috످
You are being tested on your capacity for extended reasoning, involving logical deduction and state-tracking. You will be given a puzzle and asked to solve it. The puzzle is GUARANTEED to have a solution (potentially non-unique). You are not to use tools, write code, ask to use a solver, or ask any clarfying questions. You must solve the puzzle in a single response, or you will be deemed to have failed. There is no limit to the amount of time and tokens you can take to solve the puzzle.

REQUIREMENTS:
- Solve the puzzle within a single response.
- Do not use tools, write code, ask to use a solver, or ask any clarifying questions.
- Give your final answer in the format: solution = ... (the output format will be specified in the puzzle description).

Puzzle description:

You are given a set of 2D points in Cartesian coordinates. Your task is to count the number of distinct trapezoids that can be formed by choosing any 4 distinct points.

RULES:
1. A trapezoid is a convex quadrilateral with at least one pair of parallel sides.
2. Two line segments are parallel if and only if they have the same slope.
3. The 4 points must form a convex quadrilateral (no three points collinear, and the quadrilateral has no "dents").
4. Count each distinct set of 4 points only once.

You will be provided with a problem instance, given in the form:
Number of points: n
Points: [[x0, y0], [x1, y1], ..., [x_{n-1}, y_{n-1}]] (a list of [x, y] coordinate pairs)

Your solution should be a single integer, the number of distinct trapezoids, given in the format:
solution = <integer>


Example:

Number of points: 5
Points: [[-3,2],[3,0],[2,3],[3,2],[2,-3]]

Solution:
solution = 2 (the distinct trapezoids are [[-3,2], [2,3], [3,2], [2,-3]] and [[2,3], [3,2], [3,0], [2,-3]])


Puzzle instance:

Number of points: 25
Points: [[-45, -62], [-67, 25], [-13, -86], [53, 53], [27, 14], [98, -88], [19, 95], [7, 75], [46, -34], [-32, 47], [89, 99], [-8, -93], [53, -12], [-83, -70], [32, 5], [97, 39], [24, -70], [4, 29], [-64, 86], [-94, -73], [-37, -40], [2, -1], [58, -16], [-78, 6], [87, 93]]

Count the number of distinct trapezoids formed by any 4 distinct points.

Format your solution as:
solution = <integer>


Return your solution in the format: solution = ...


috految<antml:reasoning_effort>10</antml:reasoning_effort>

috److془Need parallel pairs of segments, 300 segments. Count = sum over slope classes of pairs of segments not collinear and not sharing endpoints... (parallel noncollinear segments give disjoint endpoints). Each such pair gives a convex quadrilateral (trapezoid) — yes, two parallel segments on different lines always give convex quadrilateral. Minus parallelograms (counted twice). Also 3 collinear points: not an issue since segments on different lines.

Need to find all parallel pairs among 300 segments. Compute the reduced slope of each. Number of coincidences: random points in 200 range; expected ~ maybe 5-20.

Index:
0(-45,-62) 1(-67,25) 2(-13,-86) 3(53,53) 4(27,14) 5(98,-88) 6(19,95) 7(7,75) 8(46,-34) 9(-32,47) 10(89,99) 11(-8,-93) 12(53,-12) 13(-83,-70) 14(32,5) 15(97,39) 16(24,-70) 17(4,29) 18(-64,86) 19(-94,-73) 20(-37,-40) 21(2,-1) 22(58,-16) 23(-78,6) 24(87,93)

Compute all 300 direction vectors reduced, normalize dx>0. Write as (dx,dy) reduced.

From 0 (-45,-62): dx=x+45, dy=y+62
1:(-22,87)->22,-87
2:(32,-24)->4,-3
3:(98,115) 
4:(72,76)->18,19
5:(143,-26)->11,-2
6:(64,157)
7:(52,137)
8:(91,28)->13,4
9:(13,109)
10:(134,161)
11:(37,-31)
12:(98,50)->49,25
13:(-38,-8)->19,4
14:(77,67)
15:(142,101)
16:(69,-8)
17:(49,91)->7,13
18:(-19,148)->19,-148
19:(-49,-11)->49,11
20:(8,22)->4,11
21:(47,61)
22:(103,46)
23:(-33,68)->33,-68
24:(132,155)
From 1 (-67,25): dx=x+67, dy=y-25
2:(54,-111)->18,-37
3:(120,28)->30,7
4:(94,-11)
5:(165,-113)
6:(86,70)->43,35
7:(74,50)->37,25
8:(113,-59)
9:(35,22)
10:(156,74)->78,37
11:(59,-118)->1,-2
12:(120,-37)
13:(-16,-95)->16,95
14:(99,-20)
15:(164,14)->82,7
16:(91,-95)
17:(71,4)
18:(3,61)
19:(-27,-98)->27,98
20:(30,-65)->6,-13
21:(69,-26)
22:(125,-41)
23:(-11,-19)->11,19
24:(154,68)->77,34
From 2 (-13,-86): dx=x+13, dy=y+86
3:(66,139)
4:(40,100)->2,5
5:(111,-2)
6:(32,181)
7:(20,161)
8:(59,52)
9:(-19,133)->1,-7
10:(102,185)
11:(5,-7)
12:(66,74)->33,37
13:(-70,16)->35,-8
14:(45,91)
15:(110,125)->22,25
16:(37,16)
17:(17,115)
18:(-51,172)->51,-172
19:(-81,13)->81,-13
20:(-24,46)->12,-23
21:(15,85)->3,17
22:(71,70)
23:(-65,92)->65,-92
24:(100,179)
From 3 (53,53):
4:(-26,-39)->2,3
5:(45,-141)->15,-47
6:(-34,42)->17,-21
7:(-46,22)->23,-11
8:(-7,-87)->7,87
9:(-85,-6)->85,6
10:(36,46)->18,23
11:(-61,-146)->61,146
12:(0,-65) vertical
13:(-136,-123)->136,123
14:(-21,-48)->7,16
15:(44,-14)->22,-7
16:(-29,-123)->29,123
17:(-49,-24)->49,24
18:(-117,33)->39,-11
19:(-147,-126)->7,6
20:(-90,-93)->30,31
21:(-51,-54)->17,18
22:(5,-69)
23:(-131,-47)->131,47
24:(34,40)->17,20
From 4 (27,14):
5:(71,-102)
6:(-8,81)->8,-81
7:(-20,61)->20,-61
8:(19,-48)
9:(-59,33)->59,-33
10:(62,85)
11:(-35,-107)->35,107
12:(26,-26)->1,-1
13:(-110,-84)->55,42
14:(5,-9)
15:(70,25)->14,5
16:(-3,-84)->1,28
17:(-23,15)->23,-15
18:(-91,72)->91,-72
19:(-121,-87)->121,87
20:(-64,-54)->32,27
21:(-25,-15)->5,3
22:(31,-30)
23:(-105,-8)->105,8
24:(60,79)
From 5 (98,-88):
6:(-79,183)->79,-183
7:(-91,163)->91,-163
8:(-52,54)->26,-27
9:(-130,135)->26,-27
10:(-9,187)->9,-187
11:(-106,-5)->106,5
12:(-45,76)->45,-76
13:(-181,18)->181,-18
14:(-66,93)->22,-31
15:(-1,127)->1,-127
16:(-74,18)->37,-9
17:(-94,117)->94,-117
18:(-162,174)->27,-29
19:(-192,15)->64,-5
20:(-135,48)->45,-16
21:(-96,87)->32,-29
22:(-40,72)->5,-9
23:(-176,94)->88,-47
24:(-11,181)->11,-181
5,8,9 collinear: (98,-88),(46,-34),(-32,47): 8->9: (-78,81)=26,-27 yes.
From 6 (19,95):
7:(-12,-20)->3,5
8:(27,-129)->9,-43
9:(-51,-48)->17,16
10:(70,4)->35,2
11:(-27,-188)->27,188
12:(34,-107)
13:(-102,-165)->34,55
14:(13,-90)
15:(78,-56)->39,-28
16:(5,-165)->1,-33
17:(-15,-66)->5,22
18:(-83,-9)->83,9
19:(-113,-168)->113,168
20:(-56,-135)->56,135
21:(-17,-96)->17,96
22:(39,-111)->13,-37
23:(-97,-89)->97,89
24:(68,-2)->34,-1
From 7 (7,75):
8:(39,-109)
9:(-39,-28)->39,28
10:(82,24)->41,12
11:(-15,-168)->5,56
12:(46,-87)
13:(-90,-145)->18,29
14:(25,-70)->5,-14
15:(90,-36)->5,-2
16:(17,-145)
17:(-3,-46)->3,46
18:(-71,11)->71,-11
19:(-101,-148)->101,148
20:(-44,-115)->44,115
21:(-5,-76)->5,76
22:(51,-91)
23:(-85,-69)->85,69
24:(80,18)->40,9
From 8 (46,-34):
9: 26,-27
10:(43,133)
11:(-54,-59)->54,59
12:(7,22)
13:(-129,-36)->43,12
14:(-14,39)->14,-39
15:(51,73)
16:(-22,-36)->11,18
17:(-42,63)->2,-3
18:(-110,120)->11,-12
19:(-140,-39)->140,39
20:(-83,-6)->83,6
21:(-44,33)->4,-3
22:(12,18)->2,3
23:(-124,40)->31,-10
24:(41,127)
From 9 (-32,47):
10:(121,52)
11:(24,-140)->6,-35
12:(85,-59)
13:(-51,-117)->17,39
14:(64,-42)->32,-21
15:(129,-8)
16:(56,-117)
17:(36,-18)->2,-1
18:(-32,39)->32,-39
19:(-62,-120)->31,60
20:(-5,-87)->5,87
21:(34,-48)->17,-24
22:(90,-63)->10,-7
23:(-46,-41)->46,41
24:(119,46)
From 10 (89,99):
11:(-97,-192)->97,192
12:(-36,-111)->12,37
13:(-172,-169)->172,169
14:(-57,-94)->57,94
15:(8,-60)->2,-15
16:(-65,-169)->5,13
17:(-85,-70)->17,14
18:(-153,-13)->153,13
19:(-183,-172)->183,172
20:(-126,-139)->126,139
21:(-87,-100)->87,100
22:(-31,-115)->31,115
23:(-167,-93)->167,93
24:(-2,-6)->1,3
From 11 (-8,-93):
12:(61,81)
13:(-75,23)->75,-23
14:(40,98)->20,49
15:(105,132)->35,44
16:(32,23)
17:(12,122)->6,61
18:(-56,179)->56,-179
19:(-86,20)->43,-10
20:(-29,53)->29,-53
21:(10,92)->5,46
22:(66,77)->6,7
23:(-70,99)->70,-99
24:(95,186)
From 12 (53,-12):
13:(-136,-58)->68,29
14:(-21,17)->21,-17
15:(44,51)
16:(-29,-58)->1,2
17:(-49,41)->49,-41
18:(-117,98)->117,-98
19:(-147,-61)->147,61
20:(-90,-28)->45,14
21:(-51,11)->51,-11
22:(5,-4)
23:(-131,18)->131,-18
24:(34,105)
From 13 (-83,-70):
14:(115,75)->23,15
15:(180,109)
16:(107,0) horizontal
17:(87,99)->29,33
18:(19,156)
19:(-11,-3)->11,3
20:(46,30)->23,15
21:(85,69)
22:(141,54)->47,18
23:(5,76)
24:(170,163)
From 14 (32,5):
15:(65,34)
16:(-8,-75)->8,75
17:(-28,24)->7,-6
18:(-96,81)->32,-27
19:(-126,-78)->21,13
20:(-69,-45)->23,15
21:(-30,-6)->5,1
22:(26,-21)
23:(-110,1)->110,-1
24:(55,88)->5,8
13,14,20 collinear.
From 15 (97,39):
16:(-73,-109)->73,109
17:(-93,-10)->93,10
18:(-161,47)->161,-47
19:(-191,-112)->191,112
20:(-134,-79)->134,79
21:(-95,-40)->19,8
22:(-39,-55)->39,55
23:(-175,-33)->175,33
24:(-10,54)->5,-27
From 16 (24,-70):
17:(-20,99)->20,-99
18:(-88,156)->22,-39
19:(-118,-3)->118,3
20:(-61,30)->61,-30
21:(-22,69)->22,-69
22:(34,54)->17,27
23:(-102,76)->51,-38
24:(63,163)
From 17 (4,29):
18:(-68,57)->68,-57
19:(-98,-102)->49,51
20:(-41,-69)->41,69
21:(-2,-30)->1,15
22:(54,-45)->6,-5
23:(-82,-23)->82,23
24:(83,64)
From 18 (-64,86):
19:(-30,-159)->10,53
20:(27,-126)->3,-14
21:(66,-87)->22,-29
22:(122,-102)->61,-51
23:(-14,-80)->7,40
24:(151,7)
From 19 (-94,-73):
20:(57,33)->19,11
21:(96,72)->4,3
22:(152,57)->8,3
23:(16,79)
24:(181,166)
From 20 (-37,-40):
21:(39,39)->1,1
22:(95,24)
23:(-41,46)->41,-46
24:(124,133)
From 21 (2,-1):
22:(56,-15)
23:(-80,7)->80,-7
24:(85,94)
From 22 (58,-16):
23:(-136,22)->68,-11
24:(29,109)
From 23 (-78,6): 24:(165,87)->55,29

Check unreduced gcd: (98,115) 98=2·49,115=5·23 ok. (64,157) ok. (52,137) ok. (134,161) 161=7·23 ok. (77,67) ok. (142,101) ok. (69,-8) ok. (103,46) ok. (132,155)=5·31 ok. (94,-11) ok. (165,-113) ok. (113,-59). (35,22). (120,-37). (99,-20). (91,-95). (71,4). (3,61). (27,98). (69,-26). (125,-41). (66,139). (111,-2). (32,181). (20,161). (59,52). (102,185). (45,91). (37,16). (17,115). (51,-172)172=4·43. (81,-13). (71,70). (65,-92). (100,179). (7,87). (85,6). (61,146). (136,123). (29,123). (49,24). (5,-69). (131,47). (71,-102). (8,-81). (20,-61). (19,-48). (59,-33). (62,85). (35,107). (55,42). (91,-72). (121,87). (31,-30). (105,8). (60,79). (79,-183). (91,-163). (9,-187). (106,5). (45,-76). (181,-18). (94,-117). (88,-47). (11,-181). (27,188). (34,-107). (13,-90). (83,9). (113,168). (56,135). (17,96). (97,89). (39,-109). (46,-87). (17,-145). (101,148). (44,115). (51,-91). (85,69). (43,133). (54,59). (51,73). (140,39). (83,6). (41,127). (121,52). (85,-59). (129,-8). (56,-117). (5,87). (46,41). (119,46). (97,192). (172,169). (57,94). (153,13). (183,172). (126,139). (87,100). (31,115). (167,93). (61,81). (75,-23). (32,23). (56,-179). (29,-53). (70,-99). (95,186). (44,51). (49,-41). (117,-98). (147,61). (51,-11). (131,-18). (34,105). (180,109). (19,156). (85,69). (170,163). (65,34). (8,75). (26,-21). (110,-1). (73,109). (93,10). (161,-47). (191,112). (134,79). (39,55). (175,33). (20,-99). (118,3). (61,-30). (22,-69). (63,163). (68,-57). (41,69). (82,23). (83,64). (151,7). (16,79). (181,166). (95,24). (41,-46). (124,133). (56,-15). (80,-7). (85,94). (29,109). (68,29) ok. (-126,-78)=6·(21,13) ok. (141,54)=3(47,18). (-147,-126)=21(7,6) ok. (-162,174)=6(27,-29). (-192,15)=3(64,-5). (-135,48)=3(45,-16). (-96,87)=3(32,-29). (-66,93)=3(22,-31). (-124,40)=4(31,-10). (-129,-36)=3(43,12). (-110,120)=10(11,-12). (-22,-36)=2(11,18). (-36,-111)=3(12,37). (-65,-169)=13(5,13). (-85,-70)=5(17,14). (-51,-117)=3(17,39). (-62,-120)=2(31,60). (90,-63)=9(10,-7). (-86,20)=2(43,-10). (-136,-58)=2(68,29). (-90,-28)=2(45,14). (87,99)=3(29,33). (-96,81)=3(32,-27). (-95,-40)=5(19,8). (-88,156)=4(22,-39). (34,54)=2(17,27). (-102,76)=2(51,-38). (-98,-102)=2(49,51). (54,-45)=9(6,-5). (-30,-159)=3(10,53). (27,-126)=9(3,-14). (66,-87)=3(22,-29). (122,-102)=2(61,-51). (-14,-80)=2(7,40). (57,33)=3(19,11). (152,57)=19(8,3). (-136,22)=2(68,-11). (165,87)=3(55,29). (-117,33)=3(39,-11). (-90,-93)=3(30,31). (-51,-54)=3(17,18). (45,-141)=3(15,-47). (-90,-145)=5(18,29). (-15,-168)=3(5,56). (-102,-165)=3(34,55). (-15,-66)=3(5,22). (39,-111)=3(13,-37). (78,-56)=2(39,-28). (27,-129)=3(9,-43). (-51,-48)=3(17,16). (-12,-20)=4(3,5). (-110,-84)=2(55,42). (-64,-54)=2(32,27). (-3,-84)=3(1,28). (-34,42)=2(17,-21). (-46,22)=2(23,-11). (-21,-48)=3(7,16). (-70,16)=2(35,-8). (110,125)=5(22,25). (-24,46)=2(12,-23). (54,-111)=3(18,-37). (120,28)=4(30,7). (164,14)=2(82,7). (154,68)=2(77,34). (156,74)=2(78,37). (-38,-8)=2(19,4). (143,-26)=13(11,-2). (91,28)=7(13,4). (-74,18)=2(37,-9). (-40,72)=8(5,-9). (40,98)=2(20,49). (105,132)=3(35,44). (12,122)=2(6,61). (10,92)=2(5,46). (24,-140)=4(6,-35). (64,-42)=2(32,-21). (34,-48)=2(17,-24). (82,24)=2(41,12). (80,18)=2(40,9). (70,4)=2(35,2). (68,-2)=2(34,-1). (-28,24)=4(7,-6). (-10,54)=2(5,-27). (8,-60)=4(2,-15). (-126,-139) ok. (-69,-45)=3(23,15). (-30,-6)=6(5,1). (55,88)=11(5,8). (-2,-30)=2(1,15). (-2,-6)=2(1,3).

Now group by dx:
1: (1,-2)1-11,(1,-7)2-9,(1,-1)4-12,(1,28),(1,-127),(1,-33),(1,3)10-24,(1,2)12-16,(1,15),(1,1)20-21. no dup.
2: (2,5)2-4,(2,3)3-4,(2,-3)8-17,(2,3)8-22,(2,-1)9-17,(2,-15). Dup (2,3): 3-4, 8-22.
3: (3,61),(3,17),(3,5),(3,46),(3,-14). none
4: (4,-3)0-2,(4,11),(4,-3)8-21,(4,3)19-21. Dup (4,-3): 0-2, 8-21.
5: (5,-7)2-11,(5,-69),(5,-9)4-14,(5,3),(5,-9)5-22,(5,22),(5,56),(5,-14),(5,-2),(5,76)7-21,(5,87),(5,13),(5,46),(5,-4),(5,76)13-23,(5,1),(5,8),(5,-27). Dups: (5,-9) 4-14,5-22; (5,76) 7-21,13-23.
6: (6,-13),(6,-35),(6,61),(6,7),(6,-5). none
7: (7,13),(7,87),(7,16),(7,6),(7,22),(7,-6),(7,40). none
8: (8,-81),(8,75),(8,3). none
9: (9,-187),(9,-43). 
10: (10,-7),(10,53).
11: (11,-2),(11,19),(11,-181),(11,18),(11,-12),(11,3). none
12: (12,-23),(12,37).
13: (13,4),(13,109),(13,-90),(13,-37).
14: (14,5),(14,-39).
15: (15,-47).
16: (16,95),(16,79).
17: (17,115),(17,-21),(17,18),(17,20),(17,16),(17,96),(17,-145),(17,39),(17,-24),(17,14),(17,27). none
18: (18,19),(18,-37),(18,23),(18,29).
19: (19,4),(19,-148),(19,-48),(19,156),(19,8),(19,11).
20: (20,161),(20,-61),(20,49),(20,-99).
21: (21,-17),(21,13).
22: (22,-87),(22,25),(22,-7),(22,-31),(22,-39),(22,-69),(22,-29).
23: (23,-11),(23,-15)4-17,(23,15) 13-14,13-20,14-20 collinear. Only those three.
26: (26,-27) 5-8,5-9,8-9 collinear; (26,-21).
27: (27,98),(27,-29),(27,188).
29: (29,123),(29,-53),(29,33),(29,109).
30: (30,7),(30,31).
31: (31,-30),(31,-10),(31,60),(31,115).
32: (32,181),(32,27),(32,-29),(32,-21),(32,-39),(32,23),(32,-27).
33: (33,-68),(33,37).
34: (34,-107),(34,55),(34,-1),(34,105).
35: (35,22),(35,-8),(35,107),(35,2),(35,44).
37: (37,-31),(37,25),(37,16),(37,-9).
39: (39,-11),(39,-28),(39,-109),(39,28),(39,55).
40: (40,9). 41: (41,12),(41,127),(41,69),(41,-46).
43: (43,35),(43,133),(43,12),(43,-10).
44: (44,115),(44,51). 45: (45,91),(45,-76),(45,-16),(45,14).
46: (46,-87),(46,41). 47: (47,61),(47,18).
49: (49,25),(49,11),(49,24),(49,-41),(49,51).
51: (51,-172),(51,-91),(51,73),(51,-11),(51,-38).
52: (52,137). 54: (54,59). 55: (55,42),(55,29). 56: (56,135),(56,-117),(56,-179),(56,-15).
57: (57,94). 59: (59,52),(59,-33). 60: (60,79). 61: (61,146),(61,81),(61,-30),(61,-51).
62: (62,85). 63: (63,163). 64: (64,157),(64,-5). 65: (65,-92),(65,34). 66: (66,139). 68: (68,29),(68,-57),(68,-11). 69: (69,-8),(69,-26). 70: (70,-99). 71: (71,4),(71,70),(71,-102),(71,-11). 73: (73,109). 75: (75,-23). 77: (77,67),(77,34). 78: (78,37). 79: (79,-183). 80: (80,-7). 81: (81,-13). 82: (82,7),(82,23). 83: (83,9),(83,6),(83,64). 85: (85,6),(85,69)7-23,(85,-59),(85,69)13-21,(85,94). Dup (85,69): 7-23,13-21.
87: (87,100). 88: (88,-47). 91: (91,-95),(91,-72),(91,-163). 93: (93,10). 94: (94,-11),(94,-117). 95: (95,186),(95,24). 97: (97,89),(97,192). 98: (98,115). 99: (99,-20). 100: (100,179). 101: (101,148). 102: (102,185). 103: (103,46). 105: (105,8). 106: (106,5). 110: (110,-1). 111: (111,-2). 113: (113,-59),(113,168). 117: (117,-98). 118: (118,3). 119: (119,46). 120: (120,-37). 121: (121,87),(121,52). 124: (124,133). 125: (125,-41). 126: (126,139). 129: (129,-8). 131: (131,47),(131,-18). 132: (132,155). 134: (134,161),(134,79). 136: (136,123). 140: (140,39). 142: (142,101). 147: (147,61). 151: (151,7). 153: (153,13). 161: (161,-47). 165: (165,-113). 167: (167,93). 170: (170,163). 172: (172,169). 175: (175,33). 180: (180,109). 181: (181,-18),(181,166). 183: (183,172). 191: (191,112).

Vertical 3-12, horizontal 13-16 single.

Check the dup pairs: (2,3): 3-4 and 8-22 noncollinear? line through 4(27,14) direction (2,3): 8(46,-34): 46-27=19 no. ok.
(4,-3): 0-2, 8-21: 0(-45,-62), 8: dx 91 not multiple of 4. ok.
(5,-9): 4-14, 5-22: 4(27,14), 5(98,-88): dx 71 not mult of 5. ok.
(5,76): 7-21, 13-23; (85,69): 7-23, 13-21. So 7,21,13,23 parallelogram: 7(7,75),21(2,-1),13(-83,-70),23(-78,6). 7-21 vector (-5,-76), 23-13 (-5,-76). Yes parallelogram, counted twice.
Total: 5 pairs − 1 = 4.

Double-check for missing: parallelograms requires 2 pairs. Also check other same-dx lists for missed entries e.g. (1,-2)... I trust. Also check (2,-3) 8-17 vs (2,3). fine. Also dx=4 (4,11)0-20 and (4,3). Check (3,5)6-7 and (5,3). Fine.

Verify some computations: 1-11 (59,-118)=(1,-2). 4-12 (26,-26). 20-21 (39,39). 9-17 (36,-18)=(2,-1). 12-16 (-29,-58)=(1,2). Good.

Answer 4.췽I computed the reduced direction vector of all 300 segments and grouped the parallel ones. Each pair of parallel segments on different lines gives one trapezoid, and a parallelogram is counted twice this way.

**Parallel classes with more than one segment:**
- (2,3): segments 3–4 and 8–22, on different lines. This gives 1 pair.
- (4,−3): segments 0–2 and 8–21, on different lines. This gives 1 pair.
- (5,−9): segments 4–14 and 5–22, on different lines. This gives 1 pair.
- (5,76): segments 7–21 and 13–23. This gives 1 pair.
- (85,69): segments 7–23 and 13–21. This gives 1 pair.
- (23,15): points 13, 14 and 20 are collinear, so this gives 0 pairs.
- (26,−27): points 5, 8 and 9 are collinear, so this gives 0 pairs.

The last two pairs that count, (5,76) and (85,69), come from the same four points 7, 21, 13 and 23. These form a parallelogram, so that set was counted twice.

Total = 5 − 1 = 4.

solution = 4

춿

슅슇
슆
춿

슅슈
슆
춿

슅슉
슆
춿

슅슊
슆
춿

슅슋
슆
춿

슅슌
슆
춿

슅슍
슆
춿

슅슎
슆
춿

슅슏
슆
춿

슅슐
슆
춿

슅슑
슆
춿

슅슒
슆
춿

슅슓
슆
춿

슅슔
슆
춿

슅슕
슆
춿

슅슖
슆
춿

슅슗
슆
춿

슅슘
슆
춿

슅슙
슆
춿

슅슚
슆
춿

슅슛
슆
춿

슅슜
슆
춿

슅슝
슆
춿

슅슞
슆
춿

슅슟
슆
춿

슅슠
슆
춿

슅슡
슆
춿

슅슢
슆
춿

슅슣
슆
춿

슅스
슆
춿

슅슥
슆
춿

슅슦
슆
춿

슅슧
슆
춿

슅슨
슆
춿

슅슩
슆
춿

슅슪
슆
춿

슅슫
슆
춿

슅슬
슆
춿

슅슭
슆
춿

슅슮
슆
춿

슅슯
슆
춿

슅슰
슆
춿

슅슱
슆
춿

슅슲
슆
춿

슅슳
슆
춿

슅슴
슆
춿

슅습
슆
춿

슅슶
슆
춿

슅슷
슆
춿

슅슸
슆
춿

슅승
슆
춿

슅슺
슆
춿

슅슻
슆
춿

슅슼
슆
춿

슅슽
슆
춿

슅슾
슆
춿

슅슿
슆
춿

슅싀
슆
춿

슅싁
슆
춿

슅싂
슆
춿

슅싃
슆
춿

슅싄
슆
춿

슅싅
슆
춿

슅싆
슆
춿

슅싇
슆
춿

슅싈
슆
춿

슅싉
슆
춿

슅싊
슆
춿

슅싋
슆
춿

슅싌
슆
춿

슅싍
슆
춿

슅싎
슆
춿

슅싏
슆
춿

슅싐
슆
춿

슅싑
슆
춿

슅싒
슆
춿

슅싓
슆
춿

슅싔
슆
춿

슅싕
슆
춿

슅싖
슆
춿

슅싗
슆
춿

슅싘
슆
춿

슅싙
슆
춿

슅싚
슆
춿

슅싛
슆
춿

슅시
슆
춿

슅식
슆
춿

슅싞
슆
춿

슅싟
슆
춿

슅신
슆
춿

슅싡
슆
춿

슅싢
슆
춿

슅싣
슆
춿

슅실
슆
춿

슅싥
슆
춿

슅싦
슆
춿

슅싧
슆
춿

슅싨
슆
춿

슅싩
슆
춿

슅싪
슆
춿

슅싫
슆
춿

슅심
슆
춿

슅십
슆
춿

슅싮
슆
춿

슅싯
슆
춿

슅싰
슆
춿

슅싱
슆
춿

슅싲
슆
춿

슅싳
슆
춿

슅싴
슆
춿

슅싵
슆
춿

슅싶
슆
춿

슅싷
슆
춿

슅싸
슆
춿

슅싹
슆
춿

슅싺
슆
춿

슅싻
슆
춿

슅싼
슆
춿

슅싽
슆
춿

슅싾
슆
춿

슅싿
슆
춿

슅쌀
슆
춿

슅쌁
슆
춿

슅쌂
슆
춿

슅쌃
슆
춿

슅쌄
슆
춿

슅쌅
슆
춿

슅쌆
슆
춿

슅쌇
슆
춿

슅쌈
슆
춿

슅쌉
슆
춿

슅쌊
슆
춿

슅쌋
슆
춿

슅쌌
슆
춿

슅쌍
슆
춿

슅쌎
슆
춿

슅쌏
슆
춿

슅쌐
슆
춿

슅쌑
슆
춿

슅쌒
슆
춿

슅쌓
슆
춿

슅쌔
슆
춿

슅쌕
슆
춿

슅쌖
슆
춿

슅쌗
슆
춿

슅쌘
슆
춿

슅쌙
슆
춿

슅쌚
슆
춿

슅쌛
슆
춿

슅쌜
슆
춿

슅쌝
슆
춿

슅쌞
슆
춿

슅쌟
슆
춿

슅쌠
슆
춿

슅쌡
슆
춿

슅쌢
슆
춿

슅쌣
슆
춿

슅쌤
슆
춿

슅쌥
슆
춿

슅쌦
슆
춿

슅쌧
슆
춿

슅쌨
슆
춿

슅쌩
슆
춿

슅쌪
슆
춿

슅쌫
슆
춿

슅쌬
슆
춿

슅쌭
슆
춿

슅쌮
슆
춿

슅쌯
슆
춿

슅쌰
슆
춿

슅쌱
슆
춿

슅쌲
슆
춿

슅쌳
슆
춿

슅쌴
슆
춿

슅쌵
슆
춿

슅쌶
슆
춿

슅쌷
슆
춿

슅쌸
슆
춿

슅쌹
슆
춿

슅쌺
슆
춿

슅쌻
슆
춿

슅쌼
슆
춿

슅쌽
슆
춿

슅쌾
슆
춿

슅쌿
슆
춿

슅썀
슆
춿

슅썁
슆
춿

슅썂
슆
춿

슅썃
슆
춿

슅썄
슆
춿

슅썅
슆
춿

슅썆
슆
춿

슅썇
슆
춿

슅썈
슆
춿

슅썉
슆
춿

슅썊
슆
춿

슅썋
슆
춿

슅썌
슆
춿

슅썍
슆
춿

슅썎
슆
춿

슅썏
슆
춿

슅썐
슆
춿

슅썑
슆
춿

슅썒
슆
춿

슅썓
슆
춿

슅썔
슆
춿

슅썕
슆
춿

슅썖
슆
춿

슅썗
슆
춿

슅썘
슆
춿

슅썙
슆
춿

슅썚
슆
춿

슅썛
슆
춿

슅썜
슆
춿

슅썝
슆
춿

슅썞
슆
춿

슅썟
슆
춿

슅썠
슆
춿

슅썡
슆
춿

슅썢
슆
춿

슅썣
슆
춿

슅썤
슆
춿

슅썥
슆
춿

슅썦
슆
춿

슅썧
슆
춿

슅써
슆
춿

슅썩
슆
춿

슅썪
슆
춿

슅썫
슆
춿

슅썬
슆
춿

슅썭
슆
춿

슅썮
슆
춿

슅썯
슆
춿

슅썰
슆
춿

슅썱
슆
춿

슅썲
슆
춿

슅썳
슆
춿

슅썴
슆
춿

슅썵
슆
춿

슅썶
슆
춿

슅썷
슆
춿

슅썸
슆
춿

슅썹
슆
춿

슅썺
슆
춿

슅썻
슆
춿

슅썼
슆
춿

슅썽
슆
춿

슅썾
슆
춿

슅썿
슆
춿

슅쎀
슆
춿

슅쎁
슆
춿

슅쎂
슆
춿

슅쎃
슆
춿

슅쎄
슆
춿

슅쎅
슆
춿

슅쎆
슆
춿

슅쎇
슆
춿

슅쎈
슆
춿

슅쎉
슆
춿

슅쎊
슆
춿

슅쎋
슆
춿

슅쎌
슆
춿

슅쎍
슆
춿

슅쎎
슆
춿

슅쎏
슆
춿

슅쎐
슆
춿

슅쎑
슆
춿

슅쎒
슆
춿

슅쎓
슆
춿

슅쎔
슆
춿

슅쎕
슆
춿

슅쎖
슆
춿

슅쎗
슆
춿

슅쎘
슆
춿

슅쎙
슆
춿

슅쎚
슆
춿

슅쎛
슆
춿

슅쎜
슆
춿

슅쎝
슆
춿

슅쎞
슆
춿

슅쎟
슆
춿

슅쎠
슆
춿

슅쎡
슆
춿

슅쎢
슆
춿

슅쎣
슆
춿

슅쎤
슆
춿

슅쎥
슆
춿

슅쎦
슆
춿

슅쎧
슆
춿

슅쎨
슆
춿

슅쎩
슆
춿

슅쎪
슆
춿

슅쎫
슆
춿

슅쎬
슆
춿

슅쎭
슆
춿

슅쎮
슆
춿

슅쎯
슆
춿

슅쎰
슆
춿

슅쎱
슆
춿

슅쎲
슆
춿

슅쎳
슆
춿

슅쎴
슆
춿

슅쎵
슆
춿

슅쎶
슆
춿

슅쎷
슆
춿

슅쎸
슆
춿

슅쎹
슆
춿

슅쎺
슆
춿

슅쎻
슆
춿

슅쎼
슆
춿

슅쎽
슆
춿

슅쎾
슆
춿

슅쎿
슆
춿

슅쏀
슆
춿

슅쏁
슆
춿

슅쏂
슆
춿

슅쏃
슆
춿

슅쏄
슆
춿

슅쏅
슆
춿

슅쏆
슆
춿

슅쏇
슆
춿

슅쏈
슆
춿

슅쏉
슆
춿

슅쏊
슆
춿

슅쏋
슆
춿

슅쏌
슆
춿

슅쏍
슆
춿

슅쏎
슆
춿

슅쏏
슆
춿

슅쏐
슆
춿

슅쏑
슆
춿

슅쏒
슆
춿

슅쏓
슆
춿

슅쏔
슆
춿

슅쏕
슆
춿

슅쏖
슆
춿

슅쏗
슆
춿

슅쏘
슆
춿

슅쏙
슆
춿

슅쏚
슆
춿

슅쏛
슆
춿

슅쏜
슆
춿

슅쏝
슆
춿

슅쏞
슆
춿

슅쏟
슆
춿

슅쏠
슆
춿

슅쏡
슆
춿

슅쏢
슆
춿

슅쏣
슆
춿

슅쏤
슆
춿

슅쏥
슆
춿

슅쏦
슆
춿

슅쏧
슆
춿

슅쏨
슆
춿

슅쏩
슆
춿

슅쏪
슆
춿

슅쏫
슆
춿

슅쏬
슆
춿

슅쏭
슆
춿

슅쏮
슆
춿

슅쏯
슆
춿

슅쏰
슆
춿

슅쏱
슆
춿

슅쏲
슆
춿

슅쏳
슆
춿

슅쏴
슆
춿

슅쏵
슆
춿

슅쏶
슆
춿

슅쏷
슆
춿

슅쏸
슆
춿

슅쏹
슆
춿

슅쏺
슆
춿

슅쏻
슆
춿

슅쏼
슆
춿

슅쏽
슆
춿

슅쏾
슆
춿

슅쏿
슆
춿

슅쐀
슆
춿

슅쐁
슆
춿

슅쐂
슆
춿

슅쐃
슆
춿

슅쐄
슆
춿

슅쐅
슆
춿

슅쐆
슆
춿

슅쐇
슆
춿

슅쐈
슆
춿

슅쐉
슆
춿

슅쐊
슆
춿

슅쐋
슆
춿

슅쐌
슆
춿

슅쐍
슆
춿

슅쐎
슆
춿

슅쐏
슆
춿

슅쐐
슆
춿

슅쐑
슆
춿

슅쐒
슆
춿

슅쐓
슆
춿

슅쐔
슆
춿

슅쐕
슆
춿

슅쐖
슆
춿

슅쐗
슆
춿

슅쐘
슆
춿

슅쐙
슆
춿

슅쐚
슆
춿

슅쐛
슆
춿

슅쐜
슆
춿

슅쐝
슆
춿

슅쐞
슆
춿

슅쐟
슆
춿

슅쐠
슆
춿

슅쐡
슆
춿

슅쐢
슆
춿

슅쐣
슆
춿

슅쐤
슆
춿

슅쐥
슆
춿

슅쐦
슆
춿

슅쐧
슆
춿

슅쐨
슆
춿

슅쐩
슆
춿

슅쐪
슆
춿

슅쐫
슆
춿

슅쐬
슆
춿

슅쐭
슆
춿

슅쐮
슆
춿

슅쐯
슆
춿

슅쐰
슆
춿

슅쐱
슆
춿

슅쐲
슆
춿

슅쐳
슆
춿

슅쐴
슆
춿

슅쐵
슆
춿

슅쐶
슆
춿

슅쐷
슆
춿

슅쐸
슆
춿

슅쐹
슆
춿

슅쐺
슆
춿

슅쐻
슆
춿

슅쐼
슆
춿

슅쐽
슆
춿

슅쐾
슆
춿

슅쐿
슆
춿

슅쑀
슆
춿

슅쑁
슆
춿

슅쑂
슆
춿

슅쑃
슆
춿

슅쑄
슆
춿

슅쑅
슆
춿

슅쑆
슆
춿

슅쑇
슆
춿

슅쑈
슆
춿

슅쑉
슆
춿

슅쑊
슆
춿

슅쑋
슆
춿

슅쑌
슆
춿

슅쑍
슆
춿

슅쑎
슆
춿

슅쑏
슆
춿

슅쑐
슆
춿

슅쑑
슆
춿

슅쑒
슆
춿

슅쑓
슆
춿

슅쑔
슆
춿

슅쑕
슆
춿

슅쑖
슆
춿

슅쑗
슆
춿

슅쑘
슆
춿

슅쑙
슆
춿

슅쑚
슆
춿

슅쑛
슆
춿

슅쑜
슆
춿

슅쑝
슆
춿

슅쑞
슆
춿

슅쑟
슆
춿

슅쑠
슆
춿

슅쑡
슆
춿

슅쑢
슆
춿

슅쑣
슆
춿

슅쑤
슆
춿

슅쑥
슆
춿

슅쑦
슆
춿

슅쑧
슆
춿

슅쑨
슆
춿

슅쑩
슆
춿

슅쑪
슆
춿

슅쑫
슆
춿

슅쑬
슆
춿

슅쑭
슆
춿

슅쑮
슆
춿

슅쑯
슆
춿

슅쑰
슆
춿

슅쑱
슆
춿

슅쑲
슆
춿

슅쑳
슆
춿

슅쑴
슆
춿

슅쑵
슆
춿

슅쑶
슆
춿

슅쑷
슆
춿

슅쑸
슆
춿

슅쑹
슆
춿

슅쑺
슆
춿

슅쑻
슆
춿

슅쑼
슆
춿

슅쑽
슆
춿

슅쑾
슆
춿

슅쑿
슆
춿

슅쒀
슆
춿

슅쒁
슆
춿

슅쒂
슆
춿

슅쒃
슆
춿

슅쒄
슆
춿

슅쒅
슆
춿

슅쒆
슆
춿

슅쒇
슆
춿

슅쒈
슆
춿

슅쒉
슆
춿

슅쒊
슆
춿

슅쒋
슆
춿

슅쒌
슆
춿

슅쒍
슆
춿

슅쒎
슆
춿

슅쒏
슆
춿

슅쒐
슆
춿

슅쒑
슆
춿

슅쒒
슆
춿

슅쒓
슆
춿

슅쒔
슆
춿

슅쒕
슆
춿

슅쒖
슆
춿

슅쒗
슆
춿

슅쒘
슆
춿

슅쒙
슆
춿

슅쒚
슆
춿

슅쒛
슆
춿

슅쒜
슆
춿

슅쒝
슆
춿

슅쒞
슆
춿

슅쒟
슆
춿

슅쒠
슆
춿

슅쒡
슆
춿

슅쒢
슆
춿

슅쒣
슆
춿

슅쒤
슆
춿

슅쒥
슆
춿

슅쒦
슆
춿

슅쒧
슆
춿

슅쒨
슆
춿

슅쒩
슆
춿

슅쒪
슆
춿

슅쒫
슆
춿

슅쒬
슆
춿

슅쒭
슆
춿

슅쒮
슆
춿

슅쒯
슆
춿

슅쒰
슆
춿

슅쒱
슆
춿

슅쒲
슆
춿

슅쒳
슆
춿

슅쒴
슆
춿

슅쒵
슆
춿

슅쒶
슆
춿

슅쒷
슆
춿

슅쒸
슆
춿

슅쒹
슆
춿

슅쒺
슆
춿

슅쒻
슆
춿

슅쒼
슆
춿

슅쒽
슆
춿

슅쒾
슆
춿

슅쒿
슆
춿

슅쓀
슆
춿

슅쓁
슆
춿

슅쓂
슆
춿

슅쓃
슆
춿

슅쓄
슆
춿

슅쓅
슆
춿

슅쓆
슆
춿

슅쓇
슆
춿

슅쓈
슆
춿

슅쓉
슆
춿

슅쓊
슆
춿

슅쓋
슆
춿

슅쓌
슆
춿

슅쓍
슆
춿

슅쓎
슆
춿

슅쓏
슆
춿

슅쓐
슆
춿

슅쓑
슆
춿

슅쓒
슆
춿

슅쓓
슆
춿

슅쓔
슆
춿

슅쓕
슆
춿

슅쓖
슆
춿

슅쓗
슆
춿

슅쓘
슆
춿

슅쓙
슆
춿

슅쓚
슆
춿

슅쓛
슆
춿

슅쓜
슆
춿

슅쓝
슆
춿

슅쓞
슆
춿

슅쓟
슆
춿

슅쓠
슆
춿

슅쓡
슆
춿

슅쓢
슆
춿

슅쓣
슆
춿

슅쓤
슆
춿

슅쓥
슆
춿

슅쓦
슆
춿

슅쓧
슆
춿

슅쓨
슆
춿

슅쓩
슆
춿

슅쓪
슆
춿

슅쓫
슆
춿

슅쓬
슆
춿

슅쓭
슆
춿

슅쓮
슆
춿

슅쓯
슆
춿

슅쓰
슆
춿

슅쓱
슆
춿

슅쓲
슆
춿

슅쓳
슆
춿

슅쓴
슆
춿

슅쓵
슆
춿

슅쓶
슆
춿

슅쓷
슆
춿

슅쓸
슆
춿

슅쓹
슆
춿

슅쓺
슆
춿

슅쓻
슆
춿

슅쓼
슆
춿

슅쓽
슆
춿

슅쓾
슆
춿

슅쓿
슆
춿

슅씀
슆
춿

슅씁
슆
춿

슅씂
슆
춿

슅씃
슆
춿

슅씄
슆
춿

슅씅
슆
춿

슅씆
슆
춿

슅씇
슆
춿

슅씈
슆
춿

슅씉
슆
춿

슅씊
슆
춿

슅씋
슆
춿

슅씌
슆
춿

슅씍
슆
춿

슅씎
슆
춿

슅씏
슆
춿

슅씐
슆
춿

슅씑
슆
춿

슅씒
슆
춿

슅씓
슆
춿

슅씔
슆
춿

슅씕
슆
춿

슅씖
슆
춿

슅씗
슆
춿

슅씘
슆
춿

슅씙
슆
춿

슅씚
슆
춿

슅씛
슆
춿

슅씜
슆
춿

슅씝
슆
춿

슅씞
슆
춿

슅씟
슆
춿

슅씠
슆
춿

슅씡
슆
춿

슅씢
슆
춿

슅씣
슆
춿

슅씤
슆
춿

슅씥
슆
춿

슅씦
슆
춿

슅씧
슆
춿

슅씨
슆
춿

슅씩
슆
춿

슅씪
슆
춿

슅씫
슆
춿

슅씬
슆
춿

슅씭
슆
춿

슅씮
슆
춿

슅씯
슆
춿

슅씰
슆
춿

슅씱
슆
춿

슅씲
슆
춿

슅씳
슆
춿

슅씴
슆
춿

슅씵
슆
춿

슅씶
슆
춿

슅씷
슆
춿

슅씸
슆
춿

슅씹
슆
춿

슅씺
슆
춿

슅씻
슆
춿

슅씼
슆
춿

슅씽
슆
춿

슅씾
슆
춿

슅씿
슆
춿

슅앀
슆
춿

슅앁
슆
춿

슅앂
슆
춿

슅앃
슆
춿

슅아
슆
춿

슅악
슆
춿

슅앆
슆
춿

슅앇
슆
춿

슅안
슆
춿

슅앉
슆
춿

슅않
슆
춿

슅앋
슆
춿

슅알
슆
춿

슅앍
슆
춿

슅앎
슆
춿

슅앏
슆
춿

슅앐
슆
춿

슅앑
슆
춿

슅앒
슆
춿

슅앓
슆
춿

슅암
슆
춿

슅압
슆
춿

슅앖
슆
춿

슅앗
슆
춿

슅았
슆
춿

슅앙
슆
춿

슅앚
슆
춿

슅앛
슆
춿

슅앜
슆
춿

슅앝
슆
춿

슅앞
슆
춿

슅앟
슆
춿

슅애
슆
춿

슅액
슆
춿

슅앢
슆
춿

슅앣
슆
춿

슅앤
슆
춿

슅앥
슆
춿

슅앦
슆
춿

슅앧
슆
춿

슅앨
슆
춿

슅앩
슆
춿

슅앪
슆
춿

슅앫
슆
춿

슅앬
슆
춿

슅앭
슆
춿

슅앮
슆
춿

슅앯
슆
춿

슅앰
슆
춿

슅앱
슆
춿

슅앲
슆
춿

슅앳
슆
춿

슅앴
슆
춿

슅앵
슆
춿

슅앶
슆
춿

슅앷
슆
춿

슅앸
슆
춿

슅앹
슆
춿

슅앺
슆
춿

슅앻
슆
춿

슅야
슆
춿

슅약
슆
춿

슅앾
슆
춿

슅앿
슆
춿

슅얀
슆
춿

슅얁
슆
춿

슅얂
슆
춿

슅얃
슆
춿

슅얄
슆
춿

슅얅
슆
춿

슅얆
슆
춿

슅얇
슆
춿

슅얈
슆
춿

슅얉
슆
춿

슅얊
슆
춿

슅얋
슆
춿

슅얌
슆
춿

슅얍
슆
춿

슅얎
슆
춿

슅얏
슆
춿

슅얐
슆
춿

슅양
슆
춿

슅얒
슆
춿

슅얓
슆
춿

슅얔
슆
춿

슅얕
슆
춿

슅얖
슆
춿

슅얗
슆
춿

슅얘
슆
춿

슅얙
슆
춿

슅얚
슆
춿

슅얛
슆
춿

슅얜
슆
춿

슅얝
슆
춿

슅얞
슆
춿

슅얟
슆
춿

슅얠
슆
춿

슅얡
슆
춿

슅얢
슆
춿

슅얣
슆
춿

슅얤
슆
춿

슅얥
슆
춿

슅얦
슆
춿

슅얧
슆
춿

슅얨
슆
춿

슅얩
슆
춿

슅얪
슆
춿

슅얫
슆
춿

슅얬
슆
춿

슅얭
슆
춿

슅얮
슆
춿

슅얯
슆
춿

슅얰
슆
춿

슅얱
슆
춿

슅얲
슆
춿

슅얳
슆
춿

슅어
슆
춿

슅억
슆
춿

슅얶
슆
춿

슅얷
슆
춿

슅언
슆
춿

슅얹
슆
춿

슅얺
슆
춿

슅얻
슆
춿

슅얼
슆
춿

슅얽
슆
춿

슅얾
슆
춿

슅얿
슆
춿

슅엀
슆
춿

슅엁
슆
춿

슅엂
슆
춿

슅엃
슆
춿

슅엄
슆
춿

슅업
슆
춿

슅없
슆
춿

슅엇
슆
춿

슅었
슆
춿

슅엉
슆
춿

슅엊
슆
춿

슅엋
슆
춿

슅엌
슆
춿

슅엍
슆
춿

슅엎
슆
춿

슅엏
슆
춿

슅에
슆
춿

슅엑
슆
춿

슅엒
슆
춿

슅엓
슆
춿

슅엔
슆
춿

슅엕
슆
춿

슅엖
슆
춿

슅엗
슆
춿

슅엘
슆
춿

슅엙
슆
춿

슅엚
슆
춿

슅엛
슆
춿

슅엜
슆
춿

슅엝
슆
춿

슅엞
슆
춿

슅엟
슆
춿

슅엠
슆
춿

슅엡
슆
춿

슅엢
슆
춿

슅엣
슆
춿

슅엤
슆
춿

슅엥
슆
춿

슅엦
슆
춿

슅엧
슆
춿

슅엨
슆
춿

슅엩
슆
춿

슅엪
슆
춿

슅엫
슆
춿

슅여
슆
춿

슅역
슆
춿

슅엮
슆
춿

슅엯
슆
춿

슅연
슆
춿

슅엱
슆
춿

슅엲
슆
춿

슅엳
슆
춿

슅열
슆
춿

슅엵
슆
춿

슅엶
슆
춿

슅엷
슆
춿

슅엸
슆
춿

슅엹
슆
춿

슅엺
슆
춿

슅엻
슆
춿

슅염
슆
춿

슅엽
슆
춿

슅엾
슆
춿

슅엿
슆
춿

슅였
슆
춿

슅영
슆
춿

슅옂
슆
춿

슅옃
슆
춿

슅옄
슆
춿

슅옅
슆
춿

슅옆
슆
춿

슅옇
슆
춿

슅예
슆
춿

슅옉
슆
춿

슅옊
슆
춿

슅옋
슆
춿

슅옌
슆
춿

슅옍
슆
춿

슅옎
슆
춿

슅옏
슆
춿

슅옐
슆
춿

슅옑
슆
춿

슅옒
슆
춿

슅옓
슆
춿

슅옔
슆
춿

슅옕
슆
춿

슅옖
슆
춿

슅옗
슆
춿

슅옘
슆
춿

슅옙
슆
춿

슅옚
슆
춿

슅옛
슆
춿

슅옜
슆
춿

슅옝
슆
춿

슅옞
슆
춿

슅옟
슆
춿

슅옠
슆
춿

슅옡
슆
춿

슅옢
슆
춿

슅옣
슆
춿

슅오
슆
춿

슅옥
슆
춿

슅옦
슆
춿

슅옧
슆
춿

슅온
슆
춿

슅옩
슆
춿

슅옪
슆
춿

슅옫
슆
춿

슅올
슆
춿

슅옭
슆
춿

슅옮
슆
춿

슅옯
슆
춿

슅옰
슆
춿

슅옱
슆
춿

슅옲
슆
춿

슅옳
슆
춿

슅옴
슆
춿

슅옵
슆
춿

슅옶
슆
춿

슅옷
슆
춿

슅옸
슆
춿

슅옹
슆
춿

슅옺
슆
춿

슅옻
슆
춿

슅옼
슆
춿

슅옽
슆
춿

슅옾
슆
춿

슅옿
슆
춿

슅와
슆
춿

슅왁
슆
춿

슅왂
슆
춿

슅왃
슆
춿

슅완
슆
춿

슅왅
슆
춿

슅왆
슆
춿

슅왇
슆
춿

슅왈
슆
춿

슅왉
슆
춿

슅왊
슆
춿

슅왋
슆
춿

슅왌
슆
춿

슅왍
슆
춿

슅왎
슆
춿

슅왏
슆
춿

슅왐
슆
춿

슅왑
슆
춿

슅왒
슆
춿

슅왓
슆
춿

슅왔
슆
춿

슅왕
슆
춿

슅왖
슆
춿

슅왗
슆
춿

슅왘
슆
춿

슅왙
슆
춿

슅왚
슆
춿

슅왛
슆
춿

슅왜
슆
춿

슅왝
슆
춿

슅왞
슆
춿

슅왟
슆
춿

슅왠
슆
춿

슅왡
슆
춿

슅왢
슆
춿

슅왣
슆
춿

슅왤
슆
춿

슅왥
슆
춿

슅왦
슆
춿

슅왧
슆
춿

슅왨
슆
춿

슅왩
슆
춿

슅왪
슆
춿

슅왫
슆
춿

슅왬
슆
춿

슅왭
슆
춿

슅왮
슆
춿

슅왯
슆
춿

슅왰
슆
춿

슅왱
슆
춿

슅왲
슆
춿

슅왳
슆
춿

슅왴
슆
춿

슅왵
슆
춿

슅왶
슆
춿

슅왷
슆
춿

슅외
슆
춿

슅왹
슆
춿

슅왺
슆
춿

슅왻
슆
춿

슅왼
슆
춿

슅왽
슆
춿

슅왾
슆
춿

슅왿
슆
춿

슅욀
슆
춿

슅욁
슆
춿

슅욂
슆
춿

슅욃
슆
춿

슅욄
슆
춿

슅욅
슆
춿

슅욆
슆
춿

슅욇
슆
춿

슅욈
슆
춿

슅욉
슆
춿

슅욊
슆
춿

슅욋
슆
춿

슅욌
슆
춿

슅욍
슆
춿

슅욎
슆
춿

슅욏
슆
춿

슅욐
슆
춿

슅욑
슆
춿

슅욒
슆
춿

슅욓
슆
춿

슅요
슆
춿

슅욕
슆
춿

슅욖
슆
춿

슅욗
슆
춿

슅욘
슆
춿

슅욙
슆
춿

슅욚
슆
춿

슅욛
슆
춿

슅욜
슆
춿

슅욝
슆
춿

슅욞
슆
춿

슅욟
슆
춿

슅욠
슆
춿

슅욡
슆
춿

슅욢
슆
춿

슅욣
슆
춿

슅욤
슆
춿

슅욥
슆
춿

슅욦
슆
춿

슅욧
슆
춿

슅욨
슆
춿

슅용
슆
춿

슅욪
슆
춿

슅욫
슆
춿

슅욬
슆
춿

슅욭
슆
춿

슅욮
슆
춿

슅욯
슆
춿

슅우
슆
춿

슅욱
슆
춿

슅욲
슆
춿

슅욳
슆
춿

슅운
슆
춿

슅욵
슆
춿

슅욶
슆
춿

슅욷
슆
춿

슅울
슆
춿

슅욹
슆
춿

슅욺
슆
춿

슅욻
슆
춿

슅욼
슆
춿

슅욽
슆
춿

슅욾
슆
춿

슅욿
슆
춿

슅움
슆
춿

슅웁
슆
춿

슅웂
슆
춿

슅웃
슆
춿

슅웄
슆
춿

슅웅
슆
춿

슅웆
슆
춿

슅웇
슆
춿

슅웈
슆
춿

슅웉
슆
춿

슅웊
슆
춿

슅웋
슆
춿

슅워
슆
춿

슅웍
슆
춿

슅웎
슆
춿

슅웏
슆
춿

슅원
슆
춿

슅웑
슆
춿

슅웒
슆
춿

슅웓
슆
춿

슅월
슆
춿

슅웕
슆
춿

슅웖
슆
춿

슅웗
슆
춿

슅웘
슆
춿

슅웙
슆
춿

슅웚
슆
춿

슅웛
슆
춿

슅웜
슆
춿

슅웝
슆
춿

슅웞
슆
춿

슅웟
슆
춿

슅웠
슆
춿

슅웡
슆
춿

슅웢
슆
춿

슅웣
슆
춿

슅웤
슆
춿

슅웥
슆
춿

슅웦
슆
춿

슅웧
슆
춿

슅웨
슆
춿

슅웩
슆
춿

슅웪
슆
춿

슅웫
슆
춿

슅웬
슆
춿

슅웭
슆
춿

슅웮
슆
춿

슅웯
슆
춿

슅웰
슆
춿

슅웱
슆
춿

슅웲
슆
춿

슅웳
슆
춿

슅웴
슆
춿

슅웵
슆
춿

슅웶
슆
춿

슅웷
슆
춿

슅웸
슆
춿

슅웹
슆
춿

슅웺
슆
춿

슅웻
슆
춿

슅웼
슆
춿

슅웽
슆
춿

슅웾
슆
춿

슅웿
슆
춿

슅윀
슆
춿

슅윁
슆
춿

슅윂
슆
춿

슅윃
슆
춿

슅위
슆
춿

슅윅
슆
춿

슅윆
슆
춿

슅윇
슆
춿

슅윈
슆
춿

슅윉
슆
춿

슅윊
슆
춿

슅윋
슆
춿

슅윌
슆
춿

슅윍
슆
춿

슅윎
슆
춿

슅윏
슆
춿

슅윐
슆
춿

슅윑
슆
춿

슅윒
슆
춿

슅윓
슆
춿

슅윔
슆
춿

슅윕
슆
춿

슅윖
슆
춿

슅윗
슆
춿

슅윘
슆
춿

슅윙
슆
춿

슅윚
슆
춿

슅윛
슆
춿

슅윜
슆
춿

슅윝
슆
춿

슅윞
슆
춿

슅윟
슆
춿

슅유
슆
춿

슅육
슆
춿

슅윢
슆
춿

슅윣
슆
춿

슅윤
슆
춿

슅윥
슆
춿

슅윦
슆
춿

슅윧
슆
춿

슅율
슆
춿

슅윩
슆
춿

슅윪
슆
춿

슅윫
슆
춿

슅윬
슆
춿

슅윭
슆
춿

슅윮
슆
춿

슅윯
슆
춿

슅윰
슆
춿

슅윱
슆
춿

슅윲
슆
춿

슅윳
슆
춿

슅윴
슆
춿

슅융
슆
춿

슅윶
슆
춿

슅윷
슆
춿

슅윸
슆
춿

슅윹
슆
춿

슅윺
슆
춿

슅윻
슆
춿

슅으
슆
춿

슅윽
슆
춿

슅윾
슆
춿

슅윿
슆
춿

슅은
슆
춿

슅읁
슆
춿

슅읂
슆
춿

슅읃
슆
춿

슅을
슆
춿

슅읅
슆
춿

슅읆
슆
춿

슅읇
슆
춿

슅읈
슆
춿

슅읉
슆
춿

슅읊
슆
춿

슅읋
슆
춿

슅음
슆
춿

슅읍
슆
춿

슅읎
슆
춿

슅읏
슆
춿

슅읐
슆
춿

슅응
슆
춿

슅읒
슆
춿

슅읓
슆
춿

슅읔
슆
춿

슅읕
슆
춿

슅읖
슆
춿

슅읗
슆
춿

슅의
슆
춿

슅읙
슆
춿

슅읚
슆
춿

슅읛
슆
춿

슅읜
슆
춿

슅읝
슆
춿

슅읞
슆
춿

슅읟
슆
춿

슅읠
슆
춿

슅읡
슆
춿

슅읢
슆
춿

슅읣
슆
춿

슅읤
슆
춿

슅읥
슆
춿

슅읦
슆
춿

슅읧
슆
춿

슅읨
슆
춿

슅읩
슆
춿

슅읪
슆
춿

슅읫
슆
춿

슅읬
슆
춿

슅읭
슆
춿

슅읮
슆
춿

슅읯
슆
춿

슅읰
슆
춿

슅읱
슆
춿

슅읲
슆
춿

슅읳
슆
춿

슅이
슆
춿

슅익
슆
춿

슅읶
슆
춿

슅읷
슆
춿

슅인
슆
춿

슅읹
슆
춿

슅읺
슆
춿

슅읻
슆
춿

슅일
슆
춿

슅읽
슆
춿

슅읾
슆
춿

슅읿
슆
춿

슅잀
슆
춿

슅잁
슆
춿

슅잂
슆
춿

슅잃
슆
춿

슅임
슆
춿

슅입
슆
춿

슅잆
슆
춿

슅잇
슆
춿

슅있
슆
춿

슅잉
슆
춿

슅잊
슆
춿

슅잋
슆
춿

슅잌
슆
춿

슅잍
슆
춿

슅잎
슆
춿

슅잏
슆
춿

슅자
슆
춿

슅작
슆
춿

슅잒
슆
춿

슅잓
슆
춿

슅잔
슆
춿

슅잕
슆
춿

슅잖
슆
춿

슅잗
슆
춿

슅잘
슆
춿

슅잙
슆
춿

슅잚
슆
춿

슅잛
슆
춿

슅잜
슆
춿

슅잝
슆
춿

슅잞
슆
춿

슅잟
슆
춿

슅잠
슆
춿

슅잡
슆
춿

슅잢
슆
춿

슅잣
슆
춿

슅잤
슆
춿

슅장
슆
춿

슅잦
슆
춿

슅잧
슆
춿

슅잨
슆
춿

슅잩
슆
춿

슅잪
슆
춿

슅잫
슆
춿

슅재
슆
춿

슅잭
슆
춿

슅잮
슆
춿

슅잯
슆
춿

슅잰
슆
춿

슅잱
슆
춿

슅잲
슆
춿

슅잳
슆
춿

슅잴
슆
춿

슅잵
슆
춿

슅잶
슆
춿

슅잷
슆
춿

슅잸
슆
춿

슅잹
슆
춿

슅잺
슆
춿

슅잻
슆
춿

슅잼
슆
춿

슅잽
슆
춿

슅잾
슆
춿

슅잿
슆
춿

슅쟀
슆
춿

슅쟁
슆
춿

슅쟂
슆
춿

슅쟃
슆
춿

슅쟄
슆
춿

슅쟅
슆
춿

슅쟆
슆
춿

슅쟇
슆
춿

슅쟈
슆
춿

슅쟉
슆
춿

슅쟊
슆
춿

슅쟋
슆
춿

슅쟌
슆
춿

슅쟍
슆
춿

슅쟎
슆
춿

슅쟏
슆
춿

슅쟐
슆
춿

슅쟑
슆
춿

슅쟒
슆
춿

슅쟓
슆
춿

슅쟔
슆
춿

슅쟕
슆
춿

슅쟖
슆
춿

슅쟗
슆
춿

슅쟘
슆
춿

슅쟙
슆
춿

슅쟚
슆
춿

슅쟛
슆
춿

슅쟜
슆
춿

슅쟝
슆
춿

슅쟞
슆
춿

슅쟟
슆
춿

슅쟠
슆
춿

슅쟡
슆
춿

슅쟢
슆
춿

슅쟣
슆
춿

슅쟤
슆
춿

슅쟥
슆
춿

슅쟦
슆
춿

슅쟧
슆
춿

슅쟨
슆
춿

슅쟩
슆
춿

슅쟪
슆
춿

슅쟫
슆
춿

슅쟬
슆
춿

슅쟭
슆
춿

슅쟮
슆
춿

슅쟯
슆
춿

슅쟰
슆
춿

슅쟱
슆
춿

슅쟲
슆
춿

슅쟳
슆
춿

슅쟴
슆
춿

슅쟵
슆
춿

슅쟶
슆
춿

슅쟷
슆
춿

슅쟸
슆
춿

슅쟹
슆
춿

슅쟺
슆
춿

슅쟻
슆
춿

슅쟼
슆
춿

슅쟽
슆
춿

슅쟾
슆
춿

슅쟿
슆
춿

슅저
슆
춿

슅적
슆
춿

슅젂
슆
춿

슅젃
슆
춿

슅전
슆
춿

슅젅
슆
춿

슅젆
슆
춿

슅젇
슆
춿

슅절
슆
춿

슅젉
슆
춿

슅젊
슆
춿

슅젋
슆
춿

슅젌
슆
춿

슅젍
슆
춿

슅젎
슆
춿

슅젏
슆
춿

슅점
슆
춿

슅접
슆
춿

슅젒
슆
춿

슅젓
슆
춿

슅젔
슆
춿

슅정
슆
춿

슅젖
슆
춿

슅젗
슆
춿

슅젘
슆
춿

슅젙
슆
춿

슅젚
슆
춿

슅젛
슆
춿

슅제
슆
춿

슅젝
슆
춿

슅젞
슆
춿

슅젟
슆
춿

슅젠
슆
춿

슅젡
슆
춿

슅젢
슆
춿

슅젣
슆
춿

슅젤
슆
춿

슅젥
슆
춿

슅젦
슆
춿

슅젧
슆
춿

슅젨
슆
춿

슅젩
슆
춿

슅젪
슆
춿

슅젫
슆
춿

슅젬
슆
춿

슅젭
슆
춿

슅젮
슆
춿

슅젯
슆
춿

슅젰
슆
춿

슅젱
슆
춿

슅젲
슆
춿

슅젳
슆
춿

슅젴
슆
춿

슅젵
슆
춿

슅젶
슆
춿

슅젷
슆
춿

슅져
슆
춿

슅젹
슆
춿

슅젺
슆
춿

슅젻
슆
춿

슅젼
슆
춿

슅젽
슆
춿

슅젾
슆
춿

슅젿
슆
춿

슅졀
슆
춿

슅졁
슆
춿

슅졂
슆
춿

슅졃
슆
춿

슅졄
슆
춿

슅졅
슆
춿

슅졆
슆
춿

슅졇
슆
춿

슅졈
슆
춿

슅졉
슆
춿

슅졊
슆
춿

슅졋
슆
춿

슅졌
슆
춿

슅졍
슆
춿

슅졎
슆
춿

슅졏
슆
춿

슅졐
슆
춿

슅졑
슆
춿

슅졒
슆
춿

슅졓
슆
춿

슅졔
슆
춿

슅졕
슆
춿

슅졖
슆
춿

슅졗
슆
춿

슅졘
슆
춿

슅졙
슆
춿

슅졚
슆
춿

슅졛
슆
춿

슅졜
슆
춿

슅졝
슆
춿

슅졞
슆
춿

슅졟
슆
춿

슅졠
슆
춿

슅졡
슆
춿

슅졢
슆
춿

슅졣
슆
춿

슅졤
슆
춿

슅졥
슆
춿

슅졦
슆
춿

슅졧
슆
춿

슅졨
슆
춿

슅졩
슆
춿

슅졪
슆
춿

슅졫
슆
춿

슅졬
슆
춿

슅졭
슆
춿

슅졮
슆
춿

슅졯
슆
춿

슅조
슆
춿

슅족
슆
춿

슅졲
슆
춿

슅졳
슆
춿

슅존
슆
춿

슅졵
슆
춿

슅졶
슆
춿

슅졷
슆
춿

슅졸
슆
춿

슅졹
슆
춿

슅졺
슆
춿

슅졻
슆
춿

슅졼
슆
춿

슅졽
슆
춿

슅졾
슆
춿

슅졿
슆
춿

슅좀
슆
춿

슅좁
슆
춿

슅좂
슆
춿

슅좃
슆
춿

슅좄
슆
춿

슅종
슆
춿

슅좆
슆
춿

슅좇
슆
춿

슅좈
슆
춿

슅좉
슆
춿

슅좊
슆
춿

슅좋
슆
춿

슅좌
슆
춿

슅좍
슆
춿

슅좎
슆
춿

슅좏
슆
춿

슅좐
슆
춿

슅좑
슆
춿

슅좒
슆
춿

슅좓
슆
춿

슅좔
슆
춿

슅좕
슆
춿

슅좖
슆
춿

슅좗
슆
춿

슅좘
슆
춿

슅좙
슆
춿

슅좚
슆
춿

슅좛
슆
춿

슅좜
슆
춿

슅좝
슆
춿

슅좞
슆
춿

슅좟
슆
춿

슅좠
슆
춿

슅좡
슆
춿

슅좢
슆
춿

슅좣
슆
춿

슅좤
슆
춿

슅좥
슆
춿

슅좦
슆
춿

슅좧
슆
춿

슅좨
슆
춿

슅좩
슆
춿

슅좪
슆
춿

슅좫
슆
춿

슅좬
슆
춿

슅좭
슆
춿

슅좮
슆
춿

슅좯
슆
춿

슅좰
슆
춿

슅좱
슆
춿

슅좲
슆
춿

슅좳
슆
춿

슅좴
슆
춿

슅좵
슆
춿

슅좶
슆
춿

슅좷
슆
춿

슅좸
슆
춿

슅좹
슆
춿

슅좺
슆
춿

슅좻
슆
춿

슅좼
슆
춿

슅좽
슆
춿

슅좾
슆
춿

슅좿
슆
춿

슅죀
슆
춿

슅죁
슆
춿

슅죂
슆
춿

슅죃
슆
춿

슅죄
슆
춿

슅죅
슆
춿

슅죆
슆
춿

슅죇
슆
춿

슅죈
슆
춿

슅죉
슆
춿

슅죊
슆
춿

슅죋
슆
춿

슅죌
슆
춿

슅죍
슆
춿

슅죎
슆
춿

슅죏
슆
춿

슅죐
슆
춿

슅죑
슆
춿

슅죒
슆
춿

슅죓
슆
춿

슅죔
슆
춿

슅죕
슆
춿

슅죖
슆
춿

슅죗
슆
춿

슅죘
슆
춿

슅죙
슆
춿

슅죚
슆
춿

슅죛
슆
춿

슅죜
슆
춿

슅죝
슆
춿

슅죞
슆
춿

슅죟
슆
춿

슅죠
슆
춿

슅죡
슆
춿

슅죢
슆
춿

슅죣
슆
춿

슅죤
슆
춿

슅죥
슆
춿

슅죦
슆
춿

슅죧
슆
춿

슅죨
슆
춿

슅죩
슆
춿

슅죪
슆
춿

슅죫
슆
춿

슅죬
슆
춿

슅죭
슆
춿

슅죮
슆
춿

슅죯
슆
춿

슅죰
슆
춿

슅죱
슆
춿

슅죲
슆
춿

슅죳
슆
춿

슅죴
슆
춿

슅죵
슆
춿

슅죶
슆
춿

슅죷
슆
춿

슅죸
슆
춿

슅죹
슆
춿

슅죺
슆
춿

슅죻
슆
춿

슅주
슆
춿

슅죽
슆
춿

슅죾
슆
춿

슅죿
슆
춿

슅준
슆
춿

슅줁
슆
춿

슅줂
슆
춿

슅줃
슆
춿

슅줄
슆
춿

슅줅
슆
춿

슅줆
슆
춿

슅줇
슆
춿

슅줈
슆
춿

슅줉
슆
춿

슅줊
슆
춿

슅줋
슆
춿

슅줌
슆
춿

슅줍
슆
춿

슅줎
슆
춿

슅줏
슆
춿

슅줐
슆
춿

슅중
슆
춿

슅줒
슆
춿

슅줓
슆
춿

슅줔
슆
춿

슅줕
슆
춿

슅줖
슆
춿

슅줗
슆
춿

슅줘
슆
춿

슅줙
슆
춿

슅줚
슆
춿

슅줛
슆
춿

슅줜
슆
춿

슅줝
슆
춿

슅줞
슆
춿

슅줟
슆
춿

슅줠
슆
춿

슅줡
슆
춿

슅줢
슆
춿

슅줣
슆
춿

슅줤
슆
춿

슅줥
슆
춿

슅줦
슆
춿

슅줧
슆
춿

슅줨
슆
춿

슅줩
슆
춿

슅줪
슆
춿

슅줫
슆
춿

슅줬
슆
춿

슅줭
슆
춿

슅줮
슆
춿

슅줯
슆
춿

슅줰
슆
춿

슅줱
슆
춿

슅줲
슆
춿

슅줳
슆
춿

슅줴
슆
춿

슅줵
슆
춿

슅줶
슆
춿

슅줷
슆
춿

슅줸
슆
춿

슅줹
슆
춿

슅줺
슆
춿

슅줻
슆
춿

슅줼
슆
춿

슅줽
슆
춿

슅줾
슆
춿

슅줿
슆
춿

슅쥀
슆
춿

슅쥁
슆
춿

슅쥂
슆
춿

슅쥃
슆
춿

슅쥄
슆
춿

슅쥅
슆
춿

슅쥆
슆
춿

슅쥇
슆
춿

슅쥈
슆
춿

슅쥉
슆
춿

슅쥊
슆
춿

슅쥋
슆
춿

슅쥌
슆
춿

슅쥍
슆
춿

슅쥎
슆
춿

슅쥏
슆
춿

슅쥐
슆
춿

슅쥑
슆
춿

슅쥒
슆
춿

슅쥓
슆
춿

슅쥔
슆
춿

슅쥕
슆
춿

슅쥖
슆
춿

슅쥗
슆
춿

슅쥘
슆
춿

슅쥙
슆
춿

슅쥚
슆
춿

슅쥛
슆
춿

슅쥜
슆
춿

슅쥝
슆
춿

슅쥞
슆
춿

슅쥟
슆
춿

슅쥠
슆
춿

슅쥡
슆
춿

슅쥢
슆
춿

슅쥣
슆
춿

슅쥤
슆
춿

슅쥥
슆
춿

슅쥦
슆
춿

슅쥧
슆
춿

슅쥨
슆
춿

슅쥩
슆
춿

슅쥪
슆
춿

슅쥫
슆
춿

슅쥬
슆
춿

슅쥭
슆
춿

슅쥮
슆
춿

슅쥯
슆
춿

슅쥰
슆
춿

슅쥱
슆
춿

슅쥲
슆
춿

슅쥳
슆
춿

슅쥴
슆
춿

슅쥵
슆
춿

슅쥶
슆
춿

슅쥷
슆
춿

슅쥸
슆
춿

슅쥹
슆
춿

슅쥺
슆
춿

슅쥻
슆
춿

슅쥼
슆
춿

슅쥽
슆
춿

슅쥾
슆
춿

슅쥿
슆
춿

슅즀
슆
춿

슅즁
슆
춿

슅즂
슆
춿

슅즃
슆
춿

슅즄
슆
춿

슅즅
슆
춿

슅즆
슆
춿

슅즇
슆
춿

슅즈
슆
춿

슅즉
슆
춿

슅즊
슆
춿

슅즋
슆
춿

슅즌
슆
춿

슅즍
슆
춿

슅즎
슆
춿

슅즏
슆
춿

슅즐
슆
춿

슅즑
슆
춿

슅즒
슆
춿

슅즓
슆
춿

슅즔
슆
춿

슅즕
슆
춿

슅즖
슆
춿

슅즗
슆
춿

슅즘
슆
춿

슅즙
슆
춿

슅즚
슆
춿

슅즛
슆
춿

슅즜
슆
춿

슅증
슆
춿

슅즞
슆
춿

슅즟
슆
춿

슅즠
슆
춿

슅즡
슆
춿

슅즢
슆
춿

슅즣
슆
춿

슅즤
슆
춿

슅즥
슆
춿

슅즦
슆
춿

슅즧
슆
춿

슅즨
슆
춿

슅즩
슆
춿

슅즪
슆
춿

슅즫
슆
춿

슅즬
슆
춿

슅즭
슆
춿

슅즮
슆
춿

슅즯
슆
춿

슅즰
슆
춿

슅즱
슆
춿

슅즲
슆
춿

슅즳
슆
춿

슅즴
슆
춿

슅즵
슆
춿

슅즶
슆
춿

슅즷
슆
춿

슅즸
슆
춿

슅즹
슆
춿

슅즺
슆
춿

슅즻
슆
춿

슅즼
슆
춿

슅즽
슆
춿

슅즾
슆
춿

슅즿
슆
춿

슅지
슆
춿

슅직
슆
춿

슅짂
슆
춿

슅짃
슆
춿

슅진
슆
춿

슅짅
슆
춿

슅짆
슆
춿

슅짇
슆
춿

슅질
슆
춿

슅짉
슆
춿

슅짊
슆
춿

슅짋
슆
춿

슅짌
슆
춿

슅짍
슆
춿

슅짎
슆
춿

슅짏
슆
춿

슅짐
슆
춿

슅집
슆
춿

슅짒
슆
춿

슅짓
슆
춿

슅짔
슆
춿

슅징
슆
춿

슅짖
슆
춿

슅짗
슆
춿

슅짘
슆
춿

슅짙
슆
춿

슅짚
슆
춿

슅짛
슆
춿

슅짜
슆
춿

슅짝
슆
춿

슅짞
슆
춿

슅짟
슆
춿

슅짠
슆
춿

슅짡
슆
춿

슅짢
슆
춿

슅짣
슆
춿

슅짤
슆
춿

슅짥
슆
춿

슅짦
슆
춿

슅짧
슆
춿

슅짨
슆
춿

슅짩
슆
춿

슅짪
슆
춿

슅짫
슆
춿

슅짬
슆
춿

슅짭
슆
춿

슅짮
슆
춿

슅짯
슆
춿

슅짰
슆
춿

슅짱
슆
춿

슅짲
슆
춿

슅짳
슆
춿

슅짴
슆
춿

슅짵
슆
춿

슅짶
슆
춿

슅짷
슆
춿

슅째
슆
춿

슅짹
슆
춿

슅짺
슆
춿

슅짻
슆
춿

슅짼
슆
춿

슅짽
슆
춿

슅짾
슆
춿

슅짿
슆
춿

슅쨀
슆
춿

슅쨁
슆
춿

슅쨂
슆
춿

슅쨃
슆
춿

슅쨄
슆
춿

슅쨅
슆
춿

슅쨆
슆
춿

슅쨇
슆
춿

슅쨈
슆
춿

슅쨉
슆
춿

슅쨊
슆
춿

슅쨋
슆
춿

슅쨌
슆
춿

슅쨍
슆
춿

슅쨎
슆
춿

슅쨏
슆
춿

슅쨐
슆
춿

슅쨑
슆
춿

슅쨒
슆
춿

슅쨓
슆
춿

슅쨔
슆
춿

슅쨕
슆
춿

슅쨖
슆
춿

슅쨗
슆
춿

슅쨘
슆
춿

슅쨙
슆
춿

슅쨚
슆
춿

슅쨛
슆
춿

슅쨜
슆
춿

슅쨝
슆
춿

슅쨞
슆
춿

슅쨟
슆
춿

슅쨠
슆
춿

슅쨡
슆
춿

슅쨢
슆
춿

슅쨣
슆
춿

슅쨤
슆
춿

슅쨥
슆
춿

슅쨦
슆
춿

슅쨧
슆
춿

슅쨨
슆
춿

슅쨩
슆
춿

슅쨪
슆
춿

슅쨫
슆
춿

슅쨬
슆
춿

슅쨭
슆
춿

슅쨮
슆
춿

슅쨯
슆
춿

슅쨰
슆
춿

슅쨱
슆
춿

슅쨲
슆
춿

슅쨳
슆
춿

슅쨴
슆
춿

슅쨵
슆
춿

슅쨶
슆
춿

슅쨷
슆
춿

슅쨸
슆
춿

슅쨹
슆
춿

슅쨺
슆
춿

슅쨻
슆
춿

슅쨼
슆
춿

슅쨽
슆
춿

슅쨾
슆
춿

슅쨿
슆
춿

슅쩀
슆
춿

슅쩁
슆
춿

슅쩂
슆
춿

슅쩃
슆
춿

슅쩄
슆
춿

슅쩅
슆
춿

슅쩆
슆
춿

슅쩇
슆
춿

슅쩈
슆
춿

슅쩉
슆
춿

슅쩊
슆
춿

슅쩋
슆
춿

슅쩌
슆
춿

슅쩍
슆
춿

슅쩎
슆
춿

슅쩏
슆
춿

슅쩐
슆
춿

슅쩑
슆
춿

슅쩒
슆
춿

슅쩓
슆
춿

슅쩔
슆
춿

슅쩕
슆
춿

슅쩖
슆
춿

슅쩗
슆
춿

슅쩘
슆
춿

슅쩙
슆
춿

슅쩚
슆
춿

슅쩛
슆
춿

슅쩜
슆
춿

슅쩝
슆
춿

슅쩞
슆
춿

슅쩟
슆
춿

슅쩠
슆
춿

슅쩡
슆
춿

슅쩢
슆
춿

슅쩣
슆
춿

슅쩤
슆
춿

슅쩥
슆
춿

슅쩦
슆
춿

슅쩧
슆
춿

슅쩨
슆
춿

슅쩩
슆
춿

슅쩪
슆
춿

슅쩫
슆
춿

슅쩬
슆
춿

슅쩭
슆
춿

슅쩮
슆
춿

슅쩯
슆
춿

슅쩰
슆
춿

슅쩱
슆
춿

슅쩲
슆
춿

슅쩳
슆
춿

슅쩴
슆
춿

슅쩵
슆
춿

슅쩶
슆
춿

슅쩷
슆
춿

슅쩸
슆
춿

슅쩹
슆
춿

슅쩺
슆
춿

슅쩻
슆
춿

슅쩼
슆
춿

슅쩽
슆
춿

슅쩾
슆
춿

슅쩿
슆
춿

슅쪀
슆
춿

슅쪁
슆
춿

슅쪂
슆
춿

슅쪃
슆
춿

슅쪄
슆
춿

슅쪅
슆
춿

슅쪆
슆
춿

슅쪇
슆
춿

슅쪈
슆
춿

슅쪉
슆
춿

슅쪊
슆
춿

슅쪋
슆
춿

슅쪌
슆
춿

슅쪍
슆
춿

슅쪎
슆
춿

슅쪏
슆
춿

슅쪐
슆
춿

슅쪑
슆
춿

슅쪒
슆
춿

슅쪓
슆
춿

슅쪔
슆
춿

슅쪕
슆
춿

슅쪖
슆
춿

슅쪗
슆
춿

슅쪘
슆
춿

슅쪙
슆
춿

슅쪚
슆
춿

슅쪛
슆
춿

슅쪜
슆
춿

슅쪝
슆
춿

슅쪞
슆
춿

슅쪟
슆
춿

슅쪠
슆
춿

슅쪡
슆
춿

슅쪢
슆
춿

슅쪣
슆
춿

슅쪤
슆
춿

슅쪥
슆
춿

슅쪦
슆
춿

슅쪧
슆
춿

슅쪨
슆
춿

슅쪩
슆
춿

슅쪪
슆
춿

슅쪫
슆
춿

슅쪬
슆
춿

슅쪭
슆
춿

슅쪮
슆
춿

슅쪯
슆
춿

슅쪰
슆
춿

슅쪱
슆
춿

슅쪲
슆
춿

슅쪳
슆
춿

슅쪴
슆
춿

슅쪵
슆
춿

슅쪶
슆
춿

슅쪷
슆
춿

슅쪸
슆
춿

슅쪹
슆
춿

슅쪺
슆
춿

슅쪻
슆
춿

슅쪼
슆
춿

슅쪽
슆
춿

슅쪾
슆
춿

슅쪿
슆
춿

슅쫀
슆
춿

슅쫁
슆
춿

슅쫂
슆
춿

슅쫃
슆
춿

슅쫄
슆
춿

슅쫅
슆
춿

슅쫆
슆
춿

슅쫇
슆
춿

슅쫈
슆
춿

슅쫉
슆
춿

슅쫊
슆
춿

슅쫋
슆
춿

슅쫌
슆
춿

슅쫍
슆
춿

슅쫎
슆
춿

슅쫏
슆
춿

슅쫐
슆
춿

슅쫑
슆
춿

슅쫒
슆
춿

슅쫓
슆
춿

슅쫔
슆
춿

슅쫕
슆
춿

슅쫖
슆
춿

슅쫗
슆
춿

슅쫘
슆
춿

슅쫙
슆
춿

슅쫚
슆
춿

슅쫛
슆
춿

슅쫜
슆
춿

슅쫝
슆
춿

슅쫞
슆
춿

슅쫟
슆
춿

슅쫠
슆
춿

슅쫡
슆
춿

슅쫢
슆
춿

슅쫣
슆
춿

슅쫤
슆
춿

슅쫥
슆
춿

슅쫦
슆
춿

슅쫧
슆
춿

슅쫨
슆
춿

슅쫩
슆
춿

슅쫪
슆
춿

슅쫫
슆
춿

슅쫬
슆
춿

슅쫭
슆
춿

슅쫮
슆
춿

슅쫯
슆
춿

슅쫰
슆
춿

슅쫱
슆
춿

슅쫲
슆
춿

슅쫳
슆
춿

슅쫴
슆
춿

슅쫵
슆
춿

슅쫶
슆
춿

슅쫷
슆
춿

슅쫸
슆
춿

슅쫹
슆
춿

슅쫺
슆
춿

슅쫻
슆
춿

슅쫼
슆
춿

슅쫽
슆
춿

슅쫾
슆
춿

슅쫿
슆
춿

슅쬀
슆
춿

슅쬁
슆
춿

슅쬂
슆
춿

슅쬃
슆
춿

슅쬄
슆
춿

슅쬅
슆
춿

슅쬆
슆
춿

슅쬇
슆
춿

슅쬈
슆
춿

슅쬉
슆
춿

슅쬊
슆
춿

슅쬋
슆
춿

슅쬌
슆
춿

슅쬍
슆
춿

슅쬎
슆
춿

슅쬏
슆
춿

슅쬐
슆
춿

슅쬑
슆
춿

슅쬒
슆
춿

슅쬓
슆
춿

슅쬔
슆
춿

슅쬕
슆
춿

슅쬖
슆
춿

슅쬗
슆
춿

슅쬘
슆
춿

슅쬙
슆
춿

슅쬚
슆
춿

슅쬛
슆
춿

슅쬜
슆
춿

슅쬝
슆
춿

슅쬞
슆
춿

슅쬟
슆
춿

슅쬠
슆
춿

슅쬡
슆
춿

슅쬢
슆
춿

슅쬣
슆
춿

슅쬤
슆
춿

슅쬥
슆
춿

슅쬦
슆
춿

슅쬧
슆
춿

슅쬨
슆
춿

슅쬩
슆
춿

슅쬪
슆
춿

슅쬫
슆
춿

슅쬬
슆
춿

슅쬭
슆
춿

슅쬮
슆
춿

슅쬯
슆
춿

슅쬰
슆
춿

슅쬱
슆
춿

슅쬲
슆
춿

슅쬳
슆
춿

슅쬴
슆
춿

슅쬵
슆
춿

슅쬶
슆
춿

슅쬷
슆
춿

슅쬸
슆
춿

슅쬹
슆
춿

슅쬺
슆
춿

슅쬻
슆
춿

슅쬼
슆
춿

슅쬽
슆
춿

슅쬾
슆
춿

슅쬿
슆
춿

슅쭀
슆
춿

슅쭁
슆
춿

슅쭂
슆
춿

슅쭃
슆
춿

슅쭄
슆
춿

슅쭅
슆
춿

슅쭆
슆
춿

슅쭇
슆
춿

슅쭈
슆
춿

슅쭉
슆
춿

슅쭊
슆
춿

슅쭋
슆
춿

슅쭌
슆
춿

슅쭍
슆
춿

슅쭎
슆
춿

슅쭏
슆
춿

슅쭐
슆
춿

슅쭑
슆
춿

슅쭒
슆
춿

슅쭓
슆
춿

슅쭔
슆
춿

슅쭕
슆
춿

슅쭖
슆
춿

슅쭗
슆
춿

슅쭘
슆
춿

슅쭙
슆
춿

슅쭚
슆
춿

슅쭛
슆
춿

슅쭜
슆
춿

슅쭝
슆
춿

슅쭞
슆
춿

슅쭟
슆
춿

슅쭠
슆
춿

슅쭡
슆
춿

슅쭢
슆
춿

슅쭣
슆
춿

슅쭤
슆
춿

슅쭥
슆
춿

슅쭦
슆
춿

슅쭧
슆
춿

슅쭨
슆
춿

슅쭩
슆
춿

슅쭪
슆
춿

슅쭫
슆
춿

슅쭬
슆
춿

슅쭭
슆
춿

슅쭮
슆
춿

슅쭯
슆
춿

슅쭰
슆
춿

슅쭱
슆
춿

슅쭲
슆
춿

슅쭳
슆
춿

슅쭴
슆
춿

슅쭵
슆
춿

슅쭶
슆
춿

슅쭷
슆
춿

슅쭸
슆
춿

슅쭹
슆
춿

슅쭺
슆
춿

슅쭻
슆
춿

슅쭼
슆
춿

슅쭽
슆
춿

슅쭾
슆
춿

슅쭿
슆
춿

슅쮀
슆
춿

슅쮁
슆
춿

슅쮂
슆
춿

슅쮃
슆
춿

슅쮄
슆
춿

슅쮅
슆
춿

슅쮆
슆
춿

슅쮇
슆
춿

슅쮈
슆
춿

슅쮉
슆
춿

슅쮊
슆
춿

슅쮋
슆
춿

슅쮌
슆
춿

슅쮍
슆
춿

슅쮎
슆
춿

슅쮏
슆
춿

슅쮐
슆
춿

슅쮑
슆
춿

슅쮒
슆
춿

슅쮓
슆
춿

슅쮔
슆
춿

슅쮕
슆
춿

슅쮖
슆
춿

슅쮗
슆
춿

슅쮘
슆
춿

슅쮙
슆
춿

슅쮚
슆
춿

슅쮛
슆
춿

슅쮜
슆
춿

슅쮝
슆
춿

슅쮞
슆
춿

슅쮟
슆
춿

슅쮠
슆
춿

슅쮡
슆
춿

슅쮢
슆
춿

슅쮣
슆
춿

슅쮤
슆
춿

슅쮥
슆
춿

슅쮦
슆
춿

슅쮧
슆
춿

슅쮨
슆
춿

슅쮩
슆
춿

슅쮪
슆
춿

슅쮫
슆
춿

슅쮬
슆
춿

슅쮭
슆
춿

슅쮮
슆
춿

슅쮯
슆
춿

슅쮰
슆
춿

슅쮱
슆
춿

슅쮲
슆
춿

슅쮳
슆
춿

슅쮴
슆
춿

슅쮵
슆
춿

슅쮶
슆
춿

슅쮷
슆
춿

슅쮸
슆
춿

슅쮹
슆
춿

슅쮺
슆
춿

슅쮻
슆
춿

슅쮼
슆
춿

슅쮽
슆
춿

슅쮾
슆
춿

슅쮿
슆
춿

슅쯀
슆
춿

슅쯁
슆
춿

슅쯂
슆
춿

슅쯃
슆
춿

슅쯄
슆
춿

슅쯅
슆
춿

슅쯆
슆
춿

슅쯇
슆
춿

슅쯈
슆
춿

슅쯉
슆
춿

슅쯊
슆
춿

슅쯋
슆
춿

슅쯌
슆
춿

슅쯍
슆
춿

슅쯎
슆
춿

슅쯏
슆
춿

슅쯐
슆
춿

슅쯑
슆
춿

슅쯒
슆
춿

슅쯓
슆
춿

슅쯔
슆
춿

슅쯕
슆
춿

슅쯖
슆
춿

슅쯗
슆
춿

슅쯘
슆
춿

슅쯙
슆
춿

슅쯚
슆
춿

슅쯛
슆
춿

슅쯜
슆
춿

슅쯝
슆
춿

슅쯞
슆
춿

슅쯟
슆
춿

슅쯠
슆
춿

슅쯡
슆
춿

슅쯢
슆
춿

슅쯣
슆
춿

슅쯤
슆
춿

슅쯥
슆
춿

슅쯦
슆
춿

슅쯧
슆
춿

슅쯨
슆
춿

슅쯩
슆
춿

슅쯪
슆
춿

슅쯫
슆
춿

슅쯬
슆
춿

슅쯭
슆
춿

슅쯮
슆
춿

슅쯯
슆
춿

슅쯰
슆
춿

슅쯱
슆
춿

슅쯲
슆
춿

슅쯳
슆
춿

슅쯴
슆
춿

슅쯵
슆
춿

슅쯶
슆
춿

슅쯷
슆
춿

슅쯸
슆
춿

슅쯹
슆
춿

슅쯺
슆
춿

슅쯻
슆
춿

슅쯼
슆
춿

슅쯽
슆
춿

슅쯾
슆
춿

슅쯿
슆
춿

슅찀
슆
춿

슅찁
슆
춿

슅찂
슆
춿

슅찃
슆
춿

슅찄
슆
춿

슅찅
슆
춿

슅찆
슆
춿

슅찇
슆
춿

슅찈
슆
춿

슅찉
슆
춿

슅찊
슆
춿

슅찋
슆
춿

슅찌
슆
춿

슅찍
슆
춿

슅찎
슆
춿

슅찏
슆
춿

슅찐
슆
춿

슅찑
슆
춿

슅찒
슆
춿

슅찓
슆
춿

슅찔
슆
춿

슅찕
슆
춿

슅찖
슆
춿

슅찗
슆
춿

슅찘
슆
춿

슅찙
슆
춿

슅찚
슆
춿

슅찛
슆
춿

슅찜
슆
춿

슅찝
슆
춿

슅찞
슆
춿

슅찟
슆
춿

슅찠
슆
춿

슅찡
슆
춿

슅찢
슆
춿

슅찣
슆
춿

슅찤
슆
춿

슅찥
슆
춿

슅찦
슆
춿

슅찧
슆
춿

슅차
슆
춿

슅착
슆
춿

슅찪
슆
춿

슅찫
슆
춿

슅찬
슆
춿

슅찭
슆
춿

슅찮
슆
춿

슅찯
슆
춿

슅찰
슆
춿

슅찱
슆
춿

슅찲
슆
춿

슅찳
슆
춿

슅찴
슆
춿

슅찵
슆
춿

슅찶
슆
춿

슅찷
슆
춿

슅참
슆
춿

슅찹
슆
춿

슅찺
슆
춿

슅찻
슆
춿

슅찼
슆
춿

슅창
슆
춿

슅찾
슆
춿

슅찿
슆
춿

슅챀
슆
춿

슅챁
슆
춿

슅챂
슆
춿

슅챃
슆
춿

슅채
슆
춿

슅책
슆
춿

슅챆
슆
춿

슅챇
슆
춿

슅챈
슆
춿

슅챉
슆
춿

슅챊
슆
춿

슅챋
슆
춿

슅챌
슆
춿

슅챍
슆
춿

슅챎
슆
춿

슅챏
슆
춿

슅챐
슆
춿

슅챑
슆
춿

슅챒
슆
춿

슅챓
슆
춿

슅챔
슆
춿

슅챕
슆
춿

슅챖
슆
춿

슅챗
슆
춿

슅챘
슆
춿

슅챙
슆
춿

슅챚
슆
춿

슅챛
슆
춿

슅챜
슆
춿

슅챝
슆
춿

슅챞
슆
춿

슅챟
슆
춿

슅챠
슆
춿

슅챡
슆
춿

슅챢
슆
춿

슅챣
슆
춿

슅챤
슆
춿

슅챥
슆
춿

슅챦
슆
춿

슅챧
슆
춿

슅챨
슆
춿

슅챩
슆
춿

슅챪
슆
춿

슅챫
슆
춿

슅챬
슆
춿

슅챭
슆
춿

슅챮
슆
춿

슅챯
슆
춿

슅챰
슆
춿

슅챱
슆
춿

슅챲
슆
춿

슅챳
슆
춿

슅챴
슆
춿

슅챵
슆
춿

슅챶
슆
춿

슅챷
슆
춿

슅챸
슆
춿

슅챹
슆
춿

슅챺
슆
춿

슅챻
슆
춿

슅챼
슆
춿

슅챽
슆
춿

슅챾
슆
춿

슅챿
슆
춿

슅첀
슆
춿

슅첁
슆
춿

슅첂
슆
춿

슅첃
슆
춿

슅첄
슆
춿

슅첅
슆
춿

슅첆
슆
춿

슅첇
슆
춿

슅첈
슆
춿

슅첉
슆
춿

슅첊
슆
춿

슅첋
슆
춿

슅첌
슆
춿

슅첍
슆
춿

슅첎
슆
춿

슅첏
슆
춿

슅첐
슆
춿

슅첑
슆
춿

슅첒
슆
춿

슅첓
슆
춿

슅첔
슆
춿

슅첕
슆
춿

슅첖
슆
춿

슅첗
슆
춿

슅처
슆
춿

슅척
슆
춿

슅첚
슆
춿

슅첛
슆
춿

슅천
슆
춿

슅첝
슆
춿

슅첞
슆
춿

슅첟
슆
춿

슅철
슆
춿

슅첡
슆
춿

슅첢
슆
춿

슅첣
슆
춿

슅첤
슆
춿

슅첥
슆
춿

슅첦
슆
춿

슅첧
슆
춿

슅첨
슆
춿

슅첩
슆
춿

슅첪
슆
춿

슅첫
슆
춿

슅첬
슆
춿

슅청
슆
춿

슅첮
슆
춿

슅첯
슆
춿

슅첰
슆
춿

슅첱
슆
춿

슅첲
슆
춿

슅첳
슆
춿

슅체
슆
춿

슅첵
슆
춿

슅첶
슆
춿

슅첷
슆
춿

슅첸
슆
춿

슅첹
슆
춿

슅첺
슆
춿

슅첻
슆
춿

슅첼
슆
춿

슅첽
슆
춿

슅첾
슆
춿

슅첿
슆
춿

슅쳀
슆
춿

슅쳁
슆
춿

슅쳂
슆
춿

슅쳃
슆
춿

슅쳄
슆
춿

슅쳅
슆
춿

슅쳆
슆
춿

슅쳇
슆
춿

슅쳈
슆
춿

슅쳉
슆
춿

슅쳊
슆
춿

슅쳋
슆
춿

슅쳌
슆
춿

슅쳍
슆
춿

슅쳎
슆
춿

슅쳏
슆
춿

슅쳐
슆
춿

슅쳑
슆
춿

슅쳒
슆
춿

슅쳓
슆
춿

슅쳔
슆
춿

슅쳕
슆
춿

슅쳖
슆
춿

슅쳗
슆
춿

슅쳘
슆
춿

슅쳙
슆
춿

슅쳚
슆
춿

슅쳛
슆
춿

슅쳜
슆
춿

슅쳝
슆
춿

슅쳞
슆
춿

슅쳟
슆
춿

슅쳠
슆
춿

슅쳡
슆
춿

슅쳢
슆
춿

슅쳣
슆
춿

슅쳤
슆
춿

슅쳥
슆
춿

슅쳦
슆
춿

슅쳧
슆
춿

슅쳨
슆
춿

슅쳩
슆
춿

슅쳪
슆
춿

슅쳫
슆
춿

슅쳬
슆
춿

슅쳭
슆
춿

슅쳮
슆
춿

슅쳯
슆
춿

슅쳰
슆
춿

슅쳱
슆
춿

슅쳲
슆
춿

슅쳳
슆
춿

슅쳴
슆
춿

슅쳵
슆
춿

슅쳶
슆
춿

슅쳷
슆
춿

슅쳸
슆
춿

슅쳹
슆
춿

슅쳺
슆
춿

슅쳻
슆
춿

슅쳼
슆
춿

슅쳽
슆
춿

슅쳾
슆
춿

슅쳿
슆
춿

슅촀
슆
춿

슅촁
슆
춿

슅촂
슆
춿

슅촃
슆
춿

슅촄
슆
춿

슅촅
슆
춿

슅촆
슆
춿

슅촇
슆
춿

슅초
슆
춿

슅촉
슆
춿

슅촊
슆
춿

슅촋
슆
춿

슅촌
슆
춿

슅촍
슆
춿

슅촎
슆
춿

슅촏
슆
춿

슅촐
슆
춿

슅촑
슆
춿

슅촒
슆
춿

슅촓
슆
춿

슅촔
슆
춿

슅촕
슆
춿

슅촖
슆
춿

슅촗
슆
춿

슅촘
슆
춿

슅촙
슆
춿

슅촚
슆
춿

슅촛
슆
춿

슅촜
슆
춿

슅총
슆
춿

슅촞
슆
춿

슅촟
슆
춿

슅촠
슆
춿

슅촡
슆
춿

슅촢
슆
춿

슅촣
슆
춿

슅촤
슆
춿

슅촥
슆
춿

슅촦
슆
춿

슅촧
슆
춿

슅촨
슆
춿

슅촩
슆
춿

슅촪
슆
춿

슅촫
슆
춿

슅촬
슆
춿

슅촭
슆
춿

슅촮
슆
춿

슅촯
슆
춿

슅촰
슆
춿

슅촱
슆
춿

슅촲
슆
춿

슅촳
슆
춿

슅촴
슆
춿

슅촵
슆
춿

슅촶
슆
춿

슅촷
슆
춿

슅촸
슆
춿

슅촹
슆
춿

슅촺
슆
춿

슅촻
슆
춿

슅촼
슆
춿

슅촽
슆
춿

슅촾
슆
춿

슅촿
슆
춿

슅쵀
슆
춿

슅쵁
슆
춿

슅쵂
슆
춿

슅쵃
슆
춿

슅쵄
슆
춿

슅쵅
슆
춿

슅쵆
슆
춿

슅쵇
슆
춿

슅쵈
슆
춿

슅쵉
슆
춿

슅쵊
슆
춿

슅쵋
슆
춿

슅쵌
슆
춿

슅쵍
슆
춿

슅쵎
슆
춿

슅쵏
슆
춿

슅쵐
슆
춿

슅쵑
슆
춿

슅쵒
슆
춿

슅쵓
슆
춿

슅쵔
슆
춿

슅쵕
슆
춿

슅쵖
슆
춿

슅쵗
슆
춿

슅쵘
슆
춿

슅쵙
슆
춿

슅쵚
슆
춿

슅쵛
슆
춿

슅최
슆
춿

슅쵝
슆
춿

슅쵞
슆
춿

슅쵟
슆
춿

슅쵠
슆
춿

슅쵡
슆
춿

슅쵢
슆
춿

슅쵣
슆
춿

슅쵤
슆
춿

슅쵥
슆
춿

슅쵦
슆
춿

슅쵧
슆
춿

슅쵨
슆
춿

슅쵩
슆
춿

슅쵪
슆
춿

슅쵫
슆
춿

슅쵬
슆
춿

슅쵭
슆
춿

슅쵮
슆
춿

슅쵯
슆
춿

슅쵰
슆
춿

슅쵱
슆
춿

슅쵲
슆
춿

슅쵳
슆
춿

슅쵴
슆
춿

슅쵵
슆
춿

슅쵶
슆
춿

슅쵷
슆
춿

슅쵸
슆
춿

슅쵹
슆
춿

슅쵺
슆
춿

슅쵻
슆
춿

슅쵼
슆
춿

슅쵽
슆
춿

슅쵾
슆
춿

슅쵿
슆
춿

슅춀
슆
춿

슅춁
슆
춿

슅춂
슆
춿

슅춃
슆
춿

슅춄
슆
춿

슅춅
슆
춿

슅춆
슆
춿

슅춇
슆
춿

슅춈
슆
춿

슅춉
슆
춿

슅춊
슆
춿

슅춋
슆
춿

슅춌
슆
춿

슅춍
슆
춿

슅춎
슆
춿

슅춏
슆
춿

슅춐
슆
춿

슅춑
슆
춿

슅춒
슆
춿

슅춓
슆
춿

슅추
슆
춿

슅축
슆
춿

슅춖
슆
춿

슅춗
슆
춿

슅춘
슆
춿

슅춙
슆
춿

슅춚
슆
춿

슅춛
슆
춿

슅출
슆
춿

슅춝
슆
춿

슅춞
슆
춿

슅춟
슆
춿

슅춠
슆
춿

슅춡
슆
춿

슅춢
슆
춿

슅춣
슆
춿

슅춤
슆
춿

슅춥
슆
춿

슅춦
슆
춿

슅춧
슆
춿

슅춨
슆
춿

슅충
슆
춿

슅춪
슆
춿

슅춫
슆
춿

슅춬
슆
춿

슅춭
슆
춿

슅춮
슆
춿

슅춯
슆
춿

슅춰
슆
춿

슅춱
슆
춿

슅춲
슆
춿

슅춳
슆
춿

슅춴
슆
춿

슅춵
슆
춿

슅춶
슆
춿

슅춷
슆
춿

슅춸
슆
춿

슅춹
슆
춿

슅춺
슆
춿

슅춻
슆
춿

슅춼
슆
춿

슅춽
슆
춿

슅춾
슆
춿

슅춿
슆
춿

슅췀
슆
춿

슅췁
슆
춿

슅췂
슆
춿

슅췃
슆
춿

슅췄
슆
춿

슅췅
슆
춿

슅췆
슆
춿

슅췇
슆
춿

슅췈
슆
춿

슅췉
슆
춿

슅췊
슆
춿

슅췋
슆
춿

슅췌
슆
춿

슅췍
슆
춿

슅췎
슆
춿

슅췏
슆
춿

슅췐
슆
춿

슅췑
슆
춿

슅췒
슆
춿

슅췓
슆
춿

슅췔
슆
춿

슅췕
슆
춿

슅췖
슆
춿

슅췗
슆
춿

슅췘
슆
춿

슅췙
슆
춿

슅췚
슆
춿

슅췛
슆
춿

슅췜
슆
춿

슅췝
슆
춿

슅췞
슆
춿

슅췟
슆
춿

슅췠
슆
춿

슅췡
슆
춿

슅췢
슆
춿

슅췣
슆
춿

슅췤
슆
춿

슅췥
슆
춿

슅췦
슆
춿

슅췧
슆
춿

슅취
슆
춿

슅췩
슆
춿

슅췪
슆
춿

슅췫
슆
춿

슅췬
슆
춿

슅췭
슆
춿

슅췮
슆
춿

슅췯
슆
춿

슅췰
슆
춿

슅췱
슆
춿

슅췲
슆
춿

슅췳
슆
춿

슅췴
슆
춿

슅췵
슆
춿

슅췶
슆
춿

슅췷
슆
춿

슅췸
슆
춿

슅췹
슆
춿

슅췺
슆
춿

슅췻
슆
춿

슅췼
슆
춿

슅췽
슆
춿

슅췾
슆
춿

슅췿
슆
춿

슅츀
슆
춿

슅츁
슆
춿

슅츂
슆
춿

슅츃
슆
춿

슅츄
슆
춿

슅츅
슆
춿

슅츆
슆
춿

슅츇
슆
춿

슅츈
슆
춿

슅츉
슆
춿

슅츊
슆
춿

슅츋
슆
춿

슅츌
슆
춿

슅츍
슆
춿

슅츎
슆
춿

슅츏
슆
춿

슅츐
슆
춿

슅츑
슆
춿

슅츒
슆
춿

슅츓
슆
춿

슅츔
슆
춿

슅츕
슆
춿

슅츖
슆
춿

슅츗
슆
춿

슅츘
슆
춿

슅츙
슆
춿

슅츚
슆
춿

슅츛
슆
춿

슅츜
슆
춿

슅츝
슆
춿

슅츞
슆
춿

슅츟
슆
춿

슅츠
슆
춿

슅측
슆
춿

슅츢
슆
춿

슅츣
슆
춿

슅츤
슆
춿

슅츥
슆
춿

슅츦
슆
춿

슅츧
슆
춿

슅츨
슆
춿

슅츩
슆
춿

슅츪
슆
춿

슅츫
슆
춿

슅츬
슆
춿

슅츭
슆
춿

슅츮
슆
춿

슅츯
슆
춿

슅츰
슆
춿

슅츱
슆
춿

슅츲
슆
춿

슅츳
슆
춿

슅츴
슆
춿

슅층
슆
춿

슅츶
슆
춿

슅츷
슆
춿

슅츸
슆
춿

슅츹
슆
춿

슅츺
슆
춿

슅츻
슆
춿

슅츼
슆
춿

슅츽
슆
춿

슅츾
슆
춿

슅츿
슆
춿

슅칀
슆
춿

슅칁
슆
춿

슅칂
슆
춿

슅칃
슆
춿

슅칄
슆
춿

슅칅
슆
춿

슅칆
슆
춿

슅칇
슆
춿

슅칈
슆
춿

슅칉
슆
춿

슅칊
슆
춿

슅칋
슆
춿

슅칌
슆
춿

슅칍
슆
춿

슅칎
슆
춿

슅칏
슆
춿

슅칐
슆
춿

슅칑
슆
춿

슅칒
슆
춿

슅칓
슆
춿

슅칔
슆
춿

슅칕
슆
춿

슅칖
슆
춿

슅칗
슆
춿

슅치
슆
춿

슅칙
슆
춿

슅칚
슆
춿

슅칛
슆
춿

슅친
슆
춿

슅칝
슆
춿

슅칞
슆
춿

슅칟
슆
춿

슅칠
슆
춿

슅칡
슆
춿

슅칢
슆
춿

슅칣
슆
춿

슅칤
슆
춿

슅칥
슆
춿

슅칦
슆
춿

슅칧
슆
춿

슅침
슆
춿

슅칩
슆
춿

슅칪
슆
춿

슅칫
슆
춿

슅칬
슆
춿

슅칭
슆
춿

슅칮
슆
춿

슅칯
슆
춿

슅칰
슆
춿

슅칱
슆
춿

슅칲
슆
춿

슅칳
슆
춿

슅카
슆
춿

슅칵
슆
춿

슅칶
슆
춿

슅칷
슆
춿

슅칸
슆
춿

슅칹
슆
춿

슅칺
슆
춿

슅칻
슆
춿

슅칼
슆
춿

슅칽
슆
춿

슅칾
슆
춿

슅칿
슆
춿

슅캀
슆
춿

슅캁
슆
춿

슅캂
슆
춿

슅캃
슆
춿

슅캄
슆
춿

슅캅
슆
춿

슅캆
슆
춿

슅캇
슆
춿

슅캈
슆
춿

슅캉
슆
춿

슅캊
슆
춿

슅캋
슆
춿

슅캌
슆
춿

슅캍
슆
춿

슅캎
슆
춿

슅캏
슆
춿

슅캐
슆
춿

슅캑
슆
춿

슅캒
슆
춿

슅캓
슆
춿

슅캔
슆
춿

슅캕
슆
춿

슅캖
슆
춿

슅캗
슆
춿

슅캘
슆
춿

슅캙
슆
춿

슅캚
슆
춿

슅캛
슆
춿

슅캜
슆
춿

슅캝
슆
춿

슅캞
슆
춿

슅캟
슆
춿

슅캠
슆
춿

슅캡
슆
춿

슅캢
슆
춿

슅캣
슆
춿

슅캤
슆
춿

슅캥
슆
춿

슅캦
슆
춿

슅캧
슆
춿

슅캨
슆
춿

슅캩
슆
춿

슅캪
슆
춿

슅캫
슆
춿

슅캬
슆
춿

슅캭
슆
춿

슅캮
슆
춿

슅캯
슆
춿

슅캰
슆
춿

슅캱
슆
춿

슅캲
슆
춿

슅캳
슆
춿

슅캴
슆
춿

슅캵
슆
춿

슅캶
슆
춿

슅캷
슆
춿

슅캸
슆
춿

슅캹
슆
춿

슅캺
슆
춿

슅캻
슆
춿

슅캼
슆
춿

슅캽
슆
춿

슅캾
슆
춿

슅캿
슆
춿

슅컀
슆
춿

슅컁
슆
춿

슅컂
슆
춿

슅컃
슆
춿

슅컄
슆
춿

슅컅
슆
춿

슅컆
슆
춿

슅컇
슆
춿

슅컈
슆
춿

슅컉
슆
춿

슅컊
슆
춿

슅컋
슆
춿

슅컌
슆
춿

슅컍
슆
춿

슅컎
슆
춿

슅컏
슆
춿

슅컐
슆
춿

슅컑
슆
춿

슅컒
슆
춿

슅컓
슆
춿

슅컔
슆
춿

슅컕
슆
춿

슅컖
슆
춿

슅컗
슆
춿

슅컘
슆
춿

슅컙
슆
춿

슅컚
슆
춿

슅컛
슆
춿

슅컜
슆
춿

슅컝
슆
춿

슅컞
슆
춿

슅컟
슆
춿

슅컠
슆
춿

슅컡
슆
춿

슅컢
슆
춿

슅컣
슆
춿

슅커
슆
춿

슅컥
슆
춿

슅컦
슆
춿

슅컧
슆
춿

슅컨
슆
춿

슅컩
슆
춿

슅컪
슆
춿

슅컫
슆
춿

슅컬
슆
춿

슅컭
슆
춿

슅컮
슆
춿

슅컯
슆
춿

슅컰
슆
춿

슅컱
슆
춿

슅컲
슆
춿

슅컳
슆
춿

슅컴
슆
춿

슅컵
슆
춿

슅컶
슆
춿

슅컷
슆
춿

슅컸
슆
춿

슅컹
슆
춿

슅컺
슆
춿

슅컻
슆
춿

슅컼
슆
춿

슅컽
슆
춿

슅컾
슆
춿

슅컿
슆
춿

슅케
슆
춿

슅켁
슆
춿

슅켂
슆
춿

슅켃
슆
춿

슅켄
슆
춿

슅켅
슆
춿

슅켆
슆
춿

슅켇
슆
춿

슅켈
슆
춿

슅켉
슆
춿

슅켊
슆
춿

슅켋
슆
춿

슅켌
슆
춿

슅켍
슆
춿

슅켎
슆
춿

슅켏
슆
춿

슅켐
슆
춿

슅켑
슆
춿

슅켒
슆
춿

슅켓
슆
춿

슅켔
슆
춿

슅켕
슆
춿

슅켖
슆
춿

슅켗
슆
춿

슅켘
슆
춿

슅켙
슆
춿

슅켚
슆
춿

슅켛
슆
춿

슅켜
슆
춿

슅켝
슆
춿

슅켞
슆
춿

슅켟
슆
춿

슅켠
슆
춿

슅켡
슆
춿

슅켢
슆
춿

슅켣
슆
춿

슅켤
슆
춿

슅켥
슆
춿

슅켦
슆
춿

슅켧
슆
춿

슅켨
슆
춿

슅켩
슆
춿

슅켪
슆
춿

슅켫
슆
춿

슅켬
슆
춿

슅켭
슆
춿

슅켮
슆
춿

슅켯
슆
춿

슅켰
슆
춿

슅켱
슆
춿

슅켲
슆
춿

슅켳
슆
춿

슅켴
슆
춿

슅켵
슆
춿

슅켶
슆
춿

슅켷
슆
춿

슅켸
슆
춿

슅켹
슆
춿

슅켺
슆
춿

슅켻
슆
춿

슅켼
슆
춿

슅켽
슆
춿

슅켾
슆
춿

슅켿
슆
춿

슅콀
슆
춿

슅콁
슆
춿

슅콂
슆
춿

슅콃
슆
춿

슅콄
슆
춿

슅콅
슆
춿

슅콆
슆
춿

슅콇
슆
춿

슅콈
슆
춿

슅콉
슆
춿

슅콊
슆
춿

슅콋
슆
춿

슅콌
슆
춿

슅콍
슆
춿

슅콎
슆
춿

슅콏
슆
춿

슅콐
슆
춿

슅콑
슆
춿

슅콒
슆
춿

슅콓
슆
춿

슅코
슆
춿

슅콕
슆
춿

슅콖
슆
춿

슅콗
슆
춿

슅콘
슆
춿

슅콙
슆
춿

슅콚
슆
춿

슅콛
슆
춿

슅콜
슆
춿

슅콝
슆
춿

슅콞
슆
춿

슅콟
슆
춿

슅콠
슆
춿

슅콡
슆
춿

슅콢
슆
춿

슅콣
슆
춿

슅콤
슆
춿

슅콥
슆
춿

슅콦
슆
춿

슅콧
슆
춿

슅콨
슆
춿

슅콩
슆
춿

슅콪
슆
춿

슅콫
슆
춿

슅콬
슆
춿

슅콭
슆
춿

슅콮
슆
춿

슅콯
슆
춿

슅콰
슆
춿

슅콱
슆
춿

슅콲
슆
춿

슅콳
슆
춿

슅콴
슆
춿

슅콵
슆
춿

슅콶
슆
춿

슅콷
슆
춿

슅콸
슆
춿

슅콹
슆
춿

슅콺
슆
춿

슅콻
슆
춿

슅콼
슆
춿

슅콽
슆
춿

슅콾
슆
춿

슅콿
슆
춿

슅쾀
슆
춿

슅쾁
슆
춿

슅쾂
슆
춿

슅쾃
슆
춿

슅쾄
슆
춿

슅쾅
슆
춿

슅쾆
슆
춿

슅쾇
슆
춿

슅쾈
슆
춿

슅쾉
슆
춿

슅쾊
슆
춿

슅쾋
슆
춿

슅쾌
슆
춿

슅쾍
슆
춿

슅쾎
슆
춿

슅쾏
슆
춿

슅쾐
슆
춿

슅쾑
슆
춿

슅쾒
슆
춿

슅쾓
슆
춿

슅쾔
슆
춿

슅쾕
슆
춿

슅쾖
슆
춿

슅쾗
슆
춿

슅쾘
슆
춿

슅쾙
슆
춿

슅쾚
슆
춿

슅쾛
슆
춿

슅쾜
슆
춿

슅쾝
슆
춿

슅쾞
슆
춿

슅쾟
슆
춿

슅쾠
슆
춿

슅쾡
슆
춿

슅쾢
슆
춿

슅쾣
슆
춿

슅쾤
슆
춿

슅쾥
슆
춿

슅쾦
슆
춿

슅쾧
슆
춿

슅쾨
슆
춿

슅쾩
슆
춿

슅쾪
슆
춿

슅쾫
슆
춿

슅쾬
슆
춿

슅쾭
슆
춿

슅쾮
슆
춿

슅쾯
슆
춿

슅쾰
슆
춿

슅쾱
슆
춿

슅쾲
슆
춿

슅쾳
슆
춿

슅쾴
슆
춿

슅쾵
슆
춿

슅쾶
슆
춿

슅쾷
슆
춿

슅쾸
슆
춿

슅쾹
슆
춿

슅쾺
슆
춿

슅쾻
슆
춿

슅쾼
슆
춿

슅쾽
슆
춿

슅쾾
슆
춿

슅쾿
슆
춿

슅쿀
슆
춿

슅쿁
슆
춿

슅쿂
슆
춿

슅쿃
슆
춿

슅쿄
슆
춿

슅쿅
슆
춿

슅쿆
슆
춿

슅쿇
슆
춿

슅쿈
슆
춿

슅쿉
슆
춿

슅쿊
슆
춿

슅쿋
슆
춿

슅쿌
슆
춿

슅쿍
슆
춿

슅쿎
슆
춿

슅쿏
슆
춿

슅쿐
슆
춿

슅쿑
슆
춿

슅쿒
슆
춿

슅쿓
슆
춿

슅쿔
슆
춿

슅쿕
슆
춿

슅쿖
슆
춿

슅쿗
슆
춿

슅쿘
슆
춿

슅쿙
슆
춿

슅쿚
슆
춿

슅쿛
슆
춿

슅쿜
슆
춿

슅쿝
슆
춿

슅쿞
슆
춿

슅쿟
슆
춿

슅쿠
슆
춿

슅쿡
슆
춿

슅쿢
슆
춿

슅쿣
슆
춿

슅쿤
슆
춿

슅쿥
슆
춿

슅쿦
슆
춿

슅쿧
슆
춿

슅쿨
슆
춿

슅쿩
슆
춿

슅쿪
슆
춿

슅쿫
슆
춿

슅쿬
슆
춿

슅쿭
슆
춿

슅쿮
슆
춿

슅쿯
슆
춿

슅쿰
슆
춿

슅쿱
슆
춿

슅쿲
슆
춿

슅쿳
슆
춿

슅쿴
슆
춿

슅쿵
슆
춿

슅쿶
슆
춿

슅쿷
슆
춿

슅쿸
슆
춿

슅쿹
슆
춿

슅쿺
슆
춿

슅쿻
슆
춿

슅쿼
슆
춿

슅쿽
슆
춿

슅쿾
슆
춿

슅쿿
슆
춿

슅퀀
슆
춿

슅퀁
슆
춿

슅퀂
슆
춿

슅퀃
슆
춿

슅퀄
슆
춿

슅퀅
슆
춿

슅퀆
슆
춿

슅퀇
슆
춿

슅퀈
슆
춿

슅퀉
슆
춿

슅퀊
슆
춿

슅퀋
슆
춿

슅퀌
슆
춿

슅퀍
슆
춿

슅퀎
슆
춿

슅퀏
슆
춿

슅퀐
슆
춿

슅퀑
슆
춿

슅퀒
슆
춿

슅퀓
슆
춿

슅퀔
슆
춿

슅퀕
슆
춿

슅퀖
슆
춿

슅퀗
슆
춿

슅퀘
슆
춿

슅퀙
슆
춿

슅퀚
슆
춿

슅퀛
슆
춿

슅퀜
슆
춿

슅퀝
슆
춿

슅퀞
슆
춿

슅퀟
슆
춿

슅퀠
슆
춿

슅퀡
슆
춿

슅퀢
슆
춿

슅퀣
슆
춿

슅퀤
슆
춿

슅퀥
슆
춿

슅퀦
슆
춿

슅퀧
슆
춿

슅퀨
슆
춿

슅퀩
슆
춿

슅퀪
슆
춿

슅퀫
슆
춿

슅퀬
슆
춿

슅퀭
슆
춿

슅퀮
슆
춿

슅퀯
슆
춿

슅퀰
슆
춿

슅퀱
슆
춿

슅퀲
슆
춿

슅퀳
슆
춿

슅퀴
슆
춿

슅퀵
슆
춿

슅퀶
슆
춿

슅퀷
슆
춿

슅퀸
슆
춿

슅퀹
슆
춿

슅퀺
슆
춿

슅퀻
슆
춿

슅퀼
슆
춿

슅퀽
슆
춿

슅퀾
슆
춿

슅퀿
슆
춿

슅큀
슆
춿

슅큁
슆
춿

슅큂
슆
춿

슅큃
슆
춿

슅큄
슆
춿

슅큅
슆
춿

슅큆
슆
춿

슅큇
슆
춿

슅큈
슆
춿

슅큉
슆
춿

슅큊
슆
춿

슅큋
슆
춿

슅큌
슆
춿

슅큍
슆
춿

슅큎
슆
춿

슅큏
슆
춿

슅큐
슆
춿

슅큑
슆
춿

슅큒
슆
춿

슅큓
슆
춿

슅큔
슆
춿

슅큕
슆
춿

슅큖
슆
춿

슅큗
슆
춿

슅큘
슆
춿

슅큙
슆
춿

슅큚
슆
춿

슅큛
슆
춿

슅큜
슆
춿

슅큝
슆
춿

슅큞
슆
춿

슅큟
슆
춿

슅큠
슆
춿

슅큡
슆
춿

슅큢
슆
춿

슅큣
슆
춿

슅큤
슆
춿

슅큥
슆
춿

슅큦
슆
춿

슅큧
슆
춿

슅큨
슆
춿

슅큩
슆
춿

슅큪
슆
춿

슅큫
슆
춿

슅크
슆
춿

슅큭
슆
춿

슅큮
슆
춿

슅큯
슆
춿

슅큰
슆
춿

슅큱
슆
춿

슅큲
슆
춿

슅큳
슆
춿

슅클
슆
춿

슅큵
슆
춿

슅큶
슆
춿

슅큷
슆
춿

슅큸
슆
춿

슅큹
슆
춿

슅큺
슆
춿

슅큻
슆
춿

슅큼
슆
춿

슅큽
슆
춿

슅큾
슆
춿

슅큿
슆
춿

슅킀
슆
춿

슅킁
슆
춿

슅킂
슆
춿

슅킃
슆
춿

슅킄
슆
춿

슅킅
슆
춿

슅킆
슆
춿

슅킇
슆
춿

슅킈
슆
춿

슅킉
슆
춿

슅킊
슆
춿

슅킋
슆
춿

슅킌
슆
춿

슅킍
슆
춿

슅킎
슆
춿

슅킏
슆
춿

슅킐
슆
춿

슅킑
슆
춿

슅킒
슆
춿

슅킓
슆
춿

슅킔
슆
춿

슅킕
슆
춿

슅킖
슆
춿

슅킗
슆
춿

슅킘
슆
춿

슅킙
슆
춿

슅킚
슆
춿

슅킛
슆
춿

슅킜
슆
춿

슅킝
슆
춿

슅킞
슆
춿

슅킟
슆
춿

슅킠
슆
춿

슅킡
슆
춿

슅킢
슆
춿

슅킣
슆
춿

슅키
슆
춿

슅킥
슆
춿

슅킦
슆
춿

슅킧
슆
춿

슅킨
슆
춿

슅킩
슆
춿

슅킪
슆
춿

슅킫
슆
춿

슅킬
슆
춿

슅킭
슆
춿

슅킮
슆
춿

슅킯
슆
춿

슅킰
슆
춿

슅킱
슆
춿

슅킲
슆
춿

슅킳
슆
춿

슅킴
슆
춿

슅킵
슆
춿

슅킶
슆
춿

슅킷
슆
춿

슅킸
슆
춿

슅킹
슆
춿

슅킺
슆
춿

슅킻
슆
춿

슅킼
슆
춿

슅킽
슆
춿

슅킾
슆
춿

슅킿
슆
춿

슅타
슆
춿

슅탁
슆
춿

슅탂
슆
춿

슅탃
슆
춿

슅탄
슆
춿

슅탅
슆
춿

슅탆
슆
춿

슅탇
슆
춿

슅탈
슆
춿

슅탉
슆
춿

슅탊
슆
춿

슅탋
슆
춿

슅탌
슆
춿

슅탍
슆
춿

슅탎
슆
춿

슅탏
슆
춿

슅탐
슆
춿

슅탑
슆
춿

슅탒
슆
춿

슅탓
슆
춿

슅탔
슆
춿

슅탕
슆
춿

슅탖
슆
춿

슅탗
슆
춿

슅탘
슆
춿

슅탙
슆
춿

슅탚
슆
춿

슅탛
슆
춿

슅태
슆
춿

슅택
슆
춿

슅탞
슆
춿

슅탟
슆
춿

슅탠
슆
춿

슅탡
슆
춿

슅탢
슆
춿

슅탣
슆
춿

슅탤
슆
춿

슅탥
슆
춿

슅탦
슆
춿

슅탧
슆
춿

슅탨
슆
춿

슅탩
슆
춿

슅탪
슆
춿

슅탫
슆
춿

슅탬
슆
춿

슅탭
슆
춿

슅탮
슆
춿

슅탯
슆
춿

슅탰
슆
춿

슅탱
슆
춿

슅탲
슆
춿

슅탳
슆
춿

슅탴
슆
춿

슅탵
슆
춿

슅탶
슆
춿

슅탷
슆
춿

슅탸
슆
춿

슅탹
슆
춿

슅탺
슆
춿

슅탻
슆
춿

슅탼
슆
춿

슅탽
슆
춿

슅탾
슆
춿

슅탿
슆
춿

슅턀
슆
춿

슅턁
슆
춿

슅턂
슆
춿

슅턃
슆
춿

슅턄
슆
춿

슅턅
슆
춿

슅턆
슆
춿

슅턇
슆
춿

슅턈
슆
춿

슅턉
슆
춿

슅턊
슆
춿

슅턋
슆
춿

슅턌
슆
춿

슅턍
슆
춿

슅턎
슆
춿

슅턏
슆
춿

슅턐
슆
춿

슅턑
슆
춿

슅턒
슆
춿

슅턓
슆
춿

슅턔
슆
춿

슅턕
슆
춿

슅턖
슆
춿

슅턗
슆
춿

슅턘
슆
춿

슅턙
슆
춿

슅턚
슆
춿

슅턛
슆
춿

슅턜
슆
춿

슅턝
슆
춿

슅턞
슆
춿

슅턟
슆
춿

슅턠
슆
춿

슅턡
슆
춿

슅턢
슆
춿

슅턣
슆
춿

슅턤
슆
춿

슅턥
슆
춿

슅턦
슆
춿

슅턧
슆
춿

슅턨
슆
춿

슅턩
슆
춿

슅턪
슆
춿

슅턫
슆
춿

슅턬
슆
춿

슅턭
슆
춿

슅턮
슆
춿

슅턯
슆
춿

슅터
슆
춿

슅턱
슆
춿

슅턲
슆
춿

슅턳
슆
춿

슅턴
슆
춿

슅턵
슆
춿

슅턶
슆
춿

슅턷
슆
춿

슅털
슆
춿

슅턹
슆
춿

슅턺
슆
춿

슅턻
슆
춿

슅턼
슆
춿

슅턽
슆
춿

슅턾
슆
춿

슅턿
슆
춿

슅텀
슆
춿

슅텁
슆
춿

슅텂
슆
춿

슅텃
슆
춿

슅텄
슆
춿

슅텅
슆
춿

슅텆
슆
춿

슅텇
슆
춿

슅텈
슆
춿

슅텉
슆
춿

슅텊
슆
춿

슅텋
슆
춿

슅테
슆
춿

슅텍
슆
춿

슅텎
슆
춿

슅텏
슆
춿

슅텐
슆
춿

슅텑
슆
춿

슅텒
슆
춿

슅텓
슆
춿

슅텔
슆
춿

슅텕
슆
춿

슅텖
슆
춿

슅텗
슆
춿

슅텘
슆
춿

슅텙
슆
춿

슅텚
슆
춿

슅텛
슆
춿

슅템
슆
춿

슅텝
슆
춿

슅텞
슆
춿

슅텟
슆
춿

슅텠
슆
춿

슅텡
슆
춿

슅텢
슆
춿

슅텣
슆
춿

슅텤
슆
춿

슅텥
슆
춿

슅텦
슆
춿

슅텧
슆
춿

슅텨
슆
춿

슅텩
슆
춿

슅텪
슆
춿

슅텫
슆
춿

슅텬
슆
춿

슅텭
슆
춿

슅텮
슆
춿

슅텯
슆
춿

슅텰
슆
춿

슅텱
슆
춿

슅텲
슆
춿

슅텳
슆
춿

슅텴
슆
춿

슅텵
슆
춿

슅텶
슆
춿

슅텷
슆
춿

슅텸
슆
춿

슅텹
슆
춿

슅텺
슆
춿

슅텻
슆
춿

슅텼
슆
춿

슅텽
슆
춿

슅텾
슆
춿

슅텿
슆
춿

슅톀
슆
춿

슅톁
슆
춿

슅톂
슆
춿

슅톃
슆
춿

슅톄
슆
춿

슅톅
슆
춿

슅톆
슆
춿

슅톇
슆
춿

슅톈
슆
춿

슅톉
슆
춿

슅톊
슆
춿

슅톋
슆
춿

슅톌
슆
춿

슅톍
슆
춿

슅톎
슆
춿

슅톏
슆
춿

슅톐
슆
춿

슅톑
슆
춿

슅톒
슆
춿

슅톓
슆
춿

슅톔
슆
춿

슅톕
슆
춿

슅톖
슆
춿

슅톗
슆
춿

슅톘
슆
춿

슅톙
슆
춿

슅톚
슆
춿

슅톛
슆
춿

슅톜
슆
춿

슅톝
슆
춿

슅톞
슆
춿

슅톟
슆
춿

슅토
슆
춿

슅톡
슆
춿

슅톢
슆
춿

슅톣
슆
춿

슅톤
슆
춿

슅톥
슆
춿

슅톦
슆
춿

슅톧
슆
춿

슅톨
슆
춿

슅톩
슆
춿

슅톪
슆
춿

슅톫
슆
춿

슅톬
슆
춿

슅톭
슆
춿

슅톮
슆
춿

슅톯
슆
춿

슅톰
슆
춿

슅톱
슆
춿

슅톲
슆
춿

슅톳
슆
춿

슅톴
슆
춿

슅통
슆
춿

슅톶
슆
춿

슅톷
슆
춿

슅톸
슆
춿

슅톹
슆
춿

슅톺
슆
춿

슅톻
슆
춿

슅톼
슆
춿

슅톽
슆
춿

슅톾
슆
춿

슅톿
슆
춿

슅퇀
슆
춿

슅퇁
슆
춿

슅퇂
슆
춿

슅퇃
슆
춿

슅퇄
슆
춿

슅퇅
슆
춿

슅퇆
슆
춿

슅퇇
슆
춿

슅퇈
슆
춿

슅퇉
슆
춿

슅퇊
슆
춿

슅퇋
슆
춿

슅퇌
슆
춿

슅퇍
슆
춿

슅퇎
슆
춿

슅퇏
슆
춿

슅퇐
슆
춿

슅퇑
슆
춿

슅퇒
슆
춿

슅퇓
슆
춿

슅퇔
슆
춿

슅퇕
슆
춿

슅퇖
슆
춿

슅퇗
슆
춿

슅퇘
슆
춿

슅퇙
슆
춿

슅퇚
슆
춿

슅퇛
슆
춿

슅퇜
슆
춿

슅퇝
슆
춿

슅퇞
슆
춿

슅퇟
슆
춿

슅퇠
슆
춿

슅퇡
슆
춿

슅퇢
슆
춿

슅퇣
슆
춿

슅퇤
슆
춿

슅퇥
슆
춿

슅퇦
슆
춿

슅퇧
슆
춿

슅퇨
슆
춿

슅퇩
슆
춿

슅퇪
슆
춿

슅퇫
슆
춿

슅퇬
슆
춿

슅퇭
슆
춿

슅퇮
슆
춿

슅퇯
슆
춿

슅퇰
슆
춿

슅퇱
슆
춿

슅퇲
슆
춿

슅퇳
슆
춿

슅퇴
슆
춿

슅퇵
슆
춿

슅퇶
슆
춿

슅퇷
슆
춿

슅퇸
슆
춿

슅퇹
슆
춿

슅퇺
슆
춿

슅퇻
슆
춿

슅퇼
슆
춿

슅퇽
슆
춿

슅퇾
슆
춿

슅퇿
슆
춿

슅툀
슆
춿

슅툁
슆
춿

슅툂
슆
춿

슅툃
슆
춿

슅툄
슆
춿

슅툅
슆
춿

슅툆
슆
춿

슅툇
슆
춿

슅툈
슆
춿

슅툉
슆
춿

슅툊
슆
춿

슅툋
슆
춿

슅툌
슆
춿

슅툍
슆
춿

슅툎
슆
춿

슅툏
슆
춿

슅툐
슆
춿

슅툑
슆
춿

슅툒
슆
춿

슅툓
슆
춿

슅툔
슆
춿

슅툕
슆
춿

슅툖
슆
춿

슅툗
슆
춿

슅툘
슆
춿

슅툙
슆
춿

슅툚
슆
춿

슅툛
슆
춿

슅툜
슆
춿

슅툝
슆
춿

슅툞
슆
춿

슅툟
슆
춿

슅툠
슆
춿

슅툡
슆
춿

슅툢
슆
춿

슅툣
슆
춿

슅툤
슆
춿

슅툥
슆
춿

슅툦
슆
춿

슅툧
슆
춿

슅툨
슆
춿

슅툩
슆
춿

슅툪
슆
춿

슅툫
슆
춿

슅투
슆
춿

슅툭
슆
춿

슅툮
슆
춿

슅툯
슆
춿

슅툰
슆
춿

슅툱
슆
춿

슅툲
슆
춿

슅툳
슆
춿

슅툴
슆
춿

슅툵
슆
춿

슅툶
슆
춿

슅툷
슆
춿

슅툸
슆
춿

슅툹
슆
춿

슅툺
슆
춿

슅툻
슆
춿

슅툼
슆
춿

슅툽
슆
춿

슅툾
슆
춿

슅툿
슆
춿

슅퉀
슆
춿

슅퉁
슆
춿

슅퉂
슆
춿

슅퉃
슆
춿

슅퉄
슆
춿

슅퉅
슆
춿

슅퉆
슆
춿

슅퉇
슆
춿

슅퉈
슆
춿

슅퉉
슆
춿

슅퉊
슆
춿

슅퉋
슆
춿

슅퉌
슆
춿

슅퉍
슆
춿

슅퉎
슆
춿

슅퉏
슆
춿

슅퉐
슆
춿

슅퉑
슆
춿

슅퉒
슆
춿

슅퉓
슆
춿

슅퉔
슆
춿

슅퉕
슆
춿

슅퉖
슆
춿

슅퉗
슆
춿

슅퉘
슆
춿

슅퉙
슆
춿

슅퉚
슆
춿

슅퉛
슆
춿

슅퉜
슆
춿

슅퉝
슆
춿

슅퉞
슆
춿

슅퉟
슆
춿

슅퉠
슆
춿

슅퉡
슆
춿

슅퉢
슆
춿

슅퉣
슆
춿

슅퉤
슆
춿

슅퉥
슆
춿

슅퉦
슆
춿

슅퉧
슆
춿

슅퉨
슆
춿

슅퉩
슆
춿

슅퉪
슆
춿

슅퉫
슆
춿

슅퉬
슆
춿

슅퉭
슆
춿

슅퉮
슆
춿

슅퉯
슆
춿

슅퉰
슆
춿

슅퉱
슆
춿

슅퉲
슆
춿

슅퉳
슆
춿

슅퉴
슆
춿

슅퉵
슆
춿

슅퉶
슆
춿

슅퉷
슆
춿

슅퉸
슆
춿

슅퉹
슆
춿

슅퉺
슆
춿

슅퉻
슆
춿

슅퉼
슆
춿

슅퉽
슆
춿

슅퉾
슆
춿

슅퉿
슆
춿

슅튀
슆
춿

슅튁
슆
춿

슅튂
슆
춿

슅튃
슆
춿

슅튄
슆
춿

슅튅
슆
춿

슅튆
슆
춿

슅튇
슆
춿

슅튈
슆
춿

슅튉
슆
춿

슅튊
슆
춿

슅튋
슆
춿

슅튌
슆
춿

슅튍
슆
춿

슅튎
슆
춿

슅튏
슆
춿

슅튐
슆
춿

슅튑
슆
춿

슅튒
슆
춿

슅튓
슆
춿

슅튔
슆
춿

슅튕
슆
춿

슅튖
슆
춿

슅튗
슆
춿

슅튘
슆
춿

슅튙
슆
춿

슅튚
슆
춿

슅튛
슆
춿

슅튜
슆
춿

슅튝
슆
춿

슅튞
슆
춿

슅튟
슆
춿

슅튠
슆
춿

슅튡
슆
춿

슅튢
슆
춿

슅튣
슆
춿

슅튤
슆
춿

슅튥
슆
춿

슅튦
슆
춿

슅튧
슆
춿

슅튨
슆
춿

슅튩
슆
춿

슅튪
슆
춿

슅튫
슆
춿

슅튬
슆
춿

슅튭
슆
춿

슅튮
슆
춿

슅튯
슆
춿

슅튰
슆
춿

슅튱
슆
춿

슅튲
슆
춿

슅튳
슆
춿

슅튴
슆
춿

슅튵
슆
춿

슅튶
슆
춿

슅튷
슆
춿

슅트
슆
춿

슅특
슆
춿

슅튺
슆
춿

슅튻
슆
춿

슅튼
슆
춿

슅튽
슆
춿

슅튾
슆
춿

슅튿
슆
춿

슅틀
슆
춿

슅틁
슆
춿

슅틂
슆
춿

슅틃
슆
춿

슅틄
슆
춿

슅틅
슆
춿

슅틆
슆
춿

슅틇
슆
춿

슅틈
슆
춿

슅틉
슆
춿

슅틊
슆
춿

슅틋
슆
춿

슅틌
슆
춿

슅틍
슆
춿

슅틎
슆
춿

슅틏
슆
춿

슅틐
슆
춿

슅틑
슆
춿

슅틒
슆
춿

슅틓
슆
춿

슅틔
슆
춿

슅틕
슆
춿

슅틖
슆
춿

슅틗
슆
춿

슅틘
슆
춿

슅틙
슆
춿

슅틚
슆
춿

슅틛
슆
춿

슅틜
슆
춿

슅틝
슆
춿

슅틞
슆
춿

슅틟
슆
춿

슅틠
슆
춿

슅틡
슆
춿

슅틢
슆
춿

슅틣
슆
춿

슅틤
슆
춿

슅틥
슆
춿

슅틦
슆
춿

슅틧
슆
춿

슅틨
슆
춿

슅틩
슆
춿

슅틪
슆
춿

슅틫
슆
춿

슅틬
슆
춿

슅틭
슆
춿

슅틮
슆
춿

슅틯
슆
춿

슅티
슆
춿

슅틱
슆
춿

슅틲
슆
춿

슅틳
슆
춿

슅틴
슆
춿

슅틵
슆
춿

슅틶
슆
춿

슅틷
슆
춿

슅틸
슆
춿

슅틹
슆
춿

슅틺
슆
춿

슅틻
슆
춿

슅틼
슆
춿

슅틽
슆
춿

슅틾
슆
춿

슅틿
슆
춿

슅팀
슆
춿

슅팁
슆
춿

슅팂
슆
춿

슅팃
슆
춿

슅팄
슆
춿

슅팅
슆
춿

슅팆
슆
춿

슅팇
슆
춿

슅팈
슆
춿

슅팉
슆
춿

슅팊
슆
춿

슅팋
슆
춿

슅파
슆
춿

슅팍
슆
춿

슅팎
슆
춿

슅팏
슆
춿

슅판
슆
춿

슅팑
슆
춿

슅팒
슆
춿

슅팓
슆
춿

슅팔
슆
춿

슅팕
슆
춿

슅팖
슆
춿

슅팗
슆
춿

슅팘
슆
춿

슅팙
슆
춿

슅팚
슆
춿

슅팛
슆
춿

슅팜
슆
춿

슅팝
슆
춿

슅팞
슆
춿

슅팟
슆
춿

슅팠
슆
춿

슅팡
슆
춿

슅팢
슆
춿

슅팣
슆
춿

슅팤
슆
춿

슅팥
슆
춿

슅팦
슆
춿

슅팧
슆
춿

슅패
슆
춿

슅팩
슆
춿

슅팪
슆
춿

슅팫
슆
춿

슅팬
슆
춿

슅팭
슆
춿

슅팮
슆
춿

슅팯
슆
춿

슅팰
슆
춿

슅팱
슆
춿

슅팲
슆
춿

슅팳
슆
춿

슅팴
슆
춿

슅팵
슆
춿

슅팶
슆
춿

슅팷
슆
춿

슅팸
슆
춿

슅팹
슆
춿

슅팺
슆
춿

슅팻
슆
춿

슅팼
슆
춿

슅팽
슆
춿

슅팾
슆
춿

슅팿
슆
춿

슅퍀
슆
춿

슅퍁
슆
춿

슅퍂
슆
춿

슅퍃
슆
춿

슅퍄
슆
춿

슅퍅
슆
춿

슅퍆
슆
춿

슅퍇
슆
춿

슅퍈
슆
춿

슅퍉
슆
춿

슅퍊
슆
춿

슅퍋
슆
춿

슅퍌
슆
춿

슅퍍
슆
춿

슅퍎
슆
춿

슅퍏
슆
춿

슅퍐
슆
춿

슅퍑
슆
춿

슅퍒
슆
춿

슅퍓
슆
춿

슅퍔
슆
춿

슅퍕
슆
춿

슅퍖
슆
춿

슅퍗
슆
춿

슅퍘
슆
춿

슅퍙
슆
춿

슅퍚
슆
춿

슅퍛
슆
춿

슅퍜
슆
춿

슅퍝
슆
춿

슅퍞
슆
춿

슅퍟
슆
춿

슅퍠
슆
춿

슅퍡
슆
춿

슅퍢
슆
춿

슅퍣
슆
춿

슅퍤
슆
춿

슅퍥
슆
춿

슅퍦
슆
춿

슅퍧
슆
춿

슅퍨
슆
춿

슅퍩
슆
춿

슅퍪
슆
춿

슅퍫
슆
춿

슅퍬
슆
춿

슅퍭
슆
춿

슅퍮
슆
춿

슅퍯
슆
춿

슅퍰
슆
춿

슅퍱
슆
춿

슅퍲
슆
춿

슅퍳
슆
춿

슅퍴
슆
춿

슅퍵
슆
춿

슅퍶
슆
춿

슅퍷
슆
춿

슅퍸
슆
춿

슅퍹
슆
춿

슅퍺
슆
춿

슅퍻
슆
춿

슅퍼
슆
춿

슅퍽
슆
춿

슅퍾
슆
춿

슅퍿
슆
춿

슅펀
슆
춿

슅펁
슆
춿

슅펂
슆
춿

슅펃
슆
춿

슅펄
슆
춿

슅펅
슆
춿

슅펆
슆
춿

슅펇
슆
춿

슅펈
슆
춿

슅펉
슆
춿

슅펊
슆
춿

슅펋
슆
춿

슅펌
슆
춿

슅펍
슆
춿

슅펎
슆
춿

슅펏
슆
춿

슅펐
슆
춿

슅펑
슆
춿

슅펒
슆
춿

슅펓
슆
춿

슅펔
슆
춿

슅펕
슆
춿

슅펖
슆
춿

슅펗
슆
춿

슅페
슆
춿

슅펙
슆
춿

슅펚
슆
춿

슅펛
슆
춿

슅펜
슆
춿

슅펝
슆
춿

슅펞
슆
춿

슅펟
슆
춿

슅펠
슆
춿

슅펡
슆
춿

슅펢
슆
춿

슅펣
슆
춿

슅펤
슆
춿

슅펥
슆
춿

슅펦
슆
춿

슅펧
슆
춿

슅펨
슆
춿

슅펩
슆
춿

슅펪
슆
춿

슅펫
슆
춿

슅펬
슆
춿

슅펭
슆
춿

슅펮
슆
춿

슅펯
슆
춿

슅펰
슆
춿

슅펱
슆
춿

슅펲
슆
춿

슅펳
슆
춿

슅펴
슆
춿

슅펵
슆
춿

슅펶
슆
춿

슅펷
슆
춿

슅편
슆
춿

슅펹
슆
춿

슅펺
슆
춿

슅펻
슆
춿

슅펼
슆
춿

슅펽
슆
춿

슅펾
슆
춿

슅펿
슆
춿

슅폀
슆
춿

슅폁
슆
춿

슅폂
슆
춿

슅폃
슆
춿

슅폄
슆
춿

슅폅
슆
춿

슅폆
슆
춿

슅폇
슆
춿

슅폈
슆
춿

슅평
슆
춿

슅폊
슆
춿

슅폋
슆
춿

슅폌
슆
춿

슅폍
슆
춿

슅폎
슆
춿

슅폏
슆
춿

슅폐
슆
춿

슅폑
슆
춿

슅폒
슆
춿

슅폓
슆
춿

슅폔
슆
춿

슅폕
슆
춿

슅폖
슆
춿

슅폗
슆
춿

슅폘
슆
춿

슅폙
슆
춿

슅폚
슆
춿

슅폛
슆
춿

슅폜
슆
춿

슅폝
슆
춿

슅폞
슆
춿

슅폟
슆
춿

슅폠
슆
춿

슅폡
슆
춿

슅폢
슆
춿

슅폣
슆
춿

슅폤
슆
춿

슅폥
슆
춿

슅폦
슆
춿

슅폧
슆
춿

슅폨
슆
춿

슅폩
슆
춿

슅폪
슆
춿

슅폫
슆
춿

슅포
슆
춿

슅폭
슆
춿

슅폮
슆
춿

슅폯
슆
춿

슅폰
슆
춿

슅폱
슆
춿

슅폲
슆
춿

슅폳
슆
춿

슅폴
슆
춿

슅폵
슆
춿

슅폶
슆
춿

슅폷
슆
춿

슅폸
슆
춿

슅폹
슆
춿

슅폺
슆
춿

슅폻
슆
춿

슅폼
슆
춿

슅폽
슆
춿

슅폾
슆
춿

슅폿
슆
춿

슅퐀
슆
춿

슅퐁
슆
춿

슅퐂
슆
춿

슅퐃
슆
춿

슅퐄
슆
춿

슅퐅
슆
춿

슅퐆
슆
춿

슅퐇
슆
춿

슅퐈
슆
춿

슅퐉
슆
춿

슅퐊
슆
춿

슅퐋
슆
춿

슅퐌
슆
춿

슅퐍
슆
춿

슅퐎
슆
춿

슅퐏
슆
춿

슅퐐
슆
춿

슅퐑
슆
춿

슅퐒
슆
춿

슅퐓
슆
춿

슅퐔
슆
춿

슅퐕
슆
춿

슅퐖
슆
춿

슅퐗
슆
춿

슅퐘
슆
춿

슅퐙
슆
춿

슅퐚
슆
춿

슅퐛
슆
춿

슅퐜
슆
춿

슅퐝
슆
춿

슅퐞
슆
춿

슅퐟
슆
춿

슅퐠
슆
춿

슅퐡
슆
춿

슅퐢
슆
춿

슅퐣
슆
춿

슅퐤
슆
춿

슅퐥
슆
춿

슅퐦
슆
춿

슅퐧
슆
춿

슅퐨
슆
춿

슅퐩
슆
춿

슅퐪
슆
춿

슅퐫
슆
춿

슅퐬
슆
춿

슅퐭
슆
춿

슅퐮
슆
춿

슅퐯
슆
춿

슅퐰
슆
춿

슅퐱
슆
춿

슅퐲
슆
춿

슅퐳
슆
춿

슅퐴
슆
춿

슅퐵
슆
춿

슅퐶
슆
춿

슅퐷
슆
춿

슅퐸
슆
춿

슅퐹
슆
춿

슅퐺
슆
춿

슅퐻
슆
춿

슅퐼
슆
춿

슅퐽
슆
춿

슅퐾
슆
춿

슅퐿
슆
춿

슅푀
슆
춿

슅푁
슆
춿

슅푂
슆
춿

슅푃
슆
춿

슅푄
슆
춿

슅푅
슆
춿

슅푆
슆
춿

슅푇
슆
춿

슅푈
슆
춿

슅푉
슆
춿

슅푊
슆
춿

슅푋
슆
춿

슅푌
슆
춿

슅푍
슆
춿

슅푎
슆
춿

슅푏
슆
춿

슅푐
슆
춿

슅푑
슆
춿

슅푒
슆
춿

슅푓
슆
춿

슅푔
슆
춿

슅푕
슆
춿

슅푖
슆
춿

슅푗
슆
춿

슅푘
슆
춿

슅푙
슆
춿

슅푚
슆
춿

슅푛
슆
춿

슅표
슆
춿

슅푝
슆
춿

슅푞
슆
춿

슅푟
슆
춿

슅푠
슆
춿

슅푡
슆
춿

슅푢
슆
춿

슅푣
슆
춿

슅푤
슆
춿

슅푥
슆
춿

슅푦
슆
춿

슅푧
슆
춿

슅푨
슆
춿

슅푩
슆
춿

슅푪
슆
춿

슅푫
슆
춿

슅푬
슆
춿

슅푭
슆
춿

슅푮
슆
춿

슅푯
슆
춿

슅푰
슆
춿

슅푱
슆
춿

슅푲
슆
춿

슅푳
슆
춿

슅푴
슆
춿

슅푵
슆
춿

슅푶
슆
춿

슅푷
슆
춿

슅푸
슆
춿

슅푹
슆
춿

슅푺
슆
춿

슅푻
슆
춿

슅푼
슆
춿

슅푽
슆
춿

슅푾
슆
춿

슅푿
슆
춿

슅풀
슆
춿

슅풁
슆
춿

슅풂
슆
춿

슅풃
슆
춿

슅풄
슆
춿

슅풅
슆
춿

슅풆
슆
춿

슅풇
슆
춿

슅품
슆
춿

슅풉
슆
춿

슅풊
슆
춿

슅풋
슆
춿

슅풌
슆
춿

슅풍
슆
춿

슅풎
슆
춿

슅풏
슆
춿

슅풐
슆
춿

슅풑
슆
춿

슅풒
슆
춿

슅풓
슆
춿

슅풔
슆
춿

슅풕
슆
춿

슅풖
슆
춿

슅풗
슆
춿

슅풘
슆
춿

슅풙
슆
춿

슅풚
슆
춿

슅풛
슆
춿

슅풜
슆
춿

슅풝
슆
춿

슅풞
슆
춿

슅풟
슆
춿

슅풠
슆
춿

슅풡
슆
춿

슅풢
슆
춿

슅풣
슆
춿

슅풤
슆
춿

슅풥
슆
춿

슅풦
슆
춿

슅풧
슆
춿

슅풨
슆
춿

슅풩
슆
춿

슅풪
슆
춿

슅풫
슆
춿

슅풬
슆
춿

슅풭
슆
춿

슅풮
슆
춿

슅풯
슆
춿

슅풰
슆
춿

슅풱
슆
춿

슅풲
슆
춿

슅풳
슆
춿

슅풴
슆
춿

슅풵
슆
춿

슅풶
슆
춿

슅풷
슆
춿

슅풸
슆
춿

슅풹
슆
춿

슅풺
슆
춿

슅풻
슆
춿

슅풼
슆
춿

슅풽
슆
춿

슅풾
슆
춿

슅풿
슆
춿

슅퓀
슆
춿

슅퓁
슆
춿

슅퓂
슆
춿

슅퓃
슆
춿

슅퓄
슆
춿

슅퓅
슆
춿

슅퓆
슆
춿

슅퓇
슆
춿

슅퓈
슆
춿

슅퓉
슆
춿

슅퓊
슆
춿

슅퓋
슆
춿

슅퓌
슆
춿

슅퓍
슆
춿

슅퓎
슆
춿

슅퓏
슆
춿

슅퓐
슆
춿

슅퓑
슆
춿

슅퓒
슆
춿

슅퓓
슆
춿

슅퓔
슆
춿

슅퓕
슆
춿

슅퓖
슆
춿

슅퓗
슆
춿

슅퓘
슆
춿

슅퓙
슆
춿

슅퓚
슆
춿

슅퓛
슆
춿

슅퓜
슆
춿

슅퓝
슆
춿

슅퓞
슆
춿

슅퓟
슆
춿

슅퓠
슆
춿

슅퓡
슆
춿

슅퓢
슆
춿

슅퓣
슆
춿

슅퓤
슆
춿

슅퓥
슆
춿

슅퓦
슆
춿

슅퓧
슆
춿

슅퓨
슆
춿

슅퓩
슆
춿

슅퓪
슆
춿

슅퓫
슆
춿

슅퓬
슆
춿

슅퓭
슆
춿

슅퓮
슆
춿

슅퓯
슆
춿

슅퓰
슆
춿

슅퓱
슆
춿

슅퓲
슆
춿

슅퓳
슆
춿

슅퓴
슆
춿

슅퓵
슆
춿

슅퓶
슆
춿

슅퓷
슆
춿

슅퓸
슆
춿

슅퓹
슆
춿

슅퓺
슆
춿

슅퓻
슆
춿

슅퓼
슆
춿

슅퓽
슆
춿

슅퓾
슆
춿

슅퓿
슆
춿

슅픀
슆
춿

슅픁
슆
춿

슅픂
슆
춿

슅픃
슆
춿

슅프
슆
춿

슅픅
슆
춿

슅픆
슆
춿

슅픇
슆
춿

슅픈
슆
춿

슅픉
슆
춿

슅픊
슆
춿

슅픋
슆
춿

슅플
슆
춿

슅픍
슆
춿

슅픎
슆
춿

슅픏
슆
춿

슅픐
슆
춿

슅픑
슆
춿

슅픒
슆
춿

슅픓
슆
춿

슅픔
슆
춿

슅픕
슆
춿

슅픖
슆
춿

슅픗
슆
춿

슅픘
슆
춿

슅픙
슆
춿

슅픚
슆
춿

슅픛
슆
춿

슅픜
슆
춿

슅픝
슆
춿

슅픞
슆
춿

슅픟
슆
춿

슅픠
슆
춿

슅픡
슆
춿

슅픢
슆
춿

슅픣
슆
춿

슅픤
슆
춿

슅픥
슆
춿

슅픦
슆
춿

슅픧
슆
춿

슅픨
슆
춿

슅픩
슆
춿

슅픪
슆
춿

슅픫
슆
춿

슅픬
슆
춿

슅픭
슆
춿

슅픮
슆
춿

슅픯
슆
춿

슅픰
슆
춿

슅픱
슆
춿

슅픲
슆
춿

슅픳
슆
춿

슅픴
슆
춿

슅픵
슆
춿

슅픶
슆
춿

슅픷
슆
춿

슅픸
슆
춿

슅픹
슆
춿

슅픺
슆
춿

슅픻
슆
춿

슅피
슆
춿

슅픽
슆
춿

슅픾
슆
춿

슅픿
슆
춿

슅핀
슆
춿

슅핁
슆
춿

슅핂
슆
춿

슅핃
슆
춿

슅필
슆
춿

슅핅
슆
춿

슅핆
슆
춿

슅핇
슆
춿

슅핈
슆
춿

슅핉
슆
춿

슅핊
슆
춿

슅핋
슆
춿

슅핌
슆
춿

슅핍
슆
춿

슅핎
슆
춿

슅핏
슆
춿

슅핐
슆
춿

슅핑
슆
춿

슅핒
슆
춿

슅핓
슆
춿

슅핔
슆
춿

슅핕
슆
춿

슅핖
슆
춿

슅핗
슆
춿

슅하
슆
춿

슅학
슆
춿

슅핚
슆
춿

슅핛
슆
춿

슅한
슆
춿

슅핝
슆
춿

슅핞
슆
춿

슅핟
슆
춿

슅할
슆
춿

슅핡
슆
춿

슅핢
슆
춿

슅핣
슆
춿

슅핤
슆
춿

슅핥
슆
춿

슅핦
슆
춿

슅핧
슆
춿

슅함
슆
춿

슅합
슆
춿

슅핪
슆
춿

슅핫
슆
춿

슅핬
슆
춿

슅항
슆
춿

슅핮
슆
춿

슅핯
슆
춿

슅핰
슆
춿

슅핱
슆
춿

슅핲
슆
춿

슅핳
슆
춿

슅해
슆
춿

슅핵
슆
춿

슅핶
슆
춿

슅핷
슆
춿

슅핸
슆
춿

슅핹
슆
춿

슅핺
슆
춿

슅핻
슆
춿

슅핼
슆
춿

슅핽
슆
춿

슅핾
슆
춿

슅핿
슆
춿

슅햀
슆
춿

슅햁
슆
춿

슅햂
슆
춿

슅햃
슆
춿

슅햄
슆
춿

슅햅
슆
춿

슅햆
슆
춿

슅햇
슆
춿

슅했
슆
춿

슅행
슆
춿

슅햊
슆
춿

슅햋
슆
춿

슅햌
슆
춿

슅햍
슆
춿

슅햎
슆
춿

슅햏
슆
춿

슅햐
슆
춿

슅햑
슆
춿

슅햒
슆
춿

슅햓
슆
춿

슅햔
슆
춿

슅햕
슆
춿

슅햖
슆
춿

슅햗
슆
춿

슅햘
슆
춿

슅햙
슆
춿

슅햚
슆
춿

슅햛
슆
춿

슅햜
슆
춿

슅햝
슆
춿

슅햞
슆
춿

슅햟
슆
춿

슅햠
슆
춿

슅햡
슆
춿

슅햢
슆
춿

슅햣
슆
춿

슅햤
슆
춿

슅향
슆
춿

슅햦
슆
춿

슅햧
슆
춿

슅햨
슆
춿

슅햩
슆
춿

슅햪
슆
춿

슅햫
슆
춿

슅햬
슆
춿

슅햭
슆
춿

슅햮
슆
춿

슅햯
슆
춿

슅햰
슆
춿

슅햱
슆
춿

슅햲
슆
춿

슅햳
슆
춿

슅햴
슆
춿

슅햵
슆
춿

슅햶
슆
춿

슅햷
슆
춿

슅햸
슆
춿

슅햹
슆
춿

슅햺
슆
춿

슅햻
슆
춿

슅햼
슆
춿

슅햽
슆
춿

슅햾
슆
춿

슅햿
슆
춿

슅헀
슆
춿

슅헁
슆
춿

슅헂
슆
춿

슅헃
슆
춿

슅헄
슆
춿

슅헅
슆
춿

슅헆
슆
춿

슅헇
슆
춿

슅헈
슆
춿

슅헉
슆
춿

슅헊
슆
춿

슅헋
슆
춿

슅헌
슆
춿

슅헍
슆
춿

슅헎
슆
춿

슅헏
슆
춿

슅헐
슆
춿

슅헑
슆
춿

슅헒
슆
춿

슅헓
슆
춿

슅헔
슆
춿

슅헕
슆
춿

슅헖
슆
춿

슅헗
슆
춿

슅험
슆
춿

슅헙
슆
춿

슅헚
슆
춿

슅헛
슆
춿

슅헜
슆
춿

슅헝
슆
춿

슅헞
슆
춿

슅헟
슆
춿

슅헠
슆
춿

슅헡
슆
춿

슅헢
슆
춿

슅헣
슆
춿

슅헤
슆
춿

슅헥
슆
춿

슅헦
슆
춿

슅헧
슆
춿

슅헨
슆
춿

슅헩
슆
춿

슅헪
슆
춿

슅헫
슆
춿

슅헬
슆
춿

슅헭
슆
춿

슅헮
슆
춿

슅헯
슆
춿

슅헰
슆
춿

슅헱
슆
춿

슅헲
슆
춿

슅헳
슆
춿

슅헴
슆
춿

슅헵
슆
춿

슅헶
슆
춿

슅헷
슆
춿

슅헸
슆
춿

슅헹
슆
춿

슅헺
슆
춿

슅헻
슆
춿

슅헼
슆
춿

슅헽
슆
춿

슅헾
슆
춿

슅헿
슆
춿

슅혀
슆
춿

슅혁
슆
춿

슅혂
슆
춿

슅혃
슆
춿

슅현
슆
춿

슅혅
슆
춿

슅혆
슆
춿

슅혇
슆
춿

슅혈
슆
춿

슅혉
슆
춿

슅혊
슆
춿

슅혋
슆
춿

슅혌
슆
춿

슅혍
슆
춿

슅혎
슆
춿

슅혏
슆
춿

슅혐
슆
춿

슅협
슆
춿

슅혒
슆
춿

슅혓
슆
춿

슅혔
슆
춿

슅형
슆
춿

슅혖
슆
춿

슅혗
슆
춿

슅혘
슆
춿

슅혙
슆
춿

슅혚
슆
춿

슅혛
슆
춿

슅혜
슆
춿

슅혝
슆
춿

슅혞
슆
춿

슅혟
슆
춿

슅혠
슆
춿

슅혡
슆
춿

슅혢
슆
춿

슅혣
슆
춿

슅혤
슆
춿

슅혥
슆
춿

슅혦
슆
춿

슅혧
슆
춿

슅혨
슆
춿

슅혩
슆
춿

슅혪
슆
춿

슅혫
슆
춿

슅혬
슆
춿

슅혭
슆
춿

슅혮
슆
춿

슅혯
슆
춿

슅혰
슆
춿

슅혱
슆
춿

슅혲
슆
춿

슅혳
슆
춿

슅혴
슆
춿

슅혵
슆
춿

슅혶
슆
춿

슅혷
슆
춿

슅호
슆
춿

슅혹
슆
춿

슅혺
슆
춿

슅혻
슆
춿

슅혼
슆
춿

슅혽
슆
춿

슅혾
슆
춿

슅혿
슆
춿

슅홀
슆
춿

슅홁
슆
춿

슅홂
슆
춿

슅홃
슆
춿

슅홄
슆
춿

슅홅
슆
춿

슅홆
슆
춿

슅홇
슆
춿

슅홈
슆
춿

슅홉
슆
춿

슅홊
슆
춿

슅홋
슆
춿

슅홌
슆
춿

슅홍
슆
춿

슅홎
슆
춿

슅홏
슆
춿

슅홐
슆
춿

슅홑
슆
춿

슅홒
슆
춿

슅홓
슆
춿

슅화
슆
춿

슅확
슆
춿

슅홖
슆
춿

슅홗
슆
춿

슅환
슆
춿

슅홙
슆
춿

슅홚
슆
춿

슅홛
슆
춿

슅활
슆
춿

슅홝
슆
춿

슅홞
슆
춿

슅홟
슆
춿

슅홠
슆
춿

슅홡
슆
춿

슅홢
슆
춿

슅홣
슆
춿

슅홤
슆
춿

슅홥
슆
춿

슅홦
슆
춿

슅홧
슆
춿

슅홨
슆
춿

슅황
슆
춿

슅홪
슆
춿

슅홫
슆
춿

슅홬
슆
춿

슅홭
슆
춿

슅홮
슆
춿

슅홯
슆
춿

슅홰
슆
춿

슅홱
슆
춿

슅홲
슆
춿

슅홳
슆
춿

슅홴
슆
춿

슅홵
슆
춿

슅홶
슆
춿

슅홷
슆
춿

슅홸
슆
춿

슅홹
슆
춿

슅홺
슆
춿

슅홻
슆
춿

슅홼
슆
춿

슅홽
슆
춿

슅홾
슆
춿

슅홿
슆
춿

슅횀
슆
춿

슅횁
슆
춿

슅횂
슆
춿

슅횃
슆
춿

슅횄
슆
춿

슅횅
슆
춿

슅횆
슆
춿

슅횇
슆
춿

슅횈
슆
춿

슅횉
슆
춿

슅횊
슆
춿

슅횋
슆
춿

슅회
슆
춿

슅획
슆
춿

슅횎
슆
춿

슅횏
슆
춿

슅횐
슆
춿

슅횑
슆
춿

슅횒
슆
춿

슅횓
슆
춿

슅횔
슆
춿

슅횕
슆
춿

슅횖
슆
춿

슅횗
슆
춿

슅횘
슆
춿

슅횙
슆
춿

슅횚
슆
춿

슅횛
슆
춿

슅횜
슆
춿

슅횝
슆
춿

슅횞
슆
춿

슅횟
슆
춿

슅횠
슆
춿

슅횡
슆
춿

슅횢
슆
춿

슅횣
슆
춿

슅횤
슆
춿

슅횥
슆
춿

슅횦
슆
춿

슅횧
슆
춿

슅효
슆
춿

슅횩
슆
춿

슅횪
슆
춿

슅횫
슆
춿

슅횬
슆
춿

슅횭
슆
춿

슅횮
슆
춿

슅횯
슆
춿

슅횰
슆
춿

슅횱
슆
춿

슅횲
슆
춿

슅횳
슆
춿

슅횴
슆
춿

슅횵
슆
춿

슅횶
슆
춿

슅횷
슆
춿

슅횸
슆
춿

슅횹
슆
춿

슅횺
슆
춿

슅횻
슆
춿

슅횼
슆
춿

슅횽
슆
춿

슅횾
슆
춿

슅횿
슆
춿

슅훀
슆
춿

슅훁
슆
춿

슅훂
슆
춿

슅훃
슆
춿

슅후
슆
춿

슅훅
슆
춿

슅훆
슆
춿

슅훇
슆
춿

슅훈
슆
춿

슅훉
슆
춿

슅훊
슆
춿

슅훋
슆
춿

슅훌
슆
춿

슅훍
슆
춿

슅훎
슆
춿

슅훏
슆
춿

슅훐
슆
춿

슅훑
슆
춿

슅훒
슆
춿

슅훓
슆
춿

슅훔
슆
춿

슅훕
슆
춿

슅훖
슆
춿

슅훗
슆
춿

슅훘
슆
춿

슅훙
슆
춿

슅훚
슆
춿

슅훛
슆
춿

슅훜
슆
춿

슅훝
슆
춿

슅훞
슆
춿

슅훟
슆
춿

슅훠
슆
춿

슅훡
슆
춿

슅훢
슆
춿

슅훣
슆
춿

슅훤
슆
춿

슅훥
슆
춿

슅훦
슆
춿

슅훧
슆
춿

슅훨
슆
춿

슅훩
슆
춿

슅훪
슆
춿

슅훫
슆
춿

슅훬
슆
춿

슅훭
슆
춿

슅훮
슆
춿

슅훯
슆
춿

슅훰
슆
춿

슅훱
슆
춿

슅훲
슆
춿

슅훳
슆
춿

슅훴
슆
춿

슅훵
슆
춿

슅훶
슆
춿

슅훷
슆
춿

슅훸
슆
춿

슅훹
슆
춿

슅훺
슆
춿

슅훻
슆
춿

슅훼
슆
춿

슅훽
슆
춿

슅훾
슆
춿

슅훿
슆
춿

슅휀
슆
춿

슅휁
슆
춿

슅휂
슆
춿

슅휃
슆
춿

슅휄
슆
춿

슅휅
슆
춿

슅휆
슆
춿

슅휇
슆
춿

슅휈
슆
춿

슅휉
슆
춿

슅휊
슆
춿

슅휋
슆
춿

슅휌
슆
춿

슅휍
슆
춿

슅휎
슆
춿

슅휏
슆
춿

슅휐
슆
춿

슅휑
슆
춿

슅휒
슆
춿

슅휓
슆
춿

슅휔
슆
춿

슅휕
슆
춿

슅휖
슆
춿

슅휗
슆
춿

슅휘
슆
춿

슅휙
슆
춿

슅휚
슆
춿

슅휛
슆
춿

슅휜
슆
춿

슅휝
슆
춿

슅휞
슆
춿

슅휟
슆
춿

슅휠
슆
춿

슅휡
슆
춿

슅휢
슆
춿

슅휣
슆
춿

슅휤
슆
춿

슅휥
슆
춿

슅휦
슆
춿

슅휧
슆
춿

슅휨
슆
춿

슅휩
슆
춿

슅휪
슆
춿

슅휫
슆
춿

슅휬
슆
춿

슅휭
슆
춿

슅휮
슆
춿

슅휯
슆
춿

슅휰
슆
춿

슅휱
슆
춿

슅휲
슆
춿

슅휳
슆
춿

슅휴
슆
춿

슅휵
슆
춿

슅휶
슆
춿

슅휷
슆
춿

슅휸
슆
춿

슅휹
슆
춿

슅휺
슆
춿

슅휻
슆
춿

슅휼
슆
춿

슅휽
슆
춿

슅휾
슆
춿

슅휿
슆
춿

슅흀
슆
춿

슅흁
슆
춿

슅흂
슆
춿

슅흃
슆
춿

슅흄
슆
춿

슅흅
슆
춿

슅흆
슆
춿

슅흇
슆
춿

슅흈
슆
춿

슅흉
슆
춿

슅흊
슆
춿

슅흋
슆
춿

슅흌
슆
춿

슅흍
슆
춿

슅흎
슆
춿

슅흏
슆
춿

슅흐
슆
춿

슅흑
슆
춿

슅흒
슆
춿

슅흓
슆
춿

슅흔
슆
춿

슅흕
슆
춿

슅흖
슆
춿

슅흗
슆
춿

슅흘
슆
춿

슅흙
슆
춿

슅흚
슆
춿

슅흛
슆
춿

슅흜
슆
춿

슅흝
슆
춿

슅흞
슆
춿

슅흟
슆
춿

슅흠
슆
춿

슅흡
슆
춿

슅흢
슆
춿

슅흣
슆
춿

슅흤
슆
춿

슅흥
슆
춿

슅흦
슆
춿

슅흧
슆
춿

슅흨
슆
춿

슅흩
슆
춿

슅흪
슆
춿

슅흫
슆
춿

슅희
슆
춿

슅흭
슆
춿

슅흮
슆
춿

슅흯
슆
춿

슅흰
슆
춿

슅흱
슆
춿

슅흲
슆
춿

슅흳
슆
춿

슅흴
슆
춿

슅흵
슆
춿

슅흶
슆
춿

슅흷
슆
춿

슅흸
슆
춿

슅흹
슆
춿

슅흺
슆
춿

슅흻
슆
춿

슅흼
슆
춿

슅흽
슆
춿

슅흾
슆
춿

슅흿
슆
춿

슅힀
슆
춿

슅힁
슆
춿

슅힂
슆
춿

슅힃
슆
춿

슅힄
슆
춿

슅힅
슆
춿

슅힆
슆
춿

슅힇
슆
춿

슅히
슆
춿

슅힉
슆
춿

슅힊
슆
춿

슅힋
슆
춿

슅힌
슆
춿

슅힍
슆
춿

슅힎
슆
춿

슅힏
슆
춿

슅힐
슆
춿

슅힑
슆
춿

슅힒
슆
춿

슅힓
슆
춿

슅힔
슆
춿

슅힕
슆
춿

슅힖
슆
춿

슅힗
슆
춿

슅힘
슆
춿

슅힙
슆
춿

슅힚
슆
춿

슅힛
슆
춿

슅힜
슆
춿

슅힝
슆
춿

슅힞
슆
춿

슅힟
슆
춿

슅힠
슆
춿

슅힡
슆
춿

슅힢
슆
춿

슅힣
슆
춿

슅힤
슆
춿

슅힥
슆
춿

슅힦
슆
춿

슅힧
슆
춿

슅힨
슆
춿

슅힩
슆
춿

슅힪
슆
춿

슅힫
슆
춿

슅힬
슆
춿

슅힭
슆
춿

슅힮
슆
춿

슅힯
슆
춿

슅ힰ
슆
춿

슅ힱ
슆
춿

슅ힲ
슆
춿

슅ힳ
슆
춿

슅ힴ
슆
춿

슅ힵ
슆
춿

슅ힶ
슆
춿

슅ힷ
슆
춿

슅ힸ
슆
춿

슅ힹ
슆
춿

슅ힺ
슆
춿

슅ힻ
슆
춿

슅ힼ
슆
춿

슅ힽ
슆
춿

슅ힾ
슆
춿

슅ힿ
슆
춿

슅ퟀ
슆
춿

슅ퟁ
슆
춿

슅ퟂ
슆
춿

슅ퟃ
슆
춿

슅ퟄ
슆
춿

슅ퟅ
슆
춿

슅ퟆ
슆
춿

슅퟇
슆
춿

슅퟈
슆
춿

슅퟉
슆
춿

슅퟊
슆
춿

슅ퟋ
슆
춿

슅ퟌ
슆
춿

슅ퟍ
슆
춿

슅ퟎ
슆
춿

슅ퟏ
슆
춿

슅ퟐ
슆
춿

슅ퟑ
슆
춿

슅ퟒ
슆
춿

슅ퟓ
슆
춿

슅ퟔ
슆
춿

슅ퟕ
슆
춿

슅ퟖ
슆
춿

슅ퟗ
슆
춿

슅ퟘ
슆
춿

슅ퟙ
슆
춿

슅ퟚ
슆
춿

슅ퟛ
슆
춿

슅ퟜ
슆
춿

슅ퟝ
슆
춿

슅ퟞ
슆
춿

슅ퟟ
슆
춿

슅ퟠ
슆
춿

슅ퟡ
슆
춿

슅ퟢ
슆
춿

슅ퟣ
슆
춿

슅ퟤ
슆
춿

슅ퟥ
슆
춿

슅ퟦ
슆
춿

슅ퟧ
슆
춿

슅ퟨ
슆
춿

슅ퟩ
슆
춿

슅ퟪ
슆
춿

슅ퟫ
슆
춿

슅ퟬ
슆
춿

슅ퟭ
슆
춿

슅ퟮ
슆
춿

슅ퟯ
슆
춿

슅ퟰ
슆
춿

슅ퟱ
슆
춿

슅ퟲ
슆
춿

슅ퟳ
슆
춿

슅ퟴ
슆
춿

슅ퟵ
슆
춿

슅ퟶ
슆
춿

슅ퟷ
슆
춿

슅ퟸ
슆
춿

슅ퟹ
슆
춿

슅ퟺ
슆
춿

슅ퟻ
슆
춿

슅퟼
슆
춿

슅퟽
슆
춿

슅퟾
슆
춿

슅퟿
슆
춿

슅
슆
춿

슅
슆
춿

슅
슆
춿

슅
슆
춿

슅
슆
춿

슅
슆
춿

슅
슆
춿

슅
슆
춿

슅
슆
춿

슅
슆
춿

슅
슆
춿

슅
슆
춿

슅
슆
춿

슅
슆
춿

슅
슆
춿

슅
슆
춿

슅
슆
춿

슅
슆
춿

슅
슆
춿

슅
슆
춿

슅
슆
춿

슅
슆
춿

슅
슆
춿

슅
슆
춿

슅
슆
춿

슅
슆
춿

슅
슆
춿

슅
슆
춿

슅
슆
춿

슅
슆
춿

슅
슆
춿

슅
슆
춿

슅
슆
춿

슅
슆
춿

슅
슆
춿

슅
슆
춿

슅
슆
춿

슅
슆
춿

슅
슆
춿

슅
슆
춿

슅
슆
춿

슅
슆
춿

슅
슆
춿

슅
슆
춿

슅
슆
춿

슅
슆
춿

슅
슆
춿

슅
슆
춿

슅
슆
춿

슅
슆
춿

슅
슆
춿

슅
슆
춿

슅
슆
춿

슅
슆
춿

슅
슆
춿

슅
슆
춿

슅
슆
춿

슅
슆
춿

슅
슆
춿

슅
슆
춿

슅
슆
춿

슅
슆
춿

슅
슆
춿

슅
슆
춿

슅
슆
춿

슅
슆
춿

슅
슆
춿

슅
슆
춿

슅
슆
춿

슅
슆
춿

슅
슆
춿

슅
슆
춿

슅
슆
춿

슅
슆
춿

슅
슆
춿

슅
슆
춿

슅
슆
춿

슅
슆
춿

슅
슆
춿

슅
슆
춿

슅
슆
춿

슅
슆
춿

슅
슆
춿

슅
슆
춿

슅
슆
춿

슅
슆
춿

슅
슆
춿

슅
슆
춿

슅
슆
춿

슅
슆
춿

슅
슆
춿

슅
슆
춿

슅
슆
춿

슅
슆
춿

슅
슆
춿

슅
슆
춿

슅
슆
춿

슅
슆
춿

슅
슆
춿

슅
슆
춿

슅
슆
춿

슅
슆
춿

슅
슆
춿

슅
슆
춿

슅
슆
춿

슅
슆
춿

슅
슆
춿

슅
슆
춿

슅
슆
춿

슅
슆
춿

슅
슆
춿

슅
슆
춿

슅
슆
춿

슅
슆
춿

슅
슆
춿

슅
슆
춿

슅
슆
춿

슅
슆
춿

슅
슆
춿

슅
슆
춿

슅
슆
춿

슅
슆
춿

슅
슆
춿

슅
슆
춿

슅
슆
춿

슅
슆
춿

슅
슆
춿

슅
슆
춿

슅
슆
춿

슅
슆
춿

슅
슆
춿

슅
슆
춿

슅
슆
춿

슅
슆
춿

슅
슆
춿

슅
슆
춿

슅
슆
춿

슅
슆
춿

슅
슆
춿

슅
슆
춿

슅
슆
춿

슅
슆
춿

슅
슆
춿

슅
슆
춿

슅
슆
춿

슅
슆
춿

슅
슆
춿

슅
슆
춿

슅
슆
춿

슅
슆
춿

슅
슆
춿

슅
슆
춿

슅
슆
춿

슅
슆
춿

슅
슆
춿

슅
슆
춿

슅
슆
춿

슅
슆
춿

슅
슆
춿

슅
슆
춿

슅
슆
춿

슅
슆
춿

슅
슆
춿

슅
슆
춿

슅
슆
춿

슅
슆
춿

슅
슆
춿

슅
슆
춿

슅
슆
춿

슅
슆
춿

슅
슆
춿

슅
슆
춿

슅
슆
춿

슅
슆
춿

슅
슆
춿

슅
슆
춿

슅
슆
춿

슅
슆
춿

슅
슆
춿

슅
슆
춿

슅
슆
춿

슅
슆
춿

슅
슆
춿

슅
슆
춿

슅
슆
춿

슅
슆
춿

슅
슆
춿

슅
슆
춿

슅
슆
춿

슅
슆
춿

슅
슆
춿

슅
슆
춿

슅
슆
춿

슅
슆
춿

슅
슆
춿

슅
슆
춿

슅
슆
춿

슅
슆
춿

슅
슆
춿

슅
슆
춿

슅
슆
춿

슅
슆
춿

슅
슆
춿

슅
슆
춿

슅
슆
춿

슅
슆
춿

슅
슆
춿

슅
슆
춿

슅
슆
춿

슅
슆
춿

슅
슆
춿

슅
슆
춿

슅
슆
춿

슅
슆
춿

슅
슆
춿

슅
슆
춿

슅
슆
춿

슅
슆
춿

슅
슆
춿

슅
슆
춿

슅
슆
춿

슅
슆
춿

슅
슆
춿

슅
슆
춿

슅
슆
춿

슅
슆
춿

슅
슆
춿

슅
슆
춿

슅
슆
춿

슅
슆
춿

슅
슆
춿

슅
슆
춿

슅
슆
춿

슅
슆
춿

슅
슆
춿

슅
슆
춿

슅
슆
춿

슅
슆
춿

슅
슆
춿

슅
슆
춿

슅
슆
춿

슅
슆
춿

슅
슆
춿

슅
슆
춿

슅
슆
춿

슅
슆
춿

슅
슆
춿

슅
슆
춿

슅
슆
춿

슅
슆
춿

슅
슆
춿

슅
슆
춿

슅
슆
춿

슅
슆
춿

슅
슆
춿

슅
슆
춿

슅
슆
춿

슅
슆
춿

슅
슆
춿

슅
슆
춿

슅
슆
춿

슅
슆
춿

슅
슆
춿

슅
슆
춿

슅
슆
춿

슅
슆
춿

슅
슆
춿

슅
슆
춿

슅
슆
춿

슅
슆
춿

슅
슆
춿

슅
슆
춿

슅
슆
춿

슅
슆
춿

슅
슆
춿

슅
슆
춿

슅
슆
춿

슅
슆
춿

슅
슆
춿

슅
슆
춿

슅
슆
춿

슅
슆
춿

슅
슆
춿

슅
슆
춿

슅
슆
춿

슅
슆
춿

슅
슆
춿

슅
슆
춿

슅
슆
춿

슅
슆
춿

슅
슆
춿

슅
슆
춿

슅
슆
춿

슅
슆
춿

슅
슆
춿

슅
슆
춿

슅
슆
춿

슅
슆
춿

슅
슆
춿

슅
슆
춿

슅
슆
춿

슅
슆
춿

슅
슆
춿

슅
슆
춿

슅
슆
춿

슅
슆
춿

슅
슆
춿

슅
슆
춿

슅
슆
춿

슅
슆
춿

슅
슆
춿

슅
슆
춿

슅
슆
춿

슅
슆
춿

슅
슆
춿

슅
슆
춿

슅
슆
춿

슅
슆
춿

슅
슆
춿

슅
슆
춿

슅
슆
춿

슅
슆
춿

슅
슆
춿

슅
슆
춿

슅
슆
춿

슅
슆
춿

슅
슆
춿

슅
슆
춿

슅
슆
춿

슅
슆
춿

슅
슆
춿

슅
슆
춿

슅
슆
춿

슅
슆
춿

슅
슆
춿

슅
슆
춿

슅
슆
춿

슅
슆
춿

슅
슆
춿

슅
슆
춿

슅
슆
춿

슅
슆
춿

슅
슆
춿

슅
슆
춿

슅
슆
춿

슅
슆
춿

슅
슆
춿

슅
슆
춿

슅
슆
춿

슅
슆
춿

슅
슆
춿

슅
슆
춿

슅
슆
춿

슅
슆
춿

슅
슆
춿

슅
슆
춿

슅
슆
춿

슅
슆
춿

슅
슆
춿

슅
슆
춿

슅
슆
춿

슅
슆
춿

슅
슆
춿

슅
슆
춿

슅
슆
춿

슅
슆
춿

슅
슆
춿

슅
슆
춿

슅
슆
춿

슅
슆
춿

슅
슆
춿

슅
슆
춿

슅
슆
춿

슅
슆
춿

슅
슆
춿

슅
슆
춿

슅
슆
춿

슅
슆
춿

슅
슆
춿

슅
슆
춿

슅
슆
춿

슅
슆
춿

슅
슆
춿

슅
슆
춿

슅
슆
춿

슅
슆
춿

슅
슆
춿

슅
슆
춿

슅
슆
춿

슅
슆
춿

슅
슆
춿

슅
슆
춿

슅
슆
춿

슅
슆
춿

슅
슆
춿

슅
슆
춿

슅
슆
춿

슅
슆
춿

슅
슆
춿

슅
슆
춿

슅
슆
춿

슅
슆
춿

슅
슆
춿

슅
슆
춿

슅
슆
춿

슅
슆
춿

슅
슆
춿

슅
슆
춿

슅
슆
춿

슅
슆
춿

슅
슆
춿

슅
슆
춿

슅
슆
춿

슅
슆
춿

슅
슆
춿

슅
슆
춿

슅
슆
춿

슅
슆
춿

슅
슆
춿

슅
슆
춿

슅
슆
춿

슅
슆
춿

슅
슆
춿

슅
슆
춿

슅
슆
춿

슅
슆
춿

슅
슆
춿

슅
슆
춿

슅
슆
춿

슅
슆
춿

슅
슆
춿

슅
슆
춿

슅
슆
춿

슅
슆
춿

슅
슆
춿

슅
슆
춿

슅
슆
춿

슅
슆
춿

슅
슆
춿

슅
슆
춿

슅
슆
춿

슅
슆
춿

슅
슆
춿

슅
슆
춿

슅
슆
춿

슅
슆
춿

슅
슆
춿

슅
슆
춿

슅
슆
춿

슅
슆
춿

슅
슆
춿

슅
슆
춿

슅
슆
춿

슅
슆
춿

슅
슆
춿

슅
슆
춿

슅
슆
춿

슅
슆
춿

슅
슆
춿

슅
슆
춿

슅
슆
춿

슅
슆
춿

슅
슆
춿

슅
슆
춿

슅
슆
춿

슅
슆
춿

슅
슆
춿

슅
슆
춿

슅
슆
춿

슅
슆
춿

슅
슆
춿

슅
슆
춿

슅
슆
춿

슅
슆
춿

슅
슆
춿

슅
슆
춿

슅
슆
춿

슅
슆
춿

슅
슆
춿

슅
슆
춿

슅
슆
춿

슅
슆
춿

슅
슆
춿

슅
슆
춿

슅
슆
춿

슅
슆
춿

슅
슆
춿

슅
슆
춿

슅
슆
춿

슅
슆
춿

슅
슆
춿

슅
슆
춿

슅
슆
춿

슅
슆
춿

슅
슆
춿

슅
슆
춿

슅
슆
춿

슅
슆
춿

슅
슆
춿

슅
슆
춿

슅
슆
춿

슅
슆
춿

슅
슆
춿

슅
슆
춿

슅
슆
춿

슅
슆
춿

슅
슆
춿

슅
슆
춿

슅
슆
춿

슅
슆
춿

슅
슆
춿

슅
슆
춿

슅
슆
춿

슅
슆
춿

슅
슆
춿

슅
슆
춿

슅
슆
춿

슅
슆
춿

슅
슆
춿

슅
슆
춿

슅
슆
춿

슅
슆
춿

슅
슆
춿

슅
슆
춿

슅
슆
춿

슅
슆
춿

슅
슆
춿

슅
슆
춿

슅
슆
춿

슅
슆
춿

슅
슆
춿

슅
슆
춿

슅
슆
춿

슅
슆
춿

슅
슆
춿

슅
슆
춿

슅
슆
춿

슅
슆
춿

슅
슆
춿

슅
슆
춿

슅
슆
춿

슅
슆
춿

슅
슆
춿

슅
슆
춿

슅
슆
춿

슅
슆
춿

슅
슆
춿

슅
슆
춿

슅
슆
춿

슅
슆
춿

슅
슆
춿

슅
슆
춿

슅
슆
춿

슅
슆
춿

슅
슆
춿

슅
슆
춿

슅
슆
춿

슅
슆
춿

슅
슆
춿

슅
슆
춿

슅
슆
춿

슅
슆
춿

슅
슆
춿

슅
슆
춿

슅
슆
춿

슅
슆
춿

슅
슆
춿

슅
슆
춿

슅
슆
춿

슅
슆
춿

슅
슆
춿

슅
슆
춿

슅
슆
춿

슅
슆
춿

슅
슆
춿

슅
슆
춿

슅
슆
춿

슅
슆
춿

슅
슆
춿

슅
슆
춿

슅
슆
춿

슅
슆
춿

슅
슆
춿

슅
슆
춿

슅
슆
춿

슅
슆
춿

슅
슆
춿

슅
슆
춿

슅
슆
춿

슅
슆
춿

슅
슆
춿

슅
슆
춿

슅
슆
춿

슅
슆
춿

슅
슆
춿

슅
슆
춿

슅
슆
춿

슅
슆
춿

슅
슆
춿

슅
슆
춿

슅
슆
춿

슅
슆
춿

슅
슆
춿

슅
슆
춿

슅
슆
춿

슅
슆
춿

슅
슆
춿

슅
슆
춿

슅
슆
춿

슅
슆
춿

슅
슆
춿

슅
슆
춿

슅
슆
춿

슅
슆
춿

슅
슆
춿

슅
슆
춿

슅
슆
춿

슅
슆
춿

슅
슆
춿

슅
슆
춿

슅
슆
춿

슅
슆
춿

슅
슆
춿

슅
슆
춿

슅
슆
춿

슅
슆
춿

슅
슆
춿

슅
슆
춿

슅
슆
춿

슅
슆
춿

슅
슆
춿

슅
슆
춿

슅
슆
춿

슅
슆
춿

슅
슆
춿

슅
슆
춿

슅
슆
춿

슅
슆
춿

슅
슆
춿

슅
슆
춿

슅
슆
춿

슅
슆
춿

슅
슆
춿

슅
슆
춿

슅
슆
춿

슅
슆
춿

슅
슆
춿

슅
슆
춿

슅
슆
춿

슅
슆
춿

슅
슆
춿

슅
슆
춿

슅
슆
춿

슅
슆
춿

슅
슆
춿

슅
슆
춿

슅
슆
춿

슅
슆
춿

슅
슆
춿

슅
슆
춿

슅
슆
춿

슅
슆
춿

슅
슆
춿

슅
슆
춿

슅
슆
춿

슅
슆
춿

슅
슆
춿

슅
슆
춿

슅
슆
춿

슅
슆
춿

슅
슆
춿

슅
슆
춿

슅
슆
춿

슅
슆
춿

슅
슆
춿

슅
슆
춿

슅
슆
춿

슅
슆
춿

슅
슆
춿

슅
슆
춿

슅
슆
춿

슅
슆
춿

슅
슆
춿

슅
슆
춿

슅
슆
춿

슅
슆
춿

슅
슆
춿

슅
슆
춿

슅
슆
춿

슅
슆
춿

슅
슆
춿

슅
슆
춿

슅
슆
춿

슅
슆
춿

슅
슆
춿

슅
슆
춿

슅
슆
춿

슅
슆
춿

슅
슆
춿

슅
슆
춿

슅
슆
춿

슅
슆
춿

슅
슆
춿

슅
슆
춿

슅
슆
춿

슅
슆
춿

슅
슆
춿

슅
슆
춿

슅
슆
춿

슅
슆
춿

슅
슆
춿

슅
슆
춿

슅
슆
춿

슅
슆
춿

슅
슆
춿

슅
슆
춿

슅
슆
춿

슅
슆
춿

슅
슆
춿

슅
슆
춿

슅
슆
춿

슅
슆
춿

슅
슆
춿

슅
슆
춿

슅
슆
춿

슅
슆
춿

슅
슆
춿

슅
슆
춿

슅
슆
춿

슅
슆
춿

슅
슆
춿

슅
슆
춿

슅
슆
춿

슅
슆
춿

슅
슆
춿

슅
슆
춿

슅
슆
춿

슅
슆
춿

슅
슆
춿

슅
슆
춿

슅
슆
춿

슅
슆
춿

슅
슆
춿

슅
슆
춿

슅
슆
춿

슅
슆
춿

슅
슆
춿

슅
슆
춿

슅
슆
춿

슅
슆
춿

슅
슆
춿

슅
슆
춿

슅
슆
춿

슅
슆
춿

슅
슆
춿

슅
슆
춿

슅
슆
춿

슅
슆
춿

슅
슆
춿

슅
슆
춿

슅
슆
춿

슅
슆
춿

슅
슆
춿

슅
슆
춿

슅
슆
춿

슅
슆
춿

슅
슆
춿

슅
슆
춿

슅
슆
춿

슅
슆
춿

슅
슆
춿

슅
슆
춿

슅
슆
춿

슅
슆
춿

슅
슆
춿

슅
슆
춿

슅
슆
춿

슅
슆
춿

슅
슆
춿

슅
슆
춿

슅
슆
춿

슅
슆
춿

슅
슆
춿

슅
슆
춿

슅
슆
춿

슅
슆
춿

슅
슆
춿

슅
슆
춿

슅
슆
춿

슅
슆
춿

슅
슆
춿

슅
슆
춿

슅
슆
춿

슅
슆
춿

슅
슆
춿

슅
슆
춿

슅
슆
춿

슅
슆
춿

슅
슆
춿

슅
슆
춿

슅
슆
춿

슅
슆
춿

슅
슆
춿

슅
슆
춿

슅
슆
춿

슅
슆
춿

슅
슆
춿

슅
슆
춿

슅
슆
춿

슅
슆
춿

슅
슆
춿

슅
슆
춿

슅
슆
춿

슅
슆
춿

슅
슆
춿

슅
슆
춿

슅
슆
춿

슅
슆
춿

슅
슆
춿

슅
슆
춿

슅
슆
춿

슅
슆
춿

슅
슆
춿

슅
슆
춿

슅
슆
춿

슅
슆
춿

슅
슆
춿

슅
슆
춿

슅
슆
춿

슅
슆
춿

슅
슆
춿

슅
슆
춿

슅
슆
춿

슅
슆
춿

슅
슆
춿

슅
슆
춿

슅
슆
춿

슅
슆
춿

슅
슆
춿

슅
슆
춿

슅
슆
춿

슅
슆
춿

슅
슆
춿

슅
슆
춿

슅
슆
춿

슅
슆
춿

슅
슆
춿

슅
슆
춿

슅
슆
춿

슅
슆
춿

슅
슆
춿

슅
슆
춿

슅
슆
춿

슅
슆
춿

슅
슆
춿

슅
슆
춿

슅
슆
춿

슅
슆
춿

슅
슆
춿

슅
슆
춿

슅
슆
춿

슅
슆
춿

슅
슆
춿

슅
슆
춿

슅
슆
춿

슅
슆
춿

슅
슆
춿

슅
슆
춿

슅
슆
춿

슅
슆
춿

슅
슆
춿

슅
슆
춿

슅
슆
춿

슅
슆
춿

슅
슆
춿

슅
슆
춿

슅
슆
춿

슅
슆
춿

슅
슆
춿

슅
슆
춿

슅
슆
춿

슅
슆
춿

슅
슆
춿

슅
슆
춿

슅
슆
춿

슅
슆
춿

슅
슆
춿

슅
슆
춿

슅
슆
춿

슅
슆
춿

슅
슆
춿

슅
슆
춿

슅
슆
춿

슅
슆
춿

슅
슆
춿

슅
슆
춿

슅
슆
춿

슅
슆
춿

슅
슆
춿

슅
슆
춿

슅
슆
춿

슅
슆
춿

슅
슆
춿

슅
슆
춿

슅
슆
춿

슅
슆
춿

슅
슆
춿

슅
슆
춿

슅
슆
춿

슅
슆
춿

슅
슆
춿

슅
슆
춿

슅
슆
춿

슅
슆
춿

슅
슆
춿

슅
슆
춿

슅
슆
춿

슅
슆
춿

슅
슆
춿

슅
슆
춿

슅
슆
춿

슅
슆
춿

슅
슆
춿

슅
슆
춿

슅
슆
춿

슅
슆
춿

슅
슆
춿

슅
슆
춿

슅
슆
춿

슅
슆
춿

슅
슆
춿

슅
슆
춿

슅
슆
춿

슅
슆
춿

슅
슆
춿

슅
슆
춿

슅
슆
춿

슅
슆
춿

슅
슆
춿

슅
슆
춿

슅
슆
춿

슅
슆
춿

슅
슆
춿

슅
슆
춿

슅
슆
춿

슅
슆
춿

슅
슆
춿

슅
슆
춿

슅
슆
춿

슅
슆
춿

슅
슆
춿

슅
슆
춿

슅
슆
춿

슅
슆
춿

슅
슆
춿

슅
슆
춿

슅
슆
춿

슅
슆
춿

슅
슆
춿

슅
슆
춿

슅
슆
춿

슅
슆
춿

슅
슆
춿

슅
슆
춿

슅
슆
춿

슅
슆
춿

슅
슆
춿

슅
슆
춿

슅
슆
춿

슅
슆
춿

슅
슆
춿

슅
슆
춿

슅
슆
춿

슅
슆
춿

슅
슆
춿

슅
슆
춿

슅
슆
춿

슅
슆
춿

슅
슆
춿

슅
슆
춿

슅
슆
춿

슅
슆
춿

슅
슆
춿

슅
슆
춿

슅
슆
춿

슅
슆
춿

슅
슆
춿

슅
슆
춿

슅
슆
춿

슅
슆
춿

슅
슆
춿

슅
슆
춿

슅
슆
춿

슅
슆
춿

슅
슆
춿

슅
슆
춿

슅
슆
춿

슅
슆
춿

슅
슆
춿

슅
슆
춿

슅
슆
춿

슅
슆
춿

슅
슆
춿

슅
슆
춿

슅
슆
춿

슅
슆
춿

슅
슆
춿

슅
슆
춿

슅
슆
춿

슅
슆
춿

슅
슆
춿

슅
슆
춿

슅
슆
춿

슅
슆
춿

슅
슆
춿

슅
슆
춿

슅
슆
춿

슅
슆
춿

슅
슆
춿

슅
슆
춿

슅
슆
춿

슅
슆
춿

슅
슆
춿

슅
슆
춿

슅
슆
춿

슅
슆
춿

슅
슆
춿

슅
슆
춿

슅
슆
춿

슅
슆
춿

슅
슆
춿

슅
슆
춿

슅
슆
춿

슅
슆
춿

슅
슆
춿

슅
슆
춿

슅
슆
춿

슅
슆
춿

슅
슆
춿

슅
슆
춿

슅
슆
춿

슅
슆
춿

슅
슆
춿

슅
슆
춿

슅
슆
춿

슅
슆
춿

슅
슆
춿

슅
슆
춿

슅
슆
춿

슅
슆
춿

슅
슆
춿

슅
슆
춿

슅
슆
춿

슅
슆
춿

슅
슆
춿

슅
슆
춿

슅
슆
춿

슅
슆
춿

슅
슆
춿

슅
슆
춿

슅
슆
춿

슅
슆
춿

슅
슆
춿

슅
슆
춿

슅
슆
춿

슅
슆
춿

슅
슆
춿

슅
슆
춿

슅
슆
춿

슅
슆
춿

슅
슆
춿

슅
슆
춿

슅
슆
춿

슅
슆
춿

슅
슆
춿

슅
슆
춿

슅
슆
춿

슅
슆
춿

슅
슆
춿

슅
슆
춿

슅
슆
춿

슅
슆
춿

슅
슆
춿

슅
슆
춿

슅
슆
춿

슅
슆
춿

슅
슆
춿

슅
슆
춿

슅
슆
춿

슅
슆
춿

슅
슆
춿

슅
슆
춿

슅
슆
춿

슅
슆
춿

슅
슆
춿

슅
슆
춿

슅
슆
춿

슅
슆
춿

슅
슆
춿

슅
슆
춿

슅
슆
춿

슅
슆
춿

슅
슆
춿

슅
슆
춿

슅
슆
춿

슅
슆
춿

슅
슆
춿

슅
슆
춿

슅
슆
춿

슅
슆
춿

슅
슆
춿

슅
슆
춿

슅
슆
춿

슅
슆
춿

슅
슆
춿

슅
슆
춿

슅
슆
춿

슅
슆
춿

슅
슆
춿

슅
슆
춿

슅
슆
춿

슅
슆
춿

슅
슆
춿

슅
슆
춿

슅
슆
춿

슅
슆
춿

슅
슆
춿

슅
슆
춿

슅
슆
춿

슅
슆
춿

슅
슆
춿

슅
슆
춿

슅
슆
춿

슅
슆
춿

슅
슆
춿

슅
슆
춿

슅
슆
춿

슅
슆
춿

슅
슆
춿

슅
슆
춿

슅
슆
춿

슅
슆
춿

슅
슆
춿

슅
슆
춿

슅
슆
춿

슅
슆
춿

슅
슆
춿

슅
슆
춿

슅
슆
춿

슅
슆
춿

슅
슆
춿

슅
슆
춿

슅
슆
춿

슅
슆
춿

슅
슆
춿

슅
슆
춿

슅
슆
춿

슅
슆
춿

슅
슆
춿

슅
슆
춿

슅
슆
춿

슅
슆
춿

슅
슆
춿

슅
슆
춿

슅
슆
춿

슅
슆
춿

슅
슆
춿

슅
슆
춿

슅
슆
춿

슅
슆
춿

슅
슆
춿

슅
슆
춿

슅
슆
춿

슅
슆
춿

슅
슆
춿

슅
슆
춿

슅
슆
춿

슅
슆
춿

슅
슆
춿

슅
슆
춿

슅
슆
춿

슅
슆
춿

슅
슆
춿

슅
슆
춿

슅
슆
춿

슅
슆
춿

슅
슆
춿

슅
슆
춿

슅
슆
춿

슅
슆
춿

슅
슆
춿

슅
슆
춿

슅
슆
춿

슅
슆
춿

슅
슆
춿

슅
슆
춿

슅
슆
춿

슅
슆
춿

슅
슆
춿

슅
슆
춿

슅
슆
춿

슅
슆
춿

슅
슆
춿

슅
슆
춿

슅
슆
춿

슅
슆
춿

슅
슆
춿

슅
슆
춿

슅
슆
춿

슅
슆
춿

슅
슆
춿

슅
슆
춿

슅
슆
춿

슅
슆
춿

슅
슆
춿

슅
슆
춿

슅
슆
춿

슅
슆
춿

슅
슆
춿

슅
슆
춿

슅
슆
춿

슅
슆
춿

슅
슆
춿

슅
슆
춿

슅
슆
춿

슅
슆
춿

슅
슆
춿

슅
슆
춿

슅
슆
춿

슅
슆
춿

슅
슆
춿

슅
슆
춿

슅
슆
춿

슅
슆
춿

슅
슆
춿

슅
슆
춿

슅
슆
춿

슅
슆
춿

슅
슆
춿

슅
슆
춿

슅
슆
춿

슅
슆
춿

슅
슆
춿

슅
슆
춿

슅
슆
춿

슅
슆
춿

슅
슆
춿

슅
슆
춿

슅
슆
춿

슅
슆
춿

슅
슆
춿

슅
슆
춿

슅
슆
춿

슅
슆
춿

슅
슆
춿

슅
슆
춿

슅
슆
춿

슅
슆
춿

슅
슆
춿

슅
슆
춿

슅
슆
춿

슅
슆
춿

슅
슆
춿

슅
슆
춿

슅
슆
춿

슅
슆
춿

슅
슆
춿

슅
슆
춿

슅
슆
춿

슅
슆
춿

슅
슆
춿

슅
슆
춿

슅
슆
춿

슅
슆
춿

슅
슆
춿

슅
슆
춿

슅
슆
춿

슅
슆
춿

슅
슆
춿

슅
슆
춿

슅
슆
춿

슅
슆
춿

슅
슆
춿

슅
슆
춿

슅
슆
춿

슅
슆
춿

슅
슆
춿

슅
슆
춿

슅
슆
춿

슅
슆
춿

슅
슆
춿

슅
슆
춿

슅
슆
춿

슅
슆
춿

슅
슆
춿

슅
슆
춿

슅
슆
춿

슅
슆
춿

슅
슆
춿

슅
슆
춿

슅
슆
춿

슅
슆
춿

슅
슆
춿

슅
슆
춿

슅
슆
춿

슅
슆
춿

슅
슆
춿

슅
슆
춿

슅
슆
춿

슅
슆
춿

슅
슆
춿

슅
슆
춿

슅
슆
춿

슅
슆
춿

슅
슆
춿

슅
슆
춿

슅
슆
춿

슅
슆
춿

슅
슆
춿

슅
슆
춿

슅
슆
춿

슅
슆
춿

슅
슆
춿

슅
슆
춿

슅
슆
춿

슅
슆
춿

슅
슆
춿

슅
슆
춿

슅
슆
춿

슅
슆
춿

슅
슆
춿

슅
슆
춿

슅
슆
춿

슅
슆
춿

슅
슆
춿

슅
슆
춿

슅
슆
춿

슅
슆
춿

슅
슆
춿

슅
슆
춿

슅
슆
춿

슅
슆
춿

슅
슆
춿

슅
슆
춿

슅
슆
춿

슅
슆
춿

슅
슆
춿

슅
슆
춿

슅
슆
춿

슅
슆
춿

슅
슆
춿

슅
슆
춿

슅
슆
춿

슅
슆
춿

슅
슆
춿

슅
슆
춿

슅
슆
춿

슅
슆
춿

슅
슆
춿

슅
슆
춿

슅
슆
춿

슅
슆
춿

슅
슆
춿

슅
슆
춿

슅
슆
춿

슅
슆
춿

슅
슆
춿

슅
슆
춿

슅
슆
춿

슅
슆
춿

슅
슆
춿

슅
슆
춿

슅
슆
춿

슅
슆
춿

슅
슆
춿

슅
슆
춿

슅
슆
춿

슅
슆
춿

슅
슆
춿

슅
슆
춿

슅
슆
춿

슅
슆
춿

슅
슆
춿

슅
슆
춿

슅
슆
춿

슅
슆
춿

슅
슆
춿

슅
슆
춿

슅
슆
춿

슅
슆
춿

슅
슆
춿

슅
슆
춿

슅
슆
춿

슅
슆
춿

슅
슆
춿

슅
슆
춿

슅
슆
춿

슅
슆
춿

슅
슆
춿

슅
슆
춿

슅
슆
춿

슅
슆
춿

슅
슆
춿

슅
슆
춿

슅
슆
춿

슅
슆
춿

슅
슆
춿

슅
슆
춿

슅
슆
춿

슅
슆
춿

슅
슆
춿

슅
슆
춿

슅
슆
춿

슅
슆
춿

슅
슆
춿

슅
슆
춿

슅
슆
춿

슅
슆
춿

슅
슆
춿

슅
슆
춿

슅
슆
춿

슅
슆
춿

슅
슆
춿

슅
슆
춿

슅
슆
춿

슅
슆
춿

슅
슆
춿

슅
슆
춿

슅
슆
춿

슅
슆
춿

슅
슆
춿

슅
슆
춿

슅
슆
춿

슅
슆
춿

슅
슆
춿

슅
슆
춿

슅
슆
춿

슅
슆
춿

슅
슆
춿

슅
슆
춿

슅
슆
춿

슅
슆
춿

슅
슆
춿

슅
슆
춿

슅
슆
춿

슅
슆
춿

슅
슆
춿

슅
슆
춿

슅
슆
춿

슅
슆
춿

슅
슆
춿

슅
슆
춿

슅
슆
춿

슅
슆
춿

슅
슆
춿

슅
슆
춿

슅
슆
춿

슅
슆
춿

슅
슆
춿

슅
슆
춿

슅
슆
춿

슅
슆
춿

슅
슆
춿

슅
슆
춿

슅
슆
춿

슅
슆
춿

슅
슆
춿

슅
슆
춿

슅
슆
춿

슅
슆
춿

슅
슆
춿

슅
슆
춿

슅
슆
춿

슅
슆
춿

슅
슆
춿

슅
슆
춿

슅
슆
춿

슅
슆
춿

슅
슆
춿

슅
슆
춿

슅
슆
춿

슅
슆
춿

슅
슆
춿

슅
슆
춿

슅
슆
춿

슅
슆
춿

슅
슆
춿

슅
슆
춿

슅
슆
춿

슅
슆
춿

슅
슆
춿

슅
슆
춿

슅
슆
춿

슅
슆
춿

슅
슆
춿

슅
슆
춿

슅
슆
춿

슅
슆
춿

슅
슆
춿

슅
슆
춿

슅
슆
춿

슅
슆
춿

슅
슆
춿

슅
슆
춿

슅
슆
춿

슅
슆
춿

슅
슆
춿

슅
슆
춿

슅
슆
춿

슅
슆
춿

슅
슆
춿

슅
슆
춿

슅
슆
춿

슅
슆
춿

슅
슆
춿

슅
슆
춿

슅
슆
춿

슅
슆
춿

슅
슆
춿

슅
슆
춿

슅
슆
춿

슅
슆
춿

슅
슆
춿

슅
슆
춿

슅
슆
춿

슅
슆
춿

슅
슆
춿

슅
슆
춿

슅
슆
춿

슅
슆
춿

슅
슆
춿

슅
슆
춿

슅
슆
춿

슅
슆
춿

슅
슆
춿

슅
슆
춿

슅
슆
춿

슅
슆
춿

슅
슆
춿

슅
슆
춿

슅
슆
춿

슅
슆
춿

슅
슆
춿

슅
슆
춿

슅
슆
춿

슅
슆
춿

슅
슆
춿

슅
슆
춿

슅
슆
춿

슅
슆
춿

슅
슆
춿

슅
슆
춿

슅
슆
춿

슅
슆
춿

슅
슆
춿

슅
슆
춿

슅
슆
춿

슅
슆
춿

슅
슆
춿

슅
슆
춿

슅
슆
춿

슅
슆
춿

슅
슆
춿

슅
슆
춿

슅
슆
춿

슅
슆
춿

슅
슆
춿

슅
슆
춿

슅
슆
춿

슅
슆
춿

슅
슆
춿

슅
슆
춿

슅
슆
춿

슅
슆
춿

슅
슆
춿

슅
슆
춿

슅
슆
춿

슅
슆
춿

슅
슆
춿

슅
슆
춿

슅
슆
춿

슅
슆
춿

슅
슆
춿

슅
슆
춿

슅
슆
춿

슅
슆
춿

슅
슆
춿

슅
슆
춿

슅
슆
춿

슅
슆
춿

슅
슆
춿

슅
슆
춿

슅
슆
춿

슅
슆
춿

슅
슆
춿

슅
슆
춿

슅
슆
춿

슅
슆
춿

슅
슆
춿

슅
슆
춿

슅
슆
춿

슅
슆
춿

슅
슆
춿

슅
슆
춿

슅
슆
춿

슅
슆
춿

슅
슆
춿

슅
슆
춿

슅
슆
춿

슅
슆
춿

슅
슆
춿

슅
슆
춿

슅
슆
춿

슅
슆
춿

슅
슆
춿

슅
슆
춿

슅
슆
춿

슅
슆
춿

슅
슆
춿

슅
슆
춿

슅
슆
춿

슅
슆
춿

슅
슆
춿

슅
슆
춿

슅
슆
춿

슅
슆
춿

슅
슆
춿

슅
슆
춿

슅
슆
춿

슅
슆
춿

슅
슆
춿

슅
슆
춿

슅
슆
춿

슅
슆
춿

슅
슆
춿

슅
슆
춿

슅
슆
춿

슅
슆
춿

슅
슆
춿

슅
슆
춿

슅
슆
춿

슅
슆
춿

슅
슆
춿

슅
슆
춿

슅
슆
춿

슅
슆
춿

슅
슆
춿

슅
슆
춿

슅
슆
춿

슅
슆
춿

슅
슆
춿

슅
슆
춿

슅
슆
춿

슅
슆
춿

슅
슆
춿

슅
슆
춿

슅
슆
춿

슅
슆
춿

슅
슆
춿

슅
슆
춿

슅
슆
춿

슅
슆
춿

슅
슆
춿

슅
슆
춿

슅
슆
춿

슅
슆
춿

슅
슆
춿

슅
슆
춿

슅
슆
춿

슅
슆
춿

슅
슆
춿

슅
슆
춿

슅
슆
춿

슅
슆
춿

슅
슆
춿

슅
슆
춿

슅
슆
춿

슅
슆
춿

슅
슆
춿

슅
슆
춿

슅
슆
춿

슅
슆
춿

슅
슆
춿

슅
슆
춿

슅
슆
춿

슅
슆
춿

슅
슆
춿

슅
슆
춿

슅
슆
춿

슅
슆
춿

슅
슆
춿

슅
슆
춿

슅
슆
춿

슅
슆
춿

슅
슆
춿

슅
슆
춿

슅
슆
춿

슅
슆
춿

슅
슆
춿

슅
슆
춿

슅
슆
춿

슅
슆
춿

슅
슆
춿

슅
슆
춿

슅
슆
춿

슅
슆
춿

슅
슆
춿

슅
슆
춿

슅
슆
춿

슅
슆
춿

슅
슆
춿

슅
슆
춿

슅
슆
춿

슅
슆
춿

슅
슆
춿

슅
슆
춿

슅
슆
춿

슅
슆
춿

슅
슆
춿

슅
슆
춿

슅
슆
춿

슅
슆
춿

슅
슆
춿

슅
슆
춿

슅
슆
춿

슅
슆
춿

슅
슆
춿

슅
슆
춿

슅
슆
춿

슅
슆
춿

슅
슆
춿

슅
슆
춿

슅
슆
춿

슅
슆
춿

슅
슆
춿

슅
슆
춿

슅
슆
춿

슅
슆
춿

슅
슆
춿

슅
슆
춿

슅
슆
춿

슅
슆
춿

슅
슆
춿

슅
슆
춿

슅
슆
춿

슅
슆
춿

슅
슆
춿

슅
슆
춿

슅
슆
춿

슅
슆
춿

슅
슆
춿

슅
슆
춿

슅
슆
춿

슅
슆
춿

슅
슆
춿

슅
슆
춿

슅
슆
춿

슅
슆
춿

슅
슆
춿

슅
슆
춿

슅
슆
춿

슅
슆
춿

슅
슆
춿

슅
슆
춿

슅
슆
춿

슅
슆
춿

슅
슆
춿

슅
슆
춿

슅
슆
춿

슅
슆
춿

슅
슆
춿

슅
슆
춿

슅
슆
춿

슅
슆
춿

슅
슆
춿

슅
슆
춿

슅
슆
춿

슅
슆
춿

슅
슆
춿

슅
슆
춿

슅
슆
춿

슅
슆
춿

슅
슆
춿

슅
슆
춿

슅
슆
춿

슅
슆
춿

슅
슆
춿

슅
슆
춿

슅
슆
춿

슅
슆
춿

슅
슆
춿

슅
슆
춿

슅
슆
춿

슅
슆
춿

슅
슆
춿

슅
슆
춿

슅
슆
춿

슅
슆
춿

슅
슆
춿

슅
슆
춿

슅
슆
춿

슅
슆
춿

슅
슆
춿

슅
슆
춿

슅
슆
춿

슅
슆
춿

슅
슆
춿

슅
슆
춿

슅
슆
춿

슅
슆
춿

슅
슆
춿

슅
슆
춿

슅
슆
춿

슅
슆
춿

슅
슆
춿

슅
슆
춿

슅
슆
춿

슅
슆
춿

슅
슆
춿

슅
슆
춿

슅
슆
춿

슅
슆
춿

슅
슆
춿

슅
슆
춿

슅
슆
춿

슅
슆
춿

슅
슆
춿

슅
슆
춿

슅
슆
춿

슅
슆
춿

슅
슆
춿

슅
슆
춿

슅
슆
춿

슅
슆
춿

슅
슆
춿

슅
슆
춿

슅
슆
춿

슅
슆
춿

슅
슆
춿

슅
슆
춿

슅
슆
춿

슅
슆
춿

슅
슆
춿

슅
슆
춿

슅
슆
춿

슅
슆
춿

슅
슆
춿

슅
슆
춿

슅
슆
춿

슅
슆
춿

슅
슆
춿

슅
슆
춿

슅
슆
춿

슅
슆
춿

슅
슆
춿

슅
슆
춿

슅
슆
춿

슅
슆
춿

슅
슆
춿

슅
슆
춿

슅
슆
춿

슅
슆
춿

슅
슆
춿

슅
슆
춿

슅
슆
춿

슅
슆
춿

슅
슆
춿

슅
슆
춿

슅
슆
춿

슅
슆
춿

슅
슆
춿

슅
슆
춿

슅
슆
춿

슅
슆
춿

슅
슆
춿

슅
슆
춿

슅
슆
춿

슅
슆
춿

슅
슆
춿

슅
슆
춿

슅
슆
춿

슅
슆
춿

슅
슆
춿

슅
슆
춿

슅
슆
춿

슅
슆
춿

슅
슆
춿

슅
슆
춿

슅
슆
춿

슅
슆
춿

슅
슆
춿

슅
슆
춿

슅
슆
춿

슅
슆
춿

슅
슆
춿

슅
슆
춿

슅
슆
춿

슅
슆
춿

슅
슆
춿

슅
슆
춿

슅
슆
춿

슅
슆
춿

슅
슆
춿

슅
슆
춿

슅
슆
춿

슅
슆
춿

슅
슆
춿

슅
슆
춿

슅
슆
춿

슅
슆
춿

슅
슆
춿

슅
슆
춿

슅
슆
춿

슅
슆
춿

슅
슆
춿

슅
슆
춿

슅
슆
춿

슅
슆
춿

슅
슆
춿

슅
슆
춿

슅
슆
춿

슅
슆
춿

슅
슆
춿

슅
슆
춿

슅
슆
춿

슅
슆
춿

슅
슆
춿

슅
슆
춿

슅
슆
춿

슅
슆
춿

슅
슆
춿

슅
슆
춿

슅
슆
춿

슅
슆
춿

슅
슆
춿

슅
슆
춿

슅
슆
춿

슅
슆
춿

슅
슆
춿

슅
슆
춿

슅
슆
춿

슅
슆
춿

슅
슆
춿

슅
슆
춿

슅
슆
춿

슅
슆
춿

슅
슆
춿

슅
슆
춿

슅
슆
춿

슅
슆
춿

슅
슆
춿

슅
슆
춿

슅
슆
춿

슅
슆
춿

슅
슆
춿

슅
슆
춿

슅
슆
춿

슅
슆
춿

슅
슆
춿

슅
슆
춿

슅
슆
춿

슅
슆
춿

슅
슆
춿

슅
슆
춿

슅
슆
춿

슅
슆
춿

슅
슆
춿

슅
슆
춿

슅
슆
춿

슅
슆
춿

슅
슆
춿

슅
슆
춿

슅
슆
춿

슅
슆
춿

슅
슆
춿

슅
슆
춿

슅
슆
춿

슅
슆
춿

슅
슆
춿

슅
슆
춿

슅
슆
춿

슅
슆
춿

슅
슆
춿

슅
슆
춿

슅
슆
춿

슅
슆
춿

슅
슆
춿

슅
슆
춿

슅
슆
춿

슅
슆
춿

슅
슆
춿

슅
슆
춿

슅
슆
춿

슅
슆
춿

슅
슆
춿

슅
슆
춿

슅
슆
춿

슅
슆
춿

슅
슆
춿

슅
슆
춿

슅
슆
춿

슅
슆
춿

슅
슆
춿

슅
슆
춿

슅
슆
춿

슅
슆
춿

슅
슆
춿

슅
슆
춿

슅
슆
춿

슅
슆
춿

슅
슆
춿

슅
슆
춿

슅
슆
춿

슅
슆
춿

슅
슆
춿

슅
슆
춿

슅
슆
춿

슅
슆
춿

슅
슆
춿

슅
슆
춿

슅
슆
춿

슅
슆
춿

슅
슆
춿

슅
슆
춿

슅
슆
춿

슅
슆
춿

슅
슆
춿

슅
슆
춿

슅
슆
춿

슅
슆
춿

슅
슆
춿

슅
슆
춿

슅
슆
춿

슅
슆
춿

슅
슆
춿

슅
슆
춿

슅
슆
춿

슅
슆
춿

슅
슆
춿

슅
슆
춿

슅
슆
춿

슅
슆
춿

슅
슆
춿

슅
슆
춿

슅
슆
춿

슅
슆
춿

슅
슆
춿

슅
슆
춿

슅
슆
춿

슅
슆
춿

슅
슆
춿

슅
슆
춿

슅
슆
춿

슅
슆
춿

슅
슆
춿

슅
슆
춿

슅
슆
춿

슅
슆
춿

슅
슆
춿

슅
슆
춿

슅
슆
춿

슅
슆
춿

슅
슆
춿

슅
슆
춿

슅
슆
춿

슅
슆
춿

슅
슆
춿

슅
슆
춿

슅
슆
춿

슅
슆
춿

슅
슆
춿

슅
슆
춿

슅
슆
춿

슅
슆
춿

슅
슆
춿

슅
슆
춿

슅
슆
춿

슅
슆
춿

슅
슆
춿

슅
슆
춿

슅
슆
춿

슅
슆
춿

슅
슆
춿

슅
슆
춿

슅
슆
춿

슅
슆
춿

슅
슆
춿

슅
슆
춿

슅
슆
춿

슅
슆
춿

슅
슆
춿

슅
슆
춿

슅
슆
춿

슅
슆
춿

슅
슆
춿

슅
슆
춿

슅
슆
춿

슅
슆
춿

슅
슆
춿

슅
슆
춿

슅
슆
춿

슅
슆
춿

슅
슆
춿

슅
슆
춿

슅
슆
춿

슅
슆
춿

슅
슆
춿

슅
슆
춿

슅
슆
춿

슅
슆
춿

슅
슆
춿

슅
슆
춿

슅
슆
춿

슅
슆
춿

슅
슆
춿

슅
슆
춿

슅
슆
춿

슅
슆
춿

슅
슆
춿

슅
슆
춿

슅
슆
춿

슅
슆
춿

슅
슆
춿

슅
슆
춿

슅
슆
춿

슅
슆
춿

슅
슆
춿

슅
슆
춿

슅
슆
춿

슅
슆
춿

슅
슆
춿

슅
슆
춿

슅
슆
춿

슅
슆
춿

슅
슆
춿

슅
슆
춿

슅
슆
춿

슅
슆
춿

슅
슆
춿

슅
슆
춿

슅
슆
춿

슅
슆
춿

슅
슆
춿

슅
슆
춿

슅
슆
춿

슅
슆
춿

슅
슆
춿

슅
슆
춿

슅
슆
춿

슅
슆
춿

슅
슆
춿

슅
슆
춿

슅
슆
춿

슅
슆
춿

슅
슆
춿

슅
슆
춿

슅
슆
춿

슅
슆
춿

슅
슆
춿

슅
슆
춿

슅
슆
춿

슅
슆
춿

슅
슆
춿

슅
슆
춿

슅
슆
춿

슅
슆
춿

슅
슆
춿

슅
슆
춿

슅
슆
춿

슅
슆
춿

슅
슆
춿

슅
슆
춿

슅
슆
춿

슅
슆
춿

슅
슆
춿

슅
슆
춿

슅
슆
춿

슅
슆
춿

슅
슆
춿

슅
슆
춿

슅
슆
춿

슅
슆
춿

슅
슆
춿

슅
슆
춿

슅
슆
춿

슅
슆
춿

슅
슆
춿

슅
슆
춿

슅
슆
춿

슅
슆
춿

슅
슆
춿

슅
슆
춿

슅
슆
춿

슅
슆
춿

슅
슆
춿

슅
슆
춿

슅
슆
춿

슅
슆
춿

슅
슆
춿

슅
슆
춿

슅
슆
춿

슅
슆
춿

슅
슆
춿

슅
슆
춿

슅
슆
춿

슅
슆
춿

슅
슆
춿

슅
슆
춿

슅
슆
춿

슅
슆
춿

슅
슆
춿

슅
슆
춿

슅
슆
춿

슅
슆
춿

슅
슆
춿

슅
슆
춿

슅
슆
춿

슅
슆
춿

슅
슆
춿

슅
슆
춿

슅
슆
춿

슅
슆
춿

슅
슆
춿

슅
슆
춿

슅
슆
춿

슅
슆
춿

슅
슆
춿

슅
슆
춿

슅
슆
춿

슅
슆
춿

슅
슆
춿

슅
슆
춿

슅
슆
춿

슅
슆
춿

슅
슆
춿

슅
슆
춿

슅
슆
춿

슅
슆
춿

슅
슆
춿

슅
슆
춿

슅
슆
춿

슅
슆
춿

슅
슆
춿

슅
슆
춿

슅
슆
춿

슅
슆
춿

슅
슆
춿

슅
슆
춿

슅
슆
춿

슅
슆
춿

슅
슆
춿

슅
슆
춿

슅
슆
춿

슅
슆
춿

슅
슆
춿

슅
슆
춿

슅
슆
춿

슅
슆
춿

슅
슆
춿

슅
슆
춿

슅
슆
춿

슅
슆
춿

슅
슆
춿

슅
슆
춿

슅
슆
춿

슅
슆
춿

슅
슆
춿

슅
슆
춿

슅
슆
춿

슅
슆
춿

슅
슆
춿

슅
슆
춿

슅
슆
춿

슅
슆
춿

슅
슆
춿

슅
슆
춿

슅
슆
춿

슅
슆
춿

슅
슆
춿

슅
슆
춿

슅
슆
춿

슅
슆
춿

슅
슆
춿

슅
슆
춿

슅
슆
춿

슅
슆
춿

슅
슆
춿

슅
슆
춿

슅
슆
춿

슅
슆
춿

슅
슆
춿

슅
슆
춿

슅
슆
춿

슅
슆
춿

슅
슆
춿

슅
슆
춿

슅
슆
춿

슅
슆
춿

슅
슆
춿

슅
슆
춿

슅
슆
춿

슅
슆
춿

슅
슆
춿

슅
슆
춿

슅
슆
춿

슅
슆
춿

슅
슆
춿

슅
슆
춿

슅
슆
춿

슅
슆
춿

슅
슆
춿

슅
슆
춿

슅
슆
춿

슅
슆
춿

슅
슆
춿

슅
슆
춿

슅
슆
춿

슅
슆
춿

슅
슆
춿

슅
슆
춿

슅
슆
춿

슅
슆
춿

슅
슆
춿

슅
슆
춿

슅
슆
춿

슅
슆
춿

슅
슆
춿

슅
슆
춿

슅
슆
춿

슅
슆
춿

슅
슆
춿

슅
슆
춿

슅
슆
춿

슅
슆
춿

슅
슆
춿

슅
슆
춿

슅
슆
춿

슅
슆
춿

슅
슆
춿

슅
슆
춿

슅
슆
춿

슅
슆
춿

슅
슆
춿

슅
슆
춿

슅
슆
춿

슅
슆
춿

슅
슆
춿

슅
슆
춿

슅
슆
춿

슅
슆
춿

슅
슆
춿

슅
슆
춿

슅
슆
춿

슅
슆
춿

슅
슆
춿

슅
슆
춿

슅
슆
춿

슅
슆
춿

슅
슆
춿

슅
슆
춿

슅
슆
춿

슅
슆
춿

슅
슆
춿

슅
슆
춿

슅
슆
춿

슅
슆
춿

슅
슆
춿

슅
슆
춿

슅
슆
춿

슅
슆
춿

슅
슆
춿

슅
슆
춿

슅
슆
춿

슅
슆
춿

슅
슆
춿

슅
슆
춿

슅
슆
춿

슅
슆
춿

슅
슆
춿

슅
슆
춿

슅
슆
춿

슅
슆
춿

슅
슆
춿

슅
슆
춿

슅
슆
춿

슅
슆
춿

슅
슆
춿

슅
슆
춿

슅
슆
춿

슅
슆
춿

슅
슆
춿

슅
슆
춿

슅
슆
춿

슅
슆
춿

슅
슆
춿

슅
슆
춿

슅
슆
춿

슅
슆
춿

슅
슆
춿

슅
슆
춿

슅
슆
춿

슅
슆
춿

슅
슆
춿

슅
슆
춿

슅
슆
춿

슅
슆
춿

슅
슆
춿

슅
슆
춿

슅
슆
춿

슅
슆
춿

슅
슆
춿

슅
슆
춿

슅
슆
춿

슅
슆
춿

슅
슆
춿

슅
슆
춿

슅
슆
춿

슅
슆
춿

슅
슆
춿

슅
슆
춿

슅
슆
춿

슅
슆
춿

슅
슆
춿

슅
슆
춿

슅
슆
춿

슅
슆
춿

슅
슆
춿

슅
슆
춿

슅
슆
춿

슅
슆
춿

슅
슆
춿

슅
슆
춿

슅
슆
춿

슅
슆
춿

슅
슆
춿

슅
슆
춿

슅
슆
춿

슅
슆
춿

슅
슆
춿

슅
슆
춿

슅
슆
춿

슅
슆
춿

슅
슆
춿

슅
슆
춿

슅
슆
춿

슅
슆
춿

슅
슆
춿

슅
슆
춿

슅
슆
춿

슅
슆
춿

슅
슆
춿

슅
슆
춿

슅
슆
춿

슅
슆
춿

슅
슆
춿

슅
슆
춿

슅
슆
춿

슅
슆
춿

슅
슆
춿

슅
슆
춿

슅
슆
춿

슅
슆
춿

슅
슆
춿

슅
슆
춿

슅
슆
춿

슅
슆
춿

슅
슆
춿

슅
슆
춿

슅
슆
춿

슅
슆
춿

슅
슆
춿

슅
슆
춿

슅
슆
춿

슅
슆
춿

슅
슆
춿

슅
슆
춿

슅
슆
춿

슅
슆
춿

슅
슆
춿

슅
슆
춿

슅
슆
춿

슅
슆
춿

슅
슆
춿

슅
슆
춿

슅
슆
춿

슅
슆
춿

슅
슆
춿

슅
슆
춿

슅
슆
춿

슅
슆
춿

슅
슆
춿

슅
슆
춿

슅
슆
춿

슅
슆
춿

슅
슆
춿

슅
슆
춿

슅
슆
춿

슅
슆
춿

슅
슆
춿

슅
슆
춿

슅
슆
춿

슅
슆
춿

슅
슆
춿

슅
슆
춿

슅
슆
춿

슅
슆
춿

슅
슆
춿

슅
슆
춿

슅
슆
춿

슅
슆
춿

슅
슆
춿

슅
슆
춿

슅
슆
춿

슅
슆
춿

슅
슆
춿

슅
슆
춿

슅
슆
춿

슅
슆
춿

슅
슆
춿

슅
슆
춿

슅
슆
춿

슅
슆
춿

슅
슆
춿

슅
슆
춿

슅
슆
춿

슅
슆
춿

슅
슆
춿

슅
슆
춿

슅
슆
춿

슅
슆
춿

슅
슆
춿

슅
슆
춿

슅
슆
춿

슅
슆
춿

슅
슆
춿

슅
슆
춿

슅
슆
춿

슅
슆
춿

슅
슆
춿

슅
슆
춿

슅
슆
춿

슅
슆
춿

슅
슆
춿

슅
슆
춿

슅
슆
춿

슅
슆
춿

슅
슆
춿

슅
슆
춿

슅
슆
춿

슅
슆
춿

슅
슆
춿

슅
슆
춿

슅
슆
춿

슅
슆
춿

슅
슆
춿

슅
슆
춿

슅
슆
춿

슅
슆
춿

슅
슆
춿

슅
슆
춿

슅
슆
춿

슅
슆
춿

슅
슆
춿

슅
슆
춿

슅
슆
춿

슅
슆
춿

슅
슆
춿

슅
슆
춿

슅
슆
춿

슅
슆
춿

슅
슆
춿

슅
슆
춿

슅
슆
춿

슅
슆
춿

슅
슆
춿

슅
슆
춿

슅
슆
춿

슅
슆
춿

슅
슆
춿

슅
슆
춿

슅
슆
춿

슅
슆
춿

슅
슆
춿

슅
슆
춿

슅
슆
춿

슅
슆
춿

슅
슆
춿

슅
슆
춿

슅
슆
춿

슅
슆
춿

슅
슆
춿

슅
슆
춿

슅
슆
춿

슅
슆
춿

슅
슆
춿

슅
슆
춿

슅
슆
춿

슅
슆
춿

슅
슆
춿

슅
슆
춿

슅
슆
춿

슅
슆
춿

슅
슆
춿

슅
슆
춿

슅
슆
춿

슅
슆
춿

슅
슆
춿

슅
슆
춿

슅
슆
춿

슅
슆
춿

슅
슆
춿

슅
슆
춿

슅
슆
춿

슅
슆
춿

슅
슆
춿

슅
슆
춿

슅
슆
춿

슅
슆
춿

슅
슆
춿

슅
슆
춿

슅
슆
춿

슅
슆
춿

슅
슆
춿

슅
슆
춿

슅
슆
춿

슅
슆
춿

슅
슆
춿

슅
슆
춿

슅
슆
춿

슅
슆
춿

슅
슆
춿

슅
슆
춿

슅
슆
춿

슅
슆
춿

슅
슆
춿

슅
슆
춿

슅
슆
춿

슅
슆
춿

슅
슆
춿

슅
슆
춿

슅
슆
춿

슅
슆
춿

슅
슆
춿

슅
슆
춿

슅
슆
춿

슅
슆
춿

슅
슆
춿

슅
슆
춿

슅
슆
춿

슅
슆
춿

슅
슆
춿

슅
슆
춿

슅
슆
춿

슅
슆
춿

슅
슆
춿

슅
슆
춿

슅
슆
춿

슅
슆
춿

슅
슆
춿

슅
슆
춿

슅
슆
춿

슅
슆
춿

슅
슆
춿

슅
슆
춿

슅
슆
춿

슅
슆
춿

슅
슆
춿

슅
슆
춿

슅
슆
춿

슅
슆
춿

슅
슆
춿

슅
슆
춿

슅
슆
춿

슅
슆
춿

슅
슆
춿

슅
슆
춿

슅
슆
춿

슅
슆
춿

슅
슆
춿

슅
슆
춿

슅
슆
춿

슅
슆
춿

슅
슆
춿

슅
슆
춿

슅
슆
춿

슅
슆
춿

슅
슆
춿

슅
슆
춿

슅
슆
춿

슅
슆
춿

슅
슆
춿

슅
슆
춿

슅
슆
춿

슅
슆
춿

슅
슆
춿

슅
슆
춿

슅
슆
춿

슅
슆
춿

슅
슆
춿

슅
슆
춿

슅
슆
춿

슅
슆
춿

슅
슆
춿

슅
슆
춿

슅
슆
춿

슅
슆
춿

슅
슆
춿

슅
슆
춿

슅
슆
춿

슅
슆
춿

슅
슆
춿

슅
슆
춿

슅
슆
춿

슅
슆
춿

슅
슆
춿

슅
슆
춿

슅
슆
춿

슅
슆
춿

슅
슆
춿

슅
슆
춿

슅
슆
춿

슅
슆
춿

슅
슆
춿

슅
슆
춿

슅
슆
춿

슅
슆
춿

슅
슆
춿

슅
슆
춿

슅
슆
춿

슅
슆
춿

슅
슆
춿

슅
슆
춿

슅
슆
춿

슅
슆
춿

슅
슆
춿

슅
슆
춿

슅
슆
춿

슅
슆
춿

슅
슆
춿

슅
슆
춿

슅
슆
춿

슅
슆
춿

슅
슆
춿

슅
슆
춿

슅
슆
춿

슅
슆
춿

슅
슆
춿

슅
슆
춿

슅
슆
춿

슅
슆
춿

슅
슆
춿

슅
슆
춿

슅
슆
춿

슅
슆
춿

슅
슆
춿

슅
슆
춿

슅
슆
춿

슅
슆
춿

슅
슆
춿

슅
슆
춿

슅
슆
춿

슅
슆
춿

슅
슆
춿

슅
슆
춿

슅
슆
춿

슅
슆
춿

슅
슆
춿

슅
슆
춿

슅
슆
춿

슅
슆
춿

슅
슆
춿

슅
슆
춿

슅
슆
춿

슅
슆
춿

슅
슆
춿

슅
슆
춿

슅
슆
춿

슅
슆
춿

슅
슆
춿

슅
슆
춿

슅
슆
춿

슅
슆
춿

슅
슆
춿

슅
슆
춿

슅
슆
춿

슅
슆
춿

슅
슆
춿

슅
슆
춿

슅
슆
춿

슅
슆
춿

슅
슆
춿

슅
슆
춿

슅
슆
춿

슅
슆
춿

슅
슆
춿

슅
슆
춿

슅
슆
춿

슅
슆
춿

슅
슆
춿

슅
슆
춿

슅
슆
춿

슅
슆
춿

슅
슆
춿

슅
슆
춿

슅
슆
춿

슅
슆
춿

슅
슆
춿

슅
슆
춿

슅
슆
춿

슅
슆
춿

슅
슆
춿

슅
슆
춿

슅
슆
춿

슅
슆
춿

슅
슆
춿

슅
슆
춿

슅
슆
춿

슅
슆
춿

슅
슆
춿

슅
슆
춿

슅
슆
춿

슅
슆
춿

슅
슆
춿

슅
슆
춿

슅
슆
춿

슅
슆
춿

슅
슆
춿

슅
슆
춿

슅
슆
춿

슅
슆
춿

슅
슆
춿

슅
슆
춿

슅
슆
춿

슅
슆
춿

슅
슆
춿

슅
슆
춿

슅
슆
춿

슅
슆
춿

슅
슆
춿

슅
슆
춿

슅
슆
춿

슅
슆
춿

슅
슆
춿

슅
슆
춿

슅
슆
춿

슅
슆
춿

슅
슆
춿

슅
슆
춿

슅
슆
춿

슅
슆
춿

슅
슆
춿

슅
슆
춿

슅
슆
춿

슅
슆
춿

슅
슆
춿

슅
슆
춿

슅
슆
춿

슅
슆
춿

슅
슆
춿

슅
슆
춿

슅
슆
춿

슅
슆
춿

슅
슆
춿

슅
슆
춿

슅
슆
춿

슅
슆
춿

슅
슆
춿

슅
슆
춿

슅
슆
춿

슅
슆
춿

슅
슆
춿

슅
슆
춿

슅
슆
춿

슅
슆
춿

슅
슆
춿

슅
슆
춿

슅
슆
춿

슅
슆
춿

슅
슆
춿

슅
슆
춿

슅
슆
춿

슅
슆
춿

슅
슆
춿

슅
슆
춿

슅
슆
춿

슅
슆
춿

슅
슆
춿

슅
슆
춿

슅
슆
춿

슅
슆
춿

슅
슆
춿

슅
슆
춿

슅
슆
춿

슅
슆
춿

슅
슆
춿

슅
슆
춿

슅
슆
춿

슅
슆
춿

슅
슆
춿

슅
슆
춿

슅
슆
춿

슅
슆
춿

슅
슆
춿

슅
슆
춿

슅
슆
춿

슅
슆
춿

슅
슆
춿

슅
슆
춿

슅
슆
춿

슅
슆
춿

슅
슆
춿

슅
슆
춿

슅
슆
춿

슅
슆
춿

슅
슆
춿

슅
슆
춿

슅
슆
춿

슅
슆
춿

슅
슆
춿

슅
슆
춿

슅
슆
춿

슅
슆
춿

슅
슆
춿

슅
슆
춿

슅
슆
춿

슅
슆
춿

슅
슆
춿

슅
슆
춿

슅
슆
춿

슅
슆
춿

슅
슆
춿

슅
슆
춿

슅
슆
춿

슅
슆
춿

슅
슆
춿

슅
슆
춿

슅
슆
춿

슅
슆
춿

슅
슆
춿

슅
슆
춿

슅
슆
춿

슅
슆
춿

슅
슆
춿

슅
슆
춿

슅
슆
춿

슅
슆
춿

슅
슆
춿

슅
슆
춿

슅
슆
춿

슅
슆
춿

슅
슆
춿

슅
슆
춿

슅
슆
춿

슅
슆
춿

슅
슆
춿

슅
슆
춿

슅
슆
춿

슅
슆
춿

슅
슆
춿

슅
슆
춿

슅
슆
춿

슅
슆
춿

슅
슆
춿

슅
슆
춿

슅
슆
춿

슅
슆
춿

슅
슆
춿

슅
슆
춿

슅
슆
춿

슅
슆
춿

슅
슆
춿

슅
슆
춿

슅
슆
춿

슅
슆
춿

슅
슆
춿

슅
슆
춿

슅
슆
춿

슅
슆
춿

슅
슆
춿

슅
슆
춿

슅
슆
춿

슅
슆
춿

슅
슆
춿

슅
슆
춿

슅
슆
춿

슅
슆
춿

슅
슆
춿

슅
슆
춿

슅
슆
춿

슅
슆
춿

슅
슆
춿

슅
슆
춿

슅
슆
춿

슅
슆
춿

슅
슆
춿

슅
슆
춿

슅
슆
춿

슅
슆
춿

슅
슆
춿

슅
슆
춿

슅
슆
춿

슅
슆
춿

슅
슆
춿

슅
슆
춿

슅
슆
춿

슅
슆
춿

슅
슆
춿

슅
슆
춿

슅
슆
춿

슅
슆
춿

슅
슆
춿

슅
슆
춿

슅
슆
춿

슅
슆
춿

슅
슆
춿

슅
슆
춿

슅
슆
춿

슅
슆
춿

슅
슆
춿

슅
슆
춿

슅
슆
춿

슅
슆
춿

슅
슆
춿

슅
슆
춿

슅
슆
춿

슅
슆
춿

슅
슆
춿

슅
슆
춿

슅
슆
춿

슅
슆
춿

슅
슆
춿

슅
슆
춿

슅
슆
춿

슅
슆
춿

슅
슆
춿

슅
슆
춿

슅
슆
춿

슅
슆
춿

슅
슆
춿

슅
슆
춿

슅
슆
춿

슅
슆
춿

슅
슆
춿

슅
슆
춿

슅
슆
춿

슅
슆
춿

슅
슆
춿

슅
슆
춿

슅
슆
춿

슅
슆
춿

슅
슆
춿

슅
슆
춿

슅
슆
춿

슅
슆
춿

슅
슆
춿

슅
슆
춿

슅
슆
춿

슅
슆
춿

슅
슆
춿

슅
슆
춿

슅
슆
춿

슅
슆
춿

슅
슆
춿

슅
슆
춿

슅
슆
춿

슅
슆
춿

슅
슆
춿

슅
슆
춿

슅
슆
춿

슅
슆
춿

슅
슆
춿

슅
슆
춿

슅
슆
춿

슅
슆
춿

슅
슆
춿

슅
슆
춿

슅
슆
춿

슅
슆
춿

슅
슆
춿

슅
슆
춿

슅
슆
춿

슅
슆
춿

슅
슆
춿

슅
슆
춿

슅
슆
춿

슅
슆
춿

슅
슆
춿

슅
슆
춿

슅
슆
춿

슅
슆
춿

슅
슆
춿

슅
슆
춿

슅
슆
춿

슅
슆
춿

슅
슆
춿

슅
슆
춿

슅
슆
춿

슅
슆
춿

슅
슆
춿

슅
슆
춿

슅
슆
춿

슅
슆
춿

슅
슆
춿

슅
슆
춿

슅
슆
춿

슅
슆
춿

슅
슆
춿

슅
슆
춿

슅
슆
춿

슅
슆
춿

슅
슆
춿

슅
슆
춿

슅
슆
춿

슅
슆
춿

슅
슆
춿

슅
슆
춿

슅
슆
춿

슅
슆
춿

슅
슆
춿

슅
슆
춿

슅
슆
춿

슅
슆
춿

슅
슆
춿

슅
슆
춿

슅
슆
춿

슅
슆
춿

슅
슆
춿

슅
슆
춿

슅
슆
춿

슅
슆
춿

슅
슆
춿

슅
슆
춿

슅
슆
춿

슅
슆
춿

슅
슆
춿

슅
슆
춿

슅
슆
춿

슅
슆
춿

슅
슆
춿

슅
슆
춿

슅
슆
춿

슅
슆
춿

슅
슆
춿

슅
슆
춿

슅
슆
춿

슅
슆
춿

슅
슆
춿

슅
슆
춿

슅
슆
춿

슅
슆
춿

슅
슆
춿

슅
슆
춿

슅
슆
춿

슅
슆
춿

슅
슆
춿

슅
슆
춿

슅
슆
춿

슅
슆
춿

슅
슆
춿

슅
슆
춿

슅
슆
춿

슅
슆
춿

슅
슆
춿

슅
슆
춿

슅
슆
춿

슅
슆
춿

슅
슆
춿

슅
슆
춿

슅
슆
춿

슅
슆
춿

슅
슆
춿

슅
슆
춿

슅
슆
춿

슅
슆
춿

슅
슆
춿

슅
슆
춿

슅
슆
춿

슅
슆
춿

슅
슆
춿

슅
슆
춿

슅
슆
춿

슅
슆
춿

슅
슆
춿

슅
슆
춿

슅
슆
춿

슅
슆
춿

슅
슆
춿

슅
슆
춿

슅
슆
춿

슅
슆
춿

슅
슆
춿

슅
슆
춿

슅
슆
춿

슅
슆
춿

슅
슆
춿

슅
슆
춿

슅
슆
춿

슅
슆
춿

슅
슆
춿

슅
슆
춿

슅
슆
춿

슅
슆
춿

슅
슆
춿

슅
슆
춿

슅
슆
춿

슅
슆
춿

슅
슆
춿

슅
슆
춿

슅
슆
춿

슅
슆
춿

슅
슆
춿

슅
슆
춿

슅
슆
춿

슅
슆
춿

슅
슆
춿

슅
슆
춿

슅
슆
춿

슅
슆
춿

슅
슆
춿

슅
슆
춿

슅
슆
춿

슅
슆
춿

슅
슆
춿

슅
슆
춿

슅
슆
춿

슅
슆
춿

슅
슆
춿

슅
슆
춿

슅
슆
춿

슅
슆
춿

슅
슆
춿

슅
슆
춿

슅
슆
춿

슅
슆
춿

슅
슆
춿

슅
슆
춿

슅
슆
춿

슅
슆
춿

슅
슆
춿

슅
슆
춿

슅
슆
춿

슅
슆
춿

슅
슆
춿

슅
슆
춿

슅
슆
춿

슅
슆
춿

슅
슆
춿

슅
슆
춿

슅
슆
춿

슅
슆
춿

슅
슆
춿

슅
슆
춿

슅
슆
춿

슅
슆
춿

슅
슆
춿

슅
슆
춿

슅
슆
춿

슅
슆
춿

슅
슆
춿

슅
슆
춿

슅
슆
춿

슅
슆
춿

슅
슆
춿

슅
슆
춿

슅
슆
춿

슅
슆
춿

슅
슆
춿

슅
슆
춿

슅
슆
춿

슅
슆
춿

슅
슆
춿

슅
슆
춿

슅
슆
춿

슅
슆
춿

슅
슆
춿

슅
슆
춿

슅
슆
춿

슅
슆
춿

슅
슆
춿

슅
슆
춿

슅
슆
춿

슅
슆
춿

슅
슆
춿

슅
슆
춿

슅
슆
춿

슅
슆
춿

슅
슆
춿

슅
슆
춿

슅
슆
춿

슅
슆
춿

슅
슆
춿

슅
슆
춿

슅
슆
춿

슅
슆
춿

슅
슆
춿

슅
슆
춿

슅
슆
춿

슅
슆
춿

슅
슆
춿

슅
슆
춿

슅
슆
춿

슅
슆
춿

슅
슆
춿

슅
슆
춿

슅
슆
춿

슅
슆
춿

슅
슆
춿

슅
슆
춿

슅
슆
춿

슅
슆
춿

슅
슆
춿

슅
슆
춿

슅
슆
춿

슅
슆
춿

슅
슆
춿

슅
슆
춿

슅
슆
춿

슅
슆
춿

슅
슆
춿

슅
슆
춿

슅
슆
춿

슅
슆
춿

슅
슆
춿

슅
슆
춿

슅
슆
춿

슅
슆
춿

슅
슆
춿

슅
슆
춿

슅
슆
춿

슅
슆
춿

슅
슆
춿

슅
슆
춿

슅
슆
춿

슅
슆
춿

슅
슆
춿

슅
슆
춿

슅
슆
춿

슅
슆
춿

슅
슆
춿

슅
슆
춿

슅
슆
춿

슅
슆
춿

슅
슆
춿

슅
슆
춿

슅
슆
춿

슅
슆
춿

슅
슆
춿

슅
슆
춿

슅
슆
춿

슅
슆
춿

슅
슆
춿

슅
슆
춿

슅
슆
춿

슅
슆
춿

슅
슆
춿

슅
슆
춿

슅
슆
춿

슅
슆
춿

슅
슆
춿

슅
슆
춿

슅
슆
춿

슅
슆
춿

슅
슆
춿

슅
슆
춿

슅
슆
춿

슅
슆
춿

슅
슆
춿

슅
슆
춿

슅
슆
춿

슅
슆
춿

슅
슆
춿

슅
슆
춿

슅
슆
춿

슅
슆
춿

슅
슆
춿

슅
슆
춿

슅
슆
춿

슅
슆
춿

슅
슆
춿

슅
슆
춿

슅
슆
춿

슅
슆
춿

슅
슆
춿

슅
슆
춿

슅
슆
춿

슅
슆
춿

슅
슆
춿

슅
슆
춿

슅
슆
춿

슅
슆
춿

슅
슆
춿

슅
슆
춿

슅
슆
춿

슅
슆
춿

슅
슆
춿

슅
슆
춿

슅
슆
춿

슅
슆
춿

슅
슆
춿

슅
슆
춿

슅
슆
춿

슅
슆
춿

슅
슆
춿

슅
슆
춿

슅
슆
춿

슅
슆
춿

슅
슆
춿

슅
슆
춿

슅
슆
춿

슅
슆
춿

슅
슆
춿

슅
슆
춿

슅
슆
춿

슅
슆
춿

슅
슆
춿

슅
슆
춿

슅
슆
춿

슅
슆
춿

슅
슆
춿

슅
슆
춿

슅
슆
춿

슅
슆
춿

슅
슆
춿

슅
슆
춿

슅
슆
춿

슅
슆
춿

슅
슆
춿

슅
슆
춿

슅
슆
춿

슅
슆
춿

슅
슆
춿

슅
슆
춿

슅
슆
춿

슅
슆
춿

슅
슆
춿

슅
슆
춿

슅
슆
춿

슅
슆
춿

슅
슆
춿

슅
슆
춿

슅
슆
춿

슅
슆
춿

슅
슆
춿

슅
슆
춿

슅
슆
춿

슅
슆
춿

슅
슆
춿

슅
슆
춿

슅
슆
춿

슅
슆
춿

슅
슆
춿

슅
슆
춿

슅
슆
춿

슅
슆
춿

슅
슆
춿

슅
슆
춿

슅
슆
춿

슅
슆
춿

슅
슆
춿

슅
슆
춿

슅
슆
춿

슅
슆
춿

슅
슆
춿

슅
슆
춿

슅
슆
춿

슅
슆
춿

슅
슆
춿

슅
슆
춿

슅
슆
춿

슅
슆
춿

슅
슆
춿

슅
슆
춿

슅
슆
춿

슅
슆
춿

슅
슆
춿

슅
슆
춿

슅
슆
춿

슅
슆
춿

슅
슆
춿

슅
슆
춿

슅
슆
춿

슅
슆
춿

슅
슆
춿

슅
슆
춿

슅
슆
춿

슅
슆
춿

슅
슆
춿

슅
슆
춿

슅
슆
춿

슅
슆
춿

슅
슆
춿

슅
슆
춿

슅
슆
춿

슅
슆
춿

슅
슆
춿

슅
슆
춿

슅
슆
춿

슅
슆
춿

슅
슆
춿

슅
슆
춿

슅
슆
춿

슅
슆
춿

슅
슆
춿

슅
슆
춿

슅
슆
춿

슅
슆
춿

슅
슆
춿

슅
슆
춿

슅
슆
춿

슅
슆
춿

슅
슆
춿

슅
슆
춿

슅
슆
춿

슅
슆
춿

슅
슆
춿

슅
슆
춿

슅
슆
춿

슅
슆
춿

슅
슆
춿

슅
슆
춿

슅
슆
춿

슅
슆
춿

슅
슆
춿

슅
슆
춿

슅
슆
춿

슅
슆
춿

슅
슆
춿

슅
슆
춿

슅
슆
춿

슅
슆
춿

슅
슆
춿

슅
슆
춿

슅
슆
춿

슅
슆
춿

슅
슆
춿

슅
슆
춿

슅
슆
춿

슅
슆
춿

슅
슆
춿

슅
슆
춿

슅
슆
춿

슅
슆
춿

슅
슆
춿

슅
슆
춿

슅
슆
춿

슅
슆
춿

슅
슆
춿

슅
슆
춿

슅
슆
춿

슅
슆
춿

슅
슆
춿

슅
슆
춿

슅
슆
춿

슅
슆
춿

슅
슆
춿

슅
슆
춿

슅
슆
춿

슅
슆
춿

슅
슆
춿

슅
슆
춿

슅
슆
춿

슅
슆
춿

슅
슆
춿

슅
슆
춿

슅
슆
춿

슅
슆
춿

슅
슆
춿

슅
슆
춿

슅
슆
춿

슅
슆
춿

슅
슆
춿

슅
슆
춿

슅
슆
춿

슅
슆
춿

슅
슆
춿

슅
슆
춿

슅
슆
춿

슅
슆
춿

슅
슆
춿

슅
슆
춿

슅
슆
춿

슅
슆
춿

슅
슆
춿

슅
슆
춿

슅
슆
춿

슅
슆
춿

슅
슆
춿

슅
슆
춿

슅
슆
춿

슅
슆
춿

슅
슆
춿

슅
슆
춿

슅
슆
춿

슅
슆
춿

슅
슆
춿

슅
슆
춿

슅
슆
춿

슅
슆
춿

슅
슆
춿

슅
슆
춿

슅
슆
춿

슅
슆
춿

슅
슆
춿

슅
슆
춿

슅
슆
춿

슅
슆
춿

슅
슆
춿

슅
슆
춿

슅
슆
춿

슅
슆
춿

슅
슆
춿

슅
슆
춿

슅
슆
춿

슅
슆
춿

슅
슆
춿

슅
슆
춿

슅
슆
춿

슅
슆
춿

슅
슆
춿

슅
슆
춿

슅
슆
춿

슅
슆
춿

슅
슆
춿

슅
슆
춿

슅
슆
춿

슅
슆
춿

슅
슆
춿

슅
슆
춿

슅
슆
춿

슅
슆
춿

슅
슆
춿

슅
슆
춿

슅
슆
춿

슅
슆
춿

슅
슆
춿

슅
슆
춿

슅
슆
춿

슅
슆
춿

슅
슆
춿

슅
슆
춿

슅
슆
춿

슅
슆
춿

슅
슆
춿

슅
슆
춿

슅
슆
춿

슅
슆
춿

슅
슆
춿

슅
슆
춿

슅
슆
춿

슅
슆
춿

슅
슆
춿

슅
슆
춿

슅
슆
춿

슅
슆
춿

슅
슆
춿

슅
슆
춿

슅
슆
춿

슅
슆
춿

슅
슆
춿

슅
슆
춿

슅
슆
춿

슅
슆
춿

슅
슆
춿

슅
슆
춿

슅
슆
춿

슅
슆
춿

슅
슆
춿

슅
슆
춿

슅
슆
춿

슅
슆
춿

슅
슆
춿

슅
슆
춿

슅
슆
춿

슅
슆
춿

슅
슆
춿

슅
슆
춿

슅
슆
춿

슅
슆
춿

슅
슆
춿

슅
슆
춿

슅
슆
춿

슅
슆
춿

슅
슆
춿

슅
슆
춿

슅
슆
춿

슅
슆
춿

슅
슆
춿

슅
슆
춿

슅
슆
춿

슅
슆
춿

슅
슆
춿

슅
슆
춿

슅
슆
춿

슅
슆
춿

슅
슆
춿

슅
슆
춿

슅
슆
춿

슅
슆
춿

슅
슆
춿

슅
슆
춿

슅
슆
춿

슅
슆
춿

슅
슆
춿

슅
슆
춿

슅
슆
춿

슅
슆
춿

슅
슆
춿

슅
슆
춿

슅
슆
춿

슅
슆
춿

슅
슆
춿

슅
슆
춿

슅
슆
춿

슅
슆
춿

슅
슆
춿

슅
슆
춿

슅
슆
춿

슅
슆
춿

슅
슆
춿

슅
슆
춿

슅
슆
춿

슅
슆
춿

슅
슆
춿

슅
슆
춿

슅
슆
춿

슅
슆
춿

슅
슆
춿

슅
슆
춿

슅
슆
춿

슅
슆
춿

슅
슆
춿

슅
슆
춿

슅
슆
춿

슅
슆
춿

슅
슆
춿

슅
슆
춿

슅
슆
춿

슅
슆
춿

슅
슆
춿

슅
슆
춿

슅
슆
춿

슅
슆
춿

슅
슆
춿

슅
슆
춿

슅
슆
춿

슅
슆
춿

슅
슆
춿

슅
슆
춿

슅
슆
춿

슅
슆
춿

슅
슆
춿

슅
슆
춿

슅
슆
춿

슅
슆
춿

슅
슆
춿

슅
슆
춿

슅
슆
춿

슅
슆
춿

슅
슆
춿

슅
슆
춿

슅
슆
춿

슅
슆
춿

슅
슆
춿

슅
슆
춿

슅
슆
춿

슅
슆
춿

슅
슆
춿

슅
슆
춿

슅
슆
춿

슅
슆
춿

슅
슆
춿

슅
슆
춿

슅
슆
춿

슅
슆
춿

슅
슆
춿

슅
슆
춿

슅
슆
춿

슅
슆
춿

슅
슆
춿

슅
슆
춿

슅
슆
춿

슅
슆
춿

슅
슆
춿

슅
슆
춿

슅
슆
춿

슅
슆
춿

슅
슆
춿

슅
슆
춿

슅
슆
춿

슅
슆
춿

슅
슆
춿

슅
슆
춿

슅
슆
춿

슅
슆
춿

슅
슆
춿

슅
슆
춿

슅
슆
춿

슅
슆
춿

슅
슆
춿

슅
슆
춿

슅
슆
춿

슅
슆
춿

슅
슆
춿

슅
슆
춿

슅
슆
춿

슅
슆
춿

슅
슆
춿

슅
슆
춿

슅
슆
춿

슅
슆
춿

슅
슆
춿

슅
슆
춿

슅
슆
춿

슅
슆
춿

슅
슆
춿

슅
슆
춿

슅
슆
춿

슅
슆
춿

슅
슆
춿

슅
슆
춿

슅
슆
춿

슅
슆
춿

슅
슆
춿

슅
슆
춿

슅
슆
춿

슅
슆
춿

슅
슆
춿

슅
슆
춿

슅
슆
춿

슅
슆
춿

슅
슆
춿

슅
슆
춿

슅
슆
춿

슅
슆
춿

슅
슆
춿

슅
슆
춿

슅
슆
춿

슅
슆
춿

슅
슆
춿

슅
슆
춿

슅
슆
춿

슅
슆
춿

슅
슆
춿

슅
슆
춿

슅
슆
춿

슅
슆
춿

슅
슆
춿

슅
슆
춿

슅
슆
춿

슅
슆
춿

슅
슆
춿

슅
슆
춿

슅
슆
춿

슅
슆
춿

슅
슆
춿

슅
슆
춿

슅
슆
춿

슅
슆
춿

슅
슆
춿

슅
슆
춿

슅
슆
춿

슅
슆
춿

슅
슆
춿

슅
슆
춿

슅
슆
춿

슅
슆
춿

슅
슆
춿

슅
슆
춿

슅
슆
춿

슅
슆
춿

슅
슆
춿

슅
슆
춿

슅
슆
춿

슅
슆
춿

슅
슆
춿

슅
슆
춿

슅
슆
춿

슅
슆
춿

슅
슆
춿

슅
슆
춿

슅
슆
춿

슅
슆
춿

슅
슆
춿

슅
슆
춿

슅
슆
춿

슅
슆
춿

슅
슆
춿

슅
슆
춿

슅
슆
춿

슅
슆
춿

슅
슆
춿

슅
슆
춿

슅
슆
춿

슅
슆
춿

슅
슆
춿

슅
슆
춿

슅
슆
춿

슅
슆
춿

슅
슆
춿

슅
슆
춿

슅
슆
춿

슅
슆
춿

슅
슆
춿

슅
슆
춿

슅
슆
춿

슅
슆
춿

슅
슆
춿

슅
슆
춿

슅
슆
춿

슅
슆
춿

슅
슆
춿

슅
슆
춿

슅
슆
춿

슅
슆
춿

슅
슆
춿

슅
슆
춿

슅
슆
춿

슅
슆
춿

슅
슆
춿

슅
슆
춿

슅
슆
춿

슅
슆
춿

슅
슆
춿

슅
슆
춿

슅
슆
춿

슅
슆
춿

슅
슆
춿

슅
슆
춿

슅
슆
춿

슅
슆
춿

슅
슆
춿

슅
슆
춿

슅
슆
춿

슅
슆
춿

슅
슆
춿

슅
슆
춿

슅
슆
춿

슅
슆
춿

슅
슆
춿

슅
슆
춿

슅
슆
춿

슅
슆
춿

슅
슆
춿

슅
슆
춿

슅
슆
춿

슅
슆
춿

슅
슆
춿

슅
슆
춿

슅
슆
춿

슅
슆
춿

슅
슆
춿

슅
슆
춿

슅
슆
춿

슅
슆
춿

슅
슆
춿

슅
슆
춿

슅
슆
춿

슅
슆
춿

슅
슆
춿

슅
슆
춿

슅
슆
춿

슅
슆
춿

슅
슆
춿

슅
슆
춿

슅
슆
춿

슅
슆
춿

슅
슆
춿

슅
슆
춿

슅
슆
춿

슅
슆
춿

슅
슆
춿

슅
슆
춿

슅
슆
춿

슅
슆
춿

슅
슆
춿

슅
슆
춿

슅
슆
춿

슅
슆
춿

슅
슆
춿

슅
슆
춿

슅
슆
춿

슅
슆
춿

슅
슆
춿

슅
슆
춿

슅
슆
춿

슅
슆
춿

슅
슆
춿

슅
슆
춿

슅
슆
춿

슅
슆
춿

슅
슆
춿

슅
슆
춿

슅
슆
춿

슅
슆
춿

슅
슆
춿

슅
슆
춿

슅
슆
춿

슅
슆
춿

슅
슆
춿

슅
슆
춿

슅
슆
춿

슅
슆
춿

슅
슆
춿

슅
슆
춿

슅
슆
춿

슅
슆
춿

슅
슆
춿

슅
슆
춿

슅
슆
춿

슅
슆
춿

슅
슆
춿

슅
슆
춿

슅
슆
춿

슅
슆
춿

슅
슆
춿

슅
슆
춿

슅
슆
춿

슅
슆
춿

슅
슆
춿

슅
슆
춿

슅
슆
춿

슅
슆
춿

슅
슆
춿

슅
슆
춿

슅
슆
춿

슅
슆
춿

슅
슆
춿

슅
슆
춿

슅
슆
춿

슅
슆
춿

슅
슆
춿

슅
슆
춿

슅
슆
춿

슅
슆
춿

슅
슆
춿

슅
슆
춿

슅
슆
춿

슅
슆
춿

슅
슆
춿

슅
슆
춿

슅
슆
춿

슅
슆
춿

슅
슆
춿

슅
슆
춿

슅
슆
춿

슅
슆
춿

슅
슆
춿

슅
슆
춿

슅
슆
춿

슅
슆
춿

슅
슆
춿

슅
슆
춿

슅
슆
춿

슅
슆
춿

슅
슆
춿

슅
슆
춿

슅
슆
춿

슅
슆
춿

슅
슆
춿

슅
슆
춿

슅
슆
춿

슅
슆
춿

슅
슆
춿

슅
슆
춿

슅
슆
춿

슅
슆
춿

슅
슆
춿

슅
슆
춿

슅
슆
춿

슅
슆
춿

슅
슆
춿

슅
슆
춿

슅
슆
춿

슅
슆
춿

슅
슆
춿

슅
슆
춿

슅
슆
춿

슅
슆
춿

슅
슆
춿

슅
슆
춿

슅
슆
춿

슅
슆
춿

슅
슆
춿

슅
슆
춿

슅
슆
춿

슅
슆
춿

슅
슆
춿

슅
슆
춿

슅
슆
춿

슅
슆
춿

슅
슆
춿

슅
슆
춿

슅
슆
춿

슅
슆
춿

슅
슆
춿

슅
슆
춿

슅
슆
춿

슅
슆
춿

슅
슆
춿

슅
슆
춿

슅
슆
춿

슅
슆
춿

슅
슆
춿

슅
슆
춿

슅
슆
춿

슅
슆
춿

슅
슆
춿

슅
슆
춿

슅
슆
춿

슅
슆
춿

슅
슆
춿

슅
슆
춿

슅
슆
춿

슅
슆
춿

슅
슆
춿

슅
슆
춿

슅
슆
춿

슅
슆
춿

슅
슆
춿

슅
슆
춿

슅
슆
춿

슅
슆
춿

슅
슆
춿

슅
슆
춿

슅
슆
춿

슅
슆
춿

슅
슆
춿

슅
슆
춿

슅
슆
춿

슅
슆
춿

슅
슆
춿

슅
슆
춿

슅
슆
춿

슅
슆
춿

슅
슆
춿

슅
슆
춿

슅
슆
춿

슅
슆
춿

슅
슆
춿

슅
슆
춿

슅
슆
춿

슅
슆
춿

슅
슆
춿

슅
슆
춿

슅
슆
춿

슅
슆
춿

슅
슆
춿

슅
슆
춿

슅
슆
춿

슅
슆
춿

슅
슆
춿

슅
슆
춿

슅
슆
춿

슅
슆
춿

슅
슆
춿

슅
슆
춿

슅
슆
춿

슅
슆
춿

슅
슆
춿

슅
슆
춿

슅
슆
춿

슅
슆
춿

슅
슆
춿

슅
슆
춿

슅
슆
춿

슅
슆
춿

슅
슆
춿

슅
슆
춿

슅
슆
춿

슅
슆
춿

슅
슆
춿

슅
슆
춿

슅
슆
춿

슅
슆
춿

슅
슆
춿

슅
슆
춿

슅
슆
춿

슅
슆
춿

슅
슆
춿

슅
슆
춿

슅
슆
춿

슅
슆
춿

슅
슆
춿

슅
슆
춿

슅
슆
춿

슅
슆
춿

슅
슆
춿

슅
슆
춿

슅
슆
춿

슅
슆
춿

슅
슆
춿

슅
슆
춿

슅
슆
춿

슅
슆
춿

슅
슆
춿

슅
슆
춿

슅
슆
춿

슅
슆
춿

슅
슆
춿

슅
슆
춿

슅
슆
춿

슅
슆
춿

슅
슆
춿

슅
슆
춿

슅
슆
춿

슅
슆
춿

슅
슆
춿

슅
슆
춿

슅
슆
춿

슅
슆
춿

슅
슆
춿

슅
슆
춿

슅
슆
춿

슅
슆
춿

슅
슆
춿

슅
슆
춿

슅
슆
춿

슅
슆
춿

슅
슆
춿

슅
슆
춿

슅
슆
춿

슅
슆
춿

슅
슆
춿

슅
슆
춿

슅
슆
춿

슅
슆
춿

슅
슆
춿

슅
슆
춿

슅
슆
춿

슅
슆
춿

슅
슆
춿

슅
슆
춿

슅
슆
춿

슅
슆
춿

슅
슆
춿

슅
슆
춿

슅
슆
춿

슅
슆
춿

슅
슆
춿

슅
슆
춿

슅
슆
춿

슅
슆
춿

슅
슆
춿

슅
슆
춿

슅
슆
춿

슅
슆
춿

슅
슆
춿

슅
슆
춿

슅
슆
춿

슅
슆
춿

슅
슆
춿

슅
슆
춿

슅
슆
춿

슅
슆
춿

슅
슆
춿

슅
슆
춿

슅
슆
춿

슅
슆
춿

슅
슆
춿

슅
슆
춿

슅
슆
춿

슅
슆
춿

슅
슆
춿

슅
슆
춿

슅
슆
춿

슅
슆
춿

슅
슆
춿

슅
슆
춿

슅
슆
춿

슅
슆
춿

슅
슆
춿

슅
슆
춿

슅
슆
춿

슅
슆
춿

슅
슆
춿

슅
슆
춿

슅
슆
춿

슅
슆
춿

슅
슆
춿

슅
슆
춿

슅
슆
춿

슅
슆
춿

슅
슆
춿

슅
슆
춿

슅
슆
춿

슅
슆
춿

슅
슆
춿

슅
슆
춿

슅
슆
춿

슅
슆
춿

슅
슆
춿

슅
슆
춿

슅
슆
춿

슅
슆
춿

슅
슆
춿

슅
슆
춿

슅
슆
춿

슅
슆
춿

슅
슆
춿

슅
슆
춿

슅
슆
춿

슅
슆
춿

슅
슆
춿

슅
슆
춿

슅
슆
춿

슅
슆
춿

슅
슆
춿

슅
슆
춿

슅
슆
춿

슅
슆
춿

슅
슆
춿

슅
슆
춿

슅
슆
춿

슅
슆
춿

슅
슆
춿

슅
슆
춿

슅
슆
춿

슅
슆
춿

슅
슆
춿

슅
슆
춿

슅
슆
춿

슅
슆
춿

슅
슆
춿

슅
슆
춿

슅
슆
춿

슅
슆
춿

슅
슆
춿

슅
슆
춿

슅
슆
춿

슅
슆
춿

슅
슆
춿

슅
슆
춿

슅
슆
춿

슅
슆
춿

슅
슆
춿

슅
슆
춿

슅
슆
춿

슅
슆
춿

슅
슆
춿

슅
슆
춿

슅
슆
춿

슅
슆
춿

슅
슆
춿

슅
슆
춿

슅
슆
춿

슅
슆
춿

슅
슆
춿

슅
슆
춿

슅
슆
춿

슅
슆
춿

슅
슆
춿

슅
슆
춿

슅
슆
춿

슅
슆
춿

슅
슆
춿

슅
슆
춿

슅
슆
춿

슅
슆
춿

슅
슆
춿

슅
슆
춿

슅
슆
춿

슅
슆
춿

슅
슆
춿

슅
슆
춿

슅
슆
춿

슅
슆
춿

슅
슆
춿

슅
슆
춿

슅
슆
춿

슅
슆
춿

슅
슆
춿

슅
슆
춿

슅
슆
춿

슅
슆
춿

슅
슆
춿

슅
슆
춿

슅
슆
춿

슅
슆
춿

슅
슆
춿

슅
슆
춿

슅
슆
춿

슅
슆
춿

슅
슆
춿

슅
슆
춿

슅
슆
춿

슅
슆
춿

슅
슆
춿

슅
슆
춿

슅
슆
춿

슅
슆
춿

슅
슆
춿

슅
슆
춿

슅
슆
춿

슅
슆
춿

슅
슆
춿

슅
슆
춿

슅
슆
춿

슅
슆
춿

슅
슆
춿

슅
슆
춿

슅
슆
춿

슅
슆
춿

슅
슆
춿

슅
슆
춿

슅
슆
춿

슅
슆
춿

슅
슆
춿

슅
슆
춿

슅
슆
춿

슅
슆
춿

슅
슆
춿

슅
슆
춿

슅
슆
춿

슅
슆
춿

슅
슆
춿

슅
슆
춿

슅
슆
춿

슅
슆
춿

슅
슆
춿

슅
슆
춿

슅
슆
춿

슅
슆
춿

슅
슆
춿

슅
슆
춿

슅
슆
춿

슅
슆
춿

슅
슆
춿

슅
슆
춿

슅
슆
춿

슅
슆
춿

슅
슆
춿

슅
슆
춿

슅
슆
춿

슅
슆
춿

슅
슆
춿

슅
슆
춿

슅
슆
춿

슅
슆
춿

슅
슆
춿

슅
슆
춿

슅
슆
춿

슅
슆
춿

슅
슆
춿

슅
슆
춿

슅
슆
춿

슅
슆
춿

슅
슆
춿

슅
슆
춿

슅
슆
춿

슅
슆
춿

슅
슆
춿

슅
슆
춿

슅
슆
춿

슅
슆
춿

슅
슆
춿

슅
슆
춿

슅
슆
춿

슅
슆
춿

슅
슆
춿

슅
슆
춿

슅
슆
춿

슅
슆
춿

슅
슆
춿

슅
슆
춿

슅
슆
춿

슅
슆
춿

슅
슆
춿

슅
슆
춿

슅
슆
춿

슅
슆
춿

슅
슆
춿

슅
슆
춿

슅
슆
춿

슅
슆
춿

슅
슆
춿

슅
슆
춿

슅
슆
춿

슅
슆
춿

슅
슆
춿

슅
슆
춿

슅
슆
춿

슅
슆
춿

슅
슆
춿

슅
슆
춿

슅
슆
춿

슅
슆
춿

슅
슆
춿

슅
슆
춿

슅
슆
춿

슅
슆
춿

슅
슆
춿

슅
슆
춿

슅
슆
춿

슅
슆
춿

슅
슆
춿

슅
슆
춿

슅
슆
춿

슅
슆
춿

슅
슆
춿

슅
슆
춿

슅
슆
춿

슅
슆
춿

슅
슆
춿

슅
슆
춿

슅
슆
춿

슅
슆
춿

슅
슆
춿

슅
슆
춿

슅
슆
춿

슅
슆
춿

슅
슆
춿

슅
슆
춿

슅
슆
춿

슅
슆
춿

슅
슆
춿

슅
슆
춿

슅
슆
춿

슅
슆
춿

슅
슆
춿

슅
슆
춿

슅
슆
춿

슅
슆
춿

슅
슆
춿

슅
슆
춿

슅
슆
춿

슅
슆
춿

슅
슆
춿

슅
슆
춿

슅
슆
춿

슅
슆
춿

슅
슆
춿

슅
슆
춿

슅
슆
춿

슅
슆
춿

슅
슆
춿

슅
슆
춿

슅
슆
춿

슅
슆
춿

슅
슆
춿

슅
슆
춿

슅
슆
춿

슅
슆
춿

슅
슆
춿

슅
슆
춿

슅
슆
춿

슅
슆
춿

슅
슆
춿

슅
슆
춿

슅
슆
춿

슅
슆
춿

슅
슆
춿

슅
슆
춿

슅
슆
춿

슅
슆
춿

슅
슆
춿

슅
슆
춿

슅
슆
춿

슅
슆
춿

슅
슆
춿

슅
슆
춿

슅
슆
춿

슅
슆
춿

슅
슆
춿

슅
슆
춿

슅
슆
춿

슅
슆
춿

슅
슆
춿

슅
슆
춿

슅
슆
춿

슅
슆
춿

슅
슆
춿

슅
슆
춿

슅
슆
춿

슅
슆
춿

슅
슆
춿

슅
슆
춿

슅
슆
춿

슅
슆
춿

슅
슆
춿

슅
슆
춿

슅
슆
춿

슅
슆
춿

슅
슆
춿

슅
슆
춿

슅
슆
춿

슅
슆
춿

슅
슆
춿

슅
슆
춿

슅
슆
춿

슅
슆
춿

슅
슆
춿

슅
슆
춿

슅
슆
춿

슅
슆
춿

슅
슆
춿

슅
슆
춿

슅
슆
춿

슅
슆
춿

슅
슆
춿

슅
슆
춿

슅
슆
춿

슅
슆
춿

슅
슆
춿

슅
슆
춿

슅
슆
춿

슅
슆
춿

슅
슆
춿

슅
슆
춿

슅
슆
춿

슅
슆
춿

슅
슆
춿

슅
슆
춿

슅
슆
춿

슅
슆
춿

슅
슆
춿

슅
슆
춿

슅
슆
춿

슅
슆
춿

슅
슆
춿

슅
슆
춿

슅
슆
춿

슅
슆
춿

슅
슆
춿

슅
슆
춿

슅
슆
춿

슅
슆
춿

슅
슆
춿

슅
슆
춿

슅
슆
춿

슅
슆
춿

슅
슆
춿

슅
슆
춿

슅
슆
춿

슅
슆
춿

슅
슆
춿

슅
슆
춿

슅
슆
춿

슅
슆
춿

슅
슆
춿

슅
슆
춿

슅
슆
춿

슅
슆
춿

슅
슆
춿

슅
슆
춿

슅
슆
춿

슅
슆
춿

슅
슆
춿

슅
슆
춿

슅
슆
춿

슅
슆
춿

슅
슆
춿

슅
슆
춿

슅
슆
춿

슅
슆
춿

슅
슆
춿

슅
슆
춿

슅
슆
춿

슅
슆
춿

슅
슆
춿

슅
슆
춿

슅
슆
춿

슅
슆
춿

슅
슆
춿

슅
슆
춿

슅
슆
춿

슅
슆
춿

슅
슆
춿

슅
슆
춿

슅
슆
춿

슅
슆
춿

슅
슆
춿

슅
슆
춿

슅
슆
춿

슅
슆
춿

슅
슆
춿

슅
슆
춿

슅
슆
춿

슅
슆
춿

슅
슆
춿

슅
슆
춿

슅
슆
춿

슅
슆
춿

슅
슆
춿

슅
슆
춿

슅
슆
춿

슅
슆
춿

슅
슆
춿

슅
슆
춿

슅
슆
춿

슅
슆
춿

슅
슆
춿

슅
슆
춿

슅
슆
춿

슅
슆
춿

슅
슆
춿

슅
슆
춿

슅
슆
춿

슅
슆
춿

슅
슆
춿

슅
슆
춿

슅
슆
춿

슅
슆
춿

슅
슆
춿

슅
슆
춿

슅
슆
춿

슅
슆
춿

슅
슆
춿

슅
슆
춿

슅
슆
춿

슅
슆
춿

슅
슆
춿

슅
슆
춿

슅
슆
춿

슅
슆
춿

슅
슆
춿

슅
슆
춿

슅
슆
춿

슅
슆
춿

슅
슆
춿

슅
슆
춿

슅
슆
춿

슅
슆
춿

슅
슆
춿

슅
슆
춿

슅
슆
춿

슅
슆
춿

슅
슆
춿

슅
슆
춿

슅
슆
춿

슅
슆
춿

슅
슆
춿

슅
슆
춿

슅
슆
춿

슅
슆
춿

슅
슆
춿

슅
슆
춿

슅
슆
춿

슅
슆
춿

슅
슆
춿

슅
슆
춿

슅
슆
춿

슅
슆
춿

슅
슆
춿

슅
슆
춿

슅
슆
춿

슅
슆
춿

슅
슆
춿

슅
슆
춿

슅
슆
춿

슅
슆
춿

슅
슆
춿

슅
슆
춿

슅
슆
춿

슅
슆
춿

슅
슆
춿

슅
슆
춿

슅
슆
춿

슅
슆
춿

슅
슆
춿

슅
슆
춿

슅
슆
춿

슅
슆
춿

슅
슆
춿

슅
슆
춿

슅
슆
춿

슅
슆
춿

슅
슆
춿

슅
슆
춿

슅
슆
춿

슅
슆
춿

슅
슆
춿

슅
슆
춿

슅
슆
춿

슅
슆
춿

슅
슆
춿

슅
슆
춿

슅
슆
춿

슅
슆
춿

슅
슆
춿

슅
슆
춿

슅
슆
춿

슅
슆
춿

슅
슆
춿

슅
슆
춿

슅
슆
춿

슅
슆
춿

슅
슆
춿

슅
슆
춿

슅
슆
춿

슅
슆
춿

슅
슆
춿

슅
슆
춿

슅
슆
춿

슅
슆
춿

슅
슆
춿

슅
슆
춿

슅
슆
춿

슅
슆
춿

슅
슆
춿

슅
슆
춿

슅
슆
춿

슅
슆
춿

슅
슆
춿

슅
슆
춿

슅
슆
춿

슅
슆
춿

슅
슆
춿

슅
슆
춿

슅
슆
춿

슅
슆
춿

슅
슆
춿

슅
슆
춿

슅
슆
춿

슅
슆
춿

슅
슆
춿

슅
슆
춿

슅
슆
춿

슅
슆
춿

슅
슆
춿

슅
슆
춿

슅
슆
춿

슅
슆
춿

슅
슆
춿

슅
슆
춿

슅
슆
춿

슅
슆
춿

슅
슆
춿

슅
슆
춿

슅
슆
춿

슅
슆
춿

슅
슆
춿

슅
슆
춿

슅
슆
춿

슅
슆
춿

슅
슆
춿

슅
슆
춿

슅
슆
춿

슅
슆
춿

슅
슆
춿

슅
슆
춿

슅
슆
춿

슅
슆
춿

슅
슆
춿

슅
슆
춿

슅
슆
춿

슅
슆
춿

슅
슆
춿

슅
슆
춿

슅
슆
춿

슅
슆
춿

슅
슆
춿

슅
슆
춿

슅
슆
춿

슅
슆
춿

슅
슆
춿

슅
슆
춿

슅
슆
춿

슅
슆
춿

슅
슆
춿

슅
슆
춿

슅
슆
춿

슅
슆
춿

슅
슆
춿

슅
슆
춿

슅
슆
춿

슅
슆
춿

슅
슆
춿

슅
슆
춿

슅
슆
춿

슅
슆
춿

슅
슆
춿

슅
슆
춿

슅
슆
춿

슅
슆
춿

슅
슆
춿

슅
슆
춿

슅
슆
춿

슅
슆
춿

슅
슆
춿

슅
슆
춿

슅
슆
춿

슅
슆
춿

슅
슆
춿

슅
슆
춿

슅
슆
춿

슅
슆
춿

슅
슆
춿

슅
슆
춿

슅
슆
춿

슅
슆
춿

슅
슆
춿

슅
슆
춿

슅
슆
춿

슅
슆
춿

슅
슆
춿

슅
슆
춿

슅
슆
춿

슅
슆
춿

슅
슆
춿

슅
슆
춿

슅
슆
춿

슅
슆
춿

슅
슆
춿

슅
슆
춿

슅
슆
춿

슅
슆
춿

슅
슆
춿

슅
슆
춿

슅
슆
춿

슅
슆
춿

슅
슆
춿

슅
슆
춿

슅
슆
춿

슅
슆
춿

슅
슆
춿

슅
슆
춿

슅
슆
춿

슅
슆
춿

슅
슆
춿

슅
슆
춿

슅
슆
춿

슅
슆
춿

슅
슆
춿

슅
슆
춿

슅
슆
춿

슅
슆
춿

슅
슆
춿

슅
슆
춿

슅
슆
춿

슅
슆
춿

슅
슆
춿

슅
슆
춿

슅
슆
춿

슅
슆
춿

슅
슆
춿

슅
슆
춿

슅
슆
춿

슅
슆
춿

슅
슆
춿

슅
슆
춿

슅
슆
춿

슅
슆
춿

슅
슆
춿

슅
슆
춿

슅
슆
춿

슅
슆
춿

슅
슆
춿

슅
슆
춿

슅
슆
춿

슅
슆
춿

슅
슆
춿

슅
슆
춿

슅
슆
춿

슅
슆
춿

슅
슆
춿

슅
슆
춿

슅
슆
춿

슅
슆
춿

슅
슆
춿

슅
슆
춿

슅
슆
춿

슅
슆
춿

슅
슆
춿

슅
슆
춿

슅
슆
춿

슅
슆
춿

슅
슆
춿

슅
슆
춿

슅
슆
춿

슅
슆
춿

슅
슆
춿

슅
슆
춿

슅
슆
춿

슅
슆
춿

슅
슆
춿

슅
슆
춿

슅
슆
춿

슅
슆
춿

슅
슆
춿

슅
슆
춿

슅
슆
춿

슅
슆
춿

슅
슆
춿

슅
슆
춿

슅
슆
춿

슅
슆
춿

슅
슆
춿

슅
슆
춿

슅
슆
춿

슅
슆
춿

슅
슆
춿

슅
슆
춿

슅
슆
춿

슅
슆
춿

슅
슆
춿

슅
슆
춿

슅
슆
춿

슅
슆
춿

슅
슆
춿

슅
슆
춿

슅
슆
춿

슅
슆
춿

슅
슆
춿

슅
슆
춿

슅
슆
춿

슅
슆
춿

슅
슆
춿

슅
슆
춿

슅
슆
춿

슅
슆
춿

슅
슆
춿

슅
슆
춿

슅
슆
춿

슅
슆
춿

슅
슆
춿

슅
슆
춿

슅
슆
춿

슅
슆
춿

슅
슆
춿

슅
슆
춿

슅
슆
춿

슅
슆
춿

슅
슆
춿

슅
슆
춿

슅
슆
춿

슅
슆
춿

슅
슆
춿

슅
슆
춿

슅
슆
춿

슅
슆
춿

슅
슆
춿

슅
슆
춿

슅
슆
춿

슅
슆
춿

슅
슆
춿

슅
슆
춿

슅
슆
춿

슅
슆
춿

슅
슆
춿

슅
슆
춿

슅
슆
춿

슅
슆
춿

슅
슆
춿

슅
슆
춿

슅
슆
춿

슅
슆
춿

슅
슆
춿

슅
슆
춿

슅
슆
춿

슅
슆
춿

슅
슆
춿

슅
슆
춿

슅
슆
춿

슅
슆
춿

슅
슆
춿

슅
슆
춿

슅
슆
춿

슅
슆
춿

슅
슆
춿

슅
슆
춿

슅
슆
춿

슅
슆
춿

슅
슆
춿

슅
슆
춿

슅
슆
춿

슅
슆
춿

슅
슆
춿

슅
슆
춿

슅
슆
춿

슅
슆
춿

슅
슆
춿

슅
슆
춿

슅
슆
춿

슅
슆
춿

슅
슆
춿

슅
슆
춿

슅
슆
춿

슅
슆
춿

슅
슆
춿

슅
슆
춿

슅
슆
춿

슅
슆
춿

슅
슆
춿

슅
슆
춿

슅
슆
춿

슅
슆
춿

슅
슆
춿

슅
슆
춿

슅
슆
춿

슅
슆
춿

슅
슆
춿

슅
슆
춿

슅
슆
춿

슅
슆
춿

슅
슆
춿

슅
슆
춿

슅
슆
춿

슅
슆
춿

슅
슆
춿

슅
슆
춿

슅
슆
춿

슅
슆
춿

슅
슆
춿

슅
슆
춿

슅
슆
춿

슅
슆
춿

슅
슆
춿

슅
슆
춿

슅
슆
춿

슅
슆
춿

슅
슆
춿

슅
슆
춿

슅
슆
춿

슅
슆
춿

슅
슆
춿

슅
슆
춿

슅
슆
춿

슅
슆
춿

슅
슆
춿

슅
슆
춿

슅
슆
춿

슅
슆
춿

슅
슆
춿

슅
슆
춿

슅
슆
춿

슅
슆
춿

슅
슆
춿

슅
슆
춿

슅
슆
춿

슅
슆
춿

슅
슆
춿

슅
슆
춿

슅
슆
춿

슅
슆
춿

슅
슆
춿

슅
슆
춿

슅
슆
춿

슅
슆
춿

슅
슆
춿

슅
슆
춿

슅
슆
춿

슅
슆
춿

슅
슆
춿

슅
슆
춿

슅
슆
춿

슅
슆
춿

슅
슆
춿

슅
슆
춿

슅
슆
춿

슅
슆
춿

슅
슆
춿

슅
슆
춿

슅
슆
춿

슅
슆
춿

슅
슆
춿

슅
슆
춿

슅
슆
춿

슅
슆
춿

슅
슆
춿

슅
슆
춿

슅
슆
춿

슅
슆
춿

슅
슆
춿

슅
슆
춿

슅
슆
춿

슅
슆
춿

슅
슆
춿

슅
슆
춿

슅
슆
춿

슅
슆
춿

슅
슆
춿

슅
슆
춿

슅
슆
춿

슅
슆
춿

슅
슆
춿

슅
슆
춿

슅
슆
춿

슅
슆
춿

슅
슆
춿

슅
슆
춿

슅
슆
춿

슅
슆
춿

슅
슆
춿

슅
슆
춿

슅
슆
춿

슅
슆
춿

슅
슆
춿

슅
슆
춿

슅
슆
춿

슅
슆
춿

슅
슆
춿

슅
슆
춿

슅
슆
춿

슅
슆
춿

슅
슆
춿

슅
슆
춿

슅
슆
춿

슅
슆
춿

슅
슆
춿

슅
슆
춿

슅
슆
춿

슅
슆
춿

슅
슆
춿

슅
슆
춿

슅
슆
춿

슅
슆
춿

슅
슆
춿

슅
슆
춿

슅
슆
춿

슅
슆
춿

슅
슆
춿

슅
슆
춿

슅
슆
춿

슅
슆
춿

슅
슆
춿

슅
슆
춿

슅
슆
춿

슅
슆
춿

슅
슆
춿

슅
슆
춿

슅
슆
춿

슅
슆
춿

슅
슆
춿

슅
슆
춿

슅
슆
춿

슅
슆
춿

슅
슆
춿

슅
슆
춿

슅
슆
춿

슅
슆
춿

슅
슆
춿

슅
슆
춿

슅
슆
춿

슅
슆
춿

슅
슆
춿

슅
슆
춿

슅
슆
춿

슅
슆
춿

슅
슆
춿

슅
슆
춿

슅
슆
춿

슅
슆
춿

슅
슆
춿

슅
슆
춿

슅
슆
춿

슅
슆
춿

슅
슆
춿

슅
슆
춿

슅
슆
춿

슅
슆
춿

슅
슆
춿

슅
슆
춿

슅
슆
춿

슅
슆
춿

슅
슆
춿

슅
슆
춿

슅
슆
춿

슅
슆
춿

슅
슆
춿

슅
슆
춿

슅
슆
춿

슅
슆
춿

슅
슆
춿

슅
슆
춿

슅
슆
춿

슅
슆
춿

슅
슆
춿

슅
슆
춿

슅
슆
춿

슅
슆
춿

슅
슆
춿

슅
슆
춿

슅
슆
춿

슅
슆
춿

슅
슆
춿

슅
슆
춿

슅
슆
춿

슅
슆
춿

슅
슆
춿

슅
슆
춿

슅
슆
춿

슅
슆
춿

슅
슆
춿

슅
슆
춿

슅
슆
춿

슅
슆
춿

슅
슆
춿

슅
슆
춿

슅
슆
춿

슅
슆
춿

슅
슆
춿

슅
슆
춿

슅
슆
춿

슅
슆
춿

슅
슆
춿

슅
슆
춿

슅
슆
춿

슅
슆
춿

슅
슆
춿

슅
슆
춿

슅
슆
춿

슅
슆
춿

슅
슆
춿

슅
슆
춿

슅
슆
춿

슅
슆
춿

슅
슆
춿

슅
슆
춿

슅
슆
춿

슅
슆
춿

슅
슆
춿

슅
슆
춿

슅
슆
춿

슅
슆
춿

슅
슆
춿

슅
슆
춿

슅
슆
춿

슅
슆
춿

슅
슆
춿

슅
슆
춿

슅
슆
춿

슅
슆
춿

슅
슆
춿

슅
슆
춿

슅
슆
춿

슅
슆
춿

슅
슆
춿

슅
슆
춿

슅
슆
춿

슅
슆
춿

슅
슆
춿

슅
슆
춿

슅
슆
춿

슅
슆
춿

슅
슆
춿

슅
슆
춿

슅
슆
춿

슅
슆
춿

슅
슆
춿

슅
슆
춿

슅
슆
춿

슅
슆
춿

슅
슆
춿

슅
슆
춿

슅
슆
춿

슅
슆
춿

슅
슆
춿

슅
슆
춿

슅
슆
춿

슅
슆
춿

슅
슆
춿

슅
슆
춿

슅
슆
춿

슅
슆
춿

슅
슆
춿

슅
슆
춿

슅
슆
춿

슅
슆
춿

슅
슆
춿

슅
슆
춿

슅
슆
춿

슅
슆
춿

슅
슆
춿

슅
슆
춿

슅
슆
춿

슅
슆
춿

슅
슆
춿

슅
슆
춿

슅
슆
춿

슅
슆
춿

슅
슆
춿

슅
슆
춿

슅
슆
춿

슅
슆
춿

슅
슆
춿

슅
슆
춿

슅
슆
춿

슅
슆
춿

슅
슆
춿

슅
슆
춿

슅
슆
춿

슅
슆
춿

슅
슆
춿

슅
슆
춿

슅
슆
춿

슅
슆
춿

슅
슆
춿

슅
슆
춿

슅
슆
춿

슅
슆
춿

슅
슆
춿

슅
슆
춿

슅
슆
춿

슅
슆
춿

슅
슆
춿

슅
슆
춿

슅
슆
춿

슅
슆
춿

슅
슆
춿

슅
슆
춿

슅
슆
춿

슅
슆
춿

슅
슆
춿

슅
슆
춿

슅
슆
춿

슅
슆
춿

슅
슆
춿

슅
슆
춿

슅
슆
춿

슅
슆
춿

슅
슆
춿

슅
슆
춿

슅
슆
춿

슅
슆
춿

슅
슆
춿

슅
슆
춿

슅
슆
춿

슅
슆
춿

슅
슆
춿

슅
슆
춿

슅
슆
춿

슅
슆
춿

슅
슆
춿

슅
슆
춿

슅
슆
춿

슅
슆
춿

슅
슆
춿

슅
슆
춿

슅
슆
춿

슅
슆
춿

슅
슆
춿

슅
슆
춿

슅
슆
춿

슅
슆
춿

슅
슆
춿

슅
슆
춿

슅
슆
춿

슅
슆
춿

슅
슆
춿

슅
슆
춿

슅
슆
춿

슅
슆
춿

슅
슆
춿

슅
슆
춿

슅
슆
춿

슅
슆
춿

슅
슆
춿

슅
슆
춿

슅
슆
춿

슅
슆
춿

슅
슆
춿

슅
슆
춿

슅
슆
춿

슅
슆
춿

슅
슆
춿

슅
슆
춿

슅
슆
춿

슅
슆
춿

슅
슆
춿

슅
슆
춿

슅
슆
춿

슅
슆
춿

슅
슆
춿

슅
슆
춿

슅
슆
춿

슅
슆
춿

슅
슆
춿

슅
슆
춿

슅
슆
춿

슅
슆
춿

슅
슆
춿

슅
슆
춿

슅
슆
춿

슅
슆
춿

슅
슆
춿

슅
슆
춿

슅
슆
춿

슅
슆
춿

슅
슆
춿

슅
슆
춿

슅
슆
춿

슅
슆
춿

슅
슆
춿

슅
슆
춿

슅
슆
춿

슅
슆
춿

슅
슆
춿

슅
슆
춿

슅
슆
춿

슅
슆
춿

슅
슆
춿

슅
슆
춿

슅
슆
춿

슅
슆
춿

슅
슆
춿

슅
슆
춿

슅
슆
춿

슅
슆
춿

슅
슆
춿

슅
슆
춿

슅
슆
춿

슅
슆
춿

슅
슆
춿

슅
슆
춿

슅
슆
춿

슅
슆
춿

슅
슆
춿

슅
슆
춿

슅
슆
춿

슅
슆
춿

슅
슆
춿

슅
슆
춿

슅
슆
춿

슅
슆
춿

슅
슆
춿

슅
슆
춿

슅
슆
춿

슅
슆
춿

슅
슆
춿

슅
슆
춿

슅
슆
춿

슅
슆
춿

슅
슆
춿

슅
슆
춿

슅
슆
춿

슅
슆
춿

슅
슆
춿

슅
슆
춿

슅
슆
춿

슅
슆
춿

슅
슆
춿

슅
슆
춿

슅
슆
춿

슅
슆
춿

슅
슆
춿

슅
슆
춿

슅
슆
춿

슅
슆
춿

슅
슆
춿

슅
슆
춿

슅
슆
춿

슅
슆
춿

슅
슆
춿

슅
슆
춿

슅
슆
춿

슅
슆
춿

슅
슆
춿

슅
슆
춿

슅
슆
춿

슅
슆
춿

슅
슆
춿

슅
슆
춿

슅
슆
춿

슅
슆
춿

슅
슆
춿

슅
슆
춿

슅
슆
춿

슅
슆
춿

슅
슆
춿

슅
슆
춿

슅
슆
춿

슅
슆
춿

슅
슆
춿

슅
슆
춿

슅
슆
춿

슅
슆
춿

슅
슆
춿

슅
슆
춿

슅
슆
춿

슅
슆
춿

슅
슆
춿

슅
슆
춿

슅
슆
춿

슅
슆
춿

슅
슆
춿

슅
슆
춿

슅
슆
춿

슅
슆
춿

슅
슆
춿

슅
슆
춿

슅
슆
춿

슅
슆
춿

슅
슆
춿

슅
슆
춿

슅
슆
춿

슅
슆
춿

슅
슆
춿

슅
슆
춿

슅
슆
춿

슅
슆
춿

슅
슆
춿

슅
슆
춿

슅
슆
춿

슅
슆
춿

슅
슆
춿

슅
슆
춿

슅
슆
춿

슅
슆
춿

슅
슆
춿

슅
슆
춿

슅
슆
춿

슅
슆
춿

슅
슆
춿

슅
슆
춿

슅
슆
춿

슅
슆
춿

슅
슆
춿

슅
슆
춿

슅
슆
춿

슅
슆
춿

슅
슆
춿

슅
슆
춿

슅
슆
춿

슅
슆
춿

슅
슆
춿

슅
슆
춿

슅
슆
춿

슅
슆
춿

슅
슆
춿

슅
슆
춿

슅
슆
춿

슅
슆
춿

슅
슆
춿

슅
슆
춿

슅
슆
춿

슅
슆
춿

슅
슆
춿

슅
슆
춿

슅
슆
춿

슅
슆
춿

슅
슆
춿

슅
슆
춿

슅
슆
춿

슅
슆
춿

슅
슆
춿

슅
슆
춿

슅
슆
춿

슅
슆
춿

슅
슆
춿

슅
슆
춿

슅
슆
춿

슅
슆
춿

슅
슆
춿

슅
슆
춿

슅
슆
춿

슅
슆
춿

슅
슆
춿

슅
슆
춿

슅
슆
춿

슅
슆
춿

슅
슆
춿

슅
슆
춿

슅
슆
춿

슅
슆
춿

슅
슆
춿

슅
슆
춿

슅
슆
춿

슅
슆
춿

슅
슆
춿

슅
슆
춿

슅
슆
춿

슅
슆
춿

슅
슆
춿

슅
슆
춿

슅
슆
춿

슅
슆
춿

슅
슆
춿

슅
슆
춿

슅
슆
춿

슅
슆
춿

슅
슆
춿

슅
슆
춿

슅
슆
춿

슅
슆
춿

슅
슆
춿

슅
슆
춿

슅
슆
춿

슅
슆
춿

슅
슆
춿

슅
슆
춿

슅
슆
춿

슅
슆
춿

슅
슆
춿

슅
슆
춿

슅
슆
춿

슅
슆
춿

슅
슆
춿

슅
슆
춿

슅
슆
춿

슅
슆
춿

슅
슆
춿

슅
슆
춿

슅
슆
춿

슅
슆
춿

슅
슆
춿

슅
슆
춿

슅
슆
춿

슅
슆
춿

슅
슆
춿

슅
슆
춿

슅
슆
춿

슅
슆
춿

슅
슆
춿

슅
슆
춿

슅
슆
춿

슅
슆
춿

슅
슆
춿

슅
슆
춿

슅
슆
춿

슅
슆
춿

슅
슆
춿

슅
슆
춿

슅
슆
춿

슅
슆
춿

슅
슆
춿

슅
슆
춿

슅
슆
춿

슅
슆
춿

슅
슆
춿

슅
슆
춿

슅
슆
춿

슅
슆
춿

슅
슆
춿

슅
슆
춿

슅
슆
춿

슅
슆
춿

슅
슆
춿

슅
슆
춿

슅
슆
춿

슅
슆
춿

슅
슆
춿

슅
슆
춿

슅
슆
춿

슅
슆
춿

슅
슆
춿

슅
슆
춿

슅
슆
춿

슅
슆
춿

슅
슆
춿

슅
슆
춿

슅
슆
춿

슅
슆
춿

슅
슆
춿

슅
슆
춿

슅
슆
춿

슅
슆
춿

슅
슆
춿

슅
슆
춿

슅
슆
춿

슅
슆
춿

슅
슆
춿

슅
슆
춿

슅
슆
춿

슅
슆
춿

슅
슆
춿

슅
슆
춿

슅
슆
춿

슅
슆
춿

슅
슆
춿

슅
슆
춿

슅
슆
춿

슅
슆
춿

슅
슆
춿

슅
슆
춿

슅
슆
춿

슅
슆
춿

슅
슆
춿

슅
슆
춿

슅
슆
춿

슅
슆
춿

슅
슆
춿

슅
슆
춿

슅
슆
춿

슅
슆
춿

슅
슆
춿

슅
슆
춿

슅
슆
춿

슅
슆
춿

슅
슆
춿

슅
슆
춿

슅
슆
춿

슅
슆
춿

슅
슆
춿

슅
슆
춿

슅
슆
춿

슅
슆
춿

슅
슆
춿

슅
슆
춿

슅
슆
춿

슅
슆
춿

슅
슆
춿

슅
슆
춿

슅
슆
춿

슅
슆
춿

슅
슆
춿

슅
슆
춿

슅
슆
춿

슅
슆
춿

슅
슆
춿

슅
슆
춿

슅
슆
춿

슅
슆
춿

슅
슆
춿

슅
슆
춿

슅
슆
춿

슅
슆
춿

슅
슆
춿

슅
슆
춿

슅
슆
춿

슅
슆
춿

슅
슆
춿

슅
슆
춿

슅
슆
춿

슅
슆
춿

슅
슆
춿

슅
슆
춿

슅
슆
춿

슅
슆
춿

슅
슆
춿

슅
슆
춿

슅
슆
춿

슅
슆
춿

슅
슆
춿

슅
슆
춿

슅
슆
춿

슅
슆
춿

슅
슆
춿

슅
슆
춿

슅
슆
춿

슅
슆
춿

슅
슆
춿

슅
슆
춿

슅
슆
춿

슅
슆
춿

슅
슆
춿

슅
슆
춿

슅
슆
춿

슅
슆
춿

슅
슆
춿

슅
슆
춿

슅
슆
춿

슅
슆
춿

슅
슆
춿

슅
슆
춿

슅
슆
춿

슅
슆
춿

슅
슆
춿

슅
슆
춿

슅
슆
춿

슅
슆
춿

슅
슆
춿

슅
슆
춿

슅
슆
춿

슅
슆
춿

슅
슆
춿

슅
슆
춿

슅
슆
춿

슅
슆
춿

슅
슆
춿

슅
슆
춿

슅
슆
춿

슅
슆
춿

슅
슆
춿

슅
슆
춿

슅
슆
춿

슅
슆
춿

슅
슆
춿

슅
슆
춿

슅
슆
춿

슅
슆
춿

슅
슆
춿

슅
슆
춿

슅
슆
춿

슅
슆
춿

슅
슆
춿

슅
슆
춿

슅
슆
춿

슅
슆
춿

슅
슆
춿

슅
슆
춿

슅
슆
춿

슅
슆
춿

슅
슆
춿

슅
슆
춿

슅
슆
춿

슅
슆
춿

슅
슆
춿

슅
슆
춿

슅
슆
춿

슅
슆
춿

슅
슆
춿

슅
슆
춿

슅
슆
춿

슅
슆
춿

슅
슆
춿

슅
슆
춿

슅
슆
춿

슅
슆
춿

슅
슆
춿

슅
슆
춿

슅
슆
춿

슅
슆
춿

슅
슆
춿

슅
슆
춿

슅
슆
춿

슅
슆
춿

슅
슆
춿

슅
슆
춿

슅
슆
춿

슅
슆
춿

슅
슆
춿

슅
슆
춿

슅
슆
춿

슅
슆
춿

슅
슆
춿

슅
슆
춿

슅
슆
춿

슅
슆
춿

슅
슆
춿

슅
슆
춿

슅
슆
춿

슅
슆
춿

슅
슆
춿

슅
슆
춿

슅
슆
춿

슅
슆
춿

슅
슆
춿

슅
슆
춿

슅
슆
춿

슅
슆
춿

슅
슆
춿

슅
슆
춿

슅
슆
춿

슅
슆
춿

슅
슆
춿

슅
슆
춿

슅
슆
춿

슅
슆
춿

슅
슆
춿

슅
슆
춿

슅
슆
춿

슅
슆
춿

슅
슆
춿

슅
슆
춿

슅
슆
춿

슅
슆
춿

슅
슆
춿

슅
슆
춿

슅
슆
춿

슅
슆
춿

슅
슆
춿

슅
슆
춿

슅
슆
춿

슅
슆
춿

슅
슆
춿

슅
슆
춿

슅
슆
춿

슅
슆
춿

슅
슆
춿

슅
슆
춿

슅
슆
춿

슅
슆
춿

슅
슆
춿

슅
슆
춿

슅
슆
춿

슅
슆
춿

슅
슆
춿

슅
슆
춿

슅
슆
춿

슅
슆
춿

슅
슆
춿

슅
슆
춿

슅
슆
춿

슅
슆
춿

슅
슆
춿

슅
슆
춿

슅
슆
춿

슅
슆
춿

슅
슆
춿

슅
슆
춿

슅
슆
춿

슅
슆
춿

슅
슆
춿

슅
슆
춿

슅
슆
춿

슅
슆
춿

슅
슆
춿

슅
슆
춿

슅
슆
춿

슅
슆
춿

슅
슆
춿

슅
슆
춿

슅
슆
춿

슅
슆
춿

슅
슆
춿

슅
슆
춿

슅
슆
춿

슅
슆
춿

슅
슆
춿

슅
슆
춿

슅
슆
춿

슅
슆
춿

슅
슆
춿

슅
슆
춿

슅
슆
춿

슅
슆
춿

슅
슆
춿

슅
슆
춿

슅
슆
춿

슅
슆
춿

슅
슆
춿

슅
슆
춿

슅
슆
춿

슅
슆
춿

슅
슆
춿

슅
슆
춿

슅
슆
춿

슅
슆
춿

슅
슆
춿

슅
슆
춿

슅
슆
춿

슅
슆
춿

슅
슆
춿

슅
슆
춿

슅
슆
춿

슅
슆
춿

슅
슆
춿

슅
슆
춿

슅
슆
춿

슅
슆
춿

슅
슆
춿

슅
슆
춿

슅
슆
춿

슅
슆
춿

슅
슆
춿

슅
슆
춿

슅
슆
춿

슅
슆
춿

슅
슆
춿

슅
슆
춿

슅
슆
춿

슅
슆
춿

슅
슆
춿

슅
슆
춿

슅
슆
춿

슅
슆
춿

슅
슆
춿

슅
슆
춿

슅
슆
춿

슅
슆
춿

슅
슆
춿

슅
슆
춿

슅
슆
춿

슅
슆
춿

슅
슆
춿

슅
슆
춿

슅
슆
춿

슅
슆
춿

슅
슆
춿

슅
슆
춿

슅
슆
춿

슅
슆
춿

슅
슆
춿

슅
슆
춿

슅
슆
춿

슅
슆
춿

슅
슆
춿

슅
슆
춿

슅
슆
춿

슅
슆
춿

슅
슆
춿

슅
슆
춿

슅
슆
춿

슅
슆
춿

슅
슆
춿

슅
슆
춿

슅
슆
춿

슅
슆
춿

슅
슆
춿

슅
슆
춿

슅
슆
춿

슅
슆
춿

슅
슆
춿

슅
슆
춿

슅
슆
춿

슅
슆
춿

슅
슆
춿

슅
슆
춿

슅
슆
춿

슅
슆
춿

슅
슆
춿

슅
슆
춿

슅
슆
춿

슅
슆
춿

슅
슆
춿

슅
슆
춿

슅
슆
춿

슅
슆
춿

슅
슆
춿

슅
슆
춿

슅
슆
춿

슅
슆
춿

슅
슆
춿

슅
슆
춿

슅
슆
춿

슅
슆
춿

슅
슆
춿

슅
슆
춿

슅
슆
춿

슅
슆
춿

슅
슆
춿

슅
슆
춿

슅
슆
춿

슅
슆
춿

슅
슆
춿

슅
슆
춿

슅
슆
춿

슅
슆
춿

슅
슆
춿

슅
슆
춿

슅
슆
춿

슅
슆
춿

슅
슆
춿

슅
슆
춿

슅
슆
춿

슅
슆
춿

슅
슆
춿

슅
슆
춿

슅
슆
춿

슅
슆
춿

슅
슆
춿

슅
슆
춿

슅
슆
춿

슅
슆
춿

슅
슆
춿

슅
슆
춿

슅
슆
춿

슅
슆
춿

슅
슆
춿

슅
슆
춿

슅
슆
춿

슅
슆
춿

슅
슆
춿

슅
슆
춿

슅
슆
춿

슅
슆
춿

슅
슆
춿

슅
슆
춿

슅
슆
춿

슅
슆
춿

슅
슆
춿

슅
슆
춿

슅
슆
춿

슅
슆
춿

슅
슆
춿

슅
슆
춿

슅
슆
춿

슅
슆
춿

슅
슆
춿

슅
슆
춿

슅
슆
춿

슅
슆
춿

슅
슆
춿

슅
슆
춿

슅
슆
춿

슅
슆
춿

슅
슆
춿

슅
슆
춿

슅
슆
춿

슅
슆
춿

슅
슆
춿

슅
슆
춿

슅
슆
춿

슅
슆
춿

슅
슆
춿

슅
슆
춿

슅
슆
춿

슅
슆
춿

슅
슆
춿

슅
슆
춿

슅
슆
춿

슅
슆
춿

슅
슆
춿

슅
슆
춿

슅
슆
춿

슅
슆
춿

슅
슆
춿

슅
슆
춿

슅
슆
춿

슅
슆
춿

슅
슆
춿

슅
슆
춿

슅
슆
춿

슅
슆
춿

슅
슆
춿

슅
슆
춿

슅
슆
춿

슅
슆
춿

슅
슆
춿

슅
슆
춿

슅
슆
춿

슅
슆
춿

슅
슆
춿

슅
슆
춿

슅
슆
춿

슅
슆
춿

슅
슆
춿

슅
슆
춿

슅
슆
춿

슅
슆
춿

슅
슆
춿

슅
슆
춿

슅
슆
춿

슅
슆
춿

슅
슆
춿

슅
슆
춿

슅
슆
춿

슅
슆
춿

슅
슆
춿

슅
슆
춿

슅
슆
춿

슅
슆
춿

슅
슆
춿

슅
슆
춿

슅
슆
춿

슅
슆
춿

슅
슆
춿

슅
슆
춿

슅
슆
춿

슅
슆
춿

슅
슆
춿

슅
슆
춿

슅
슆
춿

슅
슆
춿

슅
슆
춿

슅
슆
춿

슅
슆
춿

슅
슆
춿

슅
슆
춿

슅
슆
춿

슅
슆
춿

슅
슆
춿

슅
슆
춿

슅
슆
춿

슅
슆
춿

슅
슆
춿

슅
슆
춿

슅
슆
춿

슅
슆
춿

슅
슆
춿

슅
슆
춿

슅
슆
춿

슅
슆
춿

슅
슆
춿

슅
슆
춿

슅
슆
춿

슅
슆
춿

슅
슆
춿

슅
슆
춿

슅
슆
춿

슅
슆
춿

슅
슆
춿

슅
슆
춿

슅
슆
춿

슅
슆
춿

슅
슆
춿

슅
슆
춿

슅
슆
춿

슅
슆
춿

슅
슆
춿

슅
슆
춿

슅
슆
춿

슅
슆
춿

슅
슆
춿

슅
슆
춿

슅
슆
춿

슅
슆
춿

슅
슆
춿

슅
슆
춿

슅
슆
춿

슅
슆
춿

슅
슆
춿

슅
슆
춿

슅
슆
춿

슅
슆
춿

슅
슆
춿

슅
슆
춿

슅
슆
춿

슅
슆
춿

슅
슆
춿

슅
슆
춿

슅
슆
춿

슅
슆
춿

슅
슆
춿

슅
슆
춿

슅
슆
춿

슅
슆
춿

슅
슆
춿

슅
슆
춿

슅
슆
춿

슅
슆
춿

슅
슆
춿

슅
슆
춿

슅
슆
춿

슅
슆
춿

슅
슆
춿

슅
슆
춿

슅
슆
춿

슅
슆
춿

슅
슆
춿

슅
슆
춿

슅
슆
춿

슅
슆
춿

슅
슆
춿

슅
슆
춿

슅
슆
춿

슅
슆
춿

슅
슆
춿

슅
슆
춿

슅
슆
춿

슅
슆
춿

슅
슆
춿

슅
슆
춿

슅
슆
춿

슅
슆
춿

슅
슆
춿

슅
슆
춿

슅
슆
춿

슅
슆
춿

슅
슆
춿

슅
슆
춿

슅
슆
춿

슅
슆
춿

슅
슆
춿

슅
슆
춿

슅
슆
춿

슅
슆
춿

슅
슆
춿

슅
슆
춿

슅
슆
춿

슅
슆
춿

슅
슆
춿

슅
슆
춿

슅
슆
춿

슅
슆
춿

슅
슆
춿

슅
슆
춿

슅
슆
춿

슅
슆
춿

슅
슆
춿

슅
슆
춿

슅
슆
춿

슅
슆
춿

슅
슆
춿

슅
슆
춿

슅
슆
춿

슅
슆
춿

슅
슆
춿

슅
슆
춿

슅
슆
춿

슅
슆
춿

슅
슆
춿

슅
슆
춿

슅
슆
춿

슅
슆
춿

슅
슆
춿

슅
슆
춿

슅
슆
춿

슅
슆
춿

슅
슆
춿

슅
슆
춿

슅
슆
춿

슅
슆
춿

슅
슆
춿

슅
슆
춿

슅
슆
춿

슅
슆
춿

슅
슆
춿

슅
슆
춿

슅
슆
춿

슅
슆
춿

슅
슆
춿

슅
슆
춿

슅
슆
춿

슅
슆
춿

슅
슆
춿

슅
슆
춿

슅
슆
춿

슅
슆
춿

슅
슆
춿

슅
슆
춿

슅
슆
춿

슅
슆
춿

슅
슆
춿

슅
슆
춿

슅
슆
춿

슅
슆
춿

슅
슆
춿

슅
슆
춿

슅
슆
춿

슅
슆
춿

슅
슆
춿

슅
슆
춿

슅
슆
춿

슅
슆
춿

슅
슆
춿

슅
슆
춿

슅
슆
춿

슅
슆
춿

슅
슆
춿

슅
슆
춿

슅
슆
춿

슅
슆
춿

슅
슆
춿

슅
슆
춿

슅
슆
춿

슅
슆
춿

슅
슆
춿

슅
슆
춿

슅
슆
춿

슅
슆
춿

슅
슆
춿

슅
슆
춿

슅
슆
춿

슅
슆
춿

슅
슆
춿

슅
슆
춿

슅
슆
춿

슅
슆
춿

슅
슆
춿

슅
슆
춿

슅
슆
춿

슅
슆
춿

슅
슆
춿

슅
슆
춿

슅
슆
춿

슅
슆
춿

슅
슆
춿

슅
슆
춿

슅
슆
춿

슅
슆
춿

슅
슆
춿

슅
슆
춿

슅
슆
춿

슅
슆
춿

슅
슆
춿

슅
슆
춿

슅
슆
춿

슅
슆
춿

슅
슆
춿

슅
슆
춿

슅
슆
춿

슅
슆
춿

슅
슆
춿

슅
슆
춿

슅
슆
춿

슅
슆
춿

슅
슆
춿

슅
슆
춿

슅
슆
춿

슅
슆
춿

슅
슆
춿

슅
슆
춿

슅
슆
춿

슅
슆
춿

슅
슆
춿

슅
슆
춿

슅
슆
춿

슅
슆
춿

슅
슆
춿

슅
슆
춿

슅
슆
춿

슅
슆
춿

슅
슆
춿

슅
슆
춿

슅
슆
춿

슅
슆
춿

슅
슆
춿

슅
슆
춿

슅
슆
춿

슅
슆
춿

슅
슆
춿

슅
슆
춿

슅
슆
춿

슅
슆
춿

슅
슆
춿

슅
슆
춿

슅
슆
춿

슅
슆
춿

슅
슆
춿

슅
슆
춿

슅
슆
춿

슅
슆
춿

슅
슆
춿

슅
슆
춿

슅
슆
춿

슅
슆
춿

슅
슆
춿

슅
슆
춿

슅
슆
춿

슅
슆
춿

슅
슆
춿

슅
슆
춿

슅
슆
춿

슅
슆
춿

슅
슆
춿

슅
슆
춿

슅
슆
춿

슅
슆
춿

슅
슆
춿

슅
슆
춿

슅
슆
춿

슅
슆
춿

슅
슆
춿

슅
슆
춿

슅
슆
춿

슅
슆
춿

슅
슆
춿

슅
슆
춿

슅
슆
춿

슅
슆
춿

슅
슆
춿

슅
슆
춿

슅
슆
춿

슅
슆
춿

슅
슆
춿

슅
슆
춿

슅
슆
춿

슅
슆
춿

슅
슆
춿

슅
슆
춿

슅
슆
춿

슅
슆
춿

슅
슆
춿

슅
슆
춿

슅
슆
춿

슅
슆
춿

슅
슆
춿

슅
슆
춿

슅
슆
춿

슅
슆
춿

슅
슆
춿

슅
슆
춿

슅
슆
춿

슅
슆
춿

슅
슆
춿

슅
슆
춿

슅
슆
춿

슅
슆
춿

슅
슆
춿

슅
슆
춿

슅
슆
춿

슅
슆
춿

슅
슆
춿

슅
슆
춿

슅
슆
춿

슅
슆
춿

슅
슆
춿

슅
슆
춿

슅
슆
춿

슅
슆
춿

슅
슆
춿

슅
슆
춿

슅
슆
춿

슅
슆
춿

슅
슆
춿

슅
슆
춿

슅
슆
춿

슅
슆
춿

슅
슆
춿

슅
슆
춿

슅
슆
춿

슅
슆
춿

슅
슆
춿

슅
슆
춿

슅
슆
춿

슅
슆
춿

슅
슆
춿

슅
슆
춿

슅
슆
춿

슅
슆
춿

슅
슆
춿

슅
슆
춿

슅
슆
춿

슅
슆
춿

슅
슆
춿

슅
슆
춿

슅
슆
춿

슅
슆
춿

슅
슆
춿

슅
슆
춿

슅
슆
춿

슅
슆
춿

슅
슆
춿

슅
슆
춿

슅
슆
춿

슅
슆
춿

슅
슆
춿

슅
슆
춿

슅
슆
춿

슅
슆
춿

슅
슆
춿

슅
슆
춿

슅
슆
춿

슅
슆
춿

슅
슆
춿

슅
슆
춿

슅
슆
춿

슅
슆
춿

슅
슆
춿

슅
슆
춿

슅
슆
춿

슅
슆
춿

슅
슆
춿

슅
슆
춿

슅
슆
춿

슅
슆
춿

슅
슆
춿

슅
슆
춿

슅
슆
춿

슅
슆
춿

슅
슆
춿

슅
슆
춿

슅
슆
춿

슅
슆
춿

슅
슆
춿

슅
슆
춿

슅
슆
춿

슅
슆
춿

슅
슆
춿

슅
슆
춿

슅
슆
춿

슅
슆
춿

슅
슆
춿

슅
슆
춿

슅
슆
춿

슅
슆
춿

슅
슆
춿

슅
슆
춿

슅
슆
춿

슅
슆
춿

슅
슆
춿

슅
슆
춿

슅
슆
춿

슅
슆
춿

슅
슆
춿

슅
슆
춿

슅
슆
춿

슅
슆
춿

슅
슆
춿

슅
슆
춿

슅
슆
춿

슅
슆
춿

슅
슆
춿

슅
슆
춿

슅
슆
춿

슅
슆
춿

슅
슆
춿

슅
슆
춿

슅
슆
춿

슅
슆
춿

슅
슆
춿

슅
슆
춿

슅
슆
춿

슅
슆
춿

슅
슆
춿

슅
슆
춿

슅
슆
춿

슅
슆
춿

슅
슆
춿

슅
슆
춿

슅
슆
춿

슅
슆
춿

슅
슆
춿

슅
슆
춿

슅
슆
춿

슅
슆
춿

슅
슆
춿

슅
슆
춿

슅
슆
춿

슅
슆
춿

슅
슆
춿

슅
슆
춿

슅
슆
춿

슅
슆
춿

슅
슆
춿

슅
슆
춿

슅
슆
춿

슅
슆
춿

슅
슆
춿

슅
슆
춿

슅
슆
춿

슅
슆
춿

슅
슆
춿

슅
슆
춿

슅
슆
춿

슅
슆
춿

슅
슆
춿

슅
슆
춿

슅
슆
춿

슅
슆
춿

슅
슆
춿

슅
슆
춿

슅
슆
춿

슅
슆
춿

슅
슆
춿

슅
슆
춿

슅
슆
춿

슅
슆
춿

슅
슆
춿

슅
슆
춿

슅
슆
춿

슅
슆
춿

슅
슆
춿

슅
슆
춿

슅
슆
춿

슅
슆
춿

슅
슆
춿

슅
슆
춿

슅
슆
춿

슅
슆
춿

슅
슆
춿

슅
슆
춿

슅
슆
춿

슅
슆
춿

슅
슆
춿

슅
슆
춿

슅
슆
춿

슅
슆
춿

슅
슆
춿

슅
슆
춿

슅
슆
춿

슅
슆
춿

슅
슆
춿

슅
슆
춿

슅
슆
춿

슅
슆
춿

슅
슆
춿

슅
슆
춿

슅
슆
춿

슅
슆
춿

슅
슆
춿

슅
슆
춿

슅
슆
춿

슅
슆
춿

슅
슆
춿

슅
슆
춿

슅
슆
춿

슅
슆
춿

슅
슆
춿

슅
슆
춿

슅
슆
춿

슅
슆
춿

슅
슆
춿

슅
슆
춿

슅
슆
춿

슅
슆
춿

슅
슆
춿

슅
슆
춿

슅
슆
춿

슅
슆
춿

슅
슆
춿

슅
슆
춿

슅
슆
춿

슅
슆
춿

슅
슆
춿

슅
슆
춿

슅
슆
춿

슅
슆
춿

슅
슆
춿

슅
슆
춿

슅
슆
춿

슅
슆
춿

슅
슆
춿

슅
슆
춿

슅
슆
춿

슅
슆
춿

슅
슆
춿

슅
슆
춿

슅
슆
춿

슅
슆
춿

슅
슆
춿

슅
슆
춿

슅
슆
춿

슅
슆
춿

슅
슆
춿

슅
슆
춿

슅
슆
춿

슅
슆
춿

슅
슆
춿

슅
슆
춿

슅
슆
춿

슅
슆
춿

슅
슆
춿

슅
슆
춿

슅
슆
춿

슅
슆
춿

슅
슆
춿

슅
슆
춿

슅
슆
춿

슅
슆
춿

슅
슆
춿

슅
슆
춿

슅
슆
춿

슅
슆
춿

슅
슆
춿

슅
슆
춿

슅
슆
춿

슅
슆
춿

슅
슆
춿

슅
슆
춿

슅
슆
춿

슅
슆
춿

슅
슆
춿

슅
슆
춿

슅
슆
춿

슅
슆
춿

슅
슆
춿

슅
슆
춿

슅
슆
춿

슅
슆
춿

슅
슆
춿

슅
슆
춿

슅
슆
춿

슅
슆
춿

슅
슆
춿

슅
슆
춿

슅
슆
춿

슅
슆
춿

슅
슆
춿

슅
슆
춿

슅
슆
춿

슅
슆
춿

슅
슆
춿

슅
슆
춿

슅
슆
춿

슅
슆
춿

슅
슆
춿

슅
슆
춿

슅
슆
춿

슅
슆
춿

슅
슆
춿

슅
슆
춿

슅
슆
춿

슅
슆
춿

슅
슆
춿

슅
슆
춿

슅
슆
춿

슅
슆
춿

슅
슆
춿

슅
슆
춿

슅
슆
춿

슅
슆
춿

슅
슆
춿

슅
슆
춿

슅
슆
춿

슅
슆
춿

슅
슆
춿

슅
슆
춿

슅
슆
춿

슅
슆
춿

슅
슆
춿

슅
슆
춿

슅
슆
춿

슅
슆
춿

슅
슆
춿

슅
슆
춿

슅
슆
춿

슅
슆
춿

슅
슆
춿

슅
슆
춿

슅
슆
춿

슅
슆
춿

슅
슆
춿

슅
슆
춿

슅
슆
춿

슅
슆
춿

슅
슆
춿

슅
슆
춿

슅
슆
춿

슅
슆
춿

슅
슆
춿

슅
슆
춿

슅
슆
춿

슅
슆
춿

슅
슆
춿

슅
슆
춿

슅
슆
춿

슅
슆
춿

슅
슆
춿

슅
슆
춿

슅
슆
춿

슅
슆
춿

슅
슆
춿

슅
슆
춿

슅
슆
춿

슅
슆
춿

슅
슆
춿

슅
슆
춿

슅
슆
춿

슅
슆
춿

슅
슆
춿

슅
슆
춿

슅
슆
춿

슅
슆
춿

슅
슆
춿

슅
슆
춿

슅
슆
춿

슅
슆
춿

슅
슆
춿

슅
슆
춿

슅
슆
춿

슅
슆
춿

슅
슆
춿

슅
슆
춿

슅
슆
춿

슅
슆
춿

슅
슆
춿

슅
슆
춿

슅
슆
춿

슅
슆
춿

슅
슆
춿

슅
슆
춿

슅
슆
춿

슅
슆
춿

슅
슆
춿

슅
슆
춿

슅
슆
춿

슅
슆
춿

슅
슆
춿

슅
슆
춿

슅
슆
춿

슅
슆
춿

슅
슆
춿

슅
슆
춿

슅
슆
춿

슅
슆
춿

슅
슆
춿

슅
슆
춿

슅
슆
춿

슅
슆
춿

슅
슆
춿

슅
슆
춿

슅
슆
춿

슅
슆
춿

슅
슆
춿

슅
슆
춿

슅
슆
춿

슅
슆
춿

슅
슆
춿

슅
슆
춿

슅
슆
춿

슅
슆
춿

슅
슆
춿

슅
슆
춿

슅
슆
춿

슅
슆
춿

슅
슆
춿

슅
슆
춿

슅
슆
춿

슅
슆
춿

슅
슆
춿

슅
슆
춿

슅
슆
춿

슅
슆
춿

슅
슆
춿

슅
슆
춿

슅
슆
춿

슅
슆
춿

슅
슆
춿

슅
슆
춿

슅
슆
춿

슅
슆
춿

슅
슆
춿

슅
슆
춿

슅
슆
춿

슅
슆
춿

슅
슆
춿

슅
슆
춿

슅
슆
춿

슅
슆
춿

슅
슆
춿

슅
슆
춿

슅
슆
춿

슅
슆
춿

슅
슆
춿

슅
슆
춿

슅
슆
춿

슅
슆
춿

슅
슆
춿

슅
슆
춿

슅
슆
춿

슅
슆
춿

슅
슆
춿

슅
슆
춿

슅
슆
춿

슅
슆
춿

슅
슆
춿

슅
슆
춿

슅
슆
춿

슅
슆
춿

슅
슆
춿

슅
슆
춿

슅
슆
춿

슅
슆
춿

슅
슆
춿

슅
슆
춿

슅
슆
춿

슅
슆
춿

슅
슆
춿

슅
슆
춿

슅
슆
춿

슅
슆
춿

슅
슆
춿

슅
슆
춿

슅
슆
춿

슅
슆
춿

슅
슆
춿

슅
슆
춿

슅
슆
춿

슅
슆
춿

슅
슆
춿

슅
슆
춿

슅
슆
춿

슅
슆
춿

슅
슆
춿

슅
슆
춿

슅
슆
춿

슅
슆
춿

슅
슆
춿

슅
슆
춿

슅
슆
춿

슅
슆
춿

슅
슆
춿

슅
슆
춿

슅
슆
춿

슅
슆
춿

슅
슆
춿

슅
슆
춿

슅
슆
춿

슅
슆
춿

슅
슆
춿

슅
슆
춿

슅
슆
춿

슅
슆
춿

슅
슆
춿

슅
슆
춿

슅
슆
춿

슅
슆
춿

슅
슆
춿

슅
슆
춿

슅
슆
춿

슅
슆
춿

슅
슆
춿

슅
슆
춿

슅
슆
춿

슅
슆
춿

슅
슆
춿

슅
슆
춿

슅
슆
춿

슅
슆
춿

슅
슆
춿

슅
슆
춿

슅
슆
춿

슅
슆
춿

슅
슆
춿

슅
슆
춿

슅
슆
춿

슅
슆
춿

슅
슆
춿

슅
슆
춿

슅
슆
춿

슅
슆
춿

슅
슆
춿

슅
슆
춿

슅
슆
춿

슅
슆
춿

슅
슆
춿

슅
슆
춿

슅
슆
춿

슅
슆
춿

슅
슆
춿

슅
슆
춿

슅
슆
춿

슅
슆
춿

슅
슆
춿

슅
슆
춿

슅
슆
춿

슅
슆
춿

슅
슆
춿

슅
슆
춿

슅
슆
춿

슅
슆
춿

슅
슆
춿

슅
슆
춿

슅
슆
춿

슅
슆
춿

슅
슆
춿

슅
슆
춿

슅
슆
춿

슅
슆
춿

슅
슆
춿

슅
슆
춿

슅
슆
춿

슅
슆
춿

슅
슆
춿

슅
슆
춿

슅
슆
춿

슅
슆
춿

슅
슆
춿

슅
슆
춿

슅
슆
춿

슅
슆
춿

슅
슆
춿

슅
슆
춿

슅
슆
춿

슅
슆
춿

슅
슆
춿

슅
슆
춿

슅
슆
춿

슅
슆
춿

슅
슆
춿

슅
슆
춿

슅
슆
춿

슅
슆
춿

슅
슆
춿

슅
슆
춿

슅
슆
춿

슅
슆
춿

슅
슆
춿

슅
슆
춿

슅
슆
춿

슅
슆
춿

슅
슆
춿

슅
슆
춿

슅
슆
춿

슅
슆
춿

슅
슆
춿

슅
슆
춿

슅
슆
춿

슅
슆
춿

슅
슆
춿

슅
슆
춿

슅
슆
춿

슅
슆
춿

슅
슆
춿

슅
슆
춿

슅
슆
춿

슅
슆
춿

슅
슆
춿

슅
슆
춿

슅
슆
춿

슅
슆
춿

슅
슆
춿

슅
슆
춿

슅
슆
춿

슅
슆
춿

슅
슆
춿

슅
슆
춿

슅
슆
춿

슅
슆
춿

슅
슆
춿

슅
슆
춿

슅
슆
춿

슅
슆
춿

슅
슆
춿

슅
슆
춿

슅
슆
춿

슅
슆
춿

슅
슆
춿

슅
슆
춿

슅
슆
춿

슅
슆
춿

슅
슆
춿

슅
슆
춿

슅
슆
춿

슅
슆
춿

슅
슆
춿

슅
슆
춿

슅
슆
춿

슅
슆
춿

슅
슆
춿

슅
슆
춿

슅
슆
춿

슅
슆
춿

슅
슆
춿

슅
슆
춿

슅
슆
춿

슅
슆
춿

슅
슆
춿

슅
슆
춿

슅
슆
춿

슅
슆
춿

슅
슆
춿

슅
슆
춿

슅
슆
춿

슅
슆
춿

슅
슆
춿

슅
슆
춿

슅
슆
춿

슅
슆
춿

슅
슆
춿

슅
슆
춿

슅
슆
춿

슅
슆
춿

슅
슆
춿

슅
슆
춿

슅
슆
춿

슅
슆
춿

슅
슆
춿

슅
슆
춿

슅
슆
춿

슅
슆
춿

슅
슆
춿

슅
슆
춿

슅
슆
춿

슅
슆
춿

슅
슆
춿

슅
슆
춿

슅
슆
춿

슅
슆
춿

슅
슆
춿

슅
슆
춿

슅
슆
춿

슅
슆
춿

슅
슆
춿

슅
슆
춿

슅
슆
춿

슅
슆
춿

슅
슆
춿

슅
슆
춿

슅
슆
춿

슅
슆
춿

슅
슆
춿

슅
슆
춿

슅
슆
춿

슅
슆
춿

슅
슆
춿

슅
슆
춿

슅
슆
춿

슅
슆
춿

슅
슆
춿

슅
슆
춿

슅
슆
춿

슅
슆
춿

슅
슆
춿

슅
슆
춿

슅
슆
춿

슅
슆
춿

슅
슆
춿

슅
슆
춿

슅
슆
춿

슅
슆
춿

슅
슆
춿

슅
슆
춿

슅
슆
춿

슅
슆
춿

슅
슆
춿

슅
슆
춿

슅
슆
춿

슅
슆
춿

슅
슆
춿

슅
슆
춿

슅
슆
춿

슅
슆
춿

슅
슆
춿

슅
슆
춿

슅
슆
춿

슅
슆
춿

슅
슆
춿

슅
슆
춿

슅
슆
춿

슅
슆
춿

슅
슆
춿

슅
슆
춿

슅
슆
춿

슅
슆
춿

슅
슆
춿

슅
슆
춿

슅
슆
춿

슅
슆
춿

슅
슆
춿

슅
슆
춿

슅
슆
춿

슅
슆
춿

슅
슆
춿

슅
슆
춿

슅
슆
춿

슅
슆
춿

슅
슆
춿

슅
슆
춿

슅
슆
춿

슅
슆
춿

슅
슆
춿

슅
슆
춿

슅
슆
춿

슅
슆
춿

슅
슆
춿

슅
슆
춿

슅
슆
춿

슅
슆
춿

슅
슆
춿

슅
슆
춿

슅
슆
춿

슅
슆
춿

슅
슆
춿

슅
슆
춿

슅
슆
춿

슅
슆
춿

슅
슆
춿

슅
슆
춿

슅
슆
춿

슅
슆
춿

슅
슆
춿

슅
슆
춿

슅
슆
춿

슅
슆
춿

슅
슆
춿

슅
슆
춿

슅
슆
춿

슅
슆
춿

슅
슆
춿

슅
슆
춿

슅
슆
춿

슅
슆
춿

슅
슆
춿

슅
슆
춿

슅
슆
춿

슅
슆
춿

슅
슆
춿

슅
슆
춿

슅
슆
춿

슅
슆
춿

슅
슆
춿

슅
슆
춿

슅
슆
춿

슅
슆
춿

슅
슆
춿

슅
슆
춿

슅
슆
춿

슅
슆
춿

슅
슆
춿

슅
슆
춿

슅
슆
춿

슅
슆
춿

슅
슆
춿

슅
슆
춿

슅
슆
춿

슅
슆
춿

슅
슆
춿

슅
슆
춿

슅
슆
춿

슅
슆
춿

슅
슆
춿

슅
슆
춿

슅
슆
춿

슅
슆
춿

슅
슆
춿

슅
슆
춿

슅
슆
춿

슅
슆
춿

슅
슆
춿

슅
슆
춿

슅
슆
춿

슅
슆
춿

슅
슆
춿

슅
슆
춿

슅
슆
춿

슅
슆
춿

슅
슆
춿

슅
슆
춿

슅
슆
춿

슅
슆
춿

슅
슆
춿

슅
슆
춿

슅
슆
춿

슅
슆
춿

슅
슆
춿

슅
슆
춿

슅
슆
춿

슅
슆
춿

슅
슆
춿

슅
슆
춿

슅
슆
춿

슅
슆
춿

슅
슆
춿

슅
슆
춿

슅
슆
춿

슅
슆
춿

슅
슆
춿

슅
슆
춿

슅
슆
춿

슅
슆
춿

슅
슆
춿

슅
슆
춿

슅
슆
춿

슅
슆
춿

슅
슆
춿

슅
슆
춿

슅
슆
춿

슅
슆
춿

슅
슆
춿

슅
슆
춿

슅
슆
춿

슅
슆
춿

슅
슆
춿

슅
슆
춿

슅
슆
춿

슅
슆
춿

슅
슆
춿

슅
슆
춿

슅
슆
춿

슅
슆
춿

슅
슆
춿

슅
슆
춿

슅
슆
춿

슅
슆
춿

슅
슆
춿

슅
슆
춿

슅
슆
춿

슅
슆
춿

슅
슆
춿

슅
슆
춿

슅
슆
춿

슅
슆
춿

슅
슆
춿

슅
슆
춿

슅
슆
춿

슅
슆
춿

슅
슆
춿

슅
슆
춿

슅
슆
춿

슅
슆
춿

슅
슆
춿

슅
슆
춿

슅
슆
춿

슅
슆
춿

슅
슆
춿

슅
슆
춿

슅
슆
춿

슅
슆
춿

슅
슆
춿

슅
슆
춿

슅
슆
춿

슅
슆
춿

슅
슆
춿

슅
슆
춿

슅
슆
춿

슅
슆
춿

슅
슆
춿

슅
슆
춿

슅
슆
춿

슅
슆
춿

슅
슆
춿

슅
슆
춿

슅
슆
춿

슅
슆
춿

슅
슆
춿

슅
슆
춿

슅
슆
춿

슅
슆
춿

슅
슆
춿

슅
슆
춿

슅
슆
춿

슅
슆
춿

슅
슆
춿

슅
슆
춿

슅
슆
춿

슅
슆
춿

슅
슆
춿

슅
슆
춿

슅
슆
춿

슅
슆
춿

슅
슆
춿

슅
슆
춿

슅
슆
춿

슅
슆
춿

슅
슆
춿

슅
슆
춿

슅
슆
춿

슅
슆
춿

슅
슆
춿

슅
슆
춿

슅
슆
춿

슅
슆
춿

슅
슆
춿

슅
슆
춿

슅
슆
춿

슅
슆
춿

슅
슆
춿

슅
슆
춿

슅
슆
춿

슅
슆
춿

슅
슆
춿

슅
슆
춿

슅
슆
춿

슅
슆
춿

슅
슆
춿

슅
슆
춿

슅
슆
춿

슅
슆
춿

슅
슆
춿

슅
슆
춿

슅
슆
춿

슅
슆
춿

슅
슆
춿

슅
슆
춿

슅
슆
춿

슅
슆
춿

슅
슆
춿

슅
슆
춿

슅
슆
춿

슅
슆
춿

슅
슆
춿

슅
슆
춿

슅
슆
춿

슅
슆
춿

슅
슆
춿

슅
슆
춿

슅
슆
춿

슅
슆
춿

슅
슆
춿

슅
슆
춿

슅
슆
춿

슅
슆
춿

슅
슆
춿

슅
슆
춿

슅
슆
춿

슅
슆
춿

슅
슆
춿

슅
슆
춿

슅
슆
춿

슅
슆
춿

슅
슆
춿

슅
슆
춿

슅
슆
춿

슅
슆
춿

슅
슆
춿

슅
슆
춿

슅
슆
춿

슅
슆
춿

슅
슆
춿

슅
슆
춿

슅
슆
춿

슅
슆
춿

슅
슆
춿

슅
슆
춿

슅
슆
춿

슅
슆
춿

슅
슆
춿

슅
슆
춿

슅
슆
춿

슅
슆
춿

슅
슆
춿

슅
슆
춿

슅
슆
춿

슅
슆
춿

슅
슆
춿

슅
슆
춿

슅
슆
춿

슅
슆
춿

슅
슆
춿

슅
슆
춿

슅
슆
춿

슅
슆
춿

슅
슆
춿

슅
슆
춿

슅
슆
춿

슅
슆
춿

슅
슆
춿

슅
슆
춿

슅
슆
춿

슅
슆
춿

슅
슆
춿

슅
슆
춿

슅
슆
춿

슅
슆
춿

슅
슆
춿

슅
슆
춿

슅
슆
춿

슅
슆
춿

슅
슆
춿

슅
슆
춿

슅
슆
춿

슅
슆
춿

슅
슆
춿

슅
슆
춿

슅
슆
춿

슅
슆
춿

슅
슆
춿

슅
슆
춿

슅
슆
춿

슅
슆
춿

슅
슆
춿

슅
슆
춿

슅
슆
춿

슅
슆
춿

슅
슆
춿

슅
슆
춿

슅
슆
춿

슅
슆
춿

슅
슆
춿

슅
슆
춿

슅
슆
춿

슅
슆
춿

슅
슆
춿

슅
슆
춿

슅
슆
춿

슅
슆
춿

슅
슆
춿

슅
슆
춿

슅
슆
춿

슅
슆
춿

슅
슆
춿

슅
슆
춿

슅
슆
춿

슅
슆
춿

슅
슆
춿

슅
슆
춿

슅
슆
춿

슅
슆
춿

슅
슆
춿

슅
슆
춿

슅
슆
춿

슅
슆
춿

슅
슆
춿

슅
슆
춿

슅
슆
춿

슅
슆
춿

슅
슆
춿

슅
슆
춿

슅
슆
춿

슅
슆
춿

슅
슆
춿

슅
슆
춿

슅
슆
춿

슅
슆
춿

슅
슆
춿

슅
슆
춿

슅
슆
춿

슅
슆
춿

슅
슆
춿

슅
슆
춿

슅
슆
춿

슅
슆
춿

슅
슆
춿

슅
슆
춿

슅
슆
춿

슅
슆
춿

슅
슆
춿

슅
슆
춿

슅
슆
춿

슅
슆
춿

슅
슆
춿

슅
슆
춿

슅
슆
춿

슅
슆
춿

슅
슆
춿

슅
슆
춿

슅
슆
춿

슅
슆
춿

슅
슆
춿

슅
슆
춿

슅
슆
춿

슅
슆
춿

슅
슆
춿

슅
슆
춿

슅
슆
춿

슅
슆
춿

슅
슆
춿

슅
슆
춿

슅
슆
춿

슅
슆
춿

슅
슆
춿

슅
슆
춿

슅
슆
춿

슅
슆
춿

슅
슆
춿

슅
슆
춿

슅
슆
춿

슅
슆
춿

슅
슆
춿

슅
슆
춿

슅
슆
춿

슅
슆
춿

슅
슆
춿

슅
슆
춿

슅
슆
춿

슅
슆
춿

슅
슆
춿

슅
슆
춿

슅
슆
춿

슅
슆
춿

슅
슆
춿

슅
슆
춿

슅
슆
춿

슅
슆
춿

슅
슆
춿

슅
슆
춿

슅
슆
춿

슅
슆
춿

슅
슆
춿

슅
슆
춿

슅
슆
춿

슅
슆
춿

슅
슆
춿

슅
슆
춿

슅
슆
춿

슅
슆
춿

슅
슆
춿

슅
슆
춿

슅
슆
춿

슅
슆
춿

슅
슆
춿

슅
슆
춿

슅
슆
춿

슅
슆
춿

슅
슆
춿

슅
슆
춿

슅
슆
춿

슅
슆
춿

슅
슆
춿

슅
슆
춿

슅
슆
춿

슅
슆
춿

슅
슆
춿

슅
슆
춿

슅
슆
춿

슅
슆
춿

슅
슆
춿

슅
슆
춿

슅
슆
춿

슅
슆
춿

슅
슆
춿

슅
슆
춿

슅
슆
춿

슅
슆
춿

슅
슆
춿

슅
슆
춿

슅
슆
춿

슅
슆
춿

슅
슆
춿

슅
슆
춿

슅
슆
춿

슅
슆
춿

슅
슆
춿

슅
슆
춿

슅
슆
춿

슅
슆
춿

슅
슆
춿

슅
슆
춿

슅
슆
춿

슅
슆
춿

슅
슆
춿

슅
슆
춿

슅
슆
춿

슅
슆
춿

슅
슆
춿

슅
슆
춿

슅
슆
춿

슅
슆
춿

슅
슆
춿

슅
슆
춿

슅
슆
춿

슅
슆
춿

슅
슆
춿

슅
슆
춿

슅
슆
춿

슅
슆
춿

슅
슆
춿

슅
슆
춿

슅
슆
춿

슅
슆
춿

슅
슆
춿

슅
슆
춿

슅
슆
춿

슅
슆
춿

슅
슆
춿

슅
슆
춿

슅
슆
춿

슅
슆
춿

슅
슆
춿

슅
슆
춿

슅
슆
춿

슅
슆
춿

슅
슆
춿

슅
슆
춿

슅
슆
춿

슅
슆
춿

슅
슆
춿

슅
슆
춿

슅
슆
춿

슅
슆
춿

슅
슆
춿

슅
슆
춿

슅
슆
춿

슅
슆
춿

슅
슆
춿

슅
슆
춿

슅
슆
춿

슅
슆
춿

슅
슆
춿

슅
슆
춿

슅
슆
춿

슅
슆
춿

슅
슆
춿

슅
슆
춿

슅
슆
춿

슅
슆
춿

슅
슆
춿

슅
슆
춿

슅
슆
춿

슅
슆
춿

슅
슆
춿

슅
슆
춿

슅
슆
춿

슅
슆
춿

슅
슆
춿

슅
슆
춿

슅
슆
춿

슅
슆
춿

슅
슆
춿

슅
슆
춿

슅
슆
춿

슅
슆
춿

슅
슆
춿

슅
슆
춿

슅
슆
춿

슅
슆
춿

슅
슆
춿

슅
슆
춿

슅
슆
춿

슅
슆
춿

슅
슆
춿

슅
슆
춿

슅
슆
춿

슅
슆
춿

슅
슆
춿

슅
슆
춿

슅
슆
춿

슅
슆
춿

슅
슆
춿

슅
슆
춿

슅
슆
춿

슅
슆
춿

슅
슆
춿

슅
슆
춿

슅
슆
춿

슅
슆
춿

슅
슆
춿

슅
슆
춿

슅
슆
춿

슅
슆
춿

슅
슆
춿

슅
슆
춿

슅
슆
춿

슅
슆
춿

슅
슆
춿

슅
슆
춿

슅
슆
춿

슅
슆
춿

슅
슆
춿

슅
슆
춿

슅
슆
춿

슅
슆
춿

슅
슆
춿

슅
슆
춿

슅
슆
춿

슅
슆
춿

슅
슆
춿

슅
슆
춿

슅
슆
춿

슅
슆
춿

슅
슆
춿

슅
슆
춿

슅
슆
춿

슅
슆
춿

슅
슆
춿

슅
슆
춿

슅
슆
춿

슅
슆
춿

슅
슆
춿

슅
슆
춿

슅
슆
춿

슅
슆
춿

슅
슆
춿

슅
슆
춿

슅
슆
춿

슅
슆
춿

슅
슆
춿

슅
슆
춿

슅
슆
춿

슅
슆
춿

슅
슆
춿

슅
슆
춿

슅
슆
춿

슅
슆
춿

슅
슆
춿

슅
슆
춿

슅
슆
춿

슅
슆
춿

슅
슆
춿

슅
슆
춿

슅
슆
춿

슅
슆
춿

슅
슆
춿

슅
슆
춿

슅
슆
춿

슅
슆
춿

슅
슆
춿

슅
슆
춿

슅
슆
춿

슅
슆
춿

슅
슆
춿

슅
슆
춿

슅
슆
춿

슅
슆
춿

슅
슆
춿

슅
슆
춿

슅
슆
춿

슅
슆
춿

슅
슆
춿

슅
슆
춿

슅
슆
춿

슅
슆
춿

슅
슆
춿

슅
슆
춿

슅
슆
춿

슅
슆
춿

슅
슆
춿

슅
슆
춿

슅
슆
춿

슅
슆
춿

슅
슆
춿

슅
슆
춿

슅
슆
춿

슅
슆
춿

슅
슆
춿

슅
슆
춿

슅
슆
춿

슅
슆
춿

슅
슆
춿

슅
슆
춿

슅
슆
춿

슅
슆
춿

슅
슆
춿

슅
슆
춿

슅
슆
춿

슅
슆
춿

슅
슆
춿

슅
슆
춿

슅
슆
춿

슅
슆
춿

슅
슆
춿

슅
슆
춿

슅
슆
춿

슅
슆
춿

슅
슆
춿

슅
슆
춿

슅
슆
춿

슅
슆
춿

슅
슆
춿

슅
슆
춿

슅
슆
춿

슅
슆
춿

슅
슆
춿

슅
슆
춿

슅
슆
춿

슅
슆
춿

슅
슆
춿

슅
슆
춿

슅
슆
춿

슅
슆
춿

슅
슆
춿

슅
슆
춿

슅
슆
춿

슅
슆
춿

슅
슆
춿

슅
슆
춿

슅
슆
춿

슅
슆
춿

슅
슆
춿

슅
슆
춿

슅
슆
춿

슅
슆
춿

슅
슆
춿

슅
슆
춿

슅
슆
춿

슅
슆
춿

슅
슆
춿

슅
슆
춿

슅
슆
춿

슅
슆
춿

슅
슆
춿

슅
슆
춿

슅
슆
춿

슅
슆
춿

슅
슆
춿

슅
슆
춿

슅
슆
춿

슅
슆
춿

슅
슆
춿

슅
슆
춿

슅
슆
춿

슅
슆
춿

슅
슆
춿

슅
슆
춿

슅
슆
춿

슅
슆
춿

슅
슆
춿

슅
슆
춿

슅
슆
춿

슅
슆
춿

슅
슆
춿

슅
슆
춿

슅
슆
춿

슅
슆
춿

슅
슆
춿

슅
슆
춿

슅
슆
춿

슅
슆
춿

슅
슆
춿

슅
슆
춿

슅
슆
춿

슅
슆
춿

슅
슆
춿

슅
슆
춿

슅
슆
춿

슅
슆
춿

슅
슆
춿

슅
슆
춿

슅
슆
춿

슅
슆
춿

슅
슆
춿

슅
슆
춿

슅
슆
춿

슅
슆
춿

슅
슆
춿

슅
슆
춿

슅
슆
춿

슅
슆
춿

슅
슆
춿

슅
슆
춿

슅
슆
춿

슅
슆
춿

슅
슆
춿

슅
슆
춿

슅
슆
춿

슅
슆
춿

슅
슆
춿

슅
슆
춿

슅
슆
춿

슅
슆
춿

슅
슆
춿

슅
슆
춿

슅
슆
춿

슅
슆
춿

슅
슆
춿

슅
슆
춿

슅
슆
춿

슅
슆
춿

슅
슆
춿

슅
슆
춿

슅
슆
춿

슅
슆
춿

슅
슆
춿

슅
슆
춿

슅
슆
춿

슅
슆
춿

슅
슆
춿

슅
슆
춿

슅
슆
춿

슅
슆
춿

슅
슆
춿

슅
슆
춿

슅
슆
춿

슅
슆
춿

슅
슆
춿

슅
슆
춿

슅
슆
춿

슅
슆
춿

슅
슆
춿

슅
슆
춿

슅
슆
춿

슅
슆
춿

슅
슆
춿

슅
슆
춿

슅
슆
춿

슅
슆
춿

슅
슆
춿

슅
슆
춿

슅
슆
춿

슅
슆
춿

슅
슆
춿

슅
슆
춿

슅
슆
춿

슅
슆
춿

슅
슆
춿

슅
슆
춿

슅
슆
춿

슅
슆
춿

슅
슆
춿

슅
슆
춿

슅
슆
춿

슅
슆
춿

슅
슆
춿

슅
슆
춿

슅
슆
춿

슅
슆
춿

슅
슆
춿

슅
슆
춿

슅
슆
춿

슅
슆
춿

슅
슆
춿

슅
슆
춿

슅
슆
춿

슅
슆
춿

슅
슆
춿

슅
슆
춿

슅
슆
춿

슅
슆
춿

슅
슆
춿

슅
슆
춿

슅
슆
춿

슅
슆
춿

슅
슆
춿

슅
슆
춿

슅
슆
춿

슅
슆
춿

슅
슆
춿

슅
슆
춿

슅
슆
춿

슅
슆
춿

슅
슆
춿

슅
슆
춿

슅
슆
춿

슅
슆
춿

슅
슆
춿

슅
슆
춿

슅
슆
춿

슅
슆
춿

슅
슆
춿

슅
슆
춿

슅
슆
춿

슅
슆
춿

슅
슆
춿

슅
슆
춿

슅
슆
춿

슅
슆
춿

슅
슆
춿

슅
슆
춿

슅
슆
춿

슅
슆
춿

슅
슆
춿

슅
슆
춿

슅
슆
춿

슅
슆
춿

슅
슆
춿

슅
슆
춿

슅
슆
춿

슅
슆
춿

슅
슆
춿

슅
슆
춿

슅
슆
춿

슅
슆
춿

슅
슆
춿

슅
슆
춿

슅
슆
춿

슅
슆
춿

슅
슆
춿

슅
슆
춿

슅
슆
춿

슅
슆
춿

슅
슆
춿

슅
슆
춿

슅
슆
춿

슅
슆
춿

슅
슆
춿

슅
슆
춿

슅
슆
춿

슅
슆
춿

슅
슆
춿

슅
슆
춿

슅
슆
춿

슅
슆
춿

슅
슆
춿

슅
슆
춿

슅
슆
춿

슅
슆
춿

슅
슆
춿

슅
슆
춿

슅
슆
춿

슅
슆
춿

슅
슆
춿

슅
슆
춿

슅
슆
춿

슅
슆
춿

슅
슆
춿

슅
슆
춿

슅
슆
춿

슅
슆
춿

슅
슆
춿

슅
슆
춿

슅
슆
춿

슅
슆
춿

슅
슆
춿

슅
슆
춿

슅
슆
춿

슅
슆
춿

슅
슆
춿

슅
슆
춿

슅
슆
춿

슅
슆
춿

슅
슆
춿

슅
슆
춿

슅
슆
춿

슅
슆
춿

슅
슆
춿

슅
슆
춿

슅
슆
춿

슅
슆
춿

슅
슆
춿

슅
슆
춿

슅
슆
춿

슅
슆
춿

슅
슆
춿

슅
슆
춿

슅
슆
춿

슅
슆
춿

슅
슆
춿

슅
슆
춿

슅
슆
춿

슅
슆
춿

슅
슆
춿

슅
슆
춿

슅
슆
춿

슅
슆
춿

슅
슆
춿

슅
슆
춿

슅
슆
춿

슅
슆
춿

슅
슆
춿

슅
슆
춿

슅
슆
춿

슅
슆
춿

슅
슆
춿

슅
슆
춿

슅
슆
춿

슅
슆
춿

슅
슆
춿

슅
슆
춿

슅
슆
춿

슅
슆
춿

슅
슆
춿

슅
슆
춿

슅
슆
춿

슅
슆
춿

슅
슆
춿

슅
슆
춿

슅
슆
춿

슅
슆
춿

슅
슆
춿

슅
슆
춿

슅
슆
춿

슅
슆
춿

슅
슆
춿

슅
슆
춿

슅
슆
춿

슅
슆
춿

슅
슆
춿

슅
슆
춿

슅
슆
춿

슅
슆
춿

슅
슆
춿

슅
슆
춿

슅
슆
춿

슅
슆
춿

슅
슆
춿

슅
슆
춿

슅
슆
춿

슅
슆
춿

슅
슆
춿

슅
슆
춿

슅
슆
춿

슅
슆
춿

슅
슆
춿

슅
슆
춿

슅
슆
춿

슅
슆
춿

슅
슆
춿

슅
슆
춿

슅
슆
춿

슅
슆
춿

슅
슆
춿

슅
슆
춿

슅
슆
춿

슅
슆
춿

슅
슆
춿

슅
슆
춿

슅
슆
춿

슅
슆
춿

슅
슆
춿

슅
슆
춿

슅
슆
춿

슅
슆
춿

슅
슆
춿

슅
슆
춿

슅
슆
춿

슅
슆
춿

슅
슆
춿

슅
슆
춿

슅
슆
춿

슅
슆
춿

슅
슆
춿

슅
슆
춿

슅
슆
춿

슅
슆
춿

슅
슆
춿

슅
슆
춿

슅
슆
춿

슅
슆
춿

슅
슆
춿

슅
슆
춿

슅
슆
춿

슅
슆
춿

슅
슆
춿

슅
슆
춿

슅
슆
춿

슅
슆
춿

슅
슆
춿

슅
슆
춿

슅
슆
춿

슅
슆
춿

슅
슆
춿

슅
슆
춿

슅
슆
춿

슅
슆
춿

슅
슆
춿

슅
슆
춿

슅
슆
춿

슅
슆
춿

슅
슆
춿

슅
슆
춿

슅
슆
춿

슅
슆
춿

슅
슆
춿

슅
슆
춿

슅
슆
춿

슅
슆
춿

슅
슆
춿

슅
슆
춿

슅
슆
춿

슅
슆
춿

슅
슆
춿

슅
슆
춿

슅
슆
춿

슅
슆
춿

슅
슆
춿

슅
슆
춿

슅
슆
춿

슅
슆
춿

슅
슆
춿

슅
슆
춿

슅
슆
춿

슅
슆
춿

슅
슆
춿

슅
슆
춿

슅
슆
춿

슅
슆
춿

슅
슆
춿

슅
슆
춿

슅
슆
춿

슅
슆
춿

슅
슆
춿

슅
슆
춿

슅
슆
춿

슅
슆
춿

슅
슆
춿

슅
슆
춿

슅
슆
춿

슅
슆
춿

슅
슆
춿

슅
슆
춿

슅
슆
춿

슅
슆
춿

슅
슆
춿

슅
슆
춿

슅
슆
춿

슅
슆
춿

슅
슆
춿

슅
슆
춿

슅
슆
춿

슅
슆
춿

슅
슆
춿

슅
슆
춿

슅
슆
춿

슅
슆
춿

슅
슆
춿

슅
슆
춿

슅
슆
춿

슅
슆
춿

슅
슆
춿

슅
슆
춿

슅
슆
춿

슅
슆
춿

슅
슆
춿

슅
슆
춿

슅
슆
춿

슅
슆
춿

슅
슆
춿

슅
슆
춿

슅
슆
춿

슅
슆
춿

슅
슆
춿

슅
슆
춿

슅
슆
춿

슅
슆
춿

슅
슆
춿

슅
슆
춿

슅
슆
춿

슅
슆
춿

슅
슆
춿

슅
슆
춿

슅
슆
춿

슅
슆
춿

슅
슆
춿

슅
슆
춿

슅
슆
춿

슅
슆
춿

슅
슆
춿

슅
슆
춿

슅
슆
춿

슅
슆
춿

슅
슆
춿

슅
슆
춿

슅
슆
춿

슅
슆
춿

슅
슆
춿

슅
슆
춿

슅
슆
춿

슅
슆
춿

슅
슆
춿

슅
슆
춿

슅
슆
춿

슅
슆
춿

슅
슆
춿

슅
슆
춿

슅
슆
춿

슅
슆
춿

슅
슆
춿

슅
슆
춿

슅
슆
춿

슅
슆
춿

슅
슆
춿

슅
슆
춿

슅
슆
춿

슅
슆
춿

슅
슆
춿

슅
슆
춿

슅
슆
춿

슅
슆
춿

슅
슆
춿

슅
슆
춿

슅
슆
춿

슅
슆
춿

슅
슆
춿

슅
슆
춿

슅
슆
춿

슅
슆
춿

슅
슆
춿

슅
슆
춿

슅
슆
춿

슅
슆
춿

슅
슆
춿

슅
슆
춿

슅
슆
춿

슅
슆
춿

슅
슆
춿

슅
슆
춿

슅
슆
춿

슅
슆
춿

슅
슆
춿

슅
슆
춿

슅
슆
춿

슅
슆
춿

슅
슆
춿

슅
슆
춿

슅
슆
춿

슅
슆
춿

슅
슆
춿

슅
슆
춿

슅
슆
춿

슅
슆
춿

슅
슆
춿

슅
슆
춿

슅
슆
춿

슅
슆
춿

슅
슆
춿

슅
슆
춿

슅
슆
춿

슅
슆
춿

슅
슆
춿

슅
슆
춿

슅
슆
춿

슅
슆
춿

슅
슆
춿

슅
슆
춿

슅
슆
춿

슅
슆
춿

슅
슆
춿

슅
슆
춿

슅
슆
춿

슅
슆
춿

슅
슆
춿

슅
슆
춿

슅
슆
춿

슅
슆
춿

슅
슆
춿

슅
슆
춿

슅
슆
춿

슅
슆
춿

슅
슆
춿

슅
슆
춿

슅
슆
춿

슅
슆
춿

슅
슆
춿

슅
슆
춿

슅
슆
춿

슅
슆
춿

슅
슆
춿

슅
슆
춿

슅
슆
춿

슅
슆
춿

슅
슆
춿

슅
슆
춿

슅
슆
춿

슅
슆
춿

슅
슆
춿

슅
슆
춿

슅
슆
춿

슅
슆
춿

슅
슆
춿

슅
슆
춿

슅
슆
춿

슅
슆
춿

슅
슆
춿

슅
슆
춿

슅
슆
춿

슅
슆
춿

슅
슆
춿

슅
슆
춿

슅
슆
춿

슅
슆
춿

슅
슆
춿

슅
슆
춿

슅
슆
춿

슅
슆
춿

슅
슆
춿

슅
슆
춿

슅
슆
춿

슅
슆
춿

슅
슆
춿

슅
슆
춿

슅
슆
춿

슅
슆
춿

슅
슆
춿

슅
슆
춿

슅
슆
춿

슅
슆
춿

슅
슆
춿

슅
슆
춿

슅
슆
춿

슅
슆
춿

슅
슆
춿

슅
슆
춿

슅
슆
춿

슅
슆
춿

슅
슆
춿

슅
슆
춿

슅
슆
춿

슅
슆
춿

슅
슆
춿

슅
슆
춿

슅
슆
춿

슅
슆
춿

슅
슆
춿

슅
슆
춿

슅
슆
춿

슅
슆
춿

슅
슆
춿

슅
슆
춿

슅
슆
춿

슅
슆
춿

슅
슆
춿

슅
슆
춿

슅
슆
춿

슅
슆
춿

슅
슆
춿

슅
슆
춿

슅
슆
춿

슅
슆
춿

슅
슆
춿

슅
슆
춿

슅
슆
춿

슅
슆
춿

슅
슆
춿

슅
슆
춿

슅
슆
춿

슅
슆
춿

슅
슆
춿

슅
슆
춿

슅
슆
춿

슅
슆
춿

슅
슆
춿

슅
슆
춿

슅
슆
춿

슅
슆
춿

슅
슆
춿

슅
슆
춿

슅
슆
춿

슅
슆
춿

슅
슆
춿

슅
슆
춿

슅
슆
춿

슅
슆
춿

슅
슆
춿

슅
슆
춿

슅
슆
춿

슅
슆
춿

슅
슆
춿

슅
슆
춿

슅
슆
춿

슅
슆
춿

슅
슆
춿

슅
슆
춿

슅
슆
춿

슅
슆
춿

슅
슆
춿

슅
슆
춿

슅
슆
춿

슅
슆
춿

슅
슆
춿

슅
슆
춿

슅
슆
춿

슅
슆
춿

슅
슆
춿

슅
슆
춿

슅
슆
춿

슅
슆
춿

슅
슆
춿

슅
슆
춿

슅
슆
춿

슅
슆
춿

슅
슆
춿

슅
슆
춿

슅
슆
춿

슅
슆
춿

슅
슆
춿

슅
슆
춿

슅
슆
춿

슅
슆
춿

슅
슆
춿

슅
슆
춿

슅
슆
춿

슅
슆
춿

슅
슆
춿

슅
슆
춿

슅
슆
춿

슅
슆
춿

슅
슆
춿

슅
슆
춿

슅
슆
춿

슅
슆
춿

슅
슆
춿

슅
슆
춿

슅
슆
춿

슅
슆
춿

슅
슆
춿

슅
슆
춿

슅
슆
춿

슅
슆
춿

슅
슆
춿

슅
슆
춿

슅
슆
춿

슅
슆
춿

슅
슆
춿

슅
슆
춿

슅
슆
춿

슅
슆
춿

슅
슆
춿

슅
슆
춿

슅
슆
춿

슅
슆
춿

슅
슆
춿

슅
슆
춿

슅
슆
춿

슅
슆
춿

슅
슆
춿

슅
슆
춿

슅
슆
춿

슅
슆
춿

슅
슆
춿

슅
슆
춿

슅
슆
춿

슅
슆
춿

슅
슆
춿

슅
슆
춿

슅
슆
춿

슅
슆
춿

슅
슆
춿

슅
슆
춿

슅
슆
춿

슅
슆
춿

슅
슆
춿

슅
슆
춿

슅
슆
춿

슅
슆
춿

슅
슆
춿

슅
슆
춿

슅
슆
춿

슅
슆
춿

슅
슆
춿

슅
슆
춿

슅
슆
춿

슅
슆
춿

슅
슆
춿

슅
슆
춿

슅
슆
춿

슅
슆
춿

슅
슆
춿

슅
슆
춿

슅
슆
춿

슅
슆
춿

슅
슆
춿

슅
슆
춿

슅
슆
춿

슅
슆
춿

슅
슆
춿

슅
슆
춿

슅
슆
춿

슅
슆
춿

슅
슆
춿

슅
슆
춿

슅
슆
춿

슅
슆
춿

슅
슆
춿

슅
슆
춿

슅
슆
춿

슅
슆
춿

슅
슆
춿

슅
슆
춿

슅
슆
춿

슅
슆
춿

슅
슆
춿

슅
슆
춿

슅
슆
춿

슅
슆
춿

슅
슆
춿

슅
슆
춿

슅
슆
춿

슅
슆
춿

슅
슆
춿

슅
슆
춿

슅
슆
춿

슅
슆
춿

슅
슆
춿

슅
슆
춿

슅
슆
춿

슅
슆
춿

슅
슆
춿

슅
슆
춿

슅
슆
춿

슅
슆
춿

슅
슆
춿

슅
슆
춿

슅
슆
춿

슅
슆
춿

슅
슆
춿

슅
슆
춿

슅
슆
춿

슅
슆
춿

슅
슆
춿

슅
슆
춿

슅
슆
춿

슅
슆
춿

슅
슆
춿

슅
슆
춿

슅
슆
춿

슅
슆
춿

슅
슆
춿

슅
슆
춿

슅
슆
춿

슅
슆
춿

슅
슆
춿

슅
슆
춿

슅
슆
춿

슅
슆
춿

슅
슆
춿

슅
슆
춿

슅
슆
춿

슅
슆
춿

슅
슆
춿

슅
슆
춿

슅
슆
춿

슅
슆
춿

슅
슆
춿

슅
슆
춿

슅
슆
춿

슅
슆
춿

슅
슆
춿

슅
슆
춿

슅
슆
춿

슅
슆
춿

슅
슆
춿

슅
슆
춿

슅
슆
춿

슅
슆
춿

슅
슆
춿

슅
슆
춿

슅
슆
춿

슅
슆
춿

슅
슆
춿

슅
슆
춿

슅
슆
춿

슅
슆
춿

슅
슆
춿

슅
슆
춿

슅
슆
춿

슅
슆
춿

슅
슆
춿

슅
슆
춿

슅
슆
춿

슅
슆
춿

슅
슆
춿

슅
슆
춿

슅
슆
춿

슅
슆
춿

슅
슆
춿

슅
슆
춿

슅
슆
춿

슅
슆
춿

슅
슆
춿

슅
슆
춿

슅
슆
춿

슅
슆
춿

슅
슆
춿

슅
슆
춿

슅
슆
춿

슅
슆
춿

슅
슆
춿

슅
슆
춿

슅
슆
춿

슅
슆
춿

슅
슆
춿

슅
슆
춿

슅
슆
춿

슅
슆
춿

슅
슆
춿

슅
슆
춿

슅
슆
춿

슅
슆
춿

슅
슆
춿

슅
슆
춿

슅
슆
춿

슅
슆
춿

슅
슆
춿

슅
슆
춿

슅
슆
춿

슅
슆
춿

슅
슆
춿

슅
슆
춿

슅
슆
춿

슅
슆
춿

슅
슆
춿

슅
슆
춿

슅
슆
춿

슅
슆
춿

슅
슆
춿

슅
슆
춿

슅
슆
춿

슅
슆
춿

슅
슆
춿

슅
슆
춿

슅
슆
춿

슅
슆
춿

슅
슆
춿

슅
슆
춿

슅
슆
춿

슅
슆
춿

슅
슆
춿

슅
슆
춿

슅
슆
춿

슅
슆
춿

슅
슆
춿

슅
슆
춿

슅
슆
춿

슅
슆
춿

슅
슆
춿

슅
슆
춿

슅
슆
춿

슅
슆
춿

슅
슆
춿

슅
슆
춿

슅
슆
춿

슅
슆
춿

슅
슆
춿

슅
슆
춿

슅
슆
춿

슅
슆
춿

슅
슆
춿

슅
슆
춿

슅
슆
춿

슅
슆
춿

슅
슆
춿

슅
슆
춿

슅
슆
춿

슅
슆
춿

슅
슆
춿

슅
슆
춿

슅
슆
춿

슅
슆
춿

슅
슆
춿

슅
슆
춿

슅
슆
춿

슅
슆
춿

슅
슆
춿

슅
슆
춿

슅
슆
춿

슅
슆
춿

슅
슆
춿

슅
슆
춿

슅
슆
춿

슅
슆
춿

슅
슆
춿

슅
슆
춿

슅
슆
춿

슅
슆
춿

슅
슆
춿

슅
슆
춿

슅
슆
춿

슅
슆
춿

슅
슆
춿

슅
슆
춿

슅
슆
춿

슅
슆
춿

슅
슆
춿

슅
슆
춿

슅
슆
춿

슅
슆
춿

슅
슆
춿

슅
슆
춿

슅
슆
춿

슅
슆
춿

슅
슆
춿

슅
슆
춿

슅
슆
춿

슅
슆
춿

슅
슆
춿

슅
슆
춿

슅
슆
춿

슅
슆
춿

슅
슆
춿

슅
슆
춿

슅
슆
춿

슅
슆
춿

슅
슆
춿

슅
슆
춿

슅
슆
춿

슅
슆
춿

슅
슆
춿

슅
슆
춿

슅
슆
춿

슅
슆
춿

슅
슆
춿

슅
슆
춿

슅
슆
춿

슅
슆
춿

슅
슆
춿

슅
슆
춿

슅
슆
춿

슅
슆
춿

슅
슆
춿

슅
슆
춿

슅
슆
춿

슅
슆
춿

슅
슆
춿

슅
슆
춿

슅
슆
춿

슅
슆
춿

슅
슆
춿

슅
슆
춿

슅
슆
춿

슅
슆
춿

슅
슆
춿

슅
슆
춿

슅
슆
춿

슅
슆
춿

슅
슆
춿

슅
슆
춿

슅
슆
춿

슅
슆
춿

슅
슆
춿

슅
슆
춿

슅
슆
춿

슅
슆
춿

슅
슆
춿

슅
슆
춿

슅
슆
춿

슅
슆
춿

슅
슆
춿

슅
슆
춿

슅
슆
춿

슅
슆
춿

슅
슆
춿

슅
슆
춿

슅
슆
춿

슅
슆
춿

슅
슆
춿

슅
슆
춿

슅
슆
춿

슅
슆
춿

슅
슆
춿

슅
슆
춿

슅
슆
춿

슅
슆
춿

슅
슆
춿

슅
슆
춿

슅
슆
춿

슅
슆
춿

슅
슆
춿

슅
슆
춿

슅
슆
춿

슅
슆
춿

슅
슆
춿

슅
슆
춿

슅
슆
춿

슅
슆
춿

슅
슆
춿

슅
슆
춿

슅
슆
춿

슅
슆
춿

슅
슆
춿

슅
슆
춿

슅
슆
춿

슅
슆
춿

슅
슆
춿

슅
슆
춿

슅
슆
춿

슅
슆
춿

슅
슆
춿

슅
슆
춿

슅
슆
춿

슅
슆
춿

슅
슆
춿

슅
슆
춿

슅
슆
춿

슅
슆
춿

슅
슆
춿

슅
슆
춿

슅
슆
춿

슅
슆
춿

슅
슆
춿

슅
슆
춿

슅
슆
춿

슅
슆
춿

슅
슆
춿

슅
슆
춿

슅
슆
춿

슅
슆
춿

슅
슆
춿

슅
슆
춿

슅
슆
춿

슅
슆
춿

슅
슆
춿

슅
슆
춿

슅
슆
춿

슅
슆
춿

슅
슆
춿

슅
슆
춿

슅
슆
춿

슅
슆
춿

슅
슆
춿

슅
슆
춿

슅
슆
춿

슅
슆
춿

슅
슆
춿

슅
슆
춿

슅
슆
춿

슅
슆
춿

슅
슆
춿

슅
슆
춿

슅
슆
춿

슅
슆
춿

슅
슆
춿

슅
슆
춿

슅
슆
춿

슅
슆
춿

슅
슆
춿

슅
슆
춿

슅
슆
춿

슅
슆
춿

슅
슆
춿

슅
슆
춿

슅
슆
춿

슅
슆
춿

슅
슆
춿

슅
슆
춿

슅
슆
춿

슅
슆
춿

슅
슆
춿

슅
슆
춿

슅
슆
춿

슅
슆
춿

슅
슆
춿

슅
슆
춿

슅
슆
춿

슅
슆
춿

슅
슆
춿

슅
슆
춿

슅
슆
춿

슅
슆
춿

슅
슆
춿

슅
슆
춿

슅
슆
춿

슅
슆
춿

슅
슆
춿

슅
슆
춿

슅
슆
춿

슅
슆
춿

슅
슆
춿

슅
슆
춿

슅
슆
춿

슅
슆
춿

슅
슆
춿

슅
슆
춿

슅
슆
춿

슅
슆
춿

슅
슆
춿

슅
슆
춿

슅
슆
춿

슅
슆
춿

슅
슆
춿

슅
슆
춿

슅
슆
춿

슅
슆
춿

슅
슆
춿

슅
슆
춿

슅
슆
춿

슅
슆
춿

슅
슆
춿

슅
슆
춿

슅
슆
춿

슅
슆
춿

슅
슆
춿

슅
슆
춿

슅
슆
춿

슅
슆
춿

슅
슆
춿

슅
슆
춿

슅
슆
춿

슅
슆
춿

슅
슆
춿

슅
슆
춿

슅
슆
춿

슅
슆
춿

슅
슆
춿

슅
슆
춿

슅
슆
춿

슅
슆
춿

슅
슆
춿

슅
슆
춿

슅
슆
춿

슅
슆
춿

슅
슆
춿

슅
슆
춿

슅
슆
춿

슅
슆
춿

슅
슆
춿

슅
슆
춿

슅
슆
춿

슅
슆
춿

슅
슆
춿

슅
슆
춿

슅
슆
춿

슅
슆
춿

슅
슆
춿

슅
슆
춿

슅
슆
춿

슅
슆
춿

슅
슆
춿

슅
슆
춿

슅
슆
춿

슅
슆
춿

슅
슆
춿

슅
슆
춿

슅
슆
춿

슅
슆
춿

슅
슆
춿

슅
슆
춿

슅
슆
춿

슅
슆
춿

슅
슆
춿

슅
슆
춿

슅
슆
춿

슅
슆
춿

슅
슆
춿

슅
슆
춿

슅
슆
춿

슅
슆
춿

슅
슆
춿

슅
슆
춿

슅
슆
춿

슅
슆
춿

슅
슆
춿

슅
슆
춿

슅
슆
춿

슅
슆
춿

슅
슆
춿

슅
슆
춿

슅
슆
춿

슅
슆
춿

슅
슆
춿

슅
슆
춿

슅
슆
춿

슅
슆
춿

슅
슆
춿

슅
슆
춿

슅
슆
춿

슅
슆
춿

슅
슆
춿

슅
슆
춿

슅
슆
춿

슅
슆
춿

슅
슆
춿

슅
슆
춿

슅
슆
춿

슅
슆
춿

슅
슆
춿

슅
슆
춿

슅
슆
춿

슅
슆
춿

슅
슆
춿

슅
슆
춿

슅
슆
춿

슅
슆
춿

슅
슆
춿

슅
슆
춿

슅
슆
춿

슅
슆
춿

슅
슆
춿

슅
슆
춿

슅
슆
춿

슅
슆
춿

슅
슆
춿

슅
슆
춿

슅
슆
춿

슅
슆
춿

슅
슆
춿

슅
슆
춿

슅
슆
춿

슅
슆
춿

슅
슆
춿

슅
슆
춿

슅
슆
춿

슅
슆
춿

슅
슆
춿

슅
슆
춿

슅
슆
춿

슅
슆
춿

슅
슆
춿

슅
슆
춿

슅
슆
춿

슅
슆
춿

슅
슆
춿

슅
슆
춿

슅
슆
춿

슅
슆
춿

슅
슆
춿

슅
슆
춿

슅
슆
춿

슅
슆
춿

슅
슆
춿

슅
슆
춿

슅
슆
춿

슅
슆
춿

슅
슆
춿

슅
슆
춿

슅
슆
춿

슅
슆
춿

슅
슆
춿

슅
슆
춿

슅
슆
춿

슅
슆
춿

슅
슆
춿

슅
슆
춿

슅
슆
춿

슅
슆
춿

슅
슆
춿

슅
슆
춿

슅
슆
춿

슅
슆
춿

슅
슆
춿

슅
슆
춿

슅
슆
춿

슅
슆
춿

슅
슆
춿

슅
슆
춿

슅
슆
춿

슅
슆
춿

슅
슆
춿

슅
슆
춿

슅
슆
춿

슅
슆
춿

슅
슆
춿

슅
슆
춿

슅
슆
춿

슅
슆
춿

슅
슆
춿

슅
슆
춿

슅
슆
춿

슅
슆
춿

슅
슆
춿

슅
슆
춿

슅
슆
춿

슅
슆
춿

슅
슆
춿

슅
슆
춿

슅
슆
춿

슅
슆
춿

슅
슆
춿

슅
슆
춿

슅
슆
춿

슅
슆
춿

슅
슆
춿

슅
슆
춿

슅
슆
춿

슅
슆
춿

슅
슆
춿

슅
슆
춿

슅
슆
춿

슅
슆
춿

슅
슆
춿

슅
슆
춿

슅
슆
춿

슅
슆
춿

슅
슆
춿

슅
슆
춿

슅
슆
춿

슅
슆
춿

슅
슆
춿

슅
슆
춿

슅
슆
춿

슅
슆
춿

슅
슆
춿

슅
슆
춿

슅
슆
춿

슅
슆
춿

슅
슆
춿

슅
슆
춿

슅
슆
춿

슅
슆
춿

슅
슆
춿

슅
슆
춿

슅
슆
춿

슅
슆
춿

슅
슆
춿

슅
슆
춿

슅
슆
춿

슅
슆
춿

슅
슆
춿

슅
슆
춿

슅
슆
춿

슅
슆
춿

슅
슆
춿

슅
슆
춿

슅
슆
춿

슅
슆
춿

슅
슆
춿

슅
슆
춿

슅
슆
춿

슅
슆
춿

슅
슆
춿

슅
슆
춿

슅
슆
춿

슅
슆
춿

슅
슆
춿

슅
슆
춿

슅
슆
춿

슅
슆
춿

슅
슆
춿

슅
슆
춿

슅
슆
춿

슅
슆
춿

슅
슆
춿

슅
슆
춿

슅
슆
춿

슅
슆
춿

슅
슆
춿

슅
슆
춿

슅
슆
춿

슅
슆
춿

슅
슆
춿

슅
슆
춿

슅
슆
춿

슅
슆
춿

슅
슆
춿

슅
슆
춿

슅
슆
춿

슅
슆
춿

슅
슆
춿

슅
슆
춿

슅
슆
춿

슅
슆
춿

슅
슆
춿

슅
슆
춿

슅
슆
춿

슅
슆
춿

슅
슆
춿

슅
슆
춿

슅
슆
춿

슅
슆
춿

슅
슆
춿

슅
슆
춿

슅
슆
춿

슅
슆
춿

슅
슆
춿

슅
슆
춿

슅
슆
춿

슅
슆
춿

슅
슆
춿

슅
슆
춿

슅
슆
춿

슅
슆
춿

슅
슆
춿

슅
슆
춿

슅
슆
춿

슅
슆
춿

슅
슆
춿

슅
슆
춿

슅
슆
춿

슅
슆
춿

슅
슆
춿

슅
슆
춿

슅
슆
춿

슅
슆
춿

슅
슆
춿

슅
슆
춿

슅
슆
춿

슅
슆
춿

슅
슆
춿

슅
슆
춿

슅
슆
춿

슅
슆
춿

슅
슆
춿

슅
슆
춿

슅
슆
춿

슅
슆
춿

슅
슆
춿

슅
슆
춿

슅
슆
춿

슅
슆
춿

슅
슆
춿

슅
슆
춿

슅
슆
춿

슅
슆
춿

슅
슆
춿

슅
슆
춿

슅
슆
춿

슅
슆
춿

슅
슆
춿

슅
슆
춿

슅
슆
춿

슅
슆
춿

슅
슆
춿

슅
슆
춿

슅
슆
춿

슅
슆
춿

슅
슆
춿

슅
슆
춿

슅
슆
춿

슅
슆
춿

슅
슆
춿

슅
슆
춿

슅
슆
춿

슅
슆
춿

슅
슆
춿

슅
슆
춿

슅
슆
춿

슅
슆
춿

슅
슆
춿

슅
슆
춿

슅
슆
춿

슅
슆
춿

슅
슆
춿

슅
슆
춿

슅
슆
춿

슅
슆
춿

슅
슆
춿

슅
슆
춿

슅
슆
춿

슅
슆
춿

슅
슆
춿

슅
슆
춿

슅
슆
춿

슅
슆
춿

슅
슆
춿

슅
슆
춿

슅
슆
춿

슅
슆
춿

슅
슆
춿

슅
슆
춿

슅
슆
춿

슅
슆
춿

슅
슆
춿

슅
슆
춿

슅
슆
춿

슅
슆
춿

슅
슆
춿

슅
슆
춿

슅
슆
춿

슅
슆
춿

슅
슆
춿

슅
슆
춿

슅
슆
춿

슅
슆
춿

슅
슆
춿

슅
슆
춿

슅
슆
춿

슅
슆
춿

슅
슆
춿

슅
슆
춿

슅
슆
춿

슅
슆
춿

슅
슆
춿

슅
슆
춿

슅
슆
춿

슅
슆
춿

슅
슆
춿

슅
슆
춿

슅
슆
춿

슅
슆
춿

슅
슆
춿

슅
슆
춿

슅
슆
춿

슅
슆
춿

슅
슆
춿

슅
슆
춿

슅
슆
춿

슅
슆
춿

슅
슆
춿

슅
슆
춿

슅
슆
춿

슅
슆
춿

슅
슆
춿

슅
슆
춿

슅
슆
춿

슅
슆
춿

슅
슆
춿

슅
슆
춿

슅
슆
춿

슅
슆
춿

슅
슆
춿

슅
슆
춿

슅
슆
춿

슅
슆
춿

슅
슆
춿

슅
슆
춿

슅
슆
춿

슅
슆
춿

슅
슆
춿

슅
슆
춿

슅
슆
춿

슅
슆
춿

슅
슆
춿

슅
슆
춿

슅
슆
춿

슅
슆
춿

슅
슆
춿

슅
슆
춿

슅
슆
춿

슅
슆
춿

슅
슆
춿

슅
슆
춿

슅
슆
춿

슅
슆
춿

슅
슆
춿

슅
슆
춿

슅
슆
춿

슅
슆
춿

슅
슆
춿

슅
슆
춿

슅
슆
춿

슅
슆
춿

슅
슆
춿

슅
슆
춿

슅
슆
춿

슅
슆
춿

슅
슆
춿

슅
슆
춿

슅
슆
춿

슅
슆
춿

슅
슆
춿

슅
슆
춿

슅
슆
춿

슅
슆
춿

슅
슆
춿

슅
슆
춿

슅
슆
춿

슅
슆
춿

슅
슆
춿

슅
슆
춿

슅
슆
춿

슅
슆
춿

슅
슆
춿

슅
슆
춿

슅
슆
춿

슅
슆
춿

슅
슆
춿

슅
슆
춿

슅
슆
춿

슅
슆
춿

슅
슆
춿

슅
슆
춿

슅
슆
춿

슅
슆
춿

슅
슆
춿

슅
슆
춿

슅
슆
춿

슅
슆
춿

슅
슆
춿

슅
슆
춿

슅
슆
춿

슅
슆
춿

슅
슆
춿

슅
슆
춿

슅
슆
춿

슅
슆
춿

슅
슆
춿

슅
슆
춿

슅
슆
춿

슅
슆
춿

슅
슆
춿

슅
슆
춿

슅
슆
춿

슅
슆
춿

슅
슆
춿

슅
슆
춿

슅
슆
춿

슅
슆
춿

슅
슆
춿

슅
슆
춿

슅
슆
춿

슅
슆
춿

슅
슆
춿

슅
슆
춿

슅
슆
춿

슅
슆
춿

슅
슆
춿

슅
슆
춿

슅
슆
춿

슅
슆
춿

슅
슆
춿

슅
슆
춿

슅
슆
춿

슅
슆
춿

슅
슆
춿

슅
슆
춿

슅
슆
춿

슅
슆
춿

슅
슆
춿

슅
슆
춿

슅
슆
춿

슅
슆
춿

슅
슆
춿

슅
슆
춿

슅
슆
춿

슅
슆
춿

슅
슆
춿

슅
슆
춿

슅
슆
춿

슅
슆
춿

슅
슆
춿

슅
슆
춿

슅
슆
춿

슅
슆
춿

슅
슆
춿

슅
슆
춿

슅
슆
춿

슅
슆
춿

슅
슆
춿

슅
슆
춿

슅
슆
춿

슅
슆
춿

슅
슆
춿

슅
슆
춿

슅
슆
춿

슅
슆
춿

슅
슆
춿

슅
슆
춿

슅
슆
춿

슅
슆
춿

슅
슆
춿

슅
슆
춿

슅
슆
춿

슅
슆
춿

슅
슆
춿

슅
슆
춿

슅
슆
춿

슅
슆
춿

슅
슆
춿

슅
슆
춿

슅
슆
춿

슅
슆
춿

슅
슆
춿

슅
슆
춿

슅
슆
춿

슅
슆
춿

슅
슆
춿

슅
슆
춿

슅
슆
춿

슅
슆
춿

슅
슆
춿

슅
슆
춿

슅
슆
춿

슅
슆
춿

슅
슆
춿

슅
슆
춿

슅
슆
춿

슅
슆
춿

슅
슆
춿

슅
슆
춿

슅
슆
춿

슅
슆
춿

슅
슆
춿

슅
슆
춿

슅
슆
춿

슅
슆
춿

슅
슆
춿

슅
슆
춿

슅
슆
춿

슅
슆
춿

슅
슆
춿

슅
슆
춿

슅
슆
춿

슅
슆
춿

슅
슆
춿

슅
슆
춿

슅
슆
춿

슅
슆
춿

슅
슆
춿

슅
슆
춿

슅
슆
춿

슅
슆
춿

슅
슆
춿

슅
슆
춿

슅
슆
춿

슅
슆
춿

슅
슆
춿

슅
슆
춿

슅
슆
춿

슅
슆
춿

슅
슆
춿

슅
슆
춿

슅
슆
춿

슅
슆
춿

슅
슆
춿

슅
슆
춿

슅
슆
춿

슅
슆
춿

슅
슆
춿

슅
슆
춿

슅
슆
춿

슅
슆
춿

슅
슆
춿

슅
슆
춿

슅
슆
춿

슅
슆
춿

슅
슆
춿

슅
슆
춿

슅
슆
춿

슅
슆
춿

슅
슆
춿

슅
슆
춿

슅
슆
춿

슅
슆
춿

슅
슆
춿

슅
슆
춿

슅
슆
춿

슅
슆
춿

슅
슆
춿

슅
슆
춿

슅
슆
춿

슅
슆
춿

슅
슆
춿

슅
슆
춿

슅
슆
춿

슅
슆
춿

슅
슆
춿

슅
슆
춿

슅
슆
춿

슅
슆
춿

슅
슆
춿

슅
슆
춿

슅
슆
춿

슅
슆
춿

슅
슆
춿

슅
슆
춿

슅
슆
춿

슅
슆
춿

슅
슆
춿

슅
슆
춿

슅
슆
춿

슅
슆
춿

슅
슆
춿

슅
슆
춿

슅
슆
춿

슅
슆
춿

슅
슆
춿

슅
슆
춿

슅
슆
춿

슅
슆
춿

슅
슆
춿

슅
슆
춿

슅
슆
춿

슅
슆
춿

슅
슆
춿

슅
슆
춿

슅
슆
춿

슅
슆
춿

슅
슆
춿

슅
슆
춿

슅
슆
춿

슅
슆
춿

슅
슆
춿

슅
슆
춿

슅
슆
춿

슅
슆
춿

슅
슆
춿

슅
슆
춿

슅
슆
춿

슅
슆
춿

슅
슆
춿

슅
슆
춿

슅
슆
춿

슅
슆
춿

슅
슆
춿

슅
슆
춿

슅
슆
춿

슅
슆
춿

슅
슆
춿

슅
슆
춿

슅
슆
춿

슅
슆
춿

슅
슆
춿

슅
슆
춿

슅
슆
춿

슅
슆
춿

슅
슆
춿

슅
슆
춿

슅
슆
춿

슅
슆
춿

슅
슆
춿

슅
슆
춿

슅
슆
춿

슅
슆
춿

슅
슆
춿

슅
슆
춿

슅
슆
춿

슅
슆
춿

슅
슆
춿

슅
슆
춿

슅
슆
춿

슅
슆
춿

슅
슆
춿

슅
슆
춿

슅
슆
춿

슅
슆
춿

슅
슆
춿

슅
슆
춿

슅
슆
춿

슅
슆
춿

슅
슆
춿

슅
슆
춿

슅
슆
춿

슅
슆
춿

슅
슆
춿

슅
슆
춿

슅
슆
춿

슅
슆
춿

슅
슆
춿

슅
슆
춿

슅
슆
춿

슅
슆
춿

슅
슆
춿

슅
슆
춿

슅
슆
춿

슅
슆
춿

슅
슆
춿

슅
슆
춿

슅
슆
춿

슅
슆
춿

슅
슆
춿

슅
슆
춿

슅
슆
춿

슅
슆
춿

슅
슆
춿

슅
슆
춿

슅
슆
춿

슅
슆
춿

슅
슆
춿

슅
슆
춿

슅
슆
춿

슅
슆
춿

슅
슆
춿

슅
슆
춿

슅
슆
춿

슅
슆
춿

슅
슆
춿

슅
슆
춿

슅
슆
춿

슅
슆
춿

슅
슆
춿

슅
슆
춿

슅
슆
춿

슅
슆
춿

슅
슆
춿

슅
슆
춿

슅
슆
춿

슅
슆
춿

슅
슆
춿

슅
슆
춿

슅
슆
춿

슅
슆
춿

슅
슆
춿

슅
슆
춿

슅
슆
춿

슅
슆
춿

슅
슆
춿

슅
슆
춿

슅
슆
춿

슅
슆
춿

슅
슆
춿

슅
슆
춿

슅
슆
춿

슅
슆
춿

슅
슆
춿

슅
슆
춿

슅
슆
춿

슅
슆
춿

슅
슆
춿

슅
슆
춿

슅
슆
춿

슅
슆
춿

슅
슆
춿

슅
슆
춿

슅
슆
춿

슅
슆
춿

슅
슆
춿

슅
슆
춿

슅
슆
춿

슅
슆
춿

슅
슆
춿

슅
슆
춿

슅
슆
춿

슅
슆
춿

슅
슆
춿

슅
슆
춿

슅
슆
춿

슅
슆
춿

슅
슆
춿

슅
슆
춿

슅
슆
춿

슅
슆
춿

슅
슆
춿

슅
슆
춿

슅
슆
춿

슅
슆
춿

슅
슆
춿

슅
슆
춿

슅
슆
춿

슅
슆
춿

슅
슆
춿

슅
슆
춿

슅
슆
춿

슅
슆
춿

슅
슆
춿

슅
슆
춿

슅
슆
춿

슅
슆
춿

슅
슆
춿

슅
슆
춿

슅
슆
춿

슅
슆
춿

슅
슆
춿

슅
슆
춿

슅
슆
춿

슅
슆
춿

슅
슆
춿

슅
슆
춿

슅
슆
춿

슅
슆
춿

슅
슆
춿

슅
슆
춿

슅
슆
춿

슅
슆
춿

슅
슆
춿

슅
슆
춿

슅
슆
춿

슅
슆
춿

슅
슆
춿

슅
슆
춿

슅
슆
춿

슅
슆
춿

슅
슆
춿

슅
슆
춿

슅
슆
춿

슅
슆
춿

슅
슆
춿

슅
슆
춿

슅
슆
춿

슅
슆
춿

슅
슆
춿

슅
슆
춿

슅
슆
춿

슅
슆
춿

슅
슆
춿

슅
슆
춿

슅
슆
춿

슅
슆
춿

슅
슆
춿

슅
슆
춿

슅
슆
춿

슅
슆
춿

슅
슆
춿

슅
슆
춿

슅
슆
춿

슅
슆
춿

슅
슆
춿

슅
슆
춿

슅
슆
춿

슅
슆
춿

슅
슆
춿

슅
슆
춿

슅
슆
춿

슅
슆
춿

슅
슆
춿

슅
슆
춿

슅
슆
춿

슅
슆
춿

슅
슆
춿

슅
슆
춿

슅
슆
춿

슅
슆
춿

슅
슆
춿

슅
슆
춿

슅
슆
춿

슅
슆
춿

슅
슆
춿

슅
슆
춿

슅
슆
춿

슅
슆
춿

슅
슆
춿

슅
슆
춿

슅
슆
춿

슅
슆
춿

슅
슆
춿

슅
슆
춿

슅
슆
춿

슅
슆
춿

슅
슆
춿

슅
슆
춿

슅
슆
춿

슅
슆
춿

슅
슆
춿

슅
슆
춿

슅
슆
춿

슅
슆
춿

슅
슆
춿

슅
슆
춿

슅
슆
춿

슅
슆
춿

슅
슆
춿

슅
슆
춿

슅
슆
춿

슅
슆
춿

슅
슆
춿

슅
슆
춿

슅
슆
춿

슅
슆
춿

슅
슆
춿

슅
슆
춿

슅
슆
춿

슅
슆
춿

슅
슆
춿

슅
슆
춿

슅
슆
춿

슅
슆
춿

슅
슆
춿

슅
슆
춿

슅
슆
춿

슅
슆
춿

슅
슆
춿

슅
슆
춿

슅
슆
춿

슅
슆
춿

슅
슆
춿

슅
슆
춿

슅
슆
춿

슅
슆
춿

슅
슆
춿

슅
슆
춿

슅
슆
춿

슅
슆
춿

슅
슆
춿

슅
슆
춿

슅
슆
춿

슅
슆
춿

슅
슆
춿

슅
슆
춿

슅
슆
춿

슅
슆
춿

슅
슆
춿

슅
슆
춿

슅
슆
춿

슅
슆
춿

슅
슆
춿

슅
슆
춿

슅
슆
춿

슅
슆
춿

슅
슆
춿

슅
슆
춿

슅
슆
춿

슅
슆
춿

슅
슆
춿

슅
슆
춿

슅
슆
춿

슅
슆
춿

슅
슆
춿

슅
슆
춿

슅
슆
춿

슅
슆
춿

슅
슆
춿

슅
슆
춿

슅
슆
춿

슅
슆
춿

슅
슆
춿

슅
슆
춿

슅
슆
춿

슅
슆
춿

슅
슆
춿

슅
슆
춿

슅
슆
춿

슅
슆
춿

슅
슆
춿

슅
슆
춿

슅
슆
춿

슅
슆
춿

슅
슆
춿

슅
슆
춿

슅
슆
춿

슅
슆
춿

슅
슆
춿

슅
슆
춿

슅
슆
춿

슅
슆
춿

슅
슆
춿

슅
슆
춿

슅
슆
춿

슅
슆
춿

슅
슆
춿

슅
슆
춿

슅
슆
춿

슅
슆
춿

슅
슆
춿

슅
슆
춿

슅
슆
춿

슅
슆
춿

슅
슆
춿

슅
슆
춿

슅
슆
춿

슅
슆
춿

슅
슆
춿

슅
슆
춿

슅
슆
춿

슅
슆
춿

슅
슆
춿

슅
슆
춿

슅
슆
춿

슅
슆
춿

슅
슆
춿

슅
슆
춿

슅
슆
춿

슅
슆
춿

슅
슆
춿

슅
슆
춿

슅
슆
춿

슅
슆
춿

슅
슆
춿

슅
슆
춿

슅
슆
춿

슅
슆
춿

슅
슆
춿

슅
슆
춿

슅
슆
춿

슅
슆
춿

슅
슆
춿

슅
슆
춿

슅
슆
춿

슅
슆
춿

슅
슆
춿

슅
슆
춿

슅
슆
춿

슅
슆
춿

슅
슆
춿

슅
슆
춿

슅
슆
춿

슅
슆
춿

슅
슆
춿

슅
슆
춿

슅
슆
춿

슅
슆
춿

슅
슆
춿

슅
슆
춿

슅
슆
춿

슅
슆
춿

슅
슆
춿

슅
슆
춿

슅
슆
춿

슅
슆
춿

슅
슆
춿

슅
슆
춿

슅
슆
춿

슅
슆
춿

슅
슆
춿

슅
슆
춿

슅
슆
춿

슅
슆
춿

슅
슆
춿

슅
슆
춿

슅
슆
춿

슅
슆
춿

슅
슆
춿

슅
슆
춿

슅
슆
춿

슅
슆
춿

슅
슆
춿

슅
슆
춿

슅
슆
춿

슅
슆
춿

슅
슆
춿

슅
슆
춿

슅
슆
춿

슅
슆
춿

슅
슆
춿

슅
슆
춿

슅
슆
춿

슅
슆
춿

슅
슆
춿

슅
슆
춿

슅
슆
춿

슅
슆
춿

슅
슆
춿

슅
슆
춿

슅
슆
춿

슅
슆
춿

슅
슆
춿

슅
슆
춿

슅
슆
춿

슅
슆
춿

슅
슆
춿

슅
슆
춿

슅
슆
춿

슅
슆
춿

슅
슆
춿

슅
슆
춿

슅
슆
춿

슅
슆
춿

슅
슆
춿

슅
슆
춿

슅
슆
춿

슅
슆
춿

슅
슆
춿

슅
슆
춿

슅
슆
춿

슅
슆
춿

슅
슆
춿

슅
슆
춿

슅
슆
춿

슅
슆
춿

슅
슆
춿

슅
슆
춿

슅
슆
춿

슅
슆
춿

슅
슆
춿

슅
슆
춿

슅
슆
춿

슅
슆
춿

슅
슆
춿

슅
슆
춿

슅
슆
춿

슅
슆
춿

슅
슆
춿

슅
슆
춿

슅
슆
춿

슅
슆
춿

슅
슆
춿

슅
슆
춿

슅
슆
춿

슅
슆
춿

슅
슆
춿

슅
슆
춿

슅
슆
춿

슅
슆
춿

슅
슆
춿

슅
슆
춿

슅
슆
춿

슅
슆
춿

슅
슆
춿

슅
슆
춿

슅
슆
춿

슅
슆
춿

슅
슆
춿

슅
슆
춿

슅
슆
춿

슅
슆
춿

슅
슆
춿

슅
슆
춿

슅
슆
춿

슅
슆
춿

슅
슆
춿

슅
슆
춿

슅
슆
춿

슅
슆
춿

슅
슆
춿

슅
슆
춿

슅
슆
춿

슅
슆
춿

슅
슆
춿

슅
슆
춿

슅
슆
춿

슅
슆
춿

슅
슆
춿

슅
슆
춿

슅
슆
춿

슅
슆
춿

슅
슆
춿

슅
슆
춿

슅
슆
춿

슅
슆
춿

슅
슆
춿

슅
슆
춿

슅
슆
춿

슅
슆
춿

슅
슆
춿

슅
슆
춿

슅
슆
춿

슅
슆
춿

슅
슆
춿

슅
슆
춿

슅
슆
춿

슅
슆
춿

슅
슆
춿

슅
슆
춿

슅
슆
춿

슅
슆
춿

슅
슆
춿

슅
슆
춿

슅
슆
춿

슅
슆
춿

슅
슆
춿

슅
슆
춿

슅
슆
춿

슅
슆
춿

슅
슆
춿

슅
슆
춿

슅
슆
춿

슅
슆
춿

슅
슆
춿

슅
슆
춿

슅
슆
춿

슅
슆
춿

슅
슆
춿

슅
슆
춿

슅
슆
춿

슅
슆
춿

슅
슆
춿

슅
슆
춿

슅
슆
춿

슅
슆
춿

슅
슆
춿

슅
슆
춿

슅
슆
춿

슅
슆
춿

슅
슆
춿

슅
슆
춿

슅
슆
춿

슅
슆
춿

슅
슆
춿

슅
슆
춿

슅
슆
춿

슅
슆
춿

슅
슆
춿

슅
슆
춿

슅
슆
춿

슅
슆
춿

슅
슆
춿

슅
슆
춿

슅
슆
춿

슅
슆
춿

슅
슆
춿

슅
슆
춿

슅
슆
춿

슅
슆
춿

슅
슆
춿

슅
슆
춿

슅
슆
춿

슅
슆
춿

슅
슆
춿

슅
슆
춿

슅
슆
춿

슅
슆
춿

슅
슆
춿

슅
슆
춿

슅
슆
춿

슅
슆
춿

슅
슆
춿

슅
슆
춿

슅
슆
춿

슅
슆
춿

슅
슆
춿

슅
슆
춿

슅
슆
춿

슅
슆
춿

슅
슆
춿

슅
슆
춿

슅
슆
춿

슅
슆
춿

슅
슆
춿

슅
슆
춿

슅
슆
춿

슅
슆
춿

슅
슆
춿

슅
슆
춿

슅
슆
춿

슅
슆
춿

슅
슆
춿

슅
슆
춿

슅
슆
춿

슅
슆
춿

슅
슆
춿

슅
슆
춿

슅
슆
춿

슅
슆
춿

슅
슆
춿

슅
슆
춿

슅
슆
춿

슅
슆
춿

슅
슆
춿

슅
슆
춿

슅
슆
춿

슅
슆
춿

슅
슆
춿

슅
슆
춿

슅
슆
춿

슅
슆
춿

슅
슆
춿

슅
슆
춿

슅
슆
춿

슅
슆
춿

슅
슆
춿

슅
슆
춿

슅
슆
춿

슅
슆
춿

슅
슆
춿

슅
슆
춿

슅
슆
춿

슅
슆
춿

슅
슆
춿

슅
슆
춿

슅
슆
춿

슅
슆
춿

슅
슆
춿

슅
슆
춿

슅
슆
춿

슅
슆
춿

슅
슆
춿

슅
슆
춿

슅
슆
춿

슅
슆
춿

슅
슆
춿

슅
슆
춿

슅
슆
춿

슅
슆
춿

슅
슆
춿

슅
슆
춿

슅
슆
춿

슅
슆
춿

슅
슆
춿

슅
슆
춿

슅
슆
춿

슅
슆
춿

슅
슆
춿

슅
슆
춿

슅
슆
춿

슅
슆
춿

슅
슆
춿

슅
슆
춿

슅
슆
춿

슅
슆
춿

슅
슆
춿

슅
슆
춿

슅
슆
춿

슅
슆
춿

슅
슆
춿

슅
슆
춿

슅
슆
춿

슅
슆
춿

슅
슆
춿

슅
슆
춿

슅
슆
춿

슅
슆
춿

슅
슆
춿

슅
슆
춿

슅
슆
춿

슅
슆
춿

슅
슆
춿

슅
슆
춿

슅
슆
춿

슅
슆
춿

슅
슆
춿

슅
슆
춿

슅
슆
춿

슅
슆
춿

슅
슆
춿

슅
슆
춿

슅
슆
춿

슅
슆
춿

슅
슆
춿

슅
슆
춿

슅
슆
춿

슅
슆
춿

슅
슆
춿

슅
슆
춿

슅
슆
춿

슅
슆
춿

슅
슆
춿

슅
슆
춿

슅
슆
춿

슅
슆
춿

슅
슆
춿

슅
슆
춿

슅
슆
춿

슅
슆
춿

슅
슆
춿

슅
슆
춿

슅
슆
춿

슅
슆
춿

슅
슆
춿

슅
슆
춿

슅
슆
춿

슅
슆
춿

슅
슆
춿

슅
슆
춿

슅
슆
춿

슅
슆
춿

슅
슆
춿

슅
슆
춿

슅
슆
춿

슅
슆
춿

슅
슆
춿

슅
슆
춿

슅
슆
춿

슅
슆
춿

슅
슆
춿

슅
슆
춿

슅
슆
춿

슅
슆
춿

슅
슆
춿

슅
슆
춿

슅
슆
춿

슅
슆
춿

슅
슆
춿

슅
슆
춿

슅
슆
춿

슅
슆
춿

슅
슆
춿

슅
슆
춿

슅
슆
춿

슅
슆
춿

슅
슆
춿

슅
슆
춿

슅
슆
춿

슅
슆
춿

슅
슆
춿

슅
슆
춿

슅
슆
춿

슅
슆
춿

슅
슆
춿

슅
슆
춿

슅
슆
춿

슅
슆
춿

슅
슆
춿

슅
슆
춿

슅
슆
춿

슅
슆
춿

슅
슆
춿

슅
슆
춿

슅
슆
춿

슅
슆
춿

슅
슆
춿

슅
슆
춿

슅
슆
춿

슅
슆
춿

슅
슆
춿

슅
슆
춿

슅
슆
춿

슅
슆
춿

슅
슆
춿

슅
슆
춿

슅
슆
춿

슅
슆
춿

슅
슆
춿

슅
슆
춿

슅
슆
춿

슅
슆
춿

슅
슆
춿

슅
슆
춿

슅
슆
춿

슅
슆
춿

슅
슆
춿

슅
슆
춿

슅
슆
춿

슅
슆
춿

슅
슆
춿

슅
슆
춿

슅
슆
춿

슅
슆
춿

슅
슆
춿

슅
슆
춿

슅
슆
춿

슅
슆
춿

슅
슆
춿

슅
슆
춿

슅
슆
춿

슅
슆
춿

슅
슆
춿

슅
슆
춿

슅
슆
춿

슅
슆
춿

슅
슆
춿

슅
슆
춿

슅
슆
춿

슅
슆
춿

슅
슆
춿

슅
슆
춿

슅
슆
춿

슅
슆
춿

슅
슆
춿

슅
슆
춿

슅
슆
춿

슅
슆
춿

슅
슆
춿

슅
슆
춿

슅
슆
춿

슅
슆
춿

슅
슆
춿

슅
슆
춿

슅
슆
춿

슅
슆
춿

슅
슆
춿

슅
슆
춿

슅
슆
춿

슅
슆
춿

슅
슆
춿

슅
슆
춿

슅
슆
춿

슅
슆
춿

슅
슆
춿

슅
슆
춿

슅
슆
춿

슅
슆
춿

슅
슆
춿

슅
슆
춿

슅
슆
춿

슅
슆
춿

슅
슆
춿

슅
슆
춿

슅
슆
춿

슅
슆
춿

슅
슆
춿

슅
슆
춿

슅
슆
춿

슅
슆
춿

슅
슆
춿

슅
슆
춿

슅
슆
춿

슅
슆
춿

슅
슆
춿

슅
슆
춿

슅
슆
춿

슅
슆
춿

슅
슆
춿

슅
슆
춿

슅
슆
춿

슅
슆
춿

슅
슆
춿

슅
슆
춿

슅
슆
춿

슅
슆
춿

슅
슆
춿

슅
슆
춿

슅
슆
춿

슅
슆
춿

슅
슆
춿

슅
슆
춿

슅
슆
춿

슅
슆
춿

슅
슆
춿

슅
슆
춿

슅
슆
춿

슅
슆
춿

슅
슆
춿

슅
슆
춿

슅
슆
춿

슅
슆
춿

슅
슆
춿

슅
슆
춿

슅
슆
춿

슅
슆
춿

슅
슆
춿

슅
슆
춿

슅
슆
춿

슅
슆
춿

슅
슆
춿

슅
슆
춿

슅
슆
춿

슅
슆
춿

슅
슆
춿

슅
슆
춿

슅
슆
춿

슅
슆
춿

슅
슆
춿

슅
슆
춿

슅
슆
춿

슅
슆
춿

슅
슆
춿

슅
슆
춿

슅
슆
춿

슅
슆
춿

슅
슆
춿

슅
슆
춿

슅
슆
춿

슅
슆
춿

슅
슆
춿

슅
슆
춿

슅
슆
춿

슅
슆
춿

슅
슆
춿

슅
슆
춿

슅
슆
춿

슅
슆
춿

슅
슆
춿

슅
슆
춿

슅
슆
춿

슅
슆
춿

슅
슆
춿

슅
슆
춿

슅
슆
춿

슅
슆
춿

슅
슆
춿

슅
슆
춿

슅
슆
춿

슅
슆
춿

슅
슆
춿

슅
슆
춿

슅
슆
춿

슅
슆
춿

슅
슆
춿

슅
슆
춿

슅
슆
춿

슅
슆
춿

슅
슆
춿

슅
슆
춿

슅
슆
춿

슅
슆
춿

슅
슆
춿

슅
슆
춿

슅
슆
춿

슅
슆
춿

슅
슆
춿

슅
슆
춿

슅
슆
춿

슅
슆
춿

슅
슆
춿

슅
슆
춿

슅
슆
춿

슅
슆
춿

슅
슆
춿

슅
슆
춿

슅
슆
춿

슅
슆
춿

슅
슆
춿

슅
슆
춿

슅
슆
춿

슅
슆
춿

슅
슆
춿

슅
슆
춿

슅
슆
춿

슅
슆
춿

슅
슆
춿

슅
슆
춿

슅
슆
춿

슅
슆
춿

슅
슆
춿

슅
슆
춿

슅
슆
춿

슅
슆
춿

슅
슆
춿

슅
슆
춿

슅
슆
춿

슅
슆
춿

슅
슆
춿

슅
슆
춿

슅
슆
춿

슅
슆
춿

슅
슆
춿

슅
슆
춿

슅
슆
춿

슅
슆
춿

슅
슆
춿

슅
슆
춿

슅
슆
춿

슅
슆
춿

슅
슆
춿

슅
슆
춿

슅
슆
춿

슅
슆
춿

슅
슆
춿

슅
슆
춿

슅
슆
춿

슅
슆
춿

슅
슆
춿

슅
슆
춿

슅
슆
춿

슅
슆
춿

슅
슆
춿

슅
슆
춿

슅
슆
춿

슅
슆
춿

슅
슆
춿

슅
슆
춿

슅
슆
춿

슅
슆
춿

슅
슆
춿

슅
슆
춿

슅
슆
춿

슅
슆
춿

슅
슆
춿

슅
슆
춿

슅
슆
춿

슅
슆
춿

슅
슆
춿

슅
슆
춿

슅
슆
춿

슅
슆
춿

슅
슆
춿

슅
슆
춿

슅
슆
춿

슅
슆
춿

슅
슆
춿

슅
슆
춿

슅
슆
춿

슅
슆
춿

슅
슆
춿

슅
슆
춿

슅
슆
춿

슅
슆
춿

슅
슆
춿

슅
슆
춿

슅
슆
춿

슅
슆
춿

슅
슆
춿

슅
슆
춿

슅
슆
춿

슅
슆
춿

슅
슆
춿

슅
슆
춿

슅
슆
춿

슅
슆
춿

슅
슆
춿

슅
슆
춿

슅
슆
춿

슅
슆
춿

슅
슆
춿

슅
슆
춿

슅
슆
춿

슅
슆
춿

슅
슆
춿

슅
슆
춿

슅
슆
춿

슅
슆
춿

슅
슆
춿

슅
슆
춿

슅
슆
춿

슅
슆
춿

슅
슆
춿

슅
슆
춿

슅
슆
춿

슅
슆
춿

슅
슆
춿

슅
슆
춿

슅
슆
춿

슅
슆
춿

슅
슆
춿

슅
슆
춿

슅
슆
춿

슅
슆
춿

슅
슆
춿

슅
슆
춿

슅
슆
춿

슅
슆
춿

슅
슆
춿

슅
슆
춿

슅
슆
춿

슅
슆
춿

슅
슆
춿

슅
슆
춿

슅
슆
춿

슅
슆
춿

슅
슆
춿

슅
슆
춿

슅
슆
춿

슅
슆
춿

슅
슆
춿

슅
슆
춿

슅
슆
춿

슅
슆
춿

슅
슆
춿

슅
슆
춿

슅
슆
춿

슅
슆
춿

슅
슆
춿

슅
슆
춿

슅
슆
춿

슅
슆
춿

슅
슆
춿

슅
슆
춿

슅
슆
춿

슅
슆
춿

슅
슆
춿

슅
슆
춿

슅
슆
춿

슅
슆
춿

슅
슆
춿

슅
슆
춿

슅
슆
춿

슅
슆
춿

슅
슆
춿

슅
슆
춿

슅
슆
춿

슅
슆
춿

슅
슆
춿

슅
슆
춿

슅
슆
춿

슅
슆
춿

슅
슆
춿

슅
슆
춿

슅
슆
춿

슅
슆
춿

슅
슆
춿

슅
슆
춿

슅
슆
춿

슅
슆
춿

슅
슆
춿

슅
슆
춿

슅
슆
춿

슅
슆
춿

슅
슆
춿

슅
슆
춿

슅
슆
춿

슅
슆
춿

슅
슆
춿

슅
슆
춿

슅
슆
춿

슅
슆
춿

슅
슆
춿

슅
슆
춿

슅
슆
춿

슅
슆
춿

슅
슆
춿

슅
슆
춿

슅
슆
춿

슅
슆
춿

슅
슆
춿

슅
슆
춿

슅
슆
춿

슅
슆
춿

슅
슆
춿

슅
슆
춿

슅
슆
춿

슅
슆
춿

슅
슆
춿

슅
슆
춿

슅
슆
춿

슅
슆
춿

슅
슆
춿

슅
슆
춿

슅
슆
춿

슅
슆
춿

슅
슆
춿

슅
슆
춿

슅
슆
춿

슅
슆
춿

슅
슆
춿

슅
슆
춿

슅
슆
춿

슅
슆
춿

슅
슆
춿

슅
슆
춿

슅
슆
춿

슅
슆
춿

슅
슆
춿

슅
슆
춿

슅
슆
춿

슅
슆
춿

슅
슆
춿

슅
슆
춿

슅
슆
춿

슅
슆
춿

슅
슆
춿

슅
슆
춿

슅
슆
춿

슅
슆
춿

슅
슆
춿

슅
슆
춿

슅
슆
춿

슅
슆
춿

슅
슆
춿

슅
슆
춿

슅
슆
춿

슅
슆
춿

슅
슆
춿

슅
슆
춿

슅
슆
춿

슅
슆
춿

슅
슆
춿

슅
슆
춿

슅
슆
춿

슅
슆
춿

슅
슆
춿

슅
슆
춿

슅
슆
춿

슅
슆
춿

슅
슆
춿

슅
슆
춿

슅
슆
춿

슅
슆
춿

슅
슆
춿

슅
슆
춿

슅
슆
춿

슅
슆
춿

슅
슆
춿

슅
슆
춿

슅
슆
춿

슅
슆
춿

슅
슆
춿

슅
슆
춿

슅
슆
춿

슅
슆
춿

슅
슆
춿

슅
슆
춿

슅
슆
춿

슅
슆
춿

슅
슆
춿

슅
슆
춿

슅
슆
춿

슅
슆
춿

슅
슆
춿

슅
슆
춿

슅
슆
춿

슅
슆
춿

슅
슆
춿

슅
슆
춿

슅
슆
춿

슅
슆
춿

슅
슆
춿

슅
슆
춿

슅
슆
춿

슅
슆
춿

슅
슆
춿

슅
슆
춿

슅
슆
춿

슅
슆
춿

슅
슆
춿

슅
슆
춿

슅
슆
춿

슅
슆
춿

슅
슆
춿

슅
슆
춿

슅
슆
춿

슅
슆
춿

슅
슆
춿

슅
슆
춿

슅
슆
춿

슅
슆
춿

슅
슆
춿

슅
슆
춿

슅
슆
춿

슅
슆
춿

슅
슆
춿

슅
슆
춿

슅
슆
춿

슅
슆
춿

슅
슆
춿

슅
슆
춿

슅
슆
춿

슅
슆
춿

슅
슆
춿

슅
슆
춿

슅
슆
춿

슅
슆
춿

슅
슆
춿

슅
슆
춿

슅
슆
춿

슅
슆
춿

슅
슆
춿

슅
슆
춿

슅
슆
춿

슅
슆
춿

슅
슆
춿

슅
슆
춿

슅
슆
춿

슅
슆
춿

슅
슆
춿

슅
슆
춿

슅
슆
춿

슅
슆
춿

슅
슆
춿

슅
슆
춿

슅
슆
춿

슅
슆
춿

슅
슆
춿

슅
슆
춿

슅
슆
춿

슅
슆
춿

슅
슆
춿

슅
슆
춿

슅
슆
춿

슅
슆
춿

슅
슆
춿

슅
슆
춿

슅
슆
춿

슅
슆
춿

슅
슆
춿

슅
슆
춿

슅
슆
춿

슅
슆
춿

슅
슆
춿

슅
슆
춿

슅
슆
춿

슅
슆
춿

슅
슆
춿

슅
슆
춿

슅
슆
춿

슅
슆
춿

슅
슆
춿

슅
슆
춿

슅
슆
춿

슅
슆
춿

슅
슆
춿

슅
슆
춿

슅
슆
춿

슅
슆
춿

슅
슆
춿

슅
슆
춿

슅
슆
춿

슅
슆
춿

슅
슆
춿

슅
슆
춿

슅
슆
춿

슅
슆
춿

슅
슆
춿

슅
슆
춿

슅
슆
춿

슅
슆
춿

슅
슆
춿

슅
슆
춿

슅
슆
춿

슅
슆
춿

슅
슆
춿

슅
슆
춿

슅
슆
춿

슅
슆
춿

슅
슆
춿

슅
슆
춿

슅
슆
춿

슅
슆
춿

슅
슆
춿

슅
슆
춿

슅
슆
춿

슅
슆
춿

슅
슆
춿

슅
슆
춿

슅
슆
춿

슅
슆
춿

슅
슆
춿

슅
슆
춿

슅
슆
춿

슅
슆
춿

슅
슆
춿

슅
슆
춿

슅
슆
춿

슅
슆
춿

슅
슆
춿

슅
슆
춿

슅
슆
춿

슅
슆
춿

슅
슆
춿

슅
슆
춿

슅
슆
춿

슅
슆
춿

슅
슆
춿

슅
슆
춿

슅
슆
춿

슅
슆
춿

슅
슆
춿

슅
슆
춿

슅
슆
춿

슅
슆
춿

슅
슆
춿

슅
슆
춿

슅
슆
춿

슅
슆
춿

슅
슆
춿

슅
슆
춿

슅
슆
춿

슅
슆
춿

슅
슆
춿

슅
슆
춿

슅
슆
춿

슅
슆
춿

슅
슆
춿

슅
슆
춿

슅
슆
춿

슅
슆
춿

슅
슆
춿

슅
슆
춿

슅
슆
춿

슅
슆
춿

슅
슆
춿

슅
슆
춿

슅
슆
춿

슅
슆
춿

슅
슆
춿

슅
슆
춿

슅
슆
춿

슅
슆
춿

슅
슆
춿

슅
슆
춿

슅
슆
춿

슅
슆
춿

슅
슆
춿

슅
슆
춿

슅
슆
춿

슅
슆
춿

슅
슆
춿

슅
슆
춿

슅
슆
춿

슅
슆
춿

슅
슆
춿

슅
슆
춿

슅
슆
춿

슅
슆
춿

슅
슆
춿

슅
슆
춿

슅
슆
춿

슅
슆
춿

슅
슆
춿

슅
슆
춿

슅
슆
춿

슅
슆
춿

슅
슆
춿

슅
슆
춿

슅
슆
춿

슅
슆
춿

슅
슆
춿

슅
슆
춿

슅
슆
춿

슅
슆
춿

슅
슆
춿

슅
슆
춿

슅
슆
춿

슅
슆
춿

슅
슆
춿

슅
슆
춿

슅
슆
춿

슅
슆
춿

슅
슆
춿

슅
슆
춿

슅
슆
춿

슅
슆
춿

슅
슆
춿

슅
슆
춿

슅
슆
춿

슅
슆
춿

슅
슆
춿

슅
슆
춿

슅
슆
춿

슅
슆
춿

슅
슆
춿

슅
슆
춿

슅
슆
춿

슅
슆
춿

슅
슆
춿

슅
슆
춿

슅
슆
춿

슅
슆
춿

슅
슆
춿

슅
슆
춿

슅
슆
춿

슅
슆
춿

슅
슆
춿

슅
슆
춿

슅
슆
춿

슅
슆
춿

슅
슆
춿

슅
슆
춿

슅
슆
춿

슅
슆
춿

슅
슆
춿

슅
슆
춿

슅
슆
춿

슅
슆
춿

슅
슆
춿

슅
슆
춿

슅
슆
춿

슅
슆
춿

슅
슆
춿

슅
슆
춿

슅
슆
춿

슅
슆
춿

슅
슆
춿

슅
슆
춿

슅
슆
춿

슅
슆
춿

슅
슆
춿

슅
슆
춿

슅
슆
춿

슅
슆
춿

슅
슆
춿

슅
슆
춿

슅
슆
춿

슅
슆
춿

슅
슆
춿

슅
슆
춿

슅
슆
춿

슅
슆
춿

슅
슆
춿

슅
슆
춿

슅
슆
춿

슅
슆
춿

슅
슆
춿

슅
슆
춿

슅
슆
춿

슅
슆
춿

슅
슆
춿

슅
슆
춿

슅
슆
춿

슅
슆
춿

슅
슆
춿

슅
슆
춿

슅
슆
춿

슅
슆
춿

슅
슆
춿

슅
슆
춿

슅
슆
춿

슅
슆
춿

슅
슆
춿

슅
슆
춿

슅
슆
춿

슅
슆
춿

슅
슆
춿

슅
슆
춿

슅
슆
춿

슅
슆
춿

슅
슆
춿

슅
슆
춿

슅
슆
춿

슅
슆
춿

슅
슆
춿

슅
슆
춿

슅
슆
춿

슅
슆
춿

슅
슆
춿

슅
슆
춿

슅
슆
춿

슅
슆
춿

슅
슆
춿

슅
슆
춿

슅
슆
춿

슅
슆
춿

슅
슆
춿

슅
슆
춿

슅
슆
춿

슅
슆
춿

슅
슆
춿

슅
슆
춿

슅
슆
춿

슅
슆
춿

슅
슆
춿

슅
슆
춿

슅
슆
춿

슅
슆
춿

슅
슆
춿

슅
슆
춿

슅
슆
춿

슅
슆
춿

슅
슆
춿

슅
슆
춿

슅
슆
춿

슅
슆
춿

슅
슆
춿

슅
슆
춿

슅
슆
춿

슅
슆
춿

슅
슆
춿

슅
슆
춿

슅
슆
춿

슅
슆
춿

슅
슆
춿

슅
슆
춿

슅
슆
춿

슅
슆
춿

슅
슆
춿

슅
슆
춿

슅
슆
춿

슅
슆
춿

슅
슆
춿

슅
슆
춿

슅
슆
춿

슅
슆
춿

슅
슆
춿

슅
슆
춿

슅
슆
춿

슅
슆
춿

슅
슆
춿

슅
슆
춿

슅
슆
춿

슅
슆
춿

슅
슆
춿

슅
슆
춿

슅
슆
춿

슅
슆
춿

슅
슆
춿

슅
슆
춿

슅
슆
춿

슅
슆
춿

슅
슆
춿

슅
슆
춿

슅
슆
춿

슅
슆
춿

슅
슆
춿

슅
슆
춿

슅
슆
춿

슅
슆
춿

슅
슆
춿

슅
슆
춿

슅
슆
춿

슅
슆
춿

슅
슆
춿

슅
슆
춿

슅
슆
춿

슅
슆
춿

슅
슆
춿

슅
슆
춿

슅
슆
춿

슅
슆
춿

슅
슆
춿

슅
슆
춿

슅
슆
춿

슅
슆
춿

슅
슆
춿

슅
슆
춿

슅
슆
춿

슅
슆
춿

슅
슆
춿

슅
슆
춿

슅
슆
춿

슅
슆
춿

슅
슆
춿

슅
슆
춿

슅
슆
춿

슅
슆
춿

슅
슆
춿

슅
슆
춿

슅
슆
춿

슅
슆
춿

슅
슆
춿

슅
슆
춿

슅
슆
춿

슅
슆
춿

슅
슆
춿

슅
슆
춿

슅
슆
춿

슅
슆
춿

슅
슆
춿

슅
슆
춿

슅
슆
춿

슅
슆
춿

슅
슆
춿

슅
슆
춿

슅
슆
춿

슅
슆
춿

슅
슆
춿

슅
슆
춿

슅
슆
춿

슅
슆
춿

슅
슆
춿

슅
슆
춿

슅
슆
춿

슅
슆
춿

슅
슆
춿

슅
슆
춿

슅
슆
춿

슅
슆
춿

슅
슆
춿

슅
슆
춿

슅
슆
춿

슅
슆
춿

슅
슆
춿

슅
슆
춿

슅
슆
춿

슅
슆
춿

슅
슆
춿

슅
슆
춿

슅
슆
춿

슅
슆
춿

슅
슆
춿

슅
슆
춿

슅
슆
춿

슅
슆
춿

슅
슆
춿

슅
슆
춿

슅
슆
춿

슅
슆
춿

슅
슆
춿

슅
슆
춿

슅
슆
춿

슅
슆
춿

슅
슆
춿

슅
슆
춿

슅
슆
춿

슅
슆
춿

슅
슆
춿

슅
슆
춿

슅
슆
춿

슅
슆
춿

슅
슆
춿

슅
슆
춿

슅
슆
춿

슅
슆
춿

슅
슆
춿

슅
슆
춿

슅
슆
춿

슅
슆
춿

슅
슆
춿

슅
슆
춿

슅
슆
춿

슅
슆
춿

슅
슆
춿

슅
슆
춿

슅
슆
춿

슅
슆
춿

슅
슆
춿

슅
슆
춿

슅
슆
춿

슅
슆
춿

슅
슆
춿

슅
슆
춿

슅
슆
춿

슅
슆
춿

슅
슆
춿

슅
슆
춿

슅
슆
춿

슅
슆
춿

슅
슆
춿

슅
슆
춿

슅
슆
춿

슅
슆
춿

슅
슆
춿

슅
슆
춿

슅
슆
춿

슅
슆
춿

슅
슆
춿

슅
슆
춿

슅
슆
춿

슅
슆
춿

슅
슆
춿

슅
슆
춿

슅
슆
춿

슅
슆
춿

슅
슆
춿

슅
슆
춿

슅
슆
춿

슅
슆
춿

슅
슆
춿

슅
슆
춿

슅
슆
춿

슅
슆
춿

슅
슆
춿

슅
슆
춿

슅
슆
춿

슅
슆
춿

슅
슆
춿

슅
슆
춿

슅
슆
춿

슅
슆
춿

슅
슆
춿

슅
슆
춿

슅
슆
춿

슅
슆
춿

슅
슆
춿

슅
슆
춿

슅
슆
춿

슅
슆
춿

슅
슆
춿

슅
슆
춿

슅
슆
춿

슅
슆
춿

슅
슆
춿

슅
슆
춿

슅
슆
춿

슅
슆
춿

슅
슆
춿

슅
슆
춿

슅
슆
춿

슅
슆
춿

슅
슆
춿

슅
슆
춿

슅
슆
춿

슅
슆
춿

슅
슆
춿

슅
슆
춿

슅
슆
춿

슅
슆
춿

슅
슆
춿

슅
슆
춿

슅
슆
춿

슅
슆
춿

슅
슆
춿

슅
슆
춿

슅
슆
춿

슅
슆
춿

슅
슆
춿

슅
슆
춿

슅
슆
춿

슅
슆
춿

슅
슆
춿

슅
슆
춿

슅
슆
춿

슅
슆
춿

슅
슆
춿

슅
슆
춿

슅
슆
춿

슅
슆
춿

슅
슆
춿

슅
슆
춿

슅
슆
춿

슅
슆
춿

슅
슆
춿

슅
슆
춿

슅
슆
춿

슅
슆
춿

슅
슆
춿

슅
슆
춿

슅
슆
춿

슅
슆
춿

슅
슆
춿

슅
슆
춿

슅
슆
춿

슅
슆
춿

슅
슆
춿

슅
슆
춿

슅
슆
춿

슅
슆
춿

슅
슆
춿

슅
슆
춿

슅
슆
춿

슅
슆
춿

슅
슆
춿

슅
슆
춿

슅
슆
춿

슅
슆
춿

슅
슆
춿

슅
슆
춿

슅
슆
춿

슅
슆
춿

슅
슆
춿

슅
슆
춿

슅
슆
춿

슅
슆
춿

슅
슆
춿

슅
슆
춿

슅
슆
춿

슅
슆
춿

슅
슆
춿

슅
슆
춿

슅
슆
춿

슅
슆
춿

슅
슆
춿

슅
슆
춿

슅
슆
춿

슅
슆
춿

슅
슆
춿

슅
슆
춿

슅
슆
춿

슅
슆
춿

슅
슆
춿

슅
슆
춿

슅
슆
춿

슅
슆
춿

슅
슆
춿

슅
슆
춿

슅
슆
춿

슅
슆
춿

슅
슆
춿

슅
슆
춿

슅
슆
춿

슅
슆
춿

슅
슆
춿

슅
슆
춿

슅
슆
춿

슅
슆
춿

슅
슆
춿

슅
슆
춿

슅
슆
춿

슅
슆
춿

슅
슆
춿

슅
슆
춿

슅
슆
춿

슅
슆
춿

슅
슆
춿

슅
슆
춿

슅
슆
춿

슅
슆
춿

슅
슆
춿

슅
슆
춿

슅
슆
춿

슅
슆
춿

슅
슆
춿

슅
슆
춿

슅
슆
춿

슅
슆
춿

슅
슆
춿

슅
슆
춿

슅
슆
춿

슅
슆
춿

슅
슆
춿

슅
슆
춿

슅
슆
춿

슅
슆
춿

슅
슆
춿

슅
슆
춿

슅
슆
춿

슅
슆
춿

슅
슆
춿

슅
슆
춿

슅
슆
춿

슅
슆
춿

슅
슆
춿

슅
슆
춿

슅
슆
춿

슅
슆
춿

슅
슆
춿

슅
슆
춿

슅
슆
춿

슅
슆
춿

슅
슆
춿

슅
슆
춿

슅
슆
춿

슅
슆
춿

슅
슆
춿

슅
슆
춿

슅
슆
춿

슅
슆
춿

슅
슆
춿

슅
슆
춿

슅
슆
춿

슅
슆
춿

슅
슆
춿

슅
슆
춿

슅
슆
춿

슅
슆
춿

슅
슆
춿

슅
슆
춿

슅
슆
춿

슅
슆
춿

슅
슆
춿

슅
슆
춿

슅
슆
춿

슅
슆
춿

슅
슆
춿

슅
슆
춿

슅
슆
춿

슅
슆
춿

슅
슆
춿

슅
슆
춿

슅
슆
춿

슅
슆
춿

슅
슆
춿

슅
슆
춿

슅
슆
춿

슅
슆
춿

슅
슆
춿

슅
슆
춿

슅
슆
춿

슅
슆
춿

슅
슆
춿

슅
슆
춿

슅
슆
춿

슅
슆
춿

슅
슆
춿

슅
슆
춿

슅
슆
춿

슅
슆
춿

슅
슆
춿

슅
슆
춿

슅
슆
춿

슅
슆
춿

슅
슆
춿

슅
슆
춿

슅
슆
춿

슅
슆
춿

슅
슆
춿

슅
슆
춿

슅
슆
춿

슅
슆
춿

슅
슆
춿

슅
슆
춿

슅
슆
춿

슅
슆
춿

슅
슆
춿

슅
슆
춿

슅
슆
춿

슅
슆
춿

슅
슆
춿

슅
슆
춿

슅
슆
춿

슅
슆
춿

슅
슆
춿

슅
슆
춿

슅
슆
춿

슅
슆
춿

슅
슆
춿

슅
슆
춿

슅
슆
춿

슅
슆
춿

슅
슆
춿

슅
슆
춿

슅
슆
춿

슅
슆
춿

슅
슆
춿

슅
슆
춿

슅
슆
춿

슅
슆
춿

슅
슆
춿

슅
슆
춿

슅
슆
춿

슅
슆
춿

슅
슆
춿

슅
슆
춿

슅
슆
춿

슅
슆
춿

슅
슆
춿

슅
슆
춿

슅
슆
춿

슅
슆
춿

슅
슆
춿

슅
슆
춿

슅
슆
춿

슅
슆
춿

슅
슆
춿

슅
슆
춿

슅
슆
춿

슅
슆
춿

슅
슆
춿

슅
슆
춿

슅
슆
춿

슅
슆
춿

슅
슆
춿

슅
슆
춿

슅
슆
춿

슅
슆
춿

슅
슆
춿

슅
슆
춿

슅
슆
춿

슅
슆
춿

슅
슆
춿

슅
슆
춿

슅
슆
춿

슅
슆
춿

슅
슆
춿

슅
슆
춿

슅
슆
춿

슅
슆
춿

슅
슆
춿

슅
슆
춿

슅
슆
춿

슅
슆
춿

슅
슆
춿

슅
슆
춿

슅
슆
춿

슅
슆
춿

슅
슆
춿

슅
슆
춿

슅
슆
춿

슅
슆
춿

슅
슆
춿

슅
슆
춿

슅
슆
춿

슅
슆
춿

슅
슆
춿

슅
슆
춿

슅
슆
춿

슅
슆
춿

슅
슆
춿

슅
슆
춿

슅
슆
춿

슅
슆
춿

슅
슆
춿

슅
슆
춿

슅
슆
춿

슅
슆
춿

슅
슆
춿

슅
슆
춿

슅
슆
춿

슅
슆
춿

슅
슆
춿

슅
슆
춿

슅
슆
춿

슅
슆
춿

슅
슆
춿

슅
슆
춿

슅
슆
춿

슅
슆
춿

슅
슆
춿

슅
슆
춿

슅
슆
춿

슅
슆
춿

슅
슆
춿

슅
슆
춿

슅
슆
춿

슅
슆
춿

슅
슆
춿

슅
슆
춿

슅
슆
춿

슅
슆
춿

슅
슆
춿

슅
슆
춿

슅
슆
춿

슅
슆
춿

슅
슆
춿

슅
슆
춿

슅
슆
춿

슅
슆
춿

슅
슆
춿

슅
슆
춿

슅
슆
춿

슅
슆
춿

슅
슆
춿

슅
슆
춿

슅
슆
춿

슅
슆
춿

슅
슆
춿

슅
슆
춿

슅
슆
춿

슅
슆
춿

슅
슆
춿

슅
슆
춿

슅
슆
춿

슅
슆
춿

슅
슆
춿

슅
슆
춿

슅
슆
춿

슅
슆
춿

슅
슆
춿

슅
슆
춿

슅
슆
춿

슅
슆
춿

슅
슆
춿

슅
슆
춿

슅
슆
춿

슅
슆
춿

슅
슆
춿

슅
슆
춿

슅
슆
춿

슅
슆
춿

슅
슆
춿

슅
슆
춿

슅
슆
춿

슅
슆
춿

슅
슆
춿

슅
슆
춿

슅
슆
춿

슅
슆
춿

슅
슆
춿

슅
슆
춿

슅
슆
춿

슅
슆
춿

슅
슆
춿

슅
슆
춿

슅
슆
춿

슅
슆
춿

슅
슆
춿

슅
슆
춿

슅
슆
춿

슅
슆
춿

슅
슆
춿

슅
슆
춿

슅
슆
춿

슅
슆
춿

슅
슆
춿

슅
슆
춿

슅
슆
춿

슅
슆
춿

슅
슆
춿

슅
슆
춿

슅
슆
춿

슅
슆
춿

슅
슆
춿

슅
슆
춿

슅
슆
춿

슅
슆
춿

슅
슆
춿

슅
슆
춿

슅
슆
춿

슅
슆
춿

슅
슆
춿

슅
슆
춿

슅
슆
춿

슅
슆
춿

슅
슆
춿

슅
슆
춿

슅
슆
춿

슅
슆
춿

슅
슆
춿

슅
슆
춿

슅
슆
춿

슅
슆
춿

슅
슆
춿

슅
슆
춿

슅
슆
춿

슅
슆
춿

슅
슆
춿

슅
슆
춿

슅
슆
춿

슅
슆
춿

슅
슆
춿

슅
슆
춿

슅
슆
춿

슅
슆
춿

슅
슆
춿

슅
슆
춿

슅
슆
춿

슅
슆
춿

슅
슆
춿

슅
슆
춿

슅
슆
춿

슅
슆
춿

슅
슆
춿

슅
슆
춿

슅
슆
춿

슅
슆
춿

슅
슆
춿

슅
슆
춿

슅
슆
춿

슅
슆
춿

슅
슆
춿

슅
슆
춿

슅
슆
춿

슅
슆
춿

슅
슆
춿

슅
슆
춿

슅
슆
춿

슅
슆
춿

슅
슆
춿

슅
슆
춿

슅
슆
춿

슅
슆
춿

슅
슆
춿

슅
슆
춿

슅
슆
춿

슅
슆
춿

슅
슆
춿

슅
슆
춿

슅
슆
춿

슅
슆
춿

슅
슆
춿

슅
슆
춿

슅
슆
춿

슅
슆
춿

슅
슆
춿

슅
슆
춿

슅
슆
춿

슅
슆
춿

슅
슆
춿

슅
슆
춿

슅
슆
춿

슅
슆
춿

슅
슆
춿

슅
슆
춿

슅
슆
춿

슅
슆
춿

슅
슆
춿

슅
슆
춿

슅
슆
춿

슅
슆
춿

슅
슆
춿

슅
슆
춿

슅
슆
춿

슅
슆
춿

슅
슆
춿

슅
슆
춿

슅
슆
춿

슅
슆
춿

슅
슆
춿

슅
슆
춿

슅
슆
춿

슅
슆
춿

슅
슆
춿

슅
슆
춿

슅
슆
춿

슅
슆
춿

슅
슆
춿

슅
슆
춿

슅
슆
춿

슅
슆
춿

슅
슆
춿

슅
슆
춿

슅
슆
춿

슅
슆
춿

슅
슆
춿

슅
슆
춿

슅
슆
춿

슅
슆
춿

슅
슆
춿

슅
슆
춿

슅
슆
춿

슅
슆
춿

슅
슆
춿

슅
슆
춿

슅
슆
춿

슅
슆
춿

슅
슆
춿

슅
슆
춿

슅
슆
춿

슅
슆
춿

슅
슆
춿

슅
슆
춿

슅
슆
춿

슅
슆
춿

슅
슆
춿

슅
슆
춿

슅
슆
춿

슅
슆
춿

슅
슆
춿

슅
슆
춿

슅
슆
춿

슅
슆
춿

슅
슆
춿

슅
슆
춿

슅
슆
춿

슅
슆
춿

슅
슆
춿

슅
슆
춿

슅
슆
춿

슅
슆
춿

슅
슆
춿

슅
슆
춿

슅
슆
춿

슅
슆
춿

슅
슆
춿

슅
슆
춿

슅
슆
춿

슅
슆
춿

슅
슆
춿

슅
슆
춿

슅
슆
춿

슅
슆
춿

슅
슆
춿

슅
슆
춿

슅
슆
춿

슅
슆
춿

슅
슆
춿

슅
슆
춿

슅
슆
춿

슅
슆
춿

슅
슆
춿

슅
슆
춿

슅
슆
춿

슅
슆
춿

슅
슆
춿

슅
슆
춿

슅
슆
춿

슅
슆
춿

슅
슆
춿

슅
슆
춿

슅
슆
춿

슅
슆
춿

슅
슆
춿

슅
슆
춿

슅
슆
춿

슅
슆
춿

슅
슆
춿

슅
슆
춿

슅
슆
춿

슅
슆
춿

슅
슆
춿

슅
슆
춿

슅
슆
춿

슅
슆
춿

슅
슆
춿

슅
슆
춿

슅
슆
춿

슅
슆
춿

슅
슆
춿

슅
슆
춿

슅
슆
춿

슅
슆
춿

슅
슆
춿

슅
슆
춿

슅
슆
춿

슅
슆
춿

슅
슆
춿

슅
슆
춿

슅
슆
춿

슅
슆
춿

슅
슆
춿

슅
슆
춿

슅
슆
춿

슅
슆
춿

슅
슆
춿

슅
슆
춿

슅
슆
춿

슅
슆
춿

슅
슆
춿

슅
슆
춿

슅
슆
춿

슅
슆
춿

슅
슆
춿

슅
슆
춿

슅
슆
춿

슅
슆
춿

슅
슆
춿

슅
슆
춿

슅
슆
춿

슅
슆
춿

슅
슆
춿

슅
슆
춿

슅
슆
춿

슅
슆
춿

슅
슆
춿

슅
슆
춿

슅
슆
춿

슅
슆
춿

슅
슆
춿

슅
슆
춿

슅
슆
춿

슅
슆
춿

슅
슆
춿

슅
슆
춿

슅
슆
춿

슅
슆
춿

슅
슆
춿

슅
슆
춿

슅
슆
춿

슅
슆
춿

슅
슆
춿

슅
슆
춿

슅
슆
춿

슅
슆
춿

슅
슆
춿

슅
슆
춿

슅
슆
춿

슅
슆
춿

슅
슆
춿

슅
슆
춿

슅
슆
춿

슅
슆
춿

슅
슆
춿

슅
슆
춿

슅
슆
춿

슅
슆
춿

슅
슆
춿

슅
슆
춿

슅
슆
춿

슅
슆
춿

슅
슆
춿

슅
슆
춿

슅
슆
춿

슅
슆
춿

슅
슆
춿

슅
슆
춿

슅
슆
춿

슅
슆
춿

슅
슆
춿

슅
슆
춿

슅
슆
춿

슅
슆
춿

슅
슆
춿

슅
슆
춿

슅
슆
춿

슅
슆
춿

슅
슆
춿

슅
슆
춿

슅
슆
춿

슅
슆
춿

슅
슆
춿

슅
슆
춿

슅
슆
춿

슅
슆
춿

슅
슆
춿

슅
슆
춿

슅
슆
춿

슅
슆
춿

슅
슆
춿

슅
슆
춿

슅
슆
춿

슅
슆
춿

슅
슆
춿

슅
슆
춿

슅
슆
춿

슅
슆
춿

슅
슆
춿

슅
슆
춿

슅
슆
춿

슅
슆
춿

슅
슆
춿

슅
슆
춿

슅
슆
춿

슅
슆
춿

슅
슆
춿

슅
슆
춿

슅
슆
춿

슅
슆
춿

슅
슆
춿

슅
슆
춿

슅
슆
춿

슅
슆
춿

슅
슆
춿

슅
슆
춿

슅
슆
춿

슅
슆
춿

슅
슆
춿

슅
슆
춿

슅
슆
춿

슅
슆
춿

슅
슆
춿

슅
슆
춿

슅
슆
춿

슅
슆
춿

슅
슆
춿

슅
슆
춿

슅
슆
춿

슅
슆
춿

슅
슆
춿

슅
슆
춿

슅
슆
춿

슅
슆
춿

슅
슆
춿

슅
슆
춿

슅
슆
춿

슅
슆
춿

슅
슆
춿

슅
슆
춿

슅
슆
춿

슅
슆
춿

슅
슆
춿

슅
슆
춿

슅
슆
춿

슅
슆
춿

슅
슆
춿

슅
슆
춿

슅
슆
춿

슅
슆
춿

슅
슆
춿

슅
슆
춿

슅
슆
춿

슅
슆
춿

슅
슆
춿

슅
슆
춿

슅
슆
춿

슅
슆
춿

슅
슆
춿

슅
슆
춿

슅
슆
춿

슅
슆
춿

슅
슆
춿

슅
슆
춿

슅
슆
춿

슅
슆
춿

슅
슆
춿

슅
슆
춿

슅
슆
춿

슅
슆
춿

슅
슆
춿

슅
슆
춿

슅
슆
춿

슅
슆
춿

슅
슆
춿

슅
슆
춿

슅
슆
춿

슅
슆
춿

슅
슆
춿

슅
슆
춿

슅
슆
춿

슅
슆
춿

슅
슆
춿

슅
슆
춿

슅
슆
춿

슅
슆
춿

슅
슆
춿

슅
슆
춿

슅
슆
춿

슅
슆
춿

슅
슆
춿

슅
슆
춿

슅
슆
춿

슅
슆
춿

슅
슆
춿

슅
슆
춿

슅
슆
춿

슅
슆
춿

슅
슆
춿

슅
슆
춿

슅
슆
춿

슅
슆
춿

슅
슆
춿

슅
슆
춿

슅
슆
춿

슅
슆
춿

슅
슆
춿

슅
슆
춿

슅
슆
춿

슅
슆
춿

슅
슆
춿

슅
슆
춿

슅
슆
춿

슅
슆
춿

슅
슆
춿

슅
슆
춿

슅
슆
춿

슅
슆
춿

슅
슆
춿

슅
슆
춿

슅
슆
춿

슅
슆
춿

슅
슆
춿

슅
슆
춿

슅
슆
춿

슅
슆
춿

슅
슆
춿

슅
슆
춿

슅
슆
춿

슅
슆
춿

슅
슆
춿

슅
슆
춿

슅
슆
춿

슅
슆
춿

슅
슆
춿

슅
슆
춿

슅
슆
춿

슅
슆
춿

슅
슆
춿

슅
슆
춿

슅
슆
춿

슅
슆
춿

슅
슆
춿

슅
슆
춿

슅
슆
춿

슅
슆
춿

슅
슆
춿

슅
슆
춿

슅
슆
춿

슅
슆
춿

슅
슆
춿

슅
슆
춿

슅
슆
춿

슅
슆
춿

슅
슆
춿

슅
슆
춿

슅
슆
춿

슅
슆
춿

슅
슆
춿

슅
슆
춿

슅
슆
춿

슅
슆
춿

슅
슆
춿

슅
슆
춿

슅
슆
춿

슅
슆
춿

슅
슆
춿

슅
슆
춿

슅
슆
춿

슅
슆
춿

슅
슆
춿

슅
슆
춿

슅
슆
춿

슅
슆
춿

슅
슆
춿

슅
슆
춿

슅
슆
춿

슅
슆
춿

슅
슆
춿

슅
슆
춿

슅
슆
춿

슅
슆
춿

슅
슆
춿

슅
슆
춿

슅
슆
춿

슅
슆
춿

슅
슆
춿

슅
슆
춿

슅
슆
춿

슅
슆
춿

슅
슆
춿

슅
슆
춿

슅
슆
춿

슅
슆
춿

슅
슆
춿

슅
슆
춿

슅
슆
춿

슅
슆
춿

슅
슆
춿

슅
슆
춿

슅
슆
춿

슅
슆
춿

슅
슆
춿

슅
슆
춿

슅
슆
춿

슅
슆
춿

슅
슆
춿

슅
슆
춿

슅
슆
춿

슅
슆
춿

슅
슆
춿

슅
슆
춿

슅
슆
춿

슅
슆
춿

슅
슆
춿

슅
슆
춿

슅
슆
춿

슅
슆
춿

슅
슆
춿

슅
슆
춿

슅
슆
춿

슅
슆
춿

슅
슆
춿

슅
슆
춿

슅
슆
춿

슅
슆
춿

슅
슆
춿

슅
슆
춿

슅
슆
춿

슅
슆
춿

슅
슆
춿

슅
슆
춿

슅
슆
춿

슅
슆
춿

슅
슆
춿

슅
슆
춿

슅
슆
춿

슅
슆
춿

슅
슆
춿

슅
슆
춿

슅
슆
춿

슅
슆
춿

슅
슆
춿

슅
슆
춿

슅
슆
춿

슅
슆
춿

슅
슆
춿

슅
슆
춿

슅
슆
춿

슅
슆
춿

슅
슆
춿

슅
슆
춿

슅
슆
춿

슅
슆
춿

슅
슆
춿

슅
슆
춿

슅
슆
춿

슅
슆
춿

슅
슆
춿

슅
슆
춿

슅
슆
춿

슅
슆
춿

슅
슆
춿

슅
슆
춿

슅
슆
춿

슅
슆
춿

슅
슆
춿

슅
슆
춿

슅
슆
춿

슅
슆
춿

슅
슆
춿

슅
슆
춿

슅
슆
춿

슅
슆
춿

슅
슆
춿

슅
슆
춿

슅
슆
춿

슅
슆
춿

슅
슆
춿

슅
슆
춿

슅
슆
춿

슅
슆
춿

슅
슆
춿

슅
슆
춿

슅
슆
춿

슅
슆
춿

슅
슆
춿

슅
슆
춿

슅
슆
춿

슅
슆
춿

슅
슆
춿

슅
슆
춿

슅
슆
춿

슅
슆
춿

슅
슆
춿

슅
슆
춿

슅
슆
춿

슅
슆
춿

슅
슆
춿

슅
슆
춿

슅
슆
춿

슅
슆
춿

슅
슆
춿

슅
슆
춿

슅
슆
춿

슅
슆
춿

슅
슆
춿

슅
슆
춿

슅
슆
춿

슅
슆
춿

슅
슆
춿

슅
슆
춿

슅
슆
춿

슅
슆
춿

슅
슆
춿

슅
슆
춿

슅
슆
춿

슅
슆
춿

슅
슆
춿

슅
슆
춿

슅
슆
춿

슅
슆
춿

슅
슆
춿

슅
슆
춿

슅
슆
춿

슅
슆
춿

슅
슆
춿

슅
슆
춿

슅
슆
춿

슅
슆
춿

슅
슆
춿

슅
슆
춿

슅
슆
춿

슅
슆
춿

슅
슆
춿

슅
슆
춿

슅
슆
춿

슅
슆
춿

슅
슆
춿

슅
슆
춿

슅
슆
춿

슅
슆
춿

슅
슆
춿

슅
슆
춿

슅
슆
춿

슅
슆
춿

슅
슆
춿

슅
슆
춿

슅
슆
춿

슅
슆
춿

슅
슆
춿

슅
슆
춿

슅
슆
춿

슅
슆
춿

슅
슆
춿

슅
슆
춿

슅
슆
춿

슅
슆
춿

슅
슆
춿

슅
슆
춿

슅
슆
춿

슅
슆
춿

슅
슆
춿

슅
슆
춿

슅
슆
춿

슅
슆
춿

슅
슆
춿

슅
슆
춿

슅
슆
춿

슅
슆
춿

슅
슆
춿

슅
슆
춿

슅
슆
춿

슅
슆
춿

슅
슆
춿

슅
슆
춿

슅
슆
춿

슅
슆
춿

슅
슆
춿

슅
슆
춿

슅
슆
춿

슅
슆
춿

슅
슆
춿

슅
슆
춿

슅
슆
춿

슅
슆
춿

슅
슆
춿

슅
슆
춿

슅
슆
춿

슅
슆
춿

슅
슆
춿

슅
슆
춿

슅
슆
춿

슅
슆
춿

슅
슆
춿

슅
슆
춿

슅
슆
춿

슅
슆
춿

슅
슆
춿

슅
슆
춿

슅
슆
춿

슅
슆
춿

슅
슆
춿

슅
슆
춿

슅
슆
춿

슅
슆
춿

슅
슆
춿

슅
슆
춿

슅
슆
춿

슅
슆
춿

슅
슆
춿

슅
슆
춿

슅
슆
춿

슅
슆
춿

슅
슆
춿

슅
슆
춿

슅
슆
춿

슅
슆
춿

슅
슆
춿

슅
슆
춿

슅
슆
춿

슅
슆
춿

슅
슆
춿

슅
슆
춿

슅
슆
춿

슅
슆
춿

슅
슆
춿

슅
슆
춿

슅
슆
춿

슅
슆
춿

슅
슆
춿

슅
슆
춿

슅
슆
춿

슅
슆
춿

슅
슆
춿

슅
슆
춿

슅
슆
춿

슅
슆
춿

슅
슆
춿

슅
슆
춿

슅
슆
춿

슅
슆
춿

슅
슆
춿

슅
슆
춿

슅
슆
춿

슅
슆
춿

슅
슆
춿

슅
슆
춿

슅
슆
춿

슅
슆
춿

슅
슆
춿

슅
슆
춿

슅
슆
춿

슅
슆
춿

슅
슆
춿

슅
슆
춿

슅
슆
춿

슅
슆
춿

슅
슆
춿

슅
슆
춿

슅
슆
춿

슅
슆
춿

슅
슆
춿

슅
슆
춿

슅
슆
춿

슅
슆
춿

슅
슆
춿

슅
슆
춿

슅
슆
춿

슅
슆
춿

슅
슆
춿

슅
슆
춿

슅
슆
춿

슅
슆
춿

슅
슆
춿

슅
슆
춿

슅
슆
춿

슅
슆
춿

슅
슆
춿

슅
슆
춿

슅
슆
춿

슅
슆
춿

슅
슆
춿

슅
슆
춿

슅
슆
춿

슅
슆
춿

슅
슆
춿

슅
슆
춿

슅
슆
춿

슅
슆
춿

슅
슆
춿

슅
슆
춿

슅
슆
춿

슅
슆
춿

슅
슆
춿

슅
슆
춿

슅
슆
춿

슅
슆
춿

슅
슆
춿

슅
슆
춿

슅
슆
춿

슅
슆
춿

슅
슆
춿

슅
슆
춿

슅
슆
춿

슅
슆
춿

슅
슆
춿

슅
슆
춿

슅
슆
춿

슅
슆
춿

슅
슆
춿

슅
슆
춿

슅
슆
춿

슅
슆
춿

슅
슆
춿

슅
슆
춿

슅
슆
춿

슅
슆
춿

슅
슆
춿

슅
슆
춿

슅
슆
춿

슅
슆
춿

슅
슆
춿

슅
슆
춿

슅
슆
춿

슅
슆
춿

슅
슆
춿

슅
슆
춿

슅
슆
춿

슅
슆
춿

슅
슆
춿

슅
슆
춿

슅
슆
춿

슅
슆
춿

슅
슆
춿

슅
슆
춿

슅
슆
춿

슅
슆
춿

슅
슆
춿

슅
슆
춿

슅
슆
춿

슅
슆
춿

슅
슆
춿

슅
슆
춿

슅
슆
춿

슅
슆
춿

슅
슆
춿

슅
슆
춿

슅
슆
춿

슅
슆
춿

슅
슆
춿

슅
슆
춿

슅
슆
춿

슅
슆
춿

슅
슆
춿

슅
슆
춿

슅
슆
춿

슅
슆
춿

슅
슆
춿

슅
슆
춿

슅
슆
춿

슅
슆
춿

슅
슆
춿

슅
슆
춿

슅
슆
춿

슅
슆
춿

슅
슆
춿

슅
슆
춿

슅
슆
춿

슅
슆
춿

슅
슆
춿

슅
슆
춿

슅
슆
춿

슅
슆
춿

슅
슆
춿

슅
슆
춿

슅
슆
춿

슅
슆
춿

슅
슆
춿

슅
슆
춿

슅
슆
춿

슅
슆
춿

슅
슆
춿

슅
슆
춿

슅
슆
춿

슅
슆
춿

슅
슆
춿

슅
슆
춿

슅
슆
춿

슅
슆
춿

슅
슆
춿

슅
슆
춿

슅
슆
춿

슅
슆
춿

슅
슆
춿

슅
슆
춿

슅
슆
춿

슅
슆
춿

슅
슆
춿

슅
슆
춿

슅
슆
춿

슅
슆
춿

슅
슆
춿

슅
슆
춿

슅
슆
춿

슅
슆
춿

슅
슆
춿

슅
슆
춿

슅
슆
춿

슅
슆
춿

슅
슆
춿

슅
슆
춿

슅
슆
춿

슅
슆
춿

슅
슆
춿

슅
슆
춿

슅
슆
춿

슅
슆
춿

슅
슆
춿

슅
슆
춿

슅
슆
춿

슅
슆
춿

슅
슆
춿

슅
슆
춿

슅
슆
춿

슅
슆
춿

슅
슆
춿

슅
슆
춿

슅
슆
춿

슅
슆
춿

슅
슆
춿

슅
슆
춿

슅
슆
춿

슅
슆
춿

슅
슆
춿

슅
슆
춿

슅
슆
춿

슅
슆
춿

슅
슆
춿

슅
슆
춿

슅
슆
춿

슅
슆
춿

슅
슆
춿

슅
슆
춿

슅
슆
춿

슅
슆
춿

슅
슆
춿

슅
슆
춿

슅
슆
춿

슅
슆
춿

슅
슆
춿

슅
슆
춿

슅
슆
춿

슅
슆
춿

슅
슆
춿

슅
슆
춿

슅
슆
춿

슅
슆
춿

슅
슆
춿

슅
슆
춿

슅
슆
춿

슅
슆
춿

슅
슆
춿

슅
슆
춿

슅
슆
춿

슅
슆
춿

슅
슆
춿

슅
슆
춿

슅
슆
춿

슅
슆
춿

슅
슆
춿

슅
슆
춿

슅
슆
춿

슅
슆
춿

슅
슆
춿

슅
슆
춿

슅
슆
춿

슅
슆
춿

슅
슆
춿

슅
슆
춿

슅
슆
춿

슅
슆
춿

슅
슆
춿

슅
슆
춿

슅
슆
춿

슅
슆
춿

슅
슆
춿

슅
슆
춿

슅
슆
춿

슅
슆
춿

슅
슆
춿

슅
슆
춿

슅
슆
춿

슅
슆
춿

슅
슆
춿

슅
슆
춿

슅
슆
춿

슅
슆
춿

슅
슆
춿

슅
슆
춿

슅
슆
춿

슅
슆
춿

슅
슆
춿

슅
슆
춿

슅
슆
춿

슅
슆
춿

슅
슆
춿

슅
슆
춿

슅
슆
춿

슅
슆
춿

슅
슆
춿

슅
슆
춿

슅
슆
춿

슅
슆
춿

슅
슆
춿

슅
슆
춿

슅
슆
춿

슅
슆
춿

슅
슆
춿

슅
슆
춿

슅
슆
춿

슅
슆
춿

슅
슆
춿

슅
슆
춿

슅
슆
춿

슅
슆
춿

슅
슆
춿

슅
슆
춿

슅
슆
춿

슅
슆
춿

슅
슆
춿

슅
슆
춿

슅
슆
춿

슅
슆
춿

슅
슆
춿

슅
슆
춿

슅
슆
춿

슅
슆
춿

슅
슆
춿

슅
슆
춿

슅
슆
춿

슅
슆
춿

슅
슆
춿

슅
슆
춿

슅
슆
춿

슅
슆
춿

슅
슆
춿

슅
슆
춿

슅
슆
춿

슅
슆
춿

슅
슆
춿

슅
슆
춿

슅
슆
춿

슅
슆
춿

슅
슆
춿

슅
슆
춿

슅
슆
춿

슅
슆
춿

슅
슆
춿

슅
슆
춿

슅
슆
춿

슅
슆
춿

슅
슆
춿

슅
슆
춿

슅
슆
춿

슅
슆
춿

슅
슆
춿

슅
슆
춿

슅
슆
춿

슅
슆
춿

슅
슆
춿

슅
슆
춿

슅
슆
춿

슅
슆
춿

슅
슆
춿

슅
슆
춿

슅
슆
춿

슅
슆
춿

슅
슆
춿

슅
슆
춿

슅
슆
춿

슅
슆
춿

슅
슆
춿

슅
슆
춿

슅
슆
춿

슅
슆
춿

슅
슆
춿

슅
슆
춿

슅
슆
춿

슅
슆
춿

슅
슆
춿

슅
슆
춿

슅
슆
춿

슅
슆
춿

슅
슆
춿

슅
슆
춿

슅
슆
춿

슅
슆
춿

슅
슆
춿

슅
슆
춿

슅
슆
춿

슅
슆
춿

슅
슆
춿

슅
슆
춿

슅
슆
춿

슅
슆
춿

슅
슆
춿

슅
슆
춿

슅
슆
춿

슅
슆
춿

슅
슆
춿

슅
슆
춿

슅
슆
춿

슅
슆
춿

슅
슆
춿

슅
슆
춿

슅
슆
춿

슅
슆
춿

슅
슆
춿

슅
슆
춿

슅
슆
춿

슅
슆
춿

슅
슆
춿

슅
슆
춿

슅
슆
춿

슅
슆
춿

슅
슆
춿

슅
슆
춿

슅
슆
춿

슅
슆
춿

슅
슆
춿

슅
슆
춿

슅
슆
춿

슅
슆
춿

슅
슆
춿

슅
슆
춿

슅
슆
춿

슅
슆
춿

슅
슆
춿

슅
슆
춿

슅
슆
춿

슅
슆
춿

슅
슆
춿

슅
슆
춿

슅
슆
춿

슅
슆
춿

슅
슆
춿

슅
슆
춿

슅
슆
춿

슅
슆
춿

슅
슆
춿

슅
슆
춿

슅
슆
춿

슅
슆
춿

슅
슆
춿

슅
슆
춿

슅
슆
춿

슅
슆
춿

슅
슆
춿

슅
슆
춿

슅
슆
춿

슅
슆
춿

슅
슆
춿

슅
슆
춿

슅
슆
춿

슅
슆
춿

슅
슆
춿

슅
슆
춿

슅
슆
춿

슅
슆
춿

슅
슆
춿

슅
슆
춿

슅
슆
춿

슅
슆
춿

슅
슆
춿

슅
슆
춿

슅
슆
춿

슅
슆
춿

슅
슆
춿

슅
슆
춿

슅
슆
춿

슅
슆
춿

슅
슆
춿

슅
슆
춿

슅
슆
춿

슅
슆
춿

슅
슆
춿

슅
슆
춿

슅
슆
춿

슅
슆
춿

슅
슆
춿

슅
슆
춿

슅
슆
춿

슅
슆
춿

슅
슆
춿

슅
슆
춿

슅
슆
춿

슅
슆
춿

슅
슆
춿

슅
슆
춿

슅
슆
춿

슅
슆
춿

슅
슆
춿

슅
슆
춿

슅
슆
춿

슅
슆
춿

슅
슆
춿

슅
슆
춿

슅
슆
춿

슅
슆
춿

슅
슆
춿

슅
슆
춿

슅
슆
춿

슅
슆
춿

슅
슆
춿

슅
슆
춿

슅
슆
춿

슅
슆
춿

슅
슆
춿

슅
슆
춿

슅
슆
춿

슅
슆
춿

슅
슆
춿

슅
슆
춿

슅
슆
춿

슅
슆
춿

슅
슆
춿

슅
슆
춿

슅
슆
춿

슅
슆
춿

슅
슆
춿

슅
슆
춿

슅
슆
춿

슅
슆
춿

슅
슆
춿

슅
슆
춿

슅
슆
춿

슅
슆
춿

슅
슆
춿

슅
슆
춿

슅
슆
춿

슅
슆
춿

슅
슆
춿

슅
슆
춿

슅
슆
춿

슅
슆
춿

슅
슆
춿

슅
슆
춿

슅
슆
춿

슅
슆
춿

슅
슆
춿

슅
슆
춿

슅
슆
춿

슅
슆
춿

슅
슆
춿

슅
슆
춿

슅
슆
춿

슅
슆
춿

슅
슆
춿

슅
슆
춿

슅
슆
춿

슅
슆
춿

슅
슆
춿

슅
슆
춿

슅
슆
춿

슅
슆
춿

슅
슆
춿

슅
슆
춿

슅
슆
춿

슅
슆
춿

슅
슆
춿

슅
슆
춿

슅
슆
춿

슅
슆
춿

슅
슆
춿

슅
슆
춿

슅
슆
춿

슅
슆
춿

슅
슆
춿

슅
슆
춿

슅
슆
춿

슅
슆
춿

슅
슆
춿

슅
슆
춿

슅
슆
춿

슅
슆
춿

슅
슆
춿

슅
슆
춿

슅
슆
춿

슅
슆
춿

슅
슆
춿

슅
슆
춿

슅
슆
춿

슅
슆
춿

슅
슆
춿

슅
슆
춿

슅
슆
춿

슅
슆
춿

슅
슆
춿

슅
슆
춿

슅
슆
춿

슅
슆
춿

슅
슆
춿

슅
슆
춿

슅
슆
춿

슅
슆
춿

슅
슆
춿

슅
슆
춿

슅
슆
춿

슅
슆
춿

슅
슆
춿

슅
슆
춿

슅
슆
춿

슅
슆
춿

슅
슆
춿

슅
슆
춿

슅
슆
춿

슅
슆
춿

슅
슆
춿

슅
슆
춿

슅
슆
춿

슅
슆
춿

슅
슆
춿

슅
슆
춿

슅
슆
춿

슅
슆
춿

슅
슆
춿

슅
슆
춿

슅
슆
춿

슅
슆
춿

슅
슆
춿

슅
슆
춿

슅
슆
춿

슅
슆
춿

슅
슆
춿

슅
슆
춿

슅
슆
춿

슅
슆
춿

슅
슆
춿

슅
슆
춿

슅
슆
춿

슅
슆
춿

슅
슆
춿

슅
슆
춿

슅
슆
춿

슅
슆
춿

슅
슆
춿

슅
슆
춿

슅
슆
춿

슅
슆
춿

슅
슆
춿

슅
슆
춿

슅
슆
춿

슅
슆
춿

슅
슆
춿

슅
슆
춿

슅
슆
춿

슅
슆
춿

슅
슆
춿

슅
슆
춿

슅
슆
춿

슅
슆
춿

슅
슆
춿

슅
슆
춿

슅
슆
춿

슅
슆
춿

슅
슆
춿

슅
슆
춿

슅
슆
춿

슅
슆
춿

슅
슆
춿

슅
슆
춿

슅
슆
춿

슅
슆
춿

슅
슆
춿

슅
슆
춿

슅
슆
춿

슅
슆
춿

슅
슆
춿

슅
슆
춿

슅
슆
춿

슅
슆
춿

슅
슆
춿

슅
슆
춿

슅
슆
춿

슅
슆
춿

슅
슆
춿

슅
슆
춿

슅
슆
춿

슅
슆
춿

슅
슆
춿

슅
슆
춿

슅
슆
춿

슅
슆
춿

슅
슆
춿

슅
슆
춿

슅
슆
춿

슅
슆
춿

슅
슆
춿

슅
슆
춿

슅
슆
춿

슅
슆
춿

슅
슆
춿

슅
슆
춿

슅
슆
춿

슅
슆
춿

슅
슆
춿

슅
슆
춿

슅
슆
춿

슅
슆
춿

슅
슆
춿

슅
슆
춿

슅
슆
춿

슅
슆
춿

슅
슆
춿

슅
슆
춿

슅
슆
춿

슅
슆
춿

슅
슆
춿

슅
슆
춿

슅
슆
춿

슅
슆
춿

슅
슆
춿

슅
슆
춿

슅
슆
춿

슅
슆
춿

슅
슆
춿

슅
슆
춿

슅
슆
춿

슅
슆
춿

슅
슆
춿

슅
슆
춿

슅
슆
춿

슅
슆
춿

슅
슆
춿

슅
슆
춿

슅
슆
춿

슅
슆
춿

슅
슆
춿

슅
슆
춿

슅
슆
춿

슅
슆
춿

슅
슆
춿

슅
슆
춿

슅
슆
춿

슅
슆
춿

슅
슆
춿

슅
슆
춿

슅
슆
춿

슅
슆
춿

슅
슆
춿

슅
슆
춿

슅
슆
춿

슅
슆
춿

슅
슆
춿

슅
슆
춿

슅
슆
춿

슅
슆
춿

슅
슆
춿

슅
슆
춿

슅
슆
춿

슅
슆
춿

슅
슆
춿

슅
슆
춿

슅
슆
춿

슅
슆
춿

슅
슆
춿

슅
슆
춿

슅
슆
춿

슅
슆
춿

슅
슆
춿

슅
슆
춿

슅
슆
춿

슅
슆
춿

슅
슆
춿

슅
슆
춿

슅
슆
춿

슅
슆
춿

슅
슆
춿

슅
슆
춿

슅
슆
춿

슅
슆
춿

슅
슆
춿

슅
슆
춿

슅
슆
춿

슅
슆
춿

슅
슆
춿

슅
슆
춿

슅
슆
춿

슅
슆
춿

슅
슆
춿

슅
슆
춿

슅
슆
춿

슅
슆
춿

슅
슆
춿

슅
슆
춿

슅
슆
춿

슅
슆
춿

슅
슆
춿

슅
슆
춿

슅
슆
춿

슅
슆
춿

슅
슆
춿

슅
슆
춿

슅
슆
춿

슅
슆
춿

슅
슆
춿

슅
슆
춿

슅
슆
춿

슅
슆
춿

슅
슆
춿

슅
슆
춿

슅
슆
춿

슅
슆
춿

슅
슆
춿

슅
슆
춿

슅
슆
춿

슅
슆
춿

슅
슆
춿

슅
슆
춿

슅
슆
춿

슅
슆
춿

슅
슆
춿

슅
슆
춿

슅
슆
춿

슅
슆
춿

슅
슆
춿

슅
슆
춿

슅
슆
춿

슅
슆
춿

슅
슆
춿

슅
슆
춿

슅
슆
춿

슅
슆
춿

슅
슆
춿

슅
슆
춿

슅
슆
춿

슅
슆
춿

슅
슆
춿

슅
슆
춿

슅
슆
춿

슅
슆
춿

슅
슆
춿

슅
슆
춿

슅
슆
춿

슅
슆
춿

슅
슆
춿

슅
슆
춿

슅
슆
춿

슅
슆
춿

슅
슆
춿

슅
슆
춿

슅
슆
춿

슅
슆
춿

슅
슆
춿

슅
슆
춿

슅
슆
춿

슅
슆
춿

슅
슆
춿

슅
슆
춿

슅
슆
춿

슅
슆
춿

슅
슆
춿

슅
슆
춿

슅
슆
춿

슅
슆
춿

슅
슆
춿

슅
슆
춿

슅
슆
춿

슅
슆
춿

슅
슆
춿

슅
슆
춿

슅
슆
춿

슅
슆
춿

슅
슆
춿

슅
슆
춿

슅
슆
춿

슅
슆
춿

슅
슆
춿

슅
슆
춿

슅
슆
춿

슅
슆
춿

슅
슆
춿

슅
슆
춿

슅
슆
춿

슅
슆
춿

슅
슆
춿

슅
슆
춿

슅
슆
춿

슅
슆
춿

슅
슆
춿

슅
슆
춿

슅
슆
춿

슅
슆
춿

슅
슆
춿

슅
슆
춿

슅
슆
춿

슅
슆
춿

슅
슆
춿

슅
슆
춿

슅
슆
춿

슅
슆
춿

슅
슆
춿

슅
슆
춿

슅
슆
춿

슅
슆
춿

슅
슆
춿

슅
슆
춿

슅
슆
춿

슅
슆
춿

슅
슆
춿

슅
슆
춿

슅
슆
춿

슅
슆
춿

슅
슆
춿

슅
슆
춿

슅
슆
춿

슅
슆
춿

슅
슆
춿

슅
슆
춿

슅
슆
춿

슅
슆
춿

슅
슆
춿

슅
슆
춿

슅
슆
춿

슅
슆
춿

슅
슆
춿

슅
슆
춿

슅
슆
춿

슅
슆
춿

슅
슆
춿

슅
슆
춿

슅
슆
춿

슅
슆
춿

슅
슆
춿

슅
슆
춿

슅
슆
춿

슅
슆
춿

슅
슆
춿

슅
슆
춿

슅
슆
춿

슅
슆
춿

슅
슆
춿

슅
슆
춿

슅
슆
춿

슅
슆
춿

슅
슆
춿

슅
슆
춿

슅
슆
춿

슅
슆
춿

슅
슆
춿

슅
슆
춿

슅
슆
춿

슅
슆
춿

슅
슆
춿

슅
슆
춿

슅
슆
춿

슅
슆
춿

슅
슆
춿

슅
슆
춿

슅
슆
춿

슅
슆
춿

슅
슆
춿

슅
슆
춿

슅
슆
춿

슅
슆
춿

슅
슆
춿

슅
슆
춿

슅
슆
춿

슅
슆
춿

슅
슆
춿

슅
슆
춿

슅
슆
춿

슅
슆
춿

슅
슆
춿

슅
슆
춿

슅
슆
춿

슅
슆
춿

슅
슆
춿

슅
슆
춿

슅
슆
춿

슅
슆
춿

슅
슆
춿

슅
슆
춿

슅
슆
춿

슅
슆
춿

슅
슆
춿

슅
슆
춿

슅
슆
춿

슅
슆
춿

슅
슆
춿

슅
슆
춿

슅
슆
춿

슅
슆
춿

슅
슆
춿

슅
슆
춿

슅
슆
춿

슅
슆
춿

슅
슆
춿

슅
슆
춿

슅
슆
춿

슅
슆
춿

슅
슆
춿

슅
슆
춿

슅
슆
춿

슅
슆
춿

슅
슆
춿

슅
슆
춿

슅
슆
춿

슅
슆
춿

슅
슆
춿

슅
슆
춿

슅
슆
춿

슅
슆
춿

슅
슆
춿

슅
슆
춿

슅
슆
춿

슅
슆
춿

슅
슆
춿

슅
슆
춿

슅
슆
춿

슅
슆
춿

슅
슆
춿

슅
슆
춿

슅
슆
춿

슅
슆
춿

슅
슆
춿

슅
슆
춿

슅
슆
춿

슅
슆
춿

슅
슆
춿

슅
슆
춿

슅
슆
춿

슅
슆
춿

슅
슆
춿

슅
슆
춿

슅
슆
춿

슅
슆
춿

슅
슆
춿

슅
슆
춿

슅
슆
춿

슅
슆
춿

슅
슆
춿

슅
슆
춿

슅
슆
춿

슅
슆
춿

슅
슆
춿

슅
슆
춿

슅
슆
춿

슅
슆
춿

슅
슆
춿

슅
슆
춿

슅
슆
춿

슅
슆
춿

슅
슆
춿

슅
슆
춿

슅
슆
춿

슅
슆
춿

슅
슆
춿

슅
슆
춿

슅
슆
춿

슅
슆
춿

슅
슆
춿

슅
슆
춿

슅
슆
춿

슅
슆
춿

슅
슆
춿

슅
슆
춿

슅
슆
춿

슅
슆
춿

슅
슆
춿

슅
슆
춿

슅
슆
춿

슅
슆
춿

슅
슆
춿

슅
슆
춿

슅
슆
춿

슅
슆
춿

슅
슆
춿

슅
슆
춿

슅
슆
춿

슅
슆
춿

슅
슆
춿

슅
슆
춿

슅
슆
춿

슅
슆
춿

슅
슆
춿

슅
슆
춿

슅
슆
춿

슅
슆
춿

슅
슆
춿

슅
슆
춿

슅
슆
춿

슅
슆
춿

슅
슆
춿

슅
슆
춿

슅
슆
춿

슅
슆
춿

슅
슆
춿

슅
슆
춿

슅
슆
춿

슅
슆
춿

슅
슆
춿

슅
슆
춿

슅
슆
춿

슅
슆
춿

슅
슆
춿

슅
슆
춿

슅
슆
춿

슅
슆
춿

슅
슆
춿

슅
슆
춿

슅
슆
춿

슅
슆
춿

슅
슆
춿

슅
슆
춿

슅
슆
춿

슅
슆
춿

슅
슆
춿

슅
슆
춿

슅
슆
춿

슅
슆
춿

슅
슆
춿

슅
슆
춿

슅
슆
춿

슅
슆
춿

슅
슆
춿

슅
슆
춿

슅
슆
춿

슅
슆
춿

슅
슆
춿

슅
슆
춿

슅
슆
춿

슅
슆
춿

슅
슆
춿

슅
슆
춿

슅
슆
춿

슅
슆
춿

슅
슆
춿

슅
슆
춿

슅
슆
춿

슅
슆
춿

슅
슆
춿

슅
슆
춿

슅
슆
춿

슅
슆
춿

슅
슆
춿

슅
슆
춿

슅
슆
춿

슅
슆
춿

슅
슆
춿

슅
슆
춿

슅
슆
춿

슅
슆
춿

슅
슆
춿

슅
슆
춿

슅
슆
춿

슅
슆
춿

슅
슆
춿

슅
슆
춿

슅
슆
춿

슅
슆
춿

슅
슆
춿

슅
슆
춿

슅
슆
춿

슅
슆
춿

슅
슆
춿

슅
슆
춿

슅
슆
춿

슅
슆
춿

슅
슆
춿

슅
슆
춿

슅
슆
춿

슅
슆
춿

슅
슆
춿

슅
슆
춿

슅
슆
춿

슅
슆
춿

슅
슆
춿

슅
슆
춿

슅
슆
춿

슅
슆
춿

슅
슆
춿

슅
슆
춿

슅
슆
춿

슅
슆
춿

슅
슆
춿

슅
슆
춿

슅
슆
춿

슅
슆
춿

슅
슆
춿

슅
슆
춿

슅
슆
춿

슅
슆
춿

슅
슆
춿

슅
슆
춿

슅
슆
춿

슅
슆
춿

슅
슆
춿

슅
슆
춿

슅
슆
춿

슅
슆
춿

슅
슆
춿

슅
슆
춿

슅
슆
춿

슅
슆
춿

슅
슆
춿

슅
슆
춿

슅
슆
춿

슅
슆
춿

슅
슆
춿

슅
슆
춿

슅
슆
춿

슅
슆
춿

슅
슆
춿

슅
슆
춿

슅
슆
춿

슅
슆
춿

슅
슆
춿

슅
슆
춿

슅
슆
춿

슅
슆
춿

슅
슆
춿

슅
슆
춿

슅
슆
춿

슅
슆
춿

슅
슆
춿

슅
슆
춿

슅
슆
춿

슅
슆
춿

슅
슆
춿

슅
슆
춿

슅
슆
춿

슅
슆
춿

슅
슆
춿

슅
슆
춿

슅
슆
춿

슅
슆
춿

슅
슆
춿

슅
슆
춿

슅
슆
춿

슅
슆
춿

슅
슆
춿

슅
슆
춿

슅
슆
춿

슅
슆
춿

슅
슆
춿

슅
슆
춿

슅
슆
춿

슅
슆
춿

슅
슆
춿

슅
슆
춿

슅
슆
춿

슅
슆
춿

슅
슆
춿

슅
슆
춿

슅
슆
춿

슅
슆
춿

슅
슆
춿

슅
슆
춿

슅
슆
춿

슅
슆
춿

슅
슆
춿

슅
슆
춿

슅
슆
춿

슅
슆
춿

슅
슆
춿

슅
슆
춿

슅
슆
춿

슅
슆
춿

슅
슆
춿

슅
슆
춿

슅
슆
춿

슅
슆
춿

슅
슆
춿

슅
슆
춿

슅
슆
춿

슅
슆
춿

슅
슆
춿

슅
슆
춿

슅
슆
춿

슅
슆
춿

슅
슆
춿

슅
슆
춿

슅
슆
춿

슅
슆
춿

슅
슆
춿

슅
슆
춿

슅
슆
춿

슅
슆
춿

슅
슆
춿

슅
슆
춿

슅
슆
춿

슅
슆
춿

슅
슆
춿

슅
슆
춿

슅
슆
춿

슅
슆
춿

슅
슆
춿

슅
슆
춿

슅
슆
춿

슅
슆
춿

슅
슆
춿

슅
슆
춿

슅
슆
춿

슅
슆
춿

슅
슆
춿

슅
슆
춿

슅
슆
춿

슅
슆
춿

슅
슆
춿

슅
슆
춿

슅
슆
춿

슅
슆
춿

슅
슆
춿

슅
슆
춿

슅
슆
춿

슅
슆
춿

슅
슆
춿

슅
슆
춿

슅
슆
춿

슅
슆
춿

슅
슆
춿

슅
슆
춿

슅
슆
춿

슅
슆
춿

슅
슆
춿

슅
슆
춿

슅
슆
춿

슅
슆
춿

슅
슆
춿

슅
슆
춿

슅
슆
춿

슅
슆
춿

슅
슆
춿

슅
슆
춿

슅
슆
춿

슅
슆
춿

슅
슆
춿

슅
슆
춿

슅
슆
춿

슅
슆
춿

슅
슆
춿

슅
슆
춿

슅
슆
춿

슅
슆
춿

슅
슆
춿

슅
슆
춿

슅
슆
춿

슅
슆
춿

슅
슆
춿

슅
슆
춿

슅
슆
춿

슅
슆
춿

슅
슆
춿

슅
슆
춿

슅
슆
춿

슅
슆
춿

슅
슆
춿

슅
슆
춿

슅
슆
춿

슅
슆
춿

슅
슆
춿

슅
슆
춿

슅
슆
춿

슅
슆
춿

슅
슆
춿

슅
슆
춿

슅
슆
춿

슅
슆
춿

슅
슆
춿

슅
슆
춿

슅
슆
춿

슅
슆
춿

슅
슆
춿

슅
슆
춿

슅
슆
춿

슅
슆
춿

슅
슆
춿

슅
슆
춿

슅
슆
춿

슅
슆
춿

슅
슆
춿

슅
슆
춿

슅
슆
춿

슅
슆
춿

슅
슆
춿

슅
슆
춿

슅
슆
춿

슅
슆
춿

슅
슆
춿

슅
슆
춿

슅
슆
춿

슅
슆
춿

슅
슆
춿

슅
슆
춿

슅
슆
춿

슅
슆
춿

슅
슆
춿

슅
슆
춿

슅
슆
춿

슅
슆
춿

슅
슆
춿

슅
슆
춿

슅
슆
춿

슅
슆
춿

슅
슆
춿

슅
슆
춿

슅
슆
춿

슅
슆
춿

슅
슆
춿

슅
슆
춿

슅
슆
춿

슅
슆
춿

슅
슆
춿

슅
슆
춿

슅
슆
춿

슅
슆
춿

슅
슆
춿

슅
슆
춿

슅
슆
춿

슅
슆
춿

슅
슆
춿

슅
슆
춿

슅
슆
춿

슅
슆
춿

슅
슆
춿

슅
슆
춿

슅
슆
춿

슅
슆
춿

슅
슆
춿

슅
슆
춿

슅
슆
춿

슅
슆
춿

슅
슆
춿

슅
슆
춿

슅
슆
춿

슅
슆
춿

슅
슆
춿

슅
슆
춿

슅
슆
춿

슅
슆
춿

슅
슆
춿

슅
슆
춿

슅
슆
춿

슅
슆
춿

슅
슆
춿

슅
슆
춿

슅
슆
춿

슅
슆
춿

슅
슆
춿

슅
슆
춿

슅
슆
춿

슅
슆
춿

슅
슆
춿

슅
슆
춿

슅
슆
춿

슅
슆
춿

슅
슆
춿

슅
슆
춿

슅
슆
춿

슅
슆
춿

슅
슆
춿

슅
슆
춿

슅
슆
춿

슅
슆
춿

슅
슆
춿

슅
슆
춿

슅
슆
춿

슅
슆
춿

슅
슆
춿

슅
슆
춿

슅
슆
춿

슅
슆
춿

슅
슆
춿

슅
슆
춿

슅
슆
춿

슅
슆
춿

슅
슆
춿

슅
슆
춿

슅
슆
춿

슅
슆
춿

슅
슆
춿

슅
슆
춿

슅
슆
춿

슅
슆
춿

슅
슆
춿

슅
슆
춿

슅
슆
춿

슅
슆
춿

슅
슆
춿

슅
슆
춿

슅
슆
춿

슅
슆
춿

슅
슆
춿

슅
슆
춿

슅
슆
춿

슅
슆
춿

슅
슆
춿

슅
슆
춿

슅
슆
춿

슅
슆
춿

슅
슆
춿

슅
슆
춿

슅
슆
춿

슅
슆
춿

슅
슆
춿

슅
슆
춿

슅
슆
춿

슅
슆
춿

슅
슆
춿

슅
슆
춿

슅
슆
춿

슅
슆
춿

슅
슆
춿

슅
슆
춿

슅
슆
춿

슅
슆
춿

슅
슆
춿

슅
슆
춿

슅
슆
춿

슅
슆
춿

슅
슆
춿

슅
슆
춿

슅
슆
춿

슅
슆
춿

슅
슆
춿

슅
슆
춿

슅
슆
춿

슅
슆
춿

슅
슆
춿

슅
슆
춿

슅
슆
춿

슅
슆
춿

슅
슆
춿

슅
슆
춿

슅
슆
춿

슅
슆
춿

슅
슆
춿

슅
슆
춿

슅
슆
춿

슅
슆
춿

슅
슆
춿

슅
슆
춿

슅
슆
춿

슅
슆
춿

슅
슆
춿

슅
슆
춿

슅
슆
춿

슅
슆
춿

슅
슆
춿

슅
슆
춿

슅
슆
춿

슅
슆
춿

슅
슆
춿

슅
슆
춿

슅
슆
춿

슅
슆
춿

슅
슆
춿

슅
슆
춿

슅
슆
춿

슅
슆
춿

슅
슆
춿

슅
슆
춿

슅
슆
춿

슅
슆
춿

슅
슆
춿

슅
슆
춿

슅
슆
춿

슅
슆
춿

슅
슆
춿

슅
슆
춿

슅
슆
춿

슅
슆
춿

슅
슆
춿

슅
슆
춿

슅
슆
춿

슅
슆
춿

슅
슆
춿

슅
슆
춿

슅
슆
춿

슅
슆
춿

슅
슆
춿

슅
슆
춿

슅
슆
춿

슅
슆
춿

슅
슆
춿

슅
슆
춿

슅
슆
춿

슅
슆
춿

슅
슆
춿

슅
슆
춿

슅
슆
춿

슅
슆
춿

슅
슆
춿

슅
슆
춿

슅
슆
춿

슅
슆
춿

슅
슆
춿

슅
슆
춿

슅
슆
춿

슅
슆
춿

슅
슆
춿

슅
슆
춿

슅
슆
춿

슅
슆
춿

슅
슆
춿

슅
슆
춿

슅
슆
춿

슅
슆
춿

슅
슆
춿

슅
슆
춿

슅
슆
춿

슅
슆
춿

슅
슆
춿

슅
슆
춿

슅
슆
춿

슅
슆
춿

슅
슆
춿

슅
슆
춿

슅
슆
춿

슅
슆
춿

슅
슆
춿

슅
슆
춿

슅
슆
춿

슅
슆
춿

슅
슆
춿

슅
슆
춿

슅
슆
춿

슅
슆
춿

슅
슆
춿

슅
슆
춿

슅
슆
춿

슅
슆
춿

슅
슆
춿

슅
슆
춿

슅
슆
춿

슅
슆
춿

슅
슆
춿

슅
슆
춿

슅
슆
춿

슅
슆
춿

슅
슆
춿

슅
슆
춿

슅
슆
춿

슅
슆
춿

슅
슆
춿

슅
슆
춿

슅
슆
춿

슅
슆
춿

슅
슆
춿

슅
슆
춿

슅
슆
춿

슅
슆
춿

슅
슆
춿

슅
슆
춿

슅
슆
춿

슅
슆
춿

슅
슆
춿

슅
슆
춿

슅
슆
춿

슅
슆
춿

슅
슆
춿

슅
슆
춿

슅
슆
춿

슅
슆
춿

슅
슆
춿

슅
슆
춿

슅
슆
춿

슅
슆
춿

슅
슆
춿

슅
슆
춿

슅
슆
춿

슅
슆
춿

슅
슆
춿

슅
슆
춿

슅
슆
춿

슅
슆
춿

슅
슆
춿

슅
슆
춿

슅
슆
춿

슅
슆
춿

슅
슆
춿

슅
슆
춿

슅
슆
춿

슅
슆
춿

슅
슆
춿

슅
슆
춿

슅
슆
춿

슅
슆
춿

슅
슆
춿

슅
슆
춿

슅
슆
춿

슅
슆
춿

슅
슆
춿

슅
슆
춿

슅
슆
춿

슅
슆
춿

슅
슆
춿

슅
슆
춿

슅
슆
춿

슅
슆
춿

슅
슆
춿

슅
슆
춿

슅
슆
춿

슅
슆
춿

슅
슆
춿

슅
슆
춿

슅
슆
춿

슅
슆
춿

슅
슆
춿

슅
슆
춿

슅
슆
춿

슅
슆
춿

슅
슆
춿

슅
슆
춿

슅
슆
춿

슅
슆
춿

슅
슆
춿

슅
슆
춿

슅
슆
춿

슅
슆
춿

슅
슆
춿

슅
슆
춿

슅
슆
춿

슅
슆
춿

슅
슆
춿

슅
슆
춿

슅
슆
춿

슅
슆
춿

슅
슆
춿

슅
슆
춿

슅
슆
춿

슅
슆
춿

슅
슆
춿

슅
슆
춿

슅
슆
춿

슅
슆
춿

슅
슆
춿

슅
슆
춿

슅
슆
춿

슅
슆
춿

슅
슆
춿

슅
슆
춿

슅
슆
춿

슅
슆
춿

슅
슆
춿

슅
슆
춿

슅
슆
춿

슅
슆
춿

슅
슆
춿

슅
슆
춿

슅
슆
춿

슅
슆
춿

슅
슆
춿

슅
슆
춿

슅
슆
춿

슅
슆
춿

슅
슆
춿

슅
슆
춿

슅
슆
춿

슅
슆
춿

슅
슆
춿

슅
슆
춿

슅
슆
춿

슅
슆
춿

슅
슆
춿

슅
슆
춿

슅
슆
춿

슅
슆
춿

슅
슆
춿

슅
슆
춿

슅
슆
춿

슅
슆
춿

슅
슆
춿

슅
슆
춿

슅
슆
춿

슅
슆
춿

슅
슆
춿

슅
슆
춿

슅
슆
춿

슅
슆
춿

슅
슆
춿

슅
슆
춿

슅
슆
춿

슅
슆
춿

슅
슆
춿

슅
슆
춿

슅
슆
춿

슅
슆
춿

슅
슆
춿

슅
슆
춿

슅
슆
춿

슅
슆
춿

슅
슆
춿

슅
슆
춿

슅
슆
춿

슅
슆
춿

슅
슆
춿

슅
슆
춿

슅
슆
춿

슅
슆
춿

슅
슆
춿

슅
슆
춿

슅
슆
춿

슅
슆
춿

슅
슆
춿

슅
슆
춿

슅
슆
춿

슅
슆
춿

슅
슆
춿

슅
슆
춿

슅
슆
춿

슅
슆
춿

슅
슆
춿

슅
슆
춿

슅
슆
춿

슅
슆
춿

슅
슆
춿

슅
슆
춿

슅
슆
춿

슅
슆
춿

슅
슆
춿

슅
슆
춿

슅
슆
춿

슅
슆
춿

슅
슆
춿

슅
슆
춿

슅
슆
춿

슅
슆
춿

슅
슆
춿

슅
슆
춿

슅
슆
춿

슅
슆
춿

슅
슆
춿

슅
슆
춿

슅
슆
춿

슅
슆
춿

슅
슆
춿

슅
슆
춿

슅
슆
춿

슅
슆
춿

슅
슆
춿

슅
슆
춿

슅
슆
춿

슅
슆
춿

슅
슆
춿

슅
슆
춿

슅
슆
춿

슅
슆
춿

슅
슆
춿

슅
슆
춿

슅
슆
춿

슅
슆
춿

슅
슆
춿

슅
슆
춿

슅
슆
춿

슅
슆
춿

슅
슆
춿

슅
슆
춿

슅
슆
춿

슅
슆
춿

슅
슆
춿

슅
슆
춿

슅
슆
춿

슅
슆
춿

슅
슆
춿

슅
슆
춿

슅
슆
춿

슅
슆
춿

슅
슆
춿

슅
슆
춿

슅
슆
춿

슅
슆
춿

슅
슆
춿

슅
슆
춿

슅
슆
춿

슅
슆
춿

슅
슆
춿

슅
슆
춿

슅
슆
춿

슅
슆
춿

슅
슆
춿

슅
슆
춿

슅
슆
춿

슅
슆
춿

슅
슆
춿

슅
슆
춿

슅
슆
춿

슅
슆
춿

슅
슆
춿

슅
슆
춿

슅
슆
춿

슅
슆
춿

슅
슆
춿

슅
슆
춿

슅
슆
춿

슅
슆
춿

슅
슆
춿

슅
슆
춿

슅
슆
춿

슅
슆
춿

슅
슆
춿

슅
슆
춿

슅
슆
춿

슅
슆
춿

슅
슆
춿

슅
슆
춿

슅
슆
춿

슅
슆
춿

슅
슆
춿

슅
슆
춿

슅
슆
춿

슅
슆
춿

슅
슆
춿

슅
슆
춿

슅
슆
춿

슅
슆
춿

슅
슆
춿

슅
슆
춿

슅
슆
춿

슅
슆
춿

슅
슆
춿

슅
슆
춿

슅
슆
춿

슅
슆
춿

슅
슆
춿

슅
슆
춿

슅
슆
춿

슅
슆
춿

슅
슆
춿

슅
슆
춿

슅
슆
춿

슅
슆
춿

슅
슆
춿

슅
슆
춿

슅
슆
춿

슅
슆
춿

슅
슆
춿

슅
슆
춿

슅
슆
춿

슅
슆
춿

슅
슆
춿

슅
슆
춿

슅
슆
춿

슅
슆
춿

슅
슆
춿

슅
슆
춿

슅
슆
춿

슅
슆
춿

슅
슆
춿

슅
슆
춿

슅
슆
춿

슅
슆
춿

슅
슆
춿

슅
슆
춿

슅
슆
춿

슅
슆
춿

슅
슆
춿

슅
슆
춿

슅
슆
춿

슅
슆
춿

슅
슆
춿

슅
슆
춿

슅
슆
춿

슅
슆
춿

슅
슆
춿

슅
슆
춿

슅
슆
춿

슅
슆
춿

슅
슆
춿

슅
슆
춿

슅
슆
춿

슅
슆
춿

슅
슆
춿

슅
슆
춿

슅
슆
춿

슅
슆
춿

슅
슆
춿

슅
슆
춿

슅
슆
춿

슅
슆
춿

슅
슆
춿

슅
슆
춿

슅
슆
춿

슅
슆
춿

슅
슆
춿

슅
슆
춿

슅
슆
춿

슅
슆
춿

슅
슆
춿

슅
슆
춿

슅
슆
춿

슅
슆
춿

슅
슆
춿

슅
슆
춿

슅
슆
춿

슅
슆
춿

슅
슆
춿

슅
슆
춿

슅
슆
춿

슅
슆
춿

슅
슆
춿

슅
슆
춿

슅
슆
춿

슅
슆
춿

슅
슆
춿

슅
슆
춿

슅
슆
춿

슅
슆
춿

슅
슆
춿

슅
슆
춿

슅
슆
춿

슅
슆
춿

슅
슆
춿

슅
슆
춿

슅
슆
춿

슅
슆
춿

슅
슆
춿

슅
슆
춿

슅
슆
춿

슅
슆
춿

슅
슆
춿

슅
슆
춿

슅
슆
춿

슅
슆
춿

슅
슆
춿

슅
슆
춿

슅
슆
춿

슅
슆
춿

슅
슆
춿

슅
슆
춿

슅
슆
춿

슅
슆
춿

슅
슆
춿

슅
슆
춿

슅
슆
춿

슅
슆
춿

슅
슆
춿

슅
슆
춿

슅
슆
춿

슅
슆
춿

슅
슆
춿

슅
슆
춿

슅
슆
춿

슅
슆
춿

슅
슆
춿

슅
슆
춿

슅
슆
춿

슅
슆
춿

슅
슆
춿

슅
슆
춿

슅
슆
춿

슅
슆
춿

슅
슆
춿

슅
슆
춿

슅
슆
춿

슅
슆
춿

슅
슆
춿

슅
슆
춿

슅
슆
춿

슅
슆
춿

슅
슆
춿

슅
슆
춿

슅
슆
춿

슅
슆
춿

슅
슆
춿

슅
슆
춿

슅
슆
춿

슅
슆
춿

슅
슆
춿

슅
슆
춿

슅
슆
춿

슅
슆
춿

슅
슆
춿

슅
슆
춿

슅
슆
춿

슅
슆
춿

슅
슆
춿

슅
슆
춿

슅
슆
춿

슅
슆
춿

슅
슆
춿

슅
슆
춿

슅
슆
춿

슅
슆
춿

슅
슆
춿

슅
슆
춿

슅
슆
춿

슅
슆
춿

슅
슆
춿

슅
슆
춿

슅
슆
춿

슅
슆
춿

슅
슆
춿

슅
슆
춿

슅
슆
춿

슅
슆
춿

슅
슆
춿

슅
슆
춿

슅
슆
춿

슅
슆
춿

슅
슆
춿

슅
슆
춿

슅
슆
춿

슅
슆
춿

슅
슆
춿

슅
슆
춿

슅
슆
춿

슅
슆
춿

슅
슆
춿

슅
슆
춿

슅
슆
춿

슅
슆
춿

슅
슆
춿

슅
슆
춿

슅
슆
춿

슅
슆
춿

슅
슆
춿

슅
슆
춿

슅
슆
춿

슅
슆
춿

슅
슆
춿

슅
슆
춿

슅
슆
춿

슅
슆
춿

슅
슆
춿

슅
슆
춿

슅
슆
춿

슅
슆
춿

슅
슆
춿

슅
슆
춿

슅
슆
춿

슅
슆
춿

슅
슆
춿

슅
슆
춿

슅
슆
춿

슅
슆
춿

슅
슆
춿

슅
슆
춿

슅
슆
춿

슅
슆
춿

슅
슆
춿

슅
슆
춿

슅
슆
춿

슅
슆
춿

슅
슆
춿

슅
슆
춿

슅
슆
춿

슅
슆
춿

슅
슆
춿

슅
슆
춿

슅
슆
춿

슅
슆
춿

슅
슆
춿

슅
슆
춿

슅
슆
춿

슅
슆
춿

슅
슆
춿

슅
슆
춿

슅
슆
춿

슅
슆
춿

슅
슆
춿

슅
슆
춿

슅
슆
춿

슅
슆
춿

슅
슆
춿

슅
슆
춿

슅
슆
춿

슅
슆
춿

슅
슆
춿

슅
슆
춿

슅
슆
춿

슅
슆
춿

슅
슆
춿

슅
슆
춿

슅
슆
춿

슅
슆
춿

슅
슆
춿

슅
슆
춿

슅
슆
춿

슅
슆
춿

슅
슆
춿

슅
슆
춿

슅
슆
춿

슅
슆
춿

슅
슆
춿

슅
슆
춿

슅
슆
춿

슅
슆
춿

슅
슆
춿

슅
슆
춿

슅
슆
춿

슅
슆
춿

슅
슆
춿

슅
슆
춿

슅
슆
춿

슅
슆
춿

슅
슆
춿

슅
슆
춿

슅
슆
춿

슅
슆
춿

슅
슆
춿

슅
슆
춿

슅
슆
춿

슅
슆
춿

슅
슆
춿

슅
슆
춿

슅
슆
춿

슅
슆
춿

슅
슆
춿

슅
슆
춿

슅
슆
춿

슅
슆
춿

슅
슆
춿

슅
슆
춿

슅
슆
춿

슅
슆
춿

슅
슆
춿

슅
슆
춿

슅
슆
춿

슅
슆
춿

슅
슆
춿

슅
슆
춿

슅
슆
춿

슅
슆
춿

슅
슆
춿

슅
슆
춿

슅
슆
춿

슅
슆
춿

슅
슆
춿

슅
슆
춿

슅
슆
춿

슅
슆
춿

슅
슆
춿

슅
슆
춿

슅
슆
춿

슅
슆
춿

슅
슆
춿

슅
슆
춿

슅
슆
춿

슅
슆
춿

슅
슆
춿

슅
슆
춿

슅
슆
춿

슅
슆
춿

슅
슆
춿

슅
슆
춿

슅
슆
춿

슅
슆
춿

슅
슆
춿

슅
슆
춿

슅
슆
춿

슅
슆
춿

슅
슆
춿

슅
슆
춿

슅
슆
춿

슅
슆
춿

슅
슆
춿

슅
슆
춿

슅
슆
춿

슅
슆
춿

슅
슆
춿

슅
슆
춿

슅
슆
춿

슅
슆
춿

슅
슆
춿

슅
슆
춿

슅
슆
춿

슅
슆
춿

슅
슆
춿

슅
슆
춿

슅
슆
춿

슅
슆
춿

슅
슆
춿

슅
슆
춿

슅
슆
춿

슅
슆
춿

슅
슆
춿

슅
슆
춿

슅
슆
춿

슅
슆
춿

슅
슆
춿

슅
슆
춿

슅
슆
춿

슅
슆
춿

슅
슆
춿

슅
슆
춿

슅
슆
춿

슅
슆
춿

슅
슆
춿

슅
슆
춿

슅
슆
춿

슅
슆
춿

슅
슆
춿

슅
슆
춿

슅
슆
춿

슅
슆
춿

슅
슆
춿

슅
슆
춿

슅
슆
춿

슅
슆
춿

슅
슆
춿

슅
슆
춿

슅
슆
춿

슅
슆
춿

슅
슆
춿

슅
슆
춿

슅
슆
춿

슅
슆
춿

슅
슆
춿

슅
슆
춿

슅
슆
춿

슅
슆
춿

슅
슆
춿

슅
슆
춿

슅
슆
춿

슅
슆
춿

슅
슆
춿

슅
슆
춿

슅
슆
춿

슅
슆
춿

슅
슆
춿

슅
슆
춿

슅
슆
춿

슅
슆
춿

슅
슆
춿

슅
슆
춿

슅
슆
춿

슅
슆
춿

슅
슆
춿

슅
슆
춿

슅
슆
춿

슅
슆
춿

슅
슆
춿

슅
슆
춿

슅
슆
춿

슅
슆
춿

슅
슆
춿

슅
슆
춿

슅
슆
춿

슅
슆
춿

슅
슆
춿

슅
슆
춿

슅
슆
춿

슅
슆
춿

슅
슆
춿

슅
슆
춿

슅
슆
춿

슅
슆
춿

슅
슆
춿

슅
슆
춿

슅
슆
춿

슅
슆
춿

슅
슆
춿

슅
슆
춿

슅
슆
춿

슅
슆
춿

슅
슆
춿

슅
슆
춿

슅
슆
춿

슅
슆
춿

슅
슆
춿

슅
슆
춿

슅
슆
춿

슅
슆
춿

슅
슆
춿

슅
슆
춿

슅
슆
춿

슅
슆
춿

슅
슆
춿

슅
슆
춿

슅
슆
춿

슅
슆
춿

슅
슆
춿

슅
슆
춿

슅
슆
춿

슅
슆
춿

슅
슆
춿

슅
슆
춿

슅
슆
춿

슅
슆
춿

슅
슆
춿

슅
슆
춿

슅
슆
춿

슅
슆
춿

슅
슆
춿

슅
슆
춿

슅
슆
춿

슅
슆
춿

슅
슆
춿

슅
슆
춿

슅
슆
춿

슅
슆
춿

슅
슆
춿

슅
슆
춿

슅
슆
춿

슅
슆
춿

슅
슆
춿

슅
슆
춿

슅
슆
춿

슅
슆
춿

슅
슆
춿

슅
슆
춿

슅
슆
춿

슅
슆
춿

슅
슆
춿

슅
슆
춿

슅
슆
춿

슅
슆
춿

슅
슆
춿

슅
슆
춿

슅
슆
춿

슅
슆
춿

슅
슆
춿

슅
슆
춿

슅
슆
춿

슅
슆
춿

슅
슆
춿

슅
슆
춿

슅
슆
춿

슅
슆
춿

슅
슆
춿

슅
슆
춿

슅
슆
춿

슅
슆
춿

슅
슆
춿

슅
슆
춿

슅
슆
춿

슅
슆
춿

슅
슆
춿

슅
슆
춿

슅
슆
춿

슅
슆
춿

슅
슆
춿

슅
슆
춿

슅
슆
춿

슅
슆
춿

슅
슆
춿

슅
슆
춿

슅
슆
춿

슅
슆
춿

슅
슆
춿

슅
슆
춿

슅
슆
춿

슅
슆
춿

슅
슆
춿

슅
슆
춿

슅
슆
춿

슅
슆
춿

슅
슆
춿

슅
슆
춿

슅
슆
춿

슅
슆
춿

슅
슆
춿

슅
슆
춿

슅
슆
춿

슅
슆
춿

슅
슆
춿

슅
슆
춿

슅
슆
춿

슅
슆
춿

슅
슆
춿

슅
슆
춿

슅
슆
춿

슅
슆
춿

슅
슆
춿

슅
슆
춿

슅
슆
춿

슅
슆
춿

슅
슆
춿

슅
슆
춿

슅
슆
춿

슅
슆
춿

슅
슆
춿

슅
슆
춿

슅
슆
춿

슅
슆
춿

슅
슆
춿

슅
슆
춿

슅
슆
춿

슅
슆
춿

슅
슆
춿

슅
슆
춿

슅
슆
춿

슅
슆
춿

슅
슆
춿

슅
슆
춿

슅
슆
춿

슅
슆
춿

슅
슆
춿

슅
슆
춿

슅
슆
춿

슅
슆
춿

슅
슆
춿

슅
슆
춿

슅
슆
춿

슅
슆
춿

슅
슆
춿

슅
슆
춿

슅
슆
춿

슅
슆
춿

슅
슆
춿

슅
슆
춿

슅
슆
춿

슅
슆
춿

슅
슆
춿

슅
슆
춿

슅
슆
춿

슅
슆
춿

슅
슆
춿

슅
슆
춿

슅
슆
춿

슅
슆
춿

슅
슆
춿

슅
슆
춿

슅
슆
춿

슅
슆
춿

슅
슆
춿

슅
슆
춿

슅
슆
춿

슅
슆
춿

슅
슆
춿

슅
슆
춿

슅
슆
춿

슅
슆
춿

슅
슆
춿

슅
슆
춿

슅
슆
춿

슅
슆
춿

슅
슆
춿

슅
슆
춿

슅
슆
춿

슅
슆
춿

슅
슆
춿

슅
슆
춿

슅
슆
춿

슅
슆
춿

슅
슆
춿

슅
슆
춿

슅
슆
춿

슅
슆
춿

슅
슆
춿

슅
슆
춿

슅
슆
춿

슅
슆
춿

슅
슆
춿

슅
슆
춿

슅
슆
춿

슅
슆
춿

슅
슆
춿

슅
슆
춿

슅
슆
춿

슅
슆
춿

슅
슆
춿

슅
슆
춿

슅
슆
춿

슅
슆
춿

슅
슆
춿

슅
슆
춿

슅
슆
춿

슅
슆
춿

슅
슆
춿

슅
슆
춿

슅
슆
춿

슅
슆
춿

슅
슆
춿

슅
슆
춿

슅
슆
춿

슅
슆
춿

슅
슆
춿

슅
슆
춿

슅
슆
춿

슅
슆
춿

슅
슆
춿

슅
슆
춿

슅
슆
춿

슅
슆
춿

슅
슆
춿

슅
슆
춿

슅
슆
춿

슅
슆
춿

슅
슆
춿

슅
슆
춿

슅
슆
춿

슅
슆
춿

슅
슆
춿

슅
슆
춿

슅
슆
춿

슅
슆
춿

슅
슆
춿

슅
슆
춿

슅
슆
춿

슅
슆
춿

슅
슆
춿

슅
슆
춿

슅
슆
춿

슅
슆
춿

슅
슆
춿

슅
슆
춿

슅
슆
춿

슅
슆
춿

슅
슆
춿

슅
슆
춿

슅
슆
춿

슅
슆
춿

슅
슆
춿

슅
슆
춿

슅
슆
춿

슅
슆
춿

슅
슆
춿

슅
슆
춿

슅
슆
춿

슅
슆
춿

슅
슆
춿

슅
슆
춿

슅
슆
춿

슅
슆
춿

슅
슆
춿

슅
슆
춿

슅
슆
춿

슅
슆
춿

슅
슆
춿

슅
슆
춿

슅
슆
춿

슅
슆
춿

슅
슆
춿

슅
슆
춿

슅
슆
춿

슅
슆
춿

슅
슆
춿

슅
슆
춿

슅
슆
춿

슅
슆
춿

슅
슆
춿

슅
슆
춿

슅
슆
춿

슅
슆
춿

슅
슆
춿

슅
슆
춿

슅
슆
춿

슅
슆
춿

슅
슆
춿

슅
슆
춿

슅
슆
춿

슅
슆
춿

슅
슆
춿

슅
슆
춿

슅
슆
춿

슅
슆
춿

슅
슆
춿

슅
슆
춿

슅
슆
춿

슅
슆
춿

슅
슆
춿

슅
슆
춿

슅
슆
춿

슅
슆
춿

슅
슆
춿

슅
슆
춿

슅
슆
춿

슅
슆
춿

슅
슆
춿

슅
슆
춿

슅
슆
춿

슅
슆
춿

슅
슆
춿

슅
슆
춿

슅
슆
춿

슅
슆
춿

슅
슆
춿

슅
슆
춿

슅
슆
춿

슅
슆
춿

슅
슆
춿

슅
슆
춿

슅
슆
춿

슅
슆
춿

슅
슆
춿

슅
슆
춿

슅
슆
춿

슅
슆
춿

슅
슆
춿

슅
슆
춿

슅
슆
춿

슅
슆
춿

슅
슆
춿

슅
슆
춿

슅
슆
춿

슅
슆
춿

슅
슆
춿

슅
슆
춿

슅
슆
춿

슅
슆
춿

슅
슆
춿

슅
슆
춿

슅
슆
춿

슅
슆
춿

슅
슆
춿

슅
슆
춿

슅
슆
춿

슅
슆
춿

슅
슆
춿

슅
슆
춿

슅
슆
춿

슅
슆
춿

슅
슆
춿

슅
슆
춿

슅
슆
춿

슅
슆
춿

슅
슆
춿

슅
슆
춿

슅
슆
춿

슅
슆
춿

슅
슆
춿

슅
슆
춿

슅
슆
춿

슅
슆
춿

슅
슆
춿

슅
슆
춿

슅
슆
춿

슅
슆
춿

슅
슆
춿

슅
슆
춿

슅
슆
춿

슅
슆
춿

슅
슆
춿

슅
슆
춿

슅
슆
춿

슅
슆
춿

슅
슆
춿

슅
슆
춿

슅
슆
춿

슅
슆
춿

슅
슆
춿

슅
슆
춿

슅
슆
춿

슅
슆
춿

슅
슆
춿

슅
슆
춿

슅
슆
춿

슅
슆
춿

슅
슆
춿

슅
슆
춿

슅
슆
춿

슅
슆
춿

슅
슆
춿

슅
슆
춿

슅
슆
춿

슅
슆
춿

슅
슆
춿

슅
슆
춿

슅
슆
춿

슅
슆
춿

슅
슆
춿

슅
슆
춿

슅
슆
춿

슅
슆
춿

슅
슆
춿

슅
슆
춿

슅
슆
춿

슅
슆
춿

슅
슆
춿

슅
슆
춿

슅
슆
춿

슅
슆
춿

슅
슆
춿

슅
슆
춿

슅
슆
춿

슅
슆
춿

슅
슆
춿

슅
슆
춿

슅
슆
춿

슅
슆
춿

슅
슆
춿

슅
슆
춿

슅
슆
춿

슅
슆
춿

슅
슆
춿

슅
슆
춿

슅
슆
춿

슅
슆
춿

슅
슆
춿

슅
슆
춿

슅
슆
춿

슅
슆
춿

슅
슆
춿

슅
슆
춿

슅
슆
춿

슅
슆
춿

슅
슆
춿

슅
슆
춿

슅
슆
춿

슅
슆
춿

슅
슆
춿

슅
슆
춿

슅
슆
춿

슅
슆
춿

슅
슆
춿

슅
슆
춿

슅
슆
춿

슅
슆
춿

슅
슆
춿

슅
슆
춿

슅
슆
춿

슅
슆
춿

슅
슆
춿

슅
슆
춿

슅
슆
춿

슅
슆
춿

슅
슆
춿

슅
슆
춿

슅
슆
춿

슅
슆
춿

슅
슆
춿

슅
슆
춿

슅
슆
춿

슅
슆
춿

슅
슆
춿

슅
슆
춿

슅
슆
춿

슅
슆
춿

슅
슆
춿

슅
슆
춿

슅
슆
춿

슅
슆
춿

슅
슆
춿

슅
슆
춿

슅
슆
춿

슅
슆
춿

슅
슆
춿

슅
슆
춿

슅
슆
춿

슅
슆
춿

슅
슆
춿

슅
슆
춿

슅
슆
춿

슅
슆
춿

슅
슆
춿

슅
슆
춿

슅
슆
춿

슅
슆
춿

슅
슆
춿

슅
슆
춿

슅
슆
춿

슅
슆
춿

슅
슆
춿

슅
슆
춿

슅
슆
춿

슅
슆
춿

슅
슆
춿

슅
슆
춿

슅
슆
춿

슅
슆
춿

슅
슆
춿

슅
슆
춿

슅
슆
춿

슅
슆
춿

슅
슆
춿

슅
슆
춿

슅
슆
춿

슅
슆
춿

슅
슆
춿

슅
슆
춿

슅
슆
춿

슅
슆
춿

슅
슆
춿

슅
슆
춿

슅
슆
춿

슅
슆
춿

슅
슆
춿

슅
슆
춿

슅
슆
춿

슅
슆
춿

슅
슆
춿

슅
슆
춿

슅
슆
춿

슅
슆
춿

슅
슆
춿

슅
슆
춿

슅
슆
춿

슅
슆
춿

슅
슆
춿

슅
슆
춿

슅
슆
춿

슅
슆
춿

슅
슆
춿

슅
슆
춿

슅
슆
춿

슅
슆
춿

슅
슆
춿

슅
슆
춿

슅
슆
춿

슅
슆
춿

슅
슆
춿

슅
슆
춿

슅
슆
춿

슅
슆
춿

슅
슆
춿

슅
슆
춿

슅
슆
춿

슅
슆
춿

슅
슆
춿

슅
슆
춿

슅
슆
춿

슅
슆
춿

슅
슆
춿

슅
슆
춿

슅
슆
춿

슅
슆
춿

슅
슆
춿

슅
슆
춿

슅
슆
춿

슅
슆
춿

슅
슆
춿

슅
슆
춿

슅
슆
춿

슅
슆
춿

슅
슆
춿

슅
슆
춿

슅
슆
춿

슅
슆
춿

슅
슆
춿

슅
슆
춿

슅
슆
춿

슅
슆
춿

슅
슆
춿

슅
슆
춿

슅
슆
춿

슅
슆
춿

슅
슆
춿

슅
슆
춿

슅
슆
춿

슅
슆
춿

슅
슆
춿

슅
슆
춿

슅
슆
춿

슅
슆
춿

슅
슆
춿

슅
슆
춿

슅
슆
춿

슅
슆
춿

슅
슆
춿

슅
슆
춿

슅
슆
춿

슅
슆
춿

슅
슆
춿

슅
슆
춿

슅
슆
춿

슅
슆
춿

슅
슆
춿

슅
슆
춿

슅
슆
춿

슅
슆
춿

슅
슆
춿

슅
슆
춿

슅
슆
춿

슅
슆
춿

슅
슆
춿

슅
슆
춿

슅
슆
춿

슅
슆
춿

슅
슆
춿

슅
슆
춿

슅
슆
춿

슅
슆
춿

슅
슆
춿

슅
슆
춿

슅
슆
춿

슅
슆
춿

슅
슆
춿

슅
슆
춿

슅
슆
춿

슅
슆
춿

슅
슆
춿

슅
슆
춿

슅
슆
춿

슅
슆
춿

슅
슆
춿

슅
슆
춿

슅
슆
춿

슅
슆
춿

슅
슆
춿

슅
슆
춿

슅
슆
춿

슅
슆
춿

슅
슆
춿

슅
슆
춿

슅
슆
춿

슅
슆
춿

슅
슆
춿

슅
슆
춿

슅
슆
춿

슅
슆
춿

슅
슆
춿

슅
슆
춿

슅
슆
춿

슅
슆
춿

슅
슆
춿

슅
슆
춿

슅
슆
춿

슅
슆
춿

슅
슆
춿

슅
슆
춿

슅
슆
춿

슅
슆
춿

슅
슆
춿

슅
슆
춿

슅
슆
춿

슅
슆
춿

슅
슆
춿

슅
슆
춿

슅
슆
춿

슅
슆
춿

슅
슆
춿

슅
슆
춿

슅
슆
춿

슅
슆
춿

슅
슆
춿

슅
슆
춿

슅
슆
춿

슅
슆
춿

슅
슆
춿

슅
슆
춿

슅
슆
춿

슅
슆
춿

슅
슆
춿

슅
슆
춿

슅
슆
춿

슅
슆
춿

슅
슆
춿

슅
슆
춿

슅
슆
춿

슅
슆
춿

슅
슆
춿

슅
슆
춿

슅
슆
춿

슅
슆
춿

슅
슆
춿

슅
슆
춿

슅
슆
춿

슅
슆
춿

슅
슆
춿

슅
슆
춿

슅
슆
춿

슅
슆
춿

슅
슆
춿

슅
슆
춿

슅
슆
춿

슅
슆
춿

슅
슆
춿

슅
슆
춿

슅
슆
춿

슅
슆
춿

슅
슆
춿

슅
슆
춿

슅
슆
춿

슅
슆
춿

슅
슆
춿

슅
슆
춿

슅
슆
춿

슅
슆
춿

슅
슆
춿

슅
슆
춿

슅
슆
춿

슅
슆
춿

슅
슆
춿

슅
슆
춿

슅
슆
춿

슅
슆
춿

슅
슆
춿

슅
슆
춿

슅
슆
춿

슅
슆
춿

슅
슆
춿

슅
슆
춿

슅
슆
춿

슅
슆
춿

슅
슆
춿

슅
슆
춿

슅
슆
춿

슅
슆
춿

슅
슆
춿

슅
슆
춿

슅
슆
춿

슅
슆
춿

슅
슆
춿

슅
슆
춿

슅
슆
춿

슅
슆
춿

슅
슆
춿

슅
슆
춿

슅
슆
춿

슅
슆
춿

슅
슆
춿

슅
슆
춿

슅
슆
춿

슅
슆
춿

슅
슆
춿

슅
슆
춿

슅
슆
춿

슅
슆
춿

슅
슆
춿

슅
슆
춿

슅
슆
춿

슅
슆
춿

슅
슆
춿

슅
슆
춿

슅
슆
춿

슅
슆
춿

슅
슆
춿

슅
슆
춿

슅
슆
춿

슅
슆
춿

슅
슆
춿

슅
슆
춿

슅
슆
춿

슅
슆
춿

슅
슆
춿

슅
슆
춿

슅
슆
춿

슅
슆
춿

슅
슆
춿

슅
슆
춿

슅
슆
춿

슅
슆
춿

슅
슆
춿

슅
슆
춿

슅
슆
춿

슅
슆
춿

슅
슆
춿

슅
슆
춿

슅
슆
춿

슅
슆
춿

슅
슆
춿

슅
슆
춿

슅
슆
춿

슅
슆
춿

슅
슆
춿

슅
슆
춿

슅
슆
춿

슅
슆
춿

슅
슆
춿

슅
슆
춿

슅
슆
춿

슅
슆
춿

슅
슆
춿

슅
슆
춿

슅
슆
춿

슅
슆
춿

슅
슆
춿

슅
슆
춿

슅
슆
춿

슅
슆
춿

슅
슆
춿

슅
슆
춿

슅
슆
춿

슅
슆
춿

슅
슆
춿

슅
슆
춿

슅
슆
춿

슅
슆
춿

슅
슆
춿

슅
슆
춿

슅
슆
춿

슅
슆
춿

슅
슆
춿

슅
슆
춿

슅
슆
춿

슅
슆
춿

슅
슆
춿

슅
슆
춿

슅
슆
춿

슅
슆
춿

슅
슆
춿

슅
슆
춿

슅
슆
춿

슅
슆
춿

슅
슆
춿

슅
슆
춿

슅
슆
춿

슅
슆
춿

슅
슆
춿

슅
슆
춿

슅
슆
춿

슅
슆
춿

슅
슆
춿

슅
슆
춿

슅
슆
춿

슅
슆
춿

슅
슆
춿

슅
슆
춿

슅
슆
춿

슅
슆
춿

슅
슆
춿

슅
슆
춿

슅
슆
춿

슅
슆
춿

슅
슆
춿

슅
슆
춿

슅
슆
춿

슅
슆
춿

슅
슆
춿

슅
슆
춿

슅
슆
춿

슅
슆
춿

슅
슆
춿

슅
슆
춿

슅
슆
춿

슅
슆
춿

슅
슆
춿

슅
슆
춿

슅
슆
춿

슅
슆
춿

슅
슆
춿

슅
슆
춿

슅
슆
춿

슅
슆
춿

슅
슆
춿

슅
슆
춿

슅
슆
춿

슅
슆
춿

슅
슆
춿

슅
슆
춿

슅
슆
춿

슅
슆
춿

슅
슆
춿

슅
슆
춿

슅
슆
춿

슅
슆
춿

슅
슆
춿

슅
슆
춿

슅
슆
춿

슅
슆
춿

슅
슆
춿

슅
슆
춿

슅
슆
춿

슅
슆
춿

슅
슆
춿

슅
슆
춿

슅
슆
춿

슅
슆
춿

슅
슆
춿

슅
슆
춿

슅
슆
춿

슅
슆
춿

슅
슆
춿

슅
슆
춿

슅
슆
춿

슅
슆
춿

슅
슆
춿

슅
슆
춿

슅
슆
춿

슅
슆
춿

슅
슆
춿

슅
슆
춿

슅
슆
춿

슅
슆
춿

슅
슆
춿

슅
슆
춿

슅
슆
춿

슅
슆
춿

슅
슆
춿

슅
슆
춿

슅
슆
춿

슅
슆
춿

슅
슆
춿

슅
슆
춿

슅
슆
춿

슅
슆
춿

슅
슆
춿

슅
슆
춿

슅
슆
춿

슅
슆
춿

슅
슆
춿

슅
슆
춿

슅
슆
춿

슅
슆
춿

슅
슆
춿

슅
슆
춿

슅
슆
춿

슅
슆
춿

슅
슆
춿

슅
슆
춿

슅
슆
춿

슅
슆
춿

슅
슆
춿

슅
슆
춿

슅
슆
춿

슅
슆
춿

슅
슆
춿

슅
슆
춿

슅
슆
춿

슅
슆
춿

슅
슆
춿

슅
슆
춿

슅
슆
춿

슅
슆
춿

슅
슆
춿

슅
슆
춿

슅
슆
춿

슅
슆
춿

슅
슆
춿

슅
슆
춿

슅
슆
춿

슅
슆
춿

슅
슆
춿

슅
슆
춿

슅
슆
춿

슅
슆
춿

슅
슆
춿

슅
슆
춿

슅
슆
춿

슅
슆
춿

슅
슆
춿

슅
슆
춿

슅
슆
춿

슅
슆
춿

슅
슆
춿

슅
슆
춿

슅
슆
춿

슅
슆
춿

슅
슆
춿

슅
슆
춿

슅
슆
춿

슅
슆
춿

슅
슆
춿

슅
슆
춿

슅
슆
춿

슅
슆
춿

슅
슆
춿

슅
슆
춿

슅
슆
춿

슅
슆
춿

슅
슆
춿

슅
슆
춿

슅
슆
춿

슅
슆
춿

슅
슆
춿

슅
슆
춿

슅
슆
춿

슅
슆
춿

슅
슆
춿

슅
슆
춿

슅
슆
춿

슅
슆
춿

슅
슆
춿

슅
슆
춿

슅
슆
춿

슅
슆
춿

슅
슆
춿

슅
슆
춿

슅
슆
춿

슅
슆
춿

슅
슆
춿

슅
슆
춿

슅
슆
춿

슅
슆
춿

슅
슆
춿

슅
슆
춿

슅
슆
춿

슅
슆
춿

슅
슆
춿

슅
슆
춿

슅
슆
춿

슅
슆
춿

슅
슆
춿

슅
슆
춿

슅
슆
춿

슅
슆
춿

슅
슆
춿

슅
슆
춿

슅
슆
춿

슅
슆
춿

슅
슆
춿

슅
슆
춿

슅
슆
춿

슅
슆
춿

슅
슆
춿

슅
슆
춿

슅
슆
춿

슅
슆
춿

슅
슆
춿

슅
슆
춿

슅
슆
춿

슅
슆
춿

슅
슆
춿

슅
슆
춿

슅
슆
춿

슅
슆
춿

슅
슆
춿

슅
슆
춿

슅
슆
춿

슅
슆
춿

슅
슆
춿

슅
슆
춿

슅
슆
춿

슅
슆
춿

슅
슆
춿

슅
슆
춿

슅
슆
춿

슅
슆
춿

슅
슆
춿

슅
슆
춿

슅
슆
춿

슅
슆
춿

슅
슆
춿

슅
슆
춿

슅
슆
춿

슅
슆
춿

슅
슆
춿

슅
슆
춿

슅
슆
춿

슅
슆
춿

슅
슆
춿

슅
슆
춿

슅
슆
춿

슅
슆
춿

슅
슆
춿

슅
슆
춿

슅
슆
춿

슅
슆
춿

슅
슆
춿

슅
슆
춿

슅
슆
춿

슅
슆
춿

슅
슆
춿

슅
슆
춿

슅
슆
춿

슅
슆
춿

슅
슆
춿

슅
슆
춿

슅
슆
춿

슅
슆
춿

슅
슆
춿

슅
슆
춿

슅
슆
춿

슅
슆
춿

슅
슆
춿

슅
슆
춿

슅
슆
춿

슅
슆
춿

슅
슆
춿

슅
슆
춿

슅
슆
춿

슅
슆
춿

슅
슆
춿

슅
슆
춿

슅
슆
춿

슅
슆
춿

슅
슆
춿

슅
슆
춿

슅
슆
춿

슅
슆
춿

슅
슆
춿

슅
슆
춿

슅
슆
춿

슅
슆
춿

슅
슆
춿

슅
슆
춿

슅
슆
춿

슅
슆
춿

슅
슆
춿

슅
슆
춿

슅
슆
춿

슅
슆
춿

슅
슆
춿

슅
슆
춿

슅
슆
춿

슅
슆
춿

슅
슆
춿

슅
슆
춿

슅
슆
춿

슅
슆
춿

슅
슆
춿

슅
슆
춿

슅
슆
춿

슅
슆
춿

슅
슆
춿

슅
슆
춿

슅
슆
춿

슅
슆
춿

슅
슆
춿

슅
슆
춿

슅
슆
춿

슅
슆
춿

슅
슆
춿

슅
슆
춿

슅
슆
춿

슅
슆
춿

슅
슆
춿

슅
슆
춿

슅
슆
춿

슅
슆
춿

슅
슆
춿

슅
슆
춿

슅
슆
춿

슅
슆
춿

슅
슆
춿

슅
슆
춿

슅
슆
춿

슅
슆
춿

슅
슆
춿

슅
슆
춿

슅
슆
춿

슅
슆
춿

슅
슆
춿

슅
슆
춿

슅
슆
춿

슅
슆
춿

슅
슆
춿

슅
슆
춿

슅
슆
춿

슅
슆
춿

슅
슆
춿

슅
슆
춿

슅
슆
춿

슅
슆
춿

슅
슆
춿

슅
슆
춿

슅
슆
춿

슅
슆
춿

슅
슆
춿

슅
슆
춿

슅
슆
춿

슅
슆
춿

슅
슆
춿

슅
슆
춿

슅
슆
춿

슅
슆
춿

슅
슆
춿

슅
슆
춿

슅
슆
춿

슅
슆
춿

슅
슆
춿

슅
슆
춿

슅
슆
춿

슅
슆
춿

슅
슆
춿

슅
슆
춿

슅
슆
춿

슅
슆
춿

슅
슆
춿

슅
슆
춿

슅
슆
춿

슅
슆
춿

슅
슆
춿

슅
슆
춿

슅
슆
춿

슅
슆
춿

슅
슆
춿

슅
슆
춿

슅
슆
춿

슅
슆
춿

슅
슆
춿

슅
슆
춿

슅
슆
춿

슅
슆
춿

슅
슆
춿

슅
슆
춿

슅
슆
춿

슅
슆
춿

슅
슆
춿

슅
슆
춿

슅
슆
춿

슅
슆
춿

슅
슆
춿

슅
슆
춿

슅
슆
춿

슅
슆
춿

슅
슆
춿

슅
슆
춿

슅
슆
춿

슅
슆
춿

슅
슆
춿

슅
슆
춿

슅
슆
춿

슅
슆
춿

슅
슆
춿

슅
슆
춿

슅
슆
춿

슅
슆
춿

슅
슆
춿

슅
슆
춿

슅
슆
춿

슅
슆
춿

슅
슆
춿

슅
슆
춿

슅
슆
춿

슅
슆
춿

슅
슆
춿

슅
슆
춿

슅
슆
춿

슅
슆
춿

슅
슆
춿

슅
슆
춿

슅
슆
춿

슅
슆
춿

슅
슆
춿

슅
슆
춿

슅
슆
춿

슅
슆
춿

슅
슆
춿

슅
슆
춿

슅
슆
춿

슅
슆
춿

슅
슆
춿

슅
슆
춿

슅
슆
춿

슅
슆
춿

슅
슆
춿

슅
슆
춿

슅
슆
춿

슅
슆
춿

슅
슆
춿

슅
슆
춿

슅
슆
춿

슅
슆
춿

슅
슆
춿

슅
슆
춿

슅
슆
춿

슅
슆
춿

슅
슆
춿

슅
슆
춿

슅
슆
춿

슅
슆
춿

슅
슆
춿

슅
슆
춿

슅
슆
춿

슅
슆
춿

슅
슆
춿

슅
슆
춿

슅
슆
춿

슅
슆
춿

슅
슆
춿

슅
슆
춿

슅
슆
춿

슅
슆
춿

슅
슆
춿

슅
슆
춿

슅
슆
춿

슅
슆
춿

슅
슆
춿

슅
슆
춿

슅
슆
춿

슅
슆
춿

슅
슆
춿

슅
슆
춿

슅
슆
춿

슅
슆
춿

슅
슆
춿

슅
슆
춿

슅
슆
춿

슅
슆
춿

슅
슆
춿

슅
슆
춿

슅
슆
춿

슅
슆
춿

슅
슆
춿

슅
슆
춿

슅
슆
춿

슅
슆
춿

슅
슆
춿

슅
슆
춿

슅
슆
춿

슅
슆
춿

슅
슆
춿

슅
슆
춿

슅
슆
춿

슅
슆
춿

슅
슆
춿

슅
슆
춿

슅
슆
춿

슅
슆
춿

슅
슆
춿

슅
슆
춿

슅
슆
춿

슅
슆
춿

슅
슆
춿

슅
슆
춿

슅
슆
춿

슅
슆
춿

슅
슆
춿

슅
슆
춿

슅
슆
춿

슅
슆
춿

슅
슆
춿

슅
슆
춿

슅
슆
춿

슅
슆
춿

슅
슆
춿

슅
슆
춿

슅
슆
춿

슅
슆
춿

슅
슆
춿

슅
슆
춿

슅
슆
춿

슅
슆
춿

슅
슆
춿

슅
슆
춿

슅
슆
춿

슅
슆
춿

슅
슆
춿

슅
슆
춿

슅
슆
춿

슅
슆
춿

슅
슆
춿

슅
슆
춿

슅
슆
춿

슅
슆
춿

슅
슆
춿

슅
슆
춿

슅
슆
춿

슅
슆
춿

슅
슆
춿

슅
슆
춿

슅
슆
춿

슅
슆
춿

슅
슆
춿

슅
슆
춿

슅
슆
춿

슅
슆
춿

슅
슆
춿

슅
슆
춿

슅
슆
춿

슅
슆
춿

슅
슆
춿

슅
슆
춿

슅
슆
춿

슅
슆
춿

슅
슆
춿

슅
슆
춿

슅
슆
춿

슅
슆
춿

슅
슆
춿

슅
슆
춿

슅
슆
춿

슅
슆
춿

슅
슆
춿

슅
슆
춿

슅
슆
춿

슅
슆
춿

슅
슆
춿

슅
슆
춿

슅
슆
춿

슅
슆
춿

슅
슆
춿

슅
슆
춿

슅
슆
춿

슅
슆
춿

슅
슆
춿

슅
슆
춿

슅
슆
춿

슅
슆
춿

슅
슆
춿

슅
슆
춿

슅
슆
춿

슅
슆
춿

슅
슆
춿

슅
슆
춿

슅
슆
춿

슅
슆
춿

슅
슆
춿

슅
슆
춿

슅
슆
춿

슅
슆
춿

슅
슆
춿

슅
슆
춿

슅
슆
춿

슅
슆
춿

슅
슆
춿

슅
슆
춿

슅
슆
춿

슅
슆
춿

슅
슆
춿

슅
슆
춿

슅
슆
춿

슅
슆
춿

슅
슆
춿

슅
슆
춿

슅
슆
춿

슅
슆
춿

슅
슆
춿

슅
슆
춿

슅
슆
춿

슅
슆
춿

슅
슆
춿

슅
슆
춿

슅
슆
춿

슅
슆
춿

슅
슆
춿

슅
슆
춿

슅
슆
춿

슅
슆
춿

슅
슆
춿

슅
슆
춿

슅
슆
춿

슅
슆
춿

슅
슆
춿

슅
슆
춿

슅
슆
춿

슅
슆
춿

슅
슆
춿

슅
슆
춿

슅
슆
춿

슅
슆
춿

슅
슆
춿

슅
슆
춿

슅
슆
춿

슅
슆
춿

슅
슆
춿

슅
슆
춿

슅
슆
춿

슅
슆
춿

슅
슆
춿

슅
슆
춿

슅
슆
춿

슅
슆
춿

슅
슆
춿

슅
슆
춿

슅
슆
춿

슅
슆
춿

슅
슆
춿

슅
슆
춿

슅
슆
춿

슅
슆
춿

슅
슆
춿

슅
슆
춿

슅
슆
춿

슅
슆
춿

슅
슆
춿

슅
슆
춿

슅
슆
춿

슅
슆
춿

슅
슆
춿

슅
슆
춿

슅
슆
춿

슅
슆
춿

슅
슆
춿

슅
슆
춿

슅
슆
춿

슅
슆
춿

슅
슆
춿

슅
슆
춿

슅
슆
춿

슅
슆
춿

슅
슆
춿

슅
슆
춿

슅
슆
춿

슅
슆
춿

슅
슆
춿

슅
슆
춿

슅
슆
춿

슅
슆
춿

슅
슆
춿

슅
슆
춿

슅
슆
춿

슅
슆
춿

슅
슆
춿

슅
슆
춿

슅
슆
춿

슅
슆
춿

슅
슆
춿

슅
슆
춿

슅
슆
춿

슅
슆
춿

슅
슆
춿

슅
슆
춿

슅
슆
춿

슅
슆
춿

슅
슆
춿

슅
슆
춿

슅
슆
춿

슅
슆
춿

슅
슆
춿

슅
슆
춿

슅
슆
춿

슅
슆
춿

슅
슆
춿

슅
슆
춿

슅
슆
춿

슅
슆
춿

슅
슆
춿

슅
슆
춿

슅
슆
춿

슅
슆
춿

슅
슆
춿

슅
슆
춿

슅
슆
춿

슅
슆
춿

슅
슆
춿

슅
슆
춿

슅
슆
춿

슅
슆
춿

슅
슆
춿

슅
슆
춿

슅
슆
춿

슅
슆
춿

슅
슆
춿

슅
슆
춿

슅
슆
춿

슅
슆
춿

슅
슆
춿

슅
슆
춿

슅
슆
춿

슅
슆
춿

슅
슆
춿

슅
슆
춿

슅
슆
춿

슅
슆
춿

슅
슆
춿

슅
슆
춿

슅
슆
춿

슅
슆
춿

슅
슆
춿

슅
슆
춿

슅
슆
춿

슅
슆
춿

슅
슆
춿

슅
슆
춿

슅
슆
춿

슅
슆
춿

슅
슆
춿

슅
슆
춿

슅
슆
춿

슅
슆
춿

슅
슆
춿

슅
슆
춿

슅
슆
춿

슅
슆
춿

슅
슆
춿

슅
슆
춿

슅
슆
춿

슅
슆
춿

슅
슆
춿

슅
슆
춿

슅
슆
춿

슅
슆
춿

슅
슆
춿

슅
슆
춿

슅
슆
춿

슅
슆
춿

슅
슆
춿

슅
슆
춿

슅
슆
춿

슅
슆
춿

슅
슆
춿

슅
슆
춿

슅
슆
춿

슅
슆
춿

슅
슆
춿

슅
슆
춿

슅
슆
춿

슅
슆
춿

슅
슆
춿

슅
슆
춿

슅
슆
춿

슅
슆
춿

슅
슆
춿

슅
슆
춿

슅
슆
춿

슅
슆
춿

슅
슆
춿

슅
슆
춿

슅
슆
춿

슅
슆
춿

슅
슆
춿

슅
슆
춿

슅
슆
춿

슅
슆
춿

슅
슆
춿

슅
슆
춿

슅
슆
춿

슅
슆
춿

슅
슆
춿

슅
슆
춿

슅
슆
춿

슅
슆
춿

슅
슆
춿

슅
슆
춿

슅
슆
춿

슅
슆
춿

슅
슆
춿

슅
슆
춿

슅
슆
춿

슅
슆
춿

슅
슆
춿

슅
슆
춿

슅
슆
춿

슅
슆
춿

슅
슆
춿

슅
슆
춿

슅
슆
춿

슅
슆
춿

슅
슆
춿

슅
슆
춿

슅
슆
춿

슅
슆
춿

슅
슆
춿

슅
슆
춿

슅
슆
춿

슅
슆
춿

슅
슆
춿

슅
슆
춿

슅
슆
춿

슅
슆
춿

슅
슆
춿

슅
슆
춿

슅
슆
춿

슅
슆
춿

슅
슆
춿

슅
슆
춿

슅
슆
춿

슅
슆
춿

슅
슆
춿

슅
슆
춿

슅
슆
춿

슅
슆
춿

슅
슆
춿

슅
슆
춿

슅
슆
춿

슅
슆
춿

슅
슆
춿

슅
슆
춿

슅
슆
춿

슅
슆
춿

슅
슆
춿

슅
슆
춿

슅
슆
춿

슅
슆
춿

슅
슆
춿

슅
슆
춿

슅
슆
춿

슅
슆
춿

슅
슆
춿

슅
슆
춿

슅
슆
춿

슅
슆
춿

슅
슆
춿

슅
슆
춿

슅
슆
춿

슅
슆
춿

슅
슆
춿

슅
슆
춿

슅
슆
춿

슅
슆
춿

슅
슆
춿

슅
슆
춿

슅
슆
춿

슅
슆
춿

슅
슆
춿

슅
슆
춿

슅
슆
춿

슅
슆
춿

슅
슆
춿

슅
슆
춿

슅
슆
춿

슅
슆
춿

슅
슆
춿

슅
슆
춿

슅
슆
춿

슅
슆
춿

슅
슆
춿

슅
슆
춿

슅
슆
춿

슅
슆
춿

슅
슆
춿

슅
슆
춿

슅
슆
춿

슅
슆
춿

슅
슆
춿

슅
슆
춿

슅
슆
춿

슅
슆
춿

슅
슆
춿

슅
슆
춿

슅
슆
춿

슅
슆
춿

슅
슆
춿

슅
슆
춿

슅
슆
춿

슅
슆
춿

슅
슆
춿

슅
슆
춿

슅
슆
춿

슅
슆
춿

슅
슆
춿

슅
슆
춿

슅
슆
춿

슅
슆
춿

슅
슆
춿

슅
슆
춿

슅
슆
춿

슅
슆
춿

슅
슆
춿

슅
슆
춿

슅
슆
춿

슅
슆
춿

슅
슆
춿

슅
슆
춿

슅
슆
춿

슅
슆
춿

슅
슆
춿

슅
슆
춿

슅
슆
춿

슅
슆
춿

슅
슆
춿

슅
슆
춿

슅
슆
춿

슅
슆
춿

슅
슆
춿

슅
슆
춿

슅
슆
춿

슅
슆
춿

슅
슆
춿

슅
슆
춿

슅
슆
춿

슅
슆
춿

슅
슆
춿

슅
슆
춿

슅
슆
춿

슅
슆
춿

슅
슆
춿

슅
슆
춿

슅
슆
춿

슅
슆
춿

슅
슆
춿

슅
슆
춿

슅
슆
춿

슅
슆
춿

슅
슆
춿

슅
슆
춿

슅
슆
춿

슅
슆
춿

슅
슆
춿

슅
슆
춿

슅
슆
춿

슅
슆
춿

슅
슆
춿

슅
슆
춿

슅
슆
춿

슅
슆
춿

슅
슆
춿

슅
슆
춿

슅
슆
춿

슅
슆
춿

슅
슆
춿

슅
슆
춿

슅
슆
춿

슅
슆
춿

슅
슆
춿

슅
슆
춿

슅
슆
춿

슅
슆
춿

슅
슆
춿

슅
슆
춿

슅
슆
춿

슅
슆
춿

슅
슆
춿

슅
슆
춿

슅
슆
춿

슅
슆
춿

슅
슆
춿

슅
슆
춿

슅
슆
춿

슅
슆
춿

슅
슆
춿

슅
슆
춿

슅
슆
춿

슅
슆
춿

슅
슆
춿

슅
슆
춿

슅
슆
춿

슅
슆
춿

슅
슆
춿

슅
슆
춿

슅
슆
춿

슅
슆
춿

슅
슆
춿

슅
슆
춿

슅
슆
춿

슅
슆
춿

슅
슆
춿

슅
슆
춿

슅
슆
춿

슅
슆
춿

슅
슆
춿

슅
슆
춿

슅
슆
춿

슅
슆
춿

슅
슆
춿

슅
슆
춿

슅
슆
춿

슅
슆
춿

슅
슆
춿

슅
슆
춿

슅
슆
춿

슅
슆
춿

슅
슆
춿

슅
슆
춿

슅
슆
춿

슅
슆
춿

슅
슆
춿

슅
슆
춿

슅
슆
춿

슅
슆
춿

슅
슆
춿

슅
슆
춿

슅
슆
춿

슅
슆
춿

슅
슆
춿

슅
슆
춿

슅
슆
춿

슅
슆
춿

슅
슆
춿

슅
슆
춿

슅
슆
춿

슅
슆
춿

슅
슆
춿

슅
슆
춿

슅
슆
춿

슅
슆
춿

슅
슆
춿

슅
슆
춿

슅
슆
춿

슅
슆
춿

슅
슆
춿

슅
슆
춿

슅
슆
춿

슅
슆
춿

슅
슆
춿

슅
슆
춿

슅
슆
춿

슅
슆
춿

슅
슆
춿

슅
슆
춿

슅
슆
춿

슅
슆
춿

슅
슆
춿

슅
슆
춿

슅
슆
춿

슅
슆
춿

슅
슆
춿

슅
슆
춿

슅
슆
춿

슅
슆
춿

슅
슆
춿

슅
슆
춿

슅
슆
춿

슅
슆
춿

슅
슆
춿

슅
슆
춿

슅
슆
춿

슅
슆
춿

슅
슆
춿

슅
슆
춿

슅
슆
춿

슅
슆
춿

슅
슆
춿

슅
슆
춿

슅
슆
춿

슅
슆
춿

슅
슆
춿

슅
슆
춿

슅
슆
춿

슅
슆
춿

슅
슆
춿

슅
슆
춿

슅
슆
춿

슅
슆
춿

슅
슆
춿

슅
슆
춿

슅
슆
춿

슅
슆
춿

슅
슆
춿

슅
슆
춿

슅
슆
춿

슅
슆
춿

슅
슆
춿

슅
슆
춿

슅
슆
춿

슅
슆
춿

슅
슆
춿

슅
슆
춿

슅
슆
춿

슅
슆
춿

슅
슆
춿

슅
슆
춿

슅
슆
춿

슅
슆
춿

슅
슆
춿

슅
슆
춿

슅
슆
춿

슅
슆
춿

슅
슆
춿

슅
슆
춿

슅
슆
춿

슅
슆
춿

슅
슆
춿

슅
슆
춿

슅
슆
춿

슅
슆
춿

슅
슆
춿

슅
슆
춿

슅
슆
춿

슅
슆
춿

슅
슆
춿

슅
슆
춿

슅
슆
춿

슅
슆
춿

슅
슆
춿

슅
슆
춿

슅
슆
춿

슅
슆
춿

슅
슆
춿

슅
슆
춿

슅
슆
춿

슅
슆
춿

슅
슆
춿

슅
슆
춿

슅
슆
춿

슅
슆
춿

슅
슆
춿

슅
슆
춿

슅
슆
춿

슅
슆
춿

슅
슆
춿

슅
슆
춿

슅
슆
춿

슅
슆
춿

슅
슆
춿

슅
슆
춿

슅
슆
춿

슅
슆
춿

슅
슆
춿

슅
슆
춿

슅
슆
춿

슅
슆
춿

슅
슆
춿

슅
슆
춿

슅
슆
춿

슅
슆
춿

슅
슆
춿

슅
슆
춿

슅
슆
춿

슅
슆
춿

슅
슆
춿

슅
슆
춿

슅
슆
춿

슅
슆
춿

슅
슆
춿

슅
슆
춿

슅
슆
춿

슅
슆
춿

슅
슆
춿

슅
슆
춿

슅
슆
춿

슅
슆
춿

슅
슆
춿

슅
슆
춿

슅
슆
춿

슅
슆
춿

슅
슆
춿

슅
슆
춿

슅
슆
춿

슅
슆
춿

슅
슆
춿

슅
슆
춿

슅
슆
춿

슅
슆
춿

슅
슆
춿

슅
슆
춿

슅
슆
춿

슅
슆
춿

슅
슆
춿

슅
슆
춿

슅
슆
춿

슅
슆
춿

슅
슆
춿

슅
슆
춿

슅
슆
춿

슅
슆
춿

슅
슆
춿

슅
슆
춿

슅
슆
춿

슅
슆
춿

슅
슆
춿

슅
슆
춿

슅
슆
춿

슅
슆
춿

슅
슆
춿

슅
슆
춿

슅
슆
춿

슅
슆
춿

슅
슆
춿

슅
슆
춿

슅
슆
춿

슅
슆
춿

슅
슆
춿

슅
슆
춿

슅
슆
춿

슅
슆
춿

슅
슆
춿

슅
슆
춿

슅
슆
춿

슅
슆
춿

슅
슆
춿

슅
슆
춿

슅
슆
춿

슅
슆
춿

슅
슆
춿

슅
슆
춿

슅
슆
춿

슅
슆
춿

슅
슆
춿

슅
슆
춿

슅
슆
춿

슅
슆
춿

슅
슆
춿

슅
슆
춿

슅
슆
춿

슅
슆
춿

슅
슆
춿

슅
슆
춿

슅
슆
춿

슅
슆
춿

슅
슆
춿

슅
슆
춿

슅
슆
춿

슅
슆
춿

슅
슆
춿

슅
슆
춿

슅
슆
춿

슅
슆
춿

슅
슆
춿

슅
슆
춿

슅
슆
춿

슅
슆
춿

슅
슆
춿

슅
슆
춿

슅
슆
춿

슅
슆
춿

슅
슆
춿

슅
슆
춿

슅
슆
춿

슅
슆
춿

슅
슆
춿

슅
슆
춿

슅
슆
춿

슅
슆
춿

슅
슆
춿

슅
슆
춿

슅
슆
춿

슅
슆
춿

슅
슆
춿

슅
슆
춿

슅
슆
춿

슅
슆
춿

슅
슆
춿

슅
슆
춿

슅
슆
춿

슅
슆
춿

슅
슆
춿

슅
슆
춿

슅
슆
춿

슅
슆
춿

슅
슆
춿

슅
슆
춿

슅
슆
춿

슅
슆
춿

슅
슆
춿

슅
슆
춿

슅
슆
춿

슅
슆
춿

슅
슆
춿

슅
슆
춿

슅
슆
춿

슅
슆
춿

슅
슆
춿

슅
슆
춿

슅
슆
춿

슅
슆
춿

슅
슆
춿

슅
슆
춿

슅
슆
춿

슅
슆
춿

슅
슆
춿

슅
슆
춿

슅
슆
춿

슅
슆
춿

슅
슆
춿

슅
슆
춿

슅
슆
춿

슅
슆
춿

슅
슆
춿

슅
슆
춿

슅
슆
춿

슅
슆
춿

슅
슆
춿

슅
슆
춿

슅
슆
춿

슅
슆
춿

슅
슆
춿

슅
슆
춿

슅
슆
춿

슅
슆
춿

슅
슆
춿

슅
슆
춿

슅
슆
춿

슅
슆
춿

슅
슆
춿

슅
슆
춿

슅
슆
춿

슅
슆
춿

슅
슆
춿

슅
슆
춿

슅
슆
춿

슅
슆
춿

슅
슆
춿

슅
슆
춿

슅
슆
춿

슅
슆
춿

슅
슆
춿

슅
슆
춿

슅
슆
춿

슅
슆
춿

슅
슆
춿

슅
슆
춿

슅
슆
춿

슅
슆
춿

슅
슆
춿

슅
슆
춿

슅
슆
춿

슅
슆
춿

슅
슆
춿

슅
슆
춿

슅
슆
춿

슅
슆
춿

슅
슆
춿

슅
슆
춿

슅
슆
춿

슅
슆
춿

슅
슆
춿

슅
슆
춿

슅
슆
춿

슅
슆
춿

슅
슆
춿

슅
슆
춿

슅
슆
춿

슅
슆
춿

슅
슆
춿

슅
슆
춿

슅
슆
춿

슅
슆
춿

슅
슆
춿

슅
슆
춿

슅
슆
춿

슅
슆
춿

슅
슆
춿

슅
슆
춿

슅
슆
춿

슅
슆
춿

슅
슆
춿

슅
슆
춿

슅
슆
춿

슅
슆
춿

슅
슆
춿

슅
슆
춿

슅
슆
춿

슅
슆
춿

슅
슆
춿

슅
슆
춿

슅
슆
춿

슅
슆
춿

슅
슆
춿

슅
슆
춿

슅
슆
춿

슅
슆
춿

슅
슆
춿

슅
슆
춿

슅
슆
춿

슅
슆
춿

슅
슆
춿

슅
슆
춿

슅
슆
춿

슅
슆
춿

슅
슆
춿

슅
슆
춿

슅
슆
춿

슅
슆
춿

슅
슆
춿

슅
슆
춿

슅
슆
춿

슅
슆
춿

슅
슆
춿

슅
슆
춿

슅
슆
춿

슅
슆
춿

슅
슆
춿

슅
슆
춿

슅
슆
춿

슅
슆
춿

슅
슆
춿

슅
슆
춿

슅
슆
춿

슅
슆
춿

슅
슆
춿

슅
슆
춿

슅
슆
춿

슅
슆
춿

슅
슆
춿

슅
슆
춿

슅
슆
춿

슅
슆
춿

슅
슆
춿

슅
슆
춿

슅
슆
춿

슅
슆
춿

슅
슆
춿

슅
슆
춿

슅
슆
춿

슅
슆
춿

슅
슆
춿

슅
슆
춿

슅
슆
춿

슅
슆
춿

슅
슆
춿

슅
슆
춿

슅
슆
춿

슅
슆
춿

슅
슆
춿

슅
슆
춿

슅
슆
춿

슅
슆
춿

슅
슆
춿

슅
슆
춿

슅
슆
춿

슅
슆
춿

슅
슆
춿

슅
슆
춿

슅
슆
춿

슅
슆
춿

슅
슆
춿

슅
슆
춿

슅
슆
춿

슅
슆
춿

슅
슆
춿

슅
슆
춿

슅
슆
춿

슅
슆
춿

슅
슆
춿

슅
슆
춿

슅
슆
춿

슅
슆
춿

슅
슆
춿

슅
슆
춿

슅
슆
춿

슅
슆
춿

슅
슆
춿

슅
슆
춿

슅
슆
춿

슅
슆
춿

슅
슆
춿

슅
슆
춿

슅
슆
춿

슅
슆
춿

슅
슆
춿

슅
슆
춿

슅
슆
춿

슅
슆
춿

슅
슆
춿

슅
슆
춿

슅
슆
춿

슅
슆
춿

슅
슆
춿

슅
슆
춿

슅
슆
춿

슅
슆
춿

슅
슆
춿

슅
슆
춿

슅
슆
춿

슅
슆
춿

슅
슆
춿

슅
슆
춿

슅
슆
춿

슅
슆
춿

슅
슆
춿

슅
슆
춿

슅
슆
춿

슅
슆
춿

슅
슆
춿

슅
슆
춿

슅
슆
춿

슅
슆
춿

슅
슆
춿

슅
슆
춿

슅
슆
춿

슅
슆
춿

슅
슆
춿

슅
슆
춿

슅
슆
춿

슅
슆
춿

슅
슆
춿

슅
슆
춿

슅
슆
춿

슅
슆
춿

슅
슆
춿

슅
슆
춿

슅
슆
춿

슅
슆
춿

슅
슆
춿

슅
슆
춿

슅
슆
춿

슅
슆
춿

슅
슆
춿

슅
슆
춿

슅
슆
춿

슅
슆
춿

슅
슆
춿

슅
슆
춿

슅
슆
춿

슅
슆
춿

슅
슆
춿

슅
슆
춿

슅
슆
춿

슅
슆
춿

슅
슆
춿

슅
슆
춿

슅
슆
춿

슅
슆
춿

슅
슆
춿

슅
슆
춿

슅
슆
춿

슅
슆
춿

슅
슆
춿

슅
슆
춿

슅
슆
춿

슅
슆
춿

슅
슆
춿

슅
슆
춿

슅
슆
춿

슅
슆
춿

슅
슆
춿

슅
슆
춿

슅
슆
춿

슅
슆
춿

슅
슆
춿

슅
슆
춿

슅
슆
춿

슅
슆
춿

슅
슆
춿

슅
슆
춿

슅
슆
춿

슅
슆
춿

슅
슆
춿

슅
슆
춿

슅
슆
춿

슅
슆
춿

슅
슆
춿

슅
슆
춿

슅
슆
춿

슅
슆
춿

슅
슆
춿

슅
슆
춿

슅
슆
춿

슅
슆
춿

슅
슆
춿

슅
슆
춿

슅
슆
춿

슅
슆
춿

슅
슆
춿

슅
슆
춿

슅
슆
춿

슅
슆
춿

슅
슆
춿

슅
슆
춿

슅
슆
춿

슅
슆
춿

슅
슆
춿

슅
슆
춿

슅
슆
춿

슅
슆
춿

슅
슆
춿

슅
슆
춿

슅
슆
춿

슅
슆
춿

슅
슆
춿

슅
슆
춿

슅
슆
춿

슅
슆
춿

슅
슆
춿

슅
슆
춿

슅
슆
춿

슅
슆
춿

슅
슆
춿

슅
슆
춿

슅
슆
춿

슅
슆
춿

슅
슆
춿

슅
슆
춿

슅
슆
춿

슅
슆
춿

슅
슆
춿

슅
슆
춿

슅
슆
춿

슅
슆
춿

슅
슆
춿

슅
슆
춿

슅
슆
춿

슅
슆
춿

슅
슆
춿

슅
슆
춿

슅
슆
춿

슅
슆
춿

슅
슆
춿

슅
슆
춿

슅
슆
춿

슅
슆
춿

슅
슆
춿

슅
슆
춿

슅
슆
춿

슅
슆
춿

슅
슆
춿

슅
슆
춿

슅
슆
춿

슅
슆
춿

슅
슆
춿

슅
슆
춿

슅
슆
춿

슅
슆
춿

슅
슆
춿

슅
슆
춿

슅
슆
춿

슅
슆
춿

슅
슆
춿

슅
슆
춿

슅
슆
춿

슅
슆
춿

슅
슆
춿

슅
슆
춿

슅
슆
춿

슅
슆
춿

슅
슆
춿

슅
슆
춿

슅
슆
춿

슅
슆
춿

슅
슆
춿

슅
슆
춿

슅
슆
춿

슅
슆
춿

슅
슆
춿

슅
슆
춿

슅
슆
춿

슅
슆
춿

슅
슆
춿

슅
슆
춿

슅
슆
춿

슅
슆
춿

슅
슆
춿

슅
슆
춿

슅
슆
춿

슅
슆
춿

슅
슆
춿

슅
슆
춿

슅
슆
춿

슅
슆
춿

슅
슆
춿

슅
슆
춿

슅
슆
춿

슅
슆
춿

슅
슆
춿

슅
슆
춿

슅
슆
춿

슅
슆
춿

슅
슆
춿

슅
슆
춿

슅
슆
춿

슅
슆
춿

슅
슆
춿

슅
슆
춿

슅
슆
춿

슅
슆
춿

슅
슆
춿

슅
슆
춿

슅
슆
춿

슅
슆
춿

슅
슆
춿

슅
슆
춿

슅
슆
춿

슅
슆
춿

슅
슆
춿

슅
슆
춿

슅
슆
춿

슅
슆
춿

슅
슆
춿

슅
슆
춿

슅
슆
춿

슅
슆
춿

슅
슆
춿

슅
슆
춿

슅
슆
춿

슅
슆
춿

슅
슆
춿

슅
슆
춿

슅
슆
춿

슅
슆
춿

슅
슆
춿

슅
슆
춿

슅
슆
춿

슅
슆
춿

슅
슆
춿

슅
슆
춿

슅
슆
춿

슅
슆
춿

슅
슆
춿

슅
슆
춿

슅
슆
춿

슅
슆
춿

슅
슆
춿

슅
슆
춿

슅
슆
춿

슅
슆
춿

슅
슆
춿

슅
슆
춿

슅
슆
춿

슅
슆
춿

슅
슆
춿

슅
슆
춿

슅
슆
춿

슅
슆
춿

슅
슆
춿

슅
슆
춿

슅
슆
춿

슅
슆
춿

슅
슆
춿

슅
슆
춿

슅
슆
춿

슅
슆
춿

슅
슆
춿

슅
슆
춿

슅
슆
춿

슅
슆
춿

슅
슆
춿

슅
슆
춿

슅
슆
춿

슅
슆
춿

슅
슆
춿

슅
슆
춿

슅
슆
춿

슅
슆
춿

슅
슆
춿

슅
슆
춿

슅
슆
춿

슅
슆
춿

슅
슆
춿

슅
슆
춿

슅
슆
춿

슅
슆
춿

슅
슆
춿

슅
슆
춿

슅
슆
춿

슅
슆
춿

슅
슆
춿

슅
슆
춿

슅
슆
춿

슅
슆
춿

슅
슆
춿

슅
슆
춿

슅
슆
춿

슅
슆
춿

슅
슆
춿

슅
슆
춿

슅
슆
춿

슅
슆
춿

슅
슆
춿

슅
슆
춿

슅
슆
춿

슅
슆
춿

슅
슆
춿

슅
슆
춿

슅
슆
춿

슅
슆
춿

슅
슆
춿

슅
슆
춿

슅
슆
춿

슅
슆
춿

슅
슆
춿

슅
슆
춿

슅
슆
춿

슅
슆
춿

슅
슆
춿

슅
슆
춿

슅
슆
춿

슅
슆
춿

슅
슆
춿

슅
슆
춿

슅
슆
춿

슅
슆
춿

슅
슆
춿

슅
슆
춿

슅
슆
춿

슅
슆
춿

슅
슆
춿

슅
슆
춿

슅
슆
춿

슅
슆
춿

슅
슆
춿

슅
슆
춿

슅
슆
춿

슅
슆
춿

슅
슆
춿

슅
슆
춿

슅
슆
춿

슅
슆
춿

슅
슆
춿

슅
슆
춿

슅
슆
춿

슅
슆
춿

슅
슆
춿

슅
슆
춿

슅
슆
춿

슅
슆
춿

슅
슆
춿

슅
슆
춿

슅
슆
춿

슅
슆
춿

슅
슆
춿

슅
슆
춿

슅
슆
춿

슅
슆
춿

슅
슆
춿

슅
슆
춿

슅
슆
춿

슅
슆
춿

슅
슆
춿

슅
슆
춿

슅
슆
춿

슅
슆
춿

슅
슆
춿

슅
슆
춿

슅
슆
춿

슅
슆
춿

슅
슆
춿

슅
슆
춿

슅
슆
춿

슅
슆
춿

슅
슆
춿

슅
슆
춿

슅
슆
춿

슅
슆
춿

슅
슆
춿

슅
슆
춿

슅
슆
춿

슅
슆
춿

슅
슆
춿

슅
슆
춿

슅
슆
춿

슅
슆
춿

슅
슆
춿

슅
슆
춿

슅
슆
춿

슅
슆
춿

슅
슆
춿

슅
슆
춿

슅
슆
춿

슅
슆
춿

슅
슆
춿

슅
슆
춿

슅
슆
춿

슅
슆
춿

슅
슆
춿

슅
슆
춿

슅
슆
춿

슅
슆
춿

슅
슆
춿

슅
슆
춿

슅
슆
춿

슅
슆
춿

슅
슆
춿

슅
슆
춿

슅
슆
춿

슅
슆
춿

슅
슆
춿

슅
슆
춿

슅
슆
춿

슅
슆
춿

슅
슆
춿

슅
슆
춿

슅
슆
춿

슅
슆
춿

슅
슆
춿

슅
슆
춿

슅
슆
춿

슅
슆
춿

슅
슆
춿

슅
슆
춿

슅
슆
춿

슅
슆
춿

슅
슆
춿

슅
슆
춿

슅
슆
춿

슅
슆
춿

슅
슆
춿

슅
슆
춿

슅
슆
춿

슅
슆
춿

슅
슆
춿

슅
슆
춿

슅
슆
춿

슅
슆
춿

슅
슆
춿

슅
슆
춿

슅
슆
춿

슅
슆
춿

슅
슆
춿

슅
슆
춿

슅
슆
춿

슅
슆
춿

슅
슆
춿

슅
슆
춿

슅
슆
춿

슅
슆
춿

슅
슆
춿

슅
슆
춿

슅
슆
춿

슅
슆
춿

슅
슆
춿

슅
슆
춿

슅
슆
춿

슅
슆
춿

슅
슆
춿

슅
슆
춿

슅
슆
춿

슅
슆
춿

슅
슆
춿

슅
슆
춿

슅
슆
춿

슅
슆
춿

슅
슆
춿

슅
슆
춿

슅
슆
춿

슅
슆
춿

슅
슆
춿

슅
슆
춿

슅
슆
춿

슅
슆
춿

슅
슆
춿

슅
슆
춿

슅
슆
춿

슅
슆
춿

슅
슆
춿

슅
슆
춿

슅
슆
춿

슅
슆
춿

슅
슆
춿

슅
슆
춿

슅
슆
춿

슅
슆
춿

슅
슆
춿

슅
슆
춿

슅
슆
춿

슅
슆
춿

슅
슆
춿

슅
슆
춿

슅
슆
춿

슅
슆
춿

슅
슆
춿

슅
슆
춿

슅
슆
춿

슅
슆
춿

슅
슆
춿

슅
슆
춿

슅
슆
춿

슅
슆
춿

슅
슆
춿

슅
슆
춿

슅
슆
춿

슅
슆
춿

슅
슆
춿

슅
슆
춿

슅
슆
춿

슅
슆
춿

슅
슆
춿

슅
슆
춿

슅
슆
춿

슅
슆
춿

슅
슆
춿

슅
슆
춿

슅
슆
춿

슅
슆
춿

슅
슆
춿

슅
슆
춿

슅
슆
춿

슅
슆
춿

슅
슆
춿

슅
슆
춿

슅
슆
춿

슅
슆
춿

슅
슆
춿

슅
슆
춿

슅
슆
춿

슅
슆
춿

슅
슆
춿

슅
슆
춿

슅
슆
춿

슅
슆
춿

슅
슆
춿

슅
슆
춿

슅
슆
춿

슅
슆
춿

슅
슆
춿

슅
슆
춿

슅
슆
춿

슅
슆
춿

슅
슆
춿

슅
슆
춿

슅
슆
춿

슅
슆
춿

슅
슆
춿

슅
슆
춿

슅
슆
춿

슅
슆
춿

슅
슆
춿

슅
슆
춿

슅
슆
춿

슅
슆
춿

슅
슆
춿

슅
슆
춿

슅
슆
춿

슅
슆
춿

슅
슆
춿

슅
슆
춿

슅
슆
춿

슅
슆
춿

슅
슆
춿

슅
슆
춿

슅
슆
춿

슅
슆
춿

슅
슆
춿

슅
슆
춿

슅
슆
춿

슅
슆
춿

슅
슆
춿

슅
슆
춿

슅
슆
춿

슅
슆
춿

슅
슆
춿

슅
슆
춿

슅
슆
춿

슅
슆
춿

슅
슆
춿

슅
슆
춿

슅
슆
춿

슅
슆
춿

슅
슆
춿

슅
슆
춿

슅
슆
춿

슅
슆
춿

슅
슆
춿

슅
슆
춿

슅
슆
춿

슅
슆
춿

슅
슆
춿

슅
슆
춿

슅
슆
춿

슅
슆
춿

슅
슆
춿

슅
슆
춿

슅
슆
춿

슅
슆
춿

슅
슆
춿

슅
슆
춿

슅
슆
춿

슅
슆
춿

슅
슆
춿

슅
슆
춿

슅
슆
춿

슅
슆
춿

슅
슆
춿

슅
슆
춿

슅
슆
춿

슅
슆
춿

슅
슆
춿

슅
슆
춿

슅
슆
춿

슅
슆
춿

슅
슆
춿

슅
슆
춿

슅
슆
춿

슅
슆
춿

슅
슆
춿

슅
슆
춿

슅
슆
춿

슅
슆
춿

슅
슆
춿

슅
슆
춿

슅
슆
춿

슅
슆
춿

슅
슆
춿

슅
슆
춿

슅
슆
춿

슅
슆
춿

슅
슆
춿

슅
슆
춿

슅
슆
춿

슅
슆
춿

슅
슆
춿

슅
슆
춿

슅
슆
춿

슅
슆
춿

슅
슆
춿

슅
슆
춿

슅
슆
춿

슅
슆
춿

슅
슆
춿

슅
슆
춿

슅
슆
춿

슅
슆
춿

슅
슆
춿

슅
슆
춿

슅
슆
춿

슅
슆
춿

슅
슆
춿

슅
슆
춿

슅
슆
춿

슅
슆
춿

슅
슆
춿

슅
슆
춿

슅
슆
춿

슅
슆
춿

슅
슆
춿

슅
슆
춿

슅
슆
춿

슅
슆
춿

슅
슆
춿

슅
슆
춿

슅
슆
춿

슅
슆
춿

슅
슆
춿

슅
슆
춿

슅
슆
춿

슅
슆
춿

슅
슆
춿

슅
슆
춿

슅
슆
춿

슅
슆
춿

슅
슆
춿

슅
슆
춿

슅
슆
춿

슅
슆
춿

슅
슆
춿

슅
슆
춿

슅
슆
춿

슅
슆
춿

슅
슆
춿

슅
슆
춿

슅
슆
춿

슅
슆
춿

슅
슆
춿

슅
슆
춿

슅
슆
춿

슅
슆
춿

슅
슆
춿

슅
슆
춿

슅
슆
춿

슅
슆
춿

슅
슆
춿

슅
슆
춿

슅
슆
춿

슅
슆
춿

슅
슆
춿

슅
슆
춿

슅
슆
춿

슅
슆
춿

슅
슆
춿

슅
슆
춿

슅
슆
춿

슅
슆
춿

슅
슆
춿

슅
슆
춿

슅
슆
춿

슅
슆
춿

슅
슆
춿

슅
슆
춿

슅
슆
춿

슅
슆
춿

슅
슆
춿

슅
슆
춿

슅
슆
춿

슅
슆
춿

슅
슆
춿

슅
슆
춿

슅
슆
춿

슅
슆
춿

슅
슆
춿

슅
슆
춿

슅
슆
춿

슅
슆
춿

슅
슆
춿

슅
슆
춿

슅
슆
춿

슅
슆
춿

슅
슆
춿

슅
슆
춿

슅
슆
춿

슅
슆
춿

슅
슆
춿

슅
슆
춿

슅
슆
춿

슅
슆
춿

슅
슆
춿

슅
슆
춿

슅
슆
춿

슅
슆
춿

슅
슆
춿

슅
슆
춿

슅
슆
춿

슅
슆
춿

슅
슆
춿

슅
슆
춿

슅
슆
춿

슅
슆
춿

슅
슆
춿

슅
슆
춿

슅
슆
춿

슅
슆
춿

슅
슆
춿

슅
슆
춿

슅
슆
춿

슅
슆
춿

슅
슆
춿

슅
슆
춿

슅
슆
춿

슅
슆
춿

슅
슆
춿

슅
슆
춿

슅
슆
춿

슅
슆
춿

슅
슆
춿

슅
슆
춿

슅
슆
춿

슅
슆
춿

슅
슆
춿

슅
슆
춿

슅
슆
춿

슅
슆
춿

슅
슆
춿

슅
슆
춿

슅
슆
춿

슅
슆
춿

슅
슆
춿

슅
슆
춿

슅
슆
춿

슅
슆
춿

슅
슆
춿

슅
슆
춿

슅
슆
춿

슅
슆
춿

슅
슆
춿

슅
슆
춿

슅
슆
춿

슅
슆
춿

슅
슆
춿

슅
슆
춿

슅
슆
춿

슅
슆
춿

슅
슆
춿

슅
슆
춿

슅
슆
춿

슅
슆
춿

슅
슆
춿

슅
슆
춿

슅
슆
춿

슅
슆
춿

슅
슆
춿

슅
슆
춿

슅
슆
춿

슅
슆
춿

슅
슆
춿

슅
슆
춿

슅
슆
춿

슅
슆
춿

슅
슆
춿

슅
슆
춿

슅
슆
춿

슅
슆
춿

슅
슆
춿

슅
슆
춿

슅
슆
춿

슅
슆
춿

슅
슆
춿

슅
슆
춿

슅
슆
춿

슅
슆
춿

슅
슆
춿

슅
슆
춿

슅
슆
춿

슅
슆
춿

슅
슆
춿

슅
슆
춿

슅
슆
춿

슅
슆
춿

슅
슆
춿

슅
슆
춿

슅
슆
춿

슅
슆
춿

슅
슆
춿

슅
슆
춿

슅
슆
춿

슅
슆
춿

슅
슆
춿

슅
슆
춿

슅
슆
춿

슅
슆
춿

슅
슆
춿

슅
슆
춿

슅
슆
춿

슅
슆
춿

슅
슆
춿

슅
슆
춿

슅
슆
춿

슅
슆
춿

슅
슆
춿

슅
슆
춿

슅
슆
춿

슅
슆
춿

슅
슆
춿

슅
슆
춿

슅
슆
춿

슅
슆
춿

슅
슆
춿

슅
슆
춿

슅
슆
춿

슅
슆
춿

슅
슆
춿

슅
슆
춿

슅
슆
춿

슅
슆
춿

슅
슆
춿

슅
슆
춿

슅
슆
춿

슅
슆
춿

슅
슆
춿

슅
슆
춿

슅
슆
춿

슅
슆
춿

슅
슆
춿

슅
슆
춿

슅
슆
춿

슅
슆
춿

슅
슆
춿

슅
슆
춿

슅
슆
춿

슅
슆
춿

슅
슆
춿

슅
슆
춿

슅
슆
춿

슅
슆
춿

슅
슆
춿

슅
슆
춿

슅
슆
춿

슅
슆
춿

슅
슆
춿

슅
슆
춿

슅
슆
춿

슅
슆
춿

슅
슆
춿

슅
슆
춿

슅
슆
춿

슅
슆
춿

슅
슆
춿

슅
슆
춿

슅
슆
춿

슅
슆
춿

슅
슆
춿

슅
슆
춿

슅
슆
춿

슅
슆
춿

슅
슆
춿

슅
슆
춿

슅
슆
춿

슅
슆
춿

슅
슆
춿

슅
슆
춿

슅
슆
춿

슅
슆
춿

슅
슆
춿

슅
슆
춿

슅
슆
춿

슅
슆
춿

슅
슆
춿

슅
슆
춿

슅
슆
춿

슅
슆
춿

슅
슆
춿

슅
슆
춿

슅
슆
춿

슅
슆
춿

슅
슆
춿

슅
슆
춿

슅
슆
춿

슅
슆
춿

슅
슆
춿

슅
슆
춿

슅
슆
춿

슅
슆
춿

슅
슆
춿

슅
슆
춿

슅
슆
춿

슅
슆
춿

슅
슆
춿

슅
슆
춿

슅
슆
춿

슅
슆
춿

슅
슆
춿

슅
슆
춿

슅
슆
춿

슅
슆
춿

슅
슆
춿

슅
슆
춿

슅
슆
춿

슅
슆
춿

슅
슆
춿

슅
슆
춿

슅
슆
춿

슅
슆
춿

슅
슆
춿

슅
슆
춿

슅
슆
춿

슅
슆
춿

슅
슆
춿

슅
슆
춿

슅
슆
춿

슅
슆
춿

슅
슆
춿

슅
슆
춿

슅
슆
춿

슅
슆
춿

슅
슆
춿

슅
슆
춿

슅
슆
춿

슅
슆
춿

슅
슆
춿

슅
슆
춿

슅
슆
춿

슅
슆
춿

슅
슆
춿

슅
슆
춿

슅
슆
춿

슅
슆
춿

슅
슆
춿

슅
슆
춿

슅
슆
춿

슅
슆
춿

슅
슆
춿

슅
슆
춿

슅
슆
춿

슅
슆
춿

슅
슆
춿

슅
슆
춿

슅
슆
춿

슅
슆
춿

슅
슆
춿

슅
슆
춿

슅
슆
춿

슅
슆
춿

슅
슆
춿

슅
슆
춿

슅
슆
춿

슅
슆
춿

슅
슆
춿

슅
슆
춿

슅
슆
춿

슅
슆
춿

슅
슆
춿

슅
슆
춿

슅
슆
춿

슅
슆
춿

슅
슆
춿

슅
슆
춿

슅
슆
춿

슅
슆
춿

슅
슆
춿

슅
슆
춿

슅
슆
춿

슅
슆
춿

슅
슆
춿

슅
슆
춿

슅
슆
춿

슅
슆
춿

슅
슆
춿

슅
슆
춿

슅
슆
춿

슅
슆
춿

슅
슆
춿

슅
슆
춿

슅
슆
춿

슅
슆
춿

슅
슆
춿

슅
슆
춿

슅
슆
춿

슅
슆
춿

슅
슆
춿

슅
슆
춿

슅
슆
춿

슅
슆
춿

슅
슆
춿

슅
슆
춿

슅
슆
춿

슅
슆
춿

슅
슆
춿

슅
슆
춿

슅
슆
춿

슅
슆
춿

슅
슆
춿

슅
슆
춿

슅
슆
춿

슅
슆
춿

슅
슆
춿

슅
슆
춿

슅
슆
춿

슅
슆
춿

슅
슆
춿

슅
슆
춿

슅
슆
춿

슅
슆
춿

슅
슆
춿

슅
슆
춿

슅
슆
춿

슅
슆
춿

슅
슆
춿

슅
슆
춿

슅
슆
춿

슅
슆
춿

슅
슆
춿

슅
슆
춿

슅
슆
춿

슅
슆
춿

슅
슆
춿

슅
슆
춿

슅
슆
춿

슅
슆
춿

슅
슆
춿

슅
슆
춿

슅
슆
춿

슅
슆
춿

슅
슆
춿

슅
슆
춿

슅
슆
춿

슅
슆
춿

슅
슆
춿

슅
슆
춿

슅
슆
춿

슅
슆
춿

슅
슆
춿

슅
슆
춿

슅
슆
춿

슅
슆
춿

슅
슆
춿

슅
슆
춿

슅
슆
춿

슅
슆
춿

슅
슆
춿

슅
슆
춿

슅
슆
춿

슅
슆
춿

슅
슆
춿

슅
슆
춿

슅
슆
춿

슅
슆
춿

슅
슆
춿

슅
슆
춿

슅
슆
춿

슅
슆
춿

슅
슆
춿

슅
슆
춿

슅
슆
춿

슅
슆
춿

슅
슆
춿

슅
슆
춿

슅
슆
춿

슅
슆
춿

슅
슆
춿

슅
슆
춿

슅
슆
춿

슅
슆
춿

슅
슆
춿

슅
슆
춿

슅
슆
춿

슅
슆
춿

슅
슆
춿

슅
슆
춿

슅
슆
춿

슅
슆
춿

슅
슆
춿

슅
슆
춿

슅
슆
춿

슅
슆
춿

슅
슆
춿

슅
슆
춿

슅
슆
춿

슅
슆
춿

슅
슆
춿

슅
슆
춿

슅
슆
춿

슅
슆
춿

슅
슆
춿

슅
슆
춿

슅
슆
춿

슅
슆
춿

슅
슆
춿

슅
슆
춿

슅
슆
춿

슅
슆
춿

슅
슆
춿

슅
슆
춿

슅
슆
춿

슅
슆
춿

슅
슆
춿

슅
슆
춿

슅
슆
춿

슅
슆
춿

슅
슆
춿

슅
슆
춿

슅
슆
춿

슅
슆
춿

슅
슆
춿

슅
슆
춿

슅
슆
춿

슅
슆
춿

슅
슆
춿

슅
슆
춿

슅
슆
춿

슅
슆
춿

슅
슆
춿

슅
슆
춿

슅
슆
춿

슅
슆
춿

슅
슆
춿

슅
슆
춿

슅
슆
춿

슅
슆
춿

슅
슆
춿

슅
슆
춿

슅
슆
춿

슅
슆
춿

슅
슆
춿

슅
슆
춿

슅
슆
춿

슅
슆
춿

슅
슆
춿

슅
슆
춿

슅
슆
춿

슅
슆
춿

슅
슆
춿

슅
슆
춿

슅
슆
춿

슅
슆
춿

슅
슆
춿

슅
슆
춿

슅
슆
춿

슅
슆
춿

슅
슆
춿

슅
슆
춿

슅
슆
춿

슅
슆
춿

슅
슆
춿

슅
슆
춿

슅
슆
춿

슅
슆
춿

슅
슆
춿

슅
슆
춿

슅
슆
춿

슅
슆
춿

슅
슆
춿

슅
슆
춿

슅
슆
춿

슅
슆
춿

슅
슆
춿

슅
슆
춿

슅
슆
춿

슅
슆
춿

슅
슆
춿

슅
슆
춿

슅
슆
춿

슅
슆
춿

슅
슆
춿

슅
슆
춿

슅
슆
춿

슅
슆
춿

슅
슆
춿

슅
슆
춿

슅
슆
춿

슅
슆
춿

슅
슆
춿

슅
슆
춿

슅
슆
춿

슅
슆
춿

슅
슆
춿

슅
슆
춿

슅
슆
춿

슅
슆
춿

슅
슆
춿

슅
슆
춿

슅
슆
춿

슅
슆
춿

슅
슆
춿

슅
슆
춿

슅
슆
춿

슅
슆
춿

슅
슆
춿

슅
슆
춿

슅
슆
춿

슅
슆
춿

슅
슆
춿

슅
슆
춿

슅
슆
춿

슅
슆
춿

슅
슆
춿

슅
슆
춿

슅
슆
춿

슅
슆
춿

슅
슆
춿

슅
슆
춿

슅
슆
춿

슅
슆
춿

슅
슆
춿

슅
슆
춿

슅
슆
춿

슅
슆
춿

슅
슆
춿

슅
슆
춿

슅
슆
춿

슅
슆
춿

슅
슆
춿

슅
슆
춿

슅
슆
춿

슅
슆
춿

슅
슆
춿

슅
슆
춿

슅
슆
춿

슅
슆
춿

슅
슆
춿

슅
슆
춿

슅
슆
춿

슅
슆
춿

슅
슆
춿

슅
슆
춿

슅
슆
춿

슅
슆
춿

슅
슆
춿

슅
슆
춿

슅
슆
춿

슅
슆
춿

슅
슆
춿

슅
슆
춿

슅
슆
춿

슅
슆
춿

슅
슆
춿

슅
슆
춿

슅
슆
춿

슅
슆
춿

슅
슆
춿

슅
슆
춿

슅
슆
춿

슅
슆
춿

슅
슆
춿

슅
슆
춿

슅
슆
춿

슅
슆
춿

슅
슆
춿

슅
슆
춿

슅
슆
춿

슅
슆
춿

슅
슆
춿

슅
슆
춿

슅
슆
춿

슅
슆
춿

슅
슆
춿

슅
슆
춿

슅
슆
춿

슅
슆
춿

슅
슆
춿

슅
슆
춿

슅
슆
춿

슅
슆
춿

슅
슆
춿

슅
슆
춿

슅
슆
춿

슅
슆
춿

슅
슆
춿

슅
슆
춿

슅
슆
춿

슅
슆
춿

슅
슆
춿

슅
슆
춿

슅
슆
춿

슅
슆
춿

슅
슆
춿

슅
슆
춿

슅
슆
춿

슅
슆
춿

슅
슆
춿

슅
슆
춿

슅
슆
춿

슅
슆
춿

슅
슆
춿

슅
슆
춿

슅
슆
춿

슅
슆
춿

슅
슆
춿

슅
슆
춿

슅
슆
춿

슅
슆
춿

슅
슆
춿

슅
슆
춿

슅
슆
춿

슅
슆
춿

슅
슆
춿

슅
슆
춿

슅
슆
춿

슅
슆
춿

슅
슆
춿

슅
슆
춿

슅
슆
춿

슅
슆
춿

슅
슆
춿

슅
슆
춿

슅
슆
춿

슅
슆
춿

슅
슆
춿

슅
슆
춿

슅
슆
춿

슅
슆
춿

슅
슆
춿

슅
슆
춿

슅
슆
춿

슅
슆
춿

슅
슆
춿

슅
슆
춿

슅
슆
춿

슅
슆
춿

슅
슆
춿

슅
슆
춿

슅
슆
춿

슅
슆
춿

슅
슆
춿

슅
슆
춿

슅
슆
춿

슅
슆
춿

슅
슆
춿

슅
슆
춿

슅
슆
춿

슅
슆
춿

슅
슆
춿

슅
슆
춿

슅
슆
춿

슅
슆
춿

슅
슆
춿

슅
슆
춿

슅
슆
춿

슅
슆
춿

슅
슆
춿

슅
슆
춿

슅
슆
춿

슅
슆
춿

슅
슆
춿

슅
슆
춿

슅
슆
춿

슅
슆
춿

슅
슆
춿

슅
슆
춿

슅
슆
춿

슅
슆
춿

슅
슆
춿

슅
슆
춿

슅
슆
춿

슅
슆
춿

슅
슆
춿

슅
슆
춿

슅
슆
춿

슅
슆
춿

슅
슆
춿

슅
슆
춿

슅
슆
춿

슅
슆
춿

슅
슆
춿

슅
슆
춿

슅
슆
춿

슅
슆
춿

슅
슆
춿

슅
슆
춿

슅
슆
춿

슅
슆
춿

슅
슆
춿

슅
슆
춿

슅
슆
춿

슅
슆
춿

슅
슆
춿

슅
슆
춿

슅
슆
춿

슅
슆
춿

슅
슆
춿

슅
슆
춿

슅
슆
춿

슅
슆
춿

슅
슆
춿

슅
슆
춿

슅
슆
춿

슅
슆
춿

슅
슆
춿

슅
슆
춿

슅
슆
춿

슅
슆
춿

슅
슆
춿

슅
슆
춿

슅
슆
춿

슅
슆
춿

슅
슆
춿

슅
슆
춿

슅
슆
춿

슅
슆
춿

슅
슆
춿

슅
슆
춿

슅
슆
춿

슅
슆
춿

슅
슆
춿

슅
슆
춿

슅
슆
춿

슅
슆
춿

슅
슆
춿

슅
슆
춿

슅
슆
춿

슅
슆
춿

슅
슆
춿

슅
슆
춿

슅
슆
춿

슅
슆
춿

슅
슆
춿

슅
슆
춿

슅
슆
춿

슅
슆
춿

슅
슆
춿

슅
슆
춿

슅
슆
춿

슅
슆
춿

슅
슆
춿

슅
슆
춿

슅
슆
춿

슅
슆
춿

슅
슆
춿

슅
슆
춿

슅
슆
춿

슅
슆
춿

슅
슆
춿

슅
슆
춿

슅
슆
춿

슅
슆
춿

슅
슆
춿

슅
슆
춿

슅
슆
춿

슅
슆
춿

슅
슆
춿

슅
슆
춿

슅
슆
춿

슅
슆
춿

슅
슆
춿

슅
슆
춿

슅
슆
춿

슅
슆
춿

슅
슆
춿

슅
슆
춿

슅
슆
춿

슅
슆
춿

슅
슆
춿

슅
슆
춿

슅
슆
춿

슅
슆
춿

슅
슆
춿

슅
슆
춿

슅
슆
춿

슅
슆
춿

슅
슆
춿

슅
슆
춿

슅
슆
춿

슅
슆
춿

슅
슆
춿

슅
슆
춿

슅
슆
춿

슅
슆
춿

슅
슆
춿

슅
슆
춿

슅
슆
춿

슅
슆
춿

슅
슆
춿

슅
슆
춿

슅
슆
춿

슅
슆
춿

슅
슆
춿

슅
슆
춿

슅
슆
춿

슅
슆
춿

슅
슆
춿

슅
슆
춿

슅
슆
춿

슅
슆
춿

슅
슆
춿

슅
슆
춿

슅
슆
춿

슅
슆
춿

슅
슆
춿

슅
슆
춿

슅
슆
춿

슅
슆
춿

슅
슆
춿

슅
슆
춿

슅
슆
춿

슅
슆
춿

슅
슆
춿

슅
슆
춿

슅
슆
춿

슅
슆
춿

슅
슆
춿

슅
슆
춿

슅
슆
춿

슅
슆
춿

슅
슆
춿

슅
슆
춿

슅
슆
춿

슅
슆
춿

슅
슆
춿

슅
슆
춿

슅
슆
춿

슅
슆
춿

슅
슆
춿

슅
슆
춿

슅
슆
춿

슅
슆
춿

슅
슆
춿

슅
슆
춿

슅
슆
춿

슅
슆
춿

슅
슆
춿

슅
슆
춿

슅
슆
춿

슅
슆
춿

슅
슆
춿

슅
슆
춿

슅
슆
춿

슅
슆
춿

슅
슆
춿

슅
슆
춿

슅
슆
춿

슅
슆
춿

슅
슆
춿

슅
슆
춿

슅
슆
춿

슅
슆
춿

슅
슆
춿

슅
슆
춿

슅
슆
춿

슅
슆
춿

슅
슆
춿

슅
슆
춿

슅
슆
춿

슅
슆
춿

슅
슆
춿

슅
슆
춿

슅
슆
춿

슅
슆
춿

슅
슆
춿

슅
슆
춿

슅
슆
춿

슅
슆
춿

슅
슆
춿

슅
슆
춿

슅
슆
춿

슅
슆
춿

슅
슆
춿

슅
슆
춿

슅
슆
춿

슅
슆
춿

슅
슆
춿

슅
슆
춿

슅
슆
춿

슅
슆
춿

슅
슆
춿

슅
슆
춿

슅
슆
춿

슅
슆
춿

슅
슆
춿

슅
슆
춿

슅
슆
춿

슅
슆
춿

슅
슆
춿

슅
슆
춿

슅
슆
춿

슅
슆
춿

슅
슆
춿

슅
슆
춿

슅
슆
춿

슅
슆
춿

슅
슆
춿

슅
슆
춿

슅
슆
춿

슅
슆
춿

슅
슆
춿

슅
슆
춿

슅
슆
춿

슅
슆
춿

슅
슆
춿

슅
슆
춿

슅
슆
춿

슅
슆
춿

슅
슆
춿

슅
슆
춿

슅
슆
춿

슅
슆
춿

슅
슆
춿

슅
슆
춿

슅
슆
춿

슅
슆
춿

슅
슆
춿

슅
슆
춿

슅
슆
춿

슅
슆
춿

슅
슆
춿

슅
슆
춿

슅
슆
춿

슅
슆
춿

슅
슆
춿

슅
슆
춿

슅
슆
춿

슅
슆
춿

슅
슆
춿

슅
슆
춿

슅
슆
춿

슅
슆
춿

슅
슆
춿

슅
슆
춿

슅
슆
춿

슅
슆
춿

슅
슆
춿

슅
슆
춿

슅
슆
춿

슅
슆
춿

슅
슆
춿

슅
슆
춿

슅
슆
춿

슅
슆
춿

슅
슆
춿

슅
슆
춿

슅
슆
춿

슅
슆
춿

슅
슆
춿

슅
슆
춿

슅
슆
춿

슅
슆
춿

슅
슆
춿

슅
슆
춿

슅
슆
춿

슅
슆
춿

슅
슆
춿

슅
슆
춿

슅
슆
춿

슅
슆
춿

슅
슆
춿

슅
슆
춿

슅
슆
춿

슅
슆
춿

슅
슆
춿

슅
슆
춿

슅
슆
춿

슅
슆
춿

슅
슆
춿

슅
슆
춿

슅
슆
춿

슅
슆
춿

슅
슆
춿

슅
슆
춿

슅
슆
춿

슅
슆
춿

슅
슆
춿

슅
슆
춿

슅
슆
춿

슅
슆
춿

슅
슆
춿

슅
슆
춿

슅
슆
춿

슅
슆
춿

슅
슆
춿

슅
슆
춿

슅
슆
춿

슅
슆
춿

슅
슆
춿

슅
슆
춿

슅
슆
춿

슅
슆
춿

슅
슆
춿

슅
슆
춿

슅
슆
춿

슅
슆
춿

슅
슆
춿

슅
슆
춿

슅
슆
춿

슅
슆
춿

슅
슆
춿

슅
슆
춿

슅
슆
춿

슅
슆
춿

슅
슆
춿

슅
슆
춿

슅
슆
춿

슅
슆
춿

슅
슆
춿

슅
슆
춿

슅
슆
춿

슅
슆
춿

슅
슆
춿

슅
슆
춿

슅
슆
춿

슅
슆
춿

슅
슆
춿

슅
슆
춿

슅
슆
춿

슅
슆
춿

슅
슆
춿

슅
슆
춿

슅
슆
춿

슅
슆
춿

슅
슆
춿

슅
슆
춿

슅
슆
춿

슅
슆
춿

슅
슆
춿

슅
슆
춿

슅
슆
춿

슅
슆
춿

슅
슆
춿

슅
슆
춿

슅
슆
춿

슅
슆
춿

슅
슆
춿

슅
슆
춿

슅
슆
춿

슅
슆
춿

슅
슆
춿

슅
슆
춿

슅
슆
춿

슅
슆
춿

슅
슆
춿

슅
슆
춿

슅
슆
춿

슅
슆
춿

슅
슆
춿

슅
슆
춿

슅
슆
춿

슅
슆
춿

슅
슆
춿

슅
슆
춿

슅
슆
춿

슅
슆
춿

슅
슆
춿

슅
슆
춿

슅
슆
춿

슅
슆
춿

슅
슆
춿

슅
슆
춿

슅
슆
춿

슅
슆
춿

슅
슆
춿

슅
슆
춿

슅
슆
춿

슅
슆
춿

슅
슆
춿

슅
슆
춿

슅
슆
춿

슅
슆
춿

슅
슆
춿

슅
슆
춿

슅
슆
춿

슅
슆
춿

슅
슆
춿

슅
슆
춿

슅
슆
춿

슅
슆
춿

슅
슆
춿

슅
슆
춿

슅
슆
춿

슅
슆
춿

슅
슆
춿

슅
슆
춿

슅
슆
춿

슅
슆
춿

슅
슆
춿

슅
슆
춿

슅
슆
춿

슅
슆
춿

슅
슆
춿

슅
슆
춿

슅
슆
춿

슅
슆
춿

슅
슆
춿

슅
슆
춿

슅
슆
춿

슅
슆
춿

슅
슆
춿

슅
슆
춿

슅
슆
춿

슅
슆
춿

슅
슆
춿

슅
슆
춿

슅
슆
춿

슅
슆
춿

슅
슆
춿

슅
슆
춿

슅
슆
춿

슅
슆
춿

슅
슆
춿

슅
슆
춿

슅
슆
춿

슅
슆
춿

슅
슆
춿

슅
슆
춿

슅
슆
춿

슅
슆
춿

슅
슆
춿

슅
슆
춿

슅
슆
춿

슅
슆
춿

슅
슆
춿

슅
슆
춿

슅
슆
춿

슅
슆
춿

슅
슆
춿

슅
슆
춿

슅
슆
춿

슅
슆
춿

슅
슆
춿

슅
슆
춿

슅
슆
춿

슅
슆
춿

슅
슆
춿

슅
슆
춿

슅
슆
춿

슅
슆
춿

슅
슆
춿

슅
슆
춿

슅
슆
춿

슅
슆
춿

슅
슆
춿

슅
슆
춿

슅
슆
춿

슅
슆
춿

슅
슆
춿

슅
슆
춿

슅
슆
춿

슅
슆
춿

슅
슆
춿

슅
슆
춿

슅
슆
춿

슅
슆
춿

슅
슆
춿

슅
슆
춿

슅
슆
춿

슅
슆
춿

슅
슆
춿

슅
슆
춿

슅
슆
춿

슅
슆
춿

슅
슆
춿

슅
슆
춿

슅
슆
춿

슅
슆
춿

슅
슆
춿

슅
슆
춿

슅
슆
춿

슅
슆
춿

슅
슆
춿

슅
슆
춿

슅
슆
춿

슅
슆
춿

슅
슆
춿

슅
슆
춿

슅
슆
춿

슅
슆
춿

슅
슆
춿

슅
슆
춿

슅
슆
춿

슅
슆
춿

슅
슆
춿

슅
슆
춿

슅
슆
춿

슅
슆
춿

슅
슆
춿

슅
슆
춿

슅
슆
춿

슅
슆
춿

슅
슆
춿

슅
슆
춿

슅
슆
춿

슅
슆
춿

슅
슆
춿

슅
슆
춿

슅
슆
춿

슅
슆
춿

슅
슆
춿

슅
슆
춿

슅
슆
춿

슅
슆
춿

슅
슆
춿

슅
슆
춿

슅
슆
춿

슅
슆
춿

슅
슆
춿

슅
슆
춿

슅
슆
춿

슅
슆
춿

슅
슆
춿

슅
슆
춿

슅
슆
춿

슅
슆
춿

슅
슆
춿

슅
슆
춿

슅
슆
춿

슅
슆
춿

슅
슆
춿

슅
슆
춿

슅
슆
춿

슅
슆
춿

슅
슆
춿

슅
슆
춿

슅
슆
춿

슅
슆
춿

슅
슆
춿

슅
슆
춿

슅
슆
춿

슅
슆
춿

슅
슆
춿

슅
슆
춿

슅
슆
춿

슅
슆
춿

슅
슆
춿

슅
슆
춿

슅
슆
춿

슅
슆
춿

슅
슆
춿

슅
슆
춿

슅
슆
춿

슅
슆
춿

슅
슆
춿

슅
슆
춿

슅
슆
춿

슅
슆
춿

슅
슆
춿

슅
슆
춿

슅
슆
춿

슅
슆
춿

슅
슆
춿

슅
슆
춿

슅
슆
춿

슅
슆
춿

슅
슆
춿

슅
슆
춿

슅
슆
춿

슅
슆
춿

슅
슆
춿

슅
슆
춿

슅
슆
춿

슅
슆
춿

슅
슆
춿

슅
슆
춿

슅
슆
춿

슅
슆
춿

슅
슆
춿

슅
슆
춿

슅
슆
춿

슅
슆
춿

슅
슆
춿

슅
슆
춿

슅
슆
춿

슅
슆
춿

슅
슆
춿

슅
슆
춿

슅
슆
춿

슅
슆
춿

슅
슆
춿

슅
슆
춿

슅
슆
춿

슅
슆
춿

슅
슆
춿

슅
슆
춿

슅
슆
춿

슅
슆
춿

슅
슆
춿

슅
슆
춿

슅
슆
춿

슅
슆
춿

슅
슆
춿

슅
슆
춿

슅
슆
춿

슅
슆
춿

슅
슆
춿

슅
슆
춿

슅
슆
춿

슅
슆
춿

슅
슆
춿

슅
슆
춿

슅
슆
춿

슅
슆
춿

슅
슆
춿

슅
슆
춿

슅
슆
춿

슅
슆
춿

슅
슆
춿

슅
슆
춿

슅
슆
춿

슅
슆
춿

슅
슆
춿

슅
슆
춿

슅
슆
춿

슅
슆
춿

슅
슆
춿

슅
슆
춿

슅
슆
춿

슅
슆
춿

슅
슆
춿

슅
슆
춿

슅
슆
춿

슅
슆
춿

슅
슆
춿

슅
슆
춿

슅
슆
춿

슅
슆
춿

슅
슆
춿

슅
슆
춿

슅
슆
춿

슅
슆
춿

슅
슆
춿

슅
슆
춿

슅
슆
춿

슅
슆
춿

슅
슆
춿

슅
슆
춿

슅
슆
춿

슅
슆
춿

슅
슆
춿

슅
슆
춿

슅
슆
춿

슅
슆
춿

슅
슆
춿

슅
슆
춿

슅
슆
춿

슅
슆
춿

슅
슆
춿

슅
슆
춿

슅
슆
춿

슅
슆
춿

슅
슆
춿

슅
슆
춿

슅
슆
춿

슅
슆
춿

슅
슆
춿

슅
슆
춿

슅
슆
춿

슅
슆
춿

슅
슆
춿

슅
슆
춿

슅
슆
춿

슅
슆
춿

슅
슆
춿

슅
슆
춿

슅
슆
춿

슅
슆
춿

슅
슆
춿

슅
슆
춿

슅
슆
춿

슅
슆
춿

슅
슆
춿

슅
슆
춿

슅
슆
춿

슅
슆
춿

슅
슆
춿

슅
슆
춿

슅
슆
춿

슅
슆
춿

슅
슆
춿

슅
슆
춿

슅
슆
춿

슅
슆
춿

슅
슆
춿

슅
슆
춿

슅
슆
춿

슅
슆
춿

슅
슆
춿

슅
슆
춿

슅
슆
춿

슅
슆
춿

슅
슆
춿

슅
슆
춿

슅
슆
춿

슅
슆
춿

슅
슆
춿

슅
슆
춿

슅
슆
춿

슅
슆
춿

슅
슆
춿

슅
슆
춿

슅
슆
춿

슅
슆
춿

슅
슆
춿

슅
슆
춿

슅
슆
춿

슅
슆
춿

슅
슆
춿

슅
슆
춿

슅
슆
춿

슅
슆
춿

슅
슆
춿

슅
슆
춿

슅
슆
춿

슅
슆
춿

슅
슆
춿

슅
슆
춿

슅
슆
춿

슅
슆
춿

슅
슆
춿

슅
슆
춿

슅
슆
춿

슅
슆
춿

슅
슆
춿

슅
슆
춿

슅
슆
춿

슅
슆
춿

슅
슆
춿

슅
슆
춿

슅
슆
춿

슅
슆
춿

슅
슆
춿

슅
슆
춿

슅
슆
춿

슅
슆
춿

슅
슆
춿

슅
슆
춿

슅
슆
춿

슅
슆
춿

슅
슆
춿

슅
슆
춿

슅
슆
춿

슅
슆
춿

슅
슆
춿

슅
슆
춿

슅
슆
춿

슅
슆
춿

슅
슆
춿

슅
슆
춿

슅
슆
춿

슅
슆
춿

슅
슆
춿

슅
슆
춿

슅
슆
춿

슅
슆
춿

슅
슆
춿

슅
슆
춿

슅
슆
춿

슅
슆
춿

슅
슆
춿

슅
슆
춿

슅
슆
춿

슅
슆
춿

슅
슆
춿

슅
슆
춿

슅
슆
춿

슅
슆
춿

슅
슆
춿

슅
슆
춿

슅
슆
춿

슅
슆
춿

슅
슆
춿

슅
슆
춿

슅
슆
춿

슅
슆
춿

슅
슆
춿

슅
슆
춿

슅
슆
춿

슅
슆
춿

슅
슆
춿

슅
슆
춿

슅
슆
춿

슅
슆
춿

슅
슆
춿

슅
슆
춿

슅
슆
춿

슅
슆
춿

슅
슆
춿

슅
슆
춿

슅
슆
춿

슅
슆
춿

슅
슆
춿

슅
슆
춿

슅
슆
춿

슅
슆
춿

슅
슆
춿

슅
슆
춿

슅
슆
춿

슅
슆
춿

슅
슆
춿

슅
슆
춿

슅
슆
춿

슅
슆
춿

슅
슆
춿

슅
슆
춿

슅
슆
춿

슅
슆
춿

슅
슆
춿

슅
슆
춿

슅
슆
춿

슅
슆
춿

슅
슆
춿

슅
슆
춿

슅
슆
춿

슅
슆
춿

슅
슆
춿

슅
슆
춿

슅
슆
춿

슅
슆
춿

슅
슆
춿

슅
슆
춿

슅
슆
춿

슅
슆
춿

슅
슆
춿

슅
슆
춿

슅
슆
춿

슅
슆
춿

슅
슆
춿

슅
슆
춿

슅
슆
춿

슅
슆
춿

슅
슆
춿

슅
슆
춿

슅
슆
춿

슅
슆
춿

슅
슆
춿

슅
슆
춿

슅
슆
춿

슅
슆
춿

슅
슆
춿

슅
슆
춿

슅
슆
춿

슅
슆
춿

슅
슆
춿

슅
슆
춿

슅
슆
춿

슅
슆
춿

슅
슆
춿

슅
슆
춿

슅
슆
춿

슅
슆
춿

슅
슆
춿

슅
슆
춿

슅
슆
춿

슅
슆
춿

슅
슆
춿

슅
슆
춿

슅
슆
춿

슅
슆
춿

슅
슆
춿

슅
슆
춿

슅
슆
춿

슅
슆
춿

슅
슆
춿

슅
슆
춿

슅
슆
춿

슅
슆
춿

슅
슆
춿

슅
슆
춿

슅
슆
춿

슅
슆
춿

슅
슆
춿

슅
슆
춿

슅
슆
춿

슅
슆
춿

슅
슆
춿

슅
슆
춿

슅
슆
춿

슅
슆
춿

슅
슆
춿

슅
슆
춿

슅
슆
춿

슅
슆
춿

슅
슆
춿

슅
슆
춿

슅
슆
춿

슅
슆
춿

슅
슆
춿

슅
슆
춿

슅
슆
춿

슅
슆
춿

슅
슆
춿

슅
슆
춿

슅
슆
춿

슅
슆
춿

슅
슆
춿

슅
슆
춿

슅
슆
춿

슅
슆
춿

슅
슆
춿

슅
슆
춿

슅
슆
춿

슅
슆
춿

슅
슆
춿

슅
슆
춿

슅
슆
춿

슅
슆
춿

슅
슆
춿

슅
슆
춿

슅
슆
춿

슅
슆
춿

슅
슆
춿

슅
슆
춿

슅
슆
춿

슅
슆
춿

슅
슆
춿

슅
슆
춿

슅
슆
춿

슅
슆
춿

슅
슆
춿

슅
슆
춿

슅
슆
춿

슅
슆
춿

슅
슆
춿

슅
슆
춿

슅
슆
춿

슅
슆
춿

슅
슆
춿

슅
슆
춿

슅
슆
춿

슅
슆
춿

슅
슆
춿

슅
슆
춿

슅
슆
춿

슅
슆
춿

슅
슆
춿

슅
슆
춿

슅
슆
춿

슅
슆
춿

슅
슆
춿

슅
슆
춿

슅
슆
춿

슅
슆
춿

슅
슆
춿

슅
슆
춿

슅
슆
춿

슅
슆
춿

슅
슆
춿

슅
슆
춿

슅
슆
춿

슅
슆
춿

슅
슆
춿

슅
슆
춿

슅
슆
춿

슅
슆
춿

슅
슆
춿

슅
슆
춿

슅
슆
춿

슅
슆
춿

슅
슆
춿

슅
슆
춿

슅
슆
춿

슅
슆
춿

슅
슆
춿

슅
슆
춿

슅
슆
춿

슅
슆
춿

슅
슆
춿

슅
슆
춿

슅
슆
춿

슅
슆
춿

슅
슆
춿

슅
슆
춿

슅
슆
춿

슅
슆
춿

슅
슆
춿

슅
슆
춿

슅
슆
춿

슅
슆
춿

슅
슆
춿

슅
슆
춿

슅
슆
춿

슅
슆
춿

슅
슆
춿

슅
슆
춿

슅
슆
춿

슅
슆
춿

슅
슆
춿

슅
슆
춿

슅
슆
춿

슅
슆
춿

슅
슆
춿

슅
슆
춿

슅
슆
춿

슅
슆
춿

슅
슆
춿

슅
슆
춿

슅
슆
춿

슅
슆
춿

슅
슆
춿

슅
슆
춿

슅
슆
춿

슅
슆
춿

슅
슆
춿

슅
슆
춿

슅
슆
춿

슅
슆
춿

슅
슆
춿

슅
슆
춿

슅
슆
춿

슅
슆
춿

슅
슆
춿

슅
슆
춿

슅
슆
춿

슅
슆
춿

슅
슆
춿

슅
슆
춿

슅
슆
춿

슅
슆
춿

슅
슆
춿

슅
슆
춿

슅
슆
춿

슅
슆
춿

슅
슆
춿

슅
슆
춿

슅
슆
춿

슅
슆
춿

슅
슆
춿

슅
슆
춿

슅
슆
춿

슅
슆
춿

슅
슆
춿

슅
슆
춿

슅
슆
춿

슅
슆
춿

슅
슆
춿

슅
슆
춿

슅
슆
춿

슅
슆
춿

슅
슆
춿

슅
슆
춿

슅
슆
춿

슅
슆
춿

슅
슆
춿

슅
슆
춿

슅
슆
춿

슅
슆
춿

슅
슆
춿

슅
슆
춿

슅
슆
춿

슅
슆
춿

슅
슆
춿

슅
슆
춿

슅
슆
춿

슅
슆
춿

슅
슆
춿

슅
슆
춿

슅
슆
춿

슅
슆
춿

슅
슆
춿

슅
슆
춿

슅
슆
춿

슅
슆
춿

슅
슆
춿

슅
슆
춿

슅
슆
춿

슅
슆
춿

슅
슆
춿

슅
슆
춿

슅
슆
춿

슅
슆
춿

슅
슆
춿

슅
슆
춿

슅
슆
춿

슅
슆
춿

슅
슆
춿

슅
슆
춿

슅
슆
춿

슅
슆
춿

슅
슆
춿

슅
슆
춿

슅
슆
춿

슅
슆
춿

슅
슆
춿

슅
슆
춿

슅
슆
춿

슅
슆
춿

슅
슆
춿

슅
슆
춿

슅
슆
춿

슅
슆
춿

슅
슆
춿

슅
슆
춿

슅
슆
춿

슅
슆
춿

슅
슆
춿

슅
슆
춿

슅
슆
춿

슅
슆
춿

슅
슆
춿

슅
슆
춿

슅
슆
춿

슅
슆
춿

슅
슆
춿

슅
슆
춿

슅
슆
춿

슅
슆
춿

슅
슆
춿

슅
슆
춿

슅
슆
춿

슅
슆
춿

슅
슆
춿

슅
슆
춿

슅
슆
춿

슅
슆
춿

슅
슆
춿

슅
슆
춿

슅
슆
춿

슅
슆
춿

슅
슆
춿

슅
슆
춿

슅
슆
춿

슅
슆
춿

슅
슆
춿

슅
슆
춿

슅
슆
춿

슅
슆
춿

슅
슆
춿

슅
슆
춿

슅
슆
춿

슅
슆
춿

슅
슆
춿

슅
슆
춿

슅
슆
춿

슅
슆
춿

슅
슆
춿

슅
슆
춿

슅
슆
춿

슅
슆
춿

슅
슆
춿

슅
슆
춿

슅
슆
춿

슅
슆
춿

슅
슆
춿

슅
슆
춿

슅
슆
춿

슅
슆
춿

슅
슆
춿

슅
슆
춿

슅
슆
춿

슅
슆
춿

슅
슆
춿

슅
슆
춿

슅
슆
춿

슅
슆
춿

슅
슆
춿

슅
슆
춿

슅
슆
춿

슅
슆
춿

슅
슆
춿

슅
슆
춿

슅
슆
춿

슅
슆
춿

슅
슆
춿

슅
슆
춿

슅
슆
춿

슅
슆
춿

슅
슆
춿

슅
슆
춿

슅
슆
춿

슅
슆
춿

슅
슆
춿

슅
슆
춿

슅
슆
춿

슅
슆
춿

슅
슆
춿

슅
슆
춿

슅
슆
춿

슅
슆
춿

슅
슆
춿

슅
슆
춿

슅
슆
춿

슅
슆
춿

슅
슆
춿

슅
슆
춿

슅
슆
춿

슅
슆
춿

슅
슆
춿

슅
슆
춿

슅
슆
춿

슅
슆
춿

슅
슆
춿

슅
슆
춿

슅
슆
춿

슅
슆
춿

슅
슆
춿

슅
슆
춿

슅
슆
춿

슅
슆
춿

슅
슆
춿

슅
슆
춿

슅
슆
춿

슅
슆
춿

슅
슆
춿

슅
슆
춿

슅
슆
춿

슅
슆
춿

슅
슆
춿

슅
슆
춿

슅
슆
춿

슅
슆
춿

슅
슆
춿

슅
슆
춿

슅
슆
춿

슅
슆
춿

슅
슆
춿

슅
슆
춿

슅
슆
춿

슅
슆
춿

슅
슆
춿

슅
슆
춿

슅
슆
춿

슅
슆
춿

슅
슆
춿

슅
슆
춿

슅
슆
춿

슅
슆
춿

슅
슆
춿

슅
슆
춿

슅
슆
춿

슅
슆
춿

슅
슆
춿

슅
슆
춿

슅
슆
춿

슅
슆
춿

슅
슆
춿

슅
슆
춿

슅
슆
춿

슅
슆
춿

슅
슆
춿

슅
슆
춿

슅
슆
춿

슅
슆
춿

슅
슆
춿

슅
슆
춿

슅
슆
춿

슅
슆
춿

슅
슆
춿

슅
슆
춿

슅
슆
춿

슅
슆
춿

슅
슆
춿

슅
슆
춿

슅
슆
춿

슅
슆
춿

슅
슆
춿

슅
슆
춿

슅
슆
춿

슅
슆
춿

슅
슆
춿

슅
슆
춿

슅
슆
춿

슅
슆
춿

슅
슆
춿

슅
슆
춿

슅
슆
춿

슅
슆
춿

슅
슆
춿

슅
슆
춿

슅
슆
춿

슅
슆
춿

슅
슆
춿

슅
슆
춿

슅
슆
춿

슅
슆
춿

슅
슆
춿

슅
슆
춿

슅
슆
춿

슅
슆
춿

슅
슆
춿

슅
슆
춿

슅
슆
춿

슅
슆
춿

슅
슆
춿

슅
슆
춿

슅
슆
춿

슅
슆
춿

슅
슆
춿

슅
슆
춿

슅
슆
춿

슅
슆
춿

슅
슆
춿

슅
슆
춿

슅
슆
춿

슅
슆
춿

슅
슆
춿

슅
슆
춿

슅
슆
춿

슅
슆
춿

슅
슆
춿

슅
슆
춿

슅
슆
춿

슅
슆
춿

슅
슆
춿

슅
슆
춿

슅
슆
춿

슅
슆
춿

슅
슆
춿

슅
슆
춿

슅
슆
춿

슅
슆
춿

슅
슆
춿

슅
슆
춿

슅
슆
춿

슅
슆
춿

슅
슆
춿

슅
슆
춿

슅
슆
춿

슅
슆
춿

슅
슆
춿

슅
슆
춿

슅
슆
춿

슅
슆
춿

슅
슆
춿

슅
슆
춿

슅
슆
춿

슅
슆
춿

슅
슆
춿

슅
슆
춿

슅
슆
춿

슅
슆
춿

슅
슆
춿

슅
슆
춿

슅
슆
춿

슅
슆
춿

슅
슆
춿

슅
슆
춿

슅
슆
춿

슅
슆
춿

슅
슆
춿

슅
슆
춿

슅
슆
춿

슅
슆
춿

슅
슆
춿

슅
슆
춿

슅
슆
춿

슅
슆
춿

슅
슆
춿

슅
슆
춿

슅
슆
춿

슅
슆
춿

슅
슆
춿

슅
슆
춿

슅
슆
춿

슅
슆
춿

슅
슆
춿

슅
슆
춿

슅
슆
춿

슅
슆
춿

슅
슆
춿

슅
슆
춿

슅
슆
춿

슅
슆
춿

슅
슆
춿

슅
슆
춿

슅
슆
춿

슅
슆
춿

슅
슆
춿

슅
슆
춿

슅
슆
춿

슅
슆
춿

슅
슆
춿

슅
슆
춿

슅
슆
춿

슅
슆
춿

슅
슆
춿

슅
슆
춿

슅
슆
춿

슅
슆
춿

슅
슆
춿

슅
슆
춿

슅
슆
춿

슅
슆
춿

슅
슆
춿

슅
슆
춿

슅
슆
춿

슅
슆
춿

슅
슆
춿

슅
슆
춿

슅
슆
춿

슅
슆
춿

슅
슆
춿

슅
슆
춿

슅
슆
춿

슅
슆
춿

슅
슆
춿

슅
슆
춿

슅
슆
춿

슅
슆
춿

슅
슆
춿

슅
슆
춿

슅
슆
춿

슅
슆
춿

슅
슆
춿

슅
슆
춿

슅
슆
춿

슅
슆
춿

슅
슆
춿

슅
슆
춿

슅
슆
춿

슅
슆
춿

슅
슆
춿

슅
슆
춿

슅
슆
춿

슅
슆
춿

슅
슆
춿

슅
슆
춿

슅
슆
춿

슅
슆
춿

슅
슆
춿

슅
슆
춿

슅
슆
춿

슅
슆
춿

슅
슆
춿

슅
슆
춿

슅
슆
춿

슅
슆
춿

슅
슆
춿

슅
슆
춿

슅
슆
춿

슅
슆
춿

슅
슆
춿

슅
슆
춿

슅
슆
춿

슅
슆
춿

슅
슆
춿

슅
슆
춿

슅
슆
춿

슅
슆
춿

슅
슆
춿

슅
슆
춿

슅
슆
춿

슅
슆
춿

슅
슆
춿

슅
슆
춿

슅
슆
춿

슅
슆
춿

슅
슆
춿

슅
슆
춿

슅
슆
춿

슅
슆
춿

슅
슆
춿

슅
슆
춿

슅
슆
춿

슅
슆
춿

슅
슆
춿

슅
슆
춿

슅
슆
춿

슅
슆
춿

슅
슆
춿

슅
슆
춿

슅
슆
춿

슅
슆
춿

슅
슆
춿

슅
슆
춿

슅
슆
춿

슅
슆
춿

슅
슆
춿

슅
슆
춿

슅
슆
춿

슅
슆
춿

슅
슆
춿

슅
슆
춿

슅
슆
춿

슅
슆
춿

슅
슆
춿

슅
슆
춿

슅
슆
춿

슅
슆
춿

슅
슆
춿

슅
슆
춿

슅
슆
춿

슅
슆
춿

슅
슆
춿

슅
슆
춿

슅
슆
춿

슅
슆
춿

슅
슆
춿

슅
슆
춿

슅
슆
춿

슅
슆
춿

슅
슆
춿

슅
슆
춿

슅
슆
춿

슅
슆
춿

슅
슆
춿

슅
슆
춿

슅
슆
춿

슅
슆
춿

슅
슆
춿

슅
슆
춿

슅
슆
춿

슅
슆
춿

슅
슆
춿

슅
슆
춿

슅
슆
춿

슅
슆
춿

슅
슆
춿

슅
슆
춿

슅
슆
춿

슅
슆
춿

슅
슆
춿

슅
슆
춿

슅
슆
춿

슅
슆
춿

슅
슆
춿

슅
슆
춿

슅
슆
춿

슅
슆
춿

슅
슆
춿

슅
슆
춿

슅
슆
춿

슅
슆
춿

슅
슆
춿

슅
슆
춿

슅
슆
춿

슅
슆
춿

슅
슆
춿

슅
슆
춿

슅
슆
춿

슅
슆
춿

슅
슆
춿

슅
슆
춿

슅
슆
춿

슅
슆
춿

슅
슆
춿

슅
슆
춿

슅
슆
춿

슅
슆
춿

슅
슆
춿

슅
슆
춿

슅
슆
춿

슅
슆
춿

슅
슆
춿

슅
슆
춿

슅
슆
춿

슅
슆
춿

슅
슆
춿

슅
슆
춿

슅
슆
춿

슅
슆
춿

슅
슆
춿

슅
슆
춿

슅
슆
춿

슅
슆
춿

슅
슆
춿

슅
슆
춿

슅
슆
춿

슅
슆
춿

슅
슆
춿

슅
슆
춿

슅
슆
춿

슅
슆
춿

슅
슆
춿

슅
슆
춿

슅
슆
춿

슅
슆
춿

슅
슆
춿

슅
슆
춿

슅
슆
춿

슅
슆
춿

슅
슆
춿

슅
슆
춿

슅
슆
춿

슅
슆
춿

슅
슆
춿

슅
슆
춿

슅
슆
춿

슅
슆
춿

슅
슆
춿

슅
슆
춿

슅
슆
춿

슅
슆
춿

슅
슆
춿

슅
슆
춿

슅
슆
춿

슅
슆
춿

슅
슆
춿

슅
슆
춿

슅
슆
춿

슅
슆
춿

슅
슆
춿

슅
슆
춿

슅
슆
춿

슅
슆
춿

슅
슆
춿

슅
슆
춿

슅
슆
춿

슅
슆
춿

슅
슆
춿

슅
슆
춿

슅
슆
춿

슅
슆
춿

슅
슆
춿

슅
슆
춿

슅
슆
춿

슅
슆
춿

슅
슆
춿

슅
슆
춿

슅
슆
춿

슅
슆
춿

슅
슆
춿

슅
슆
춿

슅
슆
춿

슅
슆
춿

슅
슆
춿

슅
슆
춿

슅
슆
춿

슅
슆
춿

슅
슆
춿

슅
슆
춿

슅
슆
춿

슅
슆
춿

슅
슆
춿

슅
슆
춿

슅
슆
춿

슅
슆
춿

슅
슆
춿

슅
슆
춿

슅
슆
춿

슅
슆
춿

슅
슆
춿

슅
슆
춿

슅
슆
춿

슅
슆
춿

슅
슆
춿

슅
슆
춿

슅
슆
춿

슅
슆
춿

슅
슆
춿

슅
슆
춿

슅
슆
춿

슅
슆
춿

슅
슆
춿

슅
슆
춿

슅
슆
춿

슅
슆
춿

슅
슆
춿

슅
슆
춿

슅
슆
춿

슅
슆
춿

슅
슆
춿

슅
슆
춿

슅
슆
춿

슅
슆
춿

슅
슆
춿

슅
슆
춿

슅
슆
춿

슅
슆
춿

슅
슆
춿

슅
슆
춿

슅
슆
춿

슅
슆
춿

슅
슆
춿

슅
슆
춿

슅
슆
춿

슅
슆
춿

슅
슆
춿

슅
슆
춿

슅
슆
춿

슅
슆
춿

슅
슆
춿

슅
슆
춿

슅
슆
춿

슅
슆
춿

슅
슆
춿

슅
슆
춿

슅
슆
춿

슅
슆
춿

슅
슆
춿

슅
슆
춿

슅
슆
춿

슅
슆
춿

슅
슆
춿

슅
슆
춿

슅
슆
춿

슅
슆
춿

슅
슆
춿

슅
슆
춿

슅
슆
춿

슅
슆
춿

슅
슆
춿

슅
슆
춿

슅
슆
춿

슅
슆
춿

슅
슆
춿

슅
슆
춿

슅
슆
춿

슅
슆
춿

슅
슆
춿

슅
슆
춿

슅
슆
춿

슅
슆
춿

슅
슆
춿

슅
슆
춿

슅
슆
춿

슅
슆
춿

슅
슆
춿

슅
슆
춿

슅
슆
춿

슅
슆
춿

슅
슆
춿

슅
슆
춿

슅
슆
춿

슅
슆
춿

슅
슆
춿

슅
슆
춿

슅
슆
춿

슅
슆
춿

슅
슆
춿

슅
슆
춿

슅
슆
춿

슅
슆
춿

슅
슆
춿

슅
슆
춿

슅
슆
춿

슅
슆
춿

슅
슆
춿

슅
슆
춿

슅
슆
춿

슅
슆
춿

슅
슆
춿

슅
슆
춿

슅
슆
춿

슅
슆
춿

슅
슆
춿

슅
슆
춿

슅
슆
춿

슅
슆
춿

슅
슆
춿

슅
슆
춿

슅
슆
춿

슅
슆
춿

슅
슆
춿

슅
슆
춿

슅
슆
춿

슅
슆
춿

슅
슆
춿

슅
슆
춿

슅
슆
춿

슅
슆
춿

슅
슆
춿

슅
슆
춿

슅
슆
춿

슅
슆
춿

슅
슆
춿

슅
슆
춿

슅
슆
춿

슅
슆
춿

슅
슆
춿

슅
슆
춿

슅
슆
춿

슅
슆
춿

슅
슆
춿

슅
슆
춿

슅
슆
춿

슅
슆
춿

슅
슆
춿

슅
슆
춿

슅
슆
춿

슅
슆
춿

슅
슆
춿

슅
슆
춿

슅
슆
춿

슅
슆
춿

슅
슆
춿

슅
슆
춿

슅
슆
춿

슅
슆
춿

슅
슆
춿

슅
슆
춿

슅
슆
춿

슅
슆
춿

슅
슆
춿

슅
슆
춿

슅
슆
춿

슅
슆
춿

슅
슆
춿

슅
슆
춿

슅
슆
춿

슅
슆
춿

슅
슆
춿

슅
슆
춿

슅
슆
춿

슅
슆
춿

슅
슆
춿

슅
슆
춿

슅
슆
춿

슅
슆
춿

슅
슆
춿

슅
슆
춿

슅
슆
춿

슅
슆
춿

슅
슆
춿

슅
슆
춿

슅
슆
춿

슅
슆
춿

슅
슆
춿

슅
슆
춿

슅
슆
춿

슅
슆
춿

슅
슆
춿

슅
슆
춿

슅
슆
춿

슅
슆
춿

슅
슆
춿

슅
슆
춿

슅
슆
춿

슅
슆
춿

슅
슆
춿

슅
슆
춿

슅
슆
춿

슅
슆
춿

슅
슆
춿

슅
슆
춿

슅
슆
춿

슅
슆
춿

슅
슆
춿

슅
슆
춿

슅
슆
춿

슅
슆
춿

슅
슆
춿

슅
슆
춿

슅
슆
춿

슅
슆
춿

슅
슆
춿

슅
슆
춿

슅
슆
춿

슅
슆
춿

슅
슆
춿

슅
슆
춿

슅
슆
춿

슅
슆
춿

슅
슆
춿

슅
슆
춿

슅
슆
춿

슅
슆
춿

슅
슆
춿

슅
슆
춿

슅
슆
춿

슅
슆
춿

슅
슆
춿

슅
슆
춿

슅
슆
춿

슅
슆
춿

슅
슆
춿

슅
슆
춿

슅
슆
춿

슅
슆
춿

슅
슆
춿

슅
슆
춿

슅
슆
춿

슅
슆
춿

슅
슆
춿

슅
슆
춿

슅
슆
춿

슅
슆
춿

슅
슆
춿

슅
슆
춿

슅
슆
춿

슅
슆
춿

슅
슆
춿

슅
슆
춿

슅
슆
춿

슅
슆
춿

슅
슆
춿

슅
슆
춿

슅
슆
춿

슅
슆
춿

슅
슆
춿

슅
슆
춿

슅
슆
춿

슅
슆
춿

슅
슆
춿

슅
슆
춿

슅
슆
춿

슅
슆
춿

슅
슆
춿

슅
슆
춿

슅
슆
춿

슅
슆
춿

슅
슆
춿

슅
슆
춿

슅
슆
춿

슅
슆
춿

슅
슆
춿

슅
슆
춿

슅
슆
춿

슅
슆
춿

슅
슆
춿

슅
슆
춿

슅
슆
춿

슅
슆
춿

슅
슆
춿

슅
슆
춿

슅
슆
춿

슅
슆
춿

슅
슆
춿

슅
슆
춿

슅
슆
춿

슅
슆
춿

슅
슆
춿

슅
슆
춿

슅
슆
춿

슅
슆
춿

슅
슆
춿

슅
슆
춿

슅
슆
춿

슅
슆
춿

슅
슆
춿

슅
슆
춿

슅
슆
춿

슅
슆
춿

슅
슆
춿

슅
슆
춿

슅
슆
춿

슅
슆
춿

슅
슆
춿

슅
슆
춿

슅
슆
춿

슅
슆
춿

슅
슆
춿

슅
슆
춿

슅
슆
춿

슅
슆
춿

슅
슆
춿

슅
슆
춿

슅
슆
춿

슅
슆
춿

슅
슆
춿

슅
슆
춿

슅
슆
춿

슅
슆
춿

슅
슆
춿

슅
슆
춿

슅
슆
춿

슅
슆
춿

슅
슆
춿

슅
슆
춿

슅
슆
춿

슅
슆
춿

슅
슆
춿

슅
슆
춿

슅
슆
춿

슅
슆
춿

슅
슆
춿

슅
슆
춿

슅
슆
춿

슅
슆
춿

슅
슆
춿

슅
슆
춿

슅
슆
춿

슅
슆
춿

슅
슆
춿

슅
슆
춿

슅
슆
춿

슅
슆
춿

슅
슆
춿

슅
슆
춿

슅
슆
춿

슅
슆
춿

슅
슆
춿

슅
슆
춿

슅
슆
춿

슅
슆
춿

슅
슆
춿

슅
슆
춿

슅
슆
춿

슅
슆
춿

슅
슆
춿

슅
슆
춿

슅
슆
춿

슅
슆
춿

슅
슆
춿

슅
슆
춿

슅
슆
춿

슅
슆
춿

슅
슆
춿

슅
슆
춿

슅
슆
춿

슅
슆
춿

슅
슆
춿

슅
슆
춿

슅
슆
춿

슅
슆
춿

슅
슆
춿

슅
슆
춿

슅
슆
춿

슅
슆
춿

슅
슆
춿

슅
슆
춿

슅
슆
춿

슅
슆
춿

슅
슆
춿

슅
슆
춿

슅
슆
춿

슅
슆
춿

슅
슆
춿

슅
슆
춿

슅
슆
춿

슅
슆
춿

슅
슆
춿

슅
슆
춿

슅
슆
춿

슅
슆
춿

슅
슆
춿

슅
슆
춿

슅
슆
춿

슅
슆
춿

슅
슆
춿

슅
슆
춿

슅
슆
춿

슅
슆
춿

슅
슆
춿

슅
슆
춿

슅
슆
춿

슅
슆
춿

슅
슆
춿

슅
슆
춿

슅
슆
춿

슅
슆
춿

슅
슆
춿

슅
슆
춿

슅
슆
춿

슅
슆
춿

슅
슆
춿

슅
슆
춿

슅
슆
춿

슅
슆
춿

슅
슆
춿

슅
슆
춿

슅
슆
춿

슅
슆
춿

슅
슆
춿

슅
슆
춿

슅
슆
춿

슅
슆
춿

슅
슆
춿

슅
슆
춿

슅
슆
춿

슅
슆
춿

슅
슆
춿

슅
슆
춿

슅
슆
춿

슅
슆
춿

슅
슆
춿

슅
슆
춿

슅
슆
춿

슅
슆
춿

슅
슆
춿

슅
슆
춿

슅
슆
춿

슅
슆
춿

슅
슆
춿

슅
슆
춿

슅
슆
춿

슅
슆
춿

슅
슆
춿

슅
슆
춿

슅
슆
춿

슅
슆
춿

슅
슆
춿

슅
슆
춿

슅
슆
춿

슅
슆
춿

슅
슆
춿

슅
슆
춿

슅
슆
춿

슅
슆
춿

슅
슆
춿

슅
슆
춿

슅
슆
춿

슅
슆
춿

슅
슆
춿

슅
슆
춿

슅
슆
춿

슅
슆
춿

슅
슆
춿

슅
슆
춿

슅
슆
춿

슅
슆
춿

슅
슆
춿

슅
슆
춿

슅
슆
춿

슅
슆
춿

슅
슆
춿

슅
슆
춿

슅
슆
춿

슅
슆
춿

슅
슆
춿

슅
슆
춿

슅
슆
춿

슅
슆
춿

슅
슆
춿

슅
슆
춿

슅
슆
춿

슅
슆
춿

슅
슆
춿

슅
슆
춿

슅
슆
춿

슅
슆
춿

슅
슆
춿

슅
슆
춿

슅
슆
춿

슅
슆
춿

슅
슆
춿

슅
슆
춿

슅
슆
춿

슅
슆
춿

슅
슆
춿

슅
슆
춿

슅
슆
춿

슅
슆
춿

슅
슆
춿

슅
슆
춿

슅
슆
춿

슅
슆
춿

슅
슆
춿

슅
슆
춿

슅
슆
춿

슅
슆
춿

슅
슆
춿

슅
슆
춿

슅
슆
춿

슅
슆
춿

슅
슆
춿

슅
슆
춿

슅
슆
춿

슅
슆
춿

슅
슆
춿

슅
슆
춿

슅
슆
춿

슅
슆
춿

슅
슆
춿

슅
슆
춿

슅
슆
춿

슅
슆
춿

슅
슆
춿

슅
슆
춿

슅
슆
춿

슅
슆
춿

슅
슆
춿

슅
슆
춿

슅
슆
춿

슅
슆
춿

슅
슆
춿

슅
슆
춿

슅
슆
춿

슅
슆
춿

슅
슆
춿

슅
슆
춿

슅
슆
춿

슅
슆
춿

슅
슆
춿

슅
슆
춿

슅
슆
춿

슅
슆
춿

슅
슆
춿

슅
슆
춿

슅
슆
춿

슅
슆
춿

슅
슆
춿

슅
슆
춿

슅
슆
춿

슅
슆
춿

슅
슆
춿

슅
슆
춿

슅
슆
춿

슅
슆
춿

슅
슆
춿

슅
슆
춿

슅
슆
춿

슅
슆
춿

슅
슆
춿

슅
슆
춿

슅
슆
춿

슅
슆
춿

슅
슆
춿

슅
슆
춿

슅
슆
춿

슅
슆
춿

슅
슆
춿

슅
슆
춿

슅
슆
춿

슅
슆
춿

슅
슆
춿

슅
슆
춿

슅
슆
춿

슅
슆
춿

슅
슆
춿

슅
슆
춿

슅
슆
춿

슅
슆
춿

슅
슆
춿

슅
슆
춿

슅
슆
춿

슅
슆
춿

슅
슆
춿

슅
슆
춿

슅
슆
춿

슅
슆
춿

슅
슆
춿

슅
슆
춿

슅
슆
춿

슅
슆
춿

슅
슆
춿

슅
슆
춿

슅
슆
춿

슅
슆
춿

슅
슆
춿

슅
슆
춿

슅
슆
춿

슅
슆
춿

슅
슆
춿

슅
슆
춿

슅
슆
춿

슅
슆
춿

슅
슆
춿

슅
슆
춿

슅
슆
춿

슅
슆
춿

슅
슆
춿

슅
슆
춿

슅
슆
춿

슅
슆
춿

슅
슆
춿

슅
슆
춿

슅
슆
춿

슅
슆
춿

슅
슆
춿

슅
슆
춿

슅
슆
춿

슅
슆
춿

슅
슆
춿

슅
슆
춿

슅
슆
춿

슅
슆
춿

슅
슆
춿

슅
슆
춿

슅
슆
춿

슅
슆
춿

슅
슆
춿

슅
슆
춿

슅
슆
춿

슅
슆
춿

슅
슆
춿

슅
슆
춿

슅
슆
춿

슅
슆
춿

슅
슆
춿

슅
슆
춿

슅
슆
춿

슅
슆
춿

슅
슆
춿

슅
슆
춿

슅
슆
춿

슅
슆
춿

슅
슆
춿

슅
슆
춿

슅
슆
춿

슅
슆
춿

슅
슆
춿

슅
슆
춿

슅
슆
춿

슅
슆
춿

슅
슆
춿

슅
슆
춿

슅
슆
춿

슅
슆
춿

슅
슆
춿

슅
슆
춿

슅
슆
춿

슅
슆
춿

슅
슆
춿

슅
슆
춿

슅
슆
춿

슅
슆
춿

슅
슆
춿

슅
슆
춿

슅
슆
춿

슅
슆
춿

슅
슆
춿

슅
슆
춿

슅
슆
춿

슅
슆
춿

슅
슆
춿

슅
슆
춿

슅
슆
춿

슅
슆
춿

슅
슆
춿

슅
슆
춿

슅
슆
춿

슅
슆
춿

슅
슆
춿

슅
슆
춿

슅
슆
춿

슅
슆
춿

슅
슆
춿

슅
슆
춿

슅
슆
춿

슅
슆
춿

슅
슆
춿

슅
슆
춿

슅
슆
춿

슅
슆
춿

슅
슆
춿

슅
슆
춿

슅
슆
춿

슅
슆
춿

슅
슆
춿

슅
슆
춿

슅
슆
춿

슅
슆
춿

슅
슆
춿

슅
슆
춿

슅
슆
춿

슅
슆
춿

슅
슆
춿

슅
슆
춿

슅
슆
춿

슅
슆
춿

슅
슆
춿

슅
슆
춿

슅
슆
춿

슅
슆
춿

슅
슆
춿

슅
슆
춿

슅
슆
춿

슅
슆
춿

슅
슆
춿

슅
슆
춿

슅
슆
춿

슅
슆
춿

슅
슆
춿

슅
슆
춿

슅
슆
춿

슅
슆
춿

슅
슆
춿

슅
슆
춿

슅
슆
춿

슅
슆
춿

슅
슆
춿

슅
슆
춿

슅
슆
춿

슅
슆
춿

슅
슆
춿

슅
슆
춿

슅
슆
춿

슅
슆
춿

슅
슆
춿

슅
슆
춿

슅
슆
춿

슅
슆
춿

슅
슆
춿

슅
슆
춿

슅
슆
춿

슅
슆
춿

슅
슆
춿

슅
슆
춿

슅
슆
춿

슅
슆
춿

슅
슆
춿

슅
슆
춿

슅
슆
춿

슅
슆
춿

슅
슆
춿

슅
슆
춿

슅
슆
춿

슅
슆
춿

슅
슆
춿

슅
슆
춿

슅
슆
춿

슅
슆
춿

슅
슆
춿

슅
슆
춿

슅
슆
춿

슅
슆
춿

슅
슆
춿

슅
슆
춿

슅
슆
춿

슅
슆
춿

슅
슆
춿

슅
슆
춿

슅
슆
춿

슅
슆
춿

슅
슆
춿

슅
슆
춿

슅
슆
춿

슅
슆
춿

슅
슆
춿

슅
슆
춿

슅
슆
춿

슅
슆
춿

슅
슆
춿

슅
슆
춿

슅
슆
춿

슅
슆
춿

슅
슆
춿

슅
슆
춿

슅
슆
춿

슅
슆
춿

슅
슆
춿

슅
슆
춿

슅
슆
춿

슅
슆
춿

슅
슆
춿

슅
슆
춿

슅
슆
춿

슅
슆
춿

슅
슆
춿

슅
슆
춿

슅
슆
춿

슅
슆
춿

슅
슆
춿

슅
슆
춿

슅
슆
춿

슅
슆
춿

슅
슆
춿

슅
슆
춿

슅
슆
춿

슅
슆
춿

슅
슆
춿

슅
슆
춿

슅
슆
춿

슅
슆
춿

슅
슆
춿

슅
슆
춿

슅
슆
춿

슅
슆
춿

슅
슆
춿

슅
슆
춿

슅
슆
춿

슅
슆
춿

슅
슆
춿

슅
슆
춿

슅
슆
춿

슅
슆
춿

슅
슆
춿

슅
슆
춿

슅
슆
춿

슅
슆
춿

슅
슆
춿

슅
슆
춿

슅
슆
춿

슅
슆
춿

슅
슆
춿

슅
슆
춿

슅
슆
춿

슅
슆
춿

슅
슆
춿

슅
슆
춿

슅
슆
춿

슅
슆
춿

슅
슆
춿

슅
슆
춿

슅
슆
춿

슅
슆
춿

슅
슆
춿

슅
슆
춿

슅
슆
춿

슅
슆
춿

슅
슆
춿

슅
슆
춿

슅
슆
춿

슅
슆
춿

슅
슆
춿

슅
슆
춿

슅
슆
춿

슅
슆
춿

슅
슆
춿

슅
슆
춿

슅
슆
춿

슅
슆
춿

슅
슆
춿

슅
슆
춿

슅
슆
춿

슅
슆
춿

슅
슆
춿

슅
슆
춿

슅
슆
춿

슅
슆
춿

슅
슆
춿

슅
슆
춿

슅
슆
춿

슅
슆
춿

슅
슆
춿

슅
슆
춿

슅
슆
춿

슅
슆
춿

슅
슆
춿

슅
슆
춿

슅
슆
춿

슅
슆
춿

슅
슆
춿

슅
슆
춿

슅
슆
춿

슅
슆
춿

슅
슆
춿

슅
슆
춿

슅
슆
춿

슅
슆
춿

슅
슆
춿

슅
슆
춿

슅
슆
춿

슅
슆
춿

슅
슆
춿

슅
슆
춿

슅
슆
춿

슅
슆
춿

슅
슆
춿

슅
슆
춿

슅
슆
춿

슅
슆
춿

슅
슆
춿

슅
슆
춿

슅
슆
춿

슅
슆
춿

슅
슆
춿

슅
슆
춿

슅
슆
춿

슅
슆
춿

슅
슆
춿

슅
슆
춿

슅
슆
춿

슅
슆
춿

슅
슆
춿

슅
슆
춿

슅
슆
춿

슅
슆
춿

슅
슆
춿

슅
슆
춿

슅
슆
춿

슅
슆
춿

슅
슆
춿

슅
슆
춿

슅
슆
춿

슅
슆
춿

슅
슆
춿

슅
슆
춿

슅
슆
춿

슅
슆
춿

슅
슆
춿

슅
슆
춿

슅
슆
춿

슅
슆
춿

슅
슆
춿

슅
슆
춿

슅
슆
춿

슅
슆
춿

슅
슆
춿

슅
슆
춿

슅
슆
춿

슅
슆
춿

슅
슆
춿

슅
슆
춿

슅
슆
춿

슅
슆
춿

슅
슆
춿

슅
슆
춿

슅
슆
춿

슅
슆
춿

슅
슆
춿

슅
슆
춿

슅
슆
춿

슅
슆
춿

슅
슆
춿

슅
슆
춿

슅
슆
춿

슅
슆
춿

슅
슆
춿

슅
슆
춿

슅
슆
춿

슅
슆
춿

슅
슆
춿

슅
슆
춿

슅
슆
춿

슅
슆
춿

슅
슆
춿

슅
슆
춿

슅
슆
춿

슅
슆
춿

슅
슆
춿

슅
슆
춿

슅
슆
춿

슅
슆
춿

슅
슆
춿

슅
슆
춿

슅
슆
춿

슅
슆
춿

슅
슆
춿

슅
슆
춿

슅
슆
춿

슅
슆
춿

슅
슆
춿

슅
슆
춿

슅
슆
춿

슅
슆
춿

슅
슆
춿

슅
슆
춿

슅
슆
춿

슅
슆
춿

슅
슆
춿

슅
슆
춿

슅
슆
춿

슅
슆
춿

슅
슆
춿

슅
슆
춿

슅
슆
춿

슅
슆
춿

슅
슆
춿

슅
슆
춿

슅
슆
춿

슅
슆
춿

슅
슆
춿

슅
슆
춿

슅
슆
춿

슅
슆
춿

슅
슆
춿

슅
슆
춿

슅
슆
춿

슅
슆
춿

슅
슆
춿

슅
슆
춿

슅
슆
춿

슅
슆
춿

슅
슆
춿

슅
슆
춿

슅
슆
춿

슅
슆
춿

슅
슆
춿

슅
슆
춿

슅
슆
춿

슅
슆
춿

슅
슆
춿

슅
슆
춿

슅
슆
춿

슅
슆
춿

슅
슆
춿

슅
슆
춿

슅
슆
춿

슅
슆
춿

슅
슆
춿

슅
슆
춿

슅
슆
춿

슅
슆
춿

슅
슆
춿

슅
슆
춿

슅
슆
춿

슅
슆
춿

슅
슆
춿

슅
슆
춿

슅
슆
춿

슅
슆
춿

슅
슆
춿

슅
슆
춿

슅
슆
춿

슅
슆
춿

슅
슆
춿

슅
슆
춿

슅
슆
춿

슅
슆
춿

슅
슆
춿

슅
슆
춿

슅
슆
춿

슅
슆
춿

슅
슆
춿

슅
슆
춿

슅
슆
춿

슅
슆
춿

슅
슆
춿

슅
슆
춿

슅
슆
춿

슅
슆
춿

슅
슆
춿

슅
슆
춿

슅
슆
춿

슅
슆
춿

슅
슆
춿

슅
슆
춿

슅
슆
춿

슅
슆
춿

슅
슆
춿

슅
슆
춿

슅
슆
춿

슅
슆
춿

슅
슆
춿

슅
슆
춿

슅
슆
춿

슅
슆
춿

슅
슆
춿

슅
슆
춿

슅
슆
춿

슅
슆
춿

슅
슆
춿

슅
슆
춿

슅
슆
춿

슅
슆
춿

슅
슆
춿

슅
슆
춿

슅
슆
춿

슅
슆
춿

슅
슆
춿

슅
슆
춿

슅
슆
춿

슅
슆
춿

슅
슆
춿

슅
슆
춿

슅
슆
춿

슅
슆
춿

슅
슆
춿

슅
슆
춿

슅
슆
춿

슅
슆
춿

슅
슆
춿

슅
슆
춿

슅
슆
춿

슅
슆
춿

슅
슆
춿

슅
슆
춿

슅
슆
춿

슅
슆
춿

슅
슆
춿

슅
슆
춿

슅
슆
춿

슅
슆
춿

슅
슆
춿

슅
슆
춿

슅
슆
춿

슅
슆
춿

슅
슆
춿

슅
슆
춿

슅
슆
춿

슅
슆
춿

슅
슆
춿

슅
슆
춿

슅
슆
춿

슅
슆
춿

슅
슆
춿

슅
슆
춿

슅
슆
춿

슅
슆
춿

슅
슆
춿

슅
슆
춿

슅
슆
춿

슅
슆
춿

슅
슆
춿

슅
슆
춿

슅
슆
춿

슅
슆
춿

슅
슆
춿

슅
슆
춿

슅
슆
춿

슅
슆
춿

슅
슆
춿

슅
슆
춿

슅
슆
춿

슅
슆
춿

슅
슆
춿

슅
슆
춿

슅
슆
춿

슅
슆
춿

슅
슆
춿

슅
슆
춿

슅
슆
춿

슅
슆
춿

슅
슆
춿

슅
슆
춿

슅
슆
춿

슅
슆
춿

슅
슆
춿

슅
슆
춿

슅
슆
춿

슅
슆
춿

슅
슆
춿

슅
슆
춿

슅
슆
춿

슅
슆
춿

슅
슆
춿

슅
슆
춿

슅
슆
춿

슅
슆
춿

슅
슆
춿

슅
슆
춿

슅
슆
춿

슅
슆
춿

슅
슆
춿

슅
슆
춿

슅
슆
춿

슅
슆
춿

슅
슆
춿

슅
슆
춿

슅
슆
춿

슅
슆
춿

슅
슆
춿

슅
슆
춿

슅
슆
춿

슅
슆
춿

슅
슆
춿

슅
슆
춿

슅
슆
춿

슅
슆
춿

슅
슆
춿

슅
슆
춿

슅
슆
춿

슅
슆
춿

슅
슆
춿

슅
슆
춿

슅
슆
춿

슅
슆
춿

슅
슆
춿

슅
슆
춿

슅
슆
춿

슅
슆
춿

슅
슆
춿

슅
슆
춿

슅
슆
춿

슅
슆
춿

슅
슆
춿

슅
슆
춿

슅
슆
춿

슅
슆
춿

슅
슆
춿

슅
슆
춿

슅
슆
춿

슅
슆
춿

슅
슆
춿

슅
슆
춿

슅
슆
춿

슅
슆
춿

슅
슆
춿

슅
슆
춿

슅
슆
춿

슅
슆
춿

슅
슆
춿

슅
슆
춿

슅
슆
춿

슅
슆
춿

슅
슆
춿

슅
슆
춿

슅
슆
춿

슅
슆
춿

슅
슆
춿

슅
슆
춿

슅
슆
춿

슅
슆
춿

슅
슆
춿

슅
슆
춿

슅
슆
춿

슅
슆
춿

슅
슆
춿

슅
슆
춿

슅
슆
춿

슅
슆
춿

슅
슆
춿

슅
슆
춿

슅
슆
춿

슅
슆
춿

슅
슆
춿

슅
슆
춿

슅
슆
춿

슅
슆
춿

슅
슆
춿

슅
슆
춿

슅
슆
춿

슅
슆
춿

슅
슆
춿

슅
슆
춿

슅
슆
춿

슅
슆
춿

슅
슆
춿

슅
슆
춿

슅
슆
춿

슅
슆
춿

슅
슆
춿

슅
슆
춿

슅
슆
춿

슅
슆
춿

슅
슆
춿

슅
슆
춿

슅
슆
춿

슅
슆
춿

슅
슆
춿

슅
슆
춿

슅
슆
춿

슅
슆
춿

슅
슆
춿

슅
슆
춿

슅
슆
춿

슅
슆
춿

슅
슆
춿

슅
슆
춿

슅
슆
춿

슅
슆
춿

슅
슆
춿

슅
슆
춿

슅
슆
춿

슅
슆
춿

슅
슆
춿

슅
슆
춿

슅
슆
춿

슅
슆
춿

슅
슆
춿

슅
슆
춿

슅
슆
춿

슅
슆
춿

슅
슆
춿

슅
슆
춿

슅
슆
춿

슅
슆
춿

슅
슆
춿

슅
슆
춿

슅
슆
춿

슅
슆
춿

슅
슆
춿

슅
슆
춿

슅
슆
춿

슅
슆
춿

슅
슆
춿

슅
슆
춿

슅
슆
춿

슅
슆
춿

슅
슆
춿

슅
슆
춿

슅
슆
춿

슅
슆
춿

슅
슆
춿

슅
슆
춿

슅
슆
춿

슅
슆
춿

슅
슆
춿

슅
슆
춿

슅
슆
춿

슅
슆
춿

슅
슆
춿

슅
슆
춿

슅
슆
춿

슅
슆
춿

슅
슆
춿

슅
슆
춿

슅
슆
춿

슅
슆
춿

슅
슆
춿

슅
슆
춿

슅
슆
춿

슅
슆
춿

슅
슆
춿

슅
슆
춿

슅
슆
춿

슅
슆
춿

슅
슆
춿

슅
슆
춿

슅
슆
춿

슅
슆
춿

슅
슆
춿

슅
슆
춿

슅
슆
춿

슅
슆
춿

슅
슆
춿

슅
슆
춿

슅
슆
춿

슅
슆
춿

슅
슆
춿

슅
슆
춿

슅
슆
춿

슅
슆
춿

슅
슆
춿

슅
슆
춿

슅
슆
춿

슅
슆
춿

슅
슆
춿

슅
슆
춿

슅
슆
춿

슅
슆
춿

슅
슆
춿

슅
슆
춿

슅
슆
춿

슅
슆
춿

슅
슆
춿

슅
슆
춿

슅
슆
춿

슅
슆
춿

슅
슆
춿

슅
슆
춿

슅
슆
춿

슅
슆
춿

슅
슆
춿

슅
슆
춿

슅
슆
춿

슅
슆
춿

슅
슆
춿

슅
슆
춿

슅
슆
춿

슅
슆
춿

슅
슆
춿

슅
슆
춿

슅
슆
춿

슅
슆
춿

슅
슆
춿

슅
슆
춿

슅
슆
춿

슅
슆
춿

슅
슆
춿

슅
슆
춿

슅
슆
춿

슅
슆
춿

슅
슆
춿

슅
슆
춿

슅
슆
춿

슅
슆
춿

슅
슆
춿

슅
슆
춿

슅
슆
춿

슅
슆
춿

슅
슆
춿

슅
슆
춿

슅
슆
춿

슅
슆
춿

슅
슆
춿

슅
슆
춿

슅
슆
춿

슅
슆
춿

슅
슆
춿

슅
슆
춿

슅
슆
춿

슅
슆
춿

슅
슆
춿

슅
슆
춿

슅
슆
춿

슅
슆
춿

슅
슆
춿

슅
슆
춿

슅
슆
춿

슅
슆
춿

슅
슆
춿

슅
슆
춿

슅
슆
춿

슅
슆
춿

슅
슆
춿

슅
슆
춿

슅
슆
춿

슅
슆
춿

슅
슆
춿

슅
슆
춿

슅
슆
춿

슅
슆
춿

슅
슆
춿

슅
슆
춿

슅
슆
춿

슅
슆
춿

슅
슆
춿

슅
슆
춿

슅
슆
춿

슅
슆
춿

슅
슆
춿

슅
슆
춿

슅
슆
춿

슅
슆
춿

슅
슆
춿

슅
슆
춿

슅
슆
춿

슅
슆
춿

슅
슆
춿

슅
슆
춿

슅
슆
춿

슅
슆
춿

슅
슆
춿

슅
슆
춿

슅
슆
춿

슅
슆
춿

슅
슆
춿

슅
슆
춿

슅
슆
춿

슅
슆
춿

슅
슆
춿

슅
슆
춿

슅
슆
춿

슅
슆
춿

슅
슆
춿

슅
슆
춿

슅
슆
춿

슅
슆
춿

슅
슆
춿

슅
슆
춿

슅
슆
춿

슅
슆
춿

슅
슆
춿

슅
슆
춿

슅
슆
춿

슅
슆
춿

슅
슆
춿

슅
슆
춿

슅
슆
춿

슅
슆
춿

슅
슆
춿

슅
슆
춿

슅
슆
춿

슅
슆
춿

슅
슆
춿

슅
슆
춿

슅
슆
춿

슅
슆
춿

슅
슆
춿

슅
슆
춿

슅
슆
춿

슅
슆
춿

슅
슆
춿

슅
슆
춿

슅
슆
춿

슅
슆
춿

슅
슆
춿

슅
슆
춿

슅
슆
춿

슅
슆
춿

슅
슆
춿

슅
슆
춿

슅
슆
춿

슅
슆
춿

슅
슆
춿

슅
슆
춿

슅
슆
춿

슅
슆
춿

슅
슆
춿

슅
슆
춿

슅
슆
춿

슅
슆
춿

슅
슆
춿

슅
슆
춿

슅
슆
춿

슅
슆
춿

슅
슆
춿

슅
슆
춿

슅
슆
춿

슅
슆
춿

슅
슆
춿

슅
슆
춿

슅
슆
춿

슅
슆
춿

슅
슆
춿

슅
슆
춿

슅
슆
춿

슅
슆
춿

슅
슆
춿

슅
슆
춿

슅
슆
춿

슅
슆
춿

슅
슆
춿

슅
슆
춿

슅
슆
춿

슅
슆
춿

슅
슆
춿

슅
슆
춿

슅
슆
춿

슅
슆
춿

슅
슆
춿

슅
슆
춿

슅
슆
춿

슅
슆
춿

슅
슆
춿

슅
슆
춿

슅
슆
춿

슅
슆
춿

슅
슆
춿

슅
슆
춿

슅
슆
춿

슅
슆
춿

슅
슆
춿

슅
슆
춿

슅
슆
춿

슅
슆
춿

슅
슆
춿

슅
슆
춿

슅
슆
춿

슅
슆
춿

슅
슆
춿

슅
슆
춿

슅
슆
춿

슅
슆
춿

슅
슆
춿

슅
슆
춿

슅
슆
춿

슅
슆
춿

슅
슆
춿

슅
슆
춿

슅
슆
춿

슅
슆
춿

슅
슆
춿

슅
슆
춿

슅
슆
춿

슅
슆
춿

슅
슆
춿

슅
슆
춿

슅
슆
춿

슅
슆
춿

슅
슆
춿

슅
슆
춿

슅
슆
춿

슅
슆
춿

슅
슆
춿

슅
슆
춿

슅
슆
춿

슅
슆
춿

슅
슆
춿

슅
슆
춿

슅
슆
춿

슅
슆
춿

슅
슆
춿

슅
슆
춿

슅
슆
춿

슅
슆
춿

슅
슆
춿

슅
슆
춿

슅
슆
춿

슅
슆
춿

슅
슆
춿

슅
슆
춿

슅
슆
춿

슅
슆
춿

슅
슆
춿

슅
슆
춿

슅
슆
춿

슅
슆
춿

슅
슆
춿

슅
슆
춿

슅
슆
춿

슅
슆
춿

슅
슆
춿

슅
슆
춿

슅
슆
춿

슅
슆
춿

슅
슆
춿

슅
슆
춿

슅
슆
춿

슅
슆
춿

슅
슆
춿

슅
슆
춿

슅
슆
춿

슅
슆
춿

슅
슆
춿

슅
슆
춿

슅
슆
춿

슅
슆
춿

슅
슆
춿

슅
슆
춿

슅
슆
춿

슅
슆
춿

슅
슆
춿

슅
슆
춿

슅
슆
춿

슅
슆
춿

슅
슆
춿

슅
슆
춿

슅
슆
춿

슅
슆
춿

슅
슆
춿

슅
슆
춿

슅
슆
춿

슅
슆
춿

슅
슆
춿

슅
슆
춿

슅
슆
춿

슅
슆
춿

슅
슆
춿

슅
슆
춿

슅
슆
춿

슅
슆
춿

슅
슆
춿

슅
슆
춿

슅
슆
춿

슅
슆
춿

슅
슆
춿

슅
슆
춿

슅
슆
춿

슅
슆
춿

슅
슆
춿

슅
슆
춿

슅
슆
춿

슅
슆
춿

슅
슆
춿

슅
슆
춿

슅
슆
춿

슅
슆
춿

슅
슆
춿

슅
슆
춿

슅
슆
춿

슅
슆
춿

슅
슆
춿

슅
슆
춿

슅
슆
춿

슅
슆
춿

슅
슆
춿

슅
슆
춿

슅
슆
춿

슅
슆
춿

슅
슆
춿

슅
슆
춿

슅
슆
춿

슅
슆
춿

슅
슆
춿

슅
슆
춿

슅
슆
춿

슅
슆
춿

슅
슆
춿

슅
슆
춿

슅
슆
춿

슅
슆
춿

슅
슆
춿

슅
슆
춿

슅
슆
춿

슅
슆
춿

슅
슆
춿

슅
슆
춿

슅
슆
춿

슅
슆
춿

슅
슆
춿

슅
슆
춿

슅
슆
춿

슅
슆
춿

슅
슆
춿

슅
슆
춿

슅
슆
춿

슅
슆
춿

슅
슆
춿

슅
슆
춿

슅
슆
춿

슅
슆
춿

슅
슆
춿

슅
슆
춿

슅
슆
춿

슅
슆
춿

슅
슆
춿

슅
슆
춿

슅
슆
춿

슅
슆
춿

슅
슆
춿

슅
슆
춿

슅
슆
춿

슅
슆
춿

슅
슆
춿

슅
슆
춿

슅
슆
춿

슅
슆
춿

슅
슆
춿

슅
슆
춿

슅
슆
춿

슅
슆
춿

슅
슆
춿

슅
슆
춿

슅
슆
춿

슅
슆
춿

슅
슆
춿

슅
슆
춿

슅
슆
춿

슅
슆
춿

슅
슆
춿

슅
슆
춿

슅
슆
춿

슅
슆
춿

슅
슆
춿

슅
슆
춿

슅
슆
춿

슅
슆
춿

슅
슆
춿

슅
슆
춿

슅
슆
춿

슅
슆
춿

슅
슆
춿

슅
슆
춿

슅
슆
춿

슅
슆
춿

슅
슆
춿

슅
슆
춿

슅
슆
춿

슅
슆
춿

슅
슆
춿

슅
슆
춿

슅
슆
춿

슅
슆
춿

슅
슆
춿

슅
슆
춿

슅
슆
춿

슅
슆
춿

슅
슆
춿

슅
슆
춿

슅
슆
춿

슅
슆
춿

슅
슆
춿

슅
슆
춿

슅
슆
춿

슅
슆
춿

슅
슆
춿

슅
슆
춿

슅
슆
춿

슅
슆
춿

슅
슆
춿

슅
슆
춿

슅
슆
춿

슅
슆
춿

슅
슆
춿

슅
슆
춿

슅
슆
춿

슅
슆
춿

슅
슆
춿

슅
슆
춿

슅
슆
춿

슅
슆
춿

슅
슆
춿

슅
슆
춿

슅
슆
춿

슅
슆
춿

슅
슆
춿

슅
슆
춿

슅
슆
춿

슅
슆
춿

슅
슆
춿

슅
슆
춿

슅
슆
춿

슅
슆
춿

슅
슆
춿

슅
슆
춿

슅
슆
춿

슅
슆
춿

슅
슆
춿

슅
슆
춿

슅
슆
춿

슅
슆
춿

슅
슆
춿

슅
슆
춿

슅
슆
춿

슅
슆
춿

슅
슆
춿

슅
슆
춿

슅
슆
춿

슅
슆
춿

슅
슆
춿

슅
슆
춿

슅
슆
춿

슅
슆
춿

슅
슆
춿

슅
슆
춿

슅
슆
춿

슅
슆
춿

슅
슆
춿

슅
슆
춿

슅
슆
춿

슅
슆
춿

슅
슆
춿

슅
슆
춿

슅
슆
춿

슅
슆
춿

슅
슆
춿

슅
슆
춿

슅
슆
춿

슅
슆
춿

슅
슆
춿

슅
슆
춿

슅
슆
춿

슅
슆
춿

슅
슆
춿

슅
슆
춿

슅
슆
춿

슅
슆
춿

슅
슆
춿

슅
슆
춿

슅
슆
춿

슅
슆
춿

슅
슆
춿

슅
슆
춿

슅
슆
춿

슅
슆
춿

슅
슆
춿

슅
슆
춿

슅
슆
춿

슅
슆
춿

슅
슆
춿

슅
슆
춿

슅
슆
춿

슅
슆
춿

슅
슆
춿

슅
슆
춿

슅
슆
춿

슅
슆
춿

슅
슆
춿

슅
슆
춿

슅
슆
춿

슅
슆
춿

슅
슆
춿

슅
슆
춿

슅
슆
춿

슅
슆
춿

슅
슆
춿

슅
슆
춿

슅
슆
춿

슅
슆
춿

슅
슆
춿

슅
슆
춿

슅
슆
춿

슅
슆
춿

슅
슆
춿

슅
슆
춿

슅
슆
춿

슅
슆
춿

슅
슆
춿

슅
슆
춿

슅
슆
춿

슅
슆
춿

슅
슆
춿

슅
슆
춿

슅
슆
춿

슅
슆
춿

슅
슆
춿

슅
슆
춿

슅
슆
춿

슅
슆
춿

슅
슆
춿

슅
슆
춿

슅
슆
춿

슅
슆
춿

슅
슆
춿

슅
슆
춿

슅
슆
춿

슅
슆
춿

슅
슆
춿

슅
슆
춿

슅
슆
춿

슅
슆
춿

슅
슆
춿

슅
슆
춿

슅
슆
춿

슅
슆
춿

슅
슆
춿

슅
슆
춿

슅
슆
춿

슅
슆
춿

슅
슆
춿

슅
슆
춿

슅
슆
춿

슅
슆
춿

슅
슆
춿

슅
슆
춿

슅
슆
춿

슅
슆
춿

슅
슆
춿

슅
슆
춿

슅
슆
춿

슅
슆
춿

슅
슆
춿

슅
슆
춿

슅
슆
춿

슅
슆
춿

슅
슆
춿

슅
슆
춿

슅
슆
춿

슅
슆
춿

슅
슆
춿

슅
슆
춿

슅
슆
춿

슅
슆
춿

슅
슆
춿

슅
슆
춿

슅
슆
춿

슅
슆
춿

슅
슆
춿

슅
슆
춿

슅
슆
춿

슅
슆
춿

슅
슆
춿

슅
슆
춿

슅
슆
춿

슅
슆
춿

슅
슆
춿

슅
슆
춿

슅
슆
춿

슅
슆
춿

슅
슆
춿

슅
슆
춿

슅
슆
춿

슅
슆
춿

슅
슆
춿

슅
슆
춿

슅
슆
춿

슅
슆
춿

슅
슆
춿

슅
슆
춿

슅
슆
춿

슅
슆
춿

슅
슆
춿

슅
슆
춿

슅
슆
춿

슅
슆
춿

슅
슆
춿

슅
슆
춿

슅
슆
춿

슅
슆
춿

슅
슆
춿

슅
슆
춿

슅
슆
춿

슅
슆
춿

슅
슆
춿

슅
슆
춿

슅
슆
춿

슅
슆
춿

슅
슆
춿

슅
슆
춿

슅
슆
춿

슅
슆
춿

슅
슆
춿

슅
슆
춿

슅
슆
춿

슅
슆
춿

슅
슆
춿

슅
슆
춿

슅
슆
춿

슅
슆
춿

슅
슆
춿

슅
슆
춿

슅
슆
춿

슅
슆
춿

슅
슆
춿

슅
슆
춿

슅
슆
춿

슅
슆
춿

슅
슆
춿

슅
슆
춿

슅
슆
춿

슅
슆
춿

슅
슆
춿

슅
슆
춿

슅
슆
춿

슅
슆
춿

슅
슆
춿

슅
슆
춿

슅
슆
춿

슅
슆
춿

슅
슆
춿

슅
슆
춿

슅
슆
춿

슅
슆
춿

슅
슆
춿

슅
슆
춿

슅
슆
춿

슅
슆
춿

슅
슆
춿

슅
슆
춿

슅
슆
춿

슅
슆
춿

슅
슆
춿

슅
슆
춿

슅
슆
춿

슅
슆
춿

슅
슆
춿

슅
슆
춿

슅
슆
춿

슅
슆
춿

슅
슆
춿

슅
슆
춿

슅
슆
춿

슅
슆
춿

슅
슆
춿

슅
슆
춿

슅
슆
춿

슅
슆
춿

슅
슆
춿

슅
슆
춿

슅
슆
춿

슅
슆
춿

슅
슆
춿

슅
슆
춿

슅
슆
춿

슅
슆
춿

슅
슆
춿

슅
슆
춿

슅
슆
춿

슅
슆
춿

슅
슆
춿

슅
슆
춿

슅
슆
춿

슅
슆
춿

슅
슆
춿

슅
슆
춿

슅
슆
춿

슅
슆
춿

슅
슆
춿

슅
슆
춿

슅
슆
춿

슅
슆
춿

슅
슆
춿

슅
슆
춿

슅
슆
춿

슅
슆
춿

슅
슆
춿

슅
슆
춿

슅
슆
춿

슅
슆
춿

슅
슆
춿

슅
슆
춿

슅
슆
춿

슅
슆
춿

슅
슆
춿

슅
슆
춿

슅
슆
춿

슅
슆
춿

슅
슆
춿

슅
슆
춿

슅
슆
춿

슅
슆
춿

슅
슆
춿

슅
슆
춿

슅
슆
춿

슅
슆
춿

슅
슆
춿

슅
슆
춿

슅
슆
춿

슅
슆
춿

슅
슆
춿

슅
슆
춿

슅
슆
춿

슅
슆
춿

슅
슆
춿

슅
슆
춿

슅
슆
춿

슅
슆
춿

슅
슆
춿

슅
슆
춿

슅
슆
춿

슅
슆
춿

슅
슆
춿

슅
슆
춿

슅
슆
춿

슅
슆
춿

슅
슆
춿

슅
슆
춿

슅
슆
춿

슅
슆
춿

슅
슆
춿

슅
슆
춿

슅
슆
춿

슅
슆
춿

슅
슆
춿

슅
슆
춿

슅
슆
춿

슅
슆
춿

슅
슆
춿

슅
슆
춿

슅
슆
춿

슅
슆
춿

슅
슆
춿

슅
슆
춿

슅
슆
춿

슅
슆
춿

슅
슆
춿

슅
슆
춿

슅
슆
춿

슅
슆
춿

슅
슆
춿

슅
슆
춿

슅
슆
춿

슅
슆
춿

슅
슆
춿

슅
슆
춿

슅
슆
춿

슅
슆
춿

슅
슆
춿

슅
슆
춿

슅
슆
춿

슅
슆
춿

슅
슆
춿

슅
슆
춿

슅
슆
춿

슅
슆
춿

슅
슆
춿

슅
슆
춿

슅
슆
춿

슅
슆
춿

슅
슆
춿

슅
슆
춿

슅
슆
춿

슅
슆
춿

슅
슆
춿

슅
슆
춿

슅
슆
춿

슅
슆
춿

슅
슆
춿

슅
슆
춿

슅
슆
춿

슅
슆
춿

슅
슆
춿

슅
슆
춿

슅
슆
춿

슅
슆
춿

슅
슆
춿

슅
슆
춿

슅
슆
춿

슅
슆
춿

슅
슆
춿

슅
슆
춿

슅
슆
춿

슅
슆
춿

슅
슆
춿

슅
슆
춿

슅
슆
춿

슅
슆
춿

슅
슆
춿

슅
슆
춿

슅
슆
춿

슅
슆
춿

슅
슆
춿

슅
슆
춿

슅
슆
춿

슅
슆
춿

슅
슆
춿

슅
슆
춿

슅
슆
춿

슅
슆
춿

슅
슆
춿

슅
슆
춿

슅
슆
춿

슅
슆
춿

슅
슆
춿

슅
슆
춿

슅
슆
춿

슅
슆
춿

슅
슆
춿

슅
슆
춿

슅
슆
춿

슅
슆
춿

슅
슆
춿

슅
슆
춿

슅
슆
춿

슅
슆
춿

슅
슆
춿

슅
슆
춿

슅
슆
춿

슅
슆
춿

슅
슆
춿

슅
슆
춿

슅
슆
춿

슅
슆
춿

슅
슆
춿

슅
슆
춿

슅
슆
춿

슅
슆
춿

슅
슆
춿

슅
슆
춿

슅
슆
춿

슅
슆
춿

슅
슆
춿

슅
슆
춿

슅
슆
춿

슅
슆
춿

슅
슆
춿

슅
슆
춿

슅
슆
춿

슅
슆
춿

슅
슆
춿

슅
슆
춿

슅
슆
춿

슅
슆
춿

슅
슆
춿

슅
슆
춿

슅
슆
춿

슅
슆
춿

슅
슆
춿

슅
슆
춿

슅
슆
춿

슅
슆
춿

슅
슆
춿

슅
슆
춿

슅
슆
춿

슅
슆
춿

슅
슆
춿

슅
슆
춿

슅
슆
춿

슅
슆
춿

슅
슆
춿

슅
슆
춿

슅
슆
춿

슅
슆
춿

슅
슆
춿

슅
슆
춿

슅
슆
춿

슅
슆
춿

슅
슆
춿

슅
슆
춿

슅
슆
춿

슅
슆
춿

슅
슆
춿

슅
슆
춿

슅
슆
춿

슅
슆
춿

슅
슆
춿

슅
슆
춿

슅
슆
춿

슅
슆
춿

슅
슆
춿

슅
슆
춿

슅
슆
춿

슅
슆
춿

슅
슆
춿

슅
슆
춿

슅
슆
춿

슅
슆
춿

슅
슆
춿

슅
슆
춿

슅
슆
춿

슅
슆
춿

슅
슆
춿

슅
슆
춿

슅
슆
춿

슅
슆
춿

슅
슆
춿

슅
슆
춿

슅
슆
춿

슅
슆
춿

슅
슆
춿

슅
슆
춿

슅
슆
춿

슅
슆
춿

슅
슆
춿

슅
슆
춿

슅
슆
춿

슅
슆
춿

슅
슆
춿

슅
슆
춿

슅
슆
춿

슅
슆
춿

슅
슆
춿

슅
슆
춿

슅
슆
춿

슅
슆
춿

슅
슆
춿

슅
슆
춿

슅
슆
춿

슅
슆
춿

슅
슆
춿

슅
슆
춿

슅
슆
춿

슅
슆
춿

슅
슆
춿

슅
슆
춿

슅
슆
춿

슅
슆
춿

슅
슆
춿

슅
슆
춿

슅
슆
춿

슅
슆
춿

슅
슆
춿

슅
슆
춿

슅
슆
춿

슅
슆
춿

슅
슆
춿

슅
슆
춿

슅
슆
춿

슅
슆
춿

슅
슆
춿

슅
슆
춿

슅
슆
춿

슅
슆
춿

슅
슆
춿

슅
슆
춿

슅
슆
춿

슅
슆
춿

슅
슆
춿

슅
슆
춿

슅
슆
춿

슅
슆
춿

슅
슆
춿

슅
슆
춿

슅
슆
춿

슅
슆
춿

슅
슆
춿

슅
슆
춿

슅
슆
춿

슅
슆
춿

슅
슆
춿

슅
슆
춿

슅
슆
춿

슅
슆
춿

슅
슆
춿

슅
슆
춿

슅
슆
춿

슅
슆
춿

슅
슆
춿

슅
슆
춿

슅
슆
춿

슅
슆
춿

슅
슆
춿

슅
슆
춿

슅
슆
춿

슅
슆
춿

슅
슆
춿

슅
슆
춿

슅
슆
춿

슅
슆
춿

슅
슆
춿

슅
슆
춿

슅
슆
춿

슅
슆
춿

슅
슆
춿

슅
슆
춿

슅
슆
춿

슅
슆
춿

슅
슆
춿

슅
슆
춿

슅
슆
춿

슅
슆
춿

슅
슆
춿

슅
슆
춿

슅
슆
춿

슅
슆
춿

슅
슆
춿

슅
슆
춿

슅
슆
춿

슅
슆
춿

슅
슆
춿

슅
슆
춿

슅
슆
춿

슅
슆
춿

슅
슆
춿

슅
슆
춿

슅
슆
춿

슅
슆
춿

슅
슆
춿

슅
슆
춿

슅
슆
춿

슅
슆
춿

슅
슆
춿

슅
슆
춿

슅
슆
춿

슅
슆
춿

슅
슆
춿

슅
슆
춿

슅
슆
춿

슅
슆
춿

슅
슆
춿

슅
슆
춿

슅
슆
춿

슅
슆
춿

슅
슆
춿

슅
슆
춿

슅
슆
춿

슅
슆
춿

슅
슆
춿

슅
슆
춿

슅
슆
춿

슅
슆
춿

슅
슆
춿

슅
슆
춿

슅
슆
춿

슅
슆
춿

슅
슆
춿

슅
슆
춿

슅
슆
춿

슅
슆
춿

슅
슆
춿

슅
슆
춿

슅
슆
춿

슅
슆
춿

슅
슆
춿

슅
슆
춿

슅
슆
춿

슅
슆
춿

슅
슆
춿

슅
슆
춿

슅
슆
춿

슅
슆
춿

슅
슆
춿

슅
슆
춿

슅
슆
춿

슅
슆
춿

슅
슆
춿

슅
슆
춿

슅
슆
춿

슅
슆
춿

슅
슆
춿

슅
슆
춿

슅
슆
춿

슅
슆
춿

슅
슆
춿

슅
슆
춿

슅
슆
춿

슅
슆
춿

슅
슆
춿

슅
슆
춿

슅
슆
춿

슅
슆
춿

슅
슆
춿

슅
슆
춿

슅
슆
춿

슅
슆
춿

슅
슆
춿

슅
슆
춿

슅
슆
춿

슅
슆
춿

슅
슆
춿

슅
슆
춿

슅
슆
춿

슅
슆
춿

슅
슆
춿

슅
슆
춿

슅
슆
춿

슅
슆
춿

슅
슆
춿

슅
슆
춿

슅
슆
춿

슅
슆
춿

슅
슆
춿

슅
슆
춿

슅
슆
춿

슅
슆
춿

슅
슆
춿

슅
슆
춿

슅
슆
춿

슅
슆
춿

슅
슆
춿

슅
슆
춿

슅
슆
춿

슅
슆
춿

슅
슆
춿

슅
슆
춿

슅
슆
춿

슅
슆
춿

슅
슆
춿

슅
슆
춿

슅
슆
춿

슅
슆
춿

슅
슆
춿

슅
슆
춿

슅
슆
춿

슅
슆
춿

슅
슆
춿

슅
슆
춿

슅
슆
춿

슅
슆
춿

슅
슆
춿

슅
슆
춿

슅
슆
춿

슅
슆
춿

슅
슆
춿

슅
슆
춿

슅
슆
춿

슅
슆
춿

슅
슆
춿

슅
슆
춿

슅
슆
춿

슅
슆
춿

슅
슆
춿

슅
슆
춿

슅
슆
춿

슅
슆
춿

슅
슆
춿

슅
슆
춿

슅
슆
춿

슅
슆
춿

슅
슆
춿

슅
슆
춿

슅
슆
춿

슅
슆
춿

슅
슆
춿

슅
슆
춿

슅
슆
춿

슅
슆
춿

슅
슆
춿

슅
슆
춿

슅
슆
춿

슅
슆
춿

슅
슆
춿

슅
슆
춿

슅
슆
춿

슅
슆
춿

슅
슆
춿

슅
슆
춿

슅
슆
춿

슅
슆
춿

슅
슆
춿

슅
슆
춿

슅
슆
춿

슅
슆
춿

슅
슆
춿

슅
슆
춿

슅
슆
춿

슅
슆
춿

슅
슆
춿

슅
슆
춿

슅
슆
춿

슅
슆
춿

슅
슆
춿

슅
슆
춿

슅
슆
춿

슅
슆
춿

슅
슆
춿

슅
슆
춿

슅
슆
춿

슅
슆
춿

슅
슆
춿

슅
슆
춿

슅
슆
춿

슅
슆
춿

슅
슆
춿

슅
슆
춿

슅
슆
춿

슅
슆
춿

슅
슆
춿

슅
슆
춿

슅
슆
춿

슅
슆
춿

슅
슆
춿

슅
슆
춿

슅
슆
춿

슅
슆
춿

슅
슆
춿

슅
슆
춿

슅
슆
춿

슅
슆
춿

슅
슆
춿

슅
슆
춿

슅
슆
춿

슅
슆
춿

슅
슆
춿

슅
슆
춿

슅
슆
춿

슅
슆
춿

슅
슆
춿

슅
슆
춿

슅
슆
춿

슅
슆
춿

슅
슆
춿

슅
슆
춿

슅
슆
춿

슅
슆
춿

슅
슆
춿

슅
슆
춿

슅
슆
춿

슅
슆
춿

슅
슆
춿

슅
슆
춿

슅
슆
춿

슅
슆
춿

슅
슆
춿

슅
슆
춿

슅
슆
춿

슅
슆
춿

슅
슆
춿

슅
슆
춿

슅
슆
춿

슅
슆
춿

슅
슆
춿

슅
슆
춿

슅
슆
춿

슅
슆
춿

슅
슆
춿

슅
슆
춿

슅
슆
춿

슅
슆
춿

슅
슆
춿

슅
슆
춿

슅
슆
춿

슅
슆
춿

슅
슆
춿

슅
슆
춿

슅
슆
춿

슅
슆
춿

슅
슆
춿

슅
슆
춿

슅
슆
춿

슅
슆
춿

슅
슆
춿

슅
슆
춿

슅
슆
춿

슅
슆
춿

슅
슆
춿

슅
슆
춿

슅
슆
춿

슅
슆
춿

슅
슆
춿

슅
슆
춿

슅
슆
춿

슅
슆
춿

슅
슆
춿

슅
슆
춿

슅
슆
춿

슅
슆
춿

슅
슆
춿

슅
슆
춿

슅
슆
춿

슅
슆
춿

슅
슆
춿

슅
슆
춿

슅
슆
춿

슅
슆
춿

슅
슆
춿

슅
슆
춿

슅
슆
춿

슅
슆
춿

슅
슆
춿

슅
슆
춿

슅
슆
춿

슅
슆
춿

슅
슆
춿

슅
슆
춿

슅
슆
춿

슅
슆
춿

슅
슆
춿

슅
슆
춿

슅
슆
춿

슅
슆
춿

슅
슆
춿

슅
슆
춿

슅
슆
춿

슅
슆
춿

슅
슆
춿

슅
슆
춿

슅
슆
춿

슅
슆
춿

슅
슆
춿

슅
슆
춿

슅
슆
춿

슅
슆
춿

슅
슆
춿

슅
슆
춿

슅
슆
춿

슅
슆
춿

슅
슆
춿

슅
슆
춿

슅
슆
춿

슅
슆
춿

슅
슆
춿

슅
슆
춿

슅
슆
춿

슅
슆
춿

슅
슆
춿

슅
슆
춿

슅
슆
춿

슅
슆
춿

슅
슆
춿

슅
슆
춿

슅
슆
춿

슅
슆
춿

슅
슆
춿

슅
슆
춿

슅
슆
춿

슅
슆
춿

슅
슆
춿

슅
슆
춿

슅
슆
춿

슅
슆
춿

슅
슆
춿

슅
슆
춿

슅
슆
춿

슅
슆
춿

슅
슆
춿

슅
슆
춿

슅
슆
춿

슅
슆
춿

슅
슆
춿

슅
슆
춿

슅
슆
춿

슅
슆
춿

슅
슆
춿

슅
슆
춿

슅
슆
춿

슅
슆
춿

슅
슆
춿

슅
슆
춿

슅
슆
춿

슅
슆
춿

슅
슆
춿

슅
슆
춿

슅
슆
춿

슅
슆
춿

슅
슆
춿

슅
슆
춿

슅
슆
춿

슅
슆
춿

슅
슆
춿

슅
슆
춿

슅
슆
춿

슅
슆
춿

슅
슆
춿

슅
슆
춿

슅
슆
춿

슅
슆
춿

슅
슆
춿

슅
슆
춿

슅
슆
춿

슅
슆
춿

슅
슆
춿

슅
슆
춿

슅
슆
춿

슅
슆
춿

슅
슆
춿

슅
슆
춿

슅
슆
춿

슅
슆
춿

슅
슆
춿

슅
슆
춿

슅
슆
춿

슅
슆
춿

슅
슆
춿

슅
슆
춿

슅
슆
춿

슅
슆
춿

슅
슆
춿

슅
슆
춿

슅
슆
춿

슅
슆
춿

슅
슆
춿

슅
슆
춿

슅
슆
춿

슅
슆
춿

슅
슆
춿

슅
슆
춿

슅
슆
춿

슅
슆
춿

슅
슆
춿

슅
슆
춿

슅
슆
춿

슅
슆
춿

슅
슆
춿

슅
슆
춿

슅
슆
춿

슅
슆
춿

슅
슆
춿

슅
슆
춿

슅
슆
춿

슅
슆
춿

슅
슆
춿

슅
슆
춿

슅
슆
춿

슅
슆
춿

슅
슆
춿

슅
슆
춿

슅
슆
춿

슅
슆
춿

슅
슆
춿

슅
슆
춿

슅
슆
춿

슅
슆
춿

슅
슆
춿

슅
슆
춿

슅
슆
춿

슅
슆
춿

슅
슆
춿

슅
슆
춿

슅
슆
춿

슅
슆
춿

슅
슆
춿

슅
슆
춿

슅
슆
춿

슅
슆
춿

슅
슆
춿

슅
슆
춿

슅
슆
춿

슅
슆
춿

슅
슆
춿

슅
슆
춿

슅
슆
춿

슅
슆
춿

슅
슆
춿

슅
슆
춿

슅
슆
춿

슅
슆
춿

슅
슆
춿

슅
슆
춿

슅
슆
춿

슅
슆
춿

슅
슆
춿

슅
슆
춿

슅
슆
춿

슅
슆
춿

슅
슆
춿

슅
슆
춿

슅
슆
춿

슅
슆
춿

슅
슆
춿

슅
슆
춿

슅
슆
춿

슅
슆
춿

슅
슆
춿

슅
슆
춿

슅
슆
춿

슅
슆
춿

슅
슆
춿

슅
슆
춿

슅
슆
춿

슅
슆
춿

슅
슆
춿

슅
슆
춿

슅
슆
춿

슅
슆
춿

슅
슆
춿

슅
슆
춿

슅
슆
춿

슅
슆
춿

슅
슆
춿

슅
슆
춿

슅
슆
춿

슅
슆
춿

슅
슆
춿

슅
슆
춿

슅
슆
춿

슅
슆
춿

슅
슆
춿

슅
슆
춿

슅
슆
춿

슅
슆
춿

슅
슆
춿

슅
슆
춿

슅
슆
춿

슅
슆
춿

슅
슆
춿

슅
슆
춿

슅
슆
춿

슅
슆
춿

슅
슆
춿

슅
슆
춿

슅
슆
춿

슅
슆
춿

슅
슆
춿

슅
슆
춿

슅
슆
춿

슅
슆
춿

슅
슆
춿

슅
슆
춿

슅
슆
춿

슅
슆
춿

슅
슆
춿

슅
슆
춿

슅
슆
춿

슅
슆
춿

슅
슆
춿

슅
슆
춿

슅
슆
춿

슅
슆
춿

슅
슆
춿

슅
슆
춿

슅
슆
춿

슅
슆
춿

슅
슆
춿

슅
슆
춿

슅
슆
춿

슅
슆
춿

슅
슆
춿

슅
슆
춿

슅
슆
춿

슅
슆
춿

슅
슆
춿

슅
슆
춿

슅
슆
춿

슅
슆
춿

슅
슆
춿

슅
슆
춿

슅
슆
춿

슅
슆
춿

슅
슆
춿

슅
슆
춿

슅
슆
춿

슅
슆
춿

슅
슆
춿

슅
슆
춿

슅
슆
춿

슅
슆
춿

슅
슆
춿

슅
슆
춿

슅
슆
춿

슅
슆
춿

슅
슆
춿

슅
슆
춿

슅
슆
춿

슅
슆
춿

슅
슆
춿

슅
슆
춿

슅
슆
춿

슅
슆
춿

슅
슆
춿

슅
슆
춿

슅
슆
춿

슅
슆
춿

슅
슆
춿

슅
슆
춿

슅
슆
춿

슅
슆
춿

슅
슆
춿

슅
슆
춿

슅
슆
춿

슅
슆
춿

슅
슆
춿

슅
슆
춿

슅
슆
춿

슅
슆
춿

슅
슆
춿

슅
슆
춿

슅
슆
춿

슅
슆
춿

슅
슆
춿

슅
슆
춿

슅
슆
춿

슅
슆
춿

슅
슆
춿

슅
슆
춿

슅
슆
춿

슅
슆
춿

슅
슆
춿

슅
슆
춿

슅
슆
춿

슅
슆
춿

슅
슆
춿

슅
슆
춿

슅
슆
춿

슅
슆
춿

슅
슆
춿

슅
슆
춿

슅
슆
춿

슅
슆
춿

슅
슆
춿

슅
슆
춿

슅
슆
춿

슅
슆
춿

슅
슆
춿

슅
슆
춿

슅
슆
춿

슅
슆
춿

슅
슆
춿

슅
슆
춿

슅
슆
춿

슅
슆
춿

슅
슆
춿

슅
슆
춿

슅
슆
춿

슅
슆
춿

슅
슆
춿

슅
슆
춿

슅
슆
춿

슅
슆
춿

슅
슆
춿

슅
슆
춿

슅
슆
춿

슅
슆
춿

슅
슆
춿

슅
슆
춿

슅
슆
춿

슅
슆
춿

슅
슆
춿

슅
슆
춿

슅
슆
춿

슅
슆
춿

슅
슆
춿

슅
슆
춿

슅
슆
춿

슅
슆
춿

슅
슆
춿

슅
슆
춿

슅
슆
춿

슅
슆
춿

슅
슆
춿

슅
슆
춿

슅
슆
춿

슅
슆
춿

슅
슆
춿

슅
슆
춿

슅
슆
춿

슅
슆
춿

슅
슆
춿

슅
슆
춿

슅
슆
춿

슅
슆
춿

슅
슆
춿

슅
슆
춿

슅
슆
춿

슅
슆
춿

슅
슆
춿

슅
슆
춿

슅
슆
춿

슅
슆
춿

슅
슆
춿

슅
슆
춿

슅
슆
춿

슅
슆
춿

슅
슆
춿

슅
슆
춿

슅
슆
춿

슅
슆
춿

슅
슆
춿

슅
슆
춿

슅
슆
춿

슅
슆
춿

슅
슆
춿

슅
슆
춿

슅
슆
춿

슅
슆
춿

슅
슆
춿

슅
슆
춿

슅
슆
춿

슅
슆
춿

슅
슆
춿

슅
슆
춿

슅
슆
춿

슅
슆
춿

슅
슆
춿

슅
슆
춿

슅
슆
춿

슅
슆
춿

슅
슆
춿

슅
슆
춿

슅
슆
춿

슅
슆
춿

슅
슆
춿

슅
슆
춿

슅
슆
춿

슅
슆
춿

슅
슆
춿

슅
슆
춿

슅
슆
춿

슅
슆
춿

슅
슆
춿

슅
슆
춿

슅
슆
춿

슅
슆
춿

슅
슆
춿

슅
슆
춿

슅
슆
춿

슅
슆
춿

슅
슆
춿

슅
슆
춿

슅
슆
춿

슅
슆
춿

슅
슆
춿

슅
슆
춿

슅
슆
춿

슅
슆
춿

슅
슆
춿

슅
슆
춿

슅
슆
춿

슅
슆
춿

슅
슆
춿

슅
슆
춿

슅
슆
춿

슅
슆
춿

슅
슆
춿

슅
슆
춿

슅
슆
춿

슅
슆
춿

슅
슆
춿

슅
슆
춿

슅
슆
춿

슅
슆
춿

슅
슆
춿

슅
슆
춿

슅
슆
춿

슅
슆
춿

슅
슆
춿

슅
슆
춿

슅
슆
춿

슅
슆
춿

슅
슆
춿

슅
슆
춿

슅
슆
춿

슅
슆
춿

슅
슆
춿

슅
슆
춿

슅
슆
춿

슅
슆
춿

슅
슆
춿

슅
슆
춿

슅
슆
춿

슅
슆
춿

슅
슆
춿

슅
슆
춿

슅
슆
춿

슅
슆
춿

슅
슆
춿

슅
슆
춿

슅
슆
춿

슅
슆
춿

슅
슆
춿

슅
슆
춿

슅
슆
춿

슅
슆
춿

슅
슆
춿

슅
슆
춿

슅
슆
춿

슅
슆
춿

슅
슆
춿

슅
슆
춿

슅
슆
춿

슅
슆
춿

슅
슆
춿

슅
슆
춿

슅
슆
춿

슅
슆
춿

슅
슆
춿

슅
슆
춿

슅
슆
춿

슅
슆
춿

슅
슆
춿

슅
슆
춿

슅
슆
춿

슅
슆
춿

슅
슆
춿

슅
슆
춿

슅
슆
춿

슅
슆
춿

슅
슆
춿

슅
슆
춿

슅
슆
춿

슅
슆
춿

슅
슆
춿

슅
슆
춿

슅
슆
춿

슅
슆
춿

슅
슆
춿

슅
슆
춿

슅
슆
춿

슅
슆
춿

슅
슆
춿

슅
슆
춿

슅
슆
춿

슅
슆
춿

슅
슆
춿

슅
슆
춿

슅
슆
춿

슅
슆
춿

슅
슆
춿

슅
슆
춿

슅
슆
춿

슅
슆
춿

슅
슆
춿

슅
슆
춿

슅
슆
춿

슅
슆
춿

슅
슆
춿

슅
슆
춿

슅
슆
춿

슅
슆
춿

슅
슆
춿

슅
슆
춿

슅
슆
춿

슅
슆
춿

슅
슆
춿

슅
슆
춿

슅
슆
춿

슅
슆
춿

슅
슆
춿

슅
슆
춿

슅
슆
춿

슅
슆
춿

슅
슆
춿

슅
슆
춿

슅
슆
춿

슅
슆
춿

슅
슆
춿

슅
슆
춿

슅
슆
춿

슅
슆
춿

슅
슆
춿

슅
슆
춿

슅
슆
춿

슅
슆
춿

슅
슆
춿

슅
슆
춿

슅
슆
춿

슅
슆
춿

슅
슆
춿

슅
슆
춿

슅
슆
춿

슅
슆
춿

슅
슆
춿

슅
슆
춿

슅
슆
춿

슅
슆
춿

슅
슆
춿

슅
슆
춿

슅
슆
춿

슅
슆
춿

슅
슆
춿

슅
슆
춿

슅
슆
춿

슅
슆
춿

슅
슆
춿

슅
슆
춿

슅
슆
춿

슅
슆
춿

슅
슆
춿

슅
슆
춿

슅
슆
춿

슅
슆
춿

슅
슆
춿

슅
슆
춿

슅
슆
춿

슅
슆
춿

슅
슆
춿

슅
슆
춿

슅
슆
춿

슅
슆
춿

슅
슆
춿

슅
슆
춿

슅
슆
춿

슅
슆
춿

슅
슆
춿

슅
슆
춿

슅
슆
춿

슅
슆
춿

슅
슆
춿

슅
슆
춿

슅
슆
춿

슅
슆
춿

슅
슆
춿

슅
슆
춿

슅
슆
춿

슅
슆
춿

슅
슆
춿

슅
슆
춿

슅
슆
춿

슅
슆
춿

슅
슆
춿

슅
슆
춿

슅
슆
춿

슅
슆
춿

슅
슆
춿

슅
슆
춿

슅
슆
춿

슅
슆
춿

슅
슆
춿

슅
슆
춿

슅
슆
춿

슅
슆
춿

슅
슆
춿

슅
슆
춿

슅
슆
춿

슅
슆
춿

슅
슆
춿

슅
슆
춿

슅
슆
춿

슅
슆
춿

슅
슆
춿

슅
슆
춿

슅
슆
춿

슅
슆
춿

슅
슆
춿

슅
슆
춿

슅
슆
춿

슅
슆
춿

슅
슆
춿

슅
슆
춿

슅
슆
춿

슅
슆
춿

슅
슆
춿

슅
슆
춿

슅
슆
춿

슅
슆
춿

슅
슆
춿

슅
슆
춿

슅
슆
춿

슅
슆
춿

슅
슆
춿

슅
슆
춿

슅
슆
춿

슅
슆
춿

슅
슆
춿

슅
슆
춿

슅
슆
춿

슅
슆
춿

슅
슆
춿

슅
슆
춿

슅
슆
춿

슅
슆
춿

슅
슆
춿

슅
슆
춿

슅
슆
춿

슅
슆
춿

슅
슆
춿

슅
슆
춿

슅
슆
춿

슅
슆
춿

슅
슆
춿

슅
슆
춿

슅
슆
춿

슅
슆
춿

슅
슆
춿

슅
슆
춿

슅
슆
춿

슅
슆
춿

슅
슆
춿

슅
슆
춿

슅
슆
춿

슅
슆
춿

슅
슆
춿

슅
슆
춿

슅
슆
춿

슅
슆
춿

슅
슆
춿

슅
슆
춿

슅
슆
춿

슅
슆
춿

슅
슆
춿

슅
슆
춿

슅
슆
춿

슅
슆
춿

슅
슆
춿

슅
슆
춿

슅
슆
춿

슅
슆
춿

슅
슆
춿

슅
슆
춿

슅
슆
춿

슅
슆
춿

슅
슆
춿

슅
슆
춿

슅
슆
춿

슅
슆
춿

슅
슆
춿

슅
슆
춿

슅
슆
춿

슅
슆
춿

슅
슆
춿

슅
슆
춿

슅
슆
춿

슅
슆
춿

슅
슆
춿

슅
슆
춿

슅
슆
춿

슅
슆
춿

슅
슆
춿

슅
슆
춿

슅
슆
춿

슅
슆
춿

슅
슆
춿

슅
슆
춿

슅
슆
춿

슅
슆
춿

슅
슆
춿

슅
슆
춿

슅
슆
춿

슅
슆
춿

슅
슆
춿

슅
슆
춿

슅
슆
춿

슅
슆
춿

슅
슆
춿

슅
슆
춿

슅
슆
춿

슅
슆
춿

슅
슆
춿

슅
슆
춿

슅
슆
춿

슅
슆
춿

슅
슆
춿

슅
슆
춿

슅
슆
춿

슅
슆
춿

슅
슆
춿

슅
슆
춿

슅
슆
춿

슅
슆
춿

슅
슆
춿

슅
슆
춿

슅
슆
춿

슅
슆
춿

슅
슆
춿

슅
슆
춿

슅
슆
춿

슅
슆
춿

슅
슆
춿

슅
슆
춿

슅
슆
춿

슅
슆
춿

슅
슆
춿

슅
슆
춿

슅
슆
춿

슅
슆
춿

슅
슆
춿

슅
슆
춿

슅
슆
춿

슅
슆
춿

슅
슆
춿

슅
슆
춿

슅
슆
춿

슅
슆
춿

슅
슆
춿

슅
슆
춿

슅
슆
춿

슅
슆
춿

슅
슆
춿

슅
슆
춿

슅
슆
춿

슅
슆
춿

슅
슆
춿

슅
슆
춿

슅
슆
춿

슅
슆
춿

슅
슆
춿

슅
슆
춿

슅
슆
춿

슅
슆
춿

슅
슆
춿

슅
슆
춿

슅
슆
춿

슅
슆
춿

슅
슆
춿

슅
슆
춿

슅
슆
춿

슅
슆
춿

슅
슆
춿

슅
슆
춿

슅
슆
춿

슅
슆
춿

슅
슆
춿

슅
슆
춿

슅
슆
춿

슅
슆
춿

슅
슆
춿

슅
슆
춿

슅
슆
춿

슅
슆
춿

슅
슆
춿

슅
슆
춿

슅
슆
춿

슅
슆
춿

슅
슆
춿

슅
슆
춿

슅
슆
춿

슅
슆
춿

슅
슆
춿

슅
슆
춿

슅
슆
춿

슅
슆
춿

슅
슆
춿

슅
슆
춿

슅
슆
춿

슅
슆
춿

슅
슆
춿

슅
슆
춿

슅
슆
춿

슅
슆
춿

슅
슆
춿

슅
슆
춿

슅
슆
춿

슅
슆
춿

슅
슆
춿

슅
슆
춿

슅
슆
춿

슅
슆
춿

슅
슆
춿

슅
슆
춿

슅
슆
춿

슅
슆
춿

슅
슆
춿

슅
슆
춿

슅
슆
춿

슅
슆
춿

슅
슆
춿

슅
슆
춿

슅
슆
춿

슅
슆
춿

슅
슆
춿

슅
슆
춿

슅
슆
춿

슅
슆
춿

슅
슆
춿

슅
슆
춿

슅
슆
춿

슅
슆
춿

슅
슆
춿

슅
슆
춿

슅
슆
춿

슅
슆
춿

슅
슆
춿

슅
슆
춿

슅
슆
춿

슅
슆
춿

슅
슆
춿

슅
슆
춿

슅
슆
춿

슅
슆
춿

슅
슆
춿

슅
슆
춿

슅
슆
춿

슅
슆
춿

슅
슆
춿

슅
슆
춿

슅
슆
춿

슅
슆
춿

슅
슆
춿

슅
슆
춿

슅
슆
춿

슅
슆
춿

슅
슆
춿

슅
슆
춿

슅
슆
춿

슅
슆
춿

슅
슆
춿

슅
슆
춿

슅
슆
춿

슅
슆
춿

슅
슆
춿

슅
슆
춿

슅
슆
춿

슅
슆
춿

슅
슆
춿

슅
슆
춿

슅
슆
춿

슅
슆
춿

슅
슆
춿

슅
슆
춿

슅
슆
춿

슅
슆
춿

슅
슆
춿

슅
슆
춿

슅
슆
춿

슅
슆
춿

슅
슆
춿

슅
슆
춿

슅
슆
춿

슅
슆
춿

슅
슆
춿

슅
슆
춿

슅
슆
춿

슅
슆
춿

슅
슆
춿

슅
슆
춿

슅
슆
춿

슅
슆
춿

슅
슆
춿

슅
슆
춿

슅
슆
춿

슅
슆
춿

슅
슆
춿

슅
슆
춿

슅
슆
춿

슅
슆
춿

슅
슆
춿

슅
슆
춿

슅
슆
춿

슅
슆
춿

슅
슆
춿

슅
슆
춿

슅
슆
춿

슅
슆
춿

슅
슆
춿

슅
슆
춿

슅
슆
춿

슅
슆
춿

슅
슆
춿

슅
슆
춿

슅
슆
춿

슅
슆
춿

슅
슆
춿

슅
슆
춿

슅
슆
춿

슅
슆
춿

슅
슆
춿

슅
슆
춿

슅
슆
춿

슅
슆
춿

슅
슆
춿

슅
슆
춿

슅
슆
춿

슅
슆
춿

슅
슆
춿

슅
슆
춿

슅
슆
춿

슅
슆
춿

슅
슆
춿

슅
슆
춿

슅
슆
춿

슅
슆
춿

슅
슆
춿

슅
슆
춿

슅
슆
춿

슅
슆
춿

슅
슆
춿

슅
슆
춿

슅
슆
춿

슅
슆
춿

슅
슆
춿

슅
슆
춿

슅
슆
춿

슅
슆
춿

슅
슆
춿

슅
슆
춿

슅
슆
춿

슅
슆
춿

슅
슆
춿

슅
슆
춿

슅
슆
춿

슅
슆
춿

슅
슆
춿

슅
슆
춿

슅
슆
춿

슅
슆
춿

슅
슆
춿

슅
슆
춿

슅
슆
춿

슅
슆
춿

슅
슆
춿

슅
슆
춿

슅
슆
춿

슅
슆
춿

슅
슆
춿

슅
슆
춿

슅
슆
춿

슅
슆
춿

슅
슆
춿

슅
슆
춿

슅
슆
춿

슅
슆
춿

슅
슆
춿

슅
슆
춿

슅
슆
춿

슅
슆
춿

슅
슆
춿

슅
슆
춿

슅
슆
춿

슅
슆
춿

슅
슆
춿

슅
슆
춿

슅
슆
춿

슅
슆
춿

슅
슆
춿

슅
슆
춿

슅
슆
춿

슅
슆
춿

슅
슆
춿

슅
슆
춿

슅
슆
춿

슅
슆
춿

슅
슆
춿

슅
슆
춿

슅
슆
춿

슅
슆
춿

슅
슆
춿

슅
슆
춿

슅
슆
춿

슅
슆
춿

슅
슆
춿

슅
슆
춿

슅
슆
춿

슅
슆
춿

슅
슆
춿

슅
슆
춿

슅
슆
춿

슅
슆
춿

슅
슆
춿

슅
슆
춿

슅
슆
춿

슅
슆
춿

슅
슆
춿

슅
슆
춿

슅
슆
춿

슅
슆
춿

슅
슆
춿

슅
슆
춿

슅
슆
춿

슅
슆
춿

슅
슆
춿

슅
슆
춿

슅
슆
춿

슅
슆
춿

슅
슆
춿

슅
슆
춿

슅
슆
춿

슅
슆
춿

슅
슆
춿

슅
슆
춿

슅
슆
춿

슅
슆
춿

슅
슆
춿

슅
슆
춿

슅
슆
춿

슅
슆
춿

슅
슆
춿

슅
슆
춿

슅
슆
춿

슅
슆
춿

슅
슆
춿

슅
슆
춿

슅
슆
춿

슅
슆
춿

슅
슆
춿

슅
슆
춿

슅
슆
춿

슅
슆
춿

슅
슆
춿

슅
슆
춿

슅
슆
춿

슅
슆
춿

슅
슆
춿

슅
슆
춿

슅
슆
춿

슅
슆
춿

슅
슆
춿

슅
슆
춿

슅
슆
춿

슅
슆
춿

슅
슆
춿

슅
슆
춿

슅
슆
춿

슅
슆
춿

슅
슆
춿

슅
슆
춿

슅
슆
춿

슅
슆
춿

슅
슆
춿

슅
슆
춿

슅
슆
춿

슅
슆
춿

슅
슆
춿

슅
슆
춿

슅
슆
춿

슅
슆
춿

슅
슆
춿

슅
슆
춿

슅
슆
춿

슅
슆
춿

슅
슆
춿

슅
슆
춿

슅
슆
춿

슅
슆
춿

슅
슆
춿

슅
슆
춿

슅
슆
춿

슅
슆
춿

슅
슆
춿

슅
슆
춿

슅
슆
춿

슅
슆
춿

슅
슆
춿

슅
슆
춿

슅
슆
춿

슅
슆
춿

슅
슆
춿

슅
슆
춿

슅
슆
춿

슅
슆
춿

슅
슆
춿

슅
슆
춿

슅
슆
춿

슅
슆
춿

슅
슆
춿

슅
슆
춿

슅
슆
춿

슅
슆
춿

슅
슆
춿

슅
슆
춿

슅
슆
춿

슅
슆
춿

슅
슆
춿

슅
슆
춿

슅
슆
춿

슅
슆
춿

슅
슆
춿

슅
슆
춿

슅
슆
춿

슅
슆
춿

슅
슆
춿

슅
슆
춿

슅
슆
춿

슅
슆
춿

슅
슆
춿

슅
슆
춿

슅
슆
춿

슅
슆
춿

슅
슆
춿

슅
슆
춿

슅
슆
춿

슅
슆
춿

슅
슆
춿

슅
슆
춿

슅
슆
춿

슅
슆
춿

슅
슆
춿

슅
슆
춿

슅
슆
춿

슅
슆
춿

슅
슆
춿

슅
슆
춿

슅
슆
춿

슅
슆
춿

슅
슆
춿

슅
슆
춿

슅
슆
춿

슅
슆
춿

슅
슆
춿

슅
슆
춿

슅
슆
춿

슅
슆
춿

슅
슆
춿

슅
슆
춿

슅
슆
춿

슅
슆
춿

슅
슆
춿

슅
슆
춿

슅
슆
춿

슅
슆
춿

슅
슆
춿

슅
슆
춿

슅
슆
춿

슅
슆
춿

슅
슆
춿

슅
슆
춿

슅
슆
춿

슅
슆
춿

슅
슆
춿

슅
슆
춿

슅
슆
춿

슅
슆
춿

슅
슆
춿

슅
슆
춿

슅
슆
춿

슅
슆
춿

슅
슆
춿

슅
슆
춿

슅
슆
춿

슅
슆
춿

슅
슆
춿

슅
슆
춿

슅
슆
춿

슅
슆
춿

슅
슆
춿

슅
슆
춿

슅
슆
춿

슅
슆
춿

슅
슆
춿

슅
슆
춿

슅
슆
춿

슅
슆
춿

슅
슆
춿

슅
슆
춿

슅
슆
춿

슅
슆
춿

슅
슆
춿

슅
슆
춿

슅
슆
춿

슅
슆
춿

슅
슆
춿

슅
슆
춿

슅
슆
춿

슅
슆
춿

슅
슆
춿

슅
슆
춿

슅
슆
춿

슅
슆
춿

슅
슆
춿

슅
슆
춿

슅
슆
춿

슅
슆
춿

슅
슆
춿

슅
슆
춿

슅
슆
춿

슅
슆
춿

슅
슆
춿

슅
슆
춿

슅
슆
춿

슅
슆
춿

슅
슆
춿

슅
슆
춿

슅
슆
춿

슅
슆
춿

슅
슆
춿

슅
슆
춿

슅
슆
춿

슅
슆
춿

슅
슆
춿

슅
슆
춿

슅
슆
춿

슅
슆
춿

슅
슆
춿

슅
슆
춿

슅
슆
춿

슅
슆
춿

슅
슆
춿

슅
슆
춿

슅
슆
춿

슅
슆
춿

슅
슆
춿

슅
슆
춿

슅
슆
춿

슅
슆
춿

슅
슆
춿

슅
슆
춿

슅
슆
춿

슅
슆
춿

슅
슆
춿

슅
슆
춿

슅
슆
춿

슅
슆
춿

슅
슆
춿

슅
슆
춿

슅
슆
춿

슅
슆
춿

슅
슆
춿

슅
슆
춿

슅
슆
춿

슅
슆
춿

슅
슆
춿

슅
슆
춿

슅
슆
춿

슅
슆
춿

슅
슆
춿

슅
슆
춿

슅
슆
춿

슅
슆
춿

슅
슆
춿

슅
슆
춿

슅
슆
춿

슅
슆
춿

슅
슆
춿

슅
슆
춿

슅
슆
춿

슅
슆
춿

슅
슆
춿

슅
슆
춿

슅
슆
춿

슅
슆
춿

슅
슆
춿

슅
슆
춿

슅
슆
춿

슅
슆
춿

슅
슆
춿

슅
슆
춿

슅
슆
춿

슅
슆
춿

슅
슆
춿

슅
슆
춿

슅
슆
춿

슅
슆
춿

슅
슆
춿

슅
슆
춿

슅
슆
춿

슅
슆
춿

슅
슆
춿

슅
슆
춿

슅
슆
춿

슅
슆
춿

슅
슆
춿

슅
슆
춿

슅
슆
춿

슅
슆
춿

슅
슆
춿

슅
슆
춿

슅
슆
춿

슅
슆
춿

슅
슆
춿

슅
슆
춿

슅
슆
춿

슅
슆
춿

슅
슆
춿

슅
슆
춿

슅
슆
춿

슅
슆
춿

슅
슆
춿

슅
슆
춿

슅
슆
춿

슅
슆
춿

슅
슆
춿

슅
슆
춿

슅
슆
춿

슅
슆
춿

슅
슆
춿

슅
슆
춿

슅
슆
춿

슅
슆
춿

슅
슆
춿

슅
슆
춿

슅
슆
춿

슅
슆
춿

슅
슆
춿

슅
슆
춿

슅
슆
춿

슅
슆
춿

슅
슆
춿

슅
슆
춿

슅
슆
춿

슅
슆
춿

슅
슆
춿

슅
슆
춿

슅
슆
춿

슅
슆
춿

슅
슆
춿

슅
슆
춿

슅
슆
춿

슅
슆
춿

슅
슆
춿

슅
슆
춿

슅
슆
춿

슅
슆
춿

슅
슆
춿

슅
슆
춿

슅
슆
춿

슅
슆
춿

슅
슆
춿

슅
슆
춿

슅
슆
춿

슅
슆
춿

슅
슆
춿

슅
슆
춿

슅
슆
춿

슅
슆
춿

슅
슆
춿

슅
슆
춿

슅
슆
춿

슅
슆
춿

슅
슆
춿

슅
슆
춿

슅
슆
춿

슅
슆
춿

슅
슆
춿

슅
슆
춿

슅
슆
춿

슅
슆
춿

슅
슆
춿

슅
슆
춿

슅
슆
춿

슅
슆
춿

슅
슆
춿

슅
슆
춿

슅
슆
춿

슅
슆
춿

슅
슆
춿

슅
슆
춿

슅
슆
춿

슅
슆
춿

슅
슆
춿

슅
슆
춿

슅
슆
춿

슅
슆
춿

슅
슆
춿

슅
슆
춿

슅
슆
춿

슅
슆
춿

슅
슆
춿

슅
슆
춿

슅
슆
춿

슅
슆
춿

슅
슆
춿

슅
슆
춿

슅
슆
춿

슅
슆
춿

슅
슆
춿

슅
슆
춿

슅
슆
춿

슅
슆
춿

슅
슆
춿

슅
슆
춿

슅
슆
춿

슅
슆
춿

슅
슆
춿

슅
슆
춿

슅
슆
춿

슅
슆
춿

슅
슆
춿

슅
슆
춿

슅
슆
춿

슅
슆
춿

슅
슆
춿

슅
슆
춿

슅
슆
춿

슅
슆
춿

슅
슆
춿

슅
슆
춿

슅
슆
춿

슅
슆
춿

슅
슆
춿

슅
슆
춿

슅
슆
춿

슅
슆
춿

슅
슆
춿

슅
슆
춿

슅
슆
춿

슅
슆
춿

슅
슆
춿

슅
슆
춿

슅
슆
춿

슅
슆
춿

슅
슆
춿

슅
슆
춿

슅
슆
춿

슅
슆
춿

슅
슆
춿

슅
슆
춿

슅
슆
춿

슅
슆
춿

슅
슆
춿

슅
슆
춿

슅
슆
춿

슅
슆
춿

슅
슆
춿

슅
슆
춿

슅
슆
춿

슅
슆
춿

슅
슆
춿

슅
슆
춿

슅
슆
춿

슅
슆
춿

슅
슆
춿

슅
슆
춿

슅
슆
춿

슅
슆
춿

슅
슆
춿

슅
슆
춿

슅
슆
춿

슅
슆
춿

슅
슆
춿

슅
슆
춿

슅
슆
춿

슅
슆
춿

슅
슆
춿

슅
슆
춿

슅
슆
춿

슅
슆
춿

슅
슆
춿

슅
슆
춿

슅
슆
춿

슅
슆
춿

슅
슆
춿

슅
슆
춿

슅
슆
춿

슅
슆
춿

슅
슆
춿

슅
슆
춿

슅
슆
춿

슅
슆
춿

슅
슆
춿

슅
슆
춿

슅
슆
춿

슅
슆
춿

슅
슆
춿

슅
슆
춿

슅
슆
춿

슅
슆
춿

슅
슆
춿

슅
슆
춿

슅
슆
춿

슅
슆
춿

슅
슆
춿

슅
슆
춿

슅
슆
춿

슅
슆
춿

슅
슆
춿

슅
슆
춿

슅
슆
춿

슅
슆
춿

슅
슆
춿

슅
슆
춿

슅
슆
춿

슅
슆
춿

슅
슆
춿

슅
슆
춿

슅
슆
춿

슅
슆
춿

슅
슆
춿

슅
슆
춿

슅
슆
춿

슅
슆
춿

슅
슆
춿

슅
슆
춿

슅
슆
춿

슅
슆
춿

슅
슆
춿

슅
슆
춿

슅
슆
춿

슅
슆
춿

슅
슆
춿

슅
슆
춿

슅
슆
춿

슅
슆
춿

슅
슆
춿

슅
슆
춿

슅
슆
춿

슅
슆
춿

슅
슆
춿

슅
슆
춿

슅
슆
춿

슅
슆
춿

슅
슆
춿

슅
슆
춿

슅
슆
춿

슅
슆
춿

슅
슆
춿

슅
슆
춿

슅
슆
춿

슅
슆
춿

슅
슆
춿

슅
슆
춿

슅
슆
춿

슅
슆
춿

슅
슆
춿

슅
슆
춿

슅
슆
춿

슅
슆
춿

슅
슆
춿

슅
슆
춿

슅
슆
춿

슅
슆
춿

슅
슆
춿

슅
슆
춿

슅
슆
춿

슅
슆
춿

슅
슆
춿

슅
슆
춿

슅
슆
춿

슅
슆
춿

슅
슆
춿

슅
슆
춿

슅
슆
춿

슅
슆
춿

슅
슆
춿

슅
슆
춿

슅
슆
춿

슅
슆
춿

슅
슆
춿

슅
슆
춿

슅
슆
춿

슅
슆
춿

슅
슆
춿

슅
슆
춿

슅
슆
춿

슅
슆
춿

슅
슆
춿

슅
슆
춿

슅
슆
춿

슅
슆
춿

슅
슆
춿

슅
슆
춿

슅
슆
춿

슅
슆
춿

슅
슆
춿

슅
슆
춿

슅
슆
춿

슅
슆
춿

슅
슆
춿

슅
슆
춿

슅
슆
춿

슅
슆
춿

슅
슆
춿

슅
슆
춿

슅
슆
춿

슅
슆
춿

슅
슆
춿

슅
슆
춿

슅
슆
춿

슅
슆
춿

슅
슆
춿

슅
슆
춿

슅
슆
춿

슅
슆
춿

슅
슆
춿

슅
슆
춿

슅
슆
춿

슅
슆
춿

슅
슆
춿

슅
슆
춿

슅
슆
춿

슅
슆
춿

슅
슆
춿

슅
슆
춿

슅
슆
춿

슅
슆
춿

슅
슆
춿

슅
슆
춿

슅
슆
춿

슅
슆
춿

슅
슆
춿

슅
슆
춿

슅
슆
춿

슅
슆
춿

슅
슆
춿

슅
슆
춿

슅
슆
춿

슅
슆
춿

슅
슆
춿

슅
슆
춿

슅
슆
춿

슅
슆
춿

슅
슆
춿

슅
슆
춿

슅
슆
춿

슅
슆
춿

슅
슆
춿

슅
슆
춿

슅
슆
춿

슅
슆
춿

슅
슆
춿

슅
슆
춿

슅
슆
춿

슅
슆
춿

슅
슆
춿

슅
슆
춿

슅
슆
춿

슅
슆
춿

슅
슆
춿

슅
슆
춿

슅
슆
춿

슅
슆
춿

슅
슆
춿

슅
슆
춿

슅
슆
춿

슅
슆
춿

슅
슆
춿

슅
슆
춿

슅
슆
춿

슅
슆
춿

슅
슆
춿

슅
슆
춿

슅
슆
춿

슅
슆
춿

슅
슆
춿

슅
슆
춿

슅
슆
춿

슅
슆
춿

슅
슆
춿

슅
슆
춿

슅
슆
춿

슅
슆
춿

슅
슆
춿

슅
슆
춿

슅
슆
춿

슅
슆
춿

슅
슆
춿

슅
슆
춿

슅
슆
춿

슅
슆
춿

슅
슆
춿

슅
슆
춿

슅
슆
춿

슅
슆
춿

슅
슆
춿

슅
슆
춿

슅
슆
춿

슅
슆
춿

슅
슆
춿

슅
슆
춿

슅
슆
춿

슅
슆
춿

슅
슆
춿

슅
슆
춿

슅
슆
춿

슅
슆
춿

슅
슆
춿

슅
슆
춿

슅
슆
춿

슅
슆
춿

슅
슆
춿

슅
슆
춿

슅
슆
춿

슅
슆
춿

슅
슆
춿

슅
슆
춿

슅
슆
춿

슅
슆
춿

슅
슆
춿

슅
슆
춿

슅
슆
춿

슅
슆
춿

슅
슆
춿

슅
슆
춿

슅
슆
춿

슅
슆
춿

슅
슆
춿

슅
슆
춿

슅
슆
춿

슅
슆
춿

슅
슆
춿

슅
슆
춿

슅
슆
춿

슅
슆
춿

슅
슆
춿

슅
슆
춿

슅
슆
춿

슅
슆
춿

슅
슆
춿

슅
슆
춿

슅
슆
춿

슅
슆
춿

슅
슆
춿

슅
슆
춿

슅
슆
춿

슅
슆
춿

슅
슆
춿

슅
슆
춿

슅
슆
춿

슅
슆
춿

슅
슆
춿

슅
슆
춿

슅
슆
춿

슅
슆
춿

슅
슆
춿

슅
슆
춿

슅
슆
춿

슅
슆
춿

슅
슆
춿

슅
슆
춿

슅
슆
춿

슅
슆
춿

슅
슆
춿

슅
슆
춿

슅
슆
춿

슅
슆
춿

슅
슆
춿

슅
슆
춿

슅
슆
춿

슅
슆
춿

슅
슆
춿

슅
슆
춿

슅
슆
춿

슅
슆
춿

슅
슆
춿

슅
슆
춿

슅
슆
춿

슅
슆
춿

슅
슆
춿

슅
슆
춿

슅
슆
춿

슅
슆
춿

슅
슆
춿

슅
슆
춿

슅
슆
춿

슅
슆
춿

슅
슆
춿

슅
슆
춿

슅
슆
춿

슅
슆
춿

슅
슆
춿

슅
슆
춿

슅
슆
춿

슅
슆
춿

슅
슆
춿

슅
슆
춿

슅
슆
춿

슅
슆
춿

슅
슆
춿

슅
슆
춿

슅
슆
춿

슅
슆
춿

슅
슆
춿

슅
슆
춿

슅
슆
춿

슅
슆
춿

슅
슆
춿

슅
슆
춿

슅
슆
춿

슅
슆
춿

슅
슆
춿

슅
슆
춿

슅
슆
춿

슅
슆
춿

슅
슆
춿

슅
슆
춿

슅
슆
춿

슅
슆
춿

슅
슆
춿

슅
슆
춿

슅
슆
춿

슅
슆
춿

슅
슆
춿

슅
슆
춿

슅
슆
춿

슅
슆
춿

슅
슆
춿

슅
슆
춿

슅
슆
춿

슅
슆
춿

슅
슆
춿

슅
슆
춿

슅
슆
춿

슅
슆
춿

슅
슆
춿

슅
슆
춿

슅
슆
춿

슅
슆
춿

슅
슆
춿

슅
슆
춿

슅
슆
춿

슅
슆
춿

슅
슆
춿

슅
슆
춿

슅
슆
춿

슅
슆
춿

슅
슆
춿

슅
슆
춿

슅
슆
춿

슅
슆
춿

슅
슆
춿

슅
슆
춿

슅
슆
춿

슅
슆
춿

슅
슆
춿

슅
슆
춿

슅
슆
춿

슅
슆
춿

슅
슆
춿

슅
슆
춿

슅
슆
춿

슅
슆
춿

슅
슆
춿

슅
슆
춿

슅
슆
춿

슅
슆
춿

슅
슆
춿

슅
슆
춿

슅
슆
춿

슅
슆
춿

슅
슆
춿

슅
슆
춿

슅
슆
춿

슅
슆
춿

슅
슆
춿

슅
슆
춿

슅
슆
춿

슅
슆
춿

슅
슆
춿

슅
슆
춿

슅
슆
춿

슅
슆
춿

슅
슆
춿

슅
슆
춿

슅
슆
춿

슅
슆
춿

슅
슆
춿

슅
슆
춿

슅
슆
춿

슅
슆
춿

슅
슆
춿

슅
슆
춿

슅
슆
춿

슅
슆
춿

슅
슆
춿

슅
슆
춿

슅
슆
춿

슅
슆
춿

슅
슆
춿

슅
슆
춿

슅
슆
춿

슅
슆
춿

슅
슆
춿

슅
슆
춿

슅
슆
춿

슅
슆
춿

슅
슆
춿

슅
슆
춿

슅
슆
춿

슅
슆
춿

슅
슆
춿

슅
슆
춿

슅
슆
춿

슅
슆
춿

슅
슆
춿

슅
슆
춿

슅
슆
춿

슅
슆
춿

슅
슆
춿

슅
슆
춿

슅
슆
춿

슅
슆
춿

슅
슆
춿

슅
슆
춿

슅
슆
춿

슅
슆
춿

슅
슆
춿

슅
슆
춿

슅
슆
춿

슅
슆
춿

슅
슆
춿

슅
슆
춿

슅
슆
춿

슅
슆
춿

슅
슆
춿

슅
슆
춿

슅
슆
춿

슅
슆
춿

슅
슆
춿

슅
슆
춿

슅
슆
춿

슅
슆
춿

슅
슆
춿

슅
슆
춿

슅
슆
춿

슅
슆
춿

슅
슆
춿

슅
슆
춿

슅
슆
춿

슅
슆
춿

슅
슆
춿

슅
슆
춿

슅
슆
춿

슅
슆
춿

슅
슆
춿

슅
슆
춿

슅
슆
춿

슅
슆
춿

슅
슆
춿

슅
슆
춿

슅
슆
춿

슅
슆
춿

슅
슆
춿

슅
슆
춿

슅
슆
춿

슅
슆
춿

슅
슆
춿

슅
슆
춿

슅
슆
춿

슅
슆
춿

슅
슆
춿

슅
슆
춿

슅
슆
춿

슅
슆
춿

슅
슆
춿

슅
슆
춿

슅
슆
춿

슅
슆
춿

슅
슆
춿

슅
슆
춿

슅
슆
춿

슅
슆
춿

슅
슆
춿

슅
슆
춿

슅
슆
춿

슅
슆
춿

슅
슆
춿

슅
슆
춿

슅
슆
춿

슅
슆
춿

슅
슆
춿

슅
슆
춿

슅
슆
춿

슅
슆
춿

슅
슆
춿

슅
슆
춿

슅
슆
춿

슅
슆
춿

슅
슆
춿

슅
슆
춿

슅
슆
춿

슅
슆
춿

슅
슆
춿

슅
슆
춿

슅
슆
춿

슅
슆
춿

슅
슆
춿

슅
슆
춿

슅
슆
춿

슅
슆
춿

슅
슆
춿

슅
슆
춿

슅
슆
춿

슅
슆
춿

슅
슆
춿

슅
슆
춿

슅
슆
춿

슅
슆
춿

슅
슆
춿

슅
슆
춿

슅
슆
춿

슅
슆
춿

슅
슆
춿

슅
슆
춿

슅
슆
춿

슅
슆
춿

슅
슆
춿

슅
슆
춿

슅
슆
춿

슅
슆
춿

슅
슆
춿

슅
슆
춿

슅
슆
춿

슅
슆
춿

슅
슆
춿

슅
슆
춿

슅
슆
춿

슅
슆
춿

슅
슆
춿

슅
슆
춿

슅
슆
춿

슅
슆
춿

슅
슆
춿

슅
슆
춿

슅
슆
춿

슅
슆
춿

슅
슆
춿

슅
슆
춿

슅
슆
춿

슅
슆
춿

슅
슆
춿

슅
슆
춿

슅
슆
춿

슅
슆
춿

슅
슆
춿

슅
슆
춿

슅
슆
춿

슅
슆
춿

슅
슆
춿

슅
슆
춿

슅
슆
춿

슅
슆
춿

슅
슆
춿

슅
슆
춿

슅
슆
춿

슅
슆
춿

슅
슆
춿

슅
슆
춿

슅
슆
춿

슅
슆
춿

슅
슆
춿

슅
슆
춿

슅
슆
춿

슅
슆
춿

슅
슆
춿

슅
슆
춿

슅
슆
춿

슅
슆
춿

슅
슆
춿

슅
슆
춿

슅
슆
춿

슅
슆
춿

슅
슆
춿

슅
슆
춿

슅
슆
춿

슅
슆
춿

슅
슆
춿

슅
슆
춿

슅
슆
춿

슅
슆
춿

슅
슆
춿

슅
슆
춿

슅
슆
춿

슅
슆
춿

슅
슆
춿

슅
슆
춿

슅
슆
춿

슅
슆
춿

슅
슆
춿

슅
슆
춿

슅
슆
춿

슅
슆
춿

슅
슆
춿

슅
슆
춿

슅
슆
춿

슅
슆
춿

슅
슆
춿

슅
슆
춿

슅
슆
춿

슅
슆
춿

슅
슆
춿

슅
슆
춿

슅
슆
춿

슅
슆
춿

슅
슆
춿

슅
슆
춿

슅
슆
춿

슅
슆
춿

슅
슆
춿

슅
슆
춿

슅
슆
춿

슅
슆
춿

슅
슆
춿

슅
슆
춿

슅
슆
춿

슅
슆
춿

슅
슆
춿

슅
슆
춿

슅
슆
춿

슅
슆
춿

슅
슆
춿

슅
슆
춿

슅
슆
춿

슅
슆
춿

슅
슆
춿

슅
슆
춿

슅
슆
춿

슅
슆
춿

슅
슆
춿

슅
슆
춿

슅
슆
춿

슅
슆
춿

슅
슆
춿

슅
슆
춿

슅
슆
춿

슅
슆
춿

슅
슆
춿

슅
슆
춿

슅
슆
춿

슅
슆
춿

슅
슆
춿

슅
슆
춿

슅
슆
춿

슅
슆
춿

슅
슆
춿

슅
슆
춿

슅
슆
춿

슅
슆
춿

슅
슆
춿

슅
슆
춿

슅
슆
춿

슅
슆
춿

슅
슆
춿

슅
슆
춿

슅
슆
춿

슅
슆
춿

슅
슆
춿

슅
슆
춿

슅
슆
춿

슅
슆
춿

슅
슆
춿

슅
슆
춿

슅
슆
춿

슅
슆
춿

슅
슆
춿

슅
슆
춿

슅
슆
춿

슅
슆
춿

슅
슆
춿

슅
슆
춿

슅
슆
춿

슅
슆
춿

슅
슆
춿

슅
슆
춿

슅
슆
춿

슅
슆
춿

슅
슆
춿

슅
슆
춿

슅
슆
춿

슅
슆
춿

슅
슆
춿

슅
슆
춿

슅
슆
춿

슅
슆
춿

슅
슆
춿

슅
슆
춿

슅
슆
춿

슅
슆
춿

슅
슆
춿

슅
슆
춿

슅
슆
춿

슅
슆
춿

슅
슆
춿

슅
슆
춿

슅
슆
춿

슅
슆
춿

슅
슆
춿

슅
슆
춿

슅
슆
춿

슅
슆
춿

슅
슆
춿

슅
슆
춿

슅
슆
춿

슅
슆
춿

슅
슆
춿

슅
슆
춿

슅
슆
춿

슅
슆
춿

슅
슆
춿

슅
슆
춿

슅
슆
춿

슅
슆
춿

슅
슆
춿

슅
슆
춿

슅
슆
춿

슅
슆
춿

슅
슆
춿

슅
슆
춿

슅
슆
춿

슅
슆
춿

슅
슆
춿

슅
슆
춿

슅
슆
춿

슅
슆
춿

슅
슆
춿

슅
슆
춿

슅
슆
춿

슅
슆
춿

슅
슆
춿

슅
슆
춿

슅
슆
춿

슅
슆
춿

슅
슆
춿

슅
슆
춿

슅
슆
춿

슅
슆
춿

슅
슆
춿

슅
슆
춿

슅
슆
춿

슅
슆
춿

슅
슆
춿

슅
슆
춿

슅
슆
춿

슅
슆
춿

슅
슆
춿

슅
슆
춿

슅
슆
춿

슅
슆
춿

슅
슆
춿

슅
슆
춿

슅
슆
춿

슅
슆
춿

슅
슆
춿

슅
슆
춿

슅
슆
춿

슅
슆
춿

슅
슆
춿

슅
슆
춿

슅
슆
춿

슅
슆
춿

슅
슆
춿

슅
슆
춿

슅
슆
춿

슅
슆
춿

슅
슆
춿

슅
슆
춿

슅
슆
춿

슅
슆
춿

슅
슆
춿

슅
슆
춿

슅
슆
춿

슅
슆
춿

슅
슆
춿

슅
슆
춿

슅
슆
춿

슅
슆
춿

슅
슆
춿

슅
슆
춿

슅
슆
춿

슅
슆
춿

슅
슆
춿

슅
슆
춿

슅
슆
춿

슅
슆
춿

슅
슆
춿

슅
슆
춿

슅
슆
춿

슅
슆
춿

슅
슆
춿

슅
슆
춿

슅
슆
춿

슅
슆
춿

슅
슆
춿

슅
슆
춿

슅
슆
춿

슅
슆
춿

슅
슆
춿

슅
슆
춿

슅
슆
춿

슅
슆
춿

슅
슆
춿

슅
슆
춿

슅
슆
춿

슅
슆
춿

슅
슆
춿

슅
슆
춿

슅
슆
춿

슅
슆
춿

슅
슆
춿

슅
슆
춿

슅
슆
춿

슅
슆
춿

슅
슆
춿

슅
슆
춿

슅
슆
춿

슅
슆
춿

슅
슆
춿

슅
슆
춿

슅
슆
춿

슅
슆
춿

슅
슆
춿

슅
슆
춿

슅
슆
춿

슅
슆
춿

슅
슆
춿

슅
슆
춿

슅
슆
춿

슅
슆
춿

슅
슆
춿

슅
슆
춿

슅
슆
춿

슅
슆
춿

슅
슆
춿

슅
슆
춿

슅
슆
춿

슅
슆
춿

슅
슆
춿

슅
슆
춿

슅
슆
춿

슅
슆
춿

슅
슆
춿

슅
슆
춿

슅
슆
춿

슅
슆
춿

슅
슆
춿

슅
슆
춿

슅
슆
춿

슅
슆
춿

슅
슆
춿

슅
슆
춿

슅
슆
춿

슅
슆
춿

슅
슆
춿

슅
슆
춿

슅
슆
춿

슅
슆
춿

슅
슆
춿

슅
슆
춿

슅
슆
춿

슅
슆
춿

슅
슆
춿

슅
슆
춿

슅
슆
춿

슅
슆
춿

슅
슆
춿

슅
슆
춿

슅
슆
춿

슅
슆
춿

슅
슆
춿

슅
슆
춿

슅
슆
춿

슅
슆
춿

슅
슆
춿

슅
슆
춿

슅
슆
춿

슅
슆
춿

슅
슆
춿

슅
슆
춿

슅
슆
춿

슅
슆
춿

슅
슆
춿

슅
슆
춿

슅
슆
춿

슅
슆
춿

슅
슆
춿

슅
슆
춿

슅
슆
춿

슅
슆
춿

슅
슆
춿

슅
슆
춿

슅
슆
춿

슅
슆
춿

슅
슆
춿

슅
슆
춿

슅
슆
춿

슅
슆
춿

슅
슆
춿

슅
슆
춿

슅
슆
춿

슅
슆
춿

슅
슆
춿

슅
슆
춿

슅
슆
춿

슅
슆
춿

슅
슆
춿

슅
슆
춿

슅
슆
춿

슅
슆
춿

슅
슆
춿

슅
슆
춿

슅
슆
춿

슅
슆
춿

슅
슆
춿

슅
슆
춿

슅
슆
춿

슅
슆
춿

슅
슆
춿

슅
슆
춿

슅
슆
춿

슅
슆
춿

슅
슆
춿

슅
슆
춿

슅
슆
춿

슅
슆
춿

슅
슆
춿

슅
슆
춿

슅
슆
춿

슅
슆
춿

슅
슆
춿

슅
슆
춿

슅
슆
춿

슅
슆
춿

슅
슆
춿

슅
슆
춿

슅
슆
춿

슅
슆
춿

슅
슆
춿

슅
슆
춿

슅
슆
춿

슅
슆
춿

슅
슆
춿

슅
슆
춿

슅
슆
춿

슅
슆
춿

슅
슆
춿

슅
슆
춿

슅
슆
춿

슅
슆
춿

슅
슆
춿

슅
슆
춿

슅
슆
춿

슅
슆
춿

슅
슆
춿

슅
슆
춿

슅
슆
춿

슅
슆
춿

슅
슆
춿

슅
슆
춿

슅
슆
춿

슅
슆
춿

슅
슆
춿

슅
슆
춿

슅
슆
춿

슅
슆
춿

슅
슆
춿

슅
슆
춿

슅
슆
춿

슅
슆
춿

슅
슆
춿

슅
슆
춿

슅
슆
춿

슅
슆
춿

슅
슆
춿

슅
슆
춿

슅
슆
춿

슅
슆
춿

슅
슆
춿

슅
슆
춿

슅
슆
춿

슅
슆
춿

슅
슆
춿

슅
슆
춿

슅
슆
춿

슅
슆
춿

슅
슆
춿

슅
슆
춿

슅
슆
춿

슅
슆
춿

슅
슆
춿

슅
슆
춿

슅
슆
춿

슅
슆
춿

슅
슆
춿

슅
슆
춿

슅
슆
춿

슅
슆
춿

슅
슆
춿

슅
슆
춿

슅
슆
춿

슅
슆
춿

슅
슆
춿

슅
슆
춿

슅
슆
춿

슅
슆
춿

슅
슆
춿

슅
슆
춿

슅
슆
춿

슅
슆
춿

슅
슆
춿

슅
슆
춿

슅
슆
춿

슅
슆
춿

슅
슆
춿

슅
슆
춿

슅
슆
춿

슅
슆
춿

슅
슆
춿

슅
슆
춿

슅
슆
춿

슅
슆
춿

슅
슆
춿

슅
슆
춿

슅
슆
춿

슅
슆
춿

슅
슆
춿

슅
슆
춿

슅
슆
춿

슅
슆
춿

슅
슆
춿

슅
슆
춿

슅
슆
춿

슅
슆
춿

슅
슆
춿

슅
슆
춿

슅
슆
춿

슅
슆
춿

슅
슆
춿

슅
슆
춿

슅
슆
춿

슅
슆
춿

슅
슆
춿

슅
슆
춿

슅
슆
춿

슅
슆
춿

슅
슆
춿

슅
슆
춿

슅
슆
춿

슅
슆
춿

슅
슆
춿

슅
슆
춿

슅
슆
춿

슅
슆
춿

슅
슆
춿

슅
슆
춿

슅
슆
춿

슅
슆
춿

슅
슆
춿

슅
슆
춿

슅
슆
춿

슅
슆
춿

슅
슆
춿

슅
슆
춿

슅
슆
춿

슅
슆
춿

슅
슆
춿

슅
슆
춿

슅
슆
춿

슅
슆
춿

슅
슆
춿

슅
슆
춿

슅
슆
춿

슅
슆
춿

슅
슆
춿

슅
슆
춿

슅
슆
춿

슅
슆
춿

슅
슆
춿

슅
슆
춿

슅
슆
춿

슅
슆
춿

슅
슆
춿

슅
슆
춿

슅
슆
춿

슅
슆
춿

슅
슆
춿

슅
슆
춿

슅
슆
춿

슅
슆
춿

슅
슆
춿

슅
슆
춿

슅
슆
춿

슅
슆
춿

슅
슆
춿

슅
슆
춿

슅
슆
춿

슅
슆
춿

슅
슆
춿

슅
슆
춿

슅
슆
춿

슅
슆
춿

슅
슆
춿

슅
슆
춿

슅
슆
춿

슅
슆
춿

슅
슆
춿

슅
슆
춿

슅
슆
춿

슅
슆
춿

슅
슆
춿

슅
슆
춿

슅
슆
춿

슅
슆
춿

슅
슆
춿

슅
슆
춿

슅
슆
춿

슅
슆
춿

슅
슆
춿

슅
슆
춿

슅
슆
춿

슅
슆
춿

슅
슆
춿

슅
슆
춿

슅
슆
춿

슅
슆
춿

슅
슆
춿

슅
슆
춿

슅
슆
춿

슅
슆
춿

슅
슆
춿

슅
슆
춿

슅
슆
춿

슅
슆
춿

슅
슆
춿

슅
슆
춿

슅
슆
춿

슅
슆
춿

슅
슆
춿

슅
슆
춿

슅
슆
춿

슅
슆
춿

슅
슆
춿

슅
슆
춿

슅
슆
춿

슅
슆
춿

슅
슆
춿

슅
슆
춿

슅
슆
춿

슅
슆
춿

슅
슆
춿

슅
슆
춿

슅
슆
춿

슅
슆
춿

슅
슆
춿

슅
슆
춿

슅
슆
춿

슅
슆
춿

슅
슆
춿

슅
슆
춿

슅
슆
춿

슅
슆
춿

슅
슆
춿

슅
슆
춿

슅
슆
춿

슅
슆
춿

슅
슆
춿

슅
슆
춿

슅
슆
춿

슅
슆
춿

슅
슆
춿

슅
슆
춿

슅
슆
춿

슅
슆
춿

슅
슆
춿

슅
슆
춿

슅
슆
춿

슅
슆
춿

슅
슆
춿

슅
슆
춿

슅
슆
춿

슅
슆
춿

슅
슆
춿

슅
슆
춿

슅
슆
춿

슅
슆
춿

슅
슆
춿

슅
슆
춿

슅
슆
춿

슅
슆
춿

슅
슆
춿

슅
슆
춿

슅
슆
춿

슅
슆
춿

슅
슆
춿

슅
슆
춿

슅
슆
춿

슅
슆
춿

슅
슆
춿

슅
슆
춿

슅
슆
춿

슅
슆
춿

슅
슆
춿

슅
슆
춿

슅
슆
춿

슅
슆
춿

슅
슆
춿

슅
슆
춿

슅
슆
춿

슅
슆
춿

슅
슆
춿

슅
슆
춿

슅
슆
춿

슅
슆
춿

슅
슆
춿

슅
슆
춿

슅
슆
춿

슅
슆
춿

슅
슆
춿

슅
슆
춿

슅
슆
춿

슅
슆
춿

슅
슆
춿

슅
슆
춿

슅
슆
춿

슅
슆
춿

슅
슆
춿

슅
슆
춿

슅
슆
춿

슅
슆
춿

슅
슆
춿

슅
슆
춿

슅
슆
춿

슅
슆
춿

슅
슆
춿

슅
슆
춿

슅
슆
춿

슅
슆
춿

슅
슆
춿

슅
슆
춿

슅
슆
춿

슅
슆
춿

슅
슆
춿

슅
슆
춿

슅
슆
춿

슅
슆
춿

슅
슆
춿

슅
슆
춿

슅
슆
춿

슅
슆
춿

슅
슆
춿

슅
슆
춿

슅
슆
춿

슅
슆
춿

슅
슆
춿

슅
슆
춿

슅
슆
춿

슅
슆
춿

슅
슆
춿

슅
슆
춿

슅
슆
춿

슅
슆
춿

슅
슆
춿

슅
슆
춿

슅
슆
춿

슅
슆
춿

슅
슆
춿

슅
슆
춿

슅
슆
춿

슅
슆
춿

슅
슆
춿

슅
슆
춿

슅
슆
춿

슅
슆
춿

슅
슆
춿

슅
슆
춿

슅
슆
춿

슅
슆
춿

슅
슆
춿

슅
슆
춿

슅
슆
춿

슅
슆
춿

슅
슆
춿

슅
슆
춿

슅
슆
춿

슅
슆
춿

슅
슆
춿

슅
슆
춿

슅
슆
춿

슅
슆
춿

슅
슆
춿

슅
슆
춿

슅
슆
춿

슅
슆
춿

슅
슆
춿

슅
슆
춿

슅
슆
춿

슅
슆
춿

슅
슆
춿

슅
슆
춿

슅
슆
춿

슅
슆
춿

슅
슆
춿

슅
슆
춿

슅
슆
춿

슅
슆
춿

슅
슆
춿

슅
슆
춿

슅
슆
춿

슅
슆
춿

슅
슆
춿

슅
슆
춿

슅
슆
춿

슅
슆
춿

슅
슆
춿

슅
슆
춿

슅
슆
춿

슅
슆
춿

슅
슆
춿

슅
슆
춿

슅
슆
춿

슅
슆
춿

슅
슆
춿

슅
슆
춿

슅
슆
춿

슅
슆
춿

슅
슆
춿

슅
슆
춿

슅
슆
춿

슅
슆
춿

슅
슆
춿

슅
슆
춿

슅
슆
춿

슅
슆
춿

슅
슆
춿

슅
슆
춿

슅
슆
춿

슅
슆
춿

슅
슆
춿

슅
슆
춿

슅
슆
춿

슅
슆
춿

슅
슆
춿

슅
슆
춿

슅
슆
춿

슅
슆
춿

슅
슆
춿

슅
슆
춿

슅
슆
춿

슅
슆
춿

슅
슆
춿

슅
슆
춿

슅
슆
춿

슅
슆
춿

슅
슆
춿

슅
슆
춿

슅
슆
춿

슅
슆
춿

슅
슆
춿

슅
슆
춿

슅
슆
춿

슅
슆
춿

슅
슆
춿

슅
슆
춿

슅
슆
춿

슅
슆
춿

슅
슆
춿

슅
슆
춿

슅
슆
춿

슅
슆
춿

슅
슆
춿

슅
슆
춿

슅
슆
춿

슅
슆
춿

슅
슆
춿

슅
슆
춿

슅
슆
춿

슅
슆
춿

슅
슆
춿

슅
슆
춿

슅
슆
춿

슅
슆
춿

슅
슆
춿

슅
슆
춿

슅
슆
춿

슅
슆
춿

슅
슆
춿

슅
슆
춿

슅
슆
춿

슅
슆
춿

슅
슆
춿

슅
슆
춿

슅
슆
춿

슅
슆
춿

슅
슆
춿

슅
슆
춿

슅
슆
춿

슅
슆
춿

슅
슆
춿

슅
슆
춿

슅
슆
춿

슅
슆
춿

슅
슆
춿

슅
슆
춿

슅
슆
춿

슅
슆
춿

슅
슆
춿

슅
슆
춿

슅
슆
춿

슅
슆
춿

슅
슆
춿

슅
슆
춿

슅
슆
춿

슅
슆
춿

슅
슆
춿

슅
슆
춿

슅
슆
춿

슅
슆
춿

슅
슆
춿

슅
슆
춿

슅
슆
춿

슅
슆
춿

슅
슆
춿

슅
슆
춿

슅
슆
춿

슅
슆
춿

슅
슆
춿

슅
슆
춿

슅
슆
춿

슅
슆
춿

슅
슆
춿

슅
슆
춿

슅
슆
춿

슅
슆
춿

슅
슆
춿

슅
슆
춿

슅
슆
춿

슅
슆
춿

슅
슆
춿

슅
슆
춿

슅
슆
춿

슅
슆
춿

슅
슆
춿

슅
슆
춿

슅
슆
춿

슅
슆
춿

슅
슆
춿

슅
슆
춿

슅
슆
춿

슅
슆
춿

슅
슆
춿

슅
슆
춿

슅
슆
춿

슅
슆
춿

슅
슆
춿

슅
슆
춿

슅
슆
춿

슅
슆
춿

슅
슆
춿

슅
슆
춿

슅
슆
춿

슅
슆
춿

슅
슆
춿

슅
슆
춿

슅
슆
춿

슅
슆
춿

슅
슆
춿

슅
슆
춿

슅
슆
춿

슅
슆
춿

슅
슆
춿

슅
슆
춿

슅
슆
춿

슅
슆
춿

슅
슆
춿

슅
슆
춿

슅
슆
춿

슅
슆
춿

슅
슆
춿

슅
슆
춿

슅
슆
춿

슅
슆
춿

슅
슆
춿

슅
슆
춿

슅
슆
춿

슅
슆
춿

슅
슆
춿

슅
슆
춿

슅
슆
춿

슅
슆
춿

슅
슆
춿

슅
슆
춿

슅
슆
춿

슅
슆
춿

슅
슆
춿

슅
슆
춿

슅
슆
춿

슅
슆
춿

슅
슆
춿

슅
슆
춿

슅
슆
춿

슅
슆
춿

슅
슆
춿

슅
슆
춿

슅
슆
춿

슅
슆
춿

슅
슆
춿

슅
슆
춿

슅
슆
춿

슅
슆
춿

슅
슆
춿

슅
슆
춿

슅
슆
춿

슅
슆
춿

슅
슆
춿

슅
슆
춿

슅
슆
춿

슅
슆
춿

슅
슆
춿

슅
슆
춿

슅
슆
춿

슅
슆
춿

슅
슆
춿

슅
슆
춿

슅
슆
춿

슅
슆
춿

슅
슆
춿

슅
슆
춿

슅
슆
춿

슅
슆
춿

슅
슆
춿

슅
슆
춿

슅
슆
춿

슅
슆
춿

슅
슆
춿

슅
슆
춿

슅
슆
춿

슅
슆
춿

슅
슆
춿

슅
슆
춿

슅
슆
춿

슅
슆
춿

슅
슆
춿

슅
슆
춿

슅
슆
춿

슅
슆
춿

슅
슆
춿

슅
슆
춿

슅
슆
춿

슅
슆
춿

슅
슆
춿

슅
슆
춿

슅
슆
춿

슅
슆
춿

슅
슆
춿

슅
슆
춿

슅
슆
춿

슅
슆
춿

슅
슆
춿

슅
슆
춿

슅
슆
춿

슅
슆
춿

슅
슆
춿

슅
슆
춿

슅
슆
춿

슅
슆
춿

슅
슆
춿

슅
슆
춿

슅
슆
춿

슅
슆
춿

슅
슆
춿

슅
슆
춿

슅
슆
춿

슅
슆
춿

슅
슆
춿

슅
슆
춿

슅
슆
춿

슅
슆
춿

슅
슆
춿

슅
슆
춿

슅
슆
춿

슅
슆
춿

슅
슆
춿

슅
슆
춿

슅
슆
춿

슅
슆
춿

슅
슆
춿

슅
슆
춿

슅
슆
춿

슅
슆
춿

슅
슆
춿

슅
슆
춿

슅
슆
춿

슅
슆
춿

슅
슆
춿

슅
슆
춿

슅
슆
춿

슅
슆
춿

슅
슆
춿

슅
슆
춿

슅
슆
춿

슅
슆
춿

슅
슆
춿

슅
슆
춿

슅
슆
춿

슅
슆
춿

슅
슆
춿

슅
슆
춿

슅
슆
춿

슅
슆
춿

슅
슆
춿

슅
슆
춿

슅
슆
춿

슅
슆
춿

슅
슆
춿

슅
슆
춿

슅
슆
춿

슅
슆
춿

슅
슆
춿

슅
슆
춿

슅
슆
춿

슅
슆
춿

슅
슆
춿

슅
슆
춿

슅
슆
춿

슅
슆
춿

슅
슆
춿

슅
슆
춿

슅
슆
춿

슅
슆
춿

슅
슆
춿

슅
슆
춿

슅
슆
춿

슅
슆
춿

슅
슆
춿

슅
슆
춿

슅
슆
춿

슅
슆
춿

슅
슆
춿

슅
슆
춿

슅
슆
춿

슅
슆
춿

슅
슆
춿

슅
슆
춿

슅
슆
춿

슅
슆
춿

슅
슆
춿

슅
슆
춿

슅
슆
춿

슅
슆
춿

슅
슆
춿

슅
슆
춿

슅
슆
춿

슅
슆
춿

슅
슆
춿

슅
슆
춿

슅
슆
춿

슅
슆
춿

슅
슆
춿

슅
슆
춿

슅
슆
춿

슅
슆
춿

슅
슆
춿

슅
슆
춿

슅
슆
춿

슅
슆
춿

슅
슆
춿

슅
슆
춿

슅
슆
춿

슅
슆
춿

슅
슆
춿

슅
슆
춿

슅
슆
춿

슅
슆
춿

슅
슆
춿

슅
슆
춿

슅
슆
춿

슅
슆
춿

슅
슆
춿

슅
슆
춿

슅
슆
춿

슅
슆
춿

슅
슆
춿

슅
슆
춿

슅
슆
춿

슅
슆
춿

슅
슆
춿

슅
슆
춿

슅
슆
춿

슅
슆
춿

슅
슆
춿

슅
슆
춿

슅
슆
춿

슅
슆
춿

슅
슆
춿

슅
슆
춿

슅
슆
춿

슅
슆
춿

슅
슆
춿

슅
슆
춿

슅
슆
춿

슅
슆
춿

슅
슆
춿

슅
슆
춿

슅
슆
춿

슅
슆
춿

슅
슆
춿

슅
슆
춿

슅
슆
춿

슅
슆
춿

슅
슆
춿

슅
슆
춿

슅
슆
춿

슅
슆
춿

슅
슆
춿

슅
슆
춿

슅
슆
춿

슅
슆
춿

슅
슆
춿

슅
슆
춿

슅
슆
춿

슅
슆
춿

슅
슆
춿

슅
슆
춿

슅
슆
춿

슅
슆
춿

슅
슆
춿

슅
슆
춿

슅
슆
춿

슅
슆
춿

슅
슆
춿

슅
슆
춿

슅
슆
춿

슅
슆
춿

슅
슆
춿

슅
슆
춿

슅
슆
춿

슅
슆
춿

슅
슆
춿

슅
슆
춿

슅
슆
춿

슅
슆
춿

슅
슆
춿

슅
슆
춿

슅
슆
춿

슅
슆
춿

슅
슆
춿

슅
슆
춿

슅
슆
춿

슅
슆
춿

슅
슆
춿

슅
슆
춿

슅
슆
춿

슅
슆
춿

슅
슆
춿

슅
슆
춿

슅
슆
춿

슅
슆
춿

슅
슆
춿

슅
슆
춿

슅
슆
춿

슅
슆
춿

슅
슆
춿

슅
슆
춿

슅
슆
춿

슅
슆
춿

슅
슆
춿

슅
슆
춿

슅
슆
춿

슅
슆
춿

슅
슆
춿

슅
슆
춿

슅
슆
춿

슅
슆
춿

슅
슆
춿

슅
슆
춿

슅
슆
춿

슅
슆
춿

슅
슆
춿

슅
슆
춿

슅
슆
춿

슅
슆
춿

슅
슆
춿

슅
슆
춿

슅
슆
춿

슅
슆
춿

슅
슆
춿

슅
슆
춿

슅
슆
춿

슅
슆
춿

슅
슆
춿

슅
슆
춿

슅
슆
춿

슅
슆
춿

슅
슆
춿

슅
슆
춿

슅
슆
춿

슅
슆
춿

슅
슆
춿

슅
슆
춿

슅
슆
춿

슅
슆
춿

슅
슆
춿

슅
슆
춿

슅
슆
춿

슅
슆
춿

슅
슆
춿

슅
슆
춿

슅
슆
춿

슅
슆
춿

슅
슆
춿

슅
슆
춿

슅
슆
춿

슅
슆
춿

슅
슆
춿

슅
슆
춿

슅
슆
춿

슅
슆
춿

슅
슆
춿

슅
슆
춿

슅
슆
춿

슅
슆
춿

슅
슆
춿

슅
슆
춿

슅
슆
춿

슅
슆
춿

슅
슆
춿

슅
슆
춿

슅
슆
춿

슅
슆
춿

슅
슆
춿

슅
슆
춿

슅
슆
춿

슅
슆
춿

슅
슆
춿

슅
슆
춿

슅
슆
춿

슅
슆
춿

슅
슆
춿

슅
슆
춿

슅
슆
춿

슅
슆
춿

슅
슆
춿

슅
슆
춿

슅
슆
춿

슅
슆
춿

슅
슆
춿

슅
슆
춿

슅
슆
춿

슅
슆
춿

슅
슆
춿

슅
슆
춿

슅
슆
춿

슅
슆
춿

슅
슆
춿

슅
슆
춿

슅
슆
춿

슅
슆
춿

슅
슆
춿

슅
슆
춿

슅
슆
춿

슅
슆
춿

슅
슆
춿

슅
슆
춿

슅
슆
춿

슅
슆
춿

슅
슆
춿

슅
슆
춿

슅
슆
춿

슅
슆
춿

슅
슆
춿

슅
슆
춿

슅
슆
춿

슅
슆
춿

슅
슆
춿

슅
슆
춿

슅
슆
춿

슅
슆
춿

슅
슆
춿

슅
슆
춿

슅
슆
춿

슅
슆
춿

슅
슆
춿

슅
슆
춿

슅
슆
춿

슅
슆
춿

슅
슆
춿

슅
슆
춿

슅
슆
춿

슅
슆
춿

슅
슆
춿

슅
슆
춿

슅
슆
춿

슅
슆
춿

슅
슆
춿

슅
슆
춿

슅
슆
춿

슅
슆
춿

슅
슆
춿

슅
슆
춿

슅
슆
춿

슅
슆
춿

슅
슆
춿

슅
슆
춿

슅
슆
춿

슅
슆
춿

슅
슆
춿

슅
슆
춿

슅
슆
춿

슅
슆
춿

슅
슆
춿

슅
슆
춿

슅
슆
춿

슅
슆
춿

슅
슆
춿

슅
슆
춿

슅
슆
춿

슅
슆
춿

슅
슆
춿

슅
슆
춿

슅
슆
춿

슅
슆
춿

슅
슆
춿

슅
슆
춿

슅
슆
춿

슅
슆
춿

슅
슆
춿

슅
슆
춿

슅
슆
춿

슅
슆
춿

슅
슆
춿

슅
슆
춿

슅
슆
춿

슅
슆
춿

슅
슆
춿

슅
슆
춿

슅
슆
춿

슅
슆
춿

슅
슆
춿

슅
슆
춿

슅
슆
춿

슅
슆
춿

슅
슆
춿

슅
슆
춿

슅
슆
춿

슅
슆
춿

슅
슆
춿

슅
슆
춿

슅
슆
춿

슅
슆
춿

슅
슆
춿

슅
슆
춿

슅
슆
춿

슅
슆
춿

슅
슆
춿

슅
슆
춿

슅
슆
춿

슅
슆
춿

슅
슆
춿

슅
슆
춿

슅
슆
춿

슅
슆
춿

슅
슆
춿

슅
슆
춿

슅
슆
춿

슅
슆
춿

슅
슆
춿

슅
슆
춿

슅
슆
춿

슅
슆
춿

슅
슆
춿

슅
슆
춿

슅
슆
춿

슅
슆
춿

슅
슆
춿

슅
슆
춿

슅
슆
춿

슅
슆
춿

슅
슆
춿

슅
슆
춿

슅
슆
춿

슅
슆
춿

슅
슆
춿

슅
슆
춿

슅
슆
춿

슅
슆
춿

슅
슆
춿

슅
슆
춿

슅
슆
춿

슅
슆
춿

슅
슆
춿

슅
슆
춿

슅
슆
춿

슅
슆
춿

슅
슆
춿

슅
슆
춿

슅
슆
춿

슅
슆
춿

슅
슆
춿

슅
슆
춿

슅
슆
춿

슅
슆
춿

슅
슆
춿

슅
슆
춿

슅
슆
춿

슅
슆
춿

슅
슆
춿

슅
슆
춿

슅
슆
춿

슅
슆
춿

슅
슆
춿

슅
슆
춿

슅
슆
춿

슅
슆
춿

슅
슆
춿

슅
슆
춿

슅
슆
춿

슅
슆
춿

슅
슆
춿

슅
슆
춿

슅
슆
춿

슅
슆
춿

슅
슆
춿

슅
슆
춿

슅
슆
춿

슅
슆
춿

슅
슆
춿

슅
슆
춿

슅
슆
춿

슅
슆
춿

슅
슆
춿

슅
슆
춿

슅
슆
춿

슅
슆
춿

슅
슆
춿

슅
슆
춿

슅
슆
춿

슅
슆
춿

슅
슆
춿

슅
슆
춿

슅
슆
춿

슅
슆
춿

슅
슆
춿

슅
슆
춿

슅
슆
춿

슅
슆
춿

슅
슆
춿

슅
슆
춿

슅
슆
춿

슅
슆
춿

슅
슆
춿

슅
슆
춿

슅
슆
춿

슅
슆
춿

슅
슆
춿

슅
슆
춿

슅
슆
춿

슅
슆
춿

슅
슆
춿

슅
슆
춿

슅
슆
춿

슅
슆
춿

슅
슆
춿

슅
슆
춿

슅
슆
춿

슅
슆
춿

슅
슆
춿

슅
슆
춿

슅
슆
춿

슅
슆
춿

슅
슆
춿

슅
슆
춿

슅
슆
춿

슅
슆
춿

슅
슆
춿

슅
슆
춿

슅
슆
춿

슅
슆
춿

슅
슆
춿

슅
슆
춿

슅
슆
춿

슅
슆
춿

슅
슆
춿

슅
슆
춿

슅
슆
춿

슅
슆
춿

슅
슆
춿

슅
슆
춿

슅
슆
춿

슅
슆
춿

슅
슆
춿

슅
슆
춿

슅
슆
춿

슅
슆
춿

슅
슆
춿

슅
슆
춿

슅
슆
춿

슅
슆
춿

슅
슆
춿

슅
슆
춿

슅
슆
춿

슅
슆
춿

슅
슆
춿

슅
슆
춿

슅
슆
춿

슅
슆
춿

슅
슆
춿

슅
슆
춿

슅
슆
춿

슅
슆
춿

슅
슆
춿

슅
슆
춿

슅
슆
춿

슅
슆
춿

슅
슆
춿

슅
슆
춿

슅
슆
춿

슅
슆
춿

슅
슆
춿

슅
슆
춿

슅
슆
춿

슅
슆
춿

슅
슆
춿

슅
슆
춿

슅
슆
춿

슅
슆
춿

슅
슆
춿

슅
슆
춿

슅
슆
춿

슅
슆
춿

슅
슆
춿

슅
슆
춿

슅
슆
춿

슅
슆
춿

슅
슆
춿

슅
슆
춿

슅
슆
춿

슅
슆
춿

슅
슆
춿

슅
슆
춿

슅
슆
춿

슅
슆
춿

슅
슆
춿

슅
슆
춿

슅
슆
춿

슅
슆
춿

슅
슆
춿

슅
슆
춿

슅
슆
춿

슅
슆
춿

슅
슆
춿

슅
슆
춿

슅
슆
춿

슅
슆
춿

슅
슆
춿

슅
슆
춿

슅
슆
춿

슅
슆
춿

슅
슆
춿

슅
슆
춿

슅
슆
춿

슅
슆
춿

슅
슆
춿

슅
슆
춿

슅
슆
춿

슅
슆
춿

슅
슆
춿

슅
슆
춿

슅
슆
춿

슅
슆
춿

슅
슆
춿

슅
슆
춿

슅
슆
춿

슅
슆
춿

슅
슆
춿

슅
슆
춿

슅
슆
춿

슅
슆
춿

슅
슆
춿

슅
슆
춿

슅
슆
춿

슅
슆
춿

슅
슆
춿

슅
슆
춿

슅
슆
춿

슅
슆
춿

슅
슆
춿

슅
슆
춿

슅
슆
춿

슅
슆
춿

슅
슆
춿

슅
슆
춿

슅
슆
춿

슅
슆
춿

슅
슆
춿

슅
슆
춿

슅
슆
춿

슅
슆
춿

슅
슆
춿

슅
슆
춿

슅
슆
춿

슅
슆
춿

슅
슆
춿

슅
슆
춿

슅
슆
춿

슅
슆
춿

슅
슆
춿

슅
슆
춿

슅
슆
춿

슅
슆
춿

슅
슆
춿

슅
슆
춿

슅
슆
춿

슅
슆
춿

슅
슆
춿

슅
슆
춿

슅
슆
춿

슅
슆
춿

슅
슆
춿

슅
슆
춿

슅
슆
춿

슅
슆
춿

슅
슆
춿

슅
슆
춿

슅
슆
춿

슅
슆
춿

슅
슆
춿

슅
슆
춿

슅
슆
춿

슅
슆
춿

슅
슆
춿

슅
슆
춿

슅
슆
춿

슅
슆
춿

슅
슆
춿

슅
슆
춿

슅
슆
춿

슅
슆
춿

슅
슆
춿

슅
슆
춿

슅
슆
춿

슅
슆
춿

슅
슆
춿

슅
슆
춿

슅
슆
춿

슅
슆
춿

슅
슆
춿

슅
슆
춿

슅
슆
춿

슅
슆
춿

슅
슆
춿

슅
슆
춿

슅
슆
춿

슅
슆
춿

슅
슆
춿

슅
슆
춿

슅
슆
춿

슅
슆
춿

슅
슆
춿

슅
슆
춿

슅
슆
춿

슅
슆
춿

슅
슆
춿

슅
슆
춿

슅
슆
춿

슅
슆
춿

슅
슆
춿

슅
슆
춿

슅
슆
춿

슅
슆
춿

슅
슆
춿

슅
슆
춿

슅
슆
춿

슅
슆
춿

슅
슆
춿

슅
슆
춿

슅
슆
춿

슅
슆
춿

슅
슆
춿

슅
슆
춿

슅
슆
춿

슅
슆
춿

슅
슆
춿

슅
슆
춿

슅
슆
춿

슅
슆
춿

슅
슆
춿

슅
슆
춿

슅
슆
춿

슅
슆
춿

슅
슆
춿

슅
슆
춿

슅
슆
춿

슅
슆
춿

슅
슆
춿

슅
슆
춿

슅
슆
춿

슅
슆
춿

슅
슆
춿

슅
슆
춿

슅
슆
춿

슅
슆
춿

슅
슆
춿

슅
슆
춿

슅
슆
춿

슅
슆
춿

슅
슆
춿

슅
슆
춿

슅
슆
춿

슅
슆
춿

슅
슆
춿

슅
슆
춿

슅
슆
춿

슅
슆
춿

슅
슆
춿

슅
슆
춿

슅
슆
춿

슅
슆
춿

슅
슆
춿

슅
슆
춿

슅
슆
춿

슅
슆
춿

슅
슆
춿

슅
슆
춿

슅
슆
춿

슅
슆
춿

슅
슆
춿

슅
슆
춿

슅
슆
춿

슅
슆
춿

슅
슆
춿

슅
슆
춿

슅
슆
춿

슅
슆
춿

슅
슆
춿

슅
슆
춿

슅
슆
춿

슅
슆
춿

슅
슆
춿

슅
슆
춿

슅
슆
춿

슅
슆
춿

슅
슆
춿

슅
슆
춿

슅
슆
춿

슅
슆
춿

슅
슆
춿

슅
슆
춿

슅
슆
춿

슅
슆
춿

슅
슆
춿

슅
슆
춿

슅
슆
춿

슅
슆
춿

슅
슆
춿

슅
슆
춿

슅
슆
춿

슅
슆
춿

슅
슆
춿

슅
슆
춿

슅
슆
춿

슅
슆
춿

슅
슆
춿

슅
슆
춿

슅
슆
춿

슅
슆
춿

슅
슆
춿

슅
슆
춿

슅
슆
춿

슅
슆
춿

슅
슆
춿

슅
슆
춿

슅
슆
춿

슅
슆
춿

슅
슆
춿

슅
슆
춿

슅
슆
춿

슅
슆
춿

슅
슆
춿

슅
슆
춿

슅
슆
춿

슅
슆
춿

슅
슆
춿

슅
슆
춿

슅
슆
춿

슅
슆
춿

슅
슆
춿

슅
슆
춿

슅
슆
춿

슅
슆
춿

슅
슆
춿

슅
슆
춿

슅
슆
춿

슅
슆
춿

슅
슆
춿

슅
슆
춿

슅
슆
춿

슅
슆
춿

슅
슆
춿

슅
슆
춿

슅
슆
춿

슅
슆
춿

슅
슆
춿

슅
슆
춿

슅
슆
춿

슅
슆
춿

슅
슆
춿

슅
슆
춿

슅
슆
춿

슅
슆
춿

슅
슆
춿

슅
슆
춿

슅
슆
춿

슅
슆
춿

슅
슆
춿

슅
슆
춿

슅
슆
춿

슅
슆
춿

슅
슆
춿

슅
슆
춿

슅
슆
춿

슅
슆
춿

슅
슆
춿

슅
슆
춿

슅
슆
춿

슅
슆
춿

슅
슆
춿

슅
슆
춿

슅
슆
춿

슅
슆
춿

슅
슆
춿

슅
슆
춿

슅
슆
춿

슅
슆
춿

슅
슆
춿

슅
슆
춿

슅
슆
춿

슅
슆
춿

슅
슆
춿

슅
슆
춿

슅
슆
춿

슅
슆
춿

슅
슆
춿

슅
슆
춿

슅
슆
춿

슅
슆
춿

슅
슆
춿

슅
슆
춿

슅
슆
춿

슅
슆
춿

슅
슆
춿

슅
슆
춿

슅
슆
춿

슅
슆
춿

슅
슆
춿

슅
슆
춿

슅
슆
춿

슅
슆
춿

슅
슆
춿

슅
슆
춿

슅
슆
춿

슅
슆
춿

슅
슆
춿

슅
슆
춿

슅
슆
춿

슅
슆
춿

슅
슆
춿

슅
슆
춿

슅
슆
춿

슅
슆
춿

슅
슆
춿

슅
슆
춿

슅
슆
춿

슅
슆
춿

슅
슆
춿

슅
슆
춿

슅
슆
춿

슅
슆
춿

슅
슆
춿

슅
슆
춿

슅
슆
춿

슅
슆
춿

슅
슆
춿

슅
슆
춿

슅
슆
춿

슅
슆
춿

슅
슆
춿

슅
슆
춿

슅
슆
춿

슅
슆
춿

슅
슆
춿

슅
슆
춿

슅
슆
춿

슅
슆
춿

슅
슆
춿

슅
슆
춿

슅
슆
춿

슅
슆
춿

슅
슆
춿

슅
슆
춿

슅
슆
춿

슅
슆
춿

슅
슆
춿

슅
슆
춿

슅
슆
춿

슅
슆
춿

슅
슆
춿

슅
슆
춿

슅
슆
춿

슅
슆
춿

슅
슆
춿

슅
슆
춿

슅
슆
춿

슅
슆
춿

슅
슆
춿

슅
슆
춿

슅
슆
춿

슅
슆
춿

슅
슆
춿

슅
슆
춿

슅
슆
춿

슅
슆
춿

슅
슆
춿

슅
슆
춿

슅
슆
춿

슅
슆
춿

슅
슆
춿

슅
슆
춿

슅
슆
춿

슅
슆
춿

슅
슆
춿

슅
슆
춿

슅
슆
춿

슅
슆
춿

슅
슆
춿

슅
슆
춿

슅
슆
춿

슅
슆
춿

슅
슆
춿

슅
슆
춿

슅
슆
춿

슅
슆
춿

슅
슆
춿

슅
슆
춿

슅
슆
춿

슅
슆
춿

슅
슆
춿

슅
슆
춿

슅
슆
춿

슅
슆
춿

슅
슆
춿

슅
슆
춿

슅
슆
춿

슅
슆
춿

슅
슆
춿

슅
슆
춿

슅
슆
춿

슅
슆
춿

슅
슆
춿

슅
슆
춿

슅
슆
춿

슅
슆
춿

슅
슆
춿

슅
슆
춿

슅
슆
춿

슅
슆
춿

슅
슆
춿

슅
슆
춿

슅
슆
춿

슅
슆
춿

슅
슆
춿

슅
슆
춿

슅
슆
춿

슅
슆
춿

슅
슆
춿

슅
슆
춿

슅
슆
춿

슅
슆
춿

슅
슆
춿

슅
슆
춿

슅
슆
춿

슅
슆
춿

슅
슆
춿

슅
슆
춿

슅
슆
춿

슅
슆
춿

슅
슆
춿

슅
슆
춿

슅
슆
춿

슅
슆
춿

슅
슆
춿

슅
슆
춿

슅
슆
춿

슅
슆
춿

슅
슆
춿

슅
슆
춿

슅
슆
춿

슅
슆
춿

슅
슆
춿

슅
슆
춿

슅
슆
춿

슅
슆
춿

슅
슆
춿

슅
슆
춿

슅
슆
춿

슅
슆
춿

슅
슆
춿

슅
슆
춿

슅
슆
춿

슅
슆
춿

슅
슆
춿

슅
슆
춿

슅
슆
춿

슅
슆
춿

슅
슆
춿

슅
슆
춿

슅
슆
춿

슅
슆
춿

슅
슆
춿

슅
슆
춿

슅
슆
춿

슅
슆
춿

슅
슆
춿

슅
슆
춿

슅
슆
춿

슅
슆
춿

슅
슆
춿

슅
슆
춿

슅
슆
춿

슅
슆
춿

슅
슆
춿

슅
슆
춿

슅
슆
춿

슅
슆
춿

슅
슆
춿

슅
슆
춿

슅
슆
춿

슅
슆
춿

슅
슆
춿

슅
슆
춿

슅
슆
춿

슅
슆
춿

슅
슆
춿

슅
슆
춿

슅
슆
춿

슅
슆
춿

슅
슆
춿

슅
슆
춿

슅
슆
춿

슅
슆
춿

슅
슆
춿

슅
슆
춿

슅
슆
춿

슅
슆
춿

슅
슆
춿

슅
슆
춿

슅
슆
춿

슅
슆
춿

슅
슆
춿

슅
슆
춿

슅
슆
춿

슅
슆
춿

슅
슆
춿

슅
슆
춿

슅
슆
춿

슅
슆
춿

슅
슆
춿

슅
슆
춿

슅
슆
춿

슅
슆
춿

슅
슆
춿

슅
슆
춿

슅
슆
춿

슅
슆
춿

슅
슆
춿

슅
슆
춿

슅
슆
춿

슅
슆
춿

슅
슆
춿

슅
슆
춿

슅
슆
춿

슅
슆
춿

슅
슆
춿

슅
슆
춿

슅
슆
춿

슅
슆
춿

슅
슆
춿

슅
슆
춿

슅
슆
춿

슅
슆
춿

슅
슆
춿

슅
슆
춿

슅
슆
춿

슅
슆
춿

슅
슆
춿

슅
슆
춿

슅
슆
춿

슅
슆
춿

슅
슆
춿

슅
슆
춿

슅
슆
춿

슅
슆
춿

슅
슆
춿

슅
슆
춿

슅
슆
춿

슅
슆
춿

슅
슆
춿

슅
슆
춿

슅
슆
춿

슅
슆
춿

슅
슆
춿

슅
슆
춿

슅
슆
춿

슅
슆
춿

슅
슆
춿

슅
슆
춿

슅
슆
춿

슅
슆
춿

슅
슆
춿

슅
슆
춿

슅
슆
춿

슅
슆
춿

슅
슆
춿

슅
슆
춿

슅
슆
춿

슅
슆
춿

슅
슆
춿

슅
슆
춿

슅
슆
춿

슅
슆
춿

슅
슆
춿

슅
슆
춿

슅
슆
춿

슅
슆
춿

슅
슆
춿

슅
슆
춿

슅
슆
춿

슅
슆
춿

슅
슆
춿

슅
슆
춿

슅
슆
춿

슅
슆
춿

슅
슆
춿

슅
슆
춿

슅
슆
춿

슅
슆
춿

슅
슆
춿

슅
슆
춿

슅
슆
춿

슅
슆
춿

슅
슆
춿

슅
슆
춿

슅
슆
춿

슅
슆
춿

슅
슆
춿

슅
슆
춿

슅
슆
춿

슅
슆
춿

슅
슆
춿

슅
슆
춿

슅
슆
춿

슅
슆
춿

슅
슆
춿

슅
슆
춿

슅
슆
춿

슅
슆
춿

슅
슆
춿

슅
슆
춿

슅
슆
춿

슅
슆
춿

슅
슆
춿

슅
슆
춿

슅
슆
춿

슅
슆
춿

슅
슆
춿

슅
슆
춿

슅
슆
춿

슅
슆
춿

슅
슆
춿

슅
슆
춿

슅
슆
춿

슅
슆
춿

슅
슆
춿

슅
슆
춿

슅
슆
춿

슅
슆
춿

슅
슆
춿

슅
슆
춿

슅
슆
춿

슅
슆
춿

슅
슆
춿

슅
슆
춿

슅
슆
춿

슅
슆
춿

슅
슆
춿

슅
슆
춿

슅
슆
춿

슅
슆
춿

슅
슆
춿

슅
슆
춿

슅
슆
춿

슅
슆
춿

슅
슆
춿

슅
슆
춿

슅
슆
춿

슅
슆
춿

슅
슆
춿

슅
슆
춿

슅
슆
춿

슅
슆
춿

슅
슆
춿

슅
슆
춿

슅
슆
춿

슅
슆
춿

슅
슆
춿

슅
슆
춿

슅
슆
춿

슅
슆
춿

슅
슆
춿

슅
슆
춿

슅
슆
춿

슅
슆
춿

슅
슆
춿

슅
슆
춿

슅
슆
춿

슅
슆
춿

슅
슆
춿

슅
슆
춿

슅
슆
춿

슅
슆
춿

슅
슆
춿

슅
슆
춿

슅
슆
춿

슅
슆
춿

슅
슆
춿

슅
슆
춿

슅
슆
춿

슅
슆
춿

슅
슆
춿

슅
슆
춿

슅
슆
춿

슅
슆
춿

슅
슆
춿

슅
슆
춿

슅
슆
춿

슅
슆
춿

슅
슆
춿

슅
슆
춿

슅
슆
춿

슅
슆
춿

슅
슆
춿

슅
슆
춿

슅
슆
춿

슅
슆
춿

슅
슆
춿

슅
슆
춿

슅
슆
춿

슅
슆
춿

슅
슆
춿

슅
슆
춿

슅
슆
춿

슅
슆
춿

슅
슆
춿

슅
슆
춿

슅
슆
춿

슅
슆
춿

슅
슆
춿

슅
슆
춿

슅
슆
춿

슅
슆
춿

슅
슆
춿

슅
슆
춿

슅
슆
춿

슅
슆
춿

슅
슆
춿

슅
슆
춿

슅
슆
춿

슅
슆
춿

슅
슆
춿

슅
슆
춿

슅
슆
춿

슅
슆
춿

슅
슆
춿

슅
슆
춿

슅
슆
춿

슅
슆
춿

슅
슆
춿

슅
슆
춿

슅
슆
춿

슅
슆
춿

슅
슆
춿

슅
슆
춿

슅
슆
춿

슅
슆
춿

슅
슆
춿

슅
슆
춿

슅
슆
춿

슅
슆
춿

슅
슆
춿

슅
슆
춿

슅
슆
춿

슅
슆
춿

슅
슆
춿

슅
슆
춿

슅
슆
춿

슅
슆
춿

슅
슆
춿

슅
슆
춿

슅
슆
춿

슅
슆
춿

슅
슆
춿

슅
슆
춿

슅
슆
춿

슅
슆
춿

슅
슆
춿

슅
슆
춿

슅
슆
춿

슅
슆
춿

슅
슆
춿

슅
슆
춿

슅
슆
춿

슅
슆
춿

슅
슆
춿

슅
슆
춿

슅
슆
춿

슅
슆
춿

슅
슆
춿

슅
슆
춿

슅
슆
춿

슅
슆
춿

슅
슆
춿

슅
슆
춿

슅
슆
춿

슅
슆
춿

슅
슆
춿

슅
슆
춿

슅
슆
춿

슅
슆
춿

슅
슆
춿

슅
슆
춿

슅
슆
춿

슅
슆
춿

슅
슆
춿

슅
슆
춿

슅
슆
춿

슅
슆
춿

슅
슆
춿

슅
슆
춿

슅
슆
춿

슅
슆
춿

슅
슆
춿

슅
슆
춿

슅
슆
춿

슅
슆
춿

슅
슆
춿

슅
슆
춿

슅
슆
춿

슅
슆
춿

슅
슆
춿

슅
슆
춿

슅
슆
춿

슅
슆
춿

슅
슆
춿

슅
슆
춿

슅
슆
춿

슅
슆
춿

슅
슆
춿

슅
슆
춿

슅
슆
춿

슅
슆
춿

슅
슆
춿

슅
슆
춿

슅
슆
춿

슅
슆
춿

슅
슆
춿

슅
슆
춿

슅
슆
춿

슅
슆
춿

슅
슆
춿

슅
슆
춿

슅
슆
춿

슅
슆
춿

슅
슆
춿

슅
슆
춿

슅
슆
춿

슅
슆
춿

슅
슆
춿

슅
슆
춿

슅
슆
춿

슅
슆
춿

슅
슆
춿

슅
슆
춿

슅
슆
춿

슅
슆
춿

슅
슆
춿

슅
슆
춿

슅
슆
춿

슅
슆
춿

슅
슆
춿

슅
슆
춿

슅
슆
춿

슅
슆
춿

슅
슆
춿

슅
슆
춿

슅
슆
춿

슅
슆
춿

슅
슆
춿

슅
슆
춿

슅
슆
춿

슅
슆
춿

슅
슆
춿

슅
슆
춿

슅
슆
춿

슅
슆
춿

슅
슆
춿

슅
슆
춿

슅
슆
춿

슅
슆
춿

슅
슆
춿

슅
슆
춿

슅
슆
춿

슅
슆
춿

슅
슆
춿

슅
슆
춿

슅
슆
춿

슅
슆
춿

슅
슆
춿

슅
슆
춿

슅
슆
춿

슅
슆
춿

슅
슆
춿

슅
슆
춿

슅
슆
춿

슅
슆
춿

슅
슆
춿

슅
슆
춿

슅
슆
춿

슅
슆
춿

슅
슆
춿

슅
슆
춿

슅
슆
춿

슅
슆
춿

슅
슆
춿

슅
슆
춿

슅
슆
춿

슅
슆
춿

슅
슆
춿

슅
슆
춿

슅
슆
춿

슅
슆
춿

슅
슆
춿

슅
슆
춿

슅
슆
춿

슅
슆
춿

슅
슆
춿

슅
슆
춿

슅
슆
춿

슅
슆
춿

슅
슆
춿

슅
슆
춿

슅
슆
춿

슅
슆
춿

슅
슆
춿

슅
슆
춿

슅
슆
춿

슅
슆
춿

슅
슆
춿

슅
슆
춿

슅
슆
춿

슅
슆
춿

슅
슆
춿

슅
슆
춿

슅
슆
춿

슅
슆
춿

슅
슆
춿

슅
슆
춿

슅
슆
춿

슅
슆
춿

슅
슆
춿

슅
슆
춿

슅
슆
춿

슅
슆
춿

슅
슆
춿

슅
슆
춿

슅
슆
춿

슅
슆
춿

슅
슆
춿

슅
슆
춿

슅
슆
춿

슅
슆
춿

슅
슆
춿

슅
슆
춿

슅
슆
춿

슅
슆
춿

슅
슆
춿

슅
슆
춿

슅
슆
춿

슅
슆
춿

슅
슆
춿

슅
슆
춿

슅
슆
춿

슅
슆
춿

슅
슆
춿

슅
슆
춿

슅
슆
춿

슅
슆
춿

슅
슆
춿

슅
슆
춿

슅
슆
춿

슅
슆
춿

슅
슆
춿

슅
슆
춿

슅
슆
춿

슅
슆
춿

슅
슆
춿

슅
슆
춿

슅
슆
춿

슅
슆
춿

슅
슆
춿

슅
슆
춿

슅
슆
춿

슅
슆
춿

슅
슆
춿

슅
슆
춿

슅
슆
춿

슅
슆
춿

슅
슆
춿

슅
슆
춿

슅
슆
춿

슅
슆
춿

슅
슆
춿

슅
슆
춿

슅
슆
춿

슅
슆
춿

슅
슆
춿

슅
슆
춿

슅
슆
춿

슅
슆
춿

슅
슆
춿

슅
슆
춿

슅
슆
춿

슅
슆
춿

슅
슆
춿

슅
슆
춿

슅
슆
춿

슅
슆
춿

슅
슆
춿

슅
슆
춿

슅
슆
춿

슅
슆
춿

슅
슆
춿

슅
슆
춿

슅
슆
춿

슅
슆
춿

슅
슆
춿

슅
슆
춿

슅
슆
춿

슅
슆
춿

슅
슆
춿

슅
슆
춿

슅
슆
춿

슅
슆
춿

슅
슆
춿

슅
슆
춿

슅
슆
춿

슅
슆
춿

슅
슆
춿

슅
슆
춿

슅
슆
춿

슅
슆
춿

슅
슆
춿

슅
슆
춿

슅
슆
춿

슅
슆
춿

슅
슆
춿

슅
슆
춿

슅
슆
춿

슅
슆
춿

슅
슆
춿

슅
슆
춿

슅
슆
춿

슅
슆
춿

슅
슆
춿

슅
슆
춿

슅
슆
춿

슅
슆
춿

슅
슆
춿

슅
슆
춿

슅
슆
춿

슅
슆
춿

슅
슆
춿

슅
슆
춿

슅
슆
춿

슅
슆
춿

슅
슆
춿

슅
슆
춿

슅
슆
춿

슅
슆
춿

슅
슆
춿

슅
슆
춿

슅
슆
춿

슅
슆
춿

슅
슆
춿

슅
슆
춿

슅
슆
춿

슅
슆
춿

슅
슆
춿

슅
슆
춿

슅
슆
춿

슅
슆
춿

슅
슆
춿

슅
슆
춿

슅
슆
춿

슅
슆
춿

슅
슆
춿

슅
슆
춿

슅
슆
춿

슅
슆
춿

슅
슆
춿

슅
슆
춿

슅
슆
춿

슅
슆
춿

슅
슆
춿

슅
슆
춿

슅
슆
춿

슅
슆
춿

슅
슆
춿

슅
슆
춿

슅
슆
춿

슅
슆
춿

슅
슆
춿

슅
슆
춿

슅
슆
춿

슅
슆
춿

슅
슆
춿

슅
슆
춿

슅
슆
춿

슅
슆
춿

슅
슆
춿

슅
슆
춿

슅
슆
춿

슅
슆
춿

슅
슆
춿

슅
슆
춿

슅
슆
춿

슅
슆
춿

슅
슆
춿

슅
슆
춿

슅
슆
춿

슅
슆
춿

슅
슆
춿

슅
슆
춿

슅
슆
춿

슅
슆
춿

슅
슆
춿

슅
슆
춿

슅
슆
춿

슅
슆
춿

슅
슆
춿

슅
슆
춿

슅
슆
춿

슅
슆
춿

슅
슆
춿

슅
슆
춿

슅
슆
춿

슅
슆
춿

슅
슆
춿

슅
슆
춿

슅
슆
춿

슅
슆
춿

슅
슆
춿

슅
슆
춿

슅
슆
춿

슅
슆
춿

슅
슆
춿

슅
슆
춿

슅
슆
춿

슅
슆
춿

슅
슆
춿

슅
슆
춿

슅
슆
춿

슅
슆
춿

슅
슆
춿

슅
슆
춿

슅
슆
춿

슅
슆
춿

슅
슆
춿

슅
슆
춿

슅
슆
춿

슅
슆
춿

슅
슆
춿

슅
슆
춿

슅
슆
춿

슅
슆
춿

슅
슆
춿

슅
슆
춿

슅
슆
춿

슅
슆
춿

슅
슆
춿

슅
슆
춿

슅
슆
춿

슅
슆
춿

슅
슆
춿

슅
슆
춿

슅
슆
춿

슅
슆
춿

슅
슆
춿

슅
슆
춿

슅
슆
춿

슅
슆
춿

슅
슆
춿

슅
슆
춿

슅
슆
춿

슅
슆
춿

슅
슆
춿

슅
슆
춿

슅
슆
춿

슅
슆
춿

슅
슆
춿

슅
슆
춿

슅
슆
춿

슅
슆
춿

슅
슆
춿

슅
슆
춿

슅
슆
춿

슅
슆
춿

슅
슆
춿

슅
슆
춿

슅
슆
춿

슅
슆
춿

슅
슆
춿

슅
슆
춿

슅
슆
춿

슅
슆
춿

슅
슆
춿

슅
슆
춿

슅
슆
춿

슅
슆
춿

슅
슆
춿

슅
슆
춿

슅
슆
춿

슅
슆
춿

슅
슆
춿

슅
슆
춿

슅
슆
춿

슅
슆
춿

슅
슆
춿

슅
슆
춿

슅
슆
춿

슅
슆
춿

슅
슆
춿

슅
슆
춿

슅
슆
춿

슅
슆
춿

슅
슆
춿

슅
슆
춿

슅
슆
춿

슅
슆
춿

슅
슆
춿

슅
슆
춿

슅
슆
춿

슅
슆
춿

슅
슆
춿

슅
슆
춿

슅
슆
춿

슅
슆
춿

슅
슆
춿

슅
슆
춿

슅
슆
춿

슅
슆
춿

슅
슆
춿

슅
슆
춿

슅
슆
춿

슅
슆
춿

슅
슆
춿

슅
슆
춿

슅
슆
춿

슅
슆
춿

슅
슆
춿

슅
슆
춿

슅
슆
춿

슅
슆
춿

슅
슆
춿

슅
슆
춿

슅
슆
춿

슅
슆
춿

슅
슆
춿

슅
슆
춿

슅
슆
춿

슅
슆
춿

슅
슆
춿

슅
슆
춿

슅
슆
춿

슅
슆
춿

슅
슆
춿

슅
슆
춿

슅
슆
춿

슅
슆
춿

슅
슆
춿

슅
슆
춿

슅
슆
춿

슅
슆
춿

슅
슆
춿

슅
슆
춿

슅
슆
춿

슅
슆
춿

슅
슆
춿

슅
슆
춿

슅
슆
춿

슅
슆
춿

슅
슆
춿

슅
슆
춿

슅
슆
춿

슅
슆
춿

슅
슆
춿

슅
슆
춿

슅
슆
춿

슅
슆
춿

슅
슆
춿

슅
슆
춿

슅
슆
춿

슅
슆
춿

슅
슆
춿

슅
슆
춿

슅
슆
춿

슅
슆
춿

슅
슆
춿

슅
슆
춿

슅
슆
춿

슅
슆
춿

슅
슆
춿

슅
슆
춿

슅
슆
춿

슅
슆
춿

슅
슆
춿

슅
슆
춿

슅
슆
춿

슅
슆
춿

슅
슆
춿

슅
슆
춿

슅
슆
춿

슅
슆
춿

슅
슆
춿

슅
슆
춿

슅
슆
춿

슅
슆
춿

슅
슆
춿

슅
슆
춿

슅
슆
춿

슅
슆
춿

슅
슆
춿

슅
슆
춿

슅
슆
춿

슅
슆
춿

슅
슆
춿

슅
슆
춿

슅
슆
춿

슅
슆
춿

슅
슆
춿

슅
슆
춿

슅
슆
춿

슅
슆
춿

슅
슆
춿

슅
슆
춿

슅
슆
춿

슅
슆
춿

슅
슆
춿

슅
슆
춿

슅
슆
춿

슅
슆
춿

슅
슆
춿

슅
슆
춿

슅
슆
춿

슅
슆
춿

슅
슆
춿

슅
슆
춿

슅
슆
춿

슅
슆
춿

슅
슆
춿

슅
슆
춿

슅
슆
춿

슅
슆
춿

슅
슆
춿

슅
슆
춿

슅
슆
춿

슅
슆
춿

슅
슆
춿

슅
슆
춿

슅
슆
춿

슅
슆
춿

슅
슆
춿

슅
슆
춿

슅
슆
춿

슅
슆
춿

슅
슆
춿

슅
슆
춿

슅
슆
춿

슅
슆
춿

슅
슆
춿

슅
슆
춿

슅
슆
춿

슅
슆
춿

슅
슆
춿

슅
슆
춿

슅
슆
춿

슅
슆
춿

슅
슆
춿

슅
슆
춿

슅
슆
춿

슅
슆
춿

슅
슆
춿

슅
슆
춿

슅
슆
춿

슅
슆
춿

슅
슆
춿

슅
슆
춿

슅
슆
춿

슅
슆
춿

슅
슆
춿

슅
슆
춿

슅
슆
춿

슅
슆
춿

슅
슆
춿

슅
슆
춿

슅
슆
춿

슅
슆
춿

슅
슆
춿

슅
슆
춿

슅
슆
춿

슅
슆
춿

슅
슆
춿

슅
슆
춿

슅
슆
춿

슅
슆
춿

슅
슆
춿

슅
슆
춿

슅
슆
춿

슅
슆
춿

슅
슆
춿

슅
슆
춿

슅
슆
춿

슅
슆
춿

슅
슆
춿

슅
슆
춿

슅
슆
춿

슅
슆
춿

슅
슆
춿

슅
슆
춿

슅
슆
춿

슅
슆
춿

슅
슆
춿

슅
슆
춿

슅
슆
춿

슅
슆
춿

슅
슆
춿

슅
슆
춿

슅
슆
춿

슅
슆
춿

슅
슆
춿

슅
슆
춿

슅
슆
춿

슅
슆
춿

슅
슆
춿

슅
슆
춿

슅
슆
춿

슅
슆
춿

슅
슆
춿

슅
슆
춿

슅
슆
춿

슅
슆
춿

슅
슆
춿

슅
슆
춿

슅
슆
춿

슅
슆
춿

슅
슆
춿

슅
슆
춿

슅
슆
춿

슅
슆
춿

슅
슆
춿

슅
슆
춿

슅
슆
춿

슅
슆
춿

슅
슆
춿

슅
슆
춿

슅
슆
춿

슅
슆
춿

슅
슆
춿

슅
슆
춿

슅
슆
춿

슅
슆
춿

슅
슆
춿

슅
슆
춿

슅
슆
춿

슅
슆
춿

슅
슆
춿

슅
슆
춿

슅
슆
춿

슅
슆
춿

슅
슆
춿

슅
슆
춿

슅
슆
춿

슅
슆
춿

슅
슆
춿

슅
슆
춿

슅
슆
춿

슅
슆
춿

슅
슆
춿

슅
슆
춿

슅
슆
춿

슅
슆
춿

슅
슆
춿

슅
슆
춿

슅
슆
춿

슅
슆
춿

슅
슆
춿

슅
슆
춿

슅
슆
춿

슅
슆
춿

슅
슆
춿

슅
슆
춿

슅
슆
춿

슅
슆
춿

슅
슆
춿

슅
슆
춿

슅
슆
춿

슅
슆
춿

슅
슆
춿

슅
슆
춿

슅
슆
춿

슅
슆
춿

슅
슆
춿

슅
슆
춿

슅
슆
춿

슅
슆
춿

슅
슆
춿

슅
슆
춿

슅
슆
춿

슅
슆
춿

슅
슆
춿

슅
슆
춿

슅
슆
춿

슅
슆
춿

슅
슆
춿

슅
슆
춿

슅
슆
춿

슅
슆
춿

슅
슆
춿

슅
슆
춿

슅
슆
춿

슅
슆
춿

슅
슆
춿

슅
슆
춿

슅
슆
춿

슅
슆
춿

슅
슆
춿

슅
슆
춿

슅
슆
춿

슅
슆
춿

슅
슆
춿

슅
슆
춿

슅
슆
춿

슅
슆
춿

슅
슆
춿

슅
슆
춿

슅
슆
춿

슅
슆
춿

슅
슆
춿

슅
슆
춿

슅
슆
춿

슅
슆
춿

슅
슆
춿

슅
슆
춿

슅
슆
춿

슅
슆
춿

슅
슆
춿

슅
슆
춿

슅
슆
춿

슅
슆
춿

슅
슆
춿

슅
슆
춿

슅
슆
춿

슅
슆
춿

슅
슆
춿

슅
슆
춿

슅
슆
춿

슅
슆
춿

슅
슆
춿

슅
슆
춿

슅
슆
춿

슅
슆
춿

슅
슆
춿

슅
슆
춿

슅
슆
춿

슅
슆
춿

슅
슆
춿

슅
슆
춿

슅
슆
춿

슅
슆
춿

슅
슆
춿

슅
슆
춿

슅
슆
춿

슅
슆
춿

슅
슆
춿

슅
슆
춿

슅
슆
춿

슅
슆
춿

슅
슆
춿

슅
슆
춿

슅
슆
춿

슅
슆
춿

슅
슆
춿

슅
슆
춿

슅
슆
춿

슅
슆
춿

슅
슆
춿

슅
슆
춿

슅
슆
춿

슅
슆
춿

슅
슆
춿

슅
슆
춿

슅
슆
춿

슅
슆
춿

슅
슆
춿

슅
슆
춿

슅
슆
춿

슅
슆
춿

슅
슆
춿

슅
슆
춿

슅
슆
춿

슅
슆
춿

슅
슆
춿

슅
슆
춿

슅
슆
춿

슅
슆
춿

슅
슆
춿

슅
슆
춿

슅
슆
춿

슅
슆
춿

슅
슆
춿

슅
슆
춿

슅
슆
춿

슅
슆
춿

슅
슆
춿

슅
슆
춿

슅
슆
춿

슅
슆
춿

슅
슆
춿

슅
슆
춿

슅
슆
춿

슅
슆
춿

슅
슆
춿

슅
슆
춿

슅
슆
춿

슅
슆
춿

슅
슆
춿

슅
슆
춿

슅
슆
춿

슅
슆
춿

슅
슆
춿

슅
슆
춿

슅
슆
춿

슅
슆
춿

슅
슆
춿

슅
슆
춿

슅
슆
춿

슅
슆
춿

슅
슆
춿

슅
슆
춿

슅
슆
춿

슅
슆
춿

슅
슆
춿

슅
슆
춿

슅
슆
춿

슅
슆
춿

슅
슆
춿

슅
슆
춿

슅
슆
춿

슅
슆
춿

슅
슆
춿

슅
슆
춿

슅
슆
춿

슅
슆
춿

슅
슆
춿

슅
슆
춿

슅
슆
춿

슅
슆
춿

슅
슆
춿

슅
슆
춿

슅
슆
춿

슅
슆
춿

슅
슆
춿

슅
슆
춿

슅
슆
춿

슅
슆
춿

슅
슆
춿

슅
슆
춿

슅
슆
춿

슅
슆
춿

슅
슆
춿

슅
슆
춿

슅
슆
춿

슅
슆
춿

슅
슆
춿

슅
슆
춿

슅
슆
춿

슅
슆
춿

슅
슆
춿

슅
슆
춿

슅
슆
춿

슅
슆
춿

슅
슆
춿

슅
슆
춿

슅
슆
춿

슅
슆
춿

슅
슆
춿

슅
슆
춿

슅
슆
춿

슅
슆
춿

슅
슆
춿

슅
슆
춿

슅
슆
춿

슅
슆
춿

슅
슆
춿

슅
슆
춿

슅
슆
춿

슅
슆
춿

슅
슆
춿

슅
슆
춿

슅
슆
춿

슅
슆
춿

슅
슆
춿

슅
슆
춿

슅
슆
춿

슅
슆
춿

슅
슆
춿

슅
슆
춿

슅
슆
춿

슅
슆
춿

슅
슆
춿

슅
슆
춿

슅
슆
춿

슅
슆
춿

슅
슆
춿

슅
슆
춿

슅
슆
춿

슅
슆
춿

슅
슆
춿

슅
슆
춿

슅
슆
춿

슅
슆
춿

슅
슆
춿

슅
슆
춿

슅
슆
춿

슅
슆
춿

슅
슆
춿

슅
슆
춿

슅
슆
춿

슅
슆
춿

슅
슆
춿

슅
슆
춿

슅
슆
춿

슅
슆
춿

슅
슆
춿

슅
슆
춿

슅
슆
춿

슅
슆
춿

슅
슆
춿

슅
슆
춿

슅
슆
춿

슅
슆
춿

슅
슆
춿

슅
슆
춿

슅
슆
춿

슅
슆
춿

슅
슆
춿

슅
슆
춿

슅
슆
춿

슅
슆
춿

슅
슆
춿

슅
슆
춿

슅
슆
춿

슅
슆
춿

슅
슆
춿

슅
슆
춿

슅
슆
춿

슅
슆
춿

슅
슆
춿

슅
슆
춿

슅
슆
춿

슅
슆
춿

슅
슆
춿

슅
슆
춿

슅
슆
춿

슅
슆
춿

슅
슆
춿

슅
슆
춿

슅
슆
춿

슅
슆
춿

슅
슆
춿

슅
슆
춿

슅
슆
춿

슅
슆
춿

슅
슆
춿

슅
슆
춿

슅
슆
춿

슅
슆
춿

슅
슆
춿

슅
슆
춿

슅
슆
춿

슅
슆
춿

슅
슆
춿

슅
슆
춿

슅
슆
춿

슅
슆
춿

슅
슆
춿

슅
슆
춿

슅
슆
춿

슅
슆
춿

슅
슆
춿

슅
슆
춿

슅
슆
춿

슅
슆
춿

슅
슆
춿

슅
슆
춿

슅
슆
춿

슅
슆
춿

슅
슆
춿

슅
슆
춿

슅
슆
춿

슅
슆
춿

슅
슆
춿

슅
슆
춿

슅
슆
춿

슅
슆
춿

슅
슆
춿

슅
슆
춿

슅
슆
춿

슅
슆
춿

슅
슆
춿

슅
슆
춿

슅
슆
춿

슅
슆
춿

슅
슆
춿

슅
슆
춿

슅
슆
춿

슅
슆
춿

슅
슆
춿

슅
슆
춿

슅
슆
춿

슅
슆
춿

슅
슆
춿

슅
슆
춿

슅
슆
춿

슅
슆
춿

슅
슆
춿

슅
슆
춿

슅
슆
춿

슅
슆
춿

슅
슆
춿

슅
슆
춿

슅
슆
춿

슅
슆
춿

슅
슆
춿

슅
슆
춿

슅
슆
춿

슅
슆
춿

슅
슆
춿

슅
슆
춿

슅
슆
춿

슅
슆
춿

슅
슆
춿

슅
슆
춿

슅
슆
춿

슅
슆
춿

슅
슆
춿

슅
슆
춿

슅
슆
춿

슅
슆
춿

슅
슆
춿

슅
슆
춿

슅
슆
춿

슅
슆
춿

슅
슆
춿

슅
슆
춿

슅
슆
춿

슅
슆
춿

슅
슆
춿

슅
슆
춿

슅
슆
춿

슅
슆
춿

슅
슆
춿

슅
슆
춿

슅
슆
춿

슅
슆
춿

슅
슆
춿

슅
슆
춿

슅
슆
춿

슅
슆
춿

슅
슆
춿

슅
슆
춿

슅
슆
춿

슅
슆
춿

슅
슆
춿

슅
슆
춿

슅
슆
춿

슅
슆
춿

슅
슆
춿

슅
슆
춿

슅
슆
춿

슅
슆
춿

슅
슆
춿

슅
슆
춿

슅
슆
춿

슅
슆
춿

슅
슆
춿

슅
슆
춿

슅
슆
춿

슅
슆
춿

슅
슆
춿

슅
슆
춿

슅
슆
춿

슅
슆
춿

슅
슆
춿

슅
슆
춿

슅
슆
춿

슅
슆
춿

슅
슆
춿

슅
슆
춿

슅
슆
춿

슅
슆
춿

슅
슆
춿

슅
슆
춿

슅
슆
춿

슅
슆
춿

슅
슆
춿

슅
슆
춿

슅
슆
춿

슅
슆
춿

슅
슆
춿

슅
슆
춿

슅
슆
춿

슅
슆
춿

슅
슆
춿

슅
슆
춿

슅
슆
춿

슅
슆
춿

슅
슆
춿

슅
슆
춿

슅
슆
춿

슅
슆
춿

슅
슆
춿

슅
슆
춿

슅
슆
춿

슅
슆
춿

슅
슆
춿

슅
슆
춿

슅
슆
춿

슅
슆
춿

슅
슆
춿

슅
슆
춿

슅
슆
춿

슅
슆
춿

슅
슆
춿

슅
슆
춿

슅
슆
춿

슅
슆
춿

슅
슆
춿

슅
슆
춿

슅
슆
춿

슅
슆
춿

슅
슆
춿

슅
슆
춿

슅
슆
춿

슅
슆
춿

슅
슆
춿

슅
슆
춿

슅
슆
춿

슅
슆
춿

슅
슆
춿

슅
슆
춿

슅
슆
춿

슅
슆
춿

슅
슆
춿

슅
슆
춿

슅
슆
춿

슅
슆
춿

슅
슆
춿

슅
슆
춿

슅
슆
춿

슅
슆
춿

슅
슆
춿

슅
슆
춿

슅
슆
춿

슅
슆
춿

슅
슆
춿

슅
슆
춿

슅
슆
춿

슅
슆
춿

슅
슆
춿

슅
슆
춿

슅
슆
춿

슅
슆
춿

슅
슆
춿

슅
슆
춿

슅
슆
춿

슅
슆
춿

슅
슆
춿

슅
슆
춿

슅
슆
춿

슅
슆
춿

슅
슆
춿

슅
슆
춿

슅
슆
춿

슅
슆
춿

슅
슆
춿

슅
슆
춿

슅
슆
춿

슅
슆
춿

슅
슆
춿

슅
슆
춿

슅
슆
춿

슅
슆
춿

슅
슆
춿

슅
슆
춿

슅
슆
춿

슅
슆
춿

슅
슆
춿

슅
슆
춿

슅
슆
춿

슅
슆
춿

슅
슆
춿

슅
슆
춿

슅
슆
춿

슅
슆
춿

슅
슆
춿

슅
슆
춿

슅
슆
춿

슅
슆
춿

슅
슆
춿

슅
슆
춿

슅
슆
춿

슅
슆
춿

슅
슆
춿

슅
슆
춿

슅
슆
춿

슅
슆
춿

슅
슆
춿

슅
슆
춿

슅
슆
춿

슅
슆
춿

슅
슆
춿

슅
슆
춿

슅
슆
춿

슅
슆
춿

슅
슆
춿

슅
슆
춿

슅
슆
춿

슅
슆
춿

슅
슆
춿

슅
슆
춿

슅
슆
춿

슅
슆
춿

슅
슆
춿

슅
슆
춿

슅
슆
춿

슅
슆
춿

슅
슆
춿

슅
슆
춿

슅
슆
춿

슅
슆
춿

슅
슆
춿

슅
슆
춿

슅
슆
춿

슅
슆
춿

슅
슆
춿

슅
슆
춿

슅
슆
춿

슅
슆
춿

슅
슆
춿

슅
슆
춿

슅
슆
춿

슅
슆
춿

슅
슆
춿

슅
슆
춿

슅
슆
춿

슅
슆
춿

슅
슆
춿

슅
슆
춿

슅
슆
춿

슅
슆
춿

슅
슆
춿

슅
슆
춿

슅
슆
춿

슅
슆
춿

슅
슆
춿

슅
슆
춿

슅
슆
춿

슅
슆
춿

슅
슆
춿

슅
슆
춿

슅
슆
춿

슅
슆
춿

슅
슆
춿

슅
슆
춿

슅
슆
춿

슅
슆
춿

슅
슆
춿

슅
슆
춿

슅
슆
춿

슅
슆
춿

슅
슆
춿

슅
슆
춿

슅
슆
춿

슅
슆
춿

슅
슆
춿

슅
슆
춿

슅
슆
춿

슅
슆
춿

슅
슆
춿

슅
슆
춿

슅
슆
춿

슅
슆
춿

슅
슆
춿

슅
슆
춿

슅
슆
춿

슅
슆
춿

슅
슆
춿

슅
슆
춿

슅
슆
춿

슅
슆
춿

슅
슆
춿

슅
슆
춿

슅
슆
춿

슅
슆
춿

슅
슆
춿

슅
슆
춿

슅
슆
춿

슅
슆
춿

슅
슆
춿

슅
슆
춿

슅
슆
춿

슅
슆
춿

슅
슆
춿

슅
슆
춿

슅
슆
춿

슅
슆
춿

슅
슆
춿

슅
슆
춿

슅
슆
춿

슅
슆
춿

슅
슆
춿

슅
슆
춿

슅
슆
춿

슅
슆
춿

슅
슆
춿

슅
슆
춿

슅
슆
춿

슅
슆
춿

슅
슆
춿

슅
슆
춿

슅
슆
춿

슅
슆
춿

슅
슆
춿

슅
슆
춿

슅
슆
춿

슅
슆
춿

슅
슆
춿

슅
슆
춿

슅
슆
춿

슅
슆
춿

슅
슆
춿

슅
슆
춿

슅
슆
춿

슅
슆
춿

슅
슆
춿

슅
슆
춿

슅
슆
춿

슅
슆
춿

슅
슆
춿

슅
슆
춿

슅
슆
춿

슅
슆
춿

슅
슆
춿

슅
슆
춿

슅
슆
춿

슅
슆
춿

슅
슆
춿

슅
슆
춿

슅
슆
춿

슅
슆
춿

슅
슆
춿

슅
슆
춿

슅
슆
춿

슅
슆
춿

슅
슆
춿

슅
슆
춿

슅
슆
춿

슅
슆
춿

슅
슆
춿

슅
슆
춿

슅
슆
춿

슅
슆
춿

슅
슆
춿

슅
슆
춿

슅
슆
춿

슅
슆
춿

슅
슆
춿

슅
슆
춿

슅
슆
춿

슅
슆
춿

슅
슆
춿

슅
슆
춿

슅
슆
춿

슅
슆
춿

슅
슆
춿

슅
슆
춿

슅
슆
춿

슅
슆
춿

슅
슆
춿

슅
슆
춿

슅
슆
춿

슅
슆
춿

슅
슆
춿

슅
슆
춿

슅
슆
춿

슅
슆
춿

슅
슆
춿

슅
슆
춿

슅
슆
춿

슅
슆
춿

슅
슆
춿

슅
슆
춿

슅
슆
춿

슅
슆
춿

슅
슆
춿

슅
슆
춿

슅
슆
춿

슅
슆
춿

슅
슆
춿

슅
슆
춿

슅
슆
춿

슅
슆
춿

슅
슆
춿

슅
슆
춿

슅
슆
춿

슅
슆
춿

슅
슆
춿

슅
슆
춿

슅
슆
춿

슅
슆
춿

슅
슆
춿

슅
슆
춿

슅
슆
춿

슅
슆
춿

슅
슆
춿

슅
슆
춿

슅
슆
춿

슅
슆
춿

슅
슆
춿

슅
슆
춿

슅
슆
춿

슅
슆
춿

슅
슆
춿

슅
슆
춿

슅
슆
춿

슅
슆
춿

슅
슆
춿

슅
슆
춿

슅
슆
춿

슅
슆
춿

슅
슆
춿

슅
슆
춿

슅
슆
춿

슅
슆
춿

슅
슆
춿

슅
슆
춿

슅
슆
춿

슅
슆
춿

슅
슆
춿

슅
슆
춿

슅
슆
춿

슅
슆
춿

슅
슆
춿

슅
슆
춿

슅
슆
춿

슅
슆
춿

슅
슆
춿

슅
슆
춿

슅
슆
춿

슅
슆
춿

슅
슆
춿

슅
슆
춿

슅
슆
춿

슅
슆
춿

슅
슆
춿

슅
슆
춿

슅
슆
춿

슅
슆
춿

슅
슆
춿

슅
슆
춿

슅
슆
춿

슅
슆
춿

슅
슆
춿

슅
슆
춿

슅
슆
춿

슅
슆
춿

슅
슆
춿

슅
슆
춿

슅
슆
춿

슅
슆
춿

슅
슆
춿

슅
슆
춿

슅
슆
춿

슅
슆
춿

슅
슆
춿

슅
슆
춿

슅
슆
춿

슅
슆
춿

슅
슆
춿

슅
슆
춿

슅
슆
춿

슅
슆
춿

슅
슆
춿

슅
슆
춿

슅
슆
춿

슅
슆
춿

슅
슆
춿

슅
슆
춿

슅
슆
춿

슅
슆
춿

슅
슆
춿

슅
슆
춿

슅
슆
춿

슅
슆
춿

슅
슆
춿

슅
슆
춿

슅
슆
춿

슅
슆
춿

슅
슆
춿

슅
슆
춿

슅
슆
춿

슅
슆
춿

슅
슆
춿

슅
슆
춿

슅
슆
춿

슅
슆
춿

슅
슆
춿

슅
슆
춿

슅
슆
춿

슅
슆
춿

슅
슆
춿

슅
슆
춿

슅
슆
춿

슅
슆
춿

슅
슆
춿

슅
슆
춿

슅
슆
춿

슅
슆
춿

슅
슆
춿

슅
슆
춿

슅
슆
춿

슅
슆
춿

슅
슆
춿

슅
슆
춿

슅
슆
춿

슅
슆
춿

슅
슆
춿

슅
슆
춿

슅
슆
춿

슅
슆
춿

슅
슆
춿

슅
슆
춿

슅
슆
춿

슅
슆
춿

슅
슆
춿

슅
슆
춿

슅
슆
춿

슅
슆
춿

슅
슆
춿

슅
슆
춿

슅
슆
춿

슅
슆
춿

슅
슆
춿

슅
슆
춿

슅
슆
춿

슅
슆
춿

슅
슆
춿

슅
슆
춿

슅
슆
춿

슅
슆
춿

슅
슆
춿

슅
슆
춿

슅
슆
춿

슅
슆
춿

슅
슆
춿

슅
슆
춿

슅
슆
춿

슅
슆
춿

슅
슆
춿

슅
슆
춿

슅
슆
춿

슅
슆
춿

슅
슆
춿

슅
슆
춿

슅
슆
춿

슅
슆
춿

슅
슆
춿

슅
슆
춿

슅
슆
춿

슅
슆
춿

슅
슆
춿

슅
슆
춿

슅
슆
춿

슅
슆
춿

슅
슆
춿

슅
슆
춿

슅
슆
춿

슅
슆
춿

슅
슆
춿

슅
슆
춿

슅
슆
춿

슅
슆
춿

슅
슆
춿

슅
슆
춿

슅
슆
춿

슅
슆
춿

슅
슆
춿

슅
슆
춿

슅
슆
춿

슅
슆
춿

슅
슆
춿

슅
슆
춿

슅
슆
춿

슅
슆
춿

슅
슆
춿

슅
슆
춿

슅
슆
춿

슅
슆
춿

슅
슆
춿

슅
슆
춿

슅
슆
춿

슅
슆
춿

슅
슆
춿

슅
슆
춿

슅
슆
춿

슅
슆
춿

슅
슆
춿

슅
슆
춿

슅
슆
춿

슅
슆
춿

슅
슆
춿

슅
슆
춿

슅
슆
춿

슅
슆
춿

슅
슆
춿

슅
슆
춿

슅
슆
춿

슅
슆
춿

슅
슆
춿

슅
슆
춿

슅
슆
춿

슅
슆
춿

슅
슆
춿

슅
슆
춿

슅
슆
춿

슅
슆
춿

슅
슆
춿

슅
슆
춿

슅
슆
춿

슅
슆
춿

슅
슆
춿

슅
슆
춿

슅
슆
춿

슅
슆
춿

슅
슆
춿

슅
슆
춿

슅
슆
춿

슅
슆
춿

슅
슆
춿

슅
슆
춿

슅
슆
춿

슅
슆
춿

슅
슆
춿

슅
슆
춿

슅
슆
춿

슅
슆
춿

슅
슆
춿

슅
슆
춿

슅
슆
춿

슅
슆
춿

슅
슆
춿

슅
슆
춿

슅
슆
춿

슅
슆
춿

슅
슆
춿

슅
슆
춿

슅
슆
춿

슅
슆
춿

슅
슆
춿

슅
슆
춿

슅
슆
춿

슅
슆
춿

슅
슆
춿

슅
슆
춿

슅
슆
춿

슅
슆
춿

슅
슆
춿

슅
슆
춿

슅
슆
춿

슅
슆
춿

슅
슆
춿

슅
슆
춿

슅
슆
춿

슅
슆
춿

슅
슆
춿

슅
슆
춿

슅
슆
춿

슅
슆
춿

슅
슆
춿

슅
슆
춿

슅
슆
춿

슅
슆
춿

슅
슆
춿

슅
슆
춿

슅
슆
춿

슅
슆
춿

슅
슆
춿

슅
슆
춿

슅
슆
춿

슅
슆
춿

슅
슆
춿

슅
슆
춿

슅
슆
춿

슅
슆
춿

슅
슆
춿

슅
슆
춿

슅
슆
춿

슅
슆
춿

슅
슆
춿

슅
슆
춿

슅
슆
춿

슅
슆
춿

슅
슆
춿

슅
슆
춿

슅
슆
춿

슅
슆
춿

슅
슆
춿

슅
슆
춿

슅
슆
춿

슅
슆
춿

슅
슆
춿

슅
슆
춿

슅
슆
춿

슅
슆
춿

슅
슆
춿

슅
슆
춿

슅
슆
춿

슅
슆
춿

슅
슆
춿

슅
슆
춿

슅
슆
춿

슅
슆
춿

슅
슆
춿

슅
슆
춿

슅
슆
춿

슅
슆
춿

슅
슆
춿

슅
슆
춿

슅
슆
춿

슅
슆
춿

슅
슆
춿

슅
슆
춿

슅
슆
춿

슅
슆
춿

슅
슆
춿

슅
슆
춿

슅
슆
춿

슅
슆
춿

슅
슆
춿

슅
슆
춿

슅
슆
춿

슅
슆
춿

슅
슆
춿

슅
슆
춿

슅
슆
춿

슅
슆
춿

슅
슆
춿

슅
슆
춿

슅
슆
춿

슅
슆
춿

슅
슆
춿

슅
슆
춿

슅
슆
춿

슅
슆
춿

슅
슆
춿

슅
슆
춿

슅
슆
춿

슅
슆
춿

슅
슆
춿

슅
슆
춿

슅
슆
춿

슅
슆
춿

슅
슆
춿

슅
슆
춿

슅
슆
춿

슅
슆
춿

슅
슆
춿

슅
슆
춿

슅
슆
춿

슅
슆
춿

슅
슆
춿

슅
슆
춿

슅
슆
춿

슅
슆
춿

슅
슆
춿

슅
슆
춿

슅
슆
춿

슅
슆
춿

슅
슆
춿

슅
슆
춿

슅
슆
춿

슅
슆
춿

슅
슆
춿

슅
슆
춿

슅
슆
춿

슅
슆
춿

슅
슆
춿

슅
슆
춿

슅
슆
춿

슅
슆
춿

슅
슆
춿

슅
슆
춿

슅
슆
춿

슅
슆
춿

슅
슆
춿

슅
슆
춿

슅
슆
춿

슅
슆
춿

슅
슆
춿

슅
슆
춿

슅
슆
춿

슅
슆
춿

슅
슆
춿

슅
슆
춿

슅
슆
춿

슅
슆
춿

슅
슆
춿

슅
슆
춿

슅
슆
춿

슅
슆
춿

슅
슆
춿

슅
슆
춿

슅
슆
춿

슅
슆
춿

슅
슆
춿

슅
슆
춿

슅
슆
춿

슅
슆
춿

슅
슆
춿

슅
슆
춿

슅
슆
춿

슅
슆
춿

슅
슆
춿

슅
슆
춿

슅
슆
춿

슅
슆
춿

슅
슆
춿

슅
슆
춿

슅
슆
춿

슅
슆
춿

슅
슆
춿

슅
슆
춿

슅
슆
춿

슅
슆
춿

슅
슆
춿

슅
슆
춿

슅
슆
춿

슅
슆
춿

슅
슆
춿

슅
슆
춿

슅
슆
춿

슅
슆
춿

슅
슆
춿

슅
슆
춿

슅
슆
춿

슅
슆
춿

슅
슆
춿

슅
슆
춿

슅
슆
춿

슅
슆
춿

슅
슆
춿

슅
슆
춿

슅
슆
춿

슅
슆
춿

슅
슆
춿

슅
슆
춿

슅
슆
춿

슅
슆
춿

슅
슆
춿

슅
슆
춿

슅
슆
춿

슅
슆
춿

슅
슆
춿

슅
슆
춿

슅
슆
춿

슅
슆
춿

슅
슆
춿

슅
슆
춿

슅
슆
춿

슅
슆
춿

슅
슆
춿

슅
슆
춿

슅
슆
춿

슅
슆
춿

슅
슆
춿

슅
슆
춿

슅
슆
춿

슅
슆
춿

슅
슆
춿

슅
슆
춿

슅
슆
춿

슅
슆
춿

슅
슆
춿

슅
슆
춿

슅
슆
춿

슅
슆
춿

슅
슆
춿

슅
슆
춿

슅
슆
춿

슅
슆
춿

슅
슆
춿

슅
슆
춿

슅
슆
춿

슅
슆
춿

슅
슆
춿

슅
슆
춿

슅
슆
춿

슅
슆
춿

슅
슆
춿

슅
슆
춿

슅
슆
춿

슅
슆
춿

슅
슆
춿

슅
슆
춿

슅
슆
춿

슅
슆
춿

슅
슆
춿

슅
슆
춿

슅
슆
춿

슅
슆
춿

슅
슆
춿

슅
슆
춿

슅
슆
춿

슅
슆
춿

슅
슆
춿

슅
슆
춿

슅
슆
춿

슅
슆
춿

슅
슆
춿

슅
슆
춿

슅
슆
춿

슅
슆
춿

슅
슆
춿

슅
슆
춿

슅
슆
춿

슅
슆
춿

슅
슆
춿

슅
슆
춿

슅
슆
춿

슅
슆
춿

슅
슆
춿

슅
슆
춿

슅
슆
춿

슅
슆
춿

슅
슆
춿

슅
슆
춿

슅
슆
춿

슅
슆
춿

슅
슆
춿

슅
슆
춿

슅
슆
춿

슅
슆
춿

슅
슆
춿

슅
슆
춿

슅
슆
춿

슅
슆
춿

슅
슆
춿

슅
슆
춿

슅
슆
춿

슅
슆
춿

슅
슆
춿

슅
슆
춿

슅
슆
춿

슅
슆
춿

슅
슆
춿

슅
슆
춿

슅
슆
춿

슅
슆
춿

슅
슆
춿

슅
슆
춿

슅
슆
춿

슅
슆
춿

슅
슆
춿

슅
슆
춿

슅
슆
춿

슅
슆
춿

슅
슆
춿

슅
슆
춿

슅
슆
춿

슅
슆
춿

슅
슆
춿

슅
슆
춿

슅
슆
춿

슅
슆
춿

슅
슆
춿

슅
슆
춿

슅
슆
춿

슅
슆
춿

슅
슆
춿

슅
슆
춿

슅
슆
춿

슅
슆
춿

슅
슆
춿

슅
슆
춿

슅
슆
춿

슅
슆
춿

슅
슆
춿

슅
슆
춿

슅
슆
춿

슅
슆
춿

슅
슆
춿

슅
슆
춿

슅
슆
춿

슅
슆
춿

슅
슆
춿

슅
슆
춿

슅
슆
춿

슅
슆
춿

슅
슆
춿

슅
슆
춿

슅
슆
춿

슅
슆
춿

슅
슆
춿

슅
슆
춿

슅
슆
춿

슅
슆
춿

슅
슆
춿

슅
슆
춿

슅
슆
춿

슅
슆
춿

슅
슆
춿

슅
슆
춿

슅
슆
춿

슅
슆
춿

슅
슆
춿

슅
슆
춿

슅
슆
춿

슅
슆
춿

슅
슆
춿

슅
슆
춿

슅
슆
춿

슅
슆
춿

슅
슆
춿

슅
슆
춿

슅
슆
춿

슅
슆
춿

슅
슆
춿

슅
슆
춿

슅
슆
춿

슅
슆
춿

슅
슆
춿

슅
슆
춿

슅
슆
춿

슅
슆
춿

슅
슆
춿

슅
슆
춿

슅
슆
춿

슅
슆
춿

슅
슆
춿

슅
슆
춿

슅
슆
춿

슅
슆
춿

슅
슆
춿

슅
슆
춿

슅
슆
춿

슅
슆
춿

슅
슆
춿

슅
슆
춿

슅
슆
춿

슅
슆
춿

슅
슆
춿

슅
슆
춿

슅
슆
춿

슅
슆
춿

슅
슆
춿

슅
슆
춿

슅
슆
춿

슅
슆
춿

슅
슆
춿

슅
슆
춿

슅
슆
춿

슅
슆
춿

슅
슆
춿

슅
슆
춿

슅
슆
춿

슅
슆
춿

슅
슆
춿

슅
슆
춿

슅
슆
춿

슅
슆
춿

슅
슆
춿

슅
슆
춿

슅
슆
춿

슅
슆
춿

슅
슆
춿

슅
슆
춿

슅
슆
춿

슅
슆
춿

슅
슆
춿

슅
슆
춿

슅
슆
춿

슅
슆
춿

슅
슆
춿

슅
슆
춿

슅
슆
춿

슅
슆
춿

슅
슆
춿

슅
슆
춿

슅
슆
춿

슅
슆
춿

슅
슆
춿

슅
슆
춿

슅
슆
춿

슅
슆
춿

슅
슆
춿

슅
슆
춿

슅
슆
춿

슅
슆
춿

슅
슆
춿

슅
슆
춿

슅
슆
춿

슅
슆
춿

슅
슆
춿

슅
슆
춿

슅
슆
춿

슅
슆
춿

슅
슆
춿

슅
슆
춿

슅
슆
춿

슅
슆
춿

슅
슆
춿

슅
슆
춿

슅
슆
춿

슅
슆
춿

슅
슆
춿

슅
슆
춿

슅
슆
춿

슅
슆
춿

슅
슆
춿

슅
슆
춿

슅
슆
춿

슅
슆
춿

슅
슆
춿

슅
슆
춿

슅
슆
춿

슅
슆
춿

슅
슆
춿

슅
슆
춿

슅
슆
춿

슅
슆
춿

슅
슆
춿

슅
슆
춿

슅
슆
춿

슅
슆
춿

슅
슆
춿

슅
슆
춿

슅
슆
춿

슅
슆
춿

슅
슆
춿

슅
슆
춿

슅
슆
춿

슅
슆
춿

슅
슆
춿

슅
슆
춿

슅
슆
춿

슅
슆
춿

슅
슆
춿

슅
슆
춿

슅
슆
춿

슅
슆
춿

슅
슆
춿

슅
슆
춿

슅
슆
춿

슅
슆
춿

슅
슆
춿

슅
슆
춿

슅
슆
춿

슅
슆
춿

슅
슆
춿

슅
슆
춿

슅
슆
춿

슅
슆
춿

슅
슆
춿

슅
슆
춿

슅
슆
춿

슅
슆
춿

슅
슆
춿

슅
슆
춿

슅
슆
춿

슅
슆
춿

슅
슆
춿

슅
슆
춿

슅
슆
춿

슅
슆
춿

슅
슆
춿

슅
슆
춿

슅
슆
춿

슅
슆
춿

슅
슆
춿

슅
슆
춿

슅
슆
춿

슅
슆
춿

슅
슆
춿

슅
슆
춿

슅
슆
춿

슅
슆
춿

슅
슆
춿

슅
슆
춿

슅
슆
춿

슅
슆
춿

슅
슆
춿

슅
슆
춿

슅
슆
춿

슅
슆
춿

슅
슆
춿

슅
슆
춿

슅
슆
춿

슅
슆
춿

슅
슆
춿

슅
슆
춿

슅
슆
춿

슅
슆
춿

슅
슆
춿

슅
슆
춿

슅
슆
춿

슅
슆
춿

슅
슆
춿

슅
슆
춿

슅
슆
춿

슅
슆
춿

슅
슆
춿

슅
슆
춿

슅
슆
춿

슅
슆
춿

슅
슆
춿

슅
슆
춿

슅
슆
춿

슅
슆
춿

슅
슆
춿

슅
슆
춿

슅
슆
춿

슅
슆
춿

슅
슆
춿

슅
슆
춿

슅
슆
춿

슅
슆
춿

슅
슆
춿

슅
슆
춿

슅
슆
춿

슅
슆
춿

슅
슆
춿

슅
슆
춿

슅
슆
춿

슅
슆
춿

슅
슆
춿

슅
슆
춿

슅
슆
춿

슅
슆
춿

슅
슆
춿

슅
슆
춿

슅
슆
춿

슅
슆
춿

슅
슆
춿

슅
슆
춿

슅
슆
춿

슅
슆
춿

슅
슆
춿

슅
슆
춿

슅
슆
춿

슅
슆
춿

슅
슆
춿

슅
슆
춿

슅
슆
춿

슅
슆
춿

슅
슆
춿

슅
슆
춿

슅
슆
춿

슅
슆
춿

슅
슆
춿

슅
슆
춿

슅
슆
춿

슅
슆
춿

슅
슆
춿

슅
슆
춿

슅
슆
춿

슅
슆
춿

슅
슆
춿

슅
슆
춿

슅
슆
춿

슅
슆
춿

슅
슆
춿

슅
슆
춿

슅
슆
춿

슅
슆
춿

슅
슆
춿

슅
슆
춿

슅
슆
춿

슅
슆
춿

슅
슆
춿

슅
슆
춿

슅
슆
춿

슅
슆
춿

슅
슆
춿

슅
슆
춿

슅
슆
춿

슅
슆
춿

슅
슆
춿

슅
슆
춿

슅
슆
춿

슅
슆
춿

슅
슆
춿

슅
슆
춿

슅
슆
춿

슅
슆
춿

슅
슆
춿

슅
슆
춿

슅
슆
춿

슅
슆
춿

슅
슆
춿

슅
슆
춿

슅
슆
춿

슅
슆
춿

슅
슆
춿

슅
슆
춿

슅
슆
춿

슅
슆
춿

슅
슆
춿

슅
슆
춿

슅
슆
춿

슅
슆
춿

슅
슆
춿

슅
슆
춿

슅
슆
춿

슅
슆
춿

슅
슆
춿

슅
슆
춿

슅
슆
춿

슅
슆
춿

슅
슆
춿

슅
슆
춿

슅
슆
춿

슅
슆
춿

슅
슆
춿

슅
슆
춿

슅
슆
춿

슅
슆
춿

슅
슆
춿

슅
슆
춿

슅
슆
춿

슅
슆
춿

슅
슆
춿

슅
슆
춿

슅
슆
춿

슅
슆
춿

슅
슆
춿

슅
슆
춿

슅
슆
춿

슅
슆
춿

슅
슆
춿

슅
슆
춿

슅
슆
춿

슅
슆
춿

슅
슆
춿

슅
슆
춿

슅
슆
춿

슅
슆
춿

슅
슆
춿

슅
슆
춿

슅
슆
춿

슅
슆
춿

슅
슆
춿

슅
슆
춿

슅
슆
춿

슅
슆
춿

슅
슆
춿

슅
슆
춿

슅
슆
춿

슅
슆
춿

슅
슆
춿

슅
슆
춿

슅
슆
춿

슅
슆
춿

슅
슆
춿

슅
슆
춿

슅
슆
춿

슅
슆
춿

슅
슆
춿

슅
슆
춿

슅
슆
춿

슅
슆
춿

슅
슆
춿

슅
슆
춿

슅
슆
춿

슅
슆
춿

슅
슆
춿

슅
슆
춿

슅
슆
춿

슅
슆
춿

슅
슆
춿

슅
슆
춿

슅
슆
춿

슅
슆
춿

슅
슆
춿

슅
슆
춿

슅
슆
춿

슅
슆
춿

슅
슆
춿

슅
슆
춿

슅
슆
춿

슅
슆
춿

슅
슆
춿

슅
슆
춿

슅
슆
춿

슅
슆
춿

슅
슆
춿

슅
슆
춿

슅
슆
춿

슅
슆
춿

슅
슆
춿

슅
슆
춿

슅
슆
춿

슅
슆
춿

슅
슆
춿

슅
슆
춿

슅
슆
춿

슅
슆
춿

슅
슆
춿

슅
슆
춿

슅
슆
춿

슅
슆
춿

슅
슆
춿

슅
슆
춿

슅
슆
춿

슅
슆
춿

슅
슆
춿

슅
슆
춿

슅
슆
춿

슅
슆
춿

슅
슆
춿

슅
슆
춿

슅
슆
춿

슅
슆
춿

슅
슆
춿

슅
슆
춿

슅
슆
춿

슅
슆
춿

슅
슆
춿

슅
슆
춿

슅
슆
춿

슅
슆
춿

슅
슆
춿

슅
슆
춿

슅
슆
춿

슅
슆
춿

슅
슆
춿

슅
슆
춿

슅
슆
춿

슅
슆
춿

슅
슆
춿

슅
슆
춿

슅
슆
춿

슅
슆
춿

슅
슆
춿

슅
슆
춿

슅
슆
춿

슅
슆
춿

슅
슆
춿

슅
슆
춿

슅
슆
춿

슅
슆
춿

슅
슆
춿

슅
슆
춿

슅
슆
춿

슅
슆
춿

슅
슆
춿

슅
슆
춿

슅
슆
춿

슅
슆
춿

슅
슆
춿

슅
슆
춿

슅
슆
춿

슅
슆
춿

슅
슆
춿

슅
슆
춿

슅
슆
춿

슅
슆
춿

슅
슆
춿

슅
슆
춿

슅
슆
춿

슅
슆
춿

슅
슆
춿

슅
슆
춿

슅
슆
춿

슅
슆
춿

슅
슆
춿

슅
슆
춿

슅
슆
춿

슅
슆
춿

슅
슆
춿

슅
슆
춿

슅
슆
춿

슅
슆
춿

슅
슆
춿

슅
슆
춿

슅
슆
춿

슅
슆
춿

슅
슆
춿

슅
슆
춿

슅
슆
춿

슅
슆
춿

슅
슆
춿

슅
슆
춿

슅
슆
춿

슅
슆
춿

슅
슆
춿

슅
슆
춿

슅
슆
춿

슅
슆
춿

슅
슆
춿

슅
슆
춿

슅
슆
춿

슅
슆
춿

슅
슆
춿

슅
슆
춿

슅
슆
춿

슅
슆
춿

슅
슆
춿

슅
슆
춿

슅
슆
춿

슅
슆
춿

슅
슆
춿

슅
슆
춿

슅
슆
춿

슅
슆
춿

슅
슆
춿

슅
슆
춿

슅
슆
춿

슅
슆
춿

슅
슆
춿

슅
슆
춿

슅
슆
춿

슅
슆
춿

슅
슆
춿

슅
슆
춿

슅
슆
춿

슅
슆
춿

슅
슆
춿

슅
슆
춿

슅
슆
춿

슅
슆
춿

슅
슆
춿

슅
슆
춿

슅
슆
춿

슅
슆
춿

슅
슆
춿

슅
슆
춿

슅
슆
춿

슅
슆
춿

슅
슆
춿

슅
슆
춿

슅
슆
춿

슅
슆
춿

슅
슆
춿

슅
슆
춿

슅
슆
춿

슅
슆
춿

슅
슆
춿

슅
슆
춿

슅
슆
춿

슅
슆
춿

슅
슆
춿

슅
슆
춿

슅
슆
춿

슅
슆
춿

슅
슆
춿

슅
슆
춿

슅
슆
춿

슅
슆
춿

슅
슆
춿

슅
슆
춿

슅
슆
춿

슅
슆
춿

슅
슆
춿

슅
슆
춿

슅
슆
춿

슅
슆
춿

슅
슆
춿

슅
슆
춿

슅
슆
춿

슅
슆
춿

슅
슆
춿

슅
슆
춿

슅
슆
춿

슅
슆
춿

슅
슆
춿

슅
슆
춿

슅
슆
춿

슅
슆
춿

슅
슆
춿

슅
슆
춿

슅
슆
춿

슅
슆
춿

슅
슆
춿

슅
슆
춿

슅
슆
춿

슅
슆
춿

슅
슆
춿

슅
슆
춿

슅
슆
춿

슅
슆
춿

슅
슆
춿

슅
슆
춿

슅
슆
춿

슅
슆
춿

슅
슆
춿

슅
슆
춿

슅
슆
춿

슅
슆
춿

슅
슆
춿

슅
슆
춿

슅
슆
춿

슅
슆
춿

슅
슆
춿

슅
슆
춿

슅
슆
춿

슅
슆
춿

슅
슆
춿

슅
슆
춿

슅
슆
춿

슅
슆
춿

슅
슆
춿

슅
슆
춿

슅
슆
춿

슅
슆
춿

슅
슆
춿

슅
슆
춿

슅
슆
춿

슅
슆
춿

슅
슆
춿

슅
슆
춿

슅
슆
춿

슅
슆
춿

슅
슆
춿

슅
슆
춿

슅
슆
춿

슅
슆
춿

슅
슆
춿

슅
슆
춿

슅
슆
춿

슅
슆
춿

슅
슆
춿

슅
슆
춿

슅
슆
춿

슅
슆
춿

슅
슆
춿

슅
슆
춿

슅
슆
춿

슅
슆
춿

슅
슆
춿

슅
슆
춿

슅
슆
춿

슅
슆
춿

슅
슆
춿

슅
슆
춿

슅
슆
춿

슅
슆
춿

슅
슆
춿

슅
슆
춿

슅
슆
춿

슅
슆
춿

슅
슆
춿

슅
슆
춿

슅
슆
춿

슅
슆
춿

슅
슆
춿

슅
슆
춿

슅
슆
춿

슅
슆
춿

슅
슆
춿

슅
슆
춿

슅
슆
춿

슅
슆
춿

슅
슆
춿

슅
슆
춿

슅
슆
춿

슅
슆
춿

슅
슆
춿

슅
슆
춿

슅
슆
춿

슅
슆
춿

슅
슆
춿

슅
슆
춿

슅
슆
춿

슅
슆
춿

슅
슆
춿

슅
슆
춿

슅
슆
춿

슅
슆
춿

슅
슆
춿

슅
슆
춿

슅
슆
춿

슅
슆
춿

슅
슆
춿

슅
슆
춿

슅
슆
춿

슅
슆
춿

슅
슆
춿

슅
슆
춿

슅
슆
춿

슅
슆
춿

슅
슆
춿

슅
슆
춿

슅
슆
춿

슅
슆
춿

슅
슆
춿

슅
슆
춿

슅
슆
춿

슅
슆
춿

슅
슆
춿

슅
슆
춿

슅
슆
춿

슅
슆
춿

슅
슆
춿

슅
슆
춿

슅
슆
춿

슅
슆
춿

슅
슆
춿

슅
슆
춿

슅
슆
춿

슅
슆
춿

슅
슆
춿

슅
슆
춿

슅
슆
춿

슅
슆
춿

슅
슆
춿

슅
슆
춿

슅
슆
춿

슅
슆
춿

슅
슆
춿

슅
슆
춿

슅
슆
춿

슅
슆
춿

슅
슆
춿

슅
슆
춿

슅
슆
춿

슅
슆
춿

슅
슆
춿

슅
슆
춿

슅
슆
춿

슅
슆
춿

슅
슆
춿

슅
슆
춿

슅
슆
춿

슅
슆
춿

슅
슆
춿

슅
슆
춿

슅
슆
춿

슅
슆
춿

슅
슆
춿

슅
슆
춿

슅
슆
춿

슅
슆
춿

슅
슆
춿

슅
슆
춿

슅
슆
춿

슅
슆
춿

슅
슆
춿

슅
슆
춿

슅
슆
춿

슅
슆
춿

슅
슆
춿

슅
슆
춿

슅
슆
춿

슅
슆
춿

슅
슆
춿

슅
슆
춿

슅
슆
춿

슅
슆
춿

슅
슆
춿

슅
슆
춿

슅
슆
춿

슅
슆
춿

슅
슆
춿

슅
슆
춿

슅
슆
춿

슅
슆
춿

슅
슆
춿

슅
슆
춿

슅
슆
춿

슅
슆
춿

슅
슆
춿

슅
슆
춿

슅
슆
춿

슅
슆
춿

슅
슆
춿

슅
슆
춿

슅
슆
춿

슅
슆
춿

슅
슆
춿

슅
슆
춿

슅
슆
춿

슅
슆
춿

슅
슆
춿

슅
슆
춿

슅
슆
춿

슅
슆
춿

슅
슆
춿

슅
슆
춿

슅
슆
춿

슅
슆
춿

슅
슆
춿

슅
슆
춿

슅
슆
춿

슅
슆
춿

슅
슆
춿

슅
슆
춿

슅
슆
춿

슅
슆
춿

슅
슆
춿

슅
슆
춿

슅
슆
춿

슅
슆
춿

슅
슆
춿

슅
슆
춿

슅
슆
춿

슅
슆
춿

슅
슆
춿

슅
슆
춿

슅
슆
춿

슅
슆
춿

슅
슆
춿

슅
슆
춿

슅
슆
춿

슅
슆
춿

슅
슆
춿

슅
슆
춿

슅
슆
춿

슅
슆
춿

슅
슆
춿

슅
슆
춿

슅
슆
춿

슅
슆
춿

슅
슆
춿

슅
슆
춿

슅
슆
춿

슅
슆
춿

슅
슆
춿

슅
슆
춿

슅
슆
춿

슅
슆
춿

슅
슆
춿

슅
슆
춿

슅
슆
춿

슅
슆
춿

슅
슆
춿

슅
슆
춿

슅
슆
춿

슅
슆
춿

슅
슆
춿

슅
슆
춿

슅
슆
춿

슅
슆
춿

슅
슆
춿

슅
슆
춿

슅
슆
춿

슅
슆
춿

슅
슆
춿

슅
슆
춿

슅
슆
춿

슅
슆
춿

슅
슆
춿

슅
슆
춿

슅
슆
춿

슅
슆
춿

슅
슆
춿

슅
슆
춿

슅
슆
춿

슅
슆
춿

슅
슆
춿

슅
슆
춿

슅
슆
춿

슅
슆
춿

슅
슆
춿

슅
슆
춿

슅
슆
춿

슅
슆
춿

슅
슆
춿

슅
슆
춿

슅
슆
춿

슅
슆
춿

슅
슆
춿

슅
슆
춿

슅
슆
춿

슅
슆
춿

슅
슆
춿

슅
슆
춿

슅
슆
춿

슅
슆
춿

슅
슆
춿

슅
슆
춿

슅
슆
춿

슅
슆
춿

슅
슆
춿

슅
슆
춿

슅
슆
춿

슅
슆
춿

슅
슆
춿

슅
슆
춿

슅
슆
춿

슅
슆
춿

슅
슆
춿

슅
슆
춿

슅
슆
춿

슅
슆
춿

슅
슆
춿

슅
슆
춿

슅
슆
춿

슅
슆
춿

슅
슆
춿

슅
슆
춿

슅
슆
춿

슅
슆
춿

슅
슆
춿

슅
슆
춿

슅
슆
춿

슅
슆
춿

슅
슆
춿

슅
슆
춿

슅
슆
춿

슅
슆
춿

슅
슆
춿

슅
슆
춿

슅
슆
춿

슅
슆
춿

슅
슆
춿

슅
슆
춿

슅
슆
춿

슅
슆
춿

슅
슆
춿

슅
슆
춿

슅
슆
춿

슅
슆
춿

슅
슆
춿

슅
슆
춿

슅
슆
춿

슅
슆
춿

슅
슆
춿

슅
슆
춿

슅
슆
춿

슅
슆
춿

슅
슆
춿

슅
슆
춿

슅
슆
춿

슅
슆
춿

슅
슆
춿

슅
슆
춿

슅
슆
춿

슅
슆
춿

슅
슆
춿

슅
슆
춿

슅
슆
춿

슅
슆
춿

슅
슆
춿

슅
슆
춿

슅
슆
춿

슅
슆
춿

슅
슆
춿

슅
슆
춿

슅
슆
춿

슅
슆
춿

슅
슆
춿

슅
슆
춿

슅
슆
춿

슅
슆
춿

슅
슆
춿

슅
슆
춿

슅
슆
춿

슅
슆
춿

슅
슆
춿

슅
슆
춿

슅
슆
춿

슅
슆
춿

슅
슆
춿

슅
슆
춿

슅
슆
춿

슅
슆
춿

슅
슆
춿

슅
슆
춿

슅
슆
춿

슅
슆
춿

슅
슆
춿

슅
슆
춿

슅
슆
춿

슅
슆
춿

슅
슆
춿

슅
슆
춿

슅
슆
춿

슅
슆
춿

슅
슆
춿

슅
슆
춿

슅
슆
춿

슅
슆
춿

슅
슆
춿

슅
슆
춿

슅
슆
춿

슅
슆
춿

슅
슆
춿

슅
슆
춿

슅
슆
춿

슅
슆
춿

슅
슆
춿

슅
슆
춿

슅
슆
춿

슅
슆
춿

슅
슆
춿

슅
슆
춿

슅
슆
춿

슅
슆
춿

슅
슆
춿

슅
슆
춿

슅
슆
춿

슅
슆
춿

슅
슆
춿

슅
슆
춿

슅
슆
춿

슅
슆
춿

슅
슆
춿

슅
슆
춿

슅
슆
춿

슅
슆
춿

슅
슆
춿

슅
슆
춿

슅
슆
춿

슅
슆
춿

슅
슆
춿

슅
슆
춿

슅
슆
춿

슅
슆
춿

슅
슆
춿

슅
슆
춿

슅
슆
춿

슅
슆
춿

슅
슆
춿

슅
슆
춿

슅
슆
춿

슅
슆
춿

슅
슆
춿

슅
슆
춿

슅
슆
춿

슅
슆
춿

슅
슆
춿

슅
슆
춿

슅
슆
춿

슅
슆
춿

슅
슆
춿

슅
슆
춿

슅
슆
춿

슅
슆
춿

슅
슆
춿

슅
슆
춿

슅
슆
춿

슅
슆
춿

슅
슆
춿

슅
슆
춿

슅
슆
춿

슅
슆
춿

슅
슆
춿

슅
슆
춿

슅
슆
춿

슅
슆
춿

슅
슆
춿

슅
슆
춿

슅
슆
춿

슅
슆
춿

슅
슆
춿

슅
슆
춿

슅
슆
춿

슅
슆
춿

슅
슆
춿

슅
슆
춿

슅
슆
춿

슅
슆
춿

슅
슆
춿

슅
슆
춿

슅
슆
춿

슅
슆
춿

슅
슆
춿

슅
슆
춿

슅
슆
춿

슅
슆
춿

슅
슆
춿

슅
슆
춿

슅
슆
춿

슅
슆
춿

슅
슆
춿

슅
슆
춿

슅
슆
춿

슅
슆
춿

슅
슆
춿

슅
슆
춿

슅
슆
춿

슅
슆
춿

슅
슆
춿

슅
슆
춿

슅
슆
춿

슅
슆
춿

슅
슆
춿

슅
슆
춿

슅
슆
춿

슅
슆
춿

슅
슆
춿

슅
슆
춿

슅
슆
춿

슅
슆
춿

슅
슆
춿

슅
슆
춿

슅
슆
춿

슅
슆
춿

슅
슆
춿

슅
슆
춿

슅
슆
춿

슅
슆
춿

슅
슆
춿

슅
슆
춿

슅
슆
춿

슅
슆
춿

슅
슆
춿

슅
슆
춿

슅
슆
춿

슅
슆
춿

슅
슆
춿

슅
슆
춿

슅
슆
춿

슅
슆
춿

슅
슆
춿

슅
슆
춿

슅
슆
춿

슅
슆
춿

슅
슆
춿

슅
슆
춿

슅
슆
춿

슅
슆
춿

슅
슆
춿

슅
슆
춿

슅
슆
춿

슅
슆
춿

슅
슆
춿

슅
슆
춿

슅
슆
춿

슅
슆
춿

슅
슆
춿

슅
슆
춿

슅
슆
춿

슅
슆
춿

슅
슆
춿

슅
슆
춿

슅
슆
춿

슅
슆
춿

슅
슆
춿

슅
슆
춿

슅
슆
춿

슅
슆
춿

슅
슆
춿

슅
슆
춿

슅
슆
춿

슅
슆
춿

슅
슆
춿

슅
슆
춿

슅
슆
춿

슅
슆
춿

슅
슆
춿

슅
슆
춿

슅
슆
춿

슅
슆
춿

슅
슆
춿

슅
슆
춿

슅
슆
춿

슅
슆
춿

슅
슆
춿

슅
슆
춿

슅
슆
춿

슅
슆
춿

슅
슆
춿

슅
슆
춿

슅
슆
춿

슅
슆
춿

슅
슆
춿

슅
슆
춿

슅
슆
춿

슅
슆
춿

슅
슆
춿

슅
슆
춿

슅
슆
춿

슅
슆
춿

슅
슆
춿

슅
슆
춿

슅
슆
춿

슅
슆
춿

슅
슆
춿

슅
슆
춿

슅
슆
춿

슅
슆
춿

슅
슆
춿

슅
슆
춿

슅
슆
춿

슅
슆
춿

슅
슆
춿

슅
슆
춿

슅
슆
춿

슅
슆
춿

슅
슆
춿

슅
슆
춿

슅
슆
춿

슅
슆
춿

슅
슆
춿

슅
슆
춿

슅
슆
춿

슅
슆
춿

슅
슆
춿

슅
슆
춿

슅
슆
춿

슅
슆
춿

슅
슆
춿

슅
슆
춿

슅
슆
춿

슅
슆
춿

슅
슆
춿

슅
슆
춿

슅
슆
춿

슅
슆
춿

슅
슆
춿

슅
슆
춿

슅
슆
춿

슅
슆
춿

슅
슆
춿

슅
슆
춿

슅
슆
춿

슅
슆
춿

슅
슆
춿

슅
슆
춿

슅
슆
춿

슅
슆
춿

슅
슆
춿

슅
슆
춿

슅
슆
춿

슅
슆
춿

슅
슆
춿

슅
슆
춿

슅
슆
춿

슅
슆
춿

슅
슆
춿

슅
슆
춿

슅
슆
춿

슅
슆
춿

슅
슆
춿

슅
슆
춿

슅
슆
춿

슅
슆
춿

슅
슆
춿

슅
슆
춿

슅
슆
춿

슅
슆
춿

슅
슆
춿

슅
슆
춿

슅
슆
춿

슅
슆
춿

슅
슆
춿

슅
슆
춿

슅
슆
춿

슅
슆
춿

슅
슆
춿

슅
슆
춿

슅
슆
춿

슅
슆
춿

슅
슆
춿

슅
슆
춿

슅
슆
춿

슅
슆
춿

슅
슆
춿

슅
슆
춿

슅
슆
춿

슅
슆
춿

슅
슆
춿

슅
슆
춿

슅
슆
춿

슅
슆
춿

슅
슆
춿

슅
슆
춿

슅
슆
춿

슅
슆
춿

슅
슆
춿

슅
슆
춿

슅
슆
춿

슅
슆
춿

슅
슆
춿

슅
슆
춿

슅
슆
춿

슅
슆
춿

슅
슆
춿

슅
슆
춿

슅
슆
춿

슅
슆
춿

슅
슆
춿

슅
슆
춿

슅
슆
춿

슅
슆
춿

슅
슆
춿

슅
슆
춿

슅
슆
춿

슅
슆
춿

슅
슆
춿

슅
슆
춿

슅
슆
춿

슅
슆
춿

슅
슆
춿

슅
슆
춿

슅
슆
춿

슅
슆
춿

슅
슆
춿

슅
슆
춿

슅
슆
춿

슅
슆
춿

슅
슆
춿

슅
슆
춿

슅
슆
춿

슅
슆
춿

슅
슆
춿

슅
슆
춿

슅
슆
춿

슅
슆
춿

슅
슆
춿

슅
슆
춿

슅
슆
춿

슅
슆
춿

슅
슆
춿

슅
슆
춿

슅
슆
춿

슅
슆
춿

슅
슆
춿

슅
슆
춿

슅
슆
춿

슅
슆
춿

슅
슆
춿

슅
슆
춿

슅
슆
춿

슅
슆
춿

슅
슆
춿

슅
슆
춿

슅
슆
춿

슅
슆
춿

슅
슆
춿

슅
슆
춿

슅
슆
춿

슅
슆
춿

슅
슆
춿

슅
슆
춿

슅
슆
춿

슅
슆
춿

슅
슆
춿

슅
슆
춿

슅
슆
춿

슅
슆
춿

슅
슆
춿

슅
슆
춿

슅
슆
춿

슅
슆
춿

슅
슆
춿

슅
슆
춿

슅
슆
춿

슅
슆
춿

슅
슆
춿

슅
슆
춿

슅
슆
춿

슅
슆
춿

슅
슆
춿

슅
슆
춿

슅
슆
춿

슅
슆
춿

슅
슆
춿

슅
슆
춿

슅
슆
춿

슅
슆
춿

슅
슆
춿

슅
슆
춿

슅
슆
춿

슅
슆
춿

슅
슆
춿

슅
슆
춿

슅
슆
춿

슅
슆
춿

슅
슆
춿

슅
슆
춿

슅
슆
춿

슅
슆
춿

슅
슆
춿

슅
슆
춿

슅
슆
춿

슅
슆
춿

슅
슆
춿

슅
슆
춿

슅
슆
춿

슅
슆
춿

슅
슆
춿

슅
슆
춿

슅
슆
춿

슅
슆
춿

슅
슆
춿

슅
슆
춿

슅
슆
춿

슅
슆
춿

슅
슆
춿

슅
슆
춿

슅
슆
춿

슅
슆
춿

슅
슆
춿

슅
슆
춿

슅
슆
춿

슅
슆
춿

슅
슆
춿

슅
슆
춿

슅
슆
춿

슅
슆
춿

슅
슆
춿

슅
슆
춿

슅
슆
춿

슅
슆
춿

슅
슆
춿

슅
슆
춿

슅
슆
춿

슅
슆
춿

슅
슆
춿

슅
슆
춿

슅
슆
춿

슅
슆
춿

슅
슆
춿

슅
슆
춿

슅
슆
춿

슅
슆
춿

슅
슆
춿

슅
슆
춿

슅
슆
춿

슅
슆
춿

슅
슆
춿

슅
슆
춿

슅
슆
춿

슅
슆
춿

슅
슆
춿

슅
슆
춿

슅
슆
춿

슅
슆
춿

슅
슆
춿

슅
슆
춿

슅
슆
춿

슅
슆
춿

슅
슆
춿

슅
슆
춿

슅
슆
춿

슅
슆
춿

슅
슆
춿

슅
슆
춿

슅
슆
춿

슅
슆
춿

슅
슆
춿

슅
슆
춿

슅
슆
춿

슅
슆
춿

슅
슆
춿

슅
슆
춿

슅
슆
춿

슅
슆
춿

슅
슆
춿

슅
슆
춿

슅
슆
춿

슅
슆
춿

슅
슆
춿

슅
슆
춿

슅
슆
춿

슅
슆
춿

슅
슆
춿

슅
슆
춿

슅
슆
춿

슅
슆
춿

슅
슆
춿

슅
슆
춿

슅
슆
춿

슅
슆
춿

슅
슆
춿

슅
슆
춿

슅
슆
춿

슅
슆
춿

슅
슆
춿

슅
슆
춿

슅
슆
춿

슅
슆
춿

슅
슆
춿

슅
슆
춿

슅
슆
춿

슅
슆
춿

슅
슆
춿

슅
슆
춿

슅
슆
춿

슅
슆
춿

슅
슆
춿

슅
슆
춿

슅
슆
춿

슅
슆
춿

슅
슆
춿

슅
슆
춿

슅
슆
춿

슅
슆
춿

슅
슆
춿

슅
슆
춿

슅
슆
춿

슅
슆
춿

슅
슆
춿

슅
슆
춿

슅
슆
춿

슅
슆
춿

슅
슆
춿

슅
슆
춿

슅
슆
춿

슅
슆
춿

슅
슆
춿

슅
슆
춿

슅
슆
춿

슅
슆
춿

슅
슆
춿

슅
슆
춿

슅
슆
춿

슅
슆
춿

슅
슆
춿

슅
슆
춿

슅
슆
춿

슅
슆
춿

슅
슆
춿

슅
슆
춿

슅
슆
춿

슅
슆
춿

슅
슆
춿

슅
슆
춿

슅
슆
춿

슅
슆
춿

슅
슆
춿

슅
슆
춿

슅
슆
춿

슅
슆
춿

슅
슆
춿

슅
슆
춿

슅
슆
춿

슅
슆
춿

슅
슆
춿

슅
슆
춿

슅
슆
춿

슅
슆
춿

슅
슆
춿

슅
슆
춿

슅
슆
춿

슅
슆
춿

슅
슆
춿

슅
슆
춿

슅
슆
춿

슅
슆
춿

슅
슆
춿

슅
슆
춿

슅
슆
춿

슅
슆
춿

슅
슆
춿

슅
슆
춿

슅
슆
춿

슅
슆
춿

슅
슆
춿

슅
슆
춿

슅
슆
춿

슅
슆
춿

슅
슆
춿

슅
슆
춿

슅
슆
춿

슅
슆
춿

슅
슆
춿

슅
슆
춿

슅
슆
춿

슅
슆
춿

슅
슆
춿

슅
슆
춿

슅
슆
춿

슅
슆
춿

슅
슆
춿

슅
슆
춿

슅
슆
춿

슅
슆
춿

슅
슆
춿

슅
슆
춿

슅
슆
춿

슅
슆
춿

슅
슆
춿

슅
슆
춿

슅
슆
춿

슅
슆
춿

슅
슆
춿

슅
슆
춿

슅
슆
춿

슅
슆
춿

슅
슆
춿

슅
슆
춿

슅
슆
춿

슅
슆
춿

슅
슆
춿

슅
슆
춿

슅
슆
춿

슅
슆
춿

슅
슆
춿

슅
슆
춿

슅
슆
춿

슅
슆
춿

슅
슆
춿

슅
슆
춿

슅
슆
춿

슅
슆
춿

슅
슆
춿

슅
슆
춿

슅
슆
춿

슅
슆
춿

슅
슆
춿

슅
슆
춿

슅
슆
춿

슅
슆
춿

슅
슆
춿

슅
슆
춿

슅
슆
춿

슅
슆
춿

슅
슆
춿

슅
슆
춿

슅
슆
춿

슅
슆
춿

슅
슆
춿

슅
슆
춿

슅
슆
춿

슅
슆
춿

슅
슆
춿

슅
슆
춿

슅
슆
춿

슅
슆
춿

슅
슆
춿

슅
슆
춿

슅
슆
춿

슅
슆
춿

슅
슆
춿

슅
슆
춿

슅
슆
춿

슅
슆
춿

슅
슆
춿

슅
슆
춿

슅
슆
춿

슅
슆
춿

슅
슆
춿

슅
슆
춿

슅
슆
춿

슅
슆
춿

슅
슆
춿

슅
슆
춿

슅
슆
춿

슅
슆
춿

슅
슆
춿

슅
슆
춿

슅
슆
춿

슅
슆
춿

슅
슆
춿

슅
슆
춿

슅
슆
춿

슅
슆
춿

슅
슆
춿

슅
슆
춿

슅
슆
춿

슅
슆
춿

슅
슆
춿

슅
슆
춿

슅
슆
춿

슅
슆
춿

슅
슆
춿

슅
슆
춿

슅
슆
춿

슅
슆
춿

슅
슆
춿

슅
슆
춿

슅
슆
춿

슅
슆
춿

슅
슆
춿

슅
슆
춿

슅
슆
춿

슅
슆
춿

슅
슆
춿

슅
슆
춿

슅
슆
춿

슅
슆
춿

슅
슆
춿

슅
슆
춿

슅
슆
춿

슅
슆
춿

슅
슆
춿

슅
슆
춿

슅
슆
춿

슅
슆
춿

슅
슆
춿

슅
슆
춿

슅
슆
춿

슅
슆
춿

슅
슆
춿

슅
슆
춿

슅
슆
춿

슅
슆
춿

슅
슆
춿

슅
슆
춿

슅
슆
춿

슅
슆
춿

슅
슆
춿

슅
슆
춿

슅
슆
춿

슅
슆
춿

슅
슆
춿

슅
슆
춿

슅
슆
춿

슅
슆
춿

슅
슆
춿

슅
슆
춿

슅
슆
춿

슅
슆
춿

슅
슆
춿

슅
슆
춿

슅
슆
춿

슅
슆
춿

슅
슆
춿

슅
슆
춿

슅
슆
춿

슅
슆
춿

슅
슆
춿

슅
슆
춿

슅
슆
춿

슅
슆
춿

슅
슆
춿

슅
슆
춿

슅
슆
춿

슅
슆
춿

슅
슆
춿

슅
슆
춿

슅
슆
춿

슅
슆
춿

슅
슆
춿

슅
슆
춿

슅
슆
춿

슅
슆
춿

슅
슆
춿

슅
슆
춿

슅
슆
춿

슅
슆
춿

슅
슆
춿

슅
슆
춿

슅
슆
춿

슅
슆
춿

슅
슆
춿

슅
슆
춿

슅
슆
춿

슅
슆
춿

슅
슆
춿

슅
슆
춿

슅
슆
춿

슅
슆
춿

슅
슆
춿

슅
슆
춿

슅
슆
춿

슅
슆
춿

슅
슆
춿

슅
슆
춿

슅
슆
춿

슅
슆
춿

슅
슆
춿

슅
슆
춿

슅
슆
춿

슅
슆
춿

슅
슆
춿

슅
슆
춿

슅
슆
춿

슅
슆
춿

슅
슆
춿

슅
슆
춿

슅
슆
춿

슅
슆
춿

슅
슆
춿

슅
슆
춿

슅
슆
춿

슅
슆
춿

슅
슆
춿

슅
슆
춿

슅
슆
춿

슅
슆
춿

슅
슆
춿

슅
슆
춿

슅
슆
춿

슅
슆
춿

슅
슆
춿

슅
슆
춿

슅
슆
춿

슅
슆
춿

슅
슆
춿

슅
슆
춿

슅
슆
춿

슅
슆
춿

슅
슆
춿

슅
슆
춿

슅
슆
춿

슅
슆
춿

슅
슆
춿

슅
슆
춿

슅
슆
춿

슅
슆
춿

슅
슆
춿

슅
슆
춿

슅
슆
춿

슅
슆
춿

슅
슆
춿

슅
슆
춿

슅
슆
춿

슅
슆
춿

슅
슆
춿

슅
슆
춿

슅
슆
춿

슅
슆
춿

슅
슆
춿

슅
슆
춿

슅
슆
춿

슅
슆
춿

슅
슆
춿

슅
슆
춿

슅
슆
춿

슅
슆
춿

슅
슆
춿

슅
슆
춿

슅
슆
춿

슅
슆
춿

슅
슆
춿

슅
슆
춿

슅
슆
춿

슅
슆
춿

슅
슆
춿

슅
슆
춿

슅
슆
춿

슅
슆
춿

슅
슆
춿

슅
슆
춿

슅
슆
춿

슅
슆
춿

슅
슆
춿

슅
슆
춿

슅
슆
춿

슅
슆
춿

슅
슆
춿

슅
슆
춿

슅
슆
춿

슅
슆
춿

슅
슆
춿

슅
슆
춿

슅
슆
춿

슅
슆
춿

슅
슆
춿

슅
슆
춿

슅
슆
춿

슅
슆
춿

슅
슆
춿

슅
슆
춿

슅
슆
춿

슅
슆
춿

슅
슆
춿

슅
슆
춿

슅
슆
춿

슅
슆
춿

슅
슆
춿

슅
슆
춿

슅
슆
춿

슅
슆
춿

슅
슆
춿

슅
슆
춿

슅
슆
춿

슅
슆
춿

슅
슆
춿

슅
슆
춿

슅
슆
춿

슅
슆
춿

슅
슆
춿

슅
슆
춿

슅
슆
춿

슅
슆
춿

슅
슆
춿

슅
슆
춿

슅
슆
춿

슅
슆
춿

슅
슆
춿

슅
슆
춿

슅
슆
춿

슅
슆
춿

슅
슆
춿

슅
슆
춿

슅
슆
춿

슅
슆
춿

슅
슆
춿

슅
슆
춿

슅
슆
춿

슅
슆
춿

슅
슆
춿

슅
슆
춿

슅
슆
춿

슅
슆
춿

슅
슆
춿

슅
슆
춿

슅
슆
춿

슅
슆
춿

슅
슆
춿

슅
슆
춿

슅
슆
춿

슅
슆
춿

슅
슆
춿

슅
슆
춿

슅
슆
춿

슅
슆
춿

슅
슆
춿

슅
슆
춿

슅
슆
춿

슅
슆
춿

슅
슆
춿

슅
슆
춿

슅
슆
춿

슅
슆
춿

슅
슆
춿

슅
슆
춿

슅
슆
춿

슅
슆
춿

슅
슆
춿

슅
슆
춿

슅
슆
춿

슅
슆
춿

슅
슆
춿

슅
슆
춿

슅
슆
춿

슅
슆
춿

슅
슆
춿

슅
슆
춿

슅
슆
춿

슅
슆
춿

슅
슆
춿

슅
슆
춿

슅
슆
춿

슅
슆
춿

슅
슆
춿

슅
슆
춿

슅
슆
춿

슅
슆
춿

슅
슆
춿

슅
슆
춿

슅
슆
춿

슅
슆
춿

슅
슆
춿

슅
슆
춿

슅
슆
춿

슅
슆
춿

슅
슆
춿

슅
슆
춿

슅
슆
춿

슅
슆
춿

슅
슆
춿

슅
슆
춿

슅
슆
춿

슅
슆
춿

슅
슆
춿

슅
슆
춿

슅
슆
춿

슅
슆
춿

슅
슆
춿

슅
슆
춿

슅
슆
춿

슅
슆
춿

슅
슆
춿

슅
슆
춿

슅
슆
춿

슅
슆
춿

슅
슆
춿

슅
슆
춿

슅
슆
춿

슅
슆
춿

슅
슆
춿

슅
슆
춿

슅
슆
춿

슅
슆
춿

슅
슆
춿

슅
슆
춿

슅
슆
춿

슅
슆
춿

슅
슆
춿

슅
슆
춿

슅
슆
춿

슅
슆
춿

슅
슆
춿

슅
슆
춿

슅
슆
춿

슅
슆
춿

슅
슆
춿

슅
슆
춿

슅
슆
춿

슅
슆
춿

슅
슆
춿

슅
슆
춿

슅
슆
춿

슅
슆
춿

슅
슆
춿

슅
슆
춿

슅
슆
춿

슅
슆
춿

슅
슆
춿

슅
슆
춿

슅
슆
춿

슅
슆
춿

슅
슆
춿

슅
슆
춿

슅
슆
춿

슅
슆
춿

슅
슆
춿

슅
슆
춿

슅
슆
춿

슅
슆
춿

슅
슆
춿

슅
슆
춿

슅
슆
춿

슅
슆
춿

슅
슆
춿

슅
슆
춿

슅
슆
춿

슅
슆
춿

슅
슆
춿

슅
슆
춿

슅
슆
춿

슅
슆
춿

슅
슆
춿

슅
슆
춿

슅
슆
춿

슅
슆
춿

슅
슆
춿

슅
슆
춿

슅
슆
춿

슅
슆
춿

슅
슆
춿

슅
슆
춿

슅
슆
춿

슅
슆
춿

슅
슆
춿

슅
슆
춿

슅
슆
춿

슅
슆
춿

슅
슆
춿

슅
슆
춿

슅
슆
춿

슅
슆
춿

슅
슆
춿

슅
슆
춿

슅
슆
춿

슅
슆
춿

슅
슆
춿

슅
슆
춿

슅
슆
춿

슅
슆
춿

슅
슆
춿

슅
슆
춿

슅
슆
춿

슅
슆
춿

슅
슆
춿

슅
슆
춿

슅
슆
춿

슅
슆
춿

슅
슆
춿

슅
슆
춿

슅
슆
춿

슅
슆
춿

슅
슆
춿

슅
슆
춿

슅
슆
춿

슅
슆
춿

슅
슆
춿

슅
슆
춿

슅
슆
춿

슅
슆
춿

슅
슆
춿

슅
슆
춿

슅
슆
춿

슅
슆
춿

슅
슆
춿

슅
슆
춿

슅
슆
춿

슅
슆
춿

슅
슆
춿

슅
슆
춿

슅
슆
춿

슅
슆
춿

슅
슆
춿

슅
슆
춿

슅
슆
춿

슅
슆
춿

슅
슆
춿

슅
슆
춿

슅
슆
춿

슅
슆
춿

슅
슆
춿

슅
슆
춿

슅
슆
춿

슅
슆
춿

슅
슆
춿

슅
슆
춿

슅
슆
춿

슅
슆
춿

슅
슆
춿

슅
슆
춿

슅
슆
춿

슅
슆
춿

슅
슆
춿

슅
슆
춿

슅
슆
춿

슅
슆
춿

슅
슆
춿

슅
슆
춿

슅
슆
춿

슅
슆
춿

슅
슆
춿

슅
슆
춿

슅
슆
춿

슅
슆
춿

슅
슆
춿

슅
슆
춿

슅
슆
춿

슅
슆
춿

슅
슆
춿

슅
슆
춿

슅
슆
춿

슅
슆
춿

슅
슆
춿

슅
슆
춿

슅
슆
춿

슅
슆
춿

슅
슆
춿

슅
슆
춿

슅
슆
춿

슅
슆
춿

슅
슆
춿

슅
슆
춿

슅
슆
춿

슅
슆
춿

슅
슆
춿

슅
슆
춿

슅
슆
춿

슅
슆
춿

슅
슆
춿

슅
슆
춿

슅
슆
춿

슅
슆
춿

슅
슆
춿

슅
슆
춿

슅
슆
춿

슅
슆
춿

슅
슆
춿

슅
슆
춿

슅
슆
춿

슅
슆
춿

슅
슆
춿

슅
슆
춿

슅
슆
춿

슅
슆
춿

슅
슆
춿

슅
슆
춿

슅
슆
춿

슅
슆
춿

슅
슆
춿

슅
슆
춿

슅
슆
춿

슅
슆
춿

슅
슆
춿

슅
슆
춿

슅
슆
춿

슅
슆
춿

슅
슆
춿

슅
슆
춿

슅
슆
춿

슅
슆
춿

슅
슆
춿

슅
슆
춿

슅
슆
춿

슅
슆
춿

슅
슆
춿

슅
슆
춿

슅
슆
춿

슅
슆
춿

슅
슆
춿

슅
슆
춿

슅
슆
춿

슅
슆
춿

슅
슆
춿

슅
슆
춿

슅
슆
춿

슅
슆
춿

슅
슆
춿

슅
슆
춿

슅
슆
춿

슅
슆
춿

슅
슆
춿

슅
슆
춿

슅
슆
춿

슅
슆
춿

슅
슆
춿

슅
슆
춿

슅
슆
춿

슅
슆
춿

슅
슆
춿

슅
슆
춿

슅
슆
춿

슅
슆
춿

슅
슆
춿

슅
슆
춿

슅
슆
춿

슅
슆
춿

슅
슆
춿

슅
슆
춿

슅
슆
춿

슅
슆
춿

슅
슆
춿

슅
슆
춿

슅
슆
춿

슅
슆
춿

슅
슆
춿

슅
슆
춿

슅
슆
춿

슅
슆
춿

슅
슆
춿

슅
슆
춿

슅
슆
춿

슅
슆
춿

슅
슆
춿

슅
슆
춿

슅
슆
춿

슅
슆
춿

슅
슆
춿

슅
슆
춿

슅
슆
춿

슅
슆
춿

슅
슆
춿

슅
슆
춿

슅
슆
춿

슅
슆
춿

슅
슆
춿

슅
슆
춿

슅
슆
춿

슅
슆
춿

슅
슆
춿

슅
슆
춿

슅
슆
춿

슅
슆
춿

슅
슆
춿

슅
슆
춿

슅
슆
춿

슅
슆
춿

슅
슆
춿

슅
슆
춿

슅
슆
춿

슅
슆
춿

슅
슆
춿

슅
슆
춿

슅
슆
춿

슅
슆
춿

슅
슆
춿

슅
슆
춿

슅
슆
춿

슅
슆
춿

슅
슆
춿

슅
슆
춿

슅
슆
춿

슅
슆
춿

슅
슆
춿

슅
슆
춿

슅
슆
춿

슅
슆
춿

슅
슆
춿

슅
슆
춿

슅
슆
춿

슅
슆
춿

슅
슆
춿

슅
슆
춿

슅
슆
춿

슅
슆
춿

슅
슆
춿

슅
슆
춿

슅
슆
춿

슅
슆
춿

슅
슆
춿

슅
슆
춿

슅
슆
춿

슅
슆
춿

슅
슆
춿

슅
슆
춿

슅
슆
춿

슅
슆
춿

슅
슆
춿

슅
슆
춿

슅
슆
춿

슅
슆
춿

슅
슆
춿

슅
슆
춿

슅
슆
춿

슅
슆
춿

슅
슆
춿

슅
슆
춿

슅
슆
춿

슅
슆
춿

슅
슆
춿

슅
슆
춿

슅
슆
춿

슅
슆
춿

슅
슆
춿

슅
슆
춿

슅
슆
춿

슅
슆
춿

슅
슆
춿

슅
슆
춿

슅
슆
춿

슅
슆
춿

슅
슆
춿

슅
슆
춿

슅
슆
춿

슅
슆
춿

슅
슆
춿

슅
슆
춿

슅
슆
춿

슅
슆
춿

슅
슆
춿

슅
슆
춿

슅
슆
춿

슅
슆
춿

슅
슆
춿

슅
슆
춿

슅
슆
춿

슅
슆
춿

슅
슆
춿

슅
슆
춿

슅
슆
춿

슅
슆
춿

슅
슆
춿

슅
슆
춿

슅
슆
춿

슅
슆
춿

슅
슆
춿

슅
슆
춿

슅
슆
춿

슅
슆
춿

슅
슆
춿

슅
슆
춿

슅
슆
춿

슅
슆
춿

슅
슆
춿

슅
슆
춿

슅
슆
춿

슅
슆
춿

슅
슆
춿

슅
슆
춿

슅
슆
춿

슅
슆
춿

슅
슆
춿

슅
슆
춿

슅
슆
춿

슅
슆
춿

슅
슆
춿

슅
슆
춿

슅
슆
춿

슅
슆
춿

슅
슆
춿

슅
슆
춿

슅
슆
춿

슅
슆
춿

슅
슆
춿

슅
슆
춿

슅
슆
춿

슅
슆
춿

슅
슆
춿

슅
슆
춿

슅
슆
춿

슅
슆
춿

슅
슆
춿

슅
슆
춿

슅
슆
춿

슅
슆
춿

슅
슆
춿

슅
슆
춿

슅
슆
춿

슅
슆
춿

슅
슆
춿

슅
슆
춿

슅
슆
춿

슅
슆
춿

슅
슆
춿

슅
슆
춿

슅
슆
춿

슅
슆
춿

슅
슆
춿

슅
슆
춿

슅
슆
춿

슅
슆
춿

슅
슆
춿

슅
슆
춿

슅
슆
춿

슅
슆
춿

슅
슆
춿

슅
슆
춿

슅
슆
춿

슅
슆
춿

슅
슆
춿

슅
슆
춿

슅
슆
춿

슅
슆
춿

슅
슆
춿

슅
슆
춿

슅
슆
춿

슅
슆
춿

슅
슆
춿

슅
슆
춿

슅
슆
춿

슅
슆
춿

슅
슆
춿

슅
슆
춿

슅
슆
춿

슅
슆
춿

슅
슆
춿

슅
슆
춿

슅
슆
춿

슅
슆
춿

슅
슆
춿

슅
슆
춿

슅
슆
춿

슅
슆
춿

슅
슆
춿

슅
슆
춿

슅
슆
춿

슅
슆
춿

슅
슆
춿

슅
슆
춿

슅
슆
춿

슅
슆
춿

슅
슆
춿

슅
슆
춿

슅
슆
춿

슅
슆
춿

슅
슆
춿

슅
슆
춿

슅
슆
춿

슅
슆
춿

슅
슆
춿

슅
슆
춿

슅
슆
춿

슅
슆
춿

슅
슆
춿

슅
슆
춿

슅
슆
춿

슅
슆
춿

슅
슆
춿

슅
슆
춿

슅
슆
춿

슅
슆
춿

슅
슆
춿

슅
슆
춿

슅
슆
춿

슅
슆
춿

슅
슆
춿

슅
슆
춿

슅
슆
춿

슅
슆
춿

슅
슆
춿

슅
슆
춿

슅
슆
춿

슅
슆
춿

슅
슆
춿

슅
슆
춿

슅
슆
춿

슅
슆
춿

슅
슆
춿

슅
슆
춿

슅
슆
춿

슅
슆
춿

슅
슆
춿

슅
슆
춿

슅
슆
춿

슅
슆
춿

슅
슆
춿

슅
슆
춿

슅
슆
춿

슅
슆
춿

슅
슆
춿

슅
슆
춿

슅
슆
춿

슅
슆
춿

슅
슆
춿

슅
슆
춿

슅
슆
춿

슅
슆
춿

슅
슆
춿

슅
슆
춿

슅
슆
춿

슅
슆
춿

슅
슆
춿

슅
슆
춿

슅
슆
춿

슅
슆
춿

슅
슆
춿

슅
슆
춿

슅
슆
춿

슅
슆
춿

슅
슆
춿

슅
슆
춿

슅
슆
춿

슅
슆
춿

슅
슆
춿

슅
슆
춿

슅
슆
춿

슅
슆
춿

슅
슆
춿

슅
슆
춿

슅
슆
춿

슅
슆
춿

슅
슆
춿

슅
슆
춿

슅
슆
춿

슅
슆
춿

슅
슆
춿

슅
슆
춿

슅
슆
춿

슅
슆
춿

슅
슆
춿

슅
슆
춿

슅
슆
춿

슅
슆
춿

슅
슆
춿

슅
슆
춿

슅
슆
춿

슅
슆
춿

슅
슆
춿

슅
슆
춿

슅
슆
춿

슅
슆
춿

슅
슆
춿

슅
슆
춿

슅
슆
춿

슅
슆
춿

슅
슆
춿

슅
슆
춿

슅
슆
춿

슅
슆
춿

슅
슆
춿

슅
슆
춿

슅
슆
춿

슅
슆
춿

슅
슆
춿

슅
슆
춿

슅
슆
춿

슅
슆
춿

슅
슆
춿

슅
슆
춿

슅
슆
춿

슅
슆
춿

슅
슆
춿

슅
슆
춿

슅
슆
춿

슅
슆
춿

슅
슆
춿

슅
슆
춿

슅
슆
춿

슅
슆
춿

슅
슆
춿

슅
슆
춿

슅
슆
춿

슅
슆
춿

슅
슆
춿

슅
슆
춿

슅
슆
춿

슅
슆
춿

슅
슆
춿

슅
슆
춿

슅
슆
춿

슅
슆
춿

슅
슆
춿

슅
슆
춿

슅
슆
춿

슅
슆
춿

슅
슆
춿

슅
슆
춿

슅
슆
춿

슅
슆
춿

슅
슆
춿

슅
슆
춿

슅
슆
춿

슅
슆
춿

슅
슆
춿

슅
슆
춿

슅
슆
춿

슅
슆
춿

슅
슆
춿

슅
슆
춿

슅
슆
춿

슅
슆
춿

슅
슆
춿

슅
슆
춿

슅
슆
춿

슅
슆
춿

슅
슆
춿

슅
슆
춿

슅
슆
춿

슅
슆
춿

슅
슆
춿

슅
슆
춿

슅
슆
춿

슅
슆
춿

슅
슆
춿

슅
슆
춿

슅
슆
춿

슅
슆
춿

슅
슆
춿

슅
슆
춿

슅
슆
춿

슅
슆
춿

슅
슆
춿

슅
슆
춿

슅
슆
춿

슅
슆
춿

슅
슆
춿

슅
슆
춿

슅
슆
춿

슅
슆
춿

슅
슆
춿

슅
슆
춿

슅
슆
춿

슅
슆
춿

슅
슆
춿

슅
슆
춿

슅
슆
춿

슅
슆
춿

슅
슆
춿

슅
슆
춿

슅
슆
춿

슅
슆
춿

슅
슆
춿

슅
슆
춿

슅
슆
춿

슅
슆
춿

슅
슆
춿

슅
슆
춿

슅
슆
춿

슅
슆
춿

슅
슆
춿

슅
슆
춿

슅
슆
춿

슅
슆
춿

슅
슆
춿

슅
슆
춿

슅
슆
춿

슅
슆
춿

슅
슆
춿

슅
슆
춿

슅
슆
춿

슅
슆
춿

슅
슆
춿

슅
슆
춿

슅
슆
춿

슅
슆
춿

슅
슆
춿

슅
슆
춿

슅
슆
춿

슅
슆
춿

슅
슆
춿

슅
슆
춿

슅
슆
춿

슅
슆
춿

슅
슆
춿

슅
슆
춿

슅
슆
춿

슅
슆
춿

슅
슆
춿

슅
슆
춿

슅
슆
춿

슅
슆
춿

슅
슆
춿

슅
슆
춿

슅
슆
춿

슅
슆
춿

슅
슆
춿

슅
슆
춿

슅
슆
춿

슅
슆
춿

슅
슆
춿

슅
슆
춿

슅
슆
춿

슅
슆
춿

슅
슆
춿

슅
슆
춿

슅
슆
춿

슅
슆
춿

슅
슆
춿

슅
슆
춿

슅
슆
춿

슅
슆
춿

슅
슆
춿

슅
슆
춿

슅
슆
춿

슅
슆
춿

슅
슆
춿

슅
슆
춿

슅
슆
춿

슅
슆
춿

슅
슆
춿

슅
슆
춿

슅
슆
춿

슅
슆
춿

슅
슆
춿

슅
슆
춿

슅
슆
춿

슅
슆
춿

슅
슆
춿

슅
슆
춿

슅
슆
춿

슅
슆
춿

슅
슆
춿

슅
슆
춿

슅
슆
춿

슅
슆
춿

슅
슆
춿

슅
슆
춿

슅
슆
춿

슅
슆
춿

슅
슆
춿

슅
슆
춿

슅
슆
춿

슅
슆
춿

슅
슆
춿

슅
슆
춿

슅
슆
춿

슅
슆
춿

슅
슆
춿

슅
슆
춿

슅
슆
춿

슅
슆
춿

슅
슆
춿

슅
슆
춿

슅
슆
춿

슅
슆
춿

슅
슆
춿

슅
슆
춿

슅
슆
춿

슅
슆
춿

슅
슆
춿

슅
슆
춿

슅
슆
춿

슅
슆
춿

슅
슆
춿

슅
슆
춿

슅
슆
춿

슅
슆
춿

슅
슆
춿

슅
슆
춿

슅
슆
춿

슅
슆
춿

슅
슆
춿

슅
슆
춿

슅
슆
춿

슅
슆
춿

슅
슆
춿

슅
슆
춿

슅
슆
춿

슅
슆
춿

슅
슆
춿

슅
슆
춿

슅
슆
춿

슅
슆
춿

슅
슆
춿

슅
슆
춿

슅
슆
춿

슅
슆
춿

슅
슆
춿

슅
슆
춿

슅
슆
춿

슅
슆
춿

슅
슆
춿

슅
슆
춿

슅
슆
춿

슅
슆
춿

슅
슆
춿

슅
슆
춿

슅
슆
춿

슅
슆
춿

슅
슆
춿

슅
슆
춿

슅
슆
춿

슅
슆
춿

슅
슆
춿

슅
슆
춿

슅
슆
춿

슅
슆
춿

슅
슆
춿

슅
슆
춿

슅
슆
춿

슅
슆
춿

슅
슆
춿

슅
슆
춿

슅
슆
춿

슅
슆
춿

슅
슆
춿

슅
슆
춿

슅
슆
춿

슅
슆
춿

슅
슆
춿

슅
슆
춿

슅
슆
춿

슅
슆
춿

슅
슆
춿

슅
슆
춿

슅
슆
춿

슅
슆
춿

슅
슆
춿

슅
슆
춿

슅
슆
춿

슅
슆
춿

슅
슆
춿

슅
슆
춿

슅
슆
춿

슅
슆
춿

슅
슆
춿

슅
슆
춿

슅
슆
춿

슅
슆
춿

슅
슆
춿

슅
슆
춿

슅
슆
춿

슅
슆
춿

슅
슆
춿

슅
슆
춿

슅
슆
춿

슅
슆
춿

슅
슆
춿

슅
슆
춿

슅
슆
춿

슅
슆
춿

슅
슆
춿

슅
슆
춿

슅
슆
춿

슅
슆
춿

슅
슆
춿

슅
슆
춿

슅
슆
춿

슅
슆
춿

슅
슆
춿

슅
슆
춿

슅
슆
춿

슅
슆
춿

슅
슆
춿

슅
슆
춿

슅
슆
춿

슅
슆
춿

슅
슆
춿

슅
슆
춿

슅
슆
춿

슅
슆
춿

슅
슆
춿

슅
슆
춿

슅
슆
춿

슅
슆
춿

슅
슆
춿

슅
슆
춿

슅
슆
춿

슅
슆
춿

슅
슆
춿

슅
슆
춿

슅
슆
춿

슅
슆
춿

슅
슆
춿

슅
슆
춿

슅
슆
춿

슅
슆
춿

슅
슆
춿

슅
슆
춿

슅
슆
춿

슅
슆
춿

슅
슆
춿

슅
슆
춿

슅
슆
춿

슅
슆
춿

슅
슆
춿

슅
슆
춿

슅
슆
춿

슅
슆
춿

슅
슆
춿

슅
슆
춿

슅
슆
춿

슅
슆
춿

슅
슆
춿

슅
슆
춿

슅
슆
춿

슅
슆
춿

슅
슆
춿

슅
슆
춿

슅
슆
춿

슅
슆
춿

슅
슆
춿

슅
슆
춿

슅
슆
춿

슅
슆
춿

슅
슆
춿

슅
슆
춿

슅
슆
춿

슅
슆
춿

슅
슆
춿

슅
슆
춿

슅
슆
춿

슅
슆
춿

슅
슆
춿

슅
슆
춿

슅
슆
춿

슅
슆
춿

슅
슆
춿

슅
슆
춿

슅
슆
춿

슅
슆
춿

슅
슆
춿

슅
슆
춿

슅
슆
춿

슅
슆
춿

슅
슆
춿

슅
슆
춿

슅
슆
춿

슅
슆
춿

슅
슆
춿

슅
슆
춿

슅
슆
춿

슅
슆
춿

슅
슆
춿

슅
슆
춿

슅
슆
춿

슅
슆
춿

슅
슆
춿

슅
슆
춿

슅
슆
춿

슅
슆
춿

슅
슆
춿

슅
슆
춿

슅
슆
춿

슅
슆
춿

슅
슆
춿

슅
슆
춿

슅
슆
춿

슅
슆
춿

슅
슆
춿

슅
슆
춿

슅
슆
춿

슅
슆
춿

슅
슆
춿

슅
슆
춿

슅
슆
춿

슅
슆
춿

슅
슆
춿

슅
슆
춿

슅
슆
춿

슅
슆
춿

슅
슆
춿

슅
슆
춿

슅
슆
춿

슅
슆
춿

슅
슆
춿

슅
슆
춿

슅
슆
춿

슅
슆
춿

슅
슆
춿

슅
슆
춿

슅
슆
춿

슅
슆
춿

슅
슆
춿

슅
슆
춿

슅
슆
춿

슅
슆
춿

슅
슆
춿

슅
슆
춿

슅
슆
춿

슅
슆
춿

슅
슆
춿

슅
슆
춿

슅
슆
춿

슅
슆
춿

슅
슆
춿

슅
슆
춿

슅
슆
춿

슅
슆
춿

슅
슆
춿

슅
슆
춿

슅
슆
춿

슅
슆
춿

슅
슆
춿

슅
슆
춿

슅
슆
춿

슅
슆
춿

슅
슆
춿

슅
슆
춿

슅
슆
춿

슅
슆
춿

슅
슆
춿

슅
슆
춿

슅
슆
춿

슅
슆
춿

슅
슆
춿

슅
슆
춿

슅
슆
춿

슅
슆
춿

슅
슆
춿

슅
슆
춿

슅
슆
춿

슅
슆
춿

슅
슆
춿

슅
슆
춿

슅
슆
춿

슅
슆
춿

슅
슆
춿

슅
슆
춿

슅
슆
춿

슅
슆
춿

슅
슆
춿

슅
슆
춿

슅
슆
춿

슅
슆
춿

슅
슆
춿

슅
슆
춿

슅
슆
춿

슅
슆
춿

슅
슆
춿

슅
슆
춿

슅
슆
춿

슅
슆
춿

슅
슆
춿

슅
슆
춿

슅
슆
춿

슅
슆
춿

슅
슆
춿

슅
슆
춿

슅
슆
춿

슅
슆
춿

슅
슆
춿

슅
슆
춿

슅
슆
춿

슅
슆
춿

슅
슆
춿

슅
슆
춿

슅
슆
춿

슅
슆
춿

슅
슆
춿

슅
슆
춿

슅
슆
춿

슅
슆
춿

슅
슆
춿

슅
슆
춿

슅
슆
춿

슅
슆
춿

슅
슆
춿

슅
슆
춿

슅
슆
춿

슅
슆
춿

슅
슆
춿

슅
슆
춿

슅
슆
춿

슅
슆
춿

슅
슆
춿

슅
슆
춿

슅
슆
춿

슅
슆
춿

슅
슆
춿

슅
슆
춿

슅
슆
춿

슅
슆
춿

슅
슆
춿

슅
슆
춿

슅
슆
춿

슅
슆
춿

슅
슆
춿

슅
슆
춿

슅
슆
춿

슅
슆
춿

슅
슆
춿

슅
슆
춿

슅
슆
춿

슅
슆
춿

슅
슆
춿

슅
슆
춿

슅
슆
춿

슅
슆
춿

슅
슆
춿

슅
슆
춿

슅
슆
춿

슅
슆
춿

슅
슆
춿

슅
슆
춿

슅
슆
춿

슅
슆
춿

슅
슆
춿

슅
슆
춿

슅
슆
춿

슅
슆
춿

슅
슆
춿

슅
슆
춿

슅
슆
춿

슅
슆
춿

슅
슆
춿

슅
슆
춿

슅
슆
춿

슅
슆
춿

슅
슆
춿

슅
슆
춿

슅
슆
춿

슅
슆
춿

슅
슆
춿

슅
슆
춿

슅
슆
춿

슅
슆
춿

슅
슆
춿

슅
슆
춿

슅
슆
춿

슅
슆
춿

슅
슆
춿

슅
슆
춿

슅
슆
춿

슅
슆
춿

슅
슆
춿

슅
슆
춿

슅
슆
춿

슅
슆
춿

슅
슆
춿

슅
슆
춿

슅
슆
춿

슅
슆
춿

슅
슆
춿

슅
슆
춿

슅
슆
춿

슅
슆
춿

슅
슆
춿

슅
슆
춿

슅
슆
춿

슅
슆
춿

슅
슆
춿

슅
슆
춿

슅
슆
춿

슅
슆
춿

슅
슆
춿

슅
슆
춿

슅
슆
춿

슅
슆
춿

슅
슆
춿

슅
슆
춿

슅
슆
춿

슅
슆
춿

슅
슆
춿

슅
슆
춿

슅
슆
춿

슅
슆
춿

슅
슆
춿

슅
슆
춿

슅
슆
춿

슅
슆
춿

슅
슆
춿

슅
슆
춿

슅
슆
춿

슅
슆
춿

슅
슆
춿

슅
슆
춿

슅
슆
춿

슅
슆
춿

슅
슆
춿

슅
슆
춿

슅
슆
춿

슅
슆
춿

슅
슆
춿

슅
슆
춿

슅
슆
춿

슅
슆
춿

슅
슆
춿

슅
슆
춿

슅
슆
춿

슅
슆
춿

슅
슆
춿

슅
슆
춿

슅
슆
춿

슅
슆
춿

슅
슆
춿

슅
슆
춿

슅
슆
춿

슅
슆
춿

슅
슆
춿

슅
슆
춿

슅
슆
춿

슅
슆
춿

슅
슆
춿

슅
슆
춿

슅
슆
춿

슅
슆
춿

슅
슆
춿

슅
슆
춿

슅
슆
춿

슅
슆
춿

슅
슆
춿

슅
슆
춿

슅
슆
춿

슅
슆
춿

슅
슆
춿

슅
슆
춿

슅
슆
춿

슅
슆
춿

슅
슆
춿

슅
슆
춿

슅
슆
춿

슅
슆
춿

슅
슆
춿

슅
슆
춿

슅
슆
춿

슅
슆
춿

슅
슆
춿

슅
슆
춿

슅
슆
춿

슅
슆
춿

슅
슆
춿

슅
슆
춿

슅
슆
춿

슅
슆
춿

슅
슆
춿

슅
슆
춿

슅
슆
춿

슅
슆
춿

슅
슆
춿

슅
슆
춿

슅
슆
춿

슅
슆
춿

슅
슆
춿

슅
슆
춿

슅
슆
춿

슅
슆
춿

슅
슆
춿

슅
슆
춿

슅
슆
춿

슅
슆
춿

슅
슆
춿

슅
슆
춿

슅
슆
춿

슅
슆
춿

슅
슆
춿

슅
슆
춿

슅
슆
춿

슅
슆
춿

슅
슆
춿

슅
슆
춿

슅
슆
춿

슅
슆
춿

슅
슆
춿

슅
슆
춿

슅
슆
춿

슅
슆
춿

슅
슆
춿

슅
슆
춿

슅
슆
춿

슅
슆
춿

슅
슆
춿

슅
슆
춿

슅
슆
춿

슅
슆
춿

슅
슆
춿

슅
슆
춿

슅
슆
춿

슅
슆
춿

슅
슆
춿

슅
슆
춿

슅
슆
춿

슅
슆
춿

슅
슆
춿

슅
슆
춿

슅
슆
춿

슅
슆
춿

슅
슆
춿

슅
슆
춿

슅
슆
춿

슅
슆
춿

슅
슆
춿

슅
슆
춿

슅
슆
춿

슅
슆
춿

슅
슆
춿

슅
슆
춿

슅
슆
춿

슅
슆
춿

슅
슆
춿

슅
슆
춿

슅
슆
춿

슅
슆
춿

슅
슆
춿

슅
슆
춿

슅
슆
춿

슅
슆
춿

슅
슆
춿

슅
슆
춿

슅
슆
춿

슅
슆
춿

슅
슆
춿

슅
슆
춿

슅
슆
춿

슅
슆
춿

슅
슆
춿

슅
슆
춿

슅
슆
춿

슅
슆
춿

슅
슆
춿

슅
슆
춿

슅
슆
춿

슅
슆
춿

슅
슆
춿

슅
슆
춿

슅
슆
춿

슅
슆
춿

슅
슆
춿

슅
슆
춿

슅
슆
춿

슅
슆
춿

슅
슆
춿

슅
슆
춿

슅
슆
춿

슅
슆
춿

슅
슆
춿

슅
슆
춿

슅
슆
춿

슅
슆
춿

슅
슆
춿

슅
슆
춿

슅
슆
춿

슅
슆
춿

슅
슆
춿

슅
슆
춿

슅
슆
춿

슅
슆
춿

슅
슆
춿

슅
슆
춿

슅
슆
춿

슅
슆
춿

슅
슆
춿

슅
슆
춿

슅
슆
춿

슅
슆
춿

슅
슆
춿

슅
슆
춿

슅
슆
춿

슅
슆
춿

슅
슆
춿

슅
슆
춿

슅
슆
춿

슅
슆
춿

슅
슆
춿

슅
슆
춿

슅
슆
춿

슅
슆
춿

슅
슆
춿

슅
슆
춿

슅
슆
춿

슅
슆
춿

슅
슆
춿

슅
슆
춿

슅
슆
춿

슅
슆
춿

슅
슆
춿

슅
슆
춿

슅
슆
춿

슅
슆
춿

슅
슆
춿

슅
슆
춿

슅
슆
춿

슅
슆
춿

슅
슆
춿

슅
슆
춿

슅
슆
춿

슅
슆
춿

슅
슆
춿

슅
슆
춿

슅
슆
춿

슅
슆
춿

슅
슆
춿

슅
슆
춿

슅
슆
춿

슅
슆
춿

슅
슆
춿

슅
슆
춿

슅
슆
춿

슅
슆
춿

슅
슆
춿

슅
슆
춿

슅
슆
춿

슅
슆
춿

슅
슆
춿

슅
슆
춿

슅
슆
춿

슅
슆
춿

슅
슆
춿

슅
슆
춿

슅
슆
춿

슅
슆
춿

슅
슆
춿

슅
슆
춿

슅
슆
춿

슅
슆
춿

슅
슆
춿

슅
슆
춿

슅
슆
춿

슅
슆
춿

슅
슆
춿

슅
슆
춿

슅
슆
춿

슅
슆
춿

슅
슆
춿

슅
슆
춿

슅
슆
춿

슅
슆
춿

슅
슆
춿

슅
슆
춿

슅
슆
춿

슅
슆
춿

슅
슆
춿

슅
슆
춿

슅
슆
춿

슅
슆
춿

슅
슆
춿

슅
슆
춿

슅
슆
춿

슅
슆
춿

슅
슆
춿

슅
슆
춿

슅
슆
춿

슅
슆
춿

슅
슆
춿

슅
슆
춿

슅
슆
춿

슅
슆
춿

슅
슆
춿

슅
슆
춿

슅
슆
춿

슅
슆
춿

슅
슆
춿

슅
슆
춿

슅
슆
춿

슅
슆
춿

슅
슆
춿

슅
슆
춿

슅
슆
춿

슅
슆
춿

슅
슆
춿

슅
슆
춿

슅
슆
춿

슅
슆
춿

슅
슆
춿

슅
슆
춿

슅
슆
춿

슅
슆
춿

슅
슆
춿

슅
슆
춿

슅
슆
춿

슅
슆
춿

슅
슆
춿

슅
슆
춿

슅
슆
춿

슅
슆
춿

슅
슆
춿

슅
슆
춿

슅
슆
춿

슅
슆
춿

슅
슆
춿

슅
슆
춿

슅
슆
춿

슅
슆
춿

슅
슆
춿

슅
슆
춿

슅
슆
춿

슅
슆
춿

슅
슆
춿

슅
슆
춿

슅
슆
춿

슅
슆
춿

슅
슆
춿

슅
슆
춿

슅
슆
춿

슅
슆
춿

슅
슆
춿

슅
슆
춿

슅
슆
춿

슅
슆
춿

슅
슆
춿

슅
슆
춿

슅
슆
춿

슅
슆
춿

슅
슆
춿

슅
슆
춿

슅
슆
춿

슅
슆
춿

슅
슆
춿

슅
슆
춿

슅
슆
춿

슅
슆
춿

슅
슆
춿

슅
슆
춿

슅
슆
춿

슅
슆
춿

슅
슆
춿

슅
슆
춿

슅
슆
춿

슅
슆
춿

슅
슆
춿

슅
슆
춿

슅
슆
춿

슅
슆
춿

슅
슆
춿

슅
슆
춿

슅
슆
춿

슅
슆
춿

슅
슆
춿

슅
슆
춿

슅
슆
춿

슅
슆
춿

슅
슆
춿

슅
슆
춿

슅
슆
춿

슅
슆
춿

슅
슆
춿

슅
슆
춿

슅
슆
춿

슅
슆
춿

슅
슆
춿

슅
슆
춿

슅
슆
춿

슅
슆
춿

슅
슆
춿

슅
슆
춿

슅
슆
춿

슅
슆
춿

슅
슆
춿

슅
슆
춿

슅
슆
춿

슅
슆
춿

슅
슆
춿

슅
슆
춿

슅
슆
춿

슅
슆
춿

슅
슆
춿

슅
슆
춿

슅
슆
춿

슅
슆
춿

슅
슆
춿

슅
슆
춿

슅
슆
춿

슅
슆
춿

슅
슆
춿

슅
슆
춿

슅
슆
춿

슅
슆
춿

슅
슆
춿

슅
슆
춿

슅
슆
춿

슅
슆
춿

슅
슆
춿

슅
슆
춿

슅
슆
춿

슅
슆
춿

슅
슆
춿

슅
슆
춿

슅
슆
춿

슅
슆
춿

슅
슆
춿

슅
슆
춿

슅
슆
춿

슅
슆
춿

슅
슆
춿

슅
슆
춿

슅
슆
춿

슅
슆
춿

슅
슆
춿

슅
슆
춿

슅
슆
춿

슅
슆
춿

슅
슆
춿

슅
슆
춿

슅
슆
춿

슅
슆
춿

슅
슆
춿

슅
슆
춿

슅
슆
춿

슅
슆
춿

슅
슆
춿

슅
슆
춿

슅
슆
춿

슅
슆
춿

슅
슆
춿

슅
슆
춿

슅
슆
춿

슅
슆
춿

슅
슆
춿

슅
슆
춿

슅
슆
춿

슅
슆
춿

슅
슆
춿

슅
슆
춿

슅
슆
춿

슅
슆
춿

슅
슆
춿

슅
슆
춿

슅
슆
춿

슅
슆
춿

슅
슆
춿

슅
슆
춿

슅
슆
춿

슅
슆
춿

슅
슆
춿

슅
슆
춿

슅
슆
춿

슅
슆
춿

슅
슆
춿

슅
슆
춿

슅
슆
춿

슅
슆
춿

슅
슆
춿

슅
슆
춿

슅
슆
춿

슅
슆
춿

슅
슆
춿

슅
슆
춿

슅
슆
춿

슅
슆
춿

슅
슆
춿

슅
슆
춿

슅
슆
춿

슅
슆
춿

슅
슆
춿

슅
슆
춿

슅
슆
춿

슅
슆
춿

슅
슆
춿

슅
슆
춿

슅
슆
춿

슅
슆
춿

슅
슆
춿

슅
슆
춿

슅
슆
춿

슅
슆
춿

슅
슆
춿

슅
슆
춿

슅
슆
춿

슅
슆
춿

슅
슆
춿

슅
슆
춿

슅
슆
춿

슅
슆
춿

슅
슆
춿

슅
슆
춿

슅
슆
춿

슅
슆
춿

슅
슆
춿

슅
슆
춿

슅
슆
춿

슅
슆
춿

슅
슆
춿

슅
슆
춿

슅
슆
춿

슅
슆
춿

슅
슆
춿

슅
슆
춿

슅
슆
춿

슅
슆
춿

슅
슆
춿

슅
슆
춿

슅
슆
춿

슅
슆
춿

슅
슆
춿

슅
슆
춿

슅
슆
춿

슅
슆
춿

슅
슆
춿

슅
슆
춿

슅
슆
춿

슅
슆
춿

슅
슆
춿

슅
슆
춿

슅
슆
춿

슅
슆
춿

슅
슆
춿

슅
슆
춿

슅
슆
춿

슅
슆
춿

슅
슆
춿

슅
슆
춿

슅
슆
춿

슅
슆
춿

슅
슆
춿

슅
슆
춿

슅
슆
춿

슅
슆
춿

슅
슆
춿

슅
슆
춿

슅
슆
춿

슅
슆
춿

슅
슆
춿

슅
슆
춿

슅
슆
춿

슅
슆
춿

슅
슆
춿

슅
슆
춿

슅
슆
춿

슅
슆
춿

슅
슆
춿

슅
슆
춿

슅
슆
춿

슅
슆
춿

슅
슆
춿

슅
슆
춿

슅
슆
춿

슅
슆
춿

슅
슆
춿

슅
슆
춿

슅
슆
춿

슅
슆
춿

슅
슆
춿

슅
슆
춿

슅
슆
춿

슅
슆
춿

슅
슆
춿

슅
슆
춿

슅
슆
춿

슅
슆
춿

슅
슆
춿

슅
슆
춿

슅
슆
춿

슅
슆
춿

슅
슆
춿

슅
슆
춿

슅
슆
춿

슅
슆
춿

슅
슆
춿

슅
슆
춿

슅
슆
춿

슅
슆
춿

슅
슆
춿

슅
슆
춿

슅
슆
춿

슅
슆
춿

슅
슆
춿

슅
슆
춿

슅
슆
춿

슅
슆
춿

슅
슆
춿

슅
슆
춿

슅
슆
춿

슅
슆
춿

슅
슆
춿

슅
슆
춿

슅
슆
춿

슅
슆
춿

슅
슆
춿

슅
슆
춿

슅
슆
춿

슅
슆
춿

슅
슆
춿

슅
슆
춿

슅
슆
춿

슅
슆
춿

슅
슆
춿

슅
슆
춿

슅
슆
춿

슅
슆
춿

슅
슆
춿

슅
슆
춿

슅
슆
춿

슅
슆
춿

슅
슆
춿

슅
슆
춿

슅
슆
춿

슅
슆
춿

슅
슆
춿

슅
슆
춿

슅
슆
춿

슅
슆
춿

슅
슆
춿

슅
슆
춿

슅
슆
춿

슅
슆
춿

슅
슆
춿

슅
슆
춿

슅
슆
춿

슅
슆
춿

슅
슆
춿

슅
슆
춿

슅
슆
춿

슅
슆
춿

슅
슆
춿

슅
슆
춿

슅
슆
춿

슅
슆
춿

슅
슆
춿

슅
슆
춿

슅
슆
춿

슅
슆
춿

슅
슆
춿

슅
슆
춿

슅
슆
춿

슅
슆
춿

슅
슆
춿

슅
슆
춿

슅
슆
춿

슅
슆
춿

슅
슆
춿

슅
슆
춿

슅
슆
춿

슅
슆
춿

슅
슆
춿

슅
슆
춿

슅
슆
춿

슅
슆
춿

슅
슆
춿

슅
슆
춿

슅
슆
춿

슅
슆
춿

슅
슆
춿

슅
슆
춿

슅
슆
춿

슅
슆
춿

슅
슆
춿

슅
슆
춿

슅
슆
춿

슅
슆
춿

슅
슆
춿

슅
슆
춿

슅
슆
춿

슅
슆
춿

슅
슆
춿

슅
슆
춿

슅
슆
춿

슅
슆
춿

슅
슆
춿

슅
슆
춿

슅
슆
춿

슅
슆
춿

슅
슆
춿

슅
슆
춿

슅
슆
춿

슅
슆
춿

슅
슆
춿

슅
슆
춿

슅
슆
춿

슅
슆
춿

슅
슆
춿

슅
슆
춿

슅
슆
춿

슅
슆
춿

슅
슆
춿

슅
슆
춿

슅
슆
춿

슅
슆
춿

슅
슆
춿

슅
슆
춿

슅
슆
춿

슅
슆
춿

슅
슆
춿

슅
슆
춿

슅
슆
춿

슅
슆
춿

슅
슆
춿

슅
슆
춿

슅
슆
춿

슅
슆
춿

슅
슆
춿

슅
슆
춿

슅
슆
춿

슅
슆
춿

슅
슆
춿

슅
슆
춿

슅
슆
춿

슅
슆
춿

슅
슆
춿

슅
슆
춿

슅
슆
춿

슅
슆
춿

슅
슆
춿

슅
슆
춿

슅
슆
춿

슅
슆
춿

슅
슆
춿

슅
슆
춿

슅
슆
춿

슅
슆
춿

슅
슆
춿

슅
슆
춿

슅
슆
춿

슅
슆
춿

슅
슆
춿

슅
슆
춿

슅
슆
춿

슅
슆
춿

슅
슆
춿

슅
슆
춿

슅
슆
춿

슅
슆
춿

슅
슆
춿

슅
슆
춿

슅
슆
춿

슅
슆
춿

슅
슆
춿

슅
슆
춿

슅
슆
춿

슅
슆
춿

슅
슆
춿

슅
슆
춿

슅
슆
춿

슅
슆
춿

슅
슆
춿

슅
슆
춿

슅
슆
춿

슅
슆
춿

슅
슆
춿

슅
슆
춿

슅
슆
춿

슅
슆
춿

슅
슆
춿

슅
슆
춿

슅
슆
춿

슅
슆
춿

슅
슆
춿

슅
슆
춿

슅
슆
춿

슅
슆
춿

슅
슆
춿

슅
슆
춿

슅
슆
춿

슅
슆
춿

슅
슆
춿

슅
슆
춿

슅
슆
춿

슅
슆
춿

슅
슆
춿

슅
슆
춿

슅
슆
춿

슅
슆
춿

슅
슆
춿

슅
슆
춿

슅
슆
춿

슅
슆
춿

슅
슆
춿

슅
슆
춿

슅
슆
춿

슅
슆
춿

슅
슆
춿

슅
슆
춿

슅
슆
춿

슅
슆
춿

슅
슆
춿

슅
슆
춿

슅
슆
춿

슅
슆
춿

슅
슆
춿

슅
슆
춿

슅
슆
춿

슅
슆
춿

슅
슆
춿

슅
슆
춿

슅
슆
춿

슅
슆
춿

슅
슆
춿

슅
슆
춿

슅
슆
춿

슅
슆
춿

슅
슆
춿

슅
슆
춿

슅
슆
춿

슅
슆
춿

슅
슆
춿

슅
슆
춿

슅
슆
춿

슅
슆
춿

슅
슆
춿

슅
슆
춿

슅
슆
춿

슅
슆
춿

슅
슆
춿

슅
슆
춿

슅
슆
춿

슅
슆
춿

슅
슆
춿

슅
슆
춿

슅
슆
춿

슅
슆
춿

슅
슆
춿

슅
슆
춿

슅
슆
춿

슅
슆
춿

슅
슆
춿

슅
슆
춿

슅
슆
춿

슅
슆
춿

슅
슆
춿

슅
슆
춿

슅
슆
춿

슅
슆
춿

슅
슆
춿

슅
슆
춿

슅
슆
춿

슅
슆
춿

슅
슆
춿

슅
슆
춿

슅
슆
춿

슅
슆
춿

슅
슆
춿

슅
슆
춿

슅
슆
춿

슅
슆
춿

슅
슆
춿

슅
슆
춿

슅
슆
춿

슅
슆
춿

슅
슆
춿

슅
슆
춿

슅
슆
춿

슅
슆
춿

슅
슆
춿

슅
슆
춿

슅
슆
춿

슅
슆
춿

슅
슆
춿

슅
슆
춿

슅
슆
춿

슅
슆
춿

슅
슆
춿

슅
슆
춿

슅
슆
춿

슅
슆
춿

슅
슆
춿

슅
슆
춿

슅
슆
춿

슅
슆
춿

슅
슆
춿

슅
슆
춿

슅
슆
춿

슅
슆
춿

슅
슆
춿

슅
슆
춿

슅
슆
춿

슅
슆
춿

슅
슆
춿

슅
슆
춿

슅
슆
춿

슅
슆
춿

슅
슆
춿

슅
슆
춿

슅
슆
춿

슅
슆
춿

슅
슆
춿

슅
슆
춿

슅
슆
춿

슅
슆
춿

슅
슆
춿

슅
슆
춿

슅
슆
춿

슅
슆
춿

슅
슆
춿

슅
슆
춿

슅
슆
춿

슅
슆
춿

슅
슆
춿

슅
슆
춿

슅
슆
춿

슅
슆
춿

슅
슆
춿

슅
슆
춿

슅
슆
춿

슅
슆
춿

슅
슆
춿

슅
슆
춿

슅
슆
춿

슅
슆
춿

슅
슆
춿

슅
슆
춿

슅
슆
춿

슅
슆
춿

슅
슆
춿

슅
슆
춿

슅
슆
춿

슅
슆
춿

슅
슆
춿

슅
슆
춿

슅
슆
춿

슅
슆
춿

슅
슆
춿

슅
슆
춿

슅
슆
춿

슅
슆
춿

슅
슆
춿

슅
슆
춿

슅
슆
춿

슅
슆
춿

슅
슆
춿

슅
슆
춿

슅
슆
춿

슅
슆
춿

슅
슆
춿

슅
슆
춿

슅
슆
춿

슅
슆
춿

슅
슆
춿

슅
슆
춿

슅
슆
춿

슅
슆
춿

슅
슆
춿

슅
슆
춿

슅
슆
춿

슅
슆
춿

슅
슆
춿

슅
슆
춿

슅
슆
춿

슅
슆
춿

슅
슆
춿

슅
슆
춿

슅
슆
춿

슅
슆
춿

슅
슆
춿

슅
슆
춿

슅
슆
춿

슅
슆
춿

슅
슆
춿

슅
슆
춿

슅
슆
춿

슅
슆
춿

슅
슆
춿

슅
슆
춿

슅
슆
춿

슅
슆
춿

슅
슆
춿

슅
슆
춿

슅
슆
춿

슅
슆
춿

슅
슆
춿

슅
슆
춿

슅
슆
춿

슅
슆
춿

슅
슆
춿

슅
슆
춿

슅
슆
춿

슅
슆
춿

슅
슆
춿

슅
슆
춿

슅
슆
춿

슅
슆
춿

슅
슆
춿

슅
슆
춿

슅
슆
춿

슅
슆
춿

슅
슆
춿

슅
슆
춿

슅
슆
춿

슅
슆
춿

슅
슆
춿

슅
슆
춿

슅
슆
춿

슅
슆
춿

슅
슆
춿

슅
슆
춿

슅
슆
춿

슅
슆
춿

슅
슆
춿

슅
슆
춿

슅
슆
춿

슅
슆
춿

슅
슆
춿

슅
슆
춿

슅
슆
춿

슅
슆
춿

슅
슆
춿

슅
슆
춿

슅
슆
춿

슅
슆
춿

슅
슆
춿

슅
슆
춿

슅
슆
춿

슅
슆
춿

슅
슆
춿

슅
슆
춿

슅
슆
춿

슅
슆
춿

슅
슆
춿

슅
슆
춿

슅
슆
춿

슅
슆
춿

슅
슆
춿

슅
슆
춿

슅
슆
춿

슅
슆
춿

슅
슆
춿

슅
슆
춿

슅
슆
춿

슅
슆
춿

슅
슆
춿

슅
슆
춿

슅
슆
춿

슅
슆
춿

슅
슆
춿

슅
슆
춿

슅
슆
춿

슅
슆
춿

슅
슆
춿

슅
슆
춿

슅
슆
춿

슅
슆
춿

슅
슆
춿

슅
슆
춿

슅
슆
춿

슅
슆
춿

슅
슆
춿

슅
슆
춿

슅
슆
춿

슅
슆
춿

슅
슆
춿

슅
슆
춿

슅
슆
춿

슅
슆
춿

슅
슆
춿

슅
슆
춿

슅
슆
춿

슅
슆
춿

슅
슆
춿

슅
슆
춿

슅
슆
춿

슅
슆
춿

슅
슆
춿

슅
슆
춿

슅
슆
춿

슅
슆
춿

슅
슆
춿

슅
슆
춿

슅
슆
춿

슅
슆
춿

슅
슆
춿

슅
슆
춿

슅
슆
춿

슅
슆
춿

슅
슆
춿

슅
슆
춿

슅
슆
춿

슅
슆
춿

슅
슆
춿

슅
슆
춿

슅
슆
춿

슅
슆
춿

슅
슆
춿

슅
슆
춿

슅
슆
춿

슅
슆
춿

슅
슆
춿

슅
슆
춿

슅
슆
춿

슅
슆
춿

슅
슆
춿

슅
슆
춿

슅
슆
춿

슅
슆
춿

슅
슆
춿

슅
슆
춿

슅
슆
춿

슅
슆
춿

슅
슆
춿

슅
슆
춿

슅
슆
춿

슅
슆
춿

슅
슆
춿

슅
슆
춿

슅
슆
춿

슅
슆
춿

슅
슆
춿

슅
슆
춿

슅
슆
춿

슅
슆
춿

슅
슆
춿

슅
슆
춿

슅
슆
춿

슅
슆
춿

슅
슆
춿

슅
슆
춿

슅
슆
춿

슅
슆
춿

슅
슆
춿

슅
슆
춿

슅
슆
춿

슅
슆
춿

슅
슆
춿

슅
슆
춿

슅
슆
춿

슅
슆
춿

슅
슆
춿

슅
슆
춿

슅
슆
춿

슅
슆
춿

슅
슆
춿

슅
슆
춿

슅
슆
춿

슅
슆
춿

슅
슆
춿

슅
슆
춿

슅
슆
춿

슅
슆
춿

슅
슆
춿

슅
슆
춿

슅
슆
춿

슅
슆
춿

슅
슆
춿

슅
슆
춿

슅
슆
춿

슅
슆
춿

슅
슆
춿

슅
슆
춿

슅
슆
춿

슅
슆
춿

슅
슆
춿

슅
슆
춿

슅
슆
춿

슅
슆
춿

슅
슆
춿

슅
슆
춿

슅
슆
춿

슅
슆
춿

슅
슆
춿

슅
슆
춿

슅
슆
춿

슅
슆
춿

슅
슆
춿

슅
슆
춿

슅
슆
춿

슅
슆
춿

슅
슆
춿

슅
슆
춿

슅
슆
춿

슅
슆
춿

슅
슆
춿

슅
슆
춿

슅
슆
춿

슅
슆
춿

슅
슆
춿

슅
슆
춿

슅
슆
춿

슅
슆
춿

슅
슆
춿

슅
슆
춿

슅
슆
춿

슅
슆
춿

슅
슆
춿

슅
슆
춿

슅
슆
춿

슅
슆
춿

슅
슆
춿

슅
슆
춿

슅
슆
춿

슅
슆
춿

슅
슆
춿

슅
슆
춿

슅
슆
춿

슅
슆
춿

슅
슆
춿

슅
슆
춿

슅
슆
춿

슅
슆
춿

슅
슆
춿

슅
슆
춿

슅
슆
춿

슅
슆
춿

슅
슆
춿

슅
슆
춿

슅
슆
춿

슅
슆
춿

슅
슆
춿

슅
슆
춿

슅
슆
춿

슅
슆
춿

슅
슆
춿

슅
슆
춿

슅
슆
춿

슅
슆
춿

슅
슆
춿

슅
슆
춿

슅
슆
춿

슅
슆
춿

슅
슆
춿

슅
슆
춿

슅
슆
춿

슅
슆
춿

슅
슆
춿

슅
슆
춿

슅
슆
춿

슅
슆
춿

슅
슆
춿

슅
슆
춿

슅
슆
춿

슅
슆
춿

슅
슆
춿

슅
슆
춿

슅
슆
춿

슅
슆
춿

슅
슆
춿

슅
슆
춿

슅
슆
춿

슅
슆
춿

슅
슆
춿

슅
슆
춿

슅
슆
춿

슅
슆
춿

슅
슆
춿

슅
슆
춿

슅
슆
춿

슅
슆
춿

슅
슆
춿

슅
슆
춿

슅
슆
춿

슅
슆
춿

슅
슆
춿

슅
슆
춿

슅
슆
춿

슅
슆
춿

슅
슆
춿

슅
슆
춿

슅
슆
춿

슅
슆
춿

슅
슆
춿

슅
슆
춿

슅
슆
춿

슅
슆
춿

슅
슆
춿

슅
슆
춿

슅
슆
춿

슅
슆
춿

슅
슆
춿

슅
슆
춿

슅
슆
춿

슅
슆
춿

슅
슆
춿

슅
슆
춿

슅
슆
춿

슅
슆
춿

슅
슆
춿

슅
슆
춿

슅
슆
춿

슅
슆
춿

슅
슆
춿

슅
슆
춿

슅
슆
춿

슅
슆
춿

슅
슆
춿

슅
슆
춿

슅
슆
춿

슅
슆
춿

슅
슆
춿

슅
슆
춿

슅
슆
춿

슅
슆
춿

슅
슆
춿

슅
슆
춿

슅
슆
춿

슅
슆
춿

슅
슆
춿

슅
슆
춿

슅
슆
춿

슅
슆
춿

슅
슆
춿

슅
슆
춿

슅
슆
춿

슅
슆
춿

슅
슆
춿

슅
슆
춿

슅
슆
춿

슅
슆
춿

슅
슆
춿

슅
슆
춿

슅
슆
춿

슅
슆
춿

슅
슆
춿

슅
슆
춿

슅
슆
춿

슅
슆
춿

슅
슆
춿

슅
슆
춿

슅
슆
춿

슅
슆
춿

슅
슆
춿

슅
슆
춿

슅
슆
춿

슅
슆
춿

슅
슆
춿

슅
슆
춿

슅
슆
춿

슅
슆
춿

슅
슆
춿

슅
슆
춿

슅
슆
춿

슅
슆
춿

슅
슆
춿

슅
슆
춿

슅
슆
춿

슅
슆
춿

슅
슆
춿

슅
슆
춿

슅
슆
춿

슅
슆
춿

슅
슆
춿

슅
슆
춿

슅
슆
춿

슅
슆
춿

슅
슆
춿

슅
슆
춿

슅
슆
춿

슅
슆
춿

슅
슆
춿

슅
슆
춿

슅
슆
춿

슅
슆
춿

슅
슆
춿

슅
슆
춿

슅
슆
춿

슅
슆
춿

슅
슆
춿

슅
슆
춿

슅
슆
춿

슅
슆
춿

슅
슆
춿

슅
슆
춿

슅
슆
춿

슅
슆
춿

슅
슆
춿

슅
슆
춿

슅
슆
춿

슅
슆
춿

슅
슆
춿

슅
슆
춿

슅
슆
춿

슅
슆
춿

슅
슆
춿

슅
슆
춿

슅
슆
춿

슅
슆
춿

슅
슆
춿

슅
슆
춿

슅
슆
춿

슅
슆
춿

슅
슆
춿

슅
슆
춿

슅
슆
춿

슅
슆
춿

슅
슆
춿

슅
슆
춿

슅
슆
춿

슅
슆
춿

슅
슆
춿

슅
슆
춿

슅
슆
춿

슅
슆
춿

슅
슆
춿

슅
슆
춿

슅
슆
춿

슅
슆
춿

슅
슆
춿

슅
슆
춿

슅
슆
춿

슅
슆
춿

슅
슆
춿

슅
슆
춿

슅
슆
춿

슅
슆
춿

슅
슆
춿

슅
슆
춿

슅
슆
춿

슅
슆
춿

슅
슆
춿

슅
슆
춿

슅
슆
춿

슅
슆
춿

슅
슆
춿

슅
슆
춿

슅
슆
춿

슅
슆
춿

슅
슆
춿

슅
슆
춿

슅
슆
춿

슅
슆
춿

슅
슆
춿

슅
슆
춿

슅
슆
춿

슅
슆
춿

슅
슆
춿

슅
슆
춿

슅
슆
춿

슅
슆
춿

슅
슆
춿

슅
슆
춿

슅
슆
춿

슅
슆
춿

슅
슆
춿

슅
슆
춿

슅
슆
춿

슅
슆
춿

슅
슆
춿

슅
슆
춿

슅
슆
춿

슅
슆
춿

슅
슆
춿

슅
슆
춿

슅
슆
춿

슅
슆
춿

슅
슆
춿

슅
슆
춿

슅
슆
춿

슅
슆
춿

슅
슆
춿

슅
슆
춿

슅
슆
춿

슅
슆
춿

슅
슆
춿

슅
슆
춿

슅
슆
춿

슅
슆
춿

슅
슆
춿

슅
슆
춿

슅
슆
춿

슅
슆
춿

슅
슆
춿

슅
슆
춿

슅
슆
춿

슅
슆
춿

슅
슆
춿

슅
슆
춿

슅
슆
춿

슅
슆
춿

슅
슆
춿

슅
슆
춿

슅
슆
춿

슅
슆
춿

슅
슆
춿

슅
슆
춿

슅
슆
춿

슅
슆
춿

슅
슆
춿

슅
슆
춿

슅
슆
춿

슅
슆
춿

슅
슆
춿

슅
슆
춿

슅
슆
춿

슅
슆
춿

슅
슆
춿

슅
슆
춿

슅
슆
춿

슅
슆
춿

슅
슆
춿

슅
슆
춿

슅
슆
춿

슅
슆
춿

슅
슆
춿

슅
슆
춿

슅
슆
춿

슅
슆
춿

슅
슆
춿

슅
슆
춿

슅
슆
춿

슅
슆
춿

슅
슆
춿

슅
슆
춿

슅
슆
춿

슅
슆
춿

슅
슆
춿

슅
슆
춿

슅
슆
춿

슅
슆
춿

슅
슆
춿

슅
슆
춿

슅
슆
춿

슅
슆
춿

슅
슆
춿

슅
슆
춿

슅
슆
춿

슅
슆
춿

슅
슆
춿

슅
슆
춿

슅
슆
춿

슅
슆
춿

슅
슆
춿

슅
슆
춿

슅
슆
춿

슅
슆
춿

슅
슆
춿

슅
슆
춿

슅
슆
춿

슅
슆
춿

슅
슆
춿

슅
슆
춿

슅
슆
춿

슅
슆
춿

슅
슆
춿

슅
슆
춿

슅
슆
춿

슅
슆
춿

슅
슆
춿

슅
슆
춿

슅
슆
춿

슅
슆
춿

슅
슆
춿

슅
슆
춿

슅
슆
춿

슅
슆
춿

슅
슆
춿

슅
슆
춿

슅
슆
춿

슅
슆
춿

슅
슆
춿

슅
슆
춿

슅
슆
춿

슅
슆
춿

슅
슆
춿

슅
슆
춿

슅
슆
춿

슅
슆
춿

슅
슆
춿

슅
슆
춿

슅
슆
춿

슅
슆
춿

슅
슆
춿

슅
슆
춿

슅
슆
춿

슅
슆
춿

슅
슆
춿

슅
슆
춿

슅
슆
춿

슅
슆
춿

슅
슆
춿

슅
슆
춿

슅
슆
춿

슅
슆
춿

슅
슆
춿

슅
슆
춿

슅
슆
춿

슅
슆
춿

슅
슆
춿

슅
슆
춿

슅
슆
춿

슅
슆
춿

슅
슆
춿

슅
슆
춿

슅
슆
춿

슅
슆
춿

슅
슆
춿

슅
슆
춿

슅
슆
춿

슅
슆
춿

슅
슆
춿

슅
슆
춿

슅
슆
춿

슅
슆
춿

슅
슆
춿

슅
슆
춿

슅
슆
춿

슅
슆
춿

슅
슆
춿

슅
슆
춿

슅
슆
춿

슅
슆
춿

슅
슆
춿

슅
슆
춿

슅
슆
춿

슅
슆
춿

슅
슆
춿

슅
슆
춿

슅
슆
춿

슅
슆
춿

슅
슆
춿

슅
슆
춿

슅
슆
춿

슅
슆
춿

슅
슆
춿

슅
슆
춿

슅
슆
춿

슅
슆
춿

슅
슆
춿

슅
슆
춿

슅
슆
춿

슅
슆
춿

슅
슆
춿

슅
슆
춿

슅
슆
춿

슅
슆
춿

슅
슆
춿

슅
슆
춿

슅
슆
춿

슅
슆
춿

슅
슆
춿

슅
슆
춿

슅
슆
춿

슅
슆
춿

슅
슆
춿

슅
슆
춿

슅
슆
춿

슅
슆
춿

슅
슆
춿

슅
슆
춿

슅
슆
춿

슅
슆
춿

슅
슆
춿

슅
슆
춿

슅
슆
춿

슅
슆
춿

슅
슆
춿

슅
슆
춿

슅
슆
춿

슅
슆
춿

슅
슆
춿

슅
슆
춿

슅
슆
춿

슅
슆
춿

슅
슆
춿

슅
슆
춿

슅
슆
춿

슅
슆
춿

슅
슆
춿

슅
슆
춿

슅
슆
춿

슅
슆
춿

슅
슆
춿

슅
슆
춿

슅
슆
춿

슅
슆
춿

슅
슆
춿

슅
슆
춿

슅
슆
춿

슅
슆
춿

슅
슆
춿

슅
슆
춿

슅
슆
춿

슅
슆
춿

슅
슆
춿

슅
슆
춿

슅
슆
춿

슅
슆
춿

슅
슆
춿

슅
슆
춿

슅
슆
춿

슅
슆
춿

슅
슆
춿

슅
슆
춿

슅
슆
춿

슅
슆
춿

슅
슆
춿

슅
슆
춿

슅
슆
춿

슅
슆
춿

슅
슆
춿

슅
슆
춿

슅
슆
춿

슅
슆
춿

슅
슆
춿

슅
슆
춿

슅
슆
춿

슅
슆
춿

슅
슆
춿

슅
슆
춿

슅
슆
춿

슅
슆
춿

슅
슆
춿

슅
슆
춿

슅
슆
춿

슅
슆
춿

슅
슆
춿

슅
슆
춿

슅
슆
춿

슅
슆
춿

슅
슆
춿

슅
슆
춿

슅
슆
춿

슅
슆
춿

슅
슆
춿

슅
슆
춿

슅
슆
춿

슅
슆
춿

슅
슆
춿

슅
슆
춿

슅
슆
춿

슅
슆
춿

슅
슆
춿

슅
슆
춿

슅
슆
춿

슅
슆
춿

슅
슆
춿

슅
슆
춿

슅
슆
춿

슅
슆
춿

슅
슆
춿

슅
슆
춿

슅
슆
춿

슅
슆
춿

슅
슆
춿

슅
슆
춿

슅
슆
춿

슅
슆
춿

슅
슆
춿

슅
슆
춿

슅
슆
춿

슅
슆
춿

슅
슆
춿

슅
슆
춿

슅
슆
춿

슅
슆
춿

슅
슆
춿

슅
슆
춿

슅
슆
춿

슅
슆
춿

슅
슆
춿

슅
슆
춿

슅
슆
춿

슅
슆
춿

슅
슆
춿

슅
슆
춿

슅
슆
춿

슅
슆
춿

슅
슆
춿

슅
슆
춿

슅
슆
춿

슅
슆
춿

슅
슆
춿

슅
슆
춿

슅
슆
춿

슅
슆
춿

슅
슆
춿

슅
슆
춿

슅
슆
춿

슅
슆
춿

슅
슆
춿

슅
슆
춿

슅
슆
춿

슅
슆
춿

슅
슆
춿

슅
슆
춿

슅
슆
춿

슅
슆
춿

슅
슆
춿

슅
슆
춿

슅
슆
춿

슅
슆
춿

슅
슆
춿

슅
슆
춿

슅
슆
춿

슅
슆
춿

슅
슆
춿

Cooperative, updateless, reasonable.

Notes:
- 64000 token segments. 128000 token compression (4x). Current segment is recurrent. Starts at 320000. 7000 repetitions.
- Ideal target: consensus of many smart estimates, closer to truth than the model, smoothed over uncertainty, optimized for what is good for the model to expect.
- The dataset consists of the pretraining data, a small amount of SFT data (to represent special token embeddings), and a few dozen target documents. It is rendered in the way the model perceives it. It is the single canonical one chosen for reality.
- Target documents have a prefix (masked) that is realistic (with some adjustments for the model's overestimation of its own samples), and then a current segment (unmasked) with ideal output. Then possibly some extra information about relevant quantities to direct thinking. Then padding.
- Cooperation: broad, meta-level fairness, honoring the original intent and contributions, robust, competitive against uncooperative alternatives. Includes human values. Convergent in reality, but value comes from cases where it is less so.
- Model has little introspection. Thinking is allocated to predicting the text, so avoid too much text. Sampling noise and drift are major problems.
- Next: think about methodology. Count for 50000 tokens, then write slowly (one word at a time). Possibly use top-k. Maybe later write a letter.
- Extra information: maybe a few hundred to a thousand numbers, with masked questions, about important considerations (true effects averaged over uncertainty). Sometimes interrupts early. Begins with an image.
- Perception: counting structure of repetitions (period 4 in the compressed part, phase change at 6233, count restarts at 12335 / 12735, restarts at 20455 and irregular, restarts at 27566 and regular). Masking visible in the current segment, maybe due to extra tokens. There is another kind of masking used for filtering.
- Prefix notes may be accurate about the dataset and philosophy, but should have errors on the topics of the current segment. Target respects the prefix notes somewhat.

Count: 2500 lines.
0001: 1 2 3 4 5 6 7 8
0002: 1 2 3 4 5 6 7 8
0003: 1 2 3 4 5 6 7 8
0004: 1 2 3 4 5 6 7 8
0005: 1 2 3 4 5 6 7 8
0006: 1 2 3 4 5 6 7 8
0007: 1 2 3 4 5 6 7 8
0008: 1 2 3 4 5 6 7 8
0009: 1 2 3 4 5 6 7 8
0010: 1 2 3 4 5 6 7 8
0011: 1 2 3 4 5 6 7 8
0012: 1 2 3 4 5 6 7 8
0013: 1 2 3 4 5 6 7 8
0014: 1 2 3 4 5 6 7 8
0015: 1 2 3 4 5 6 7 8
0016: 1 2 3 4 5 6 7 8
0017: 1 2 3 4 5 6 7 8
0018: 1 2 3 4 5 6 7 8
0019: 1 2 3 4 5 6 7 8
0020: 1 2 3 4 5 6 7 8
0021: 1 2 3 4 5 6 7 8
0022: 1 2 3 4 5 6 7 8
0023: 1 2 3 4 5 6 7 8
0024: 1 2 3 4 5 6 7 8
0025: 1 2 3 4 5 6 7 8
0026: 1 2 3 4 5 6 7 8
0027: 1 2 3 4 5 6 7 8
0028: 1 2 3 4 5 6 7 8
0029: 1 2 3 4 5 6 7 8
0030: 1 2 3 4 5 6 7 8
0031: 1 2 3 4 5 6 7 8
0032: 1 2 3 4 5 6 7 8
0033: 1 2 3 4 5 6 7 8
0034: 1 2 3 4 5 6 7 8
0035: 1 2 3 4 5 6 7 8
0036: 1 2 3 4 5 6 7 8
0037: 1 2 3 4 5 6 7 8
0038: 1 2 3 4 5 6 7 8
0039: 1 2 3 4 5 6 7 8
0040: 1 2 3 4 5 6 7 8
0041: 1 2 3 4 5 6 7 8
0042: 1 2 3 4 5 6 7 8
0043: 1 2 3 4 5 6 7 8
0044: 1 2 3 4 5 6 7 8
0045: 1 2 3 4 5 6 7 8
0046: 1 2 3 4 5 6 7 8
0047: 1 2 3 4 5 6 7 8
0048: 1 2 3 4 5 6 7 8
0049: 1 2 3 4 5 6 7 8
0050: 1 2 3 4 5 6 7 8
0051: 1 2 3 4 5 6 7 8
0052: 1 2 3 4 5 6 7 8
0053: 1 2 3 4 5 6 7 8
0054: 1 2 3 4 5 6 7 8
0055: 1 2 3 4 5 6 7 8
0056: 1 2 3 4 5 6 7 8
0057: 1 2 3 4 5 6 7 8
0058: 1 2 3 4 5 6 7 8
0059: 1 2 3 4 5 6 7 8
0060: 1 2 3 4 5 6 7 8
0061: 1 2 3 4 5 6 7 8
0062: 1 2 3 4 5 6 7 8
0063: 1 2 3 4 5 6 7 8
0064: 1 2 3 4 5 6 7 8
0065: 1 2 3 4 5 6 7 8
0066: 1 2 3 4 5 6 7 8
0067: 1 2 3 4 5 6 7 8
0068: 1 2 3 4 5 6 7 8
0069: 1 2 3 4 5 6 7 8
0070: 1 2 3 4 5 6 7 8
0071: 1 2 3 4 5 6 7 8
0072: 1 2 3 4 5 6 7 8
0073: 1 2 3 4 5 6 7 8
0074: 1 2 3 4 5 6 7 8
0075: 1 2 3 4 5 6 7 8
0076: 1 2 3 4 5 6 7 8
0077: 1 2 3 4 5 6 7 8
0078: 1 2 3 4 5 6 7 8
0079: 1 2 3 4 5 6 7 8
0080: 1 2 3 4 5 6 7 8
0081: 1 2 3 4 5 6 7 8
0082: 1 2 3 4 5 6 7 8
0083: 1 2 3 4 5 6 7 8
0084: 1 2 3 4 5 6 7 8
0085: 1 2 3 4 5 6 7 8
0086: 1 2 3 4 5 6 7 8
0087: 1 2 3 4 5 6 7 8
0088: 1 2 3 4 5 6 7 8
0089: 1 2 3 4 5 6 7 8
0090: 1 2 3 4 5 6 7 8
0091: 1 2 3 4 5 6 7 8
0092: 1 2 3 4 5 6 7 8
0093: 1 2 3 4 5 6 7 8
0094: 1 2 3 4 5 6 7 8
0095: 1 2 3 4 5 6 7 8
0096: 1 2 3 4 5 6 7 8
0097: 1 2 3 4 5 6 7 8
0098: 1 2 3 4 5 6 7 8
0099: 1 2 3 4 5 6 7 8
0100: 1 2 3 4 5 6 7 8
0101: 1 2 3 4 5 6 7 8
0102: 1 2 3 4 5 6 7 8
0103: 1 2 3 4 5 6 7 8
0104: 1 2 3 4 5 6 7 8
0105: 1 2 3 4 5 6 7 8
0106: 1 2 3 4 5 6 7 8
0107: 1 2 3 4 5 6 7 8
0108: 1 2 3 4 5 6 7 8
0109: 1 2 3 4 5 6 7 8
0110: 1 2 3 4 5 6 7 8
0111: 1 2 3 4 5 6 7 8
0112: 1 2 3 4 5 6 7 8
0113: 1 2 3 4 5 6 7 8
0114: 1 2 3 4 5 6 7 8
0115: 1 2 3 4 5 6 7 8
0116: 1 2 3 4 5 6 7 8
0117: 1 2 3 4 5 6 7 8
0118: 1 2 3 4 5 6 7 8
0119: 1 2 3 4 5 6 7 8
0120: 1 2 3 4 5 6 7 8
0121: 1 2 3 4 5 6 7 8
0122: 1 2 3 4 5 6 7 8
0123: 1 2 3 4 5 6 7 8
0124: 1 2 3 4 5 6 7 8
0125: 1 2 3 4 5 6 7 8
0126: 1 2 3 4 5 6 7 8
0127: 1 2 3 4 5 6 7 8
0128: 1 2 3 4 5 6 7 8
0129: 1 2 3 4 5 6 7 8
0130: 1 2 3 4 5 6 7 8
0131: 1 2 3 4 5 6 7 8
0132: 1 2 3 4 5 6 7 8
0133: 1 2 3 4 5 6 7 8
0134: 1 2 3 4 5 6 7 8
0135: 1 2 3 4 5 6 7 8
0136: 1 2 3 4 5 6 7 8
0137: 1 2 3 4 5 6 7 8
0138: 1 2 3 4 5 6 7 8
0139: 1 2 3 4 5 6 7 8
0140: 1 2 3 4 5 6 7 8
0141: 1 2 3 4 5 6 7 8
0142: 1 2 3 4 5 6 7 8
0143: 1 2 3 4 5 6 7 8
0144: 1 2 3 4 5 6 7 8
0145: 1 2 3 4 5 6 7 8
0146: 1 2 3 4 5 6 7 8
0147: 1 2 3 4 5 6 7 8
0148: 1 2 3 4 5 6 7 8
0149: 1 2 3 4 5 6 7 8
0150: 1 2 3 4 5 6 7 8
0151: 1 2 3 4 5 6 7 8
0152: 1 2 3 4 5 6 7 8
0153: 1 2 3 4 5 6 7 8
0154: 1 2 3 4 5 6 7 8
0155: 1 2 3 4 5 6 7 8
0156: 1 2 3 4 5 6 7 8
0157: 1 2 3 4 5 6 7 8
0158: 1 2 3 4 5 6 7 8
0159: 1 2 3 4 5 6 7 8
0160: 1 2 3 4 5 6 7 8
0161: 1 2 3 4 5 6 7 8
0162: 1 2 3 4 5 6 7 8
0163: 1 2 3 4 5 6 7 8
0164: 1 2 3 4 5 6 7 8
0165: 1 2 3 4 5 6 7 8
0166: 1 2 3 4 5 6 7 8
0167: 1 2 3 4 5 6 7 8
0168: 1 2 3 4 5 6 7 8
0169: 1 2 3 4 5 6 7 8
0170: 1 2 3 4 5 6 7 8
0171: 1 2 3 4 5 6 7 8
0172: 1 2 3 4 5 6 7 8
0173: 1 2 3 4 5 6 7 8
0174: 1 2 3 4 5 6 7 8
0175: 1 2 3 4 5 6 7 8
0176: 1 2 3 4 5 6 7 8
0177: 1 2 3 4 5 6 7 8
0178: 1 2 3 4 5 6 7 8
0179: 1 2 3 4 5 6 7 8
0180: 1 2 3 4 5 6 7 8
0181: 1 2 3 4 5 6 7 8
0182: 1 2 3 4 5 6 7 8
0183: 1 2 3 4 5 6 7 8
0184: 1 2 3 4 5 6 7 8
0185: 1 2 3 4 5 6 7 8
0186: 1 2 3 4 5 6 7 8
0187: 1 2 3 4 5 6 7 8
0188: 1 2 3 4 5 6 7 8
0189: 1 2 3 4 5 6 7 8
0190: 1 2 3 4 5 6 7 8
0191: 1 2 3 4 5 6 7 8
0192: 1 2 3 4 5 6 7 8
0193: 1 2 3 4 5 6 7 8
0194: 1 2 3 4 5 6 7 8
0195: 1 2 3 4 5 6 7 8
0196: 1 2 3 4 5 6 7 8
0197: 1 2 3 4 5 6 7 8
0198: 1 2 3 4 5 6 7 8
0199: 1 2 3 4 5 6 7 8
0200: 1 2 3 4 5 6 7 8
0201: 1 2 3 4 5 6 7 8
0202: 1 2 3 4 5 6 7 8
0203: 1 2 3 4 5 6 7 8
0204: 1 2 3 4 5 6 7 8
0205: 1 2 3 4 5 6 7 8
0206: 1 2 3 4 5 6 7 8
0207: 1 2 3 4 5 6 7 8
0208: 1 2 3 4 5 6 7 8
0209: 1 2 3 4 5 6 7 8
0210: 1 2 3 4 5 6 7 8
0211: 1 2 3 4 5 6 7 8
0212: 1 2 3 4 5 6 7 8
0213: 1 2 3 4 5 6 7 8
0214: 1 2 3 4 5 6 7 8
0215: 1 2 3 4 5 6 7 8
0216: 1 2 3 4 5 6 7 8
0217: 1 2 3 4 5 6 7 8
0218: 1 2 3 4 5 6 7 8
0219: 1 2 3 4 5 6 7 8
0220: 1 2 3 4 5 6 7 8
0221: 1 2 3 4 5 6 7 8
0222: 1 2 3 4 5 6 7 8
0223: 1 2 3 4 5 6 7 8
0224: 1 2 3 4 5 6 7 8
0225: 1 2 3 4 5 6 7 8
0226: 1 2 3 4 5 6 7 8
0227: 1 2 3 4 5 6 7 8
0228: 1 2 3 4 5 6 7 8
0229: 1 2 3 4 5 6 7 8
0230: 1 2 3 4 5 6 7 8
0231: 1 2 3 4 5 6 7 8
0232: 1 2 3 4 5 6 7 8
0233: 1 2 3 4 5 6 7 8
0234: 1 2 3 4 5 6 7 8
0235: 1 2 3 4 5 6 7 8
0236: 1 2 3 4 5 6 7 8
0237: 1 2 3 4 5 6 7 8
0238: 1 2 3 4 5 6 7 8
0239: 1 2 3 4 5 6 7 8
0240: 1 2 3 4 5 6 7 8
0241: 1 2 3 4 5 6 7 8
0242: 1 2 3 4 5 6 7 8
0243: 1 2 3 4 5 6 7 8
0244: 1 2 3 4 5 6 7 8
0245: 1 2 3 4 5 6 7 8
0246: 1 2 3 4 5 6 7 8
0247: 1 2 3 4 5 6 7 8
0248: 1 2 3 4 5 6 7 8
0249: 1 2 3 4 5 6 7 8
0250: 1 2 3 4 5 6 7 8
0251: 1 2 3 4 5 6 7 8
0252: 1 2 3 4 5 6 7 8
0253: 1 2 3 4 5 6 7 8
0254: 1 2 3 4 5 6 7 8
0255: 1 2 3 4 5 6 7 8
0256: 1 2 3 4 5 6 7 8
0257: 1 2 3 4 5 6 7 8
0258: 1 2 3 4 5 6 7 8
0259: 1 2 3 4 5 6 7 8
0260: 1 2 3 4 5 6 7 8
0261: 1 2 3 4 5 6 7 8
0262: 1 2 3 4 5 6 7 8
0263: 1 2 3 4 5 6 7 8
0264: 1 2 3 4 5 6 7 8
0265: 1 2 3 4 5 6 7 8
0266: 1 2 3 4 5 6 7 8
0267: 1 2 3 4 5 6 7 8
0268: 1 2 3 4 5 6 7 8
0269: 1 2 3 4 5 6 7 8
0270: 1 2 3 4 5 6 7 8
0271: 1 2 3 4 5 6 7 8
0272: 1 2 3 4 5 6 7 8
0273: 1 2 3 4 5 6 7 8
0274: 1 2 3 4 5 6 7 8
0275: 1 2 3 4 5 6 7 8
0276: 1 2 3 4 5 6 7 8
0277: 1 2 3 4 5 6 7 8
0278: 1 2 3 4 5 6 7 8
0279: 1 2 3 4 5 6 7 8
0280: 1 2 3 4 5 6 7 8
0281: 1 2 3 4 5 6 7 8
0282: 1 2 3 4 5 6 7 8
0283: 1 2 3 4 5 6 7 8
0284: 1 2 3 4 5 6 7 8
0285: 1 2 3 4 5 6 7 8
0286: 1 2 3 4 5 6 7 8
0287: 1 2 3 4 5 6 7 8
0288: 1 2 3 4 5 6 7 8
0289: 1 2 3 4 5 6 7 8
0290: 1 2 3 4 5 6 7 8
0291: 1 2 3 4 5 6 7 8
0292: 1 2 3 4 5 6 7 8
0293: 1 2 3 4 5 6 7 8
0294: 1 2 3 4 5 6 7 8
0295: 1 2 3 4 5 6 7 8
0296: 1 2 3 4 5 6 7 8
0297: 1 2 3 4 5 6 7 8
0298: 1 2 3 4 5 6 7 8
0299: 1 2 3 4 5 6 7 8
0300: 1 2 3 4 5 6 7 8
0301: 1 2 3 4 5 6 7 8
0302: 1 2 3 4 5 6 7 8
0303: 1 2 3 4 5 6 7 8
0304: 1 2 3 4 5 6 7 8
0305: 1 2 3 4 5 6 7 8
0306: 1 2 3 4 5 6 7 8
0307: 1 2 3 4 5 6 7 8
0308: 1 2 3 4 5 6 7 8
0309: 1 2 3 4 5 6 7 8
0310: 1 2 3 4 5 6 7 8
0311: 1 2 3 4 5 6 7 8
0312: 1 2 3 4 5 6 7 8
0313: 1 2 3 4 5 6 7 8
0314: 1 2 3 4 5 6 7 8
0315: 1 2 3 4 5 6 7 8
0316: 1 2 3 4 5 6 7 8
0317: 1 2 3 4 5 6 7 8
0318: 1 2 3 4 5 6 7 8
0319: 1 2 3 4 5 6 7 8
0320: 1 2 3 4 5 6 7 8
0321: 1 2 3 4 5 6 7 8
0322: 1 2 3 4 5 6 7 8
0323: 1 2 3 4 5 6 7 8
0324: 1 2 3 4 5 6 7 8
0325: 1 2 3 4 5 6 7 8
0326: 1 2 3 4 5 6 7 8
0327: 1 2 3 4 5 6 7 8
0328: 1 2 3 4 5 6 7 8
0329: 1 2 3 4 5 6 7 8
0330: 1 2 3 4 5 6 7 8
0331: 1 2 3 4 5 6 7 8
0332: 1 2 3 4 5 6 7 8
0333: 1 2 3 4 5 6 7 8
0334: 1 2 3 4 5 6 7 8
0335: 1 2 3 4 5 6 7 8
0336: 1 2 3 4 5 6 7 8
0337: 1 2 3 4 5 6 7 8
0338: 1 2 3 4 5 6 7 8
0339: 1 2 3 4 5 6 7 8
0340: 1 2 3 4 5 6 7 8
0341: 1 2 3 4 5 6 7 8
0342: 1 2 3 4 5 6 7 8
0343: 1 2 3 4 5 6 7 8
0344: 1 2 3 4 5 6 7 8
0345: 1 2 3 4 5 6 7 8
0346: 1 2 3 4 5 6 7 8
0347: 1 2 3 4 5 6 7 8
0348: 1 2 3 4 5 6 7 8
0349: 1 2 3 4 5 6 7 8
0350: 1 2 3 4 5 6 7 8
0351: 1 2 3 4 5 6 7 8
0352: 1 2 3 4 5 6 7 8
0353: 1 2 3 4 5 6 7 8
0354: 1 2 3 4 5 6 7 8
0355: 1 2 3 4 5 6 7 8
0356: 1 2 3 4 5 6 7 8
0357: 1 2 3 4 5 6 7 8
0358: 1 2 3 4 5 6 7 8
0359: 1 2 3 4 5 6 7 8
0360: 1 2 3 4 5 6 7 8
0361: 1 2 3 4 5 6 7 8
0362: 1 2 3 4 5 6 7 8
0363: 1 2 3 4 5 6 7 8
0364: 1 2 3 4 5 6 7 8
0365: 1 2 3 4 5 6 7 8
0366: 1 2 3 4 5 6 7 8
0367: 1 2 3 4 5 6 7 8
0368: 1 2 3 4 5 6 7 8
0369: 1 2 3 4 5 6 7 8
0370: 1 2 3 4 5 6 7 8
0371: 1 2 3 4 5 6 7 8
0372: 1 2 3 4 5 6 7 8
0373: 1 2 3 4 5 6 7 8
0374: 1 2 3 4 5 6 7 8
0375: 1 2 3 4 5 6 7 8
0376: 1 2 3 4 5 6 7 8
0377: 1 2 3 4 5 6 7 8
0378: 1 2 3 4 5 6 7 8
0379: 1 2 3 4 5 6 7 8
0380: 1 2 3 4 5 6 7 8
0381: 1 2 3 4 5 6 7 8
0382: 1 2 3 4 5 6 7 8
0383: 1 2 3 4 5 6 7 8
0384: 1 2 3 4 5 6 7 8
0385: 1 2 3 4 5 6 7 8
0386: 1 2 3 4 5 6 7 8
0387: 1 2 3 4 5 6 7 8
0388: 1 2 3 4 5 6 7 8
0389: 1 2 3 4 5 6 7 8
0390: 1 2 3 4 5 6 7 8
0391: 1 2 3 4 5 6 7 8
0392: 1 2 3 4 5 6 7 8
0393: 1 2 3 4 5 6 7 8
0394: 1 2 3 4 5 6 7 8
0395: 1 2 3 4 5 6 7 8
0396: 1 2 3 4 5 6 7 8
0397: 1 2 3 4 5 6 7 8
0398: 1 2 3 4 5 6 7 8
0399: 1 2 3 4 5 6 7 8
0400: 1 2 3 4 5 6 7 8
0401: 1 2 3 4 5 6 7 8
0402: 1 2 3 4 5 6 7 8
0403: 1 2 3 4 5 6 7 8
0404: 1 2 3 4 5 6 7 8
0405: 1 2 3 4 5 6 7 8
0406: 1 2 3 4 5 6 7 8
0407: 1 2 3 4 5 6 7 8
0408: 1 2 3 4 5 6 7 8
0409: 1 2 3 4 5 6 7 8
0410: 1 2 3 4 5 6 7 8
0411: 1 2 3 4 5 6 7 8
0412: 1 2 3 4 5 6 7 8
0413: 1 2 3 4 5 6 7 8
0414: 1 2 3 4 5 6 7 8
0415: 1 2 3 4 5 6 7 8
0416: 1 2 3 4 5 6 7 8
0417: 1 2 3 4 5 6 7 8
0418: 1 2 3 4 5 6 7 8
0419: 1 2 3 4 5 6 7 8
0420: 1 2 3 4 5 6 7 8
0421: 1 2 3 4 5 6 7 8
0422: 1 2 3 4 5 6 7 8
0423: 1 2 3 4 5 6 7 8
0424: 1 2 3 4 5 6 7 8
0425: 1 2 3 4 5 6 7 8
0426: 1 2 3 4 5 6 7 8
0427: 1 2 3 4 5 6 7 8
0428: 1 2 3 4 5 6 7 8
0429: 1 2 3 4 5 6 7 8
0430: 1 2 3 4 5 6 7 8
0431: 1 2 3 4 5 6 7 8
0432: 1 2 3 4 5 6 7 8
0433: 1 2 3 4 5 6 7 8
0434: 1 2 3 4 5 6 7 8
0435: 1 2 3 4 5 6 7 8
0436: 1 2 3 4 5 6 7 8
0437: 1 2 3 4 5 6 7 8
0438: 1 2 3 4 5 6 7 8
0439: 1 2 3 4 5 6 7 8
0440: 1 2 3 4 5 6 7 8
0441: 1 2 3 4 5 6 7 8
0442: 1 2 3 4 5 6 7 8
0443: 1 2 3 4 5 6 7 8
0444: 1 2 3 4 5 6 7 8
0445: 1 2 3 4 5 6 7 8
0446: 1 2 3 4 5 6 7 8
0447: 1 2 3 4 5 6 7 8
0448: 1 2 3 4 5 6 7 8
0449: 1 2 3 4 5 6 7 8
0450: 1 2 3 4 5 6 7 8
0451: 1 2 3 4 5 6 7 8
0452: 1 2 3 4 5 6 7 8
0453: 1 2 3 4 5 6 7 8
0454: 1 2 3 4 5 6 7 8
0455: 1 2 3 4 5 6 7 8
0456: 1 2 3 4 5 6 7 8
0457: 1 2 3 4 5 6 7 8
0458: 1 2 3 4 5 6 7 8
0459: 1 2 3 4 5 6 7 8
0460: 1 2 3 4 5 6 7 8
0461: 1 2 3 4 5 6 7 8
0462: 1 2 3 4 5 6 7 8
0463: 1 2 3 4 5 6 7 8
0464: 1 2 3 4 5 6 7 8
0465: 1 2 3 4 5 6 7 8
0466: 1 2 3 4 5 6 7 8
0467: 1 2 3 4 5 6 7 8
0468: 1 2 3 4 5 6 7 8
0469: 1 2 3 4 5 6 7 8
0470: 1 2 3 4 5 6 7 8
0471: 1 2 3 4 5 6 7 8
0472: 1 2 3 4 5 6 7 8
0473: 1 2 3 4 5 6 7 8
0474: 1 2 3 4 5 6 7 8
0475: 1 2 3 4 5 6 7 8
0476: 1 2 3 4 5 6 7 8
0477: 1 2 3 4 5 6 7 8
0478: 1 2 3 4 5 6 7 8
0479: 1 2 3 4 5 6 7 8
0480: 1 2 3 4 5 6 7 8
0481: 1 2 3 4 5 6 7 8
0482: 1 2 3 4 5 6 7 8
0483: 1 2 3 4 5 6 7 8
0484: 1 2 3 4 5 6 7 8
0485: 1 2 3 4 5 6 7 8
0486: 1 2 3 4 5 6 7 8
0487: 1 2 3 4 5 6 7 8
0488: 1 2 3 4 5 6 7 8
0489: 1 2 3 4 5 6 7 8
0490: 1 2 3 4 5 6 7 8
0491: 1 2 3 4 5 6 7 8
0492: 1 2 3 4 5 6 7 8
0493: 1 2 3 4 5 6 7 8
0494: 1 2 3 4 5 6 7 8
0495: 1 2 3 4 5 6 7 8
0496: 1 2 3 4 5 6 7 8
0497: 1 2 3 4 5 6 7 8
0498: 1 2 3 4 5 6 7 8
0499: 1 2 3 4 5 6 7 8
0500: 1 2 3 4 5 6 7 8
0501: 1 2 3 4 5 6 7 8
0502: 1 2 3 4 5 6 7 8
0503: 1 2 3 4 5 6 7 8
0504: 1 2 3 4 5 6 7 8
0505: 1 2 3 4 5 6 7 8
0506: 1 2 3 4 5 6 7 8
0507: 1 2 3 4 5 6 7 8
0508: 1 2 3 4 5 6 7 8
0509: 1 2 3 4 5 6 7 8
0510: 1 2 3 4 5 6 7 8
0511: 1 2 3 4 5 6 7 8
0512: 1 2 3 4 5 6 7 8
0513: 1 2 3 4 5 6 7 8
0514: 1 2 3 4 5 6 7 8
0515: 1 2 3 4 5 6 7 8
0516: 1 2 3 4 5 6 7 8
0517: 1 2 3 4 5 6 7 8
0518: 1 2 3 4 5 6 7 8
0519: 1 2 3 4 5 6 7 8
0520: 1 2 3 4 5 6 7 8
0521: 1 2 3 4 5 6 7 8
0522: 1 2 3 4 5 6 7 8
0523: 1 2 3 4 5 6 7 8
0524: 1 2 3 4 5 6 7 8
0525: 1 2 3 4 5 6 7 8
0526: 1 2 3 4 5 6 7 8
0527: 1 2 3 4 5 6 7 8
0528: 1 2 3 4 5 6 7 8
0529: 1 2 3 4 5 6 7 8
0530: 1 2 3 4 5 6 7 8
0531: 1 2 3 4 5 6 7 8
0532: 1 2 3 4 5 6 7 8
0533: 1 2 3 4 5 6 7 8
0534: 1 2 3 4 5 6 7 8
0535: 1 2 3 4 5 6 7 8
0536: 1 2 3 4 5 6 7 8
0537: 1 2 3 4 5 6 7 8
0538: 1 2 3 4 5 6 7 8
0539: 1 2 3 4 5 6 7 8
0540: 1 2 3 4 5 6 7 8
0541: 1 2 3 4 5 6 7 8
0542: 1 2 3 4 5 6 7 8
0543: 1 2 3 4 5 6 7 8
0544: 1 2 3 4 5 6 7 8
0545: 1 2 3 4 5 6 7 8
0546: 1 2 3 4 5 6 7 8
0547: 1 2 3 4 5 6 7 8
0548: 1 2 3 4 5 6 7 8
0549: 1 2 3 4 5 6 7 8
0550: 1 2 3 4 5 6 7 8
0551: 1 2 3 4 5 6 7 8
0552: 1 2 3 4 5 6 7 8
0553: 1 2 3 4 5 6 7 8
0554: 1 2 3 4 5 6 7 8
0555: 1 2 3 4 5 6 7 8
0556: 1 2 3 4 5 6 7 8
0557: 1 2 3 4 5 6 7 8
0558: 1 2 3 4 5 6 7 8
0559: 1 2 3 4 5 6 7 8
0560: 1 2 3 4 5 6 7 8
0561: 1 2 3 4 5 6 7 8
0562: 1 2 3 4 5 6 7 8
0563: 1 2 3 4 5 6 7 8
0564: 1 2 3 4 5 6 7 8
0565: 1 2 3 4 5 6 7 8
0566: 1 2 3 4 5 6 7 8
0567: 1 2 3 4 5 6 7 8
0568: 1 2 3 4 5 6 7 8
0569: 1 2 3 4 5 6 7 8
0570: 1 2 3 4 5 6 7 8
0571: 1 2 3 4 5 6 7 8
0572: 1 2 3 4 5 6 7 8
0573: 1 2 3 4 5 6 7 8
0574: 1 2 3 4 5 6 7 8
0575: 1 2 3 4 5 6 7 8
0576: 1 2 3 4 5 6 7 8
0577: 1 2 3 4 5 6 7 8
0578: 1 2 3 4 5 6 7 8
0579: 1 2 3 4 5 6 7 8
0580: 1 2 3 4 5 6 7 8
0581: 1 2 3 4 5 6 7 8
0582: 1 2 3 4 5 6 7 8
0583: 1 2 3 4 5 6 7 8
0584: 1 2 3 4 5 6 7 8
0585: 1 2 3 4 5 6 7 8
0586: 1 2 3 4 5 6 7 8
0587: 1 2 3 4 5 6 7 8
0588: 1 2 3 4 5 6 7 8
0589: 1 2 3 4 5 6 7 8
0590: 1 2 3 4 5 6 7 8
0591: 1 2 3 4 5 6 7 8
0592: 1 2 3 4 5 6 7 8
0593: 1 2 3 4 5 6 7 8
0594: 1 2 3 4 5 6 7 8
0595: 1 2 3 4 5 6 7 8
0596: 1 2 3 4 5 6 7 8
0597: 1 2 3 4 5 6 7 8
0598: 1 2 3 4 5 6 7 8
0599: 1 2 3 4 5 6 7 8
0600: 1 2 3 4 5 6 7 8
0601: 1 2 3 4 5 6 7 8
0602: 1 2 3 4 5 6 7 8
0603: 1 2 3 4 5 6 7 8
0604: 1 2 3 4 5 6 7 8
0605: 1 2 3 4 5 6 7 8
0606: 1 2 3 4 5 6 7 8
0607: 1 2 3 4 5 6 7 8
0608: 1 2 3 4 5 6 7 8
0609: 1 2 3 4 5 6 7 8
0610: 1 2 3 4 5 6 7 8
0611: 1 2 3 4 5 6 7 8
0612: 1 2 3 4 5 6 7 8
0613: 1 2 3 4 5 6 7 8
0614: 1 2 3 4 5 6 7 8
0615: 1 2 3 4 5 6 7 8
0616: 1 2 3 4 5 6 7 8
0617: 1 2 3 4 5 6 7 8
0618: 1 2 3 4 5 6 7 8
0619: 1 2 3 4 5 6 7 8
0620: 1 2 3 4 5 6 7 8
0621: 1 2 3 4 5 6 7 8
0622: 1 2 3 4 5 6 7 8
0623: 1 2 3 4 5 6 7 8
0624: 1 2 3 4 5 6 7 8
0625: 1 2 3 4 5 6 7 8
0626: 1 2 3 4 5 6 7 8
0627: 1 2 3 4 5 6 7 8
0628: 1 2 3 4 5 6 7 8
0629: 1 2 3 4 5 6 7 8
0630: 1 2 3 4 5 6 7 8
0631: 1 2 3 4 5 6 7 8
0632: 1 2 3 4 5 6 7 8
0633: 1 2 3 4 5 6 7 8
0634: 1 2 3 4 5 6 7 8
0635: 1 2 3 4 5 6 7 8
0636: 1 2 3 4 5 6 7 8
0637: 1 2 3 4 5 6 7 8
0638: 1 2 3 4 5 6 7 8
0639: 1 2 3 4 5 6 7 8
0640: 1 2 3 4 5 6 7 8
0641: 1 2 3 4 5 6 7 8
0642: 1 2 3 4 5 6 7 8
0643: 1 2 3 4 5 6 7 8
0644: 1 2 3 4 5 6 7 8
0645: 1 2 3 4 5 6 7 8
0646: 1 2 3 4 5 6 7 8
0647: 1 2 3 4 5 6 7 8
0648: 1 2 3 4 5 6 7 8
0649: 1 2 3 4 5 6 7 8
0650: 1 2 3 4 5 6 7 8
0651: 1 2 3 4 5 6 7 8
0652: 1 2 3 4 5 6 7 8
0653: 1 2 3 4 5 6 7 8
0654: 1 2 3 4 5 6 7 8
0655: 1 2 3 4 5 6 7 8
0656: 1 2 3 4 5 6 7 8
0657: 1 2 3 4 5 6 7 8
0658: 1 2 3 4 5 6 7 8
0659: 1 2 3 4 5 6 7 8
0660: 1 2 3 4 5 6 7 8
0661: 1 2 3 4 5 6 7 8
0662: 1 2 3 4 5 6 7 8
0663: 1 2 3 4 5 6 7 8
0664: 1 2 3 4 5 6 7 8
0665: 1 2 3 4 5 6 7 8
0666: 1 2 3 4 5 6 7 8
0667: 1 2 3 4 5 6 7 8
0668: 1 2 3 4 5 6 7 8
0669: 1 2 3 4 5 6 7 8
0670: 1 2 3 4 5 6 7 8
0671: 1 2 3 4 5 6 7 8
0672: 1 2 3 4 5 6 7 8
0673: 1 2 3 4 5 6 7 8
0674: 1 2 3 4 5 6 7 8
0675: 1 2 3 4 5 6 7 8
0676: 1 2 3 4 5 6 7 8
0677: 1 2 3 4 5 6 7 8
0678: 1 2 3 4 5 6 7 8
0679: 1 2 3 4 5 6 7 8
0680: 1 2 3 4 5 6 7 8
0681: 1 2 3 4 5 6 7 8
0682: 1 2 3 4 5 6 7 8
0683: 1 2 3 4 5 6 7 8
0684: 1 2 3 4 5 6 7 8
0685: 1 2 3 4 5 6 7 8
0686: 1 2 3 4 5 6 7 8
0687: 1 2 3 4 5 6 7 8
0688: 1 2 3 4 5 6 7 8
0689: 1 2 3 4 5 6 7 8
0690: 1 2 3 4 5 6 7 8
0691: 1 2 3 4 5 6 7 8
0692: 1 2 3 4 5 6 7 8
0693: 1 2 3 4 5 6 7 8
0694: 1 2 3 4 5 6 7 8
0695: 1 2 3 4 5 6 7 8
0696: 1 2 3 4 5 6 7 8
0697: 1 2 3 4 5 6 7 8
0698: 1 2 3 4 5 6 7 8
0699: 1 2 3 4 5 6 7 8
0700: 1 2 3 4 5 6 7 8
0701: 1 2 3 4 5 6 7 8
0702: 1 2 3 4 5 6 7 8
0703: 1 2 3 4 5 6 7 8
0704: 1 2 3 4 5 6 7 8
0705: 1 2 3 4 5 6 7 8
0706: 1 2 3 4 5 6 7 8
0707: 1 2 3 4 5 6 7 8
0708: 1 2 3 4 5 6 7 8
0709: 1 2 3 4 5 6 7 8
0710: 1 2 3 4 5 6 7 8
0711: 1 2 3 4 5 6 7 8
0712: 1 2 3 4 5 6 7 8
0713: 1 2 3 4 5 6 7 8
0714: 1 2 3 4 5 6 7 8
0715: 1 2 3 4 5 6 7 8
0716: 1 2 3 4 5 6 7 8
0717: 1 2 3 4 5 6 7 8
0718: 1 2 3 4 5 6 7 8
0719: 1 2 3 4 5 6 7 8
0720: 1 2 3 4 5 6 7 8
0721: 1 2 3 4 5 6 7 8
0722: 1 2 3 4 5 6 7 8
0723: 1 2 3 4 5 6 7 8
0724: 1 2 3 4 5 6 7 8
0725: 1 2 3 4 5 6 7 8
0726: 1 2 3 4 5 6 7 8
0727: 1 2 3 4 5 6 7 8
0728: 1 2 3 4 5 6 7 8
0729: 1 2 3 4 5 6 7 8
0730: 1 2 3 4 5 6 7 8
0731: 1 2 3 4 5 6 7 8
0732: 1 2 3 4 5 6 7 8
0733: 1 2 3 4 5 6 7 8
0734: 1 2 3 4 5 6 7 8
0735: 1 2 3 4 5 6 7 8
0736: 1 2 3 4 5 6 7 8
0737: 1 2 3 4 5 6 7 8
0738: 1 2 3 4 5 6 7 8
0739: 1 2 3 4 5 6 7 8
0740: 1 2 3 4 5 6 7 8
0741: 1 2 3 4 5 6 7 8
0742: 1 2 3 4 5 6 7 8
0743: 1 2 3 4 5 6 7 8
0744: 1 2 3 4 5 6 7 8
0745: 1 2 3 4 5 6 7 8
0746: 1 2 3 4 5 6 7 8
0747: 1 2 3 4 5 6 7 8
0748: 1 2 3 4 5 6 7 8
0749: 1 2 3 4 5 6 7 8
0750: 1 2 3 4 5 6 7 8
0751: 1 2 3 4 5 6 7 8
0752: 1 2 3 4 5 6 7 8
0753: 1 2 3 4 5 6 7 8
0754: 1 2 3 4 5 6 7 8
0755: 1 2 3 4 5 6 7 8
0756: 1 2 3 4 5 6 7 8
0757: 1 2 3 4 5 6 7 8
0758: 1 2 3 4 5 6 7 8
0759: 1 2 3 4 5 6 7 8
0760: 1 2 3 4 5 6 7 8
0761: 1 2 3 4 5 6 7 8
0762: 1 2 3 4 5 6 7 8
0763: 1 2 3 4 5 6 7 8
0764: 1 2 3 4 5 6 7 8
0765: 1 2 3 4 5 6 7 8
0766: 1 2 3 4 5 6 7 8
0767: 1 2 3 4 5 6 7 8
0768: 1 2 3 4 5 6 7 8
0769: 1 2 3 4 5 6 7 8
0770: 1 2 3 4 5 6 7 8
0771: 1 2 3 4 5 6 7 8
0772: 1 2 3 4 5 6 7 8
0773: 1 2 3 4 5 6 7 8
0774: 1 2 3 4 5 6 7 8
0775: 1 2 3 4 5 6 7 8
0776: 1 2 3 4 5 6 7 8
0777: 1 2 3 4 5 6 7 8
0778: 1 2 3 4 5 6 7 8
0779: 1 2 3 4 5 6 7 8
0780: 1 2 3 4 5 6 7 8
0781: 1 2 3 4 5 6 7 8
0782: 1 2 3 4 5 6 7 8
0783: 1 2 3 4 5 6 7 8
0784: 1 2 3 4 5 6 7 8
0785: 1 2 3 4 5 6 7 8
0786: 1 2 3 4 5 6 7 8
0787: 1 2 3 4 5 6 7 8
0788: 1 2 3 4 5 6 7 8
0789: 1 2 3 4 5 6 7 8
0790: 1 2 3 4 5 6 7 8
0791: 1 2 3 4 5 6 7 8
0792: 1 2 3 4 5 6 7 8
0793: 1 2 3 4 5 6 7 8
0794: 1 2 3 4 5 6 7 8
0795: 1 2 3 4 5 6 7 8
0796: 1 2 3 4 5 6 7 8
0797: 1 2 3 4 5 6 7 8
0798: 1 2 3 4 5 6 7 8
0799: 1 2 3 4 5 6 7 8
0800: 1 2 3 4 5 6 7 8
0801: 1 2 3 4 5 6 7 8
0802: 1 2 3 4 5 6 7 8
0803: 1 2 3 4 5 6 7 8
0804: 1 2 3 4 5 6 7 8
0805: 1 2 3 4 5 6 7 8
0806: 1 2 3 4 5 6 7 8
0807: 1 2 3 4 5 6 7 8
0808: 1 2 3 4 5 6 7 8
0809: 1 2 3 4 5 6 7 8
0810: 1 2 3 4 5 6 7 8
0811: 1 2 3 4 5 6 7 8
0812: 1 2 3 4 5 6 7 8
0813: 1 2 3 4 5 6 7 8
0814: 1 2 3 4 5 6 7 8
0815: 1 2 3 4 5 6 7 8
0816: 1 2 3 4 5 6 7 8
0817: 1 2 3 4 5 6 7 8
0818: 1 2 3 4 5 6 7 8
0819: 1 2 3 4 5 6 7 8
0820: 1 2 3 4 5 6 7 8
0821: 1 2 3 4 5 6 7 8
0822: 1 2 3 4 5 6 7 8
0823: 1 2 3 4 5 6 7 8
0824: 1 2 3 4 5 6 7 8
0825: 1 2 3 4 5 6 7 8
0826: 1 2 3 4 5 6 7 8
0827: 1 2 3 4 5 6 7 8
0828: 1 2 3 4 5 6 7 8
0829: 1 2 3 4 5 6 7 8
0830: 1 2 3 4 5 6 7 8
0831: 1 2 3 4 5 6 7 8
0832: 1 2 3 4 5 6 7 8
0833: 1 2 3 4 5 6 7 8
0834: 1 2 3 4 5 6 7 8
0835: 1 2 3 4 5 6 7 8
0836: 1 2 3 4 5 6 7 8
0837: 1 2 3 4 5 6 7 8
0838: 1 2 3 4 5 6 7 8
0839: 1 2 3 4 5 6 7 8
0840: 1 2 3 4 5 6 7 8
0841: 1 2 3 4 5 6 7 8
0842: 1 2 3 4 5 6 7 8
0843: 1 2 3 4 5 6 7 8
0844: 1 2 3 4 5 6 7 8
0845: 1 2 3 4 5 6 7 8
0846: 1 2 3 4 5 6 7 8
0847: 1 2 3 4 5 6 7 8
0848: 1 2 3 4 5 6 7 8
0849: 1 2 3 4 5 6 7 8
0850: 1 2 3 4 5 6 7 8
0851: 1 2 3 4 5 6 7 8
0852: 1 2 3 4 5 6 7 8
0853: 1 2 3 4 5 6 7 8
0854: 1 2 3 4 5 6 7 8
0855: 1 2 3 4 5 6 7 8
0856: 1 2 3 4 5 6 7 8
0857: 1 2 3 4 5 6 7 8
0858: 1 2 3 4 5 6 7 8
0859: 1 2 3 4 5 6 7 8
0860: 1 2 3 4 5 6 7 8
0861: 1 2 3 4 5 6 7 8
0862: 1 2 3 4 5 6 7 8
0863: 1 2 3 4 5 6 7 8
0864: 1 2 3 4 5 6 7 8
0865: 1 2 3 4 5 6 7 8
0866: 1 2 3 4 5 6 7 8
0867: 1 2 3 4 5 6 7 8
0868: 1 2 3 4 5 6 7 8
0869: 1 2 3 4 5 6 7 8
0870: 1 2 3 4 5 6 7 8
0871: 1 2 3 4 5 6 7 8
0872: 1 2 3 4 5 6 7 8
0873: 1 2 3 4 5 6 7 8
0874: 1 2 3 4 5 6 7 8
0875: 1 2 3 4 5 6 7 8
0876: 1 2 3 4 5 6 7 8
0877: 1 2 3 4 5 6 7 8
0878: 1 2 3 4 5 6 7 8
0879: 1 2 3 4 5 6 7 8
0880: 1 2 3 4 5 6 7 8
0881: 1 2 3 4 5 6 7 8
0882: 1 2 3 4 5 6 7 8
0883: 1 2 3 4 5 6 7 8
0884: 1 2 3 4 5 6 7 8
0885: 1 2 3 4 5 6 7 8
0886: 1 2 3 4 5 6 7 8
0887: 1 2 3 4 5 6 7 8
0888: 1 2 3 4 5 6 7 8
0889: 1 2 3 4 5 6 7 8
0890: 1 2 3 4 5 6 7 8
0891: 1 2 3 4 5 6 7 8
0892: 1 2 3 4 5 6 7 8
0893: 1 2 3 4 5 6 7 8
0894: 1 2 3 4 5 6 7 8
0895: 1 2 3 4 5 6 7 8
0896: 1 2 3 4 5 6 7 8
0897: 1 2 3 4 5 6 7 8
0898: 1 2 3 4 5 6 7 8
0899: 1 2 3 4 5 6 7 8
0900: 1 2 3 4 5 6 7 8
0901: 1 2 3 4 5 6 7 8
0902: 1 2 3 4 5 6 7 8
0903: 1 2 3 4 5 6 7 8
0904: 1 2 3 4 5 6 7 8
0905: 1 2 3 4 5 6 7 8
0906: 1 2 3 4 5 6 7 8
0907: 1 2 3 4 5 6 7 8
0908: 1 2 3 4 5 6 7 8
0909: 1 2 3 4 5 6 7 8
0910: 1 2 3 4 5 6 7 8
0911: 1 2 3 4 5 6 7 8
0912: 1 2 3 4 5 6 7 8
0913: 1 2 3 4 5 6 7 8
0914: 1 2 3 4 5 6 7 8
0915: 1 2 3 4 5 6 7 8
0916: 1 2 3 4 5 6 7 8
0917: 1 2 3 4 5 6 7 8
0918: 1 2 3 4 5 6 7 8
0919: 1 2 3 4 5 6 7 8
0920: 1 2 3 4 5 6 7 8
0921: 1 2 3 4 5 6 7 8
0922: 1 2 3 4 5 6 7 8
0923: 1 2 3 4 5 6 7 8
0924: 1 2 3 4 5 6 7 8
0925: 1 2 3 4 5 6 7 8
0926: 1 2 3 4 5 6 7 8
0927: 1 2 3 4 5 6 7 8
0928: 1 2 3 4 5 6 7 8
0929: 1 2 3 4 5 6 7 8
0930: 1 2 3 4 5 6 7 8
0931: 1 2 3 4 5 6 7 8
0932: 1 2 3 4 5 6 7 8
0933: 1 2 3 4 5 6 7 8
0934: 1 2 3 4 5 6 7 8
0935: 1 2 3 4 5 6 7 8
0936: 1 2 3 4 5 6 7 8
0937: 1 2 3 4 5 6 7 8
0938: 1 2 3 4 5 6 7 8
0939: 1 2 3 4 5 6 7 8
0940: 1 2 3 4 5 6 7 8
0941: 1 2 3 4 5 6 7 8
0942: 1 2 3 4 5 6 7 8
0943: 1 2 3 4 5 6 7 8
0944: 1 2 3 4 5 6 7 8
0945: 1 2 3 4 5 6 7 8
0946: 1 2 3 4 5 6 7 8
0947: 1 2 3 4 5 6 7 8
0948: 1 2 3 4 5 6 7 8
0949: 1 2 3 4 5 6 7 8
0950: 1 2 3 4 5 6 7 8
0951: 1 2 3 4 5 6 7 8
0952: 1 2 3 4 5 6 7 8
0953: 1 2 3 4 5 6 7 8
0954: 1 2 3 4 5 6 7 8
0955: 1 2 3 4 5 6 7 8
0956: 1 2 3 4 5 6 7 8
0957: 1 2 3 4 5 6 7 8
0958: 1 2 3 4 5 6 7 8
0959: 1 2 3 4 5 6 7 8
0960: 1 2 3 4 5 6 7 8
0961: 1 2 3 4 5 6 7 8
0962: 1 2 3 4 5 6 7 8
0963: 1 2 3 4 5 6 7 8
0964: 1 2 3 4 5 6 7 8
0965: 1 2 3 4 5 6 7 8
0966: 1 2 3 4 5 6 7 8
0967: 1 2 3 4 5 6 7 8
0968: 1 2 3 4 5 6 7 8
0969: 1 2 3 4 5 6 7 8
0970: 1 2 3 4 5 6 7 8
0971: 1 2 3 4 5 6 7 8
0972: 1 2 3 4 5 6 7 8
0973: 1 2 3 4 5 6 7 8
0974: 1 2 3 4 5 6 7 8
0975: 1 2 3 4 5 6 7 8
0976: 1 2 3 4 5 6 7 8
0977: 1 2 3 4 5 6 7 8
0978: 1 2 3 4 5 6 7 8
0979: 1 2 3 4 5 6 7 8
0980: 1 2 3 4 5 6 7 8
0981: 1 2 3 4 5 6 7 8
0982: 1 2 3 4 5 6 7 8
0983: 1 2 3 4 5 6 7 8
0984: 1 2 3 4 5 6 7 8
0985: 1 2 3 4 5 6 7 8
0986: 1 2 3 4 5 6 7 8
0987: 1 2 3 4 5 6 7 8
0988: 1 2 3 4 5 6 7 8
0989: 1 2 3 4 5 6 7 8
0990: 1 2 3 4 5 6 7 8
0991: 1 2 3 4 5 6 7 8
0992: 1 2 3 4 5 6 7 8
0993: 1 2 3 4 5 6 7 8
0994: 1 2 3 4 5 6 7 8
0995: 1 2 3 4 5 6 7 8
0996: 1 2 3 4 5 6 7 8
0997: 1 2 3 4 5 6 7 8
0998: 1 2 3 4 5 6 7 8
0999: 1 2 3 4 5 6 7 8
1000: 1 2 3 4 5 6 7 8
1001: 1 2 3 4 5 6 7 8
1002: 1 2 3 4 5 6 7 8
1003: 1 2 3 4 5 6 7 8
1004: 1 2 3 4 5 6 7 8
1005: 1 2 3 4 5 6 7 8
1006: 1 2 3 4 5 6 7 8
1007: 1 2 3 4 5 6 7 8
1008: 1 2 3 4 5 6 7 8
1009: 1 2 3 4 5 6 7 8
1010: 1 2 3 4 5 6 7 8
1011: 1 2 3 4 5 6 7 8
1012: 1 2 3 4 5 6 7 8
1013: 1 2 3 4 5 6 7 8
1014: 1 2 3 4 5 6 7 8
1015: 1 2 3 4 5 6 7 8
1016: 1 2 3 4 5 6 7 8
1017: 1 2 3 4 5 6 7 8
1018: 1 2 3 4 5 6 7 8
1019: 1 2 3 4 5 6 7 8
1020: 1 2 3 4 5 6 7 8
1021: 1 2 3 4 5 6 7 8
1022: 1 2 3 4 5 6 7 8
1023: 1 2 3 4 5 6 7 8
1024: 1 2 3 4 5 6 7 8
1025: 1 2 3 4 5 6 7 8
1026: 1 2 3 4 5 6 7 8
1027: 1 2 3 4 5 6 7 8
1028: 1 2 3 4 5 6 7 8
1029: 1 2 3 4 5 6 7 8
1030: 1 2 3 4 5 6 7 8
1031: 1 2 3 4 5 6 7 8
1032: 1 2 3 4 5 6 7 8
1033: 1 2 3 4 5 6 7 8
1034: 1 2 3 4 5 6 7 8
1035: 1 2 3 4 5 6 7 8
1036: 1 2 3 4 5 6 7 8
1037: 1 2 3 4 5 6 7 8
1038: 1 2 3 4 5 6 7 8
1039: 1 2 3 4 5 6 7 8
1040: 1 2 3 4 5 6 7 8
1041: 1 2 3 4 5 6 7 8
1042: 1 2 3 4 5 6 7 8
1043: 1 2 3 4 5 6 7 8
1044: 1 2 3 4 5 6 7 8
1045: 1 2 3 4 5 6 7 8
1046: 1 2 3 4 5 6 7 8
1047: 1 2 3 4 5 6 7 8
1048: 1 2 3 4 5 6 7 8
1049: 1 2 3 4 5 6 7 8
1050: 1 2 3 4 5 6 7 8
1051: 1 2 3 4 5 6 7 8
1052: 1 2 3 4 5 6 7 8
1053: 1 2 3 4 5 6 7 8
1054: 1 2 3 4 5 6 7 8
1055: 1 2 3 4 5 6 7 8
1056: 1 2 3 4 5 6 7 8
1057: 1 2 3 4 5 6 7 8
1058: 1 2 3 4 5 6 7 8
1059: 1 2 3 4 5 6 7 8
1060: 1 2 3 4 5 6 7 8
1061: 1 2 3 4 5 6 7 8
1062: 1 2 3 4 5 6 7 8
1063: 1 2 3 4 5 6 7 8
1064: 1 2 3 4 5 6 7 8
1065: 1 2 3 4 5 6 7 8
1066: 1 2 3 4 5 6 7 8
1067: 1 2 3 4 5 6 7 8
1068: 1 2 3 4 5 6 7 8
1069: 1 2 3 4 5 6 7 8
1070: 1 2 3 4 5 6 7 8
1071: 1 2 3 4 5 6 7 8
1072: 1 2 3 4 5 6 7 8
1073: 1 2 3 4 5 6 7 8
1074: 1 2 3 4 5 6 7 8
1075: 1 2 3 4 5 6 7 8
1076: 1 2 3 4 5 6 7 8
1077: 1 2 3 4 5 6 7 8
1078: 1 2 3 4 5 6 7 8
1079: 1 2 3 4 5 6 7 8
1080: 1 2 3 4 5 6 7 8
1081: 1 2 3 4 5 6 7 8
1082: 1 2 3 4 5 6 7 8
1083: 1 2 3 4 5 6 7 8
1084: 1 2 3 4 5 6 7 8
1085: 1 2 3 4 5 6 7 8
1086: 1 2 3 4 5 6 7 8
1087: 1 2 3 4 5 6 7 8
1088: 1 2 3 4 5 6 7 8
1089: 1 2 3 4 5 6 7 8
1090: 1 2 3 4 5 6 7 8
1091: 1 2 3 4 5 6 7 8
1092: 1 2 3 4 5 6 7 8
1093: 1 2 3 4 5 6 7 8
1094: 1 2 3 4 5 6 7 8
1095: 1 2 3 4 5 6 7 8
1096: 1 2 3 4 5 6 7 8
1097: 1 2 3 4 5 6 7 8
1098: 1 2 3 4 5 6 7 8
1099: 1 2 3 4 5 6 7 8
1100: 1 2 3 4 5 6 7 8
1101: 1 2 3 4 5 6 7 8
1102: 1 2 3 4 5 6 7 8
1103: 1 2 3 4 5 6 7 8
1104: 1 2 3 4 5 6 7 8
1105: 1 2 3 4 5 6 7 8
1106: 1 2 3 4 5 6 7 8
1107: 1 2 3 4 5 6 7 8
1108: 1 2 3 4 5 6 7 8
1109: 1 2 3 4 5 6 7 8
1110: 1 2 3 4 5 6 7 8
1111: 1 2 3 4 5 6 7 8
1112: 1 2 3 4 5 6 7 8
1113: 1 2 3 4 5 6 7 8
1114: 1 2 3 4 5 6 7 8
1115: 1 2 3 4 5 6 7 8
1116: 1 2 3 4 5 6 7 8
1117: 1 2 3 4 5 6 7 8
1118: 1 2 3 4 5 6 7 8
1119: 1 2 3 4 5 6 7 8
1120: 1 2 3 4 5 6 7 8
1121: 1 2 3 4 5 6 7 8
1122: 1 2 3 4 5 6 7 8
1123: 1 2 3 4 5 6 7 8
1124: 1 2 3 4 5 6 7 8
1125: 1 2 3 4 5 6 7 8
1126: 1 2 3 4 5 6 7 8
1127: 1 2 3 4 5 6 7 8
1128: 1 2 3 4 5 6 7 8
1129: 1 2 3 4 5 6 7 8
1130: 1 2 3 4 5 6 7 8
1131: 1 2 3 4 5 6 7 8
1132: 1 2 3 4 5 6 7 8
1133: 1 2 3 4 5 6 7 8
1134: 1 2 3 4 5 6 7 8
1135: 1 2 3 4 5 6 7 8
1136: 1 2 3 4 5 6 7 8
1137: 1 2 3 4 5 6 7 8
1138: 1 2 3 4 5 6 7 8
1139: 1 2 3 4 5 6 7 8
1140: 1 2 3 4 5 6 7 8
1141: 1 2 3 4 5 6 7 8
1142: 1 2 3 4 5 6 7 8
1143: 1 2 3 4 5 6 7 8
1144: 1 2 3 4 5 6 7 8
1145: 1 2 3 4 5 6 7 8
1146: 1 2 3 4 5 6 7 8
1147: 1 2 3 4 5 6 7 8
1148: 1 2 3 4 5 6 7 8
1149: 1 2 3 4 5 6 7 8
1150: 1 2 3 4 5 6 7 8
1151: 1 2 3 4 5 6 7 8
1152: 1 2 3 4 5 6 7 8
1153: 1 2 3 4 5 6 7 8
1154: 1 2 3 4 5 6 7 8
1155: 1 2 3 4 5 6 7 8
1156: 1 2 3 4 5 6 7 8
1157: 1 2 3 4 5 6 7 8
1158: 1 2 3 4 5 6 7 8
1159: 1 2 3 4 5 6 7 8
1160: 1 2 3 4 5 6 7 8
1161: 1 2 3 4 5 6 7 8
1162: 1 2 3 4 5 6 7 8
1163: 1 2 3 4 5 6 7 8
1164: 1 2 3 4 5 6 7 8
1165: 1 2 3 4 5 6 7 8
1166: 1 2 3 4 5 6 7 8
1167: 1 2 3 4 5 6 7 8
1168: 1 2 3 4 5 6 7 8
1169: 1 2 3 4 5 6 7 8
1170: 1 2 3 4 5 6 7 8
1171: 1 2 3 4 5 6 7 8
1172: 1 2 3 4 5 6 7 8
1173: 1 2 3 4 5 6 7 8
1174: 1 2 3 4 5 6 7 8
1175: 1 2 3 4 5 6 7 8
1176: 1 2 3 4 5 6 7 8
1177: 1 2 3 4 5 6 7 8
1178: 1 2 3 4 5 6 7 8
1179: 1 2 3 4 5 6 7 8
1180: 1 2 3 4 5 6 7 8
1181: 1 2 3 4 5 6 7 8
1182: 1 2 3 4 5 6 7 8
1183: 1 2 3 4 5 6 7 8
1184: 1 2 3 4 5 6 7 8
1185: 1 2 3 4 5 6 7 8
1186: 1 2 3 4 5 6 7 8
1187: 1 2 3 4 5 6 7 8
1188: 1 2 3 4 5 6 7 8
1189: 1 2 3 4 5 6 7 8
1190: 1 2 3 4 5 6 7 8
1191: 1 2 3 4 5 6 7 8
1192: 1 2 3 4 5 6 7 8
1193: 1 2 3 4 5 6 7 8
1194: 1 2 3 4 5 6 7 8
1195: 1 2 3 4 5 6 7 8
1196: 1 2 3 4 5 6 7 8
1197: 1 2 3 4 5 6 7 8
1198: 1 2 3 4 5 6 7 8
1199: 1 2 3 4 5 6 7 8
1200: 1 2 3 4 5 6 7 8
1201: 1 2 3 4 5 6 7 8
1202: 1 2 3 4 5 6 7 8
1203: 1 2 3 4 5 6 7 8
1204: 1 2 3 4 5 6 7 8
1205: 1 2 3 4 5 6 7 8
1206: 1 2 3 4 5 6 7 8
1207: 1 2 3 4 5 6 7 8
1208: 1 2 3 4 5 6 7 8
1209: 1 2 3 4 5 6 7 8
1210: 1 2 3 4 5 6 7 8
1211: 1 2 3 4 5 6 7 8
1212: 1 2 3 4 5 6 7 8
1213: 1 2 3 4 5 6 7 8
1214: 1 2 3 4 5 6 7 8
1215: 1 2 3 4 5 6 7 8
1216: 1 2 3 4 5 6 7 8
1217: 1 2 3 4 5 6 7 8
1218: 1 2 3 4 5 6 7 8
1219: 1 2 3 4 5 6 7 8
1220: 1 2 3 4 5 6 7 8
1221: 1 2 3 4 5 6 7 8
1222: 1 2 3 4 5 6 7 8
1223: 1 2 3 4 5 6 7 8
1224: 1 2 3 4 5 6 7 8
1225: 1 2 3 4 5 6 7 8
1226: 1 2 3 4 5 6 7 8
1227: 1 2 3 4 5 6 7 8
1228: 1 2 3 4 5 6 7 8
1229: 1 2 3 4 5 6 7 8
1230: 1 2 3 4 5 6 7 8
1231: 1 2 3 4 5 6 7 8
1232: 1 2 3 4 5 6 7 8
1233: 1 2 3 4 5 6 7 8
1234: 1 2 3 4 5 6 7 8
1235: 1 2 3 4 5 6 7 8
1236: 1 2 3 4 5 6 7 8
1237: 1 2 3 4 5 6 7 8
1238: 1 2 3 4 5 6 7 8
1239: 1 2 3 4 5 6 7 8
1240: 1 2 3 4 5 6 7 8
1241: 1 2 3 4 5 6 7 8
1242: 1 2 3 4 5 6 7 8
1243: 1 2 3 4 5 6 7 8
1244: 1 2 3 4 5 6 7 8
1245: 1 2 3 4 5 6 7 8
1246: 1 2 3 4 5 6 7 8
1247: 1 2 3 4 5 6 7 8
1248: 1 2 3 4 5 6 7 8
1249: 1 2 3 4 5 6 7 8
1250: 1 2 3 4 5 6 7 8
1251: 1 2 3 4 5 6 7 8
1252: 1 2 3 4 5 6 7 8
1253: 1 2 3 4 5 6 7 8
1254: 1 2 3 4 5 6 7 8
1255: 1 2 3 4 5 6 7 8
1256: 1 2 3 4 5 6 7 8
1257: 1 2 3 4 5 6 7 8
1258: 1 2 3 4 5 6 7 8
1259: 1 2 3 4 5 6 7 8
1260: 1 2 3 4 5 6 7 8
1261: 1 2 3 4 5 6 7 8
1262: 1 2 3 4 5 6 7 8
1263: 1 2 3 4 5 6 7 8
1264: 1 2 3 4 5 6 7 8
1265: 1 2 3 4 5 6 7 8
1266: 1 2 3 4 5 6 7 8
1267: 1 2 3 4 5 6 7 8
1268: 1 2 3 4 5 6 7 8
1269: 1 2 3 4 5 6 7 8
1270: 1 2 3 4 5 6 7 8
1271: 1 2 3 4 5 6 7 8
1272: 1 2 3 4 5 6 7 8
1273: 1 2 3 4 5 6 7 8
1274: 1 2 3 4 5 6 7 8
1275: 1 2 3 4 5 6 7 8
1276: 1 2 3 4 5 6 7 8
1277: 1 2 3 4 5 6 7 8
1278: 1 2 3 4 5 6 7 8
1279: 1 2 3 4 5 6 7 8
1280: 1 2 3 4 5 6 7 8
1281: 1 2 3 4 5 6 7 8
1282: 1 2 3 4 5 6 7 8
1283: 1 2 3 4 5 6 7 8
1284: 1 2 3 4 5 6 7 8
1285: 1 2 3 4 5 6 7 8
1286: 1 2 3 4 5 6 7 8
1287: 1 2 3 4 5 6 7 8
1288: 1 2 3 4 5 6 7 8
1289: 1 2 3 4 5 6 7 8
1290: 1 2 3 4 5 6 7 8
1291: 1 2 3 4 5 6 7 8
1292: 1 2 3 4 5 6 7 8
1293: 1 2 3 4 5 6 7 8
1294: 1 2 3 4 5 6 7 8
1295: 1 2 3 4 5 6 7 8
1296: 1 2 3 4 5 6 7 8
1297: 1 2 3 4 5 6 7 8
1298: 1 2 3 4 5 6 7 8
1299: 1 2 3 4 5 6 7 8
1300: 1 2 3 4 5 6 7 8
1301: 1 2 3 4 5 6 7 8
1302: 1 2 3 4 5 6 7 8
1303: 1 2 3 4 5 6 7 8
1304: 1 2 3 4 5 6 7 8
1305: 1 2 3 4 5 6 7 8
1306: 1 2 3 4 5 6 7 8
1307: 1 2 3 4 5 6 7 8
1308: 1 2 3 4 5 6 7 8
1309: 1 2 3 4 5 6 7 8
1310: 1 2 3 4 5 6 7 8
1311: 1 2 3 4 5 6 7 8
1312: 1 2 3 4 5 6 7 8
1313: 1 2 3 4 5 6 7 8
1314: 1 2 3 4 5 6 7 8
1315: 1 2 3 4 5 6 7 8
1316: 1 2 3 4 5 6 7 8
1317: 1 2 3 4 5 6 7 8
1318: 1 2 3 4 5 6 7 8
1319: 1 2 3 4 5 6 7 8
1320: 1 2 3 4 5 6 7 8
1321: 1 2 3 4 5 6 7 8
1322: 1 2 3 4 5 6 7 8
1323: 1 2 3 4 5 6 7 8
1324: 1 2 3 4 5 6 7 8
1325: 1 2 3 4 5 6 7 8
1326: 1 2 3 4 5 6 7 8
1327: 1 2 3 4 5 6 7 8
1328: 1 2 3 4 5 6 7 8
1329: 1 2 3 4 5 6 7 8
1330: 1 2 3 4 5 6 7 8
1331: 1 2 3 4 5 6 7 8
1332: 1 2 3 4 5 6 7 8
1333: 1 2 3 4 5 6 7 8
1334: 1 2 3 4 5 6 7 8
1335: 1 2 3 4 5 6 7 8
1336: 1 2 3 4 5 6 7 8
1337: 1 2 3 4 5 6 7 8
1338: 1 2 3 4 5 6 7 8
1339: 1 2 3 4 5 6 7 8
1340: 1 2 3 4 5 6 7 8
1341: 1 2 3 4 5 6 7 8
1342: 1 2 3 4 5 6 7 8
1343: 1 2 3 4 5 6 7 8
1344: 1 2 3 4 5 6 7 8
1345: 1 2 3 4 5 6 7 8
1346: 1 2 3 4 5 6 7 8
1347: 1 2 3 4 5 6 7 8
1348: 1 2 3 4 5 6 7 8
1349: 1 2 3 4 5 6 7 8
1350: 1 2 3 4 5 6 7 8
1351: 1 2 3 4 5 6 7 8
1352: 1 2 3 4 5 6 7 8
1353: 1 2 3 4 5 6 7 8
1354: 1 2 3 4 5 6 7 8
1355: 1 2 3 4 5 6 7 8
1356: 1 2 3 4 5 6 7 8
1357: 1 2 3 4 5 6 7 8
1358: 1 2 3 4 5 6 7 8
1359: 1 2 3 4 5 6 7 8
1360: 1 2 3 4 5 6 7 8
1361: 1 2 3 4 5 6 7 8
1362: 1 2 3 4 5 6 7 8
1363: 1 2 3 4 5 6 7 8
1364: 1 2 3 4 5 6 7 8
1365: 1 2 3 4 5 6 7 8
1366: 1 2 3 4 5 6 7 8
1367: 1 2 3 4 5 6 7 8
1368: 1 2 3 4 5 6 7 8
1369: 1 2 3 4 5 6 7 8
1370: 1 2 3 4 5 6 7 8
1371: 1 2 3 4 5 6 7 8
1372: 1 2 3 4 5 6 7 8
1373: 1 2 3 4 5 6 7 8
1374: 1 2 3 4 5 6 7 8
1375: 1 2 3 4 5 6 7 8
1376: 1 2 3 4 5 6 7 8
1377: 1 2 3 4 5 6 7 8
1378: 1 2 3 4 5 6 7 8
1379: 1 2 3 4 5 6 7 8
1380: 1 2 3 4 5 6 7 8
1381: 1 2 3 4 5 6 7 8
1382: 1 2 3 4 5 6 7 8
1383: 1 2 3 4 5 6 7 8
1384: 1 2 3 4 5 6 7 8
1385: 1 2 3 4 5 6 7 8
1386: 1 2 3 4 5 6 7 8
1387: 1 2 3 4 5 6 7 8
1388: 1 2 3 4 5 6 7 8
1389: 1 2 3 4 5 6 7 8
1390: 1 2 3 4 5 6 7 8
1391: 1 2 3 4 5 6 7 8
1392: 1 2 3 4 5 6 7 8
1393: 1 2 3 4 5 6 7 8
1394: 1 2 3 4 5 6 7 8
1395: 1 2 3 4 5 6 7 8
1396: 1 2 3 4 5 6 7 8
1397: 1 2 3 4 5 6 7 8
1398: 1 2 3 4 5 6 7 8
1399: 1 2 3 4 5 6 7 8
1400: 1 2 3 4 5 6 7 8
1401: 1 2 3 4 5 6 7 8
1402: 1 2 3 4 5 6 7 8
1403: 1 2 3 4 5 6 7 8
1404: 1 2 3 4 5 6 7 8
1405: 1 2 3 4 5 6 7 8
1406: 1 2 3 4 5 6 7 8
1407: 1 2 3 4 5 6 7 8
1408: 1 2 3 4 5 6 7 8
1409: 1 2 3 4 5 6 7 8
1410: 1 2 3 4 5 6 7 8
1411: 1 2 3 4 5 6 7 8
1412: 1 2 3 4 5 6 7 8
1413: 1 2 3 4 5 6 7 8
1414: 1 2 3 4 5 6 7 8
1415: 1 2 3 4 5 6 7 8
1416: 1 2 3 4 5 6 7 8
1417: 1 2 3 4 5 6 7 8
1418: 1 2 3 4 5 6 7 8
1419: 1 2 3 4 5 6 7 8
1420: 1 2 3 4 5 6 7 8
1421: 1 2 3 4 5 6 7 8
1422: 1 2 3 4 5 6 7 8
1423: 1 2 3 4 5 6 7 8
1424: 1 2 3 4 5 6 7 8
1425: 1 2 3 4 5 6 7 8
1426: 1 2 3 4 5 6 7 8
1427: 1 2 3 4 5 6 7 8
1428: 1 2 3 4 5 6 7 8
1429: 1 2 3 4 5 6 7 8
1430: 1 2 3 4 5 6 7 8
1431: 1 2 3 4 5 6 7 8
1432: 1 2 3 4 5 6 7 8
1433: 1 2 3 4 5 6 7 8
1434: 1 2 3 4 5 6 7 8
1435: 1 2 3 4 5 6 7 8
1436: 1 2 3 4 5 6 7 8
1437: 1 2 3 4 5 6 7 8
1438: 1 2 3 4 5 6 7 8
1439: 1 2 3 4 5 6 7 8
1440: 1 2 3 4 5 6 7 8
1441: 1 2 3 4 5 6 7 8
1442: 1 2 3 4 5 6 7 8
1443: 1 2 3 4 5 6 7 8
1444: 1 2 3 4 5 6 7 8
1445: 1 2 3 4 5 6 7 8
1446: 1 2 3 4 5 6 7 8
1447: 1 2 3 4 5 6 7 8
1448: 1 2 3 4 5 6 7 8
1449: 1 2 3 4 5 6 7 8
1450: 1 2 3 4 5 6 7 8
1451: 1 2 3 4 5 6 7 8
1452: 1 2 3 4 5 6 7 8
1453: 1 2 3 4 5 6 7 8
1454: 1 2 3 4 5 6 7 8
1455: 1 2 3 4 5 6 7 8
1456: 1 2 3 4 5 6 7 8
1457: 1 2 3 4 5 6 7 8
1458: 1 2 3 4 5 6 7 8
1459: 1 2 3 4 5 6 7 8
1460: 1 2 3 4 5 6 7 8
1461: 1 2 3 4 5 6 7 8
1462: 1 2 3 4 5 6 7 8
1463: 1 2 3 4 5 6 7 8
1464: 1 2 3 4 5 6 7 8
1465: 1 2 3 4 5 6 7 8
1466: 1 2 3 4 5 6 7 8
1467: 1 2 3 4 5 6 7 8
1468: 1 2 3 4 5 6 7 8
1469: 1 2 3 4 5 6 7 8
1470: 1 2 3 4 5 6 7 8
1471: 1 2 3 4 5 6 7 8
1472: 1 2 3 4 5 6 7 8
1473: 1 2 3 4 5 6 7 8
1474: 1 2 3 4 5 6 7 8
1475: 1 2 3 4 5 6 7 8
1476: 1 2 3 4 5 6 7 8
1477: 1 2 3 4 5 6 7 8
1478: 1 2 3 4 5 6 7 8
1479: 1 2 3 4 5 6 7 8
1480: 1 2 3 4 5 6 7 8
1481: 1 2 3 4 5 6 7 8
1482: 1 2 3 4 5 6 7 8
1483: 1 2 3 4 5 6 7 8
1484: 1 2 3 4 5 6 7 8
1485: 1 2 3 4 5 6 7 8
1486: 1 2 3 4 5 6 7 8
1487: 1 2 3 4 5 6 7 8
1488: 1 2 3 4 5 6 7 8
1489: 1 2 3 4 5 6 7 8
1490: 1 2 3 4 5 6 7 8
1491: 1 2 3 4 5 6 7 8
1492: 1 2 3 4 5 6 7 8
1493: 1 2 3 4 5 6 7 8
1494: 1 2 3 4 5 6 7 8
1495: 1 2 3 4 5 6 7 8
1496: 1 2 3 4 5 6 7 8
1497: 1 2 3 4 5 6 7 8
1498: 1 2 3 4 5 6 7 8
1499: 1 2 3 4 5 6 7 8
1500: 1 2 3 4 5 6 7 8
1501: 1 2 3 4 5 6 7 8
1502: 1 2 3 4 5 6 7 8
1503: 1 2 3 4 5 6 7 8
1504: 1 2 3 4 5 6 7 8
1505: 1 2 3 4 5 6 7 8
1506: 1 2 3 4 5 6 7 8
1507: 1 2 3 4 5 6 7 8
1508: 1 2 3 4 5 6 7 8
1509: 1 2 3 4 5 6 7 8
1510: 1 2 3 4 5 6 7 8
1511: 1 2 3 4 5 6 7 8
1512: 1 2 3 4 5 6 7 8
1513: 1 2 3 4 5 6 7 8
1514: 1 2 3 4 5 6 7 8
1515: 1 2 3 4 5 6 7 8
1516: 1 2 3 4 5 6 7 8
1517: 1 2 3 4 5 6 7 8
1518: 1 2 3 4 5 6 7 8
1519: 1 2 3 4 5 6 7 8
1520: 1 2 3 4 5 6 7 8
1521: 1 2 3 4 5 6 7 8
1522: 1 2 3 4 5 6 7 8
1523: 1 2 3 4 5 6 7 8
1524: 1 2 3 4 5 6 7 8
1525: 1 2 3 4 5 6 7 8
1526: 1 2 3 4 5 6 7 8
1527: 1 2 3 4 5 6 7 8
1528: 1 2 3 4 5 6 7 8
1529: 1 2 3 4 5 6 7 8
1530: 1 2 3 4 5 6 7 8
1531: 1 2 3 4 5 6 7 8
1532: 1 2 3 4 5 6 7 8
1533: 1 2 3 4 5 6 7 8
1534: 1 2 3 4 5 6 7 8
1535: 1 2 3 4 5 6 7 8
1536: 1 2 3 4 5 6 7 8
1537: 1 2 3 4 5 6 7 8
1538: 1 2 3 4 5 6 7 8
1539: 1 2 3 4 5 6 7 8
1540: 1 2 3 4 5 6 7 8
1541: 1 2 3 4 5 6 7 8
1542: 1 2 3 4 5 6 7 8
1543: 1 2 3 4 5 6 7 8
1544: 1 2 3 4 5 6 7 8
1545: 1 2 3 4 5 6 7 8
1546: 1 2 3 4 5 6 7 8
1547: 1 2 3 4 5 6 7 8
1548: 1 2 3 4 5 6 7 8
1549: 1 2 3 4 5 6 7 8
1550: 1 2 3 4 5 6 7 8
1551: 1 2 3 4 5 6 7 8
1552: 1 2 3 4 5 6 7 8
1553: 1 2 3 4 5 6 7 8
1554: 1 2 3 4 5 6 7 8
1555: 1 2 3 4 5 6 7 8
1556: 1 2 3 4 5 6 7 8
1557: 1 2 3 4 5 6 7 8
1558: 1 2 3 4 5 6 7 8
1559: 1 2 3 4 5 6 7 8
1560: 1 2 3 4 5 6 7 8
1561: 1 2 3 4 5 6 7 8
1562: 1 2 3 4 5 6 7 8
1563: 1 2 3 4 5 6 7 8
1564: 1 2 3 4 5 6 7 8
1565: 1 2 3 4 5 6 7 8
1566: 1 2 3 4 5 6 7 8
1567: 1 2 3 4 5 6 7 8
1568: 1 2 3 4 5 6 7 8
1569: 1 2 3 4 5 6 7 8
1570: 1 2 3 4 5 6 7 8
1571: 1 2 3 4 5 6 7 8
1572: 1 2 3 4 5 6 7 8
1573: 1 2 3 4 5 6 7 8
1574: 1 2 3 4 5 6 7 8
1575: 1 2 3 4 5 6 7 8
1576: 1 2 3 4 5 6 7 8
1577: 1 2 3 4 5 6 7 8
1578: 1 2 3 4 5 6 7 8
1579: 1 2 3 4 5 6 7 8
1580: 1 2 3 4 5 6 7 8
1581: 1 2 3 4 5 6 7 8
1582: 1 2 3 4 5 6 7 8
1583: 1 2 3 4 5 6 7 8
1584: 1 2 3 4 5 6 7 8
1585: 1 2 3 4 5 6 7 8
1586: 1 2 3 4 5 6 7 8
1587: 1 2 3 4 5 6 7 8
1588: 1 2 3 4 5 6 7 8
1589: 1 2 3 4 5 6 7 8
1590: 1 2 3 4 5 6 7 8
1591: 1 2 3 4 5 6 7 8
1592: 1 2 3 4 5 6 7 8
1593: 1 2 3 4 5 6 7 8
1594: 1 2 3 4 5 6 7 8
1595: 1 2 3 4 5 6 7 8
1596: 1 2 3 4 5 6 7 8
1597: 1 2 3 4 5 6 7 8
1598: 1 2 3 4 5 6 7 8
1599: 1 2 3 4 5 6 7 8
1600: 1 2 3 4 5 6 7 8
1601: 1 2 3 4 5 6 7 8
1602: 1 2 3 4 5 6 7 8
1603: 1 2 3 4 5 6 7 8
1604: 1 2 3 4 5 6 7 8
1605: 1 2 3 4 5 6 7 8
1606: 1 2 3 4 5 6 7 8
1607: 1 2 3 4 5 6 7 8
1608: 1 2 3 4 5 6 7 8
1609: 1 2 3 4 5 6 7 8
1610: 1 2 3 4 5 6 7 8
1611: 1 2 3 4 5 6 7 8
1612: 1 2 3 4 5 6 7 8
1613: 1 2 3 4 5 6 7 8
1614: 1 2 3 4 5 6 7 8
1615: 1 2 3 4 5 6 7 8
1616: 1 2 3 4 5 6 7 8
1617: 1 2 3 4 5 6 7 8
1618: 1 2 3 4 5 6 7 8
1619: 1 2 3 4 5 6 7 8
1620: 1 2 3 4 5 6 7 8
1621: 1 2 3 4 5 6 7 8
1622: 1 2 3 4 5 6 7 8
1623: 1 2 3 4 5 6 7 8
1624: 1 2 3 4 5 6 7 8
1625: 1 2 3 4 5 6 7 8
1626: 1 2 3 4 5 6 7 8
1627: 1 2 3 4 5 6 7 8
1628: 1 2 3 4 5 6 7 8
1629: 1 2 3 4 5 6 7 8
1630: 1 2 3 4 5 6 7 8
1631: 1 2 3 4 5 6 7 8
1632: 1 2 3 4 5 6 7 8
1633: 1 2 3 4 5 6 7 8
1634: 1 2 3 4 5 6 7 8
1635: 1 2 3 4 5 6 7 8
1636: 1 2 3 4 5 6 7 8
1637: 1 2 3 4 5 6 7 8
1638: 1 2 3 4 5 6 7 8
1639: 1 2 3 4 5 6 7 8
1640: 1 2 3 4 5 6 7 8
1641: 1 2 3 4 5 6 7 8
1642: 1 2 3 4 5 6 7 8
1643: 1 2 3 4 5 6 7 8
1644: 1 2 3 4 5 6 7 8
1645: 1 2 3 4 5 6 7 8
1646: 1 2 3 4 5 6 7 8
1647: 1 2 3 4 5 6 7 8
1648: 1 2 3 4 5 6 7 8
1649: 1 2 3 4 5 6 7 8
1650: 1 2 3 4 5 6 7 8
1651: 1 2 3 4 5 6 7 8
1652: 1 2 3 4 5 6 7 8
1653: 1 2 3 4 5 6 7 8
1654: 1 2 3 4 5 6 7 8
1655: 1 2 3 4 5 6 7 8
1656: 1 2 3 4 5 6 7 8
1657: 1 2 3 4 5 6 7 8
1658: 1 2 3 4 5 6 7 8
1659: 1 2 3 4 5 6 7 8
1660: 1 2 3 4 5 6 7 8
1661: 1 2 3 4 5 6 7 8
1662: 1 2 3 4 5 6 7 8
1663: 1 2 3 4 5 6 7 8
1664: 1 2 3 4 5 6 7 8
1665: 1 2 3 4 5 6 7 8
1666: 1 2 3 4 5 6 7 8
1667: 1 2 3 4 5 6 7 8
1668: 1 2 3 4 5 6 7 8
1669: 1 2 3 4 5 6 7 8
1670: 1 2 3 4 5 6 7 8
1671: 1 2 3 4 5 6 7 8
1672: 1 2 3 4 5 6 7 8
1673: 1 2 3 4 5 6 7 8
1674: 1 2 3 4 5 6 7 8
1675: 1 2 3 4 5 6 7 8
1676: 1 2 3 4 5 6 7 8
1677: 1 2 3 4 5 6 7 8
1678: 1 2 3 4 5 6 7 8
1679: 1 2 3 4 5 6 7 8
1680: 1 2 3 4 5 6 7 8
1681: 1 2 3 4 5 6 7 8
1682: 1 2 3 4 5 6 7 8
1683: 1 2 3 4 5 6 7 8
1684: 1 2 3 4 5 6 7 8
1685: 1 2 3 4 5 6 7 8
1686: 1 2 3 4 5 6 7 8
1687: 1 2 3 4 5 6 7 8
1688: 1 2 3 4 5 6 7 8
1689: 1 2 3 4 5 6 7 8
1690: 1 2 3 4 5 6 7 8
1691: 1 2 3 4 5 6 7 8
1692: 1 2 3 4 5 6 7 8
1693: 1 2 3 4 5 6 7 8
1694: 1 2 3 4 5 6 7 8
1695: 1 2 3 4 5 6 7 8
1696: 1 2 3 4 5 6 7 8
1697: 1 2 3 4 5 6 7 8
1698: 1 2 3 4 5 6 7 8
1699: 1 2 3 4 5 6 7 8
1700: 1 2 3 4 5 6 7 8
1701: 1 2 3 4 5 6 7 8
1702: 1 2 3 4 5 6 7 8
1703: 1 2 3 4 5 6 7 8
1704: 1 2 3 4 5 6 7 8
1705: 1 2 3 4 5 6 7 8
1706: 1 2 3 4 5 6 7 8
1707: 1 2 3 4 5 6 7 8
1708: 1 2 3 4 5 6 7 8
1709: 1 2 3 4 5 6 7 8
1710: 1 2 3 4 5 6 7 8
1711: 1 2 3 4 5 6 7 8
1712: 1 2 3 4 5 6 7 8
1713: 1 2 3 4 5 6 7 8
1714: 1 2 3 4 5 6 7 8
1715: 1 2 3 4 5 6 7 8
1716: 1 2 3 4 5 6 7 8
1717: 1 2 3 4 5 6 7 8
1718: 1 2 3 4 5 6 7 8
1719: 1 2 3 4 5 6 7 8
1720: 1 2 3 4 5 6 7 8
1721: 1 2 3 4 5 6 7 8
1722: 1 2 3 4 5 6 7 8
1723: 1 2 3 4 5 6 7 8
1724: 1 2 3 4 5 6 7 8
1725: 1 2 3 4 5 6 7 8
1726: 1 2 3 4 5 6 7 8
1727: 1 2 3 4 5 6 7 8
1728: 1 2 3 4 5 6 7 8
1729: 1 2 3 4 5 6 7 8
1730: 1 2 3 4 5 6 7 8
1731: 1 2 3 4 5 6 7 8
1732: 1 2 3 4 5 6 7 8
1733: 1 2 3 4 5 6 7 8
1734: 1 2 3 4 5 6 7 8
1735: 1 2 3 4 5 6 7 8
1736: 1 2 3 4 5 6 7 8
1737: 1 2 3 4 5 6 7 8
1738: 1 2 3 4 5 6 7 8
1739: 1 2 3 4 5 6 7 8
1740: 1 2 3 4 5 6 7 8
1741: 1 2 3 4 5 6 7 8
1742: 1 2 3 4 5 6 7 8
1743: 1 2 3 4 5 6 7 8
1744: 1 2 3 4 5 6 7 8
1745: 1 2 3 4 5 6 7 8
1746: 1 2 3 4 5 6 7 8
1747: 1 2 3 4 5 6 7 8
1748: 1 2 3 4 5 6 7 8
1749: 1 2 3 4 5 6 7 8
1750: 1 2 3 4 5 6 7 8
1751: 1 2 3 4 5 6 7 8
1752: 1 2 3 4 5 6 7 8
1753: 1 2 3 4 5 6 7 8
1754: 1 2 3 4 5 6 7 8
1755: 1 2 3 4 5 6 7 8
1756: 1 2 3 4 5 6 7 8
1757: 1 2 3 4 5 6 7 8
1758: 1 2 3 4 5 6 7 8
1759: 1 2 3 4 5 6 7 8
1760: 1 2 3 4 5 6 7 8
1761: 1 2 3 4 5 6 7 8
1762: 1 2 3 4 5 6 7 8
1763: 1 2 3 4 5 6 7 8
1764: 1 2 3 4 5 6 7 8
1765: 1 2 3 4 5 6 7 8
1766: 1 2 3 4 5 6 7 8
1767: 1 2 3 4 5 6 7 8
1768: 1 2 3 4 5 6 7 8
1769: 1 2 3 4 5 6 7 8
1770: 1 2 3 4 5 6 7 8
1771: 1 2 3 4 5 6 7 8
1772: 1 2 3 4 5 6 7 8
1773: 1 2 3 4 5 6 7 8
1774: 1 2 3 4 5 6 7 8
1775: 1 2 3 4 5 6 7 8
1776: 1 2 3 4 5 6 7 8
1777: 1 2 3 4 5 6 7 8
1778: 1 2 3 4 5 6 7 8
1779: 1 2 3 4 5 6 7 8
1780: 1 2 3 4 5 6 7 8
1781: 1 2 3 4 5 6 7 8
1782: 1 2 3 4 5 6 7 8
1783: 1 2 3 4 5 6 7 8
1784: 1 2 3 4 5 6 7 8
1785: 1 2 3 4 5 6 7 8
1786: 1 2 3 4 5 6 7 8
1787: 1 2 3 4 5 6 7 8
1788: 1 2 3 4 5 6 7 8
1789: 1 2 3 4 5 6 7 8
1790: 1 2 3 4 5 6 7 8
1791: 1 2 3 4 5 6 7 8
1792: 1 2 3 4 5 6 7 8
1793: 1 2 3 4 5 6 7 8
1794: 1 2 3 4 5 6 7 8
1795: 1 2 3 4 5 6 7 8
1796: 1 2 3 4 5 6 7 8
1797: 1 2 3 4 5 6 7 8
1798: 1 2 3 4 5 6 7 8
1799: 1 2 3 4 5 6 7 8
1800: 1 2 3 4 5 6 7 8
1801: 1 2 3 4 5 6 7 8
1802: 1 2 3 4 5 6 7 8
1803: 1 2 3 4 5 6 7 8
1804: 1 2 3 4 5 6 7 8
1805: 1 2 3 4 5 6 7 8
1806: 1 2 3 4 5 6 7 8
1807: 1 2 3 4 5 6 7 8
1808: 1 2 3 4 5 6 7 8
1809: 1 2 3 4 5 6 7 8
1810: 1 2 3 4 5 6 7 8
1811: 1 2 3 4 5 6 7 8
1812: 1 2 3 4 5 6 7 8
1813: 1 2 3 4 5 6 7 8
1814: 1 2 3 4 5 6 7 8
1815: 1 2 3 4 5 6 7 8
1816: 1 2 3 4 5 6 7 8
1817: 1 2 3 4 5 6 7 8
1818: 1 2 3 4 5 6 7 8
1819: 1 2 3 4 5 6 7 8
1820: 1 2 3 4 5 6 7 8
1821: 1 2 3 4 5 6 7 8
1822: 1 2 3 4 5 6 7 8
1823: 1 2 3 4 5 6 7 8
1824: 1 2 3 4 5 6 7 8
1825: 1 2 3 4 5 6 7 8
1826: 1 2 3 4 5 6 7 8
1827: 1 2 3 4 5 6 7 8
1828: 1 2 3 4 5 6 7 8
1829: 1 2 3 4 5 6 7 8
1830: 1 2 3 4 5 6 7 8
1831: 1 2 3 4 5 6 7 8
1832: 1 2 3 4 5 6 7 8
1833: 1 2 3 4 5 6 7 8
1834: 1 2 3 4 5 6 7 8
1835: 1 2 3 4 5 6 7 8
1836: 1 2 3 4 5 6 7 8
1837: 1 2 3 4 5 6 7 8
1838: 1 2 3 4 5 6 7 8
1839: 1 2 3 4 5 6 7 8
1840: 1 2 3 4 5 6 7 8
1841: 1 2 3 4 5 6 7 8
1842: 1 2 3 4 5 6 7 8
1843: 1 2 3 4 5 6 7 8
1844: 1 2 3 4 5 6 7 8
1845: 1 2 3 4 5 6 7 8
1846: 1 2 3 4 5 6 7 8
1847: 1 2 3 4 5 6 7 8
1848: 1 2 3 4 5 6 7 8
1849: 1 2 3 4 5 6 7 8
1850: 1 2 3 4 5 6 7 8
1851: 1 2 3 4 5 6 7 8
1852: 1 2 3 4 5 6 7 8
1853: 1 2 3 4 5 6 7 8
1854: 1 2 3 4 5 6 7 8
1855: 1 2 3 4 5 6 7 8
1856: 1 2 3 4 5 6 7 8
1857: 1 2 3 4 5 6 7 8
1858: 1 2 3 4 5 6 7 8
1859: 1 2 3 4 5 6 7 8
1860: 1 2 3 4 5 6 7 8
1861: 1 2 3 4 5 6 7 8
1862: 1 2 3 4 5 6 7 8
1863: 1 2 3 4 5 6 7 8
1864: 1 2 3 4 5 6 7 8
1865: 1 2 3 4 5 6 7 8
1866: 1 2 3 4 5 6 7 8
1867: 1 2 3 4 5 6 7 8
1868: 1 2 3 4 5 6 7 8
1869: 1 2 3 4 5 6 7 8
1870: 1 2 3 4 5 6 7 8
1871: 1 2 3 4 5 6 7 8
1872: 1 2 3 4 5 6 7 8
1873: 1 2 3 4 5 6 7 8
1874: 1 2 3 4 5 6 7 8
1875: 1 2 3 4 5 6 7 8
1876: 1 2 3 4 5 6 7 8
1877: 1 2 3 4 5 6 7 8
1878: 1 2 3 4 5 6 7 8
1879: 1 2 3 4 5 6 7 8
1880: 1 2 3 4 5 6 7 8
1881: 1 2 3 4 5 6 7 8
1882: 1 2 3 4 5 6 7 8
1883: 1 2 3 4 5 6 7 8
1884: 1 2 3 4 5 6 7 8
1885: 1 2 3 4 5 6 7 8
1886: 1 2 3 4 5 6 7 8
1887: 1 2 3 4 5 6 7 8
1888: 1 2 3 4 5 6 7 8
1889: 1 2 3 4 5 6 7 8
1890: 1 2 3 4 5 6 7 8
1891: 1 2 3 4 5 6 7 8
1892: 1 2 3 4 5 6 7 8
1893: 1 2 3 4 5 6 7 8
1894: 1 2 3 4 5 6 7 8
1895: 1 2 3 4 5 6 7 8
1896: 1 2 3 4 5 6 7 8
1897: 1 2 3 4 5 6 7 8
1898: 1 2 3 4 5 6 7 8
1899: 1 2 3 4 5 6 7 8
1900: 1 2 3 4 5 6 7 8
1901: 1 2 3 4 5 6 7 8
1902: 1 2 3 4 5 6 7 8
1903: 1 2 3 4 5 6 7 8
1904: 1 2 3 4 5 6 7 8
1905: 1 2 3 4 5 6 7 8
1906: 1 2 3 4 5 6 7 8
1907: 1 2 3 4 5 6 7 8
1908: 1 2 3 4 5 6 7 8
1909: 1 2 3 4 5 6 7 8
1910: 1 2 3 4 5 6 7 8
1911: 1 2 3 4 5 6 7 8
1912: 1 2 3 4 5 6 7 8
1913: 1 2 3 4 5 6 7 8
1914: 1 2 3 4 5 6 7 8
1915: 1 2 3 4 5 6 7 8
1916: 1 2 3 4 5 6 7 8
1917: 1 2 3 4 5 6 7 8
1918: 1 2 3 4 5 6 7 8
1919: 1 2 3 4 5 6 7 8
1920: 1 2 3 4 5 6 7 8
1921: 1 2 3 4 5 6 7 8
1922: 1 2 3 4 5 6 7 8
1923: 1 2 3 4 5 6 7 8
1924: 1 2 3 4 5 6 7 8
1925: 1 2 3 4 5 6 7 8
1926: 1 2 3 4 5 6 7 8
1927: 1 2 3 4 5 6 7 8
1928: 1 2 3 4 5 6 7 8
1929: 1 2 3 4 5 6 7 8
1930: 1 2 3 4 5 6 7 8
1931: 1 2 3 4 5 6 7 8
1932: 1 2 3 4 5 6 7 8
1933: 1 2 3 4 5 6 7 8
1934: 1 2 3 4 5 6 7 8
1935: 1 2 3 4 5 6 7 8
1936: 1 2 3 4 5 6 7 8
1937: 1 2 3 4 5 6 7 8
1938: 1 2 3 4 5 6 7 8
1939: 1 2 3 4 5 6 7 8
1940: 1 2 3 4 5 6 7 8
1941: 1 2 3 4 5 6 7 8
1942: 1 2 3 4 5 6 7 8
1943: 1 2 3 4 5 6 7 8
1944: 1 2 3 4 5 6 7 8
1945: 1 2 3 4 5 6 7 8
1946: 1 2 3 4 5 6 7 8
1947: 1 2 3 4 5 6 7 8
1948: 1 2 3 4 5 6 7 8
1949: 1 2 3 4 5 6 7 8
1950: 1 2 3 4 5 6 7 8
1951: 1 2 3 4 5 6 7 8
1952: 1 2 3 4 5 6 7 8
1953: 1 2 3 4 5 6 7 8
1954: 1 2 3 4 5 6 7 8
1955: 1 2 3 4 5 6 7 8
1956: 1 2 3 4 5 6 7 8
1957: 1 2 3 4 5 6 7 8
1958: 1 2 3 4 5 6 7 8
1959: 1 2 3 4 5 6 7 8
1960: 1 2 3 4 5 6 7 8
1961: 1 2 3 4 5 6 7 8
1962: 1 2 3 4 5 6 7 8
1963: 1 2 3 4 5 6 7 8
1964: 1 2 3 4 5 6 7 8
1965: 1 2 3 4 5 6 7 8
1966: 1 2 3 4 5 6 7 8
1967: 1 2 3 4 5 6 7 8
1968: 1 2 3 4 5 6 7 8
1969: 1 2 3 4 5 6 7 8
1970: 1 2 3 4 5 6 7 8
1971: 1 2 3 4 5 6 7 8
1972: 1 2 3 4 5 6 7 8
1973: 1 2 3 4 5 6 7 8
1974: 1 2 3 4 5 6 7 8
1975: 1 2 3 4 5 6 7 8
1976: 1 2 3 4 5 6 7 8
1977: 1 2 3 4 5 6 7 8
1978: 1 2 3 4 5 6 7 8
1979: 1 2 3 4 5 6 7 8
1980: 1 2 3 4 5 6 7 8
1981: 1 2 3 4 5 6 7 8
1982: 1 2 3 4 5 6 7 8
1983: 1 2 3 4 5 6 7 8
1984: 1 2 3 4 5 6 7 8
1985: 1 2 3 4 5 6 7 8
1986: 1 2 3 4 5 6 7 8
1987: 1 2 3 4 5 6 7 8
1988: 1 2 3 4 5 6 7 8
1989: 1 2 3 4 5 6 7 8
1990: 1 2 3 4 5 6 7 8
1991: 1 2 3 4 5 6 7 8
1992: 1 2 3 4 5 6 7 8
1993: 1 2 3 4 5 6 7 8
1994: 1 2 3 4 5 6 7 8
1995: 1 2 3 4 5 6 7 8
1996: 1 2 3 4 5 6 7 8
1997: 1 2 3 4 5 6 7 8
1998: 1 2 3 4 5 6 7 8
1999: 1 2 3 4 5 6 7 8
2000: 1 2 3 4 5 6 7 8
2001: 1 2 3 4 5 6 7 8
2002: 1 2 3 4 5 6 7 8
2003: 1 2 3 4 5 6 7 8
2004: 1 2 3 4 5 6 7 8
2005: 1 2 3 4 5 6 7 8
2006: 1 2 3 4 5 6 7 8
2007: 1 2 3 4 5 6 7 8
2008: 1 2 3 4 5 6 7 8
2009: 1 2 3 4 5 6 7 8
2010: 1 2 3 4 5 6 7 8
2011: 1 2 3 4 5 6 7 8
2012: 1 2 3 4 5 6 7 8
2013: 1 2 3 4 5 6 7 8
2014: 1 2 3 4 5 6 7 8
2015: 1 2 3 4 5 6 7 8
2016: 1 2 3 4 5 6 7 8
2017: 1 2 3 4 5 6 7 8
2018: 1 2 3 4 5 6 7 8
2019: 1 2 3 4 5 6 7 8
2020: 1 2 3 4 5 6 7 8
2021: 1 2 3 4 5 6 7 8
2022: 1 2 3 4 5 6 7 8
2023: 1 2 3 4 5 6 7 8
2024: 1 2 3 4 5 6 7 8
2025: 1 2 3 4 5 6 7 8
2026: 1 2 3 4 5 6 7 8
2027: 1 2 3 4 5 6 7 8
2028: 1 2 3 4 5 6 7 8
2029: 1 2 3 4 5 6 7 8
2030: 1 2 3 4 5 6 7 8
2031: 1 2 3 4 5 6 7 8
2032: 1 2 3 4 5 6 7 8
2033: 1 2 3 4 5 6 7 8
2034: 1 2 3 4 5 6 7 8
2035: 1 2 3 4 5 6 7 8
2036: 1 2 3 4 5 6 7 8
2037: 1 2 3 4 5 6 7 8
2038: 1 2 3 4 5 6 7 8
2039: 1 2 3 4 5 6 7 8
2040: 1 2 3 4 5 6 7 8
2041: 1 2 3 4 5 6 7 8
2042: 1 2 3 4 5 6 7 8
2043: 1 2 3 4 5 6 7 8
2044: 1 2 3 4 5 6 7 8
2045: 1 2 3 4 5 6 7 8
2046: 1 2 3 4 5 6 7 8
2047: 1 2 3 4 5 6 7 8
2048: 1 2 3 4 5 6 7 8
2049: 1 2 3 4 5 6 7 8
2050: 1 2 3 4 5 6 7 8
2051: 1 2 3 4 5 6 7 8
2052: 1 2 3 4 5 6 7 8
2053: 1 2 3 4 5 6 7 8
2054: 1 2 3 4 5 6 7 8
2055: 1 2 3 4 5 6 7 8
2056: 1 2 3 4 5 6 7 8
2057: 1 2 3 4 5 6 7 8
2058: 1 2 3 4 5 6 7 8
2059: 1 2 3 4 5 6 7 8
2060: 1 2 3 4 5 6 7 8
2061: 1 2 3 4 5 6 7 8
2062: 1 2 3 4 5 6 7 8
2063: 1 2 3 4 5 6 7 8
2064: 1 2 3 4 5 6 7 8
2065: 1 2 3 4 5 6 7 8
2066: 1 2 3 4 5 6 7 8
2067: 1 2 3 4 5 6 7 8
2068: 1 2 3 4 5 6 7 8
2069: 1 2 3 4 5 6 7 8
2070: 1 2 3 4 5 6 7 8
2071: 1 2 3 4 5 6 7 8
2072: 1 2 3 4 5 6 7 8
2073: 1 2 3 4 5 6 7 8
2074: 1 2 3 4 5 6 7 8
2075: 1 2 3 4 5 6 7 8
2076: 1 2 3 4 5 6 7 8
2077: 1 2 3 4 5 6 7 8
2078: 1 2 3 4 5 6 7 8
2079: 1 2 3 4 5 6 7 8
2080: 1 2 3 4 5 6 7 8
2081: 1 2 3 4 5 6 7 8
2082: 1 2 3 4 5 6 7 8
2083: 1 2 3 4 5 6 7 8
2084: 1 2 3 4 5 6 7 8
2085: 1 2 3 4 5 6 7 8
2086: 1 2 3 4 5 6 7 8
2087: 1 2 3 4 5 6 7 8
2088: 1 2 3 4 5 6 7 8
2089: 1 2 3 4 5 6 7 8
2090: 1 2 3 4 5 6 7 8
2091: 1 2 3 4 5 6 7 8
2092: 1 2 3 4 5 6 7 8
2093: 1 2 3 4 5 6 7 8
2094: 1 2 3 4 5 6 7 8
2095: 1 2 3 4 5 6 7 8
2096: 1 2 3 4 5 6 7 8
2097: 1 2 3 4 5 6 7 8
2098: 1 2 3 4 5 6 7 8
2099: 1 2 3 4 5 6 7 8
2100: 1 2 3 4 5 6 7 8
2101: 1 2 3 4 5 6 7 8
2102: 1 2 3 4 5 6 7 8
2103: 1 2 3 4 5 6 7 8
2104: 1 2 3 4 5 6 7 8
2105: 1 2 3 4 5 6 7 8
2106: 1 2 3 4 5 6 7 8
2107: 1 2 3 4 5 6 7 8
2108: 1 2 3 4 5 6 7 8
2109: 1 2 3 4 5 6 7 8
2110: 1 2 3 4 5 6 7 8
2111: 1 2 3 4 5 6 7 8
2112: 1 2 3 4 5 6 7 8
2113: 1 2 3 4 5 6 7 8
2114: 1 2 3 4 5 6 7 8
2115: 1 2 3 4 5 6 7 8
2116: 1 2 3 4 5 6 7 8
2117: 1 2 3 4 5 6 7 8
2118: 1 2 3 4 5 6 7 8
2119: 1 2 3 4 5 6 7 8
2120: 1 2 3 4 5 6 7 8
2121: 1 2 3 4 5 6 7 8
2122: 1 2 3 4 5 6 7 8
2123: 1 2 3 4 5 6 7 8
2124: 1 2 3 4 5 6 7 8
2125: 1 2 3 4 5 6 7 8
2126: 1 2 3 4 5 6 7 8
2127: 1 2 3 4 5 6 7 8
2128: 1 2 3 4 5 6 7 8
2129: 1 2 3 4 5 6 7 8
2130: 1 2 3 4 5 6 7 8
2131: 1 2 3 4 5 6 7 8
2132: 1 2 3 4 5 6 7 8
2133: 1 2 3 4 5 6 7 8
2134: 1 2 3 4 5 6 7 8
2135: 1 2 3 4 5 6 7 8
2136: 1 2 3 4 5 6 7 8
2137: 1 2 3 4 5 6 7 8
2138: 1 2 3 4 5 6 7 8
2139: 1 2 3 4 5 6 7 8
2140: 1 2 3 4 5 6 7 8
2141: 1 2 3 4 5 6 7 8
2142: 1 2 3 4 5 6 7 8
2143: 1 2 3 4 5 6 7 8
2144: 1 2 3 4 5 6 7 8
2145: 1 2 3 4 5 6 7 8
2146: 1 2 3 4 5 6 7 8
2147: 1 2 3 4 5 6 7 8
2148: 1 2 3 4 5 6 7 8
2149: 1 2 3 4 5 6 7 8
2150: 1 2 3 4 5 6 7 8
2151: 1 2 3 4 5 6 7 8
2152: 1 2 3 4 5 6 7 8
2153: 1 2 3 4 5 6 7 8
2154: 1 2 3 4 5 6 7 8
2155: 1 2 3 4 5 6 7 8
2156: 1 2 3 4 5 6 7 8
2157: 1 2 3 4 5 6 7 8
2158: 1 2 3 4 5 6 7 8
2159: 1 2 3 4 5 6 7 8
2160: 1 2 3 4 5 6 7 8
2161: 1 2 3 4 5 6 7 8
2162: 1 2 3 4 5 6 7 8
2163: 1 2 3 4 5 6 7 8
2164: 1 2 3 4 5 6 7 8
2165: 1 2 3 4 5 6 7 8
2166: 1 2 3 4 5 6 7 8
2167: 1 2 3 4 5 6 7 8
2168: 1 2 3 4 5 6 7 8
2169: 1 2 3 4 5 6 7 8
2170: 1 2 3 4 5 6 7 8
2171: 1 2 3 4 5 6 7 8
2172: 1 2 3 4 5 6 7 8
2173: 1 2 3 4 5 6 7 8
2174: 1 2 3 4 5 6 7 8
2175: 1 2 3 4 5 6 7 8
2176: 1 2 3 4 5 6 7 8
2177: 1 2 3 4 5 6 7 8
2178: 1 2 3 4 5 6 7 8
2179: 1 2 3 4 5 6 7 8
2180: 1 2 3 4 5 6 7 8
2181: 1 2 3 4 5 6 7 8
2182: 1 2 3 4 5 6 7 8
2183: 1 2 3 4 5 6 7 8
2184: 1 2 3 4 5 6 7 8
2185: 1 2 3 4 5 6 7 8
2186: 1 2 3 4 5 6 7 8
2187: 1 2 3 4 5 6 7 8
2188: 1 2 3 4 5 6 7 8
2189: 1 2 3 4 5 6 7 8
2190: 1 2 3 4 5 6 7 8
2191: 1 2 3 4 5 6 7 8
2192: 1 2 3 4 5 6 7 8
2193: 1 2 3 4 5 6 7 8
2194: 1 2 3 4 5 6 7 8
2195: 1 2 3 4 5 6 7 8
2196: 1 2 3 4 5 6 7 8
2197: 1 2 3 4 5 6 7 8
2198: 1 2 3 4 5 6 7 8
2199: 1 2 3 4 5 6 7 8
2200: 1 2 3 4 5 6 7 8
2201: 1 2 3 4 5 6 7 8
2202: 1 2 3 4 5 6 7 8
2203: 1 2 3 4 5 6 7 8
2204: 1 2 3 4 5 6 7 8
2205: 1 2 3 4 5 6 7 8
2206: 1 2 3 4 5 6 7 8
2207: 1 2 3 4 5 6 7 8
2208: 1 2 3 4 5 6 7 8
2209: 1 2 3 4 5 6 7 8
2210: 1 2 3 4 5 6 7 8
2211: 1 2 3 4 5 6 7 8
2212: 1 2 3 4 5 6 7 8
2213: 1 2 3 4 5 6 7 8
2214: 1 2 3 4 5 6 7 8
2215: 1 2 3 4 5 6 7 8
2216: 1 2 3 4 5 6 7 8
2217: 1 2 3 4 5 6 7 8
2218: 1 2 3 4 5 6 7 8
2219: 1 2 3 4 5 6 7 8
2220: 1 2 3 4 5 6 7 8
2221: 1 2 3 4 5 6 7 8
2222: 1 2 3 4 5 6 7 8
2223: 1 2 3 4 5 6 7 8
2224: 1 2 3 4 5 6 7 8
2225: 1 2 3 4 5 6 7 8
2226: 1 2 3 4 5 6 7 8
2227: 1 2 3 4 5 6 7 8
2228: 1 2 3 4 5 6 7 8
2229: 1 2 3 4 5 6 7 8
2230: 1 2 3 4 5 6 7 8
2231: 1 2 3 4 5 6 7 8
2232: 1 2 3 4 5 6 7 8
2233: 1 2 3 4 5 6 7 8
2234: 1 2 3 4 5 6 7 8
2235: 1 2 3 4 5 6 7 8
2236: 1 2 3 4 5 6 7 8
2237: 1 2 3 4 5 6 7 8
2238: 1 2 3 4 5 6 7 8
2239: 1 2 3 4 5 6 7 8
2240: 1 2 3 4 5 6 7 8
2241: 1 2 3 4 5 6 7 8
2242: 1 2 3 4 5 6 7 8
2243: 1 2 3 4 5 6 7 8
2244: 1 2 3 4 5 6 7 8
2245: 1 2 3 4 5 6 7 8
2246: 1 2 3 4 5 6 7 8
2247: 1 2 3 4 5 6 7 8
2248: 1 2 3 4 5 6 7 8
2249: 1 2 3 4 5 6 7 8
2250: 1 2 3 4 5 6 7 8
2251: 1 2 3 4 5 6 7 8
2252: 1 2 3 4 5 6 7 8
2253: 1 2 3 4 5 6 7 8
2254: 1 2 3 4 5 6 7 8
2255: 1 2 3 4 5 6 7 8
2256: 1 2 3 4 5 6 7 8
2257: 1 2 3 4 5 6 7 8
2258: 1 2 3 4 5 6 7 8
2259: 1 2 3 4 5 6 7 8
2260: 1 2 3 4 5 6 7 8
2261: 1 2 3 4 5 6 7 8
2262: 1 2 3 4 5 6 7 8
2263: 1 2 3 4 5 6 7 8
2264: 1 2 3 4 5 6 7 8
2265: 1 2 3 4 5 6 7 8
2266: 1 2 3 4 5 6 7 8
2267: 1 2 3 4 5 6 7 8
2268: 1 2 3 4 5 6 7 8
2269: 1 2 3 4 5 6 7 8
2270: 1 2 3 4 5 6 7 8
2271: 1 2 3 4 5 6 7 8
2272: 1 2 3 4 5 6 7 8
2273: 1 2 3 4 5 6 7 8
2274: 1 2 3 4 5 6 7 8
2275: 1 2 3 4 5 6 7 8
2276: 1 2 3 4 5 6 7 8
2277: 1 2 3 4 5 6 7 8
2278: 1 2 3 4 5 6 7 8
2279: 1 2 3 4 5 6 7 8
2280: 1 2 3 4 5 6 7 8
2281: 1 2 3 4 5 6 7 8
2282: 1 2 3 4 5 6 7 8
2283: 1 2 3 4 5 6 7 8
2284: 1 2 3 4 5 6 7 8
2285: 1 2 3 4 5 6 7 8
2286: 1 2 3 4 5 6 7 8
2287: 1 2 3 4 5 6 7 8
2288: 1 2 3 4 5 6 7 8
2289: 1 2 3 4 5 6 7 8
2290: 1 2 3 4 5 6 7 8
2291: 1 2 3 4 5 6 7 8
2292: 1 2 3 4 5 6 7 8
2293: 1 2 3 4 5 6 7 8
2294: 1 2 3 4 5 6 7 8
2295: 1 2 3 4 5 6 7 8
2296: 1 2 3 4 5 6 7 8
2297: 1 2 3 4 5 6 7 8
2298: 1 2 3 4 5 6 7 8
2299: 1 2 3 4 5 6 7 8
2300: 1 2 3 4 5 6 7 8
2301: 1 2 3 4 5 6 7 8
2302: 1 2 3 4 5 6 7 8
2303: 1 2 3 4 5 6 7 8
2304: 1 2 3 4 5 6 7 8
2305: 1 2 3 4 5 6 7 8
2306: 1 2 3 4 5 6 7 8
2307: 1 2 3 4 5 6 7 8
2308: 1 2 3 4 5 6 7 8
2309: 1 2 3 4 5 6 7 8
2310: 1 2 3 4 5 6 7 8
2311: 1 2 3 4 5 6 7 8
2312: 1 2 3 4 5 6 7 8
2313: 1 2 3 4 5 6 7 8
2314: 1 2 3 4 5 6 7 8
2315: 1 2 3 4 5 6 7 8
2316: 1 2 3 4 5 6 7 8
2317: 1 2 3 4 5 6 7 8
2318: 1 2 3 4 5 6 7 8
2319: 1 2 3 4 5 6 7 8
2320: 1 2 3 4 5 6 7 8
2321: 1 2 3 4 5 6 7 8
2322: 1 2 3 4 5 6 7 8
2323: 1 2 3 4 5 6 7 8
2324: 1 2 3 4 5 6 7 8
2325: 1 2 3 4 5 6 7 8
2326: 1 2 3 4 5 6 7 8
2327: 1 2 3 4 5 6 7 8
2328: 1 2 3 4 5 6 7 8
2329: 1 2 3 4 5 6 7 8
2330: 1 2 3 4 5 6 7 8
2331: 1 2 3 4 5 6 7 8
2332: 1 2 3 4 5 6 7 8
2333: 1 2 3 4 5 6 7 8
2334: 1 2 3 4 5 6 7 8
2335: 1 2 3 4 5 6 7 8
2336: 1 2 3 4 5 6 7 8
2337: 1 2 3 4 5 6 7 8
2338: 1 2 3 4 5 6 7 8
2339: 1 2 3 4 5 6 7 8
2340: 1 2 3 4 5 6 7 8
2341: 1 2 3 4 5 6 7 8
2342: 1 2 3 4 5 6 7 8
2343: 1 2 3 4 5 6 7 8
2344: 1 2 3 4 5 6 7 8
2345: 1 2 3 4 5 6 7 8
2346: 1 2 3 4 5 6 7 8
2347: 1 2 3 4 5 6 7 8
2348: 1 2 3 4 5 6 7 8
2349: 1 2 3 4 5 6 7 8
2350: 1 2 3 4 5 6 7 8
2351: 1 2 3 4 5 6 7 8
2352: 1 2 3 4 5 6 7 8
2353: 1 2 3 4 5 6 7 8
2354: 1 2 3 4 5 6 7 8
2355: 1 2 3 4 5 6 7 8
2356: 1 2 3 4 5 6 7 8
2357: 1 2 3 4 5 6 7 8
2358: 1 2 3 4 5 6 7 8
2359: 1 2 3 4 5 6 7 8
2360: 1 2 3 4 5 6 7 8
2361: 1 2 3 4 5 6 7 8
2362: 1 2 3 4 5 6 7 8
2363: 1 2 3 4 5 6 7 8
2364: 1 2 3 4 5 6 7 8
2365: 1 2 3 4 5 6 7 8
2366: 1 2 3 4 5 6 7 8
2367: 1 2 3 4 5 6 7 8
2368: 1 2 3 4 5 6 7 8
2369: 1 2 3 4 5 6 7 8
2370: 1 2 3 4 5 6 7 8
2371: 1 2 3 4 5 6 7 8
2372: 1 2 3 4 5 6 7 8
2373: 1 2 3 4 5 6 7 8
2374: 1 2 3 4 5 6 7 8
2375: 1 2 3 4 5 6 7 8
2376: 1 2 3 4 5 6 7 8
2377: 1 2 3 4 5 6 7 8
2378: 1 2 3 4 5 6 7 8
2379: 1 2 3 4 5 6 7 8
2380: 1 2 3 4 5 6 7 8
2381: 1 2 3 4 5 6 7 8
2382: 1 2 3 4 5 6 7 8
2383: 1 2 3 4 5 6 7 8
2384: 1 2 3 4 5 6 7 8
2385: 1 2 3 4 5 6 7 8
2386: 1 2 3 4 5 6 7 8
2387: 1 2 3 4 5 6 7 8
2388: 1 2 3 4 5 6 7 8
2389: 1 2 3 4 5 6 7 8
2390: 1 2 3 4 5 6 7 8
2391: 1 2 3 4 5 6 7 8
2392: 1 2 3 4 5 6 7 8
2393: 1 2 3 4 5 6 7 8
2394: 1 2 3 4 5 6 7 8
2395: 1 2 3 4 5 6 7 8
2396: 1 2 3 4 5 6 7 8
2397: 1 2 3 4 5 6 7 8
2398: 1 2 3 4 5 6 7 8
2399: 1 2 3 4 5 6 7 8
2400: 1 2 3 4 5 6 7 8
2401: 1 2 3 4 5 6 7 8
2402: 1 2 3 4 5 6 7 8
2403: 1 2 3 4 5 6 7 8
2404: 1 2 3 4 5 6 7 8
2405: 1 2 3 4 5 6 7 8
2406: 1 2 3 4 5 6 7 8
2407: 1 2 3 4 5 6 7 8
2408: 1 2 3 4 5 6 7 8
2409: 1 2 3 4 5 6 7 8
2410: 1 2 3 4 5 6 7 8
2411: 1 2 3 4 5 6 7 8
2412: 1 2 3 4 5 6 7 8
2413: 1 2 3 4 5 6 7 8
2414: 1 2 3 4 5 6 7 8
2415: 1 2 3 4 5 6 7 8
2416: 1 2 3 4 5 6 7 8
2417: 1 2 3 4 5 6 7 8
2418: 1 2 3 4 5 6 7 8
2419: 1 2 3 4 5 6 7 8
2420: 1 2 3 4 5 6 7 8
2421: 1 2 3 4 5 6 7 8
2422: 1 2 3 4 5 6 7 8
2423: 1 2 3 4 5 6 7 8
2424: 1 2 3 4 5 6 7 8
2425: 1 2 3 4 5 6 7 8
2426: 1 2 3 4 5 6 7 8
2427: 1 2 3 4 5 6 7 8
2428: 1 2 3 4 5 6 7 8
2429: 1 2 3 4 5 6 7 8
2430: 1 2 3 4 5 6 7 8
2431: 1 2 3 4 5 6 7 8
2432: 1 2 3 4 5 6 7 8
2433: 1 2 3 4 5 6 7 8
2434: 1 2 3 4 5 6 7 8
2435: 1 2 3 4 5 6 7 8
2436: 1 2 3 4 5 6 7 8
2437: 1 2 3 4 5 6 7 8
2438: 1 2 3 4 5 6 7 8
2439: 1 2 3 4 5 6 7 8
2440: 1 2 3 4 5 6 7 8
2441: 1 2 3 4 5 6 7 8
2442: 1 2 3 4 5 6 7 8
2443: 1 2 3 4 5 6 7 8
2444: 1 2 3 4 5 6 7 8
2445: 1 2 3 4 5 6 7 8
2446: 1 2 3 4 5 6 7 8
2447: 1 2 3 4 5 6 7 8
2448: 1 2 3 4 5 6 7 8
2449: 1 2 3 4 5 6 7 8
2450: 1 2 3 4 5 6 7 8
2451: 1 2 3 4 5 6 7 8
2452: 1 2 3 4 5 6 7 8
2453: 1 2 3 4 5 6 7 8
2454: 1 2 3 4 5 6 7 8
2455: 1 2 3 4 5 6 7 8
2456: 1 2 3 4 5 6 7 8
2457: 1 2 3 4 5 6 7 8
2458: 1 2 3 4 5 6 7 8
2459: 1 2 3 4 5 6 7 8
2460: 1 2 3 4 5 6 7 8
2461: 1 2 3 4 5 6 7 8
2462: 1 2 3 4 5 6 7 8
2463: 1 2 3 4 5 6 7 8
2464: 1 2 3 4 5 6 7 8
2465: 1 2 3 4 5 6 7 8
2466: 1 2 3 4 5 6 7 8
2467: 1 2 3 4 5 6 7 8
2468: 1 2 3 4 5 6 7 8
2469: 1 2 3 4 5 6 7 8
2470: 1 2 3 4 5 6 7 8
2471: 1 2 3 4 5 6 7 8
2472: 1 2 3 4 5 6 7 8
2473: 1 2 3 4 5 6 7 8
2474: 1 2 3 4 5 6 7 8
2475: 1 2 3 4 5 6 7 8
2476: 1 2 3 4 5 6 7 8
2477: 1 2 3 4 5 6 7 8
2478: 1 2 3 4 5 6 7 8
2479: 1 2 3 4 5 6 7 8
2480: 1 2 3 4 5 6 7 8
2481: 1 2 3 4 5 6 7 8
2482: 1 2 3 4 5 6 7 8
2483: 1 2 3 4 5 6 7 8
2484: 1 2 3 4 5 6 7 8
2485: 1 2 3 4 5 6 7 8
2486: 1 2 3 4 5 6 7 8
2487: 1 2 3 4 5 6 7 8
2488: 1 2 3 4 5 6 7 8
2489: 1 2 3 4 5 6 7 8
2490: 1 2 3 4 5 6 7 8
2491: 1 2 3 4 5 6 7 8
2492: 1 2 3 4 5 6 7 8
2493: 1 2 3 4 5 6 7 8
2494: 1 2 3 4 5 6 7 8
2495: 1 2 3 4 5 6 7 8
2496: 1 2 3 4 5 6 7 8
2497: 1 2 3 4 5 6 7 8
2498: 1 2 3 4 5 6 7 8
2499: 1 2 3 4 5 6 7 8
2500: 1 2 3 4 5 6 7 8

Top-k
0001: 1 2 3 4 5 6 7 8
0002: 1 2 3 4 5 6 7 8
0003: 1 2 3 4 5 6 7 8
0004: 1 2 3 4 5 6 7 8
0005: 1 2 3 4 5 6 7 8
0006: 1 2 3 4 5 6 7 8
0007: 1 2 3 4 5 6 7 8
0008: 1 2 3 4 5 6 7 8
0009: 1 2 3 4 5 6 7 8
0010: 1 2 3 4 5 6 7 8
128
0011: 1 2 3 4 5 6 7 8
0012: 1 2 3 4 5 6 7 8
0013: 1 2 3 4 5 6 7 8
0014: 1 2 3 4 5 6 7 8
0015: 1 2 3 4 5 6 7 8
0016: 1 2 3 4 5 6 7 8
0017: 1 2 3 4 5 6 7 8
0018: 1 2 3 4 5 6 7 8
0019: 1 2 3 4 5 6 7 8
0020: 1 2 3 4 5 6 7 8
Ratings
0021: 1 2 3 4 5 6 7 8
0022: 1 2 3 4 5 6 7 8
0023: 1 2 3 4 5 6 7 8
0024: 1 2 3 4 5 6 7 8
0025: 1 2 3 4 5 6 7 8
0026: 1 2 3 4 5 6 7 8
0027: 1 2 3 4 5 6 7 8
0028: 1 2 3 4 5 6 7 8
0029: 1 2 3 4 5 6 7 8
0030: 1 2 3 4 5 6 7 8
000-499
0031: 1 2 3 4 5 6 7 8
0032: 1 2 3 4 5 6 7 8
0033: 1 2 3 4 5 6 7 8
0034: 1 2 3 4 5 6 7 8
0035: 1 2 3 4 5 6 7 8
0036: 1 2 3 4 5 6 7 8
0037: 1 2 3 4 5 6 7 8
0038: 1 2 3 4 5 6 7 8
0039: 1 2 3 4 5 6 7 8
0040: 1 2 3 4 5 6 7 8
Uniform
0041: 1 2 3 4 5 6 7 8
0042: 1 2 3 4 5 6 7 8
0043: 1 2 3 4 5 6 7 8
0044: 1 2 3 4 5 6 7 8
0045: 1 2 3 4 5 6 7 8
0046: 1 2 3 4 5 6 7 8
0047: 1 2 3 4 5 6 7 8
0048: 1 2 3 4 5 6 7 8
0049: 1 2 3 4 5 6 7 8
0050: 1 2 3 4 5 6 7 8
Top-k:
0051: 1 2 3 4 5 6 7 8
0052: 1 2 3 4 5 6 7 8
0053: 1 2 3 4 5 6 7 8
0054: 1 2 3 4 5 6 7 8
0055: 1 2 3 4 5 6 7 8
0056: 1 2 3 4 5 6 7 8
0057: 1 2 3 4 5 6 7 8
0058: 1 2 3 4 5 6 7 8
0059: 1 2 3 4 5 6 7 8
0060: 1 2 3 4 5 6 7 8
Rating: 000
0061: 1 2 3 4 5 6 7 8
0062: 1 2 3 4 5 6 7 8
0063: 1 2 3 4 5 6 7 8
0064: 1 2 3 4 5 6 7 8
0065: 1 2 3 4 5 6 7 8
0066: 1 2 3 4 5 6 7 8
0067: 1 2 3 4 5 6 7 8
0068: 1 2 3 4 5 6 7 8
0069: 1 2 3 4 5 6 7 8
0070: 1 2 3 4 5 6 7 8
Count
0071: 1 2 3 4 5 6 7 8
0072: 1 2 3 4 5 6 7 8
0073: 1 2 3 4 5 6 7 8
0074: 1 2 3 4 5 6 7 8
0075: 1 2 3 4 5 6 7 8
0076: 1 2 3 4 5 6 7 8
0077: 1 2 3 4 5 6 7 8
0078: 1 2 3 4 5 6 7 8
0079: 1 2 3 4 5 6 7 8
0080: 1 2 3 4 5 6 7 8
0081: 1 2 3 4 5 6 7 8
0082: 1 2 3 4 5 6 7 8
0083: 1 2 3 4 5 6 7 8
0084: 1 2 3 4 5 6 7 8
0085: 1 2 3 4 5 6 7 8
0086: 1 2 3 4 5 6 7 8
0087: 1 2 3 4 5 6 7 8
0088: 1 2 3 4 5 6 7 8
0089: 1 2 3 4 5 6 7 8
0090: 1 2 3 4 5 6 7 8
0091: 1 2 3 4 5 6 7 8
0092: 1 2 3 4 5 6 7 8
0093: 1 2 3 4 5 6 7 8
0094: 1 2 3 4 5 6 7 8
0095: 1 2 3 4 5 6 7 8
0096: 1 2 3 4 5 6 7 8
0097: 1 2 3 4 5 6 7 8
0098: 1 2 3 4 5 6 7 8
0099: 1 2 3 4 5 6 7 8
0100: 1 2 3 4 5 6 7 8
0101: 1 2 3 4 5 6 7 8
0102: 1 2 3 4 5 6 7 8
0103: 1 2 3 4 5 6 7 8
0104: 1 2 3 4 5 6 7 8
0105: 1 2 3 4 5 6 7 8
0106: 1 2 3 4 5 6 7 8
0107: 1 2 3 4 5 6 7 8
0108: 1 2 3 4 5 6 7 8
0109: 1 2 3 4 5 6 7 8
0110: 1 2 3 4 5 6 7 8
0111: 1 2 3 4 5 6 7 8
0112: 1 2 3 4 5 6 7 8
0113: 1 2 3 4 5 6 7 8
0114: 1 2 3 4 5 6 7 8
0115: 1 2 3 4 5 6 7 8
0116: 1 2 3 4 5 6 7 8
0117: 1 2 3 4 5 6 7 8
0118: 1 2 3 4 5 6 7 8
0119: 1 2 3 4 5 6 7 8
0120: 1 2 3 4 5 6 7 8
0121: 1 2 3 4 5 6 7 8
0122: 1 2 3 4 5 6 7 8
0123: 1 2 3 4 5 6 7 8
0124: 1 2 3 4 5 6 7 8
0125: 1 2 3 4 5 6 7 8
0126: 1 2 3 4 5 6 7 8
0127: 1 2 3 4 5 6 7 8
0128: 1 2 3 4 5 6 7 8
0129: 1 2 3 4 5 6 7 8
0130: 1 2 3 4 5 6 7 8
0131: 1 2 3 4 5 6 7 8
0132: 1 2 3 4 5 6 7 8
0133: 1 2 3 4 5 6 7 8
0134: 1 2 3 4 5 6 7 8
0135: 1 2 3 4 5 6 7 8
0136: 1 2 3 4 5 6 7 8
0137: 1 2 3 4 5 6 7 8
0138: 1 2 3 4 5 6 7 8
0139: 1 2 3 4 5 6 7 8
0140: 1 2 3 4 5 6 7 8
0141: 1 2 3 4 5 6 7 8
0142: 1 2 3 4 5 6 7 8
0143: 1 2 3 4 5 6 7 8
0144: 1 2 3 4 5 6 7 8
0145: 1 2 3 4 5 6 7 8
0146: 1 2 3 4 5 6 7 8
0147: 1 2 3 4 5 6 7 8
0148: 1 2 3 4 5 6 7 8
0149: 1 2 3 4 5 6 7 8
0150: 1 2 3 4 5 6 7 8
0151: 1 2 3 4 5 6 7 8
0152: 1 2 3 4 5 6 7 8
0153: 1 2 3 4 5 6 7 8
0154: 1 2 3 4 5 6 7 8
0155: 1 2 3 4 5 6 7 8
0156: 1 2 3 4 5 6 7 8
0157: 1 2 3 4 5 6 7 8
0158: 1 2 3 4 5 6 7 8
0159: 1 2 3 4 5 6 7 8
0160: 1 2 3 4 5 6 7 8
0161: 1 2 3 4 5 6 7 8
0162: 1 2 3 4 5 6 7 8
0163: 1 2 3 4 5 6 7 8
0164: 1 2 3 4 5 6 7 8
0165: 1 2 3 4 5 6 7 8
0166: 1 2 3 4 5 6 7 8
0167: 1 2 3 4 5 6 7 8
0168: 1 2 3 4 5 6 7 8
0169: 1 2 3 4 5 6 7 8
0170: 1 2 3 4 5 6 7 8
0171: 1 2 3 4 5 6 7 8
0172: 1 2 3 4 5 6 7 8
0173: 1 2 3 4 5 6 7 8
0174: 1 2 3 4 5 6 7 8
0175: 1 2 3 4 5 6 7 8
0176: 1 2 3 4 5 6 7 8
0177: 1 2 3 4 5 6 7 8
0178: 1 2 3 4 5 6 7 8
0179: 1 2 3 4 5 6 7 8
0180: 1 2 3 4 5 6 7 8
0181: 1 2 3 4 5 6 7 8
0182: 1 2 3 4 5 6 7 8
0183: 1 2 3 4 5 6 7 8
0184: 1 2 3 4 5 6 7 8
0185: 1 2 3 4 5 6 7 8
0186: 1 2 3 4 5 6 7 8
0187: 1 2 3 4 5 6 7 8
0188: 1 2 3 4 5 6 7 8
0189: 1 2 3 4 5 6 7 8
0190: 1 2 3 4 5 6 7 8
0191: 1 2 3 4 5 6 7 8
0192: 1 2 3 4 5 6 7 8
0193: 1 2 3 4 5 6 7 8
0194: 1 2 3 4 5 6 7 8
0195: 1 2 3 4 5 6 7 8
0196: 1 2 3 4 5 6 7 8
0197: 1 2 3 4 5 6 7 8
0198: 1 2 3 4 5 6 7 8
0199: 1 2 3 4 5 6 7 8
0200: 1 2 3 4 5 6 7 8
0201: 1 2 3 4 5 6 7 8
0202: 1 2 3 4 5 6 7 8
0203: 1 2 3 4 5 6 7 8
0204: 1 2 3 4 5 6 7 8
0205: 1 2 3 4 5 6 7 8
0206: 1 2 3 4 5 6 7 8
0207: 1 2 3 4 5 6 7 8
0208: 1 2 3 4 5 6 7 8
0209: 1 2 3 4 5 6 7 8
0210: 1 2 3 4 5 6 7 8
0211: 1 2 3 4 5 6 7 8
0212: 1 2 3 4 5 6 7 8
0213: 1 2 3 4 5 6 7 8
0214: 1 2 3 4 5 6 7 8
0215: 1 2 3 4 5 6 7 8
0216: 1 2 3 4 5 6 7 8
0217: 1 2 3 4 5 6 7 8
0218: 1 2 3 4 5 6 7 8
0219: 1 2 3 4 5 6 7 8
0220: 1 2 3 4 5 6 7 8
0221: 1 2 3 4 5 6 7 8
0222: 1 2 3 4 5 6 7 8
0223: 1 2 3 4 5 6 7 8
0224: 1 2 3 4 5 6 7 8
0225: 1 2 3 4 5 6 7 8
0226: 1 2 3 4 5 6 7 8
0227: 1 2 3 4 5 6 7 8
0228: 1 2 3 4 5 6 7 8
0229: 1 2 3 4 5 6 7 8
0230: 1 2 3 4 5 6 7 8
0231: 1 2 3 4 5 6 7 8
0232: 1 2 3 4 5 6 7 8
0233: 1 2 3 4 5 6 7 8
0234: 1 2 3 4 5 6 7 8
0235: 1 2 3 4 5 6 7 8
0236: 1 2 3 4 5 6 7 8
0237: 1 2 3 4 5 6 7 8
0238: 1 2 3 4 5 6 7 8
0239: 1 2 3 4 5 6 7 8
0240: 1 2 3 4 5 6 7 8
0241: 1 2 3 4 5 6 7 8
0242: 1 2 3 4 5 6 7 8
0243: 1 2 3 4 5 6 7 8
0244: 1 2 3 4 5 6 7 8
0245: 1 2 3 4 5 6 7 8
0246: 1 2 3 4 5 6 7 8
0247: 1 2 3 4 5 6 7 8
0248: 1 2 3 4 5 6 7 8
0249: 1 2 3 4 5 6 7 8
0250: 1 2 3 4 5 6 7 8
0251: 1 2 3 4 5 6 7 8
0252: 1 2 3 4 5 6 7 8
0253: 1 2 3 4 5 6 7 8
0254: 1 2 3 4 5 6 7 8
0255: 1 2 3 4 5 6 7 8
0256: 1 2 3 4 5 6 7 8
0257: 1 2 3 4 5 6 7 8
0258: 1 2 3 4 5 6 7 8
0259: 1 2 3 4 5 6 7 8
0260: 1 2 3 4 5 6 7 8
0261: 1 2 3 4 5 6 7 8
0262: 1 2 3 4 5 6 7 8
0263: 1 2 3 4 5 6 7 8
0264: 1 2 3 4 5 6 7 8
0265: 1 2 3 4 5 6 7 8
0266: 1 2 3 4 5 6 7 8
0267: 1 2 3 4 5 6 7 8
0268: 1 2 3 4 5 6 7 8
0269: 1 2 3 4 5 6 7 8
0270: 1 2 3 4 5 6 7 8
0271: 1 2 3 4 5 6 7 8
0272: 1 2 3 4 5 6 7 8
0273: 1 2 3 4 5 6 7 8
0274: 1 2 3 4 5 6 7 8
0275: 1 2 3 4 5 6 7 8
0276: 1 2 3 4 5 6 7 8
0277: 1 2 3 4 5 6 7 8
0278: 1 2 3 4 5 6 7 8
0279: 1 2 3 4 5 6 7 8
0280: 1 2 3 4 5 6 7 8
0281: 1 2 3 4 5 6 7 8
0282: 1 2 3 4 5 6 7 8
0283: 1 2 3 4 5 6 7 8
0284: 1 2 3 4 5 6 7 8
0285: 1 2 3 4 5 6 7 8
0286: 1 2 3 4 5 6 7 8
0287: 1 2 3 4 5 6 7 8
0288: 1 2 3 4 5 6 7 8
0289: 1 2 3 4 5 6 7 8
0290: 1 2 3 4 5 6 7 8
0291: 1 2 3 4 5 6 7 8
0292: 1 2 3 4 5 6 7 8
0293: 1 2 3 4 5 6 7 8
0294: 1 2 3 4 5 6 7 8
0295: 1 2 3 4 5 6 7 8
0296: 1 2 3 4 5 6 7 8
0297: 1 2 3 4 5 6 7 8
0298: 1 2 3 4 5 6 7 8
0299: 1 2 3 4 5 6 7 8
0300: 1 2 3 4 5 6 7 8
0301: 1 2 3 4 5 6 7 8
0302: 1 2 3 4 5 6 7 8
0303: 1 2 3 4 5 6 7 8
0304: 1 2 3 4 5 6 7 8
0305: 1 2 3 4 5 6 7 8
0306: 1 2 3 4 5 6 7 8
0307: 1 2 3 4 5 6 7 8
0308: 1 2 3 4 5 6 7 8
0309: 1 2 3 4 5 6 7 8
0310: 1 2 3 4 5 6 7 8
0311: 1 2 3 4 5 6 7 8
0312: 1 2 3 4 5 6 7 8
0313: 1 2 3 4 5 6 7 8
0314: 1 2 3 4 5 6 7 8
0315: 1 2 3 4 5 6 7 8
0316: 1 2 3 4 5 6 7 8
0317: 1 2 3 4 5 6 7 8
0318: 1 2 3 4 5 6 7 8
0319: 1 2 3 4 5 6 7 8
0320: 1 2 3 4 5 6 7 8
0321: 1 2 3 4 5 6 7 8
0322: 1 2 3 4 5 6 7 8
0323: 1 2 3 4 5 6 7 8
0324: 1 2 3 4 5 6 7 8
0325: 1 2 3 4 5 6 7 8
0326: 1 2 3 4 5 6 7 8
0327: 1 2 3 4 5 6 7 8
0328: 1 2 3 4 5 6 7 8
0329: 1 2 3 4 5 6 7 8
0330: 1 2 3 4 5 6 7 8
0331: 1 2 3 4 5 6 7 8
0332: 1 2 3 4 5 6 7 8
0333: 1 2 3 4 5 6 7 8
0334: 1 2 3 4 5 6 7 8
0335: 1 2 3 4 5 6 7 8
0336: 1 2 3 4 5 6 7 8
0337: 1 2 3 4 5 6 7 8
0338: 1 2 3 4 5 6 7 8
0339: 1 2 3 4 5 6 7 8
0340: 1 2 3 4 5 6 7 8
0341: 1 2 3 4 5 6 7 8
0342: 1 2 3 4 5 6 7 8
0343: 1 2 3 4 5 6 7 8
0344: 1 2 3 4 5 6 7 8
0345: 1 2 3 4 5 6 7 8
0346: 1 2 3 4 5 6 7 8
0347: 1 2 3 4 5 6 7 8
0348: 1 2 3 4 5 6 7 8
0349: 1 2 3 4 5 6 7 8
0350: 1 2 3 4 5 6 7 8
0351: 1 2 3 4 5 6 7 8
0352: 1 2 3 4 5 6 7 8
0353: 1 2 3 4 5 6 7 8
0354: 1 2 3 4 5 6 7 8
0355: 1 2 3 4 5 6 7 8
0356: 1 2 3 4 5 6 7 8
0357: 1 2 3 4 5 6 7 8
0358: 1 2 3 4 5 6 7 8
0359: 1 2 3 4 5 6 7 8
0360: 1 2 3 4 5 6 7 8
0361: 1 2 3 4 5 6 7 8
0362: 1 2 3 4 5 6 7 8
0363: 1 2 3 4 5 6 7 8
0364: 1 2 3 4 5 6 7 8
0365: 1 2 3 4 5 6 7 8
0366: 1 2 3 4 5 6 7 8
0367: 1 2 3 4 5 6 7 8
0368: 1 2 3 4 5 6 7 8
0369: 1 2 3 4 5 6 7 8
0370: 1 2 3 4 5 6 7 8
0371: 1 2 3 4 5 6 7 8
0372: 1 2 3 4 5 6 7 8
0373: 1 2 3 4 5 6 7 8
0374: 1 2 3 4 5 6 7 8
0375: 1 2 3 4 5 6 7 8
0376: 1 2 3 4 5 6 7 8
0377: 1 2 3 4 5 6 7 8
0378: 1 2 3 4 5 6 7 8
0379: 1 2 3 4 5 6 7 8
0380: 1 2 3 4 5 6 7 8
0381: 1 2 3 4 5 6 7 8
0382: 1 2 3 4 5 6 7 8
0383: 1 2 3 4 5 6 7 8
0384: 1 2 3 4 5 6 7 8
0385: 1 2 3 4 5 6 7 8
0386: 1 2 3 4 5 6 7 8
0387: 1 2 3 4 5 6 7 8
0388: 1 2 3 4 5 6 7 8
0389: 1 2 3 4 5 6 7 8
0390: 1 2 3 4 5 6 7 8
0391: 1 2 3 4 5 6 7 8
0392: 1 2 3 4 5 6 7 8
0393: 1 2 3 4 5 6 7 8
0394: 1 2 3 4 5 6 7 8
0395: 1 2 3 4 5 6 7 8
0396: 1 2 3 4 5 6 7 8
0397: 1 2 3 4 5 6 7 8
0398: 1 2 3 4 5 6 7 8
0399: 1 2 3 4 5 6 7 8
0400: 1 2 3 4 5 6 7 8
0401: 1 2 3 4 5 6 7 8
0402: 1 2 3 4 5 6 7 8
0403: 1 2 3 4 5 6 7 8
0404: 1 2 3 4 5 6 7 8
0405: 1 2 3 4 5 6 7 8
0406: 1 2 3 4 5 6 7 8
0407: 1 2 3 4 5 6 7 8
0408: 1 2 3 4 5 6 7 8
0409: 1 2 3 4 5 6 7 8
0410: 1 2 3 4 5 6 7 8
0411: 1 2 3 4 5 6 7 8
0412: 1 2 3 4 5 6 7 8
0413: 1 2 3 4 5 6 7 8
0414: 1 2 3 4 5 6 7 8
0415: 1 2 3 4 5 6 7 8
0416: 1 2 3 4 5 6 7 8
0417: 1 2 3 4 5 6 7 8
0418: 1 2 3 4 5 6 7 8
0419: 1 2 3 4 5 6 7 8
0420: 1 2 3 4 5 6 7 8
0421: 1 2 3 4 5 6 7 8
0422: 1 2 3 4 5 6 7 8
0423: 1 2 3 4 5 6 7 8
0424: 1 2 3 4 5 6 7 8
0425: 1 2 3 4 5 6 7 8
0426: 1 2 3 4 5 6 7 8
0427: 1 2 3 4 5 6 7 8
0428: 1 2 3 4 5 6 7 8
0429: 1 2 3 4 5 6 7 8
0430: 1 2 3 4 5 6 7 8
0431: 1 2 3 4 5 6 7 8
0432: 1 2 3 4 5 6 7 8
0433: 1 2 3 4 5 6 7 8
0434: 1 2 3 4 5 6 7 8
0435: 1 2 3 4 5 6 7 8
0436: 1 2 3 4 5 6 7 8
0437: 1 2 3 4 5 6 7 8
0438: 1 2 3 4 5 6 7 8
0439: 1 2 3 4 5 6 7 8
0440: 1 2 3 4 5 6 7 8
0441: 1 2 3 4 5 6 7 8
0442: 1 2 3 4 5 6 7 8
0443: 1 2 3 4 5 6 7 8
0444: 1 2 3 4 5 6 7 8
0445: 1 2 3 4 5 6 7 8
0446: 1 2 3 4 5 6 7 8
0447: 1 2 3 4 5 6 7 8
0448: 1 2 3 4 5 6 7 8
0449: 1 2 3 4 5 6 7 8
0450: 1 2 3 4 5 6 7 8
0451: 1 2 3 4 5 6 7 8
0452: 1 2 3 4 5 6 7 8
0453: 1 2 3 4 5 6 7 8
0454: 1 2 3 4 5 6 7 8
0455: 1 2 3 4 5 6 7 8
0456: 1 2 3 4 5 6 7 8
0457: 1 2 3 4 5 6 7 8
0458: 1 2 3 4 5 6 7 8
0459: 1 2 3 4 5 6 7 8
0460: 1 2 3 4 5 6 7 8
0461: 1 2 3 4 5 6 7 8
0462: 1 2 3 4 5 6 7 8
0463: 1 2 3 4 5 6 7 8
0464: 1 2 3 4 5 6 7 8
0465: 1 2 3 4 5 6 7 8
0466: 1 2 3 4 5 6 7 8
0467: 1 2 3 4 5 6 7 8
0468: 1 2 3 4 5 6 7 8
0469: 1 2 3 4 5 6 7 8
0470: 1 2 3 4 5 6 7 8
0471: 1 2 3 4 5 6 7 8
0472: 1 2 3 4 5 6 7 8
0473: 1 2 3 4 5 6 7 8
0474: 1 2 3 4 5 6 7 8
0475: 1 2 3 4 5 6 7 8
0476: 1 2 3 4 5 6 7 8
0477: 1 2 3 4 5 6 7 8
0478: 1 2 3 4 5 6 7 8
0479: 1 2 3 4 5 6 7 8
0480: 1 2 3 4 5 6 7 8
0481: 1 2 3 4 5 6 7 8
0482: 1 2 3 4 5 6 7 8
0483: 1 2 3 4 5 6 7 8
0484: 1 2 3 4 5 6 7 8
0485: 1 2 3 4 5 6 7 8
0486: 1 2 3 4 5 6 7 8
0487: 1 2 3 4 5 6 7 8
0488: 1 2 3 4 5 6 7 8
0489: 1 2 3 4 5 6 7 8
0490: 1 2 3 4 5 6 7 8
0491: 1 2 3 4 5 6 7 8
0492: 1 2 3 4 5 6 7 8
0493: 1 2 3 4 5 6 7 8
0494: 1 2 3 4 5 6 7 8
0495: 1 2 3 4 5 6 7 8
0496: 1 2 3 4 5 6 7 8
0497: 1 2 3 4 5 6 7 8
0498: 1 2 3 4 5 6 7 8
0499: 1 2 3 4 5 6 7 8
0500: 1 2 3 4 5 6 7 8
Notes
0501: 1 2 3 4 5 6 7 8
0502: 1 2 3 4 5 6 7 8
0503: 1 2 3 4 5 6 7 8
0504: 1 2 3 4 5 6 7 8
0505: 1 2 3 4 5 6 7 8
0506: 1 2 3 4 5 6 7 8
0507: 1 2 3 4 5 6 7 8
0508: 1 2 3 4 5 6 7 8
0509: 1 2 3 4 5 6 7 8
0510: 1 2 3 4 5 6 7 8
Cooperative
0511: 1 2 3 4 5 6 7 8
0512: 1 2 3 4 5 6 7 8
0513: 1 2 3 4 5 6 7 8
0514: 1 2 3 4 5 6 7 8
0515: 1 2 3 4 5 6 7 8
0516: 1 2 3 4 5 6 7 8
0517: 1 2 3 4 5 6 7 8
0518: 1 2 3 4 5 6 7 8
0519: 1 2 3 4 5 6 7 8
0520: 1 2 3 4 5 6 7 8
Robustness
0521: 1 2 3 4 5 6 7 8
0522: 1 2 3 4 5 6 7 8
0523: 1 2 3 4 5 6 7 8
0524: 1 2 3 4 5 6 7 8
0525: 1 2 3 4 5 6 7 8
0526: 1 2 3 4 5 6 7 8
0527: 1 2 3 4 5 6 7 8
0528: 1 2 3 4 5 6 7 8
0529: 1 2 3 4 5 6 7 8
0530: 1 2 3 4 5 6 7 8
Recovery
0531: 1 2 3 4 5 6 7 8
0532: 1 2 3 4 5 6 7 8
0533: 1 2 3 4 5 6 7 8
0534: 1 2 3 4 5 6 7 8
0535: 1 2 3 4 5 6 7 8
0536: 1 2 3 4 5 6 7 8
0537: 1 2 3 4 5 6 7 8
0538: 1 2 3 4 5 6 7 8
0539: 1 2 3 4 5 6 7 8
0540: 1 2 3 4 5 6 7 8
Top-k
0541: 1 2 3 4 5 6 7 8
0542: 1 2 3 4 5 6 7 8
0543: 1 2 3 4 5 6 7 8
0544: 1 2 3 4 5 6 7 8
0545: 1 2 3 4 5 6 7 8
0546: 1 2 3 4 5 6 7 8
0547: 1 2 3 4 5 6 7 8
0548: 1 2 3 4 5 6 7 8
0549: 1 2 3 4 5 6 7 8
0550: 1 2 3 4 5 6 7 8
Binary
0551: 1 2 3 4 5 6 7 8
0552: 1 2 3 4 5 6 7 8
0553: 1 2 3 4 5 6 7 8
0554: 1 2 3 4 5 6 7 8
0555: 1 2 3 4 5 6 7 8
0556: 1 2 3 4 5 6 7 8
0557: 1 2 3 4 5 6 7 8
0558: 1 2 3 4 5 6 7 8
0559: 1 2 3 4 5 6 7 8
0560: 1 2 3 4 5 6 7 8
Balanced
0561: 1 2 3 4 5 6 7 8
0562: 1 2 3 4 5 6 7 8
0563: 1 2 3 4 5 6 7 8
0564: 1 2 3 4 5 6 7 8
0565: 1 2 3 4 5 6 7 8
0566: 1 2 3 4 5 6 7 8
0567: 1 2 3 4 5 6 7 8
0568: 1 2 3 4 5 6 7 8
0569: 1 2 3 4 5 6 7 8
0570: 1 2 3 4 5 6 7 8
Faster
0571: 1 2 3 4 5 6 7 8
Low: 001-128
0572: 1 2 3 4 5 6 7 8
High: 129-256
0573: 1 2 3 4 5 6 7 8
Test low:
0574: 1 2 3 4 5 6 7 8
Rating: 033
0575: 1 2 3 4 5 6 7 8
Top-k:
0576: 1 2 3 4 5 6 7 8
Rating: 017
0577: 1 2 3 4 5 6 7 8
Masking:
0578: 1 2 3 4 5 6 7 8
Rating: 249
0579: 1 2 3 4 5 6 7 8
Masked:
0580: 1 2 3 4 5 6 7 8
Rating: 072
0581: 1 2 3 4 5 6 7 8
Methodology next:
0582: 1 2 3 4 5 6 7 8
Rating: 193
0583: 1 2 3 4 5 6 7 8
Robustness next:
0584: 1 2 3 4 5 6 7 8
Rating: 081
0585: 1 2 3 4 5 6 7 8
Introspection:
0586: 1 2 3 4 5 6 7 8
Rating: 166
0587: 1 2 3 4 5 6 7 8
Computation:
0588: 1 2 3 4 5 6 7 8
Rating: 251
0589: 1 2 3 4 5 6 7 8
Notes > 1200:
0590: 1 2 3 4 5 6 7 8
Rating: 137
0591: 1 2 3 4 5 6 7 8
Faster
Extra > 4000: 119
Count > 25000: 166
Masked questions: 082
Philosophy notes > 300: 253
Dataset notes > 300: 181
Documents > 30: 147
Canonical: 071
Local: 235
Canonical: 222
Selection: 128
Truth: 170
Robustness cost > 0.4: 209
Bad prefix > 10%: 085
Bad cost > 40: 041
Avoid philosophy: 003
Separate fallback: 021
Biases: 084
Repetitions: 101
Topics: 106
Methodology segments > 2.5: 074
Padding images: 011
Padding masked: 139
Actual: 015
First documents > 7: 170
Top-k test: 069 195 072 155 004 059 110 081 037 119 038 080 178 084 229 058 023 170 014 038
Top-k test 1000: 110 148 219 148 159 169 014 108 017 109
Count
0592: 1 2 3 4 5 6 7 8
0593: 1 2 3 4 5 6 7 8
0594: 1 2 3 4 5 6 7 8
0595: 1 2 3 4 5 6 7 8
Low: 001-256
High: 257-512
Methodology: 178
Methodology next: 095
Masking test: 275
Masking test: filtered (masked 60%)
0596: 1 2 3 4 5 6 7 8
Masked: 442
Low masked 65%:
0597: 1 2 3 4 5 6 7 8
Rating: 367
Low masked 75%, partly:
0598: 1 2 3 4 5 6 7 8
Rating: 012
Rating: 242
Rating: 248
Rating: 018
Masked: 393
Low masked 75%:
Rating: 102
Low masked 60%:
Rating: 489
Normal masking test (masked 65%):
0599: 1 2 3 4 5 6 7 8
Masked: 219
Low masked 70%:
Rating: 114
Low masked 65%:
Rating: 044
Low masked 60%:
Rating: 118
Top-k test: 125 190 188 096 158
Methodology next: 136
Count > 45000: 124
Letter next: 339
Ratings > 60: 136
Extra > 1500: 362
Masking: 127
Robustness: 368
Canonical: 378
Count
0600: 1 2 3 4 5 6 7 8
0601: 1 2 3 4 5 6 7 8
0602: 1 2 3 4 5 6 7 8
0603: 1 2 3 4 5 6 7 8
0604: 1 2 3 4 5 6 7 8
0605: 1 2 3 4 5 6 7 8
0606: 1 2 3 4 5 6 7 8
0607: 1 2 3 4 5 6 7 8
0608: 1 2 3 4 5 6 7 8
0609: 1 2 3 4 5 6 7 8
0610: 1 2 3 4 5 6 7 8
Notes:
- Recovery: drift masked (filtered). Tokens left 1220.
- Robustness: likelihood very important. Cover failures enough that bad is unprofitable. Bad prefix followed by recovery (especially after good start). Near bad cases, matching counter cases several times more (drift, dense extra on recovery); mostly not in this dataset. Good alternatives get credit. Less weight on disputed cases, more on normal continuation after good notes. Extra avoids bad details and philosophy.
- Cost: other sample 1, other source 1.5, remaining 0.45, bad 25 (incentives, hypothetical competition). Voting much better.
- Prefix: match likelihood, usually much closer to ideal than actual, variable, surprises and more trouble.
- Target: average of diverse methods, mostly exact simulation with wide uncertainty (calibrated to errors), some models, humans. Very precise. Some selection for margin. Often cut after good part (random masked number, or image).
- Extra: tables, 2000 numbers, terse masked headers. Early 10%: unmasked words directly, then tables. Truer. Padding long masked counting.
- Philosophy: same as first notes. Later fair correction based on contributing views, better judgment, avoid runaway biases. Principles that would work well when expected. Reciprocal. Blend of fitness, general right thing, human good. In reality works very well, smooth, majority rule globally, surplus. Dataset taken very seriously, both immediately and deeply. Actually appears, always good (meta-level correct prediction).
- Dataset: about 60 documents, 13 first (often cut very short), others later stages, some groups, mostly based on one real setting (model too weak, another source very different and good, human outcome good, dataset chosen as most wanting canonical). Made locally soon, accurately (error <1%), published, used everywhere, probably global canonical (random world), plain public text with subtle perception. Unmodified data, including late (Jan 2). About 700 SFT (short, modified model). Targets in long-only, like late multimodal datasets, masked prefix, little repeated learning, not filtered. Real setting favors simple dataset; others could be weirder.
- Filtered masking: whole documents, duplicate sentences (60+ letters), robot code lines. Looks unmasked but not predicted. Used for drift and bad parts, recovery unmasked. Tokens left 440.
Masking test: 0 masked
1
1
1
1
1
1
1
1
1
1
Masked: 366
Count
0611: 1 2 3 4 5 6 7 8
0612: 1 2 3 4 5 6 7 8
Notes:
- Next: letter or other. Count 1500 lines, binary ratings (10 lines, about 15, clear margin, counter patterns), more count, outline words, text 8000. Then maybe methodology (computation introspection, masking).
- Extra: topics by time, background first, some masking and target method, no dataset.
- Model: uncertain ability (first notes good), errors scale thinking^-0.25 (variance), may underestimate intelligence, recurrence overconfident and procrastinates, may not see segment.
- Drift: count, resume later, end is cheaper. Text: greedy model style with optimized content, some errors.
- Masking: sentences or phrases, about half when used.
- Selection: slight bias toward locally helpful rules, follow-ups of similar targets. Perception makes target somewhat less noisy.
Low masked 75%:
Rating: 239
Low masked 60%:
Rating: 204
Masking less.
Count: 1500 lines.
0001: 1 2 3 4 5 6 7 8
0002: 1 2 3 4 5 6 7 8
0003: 1 2 3 4 5 6 7 8
0004: 1 2 3 4 5 6 7 8
0005: 1 2 3 4 5 6 7 8
0006: 1 2 3 4 5 6 7 8
0007: 1 2 3 4 5 6 7 8
0008: 1 2 3 4 5 6 7 8
0009: 1 2 3 4 5 6 7 8
0010: 1 2 3 4 5 6 7 8
0011: 1 2 3 4 5 6 7 8
0012: 1 2 3 4 5 6 7 8
0013: 1 2 3 4 5 6 7 8
0014: 1 2 3 4 5 6 7 8
0015: 1 2 3 4 5 6 7 8
0016: 1 2 3 4 5 6 7 8
0017: 1 2 3 4 5 6 7 8
0018: 1 2 3 4 5 6 7 8
0019: 1 2 3 4 5 6 7 8
0020: 1 2 3 4 5 6 7 8
0021: 1 2 3 4 5 6 7 8
0022: 1 2 3 4 5 6 7 8
0023: 1 2 3 4 5 6 7 8
0024: 1 2 3 4 5 6 7 8
0025: 1 2 3 4 5 6 7 8
0026: 1 2 3 4 5 6 7 8
0027: 1 2 3 4 5 6 7 8
0028: 1 2 3 4 5 6 7 8
0029: 1 2 3 4 5 6 7 8
0030: 1 2 3 4 5 6 7 8
0031: 1 2 3 4 5 6 7 8
0032: 1 2 3 4 5 6 7 8
0033: 1 2 3 4 5 6 7 8
0034: 1 2 3 4 5 6 7 8
0035: 1 2 3 4 5 6 7 8
0036: 1 2 3 4 5 6 7 8
0037: 1 2 3 4 5 6 7 8
0038: 1 2 3 4 5 6 7 8
0039: 1 2 3 4 5 6 7 8
0040: 1 2 3 4 5 6 7 8
0041: 1 2 3 4 5 6 7 8
0042: 1 2 3 4 5 6 7 8
0043: 1 2 3 4 5 6 7 8
0044: 1 2 3 4 5 6 7 8
0045: 1 2 3 4 5 6 7 8
0046: 1 2 3 4 5 6 7 8
0047: 1 2 3 4 5 6 7 8
0048: 1 2 3 4 5 6 7 8
0049: 1 2 3 4 5 6 7 8
0050: 1 2 3 4 5 6 7 8
0051: 1 2 3 4 5 6 7 8
0052: 1 2 3 4 5 6 7 8
0053: 1 2 3 4 5 6 7 8
0054: 1 2 3 4 5 6 7 8
0055: 1 2 3 4 5 6 7 8
0056: 1 2 3 4 5 6 7 8
0057: 1 2 3 4 5 6 7 8
0058: 1 2 3 4 5 6 7 8
0059: 1 2 3 4 5 6 7 8
0060: 1 2 3 4 5 6 7 8
0061: 1 2 3 4 5 6 7 8
0062: 1 2 3 4 5 6 7 8
0063: 1 2 3 4 5 6 7 8
0064: 1 2 3 4 5 6 7 8
0065: 1 2 3 4 5 6 7 8
0066: 1 2 3 4 5 6 7 8
0067: 1 2 3 4 5 6 7 8
0068: 1 2 3 4 5 6 7 8
0069: 1 2 3 4 5 6 7 8
0070: 1 2 3 4 5 6 7 8
0071: 1 2 3 4 5 6 7 8
0072: 1 2 3 4 5 6 7 8
0073: 1 2 3 4 5 6 7 8
0074: 1 2 3 4 5 6 7 8
0075: 1 2 3 4 5 6 7 8
0076: 1 2 3 4 5 6 7 8
0077: 1 2 3 4 5 6 7 8
0078: 1 2 3 4 5 6 7 8
0079: 1 2 3 4 5 6 7 8
0080: 1 2 3 4 5 6 7 8
0081: 1 2 3 4 5 6 7 8
0082: 1 2 3 4 5 6 7 8
0083: 1 2 3 4 5 6 7 8
0084: 1 2 3 4 5 6 7 8
0085: 1 2 3 4 5 6 7 8
0086: 1 2 3 4 5 6 7 8
0087: 1 2 3 4 5 6 7 8
0088: 1 2 3 4 5 6 7 8
0089: 1 2 3 4 5 6 7 8
0090: 1 2 3 4 5 6 7 8
0091: 1 2 3 4 5 6 7 8
0092: 1 2 3 4 5 6 7 8
0093: 1 2 3 4 5 6 7 8
0094: 1 2 3 4 5 6 7 8
0095: 1 2 3 4 5 6 7 8
0096: 1 2 3 4 5 6 7 8
0097: 1 2 3 4 5 6 7 8
0098: 1 2 3 4 5 6 7 8
0099: 1 2 3 4 5 6 7 8
0100: 1 2 3 4 5 6 7 8
0101: 1 2 3 4 5 6 7 8
0102: 1 2 3 4 5 6 7 8
0103: 1 2 3 4 5 6 7 8
0104: 1 2 3 4 5 6 7 8
0105: 1 2 3 4 5 6 7 8
0106: 1 2 3 4 5 6 7 8
0107: 1 2 3 4 5 6 7 8
0108: 1 2 3 4 5 6 7 8
0109: 1 2 3 4 5 6 7 8
0110: 1 2 3 4 5 6 7 8
0111: 1 2 3 4 5 6 7 8
0112: 1 2 3 4 5 6 7 8
0113: 1 2 3 4 5 6 7 8
0114: 1 2 3 4 5 6 7 8
0115: 1 2 3 4 5 6 7 8
0116: 1 2 3 4 5 6 7 8
0117: 1 2 3 4 5 6 7 8
0118: 1 2 3 4 5 6 7 8
0119: 1 2 3 4 5 6 7 8
0120: 1 2 3 4 5 6 7 8
0121: 1 2 3 4 5 6 7 8
0122: 1 2 3 4 5 6 7 8
0123: 1 2 3 4 5 6 7 8
0124: 1 2 3 4 5 6 7 8
0125: 1 2 3 4 5 6 7 8
0126: 1 2 3 4 5 6 7 8
0127: 1 2 3 4 5 6 7 8
0128: 1 2 3 4 5 6 7 8
0129: 1 2 3 4 5 6 7 8
0130: 1 2 3 4 5 6 7 8
0131: 1 2 3 4 5 6 7 8
0132: 1 2 3 4 5 6 7 8
0133: 1 2 3 4 5 6 7 8
0134: 1 2 3 4 5 6 7 8
0135: 1 2 3 4 5 6 7 8
0136: 1 2 3 4 5 6 7 8
0137: 1 2 3 4 5 6 7 8
0138: 1 2 3 4 5 6 7 8
0139: 1 2 3 4 5 6 7 8
0140: 1 2 3 4 5 6 7 8
0141: 1 2 3 4 5 6 7 8
0142: 1 2 3 4 5 6 7 8
0143: 1 2 3 4 5 6 7 8
0144: 1 2 3 4 5 6 7 8
0145: 1 2 3 4 5 6 7 8
0146: 1 2 3 4 5 6 7 8
0147: 1 2 3 4 5 6 7 8
0148: 1 2 3 4 5 6 7 8
0149: 1 2 3 4 5 6 7 8
0150: 1 2 3 4 5 6 7 8
0151: 1 2 3 4 5 6 7 8
0152: 1 2 3 4 5 6 7 8
0153: 1 2 3 4 5 6 7 8
0154: 1 2 3 4 5 6 7 8
0155: 1 2 3 4 5 6 7 8
0156: 1 2 3 4 5 6 7 8
0157: 1 2 3 4 5 6 7 8
0158: 1 2 3 4 5 6 7 8
0159: 1 2 3 4 5 6 7 8
0160: 1 2 3 4 5 6 7 8
0161: 1 2 3 4 5 6 7 8
0162: 1 2 3 4 5 6 7 8
0163: 1 2 3 4 5 6 7 8
0164: 1 2 3 4 5 6 7 8
0165: 1 2 3 4 5 6 7 8
0166: 1 2 3 4 5 6 7 8
0167: 1 2 3 4 5 6 7 8
0168: 1 2 3 4 5 6 7 8
0169: 1 2 3 4 5 6 7 8
0170: 1 2 3 4 5 6 7 8
0171: 1 2 3 4 5 6 7 8
0172: 1 2 3 4 5 6 7 8
0173: 1 2 3 4 5 6 7 8
0174: 1 2 3 4 5 6 7 8
0175: 1 2 3 4 5 6 7 8
0176: 1 2 3 4 5 6 7 8
0177: 1 2 3 4 5 6 7 8
0178: 1 2 3 4 5 6 7 8
0179: 1 2 3 4 5 6 7 8
0180: 1 2 3 4 5 6 7 8
0181: 1 2 3 4 5 6 7 8
0182: 1 2 3 4 5 6 7 8
0183: 1 2 3 4 5 6 7 8
0184: 1 2 3 4 5 6 7 8
0185: 1 2 3 4 5 6 7 8
0186: 1 2 3 4 5 6 7 8
0187: 1 2 3 4 5 6 7 8
0188: 1 2 3 4 5 6 7 8
0189: 1 2 3 4 5 6 7 8
0190: 1 2 3 4 5 6 7 8
0191: 1 2 3 4 5 6 7 8
0192: 1 2 3 4 5 6 7 8
0193: 1 2 3 4 5 6 7 8
0194: 1 2 3 4 5 6 7 8
0195: 1 2 3 4 5 6 7 8
0196: 1 2 3 4 5 6 7 8
0197: 1 2 3 4 5 6 7 8
0198: 1 2 3 4 5 6 7 8
0199: 1 2 3 4 5 6 7 8
0200: 1 2 3 4 5 6 7 8
0201: 1 2 3 4 5 6 7 8
0202: 1 2 3 4 5 6 7 8
0203: 1 2 3 4 5 6 7 8
0204: 1 2 3 4 5 6 7 8
0205: 1 2 3 4 5 6 7 8
0206: 1 2 3 4 5 6 7 8
0207: 1 2 3 4 5 6 7 8
0208: 1 2 3 4 5 6 7 8
0209: 1 2 3 4 5 6 7 8
0210: 1 2 3 4 5 6 7 8
0211: 1 2 3 4 5 6 7 8
0212: 1 2 3 4 5 6 7 8
0213: 1 2 3 4 5 6 7 8
0214: 1 2 3 4 5 6 7 8
0215: 1 2 3 4 5 6 7 8
0216: 1 2 3 4 5 6 7 8
0217: 1 2 3 4 5 6 7 8
0218: 1 2 3 4 5 6 7 8
0219: 1 2 3 4 5 6 7 8
0220: 1 2 3 4 5 6 7 8
0221: 1 2 3 4 5 6 7 8
0222: 1 2 3 4 5 6 7 8
0223: 1 2 3 4 5 6 7 8
0224: 1 2 3 4 5 6 7 8
0225: 1 2 3 4 5 6 7 8
0226: 1 2 3 4 5 6 7 8
0227: 1 2 3 4 5 6 7 8
0228: 1 2 3 4 5 6 7 8
0229: 1 2 3 4 5 6 7 8
0230: 1 2 3 4 5 6 7 8
0231: 1 2 3 4 5 6 7 8
0232: 1 2 3 4 5 6 7 8
0233: 1 2 3 4 5 6 7 8
0234: 1 2 3 4 5 6 7 8
0235: 1 2 3 4 5 6 7 8
0236: 1 2 3 4 5 6 7 8
0237: 1 2 3 4 5 6 7 8
0238: 1 2 3 4 5 6 7 8
0239: 1 2 3 4 5 6 7 8
0240: 1 2 3 4 5 6 7 8
0241: 1 2 3 4 5 6 7 8
0242: 1 2 3 4 5 6 7 8
0243: 1 2 3 4 5 6 7 8
0244: 1 2 3 4 5 6 7 8
0245: 1 2 3 4 5 6 7 8
0246: 1 2 3 4 5 6 7 8
0247: 1 2 3 4 5 6 7 8
0248: 1 2 3 4 5 6 7 8
0249: 1 2 3 4 5 6 7 8
0250: 1 2 3 4 5 6 7 8
0251: 1 2 3 4 5 6 7 8
0252: 1 2 3 4 5 6 7 8
0253: 1 2 3 4 5 6 7 8
0254: 1 2 3 4 5 6 7 8
0255: 1 2 3 4 5 6 7 8
0256: 1 2 3 4 5 6 7 8
0257: 1 2 3 4 5 6 7 8
0258: 1 2 3 4 5 6 7 8
0259: 1 2 3 4 5 6 7 8
0260: 1 2 3 4 5 6 7 8
0261: 1 2 3 4 5 6 7 8
0262: 1 2 3 4 5 6 7 8
0263: 1 2 3 4 5 6 7 8
0264: 1 2 3 4 5 6 7 8
0265: 1 2 3 4 5 6 7 8
0266: 1 2 3 4 5 6 7 8
0267: 1 2 3 4 5 6 7 8
0268: 1 2 3 4 5 6 7 8
0269: 1 2 3 4 5 6 7 8
0270: 1 2 3 4 5 6 7 8
0271: 1 2 3 4 5 6 7 8
0272: 1 2 3 4 5 6 7 8
0273: 1 2 3 4 5 6 7 8
0274: 1 2 3 4 5 6 7 8
0275: 1 2 3 4 5 6 7 8
0276: 1 2 3 4 5 6 7 8
0277: 1 2 3 4 5 6 7 8
0278: 1 2 3 4 5 6 7 8
0279: 1 2 3 4 5 6 7 8
0280: 1 2 3 4 5 6 7 8
0281: 1 2 3 4 5 6 7 8
0282: 1 2 3 4 5 6 7 8
0283: 1 2 3 4 5 6 7 8
0284: 1 2 3 4 5 6 7 8
0285: 1 2 3 4 5 6 7 8
0286: 1 2 3 4 5 6 7 8
0287: 1 2 3 4 5 6 7 8
0288: 1 2 3 4 5 6 7 8
0289: 1 2 3 4 5 6 7 8
0290: 1 2 3 4 5 6 7 8
0291: 1 2 3 4 5 6 7 8
0292: 1 2 3 4 5 6 7 8
0293: 1 2 3 4 5 6 7 8
0294: 1 2 3 4 5 6 7 8
0295: 1 2 3 4 5 6 7 8
0296: 1 2 3 4 5 6 7 8
0297: 1 2 3 4 5 6 7 8
0298: 1 2 3 4 5 6 7 8
0299: 1 2 3 4 5 6 7 8
0300: 1 2 3 4 5 6 7 8
0301: 1 2 3 4 5 6 7 8
0302: 1 2 3 4 5 6 7 8
0303: 1 2 3 4 5 6 7 8
0304: 1 2 3 4 5 6 7 8
0305: 1 2 3 4 5 6 7 8
0306: 1 2 3 4 5 6 7 8
0307: 1 2 3 4 5 6 7 8
0308: 1 2 3 4 5 6 7 8
0309: 1 2 3 4 5 6 7 8
0310: 1 2 3 4 5 6 7 8
0311: 1 2 3 4 5 6 7 8
0312: 1 2 3 4 5 6 7 8
0313: 1 2 3 4 5 6 7 8
0314: 1 2 3 4 5 6 7 8
0315: 1 2 3 4 5 6 7 8
0316: 1 2 3 4 5 6 7 8
0317: 1 2 3 4 5 6 7 8
0318: 1 2 3 4 5 6 7 8
0319: 1 2 3 4 5 6 7 8
0320: 1 2 3 4 5 6 7 8
0321: 1 2 3 4 5 6 7 8
0322: 1 2 3 4 5 6 7 8
0323: 1 2 3 4 5 6 7 8
0324: 1 2 3 4 5 6 7 8
0325: 1 2 3 4 5 6 7 8
0326: 1 2 3 4 5 6 7 8
0327: 1 2 3 4 5 6 7 8
0328: 1 2 3 4 5 6 7 8
0329: 1 2 3 4 5 6 7 8
0330: 1 2 3 4 5 6 7 8
0331: 1 2 3 4 5 6 7 8
0332: 1 2 3 4 5 6 7 8
0333: 1 2 3 4 5 6 7 8
0334: 1 2 3 4 5 6 7 8
0335: 1 2 3 4 5 6 7 8
0336: 1 2 3 4 5 6 7 8
0337: 1 2 3 4 5 6 7 8
0338: 1 2 3 4 5 6 7 8
0339: 1 2 3 4 5 6 7 8
0340: 1 2 3 4 5 6 7 8
0341: 1 2 3 4 5 6 7 8
0342: 1 2 3 4 5 6 7 8
0343: 1 2 3 4 5 6 7 8
0344: 1 2 3 4 5 6 7 8
0345: 1 2 3 4 5 6 7 8
0346: 1 2 3 4 5 6 7 8
0347: 1 2 3 4 5 6 7 8
0348: 1 2 3 4 5 6 7 8
0349: 1 2 3 4 5 6 7 8
0350: 1 2 3 4 5 6 7 8
0351: 1 2 3 4 5 6 7 8
0352: 1 2 3 4 5 6 7 8
0353: 1 2 3 4 5 6 7 8
0354: 1 2 3 4 5 6 7 8
0355: 1 2 3 4 5 6 7 8
0356: 1 2 3 4 5 6 7 8
0357: 1 2 3 4 5 6 7 8
0358: 1 2 3 4 5 6 7 8
0359: 1 2 3 4 5 6 7 8
0360: 1 2 3 4 5 6 7 8
0361: 1 2 3 4 5 6 7 8
0362: 1 2 3 4 5 6 7 8
0363: 1 2 3 4 5 6 7 8
0364: 1 2 3 4 5 6 7 8
0365: 1 2 3 4 5 6 7 8
0366: 1 2 3 4 5 6 7 8
0367: 1 2 3 4 5 6 7 8
0368: 1 2 3 4 5 6 7 8
0369: 1 2 3 4 5 6 7 8
0370: 1 2 3 4 5 6 7 8
0371: 1 2 3 4 5 6 7 8
0372: 1 2 3 4 5 6 7 8
0373: 1 2 3 4 5 6 7 8
0374: 1 2 3 4 5 6 7 8
0375: 1 2 3 4 5 6 7 8
0376: 1 2 3 4 5 6 7 8
0377: 1 2 3 4 5 6 7 8
0378: 1 2 3 4 5 6 7 8
0379: 1 2 3 4 5 6 7 8
0380: 1 2 3 4 5 6 7 8
0381: 1 2 3 4 5 6 7 8
0382: 1 2 3 4 5 6 7 8
0383: 1 2 3 4 5 6 7 8
0384: 1 2 3 4 5 6 7 8
0385: 1 2 3 4 5 6 7 8
0386: 1 2 3 4 5 6 7 8
0387: 1 2 3 4 5 6 7 8
0388: 1 2 3 4 5 6 7 8
0389: 1 2 3 4 5 6 7 8
0390: 1 2 3 4 5 6 7 8
0391: 1 2 3 4 5 6 7 8
0392: 1 2 3 4 5 6 7 8
0393: 1 2 3 4 5 6 7 8
0394: 1 2 3 4 5 6 7 8
0395: 1 2 3 4 5 6 7 8
0396: 1 2 3 4 5 6 7 8
0397: 1 2 3 4 5 6 7 8
0398: 1 2 3 4 5 6 7 8
0399: 1 2 3 4 5 6 7 8
0400: 1 2 3 4 5 6 7 8
0401: 1 2 3 4 5 6 7 8
0402: 1 2 3 4 5 6 7 8
0403: 1 2 3 4 5 6 7 8
0404: 1 2 3 4 5 6 7 8
0405: 1 2 3 4 5 6 7 8
0406: 1 2 3 4 5 6 7 8
0407: 1 2 3 4 5 6 7 8
0408: 1 2 3 4 5 6 7 8
0409: 1 2 3 4 5 6 7 8
0410: 1 2 3 4 5 6 7 8
0411: 1 2 3 4 5 6 7 8
0412: 1 2 3 4 5 6 7 8
0413: 1 2 3 4 5 6 7 8
0414: 1 2 3 4 5 6 7 8
0415: 1 2 3 4 5 6 7 8
0416: 1 2 3 4 5 6 7 8
0417: 1 2 3 4 5 6 7 8
0418: 1 2 3 4 5 6 7 8
0419: 1 2 3 4 5 6 7 8
0420: 1 2 3 4 5 6 7 8
0421: 1 2 3 4 5 6 7 8
0422: 1 2 3 4 5 6 7 8
0423: 1 2 3 4 5 6 7 8
0424: 1 2 3 4 5 6 7 8
0425: 1 2 3 4 5 6 7 8
0426: 1 2 3 4 5 6 7 8
0427: 1 2 3 4 5 6 7 8
0428: 1 2 3 4 5 6 7 8
0429: 1 2 3 4 5 6 7 8
0430: 1 2 3 4 5 6 7 8
0431: 1 2 3 4 5 6 7 8
0432: 1 2 3 4 5 6 7 8
0433: 1 2 3 4 5 6 7 8
0434: 1 2 3 4 5 6 7 8
0435: 1 2 3 4 5 6 7 8
0436: 1 2 3 4 5 6 7 8
0437: 1 2 3 4 5 6 7 8
0438: 1 2 3 4 5 6 7 8
0439: 1 2 3 4 5 6 7 8
0440: 1 2 3 4 5 6 7 8
0441: 1 2 3 4 5 6 7 8
0442: 1 2 3 4 5 6 7 8
0443: 1 2 3 4 5 6 7 8
0444: 1 2 3 4 5 6 7 8
0445: 1 2 3 4 5 6 7 8
0446: 1 2 3 4 5 6 7 8
0447: 1 2 3 4 5 6 7 8
0448: 1 2 3 4 5 6 7 8
0449: 1 2 3 4 5 6 7 8
0450: 1 2 3 4 5 6 7 8
0451: 1 2 3 4 5 6 7 8
0452: 1 2 3 4 5 6 7 8
0453: 1 2 3 4 5 6 7 8
0454: 1 2 3 4 5 6 7 8
0455: 1 2 3 4 5 6 7 8
0456: 1 2 3 4 5 6 7 8
0457: 1 2 3 4 5 6 7 8
0458: 1 2 3 4 5 6 7 8
0459: 1 2 3 4 5 6 7 8
0460: 1 2 3 4 5 6 7 8
0461: 1 2 3 4 5 6 7 8
0462: 1 2 3 4 5 6 7 8
0463: 1 2 3 4 5 6 7 8
0464: 1 2 3 4 5 6 7 8
0465: 1 2 3 4 5 6 7 8
0466: 1 2 3 4 5 6 7 8
0467: 1 2 3 4 5 6 7 8
0468: 1 2 3 4 5 6 7 8
0469: 1 2 3 4 5 6 7 8
0470: 1 2 3 4 5 6 7 8
0471: 1 2 3 4 5 6 7 8
0472: 1 2 3 4 5 6 7 8
0473: 1 2 3 4 5 6 7 8
0474: 1 2 3 4 5 6 7 8
0475: 1 2 3 4 5 6 7 8
0476: 1 2 3 4 5 6 7 8
0477: 1 2 3 4 5 6 7 8
0478: 1 2 3 4 5 6 7 8
0479: 1 2 3 4 5 6 7 8
0480: 1 2 3 4 5 6 7 8
0481: 1 2 3 4 5 6 7 8
0482: 1 2 3 4 5 6 7 8
0483: 1 2 3 4 5 6 7 8
0484: 1 2 3 4 5 6 7 8
0485: 1 2 3 4 5 6 7 8
0486: 1 2 3 4 5 6 7 8
0487: 1 2 3 4 5 6 7 8
0488: 1 2 3 4 5 6 7 8
0489: 1 2 3 4 5 6 7 8
0490: 1 2 3 4 5 6 7 8
0491: 1 2 3 4 5 6 7 8
0492: 1 2 3 4 5 6 7 8
0493: 1 2 3 4 5 6 7 8
0494: 1 2 3 4 5 6 7 8
0495: 1 2 3 4 5 6 7 8
0496: 1 2 3 4 5 6 7 8
0497: 1 2 3 4 5 6 7 8
0498: 1 2 3 4 5 6 7 8
0499: 1 2 3 4 5 6 7 8
0500: 1 2 3 4 5 6 7 8
0501: 1 2 3 4 5 6 7 8
0502: 1 2 3 4 5 6 7 8
0503: 1 2 3 4 5 6 7 8
0504: 1 2 3 4 5 6 7 8
0505: 1 2 3 4 5 6 7 8
0506: 1 2 3 4 5 6 7 8
0507: 1 2 3 4 5 6 7 8
0508: 1 2 3 4 5 6 7 8
0509: 1 2 3 4 5 6 7 8
0510: 1 2 3 4 5 6 7 8
0511: 1 2 3 4 5 6 7 8
0512: 1 2 3 4 5 6 7 8
0513: 1 2 3 4 5 6 7 8
0514: 1 2 3 4 5 6 7 8
0515: 1 2 3 4 5 6 7 8
0516: 1 2 3 4 5 6 7 8
0517: 1 2 3 4 5 6 7 8
0518: 1 2 3 4 5 6 7 8
0519: 1 2 3 4 5 6 7 8
0520: 1 2 3 4 5 6 7 8
0521: 1 2 3 4 5 6 7 8
0522: 1 2 3 4 5 6 7 8
0523: 1 2 3 4 5 6 7 8
0524: 1 2 3 4 5 6 7 8
0525: 1 2 3 4 5 6 7 8
0526: 1 2 3 4 5 6 7 8
0527: 1 2 3 4 5 6 7 8
0528: 1 2 3 4 5 6 7 8
0529: 1 2 3 4 5 6 7 8
0530: 1 2 3 4 5 6 7 8
0531: 1 2 3 4 5 6 7 8
0532: 1 2 3 4 5 6 7 8
0533: 1 2 3 4 5 6 7 8
0534: 1 2 3 4 5 6 7 8
0535: 1 2 3 4 5 6 7 8
0536: 1 2 3 4 5 6 7 8
0537: 1 2 3 4 5 6 7 8
0538: 1 2 3 4 5 6 7 8
0539: 1 2 3 4 5 6 7 8
0540: 1 2 3 4 5 6 7 8
0541: 1 2 3 4 5 6 7 8
0542: 1 2 3 4 5 6 7 8
0543: 1 2 3 4 5 6 7 8
0544: 1 2 3 4 5 6 7 8
0545: 1 2 3 4 5 6 7 8
0546: 1 2 3 4 5 6 7 8
0547: 1 2 3 4 5 6 7 8
0548: 1 2 3 4 5 6 7 8
0549: 1 2 3 4 5 6 7 8
0550: 1 2 3 4 5 6 7 8
0551: 1 2 3 4 5 6 7 8
0552: 1 2 3 4 5 6 7 8
0553: 1 2 3 4 5 6 7 8
0554: 1 2 3 4 5 6 7 8
0555: 1 2 3 4 5 6 7 8
0556: 1 2 3 4 5 6 7 8
0557: 1 2 3 4 5 6 7 8
0558: 1 2 3 4 5 6 7 8
0559: 1 2 3 4 5 6 7 8
0560: 1 2 3 4 5 6 7 8
0561: 1 2 3 4 5 6 7 8
0562: 1 2 3 4 5 6 7 8
0563: 1 2 3 4 5 6 7 8
0564: 1 2 3 4 5 6 7 8
0565: 1 2 3 4 5 6 7 8
0566: 1 2 3 4 5 6 7 8
0567: 1 2 3 4 5 6 7 8
0568: 1 2 3 4 5 6 7 8
0569: 1 2 3 4 5 6 7 8
0570: 1 2 3 4 5 6 7 8
0571: 1 2 3 4 5 6 7 8
0572: 1 2 3 4 5 6 7 8
0573: 1 2 3 4 5 6 7 8
0574: 1 2 3 4 5 6 7 8
0575: 1 2 3 4 5 6 7 8
0576: 1 2 3 4 5 6 7 8
0577: 1 2 3 4 5 6 7 8
0578: 1 2 3 4 5 6 7 8
0579: 1 2 3 4 5 6 7 8
0580: 1 2 3 4 5 6 7 8
0581: 1 2 3 4 5 6 7 8
0582: 1 2 3 4 5 6 7 8
0583: 1 2 3 4 5 6 7 8
0584: 1 2 3 4 5 6 7 8
0585: 1 2 3 4 5 6 7 8
0586: 1 2 3 4 5 6 7 8
0587: 1 2 3 4 5 6 7 8
0588: 1 2 3 4 5 6 7 8
0589: 1 2 3 4 5 6 7 8
0590: 1 2 3 4 5 6 7 8
0591: 1 2 3 4 5 6 7 8
0592: 1 2 3 4 5 6 7 8
0593: 1 2 3 4 5 6 7 8
0594: 1 2 3 4 5 6 7 8
0595: 1 2 3 4 5 6 7 8
0596: 1 2 3 4 5 6 7 8
0597: 1 2 3 4 5 6 7 8
0598: 1 2 3 4 5 6 7 8
0599: 1 2 3 4 5 6 7 8
0600: 1 2 3 4 5 6 7 8
0601: 1 2 3 4 5 6 7 8
0602: 1 2 3 4 5 6 7 8
0603: 1 2 3 4 5 6 7 8
0604: 1 2 3 4 5 6 7 8
0605: 1 2 3 4 5 6 7 8
0606: 1 2 3 4 5 6 7 8
0607: 1 2 3 4 5 6 7 8
0608: 1 2 3 4 5 6 7 8
0609: 1 2 3 4 5 6 7 8
0610: 1 2 3 4 5 6 7 8
0611: 1 2 3 4 5 6 7 8
0612: 1 2 3 4 5 6 7 8
0613: 1 2 3 4 5 6 7 8
0614: 1 2 3 4 5 6 7 8
0615: 1 2 3 4 5 6 7 8
0616: 1 2 3 4 5 6 7 8
0617: 1 2 3 4 5 6 7 8
0618: 1 2 3 4 5 6 7 8
0619: 1 2 3 4 5 6 7 8
0620: 1 2 3 4 5 6 7 8
0621: 1 2 3 4 5 6 7 8
0622: 1 2 3 4 5 6 7 8
0623: 1 2 3 4 5 6 7 8
0624: 1 2 3 4 5 6 7 8
0625: 1 2 3 4 5 6 7 8
0626: 1 2 3 4 5 6 7 8
0627: 1 2 3 4 5 6 7 8
0628: 1 2 3 4 5 6 7 8
0629: 1 2 3 4 5 6 7 8
0630: 1 2 3 4 5 6 7 8
0631: 1 2 3 4 5 6 7 8
0632: 1 2 3 4 5 6 7 8
0633: 1 2 3 4 5 6 7 8
0634: 1 2 3 4 5 6 7 8
0635: 1 2 3 4 5 6 7 8
0636: 1 2 3 4 5 6 7 8
0637: 1 2 3 4 5 6 7 8
0638: 1 2 3 4 5 6 7 8
0639: 1 2 3 4 5 6 7 8
0640: 1 2 3 4 5 6 7 8
0641: 1 2 3 4 5 6 7 8
0642: 1 2 3 4 5 6 7 8
0643: 1 2 3 4 5 6 7 8
0644: 1 2 3 4 5 6 7 8
0645: 1 2 3 4 5 6 7 8
0646: 1 2 3 4 5 6 7 8
0647: 1 2 3 4 5 6 7 8
0648: 1 2 3 4 5 6 7 8
0649: 1 2 3 4 5 6 7 8
0650: 1 2 3 4 5 6 7 8
0651: 1 2 3 4 5 6 7 8
0652: 1 2 3 4 5 6 7 8
0653: 1 2 3 4 5 6 7 8
0654: 1 2 3 4 5 6 7 8
0655: 1 2 3 4 5 6 7 8
0656: 1 2 3 4 5 6 7 8
0657: 1 2 3 4 5 6 7 8
0658: 1 2 3 4 5 6 7 8
0659: 1 2 3 4 5 6 7 8
0660: 1 2 3 4 5 6 7 8
0661: 1 2 3 4 5 6 7 8
0662: 1 2 3 4 5 6 7 8
0663: 1 2 3 4 5 6 7 8
0664: 1 2 3 4 5 6 7 8
0665: 1 2 3 4 5 6 7 8
0666: 1 2 3 4 5 6 7 8
0667: 1 2 3 4 5 6 7 8
0668: 1 2 3 4 5 6 7 8
0669: 1 2 3 4 5 6 7 8
0670: 1 2 3 4 5 6 7 8
0671: 1 2 3 4 5 6 7 8
0672: 1 2 3 4 5 6 7 8
0673: 1 2 3 4 5 6 7 8
0674: 1 2 3 4 5 6 7 8
0675: 1 2 3 4 5 6 7 8
0676: 1 2 3 4 5 6 7 8
0677: 1 2 3 4 5 6 7 8
0678: 1 2 3 4 5 6 7 8
0679: 1 2 3 4 5 6 7 8
0680: 1 2 3 4 5 6 7 8
0681: 1 2 3 4 5 6 7 8
0682: 1 2 3 4 5 6 7 8
0683: 1 2 3 4 5 6 7 8
0684: 1 2 3 4 5 6 7 8
0685: 1 2 3 4 5 6 7 8
0686: 1 2 3 4 5 6 7 8
0687: 1 2 3 4 5 6 7 8
0688: 1 2 3 4 5 6 7 8
0689: 1 2 3 4 5 6 7 8
0690: 1 2 3 4 5 6 7 8
0691: 1 2 3 4 5 6 7 8
0692: 1 2 3 4 5 6 7 8
0693: 1 2 3 4 5 6 7 8
0694: 1 2 3 4 5 6 7 8
0695: 1 2 3 4 5 6 7 8
0696: 1 2 3 4 5 6 7 8
0697: 1 2 3 4 5 6 7 8
0698: 1 2 3 4 5 6 7 8
0699: 1 2 3 4 5 6 7 8
0700: 1 2 3 4 5 6 7 8
0701: 1 2 3 4 5 6 7 8
0702: 1 2 3 4 5 6 7 8
0703: 1 2 3 4 5 6 7 8
0704: 1 2 3 4 5 6 7 8
0705: 1 2 3 4 5 6 7 8
0706: 1 2 3 4 5 6 7 8
0707: 1 2 3 4 5 6 7 8
0708: 1 2 3 4 5 6 7 8
0709: 1 2 3 4 5 6 7 8
0710: 1 2 3 4 5 6 7 8
0711: 1 2 3 4 5 6 7 8
0712: 1 2 3 4 5 6 7 8
0713: 1 2 3 4 5 6 7 8
0714: 1 2 3 4 5 6 7 8
0715: 1 2 3 4 5 6 7 8
0716: 1 2 3 4 5 6 7 8
0717: 1 2 3 4 5 6 7 8
0718: 1 2 3 4 5 6 7 8
0719: 1 2 3 4 5 6 7 8
0720: 1 2 3 4 5 6 7 8
0721: 1 2 3 4 5 6 7 8
0722: 1 2 3 4 5 6 7 8
0723: 1 2 3 4 5 6 7 8
0724: 1 2 3 4 5 6 7 8
0725: 1 2 3 4 5 6 7 8
0726: 1 2 3 4 5 6 7 8
0727: 1 2 3 4 5 6 7 8
0728: 1 2 3 4 5 6 7 8
0729: 1 2 3 4 5 6 7 8
0730: 1 2 3 4 5 6 7 8
0731: 1 2 3 4 5 6 7 8
0732: 1 2 3 4 5 6 7 8
0733: 1 2 3 4 5 6 7 8
0734: 1 2 3 4 5 6 7 8
0735: 1 2 3 4 5 6 7 8
0736: 1 2 3 4 5 6 7 8
0737: 1 2 3 4 5 6 7 8
0738: 1 2 3 4 5 6 7 8
0739: 1 2 3 4 5 6 7 8
0740: 1 2 3 4 5 6 7 8
0741: 1 2 3 4 5 6 7 8
0742: 1 2 3 4 5 6 7 8
0743: 1 2 3 4 5 6 7 8
0744: 1 2 3 4 5 6 7 8
0745: 1 2 3 4 5 6 7 8
0746: 1 2 3 4 5 6 7 8
0747: 1 2 3 4 5 6 7 8
0748: 1 2 3 4 5 6 7 8
0749: 1 2 3 4 5 6 7 8
0750: 1 2 3 4 5 6 7 8
0751: 1 2 3 4 5 6 7 8
0752: 1 2 3 4 5 6 7 8
0753: 1 2 3 4 5 6 7 8
0754: 1 2 3 4 5 6 7 8
0755: 1 2 3 4 5 6 7 8
0756: 1 2 3 4 5 6 7 8
0757: 1 2 3 4 5 6 7 8
0758: 1 2 3 4 5 6 7 8
0759: 1 2 3 4 5 6 7 8
0760: 1 2 3 4 5 6 7 8
0761: 1 2 3 4 5 6 7 8
0762: 1 2 3 4 5 6 7 8
0763: 1 2 3 4 5 6 7 8
0764: 1 2 3 4 5 6 7 8
0765: 1 2 3 4 5 6 7 8
0766: 1 2 3 4 5 6 7 8
0767: 1 2 3 4 5 6 7 8
0768: 1 2 3 4 5 6 7 8
0769: 1 2 3 4 5 6 7 8
0770: 1 2 3 4 5 6 7 8
0771: 1 2 3 4 5 6 7 8
0772: 1 2 3 4 5 6 7 8
0773: 1 2 3 4 5 6 7 8
0774: 1 2 3 4 5 6 7 8
0775: 1 2 3 4 5 6 7 8
0776: 1 2 3 4 5 6 7 8
0777: 1 2 3 4 5 6 7 8
0778: 1 2 3 4 5 6 7 8
0779: 1 2 3 4 5 6 7 8
0780: 1 2 3 4 5 6 7 8
0781: 1 2 3 4 5 6 7 8
0782: 1 2 3 4 5 6 7 8
0783: 1 2 3 4 5 6 7 8
0784: 1 2 3 4 5 6 7 8
0785: 1 2 3 4 5 6 7 8
0786: 1 2 3 4 5 6 7 8
0787: 1 2 3 4 5 6 7 8
0788: 1 2 3 4 5 6 7 8
0789: 1 2 3 4 5 6 7 8
0790: 1 2 3 4 5 6 7 8
0791: 1 2 3 4 5 6 7 8
0792: 1 2 3 4 5 6 7 8
0793: 1 2 3 4 5 6 7 8
0794: 1 2 3 4 5 6 7 8
0795: 1 2 3 4 5 6 7 8
0796: 1 2 3 4 5 6 7 8
0797: 1 2 3 4 5 6 7 8
0798: 1 2 3 4 5 6 7 8
0799: 1 2 3 4 5 6 7 8
0800: 1 2 3 4 5 6 7 8
0801: 1 2 3 4 5 6 7 8
0802: 1 2 3 4 5 6 7 8
0803: 1 2 3 4 5 6 7 8
0804: 1 2 3 4 5 6 7 8
0805: 1 2 3 4 5 6 7 8
0806: 1 2 3 4 5 6 7 8
0807: 1 2 3 4 5 6 7 8
0808: 1 2 3 4 5 6 7 8
0809: 1 2 3 4 5 6 7 8
0810: 1 2 3 4 5 6 7 8
0811: 1 2 3 4 5 6 7 8
0812: 1 2 3 4 5 6 7 8
0813: 1 2 3 4 5 6 7 8
0814: 1 2 3 4 5 6 7 8
0815: 1 2 3 4 5 6 7 8
0816: 1 2 3 4 5 6 7 8
0817: 1 2 3 4 5 6 7 8
0818: 1 2 3 4 5 6 7 8
0819: 1 2 3 4 5 6 7 8
0820: 1 2 3 4 5 6 7 8
0821: 1 2 3 4 5 6 7 8
0822: 1 2 3 4 5 6 7 8
0823: 1 2 3 4 5 6 7 8
0824: 1 2 3 4 5 6 7 8
0825: 1 2 3 4 5 6 7 8
0826: 1 2 3 4 5 6 7 8
0827: 1 2 3 4 5 6 7 8
0828: 1 2 3 4 5 6 7 8
0829: 1 2 3 4 5 6 7 8
0830: 1 2 3 4 5 6 7 8
0831: 1 2 3 4 5 6 7 8
0832: 1 2 3 4 5 6 7 8
0833: 1 2 3 4 5 6 7 8
0834: 1 2 3 4 5 6 7 8
0835: 1 2 3 4 5 6 7 8
0836: 1 2 3 4 5 6 7 8
0837: 1 2 3 4 5 6 7 8
0838: 1 2 3 4 5 6 7 8
0839: 1 2 3 4 5 6 7 8
0840: 1 2 3 4 5 6 7 8
0841: 1 2 3 4 5 6 7 8
0842: 1 2 3 4 5 6 7 8
0843: 1 2 3 4 5 6 7 8
0844: 1 2 3 4 5 6 7 8
0845: 1 2 3 4 5 6 7 8
0846: 1 2 3 4 5 6 7 8
0847: 1 2 3 4 5 6 7 8
0848: 1 2 3 4 5 6 7 8
0849: 1 2 3 4 5 6 7 8
0850: 1 2 3 4 5 6 7 8
0851: 1 2 3 4 5 6 7 8
0852: 1 2 3 4 5 6 7 8
0853: 1 2 3 4 5 6 7 8
0854: 1 2 3 4 5 6 7 8
0855: 1 2 3 4 5 6 7 8
0856: 1 2 3 4 5 6 7 8
0857: 1 2 3 4 5 6 7 8
0858: 1 2 3 4 5 6 7 8
0859: 1 2 3 4 5 6 7 8
0860: 1 2 3 4 5 6 7 8
0861: 1 2 3 4 5 6 7 8
0862: 1 2 3 4 5 6 7 8
0863: 1 2 3 4 5 6 7 8
0864: 1 2 3 4 5 6 7 8
0865: 1 2 3 4 5 6 7 8
0866: 1 2 3 4 5 6 7 8
0867: 1 2 3 4 5 6 7 8
0868: 1 2 3 4 5 6 7 8
0869: 1 2 3 4 5 6 7 8
0870: 1 2 3 4 5 6 7 8
0871: 1 2 3 4 5 6 7 8
0872: 1 2 3 4 5 6 7 8
0873: 1 2 3 4 5 6 7 8
0874: 1 2 3 4 5 6 7 8
0875: 1 2 3 4 5 6 7 8
0876: 1 2 3 4 5 6 7 8
0877: 1 2 3 4 5 6 7 8
0878: 1 2 3 4 5 6 7 8
0879: 1 2 3 4 5 6 7 8
0880: 1 2 3 4 5 6 7 8
0881: 1 2 3 4 5 6 7 8
0882: 1 2 3 4 5 6 7 8
0883: 1 2 3 4 5 6 7 8
0884: 1 2 3 4 5 6 7 8
0885: 1 2 3 4 5 6 7 8
0886: 1 2 3 4 5 6 7 8
0887: 1 2 3 4 5 6 7 8
0888: 1 2 3 4 5 6 7 8
0889: 1 2 3 4 5 6 7 8
0890: 1 2 3 4 5 6 7 8
0891: 1 2 3 4 5 6 7 8
0892: 1 2 3 4 5 6 7 8
0893: 1 2 3 4 5 6 7 8
0894: 1 2 3 4 5 6 7 8
0895: 1 2 3 4 5 6 7 8
0896: 1 2 3 4 5 6 7 8
0897: 1 2 3 4 5 6 7 8
0898: 1 2 3 4 5 6 7 8
0899: 1 2 3 4 5 6 7 8
0900: 1 2 3 4 5 6 7 8
0901: 1 2 3 4 5 6 7 8
0902: 1 2 3 4 5 6 7 8
0903: 1 2 3 4 5 6 7 8
0904: 1 2 3 4 5 6 7 8
0905: 1 2 3 4 5 6 7 8
0906: 1 2 3 4 5 6 7 8
0907: 1 2 3 4 5 6 7 8
0908: 1 2 3 4 5 6 7 8
0909: 1 2 3 4 5 6 7 8
0910: 1 2 3 4 5 6 7 8
0911: 1 2 3 4 5 6 7 8
0912: 1 2 3 4 5 6 7 8
0913: 1 2 3 4 5 6 7 8
0914: 1 2 3 4 5 6 7 8
0915: 1 2 3 4 5 6 7 8
0916: 1 2 3 4 5 6 7 8
0917: 1 2 3 4 5 6 7 8
0918: 1 2 3 4 5 6 7 8
0919: 1 2 3 4 5 6 7 8
0920: 1 2 3 4 5 6 7 8
0921: 1 2 3 4 5 6 7 8
0922: 1 2 3 4 5 6 7 8
0923: 1 2 3 4 5 6 7 8
0924: 1 2 3 4 5 6 7 8
0925: 1 2 3 4 5 6 7 8
0926: 1 2 3 4 5 6 7 8
0927: 1 2 3 4 5 6 7 8
0928: 1 2 3 4 5 6 7 8
0929: 1 2 3 4 5 6 7 8
0930: 1 2 3 4 5 6 7 8
0931: 1 2 3 4 5 6 7 8
0932: 1 2 3 4 5 6 7 8
0933: 1 2 3 4 5 6 7 8
0934: 1 2 3 4 5 6 7 8
0935: 1 2 3 4 5 6 7 8
0936: 1 2 3 4 5 6 7 8
0937: 1 2 3 4 5 6 7 8
0938: 1 2 3 4 5 6 7 8
0939: 1 2 3 4 5 6 7 8
0940: 1 2 3 4 5 6 7 8
0941: 1 2 3 4 5 6 7 8
0942: 1 2 3 4 5 6 7 8
0943: 1 2 3 4 5 6 7 8
0944: 1 2 3 4 5 6 7 8
0945: 1 2 3 4 5 6 7 8
0946: 1 2 3 4 5 6 7 8
0947: 1 2 3 4 5 6 7 8
0948: 1 2 3 4 5 6 7 8
0949: 1 2 3 4 5 6 7 8
0950: 1 2 3 4 5 6 7 8
0951: 1 2 3 4 5 6 7 8
0952: 1 2 3 4 5 6 7 8
0953: 1 2 3 4 5 6 7 8
0954: 1 2 3 4 5 6 7 8
0955: 1 2 3 4 5 6 7 8
0956: 1 2 3 4 5 6 7 8
0957: 1 2 3 4 5 6 7 8
0958: 1 2 3 4 5 6 7 8
0959: 1 2 3 4 5 6 7 8
0960: 1 2 3 4 5 6 7 8
0961: 1 2 3 4 5 6 7 8
0962: 1 2 3 4 5 6 7 8
0963: 1 2 3 4 5 6 7 8
0964: 1 2 3 4 5 6 7 8
0965: 1 2 3 4 5 6 7 8
0966: 1 2 3 4 5 6 7 8
0967: 1 2 3 4 5 6 7 8
0968: 1 2 3 4 5 6 7 8
0969: 1 2 3 4 5 6 7 8
0970: 1 2 3 4 5 6 7 8
0971: 1 2 3 4 5 6 7 8
0972: 1 2 3 4 5 6 7 8
0973: 1 2 3 4 5 6 7 8
0974: 1 2 3 4 5 6 7 8
0975: 1 2 3 4 5 6 7 8
0976: 1 2 3 4 5 6 7 8
0977: 1 2 3 4 5 6 7 8
0978: 1 2 3 4 5 6 7 8
0979: 1 2 3 4 5 6 7 8
0980: 1 2 3 4 5 6 7 8
0981: 1 2 3 4 5 6 7 8
0982: 1 2 3 4 5 6 7 8
0983: 1 2 3 4 5 6 7 8
0984: 1 2 3 4 5 6 7 8
0985: 1 2 3 4 5 6 7 8
0986: 1 2 3 4 5 6 7 8
0987: 1 2 3 4 5 6 7 8
0988: 1 2 3 4 5 6 7 8
0989: 1 2 3 4 5 6 7 8
0990: 1 2 3 4 5 6 7 8
0991: 1 2 3 4 5 6 7 8
0992: 1 2 3 4 5 6 7 8
0993: 1 2 3 4 5 6 7 8
0994: 1 2 3 4 5 6 7 8
0995: 1 2 3 4 5 6 7 8
0996: 1 2 3 4 5 6 7 8
0997: 1 2 3 4 5 6 7 8
0998: 1 2 3 4 5 6 7 8
0999: 1 2 3 4 5 6 7 8
1000: 1 2 3 4 5 6 7 8
1001: 1 2 3 4 5 6 7 8
1002: 1 2 3 4 5 6 7 8
1003: 1 2 3 4 5 6 7 8
1004: 1 2 3 4 5 6 7 8
1005: 1 2 3 4 5 6 7 8
1006: 1 2 3 4 5 6 7 8
1007: 1 2 3 4 5 6 7 8
1008: 1 2 3 4 5 6 7 8
1009: 1 2 3 4 5 6 7 8
1010: 1 2 3 4 5 6 7 8
1011: 1 2 3 4 5 6 7 8
1012: 1 2 3 4 5 6 7 8
1013: 1 2 3 4 5 6 7 8
1014: 1 2 3 4 5 6 7 8
1015: 1 2 3 4 5 6 7 8
1016: 1 2 3 4 5 6 7 8
1017: 1 2 3 4 5 6 7 8
1018: 1 2 3 4 5 6 7 8
1019: 1 2 3 4 5 6 7 8
1020: 1 2 3 4 5 6 7 8
1021: 1 2 3 4 5 6 7 8
1022: 1 2 3 4 5 6 7 8
1023: 1 2 3 4 5 6 7 8
1024: 1 2 3 4 5 6 7 8
1025: 1 2 3 4 5 6 7 8
1026: 1 2 3 4 5 6 7 8
1027: 1 2 3 4 5 6 7 8
1028: 1 2 3 4 5 6 7 8
1029: 1 2 3 4 5 6 7 8
1030: 1 2 3 4 5 6 7 8
1031: 1 2 3 4 5 6 7 8
1032: 1 2 3 4 5 6 7 8
1033: 1 2 3 4 5 6 7 8
1034: 1 2 3 4 5 6 7 8
1035: 1 2 3 4 5 6 7 8
1036: 1 2 3 4 5 6 7 8
1037: 1 2 3 4 5 6 7 8
1038: 1 2 3 4 5 6 7 8
1039: 1 2 3 4 5 6 7 8
1040: 1 2 3 4 5 6 7 8
1041: 1 2 3 4 5 6 7 8
1042: 1 2 3 4 5 6 7 8
1043: 1 2 3 4 5 6 7 8
1044: 1 2 3 4 5 6 7 8
1045: 1 2 3 4 5 6 7 8
1046: 1 2 3 4 5 6 7 8
1047: 1 2 3 4 5 6 7 8
1048: 1 2 3 4 5 6 7 8
1049: 1 2 3 4 5 6 7 8
1050: 1 2 3 4 5 6 7 8
1051: 1 2 3 4 5 6 7 8
1052: 1 2 3 4 5 6 7 8
1053: 1 2 3 4 5 6 7 8
1054: 1 2 3 4 5 6 7 8
1055: 1 2 3 4 5 6 7 8
1056: 1 2 3 4 5 6 7 8
1057: 1 2 3 4 5 6 7 8
1058: 1 2 3 4 5 6 7 8
1059: 1 2 3 4 5 6 7 8
1060: 1 2 3 4 5 6 7 8
1061: 1 2 3 4 5 6 7 8
1062: 1 2 3 4 5 6 7 8
1063: 1 2 3 4 5 6 7 8
1064: 1 2 3 4 5 6 7 8
1065: 1 2 3 4 5 6 7 8
1066: 1 2 3 4 5 6 7 8
1067: 1 2 3 4 5 6 7 8
1068: 1 2 3 4 5 6 7 8
1069: 1 2 3 4 5 6 7 8
1070: 1 2 3 4 5 6 7 8
1071: 1 2 3 4 5 6 7 8
1072: 1 2 3 4 5 6 7 8
1073: 1 2 3 4 5 6 7 8
1074: 1 2 3 4 5 6 7 8
1075: 1 2 3 4 5 6 7 8
1076: 1 2 3 4 5 6 7 8
1077: 1 2 3 4 5 6 7 8
1078: 1 2 3 4 5 6 7 8
1079: 1 2 3 4 5 6 7 8
1080: 1 2 3 4 5 6 7 8
1081: 1 2 3 4 5 6 7 8
1082: 1 2 3 4 5 6 7 8
1083: 1 2 3 4 5 6 7 8
1084: 1 2 3 4 5 6 7 8
1085: 1 2 3 4 5 6 7 8
1086: 1 2 3 4 5 6 7 8
1087: 1 2 3 4 5 6 7 8
1088: 1 2 3 4 5 6 7 8
1089: 1 2 3 4 5 6 7 8
1090: 1 2 3 4 5 6 7 8
1091: 1 2 3 4 5 6 7 8
1092: 1 2 3 4 5 6 7 8
1093: 1 2 3 4 5 6 7 8
1094: 1 2 3 4 5 6 7 8
1095: 1 2 3 4 5 6 7 8
1096: 1 2 3 4 5 6 7 8
1097: 1 2 3 4 5 6 7 8
1098: 1 2 3 4 5 6 7 8
1099: 1 2 3 4 5 6 7 8
1100: 1 2 3 4 5 6 7 8
1101: 1 2 3 4 5 6 7 8
1102: 1 2 3 4 5 6 7 8
1103: 1 2 3 4 5 6 7 8
1104: 1 2 3 4 5 6 7 8
1105: 1 2 3 4 5 6 7 8
1106: 1 2 3 4 5 6 7 8
1107: 1 2 3 4 5 6 7 8
1108: 1 2 3 4 5 6 7 8
1109: 1 2 3 4 5 6 7 8
1110: 1 2 3 4 5 6 7 8
1111: 1 2 3 4 5 6 7 8
1112: 1 2 3 4 5 6 7 8
1113: 1 2 3 4 5 6 7 8
1114: 1 2 3 4 5 6 7 8
1115: 1 2 3 4 5 6 7 8
1116: 1 2 3 4 5 6 7 8
1117: 1 2 3 4 5 6 7 8
1118: 1 2 3 4 5 6 7 8
1119: 1 2 3 4 5 6 7 8
1120: 1 2 3 4 5 6 7 8
1121: 1 2 3 4 5 6 7 8
1122: 1 2 3 4 5 6 7 8
1123: 1 2 3 4 5 6 7 8
1124: 1 2 3 4 5 6 7 8
1125: 1 2 3 4 5 6 7 8
1126: 1 2 3 4 5 6 7 8
1127: 1 2 3 4 5 6 7 8
1128: 1 2 3 4 5 6 7 8
1129: 1 2 3 4 5 6 7 8
1130: 1 2 3 4 5 6 7 8
1131: 1 2 3 4 5 6 7 8
1132: 1 2 3 4 5 6 7 8
1133: 1 2 3 4 5 6 7 8
1134: 1 2 3 4 5 6 7 8
1135: 1 2 3 4 5 6 7 8
1136: 1 2 3 4 5 6 7 8
1137: 1 2 3 4 5 6 7 8
1138: 1 2 3 4 5 6 7 8
1139: 1 2 3 4 5 6 7 8
1140: 1 2 3 4 5 6 7 8
1141: 1 2 3 4 5 6 7 8
1142: 1 2 3 4 5 6 7 8
1143: 1 2 3 4 5 6 7 8
1144: 1 2 3 4 5 6 7 8
1145: 1 2 3 4 5 6 7 8
1146: 1 2 3 4 5 6 7 8
1147: 1 2 3 4 5 6 7 8
1148: 1 2 3 4 5 6 7 8
1149: 1 2 3 4 5 6 7 8
1150: 1 2 3 4 5 6 7 8
1151: 1 2 3 4 5 6 7 8
1152: 1 2 3 4 5 6 7 8
1153: 1 2 3 4 5 6 7 8
1154: 1 2 3 4 5 6 7 8
1155: 1 2 3 4 5 6 7 8
1156: 1 2 3 4 5 6 7 8
1157: 1 2 3 4 5 6 7 8
1158: 1 2 3 4 5 6 7 8
1159: 1 2 3 4 5 6 7 8
1160: 1 2 3 4 5 6 7 8
1161: 1 2 3 4 5 6 7 8
1162: 1 2 3 4 5 6 7 8
1163: 1 2 3 4 5 6 7 8
1164: 1 2 3 4 5 6 7 8
1165: 1 2 3 4 5 6 7 8
1166: 1 2 3 4 5 6 7 8
1167: 1 2 3 4 5 6 7 8
1168: 1 2 3 4 5 6 7 8
1169: 1 2 3 4 5 6 7 8
1170: 1 2 3 4 5 6 7 8
1171: 1 2 3 4 5 6 7 8
1172: 1 2 3 4 5 6 7 8
1173: 1 2 3 4 5 6 7 8
1174: 1 2 3 4 5 6 7 8
1175: 1 2 3 4 5 6 7 8
1176: 1 2 3 4 5 6 7 8
1177: 1 2 3 4 5 6 7 8
1178: 1 2 3 4 5 6 7 8
1179: 1 2 3 4 5 6 7 8
1180: 1 2 3 4 5 6 7 8
1181: 1 2 3 4 5 6 7 8
1182: 1 2 3 4 5 6 7 8
1183: 1 2 3 4 5 6 7 8
1184: 1 2 3 4 5 6 7 8
1185: 1 2 3 4 5 6 7 8
1186: 1 2 3 4 5 6 7 8
1187: 1 2 3 4 5 6 7 8
1188: 1 2 3 4 5 6 7 8
1189: 1 2 3 4 5 6 7 8
1190: 1 2 3 4 5 6 7 8
1191: 1 2 3 4 5 6 7 8
1192: 1 2 3 4 5 6 7 8
1193: 1 2 3 4 5 6 7 8
1194: 1 2 3 4 5 6 7 8
1195: 1 2 3 4 5 6 7 8
1196: 1 2 3 4 5 6 7 8
1197: 1 2 3 4 5 6 7 8
1198: 1 2 3 4 5 6 7 8
1199: 1 2 3 4 5 6 7 8
1200: 1 2 3 4 5 6 7 8
1201: 1 2 3 4 5 6 7 8
1202: 1 2 3 4 5 6 7 8
1203: 1 2 3 4 5 6 7 8
1204: 1 2 3 4 5 6 7 8
1205: 1 2 3 4 5 6 7 8
1206: 1 2 3 4 5 6 7 8
1207: 1 2 3 4 5 6 7 8
1208: 1 2 3 4 5 6 7 8
1209: 1 2 3 4 5 6 7 8
1210: 1 2 3 4 5 6 7 8
1211: 1 2 3 4 5 6 7 8
1212: 1 2 3 4 5 6 7 8
1213: 1 2 3 4 5 6 7 8
1214: 1 2 3 4 5 6 7 8
1215: 1 2 3 4 5 6 7 8
1216: 1 2 3 4 5 6 7 8
1217: 1 2 3 4 5 6 7 8
1218: 1 2 3 4 5 6 7 8
1219: 1 2 3 4 5 6 7 8
1220: 1 2 3 4 5 6 7 8
1221: 1 2 3 4 5 6 7 8
1222: 1 2 3 4 5 6 7 8
1223: 1 2 3 4 5 6 7 8
1224: 1 2 3 4 5 6 7 8
1225: 1 2 3 4 5 6 7 8
1226: 1 2 3 4 5 6 7 8
1227: 1 2 3 4 5 6 7 8
1228: 1 2 3 4 5 6 7 8
1229: 1 2 3 4 5 6 7 8
1230: 1 2 3 4 5 6 7 8
1231: 1 2 3 4 5 6 7 8
1232: 1 2 3 4 5 6 7 8
1233: 1 2 3 4 5 6 7 8
1234: 1 2 3 4 5 6 7 8
1235: 1 2 3 4 5 6 7 8
1236: 1 2 3 4 5 6 7 8
1237: 1 2 3 4 5 6 7 8
1238: 1 2 3 4 5 6 7 8
1239: 1 2 3 4 5 6 7 8
1240: 1 2 3 4 5 6 7 8
1241: 1 2 3 4 5 6 7 8
1242: 1 2 3 4 5 6 7 8
1243: 1 2 3 4 5 6 7 8
1244: 1 2 3 4 5 6 7 8
1245: 1 2 3 4 5 6 7 8
1246: 1 2 3 4 5 6 7 8
1247: 1 2 3 4 5 6 7 8
1248: 1 2 3 4 5 6 7 8
1249: 1 2 3 4 5 6 7 8
1250: 1 2 3 4 5 6 7 8
1251: 1 2 3 4 5 6 7 8
1252: 1 2 3 4 5 6 7 8
1253: 1 2 3 4 5 6 7 8
1254: 1 2 3 4 5 6 7 8
1255: 1 2 3 4 5 6 7 8
1256: 1 2 3 4 5 6 7 8
1257: 1 2 3 4 5 6 7 8
1258: 1 2 3 4 5 6 7 8
1259: 1 2 3 4 5 6 7 8
1260: 1 2 3 4 5 6 7 8
1261: 1 2 3 4 5 6 7 8
1262: 1 2 3 4 5 6 7 8
1263: 1 2 3 4 5 6 7 8
1264: 1 2 3 4 5 6 7 8
1265: 1 2 3 4 5 6 7 8
1266: 1 2 3 4 5 6 7 8
1267: 1 2 3 4 5 6 7 8
1268: 1 2 3 4 5 6 7 8
1269: 1 2 3 4 5 6 7 8
1270: 1 2 3 4 5 6 7 8
1271: 1 2 3 4 5 6 7 8
1272: 1 2 3 4 5 6 7 8
1273: 1 2 3 4 5 6 7 8
1274: 1 2 3 4 5 6 7 8
1275: 1 2 3 4 5 6 7 8
1276: 1 2 3 4 5 6 7 8
1277: 1 2 3 4 5 6 7 8
1278: 1 2 3 4 5 6 7 8
1279: 1 2 3 4 5 6 7 8
1280: 1 2 3 4 5 6 7 8
1281: 1 2 3 4 5 6 7 8
1282: 1 2 3 4 5 6 7 8
1283: 1 2 3 4 5 6 7 8
1284: 1 2 3 4 5 6 7 8
1285: 1 2 3 4 5 6 7 8
1286: 1 2 3 4 5 6 7 8
1287: 1 2 3 4 5 6 7 8
1288: 1 2 3 4 5 6 7 8
1289: 1 2 3 4 5 6 7 8
1290: 1 2 3 4 5 6 7 8
1291: 1 2 3 4 5 6 7 8
1292: 1 2 3 4 5 6 7 8
1293: 1 2 3 4 5 6 7 8
1294: 1 2 3 4 5 6 7 8
1295: 1 2 3 4 5 6 7 8
1296: 1 2 3 4 5 6 7 8
1297: 1 2 3 4 5 6 7 8
1298: 1 2 3 4 5 6 7 8
1299: 1 2 3 4 5 6 7 8
1300: 1 2 3 4 5 6 7 8
1301: 1 2 3 4 5 6 7 8
1302: 1 2 3 4 5 6 7 8
1303: 1 2 3 4 5 6 7 8
1304: 1 2 3 4 5 6 7 8
1305: 1 2 3 4 5 6 7 8
1306: 1 2 3 4 5 6 7 8
1307: 1 2 3 4 5 6 7 8
1308: 1 2 3 4 5 6 7 8
1309: 1 2 3 4 5 6 7 8
1310: 1 2 3 4 5 6 7 8
1311: 1 2 3 4 5 6 7 8
1312: 1 2 3 4 5 6 7 8
1313: 1 2 3 4 5 6 7 8
1314: 1 2 3 4 5 6 7 8
1315: 1 2 3 4 5 6 7 8
1316: 1 2 3 4 5 6 7 8
1317: 1 2 3 4 5 6 7 8
1318: 1 2 3 4 5 6 7 8
1319: 1 2 3 4 5 6 7 8
1320: 1 2 3 4 5 6 7 8
1321: 1 2 3 4 5 6 7 8
1322: 1 2 3 4 5 6 7 8
1323: 1 2 3 4 5 6 7 8
1324: 1 2 3 4 5 6 7 8
1325: 1 2 3 4 5 6 7 8
1326: 1 2 3 4 5 6 7 8
1327: 1 2 3 4 5 6 7 8
1328: 1 2 3 4 5 6 7 8
1329: 1 2 3 4 5 6 7 8
1330: 1 2 3 4 5 6 7 8
1331: 1 2 3 4 5 6 7 8
1332: 1 2 3 4 5 6 7 8
1333: 1 2 3 4 5 6 7 8
1334: 1 2 3 4 5 6 7 8
1335: 1 2 3 4 5 6 7 8
1336: 1 2 3 4 5 6 7 8
1337: 1 2 3 4 5 6 7 8
1338: 1 2 3 4 5 6 7 8
1339: 1 2 3 4 5 6 7 8
1340: 1 2 3 4 5 6 7 8
1341: 1 2 3 4 5 6 7 8
1342: 1 2 3 4 5 6 7 8
1343: 1 2 3 4 5 6 7 8
1344: 1 2 3 4 5 6 7 8
1345: 1 2 3 4 5 6 7 8
1346: 1 2 3 4 5 6 7 8
1347: 1 2 3 4 5 6 7 8
1348: 1 2 3 4 5 6 7 8
1349: 1 2 3 4 5 6 7 8
1350: 1 2 3 4 5 6 7 8
1351: 1 2 3 4 5 6 7 8
1352: 1 2 3 4 5 6 7 8
1353: 1 2 3 4 5 6 7 8
1354: 1 2 3 4 5 6 7 8
1355: 1 2 3 4 5 6 7 8
1356: 1 2 3 4 5 6 7 8
1357: 1 2 3 4 5 6 7 8
1358: 1 2 3 4 5 6 7 8
1359: 1 2 3 4 5 6 7 8
1360: 1 2 3 4 5 6 7 8
1361: 1 2 3 4 5 6 7 8
1362: 1 2 3 4 5 6 7 8
1363: 1 2 3 4 5 6 7 8
1364: 1 2 3 4 5 6 7 8
1365: 1 2 3 4 5 6 7 8
1366: 1 2 3 4 5 6 7 8
1367: 1 2 3 4 5 6 7 8
1368: 1 2 3 4 5 6 7 8
1369: 1 2 3 4 5 6 7 8
1370: 1 2 3 4 5 6 7 8
1371: 1 2 3 4 5 6 7 8
1372: 1 2 3 4 5 6 7 8
1373: 1 2 3 4 5 6 7 8
1374: 1 2 3 4 5 6 7 8
1375: 1 2 3 4 5 6 7 8
1376: 1 2 3 4 5 6 7 8
1377: 1 2 3 4 5 6 7 8
1378: 1 2 3 4 5 6 7 8
1379: 1 2 3 4 5 6 7 8
1380: 1 2 3 4 5 6 7 8
1381: 1 2 3 4 5 6 7 8
1382: 1 2 3 4 5 6 7 8
1383: 1 2 3 4 5 6 7 8
1384: 1 2 3 4 5 6 7 8
1385: 1 2 3 4 5 6 7 8
1386: 1 2 3 4 5 6 7 8
1387: 1 2 3 4 5 6 7 8
1388: 1 2 3 4 5 6 7 8
1389: 1 2 3 4 5 6 7 8
1390: 1 2 3 4 5 6 7 8
1391: 1 2 3 4 5 6 7 8
1392: 1 2 3 4 5 6 7 8
1393: 1 2 3 4 5 6 7 8
1394: 1 2 3 4 5 6 7 8
1395: 1 2 3 4 5 6 7 8
1396: 1 2 3 4 5 6 7 8
1397: 1 2 3 4 5 6 7 8
1398: 1 2 3 4 5 6 7 8
1399: 1 2 3 4 5 6 7 8
1400: 1 2 3 4 5 6 7 8
1401: 1 2 3 4 5 6 7 8
1402: 1 2 3 4 5 6 7 8
1403: 1 2 3 4 5 6 7 8
1404: 1 2 3 4 5 6 7 8
1405: 1 2 3 4 5 6 7 8
1406: 1 2 3 4 5 6 7 8
1407: 1 2 3 4 5 6 7 8
1408: 1 2 3 4 5 6 7 8
1409: 1 2 3 4 5 6 7 8
1410: 1 2 3 4 5 6 7 8
1411: 1 2 3 4 5 6 7 8
1412: 1 2 3 4 5 6 7 8
1413: 1 2 3 4 5 6 7 8
1414: 1 2 3 4 5 6 7 8
1415: 1 2 3 4 5 6 7 8
1416: 1 2 3 4 5 6 7 8
1417: 1 2 3 4 5 6 7 8
1418: 1 2 3 4 5 6 7 8
1419: 1 2 3 4 5 6 7 8
1420: 1 2 3 4 5 6 7 8
1421: 1 2 3 4 5 6 7 8
1422: 1 2 3 4 5 6 7 8
1423: 1 2 3 4 5 6 7 8
1424: 1 2 3 4 5 6 7 8
1425: 1 2 3 4 5 6 7 8
1426: 1 2 3 4 5 6 7 8
1427: 1 2 3 4 5 6 7 8
1428: 1 2 3 4 5 6 7 8
1429: 1 2 3 4 5 6 7 8
1430: 1 2 3 4 5 6 7 8
1431: 1 2 3 4 5 6 7 8
1432: 1 2 3 4 5 6 7 8
1433: 1 2 3 4 5 6 7 8
1434: 1 2 3 4 5 6 7 8
1435: 1 2 3 4 5 6 7 8
1436: 1 2 3 4 5 6 7 8
1437: 1 2 3 4 5 6 7 8
1438: 1 2 3 4 5 6 7 8
1439: 1 2 3 4 5 6 7 8
1440: 1 2 3 4 5 6 7 8
1441: 1 2 3 4 5 6 7 8
1442: 1 2 3 4 5 6 7 8
1443: 1 2 3 4 5 6 7 8
1444: 1 2 3 4 5 6 7 8
1445: 1 2 3 4 5 6 7 8
1446: 1 2 3 4 5 6 7 8
1447: 1 2 3 4 5 6 7 8
1448: 1 2 3 4 5 6 7 8
1449: 1 2 3 4 5 6 7 8
1450: 1 2 3 4 5 6 7 8
1451: 1 2 3 4 5 6 7 8
1452: 1 2 3 4 5 6 7 8
1453: 1 2 3 4 5 6 7 8
1454: 1 2 3 4 5 6 7 8
1455: 1 2 3 4 5 6 7 8
1456: 1 2 3 4 5 6 7 8
1457: 1 2 3 4 5 6 7 8
1458: 1 2 3 4 5 6 7 8
1459: 1 2 3 4 5 6 7 8
1460: 1 2 3 4 5 6 7 8
1461: 1 2 3 4 5 6 7 8
1462: 1 2 3 4 5 6 7 8
1463: 1 2 3 4 5 6 7 8
1464: 1 2 3 4 5 6 7 8
1465: 1 2 3 4 5 6 7 8
1466: 1 2 3 4 5 6 7 8
1467: 1 2 3 4 5 6 7 8
1468: 1 2 3 4 5 6 7 8
1469: 1 2 3 4 5 6 7 8
1470: 1 2 3 4 5 6 7 8
1471: 1 2 3 4 5 6 7 8
1472: 1 2 3 4 5 6 7 8
1473: 1 2 3 4 5 6 7 8
1474: 1 2 3 4 5 6 7 8
1475: 1 2 3 4 5 6 7 8
1476: 1 2 3 4 5 6 7 8
1477: 1 2 3 4 5 6 7 8
1478: 1 2 3 4 5 6 7 8
1479: 1 2 3 4 5 6 7 8
1480: 1 2 3 4 5 6 7 8
1481: 1 2 3 4 5 6 7 8
1482: 1 2 3 4 5 6 7 8
1483: 1 2 3 4 5 6 7 8
1484: 1 2 3 4 5 6 7 8
1485: 1 2 3 4 5 6 7 8
1486: 1 2 3 4 5 6 7 8
1487: 1 2 3 4 5 6 7 8
1488: 1 2 3 4 5 6 7 8
1489: 1 2 3 4 5 6 7 8
1490: 1 2 3 4 5 6 7 8
1491: 1 2 3 4 5 6 7 8
1492: 1 2 3 4 5 6 7 8
1493: 1 2 3 4 5 6 7 8
1494: 1 2 3 4 5 6 7 8
1495: 1 2 3 4 5 6 7 8
1496: 1 2 3 4 5 6 7 8
1497: 1 2 3 4 5 6 7 8
1498: 1 2 3 4 5 6 7 8
1499: 1 2 3 4 5 6 7 8
1500: 1 2 3 4 5 6 7 8
Letter:
1501: 1 2 3 4 5 6 7 8
1502: 1 2 3 4 5 6 7 8
1503: 1 2 3 4 5 6 7 8
1504: 1 2 3 4 5 6 7 8
1505: 1 2 3 4 5 6 7 8
1506: 1 2 3 4 5 6 7 8
1507: 1 2 3 4 5 6 7 8
1508: 1 2 3 4 5 6 7 8
1509: 1 2 3 4 5 6 7 8
1510: 1 2 3 4 5 6 7 8
Rating: 344
1511: 1 2 3 4 5 6 7 8
1512: 1 2 3 4 5 6 7 8
1513: 1 2 3 4 5 6 7 8
1514: 1 2 3 4 5 6 7 8
1515: 1 2 3 4 5 6 7 8
1516: 1 2 3 4 5 6 7 8
1517: 1 2 3 4 5 6 7 8
1518: 1 2 3 4 5 6 7 8
1519: 1 2 3 4 5 6 7 8
1520: 1 2 3 4 5 6 7 8
Explanation:
1521: 1 2 3 4 5 6 7 8
1522: 1 2 3 4 5 6 7 8
1523: 1 2 3 4 5 6 7 8
1524: 1 2 3 4 5 6 7 8
1525: 1 2 3 4 5 6 7 8
1526: 1 2 3 4 5 6 7 8
1527: 1 2 3 4 5 6 7 8
1528: 1 2 3 4 5 6 7 8
1529: 1 2 3 4 5 6 7 8
1530: 1 2 3 4 5 6 7 8
Rating: 107
1531: 1 2 3 4 5 6 7 8
1532: 1 2 3 4 5 6 7 8
1533: 1 2 3 4 5 6 7 8
1534: 1 2 3 4 5 6 7 8
1535: 1 2 3 4 5 6 7 8
1536: 1 2 3 4 5 6 7 8
1537: 1 2 3 4 5 6 7 8
1538: 1 2 3 4 5 6 7 8
1539: 1 2 3 4 5 6 7 8
1540: 1 2 3 4 5 6 7 8
Deal:
1541: 1 2 3 4 5 6 7 8
1542: 1 2 3 4 5 6 7 8
1543: 1 2 3 4 5 6 7 8
1544: 1 2 3 4 5 6 7 8
1545: 1 2 3 4 5 6 7 8
1546: 1 2 3 4 5 6 7 8
1547: 1 2 3 4 5 6 7 8
1548: 1 2 3 4 5 6 7 8
1549: 1 2 3 4 5 6 7 8
1550: 1 2 3 4 5 6 7 8
Rating: 082
1551: 1 2 3 4 5 6 7 8
1552: 1 2 3 4 5 6 7 8
1553: 1 2 3 4 5 6 7 8
1554: 1 2 3 4 5 6 7 8
1555: 1 2 3 4 5 6 7 8
1556: 1 2 3 4 5 6 7 8
1557: 1 2 3 4 5 6 7 8
1558: 1 2 3 4 5 6 7 8
1559: 1 2 3 4 5 6 7 8
1560: 1 2 3 4 5 6 7 8
Data:
1561: 1 2 3 4 5 6 7 8
1562: 1 2 3 4 5 6 7 8
1563: 1 2 3 4 5 6 7 8
1564: 1 2 3 4 5 6 7 8
1565: 1 2 3 4 5 6 7 8
1566: 1 2 3 4 5 6 7 8
1567: 1 2 3 4 5 6 7 8
1568: 1 2 3 4 5 6 7 8
1569: 1 2 3 4 5 6 7 8
1570: 1 2 3 4 5 6 7 8
Rating: 356
1571: 1 2 3 4 5 6 7 8
1572: 1 2 3 4 5 6 7 8
1573: 1 2 3 4 5 6 7 8
1574: 1 2 3 4 5 6 7 8
1575: 1 2 3 4 5 6 7 8
1576: 1 2 3 4 5 6 7 8
1577: 1 2 3 4 5 6 7 8
1578: 1 2 3 4 5 6 7 8
1579: 1 2 3 4 5 6 7 8
1580: 1 2 3 4 5 6 7 8
Author:
1581: 1 2 3 4 5 6 7 8
1582: 1 2 3 4 5 6 7 8
1583: 1 2 3 4 5 6 7 8
1584: 1 2 3 4 5 6 7 8
1585: 1 2 3 4 5 6 7 8
1586: 1 2 3 4 5 6 7 8
1587: 1 2 3 4 5 6 7 8
1588: 1 2 3 4 5 6 7 8
1589: 1 2 3 4 5 6 7 8
1590: 1 2 3 4 5 6 7 8
Rating: 498
1591: 1 2 3 4 5 6 7 8
1592: 1 2 3 4 5 6 7 8
1593: 1 2 3 4 5 6 7 8
1594: 1 2 3 4 5 6 7 8
1595: 1 2 3 4 5 6 7 8
1596: 1 2 3 4 5 6 7 8
1597: 1 2 3 4 5 6 7 8
1598: 1 2 3 4 5 6 7 8
1599: 1 2 3 4 5 6 7 8
1600: 1 2 3 4 5 6 7 8
Count: 200 lines.
1601: 1 2 3 4 5 6 7 8
1602: 1 2 3 4 5 6 7 8
1603: 1 2 3 4 5 6 7 8
1604: 1 2 3 4 5 6 7 8
1605: 1 2 3 4 5 6 7 8
1606: 1 2 3 4 5 6 7 8
1607: 1 2 3 4 5 6 7 8
1608: 1 2 3 4 5 6 7 8
1609: 1 2 3 4 5 6 7 8
1610: 1 2 3 4 5 6 7 8
1611: 1 2 3 4 5 6 7 8
1612: 1 2 3 4 5 6 7 8
1613: 1 2 3 4 5 6 7 8
1614: 1 2 3 4 5 6 7 8
1615: 1 2 3 4 5 6 7 8
1616: 1 2 3 4 5 6 7 8
1617: 1 2 3 4 5 6 7 8
1618: 1 2 3 4 5 6 7 8
1619: 1 2 3 4 5 6 7 8
1620: 1 2 3 4 5 6 7 8
1621: 1 2 3 4 5 6 7 8
1622: 1 2 3 4 5 6 7 8
1623: 1 2 3 4 5 6 7 8
1624: 1 2 3 4 5 6 7 8
1625: 1 2 3 4 5 6 7 8
1626: 1 2 3 4 5 6 7 8
1627: 1 2 3 4 5 6 7 8
1628: 1 2 3 4 5 6 7 8
1629: 1 2 3 4 5 6 7 8
1630: 1 2 3 4 5 6 7 8
1631: 1 2 3 4 5 6 7 8
1632: 1 2 3 4 5 6 7 8
1633: 1 2 3 4 5 6 7 8
1634: 1 2 3 4 5 6 7 8
1635: 1 2 3 4 5 6 7 8
1636: 1 2 3 4 5 6 7 8
1637: 1 2 3 4 5 6 7 8
1638: 1 2 3 4 5 6 7 8
1639: 1 2 3 4 5 6 7 8
1640: 1 2 3 4 5 6 7 8
1641: 1 2 3 4 5 6 7 8
1642: 1 2 3 4 5 6 7 8
1643: 1 2 3 4 5 6 7 8
1644: 1 2 3 4 5 6 7 8
1645: 1 2 3 4 5 6 7 8
1646: 1 2 3 4 5 6 7 8
1647: 1 2 3 4 5 6 7 8
1648: 1 2 3 4 5 6 7 8
1649: 1 2 3 4 5 6 7 8
1650: 1 2 3 4 5 6 7 8
1651: 1 2 3 4 5 6 7 8
1652: 1 2 3 4 5 6 7 8
1653: 1 2 3 4 5 6 7 8
1654: 1 2 3 4 5 6 7 8
1655: 1 2 3 4 5 6 7 8
1656: 1 2 3 4 5 6 7 8
1657: 1 2 3 4 5 6 7 8
1658: 1 2 3 4 5 6 7 8
1659: 1 2 3 4 5 6 7 8
1660: 1 2 3 4 5 6 7 8
1661: 1 2 3 4 5 6 7 8
1662: 1 2 3 4 5 6 7 8
1663: 1 2 3 4 5 6 7 8
1664: 1 2 3 4 5 6 7 8
1665: 1 2 3 4 5 6 7 8
1666: 1 2 3 4 5 6 7 8
1667: 1 2 3 4 5 6 7 8
1668: 1 2 3 4 5 6 7 8
1669: 1 2 3 4 5 6 7 8
1670: 1 2 3 4 5 6 7 8
1671: 1 2 3 4 5 6 7 8
1672: 1 2 3 4 5 6 7 8
1673: 1 2 3 4 5 6 7 8
1674: 1 2 3 4 5 6 7 8
1675: 1 2 3 4 5 6 7 8
1676: 1 2 3 4 5 6 7 8
1677: 1 2 3 4 5 6 7 8
1678: 1 2 3 4 5 6 7 8
1679: 1 2 3 4 5 6 7 8
1680: 1 2 3 4 5 6 7 8
1681: 1 2 3 4 5 6 7 8
1682: 1 2 3 4 5 6 7 8
1683: 1 2 3 4 5 6 7 8
1684: 1 2 3 4 5 6 7 8
1685: 1 2 3 4 5 6 7 8
1686: 1 2 3 4 5 6 7 8
1687: 1 2 3 4 5 6 7 8
1688: 1 2 3 4 5 6 7 8
1689: 1 2 3 4 5 6 7 8
1690: 1 2 3 4 5 6 7 8
1691: 1 2 3 4 5 6 7 8
1692: 1 2 3 4 5 6 7 8
1693: 1 2 3 4 5 6 7 8
1694: 1 2 3 4 5 6 7 8
1695: 1 2 3 4 5 6 7 8
1696: 1 2 3 4 5 6 7 8
1697: 1 2 3 4 5 6 7 8
1698: 1 2 3 4 5 6 7 8
1699: 1 2 3 4 5 6 7 8
1700: 1 2 3 4 5 6 7 8
1701: 1 2 3 4 5 6 7 8
1702: 1 2 3 4 5 6 7 8
1703: 1 2 3 4 5 6 7 8
1704: 1 2 3 4 5 6 7 8
1705: 1 2 3 4 5 6 7 8
1706: 1 2 3 4 5 6 7 8
1707: 1 2 3 4 5 6 7 8
1708: 1 2 3 4 5 6 7 8
1709: 1 2 3 4 5 6 7 8
1710: 1 2 3 4 5 6 7 8
1711: 1 2 3 4 5 6 7 8
1712: 1 2 3 4 5 6 7 8
1713: 1 2 3 4 5 6 7 8
1714: 1 2 3 4 5 6 7 8
1715: 1 2 3 4 5 6 7 8
1716: 1 2 3 4 5 6 7 8
1717: 1 2 3 4 5 6 7 8
1718: 1 2 3 4 5 6 7 8
1719: 1 2 3 4 5 6 7 8
1720: 1 2 3 4 5 6 7 8
1721: 1 2 3 4 5 6 7 8
1722: 1 2 3 4 5 6 7 8
1723: 1 2 3 4 5 6 7 8
1724: 1 2 3 4 5 6 7 8
1725: 1 2 3 4 5 6 7 8
1726: 1 2 3 4 5 6 7 8
1727: 1 2 3 4 5 6 7 8
1728: 1 2 3 4 5 6 7 8
1729: 1 2 3 4 5 6 7 8
1730: 1 2 3 4 5 6 7 8
1731: 1 2 3 4 5 6 7 8
1732: 1 2 3 4 5 6 7 8
1733: 1 2 3 4 5 6 7 8
1734: 1 2 3 4 5 6 7 8
1735: 1 2 3 4 5 6 7 8
1736: 1 2 3 4 5 6 7 8
1737: 1 2 3 4 5 6 7 8
1738: 1 2 3 4 5 6 7 8
1739: 1 2 3 4 5 6 7 8
1740: 1 2 3 4 5 6 7 8
1741: 1 2 3 4 5 6 7 8
1742: 1 2 3 4 5 6 7 8
1743: 1 2 3 4 5 6 7 8
1744: 1 2 3 4 5 6 7 8
1745: 1 2 3 4 5 6 7 8
1746: 1 2 3 4 5 6 7 8
1747: 1 2 3 4 5 6 7 8
1748: 1 2 3 4 5 6 7 8
1749: 1 2 3 4 5 6 7 8
1750: 1 2 3 4 5 6 7 8
1751: 1 2 3 4 5 6 7 8
1752: 1 2 3 4 5 6 7 8
1753: 1 2 3 4 5 6 7 8
1754: 1 2 3 4 5 6 7 8
1755: 1 2 3 4 5 6 7 8
1756: 1 2 3 4 5 6 7 8
1757: 1 2 3 4 5 6 7 8
1758: 1 2 3 4 5 6 7 8
1759: 1 2 3 4 5 6 7 8
1760: 1 2 3 4 5 6 7 8
1761: 1 2 3 4 5 6 7 8
1762: 1 2 3 4 5 6 7 8
1763: 1 2 3 4 5 6 7 8
1764: 1 2 3 4 5 6 7 8
1765: 1 2 3 4 5 6 7 8
1766: 1 2 3 4 5 6 7 8
1767: 1 2 3 4 5 6 7 8
1768: 1 2 3 4 5 6 7 8
1769: 1 2 3 4 5 6 7 8
1770: 1 2 3 4 5 6 7 8
1771: 1 2 3 4 5 6 7 8
1772: 1 2 3 4 5 6 7 8
1773: 1 2 3 4 5 6 7 8
1774: 1 2 3 4 5 6 7 8
1775: 1 2 3 4 5 6 7 8
1776: 1 2 3 4 5 6 7 8
1777: 1 2 3 4 5 6 7 8
1778: 1 2 3 4 5 6 7 8
1779: 1 2 3 4 5 6 7 8
1780: 1 2 3 4 5 6 7 8
1781: 1 2 3 4 5 6 7 8
1782: 1 2 3 4 5 6 7 8
1783: 1 2 3 4 5 6 7 8
1784: 1 2 3 4 5 6 7 8
1785: 1 2 3 4 5 6 7 8
1786: 1 2 3 4 5 6 7 8
1787: 1 2 3 4 5 6 7 8
1788: 1 2 3 4 5 6 7 8
1789: 1 2 3 4 5 6 7 8
1790: 1 2 3 4 5 6 7 8
1791: 1 2 3 4 5 6 7 8
1792: 1 2 3 4 5 6 7 8
1793: 1 2 3 4 5 6 7 8
1794: 1 2 3 4 5 6 7 8
1795: 1 2 3 4 5 6 7 8
1796: 1 2 3 4 5 6 7 8
1797: 1 2 3 4 5 6 7 8
1798: 1 2 3 4 5 6 7 8
1799: 1 2 3 4 5 6 7 8
1800: 1 2 3 4 5 6 7 8
Internal:
1801: 1 2 3 4 5 6 7 8
1802: 1 2 3 4 5 6 7 8
1803: 1 2 3 4 5 6 7 8
1804: 1 2 3 4 5 6 7 8
1805: 1 2 3 4 5 6 7 8
1806: 1 2 3 4 5 6 7 8
1807: 1 2 3 4 5 6 7 8
1808: 1 2 3 4 5 6 7 8
1809: 1 2 3 4 5 6 7 8
1810: 1 2 3 4 5 6 7 8
Rating: 360
1811: 1 2 3 4 5 6 7 8
1812: 1 2 3 4 5 6 7 8
1813: 1 2 3 4 5 6 7 8
1814: 1 2 3 4 5 6 7 8
1815: 1 2 3 4 5 6 7 8
1816: 1 2 3 4 5 6 7 8
1817: 1 2 3 4 5 6 7 8
1818: 1 2 3 4 5 6 7 8
1819: 1 2 3 4 5 6 7 8
1820: 1 2 3 4 5 6 7 8
Life:
1821: 1 2 3 4 5 6 7 8
1822: 1 2 3 4 5 6 7 8
1823: 1 2 3 4 5 6 7 8
1824: 1 2 3 4 5 6 7 8
1825: 1 2 3 4 5 6 7 8
1826: 1 2 3 4 5 6 7 8
1827: 1 2 3 4 5 6 7 8
1828: 1 2 3 4 5 6 7 8
1829: 1 2 3 4 5 6 7 8
1830: 1 2 3 4 5 6 7 8
Rating: 059
1831: 1 2 3 4 5 6 7 8
1832: 1 2 3 4 5 6 7 8
1833: 1 2 3 4 5 6 7 8
1834: 1 2 3 4 5 6 7 8
1835: 1 2 3 4 5 6 7 8
1836: 1 2 3 4 5 6 7 8
1837: 1 2 3 4 5 6 7 8
1838: 1 2 3 4 5 6 7 8
1839: 1 2 3 4 5 6 7 8
1840: 1 2 3 4 5 6 7 8
Rules:
1841: 1 2 3 4 5 6 7 8
1842: 1 2 3 4 5 6 7 8
1843: 1 2 3 4 5 6 7 8
1844: 1 2 3 4 5 6 7 8
1845: 1 2 3 4 5 6 7 8
1846: 1 2 3 4 5 6 7 8
1847: 1 2 3 4 5 6 7 8
1848: 1 2 3 4 5 6 7 8
1849: 1 2 3 4 5 6 7 8
1850: 1 2 3 4 5 6 7 8
Rating: 334
1851: 1 2 3 4 5 6 7 8
1852: 1 2 3 4 5 6 7 8
1853: 1 2 3 4 5 6 7 8
1854: 1 2 3 4 5 6 7 8
1855: 1 2 3 4 5 6 7 8
1856: 1 2 3 4 5 6 7 8
1857: 1 2 3 4 5 6 7 8
1858: 1 2 3 4 5 6 7 8
1859: 1 2 3 4 5 6 7 8
1860: 1 2 3 4 5 6 7 8
Logprobs:
1861: 1 2 3 4 5 6 7 8
1862: 1 2 3 4 5 6 7 8
1863: 1 2 3 4 5 6 7 8
1864: 1 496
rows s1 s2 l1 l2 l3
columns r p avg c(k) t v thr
1 253 1 29 57 2 1
8 53 1 21 84 21 1
3 129 1 32 71 0 1
8 9 5 37 509 0 5
13 12 4 43 7111 0 9
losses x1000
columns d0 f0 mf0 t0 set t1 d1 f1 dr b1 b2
79 131 35 121 33 78 63 39 44 46 101
84 146 59 125 30 62 47 33 55 36 134
78 89 38 143 33 88 58 38 46 13 133
82 97 51 153 33 79 49 36 51 6 163
75 98 53 132 36 82 39 44 49 7 168
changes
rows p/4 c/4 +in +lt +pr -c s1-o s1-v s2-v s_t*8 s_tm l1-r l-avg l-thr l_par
-1 -3 -6 -2 0 6 11 5 2 2 -4
-1 -4 -6 -3 1 4 20 8 18 -7 -4
10 8 4 3 1 -8 -6 -2 -1 2 -4
4 3 1 3 3 -2 2 -1 1 1 -1
1 1 -1 8 0 4 1 0 -3 1 -2
0 -2 0 -2 4 2 6 2 7 0 2
0 0 0 0 -2 5 13 1 1 2 5
-6 -6 -5 -5 2 3 10 4 2 27 14
-9 -10 -10 -6 0 1 5 2 2 21 80
0 2 2 0 0 1 8 3 1 14 4
5 3 0 1 3 4 13 6 0 35 -3
-8 -11 -12 -8 -3 13 40 10 0 11 2
-3 -3 -2 -3 -1 -6 2 0 1 3 33
-1 0 0 -1 1 -2 -2 0 1 0 38
-1 -4 -5 -6 21 -8 -1 -2 0 -5 6
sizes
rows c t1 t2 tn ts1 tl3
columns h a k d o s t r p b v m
1226 1191 2946 718 812 4218 680 647 946 401 835 5530
242 561 876 554 646 824 580 595 1400 369 0 0
249 50 11 21 9 2 0 51 37 2 352 1832
197 18 2 7 3 242 0 15 8 129 623 4593
317 816 2083 1026 402 2771 615 457 1887 1937 0 747
207 333 519 275 155 687 161 123 302 112 0 172
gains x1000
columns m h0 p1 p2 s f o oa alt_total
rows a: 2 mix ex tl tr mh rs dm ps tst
-6 7 -5 -1 6 -8 5 3 -18
-5 8 9 4 3 -2 2 1 3
-15 4 -9 -16 -30 -8 -9 -11 -96
-10 17 23 12 -18 -1 6 24 -36
-1 3 12 6 -3 2 1 3 15
1 -1 3 4 -3 3 -1 -1 7
-2 3 7 2 2 2 0 2 13
0 6 21 5 2 3 1 1 28
3 6 14 3 -4 3 -1 0 18
2 3 9 11 19 4 7 4 38
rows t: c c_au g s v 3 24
2 2 -5 -3 49 13 42 7 81
-2 1 -12 -8 60 20 45 7 78
5 1 -1 3 43 11 35 5 70
23 -5 -15 -9 32 -20 27 1 15
40 0 -24 -9 38 7 20 -5 46
1 0 -8 -26 36 -12 -13 -2 -16
1 1 -2 -4 18 2 -5 0 15
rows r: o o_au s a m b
3 -1 -1 4 -6 0 67 8 46
1 -1 -3 4 -17 5 73 4 41
2 0 1 1 -3 4 11 4 8
0 0 2 15 7 1 8 1 17
0 0 3 12 -14 9 1 -1 4
-4 -2 -4 0 -3 0 0 7 -10
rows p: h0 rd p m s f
2 2 -1 -2 0 1 -4 0 1
3 5 12 8 18 1 12 12 51
1 2 8 10 1 2 -2 0 33
7 1 1 7 -4 4 -2 0 17
1 0 -1 0 25 -3 -2 3 20
-4 -1 -1 1 6 11 -1 0 14
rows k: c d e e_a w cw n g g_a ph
1 10 26 15 -1 -5 2 4 47
4 3 10 3 -3 -3 1 3 22
7 10 17 3 -2 -3 1 2 37
4 13 38 12 -2 -3 1 5 54
1 6 9 -4 -2 -2 1 2 11
1 4 8 3 -1 0 0 0 2
0 10 12 -1 -2 0 2 3 15
-4 20 48 20 -3 -2 1 7 71
-1 21 58 24 -1 -2 0 8 87
1 5 2 -2 -5 0 0 2 6
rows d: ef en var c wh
1 2 5 11 4 2 2 2 23
-2 2 7 9 5 2 1 1 20
1 0 3 10 1 0 -2 -1 11
8 0 0 3 2 2 0 1 18
5 5 9 2 4 -2 1 1 22
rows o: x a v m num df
3 5 13 12 1 3 2 1 38
0 -1 -4 -1 -3 -1 -1 13 0
-3 3 7 2 2 0 3 6 18
-5 1 3 5 -1 2 1 1 5
1 1 7 5 -1 1 0 6 13
0 2 4 2 2 -1 4 10 14
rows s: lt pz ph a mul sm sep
4 -2 0 2 7 4 -1 0 12
1 -3 -3 -1 -21 -11 -4 -4 -38
0 0 -1 -1 6 3 0 1 8
0 0 -1 0 16 0 0 3 15
2 -1 1 1 -1 11 -1 1 9
-3 0 0 0 8 14 1 4 20
1 -2 2 1 -1 6 -1 -1 0
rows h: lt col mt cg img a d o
1 3 0 0 2 -1 0 2 6
0 6 0 0 4 -1 3 10 22
1 4 5 2 4 0 5 19 27
0 5 5 1 0 0 1 3 11
0 7 4 1 0 0 0 2 16
-2 5 -4 -2 0 -1 1 1 -11
0 11 12 -1 -1 2 0 -1 16
-1 8 8 1 1 -1 0 1 9
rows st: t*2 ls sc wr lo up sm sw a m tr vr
-4 12 30 26 25 1 19 31 132
0 2 8 6 3 2 1 3 20
-2 -1 -3 -1 2 0 1 0 -1
0 2 2 0 0 -1 0 2 6
1 0 4 1 -1 0 -1 0 2
-1 -2 -7 -2 -1 0 -1 -1 -12
0 7 9 2 -1 0 0 1 7
1 6 2 -1 -2 1 -2 1 10
13 11 37 15 7 -1 3 6 67
-17 -16 -33 -12 -11 -2 -4 -7 -80
48 -13 -7 5 -6 1 -6 -6 21
-7 11 10 5 14 4 11 14 60
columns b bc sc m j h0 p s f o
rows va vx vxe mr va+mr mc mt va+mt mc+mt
-10 -5 32 105 0 29 -4 -2 3 -2
-39 -14 61 117 0 56 6 -3 2 5
-61 -26 185 150 1 35 6 -4 -2 18
-27 -9 76 111 4 16 13 5 5 12
-28 -14 105 187 4 37 5 2 6 8
19 -15 143 130 49 16 22 -6 -11 69
29 -6 105 125 27 27 18 14 -2 64
21 -12 138 227 27 37 17 13 -12 84
29 -14 154 171 56 24 36 -6 -26 99
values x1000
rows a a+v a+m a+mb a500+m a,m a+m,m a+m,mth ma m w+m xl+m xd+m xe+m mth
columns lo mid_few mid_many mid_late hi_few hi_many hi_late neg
121 177 169 49 163 78 25 -58
153 218 217 70 205 99 36 -76
123 217 239 75 233 167 48 -74
122 220 220 70 238 144 43 -73
125 221 241 75 238 172 49 -78
141 212 237 78 197 129 39 -82
132 220 242 81 223 162 49 -83
169 195 215 110 188 134 58 -82
90 201 212 47 239 173 34 -71
62 134 187 71 217 189 41 -110
108 146 210 87 187 149 43 -185
157 211 157 66 214 115 37 -71
152 218 164 56 223 127 35 -79
134 169 106 53 194 86 31 -56
171 110 157 120 121 111 55 -49
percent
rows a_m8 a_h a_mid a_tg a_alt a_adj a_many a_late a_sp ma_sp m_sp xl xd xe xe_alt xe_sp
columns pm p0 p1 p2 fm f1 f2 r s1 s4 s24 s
3 19 24 10 82 17 21 6 0 5 26 30
7 23 29 12 66 14 17 6 0 5 29 34
13 59 84 83 59 7 5 77 1 35 95 96
51 90 100 100 20 1 0 100 1 52 100 100
15 47 61 50 48 13 19 52 2 36 75 77
15 49 62 52 50 13 18 51 2 30 71 74
10 45 72 70 53 9 10 61 1 27 81 83
6 25 40 35 61 19 23 33 0 13 48 51
51 77 93 90 29 6 5 85 4 34 96 97
79 65 75 60 14 22 18 22 50 78 89 90
84 45 7 0 15 50 76 0 71 73 73 76
10 27 28 25 29 8 9 54 2 25 89 96
17 28 35 30 19 7 9 87 1 18 90 96
21 26 30 22 26 10 12 28 1 9 69 92
16 33 40 31 27 20 29 32 1 10 52 77
38 28 30 23 20 12 19 31 0 2 44 86
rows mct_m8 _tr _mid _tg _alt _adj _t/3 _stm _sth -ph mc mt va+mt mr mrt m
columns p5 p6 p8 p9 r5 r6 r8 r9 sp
8 9 1 0 1 2 0 0 0
46 81 62 57 5 28 13 17 8
89 98 87 65 62 86 66 50 62
100 100 100 99 99 100 100 99 90
86 87 70 47 56 62 52 33 44
80 80 62 42 49 56 45 30 33
81 96 81 58 45 77 50 37 54
82 97 86 63 52 81 61 44 55
86 93 68 46 51 72 47 33 51
78 94 78 60 43 77 53 43 51
89 95 79 57 64 74 50 35 45
84 97 84 58 32 74 57 40 38
86 97 85 59 41 84 68 48 55
92 87 66 38 13 48 40 23 14
91 98 88 63 28 79 71 50 48
80 94 81 61 54 79 60 45 59
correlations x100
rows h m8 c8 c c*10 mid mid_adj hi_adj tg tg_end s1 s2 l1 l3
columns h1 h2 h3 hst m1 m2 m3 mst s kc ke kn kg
30 24 13 19 24 16 6 8 27 15 24 46 23
31 25 19 8 28 20 12 -2 30 25 35 50 44
41 34 23 31 34 25 15 15 30 29 42 48 50
84 74 57 79 86 72 53 77 78 63 65 71 67
88 80 66 83 90 79 64 82 87 74 71 78 72
77 59 34 62 77 55 29 57 69 53 53 57 55
79 61 35 65 78 57 31 60 71 53 53 56 54
88 76 47 80 88 73 45 76 80 58 59 60 60
98 93 68 95 98 93 76 96 95 77 75 73 78
98 94 78 96 98 94 82 96 96 78 77 77 79
77 67 47 68 79 62 38 60 75 67 64 72 66
81 71 55 73 82 68 49 69 80 70 66 74 68
78 69 50 70 81 66 43 66 78 70 67 74 68
83 73 57 75 85 72 52 72 83 72 67 75 69
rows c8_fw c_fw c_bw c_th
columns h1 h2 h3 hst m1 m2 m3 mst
79 72 58 78 85 83 74 84
93 90 81 93 95 93 86 94
88 82 67 86 90 82 66 83
65 58 43 66 70 58 44 69
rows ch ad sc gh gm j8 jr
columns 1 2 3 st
87 66 28 44
79 39 12 20
68 35 14 20
51 38 24 58
69 53 28 76
70 41 18 16
61 48 17 58
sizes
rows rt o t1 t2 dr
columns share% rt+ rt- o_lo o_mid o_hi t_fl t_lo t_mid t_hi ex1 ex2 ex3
18 5 6 0 0 0 0 0 0 0 1920 724 16
18 11 13 2 29 37 0 0 4 29 264 378 350
26 11 12 14 52 25 0 58 2277 1165 272 99 13
21 18 19 17 55 29 0 622 4924 2515 54 291 101
16 11 13 4 29 13 4042 507 1336 788 201 386 156
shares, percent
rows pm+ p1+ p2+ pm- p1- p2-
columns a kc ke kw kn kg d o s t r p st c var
0 14 35 6 4 7 8 13 4 0 0 0 3 3 2
5 10 18 5 6 26 5 10 1 0 0 2 12 0 0
8 8 14 3 4 24 5 12 9 0 0 2 8 1 3
0 1 3 3 1 1 9 20 15 1 3 1 1 36 6
5 6 10 11 9 7 8 18 8 5 3 2 5 3 2
5 4 6 9 6 5 9 15 13 4 3 1 2 8 10
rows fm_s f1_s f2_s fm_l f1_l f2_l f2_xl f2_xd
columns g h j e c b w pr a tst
15 21 10 4 43 6 1 0 1 0
25 5 15 13 4 1 5 6 23 4
16 12 12 16 13 2 7 6 7 8
13 19 9 2 27 27 3 0 1 0
24 3 16 15 3 1 10 5 20 3
18 9 13 16 13 2 14 5 5 6
18 19 15 22 14 1 9 2 0 0
14 32 9 18 6 2 5 15 1 0
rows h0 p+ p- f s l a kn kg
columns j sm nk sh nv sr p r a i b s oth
0 0 0 1 0 1 10 18 19 5 32 7 7
6 5 4 5 2 4 15 13 14 5 8 5 13
4 6 2 3 2 1 19 12 19 6 7 6 14
2 8 4 4 2 1 13 10 13 5 5 6 27
0 1 0 1 4 0 17 28 11 5 8 6 18
0 0 0 1 2 0 33 23 8 10 5 5 14
0 0 0 1 2 0 30 10 19 5 5 7 22
9 9 17 21 23 6 2 0 3 1 2 2 6
5 3 4 1 4 15 3 2 12 3 5 29 14
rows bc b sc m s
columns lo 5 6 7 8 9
52 22 20 0 3 3
3 11 31 2 24 29
3 25 38 2 20 12
0 4 15 6 49 26
1 6 15 5 48 26
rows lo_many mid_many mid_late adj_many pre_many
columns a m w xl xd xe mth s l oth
4 1 4 2 4 9 7 18 3 48
13 14 10 3 8 9 17 7 1 18
6 6 8 2 3 8 16 17 3 31
10 17 10 3 6 7 20 6 2 20
1 20 4 1 4 12 19 6 2 30
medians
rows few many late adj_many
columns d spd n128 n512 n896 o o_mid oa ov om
26 100 49 17 1 6 0 0 0 0
25 107 235 71 4 64 6 2 6 7
28 74 740 180 24 2903 19 11 69 55
26 117 420 114 9 74 8 3 8 10
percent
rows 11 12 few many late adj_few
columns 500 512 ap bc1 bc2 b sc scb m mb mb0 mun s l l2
2 5 42 6 1 12 30 52 98 41 57 26 79 76 67
3 5 46 30 2 24 37 65 98 41 59 32 78 64 51
3 6 48 48 5 51 61 84 91 40 61 40 45 35 24
3 6 49 48 6 49 53 76 86 27 51 33 45 34 24
5 10 44 48 5 47 52 70 44 21 34 21 33 29 19
5 10 38 32 6 35 57 80 85 44 63 43 58 48 38
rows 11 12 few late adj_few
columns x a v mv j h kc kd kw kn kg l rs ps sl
3 0 3 9 2 0 3 1 5 17 0 1 1 0 23
3 0 4 32 6 1 12 2 5 22 0 4 4 0 65
21 0 16 54 24 8 40 22 10 37 1 17 47 34 92
98 19 70 58 62 48 88 80 53 81 13 43 49 41 93
23 1 21 48 27 12 29 21 17 39 2 14 39 23 79
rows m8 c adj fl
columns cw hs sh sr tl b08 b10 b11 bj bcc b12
3 82 57 91 42 96 72 0 0 11 0
70 99 66 96 93 99 59 65 48 63 50
61 94 75 92 89 94 70 69 51 62 51
3 4 18 51 29 21 80 45 6 3 91
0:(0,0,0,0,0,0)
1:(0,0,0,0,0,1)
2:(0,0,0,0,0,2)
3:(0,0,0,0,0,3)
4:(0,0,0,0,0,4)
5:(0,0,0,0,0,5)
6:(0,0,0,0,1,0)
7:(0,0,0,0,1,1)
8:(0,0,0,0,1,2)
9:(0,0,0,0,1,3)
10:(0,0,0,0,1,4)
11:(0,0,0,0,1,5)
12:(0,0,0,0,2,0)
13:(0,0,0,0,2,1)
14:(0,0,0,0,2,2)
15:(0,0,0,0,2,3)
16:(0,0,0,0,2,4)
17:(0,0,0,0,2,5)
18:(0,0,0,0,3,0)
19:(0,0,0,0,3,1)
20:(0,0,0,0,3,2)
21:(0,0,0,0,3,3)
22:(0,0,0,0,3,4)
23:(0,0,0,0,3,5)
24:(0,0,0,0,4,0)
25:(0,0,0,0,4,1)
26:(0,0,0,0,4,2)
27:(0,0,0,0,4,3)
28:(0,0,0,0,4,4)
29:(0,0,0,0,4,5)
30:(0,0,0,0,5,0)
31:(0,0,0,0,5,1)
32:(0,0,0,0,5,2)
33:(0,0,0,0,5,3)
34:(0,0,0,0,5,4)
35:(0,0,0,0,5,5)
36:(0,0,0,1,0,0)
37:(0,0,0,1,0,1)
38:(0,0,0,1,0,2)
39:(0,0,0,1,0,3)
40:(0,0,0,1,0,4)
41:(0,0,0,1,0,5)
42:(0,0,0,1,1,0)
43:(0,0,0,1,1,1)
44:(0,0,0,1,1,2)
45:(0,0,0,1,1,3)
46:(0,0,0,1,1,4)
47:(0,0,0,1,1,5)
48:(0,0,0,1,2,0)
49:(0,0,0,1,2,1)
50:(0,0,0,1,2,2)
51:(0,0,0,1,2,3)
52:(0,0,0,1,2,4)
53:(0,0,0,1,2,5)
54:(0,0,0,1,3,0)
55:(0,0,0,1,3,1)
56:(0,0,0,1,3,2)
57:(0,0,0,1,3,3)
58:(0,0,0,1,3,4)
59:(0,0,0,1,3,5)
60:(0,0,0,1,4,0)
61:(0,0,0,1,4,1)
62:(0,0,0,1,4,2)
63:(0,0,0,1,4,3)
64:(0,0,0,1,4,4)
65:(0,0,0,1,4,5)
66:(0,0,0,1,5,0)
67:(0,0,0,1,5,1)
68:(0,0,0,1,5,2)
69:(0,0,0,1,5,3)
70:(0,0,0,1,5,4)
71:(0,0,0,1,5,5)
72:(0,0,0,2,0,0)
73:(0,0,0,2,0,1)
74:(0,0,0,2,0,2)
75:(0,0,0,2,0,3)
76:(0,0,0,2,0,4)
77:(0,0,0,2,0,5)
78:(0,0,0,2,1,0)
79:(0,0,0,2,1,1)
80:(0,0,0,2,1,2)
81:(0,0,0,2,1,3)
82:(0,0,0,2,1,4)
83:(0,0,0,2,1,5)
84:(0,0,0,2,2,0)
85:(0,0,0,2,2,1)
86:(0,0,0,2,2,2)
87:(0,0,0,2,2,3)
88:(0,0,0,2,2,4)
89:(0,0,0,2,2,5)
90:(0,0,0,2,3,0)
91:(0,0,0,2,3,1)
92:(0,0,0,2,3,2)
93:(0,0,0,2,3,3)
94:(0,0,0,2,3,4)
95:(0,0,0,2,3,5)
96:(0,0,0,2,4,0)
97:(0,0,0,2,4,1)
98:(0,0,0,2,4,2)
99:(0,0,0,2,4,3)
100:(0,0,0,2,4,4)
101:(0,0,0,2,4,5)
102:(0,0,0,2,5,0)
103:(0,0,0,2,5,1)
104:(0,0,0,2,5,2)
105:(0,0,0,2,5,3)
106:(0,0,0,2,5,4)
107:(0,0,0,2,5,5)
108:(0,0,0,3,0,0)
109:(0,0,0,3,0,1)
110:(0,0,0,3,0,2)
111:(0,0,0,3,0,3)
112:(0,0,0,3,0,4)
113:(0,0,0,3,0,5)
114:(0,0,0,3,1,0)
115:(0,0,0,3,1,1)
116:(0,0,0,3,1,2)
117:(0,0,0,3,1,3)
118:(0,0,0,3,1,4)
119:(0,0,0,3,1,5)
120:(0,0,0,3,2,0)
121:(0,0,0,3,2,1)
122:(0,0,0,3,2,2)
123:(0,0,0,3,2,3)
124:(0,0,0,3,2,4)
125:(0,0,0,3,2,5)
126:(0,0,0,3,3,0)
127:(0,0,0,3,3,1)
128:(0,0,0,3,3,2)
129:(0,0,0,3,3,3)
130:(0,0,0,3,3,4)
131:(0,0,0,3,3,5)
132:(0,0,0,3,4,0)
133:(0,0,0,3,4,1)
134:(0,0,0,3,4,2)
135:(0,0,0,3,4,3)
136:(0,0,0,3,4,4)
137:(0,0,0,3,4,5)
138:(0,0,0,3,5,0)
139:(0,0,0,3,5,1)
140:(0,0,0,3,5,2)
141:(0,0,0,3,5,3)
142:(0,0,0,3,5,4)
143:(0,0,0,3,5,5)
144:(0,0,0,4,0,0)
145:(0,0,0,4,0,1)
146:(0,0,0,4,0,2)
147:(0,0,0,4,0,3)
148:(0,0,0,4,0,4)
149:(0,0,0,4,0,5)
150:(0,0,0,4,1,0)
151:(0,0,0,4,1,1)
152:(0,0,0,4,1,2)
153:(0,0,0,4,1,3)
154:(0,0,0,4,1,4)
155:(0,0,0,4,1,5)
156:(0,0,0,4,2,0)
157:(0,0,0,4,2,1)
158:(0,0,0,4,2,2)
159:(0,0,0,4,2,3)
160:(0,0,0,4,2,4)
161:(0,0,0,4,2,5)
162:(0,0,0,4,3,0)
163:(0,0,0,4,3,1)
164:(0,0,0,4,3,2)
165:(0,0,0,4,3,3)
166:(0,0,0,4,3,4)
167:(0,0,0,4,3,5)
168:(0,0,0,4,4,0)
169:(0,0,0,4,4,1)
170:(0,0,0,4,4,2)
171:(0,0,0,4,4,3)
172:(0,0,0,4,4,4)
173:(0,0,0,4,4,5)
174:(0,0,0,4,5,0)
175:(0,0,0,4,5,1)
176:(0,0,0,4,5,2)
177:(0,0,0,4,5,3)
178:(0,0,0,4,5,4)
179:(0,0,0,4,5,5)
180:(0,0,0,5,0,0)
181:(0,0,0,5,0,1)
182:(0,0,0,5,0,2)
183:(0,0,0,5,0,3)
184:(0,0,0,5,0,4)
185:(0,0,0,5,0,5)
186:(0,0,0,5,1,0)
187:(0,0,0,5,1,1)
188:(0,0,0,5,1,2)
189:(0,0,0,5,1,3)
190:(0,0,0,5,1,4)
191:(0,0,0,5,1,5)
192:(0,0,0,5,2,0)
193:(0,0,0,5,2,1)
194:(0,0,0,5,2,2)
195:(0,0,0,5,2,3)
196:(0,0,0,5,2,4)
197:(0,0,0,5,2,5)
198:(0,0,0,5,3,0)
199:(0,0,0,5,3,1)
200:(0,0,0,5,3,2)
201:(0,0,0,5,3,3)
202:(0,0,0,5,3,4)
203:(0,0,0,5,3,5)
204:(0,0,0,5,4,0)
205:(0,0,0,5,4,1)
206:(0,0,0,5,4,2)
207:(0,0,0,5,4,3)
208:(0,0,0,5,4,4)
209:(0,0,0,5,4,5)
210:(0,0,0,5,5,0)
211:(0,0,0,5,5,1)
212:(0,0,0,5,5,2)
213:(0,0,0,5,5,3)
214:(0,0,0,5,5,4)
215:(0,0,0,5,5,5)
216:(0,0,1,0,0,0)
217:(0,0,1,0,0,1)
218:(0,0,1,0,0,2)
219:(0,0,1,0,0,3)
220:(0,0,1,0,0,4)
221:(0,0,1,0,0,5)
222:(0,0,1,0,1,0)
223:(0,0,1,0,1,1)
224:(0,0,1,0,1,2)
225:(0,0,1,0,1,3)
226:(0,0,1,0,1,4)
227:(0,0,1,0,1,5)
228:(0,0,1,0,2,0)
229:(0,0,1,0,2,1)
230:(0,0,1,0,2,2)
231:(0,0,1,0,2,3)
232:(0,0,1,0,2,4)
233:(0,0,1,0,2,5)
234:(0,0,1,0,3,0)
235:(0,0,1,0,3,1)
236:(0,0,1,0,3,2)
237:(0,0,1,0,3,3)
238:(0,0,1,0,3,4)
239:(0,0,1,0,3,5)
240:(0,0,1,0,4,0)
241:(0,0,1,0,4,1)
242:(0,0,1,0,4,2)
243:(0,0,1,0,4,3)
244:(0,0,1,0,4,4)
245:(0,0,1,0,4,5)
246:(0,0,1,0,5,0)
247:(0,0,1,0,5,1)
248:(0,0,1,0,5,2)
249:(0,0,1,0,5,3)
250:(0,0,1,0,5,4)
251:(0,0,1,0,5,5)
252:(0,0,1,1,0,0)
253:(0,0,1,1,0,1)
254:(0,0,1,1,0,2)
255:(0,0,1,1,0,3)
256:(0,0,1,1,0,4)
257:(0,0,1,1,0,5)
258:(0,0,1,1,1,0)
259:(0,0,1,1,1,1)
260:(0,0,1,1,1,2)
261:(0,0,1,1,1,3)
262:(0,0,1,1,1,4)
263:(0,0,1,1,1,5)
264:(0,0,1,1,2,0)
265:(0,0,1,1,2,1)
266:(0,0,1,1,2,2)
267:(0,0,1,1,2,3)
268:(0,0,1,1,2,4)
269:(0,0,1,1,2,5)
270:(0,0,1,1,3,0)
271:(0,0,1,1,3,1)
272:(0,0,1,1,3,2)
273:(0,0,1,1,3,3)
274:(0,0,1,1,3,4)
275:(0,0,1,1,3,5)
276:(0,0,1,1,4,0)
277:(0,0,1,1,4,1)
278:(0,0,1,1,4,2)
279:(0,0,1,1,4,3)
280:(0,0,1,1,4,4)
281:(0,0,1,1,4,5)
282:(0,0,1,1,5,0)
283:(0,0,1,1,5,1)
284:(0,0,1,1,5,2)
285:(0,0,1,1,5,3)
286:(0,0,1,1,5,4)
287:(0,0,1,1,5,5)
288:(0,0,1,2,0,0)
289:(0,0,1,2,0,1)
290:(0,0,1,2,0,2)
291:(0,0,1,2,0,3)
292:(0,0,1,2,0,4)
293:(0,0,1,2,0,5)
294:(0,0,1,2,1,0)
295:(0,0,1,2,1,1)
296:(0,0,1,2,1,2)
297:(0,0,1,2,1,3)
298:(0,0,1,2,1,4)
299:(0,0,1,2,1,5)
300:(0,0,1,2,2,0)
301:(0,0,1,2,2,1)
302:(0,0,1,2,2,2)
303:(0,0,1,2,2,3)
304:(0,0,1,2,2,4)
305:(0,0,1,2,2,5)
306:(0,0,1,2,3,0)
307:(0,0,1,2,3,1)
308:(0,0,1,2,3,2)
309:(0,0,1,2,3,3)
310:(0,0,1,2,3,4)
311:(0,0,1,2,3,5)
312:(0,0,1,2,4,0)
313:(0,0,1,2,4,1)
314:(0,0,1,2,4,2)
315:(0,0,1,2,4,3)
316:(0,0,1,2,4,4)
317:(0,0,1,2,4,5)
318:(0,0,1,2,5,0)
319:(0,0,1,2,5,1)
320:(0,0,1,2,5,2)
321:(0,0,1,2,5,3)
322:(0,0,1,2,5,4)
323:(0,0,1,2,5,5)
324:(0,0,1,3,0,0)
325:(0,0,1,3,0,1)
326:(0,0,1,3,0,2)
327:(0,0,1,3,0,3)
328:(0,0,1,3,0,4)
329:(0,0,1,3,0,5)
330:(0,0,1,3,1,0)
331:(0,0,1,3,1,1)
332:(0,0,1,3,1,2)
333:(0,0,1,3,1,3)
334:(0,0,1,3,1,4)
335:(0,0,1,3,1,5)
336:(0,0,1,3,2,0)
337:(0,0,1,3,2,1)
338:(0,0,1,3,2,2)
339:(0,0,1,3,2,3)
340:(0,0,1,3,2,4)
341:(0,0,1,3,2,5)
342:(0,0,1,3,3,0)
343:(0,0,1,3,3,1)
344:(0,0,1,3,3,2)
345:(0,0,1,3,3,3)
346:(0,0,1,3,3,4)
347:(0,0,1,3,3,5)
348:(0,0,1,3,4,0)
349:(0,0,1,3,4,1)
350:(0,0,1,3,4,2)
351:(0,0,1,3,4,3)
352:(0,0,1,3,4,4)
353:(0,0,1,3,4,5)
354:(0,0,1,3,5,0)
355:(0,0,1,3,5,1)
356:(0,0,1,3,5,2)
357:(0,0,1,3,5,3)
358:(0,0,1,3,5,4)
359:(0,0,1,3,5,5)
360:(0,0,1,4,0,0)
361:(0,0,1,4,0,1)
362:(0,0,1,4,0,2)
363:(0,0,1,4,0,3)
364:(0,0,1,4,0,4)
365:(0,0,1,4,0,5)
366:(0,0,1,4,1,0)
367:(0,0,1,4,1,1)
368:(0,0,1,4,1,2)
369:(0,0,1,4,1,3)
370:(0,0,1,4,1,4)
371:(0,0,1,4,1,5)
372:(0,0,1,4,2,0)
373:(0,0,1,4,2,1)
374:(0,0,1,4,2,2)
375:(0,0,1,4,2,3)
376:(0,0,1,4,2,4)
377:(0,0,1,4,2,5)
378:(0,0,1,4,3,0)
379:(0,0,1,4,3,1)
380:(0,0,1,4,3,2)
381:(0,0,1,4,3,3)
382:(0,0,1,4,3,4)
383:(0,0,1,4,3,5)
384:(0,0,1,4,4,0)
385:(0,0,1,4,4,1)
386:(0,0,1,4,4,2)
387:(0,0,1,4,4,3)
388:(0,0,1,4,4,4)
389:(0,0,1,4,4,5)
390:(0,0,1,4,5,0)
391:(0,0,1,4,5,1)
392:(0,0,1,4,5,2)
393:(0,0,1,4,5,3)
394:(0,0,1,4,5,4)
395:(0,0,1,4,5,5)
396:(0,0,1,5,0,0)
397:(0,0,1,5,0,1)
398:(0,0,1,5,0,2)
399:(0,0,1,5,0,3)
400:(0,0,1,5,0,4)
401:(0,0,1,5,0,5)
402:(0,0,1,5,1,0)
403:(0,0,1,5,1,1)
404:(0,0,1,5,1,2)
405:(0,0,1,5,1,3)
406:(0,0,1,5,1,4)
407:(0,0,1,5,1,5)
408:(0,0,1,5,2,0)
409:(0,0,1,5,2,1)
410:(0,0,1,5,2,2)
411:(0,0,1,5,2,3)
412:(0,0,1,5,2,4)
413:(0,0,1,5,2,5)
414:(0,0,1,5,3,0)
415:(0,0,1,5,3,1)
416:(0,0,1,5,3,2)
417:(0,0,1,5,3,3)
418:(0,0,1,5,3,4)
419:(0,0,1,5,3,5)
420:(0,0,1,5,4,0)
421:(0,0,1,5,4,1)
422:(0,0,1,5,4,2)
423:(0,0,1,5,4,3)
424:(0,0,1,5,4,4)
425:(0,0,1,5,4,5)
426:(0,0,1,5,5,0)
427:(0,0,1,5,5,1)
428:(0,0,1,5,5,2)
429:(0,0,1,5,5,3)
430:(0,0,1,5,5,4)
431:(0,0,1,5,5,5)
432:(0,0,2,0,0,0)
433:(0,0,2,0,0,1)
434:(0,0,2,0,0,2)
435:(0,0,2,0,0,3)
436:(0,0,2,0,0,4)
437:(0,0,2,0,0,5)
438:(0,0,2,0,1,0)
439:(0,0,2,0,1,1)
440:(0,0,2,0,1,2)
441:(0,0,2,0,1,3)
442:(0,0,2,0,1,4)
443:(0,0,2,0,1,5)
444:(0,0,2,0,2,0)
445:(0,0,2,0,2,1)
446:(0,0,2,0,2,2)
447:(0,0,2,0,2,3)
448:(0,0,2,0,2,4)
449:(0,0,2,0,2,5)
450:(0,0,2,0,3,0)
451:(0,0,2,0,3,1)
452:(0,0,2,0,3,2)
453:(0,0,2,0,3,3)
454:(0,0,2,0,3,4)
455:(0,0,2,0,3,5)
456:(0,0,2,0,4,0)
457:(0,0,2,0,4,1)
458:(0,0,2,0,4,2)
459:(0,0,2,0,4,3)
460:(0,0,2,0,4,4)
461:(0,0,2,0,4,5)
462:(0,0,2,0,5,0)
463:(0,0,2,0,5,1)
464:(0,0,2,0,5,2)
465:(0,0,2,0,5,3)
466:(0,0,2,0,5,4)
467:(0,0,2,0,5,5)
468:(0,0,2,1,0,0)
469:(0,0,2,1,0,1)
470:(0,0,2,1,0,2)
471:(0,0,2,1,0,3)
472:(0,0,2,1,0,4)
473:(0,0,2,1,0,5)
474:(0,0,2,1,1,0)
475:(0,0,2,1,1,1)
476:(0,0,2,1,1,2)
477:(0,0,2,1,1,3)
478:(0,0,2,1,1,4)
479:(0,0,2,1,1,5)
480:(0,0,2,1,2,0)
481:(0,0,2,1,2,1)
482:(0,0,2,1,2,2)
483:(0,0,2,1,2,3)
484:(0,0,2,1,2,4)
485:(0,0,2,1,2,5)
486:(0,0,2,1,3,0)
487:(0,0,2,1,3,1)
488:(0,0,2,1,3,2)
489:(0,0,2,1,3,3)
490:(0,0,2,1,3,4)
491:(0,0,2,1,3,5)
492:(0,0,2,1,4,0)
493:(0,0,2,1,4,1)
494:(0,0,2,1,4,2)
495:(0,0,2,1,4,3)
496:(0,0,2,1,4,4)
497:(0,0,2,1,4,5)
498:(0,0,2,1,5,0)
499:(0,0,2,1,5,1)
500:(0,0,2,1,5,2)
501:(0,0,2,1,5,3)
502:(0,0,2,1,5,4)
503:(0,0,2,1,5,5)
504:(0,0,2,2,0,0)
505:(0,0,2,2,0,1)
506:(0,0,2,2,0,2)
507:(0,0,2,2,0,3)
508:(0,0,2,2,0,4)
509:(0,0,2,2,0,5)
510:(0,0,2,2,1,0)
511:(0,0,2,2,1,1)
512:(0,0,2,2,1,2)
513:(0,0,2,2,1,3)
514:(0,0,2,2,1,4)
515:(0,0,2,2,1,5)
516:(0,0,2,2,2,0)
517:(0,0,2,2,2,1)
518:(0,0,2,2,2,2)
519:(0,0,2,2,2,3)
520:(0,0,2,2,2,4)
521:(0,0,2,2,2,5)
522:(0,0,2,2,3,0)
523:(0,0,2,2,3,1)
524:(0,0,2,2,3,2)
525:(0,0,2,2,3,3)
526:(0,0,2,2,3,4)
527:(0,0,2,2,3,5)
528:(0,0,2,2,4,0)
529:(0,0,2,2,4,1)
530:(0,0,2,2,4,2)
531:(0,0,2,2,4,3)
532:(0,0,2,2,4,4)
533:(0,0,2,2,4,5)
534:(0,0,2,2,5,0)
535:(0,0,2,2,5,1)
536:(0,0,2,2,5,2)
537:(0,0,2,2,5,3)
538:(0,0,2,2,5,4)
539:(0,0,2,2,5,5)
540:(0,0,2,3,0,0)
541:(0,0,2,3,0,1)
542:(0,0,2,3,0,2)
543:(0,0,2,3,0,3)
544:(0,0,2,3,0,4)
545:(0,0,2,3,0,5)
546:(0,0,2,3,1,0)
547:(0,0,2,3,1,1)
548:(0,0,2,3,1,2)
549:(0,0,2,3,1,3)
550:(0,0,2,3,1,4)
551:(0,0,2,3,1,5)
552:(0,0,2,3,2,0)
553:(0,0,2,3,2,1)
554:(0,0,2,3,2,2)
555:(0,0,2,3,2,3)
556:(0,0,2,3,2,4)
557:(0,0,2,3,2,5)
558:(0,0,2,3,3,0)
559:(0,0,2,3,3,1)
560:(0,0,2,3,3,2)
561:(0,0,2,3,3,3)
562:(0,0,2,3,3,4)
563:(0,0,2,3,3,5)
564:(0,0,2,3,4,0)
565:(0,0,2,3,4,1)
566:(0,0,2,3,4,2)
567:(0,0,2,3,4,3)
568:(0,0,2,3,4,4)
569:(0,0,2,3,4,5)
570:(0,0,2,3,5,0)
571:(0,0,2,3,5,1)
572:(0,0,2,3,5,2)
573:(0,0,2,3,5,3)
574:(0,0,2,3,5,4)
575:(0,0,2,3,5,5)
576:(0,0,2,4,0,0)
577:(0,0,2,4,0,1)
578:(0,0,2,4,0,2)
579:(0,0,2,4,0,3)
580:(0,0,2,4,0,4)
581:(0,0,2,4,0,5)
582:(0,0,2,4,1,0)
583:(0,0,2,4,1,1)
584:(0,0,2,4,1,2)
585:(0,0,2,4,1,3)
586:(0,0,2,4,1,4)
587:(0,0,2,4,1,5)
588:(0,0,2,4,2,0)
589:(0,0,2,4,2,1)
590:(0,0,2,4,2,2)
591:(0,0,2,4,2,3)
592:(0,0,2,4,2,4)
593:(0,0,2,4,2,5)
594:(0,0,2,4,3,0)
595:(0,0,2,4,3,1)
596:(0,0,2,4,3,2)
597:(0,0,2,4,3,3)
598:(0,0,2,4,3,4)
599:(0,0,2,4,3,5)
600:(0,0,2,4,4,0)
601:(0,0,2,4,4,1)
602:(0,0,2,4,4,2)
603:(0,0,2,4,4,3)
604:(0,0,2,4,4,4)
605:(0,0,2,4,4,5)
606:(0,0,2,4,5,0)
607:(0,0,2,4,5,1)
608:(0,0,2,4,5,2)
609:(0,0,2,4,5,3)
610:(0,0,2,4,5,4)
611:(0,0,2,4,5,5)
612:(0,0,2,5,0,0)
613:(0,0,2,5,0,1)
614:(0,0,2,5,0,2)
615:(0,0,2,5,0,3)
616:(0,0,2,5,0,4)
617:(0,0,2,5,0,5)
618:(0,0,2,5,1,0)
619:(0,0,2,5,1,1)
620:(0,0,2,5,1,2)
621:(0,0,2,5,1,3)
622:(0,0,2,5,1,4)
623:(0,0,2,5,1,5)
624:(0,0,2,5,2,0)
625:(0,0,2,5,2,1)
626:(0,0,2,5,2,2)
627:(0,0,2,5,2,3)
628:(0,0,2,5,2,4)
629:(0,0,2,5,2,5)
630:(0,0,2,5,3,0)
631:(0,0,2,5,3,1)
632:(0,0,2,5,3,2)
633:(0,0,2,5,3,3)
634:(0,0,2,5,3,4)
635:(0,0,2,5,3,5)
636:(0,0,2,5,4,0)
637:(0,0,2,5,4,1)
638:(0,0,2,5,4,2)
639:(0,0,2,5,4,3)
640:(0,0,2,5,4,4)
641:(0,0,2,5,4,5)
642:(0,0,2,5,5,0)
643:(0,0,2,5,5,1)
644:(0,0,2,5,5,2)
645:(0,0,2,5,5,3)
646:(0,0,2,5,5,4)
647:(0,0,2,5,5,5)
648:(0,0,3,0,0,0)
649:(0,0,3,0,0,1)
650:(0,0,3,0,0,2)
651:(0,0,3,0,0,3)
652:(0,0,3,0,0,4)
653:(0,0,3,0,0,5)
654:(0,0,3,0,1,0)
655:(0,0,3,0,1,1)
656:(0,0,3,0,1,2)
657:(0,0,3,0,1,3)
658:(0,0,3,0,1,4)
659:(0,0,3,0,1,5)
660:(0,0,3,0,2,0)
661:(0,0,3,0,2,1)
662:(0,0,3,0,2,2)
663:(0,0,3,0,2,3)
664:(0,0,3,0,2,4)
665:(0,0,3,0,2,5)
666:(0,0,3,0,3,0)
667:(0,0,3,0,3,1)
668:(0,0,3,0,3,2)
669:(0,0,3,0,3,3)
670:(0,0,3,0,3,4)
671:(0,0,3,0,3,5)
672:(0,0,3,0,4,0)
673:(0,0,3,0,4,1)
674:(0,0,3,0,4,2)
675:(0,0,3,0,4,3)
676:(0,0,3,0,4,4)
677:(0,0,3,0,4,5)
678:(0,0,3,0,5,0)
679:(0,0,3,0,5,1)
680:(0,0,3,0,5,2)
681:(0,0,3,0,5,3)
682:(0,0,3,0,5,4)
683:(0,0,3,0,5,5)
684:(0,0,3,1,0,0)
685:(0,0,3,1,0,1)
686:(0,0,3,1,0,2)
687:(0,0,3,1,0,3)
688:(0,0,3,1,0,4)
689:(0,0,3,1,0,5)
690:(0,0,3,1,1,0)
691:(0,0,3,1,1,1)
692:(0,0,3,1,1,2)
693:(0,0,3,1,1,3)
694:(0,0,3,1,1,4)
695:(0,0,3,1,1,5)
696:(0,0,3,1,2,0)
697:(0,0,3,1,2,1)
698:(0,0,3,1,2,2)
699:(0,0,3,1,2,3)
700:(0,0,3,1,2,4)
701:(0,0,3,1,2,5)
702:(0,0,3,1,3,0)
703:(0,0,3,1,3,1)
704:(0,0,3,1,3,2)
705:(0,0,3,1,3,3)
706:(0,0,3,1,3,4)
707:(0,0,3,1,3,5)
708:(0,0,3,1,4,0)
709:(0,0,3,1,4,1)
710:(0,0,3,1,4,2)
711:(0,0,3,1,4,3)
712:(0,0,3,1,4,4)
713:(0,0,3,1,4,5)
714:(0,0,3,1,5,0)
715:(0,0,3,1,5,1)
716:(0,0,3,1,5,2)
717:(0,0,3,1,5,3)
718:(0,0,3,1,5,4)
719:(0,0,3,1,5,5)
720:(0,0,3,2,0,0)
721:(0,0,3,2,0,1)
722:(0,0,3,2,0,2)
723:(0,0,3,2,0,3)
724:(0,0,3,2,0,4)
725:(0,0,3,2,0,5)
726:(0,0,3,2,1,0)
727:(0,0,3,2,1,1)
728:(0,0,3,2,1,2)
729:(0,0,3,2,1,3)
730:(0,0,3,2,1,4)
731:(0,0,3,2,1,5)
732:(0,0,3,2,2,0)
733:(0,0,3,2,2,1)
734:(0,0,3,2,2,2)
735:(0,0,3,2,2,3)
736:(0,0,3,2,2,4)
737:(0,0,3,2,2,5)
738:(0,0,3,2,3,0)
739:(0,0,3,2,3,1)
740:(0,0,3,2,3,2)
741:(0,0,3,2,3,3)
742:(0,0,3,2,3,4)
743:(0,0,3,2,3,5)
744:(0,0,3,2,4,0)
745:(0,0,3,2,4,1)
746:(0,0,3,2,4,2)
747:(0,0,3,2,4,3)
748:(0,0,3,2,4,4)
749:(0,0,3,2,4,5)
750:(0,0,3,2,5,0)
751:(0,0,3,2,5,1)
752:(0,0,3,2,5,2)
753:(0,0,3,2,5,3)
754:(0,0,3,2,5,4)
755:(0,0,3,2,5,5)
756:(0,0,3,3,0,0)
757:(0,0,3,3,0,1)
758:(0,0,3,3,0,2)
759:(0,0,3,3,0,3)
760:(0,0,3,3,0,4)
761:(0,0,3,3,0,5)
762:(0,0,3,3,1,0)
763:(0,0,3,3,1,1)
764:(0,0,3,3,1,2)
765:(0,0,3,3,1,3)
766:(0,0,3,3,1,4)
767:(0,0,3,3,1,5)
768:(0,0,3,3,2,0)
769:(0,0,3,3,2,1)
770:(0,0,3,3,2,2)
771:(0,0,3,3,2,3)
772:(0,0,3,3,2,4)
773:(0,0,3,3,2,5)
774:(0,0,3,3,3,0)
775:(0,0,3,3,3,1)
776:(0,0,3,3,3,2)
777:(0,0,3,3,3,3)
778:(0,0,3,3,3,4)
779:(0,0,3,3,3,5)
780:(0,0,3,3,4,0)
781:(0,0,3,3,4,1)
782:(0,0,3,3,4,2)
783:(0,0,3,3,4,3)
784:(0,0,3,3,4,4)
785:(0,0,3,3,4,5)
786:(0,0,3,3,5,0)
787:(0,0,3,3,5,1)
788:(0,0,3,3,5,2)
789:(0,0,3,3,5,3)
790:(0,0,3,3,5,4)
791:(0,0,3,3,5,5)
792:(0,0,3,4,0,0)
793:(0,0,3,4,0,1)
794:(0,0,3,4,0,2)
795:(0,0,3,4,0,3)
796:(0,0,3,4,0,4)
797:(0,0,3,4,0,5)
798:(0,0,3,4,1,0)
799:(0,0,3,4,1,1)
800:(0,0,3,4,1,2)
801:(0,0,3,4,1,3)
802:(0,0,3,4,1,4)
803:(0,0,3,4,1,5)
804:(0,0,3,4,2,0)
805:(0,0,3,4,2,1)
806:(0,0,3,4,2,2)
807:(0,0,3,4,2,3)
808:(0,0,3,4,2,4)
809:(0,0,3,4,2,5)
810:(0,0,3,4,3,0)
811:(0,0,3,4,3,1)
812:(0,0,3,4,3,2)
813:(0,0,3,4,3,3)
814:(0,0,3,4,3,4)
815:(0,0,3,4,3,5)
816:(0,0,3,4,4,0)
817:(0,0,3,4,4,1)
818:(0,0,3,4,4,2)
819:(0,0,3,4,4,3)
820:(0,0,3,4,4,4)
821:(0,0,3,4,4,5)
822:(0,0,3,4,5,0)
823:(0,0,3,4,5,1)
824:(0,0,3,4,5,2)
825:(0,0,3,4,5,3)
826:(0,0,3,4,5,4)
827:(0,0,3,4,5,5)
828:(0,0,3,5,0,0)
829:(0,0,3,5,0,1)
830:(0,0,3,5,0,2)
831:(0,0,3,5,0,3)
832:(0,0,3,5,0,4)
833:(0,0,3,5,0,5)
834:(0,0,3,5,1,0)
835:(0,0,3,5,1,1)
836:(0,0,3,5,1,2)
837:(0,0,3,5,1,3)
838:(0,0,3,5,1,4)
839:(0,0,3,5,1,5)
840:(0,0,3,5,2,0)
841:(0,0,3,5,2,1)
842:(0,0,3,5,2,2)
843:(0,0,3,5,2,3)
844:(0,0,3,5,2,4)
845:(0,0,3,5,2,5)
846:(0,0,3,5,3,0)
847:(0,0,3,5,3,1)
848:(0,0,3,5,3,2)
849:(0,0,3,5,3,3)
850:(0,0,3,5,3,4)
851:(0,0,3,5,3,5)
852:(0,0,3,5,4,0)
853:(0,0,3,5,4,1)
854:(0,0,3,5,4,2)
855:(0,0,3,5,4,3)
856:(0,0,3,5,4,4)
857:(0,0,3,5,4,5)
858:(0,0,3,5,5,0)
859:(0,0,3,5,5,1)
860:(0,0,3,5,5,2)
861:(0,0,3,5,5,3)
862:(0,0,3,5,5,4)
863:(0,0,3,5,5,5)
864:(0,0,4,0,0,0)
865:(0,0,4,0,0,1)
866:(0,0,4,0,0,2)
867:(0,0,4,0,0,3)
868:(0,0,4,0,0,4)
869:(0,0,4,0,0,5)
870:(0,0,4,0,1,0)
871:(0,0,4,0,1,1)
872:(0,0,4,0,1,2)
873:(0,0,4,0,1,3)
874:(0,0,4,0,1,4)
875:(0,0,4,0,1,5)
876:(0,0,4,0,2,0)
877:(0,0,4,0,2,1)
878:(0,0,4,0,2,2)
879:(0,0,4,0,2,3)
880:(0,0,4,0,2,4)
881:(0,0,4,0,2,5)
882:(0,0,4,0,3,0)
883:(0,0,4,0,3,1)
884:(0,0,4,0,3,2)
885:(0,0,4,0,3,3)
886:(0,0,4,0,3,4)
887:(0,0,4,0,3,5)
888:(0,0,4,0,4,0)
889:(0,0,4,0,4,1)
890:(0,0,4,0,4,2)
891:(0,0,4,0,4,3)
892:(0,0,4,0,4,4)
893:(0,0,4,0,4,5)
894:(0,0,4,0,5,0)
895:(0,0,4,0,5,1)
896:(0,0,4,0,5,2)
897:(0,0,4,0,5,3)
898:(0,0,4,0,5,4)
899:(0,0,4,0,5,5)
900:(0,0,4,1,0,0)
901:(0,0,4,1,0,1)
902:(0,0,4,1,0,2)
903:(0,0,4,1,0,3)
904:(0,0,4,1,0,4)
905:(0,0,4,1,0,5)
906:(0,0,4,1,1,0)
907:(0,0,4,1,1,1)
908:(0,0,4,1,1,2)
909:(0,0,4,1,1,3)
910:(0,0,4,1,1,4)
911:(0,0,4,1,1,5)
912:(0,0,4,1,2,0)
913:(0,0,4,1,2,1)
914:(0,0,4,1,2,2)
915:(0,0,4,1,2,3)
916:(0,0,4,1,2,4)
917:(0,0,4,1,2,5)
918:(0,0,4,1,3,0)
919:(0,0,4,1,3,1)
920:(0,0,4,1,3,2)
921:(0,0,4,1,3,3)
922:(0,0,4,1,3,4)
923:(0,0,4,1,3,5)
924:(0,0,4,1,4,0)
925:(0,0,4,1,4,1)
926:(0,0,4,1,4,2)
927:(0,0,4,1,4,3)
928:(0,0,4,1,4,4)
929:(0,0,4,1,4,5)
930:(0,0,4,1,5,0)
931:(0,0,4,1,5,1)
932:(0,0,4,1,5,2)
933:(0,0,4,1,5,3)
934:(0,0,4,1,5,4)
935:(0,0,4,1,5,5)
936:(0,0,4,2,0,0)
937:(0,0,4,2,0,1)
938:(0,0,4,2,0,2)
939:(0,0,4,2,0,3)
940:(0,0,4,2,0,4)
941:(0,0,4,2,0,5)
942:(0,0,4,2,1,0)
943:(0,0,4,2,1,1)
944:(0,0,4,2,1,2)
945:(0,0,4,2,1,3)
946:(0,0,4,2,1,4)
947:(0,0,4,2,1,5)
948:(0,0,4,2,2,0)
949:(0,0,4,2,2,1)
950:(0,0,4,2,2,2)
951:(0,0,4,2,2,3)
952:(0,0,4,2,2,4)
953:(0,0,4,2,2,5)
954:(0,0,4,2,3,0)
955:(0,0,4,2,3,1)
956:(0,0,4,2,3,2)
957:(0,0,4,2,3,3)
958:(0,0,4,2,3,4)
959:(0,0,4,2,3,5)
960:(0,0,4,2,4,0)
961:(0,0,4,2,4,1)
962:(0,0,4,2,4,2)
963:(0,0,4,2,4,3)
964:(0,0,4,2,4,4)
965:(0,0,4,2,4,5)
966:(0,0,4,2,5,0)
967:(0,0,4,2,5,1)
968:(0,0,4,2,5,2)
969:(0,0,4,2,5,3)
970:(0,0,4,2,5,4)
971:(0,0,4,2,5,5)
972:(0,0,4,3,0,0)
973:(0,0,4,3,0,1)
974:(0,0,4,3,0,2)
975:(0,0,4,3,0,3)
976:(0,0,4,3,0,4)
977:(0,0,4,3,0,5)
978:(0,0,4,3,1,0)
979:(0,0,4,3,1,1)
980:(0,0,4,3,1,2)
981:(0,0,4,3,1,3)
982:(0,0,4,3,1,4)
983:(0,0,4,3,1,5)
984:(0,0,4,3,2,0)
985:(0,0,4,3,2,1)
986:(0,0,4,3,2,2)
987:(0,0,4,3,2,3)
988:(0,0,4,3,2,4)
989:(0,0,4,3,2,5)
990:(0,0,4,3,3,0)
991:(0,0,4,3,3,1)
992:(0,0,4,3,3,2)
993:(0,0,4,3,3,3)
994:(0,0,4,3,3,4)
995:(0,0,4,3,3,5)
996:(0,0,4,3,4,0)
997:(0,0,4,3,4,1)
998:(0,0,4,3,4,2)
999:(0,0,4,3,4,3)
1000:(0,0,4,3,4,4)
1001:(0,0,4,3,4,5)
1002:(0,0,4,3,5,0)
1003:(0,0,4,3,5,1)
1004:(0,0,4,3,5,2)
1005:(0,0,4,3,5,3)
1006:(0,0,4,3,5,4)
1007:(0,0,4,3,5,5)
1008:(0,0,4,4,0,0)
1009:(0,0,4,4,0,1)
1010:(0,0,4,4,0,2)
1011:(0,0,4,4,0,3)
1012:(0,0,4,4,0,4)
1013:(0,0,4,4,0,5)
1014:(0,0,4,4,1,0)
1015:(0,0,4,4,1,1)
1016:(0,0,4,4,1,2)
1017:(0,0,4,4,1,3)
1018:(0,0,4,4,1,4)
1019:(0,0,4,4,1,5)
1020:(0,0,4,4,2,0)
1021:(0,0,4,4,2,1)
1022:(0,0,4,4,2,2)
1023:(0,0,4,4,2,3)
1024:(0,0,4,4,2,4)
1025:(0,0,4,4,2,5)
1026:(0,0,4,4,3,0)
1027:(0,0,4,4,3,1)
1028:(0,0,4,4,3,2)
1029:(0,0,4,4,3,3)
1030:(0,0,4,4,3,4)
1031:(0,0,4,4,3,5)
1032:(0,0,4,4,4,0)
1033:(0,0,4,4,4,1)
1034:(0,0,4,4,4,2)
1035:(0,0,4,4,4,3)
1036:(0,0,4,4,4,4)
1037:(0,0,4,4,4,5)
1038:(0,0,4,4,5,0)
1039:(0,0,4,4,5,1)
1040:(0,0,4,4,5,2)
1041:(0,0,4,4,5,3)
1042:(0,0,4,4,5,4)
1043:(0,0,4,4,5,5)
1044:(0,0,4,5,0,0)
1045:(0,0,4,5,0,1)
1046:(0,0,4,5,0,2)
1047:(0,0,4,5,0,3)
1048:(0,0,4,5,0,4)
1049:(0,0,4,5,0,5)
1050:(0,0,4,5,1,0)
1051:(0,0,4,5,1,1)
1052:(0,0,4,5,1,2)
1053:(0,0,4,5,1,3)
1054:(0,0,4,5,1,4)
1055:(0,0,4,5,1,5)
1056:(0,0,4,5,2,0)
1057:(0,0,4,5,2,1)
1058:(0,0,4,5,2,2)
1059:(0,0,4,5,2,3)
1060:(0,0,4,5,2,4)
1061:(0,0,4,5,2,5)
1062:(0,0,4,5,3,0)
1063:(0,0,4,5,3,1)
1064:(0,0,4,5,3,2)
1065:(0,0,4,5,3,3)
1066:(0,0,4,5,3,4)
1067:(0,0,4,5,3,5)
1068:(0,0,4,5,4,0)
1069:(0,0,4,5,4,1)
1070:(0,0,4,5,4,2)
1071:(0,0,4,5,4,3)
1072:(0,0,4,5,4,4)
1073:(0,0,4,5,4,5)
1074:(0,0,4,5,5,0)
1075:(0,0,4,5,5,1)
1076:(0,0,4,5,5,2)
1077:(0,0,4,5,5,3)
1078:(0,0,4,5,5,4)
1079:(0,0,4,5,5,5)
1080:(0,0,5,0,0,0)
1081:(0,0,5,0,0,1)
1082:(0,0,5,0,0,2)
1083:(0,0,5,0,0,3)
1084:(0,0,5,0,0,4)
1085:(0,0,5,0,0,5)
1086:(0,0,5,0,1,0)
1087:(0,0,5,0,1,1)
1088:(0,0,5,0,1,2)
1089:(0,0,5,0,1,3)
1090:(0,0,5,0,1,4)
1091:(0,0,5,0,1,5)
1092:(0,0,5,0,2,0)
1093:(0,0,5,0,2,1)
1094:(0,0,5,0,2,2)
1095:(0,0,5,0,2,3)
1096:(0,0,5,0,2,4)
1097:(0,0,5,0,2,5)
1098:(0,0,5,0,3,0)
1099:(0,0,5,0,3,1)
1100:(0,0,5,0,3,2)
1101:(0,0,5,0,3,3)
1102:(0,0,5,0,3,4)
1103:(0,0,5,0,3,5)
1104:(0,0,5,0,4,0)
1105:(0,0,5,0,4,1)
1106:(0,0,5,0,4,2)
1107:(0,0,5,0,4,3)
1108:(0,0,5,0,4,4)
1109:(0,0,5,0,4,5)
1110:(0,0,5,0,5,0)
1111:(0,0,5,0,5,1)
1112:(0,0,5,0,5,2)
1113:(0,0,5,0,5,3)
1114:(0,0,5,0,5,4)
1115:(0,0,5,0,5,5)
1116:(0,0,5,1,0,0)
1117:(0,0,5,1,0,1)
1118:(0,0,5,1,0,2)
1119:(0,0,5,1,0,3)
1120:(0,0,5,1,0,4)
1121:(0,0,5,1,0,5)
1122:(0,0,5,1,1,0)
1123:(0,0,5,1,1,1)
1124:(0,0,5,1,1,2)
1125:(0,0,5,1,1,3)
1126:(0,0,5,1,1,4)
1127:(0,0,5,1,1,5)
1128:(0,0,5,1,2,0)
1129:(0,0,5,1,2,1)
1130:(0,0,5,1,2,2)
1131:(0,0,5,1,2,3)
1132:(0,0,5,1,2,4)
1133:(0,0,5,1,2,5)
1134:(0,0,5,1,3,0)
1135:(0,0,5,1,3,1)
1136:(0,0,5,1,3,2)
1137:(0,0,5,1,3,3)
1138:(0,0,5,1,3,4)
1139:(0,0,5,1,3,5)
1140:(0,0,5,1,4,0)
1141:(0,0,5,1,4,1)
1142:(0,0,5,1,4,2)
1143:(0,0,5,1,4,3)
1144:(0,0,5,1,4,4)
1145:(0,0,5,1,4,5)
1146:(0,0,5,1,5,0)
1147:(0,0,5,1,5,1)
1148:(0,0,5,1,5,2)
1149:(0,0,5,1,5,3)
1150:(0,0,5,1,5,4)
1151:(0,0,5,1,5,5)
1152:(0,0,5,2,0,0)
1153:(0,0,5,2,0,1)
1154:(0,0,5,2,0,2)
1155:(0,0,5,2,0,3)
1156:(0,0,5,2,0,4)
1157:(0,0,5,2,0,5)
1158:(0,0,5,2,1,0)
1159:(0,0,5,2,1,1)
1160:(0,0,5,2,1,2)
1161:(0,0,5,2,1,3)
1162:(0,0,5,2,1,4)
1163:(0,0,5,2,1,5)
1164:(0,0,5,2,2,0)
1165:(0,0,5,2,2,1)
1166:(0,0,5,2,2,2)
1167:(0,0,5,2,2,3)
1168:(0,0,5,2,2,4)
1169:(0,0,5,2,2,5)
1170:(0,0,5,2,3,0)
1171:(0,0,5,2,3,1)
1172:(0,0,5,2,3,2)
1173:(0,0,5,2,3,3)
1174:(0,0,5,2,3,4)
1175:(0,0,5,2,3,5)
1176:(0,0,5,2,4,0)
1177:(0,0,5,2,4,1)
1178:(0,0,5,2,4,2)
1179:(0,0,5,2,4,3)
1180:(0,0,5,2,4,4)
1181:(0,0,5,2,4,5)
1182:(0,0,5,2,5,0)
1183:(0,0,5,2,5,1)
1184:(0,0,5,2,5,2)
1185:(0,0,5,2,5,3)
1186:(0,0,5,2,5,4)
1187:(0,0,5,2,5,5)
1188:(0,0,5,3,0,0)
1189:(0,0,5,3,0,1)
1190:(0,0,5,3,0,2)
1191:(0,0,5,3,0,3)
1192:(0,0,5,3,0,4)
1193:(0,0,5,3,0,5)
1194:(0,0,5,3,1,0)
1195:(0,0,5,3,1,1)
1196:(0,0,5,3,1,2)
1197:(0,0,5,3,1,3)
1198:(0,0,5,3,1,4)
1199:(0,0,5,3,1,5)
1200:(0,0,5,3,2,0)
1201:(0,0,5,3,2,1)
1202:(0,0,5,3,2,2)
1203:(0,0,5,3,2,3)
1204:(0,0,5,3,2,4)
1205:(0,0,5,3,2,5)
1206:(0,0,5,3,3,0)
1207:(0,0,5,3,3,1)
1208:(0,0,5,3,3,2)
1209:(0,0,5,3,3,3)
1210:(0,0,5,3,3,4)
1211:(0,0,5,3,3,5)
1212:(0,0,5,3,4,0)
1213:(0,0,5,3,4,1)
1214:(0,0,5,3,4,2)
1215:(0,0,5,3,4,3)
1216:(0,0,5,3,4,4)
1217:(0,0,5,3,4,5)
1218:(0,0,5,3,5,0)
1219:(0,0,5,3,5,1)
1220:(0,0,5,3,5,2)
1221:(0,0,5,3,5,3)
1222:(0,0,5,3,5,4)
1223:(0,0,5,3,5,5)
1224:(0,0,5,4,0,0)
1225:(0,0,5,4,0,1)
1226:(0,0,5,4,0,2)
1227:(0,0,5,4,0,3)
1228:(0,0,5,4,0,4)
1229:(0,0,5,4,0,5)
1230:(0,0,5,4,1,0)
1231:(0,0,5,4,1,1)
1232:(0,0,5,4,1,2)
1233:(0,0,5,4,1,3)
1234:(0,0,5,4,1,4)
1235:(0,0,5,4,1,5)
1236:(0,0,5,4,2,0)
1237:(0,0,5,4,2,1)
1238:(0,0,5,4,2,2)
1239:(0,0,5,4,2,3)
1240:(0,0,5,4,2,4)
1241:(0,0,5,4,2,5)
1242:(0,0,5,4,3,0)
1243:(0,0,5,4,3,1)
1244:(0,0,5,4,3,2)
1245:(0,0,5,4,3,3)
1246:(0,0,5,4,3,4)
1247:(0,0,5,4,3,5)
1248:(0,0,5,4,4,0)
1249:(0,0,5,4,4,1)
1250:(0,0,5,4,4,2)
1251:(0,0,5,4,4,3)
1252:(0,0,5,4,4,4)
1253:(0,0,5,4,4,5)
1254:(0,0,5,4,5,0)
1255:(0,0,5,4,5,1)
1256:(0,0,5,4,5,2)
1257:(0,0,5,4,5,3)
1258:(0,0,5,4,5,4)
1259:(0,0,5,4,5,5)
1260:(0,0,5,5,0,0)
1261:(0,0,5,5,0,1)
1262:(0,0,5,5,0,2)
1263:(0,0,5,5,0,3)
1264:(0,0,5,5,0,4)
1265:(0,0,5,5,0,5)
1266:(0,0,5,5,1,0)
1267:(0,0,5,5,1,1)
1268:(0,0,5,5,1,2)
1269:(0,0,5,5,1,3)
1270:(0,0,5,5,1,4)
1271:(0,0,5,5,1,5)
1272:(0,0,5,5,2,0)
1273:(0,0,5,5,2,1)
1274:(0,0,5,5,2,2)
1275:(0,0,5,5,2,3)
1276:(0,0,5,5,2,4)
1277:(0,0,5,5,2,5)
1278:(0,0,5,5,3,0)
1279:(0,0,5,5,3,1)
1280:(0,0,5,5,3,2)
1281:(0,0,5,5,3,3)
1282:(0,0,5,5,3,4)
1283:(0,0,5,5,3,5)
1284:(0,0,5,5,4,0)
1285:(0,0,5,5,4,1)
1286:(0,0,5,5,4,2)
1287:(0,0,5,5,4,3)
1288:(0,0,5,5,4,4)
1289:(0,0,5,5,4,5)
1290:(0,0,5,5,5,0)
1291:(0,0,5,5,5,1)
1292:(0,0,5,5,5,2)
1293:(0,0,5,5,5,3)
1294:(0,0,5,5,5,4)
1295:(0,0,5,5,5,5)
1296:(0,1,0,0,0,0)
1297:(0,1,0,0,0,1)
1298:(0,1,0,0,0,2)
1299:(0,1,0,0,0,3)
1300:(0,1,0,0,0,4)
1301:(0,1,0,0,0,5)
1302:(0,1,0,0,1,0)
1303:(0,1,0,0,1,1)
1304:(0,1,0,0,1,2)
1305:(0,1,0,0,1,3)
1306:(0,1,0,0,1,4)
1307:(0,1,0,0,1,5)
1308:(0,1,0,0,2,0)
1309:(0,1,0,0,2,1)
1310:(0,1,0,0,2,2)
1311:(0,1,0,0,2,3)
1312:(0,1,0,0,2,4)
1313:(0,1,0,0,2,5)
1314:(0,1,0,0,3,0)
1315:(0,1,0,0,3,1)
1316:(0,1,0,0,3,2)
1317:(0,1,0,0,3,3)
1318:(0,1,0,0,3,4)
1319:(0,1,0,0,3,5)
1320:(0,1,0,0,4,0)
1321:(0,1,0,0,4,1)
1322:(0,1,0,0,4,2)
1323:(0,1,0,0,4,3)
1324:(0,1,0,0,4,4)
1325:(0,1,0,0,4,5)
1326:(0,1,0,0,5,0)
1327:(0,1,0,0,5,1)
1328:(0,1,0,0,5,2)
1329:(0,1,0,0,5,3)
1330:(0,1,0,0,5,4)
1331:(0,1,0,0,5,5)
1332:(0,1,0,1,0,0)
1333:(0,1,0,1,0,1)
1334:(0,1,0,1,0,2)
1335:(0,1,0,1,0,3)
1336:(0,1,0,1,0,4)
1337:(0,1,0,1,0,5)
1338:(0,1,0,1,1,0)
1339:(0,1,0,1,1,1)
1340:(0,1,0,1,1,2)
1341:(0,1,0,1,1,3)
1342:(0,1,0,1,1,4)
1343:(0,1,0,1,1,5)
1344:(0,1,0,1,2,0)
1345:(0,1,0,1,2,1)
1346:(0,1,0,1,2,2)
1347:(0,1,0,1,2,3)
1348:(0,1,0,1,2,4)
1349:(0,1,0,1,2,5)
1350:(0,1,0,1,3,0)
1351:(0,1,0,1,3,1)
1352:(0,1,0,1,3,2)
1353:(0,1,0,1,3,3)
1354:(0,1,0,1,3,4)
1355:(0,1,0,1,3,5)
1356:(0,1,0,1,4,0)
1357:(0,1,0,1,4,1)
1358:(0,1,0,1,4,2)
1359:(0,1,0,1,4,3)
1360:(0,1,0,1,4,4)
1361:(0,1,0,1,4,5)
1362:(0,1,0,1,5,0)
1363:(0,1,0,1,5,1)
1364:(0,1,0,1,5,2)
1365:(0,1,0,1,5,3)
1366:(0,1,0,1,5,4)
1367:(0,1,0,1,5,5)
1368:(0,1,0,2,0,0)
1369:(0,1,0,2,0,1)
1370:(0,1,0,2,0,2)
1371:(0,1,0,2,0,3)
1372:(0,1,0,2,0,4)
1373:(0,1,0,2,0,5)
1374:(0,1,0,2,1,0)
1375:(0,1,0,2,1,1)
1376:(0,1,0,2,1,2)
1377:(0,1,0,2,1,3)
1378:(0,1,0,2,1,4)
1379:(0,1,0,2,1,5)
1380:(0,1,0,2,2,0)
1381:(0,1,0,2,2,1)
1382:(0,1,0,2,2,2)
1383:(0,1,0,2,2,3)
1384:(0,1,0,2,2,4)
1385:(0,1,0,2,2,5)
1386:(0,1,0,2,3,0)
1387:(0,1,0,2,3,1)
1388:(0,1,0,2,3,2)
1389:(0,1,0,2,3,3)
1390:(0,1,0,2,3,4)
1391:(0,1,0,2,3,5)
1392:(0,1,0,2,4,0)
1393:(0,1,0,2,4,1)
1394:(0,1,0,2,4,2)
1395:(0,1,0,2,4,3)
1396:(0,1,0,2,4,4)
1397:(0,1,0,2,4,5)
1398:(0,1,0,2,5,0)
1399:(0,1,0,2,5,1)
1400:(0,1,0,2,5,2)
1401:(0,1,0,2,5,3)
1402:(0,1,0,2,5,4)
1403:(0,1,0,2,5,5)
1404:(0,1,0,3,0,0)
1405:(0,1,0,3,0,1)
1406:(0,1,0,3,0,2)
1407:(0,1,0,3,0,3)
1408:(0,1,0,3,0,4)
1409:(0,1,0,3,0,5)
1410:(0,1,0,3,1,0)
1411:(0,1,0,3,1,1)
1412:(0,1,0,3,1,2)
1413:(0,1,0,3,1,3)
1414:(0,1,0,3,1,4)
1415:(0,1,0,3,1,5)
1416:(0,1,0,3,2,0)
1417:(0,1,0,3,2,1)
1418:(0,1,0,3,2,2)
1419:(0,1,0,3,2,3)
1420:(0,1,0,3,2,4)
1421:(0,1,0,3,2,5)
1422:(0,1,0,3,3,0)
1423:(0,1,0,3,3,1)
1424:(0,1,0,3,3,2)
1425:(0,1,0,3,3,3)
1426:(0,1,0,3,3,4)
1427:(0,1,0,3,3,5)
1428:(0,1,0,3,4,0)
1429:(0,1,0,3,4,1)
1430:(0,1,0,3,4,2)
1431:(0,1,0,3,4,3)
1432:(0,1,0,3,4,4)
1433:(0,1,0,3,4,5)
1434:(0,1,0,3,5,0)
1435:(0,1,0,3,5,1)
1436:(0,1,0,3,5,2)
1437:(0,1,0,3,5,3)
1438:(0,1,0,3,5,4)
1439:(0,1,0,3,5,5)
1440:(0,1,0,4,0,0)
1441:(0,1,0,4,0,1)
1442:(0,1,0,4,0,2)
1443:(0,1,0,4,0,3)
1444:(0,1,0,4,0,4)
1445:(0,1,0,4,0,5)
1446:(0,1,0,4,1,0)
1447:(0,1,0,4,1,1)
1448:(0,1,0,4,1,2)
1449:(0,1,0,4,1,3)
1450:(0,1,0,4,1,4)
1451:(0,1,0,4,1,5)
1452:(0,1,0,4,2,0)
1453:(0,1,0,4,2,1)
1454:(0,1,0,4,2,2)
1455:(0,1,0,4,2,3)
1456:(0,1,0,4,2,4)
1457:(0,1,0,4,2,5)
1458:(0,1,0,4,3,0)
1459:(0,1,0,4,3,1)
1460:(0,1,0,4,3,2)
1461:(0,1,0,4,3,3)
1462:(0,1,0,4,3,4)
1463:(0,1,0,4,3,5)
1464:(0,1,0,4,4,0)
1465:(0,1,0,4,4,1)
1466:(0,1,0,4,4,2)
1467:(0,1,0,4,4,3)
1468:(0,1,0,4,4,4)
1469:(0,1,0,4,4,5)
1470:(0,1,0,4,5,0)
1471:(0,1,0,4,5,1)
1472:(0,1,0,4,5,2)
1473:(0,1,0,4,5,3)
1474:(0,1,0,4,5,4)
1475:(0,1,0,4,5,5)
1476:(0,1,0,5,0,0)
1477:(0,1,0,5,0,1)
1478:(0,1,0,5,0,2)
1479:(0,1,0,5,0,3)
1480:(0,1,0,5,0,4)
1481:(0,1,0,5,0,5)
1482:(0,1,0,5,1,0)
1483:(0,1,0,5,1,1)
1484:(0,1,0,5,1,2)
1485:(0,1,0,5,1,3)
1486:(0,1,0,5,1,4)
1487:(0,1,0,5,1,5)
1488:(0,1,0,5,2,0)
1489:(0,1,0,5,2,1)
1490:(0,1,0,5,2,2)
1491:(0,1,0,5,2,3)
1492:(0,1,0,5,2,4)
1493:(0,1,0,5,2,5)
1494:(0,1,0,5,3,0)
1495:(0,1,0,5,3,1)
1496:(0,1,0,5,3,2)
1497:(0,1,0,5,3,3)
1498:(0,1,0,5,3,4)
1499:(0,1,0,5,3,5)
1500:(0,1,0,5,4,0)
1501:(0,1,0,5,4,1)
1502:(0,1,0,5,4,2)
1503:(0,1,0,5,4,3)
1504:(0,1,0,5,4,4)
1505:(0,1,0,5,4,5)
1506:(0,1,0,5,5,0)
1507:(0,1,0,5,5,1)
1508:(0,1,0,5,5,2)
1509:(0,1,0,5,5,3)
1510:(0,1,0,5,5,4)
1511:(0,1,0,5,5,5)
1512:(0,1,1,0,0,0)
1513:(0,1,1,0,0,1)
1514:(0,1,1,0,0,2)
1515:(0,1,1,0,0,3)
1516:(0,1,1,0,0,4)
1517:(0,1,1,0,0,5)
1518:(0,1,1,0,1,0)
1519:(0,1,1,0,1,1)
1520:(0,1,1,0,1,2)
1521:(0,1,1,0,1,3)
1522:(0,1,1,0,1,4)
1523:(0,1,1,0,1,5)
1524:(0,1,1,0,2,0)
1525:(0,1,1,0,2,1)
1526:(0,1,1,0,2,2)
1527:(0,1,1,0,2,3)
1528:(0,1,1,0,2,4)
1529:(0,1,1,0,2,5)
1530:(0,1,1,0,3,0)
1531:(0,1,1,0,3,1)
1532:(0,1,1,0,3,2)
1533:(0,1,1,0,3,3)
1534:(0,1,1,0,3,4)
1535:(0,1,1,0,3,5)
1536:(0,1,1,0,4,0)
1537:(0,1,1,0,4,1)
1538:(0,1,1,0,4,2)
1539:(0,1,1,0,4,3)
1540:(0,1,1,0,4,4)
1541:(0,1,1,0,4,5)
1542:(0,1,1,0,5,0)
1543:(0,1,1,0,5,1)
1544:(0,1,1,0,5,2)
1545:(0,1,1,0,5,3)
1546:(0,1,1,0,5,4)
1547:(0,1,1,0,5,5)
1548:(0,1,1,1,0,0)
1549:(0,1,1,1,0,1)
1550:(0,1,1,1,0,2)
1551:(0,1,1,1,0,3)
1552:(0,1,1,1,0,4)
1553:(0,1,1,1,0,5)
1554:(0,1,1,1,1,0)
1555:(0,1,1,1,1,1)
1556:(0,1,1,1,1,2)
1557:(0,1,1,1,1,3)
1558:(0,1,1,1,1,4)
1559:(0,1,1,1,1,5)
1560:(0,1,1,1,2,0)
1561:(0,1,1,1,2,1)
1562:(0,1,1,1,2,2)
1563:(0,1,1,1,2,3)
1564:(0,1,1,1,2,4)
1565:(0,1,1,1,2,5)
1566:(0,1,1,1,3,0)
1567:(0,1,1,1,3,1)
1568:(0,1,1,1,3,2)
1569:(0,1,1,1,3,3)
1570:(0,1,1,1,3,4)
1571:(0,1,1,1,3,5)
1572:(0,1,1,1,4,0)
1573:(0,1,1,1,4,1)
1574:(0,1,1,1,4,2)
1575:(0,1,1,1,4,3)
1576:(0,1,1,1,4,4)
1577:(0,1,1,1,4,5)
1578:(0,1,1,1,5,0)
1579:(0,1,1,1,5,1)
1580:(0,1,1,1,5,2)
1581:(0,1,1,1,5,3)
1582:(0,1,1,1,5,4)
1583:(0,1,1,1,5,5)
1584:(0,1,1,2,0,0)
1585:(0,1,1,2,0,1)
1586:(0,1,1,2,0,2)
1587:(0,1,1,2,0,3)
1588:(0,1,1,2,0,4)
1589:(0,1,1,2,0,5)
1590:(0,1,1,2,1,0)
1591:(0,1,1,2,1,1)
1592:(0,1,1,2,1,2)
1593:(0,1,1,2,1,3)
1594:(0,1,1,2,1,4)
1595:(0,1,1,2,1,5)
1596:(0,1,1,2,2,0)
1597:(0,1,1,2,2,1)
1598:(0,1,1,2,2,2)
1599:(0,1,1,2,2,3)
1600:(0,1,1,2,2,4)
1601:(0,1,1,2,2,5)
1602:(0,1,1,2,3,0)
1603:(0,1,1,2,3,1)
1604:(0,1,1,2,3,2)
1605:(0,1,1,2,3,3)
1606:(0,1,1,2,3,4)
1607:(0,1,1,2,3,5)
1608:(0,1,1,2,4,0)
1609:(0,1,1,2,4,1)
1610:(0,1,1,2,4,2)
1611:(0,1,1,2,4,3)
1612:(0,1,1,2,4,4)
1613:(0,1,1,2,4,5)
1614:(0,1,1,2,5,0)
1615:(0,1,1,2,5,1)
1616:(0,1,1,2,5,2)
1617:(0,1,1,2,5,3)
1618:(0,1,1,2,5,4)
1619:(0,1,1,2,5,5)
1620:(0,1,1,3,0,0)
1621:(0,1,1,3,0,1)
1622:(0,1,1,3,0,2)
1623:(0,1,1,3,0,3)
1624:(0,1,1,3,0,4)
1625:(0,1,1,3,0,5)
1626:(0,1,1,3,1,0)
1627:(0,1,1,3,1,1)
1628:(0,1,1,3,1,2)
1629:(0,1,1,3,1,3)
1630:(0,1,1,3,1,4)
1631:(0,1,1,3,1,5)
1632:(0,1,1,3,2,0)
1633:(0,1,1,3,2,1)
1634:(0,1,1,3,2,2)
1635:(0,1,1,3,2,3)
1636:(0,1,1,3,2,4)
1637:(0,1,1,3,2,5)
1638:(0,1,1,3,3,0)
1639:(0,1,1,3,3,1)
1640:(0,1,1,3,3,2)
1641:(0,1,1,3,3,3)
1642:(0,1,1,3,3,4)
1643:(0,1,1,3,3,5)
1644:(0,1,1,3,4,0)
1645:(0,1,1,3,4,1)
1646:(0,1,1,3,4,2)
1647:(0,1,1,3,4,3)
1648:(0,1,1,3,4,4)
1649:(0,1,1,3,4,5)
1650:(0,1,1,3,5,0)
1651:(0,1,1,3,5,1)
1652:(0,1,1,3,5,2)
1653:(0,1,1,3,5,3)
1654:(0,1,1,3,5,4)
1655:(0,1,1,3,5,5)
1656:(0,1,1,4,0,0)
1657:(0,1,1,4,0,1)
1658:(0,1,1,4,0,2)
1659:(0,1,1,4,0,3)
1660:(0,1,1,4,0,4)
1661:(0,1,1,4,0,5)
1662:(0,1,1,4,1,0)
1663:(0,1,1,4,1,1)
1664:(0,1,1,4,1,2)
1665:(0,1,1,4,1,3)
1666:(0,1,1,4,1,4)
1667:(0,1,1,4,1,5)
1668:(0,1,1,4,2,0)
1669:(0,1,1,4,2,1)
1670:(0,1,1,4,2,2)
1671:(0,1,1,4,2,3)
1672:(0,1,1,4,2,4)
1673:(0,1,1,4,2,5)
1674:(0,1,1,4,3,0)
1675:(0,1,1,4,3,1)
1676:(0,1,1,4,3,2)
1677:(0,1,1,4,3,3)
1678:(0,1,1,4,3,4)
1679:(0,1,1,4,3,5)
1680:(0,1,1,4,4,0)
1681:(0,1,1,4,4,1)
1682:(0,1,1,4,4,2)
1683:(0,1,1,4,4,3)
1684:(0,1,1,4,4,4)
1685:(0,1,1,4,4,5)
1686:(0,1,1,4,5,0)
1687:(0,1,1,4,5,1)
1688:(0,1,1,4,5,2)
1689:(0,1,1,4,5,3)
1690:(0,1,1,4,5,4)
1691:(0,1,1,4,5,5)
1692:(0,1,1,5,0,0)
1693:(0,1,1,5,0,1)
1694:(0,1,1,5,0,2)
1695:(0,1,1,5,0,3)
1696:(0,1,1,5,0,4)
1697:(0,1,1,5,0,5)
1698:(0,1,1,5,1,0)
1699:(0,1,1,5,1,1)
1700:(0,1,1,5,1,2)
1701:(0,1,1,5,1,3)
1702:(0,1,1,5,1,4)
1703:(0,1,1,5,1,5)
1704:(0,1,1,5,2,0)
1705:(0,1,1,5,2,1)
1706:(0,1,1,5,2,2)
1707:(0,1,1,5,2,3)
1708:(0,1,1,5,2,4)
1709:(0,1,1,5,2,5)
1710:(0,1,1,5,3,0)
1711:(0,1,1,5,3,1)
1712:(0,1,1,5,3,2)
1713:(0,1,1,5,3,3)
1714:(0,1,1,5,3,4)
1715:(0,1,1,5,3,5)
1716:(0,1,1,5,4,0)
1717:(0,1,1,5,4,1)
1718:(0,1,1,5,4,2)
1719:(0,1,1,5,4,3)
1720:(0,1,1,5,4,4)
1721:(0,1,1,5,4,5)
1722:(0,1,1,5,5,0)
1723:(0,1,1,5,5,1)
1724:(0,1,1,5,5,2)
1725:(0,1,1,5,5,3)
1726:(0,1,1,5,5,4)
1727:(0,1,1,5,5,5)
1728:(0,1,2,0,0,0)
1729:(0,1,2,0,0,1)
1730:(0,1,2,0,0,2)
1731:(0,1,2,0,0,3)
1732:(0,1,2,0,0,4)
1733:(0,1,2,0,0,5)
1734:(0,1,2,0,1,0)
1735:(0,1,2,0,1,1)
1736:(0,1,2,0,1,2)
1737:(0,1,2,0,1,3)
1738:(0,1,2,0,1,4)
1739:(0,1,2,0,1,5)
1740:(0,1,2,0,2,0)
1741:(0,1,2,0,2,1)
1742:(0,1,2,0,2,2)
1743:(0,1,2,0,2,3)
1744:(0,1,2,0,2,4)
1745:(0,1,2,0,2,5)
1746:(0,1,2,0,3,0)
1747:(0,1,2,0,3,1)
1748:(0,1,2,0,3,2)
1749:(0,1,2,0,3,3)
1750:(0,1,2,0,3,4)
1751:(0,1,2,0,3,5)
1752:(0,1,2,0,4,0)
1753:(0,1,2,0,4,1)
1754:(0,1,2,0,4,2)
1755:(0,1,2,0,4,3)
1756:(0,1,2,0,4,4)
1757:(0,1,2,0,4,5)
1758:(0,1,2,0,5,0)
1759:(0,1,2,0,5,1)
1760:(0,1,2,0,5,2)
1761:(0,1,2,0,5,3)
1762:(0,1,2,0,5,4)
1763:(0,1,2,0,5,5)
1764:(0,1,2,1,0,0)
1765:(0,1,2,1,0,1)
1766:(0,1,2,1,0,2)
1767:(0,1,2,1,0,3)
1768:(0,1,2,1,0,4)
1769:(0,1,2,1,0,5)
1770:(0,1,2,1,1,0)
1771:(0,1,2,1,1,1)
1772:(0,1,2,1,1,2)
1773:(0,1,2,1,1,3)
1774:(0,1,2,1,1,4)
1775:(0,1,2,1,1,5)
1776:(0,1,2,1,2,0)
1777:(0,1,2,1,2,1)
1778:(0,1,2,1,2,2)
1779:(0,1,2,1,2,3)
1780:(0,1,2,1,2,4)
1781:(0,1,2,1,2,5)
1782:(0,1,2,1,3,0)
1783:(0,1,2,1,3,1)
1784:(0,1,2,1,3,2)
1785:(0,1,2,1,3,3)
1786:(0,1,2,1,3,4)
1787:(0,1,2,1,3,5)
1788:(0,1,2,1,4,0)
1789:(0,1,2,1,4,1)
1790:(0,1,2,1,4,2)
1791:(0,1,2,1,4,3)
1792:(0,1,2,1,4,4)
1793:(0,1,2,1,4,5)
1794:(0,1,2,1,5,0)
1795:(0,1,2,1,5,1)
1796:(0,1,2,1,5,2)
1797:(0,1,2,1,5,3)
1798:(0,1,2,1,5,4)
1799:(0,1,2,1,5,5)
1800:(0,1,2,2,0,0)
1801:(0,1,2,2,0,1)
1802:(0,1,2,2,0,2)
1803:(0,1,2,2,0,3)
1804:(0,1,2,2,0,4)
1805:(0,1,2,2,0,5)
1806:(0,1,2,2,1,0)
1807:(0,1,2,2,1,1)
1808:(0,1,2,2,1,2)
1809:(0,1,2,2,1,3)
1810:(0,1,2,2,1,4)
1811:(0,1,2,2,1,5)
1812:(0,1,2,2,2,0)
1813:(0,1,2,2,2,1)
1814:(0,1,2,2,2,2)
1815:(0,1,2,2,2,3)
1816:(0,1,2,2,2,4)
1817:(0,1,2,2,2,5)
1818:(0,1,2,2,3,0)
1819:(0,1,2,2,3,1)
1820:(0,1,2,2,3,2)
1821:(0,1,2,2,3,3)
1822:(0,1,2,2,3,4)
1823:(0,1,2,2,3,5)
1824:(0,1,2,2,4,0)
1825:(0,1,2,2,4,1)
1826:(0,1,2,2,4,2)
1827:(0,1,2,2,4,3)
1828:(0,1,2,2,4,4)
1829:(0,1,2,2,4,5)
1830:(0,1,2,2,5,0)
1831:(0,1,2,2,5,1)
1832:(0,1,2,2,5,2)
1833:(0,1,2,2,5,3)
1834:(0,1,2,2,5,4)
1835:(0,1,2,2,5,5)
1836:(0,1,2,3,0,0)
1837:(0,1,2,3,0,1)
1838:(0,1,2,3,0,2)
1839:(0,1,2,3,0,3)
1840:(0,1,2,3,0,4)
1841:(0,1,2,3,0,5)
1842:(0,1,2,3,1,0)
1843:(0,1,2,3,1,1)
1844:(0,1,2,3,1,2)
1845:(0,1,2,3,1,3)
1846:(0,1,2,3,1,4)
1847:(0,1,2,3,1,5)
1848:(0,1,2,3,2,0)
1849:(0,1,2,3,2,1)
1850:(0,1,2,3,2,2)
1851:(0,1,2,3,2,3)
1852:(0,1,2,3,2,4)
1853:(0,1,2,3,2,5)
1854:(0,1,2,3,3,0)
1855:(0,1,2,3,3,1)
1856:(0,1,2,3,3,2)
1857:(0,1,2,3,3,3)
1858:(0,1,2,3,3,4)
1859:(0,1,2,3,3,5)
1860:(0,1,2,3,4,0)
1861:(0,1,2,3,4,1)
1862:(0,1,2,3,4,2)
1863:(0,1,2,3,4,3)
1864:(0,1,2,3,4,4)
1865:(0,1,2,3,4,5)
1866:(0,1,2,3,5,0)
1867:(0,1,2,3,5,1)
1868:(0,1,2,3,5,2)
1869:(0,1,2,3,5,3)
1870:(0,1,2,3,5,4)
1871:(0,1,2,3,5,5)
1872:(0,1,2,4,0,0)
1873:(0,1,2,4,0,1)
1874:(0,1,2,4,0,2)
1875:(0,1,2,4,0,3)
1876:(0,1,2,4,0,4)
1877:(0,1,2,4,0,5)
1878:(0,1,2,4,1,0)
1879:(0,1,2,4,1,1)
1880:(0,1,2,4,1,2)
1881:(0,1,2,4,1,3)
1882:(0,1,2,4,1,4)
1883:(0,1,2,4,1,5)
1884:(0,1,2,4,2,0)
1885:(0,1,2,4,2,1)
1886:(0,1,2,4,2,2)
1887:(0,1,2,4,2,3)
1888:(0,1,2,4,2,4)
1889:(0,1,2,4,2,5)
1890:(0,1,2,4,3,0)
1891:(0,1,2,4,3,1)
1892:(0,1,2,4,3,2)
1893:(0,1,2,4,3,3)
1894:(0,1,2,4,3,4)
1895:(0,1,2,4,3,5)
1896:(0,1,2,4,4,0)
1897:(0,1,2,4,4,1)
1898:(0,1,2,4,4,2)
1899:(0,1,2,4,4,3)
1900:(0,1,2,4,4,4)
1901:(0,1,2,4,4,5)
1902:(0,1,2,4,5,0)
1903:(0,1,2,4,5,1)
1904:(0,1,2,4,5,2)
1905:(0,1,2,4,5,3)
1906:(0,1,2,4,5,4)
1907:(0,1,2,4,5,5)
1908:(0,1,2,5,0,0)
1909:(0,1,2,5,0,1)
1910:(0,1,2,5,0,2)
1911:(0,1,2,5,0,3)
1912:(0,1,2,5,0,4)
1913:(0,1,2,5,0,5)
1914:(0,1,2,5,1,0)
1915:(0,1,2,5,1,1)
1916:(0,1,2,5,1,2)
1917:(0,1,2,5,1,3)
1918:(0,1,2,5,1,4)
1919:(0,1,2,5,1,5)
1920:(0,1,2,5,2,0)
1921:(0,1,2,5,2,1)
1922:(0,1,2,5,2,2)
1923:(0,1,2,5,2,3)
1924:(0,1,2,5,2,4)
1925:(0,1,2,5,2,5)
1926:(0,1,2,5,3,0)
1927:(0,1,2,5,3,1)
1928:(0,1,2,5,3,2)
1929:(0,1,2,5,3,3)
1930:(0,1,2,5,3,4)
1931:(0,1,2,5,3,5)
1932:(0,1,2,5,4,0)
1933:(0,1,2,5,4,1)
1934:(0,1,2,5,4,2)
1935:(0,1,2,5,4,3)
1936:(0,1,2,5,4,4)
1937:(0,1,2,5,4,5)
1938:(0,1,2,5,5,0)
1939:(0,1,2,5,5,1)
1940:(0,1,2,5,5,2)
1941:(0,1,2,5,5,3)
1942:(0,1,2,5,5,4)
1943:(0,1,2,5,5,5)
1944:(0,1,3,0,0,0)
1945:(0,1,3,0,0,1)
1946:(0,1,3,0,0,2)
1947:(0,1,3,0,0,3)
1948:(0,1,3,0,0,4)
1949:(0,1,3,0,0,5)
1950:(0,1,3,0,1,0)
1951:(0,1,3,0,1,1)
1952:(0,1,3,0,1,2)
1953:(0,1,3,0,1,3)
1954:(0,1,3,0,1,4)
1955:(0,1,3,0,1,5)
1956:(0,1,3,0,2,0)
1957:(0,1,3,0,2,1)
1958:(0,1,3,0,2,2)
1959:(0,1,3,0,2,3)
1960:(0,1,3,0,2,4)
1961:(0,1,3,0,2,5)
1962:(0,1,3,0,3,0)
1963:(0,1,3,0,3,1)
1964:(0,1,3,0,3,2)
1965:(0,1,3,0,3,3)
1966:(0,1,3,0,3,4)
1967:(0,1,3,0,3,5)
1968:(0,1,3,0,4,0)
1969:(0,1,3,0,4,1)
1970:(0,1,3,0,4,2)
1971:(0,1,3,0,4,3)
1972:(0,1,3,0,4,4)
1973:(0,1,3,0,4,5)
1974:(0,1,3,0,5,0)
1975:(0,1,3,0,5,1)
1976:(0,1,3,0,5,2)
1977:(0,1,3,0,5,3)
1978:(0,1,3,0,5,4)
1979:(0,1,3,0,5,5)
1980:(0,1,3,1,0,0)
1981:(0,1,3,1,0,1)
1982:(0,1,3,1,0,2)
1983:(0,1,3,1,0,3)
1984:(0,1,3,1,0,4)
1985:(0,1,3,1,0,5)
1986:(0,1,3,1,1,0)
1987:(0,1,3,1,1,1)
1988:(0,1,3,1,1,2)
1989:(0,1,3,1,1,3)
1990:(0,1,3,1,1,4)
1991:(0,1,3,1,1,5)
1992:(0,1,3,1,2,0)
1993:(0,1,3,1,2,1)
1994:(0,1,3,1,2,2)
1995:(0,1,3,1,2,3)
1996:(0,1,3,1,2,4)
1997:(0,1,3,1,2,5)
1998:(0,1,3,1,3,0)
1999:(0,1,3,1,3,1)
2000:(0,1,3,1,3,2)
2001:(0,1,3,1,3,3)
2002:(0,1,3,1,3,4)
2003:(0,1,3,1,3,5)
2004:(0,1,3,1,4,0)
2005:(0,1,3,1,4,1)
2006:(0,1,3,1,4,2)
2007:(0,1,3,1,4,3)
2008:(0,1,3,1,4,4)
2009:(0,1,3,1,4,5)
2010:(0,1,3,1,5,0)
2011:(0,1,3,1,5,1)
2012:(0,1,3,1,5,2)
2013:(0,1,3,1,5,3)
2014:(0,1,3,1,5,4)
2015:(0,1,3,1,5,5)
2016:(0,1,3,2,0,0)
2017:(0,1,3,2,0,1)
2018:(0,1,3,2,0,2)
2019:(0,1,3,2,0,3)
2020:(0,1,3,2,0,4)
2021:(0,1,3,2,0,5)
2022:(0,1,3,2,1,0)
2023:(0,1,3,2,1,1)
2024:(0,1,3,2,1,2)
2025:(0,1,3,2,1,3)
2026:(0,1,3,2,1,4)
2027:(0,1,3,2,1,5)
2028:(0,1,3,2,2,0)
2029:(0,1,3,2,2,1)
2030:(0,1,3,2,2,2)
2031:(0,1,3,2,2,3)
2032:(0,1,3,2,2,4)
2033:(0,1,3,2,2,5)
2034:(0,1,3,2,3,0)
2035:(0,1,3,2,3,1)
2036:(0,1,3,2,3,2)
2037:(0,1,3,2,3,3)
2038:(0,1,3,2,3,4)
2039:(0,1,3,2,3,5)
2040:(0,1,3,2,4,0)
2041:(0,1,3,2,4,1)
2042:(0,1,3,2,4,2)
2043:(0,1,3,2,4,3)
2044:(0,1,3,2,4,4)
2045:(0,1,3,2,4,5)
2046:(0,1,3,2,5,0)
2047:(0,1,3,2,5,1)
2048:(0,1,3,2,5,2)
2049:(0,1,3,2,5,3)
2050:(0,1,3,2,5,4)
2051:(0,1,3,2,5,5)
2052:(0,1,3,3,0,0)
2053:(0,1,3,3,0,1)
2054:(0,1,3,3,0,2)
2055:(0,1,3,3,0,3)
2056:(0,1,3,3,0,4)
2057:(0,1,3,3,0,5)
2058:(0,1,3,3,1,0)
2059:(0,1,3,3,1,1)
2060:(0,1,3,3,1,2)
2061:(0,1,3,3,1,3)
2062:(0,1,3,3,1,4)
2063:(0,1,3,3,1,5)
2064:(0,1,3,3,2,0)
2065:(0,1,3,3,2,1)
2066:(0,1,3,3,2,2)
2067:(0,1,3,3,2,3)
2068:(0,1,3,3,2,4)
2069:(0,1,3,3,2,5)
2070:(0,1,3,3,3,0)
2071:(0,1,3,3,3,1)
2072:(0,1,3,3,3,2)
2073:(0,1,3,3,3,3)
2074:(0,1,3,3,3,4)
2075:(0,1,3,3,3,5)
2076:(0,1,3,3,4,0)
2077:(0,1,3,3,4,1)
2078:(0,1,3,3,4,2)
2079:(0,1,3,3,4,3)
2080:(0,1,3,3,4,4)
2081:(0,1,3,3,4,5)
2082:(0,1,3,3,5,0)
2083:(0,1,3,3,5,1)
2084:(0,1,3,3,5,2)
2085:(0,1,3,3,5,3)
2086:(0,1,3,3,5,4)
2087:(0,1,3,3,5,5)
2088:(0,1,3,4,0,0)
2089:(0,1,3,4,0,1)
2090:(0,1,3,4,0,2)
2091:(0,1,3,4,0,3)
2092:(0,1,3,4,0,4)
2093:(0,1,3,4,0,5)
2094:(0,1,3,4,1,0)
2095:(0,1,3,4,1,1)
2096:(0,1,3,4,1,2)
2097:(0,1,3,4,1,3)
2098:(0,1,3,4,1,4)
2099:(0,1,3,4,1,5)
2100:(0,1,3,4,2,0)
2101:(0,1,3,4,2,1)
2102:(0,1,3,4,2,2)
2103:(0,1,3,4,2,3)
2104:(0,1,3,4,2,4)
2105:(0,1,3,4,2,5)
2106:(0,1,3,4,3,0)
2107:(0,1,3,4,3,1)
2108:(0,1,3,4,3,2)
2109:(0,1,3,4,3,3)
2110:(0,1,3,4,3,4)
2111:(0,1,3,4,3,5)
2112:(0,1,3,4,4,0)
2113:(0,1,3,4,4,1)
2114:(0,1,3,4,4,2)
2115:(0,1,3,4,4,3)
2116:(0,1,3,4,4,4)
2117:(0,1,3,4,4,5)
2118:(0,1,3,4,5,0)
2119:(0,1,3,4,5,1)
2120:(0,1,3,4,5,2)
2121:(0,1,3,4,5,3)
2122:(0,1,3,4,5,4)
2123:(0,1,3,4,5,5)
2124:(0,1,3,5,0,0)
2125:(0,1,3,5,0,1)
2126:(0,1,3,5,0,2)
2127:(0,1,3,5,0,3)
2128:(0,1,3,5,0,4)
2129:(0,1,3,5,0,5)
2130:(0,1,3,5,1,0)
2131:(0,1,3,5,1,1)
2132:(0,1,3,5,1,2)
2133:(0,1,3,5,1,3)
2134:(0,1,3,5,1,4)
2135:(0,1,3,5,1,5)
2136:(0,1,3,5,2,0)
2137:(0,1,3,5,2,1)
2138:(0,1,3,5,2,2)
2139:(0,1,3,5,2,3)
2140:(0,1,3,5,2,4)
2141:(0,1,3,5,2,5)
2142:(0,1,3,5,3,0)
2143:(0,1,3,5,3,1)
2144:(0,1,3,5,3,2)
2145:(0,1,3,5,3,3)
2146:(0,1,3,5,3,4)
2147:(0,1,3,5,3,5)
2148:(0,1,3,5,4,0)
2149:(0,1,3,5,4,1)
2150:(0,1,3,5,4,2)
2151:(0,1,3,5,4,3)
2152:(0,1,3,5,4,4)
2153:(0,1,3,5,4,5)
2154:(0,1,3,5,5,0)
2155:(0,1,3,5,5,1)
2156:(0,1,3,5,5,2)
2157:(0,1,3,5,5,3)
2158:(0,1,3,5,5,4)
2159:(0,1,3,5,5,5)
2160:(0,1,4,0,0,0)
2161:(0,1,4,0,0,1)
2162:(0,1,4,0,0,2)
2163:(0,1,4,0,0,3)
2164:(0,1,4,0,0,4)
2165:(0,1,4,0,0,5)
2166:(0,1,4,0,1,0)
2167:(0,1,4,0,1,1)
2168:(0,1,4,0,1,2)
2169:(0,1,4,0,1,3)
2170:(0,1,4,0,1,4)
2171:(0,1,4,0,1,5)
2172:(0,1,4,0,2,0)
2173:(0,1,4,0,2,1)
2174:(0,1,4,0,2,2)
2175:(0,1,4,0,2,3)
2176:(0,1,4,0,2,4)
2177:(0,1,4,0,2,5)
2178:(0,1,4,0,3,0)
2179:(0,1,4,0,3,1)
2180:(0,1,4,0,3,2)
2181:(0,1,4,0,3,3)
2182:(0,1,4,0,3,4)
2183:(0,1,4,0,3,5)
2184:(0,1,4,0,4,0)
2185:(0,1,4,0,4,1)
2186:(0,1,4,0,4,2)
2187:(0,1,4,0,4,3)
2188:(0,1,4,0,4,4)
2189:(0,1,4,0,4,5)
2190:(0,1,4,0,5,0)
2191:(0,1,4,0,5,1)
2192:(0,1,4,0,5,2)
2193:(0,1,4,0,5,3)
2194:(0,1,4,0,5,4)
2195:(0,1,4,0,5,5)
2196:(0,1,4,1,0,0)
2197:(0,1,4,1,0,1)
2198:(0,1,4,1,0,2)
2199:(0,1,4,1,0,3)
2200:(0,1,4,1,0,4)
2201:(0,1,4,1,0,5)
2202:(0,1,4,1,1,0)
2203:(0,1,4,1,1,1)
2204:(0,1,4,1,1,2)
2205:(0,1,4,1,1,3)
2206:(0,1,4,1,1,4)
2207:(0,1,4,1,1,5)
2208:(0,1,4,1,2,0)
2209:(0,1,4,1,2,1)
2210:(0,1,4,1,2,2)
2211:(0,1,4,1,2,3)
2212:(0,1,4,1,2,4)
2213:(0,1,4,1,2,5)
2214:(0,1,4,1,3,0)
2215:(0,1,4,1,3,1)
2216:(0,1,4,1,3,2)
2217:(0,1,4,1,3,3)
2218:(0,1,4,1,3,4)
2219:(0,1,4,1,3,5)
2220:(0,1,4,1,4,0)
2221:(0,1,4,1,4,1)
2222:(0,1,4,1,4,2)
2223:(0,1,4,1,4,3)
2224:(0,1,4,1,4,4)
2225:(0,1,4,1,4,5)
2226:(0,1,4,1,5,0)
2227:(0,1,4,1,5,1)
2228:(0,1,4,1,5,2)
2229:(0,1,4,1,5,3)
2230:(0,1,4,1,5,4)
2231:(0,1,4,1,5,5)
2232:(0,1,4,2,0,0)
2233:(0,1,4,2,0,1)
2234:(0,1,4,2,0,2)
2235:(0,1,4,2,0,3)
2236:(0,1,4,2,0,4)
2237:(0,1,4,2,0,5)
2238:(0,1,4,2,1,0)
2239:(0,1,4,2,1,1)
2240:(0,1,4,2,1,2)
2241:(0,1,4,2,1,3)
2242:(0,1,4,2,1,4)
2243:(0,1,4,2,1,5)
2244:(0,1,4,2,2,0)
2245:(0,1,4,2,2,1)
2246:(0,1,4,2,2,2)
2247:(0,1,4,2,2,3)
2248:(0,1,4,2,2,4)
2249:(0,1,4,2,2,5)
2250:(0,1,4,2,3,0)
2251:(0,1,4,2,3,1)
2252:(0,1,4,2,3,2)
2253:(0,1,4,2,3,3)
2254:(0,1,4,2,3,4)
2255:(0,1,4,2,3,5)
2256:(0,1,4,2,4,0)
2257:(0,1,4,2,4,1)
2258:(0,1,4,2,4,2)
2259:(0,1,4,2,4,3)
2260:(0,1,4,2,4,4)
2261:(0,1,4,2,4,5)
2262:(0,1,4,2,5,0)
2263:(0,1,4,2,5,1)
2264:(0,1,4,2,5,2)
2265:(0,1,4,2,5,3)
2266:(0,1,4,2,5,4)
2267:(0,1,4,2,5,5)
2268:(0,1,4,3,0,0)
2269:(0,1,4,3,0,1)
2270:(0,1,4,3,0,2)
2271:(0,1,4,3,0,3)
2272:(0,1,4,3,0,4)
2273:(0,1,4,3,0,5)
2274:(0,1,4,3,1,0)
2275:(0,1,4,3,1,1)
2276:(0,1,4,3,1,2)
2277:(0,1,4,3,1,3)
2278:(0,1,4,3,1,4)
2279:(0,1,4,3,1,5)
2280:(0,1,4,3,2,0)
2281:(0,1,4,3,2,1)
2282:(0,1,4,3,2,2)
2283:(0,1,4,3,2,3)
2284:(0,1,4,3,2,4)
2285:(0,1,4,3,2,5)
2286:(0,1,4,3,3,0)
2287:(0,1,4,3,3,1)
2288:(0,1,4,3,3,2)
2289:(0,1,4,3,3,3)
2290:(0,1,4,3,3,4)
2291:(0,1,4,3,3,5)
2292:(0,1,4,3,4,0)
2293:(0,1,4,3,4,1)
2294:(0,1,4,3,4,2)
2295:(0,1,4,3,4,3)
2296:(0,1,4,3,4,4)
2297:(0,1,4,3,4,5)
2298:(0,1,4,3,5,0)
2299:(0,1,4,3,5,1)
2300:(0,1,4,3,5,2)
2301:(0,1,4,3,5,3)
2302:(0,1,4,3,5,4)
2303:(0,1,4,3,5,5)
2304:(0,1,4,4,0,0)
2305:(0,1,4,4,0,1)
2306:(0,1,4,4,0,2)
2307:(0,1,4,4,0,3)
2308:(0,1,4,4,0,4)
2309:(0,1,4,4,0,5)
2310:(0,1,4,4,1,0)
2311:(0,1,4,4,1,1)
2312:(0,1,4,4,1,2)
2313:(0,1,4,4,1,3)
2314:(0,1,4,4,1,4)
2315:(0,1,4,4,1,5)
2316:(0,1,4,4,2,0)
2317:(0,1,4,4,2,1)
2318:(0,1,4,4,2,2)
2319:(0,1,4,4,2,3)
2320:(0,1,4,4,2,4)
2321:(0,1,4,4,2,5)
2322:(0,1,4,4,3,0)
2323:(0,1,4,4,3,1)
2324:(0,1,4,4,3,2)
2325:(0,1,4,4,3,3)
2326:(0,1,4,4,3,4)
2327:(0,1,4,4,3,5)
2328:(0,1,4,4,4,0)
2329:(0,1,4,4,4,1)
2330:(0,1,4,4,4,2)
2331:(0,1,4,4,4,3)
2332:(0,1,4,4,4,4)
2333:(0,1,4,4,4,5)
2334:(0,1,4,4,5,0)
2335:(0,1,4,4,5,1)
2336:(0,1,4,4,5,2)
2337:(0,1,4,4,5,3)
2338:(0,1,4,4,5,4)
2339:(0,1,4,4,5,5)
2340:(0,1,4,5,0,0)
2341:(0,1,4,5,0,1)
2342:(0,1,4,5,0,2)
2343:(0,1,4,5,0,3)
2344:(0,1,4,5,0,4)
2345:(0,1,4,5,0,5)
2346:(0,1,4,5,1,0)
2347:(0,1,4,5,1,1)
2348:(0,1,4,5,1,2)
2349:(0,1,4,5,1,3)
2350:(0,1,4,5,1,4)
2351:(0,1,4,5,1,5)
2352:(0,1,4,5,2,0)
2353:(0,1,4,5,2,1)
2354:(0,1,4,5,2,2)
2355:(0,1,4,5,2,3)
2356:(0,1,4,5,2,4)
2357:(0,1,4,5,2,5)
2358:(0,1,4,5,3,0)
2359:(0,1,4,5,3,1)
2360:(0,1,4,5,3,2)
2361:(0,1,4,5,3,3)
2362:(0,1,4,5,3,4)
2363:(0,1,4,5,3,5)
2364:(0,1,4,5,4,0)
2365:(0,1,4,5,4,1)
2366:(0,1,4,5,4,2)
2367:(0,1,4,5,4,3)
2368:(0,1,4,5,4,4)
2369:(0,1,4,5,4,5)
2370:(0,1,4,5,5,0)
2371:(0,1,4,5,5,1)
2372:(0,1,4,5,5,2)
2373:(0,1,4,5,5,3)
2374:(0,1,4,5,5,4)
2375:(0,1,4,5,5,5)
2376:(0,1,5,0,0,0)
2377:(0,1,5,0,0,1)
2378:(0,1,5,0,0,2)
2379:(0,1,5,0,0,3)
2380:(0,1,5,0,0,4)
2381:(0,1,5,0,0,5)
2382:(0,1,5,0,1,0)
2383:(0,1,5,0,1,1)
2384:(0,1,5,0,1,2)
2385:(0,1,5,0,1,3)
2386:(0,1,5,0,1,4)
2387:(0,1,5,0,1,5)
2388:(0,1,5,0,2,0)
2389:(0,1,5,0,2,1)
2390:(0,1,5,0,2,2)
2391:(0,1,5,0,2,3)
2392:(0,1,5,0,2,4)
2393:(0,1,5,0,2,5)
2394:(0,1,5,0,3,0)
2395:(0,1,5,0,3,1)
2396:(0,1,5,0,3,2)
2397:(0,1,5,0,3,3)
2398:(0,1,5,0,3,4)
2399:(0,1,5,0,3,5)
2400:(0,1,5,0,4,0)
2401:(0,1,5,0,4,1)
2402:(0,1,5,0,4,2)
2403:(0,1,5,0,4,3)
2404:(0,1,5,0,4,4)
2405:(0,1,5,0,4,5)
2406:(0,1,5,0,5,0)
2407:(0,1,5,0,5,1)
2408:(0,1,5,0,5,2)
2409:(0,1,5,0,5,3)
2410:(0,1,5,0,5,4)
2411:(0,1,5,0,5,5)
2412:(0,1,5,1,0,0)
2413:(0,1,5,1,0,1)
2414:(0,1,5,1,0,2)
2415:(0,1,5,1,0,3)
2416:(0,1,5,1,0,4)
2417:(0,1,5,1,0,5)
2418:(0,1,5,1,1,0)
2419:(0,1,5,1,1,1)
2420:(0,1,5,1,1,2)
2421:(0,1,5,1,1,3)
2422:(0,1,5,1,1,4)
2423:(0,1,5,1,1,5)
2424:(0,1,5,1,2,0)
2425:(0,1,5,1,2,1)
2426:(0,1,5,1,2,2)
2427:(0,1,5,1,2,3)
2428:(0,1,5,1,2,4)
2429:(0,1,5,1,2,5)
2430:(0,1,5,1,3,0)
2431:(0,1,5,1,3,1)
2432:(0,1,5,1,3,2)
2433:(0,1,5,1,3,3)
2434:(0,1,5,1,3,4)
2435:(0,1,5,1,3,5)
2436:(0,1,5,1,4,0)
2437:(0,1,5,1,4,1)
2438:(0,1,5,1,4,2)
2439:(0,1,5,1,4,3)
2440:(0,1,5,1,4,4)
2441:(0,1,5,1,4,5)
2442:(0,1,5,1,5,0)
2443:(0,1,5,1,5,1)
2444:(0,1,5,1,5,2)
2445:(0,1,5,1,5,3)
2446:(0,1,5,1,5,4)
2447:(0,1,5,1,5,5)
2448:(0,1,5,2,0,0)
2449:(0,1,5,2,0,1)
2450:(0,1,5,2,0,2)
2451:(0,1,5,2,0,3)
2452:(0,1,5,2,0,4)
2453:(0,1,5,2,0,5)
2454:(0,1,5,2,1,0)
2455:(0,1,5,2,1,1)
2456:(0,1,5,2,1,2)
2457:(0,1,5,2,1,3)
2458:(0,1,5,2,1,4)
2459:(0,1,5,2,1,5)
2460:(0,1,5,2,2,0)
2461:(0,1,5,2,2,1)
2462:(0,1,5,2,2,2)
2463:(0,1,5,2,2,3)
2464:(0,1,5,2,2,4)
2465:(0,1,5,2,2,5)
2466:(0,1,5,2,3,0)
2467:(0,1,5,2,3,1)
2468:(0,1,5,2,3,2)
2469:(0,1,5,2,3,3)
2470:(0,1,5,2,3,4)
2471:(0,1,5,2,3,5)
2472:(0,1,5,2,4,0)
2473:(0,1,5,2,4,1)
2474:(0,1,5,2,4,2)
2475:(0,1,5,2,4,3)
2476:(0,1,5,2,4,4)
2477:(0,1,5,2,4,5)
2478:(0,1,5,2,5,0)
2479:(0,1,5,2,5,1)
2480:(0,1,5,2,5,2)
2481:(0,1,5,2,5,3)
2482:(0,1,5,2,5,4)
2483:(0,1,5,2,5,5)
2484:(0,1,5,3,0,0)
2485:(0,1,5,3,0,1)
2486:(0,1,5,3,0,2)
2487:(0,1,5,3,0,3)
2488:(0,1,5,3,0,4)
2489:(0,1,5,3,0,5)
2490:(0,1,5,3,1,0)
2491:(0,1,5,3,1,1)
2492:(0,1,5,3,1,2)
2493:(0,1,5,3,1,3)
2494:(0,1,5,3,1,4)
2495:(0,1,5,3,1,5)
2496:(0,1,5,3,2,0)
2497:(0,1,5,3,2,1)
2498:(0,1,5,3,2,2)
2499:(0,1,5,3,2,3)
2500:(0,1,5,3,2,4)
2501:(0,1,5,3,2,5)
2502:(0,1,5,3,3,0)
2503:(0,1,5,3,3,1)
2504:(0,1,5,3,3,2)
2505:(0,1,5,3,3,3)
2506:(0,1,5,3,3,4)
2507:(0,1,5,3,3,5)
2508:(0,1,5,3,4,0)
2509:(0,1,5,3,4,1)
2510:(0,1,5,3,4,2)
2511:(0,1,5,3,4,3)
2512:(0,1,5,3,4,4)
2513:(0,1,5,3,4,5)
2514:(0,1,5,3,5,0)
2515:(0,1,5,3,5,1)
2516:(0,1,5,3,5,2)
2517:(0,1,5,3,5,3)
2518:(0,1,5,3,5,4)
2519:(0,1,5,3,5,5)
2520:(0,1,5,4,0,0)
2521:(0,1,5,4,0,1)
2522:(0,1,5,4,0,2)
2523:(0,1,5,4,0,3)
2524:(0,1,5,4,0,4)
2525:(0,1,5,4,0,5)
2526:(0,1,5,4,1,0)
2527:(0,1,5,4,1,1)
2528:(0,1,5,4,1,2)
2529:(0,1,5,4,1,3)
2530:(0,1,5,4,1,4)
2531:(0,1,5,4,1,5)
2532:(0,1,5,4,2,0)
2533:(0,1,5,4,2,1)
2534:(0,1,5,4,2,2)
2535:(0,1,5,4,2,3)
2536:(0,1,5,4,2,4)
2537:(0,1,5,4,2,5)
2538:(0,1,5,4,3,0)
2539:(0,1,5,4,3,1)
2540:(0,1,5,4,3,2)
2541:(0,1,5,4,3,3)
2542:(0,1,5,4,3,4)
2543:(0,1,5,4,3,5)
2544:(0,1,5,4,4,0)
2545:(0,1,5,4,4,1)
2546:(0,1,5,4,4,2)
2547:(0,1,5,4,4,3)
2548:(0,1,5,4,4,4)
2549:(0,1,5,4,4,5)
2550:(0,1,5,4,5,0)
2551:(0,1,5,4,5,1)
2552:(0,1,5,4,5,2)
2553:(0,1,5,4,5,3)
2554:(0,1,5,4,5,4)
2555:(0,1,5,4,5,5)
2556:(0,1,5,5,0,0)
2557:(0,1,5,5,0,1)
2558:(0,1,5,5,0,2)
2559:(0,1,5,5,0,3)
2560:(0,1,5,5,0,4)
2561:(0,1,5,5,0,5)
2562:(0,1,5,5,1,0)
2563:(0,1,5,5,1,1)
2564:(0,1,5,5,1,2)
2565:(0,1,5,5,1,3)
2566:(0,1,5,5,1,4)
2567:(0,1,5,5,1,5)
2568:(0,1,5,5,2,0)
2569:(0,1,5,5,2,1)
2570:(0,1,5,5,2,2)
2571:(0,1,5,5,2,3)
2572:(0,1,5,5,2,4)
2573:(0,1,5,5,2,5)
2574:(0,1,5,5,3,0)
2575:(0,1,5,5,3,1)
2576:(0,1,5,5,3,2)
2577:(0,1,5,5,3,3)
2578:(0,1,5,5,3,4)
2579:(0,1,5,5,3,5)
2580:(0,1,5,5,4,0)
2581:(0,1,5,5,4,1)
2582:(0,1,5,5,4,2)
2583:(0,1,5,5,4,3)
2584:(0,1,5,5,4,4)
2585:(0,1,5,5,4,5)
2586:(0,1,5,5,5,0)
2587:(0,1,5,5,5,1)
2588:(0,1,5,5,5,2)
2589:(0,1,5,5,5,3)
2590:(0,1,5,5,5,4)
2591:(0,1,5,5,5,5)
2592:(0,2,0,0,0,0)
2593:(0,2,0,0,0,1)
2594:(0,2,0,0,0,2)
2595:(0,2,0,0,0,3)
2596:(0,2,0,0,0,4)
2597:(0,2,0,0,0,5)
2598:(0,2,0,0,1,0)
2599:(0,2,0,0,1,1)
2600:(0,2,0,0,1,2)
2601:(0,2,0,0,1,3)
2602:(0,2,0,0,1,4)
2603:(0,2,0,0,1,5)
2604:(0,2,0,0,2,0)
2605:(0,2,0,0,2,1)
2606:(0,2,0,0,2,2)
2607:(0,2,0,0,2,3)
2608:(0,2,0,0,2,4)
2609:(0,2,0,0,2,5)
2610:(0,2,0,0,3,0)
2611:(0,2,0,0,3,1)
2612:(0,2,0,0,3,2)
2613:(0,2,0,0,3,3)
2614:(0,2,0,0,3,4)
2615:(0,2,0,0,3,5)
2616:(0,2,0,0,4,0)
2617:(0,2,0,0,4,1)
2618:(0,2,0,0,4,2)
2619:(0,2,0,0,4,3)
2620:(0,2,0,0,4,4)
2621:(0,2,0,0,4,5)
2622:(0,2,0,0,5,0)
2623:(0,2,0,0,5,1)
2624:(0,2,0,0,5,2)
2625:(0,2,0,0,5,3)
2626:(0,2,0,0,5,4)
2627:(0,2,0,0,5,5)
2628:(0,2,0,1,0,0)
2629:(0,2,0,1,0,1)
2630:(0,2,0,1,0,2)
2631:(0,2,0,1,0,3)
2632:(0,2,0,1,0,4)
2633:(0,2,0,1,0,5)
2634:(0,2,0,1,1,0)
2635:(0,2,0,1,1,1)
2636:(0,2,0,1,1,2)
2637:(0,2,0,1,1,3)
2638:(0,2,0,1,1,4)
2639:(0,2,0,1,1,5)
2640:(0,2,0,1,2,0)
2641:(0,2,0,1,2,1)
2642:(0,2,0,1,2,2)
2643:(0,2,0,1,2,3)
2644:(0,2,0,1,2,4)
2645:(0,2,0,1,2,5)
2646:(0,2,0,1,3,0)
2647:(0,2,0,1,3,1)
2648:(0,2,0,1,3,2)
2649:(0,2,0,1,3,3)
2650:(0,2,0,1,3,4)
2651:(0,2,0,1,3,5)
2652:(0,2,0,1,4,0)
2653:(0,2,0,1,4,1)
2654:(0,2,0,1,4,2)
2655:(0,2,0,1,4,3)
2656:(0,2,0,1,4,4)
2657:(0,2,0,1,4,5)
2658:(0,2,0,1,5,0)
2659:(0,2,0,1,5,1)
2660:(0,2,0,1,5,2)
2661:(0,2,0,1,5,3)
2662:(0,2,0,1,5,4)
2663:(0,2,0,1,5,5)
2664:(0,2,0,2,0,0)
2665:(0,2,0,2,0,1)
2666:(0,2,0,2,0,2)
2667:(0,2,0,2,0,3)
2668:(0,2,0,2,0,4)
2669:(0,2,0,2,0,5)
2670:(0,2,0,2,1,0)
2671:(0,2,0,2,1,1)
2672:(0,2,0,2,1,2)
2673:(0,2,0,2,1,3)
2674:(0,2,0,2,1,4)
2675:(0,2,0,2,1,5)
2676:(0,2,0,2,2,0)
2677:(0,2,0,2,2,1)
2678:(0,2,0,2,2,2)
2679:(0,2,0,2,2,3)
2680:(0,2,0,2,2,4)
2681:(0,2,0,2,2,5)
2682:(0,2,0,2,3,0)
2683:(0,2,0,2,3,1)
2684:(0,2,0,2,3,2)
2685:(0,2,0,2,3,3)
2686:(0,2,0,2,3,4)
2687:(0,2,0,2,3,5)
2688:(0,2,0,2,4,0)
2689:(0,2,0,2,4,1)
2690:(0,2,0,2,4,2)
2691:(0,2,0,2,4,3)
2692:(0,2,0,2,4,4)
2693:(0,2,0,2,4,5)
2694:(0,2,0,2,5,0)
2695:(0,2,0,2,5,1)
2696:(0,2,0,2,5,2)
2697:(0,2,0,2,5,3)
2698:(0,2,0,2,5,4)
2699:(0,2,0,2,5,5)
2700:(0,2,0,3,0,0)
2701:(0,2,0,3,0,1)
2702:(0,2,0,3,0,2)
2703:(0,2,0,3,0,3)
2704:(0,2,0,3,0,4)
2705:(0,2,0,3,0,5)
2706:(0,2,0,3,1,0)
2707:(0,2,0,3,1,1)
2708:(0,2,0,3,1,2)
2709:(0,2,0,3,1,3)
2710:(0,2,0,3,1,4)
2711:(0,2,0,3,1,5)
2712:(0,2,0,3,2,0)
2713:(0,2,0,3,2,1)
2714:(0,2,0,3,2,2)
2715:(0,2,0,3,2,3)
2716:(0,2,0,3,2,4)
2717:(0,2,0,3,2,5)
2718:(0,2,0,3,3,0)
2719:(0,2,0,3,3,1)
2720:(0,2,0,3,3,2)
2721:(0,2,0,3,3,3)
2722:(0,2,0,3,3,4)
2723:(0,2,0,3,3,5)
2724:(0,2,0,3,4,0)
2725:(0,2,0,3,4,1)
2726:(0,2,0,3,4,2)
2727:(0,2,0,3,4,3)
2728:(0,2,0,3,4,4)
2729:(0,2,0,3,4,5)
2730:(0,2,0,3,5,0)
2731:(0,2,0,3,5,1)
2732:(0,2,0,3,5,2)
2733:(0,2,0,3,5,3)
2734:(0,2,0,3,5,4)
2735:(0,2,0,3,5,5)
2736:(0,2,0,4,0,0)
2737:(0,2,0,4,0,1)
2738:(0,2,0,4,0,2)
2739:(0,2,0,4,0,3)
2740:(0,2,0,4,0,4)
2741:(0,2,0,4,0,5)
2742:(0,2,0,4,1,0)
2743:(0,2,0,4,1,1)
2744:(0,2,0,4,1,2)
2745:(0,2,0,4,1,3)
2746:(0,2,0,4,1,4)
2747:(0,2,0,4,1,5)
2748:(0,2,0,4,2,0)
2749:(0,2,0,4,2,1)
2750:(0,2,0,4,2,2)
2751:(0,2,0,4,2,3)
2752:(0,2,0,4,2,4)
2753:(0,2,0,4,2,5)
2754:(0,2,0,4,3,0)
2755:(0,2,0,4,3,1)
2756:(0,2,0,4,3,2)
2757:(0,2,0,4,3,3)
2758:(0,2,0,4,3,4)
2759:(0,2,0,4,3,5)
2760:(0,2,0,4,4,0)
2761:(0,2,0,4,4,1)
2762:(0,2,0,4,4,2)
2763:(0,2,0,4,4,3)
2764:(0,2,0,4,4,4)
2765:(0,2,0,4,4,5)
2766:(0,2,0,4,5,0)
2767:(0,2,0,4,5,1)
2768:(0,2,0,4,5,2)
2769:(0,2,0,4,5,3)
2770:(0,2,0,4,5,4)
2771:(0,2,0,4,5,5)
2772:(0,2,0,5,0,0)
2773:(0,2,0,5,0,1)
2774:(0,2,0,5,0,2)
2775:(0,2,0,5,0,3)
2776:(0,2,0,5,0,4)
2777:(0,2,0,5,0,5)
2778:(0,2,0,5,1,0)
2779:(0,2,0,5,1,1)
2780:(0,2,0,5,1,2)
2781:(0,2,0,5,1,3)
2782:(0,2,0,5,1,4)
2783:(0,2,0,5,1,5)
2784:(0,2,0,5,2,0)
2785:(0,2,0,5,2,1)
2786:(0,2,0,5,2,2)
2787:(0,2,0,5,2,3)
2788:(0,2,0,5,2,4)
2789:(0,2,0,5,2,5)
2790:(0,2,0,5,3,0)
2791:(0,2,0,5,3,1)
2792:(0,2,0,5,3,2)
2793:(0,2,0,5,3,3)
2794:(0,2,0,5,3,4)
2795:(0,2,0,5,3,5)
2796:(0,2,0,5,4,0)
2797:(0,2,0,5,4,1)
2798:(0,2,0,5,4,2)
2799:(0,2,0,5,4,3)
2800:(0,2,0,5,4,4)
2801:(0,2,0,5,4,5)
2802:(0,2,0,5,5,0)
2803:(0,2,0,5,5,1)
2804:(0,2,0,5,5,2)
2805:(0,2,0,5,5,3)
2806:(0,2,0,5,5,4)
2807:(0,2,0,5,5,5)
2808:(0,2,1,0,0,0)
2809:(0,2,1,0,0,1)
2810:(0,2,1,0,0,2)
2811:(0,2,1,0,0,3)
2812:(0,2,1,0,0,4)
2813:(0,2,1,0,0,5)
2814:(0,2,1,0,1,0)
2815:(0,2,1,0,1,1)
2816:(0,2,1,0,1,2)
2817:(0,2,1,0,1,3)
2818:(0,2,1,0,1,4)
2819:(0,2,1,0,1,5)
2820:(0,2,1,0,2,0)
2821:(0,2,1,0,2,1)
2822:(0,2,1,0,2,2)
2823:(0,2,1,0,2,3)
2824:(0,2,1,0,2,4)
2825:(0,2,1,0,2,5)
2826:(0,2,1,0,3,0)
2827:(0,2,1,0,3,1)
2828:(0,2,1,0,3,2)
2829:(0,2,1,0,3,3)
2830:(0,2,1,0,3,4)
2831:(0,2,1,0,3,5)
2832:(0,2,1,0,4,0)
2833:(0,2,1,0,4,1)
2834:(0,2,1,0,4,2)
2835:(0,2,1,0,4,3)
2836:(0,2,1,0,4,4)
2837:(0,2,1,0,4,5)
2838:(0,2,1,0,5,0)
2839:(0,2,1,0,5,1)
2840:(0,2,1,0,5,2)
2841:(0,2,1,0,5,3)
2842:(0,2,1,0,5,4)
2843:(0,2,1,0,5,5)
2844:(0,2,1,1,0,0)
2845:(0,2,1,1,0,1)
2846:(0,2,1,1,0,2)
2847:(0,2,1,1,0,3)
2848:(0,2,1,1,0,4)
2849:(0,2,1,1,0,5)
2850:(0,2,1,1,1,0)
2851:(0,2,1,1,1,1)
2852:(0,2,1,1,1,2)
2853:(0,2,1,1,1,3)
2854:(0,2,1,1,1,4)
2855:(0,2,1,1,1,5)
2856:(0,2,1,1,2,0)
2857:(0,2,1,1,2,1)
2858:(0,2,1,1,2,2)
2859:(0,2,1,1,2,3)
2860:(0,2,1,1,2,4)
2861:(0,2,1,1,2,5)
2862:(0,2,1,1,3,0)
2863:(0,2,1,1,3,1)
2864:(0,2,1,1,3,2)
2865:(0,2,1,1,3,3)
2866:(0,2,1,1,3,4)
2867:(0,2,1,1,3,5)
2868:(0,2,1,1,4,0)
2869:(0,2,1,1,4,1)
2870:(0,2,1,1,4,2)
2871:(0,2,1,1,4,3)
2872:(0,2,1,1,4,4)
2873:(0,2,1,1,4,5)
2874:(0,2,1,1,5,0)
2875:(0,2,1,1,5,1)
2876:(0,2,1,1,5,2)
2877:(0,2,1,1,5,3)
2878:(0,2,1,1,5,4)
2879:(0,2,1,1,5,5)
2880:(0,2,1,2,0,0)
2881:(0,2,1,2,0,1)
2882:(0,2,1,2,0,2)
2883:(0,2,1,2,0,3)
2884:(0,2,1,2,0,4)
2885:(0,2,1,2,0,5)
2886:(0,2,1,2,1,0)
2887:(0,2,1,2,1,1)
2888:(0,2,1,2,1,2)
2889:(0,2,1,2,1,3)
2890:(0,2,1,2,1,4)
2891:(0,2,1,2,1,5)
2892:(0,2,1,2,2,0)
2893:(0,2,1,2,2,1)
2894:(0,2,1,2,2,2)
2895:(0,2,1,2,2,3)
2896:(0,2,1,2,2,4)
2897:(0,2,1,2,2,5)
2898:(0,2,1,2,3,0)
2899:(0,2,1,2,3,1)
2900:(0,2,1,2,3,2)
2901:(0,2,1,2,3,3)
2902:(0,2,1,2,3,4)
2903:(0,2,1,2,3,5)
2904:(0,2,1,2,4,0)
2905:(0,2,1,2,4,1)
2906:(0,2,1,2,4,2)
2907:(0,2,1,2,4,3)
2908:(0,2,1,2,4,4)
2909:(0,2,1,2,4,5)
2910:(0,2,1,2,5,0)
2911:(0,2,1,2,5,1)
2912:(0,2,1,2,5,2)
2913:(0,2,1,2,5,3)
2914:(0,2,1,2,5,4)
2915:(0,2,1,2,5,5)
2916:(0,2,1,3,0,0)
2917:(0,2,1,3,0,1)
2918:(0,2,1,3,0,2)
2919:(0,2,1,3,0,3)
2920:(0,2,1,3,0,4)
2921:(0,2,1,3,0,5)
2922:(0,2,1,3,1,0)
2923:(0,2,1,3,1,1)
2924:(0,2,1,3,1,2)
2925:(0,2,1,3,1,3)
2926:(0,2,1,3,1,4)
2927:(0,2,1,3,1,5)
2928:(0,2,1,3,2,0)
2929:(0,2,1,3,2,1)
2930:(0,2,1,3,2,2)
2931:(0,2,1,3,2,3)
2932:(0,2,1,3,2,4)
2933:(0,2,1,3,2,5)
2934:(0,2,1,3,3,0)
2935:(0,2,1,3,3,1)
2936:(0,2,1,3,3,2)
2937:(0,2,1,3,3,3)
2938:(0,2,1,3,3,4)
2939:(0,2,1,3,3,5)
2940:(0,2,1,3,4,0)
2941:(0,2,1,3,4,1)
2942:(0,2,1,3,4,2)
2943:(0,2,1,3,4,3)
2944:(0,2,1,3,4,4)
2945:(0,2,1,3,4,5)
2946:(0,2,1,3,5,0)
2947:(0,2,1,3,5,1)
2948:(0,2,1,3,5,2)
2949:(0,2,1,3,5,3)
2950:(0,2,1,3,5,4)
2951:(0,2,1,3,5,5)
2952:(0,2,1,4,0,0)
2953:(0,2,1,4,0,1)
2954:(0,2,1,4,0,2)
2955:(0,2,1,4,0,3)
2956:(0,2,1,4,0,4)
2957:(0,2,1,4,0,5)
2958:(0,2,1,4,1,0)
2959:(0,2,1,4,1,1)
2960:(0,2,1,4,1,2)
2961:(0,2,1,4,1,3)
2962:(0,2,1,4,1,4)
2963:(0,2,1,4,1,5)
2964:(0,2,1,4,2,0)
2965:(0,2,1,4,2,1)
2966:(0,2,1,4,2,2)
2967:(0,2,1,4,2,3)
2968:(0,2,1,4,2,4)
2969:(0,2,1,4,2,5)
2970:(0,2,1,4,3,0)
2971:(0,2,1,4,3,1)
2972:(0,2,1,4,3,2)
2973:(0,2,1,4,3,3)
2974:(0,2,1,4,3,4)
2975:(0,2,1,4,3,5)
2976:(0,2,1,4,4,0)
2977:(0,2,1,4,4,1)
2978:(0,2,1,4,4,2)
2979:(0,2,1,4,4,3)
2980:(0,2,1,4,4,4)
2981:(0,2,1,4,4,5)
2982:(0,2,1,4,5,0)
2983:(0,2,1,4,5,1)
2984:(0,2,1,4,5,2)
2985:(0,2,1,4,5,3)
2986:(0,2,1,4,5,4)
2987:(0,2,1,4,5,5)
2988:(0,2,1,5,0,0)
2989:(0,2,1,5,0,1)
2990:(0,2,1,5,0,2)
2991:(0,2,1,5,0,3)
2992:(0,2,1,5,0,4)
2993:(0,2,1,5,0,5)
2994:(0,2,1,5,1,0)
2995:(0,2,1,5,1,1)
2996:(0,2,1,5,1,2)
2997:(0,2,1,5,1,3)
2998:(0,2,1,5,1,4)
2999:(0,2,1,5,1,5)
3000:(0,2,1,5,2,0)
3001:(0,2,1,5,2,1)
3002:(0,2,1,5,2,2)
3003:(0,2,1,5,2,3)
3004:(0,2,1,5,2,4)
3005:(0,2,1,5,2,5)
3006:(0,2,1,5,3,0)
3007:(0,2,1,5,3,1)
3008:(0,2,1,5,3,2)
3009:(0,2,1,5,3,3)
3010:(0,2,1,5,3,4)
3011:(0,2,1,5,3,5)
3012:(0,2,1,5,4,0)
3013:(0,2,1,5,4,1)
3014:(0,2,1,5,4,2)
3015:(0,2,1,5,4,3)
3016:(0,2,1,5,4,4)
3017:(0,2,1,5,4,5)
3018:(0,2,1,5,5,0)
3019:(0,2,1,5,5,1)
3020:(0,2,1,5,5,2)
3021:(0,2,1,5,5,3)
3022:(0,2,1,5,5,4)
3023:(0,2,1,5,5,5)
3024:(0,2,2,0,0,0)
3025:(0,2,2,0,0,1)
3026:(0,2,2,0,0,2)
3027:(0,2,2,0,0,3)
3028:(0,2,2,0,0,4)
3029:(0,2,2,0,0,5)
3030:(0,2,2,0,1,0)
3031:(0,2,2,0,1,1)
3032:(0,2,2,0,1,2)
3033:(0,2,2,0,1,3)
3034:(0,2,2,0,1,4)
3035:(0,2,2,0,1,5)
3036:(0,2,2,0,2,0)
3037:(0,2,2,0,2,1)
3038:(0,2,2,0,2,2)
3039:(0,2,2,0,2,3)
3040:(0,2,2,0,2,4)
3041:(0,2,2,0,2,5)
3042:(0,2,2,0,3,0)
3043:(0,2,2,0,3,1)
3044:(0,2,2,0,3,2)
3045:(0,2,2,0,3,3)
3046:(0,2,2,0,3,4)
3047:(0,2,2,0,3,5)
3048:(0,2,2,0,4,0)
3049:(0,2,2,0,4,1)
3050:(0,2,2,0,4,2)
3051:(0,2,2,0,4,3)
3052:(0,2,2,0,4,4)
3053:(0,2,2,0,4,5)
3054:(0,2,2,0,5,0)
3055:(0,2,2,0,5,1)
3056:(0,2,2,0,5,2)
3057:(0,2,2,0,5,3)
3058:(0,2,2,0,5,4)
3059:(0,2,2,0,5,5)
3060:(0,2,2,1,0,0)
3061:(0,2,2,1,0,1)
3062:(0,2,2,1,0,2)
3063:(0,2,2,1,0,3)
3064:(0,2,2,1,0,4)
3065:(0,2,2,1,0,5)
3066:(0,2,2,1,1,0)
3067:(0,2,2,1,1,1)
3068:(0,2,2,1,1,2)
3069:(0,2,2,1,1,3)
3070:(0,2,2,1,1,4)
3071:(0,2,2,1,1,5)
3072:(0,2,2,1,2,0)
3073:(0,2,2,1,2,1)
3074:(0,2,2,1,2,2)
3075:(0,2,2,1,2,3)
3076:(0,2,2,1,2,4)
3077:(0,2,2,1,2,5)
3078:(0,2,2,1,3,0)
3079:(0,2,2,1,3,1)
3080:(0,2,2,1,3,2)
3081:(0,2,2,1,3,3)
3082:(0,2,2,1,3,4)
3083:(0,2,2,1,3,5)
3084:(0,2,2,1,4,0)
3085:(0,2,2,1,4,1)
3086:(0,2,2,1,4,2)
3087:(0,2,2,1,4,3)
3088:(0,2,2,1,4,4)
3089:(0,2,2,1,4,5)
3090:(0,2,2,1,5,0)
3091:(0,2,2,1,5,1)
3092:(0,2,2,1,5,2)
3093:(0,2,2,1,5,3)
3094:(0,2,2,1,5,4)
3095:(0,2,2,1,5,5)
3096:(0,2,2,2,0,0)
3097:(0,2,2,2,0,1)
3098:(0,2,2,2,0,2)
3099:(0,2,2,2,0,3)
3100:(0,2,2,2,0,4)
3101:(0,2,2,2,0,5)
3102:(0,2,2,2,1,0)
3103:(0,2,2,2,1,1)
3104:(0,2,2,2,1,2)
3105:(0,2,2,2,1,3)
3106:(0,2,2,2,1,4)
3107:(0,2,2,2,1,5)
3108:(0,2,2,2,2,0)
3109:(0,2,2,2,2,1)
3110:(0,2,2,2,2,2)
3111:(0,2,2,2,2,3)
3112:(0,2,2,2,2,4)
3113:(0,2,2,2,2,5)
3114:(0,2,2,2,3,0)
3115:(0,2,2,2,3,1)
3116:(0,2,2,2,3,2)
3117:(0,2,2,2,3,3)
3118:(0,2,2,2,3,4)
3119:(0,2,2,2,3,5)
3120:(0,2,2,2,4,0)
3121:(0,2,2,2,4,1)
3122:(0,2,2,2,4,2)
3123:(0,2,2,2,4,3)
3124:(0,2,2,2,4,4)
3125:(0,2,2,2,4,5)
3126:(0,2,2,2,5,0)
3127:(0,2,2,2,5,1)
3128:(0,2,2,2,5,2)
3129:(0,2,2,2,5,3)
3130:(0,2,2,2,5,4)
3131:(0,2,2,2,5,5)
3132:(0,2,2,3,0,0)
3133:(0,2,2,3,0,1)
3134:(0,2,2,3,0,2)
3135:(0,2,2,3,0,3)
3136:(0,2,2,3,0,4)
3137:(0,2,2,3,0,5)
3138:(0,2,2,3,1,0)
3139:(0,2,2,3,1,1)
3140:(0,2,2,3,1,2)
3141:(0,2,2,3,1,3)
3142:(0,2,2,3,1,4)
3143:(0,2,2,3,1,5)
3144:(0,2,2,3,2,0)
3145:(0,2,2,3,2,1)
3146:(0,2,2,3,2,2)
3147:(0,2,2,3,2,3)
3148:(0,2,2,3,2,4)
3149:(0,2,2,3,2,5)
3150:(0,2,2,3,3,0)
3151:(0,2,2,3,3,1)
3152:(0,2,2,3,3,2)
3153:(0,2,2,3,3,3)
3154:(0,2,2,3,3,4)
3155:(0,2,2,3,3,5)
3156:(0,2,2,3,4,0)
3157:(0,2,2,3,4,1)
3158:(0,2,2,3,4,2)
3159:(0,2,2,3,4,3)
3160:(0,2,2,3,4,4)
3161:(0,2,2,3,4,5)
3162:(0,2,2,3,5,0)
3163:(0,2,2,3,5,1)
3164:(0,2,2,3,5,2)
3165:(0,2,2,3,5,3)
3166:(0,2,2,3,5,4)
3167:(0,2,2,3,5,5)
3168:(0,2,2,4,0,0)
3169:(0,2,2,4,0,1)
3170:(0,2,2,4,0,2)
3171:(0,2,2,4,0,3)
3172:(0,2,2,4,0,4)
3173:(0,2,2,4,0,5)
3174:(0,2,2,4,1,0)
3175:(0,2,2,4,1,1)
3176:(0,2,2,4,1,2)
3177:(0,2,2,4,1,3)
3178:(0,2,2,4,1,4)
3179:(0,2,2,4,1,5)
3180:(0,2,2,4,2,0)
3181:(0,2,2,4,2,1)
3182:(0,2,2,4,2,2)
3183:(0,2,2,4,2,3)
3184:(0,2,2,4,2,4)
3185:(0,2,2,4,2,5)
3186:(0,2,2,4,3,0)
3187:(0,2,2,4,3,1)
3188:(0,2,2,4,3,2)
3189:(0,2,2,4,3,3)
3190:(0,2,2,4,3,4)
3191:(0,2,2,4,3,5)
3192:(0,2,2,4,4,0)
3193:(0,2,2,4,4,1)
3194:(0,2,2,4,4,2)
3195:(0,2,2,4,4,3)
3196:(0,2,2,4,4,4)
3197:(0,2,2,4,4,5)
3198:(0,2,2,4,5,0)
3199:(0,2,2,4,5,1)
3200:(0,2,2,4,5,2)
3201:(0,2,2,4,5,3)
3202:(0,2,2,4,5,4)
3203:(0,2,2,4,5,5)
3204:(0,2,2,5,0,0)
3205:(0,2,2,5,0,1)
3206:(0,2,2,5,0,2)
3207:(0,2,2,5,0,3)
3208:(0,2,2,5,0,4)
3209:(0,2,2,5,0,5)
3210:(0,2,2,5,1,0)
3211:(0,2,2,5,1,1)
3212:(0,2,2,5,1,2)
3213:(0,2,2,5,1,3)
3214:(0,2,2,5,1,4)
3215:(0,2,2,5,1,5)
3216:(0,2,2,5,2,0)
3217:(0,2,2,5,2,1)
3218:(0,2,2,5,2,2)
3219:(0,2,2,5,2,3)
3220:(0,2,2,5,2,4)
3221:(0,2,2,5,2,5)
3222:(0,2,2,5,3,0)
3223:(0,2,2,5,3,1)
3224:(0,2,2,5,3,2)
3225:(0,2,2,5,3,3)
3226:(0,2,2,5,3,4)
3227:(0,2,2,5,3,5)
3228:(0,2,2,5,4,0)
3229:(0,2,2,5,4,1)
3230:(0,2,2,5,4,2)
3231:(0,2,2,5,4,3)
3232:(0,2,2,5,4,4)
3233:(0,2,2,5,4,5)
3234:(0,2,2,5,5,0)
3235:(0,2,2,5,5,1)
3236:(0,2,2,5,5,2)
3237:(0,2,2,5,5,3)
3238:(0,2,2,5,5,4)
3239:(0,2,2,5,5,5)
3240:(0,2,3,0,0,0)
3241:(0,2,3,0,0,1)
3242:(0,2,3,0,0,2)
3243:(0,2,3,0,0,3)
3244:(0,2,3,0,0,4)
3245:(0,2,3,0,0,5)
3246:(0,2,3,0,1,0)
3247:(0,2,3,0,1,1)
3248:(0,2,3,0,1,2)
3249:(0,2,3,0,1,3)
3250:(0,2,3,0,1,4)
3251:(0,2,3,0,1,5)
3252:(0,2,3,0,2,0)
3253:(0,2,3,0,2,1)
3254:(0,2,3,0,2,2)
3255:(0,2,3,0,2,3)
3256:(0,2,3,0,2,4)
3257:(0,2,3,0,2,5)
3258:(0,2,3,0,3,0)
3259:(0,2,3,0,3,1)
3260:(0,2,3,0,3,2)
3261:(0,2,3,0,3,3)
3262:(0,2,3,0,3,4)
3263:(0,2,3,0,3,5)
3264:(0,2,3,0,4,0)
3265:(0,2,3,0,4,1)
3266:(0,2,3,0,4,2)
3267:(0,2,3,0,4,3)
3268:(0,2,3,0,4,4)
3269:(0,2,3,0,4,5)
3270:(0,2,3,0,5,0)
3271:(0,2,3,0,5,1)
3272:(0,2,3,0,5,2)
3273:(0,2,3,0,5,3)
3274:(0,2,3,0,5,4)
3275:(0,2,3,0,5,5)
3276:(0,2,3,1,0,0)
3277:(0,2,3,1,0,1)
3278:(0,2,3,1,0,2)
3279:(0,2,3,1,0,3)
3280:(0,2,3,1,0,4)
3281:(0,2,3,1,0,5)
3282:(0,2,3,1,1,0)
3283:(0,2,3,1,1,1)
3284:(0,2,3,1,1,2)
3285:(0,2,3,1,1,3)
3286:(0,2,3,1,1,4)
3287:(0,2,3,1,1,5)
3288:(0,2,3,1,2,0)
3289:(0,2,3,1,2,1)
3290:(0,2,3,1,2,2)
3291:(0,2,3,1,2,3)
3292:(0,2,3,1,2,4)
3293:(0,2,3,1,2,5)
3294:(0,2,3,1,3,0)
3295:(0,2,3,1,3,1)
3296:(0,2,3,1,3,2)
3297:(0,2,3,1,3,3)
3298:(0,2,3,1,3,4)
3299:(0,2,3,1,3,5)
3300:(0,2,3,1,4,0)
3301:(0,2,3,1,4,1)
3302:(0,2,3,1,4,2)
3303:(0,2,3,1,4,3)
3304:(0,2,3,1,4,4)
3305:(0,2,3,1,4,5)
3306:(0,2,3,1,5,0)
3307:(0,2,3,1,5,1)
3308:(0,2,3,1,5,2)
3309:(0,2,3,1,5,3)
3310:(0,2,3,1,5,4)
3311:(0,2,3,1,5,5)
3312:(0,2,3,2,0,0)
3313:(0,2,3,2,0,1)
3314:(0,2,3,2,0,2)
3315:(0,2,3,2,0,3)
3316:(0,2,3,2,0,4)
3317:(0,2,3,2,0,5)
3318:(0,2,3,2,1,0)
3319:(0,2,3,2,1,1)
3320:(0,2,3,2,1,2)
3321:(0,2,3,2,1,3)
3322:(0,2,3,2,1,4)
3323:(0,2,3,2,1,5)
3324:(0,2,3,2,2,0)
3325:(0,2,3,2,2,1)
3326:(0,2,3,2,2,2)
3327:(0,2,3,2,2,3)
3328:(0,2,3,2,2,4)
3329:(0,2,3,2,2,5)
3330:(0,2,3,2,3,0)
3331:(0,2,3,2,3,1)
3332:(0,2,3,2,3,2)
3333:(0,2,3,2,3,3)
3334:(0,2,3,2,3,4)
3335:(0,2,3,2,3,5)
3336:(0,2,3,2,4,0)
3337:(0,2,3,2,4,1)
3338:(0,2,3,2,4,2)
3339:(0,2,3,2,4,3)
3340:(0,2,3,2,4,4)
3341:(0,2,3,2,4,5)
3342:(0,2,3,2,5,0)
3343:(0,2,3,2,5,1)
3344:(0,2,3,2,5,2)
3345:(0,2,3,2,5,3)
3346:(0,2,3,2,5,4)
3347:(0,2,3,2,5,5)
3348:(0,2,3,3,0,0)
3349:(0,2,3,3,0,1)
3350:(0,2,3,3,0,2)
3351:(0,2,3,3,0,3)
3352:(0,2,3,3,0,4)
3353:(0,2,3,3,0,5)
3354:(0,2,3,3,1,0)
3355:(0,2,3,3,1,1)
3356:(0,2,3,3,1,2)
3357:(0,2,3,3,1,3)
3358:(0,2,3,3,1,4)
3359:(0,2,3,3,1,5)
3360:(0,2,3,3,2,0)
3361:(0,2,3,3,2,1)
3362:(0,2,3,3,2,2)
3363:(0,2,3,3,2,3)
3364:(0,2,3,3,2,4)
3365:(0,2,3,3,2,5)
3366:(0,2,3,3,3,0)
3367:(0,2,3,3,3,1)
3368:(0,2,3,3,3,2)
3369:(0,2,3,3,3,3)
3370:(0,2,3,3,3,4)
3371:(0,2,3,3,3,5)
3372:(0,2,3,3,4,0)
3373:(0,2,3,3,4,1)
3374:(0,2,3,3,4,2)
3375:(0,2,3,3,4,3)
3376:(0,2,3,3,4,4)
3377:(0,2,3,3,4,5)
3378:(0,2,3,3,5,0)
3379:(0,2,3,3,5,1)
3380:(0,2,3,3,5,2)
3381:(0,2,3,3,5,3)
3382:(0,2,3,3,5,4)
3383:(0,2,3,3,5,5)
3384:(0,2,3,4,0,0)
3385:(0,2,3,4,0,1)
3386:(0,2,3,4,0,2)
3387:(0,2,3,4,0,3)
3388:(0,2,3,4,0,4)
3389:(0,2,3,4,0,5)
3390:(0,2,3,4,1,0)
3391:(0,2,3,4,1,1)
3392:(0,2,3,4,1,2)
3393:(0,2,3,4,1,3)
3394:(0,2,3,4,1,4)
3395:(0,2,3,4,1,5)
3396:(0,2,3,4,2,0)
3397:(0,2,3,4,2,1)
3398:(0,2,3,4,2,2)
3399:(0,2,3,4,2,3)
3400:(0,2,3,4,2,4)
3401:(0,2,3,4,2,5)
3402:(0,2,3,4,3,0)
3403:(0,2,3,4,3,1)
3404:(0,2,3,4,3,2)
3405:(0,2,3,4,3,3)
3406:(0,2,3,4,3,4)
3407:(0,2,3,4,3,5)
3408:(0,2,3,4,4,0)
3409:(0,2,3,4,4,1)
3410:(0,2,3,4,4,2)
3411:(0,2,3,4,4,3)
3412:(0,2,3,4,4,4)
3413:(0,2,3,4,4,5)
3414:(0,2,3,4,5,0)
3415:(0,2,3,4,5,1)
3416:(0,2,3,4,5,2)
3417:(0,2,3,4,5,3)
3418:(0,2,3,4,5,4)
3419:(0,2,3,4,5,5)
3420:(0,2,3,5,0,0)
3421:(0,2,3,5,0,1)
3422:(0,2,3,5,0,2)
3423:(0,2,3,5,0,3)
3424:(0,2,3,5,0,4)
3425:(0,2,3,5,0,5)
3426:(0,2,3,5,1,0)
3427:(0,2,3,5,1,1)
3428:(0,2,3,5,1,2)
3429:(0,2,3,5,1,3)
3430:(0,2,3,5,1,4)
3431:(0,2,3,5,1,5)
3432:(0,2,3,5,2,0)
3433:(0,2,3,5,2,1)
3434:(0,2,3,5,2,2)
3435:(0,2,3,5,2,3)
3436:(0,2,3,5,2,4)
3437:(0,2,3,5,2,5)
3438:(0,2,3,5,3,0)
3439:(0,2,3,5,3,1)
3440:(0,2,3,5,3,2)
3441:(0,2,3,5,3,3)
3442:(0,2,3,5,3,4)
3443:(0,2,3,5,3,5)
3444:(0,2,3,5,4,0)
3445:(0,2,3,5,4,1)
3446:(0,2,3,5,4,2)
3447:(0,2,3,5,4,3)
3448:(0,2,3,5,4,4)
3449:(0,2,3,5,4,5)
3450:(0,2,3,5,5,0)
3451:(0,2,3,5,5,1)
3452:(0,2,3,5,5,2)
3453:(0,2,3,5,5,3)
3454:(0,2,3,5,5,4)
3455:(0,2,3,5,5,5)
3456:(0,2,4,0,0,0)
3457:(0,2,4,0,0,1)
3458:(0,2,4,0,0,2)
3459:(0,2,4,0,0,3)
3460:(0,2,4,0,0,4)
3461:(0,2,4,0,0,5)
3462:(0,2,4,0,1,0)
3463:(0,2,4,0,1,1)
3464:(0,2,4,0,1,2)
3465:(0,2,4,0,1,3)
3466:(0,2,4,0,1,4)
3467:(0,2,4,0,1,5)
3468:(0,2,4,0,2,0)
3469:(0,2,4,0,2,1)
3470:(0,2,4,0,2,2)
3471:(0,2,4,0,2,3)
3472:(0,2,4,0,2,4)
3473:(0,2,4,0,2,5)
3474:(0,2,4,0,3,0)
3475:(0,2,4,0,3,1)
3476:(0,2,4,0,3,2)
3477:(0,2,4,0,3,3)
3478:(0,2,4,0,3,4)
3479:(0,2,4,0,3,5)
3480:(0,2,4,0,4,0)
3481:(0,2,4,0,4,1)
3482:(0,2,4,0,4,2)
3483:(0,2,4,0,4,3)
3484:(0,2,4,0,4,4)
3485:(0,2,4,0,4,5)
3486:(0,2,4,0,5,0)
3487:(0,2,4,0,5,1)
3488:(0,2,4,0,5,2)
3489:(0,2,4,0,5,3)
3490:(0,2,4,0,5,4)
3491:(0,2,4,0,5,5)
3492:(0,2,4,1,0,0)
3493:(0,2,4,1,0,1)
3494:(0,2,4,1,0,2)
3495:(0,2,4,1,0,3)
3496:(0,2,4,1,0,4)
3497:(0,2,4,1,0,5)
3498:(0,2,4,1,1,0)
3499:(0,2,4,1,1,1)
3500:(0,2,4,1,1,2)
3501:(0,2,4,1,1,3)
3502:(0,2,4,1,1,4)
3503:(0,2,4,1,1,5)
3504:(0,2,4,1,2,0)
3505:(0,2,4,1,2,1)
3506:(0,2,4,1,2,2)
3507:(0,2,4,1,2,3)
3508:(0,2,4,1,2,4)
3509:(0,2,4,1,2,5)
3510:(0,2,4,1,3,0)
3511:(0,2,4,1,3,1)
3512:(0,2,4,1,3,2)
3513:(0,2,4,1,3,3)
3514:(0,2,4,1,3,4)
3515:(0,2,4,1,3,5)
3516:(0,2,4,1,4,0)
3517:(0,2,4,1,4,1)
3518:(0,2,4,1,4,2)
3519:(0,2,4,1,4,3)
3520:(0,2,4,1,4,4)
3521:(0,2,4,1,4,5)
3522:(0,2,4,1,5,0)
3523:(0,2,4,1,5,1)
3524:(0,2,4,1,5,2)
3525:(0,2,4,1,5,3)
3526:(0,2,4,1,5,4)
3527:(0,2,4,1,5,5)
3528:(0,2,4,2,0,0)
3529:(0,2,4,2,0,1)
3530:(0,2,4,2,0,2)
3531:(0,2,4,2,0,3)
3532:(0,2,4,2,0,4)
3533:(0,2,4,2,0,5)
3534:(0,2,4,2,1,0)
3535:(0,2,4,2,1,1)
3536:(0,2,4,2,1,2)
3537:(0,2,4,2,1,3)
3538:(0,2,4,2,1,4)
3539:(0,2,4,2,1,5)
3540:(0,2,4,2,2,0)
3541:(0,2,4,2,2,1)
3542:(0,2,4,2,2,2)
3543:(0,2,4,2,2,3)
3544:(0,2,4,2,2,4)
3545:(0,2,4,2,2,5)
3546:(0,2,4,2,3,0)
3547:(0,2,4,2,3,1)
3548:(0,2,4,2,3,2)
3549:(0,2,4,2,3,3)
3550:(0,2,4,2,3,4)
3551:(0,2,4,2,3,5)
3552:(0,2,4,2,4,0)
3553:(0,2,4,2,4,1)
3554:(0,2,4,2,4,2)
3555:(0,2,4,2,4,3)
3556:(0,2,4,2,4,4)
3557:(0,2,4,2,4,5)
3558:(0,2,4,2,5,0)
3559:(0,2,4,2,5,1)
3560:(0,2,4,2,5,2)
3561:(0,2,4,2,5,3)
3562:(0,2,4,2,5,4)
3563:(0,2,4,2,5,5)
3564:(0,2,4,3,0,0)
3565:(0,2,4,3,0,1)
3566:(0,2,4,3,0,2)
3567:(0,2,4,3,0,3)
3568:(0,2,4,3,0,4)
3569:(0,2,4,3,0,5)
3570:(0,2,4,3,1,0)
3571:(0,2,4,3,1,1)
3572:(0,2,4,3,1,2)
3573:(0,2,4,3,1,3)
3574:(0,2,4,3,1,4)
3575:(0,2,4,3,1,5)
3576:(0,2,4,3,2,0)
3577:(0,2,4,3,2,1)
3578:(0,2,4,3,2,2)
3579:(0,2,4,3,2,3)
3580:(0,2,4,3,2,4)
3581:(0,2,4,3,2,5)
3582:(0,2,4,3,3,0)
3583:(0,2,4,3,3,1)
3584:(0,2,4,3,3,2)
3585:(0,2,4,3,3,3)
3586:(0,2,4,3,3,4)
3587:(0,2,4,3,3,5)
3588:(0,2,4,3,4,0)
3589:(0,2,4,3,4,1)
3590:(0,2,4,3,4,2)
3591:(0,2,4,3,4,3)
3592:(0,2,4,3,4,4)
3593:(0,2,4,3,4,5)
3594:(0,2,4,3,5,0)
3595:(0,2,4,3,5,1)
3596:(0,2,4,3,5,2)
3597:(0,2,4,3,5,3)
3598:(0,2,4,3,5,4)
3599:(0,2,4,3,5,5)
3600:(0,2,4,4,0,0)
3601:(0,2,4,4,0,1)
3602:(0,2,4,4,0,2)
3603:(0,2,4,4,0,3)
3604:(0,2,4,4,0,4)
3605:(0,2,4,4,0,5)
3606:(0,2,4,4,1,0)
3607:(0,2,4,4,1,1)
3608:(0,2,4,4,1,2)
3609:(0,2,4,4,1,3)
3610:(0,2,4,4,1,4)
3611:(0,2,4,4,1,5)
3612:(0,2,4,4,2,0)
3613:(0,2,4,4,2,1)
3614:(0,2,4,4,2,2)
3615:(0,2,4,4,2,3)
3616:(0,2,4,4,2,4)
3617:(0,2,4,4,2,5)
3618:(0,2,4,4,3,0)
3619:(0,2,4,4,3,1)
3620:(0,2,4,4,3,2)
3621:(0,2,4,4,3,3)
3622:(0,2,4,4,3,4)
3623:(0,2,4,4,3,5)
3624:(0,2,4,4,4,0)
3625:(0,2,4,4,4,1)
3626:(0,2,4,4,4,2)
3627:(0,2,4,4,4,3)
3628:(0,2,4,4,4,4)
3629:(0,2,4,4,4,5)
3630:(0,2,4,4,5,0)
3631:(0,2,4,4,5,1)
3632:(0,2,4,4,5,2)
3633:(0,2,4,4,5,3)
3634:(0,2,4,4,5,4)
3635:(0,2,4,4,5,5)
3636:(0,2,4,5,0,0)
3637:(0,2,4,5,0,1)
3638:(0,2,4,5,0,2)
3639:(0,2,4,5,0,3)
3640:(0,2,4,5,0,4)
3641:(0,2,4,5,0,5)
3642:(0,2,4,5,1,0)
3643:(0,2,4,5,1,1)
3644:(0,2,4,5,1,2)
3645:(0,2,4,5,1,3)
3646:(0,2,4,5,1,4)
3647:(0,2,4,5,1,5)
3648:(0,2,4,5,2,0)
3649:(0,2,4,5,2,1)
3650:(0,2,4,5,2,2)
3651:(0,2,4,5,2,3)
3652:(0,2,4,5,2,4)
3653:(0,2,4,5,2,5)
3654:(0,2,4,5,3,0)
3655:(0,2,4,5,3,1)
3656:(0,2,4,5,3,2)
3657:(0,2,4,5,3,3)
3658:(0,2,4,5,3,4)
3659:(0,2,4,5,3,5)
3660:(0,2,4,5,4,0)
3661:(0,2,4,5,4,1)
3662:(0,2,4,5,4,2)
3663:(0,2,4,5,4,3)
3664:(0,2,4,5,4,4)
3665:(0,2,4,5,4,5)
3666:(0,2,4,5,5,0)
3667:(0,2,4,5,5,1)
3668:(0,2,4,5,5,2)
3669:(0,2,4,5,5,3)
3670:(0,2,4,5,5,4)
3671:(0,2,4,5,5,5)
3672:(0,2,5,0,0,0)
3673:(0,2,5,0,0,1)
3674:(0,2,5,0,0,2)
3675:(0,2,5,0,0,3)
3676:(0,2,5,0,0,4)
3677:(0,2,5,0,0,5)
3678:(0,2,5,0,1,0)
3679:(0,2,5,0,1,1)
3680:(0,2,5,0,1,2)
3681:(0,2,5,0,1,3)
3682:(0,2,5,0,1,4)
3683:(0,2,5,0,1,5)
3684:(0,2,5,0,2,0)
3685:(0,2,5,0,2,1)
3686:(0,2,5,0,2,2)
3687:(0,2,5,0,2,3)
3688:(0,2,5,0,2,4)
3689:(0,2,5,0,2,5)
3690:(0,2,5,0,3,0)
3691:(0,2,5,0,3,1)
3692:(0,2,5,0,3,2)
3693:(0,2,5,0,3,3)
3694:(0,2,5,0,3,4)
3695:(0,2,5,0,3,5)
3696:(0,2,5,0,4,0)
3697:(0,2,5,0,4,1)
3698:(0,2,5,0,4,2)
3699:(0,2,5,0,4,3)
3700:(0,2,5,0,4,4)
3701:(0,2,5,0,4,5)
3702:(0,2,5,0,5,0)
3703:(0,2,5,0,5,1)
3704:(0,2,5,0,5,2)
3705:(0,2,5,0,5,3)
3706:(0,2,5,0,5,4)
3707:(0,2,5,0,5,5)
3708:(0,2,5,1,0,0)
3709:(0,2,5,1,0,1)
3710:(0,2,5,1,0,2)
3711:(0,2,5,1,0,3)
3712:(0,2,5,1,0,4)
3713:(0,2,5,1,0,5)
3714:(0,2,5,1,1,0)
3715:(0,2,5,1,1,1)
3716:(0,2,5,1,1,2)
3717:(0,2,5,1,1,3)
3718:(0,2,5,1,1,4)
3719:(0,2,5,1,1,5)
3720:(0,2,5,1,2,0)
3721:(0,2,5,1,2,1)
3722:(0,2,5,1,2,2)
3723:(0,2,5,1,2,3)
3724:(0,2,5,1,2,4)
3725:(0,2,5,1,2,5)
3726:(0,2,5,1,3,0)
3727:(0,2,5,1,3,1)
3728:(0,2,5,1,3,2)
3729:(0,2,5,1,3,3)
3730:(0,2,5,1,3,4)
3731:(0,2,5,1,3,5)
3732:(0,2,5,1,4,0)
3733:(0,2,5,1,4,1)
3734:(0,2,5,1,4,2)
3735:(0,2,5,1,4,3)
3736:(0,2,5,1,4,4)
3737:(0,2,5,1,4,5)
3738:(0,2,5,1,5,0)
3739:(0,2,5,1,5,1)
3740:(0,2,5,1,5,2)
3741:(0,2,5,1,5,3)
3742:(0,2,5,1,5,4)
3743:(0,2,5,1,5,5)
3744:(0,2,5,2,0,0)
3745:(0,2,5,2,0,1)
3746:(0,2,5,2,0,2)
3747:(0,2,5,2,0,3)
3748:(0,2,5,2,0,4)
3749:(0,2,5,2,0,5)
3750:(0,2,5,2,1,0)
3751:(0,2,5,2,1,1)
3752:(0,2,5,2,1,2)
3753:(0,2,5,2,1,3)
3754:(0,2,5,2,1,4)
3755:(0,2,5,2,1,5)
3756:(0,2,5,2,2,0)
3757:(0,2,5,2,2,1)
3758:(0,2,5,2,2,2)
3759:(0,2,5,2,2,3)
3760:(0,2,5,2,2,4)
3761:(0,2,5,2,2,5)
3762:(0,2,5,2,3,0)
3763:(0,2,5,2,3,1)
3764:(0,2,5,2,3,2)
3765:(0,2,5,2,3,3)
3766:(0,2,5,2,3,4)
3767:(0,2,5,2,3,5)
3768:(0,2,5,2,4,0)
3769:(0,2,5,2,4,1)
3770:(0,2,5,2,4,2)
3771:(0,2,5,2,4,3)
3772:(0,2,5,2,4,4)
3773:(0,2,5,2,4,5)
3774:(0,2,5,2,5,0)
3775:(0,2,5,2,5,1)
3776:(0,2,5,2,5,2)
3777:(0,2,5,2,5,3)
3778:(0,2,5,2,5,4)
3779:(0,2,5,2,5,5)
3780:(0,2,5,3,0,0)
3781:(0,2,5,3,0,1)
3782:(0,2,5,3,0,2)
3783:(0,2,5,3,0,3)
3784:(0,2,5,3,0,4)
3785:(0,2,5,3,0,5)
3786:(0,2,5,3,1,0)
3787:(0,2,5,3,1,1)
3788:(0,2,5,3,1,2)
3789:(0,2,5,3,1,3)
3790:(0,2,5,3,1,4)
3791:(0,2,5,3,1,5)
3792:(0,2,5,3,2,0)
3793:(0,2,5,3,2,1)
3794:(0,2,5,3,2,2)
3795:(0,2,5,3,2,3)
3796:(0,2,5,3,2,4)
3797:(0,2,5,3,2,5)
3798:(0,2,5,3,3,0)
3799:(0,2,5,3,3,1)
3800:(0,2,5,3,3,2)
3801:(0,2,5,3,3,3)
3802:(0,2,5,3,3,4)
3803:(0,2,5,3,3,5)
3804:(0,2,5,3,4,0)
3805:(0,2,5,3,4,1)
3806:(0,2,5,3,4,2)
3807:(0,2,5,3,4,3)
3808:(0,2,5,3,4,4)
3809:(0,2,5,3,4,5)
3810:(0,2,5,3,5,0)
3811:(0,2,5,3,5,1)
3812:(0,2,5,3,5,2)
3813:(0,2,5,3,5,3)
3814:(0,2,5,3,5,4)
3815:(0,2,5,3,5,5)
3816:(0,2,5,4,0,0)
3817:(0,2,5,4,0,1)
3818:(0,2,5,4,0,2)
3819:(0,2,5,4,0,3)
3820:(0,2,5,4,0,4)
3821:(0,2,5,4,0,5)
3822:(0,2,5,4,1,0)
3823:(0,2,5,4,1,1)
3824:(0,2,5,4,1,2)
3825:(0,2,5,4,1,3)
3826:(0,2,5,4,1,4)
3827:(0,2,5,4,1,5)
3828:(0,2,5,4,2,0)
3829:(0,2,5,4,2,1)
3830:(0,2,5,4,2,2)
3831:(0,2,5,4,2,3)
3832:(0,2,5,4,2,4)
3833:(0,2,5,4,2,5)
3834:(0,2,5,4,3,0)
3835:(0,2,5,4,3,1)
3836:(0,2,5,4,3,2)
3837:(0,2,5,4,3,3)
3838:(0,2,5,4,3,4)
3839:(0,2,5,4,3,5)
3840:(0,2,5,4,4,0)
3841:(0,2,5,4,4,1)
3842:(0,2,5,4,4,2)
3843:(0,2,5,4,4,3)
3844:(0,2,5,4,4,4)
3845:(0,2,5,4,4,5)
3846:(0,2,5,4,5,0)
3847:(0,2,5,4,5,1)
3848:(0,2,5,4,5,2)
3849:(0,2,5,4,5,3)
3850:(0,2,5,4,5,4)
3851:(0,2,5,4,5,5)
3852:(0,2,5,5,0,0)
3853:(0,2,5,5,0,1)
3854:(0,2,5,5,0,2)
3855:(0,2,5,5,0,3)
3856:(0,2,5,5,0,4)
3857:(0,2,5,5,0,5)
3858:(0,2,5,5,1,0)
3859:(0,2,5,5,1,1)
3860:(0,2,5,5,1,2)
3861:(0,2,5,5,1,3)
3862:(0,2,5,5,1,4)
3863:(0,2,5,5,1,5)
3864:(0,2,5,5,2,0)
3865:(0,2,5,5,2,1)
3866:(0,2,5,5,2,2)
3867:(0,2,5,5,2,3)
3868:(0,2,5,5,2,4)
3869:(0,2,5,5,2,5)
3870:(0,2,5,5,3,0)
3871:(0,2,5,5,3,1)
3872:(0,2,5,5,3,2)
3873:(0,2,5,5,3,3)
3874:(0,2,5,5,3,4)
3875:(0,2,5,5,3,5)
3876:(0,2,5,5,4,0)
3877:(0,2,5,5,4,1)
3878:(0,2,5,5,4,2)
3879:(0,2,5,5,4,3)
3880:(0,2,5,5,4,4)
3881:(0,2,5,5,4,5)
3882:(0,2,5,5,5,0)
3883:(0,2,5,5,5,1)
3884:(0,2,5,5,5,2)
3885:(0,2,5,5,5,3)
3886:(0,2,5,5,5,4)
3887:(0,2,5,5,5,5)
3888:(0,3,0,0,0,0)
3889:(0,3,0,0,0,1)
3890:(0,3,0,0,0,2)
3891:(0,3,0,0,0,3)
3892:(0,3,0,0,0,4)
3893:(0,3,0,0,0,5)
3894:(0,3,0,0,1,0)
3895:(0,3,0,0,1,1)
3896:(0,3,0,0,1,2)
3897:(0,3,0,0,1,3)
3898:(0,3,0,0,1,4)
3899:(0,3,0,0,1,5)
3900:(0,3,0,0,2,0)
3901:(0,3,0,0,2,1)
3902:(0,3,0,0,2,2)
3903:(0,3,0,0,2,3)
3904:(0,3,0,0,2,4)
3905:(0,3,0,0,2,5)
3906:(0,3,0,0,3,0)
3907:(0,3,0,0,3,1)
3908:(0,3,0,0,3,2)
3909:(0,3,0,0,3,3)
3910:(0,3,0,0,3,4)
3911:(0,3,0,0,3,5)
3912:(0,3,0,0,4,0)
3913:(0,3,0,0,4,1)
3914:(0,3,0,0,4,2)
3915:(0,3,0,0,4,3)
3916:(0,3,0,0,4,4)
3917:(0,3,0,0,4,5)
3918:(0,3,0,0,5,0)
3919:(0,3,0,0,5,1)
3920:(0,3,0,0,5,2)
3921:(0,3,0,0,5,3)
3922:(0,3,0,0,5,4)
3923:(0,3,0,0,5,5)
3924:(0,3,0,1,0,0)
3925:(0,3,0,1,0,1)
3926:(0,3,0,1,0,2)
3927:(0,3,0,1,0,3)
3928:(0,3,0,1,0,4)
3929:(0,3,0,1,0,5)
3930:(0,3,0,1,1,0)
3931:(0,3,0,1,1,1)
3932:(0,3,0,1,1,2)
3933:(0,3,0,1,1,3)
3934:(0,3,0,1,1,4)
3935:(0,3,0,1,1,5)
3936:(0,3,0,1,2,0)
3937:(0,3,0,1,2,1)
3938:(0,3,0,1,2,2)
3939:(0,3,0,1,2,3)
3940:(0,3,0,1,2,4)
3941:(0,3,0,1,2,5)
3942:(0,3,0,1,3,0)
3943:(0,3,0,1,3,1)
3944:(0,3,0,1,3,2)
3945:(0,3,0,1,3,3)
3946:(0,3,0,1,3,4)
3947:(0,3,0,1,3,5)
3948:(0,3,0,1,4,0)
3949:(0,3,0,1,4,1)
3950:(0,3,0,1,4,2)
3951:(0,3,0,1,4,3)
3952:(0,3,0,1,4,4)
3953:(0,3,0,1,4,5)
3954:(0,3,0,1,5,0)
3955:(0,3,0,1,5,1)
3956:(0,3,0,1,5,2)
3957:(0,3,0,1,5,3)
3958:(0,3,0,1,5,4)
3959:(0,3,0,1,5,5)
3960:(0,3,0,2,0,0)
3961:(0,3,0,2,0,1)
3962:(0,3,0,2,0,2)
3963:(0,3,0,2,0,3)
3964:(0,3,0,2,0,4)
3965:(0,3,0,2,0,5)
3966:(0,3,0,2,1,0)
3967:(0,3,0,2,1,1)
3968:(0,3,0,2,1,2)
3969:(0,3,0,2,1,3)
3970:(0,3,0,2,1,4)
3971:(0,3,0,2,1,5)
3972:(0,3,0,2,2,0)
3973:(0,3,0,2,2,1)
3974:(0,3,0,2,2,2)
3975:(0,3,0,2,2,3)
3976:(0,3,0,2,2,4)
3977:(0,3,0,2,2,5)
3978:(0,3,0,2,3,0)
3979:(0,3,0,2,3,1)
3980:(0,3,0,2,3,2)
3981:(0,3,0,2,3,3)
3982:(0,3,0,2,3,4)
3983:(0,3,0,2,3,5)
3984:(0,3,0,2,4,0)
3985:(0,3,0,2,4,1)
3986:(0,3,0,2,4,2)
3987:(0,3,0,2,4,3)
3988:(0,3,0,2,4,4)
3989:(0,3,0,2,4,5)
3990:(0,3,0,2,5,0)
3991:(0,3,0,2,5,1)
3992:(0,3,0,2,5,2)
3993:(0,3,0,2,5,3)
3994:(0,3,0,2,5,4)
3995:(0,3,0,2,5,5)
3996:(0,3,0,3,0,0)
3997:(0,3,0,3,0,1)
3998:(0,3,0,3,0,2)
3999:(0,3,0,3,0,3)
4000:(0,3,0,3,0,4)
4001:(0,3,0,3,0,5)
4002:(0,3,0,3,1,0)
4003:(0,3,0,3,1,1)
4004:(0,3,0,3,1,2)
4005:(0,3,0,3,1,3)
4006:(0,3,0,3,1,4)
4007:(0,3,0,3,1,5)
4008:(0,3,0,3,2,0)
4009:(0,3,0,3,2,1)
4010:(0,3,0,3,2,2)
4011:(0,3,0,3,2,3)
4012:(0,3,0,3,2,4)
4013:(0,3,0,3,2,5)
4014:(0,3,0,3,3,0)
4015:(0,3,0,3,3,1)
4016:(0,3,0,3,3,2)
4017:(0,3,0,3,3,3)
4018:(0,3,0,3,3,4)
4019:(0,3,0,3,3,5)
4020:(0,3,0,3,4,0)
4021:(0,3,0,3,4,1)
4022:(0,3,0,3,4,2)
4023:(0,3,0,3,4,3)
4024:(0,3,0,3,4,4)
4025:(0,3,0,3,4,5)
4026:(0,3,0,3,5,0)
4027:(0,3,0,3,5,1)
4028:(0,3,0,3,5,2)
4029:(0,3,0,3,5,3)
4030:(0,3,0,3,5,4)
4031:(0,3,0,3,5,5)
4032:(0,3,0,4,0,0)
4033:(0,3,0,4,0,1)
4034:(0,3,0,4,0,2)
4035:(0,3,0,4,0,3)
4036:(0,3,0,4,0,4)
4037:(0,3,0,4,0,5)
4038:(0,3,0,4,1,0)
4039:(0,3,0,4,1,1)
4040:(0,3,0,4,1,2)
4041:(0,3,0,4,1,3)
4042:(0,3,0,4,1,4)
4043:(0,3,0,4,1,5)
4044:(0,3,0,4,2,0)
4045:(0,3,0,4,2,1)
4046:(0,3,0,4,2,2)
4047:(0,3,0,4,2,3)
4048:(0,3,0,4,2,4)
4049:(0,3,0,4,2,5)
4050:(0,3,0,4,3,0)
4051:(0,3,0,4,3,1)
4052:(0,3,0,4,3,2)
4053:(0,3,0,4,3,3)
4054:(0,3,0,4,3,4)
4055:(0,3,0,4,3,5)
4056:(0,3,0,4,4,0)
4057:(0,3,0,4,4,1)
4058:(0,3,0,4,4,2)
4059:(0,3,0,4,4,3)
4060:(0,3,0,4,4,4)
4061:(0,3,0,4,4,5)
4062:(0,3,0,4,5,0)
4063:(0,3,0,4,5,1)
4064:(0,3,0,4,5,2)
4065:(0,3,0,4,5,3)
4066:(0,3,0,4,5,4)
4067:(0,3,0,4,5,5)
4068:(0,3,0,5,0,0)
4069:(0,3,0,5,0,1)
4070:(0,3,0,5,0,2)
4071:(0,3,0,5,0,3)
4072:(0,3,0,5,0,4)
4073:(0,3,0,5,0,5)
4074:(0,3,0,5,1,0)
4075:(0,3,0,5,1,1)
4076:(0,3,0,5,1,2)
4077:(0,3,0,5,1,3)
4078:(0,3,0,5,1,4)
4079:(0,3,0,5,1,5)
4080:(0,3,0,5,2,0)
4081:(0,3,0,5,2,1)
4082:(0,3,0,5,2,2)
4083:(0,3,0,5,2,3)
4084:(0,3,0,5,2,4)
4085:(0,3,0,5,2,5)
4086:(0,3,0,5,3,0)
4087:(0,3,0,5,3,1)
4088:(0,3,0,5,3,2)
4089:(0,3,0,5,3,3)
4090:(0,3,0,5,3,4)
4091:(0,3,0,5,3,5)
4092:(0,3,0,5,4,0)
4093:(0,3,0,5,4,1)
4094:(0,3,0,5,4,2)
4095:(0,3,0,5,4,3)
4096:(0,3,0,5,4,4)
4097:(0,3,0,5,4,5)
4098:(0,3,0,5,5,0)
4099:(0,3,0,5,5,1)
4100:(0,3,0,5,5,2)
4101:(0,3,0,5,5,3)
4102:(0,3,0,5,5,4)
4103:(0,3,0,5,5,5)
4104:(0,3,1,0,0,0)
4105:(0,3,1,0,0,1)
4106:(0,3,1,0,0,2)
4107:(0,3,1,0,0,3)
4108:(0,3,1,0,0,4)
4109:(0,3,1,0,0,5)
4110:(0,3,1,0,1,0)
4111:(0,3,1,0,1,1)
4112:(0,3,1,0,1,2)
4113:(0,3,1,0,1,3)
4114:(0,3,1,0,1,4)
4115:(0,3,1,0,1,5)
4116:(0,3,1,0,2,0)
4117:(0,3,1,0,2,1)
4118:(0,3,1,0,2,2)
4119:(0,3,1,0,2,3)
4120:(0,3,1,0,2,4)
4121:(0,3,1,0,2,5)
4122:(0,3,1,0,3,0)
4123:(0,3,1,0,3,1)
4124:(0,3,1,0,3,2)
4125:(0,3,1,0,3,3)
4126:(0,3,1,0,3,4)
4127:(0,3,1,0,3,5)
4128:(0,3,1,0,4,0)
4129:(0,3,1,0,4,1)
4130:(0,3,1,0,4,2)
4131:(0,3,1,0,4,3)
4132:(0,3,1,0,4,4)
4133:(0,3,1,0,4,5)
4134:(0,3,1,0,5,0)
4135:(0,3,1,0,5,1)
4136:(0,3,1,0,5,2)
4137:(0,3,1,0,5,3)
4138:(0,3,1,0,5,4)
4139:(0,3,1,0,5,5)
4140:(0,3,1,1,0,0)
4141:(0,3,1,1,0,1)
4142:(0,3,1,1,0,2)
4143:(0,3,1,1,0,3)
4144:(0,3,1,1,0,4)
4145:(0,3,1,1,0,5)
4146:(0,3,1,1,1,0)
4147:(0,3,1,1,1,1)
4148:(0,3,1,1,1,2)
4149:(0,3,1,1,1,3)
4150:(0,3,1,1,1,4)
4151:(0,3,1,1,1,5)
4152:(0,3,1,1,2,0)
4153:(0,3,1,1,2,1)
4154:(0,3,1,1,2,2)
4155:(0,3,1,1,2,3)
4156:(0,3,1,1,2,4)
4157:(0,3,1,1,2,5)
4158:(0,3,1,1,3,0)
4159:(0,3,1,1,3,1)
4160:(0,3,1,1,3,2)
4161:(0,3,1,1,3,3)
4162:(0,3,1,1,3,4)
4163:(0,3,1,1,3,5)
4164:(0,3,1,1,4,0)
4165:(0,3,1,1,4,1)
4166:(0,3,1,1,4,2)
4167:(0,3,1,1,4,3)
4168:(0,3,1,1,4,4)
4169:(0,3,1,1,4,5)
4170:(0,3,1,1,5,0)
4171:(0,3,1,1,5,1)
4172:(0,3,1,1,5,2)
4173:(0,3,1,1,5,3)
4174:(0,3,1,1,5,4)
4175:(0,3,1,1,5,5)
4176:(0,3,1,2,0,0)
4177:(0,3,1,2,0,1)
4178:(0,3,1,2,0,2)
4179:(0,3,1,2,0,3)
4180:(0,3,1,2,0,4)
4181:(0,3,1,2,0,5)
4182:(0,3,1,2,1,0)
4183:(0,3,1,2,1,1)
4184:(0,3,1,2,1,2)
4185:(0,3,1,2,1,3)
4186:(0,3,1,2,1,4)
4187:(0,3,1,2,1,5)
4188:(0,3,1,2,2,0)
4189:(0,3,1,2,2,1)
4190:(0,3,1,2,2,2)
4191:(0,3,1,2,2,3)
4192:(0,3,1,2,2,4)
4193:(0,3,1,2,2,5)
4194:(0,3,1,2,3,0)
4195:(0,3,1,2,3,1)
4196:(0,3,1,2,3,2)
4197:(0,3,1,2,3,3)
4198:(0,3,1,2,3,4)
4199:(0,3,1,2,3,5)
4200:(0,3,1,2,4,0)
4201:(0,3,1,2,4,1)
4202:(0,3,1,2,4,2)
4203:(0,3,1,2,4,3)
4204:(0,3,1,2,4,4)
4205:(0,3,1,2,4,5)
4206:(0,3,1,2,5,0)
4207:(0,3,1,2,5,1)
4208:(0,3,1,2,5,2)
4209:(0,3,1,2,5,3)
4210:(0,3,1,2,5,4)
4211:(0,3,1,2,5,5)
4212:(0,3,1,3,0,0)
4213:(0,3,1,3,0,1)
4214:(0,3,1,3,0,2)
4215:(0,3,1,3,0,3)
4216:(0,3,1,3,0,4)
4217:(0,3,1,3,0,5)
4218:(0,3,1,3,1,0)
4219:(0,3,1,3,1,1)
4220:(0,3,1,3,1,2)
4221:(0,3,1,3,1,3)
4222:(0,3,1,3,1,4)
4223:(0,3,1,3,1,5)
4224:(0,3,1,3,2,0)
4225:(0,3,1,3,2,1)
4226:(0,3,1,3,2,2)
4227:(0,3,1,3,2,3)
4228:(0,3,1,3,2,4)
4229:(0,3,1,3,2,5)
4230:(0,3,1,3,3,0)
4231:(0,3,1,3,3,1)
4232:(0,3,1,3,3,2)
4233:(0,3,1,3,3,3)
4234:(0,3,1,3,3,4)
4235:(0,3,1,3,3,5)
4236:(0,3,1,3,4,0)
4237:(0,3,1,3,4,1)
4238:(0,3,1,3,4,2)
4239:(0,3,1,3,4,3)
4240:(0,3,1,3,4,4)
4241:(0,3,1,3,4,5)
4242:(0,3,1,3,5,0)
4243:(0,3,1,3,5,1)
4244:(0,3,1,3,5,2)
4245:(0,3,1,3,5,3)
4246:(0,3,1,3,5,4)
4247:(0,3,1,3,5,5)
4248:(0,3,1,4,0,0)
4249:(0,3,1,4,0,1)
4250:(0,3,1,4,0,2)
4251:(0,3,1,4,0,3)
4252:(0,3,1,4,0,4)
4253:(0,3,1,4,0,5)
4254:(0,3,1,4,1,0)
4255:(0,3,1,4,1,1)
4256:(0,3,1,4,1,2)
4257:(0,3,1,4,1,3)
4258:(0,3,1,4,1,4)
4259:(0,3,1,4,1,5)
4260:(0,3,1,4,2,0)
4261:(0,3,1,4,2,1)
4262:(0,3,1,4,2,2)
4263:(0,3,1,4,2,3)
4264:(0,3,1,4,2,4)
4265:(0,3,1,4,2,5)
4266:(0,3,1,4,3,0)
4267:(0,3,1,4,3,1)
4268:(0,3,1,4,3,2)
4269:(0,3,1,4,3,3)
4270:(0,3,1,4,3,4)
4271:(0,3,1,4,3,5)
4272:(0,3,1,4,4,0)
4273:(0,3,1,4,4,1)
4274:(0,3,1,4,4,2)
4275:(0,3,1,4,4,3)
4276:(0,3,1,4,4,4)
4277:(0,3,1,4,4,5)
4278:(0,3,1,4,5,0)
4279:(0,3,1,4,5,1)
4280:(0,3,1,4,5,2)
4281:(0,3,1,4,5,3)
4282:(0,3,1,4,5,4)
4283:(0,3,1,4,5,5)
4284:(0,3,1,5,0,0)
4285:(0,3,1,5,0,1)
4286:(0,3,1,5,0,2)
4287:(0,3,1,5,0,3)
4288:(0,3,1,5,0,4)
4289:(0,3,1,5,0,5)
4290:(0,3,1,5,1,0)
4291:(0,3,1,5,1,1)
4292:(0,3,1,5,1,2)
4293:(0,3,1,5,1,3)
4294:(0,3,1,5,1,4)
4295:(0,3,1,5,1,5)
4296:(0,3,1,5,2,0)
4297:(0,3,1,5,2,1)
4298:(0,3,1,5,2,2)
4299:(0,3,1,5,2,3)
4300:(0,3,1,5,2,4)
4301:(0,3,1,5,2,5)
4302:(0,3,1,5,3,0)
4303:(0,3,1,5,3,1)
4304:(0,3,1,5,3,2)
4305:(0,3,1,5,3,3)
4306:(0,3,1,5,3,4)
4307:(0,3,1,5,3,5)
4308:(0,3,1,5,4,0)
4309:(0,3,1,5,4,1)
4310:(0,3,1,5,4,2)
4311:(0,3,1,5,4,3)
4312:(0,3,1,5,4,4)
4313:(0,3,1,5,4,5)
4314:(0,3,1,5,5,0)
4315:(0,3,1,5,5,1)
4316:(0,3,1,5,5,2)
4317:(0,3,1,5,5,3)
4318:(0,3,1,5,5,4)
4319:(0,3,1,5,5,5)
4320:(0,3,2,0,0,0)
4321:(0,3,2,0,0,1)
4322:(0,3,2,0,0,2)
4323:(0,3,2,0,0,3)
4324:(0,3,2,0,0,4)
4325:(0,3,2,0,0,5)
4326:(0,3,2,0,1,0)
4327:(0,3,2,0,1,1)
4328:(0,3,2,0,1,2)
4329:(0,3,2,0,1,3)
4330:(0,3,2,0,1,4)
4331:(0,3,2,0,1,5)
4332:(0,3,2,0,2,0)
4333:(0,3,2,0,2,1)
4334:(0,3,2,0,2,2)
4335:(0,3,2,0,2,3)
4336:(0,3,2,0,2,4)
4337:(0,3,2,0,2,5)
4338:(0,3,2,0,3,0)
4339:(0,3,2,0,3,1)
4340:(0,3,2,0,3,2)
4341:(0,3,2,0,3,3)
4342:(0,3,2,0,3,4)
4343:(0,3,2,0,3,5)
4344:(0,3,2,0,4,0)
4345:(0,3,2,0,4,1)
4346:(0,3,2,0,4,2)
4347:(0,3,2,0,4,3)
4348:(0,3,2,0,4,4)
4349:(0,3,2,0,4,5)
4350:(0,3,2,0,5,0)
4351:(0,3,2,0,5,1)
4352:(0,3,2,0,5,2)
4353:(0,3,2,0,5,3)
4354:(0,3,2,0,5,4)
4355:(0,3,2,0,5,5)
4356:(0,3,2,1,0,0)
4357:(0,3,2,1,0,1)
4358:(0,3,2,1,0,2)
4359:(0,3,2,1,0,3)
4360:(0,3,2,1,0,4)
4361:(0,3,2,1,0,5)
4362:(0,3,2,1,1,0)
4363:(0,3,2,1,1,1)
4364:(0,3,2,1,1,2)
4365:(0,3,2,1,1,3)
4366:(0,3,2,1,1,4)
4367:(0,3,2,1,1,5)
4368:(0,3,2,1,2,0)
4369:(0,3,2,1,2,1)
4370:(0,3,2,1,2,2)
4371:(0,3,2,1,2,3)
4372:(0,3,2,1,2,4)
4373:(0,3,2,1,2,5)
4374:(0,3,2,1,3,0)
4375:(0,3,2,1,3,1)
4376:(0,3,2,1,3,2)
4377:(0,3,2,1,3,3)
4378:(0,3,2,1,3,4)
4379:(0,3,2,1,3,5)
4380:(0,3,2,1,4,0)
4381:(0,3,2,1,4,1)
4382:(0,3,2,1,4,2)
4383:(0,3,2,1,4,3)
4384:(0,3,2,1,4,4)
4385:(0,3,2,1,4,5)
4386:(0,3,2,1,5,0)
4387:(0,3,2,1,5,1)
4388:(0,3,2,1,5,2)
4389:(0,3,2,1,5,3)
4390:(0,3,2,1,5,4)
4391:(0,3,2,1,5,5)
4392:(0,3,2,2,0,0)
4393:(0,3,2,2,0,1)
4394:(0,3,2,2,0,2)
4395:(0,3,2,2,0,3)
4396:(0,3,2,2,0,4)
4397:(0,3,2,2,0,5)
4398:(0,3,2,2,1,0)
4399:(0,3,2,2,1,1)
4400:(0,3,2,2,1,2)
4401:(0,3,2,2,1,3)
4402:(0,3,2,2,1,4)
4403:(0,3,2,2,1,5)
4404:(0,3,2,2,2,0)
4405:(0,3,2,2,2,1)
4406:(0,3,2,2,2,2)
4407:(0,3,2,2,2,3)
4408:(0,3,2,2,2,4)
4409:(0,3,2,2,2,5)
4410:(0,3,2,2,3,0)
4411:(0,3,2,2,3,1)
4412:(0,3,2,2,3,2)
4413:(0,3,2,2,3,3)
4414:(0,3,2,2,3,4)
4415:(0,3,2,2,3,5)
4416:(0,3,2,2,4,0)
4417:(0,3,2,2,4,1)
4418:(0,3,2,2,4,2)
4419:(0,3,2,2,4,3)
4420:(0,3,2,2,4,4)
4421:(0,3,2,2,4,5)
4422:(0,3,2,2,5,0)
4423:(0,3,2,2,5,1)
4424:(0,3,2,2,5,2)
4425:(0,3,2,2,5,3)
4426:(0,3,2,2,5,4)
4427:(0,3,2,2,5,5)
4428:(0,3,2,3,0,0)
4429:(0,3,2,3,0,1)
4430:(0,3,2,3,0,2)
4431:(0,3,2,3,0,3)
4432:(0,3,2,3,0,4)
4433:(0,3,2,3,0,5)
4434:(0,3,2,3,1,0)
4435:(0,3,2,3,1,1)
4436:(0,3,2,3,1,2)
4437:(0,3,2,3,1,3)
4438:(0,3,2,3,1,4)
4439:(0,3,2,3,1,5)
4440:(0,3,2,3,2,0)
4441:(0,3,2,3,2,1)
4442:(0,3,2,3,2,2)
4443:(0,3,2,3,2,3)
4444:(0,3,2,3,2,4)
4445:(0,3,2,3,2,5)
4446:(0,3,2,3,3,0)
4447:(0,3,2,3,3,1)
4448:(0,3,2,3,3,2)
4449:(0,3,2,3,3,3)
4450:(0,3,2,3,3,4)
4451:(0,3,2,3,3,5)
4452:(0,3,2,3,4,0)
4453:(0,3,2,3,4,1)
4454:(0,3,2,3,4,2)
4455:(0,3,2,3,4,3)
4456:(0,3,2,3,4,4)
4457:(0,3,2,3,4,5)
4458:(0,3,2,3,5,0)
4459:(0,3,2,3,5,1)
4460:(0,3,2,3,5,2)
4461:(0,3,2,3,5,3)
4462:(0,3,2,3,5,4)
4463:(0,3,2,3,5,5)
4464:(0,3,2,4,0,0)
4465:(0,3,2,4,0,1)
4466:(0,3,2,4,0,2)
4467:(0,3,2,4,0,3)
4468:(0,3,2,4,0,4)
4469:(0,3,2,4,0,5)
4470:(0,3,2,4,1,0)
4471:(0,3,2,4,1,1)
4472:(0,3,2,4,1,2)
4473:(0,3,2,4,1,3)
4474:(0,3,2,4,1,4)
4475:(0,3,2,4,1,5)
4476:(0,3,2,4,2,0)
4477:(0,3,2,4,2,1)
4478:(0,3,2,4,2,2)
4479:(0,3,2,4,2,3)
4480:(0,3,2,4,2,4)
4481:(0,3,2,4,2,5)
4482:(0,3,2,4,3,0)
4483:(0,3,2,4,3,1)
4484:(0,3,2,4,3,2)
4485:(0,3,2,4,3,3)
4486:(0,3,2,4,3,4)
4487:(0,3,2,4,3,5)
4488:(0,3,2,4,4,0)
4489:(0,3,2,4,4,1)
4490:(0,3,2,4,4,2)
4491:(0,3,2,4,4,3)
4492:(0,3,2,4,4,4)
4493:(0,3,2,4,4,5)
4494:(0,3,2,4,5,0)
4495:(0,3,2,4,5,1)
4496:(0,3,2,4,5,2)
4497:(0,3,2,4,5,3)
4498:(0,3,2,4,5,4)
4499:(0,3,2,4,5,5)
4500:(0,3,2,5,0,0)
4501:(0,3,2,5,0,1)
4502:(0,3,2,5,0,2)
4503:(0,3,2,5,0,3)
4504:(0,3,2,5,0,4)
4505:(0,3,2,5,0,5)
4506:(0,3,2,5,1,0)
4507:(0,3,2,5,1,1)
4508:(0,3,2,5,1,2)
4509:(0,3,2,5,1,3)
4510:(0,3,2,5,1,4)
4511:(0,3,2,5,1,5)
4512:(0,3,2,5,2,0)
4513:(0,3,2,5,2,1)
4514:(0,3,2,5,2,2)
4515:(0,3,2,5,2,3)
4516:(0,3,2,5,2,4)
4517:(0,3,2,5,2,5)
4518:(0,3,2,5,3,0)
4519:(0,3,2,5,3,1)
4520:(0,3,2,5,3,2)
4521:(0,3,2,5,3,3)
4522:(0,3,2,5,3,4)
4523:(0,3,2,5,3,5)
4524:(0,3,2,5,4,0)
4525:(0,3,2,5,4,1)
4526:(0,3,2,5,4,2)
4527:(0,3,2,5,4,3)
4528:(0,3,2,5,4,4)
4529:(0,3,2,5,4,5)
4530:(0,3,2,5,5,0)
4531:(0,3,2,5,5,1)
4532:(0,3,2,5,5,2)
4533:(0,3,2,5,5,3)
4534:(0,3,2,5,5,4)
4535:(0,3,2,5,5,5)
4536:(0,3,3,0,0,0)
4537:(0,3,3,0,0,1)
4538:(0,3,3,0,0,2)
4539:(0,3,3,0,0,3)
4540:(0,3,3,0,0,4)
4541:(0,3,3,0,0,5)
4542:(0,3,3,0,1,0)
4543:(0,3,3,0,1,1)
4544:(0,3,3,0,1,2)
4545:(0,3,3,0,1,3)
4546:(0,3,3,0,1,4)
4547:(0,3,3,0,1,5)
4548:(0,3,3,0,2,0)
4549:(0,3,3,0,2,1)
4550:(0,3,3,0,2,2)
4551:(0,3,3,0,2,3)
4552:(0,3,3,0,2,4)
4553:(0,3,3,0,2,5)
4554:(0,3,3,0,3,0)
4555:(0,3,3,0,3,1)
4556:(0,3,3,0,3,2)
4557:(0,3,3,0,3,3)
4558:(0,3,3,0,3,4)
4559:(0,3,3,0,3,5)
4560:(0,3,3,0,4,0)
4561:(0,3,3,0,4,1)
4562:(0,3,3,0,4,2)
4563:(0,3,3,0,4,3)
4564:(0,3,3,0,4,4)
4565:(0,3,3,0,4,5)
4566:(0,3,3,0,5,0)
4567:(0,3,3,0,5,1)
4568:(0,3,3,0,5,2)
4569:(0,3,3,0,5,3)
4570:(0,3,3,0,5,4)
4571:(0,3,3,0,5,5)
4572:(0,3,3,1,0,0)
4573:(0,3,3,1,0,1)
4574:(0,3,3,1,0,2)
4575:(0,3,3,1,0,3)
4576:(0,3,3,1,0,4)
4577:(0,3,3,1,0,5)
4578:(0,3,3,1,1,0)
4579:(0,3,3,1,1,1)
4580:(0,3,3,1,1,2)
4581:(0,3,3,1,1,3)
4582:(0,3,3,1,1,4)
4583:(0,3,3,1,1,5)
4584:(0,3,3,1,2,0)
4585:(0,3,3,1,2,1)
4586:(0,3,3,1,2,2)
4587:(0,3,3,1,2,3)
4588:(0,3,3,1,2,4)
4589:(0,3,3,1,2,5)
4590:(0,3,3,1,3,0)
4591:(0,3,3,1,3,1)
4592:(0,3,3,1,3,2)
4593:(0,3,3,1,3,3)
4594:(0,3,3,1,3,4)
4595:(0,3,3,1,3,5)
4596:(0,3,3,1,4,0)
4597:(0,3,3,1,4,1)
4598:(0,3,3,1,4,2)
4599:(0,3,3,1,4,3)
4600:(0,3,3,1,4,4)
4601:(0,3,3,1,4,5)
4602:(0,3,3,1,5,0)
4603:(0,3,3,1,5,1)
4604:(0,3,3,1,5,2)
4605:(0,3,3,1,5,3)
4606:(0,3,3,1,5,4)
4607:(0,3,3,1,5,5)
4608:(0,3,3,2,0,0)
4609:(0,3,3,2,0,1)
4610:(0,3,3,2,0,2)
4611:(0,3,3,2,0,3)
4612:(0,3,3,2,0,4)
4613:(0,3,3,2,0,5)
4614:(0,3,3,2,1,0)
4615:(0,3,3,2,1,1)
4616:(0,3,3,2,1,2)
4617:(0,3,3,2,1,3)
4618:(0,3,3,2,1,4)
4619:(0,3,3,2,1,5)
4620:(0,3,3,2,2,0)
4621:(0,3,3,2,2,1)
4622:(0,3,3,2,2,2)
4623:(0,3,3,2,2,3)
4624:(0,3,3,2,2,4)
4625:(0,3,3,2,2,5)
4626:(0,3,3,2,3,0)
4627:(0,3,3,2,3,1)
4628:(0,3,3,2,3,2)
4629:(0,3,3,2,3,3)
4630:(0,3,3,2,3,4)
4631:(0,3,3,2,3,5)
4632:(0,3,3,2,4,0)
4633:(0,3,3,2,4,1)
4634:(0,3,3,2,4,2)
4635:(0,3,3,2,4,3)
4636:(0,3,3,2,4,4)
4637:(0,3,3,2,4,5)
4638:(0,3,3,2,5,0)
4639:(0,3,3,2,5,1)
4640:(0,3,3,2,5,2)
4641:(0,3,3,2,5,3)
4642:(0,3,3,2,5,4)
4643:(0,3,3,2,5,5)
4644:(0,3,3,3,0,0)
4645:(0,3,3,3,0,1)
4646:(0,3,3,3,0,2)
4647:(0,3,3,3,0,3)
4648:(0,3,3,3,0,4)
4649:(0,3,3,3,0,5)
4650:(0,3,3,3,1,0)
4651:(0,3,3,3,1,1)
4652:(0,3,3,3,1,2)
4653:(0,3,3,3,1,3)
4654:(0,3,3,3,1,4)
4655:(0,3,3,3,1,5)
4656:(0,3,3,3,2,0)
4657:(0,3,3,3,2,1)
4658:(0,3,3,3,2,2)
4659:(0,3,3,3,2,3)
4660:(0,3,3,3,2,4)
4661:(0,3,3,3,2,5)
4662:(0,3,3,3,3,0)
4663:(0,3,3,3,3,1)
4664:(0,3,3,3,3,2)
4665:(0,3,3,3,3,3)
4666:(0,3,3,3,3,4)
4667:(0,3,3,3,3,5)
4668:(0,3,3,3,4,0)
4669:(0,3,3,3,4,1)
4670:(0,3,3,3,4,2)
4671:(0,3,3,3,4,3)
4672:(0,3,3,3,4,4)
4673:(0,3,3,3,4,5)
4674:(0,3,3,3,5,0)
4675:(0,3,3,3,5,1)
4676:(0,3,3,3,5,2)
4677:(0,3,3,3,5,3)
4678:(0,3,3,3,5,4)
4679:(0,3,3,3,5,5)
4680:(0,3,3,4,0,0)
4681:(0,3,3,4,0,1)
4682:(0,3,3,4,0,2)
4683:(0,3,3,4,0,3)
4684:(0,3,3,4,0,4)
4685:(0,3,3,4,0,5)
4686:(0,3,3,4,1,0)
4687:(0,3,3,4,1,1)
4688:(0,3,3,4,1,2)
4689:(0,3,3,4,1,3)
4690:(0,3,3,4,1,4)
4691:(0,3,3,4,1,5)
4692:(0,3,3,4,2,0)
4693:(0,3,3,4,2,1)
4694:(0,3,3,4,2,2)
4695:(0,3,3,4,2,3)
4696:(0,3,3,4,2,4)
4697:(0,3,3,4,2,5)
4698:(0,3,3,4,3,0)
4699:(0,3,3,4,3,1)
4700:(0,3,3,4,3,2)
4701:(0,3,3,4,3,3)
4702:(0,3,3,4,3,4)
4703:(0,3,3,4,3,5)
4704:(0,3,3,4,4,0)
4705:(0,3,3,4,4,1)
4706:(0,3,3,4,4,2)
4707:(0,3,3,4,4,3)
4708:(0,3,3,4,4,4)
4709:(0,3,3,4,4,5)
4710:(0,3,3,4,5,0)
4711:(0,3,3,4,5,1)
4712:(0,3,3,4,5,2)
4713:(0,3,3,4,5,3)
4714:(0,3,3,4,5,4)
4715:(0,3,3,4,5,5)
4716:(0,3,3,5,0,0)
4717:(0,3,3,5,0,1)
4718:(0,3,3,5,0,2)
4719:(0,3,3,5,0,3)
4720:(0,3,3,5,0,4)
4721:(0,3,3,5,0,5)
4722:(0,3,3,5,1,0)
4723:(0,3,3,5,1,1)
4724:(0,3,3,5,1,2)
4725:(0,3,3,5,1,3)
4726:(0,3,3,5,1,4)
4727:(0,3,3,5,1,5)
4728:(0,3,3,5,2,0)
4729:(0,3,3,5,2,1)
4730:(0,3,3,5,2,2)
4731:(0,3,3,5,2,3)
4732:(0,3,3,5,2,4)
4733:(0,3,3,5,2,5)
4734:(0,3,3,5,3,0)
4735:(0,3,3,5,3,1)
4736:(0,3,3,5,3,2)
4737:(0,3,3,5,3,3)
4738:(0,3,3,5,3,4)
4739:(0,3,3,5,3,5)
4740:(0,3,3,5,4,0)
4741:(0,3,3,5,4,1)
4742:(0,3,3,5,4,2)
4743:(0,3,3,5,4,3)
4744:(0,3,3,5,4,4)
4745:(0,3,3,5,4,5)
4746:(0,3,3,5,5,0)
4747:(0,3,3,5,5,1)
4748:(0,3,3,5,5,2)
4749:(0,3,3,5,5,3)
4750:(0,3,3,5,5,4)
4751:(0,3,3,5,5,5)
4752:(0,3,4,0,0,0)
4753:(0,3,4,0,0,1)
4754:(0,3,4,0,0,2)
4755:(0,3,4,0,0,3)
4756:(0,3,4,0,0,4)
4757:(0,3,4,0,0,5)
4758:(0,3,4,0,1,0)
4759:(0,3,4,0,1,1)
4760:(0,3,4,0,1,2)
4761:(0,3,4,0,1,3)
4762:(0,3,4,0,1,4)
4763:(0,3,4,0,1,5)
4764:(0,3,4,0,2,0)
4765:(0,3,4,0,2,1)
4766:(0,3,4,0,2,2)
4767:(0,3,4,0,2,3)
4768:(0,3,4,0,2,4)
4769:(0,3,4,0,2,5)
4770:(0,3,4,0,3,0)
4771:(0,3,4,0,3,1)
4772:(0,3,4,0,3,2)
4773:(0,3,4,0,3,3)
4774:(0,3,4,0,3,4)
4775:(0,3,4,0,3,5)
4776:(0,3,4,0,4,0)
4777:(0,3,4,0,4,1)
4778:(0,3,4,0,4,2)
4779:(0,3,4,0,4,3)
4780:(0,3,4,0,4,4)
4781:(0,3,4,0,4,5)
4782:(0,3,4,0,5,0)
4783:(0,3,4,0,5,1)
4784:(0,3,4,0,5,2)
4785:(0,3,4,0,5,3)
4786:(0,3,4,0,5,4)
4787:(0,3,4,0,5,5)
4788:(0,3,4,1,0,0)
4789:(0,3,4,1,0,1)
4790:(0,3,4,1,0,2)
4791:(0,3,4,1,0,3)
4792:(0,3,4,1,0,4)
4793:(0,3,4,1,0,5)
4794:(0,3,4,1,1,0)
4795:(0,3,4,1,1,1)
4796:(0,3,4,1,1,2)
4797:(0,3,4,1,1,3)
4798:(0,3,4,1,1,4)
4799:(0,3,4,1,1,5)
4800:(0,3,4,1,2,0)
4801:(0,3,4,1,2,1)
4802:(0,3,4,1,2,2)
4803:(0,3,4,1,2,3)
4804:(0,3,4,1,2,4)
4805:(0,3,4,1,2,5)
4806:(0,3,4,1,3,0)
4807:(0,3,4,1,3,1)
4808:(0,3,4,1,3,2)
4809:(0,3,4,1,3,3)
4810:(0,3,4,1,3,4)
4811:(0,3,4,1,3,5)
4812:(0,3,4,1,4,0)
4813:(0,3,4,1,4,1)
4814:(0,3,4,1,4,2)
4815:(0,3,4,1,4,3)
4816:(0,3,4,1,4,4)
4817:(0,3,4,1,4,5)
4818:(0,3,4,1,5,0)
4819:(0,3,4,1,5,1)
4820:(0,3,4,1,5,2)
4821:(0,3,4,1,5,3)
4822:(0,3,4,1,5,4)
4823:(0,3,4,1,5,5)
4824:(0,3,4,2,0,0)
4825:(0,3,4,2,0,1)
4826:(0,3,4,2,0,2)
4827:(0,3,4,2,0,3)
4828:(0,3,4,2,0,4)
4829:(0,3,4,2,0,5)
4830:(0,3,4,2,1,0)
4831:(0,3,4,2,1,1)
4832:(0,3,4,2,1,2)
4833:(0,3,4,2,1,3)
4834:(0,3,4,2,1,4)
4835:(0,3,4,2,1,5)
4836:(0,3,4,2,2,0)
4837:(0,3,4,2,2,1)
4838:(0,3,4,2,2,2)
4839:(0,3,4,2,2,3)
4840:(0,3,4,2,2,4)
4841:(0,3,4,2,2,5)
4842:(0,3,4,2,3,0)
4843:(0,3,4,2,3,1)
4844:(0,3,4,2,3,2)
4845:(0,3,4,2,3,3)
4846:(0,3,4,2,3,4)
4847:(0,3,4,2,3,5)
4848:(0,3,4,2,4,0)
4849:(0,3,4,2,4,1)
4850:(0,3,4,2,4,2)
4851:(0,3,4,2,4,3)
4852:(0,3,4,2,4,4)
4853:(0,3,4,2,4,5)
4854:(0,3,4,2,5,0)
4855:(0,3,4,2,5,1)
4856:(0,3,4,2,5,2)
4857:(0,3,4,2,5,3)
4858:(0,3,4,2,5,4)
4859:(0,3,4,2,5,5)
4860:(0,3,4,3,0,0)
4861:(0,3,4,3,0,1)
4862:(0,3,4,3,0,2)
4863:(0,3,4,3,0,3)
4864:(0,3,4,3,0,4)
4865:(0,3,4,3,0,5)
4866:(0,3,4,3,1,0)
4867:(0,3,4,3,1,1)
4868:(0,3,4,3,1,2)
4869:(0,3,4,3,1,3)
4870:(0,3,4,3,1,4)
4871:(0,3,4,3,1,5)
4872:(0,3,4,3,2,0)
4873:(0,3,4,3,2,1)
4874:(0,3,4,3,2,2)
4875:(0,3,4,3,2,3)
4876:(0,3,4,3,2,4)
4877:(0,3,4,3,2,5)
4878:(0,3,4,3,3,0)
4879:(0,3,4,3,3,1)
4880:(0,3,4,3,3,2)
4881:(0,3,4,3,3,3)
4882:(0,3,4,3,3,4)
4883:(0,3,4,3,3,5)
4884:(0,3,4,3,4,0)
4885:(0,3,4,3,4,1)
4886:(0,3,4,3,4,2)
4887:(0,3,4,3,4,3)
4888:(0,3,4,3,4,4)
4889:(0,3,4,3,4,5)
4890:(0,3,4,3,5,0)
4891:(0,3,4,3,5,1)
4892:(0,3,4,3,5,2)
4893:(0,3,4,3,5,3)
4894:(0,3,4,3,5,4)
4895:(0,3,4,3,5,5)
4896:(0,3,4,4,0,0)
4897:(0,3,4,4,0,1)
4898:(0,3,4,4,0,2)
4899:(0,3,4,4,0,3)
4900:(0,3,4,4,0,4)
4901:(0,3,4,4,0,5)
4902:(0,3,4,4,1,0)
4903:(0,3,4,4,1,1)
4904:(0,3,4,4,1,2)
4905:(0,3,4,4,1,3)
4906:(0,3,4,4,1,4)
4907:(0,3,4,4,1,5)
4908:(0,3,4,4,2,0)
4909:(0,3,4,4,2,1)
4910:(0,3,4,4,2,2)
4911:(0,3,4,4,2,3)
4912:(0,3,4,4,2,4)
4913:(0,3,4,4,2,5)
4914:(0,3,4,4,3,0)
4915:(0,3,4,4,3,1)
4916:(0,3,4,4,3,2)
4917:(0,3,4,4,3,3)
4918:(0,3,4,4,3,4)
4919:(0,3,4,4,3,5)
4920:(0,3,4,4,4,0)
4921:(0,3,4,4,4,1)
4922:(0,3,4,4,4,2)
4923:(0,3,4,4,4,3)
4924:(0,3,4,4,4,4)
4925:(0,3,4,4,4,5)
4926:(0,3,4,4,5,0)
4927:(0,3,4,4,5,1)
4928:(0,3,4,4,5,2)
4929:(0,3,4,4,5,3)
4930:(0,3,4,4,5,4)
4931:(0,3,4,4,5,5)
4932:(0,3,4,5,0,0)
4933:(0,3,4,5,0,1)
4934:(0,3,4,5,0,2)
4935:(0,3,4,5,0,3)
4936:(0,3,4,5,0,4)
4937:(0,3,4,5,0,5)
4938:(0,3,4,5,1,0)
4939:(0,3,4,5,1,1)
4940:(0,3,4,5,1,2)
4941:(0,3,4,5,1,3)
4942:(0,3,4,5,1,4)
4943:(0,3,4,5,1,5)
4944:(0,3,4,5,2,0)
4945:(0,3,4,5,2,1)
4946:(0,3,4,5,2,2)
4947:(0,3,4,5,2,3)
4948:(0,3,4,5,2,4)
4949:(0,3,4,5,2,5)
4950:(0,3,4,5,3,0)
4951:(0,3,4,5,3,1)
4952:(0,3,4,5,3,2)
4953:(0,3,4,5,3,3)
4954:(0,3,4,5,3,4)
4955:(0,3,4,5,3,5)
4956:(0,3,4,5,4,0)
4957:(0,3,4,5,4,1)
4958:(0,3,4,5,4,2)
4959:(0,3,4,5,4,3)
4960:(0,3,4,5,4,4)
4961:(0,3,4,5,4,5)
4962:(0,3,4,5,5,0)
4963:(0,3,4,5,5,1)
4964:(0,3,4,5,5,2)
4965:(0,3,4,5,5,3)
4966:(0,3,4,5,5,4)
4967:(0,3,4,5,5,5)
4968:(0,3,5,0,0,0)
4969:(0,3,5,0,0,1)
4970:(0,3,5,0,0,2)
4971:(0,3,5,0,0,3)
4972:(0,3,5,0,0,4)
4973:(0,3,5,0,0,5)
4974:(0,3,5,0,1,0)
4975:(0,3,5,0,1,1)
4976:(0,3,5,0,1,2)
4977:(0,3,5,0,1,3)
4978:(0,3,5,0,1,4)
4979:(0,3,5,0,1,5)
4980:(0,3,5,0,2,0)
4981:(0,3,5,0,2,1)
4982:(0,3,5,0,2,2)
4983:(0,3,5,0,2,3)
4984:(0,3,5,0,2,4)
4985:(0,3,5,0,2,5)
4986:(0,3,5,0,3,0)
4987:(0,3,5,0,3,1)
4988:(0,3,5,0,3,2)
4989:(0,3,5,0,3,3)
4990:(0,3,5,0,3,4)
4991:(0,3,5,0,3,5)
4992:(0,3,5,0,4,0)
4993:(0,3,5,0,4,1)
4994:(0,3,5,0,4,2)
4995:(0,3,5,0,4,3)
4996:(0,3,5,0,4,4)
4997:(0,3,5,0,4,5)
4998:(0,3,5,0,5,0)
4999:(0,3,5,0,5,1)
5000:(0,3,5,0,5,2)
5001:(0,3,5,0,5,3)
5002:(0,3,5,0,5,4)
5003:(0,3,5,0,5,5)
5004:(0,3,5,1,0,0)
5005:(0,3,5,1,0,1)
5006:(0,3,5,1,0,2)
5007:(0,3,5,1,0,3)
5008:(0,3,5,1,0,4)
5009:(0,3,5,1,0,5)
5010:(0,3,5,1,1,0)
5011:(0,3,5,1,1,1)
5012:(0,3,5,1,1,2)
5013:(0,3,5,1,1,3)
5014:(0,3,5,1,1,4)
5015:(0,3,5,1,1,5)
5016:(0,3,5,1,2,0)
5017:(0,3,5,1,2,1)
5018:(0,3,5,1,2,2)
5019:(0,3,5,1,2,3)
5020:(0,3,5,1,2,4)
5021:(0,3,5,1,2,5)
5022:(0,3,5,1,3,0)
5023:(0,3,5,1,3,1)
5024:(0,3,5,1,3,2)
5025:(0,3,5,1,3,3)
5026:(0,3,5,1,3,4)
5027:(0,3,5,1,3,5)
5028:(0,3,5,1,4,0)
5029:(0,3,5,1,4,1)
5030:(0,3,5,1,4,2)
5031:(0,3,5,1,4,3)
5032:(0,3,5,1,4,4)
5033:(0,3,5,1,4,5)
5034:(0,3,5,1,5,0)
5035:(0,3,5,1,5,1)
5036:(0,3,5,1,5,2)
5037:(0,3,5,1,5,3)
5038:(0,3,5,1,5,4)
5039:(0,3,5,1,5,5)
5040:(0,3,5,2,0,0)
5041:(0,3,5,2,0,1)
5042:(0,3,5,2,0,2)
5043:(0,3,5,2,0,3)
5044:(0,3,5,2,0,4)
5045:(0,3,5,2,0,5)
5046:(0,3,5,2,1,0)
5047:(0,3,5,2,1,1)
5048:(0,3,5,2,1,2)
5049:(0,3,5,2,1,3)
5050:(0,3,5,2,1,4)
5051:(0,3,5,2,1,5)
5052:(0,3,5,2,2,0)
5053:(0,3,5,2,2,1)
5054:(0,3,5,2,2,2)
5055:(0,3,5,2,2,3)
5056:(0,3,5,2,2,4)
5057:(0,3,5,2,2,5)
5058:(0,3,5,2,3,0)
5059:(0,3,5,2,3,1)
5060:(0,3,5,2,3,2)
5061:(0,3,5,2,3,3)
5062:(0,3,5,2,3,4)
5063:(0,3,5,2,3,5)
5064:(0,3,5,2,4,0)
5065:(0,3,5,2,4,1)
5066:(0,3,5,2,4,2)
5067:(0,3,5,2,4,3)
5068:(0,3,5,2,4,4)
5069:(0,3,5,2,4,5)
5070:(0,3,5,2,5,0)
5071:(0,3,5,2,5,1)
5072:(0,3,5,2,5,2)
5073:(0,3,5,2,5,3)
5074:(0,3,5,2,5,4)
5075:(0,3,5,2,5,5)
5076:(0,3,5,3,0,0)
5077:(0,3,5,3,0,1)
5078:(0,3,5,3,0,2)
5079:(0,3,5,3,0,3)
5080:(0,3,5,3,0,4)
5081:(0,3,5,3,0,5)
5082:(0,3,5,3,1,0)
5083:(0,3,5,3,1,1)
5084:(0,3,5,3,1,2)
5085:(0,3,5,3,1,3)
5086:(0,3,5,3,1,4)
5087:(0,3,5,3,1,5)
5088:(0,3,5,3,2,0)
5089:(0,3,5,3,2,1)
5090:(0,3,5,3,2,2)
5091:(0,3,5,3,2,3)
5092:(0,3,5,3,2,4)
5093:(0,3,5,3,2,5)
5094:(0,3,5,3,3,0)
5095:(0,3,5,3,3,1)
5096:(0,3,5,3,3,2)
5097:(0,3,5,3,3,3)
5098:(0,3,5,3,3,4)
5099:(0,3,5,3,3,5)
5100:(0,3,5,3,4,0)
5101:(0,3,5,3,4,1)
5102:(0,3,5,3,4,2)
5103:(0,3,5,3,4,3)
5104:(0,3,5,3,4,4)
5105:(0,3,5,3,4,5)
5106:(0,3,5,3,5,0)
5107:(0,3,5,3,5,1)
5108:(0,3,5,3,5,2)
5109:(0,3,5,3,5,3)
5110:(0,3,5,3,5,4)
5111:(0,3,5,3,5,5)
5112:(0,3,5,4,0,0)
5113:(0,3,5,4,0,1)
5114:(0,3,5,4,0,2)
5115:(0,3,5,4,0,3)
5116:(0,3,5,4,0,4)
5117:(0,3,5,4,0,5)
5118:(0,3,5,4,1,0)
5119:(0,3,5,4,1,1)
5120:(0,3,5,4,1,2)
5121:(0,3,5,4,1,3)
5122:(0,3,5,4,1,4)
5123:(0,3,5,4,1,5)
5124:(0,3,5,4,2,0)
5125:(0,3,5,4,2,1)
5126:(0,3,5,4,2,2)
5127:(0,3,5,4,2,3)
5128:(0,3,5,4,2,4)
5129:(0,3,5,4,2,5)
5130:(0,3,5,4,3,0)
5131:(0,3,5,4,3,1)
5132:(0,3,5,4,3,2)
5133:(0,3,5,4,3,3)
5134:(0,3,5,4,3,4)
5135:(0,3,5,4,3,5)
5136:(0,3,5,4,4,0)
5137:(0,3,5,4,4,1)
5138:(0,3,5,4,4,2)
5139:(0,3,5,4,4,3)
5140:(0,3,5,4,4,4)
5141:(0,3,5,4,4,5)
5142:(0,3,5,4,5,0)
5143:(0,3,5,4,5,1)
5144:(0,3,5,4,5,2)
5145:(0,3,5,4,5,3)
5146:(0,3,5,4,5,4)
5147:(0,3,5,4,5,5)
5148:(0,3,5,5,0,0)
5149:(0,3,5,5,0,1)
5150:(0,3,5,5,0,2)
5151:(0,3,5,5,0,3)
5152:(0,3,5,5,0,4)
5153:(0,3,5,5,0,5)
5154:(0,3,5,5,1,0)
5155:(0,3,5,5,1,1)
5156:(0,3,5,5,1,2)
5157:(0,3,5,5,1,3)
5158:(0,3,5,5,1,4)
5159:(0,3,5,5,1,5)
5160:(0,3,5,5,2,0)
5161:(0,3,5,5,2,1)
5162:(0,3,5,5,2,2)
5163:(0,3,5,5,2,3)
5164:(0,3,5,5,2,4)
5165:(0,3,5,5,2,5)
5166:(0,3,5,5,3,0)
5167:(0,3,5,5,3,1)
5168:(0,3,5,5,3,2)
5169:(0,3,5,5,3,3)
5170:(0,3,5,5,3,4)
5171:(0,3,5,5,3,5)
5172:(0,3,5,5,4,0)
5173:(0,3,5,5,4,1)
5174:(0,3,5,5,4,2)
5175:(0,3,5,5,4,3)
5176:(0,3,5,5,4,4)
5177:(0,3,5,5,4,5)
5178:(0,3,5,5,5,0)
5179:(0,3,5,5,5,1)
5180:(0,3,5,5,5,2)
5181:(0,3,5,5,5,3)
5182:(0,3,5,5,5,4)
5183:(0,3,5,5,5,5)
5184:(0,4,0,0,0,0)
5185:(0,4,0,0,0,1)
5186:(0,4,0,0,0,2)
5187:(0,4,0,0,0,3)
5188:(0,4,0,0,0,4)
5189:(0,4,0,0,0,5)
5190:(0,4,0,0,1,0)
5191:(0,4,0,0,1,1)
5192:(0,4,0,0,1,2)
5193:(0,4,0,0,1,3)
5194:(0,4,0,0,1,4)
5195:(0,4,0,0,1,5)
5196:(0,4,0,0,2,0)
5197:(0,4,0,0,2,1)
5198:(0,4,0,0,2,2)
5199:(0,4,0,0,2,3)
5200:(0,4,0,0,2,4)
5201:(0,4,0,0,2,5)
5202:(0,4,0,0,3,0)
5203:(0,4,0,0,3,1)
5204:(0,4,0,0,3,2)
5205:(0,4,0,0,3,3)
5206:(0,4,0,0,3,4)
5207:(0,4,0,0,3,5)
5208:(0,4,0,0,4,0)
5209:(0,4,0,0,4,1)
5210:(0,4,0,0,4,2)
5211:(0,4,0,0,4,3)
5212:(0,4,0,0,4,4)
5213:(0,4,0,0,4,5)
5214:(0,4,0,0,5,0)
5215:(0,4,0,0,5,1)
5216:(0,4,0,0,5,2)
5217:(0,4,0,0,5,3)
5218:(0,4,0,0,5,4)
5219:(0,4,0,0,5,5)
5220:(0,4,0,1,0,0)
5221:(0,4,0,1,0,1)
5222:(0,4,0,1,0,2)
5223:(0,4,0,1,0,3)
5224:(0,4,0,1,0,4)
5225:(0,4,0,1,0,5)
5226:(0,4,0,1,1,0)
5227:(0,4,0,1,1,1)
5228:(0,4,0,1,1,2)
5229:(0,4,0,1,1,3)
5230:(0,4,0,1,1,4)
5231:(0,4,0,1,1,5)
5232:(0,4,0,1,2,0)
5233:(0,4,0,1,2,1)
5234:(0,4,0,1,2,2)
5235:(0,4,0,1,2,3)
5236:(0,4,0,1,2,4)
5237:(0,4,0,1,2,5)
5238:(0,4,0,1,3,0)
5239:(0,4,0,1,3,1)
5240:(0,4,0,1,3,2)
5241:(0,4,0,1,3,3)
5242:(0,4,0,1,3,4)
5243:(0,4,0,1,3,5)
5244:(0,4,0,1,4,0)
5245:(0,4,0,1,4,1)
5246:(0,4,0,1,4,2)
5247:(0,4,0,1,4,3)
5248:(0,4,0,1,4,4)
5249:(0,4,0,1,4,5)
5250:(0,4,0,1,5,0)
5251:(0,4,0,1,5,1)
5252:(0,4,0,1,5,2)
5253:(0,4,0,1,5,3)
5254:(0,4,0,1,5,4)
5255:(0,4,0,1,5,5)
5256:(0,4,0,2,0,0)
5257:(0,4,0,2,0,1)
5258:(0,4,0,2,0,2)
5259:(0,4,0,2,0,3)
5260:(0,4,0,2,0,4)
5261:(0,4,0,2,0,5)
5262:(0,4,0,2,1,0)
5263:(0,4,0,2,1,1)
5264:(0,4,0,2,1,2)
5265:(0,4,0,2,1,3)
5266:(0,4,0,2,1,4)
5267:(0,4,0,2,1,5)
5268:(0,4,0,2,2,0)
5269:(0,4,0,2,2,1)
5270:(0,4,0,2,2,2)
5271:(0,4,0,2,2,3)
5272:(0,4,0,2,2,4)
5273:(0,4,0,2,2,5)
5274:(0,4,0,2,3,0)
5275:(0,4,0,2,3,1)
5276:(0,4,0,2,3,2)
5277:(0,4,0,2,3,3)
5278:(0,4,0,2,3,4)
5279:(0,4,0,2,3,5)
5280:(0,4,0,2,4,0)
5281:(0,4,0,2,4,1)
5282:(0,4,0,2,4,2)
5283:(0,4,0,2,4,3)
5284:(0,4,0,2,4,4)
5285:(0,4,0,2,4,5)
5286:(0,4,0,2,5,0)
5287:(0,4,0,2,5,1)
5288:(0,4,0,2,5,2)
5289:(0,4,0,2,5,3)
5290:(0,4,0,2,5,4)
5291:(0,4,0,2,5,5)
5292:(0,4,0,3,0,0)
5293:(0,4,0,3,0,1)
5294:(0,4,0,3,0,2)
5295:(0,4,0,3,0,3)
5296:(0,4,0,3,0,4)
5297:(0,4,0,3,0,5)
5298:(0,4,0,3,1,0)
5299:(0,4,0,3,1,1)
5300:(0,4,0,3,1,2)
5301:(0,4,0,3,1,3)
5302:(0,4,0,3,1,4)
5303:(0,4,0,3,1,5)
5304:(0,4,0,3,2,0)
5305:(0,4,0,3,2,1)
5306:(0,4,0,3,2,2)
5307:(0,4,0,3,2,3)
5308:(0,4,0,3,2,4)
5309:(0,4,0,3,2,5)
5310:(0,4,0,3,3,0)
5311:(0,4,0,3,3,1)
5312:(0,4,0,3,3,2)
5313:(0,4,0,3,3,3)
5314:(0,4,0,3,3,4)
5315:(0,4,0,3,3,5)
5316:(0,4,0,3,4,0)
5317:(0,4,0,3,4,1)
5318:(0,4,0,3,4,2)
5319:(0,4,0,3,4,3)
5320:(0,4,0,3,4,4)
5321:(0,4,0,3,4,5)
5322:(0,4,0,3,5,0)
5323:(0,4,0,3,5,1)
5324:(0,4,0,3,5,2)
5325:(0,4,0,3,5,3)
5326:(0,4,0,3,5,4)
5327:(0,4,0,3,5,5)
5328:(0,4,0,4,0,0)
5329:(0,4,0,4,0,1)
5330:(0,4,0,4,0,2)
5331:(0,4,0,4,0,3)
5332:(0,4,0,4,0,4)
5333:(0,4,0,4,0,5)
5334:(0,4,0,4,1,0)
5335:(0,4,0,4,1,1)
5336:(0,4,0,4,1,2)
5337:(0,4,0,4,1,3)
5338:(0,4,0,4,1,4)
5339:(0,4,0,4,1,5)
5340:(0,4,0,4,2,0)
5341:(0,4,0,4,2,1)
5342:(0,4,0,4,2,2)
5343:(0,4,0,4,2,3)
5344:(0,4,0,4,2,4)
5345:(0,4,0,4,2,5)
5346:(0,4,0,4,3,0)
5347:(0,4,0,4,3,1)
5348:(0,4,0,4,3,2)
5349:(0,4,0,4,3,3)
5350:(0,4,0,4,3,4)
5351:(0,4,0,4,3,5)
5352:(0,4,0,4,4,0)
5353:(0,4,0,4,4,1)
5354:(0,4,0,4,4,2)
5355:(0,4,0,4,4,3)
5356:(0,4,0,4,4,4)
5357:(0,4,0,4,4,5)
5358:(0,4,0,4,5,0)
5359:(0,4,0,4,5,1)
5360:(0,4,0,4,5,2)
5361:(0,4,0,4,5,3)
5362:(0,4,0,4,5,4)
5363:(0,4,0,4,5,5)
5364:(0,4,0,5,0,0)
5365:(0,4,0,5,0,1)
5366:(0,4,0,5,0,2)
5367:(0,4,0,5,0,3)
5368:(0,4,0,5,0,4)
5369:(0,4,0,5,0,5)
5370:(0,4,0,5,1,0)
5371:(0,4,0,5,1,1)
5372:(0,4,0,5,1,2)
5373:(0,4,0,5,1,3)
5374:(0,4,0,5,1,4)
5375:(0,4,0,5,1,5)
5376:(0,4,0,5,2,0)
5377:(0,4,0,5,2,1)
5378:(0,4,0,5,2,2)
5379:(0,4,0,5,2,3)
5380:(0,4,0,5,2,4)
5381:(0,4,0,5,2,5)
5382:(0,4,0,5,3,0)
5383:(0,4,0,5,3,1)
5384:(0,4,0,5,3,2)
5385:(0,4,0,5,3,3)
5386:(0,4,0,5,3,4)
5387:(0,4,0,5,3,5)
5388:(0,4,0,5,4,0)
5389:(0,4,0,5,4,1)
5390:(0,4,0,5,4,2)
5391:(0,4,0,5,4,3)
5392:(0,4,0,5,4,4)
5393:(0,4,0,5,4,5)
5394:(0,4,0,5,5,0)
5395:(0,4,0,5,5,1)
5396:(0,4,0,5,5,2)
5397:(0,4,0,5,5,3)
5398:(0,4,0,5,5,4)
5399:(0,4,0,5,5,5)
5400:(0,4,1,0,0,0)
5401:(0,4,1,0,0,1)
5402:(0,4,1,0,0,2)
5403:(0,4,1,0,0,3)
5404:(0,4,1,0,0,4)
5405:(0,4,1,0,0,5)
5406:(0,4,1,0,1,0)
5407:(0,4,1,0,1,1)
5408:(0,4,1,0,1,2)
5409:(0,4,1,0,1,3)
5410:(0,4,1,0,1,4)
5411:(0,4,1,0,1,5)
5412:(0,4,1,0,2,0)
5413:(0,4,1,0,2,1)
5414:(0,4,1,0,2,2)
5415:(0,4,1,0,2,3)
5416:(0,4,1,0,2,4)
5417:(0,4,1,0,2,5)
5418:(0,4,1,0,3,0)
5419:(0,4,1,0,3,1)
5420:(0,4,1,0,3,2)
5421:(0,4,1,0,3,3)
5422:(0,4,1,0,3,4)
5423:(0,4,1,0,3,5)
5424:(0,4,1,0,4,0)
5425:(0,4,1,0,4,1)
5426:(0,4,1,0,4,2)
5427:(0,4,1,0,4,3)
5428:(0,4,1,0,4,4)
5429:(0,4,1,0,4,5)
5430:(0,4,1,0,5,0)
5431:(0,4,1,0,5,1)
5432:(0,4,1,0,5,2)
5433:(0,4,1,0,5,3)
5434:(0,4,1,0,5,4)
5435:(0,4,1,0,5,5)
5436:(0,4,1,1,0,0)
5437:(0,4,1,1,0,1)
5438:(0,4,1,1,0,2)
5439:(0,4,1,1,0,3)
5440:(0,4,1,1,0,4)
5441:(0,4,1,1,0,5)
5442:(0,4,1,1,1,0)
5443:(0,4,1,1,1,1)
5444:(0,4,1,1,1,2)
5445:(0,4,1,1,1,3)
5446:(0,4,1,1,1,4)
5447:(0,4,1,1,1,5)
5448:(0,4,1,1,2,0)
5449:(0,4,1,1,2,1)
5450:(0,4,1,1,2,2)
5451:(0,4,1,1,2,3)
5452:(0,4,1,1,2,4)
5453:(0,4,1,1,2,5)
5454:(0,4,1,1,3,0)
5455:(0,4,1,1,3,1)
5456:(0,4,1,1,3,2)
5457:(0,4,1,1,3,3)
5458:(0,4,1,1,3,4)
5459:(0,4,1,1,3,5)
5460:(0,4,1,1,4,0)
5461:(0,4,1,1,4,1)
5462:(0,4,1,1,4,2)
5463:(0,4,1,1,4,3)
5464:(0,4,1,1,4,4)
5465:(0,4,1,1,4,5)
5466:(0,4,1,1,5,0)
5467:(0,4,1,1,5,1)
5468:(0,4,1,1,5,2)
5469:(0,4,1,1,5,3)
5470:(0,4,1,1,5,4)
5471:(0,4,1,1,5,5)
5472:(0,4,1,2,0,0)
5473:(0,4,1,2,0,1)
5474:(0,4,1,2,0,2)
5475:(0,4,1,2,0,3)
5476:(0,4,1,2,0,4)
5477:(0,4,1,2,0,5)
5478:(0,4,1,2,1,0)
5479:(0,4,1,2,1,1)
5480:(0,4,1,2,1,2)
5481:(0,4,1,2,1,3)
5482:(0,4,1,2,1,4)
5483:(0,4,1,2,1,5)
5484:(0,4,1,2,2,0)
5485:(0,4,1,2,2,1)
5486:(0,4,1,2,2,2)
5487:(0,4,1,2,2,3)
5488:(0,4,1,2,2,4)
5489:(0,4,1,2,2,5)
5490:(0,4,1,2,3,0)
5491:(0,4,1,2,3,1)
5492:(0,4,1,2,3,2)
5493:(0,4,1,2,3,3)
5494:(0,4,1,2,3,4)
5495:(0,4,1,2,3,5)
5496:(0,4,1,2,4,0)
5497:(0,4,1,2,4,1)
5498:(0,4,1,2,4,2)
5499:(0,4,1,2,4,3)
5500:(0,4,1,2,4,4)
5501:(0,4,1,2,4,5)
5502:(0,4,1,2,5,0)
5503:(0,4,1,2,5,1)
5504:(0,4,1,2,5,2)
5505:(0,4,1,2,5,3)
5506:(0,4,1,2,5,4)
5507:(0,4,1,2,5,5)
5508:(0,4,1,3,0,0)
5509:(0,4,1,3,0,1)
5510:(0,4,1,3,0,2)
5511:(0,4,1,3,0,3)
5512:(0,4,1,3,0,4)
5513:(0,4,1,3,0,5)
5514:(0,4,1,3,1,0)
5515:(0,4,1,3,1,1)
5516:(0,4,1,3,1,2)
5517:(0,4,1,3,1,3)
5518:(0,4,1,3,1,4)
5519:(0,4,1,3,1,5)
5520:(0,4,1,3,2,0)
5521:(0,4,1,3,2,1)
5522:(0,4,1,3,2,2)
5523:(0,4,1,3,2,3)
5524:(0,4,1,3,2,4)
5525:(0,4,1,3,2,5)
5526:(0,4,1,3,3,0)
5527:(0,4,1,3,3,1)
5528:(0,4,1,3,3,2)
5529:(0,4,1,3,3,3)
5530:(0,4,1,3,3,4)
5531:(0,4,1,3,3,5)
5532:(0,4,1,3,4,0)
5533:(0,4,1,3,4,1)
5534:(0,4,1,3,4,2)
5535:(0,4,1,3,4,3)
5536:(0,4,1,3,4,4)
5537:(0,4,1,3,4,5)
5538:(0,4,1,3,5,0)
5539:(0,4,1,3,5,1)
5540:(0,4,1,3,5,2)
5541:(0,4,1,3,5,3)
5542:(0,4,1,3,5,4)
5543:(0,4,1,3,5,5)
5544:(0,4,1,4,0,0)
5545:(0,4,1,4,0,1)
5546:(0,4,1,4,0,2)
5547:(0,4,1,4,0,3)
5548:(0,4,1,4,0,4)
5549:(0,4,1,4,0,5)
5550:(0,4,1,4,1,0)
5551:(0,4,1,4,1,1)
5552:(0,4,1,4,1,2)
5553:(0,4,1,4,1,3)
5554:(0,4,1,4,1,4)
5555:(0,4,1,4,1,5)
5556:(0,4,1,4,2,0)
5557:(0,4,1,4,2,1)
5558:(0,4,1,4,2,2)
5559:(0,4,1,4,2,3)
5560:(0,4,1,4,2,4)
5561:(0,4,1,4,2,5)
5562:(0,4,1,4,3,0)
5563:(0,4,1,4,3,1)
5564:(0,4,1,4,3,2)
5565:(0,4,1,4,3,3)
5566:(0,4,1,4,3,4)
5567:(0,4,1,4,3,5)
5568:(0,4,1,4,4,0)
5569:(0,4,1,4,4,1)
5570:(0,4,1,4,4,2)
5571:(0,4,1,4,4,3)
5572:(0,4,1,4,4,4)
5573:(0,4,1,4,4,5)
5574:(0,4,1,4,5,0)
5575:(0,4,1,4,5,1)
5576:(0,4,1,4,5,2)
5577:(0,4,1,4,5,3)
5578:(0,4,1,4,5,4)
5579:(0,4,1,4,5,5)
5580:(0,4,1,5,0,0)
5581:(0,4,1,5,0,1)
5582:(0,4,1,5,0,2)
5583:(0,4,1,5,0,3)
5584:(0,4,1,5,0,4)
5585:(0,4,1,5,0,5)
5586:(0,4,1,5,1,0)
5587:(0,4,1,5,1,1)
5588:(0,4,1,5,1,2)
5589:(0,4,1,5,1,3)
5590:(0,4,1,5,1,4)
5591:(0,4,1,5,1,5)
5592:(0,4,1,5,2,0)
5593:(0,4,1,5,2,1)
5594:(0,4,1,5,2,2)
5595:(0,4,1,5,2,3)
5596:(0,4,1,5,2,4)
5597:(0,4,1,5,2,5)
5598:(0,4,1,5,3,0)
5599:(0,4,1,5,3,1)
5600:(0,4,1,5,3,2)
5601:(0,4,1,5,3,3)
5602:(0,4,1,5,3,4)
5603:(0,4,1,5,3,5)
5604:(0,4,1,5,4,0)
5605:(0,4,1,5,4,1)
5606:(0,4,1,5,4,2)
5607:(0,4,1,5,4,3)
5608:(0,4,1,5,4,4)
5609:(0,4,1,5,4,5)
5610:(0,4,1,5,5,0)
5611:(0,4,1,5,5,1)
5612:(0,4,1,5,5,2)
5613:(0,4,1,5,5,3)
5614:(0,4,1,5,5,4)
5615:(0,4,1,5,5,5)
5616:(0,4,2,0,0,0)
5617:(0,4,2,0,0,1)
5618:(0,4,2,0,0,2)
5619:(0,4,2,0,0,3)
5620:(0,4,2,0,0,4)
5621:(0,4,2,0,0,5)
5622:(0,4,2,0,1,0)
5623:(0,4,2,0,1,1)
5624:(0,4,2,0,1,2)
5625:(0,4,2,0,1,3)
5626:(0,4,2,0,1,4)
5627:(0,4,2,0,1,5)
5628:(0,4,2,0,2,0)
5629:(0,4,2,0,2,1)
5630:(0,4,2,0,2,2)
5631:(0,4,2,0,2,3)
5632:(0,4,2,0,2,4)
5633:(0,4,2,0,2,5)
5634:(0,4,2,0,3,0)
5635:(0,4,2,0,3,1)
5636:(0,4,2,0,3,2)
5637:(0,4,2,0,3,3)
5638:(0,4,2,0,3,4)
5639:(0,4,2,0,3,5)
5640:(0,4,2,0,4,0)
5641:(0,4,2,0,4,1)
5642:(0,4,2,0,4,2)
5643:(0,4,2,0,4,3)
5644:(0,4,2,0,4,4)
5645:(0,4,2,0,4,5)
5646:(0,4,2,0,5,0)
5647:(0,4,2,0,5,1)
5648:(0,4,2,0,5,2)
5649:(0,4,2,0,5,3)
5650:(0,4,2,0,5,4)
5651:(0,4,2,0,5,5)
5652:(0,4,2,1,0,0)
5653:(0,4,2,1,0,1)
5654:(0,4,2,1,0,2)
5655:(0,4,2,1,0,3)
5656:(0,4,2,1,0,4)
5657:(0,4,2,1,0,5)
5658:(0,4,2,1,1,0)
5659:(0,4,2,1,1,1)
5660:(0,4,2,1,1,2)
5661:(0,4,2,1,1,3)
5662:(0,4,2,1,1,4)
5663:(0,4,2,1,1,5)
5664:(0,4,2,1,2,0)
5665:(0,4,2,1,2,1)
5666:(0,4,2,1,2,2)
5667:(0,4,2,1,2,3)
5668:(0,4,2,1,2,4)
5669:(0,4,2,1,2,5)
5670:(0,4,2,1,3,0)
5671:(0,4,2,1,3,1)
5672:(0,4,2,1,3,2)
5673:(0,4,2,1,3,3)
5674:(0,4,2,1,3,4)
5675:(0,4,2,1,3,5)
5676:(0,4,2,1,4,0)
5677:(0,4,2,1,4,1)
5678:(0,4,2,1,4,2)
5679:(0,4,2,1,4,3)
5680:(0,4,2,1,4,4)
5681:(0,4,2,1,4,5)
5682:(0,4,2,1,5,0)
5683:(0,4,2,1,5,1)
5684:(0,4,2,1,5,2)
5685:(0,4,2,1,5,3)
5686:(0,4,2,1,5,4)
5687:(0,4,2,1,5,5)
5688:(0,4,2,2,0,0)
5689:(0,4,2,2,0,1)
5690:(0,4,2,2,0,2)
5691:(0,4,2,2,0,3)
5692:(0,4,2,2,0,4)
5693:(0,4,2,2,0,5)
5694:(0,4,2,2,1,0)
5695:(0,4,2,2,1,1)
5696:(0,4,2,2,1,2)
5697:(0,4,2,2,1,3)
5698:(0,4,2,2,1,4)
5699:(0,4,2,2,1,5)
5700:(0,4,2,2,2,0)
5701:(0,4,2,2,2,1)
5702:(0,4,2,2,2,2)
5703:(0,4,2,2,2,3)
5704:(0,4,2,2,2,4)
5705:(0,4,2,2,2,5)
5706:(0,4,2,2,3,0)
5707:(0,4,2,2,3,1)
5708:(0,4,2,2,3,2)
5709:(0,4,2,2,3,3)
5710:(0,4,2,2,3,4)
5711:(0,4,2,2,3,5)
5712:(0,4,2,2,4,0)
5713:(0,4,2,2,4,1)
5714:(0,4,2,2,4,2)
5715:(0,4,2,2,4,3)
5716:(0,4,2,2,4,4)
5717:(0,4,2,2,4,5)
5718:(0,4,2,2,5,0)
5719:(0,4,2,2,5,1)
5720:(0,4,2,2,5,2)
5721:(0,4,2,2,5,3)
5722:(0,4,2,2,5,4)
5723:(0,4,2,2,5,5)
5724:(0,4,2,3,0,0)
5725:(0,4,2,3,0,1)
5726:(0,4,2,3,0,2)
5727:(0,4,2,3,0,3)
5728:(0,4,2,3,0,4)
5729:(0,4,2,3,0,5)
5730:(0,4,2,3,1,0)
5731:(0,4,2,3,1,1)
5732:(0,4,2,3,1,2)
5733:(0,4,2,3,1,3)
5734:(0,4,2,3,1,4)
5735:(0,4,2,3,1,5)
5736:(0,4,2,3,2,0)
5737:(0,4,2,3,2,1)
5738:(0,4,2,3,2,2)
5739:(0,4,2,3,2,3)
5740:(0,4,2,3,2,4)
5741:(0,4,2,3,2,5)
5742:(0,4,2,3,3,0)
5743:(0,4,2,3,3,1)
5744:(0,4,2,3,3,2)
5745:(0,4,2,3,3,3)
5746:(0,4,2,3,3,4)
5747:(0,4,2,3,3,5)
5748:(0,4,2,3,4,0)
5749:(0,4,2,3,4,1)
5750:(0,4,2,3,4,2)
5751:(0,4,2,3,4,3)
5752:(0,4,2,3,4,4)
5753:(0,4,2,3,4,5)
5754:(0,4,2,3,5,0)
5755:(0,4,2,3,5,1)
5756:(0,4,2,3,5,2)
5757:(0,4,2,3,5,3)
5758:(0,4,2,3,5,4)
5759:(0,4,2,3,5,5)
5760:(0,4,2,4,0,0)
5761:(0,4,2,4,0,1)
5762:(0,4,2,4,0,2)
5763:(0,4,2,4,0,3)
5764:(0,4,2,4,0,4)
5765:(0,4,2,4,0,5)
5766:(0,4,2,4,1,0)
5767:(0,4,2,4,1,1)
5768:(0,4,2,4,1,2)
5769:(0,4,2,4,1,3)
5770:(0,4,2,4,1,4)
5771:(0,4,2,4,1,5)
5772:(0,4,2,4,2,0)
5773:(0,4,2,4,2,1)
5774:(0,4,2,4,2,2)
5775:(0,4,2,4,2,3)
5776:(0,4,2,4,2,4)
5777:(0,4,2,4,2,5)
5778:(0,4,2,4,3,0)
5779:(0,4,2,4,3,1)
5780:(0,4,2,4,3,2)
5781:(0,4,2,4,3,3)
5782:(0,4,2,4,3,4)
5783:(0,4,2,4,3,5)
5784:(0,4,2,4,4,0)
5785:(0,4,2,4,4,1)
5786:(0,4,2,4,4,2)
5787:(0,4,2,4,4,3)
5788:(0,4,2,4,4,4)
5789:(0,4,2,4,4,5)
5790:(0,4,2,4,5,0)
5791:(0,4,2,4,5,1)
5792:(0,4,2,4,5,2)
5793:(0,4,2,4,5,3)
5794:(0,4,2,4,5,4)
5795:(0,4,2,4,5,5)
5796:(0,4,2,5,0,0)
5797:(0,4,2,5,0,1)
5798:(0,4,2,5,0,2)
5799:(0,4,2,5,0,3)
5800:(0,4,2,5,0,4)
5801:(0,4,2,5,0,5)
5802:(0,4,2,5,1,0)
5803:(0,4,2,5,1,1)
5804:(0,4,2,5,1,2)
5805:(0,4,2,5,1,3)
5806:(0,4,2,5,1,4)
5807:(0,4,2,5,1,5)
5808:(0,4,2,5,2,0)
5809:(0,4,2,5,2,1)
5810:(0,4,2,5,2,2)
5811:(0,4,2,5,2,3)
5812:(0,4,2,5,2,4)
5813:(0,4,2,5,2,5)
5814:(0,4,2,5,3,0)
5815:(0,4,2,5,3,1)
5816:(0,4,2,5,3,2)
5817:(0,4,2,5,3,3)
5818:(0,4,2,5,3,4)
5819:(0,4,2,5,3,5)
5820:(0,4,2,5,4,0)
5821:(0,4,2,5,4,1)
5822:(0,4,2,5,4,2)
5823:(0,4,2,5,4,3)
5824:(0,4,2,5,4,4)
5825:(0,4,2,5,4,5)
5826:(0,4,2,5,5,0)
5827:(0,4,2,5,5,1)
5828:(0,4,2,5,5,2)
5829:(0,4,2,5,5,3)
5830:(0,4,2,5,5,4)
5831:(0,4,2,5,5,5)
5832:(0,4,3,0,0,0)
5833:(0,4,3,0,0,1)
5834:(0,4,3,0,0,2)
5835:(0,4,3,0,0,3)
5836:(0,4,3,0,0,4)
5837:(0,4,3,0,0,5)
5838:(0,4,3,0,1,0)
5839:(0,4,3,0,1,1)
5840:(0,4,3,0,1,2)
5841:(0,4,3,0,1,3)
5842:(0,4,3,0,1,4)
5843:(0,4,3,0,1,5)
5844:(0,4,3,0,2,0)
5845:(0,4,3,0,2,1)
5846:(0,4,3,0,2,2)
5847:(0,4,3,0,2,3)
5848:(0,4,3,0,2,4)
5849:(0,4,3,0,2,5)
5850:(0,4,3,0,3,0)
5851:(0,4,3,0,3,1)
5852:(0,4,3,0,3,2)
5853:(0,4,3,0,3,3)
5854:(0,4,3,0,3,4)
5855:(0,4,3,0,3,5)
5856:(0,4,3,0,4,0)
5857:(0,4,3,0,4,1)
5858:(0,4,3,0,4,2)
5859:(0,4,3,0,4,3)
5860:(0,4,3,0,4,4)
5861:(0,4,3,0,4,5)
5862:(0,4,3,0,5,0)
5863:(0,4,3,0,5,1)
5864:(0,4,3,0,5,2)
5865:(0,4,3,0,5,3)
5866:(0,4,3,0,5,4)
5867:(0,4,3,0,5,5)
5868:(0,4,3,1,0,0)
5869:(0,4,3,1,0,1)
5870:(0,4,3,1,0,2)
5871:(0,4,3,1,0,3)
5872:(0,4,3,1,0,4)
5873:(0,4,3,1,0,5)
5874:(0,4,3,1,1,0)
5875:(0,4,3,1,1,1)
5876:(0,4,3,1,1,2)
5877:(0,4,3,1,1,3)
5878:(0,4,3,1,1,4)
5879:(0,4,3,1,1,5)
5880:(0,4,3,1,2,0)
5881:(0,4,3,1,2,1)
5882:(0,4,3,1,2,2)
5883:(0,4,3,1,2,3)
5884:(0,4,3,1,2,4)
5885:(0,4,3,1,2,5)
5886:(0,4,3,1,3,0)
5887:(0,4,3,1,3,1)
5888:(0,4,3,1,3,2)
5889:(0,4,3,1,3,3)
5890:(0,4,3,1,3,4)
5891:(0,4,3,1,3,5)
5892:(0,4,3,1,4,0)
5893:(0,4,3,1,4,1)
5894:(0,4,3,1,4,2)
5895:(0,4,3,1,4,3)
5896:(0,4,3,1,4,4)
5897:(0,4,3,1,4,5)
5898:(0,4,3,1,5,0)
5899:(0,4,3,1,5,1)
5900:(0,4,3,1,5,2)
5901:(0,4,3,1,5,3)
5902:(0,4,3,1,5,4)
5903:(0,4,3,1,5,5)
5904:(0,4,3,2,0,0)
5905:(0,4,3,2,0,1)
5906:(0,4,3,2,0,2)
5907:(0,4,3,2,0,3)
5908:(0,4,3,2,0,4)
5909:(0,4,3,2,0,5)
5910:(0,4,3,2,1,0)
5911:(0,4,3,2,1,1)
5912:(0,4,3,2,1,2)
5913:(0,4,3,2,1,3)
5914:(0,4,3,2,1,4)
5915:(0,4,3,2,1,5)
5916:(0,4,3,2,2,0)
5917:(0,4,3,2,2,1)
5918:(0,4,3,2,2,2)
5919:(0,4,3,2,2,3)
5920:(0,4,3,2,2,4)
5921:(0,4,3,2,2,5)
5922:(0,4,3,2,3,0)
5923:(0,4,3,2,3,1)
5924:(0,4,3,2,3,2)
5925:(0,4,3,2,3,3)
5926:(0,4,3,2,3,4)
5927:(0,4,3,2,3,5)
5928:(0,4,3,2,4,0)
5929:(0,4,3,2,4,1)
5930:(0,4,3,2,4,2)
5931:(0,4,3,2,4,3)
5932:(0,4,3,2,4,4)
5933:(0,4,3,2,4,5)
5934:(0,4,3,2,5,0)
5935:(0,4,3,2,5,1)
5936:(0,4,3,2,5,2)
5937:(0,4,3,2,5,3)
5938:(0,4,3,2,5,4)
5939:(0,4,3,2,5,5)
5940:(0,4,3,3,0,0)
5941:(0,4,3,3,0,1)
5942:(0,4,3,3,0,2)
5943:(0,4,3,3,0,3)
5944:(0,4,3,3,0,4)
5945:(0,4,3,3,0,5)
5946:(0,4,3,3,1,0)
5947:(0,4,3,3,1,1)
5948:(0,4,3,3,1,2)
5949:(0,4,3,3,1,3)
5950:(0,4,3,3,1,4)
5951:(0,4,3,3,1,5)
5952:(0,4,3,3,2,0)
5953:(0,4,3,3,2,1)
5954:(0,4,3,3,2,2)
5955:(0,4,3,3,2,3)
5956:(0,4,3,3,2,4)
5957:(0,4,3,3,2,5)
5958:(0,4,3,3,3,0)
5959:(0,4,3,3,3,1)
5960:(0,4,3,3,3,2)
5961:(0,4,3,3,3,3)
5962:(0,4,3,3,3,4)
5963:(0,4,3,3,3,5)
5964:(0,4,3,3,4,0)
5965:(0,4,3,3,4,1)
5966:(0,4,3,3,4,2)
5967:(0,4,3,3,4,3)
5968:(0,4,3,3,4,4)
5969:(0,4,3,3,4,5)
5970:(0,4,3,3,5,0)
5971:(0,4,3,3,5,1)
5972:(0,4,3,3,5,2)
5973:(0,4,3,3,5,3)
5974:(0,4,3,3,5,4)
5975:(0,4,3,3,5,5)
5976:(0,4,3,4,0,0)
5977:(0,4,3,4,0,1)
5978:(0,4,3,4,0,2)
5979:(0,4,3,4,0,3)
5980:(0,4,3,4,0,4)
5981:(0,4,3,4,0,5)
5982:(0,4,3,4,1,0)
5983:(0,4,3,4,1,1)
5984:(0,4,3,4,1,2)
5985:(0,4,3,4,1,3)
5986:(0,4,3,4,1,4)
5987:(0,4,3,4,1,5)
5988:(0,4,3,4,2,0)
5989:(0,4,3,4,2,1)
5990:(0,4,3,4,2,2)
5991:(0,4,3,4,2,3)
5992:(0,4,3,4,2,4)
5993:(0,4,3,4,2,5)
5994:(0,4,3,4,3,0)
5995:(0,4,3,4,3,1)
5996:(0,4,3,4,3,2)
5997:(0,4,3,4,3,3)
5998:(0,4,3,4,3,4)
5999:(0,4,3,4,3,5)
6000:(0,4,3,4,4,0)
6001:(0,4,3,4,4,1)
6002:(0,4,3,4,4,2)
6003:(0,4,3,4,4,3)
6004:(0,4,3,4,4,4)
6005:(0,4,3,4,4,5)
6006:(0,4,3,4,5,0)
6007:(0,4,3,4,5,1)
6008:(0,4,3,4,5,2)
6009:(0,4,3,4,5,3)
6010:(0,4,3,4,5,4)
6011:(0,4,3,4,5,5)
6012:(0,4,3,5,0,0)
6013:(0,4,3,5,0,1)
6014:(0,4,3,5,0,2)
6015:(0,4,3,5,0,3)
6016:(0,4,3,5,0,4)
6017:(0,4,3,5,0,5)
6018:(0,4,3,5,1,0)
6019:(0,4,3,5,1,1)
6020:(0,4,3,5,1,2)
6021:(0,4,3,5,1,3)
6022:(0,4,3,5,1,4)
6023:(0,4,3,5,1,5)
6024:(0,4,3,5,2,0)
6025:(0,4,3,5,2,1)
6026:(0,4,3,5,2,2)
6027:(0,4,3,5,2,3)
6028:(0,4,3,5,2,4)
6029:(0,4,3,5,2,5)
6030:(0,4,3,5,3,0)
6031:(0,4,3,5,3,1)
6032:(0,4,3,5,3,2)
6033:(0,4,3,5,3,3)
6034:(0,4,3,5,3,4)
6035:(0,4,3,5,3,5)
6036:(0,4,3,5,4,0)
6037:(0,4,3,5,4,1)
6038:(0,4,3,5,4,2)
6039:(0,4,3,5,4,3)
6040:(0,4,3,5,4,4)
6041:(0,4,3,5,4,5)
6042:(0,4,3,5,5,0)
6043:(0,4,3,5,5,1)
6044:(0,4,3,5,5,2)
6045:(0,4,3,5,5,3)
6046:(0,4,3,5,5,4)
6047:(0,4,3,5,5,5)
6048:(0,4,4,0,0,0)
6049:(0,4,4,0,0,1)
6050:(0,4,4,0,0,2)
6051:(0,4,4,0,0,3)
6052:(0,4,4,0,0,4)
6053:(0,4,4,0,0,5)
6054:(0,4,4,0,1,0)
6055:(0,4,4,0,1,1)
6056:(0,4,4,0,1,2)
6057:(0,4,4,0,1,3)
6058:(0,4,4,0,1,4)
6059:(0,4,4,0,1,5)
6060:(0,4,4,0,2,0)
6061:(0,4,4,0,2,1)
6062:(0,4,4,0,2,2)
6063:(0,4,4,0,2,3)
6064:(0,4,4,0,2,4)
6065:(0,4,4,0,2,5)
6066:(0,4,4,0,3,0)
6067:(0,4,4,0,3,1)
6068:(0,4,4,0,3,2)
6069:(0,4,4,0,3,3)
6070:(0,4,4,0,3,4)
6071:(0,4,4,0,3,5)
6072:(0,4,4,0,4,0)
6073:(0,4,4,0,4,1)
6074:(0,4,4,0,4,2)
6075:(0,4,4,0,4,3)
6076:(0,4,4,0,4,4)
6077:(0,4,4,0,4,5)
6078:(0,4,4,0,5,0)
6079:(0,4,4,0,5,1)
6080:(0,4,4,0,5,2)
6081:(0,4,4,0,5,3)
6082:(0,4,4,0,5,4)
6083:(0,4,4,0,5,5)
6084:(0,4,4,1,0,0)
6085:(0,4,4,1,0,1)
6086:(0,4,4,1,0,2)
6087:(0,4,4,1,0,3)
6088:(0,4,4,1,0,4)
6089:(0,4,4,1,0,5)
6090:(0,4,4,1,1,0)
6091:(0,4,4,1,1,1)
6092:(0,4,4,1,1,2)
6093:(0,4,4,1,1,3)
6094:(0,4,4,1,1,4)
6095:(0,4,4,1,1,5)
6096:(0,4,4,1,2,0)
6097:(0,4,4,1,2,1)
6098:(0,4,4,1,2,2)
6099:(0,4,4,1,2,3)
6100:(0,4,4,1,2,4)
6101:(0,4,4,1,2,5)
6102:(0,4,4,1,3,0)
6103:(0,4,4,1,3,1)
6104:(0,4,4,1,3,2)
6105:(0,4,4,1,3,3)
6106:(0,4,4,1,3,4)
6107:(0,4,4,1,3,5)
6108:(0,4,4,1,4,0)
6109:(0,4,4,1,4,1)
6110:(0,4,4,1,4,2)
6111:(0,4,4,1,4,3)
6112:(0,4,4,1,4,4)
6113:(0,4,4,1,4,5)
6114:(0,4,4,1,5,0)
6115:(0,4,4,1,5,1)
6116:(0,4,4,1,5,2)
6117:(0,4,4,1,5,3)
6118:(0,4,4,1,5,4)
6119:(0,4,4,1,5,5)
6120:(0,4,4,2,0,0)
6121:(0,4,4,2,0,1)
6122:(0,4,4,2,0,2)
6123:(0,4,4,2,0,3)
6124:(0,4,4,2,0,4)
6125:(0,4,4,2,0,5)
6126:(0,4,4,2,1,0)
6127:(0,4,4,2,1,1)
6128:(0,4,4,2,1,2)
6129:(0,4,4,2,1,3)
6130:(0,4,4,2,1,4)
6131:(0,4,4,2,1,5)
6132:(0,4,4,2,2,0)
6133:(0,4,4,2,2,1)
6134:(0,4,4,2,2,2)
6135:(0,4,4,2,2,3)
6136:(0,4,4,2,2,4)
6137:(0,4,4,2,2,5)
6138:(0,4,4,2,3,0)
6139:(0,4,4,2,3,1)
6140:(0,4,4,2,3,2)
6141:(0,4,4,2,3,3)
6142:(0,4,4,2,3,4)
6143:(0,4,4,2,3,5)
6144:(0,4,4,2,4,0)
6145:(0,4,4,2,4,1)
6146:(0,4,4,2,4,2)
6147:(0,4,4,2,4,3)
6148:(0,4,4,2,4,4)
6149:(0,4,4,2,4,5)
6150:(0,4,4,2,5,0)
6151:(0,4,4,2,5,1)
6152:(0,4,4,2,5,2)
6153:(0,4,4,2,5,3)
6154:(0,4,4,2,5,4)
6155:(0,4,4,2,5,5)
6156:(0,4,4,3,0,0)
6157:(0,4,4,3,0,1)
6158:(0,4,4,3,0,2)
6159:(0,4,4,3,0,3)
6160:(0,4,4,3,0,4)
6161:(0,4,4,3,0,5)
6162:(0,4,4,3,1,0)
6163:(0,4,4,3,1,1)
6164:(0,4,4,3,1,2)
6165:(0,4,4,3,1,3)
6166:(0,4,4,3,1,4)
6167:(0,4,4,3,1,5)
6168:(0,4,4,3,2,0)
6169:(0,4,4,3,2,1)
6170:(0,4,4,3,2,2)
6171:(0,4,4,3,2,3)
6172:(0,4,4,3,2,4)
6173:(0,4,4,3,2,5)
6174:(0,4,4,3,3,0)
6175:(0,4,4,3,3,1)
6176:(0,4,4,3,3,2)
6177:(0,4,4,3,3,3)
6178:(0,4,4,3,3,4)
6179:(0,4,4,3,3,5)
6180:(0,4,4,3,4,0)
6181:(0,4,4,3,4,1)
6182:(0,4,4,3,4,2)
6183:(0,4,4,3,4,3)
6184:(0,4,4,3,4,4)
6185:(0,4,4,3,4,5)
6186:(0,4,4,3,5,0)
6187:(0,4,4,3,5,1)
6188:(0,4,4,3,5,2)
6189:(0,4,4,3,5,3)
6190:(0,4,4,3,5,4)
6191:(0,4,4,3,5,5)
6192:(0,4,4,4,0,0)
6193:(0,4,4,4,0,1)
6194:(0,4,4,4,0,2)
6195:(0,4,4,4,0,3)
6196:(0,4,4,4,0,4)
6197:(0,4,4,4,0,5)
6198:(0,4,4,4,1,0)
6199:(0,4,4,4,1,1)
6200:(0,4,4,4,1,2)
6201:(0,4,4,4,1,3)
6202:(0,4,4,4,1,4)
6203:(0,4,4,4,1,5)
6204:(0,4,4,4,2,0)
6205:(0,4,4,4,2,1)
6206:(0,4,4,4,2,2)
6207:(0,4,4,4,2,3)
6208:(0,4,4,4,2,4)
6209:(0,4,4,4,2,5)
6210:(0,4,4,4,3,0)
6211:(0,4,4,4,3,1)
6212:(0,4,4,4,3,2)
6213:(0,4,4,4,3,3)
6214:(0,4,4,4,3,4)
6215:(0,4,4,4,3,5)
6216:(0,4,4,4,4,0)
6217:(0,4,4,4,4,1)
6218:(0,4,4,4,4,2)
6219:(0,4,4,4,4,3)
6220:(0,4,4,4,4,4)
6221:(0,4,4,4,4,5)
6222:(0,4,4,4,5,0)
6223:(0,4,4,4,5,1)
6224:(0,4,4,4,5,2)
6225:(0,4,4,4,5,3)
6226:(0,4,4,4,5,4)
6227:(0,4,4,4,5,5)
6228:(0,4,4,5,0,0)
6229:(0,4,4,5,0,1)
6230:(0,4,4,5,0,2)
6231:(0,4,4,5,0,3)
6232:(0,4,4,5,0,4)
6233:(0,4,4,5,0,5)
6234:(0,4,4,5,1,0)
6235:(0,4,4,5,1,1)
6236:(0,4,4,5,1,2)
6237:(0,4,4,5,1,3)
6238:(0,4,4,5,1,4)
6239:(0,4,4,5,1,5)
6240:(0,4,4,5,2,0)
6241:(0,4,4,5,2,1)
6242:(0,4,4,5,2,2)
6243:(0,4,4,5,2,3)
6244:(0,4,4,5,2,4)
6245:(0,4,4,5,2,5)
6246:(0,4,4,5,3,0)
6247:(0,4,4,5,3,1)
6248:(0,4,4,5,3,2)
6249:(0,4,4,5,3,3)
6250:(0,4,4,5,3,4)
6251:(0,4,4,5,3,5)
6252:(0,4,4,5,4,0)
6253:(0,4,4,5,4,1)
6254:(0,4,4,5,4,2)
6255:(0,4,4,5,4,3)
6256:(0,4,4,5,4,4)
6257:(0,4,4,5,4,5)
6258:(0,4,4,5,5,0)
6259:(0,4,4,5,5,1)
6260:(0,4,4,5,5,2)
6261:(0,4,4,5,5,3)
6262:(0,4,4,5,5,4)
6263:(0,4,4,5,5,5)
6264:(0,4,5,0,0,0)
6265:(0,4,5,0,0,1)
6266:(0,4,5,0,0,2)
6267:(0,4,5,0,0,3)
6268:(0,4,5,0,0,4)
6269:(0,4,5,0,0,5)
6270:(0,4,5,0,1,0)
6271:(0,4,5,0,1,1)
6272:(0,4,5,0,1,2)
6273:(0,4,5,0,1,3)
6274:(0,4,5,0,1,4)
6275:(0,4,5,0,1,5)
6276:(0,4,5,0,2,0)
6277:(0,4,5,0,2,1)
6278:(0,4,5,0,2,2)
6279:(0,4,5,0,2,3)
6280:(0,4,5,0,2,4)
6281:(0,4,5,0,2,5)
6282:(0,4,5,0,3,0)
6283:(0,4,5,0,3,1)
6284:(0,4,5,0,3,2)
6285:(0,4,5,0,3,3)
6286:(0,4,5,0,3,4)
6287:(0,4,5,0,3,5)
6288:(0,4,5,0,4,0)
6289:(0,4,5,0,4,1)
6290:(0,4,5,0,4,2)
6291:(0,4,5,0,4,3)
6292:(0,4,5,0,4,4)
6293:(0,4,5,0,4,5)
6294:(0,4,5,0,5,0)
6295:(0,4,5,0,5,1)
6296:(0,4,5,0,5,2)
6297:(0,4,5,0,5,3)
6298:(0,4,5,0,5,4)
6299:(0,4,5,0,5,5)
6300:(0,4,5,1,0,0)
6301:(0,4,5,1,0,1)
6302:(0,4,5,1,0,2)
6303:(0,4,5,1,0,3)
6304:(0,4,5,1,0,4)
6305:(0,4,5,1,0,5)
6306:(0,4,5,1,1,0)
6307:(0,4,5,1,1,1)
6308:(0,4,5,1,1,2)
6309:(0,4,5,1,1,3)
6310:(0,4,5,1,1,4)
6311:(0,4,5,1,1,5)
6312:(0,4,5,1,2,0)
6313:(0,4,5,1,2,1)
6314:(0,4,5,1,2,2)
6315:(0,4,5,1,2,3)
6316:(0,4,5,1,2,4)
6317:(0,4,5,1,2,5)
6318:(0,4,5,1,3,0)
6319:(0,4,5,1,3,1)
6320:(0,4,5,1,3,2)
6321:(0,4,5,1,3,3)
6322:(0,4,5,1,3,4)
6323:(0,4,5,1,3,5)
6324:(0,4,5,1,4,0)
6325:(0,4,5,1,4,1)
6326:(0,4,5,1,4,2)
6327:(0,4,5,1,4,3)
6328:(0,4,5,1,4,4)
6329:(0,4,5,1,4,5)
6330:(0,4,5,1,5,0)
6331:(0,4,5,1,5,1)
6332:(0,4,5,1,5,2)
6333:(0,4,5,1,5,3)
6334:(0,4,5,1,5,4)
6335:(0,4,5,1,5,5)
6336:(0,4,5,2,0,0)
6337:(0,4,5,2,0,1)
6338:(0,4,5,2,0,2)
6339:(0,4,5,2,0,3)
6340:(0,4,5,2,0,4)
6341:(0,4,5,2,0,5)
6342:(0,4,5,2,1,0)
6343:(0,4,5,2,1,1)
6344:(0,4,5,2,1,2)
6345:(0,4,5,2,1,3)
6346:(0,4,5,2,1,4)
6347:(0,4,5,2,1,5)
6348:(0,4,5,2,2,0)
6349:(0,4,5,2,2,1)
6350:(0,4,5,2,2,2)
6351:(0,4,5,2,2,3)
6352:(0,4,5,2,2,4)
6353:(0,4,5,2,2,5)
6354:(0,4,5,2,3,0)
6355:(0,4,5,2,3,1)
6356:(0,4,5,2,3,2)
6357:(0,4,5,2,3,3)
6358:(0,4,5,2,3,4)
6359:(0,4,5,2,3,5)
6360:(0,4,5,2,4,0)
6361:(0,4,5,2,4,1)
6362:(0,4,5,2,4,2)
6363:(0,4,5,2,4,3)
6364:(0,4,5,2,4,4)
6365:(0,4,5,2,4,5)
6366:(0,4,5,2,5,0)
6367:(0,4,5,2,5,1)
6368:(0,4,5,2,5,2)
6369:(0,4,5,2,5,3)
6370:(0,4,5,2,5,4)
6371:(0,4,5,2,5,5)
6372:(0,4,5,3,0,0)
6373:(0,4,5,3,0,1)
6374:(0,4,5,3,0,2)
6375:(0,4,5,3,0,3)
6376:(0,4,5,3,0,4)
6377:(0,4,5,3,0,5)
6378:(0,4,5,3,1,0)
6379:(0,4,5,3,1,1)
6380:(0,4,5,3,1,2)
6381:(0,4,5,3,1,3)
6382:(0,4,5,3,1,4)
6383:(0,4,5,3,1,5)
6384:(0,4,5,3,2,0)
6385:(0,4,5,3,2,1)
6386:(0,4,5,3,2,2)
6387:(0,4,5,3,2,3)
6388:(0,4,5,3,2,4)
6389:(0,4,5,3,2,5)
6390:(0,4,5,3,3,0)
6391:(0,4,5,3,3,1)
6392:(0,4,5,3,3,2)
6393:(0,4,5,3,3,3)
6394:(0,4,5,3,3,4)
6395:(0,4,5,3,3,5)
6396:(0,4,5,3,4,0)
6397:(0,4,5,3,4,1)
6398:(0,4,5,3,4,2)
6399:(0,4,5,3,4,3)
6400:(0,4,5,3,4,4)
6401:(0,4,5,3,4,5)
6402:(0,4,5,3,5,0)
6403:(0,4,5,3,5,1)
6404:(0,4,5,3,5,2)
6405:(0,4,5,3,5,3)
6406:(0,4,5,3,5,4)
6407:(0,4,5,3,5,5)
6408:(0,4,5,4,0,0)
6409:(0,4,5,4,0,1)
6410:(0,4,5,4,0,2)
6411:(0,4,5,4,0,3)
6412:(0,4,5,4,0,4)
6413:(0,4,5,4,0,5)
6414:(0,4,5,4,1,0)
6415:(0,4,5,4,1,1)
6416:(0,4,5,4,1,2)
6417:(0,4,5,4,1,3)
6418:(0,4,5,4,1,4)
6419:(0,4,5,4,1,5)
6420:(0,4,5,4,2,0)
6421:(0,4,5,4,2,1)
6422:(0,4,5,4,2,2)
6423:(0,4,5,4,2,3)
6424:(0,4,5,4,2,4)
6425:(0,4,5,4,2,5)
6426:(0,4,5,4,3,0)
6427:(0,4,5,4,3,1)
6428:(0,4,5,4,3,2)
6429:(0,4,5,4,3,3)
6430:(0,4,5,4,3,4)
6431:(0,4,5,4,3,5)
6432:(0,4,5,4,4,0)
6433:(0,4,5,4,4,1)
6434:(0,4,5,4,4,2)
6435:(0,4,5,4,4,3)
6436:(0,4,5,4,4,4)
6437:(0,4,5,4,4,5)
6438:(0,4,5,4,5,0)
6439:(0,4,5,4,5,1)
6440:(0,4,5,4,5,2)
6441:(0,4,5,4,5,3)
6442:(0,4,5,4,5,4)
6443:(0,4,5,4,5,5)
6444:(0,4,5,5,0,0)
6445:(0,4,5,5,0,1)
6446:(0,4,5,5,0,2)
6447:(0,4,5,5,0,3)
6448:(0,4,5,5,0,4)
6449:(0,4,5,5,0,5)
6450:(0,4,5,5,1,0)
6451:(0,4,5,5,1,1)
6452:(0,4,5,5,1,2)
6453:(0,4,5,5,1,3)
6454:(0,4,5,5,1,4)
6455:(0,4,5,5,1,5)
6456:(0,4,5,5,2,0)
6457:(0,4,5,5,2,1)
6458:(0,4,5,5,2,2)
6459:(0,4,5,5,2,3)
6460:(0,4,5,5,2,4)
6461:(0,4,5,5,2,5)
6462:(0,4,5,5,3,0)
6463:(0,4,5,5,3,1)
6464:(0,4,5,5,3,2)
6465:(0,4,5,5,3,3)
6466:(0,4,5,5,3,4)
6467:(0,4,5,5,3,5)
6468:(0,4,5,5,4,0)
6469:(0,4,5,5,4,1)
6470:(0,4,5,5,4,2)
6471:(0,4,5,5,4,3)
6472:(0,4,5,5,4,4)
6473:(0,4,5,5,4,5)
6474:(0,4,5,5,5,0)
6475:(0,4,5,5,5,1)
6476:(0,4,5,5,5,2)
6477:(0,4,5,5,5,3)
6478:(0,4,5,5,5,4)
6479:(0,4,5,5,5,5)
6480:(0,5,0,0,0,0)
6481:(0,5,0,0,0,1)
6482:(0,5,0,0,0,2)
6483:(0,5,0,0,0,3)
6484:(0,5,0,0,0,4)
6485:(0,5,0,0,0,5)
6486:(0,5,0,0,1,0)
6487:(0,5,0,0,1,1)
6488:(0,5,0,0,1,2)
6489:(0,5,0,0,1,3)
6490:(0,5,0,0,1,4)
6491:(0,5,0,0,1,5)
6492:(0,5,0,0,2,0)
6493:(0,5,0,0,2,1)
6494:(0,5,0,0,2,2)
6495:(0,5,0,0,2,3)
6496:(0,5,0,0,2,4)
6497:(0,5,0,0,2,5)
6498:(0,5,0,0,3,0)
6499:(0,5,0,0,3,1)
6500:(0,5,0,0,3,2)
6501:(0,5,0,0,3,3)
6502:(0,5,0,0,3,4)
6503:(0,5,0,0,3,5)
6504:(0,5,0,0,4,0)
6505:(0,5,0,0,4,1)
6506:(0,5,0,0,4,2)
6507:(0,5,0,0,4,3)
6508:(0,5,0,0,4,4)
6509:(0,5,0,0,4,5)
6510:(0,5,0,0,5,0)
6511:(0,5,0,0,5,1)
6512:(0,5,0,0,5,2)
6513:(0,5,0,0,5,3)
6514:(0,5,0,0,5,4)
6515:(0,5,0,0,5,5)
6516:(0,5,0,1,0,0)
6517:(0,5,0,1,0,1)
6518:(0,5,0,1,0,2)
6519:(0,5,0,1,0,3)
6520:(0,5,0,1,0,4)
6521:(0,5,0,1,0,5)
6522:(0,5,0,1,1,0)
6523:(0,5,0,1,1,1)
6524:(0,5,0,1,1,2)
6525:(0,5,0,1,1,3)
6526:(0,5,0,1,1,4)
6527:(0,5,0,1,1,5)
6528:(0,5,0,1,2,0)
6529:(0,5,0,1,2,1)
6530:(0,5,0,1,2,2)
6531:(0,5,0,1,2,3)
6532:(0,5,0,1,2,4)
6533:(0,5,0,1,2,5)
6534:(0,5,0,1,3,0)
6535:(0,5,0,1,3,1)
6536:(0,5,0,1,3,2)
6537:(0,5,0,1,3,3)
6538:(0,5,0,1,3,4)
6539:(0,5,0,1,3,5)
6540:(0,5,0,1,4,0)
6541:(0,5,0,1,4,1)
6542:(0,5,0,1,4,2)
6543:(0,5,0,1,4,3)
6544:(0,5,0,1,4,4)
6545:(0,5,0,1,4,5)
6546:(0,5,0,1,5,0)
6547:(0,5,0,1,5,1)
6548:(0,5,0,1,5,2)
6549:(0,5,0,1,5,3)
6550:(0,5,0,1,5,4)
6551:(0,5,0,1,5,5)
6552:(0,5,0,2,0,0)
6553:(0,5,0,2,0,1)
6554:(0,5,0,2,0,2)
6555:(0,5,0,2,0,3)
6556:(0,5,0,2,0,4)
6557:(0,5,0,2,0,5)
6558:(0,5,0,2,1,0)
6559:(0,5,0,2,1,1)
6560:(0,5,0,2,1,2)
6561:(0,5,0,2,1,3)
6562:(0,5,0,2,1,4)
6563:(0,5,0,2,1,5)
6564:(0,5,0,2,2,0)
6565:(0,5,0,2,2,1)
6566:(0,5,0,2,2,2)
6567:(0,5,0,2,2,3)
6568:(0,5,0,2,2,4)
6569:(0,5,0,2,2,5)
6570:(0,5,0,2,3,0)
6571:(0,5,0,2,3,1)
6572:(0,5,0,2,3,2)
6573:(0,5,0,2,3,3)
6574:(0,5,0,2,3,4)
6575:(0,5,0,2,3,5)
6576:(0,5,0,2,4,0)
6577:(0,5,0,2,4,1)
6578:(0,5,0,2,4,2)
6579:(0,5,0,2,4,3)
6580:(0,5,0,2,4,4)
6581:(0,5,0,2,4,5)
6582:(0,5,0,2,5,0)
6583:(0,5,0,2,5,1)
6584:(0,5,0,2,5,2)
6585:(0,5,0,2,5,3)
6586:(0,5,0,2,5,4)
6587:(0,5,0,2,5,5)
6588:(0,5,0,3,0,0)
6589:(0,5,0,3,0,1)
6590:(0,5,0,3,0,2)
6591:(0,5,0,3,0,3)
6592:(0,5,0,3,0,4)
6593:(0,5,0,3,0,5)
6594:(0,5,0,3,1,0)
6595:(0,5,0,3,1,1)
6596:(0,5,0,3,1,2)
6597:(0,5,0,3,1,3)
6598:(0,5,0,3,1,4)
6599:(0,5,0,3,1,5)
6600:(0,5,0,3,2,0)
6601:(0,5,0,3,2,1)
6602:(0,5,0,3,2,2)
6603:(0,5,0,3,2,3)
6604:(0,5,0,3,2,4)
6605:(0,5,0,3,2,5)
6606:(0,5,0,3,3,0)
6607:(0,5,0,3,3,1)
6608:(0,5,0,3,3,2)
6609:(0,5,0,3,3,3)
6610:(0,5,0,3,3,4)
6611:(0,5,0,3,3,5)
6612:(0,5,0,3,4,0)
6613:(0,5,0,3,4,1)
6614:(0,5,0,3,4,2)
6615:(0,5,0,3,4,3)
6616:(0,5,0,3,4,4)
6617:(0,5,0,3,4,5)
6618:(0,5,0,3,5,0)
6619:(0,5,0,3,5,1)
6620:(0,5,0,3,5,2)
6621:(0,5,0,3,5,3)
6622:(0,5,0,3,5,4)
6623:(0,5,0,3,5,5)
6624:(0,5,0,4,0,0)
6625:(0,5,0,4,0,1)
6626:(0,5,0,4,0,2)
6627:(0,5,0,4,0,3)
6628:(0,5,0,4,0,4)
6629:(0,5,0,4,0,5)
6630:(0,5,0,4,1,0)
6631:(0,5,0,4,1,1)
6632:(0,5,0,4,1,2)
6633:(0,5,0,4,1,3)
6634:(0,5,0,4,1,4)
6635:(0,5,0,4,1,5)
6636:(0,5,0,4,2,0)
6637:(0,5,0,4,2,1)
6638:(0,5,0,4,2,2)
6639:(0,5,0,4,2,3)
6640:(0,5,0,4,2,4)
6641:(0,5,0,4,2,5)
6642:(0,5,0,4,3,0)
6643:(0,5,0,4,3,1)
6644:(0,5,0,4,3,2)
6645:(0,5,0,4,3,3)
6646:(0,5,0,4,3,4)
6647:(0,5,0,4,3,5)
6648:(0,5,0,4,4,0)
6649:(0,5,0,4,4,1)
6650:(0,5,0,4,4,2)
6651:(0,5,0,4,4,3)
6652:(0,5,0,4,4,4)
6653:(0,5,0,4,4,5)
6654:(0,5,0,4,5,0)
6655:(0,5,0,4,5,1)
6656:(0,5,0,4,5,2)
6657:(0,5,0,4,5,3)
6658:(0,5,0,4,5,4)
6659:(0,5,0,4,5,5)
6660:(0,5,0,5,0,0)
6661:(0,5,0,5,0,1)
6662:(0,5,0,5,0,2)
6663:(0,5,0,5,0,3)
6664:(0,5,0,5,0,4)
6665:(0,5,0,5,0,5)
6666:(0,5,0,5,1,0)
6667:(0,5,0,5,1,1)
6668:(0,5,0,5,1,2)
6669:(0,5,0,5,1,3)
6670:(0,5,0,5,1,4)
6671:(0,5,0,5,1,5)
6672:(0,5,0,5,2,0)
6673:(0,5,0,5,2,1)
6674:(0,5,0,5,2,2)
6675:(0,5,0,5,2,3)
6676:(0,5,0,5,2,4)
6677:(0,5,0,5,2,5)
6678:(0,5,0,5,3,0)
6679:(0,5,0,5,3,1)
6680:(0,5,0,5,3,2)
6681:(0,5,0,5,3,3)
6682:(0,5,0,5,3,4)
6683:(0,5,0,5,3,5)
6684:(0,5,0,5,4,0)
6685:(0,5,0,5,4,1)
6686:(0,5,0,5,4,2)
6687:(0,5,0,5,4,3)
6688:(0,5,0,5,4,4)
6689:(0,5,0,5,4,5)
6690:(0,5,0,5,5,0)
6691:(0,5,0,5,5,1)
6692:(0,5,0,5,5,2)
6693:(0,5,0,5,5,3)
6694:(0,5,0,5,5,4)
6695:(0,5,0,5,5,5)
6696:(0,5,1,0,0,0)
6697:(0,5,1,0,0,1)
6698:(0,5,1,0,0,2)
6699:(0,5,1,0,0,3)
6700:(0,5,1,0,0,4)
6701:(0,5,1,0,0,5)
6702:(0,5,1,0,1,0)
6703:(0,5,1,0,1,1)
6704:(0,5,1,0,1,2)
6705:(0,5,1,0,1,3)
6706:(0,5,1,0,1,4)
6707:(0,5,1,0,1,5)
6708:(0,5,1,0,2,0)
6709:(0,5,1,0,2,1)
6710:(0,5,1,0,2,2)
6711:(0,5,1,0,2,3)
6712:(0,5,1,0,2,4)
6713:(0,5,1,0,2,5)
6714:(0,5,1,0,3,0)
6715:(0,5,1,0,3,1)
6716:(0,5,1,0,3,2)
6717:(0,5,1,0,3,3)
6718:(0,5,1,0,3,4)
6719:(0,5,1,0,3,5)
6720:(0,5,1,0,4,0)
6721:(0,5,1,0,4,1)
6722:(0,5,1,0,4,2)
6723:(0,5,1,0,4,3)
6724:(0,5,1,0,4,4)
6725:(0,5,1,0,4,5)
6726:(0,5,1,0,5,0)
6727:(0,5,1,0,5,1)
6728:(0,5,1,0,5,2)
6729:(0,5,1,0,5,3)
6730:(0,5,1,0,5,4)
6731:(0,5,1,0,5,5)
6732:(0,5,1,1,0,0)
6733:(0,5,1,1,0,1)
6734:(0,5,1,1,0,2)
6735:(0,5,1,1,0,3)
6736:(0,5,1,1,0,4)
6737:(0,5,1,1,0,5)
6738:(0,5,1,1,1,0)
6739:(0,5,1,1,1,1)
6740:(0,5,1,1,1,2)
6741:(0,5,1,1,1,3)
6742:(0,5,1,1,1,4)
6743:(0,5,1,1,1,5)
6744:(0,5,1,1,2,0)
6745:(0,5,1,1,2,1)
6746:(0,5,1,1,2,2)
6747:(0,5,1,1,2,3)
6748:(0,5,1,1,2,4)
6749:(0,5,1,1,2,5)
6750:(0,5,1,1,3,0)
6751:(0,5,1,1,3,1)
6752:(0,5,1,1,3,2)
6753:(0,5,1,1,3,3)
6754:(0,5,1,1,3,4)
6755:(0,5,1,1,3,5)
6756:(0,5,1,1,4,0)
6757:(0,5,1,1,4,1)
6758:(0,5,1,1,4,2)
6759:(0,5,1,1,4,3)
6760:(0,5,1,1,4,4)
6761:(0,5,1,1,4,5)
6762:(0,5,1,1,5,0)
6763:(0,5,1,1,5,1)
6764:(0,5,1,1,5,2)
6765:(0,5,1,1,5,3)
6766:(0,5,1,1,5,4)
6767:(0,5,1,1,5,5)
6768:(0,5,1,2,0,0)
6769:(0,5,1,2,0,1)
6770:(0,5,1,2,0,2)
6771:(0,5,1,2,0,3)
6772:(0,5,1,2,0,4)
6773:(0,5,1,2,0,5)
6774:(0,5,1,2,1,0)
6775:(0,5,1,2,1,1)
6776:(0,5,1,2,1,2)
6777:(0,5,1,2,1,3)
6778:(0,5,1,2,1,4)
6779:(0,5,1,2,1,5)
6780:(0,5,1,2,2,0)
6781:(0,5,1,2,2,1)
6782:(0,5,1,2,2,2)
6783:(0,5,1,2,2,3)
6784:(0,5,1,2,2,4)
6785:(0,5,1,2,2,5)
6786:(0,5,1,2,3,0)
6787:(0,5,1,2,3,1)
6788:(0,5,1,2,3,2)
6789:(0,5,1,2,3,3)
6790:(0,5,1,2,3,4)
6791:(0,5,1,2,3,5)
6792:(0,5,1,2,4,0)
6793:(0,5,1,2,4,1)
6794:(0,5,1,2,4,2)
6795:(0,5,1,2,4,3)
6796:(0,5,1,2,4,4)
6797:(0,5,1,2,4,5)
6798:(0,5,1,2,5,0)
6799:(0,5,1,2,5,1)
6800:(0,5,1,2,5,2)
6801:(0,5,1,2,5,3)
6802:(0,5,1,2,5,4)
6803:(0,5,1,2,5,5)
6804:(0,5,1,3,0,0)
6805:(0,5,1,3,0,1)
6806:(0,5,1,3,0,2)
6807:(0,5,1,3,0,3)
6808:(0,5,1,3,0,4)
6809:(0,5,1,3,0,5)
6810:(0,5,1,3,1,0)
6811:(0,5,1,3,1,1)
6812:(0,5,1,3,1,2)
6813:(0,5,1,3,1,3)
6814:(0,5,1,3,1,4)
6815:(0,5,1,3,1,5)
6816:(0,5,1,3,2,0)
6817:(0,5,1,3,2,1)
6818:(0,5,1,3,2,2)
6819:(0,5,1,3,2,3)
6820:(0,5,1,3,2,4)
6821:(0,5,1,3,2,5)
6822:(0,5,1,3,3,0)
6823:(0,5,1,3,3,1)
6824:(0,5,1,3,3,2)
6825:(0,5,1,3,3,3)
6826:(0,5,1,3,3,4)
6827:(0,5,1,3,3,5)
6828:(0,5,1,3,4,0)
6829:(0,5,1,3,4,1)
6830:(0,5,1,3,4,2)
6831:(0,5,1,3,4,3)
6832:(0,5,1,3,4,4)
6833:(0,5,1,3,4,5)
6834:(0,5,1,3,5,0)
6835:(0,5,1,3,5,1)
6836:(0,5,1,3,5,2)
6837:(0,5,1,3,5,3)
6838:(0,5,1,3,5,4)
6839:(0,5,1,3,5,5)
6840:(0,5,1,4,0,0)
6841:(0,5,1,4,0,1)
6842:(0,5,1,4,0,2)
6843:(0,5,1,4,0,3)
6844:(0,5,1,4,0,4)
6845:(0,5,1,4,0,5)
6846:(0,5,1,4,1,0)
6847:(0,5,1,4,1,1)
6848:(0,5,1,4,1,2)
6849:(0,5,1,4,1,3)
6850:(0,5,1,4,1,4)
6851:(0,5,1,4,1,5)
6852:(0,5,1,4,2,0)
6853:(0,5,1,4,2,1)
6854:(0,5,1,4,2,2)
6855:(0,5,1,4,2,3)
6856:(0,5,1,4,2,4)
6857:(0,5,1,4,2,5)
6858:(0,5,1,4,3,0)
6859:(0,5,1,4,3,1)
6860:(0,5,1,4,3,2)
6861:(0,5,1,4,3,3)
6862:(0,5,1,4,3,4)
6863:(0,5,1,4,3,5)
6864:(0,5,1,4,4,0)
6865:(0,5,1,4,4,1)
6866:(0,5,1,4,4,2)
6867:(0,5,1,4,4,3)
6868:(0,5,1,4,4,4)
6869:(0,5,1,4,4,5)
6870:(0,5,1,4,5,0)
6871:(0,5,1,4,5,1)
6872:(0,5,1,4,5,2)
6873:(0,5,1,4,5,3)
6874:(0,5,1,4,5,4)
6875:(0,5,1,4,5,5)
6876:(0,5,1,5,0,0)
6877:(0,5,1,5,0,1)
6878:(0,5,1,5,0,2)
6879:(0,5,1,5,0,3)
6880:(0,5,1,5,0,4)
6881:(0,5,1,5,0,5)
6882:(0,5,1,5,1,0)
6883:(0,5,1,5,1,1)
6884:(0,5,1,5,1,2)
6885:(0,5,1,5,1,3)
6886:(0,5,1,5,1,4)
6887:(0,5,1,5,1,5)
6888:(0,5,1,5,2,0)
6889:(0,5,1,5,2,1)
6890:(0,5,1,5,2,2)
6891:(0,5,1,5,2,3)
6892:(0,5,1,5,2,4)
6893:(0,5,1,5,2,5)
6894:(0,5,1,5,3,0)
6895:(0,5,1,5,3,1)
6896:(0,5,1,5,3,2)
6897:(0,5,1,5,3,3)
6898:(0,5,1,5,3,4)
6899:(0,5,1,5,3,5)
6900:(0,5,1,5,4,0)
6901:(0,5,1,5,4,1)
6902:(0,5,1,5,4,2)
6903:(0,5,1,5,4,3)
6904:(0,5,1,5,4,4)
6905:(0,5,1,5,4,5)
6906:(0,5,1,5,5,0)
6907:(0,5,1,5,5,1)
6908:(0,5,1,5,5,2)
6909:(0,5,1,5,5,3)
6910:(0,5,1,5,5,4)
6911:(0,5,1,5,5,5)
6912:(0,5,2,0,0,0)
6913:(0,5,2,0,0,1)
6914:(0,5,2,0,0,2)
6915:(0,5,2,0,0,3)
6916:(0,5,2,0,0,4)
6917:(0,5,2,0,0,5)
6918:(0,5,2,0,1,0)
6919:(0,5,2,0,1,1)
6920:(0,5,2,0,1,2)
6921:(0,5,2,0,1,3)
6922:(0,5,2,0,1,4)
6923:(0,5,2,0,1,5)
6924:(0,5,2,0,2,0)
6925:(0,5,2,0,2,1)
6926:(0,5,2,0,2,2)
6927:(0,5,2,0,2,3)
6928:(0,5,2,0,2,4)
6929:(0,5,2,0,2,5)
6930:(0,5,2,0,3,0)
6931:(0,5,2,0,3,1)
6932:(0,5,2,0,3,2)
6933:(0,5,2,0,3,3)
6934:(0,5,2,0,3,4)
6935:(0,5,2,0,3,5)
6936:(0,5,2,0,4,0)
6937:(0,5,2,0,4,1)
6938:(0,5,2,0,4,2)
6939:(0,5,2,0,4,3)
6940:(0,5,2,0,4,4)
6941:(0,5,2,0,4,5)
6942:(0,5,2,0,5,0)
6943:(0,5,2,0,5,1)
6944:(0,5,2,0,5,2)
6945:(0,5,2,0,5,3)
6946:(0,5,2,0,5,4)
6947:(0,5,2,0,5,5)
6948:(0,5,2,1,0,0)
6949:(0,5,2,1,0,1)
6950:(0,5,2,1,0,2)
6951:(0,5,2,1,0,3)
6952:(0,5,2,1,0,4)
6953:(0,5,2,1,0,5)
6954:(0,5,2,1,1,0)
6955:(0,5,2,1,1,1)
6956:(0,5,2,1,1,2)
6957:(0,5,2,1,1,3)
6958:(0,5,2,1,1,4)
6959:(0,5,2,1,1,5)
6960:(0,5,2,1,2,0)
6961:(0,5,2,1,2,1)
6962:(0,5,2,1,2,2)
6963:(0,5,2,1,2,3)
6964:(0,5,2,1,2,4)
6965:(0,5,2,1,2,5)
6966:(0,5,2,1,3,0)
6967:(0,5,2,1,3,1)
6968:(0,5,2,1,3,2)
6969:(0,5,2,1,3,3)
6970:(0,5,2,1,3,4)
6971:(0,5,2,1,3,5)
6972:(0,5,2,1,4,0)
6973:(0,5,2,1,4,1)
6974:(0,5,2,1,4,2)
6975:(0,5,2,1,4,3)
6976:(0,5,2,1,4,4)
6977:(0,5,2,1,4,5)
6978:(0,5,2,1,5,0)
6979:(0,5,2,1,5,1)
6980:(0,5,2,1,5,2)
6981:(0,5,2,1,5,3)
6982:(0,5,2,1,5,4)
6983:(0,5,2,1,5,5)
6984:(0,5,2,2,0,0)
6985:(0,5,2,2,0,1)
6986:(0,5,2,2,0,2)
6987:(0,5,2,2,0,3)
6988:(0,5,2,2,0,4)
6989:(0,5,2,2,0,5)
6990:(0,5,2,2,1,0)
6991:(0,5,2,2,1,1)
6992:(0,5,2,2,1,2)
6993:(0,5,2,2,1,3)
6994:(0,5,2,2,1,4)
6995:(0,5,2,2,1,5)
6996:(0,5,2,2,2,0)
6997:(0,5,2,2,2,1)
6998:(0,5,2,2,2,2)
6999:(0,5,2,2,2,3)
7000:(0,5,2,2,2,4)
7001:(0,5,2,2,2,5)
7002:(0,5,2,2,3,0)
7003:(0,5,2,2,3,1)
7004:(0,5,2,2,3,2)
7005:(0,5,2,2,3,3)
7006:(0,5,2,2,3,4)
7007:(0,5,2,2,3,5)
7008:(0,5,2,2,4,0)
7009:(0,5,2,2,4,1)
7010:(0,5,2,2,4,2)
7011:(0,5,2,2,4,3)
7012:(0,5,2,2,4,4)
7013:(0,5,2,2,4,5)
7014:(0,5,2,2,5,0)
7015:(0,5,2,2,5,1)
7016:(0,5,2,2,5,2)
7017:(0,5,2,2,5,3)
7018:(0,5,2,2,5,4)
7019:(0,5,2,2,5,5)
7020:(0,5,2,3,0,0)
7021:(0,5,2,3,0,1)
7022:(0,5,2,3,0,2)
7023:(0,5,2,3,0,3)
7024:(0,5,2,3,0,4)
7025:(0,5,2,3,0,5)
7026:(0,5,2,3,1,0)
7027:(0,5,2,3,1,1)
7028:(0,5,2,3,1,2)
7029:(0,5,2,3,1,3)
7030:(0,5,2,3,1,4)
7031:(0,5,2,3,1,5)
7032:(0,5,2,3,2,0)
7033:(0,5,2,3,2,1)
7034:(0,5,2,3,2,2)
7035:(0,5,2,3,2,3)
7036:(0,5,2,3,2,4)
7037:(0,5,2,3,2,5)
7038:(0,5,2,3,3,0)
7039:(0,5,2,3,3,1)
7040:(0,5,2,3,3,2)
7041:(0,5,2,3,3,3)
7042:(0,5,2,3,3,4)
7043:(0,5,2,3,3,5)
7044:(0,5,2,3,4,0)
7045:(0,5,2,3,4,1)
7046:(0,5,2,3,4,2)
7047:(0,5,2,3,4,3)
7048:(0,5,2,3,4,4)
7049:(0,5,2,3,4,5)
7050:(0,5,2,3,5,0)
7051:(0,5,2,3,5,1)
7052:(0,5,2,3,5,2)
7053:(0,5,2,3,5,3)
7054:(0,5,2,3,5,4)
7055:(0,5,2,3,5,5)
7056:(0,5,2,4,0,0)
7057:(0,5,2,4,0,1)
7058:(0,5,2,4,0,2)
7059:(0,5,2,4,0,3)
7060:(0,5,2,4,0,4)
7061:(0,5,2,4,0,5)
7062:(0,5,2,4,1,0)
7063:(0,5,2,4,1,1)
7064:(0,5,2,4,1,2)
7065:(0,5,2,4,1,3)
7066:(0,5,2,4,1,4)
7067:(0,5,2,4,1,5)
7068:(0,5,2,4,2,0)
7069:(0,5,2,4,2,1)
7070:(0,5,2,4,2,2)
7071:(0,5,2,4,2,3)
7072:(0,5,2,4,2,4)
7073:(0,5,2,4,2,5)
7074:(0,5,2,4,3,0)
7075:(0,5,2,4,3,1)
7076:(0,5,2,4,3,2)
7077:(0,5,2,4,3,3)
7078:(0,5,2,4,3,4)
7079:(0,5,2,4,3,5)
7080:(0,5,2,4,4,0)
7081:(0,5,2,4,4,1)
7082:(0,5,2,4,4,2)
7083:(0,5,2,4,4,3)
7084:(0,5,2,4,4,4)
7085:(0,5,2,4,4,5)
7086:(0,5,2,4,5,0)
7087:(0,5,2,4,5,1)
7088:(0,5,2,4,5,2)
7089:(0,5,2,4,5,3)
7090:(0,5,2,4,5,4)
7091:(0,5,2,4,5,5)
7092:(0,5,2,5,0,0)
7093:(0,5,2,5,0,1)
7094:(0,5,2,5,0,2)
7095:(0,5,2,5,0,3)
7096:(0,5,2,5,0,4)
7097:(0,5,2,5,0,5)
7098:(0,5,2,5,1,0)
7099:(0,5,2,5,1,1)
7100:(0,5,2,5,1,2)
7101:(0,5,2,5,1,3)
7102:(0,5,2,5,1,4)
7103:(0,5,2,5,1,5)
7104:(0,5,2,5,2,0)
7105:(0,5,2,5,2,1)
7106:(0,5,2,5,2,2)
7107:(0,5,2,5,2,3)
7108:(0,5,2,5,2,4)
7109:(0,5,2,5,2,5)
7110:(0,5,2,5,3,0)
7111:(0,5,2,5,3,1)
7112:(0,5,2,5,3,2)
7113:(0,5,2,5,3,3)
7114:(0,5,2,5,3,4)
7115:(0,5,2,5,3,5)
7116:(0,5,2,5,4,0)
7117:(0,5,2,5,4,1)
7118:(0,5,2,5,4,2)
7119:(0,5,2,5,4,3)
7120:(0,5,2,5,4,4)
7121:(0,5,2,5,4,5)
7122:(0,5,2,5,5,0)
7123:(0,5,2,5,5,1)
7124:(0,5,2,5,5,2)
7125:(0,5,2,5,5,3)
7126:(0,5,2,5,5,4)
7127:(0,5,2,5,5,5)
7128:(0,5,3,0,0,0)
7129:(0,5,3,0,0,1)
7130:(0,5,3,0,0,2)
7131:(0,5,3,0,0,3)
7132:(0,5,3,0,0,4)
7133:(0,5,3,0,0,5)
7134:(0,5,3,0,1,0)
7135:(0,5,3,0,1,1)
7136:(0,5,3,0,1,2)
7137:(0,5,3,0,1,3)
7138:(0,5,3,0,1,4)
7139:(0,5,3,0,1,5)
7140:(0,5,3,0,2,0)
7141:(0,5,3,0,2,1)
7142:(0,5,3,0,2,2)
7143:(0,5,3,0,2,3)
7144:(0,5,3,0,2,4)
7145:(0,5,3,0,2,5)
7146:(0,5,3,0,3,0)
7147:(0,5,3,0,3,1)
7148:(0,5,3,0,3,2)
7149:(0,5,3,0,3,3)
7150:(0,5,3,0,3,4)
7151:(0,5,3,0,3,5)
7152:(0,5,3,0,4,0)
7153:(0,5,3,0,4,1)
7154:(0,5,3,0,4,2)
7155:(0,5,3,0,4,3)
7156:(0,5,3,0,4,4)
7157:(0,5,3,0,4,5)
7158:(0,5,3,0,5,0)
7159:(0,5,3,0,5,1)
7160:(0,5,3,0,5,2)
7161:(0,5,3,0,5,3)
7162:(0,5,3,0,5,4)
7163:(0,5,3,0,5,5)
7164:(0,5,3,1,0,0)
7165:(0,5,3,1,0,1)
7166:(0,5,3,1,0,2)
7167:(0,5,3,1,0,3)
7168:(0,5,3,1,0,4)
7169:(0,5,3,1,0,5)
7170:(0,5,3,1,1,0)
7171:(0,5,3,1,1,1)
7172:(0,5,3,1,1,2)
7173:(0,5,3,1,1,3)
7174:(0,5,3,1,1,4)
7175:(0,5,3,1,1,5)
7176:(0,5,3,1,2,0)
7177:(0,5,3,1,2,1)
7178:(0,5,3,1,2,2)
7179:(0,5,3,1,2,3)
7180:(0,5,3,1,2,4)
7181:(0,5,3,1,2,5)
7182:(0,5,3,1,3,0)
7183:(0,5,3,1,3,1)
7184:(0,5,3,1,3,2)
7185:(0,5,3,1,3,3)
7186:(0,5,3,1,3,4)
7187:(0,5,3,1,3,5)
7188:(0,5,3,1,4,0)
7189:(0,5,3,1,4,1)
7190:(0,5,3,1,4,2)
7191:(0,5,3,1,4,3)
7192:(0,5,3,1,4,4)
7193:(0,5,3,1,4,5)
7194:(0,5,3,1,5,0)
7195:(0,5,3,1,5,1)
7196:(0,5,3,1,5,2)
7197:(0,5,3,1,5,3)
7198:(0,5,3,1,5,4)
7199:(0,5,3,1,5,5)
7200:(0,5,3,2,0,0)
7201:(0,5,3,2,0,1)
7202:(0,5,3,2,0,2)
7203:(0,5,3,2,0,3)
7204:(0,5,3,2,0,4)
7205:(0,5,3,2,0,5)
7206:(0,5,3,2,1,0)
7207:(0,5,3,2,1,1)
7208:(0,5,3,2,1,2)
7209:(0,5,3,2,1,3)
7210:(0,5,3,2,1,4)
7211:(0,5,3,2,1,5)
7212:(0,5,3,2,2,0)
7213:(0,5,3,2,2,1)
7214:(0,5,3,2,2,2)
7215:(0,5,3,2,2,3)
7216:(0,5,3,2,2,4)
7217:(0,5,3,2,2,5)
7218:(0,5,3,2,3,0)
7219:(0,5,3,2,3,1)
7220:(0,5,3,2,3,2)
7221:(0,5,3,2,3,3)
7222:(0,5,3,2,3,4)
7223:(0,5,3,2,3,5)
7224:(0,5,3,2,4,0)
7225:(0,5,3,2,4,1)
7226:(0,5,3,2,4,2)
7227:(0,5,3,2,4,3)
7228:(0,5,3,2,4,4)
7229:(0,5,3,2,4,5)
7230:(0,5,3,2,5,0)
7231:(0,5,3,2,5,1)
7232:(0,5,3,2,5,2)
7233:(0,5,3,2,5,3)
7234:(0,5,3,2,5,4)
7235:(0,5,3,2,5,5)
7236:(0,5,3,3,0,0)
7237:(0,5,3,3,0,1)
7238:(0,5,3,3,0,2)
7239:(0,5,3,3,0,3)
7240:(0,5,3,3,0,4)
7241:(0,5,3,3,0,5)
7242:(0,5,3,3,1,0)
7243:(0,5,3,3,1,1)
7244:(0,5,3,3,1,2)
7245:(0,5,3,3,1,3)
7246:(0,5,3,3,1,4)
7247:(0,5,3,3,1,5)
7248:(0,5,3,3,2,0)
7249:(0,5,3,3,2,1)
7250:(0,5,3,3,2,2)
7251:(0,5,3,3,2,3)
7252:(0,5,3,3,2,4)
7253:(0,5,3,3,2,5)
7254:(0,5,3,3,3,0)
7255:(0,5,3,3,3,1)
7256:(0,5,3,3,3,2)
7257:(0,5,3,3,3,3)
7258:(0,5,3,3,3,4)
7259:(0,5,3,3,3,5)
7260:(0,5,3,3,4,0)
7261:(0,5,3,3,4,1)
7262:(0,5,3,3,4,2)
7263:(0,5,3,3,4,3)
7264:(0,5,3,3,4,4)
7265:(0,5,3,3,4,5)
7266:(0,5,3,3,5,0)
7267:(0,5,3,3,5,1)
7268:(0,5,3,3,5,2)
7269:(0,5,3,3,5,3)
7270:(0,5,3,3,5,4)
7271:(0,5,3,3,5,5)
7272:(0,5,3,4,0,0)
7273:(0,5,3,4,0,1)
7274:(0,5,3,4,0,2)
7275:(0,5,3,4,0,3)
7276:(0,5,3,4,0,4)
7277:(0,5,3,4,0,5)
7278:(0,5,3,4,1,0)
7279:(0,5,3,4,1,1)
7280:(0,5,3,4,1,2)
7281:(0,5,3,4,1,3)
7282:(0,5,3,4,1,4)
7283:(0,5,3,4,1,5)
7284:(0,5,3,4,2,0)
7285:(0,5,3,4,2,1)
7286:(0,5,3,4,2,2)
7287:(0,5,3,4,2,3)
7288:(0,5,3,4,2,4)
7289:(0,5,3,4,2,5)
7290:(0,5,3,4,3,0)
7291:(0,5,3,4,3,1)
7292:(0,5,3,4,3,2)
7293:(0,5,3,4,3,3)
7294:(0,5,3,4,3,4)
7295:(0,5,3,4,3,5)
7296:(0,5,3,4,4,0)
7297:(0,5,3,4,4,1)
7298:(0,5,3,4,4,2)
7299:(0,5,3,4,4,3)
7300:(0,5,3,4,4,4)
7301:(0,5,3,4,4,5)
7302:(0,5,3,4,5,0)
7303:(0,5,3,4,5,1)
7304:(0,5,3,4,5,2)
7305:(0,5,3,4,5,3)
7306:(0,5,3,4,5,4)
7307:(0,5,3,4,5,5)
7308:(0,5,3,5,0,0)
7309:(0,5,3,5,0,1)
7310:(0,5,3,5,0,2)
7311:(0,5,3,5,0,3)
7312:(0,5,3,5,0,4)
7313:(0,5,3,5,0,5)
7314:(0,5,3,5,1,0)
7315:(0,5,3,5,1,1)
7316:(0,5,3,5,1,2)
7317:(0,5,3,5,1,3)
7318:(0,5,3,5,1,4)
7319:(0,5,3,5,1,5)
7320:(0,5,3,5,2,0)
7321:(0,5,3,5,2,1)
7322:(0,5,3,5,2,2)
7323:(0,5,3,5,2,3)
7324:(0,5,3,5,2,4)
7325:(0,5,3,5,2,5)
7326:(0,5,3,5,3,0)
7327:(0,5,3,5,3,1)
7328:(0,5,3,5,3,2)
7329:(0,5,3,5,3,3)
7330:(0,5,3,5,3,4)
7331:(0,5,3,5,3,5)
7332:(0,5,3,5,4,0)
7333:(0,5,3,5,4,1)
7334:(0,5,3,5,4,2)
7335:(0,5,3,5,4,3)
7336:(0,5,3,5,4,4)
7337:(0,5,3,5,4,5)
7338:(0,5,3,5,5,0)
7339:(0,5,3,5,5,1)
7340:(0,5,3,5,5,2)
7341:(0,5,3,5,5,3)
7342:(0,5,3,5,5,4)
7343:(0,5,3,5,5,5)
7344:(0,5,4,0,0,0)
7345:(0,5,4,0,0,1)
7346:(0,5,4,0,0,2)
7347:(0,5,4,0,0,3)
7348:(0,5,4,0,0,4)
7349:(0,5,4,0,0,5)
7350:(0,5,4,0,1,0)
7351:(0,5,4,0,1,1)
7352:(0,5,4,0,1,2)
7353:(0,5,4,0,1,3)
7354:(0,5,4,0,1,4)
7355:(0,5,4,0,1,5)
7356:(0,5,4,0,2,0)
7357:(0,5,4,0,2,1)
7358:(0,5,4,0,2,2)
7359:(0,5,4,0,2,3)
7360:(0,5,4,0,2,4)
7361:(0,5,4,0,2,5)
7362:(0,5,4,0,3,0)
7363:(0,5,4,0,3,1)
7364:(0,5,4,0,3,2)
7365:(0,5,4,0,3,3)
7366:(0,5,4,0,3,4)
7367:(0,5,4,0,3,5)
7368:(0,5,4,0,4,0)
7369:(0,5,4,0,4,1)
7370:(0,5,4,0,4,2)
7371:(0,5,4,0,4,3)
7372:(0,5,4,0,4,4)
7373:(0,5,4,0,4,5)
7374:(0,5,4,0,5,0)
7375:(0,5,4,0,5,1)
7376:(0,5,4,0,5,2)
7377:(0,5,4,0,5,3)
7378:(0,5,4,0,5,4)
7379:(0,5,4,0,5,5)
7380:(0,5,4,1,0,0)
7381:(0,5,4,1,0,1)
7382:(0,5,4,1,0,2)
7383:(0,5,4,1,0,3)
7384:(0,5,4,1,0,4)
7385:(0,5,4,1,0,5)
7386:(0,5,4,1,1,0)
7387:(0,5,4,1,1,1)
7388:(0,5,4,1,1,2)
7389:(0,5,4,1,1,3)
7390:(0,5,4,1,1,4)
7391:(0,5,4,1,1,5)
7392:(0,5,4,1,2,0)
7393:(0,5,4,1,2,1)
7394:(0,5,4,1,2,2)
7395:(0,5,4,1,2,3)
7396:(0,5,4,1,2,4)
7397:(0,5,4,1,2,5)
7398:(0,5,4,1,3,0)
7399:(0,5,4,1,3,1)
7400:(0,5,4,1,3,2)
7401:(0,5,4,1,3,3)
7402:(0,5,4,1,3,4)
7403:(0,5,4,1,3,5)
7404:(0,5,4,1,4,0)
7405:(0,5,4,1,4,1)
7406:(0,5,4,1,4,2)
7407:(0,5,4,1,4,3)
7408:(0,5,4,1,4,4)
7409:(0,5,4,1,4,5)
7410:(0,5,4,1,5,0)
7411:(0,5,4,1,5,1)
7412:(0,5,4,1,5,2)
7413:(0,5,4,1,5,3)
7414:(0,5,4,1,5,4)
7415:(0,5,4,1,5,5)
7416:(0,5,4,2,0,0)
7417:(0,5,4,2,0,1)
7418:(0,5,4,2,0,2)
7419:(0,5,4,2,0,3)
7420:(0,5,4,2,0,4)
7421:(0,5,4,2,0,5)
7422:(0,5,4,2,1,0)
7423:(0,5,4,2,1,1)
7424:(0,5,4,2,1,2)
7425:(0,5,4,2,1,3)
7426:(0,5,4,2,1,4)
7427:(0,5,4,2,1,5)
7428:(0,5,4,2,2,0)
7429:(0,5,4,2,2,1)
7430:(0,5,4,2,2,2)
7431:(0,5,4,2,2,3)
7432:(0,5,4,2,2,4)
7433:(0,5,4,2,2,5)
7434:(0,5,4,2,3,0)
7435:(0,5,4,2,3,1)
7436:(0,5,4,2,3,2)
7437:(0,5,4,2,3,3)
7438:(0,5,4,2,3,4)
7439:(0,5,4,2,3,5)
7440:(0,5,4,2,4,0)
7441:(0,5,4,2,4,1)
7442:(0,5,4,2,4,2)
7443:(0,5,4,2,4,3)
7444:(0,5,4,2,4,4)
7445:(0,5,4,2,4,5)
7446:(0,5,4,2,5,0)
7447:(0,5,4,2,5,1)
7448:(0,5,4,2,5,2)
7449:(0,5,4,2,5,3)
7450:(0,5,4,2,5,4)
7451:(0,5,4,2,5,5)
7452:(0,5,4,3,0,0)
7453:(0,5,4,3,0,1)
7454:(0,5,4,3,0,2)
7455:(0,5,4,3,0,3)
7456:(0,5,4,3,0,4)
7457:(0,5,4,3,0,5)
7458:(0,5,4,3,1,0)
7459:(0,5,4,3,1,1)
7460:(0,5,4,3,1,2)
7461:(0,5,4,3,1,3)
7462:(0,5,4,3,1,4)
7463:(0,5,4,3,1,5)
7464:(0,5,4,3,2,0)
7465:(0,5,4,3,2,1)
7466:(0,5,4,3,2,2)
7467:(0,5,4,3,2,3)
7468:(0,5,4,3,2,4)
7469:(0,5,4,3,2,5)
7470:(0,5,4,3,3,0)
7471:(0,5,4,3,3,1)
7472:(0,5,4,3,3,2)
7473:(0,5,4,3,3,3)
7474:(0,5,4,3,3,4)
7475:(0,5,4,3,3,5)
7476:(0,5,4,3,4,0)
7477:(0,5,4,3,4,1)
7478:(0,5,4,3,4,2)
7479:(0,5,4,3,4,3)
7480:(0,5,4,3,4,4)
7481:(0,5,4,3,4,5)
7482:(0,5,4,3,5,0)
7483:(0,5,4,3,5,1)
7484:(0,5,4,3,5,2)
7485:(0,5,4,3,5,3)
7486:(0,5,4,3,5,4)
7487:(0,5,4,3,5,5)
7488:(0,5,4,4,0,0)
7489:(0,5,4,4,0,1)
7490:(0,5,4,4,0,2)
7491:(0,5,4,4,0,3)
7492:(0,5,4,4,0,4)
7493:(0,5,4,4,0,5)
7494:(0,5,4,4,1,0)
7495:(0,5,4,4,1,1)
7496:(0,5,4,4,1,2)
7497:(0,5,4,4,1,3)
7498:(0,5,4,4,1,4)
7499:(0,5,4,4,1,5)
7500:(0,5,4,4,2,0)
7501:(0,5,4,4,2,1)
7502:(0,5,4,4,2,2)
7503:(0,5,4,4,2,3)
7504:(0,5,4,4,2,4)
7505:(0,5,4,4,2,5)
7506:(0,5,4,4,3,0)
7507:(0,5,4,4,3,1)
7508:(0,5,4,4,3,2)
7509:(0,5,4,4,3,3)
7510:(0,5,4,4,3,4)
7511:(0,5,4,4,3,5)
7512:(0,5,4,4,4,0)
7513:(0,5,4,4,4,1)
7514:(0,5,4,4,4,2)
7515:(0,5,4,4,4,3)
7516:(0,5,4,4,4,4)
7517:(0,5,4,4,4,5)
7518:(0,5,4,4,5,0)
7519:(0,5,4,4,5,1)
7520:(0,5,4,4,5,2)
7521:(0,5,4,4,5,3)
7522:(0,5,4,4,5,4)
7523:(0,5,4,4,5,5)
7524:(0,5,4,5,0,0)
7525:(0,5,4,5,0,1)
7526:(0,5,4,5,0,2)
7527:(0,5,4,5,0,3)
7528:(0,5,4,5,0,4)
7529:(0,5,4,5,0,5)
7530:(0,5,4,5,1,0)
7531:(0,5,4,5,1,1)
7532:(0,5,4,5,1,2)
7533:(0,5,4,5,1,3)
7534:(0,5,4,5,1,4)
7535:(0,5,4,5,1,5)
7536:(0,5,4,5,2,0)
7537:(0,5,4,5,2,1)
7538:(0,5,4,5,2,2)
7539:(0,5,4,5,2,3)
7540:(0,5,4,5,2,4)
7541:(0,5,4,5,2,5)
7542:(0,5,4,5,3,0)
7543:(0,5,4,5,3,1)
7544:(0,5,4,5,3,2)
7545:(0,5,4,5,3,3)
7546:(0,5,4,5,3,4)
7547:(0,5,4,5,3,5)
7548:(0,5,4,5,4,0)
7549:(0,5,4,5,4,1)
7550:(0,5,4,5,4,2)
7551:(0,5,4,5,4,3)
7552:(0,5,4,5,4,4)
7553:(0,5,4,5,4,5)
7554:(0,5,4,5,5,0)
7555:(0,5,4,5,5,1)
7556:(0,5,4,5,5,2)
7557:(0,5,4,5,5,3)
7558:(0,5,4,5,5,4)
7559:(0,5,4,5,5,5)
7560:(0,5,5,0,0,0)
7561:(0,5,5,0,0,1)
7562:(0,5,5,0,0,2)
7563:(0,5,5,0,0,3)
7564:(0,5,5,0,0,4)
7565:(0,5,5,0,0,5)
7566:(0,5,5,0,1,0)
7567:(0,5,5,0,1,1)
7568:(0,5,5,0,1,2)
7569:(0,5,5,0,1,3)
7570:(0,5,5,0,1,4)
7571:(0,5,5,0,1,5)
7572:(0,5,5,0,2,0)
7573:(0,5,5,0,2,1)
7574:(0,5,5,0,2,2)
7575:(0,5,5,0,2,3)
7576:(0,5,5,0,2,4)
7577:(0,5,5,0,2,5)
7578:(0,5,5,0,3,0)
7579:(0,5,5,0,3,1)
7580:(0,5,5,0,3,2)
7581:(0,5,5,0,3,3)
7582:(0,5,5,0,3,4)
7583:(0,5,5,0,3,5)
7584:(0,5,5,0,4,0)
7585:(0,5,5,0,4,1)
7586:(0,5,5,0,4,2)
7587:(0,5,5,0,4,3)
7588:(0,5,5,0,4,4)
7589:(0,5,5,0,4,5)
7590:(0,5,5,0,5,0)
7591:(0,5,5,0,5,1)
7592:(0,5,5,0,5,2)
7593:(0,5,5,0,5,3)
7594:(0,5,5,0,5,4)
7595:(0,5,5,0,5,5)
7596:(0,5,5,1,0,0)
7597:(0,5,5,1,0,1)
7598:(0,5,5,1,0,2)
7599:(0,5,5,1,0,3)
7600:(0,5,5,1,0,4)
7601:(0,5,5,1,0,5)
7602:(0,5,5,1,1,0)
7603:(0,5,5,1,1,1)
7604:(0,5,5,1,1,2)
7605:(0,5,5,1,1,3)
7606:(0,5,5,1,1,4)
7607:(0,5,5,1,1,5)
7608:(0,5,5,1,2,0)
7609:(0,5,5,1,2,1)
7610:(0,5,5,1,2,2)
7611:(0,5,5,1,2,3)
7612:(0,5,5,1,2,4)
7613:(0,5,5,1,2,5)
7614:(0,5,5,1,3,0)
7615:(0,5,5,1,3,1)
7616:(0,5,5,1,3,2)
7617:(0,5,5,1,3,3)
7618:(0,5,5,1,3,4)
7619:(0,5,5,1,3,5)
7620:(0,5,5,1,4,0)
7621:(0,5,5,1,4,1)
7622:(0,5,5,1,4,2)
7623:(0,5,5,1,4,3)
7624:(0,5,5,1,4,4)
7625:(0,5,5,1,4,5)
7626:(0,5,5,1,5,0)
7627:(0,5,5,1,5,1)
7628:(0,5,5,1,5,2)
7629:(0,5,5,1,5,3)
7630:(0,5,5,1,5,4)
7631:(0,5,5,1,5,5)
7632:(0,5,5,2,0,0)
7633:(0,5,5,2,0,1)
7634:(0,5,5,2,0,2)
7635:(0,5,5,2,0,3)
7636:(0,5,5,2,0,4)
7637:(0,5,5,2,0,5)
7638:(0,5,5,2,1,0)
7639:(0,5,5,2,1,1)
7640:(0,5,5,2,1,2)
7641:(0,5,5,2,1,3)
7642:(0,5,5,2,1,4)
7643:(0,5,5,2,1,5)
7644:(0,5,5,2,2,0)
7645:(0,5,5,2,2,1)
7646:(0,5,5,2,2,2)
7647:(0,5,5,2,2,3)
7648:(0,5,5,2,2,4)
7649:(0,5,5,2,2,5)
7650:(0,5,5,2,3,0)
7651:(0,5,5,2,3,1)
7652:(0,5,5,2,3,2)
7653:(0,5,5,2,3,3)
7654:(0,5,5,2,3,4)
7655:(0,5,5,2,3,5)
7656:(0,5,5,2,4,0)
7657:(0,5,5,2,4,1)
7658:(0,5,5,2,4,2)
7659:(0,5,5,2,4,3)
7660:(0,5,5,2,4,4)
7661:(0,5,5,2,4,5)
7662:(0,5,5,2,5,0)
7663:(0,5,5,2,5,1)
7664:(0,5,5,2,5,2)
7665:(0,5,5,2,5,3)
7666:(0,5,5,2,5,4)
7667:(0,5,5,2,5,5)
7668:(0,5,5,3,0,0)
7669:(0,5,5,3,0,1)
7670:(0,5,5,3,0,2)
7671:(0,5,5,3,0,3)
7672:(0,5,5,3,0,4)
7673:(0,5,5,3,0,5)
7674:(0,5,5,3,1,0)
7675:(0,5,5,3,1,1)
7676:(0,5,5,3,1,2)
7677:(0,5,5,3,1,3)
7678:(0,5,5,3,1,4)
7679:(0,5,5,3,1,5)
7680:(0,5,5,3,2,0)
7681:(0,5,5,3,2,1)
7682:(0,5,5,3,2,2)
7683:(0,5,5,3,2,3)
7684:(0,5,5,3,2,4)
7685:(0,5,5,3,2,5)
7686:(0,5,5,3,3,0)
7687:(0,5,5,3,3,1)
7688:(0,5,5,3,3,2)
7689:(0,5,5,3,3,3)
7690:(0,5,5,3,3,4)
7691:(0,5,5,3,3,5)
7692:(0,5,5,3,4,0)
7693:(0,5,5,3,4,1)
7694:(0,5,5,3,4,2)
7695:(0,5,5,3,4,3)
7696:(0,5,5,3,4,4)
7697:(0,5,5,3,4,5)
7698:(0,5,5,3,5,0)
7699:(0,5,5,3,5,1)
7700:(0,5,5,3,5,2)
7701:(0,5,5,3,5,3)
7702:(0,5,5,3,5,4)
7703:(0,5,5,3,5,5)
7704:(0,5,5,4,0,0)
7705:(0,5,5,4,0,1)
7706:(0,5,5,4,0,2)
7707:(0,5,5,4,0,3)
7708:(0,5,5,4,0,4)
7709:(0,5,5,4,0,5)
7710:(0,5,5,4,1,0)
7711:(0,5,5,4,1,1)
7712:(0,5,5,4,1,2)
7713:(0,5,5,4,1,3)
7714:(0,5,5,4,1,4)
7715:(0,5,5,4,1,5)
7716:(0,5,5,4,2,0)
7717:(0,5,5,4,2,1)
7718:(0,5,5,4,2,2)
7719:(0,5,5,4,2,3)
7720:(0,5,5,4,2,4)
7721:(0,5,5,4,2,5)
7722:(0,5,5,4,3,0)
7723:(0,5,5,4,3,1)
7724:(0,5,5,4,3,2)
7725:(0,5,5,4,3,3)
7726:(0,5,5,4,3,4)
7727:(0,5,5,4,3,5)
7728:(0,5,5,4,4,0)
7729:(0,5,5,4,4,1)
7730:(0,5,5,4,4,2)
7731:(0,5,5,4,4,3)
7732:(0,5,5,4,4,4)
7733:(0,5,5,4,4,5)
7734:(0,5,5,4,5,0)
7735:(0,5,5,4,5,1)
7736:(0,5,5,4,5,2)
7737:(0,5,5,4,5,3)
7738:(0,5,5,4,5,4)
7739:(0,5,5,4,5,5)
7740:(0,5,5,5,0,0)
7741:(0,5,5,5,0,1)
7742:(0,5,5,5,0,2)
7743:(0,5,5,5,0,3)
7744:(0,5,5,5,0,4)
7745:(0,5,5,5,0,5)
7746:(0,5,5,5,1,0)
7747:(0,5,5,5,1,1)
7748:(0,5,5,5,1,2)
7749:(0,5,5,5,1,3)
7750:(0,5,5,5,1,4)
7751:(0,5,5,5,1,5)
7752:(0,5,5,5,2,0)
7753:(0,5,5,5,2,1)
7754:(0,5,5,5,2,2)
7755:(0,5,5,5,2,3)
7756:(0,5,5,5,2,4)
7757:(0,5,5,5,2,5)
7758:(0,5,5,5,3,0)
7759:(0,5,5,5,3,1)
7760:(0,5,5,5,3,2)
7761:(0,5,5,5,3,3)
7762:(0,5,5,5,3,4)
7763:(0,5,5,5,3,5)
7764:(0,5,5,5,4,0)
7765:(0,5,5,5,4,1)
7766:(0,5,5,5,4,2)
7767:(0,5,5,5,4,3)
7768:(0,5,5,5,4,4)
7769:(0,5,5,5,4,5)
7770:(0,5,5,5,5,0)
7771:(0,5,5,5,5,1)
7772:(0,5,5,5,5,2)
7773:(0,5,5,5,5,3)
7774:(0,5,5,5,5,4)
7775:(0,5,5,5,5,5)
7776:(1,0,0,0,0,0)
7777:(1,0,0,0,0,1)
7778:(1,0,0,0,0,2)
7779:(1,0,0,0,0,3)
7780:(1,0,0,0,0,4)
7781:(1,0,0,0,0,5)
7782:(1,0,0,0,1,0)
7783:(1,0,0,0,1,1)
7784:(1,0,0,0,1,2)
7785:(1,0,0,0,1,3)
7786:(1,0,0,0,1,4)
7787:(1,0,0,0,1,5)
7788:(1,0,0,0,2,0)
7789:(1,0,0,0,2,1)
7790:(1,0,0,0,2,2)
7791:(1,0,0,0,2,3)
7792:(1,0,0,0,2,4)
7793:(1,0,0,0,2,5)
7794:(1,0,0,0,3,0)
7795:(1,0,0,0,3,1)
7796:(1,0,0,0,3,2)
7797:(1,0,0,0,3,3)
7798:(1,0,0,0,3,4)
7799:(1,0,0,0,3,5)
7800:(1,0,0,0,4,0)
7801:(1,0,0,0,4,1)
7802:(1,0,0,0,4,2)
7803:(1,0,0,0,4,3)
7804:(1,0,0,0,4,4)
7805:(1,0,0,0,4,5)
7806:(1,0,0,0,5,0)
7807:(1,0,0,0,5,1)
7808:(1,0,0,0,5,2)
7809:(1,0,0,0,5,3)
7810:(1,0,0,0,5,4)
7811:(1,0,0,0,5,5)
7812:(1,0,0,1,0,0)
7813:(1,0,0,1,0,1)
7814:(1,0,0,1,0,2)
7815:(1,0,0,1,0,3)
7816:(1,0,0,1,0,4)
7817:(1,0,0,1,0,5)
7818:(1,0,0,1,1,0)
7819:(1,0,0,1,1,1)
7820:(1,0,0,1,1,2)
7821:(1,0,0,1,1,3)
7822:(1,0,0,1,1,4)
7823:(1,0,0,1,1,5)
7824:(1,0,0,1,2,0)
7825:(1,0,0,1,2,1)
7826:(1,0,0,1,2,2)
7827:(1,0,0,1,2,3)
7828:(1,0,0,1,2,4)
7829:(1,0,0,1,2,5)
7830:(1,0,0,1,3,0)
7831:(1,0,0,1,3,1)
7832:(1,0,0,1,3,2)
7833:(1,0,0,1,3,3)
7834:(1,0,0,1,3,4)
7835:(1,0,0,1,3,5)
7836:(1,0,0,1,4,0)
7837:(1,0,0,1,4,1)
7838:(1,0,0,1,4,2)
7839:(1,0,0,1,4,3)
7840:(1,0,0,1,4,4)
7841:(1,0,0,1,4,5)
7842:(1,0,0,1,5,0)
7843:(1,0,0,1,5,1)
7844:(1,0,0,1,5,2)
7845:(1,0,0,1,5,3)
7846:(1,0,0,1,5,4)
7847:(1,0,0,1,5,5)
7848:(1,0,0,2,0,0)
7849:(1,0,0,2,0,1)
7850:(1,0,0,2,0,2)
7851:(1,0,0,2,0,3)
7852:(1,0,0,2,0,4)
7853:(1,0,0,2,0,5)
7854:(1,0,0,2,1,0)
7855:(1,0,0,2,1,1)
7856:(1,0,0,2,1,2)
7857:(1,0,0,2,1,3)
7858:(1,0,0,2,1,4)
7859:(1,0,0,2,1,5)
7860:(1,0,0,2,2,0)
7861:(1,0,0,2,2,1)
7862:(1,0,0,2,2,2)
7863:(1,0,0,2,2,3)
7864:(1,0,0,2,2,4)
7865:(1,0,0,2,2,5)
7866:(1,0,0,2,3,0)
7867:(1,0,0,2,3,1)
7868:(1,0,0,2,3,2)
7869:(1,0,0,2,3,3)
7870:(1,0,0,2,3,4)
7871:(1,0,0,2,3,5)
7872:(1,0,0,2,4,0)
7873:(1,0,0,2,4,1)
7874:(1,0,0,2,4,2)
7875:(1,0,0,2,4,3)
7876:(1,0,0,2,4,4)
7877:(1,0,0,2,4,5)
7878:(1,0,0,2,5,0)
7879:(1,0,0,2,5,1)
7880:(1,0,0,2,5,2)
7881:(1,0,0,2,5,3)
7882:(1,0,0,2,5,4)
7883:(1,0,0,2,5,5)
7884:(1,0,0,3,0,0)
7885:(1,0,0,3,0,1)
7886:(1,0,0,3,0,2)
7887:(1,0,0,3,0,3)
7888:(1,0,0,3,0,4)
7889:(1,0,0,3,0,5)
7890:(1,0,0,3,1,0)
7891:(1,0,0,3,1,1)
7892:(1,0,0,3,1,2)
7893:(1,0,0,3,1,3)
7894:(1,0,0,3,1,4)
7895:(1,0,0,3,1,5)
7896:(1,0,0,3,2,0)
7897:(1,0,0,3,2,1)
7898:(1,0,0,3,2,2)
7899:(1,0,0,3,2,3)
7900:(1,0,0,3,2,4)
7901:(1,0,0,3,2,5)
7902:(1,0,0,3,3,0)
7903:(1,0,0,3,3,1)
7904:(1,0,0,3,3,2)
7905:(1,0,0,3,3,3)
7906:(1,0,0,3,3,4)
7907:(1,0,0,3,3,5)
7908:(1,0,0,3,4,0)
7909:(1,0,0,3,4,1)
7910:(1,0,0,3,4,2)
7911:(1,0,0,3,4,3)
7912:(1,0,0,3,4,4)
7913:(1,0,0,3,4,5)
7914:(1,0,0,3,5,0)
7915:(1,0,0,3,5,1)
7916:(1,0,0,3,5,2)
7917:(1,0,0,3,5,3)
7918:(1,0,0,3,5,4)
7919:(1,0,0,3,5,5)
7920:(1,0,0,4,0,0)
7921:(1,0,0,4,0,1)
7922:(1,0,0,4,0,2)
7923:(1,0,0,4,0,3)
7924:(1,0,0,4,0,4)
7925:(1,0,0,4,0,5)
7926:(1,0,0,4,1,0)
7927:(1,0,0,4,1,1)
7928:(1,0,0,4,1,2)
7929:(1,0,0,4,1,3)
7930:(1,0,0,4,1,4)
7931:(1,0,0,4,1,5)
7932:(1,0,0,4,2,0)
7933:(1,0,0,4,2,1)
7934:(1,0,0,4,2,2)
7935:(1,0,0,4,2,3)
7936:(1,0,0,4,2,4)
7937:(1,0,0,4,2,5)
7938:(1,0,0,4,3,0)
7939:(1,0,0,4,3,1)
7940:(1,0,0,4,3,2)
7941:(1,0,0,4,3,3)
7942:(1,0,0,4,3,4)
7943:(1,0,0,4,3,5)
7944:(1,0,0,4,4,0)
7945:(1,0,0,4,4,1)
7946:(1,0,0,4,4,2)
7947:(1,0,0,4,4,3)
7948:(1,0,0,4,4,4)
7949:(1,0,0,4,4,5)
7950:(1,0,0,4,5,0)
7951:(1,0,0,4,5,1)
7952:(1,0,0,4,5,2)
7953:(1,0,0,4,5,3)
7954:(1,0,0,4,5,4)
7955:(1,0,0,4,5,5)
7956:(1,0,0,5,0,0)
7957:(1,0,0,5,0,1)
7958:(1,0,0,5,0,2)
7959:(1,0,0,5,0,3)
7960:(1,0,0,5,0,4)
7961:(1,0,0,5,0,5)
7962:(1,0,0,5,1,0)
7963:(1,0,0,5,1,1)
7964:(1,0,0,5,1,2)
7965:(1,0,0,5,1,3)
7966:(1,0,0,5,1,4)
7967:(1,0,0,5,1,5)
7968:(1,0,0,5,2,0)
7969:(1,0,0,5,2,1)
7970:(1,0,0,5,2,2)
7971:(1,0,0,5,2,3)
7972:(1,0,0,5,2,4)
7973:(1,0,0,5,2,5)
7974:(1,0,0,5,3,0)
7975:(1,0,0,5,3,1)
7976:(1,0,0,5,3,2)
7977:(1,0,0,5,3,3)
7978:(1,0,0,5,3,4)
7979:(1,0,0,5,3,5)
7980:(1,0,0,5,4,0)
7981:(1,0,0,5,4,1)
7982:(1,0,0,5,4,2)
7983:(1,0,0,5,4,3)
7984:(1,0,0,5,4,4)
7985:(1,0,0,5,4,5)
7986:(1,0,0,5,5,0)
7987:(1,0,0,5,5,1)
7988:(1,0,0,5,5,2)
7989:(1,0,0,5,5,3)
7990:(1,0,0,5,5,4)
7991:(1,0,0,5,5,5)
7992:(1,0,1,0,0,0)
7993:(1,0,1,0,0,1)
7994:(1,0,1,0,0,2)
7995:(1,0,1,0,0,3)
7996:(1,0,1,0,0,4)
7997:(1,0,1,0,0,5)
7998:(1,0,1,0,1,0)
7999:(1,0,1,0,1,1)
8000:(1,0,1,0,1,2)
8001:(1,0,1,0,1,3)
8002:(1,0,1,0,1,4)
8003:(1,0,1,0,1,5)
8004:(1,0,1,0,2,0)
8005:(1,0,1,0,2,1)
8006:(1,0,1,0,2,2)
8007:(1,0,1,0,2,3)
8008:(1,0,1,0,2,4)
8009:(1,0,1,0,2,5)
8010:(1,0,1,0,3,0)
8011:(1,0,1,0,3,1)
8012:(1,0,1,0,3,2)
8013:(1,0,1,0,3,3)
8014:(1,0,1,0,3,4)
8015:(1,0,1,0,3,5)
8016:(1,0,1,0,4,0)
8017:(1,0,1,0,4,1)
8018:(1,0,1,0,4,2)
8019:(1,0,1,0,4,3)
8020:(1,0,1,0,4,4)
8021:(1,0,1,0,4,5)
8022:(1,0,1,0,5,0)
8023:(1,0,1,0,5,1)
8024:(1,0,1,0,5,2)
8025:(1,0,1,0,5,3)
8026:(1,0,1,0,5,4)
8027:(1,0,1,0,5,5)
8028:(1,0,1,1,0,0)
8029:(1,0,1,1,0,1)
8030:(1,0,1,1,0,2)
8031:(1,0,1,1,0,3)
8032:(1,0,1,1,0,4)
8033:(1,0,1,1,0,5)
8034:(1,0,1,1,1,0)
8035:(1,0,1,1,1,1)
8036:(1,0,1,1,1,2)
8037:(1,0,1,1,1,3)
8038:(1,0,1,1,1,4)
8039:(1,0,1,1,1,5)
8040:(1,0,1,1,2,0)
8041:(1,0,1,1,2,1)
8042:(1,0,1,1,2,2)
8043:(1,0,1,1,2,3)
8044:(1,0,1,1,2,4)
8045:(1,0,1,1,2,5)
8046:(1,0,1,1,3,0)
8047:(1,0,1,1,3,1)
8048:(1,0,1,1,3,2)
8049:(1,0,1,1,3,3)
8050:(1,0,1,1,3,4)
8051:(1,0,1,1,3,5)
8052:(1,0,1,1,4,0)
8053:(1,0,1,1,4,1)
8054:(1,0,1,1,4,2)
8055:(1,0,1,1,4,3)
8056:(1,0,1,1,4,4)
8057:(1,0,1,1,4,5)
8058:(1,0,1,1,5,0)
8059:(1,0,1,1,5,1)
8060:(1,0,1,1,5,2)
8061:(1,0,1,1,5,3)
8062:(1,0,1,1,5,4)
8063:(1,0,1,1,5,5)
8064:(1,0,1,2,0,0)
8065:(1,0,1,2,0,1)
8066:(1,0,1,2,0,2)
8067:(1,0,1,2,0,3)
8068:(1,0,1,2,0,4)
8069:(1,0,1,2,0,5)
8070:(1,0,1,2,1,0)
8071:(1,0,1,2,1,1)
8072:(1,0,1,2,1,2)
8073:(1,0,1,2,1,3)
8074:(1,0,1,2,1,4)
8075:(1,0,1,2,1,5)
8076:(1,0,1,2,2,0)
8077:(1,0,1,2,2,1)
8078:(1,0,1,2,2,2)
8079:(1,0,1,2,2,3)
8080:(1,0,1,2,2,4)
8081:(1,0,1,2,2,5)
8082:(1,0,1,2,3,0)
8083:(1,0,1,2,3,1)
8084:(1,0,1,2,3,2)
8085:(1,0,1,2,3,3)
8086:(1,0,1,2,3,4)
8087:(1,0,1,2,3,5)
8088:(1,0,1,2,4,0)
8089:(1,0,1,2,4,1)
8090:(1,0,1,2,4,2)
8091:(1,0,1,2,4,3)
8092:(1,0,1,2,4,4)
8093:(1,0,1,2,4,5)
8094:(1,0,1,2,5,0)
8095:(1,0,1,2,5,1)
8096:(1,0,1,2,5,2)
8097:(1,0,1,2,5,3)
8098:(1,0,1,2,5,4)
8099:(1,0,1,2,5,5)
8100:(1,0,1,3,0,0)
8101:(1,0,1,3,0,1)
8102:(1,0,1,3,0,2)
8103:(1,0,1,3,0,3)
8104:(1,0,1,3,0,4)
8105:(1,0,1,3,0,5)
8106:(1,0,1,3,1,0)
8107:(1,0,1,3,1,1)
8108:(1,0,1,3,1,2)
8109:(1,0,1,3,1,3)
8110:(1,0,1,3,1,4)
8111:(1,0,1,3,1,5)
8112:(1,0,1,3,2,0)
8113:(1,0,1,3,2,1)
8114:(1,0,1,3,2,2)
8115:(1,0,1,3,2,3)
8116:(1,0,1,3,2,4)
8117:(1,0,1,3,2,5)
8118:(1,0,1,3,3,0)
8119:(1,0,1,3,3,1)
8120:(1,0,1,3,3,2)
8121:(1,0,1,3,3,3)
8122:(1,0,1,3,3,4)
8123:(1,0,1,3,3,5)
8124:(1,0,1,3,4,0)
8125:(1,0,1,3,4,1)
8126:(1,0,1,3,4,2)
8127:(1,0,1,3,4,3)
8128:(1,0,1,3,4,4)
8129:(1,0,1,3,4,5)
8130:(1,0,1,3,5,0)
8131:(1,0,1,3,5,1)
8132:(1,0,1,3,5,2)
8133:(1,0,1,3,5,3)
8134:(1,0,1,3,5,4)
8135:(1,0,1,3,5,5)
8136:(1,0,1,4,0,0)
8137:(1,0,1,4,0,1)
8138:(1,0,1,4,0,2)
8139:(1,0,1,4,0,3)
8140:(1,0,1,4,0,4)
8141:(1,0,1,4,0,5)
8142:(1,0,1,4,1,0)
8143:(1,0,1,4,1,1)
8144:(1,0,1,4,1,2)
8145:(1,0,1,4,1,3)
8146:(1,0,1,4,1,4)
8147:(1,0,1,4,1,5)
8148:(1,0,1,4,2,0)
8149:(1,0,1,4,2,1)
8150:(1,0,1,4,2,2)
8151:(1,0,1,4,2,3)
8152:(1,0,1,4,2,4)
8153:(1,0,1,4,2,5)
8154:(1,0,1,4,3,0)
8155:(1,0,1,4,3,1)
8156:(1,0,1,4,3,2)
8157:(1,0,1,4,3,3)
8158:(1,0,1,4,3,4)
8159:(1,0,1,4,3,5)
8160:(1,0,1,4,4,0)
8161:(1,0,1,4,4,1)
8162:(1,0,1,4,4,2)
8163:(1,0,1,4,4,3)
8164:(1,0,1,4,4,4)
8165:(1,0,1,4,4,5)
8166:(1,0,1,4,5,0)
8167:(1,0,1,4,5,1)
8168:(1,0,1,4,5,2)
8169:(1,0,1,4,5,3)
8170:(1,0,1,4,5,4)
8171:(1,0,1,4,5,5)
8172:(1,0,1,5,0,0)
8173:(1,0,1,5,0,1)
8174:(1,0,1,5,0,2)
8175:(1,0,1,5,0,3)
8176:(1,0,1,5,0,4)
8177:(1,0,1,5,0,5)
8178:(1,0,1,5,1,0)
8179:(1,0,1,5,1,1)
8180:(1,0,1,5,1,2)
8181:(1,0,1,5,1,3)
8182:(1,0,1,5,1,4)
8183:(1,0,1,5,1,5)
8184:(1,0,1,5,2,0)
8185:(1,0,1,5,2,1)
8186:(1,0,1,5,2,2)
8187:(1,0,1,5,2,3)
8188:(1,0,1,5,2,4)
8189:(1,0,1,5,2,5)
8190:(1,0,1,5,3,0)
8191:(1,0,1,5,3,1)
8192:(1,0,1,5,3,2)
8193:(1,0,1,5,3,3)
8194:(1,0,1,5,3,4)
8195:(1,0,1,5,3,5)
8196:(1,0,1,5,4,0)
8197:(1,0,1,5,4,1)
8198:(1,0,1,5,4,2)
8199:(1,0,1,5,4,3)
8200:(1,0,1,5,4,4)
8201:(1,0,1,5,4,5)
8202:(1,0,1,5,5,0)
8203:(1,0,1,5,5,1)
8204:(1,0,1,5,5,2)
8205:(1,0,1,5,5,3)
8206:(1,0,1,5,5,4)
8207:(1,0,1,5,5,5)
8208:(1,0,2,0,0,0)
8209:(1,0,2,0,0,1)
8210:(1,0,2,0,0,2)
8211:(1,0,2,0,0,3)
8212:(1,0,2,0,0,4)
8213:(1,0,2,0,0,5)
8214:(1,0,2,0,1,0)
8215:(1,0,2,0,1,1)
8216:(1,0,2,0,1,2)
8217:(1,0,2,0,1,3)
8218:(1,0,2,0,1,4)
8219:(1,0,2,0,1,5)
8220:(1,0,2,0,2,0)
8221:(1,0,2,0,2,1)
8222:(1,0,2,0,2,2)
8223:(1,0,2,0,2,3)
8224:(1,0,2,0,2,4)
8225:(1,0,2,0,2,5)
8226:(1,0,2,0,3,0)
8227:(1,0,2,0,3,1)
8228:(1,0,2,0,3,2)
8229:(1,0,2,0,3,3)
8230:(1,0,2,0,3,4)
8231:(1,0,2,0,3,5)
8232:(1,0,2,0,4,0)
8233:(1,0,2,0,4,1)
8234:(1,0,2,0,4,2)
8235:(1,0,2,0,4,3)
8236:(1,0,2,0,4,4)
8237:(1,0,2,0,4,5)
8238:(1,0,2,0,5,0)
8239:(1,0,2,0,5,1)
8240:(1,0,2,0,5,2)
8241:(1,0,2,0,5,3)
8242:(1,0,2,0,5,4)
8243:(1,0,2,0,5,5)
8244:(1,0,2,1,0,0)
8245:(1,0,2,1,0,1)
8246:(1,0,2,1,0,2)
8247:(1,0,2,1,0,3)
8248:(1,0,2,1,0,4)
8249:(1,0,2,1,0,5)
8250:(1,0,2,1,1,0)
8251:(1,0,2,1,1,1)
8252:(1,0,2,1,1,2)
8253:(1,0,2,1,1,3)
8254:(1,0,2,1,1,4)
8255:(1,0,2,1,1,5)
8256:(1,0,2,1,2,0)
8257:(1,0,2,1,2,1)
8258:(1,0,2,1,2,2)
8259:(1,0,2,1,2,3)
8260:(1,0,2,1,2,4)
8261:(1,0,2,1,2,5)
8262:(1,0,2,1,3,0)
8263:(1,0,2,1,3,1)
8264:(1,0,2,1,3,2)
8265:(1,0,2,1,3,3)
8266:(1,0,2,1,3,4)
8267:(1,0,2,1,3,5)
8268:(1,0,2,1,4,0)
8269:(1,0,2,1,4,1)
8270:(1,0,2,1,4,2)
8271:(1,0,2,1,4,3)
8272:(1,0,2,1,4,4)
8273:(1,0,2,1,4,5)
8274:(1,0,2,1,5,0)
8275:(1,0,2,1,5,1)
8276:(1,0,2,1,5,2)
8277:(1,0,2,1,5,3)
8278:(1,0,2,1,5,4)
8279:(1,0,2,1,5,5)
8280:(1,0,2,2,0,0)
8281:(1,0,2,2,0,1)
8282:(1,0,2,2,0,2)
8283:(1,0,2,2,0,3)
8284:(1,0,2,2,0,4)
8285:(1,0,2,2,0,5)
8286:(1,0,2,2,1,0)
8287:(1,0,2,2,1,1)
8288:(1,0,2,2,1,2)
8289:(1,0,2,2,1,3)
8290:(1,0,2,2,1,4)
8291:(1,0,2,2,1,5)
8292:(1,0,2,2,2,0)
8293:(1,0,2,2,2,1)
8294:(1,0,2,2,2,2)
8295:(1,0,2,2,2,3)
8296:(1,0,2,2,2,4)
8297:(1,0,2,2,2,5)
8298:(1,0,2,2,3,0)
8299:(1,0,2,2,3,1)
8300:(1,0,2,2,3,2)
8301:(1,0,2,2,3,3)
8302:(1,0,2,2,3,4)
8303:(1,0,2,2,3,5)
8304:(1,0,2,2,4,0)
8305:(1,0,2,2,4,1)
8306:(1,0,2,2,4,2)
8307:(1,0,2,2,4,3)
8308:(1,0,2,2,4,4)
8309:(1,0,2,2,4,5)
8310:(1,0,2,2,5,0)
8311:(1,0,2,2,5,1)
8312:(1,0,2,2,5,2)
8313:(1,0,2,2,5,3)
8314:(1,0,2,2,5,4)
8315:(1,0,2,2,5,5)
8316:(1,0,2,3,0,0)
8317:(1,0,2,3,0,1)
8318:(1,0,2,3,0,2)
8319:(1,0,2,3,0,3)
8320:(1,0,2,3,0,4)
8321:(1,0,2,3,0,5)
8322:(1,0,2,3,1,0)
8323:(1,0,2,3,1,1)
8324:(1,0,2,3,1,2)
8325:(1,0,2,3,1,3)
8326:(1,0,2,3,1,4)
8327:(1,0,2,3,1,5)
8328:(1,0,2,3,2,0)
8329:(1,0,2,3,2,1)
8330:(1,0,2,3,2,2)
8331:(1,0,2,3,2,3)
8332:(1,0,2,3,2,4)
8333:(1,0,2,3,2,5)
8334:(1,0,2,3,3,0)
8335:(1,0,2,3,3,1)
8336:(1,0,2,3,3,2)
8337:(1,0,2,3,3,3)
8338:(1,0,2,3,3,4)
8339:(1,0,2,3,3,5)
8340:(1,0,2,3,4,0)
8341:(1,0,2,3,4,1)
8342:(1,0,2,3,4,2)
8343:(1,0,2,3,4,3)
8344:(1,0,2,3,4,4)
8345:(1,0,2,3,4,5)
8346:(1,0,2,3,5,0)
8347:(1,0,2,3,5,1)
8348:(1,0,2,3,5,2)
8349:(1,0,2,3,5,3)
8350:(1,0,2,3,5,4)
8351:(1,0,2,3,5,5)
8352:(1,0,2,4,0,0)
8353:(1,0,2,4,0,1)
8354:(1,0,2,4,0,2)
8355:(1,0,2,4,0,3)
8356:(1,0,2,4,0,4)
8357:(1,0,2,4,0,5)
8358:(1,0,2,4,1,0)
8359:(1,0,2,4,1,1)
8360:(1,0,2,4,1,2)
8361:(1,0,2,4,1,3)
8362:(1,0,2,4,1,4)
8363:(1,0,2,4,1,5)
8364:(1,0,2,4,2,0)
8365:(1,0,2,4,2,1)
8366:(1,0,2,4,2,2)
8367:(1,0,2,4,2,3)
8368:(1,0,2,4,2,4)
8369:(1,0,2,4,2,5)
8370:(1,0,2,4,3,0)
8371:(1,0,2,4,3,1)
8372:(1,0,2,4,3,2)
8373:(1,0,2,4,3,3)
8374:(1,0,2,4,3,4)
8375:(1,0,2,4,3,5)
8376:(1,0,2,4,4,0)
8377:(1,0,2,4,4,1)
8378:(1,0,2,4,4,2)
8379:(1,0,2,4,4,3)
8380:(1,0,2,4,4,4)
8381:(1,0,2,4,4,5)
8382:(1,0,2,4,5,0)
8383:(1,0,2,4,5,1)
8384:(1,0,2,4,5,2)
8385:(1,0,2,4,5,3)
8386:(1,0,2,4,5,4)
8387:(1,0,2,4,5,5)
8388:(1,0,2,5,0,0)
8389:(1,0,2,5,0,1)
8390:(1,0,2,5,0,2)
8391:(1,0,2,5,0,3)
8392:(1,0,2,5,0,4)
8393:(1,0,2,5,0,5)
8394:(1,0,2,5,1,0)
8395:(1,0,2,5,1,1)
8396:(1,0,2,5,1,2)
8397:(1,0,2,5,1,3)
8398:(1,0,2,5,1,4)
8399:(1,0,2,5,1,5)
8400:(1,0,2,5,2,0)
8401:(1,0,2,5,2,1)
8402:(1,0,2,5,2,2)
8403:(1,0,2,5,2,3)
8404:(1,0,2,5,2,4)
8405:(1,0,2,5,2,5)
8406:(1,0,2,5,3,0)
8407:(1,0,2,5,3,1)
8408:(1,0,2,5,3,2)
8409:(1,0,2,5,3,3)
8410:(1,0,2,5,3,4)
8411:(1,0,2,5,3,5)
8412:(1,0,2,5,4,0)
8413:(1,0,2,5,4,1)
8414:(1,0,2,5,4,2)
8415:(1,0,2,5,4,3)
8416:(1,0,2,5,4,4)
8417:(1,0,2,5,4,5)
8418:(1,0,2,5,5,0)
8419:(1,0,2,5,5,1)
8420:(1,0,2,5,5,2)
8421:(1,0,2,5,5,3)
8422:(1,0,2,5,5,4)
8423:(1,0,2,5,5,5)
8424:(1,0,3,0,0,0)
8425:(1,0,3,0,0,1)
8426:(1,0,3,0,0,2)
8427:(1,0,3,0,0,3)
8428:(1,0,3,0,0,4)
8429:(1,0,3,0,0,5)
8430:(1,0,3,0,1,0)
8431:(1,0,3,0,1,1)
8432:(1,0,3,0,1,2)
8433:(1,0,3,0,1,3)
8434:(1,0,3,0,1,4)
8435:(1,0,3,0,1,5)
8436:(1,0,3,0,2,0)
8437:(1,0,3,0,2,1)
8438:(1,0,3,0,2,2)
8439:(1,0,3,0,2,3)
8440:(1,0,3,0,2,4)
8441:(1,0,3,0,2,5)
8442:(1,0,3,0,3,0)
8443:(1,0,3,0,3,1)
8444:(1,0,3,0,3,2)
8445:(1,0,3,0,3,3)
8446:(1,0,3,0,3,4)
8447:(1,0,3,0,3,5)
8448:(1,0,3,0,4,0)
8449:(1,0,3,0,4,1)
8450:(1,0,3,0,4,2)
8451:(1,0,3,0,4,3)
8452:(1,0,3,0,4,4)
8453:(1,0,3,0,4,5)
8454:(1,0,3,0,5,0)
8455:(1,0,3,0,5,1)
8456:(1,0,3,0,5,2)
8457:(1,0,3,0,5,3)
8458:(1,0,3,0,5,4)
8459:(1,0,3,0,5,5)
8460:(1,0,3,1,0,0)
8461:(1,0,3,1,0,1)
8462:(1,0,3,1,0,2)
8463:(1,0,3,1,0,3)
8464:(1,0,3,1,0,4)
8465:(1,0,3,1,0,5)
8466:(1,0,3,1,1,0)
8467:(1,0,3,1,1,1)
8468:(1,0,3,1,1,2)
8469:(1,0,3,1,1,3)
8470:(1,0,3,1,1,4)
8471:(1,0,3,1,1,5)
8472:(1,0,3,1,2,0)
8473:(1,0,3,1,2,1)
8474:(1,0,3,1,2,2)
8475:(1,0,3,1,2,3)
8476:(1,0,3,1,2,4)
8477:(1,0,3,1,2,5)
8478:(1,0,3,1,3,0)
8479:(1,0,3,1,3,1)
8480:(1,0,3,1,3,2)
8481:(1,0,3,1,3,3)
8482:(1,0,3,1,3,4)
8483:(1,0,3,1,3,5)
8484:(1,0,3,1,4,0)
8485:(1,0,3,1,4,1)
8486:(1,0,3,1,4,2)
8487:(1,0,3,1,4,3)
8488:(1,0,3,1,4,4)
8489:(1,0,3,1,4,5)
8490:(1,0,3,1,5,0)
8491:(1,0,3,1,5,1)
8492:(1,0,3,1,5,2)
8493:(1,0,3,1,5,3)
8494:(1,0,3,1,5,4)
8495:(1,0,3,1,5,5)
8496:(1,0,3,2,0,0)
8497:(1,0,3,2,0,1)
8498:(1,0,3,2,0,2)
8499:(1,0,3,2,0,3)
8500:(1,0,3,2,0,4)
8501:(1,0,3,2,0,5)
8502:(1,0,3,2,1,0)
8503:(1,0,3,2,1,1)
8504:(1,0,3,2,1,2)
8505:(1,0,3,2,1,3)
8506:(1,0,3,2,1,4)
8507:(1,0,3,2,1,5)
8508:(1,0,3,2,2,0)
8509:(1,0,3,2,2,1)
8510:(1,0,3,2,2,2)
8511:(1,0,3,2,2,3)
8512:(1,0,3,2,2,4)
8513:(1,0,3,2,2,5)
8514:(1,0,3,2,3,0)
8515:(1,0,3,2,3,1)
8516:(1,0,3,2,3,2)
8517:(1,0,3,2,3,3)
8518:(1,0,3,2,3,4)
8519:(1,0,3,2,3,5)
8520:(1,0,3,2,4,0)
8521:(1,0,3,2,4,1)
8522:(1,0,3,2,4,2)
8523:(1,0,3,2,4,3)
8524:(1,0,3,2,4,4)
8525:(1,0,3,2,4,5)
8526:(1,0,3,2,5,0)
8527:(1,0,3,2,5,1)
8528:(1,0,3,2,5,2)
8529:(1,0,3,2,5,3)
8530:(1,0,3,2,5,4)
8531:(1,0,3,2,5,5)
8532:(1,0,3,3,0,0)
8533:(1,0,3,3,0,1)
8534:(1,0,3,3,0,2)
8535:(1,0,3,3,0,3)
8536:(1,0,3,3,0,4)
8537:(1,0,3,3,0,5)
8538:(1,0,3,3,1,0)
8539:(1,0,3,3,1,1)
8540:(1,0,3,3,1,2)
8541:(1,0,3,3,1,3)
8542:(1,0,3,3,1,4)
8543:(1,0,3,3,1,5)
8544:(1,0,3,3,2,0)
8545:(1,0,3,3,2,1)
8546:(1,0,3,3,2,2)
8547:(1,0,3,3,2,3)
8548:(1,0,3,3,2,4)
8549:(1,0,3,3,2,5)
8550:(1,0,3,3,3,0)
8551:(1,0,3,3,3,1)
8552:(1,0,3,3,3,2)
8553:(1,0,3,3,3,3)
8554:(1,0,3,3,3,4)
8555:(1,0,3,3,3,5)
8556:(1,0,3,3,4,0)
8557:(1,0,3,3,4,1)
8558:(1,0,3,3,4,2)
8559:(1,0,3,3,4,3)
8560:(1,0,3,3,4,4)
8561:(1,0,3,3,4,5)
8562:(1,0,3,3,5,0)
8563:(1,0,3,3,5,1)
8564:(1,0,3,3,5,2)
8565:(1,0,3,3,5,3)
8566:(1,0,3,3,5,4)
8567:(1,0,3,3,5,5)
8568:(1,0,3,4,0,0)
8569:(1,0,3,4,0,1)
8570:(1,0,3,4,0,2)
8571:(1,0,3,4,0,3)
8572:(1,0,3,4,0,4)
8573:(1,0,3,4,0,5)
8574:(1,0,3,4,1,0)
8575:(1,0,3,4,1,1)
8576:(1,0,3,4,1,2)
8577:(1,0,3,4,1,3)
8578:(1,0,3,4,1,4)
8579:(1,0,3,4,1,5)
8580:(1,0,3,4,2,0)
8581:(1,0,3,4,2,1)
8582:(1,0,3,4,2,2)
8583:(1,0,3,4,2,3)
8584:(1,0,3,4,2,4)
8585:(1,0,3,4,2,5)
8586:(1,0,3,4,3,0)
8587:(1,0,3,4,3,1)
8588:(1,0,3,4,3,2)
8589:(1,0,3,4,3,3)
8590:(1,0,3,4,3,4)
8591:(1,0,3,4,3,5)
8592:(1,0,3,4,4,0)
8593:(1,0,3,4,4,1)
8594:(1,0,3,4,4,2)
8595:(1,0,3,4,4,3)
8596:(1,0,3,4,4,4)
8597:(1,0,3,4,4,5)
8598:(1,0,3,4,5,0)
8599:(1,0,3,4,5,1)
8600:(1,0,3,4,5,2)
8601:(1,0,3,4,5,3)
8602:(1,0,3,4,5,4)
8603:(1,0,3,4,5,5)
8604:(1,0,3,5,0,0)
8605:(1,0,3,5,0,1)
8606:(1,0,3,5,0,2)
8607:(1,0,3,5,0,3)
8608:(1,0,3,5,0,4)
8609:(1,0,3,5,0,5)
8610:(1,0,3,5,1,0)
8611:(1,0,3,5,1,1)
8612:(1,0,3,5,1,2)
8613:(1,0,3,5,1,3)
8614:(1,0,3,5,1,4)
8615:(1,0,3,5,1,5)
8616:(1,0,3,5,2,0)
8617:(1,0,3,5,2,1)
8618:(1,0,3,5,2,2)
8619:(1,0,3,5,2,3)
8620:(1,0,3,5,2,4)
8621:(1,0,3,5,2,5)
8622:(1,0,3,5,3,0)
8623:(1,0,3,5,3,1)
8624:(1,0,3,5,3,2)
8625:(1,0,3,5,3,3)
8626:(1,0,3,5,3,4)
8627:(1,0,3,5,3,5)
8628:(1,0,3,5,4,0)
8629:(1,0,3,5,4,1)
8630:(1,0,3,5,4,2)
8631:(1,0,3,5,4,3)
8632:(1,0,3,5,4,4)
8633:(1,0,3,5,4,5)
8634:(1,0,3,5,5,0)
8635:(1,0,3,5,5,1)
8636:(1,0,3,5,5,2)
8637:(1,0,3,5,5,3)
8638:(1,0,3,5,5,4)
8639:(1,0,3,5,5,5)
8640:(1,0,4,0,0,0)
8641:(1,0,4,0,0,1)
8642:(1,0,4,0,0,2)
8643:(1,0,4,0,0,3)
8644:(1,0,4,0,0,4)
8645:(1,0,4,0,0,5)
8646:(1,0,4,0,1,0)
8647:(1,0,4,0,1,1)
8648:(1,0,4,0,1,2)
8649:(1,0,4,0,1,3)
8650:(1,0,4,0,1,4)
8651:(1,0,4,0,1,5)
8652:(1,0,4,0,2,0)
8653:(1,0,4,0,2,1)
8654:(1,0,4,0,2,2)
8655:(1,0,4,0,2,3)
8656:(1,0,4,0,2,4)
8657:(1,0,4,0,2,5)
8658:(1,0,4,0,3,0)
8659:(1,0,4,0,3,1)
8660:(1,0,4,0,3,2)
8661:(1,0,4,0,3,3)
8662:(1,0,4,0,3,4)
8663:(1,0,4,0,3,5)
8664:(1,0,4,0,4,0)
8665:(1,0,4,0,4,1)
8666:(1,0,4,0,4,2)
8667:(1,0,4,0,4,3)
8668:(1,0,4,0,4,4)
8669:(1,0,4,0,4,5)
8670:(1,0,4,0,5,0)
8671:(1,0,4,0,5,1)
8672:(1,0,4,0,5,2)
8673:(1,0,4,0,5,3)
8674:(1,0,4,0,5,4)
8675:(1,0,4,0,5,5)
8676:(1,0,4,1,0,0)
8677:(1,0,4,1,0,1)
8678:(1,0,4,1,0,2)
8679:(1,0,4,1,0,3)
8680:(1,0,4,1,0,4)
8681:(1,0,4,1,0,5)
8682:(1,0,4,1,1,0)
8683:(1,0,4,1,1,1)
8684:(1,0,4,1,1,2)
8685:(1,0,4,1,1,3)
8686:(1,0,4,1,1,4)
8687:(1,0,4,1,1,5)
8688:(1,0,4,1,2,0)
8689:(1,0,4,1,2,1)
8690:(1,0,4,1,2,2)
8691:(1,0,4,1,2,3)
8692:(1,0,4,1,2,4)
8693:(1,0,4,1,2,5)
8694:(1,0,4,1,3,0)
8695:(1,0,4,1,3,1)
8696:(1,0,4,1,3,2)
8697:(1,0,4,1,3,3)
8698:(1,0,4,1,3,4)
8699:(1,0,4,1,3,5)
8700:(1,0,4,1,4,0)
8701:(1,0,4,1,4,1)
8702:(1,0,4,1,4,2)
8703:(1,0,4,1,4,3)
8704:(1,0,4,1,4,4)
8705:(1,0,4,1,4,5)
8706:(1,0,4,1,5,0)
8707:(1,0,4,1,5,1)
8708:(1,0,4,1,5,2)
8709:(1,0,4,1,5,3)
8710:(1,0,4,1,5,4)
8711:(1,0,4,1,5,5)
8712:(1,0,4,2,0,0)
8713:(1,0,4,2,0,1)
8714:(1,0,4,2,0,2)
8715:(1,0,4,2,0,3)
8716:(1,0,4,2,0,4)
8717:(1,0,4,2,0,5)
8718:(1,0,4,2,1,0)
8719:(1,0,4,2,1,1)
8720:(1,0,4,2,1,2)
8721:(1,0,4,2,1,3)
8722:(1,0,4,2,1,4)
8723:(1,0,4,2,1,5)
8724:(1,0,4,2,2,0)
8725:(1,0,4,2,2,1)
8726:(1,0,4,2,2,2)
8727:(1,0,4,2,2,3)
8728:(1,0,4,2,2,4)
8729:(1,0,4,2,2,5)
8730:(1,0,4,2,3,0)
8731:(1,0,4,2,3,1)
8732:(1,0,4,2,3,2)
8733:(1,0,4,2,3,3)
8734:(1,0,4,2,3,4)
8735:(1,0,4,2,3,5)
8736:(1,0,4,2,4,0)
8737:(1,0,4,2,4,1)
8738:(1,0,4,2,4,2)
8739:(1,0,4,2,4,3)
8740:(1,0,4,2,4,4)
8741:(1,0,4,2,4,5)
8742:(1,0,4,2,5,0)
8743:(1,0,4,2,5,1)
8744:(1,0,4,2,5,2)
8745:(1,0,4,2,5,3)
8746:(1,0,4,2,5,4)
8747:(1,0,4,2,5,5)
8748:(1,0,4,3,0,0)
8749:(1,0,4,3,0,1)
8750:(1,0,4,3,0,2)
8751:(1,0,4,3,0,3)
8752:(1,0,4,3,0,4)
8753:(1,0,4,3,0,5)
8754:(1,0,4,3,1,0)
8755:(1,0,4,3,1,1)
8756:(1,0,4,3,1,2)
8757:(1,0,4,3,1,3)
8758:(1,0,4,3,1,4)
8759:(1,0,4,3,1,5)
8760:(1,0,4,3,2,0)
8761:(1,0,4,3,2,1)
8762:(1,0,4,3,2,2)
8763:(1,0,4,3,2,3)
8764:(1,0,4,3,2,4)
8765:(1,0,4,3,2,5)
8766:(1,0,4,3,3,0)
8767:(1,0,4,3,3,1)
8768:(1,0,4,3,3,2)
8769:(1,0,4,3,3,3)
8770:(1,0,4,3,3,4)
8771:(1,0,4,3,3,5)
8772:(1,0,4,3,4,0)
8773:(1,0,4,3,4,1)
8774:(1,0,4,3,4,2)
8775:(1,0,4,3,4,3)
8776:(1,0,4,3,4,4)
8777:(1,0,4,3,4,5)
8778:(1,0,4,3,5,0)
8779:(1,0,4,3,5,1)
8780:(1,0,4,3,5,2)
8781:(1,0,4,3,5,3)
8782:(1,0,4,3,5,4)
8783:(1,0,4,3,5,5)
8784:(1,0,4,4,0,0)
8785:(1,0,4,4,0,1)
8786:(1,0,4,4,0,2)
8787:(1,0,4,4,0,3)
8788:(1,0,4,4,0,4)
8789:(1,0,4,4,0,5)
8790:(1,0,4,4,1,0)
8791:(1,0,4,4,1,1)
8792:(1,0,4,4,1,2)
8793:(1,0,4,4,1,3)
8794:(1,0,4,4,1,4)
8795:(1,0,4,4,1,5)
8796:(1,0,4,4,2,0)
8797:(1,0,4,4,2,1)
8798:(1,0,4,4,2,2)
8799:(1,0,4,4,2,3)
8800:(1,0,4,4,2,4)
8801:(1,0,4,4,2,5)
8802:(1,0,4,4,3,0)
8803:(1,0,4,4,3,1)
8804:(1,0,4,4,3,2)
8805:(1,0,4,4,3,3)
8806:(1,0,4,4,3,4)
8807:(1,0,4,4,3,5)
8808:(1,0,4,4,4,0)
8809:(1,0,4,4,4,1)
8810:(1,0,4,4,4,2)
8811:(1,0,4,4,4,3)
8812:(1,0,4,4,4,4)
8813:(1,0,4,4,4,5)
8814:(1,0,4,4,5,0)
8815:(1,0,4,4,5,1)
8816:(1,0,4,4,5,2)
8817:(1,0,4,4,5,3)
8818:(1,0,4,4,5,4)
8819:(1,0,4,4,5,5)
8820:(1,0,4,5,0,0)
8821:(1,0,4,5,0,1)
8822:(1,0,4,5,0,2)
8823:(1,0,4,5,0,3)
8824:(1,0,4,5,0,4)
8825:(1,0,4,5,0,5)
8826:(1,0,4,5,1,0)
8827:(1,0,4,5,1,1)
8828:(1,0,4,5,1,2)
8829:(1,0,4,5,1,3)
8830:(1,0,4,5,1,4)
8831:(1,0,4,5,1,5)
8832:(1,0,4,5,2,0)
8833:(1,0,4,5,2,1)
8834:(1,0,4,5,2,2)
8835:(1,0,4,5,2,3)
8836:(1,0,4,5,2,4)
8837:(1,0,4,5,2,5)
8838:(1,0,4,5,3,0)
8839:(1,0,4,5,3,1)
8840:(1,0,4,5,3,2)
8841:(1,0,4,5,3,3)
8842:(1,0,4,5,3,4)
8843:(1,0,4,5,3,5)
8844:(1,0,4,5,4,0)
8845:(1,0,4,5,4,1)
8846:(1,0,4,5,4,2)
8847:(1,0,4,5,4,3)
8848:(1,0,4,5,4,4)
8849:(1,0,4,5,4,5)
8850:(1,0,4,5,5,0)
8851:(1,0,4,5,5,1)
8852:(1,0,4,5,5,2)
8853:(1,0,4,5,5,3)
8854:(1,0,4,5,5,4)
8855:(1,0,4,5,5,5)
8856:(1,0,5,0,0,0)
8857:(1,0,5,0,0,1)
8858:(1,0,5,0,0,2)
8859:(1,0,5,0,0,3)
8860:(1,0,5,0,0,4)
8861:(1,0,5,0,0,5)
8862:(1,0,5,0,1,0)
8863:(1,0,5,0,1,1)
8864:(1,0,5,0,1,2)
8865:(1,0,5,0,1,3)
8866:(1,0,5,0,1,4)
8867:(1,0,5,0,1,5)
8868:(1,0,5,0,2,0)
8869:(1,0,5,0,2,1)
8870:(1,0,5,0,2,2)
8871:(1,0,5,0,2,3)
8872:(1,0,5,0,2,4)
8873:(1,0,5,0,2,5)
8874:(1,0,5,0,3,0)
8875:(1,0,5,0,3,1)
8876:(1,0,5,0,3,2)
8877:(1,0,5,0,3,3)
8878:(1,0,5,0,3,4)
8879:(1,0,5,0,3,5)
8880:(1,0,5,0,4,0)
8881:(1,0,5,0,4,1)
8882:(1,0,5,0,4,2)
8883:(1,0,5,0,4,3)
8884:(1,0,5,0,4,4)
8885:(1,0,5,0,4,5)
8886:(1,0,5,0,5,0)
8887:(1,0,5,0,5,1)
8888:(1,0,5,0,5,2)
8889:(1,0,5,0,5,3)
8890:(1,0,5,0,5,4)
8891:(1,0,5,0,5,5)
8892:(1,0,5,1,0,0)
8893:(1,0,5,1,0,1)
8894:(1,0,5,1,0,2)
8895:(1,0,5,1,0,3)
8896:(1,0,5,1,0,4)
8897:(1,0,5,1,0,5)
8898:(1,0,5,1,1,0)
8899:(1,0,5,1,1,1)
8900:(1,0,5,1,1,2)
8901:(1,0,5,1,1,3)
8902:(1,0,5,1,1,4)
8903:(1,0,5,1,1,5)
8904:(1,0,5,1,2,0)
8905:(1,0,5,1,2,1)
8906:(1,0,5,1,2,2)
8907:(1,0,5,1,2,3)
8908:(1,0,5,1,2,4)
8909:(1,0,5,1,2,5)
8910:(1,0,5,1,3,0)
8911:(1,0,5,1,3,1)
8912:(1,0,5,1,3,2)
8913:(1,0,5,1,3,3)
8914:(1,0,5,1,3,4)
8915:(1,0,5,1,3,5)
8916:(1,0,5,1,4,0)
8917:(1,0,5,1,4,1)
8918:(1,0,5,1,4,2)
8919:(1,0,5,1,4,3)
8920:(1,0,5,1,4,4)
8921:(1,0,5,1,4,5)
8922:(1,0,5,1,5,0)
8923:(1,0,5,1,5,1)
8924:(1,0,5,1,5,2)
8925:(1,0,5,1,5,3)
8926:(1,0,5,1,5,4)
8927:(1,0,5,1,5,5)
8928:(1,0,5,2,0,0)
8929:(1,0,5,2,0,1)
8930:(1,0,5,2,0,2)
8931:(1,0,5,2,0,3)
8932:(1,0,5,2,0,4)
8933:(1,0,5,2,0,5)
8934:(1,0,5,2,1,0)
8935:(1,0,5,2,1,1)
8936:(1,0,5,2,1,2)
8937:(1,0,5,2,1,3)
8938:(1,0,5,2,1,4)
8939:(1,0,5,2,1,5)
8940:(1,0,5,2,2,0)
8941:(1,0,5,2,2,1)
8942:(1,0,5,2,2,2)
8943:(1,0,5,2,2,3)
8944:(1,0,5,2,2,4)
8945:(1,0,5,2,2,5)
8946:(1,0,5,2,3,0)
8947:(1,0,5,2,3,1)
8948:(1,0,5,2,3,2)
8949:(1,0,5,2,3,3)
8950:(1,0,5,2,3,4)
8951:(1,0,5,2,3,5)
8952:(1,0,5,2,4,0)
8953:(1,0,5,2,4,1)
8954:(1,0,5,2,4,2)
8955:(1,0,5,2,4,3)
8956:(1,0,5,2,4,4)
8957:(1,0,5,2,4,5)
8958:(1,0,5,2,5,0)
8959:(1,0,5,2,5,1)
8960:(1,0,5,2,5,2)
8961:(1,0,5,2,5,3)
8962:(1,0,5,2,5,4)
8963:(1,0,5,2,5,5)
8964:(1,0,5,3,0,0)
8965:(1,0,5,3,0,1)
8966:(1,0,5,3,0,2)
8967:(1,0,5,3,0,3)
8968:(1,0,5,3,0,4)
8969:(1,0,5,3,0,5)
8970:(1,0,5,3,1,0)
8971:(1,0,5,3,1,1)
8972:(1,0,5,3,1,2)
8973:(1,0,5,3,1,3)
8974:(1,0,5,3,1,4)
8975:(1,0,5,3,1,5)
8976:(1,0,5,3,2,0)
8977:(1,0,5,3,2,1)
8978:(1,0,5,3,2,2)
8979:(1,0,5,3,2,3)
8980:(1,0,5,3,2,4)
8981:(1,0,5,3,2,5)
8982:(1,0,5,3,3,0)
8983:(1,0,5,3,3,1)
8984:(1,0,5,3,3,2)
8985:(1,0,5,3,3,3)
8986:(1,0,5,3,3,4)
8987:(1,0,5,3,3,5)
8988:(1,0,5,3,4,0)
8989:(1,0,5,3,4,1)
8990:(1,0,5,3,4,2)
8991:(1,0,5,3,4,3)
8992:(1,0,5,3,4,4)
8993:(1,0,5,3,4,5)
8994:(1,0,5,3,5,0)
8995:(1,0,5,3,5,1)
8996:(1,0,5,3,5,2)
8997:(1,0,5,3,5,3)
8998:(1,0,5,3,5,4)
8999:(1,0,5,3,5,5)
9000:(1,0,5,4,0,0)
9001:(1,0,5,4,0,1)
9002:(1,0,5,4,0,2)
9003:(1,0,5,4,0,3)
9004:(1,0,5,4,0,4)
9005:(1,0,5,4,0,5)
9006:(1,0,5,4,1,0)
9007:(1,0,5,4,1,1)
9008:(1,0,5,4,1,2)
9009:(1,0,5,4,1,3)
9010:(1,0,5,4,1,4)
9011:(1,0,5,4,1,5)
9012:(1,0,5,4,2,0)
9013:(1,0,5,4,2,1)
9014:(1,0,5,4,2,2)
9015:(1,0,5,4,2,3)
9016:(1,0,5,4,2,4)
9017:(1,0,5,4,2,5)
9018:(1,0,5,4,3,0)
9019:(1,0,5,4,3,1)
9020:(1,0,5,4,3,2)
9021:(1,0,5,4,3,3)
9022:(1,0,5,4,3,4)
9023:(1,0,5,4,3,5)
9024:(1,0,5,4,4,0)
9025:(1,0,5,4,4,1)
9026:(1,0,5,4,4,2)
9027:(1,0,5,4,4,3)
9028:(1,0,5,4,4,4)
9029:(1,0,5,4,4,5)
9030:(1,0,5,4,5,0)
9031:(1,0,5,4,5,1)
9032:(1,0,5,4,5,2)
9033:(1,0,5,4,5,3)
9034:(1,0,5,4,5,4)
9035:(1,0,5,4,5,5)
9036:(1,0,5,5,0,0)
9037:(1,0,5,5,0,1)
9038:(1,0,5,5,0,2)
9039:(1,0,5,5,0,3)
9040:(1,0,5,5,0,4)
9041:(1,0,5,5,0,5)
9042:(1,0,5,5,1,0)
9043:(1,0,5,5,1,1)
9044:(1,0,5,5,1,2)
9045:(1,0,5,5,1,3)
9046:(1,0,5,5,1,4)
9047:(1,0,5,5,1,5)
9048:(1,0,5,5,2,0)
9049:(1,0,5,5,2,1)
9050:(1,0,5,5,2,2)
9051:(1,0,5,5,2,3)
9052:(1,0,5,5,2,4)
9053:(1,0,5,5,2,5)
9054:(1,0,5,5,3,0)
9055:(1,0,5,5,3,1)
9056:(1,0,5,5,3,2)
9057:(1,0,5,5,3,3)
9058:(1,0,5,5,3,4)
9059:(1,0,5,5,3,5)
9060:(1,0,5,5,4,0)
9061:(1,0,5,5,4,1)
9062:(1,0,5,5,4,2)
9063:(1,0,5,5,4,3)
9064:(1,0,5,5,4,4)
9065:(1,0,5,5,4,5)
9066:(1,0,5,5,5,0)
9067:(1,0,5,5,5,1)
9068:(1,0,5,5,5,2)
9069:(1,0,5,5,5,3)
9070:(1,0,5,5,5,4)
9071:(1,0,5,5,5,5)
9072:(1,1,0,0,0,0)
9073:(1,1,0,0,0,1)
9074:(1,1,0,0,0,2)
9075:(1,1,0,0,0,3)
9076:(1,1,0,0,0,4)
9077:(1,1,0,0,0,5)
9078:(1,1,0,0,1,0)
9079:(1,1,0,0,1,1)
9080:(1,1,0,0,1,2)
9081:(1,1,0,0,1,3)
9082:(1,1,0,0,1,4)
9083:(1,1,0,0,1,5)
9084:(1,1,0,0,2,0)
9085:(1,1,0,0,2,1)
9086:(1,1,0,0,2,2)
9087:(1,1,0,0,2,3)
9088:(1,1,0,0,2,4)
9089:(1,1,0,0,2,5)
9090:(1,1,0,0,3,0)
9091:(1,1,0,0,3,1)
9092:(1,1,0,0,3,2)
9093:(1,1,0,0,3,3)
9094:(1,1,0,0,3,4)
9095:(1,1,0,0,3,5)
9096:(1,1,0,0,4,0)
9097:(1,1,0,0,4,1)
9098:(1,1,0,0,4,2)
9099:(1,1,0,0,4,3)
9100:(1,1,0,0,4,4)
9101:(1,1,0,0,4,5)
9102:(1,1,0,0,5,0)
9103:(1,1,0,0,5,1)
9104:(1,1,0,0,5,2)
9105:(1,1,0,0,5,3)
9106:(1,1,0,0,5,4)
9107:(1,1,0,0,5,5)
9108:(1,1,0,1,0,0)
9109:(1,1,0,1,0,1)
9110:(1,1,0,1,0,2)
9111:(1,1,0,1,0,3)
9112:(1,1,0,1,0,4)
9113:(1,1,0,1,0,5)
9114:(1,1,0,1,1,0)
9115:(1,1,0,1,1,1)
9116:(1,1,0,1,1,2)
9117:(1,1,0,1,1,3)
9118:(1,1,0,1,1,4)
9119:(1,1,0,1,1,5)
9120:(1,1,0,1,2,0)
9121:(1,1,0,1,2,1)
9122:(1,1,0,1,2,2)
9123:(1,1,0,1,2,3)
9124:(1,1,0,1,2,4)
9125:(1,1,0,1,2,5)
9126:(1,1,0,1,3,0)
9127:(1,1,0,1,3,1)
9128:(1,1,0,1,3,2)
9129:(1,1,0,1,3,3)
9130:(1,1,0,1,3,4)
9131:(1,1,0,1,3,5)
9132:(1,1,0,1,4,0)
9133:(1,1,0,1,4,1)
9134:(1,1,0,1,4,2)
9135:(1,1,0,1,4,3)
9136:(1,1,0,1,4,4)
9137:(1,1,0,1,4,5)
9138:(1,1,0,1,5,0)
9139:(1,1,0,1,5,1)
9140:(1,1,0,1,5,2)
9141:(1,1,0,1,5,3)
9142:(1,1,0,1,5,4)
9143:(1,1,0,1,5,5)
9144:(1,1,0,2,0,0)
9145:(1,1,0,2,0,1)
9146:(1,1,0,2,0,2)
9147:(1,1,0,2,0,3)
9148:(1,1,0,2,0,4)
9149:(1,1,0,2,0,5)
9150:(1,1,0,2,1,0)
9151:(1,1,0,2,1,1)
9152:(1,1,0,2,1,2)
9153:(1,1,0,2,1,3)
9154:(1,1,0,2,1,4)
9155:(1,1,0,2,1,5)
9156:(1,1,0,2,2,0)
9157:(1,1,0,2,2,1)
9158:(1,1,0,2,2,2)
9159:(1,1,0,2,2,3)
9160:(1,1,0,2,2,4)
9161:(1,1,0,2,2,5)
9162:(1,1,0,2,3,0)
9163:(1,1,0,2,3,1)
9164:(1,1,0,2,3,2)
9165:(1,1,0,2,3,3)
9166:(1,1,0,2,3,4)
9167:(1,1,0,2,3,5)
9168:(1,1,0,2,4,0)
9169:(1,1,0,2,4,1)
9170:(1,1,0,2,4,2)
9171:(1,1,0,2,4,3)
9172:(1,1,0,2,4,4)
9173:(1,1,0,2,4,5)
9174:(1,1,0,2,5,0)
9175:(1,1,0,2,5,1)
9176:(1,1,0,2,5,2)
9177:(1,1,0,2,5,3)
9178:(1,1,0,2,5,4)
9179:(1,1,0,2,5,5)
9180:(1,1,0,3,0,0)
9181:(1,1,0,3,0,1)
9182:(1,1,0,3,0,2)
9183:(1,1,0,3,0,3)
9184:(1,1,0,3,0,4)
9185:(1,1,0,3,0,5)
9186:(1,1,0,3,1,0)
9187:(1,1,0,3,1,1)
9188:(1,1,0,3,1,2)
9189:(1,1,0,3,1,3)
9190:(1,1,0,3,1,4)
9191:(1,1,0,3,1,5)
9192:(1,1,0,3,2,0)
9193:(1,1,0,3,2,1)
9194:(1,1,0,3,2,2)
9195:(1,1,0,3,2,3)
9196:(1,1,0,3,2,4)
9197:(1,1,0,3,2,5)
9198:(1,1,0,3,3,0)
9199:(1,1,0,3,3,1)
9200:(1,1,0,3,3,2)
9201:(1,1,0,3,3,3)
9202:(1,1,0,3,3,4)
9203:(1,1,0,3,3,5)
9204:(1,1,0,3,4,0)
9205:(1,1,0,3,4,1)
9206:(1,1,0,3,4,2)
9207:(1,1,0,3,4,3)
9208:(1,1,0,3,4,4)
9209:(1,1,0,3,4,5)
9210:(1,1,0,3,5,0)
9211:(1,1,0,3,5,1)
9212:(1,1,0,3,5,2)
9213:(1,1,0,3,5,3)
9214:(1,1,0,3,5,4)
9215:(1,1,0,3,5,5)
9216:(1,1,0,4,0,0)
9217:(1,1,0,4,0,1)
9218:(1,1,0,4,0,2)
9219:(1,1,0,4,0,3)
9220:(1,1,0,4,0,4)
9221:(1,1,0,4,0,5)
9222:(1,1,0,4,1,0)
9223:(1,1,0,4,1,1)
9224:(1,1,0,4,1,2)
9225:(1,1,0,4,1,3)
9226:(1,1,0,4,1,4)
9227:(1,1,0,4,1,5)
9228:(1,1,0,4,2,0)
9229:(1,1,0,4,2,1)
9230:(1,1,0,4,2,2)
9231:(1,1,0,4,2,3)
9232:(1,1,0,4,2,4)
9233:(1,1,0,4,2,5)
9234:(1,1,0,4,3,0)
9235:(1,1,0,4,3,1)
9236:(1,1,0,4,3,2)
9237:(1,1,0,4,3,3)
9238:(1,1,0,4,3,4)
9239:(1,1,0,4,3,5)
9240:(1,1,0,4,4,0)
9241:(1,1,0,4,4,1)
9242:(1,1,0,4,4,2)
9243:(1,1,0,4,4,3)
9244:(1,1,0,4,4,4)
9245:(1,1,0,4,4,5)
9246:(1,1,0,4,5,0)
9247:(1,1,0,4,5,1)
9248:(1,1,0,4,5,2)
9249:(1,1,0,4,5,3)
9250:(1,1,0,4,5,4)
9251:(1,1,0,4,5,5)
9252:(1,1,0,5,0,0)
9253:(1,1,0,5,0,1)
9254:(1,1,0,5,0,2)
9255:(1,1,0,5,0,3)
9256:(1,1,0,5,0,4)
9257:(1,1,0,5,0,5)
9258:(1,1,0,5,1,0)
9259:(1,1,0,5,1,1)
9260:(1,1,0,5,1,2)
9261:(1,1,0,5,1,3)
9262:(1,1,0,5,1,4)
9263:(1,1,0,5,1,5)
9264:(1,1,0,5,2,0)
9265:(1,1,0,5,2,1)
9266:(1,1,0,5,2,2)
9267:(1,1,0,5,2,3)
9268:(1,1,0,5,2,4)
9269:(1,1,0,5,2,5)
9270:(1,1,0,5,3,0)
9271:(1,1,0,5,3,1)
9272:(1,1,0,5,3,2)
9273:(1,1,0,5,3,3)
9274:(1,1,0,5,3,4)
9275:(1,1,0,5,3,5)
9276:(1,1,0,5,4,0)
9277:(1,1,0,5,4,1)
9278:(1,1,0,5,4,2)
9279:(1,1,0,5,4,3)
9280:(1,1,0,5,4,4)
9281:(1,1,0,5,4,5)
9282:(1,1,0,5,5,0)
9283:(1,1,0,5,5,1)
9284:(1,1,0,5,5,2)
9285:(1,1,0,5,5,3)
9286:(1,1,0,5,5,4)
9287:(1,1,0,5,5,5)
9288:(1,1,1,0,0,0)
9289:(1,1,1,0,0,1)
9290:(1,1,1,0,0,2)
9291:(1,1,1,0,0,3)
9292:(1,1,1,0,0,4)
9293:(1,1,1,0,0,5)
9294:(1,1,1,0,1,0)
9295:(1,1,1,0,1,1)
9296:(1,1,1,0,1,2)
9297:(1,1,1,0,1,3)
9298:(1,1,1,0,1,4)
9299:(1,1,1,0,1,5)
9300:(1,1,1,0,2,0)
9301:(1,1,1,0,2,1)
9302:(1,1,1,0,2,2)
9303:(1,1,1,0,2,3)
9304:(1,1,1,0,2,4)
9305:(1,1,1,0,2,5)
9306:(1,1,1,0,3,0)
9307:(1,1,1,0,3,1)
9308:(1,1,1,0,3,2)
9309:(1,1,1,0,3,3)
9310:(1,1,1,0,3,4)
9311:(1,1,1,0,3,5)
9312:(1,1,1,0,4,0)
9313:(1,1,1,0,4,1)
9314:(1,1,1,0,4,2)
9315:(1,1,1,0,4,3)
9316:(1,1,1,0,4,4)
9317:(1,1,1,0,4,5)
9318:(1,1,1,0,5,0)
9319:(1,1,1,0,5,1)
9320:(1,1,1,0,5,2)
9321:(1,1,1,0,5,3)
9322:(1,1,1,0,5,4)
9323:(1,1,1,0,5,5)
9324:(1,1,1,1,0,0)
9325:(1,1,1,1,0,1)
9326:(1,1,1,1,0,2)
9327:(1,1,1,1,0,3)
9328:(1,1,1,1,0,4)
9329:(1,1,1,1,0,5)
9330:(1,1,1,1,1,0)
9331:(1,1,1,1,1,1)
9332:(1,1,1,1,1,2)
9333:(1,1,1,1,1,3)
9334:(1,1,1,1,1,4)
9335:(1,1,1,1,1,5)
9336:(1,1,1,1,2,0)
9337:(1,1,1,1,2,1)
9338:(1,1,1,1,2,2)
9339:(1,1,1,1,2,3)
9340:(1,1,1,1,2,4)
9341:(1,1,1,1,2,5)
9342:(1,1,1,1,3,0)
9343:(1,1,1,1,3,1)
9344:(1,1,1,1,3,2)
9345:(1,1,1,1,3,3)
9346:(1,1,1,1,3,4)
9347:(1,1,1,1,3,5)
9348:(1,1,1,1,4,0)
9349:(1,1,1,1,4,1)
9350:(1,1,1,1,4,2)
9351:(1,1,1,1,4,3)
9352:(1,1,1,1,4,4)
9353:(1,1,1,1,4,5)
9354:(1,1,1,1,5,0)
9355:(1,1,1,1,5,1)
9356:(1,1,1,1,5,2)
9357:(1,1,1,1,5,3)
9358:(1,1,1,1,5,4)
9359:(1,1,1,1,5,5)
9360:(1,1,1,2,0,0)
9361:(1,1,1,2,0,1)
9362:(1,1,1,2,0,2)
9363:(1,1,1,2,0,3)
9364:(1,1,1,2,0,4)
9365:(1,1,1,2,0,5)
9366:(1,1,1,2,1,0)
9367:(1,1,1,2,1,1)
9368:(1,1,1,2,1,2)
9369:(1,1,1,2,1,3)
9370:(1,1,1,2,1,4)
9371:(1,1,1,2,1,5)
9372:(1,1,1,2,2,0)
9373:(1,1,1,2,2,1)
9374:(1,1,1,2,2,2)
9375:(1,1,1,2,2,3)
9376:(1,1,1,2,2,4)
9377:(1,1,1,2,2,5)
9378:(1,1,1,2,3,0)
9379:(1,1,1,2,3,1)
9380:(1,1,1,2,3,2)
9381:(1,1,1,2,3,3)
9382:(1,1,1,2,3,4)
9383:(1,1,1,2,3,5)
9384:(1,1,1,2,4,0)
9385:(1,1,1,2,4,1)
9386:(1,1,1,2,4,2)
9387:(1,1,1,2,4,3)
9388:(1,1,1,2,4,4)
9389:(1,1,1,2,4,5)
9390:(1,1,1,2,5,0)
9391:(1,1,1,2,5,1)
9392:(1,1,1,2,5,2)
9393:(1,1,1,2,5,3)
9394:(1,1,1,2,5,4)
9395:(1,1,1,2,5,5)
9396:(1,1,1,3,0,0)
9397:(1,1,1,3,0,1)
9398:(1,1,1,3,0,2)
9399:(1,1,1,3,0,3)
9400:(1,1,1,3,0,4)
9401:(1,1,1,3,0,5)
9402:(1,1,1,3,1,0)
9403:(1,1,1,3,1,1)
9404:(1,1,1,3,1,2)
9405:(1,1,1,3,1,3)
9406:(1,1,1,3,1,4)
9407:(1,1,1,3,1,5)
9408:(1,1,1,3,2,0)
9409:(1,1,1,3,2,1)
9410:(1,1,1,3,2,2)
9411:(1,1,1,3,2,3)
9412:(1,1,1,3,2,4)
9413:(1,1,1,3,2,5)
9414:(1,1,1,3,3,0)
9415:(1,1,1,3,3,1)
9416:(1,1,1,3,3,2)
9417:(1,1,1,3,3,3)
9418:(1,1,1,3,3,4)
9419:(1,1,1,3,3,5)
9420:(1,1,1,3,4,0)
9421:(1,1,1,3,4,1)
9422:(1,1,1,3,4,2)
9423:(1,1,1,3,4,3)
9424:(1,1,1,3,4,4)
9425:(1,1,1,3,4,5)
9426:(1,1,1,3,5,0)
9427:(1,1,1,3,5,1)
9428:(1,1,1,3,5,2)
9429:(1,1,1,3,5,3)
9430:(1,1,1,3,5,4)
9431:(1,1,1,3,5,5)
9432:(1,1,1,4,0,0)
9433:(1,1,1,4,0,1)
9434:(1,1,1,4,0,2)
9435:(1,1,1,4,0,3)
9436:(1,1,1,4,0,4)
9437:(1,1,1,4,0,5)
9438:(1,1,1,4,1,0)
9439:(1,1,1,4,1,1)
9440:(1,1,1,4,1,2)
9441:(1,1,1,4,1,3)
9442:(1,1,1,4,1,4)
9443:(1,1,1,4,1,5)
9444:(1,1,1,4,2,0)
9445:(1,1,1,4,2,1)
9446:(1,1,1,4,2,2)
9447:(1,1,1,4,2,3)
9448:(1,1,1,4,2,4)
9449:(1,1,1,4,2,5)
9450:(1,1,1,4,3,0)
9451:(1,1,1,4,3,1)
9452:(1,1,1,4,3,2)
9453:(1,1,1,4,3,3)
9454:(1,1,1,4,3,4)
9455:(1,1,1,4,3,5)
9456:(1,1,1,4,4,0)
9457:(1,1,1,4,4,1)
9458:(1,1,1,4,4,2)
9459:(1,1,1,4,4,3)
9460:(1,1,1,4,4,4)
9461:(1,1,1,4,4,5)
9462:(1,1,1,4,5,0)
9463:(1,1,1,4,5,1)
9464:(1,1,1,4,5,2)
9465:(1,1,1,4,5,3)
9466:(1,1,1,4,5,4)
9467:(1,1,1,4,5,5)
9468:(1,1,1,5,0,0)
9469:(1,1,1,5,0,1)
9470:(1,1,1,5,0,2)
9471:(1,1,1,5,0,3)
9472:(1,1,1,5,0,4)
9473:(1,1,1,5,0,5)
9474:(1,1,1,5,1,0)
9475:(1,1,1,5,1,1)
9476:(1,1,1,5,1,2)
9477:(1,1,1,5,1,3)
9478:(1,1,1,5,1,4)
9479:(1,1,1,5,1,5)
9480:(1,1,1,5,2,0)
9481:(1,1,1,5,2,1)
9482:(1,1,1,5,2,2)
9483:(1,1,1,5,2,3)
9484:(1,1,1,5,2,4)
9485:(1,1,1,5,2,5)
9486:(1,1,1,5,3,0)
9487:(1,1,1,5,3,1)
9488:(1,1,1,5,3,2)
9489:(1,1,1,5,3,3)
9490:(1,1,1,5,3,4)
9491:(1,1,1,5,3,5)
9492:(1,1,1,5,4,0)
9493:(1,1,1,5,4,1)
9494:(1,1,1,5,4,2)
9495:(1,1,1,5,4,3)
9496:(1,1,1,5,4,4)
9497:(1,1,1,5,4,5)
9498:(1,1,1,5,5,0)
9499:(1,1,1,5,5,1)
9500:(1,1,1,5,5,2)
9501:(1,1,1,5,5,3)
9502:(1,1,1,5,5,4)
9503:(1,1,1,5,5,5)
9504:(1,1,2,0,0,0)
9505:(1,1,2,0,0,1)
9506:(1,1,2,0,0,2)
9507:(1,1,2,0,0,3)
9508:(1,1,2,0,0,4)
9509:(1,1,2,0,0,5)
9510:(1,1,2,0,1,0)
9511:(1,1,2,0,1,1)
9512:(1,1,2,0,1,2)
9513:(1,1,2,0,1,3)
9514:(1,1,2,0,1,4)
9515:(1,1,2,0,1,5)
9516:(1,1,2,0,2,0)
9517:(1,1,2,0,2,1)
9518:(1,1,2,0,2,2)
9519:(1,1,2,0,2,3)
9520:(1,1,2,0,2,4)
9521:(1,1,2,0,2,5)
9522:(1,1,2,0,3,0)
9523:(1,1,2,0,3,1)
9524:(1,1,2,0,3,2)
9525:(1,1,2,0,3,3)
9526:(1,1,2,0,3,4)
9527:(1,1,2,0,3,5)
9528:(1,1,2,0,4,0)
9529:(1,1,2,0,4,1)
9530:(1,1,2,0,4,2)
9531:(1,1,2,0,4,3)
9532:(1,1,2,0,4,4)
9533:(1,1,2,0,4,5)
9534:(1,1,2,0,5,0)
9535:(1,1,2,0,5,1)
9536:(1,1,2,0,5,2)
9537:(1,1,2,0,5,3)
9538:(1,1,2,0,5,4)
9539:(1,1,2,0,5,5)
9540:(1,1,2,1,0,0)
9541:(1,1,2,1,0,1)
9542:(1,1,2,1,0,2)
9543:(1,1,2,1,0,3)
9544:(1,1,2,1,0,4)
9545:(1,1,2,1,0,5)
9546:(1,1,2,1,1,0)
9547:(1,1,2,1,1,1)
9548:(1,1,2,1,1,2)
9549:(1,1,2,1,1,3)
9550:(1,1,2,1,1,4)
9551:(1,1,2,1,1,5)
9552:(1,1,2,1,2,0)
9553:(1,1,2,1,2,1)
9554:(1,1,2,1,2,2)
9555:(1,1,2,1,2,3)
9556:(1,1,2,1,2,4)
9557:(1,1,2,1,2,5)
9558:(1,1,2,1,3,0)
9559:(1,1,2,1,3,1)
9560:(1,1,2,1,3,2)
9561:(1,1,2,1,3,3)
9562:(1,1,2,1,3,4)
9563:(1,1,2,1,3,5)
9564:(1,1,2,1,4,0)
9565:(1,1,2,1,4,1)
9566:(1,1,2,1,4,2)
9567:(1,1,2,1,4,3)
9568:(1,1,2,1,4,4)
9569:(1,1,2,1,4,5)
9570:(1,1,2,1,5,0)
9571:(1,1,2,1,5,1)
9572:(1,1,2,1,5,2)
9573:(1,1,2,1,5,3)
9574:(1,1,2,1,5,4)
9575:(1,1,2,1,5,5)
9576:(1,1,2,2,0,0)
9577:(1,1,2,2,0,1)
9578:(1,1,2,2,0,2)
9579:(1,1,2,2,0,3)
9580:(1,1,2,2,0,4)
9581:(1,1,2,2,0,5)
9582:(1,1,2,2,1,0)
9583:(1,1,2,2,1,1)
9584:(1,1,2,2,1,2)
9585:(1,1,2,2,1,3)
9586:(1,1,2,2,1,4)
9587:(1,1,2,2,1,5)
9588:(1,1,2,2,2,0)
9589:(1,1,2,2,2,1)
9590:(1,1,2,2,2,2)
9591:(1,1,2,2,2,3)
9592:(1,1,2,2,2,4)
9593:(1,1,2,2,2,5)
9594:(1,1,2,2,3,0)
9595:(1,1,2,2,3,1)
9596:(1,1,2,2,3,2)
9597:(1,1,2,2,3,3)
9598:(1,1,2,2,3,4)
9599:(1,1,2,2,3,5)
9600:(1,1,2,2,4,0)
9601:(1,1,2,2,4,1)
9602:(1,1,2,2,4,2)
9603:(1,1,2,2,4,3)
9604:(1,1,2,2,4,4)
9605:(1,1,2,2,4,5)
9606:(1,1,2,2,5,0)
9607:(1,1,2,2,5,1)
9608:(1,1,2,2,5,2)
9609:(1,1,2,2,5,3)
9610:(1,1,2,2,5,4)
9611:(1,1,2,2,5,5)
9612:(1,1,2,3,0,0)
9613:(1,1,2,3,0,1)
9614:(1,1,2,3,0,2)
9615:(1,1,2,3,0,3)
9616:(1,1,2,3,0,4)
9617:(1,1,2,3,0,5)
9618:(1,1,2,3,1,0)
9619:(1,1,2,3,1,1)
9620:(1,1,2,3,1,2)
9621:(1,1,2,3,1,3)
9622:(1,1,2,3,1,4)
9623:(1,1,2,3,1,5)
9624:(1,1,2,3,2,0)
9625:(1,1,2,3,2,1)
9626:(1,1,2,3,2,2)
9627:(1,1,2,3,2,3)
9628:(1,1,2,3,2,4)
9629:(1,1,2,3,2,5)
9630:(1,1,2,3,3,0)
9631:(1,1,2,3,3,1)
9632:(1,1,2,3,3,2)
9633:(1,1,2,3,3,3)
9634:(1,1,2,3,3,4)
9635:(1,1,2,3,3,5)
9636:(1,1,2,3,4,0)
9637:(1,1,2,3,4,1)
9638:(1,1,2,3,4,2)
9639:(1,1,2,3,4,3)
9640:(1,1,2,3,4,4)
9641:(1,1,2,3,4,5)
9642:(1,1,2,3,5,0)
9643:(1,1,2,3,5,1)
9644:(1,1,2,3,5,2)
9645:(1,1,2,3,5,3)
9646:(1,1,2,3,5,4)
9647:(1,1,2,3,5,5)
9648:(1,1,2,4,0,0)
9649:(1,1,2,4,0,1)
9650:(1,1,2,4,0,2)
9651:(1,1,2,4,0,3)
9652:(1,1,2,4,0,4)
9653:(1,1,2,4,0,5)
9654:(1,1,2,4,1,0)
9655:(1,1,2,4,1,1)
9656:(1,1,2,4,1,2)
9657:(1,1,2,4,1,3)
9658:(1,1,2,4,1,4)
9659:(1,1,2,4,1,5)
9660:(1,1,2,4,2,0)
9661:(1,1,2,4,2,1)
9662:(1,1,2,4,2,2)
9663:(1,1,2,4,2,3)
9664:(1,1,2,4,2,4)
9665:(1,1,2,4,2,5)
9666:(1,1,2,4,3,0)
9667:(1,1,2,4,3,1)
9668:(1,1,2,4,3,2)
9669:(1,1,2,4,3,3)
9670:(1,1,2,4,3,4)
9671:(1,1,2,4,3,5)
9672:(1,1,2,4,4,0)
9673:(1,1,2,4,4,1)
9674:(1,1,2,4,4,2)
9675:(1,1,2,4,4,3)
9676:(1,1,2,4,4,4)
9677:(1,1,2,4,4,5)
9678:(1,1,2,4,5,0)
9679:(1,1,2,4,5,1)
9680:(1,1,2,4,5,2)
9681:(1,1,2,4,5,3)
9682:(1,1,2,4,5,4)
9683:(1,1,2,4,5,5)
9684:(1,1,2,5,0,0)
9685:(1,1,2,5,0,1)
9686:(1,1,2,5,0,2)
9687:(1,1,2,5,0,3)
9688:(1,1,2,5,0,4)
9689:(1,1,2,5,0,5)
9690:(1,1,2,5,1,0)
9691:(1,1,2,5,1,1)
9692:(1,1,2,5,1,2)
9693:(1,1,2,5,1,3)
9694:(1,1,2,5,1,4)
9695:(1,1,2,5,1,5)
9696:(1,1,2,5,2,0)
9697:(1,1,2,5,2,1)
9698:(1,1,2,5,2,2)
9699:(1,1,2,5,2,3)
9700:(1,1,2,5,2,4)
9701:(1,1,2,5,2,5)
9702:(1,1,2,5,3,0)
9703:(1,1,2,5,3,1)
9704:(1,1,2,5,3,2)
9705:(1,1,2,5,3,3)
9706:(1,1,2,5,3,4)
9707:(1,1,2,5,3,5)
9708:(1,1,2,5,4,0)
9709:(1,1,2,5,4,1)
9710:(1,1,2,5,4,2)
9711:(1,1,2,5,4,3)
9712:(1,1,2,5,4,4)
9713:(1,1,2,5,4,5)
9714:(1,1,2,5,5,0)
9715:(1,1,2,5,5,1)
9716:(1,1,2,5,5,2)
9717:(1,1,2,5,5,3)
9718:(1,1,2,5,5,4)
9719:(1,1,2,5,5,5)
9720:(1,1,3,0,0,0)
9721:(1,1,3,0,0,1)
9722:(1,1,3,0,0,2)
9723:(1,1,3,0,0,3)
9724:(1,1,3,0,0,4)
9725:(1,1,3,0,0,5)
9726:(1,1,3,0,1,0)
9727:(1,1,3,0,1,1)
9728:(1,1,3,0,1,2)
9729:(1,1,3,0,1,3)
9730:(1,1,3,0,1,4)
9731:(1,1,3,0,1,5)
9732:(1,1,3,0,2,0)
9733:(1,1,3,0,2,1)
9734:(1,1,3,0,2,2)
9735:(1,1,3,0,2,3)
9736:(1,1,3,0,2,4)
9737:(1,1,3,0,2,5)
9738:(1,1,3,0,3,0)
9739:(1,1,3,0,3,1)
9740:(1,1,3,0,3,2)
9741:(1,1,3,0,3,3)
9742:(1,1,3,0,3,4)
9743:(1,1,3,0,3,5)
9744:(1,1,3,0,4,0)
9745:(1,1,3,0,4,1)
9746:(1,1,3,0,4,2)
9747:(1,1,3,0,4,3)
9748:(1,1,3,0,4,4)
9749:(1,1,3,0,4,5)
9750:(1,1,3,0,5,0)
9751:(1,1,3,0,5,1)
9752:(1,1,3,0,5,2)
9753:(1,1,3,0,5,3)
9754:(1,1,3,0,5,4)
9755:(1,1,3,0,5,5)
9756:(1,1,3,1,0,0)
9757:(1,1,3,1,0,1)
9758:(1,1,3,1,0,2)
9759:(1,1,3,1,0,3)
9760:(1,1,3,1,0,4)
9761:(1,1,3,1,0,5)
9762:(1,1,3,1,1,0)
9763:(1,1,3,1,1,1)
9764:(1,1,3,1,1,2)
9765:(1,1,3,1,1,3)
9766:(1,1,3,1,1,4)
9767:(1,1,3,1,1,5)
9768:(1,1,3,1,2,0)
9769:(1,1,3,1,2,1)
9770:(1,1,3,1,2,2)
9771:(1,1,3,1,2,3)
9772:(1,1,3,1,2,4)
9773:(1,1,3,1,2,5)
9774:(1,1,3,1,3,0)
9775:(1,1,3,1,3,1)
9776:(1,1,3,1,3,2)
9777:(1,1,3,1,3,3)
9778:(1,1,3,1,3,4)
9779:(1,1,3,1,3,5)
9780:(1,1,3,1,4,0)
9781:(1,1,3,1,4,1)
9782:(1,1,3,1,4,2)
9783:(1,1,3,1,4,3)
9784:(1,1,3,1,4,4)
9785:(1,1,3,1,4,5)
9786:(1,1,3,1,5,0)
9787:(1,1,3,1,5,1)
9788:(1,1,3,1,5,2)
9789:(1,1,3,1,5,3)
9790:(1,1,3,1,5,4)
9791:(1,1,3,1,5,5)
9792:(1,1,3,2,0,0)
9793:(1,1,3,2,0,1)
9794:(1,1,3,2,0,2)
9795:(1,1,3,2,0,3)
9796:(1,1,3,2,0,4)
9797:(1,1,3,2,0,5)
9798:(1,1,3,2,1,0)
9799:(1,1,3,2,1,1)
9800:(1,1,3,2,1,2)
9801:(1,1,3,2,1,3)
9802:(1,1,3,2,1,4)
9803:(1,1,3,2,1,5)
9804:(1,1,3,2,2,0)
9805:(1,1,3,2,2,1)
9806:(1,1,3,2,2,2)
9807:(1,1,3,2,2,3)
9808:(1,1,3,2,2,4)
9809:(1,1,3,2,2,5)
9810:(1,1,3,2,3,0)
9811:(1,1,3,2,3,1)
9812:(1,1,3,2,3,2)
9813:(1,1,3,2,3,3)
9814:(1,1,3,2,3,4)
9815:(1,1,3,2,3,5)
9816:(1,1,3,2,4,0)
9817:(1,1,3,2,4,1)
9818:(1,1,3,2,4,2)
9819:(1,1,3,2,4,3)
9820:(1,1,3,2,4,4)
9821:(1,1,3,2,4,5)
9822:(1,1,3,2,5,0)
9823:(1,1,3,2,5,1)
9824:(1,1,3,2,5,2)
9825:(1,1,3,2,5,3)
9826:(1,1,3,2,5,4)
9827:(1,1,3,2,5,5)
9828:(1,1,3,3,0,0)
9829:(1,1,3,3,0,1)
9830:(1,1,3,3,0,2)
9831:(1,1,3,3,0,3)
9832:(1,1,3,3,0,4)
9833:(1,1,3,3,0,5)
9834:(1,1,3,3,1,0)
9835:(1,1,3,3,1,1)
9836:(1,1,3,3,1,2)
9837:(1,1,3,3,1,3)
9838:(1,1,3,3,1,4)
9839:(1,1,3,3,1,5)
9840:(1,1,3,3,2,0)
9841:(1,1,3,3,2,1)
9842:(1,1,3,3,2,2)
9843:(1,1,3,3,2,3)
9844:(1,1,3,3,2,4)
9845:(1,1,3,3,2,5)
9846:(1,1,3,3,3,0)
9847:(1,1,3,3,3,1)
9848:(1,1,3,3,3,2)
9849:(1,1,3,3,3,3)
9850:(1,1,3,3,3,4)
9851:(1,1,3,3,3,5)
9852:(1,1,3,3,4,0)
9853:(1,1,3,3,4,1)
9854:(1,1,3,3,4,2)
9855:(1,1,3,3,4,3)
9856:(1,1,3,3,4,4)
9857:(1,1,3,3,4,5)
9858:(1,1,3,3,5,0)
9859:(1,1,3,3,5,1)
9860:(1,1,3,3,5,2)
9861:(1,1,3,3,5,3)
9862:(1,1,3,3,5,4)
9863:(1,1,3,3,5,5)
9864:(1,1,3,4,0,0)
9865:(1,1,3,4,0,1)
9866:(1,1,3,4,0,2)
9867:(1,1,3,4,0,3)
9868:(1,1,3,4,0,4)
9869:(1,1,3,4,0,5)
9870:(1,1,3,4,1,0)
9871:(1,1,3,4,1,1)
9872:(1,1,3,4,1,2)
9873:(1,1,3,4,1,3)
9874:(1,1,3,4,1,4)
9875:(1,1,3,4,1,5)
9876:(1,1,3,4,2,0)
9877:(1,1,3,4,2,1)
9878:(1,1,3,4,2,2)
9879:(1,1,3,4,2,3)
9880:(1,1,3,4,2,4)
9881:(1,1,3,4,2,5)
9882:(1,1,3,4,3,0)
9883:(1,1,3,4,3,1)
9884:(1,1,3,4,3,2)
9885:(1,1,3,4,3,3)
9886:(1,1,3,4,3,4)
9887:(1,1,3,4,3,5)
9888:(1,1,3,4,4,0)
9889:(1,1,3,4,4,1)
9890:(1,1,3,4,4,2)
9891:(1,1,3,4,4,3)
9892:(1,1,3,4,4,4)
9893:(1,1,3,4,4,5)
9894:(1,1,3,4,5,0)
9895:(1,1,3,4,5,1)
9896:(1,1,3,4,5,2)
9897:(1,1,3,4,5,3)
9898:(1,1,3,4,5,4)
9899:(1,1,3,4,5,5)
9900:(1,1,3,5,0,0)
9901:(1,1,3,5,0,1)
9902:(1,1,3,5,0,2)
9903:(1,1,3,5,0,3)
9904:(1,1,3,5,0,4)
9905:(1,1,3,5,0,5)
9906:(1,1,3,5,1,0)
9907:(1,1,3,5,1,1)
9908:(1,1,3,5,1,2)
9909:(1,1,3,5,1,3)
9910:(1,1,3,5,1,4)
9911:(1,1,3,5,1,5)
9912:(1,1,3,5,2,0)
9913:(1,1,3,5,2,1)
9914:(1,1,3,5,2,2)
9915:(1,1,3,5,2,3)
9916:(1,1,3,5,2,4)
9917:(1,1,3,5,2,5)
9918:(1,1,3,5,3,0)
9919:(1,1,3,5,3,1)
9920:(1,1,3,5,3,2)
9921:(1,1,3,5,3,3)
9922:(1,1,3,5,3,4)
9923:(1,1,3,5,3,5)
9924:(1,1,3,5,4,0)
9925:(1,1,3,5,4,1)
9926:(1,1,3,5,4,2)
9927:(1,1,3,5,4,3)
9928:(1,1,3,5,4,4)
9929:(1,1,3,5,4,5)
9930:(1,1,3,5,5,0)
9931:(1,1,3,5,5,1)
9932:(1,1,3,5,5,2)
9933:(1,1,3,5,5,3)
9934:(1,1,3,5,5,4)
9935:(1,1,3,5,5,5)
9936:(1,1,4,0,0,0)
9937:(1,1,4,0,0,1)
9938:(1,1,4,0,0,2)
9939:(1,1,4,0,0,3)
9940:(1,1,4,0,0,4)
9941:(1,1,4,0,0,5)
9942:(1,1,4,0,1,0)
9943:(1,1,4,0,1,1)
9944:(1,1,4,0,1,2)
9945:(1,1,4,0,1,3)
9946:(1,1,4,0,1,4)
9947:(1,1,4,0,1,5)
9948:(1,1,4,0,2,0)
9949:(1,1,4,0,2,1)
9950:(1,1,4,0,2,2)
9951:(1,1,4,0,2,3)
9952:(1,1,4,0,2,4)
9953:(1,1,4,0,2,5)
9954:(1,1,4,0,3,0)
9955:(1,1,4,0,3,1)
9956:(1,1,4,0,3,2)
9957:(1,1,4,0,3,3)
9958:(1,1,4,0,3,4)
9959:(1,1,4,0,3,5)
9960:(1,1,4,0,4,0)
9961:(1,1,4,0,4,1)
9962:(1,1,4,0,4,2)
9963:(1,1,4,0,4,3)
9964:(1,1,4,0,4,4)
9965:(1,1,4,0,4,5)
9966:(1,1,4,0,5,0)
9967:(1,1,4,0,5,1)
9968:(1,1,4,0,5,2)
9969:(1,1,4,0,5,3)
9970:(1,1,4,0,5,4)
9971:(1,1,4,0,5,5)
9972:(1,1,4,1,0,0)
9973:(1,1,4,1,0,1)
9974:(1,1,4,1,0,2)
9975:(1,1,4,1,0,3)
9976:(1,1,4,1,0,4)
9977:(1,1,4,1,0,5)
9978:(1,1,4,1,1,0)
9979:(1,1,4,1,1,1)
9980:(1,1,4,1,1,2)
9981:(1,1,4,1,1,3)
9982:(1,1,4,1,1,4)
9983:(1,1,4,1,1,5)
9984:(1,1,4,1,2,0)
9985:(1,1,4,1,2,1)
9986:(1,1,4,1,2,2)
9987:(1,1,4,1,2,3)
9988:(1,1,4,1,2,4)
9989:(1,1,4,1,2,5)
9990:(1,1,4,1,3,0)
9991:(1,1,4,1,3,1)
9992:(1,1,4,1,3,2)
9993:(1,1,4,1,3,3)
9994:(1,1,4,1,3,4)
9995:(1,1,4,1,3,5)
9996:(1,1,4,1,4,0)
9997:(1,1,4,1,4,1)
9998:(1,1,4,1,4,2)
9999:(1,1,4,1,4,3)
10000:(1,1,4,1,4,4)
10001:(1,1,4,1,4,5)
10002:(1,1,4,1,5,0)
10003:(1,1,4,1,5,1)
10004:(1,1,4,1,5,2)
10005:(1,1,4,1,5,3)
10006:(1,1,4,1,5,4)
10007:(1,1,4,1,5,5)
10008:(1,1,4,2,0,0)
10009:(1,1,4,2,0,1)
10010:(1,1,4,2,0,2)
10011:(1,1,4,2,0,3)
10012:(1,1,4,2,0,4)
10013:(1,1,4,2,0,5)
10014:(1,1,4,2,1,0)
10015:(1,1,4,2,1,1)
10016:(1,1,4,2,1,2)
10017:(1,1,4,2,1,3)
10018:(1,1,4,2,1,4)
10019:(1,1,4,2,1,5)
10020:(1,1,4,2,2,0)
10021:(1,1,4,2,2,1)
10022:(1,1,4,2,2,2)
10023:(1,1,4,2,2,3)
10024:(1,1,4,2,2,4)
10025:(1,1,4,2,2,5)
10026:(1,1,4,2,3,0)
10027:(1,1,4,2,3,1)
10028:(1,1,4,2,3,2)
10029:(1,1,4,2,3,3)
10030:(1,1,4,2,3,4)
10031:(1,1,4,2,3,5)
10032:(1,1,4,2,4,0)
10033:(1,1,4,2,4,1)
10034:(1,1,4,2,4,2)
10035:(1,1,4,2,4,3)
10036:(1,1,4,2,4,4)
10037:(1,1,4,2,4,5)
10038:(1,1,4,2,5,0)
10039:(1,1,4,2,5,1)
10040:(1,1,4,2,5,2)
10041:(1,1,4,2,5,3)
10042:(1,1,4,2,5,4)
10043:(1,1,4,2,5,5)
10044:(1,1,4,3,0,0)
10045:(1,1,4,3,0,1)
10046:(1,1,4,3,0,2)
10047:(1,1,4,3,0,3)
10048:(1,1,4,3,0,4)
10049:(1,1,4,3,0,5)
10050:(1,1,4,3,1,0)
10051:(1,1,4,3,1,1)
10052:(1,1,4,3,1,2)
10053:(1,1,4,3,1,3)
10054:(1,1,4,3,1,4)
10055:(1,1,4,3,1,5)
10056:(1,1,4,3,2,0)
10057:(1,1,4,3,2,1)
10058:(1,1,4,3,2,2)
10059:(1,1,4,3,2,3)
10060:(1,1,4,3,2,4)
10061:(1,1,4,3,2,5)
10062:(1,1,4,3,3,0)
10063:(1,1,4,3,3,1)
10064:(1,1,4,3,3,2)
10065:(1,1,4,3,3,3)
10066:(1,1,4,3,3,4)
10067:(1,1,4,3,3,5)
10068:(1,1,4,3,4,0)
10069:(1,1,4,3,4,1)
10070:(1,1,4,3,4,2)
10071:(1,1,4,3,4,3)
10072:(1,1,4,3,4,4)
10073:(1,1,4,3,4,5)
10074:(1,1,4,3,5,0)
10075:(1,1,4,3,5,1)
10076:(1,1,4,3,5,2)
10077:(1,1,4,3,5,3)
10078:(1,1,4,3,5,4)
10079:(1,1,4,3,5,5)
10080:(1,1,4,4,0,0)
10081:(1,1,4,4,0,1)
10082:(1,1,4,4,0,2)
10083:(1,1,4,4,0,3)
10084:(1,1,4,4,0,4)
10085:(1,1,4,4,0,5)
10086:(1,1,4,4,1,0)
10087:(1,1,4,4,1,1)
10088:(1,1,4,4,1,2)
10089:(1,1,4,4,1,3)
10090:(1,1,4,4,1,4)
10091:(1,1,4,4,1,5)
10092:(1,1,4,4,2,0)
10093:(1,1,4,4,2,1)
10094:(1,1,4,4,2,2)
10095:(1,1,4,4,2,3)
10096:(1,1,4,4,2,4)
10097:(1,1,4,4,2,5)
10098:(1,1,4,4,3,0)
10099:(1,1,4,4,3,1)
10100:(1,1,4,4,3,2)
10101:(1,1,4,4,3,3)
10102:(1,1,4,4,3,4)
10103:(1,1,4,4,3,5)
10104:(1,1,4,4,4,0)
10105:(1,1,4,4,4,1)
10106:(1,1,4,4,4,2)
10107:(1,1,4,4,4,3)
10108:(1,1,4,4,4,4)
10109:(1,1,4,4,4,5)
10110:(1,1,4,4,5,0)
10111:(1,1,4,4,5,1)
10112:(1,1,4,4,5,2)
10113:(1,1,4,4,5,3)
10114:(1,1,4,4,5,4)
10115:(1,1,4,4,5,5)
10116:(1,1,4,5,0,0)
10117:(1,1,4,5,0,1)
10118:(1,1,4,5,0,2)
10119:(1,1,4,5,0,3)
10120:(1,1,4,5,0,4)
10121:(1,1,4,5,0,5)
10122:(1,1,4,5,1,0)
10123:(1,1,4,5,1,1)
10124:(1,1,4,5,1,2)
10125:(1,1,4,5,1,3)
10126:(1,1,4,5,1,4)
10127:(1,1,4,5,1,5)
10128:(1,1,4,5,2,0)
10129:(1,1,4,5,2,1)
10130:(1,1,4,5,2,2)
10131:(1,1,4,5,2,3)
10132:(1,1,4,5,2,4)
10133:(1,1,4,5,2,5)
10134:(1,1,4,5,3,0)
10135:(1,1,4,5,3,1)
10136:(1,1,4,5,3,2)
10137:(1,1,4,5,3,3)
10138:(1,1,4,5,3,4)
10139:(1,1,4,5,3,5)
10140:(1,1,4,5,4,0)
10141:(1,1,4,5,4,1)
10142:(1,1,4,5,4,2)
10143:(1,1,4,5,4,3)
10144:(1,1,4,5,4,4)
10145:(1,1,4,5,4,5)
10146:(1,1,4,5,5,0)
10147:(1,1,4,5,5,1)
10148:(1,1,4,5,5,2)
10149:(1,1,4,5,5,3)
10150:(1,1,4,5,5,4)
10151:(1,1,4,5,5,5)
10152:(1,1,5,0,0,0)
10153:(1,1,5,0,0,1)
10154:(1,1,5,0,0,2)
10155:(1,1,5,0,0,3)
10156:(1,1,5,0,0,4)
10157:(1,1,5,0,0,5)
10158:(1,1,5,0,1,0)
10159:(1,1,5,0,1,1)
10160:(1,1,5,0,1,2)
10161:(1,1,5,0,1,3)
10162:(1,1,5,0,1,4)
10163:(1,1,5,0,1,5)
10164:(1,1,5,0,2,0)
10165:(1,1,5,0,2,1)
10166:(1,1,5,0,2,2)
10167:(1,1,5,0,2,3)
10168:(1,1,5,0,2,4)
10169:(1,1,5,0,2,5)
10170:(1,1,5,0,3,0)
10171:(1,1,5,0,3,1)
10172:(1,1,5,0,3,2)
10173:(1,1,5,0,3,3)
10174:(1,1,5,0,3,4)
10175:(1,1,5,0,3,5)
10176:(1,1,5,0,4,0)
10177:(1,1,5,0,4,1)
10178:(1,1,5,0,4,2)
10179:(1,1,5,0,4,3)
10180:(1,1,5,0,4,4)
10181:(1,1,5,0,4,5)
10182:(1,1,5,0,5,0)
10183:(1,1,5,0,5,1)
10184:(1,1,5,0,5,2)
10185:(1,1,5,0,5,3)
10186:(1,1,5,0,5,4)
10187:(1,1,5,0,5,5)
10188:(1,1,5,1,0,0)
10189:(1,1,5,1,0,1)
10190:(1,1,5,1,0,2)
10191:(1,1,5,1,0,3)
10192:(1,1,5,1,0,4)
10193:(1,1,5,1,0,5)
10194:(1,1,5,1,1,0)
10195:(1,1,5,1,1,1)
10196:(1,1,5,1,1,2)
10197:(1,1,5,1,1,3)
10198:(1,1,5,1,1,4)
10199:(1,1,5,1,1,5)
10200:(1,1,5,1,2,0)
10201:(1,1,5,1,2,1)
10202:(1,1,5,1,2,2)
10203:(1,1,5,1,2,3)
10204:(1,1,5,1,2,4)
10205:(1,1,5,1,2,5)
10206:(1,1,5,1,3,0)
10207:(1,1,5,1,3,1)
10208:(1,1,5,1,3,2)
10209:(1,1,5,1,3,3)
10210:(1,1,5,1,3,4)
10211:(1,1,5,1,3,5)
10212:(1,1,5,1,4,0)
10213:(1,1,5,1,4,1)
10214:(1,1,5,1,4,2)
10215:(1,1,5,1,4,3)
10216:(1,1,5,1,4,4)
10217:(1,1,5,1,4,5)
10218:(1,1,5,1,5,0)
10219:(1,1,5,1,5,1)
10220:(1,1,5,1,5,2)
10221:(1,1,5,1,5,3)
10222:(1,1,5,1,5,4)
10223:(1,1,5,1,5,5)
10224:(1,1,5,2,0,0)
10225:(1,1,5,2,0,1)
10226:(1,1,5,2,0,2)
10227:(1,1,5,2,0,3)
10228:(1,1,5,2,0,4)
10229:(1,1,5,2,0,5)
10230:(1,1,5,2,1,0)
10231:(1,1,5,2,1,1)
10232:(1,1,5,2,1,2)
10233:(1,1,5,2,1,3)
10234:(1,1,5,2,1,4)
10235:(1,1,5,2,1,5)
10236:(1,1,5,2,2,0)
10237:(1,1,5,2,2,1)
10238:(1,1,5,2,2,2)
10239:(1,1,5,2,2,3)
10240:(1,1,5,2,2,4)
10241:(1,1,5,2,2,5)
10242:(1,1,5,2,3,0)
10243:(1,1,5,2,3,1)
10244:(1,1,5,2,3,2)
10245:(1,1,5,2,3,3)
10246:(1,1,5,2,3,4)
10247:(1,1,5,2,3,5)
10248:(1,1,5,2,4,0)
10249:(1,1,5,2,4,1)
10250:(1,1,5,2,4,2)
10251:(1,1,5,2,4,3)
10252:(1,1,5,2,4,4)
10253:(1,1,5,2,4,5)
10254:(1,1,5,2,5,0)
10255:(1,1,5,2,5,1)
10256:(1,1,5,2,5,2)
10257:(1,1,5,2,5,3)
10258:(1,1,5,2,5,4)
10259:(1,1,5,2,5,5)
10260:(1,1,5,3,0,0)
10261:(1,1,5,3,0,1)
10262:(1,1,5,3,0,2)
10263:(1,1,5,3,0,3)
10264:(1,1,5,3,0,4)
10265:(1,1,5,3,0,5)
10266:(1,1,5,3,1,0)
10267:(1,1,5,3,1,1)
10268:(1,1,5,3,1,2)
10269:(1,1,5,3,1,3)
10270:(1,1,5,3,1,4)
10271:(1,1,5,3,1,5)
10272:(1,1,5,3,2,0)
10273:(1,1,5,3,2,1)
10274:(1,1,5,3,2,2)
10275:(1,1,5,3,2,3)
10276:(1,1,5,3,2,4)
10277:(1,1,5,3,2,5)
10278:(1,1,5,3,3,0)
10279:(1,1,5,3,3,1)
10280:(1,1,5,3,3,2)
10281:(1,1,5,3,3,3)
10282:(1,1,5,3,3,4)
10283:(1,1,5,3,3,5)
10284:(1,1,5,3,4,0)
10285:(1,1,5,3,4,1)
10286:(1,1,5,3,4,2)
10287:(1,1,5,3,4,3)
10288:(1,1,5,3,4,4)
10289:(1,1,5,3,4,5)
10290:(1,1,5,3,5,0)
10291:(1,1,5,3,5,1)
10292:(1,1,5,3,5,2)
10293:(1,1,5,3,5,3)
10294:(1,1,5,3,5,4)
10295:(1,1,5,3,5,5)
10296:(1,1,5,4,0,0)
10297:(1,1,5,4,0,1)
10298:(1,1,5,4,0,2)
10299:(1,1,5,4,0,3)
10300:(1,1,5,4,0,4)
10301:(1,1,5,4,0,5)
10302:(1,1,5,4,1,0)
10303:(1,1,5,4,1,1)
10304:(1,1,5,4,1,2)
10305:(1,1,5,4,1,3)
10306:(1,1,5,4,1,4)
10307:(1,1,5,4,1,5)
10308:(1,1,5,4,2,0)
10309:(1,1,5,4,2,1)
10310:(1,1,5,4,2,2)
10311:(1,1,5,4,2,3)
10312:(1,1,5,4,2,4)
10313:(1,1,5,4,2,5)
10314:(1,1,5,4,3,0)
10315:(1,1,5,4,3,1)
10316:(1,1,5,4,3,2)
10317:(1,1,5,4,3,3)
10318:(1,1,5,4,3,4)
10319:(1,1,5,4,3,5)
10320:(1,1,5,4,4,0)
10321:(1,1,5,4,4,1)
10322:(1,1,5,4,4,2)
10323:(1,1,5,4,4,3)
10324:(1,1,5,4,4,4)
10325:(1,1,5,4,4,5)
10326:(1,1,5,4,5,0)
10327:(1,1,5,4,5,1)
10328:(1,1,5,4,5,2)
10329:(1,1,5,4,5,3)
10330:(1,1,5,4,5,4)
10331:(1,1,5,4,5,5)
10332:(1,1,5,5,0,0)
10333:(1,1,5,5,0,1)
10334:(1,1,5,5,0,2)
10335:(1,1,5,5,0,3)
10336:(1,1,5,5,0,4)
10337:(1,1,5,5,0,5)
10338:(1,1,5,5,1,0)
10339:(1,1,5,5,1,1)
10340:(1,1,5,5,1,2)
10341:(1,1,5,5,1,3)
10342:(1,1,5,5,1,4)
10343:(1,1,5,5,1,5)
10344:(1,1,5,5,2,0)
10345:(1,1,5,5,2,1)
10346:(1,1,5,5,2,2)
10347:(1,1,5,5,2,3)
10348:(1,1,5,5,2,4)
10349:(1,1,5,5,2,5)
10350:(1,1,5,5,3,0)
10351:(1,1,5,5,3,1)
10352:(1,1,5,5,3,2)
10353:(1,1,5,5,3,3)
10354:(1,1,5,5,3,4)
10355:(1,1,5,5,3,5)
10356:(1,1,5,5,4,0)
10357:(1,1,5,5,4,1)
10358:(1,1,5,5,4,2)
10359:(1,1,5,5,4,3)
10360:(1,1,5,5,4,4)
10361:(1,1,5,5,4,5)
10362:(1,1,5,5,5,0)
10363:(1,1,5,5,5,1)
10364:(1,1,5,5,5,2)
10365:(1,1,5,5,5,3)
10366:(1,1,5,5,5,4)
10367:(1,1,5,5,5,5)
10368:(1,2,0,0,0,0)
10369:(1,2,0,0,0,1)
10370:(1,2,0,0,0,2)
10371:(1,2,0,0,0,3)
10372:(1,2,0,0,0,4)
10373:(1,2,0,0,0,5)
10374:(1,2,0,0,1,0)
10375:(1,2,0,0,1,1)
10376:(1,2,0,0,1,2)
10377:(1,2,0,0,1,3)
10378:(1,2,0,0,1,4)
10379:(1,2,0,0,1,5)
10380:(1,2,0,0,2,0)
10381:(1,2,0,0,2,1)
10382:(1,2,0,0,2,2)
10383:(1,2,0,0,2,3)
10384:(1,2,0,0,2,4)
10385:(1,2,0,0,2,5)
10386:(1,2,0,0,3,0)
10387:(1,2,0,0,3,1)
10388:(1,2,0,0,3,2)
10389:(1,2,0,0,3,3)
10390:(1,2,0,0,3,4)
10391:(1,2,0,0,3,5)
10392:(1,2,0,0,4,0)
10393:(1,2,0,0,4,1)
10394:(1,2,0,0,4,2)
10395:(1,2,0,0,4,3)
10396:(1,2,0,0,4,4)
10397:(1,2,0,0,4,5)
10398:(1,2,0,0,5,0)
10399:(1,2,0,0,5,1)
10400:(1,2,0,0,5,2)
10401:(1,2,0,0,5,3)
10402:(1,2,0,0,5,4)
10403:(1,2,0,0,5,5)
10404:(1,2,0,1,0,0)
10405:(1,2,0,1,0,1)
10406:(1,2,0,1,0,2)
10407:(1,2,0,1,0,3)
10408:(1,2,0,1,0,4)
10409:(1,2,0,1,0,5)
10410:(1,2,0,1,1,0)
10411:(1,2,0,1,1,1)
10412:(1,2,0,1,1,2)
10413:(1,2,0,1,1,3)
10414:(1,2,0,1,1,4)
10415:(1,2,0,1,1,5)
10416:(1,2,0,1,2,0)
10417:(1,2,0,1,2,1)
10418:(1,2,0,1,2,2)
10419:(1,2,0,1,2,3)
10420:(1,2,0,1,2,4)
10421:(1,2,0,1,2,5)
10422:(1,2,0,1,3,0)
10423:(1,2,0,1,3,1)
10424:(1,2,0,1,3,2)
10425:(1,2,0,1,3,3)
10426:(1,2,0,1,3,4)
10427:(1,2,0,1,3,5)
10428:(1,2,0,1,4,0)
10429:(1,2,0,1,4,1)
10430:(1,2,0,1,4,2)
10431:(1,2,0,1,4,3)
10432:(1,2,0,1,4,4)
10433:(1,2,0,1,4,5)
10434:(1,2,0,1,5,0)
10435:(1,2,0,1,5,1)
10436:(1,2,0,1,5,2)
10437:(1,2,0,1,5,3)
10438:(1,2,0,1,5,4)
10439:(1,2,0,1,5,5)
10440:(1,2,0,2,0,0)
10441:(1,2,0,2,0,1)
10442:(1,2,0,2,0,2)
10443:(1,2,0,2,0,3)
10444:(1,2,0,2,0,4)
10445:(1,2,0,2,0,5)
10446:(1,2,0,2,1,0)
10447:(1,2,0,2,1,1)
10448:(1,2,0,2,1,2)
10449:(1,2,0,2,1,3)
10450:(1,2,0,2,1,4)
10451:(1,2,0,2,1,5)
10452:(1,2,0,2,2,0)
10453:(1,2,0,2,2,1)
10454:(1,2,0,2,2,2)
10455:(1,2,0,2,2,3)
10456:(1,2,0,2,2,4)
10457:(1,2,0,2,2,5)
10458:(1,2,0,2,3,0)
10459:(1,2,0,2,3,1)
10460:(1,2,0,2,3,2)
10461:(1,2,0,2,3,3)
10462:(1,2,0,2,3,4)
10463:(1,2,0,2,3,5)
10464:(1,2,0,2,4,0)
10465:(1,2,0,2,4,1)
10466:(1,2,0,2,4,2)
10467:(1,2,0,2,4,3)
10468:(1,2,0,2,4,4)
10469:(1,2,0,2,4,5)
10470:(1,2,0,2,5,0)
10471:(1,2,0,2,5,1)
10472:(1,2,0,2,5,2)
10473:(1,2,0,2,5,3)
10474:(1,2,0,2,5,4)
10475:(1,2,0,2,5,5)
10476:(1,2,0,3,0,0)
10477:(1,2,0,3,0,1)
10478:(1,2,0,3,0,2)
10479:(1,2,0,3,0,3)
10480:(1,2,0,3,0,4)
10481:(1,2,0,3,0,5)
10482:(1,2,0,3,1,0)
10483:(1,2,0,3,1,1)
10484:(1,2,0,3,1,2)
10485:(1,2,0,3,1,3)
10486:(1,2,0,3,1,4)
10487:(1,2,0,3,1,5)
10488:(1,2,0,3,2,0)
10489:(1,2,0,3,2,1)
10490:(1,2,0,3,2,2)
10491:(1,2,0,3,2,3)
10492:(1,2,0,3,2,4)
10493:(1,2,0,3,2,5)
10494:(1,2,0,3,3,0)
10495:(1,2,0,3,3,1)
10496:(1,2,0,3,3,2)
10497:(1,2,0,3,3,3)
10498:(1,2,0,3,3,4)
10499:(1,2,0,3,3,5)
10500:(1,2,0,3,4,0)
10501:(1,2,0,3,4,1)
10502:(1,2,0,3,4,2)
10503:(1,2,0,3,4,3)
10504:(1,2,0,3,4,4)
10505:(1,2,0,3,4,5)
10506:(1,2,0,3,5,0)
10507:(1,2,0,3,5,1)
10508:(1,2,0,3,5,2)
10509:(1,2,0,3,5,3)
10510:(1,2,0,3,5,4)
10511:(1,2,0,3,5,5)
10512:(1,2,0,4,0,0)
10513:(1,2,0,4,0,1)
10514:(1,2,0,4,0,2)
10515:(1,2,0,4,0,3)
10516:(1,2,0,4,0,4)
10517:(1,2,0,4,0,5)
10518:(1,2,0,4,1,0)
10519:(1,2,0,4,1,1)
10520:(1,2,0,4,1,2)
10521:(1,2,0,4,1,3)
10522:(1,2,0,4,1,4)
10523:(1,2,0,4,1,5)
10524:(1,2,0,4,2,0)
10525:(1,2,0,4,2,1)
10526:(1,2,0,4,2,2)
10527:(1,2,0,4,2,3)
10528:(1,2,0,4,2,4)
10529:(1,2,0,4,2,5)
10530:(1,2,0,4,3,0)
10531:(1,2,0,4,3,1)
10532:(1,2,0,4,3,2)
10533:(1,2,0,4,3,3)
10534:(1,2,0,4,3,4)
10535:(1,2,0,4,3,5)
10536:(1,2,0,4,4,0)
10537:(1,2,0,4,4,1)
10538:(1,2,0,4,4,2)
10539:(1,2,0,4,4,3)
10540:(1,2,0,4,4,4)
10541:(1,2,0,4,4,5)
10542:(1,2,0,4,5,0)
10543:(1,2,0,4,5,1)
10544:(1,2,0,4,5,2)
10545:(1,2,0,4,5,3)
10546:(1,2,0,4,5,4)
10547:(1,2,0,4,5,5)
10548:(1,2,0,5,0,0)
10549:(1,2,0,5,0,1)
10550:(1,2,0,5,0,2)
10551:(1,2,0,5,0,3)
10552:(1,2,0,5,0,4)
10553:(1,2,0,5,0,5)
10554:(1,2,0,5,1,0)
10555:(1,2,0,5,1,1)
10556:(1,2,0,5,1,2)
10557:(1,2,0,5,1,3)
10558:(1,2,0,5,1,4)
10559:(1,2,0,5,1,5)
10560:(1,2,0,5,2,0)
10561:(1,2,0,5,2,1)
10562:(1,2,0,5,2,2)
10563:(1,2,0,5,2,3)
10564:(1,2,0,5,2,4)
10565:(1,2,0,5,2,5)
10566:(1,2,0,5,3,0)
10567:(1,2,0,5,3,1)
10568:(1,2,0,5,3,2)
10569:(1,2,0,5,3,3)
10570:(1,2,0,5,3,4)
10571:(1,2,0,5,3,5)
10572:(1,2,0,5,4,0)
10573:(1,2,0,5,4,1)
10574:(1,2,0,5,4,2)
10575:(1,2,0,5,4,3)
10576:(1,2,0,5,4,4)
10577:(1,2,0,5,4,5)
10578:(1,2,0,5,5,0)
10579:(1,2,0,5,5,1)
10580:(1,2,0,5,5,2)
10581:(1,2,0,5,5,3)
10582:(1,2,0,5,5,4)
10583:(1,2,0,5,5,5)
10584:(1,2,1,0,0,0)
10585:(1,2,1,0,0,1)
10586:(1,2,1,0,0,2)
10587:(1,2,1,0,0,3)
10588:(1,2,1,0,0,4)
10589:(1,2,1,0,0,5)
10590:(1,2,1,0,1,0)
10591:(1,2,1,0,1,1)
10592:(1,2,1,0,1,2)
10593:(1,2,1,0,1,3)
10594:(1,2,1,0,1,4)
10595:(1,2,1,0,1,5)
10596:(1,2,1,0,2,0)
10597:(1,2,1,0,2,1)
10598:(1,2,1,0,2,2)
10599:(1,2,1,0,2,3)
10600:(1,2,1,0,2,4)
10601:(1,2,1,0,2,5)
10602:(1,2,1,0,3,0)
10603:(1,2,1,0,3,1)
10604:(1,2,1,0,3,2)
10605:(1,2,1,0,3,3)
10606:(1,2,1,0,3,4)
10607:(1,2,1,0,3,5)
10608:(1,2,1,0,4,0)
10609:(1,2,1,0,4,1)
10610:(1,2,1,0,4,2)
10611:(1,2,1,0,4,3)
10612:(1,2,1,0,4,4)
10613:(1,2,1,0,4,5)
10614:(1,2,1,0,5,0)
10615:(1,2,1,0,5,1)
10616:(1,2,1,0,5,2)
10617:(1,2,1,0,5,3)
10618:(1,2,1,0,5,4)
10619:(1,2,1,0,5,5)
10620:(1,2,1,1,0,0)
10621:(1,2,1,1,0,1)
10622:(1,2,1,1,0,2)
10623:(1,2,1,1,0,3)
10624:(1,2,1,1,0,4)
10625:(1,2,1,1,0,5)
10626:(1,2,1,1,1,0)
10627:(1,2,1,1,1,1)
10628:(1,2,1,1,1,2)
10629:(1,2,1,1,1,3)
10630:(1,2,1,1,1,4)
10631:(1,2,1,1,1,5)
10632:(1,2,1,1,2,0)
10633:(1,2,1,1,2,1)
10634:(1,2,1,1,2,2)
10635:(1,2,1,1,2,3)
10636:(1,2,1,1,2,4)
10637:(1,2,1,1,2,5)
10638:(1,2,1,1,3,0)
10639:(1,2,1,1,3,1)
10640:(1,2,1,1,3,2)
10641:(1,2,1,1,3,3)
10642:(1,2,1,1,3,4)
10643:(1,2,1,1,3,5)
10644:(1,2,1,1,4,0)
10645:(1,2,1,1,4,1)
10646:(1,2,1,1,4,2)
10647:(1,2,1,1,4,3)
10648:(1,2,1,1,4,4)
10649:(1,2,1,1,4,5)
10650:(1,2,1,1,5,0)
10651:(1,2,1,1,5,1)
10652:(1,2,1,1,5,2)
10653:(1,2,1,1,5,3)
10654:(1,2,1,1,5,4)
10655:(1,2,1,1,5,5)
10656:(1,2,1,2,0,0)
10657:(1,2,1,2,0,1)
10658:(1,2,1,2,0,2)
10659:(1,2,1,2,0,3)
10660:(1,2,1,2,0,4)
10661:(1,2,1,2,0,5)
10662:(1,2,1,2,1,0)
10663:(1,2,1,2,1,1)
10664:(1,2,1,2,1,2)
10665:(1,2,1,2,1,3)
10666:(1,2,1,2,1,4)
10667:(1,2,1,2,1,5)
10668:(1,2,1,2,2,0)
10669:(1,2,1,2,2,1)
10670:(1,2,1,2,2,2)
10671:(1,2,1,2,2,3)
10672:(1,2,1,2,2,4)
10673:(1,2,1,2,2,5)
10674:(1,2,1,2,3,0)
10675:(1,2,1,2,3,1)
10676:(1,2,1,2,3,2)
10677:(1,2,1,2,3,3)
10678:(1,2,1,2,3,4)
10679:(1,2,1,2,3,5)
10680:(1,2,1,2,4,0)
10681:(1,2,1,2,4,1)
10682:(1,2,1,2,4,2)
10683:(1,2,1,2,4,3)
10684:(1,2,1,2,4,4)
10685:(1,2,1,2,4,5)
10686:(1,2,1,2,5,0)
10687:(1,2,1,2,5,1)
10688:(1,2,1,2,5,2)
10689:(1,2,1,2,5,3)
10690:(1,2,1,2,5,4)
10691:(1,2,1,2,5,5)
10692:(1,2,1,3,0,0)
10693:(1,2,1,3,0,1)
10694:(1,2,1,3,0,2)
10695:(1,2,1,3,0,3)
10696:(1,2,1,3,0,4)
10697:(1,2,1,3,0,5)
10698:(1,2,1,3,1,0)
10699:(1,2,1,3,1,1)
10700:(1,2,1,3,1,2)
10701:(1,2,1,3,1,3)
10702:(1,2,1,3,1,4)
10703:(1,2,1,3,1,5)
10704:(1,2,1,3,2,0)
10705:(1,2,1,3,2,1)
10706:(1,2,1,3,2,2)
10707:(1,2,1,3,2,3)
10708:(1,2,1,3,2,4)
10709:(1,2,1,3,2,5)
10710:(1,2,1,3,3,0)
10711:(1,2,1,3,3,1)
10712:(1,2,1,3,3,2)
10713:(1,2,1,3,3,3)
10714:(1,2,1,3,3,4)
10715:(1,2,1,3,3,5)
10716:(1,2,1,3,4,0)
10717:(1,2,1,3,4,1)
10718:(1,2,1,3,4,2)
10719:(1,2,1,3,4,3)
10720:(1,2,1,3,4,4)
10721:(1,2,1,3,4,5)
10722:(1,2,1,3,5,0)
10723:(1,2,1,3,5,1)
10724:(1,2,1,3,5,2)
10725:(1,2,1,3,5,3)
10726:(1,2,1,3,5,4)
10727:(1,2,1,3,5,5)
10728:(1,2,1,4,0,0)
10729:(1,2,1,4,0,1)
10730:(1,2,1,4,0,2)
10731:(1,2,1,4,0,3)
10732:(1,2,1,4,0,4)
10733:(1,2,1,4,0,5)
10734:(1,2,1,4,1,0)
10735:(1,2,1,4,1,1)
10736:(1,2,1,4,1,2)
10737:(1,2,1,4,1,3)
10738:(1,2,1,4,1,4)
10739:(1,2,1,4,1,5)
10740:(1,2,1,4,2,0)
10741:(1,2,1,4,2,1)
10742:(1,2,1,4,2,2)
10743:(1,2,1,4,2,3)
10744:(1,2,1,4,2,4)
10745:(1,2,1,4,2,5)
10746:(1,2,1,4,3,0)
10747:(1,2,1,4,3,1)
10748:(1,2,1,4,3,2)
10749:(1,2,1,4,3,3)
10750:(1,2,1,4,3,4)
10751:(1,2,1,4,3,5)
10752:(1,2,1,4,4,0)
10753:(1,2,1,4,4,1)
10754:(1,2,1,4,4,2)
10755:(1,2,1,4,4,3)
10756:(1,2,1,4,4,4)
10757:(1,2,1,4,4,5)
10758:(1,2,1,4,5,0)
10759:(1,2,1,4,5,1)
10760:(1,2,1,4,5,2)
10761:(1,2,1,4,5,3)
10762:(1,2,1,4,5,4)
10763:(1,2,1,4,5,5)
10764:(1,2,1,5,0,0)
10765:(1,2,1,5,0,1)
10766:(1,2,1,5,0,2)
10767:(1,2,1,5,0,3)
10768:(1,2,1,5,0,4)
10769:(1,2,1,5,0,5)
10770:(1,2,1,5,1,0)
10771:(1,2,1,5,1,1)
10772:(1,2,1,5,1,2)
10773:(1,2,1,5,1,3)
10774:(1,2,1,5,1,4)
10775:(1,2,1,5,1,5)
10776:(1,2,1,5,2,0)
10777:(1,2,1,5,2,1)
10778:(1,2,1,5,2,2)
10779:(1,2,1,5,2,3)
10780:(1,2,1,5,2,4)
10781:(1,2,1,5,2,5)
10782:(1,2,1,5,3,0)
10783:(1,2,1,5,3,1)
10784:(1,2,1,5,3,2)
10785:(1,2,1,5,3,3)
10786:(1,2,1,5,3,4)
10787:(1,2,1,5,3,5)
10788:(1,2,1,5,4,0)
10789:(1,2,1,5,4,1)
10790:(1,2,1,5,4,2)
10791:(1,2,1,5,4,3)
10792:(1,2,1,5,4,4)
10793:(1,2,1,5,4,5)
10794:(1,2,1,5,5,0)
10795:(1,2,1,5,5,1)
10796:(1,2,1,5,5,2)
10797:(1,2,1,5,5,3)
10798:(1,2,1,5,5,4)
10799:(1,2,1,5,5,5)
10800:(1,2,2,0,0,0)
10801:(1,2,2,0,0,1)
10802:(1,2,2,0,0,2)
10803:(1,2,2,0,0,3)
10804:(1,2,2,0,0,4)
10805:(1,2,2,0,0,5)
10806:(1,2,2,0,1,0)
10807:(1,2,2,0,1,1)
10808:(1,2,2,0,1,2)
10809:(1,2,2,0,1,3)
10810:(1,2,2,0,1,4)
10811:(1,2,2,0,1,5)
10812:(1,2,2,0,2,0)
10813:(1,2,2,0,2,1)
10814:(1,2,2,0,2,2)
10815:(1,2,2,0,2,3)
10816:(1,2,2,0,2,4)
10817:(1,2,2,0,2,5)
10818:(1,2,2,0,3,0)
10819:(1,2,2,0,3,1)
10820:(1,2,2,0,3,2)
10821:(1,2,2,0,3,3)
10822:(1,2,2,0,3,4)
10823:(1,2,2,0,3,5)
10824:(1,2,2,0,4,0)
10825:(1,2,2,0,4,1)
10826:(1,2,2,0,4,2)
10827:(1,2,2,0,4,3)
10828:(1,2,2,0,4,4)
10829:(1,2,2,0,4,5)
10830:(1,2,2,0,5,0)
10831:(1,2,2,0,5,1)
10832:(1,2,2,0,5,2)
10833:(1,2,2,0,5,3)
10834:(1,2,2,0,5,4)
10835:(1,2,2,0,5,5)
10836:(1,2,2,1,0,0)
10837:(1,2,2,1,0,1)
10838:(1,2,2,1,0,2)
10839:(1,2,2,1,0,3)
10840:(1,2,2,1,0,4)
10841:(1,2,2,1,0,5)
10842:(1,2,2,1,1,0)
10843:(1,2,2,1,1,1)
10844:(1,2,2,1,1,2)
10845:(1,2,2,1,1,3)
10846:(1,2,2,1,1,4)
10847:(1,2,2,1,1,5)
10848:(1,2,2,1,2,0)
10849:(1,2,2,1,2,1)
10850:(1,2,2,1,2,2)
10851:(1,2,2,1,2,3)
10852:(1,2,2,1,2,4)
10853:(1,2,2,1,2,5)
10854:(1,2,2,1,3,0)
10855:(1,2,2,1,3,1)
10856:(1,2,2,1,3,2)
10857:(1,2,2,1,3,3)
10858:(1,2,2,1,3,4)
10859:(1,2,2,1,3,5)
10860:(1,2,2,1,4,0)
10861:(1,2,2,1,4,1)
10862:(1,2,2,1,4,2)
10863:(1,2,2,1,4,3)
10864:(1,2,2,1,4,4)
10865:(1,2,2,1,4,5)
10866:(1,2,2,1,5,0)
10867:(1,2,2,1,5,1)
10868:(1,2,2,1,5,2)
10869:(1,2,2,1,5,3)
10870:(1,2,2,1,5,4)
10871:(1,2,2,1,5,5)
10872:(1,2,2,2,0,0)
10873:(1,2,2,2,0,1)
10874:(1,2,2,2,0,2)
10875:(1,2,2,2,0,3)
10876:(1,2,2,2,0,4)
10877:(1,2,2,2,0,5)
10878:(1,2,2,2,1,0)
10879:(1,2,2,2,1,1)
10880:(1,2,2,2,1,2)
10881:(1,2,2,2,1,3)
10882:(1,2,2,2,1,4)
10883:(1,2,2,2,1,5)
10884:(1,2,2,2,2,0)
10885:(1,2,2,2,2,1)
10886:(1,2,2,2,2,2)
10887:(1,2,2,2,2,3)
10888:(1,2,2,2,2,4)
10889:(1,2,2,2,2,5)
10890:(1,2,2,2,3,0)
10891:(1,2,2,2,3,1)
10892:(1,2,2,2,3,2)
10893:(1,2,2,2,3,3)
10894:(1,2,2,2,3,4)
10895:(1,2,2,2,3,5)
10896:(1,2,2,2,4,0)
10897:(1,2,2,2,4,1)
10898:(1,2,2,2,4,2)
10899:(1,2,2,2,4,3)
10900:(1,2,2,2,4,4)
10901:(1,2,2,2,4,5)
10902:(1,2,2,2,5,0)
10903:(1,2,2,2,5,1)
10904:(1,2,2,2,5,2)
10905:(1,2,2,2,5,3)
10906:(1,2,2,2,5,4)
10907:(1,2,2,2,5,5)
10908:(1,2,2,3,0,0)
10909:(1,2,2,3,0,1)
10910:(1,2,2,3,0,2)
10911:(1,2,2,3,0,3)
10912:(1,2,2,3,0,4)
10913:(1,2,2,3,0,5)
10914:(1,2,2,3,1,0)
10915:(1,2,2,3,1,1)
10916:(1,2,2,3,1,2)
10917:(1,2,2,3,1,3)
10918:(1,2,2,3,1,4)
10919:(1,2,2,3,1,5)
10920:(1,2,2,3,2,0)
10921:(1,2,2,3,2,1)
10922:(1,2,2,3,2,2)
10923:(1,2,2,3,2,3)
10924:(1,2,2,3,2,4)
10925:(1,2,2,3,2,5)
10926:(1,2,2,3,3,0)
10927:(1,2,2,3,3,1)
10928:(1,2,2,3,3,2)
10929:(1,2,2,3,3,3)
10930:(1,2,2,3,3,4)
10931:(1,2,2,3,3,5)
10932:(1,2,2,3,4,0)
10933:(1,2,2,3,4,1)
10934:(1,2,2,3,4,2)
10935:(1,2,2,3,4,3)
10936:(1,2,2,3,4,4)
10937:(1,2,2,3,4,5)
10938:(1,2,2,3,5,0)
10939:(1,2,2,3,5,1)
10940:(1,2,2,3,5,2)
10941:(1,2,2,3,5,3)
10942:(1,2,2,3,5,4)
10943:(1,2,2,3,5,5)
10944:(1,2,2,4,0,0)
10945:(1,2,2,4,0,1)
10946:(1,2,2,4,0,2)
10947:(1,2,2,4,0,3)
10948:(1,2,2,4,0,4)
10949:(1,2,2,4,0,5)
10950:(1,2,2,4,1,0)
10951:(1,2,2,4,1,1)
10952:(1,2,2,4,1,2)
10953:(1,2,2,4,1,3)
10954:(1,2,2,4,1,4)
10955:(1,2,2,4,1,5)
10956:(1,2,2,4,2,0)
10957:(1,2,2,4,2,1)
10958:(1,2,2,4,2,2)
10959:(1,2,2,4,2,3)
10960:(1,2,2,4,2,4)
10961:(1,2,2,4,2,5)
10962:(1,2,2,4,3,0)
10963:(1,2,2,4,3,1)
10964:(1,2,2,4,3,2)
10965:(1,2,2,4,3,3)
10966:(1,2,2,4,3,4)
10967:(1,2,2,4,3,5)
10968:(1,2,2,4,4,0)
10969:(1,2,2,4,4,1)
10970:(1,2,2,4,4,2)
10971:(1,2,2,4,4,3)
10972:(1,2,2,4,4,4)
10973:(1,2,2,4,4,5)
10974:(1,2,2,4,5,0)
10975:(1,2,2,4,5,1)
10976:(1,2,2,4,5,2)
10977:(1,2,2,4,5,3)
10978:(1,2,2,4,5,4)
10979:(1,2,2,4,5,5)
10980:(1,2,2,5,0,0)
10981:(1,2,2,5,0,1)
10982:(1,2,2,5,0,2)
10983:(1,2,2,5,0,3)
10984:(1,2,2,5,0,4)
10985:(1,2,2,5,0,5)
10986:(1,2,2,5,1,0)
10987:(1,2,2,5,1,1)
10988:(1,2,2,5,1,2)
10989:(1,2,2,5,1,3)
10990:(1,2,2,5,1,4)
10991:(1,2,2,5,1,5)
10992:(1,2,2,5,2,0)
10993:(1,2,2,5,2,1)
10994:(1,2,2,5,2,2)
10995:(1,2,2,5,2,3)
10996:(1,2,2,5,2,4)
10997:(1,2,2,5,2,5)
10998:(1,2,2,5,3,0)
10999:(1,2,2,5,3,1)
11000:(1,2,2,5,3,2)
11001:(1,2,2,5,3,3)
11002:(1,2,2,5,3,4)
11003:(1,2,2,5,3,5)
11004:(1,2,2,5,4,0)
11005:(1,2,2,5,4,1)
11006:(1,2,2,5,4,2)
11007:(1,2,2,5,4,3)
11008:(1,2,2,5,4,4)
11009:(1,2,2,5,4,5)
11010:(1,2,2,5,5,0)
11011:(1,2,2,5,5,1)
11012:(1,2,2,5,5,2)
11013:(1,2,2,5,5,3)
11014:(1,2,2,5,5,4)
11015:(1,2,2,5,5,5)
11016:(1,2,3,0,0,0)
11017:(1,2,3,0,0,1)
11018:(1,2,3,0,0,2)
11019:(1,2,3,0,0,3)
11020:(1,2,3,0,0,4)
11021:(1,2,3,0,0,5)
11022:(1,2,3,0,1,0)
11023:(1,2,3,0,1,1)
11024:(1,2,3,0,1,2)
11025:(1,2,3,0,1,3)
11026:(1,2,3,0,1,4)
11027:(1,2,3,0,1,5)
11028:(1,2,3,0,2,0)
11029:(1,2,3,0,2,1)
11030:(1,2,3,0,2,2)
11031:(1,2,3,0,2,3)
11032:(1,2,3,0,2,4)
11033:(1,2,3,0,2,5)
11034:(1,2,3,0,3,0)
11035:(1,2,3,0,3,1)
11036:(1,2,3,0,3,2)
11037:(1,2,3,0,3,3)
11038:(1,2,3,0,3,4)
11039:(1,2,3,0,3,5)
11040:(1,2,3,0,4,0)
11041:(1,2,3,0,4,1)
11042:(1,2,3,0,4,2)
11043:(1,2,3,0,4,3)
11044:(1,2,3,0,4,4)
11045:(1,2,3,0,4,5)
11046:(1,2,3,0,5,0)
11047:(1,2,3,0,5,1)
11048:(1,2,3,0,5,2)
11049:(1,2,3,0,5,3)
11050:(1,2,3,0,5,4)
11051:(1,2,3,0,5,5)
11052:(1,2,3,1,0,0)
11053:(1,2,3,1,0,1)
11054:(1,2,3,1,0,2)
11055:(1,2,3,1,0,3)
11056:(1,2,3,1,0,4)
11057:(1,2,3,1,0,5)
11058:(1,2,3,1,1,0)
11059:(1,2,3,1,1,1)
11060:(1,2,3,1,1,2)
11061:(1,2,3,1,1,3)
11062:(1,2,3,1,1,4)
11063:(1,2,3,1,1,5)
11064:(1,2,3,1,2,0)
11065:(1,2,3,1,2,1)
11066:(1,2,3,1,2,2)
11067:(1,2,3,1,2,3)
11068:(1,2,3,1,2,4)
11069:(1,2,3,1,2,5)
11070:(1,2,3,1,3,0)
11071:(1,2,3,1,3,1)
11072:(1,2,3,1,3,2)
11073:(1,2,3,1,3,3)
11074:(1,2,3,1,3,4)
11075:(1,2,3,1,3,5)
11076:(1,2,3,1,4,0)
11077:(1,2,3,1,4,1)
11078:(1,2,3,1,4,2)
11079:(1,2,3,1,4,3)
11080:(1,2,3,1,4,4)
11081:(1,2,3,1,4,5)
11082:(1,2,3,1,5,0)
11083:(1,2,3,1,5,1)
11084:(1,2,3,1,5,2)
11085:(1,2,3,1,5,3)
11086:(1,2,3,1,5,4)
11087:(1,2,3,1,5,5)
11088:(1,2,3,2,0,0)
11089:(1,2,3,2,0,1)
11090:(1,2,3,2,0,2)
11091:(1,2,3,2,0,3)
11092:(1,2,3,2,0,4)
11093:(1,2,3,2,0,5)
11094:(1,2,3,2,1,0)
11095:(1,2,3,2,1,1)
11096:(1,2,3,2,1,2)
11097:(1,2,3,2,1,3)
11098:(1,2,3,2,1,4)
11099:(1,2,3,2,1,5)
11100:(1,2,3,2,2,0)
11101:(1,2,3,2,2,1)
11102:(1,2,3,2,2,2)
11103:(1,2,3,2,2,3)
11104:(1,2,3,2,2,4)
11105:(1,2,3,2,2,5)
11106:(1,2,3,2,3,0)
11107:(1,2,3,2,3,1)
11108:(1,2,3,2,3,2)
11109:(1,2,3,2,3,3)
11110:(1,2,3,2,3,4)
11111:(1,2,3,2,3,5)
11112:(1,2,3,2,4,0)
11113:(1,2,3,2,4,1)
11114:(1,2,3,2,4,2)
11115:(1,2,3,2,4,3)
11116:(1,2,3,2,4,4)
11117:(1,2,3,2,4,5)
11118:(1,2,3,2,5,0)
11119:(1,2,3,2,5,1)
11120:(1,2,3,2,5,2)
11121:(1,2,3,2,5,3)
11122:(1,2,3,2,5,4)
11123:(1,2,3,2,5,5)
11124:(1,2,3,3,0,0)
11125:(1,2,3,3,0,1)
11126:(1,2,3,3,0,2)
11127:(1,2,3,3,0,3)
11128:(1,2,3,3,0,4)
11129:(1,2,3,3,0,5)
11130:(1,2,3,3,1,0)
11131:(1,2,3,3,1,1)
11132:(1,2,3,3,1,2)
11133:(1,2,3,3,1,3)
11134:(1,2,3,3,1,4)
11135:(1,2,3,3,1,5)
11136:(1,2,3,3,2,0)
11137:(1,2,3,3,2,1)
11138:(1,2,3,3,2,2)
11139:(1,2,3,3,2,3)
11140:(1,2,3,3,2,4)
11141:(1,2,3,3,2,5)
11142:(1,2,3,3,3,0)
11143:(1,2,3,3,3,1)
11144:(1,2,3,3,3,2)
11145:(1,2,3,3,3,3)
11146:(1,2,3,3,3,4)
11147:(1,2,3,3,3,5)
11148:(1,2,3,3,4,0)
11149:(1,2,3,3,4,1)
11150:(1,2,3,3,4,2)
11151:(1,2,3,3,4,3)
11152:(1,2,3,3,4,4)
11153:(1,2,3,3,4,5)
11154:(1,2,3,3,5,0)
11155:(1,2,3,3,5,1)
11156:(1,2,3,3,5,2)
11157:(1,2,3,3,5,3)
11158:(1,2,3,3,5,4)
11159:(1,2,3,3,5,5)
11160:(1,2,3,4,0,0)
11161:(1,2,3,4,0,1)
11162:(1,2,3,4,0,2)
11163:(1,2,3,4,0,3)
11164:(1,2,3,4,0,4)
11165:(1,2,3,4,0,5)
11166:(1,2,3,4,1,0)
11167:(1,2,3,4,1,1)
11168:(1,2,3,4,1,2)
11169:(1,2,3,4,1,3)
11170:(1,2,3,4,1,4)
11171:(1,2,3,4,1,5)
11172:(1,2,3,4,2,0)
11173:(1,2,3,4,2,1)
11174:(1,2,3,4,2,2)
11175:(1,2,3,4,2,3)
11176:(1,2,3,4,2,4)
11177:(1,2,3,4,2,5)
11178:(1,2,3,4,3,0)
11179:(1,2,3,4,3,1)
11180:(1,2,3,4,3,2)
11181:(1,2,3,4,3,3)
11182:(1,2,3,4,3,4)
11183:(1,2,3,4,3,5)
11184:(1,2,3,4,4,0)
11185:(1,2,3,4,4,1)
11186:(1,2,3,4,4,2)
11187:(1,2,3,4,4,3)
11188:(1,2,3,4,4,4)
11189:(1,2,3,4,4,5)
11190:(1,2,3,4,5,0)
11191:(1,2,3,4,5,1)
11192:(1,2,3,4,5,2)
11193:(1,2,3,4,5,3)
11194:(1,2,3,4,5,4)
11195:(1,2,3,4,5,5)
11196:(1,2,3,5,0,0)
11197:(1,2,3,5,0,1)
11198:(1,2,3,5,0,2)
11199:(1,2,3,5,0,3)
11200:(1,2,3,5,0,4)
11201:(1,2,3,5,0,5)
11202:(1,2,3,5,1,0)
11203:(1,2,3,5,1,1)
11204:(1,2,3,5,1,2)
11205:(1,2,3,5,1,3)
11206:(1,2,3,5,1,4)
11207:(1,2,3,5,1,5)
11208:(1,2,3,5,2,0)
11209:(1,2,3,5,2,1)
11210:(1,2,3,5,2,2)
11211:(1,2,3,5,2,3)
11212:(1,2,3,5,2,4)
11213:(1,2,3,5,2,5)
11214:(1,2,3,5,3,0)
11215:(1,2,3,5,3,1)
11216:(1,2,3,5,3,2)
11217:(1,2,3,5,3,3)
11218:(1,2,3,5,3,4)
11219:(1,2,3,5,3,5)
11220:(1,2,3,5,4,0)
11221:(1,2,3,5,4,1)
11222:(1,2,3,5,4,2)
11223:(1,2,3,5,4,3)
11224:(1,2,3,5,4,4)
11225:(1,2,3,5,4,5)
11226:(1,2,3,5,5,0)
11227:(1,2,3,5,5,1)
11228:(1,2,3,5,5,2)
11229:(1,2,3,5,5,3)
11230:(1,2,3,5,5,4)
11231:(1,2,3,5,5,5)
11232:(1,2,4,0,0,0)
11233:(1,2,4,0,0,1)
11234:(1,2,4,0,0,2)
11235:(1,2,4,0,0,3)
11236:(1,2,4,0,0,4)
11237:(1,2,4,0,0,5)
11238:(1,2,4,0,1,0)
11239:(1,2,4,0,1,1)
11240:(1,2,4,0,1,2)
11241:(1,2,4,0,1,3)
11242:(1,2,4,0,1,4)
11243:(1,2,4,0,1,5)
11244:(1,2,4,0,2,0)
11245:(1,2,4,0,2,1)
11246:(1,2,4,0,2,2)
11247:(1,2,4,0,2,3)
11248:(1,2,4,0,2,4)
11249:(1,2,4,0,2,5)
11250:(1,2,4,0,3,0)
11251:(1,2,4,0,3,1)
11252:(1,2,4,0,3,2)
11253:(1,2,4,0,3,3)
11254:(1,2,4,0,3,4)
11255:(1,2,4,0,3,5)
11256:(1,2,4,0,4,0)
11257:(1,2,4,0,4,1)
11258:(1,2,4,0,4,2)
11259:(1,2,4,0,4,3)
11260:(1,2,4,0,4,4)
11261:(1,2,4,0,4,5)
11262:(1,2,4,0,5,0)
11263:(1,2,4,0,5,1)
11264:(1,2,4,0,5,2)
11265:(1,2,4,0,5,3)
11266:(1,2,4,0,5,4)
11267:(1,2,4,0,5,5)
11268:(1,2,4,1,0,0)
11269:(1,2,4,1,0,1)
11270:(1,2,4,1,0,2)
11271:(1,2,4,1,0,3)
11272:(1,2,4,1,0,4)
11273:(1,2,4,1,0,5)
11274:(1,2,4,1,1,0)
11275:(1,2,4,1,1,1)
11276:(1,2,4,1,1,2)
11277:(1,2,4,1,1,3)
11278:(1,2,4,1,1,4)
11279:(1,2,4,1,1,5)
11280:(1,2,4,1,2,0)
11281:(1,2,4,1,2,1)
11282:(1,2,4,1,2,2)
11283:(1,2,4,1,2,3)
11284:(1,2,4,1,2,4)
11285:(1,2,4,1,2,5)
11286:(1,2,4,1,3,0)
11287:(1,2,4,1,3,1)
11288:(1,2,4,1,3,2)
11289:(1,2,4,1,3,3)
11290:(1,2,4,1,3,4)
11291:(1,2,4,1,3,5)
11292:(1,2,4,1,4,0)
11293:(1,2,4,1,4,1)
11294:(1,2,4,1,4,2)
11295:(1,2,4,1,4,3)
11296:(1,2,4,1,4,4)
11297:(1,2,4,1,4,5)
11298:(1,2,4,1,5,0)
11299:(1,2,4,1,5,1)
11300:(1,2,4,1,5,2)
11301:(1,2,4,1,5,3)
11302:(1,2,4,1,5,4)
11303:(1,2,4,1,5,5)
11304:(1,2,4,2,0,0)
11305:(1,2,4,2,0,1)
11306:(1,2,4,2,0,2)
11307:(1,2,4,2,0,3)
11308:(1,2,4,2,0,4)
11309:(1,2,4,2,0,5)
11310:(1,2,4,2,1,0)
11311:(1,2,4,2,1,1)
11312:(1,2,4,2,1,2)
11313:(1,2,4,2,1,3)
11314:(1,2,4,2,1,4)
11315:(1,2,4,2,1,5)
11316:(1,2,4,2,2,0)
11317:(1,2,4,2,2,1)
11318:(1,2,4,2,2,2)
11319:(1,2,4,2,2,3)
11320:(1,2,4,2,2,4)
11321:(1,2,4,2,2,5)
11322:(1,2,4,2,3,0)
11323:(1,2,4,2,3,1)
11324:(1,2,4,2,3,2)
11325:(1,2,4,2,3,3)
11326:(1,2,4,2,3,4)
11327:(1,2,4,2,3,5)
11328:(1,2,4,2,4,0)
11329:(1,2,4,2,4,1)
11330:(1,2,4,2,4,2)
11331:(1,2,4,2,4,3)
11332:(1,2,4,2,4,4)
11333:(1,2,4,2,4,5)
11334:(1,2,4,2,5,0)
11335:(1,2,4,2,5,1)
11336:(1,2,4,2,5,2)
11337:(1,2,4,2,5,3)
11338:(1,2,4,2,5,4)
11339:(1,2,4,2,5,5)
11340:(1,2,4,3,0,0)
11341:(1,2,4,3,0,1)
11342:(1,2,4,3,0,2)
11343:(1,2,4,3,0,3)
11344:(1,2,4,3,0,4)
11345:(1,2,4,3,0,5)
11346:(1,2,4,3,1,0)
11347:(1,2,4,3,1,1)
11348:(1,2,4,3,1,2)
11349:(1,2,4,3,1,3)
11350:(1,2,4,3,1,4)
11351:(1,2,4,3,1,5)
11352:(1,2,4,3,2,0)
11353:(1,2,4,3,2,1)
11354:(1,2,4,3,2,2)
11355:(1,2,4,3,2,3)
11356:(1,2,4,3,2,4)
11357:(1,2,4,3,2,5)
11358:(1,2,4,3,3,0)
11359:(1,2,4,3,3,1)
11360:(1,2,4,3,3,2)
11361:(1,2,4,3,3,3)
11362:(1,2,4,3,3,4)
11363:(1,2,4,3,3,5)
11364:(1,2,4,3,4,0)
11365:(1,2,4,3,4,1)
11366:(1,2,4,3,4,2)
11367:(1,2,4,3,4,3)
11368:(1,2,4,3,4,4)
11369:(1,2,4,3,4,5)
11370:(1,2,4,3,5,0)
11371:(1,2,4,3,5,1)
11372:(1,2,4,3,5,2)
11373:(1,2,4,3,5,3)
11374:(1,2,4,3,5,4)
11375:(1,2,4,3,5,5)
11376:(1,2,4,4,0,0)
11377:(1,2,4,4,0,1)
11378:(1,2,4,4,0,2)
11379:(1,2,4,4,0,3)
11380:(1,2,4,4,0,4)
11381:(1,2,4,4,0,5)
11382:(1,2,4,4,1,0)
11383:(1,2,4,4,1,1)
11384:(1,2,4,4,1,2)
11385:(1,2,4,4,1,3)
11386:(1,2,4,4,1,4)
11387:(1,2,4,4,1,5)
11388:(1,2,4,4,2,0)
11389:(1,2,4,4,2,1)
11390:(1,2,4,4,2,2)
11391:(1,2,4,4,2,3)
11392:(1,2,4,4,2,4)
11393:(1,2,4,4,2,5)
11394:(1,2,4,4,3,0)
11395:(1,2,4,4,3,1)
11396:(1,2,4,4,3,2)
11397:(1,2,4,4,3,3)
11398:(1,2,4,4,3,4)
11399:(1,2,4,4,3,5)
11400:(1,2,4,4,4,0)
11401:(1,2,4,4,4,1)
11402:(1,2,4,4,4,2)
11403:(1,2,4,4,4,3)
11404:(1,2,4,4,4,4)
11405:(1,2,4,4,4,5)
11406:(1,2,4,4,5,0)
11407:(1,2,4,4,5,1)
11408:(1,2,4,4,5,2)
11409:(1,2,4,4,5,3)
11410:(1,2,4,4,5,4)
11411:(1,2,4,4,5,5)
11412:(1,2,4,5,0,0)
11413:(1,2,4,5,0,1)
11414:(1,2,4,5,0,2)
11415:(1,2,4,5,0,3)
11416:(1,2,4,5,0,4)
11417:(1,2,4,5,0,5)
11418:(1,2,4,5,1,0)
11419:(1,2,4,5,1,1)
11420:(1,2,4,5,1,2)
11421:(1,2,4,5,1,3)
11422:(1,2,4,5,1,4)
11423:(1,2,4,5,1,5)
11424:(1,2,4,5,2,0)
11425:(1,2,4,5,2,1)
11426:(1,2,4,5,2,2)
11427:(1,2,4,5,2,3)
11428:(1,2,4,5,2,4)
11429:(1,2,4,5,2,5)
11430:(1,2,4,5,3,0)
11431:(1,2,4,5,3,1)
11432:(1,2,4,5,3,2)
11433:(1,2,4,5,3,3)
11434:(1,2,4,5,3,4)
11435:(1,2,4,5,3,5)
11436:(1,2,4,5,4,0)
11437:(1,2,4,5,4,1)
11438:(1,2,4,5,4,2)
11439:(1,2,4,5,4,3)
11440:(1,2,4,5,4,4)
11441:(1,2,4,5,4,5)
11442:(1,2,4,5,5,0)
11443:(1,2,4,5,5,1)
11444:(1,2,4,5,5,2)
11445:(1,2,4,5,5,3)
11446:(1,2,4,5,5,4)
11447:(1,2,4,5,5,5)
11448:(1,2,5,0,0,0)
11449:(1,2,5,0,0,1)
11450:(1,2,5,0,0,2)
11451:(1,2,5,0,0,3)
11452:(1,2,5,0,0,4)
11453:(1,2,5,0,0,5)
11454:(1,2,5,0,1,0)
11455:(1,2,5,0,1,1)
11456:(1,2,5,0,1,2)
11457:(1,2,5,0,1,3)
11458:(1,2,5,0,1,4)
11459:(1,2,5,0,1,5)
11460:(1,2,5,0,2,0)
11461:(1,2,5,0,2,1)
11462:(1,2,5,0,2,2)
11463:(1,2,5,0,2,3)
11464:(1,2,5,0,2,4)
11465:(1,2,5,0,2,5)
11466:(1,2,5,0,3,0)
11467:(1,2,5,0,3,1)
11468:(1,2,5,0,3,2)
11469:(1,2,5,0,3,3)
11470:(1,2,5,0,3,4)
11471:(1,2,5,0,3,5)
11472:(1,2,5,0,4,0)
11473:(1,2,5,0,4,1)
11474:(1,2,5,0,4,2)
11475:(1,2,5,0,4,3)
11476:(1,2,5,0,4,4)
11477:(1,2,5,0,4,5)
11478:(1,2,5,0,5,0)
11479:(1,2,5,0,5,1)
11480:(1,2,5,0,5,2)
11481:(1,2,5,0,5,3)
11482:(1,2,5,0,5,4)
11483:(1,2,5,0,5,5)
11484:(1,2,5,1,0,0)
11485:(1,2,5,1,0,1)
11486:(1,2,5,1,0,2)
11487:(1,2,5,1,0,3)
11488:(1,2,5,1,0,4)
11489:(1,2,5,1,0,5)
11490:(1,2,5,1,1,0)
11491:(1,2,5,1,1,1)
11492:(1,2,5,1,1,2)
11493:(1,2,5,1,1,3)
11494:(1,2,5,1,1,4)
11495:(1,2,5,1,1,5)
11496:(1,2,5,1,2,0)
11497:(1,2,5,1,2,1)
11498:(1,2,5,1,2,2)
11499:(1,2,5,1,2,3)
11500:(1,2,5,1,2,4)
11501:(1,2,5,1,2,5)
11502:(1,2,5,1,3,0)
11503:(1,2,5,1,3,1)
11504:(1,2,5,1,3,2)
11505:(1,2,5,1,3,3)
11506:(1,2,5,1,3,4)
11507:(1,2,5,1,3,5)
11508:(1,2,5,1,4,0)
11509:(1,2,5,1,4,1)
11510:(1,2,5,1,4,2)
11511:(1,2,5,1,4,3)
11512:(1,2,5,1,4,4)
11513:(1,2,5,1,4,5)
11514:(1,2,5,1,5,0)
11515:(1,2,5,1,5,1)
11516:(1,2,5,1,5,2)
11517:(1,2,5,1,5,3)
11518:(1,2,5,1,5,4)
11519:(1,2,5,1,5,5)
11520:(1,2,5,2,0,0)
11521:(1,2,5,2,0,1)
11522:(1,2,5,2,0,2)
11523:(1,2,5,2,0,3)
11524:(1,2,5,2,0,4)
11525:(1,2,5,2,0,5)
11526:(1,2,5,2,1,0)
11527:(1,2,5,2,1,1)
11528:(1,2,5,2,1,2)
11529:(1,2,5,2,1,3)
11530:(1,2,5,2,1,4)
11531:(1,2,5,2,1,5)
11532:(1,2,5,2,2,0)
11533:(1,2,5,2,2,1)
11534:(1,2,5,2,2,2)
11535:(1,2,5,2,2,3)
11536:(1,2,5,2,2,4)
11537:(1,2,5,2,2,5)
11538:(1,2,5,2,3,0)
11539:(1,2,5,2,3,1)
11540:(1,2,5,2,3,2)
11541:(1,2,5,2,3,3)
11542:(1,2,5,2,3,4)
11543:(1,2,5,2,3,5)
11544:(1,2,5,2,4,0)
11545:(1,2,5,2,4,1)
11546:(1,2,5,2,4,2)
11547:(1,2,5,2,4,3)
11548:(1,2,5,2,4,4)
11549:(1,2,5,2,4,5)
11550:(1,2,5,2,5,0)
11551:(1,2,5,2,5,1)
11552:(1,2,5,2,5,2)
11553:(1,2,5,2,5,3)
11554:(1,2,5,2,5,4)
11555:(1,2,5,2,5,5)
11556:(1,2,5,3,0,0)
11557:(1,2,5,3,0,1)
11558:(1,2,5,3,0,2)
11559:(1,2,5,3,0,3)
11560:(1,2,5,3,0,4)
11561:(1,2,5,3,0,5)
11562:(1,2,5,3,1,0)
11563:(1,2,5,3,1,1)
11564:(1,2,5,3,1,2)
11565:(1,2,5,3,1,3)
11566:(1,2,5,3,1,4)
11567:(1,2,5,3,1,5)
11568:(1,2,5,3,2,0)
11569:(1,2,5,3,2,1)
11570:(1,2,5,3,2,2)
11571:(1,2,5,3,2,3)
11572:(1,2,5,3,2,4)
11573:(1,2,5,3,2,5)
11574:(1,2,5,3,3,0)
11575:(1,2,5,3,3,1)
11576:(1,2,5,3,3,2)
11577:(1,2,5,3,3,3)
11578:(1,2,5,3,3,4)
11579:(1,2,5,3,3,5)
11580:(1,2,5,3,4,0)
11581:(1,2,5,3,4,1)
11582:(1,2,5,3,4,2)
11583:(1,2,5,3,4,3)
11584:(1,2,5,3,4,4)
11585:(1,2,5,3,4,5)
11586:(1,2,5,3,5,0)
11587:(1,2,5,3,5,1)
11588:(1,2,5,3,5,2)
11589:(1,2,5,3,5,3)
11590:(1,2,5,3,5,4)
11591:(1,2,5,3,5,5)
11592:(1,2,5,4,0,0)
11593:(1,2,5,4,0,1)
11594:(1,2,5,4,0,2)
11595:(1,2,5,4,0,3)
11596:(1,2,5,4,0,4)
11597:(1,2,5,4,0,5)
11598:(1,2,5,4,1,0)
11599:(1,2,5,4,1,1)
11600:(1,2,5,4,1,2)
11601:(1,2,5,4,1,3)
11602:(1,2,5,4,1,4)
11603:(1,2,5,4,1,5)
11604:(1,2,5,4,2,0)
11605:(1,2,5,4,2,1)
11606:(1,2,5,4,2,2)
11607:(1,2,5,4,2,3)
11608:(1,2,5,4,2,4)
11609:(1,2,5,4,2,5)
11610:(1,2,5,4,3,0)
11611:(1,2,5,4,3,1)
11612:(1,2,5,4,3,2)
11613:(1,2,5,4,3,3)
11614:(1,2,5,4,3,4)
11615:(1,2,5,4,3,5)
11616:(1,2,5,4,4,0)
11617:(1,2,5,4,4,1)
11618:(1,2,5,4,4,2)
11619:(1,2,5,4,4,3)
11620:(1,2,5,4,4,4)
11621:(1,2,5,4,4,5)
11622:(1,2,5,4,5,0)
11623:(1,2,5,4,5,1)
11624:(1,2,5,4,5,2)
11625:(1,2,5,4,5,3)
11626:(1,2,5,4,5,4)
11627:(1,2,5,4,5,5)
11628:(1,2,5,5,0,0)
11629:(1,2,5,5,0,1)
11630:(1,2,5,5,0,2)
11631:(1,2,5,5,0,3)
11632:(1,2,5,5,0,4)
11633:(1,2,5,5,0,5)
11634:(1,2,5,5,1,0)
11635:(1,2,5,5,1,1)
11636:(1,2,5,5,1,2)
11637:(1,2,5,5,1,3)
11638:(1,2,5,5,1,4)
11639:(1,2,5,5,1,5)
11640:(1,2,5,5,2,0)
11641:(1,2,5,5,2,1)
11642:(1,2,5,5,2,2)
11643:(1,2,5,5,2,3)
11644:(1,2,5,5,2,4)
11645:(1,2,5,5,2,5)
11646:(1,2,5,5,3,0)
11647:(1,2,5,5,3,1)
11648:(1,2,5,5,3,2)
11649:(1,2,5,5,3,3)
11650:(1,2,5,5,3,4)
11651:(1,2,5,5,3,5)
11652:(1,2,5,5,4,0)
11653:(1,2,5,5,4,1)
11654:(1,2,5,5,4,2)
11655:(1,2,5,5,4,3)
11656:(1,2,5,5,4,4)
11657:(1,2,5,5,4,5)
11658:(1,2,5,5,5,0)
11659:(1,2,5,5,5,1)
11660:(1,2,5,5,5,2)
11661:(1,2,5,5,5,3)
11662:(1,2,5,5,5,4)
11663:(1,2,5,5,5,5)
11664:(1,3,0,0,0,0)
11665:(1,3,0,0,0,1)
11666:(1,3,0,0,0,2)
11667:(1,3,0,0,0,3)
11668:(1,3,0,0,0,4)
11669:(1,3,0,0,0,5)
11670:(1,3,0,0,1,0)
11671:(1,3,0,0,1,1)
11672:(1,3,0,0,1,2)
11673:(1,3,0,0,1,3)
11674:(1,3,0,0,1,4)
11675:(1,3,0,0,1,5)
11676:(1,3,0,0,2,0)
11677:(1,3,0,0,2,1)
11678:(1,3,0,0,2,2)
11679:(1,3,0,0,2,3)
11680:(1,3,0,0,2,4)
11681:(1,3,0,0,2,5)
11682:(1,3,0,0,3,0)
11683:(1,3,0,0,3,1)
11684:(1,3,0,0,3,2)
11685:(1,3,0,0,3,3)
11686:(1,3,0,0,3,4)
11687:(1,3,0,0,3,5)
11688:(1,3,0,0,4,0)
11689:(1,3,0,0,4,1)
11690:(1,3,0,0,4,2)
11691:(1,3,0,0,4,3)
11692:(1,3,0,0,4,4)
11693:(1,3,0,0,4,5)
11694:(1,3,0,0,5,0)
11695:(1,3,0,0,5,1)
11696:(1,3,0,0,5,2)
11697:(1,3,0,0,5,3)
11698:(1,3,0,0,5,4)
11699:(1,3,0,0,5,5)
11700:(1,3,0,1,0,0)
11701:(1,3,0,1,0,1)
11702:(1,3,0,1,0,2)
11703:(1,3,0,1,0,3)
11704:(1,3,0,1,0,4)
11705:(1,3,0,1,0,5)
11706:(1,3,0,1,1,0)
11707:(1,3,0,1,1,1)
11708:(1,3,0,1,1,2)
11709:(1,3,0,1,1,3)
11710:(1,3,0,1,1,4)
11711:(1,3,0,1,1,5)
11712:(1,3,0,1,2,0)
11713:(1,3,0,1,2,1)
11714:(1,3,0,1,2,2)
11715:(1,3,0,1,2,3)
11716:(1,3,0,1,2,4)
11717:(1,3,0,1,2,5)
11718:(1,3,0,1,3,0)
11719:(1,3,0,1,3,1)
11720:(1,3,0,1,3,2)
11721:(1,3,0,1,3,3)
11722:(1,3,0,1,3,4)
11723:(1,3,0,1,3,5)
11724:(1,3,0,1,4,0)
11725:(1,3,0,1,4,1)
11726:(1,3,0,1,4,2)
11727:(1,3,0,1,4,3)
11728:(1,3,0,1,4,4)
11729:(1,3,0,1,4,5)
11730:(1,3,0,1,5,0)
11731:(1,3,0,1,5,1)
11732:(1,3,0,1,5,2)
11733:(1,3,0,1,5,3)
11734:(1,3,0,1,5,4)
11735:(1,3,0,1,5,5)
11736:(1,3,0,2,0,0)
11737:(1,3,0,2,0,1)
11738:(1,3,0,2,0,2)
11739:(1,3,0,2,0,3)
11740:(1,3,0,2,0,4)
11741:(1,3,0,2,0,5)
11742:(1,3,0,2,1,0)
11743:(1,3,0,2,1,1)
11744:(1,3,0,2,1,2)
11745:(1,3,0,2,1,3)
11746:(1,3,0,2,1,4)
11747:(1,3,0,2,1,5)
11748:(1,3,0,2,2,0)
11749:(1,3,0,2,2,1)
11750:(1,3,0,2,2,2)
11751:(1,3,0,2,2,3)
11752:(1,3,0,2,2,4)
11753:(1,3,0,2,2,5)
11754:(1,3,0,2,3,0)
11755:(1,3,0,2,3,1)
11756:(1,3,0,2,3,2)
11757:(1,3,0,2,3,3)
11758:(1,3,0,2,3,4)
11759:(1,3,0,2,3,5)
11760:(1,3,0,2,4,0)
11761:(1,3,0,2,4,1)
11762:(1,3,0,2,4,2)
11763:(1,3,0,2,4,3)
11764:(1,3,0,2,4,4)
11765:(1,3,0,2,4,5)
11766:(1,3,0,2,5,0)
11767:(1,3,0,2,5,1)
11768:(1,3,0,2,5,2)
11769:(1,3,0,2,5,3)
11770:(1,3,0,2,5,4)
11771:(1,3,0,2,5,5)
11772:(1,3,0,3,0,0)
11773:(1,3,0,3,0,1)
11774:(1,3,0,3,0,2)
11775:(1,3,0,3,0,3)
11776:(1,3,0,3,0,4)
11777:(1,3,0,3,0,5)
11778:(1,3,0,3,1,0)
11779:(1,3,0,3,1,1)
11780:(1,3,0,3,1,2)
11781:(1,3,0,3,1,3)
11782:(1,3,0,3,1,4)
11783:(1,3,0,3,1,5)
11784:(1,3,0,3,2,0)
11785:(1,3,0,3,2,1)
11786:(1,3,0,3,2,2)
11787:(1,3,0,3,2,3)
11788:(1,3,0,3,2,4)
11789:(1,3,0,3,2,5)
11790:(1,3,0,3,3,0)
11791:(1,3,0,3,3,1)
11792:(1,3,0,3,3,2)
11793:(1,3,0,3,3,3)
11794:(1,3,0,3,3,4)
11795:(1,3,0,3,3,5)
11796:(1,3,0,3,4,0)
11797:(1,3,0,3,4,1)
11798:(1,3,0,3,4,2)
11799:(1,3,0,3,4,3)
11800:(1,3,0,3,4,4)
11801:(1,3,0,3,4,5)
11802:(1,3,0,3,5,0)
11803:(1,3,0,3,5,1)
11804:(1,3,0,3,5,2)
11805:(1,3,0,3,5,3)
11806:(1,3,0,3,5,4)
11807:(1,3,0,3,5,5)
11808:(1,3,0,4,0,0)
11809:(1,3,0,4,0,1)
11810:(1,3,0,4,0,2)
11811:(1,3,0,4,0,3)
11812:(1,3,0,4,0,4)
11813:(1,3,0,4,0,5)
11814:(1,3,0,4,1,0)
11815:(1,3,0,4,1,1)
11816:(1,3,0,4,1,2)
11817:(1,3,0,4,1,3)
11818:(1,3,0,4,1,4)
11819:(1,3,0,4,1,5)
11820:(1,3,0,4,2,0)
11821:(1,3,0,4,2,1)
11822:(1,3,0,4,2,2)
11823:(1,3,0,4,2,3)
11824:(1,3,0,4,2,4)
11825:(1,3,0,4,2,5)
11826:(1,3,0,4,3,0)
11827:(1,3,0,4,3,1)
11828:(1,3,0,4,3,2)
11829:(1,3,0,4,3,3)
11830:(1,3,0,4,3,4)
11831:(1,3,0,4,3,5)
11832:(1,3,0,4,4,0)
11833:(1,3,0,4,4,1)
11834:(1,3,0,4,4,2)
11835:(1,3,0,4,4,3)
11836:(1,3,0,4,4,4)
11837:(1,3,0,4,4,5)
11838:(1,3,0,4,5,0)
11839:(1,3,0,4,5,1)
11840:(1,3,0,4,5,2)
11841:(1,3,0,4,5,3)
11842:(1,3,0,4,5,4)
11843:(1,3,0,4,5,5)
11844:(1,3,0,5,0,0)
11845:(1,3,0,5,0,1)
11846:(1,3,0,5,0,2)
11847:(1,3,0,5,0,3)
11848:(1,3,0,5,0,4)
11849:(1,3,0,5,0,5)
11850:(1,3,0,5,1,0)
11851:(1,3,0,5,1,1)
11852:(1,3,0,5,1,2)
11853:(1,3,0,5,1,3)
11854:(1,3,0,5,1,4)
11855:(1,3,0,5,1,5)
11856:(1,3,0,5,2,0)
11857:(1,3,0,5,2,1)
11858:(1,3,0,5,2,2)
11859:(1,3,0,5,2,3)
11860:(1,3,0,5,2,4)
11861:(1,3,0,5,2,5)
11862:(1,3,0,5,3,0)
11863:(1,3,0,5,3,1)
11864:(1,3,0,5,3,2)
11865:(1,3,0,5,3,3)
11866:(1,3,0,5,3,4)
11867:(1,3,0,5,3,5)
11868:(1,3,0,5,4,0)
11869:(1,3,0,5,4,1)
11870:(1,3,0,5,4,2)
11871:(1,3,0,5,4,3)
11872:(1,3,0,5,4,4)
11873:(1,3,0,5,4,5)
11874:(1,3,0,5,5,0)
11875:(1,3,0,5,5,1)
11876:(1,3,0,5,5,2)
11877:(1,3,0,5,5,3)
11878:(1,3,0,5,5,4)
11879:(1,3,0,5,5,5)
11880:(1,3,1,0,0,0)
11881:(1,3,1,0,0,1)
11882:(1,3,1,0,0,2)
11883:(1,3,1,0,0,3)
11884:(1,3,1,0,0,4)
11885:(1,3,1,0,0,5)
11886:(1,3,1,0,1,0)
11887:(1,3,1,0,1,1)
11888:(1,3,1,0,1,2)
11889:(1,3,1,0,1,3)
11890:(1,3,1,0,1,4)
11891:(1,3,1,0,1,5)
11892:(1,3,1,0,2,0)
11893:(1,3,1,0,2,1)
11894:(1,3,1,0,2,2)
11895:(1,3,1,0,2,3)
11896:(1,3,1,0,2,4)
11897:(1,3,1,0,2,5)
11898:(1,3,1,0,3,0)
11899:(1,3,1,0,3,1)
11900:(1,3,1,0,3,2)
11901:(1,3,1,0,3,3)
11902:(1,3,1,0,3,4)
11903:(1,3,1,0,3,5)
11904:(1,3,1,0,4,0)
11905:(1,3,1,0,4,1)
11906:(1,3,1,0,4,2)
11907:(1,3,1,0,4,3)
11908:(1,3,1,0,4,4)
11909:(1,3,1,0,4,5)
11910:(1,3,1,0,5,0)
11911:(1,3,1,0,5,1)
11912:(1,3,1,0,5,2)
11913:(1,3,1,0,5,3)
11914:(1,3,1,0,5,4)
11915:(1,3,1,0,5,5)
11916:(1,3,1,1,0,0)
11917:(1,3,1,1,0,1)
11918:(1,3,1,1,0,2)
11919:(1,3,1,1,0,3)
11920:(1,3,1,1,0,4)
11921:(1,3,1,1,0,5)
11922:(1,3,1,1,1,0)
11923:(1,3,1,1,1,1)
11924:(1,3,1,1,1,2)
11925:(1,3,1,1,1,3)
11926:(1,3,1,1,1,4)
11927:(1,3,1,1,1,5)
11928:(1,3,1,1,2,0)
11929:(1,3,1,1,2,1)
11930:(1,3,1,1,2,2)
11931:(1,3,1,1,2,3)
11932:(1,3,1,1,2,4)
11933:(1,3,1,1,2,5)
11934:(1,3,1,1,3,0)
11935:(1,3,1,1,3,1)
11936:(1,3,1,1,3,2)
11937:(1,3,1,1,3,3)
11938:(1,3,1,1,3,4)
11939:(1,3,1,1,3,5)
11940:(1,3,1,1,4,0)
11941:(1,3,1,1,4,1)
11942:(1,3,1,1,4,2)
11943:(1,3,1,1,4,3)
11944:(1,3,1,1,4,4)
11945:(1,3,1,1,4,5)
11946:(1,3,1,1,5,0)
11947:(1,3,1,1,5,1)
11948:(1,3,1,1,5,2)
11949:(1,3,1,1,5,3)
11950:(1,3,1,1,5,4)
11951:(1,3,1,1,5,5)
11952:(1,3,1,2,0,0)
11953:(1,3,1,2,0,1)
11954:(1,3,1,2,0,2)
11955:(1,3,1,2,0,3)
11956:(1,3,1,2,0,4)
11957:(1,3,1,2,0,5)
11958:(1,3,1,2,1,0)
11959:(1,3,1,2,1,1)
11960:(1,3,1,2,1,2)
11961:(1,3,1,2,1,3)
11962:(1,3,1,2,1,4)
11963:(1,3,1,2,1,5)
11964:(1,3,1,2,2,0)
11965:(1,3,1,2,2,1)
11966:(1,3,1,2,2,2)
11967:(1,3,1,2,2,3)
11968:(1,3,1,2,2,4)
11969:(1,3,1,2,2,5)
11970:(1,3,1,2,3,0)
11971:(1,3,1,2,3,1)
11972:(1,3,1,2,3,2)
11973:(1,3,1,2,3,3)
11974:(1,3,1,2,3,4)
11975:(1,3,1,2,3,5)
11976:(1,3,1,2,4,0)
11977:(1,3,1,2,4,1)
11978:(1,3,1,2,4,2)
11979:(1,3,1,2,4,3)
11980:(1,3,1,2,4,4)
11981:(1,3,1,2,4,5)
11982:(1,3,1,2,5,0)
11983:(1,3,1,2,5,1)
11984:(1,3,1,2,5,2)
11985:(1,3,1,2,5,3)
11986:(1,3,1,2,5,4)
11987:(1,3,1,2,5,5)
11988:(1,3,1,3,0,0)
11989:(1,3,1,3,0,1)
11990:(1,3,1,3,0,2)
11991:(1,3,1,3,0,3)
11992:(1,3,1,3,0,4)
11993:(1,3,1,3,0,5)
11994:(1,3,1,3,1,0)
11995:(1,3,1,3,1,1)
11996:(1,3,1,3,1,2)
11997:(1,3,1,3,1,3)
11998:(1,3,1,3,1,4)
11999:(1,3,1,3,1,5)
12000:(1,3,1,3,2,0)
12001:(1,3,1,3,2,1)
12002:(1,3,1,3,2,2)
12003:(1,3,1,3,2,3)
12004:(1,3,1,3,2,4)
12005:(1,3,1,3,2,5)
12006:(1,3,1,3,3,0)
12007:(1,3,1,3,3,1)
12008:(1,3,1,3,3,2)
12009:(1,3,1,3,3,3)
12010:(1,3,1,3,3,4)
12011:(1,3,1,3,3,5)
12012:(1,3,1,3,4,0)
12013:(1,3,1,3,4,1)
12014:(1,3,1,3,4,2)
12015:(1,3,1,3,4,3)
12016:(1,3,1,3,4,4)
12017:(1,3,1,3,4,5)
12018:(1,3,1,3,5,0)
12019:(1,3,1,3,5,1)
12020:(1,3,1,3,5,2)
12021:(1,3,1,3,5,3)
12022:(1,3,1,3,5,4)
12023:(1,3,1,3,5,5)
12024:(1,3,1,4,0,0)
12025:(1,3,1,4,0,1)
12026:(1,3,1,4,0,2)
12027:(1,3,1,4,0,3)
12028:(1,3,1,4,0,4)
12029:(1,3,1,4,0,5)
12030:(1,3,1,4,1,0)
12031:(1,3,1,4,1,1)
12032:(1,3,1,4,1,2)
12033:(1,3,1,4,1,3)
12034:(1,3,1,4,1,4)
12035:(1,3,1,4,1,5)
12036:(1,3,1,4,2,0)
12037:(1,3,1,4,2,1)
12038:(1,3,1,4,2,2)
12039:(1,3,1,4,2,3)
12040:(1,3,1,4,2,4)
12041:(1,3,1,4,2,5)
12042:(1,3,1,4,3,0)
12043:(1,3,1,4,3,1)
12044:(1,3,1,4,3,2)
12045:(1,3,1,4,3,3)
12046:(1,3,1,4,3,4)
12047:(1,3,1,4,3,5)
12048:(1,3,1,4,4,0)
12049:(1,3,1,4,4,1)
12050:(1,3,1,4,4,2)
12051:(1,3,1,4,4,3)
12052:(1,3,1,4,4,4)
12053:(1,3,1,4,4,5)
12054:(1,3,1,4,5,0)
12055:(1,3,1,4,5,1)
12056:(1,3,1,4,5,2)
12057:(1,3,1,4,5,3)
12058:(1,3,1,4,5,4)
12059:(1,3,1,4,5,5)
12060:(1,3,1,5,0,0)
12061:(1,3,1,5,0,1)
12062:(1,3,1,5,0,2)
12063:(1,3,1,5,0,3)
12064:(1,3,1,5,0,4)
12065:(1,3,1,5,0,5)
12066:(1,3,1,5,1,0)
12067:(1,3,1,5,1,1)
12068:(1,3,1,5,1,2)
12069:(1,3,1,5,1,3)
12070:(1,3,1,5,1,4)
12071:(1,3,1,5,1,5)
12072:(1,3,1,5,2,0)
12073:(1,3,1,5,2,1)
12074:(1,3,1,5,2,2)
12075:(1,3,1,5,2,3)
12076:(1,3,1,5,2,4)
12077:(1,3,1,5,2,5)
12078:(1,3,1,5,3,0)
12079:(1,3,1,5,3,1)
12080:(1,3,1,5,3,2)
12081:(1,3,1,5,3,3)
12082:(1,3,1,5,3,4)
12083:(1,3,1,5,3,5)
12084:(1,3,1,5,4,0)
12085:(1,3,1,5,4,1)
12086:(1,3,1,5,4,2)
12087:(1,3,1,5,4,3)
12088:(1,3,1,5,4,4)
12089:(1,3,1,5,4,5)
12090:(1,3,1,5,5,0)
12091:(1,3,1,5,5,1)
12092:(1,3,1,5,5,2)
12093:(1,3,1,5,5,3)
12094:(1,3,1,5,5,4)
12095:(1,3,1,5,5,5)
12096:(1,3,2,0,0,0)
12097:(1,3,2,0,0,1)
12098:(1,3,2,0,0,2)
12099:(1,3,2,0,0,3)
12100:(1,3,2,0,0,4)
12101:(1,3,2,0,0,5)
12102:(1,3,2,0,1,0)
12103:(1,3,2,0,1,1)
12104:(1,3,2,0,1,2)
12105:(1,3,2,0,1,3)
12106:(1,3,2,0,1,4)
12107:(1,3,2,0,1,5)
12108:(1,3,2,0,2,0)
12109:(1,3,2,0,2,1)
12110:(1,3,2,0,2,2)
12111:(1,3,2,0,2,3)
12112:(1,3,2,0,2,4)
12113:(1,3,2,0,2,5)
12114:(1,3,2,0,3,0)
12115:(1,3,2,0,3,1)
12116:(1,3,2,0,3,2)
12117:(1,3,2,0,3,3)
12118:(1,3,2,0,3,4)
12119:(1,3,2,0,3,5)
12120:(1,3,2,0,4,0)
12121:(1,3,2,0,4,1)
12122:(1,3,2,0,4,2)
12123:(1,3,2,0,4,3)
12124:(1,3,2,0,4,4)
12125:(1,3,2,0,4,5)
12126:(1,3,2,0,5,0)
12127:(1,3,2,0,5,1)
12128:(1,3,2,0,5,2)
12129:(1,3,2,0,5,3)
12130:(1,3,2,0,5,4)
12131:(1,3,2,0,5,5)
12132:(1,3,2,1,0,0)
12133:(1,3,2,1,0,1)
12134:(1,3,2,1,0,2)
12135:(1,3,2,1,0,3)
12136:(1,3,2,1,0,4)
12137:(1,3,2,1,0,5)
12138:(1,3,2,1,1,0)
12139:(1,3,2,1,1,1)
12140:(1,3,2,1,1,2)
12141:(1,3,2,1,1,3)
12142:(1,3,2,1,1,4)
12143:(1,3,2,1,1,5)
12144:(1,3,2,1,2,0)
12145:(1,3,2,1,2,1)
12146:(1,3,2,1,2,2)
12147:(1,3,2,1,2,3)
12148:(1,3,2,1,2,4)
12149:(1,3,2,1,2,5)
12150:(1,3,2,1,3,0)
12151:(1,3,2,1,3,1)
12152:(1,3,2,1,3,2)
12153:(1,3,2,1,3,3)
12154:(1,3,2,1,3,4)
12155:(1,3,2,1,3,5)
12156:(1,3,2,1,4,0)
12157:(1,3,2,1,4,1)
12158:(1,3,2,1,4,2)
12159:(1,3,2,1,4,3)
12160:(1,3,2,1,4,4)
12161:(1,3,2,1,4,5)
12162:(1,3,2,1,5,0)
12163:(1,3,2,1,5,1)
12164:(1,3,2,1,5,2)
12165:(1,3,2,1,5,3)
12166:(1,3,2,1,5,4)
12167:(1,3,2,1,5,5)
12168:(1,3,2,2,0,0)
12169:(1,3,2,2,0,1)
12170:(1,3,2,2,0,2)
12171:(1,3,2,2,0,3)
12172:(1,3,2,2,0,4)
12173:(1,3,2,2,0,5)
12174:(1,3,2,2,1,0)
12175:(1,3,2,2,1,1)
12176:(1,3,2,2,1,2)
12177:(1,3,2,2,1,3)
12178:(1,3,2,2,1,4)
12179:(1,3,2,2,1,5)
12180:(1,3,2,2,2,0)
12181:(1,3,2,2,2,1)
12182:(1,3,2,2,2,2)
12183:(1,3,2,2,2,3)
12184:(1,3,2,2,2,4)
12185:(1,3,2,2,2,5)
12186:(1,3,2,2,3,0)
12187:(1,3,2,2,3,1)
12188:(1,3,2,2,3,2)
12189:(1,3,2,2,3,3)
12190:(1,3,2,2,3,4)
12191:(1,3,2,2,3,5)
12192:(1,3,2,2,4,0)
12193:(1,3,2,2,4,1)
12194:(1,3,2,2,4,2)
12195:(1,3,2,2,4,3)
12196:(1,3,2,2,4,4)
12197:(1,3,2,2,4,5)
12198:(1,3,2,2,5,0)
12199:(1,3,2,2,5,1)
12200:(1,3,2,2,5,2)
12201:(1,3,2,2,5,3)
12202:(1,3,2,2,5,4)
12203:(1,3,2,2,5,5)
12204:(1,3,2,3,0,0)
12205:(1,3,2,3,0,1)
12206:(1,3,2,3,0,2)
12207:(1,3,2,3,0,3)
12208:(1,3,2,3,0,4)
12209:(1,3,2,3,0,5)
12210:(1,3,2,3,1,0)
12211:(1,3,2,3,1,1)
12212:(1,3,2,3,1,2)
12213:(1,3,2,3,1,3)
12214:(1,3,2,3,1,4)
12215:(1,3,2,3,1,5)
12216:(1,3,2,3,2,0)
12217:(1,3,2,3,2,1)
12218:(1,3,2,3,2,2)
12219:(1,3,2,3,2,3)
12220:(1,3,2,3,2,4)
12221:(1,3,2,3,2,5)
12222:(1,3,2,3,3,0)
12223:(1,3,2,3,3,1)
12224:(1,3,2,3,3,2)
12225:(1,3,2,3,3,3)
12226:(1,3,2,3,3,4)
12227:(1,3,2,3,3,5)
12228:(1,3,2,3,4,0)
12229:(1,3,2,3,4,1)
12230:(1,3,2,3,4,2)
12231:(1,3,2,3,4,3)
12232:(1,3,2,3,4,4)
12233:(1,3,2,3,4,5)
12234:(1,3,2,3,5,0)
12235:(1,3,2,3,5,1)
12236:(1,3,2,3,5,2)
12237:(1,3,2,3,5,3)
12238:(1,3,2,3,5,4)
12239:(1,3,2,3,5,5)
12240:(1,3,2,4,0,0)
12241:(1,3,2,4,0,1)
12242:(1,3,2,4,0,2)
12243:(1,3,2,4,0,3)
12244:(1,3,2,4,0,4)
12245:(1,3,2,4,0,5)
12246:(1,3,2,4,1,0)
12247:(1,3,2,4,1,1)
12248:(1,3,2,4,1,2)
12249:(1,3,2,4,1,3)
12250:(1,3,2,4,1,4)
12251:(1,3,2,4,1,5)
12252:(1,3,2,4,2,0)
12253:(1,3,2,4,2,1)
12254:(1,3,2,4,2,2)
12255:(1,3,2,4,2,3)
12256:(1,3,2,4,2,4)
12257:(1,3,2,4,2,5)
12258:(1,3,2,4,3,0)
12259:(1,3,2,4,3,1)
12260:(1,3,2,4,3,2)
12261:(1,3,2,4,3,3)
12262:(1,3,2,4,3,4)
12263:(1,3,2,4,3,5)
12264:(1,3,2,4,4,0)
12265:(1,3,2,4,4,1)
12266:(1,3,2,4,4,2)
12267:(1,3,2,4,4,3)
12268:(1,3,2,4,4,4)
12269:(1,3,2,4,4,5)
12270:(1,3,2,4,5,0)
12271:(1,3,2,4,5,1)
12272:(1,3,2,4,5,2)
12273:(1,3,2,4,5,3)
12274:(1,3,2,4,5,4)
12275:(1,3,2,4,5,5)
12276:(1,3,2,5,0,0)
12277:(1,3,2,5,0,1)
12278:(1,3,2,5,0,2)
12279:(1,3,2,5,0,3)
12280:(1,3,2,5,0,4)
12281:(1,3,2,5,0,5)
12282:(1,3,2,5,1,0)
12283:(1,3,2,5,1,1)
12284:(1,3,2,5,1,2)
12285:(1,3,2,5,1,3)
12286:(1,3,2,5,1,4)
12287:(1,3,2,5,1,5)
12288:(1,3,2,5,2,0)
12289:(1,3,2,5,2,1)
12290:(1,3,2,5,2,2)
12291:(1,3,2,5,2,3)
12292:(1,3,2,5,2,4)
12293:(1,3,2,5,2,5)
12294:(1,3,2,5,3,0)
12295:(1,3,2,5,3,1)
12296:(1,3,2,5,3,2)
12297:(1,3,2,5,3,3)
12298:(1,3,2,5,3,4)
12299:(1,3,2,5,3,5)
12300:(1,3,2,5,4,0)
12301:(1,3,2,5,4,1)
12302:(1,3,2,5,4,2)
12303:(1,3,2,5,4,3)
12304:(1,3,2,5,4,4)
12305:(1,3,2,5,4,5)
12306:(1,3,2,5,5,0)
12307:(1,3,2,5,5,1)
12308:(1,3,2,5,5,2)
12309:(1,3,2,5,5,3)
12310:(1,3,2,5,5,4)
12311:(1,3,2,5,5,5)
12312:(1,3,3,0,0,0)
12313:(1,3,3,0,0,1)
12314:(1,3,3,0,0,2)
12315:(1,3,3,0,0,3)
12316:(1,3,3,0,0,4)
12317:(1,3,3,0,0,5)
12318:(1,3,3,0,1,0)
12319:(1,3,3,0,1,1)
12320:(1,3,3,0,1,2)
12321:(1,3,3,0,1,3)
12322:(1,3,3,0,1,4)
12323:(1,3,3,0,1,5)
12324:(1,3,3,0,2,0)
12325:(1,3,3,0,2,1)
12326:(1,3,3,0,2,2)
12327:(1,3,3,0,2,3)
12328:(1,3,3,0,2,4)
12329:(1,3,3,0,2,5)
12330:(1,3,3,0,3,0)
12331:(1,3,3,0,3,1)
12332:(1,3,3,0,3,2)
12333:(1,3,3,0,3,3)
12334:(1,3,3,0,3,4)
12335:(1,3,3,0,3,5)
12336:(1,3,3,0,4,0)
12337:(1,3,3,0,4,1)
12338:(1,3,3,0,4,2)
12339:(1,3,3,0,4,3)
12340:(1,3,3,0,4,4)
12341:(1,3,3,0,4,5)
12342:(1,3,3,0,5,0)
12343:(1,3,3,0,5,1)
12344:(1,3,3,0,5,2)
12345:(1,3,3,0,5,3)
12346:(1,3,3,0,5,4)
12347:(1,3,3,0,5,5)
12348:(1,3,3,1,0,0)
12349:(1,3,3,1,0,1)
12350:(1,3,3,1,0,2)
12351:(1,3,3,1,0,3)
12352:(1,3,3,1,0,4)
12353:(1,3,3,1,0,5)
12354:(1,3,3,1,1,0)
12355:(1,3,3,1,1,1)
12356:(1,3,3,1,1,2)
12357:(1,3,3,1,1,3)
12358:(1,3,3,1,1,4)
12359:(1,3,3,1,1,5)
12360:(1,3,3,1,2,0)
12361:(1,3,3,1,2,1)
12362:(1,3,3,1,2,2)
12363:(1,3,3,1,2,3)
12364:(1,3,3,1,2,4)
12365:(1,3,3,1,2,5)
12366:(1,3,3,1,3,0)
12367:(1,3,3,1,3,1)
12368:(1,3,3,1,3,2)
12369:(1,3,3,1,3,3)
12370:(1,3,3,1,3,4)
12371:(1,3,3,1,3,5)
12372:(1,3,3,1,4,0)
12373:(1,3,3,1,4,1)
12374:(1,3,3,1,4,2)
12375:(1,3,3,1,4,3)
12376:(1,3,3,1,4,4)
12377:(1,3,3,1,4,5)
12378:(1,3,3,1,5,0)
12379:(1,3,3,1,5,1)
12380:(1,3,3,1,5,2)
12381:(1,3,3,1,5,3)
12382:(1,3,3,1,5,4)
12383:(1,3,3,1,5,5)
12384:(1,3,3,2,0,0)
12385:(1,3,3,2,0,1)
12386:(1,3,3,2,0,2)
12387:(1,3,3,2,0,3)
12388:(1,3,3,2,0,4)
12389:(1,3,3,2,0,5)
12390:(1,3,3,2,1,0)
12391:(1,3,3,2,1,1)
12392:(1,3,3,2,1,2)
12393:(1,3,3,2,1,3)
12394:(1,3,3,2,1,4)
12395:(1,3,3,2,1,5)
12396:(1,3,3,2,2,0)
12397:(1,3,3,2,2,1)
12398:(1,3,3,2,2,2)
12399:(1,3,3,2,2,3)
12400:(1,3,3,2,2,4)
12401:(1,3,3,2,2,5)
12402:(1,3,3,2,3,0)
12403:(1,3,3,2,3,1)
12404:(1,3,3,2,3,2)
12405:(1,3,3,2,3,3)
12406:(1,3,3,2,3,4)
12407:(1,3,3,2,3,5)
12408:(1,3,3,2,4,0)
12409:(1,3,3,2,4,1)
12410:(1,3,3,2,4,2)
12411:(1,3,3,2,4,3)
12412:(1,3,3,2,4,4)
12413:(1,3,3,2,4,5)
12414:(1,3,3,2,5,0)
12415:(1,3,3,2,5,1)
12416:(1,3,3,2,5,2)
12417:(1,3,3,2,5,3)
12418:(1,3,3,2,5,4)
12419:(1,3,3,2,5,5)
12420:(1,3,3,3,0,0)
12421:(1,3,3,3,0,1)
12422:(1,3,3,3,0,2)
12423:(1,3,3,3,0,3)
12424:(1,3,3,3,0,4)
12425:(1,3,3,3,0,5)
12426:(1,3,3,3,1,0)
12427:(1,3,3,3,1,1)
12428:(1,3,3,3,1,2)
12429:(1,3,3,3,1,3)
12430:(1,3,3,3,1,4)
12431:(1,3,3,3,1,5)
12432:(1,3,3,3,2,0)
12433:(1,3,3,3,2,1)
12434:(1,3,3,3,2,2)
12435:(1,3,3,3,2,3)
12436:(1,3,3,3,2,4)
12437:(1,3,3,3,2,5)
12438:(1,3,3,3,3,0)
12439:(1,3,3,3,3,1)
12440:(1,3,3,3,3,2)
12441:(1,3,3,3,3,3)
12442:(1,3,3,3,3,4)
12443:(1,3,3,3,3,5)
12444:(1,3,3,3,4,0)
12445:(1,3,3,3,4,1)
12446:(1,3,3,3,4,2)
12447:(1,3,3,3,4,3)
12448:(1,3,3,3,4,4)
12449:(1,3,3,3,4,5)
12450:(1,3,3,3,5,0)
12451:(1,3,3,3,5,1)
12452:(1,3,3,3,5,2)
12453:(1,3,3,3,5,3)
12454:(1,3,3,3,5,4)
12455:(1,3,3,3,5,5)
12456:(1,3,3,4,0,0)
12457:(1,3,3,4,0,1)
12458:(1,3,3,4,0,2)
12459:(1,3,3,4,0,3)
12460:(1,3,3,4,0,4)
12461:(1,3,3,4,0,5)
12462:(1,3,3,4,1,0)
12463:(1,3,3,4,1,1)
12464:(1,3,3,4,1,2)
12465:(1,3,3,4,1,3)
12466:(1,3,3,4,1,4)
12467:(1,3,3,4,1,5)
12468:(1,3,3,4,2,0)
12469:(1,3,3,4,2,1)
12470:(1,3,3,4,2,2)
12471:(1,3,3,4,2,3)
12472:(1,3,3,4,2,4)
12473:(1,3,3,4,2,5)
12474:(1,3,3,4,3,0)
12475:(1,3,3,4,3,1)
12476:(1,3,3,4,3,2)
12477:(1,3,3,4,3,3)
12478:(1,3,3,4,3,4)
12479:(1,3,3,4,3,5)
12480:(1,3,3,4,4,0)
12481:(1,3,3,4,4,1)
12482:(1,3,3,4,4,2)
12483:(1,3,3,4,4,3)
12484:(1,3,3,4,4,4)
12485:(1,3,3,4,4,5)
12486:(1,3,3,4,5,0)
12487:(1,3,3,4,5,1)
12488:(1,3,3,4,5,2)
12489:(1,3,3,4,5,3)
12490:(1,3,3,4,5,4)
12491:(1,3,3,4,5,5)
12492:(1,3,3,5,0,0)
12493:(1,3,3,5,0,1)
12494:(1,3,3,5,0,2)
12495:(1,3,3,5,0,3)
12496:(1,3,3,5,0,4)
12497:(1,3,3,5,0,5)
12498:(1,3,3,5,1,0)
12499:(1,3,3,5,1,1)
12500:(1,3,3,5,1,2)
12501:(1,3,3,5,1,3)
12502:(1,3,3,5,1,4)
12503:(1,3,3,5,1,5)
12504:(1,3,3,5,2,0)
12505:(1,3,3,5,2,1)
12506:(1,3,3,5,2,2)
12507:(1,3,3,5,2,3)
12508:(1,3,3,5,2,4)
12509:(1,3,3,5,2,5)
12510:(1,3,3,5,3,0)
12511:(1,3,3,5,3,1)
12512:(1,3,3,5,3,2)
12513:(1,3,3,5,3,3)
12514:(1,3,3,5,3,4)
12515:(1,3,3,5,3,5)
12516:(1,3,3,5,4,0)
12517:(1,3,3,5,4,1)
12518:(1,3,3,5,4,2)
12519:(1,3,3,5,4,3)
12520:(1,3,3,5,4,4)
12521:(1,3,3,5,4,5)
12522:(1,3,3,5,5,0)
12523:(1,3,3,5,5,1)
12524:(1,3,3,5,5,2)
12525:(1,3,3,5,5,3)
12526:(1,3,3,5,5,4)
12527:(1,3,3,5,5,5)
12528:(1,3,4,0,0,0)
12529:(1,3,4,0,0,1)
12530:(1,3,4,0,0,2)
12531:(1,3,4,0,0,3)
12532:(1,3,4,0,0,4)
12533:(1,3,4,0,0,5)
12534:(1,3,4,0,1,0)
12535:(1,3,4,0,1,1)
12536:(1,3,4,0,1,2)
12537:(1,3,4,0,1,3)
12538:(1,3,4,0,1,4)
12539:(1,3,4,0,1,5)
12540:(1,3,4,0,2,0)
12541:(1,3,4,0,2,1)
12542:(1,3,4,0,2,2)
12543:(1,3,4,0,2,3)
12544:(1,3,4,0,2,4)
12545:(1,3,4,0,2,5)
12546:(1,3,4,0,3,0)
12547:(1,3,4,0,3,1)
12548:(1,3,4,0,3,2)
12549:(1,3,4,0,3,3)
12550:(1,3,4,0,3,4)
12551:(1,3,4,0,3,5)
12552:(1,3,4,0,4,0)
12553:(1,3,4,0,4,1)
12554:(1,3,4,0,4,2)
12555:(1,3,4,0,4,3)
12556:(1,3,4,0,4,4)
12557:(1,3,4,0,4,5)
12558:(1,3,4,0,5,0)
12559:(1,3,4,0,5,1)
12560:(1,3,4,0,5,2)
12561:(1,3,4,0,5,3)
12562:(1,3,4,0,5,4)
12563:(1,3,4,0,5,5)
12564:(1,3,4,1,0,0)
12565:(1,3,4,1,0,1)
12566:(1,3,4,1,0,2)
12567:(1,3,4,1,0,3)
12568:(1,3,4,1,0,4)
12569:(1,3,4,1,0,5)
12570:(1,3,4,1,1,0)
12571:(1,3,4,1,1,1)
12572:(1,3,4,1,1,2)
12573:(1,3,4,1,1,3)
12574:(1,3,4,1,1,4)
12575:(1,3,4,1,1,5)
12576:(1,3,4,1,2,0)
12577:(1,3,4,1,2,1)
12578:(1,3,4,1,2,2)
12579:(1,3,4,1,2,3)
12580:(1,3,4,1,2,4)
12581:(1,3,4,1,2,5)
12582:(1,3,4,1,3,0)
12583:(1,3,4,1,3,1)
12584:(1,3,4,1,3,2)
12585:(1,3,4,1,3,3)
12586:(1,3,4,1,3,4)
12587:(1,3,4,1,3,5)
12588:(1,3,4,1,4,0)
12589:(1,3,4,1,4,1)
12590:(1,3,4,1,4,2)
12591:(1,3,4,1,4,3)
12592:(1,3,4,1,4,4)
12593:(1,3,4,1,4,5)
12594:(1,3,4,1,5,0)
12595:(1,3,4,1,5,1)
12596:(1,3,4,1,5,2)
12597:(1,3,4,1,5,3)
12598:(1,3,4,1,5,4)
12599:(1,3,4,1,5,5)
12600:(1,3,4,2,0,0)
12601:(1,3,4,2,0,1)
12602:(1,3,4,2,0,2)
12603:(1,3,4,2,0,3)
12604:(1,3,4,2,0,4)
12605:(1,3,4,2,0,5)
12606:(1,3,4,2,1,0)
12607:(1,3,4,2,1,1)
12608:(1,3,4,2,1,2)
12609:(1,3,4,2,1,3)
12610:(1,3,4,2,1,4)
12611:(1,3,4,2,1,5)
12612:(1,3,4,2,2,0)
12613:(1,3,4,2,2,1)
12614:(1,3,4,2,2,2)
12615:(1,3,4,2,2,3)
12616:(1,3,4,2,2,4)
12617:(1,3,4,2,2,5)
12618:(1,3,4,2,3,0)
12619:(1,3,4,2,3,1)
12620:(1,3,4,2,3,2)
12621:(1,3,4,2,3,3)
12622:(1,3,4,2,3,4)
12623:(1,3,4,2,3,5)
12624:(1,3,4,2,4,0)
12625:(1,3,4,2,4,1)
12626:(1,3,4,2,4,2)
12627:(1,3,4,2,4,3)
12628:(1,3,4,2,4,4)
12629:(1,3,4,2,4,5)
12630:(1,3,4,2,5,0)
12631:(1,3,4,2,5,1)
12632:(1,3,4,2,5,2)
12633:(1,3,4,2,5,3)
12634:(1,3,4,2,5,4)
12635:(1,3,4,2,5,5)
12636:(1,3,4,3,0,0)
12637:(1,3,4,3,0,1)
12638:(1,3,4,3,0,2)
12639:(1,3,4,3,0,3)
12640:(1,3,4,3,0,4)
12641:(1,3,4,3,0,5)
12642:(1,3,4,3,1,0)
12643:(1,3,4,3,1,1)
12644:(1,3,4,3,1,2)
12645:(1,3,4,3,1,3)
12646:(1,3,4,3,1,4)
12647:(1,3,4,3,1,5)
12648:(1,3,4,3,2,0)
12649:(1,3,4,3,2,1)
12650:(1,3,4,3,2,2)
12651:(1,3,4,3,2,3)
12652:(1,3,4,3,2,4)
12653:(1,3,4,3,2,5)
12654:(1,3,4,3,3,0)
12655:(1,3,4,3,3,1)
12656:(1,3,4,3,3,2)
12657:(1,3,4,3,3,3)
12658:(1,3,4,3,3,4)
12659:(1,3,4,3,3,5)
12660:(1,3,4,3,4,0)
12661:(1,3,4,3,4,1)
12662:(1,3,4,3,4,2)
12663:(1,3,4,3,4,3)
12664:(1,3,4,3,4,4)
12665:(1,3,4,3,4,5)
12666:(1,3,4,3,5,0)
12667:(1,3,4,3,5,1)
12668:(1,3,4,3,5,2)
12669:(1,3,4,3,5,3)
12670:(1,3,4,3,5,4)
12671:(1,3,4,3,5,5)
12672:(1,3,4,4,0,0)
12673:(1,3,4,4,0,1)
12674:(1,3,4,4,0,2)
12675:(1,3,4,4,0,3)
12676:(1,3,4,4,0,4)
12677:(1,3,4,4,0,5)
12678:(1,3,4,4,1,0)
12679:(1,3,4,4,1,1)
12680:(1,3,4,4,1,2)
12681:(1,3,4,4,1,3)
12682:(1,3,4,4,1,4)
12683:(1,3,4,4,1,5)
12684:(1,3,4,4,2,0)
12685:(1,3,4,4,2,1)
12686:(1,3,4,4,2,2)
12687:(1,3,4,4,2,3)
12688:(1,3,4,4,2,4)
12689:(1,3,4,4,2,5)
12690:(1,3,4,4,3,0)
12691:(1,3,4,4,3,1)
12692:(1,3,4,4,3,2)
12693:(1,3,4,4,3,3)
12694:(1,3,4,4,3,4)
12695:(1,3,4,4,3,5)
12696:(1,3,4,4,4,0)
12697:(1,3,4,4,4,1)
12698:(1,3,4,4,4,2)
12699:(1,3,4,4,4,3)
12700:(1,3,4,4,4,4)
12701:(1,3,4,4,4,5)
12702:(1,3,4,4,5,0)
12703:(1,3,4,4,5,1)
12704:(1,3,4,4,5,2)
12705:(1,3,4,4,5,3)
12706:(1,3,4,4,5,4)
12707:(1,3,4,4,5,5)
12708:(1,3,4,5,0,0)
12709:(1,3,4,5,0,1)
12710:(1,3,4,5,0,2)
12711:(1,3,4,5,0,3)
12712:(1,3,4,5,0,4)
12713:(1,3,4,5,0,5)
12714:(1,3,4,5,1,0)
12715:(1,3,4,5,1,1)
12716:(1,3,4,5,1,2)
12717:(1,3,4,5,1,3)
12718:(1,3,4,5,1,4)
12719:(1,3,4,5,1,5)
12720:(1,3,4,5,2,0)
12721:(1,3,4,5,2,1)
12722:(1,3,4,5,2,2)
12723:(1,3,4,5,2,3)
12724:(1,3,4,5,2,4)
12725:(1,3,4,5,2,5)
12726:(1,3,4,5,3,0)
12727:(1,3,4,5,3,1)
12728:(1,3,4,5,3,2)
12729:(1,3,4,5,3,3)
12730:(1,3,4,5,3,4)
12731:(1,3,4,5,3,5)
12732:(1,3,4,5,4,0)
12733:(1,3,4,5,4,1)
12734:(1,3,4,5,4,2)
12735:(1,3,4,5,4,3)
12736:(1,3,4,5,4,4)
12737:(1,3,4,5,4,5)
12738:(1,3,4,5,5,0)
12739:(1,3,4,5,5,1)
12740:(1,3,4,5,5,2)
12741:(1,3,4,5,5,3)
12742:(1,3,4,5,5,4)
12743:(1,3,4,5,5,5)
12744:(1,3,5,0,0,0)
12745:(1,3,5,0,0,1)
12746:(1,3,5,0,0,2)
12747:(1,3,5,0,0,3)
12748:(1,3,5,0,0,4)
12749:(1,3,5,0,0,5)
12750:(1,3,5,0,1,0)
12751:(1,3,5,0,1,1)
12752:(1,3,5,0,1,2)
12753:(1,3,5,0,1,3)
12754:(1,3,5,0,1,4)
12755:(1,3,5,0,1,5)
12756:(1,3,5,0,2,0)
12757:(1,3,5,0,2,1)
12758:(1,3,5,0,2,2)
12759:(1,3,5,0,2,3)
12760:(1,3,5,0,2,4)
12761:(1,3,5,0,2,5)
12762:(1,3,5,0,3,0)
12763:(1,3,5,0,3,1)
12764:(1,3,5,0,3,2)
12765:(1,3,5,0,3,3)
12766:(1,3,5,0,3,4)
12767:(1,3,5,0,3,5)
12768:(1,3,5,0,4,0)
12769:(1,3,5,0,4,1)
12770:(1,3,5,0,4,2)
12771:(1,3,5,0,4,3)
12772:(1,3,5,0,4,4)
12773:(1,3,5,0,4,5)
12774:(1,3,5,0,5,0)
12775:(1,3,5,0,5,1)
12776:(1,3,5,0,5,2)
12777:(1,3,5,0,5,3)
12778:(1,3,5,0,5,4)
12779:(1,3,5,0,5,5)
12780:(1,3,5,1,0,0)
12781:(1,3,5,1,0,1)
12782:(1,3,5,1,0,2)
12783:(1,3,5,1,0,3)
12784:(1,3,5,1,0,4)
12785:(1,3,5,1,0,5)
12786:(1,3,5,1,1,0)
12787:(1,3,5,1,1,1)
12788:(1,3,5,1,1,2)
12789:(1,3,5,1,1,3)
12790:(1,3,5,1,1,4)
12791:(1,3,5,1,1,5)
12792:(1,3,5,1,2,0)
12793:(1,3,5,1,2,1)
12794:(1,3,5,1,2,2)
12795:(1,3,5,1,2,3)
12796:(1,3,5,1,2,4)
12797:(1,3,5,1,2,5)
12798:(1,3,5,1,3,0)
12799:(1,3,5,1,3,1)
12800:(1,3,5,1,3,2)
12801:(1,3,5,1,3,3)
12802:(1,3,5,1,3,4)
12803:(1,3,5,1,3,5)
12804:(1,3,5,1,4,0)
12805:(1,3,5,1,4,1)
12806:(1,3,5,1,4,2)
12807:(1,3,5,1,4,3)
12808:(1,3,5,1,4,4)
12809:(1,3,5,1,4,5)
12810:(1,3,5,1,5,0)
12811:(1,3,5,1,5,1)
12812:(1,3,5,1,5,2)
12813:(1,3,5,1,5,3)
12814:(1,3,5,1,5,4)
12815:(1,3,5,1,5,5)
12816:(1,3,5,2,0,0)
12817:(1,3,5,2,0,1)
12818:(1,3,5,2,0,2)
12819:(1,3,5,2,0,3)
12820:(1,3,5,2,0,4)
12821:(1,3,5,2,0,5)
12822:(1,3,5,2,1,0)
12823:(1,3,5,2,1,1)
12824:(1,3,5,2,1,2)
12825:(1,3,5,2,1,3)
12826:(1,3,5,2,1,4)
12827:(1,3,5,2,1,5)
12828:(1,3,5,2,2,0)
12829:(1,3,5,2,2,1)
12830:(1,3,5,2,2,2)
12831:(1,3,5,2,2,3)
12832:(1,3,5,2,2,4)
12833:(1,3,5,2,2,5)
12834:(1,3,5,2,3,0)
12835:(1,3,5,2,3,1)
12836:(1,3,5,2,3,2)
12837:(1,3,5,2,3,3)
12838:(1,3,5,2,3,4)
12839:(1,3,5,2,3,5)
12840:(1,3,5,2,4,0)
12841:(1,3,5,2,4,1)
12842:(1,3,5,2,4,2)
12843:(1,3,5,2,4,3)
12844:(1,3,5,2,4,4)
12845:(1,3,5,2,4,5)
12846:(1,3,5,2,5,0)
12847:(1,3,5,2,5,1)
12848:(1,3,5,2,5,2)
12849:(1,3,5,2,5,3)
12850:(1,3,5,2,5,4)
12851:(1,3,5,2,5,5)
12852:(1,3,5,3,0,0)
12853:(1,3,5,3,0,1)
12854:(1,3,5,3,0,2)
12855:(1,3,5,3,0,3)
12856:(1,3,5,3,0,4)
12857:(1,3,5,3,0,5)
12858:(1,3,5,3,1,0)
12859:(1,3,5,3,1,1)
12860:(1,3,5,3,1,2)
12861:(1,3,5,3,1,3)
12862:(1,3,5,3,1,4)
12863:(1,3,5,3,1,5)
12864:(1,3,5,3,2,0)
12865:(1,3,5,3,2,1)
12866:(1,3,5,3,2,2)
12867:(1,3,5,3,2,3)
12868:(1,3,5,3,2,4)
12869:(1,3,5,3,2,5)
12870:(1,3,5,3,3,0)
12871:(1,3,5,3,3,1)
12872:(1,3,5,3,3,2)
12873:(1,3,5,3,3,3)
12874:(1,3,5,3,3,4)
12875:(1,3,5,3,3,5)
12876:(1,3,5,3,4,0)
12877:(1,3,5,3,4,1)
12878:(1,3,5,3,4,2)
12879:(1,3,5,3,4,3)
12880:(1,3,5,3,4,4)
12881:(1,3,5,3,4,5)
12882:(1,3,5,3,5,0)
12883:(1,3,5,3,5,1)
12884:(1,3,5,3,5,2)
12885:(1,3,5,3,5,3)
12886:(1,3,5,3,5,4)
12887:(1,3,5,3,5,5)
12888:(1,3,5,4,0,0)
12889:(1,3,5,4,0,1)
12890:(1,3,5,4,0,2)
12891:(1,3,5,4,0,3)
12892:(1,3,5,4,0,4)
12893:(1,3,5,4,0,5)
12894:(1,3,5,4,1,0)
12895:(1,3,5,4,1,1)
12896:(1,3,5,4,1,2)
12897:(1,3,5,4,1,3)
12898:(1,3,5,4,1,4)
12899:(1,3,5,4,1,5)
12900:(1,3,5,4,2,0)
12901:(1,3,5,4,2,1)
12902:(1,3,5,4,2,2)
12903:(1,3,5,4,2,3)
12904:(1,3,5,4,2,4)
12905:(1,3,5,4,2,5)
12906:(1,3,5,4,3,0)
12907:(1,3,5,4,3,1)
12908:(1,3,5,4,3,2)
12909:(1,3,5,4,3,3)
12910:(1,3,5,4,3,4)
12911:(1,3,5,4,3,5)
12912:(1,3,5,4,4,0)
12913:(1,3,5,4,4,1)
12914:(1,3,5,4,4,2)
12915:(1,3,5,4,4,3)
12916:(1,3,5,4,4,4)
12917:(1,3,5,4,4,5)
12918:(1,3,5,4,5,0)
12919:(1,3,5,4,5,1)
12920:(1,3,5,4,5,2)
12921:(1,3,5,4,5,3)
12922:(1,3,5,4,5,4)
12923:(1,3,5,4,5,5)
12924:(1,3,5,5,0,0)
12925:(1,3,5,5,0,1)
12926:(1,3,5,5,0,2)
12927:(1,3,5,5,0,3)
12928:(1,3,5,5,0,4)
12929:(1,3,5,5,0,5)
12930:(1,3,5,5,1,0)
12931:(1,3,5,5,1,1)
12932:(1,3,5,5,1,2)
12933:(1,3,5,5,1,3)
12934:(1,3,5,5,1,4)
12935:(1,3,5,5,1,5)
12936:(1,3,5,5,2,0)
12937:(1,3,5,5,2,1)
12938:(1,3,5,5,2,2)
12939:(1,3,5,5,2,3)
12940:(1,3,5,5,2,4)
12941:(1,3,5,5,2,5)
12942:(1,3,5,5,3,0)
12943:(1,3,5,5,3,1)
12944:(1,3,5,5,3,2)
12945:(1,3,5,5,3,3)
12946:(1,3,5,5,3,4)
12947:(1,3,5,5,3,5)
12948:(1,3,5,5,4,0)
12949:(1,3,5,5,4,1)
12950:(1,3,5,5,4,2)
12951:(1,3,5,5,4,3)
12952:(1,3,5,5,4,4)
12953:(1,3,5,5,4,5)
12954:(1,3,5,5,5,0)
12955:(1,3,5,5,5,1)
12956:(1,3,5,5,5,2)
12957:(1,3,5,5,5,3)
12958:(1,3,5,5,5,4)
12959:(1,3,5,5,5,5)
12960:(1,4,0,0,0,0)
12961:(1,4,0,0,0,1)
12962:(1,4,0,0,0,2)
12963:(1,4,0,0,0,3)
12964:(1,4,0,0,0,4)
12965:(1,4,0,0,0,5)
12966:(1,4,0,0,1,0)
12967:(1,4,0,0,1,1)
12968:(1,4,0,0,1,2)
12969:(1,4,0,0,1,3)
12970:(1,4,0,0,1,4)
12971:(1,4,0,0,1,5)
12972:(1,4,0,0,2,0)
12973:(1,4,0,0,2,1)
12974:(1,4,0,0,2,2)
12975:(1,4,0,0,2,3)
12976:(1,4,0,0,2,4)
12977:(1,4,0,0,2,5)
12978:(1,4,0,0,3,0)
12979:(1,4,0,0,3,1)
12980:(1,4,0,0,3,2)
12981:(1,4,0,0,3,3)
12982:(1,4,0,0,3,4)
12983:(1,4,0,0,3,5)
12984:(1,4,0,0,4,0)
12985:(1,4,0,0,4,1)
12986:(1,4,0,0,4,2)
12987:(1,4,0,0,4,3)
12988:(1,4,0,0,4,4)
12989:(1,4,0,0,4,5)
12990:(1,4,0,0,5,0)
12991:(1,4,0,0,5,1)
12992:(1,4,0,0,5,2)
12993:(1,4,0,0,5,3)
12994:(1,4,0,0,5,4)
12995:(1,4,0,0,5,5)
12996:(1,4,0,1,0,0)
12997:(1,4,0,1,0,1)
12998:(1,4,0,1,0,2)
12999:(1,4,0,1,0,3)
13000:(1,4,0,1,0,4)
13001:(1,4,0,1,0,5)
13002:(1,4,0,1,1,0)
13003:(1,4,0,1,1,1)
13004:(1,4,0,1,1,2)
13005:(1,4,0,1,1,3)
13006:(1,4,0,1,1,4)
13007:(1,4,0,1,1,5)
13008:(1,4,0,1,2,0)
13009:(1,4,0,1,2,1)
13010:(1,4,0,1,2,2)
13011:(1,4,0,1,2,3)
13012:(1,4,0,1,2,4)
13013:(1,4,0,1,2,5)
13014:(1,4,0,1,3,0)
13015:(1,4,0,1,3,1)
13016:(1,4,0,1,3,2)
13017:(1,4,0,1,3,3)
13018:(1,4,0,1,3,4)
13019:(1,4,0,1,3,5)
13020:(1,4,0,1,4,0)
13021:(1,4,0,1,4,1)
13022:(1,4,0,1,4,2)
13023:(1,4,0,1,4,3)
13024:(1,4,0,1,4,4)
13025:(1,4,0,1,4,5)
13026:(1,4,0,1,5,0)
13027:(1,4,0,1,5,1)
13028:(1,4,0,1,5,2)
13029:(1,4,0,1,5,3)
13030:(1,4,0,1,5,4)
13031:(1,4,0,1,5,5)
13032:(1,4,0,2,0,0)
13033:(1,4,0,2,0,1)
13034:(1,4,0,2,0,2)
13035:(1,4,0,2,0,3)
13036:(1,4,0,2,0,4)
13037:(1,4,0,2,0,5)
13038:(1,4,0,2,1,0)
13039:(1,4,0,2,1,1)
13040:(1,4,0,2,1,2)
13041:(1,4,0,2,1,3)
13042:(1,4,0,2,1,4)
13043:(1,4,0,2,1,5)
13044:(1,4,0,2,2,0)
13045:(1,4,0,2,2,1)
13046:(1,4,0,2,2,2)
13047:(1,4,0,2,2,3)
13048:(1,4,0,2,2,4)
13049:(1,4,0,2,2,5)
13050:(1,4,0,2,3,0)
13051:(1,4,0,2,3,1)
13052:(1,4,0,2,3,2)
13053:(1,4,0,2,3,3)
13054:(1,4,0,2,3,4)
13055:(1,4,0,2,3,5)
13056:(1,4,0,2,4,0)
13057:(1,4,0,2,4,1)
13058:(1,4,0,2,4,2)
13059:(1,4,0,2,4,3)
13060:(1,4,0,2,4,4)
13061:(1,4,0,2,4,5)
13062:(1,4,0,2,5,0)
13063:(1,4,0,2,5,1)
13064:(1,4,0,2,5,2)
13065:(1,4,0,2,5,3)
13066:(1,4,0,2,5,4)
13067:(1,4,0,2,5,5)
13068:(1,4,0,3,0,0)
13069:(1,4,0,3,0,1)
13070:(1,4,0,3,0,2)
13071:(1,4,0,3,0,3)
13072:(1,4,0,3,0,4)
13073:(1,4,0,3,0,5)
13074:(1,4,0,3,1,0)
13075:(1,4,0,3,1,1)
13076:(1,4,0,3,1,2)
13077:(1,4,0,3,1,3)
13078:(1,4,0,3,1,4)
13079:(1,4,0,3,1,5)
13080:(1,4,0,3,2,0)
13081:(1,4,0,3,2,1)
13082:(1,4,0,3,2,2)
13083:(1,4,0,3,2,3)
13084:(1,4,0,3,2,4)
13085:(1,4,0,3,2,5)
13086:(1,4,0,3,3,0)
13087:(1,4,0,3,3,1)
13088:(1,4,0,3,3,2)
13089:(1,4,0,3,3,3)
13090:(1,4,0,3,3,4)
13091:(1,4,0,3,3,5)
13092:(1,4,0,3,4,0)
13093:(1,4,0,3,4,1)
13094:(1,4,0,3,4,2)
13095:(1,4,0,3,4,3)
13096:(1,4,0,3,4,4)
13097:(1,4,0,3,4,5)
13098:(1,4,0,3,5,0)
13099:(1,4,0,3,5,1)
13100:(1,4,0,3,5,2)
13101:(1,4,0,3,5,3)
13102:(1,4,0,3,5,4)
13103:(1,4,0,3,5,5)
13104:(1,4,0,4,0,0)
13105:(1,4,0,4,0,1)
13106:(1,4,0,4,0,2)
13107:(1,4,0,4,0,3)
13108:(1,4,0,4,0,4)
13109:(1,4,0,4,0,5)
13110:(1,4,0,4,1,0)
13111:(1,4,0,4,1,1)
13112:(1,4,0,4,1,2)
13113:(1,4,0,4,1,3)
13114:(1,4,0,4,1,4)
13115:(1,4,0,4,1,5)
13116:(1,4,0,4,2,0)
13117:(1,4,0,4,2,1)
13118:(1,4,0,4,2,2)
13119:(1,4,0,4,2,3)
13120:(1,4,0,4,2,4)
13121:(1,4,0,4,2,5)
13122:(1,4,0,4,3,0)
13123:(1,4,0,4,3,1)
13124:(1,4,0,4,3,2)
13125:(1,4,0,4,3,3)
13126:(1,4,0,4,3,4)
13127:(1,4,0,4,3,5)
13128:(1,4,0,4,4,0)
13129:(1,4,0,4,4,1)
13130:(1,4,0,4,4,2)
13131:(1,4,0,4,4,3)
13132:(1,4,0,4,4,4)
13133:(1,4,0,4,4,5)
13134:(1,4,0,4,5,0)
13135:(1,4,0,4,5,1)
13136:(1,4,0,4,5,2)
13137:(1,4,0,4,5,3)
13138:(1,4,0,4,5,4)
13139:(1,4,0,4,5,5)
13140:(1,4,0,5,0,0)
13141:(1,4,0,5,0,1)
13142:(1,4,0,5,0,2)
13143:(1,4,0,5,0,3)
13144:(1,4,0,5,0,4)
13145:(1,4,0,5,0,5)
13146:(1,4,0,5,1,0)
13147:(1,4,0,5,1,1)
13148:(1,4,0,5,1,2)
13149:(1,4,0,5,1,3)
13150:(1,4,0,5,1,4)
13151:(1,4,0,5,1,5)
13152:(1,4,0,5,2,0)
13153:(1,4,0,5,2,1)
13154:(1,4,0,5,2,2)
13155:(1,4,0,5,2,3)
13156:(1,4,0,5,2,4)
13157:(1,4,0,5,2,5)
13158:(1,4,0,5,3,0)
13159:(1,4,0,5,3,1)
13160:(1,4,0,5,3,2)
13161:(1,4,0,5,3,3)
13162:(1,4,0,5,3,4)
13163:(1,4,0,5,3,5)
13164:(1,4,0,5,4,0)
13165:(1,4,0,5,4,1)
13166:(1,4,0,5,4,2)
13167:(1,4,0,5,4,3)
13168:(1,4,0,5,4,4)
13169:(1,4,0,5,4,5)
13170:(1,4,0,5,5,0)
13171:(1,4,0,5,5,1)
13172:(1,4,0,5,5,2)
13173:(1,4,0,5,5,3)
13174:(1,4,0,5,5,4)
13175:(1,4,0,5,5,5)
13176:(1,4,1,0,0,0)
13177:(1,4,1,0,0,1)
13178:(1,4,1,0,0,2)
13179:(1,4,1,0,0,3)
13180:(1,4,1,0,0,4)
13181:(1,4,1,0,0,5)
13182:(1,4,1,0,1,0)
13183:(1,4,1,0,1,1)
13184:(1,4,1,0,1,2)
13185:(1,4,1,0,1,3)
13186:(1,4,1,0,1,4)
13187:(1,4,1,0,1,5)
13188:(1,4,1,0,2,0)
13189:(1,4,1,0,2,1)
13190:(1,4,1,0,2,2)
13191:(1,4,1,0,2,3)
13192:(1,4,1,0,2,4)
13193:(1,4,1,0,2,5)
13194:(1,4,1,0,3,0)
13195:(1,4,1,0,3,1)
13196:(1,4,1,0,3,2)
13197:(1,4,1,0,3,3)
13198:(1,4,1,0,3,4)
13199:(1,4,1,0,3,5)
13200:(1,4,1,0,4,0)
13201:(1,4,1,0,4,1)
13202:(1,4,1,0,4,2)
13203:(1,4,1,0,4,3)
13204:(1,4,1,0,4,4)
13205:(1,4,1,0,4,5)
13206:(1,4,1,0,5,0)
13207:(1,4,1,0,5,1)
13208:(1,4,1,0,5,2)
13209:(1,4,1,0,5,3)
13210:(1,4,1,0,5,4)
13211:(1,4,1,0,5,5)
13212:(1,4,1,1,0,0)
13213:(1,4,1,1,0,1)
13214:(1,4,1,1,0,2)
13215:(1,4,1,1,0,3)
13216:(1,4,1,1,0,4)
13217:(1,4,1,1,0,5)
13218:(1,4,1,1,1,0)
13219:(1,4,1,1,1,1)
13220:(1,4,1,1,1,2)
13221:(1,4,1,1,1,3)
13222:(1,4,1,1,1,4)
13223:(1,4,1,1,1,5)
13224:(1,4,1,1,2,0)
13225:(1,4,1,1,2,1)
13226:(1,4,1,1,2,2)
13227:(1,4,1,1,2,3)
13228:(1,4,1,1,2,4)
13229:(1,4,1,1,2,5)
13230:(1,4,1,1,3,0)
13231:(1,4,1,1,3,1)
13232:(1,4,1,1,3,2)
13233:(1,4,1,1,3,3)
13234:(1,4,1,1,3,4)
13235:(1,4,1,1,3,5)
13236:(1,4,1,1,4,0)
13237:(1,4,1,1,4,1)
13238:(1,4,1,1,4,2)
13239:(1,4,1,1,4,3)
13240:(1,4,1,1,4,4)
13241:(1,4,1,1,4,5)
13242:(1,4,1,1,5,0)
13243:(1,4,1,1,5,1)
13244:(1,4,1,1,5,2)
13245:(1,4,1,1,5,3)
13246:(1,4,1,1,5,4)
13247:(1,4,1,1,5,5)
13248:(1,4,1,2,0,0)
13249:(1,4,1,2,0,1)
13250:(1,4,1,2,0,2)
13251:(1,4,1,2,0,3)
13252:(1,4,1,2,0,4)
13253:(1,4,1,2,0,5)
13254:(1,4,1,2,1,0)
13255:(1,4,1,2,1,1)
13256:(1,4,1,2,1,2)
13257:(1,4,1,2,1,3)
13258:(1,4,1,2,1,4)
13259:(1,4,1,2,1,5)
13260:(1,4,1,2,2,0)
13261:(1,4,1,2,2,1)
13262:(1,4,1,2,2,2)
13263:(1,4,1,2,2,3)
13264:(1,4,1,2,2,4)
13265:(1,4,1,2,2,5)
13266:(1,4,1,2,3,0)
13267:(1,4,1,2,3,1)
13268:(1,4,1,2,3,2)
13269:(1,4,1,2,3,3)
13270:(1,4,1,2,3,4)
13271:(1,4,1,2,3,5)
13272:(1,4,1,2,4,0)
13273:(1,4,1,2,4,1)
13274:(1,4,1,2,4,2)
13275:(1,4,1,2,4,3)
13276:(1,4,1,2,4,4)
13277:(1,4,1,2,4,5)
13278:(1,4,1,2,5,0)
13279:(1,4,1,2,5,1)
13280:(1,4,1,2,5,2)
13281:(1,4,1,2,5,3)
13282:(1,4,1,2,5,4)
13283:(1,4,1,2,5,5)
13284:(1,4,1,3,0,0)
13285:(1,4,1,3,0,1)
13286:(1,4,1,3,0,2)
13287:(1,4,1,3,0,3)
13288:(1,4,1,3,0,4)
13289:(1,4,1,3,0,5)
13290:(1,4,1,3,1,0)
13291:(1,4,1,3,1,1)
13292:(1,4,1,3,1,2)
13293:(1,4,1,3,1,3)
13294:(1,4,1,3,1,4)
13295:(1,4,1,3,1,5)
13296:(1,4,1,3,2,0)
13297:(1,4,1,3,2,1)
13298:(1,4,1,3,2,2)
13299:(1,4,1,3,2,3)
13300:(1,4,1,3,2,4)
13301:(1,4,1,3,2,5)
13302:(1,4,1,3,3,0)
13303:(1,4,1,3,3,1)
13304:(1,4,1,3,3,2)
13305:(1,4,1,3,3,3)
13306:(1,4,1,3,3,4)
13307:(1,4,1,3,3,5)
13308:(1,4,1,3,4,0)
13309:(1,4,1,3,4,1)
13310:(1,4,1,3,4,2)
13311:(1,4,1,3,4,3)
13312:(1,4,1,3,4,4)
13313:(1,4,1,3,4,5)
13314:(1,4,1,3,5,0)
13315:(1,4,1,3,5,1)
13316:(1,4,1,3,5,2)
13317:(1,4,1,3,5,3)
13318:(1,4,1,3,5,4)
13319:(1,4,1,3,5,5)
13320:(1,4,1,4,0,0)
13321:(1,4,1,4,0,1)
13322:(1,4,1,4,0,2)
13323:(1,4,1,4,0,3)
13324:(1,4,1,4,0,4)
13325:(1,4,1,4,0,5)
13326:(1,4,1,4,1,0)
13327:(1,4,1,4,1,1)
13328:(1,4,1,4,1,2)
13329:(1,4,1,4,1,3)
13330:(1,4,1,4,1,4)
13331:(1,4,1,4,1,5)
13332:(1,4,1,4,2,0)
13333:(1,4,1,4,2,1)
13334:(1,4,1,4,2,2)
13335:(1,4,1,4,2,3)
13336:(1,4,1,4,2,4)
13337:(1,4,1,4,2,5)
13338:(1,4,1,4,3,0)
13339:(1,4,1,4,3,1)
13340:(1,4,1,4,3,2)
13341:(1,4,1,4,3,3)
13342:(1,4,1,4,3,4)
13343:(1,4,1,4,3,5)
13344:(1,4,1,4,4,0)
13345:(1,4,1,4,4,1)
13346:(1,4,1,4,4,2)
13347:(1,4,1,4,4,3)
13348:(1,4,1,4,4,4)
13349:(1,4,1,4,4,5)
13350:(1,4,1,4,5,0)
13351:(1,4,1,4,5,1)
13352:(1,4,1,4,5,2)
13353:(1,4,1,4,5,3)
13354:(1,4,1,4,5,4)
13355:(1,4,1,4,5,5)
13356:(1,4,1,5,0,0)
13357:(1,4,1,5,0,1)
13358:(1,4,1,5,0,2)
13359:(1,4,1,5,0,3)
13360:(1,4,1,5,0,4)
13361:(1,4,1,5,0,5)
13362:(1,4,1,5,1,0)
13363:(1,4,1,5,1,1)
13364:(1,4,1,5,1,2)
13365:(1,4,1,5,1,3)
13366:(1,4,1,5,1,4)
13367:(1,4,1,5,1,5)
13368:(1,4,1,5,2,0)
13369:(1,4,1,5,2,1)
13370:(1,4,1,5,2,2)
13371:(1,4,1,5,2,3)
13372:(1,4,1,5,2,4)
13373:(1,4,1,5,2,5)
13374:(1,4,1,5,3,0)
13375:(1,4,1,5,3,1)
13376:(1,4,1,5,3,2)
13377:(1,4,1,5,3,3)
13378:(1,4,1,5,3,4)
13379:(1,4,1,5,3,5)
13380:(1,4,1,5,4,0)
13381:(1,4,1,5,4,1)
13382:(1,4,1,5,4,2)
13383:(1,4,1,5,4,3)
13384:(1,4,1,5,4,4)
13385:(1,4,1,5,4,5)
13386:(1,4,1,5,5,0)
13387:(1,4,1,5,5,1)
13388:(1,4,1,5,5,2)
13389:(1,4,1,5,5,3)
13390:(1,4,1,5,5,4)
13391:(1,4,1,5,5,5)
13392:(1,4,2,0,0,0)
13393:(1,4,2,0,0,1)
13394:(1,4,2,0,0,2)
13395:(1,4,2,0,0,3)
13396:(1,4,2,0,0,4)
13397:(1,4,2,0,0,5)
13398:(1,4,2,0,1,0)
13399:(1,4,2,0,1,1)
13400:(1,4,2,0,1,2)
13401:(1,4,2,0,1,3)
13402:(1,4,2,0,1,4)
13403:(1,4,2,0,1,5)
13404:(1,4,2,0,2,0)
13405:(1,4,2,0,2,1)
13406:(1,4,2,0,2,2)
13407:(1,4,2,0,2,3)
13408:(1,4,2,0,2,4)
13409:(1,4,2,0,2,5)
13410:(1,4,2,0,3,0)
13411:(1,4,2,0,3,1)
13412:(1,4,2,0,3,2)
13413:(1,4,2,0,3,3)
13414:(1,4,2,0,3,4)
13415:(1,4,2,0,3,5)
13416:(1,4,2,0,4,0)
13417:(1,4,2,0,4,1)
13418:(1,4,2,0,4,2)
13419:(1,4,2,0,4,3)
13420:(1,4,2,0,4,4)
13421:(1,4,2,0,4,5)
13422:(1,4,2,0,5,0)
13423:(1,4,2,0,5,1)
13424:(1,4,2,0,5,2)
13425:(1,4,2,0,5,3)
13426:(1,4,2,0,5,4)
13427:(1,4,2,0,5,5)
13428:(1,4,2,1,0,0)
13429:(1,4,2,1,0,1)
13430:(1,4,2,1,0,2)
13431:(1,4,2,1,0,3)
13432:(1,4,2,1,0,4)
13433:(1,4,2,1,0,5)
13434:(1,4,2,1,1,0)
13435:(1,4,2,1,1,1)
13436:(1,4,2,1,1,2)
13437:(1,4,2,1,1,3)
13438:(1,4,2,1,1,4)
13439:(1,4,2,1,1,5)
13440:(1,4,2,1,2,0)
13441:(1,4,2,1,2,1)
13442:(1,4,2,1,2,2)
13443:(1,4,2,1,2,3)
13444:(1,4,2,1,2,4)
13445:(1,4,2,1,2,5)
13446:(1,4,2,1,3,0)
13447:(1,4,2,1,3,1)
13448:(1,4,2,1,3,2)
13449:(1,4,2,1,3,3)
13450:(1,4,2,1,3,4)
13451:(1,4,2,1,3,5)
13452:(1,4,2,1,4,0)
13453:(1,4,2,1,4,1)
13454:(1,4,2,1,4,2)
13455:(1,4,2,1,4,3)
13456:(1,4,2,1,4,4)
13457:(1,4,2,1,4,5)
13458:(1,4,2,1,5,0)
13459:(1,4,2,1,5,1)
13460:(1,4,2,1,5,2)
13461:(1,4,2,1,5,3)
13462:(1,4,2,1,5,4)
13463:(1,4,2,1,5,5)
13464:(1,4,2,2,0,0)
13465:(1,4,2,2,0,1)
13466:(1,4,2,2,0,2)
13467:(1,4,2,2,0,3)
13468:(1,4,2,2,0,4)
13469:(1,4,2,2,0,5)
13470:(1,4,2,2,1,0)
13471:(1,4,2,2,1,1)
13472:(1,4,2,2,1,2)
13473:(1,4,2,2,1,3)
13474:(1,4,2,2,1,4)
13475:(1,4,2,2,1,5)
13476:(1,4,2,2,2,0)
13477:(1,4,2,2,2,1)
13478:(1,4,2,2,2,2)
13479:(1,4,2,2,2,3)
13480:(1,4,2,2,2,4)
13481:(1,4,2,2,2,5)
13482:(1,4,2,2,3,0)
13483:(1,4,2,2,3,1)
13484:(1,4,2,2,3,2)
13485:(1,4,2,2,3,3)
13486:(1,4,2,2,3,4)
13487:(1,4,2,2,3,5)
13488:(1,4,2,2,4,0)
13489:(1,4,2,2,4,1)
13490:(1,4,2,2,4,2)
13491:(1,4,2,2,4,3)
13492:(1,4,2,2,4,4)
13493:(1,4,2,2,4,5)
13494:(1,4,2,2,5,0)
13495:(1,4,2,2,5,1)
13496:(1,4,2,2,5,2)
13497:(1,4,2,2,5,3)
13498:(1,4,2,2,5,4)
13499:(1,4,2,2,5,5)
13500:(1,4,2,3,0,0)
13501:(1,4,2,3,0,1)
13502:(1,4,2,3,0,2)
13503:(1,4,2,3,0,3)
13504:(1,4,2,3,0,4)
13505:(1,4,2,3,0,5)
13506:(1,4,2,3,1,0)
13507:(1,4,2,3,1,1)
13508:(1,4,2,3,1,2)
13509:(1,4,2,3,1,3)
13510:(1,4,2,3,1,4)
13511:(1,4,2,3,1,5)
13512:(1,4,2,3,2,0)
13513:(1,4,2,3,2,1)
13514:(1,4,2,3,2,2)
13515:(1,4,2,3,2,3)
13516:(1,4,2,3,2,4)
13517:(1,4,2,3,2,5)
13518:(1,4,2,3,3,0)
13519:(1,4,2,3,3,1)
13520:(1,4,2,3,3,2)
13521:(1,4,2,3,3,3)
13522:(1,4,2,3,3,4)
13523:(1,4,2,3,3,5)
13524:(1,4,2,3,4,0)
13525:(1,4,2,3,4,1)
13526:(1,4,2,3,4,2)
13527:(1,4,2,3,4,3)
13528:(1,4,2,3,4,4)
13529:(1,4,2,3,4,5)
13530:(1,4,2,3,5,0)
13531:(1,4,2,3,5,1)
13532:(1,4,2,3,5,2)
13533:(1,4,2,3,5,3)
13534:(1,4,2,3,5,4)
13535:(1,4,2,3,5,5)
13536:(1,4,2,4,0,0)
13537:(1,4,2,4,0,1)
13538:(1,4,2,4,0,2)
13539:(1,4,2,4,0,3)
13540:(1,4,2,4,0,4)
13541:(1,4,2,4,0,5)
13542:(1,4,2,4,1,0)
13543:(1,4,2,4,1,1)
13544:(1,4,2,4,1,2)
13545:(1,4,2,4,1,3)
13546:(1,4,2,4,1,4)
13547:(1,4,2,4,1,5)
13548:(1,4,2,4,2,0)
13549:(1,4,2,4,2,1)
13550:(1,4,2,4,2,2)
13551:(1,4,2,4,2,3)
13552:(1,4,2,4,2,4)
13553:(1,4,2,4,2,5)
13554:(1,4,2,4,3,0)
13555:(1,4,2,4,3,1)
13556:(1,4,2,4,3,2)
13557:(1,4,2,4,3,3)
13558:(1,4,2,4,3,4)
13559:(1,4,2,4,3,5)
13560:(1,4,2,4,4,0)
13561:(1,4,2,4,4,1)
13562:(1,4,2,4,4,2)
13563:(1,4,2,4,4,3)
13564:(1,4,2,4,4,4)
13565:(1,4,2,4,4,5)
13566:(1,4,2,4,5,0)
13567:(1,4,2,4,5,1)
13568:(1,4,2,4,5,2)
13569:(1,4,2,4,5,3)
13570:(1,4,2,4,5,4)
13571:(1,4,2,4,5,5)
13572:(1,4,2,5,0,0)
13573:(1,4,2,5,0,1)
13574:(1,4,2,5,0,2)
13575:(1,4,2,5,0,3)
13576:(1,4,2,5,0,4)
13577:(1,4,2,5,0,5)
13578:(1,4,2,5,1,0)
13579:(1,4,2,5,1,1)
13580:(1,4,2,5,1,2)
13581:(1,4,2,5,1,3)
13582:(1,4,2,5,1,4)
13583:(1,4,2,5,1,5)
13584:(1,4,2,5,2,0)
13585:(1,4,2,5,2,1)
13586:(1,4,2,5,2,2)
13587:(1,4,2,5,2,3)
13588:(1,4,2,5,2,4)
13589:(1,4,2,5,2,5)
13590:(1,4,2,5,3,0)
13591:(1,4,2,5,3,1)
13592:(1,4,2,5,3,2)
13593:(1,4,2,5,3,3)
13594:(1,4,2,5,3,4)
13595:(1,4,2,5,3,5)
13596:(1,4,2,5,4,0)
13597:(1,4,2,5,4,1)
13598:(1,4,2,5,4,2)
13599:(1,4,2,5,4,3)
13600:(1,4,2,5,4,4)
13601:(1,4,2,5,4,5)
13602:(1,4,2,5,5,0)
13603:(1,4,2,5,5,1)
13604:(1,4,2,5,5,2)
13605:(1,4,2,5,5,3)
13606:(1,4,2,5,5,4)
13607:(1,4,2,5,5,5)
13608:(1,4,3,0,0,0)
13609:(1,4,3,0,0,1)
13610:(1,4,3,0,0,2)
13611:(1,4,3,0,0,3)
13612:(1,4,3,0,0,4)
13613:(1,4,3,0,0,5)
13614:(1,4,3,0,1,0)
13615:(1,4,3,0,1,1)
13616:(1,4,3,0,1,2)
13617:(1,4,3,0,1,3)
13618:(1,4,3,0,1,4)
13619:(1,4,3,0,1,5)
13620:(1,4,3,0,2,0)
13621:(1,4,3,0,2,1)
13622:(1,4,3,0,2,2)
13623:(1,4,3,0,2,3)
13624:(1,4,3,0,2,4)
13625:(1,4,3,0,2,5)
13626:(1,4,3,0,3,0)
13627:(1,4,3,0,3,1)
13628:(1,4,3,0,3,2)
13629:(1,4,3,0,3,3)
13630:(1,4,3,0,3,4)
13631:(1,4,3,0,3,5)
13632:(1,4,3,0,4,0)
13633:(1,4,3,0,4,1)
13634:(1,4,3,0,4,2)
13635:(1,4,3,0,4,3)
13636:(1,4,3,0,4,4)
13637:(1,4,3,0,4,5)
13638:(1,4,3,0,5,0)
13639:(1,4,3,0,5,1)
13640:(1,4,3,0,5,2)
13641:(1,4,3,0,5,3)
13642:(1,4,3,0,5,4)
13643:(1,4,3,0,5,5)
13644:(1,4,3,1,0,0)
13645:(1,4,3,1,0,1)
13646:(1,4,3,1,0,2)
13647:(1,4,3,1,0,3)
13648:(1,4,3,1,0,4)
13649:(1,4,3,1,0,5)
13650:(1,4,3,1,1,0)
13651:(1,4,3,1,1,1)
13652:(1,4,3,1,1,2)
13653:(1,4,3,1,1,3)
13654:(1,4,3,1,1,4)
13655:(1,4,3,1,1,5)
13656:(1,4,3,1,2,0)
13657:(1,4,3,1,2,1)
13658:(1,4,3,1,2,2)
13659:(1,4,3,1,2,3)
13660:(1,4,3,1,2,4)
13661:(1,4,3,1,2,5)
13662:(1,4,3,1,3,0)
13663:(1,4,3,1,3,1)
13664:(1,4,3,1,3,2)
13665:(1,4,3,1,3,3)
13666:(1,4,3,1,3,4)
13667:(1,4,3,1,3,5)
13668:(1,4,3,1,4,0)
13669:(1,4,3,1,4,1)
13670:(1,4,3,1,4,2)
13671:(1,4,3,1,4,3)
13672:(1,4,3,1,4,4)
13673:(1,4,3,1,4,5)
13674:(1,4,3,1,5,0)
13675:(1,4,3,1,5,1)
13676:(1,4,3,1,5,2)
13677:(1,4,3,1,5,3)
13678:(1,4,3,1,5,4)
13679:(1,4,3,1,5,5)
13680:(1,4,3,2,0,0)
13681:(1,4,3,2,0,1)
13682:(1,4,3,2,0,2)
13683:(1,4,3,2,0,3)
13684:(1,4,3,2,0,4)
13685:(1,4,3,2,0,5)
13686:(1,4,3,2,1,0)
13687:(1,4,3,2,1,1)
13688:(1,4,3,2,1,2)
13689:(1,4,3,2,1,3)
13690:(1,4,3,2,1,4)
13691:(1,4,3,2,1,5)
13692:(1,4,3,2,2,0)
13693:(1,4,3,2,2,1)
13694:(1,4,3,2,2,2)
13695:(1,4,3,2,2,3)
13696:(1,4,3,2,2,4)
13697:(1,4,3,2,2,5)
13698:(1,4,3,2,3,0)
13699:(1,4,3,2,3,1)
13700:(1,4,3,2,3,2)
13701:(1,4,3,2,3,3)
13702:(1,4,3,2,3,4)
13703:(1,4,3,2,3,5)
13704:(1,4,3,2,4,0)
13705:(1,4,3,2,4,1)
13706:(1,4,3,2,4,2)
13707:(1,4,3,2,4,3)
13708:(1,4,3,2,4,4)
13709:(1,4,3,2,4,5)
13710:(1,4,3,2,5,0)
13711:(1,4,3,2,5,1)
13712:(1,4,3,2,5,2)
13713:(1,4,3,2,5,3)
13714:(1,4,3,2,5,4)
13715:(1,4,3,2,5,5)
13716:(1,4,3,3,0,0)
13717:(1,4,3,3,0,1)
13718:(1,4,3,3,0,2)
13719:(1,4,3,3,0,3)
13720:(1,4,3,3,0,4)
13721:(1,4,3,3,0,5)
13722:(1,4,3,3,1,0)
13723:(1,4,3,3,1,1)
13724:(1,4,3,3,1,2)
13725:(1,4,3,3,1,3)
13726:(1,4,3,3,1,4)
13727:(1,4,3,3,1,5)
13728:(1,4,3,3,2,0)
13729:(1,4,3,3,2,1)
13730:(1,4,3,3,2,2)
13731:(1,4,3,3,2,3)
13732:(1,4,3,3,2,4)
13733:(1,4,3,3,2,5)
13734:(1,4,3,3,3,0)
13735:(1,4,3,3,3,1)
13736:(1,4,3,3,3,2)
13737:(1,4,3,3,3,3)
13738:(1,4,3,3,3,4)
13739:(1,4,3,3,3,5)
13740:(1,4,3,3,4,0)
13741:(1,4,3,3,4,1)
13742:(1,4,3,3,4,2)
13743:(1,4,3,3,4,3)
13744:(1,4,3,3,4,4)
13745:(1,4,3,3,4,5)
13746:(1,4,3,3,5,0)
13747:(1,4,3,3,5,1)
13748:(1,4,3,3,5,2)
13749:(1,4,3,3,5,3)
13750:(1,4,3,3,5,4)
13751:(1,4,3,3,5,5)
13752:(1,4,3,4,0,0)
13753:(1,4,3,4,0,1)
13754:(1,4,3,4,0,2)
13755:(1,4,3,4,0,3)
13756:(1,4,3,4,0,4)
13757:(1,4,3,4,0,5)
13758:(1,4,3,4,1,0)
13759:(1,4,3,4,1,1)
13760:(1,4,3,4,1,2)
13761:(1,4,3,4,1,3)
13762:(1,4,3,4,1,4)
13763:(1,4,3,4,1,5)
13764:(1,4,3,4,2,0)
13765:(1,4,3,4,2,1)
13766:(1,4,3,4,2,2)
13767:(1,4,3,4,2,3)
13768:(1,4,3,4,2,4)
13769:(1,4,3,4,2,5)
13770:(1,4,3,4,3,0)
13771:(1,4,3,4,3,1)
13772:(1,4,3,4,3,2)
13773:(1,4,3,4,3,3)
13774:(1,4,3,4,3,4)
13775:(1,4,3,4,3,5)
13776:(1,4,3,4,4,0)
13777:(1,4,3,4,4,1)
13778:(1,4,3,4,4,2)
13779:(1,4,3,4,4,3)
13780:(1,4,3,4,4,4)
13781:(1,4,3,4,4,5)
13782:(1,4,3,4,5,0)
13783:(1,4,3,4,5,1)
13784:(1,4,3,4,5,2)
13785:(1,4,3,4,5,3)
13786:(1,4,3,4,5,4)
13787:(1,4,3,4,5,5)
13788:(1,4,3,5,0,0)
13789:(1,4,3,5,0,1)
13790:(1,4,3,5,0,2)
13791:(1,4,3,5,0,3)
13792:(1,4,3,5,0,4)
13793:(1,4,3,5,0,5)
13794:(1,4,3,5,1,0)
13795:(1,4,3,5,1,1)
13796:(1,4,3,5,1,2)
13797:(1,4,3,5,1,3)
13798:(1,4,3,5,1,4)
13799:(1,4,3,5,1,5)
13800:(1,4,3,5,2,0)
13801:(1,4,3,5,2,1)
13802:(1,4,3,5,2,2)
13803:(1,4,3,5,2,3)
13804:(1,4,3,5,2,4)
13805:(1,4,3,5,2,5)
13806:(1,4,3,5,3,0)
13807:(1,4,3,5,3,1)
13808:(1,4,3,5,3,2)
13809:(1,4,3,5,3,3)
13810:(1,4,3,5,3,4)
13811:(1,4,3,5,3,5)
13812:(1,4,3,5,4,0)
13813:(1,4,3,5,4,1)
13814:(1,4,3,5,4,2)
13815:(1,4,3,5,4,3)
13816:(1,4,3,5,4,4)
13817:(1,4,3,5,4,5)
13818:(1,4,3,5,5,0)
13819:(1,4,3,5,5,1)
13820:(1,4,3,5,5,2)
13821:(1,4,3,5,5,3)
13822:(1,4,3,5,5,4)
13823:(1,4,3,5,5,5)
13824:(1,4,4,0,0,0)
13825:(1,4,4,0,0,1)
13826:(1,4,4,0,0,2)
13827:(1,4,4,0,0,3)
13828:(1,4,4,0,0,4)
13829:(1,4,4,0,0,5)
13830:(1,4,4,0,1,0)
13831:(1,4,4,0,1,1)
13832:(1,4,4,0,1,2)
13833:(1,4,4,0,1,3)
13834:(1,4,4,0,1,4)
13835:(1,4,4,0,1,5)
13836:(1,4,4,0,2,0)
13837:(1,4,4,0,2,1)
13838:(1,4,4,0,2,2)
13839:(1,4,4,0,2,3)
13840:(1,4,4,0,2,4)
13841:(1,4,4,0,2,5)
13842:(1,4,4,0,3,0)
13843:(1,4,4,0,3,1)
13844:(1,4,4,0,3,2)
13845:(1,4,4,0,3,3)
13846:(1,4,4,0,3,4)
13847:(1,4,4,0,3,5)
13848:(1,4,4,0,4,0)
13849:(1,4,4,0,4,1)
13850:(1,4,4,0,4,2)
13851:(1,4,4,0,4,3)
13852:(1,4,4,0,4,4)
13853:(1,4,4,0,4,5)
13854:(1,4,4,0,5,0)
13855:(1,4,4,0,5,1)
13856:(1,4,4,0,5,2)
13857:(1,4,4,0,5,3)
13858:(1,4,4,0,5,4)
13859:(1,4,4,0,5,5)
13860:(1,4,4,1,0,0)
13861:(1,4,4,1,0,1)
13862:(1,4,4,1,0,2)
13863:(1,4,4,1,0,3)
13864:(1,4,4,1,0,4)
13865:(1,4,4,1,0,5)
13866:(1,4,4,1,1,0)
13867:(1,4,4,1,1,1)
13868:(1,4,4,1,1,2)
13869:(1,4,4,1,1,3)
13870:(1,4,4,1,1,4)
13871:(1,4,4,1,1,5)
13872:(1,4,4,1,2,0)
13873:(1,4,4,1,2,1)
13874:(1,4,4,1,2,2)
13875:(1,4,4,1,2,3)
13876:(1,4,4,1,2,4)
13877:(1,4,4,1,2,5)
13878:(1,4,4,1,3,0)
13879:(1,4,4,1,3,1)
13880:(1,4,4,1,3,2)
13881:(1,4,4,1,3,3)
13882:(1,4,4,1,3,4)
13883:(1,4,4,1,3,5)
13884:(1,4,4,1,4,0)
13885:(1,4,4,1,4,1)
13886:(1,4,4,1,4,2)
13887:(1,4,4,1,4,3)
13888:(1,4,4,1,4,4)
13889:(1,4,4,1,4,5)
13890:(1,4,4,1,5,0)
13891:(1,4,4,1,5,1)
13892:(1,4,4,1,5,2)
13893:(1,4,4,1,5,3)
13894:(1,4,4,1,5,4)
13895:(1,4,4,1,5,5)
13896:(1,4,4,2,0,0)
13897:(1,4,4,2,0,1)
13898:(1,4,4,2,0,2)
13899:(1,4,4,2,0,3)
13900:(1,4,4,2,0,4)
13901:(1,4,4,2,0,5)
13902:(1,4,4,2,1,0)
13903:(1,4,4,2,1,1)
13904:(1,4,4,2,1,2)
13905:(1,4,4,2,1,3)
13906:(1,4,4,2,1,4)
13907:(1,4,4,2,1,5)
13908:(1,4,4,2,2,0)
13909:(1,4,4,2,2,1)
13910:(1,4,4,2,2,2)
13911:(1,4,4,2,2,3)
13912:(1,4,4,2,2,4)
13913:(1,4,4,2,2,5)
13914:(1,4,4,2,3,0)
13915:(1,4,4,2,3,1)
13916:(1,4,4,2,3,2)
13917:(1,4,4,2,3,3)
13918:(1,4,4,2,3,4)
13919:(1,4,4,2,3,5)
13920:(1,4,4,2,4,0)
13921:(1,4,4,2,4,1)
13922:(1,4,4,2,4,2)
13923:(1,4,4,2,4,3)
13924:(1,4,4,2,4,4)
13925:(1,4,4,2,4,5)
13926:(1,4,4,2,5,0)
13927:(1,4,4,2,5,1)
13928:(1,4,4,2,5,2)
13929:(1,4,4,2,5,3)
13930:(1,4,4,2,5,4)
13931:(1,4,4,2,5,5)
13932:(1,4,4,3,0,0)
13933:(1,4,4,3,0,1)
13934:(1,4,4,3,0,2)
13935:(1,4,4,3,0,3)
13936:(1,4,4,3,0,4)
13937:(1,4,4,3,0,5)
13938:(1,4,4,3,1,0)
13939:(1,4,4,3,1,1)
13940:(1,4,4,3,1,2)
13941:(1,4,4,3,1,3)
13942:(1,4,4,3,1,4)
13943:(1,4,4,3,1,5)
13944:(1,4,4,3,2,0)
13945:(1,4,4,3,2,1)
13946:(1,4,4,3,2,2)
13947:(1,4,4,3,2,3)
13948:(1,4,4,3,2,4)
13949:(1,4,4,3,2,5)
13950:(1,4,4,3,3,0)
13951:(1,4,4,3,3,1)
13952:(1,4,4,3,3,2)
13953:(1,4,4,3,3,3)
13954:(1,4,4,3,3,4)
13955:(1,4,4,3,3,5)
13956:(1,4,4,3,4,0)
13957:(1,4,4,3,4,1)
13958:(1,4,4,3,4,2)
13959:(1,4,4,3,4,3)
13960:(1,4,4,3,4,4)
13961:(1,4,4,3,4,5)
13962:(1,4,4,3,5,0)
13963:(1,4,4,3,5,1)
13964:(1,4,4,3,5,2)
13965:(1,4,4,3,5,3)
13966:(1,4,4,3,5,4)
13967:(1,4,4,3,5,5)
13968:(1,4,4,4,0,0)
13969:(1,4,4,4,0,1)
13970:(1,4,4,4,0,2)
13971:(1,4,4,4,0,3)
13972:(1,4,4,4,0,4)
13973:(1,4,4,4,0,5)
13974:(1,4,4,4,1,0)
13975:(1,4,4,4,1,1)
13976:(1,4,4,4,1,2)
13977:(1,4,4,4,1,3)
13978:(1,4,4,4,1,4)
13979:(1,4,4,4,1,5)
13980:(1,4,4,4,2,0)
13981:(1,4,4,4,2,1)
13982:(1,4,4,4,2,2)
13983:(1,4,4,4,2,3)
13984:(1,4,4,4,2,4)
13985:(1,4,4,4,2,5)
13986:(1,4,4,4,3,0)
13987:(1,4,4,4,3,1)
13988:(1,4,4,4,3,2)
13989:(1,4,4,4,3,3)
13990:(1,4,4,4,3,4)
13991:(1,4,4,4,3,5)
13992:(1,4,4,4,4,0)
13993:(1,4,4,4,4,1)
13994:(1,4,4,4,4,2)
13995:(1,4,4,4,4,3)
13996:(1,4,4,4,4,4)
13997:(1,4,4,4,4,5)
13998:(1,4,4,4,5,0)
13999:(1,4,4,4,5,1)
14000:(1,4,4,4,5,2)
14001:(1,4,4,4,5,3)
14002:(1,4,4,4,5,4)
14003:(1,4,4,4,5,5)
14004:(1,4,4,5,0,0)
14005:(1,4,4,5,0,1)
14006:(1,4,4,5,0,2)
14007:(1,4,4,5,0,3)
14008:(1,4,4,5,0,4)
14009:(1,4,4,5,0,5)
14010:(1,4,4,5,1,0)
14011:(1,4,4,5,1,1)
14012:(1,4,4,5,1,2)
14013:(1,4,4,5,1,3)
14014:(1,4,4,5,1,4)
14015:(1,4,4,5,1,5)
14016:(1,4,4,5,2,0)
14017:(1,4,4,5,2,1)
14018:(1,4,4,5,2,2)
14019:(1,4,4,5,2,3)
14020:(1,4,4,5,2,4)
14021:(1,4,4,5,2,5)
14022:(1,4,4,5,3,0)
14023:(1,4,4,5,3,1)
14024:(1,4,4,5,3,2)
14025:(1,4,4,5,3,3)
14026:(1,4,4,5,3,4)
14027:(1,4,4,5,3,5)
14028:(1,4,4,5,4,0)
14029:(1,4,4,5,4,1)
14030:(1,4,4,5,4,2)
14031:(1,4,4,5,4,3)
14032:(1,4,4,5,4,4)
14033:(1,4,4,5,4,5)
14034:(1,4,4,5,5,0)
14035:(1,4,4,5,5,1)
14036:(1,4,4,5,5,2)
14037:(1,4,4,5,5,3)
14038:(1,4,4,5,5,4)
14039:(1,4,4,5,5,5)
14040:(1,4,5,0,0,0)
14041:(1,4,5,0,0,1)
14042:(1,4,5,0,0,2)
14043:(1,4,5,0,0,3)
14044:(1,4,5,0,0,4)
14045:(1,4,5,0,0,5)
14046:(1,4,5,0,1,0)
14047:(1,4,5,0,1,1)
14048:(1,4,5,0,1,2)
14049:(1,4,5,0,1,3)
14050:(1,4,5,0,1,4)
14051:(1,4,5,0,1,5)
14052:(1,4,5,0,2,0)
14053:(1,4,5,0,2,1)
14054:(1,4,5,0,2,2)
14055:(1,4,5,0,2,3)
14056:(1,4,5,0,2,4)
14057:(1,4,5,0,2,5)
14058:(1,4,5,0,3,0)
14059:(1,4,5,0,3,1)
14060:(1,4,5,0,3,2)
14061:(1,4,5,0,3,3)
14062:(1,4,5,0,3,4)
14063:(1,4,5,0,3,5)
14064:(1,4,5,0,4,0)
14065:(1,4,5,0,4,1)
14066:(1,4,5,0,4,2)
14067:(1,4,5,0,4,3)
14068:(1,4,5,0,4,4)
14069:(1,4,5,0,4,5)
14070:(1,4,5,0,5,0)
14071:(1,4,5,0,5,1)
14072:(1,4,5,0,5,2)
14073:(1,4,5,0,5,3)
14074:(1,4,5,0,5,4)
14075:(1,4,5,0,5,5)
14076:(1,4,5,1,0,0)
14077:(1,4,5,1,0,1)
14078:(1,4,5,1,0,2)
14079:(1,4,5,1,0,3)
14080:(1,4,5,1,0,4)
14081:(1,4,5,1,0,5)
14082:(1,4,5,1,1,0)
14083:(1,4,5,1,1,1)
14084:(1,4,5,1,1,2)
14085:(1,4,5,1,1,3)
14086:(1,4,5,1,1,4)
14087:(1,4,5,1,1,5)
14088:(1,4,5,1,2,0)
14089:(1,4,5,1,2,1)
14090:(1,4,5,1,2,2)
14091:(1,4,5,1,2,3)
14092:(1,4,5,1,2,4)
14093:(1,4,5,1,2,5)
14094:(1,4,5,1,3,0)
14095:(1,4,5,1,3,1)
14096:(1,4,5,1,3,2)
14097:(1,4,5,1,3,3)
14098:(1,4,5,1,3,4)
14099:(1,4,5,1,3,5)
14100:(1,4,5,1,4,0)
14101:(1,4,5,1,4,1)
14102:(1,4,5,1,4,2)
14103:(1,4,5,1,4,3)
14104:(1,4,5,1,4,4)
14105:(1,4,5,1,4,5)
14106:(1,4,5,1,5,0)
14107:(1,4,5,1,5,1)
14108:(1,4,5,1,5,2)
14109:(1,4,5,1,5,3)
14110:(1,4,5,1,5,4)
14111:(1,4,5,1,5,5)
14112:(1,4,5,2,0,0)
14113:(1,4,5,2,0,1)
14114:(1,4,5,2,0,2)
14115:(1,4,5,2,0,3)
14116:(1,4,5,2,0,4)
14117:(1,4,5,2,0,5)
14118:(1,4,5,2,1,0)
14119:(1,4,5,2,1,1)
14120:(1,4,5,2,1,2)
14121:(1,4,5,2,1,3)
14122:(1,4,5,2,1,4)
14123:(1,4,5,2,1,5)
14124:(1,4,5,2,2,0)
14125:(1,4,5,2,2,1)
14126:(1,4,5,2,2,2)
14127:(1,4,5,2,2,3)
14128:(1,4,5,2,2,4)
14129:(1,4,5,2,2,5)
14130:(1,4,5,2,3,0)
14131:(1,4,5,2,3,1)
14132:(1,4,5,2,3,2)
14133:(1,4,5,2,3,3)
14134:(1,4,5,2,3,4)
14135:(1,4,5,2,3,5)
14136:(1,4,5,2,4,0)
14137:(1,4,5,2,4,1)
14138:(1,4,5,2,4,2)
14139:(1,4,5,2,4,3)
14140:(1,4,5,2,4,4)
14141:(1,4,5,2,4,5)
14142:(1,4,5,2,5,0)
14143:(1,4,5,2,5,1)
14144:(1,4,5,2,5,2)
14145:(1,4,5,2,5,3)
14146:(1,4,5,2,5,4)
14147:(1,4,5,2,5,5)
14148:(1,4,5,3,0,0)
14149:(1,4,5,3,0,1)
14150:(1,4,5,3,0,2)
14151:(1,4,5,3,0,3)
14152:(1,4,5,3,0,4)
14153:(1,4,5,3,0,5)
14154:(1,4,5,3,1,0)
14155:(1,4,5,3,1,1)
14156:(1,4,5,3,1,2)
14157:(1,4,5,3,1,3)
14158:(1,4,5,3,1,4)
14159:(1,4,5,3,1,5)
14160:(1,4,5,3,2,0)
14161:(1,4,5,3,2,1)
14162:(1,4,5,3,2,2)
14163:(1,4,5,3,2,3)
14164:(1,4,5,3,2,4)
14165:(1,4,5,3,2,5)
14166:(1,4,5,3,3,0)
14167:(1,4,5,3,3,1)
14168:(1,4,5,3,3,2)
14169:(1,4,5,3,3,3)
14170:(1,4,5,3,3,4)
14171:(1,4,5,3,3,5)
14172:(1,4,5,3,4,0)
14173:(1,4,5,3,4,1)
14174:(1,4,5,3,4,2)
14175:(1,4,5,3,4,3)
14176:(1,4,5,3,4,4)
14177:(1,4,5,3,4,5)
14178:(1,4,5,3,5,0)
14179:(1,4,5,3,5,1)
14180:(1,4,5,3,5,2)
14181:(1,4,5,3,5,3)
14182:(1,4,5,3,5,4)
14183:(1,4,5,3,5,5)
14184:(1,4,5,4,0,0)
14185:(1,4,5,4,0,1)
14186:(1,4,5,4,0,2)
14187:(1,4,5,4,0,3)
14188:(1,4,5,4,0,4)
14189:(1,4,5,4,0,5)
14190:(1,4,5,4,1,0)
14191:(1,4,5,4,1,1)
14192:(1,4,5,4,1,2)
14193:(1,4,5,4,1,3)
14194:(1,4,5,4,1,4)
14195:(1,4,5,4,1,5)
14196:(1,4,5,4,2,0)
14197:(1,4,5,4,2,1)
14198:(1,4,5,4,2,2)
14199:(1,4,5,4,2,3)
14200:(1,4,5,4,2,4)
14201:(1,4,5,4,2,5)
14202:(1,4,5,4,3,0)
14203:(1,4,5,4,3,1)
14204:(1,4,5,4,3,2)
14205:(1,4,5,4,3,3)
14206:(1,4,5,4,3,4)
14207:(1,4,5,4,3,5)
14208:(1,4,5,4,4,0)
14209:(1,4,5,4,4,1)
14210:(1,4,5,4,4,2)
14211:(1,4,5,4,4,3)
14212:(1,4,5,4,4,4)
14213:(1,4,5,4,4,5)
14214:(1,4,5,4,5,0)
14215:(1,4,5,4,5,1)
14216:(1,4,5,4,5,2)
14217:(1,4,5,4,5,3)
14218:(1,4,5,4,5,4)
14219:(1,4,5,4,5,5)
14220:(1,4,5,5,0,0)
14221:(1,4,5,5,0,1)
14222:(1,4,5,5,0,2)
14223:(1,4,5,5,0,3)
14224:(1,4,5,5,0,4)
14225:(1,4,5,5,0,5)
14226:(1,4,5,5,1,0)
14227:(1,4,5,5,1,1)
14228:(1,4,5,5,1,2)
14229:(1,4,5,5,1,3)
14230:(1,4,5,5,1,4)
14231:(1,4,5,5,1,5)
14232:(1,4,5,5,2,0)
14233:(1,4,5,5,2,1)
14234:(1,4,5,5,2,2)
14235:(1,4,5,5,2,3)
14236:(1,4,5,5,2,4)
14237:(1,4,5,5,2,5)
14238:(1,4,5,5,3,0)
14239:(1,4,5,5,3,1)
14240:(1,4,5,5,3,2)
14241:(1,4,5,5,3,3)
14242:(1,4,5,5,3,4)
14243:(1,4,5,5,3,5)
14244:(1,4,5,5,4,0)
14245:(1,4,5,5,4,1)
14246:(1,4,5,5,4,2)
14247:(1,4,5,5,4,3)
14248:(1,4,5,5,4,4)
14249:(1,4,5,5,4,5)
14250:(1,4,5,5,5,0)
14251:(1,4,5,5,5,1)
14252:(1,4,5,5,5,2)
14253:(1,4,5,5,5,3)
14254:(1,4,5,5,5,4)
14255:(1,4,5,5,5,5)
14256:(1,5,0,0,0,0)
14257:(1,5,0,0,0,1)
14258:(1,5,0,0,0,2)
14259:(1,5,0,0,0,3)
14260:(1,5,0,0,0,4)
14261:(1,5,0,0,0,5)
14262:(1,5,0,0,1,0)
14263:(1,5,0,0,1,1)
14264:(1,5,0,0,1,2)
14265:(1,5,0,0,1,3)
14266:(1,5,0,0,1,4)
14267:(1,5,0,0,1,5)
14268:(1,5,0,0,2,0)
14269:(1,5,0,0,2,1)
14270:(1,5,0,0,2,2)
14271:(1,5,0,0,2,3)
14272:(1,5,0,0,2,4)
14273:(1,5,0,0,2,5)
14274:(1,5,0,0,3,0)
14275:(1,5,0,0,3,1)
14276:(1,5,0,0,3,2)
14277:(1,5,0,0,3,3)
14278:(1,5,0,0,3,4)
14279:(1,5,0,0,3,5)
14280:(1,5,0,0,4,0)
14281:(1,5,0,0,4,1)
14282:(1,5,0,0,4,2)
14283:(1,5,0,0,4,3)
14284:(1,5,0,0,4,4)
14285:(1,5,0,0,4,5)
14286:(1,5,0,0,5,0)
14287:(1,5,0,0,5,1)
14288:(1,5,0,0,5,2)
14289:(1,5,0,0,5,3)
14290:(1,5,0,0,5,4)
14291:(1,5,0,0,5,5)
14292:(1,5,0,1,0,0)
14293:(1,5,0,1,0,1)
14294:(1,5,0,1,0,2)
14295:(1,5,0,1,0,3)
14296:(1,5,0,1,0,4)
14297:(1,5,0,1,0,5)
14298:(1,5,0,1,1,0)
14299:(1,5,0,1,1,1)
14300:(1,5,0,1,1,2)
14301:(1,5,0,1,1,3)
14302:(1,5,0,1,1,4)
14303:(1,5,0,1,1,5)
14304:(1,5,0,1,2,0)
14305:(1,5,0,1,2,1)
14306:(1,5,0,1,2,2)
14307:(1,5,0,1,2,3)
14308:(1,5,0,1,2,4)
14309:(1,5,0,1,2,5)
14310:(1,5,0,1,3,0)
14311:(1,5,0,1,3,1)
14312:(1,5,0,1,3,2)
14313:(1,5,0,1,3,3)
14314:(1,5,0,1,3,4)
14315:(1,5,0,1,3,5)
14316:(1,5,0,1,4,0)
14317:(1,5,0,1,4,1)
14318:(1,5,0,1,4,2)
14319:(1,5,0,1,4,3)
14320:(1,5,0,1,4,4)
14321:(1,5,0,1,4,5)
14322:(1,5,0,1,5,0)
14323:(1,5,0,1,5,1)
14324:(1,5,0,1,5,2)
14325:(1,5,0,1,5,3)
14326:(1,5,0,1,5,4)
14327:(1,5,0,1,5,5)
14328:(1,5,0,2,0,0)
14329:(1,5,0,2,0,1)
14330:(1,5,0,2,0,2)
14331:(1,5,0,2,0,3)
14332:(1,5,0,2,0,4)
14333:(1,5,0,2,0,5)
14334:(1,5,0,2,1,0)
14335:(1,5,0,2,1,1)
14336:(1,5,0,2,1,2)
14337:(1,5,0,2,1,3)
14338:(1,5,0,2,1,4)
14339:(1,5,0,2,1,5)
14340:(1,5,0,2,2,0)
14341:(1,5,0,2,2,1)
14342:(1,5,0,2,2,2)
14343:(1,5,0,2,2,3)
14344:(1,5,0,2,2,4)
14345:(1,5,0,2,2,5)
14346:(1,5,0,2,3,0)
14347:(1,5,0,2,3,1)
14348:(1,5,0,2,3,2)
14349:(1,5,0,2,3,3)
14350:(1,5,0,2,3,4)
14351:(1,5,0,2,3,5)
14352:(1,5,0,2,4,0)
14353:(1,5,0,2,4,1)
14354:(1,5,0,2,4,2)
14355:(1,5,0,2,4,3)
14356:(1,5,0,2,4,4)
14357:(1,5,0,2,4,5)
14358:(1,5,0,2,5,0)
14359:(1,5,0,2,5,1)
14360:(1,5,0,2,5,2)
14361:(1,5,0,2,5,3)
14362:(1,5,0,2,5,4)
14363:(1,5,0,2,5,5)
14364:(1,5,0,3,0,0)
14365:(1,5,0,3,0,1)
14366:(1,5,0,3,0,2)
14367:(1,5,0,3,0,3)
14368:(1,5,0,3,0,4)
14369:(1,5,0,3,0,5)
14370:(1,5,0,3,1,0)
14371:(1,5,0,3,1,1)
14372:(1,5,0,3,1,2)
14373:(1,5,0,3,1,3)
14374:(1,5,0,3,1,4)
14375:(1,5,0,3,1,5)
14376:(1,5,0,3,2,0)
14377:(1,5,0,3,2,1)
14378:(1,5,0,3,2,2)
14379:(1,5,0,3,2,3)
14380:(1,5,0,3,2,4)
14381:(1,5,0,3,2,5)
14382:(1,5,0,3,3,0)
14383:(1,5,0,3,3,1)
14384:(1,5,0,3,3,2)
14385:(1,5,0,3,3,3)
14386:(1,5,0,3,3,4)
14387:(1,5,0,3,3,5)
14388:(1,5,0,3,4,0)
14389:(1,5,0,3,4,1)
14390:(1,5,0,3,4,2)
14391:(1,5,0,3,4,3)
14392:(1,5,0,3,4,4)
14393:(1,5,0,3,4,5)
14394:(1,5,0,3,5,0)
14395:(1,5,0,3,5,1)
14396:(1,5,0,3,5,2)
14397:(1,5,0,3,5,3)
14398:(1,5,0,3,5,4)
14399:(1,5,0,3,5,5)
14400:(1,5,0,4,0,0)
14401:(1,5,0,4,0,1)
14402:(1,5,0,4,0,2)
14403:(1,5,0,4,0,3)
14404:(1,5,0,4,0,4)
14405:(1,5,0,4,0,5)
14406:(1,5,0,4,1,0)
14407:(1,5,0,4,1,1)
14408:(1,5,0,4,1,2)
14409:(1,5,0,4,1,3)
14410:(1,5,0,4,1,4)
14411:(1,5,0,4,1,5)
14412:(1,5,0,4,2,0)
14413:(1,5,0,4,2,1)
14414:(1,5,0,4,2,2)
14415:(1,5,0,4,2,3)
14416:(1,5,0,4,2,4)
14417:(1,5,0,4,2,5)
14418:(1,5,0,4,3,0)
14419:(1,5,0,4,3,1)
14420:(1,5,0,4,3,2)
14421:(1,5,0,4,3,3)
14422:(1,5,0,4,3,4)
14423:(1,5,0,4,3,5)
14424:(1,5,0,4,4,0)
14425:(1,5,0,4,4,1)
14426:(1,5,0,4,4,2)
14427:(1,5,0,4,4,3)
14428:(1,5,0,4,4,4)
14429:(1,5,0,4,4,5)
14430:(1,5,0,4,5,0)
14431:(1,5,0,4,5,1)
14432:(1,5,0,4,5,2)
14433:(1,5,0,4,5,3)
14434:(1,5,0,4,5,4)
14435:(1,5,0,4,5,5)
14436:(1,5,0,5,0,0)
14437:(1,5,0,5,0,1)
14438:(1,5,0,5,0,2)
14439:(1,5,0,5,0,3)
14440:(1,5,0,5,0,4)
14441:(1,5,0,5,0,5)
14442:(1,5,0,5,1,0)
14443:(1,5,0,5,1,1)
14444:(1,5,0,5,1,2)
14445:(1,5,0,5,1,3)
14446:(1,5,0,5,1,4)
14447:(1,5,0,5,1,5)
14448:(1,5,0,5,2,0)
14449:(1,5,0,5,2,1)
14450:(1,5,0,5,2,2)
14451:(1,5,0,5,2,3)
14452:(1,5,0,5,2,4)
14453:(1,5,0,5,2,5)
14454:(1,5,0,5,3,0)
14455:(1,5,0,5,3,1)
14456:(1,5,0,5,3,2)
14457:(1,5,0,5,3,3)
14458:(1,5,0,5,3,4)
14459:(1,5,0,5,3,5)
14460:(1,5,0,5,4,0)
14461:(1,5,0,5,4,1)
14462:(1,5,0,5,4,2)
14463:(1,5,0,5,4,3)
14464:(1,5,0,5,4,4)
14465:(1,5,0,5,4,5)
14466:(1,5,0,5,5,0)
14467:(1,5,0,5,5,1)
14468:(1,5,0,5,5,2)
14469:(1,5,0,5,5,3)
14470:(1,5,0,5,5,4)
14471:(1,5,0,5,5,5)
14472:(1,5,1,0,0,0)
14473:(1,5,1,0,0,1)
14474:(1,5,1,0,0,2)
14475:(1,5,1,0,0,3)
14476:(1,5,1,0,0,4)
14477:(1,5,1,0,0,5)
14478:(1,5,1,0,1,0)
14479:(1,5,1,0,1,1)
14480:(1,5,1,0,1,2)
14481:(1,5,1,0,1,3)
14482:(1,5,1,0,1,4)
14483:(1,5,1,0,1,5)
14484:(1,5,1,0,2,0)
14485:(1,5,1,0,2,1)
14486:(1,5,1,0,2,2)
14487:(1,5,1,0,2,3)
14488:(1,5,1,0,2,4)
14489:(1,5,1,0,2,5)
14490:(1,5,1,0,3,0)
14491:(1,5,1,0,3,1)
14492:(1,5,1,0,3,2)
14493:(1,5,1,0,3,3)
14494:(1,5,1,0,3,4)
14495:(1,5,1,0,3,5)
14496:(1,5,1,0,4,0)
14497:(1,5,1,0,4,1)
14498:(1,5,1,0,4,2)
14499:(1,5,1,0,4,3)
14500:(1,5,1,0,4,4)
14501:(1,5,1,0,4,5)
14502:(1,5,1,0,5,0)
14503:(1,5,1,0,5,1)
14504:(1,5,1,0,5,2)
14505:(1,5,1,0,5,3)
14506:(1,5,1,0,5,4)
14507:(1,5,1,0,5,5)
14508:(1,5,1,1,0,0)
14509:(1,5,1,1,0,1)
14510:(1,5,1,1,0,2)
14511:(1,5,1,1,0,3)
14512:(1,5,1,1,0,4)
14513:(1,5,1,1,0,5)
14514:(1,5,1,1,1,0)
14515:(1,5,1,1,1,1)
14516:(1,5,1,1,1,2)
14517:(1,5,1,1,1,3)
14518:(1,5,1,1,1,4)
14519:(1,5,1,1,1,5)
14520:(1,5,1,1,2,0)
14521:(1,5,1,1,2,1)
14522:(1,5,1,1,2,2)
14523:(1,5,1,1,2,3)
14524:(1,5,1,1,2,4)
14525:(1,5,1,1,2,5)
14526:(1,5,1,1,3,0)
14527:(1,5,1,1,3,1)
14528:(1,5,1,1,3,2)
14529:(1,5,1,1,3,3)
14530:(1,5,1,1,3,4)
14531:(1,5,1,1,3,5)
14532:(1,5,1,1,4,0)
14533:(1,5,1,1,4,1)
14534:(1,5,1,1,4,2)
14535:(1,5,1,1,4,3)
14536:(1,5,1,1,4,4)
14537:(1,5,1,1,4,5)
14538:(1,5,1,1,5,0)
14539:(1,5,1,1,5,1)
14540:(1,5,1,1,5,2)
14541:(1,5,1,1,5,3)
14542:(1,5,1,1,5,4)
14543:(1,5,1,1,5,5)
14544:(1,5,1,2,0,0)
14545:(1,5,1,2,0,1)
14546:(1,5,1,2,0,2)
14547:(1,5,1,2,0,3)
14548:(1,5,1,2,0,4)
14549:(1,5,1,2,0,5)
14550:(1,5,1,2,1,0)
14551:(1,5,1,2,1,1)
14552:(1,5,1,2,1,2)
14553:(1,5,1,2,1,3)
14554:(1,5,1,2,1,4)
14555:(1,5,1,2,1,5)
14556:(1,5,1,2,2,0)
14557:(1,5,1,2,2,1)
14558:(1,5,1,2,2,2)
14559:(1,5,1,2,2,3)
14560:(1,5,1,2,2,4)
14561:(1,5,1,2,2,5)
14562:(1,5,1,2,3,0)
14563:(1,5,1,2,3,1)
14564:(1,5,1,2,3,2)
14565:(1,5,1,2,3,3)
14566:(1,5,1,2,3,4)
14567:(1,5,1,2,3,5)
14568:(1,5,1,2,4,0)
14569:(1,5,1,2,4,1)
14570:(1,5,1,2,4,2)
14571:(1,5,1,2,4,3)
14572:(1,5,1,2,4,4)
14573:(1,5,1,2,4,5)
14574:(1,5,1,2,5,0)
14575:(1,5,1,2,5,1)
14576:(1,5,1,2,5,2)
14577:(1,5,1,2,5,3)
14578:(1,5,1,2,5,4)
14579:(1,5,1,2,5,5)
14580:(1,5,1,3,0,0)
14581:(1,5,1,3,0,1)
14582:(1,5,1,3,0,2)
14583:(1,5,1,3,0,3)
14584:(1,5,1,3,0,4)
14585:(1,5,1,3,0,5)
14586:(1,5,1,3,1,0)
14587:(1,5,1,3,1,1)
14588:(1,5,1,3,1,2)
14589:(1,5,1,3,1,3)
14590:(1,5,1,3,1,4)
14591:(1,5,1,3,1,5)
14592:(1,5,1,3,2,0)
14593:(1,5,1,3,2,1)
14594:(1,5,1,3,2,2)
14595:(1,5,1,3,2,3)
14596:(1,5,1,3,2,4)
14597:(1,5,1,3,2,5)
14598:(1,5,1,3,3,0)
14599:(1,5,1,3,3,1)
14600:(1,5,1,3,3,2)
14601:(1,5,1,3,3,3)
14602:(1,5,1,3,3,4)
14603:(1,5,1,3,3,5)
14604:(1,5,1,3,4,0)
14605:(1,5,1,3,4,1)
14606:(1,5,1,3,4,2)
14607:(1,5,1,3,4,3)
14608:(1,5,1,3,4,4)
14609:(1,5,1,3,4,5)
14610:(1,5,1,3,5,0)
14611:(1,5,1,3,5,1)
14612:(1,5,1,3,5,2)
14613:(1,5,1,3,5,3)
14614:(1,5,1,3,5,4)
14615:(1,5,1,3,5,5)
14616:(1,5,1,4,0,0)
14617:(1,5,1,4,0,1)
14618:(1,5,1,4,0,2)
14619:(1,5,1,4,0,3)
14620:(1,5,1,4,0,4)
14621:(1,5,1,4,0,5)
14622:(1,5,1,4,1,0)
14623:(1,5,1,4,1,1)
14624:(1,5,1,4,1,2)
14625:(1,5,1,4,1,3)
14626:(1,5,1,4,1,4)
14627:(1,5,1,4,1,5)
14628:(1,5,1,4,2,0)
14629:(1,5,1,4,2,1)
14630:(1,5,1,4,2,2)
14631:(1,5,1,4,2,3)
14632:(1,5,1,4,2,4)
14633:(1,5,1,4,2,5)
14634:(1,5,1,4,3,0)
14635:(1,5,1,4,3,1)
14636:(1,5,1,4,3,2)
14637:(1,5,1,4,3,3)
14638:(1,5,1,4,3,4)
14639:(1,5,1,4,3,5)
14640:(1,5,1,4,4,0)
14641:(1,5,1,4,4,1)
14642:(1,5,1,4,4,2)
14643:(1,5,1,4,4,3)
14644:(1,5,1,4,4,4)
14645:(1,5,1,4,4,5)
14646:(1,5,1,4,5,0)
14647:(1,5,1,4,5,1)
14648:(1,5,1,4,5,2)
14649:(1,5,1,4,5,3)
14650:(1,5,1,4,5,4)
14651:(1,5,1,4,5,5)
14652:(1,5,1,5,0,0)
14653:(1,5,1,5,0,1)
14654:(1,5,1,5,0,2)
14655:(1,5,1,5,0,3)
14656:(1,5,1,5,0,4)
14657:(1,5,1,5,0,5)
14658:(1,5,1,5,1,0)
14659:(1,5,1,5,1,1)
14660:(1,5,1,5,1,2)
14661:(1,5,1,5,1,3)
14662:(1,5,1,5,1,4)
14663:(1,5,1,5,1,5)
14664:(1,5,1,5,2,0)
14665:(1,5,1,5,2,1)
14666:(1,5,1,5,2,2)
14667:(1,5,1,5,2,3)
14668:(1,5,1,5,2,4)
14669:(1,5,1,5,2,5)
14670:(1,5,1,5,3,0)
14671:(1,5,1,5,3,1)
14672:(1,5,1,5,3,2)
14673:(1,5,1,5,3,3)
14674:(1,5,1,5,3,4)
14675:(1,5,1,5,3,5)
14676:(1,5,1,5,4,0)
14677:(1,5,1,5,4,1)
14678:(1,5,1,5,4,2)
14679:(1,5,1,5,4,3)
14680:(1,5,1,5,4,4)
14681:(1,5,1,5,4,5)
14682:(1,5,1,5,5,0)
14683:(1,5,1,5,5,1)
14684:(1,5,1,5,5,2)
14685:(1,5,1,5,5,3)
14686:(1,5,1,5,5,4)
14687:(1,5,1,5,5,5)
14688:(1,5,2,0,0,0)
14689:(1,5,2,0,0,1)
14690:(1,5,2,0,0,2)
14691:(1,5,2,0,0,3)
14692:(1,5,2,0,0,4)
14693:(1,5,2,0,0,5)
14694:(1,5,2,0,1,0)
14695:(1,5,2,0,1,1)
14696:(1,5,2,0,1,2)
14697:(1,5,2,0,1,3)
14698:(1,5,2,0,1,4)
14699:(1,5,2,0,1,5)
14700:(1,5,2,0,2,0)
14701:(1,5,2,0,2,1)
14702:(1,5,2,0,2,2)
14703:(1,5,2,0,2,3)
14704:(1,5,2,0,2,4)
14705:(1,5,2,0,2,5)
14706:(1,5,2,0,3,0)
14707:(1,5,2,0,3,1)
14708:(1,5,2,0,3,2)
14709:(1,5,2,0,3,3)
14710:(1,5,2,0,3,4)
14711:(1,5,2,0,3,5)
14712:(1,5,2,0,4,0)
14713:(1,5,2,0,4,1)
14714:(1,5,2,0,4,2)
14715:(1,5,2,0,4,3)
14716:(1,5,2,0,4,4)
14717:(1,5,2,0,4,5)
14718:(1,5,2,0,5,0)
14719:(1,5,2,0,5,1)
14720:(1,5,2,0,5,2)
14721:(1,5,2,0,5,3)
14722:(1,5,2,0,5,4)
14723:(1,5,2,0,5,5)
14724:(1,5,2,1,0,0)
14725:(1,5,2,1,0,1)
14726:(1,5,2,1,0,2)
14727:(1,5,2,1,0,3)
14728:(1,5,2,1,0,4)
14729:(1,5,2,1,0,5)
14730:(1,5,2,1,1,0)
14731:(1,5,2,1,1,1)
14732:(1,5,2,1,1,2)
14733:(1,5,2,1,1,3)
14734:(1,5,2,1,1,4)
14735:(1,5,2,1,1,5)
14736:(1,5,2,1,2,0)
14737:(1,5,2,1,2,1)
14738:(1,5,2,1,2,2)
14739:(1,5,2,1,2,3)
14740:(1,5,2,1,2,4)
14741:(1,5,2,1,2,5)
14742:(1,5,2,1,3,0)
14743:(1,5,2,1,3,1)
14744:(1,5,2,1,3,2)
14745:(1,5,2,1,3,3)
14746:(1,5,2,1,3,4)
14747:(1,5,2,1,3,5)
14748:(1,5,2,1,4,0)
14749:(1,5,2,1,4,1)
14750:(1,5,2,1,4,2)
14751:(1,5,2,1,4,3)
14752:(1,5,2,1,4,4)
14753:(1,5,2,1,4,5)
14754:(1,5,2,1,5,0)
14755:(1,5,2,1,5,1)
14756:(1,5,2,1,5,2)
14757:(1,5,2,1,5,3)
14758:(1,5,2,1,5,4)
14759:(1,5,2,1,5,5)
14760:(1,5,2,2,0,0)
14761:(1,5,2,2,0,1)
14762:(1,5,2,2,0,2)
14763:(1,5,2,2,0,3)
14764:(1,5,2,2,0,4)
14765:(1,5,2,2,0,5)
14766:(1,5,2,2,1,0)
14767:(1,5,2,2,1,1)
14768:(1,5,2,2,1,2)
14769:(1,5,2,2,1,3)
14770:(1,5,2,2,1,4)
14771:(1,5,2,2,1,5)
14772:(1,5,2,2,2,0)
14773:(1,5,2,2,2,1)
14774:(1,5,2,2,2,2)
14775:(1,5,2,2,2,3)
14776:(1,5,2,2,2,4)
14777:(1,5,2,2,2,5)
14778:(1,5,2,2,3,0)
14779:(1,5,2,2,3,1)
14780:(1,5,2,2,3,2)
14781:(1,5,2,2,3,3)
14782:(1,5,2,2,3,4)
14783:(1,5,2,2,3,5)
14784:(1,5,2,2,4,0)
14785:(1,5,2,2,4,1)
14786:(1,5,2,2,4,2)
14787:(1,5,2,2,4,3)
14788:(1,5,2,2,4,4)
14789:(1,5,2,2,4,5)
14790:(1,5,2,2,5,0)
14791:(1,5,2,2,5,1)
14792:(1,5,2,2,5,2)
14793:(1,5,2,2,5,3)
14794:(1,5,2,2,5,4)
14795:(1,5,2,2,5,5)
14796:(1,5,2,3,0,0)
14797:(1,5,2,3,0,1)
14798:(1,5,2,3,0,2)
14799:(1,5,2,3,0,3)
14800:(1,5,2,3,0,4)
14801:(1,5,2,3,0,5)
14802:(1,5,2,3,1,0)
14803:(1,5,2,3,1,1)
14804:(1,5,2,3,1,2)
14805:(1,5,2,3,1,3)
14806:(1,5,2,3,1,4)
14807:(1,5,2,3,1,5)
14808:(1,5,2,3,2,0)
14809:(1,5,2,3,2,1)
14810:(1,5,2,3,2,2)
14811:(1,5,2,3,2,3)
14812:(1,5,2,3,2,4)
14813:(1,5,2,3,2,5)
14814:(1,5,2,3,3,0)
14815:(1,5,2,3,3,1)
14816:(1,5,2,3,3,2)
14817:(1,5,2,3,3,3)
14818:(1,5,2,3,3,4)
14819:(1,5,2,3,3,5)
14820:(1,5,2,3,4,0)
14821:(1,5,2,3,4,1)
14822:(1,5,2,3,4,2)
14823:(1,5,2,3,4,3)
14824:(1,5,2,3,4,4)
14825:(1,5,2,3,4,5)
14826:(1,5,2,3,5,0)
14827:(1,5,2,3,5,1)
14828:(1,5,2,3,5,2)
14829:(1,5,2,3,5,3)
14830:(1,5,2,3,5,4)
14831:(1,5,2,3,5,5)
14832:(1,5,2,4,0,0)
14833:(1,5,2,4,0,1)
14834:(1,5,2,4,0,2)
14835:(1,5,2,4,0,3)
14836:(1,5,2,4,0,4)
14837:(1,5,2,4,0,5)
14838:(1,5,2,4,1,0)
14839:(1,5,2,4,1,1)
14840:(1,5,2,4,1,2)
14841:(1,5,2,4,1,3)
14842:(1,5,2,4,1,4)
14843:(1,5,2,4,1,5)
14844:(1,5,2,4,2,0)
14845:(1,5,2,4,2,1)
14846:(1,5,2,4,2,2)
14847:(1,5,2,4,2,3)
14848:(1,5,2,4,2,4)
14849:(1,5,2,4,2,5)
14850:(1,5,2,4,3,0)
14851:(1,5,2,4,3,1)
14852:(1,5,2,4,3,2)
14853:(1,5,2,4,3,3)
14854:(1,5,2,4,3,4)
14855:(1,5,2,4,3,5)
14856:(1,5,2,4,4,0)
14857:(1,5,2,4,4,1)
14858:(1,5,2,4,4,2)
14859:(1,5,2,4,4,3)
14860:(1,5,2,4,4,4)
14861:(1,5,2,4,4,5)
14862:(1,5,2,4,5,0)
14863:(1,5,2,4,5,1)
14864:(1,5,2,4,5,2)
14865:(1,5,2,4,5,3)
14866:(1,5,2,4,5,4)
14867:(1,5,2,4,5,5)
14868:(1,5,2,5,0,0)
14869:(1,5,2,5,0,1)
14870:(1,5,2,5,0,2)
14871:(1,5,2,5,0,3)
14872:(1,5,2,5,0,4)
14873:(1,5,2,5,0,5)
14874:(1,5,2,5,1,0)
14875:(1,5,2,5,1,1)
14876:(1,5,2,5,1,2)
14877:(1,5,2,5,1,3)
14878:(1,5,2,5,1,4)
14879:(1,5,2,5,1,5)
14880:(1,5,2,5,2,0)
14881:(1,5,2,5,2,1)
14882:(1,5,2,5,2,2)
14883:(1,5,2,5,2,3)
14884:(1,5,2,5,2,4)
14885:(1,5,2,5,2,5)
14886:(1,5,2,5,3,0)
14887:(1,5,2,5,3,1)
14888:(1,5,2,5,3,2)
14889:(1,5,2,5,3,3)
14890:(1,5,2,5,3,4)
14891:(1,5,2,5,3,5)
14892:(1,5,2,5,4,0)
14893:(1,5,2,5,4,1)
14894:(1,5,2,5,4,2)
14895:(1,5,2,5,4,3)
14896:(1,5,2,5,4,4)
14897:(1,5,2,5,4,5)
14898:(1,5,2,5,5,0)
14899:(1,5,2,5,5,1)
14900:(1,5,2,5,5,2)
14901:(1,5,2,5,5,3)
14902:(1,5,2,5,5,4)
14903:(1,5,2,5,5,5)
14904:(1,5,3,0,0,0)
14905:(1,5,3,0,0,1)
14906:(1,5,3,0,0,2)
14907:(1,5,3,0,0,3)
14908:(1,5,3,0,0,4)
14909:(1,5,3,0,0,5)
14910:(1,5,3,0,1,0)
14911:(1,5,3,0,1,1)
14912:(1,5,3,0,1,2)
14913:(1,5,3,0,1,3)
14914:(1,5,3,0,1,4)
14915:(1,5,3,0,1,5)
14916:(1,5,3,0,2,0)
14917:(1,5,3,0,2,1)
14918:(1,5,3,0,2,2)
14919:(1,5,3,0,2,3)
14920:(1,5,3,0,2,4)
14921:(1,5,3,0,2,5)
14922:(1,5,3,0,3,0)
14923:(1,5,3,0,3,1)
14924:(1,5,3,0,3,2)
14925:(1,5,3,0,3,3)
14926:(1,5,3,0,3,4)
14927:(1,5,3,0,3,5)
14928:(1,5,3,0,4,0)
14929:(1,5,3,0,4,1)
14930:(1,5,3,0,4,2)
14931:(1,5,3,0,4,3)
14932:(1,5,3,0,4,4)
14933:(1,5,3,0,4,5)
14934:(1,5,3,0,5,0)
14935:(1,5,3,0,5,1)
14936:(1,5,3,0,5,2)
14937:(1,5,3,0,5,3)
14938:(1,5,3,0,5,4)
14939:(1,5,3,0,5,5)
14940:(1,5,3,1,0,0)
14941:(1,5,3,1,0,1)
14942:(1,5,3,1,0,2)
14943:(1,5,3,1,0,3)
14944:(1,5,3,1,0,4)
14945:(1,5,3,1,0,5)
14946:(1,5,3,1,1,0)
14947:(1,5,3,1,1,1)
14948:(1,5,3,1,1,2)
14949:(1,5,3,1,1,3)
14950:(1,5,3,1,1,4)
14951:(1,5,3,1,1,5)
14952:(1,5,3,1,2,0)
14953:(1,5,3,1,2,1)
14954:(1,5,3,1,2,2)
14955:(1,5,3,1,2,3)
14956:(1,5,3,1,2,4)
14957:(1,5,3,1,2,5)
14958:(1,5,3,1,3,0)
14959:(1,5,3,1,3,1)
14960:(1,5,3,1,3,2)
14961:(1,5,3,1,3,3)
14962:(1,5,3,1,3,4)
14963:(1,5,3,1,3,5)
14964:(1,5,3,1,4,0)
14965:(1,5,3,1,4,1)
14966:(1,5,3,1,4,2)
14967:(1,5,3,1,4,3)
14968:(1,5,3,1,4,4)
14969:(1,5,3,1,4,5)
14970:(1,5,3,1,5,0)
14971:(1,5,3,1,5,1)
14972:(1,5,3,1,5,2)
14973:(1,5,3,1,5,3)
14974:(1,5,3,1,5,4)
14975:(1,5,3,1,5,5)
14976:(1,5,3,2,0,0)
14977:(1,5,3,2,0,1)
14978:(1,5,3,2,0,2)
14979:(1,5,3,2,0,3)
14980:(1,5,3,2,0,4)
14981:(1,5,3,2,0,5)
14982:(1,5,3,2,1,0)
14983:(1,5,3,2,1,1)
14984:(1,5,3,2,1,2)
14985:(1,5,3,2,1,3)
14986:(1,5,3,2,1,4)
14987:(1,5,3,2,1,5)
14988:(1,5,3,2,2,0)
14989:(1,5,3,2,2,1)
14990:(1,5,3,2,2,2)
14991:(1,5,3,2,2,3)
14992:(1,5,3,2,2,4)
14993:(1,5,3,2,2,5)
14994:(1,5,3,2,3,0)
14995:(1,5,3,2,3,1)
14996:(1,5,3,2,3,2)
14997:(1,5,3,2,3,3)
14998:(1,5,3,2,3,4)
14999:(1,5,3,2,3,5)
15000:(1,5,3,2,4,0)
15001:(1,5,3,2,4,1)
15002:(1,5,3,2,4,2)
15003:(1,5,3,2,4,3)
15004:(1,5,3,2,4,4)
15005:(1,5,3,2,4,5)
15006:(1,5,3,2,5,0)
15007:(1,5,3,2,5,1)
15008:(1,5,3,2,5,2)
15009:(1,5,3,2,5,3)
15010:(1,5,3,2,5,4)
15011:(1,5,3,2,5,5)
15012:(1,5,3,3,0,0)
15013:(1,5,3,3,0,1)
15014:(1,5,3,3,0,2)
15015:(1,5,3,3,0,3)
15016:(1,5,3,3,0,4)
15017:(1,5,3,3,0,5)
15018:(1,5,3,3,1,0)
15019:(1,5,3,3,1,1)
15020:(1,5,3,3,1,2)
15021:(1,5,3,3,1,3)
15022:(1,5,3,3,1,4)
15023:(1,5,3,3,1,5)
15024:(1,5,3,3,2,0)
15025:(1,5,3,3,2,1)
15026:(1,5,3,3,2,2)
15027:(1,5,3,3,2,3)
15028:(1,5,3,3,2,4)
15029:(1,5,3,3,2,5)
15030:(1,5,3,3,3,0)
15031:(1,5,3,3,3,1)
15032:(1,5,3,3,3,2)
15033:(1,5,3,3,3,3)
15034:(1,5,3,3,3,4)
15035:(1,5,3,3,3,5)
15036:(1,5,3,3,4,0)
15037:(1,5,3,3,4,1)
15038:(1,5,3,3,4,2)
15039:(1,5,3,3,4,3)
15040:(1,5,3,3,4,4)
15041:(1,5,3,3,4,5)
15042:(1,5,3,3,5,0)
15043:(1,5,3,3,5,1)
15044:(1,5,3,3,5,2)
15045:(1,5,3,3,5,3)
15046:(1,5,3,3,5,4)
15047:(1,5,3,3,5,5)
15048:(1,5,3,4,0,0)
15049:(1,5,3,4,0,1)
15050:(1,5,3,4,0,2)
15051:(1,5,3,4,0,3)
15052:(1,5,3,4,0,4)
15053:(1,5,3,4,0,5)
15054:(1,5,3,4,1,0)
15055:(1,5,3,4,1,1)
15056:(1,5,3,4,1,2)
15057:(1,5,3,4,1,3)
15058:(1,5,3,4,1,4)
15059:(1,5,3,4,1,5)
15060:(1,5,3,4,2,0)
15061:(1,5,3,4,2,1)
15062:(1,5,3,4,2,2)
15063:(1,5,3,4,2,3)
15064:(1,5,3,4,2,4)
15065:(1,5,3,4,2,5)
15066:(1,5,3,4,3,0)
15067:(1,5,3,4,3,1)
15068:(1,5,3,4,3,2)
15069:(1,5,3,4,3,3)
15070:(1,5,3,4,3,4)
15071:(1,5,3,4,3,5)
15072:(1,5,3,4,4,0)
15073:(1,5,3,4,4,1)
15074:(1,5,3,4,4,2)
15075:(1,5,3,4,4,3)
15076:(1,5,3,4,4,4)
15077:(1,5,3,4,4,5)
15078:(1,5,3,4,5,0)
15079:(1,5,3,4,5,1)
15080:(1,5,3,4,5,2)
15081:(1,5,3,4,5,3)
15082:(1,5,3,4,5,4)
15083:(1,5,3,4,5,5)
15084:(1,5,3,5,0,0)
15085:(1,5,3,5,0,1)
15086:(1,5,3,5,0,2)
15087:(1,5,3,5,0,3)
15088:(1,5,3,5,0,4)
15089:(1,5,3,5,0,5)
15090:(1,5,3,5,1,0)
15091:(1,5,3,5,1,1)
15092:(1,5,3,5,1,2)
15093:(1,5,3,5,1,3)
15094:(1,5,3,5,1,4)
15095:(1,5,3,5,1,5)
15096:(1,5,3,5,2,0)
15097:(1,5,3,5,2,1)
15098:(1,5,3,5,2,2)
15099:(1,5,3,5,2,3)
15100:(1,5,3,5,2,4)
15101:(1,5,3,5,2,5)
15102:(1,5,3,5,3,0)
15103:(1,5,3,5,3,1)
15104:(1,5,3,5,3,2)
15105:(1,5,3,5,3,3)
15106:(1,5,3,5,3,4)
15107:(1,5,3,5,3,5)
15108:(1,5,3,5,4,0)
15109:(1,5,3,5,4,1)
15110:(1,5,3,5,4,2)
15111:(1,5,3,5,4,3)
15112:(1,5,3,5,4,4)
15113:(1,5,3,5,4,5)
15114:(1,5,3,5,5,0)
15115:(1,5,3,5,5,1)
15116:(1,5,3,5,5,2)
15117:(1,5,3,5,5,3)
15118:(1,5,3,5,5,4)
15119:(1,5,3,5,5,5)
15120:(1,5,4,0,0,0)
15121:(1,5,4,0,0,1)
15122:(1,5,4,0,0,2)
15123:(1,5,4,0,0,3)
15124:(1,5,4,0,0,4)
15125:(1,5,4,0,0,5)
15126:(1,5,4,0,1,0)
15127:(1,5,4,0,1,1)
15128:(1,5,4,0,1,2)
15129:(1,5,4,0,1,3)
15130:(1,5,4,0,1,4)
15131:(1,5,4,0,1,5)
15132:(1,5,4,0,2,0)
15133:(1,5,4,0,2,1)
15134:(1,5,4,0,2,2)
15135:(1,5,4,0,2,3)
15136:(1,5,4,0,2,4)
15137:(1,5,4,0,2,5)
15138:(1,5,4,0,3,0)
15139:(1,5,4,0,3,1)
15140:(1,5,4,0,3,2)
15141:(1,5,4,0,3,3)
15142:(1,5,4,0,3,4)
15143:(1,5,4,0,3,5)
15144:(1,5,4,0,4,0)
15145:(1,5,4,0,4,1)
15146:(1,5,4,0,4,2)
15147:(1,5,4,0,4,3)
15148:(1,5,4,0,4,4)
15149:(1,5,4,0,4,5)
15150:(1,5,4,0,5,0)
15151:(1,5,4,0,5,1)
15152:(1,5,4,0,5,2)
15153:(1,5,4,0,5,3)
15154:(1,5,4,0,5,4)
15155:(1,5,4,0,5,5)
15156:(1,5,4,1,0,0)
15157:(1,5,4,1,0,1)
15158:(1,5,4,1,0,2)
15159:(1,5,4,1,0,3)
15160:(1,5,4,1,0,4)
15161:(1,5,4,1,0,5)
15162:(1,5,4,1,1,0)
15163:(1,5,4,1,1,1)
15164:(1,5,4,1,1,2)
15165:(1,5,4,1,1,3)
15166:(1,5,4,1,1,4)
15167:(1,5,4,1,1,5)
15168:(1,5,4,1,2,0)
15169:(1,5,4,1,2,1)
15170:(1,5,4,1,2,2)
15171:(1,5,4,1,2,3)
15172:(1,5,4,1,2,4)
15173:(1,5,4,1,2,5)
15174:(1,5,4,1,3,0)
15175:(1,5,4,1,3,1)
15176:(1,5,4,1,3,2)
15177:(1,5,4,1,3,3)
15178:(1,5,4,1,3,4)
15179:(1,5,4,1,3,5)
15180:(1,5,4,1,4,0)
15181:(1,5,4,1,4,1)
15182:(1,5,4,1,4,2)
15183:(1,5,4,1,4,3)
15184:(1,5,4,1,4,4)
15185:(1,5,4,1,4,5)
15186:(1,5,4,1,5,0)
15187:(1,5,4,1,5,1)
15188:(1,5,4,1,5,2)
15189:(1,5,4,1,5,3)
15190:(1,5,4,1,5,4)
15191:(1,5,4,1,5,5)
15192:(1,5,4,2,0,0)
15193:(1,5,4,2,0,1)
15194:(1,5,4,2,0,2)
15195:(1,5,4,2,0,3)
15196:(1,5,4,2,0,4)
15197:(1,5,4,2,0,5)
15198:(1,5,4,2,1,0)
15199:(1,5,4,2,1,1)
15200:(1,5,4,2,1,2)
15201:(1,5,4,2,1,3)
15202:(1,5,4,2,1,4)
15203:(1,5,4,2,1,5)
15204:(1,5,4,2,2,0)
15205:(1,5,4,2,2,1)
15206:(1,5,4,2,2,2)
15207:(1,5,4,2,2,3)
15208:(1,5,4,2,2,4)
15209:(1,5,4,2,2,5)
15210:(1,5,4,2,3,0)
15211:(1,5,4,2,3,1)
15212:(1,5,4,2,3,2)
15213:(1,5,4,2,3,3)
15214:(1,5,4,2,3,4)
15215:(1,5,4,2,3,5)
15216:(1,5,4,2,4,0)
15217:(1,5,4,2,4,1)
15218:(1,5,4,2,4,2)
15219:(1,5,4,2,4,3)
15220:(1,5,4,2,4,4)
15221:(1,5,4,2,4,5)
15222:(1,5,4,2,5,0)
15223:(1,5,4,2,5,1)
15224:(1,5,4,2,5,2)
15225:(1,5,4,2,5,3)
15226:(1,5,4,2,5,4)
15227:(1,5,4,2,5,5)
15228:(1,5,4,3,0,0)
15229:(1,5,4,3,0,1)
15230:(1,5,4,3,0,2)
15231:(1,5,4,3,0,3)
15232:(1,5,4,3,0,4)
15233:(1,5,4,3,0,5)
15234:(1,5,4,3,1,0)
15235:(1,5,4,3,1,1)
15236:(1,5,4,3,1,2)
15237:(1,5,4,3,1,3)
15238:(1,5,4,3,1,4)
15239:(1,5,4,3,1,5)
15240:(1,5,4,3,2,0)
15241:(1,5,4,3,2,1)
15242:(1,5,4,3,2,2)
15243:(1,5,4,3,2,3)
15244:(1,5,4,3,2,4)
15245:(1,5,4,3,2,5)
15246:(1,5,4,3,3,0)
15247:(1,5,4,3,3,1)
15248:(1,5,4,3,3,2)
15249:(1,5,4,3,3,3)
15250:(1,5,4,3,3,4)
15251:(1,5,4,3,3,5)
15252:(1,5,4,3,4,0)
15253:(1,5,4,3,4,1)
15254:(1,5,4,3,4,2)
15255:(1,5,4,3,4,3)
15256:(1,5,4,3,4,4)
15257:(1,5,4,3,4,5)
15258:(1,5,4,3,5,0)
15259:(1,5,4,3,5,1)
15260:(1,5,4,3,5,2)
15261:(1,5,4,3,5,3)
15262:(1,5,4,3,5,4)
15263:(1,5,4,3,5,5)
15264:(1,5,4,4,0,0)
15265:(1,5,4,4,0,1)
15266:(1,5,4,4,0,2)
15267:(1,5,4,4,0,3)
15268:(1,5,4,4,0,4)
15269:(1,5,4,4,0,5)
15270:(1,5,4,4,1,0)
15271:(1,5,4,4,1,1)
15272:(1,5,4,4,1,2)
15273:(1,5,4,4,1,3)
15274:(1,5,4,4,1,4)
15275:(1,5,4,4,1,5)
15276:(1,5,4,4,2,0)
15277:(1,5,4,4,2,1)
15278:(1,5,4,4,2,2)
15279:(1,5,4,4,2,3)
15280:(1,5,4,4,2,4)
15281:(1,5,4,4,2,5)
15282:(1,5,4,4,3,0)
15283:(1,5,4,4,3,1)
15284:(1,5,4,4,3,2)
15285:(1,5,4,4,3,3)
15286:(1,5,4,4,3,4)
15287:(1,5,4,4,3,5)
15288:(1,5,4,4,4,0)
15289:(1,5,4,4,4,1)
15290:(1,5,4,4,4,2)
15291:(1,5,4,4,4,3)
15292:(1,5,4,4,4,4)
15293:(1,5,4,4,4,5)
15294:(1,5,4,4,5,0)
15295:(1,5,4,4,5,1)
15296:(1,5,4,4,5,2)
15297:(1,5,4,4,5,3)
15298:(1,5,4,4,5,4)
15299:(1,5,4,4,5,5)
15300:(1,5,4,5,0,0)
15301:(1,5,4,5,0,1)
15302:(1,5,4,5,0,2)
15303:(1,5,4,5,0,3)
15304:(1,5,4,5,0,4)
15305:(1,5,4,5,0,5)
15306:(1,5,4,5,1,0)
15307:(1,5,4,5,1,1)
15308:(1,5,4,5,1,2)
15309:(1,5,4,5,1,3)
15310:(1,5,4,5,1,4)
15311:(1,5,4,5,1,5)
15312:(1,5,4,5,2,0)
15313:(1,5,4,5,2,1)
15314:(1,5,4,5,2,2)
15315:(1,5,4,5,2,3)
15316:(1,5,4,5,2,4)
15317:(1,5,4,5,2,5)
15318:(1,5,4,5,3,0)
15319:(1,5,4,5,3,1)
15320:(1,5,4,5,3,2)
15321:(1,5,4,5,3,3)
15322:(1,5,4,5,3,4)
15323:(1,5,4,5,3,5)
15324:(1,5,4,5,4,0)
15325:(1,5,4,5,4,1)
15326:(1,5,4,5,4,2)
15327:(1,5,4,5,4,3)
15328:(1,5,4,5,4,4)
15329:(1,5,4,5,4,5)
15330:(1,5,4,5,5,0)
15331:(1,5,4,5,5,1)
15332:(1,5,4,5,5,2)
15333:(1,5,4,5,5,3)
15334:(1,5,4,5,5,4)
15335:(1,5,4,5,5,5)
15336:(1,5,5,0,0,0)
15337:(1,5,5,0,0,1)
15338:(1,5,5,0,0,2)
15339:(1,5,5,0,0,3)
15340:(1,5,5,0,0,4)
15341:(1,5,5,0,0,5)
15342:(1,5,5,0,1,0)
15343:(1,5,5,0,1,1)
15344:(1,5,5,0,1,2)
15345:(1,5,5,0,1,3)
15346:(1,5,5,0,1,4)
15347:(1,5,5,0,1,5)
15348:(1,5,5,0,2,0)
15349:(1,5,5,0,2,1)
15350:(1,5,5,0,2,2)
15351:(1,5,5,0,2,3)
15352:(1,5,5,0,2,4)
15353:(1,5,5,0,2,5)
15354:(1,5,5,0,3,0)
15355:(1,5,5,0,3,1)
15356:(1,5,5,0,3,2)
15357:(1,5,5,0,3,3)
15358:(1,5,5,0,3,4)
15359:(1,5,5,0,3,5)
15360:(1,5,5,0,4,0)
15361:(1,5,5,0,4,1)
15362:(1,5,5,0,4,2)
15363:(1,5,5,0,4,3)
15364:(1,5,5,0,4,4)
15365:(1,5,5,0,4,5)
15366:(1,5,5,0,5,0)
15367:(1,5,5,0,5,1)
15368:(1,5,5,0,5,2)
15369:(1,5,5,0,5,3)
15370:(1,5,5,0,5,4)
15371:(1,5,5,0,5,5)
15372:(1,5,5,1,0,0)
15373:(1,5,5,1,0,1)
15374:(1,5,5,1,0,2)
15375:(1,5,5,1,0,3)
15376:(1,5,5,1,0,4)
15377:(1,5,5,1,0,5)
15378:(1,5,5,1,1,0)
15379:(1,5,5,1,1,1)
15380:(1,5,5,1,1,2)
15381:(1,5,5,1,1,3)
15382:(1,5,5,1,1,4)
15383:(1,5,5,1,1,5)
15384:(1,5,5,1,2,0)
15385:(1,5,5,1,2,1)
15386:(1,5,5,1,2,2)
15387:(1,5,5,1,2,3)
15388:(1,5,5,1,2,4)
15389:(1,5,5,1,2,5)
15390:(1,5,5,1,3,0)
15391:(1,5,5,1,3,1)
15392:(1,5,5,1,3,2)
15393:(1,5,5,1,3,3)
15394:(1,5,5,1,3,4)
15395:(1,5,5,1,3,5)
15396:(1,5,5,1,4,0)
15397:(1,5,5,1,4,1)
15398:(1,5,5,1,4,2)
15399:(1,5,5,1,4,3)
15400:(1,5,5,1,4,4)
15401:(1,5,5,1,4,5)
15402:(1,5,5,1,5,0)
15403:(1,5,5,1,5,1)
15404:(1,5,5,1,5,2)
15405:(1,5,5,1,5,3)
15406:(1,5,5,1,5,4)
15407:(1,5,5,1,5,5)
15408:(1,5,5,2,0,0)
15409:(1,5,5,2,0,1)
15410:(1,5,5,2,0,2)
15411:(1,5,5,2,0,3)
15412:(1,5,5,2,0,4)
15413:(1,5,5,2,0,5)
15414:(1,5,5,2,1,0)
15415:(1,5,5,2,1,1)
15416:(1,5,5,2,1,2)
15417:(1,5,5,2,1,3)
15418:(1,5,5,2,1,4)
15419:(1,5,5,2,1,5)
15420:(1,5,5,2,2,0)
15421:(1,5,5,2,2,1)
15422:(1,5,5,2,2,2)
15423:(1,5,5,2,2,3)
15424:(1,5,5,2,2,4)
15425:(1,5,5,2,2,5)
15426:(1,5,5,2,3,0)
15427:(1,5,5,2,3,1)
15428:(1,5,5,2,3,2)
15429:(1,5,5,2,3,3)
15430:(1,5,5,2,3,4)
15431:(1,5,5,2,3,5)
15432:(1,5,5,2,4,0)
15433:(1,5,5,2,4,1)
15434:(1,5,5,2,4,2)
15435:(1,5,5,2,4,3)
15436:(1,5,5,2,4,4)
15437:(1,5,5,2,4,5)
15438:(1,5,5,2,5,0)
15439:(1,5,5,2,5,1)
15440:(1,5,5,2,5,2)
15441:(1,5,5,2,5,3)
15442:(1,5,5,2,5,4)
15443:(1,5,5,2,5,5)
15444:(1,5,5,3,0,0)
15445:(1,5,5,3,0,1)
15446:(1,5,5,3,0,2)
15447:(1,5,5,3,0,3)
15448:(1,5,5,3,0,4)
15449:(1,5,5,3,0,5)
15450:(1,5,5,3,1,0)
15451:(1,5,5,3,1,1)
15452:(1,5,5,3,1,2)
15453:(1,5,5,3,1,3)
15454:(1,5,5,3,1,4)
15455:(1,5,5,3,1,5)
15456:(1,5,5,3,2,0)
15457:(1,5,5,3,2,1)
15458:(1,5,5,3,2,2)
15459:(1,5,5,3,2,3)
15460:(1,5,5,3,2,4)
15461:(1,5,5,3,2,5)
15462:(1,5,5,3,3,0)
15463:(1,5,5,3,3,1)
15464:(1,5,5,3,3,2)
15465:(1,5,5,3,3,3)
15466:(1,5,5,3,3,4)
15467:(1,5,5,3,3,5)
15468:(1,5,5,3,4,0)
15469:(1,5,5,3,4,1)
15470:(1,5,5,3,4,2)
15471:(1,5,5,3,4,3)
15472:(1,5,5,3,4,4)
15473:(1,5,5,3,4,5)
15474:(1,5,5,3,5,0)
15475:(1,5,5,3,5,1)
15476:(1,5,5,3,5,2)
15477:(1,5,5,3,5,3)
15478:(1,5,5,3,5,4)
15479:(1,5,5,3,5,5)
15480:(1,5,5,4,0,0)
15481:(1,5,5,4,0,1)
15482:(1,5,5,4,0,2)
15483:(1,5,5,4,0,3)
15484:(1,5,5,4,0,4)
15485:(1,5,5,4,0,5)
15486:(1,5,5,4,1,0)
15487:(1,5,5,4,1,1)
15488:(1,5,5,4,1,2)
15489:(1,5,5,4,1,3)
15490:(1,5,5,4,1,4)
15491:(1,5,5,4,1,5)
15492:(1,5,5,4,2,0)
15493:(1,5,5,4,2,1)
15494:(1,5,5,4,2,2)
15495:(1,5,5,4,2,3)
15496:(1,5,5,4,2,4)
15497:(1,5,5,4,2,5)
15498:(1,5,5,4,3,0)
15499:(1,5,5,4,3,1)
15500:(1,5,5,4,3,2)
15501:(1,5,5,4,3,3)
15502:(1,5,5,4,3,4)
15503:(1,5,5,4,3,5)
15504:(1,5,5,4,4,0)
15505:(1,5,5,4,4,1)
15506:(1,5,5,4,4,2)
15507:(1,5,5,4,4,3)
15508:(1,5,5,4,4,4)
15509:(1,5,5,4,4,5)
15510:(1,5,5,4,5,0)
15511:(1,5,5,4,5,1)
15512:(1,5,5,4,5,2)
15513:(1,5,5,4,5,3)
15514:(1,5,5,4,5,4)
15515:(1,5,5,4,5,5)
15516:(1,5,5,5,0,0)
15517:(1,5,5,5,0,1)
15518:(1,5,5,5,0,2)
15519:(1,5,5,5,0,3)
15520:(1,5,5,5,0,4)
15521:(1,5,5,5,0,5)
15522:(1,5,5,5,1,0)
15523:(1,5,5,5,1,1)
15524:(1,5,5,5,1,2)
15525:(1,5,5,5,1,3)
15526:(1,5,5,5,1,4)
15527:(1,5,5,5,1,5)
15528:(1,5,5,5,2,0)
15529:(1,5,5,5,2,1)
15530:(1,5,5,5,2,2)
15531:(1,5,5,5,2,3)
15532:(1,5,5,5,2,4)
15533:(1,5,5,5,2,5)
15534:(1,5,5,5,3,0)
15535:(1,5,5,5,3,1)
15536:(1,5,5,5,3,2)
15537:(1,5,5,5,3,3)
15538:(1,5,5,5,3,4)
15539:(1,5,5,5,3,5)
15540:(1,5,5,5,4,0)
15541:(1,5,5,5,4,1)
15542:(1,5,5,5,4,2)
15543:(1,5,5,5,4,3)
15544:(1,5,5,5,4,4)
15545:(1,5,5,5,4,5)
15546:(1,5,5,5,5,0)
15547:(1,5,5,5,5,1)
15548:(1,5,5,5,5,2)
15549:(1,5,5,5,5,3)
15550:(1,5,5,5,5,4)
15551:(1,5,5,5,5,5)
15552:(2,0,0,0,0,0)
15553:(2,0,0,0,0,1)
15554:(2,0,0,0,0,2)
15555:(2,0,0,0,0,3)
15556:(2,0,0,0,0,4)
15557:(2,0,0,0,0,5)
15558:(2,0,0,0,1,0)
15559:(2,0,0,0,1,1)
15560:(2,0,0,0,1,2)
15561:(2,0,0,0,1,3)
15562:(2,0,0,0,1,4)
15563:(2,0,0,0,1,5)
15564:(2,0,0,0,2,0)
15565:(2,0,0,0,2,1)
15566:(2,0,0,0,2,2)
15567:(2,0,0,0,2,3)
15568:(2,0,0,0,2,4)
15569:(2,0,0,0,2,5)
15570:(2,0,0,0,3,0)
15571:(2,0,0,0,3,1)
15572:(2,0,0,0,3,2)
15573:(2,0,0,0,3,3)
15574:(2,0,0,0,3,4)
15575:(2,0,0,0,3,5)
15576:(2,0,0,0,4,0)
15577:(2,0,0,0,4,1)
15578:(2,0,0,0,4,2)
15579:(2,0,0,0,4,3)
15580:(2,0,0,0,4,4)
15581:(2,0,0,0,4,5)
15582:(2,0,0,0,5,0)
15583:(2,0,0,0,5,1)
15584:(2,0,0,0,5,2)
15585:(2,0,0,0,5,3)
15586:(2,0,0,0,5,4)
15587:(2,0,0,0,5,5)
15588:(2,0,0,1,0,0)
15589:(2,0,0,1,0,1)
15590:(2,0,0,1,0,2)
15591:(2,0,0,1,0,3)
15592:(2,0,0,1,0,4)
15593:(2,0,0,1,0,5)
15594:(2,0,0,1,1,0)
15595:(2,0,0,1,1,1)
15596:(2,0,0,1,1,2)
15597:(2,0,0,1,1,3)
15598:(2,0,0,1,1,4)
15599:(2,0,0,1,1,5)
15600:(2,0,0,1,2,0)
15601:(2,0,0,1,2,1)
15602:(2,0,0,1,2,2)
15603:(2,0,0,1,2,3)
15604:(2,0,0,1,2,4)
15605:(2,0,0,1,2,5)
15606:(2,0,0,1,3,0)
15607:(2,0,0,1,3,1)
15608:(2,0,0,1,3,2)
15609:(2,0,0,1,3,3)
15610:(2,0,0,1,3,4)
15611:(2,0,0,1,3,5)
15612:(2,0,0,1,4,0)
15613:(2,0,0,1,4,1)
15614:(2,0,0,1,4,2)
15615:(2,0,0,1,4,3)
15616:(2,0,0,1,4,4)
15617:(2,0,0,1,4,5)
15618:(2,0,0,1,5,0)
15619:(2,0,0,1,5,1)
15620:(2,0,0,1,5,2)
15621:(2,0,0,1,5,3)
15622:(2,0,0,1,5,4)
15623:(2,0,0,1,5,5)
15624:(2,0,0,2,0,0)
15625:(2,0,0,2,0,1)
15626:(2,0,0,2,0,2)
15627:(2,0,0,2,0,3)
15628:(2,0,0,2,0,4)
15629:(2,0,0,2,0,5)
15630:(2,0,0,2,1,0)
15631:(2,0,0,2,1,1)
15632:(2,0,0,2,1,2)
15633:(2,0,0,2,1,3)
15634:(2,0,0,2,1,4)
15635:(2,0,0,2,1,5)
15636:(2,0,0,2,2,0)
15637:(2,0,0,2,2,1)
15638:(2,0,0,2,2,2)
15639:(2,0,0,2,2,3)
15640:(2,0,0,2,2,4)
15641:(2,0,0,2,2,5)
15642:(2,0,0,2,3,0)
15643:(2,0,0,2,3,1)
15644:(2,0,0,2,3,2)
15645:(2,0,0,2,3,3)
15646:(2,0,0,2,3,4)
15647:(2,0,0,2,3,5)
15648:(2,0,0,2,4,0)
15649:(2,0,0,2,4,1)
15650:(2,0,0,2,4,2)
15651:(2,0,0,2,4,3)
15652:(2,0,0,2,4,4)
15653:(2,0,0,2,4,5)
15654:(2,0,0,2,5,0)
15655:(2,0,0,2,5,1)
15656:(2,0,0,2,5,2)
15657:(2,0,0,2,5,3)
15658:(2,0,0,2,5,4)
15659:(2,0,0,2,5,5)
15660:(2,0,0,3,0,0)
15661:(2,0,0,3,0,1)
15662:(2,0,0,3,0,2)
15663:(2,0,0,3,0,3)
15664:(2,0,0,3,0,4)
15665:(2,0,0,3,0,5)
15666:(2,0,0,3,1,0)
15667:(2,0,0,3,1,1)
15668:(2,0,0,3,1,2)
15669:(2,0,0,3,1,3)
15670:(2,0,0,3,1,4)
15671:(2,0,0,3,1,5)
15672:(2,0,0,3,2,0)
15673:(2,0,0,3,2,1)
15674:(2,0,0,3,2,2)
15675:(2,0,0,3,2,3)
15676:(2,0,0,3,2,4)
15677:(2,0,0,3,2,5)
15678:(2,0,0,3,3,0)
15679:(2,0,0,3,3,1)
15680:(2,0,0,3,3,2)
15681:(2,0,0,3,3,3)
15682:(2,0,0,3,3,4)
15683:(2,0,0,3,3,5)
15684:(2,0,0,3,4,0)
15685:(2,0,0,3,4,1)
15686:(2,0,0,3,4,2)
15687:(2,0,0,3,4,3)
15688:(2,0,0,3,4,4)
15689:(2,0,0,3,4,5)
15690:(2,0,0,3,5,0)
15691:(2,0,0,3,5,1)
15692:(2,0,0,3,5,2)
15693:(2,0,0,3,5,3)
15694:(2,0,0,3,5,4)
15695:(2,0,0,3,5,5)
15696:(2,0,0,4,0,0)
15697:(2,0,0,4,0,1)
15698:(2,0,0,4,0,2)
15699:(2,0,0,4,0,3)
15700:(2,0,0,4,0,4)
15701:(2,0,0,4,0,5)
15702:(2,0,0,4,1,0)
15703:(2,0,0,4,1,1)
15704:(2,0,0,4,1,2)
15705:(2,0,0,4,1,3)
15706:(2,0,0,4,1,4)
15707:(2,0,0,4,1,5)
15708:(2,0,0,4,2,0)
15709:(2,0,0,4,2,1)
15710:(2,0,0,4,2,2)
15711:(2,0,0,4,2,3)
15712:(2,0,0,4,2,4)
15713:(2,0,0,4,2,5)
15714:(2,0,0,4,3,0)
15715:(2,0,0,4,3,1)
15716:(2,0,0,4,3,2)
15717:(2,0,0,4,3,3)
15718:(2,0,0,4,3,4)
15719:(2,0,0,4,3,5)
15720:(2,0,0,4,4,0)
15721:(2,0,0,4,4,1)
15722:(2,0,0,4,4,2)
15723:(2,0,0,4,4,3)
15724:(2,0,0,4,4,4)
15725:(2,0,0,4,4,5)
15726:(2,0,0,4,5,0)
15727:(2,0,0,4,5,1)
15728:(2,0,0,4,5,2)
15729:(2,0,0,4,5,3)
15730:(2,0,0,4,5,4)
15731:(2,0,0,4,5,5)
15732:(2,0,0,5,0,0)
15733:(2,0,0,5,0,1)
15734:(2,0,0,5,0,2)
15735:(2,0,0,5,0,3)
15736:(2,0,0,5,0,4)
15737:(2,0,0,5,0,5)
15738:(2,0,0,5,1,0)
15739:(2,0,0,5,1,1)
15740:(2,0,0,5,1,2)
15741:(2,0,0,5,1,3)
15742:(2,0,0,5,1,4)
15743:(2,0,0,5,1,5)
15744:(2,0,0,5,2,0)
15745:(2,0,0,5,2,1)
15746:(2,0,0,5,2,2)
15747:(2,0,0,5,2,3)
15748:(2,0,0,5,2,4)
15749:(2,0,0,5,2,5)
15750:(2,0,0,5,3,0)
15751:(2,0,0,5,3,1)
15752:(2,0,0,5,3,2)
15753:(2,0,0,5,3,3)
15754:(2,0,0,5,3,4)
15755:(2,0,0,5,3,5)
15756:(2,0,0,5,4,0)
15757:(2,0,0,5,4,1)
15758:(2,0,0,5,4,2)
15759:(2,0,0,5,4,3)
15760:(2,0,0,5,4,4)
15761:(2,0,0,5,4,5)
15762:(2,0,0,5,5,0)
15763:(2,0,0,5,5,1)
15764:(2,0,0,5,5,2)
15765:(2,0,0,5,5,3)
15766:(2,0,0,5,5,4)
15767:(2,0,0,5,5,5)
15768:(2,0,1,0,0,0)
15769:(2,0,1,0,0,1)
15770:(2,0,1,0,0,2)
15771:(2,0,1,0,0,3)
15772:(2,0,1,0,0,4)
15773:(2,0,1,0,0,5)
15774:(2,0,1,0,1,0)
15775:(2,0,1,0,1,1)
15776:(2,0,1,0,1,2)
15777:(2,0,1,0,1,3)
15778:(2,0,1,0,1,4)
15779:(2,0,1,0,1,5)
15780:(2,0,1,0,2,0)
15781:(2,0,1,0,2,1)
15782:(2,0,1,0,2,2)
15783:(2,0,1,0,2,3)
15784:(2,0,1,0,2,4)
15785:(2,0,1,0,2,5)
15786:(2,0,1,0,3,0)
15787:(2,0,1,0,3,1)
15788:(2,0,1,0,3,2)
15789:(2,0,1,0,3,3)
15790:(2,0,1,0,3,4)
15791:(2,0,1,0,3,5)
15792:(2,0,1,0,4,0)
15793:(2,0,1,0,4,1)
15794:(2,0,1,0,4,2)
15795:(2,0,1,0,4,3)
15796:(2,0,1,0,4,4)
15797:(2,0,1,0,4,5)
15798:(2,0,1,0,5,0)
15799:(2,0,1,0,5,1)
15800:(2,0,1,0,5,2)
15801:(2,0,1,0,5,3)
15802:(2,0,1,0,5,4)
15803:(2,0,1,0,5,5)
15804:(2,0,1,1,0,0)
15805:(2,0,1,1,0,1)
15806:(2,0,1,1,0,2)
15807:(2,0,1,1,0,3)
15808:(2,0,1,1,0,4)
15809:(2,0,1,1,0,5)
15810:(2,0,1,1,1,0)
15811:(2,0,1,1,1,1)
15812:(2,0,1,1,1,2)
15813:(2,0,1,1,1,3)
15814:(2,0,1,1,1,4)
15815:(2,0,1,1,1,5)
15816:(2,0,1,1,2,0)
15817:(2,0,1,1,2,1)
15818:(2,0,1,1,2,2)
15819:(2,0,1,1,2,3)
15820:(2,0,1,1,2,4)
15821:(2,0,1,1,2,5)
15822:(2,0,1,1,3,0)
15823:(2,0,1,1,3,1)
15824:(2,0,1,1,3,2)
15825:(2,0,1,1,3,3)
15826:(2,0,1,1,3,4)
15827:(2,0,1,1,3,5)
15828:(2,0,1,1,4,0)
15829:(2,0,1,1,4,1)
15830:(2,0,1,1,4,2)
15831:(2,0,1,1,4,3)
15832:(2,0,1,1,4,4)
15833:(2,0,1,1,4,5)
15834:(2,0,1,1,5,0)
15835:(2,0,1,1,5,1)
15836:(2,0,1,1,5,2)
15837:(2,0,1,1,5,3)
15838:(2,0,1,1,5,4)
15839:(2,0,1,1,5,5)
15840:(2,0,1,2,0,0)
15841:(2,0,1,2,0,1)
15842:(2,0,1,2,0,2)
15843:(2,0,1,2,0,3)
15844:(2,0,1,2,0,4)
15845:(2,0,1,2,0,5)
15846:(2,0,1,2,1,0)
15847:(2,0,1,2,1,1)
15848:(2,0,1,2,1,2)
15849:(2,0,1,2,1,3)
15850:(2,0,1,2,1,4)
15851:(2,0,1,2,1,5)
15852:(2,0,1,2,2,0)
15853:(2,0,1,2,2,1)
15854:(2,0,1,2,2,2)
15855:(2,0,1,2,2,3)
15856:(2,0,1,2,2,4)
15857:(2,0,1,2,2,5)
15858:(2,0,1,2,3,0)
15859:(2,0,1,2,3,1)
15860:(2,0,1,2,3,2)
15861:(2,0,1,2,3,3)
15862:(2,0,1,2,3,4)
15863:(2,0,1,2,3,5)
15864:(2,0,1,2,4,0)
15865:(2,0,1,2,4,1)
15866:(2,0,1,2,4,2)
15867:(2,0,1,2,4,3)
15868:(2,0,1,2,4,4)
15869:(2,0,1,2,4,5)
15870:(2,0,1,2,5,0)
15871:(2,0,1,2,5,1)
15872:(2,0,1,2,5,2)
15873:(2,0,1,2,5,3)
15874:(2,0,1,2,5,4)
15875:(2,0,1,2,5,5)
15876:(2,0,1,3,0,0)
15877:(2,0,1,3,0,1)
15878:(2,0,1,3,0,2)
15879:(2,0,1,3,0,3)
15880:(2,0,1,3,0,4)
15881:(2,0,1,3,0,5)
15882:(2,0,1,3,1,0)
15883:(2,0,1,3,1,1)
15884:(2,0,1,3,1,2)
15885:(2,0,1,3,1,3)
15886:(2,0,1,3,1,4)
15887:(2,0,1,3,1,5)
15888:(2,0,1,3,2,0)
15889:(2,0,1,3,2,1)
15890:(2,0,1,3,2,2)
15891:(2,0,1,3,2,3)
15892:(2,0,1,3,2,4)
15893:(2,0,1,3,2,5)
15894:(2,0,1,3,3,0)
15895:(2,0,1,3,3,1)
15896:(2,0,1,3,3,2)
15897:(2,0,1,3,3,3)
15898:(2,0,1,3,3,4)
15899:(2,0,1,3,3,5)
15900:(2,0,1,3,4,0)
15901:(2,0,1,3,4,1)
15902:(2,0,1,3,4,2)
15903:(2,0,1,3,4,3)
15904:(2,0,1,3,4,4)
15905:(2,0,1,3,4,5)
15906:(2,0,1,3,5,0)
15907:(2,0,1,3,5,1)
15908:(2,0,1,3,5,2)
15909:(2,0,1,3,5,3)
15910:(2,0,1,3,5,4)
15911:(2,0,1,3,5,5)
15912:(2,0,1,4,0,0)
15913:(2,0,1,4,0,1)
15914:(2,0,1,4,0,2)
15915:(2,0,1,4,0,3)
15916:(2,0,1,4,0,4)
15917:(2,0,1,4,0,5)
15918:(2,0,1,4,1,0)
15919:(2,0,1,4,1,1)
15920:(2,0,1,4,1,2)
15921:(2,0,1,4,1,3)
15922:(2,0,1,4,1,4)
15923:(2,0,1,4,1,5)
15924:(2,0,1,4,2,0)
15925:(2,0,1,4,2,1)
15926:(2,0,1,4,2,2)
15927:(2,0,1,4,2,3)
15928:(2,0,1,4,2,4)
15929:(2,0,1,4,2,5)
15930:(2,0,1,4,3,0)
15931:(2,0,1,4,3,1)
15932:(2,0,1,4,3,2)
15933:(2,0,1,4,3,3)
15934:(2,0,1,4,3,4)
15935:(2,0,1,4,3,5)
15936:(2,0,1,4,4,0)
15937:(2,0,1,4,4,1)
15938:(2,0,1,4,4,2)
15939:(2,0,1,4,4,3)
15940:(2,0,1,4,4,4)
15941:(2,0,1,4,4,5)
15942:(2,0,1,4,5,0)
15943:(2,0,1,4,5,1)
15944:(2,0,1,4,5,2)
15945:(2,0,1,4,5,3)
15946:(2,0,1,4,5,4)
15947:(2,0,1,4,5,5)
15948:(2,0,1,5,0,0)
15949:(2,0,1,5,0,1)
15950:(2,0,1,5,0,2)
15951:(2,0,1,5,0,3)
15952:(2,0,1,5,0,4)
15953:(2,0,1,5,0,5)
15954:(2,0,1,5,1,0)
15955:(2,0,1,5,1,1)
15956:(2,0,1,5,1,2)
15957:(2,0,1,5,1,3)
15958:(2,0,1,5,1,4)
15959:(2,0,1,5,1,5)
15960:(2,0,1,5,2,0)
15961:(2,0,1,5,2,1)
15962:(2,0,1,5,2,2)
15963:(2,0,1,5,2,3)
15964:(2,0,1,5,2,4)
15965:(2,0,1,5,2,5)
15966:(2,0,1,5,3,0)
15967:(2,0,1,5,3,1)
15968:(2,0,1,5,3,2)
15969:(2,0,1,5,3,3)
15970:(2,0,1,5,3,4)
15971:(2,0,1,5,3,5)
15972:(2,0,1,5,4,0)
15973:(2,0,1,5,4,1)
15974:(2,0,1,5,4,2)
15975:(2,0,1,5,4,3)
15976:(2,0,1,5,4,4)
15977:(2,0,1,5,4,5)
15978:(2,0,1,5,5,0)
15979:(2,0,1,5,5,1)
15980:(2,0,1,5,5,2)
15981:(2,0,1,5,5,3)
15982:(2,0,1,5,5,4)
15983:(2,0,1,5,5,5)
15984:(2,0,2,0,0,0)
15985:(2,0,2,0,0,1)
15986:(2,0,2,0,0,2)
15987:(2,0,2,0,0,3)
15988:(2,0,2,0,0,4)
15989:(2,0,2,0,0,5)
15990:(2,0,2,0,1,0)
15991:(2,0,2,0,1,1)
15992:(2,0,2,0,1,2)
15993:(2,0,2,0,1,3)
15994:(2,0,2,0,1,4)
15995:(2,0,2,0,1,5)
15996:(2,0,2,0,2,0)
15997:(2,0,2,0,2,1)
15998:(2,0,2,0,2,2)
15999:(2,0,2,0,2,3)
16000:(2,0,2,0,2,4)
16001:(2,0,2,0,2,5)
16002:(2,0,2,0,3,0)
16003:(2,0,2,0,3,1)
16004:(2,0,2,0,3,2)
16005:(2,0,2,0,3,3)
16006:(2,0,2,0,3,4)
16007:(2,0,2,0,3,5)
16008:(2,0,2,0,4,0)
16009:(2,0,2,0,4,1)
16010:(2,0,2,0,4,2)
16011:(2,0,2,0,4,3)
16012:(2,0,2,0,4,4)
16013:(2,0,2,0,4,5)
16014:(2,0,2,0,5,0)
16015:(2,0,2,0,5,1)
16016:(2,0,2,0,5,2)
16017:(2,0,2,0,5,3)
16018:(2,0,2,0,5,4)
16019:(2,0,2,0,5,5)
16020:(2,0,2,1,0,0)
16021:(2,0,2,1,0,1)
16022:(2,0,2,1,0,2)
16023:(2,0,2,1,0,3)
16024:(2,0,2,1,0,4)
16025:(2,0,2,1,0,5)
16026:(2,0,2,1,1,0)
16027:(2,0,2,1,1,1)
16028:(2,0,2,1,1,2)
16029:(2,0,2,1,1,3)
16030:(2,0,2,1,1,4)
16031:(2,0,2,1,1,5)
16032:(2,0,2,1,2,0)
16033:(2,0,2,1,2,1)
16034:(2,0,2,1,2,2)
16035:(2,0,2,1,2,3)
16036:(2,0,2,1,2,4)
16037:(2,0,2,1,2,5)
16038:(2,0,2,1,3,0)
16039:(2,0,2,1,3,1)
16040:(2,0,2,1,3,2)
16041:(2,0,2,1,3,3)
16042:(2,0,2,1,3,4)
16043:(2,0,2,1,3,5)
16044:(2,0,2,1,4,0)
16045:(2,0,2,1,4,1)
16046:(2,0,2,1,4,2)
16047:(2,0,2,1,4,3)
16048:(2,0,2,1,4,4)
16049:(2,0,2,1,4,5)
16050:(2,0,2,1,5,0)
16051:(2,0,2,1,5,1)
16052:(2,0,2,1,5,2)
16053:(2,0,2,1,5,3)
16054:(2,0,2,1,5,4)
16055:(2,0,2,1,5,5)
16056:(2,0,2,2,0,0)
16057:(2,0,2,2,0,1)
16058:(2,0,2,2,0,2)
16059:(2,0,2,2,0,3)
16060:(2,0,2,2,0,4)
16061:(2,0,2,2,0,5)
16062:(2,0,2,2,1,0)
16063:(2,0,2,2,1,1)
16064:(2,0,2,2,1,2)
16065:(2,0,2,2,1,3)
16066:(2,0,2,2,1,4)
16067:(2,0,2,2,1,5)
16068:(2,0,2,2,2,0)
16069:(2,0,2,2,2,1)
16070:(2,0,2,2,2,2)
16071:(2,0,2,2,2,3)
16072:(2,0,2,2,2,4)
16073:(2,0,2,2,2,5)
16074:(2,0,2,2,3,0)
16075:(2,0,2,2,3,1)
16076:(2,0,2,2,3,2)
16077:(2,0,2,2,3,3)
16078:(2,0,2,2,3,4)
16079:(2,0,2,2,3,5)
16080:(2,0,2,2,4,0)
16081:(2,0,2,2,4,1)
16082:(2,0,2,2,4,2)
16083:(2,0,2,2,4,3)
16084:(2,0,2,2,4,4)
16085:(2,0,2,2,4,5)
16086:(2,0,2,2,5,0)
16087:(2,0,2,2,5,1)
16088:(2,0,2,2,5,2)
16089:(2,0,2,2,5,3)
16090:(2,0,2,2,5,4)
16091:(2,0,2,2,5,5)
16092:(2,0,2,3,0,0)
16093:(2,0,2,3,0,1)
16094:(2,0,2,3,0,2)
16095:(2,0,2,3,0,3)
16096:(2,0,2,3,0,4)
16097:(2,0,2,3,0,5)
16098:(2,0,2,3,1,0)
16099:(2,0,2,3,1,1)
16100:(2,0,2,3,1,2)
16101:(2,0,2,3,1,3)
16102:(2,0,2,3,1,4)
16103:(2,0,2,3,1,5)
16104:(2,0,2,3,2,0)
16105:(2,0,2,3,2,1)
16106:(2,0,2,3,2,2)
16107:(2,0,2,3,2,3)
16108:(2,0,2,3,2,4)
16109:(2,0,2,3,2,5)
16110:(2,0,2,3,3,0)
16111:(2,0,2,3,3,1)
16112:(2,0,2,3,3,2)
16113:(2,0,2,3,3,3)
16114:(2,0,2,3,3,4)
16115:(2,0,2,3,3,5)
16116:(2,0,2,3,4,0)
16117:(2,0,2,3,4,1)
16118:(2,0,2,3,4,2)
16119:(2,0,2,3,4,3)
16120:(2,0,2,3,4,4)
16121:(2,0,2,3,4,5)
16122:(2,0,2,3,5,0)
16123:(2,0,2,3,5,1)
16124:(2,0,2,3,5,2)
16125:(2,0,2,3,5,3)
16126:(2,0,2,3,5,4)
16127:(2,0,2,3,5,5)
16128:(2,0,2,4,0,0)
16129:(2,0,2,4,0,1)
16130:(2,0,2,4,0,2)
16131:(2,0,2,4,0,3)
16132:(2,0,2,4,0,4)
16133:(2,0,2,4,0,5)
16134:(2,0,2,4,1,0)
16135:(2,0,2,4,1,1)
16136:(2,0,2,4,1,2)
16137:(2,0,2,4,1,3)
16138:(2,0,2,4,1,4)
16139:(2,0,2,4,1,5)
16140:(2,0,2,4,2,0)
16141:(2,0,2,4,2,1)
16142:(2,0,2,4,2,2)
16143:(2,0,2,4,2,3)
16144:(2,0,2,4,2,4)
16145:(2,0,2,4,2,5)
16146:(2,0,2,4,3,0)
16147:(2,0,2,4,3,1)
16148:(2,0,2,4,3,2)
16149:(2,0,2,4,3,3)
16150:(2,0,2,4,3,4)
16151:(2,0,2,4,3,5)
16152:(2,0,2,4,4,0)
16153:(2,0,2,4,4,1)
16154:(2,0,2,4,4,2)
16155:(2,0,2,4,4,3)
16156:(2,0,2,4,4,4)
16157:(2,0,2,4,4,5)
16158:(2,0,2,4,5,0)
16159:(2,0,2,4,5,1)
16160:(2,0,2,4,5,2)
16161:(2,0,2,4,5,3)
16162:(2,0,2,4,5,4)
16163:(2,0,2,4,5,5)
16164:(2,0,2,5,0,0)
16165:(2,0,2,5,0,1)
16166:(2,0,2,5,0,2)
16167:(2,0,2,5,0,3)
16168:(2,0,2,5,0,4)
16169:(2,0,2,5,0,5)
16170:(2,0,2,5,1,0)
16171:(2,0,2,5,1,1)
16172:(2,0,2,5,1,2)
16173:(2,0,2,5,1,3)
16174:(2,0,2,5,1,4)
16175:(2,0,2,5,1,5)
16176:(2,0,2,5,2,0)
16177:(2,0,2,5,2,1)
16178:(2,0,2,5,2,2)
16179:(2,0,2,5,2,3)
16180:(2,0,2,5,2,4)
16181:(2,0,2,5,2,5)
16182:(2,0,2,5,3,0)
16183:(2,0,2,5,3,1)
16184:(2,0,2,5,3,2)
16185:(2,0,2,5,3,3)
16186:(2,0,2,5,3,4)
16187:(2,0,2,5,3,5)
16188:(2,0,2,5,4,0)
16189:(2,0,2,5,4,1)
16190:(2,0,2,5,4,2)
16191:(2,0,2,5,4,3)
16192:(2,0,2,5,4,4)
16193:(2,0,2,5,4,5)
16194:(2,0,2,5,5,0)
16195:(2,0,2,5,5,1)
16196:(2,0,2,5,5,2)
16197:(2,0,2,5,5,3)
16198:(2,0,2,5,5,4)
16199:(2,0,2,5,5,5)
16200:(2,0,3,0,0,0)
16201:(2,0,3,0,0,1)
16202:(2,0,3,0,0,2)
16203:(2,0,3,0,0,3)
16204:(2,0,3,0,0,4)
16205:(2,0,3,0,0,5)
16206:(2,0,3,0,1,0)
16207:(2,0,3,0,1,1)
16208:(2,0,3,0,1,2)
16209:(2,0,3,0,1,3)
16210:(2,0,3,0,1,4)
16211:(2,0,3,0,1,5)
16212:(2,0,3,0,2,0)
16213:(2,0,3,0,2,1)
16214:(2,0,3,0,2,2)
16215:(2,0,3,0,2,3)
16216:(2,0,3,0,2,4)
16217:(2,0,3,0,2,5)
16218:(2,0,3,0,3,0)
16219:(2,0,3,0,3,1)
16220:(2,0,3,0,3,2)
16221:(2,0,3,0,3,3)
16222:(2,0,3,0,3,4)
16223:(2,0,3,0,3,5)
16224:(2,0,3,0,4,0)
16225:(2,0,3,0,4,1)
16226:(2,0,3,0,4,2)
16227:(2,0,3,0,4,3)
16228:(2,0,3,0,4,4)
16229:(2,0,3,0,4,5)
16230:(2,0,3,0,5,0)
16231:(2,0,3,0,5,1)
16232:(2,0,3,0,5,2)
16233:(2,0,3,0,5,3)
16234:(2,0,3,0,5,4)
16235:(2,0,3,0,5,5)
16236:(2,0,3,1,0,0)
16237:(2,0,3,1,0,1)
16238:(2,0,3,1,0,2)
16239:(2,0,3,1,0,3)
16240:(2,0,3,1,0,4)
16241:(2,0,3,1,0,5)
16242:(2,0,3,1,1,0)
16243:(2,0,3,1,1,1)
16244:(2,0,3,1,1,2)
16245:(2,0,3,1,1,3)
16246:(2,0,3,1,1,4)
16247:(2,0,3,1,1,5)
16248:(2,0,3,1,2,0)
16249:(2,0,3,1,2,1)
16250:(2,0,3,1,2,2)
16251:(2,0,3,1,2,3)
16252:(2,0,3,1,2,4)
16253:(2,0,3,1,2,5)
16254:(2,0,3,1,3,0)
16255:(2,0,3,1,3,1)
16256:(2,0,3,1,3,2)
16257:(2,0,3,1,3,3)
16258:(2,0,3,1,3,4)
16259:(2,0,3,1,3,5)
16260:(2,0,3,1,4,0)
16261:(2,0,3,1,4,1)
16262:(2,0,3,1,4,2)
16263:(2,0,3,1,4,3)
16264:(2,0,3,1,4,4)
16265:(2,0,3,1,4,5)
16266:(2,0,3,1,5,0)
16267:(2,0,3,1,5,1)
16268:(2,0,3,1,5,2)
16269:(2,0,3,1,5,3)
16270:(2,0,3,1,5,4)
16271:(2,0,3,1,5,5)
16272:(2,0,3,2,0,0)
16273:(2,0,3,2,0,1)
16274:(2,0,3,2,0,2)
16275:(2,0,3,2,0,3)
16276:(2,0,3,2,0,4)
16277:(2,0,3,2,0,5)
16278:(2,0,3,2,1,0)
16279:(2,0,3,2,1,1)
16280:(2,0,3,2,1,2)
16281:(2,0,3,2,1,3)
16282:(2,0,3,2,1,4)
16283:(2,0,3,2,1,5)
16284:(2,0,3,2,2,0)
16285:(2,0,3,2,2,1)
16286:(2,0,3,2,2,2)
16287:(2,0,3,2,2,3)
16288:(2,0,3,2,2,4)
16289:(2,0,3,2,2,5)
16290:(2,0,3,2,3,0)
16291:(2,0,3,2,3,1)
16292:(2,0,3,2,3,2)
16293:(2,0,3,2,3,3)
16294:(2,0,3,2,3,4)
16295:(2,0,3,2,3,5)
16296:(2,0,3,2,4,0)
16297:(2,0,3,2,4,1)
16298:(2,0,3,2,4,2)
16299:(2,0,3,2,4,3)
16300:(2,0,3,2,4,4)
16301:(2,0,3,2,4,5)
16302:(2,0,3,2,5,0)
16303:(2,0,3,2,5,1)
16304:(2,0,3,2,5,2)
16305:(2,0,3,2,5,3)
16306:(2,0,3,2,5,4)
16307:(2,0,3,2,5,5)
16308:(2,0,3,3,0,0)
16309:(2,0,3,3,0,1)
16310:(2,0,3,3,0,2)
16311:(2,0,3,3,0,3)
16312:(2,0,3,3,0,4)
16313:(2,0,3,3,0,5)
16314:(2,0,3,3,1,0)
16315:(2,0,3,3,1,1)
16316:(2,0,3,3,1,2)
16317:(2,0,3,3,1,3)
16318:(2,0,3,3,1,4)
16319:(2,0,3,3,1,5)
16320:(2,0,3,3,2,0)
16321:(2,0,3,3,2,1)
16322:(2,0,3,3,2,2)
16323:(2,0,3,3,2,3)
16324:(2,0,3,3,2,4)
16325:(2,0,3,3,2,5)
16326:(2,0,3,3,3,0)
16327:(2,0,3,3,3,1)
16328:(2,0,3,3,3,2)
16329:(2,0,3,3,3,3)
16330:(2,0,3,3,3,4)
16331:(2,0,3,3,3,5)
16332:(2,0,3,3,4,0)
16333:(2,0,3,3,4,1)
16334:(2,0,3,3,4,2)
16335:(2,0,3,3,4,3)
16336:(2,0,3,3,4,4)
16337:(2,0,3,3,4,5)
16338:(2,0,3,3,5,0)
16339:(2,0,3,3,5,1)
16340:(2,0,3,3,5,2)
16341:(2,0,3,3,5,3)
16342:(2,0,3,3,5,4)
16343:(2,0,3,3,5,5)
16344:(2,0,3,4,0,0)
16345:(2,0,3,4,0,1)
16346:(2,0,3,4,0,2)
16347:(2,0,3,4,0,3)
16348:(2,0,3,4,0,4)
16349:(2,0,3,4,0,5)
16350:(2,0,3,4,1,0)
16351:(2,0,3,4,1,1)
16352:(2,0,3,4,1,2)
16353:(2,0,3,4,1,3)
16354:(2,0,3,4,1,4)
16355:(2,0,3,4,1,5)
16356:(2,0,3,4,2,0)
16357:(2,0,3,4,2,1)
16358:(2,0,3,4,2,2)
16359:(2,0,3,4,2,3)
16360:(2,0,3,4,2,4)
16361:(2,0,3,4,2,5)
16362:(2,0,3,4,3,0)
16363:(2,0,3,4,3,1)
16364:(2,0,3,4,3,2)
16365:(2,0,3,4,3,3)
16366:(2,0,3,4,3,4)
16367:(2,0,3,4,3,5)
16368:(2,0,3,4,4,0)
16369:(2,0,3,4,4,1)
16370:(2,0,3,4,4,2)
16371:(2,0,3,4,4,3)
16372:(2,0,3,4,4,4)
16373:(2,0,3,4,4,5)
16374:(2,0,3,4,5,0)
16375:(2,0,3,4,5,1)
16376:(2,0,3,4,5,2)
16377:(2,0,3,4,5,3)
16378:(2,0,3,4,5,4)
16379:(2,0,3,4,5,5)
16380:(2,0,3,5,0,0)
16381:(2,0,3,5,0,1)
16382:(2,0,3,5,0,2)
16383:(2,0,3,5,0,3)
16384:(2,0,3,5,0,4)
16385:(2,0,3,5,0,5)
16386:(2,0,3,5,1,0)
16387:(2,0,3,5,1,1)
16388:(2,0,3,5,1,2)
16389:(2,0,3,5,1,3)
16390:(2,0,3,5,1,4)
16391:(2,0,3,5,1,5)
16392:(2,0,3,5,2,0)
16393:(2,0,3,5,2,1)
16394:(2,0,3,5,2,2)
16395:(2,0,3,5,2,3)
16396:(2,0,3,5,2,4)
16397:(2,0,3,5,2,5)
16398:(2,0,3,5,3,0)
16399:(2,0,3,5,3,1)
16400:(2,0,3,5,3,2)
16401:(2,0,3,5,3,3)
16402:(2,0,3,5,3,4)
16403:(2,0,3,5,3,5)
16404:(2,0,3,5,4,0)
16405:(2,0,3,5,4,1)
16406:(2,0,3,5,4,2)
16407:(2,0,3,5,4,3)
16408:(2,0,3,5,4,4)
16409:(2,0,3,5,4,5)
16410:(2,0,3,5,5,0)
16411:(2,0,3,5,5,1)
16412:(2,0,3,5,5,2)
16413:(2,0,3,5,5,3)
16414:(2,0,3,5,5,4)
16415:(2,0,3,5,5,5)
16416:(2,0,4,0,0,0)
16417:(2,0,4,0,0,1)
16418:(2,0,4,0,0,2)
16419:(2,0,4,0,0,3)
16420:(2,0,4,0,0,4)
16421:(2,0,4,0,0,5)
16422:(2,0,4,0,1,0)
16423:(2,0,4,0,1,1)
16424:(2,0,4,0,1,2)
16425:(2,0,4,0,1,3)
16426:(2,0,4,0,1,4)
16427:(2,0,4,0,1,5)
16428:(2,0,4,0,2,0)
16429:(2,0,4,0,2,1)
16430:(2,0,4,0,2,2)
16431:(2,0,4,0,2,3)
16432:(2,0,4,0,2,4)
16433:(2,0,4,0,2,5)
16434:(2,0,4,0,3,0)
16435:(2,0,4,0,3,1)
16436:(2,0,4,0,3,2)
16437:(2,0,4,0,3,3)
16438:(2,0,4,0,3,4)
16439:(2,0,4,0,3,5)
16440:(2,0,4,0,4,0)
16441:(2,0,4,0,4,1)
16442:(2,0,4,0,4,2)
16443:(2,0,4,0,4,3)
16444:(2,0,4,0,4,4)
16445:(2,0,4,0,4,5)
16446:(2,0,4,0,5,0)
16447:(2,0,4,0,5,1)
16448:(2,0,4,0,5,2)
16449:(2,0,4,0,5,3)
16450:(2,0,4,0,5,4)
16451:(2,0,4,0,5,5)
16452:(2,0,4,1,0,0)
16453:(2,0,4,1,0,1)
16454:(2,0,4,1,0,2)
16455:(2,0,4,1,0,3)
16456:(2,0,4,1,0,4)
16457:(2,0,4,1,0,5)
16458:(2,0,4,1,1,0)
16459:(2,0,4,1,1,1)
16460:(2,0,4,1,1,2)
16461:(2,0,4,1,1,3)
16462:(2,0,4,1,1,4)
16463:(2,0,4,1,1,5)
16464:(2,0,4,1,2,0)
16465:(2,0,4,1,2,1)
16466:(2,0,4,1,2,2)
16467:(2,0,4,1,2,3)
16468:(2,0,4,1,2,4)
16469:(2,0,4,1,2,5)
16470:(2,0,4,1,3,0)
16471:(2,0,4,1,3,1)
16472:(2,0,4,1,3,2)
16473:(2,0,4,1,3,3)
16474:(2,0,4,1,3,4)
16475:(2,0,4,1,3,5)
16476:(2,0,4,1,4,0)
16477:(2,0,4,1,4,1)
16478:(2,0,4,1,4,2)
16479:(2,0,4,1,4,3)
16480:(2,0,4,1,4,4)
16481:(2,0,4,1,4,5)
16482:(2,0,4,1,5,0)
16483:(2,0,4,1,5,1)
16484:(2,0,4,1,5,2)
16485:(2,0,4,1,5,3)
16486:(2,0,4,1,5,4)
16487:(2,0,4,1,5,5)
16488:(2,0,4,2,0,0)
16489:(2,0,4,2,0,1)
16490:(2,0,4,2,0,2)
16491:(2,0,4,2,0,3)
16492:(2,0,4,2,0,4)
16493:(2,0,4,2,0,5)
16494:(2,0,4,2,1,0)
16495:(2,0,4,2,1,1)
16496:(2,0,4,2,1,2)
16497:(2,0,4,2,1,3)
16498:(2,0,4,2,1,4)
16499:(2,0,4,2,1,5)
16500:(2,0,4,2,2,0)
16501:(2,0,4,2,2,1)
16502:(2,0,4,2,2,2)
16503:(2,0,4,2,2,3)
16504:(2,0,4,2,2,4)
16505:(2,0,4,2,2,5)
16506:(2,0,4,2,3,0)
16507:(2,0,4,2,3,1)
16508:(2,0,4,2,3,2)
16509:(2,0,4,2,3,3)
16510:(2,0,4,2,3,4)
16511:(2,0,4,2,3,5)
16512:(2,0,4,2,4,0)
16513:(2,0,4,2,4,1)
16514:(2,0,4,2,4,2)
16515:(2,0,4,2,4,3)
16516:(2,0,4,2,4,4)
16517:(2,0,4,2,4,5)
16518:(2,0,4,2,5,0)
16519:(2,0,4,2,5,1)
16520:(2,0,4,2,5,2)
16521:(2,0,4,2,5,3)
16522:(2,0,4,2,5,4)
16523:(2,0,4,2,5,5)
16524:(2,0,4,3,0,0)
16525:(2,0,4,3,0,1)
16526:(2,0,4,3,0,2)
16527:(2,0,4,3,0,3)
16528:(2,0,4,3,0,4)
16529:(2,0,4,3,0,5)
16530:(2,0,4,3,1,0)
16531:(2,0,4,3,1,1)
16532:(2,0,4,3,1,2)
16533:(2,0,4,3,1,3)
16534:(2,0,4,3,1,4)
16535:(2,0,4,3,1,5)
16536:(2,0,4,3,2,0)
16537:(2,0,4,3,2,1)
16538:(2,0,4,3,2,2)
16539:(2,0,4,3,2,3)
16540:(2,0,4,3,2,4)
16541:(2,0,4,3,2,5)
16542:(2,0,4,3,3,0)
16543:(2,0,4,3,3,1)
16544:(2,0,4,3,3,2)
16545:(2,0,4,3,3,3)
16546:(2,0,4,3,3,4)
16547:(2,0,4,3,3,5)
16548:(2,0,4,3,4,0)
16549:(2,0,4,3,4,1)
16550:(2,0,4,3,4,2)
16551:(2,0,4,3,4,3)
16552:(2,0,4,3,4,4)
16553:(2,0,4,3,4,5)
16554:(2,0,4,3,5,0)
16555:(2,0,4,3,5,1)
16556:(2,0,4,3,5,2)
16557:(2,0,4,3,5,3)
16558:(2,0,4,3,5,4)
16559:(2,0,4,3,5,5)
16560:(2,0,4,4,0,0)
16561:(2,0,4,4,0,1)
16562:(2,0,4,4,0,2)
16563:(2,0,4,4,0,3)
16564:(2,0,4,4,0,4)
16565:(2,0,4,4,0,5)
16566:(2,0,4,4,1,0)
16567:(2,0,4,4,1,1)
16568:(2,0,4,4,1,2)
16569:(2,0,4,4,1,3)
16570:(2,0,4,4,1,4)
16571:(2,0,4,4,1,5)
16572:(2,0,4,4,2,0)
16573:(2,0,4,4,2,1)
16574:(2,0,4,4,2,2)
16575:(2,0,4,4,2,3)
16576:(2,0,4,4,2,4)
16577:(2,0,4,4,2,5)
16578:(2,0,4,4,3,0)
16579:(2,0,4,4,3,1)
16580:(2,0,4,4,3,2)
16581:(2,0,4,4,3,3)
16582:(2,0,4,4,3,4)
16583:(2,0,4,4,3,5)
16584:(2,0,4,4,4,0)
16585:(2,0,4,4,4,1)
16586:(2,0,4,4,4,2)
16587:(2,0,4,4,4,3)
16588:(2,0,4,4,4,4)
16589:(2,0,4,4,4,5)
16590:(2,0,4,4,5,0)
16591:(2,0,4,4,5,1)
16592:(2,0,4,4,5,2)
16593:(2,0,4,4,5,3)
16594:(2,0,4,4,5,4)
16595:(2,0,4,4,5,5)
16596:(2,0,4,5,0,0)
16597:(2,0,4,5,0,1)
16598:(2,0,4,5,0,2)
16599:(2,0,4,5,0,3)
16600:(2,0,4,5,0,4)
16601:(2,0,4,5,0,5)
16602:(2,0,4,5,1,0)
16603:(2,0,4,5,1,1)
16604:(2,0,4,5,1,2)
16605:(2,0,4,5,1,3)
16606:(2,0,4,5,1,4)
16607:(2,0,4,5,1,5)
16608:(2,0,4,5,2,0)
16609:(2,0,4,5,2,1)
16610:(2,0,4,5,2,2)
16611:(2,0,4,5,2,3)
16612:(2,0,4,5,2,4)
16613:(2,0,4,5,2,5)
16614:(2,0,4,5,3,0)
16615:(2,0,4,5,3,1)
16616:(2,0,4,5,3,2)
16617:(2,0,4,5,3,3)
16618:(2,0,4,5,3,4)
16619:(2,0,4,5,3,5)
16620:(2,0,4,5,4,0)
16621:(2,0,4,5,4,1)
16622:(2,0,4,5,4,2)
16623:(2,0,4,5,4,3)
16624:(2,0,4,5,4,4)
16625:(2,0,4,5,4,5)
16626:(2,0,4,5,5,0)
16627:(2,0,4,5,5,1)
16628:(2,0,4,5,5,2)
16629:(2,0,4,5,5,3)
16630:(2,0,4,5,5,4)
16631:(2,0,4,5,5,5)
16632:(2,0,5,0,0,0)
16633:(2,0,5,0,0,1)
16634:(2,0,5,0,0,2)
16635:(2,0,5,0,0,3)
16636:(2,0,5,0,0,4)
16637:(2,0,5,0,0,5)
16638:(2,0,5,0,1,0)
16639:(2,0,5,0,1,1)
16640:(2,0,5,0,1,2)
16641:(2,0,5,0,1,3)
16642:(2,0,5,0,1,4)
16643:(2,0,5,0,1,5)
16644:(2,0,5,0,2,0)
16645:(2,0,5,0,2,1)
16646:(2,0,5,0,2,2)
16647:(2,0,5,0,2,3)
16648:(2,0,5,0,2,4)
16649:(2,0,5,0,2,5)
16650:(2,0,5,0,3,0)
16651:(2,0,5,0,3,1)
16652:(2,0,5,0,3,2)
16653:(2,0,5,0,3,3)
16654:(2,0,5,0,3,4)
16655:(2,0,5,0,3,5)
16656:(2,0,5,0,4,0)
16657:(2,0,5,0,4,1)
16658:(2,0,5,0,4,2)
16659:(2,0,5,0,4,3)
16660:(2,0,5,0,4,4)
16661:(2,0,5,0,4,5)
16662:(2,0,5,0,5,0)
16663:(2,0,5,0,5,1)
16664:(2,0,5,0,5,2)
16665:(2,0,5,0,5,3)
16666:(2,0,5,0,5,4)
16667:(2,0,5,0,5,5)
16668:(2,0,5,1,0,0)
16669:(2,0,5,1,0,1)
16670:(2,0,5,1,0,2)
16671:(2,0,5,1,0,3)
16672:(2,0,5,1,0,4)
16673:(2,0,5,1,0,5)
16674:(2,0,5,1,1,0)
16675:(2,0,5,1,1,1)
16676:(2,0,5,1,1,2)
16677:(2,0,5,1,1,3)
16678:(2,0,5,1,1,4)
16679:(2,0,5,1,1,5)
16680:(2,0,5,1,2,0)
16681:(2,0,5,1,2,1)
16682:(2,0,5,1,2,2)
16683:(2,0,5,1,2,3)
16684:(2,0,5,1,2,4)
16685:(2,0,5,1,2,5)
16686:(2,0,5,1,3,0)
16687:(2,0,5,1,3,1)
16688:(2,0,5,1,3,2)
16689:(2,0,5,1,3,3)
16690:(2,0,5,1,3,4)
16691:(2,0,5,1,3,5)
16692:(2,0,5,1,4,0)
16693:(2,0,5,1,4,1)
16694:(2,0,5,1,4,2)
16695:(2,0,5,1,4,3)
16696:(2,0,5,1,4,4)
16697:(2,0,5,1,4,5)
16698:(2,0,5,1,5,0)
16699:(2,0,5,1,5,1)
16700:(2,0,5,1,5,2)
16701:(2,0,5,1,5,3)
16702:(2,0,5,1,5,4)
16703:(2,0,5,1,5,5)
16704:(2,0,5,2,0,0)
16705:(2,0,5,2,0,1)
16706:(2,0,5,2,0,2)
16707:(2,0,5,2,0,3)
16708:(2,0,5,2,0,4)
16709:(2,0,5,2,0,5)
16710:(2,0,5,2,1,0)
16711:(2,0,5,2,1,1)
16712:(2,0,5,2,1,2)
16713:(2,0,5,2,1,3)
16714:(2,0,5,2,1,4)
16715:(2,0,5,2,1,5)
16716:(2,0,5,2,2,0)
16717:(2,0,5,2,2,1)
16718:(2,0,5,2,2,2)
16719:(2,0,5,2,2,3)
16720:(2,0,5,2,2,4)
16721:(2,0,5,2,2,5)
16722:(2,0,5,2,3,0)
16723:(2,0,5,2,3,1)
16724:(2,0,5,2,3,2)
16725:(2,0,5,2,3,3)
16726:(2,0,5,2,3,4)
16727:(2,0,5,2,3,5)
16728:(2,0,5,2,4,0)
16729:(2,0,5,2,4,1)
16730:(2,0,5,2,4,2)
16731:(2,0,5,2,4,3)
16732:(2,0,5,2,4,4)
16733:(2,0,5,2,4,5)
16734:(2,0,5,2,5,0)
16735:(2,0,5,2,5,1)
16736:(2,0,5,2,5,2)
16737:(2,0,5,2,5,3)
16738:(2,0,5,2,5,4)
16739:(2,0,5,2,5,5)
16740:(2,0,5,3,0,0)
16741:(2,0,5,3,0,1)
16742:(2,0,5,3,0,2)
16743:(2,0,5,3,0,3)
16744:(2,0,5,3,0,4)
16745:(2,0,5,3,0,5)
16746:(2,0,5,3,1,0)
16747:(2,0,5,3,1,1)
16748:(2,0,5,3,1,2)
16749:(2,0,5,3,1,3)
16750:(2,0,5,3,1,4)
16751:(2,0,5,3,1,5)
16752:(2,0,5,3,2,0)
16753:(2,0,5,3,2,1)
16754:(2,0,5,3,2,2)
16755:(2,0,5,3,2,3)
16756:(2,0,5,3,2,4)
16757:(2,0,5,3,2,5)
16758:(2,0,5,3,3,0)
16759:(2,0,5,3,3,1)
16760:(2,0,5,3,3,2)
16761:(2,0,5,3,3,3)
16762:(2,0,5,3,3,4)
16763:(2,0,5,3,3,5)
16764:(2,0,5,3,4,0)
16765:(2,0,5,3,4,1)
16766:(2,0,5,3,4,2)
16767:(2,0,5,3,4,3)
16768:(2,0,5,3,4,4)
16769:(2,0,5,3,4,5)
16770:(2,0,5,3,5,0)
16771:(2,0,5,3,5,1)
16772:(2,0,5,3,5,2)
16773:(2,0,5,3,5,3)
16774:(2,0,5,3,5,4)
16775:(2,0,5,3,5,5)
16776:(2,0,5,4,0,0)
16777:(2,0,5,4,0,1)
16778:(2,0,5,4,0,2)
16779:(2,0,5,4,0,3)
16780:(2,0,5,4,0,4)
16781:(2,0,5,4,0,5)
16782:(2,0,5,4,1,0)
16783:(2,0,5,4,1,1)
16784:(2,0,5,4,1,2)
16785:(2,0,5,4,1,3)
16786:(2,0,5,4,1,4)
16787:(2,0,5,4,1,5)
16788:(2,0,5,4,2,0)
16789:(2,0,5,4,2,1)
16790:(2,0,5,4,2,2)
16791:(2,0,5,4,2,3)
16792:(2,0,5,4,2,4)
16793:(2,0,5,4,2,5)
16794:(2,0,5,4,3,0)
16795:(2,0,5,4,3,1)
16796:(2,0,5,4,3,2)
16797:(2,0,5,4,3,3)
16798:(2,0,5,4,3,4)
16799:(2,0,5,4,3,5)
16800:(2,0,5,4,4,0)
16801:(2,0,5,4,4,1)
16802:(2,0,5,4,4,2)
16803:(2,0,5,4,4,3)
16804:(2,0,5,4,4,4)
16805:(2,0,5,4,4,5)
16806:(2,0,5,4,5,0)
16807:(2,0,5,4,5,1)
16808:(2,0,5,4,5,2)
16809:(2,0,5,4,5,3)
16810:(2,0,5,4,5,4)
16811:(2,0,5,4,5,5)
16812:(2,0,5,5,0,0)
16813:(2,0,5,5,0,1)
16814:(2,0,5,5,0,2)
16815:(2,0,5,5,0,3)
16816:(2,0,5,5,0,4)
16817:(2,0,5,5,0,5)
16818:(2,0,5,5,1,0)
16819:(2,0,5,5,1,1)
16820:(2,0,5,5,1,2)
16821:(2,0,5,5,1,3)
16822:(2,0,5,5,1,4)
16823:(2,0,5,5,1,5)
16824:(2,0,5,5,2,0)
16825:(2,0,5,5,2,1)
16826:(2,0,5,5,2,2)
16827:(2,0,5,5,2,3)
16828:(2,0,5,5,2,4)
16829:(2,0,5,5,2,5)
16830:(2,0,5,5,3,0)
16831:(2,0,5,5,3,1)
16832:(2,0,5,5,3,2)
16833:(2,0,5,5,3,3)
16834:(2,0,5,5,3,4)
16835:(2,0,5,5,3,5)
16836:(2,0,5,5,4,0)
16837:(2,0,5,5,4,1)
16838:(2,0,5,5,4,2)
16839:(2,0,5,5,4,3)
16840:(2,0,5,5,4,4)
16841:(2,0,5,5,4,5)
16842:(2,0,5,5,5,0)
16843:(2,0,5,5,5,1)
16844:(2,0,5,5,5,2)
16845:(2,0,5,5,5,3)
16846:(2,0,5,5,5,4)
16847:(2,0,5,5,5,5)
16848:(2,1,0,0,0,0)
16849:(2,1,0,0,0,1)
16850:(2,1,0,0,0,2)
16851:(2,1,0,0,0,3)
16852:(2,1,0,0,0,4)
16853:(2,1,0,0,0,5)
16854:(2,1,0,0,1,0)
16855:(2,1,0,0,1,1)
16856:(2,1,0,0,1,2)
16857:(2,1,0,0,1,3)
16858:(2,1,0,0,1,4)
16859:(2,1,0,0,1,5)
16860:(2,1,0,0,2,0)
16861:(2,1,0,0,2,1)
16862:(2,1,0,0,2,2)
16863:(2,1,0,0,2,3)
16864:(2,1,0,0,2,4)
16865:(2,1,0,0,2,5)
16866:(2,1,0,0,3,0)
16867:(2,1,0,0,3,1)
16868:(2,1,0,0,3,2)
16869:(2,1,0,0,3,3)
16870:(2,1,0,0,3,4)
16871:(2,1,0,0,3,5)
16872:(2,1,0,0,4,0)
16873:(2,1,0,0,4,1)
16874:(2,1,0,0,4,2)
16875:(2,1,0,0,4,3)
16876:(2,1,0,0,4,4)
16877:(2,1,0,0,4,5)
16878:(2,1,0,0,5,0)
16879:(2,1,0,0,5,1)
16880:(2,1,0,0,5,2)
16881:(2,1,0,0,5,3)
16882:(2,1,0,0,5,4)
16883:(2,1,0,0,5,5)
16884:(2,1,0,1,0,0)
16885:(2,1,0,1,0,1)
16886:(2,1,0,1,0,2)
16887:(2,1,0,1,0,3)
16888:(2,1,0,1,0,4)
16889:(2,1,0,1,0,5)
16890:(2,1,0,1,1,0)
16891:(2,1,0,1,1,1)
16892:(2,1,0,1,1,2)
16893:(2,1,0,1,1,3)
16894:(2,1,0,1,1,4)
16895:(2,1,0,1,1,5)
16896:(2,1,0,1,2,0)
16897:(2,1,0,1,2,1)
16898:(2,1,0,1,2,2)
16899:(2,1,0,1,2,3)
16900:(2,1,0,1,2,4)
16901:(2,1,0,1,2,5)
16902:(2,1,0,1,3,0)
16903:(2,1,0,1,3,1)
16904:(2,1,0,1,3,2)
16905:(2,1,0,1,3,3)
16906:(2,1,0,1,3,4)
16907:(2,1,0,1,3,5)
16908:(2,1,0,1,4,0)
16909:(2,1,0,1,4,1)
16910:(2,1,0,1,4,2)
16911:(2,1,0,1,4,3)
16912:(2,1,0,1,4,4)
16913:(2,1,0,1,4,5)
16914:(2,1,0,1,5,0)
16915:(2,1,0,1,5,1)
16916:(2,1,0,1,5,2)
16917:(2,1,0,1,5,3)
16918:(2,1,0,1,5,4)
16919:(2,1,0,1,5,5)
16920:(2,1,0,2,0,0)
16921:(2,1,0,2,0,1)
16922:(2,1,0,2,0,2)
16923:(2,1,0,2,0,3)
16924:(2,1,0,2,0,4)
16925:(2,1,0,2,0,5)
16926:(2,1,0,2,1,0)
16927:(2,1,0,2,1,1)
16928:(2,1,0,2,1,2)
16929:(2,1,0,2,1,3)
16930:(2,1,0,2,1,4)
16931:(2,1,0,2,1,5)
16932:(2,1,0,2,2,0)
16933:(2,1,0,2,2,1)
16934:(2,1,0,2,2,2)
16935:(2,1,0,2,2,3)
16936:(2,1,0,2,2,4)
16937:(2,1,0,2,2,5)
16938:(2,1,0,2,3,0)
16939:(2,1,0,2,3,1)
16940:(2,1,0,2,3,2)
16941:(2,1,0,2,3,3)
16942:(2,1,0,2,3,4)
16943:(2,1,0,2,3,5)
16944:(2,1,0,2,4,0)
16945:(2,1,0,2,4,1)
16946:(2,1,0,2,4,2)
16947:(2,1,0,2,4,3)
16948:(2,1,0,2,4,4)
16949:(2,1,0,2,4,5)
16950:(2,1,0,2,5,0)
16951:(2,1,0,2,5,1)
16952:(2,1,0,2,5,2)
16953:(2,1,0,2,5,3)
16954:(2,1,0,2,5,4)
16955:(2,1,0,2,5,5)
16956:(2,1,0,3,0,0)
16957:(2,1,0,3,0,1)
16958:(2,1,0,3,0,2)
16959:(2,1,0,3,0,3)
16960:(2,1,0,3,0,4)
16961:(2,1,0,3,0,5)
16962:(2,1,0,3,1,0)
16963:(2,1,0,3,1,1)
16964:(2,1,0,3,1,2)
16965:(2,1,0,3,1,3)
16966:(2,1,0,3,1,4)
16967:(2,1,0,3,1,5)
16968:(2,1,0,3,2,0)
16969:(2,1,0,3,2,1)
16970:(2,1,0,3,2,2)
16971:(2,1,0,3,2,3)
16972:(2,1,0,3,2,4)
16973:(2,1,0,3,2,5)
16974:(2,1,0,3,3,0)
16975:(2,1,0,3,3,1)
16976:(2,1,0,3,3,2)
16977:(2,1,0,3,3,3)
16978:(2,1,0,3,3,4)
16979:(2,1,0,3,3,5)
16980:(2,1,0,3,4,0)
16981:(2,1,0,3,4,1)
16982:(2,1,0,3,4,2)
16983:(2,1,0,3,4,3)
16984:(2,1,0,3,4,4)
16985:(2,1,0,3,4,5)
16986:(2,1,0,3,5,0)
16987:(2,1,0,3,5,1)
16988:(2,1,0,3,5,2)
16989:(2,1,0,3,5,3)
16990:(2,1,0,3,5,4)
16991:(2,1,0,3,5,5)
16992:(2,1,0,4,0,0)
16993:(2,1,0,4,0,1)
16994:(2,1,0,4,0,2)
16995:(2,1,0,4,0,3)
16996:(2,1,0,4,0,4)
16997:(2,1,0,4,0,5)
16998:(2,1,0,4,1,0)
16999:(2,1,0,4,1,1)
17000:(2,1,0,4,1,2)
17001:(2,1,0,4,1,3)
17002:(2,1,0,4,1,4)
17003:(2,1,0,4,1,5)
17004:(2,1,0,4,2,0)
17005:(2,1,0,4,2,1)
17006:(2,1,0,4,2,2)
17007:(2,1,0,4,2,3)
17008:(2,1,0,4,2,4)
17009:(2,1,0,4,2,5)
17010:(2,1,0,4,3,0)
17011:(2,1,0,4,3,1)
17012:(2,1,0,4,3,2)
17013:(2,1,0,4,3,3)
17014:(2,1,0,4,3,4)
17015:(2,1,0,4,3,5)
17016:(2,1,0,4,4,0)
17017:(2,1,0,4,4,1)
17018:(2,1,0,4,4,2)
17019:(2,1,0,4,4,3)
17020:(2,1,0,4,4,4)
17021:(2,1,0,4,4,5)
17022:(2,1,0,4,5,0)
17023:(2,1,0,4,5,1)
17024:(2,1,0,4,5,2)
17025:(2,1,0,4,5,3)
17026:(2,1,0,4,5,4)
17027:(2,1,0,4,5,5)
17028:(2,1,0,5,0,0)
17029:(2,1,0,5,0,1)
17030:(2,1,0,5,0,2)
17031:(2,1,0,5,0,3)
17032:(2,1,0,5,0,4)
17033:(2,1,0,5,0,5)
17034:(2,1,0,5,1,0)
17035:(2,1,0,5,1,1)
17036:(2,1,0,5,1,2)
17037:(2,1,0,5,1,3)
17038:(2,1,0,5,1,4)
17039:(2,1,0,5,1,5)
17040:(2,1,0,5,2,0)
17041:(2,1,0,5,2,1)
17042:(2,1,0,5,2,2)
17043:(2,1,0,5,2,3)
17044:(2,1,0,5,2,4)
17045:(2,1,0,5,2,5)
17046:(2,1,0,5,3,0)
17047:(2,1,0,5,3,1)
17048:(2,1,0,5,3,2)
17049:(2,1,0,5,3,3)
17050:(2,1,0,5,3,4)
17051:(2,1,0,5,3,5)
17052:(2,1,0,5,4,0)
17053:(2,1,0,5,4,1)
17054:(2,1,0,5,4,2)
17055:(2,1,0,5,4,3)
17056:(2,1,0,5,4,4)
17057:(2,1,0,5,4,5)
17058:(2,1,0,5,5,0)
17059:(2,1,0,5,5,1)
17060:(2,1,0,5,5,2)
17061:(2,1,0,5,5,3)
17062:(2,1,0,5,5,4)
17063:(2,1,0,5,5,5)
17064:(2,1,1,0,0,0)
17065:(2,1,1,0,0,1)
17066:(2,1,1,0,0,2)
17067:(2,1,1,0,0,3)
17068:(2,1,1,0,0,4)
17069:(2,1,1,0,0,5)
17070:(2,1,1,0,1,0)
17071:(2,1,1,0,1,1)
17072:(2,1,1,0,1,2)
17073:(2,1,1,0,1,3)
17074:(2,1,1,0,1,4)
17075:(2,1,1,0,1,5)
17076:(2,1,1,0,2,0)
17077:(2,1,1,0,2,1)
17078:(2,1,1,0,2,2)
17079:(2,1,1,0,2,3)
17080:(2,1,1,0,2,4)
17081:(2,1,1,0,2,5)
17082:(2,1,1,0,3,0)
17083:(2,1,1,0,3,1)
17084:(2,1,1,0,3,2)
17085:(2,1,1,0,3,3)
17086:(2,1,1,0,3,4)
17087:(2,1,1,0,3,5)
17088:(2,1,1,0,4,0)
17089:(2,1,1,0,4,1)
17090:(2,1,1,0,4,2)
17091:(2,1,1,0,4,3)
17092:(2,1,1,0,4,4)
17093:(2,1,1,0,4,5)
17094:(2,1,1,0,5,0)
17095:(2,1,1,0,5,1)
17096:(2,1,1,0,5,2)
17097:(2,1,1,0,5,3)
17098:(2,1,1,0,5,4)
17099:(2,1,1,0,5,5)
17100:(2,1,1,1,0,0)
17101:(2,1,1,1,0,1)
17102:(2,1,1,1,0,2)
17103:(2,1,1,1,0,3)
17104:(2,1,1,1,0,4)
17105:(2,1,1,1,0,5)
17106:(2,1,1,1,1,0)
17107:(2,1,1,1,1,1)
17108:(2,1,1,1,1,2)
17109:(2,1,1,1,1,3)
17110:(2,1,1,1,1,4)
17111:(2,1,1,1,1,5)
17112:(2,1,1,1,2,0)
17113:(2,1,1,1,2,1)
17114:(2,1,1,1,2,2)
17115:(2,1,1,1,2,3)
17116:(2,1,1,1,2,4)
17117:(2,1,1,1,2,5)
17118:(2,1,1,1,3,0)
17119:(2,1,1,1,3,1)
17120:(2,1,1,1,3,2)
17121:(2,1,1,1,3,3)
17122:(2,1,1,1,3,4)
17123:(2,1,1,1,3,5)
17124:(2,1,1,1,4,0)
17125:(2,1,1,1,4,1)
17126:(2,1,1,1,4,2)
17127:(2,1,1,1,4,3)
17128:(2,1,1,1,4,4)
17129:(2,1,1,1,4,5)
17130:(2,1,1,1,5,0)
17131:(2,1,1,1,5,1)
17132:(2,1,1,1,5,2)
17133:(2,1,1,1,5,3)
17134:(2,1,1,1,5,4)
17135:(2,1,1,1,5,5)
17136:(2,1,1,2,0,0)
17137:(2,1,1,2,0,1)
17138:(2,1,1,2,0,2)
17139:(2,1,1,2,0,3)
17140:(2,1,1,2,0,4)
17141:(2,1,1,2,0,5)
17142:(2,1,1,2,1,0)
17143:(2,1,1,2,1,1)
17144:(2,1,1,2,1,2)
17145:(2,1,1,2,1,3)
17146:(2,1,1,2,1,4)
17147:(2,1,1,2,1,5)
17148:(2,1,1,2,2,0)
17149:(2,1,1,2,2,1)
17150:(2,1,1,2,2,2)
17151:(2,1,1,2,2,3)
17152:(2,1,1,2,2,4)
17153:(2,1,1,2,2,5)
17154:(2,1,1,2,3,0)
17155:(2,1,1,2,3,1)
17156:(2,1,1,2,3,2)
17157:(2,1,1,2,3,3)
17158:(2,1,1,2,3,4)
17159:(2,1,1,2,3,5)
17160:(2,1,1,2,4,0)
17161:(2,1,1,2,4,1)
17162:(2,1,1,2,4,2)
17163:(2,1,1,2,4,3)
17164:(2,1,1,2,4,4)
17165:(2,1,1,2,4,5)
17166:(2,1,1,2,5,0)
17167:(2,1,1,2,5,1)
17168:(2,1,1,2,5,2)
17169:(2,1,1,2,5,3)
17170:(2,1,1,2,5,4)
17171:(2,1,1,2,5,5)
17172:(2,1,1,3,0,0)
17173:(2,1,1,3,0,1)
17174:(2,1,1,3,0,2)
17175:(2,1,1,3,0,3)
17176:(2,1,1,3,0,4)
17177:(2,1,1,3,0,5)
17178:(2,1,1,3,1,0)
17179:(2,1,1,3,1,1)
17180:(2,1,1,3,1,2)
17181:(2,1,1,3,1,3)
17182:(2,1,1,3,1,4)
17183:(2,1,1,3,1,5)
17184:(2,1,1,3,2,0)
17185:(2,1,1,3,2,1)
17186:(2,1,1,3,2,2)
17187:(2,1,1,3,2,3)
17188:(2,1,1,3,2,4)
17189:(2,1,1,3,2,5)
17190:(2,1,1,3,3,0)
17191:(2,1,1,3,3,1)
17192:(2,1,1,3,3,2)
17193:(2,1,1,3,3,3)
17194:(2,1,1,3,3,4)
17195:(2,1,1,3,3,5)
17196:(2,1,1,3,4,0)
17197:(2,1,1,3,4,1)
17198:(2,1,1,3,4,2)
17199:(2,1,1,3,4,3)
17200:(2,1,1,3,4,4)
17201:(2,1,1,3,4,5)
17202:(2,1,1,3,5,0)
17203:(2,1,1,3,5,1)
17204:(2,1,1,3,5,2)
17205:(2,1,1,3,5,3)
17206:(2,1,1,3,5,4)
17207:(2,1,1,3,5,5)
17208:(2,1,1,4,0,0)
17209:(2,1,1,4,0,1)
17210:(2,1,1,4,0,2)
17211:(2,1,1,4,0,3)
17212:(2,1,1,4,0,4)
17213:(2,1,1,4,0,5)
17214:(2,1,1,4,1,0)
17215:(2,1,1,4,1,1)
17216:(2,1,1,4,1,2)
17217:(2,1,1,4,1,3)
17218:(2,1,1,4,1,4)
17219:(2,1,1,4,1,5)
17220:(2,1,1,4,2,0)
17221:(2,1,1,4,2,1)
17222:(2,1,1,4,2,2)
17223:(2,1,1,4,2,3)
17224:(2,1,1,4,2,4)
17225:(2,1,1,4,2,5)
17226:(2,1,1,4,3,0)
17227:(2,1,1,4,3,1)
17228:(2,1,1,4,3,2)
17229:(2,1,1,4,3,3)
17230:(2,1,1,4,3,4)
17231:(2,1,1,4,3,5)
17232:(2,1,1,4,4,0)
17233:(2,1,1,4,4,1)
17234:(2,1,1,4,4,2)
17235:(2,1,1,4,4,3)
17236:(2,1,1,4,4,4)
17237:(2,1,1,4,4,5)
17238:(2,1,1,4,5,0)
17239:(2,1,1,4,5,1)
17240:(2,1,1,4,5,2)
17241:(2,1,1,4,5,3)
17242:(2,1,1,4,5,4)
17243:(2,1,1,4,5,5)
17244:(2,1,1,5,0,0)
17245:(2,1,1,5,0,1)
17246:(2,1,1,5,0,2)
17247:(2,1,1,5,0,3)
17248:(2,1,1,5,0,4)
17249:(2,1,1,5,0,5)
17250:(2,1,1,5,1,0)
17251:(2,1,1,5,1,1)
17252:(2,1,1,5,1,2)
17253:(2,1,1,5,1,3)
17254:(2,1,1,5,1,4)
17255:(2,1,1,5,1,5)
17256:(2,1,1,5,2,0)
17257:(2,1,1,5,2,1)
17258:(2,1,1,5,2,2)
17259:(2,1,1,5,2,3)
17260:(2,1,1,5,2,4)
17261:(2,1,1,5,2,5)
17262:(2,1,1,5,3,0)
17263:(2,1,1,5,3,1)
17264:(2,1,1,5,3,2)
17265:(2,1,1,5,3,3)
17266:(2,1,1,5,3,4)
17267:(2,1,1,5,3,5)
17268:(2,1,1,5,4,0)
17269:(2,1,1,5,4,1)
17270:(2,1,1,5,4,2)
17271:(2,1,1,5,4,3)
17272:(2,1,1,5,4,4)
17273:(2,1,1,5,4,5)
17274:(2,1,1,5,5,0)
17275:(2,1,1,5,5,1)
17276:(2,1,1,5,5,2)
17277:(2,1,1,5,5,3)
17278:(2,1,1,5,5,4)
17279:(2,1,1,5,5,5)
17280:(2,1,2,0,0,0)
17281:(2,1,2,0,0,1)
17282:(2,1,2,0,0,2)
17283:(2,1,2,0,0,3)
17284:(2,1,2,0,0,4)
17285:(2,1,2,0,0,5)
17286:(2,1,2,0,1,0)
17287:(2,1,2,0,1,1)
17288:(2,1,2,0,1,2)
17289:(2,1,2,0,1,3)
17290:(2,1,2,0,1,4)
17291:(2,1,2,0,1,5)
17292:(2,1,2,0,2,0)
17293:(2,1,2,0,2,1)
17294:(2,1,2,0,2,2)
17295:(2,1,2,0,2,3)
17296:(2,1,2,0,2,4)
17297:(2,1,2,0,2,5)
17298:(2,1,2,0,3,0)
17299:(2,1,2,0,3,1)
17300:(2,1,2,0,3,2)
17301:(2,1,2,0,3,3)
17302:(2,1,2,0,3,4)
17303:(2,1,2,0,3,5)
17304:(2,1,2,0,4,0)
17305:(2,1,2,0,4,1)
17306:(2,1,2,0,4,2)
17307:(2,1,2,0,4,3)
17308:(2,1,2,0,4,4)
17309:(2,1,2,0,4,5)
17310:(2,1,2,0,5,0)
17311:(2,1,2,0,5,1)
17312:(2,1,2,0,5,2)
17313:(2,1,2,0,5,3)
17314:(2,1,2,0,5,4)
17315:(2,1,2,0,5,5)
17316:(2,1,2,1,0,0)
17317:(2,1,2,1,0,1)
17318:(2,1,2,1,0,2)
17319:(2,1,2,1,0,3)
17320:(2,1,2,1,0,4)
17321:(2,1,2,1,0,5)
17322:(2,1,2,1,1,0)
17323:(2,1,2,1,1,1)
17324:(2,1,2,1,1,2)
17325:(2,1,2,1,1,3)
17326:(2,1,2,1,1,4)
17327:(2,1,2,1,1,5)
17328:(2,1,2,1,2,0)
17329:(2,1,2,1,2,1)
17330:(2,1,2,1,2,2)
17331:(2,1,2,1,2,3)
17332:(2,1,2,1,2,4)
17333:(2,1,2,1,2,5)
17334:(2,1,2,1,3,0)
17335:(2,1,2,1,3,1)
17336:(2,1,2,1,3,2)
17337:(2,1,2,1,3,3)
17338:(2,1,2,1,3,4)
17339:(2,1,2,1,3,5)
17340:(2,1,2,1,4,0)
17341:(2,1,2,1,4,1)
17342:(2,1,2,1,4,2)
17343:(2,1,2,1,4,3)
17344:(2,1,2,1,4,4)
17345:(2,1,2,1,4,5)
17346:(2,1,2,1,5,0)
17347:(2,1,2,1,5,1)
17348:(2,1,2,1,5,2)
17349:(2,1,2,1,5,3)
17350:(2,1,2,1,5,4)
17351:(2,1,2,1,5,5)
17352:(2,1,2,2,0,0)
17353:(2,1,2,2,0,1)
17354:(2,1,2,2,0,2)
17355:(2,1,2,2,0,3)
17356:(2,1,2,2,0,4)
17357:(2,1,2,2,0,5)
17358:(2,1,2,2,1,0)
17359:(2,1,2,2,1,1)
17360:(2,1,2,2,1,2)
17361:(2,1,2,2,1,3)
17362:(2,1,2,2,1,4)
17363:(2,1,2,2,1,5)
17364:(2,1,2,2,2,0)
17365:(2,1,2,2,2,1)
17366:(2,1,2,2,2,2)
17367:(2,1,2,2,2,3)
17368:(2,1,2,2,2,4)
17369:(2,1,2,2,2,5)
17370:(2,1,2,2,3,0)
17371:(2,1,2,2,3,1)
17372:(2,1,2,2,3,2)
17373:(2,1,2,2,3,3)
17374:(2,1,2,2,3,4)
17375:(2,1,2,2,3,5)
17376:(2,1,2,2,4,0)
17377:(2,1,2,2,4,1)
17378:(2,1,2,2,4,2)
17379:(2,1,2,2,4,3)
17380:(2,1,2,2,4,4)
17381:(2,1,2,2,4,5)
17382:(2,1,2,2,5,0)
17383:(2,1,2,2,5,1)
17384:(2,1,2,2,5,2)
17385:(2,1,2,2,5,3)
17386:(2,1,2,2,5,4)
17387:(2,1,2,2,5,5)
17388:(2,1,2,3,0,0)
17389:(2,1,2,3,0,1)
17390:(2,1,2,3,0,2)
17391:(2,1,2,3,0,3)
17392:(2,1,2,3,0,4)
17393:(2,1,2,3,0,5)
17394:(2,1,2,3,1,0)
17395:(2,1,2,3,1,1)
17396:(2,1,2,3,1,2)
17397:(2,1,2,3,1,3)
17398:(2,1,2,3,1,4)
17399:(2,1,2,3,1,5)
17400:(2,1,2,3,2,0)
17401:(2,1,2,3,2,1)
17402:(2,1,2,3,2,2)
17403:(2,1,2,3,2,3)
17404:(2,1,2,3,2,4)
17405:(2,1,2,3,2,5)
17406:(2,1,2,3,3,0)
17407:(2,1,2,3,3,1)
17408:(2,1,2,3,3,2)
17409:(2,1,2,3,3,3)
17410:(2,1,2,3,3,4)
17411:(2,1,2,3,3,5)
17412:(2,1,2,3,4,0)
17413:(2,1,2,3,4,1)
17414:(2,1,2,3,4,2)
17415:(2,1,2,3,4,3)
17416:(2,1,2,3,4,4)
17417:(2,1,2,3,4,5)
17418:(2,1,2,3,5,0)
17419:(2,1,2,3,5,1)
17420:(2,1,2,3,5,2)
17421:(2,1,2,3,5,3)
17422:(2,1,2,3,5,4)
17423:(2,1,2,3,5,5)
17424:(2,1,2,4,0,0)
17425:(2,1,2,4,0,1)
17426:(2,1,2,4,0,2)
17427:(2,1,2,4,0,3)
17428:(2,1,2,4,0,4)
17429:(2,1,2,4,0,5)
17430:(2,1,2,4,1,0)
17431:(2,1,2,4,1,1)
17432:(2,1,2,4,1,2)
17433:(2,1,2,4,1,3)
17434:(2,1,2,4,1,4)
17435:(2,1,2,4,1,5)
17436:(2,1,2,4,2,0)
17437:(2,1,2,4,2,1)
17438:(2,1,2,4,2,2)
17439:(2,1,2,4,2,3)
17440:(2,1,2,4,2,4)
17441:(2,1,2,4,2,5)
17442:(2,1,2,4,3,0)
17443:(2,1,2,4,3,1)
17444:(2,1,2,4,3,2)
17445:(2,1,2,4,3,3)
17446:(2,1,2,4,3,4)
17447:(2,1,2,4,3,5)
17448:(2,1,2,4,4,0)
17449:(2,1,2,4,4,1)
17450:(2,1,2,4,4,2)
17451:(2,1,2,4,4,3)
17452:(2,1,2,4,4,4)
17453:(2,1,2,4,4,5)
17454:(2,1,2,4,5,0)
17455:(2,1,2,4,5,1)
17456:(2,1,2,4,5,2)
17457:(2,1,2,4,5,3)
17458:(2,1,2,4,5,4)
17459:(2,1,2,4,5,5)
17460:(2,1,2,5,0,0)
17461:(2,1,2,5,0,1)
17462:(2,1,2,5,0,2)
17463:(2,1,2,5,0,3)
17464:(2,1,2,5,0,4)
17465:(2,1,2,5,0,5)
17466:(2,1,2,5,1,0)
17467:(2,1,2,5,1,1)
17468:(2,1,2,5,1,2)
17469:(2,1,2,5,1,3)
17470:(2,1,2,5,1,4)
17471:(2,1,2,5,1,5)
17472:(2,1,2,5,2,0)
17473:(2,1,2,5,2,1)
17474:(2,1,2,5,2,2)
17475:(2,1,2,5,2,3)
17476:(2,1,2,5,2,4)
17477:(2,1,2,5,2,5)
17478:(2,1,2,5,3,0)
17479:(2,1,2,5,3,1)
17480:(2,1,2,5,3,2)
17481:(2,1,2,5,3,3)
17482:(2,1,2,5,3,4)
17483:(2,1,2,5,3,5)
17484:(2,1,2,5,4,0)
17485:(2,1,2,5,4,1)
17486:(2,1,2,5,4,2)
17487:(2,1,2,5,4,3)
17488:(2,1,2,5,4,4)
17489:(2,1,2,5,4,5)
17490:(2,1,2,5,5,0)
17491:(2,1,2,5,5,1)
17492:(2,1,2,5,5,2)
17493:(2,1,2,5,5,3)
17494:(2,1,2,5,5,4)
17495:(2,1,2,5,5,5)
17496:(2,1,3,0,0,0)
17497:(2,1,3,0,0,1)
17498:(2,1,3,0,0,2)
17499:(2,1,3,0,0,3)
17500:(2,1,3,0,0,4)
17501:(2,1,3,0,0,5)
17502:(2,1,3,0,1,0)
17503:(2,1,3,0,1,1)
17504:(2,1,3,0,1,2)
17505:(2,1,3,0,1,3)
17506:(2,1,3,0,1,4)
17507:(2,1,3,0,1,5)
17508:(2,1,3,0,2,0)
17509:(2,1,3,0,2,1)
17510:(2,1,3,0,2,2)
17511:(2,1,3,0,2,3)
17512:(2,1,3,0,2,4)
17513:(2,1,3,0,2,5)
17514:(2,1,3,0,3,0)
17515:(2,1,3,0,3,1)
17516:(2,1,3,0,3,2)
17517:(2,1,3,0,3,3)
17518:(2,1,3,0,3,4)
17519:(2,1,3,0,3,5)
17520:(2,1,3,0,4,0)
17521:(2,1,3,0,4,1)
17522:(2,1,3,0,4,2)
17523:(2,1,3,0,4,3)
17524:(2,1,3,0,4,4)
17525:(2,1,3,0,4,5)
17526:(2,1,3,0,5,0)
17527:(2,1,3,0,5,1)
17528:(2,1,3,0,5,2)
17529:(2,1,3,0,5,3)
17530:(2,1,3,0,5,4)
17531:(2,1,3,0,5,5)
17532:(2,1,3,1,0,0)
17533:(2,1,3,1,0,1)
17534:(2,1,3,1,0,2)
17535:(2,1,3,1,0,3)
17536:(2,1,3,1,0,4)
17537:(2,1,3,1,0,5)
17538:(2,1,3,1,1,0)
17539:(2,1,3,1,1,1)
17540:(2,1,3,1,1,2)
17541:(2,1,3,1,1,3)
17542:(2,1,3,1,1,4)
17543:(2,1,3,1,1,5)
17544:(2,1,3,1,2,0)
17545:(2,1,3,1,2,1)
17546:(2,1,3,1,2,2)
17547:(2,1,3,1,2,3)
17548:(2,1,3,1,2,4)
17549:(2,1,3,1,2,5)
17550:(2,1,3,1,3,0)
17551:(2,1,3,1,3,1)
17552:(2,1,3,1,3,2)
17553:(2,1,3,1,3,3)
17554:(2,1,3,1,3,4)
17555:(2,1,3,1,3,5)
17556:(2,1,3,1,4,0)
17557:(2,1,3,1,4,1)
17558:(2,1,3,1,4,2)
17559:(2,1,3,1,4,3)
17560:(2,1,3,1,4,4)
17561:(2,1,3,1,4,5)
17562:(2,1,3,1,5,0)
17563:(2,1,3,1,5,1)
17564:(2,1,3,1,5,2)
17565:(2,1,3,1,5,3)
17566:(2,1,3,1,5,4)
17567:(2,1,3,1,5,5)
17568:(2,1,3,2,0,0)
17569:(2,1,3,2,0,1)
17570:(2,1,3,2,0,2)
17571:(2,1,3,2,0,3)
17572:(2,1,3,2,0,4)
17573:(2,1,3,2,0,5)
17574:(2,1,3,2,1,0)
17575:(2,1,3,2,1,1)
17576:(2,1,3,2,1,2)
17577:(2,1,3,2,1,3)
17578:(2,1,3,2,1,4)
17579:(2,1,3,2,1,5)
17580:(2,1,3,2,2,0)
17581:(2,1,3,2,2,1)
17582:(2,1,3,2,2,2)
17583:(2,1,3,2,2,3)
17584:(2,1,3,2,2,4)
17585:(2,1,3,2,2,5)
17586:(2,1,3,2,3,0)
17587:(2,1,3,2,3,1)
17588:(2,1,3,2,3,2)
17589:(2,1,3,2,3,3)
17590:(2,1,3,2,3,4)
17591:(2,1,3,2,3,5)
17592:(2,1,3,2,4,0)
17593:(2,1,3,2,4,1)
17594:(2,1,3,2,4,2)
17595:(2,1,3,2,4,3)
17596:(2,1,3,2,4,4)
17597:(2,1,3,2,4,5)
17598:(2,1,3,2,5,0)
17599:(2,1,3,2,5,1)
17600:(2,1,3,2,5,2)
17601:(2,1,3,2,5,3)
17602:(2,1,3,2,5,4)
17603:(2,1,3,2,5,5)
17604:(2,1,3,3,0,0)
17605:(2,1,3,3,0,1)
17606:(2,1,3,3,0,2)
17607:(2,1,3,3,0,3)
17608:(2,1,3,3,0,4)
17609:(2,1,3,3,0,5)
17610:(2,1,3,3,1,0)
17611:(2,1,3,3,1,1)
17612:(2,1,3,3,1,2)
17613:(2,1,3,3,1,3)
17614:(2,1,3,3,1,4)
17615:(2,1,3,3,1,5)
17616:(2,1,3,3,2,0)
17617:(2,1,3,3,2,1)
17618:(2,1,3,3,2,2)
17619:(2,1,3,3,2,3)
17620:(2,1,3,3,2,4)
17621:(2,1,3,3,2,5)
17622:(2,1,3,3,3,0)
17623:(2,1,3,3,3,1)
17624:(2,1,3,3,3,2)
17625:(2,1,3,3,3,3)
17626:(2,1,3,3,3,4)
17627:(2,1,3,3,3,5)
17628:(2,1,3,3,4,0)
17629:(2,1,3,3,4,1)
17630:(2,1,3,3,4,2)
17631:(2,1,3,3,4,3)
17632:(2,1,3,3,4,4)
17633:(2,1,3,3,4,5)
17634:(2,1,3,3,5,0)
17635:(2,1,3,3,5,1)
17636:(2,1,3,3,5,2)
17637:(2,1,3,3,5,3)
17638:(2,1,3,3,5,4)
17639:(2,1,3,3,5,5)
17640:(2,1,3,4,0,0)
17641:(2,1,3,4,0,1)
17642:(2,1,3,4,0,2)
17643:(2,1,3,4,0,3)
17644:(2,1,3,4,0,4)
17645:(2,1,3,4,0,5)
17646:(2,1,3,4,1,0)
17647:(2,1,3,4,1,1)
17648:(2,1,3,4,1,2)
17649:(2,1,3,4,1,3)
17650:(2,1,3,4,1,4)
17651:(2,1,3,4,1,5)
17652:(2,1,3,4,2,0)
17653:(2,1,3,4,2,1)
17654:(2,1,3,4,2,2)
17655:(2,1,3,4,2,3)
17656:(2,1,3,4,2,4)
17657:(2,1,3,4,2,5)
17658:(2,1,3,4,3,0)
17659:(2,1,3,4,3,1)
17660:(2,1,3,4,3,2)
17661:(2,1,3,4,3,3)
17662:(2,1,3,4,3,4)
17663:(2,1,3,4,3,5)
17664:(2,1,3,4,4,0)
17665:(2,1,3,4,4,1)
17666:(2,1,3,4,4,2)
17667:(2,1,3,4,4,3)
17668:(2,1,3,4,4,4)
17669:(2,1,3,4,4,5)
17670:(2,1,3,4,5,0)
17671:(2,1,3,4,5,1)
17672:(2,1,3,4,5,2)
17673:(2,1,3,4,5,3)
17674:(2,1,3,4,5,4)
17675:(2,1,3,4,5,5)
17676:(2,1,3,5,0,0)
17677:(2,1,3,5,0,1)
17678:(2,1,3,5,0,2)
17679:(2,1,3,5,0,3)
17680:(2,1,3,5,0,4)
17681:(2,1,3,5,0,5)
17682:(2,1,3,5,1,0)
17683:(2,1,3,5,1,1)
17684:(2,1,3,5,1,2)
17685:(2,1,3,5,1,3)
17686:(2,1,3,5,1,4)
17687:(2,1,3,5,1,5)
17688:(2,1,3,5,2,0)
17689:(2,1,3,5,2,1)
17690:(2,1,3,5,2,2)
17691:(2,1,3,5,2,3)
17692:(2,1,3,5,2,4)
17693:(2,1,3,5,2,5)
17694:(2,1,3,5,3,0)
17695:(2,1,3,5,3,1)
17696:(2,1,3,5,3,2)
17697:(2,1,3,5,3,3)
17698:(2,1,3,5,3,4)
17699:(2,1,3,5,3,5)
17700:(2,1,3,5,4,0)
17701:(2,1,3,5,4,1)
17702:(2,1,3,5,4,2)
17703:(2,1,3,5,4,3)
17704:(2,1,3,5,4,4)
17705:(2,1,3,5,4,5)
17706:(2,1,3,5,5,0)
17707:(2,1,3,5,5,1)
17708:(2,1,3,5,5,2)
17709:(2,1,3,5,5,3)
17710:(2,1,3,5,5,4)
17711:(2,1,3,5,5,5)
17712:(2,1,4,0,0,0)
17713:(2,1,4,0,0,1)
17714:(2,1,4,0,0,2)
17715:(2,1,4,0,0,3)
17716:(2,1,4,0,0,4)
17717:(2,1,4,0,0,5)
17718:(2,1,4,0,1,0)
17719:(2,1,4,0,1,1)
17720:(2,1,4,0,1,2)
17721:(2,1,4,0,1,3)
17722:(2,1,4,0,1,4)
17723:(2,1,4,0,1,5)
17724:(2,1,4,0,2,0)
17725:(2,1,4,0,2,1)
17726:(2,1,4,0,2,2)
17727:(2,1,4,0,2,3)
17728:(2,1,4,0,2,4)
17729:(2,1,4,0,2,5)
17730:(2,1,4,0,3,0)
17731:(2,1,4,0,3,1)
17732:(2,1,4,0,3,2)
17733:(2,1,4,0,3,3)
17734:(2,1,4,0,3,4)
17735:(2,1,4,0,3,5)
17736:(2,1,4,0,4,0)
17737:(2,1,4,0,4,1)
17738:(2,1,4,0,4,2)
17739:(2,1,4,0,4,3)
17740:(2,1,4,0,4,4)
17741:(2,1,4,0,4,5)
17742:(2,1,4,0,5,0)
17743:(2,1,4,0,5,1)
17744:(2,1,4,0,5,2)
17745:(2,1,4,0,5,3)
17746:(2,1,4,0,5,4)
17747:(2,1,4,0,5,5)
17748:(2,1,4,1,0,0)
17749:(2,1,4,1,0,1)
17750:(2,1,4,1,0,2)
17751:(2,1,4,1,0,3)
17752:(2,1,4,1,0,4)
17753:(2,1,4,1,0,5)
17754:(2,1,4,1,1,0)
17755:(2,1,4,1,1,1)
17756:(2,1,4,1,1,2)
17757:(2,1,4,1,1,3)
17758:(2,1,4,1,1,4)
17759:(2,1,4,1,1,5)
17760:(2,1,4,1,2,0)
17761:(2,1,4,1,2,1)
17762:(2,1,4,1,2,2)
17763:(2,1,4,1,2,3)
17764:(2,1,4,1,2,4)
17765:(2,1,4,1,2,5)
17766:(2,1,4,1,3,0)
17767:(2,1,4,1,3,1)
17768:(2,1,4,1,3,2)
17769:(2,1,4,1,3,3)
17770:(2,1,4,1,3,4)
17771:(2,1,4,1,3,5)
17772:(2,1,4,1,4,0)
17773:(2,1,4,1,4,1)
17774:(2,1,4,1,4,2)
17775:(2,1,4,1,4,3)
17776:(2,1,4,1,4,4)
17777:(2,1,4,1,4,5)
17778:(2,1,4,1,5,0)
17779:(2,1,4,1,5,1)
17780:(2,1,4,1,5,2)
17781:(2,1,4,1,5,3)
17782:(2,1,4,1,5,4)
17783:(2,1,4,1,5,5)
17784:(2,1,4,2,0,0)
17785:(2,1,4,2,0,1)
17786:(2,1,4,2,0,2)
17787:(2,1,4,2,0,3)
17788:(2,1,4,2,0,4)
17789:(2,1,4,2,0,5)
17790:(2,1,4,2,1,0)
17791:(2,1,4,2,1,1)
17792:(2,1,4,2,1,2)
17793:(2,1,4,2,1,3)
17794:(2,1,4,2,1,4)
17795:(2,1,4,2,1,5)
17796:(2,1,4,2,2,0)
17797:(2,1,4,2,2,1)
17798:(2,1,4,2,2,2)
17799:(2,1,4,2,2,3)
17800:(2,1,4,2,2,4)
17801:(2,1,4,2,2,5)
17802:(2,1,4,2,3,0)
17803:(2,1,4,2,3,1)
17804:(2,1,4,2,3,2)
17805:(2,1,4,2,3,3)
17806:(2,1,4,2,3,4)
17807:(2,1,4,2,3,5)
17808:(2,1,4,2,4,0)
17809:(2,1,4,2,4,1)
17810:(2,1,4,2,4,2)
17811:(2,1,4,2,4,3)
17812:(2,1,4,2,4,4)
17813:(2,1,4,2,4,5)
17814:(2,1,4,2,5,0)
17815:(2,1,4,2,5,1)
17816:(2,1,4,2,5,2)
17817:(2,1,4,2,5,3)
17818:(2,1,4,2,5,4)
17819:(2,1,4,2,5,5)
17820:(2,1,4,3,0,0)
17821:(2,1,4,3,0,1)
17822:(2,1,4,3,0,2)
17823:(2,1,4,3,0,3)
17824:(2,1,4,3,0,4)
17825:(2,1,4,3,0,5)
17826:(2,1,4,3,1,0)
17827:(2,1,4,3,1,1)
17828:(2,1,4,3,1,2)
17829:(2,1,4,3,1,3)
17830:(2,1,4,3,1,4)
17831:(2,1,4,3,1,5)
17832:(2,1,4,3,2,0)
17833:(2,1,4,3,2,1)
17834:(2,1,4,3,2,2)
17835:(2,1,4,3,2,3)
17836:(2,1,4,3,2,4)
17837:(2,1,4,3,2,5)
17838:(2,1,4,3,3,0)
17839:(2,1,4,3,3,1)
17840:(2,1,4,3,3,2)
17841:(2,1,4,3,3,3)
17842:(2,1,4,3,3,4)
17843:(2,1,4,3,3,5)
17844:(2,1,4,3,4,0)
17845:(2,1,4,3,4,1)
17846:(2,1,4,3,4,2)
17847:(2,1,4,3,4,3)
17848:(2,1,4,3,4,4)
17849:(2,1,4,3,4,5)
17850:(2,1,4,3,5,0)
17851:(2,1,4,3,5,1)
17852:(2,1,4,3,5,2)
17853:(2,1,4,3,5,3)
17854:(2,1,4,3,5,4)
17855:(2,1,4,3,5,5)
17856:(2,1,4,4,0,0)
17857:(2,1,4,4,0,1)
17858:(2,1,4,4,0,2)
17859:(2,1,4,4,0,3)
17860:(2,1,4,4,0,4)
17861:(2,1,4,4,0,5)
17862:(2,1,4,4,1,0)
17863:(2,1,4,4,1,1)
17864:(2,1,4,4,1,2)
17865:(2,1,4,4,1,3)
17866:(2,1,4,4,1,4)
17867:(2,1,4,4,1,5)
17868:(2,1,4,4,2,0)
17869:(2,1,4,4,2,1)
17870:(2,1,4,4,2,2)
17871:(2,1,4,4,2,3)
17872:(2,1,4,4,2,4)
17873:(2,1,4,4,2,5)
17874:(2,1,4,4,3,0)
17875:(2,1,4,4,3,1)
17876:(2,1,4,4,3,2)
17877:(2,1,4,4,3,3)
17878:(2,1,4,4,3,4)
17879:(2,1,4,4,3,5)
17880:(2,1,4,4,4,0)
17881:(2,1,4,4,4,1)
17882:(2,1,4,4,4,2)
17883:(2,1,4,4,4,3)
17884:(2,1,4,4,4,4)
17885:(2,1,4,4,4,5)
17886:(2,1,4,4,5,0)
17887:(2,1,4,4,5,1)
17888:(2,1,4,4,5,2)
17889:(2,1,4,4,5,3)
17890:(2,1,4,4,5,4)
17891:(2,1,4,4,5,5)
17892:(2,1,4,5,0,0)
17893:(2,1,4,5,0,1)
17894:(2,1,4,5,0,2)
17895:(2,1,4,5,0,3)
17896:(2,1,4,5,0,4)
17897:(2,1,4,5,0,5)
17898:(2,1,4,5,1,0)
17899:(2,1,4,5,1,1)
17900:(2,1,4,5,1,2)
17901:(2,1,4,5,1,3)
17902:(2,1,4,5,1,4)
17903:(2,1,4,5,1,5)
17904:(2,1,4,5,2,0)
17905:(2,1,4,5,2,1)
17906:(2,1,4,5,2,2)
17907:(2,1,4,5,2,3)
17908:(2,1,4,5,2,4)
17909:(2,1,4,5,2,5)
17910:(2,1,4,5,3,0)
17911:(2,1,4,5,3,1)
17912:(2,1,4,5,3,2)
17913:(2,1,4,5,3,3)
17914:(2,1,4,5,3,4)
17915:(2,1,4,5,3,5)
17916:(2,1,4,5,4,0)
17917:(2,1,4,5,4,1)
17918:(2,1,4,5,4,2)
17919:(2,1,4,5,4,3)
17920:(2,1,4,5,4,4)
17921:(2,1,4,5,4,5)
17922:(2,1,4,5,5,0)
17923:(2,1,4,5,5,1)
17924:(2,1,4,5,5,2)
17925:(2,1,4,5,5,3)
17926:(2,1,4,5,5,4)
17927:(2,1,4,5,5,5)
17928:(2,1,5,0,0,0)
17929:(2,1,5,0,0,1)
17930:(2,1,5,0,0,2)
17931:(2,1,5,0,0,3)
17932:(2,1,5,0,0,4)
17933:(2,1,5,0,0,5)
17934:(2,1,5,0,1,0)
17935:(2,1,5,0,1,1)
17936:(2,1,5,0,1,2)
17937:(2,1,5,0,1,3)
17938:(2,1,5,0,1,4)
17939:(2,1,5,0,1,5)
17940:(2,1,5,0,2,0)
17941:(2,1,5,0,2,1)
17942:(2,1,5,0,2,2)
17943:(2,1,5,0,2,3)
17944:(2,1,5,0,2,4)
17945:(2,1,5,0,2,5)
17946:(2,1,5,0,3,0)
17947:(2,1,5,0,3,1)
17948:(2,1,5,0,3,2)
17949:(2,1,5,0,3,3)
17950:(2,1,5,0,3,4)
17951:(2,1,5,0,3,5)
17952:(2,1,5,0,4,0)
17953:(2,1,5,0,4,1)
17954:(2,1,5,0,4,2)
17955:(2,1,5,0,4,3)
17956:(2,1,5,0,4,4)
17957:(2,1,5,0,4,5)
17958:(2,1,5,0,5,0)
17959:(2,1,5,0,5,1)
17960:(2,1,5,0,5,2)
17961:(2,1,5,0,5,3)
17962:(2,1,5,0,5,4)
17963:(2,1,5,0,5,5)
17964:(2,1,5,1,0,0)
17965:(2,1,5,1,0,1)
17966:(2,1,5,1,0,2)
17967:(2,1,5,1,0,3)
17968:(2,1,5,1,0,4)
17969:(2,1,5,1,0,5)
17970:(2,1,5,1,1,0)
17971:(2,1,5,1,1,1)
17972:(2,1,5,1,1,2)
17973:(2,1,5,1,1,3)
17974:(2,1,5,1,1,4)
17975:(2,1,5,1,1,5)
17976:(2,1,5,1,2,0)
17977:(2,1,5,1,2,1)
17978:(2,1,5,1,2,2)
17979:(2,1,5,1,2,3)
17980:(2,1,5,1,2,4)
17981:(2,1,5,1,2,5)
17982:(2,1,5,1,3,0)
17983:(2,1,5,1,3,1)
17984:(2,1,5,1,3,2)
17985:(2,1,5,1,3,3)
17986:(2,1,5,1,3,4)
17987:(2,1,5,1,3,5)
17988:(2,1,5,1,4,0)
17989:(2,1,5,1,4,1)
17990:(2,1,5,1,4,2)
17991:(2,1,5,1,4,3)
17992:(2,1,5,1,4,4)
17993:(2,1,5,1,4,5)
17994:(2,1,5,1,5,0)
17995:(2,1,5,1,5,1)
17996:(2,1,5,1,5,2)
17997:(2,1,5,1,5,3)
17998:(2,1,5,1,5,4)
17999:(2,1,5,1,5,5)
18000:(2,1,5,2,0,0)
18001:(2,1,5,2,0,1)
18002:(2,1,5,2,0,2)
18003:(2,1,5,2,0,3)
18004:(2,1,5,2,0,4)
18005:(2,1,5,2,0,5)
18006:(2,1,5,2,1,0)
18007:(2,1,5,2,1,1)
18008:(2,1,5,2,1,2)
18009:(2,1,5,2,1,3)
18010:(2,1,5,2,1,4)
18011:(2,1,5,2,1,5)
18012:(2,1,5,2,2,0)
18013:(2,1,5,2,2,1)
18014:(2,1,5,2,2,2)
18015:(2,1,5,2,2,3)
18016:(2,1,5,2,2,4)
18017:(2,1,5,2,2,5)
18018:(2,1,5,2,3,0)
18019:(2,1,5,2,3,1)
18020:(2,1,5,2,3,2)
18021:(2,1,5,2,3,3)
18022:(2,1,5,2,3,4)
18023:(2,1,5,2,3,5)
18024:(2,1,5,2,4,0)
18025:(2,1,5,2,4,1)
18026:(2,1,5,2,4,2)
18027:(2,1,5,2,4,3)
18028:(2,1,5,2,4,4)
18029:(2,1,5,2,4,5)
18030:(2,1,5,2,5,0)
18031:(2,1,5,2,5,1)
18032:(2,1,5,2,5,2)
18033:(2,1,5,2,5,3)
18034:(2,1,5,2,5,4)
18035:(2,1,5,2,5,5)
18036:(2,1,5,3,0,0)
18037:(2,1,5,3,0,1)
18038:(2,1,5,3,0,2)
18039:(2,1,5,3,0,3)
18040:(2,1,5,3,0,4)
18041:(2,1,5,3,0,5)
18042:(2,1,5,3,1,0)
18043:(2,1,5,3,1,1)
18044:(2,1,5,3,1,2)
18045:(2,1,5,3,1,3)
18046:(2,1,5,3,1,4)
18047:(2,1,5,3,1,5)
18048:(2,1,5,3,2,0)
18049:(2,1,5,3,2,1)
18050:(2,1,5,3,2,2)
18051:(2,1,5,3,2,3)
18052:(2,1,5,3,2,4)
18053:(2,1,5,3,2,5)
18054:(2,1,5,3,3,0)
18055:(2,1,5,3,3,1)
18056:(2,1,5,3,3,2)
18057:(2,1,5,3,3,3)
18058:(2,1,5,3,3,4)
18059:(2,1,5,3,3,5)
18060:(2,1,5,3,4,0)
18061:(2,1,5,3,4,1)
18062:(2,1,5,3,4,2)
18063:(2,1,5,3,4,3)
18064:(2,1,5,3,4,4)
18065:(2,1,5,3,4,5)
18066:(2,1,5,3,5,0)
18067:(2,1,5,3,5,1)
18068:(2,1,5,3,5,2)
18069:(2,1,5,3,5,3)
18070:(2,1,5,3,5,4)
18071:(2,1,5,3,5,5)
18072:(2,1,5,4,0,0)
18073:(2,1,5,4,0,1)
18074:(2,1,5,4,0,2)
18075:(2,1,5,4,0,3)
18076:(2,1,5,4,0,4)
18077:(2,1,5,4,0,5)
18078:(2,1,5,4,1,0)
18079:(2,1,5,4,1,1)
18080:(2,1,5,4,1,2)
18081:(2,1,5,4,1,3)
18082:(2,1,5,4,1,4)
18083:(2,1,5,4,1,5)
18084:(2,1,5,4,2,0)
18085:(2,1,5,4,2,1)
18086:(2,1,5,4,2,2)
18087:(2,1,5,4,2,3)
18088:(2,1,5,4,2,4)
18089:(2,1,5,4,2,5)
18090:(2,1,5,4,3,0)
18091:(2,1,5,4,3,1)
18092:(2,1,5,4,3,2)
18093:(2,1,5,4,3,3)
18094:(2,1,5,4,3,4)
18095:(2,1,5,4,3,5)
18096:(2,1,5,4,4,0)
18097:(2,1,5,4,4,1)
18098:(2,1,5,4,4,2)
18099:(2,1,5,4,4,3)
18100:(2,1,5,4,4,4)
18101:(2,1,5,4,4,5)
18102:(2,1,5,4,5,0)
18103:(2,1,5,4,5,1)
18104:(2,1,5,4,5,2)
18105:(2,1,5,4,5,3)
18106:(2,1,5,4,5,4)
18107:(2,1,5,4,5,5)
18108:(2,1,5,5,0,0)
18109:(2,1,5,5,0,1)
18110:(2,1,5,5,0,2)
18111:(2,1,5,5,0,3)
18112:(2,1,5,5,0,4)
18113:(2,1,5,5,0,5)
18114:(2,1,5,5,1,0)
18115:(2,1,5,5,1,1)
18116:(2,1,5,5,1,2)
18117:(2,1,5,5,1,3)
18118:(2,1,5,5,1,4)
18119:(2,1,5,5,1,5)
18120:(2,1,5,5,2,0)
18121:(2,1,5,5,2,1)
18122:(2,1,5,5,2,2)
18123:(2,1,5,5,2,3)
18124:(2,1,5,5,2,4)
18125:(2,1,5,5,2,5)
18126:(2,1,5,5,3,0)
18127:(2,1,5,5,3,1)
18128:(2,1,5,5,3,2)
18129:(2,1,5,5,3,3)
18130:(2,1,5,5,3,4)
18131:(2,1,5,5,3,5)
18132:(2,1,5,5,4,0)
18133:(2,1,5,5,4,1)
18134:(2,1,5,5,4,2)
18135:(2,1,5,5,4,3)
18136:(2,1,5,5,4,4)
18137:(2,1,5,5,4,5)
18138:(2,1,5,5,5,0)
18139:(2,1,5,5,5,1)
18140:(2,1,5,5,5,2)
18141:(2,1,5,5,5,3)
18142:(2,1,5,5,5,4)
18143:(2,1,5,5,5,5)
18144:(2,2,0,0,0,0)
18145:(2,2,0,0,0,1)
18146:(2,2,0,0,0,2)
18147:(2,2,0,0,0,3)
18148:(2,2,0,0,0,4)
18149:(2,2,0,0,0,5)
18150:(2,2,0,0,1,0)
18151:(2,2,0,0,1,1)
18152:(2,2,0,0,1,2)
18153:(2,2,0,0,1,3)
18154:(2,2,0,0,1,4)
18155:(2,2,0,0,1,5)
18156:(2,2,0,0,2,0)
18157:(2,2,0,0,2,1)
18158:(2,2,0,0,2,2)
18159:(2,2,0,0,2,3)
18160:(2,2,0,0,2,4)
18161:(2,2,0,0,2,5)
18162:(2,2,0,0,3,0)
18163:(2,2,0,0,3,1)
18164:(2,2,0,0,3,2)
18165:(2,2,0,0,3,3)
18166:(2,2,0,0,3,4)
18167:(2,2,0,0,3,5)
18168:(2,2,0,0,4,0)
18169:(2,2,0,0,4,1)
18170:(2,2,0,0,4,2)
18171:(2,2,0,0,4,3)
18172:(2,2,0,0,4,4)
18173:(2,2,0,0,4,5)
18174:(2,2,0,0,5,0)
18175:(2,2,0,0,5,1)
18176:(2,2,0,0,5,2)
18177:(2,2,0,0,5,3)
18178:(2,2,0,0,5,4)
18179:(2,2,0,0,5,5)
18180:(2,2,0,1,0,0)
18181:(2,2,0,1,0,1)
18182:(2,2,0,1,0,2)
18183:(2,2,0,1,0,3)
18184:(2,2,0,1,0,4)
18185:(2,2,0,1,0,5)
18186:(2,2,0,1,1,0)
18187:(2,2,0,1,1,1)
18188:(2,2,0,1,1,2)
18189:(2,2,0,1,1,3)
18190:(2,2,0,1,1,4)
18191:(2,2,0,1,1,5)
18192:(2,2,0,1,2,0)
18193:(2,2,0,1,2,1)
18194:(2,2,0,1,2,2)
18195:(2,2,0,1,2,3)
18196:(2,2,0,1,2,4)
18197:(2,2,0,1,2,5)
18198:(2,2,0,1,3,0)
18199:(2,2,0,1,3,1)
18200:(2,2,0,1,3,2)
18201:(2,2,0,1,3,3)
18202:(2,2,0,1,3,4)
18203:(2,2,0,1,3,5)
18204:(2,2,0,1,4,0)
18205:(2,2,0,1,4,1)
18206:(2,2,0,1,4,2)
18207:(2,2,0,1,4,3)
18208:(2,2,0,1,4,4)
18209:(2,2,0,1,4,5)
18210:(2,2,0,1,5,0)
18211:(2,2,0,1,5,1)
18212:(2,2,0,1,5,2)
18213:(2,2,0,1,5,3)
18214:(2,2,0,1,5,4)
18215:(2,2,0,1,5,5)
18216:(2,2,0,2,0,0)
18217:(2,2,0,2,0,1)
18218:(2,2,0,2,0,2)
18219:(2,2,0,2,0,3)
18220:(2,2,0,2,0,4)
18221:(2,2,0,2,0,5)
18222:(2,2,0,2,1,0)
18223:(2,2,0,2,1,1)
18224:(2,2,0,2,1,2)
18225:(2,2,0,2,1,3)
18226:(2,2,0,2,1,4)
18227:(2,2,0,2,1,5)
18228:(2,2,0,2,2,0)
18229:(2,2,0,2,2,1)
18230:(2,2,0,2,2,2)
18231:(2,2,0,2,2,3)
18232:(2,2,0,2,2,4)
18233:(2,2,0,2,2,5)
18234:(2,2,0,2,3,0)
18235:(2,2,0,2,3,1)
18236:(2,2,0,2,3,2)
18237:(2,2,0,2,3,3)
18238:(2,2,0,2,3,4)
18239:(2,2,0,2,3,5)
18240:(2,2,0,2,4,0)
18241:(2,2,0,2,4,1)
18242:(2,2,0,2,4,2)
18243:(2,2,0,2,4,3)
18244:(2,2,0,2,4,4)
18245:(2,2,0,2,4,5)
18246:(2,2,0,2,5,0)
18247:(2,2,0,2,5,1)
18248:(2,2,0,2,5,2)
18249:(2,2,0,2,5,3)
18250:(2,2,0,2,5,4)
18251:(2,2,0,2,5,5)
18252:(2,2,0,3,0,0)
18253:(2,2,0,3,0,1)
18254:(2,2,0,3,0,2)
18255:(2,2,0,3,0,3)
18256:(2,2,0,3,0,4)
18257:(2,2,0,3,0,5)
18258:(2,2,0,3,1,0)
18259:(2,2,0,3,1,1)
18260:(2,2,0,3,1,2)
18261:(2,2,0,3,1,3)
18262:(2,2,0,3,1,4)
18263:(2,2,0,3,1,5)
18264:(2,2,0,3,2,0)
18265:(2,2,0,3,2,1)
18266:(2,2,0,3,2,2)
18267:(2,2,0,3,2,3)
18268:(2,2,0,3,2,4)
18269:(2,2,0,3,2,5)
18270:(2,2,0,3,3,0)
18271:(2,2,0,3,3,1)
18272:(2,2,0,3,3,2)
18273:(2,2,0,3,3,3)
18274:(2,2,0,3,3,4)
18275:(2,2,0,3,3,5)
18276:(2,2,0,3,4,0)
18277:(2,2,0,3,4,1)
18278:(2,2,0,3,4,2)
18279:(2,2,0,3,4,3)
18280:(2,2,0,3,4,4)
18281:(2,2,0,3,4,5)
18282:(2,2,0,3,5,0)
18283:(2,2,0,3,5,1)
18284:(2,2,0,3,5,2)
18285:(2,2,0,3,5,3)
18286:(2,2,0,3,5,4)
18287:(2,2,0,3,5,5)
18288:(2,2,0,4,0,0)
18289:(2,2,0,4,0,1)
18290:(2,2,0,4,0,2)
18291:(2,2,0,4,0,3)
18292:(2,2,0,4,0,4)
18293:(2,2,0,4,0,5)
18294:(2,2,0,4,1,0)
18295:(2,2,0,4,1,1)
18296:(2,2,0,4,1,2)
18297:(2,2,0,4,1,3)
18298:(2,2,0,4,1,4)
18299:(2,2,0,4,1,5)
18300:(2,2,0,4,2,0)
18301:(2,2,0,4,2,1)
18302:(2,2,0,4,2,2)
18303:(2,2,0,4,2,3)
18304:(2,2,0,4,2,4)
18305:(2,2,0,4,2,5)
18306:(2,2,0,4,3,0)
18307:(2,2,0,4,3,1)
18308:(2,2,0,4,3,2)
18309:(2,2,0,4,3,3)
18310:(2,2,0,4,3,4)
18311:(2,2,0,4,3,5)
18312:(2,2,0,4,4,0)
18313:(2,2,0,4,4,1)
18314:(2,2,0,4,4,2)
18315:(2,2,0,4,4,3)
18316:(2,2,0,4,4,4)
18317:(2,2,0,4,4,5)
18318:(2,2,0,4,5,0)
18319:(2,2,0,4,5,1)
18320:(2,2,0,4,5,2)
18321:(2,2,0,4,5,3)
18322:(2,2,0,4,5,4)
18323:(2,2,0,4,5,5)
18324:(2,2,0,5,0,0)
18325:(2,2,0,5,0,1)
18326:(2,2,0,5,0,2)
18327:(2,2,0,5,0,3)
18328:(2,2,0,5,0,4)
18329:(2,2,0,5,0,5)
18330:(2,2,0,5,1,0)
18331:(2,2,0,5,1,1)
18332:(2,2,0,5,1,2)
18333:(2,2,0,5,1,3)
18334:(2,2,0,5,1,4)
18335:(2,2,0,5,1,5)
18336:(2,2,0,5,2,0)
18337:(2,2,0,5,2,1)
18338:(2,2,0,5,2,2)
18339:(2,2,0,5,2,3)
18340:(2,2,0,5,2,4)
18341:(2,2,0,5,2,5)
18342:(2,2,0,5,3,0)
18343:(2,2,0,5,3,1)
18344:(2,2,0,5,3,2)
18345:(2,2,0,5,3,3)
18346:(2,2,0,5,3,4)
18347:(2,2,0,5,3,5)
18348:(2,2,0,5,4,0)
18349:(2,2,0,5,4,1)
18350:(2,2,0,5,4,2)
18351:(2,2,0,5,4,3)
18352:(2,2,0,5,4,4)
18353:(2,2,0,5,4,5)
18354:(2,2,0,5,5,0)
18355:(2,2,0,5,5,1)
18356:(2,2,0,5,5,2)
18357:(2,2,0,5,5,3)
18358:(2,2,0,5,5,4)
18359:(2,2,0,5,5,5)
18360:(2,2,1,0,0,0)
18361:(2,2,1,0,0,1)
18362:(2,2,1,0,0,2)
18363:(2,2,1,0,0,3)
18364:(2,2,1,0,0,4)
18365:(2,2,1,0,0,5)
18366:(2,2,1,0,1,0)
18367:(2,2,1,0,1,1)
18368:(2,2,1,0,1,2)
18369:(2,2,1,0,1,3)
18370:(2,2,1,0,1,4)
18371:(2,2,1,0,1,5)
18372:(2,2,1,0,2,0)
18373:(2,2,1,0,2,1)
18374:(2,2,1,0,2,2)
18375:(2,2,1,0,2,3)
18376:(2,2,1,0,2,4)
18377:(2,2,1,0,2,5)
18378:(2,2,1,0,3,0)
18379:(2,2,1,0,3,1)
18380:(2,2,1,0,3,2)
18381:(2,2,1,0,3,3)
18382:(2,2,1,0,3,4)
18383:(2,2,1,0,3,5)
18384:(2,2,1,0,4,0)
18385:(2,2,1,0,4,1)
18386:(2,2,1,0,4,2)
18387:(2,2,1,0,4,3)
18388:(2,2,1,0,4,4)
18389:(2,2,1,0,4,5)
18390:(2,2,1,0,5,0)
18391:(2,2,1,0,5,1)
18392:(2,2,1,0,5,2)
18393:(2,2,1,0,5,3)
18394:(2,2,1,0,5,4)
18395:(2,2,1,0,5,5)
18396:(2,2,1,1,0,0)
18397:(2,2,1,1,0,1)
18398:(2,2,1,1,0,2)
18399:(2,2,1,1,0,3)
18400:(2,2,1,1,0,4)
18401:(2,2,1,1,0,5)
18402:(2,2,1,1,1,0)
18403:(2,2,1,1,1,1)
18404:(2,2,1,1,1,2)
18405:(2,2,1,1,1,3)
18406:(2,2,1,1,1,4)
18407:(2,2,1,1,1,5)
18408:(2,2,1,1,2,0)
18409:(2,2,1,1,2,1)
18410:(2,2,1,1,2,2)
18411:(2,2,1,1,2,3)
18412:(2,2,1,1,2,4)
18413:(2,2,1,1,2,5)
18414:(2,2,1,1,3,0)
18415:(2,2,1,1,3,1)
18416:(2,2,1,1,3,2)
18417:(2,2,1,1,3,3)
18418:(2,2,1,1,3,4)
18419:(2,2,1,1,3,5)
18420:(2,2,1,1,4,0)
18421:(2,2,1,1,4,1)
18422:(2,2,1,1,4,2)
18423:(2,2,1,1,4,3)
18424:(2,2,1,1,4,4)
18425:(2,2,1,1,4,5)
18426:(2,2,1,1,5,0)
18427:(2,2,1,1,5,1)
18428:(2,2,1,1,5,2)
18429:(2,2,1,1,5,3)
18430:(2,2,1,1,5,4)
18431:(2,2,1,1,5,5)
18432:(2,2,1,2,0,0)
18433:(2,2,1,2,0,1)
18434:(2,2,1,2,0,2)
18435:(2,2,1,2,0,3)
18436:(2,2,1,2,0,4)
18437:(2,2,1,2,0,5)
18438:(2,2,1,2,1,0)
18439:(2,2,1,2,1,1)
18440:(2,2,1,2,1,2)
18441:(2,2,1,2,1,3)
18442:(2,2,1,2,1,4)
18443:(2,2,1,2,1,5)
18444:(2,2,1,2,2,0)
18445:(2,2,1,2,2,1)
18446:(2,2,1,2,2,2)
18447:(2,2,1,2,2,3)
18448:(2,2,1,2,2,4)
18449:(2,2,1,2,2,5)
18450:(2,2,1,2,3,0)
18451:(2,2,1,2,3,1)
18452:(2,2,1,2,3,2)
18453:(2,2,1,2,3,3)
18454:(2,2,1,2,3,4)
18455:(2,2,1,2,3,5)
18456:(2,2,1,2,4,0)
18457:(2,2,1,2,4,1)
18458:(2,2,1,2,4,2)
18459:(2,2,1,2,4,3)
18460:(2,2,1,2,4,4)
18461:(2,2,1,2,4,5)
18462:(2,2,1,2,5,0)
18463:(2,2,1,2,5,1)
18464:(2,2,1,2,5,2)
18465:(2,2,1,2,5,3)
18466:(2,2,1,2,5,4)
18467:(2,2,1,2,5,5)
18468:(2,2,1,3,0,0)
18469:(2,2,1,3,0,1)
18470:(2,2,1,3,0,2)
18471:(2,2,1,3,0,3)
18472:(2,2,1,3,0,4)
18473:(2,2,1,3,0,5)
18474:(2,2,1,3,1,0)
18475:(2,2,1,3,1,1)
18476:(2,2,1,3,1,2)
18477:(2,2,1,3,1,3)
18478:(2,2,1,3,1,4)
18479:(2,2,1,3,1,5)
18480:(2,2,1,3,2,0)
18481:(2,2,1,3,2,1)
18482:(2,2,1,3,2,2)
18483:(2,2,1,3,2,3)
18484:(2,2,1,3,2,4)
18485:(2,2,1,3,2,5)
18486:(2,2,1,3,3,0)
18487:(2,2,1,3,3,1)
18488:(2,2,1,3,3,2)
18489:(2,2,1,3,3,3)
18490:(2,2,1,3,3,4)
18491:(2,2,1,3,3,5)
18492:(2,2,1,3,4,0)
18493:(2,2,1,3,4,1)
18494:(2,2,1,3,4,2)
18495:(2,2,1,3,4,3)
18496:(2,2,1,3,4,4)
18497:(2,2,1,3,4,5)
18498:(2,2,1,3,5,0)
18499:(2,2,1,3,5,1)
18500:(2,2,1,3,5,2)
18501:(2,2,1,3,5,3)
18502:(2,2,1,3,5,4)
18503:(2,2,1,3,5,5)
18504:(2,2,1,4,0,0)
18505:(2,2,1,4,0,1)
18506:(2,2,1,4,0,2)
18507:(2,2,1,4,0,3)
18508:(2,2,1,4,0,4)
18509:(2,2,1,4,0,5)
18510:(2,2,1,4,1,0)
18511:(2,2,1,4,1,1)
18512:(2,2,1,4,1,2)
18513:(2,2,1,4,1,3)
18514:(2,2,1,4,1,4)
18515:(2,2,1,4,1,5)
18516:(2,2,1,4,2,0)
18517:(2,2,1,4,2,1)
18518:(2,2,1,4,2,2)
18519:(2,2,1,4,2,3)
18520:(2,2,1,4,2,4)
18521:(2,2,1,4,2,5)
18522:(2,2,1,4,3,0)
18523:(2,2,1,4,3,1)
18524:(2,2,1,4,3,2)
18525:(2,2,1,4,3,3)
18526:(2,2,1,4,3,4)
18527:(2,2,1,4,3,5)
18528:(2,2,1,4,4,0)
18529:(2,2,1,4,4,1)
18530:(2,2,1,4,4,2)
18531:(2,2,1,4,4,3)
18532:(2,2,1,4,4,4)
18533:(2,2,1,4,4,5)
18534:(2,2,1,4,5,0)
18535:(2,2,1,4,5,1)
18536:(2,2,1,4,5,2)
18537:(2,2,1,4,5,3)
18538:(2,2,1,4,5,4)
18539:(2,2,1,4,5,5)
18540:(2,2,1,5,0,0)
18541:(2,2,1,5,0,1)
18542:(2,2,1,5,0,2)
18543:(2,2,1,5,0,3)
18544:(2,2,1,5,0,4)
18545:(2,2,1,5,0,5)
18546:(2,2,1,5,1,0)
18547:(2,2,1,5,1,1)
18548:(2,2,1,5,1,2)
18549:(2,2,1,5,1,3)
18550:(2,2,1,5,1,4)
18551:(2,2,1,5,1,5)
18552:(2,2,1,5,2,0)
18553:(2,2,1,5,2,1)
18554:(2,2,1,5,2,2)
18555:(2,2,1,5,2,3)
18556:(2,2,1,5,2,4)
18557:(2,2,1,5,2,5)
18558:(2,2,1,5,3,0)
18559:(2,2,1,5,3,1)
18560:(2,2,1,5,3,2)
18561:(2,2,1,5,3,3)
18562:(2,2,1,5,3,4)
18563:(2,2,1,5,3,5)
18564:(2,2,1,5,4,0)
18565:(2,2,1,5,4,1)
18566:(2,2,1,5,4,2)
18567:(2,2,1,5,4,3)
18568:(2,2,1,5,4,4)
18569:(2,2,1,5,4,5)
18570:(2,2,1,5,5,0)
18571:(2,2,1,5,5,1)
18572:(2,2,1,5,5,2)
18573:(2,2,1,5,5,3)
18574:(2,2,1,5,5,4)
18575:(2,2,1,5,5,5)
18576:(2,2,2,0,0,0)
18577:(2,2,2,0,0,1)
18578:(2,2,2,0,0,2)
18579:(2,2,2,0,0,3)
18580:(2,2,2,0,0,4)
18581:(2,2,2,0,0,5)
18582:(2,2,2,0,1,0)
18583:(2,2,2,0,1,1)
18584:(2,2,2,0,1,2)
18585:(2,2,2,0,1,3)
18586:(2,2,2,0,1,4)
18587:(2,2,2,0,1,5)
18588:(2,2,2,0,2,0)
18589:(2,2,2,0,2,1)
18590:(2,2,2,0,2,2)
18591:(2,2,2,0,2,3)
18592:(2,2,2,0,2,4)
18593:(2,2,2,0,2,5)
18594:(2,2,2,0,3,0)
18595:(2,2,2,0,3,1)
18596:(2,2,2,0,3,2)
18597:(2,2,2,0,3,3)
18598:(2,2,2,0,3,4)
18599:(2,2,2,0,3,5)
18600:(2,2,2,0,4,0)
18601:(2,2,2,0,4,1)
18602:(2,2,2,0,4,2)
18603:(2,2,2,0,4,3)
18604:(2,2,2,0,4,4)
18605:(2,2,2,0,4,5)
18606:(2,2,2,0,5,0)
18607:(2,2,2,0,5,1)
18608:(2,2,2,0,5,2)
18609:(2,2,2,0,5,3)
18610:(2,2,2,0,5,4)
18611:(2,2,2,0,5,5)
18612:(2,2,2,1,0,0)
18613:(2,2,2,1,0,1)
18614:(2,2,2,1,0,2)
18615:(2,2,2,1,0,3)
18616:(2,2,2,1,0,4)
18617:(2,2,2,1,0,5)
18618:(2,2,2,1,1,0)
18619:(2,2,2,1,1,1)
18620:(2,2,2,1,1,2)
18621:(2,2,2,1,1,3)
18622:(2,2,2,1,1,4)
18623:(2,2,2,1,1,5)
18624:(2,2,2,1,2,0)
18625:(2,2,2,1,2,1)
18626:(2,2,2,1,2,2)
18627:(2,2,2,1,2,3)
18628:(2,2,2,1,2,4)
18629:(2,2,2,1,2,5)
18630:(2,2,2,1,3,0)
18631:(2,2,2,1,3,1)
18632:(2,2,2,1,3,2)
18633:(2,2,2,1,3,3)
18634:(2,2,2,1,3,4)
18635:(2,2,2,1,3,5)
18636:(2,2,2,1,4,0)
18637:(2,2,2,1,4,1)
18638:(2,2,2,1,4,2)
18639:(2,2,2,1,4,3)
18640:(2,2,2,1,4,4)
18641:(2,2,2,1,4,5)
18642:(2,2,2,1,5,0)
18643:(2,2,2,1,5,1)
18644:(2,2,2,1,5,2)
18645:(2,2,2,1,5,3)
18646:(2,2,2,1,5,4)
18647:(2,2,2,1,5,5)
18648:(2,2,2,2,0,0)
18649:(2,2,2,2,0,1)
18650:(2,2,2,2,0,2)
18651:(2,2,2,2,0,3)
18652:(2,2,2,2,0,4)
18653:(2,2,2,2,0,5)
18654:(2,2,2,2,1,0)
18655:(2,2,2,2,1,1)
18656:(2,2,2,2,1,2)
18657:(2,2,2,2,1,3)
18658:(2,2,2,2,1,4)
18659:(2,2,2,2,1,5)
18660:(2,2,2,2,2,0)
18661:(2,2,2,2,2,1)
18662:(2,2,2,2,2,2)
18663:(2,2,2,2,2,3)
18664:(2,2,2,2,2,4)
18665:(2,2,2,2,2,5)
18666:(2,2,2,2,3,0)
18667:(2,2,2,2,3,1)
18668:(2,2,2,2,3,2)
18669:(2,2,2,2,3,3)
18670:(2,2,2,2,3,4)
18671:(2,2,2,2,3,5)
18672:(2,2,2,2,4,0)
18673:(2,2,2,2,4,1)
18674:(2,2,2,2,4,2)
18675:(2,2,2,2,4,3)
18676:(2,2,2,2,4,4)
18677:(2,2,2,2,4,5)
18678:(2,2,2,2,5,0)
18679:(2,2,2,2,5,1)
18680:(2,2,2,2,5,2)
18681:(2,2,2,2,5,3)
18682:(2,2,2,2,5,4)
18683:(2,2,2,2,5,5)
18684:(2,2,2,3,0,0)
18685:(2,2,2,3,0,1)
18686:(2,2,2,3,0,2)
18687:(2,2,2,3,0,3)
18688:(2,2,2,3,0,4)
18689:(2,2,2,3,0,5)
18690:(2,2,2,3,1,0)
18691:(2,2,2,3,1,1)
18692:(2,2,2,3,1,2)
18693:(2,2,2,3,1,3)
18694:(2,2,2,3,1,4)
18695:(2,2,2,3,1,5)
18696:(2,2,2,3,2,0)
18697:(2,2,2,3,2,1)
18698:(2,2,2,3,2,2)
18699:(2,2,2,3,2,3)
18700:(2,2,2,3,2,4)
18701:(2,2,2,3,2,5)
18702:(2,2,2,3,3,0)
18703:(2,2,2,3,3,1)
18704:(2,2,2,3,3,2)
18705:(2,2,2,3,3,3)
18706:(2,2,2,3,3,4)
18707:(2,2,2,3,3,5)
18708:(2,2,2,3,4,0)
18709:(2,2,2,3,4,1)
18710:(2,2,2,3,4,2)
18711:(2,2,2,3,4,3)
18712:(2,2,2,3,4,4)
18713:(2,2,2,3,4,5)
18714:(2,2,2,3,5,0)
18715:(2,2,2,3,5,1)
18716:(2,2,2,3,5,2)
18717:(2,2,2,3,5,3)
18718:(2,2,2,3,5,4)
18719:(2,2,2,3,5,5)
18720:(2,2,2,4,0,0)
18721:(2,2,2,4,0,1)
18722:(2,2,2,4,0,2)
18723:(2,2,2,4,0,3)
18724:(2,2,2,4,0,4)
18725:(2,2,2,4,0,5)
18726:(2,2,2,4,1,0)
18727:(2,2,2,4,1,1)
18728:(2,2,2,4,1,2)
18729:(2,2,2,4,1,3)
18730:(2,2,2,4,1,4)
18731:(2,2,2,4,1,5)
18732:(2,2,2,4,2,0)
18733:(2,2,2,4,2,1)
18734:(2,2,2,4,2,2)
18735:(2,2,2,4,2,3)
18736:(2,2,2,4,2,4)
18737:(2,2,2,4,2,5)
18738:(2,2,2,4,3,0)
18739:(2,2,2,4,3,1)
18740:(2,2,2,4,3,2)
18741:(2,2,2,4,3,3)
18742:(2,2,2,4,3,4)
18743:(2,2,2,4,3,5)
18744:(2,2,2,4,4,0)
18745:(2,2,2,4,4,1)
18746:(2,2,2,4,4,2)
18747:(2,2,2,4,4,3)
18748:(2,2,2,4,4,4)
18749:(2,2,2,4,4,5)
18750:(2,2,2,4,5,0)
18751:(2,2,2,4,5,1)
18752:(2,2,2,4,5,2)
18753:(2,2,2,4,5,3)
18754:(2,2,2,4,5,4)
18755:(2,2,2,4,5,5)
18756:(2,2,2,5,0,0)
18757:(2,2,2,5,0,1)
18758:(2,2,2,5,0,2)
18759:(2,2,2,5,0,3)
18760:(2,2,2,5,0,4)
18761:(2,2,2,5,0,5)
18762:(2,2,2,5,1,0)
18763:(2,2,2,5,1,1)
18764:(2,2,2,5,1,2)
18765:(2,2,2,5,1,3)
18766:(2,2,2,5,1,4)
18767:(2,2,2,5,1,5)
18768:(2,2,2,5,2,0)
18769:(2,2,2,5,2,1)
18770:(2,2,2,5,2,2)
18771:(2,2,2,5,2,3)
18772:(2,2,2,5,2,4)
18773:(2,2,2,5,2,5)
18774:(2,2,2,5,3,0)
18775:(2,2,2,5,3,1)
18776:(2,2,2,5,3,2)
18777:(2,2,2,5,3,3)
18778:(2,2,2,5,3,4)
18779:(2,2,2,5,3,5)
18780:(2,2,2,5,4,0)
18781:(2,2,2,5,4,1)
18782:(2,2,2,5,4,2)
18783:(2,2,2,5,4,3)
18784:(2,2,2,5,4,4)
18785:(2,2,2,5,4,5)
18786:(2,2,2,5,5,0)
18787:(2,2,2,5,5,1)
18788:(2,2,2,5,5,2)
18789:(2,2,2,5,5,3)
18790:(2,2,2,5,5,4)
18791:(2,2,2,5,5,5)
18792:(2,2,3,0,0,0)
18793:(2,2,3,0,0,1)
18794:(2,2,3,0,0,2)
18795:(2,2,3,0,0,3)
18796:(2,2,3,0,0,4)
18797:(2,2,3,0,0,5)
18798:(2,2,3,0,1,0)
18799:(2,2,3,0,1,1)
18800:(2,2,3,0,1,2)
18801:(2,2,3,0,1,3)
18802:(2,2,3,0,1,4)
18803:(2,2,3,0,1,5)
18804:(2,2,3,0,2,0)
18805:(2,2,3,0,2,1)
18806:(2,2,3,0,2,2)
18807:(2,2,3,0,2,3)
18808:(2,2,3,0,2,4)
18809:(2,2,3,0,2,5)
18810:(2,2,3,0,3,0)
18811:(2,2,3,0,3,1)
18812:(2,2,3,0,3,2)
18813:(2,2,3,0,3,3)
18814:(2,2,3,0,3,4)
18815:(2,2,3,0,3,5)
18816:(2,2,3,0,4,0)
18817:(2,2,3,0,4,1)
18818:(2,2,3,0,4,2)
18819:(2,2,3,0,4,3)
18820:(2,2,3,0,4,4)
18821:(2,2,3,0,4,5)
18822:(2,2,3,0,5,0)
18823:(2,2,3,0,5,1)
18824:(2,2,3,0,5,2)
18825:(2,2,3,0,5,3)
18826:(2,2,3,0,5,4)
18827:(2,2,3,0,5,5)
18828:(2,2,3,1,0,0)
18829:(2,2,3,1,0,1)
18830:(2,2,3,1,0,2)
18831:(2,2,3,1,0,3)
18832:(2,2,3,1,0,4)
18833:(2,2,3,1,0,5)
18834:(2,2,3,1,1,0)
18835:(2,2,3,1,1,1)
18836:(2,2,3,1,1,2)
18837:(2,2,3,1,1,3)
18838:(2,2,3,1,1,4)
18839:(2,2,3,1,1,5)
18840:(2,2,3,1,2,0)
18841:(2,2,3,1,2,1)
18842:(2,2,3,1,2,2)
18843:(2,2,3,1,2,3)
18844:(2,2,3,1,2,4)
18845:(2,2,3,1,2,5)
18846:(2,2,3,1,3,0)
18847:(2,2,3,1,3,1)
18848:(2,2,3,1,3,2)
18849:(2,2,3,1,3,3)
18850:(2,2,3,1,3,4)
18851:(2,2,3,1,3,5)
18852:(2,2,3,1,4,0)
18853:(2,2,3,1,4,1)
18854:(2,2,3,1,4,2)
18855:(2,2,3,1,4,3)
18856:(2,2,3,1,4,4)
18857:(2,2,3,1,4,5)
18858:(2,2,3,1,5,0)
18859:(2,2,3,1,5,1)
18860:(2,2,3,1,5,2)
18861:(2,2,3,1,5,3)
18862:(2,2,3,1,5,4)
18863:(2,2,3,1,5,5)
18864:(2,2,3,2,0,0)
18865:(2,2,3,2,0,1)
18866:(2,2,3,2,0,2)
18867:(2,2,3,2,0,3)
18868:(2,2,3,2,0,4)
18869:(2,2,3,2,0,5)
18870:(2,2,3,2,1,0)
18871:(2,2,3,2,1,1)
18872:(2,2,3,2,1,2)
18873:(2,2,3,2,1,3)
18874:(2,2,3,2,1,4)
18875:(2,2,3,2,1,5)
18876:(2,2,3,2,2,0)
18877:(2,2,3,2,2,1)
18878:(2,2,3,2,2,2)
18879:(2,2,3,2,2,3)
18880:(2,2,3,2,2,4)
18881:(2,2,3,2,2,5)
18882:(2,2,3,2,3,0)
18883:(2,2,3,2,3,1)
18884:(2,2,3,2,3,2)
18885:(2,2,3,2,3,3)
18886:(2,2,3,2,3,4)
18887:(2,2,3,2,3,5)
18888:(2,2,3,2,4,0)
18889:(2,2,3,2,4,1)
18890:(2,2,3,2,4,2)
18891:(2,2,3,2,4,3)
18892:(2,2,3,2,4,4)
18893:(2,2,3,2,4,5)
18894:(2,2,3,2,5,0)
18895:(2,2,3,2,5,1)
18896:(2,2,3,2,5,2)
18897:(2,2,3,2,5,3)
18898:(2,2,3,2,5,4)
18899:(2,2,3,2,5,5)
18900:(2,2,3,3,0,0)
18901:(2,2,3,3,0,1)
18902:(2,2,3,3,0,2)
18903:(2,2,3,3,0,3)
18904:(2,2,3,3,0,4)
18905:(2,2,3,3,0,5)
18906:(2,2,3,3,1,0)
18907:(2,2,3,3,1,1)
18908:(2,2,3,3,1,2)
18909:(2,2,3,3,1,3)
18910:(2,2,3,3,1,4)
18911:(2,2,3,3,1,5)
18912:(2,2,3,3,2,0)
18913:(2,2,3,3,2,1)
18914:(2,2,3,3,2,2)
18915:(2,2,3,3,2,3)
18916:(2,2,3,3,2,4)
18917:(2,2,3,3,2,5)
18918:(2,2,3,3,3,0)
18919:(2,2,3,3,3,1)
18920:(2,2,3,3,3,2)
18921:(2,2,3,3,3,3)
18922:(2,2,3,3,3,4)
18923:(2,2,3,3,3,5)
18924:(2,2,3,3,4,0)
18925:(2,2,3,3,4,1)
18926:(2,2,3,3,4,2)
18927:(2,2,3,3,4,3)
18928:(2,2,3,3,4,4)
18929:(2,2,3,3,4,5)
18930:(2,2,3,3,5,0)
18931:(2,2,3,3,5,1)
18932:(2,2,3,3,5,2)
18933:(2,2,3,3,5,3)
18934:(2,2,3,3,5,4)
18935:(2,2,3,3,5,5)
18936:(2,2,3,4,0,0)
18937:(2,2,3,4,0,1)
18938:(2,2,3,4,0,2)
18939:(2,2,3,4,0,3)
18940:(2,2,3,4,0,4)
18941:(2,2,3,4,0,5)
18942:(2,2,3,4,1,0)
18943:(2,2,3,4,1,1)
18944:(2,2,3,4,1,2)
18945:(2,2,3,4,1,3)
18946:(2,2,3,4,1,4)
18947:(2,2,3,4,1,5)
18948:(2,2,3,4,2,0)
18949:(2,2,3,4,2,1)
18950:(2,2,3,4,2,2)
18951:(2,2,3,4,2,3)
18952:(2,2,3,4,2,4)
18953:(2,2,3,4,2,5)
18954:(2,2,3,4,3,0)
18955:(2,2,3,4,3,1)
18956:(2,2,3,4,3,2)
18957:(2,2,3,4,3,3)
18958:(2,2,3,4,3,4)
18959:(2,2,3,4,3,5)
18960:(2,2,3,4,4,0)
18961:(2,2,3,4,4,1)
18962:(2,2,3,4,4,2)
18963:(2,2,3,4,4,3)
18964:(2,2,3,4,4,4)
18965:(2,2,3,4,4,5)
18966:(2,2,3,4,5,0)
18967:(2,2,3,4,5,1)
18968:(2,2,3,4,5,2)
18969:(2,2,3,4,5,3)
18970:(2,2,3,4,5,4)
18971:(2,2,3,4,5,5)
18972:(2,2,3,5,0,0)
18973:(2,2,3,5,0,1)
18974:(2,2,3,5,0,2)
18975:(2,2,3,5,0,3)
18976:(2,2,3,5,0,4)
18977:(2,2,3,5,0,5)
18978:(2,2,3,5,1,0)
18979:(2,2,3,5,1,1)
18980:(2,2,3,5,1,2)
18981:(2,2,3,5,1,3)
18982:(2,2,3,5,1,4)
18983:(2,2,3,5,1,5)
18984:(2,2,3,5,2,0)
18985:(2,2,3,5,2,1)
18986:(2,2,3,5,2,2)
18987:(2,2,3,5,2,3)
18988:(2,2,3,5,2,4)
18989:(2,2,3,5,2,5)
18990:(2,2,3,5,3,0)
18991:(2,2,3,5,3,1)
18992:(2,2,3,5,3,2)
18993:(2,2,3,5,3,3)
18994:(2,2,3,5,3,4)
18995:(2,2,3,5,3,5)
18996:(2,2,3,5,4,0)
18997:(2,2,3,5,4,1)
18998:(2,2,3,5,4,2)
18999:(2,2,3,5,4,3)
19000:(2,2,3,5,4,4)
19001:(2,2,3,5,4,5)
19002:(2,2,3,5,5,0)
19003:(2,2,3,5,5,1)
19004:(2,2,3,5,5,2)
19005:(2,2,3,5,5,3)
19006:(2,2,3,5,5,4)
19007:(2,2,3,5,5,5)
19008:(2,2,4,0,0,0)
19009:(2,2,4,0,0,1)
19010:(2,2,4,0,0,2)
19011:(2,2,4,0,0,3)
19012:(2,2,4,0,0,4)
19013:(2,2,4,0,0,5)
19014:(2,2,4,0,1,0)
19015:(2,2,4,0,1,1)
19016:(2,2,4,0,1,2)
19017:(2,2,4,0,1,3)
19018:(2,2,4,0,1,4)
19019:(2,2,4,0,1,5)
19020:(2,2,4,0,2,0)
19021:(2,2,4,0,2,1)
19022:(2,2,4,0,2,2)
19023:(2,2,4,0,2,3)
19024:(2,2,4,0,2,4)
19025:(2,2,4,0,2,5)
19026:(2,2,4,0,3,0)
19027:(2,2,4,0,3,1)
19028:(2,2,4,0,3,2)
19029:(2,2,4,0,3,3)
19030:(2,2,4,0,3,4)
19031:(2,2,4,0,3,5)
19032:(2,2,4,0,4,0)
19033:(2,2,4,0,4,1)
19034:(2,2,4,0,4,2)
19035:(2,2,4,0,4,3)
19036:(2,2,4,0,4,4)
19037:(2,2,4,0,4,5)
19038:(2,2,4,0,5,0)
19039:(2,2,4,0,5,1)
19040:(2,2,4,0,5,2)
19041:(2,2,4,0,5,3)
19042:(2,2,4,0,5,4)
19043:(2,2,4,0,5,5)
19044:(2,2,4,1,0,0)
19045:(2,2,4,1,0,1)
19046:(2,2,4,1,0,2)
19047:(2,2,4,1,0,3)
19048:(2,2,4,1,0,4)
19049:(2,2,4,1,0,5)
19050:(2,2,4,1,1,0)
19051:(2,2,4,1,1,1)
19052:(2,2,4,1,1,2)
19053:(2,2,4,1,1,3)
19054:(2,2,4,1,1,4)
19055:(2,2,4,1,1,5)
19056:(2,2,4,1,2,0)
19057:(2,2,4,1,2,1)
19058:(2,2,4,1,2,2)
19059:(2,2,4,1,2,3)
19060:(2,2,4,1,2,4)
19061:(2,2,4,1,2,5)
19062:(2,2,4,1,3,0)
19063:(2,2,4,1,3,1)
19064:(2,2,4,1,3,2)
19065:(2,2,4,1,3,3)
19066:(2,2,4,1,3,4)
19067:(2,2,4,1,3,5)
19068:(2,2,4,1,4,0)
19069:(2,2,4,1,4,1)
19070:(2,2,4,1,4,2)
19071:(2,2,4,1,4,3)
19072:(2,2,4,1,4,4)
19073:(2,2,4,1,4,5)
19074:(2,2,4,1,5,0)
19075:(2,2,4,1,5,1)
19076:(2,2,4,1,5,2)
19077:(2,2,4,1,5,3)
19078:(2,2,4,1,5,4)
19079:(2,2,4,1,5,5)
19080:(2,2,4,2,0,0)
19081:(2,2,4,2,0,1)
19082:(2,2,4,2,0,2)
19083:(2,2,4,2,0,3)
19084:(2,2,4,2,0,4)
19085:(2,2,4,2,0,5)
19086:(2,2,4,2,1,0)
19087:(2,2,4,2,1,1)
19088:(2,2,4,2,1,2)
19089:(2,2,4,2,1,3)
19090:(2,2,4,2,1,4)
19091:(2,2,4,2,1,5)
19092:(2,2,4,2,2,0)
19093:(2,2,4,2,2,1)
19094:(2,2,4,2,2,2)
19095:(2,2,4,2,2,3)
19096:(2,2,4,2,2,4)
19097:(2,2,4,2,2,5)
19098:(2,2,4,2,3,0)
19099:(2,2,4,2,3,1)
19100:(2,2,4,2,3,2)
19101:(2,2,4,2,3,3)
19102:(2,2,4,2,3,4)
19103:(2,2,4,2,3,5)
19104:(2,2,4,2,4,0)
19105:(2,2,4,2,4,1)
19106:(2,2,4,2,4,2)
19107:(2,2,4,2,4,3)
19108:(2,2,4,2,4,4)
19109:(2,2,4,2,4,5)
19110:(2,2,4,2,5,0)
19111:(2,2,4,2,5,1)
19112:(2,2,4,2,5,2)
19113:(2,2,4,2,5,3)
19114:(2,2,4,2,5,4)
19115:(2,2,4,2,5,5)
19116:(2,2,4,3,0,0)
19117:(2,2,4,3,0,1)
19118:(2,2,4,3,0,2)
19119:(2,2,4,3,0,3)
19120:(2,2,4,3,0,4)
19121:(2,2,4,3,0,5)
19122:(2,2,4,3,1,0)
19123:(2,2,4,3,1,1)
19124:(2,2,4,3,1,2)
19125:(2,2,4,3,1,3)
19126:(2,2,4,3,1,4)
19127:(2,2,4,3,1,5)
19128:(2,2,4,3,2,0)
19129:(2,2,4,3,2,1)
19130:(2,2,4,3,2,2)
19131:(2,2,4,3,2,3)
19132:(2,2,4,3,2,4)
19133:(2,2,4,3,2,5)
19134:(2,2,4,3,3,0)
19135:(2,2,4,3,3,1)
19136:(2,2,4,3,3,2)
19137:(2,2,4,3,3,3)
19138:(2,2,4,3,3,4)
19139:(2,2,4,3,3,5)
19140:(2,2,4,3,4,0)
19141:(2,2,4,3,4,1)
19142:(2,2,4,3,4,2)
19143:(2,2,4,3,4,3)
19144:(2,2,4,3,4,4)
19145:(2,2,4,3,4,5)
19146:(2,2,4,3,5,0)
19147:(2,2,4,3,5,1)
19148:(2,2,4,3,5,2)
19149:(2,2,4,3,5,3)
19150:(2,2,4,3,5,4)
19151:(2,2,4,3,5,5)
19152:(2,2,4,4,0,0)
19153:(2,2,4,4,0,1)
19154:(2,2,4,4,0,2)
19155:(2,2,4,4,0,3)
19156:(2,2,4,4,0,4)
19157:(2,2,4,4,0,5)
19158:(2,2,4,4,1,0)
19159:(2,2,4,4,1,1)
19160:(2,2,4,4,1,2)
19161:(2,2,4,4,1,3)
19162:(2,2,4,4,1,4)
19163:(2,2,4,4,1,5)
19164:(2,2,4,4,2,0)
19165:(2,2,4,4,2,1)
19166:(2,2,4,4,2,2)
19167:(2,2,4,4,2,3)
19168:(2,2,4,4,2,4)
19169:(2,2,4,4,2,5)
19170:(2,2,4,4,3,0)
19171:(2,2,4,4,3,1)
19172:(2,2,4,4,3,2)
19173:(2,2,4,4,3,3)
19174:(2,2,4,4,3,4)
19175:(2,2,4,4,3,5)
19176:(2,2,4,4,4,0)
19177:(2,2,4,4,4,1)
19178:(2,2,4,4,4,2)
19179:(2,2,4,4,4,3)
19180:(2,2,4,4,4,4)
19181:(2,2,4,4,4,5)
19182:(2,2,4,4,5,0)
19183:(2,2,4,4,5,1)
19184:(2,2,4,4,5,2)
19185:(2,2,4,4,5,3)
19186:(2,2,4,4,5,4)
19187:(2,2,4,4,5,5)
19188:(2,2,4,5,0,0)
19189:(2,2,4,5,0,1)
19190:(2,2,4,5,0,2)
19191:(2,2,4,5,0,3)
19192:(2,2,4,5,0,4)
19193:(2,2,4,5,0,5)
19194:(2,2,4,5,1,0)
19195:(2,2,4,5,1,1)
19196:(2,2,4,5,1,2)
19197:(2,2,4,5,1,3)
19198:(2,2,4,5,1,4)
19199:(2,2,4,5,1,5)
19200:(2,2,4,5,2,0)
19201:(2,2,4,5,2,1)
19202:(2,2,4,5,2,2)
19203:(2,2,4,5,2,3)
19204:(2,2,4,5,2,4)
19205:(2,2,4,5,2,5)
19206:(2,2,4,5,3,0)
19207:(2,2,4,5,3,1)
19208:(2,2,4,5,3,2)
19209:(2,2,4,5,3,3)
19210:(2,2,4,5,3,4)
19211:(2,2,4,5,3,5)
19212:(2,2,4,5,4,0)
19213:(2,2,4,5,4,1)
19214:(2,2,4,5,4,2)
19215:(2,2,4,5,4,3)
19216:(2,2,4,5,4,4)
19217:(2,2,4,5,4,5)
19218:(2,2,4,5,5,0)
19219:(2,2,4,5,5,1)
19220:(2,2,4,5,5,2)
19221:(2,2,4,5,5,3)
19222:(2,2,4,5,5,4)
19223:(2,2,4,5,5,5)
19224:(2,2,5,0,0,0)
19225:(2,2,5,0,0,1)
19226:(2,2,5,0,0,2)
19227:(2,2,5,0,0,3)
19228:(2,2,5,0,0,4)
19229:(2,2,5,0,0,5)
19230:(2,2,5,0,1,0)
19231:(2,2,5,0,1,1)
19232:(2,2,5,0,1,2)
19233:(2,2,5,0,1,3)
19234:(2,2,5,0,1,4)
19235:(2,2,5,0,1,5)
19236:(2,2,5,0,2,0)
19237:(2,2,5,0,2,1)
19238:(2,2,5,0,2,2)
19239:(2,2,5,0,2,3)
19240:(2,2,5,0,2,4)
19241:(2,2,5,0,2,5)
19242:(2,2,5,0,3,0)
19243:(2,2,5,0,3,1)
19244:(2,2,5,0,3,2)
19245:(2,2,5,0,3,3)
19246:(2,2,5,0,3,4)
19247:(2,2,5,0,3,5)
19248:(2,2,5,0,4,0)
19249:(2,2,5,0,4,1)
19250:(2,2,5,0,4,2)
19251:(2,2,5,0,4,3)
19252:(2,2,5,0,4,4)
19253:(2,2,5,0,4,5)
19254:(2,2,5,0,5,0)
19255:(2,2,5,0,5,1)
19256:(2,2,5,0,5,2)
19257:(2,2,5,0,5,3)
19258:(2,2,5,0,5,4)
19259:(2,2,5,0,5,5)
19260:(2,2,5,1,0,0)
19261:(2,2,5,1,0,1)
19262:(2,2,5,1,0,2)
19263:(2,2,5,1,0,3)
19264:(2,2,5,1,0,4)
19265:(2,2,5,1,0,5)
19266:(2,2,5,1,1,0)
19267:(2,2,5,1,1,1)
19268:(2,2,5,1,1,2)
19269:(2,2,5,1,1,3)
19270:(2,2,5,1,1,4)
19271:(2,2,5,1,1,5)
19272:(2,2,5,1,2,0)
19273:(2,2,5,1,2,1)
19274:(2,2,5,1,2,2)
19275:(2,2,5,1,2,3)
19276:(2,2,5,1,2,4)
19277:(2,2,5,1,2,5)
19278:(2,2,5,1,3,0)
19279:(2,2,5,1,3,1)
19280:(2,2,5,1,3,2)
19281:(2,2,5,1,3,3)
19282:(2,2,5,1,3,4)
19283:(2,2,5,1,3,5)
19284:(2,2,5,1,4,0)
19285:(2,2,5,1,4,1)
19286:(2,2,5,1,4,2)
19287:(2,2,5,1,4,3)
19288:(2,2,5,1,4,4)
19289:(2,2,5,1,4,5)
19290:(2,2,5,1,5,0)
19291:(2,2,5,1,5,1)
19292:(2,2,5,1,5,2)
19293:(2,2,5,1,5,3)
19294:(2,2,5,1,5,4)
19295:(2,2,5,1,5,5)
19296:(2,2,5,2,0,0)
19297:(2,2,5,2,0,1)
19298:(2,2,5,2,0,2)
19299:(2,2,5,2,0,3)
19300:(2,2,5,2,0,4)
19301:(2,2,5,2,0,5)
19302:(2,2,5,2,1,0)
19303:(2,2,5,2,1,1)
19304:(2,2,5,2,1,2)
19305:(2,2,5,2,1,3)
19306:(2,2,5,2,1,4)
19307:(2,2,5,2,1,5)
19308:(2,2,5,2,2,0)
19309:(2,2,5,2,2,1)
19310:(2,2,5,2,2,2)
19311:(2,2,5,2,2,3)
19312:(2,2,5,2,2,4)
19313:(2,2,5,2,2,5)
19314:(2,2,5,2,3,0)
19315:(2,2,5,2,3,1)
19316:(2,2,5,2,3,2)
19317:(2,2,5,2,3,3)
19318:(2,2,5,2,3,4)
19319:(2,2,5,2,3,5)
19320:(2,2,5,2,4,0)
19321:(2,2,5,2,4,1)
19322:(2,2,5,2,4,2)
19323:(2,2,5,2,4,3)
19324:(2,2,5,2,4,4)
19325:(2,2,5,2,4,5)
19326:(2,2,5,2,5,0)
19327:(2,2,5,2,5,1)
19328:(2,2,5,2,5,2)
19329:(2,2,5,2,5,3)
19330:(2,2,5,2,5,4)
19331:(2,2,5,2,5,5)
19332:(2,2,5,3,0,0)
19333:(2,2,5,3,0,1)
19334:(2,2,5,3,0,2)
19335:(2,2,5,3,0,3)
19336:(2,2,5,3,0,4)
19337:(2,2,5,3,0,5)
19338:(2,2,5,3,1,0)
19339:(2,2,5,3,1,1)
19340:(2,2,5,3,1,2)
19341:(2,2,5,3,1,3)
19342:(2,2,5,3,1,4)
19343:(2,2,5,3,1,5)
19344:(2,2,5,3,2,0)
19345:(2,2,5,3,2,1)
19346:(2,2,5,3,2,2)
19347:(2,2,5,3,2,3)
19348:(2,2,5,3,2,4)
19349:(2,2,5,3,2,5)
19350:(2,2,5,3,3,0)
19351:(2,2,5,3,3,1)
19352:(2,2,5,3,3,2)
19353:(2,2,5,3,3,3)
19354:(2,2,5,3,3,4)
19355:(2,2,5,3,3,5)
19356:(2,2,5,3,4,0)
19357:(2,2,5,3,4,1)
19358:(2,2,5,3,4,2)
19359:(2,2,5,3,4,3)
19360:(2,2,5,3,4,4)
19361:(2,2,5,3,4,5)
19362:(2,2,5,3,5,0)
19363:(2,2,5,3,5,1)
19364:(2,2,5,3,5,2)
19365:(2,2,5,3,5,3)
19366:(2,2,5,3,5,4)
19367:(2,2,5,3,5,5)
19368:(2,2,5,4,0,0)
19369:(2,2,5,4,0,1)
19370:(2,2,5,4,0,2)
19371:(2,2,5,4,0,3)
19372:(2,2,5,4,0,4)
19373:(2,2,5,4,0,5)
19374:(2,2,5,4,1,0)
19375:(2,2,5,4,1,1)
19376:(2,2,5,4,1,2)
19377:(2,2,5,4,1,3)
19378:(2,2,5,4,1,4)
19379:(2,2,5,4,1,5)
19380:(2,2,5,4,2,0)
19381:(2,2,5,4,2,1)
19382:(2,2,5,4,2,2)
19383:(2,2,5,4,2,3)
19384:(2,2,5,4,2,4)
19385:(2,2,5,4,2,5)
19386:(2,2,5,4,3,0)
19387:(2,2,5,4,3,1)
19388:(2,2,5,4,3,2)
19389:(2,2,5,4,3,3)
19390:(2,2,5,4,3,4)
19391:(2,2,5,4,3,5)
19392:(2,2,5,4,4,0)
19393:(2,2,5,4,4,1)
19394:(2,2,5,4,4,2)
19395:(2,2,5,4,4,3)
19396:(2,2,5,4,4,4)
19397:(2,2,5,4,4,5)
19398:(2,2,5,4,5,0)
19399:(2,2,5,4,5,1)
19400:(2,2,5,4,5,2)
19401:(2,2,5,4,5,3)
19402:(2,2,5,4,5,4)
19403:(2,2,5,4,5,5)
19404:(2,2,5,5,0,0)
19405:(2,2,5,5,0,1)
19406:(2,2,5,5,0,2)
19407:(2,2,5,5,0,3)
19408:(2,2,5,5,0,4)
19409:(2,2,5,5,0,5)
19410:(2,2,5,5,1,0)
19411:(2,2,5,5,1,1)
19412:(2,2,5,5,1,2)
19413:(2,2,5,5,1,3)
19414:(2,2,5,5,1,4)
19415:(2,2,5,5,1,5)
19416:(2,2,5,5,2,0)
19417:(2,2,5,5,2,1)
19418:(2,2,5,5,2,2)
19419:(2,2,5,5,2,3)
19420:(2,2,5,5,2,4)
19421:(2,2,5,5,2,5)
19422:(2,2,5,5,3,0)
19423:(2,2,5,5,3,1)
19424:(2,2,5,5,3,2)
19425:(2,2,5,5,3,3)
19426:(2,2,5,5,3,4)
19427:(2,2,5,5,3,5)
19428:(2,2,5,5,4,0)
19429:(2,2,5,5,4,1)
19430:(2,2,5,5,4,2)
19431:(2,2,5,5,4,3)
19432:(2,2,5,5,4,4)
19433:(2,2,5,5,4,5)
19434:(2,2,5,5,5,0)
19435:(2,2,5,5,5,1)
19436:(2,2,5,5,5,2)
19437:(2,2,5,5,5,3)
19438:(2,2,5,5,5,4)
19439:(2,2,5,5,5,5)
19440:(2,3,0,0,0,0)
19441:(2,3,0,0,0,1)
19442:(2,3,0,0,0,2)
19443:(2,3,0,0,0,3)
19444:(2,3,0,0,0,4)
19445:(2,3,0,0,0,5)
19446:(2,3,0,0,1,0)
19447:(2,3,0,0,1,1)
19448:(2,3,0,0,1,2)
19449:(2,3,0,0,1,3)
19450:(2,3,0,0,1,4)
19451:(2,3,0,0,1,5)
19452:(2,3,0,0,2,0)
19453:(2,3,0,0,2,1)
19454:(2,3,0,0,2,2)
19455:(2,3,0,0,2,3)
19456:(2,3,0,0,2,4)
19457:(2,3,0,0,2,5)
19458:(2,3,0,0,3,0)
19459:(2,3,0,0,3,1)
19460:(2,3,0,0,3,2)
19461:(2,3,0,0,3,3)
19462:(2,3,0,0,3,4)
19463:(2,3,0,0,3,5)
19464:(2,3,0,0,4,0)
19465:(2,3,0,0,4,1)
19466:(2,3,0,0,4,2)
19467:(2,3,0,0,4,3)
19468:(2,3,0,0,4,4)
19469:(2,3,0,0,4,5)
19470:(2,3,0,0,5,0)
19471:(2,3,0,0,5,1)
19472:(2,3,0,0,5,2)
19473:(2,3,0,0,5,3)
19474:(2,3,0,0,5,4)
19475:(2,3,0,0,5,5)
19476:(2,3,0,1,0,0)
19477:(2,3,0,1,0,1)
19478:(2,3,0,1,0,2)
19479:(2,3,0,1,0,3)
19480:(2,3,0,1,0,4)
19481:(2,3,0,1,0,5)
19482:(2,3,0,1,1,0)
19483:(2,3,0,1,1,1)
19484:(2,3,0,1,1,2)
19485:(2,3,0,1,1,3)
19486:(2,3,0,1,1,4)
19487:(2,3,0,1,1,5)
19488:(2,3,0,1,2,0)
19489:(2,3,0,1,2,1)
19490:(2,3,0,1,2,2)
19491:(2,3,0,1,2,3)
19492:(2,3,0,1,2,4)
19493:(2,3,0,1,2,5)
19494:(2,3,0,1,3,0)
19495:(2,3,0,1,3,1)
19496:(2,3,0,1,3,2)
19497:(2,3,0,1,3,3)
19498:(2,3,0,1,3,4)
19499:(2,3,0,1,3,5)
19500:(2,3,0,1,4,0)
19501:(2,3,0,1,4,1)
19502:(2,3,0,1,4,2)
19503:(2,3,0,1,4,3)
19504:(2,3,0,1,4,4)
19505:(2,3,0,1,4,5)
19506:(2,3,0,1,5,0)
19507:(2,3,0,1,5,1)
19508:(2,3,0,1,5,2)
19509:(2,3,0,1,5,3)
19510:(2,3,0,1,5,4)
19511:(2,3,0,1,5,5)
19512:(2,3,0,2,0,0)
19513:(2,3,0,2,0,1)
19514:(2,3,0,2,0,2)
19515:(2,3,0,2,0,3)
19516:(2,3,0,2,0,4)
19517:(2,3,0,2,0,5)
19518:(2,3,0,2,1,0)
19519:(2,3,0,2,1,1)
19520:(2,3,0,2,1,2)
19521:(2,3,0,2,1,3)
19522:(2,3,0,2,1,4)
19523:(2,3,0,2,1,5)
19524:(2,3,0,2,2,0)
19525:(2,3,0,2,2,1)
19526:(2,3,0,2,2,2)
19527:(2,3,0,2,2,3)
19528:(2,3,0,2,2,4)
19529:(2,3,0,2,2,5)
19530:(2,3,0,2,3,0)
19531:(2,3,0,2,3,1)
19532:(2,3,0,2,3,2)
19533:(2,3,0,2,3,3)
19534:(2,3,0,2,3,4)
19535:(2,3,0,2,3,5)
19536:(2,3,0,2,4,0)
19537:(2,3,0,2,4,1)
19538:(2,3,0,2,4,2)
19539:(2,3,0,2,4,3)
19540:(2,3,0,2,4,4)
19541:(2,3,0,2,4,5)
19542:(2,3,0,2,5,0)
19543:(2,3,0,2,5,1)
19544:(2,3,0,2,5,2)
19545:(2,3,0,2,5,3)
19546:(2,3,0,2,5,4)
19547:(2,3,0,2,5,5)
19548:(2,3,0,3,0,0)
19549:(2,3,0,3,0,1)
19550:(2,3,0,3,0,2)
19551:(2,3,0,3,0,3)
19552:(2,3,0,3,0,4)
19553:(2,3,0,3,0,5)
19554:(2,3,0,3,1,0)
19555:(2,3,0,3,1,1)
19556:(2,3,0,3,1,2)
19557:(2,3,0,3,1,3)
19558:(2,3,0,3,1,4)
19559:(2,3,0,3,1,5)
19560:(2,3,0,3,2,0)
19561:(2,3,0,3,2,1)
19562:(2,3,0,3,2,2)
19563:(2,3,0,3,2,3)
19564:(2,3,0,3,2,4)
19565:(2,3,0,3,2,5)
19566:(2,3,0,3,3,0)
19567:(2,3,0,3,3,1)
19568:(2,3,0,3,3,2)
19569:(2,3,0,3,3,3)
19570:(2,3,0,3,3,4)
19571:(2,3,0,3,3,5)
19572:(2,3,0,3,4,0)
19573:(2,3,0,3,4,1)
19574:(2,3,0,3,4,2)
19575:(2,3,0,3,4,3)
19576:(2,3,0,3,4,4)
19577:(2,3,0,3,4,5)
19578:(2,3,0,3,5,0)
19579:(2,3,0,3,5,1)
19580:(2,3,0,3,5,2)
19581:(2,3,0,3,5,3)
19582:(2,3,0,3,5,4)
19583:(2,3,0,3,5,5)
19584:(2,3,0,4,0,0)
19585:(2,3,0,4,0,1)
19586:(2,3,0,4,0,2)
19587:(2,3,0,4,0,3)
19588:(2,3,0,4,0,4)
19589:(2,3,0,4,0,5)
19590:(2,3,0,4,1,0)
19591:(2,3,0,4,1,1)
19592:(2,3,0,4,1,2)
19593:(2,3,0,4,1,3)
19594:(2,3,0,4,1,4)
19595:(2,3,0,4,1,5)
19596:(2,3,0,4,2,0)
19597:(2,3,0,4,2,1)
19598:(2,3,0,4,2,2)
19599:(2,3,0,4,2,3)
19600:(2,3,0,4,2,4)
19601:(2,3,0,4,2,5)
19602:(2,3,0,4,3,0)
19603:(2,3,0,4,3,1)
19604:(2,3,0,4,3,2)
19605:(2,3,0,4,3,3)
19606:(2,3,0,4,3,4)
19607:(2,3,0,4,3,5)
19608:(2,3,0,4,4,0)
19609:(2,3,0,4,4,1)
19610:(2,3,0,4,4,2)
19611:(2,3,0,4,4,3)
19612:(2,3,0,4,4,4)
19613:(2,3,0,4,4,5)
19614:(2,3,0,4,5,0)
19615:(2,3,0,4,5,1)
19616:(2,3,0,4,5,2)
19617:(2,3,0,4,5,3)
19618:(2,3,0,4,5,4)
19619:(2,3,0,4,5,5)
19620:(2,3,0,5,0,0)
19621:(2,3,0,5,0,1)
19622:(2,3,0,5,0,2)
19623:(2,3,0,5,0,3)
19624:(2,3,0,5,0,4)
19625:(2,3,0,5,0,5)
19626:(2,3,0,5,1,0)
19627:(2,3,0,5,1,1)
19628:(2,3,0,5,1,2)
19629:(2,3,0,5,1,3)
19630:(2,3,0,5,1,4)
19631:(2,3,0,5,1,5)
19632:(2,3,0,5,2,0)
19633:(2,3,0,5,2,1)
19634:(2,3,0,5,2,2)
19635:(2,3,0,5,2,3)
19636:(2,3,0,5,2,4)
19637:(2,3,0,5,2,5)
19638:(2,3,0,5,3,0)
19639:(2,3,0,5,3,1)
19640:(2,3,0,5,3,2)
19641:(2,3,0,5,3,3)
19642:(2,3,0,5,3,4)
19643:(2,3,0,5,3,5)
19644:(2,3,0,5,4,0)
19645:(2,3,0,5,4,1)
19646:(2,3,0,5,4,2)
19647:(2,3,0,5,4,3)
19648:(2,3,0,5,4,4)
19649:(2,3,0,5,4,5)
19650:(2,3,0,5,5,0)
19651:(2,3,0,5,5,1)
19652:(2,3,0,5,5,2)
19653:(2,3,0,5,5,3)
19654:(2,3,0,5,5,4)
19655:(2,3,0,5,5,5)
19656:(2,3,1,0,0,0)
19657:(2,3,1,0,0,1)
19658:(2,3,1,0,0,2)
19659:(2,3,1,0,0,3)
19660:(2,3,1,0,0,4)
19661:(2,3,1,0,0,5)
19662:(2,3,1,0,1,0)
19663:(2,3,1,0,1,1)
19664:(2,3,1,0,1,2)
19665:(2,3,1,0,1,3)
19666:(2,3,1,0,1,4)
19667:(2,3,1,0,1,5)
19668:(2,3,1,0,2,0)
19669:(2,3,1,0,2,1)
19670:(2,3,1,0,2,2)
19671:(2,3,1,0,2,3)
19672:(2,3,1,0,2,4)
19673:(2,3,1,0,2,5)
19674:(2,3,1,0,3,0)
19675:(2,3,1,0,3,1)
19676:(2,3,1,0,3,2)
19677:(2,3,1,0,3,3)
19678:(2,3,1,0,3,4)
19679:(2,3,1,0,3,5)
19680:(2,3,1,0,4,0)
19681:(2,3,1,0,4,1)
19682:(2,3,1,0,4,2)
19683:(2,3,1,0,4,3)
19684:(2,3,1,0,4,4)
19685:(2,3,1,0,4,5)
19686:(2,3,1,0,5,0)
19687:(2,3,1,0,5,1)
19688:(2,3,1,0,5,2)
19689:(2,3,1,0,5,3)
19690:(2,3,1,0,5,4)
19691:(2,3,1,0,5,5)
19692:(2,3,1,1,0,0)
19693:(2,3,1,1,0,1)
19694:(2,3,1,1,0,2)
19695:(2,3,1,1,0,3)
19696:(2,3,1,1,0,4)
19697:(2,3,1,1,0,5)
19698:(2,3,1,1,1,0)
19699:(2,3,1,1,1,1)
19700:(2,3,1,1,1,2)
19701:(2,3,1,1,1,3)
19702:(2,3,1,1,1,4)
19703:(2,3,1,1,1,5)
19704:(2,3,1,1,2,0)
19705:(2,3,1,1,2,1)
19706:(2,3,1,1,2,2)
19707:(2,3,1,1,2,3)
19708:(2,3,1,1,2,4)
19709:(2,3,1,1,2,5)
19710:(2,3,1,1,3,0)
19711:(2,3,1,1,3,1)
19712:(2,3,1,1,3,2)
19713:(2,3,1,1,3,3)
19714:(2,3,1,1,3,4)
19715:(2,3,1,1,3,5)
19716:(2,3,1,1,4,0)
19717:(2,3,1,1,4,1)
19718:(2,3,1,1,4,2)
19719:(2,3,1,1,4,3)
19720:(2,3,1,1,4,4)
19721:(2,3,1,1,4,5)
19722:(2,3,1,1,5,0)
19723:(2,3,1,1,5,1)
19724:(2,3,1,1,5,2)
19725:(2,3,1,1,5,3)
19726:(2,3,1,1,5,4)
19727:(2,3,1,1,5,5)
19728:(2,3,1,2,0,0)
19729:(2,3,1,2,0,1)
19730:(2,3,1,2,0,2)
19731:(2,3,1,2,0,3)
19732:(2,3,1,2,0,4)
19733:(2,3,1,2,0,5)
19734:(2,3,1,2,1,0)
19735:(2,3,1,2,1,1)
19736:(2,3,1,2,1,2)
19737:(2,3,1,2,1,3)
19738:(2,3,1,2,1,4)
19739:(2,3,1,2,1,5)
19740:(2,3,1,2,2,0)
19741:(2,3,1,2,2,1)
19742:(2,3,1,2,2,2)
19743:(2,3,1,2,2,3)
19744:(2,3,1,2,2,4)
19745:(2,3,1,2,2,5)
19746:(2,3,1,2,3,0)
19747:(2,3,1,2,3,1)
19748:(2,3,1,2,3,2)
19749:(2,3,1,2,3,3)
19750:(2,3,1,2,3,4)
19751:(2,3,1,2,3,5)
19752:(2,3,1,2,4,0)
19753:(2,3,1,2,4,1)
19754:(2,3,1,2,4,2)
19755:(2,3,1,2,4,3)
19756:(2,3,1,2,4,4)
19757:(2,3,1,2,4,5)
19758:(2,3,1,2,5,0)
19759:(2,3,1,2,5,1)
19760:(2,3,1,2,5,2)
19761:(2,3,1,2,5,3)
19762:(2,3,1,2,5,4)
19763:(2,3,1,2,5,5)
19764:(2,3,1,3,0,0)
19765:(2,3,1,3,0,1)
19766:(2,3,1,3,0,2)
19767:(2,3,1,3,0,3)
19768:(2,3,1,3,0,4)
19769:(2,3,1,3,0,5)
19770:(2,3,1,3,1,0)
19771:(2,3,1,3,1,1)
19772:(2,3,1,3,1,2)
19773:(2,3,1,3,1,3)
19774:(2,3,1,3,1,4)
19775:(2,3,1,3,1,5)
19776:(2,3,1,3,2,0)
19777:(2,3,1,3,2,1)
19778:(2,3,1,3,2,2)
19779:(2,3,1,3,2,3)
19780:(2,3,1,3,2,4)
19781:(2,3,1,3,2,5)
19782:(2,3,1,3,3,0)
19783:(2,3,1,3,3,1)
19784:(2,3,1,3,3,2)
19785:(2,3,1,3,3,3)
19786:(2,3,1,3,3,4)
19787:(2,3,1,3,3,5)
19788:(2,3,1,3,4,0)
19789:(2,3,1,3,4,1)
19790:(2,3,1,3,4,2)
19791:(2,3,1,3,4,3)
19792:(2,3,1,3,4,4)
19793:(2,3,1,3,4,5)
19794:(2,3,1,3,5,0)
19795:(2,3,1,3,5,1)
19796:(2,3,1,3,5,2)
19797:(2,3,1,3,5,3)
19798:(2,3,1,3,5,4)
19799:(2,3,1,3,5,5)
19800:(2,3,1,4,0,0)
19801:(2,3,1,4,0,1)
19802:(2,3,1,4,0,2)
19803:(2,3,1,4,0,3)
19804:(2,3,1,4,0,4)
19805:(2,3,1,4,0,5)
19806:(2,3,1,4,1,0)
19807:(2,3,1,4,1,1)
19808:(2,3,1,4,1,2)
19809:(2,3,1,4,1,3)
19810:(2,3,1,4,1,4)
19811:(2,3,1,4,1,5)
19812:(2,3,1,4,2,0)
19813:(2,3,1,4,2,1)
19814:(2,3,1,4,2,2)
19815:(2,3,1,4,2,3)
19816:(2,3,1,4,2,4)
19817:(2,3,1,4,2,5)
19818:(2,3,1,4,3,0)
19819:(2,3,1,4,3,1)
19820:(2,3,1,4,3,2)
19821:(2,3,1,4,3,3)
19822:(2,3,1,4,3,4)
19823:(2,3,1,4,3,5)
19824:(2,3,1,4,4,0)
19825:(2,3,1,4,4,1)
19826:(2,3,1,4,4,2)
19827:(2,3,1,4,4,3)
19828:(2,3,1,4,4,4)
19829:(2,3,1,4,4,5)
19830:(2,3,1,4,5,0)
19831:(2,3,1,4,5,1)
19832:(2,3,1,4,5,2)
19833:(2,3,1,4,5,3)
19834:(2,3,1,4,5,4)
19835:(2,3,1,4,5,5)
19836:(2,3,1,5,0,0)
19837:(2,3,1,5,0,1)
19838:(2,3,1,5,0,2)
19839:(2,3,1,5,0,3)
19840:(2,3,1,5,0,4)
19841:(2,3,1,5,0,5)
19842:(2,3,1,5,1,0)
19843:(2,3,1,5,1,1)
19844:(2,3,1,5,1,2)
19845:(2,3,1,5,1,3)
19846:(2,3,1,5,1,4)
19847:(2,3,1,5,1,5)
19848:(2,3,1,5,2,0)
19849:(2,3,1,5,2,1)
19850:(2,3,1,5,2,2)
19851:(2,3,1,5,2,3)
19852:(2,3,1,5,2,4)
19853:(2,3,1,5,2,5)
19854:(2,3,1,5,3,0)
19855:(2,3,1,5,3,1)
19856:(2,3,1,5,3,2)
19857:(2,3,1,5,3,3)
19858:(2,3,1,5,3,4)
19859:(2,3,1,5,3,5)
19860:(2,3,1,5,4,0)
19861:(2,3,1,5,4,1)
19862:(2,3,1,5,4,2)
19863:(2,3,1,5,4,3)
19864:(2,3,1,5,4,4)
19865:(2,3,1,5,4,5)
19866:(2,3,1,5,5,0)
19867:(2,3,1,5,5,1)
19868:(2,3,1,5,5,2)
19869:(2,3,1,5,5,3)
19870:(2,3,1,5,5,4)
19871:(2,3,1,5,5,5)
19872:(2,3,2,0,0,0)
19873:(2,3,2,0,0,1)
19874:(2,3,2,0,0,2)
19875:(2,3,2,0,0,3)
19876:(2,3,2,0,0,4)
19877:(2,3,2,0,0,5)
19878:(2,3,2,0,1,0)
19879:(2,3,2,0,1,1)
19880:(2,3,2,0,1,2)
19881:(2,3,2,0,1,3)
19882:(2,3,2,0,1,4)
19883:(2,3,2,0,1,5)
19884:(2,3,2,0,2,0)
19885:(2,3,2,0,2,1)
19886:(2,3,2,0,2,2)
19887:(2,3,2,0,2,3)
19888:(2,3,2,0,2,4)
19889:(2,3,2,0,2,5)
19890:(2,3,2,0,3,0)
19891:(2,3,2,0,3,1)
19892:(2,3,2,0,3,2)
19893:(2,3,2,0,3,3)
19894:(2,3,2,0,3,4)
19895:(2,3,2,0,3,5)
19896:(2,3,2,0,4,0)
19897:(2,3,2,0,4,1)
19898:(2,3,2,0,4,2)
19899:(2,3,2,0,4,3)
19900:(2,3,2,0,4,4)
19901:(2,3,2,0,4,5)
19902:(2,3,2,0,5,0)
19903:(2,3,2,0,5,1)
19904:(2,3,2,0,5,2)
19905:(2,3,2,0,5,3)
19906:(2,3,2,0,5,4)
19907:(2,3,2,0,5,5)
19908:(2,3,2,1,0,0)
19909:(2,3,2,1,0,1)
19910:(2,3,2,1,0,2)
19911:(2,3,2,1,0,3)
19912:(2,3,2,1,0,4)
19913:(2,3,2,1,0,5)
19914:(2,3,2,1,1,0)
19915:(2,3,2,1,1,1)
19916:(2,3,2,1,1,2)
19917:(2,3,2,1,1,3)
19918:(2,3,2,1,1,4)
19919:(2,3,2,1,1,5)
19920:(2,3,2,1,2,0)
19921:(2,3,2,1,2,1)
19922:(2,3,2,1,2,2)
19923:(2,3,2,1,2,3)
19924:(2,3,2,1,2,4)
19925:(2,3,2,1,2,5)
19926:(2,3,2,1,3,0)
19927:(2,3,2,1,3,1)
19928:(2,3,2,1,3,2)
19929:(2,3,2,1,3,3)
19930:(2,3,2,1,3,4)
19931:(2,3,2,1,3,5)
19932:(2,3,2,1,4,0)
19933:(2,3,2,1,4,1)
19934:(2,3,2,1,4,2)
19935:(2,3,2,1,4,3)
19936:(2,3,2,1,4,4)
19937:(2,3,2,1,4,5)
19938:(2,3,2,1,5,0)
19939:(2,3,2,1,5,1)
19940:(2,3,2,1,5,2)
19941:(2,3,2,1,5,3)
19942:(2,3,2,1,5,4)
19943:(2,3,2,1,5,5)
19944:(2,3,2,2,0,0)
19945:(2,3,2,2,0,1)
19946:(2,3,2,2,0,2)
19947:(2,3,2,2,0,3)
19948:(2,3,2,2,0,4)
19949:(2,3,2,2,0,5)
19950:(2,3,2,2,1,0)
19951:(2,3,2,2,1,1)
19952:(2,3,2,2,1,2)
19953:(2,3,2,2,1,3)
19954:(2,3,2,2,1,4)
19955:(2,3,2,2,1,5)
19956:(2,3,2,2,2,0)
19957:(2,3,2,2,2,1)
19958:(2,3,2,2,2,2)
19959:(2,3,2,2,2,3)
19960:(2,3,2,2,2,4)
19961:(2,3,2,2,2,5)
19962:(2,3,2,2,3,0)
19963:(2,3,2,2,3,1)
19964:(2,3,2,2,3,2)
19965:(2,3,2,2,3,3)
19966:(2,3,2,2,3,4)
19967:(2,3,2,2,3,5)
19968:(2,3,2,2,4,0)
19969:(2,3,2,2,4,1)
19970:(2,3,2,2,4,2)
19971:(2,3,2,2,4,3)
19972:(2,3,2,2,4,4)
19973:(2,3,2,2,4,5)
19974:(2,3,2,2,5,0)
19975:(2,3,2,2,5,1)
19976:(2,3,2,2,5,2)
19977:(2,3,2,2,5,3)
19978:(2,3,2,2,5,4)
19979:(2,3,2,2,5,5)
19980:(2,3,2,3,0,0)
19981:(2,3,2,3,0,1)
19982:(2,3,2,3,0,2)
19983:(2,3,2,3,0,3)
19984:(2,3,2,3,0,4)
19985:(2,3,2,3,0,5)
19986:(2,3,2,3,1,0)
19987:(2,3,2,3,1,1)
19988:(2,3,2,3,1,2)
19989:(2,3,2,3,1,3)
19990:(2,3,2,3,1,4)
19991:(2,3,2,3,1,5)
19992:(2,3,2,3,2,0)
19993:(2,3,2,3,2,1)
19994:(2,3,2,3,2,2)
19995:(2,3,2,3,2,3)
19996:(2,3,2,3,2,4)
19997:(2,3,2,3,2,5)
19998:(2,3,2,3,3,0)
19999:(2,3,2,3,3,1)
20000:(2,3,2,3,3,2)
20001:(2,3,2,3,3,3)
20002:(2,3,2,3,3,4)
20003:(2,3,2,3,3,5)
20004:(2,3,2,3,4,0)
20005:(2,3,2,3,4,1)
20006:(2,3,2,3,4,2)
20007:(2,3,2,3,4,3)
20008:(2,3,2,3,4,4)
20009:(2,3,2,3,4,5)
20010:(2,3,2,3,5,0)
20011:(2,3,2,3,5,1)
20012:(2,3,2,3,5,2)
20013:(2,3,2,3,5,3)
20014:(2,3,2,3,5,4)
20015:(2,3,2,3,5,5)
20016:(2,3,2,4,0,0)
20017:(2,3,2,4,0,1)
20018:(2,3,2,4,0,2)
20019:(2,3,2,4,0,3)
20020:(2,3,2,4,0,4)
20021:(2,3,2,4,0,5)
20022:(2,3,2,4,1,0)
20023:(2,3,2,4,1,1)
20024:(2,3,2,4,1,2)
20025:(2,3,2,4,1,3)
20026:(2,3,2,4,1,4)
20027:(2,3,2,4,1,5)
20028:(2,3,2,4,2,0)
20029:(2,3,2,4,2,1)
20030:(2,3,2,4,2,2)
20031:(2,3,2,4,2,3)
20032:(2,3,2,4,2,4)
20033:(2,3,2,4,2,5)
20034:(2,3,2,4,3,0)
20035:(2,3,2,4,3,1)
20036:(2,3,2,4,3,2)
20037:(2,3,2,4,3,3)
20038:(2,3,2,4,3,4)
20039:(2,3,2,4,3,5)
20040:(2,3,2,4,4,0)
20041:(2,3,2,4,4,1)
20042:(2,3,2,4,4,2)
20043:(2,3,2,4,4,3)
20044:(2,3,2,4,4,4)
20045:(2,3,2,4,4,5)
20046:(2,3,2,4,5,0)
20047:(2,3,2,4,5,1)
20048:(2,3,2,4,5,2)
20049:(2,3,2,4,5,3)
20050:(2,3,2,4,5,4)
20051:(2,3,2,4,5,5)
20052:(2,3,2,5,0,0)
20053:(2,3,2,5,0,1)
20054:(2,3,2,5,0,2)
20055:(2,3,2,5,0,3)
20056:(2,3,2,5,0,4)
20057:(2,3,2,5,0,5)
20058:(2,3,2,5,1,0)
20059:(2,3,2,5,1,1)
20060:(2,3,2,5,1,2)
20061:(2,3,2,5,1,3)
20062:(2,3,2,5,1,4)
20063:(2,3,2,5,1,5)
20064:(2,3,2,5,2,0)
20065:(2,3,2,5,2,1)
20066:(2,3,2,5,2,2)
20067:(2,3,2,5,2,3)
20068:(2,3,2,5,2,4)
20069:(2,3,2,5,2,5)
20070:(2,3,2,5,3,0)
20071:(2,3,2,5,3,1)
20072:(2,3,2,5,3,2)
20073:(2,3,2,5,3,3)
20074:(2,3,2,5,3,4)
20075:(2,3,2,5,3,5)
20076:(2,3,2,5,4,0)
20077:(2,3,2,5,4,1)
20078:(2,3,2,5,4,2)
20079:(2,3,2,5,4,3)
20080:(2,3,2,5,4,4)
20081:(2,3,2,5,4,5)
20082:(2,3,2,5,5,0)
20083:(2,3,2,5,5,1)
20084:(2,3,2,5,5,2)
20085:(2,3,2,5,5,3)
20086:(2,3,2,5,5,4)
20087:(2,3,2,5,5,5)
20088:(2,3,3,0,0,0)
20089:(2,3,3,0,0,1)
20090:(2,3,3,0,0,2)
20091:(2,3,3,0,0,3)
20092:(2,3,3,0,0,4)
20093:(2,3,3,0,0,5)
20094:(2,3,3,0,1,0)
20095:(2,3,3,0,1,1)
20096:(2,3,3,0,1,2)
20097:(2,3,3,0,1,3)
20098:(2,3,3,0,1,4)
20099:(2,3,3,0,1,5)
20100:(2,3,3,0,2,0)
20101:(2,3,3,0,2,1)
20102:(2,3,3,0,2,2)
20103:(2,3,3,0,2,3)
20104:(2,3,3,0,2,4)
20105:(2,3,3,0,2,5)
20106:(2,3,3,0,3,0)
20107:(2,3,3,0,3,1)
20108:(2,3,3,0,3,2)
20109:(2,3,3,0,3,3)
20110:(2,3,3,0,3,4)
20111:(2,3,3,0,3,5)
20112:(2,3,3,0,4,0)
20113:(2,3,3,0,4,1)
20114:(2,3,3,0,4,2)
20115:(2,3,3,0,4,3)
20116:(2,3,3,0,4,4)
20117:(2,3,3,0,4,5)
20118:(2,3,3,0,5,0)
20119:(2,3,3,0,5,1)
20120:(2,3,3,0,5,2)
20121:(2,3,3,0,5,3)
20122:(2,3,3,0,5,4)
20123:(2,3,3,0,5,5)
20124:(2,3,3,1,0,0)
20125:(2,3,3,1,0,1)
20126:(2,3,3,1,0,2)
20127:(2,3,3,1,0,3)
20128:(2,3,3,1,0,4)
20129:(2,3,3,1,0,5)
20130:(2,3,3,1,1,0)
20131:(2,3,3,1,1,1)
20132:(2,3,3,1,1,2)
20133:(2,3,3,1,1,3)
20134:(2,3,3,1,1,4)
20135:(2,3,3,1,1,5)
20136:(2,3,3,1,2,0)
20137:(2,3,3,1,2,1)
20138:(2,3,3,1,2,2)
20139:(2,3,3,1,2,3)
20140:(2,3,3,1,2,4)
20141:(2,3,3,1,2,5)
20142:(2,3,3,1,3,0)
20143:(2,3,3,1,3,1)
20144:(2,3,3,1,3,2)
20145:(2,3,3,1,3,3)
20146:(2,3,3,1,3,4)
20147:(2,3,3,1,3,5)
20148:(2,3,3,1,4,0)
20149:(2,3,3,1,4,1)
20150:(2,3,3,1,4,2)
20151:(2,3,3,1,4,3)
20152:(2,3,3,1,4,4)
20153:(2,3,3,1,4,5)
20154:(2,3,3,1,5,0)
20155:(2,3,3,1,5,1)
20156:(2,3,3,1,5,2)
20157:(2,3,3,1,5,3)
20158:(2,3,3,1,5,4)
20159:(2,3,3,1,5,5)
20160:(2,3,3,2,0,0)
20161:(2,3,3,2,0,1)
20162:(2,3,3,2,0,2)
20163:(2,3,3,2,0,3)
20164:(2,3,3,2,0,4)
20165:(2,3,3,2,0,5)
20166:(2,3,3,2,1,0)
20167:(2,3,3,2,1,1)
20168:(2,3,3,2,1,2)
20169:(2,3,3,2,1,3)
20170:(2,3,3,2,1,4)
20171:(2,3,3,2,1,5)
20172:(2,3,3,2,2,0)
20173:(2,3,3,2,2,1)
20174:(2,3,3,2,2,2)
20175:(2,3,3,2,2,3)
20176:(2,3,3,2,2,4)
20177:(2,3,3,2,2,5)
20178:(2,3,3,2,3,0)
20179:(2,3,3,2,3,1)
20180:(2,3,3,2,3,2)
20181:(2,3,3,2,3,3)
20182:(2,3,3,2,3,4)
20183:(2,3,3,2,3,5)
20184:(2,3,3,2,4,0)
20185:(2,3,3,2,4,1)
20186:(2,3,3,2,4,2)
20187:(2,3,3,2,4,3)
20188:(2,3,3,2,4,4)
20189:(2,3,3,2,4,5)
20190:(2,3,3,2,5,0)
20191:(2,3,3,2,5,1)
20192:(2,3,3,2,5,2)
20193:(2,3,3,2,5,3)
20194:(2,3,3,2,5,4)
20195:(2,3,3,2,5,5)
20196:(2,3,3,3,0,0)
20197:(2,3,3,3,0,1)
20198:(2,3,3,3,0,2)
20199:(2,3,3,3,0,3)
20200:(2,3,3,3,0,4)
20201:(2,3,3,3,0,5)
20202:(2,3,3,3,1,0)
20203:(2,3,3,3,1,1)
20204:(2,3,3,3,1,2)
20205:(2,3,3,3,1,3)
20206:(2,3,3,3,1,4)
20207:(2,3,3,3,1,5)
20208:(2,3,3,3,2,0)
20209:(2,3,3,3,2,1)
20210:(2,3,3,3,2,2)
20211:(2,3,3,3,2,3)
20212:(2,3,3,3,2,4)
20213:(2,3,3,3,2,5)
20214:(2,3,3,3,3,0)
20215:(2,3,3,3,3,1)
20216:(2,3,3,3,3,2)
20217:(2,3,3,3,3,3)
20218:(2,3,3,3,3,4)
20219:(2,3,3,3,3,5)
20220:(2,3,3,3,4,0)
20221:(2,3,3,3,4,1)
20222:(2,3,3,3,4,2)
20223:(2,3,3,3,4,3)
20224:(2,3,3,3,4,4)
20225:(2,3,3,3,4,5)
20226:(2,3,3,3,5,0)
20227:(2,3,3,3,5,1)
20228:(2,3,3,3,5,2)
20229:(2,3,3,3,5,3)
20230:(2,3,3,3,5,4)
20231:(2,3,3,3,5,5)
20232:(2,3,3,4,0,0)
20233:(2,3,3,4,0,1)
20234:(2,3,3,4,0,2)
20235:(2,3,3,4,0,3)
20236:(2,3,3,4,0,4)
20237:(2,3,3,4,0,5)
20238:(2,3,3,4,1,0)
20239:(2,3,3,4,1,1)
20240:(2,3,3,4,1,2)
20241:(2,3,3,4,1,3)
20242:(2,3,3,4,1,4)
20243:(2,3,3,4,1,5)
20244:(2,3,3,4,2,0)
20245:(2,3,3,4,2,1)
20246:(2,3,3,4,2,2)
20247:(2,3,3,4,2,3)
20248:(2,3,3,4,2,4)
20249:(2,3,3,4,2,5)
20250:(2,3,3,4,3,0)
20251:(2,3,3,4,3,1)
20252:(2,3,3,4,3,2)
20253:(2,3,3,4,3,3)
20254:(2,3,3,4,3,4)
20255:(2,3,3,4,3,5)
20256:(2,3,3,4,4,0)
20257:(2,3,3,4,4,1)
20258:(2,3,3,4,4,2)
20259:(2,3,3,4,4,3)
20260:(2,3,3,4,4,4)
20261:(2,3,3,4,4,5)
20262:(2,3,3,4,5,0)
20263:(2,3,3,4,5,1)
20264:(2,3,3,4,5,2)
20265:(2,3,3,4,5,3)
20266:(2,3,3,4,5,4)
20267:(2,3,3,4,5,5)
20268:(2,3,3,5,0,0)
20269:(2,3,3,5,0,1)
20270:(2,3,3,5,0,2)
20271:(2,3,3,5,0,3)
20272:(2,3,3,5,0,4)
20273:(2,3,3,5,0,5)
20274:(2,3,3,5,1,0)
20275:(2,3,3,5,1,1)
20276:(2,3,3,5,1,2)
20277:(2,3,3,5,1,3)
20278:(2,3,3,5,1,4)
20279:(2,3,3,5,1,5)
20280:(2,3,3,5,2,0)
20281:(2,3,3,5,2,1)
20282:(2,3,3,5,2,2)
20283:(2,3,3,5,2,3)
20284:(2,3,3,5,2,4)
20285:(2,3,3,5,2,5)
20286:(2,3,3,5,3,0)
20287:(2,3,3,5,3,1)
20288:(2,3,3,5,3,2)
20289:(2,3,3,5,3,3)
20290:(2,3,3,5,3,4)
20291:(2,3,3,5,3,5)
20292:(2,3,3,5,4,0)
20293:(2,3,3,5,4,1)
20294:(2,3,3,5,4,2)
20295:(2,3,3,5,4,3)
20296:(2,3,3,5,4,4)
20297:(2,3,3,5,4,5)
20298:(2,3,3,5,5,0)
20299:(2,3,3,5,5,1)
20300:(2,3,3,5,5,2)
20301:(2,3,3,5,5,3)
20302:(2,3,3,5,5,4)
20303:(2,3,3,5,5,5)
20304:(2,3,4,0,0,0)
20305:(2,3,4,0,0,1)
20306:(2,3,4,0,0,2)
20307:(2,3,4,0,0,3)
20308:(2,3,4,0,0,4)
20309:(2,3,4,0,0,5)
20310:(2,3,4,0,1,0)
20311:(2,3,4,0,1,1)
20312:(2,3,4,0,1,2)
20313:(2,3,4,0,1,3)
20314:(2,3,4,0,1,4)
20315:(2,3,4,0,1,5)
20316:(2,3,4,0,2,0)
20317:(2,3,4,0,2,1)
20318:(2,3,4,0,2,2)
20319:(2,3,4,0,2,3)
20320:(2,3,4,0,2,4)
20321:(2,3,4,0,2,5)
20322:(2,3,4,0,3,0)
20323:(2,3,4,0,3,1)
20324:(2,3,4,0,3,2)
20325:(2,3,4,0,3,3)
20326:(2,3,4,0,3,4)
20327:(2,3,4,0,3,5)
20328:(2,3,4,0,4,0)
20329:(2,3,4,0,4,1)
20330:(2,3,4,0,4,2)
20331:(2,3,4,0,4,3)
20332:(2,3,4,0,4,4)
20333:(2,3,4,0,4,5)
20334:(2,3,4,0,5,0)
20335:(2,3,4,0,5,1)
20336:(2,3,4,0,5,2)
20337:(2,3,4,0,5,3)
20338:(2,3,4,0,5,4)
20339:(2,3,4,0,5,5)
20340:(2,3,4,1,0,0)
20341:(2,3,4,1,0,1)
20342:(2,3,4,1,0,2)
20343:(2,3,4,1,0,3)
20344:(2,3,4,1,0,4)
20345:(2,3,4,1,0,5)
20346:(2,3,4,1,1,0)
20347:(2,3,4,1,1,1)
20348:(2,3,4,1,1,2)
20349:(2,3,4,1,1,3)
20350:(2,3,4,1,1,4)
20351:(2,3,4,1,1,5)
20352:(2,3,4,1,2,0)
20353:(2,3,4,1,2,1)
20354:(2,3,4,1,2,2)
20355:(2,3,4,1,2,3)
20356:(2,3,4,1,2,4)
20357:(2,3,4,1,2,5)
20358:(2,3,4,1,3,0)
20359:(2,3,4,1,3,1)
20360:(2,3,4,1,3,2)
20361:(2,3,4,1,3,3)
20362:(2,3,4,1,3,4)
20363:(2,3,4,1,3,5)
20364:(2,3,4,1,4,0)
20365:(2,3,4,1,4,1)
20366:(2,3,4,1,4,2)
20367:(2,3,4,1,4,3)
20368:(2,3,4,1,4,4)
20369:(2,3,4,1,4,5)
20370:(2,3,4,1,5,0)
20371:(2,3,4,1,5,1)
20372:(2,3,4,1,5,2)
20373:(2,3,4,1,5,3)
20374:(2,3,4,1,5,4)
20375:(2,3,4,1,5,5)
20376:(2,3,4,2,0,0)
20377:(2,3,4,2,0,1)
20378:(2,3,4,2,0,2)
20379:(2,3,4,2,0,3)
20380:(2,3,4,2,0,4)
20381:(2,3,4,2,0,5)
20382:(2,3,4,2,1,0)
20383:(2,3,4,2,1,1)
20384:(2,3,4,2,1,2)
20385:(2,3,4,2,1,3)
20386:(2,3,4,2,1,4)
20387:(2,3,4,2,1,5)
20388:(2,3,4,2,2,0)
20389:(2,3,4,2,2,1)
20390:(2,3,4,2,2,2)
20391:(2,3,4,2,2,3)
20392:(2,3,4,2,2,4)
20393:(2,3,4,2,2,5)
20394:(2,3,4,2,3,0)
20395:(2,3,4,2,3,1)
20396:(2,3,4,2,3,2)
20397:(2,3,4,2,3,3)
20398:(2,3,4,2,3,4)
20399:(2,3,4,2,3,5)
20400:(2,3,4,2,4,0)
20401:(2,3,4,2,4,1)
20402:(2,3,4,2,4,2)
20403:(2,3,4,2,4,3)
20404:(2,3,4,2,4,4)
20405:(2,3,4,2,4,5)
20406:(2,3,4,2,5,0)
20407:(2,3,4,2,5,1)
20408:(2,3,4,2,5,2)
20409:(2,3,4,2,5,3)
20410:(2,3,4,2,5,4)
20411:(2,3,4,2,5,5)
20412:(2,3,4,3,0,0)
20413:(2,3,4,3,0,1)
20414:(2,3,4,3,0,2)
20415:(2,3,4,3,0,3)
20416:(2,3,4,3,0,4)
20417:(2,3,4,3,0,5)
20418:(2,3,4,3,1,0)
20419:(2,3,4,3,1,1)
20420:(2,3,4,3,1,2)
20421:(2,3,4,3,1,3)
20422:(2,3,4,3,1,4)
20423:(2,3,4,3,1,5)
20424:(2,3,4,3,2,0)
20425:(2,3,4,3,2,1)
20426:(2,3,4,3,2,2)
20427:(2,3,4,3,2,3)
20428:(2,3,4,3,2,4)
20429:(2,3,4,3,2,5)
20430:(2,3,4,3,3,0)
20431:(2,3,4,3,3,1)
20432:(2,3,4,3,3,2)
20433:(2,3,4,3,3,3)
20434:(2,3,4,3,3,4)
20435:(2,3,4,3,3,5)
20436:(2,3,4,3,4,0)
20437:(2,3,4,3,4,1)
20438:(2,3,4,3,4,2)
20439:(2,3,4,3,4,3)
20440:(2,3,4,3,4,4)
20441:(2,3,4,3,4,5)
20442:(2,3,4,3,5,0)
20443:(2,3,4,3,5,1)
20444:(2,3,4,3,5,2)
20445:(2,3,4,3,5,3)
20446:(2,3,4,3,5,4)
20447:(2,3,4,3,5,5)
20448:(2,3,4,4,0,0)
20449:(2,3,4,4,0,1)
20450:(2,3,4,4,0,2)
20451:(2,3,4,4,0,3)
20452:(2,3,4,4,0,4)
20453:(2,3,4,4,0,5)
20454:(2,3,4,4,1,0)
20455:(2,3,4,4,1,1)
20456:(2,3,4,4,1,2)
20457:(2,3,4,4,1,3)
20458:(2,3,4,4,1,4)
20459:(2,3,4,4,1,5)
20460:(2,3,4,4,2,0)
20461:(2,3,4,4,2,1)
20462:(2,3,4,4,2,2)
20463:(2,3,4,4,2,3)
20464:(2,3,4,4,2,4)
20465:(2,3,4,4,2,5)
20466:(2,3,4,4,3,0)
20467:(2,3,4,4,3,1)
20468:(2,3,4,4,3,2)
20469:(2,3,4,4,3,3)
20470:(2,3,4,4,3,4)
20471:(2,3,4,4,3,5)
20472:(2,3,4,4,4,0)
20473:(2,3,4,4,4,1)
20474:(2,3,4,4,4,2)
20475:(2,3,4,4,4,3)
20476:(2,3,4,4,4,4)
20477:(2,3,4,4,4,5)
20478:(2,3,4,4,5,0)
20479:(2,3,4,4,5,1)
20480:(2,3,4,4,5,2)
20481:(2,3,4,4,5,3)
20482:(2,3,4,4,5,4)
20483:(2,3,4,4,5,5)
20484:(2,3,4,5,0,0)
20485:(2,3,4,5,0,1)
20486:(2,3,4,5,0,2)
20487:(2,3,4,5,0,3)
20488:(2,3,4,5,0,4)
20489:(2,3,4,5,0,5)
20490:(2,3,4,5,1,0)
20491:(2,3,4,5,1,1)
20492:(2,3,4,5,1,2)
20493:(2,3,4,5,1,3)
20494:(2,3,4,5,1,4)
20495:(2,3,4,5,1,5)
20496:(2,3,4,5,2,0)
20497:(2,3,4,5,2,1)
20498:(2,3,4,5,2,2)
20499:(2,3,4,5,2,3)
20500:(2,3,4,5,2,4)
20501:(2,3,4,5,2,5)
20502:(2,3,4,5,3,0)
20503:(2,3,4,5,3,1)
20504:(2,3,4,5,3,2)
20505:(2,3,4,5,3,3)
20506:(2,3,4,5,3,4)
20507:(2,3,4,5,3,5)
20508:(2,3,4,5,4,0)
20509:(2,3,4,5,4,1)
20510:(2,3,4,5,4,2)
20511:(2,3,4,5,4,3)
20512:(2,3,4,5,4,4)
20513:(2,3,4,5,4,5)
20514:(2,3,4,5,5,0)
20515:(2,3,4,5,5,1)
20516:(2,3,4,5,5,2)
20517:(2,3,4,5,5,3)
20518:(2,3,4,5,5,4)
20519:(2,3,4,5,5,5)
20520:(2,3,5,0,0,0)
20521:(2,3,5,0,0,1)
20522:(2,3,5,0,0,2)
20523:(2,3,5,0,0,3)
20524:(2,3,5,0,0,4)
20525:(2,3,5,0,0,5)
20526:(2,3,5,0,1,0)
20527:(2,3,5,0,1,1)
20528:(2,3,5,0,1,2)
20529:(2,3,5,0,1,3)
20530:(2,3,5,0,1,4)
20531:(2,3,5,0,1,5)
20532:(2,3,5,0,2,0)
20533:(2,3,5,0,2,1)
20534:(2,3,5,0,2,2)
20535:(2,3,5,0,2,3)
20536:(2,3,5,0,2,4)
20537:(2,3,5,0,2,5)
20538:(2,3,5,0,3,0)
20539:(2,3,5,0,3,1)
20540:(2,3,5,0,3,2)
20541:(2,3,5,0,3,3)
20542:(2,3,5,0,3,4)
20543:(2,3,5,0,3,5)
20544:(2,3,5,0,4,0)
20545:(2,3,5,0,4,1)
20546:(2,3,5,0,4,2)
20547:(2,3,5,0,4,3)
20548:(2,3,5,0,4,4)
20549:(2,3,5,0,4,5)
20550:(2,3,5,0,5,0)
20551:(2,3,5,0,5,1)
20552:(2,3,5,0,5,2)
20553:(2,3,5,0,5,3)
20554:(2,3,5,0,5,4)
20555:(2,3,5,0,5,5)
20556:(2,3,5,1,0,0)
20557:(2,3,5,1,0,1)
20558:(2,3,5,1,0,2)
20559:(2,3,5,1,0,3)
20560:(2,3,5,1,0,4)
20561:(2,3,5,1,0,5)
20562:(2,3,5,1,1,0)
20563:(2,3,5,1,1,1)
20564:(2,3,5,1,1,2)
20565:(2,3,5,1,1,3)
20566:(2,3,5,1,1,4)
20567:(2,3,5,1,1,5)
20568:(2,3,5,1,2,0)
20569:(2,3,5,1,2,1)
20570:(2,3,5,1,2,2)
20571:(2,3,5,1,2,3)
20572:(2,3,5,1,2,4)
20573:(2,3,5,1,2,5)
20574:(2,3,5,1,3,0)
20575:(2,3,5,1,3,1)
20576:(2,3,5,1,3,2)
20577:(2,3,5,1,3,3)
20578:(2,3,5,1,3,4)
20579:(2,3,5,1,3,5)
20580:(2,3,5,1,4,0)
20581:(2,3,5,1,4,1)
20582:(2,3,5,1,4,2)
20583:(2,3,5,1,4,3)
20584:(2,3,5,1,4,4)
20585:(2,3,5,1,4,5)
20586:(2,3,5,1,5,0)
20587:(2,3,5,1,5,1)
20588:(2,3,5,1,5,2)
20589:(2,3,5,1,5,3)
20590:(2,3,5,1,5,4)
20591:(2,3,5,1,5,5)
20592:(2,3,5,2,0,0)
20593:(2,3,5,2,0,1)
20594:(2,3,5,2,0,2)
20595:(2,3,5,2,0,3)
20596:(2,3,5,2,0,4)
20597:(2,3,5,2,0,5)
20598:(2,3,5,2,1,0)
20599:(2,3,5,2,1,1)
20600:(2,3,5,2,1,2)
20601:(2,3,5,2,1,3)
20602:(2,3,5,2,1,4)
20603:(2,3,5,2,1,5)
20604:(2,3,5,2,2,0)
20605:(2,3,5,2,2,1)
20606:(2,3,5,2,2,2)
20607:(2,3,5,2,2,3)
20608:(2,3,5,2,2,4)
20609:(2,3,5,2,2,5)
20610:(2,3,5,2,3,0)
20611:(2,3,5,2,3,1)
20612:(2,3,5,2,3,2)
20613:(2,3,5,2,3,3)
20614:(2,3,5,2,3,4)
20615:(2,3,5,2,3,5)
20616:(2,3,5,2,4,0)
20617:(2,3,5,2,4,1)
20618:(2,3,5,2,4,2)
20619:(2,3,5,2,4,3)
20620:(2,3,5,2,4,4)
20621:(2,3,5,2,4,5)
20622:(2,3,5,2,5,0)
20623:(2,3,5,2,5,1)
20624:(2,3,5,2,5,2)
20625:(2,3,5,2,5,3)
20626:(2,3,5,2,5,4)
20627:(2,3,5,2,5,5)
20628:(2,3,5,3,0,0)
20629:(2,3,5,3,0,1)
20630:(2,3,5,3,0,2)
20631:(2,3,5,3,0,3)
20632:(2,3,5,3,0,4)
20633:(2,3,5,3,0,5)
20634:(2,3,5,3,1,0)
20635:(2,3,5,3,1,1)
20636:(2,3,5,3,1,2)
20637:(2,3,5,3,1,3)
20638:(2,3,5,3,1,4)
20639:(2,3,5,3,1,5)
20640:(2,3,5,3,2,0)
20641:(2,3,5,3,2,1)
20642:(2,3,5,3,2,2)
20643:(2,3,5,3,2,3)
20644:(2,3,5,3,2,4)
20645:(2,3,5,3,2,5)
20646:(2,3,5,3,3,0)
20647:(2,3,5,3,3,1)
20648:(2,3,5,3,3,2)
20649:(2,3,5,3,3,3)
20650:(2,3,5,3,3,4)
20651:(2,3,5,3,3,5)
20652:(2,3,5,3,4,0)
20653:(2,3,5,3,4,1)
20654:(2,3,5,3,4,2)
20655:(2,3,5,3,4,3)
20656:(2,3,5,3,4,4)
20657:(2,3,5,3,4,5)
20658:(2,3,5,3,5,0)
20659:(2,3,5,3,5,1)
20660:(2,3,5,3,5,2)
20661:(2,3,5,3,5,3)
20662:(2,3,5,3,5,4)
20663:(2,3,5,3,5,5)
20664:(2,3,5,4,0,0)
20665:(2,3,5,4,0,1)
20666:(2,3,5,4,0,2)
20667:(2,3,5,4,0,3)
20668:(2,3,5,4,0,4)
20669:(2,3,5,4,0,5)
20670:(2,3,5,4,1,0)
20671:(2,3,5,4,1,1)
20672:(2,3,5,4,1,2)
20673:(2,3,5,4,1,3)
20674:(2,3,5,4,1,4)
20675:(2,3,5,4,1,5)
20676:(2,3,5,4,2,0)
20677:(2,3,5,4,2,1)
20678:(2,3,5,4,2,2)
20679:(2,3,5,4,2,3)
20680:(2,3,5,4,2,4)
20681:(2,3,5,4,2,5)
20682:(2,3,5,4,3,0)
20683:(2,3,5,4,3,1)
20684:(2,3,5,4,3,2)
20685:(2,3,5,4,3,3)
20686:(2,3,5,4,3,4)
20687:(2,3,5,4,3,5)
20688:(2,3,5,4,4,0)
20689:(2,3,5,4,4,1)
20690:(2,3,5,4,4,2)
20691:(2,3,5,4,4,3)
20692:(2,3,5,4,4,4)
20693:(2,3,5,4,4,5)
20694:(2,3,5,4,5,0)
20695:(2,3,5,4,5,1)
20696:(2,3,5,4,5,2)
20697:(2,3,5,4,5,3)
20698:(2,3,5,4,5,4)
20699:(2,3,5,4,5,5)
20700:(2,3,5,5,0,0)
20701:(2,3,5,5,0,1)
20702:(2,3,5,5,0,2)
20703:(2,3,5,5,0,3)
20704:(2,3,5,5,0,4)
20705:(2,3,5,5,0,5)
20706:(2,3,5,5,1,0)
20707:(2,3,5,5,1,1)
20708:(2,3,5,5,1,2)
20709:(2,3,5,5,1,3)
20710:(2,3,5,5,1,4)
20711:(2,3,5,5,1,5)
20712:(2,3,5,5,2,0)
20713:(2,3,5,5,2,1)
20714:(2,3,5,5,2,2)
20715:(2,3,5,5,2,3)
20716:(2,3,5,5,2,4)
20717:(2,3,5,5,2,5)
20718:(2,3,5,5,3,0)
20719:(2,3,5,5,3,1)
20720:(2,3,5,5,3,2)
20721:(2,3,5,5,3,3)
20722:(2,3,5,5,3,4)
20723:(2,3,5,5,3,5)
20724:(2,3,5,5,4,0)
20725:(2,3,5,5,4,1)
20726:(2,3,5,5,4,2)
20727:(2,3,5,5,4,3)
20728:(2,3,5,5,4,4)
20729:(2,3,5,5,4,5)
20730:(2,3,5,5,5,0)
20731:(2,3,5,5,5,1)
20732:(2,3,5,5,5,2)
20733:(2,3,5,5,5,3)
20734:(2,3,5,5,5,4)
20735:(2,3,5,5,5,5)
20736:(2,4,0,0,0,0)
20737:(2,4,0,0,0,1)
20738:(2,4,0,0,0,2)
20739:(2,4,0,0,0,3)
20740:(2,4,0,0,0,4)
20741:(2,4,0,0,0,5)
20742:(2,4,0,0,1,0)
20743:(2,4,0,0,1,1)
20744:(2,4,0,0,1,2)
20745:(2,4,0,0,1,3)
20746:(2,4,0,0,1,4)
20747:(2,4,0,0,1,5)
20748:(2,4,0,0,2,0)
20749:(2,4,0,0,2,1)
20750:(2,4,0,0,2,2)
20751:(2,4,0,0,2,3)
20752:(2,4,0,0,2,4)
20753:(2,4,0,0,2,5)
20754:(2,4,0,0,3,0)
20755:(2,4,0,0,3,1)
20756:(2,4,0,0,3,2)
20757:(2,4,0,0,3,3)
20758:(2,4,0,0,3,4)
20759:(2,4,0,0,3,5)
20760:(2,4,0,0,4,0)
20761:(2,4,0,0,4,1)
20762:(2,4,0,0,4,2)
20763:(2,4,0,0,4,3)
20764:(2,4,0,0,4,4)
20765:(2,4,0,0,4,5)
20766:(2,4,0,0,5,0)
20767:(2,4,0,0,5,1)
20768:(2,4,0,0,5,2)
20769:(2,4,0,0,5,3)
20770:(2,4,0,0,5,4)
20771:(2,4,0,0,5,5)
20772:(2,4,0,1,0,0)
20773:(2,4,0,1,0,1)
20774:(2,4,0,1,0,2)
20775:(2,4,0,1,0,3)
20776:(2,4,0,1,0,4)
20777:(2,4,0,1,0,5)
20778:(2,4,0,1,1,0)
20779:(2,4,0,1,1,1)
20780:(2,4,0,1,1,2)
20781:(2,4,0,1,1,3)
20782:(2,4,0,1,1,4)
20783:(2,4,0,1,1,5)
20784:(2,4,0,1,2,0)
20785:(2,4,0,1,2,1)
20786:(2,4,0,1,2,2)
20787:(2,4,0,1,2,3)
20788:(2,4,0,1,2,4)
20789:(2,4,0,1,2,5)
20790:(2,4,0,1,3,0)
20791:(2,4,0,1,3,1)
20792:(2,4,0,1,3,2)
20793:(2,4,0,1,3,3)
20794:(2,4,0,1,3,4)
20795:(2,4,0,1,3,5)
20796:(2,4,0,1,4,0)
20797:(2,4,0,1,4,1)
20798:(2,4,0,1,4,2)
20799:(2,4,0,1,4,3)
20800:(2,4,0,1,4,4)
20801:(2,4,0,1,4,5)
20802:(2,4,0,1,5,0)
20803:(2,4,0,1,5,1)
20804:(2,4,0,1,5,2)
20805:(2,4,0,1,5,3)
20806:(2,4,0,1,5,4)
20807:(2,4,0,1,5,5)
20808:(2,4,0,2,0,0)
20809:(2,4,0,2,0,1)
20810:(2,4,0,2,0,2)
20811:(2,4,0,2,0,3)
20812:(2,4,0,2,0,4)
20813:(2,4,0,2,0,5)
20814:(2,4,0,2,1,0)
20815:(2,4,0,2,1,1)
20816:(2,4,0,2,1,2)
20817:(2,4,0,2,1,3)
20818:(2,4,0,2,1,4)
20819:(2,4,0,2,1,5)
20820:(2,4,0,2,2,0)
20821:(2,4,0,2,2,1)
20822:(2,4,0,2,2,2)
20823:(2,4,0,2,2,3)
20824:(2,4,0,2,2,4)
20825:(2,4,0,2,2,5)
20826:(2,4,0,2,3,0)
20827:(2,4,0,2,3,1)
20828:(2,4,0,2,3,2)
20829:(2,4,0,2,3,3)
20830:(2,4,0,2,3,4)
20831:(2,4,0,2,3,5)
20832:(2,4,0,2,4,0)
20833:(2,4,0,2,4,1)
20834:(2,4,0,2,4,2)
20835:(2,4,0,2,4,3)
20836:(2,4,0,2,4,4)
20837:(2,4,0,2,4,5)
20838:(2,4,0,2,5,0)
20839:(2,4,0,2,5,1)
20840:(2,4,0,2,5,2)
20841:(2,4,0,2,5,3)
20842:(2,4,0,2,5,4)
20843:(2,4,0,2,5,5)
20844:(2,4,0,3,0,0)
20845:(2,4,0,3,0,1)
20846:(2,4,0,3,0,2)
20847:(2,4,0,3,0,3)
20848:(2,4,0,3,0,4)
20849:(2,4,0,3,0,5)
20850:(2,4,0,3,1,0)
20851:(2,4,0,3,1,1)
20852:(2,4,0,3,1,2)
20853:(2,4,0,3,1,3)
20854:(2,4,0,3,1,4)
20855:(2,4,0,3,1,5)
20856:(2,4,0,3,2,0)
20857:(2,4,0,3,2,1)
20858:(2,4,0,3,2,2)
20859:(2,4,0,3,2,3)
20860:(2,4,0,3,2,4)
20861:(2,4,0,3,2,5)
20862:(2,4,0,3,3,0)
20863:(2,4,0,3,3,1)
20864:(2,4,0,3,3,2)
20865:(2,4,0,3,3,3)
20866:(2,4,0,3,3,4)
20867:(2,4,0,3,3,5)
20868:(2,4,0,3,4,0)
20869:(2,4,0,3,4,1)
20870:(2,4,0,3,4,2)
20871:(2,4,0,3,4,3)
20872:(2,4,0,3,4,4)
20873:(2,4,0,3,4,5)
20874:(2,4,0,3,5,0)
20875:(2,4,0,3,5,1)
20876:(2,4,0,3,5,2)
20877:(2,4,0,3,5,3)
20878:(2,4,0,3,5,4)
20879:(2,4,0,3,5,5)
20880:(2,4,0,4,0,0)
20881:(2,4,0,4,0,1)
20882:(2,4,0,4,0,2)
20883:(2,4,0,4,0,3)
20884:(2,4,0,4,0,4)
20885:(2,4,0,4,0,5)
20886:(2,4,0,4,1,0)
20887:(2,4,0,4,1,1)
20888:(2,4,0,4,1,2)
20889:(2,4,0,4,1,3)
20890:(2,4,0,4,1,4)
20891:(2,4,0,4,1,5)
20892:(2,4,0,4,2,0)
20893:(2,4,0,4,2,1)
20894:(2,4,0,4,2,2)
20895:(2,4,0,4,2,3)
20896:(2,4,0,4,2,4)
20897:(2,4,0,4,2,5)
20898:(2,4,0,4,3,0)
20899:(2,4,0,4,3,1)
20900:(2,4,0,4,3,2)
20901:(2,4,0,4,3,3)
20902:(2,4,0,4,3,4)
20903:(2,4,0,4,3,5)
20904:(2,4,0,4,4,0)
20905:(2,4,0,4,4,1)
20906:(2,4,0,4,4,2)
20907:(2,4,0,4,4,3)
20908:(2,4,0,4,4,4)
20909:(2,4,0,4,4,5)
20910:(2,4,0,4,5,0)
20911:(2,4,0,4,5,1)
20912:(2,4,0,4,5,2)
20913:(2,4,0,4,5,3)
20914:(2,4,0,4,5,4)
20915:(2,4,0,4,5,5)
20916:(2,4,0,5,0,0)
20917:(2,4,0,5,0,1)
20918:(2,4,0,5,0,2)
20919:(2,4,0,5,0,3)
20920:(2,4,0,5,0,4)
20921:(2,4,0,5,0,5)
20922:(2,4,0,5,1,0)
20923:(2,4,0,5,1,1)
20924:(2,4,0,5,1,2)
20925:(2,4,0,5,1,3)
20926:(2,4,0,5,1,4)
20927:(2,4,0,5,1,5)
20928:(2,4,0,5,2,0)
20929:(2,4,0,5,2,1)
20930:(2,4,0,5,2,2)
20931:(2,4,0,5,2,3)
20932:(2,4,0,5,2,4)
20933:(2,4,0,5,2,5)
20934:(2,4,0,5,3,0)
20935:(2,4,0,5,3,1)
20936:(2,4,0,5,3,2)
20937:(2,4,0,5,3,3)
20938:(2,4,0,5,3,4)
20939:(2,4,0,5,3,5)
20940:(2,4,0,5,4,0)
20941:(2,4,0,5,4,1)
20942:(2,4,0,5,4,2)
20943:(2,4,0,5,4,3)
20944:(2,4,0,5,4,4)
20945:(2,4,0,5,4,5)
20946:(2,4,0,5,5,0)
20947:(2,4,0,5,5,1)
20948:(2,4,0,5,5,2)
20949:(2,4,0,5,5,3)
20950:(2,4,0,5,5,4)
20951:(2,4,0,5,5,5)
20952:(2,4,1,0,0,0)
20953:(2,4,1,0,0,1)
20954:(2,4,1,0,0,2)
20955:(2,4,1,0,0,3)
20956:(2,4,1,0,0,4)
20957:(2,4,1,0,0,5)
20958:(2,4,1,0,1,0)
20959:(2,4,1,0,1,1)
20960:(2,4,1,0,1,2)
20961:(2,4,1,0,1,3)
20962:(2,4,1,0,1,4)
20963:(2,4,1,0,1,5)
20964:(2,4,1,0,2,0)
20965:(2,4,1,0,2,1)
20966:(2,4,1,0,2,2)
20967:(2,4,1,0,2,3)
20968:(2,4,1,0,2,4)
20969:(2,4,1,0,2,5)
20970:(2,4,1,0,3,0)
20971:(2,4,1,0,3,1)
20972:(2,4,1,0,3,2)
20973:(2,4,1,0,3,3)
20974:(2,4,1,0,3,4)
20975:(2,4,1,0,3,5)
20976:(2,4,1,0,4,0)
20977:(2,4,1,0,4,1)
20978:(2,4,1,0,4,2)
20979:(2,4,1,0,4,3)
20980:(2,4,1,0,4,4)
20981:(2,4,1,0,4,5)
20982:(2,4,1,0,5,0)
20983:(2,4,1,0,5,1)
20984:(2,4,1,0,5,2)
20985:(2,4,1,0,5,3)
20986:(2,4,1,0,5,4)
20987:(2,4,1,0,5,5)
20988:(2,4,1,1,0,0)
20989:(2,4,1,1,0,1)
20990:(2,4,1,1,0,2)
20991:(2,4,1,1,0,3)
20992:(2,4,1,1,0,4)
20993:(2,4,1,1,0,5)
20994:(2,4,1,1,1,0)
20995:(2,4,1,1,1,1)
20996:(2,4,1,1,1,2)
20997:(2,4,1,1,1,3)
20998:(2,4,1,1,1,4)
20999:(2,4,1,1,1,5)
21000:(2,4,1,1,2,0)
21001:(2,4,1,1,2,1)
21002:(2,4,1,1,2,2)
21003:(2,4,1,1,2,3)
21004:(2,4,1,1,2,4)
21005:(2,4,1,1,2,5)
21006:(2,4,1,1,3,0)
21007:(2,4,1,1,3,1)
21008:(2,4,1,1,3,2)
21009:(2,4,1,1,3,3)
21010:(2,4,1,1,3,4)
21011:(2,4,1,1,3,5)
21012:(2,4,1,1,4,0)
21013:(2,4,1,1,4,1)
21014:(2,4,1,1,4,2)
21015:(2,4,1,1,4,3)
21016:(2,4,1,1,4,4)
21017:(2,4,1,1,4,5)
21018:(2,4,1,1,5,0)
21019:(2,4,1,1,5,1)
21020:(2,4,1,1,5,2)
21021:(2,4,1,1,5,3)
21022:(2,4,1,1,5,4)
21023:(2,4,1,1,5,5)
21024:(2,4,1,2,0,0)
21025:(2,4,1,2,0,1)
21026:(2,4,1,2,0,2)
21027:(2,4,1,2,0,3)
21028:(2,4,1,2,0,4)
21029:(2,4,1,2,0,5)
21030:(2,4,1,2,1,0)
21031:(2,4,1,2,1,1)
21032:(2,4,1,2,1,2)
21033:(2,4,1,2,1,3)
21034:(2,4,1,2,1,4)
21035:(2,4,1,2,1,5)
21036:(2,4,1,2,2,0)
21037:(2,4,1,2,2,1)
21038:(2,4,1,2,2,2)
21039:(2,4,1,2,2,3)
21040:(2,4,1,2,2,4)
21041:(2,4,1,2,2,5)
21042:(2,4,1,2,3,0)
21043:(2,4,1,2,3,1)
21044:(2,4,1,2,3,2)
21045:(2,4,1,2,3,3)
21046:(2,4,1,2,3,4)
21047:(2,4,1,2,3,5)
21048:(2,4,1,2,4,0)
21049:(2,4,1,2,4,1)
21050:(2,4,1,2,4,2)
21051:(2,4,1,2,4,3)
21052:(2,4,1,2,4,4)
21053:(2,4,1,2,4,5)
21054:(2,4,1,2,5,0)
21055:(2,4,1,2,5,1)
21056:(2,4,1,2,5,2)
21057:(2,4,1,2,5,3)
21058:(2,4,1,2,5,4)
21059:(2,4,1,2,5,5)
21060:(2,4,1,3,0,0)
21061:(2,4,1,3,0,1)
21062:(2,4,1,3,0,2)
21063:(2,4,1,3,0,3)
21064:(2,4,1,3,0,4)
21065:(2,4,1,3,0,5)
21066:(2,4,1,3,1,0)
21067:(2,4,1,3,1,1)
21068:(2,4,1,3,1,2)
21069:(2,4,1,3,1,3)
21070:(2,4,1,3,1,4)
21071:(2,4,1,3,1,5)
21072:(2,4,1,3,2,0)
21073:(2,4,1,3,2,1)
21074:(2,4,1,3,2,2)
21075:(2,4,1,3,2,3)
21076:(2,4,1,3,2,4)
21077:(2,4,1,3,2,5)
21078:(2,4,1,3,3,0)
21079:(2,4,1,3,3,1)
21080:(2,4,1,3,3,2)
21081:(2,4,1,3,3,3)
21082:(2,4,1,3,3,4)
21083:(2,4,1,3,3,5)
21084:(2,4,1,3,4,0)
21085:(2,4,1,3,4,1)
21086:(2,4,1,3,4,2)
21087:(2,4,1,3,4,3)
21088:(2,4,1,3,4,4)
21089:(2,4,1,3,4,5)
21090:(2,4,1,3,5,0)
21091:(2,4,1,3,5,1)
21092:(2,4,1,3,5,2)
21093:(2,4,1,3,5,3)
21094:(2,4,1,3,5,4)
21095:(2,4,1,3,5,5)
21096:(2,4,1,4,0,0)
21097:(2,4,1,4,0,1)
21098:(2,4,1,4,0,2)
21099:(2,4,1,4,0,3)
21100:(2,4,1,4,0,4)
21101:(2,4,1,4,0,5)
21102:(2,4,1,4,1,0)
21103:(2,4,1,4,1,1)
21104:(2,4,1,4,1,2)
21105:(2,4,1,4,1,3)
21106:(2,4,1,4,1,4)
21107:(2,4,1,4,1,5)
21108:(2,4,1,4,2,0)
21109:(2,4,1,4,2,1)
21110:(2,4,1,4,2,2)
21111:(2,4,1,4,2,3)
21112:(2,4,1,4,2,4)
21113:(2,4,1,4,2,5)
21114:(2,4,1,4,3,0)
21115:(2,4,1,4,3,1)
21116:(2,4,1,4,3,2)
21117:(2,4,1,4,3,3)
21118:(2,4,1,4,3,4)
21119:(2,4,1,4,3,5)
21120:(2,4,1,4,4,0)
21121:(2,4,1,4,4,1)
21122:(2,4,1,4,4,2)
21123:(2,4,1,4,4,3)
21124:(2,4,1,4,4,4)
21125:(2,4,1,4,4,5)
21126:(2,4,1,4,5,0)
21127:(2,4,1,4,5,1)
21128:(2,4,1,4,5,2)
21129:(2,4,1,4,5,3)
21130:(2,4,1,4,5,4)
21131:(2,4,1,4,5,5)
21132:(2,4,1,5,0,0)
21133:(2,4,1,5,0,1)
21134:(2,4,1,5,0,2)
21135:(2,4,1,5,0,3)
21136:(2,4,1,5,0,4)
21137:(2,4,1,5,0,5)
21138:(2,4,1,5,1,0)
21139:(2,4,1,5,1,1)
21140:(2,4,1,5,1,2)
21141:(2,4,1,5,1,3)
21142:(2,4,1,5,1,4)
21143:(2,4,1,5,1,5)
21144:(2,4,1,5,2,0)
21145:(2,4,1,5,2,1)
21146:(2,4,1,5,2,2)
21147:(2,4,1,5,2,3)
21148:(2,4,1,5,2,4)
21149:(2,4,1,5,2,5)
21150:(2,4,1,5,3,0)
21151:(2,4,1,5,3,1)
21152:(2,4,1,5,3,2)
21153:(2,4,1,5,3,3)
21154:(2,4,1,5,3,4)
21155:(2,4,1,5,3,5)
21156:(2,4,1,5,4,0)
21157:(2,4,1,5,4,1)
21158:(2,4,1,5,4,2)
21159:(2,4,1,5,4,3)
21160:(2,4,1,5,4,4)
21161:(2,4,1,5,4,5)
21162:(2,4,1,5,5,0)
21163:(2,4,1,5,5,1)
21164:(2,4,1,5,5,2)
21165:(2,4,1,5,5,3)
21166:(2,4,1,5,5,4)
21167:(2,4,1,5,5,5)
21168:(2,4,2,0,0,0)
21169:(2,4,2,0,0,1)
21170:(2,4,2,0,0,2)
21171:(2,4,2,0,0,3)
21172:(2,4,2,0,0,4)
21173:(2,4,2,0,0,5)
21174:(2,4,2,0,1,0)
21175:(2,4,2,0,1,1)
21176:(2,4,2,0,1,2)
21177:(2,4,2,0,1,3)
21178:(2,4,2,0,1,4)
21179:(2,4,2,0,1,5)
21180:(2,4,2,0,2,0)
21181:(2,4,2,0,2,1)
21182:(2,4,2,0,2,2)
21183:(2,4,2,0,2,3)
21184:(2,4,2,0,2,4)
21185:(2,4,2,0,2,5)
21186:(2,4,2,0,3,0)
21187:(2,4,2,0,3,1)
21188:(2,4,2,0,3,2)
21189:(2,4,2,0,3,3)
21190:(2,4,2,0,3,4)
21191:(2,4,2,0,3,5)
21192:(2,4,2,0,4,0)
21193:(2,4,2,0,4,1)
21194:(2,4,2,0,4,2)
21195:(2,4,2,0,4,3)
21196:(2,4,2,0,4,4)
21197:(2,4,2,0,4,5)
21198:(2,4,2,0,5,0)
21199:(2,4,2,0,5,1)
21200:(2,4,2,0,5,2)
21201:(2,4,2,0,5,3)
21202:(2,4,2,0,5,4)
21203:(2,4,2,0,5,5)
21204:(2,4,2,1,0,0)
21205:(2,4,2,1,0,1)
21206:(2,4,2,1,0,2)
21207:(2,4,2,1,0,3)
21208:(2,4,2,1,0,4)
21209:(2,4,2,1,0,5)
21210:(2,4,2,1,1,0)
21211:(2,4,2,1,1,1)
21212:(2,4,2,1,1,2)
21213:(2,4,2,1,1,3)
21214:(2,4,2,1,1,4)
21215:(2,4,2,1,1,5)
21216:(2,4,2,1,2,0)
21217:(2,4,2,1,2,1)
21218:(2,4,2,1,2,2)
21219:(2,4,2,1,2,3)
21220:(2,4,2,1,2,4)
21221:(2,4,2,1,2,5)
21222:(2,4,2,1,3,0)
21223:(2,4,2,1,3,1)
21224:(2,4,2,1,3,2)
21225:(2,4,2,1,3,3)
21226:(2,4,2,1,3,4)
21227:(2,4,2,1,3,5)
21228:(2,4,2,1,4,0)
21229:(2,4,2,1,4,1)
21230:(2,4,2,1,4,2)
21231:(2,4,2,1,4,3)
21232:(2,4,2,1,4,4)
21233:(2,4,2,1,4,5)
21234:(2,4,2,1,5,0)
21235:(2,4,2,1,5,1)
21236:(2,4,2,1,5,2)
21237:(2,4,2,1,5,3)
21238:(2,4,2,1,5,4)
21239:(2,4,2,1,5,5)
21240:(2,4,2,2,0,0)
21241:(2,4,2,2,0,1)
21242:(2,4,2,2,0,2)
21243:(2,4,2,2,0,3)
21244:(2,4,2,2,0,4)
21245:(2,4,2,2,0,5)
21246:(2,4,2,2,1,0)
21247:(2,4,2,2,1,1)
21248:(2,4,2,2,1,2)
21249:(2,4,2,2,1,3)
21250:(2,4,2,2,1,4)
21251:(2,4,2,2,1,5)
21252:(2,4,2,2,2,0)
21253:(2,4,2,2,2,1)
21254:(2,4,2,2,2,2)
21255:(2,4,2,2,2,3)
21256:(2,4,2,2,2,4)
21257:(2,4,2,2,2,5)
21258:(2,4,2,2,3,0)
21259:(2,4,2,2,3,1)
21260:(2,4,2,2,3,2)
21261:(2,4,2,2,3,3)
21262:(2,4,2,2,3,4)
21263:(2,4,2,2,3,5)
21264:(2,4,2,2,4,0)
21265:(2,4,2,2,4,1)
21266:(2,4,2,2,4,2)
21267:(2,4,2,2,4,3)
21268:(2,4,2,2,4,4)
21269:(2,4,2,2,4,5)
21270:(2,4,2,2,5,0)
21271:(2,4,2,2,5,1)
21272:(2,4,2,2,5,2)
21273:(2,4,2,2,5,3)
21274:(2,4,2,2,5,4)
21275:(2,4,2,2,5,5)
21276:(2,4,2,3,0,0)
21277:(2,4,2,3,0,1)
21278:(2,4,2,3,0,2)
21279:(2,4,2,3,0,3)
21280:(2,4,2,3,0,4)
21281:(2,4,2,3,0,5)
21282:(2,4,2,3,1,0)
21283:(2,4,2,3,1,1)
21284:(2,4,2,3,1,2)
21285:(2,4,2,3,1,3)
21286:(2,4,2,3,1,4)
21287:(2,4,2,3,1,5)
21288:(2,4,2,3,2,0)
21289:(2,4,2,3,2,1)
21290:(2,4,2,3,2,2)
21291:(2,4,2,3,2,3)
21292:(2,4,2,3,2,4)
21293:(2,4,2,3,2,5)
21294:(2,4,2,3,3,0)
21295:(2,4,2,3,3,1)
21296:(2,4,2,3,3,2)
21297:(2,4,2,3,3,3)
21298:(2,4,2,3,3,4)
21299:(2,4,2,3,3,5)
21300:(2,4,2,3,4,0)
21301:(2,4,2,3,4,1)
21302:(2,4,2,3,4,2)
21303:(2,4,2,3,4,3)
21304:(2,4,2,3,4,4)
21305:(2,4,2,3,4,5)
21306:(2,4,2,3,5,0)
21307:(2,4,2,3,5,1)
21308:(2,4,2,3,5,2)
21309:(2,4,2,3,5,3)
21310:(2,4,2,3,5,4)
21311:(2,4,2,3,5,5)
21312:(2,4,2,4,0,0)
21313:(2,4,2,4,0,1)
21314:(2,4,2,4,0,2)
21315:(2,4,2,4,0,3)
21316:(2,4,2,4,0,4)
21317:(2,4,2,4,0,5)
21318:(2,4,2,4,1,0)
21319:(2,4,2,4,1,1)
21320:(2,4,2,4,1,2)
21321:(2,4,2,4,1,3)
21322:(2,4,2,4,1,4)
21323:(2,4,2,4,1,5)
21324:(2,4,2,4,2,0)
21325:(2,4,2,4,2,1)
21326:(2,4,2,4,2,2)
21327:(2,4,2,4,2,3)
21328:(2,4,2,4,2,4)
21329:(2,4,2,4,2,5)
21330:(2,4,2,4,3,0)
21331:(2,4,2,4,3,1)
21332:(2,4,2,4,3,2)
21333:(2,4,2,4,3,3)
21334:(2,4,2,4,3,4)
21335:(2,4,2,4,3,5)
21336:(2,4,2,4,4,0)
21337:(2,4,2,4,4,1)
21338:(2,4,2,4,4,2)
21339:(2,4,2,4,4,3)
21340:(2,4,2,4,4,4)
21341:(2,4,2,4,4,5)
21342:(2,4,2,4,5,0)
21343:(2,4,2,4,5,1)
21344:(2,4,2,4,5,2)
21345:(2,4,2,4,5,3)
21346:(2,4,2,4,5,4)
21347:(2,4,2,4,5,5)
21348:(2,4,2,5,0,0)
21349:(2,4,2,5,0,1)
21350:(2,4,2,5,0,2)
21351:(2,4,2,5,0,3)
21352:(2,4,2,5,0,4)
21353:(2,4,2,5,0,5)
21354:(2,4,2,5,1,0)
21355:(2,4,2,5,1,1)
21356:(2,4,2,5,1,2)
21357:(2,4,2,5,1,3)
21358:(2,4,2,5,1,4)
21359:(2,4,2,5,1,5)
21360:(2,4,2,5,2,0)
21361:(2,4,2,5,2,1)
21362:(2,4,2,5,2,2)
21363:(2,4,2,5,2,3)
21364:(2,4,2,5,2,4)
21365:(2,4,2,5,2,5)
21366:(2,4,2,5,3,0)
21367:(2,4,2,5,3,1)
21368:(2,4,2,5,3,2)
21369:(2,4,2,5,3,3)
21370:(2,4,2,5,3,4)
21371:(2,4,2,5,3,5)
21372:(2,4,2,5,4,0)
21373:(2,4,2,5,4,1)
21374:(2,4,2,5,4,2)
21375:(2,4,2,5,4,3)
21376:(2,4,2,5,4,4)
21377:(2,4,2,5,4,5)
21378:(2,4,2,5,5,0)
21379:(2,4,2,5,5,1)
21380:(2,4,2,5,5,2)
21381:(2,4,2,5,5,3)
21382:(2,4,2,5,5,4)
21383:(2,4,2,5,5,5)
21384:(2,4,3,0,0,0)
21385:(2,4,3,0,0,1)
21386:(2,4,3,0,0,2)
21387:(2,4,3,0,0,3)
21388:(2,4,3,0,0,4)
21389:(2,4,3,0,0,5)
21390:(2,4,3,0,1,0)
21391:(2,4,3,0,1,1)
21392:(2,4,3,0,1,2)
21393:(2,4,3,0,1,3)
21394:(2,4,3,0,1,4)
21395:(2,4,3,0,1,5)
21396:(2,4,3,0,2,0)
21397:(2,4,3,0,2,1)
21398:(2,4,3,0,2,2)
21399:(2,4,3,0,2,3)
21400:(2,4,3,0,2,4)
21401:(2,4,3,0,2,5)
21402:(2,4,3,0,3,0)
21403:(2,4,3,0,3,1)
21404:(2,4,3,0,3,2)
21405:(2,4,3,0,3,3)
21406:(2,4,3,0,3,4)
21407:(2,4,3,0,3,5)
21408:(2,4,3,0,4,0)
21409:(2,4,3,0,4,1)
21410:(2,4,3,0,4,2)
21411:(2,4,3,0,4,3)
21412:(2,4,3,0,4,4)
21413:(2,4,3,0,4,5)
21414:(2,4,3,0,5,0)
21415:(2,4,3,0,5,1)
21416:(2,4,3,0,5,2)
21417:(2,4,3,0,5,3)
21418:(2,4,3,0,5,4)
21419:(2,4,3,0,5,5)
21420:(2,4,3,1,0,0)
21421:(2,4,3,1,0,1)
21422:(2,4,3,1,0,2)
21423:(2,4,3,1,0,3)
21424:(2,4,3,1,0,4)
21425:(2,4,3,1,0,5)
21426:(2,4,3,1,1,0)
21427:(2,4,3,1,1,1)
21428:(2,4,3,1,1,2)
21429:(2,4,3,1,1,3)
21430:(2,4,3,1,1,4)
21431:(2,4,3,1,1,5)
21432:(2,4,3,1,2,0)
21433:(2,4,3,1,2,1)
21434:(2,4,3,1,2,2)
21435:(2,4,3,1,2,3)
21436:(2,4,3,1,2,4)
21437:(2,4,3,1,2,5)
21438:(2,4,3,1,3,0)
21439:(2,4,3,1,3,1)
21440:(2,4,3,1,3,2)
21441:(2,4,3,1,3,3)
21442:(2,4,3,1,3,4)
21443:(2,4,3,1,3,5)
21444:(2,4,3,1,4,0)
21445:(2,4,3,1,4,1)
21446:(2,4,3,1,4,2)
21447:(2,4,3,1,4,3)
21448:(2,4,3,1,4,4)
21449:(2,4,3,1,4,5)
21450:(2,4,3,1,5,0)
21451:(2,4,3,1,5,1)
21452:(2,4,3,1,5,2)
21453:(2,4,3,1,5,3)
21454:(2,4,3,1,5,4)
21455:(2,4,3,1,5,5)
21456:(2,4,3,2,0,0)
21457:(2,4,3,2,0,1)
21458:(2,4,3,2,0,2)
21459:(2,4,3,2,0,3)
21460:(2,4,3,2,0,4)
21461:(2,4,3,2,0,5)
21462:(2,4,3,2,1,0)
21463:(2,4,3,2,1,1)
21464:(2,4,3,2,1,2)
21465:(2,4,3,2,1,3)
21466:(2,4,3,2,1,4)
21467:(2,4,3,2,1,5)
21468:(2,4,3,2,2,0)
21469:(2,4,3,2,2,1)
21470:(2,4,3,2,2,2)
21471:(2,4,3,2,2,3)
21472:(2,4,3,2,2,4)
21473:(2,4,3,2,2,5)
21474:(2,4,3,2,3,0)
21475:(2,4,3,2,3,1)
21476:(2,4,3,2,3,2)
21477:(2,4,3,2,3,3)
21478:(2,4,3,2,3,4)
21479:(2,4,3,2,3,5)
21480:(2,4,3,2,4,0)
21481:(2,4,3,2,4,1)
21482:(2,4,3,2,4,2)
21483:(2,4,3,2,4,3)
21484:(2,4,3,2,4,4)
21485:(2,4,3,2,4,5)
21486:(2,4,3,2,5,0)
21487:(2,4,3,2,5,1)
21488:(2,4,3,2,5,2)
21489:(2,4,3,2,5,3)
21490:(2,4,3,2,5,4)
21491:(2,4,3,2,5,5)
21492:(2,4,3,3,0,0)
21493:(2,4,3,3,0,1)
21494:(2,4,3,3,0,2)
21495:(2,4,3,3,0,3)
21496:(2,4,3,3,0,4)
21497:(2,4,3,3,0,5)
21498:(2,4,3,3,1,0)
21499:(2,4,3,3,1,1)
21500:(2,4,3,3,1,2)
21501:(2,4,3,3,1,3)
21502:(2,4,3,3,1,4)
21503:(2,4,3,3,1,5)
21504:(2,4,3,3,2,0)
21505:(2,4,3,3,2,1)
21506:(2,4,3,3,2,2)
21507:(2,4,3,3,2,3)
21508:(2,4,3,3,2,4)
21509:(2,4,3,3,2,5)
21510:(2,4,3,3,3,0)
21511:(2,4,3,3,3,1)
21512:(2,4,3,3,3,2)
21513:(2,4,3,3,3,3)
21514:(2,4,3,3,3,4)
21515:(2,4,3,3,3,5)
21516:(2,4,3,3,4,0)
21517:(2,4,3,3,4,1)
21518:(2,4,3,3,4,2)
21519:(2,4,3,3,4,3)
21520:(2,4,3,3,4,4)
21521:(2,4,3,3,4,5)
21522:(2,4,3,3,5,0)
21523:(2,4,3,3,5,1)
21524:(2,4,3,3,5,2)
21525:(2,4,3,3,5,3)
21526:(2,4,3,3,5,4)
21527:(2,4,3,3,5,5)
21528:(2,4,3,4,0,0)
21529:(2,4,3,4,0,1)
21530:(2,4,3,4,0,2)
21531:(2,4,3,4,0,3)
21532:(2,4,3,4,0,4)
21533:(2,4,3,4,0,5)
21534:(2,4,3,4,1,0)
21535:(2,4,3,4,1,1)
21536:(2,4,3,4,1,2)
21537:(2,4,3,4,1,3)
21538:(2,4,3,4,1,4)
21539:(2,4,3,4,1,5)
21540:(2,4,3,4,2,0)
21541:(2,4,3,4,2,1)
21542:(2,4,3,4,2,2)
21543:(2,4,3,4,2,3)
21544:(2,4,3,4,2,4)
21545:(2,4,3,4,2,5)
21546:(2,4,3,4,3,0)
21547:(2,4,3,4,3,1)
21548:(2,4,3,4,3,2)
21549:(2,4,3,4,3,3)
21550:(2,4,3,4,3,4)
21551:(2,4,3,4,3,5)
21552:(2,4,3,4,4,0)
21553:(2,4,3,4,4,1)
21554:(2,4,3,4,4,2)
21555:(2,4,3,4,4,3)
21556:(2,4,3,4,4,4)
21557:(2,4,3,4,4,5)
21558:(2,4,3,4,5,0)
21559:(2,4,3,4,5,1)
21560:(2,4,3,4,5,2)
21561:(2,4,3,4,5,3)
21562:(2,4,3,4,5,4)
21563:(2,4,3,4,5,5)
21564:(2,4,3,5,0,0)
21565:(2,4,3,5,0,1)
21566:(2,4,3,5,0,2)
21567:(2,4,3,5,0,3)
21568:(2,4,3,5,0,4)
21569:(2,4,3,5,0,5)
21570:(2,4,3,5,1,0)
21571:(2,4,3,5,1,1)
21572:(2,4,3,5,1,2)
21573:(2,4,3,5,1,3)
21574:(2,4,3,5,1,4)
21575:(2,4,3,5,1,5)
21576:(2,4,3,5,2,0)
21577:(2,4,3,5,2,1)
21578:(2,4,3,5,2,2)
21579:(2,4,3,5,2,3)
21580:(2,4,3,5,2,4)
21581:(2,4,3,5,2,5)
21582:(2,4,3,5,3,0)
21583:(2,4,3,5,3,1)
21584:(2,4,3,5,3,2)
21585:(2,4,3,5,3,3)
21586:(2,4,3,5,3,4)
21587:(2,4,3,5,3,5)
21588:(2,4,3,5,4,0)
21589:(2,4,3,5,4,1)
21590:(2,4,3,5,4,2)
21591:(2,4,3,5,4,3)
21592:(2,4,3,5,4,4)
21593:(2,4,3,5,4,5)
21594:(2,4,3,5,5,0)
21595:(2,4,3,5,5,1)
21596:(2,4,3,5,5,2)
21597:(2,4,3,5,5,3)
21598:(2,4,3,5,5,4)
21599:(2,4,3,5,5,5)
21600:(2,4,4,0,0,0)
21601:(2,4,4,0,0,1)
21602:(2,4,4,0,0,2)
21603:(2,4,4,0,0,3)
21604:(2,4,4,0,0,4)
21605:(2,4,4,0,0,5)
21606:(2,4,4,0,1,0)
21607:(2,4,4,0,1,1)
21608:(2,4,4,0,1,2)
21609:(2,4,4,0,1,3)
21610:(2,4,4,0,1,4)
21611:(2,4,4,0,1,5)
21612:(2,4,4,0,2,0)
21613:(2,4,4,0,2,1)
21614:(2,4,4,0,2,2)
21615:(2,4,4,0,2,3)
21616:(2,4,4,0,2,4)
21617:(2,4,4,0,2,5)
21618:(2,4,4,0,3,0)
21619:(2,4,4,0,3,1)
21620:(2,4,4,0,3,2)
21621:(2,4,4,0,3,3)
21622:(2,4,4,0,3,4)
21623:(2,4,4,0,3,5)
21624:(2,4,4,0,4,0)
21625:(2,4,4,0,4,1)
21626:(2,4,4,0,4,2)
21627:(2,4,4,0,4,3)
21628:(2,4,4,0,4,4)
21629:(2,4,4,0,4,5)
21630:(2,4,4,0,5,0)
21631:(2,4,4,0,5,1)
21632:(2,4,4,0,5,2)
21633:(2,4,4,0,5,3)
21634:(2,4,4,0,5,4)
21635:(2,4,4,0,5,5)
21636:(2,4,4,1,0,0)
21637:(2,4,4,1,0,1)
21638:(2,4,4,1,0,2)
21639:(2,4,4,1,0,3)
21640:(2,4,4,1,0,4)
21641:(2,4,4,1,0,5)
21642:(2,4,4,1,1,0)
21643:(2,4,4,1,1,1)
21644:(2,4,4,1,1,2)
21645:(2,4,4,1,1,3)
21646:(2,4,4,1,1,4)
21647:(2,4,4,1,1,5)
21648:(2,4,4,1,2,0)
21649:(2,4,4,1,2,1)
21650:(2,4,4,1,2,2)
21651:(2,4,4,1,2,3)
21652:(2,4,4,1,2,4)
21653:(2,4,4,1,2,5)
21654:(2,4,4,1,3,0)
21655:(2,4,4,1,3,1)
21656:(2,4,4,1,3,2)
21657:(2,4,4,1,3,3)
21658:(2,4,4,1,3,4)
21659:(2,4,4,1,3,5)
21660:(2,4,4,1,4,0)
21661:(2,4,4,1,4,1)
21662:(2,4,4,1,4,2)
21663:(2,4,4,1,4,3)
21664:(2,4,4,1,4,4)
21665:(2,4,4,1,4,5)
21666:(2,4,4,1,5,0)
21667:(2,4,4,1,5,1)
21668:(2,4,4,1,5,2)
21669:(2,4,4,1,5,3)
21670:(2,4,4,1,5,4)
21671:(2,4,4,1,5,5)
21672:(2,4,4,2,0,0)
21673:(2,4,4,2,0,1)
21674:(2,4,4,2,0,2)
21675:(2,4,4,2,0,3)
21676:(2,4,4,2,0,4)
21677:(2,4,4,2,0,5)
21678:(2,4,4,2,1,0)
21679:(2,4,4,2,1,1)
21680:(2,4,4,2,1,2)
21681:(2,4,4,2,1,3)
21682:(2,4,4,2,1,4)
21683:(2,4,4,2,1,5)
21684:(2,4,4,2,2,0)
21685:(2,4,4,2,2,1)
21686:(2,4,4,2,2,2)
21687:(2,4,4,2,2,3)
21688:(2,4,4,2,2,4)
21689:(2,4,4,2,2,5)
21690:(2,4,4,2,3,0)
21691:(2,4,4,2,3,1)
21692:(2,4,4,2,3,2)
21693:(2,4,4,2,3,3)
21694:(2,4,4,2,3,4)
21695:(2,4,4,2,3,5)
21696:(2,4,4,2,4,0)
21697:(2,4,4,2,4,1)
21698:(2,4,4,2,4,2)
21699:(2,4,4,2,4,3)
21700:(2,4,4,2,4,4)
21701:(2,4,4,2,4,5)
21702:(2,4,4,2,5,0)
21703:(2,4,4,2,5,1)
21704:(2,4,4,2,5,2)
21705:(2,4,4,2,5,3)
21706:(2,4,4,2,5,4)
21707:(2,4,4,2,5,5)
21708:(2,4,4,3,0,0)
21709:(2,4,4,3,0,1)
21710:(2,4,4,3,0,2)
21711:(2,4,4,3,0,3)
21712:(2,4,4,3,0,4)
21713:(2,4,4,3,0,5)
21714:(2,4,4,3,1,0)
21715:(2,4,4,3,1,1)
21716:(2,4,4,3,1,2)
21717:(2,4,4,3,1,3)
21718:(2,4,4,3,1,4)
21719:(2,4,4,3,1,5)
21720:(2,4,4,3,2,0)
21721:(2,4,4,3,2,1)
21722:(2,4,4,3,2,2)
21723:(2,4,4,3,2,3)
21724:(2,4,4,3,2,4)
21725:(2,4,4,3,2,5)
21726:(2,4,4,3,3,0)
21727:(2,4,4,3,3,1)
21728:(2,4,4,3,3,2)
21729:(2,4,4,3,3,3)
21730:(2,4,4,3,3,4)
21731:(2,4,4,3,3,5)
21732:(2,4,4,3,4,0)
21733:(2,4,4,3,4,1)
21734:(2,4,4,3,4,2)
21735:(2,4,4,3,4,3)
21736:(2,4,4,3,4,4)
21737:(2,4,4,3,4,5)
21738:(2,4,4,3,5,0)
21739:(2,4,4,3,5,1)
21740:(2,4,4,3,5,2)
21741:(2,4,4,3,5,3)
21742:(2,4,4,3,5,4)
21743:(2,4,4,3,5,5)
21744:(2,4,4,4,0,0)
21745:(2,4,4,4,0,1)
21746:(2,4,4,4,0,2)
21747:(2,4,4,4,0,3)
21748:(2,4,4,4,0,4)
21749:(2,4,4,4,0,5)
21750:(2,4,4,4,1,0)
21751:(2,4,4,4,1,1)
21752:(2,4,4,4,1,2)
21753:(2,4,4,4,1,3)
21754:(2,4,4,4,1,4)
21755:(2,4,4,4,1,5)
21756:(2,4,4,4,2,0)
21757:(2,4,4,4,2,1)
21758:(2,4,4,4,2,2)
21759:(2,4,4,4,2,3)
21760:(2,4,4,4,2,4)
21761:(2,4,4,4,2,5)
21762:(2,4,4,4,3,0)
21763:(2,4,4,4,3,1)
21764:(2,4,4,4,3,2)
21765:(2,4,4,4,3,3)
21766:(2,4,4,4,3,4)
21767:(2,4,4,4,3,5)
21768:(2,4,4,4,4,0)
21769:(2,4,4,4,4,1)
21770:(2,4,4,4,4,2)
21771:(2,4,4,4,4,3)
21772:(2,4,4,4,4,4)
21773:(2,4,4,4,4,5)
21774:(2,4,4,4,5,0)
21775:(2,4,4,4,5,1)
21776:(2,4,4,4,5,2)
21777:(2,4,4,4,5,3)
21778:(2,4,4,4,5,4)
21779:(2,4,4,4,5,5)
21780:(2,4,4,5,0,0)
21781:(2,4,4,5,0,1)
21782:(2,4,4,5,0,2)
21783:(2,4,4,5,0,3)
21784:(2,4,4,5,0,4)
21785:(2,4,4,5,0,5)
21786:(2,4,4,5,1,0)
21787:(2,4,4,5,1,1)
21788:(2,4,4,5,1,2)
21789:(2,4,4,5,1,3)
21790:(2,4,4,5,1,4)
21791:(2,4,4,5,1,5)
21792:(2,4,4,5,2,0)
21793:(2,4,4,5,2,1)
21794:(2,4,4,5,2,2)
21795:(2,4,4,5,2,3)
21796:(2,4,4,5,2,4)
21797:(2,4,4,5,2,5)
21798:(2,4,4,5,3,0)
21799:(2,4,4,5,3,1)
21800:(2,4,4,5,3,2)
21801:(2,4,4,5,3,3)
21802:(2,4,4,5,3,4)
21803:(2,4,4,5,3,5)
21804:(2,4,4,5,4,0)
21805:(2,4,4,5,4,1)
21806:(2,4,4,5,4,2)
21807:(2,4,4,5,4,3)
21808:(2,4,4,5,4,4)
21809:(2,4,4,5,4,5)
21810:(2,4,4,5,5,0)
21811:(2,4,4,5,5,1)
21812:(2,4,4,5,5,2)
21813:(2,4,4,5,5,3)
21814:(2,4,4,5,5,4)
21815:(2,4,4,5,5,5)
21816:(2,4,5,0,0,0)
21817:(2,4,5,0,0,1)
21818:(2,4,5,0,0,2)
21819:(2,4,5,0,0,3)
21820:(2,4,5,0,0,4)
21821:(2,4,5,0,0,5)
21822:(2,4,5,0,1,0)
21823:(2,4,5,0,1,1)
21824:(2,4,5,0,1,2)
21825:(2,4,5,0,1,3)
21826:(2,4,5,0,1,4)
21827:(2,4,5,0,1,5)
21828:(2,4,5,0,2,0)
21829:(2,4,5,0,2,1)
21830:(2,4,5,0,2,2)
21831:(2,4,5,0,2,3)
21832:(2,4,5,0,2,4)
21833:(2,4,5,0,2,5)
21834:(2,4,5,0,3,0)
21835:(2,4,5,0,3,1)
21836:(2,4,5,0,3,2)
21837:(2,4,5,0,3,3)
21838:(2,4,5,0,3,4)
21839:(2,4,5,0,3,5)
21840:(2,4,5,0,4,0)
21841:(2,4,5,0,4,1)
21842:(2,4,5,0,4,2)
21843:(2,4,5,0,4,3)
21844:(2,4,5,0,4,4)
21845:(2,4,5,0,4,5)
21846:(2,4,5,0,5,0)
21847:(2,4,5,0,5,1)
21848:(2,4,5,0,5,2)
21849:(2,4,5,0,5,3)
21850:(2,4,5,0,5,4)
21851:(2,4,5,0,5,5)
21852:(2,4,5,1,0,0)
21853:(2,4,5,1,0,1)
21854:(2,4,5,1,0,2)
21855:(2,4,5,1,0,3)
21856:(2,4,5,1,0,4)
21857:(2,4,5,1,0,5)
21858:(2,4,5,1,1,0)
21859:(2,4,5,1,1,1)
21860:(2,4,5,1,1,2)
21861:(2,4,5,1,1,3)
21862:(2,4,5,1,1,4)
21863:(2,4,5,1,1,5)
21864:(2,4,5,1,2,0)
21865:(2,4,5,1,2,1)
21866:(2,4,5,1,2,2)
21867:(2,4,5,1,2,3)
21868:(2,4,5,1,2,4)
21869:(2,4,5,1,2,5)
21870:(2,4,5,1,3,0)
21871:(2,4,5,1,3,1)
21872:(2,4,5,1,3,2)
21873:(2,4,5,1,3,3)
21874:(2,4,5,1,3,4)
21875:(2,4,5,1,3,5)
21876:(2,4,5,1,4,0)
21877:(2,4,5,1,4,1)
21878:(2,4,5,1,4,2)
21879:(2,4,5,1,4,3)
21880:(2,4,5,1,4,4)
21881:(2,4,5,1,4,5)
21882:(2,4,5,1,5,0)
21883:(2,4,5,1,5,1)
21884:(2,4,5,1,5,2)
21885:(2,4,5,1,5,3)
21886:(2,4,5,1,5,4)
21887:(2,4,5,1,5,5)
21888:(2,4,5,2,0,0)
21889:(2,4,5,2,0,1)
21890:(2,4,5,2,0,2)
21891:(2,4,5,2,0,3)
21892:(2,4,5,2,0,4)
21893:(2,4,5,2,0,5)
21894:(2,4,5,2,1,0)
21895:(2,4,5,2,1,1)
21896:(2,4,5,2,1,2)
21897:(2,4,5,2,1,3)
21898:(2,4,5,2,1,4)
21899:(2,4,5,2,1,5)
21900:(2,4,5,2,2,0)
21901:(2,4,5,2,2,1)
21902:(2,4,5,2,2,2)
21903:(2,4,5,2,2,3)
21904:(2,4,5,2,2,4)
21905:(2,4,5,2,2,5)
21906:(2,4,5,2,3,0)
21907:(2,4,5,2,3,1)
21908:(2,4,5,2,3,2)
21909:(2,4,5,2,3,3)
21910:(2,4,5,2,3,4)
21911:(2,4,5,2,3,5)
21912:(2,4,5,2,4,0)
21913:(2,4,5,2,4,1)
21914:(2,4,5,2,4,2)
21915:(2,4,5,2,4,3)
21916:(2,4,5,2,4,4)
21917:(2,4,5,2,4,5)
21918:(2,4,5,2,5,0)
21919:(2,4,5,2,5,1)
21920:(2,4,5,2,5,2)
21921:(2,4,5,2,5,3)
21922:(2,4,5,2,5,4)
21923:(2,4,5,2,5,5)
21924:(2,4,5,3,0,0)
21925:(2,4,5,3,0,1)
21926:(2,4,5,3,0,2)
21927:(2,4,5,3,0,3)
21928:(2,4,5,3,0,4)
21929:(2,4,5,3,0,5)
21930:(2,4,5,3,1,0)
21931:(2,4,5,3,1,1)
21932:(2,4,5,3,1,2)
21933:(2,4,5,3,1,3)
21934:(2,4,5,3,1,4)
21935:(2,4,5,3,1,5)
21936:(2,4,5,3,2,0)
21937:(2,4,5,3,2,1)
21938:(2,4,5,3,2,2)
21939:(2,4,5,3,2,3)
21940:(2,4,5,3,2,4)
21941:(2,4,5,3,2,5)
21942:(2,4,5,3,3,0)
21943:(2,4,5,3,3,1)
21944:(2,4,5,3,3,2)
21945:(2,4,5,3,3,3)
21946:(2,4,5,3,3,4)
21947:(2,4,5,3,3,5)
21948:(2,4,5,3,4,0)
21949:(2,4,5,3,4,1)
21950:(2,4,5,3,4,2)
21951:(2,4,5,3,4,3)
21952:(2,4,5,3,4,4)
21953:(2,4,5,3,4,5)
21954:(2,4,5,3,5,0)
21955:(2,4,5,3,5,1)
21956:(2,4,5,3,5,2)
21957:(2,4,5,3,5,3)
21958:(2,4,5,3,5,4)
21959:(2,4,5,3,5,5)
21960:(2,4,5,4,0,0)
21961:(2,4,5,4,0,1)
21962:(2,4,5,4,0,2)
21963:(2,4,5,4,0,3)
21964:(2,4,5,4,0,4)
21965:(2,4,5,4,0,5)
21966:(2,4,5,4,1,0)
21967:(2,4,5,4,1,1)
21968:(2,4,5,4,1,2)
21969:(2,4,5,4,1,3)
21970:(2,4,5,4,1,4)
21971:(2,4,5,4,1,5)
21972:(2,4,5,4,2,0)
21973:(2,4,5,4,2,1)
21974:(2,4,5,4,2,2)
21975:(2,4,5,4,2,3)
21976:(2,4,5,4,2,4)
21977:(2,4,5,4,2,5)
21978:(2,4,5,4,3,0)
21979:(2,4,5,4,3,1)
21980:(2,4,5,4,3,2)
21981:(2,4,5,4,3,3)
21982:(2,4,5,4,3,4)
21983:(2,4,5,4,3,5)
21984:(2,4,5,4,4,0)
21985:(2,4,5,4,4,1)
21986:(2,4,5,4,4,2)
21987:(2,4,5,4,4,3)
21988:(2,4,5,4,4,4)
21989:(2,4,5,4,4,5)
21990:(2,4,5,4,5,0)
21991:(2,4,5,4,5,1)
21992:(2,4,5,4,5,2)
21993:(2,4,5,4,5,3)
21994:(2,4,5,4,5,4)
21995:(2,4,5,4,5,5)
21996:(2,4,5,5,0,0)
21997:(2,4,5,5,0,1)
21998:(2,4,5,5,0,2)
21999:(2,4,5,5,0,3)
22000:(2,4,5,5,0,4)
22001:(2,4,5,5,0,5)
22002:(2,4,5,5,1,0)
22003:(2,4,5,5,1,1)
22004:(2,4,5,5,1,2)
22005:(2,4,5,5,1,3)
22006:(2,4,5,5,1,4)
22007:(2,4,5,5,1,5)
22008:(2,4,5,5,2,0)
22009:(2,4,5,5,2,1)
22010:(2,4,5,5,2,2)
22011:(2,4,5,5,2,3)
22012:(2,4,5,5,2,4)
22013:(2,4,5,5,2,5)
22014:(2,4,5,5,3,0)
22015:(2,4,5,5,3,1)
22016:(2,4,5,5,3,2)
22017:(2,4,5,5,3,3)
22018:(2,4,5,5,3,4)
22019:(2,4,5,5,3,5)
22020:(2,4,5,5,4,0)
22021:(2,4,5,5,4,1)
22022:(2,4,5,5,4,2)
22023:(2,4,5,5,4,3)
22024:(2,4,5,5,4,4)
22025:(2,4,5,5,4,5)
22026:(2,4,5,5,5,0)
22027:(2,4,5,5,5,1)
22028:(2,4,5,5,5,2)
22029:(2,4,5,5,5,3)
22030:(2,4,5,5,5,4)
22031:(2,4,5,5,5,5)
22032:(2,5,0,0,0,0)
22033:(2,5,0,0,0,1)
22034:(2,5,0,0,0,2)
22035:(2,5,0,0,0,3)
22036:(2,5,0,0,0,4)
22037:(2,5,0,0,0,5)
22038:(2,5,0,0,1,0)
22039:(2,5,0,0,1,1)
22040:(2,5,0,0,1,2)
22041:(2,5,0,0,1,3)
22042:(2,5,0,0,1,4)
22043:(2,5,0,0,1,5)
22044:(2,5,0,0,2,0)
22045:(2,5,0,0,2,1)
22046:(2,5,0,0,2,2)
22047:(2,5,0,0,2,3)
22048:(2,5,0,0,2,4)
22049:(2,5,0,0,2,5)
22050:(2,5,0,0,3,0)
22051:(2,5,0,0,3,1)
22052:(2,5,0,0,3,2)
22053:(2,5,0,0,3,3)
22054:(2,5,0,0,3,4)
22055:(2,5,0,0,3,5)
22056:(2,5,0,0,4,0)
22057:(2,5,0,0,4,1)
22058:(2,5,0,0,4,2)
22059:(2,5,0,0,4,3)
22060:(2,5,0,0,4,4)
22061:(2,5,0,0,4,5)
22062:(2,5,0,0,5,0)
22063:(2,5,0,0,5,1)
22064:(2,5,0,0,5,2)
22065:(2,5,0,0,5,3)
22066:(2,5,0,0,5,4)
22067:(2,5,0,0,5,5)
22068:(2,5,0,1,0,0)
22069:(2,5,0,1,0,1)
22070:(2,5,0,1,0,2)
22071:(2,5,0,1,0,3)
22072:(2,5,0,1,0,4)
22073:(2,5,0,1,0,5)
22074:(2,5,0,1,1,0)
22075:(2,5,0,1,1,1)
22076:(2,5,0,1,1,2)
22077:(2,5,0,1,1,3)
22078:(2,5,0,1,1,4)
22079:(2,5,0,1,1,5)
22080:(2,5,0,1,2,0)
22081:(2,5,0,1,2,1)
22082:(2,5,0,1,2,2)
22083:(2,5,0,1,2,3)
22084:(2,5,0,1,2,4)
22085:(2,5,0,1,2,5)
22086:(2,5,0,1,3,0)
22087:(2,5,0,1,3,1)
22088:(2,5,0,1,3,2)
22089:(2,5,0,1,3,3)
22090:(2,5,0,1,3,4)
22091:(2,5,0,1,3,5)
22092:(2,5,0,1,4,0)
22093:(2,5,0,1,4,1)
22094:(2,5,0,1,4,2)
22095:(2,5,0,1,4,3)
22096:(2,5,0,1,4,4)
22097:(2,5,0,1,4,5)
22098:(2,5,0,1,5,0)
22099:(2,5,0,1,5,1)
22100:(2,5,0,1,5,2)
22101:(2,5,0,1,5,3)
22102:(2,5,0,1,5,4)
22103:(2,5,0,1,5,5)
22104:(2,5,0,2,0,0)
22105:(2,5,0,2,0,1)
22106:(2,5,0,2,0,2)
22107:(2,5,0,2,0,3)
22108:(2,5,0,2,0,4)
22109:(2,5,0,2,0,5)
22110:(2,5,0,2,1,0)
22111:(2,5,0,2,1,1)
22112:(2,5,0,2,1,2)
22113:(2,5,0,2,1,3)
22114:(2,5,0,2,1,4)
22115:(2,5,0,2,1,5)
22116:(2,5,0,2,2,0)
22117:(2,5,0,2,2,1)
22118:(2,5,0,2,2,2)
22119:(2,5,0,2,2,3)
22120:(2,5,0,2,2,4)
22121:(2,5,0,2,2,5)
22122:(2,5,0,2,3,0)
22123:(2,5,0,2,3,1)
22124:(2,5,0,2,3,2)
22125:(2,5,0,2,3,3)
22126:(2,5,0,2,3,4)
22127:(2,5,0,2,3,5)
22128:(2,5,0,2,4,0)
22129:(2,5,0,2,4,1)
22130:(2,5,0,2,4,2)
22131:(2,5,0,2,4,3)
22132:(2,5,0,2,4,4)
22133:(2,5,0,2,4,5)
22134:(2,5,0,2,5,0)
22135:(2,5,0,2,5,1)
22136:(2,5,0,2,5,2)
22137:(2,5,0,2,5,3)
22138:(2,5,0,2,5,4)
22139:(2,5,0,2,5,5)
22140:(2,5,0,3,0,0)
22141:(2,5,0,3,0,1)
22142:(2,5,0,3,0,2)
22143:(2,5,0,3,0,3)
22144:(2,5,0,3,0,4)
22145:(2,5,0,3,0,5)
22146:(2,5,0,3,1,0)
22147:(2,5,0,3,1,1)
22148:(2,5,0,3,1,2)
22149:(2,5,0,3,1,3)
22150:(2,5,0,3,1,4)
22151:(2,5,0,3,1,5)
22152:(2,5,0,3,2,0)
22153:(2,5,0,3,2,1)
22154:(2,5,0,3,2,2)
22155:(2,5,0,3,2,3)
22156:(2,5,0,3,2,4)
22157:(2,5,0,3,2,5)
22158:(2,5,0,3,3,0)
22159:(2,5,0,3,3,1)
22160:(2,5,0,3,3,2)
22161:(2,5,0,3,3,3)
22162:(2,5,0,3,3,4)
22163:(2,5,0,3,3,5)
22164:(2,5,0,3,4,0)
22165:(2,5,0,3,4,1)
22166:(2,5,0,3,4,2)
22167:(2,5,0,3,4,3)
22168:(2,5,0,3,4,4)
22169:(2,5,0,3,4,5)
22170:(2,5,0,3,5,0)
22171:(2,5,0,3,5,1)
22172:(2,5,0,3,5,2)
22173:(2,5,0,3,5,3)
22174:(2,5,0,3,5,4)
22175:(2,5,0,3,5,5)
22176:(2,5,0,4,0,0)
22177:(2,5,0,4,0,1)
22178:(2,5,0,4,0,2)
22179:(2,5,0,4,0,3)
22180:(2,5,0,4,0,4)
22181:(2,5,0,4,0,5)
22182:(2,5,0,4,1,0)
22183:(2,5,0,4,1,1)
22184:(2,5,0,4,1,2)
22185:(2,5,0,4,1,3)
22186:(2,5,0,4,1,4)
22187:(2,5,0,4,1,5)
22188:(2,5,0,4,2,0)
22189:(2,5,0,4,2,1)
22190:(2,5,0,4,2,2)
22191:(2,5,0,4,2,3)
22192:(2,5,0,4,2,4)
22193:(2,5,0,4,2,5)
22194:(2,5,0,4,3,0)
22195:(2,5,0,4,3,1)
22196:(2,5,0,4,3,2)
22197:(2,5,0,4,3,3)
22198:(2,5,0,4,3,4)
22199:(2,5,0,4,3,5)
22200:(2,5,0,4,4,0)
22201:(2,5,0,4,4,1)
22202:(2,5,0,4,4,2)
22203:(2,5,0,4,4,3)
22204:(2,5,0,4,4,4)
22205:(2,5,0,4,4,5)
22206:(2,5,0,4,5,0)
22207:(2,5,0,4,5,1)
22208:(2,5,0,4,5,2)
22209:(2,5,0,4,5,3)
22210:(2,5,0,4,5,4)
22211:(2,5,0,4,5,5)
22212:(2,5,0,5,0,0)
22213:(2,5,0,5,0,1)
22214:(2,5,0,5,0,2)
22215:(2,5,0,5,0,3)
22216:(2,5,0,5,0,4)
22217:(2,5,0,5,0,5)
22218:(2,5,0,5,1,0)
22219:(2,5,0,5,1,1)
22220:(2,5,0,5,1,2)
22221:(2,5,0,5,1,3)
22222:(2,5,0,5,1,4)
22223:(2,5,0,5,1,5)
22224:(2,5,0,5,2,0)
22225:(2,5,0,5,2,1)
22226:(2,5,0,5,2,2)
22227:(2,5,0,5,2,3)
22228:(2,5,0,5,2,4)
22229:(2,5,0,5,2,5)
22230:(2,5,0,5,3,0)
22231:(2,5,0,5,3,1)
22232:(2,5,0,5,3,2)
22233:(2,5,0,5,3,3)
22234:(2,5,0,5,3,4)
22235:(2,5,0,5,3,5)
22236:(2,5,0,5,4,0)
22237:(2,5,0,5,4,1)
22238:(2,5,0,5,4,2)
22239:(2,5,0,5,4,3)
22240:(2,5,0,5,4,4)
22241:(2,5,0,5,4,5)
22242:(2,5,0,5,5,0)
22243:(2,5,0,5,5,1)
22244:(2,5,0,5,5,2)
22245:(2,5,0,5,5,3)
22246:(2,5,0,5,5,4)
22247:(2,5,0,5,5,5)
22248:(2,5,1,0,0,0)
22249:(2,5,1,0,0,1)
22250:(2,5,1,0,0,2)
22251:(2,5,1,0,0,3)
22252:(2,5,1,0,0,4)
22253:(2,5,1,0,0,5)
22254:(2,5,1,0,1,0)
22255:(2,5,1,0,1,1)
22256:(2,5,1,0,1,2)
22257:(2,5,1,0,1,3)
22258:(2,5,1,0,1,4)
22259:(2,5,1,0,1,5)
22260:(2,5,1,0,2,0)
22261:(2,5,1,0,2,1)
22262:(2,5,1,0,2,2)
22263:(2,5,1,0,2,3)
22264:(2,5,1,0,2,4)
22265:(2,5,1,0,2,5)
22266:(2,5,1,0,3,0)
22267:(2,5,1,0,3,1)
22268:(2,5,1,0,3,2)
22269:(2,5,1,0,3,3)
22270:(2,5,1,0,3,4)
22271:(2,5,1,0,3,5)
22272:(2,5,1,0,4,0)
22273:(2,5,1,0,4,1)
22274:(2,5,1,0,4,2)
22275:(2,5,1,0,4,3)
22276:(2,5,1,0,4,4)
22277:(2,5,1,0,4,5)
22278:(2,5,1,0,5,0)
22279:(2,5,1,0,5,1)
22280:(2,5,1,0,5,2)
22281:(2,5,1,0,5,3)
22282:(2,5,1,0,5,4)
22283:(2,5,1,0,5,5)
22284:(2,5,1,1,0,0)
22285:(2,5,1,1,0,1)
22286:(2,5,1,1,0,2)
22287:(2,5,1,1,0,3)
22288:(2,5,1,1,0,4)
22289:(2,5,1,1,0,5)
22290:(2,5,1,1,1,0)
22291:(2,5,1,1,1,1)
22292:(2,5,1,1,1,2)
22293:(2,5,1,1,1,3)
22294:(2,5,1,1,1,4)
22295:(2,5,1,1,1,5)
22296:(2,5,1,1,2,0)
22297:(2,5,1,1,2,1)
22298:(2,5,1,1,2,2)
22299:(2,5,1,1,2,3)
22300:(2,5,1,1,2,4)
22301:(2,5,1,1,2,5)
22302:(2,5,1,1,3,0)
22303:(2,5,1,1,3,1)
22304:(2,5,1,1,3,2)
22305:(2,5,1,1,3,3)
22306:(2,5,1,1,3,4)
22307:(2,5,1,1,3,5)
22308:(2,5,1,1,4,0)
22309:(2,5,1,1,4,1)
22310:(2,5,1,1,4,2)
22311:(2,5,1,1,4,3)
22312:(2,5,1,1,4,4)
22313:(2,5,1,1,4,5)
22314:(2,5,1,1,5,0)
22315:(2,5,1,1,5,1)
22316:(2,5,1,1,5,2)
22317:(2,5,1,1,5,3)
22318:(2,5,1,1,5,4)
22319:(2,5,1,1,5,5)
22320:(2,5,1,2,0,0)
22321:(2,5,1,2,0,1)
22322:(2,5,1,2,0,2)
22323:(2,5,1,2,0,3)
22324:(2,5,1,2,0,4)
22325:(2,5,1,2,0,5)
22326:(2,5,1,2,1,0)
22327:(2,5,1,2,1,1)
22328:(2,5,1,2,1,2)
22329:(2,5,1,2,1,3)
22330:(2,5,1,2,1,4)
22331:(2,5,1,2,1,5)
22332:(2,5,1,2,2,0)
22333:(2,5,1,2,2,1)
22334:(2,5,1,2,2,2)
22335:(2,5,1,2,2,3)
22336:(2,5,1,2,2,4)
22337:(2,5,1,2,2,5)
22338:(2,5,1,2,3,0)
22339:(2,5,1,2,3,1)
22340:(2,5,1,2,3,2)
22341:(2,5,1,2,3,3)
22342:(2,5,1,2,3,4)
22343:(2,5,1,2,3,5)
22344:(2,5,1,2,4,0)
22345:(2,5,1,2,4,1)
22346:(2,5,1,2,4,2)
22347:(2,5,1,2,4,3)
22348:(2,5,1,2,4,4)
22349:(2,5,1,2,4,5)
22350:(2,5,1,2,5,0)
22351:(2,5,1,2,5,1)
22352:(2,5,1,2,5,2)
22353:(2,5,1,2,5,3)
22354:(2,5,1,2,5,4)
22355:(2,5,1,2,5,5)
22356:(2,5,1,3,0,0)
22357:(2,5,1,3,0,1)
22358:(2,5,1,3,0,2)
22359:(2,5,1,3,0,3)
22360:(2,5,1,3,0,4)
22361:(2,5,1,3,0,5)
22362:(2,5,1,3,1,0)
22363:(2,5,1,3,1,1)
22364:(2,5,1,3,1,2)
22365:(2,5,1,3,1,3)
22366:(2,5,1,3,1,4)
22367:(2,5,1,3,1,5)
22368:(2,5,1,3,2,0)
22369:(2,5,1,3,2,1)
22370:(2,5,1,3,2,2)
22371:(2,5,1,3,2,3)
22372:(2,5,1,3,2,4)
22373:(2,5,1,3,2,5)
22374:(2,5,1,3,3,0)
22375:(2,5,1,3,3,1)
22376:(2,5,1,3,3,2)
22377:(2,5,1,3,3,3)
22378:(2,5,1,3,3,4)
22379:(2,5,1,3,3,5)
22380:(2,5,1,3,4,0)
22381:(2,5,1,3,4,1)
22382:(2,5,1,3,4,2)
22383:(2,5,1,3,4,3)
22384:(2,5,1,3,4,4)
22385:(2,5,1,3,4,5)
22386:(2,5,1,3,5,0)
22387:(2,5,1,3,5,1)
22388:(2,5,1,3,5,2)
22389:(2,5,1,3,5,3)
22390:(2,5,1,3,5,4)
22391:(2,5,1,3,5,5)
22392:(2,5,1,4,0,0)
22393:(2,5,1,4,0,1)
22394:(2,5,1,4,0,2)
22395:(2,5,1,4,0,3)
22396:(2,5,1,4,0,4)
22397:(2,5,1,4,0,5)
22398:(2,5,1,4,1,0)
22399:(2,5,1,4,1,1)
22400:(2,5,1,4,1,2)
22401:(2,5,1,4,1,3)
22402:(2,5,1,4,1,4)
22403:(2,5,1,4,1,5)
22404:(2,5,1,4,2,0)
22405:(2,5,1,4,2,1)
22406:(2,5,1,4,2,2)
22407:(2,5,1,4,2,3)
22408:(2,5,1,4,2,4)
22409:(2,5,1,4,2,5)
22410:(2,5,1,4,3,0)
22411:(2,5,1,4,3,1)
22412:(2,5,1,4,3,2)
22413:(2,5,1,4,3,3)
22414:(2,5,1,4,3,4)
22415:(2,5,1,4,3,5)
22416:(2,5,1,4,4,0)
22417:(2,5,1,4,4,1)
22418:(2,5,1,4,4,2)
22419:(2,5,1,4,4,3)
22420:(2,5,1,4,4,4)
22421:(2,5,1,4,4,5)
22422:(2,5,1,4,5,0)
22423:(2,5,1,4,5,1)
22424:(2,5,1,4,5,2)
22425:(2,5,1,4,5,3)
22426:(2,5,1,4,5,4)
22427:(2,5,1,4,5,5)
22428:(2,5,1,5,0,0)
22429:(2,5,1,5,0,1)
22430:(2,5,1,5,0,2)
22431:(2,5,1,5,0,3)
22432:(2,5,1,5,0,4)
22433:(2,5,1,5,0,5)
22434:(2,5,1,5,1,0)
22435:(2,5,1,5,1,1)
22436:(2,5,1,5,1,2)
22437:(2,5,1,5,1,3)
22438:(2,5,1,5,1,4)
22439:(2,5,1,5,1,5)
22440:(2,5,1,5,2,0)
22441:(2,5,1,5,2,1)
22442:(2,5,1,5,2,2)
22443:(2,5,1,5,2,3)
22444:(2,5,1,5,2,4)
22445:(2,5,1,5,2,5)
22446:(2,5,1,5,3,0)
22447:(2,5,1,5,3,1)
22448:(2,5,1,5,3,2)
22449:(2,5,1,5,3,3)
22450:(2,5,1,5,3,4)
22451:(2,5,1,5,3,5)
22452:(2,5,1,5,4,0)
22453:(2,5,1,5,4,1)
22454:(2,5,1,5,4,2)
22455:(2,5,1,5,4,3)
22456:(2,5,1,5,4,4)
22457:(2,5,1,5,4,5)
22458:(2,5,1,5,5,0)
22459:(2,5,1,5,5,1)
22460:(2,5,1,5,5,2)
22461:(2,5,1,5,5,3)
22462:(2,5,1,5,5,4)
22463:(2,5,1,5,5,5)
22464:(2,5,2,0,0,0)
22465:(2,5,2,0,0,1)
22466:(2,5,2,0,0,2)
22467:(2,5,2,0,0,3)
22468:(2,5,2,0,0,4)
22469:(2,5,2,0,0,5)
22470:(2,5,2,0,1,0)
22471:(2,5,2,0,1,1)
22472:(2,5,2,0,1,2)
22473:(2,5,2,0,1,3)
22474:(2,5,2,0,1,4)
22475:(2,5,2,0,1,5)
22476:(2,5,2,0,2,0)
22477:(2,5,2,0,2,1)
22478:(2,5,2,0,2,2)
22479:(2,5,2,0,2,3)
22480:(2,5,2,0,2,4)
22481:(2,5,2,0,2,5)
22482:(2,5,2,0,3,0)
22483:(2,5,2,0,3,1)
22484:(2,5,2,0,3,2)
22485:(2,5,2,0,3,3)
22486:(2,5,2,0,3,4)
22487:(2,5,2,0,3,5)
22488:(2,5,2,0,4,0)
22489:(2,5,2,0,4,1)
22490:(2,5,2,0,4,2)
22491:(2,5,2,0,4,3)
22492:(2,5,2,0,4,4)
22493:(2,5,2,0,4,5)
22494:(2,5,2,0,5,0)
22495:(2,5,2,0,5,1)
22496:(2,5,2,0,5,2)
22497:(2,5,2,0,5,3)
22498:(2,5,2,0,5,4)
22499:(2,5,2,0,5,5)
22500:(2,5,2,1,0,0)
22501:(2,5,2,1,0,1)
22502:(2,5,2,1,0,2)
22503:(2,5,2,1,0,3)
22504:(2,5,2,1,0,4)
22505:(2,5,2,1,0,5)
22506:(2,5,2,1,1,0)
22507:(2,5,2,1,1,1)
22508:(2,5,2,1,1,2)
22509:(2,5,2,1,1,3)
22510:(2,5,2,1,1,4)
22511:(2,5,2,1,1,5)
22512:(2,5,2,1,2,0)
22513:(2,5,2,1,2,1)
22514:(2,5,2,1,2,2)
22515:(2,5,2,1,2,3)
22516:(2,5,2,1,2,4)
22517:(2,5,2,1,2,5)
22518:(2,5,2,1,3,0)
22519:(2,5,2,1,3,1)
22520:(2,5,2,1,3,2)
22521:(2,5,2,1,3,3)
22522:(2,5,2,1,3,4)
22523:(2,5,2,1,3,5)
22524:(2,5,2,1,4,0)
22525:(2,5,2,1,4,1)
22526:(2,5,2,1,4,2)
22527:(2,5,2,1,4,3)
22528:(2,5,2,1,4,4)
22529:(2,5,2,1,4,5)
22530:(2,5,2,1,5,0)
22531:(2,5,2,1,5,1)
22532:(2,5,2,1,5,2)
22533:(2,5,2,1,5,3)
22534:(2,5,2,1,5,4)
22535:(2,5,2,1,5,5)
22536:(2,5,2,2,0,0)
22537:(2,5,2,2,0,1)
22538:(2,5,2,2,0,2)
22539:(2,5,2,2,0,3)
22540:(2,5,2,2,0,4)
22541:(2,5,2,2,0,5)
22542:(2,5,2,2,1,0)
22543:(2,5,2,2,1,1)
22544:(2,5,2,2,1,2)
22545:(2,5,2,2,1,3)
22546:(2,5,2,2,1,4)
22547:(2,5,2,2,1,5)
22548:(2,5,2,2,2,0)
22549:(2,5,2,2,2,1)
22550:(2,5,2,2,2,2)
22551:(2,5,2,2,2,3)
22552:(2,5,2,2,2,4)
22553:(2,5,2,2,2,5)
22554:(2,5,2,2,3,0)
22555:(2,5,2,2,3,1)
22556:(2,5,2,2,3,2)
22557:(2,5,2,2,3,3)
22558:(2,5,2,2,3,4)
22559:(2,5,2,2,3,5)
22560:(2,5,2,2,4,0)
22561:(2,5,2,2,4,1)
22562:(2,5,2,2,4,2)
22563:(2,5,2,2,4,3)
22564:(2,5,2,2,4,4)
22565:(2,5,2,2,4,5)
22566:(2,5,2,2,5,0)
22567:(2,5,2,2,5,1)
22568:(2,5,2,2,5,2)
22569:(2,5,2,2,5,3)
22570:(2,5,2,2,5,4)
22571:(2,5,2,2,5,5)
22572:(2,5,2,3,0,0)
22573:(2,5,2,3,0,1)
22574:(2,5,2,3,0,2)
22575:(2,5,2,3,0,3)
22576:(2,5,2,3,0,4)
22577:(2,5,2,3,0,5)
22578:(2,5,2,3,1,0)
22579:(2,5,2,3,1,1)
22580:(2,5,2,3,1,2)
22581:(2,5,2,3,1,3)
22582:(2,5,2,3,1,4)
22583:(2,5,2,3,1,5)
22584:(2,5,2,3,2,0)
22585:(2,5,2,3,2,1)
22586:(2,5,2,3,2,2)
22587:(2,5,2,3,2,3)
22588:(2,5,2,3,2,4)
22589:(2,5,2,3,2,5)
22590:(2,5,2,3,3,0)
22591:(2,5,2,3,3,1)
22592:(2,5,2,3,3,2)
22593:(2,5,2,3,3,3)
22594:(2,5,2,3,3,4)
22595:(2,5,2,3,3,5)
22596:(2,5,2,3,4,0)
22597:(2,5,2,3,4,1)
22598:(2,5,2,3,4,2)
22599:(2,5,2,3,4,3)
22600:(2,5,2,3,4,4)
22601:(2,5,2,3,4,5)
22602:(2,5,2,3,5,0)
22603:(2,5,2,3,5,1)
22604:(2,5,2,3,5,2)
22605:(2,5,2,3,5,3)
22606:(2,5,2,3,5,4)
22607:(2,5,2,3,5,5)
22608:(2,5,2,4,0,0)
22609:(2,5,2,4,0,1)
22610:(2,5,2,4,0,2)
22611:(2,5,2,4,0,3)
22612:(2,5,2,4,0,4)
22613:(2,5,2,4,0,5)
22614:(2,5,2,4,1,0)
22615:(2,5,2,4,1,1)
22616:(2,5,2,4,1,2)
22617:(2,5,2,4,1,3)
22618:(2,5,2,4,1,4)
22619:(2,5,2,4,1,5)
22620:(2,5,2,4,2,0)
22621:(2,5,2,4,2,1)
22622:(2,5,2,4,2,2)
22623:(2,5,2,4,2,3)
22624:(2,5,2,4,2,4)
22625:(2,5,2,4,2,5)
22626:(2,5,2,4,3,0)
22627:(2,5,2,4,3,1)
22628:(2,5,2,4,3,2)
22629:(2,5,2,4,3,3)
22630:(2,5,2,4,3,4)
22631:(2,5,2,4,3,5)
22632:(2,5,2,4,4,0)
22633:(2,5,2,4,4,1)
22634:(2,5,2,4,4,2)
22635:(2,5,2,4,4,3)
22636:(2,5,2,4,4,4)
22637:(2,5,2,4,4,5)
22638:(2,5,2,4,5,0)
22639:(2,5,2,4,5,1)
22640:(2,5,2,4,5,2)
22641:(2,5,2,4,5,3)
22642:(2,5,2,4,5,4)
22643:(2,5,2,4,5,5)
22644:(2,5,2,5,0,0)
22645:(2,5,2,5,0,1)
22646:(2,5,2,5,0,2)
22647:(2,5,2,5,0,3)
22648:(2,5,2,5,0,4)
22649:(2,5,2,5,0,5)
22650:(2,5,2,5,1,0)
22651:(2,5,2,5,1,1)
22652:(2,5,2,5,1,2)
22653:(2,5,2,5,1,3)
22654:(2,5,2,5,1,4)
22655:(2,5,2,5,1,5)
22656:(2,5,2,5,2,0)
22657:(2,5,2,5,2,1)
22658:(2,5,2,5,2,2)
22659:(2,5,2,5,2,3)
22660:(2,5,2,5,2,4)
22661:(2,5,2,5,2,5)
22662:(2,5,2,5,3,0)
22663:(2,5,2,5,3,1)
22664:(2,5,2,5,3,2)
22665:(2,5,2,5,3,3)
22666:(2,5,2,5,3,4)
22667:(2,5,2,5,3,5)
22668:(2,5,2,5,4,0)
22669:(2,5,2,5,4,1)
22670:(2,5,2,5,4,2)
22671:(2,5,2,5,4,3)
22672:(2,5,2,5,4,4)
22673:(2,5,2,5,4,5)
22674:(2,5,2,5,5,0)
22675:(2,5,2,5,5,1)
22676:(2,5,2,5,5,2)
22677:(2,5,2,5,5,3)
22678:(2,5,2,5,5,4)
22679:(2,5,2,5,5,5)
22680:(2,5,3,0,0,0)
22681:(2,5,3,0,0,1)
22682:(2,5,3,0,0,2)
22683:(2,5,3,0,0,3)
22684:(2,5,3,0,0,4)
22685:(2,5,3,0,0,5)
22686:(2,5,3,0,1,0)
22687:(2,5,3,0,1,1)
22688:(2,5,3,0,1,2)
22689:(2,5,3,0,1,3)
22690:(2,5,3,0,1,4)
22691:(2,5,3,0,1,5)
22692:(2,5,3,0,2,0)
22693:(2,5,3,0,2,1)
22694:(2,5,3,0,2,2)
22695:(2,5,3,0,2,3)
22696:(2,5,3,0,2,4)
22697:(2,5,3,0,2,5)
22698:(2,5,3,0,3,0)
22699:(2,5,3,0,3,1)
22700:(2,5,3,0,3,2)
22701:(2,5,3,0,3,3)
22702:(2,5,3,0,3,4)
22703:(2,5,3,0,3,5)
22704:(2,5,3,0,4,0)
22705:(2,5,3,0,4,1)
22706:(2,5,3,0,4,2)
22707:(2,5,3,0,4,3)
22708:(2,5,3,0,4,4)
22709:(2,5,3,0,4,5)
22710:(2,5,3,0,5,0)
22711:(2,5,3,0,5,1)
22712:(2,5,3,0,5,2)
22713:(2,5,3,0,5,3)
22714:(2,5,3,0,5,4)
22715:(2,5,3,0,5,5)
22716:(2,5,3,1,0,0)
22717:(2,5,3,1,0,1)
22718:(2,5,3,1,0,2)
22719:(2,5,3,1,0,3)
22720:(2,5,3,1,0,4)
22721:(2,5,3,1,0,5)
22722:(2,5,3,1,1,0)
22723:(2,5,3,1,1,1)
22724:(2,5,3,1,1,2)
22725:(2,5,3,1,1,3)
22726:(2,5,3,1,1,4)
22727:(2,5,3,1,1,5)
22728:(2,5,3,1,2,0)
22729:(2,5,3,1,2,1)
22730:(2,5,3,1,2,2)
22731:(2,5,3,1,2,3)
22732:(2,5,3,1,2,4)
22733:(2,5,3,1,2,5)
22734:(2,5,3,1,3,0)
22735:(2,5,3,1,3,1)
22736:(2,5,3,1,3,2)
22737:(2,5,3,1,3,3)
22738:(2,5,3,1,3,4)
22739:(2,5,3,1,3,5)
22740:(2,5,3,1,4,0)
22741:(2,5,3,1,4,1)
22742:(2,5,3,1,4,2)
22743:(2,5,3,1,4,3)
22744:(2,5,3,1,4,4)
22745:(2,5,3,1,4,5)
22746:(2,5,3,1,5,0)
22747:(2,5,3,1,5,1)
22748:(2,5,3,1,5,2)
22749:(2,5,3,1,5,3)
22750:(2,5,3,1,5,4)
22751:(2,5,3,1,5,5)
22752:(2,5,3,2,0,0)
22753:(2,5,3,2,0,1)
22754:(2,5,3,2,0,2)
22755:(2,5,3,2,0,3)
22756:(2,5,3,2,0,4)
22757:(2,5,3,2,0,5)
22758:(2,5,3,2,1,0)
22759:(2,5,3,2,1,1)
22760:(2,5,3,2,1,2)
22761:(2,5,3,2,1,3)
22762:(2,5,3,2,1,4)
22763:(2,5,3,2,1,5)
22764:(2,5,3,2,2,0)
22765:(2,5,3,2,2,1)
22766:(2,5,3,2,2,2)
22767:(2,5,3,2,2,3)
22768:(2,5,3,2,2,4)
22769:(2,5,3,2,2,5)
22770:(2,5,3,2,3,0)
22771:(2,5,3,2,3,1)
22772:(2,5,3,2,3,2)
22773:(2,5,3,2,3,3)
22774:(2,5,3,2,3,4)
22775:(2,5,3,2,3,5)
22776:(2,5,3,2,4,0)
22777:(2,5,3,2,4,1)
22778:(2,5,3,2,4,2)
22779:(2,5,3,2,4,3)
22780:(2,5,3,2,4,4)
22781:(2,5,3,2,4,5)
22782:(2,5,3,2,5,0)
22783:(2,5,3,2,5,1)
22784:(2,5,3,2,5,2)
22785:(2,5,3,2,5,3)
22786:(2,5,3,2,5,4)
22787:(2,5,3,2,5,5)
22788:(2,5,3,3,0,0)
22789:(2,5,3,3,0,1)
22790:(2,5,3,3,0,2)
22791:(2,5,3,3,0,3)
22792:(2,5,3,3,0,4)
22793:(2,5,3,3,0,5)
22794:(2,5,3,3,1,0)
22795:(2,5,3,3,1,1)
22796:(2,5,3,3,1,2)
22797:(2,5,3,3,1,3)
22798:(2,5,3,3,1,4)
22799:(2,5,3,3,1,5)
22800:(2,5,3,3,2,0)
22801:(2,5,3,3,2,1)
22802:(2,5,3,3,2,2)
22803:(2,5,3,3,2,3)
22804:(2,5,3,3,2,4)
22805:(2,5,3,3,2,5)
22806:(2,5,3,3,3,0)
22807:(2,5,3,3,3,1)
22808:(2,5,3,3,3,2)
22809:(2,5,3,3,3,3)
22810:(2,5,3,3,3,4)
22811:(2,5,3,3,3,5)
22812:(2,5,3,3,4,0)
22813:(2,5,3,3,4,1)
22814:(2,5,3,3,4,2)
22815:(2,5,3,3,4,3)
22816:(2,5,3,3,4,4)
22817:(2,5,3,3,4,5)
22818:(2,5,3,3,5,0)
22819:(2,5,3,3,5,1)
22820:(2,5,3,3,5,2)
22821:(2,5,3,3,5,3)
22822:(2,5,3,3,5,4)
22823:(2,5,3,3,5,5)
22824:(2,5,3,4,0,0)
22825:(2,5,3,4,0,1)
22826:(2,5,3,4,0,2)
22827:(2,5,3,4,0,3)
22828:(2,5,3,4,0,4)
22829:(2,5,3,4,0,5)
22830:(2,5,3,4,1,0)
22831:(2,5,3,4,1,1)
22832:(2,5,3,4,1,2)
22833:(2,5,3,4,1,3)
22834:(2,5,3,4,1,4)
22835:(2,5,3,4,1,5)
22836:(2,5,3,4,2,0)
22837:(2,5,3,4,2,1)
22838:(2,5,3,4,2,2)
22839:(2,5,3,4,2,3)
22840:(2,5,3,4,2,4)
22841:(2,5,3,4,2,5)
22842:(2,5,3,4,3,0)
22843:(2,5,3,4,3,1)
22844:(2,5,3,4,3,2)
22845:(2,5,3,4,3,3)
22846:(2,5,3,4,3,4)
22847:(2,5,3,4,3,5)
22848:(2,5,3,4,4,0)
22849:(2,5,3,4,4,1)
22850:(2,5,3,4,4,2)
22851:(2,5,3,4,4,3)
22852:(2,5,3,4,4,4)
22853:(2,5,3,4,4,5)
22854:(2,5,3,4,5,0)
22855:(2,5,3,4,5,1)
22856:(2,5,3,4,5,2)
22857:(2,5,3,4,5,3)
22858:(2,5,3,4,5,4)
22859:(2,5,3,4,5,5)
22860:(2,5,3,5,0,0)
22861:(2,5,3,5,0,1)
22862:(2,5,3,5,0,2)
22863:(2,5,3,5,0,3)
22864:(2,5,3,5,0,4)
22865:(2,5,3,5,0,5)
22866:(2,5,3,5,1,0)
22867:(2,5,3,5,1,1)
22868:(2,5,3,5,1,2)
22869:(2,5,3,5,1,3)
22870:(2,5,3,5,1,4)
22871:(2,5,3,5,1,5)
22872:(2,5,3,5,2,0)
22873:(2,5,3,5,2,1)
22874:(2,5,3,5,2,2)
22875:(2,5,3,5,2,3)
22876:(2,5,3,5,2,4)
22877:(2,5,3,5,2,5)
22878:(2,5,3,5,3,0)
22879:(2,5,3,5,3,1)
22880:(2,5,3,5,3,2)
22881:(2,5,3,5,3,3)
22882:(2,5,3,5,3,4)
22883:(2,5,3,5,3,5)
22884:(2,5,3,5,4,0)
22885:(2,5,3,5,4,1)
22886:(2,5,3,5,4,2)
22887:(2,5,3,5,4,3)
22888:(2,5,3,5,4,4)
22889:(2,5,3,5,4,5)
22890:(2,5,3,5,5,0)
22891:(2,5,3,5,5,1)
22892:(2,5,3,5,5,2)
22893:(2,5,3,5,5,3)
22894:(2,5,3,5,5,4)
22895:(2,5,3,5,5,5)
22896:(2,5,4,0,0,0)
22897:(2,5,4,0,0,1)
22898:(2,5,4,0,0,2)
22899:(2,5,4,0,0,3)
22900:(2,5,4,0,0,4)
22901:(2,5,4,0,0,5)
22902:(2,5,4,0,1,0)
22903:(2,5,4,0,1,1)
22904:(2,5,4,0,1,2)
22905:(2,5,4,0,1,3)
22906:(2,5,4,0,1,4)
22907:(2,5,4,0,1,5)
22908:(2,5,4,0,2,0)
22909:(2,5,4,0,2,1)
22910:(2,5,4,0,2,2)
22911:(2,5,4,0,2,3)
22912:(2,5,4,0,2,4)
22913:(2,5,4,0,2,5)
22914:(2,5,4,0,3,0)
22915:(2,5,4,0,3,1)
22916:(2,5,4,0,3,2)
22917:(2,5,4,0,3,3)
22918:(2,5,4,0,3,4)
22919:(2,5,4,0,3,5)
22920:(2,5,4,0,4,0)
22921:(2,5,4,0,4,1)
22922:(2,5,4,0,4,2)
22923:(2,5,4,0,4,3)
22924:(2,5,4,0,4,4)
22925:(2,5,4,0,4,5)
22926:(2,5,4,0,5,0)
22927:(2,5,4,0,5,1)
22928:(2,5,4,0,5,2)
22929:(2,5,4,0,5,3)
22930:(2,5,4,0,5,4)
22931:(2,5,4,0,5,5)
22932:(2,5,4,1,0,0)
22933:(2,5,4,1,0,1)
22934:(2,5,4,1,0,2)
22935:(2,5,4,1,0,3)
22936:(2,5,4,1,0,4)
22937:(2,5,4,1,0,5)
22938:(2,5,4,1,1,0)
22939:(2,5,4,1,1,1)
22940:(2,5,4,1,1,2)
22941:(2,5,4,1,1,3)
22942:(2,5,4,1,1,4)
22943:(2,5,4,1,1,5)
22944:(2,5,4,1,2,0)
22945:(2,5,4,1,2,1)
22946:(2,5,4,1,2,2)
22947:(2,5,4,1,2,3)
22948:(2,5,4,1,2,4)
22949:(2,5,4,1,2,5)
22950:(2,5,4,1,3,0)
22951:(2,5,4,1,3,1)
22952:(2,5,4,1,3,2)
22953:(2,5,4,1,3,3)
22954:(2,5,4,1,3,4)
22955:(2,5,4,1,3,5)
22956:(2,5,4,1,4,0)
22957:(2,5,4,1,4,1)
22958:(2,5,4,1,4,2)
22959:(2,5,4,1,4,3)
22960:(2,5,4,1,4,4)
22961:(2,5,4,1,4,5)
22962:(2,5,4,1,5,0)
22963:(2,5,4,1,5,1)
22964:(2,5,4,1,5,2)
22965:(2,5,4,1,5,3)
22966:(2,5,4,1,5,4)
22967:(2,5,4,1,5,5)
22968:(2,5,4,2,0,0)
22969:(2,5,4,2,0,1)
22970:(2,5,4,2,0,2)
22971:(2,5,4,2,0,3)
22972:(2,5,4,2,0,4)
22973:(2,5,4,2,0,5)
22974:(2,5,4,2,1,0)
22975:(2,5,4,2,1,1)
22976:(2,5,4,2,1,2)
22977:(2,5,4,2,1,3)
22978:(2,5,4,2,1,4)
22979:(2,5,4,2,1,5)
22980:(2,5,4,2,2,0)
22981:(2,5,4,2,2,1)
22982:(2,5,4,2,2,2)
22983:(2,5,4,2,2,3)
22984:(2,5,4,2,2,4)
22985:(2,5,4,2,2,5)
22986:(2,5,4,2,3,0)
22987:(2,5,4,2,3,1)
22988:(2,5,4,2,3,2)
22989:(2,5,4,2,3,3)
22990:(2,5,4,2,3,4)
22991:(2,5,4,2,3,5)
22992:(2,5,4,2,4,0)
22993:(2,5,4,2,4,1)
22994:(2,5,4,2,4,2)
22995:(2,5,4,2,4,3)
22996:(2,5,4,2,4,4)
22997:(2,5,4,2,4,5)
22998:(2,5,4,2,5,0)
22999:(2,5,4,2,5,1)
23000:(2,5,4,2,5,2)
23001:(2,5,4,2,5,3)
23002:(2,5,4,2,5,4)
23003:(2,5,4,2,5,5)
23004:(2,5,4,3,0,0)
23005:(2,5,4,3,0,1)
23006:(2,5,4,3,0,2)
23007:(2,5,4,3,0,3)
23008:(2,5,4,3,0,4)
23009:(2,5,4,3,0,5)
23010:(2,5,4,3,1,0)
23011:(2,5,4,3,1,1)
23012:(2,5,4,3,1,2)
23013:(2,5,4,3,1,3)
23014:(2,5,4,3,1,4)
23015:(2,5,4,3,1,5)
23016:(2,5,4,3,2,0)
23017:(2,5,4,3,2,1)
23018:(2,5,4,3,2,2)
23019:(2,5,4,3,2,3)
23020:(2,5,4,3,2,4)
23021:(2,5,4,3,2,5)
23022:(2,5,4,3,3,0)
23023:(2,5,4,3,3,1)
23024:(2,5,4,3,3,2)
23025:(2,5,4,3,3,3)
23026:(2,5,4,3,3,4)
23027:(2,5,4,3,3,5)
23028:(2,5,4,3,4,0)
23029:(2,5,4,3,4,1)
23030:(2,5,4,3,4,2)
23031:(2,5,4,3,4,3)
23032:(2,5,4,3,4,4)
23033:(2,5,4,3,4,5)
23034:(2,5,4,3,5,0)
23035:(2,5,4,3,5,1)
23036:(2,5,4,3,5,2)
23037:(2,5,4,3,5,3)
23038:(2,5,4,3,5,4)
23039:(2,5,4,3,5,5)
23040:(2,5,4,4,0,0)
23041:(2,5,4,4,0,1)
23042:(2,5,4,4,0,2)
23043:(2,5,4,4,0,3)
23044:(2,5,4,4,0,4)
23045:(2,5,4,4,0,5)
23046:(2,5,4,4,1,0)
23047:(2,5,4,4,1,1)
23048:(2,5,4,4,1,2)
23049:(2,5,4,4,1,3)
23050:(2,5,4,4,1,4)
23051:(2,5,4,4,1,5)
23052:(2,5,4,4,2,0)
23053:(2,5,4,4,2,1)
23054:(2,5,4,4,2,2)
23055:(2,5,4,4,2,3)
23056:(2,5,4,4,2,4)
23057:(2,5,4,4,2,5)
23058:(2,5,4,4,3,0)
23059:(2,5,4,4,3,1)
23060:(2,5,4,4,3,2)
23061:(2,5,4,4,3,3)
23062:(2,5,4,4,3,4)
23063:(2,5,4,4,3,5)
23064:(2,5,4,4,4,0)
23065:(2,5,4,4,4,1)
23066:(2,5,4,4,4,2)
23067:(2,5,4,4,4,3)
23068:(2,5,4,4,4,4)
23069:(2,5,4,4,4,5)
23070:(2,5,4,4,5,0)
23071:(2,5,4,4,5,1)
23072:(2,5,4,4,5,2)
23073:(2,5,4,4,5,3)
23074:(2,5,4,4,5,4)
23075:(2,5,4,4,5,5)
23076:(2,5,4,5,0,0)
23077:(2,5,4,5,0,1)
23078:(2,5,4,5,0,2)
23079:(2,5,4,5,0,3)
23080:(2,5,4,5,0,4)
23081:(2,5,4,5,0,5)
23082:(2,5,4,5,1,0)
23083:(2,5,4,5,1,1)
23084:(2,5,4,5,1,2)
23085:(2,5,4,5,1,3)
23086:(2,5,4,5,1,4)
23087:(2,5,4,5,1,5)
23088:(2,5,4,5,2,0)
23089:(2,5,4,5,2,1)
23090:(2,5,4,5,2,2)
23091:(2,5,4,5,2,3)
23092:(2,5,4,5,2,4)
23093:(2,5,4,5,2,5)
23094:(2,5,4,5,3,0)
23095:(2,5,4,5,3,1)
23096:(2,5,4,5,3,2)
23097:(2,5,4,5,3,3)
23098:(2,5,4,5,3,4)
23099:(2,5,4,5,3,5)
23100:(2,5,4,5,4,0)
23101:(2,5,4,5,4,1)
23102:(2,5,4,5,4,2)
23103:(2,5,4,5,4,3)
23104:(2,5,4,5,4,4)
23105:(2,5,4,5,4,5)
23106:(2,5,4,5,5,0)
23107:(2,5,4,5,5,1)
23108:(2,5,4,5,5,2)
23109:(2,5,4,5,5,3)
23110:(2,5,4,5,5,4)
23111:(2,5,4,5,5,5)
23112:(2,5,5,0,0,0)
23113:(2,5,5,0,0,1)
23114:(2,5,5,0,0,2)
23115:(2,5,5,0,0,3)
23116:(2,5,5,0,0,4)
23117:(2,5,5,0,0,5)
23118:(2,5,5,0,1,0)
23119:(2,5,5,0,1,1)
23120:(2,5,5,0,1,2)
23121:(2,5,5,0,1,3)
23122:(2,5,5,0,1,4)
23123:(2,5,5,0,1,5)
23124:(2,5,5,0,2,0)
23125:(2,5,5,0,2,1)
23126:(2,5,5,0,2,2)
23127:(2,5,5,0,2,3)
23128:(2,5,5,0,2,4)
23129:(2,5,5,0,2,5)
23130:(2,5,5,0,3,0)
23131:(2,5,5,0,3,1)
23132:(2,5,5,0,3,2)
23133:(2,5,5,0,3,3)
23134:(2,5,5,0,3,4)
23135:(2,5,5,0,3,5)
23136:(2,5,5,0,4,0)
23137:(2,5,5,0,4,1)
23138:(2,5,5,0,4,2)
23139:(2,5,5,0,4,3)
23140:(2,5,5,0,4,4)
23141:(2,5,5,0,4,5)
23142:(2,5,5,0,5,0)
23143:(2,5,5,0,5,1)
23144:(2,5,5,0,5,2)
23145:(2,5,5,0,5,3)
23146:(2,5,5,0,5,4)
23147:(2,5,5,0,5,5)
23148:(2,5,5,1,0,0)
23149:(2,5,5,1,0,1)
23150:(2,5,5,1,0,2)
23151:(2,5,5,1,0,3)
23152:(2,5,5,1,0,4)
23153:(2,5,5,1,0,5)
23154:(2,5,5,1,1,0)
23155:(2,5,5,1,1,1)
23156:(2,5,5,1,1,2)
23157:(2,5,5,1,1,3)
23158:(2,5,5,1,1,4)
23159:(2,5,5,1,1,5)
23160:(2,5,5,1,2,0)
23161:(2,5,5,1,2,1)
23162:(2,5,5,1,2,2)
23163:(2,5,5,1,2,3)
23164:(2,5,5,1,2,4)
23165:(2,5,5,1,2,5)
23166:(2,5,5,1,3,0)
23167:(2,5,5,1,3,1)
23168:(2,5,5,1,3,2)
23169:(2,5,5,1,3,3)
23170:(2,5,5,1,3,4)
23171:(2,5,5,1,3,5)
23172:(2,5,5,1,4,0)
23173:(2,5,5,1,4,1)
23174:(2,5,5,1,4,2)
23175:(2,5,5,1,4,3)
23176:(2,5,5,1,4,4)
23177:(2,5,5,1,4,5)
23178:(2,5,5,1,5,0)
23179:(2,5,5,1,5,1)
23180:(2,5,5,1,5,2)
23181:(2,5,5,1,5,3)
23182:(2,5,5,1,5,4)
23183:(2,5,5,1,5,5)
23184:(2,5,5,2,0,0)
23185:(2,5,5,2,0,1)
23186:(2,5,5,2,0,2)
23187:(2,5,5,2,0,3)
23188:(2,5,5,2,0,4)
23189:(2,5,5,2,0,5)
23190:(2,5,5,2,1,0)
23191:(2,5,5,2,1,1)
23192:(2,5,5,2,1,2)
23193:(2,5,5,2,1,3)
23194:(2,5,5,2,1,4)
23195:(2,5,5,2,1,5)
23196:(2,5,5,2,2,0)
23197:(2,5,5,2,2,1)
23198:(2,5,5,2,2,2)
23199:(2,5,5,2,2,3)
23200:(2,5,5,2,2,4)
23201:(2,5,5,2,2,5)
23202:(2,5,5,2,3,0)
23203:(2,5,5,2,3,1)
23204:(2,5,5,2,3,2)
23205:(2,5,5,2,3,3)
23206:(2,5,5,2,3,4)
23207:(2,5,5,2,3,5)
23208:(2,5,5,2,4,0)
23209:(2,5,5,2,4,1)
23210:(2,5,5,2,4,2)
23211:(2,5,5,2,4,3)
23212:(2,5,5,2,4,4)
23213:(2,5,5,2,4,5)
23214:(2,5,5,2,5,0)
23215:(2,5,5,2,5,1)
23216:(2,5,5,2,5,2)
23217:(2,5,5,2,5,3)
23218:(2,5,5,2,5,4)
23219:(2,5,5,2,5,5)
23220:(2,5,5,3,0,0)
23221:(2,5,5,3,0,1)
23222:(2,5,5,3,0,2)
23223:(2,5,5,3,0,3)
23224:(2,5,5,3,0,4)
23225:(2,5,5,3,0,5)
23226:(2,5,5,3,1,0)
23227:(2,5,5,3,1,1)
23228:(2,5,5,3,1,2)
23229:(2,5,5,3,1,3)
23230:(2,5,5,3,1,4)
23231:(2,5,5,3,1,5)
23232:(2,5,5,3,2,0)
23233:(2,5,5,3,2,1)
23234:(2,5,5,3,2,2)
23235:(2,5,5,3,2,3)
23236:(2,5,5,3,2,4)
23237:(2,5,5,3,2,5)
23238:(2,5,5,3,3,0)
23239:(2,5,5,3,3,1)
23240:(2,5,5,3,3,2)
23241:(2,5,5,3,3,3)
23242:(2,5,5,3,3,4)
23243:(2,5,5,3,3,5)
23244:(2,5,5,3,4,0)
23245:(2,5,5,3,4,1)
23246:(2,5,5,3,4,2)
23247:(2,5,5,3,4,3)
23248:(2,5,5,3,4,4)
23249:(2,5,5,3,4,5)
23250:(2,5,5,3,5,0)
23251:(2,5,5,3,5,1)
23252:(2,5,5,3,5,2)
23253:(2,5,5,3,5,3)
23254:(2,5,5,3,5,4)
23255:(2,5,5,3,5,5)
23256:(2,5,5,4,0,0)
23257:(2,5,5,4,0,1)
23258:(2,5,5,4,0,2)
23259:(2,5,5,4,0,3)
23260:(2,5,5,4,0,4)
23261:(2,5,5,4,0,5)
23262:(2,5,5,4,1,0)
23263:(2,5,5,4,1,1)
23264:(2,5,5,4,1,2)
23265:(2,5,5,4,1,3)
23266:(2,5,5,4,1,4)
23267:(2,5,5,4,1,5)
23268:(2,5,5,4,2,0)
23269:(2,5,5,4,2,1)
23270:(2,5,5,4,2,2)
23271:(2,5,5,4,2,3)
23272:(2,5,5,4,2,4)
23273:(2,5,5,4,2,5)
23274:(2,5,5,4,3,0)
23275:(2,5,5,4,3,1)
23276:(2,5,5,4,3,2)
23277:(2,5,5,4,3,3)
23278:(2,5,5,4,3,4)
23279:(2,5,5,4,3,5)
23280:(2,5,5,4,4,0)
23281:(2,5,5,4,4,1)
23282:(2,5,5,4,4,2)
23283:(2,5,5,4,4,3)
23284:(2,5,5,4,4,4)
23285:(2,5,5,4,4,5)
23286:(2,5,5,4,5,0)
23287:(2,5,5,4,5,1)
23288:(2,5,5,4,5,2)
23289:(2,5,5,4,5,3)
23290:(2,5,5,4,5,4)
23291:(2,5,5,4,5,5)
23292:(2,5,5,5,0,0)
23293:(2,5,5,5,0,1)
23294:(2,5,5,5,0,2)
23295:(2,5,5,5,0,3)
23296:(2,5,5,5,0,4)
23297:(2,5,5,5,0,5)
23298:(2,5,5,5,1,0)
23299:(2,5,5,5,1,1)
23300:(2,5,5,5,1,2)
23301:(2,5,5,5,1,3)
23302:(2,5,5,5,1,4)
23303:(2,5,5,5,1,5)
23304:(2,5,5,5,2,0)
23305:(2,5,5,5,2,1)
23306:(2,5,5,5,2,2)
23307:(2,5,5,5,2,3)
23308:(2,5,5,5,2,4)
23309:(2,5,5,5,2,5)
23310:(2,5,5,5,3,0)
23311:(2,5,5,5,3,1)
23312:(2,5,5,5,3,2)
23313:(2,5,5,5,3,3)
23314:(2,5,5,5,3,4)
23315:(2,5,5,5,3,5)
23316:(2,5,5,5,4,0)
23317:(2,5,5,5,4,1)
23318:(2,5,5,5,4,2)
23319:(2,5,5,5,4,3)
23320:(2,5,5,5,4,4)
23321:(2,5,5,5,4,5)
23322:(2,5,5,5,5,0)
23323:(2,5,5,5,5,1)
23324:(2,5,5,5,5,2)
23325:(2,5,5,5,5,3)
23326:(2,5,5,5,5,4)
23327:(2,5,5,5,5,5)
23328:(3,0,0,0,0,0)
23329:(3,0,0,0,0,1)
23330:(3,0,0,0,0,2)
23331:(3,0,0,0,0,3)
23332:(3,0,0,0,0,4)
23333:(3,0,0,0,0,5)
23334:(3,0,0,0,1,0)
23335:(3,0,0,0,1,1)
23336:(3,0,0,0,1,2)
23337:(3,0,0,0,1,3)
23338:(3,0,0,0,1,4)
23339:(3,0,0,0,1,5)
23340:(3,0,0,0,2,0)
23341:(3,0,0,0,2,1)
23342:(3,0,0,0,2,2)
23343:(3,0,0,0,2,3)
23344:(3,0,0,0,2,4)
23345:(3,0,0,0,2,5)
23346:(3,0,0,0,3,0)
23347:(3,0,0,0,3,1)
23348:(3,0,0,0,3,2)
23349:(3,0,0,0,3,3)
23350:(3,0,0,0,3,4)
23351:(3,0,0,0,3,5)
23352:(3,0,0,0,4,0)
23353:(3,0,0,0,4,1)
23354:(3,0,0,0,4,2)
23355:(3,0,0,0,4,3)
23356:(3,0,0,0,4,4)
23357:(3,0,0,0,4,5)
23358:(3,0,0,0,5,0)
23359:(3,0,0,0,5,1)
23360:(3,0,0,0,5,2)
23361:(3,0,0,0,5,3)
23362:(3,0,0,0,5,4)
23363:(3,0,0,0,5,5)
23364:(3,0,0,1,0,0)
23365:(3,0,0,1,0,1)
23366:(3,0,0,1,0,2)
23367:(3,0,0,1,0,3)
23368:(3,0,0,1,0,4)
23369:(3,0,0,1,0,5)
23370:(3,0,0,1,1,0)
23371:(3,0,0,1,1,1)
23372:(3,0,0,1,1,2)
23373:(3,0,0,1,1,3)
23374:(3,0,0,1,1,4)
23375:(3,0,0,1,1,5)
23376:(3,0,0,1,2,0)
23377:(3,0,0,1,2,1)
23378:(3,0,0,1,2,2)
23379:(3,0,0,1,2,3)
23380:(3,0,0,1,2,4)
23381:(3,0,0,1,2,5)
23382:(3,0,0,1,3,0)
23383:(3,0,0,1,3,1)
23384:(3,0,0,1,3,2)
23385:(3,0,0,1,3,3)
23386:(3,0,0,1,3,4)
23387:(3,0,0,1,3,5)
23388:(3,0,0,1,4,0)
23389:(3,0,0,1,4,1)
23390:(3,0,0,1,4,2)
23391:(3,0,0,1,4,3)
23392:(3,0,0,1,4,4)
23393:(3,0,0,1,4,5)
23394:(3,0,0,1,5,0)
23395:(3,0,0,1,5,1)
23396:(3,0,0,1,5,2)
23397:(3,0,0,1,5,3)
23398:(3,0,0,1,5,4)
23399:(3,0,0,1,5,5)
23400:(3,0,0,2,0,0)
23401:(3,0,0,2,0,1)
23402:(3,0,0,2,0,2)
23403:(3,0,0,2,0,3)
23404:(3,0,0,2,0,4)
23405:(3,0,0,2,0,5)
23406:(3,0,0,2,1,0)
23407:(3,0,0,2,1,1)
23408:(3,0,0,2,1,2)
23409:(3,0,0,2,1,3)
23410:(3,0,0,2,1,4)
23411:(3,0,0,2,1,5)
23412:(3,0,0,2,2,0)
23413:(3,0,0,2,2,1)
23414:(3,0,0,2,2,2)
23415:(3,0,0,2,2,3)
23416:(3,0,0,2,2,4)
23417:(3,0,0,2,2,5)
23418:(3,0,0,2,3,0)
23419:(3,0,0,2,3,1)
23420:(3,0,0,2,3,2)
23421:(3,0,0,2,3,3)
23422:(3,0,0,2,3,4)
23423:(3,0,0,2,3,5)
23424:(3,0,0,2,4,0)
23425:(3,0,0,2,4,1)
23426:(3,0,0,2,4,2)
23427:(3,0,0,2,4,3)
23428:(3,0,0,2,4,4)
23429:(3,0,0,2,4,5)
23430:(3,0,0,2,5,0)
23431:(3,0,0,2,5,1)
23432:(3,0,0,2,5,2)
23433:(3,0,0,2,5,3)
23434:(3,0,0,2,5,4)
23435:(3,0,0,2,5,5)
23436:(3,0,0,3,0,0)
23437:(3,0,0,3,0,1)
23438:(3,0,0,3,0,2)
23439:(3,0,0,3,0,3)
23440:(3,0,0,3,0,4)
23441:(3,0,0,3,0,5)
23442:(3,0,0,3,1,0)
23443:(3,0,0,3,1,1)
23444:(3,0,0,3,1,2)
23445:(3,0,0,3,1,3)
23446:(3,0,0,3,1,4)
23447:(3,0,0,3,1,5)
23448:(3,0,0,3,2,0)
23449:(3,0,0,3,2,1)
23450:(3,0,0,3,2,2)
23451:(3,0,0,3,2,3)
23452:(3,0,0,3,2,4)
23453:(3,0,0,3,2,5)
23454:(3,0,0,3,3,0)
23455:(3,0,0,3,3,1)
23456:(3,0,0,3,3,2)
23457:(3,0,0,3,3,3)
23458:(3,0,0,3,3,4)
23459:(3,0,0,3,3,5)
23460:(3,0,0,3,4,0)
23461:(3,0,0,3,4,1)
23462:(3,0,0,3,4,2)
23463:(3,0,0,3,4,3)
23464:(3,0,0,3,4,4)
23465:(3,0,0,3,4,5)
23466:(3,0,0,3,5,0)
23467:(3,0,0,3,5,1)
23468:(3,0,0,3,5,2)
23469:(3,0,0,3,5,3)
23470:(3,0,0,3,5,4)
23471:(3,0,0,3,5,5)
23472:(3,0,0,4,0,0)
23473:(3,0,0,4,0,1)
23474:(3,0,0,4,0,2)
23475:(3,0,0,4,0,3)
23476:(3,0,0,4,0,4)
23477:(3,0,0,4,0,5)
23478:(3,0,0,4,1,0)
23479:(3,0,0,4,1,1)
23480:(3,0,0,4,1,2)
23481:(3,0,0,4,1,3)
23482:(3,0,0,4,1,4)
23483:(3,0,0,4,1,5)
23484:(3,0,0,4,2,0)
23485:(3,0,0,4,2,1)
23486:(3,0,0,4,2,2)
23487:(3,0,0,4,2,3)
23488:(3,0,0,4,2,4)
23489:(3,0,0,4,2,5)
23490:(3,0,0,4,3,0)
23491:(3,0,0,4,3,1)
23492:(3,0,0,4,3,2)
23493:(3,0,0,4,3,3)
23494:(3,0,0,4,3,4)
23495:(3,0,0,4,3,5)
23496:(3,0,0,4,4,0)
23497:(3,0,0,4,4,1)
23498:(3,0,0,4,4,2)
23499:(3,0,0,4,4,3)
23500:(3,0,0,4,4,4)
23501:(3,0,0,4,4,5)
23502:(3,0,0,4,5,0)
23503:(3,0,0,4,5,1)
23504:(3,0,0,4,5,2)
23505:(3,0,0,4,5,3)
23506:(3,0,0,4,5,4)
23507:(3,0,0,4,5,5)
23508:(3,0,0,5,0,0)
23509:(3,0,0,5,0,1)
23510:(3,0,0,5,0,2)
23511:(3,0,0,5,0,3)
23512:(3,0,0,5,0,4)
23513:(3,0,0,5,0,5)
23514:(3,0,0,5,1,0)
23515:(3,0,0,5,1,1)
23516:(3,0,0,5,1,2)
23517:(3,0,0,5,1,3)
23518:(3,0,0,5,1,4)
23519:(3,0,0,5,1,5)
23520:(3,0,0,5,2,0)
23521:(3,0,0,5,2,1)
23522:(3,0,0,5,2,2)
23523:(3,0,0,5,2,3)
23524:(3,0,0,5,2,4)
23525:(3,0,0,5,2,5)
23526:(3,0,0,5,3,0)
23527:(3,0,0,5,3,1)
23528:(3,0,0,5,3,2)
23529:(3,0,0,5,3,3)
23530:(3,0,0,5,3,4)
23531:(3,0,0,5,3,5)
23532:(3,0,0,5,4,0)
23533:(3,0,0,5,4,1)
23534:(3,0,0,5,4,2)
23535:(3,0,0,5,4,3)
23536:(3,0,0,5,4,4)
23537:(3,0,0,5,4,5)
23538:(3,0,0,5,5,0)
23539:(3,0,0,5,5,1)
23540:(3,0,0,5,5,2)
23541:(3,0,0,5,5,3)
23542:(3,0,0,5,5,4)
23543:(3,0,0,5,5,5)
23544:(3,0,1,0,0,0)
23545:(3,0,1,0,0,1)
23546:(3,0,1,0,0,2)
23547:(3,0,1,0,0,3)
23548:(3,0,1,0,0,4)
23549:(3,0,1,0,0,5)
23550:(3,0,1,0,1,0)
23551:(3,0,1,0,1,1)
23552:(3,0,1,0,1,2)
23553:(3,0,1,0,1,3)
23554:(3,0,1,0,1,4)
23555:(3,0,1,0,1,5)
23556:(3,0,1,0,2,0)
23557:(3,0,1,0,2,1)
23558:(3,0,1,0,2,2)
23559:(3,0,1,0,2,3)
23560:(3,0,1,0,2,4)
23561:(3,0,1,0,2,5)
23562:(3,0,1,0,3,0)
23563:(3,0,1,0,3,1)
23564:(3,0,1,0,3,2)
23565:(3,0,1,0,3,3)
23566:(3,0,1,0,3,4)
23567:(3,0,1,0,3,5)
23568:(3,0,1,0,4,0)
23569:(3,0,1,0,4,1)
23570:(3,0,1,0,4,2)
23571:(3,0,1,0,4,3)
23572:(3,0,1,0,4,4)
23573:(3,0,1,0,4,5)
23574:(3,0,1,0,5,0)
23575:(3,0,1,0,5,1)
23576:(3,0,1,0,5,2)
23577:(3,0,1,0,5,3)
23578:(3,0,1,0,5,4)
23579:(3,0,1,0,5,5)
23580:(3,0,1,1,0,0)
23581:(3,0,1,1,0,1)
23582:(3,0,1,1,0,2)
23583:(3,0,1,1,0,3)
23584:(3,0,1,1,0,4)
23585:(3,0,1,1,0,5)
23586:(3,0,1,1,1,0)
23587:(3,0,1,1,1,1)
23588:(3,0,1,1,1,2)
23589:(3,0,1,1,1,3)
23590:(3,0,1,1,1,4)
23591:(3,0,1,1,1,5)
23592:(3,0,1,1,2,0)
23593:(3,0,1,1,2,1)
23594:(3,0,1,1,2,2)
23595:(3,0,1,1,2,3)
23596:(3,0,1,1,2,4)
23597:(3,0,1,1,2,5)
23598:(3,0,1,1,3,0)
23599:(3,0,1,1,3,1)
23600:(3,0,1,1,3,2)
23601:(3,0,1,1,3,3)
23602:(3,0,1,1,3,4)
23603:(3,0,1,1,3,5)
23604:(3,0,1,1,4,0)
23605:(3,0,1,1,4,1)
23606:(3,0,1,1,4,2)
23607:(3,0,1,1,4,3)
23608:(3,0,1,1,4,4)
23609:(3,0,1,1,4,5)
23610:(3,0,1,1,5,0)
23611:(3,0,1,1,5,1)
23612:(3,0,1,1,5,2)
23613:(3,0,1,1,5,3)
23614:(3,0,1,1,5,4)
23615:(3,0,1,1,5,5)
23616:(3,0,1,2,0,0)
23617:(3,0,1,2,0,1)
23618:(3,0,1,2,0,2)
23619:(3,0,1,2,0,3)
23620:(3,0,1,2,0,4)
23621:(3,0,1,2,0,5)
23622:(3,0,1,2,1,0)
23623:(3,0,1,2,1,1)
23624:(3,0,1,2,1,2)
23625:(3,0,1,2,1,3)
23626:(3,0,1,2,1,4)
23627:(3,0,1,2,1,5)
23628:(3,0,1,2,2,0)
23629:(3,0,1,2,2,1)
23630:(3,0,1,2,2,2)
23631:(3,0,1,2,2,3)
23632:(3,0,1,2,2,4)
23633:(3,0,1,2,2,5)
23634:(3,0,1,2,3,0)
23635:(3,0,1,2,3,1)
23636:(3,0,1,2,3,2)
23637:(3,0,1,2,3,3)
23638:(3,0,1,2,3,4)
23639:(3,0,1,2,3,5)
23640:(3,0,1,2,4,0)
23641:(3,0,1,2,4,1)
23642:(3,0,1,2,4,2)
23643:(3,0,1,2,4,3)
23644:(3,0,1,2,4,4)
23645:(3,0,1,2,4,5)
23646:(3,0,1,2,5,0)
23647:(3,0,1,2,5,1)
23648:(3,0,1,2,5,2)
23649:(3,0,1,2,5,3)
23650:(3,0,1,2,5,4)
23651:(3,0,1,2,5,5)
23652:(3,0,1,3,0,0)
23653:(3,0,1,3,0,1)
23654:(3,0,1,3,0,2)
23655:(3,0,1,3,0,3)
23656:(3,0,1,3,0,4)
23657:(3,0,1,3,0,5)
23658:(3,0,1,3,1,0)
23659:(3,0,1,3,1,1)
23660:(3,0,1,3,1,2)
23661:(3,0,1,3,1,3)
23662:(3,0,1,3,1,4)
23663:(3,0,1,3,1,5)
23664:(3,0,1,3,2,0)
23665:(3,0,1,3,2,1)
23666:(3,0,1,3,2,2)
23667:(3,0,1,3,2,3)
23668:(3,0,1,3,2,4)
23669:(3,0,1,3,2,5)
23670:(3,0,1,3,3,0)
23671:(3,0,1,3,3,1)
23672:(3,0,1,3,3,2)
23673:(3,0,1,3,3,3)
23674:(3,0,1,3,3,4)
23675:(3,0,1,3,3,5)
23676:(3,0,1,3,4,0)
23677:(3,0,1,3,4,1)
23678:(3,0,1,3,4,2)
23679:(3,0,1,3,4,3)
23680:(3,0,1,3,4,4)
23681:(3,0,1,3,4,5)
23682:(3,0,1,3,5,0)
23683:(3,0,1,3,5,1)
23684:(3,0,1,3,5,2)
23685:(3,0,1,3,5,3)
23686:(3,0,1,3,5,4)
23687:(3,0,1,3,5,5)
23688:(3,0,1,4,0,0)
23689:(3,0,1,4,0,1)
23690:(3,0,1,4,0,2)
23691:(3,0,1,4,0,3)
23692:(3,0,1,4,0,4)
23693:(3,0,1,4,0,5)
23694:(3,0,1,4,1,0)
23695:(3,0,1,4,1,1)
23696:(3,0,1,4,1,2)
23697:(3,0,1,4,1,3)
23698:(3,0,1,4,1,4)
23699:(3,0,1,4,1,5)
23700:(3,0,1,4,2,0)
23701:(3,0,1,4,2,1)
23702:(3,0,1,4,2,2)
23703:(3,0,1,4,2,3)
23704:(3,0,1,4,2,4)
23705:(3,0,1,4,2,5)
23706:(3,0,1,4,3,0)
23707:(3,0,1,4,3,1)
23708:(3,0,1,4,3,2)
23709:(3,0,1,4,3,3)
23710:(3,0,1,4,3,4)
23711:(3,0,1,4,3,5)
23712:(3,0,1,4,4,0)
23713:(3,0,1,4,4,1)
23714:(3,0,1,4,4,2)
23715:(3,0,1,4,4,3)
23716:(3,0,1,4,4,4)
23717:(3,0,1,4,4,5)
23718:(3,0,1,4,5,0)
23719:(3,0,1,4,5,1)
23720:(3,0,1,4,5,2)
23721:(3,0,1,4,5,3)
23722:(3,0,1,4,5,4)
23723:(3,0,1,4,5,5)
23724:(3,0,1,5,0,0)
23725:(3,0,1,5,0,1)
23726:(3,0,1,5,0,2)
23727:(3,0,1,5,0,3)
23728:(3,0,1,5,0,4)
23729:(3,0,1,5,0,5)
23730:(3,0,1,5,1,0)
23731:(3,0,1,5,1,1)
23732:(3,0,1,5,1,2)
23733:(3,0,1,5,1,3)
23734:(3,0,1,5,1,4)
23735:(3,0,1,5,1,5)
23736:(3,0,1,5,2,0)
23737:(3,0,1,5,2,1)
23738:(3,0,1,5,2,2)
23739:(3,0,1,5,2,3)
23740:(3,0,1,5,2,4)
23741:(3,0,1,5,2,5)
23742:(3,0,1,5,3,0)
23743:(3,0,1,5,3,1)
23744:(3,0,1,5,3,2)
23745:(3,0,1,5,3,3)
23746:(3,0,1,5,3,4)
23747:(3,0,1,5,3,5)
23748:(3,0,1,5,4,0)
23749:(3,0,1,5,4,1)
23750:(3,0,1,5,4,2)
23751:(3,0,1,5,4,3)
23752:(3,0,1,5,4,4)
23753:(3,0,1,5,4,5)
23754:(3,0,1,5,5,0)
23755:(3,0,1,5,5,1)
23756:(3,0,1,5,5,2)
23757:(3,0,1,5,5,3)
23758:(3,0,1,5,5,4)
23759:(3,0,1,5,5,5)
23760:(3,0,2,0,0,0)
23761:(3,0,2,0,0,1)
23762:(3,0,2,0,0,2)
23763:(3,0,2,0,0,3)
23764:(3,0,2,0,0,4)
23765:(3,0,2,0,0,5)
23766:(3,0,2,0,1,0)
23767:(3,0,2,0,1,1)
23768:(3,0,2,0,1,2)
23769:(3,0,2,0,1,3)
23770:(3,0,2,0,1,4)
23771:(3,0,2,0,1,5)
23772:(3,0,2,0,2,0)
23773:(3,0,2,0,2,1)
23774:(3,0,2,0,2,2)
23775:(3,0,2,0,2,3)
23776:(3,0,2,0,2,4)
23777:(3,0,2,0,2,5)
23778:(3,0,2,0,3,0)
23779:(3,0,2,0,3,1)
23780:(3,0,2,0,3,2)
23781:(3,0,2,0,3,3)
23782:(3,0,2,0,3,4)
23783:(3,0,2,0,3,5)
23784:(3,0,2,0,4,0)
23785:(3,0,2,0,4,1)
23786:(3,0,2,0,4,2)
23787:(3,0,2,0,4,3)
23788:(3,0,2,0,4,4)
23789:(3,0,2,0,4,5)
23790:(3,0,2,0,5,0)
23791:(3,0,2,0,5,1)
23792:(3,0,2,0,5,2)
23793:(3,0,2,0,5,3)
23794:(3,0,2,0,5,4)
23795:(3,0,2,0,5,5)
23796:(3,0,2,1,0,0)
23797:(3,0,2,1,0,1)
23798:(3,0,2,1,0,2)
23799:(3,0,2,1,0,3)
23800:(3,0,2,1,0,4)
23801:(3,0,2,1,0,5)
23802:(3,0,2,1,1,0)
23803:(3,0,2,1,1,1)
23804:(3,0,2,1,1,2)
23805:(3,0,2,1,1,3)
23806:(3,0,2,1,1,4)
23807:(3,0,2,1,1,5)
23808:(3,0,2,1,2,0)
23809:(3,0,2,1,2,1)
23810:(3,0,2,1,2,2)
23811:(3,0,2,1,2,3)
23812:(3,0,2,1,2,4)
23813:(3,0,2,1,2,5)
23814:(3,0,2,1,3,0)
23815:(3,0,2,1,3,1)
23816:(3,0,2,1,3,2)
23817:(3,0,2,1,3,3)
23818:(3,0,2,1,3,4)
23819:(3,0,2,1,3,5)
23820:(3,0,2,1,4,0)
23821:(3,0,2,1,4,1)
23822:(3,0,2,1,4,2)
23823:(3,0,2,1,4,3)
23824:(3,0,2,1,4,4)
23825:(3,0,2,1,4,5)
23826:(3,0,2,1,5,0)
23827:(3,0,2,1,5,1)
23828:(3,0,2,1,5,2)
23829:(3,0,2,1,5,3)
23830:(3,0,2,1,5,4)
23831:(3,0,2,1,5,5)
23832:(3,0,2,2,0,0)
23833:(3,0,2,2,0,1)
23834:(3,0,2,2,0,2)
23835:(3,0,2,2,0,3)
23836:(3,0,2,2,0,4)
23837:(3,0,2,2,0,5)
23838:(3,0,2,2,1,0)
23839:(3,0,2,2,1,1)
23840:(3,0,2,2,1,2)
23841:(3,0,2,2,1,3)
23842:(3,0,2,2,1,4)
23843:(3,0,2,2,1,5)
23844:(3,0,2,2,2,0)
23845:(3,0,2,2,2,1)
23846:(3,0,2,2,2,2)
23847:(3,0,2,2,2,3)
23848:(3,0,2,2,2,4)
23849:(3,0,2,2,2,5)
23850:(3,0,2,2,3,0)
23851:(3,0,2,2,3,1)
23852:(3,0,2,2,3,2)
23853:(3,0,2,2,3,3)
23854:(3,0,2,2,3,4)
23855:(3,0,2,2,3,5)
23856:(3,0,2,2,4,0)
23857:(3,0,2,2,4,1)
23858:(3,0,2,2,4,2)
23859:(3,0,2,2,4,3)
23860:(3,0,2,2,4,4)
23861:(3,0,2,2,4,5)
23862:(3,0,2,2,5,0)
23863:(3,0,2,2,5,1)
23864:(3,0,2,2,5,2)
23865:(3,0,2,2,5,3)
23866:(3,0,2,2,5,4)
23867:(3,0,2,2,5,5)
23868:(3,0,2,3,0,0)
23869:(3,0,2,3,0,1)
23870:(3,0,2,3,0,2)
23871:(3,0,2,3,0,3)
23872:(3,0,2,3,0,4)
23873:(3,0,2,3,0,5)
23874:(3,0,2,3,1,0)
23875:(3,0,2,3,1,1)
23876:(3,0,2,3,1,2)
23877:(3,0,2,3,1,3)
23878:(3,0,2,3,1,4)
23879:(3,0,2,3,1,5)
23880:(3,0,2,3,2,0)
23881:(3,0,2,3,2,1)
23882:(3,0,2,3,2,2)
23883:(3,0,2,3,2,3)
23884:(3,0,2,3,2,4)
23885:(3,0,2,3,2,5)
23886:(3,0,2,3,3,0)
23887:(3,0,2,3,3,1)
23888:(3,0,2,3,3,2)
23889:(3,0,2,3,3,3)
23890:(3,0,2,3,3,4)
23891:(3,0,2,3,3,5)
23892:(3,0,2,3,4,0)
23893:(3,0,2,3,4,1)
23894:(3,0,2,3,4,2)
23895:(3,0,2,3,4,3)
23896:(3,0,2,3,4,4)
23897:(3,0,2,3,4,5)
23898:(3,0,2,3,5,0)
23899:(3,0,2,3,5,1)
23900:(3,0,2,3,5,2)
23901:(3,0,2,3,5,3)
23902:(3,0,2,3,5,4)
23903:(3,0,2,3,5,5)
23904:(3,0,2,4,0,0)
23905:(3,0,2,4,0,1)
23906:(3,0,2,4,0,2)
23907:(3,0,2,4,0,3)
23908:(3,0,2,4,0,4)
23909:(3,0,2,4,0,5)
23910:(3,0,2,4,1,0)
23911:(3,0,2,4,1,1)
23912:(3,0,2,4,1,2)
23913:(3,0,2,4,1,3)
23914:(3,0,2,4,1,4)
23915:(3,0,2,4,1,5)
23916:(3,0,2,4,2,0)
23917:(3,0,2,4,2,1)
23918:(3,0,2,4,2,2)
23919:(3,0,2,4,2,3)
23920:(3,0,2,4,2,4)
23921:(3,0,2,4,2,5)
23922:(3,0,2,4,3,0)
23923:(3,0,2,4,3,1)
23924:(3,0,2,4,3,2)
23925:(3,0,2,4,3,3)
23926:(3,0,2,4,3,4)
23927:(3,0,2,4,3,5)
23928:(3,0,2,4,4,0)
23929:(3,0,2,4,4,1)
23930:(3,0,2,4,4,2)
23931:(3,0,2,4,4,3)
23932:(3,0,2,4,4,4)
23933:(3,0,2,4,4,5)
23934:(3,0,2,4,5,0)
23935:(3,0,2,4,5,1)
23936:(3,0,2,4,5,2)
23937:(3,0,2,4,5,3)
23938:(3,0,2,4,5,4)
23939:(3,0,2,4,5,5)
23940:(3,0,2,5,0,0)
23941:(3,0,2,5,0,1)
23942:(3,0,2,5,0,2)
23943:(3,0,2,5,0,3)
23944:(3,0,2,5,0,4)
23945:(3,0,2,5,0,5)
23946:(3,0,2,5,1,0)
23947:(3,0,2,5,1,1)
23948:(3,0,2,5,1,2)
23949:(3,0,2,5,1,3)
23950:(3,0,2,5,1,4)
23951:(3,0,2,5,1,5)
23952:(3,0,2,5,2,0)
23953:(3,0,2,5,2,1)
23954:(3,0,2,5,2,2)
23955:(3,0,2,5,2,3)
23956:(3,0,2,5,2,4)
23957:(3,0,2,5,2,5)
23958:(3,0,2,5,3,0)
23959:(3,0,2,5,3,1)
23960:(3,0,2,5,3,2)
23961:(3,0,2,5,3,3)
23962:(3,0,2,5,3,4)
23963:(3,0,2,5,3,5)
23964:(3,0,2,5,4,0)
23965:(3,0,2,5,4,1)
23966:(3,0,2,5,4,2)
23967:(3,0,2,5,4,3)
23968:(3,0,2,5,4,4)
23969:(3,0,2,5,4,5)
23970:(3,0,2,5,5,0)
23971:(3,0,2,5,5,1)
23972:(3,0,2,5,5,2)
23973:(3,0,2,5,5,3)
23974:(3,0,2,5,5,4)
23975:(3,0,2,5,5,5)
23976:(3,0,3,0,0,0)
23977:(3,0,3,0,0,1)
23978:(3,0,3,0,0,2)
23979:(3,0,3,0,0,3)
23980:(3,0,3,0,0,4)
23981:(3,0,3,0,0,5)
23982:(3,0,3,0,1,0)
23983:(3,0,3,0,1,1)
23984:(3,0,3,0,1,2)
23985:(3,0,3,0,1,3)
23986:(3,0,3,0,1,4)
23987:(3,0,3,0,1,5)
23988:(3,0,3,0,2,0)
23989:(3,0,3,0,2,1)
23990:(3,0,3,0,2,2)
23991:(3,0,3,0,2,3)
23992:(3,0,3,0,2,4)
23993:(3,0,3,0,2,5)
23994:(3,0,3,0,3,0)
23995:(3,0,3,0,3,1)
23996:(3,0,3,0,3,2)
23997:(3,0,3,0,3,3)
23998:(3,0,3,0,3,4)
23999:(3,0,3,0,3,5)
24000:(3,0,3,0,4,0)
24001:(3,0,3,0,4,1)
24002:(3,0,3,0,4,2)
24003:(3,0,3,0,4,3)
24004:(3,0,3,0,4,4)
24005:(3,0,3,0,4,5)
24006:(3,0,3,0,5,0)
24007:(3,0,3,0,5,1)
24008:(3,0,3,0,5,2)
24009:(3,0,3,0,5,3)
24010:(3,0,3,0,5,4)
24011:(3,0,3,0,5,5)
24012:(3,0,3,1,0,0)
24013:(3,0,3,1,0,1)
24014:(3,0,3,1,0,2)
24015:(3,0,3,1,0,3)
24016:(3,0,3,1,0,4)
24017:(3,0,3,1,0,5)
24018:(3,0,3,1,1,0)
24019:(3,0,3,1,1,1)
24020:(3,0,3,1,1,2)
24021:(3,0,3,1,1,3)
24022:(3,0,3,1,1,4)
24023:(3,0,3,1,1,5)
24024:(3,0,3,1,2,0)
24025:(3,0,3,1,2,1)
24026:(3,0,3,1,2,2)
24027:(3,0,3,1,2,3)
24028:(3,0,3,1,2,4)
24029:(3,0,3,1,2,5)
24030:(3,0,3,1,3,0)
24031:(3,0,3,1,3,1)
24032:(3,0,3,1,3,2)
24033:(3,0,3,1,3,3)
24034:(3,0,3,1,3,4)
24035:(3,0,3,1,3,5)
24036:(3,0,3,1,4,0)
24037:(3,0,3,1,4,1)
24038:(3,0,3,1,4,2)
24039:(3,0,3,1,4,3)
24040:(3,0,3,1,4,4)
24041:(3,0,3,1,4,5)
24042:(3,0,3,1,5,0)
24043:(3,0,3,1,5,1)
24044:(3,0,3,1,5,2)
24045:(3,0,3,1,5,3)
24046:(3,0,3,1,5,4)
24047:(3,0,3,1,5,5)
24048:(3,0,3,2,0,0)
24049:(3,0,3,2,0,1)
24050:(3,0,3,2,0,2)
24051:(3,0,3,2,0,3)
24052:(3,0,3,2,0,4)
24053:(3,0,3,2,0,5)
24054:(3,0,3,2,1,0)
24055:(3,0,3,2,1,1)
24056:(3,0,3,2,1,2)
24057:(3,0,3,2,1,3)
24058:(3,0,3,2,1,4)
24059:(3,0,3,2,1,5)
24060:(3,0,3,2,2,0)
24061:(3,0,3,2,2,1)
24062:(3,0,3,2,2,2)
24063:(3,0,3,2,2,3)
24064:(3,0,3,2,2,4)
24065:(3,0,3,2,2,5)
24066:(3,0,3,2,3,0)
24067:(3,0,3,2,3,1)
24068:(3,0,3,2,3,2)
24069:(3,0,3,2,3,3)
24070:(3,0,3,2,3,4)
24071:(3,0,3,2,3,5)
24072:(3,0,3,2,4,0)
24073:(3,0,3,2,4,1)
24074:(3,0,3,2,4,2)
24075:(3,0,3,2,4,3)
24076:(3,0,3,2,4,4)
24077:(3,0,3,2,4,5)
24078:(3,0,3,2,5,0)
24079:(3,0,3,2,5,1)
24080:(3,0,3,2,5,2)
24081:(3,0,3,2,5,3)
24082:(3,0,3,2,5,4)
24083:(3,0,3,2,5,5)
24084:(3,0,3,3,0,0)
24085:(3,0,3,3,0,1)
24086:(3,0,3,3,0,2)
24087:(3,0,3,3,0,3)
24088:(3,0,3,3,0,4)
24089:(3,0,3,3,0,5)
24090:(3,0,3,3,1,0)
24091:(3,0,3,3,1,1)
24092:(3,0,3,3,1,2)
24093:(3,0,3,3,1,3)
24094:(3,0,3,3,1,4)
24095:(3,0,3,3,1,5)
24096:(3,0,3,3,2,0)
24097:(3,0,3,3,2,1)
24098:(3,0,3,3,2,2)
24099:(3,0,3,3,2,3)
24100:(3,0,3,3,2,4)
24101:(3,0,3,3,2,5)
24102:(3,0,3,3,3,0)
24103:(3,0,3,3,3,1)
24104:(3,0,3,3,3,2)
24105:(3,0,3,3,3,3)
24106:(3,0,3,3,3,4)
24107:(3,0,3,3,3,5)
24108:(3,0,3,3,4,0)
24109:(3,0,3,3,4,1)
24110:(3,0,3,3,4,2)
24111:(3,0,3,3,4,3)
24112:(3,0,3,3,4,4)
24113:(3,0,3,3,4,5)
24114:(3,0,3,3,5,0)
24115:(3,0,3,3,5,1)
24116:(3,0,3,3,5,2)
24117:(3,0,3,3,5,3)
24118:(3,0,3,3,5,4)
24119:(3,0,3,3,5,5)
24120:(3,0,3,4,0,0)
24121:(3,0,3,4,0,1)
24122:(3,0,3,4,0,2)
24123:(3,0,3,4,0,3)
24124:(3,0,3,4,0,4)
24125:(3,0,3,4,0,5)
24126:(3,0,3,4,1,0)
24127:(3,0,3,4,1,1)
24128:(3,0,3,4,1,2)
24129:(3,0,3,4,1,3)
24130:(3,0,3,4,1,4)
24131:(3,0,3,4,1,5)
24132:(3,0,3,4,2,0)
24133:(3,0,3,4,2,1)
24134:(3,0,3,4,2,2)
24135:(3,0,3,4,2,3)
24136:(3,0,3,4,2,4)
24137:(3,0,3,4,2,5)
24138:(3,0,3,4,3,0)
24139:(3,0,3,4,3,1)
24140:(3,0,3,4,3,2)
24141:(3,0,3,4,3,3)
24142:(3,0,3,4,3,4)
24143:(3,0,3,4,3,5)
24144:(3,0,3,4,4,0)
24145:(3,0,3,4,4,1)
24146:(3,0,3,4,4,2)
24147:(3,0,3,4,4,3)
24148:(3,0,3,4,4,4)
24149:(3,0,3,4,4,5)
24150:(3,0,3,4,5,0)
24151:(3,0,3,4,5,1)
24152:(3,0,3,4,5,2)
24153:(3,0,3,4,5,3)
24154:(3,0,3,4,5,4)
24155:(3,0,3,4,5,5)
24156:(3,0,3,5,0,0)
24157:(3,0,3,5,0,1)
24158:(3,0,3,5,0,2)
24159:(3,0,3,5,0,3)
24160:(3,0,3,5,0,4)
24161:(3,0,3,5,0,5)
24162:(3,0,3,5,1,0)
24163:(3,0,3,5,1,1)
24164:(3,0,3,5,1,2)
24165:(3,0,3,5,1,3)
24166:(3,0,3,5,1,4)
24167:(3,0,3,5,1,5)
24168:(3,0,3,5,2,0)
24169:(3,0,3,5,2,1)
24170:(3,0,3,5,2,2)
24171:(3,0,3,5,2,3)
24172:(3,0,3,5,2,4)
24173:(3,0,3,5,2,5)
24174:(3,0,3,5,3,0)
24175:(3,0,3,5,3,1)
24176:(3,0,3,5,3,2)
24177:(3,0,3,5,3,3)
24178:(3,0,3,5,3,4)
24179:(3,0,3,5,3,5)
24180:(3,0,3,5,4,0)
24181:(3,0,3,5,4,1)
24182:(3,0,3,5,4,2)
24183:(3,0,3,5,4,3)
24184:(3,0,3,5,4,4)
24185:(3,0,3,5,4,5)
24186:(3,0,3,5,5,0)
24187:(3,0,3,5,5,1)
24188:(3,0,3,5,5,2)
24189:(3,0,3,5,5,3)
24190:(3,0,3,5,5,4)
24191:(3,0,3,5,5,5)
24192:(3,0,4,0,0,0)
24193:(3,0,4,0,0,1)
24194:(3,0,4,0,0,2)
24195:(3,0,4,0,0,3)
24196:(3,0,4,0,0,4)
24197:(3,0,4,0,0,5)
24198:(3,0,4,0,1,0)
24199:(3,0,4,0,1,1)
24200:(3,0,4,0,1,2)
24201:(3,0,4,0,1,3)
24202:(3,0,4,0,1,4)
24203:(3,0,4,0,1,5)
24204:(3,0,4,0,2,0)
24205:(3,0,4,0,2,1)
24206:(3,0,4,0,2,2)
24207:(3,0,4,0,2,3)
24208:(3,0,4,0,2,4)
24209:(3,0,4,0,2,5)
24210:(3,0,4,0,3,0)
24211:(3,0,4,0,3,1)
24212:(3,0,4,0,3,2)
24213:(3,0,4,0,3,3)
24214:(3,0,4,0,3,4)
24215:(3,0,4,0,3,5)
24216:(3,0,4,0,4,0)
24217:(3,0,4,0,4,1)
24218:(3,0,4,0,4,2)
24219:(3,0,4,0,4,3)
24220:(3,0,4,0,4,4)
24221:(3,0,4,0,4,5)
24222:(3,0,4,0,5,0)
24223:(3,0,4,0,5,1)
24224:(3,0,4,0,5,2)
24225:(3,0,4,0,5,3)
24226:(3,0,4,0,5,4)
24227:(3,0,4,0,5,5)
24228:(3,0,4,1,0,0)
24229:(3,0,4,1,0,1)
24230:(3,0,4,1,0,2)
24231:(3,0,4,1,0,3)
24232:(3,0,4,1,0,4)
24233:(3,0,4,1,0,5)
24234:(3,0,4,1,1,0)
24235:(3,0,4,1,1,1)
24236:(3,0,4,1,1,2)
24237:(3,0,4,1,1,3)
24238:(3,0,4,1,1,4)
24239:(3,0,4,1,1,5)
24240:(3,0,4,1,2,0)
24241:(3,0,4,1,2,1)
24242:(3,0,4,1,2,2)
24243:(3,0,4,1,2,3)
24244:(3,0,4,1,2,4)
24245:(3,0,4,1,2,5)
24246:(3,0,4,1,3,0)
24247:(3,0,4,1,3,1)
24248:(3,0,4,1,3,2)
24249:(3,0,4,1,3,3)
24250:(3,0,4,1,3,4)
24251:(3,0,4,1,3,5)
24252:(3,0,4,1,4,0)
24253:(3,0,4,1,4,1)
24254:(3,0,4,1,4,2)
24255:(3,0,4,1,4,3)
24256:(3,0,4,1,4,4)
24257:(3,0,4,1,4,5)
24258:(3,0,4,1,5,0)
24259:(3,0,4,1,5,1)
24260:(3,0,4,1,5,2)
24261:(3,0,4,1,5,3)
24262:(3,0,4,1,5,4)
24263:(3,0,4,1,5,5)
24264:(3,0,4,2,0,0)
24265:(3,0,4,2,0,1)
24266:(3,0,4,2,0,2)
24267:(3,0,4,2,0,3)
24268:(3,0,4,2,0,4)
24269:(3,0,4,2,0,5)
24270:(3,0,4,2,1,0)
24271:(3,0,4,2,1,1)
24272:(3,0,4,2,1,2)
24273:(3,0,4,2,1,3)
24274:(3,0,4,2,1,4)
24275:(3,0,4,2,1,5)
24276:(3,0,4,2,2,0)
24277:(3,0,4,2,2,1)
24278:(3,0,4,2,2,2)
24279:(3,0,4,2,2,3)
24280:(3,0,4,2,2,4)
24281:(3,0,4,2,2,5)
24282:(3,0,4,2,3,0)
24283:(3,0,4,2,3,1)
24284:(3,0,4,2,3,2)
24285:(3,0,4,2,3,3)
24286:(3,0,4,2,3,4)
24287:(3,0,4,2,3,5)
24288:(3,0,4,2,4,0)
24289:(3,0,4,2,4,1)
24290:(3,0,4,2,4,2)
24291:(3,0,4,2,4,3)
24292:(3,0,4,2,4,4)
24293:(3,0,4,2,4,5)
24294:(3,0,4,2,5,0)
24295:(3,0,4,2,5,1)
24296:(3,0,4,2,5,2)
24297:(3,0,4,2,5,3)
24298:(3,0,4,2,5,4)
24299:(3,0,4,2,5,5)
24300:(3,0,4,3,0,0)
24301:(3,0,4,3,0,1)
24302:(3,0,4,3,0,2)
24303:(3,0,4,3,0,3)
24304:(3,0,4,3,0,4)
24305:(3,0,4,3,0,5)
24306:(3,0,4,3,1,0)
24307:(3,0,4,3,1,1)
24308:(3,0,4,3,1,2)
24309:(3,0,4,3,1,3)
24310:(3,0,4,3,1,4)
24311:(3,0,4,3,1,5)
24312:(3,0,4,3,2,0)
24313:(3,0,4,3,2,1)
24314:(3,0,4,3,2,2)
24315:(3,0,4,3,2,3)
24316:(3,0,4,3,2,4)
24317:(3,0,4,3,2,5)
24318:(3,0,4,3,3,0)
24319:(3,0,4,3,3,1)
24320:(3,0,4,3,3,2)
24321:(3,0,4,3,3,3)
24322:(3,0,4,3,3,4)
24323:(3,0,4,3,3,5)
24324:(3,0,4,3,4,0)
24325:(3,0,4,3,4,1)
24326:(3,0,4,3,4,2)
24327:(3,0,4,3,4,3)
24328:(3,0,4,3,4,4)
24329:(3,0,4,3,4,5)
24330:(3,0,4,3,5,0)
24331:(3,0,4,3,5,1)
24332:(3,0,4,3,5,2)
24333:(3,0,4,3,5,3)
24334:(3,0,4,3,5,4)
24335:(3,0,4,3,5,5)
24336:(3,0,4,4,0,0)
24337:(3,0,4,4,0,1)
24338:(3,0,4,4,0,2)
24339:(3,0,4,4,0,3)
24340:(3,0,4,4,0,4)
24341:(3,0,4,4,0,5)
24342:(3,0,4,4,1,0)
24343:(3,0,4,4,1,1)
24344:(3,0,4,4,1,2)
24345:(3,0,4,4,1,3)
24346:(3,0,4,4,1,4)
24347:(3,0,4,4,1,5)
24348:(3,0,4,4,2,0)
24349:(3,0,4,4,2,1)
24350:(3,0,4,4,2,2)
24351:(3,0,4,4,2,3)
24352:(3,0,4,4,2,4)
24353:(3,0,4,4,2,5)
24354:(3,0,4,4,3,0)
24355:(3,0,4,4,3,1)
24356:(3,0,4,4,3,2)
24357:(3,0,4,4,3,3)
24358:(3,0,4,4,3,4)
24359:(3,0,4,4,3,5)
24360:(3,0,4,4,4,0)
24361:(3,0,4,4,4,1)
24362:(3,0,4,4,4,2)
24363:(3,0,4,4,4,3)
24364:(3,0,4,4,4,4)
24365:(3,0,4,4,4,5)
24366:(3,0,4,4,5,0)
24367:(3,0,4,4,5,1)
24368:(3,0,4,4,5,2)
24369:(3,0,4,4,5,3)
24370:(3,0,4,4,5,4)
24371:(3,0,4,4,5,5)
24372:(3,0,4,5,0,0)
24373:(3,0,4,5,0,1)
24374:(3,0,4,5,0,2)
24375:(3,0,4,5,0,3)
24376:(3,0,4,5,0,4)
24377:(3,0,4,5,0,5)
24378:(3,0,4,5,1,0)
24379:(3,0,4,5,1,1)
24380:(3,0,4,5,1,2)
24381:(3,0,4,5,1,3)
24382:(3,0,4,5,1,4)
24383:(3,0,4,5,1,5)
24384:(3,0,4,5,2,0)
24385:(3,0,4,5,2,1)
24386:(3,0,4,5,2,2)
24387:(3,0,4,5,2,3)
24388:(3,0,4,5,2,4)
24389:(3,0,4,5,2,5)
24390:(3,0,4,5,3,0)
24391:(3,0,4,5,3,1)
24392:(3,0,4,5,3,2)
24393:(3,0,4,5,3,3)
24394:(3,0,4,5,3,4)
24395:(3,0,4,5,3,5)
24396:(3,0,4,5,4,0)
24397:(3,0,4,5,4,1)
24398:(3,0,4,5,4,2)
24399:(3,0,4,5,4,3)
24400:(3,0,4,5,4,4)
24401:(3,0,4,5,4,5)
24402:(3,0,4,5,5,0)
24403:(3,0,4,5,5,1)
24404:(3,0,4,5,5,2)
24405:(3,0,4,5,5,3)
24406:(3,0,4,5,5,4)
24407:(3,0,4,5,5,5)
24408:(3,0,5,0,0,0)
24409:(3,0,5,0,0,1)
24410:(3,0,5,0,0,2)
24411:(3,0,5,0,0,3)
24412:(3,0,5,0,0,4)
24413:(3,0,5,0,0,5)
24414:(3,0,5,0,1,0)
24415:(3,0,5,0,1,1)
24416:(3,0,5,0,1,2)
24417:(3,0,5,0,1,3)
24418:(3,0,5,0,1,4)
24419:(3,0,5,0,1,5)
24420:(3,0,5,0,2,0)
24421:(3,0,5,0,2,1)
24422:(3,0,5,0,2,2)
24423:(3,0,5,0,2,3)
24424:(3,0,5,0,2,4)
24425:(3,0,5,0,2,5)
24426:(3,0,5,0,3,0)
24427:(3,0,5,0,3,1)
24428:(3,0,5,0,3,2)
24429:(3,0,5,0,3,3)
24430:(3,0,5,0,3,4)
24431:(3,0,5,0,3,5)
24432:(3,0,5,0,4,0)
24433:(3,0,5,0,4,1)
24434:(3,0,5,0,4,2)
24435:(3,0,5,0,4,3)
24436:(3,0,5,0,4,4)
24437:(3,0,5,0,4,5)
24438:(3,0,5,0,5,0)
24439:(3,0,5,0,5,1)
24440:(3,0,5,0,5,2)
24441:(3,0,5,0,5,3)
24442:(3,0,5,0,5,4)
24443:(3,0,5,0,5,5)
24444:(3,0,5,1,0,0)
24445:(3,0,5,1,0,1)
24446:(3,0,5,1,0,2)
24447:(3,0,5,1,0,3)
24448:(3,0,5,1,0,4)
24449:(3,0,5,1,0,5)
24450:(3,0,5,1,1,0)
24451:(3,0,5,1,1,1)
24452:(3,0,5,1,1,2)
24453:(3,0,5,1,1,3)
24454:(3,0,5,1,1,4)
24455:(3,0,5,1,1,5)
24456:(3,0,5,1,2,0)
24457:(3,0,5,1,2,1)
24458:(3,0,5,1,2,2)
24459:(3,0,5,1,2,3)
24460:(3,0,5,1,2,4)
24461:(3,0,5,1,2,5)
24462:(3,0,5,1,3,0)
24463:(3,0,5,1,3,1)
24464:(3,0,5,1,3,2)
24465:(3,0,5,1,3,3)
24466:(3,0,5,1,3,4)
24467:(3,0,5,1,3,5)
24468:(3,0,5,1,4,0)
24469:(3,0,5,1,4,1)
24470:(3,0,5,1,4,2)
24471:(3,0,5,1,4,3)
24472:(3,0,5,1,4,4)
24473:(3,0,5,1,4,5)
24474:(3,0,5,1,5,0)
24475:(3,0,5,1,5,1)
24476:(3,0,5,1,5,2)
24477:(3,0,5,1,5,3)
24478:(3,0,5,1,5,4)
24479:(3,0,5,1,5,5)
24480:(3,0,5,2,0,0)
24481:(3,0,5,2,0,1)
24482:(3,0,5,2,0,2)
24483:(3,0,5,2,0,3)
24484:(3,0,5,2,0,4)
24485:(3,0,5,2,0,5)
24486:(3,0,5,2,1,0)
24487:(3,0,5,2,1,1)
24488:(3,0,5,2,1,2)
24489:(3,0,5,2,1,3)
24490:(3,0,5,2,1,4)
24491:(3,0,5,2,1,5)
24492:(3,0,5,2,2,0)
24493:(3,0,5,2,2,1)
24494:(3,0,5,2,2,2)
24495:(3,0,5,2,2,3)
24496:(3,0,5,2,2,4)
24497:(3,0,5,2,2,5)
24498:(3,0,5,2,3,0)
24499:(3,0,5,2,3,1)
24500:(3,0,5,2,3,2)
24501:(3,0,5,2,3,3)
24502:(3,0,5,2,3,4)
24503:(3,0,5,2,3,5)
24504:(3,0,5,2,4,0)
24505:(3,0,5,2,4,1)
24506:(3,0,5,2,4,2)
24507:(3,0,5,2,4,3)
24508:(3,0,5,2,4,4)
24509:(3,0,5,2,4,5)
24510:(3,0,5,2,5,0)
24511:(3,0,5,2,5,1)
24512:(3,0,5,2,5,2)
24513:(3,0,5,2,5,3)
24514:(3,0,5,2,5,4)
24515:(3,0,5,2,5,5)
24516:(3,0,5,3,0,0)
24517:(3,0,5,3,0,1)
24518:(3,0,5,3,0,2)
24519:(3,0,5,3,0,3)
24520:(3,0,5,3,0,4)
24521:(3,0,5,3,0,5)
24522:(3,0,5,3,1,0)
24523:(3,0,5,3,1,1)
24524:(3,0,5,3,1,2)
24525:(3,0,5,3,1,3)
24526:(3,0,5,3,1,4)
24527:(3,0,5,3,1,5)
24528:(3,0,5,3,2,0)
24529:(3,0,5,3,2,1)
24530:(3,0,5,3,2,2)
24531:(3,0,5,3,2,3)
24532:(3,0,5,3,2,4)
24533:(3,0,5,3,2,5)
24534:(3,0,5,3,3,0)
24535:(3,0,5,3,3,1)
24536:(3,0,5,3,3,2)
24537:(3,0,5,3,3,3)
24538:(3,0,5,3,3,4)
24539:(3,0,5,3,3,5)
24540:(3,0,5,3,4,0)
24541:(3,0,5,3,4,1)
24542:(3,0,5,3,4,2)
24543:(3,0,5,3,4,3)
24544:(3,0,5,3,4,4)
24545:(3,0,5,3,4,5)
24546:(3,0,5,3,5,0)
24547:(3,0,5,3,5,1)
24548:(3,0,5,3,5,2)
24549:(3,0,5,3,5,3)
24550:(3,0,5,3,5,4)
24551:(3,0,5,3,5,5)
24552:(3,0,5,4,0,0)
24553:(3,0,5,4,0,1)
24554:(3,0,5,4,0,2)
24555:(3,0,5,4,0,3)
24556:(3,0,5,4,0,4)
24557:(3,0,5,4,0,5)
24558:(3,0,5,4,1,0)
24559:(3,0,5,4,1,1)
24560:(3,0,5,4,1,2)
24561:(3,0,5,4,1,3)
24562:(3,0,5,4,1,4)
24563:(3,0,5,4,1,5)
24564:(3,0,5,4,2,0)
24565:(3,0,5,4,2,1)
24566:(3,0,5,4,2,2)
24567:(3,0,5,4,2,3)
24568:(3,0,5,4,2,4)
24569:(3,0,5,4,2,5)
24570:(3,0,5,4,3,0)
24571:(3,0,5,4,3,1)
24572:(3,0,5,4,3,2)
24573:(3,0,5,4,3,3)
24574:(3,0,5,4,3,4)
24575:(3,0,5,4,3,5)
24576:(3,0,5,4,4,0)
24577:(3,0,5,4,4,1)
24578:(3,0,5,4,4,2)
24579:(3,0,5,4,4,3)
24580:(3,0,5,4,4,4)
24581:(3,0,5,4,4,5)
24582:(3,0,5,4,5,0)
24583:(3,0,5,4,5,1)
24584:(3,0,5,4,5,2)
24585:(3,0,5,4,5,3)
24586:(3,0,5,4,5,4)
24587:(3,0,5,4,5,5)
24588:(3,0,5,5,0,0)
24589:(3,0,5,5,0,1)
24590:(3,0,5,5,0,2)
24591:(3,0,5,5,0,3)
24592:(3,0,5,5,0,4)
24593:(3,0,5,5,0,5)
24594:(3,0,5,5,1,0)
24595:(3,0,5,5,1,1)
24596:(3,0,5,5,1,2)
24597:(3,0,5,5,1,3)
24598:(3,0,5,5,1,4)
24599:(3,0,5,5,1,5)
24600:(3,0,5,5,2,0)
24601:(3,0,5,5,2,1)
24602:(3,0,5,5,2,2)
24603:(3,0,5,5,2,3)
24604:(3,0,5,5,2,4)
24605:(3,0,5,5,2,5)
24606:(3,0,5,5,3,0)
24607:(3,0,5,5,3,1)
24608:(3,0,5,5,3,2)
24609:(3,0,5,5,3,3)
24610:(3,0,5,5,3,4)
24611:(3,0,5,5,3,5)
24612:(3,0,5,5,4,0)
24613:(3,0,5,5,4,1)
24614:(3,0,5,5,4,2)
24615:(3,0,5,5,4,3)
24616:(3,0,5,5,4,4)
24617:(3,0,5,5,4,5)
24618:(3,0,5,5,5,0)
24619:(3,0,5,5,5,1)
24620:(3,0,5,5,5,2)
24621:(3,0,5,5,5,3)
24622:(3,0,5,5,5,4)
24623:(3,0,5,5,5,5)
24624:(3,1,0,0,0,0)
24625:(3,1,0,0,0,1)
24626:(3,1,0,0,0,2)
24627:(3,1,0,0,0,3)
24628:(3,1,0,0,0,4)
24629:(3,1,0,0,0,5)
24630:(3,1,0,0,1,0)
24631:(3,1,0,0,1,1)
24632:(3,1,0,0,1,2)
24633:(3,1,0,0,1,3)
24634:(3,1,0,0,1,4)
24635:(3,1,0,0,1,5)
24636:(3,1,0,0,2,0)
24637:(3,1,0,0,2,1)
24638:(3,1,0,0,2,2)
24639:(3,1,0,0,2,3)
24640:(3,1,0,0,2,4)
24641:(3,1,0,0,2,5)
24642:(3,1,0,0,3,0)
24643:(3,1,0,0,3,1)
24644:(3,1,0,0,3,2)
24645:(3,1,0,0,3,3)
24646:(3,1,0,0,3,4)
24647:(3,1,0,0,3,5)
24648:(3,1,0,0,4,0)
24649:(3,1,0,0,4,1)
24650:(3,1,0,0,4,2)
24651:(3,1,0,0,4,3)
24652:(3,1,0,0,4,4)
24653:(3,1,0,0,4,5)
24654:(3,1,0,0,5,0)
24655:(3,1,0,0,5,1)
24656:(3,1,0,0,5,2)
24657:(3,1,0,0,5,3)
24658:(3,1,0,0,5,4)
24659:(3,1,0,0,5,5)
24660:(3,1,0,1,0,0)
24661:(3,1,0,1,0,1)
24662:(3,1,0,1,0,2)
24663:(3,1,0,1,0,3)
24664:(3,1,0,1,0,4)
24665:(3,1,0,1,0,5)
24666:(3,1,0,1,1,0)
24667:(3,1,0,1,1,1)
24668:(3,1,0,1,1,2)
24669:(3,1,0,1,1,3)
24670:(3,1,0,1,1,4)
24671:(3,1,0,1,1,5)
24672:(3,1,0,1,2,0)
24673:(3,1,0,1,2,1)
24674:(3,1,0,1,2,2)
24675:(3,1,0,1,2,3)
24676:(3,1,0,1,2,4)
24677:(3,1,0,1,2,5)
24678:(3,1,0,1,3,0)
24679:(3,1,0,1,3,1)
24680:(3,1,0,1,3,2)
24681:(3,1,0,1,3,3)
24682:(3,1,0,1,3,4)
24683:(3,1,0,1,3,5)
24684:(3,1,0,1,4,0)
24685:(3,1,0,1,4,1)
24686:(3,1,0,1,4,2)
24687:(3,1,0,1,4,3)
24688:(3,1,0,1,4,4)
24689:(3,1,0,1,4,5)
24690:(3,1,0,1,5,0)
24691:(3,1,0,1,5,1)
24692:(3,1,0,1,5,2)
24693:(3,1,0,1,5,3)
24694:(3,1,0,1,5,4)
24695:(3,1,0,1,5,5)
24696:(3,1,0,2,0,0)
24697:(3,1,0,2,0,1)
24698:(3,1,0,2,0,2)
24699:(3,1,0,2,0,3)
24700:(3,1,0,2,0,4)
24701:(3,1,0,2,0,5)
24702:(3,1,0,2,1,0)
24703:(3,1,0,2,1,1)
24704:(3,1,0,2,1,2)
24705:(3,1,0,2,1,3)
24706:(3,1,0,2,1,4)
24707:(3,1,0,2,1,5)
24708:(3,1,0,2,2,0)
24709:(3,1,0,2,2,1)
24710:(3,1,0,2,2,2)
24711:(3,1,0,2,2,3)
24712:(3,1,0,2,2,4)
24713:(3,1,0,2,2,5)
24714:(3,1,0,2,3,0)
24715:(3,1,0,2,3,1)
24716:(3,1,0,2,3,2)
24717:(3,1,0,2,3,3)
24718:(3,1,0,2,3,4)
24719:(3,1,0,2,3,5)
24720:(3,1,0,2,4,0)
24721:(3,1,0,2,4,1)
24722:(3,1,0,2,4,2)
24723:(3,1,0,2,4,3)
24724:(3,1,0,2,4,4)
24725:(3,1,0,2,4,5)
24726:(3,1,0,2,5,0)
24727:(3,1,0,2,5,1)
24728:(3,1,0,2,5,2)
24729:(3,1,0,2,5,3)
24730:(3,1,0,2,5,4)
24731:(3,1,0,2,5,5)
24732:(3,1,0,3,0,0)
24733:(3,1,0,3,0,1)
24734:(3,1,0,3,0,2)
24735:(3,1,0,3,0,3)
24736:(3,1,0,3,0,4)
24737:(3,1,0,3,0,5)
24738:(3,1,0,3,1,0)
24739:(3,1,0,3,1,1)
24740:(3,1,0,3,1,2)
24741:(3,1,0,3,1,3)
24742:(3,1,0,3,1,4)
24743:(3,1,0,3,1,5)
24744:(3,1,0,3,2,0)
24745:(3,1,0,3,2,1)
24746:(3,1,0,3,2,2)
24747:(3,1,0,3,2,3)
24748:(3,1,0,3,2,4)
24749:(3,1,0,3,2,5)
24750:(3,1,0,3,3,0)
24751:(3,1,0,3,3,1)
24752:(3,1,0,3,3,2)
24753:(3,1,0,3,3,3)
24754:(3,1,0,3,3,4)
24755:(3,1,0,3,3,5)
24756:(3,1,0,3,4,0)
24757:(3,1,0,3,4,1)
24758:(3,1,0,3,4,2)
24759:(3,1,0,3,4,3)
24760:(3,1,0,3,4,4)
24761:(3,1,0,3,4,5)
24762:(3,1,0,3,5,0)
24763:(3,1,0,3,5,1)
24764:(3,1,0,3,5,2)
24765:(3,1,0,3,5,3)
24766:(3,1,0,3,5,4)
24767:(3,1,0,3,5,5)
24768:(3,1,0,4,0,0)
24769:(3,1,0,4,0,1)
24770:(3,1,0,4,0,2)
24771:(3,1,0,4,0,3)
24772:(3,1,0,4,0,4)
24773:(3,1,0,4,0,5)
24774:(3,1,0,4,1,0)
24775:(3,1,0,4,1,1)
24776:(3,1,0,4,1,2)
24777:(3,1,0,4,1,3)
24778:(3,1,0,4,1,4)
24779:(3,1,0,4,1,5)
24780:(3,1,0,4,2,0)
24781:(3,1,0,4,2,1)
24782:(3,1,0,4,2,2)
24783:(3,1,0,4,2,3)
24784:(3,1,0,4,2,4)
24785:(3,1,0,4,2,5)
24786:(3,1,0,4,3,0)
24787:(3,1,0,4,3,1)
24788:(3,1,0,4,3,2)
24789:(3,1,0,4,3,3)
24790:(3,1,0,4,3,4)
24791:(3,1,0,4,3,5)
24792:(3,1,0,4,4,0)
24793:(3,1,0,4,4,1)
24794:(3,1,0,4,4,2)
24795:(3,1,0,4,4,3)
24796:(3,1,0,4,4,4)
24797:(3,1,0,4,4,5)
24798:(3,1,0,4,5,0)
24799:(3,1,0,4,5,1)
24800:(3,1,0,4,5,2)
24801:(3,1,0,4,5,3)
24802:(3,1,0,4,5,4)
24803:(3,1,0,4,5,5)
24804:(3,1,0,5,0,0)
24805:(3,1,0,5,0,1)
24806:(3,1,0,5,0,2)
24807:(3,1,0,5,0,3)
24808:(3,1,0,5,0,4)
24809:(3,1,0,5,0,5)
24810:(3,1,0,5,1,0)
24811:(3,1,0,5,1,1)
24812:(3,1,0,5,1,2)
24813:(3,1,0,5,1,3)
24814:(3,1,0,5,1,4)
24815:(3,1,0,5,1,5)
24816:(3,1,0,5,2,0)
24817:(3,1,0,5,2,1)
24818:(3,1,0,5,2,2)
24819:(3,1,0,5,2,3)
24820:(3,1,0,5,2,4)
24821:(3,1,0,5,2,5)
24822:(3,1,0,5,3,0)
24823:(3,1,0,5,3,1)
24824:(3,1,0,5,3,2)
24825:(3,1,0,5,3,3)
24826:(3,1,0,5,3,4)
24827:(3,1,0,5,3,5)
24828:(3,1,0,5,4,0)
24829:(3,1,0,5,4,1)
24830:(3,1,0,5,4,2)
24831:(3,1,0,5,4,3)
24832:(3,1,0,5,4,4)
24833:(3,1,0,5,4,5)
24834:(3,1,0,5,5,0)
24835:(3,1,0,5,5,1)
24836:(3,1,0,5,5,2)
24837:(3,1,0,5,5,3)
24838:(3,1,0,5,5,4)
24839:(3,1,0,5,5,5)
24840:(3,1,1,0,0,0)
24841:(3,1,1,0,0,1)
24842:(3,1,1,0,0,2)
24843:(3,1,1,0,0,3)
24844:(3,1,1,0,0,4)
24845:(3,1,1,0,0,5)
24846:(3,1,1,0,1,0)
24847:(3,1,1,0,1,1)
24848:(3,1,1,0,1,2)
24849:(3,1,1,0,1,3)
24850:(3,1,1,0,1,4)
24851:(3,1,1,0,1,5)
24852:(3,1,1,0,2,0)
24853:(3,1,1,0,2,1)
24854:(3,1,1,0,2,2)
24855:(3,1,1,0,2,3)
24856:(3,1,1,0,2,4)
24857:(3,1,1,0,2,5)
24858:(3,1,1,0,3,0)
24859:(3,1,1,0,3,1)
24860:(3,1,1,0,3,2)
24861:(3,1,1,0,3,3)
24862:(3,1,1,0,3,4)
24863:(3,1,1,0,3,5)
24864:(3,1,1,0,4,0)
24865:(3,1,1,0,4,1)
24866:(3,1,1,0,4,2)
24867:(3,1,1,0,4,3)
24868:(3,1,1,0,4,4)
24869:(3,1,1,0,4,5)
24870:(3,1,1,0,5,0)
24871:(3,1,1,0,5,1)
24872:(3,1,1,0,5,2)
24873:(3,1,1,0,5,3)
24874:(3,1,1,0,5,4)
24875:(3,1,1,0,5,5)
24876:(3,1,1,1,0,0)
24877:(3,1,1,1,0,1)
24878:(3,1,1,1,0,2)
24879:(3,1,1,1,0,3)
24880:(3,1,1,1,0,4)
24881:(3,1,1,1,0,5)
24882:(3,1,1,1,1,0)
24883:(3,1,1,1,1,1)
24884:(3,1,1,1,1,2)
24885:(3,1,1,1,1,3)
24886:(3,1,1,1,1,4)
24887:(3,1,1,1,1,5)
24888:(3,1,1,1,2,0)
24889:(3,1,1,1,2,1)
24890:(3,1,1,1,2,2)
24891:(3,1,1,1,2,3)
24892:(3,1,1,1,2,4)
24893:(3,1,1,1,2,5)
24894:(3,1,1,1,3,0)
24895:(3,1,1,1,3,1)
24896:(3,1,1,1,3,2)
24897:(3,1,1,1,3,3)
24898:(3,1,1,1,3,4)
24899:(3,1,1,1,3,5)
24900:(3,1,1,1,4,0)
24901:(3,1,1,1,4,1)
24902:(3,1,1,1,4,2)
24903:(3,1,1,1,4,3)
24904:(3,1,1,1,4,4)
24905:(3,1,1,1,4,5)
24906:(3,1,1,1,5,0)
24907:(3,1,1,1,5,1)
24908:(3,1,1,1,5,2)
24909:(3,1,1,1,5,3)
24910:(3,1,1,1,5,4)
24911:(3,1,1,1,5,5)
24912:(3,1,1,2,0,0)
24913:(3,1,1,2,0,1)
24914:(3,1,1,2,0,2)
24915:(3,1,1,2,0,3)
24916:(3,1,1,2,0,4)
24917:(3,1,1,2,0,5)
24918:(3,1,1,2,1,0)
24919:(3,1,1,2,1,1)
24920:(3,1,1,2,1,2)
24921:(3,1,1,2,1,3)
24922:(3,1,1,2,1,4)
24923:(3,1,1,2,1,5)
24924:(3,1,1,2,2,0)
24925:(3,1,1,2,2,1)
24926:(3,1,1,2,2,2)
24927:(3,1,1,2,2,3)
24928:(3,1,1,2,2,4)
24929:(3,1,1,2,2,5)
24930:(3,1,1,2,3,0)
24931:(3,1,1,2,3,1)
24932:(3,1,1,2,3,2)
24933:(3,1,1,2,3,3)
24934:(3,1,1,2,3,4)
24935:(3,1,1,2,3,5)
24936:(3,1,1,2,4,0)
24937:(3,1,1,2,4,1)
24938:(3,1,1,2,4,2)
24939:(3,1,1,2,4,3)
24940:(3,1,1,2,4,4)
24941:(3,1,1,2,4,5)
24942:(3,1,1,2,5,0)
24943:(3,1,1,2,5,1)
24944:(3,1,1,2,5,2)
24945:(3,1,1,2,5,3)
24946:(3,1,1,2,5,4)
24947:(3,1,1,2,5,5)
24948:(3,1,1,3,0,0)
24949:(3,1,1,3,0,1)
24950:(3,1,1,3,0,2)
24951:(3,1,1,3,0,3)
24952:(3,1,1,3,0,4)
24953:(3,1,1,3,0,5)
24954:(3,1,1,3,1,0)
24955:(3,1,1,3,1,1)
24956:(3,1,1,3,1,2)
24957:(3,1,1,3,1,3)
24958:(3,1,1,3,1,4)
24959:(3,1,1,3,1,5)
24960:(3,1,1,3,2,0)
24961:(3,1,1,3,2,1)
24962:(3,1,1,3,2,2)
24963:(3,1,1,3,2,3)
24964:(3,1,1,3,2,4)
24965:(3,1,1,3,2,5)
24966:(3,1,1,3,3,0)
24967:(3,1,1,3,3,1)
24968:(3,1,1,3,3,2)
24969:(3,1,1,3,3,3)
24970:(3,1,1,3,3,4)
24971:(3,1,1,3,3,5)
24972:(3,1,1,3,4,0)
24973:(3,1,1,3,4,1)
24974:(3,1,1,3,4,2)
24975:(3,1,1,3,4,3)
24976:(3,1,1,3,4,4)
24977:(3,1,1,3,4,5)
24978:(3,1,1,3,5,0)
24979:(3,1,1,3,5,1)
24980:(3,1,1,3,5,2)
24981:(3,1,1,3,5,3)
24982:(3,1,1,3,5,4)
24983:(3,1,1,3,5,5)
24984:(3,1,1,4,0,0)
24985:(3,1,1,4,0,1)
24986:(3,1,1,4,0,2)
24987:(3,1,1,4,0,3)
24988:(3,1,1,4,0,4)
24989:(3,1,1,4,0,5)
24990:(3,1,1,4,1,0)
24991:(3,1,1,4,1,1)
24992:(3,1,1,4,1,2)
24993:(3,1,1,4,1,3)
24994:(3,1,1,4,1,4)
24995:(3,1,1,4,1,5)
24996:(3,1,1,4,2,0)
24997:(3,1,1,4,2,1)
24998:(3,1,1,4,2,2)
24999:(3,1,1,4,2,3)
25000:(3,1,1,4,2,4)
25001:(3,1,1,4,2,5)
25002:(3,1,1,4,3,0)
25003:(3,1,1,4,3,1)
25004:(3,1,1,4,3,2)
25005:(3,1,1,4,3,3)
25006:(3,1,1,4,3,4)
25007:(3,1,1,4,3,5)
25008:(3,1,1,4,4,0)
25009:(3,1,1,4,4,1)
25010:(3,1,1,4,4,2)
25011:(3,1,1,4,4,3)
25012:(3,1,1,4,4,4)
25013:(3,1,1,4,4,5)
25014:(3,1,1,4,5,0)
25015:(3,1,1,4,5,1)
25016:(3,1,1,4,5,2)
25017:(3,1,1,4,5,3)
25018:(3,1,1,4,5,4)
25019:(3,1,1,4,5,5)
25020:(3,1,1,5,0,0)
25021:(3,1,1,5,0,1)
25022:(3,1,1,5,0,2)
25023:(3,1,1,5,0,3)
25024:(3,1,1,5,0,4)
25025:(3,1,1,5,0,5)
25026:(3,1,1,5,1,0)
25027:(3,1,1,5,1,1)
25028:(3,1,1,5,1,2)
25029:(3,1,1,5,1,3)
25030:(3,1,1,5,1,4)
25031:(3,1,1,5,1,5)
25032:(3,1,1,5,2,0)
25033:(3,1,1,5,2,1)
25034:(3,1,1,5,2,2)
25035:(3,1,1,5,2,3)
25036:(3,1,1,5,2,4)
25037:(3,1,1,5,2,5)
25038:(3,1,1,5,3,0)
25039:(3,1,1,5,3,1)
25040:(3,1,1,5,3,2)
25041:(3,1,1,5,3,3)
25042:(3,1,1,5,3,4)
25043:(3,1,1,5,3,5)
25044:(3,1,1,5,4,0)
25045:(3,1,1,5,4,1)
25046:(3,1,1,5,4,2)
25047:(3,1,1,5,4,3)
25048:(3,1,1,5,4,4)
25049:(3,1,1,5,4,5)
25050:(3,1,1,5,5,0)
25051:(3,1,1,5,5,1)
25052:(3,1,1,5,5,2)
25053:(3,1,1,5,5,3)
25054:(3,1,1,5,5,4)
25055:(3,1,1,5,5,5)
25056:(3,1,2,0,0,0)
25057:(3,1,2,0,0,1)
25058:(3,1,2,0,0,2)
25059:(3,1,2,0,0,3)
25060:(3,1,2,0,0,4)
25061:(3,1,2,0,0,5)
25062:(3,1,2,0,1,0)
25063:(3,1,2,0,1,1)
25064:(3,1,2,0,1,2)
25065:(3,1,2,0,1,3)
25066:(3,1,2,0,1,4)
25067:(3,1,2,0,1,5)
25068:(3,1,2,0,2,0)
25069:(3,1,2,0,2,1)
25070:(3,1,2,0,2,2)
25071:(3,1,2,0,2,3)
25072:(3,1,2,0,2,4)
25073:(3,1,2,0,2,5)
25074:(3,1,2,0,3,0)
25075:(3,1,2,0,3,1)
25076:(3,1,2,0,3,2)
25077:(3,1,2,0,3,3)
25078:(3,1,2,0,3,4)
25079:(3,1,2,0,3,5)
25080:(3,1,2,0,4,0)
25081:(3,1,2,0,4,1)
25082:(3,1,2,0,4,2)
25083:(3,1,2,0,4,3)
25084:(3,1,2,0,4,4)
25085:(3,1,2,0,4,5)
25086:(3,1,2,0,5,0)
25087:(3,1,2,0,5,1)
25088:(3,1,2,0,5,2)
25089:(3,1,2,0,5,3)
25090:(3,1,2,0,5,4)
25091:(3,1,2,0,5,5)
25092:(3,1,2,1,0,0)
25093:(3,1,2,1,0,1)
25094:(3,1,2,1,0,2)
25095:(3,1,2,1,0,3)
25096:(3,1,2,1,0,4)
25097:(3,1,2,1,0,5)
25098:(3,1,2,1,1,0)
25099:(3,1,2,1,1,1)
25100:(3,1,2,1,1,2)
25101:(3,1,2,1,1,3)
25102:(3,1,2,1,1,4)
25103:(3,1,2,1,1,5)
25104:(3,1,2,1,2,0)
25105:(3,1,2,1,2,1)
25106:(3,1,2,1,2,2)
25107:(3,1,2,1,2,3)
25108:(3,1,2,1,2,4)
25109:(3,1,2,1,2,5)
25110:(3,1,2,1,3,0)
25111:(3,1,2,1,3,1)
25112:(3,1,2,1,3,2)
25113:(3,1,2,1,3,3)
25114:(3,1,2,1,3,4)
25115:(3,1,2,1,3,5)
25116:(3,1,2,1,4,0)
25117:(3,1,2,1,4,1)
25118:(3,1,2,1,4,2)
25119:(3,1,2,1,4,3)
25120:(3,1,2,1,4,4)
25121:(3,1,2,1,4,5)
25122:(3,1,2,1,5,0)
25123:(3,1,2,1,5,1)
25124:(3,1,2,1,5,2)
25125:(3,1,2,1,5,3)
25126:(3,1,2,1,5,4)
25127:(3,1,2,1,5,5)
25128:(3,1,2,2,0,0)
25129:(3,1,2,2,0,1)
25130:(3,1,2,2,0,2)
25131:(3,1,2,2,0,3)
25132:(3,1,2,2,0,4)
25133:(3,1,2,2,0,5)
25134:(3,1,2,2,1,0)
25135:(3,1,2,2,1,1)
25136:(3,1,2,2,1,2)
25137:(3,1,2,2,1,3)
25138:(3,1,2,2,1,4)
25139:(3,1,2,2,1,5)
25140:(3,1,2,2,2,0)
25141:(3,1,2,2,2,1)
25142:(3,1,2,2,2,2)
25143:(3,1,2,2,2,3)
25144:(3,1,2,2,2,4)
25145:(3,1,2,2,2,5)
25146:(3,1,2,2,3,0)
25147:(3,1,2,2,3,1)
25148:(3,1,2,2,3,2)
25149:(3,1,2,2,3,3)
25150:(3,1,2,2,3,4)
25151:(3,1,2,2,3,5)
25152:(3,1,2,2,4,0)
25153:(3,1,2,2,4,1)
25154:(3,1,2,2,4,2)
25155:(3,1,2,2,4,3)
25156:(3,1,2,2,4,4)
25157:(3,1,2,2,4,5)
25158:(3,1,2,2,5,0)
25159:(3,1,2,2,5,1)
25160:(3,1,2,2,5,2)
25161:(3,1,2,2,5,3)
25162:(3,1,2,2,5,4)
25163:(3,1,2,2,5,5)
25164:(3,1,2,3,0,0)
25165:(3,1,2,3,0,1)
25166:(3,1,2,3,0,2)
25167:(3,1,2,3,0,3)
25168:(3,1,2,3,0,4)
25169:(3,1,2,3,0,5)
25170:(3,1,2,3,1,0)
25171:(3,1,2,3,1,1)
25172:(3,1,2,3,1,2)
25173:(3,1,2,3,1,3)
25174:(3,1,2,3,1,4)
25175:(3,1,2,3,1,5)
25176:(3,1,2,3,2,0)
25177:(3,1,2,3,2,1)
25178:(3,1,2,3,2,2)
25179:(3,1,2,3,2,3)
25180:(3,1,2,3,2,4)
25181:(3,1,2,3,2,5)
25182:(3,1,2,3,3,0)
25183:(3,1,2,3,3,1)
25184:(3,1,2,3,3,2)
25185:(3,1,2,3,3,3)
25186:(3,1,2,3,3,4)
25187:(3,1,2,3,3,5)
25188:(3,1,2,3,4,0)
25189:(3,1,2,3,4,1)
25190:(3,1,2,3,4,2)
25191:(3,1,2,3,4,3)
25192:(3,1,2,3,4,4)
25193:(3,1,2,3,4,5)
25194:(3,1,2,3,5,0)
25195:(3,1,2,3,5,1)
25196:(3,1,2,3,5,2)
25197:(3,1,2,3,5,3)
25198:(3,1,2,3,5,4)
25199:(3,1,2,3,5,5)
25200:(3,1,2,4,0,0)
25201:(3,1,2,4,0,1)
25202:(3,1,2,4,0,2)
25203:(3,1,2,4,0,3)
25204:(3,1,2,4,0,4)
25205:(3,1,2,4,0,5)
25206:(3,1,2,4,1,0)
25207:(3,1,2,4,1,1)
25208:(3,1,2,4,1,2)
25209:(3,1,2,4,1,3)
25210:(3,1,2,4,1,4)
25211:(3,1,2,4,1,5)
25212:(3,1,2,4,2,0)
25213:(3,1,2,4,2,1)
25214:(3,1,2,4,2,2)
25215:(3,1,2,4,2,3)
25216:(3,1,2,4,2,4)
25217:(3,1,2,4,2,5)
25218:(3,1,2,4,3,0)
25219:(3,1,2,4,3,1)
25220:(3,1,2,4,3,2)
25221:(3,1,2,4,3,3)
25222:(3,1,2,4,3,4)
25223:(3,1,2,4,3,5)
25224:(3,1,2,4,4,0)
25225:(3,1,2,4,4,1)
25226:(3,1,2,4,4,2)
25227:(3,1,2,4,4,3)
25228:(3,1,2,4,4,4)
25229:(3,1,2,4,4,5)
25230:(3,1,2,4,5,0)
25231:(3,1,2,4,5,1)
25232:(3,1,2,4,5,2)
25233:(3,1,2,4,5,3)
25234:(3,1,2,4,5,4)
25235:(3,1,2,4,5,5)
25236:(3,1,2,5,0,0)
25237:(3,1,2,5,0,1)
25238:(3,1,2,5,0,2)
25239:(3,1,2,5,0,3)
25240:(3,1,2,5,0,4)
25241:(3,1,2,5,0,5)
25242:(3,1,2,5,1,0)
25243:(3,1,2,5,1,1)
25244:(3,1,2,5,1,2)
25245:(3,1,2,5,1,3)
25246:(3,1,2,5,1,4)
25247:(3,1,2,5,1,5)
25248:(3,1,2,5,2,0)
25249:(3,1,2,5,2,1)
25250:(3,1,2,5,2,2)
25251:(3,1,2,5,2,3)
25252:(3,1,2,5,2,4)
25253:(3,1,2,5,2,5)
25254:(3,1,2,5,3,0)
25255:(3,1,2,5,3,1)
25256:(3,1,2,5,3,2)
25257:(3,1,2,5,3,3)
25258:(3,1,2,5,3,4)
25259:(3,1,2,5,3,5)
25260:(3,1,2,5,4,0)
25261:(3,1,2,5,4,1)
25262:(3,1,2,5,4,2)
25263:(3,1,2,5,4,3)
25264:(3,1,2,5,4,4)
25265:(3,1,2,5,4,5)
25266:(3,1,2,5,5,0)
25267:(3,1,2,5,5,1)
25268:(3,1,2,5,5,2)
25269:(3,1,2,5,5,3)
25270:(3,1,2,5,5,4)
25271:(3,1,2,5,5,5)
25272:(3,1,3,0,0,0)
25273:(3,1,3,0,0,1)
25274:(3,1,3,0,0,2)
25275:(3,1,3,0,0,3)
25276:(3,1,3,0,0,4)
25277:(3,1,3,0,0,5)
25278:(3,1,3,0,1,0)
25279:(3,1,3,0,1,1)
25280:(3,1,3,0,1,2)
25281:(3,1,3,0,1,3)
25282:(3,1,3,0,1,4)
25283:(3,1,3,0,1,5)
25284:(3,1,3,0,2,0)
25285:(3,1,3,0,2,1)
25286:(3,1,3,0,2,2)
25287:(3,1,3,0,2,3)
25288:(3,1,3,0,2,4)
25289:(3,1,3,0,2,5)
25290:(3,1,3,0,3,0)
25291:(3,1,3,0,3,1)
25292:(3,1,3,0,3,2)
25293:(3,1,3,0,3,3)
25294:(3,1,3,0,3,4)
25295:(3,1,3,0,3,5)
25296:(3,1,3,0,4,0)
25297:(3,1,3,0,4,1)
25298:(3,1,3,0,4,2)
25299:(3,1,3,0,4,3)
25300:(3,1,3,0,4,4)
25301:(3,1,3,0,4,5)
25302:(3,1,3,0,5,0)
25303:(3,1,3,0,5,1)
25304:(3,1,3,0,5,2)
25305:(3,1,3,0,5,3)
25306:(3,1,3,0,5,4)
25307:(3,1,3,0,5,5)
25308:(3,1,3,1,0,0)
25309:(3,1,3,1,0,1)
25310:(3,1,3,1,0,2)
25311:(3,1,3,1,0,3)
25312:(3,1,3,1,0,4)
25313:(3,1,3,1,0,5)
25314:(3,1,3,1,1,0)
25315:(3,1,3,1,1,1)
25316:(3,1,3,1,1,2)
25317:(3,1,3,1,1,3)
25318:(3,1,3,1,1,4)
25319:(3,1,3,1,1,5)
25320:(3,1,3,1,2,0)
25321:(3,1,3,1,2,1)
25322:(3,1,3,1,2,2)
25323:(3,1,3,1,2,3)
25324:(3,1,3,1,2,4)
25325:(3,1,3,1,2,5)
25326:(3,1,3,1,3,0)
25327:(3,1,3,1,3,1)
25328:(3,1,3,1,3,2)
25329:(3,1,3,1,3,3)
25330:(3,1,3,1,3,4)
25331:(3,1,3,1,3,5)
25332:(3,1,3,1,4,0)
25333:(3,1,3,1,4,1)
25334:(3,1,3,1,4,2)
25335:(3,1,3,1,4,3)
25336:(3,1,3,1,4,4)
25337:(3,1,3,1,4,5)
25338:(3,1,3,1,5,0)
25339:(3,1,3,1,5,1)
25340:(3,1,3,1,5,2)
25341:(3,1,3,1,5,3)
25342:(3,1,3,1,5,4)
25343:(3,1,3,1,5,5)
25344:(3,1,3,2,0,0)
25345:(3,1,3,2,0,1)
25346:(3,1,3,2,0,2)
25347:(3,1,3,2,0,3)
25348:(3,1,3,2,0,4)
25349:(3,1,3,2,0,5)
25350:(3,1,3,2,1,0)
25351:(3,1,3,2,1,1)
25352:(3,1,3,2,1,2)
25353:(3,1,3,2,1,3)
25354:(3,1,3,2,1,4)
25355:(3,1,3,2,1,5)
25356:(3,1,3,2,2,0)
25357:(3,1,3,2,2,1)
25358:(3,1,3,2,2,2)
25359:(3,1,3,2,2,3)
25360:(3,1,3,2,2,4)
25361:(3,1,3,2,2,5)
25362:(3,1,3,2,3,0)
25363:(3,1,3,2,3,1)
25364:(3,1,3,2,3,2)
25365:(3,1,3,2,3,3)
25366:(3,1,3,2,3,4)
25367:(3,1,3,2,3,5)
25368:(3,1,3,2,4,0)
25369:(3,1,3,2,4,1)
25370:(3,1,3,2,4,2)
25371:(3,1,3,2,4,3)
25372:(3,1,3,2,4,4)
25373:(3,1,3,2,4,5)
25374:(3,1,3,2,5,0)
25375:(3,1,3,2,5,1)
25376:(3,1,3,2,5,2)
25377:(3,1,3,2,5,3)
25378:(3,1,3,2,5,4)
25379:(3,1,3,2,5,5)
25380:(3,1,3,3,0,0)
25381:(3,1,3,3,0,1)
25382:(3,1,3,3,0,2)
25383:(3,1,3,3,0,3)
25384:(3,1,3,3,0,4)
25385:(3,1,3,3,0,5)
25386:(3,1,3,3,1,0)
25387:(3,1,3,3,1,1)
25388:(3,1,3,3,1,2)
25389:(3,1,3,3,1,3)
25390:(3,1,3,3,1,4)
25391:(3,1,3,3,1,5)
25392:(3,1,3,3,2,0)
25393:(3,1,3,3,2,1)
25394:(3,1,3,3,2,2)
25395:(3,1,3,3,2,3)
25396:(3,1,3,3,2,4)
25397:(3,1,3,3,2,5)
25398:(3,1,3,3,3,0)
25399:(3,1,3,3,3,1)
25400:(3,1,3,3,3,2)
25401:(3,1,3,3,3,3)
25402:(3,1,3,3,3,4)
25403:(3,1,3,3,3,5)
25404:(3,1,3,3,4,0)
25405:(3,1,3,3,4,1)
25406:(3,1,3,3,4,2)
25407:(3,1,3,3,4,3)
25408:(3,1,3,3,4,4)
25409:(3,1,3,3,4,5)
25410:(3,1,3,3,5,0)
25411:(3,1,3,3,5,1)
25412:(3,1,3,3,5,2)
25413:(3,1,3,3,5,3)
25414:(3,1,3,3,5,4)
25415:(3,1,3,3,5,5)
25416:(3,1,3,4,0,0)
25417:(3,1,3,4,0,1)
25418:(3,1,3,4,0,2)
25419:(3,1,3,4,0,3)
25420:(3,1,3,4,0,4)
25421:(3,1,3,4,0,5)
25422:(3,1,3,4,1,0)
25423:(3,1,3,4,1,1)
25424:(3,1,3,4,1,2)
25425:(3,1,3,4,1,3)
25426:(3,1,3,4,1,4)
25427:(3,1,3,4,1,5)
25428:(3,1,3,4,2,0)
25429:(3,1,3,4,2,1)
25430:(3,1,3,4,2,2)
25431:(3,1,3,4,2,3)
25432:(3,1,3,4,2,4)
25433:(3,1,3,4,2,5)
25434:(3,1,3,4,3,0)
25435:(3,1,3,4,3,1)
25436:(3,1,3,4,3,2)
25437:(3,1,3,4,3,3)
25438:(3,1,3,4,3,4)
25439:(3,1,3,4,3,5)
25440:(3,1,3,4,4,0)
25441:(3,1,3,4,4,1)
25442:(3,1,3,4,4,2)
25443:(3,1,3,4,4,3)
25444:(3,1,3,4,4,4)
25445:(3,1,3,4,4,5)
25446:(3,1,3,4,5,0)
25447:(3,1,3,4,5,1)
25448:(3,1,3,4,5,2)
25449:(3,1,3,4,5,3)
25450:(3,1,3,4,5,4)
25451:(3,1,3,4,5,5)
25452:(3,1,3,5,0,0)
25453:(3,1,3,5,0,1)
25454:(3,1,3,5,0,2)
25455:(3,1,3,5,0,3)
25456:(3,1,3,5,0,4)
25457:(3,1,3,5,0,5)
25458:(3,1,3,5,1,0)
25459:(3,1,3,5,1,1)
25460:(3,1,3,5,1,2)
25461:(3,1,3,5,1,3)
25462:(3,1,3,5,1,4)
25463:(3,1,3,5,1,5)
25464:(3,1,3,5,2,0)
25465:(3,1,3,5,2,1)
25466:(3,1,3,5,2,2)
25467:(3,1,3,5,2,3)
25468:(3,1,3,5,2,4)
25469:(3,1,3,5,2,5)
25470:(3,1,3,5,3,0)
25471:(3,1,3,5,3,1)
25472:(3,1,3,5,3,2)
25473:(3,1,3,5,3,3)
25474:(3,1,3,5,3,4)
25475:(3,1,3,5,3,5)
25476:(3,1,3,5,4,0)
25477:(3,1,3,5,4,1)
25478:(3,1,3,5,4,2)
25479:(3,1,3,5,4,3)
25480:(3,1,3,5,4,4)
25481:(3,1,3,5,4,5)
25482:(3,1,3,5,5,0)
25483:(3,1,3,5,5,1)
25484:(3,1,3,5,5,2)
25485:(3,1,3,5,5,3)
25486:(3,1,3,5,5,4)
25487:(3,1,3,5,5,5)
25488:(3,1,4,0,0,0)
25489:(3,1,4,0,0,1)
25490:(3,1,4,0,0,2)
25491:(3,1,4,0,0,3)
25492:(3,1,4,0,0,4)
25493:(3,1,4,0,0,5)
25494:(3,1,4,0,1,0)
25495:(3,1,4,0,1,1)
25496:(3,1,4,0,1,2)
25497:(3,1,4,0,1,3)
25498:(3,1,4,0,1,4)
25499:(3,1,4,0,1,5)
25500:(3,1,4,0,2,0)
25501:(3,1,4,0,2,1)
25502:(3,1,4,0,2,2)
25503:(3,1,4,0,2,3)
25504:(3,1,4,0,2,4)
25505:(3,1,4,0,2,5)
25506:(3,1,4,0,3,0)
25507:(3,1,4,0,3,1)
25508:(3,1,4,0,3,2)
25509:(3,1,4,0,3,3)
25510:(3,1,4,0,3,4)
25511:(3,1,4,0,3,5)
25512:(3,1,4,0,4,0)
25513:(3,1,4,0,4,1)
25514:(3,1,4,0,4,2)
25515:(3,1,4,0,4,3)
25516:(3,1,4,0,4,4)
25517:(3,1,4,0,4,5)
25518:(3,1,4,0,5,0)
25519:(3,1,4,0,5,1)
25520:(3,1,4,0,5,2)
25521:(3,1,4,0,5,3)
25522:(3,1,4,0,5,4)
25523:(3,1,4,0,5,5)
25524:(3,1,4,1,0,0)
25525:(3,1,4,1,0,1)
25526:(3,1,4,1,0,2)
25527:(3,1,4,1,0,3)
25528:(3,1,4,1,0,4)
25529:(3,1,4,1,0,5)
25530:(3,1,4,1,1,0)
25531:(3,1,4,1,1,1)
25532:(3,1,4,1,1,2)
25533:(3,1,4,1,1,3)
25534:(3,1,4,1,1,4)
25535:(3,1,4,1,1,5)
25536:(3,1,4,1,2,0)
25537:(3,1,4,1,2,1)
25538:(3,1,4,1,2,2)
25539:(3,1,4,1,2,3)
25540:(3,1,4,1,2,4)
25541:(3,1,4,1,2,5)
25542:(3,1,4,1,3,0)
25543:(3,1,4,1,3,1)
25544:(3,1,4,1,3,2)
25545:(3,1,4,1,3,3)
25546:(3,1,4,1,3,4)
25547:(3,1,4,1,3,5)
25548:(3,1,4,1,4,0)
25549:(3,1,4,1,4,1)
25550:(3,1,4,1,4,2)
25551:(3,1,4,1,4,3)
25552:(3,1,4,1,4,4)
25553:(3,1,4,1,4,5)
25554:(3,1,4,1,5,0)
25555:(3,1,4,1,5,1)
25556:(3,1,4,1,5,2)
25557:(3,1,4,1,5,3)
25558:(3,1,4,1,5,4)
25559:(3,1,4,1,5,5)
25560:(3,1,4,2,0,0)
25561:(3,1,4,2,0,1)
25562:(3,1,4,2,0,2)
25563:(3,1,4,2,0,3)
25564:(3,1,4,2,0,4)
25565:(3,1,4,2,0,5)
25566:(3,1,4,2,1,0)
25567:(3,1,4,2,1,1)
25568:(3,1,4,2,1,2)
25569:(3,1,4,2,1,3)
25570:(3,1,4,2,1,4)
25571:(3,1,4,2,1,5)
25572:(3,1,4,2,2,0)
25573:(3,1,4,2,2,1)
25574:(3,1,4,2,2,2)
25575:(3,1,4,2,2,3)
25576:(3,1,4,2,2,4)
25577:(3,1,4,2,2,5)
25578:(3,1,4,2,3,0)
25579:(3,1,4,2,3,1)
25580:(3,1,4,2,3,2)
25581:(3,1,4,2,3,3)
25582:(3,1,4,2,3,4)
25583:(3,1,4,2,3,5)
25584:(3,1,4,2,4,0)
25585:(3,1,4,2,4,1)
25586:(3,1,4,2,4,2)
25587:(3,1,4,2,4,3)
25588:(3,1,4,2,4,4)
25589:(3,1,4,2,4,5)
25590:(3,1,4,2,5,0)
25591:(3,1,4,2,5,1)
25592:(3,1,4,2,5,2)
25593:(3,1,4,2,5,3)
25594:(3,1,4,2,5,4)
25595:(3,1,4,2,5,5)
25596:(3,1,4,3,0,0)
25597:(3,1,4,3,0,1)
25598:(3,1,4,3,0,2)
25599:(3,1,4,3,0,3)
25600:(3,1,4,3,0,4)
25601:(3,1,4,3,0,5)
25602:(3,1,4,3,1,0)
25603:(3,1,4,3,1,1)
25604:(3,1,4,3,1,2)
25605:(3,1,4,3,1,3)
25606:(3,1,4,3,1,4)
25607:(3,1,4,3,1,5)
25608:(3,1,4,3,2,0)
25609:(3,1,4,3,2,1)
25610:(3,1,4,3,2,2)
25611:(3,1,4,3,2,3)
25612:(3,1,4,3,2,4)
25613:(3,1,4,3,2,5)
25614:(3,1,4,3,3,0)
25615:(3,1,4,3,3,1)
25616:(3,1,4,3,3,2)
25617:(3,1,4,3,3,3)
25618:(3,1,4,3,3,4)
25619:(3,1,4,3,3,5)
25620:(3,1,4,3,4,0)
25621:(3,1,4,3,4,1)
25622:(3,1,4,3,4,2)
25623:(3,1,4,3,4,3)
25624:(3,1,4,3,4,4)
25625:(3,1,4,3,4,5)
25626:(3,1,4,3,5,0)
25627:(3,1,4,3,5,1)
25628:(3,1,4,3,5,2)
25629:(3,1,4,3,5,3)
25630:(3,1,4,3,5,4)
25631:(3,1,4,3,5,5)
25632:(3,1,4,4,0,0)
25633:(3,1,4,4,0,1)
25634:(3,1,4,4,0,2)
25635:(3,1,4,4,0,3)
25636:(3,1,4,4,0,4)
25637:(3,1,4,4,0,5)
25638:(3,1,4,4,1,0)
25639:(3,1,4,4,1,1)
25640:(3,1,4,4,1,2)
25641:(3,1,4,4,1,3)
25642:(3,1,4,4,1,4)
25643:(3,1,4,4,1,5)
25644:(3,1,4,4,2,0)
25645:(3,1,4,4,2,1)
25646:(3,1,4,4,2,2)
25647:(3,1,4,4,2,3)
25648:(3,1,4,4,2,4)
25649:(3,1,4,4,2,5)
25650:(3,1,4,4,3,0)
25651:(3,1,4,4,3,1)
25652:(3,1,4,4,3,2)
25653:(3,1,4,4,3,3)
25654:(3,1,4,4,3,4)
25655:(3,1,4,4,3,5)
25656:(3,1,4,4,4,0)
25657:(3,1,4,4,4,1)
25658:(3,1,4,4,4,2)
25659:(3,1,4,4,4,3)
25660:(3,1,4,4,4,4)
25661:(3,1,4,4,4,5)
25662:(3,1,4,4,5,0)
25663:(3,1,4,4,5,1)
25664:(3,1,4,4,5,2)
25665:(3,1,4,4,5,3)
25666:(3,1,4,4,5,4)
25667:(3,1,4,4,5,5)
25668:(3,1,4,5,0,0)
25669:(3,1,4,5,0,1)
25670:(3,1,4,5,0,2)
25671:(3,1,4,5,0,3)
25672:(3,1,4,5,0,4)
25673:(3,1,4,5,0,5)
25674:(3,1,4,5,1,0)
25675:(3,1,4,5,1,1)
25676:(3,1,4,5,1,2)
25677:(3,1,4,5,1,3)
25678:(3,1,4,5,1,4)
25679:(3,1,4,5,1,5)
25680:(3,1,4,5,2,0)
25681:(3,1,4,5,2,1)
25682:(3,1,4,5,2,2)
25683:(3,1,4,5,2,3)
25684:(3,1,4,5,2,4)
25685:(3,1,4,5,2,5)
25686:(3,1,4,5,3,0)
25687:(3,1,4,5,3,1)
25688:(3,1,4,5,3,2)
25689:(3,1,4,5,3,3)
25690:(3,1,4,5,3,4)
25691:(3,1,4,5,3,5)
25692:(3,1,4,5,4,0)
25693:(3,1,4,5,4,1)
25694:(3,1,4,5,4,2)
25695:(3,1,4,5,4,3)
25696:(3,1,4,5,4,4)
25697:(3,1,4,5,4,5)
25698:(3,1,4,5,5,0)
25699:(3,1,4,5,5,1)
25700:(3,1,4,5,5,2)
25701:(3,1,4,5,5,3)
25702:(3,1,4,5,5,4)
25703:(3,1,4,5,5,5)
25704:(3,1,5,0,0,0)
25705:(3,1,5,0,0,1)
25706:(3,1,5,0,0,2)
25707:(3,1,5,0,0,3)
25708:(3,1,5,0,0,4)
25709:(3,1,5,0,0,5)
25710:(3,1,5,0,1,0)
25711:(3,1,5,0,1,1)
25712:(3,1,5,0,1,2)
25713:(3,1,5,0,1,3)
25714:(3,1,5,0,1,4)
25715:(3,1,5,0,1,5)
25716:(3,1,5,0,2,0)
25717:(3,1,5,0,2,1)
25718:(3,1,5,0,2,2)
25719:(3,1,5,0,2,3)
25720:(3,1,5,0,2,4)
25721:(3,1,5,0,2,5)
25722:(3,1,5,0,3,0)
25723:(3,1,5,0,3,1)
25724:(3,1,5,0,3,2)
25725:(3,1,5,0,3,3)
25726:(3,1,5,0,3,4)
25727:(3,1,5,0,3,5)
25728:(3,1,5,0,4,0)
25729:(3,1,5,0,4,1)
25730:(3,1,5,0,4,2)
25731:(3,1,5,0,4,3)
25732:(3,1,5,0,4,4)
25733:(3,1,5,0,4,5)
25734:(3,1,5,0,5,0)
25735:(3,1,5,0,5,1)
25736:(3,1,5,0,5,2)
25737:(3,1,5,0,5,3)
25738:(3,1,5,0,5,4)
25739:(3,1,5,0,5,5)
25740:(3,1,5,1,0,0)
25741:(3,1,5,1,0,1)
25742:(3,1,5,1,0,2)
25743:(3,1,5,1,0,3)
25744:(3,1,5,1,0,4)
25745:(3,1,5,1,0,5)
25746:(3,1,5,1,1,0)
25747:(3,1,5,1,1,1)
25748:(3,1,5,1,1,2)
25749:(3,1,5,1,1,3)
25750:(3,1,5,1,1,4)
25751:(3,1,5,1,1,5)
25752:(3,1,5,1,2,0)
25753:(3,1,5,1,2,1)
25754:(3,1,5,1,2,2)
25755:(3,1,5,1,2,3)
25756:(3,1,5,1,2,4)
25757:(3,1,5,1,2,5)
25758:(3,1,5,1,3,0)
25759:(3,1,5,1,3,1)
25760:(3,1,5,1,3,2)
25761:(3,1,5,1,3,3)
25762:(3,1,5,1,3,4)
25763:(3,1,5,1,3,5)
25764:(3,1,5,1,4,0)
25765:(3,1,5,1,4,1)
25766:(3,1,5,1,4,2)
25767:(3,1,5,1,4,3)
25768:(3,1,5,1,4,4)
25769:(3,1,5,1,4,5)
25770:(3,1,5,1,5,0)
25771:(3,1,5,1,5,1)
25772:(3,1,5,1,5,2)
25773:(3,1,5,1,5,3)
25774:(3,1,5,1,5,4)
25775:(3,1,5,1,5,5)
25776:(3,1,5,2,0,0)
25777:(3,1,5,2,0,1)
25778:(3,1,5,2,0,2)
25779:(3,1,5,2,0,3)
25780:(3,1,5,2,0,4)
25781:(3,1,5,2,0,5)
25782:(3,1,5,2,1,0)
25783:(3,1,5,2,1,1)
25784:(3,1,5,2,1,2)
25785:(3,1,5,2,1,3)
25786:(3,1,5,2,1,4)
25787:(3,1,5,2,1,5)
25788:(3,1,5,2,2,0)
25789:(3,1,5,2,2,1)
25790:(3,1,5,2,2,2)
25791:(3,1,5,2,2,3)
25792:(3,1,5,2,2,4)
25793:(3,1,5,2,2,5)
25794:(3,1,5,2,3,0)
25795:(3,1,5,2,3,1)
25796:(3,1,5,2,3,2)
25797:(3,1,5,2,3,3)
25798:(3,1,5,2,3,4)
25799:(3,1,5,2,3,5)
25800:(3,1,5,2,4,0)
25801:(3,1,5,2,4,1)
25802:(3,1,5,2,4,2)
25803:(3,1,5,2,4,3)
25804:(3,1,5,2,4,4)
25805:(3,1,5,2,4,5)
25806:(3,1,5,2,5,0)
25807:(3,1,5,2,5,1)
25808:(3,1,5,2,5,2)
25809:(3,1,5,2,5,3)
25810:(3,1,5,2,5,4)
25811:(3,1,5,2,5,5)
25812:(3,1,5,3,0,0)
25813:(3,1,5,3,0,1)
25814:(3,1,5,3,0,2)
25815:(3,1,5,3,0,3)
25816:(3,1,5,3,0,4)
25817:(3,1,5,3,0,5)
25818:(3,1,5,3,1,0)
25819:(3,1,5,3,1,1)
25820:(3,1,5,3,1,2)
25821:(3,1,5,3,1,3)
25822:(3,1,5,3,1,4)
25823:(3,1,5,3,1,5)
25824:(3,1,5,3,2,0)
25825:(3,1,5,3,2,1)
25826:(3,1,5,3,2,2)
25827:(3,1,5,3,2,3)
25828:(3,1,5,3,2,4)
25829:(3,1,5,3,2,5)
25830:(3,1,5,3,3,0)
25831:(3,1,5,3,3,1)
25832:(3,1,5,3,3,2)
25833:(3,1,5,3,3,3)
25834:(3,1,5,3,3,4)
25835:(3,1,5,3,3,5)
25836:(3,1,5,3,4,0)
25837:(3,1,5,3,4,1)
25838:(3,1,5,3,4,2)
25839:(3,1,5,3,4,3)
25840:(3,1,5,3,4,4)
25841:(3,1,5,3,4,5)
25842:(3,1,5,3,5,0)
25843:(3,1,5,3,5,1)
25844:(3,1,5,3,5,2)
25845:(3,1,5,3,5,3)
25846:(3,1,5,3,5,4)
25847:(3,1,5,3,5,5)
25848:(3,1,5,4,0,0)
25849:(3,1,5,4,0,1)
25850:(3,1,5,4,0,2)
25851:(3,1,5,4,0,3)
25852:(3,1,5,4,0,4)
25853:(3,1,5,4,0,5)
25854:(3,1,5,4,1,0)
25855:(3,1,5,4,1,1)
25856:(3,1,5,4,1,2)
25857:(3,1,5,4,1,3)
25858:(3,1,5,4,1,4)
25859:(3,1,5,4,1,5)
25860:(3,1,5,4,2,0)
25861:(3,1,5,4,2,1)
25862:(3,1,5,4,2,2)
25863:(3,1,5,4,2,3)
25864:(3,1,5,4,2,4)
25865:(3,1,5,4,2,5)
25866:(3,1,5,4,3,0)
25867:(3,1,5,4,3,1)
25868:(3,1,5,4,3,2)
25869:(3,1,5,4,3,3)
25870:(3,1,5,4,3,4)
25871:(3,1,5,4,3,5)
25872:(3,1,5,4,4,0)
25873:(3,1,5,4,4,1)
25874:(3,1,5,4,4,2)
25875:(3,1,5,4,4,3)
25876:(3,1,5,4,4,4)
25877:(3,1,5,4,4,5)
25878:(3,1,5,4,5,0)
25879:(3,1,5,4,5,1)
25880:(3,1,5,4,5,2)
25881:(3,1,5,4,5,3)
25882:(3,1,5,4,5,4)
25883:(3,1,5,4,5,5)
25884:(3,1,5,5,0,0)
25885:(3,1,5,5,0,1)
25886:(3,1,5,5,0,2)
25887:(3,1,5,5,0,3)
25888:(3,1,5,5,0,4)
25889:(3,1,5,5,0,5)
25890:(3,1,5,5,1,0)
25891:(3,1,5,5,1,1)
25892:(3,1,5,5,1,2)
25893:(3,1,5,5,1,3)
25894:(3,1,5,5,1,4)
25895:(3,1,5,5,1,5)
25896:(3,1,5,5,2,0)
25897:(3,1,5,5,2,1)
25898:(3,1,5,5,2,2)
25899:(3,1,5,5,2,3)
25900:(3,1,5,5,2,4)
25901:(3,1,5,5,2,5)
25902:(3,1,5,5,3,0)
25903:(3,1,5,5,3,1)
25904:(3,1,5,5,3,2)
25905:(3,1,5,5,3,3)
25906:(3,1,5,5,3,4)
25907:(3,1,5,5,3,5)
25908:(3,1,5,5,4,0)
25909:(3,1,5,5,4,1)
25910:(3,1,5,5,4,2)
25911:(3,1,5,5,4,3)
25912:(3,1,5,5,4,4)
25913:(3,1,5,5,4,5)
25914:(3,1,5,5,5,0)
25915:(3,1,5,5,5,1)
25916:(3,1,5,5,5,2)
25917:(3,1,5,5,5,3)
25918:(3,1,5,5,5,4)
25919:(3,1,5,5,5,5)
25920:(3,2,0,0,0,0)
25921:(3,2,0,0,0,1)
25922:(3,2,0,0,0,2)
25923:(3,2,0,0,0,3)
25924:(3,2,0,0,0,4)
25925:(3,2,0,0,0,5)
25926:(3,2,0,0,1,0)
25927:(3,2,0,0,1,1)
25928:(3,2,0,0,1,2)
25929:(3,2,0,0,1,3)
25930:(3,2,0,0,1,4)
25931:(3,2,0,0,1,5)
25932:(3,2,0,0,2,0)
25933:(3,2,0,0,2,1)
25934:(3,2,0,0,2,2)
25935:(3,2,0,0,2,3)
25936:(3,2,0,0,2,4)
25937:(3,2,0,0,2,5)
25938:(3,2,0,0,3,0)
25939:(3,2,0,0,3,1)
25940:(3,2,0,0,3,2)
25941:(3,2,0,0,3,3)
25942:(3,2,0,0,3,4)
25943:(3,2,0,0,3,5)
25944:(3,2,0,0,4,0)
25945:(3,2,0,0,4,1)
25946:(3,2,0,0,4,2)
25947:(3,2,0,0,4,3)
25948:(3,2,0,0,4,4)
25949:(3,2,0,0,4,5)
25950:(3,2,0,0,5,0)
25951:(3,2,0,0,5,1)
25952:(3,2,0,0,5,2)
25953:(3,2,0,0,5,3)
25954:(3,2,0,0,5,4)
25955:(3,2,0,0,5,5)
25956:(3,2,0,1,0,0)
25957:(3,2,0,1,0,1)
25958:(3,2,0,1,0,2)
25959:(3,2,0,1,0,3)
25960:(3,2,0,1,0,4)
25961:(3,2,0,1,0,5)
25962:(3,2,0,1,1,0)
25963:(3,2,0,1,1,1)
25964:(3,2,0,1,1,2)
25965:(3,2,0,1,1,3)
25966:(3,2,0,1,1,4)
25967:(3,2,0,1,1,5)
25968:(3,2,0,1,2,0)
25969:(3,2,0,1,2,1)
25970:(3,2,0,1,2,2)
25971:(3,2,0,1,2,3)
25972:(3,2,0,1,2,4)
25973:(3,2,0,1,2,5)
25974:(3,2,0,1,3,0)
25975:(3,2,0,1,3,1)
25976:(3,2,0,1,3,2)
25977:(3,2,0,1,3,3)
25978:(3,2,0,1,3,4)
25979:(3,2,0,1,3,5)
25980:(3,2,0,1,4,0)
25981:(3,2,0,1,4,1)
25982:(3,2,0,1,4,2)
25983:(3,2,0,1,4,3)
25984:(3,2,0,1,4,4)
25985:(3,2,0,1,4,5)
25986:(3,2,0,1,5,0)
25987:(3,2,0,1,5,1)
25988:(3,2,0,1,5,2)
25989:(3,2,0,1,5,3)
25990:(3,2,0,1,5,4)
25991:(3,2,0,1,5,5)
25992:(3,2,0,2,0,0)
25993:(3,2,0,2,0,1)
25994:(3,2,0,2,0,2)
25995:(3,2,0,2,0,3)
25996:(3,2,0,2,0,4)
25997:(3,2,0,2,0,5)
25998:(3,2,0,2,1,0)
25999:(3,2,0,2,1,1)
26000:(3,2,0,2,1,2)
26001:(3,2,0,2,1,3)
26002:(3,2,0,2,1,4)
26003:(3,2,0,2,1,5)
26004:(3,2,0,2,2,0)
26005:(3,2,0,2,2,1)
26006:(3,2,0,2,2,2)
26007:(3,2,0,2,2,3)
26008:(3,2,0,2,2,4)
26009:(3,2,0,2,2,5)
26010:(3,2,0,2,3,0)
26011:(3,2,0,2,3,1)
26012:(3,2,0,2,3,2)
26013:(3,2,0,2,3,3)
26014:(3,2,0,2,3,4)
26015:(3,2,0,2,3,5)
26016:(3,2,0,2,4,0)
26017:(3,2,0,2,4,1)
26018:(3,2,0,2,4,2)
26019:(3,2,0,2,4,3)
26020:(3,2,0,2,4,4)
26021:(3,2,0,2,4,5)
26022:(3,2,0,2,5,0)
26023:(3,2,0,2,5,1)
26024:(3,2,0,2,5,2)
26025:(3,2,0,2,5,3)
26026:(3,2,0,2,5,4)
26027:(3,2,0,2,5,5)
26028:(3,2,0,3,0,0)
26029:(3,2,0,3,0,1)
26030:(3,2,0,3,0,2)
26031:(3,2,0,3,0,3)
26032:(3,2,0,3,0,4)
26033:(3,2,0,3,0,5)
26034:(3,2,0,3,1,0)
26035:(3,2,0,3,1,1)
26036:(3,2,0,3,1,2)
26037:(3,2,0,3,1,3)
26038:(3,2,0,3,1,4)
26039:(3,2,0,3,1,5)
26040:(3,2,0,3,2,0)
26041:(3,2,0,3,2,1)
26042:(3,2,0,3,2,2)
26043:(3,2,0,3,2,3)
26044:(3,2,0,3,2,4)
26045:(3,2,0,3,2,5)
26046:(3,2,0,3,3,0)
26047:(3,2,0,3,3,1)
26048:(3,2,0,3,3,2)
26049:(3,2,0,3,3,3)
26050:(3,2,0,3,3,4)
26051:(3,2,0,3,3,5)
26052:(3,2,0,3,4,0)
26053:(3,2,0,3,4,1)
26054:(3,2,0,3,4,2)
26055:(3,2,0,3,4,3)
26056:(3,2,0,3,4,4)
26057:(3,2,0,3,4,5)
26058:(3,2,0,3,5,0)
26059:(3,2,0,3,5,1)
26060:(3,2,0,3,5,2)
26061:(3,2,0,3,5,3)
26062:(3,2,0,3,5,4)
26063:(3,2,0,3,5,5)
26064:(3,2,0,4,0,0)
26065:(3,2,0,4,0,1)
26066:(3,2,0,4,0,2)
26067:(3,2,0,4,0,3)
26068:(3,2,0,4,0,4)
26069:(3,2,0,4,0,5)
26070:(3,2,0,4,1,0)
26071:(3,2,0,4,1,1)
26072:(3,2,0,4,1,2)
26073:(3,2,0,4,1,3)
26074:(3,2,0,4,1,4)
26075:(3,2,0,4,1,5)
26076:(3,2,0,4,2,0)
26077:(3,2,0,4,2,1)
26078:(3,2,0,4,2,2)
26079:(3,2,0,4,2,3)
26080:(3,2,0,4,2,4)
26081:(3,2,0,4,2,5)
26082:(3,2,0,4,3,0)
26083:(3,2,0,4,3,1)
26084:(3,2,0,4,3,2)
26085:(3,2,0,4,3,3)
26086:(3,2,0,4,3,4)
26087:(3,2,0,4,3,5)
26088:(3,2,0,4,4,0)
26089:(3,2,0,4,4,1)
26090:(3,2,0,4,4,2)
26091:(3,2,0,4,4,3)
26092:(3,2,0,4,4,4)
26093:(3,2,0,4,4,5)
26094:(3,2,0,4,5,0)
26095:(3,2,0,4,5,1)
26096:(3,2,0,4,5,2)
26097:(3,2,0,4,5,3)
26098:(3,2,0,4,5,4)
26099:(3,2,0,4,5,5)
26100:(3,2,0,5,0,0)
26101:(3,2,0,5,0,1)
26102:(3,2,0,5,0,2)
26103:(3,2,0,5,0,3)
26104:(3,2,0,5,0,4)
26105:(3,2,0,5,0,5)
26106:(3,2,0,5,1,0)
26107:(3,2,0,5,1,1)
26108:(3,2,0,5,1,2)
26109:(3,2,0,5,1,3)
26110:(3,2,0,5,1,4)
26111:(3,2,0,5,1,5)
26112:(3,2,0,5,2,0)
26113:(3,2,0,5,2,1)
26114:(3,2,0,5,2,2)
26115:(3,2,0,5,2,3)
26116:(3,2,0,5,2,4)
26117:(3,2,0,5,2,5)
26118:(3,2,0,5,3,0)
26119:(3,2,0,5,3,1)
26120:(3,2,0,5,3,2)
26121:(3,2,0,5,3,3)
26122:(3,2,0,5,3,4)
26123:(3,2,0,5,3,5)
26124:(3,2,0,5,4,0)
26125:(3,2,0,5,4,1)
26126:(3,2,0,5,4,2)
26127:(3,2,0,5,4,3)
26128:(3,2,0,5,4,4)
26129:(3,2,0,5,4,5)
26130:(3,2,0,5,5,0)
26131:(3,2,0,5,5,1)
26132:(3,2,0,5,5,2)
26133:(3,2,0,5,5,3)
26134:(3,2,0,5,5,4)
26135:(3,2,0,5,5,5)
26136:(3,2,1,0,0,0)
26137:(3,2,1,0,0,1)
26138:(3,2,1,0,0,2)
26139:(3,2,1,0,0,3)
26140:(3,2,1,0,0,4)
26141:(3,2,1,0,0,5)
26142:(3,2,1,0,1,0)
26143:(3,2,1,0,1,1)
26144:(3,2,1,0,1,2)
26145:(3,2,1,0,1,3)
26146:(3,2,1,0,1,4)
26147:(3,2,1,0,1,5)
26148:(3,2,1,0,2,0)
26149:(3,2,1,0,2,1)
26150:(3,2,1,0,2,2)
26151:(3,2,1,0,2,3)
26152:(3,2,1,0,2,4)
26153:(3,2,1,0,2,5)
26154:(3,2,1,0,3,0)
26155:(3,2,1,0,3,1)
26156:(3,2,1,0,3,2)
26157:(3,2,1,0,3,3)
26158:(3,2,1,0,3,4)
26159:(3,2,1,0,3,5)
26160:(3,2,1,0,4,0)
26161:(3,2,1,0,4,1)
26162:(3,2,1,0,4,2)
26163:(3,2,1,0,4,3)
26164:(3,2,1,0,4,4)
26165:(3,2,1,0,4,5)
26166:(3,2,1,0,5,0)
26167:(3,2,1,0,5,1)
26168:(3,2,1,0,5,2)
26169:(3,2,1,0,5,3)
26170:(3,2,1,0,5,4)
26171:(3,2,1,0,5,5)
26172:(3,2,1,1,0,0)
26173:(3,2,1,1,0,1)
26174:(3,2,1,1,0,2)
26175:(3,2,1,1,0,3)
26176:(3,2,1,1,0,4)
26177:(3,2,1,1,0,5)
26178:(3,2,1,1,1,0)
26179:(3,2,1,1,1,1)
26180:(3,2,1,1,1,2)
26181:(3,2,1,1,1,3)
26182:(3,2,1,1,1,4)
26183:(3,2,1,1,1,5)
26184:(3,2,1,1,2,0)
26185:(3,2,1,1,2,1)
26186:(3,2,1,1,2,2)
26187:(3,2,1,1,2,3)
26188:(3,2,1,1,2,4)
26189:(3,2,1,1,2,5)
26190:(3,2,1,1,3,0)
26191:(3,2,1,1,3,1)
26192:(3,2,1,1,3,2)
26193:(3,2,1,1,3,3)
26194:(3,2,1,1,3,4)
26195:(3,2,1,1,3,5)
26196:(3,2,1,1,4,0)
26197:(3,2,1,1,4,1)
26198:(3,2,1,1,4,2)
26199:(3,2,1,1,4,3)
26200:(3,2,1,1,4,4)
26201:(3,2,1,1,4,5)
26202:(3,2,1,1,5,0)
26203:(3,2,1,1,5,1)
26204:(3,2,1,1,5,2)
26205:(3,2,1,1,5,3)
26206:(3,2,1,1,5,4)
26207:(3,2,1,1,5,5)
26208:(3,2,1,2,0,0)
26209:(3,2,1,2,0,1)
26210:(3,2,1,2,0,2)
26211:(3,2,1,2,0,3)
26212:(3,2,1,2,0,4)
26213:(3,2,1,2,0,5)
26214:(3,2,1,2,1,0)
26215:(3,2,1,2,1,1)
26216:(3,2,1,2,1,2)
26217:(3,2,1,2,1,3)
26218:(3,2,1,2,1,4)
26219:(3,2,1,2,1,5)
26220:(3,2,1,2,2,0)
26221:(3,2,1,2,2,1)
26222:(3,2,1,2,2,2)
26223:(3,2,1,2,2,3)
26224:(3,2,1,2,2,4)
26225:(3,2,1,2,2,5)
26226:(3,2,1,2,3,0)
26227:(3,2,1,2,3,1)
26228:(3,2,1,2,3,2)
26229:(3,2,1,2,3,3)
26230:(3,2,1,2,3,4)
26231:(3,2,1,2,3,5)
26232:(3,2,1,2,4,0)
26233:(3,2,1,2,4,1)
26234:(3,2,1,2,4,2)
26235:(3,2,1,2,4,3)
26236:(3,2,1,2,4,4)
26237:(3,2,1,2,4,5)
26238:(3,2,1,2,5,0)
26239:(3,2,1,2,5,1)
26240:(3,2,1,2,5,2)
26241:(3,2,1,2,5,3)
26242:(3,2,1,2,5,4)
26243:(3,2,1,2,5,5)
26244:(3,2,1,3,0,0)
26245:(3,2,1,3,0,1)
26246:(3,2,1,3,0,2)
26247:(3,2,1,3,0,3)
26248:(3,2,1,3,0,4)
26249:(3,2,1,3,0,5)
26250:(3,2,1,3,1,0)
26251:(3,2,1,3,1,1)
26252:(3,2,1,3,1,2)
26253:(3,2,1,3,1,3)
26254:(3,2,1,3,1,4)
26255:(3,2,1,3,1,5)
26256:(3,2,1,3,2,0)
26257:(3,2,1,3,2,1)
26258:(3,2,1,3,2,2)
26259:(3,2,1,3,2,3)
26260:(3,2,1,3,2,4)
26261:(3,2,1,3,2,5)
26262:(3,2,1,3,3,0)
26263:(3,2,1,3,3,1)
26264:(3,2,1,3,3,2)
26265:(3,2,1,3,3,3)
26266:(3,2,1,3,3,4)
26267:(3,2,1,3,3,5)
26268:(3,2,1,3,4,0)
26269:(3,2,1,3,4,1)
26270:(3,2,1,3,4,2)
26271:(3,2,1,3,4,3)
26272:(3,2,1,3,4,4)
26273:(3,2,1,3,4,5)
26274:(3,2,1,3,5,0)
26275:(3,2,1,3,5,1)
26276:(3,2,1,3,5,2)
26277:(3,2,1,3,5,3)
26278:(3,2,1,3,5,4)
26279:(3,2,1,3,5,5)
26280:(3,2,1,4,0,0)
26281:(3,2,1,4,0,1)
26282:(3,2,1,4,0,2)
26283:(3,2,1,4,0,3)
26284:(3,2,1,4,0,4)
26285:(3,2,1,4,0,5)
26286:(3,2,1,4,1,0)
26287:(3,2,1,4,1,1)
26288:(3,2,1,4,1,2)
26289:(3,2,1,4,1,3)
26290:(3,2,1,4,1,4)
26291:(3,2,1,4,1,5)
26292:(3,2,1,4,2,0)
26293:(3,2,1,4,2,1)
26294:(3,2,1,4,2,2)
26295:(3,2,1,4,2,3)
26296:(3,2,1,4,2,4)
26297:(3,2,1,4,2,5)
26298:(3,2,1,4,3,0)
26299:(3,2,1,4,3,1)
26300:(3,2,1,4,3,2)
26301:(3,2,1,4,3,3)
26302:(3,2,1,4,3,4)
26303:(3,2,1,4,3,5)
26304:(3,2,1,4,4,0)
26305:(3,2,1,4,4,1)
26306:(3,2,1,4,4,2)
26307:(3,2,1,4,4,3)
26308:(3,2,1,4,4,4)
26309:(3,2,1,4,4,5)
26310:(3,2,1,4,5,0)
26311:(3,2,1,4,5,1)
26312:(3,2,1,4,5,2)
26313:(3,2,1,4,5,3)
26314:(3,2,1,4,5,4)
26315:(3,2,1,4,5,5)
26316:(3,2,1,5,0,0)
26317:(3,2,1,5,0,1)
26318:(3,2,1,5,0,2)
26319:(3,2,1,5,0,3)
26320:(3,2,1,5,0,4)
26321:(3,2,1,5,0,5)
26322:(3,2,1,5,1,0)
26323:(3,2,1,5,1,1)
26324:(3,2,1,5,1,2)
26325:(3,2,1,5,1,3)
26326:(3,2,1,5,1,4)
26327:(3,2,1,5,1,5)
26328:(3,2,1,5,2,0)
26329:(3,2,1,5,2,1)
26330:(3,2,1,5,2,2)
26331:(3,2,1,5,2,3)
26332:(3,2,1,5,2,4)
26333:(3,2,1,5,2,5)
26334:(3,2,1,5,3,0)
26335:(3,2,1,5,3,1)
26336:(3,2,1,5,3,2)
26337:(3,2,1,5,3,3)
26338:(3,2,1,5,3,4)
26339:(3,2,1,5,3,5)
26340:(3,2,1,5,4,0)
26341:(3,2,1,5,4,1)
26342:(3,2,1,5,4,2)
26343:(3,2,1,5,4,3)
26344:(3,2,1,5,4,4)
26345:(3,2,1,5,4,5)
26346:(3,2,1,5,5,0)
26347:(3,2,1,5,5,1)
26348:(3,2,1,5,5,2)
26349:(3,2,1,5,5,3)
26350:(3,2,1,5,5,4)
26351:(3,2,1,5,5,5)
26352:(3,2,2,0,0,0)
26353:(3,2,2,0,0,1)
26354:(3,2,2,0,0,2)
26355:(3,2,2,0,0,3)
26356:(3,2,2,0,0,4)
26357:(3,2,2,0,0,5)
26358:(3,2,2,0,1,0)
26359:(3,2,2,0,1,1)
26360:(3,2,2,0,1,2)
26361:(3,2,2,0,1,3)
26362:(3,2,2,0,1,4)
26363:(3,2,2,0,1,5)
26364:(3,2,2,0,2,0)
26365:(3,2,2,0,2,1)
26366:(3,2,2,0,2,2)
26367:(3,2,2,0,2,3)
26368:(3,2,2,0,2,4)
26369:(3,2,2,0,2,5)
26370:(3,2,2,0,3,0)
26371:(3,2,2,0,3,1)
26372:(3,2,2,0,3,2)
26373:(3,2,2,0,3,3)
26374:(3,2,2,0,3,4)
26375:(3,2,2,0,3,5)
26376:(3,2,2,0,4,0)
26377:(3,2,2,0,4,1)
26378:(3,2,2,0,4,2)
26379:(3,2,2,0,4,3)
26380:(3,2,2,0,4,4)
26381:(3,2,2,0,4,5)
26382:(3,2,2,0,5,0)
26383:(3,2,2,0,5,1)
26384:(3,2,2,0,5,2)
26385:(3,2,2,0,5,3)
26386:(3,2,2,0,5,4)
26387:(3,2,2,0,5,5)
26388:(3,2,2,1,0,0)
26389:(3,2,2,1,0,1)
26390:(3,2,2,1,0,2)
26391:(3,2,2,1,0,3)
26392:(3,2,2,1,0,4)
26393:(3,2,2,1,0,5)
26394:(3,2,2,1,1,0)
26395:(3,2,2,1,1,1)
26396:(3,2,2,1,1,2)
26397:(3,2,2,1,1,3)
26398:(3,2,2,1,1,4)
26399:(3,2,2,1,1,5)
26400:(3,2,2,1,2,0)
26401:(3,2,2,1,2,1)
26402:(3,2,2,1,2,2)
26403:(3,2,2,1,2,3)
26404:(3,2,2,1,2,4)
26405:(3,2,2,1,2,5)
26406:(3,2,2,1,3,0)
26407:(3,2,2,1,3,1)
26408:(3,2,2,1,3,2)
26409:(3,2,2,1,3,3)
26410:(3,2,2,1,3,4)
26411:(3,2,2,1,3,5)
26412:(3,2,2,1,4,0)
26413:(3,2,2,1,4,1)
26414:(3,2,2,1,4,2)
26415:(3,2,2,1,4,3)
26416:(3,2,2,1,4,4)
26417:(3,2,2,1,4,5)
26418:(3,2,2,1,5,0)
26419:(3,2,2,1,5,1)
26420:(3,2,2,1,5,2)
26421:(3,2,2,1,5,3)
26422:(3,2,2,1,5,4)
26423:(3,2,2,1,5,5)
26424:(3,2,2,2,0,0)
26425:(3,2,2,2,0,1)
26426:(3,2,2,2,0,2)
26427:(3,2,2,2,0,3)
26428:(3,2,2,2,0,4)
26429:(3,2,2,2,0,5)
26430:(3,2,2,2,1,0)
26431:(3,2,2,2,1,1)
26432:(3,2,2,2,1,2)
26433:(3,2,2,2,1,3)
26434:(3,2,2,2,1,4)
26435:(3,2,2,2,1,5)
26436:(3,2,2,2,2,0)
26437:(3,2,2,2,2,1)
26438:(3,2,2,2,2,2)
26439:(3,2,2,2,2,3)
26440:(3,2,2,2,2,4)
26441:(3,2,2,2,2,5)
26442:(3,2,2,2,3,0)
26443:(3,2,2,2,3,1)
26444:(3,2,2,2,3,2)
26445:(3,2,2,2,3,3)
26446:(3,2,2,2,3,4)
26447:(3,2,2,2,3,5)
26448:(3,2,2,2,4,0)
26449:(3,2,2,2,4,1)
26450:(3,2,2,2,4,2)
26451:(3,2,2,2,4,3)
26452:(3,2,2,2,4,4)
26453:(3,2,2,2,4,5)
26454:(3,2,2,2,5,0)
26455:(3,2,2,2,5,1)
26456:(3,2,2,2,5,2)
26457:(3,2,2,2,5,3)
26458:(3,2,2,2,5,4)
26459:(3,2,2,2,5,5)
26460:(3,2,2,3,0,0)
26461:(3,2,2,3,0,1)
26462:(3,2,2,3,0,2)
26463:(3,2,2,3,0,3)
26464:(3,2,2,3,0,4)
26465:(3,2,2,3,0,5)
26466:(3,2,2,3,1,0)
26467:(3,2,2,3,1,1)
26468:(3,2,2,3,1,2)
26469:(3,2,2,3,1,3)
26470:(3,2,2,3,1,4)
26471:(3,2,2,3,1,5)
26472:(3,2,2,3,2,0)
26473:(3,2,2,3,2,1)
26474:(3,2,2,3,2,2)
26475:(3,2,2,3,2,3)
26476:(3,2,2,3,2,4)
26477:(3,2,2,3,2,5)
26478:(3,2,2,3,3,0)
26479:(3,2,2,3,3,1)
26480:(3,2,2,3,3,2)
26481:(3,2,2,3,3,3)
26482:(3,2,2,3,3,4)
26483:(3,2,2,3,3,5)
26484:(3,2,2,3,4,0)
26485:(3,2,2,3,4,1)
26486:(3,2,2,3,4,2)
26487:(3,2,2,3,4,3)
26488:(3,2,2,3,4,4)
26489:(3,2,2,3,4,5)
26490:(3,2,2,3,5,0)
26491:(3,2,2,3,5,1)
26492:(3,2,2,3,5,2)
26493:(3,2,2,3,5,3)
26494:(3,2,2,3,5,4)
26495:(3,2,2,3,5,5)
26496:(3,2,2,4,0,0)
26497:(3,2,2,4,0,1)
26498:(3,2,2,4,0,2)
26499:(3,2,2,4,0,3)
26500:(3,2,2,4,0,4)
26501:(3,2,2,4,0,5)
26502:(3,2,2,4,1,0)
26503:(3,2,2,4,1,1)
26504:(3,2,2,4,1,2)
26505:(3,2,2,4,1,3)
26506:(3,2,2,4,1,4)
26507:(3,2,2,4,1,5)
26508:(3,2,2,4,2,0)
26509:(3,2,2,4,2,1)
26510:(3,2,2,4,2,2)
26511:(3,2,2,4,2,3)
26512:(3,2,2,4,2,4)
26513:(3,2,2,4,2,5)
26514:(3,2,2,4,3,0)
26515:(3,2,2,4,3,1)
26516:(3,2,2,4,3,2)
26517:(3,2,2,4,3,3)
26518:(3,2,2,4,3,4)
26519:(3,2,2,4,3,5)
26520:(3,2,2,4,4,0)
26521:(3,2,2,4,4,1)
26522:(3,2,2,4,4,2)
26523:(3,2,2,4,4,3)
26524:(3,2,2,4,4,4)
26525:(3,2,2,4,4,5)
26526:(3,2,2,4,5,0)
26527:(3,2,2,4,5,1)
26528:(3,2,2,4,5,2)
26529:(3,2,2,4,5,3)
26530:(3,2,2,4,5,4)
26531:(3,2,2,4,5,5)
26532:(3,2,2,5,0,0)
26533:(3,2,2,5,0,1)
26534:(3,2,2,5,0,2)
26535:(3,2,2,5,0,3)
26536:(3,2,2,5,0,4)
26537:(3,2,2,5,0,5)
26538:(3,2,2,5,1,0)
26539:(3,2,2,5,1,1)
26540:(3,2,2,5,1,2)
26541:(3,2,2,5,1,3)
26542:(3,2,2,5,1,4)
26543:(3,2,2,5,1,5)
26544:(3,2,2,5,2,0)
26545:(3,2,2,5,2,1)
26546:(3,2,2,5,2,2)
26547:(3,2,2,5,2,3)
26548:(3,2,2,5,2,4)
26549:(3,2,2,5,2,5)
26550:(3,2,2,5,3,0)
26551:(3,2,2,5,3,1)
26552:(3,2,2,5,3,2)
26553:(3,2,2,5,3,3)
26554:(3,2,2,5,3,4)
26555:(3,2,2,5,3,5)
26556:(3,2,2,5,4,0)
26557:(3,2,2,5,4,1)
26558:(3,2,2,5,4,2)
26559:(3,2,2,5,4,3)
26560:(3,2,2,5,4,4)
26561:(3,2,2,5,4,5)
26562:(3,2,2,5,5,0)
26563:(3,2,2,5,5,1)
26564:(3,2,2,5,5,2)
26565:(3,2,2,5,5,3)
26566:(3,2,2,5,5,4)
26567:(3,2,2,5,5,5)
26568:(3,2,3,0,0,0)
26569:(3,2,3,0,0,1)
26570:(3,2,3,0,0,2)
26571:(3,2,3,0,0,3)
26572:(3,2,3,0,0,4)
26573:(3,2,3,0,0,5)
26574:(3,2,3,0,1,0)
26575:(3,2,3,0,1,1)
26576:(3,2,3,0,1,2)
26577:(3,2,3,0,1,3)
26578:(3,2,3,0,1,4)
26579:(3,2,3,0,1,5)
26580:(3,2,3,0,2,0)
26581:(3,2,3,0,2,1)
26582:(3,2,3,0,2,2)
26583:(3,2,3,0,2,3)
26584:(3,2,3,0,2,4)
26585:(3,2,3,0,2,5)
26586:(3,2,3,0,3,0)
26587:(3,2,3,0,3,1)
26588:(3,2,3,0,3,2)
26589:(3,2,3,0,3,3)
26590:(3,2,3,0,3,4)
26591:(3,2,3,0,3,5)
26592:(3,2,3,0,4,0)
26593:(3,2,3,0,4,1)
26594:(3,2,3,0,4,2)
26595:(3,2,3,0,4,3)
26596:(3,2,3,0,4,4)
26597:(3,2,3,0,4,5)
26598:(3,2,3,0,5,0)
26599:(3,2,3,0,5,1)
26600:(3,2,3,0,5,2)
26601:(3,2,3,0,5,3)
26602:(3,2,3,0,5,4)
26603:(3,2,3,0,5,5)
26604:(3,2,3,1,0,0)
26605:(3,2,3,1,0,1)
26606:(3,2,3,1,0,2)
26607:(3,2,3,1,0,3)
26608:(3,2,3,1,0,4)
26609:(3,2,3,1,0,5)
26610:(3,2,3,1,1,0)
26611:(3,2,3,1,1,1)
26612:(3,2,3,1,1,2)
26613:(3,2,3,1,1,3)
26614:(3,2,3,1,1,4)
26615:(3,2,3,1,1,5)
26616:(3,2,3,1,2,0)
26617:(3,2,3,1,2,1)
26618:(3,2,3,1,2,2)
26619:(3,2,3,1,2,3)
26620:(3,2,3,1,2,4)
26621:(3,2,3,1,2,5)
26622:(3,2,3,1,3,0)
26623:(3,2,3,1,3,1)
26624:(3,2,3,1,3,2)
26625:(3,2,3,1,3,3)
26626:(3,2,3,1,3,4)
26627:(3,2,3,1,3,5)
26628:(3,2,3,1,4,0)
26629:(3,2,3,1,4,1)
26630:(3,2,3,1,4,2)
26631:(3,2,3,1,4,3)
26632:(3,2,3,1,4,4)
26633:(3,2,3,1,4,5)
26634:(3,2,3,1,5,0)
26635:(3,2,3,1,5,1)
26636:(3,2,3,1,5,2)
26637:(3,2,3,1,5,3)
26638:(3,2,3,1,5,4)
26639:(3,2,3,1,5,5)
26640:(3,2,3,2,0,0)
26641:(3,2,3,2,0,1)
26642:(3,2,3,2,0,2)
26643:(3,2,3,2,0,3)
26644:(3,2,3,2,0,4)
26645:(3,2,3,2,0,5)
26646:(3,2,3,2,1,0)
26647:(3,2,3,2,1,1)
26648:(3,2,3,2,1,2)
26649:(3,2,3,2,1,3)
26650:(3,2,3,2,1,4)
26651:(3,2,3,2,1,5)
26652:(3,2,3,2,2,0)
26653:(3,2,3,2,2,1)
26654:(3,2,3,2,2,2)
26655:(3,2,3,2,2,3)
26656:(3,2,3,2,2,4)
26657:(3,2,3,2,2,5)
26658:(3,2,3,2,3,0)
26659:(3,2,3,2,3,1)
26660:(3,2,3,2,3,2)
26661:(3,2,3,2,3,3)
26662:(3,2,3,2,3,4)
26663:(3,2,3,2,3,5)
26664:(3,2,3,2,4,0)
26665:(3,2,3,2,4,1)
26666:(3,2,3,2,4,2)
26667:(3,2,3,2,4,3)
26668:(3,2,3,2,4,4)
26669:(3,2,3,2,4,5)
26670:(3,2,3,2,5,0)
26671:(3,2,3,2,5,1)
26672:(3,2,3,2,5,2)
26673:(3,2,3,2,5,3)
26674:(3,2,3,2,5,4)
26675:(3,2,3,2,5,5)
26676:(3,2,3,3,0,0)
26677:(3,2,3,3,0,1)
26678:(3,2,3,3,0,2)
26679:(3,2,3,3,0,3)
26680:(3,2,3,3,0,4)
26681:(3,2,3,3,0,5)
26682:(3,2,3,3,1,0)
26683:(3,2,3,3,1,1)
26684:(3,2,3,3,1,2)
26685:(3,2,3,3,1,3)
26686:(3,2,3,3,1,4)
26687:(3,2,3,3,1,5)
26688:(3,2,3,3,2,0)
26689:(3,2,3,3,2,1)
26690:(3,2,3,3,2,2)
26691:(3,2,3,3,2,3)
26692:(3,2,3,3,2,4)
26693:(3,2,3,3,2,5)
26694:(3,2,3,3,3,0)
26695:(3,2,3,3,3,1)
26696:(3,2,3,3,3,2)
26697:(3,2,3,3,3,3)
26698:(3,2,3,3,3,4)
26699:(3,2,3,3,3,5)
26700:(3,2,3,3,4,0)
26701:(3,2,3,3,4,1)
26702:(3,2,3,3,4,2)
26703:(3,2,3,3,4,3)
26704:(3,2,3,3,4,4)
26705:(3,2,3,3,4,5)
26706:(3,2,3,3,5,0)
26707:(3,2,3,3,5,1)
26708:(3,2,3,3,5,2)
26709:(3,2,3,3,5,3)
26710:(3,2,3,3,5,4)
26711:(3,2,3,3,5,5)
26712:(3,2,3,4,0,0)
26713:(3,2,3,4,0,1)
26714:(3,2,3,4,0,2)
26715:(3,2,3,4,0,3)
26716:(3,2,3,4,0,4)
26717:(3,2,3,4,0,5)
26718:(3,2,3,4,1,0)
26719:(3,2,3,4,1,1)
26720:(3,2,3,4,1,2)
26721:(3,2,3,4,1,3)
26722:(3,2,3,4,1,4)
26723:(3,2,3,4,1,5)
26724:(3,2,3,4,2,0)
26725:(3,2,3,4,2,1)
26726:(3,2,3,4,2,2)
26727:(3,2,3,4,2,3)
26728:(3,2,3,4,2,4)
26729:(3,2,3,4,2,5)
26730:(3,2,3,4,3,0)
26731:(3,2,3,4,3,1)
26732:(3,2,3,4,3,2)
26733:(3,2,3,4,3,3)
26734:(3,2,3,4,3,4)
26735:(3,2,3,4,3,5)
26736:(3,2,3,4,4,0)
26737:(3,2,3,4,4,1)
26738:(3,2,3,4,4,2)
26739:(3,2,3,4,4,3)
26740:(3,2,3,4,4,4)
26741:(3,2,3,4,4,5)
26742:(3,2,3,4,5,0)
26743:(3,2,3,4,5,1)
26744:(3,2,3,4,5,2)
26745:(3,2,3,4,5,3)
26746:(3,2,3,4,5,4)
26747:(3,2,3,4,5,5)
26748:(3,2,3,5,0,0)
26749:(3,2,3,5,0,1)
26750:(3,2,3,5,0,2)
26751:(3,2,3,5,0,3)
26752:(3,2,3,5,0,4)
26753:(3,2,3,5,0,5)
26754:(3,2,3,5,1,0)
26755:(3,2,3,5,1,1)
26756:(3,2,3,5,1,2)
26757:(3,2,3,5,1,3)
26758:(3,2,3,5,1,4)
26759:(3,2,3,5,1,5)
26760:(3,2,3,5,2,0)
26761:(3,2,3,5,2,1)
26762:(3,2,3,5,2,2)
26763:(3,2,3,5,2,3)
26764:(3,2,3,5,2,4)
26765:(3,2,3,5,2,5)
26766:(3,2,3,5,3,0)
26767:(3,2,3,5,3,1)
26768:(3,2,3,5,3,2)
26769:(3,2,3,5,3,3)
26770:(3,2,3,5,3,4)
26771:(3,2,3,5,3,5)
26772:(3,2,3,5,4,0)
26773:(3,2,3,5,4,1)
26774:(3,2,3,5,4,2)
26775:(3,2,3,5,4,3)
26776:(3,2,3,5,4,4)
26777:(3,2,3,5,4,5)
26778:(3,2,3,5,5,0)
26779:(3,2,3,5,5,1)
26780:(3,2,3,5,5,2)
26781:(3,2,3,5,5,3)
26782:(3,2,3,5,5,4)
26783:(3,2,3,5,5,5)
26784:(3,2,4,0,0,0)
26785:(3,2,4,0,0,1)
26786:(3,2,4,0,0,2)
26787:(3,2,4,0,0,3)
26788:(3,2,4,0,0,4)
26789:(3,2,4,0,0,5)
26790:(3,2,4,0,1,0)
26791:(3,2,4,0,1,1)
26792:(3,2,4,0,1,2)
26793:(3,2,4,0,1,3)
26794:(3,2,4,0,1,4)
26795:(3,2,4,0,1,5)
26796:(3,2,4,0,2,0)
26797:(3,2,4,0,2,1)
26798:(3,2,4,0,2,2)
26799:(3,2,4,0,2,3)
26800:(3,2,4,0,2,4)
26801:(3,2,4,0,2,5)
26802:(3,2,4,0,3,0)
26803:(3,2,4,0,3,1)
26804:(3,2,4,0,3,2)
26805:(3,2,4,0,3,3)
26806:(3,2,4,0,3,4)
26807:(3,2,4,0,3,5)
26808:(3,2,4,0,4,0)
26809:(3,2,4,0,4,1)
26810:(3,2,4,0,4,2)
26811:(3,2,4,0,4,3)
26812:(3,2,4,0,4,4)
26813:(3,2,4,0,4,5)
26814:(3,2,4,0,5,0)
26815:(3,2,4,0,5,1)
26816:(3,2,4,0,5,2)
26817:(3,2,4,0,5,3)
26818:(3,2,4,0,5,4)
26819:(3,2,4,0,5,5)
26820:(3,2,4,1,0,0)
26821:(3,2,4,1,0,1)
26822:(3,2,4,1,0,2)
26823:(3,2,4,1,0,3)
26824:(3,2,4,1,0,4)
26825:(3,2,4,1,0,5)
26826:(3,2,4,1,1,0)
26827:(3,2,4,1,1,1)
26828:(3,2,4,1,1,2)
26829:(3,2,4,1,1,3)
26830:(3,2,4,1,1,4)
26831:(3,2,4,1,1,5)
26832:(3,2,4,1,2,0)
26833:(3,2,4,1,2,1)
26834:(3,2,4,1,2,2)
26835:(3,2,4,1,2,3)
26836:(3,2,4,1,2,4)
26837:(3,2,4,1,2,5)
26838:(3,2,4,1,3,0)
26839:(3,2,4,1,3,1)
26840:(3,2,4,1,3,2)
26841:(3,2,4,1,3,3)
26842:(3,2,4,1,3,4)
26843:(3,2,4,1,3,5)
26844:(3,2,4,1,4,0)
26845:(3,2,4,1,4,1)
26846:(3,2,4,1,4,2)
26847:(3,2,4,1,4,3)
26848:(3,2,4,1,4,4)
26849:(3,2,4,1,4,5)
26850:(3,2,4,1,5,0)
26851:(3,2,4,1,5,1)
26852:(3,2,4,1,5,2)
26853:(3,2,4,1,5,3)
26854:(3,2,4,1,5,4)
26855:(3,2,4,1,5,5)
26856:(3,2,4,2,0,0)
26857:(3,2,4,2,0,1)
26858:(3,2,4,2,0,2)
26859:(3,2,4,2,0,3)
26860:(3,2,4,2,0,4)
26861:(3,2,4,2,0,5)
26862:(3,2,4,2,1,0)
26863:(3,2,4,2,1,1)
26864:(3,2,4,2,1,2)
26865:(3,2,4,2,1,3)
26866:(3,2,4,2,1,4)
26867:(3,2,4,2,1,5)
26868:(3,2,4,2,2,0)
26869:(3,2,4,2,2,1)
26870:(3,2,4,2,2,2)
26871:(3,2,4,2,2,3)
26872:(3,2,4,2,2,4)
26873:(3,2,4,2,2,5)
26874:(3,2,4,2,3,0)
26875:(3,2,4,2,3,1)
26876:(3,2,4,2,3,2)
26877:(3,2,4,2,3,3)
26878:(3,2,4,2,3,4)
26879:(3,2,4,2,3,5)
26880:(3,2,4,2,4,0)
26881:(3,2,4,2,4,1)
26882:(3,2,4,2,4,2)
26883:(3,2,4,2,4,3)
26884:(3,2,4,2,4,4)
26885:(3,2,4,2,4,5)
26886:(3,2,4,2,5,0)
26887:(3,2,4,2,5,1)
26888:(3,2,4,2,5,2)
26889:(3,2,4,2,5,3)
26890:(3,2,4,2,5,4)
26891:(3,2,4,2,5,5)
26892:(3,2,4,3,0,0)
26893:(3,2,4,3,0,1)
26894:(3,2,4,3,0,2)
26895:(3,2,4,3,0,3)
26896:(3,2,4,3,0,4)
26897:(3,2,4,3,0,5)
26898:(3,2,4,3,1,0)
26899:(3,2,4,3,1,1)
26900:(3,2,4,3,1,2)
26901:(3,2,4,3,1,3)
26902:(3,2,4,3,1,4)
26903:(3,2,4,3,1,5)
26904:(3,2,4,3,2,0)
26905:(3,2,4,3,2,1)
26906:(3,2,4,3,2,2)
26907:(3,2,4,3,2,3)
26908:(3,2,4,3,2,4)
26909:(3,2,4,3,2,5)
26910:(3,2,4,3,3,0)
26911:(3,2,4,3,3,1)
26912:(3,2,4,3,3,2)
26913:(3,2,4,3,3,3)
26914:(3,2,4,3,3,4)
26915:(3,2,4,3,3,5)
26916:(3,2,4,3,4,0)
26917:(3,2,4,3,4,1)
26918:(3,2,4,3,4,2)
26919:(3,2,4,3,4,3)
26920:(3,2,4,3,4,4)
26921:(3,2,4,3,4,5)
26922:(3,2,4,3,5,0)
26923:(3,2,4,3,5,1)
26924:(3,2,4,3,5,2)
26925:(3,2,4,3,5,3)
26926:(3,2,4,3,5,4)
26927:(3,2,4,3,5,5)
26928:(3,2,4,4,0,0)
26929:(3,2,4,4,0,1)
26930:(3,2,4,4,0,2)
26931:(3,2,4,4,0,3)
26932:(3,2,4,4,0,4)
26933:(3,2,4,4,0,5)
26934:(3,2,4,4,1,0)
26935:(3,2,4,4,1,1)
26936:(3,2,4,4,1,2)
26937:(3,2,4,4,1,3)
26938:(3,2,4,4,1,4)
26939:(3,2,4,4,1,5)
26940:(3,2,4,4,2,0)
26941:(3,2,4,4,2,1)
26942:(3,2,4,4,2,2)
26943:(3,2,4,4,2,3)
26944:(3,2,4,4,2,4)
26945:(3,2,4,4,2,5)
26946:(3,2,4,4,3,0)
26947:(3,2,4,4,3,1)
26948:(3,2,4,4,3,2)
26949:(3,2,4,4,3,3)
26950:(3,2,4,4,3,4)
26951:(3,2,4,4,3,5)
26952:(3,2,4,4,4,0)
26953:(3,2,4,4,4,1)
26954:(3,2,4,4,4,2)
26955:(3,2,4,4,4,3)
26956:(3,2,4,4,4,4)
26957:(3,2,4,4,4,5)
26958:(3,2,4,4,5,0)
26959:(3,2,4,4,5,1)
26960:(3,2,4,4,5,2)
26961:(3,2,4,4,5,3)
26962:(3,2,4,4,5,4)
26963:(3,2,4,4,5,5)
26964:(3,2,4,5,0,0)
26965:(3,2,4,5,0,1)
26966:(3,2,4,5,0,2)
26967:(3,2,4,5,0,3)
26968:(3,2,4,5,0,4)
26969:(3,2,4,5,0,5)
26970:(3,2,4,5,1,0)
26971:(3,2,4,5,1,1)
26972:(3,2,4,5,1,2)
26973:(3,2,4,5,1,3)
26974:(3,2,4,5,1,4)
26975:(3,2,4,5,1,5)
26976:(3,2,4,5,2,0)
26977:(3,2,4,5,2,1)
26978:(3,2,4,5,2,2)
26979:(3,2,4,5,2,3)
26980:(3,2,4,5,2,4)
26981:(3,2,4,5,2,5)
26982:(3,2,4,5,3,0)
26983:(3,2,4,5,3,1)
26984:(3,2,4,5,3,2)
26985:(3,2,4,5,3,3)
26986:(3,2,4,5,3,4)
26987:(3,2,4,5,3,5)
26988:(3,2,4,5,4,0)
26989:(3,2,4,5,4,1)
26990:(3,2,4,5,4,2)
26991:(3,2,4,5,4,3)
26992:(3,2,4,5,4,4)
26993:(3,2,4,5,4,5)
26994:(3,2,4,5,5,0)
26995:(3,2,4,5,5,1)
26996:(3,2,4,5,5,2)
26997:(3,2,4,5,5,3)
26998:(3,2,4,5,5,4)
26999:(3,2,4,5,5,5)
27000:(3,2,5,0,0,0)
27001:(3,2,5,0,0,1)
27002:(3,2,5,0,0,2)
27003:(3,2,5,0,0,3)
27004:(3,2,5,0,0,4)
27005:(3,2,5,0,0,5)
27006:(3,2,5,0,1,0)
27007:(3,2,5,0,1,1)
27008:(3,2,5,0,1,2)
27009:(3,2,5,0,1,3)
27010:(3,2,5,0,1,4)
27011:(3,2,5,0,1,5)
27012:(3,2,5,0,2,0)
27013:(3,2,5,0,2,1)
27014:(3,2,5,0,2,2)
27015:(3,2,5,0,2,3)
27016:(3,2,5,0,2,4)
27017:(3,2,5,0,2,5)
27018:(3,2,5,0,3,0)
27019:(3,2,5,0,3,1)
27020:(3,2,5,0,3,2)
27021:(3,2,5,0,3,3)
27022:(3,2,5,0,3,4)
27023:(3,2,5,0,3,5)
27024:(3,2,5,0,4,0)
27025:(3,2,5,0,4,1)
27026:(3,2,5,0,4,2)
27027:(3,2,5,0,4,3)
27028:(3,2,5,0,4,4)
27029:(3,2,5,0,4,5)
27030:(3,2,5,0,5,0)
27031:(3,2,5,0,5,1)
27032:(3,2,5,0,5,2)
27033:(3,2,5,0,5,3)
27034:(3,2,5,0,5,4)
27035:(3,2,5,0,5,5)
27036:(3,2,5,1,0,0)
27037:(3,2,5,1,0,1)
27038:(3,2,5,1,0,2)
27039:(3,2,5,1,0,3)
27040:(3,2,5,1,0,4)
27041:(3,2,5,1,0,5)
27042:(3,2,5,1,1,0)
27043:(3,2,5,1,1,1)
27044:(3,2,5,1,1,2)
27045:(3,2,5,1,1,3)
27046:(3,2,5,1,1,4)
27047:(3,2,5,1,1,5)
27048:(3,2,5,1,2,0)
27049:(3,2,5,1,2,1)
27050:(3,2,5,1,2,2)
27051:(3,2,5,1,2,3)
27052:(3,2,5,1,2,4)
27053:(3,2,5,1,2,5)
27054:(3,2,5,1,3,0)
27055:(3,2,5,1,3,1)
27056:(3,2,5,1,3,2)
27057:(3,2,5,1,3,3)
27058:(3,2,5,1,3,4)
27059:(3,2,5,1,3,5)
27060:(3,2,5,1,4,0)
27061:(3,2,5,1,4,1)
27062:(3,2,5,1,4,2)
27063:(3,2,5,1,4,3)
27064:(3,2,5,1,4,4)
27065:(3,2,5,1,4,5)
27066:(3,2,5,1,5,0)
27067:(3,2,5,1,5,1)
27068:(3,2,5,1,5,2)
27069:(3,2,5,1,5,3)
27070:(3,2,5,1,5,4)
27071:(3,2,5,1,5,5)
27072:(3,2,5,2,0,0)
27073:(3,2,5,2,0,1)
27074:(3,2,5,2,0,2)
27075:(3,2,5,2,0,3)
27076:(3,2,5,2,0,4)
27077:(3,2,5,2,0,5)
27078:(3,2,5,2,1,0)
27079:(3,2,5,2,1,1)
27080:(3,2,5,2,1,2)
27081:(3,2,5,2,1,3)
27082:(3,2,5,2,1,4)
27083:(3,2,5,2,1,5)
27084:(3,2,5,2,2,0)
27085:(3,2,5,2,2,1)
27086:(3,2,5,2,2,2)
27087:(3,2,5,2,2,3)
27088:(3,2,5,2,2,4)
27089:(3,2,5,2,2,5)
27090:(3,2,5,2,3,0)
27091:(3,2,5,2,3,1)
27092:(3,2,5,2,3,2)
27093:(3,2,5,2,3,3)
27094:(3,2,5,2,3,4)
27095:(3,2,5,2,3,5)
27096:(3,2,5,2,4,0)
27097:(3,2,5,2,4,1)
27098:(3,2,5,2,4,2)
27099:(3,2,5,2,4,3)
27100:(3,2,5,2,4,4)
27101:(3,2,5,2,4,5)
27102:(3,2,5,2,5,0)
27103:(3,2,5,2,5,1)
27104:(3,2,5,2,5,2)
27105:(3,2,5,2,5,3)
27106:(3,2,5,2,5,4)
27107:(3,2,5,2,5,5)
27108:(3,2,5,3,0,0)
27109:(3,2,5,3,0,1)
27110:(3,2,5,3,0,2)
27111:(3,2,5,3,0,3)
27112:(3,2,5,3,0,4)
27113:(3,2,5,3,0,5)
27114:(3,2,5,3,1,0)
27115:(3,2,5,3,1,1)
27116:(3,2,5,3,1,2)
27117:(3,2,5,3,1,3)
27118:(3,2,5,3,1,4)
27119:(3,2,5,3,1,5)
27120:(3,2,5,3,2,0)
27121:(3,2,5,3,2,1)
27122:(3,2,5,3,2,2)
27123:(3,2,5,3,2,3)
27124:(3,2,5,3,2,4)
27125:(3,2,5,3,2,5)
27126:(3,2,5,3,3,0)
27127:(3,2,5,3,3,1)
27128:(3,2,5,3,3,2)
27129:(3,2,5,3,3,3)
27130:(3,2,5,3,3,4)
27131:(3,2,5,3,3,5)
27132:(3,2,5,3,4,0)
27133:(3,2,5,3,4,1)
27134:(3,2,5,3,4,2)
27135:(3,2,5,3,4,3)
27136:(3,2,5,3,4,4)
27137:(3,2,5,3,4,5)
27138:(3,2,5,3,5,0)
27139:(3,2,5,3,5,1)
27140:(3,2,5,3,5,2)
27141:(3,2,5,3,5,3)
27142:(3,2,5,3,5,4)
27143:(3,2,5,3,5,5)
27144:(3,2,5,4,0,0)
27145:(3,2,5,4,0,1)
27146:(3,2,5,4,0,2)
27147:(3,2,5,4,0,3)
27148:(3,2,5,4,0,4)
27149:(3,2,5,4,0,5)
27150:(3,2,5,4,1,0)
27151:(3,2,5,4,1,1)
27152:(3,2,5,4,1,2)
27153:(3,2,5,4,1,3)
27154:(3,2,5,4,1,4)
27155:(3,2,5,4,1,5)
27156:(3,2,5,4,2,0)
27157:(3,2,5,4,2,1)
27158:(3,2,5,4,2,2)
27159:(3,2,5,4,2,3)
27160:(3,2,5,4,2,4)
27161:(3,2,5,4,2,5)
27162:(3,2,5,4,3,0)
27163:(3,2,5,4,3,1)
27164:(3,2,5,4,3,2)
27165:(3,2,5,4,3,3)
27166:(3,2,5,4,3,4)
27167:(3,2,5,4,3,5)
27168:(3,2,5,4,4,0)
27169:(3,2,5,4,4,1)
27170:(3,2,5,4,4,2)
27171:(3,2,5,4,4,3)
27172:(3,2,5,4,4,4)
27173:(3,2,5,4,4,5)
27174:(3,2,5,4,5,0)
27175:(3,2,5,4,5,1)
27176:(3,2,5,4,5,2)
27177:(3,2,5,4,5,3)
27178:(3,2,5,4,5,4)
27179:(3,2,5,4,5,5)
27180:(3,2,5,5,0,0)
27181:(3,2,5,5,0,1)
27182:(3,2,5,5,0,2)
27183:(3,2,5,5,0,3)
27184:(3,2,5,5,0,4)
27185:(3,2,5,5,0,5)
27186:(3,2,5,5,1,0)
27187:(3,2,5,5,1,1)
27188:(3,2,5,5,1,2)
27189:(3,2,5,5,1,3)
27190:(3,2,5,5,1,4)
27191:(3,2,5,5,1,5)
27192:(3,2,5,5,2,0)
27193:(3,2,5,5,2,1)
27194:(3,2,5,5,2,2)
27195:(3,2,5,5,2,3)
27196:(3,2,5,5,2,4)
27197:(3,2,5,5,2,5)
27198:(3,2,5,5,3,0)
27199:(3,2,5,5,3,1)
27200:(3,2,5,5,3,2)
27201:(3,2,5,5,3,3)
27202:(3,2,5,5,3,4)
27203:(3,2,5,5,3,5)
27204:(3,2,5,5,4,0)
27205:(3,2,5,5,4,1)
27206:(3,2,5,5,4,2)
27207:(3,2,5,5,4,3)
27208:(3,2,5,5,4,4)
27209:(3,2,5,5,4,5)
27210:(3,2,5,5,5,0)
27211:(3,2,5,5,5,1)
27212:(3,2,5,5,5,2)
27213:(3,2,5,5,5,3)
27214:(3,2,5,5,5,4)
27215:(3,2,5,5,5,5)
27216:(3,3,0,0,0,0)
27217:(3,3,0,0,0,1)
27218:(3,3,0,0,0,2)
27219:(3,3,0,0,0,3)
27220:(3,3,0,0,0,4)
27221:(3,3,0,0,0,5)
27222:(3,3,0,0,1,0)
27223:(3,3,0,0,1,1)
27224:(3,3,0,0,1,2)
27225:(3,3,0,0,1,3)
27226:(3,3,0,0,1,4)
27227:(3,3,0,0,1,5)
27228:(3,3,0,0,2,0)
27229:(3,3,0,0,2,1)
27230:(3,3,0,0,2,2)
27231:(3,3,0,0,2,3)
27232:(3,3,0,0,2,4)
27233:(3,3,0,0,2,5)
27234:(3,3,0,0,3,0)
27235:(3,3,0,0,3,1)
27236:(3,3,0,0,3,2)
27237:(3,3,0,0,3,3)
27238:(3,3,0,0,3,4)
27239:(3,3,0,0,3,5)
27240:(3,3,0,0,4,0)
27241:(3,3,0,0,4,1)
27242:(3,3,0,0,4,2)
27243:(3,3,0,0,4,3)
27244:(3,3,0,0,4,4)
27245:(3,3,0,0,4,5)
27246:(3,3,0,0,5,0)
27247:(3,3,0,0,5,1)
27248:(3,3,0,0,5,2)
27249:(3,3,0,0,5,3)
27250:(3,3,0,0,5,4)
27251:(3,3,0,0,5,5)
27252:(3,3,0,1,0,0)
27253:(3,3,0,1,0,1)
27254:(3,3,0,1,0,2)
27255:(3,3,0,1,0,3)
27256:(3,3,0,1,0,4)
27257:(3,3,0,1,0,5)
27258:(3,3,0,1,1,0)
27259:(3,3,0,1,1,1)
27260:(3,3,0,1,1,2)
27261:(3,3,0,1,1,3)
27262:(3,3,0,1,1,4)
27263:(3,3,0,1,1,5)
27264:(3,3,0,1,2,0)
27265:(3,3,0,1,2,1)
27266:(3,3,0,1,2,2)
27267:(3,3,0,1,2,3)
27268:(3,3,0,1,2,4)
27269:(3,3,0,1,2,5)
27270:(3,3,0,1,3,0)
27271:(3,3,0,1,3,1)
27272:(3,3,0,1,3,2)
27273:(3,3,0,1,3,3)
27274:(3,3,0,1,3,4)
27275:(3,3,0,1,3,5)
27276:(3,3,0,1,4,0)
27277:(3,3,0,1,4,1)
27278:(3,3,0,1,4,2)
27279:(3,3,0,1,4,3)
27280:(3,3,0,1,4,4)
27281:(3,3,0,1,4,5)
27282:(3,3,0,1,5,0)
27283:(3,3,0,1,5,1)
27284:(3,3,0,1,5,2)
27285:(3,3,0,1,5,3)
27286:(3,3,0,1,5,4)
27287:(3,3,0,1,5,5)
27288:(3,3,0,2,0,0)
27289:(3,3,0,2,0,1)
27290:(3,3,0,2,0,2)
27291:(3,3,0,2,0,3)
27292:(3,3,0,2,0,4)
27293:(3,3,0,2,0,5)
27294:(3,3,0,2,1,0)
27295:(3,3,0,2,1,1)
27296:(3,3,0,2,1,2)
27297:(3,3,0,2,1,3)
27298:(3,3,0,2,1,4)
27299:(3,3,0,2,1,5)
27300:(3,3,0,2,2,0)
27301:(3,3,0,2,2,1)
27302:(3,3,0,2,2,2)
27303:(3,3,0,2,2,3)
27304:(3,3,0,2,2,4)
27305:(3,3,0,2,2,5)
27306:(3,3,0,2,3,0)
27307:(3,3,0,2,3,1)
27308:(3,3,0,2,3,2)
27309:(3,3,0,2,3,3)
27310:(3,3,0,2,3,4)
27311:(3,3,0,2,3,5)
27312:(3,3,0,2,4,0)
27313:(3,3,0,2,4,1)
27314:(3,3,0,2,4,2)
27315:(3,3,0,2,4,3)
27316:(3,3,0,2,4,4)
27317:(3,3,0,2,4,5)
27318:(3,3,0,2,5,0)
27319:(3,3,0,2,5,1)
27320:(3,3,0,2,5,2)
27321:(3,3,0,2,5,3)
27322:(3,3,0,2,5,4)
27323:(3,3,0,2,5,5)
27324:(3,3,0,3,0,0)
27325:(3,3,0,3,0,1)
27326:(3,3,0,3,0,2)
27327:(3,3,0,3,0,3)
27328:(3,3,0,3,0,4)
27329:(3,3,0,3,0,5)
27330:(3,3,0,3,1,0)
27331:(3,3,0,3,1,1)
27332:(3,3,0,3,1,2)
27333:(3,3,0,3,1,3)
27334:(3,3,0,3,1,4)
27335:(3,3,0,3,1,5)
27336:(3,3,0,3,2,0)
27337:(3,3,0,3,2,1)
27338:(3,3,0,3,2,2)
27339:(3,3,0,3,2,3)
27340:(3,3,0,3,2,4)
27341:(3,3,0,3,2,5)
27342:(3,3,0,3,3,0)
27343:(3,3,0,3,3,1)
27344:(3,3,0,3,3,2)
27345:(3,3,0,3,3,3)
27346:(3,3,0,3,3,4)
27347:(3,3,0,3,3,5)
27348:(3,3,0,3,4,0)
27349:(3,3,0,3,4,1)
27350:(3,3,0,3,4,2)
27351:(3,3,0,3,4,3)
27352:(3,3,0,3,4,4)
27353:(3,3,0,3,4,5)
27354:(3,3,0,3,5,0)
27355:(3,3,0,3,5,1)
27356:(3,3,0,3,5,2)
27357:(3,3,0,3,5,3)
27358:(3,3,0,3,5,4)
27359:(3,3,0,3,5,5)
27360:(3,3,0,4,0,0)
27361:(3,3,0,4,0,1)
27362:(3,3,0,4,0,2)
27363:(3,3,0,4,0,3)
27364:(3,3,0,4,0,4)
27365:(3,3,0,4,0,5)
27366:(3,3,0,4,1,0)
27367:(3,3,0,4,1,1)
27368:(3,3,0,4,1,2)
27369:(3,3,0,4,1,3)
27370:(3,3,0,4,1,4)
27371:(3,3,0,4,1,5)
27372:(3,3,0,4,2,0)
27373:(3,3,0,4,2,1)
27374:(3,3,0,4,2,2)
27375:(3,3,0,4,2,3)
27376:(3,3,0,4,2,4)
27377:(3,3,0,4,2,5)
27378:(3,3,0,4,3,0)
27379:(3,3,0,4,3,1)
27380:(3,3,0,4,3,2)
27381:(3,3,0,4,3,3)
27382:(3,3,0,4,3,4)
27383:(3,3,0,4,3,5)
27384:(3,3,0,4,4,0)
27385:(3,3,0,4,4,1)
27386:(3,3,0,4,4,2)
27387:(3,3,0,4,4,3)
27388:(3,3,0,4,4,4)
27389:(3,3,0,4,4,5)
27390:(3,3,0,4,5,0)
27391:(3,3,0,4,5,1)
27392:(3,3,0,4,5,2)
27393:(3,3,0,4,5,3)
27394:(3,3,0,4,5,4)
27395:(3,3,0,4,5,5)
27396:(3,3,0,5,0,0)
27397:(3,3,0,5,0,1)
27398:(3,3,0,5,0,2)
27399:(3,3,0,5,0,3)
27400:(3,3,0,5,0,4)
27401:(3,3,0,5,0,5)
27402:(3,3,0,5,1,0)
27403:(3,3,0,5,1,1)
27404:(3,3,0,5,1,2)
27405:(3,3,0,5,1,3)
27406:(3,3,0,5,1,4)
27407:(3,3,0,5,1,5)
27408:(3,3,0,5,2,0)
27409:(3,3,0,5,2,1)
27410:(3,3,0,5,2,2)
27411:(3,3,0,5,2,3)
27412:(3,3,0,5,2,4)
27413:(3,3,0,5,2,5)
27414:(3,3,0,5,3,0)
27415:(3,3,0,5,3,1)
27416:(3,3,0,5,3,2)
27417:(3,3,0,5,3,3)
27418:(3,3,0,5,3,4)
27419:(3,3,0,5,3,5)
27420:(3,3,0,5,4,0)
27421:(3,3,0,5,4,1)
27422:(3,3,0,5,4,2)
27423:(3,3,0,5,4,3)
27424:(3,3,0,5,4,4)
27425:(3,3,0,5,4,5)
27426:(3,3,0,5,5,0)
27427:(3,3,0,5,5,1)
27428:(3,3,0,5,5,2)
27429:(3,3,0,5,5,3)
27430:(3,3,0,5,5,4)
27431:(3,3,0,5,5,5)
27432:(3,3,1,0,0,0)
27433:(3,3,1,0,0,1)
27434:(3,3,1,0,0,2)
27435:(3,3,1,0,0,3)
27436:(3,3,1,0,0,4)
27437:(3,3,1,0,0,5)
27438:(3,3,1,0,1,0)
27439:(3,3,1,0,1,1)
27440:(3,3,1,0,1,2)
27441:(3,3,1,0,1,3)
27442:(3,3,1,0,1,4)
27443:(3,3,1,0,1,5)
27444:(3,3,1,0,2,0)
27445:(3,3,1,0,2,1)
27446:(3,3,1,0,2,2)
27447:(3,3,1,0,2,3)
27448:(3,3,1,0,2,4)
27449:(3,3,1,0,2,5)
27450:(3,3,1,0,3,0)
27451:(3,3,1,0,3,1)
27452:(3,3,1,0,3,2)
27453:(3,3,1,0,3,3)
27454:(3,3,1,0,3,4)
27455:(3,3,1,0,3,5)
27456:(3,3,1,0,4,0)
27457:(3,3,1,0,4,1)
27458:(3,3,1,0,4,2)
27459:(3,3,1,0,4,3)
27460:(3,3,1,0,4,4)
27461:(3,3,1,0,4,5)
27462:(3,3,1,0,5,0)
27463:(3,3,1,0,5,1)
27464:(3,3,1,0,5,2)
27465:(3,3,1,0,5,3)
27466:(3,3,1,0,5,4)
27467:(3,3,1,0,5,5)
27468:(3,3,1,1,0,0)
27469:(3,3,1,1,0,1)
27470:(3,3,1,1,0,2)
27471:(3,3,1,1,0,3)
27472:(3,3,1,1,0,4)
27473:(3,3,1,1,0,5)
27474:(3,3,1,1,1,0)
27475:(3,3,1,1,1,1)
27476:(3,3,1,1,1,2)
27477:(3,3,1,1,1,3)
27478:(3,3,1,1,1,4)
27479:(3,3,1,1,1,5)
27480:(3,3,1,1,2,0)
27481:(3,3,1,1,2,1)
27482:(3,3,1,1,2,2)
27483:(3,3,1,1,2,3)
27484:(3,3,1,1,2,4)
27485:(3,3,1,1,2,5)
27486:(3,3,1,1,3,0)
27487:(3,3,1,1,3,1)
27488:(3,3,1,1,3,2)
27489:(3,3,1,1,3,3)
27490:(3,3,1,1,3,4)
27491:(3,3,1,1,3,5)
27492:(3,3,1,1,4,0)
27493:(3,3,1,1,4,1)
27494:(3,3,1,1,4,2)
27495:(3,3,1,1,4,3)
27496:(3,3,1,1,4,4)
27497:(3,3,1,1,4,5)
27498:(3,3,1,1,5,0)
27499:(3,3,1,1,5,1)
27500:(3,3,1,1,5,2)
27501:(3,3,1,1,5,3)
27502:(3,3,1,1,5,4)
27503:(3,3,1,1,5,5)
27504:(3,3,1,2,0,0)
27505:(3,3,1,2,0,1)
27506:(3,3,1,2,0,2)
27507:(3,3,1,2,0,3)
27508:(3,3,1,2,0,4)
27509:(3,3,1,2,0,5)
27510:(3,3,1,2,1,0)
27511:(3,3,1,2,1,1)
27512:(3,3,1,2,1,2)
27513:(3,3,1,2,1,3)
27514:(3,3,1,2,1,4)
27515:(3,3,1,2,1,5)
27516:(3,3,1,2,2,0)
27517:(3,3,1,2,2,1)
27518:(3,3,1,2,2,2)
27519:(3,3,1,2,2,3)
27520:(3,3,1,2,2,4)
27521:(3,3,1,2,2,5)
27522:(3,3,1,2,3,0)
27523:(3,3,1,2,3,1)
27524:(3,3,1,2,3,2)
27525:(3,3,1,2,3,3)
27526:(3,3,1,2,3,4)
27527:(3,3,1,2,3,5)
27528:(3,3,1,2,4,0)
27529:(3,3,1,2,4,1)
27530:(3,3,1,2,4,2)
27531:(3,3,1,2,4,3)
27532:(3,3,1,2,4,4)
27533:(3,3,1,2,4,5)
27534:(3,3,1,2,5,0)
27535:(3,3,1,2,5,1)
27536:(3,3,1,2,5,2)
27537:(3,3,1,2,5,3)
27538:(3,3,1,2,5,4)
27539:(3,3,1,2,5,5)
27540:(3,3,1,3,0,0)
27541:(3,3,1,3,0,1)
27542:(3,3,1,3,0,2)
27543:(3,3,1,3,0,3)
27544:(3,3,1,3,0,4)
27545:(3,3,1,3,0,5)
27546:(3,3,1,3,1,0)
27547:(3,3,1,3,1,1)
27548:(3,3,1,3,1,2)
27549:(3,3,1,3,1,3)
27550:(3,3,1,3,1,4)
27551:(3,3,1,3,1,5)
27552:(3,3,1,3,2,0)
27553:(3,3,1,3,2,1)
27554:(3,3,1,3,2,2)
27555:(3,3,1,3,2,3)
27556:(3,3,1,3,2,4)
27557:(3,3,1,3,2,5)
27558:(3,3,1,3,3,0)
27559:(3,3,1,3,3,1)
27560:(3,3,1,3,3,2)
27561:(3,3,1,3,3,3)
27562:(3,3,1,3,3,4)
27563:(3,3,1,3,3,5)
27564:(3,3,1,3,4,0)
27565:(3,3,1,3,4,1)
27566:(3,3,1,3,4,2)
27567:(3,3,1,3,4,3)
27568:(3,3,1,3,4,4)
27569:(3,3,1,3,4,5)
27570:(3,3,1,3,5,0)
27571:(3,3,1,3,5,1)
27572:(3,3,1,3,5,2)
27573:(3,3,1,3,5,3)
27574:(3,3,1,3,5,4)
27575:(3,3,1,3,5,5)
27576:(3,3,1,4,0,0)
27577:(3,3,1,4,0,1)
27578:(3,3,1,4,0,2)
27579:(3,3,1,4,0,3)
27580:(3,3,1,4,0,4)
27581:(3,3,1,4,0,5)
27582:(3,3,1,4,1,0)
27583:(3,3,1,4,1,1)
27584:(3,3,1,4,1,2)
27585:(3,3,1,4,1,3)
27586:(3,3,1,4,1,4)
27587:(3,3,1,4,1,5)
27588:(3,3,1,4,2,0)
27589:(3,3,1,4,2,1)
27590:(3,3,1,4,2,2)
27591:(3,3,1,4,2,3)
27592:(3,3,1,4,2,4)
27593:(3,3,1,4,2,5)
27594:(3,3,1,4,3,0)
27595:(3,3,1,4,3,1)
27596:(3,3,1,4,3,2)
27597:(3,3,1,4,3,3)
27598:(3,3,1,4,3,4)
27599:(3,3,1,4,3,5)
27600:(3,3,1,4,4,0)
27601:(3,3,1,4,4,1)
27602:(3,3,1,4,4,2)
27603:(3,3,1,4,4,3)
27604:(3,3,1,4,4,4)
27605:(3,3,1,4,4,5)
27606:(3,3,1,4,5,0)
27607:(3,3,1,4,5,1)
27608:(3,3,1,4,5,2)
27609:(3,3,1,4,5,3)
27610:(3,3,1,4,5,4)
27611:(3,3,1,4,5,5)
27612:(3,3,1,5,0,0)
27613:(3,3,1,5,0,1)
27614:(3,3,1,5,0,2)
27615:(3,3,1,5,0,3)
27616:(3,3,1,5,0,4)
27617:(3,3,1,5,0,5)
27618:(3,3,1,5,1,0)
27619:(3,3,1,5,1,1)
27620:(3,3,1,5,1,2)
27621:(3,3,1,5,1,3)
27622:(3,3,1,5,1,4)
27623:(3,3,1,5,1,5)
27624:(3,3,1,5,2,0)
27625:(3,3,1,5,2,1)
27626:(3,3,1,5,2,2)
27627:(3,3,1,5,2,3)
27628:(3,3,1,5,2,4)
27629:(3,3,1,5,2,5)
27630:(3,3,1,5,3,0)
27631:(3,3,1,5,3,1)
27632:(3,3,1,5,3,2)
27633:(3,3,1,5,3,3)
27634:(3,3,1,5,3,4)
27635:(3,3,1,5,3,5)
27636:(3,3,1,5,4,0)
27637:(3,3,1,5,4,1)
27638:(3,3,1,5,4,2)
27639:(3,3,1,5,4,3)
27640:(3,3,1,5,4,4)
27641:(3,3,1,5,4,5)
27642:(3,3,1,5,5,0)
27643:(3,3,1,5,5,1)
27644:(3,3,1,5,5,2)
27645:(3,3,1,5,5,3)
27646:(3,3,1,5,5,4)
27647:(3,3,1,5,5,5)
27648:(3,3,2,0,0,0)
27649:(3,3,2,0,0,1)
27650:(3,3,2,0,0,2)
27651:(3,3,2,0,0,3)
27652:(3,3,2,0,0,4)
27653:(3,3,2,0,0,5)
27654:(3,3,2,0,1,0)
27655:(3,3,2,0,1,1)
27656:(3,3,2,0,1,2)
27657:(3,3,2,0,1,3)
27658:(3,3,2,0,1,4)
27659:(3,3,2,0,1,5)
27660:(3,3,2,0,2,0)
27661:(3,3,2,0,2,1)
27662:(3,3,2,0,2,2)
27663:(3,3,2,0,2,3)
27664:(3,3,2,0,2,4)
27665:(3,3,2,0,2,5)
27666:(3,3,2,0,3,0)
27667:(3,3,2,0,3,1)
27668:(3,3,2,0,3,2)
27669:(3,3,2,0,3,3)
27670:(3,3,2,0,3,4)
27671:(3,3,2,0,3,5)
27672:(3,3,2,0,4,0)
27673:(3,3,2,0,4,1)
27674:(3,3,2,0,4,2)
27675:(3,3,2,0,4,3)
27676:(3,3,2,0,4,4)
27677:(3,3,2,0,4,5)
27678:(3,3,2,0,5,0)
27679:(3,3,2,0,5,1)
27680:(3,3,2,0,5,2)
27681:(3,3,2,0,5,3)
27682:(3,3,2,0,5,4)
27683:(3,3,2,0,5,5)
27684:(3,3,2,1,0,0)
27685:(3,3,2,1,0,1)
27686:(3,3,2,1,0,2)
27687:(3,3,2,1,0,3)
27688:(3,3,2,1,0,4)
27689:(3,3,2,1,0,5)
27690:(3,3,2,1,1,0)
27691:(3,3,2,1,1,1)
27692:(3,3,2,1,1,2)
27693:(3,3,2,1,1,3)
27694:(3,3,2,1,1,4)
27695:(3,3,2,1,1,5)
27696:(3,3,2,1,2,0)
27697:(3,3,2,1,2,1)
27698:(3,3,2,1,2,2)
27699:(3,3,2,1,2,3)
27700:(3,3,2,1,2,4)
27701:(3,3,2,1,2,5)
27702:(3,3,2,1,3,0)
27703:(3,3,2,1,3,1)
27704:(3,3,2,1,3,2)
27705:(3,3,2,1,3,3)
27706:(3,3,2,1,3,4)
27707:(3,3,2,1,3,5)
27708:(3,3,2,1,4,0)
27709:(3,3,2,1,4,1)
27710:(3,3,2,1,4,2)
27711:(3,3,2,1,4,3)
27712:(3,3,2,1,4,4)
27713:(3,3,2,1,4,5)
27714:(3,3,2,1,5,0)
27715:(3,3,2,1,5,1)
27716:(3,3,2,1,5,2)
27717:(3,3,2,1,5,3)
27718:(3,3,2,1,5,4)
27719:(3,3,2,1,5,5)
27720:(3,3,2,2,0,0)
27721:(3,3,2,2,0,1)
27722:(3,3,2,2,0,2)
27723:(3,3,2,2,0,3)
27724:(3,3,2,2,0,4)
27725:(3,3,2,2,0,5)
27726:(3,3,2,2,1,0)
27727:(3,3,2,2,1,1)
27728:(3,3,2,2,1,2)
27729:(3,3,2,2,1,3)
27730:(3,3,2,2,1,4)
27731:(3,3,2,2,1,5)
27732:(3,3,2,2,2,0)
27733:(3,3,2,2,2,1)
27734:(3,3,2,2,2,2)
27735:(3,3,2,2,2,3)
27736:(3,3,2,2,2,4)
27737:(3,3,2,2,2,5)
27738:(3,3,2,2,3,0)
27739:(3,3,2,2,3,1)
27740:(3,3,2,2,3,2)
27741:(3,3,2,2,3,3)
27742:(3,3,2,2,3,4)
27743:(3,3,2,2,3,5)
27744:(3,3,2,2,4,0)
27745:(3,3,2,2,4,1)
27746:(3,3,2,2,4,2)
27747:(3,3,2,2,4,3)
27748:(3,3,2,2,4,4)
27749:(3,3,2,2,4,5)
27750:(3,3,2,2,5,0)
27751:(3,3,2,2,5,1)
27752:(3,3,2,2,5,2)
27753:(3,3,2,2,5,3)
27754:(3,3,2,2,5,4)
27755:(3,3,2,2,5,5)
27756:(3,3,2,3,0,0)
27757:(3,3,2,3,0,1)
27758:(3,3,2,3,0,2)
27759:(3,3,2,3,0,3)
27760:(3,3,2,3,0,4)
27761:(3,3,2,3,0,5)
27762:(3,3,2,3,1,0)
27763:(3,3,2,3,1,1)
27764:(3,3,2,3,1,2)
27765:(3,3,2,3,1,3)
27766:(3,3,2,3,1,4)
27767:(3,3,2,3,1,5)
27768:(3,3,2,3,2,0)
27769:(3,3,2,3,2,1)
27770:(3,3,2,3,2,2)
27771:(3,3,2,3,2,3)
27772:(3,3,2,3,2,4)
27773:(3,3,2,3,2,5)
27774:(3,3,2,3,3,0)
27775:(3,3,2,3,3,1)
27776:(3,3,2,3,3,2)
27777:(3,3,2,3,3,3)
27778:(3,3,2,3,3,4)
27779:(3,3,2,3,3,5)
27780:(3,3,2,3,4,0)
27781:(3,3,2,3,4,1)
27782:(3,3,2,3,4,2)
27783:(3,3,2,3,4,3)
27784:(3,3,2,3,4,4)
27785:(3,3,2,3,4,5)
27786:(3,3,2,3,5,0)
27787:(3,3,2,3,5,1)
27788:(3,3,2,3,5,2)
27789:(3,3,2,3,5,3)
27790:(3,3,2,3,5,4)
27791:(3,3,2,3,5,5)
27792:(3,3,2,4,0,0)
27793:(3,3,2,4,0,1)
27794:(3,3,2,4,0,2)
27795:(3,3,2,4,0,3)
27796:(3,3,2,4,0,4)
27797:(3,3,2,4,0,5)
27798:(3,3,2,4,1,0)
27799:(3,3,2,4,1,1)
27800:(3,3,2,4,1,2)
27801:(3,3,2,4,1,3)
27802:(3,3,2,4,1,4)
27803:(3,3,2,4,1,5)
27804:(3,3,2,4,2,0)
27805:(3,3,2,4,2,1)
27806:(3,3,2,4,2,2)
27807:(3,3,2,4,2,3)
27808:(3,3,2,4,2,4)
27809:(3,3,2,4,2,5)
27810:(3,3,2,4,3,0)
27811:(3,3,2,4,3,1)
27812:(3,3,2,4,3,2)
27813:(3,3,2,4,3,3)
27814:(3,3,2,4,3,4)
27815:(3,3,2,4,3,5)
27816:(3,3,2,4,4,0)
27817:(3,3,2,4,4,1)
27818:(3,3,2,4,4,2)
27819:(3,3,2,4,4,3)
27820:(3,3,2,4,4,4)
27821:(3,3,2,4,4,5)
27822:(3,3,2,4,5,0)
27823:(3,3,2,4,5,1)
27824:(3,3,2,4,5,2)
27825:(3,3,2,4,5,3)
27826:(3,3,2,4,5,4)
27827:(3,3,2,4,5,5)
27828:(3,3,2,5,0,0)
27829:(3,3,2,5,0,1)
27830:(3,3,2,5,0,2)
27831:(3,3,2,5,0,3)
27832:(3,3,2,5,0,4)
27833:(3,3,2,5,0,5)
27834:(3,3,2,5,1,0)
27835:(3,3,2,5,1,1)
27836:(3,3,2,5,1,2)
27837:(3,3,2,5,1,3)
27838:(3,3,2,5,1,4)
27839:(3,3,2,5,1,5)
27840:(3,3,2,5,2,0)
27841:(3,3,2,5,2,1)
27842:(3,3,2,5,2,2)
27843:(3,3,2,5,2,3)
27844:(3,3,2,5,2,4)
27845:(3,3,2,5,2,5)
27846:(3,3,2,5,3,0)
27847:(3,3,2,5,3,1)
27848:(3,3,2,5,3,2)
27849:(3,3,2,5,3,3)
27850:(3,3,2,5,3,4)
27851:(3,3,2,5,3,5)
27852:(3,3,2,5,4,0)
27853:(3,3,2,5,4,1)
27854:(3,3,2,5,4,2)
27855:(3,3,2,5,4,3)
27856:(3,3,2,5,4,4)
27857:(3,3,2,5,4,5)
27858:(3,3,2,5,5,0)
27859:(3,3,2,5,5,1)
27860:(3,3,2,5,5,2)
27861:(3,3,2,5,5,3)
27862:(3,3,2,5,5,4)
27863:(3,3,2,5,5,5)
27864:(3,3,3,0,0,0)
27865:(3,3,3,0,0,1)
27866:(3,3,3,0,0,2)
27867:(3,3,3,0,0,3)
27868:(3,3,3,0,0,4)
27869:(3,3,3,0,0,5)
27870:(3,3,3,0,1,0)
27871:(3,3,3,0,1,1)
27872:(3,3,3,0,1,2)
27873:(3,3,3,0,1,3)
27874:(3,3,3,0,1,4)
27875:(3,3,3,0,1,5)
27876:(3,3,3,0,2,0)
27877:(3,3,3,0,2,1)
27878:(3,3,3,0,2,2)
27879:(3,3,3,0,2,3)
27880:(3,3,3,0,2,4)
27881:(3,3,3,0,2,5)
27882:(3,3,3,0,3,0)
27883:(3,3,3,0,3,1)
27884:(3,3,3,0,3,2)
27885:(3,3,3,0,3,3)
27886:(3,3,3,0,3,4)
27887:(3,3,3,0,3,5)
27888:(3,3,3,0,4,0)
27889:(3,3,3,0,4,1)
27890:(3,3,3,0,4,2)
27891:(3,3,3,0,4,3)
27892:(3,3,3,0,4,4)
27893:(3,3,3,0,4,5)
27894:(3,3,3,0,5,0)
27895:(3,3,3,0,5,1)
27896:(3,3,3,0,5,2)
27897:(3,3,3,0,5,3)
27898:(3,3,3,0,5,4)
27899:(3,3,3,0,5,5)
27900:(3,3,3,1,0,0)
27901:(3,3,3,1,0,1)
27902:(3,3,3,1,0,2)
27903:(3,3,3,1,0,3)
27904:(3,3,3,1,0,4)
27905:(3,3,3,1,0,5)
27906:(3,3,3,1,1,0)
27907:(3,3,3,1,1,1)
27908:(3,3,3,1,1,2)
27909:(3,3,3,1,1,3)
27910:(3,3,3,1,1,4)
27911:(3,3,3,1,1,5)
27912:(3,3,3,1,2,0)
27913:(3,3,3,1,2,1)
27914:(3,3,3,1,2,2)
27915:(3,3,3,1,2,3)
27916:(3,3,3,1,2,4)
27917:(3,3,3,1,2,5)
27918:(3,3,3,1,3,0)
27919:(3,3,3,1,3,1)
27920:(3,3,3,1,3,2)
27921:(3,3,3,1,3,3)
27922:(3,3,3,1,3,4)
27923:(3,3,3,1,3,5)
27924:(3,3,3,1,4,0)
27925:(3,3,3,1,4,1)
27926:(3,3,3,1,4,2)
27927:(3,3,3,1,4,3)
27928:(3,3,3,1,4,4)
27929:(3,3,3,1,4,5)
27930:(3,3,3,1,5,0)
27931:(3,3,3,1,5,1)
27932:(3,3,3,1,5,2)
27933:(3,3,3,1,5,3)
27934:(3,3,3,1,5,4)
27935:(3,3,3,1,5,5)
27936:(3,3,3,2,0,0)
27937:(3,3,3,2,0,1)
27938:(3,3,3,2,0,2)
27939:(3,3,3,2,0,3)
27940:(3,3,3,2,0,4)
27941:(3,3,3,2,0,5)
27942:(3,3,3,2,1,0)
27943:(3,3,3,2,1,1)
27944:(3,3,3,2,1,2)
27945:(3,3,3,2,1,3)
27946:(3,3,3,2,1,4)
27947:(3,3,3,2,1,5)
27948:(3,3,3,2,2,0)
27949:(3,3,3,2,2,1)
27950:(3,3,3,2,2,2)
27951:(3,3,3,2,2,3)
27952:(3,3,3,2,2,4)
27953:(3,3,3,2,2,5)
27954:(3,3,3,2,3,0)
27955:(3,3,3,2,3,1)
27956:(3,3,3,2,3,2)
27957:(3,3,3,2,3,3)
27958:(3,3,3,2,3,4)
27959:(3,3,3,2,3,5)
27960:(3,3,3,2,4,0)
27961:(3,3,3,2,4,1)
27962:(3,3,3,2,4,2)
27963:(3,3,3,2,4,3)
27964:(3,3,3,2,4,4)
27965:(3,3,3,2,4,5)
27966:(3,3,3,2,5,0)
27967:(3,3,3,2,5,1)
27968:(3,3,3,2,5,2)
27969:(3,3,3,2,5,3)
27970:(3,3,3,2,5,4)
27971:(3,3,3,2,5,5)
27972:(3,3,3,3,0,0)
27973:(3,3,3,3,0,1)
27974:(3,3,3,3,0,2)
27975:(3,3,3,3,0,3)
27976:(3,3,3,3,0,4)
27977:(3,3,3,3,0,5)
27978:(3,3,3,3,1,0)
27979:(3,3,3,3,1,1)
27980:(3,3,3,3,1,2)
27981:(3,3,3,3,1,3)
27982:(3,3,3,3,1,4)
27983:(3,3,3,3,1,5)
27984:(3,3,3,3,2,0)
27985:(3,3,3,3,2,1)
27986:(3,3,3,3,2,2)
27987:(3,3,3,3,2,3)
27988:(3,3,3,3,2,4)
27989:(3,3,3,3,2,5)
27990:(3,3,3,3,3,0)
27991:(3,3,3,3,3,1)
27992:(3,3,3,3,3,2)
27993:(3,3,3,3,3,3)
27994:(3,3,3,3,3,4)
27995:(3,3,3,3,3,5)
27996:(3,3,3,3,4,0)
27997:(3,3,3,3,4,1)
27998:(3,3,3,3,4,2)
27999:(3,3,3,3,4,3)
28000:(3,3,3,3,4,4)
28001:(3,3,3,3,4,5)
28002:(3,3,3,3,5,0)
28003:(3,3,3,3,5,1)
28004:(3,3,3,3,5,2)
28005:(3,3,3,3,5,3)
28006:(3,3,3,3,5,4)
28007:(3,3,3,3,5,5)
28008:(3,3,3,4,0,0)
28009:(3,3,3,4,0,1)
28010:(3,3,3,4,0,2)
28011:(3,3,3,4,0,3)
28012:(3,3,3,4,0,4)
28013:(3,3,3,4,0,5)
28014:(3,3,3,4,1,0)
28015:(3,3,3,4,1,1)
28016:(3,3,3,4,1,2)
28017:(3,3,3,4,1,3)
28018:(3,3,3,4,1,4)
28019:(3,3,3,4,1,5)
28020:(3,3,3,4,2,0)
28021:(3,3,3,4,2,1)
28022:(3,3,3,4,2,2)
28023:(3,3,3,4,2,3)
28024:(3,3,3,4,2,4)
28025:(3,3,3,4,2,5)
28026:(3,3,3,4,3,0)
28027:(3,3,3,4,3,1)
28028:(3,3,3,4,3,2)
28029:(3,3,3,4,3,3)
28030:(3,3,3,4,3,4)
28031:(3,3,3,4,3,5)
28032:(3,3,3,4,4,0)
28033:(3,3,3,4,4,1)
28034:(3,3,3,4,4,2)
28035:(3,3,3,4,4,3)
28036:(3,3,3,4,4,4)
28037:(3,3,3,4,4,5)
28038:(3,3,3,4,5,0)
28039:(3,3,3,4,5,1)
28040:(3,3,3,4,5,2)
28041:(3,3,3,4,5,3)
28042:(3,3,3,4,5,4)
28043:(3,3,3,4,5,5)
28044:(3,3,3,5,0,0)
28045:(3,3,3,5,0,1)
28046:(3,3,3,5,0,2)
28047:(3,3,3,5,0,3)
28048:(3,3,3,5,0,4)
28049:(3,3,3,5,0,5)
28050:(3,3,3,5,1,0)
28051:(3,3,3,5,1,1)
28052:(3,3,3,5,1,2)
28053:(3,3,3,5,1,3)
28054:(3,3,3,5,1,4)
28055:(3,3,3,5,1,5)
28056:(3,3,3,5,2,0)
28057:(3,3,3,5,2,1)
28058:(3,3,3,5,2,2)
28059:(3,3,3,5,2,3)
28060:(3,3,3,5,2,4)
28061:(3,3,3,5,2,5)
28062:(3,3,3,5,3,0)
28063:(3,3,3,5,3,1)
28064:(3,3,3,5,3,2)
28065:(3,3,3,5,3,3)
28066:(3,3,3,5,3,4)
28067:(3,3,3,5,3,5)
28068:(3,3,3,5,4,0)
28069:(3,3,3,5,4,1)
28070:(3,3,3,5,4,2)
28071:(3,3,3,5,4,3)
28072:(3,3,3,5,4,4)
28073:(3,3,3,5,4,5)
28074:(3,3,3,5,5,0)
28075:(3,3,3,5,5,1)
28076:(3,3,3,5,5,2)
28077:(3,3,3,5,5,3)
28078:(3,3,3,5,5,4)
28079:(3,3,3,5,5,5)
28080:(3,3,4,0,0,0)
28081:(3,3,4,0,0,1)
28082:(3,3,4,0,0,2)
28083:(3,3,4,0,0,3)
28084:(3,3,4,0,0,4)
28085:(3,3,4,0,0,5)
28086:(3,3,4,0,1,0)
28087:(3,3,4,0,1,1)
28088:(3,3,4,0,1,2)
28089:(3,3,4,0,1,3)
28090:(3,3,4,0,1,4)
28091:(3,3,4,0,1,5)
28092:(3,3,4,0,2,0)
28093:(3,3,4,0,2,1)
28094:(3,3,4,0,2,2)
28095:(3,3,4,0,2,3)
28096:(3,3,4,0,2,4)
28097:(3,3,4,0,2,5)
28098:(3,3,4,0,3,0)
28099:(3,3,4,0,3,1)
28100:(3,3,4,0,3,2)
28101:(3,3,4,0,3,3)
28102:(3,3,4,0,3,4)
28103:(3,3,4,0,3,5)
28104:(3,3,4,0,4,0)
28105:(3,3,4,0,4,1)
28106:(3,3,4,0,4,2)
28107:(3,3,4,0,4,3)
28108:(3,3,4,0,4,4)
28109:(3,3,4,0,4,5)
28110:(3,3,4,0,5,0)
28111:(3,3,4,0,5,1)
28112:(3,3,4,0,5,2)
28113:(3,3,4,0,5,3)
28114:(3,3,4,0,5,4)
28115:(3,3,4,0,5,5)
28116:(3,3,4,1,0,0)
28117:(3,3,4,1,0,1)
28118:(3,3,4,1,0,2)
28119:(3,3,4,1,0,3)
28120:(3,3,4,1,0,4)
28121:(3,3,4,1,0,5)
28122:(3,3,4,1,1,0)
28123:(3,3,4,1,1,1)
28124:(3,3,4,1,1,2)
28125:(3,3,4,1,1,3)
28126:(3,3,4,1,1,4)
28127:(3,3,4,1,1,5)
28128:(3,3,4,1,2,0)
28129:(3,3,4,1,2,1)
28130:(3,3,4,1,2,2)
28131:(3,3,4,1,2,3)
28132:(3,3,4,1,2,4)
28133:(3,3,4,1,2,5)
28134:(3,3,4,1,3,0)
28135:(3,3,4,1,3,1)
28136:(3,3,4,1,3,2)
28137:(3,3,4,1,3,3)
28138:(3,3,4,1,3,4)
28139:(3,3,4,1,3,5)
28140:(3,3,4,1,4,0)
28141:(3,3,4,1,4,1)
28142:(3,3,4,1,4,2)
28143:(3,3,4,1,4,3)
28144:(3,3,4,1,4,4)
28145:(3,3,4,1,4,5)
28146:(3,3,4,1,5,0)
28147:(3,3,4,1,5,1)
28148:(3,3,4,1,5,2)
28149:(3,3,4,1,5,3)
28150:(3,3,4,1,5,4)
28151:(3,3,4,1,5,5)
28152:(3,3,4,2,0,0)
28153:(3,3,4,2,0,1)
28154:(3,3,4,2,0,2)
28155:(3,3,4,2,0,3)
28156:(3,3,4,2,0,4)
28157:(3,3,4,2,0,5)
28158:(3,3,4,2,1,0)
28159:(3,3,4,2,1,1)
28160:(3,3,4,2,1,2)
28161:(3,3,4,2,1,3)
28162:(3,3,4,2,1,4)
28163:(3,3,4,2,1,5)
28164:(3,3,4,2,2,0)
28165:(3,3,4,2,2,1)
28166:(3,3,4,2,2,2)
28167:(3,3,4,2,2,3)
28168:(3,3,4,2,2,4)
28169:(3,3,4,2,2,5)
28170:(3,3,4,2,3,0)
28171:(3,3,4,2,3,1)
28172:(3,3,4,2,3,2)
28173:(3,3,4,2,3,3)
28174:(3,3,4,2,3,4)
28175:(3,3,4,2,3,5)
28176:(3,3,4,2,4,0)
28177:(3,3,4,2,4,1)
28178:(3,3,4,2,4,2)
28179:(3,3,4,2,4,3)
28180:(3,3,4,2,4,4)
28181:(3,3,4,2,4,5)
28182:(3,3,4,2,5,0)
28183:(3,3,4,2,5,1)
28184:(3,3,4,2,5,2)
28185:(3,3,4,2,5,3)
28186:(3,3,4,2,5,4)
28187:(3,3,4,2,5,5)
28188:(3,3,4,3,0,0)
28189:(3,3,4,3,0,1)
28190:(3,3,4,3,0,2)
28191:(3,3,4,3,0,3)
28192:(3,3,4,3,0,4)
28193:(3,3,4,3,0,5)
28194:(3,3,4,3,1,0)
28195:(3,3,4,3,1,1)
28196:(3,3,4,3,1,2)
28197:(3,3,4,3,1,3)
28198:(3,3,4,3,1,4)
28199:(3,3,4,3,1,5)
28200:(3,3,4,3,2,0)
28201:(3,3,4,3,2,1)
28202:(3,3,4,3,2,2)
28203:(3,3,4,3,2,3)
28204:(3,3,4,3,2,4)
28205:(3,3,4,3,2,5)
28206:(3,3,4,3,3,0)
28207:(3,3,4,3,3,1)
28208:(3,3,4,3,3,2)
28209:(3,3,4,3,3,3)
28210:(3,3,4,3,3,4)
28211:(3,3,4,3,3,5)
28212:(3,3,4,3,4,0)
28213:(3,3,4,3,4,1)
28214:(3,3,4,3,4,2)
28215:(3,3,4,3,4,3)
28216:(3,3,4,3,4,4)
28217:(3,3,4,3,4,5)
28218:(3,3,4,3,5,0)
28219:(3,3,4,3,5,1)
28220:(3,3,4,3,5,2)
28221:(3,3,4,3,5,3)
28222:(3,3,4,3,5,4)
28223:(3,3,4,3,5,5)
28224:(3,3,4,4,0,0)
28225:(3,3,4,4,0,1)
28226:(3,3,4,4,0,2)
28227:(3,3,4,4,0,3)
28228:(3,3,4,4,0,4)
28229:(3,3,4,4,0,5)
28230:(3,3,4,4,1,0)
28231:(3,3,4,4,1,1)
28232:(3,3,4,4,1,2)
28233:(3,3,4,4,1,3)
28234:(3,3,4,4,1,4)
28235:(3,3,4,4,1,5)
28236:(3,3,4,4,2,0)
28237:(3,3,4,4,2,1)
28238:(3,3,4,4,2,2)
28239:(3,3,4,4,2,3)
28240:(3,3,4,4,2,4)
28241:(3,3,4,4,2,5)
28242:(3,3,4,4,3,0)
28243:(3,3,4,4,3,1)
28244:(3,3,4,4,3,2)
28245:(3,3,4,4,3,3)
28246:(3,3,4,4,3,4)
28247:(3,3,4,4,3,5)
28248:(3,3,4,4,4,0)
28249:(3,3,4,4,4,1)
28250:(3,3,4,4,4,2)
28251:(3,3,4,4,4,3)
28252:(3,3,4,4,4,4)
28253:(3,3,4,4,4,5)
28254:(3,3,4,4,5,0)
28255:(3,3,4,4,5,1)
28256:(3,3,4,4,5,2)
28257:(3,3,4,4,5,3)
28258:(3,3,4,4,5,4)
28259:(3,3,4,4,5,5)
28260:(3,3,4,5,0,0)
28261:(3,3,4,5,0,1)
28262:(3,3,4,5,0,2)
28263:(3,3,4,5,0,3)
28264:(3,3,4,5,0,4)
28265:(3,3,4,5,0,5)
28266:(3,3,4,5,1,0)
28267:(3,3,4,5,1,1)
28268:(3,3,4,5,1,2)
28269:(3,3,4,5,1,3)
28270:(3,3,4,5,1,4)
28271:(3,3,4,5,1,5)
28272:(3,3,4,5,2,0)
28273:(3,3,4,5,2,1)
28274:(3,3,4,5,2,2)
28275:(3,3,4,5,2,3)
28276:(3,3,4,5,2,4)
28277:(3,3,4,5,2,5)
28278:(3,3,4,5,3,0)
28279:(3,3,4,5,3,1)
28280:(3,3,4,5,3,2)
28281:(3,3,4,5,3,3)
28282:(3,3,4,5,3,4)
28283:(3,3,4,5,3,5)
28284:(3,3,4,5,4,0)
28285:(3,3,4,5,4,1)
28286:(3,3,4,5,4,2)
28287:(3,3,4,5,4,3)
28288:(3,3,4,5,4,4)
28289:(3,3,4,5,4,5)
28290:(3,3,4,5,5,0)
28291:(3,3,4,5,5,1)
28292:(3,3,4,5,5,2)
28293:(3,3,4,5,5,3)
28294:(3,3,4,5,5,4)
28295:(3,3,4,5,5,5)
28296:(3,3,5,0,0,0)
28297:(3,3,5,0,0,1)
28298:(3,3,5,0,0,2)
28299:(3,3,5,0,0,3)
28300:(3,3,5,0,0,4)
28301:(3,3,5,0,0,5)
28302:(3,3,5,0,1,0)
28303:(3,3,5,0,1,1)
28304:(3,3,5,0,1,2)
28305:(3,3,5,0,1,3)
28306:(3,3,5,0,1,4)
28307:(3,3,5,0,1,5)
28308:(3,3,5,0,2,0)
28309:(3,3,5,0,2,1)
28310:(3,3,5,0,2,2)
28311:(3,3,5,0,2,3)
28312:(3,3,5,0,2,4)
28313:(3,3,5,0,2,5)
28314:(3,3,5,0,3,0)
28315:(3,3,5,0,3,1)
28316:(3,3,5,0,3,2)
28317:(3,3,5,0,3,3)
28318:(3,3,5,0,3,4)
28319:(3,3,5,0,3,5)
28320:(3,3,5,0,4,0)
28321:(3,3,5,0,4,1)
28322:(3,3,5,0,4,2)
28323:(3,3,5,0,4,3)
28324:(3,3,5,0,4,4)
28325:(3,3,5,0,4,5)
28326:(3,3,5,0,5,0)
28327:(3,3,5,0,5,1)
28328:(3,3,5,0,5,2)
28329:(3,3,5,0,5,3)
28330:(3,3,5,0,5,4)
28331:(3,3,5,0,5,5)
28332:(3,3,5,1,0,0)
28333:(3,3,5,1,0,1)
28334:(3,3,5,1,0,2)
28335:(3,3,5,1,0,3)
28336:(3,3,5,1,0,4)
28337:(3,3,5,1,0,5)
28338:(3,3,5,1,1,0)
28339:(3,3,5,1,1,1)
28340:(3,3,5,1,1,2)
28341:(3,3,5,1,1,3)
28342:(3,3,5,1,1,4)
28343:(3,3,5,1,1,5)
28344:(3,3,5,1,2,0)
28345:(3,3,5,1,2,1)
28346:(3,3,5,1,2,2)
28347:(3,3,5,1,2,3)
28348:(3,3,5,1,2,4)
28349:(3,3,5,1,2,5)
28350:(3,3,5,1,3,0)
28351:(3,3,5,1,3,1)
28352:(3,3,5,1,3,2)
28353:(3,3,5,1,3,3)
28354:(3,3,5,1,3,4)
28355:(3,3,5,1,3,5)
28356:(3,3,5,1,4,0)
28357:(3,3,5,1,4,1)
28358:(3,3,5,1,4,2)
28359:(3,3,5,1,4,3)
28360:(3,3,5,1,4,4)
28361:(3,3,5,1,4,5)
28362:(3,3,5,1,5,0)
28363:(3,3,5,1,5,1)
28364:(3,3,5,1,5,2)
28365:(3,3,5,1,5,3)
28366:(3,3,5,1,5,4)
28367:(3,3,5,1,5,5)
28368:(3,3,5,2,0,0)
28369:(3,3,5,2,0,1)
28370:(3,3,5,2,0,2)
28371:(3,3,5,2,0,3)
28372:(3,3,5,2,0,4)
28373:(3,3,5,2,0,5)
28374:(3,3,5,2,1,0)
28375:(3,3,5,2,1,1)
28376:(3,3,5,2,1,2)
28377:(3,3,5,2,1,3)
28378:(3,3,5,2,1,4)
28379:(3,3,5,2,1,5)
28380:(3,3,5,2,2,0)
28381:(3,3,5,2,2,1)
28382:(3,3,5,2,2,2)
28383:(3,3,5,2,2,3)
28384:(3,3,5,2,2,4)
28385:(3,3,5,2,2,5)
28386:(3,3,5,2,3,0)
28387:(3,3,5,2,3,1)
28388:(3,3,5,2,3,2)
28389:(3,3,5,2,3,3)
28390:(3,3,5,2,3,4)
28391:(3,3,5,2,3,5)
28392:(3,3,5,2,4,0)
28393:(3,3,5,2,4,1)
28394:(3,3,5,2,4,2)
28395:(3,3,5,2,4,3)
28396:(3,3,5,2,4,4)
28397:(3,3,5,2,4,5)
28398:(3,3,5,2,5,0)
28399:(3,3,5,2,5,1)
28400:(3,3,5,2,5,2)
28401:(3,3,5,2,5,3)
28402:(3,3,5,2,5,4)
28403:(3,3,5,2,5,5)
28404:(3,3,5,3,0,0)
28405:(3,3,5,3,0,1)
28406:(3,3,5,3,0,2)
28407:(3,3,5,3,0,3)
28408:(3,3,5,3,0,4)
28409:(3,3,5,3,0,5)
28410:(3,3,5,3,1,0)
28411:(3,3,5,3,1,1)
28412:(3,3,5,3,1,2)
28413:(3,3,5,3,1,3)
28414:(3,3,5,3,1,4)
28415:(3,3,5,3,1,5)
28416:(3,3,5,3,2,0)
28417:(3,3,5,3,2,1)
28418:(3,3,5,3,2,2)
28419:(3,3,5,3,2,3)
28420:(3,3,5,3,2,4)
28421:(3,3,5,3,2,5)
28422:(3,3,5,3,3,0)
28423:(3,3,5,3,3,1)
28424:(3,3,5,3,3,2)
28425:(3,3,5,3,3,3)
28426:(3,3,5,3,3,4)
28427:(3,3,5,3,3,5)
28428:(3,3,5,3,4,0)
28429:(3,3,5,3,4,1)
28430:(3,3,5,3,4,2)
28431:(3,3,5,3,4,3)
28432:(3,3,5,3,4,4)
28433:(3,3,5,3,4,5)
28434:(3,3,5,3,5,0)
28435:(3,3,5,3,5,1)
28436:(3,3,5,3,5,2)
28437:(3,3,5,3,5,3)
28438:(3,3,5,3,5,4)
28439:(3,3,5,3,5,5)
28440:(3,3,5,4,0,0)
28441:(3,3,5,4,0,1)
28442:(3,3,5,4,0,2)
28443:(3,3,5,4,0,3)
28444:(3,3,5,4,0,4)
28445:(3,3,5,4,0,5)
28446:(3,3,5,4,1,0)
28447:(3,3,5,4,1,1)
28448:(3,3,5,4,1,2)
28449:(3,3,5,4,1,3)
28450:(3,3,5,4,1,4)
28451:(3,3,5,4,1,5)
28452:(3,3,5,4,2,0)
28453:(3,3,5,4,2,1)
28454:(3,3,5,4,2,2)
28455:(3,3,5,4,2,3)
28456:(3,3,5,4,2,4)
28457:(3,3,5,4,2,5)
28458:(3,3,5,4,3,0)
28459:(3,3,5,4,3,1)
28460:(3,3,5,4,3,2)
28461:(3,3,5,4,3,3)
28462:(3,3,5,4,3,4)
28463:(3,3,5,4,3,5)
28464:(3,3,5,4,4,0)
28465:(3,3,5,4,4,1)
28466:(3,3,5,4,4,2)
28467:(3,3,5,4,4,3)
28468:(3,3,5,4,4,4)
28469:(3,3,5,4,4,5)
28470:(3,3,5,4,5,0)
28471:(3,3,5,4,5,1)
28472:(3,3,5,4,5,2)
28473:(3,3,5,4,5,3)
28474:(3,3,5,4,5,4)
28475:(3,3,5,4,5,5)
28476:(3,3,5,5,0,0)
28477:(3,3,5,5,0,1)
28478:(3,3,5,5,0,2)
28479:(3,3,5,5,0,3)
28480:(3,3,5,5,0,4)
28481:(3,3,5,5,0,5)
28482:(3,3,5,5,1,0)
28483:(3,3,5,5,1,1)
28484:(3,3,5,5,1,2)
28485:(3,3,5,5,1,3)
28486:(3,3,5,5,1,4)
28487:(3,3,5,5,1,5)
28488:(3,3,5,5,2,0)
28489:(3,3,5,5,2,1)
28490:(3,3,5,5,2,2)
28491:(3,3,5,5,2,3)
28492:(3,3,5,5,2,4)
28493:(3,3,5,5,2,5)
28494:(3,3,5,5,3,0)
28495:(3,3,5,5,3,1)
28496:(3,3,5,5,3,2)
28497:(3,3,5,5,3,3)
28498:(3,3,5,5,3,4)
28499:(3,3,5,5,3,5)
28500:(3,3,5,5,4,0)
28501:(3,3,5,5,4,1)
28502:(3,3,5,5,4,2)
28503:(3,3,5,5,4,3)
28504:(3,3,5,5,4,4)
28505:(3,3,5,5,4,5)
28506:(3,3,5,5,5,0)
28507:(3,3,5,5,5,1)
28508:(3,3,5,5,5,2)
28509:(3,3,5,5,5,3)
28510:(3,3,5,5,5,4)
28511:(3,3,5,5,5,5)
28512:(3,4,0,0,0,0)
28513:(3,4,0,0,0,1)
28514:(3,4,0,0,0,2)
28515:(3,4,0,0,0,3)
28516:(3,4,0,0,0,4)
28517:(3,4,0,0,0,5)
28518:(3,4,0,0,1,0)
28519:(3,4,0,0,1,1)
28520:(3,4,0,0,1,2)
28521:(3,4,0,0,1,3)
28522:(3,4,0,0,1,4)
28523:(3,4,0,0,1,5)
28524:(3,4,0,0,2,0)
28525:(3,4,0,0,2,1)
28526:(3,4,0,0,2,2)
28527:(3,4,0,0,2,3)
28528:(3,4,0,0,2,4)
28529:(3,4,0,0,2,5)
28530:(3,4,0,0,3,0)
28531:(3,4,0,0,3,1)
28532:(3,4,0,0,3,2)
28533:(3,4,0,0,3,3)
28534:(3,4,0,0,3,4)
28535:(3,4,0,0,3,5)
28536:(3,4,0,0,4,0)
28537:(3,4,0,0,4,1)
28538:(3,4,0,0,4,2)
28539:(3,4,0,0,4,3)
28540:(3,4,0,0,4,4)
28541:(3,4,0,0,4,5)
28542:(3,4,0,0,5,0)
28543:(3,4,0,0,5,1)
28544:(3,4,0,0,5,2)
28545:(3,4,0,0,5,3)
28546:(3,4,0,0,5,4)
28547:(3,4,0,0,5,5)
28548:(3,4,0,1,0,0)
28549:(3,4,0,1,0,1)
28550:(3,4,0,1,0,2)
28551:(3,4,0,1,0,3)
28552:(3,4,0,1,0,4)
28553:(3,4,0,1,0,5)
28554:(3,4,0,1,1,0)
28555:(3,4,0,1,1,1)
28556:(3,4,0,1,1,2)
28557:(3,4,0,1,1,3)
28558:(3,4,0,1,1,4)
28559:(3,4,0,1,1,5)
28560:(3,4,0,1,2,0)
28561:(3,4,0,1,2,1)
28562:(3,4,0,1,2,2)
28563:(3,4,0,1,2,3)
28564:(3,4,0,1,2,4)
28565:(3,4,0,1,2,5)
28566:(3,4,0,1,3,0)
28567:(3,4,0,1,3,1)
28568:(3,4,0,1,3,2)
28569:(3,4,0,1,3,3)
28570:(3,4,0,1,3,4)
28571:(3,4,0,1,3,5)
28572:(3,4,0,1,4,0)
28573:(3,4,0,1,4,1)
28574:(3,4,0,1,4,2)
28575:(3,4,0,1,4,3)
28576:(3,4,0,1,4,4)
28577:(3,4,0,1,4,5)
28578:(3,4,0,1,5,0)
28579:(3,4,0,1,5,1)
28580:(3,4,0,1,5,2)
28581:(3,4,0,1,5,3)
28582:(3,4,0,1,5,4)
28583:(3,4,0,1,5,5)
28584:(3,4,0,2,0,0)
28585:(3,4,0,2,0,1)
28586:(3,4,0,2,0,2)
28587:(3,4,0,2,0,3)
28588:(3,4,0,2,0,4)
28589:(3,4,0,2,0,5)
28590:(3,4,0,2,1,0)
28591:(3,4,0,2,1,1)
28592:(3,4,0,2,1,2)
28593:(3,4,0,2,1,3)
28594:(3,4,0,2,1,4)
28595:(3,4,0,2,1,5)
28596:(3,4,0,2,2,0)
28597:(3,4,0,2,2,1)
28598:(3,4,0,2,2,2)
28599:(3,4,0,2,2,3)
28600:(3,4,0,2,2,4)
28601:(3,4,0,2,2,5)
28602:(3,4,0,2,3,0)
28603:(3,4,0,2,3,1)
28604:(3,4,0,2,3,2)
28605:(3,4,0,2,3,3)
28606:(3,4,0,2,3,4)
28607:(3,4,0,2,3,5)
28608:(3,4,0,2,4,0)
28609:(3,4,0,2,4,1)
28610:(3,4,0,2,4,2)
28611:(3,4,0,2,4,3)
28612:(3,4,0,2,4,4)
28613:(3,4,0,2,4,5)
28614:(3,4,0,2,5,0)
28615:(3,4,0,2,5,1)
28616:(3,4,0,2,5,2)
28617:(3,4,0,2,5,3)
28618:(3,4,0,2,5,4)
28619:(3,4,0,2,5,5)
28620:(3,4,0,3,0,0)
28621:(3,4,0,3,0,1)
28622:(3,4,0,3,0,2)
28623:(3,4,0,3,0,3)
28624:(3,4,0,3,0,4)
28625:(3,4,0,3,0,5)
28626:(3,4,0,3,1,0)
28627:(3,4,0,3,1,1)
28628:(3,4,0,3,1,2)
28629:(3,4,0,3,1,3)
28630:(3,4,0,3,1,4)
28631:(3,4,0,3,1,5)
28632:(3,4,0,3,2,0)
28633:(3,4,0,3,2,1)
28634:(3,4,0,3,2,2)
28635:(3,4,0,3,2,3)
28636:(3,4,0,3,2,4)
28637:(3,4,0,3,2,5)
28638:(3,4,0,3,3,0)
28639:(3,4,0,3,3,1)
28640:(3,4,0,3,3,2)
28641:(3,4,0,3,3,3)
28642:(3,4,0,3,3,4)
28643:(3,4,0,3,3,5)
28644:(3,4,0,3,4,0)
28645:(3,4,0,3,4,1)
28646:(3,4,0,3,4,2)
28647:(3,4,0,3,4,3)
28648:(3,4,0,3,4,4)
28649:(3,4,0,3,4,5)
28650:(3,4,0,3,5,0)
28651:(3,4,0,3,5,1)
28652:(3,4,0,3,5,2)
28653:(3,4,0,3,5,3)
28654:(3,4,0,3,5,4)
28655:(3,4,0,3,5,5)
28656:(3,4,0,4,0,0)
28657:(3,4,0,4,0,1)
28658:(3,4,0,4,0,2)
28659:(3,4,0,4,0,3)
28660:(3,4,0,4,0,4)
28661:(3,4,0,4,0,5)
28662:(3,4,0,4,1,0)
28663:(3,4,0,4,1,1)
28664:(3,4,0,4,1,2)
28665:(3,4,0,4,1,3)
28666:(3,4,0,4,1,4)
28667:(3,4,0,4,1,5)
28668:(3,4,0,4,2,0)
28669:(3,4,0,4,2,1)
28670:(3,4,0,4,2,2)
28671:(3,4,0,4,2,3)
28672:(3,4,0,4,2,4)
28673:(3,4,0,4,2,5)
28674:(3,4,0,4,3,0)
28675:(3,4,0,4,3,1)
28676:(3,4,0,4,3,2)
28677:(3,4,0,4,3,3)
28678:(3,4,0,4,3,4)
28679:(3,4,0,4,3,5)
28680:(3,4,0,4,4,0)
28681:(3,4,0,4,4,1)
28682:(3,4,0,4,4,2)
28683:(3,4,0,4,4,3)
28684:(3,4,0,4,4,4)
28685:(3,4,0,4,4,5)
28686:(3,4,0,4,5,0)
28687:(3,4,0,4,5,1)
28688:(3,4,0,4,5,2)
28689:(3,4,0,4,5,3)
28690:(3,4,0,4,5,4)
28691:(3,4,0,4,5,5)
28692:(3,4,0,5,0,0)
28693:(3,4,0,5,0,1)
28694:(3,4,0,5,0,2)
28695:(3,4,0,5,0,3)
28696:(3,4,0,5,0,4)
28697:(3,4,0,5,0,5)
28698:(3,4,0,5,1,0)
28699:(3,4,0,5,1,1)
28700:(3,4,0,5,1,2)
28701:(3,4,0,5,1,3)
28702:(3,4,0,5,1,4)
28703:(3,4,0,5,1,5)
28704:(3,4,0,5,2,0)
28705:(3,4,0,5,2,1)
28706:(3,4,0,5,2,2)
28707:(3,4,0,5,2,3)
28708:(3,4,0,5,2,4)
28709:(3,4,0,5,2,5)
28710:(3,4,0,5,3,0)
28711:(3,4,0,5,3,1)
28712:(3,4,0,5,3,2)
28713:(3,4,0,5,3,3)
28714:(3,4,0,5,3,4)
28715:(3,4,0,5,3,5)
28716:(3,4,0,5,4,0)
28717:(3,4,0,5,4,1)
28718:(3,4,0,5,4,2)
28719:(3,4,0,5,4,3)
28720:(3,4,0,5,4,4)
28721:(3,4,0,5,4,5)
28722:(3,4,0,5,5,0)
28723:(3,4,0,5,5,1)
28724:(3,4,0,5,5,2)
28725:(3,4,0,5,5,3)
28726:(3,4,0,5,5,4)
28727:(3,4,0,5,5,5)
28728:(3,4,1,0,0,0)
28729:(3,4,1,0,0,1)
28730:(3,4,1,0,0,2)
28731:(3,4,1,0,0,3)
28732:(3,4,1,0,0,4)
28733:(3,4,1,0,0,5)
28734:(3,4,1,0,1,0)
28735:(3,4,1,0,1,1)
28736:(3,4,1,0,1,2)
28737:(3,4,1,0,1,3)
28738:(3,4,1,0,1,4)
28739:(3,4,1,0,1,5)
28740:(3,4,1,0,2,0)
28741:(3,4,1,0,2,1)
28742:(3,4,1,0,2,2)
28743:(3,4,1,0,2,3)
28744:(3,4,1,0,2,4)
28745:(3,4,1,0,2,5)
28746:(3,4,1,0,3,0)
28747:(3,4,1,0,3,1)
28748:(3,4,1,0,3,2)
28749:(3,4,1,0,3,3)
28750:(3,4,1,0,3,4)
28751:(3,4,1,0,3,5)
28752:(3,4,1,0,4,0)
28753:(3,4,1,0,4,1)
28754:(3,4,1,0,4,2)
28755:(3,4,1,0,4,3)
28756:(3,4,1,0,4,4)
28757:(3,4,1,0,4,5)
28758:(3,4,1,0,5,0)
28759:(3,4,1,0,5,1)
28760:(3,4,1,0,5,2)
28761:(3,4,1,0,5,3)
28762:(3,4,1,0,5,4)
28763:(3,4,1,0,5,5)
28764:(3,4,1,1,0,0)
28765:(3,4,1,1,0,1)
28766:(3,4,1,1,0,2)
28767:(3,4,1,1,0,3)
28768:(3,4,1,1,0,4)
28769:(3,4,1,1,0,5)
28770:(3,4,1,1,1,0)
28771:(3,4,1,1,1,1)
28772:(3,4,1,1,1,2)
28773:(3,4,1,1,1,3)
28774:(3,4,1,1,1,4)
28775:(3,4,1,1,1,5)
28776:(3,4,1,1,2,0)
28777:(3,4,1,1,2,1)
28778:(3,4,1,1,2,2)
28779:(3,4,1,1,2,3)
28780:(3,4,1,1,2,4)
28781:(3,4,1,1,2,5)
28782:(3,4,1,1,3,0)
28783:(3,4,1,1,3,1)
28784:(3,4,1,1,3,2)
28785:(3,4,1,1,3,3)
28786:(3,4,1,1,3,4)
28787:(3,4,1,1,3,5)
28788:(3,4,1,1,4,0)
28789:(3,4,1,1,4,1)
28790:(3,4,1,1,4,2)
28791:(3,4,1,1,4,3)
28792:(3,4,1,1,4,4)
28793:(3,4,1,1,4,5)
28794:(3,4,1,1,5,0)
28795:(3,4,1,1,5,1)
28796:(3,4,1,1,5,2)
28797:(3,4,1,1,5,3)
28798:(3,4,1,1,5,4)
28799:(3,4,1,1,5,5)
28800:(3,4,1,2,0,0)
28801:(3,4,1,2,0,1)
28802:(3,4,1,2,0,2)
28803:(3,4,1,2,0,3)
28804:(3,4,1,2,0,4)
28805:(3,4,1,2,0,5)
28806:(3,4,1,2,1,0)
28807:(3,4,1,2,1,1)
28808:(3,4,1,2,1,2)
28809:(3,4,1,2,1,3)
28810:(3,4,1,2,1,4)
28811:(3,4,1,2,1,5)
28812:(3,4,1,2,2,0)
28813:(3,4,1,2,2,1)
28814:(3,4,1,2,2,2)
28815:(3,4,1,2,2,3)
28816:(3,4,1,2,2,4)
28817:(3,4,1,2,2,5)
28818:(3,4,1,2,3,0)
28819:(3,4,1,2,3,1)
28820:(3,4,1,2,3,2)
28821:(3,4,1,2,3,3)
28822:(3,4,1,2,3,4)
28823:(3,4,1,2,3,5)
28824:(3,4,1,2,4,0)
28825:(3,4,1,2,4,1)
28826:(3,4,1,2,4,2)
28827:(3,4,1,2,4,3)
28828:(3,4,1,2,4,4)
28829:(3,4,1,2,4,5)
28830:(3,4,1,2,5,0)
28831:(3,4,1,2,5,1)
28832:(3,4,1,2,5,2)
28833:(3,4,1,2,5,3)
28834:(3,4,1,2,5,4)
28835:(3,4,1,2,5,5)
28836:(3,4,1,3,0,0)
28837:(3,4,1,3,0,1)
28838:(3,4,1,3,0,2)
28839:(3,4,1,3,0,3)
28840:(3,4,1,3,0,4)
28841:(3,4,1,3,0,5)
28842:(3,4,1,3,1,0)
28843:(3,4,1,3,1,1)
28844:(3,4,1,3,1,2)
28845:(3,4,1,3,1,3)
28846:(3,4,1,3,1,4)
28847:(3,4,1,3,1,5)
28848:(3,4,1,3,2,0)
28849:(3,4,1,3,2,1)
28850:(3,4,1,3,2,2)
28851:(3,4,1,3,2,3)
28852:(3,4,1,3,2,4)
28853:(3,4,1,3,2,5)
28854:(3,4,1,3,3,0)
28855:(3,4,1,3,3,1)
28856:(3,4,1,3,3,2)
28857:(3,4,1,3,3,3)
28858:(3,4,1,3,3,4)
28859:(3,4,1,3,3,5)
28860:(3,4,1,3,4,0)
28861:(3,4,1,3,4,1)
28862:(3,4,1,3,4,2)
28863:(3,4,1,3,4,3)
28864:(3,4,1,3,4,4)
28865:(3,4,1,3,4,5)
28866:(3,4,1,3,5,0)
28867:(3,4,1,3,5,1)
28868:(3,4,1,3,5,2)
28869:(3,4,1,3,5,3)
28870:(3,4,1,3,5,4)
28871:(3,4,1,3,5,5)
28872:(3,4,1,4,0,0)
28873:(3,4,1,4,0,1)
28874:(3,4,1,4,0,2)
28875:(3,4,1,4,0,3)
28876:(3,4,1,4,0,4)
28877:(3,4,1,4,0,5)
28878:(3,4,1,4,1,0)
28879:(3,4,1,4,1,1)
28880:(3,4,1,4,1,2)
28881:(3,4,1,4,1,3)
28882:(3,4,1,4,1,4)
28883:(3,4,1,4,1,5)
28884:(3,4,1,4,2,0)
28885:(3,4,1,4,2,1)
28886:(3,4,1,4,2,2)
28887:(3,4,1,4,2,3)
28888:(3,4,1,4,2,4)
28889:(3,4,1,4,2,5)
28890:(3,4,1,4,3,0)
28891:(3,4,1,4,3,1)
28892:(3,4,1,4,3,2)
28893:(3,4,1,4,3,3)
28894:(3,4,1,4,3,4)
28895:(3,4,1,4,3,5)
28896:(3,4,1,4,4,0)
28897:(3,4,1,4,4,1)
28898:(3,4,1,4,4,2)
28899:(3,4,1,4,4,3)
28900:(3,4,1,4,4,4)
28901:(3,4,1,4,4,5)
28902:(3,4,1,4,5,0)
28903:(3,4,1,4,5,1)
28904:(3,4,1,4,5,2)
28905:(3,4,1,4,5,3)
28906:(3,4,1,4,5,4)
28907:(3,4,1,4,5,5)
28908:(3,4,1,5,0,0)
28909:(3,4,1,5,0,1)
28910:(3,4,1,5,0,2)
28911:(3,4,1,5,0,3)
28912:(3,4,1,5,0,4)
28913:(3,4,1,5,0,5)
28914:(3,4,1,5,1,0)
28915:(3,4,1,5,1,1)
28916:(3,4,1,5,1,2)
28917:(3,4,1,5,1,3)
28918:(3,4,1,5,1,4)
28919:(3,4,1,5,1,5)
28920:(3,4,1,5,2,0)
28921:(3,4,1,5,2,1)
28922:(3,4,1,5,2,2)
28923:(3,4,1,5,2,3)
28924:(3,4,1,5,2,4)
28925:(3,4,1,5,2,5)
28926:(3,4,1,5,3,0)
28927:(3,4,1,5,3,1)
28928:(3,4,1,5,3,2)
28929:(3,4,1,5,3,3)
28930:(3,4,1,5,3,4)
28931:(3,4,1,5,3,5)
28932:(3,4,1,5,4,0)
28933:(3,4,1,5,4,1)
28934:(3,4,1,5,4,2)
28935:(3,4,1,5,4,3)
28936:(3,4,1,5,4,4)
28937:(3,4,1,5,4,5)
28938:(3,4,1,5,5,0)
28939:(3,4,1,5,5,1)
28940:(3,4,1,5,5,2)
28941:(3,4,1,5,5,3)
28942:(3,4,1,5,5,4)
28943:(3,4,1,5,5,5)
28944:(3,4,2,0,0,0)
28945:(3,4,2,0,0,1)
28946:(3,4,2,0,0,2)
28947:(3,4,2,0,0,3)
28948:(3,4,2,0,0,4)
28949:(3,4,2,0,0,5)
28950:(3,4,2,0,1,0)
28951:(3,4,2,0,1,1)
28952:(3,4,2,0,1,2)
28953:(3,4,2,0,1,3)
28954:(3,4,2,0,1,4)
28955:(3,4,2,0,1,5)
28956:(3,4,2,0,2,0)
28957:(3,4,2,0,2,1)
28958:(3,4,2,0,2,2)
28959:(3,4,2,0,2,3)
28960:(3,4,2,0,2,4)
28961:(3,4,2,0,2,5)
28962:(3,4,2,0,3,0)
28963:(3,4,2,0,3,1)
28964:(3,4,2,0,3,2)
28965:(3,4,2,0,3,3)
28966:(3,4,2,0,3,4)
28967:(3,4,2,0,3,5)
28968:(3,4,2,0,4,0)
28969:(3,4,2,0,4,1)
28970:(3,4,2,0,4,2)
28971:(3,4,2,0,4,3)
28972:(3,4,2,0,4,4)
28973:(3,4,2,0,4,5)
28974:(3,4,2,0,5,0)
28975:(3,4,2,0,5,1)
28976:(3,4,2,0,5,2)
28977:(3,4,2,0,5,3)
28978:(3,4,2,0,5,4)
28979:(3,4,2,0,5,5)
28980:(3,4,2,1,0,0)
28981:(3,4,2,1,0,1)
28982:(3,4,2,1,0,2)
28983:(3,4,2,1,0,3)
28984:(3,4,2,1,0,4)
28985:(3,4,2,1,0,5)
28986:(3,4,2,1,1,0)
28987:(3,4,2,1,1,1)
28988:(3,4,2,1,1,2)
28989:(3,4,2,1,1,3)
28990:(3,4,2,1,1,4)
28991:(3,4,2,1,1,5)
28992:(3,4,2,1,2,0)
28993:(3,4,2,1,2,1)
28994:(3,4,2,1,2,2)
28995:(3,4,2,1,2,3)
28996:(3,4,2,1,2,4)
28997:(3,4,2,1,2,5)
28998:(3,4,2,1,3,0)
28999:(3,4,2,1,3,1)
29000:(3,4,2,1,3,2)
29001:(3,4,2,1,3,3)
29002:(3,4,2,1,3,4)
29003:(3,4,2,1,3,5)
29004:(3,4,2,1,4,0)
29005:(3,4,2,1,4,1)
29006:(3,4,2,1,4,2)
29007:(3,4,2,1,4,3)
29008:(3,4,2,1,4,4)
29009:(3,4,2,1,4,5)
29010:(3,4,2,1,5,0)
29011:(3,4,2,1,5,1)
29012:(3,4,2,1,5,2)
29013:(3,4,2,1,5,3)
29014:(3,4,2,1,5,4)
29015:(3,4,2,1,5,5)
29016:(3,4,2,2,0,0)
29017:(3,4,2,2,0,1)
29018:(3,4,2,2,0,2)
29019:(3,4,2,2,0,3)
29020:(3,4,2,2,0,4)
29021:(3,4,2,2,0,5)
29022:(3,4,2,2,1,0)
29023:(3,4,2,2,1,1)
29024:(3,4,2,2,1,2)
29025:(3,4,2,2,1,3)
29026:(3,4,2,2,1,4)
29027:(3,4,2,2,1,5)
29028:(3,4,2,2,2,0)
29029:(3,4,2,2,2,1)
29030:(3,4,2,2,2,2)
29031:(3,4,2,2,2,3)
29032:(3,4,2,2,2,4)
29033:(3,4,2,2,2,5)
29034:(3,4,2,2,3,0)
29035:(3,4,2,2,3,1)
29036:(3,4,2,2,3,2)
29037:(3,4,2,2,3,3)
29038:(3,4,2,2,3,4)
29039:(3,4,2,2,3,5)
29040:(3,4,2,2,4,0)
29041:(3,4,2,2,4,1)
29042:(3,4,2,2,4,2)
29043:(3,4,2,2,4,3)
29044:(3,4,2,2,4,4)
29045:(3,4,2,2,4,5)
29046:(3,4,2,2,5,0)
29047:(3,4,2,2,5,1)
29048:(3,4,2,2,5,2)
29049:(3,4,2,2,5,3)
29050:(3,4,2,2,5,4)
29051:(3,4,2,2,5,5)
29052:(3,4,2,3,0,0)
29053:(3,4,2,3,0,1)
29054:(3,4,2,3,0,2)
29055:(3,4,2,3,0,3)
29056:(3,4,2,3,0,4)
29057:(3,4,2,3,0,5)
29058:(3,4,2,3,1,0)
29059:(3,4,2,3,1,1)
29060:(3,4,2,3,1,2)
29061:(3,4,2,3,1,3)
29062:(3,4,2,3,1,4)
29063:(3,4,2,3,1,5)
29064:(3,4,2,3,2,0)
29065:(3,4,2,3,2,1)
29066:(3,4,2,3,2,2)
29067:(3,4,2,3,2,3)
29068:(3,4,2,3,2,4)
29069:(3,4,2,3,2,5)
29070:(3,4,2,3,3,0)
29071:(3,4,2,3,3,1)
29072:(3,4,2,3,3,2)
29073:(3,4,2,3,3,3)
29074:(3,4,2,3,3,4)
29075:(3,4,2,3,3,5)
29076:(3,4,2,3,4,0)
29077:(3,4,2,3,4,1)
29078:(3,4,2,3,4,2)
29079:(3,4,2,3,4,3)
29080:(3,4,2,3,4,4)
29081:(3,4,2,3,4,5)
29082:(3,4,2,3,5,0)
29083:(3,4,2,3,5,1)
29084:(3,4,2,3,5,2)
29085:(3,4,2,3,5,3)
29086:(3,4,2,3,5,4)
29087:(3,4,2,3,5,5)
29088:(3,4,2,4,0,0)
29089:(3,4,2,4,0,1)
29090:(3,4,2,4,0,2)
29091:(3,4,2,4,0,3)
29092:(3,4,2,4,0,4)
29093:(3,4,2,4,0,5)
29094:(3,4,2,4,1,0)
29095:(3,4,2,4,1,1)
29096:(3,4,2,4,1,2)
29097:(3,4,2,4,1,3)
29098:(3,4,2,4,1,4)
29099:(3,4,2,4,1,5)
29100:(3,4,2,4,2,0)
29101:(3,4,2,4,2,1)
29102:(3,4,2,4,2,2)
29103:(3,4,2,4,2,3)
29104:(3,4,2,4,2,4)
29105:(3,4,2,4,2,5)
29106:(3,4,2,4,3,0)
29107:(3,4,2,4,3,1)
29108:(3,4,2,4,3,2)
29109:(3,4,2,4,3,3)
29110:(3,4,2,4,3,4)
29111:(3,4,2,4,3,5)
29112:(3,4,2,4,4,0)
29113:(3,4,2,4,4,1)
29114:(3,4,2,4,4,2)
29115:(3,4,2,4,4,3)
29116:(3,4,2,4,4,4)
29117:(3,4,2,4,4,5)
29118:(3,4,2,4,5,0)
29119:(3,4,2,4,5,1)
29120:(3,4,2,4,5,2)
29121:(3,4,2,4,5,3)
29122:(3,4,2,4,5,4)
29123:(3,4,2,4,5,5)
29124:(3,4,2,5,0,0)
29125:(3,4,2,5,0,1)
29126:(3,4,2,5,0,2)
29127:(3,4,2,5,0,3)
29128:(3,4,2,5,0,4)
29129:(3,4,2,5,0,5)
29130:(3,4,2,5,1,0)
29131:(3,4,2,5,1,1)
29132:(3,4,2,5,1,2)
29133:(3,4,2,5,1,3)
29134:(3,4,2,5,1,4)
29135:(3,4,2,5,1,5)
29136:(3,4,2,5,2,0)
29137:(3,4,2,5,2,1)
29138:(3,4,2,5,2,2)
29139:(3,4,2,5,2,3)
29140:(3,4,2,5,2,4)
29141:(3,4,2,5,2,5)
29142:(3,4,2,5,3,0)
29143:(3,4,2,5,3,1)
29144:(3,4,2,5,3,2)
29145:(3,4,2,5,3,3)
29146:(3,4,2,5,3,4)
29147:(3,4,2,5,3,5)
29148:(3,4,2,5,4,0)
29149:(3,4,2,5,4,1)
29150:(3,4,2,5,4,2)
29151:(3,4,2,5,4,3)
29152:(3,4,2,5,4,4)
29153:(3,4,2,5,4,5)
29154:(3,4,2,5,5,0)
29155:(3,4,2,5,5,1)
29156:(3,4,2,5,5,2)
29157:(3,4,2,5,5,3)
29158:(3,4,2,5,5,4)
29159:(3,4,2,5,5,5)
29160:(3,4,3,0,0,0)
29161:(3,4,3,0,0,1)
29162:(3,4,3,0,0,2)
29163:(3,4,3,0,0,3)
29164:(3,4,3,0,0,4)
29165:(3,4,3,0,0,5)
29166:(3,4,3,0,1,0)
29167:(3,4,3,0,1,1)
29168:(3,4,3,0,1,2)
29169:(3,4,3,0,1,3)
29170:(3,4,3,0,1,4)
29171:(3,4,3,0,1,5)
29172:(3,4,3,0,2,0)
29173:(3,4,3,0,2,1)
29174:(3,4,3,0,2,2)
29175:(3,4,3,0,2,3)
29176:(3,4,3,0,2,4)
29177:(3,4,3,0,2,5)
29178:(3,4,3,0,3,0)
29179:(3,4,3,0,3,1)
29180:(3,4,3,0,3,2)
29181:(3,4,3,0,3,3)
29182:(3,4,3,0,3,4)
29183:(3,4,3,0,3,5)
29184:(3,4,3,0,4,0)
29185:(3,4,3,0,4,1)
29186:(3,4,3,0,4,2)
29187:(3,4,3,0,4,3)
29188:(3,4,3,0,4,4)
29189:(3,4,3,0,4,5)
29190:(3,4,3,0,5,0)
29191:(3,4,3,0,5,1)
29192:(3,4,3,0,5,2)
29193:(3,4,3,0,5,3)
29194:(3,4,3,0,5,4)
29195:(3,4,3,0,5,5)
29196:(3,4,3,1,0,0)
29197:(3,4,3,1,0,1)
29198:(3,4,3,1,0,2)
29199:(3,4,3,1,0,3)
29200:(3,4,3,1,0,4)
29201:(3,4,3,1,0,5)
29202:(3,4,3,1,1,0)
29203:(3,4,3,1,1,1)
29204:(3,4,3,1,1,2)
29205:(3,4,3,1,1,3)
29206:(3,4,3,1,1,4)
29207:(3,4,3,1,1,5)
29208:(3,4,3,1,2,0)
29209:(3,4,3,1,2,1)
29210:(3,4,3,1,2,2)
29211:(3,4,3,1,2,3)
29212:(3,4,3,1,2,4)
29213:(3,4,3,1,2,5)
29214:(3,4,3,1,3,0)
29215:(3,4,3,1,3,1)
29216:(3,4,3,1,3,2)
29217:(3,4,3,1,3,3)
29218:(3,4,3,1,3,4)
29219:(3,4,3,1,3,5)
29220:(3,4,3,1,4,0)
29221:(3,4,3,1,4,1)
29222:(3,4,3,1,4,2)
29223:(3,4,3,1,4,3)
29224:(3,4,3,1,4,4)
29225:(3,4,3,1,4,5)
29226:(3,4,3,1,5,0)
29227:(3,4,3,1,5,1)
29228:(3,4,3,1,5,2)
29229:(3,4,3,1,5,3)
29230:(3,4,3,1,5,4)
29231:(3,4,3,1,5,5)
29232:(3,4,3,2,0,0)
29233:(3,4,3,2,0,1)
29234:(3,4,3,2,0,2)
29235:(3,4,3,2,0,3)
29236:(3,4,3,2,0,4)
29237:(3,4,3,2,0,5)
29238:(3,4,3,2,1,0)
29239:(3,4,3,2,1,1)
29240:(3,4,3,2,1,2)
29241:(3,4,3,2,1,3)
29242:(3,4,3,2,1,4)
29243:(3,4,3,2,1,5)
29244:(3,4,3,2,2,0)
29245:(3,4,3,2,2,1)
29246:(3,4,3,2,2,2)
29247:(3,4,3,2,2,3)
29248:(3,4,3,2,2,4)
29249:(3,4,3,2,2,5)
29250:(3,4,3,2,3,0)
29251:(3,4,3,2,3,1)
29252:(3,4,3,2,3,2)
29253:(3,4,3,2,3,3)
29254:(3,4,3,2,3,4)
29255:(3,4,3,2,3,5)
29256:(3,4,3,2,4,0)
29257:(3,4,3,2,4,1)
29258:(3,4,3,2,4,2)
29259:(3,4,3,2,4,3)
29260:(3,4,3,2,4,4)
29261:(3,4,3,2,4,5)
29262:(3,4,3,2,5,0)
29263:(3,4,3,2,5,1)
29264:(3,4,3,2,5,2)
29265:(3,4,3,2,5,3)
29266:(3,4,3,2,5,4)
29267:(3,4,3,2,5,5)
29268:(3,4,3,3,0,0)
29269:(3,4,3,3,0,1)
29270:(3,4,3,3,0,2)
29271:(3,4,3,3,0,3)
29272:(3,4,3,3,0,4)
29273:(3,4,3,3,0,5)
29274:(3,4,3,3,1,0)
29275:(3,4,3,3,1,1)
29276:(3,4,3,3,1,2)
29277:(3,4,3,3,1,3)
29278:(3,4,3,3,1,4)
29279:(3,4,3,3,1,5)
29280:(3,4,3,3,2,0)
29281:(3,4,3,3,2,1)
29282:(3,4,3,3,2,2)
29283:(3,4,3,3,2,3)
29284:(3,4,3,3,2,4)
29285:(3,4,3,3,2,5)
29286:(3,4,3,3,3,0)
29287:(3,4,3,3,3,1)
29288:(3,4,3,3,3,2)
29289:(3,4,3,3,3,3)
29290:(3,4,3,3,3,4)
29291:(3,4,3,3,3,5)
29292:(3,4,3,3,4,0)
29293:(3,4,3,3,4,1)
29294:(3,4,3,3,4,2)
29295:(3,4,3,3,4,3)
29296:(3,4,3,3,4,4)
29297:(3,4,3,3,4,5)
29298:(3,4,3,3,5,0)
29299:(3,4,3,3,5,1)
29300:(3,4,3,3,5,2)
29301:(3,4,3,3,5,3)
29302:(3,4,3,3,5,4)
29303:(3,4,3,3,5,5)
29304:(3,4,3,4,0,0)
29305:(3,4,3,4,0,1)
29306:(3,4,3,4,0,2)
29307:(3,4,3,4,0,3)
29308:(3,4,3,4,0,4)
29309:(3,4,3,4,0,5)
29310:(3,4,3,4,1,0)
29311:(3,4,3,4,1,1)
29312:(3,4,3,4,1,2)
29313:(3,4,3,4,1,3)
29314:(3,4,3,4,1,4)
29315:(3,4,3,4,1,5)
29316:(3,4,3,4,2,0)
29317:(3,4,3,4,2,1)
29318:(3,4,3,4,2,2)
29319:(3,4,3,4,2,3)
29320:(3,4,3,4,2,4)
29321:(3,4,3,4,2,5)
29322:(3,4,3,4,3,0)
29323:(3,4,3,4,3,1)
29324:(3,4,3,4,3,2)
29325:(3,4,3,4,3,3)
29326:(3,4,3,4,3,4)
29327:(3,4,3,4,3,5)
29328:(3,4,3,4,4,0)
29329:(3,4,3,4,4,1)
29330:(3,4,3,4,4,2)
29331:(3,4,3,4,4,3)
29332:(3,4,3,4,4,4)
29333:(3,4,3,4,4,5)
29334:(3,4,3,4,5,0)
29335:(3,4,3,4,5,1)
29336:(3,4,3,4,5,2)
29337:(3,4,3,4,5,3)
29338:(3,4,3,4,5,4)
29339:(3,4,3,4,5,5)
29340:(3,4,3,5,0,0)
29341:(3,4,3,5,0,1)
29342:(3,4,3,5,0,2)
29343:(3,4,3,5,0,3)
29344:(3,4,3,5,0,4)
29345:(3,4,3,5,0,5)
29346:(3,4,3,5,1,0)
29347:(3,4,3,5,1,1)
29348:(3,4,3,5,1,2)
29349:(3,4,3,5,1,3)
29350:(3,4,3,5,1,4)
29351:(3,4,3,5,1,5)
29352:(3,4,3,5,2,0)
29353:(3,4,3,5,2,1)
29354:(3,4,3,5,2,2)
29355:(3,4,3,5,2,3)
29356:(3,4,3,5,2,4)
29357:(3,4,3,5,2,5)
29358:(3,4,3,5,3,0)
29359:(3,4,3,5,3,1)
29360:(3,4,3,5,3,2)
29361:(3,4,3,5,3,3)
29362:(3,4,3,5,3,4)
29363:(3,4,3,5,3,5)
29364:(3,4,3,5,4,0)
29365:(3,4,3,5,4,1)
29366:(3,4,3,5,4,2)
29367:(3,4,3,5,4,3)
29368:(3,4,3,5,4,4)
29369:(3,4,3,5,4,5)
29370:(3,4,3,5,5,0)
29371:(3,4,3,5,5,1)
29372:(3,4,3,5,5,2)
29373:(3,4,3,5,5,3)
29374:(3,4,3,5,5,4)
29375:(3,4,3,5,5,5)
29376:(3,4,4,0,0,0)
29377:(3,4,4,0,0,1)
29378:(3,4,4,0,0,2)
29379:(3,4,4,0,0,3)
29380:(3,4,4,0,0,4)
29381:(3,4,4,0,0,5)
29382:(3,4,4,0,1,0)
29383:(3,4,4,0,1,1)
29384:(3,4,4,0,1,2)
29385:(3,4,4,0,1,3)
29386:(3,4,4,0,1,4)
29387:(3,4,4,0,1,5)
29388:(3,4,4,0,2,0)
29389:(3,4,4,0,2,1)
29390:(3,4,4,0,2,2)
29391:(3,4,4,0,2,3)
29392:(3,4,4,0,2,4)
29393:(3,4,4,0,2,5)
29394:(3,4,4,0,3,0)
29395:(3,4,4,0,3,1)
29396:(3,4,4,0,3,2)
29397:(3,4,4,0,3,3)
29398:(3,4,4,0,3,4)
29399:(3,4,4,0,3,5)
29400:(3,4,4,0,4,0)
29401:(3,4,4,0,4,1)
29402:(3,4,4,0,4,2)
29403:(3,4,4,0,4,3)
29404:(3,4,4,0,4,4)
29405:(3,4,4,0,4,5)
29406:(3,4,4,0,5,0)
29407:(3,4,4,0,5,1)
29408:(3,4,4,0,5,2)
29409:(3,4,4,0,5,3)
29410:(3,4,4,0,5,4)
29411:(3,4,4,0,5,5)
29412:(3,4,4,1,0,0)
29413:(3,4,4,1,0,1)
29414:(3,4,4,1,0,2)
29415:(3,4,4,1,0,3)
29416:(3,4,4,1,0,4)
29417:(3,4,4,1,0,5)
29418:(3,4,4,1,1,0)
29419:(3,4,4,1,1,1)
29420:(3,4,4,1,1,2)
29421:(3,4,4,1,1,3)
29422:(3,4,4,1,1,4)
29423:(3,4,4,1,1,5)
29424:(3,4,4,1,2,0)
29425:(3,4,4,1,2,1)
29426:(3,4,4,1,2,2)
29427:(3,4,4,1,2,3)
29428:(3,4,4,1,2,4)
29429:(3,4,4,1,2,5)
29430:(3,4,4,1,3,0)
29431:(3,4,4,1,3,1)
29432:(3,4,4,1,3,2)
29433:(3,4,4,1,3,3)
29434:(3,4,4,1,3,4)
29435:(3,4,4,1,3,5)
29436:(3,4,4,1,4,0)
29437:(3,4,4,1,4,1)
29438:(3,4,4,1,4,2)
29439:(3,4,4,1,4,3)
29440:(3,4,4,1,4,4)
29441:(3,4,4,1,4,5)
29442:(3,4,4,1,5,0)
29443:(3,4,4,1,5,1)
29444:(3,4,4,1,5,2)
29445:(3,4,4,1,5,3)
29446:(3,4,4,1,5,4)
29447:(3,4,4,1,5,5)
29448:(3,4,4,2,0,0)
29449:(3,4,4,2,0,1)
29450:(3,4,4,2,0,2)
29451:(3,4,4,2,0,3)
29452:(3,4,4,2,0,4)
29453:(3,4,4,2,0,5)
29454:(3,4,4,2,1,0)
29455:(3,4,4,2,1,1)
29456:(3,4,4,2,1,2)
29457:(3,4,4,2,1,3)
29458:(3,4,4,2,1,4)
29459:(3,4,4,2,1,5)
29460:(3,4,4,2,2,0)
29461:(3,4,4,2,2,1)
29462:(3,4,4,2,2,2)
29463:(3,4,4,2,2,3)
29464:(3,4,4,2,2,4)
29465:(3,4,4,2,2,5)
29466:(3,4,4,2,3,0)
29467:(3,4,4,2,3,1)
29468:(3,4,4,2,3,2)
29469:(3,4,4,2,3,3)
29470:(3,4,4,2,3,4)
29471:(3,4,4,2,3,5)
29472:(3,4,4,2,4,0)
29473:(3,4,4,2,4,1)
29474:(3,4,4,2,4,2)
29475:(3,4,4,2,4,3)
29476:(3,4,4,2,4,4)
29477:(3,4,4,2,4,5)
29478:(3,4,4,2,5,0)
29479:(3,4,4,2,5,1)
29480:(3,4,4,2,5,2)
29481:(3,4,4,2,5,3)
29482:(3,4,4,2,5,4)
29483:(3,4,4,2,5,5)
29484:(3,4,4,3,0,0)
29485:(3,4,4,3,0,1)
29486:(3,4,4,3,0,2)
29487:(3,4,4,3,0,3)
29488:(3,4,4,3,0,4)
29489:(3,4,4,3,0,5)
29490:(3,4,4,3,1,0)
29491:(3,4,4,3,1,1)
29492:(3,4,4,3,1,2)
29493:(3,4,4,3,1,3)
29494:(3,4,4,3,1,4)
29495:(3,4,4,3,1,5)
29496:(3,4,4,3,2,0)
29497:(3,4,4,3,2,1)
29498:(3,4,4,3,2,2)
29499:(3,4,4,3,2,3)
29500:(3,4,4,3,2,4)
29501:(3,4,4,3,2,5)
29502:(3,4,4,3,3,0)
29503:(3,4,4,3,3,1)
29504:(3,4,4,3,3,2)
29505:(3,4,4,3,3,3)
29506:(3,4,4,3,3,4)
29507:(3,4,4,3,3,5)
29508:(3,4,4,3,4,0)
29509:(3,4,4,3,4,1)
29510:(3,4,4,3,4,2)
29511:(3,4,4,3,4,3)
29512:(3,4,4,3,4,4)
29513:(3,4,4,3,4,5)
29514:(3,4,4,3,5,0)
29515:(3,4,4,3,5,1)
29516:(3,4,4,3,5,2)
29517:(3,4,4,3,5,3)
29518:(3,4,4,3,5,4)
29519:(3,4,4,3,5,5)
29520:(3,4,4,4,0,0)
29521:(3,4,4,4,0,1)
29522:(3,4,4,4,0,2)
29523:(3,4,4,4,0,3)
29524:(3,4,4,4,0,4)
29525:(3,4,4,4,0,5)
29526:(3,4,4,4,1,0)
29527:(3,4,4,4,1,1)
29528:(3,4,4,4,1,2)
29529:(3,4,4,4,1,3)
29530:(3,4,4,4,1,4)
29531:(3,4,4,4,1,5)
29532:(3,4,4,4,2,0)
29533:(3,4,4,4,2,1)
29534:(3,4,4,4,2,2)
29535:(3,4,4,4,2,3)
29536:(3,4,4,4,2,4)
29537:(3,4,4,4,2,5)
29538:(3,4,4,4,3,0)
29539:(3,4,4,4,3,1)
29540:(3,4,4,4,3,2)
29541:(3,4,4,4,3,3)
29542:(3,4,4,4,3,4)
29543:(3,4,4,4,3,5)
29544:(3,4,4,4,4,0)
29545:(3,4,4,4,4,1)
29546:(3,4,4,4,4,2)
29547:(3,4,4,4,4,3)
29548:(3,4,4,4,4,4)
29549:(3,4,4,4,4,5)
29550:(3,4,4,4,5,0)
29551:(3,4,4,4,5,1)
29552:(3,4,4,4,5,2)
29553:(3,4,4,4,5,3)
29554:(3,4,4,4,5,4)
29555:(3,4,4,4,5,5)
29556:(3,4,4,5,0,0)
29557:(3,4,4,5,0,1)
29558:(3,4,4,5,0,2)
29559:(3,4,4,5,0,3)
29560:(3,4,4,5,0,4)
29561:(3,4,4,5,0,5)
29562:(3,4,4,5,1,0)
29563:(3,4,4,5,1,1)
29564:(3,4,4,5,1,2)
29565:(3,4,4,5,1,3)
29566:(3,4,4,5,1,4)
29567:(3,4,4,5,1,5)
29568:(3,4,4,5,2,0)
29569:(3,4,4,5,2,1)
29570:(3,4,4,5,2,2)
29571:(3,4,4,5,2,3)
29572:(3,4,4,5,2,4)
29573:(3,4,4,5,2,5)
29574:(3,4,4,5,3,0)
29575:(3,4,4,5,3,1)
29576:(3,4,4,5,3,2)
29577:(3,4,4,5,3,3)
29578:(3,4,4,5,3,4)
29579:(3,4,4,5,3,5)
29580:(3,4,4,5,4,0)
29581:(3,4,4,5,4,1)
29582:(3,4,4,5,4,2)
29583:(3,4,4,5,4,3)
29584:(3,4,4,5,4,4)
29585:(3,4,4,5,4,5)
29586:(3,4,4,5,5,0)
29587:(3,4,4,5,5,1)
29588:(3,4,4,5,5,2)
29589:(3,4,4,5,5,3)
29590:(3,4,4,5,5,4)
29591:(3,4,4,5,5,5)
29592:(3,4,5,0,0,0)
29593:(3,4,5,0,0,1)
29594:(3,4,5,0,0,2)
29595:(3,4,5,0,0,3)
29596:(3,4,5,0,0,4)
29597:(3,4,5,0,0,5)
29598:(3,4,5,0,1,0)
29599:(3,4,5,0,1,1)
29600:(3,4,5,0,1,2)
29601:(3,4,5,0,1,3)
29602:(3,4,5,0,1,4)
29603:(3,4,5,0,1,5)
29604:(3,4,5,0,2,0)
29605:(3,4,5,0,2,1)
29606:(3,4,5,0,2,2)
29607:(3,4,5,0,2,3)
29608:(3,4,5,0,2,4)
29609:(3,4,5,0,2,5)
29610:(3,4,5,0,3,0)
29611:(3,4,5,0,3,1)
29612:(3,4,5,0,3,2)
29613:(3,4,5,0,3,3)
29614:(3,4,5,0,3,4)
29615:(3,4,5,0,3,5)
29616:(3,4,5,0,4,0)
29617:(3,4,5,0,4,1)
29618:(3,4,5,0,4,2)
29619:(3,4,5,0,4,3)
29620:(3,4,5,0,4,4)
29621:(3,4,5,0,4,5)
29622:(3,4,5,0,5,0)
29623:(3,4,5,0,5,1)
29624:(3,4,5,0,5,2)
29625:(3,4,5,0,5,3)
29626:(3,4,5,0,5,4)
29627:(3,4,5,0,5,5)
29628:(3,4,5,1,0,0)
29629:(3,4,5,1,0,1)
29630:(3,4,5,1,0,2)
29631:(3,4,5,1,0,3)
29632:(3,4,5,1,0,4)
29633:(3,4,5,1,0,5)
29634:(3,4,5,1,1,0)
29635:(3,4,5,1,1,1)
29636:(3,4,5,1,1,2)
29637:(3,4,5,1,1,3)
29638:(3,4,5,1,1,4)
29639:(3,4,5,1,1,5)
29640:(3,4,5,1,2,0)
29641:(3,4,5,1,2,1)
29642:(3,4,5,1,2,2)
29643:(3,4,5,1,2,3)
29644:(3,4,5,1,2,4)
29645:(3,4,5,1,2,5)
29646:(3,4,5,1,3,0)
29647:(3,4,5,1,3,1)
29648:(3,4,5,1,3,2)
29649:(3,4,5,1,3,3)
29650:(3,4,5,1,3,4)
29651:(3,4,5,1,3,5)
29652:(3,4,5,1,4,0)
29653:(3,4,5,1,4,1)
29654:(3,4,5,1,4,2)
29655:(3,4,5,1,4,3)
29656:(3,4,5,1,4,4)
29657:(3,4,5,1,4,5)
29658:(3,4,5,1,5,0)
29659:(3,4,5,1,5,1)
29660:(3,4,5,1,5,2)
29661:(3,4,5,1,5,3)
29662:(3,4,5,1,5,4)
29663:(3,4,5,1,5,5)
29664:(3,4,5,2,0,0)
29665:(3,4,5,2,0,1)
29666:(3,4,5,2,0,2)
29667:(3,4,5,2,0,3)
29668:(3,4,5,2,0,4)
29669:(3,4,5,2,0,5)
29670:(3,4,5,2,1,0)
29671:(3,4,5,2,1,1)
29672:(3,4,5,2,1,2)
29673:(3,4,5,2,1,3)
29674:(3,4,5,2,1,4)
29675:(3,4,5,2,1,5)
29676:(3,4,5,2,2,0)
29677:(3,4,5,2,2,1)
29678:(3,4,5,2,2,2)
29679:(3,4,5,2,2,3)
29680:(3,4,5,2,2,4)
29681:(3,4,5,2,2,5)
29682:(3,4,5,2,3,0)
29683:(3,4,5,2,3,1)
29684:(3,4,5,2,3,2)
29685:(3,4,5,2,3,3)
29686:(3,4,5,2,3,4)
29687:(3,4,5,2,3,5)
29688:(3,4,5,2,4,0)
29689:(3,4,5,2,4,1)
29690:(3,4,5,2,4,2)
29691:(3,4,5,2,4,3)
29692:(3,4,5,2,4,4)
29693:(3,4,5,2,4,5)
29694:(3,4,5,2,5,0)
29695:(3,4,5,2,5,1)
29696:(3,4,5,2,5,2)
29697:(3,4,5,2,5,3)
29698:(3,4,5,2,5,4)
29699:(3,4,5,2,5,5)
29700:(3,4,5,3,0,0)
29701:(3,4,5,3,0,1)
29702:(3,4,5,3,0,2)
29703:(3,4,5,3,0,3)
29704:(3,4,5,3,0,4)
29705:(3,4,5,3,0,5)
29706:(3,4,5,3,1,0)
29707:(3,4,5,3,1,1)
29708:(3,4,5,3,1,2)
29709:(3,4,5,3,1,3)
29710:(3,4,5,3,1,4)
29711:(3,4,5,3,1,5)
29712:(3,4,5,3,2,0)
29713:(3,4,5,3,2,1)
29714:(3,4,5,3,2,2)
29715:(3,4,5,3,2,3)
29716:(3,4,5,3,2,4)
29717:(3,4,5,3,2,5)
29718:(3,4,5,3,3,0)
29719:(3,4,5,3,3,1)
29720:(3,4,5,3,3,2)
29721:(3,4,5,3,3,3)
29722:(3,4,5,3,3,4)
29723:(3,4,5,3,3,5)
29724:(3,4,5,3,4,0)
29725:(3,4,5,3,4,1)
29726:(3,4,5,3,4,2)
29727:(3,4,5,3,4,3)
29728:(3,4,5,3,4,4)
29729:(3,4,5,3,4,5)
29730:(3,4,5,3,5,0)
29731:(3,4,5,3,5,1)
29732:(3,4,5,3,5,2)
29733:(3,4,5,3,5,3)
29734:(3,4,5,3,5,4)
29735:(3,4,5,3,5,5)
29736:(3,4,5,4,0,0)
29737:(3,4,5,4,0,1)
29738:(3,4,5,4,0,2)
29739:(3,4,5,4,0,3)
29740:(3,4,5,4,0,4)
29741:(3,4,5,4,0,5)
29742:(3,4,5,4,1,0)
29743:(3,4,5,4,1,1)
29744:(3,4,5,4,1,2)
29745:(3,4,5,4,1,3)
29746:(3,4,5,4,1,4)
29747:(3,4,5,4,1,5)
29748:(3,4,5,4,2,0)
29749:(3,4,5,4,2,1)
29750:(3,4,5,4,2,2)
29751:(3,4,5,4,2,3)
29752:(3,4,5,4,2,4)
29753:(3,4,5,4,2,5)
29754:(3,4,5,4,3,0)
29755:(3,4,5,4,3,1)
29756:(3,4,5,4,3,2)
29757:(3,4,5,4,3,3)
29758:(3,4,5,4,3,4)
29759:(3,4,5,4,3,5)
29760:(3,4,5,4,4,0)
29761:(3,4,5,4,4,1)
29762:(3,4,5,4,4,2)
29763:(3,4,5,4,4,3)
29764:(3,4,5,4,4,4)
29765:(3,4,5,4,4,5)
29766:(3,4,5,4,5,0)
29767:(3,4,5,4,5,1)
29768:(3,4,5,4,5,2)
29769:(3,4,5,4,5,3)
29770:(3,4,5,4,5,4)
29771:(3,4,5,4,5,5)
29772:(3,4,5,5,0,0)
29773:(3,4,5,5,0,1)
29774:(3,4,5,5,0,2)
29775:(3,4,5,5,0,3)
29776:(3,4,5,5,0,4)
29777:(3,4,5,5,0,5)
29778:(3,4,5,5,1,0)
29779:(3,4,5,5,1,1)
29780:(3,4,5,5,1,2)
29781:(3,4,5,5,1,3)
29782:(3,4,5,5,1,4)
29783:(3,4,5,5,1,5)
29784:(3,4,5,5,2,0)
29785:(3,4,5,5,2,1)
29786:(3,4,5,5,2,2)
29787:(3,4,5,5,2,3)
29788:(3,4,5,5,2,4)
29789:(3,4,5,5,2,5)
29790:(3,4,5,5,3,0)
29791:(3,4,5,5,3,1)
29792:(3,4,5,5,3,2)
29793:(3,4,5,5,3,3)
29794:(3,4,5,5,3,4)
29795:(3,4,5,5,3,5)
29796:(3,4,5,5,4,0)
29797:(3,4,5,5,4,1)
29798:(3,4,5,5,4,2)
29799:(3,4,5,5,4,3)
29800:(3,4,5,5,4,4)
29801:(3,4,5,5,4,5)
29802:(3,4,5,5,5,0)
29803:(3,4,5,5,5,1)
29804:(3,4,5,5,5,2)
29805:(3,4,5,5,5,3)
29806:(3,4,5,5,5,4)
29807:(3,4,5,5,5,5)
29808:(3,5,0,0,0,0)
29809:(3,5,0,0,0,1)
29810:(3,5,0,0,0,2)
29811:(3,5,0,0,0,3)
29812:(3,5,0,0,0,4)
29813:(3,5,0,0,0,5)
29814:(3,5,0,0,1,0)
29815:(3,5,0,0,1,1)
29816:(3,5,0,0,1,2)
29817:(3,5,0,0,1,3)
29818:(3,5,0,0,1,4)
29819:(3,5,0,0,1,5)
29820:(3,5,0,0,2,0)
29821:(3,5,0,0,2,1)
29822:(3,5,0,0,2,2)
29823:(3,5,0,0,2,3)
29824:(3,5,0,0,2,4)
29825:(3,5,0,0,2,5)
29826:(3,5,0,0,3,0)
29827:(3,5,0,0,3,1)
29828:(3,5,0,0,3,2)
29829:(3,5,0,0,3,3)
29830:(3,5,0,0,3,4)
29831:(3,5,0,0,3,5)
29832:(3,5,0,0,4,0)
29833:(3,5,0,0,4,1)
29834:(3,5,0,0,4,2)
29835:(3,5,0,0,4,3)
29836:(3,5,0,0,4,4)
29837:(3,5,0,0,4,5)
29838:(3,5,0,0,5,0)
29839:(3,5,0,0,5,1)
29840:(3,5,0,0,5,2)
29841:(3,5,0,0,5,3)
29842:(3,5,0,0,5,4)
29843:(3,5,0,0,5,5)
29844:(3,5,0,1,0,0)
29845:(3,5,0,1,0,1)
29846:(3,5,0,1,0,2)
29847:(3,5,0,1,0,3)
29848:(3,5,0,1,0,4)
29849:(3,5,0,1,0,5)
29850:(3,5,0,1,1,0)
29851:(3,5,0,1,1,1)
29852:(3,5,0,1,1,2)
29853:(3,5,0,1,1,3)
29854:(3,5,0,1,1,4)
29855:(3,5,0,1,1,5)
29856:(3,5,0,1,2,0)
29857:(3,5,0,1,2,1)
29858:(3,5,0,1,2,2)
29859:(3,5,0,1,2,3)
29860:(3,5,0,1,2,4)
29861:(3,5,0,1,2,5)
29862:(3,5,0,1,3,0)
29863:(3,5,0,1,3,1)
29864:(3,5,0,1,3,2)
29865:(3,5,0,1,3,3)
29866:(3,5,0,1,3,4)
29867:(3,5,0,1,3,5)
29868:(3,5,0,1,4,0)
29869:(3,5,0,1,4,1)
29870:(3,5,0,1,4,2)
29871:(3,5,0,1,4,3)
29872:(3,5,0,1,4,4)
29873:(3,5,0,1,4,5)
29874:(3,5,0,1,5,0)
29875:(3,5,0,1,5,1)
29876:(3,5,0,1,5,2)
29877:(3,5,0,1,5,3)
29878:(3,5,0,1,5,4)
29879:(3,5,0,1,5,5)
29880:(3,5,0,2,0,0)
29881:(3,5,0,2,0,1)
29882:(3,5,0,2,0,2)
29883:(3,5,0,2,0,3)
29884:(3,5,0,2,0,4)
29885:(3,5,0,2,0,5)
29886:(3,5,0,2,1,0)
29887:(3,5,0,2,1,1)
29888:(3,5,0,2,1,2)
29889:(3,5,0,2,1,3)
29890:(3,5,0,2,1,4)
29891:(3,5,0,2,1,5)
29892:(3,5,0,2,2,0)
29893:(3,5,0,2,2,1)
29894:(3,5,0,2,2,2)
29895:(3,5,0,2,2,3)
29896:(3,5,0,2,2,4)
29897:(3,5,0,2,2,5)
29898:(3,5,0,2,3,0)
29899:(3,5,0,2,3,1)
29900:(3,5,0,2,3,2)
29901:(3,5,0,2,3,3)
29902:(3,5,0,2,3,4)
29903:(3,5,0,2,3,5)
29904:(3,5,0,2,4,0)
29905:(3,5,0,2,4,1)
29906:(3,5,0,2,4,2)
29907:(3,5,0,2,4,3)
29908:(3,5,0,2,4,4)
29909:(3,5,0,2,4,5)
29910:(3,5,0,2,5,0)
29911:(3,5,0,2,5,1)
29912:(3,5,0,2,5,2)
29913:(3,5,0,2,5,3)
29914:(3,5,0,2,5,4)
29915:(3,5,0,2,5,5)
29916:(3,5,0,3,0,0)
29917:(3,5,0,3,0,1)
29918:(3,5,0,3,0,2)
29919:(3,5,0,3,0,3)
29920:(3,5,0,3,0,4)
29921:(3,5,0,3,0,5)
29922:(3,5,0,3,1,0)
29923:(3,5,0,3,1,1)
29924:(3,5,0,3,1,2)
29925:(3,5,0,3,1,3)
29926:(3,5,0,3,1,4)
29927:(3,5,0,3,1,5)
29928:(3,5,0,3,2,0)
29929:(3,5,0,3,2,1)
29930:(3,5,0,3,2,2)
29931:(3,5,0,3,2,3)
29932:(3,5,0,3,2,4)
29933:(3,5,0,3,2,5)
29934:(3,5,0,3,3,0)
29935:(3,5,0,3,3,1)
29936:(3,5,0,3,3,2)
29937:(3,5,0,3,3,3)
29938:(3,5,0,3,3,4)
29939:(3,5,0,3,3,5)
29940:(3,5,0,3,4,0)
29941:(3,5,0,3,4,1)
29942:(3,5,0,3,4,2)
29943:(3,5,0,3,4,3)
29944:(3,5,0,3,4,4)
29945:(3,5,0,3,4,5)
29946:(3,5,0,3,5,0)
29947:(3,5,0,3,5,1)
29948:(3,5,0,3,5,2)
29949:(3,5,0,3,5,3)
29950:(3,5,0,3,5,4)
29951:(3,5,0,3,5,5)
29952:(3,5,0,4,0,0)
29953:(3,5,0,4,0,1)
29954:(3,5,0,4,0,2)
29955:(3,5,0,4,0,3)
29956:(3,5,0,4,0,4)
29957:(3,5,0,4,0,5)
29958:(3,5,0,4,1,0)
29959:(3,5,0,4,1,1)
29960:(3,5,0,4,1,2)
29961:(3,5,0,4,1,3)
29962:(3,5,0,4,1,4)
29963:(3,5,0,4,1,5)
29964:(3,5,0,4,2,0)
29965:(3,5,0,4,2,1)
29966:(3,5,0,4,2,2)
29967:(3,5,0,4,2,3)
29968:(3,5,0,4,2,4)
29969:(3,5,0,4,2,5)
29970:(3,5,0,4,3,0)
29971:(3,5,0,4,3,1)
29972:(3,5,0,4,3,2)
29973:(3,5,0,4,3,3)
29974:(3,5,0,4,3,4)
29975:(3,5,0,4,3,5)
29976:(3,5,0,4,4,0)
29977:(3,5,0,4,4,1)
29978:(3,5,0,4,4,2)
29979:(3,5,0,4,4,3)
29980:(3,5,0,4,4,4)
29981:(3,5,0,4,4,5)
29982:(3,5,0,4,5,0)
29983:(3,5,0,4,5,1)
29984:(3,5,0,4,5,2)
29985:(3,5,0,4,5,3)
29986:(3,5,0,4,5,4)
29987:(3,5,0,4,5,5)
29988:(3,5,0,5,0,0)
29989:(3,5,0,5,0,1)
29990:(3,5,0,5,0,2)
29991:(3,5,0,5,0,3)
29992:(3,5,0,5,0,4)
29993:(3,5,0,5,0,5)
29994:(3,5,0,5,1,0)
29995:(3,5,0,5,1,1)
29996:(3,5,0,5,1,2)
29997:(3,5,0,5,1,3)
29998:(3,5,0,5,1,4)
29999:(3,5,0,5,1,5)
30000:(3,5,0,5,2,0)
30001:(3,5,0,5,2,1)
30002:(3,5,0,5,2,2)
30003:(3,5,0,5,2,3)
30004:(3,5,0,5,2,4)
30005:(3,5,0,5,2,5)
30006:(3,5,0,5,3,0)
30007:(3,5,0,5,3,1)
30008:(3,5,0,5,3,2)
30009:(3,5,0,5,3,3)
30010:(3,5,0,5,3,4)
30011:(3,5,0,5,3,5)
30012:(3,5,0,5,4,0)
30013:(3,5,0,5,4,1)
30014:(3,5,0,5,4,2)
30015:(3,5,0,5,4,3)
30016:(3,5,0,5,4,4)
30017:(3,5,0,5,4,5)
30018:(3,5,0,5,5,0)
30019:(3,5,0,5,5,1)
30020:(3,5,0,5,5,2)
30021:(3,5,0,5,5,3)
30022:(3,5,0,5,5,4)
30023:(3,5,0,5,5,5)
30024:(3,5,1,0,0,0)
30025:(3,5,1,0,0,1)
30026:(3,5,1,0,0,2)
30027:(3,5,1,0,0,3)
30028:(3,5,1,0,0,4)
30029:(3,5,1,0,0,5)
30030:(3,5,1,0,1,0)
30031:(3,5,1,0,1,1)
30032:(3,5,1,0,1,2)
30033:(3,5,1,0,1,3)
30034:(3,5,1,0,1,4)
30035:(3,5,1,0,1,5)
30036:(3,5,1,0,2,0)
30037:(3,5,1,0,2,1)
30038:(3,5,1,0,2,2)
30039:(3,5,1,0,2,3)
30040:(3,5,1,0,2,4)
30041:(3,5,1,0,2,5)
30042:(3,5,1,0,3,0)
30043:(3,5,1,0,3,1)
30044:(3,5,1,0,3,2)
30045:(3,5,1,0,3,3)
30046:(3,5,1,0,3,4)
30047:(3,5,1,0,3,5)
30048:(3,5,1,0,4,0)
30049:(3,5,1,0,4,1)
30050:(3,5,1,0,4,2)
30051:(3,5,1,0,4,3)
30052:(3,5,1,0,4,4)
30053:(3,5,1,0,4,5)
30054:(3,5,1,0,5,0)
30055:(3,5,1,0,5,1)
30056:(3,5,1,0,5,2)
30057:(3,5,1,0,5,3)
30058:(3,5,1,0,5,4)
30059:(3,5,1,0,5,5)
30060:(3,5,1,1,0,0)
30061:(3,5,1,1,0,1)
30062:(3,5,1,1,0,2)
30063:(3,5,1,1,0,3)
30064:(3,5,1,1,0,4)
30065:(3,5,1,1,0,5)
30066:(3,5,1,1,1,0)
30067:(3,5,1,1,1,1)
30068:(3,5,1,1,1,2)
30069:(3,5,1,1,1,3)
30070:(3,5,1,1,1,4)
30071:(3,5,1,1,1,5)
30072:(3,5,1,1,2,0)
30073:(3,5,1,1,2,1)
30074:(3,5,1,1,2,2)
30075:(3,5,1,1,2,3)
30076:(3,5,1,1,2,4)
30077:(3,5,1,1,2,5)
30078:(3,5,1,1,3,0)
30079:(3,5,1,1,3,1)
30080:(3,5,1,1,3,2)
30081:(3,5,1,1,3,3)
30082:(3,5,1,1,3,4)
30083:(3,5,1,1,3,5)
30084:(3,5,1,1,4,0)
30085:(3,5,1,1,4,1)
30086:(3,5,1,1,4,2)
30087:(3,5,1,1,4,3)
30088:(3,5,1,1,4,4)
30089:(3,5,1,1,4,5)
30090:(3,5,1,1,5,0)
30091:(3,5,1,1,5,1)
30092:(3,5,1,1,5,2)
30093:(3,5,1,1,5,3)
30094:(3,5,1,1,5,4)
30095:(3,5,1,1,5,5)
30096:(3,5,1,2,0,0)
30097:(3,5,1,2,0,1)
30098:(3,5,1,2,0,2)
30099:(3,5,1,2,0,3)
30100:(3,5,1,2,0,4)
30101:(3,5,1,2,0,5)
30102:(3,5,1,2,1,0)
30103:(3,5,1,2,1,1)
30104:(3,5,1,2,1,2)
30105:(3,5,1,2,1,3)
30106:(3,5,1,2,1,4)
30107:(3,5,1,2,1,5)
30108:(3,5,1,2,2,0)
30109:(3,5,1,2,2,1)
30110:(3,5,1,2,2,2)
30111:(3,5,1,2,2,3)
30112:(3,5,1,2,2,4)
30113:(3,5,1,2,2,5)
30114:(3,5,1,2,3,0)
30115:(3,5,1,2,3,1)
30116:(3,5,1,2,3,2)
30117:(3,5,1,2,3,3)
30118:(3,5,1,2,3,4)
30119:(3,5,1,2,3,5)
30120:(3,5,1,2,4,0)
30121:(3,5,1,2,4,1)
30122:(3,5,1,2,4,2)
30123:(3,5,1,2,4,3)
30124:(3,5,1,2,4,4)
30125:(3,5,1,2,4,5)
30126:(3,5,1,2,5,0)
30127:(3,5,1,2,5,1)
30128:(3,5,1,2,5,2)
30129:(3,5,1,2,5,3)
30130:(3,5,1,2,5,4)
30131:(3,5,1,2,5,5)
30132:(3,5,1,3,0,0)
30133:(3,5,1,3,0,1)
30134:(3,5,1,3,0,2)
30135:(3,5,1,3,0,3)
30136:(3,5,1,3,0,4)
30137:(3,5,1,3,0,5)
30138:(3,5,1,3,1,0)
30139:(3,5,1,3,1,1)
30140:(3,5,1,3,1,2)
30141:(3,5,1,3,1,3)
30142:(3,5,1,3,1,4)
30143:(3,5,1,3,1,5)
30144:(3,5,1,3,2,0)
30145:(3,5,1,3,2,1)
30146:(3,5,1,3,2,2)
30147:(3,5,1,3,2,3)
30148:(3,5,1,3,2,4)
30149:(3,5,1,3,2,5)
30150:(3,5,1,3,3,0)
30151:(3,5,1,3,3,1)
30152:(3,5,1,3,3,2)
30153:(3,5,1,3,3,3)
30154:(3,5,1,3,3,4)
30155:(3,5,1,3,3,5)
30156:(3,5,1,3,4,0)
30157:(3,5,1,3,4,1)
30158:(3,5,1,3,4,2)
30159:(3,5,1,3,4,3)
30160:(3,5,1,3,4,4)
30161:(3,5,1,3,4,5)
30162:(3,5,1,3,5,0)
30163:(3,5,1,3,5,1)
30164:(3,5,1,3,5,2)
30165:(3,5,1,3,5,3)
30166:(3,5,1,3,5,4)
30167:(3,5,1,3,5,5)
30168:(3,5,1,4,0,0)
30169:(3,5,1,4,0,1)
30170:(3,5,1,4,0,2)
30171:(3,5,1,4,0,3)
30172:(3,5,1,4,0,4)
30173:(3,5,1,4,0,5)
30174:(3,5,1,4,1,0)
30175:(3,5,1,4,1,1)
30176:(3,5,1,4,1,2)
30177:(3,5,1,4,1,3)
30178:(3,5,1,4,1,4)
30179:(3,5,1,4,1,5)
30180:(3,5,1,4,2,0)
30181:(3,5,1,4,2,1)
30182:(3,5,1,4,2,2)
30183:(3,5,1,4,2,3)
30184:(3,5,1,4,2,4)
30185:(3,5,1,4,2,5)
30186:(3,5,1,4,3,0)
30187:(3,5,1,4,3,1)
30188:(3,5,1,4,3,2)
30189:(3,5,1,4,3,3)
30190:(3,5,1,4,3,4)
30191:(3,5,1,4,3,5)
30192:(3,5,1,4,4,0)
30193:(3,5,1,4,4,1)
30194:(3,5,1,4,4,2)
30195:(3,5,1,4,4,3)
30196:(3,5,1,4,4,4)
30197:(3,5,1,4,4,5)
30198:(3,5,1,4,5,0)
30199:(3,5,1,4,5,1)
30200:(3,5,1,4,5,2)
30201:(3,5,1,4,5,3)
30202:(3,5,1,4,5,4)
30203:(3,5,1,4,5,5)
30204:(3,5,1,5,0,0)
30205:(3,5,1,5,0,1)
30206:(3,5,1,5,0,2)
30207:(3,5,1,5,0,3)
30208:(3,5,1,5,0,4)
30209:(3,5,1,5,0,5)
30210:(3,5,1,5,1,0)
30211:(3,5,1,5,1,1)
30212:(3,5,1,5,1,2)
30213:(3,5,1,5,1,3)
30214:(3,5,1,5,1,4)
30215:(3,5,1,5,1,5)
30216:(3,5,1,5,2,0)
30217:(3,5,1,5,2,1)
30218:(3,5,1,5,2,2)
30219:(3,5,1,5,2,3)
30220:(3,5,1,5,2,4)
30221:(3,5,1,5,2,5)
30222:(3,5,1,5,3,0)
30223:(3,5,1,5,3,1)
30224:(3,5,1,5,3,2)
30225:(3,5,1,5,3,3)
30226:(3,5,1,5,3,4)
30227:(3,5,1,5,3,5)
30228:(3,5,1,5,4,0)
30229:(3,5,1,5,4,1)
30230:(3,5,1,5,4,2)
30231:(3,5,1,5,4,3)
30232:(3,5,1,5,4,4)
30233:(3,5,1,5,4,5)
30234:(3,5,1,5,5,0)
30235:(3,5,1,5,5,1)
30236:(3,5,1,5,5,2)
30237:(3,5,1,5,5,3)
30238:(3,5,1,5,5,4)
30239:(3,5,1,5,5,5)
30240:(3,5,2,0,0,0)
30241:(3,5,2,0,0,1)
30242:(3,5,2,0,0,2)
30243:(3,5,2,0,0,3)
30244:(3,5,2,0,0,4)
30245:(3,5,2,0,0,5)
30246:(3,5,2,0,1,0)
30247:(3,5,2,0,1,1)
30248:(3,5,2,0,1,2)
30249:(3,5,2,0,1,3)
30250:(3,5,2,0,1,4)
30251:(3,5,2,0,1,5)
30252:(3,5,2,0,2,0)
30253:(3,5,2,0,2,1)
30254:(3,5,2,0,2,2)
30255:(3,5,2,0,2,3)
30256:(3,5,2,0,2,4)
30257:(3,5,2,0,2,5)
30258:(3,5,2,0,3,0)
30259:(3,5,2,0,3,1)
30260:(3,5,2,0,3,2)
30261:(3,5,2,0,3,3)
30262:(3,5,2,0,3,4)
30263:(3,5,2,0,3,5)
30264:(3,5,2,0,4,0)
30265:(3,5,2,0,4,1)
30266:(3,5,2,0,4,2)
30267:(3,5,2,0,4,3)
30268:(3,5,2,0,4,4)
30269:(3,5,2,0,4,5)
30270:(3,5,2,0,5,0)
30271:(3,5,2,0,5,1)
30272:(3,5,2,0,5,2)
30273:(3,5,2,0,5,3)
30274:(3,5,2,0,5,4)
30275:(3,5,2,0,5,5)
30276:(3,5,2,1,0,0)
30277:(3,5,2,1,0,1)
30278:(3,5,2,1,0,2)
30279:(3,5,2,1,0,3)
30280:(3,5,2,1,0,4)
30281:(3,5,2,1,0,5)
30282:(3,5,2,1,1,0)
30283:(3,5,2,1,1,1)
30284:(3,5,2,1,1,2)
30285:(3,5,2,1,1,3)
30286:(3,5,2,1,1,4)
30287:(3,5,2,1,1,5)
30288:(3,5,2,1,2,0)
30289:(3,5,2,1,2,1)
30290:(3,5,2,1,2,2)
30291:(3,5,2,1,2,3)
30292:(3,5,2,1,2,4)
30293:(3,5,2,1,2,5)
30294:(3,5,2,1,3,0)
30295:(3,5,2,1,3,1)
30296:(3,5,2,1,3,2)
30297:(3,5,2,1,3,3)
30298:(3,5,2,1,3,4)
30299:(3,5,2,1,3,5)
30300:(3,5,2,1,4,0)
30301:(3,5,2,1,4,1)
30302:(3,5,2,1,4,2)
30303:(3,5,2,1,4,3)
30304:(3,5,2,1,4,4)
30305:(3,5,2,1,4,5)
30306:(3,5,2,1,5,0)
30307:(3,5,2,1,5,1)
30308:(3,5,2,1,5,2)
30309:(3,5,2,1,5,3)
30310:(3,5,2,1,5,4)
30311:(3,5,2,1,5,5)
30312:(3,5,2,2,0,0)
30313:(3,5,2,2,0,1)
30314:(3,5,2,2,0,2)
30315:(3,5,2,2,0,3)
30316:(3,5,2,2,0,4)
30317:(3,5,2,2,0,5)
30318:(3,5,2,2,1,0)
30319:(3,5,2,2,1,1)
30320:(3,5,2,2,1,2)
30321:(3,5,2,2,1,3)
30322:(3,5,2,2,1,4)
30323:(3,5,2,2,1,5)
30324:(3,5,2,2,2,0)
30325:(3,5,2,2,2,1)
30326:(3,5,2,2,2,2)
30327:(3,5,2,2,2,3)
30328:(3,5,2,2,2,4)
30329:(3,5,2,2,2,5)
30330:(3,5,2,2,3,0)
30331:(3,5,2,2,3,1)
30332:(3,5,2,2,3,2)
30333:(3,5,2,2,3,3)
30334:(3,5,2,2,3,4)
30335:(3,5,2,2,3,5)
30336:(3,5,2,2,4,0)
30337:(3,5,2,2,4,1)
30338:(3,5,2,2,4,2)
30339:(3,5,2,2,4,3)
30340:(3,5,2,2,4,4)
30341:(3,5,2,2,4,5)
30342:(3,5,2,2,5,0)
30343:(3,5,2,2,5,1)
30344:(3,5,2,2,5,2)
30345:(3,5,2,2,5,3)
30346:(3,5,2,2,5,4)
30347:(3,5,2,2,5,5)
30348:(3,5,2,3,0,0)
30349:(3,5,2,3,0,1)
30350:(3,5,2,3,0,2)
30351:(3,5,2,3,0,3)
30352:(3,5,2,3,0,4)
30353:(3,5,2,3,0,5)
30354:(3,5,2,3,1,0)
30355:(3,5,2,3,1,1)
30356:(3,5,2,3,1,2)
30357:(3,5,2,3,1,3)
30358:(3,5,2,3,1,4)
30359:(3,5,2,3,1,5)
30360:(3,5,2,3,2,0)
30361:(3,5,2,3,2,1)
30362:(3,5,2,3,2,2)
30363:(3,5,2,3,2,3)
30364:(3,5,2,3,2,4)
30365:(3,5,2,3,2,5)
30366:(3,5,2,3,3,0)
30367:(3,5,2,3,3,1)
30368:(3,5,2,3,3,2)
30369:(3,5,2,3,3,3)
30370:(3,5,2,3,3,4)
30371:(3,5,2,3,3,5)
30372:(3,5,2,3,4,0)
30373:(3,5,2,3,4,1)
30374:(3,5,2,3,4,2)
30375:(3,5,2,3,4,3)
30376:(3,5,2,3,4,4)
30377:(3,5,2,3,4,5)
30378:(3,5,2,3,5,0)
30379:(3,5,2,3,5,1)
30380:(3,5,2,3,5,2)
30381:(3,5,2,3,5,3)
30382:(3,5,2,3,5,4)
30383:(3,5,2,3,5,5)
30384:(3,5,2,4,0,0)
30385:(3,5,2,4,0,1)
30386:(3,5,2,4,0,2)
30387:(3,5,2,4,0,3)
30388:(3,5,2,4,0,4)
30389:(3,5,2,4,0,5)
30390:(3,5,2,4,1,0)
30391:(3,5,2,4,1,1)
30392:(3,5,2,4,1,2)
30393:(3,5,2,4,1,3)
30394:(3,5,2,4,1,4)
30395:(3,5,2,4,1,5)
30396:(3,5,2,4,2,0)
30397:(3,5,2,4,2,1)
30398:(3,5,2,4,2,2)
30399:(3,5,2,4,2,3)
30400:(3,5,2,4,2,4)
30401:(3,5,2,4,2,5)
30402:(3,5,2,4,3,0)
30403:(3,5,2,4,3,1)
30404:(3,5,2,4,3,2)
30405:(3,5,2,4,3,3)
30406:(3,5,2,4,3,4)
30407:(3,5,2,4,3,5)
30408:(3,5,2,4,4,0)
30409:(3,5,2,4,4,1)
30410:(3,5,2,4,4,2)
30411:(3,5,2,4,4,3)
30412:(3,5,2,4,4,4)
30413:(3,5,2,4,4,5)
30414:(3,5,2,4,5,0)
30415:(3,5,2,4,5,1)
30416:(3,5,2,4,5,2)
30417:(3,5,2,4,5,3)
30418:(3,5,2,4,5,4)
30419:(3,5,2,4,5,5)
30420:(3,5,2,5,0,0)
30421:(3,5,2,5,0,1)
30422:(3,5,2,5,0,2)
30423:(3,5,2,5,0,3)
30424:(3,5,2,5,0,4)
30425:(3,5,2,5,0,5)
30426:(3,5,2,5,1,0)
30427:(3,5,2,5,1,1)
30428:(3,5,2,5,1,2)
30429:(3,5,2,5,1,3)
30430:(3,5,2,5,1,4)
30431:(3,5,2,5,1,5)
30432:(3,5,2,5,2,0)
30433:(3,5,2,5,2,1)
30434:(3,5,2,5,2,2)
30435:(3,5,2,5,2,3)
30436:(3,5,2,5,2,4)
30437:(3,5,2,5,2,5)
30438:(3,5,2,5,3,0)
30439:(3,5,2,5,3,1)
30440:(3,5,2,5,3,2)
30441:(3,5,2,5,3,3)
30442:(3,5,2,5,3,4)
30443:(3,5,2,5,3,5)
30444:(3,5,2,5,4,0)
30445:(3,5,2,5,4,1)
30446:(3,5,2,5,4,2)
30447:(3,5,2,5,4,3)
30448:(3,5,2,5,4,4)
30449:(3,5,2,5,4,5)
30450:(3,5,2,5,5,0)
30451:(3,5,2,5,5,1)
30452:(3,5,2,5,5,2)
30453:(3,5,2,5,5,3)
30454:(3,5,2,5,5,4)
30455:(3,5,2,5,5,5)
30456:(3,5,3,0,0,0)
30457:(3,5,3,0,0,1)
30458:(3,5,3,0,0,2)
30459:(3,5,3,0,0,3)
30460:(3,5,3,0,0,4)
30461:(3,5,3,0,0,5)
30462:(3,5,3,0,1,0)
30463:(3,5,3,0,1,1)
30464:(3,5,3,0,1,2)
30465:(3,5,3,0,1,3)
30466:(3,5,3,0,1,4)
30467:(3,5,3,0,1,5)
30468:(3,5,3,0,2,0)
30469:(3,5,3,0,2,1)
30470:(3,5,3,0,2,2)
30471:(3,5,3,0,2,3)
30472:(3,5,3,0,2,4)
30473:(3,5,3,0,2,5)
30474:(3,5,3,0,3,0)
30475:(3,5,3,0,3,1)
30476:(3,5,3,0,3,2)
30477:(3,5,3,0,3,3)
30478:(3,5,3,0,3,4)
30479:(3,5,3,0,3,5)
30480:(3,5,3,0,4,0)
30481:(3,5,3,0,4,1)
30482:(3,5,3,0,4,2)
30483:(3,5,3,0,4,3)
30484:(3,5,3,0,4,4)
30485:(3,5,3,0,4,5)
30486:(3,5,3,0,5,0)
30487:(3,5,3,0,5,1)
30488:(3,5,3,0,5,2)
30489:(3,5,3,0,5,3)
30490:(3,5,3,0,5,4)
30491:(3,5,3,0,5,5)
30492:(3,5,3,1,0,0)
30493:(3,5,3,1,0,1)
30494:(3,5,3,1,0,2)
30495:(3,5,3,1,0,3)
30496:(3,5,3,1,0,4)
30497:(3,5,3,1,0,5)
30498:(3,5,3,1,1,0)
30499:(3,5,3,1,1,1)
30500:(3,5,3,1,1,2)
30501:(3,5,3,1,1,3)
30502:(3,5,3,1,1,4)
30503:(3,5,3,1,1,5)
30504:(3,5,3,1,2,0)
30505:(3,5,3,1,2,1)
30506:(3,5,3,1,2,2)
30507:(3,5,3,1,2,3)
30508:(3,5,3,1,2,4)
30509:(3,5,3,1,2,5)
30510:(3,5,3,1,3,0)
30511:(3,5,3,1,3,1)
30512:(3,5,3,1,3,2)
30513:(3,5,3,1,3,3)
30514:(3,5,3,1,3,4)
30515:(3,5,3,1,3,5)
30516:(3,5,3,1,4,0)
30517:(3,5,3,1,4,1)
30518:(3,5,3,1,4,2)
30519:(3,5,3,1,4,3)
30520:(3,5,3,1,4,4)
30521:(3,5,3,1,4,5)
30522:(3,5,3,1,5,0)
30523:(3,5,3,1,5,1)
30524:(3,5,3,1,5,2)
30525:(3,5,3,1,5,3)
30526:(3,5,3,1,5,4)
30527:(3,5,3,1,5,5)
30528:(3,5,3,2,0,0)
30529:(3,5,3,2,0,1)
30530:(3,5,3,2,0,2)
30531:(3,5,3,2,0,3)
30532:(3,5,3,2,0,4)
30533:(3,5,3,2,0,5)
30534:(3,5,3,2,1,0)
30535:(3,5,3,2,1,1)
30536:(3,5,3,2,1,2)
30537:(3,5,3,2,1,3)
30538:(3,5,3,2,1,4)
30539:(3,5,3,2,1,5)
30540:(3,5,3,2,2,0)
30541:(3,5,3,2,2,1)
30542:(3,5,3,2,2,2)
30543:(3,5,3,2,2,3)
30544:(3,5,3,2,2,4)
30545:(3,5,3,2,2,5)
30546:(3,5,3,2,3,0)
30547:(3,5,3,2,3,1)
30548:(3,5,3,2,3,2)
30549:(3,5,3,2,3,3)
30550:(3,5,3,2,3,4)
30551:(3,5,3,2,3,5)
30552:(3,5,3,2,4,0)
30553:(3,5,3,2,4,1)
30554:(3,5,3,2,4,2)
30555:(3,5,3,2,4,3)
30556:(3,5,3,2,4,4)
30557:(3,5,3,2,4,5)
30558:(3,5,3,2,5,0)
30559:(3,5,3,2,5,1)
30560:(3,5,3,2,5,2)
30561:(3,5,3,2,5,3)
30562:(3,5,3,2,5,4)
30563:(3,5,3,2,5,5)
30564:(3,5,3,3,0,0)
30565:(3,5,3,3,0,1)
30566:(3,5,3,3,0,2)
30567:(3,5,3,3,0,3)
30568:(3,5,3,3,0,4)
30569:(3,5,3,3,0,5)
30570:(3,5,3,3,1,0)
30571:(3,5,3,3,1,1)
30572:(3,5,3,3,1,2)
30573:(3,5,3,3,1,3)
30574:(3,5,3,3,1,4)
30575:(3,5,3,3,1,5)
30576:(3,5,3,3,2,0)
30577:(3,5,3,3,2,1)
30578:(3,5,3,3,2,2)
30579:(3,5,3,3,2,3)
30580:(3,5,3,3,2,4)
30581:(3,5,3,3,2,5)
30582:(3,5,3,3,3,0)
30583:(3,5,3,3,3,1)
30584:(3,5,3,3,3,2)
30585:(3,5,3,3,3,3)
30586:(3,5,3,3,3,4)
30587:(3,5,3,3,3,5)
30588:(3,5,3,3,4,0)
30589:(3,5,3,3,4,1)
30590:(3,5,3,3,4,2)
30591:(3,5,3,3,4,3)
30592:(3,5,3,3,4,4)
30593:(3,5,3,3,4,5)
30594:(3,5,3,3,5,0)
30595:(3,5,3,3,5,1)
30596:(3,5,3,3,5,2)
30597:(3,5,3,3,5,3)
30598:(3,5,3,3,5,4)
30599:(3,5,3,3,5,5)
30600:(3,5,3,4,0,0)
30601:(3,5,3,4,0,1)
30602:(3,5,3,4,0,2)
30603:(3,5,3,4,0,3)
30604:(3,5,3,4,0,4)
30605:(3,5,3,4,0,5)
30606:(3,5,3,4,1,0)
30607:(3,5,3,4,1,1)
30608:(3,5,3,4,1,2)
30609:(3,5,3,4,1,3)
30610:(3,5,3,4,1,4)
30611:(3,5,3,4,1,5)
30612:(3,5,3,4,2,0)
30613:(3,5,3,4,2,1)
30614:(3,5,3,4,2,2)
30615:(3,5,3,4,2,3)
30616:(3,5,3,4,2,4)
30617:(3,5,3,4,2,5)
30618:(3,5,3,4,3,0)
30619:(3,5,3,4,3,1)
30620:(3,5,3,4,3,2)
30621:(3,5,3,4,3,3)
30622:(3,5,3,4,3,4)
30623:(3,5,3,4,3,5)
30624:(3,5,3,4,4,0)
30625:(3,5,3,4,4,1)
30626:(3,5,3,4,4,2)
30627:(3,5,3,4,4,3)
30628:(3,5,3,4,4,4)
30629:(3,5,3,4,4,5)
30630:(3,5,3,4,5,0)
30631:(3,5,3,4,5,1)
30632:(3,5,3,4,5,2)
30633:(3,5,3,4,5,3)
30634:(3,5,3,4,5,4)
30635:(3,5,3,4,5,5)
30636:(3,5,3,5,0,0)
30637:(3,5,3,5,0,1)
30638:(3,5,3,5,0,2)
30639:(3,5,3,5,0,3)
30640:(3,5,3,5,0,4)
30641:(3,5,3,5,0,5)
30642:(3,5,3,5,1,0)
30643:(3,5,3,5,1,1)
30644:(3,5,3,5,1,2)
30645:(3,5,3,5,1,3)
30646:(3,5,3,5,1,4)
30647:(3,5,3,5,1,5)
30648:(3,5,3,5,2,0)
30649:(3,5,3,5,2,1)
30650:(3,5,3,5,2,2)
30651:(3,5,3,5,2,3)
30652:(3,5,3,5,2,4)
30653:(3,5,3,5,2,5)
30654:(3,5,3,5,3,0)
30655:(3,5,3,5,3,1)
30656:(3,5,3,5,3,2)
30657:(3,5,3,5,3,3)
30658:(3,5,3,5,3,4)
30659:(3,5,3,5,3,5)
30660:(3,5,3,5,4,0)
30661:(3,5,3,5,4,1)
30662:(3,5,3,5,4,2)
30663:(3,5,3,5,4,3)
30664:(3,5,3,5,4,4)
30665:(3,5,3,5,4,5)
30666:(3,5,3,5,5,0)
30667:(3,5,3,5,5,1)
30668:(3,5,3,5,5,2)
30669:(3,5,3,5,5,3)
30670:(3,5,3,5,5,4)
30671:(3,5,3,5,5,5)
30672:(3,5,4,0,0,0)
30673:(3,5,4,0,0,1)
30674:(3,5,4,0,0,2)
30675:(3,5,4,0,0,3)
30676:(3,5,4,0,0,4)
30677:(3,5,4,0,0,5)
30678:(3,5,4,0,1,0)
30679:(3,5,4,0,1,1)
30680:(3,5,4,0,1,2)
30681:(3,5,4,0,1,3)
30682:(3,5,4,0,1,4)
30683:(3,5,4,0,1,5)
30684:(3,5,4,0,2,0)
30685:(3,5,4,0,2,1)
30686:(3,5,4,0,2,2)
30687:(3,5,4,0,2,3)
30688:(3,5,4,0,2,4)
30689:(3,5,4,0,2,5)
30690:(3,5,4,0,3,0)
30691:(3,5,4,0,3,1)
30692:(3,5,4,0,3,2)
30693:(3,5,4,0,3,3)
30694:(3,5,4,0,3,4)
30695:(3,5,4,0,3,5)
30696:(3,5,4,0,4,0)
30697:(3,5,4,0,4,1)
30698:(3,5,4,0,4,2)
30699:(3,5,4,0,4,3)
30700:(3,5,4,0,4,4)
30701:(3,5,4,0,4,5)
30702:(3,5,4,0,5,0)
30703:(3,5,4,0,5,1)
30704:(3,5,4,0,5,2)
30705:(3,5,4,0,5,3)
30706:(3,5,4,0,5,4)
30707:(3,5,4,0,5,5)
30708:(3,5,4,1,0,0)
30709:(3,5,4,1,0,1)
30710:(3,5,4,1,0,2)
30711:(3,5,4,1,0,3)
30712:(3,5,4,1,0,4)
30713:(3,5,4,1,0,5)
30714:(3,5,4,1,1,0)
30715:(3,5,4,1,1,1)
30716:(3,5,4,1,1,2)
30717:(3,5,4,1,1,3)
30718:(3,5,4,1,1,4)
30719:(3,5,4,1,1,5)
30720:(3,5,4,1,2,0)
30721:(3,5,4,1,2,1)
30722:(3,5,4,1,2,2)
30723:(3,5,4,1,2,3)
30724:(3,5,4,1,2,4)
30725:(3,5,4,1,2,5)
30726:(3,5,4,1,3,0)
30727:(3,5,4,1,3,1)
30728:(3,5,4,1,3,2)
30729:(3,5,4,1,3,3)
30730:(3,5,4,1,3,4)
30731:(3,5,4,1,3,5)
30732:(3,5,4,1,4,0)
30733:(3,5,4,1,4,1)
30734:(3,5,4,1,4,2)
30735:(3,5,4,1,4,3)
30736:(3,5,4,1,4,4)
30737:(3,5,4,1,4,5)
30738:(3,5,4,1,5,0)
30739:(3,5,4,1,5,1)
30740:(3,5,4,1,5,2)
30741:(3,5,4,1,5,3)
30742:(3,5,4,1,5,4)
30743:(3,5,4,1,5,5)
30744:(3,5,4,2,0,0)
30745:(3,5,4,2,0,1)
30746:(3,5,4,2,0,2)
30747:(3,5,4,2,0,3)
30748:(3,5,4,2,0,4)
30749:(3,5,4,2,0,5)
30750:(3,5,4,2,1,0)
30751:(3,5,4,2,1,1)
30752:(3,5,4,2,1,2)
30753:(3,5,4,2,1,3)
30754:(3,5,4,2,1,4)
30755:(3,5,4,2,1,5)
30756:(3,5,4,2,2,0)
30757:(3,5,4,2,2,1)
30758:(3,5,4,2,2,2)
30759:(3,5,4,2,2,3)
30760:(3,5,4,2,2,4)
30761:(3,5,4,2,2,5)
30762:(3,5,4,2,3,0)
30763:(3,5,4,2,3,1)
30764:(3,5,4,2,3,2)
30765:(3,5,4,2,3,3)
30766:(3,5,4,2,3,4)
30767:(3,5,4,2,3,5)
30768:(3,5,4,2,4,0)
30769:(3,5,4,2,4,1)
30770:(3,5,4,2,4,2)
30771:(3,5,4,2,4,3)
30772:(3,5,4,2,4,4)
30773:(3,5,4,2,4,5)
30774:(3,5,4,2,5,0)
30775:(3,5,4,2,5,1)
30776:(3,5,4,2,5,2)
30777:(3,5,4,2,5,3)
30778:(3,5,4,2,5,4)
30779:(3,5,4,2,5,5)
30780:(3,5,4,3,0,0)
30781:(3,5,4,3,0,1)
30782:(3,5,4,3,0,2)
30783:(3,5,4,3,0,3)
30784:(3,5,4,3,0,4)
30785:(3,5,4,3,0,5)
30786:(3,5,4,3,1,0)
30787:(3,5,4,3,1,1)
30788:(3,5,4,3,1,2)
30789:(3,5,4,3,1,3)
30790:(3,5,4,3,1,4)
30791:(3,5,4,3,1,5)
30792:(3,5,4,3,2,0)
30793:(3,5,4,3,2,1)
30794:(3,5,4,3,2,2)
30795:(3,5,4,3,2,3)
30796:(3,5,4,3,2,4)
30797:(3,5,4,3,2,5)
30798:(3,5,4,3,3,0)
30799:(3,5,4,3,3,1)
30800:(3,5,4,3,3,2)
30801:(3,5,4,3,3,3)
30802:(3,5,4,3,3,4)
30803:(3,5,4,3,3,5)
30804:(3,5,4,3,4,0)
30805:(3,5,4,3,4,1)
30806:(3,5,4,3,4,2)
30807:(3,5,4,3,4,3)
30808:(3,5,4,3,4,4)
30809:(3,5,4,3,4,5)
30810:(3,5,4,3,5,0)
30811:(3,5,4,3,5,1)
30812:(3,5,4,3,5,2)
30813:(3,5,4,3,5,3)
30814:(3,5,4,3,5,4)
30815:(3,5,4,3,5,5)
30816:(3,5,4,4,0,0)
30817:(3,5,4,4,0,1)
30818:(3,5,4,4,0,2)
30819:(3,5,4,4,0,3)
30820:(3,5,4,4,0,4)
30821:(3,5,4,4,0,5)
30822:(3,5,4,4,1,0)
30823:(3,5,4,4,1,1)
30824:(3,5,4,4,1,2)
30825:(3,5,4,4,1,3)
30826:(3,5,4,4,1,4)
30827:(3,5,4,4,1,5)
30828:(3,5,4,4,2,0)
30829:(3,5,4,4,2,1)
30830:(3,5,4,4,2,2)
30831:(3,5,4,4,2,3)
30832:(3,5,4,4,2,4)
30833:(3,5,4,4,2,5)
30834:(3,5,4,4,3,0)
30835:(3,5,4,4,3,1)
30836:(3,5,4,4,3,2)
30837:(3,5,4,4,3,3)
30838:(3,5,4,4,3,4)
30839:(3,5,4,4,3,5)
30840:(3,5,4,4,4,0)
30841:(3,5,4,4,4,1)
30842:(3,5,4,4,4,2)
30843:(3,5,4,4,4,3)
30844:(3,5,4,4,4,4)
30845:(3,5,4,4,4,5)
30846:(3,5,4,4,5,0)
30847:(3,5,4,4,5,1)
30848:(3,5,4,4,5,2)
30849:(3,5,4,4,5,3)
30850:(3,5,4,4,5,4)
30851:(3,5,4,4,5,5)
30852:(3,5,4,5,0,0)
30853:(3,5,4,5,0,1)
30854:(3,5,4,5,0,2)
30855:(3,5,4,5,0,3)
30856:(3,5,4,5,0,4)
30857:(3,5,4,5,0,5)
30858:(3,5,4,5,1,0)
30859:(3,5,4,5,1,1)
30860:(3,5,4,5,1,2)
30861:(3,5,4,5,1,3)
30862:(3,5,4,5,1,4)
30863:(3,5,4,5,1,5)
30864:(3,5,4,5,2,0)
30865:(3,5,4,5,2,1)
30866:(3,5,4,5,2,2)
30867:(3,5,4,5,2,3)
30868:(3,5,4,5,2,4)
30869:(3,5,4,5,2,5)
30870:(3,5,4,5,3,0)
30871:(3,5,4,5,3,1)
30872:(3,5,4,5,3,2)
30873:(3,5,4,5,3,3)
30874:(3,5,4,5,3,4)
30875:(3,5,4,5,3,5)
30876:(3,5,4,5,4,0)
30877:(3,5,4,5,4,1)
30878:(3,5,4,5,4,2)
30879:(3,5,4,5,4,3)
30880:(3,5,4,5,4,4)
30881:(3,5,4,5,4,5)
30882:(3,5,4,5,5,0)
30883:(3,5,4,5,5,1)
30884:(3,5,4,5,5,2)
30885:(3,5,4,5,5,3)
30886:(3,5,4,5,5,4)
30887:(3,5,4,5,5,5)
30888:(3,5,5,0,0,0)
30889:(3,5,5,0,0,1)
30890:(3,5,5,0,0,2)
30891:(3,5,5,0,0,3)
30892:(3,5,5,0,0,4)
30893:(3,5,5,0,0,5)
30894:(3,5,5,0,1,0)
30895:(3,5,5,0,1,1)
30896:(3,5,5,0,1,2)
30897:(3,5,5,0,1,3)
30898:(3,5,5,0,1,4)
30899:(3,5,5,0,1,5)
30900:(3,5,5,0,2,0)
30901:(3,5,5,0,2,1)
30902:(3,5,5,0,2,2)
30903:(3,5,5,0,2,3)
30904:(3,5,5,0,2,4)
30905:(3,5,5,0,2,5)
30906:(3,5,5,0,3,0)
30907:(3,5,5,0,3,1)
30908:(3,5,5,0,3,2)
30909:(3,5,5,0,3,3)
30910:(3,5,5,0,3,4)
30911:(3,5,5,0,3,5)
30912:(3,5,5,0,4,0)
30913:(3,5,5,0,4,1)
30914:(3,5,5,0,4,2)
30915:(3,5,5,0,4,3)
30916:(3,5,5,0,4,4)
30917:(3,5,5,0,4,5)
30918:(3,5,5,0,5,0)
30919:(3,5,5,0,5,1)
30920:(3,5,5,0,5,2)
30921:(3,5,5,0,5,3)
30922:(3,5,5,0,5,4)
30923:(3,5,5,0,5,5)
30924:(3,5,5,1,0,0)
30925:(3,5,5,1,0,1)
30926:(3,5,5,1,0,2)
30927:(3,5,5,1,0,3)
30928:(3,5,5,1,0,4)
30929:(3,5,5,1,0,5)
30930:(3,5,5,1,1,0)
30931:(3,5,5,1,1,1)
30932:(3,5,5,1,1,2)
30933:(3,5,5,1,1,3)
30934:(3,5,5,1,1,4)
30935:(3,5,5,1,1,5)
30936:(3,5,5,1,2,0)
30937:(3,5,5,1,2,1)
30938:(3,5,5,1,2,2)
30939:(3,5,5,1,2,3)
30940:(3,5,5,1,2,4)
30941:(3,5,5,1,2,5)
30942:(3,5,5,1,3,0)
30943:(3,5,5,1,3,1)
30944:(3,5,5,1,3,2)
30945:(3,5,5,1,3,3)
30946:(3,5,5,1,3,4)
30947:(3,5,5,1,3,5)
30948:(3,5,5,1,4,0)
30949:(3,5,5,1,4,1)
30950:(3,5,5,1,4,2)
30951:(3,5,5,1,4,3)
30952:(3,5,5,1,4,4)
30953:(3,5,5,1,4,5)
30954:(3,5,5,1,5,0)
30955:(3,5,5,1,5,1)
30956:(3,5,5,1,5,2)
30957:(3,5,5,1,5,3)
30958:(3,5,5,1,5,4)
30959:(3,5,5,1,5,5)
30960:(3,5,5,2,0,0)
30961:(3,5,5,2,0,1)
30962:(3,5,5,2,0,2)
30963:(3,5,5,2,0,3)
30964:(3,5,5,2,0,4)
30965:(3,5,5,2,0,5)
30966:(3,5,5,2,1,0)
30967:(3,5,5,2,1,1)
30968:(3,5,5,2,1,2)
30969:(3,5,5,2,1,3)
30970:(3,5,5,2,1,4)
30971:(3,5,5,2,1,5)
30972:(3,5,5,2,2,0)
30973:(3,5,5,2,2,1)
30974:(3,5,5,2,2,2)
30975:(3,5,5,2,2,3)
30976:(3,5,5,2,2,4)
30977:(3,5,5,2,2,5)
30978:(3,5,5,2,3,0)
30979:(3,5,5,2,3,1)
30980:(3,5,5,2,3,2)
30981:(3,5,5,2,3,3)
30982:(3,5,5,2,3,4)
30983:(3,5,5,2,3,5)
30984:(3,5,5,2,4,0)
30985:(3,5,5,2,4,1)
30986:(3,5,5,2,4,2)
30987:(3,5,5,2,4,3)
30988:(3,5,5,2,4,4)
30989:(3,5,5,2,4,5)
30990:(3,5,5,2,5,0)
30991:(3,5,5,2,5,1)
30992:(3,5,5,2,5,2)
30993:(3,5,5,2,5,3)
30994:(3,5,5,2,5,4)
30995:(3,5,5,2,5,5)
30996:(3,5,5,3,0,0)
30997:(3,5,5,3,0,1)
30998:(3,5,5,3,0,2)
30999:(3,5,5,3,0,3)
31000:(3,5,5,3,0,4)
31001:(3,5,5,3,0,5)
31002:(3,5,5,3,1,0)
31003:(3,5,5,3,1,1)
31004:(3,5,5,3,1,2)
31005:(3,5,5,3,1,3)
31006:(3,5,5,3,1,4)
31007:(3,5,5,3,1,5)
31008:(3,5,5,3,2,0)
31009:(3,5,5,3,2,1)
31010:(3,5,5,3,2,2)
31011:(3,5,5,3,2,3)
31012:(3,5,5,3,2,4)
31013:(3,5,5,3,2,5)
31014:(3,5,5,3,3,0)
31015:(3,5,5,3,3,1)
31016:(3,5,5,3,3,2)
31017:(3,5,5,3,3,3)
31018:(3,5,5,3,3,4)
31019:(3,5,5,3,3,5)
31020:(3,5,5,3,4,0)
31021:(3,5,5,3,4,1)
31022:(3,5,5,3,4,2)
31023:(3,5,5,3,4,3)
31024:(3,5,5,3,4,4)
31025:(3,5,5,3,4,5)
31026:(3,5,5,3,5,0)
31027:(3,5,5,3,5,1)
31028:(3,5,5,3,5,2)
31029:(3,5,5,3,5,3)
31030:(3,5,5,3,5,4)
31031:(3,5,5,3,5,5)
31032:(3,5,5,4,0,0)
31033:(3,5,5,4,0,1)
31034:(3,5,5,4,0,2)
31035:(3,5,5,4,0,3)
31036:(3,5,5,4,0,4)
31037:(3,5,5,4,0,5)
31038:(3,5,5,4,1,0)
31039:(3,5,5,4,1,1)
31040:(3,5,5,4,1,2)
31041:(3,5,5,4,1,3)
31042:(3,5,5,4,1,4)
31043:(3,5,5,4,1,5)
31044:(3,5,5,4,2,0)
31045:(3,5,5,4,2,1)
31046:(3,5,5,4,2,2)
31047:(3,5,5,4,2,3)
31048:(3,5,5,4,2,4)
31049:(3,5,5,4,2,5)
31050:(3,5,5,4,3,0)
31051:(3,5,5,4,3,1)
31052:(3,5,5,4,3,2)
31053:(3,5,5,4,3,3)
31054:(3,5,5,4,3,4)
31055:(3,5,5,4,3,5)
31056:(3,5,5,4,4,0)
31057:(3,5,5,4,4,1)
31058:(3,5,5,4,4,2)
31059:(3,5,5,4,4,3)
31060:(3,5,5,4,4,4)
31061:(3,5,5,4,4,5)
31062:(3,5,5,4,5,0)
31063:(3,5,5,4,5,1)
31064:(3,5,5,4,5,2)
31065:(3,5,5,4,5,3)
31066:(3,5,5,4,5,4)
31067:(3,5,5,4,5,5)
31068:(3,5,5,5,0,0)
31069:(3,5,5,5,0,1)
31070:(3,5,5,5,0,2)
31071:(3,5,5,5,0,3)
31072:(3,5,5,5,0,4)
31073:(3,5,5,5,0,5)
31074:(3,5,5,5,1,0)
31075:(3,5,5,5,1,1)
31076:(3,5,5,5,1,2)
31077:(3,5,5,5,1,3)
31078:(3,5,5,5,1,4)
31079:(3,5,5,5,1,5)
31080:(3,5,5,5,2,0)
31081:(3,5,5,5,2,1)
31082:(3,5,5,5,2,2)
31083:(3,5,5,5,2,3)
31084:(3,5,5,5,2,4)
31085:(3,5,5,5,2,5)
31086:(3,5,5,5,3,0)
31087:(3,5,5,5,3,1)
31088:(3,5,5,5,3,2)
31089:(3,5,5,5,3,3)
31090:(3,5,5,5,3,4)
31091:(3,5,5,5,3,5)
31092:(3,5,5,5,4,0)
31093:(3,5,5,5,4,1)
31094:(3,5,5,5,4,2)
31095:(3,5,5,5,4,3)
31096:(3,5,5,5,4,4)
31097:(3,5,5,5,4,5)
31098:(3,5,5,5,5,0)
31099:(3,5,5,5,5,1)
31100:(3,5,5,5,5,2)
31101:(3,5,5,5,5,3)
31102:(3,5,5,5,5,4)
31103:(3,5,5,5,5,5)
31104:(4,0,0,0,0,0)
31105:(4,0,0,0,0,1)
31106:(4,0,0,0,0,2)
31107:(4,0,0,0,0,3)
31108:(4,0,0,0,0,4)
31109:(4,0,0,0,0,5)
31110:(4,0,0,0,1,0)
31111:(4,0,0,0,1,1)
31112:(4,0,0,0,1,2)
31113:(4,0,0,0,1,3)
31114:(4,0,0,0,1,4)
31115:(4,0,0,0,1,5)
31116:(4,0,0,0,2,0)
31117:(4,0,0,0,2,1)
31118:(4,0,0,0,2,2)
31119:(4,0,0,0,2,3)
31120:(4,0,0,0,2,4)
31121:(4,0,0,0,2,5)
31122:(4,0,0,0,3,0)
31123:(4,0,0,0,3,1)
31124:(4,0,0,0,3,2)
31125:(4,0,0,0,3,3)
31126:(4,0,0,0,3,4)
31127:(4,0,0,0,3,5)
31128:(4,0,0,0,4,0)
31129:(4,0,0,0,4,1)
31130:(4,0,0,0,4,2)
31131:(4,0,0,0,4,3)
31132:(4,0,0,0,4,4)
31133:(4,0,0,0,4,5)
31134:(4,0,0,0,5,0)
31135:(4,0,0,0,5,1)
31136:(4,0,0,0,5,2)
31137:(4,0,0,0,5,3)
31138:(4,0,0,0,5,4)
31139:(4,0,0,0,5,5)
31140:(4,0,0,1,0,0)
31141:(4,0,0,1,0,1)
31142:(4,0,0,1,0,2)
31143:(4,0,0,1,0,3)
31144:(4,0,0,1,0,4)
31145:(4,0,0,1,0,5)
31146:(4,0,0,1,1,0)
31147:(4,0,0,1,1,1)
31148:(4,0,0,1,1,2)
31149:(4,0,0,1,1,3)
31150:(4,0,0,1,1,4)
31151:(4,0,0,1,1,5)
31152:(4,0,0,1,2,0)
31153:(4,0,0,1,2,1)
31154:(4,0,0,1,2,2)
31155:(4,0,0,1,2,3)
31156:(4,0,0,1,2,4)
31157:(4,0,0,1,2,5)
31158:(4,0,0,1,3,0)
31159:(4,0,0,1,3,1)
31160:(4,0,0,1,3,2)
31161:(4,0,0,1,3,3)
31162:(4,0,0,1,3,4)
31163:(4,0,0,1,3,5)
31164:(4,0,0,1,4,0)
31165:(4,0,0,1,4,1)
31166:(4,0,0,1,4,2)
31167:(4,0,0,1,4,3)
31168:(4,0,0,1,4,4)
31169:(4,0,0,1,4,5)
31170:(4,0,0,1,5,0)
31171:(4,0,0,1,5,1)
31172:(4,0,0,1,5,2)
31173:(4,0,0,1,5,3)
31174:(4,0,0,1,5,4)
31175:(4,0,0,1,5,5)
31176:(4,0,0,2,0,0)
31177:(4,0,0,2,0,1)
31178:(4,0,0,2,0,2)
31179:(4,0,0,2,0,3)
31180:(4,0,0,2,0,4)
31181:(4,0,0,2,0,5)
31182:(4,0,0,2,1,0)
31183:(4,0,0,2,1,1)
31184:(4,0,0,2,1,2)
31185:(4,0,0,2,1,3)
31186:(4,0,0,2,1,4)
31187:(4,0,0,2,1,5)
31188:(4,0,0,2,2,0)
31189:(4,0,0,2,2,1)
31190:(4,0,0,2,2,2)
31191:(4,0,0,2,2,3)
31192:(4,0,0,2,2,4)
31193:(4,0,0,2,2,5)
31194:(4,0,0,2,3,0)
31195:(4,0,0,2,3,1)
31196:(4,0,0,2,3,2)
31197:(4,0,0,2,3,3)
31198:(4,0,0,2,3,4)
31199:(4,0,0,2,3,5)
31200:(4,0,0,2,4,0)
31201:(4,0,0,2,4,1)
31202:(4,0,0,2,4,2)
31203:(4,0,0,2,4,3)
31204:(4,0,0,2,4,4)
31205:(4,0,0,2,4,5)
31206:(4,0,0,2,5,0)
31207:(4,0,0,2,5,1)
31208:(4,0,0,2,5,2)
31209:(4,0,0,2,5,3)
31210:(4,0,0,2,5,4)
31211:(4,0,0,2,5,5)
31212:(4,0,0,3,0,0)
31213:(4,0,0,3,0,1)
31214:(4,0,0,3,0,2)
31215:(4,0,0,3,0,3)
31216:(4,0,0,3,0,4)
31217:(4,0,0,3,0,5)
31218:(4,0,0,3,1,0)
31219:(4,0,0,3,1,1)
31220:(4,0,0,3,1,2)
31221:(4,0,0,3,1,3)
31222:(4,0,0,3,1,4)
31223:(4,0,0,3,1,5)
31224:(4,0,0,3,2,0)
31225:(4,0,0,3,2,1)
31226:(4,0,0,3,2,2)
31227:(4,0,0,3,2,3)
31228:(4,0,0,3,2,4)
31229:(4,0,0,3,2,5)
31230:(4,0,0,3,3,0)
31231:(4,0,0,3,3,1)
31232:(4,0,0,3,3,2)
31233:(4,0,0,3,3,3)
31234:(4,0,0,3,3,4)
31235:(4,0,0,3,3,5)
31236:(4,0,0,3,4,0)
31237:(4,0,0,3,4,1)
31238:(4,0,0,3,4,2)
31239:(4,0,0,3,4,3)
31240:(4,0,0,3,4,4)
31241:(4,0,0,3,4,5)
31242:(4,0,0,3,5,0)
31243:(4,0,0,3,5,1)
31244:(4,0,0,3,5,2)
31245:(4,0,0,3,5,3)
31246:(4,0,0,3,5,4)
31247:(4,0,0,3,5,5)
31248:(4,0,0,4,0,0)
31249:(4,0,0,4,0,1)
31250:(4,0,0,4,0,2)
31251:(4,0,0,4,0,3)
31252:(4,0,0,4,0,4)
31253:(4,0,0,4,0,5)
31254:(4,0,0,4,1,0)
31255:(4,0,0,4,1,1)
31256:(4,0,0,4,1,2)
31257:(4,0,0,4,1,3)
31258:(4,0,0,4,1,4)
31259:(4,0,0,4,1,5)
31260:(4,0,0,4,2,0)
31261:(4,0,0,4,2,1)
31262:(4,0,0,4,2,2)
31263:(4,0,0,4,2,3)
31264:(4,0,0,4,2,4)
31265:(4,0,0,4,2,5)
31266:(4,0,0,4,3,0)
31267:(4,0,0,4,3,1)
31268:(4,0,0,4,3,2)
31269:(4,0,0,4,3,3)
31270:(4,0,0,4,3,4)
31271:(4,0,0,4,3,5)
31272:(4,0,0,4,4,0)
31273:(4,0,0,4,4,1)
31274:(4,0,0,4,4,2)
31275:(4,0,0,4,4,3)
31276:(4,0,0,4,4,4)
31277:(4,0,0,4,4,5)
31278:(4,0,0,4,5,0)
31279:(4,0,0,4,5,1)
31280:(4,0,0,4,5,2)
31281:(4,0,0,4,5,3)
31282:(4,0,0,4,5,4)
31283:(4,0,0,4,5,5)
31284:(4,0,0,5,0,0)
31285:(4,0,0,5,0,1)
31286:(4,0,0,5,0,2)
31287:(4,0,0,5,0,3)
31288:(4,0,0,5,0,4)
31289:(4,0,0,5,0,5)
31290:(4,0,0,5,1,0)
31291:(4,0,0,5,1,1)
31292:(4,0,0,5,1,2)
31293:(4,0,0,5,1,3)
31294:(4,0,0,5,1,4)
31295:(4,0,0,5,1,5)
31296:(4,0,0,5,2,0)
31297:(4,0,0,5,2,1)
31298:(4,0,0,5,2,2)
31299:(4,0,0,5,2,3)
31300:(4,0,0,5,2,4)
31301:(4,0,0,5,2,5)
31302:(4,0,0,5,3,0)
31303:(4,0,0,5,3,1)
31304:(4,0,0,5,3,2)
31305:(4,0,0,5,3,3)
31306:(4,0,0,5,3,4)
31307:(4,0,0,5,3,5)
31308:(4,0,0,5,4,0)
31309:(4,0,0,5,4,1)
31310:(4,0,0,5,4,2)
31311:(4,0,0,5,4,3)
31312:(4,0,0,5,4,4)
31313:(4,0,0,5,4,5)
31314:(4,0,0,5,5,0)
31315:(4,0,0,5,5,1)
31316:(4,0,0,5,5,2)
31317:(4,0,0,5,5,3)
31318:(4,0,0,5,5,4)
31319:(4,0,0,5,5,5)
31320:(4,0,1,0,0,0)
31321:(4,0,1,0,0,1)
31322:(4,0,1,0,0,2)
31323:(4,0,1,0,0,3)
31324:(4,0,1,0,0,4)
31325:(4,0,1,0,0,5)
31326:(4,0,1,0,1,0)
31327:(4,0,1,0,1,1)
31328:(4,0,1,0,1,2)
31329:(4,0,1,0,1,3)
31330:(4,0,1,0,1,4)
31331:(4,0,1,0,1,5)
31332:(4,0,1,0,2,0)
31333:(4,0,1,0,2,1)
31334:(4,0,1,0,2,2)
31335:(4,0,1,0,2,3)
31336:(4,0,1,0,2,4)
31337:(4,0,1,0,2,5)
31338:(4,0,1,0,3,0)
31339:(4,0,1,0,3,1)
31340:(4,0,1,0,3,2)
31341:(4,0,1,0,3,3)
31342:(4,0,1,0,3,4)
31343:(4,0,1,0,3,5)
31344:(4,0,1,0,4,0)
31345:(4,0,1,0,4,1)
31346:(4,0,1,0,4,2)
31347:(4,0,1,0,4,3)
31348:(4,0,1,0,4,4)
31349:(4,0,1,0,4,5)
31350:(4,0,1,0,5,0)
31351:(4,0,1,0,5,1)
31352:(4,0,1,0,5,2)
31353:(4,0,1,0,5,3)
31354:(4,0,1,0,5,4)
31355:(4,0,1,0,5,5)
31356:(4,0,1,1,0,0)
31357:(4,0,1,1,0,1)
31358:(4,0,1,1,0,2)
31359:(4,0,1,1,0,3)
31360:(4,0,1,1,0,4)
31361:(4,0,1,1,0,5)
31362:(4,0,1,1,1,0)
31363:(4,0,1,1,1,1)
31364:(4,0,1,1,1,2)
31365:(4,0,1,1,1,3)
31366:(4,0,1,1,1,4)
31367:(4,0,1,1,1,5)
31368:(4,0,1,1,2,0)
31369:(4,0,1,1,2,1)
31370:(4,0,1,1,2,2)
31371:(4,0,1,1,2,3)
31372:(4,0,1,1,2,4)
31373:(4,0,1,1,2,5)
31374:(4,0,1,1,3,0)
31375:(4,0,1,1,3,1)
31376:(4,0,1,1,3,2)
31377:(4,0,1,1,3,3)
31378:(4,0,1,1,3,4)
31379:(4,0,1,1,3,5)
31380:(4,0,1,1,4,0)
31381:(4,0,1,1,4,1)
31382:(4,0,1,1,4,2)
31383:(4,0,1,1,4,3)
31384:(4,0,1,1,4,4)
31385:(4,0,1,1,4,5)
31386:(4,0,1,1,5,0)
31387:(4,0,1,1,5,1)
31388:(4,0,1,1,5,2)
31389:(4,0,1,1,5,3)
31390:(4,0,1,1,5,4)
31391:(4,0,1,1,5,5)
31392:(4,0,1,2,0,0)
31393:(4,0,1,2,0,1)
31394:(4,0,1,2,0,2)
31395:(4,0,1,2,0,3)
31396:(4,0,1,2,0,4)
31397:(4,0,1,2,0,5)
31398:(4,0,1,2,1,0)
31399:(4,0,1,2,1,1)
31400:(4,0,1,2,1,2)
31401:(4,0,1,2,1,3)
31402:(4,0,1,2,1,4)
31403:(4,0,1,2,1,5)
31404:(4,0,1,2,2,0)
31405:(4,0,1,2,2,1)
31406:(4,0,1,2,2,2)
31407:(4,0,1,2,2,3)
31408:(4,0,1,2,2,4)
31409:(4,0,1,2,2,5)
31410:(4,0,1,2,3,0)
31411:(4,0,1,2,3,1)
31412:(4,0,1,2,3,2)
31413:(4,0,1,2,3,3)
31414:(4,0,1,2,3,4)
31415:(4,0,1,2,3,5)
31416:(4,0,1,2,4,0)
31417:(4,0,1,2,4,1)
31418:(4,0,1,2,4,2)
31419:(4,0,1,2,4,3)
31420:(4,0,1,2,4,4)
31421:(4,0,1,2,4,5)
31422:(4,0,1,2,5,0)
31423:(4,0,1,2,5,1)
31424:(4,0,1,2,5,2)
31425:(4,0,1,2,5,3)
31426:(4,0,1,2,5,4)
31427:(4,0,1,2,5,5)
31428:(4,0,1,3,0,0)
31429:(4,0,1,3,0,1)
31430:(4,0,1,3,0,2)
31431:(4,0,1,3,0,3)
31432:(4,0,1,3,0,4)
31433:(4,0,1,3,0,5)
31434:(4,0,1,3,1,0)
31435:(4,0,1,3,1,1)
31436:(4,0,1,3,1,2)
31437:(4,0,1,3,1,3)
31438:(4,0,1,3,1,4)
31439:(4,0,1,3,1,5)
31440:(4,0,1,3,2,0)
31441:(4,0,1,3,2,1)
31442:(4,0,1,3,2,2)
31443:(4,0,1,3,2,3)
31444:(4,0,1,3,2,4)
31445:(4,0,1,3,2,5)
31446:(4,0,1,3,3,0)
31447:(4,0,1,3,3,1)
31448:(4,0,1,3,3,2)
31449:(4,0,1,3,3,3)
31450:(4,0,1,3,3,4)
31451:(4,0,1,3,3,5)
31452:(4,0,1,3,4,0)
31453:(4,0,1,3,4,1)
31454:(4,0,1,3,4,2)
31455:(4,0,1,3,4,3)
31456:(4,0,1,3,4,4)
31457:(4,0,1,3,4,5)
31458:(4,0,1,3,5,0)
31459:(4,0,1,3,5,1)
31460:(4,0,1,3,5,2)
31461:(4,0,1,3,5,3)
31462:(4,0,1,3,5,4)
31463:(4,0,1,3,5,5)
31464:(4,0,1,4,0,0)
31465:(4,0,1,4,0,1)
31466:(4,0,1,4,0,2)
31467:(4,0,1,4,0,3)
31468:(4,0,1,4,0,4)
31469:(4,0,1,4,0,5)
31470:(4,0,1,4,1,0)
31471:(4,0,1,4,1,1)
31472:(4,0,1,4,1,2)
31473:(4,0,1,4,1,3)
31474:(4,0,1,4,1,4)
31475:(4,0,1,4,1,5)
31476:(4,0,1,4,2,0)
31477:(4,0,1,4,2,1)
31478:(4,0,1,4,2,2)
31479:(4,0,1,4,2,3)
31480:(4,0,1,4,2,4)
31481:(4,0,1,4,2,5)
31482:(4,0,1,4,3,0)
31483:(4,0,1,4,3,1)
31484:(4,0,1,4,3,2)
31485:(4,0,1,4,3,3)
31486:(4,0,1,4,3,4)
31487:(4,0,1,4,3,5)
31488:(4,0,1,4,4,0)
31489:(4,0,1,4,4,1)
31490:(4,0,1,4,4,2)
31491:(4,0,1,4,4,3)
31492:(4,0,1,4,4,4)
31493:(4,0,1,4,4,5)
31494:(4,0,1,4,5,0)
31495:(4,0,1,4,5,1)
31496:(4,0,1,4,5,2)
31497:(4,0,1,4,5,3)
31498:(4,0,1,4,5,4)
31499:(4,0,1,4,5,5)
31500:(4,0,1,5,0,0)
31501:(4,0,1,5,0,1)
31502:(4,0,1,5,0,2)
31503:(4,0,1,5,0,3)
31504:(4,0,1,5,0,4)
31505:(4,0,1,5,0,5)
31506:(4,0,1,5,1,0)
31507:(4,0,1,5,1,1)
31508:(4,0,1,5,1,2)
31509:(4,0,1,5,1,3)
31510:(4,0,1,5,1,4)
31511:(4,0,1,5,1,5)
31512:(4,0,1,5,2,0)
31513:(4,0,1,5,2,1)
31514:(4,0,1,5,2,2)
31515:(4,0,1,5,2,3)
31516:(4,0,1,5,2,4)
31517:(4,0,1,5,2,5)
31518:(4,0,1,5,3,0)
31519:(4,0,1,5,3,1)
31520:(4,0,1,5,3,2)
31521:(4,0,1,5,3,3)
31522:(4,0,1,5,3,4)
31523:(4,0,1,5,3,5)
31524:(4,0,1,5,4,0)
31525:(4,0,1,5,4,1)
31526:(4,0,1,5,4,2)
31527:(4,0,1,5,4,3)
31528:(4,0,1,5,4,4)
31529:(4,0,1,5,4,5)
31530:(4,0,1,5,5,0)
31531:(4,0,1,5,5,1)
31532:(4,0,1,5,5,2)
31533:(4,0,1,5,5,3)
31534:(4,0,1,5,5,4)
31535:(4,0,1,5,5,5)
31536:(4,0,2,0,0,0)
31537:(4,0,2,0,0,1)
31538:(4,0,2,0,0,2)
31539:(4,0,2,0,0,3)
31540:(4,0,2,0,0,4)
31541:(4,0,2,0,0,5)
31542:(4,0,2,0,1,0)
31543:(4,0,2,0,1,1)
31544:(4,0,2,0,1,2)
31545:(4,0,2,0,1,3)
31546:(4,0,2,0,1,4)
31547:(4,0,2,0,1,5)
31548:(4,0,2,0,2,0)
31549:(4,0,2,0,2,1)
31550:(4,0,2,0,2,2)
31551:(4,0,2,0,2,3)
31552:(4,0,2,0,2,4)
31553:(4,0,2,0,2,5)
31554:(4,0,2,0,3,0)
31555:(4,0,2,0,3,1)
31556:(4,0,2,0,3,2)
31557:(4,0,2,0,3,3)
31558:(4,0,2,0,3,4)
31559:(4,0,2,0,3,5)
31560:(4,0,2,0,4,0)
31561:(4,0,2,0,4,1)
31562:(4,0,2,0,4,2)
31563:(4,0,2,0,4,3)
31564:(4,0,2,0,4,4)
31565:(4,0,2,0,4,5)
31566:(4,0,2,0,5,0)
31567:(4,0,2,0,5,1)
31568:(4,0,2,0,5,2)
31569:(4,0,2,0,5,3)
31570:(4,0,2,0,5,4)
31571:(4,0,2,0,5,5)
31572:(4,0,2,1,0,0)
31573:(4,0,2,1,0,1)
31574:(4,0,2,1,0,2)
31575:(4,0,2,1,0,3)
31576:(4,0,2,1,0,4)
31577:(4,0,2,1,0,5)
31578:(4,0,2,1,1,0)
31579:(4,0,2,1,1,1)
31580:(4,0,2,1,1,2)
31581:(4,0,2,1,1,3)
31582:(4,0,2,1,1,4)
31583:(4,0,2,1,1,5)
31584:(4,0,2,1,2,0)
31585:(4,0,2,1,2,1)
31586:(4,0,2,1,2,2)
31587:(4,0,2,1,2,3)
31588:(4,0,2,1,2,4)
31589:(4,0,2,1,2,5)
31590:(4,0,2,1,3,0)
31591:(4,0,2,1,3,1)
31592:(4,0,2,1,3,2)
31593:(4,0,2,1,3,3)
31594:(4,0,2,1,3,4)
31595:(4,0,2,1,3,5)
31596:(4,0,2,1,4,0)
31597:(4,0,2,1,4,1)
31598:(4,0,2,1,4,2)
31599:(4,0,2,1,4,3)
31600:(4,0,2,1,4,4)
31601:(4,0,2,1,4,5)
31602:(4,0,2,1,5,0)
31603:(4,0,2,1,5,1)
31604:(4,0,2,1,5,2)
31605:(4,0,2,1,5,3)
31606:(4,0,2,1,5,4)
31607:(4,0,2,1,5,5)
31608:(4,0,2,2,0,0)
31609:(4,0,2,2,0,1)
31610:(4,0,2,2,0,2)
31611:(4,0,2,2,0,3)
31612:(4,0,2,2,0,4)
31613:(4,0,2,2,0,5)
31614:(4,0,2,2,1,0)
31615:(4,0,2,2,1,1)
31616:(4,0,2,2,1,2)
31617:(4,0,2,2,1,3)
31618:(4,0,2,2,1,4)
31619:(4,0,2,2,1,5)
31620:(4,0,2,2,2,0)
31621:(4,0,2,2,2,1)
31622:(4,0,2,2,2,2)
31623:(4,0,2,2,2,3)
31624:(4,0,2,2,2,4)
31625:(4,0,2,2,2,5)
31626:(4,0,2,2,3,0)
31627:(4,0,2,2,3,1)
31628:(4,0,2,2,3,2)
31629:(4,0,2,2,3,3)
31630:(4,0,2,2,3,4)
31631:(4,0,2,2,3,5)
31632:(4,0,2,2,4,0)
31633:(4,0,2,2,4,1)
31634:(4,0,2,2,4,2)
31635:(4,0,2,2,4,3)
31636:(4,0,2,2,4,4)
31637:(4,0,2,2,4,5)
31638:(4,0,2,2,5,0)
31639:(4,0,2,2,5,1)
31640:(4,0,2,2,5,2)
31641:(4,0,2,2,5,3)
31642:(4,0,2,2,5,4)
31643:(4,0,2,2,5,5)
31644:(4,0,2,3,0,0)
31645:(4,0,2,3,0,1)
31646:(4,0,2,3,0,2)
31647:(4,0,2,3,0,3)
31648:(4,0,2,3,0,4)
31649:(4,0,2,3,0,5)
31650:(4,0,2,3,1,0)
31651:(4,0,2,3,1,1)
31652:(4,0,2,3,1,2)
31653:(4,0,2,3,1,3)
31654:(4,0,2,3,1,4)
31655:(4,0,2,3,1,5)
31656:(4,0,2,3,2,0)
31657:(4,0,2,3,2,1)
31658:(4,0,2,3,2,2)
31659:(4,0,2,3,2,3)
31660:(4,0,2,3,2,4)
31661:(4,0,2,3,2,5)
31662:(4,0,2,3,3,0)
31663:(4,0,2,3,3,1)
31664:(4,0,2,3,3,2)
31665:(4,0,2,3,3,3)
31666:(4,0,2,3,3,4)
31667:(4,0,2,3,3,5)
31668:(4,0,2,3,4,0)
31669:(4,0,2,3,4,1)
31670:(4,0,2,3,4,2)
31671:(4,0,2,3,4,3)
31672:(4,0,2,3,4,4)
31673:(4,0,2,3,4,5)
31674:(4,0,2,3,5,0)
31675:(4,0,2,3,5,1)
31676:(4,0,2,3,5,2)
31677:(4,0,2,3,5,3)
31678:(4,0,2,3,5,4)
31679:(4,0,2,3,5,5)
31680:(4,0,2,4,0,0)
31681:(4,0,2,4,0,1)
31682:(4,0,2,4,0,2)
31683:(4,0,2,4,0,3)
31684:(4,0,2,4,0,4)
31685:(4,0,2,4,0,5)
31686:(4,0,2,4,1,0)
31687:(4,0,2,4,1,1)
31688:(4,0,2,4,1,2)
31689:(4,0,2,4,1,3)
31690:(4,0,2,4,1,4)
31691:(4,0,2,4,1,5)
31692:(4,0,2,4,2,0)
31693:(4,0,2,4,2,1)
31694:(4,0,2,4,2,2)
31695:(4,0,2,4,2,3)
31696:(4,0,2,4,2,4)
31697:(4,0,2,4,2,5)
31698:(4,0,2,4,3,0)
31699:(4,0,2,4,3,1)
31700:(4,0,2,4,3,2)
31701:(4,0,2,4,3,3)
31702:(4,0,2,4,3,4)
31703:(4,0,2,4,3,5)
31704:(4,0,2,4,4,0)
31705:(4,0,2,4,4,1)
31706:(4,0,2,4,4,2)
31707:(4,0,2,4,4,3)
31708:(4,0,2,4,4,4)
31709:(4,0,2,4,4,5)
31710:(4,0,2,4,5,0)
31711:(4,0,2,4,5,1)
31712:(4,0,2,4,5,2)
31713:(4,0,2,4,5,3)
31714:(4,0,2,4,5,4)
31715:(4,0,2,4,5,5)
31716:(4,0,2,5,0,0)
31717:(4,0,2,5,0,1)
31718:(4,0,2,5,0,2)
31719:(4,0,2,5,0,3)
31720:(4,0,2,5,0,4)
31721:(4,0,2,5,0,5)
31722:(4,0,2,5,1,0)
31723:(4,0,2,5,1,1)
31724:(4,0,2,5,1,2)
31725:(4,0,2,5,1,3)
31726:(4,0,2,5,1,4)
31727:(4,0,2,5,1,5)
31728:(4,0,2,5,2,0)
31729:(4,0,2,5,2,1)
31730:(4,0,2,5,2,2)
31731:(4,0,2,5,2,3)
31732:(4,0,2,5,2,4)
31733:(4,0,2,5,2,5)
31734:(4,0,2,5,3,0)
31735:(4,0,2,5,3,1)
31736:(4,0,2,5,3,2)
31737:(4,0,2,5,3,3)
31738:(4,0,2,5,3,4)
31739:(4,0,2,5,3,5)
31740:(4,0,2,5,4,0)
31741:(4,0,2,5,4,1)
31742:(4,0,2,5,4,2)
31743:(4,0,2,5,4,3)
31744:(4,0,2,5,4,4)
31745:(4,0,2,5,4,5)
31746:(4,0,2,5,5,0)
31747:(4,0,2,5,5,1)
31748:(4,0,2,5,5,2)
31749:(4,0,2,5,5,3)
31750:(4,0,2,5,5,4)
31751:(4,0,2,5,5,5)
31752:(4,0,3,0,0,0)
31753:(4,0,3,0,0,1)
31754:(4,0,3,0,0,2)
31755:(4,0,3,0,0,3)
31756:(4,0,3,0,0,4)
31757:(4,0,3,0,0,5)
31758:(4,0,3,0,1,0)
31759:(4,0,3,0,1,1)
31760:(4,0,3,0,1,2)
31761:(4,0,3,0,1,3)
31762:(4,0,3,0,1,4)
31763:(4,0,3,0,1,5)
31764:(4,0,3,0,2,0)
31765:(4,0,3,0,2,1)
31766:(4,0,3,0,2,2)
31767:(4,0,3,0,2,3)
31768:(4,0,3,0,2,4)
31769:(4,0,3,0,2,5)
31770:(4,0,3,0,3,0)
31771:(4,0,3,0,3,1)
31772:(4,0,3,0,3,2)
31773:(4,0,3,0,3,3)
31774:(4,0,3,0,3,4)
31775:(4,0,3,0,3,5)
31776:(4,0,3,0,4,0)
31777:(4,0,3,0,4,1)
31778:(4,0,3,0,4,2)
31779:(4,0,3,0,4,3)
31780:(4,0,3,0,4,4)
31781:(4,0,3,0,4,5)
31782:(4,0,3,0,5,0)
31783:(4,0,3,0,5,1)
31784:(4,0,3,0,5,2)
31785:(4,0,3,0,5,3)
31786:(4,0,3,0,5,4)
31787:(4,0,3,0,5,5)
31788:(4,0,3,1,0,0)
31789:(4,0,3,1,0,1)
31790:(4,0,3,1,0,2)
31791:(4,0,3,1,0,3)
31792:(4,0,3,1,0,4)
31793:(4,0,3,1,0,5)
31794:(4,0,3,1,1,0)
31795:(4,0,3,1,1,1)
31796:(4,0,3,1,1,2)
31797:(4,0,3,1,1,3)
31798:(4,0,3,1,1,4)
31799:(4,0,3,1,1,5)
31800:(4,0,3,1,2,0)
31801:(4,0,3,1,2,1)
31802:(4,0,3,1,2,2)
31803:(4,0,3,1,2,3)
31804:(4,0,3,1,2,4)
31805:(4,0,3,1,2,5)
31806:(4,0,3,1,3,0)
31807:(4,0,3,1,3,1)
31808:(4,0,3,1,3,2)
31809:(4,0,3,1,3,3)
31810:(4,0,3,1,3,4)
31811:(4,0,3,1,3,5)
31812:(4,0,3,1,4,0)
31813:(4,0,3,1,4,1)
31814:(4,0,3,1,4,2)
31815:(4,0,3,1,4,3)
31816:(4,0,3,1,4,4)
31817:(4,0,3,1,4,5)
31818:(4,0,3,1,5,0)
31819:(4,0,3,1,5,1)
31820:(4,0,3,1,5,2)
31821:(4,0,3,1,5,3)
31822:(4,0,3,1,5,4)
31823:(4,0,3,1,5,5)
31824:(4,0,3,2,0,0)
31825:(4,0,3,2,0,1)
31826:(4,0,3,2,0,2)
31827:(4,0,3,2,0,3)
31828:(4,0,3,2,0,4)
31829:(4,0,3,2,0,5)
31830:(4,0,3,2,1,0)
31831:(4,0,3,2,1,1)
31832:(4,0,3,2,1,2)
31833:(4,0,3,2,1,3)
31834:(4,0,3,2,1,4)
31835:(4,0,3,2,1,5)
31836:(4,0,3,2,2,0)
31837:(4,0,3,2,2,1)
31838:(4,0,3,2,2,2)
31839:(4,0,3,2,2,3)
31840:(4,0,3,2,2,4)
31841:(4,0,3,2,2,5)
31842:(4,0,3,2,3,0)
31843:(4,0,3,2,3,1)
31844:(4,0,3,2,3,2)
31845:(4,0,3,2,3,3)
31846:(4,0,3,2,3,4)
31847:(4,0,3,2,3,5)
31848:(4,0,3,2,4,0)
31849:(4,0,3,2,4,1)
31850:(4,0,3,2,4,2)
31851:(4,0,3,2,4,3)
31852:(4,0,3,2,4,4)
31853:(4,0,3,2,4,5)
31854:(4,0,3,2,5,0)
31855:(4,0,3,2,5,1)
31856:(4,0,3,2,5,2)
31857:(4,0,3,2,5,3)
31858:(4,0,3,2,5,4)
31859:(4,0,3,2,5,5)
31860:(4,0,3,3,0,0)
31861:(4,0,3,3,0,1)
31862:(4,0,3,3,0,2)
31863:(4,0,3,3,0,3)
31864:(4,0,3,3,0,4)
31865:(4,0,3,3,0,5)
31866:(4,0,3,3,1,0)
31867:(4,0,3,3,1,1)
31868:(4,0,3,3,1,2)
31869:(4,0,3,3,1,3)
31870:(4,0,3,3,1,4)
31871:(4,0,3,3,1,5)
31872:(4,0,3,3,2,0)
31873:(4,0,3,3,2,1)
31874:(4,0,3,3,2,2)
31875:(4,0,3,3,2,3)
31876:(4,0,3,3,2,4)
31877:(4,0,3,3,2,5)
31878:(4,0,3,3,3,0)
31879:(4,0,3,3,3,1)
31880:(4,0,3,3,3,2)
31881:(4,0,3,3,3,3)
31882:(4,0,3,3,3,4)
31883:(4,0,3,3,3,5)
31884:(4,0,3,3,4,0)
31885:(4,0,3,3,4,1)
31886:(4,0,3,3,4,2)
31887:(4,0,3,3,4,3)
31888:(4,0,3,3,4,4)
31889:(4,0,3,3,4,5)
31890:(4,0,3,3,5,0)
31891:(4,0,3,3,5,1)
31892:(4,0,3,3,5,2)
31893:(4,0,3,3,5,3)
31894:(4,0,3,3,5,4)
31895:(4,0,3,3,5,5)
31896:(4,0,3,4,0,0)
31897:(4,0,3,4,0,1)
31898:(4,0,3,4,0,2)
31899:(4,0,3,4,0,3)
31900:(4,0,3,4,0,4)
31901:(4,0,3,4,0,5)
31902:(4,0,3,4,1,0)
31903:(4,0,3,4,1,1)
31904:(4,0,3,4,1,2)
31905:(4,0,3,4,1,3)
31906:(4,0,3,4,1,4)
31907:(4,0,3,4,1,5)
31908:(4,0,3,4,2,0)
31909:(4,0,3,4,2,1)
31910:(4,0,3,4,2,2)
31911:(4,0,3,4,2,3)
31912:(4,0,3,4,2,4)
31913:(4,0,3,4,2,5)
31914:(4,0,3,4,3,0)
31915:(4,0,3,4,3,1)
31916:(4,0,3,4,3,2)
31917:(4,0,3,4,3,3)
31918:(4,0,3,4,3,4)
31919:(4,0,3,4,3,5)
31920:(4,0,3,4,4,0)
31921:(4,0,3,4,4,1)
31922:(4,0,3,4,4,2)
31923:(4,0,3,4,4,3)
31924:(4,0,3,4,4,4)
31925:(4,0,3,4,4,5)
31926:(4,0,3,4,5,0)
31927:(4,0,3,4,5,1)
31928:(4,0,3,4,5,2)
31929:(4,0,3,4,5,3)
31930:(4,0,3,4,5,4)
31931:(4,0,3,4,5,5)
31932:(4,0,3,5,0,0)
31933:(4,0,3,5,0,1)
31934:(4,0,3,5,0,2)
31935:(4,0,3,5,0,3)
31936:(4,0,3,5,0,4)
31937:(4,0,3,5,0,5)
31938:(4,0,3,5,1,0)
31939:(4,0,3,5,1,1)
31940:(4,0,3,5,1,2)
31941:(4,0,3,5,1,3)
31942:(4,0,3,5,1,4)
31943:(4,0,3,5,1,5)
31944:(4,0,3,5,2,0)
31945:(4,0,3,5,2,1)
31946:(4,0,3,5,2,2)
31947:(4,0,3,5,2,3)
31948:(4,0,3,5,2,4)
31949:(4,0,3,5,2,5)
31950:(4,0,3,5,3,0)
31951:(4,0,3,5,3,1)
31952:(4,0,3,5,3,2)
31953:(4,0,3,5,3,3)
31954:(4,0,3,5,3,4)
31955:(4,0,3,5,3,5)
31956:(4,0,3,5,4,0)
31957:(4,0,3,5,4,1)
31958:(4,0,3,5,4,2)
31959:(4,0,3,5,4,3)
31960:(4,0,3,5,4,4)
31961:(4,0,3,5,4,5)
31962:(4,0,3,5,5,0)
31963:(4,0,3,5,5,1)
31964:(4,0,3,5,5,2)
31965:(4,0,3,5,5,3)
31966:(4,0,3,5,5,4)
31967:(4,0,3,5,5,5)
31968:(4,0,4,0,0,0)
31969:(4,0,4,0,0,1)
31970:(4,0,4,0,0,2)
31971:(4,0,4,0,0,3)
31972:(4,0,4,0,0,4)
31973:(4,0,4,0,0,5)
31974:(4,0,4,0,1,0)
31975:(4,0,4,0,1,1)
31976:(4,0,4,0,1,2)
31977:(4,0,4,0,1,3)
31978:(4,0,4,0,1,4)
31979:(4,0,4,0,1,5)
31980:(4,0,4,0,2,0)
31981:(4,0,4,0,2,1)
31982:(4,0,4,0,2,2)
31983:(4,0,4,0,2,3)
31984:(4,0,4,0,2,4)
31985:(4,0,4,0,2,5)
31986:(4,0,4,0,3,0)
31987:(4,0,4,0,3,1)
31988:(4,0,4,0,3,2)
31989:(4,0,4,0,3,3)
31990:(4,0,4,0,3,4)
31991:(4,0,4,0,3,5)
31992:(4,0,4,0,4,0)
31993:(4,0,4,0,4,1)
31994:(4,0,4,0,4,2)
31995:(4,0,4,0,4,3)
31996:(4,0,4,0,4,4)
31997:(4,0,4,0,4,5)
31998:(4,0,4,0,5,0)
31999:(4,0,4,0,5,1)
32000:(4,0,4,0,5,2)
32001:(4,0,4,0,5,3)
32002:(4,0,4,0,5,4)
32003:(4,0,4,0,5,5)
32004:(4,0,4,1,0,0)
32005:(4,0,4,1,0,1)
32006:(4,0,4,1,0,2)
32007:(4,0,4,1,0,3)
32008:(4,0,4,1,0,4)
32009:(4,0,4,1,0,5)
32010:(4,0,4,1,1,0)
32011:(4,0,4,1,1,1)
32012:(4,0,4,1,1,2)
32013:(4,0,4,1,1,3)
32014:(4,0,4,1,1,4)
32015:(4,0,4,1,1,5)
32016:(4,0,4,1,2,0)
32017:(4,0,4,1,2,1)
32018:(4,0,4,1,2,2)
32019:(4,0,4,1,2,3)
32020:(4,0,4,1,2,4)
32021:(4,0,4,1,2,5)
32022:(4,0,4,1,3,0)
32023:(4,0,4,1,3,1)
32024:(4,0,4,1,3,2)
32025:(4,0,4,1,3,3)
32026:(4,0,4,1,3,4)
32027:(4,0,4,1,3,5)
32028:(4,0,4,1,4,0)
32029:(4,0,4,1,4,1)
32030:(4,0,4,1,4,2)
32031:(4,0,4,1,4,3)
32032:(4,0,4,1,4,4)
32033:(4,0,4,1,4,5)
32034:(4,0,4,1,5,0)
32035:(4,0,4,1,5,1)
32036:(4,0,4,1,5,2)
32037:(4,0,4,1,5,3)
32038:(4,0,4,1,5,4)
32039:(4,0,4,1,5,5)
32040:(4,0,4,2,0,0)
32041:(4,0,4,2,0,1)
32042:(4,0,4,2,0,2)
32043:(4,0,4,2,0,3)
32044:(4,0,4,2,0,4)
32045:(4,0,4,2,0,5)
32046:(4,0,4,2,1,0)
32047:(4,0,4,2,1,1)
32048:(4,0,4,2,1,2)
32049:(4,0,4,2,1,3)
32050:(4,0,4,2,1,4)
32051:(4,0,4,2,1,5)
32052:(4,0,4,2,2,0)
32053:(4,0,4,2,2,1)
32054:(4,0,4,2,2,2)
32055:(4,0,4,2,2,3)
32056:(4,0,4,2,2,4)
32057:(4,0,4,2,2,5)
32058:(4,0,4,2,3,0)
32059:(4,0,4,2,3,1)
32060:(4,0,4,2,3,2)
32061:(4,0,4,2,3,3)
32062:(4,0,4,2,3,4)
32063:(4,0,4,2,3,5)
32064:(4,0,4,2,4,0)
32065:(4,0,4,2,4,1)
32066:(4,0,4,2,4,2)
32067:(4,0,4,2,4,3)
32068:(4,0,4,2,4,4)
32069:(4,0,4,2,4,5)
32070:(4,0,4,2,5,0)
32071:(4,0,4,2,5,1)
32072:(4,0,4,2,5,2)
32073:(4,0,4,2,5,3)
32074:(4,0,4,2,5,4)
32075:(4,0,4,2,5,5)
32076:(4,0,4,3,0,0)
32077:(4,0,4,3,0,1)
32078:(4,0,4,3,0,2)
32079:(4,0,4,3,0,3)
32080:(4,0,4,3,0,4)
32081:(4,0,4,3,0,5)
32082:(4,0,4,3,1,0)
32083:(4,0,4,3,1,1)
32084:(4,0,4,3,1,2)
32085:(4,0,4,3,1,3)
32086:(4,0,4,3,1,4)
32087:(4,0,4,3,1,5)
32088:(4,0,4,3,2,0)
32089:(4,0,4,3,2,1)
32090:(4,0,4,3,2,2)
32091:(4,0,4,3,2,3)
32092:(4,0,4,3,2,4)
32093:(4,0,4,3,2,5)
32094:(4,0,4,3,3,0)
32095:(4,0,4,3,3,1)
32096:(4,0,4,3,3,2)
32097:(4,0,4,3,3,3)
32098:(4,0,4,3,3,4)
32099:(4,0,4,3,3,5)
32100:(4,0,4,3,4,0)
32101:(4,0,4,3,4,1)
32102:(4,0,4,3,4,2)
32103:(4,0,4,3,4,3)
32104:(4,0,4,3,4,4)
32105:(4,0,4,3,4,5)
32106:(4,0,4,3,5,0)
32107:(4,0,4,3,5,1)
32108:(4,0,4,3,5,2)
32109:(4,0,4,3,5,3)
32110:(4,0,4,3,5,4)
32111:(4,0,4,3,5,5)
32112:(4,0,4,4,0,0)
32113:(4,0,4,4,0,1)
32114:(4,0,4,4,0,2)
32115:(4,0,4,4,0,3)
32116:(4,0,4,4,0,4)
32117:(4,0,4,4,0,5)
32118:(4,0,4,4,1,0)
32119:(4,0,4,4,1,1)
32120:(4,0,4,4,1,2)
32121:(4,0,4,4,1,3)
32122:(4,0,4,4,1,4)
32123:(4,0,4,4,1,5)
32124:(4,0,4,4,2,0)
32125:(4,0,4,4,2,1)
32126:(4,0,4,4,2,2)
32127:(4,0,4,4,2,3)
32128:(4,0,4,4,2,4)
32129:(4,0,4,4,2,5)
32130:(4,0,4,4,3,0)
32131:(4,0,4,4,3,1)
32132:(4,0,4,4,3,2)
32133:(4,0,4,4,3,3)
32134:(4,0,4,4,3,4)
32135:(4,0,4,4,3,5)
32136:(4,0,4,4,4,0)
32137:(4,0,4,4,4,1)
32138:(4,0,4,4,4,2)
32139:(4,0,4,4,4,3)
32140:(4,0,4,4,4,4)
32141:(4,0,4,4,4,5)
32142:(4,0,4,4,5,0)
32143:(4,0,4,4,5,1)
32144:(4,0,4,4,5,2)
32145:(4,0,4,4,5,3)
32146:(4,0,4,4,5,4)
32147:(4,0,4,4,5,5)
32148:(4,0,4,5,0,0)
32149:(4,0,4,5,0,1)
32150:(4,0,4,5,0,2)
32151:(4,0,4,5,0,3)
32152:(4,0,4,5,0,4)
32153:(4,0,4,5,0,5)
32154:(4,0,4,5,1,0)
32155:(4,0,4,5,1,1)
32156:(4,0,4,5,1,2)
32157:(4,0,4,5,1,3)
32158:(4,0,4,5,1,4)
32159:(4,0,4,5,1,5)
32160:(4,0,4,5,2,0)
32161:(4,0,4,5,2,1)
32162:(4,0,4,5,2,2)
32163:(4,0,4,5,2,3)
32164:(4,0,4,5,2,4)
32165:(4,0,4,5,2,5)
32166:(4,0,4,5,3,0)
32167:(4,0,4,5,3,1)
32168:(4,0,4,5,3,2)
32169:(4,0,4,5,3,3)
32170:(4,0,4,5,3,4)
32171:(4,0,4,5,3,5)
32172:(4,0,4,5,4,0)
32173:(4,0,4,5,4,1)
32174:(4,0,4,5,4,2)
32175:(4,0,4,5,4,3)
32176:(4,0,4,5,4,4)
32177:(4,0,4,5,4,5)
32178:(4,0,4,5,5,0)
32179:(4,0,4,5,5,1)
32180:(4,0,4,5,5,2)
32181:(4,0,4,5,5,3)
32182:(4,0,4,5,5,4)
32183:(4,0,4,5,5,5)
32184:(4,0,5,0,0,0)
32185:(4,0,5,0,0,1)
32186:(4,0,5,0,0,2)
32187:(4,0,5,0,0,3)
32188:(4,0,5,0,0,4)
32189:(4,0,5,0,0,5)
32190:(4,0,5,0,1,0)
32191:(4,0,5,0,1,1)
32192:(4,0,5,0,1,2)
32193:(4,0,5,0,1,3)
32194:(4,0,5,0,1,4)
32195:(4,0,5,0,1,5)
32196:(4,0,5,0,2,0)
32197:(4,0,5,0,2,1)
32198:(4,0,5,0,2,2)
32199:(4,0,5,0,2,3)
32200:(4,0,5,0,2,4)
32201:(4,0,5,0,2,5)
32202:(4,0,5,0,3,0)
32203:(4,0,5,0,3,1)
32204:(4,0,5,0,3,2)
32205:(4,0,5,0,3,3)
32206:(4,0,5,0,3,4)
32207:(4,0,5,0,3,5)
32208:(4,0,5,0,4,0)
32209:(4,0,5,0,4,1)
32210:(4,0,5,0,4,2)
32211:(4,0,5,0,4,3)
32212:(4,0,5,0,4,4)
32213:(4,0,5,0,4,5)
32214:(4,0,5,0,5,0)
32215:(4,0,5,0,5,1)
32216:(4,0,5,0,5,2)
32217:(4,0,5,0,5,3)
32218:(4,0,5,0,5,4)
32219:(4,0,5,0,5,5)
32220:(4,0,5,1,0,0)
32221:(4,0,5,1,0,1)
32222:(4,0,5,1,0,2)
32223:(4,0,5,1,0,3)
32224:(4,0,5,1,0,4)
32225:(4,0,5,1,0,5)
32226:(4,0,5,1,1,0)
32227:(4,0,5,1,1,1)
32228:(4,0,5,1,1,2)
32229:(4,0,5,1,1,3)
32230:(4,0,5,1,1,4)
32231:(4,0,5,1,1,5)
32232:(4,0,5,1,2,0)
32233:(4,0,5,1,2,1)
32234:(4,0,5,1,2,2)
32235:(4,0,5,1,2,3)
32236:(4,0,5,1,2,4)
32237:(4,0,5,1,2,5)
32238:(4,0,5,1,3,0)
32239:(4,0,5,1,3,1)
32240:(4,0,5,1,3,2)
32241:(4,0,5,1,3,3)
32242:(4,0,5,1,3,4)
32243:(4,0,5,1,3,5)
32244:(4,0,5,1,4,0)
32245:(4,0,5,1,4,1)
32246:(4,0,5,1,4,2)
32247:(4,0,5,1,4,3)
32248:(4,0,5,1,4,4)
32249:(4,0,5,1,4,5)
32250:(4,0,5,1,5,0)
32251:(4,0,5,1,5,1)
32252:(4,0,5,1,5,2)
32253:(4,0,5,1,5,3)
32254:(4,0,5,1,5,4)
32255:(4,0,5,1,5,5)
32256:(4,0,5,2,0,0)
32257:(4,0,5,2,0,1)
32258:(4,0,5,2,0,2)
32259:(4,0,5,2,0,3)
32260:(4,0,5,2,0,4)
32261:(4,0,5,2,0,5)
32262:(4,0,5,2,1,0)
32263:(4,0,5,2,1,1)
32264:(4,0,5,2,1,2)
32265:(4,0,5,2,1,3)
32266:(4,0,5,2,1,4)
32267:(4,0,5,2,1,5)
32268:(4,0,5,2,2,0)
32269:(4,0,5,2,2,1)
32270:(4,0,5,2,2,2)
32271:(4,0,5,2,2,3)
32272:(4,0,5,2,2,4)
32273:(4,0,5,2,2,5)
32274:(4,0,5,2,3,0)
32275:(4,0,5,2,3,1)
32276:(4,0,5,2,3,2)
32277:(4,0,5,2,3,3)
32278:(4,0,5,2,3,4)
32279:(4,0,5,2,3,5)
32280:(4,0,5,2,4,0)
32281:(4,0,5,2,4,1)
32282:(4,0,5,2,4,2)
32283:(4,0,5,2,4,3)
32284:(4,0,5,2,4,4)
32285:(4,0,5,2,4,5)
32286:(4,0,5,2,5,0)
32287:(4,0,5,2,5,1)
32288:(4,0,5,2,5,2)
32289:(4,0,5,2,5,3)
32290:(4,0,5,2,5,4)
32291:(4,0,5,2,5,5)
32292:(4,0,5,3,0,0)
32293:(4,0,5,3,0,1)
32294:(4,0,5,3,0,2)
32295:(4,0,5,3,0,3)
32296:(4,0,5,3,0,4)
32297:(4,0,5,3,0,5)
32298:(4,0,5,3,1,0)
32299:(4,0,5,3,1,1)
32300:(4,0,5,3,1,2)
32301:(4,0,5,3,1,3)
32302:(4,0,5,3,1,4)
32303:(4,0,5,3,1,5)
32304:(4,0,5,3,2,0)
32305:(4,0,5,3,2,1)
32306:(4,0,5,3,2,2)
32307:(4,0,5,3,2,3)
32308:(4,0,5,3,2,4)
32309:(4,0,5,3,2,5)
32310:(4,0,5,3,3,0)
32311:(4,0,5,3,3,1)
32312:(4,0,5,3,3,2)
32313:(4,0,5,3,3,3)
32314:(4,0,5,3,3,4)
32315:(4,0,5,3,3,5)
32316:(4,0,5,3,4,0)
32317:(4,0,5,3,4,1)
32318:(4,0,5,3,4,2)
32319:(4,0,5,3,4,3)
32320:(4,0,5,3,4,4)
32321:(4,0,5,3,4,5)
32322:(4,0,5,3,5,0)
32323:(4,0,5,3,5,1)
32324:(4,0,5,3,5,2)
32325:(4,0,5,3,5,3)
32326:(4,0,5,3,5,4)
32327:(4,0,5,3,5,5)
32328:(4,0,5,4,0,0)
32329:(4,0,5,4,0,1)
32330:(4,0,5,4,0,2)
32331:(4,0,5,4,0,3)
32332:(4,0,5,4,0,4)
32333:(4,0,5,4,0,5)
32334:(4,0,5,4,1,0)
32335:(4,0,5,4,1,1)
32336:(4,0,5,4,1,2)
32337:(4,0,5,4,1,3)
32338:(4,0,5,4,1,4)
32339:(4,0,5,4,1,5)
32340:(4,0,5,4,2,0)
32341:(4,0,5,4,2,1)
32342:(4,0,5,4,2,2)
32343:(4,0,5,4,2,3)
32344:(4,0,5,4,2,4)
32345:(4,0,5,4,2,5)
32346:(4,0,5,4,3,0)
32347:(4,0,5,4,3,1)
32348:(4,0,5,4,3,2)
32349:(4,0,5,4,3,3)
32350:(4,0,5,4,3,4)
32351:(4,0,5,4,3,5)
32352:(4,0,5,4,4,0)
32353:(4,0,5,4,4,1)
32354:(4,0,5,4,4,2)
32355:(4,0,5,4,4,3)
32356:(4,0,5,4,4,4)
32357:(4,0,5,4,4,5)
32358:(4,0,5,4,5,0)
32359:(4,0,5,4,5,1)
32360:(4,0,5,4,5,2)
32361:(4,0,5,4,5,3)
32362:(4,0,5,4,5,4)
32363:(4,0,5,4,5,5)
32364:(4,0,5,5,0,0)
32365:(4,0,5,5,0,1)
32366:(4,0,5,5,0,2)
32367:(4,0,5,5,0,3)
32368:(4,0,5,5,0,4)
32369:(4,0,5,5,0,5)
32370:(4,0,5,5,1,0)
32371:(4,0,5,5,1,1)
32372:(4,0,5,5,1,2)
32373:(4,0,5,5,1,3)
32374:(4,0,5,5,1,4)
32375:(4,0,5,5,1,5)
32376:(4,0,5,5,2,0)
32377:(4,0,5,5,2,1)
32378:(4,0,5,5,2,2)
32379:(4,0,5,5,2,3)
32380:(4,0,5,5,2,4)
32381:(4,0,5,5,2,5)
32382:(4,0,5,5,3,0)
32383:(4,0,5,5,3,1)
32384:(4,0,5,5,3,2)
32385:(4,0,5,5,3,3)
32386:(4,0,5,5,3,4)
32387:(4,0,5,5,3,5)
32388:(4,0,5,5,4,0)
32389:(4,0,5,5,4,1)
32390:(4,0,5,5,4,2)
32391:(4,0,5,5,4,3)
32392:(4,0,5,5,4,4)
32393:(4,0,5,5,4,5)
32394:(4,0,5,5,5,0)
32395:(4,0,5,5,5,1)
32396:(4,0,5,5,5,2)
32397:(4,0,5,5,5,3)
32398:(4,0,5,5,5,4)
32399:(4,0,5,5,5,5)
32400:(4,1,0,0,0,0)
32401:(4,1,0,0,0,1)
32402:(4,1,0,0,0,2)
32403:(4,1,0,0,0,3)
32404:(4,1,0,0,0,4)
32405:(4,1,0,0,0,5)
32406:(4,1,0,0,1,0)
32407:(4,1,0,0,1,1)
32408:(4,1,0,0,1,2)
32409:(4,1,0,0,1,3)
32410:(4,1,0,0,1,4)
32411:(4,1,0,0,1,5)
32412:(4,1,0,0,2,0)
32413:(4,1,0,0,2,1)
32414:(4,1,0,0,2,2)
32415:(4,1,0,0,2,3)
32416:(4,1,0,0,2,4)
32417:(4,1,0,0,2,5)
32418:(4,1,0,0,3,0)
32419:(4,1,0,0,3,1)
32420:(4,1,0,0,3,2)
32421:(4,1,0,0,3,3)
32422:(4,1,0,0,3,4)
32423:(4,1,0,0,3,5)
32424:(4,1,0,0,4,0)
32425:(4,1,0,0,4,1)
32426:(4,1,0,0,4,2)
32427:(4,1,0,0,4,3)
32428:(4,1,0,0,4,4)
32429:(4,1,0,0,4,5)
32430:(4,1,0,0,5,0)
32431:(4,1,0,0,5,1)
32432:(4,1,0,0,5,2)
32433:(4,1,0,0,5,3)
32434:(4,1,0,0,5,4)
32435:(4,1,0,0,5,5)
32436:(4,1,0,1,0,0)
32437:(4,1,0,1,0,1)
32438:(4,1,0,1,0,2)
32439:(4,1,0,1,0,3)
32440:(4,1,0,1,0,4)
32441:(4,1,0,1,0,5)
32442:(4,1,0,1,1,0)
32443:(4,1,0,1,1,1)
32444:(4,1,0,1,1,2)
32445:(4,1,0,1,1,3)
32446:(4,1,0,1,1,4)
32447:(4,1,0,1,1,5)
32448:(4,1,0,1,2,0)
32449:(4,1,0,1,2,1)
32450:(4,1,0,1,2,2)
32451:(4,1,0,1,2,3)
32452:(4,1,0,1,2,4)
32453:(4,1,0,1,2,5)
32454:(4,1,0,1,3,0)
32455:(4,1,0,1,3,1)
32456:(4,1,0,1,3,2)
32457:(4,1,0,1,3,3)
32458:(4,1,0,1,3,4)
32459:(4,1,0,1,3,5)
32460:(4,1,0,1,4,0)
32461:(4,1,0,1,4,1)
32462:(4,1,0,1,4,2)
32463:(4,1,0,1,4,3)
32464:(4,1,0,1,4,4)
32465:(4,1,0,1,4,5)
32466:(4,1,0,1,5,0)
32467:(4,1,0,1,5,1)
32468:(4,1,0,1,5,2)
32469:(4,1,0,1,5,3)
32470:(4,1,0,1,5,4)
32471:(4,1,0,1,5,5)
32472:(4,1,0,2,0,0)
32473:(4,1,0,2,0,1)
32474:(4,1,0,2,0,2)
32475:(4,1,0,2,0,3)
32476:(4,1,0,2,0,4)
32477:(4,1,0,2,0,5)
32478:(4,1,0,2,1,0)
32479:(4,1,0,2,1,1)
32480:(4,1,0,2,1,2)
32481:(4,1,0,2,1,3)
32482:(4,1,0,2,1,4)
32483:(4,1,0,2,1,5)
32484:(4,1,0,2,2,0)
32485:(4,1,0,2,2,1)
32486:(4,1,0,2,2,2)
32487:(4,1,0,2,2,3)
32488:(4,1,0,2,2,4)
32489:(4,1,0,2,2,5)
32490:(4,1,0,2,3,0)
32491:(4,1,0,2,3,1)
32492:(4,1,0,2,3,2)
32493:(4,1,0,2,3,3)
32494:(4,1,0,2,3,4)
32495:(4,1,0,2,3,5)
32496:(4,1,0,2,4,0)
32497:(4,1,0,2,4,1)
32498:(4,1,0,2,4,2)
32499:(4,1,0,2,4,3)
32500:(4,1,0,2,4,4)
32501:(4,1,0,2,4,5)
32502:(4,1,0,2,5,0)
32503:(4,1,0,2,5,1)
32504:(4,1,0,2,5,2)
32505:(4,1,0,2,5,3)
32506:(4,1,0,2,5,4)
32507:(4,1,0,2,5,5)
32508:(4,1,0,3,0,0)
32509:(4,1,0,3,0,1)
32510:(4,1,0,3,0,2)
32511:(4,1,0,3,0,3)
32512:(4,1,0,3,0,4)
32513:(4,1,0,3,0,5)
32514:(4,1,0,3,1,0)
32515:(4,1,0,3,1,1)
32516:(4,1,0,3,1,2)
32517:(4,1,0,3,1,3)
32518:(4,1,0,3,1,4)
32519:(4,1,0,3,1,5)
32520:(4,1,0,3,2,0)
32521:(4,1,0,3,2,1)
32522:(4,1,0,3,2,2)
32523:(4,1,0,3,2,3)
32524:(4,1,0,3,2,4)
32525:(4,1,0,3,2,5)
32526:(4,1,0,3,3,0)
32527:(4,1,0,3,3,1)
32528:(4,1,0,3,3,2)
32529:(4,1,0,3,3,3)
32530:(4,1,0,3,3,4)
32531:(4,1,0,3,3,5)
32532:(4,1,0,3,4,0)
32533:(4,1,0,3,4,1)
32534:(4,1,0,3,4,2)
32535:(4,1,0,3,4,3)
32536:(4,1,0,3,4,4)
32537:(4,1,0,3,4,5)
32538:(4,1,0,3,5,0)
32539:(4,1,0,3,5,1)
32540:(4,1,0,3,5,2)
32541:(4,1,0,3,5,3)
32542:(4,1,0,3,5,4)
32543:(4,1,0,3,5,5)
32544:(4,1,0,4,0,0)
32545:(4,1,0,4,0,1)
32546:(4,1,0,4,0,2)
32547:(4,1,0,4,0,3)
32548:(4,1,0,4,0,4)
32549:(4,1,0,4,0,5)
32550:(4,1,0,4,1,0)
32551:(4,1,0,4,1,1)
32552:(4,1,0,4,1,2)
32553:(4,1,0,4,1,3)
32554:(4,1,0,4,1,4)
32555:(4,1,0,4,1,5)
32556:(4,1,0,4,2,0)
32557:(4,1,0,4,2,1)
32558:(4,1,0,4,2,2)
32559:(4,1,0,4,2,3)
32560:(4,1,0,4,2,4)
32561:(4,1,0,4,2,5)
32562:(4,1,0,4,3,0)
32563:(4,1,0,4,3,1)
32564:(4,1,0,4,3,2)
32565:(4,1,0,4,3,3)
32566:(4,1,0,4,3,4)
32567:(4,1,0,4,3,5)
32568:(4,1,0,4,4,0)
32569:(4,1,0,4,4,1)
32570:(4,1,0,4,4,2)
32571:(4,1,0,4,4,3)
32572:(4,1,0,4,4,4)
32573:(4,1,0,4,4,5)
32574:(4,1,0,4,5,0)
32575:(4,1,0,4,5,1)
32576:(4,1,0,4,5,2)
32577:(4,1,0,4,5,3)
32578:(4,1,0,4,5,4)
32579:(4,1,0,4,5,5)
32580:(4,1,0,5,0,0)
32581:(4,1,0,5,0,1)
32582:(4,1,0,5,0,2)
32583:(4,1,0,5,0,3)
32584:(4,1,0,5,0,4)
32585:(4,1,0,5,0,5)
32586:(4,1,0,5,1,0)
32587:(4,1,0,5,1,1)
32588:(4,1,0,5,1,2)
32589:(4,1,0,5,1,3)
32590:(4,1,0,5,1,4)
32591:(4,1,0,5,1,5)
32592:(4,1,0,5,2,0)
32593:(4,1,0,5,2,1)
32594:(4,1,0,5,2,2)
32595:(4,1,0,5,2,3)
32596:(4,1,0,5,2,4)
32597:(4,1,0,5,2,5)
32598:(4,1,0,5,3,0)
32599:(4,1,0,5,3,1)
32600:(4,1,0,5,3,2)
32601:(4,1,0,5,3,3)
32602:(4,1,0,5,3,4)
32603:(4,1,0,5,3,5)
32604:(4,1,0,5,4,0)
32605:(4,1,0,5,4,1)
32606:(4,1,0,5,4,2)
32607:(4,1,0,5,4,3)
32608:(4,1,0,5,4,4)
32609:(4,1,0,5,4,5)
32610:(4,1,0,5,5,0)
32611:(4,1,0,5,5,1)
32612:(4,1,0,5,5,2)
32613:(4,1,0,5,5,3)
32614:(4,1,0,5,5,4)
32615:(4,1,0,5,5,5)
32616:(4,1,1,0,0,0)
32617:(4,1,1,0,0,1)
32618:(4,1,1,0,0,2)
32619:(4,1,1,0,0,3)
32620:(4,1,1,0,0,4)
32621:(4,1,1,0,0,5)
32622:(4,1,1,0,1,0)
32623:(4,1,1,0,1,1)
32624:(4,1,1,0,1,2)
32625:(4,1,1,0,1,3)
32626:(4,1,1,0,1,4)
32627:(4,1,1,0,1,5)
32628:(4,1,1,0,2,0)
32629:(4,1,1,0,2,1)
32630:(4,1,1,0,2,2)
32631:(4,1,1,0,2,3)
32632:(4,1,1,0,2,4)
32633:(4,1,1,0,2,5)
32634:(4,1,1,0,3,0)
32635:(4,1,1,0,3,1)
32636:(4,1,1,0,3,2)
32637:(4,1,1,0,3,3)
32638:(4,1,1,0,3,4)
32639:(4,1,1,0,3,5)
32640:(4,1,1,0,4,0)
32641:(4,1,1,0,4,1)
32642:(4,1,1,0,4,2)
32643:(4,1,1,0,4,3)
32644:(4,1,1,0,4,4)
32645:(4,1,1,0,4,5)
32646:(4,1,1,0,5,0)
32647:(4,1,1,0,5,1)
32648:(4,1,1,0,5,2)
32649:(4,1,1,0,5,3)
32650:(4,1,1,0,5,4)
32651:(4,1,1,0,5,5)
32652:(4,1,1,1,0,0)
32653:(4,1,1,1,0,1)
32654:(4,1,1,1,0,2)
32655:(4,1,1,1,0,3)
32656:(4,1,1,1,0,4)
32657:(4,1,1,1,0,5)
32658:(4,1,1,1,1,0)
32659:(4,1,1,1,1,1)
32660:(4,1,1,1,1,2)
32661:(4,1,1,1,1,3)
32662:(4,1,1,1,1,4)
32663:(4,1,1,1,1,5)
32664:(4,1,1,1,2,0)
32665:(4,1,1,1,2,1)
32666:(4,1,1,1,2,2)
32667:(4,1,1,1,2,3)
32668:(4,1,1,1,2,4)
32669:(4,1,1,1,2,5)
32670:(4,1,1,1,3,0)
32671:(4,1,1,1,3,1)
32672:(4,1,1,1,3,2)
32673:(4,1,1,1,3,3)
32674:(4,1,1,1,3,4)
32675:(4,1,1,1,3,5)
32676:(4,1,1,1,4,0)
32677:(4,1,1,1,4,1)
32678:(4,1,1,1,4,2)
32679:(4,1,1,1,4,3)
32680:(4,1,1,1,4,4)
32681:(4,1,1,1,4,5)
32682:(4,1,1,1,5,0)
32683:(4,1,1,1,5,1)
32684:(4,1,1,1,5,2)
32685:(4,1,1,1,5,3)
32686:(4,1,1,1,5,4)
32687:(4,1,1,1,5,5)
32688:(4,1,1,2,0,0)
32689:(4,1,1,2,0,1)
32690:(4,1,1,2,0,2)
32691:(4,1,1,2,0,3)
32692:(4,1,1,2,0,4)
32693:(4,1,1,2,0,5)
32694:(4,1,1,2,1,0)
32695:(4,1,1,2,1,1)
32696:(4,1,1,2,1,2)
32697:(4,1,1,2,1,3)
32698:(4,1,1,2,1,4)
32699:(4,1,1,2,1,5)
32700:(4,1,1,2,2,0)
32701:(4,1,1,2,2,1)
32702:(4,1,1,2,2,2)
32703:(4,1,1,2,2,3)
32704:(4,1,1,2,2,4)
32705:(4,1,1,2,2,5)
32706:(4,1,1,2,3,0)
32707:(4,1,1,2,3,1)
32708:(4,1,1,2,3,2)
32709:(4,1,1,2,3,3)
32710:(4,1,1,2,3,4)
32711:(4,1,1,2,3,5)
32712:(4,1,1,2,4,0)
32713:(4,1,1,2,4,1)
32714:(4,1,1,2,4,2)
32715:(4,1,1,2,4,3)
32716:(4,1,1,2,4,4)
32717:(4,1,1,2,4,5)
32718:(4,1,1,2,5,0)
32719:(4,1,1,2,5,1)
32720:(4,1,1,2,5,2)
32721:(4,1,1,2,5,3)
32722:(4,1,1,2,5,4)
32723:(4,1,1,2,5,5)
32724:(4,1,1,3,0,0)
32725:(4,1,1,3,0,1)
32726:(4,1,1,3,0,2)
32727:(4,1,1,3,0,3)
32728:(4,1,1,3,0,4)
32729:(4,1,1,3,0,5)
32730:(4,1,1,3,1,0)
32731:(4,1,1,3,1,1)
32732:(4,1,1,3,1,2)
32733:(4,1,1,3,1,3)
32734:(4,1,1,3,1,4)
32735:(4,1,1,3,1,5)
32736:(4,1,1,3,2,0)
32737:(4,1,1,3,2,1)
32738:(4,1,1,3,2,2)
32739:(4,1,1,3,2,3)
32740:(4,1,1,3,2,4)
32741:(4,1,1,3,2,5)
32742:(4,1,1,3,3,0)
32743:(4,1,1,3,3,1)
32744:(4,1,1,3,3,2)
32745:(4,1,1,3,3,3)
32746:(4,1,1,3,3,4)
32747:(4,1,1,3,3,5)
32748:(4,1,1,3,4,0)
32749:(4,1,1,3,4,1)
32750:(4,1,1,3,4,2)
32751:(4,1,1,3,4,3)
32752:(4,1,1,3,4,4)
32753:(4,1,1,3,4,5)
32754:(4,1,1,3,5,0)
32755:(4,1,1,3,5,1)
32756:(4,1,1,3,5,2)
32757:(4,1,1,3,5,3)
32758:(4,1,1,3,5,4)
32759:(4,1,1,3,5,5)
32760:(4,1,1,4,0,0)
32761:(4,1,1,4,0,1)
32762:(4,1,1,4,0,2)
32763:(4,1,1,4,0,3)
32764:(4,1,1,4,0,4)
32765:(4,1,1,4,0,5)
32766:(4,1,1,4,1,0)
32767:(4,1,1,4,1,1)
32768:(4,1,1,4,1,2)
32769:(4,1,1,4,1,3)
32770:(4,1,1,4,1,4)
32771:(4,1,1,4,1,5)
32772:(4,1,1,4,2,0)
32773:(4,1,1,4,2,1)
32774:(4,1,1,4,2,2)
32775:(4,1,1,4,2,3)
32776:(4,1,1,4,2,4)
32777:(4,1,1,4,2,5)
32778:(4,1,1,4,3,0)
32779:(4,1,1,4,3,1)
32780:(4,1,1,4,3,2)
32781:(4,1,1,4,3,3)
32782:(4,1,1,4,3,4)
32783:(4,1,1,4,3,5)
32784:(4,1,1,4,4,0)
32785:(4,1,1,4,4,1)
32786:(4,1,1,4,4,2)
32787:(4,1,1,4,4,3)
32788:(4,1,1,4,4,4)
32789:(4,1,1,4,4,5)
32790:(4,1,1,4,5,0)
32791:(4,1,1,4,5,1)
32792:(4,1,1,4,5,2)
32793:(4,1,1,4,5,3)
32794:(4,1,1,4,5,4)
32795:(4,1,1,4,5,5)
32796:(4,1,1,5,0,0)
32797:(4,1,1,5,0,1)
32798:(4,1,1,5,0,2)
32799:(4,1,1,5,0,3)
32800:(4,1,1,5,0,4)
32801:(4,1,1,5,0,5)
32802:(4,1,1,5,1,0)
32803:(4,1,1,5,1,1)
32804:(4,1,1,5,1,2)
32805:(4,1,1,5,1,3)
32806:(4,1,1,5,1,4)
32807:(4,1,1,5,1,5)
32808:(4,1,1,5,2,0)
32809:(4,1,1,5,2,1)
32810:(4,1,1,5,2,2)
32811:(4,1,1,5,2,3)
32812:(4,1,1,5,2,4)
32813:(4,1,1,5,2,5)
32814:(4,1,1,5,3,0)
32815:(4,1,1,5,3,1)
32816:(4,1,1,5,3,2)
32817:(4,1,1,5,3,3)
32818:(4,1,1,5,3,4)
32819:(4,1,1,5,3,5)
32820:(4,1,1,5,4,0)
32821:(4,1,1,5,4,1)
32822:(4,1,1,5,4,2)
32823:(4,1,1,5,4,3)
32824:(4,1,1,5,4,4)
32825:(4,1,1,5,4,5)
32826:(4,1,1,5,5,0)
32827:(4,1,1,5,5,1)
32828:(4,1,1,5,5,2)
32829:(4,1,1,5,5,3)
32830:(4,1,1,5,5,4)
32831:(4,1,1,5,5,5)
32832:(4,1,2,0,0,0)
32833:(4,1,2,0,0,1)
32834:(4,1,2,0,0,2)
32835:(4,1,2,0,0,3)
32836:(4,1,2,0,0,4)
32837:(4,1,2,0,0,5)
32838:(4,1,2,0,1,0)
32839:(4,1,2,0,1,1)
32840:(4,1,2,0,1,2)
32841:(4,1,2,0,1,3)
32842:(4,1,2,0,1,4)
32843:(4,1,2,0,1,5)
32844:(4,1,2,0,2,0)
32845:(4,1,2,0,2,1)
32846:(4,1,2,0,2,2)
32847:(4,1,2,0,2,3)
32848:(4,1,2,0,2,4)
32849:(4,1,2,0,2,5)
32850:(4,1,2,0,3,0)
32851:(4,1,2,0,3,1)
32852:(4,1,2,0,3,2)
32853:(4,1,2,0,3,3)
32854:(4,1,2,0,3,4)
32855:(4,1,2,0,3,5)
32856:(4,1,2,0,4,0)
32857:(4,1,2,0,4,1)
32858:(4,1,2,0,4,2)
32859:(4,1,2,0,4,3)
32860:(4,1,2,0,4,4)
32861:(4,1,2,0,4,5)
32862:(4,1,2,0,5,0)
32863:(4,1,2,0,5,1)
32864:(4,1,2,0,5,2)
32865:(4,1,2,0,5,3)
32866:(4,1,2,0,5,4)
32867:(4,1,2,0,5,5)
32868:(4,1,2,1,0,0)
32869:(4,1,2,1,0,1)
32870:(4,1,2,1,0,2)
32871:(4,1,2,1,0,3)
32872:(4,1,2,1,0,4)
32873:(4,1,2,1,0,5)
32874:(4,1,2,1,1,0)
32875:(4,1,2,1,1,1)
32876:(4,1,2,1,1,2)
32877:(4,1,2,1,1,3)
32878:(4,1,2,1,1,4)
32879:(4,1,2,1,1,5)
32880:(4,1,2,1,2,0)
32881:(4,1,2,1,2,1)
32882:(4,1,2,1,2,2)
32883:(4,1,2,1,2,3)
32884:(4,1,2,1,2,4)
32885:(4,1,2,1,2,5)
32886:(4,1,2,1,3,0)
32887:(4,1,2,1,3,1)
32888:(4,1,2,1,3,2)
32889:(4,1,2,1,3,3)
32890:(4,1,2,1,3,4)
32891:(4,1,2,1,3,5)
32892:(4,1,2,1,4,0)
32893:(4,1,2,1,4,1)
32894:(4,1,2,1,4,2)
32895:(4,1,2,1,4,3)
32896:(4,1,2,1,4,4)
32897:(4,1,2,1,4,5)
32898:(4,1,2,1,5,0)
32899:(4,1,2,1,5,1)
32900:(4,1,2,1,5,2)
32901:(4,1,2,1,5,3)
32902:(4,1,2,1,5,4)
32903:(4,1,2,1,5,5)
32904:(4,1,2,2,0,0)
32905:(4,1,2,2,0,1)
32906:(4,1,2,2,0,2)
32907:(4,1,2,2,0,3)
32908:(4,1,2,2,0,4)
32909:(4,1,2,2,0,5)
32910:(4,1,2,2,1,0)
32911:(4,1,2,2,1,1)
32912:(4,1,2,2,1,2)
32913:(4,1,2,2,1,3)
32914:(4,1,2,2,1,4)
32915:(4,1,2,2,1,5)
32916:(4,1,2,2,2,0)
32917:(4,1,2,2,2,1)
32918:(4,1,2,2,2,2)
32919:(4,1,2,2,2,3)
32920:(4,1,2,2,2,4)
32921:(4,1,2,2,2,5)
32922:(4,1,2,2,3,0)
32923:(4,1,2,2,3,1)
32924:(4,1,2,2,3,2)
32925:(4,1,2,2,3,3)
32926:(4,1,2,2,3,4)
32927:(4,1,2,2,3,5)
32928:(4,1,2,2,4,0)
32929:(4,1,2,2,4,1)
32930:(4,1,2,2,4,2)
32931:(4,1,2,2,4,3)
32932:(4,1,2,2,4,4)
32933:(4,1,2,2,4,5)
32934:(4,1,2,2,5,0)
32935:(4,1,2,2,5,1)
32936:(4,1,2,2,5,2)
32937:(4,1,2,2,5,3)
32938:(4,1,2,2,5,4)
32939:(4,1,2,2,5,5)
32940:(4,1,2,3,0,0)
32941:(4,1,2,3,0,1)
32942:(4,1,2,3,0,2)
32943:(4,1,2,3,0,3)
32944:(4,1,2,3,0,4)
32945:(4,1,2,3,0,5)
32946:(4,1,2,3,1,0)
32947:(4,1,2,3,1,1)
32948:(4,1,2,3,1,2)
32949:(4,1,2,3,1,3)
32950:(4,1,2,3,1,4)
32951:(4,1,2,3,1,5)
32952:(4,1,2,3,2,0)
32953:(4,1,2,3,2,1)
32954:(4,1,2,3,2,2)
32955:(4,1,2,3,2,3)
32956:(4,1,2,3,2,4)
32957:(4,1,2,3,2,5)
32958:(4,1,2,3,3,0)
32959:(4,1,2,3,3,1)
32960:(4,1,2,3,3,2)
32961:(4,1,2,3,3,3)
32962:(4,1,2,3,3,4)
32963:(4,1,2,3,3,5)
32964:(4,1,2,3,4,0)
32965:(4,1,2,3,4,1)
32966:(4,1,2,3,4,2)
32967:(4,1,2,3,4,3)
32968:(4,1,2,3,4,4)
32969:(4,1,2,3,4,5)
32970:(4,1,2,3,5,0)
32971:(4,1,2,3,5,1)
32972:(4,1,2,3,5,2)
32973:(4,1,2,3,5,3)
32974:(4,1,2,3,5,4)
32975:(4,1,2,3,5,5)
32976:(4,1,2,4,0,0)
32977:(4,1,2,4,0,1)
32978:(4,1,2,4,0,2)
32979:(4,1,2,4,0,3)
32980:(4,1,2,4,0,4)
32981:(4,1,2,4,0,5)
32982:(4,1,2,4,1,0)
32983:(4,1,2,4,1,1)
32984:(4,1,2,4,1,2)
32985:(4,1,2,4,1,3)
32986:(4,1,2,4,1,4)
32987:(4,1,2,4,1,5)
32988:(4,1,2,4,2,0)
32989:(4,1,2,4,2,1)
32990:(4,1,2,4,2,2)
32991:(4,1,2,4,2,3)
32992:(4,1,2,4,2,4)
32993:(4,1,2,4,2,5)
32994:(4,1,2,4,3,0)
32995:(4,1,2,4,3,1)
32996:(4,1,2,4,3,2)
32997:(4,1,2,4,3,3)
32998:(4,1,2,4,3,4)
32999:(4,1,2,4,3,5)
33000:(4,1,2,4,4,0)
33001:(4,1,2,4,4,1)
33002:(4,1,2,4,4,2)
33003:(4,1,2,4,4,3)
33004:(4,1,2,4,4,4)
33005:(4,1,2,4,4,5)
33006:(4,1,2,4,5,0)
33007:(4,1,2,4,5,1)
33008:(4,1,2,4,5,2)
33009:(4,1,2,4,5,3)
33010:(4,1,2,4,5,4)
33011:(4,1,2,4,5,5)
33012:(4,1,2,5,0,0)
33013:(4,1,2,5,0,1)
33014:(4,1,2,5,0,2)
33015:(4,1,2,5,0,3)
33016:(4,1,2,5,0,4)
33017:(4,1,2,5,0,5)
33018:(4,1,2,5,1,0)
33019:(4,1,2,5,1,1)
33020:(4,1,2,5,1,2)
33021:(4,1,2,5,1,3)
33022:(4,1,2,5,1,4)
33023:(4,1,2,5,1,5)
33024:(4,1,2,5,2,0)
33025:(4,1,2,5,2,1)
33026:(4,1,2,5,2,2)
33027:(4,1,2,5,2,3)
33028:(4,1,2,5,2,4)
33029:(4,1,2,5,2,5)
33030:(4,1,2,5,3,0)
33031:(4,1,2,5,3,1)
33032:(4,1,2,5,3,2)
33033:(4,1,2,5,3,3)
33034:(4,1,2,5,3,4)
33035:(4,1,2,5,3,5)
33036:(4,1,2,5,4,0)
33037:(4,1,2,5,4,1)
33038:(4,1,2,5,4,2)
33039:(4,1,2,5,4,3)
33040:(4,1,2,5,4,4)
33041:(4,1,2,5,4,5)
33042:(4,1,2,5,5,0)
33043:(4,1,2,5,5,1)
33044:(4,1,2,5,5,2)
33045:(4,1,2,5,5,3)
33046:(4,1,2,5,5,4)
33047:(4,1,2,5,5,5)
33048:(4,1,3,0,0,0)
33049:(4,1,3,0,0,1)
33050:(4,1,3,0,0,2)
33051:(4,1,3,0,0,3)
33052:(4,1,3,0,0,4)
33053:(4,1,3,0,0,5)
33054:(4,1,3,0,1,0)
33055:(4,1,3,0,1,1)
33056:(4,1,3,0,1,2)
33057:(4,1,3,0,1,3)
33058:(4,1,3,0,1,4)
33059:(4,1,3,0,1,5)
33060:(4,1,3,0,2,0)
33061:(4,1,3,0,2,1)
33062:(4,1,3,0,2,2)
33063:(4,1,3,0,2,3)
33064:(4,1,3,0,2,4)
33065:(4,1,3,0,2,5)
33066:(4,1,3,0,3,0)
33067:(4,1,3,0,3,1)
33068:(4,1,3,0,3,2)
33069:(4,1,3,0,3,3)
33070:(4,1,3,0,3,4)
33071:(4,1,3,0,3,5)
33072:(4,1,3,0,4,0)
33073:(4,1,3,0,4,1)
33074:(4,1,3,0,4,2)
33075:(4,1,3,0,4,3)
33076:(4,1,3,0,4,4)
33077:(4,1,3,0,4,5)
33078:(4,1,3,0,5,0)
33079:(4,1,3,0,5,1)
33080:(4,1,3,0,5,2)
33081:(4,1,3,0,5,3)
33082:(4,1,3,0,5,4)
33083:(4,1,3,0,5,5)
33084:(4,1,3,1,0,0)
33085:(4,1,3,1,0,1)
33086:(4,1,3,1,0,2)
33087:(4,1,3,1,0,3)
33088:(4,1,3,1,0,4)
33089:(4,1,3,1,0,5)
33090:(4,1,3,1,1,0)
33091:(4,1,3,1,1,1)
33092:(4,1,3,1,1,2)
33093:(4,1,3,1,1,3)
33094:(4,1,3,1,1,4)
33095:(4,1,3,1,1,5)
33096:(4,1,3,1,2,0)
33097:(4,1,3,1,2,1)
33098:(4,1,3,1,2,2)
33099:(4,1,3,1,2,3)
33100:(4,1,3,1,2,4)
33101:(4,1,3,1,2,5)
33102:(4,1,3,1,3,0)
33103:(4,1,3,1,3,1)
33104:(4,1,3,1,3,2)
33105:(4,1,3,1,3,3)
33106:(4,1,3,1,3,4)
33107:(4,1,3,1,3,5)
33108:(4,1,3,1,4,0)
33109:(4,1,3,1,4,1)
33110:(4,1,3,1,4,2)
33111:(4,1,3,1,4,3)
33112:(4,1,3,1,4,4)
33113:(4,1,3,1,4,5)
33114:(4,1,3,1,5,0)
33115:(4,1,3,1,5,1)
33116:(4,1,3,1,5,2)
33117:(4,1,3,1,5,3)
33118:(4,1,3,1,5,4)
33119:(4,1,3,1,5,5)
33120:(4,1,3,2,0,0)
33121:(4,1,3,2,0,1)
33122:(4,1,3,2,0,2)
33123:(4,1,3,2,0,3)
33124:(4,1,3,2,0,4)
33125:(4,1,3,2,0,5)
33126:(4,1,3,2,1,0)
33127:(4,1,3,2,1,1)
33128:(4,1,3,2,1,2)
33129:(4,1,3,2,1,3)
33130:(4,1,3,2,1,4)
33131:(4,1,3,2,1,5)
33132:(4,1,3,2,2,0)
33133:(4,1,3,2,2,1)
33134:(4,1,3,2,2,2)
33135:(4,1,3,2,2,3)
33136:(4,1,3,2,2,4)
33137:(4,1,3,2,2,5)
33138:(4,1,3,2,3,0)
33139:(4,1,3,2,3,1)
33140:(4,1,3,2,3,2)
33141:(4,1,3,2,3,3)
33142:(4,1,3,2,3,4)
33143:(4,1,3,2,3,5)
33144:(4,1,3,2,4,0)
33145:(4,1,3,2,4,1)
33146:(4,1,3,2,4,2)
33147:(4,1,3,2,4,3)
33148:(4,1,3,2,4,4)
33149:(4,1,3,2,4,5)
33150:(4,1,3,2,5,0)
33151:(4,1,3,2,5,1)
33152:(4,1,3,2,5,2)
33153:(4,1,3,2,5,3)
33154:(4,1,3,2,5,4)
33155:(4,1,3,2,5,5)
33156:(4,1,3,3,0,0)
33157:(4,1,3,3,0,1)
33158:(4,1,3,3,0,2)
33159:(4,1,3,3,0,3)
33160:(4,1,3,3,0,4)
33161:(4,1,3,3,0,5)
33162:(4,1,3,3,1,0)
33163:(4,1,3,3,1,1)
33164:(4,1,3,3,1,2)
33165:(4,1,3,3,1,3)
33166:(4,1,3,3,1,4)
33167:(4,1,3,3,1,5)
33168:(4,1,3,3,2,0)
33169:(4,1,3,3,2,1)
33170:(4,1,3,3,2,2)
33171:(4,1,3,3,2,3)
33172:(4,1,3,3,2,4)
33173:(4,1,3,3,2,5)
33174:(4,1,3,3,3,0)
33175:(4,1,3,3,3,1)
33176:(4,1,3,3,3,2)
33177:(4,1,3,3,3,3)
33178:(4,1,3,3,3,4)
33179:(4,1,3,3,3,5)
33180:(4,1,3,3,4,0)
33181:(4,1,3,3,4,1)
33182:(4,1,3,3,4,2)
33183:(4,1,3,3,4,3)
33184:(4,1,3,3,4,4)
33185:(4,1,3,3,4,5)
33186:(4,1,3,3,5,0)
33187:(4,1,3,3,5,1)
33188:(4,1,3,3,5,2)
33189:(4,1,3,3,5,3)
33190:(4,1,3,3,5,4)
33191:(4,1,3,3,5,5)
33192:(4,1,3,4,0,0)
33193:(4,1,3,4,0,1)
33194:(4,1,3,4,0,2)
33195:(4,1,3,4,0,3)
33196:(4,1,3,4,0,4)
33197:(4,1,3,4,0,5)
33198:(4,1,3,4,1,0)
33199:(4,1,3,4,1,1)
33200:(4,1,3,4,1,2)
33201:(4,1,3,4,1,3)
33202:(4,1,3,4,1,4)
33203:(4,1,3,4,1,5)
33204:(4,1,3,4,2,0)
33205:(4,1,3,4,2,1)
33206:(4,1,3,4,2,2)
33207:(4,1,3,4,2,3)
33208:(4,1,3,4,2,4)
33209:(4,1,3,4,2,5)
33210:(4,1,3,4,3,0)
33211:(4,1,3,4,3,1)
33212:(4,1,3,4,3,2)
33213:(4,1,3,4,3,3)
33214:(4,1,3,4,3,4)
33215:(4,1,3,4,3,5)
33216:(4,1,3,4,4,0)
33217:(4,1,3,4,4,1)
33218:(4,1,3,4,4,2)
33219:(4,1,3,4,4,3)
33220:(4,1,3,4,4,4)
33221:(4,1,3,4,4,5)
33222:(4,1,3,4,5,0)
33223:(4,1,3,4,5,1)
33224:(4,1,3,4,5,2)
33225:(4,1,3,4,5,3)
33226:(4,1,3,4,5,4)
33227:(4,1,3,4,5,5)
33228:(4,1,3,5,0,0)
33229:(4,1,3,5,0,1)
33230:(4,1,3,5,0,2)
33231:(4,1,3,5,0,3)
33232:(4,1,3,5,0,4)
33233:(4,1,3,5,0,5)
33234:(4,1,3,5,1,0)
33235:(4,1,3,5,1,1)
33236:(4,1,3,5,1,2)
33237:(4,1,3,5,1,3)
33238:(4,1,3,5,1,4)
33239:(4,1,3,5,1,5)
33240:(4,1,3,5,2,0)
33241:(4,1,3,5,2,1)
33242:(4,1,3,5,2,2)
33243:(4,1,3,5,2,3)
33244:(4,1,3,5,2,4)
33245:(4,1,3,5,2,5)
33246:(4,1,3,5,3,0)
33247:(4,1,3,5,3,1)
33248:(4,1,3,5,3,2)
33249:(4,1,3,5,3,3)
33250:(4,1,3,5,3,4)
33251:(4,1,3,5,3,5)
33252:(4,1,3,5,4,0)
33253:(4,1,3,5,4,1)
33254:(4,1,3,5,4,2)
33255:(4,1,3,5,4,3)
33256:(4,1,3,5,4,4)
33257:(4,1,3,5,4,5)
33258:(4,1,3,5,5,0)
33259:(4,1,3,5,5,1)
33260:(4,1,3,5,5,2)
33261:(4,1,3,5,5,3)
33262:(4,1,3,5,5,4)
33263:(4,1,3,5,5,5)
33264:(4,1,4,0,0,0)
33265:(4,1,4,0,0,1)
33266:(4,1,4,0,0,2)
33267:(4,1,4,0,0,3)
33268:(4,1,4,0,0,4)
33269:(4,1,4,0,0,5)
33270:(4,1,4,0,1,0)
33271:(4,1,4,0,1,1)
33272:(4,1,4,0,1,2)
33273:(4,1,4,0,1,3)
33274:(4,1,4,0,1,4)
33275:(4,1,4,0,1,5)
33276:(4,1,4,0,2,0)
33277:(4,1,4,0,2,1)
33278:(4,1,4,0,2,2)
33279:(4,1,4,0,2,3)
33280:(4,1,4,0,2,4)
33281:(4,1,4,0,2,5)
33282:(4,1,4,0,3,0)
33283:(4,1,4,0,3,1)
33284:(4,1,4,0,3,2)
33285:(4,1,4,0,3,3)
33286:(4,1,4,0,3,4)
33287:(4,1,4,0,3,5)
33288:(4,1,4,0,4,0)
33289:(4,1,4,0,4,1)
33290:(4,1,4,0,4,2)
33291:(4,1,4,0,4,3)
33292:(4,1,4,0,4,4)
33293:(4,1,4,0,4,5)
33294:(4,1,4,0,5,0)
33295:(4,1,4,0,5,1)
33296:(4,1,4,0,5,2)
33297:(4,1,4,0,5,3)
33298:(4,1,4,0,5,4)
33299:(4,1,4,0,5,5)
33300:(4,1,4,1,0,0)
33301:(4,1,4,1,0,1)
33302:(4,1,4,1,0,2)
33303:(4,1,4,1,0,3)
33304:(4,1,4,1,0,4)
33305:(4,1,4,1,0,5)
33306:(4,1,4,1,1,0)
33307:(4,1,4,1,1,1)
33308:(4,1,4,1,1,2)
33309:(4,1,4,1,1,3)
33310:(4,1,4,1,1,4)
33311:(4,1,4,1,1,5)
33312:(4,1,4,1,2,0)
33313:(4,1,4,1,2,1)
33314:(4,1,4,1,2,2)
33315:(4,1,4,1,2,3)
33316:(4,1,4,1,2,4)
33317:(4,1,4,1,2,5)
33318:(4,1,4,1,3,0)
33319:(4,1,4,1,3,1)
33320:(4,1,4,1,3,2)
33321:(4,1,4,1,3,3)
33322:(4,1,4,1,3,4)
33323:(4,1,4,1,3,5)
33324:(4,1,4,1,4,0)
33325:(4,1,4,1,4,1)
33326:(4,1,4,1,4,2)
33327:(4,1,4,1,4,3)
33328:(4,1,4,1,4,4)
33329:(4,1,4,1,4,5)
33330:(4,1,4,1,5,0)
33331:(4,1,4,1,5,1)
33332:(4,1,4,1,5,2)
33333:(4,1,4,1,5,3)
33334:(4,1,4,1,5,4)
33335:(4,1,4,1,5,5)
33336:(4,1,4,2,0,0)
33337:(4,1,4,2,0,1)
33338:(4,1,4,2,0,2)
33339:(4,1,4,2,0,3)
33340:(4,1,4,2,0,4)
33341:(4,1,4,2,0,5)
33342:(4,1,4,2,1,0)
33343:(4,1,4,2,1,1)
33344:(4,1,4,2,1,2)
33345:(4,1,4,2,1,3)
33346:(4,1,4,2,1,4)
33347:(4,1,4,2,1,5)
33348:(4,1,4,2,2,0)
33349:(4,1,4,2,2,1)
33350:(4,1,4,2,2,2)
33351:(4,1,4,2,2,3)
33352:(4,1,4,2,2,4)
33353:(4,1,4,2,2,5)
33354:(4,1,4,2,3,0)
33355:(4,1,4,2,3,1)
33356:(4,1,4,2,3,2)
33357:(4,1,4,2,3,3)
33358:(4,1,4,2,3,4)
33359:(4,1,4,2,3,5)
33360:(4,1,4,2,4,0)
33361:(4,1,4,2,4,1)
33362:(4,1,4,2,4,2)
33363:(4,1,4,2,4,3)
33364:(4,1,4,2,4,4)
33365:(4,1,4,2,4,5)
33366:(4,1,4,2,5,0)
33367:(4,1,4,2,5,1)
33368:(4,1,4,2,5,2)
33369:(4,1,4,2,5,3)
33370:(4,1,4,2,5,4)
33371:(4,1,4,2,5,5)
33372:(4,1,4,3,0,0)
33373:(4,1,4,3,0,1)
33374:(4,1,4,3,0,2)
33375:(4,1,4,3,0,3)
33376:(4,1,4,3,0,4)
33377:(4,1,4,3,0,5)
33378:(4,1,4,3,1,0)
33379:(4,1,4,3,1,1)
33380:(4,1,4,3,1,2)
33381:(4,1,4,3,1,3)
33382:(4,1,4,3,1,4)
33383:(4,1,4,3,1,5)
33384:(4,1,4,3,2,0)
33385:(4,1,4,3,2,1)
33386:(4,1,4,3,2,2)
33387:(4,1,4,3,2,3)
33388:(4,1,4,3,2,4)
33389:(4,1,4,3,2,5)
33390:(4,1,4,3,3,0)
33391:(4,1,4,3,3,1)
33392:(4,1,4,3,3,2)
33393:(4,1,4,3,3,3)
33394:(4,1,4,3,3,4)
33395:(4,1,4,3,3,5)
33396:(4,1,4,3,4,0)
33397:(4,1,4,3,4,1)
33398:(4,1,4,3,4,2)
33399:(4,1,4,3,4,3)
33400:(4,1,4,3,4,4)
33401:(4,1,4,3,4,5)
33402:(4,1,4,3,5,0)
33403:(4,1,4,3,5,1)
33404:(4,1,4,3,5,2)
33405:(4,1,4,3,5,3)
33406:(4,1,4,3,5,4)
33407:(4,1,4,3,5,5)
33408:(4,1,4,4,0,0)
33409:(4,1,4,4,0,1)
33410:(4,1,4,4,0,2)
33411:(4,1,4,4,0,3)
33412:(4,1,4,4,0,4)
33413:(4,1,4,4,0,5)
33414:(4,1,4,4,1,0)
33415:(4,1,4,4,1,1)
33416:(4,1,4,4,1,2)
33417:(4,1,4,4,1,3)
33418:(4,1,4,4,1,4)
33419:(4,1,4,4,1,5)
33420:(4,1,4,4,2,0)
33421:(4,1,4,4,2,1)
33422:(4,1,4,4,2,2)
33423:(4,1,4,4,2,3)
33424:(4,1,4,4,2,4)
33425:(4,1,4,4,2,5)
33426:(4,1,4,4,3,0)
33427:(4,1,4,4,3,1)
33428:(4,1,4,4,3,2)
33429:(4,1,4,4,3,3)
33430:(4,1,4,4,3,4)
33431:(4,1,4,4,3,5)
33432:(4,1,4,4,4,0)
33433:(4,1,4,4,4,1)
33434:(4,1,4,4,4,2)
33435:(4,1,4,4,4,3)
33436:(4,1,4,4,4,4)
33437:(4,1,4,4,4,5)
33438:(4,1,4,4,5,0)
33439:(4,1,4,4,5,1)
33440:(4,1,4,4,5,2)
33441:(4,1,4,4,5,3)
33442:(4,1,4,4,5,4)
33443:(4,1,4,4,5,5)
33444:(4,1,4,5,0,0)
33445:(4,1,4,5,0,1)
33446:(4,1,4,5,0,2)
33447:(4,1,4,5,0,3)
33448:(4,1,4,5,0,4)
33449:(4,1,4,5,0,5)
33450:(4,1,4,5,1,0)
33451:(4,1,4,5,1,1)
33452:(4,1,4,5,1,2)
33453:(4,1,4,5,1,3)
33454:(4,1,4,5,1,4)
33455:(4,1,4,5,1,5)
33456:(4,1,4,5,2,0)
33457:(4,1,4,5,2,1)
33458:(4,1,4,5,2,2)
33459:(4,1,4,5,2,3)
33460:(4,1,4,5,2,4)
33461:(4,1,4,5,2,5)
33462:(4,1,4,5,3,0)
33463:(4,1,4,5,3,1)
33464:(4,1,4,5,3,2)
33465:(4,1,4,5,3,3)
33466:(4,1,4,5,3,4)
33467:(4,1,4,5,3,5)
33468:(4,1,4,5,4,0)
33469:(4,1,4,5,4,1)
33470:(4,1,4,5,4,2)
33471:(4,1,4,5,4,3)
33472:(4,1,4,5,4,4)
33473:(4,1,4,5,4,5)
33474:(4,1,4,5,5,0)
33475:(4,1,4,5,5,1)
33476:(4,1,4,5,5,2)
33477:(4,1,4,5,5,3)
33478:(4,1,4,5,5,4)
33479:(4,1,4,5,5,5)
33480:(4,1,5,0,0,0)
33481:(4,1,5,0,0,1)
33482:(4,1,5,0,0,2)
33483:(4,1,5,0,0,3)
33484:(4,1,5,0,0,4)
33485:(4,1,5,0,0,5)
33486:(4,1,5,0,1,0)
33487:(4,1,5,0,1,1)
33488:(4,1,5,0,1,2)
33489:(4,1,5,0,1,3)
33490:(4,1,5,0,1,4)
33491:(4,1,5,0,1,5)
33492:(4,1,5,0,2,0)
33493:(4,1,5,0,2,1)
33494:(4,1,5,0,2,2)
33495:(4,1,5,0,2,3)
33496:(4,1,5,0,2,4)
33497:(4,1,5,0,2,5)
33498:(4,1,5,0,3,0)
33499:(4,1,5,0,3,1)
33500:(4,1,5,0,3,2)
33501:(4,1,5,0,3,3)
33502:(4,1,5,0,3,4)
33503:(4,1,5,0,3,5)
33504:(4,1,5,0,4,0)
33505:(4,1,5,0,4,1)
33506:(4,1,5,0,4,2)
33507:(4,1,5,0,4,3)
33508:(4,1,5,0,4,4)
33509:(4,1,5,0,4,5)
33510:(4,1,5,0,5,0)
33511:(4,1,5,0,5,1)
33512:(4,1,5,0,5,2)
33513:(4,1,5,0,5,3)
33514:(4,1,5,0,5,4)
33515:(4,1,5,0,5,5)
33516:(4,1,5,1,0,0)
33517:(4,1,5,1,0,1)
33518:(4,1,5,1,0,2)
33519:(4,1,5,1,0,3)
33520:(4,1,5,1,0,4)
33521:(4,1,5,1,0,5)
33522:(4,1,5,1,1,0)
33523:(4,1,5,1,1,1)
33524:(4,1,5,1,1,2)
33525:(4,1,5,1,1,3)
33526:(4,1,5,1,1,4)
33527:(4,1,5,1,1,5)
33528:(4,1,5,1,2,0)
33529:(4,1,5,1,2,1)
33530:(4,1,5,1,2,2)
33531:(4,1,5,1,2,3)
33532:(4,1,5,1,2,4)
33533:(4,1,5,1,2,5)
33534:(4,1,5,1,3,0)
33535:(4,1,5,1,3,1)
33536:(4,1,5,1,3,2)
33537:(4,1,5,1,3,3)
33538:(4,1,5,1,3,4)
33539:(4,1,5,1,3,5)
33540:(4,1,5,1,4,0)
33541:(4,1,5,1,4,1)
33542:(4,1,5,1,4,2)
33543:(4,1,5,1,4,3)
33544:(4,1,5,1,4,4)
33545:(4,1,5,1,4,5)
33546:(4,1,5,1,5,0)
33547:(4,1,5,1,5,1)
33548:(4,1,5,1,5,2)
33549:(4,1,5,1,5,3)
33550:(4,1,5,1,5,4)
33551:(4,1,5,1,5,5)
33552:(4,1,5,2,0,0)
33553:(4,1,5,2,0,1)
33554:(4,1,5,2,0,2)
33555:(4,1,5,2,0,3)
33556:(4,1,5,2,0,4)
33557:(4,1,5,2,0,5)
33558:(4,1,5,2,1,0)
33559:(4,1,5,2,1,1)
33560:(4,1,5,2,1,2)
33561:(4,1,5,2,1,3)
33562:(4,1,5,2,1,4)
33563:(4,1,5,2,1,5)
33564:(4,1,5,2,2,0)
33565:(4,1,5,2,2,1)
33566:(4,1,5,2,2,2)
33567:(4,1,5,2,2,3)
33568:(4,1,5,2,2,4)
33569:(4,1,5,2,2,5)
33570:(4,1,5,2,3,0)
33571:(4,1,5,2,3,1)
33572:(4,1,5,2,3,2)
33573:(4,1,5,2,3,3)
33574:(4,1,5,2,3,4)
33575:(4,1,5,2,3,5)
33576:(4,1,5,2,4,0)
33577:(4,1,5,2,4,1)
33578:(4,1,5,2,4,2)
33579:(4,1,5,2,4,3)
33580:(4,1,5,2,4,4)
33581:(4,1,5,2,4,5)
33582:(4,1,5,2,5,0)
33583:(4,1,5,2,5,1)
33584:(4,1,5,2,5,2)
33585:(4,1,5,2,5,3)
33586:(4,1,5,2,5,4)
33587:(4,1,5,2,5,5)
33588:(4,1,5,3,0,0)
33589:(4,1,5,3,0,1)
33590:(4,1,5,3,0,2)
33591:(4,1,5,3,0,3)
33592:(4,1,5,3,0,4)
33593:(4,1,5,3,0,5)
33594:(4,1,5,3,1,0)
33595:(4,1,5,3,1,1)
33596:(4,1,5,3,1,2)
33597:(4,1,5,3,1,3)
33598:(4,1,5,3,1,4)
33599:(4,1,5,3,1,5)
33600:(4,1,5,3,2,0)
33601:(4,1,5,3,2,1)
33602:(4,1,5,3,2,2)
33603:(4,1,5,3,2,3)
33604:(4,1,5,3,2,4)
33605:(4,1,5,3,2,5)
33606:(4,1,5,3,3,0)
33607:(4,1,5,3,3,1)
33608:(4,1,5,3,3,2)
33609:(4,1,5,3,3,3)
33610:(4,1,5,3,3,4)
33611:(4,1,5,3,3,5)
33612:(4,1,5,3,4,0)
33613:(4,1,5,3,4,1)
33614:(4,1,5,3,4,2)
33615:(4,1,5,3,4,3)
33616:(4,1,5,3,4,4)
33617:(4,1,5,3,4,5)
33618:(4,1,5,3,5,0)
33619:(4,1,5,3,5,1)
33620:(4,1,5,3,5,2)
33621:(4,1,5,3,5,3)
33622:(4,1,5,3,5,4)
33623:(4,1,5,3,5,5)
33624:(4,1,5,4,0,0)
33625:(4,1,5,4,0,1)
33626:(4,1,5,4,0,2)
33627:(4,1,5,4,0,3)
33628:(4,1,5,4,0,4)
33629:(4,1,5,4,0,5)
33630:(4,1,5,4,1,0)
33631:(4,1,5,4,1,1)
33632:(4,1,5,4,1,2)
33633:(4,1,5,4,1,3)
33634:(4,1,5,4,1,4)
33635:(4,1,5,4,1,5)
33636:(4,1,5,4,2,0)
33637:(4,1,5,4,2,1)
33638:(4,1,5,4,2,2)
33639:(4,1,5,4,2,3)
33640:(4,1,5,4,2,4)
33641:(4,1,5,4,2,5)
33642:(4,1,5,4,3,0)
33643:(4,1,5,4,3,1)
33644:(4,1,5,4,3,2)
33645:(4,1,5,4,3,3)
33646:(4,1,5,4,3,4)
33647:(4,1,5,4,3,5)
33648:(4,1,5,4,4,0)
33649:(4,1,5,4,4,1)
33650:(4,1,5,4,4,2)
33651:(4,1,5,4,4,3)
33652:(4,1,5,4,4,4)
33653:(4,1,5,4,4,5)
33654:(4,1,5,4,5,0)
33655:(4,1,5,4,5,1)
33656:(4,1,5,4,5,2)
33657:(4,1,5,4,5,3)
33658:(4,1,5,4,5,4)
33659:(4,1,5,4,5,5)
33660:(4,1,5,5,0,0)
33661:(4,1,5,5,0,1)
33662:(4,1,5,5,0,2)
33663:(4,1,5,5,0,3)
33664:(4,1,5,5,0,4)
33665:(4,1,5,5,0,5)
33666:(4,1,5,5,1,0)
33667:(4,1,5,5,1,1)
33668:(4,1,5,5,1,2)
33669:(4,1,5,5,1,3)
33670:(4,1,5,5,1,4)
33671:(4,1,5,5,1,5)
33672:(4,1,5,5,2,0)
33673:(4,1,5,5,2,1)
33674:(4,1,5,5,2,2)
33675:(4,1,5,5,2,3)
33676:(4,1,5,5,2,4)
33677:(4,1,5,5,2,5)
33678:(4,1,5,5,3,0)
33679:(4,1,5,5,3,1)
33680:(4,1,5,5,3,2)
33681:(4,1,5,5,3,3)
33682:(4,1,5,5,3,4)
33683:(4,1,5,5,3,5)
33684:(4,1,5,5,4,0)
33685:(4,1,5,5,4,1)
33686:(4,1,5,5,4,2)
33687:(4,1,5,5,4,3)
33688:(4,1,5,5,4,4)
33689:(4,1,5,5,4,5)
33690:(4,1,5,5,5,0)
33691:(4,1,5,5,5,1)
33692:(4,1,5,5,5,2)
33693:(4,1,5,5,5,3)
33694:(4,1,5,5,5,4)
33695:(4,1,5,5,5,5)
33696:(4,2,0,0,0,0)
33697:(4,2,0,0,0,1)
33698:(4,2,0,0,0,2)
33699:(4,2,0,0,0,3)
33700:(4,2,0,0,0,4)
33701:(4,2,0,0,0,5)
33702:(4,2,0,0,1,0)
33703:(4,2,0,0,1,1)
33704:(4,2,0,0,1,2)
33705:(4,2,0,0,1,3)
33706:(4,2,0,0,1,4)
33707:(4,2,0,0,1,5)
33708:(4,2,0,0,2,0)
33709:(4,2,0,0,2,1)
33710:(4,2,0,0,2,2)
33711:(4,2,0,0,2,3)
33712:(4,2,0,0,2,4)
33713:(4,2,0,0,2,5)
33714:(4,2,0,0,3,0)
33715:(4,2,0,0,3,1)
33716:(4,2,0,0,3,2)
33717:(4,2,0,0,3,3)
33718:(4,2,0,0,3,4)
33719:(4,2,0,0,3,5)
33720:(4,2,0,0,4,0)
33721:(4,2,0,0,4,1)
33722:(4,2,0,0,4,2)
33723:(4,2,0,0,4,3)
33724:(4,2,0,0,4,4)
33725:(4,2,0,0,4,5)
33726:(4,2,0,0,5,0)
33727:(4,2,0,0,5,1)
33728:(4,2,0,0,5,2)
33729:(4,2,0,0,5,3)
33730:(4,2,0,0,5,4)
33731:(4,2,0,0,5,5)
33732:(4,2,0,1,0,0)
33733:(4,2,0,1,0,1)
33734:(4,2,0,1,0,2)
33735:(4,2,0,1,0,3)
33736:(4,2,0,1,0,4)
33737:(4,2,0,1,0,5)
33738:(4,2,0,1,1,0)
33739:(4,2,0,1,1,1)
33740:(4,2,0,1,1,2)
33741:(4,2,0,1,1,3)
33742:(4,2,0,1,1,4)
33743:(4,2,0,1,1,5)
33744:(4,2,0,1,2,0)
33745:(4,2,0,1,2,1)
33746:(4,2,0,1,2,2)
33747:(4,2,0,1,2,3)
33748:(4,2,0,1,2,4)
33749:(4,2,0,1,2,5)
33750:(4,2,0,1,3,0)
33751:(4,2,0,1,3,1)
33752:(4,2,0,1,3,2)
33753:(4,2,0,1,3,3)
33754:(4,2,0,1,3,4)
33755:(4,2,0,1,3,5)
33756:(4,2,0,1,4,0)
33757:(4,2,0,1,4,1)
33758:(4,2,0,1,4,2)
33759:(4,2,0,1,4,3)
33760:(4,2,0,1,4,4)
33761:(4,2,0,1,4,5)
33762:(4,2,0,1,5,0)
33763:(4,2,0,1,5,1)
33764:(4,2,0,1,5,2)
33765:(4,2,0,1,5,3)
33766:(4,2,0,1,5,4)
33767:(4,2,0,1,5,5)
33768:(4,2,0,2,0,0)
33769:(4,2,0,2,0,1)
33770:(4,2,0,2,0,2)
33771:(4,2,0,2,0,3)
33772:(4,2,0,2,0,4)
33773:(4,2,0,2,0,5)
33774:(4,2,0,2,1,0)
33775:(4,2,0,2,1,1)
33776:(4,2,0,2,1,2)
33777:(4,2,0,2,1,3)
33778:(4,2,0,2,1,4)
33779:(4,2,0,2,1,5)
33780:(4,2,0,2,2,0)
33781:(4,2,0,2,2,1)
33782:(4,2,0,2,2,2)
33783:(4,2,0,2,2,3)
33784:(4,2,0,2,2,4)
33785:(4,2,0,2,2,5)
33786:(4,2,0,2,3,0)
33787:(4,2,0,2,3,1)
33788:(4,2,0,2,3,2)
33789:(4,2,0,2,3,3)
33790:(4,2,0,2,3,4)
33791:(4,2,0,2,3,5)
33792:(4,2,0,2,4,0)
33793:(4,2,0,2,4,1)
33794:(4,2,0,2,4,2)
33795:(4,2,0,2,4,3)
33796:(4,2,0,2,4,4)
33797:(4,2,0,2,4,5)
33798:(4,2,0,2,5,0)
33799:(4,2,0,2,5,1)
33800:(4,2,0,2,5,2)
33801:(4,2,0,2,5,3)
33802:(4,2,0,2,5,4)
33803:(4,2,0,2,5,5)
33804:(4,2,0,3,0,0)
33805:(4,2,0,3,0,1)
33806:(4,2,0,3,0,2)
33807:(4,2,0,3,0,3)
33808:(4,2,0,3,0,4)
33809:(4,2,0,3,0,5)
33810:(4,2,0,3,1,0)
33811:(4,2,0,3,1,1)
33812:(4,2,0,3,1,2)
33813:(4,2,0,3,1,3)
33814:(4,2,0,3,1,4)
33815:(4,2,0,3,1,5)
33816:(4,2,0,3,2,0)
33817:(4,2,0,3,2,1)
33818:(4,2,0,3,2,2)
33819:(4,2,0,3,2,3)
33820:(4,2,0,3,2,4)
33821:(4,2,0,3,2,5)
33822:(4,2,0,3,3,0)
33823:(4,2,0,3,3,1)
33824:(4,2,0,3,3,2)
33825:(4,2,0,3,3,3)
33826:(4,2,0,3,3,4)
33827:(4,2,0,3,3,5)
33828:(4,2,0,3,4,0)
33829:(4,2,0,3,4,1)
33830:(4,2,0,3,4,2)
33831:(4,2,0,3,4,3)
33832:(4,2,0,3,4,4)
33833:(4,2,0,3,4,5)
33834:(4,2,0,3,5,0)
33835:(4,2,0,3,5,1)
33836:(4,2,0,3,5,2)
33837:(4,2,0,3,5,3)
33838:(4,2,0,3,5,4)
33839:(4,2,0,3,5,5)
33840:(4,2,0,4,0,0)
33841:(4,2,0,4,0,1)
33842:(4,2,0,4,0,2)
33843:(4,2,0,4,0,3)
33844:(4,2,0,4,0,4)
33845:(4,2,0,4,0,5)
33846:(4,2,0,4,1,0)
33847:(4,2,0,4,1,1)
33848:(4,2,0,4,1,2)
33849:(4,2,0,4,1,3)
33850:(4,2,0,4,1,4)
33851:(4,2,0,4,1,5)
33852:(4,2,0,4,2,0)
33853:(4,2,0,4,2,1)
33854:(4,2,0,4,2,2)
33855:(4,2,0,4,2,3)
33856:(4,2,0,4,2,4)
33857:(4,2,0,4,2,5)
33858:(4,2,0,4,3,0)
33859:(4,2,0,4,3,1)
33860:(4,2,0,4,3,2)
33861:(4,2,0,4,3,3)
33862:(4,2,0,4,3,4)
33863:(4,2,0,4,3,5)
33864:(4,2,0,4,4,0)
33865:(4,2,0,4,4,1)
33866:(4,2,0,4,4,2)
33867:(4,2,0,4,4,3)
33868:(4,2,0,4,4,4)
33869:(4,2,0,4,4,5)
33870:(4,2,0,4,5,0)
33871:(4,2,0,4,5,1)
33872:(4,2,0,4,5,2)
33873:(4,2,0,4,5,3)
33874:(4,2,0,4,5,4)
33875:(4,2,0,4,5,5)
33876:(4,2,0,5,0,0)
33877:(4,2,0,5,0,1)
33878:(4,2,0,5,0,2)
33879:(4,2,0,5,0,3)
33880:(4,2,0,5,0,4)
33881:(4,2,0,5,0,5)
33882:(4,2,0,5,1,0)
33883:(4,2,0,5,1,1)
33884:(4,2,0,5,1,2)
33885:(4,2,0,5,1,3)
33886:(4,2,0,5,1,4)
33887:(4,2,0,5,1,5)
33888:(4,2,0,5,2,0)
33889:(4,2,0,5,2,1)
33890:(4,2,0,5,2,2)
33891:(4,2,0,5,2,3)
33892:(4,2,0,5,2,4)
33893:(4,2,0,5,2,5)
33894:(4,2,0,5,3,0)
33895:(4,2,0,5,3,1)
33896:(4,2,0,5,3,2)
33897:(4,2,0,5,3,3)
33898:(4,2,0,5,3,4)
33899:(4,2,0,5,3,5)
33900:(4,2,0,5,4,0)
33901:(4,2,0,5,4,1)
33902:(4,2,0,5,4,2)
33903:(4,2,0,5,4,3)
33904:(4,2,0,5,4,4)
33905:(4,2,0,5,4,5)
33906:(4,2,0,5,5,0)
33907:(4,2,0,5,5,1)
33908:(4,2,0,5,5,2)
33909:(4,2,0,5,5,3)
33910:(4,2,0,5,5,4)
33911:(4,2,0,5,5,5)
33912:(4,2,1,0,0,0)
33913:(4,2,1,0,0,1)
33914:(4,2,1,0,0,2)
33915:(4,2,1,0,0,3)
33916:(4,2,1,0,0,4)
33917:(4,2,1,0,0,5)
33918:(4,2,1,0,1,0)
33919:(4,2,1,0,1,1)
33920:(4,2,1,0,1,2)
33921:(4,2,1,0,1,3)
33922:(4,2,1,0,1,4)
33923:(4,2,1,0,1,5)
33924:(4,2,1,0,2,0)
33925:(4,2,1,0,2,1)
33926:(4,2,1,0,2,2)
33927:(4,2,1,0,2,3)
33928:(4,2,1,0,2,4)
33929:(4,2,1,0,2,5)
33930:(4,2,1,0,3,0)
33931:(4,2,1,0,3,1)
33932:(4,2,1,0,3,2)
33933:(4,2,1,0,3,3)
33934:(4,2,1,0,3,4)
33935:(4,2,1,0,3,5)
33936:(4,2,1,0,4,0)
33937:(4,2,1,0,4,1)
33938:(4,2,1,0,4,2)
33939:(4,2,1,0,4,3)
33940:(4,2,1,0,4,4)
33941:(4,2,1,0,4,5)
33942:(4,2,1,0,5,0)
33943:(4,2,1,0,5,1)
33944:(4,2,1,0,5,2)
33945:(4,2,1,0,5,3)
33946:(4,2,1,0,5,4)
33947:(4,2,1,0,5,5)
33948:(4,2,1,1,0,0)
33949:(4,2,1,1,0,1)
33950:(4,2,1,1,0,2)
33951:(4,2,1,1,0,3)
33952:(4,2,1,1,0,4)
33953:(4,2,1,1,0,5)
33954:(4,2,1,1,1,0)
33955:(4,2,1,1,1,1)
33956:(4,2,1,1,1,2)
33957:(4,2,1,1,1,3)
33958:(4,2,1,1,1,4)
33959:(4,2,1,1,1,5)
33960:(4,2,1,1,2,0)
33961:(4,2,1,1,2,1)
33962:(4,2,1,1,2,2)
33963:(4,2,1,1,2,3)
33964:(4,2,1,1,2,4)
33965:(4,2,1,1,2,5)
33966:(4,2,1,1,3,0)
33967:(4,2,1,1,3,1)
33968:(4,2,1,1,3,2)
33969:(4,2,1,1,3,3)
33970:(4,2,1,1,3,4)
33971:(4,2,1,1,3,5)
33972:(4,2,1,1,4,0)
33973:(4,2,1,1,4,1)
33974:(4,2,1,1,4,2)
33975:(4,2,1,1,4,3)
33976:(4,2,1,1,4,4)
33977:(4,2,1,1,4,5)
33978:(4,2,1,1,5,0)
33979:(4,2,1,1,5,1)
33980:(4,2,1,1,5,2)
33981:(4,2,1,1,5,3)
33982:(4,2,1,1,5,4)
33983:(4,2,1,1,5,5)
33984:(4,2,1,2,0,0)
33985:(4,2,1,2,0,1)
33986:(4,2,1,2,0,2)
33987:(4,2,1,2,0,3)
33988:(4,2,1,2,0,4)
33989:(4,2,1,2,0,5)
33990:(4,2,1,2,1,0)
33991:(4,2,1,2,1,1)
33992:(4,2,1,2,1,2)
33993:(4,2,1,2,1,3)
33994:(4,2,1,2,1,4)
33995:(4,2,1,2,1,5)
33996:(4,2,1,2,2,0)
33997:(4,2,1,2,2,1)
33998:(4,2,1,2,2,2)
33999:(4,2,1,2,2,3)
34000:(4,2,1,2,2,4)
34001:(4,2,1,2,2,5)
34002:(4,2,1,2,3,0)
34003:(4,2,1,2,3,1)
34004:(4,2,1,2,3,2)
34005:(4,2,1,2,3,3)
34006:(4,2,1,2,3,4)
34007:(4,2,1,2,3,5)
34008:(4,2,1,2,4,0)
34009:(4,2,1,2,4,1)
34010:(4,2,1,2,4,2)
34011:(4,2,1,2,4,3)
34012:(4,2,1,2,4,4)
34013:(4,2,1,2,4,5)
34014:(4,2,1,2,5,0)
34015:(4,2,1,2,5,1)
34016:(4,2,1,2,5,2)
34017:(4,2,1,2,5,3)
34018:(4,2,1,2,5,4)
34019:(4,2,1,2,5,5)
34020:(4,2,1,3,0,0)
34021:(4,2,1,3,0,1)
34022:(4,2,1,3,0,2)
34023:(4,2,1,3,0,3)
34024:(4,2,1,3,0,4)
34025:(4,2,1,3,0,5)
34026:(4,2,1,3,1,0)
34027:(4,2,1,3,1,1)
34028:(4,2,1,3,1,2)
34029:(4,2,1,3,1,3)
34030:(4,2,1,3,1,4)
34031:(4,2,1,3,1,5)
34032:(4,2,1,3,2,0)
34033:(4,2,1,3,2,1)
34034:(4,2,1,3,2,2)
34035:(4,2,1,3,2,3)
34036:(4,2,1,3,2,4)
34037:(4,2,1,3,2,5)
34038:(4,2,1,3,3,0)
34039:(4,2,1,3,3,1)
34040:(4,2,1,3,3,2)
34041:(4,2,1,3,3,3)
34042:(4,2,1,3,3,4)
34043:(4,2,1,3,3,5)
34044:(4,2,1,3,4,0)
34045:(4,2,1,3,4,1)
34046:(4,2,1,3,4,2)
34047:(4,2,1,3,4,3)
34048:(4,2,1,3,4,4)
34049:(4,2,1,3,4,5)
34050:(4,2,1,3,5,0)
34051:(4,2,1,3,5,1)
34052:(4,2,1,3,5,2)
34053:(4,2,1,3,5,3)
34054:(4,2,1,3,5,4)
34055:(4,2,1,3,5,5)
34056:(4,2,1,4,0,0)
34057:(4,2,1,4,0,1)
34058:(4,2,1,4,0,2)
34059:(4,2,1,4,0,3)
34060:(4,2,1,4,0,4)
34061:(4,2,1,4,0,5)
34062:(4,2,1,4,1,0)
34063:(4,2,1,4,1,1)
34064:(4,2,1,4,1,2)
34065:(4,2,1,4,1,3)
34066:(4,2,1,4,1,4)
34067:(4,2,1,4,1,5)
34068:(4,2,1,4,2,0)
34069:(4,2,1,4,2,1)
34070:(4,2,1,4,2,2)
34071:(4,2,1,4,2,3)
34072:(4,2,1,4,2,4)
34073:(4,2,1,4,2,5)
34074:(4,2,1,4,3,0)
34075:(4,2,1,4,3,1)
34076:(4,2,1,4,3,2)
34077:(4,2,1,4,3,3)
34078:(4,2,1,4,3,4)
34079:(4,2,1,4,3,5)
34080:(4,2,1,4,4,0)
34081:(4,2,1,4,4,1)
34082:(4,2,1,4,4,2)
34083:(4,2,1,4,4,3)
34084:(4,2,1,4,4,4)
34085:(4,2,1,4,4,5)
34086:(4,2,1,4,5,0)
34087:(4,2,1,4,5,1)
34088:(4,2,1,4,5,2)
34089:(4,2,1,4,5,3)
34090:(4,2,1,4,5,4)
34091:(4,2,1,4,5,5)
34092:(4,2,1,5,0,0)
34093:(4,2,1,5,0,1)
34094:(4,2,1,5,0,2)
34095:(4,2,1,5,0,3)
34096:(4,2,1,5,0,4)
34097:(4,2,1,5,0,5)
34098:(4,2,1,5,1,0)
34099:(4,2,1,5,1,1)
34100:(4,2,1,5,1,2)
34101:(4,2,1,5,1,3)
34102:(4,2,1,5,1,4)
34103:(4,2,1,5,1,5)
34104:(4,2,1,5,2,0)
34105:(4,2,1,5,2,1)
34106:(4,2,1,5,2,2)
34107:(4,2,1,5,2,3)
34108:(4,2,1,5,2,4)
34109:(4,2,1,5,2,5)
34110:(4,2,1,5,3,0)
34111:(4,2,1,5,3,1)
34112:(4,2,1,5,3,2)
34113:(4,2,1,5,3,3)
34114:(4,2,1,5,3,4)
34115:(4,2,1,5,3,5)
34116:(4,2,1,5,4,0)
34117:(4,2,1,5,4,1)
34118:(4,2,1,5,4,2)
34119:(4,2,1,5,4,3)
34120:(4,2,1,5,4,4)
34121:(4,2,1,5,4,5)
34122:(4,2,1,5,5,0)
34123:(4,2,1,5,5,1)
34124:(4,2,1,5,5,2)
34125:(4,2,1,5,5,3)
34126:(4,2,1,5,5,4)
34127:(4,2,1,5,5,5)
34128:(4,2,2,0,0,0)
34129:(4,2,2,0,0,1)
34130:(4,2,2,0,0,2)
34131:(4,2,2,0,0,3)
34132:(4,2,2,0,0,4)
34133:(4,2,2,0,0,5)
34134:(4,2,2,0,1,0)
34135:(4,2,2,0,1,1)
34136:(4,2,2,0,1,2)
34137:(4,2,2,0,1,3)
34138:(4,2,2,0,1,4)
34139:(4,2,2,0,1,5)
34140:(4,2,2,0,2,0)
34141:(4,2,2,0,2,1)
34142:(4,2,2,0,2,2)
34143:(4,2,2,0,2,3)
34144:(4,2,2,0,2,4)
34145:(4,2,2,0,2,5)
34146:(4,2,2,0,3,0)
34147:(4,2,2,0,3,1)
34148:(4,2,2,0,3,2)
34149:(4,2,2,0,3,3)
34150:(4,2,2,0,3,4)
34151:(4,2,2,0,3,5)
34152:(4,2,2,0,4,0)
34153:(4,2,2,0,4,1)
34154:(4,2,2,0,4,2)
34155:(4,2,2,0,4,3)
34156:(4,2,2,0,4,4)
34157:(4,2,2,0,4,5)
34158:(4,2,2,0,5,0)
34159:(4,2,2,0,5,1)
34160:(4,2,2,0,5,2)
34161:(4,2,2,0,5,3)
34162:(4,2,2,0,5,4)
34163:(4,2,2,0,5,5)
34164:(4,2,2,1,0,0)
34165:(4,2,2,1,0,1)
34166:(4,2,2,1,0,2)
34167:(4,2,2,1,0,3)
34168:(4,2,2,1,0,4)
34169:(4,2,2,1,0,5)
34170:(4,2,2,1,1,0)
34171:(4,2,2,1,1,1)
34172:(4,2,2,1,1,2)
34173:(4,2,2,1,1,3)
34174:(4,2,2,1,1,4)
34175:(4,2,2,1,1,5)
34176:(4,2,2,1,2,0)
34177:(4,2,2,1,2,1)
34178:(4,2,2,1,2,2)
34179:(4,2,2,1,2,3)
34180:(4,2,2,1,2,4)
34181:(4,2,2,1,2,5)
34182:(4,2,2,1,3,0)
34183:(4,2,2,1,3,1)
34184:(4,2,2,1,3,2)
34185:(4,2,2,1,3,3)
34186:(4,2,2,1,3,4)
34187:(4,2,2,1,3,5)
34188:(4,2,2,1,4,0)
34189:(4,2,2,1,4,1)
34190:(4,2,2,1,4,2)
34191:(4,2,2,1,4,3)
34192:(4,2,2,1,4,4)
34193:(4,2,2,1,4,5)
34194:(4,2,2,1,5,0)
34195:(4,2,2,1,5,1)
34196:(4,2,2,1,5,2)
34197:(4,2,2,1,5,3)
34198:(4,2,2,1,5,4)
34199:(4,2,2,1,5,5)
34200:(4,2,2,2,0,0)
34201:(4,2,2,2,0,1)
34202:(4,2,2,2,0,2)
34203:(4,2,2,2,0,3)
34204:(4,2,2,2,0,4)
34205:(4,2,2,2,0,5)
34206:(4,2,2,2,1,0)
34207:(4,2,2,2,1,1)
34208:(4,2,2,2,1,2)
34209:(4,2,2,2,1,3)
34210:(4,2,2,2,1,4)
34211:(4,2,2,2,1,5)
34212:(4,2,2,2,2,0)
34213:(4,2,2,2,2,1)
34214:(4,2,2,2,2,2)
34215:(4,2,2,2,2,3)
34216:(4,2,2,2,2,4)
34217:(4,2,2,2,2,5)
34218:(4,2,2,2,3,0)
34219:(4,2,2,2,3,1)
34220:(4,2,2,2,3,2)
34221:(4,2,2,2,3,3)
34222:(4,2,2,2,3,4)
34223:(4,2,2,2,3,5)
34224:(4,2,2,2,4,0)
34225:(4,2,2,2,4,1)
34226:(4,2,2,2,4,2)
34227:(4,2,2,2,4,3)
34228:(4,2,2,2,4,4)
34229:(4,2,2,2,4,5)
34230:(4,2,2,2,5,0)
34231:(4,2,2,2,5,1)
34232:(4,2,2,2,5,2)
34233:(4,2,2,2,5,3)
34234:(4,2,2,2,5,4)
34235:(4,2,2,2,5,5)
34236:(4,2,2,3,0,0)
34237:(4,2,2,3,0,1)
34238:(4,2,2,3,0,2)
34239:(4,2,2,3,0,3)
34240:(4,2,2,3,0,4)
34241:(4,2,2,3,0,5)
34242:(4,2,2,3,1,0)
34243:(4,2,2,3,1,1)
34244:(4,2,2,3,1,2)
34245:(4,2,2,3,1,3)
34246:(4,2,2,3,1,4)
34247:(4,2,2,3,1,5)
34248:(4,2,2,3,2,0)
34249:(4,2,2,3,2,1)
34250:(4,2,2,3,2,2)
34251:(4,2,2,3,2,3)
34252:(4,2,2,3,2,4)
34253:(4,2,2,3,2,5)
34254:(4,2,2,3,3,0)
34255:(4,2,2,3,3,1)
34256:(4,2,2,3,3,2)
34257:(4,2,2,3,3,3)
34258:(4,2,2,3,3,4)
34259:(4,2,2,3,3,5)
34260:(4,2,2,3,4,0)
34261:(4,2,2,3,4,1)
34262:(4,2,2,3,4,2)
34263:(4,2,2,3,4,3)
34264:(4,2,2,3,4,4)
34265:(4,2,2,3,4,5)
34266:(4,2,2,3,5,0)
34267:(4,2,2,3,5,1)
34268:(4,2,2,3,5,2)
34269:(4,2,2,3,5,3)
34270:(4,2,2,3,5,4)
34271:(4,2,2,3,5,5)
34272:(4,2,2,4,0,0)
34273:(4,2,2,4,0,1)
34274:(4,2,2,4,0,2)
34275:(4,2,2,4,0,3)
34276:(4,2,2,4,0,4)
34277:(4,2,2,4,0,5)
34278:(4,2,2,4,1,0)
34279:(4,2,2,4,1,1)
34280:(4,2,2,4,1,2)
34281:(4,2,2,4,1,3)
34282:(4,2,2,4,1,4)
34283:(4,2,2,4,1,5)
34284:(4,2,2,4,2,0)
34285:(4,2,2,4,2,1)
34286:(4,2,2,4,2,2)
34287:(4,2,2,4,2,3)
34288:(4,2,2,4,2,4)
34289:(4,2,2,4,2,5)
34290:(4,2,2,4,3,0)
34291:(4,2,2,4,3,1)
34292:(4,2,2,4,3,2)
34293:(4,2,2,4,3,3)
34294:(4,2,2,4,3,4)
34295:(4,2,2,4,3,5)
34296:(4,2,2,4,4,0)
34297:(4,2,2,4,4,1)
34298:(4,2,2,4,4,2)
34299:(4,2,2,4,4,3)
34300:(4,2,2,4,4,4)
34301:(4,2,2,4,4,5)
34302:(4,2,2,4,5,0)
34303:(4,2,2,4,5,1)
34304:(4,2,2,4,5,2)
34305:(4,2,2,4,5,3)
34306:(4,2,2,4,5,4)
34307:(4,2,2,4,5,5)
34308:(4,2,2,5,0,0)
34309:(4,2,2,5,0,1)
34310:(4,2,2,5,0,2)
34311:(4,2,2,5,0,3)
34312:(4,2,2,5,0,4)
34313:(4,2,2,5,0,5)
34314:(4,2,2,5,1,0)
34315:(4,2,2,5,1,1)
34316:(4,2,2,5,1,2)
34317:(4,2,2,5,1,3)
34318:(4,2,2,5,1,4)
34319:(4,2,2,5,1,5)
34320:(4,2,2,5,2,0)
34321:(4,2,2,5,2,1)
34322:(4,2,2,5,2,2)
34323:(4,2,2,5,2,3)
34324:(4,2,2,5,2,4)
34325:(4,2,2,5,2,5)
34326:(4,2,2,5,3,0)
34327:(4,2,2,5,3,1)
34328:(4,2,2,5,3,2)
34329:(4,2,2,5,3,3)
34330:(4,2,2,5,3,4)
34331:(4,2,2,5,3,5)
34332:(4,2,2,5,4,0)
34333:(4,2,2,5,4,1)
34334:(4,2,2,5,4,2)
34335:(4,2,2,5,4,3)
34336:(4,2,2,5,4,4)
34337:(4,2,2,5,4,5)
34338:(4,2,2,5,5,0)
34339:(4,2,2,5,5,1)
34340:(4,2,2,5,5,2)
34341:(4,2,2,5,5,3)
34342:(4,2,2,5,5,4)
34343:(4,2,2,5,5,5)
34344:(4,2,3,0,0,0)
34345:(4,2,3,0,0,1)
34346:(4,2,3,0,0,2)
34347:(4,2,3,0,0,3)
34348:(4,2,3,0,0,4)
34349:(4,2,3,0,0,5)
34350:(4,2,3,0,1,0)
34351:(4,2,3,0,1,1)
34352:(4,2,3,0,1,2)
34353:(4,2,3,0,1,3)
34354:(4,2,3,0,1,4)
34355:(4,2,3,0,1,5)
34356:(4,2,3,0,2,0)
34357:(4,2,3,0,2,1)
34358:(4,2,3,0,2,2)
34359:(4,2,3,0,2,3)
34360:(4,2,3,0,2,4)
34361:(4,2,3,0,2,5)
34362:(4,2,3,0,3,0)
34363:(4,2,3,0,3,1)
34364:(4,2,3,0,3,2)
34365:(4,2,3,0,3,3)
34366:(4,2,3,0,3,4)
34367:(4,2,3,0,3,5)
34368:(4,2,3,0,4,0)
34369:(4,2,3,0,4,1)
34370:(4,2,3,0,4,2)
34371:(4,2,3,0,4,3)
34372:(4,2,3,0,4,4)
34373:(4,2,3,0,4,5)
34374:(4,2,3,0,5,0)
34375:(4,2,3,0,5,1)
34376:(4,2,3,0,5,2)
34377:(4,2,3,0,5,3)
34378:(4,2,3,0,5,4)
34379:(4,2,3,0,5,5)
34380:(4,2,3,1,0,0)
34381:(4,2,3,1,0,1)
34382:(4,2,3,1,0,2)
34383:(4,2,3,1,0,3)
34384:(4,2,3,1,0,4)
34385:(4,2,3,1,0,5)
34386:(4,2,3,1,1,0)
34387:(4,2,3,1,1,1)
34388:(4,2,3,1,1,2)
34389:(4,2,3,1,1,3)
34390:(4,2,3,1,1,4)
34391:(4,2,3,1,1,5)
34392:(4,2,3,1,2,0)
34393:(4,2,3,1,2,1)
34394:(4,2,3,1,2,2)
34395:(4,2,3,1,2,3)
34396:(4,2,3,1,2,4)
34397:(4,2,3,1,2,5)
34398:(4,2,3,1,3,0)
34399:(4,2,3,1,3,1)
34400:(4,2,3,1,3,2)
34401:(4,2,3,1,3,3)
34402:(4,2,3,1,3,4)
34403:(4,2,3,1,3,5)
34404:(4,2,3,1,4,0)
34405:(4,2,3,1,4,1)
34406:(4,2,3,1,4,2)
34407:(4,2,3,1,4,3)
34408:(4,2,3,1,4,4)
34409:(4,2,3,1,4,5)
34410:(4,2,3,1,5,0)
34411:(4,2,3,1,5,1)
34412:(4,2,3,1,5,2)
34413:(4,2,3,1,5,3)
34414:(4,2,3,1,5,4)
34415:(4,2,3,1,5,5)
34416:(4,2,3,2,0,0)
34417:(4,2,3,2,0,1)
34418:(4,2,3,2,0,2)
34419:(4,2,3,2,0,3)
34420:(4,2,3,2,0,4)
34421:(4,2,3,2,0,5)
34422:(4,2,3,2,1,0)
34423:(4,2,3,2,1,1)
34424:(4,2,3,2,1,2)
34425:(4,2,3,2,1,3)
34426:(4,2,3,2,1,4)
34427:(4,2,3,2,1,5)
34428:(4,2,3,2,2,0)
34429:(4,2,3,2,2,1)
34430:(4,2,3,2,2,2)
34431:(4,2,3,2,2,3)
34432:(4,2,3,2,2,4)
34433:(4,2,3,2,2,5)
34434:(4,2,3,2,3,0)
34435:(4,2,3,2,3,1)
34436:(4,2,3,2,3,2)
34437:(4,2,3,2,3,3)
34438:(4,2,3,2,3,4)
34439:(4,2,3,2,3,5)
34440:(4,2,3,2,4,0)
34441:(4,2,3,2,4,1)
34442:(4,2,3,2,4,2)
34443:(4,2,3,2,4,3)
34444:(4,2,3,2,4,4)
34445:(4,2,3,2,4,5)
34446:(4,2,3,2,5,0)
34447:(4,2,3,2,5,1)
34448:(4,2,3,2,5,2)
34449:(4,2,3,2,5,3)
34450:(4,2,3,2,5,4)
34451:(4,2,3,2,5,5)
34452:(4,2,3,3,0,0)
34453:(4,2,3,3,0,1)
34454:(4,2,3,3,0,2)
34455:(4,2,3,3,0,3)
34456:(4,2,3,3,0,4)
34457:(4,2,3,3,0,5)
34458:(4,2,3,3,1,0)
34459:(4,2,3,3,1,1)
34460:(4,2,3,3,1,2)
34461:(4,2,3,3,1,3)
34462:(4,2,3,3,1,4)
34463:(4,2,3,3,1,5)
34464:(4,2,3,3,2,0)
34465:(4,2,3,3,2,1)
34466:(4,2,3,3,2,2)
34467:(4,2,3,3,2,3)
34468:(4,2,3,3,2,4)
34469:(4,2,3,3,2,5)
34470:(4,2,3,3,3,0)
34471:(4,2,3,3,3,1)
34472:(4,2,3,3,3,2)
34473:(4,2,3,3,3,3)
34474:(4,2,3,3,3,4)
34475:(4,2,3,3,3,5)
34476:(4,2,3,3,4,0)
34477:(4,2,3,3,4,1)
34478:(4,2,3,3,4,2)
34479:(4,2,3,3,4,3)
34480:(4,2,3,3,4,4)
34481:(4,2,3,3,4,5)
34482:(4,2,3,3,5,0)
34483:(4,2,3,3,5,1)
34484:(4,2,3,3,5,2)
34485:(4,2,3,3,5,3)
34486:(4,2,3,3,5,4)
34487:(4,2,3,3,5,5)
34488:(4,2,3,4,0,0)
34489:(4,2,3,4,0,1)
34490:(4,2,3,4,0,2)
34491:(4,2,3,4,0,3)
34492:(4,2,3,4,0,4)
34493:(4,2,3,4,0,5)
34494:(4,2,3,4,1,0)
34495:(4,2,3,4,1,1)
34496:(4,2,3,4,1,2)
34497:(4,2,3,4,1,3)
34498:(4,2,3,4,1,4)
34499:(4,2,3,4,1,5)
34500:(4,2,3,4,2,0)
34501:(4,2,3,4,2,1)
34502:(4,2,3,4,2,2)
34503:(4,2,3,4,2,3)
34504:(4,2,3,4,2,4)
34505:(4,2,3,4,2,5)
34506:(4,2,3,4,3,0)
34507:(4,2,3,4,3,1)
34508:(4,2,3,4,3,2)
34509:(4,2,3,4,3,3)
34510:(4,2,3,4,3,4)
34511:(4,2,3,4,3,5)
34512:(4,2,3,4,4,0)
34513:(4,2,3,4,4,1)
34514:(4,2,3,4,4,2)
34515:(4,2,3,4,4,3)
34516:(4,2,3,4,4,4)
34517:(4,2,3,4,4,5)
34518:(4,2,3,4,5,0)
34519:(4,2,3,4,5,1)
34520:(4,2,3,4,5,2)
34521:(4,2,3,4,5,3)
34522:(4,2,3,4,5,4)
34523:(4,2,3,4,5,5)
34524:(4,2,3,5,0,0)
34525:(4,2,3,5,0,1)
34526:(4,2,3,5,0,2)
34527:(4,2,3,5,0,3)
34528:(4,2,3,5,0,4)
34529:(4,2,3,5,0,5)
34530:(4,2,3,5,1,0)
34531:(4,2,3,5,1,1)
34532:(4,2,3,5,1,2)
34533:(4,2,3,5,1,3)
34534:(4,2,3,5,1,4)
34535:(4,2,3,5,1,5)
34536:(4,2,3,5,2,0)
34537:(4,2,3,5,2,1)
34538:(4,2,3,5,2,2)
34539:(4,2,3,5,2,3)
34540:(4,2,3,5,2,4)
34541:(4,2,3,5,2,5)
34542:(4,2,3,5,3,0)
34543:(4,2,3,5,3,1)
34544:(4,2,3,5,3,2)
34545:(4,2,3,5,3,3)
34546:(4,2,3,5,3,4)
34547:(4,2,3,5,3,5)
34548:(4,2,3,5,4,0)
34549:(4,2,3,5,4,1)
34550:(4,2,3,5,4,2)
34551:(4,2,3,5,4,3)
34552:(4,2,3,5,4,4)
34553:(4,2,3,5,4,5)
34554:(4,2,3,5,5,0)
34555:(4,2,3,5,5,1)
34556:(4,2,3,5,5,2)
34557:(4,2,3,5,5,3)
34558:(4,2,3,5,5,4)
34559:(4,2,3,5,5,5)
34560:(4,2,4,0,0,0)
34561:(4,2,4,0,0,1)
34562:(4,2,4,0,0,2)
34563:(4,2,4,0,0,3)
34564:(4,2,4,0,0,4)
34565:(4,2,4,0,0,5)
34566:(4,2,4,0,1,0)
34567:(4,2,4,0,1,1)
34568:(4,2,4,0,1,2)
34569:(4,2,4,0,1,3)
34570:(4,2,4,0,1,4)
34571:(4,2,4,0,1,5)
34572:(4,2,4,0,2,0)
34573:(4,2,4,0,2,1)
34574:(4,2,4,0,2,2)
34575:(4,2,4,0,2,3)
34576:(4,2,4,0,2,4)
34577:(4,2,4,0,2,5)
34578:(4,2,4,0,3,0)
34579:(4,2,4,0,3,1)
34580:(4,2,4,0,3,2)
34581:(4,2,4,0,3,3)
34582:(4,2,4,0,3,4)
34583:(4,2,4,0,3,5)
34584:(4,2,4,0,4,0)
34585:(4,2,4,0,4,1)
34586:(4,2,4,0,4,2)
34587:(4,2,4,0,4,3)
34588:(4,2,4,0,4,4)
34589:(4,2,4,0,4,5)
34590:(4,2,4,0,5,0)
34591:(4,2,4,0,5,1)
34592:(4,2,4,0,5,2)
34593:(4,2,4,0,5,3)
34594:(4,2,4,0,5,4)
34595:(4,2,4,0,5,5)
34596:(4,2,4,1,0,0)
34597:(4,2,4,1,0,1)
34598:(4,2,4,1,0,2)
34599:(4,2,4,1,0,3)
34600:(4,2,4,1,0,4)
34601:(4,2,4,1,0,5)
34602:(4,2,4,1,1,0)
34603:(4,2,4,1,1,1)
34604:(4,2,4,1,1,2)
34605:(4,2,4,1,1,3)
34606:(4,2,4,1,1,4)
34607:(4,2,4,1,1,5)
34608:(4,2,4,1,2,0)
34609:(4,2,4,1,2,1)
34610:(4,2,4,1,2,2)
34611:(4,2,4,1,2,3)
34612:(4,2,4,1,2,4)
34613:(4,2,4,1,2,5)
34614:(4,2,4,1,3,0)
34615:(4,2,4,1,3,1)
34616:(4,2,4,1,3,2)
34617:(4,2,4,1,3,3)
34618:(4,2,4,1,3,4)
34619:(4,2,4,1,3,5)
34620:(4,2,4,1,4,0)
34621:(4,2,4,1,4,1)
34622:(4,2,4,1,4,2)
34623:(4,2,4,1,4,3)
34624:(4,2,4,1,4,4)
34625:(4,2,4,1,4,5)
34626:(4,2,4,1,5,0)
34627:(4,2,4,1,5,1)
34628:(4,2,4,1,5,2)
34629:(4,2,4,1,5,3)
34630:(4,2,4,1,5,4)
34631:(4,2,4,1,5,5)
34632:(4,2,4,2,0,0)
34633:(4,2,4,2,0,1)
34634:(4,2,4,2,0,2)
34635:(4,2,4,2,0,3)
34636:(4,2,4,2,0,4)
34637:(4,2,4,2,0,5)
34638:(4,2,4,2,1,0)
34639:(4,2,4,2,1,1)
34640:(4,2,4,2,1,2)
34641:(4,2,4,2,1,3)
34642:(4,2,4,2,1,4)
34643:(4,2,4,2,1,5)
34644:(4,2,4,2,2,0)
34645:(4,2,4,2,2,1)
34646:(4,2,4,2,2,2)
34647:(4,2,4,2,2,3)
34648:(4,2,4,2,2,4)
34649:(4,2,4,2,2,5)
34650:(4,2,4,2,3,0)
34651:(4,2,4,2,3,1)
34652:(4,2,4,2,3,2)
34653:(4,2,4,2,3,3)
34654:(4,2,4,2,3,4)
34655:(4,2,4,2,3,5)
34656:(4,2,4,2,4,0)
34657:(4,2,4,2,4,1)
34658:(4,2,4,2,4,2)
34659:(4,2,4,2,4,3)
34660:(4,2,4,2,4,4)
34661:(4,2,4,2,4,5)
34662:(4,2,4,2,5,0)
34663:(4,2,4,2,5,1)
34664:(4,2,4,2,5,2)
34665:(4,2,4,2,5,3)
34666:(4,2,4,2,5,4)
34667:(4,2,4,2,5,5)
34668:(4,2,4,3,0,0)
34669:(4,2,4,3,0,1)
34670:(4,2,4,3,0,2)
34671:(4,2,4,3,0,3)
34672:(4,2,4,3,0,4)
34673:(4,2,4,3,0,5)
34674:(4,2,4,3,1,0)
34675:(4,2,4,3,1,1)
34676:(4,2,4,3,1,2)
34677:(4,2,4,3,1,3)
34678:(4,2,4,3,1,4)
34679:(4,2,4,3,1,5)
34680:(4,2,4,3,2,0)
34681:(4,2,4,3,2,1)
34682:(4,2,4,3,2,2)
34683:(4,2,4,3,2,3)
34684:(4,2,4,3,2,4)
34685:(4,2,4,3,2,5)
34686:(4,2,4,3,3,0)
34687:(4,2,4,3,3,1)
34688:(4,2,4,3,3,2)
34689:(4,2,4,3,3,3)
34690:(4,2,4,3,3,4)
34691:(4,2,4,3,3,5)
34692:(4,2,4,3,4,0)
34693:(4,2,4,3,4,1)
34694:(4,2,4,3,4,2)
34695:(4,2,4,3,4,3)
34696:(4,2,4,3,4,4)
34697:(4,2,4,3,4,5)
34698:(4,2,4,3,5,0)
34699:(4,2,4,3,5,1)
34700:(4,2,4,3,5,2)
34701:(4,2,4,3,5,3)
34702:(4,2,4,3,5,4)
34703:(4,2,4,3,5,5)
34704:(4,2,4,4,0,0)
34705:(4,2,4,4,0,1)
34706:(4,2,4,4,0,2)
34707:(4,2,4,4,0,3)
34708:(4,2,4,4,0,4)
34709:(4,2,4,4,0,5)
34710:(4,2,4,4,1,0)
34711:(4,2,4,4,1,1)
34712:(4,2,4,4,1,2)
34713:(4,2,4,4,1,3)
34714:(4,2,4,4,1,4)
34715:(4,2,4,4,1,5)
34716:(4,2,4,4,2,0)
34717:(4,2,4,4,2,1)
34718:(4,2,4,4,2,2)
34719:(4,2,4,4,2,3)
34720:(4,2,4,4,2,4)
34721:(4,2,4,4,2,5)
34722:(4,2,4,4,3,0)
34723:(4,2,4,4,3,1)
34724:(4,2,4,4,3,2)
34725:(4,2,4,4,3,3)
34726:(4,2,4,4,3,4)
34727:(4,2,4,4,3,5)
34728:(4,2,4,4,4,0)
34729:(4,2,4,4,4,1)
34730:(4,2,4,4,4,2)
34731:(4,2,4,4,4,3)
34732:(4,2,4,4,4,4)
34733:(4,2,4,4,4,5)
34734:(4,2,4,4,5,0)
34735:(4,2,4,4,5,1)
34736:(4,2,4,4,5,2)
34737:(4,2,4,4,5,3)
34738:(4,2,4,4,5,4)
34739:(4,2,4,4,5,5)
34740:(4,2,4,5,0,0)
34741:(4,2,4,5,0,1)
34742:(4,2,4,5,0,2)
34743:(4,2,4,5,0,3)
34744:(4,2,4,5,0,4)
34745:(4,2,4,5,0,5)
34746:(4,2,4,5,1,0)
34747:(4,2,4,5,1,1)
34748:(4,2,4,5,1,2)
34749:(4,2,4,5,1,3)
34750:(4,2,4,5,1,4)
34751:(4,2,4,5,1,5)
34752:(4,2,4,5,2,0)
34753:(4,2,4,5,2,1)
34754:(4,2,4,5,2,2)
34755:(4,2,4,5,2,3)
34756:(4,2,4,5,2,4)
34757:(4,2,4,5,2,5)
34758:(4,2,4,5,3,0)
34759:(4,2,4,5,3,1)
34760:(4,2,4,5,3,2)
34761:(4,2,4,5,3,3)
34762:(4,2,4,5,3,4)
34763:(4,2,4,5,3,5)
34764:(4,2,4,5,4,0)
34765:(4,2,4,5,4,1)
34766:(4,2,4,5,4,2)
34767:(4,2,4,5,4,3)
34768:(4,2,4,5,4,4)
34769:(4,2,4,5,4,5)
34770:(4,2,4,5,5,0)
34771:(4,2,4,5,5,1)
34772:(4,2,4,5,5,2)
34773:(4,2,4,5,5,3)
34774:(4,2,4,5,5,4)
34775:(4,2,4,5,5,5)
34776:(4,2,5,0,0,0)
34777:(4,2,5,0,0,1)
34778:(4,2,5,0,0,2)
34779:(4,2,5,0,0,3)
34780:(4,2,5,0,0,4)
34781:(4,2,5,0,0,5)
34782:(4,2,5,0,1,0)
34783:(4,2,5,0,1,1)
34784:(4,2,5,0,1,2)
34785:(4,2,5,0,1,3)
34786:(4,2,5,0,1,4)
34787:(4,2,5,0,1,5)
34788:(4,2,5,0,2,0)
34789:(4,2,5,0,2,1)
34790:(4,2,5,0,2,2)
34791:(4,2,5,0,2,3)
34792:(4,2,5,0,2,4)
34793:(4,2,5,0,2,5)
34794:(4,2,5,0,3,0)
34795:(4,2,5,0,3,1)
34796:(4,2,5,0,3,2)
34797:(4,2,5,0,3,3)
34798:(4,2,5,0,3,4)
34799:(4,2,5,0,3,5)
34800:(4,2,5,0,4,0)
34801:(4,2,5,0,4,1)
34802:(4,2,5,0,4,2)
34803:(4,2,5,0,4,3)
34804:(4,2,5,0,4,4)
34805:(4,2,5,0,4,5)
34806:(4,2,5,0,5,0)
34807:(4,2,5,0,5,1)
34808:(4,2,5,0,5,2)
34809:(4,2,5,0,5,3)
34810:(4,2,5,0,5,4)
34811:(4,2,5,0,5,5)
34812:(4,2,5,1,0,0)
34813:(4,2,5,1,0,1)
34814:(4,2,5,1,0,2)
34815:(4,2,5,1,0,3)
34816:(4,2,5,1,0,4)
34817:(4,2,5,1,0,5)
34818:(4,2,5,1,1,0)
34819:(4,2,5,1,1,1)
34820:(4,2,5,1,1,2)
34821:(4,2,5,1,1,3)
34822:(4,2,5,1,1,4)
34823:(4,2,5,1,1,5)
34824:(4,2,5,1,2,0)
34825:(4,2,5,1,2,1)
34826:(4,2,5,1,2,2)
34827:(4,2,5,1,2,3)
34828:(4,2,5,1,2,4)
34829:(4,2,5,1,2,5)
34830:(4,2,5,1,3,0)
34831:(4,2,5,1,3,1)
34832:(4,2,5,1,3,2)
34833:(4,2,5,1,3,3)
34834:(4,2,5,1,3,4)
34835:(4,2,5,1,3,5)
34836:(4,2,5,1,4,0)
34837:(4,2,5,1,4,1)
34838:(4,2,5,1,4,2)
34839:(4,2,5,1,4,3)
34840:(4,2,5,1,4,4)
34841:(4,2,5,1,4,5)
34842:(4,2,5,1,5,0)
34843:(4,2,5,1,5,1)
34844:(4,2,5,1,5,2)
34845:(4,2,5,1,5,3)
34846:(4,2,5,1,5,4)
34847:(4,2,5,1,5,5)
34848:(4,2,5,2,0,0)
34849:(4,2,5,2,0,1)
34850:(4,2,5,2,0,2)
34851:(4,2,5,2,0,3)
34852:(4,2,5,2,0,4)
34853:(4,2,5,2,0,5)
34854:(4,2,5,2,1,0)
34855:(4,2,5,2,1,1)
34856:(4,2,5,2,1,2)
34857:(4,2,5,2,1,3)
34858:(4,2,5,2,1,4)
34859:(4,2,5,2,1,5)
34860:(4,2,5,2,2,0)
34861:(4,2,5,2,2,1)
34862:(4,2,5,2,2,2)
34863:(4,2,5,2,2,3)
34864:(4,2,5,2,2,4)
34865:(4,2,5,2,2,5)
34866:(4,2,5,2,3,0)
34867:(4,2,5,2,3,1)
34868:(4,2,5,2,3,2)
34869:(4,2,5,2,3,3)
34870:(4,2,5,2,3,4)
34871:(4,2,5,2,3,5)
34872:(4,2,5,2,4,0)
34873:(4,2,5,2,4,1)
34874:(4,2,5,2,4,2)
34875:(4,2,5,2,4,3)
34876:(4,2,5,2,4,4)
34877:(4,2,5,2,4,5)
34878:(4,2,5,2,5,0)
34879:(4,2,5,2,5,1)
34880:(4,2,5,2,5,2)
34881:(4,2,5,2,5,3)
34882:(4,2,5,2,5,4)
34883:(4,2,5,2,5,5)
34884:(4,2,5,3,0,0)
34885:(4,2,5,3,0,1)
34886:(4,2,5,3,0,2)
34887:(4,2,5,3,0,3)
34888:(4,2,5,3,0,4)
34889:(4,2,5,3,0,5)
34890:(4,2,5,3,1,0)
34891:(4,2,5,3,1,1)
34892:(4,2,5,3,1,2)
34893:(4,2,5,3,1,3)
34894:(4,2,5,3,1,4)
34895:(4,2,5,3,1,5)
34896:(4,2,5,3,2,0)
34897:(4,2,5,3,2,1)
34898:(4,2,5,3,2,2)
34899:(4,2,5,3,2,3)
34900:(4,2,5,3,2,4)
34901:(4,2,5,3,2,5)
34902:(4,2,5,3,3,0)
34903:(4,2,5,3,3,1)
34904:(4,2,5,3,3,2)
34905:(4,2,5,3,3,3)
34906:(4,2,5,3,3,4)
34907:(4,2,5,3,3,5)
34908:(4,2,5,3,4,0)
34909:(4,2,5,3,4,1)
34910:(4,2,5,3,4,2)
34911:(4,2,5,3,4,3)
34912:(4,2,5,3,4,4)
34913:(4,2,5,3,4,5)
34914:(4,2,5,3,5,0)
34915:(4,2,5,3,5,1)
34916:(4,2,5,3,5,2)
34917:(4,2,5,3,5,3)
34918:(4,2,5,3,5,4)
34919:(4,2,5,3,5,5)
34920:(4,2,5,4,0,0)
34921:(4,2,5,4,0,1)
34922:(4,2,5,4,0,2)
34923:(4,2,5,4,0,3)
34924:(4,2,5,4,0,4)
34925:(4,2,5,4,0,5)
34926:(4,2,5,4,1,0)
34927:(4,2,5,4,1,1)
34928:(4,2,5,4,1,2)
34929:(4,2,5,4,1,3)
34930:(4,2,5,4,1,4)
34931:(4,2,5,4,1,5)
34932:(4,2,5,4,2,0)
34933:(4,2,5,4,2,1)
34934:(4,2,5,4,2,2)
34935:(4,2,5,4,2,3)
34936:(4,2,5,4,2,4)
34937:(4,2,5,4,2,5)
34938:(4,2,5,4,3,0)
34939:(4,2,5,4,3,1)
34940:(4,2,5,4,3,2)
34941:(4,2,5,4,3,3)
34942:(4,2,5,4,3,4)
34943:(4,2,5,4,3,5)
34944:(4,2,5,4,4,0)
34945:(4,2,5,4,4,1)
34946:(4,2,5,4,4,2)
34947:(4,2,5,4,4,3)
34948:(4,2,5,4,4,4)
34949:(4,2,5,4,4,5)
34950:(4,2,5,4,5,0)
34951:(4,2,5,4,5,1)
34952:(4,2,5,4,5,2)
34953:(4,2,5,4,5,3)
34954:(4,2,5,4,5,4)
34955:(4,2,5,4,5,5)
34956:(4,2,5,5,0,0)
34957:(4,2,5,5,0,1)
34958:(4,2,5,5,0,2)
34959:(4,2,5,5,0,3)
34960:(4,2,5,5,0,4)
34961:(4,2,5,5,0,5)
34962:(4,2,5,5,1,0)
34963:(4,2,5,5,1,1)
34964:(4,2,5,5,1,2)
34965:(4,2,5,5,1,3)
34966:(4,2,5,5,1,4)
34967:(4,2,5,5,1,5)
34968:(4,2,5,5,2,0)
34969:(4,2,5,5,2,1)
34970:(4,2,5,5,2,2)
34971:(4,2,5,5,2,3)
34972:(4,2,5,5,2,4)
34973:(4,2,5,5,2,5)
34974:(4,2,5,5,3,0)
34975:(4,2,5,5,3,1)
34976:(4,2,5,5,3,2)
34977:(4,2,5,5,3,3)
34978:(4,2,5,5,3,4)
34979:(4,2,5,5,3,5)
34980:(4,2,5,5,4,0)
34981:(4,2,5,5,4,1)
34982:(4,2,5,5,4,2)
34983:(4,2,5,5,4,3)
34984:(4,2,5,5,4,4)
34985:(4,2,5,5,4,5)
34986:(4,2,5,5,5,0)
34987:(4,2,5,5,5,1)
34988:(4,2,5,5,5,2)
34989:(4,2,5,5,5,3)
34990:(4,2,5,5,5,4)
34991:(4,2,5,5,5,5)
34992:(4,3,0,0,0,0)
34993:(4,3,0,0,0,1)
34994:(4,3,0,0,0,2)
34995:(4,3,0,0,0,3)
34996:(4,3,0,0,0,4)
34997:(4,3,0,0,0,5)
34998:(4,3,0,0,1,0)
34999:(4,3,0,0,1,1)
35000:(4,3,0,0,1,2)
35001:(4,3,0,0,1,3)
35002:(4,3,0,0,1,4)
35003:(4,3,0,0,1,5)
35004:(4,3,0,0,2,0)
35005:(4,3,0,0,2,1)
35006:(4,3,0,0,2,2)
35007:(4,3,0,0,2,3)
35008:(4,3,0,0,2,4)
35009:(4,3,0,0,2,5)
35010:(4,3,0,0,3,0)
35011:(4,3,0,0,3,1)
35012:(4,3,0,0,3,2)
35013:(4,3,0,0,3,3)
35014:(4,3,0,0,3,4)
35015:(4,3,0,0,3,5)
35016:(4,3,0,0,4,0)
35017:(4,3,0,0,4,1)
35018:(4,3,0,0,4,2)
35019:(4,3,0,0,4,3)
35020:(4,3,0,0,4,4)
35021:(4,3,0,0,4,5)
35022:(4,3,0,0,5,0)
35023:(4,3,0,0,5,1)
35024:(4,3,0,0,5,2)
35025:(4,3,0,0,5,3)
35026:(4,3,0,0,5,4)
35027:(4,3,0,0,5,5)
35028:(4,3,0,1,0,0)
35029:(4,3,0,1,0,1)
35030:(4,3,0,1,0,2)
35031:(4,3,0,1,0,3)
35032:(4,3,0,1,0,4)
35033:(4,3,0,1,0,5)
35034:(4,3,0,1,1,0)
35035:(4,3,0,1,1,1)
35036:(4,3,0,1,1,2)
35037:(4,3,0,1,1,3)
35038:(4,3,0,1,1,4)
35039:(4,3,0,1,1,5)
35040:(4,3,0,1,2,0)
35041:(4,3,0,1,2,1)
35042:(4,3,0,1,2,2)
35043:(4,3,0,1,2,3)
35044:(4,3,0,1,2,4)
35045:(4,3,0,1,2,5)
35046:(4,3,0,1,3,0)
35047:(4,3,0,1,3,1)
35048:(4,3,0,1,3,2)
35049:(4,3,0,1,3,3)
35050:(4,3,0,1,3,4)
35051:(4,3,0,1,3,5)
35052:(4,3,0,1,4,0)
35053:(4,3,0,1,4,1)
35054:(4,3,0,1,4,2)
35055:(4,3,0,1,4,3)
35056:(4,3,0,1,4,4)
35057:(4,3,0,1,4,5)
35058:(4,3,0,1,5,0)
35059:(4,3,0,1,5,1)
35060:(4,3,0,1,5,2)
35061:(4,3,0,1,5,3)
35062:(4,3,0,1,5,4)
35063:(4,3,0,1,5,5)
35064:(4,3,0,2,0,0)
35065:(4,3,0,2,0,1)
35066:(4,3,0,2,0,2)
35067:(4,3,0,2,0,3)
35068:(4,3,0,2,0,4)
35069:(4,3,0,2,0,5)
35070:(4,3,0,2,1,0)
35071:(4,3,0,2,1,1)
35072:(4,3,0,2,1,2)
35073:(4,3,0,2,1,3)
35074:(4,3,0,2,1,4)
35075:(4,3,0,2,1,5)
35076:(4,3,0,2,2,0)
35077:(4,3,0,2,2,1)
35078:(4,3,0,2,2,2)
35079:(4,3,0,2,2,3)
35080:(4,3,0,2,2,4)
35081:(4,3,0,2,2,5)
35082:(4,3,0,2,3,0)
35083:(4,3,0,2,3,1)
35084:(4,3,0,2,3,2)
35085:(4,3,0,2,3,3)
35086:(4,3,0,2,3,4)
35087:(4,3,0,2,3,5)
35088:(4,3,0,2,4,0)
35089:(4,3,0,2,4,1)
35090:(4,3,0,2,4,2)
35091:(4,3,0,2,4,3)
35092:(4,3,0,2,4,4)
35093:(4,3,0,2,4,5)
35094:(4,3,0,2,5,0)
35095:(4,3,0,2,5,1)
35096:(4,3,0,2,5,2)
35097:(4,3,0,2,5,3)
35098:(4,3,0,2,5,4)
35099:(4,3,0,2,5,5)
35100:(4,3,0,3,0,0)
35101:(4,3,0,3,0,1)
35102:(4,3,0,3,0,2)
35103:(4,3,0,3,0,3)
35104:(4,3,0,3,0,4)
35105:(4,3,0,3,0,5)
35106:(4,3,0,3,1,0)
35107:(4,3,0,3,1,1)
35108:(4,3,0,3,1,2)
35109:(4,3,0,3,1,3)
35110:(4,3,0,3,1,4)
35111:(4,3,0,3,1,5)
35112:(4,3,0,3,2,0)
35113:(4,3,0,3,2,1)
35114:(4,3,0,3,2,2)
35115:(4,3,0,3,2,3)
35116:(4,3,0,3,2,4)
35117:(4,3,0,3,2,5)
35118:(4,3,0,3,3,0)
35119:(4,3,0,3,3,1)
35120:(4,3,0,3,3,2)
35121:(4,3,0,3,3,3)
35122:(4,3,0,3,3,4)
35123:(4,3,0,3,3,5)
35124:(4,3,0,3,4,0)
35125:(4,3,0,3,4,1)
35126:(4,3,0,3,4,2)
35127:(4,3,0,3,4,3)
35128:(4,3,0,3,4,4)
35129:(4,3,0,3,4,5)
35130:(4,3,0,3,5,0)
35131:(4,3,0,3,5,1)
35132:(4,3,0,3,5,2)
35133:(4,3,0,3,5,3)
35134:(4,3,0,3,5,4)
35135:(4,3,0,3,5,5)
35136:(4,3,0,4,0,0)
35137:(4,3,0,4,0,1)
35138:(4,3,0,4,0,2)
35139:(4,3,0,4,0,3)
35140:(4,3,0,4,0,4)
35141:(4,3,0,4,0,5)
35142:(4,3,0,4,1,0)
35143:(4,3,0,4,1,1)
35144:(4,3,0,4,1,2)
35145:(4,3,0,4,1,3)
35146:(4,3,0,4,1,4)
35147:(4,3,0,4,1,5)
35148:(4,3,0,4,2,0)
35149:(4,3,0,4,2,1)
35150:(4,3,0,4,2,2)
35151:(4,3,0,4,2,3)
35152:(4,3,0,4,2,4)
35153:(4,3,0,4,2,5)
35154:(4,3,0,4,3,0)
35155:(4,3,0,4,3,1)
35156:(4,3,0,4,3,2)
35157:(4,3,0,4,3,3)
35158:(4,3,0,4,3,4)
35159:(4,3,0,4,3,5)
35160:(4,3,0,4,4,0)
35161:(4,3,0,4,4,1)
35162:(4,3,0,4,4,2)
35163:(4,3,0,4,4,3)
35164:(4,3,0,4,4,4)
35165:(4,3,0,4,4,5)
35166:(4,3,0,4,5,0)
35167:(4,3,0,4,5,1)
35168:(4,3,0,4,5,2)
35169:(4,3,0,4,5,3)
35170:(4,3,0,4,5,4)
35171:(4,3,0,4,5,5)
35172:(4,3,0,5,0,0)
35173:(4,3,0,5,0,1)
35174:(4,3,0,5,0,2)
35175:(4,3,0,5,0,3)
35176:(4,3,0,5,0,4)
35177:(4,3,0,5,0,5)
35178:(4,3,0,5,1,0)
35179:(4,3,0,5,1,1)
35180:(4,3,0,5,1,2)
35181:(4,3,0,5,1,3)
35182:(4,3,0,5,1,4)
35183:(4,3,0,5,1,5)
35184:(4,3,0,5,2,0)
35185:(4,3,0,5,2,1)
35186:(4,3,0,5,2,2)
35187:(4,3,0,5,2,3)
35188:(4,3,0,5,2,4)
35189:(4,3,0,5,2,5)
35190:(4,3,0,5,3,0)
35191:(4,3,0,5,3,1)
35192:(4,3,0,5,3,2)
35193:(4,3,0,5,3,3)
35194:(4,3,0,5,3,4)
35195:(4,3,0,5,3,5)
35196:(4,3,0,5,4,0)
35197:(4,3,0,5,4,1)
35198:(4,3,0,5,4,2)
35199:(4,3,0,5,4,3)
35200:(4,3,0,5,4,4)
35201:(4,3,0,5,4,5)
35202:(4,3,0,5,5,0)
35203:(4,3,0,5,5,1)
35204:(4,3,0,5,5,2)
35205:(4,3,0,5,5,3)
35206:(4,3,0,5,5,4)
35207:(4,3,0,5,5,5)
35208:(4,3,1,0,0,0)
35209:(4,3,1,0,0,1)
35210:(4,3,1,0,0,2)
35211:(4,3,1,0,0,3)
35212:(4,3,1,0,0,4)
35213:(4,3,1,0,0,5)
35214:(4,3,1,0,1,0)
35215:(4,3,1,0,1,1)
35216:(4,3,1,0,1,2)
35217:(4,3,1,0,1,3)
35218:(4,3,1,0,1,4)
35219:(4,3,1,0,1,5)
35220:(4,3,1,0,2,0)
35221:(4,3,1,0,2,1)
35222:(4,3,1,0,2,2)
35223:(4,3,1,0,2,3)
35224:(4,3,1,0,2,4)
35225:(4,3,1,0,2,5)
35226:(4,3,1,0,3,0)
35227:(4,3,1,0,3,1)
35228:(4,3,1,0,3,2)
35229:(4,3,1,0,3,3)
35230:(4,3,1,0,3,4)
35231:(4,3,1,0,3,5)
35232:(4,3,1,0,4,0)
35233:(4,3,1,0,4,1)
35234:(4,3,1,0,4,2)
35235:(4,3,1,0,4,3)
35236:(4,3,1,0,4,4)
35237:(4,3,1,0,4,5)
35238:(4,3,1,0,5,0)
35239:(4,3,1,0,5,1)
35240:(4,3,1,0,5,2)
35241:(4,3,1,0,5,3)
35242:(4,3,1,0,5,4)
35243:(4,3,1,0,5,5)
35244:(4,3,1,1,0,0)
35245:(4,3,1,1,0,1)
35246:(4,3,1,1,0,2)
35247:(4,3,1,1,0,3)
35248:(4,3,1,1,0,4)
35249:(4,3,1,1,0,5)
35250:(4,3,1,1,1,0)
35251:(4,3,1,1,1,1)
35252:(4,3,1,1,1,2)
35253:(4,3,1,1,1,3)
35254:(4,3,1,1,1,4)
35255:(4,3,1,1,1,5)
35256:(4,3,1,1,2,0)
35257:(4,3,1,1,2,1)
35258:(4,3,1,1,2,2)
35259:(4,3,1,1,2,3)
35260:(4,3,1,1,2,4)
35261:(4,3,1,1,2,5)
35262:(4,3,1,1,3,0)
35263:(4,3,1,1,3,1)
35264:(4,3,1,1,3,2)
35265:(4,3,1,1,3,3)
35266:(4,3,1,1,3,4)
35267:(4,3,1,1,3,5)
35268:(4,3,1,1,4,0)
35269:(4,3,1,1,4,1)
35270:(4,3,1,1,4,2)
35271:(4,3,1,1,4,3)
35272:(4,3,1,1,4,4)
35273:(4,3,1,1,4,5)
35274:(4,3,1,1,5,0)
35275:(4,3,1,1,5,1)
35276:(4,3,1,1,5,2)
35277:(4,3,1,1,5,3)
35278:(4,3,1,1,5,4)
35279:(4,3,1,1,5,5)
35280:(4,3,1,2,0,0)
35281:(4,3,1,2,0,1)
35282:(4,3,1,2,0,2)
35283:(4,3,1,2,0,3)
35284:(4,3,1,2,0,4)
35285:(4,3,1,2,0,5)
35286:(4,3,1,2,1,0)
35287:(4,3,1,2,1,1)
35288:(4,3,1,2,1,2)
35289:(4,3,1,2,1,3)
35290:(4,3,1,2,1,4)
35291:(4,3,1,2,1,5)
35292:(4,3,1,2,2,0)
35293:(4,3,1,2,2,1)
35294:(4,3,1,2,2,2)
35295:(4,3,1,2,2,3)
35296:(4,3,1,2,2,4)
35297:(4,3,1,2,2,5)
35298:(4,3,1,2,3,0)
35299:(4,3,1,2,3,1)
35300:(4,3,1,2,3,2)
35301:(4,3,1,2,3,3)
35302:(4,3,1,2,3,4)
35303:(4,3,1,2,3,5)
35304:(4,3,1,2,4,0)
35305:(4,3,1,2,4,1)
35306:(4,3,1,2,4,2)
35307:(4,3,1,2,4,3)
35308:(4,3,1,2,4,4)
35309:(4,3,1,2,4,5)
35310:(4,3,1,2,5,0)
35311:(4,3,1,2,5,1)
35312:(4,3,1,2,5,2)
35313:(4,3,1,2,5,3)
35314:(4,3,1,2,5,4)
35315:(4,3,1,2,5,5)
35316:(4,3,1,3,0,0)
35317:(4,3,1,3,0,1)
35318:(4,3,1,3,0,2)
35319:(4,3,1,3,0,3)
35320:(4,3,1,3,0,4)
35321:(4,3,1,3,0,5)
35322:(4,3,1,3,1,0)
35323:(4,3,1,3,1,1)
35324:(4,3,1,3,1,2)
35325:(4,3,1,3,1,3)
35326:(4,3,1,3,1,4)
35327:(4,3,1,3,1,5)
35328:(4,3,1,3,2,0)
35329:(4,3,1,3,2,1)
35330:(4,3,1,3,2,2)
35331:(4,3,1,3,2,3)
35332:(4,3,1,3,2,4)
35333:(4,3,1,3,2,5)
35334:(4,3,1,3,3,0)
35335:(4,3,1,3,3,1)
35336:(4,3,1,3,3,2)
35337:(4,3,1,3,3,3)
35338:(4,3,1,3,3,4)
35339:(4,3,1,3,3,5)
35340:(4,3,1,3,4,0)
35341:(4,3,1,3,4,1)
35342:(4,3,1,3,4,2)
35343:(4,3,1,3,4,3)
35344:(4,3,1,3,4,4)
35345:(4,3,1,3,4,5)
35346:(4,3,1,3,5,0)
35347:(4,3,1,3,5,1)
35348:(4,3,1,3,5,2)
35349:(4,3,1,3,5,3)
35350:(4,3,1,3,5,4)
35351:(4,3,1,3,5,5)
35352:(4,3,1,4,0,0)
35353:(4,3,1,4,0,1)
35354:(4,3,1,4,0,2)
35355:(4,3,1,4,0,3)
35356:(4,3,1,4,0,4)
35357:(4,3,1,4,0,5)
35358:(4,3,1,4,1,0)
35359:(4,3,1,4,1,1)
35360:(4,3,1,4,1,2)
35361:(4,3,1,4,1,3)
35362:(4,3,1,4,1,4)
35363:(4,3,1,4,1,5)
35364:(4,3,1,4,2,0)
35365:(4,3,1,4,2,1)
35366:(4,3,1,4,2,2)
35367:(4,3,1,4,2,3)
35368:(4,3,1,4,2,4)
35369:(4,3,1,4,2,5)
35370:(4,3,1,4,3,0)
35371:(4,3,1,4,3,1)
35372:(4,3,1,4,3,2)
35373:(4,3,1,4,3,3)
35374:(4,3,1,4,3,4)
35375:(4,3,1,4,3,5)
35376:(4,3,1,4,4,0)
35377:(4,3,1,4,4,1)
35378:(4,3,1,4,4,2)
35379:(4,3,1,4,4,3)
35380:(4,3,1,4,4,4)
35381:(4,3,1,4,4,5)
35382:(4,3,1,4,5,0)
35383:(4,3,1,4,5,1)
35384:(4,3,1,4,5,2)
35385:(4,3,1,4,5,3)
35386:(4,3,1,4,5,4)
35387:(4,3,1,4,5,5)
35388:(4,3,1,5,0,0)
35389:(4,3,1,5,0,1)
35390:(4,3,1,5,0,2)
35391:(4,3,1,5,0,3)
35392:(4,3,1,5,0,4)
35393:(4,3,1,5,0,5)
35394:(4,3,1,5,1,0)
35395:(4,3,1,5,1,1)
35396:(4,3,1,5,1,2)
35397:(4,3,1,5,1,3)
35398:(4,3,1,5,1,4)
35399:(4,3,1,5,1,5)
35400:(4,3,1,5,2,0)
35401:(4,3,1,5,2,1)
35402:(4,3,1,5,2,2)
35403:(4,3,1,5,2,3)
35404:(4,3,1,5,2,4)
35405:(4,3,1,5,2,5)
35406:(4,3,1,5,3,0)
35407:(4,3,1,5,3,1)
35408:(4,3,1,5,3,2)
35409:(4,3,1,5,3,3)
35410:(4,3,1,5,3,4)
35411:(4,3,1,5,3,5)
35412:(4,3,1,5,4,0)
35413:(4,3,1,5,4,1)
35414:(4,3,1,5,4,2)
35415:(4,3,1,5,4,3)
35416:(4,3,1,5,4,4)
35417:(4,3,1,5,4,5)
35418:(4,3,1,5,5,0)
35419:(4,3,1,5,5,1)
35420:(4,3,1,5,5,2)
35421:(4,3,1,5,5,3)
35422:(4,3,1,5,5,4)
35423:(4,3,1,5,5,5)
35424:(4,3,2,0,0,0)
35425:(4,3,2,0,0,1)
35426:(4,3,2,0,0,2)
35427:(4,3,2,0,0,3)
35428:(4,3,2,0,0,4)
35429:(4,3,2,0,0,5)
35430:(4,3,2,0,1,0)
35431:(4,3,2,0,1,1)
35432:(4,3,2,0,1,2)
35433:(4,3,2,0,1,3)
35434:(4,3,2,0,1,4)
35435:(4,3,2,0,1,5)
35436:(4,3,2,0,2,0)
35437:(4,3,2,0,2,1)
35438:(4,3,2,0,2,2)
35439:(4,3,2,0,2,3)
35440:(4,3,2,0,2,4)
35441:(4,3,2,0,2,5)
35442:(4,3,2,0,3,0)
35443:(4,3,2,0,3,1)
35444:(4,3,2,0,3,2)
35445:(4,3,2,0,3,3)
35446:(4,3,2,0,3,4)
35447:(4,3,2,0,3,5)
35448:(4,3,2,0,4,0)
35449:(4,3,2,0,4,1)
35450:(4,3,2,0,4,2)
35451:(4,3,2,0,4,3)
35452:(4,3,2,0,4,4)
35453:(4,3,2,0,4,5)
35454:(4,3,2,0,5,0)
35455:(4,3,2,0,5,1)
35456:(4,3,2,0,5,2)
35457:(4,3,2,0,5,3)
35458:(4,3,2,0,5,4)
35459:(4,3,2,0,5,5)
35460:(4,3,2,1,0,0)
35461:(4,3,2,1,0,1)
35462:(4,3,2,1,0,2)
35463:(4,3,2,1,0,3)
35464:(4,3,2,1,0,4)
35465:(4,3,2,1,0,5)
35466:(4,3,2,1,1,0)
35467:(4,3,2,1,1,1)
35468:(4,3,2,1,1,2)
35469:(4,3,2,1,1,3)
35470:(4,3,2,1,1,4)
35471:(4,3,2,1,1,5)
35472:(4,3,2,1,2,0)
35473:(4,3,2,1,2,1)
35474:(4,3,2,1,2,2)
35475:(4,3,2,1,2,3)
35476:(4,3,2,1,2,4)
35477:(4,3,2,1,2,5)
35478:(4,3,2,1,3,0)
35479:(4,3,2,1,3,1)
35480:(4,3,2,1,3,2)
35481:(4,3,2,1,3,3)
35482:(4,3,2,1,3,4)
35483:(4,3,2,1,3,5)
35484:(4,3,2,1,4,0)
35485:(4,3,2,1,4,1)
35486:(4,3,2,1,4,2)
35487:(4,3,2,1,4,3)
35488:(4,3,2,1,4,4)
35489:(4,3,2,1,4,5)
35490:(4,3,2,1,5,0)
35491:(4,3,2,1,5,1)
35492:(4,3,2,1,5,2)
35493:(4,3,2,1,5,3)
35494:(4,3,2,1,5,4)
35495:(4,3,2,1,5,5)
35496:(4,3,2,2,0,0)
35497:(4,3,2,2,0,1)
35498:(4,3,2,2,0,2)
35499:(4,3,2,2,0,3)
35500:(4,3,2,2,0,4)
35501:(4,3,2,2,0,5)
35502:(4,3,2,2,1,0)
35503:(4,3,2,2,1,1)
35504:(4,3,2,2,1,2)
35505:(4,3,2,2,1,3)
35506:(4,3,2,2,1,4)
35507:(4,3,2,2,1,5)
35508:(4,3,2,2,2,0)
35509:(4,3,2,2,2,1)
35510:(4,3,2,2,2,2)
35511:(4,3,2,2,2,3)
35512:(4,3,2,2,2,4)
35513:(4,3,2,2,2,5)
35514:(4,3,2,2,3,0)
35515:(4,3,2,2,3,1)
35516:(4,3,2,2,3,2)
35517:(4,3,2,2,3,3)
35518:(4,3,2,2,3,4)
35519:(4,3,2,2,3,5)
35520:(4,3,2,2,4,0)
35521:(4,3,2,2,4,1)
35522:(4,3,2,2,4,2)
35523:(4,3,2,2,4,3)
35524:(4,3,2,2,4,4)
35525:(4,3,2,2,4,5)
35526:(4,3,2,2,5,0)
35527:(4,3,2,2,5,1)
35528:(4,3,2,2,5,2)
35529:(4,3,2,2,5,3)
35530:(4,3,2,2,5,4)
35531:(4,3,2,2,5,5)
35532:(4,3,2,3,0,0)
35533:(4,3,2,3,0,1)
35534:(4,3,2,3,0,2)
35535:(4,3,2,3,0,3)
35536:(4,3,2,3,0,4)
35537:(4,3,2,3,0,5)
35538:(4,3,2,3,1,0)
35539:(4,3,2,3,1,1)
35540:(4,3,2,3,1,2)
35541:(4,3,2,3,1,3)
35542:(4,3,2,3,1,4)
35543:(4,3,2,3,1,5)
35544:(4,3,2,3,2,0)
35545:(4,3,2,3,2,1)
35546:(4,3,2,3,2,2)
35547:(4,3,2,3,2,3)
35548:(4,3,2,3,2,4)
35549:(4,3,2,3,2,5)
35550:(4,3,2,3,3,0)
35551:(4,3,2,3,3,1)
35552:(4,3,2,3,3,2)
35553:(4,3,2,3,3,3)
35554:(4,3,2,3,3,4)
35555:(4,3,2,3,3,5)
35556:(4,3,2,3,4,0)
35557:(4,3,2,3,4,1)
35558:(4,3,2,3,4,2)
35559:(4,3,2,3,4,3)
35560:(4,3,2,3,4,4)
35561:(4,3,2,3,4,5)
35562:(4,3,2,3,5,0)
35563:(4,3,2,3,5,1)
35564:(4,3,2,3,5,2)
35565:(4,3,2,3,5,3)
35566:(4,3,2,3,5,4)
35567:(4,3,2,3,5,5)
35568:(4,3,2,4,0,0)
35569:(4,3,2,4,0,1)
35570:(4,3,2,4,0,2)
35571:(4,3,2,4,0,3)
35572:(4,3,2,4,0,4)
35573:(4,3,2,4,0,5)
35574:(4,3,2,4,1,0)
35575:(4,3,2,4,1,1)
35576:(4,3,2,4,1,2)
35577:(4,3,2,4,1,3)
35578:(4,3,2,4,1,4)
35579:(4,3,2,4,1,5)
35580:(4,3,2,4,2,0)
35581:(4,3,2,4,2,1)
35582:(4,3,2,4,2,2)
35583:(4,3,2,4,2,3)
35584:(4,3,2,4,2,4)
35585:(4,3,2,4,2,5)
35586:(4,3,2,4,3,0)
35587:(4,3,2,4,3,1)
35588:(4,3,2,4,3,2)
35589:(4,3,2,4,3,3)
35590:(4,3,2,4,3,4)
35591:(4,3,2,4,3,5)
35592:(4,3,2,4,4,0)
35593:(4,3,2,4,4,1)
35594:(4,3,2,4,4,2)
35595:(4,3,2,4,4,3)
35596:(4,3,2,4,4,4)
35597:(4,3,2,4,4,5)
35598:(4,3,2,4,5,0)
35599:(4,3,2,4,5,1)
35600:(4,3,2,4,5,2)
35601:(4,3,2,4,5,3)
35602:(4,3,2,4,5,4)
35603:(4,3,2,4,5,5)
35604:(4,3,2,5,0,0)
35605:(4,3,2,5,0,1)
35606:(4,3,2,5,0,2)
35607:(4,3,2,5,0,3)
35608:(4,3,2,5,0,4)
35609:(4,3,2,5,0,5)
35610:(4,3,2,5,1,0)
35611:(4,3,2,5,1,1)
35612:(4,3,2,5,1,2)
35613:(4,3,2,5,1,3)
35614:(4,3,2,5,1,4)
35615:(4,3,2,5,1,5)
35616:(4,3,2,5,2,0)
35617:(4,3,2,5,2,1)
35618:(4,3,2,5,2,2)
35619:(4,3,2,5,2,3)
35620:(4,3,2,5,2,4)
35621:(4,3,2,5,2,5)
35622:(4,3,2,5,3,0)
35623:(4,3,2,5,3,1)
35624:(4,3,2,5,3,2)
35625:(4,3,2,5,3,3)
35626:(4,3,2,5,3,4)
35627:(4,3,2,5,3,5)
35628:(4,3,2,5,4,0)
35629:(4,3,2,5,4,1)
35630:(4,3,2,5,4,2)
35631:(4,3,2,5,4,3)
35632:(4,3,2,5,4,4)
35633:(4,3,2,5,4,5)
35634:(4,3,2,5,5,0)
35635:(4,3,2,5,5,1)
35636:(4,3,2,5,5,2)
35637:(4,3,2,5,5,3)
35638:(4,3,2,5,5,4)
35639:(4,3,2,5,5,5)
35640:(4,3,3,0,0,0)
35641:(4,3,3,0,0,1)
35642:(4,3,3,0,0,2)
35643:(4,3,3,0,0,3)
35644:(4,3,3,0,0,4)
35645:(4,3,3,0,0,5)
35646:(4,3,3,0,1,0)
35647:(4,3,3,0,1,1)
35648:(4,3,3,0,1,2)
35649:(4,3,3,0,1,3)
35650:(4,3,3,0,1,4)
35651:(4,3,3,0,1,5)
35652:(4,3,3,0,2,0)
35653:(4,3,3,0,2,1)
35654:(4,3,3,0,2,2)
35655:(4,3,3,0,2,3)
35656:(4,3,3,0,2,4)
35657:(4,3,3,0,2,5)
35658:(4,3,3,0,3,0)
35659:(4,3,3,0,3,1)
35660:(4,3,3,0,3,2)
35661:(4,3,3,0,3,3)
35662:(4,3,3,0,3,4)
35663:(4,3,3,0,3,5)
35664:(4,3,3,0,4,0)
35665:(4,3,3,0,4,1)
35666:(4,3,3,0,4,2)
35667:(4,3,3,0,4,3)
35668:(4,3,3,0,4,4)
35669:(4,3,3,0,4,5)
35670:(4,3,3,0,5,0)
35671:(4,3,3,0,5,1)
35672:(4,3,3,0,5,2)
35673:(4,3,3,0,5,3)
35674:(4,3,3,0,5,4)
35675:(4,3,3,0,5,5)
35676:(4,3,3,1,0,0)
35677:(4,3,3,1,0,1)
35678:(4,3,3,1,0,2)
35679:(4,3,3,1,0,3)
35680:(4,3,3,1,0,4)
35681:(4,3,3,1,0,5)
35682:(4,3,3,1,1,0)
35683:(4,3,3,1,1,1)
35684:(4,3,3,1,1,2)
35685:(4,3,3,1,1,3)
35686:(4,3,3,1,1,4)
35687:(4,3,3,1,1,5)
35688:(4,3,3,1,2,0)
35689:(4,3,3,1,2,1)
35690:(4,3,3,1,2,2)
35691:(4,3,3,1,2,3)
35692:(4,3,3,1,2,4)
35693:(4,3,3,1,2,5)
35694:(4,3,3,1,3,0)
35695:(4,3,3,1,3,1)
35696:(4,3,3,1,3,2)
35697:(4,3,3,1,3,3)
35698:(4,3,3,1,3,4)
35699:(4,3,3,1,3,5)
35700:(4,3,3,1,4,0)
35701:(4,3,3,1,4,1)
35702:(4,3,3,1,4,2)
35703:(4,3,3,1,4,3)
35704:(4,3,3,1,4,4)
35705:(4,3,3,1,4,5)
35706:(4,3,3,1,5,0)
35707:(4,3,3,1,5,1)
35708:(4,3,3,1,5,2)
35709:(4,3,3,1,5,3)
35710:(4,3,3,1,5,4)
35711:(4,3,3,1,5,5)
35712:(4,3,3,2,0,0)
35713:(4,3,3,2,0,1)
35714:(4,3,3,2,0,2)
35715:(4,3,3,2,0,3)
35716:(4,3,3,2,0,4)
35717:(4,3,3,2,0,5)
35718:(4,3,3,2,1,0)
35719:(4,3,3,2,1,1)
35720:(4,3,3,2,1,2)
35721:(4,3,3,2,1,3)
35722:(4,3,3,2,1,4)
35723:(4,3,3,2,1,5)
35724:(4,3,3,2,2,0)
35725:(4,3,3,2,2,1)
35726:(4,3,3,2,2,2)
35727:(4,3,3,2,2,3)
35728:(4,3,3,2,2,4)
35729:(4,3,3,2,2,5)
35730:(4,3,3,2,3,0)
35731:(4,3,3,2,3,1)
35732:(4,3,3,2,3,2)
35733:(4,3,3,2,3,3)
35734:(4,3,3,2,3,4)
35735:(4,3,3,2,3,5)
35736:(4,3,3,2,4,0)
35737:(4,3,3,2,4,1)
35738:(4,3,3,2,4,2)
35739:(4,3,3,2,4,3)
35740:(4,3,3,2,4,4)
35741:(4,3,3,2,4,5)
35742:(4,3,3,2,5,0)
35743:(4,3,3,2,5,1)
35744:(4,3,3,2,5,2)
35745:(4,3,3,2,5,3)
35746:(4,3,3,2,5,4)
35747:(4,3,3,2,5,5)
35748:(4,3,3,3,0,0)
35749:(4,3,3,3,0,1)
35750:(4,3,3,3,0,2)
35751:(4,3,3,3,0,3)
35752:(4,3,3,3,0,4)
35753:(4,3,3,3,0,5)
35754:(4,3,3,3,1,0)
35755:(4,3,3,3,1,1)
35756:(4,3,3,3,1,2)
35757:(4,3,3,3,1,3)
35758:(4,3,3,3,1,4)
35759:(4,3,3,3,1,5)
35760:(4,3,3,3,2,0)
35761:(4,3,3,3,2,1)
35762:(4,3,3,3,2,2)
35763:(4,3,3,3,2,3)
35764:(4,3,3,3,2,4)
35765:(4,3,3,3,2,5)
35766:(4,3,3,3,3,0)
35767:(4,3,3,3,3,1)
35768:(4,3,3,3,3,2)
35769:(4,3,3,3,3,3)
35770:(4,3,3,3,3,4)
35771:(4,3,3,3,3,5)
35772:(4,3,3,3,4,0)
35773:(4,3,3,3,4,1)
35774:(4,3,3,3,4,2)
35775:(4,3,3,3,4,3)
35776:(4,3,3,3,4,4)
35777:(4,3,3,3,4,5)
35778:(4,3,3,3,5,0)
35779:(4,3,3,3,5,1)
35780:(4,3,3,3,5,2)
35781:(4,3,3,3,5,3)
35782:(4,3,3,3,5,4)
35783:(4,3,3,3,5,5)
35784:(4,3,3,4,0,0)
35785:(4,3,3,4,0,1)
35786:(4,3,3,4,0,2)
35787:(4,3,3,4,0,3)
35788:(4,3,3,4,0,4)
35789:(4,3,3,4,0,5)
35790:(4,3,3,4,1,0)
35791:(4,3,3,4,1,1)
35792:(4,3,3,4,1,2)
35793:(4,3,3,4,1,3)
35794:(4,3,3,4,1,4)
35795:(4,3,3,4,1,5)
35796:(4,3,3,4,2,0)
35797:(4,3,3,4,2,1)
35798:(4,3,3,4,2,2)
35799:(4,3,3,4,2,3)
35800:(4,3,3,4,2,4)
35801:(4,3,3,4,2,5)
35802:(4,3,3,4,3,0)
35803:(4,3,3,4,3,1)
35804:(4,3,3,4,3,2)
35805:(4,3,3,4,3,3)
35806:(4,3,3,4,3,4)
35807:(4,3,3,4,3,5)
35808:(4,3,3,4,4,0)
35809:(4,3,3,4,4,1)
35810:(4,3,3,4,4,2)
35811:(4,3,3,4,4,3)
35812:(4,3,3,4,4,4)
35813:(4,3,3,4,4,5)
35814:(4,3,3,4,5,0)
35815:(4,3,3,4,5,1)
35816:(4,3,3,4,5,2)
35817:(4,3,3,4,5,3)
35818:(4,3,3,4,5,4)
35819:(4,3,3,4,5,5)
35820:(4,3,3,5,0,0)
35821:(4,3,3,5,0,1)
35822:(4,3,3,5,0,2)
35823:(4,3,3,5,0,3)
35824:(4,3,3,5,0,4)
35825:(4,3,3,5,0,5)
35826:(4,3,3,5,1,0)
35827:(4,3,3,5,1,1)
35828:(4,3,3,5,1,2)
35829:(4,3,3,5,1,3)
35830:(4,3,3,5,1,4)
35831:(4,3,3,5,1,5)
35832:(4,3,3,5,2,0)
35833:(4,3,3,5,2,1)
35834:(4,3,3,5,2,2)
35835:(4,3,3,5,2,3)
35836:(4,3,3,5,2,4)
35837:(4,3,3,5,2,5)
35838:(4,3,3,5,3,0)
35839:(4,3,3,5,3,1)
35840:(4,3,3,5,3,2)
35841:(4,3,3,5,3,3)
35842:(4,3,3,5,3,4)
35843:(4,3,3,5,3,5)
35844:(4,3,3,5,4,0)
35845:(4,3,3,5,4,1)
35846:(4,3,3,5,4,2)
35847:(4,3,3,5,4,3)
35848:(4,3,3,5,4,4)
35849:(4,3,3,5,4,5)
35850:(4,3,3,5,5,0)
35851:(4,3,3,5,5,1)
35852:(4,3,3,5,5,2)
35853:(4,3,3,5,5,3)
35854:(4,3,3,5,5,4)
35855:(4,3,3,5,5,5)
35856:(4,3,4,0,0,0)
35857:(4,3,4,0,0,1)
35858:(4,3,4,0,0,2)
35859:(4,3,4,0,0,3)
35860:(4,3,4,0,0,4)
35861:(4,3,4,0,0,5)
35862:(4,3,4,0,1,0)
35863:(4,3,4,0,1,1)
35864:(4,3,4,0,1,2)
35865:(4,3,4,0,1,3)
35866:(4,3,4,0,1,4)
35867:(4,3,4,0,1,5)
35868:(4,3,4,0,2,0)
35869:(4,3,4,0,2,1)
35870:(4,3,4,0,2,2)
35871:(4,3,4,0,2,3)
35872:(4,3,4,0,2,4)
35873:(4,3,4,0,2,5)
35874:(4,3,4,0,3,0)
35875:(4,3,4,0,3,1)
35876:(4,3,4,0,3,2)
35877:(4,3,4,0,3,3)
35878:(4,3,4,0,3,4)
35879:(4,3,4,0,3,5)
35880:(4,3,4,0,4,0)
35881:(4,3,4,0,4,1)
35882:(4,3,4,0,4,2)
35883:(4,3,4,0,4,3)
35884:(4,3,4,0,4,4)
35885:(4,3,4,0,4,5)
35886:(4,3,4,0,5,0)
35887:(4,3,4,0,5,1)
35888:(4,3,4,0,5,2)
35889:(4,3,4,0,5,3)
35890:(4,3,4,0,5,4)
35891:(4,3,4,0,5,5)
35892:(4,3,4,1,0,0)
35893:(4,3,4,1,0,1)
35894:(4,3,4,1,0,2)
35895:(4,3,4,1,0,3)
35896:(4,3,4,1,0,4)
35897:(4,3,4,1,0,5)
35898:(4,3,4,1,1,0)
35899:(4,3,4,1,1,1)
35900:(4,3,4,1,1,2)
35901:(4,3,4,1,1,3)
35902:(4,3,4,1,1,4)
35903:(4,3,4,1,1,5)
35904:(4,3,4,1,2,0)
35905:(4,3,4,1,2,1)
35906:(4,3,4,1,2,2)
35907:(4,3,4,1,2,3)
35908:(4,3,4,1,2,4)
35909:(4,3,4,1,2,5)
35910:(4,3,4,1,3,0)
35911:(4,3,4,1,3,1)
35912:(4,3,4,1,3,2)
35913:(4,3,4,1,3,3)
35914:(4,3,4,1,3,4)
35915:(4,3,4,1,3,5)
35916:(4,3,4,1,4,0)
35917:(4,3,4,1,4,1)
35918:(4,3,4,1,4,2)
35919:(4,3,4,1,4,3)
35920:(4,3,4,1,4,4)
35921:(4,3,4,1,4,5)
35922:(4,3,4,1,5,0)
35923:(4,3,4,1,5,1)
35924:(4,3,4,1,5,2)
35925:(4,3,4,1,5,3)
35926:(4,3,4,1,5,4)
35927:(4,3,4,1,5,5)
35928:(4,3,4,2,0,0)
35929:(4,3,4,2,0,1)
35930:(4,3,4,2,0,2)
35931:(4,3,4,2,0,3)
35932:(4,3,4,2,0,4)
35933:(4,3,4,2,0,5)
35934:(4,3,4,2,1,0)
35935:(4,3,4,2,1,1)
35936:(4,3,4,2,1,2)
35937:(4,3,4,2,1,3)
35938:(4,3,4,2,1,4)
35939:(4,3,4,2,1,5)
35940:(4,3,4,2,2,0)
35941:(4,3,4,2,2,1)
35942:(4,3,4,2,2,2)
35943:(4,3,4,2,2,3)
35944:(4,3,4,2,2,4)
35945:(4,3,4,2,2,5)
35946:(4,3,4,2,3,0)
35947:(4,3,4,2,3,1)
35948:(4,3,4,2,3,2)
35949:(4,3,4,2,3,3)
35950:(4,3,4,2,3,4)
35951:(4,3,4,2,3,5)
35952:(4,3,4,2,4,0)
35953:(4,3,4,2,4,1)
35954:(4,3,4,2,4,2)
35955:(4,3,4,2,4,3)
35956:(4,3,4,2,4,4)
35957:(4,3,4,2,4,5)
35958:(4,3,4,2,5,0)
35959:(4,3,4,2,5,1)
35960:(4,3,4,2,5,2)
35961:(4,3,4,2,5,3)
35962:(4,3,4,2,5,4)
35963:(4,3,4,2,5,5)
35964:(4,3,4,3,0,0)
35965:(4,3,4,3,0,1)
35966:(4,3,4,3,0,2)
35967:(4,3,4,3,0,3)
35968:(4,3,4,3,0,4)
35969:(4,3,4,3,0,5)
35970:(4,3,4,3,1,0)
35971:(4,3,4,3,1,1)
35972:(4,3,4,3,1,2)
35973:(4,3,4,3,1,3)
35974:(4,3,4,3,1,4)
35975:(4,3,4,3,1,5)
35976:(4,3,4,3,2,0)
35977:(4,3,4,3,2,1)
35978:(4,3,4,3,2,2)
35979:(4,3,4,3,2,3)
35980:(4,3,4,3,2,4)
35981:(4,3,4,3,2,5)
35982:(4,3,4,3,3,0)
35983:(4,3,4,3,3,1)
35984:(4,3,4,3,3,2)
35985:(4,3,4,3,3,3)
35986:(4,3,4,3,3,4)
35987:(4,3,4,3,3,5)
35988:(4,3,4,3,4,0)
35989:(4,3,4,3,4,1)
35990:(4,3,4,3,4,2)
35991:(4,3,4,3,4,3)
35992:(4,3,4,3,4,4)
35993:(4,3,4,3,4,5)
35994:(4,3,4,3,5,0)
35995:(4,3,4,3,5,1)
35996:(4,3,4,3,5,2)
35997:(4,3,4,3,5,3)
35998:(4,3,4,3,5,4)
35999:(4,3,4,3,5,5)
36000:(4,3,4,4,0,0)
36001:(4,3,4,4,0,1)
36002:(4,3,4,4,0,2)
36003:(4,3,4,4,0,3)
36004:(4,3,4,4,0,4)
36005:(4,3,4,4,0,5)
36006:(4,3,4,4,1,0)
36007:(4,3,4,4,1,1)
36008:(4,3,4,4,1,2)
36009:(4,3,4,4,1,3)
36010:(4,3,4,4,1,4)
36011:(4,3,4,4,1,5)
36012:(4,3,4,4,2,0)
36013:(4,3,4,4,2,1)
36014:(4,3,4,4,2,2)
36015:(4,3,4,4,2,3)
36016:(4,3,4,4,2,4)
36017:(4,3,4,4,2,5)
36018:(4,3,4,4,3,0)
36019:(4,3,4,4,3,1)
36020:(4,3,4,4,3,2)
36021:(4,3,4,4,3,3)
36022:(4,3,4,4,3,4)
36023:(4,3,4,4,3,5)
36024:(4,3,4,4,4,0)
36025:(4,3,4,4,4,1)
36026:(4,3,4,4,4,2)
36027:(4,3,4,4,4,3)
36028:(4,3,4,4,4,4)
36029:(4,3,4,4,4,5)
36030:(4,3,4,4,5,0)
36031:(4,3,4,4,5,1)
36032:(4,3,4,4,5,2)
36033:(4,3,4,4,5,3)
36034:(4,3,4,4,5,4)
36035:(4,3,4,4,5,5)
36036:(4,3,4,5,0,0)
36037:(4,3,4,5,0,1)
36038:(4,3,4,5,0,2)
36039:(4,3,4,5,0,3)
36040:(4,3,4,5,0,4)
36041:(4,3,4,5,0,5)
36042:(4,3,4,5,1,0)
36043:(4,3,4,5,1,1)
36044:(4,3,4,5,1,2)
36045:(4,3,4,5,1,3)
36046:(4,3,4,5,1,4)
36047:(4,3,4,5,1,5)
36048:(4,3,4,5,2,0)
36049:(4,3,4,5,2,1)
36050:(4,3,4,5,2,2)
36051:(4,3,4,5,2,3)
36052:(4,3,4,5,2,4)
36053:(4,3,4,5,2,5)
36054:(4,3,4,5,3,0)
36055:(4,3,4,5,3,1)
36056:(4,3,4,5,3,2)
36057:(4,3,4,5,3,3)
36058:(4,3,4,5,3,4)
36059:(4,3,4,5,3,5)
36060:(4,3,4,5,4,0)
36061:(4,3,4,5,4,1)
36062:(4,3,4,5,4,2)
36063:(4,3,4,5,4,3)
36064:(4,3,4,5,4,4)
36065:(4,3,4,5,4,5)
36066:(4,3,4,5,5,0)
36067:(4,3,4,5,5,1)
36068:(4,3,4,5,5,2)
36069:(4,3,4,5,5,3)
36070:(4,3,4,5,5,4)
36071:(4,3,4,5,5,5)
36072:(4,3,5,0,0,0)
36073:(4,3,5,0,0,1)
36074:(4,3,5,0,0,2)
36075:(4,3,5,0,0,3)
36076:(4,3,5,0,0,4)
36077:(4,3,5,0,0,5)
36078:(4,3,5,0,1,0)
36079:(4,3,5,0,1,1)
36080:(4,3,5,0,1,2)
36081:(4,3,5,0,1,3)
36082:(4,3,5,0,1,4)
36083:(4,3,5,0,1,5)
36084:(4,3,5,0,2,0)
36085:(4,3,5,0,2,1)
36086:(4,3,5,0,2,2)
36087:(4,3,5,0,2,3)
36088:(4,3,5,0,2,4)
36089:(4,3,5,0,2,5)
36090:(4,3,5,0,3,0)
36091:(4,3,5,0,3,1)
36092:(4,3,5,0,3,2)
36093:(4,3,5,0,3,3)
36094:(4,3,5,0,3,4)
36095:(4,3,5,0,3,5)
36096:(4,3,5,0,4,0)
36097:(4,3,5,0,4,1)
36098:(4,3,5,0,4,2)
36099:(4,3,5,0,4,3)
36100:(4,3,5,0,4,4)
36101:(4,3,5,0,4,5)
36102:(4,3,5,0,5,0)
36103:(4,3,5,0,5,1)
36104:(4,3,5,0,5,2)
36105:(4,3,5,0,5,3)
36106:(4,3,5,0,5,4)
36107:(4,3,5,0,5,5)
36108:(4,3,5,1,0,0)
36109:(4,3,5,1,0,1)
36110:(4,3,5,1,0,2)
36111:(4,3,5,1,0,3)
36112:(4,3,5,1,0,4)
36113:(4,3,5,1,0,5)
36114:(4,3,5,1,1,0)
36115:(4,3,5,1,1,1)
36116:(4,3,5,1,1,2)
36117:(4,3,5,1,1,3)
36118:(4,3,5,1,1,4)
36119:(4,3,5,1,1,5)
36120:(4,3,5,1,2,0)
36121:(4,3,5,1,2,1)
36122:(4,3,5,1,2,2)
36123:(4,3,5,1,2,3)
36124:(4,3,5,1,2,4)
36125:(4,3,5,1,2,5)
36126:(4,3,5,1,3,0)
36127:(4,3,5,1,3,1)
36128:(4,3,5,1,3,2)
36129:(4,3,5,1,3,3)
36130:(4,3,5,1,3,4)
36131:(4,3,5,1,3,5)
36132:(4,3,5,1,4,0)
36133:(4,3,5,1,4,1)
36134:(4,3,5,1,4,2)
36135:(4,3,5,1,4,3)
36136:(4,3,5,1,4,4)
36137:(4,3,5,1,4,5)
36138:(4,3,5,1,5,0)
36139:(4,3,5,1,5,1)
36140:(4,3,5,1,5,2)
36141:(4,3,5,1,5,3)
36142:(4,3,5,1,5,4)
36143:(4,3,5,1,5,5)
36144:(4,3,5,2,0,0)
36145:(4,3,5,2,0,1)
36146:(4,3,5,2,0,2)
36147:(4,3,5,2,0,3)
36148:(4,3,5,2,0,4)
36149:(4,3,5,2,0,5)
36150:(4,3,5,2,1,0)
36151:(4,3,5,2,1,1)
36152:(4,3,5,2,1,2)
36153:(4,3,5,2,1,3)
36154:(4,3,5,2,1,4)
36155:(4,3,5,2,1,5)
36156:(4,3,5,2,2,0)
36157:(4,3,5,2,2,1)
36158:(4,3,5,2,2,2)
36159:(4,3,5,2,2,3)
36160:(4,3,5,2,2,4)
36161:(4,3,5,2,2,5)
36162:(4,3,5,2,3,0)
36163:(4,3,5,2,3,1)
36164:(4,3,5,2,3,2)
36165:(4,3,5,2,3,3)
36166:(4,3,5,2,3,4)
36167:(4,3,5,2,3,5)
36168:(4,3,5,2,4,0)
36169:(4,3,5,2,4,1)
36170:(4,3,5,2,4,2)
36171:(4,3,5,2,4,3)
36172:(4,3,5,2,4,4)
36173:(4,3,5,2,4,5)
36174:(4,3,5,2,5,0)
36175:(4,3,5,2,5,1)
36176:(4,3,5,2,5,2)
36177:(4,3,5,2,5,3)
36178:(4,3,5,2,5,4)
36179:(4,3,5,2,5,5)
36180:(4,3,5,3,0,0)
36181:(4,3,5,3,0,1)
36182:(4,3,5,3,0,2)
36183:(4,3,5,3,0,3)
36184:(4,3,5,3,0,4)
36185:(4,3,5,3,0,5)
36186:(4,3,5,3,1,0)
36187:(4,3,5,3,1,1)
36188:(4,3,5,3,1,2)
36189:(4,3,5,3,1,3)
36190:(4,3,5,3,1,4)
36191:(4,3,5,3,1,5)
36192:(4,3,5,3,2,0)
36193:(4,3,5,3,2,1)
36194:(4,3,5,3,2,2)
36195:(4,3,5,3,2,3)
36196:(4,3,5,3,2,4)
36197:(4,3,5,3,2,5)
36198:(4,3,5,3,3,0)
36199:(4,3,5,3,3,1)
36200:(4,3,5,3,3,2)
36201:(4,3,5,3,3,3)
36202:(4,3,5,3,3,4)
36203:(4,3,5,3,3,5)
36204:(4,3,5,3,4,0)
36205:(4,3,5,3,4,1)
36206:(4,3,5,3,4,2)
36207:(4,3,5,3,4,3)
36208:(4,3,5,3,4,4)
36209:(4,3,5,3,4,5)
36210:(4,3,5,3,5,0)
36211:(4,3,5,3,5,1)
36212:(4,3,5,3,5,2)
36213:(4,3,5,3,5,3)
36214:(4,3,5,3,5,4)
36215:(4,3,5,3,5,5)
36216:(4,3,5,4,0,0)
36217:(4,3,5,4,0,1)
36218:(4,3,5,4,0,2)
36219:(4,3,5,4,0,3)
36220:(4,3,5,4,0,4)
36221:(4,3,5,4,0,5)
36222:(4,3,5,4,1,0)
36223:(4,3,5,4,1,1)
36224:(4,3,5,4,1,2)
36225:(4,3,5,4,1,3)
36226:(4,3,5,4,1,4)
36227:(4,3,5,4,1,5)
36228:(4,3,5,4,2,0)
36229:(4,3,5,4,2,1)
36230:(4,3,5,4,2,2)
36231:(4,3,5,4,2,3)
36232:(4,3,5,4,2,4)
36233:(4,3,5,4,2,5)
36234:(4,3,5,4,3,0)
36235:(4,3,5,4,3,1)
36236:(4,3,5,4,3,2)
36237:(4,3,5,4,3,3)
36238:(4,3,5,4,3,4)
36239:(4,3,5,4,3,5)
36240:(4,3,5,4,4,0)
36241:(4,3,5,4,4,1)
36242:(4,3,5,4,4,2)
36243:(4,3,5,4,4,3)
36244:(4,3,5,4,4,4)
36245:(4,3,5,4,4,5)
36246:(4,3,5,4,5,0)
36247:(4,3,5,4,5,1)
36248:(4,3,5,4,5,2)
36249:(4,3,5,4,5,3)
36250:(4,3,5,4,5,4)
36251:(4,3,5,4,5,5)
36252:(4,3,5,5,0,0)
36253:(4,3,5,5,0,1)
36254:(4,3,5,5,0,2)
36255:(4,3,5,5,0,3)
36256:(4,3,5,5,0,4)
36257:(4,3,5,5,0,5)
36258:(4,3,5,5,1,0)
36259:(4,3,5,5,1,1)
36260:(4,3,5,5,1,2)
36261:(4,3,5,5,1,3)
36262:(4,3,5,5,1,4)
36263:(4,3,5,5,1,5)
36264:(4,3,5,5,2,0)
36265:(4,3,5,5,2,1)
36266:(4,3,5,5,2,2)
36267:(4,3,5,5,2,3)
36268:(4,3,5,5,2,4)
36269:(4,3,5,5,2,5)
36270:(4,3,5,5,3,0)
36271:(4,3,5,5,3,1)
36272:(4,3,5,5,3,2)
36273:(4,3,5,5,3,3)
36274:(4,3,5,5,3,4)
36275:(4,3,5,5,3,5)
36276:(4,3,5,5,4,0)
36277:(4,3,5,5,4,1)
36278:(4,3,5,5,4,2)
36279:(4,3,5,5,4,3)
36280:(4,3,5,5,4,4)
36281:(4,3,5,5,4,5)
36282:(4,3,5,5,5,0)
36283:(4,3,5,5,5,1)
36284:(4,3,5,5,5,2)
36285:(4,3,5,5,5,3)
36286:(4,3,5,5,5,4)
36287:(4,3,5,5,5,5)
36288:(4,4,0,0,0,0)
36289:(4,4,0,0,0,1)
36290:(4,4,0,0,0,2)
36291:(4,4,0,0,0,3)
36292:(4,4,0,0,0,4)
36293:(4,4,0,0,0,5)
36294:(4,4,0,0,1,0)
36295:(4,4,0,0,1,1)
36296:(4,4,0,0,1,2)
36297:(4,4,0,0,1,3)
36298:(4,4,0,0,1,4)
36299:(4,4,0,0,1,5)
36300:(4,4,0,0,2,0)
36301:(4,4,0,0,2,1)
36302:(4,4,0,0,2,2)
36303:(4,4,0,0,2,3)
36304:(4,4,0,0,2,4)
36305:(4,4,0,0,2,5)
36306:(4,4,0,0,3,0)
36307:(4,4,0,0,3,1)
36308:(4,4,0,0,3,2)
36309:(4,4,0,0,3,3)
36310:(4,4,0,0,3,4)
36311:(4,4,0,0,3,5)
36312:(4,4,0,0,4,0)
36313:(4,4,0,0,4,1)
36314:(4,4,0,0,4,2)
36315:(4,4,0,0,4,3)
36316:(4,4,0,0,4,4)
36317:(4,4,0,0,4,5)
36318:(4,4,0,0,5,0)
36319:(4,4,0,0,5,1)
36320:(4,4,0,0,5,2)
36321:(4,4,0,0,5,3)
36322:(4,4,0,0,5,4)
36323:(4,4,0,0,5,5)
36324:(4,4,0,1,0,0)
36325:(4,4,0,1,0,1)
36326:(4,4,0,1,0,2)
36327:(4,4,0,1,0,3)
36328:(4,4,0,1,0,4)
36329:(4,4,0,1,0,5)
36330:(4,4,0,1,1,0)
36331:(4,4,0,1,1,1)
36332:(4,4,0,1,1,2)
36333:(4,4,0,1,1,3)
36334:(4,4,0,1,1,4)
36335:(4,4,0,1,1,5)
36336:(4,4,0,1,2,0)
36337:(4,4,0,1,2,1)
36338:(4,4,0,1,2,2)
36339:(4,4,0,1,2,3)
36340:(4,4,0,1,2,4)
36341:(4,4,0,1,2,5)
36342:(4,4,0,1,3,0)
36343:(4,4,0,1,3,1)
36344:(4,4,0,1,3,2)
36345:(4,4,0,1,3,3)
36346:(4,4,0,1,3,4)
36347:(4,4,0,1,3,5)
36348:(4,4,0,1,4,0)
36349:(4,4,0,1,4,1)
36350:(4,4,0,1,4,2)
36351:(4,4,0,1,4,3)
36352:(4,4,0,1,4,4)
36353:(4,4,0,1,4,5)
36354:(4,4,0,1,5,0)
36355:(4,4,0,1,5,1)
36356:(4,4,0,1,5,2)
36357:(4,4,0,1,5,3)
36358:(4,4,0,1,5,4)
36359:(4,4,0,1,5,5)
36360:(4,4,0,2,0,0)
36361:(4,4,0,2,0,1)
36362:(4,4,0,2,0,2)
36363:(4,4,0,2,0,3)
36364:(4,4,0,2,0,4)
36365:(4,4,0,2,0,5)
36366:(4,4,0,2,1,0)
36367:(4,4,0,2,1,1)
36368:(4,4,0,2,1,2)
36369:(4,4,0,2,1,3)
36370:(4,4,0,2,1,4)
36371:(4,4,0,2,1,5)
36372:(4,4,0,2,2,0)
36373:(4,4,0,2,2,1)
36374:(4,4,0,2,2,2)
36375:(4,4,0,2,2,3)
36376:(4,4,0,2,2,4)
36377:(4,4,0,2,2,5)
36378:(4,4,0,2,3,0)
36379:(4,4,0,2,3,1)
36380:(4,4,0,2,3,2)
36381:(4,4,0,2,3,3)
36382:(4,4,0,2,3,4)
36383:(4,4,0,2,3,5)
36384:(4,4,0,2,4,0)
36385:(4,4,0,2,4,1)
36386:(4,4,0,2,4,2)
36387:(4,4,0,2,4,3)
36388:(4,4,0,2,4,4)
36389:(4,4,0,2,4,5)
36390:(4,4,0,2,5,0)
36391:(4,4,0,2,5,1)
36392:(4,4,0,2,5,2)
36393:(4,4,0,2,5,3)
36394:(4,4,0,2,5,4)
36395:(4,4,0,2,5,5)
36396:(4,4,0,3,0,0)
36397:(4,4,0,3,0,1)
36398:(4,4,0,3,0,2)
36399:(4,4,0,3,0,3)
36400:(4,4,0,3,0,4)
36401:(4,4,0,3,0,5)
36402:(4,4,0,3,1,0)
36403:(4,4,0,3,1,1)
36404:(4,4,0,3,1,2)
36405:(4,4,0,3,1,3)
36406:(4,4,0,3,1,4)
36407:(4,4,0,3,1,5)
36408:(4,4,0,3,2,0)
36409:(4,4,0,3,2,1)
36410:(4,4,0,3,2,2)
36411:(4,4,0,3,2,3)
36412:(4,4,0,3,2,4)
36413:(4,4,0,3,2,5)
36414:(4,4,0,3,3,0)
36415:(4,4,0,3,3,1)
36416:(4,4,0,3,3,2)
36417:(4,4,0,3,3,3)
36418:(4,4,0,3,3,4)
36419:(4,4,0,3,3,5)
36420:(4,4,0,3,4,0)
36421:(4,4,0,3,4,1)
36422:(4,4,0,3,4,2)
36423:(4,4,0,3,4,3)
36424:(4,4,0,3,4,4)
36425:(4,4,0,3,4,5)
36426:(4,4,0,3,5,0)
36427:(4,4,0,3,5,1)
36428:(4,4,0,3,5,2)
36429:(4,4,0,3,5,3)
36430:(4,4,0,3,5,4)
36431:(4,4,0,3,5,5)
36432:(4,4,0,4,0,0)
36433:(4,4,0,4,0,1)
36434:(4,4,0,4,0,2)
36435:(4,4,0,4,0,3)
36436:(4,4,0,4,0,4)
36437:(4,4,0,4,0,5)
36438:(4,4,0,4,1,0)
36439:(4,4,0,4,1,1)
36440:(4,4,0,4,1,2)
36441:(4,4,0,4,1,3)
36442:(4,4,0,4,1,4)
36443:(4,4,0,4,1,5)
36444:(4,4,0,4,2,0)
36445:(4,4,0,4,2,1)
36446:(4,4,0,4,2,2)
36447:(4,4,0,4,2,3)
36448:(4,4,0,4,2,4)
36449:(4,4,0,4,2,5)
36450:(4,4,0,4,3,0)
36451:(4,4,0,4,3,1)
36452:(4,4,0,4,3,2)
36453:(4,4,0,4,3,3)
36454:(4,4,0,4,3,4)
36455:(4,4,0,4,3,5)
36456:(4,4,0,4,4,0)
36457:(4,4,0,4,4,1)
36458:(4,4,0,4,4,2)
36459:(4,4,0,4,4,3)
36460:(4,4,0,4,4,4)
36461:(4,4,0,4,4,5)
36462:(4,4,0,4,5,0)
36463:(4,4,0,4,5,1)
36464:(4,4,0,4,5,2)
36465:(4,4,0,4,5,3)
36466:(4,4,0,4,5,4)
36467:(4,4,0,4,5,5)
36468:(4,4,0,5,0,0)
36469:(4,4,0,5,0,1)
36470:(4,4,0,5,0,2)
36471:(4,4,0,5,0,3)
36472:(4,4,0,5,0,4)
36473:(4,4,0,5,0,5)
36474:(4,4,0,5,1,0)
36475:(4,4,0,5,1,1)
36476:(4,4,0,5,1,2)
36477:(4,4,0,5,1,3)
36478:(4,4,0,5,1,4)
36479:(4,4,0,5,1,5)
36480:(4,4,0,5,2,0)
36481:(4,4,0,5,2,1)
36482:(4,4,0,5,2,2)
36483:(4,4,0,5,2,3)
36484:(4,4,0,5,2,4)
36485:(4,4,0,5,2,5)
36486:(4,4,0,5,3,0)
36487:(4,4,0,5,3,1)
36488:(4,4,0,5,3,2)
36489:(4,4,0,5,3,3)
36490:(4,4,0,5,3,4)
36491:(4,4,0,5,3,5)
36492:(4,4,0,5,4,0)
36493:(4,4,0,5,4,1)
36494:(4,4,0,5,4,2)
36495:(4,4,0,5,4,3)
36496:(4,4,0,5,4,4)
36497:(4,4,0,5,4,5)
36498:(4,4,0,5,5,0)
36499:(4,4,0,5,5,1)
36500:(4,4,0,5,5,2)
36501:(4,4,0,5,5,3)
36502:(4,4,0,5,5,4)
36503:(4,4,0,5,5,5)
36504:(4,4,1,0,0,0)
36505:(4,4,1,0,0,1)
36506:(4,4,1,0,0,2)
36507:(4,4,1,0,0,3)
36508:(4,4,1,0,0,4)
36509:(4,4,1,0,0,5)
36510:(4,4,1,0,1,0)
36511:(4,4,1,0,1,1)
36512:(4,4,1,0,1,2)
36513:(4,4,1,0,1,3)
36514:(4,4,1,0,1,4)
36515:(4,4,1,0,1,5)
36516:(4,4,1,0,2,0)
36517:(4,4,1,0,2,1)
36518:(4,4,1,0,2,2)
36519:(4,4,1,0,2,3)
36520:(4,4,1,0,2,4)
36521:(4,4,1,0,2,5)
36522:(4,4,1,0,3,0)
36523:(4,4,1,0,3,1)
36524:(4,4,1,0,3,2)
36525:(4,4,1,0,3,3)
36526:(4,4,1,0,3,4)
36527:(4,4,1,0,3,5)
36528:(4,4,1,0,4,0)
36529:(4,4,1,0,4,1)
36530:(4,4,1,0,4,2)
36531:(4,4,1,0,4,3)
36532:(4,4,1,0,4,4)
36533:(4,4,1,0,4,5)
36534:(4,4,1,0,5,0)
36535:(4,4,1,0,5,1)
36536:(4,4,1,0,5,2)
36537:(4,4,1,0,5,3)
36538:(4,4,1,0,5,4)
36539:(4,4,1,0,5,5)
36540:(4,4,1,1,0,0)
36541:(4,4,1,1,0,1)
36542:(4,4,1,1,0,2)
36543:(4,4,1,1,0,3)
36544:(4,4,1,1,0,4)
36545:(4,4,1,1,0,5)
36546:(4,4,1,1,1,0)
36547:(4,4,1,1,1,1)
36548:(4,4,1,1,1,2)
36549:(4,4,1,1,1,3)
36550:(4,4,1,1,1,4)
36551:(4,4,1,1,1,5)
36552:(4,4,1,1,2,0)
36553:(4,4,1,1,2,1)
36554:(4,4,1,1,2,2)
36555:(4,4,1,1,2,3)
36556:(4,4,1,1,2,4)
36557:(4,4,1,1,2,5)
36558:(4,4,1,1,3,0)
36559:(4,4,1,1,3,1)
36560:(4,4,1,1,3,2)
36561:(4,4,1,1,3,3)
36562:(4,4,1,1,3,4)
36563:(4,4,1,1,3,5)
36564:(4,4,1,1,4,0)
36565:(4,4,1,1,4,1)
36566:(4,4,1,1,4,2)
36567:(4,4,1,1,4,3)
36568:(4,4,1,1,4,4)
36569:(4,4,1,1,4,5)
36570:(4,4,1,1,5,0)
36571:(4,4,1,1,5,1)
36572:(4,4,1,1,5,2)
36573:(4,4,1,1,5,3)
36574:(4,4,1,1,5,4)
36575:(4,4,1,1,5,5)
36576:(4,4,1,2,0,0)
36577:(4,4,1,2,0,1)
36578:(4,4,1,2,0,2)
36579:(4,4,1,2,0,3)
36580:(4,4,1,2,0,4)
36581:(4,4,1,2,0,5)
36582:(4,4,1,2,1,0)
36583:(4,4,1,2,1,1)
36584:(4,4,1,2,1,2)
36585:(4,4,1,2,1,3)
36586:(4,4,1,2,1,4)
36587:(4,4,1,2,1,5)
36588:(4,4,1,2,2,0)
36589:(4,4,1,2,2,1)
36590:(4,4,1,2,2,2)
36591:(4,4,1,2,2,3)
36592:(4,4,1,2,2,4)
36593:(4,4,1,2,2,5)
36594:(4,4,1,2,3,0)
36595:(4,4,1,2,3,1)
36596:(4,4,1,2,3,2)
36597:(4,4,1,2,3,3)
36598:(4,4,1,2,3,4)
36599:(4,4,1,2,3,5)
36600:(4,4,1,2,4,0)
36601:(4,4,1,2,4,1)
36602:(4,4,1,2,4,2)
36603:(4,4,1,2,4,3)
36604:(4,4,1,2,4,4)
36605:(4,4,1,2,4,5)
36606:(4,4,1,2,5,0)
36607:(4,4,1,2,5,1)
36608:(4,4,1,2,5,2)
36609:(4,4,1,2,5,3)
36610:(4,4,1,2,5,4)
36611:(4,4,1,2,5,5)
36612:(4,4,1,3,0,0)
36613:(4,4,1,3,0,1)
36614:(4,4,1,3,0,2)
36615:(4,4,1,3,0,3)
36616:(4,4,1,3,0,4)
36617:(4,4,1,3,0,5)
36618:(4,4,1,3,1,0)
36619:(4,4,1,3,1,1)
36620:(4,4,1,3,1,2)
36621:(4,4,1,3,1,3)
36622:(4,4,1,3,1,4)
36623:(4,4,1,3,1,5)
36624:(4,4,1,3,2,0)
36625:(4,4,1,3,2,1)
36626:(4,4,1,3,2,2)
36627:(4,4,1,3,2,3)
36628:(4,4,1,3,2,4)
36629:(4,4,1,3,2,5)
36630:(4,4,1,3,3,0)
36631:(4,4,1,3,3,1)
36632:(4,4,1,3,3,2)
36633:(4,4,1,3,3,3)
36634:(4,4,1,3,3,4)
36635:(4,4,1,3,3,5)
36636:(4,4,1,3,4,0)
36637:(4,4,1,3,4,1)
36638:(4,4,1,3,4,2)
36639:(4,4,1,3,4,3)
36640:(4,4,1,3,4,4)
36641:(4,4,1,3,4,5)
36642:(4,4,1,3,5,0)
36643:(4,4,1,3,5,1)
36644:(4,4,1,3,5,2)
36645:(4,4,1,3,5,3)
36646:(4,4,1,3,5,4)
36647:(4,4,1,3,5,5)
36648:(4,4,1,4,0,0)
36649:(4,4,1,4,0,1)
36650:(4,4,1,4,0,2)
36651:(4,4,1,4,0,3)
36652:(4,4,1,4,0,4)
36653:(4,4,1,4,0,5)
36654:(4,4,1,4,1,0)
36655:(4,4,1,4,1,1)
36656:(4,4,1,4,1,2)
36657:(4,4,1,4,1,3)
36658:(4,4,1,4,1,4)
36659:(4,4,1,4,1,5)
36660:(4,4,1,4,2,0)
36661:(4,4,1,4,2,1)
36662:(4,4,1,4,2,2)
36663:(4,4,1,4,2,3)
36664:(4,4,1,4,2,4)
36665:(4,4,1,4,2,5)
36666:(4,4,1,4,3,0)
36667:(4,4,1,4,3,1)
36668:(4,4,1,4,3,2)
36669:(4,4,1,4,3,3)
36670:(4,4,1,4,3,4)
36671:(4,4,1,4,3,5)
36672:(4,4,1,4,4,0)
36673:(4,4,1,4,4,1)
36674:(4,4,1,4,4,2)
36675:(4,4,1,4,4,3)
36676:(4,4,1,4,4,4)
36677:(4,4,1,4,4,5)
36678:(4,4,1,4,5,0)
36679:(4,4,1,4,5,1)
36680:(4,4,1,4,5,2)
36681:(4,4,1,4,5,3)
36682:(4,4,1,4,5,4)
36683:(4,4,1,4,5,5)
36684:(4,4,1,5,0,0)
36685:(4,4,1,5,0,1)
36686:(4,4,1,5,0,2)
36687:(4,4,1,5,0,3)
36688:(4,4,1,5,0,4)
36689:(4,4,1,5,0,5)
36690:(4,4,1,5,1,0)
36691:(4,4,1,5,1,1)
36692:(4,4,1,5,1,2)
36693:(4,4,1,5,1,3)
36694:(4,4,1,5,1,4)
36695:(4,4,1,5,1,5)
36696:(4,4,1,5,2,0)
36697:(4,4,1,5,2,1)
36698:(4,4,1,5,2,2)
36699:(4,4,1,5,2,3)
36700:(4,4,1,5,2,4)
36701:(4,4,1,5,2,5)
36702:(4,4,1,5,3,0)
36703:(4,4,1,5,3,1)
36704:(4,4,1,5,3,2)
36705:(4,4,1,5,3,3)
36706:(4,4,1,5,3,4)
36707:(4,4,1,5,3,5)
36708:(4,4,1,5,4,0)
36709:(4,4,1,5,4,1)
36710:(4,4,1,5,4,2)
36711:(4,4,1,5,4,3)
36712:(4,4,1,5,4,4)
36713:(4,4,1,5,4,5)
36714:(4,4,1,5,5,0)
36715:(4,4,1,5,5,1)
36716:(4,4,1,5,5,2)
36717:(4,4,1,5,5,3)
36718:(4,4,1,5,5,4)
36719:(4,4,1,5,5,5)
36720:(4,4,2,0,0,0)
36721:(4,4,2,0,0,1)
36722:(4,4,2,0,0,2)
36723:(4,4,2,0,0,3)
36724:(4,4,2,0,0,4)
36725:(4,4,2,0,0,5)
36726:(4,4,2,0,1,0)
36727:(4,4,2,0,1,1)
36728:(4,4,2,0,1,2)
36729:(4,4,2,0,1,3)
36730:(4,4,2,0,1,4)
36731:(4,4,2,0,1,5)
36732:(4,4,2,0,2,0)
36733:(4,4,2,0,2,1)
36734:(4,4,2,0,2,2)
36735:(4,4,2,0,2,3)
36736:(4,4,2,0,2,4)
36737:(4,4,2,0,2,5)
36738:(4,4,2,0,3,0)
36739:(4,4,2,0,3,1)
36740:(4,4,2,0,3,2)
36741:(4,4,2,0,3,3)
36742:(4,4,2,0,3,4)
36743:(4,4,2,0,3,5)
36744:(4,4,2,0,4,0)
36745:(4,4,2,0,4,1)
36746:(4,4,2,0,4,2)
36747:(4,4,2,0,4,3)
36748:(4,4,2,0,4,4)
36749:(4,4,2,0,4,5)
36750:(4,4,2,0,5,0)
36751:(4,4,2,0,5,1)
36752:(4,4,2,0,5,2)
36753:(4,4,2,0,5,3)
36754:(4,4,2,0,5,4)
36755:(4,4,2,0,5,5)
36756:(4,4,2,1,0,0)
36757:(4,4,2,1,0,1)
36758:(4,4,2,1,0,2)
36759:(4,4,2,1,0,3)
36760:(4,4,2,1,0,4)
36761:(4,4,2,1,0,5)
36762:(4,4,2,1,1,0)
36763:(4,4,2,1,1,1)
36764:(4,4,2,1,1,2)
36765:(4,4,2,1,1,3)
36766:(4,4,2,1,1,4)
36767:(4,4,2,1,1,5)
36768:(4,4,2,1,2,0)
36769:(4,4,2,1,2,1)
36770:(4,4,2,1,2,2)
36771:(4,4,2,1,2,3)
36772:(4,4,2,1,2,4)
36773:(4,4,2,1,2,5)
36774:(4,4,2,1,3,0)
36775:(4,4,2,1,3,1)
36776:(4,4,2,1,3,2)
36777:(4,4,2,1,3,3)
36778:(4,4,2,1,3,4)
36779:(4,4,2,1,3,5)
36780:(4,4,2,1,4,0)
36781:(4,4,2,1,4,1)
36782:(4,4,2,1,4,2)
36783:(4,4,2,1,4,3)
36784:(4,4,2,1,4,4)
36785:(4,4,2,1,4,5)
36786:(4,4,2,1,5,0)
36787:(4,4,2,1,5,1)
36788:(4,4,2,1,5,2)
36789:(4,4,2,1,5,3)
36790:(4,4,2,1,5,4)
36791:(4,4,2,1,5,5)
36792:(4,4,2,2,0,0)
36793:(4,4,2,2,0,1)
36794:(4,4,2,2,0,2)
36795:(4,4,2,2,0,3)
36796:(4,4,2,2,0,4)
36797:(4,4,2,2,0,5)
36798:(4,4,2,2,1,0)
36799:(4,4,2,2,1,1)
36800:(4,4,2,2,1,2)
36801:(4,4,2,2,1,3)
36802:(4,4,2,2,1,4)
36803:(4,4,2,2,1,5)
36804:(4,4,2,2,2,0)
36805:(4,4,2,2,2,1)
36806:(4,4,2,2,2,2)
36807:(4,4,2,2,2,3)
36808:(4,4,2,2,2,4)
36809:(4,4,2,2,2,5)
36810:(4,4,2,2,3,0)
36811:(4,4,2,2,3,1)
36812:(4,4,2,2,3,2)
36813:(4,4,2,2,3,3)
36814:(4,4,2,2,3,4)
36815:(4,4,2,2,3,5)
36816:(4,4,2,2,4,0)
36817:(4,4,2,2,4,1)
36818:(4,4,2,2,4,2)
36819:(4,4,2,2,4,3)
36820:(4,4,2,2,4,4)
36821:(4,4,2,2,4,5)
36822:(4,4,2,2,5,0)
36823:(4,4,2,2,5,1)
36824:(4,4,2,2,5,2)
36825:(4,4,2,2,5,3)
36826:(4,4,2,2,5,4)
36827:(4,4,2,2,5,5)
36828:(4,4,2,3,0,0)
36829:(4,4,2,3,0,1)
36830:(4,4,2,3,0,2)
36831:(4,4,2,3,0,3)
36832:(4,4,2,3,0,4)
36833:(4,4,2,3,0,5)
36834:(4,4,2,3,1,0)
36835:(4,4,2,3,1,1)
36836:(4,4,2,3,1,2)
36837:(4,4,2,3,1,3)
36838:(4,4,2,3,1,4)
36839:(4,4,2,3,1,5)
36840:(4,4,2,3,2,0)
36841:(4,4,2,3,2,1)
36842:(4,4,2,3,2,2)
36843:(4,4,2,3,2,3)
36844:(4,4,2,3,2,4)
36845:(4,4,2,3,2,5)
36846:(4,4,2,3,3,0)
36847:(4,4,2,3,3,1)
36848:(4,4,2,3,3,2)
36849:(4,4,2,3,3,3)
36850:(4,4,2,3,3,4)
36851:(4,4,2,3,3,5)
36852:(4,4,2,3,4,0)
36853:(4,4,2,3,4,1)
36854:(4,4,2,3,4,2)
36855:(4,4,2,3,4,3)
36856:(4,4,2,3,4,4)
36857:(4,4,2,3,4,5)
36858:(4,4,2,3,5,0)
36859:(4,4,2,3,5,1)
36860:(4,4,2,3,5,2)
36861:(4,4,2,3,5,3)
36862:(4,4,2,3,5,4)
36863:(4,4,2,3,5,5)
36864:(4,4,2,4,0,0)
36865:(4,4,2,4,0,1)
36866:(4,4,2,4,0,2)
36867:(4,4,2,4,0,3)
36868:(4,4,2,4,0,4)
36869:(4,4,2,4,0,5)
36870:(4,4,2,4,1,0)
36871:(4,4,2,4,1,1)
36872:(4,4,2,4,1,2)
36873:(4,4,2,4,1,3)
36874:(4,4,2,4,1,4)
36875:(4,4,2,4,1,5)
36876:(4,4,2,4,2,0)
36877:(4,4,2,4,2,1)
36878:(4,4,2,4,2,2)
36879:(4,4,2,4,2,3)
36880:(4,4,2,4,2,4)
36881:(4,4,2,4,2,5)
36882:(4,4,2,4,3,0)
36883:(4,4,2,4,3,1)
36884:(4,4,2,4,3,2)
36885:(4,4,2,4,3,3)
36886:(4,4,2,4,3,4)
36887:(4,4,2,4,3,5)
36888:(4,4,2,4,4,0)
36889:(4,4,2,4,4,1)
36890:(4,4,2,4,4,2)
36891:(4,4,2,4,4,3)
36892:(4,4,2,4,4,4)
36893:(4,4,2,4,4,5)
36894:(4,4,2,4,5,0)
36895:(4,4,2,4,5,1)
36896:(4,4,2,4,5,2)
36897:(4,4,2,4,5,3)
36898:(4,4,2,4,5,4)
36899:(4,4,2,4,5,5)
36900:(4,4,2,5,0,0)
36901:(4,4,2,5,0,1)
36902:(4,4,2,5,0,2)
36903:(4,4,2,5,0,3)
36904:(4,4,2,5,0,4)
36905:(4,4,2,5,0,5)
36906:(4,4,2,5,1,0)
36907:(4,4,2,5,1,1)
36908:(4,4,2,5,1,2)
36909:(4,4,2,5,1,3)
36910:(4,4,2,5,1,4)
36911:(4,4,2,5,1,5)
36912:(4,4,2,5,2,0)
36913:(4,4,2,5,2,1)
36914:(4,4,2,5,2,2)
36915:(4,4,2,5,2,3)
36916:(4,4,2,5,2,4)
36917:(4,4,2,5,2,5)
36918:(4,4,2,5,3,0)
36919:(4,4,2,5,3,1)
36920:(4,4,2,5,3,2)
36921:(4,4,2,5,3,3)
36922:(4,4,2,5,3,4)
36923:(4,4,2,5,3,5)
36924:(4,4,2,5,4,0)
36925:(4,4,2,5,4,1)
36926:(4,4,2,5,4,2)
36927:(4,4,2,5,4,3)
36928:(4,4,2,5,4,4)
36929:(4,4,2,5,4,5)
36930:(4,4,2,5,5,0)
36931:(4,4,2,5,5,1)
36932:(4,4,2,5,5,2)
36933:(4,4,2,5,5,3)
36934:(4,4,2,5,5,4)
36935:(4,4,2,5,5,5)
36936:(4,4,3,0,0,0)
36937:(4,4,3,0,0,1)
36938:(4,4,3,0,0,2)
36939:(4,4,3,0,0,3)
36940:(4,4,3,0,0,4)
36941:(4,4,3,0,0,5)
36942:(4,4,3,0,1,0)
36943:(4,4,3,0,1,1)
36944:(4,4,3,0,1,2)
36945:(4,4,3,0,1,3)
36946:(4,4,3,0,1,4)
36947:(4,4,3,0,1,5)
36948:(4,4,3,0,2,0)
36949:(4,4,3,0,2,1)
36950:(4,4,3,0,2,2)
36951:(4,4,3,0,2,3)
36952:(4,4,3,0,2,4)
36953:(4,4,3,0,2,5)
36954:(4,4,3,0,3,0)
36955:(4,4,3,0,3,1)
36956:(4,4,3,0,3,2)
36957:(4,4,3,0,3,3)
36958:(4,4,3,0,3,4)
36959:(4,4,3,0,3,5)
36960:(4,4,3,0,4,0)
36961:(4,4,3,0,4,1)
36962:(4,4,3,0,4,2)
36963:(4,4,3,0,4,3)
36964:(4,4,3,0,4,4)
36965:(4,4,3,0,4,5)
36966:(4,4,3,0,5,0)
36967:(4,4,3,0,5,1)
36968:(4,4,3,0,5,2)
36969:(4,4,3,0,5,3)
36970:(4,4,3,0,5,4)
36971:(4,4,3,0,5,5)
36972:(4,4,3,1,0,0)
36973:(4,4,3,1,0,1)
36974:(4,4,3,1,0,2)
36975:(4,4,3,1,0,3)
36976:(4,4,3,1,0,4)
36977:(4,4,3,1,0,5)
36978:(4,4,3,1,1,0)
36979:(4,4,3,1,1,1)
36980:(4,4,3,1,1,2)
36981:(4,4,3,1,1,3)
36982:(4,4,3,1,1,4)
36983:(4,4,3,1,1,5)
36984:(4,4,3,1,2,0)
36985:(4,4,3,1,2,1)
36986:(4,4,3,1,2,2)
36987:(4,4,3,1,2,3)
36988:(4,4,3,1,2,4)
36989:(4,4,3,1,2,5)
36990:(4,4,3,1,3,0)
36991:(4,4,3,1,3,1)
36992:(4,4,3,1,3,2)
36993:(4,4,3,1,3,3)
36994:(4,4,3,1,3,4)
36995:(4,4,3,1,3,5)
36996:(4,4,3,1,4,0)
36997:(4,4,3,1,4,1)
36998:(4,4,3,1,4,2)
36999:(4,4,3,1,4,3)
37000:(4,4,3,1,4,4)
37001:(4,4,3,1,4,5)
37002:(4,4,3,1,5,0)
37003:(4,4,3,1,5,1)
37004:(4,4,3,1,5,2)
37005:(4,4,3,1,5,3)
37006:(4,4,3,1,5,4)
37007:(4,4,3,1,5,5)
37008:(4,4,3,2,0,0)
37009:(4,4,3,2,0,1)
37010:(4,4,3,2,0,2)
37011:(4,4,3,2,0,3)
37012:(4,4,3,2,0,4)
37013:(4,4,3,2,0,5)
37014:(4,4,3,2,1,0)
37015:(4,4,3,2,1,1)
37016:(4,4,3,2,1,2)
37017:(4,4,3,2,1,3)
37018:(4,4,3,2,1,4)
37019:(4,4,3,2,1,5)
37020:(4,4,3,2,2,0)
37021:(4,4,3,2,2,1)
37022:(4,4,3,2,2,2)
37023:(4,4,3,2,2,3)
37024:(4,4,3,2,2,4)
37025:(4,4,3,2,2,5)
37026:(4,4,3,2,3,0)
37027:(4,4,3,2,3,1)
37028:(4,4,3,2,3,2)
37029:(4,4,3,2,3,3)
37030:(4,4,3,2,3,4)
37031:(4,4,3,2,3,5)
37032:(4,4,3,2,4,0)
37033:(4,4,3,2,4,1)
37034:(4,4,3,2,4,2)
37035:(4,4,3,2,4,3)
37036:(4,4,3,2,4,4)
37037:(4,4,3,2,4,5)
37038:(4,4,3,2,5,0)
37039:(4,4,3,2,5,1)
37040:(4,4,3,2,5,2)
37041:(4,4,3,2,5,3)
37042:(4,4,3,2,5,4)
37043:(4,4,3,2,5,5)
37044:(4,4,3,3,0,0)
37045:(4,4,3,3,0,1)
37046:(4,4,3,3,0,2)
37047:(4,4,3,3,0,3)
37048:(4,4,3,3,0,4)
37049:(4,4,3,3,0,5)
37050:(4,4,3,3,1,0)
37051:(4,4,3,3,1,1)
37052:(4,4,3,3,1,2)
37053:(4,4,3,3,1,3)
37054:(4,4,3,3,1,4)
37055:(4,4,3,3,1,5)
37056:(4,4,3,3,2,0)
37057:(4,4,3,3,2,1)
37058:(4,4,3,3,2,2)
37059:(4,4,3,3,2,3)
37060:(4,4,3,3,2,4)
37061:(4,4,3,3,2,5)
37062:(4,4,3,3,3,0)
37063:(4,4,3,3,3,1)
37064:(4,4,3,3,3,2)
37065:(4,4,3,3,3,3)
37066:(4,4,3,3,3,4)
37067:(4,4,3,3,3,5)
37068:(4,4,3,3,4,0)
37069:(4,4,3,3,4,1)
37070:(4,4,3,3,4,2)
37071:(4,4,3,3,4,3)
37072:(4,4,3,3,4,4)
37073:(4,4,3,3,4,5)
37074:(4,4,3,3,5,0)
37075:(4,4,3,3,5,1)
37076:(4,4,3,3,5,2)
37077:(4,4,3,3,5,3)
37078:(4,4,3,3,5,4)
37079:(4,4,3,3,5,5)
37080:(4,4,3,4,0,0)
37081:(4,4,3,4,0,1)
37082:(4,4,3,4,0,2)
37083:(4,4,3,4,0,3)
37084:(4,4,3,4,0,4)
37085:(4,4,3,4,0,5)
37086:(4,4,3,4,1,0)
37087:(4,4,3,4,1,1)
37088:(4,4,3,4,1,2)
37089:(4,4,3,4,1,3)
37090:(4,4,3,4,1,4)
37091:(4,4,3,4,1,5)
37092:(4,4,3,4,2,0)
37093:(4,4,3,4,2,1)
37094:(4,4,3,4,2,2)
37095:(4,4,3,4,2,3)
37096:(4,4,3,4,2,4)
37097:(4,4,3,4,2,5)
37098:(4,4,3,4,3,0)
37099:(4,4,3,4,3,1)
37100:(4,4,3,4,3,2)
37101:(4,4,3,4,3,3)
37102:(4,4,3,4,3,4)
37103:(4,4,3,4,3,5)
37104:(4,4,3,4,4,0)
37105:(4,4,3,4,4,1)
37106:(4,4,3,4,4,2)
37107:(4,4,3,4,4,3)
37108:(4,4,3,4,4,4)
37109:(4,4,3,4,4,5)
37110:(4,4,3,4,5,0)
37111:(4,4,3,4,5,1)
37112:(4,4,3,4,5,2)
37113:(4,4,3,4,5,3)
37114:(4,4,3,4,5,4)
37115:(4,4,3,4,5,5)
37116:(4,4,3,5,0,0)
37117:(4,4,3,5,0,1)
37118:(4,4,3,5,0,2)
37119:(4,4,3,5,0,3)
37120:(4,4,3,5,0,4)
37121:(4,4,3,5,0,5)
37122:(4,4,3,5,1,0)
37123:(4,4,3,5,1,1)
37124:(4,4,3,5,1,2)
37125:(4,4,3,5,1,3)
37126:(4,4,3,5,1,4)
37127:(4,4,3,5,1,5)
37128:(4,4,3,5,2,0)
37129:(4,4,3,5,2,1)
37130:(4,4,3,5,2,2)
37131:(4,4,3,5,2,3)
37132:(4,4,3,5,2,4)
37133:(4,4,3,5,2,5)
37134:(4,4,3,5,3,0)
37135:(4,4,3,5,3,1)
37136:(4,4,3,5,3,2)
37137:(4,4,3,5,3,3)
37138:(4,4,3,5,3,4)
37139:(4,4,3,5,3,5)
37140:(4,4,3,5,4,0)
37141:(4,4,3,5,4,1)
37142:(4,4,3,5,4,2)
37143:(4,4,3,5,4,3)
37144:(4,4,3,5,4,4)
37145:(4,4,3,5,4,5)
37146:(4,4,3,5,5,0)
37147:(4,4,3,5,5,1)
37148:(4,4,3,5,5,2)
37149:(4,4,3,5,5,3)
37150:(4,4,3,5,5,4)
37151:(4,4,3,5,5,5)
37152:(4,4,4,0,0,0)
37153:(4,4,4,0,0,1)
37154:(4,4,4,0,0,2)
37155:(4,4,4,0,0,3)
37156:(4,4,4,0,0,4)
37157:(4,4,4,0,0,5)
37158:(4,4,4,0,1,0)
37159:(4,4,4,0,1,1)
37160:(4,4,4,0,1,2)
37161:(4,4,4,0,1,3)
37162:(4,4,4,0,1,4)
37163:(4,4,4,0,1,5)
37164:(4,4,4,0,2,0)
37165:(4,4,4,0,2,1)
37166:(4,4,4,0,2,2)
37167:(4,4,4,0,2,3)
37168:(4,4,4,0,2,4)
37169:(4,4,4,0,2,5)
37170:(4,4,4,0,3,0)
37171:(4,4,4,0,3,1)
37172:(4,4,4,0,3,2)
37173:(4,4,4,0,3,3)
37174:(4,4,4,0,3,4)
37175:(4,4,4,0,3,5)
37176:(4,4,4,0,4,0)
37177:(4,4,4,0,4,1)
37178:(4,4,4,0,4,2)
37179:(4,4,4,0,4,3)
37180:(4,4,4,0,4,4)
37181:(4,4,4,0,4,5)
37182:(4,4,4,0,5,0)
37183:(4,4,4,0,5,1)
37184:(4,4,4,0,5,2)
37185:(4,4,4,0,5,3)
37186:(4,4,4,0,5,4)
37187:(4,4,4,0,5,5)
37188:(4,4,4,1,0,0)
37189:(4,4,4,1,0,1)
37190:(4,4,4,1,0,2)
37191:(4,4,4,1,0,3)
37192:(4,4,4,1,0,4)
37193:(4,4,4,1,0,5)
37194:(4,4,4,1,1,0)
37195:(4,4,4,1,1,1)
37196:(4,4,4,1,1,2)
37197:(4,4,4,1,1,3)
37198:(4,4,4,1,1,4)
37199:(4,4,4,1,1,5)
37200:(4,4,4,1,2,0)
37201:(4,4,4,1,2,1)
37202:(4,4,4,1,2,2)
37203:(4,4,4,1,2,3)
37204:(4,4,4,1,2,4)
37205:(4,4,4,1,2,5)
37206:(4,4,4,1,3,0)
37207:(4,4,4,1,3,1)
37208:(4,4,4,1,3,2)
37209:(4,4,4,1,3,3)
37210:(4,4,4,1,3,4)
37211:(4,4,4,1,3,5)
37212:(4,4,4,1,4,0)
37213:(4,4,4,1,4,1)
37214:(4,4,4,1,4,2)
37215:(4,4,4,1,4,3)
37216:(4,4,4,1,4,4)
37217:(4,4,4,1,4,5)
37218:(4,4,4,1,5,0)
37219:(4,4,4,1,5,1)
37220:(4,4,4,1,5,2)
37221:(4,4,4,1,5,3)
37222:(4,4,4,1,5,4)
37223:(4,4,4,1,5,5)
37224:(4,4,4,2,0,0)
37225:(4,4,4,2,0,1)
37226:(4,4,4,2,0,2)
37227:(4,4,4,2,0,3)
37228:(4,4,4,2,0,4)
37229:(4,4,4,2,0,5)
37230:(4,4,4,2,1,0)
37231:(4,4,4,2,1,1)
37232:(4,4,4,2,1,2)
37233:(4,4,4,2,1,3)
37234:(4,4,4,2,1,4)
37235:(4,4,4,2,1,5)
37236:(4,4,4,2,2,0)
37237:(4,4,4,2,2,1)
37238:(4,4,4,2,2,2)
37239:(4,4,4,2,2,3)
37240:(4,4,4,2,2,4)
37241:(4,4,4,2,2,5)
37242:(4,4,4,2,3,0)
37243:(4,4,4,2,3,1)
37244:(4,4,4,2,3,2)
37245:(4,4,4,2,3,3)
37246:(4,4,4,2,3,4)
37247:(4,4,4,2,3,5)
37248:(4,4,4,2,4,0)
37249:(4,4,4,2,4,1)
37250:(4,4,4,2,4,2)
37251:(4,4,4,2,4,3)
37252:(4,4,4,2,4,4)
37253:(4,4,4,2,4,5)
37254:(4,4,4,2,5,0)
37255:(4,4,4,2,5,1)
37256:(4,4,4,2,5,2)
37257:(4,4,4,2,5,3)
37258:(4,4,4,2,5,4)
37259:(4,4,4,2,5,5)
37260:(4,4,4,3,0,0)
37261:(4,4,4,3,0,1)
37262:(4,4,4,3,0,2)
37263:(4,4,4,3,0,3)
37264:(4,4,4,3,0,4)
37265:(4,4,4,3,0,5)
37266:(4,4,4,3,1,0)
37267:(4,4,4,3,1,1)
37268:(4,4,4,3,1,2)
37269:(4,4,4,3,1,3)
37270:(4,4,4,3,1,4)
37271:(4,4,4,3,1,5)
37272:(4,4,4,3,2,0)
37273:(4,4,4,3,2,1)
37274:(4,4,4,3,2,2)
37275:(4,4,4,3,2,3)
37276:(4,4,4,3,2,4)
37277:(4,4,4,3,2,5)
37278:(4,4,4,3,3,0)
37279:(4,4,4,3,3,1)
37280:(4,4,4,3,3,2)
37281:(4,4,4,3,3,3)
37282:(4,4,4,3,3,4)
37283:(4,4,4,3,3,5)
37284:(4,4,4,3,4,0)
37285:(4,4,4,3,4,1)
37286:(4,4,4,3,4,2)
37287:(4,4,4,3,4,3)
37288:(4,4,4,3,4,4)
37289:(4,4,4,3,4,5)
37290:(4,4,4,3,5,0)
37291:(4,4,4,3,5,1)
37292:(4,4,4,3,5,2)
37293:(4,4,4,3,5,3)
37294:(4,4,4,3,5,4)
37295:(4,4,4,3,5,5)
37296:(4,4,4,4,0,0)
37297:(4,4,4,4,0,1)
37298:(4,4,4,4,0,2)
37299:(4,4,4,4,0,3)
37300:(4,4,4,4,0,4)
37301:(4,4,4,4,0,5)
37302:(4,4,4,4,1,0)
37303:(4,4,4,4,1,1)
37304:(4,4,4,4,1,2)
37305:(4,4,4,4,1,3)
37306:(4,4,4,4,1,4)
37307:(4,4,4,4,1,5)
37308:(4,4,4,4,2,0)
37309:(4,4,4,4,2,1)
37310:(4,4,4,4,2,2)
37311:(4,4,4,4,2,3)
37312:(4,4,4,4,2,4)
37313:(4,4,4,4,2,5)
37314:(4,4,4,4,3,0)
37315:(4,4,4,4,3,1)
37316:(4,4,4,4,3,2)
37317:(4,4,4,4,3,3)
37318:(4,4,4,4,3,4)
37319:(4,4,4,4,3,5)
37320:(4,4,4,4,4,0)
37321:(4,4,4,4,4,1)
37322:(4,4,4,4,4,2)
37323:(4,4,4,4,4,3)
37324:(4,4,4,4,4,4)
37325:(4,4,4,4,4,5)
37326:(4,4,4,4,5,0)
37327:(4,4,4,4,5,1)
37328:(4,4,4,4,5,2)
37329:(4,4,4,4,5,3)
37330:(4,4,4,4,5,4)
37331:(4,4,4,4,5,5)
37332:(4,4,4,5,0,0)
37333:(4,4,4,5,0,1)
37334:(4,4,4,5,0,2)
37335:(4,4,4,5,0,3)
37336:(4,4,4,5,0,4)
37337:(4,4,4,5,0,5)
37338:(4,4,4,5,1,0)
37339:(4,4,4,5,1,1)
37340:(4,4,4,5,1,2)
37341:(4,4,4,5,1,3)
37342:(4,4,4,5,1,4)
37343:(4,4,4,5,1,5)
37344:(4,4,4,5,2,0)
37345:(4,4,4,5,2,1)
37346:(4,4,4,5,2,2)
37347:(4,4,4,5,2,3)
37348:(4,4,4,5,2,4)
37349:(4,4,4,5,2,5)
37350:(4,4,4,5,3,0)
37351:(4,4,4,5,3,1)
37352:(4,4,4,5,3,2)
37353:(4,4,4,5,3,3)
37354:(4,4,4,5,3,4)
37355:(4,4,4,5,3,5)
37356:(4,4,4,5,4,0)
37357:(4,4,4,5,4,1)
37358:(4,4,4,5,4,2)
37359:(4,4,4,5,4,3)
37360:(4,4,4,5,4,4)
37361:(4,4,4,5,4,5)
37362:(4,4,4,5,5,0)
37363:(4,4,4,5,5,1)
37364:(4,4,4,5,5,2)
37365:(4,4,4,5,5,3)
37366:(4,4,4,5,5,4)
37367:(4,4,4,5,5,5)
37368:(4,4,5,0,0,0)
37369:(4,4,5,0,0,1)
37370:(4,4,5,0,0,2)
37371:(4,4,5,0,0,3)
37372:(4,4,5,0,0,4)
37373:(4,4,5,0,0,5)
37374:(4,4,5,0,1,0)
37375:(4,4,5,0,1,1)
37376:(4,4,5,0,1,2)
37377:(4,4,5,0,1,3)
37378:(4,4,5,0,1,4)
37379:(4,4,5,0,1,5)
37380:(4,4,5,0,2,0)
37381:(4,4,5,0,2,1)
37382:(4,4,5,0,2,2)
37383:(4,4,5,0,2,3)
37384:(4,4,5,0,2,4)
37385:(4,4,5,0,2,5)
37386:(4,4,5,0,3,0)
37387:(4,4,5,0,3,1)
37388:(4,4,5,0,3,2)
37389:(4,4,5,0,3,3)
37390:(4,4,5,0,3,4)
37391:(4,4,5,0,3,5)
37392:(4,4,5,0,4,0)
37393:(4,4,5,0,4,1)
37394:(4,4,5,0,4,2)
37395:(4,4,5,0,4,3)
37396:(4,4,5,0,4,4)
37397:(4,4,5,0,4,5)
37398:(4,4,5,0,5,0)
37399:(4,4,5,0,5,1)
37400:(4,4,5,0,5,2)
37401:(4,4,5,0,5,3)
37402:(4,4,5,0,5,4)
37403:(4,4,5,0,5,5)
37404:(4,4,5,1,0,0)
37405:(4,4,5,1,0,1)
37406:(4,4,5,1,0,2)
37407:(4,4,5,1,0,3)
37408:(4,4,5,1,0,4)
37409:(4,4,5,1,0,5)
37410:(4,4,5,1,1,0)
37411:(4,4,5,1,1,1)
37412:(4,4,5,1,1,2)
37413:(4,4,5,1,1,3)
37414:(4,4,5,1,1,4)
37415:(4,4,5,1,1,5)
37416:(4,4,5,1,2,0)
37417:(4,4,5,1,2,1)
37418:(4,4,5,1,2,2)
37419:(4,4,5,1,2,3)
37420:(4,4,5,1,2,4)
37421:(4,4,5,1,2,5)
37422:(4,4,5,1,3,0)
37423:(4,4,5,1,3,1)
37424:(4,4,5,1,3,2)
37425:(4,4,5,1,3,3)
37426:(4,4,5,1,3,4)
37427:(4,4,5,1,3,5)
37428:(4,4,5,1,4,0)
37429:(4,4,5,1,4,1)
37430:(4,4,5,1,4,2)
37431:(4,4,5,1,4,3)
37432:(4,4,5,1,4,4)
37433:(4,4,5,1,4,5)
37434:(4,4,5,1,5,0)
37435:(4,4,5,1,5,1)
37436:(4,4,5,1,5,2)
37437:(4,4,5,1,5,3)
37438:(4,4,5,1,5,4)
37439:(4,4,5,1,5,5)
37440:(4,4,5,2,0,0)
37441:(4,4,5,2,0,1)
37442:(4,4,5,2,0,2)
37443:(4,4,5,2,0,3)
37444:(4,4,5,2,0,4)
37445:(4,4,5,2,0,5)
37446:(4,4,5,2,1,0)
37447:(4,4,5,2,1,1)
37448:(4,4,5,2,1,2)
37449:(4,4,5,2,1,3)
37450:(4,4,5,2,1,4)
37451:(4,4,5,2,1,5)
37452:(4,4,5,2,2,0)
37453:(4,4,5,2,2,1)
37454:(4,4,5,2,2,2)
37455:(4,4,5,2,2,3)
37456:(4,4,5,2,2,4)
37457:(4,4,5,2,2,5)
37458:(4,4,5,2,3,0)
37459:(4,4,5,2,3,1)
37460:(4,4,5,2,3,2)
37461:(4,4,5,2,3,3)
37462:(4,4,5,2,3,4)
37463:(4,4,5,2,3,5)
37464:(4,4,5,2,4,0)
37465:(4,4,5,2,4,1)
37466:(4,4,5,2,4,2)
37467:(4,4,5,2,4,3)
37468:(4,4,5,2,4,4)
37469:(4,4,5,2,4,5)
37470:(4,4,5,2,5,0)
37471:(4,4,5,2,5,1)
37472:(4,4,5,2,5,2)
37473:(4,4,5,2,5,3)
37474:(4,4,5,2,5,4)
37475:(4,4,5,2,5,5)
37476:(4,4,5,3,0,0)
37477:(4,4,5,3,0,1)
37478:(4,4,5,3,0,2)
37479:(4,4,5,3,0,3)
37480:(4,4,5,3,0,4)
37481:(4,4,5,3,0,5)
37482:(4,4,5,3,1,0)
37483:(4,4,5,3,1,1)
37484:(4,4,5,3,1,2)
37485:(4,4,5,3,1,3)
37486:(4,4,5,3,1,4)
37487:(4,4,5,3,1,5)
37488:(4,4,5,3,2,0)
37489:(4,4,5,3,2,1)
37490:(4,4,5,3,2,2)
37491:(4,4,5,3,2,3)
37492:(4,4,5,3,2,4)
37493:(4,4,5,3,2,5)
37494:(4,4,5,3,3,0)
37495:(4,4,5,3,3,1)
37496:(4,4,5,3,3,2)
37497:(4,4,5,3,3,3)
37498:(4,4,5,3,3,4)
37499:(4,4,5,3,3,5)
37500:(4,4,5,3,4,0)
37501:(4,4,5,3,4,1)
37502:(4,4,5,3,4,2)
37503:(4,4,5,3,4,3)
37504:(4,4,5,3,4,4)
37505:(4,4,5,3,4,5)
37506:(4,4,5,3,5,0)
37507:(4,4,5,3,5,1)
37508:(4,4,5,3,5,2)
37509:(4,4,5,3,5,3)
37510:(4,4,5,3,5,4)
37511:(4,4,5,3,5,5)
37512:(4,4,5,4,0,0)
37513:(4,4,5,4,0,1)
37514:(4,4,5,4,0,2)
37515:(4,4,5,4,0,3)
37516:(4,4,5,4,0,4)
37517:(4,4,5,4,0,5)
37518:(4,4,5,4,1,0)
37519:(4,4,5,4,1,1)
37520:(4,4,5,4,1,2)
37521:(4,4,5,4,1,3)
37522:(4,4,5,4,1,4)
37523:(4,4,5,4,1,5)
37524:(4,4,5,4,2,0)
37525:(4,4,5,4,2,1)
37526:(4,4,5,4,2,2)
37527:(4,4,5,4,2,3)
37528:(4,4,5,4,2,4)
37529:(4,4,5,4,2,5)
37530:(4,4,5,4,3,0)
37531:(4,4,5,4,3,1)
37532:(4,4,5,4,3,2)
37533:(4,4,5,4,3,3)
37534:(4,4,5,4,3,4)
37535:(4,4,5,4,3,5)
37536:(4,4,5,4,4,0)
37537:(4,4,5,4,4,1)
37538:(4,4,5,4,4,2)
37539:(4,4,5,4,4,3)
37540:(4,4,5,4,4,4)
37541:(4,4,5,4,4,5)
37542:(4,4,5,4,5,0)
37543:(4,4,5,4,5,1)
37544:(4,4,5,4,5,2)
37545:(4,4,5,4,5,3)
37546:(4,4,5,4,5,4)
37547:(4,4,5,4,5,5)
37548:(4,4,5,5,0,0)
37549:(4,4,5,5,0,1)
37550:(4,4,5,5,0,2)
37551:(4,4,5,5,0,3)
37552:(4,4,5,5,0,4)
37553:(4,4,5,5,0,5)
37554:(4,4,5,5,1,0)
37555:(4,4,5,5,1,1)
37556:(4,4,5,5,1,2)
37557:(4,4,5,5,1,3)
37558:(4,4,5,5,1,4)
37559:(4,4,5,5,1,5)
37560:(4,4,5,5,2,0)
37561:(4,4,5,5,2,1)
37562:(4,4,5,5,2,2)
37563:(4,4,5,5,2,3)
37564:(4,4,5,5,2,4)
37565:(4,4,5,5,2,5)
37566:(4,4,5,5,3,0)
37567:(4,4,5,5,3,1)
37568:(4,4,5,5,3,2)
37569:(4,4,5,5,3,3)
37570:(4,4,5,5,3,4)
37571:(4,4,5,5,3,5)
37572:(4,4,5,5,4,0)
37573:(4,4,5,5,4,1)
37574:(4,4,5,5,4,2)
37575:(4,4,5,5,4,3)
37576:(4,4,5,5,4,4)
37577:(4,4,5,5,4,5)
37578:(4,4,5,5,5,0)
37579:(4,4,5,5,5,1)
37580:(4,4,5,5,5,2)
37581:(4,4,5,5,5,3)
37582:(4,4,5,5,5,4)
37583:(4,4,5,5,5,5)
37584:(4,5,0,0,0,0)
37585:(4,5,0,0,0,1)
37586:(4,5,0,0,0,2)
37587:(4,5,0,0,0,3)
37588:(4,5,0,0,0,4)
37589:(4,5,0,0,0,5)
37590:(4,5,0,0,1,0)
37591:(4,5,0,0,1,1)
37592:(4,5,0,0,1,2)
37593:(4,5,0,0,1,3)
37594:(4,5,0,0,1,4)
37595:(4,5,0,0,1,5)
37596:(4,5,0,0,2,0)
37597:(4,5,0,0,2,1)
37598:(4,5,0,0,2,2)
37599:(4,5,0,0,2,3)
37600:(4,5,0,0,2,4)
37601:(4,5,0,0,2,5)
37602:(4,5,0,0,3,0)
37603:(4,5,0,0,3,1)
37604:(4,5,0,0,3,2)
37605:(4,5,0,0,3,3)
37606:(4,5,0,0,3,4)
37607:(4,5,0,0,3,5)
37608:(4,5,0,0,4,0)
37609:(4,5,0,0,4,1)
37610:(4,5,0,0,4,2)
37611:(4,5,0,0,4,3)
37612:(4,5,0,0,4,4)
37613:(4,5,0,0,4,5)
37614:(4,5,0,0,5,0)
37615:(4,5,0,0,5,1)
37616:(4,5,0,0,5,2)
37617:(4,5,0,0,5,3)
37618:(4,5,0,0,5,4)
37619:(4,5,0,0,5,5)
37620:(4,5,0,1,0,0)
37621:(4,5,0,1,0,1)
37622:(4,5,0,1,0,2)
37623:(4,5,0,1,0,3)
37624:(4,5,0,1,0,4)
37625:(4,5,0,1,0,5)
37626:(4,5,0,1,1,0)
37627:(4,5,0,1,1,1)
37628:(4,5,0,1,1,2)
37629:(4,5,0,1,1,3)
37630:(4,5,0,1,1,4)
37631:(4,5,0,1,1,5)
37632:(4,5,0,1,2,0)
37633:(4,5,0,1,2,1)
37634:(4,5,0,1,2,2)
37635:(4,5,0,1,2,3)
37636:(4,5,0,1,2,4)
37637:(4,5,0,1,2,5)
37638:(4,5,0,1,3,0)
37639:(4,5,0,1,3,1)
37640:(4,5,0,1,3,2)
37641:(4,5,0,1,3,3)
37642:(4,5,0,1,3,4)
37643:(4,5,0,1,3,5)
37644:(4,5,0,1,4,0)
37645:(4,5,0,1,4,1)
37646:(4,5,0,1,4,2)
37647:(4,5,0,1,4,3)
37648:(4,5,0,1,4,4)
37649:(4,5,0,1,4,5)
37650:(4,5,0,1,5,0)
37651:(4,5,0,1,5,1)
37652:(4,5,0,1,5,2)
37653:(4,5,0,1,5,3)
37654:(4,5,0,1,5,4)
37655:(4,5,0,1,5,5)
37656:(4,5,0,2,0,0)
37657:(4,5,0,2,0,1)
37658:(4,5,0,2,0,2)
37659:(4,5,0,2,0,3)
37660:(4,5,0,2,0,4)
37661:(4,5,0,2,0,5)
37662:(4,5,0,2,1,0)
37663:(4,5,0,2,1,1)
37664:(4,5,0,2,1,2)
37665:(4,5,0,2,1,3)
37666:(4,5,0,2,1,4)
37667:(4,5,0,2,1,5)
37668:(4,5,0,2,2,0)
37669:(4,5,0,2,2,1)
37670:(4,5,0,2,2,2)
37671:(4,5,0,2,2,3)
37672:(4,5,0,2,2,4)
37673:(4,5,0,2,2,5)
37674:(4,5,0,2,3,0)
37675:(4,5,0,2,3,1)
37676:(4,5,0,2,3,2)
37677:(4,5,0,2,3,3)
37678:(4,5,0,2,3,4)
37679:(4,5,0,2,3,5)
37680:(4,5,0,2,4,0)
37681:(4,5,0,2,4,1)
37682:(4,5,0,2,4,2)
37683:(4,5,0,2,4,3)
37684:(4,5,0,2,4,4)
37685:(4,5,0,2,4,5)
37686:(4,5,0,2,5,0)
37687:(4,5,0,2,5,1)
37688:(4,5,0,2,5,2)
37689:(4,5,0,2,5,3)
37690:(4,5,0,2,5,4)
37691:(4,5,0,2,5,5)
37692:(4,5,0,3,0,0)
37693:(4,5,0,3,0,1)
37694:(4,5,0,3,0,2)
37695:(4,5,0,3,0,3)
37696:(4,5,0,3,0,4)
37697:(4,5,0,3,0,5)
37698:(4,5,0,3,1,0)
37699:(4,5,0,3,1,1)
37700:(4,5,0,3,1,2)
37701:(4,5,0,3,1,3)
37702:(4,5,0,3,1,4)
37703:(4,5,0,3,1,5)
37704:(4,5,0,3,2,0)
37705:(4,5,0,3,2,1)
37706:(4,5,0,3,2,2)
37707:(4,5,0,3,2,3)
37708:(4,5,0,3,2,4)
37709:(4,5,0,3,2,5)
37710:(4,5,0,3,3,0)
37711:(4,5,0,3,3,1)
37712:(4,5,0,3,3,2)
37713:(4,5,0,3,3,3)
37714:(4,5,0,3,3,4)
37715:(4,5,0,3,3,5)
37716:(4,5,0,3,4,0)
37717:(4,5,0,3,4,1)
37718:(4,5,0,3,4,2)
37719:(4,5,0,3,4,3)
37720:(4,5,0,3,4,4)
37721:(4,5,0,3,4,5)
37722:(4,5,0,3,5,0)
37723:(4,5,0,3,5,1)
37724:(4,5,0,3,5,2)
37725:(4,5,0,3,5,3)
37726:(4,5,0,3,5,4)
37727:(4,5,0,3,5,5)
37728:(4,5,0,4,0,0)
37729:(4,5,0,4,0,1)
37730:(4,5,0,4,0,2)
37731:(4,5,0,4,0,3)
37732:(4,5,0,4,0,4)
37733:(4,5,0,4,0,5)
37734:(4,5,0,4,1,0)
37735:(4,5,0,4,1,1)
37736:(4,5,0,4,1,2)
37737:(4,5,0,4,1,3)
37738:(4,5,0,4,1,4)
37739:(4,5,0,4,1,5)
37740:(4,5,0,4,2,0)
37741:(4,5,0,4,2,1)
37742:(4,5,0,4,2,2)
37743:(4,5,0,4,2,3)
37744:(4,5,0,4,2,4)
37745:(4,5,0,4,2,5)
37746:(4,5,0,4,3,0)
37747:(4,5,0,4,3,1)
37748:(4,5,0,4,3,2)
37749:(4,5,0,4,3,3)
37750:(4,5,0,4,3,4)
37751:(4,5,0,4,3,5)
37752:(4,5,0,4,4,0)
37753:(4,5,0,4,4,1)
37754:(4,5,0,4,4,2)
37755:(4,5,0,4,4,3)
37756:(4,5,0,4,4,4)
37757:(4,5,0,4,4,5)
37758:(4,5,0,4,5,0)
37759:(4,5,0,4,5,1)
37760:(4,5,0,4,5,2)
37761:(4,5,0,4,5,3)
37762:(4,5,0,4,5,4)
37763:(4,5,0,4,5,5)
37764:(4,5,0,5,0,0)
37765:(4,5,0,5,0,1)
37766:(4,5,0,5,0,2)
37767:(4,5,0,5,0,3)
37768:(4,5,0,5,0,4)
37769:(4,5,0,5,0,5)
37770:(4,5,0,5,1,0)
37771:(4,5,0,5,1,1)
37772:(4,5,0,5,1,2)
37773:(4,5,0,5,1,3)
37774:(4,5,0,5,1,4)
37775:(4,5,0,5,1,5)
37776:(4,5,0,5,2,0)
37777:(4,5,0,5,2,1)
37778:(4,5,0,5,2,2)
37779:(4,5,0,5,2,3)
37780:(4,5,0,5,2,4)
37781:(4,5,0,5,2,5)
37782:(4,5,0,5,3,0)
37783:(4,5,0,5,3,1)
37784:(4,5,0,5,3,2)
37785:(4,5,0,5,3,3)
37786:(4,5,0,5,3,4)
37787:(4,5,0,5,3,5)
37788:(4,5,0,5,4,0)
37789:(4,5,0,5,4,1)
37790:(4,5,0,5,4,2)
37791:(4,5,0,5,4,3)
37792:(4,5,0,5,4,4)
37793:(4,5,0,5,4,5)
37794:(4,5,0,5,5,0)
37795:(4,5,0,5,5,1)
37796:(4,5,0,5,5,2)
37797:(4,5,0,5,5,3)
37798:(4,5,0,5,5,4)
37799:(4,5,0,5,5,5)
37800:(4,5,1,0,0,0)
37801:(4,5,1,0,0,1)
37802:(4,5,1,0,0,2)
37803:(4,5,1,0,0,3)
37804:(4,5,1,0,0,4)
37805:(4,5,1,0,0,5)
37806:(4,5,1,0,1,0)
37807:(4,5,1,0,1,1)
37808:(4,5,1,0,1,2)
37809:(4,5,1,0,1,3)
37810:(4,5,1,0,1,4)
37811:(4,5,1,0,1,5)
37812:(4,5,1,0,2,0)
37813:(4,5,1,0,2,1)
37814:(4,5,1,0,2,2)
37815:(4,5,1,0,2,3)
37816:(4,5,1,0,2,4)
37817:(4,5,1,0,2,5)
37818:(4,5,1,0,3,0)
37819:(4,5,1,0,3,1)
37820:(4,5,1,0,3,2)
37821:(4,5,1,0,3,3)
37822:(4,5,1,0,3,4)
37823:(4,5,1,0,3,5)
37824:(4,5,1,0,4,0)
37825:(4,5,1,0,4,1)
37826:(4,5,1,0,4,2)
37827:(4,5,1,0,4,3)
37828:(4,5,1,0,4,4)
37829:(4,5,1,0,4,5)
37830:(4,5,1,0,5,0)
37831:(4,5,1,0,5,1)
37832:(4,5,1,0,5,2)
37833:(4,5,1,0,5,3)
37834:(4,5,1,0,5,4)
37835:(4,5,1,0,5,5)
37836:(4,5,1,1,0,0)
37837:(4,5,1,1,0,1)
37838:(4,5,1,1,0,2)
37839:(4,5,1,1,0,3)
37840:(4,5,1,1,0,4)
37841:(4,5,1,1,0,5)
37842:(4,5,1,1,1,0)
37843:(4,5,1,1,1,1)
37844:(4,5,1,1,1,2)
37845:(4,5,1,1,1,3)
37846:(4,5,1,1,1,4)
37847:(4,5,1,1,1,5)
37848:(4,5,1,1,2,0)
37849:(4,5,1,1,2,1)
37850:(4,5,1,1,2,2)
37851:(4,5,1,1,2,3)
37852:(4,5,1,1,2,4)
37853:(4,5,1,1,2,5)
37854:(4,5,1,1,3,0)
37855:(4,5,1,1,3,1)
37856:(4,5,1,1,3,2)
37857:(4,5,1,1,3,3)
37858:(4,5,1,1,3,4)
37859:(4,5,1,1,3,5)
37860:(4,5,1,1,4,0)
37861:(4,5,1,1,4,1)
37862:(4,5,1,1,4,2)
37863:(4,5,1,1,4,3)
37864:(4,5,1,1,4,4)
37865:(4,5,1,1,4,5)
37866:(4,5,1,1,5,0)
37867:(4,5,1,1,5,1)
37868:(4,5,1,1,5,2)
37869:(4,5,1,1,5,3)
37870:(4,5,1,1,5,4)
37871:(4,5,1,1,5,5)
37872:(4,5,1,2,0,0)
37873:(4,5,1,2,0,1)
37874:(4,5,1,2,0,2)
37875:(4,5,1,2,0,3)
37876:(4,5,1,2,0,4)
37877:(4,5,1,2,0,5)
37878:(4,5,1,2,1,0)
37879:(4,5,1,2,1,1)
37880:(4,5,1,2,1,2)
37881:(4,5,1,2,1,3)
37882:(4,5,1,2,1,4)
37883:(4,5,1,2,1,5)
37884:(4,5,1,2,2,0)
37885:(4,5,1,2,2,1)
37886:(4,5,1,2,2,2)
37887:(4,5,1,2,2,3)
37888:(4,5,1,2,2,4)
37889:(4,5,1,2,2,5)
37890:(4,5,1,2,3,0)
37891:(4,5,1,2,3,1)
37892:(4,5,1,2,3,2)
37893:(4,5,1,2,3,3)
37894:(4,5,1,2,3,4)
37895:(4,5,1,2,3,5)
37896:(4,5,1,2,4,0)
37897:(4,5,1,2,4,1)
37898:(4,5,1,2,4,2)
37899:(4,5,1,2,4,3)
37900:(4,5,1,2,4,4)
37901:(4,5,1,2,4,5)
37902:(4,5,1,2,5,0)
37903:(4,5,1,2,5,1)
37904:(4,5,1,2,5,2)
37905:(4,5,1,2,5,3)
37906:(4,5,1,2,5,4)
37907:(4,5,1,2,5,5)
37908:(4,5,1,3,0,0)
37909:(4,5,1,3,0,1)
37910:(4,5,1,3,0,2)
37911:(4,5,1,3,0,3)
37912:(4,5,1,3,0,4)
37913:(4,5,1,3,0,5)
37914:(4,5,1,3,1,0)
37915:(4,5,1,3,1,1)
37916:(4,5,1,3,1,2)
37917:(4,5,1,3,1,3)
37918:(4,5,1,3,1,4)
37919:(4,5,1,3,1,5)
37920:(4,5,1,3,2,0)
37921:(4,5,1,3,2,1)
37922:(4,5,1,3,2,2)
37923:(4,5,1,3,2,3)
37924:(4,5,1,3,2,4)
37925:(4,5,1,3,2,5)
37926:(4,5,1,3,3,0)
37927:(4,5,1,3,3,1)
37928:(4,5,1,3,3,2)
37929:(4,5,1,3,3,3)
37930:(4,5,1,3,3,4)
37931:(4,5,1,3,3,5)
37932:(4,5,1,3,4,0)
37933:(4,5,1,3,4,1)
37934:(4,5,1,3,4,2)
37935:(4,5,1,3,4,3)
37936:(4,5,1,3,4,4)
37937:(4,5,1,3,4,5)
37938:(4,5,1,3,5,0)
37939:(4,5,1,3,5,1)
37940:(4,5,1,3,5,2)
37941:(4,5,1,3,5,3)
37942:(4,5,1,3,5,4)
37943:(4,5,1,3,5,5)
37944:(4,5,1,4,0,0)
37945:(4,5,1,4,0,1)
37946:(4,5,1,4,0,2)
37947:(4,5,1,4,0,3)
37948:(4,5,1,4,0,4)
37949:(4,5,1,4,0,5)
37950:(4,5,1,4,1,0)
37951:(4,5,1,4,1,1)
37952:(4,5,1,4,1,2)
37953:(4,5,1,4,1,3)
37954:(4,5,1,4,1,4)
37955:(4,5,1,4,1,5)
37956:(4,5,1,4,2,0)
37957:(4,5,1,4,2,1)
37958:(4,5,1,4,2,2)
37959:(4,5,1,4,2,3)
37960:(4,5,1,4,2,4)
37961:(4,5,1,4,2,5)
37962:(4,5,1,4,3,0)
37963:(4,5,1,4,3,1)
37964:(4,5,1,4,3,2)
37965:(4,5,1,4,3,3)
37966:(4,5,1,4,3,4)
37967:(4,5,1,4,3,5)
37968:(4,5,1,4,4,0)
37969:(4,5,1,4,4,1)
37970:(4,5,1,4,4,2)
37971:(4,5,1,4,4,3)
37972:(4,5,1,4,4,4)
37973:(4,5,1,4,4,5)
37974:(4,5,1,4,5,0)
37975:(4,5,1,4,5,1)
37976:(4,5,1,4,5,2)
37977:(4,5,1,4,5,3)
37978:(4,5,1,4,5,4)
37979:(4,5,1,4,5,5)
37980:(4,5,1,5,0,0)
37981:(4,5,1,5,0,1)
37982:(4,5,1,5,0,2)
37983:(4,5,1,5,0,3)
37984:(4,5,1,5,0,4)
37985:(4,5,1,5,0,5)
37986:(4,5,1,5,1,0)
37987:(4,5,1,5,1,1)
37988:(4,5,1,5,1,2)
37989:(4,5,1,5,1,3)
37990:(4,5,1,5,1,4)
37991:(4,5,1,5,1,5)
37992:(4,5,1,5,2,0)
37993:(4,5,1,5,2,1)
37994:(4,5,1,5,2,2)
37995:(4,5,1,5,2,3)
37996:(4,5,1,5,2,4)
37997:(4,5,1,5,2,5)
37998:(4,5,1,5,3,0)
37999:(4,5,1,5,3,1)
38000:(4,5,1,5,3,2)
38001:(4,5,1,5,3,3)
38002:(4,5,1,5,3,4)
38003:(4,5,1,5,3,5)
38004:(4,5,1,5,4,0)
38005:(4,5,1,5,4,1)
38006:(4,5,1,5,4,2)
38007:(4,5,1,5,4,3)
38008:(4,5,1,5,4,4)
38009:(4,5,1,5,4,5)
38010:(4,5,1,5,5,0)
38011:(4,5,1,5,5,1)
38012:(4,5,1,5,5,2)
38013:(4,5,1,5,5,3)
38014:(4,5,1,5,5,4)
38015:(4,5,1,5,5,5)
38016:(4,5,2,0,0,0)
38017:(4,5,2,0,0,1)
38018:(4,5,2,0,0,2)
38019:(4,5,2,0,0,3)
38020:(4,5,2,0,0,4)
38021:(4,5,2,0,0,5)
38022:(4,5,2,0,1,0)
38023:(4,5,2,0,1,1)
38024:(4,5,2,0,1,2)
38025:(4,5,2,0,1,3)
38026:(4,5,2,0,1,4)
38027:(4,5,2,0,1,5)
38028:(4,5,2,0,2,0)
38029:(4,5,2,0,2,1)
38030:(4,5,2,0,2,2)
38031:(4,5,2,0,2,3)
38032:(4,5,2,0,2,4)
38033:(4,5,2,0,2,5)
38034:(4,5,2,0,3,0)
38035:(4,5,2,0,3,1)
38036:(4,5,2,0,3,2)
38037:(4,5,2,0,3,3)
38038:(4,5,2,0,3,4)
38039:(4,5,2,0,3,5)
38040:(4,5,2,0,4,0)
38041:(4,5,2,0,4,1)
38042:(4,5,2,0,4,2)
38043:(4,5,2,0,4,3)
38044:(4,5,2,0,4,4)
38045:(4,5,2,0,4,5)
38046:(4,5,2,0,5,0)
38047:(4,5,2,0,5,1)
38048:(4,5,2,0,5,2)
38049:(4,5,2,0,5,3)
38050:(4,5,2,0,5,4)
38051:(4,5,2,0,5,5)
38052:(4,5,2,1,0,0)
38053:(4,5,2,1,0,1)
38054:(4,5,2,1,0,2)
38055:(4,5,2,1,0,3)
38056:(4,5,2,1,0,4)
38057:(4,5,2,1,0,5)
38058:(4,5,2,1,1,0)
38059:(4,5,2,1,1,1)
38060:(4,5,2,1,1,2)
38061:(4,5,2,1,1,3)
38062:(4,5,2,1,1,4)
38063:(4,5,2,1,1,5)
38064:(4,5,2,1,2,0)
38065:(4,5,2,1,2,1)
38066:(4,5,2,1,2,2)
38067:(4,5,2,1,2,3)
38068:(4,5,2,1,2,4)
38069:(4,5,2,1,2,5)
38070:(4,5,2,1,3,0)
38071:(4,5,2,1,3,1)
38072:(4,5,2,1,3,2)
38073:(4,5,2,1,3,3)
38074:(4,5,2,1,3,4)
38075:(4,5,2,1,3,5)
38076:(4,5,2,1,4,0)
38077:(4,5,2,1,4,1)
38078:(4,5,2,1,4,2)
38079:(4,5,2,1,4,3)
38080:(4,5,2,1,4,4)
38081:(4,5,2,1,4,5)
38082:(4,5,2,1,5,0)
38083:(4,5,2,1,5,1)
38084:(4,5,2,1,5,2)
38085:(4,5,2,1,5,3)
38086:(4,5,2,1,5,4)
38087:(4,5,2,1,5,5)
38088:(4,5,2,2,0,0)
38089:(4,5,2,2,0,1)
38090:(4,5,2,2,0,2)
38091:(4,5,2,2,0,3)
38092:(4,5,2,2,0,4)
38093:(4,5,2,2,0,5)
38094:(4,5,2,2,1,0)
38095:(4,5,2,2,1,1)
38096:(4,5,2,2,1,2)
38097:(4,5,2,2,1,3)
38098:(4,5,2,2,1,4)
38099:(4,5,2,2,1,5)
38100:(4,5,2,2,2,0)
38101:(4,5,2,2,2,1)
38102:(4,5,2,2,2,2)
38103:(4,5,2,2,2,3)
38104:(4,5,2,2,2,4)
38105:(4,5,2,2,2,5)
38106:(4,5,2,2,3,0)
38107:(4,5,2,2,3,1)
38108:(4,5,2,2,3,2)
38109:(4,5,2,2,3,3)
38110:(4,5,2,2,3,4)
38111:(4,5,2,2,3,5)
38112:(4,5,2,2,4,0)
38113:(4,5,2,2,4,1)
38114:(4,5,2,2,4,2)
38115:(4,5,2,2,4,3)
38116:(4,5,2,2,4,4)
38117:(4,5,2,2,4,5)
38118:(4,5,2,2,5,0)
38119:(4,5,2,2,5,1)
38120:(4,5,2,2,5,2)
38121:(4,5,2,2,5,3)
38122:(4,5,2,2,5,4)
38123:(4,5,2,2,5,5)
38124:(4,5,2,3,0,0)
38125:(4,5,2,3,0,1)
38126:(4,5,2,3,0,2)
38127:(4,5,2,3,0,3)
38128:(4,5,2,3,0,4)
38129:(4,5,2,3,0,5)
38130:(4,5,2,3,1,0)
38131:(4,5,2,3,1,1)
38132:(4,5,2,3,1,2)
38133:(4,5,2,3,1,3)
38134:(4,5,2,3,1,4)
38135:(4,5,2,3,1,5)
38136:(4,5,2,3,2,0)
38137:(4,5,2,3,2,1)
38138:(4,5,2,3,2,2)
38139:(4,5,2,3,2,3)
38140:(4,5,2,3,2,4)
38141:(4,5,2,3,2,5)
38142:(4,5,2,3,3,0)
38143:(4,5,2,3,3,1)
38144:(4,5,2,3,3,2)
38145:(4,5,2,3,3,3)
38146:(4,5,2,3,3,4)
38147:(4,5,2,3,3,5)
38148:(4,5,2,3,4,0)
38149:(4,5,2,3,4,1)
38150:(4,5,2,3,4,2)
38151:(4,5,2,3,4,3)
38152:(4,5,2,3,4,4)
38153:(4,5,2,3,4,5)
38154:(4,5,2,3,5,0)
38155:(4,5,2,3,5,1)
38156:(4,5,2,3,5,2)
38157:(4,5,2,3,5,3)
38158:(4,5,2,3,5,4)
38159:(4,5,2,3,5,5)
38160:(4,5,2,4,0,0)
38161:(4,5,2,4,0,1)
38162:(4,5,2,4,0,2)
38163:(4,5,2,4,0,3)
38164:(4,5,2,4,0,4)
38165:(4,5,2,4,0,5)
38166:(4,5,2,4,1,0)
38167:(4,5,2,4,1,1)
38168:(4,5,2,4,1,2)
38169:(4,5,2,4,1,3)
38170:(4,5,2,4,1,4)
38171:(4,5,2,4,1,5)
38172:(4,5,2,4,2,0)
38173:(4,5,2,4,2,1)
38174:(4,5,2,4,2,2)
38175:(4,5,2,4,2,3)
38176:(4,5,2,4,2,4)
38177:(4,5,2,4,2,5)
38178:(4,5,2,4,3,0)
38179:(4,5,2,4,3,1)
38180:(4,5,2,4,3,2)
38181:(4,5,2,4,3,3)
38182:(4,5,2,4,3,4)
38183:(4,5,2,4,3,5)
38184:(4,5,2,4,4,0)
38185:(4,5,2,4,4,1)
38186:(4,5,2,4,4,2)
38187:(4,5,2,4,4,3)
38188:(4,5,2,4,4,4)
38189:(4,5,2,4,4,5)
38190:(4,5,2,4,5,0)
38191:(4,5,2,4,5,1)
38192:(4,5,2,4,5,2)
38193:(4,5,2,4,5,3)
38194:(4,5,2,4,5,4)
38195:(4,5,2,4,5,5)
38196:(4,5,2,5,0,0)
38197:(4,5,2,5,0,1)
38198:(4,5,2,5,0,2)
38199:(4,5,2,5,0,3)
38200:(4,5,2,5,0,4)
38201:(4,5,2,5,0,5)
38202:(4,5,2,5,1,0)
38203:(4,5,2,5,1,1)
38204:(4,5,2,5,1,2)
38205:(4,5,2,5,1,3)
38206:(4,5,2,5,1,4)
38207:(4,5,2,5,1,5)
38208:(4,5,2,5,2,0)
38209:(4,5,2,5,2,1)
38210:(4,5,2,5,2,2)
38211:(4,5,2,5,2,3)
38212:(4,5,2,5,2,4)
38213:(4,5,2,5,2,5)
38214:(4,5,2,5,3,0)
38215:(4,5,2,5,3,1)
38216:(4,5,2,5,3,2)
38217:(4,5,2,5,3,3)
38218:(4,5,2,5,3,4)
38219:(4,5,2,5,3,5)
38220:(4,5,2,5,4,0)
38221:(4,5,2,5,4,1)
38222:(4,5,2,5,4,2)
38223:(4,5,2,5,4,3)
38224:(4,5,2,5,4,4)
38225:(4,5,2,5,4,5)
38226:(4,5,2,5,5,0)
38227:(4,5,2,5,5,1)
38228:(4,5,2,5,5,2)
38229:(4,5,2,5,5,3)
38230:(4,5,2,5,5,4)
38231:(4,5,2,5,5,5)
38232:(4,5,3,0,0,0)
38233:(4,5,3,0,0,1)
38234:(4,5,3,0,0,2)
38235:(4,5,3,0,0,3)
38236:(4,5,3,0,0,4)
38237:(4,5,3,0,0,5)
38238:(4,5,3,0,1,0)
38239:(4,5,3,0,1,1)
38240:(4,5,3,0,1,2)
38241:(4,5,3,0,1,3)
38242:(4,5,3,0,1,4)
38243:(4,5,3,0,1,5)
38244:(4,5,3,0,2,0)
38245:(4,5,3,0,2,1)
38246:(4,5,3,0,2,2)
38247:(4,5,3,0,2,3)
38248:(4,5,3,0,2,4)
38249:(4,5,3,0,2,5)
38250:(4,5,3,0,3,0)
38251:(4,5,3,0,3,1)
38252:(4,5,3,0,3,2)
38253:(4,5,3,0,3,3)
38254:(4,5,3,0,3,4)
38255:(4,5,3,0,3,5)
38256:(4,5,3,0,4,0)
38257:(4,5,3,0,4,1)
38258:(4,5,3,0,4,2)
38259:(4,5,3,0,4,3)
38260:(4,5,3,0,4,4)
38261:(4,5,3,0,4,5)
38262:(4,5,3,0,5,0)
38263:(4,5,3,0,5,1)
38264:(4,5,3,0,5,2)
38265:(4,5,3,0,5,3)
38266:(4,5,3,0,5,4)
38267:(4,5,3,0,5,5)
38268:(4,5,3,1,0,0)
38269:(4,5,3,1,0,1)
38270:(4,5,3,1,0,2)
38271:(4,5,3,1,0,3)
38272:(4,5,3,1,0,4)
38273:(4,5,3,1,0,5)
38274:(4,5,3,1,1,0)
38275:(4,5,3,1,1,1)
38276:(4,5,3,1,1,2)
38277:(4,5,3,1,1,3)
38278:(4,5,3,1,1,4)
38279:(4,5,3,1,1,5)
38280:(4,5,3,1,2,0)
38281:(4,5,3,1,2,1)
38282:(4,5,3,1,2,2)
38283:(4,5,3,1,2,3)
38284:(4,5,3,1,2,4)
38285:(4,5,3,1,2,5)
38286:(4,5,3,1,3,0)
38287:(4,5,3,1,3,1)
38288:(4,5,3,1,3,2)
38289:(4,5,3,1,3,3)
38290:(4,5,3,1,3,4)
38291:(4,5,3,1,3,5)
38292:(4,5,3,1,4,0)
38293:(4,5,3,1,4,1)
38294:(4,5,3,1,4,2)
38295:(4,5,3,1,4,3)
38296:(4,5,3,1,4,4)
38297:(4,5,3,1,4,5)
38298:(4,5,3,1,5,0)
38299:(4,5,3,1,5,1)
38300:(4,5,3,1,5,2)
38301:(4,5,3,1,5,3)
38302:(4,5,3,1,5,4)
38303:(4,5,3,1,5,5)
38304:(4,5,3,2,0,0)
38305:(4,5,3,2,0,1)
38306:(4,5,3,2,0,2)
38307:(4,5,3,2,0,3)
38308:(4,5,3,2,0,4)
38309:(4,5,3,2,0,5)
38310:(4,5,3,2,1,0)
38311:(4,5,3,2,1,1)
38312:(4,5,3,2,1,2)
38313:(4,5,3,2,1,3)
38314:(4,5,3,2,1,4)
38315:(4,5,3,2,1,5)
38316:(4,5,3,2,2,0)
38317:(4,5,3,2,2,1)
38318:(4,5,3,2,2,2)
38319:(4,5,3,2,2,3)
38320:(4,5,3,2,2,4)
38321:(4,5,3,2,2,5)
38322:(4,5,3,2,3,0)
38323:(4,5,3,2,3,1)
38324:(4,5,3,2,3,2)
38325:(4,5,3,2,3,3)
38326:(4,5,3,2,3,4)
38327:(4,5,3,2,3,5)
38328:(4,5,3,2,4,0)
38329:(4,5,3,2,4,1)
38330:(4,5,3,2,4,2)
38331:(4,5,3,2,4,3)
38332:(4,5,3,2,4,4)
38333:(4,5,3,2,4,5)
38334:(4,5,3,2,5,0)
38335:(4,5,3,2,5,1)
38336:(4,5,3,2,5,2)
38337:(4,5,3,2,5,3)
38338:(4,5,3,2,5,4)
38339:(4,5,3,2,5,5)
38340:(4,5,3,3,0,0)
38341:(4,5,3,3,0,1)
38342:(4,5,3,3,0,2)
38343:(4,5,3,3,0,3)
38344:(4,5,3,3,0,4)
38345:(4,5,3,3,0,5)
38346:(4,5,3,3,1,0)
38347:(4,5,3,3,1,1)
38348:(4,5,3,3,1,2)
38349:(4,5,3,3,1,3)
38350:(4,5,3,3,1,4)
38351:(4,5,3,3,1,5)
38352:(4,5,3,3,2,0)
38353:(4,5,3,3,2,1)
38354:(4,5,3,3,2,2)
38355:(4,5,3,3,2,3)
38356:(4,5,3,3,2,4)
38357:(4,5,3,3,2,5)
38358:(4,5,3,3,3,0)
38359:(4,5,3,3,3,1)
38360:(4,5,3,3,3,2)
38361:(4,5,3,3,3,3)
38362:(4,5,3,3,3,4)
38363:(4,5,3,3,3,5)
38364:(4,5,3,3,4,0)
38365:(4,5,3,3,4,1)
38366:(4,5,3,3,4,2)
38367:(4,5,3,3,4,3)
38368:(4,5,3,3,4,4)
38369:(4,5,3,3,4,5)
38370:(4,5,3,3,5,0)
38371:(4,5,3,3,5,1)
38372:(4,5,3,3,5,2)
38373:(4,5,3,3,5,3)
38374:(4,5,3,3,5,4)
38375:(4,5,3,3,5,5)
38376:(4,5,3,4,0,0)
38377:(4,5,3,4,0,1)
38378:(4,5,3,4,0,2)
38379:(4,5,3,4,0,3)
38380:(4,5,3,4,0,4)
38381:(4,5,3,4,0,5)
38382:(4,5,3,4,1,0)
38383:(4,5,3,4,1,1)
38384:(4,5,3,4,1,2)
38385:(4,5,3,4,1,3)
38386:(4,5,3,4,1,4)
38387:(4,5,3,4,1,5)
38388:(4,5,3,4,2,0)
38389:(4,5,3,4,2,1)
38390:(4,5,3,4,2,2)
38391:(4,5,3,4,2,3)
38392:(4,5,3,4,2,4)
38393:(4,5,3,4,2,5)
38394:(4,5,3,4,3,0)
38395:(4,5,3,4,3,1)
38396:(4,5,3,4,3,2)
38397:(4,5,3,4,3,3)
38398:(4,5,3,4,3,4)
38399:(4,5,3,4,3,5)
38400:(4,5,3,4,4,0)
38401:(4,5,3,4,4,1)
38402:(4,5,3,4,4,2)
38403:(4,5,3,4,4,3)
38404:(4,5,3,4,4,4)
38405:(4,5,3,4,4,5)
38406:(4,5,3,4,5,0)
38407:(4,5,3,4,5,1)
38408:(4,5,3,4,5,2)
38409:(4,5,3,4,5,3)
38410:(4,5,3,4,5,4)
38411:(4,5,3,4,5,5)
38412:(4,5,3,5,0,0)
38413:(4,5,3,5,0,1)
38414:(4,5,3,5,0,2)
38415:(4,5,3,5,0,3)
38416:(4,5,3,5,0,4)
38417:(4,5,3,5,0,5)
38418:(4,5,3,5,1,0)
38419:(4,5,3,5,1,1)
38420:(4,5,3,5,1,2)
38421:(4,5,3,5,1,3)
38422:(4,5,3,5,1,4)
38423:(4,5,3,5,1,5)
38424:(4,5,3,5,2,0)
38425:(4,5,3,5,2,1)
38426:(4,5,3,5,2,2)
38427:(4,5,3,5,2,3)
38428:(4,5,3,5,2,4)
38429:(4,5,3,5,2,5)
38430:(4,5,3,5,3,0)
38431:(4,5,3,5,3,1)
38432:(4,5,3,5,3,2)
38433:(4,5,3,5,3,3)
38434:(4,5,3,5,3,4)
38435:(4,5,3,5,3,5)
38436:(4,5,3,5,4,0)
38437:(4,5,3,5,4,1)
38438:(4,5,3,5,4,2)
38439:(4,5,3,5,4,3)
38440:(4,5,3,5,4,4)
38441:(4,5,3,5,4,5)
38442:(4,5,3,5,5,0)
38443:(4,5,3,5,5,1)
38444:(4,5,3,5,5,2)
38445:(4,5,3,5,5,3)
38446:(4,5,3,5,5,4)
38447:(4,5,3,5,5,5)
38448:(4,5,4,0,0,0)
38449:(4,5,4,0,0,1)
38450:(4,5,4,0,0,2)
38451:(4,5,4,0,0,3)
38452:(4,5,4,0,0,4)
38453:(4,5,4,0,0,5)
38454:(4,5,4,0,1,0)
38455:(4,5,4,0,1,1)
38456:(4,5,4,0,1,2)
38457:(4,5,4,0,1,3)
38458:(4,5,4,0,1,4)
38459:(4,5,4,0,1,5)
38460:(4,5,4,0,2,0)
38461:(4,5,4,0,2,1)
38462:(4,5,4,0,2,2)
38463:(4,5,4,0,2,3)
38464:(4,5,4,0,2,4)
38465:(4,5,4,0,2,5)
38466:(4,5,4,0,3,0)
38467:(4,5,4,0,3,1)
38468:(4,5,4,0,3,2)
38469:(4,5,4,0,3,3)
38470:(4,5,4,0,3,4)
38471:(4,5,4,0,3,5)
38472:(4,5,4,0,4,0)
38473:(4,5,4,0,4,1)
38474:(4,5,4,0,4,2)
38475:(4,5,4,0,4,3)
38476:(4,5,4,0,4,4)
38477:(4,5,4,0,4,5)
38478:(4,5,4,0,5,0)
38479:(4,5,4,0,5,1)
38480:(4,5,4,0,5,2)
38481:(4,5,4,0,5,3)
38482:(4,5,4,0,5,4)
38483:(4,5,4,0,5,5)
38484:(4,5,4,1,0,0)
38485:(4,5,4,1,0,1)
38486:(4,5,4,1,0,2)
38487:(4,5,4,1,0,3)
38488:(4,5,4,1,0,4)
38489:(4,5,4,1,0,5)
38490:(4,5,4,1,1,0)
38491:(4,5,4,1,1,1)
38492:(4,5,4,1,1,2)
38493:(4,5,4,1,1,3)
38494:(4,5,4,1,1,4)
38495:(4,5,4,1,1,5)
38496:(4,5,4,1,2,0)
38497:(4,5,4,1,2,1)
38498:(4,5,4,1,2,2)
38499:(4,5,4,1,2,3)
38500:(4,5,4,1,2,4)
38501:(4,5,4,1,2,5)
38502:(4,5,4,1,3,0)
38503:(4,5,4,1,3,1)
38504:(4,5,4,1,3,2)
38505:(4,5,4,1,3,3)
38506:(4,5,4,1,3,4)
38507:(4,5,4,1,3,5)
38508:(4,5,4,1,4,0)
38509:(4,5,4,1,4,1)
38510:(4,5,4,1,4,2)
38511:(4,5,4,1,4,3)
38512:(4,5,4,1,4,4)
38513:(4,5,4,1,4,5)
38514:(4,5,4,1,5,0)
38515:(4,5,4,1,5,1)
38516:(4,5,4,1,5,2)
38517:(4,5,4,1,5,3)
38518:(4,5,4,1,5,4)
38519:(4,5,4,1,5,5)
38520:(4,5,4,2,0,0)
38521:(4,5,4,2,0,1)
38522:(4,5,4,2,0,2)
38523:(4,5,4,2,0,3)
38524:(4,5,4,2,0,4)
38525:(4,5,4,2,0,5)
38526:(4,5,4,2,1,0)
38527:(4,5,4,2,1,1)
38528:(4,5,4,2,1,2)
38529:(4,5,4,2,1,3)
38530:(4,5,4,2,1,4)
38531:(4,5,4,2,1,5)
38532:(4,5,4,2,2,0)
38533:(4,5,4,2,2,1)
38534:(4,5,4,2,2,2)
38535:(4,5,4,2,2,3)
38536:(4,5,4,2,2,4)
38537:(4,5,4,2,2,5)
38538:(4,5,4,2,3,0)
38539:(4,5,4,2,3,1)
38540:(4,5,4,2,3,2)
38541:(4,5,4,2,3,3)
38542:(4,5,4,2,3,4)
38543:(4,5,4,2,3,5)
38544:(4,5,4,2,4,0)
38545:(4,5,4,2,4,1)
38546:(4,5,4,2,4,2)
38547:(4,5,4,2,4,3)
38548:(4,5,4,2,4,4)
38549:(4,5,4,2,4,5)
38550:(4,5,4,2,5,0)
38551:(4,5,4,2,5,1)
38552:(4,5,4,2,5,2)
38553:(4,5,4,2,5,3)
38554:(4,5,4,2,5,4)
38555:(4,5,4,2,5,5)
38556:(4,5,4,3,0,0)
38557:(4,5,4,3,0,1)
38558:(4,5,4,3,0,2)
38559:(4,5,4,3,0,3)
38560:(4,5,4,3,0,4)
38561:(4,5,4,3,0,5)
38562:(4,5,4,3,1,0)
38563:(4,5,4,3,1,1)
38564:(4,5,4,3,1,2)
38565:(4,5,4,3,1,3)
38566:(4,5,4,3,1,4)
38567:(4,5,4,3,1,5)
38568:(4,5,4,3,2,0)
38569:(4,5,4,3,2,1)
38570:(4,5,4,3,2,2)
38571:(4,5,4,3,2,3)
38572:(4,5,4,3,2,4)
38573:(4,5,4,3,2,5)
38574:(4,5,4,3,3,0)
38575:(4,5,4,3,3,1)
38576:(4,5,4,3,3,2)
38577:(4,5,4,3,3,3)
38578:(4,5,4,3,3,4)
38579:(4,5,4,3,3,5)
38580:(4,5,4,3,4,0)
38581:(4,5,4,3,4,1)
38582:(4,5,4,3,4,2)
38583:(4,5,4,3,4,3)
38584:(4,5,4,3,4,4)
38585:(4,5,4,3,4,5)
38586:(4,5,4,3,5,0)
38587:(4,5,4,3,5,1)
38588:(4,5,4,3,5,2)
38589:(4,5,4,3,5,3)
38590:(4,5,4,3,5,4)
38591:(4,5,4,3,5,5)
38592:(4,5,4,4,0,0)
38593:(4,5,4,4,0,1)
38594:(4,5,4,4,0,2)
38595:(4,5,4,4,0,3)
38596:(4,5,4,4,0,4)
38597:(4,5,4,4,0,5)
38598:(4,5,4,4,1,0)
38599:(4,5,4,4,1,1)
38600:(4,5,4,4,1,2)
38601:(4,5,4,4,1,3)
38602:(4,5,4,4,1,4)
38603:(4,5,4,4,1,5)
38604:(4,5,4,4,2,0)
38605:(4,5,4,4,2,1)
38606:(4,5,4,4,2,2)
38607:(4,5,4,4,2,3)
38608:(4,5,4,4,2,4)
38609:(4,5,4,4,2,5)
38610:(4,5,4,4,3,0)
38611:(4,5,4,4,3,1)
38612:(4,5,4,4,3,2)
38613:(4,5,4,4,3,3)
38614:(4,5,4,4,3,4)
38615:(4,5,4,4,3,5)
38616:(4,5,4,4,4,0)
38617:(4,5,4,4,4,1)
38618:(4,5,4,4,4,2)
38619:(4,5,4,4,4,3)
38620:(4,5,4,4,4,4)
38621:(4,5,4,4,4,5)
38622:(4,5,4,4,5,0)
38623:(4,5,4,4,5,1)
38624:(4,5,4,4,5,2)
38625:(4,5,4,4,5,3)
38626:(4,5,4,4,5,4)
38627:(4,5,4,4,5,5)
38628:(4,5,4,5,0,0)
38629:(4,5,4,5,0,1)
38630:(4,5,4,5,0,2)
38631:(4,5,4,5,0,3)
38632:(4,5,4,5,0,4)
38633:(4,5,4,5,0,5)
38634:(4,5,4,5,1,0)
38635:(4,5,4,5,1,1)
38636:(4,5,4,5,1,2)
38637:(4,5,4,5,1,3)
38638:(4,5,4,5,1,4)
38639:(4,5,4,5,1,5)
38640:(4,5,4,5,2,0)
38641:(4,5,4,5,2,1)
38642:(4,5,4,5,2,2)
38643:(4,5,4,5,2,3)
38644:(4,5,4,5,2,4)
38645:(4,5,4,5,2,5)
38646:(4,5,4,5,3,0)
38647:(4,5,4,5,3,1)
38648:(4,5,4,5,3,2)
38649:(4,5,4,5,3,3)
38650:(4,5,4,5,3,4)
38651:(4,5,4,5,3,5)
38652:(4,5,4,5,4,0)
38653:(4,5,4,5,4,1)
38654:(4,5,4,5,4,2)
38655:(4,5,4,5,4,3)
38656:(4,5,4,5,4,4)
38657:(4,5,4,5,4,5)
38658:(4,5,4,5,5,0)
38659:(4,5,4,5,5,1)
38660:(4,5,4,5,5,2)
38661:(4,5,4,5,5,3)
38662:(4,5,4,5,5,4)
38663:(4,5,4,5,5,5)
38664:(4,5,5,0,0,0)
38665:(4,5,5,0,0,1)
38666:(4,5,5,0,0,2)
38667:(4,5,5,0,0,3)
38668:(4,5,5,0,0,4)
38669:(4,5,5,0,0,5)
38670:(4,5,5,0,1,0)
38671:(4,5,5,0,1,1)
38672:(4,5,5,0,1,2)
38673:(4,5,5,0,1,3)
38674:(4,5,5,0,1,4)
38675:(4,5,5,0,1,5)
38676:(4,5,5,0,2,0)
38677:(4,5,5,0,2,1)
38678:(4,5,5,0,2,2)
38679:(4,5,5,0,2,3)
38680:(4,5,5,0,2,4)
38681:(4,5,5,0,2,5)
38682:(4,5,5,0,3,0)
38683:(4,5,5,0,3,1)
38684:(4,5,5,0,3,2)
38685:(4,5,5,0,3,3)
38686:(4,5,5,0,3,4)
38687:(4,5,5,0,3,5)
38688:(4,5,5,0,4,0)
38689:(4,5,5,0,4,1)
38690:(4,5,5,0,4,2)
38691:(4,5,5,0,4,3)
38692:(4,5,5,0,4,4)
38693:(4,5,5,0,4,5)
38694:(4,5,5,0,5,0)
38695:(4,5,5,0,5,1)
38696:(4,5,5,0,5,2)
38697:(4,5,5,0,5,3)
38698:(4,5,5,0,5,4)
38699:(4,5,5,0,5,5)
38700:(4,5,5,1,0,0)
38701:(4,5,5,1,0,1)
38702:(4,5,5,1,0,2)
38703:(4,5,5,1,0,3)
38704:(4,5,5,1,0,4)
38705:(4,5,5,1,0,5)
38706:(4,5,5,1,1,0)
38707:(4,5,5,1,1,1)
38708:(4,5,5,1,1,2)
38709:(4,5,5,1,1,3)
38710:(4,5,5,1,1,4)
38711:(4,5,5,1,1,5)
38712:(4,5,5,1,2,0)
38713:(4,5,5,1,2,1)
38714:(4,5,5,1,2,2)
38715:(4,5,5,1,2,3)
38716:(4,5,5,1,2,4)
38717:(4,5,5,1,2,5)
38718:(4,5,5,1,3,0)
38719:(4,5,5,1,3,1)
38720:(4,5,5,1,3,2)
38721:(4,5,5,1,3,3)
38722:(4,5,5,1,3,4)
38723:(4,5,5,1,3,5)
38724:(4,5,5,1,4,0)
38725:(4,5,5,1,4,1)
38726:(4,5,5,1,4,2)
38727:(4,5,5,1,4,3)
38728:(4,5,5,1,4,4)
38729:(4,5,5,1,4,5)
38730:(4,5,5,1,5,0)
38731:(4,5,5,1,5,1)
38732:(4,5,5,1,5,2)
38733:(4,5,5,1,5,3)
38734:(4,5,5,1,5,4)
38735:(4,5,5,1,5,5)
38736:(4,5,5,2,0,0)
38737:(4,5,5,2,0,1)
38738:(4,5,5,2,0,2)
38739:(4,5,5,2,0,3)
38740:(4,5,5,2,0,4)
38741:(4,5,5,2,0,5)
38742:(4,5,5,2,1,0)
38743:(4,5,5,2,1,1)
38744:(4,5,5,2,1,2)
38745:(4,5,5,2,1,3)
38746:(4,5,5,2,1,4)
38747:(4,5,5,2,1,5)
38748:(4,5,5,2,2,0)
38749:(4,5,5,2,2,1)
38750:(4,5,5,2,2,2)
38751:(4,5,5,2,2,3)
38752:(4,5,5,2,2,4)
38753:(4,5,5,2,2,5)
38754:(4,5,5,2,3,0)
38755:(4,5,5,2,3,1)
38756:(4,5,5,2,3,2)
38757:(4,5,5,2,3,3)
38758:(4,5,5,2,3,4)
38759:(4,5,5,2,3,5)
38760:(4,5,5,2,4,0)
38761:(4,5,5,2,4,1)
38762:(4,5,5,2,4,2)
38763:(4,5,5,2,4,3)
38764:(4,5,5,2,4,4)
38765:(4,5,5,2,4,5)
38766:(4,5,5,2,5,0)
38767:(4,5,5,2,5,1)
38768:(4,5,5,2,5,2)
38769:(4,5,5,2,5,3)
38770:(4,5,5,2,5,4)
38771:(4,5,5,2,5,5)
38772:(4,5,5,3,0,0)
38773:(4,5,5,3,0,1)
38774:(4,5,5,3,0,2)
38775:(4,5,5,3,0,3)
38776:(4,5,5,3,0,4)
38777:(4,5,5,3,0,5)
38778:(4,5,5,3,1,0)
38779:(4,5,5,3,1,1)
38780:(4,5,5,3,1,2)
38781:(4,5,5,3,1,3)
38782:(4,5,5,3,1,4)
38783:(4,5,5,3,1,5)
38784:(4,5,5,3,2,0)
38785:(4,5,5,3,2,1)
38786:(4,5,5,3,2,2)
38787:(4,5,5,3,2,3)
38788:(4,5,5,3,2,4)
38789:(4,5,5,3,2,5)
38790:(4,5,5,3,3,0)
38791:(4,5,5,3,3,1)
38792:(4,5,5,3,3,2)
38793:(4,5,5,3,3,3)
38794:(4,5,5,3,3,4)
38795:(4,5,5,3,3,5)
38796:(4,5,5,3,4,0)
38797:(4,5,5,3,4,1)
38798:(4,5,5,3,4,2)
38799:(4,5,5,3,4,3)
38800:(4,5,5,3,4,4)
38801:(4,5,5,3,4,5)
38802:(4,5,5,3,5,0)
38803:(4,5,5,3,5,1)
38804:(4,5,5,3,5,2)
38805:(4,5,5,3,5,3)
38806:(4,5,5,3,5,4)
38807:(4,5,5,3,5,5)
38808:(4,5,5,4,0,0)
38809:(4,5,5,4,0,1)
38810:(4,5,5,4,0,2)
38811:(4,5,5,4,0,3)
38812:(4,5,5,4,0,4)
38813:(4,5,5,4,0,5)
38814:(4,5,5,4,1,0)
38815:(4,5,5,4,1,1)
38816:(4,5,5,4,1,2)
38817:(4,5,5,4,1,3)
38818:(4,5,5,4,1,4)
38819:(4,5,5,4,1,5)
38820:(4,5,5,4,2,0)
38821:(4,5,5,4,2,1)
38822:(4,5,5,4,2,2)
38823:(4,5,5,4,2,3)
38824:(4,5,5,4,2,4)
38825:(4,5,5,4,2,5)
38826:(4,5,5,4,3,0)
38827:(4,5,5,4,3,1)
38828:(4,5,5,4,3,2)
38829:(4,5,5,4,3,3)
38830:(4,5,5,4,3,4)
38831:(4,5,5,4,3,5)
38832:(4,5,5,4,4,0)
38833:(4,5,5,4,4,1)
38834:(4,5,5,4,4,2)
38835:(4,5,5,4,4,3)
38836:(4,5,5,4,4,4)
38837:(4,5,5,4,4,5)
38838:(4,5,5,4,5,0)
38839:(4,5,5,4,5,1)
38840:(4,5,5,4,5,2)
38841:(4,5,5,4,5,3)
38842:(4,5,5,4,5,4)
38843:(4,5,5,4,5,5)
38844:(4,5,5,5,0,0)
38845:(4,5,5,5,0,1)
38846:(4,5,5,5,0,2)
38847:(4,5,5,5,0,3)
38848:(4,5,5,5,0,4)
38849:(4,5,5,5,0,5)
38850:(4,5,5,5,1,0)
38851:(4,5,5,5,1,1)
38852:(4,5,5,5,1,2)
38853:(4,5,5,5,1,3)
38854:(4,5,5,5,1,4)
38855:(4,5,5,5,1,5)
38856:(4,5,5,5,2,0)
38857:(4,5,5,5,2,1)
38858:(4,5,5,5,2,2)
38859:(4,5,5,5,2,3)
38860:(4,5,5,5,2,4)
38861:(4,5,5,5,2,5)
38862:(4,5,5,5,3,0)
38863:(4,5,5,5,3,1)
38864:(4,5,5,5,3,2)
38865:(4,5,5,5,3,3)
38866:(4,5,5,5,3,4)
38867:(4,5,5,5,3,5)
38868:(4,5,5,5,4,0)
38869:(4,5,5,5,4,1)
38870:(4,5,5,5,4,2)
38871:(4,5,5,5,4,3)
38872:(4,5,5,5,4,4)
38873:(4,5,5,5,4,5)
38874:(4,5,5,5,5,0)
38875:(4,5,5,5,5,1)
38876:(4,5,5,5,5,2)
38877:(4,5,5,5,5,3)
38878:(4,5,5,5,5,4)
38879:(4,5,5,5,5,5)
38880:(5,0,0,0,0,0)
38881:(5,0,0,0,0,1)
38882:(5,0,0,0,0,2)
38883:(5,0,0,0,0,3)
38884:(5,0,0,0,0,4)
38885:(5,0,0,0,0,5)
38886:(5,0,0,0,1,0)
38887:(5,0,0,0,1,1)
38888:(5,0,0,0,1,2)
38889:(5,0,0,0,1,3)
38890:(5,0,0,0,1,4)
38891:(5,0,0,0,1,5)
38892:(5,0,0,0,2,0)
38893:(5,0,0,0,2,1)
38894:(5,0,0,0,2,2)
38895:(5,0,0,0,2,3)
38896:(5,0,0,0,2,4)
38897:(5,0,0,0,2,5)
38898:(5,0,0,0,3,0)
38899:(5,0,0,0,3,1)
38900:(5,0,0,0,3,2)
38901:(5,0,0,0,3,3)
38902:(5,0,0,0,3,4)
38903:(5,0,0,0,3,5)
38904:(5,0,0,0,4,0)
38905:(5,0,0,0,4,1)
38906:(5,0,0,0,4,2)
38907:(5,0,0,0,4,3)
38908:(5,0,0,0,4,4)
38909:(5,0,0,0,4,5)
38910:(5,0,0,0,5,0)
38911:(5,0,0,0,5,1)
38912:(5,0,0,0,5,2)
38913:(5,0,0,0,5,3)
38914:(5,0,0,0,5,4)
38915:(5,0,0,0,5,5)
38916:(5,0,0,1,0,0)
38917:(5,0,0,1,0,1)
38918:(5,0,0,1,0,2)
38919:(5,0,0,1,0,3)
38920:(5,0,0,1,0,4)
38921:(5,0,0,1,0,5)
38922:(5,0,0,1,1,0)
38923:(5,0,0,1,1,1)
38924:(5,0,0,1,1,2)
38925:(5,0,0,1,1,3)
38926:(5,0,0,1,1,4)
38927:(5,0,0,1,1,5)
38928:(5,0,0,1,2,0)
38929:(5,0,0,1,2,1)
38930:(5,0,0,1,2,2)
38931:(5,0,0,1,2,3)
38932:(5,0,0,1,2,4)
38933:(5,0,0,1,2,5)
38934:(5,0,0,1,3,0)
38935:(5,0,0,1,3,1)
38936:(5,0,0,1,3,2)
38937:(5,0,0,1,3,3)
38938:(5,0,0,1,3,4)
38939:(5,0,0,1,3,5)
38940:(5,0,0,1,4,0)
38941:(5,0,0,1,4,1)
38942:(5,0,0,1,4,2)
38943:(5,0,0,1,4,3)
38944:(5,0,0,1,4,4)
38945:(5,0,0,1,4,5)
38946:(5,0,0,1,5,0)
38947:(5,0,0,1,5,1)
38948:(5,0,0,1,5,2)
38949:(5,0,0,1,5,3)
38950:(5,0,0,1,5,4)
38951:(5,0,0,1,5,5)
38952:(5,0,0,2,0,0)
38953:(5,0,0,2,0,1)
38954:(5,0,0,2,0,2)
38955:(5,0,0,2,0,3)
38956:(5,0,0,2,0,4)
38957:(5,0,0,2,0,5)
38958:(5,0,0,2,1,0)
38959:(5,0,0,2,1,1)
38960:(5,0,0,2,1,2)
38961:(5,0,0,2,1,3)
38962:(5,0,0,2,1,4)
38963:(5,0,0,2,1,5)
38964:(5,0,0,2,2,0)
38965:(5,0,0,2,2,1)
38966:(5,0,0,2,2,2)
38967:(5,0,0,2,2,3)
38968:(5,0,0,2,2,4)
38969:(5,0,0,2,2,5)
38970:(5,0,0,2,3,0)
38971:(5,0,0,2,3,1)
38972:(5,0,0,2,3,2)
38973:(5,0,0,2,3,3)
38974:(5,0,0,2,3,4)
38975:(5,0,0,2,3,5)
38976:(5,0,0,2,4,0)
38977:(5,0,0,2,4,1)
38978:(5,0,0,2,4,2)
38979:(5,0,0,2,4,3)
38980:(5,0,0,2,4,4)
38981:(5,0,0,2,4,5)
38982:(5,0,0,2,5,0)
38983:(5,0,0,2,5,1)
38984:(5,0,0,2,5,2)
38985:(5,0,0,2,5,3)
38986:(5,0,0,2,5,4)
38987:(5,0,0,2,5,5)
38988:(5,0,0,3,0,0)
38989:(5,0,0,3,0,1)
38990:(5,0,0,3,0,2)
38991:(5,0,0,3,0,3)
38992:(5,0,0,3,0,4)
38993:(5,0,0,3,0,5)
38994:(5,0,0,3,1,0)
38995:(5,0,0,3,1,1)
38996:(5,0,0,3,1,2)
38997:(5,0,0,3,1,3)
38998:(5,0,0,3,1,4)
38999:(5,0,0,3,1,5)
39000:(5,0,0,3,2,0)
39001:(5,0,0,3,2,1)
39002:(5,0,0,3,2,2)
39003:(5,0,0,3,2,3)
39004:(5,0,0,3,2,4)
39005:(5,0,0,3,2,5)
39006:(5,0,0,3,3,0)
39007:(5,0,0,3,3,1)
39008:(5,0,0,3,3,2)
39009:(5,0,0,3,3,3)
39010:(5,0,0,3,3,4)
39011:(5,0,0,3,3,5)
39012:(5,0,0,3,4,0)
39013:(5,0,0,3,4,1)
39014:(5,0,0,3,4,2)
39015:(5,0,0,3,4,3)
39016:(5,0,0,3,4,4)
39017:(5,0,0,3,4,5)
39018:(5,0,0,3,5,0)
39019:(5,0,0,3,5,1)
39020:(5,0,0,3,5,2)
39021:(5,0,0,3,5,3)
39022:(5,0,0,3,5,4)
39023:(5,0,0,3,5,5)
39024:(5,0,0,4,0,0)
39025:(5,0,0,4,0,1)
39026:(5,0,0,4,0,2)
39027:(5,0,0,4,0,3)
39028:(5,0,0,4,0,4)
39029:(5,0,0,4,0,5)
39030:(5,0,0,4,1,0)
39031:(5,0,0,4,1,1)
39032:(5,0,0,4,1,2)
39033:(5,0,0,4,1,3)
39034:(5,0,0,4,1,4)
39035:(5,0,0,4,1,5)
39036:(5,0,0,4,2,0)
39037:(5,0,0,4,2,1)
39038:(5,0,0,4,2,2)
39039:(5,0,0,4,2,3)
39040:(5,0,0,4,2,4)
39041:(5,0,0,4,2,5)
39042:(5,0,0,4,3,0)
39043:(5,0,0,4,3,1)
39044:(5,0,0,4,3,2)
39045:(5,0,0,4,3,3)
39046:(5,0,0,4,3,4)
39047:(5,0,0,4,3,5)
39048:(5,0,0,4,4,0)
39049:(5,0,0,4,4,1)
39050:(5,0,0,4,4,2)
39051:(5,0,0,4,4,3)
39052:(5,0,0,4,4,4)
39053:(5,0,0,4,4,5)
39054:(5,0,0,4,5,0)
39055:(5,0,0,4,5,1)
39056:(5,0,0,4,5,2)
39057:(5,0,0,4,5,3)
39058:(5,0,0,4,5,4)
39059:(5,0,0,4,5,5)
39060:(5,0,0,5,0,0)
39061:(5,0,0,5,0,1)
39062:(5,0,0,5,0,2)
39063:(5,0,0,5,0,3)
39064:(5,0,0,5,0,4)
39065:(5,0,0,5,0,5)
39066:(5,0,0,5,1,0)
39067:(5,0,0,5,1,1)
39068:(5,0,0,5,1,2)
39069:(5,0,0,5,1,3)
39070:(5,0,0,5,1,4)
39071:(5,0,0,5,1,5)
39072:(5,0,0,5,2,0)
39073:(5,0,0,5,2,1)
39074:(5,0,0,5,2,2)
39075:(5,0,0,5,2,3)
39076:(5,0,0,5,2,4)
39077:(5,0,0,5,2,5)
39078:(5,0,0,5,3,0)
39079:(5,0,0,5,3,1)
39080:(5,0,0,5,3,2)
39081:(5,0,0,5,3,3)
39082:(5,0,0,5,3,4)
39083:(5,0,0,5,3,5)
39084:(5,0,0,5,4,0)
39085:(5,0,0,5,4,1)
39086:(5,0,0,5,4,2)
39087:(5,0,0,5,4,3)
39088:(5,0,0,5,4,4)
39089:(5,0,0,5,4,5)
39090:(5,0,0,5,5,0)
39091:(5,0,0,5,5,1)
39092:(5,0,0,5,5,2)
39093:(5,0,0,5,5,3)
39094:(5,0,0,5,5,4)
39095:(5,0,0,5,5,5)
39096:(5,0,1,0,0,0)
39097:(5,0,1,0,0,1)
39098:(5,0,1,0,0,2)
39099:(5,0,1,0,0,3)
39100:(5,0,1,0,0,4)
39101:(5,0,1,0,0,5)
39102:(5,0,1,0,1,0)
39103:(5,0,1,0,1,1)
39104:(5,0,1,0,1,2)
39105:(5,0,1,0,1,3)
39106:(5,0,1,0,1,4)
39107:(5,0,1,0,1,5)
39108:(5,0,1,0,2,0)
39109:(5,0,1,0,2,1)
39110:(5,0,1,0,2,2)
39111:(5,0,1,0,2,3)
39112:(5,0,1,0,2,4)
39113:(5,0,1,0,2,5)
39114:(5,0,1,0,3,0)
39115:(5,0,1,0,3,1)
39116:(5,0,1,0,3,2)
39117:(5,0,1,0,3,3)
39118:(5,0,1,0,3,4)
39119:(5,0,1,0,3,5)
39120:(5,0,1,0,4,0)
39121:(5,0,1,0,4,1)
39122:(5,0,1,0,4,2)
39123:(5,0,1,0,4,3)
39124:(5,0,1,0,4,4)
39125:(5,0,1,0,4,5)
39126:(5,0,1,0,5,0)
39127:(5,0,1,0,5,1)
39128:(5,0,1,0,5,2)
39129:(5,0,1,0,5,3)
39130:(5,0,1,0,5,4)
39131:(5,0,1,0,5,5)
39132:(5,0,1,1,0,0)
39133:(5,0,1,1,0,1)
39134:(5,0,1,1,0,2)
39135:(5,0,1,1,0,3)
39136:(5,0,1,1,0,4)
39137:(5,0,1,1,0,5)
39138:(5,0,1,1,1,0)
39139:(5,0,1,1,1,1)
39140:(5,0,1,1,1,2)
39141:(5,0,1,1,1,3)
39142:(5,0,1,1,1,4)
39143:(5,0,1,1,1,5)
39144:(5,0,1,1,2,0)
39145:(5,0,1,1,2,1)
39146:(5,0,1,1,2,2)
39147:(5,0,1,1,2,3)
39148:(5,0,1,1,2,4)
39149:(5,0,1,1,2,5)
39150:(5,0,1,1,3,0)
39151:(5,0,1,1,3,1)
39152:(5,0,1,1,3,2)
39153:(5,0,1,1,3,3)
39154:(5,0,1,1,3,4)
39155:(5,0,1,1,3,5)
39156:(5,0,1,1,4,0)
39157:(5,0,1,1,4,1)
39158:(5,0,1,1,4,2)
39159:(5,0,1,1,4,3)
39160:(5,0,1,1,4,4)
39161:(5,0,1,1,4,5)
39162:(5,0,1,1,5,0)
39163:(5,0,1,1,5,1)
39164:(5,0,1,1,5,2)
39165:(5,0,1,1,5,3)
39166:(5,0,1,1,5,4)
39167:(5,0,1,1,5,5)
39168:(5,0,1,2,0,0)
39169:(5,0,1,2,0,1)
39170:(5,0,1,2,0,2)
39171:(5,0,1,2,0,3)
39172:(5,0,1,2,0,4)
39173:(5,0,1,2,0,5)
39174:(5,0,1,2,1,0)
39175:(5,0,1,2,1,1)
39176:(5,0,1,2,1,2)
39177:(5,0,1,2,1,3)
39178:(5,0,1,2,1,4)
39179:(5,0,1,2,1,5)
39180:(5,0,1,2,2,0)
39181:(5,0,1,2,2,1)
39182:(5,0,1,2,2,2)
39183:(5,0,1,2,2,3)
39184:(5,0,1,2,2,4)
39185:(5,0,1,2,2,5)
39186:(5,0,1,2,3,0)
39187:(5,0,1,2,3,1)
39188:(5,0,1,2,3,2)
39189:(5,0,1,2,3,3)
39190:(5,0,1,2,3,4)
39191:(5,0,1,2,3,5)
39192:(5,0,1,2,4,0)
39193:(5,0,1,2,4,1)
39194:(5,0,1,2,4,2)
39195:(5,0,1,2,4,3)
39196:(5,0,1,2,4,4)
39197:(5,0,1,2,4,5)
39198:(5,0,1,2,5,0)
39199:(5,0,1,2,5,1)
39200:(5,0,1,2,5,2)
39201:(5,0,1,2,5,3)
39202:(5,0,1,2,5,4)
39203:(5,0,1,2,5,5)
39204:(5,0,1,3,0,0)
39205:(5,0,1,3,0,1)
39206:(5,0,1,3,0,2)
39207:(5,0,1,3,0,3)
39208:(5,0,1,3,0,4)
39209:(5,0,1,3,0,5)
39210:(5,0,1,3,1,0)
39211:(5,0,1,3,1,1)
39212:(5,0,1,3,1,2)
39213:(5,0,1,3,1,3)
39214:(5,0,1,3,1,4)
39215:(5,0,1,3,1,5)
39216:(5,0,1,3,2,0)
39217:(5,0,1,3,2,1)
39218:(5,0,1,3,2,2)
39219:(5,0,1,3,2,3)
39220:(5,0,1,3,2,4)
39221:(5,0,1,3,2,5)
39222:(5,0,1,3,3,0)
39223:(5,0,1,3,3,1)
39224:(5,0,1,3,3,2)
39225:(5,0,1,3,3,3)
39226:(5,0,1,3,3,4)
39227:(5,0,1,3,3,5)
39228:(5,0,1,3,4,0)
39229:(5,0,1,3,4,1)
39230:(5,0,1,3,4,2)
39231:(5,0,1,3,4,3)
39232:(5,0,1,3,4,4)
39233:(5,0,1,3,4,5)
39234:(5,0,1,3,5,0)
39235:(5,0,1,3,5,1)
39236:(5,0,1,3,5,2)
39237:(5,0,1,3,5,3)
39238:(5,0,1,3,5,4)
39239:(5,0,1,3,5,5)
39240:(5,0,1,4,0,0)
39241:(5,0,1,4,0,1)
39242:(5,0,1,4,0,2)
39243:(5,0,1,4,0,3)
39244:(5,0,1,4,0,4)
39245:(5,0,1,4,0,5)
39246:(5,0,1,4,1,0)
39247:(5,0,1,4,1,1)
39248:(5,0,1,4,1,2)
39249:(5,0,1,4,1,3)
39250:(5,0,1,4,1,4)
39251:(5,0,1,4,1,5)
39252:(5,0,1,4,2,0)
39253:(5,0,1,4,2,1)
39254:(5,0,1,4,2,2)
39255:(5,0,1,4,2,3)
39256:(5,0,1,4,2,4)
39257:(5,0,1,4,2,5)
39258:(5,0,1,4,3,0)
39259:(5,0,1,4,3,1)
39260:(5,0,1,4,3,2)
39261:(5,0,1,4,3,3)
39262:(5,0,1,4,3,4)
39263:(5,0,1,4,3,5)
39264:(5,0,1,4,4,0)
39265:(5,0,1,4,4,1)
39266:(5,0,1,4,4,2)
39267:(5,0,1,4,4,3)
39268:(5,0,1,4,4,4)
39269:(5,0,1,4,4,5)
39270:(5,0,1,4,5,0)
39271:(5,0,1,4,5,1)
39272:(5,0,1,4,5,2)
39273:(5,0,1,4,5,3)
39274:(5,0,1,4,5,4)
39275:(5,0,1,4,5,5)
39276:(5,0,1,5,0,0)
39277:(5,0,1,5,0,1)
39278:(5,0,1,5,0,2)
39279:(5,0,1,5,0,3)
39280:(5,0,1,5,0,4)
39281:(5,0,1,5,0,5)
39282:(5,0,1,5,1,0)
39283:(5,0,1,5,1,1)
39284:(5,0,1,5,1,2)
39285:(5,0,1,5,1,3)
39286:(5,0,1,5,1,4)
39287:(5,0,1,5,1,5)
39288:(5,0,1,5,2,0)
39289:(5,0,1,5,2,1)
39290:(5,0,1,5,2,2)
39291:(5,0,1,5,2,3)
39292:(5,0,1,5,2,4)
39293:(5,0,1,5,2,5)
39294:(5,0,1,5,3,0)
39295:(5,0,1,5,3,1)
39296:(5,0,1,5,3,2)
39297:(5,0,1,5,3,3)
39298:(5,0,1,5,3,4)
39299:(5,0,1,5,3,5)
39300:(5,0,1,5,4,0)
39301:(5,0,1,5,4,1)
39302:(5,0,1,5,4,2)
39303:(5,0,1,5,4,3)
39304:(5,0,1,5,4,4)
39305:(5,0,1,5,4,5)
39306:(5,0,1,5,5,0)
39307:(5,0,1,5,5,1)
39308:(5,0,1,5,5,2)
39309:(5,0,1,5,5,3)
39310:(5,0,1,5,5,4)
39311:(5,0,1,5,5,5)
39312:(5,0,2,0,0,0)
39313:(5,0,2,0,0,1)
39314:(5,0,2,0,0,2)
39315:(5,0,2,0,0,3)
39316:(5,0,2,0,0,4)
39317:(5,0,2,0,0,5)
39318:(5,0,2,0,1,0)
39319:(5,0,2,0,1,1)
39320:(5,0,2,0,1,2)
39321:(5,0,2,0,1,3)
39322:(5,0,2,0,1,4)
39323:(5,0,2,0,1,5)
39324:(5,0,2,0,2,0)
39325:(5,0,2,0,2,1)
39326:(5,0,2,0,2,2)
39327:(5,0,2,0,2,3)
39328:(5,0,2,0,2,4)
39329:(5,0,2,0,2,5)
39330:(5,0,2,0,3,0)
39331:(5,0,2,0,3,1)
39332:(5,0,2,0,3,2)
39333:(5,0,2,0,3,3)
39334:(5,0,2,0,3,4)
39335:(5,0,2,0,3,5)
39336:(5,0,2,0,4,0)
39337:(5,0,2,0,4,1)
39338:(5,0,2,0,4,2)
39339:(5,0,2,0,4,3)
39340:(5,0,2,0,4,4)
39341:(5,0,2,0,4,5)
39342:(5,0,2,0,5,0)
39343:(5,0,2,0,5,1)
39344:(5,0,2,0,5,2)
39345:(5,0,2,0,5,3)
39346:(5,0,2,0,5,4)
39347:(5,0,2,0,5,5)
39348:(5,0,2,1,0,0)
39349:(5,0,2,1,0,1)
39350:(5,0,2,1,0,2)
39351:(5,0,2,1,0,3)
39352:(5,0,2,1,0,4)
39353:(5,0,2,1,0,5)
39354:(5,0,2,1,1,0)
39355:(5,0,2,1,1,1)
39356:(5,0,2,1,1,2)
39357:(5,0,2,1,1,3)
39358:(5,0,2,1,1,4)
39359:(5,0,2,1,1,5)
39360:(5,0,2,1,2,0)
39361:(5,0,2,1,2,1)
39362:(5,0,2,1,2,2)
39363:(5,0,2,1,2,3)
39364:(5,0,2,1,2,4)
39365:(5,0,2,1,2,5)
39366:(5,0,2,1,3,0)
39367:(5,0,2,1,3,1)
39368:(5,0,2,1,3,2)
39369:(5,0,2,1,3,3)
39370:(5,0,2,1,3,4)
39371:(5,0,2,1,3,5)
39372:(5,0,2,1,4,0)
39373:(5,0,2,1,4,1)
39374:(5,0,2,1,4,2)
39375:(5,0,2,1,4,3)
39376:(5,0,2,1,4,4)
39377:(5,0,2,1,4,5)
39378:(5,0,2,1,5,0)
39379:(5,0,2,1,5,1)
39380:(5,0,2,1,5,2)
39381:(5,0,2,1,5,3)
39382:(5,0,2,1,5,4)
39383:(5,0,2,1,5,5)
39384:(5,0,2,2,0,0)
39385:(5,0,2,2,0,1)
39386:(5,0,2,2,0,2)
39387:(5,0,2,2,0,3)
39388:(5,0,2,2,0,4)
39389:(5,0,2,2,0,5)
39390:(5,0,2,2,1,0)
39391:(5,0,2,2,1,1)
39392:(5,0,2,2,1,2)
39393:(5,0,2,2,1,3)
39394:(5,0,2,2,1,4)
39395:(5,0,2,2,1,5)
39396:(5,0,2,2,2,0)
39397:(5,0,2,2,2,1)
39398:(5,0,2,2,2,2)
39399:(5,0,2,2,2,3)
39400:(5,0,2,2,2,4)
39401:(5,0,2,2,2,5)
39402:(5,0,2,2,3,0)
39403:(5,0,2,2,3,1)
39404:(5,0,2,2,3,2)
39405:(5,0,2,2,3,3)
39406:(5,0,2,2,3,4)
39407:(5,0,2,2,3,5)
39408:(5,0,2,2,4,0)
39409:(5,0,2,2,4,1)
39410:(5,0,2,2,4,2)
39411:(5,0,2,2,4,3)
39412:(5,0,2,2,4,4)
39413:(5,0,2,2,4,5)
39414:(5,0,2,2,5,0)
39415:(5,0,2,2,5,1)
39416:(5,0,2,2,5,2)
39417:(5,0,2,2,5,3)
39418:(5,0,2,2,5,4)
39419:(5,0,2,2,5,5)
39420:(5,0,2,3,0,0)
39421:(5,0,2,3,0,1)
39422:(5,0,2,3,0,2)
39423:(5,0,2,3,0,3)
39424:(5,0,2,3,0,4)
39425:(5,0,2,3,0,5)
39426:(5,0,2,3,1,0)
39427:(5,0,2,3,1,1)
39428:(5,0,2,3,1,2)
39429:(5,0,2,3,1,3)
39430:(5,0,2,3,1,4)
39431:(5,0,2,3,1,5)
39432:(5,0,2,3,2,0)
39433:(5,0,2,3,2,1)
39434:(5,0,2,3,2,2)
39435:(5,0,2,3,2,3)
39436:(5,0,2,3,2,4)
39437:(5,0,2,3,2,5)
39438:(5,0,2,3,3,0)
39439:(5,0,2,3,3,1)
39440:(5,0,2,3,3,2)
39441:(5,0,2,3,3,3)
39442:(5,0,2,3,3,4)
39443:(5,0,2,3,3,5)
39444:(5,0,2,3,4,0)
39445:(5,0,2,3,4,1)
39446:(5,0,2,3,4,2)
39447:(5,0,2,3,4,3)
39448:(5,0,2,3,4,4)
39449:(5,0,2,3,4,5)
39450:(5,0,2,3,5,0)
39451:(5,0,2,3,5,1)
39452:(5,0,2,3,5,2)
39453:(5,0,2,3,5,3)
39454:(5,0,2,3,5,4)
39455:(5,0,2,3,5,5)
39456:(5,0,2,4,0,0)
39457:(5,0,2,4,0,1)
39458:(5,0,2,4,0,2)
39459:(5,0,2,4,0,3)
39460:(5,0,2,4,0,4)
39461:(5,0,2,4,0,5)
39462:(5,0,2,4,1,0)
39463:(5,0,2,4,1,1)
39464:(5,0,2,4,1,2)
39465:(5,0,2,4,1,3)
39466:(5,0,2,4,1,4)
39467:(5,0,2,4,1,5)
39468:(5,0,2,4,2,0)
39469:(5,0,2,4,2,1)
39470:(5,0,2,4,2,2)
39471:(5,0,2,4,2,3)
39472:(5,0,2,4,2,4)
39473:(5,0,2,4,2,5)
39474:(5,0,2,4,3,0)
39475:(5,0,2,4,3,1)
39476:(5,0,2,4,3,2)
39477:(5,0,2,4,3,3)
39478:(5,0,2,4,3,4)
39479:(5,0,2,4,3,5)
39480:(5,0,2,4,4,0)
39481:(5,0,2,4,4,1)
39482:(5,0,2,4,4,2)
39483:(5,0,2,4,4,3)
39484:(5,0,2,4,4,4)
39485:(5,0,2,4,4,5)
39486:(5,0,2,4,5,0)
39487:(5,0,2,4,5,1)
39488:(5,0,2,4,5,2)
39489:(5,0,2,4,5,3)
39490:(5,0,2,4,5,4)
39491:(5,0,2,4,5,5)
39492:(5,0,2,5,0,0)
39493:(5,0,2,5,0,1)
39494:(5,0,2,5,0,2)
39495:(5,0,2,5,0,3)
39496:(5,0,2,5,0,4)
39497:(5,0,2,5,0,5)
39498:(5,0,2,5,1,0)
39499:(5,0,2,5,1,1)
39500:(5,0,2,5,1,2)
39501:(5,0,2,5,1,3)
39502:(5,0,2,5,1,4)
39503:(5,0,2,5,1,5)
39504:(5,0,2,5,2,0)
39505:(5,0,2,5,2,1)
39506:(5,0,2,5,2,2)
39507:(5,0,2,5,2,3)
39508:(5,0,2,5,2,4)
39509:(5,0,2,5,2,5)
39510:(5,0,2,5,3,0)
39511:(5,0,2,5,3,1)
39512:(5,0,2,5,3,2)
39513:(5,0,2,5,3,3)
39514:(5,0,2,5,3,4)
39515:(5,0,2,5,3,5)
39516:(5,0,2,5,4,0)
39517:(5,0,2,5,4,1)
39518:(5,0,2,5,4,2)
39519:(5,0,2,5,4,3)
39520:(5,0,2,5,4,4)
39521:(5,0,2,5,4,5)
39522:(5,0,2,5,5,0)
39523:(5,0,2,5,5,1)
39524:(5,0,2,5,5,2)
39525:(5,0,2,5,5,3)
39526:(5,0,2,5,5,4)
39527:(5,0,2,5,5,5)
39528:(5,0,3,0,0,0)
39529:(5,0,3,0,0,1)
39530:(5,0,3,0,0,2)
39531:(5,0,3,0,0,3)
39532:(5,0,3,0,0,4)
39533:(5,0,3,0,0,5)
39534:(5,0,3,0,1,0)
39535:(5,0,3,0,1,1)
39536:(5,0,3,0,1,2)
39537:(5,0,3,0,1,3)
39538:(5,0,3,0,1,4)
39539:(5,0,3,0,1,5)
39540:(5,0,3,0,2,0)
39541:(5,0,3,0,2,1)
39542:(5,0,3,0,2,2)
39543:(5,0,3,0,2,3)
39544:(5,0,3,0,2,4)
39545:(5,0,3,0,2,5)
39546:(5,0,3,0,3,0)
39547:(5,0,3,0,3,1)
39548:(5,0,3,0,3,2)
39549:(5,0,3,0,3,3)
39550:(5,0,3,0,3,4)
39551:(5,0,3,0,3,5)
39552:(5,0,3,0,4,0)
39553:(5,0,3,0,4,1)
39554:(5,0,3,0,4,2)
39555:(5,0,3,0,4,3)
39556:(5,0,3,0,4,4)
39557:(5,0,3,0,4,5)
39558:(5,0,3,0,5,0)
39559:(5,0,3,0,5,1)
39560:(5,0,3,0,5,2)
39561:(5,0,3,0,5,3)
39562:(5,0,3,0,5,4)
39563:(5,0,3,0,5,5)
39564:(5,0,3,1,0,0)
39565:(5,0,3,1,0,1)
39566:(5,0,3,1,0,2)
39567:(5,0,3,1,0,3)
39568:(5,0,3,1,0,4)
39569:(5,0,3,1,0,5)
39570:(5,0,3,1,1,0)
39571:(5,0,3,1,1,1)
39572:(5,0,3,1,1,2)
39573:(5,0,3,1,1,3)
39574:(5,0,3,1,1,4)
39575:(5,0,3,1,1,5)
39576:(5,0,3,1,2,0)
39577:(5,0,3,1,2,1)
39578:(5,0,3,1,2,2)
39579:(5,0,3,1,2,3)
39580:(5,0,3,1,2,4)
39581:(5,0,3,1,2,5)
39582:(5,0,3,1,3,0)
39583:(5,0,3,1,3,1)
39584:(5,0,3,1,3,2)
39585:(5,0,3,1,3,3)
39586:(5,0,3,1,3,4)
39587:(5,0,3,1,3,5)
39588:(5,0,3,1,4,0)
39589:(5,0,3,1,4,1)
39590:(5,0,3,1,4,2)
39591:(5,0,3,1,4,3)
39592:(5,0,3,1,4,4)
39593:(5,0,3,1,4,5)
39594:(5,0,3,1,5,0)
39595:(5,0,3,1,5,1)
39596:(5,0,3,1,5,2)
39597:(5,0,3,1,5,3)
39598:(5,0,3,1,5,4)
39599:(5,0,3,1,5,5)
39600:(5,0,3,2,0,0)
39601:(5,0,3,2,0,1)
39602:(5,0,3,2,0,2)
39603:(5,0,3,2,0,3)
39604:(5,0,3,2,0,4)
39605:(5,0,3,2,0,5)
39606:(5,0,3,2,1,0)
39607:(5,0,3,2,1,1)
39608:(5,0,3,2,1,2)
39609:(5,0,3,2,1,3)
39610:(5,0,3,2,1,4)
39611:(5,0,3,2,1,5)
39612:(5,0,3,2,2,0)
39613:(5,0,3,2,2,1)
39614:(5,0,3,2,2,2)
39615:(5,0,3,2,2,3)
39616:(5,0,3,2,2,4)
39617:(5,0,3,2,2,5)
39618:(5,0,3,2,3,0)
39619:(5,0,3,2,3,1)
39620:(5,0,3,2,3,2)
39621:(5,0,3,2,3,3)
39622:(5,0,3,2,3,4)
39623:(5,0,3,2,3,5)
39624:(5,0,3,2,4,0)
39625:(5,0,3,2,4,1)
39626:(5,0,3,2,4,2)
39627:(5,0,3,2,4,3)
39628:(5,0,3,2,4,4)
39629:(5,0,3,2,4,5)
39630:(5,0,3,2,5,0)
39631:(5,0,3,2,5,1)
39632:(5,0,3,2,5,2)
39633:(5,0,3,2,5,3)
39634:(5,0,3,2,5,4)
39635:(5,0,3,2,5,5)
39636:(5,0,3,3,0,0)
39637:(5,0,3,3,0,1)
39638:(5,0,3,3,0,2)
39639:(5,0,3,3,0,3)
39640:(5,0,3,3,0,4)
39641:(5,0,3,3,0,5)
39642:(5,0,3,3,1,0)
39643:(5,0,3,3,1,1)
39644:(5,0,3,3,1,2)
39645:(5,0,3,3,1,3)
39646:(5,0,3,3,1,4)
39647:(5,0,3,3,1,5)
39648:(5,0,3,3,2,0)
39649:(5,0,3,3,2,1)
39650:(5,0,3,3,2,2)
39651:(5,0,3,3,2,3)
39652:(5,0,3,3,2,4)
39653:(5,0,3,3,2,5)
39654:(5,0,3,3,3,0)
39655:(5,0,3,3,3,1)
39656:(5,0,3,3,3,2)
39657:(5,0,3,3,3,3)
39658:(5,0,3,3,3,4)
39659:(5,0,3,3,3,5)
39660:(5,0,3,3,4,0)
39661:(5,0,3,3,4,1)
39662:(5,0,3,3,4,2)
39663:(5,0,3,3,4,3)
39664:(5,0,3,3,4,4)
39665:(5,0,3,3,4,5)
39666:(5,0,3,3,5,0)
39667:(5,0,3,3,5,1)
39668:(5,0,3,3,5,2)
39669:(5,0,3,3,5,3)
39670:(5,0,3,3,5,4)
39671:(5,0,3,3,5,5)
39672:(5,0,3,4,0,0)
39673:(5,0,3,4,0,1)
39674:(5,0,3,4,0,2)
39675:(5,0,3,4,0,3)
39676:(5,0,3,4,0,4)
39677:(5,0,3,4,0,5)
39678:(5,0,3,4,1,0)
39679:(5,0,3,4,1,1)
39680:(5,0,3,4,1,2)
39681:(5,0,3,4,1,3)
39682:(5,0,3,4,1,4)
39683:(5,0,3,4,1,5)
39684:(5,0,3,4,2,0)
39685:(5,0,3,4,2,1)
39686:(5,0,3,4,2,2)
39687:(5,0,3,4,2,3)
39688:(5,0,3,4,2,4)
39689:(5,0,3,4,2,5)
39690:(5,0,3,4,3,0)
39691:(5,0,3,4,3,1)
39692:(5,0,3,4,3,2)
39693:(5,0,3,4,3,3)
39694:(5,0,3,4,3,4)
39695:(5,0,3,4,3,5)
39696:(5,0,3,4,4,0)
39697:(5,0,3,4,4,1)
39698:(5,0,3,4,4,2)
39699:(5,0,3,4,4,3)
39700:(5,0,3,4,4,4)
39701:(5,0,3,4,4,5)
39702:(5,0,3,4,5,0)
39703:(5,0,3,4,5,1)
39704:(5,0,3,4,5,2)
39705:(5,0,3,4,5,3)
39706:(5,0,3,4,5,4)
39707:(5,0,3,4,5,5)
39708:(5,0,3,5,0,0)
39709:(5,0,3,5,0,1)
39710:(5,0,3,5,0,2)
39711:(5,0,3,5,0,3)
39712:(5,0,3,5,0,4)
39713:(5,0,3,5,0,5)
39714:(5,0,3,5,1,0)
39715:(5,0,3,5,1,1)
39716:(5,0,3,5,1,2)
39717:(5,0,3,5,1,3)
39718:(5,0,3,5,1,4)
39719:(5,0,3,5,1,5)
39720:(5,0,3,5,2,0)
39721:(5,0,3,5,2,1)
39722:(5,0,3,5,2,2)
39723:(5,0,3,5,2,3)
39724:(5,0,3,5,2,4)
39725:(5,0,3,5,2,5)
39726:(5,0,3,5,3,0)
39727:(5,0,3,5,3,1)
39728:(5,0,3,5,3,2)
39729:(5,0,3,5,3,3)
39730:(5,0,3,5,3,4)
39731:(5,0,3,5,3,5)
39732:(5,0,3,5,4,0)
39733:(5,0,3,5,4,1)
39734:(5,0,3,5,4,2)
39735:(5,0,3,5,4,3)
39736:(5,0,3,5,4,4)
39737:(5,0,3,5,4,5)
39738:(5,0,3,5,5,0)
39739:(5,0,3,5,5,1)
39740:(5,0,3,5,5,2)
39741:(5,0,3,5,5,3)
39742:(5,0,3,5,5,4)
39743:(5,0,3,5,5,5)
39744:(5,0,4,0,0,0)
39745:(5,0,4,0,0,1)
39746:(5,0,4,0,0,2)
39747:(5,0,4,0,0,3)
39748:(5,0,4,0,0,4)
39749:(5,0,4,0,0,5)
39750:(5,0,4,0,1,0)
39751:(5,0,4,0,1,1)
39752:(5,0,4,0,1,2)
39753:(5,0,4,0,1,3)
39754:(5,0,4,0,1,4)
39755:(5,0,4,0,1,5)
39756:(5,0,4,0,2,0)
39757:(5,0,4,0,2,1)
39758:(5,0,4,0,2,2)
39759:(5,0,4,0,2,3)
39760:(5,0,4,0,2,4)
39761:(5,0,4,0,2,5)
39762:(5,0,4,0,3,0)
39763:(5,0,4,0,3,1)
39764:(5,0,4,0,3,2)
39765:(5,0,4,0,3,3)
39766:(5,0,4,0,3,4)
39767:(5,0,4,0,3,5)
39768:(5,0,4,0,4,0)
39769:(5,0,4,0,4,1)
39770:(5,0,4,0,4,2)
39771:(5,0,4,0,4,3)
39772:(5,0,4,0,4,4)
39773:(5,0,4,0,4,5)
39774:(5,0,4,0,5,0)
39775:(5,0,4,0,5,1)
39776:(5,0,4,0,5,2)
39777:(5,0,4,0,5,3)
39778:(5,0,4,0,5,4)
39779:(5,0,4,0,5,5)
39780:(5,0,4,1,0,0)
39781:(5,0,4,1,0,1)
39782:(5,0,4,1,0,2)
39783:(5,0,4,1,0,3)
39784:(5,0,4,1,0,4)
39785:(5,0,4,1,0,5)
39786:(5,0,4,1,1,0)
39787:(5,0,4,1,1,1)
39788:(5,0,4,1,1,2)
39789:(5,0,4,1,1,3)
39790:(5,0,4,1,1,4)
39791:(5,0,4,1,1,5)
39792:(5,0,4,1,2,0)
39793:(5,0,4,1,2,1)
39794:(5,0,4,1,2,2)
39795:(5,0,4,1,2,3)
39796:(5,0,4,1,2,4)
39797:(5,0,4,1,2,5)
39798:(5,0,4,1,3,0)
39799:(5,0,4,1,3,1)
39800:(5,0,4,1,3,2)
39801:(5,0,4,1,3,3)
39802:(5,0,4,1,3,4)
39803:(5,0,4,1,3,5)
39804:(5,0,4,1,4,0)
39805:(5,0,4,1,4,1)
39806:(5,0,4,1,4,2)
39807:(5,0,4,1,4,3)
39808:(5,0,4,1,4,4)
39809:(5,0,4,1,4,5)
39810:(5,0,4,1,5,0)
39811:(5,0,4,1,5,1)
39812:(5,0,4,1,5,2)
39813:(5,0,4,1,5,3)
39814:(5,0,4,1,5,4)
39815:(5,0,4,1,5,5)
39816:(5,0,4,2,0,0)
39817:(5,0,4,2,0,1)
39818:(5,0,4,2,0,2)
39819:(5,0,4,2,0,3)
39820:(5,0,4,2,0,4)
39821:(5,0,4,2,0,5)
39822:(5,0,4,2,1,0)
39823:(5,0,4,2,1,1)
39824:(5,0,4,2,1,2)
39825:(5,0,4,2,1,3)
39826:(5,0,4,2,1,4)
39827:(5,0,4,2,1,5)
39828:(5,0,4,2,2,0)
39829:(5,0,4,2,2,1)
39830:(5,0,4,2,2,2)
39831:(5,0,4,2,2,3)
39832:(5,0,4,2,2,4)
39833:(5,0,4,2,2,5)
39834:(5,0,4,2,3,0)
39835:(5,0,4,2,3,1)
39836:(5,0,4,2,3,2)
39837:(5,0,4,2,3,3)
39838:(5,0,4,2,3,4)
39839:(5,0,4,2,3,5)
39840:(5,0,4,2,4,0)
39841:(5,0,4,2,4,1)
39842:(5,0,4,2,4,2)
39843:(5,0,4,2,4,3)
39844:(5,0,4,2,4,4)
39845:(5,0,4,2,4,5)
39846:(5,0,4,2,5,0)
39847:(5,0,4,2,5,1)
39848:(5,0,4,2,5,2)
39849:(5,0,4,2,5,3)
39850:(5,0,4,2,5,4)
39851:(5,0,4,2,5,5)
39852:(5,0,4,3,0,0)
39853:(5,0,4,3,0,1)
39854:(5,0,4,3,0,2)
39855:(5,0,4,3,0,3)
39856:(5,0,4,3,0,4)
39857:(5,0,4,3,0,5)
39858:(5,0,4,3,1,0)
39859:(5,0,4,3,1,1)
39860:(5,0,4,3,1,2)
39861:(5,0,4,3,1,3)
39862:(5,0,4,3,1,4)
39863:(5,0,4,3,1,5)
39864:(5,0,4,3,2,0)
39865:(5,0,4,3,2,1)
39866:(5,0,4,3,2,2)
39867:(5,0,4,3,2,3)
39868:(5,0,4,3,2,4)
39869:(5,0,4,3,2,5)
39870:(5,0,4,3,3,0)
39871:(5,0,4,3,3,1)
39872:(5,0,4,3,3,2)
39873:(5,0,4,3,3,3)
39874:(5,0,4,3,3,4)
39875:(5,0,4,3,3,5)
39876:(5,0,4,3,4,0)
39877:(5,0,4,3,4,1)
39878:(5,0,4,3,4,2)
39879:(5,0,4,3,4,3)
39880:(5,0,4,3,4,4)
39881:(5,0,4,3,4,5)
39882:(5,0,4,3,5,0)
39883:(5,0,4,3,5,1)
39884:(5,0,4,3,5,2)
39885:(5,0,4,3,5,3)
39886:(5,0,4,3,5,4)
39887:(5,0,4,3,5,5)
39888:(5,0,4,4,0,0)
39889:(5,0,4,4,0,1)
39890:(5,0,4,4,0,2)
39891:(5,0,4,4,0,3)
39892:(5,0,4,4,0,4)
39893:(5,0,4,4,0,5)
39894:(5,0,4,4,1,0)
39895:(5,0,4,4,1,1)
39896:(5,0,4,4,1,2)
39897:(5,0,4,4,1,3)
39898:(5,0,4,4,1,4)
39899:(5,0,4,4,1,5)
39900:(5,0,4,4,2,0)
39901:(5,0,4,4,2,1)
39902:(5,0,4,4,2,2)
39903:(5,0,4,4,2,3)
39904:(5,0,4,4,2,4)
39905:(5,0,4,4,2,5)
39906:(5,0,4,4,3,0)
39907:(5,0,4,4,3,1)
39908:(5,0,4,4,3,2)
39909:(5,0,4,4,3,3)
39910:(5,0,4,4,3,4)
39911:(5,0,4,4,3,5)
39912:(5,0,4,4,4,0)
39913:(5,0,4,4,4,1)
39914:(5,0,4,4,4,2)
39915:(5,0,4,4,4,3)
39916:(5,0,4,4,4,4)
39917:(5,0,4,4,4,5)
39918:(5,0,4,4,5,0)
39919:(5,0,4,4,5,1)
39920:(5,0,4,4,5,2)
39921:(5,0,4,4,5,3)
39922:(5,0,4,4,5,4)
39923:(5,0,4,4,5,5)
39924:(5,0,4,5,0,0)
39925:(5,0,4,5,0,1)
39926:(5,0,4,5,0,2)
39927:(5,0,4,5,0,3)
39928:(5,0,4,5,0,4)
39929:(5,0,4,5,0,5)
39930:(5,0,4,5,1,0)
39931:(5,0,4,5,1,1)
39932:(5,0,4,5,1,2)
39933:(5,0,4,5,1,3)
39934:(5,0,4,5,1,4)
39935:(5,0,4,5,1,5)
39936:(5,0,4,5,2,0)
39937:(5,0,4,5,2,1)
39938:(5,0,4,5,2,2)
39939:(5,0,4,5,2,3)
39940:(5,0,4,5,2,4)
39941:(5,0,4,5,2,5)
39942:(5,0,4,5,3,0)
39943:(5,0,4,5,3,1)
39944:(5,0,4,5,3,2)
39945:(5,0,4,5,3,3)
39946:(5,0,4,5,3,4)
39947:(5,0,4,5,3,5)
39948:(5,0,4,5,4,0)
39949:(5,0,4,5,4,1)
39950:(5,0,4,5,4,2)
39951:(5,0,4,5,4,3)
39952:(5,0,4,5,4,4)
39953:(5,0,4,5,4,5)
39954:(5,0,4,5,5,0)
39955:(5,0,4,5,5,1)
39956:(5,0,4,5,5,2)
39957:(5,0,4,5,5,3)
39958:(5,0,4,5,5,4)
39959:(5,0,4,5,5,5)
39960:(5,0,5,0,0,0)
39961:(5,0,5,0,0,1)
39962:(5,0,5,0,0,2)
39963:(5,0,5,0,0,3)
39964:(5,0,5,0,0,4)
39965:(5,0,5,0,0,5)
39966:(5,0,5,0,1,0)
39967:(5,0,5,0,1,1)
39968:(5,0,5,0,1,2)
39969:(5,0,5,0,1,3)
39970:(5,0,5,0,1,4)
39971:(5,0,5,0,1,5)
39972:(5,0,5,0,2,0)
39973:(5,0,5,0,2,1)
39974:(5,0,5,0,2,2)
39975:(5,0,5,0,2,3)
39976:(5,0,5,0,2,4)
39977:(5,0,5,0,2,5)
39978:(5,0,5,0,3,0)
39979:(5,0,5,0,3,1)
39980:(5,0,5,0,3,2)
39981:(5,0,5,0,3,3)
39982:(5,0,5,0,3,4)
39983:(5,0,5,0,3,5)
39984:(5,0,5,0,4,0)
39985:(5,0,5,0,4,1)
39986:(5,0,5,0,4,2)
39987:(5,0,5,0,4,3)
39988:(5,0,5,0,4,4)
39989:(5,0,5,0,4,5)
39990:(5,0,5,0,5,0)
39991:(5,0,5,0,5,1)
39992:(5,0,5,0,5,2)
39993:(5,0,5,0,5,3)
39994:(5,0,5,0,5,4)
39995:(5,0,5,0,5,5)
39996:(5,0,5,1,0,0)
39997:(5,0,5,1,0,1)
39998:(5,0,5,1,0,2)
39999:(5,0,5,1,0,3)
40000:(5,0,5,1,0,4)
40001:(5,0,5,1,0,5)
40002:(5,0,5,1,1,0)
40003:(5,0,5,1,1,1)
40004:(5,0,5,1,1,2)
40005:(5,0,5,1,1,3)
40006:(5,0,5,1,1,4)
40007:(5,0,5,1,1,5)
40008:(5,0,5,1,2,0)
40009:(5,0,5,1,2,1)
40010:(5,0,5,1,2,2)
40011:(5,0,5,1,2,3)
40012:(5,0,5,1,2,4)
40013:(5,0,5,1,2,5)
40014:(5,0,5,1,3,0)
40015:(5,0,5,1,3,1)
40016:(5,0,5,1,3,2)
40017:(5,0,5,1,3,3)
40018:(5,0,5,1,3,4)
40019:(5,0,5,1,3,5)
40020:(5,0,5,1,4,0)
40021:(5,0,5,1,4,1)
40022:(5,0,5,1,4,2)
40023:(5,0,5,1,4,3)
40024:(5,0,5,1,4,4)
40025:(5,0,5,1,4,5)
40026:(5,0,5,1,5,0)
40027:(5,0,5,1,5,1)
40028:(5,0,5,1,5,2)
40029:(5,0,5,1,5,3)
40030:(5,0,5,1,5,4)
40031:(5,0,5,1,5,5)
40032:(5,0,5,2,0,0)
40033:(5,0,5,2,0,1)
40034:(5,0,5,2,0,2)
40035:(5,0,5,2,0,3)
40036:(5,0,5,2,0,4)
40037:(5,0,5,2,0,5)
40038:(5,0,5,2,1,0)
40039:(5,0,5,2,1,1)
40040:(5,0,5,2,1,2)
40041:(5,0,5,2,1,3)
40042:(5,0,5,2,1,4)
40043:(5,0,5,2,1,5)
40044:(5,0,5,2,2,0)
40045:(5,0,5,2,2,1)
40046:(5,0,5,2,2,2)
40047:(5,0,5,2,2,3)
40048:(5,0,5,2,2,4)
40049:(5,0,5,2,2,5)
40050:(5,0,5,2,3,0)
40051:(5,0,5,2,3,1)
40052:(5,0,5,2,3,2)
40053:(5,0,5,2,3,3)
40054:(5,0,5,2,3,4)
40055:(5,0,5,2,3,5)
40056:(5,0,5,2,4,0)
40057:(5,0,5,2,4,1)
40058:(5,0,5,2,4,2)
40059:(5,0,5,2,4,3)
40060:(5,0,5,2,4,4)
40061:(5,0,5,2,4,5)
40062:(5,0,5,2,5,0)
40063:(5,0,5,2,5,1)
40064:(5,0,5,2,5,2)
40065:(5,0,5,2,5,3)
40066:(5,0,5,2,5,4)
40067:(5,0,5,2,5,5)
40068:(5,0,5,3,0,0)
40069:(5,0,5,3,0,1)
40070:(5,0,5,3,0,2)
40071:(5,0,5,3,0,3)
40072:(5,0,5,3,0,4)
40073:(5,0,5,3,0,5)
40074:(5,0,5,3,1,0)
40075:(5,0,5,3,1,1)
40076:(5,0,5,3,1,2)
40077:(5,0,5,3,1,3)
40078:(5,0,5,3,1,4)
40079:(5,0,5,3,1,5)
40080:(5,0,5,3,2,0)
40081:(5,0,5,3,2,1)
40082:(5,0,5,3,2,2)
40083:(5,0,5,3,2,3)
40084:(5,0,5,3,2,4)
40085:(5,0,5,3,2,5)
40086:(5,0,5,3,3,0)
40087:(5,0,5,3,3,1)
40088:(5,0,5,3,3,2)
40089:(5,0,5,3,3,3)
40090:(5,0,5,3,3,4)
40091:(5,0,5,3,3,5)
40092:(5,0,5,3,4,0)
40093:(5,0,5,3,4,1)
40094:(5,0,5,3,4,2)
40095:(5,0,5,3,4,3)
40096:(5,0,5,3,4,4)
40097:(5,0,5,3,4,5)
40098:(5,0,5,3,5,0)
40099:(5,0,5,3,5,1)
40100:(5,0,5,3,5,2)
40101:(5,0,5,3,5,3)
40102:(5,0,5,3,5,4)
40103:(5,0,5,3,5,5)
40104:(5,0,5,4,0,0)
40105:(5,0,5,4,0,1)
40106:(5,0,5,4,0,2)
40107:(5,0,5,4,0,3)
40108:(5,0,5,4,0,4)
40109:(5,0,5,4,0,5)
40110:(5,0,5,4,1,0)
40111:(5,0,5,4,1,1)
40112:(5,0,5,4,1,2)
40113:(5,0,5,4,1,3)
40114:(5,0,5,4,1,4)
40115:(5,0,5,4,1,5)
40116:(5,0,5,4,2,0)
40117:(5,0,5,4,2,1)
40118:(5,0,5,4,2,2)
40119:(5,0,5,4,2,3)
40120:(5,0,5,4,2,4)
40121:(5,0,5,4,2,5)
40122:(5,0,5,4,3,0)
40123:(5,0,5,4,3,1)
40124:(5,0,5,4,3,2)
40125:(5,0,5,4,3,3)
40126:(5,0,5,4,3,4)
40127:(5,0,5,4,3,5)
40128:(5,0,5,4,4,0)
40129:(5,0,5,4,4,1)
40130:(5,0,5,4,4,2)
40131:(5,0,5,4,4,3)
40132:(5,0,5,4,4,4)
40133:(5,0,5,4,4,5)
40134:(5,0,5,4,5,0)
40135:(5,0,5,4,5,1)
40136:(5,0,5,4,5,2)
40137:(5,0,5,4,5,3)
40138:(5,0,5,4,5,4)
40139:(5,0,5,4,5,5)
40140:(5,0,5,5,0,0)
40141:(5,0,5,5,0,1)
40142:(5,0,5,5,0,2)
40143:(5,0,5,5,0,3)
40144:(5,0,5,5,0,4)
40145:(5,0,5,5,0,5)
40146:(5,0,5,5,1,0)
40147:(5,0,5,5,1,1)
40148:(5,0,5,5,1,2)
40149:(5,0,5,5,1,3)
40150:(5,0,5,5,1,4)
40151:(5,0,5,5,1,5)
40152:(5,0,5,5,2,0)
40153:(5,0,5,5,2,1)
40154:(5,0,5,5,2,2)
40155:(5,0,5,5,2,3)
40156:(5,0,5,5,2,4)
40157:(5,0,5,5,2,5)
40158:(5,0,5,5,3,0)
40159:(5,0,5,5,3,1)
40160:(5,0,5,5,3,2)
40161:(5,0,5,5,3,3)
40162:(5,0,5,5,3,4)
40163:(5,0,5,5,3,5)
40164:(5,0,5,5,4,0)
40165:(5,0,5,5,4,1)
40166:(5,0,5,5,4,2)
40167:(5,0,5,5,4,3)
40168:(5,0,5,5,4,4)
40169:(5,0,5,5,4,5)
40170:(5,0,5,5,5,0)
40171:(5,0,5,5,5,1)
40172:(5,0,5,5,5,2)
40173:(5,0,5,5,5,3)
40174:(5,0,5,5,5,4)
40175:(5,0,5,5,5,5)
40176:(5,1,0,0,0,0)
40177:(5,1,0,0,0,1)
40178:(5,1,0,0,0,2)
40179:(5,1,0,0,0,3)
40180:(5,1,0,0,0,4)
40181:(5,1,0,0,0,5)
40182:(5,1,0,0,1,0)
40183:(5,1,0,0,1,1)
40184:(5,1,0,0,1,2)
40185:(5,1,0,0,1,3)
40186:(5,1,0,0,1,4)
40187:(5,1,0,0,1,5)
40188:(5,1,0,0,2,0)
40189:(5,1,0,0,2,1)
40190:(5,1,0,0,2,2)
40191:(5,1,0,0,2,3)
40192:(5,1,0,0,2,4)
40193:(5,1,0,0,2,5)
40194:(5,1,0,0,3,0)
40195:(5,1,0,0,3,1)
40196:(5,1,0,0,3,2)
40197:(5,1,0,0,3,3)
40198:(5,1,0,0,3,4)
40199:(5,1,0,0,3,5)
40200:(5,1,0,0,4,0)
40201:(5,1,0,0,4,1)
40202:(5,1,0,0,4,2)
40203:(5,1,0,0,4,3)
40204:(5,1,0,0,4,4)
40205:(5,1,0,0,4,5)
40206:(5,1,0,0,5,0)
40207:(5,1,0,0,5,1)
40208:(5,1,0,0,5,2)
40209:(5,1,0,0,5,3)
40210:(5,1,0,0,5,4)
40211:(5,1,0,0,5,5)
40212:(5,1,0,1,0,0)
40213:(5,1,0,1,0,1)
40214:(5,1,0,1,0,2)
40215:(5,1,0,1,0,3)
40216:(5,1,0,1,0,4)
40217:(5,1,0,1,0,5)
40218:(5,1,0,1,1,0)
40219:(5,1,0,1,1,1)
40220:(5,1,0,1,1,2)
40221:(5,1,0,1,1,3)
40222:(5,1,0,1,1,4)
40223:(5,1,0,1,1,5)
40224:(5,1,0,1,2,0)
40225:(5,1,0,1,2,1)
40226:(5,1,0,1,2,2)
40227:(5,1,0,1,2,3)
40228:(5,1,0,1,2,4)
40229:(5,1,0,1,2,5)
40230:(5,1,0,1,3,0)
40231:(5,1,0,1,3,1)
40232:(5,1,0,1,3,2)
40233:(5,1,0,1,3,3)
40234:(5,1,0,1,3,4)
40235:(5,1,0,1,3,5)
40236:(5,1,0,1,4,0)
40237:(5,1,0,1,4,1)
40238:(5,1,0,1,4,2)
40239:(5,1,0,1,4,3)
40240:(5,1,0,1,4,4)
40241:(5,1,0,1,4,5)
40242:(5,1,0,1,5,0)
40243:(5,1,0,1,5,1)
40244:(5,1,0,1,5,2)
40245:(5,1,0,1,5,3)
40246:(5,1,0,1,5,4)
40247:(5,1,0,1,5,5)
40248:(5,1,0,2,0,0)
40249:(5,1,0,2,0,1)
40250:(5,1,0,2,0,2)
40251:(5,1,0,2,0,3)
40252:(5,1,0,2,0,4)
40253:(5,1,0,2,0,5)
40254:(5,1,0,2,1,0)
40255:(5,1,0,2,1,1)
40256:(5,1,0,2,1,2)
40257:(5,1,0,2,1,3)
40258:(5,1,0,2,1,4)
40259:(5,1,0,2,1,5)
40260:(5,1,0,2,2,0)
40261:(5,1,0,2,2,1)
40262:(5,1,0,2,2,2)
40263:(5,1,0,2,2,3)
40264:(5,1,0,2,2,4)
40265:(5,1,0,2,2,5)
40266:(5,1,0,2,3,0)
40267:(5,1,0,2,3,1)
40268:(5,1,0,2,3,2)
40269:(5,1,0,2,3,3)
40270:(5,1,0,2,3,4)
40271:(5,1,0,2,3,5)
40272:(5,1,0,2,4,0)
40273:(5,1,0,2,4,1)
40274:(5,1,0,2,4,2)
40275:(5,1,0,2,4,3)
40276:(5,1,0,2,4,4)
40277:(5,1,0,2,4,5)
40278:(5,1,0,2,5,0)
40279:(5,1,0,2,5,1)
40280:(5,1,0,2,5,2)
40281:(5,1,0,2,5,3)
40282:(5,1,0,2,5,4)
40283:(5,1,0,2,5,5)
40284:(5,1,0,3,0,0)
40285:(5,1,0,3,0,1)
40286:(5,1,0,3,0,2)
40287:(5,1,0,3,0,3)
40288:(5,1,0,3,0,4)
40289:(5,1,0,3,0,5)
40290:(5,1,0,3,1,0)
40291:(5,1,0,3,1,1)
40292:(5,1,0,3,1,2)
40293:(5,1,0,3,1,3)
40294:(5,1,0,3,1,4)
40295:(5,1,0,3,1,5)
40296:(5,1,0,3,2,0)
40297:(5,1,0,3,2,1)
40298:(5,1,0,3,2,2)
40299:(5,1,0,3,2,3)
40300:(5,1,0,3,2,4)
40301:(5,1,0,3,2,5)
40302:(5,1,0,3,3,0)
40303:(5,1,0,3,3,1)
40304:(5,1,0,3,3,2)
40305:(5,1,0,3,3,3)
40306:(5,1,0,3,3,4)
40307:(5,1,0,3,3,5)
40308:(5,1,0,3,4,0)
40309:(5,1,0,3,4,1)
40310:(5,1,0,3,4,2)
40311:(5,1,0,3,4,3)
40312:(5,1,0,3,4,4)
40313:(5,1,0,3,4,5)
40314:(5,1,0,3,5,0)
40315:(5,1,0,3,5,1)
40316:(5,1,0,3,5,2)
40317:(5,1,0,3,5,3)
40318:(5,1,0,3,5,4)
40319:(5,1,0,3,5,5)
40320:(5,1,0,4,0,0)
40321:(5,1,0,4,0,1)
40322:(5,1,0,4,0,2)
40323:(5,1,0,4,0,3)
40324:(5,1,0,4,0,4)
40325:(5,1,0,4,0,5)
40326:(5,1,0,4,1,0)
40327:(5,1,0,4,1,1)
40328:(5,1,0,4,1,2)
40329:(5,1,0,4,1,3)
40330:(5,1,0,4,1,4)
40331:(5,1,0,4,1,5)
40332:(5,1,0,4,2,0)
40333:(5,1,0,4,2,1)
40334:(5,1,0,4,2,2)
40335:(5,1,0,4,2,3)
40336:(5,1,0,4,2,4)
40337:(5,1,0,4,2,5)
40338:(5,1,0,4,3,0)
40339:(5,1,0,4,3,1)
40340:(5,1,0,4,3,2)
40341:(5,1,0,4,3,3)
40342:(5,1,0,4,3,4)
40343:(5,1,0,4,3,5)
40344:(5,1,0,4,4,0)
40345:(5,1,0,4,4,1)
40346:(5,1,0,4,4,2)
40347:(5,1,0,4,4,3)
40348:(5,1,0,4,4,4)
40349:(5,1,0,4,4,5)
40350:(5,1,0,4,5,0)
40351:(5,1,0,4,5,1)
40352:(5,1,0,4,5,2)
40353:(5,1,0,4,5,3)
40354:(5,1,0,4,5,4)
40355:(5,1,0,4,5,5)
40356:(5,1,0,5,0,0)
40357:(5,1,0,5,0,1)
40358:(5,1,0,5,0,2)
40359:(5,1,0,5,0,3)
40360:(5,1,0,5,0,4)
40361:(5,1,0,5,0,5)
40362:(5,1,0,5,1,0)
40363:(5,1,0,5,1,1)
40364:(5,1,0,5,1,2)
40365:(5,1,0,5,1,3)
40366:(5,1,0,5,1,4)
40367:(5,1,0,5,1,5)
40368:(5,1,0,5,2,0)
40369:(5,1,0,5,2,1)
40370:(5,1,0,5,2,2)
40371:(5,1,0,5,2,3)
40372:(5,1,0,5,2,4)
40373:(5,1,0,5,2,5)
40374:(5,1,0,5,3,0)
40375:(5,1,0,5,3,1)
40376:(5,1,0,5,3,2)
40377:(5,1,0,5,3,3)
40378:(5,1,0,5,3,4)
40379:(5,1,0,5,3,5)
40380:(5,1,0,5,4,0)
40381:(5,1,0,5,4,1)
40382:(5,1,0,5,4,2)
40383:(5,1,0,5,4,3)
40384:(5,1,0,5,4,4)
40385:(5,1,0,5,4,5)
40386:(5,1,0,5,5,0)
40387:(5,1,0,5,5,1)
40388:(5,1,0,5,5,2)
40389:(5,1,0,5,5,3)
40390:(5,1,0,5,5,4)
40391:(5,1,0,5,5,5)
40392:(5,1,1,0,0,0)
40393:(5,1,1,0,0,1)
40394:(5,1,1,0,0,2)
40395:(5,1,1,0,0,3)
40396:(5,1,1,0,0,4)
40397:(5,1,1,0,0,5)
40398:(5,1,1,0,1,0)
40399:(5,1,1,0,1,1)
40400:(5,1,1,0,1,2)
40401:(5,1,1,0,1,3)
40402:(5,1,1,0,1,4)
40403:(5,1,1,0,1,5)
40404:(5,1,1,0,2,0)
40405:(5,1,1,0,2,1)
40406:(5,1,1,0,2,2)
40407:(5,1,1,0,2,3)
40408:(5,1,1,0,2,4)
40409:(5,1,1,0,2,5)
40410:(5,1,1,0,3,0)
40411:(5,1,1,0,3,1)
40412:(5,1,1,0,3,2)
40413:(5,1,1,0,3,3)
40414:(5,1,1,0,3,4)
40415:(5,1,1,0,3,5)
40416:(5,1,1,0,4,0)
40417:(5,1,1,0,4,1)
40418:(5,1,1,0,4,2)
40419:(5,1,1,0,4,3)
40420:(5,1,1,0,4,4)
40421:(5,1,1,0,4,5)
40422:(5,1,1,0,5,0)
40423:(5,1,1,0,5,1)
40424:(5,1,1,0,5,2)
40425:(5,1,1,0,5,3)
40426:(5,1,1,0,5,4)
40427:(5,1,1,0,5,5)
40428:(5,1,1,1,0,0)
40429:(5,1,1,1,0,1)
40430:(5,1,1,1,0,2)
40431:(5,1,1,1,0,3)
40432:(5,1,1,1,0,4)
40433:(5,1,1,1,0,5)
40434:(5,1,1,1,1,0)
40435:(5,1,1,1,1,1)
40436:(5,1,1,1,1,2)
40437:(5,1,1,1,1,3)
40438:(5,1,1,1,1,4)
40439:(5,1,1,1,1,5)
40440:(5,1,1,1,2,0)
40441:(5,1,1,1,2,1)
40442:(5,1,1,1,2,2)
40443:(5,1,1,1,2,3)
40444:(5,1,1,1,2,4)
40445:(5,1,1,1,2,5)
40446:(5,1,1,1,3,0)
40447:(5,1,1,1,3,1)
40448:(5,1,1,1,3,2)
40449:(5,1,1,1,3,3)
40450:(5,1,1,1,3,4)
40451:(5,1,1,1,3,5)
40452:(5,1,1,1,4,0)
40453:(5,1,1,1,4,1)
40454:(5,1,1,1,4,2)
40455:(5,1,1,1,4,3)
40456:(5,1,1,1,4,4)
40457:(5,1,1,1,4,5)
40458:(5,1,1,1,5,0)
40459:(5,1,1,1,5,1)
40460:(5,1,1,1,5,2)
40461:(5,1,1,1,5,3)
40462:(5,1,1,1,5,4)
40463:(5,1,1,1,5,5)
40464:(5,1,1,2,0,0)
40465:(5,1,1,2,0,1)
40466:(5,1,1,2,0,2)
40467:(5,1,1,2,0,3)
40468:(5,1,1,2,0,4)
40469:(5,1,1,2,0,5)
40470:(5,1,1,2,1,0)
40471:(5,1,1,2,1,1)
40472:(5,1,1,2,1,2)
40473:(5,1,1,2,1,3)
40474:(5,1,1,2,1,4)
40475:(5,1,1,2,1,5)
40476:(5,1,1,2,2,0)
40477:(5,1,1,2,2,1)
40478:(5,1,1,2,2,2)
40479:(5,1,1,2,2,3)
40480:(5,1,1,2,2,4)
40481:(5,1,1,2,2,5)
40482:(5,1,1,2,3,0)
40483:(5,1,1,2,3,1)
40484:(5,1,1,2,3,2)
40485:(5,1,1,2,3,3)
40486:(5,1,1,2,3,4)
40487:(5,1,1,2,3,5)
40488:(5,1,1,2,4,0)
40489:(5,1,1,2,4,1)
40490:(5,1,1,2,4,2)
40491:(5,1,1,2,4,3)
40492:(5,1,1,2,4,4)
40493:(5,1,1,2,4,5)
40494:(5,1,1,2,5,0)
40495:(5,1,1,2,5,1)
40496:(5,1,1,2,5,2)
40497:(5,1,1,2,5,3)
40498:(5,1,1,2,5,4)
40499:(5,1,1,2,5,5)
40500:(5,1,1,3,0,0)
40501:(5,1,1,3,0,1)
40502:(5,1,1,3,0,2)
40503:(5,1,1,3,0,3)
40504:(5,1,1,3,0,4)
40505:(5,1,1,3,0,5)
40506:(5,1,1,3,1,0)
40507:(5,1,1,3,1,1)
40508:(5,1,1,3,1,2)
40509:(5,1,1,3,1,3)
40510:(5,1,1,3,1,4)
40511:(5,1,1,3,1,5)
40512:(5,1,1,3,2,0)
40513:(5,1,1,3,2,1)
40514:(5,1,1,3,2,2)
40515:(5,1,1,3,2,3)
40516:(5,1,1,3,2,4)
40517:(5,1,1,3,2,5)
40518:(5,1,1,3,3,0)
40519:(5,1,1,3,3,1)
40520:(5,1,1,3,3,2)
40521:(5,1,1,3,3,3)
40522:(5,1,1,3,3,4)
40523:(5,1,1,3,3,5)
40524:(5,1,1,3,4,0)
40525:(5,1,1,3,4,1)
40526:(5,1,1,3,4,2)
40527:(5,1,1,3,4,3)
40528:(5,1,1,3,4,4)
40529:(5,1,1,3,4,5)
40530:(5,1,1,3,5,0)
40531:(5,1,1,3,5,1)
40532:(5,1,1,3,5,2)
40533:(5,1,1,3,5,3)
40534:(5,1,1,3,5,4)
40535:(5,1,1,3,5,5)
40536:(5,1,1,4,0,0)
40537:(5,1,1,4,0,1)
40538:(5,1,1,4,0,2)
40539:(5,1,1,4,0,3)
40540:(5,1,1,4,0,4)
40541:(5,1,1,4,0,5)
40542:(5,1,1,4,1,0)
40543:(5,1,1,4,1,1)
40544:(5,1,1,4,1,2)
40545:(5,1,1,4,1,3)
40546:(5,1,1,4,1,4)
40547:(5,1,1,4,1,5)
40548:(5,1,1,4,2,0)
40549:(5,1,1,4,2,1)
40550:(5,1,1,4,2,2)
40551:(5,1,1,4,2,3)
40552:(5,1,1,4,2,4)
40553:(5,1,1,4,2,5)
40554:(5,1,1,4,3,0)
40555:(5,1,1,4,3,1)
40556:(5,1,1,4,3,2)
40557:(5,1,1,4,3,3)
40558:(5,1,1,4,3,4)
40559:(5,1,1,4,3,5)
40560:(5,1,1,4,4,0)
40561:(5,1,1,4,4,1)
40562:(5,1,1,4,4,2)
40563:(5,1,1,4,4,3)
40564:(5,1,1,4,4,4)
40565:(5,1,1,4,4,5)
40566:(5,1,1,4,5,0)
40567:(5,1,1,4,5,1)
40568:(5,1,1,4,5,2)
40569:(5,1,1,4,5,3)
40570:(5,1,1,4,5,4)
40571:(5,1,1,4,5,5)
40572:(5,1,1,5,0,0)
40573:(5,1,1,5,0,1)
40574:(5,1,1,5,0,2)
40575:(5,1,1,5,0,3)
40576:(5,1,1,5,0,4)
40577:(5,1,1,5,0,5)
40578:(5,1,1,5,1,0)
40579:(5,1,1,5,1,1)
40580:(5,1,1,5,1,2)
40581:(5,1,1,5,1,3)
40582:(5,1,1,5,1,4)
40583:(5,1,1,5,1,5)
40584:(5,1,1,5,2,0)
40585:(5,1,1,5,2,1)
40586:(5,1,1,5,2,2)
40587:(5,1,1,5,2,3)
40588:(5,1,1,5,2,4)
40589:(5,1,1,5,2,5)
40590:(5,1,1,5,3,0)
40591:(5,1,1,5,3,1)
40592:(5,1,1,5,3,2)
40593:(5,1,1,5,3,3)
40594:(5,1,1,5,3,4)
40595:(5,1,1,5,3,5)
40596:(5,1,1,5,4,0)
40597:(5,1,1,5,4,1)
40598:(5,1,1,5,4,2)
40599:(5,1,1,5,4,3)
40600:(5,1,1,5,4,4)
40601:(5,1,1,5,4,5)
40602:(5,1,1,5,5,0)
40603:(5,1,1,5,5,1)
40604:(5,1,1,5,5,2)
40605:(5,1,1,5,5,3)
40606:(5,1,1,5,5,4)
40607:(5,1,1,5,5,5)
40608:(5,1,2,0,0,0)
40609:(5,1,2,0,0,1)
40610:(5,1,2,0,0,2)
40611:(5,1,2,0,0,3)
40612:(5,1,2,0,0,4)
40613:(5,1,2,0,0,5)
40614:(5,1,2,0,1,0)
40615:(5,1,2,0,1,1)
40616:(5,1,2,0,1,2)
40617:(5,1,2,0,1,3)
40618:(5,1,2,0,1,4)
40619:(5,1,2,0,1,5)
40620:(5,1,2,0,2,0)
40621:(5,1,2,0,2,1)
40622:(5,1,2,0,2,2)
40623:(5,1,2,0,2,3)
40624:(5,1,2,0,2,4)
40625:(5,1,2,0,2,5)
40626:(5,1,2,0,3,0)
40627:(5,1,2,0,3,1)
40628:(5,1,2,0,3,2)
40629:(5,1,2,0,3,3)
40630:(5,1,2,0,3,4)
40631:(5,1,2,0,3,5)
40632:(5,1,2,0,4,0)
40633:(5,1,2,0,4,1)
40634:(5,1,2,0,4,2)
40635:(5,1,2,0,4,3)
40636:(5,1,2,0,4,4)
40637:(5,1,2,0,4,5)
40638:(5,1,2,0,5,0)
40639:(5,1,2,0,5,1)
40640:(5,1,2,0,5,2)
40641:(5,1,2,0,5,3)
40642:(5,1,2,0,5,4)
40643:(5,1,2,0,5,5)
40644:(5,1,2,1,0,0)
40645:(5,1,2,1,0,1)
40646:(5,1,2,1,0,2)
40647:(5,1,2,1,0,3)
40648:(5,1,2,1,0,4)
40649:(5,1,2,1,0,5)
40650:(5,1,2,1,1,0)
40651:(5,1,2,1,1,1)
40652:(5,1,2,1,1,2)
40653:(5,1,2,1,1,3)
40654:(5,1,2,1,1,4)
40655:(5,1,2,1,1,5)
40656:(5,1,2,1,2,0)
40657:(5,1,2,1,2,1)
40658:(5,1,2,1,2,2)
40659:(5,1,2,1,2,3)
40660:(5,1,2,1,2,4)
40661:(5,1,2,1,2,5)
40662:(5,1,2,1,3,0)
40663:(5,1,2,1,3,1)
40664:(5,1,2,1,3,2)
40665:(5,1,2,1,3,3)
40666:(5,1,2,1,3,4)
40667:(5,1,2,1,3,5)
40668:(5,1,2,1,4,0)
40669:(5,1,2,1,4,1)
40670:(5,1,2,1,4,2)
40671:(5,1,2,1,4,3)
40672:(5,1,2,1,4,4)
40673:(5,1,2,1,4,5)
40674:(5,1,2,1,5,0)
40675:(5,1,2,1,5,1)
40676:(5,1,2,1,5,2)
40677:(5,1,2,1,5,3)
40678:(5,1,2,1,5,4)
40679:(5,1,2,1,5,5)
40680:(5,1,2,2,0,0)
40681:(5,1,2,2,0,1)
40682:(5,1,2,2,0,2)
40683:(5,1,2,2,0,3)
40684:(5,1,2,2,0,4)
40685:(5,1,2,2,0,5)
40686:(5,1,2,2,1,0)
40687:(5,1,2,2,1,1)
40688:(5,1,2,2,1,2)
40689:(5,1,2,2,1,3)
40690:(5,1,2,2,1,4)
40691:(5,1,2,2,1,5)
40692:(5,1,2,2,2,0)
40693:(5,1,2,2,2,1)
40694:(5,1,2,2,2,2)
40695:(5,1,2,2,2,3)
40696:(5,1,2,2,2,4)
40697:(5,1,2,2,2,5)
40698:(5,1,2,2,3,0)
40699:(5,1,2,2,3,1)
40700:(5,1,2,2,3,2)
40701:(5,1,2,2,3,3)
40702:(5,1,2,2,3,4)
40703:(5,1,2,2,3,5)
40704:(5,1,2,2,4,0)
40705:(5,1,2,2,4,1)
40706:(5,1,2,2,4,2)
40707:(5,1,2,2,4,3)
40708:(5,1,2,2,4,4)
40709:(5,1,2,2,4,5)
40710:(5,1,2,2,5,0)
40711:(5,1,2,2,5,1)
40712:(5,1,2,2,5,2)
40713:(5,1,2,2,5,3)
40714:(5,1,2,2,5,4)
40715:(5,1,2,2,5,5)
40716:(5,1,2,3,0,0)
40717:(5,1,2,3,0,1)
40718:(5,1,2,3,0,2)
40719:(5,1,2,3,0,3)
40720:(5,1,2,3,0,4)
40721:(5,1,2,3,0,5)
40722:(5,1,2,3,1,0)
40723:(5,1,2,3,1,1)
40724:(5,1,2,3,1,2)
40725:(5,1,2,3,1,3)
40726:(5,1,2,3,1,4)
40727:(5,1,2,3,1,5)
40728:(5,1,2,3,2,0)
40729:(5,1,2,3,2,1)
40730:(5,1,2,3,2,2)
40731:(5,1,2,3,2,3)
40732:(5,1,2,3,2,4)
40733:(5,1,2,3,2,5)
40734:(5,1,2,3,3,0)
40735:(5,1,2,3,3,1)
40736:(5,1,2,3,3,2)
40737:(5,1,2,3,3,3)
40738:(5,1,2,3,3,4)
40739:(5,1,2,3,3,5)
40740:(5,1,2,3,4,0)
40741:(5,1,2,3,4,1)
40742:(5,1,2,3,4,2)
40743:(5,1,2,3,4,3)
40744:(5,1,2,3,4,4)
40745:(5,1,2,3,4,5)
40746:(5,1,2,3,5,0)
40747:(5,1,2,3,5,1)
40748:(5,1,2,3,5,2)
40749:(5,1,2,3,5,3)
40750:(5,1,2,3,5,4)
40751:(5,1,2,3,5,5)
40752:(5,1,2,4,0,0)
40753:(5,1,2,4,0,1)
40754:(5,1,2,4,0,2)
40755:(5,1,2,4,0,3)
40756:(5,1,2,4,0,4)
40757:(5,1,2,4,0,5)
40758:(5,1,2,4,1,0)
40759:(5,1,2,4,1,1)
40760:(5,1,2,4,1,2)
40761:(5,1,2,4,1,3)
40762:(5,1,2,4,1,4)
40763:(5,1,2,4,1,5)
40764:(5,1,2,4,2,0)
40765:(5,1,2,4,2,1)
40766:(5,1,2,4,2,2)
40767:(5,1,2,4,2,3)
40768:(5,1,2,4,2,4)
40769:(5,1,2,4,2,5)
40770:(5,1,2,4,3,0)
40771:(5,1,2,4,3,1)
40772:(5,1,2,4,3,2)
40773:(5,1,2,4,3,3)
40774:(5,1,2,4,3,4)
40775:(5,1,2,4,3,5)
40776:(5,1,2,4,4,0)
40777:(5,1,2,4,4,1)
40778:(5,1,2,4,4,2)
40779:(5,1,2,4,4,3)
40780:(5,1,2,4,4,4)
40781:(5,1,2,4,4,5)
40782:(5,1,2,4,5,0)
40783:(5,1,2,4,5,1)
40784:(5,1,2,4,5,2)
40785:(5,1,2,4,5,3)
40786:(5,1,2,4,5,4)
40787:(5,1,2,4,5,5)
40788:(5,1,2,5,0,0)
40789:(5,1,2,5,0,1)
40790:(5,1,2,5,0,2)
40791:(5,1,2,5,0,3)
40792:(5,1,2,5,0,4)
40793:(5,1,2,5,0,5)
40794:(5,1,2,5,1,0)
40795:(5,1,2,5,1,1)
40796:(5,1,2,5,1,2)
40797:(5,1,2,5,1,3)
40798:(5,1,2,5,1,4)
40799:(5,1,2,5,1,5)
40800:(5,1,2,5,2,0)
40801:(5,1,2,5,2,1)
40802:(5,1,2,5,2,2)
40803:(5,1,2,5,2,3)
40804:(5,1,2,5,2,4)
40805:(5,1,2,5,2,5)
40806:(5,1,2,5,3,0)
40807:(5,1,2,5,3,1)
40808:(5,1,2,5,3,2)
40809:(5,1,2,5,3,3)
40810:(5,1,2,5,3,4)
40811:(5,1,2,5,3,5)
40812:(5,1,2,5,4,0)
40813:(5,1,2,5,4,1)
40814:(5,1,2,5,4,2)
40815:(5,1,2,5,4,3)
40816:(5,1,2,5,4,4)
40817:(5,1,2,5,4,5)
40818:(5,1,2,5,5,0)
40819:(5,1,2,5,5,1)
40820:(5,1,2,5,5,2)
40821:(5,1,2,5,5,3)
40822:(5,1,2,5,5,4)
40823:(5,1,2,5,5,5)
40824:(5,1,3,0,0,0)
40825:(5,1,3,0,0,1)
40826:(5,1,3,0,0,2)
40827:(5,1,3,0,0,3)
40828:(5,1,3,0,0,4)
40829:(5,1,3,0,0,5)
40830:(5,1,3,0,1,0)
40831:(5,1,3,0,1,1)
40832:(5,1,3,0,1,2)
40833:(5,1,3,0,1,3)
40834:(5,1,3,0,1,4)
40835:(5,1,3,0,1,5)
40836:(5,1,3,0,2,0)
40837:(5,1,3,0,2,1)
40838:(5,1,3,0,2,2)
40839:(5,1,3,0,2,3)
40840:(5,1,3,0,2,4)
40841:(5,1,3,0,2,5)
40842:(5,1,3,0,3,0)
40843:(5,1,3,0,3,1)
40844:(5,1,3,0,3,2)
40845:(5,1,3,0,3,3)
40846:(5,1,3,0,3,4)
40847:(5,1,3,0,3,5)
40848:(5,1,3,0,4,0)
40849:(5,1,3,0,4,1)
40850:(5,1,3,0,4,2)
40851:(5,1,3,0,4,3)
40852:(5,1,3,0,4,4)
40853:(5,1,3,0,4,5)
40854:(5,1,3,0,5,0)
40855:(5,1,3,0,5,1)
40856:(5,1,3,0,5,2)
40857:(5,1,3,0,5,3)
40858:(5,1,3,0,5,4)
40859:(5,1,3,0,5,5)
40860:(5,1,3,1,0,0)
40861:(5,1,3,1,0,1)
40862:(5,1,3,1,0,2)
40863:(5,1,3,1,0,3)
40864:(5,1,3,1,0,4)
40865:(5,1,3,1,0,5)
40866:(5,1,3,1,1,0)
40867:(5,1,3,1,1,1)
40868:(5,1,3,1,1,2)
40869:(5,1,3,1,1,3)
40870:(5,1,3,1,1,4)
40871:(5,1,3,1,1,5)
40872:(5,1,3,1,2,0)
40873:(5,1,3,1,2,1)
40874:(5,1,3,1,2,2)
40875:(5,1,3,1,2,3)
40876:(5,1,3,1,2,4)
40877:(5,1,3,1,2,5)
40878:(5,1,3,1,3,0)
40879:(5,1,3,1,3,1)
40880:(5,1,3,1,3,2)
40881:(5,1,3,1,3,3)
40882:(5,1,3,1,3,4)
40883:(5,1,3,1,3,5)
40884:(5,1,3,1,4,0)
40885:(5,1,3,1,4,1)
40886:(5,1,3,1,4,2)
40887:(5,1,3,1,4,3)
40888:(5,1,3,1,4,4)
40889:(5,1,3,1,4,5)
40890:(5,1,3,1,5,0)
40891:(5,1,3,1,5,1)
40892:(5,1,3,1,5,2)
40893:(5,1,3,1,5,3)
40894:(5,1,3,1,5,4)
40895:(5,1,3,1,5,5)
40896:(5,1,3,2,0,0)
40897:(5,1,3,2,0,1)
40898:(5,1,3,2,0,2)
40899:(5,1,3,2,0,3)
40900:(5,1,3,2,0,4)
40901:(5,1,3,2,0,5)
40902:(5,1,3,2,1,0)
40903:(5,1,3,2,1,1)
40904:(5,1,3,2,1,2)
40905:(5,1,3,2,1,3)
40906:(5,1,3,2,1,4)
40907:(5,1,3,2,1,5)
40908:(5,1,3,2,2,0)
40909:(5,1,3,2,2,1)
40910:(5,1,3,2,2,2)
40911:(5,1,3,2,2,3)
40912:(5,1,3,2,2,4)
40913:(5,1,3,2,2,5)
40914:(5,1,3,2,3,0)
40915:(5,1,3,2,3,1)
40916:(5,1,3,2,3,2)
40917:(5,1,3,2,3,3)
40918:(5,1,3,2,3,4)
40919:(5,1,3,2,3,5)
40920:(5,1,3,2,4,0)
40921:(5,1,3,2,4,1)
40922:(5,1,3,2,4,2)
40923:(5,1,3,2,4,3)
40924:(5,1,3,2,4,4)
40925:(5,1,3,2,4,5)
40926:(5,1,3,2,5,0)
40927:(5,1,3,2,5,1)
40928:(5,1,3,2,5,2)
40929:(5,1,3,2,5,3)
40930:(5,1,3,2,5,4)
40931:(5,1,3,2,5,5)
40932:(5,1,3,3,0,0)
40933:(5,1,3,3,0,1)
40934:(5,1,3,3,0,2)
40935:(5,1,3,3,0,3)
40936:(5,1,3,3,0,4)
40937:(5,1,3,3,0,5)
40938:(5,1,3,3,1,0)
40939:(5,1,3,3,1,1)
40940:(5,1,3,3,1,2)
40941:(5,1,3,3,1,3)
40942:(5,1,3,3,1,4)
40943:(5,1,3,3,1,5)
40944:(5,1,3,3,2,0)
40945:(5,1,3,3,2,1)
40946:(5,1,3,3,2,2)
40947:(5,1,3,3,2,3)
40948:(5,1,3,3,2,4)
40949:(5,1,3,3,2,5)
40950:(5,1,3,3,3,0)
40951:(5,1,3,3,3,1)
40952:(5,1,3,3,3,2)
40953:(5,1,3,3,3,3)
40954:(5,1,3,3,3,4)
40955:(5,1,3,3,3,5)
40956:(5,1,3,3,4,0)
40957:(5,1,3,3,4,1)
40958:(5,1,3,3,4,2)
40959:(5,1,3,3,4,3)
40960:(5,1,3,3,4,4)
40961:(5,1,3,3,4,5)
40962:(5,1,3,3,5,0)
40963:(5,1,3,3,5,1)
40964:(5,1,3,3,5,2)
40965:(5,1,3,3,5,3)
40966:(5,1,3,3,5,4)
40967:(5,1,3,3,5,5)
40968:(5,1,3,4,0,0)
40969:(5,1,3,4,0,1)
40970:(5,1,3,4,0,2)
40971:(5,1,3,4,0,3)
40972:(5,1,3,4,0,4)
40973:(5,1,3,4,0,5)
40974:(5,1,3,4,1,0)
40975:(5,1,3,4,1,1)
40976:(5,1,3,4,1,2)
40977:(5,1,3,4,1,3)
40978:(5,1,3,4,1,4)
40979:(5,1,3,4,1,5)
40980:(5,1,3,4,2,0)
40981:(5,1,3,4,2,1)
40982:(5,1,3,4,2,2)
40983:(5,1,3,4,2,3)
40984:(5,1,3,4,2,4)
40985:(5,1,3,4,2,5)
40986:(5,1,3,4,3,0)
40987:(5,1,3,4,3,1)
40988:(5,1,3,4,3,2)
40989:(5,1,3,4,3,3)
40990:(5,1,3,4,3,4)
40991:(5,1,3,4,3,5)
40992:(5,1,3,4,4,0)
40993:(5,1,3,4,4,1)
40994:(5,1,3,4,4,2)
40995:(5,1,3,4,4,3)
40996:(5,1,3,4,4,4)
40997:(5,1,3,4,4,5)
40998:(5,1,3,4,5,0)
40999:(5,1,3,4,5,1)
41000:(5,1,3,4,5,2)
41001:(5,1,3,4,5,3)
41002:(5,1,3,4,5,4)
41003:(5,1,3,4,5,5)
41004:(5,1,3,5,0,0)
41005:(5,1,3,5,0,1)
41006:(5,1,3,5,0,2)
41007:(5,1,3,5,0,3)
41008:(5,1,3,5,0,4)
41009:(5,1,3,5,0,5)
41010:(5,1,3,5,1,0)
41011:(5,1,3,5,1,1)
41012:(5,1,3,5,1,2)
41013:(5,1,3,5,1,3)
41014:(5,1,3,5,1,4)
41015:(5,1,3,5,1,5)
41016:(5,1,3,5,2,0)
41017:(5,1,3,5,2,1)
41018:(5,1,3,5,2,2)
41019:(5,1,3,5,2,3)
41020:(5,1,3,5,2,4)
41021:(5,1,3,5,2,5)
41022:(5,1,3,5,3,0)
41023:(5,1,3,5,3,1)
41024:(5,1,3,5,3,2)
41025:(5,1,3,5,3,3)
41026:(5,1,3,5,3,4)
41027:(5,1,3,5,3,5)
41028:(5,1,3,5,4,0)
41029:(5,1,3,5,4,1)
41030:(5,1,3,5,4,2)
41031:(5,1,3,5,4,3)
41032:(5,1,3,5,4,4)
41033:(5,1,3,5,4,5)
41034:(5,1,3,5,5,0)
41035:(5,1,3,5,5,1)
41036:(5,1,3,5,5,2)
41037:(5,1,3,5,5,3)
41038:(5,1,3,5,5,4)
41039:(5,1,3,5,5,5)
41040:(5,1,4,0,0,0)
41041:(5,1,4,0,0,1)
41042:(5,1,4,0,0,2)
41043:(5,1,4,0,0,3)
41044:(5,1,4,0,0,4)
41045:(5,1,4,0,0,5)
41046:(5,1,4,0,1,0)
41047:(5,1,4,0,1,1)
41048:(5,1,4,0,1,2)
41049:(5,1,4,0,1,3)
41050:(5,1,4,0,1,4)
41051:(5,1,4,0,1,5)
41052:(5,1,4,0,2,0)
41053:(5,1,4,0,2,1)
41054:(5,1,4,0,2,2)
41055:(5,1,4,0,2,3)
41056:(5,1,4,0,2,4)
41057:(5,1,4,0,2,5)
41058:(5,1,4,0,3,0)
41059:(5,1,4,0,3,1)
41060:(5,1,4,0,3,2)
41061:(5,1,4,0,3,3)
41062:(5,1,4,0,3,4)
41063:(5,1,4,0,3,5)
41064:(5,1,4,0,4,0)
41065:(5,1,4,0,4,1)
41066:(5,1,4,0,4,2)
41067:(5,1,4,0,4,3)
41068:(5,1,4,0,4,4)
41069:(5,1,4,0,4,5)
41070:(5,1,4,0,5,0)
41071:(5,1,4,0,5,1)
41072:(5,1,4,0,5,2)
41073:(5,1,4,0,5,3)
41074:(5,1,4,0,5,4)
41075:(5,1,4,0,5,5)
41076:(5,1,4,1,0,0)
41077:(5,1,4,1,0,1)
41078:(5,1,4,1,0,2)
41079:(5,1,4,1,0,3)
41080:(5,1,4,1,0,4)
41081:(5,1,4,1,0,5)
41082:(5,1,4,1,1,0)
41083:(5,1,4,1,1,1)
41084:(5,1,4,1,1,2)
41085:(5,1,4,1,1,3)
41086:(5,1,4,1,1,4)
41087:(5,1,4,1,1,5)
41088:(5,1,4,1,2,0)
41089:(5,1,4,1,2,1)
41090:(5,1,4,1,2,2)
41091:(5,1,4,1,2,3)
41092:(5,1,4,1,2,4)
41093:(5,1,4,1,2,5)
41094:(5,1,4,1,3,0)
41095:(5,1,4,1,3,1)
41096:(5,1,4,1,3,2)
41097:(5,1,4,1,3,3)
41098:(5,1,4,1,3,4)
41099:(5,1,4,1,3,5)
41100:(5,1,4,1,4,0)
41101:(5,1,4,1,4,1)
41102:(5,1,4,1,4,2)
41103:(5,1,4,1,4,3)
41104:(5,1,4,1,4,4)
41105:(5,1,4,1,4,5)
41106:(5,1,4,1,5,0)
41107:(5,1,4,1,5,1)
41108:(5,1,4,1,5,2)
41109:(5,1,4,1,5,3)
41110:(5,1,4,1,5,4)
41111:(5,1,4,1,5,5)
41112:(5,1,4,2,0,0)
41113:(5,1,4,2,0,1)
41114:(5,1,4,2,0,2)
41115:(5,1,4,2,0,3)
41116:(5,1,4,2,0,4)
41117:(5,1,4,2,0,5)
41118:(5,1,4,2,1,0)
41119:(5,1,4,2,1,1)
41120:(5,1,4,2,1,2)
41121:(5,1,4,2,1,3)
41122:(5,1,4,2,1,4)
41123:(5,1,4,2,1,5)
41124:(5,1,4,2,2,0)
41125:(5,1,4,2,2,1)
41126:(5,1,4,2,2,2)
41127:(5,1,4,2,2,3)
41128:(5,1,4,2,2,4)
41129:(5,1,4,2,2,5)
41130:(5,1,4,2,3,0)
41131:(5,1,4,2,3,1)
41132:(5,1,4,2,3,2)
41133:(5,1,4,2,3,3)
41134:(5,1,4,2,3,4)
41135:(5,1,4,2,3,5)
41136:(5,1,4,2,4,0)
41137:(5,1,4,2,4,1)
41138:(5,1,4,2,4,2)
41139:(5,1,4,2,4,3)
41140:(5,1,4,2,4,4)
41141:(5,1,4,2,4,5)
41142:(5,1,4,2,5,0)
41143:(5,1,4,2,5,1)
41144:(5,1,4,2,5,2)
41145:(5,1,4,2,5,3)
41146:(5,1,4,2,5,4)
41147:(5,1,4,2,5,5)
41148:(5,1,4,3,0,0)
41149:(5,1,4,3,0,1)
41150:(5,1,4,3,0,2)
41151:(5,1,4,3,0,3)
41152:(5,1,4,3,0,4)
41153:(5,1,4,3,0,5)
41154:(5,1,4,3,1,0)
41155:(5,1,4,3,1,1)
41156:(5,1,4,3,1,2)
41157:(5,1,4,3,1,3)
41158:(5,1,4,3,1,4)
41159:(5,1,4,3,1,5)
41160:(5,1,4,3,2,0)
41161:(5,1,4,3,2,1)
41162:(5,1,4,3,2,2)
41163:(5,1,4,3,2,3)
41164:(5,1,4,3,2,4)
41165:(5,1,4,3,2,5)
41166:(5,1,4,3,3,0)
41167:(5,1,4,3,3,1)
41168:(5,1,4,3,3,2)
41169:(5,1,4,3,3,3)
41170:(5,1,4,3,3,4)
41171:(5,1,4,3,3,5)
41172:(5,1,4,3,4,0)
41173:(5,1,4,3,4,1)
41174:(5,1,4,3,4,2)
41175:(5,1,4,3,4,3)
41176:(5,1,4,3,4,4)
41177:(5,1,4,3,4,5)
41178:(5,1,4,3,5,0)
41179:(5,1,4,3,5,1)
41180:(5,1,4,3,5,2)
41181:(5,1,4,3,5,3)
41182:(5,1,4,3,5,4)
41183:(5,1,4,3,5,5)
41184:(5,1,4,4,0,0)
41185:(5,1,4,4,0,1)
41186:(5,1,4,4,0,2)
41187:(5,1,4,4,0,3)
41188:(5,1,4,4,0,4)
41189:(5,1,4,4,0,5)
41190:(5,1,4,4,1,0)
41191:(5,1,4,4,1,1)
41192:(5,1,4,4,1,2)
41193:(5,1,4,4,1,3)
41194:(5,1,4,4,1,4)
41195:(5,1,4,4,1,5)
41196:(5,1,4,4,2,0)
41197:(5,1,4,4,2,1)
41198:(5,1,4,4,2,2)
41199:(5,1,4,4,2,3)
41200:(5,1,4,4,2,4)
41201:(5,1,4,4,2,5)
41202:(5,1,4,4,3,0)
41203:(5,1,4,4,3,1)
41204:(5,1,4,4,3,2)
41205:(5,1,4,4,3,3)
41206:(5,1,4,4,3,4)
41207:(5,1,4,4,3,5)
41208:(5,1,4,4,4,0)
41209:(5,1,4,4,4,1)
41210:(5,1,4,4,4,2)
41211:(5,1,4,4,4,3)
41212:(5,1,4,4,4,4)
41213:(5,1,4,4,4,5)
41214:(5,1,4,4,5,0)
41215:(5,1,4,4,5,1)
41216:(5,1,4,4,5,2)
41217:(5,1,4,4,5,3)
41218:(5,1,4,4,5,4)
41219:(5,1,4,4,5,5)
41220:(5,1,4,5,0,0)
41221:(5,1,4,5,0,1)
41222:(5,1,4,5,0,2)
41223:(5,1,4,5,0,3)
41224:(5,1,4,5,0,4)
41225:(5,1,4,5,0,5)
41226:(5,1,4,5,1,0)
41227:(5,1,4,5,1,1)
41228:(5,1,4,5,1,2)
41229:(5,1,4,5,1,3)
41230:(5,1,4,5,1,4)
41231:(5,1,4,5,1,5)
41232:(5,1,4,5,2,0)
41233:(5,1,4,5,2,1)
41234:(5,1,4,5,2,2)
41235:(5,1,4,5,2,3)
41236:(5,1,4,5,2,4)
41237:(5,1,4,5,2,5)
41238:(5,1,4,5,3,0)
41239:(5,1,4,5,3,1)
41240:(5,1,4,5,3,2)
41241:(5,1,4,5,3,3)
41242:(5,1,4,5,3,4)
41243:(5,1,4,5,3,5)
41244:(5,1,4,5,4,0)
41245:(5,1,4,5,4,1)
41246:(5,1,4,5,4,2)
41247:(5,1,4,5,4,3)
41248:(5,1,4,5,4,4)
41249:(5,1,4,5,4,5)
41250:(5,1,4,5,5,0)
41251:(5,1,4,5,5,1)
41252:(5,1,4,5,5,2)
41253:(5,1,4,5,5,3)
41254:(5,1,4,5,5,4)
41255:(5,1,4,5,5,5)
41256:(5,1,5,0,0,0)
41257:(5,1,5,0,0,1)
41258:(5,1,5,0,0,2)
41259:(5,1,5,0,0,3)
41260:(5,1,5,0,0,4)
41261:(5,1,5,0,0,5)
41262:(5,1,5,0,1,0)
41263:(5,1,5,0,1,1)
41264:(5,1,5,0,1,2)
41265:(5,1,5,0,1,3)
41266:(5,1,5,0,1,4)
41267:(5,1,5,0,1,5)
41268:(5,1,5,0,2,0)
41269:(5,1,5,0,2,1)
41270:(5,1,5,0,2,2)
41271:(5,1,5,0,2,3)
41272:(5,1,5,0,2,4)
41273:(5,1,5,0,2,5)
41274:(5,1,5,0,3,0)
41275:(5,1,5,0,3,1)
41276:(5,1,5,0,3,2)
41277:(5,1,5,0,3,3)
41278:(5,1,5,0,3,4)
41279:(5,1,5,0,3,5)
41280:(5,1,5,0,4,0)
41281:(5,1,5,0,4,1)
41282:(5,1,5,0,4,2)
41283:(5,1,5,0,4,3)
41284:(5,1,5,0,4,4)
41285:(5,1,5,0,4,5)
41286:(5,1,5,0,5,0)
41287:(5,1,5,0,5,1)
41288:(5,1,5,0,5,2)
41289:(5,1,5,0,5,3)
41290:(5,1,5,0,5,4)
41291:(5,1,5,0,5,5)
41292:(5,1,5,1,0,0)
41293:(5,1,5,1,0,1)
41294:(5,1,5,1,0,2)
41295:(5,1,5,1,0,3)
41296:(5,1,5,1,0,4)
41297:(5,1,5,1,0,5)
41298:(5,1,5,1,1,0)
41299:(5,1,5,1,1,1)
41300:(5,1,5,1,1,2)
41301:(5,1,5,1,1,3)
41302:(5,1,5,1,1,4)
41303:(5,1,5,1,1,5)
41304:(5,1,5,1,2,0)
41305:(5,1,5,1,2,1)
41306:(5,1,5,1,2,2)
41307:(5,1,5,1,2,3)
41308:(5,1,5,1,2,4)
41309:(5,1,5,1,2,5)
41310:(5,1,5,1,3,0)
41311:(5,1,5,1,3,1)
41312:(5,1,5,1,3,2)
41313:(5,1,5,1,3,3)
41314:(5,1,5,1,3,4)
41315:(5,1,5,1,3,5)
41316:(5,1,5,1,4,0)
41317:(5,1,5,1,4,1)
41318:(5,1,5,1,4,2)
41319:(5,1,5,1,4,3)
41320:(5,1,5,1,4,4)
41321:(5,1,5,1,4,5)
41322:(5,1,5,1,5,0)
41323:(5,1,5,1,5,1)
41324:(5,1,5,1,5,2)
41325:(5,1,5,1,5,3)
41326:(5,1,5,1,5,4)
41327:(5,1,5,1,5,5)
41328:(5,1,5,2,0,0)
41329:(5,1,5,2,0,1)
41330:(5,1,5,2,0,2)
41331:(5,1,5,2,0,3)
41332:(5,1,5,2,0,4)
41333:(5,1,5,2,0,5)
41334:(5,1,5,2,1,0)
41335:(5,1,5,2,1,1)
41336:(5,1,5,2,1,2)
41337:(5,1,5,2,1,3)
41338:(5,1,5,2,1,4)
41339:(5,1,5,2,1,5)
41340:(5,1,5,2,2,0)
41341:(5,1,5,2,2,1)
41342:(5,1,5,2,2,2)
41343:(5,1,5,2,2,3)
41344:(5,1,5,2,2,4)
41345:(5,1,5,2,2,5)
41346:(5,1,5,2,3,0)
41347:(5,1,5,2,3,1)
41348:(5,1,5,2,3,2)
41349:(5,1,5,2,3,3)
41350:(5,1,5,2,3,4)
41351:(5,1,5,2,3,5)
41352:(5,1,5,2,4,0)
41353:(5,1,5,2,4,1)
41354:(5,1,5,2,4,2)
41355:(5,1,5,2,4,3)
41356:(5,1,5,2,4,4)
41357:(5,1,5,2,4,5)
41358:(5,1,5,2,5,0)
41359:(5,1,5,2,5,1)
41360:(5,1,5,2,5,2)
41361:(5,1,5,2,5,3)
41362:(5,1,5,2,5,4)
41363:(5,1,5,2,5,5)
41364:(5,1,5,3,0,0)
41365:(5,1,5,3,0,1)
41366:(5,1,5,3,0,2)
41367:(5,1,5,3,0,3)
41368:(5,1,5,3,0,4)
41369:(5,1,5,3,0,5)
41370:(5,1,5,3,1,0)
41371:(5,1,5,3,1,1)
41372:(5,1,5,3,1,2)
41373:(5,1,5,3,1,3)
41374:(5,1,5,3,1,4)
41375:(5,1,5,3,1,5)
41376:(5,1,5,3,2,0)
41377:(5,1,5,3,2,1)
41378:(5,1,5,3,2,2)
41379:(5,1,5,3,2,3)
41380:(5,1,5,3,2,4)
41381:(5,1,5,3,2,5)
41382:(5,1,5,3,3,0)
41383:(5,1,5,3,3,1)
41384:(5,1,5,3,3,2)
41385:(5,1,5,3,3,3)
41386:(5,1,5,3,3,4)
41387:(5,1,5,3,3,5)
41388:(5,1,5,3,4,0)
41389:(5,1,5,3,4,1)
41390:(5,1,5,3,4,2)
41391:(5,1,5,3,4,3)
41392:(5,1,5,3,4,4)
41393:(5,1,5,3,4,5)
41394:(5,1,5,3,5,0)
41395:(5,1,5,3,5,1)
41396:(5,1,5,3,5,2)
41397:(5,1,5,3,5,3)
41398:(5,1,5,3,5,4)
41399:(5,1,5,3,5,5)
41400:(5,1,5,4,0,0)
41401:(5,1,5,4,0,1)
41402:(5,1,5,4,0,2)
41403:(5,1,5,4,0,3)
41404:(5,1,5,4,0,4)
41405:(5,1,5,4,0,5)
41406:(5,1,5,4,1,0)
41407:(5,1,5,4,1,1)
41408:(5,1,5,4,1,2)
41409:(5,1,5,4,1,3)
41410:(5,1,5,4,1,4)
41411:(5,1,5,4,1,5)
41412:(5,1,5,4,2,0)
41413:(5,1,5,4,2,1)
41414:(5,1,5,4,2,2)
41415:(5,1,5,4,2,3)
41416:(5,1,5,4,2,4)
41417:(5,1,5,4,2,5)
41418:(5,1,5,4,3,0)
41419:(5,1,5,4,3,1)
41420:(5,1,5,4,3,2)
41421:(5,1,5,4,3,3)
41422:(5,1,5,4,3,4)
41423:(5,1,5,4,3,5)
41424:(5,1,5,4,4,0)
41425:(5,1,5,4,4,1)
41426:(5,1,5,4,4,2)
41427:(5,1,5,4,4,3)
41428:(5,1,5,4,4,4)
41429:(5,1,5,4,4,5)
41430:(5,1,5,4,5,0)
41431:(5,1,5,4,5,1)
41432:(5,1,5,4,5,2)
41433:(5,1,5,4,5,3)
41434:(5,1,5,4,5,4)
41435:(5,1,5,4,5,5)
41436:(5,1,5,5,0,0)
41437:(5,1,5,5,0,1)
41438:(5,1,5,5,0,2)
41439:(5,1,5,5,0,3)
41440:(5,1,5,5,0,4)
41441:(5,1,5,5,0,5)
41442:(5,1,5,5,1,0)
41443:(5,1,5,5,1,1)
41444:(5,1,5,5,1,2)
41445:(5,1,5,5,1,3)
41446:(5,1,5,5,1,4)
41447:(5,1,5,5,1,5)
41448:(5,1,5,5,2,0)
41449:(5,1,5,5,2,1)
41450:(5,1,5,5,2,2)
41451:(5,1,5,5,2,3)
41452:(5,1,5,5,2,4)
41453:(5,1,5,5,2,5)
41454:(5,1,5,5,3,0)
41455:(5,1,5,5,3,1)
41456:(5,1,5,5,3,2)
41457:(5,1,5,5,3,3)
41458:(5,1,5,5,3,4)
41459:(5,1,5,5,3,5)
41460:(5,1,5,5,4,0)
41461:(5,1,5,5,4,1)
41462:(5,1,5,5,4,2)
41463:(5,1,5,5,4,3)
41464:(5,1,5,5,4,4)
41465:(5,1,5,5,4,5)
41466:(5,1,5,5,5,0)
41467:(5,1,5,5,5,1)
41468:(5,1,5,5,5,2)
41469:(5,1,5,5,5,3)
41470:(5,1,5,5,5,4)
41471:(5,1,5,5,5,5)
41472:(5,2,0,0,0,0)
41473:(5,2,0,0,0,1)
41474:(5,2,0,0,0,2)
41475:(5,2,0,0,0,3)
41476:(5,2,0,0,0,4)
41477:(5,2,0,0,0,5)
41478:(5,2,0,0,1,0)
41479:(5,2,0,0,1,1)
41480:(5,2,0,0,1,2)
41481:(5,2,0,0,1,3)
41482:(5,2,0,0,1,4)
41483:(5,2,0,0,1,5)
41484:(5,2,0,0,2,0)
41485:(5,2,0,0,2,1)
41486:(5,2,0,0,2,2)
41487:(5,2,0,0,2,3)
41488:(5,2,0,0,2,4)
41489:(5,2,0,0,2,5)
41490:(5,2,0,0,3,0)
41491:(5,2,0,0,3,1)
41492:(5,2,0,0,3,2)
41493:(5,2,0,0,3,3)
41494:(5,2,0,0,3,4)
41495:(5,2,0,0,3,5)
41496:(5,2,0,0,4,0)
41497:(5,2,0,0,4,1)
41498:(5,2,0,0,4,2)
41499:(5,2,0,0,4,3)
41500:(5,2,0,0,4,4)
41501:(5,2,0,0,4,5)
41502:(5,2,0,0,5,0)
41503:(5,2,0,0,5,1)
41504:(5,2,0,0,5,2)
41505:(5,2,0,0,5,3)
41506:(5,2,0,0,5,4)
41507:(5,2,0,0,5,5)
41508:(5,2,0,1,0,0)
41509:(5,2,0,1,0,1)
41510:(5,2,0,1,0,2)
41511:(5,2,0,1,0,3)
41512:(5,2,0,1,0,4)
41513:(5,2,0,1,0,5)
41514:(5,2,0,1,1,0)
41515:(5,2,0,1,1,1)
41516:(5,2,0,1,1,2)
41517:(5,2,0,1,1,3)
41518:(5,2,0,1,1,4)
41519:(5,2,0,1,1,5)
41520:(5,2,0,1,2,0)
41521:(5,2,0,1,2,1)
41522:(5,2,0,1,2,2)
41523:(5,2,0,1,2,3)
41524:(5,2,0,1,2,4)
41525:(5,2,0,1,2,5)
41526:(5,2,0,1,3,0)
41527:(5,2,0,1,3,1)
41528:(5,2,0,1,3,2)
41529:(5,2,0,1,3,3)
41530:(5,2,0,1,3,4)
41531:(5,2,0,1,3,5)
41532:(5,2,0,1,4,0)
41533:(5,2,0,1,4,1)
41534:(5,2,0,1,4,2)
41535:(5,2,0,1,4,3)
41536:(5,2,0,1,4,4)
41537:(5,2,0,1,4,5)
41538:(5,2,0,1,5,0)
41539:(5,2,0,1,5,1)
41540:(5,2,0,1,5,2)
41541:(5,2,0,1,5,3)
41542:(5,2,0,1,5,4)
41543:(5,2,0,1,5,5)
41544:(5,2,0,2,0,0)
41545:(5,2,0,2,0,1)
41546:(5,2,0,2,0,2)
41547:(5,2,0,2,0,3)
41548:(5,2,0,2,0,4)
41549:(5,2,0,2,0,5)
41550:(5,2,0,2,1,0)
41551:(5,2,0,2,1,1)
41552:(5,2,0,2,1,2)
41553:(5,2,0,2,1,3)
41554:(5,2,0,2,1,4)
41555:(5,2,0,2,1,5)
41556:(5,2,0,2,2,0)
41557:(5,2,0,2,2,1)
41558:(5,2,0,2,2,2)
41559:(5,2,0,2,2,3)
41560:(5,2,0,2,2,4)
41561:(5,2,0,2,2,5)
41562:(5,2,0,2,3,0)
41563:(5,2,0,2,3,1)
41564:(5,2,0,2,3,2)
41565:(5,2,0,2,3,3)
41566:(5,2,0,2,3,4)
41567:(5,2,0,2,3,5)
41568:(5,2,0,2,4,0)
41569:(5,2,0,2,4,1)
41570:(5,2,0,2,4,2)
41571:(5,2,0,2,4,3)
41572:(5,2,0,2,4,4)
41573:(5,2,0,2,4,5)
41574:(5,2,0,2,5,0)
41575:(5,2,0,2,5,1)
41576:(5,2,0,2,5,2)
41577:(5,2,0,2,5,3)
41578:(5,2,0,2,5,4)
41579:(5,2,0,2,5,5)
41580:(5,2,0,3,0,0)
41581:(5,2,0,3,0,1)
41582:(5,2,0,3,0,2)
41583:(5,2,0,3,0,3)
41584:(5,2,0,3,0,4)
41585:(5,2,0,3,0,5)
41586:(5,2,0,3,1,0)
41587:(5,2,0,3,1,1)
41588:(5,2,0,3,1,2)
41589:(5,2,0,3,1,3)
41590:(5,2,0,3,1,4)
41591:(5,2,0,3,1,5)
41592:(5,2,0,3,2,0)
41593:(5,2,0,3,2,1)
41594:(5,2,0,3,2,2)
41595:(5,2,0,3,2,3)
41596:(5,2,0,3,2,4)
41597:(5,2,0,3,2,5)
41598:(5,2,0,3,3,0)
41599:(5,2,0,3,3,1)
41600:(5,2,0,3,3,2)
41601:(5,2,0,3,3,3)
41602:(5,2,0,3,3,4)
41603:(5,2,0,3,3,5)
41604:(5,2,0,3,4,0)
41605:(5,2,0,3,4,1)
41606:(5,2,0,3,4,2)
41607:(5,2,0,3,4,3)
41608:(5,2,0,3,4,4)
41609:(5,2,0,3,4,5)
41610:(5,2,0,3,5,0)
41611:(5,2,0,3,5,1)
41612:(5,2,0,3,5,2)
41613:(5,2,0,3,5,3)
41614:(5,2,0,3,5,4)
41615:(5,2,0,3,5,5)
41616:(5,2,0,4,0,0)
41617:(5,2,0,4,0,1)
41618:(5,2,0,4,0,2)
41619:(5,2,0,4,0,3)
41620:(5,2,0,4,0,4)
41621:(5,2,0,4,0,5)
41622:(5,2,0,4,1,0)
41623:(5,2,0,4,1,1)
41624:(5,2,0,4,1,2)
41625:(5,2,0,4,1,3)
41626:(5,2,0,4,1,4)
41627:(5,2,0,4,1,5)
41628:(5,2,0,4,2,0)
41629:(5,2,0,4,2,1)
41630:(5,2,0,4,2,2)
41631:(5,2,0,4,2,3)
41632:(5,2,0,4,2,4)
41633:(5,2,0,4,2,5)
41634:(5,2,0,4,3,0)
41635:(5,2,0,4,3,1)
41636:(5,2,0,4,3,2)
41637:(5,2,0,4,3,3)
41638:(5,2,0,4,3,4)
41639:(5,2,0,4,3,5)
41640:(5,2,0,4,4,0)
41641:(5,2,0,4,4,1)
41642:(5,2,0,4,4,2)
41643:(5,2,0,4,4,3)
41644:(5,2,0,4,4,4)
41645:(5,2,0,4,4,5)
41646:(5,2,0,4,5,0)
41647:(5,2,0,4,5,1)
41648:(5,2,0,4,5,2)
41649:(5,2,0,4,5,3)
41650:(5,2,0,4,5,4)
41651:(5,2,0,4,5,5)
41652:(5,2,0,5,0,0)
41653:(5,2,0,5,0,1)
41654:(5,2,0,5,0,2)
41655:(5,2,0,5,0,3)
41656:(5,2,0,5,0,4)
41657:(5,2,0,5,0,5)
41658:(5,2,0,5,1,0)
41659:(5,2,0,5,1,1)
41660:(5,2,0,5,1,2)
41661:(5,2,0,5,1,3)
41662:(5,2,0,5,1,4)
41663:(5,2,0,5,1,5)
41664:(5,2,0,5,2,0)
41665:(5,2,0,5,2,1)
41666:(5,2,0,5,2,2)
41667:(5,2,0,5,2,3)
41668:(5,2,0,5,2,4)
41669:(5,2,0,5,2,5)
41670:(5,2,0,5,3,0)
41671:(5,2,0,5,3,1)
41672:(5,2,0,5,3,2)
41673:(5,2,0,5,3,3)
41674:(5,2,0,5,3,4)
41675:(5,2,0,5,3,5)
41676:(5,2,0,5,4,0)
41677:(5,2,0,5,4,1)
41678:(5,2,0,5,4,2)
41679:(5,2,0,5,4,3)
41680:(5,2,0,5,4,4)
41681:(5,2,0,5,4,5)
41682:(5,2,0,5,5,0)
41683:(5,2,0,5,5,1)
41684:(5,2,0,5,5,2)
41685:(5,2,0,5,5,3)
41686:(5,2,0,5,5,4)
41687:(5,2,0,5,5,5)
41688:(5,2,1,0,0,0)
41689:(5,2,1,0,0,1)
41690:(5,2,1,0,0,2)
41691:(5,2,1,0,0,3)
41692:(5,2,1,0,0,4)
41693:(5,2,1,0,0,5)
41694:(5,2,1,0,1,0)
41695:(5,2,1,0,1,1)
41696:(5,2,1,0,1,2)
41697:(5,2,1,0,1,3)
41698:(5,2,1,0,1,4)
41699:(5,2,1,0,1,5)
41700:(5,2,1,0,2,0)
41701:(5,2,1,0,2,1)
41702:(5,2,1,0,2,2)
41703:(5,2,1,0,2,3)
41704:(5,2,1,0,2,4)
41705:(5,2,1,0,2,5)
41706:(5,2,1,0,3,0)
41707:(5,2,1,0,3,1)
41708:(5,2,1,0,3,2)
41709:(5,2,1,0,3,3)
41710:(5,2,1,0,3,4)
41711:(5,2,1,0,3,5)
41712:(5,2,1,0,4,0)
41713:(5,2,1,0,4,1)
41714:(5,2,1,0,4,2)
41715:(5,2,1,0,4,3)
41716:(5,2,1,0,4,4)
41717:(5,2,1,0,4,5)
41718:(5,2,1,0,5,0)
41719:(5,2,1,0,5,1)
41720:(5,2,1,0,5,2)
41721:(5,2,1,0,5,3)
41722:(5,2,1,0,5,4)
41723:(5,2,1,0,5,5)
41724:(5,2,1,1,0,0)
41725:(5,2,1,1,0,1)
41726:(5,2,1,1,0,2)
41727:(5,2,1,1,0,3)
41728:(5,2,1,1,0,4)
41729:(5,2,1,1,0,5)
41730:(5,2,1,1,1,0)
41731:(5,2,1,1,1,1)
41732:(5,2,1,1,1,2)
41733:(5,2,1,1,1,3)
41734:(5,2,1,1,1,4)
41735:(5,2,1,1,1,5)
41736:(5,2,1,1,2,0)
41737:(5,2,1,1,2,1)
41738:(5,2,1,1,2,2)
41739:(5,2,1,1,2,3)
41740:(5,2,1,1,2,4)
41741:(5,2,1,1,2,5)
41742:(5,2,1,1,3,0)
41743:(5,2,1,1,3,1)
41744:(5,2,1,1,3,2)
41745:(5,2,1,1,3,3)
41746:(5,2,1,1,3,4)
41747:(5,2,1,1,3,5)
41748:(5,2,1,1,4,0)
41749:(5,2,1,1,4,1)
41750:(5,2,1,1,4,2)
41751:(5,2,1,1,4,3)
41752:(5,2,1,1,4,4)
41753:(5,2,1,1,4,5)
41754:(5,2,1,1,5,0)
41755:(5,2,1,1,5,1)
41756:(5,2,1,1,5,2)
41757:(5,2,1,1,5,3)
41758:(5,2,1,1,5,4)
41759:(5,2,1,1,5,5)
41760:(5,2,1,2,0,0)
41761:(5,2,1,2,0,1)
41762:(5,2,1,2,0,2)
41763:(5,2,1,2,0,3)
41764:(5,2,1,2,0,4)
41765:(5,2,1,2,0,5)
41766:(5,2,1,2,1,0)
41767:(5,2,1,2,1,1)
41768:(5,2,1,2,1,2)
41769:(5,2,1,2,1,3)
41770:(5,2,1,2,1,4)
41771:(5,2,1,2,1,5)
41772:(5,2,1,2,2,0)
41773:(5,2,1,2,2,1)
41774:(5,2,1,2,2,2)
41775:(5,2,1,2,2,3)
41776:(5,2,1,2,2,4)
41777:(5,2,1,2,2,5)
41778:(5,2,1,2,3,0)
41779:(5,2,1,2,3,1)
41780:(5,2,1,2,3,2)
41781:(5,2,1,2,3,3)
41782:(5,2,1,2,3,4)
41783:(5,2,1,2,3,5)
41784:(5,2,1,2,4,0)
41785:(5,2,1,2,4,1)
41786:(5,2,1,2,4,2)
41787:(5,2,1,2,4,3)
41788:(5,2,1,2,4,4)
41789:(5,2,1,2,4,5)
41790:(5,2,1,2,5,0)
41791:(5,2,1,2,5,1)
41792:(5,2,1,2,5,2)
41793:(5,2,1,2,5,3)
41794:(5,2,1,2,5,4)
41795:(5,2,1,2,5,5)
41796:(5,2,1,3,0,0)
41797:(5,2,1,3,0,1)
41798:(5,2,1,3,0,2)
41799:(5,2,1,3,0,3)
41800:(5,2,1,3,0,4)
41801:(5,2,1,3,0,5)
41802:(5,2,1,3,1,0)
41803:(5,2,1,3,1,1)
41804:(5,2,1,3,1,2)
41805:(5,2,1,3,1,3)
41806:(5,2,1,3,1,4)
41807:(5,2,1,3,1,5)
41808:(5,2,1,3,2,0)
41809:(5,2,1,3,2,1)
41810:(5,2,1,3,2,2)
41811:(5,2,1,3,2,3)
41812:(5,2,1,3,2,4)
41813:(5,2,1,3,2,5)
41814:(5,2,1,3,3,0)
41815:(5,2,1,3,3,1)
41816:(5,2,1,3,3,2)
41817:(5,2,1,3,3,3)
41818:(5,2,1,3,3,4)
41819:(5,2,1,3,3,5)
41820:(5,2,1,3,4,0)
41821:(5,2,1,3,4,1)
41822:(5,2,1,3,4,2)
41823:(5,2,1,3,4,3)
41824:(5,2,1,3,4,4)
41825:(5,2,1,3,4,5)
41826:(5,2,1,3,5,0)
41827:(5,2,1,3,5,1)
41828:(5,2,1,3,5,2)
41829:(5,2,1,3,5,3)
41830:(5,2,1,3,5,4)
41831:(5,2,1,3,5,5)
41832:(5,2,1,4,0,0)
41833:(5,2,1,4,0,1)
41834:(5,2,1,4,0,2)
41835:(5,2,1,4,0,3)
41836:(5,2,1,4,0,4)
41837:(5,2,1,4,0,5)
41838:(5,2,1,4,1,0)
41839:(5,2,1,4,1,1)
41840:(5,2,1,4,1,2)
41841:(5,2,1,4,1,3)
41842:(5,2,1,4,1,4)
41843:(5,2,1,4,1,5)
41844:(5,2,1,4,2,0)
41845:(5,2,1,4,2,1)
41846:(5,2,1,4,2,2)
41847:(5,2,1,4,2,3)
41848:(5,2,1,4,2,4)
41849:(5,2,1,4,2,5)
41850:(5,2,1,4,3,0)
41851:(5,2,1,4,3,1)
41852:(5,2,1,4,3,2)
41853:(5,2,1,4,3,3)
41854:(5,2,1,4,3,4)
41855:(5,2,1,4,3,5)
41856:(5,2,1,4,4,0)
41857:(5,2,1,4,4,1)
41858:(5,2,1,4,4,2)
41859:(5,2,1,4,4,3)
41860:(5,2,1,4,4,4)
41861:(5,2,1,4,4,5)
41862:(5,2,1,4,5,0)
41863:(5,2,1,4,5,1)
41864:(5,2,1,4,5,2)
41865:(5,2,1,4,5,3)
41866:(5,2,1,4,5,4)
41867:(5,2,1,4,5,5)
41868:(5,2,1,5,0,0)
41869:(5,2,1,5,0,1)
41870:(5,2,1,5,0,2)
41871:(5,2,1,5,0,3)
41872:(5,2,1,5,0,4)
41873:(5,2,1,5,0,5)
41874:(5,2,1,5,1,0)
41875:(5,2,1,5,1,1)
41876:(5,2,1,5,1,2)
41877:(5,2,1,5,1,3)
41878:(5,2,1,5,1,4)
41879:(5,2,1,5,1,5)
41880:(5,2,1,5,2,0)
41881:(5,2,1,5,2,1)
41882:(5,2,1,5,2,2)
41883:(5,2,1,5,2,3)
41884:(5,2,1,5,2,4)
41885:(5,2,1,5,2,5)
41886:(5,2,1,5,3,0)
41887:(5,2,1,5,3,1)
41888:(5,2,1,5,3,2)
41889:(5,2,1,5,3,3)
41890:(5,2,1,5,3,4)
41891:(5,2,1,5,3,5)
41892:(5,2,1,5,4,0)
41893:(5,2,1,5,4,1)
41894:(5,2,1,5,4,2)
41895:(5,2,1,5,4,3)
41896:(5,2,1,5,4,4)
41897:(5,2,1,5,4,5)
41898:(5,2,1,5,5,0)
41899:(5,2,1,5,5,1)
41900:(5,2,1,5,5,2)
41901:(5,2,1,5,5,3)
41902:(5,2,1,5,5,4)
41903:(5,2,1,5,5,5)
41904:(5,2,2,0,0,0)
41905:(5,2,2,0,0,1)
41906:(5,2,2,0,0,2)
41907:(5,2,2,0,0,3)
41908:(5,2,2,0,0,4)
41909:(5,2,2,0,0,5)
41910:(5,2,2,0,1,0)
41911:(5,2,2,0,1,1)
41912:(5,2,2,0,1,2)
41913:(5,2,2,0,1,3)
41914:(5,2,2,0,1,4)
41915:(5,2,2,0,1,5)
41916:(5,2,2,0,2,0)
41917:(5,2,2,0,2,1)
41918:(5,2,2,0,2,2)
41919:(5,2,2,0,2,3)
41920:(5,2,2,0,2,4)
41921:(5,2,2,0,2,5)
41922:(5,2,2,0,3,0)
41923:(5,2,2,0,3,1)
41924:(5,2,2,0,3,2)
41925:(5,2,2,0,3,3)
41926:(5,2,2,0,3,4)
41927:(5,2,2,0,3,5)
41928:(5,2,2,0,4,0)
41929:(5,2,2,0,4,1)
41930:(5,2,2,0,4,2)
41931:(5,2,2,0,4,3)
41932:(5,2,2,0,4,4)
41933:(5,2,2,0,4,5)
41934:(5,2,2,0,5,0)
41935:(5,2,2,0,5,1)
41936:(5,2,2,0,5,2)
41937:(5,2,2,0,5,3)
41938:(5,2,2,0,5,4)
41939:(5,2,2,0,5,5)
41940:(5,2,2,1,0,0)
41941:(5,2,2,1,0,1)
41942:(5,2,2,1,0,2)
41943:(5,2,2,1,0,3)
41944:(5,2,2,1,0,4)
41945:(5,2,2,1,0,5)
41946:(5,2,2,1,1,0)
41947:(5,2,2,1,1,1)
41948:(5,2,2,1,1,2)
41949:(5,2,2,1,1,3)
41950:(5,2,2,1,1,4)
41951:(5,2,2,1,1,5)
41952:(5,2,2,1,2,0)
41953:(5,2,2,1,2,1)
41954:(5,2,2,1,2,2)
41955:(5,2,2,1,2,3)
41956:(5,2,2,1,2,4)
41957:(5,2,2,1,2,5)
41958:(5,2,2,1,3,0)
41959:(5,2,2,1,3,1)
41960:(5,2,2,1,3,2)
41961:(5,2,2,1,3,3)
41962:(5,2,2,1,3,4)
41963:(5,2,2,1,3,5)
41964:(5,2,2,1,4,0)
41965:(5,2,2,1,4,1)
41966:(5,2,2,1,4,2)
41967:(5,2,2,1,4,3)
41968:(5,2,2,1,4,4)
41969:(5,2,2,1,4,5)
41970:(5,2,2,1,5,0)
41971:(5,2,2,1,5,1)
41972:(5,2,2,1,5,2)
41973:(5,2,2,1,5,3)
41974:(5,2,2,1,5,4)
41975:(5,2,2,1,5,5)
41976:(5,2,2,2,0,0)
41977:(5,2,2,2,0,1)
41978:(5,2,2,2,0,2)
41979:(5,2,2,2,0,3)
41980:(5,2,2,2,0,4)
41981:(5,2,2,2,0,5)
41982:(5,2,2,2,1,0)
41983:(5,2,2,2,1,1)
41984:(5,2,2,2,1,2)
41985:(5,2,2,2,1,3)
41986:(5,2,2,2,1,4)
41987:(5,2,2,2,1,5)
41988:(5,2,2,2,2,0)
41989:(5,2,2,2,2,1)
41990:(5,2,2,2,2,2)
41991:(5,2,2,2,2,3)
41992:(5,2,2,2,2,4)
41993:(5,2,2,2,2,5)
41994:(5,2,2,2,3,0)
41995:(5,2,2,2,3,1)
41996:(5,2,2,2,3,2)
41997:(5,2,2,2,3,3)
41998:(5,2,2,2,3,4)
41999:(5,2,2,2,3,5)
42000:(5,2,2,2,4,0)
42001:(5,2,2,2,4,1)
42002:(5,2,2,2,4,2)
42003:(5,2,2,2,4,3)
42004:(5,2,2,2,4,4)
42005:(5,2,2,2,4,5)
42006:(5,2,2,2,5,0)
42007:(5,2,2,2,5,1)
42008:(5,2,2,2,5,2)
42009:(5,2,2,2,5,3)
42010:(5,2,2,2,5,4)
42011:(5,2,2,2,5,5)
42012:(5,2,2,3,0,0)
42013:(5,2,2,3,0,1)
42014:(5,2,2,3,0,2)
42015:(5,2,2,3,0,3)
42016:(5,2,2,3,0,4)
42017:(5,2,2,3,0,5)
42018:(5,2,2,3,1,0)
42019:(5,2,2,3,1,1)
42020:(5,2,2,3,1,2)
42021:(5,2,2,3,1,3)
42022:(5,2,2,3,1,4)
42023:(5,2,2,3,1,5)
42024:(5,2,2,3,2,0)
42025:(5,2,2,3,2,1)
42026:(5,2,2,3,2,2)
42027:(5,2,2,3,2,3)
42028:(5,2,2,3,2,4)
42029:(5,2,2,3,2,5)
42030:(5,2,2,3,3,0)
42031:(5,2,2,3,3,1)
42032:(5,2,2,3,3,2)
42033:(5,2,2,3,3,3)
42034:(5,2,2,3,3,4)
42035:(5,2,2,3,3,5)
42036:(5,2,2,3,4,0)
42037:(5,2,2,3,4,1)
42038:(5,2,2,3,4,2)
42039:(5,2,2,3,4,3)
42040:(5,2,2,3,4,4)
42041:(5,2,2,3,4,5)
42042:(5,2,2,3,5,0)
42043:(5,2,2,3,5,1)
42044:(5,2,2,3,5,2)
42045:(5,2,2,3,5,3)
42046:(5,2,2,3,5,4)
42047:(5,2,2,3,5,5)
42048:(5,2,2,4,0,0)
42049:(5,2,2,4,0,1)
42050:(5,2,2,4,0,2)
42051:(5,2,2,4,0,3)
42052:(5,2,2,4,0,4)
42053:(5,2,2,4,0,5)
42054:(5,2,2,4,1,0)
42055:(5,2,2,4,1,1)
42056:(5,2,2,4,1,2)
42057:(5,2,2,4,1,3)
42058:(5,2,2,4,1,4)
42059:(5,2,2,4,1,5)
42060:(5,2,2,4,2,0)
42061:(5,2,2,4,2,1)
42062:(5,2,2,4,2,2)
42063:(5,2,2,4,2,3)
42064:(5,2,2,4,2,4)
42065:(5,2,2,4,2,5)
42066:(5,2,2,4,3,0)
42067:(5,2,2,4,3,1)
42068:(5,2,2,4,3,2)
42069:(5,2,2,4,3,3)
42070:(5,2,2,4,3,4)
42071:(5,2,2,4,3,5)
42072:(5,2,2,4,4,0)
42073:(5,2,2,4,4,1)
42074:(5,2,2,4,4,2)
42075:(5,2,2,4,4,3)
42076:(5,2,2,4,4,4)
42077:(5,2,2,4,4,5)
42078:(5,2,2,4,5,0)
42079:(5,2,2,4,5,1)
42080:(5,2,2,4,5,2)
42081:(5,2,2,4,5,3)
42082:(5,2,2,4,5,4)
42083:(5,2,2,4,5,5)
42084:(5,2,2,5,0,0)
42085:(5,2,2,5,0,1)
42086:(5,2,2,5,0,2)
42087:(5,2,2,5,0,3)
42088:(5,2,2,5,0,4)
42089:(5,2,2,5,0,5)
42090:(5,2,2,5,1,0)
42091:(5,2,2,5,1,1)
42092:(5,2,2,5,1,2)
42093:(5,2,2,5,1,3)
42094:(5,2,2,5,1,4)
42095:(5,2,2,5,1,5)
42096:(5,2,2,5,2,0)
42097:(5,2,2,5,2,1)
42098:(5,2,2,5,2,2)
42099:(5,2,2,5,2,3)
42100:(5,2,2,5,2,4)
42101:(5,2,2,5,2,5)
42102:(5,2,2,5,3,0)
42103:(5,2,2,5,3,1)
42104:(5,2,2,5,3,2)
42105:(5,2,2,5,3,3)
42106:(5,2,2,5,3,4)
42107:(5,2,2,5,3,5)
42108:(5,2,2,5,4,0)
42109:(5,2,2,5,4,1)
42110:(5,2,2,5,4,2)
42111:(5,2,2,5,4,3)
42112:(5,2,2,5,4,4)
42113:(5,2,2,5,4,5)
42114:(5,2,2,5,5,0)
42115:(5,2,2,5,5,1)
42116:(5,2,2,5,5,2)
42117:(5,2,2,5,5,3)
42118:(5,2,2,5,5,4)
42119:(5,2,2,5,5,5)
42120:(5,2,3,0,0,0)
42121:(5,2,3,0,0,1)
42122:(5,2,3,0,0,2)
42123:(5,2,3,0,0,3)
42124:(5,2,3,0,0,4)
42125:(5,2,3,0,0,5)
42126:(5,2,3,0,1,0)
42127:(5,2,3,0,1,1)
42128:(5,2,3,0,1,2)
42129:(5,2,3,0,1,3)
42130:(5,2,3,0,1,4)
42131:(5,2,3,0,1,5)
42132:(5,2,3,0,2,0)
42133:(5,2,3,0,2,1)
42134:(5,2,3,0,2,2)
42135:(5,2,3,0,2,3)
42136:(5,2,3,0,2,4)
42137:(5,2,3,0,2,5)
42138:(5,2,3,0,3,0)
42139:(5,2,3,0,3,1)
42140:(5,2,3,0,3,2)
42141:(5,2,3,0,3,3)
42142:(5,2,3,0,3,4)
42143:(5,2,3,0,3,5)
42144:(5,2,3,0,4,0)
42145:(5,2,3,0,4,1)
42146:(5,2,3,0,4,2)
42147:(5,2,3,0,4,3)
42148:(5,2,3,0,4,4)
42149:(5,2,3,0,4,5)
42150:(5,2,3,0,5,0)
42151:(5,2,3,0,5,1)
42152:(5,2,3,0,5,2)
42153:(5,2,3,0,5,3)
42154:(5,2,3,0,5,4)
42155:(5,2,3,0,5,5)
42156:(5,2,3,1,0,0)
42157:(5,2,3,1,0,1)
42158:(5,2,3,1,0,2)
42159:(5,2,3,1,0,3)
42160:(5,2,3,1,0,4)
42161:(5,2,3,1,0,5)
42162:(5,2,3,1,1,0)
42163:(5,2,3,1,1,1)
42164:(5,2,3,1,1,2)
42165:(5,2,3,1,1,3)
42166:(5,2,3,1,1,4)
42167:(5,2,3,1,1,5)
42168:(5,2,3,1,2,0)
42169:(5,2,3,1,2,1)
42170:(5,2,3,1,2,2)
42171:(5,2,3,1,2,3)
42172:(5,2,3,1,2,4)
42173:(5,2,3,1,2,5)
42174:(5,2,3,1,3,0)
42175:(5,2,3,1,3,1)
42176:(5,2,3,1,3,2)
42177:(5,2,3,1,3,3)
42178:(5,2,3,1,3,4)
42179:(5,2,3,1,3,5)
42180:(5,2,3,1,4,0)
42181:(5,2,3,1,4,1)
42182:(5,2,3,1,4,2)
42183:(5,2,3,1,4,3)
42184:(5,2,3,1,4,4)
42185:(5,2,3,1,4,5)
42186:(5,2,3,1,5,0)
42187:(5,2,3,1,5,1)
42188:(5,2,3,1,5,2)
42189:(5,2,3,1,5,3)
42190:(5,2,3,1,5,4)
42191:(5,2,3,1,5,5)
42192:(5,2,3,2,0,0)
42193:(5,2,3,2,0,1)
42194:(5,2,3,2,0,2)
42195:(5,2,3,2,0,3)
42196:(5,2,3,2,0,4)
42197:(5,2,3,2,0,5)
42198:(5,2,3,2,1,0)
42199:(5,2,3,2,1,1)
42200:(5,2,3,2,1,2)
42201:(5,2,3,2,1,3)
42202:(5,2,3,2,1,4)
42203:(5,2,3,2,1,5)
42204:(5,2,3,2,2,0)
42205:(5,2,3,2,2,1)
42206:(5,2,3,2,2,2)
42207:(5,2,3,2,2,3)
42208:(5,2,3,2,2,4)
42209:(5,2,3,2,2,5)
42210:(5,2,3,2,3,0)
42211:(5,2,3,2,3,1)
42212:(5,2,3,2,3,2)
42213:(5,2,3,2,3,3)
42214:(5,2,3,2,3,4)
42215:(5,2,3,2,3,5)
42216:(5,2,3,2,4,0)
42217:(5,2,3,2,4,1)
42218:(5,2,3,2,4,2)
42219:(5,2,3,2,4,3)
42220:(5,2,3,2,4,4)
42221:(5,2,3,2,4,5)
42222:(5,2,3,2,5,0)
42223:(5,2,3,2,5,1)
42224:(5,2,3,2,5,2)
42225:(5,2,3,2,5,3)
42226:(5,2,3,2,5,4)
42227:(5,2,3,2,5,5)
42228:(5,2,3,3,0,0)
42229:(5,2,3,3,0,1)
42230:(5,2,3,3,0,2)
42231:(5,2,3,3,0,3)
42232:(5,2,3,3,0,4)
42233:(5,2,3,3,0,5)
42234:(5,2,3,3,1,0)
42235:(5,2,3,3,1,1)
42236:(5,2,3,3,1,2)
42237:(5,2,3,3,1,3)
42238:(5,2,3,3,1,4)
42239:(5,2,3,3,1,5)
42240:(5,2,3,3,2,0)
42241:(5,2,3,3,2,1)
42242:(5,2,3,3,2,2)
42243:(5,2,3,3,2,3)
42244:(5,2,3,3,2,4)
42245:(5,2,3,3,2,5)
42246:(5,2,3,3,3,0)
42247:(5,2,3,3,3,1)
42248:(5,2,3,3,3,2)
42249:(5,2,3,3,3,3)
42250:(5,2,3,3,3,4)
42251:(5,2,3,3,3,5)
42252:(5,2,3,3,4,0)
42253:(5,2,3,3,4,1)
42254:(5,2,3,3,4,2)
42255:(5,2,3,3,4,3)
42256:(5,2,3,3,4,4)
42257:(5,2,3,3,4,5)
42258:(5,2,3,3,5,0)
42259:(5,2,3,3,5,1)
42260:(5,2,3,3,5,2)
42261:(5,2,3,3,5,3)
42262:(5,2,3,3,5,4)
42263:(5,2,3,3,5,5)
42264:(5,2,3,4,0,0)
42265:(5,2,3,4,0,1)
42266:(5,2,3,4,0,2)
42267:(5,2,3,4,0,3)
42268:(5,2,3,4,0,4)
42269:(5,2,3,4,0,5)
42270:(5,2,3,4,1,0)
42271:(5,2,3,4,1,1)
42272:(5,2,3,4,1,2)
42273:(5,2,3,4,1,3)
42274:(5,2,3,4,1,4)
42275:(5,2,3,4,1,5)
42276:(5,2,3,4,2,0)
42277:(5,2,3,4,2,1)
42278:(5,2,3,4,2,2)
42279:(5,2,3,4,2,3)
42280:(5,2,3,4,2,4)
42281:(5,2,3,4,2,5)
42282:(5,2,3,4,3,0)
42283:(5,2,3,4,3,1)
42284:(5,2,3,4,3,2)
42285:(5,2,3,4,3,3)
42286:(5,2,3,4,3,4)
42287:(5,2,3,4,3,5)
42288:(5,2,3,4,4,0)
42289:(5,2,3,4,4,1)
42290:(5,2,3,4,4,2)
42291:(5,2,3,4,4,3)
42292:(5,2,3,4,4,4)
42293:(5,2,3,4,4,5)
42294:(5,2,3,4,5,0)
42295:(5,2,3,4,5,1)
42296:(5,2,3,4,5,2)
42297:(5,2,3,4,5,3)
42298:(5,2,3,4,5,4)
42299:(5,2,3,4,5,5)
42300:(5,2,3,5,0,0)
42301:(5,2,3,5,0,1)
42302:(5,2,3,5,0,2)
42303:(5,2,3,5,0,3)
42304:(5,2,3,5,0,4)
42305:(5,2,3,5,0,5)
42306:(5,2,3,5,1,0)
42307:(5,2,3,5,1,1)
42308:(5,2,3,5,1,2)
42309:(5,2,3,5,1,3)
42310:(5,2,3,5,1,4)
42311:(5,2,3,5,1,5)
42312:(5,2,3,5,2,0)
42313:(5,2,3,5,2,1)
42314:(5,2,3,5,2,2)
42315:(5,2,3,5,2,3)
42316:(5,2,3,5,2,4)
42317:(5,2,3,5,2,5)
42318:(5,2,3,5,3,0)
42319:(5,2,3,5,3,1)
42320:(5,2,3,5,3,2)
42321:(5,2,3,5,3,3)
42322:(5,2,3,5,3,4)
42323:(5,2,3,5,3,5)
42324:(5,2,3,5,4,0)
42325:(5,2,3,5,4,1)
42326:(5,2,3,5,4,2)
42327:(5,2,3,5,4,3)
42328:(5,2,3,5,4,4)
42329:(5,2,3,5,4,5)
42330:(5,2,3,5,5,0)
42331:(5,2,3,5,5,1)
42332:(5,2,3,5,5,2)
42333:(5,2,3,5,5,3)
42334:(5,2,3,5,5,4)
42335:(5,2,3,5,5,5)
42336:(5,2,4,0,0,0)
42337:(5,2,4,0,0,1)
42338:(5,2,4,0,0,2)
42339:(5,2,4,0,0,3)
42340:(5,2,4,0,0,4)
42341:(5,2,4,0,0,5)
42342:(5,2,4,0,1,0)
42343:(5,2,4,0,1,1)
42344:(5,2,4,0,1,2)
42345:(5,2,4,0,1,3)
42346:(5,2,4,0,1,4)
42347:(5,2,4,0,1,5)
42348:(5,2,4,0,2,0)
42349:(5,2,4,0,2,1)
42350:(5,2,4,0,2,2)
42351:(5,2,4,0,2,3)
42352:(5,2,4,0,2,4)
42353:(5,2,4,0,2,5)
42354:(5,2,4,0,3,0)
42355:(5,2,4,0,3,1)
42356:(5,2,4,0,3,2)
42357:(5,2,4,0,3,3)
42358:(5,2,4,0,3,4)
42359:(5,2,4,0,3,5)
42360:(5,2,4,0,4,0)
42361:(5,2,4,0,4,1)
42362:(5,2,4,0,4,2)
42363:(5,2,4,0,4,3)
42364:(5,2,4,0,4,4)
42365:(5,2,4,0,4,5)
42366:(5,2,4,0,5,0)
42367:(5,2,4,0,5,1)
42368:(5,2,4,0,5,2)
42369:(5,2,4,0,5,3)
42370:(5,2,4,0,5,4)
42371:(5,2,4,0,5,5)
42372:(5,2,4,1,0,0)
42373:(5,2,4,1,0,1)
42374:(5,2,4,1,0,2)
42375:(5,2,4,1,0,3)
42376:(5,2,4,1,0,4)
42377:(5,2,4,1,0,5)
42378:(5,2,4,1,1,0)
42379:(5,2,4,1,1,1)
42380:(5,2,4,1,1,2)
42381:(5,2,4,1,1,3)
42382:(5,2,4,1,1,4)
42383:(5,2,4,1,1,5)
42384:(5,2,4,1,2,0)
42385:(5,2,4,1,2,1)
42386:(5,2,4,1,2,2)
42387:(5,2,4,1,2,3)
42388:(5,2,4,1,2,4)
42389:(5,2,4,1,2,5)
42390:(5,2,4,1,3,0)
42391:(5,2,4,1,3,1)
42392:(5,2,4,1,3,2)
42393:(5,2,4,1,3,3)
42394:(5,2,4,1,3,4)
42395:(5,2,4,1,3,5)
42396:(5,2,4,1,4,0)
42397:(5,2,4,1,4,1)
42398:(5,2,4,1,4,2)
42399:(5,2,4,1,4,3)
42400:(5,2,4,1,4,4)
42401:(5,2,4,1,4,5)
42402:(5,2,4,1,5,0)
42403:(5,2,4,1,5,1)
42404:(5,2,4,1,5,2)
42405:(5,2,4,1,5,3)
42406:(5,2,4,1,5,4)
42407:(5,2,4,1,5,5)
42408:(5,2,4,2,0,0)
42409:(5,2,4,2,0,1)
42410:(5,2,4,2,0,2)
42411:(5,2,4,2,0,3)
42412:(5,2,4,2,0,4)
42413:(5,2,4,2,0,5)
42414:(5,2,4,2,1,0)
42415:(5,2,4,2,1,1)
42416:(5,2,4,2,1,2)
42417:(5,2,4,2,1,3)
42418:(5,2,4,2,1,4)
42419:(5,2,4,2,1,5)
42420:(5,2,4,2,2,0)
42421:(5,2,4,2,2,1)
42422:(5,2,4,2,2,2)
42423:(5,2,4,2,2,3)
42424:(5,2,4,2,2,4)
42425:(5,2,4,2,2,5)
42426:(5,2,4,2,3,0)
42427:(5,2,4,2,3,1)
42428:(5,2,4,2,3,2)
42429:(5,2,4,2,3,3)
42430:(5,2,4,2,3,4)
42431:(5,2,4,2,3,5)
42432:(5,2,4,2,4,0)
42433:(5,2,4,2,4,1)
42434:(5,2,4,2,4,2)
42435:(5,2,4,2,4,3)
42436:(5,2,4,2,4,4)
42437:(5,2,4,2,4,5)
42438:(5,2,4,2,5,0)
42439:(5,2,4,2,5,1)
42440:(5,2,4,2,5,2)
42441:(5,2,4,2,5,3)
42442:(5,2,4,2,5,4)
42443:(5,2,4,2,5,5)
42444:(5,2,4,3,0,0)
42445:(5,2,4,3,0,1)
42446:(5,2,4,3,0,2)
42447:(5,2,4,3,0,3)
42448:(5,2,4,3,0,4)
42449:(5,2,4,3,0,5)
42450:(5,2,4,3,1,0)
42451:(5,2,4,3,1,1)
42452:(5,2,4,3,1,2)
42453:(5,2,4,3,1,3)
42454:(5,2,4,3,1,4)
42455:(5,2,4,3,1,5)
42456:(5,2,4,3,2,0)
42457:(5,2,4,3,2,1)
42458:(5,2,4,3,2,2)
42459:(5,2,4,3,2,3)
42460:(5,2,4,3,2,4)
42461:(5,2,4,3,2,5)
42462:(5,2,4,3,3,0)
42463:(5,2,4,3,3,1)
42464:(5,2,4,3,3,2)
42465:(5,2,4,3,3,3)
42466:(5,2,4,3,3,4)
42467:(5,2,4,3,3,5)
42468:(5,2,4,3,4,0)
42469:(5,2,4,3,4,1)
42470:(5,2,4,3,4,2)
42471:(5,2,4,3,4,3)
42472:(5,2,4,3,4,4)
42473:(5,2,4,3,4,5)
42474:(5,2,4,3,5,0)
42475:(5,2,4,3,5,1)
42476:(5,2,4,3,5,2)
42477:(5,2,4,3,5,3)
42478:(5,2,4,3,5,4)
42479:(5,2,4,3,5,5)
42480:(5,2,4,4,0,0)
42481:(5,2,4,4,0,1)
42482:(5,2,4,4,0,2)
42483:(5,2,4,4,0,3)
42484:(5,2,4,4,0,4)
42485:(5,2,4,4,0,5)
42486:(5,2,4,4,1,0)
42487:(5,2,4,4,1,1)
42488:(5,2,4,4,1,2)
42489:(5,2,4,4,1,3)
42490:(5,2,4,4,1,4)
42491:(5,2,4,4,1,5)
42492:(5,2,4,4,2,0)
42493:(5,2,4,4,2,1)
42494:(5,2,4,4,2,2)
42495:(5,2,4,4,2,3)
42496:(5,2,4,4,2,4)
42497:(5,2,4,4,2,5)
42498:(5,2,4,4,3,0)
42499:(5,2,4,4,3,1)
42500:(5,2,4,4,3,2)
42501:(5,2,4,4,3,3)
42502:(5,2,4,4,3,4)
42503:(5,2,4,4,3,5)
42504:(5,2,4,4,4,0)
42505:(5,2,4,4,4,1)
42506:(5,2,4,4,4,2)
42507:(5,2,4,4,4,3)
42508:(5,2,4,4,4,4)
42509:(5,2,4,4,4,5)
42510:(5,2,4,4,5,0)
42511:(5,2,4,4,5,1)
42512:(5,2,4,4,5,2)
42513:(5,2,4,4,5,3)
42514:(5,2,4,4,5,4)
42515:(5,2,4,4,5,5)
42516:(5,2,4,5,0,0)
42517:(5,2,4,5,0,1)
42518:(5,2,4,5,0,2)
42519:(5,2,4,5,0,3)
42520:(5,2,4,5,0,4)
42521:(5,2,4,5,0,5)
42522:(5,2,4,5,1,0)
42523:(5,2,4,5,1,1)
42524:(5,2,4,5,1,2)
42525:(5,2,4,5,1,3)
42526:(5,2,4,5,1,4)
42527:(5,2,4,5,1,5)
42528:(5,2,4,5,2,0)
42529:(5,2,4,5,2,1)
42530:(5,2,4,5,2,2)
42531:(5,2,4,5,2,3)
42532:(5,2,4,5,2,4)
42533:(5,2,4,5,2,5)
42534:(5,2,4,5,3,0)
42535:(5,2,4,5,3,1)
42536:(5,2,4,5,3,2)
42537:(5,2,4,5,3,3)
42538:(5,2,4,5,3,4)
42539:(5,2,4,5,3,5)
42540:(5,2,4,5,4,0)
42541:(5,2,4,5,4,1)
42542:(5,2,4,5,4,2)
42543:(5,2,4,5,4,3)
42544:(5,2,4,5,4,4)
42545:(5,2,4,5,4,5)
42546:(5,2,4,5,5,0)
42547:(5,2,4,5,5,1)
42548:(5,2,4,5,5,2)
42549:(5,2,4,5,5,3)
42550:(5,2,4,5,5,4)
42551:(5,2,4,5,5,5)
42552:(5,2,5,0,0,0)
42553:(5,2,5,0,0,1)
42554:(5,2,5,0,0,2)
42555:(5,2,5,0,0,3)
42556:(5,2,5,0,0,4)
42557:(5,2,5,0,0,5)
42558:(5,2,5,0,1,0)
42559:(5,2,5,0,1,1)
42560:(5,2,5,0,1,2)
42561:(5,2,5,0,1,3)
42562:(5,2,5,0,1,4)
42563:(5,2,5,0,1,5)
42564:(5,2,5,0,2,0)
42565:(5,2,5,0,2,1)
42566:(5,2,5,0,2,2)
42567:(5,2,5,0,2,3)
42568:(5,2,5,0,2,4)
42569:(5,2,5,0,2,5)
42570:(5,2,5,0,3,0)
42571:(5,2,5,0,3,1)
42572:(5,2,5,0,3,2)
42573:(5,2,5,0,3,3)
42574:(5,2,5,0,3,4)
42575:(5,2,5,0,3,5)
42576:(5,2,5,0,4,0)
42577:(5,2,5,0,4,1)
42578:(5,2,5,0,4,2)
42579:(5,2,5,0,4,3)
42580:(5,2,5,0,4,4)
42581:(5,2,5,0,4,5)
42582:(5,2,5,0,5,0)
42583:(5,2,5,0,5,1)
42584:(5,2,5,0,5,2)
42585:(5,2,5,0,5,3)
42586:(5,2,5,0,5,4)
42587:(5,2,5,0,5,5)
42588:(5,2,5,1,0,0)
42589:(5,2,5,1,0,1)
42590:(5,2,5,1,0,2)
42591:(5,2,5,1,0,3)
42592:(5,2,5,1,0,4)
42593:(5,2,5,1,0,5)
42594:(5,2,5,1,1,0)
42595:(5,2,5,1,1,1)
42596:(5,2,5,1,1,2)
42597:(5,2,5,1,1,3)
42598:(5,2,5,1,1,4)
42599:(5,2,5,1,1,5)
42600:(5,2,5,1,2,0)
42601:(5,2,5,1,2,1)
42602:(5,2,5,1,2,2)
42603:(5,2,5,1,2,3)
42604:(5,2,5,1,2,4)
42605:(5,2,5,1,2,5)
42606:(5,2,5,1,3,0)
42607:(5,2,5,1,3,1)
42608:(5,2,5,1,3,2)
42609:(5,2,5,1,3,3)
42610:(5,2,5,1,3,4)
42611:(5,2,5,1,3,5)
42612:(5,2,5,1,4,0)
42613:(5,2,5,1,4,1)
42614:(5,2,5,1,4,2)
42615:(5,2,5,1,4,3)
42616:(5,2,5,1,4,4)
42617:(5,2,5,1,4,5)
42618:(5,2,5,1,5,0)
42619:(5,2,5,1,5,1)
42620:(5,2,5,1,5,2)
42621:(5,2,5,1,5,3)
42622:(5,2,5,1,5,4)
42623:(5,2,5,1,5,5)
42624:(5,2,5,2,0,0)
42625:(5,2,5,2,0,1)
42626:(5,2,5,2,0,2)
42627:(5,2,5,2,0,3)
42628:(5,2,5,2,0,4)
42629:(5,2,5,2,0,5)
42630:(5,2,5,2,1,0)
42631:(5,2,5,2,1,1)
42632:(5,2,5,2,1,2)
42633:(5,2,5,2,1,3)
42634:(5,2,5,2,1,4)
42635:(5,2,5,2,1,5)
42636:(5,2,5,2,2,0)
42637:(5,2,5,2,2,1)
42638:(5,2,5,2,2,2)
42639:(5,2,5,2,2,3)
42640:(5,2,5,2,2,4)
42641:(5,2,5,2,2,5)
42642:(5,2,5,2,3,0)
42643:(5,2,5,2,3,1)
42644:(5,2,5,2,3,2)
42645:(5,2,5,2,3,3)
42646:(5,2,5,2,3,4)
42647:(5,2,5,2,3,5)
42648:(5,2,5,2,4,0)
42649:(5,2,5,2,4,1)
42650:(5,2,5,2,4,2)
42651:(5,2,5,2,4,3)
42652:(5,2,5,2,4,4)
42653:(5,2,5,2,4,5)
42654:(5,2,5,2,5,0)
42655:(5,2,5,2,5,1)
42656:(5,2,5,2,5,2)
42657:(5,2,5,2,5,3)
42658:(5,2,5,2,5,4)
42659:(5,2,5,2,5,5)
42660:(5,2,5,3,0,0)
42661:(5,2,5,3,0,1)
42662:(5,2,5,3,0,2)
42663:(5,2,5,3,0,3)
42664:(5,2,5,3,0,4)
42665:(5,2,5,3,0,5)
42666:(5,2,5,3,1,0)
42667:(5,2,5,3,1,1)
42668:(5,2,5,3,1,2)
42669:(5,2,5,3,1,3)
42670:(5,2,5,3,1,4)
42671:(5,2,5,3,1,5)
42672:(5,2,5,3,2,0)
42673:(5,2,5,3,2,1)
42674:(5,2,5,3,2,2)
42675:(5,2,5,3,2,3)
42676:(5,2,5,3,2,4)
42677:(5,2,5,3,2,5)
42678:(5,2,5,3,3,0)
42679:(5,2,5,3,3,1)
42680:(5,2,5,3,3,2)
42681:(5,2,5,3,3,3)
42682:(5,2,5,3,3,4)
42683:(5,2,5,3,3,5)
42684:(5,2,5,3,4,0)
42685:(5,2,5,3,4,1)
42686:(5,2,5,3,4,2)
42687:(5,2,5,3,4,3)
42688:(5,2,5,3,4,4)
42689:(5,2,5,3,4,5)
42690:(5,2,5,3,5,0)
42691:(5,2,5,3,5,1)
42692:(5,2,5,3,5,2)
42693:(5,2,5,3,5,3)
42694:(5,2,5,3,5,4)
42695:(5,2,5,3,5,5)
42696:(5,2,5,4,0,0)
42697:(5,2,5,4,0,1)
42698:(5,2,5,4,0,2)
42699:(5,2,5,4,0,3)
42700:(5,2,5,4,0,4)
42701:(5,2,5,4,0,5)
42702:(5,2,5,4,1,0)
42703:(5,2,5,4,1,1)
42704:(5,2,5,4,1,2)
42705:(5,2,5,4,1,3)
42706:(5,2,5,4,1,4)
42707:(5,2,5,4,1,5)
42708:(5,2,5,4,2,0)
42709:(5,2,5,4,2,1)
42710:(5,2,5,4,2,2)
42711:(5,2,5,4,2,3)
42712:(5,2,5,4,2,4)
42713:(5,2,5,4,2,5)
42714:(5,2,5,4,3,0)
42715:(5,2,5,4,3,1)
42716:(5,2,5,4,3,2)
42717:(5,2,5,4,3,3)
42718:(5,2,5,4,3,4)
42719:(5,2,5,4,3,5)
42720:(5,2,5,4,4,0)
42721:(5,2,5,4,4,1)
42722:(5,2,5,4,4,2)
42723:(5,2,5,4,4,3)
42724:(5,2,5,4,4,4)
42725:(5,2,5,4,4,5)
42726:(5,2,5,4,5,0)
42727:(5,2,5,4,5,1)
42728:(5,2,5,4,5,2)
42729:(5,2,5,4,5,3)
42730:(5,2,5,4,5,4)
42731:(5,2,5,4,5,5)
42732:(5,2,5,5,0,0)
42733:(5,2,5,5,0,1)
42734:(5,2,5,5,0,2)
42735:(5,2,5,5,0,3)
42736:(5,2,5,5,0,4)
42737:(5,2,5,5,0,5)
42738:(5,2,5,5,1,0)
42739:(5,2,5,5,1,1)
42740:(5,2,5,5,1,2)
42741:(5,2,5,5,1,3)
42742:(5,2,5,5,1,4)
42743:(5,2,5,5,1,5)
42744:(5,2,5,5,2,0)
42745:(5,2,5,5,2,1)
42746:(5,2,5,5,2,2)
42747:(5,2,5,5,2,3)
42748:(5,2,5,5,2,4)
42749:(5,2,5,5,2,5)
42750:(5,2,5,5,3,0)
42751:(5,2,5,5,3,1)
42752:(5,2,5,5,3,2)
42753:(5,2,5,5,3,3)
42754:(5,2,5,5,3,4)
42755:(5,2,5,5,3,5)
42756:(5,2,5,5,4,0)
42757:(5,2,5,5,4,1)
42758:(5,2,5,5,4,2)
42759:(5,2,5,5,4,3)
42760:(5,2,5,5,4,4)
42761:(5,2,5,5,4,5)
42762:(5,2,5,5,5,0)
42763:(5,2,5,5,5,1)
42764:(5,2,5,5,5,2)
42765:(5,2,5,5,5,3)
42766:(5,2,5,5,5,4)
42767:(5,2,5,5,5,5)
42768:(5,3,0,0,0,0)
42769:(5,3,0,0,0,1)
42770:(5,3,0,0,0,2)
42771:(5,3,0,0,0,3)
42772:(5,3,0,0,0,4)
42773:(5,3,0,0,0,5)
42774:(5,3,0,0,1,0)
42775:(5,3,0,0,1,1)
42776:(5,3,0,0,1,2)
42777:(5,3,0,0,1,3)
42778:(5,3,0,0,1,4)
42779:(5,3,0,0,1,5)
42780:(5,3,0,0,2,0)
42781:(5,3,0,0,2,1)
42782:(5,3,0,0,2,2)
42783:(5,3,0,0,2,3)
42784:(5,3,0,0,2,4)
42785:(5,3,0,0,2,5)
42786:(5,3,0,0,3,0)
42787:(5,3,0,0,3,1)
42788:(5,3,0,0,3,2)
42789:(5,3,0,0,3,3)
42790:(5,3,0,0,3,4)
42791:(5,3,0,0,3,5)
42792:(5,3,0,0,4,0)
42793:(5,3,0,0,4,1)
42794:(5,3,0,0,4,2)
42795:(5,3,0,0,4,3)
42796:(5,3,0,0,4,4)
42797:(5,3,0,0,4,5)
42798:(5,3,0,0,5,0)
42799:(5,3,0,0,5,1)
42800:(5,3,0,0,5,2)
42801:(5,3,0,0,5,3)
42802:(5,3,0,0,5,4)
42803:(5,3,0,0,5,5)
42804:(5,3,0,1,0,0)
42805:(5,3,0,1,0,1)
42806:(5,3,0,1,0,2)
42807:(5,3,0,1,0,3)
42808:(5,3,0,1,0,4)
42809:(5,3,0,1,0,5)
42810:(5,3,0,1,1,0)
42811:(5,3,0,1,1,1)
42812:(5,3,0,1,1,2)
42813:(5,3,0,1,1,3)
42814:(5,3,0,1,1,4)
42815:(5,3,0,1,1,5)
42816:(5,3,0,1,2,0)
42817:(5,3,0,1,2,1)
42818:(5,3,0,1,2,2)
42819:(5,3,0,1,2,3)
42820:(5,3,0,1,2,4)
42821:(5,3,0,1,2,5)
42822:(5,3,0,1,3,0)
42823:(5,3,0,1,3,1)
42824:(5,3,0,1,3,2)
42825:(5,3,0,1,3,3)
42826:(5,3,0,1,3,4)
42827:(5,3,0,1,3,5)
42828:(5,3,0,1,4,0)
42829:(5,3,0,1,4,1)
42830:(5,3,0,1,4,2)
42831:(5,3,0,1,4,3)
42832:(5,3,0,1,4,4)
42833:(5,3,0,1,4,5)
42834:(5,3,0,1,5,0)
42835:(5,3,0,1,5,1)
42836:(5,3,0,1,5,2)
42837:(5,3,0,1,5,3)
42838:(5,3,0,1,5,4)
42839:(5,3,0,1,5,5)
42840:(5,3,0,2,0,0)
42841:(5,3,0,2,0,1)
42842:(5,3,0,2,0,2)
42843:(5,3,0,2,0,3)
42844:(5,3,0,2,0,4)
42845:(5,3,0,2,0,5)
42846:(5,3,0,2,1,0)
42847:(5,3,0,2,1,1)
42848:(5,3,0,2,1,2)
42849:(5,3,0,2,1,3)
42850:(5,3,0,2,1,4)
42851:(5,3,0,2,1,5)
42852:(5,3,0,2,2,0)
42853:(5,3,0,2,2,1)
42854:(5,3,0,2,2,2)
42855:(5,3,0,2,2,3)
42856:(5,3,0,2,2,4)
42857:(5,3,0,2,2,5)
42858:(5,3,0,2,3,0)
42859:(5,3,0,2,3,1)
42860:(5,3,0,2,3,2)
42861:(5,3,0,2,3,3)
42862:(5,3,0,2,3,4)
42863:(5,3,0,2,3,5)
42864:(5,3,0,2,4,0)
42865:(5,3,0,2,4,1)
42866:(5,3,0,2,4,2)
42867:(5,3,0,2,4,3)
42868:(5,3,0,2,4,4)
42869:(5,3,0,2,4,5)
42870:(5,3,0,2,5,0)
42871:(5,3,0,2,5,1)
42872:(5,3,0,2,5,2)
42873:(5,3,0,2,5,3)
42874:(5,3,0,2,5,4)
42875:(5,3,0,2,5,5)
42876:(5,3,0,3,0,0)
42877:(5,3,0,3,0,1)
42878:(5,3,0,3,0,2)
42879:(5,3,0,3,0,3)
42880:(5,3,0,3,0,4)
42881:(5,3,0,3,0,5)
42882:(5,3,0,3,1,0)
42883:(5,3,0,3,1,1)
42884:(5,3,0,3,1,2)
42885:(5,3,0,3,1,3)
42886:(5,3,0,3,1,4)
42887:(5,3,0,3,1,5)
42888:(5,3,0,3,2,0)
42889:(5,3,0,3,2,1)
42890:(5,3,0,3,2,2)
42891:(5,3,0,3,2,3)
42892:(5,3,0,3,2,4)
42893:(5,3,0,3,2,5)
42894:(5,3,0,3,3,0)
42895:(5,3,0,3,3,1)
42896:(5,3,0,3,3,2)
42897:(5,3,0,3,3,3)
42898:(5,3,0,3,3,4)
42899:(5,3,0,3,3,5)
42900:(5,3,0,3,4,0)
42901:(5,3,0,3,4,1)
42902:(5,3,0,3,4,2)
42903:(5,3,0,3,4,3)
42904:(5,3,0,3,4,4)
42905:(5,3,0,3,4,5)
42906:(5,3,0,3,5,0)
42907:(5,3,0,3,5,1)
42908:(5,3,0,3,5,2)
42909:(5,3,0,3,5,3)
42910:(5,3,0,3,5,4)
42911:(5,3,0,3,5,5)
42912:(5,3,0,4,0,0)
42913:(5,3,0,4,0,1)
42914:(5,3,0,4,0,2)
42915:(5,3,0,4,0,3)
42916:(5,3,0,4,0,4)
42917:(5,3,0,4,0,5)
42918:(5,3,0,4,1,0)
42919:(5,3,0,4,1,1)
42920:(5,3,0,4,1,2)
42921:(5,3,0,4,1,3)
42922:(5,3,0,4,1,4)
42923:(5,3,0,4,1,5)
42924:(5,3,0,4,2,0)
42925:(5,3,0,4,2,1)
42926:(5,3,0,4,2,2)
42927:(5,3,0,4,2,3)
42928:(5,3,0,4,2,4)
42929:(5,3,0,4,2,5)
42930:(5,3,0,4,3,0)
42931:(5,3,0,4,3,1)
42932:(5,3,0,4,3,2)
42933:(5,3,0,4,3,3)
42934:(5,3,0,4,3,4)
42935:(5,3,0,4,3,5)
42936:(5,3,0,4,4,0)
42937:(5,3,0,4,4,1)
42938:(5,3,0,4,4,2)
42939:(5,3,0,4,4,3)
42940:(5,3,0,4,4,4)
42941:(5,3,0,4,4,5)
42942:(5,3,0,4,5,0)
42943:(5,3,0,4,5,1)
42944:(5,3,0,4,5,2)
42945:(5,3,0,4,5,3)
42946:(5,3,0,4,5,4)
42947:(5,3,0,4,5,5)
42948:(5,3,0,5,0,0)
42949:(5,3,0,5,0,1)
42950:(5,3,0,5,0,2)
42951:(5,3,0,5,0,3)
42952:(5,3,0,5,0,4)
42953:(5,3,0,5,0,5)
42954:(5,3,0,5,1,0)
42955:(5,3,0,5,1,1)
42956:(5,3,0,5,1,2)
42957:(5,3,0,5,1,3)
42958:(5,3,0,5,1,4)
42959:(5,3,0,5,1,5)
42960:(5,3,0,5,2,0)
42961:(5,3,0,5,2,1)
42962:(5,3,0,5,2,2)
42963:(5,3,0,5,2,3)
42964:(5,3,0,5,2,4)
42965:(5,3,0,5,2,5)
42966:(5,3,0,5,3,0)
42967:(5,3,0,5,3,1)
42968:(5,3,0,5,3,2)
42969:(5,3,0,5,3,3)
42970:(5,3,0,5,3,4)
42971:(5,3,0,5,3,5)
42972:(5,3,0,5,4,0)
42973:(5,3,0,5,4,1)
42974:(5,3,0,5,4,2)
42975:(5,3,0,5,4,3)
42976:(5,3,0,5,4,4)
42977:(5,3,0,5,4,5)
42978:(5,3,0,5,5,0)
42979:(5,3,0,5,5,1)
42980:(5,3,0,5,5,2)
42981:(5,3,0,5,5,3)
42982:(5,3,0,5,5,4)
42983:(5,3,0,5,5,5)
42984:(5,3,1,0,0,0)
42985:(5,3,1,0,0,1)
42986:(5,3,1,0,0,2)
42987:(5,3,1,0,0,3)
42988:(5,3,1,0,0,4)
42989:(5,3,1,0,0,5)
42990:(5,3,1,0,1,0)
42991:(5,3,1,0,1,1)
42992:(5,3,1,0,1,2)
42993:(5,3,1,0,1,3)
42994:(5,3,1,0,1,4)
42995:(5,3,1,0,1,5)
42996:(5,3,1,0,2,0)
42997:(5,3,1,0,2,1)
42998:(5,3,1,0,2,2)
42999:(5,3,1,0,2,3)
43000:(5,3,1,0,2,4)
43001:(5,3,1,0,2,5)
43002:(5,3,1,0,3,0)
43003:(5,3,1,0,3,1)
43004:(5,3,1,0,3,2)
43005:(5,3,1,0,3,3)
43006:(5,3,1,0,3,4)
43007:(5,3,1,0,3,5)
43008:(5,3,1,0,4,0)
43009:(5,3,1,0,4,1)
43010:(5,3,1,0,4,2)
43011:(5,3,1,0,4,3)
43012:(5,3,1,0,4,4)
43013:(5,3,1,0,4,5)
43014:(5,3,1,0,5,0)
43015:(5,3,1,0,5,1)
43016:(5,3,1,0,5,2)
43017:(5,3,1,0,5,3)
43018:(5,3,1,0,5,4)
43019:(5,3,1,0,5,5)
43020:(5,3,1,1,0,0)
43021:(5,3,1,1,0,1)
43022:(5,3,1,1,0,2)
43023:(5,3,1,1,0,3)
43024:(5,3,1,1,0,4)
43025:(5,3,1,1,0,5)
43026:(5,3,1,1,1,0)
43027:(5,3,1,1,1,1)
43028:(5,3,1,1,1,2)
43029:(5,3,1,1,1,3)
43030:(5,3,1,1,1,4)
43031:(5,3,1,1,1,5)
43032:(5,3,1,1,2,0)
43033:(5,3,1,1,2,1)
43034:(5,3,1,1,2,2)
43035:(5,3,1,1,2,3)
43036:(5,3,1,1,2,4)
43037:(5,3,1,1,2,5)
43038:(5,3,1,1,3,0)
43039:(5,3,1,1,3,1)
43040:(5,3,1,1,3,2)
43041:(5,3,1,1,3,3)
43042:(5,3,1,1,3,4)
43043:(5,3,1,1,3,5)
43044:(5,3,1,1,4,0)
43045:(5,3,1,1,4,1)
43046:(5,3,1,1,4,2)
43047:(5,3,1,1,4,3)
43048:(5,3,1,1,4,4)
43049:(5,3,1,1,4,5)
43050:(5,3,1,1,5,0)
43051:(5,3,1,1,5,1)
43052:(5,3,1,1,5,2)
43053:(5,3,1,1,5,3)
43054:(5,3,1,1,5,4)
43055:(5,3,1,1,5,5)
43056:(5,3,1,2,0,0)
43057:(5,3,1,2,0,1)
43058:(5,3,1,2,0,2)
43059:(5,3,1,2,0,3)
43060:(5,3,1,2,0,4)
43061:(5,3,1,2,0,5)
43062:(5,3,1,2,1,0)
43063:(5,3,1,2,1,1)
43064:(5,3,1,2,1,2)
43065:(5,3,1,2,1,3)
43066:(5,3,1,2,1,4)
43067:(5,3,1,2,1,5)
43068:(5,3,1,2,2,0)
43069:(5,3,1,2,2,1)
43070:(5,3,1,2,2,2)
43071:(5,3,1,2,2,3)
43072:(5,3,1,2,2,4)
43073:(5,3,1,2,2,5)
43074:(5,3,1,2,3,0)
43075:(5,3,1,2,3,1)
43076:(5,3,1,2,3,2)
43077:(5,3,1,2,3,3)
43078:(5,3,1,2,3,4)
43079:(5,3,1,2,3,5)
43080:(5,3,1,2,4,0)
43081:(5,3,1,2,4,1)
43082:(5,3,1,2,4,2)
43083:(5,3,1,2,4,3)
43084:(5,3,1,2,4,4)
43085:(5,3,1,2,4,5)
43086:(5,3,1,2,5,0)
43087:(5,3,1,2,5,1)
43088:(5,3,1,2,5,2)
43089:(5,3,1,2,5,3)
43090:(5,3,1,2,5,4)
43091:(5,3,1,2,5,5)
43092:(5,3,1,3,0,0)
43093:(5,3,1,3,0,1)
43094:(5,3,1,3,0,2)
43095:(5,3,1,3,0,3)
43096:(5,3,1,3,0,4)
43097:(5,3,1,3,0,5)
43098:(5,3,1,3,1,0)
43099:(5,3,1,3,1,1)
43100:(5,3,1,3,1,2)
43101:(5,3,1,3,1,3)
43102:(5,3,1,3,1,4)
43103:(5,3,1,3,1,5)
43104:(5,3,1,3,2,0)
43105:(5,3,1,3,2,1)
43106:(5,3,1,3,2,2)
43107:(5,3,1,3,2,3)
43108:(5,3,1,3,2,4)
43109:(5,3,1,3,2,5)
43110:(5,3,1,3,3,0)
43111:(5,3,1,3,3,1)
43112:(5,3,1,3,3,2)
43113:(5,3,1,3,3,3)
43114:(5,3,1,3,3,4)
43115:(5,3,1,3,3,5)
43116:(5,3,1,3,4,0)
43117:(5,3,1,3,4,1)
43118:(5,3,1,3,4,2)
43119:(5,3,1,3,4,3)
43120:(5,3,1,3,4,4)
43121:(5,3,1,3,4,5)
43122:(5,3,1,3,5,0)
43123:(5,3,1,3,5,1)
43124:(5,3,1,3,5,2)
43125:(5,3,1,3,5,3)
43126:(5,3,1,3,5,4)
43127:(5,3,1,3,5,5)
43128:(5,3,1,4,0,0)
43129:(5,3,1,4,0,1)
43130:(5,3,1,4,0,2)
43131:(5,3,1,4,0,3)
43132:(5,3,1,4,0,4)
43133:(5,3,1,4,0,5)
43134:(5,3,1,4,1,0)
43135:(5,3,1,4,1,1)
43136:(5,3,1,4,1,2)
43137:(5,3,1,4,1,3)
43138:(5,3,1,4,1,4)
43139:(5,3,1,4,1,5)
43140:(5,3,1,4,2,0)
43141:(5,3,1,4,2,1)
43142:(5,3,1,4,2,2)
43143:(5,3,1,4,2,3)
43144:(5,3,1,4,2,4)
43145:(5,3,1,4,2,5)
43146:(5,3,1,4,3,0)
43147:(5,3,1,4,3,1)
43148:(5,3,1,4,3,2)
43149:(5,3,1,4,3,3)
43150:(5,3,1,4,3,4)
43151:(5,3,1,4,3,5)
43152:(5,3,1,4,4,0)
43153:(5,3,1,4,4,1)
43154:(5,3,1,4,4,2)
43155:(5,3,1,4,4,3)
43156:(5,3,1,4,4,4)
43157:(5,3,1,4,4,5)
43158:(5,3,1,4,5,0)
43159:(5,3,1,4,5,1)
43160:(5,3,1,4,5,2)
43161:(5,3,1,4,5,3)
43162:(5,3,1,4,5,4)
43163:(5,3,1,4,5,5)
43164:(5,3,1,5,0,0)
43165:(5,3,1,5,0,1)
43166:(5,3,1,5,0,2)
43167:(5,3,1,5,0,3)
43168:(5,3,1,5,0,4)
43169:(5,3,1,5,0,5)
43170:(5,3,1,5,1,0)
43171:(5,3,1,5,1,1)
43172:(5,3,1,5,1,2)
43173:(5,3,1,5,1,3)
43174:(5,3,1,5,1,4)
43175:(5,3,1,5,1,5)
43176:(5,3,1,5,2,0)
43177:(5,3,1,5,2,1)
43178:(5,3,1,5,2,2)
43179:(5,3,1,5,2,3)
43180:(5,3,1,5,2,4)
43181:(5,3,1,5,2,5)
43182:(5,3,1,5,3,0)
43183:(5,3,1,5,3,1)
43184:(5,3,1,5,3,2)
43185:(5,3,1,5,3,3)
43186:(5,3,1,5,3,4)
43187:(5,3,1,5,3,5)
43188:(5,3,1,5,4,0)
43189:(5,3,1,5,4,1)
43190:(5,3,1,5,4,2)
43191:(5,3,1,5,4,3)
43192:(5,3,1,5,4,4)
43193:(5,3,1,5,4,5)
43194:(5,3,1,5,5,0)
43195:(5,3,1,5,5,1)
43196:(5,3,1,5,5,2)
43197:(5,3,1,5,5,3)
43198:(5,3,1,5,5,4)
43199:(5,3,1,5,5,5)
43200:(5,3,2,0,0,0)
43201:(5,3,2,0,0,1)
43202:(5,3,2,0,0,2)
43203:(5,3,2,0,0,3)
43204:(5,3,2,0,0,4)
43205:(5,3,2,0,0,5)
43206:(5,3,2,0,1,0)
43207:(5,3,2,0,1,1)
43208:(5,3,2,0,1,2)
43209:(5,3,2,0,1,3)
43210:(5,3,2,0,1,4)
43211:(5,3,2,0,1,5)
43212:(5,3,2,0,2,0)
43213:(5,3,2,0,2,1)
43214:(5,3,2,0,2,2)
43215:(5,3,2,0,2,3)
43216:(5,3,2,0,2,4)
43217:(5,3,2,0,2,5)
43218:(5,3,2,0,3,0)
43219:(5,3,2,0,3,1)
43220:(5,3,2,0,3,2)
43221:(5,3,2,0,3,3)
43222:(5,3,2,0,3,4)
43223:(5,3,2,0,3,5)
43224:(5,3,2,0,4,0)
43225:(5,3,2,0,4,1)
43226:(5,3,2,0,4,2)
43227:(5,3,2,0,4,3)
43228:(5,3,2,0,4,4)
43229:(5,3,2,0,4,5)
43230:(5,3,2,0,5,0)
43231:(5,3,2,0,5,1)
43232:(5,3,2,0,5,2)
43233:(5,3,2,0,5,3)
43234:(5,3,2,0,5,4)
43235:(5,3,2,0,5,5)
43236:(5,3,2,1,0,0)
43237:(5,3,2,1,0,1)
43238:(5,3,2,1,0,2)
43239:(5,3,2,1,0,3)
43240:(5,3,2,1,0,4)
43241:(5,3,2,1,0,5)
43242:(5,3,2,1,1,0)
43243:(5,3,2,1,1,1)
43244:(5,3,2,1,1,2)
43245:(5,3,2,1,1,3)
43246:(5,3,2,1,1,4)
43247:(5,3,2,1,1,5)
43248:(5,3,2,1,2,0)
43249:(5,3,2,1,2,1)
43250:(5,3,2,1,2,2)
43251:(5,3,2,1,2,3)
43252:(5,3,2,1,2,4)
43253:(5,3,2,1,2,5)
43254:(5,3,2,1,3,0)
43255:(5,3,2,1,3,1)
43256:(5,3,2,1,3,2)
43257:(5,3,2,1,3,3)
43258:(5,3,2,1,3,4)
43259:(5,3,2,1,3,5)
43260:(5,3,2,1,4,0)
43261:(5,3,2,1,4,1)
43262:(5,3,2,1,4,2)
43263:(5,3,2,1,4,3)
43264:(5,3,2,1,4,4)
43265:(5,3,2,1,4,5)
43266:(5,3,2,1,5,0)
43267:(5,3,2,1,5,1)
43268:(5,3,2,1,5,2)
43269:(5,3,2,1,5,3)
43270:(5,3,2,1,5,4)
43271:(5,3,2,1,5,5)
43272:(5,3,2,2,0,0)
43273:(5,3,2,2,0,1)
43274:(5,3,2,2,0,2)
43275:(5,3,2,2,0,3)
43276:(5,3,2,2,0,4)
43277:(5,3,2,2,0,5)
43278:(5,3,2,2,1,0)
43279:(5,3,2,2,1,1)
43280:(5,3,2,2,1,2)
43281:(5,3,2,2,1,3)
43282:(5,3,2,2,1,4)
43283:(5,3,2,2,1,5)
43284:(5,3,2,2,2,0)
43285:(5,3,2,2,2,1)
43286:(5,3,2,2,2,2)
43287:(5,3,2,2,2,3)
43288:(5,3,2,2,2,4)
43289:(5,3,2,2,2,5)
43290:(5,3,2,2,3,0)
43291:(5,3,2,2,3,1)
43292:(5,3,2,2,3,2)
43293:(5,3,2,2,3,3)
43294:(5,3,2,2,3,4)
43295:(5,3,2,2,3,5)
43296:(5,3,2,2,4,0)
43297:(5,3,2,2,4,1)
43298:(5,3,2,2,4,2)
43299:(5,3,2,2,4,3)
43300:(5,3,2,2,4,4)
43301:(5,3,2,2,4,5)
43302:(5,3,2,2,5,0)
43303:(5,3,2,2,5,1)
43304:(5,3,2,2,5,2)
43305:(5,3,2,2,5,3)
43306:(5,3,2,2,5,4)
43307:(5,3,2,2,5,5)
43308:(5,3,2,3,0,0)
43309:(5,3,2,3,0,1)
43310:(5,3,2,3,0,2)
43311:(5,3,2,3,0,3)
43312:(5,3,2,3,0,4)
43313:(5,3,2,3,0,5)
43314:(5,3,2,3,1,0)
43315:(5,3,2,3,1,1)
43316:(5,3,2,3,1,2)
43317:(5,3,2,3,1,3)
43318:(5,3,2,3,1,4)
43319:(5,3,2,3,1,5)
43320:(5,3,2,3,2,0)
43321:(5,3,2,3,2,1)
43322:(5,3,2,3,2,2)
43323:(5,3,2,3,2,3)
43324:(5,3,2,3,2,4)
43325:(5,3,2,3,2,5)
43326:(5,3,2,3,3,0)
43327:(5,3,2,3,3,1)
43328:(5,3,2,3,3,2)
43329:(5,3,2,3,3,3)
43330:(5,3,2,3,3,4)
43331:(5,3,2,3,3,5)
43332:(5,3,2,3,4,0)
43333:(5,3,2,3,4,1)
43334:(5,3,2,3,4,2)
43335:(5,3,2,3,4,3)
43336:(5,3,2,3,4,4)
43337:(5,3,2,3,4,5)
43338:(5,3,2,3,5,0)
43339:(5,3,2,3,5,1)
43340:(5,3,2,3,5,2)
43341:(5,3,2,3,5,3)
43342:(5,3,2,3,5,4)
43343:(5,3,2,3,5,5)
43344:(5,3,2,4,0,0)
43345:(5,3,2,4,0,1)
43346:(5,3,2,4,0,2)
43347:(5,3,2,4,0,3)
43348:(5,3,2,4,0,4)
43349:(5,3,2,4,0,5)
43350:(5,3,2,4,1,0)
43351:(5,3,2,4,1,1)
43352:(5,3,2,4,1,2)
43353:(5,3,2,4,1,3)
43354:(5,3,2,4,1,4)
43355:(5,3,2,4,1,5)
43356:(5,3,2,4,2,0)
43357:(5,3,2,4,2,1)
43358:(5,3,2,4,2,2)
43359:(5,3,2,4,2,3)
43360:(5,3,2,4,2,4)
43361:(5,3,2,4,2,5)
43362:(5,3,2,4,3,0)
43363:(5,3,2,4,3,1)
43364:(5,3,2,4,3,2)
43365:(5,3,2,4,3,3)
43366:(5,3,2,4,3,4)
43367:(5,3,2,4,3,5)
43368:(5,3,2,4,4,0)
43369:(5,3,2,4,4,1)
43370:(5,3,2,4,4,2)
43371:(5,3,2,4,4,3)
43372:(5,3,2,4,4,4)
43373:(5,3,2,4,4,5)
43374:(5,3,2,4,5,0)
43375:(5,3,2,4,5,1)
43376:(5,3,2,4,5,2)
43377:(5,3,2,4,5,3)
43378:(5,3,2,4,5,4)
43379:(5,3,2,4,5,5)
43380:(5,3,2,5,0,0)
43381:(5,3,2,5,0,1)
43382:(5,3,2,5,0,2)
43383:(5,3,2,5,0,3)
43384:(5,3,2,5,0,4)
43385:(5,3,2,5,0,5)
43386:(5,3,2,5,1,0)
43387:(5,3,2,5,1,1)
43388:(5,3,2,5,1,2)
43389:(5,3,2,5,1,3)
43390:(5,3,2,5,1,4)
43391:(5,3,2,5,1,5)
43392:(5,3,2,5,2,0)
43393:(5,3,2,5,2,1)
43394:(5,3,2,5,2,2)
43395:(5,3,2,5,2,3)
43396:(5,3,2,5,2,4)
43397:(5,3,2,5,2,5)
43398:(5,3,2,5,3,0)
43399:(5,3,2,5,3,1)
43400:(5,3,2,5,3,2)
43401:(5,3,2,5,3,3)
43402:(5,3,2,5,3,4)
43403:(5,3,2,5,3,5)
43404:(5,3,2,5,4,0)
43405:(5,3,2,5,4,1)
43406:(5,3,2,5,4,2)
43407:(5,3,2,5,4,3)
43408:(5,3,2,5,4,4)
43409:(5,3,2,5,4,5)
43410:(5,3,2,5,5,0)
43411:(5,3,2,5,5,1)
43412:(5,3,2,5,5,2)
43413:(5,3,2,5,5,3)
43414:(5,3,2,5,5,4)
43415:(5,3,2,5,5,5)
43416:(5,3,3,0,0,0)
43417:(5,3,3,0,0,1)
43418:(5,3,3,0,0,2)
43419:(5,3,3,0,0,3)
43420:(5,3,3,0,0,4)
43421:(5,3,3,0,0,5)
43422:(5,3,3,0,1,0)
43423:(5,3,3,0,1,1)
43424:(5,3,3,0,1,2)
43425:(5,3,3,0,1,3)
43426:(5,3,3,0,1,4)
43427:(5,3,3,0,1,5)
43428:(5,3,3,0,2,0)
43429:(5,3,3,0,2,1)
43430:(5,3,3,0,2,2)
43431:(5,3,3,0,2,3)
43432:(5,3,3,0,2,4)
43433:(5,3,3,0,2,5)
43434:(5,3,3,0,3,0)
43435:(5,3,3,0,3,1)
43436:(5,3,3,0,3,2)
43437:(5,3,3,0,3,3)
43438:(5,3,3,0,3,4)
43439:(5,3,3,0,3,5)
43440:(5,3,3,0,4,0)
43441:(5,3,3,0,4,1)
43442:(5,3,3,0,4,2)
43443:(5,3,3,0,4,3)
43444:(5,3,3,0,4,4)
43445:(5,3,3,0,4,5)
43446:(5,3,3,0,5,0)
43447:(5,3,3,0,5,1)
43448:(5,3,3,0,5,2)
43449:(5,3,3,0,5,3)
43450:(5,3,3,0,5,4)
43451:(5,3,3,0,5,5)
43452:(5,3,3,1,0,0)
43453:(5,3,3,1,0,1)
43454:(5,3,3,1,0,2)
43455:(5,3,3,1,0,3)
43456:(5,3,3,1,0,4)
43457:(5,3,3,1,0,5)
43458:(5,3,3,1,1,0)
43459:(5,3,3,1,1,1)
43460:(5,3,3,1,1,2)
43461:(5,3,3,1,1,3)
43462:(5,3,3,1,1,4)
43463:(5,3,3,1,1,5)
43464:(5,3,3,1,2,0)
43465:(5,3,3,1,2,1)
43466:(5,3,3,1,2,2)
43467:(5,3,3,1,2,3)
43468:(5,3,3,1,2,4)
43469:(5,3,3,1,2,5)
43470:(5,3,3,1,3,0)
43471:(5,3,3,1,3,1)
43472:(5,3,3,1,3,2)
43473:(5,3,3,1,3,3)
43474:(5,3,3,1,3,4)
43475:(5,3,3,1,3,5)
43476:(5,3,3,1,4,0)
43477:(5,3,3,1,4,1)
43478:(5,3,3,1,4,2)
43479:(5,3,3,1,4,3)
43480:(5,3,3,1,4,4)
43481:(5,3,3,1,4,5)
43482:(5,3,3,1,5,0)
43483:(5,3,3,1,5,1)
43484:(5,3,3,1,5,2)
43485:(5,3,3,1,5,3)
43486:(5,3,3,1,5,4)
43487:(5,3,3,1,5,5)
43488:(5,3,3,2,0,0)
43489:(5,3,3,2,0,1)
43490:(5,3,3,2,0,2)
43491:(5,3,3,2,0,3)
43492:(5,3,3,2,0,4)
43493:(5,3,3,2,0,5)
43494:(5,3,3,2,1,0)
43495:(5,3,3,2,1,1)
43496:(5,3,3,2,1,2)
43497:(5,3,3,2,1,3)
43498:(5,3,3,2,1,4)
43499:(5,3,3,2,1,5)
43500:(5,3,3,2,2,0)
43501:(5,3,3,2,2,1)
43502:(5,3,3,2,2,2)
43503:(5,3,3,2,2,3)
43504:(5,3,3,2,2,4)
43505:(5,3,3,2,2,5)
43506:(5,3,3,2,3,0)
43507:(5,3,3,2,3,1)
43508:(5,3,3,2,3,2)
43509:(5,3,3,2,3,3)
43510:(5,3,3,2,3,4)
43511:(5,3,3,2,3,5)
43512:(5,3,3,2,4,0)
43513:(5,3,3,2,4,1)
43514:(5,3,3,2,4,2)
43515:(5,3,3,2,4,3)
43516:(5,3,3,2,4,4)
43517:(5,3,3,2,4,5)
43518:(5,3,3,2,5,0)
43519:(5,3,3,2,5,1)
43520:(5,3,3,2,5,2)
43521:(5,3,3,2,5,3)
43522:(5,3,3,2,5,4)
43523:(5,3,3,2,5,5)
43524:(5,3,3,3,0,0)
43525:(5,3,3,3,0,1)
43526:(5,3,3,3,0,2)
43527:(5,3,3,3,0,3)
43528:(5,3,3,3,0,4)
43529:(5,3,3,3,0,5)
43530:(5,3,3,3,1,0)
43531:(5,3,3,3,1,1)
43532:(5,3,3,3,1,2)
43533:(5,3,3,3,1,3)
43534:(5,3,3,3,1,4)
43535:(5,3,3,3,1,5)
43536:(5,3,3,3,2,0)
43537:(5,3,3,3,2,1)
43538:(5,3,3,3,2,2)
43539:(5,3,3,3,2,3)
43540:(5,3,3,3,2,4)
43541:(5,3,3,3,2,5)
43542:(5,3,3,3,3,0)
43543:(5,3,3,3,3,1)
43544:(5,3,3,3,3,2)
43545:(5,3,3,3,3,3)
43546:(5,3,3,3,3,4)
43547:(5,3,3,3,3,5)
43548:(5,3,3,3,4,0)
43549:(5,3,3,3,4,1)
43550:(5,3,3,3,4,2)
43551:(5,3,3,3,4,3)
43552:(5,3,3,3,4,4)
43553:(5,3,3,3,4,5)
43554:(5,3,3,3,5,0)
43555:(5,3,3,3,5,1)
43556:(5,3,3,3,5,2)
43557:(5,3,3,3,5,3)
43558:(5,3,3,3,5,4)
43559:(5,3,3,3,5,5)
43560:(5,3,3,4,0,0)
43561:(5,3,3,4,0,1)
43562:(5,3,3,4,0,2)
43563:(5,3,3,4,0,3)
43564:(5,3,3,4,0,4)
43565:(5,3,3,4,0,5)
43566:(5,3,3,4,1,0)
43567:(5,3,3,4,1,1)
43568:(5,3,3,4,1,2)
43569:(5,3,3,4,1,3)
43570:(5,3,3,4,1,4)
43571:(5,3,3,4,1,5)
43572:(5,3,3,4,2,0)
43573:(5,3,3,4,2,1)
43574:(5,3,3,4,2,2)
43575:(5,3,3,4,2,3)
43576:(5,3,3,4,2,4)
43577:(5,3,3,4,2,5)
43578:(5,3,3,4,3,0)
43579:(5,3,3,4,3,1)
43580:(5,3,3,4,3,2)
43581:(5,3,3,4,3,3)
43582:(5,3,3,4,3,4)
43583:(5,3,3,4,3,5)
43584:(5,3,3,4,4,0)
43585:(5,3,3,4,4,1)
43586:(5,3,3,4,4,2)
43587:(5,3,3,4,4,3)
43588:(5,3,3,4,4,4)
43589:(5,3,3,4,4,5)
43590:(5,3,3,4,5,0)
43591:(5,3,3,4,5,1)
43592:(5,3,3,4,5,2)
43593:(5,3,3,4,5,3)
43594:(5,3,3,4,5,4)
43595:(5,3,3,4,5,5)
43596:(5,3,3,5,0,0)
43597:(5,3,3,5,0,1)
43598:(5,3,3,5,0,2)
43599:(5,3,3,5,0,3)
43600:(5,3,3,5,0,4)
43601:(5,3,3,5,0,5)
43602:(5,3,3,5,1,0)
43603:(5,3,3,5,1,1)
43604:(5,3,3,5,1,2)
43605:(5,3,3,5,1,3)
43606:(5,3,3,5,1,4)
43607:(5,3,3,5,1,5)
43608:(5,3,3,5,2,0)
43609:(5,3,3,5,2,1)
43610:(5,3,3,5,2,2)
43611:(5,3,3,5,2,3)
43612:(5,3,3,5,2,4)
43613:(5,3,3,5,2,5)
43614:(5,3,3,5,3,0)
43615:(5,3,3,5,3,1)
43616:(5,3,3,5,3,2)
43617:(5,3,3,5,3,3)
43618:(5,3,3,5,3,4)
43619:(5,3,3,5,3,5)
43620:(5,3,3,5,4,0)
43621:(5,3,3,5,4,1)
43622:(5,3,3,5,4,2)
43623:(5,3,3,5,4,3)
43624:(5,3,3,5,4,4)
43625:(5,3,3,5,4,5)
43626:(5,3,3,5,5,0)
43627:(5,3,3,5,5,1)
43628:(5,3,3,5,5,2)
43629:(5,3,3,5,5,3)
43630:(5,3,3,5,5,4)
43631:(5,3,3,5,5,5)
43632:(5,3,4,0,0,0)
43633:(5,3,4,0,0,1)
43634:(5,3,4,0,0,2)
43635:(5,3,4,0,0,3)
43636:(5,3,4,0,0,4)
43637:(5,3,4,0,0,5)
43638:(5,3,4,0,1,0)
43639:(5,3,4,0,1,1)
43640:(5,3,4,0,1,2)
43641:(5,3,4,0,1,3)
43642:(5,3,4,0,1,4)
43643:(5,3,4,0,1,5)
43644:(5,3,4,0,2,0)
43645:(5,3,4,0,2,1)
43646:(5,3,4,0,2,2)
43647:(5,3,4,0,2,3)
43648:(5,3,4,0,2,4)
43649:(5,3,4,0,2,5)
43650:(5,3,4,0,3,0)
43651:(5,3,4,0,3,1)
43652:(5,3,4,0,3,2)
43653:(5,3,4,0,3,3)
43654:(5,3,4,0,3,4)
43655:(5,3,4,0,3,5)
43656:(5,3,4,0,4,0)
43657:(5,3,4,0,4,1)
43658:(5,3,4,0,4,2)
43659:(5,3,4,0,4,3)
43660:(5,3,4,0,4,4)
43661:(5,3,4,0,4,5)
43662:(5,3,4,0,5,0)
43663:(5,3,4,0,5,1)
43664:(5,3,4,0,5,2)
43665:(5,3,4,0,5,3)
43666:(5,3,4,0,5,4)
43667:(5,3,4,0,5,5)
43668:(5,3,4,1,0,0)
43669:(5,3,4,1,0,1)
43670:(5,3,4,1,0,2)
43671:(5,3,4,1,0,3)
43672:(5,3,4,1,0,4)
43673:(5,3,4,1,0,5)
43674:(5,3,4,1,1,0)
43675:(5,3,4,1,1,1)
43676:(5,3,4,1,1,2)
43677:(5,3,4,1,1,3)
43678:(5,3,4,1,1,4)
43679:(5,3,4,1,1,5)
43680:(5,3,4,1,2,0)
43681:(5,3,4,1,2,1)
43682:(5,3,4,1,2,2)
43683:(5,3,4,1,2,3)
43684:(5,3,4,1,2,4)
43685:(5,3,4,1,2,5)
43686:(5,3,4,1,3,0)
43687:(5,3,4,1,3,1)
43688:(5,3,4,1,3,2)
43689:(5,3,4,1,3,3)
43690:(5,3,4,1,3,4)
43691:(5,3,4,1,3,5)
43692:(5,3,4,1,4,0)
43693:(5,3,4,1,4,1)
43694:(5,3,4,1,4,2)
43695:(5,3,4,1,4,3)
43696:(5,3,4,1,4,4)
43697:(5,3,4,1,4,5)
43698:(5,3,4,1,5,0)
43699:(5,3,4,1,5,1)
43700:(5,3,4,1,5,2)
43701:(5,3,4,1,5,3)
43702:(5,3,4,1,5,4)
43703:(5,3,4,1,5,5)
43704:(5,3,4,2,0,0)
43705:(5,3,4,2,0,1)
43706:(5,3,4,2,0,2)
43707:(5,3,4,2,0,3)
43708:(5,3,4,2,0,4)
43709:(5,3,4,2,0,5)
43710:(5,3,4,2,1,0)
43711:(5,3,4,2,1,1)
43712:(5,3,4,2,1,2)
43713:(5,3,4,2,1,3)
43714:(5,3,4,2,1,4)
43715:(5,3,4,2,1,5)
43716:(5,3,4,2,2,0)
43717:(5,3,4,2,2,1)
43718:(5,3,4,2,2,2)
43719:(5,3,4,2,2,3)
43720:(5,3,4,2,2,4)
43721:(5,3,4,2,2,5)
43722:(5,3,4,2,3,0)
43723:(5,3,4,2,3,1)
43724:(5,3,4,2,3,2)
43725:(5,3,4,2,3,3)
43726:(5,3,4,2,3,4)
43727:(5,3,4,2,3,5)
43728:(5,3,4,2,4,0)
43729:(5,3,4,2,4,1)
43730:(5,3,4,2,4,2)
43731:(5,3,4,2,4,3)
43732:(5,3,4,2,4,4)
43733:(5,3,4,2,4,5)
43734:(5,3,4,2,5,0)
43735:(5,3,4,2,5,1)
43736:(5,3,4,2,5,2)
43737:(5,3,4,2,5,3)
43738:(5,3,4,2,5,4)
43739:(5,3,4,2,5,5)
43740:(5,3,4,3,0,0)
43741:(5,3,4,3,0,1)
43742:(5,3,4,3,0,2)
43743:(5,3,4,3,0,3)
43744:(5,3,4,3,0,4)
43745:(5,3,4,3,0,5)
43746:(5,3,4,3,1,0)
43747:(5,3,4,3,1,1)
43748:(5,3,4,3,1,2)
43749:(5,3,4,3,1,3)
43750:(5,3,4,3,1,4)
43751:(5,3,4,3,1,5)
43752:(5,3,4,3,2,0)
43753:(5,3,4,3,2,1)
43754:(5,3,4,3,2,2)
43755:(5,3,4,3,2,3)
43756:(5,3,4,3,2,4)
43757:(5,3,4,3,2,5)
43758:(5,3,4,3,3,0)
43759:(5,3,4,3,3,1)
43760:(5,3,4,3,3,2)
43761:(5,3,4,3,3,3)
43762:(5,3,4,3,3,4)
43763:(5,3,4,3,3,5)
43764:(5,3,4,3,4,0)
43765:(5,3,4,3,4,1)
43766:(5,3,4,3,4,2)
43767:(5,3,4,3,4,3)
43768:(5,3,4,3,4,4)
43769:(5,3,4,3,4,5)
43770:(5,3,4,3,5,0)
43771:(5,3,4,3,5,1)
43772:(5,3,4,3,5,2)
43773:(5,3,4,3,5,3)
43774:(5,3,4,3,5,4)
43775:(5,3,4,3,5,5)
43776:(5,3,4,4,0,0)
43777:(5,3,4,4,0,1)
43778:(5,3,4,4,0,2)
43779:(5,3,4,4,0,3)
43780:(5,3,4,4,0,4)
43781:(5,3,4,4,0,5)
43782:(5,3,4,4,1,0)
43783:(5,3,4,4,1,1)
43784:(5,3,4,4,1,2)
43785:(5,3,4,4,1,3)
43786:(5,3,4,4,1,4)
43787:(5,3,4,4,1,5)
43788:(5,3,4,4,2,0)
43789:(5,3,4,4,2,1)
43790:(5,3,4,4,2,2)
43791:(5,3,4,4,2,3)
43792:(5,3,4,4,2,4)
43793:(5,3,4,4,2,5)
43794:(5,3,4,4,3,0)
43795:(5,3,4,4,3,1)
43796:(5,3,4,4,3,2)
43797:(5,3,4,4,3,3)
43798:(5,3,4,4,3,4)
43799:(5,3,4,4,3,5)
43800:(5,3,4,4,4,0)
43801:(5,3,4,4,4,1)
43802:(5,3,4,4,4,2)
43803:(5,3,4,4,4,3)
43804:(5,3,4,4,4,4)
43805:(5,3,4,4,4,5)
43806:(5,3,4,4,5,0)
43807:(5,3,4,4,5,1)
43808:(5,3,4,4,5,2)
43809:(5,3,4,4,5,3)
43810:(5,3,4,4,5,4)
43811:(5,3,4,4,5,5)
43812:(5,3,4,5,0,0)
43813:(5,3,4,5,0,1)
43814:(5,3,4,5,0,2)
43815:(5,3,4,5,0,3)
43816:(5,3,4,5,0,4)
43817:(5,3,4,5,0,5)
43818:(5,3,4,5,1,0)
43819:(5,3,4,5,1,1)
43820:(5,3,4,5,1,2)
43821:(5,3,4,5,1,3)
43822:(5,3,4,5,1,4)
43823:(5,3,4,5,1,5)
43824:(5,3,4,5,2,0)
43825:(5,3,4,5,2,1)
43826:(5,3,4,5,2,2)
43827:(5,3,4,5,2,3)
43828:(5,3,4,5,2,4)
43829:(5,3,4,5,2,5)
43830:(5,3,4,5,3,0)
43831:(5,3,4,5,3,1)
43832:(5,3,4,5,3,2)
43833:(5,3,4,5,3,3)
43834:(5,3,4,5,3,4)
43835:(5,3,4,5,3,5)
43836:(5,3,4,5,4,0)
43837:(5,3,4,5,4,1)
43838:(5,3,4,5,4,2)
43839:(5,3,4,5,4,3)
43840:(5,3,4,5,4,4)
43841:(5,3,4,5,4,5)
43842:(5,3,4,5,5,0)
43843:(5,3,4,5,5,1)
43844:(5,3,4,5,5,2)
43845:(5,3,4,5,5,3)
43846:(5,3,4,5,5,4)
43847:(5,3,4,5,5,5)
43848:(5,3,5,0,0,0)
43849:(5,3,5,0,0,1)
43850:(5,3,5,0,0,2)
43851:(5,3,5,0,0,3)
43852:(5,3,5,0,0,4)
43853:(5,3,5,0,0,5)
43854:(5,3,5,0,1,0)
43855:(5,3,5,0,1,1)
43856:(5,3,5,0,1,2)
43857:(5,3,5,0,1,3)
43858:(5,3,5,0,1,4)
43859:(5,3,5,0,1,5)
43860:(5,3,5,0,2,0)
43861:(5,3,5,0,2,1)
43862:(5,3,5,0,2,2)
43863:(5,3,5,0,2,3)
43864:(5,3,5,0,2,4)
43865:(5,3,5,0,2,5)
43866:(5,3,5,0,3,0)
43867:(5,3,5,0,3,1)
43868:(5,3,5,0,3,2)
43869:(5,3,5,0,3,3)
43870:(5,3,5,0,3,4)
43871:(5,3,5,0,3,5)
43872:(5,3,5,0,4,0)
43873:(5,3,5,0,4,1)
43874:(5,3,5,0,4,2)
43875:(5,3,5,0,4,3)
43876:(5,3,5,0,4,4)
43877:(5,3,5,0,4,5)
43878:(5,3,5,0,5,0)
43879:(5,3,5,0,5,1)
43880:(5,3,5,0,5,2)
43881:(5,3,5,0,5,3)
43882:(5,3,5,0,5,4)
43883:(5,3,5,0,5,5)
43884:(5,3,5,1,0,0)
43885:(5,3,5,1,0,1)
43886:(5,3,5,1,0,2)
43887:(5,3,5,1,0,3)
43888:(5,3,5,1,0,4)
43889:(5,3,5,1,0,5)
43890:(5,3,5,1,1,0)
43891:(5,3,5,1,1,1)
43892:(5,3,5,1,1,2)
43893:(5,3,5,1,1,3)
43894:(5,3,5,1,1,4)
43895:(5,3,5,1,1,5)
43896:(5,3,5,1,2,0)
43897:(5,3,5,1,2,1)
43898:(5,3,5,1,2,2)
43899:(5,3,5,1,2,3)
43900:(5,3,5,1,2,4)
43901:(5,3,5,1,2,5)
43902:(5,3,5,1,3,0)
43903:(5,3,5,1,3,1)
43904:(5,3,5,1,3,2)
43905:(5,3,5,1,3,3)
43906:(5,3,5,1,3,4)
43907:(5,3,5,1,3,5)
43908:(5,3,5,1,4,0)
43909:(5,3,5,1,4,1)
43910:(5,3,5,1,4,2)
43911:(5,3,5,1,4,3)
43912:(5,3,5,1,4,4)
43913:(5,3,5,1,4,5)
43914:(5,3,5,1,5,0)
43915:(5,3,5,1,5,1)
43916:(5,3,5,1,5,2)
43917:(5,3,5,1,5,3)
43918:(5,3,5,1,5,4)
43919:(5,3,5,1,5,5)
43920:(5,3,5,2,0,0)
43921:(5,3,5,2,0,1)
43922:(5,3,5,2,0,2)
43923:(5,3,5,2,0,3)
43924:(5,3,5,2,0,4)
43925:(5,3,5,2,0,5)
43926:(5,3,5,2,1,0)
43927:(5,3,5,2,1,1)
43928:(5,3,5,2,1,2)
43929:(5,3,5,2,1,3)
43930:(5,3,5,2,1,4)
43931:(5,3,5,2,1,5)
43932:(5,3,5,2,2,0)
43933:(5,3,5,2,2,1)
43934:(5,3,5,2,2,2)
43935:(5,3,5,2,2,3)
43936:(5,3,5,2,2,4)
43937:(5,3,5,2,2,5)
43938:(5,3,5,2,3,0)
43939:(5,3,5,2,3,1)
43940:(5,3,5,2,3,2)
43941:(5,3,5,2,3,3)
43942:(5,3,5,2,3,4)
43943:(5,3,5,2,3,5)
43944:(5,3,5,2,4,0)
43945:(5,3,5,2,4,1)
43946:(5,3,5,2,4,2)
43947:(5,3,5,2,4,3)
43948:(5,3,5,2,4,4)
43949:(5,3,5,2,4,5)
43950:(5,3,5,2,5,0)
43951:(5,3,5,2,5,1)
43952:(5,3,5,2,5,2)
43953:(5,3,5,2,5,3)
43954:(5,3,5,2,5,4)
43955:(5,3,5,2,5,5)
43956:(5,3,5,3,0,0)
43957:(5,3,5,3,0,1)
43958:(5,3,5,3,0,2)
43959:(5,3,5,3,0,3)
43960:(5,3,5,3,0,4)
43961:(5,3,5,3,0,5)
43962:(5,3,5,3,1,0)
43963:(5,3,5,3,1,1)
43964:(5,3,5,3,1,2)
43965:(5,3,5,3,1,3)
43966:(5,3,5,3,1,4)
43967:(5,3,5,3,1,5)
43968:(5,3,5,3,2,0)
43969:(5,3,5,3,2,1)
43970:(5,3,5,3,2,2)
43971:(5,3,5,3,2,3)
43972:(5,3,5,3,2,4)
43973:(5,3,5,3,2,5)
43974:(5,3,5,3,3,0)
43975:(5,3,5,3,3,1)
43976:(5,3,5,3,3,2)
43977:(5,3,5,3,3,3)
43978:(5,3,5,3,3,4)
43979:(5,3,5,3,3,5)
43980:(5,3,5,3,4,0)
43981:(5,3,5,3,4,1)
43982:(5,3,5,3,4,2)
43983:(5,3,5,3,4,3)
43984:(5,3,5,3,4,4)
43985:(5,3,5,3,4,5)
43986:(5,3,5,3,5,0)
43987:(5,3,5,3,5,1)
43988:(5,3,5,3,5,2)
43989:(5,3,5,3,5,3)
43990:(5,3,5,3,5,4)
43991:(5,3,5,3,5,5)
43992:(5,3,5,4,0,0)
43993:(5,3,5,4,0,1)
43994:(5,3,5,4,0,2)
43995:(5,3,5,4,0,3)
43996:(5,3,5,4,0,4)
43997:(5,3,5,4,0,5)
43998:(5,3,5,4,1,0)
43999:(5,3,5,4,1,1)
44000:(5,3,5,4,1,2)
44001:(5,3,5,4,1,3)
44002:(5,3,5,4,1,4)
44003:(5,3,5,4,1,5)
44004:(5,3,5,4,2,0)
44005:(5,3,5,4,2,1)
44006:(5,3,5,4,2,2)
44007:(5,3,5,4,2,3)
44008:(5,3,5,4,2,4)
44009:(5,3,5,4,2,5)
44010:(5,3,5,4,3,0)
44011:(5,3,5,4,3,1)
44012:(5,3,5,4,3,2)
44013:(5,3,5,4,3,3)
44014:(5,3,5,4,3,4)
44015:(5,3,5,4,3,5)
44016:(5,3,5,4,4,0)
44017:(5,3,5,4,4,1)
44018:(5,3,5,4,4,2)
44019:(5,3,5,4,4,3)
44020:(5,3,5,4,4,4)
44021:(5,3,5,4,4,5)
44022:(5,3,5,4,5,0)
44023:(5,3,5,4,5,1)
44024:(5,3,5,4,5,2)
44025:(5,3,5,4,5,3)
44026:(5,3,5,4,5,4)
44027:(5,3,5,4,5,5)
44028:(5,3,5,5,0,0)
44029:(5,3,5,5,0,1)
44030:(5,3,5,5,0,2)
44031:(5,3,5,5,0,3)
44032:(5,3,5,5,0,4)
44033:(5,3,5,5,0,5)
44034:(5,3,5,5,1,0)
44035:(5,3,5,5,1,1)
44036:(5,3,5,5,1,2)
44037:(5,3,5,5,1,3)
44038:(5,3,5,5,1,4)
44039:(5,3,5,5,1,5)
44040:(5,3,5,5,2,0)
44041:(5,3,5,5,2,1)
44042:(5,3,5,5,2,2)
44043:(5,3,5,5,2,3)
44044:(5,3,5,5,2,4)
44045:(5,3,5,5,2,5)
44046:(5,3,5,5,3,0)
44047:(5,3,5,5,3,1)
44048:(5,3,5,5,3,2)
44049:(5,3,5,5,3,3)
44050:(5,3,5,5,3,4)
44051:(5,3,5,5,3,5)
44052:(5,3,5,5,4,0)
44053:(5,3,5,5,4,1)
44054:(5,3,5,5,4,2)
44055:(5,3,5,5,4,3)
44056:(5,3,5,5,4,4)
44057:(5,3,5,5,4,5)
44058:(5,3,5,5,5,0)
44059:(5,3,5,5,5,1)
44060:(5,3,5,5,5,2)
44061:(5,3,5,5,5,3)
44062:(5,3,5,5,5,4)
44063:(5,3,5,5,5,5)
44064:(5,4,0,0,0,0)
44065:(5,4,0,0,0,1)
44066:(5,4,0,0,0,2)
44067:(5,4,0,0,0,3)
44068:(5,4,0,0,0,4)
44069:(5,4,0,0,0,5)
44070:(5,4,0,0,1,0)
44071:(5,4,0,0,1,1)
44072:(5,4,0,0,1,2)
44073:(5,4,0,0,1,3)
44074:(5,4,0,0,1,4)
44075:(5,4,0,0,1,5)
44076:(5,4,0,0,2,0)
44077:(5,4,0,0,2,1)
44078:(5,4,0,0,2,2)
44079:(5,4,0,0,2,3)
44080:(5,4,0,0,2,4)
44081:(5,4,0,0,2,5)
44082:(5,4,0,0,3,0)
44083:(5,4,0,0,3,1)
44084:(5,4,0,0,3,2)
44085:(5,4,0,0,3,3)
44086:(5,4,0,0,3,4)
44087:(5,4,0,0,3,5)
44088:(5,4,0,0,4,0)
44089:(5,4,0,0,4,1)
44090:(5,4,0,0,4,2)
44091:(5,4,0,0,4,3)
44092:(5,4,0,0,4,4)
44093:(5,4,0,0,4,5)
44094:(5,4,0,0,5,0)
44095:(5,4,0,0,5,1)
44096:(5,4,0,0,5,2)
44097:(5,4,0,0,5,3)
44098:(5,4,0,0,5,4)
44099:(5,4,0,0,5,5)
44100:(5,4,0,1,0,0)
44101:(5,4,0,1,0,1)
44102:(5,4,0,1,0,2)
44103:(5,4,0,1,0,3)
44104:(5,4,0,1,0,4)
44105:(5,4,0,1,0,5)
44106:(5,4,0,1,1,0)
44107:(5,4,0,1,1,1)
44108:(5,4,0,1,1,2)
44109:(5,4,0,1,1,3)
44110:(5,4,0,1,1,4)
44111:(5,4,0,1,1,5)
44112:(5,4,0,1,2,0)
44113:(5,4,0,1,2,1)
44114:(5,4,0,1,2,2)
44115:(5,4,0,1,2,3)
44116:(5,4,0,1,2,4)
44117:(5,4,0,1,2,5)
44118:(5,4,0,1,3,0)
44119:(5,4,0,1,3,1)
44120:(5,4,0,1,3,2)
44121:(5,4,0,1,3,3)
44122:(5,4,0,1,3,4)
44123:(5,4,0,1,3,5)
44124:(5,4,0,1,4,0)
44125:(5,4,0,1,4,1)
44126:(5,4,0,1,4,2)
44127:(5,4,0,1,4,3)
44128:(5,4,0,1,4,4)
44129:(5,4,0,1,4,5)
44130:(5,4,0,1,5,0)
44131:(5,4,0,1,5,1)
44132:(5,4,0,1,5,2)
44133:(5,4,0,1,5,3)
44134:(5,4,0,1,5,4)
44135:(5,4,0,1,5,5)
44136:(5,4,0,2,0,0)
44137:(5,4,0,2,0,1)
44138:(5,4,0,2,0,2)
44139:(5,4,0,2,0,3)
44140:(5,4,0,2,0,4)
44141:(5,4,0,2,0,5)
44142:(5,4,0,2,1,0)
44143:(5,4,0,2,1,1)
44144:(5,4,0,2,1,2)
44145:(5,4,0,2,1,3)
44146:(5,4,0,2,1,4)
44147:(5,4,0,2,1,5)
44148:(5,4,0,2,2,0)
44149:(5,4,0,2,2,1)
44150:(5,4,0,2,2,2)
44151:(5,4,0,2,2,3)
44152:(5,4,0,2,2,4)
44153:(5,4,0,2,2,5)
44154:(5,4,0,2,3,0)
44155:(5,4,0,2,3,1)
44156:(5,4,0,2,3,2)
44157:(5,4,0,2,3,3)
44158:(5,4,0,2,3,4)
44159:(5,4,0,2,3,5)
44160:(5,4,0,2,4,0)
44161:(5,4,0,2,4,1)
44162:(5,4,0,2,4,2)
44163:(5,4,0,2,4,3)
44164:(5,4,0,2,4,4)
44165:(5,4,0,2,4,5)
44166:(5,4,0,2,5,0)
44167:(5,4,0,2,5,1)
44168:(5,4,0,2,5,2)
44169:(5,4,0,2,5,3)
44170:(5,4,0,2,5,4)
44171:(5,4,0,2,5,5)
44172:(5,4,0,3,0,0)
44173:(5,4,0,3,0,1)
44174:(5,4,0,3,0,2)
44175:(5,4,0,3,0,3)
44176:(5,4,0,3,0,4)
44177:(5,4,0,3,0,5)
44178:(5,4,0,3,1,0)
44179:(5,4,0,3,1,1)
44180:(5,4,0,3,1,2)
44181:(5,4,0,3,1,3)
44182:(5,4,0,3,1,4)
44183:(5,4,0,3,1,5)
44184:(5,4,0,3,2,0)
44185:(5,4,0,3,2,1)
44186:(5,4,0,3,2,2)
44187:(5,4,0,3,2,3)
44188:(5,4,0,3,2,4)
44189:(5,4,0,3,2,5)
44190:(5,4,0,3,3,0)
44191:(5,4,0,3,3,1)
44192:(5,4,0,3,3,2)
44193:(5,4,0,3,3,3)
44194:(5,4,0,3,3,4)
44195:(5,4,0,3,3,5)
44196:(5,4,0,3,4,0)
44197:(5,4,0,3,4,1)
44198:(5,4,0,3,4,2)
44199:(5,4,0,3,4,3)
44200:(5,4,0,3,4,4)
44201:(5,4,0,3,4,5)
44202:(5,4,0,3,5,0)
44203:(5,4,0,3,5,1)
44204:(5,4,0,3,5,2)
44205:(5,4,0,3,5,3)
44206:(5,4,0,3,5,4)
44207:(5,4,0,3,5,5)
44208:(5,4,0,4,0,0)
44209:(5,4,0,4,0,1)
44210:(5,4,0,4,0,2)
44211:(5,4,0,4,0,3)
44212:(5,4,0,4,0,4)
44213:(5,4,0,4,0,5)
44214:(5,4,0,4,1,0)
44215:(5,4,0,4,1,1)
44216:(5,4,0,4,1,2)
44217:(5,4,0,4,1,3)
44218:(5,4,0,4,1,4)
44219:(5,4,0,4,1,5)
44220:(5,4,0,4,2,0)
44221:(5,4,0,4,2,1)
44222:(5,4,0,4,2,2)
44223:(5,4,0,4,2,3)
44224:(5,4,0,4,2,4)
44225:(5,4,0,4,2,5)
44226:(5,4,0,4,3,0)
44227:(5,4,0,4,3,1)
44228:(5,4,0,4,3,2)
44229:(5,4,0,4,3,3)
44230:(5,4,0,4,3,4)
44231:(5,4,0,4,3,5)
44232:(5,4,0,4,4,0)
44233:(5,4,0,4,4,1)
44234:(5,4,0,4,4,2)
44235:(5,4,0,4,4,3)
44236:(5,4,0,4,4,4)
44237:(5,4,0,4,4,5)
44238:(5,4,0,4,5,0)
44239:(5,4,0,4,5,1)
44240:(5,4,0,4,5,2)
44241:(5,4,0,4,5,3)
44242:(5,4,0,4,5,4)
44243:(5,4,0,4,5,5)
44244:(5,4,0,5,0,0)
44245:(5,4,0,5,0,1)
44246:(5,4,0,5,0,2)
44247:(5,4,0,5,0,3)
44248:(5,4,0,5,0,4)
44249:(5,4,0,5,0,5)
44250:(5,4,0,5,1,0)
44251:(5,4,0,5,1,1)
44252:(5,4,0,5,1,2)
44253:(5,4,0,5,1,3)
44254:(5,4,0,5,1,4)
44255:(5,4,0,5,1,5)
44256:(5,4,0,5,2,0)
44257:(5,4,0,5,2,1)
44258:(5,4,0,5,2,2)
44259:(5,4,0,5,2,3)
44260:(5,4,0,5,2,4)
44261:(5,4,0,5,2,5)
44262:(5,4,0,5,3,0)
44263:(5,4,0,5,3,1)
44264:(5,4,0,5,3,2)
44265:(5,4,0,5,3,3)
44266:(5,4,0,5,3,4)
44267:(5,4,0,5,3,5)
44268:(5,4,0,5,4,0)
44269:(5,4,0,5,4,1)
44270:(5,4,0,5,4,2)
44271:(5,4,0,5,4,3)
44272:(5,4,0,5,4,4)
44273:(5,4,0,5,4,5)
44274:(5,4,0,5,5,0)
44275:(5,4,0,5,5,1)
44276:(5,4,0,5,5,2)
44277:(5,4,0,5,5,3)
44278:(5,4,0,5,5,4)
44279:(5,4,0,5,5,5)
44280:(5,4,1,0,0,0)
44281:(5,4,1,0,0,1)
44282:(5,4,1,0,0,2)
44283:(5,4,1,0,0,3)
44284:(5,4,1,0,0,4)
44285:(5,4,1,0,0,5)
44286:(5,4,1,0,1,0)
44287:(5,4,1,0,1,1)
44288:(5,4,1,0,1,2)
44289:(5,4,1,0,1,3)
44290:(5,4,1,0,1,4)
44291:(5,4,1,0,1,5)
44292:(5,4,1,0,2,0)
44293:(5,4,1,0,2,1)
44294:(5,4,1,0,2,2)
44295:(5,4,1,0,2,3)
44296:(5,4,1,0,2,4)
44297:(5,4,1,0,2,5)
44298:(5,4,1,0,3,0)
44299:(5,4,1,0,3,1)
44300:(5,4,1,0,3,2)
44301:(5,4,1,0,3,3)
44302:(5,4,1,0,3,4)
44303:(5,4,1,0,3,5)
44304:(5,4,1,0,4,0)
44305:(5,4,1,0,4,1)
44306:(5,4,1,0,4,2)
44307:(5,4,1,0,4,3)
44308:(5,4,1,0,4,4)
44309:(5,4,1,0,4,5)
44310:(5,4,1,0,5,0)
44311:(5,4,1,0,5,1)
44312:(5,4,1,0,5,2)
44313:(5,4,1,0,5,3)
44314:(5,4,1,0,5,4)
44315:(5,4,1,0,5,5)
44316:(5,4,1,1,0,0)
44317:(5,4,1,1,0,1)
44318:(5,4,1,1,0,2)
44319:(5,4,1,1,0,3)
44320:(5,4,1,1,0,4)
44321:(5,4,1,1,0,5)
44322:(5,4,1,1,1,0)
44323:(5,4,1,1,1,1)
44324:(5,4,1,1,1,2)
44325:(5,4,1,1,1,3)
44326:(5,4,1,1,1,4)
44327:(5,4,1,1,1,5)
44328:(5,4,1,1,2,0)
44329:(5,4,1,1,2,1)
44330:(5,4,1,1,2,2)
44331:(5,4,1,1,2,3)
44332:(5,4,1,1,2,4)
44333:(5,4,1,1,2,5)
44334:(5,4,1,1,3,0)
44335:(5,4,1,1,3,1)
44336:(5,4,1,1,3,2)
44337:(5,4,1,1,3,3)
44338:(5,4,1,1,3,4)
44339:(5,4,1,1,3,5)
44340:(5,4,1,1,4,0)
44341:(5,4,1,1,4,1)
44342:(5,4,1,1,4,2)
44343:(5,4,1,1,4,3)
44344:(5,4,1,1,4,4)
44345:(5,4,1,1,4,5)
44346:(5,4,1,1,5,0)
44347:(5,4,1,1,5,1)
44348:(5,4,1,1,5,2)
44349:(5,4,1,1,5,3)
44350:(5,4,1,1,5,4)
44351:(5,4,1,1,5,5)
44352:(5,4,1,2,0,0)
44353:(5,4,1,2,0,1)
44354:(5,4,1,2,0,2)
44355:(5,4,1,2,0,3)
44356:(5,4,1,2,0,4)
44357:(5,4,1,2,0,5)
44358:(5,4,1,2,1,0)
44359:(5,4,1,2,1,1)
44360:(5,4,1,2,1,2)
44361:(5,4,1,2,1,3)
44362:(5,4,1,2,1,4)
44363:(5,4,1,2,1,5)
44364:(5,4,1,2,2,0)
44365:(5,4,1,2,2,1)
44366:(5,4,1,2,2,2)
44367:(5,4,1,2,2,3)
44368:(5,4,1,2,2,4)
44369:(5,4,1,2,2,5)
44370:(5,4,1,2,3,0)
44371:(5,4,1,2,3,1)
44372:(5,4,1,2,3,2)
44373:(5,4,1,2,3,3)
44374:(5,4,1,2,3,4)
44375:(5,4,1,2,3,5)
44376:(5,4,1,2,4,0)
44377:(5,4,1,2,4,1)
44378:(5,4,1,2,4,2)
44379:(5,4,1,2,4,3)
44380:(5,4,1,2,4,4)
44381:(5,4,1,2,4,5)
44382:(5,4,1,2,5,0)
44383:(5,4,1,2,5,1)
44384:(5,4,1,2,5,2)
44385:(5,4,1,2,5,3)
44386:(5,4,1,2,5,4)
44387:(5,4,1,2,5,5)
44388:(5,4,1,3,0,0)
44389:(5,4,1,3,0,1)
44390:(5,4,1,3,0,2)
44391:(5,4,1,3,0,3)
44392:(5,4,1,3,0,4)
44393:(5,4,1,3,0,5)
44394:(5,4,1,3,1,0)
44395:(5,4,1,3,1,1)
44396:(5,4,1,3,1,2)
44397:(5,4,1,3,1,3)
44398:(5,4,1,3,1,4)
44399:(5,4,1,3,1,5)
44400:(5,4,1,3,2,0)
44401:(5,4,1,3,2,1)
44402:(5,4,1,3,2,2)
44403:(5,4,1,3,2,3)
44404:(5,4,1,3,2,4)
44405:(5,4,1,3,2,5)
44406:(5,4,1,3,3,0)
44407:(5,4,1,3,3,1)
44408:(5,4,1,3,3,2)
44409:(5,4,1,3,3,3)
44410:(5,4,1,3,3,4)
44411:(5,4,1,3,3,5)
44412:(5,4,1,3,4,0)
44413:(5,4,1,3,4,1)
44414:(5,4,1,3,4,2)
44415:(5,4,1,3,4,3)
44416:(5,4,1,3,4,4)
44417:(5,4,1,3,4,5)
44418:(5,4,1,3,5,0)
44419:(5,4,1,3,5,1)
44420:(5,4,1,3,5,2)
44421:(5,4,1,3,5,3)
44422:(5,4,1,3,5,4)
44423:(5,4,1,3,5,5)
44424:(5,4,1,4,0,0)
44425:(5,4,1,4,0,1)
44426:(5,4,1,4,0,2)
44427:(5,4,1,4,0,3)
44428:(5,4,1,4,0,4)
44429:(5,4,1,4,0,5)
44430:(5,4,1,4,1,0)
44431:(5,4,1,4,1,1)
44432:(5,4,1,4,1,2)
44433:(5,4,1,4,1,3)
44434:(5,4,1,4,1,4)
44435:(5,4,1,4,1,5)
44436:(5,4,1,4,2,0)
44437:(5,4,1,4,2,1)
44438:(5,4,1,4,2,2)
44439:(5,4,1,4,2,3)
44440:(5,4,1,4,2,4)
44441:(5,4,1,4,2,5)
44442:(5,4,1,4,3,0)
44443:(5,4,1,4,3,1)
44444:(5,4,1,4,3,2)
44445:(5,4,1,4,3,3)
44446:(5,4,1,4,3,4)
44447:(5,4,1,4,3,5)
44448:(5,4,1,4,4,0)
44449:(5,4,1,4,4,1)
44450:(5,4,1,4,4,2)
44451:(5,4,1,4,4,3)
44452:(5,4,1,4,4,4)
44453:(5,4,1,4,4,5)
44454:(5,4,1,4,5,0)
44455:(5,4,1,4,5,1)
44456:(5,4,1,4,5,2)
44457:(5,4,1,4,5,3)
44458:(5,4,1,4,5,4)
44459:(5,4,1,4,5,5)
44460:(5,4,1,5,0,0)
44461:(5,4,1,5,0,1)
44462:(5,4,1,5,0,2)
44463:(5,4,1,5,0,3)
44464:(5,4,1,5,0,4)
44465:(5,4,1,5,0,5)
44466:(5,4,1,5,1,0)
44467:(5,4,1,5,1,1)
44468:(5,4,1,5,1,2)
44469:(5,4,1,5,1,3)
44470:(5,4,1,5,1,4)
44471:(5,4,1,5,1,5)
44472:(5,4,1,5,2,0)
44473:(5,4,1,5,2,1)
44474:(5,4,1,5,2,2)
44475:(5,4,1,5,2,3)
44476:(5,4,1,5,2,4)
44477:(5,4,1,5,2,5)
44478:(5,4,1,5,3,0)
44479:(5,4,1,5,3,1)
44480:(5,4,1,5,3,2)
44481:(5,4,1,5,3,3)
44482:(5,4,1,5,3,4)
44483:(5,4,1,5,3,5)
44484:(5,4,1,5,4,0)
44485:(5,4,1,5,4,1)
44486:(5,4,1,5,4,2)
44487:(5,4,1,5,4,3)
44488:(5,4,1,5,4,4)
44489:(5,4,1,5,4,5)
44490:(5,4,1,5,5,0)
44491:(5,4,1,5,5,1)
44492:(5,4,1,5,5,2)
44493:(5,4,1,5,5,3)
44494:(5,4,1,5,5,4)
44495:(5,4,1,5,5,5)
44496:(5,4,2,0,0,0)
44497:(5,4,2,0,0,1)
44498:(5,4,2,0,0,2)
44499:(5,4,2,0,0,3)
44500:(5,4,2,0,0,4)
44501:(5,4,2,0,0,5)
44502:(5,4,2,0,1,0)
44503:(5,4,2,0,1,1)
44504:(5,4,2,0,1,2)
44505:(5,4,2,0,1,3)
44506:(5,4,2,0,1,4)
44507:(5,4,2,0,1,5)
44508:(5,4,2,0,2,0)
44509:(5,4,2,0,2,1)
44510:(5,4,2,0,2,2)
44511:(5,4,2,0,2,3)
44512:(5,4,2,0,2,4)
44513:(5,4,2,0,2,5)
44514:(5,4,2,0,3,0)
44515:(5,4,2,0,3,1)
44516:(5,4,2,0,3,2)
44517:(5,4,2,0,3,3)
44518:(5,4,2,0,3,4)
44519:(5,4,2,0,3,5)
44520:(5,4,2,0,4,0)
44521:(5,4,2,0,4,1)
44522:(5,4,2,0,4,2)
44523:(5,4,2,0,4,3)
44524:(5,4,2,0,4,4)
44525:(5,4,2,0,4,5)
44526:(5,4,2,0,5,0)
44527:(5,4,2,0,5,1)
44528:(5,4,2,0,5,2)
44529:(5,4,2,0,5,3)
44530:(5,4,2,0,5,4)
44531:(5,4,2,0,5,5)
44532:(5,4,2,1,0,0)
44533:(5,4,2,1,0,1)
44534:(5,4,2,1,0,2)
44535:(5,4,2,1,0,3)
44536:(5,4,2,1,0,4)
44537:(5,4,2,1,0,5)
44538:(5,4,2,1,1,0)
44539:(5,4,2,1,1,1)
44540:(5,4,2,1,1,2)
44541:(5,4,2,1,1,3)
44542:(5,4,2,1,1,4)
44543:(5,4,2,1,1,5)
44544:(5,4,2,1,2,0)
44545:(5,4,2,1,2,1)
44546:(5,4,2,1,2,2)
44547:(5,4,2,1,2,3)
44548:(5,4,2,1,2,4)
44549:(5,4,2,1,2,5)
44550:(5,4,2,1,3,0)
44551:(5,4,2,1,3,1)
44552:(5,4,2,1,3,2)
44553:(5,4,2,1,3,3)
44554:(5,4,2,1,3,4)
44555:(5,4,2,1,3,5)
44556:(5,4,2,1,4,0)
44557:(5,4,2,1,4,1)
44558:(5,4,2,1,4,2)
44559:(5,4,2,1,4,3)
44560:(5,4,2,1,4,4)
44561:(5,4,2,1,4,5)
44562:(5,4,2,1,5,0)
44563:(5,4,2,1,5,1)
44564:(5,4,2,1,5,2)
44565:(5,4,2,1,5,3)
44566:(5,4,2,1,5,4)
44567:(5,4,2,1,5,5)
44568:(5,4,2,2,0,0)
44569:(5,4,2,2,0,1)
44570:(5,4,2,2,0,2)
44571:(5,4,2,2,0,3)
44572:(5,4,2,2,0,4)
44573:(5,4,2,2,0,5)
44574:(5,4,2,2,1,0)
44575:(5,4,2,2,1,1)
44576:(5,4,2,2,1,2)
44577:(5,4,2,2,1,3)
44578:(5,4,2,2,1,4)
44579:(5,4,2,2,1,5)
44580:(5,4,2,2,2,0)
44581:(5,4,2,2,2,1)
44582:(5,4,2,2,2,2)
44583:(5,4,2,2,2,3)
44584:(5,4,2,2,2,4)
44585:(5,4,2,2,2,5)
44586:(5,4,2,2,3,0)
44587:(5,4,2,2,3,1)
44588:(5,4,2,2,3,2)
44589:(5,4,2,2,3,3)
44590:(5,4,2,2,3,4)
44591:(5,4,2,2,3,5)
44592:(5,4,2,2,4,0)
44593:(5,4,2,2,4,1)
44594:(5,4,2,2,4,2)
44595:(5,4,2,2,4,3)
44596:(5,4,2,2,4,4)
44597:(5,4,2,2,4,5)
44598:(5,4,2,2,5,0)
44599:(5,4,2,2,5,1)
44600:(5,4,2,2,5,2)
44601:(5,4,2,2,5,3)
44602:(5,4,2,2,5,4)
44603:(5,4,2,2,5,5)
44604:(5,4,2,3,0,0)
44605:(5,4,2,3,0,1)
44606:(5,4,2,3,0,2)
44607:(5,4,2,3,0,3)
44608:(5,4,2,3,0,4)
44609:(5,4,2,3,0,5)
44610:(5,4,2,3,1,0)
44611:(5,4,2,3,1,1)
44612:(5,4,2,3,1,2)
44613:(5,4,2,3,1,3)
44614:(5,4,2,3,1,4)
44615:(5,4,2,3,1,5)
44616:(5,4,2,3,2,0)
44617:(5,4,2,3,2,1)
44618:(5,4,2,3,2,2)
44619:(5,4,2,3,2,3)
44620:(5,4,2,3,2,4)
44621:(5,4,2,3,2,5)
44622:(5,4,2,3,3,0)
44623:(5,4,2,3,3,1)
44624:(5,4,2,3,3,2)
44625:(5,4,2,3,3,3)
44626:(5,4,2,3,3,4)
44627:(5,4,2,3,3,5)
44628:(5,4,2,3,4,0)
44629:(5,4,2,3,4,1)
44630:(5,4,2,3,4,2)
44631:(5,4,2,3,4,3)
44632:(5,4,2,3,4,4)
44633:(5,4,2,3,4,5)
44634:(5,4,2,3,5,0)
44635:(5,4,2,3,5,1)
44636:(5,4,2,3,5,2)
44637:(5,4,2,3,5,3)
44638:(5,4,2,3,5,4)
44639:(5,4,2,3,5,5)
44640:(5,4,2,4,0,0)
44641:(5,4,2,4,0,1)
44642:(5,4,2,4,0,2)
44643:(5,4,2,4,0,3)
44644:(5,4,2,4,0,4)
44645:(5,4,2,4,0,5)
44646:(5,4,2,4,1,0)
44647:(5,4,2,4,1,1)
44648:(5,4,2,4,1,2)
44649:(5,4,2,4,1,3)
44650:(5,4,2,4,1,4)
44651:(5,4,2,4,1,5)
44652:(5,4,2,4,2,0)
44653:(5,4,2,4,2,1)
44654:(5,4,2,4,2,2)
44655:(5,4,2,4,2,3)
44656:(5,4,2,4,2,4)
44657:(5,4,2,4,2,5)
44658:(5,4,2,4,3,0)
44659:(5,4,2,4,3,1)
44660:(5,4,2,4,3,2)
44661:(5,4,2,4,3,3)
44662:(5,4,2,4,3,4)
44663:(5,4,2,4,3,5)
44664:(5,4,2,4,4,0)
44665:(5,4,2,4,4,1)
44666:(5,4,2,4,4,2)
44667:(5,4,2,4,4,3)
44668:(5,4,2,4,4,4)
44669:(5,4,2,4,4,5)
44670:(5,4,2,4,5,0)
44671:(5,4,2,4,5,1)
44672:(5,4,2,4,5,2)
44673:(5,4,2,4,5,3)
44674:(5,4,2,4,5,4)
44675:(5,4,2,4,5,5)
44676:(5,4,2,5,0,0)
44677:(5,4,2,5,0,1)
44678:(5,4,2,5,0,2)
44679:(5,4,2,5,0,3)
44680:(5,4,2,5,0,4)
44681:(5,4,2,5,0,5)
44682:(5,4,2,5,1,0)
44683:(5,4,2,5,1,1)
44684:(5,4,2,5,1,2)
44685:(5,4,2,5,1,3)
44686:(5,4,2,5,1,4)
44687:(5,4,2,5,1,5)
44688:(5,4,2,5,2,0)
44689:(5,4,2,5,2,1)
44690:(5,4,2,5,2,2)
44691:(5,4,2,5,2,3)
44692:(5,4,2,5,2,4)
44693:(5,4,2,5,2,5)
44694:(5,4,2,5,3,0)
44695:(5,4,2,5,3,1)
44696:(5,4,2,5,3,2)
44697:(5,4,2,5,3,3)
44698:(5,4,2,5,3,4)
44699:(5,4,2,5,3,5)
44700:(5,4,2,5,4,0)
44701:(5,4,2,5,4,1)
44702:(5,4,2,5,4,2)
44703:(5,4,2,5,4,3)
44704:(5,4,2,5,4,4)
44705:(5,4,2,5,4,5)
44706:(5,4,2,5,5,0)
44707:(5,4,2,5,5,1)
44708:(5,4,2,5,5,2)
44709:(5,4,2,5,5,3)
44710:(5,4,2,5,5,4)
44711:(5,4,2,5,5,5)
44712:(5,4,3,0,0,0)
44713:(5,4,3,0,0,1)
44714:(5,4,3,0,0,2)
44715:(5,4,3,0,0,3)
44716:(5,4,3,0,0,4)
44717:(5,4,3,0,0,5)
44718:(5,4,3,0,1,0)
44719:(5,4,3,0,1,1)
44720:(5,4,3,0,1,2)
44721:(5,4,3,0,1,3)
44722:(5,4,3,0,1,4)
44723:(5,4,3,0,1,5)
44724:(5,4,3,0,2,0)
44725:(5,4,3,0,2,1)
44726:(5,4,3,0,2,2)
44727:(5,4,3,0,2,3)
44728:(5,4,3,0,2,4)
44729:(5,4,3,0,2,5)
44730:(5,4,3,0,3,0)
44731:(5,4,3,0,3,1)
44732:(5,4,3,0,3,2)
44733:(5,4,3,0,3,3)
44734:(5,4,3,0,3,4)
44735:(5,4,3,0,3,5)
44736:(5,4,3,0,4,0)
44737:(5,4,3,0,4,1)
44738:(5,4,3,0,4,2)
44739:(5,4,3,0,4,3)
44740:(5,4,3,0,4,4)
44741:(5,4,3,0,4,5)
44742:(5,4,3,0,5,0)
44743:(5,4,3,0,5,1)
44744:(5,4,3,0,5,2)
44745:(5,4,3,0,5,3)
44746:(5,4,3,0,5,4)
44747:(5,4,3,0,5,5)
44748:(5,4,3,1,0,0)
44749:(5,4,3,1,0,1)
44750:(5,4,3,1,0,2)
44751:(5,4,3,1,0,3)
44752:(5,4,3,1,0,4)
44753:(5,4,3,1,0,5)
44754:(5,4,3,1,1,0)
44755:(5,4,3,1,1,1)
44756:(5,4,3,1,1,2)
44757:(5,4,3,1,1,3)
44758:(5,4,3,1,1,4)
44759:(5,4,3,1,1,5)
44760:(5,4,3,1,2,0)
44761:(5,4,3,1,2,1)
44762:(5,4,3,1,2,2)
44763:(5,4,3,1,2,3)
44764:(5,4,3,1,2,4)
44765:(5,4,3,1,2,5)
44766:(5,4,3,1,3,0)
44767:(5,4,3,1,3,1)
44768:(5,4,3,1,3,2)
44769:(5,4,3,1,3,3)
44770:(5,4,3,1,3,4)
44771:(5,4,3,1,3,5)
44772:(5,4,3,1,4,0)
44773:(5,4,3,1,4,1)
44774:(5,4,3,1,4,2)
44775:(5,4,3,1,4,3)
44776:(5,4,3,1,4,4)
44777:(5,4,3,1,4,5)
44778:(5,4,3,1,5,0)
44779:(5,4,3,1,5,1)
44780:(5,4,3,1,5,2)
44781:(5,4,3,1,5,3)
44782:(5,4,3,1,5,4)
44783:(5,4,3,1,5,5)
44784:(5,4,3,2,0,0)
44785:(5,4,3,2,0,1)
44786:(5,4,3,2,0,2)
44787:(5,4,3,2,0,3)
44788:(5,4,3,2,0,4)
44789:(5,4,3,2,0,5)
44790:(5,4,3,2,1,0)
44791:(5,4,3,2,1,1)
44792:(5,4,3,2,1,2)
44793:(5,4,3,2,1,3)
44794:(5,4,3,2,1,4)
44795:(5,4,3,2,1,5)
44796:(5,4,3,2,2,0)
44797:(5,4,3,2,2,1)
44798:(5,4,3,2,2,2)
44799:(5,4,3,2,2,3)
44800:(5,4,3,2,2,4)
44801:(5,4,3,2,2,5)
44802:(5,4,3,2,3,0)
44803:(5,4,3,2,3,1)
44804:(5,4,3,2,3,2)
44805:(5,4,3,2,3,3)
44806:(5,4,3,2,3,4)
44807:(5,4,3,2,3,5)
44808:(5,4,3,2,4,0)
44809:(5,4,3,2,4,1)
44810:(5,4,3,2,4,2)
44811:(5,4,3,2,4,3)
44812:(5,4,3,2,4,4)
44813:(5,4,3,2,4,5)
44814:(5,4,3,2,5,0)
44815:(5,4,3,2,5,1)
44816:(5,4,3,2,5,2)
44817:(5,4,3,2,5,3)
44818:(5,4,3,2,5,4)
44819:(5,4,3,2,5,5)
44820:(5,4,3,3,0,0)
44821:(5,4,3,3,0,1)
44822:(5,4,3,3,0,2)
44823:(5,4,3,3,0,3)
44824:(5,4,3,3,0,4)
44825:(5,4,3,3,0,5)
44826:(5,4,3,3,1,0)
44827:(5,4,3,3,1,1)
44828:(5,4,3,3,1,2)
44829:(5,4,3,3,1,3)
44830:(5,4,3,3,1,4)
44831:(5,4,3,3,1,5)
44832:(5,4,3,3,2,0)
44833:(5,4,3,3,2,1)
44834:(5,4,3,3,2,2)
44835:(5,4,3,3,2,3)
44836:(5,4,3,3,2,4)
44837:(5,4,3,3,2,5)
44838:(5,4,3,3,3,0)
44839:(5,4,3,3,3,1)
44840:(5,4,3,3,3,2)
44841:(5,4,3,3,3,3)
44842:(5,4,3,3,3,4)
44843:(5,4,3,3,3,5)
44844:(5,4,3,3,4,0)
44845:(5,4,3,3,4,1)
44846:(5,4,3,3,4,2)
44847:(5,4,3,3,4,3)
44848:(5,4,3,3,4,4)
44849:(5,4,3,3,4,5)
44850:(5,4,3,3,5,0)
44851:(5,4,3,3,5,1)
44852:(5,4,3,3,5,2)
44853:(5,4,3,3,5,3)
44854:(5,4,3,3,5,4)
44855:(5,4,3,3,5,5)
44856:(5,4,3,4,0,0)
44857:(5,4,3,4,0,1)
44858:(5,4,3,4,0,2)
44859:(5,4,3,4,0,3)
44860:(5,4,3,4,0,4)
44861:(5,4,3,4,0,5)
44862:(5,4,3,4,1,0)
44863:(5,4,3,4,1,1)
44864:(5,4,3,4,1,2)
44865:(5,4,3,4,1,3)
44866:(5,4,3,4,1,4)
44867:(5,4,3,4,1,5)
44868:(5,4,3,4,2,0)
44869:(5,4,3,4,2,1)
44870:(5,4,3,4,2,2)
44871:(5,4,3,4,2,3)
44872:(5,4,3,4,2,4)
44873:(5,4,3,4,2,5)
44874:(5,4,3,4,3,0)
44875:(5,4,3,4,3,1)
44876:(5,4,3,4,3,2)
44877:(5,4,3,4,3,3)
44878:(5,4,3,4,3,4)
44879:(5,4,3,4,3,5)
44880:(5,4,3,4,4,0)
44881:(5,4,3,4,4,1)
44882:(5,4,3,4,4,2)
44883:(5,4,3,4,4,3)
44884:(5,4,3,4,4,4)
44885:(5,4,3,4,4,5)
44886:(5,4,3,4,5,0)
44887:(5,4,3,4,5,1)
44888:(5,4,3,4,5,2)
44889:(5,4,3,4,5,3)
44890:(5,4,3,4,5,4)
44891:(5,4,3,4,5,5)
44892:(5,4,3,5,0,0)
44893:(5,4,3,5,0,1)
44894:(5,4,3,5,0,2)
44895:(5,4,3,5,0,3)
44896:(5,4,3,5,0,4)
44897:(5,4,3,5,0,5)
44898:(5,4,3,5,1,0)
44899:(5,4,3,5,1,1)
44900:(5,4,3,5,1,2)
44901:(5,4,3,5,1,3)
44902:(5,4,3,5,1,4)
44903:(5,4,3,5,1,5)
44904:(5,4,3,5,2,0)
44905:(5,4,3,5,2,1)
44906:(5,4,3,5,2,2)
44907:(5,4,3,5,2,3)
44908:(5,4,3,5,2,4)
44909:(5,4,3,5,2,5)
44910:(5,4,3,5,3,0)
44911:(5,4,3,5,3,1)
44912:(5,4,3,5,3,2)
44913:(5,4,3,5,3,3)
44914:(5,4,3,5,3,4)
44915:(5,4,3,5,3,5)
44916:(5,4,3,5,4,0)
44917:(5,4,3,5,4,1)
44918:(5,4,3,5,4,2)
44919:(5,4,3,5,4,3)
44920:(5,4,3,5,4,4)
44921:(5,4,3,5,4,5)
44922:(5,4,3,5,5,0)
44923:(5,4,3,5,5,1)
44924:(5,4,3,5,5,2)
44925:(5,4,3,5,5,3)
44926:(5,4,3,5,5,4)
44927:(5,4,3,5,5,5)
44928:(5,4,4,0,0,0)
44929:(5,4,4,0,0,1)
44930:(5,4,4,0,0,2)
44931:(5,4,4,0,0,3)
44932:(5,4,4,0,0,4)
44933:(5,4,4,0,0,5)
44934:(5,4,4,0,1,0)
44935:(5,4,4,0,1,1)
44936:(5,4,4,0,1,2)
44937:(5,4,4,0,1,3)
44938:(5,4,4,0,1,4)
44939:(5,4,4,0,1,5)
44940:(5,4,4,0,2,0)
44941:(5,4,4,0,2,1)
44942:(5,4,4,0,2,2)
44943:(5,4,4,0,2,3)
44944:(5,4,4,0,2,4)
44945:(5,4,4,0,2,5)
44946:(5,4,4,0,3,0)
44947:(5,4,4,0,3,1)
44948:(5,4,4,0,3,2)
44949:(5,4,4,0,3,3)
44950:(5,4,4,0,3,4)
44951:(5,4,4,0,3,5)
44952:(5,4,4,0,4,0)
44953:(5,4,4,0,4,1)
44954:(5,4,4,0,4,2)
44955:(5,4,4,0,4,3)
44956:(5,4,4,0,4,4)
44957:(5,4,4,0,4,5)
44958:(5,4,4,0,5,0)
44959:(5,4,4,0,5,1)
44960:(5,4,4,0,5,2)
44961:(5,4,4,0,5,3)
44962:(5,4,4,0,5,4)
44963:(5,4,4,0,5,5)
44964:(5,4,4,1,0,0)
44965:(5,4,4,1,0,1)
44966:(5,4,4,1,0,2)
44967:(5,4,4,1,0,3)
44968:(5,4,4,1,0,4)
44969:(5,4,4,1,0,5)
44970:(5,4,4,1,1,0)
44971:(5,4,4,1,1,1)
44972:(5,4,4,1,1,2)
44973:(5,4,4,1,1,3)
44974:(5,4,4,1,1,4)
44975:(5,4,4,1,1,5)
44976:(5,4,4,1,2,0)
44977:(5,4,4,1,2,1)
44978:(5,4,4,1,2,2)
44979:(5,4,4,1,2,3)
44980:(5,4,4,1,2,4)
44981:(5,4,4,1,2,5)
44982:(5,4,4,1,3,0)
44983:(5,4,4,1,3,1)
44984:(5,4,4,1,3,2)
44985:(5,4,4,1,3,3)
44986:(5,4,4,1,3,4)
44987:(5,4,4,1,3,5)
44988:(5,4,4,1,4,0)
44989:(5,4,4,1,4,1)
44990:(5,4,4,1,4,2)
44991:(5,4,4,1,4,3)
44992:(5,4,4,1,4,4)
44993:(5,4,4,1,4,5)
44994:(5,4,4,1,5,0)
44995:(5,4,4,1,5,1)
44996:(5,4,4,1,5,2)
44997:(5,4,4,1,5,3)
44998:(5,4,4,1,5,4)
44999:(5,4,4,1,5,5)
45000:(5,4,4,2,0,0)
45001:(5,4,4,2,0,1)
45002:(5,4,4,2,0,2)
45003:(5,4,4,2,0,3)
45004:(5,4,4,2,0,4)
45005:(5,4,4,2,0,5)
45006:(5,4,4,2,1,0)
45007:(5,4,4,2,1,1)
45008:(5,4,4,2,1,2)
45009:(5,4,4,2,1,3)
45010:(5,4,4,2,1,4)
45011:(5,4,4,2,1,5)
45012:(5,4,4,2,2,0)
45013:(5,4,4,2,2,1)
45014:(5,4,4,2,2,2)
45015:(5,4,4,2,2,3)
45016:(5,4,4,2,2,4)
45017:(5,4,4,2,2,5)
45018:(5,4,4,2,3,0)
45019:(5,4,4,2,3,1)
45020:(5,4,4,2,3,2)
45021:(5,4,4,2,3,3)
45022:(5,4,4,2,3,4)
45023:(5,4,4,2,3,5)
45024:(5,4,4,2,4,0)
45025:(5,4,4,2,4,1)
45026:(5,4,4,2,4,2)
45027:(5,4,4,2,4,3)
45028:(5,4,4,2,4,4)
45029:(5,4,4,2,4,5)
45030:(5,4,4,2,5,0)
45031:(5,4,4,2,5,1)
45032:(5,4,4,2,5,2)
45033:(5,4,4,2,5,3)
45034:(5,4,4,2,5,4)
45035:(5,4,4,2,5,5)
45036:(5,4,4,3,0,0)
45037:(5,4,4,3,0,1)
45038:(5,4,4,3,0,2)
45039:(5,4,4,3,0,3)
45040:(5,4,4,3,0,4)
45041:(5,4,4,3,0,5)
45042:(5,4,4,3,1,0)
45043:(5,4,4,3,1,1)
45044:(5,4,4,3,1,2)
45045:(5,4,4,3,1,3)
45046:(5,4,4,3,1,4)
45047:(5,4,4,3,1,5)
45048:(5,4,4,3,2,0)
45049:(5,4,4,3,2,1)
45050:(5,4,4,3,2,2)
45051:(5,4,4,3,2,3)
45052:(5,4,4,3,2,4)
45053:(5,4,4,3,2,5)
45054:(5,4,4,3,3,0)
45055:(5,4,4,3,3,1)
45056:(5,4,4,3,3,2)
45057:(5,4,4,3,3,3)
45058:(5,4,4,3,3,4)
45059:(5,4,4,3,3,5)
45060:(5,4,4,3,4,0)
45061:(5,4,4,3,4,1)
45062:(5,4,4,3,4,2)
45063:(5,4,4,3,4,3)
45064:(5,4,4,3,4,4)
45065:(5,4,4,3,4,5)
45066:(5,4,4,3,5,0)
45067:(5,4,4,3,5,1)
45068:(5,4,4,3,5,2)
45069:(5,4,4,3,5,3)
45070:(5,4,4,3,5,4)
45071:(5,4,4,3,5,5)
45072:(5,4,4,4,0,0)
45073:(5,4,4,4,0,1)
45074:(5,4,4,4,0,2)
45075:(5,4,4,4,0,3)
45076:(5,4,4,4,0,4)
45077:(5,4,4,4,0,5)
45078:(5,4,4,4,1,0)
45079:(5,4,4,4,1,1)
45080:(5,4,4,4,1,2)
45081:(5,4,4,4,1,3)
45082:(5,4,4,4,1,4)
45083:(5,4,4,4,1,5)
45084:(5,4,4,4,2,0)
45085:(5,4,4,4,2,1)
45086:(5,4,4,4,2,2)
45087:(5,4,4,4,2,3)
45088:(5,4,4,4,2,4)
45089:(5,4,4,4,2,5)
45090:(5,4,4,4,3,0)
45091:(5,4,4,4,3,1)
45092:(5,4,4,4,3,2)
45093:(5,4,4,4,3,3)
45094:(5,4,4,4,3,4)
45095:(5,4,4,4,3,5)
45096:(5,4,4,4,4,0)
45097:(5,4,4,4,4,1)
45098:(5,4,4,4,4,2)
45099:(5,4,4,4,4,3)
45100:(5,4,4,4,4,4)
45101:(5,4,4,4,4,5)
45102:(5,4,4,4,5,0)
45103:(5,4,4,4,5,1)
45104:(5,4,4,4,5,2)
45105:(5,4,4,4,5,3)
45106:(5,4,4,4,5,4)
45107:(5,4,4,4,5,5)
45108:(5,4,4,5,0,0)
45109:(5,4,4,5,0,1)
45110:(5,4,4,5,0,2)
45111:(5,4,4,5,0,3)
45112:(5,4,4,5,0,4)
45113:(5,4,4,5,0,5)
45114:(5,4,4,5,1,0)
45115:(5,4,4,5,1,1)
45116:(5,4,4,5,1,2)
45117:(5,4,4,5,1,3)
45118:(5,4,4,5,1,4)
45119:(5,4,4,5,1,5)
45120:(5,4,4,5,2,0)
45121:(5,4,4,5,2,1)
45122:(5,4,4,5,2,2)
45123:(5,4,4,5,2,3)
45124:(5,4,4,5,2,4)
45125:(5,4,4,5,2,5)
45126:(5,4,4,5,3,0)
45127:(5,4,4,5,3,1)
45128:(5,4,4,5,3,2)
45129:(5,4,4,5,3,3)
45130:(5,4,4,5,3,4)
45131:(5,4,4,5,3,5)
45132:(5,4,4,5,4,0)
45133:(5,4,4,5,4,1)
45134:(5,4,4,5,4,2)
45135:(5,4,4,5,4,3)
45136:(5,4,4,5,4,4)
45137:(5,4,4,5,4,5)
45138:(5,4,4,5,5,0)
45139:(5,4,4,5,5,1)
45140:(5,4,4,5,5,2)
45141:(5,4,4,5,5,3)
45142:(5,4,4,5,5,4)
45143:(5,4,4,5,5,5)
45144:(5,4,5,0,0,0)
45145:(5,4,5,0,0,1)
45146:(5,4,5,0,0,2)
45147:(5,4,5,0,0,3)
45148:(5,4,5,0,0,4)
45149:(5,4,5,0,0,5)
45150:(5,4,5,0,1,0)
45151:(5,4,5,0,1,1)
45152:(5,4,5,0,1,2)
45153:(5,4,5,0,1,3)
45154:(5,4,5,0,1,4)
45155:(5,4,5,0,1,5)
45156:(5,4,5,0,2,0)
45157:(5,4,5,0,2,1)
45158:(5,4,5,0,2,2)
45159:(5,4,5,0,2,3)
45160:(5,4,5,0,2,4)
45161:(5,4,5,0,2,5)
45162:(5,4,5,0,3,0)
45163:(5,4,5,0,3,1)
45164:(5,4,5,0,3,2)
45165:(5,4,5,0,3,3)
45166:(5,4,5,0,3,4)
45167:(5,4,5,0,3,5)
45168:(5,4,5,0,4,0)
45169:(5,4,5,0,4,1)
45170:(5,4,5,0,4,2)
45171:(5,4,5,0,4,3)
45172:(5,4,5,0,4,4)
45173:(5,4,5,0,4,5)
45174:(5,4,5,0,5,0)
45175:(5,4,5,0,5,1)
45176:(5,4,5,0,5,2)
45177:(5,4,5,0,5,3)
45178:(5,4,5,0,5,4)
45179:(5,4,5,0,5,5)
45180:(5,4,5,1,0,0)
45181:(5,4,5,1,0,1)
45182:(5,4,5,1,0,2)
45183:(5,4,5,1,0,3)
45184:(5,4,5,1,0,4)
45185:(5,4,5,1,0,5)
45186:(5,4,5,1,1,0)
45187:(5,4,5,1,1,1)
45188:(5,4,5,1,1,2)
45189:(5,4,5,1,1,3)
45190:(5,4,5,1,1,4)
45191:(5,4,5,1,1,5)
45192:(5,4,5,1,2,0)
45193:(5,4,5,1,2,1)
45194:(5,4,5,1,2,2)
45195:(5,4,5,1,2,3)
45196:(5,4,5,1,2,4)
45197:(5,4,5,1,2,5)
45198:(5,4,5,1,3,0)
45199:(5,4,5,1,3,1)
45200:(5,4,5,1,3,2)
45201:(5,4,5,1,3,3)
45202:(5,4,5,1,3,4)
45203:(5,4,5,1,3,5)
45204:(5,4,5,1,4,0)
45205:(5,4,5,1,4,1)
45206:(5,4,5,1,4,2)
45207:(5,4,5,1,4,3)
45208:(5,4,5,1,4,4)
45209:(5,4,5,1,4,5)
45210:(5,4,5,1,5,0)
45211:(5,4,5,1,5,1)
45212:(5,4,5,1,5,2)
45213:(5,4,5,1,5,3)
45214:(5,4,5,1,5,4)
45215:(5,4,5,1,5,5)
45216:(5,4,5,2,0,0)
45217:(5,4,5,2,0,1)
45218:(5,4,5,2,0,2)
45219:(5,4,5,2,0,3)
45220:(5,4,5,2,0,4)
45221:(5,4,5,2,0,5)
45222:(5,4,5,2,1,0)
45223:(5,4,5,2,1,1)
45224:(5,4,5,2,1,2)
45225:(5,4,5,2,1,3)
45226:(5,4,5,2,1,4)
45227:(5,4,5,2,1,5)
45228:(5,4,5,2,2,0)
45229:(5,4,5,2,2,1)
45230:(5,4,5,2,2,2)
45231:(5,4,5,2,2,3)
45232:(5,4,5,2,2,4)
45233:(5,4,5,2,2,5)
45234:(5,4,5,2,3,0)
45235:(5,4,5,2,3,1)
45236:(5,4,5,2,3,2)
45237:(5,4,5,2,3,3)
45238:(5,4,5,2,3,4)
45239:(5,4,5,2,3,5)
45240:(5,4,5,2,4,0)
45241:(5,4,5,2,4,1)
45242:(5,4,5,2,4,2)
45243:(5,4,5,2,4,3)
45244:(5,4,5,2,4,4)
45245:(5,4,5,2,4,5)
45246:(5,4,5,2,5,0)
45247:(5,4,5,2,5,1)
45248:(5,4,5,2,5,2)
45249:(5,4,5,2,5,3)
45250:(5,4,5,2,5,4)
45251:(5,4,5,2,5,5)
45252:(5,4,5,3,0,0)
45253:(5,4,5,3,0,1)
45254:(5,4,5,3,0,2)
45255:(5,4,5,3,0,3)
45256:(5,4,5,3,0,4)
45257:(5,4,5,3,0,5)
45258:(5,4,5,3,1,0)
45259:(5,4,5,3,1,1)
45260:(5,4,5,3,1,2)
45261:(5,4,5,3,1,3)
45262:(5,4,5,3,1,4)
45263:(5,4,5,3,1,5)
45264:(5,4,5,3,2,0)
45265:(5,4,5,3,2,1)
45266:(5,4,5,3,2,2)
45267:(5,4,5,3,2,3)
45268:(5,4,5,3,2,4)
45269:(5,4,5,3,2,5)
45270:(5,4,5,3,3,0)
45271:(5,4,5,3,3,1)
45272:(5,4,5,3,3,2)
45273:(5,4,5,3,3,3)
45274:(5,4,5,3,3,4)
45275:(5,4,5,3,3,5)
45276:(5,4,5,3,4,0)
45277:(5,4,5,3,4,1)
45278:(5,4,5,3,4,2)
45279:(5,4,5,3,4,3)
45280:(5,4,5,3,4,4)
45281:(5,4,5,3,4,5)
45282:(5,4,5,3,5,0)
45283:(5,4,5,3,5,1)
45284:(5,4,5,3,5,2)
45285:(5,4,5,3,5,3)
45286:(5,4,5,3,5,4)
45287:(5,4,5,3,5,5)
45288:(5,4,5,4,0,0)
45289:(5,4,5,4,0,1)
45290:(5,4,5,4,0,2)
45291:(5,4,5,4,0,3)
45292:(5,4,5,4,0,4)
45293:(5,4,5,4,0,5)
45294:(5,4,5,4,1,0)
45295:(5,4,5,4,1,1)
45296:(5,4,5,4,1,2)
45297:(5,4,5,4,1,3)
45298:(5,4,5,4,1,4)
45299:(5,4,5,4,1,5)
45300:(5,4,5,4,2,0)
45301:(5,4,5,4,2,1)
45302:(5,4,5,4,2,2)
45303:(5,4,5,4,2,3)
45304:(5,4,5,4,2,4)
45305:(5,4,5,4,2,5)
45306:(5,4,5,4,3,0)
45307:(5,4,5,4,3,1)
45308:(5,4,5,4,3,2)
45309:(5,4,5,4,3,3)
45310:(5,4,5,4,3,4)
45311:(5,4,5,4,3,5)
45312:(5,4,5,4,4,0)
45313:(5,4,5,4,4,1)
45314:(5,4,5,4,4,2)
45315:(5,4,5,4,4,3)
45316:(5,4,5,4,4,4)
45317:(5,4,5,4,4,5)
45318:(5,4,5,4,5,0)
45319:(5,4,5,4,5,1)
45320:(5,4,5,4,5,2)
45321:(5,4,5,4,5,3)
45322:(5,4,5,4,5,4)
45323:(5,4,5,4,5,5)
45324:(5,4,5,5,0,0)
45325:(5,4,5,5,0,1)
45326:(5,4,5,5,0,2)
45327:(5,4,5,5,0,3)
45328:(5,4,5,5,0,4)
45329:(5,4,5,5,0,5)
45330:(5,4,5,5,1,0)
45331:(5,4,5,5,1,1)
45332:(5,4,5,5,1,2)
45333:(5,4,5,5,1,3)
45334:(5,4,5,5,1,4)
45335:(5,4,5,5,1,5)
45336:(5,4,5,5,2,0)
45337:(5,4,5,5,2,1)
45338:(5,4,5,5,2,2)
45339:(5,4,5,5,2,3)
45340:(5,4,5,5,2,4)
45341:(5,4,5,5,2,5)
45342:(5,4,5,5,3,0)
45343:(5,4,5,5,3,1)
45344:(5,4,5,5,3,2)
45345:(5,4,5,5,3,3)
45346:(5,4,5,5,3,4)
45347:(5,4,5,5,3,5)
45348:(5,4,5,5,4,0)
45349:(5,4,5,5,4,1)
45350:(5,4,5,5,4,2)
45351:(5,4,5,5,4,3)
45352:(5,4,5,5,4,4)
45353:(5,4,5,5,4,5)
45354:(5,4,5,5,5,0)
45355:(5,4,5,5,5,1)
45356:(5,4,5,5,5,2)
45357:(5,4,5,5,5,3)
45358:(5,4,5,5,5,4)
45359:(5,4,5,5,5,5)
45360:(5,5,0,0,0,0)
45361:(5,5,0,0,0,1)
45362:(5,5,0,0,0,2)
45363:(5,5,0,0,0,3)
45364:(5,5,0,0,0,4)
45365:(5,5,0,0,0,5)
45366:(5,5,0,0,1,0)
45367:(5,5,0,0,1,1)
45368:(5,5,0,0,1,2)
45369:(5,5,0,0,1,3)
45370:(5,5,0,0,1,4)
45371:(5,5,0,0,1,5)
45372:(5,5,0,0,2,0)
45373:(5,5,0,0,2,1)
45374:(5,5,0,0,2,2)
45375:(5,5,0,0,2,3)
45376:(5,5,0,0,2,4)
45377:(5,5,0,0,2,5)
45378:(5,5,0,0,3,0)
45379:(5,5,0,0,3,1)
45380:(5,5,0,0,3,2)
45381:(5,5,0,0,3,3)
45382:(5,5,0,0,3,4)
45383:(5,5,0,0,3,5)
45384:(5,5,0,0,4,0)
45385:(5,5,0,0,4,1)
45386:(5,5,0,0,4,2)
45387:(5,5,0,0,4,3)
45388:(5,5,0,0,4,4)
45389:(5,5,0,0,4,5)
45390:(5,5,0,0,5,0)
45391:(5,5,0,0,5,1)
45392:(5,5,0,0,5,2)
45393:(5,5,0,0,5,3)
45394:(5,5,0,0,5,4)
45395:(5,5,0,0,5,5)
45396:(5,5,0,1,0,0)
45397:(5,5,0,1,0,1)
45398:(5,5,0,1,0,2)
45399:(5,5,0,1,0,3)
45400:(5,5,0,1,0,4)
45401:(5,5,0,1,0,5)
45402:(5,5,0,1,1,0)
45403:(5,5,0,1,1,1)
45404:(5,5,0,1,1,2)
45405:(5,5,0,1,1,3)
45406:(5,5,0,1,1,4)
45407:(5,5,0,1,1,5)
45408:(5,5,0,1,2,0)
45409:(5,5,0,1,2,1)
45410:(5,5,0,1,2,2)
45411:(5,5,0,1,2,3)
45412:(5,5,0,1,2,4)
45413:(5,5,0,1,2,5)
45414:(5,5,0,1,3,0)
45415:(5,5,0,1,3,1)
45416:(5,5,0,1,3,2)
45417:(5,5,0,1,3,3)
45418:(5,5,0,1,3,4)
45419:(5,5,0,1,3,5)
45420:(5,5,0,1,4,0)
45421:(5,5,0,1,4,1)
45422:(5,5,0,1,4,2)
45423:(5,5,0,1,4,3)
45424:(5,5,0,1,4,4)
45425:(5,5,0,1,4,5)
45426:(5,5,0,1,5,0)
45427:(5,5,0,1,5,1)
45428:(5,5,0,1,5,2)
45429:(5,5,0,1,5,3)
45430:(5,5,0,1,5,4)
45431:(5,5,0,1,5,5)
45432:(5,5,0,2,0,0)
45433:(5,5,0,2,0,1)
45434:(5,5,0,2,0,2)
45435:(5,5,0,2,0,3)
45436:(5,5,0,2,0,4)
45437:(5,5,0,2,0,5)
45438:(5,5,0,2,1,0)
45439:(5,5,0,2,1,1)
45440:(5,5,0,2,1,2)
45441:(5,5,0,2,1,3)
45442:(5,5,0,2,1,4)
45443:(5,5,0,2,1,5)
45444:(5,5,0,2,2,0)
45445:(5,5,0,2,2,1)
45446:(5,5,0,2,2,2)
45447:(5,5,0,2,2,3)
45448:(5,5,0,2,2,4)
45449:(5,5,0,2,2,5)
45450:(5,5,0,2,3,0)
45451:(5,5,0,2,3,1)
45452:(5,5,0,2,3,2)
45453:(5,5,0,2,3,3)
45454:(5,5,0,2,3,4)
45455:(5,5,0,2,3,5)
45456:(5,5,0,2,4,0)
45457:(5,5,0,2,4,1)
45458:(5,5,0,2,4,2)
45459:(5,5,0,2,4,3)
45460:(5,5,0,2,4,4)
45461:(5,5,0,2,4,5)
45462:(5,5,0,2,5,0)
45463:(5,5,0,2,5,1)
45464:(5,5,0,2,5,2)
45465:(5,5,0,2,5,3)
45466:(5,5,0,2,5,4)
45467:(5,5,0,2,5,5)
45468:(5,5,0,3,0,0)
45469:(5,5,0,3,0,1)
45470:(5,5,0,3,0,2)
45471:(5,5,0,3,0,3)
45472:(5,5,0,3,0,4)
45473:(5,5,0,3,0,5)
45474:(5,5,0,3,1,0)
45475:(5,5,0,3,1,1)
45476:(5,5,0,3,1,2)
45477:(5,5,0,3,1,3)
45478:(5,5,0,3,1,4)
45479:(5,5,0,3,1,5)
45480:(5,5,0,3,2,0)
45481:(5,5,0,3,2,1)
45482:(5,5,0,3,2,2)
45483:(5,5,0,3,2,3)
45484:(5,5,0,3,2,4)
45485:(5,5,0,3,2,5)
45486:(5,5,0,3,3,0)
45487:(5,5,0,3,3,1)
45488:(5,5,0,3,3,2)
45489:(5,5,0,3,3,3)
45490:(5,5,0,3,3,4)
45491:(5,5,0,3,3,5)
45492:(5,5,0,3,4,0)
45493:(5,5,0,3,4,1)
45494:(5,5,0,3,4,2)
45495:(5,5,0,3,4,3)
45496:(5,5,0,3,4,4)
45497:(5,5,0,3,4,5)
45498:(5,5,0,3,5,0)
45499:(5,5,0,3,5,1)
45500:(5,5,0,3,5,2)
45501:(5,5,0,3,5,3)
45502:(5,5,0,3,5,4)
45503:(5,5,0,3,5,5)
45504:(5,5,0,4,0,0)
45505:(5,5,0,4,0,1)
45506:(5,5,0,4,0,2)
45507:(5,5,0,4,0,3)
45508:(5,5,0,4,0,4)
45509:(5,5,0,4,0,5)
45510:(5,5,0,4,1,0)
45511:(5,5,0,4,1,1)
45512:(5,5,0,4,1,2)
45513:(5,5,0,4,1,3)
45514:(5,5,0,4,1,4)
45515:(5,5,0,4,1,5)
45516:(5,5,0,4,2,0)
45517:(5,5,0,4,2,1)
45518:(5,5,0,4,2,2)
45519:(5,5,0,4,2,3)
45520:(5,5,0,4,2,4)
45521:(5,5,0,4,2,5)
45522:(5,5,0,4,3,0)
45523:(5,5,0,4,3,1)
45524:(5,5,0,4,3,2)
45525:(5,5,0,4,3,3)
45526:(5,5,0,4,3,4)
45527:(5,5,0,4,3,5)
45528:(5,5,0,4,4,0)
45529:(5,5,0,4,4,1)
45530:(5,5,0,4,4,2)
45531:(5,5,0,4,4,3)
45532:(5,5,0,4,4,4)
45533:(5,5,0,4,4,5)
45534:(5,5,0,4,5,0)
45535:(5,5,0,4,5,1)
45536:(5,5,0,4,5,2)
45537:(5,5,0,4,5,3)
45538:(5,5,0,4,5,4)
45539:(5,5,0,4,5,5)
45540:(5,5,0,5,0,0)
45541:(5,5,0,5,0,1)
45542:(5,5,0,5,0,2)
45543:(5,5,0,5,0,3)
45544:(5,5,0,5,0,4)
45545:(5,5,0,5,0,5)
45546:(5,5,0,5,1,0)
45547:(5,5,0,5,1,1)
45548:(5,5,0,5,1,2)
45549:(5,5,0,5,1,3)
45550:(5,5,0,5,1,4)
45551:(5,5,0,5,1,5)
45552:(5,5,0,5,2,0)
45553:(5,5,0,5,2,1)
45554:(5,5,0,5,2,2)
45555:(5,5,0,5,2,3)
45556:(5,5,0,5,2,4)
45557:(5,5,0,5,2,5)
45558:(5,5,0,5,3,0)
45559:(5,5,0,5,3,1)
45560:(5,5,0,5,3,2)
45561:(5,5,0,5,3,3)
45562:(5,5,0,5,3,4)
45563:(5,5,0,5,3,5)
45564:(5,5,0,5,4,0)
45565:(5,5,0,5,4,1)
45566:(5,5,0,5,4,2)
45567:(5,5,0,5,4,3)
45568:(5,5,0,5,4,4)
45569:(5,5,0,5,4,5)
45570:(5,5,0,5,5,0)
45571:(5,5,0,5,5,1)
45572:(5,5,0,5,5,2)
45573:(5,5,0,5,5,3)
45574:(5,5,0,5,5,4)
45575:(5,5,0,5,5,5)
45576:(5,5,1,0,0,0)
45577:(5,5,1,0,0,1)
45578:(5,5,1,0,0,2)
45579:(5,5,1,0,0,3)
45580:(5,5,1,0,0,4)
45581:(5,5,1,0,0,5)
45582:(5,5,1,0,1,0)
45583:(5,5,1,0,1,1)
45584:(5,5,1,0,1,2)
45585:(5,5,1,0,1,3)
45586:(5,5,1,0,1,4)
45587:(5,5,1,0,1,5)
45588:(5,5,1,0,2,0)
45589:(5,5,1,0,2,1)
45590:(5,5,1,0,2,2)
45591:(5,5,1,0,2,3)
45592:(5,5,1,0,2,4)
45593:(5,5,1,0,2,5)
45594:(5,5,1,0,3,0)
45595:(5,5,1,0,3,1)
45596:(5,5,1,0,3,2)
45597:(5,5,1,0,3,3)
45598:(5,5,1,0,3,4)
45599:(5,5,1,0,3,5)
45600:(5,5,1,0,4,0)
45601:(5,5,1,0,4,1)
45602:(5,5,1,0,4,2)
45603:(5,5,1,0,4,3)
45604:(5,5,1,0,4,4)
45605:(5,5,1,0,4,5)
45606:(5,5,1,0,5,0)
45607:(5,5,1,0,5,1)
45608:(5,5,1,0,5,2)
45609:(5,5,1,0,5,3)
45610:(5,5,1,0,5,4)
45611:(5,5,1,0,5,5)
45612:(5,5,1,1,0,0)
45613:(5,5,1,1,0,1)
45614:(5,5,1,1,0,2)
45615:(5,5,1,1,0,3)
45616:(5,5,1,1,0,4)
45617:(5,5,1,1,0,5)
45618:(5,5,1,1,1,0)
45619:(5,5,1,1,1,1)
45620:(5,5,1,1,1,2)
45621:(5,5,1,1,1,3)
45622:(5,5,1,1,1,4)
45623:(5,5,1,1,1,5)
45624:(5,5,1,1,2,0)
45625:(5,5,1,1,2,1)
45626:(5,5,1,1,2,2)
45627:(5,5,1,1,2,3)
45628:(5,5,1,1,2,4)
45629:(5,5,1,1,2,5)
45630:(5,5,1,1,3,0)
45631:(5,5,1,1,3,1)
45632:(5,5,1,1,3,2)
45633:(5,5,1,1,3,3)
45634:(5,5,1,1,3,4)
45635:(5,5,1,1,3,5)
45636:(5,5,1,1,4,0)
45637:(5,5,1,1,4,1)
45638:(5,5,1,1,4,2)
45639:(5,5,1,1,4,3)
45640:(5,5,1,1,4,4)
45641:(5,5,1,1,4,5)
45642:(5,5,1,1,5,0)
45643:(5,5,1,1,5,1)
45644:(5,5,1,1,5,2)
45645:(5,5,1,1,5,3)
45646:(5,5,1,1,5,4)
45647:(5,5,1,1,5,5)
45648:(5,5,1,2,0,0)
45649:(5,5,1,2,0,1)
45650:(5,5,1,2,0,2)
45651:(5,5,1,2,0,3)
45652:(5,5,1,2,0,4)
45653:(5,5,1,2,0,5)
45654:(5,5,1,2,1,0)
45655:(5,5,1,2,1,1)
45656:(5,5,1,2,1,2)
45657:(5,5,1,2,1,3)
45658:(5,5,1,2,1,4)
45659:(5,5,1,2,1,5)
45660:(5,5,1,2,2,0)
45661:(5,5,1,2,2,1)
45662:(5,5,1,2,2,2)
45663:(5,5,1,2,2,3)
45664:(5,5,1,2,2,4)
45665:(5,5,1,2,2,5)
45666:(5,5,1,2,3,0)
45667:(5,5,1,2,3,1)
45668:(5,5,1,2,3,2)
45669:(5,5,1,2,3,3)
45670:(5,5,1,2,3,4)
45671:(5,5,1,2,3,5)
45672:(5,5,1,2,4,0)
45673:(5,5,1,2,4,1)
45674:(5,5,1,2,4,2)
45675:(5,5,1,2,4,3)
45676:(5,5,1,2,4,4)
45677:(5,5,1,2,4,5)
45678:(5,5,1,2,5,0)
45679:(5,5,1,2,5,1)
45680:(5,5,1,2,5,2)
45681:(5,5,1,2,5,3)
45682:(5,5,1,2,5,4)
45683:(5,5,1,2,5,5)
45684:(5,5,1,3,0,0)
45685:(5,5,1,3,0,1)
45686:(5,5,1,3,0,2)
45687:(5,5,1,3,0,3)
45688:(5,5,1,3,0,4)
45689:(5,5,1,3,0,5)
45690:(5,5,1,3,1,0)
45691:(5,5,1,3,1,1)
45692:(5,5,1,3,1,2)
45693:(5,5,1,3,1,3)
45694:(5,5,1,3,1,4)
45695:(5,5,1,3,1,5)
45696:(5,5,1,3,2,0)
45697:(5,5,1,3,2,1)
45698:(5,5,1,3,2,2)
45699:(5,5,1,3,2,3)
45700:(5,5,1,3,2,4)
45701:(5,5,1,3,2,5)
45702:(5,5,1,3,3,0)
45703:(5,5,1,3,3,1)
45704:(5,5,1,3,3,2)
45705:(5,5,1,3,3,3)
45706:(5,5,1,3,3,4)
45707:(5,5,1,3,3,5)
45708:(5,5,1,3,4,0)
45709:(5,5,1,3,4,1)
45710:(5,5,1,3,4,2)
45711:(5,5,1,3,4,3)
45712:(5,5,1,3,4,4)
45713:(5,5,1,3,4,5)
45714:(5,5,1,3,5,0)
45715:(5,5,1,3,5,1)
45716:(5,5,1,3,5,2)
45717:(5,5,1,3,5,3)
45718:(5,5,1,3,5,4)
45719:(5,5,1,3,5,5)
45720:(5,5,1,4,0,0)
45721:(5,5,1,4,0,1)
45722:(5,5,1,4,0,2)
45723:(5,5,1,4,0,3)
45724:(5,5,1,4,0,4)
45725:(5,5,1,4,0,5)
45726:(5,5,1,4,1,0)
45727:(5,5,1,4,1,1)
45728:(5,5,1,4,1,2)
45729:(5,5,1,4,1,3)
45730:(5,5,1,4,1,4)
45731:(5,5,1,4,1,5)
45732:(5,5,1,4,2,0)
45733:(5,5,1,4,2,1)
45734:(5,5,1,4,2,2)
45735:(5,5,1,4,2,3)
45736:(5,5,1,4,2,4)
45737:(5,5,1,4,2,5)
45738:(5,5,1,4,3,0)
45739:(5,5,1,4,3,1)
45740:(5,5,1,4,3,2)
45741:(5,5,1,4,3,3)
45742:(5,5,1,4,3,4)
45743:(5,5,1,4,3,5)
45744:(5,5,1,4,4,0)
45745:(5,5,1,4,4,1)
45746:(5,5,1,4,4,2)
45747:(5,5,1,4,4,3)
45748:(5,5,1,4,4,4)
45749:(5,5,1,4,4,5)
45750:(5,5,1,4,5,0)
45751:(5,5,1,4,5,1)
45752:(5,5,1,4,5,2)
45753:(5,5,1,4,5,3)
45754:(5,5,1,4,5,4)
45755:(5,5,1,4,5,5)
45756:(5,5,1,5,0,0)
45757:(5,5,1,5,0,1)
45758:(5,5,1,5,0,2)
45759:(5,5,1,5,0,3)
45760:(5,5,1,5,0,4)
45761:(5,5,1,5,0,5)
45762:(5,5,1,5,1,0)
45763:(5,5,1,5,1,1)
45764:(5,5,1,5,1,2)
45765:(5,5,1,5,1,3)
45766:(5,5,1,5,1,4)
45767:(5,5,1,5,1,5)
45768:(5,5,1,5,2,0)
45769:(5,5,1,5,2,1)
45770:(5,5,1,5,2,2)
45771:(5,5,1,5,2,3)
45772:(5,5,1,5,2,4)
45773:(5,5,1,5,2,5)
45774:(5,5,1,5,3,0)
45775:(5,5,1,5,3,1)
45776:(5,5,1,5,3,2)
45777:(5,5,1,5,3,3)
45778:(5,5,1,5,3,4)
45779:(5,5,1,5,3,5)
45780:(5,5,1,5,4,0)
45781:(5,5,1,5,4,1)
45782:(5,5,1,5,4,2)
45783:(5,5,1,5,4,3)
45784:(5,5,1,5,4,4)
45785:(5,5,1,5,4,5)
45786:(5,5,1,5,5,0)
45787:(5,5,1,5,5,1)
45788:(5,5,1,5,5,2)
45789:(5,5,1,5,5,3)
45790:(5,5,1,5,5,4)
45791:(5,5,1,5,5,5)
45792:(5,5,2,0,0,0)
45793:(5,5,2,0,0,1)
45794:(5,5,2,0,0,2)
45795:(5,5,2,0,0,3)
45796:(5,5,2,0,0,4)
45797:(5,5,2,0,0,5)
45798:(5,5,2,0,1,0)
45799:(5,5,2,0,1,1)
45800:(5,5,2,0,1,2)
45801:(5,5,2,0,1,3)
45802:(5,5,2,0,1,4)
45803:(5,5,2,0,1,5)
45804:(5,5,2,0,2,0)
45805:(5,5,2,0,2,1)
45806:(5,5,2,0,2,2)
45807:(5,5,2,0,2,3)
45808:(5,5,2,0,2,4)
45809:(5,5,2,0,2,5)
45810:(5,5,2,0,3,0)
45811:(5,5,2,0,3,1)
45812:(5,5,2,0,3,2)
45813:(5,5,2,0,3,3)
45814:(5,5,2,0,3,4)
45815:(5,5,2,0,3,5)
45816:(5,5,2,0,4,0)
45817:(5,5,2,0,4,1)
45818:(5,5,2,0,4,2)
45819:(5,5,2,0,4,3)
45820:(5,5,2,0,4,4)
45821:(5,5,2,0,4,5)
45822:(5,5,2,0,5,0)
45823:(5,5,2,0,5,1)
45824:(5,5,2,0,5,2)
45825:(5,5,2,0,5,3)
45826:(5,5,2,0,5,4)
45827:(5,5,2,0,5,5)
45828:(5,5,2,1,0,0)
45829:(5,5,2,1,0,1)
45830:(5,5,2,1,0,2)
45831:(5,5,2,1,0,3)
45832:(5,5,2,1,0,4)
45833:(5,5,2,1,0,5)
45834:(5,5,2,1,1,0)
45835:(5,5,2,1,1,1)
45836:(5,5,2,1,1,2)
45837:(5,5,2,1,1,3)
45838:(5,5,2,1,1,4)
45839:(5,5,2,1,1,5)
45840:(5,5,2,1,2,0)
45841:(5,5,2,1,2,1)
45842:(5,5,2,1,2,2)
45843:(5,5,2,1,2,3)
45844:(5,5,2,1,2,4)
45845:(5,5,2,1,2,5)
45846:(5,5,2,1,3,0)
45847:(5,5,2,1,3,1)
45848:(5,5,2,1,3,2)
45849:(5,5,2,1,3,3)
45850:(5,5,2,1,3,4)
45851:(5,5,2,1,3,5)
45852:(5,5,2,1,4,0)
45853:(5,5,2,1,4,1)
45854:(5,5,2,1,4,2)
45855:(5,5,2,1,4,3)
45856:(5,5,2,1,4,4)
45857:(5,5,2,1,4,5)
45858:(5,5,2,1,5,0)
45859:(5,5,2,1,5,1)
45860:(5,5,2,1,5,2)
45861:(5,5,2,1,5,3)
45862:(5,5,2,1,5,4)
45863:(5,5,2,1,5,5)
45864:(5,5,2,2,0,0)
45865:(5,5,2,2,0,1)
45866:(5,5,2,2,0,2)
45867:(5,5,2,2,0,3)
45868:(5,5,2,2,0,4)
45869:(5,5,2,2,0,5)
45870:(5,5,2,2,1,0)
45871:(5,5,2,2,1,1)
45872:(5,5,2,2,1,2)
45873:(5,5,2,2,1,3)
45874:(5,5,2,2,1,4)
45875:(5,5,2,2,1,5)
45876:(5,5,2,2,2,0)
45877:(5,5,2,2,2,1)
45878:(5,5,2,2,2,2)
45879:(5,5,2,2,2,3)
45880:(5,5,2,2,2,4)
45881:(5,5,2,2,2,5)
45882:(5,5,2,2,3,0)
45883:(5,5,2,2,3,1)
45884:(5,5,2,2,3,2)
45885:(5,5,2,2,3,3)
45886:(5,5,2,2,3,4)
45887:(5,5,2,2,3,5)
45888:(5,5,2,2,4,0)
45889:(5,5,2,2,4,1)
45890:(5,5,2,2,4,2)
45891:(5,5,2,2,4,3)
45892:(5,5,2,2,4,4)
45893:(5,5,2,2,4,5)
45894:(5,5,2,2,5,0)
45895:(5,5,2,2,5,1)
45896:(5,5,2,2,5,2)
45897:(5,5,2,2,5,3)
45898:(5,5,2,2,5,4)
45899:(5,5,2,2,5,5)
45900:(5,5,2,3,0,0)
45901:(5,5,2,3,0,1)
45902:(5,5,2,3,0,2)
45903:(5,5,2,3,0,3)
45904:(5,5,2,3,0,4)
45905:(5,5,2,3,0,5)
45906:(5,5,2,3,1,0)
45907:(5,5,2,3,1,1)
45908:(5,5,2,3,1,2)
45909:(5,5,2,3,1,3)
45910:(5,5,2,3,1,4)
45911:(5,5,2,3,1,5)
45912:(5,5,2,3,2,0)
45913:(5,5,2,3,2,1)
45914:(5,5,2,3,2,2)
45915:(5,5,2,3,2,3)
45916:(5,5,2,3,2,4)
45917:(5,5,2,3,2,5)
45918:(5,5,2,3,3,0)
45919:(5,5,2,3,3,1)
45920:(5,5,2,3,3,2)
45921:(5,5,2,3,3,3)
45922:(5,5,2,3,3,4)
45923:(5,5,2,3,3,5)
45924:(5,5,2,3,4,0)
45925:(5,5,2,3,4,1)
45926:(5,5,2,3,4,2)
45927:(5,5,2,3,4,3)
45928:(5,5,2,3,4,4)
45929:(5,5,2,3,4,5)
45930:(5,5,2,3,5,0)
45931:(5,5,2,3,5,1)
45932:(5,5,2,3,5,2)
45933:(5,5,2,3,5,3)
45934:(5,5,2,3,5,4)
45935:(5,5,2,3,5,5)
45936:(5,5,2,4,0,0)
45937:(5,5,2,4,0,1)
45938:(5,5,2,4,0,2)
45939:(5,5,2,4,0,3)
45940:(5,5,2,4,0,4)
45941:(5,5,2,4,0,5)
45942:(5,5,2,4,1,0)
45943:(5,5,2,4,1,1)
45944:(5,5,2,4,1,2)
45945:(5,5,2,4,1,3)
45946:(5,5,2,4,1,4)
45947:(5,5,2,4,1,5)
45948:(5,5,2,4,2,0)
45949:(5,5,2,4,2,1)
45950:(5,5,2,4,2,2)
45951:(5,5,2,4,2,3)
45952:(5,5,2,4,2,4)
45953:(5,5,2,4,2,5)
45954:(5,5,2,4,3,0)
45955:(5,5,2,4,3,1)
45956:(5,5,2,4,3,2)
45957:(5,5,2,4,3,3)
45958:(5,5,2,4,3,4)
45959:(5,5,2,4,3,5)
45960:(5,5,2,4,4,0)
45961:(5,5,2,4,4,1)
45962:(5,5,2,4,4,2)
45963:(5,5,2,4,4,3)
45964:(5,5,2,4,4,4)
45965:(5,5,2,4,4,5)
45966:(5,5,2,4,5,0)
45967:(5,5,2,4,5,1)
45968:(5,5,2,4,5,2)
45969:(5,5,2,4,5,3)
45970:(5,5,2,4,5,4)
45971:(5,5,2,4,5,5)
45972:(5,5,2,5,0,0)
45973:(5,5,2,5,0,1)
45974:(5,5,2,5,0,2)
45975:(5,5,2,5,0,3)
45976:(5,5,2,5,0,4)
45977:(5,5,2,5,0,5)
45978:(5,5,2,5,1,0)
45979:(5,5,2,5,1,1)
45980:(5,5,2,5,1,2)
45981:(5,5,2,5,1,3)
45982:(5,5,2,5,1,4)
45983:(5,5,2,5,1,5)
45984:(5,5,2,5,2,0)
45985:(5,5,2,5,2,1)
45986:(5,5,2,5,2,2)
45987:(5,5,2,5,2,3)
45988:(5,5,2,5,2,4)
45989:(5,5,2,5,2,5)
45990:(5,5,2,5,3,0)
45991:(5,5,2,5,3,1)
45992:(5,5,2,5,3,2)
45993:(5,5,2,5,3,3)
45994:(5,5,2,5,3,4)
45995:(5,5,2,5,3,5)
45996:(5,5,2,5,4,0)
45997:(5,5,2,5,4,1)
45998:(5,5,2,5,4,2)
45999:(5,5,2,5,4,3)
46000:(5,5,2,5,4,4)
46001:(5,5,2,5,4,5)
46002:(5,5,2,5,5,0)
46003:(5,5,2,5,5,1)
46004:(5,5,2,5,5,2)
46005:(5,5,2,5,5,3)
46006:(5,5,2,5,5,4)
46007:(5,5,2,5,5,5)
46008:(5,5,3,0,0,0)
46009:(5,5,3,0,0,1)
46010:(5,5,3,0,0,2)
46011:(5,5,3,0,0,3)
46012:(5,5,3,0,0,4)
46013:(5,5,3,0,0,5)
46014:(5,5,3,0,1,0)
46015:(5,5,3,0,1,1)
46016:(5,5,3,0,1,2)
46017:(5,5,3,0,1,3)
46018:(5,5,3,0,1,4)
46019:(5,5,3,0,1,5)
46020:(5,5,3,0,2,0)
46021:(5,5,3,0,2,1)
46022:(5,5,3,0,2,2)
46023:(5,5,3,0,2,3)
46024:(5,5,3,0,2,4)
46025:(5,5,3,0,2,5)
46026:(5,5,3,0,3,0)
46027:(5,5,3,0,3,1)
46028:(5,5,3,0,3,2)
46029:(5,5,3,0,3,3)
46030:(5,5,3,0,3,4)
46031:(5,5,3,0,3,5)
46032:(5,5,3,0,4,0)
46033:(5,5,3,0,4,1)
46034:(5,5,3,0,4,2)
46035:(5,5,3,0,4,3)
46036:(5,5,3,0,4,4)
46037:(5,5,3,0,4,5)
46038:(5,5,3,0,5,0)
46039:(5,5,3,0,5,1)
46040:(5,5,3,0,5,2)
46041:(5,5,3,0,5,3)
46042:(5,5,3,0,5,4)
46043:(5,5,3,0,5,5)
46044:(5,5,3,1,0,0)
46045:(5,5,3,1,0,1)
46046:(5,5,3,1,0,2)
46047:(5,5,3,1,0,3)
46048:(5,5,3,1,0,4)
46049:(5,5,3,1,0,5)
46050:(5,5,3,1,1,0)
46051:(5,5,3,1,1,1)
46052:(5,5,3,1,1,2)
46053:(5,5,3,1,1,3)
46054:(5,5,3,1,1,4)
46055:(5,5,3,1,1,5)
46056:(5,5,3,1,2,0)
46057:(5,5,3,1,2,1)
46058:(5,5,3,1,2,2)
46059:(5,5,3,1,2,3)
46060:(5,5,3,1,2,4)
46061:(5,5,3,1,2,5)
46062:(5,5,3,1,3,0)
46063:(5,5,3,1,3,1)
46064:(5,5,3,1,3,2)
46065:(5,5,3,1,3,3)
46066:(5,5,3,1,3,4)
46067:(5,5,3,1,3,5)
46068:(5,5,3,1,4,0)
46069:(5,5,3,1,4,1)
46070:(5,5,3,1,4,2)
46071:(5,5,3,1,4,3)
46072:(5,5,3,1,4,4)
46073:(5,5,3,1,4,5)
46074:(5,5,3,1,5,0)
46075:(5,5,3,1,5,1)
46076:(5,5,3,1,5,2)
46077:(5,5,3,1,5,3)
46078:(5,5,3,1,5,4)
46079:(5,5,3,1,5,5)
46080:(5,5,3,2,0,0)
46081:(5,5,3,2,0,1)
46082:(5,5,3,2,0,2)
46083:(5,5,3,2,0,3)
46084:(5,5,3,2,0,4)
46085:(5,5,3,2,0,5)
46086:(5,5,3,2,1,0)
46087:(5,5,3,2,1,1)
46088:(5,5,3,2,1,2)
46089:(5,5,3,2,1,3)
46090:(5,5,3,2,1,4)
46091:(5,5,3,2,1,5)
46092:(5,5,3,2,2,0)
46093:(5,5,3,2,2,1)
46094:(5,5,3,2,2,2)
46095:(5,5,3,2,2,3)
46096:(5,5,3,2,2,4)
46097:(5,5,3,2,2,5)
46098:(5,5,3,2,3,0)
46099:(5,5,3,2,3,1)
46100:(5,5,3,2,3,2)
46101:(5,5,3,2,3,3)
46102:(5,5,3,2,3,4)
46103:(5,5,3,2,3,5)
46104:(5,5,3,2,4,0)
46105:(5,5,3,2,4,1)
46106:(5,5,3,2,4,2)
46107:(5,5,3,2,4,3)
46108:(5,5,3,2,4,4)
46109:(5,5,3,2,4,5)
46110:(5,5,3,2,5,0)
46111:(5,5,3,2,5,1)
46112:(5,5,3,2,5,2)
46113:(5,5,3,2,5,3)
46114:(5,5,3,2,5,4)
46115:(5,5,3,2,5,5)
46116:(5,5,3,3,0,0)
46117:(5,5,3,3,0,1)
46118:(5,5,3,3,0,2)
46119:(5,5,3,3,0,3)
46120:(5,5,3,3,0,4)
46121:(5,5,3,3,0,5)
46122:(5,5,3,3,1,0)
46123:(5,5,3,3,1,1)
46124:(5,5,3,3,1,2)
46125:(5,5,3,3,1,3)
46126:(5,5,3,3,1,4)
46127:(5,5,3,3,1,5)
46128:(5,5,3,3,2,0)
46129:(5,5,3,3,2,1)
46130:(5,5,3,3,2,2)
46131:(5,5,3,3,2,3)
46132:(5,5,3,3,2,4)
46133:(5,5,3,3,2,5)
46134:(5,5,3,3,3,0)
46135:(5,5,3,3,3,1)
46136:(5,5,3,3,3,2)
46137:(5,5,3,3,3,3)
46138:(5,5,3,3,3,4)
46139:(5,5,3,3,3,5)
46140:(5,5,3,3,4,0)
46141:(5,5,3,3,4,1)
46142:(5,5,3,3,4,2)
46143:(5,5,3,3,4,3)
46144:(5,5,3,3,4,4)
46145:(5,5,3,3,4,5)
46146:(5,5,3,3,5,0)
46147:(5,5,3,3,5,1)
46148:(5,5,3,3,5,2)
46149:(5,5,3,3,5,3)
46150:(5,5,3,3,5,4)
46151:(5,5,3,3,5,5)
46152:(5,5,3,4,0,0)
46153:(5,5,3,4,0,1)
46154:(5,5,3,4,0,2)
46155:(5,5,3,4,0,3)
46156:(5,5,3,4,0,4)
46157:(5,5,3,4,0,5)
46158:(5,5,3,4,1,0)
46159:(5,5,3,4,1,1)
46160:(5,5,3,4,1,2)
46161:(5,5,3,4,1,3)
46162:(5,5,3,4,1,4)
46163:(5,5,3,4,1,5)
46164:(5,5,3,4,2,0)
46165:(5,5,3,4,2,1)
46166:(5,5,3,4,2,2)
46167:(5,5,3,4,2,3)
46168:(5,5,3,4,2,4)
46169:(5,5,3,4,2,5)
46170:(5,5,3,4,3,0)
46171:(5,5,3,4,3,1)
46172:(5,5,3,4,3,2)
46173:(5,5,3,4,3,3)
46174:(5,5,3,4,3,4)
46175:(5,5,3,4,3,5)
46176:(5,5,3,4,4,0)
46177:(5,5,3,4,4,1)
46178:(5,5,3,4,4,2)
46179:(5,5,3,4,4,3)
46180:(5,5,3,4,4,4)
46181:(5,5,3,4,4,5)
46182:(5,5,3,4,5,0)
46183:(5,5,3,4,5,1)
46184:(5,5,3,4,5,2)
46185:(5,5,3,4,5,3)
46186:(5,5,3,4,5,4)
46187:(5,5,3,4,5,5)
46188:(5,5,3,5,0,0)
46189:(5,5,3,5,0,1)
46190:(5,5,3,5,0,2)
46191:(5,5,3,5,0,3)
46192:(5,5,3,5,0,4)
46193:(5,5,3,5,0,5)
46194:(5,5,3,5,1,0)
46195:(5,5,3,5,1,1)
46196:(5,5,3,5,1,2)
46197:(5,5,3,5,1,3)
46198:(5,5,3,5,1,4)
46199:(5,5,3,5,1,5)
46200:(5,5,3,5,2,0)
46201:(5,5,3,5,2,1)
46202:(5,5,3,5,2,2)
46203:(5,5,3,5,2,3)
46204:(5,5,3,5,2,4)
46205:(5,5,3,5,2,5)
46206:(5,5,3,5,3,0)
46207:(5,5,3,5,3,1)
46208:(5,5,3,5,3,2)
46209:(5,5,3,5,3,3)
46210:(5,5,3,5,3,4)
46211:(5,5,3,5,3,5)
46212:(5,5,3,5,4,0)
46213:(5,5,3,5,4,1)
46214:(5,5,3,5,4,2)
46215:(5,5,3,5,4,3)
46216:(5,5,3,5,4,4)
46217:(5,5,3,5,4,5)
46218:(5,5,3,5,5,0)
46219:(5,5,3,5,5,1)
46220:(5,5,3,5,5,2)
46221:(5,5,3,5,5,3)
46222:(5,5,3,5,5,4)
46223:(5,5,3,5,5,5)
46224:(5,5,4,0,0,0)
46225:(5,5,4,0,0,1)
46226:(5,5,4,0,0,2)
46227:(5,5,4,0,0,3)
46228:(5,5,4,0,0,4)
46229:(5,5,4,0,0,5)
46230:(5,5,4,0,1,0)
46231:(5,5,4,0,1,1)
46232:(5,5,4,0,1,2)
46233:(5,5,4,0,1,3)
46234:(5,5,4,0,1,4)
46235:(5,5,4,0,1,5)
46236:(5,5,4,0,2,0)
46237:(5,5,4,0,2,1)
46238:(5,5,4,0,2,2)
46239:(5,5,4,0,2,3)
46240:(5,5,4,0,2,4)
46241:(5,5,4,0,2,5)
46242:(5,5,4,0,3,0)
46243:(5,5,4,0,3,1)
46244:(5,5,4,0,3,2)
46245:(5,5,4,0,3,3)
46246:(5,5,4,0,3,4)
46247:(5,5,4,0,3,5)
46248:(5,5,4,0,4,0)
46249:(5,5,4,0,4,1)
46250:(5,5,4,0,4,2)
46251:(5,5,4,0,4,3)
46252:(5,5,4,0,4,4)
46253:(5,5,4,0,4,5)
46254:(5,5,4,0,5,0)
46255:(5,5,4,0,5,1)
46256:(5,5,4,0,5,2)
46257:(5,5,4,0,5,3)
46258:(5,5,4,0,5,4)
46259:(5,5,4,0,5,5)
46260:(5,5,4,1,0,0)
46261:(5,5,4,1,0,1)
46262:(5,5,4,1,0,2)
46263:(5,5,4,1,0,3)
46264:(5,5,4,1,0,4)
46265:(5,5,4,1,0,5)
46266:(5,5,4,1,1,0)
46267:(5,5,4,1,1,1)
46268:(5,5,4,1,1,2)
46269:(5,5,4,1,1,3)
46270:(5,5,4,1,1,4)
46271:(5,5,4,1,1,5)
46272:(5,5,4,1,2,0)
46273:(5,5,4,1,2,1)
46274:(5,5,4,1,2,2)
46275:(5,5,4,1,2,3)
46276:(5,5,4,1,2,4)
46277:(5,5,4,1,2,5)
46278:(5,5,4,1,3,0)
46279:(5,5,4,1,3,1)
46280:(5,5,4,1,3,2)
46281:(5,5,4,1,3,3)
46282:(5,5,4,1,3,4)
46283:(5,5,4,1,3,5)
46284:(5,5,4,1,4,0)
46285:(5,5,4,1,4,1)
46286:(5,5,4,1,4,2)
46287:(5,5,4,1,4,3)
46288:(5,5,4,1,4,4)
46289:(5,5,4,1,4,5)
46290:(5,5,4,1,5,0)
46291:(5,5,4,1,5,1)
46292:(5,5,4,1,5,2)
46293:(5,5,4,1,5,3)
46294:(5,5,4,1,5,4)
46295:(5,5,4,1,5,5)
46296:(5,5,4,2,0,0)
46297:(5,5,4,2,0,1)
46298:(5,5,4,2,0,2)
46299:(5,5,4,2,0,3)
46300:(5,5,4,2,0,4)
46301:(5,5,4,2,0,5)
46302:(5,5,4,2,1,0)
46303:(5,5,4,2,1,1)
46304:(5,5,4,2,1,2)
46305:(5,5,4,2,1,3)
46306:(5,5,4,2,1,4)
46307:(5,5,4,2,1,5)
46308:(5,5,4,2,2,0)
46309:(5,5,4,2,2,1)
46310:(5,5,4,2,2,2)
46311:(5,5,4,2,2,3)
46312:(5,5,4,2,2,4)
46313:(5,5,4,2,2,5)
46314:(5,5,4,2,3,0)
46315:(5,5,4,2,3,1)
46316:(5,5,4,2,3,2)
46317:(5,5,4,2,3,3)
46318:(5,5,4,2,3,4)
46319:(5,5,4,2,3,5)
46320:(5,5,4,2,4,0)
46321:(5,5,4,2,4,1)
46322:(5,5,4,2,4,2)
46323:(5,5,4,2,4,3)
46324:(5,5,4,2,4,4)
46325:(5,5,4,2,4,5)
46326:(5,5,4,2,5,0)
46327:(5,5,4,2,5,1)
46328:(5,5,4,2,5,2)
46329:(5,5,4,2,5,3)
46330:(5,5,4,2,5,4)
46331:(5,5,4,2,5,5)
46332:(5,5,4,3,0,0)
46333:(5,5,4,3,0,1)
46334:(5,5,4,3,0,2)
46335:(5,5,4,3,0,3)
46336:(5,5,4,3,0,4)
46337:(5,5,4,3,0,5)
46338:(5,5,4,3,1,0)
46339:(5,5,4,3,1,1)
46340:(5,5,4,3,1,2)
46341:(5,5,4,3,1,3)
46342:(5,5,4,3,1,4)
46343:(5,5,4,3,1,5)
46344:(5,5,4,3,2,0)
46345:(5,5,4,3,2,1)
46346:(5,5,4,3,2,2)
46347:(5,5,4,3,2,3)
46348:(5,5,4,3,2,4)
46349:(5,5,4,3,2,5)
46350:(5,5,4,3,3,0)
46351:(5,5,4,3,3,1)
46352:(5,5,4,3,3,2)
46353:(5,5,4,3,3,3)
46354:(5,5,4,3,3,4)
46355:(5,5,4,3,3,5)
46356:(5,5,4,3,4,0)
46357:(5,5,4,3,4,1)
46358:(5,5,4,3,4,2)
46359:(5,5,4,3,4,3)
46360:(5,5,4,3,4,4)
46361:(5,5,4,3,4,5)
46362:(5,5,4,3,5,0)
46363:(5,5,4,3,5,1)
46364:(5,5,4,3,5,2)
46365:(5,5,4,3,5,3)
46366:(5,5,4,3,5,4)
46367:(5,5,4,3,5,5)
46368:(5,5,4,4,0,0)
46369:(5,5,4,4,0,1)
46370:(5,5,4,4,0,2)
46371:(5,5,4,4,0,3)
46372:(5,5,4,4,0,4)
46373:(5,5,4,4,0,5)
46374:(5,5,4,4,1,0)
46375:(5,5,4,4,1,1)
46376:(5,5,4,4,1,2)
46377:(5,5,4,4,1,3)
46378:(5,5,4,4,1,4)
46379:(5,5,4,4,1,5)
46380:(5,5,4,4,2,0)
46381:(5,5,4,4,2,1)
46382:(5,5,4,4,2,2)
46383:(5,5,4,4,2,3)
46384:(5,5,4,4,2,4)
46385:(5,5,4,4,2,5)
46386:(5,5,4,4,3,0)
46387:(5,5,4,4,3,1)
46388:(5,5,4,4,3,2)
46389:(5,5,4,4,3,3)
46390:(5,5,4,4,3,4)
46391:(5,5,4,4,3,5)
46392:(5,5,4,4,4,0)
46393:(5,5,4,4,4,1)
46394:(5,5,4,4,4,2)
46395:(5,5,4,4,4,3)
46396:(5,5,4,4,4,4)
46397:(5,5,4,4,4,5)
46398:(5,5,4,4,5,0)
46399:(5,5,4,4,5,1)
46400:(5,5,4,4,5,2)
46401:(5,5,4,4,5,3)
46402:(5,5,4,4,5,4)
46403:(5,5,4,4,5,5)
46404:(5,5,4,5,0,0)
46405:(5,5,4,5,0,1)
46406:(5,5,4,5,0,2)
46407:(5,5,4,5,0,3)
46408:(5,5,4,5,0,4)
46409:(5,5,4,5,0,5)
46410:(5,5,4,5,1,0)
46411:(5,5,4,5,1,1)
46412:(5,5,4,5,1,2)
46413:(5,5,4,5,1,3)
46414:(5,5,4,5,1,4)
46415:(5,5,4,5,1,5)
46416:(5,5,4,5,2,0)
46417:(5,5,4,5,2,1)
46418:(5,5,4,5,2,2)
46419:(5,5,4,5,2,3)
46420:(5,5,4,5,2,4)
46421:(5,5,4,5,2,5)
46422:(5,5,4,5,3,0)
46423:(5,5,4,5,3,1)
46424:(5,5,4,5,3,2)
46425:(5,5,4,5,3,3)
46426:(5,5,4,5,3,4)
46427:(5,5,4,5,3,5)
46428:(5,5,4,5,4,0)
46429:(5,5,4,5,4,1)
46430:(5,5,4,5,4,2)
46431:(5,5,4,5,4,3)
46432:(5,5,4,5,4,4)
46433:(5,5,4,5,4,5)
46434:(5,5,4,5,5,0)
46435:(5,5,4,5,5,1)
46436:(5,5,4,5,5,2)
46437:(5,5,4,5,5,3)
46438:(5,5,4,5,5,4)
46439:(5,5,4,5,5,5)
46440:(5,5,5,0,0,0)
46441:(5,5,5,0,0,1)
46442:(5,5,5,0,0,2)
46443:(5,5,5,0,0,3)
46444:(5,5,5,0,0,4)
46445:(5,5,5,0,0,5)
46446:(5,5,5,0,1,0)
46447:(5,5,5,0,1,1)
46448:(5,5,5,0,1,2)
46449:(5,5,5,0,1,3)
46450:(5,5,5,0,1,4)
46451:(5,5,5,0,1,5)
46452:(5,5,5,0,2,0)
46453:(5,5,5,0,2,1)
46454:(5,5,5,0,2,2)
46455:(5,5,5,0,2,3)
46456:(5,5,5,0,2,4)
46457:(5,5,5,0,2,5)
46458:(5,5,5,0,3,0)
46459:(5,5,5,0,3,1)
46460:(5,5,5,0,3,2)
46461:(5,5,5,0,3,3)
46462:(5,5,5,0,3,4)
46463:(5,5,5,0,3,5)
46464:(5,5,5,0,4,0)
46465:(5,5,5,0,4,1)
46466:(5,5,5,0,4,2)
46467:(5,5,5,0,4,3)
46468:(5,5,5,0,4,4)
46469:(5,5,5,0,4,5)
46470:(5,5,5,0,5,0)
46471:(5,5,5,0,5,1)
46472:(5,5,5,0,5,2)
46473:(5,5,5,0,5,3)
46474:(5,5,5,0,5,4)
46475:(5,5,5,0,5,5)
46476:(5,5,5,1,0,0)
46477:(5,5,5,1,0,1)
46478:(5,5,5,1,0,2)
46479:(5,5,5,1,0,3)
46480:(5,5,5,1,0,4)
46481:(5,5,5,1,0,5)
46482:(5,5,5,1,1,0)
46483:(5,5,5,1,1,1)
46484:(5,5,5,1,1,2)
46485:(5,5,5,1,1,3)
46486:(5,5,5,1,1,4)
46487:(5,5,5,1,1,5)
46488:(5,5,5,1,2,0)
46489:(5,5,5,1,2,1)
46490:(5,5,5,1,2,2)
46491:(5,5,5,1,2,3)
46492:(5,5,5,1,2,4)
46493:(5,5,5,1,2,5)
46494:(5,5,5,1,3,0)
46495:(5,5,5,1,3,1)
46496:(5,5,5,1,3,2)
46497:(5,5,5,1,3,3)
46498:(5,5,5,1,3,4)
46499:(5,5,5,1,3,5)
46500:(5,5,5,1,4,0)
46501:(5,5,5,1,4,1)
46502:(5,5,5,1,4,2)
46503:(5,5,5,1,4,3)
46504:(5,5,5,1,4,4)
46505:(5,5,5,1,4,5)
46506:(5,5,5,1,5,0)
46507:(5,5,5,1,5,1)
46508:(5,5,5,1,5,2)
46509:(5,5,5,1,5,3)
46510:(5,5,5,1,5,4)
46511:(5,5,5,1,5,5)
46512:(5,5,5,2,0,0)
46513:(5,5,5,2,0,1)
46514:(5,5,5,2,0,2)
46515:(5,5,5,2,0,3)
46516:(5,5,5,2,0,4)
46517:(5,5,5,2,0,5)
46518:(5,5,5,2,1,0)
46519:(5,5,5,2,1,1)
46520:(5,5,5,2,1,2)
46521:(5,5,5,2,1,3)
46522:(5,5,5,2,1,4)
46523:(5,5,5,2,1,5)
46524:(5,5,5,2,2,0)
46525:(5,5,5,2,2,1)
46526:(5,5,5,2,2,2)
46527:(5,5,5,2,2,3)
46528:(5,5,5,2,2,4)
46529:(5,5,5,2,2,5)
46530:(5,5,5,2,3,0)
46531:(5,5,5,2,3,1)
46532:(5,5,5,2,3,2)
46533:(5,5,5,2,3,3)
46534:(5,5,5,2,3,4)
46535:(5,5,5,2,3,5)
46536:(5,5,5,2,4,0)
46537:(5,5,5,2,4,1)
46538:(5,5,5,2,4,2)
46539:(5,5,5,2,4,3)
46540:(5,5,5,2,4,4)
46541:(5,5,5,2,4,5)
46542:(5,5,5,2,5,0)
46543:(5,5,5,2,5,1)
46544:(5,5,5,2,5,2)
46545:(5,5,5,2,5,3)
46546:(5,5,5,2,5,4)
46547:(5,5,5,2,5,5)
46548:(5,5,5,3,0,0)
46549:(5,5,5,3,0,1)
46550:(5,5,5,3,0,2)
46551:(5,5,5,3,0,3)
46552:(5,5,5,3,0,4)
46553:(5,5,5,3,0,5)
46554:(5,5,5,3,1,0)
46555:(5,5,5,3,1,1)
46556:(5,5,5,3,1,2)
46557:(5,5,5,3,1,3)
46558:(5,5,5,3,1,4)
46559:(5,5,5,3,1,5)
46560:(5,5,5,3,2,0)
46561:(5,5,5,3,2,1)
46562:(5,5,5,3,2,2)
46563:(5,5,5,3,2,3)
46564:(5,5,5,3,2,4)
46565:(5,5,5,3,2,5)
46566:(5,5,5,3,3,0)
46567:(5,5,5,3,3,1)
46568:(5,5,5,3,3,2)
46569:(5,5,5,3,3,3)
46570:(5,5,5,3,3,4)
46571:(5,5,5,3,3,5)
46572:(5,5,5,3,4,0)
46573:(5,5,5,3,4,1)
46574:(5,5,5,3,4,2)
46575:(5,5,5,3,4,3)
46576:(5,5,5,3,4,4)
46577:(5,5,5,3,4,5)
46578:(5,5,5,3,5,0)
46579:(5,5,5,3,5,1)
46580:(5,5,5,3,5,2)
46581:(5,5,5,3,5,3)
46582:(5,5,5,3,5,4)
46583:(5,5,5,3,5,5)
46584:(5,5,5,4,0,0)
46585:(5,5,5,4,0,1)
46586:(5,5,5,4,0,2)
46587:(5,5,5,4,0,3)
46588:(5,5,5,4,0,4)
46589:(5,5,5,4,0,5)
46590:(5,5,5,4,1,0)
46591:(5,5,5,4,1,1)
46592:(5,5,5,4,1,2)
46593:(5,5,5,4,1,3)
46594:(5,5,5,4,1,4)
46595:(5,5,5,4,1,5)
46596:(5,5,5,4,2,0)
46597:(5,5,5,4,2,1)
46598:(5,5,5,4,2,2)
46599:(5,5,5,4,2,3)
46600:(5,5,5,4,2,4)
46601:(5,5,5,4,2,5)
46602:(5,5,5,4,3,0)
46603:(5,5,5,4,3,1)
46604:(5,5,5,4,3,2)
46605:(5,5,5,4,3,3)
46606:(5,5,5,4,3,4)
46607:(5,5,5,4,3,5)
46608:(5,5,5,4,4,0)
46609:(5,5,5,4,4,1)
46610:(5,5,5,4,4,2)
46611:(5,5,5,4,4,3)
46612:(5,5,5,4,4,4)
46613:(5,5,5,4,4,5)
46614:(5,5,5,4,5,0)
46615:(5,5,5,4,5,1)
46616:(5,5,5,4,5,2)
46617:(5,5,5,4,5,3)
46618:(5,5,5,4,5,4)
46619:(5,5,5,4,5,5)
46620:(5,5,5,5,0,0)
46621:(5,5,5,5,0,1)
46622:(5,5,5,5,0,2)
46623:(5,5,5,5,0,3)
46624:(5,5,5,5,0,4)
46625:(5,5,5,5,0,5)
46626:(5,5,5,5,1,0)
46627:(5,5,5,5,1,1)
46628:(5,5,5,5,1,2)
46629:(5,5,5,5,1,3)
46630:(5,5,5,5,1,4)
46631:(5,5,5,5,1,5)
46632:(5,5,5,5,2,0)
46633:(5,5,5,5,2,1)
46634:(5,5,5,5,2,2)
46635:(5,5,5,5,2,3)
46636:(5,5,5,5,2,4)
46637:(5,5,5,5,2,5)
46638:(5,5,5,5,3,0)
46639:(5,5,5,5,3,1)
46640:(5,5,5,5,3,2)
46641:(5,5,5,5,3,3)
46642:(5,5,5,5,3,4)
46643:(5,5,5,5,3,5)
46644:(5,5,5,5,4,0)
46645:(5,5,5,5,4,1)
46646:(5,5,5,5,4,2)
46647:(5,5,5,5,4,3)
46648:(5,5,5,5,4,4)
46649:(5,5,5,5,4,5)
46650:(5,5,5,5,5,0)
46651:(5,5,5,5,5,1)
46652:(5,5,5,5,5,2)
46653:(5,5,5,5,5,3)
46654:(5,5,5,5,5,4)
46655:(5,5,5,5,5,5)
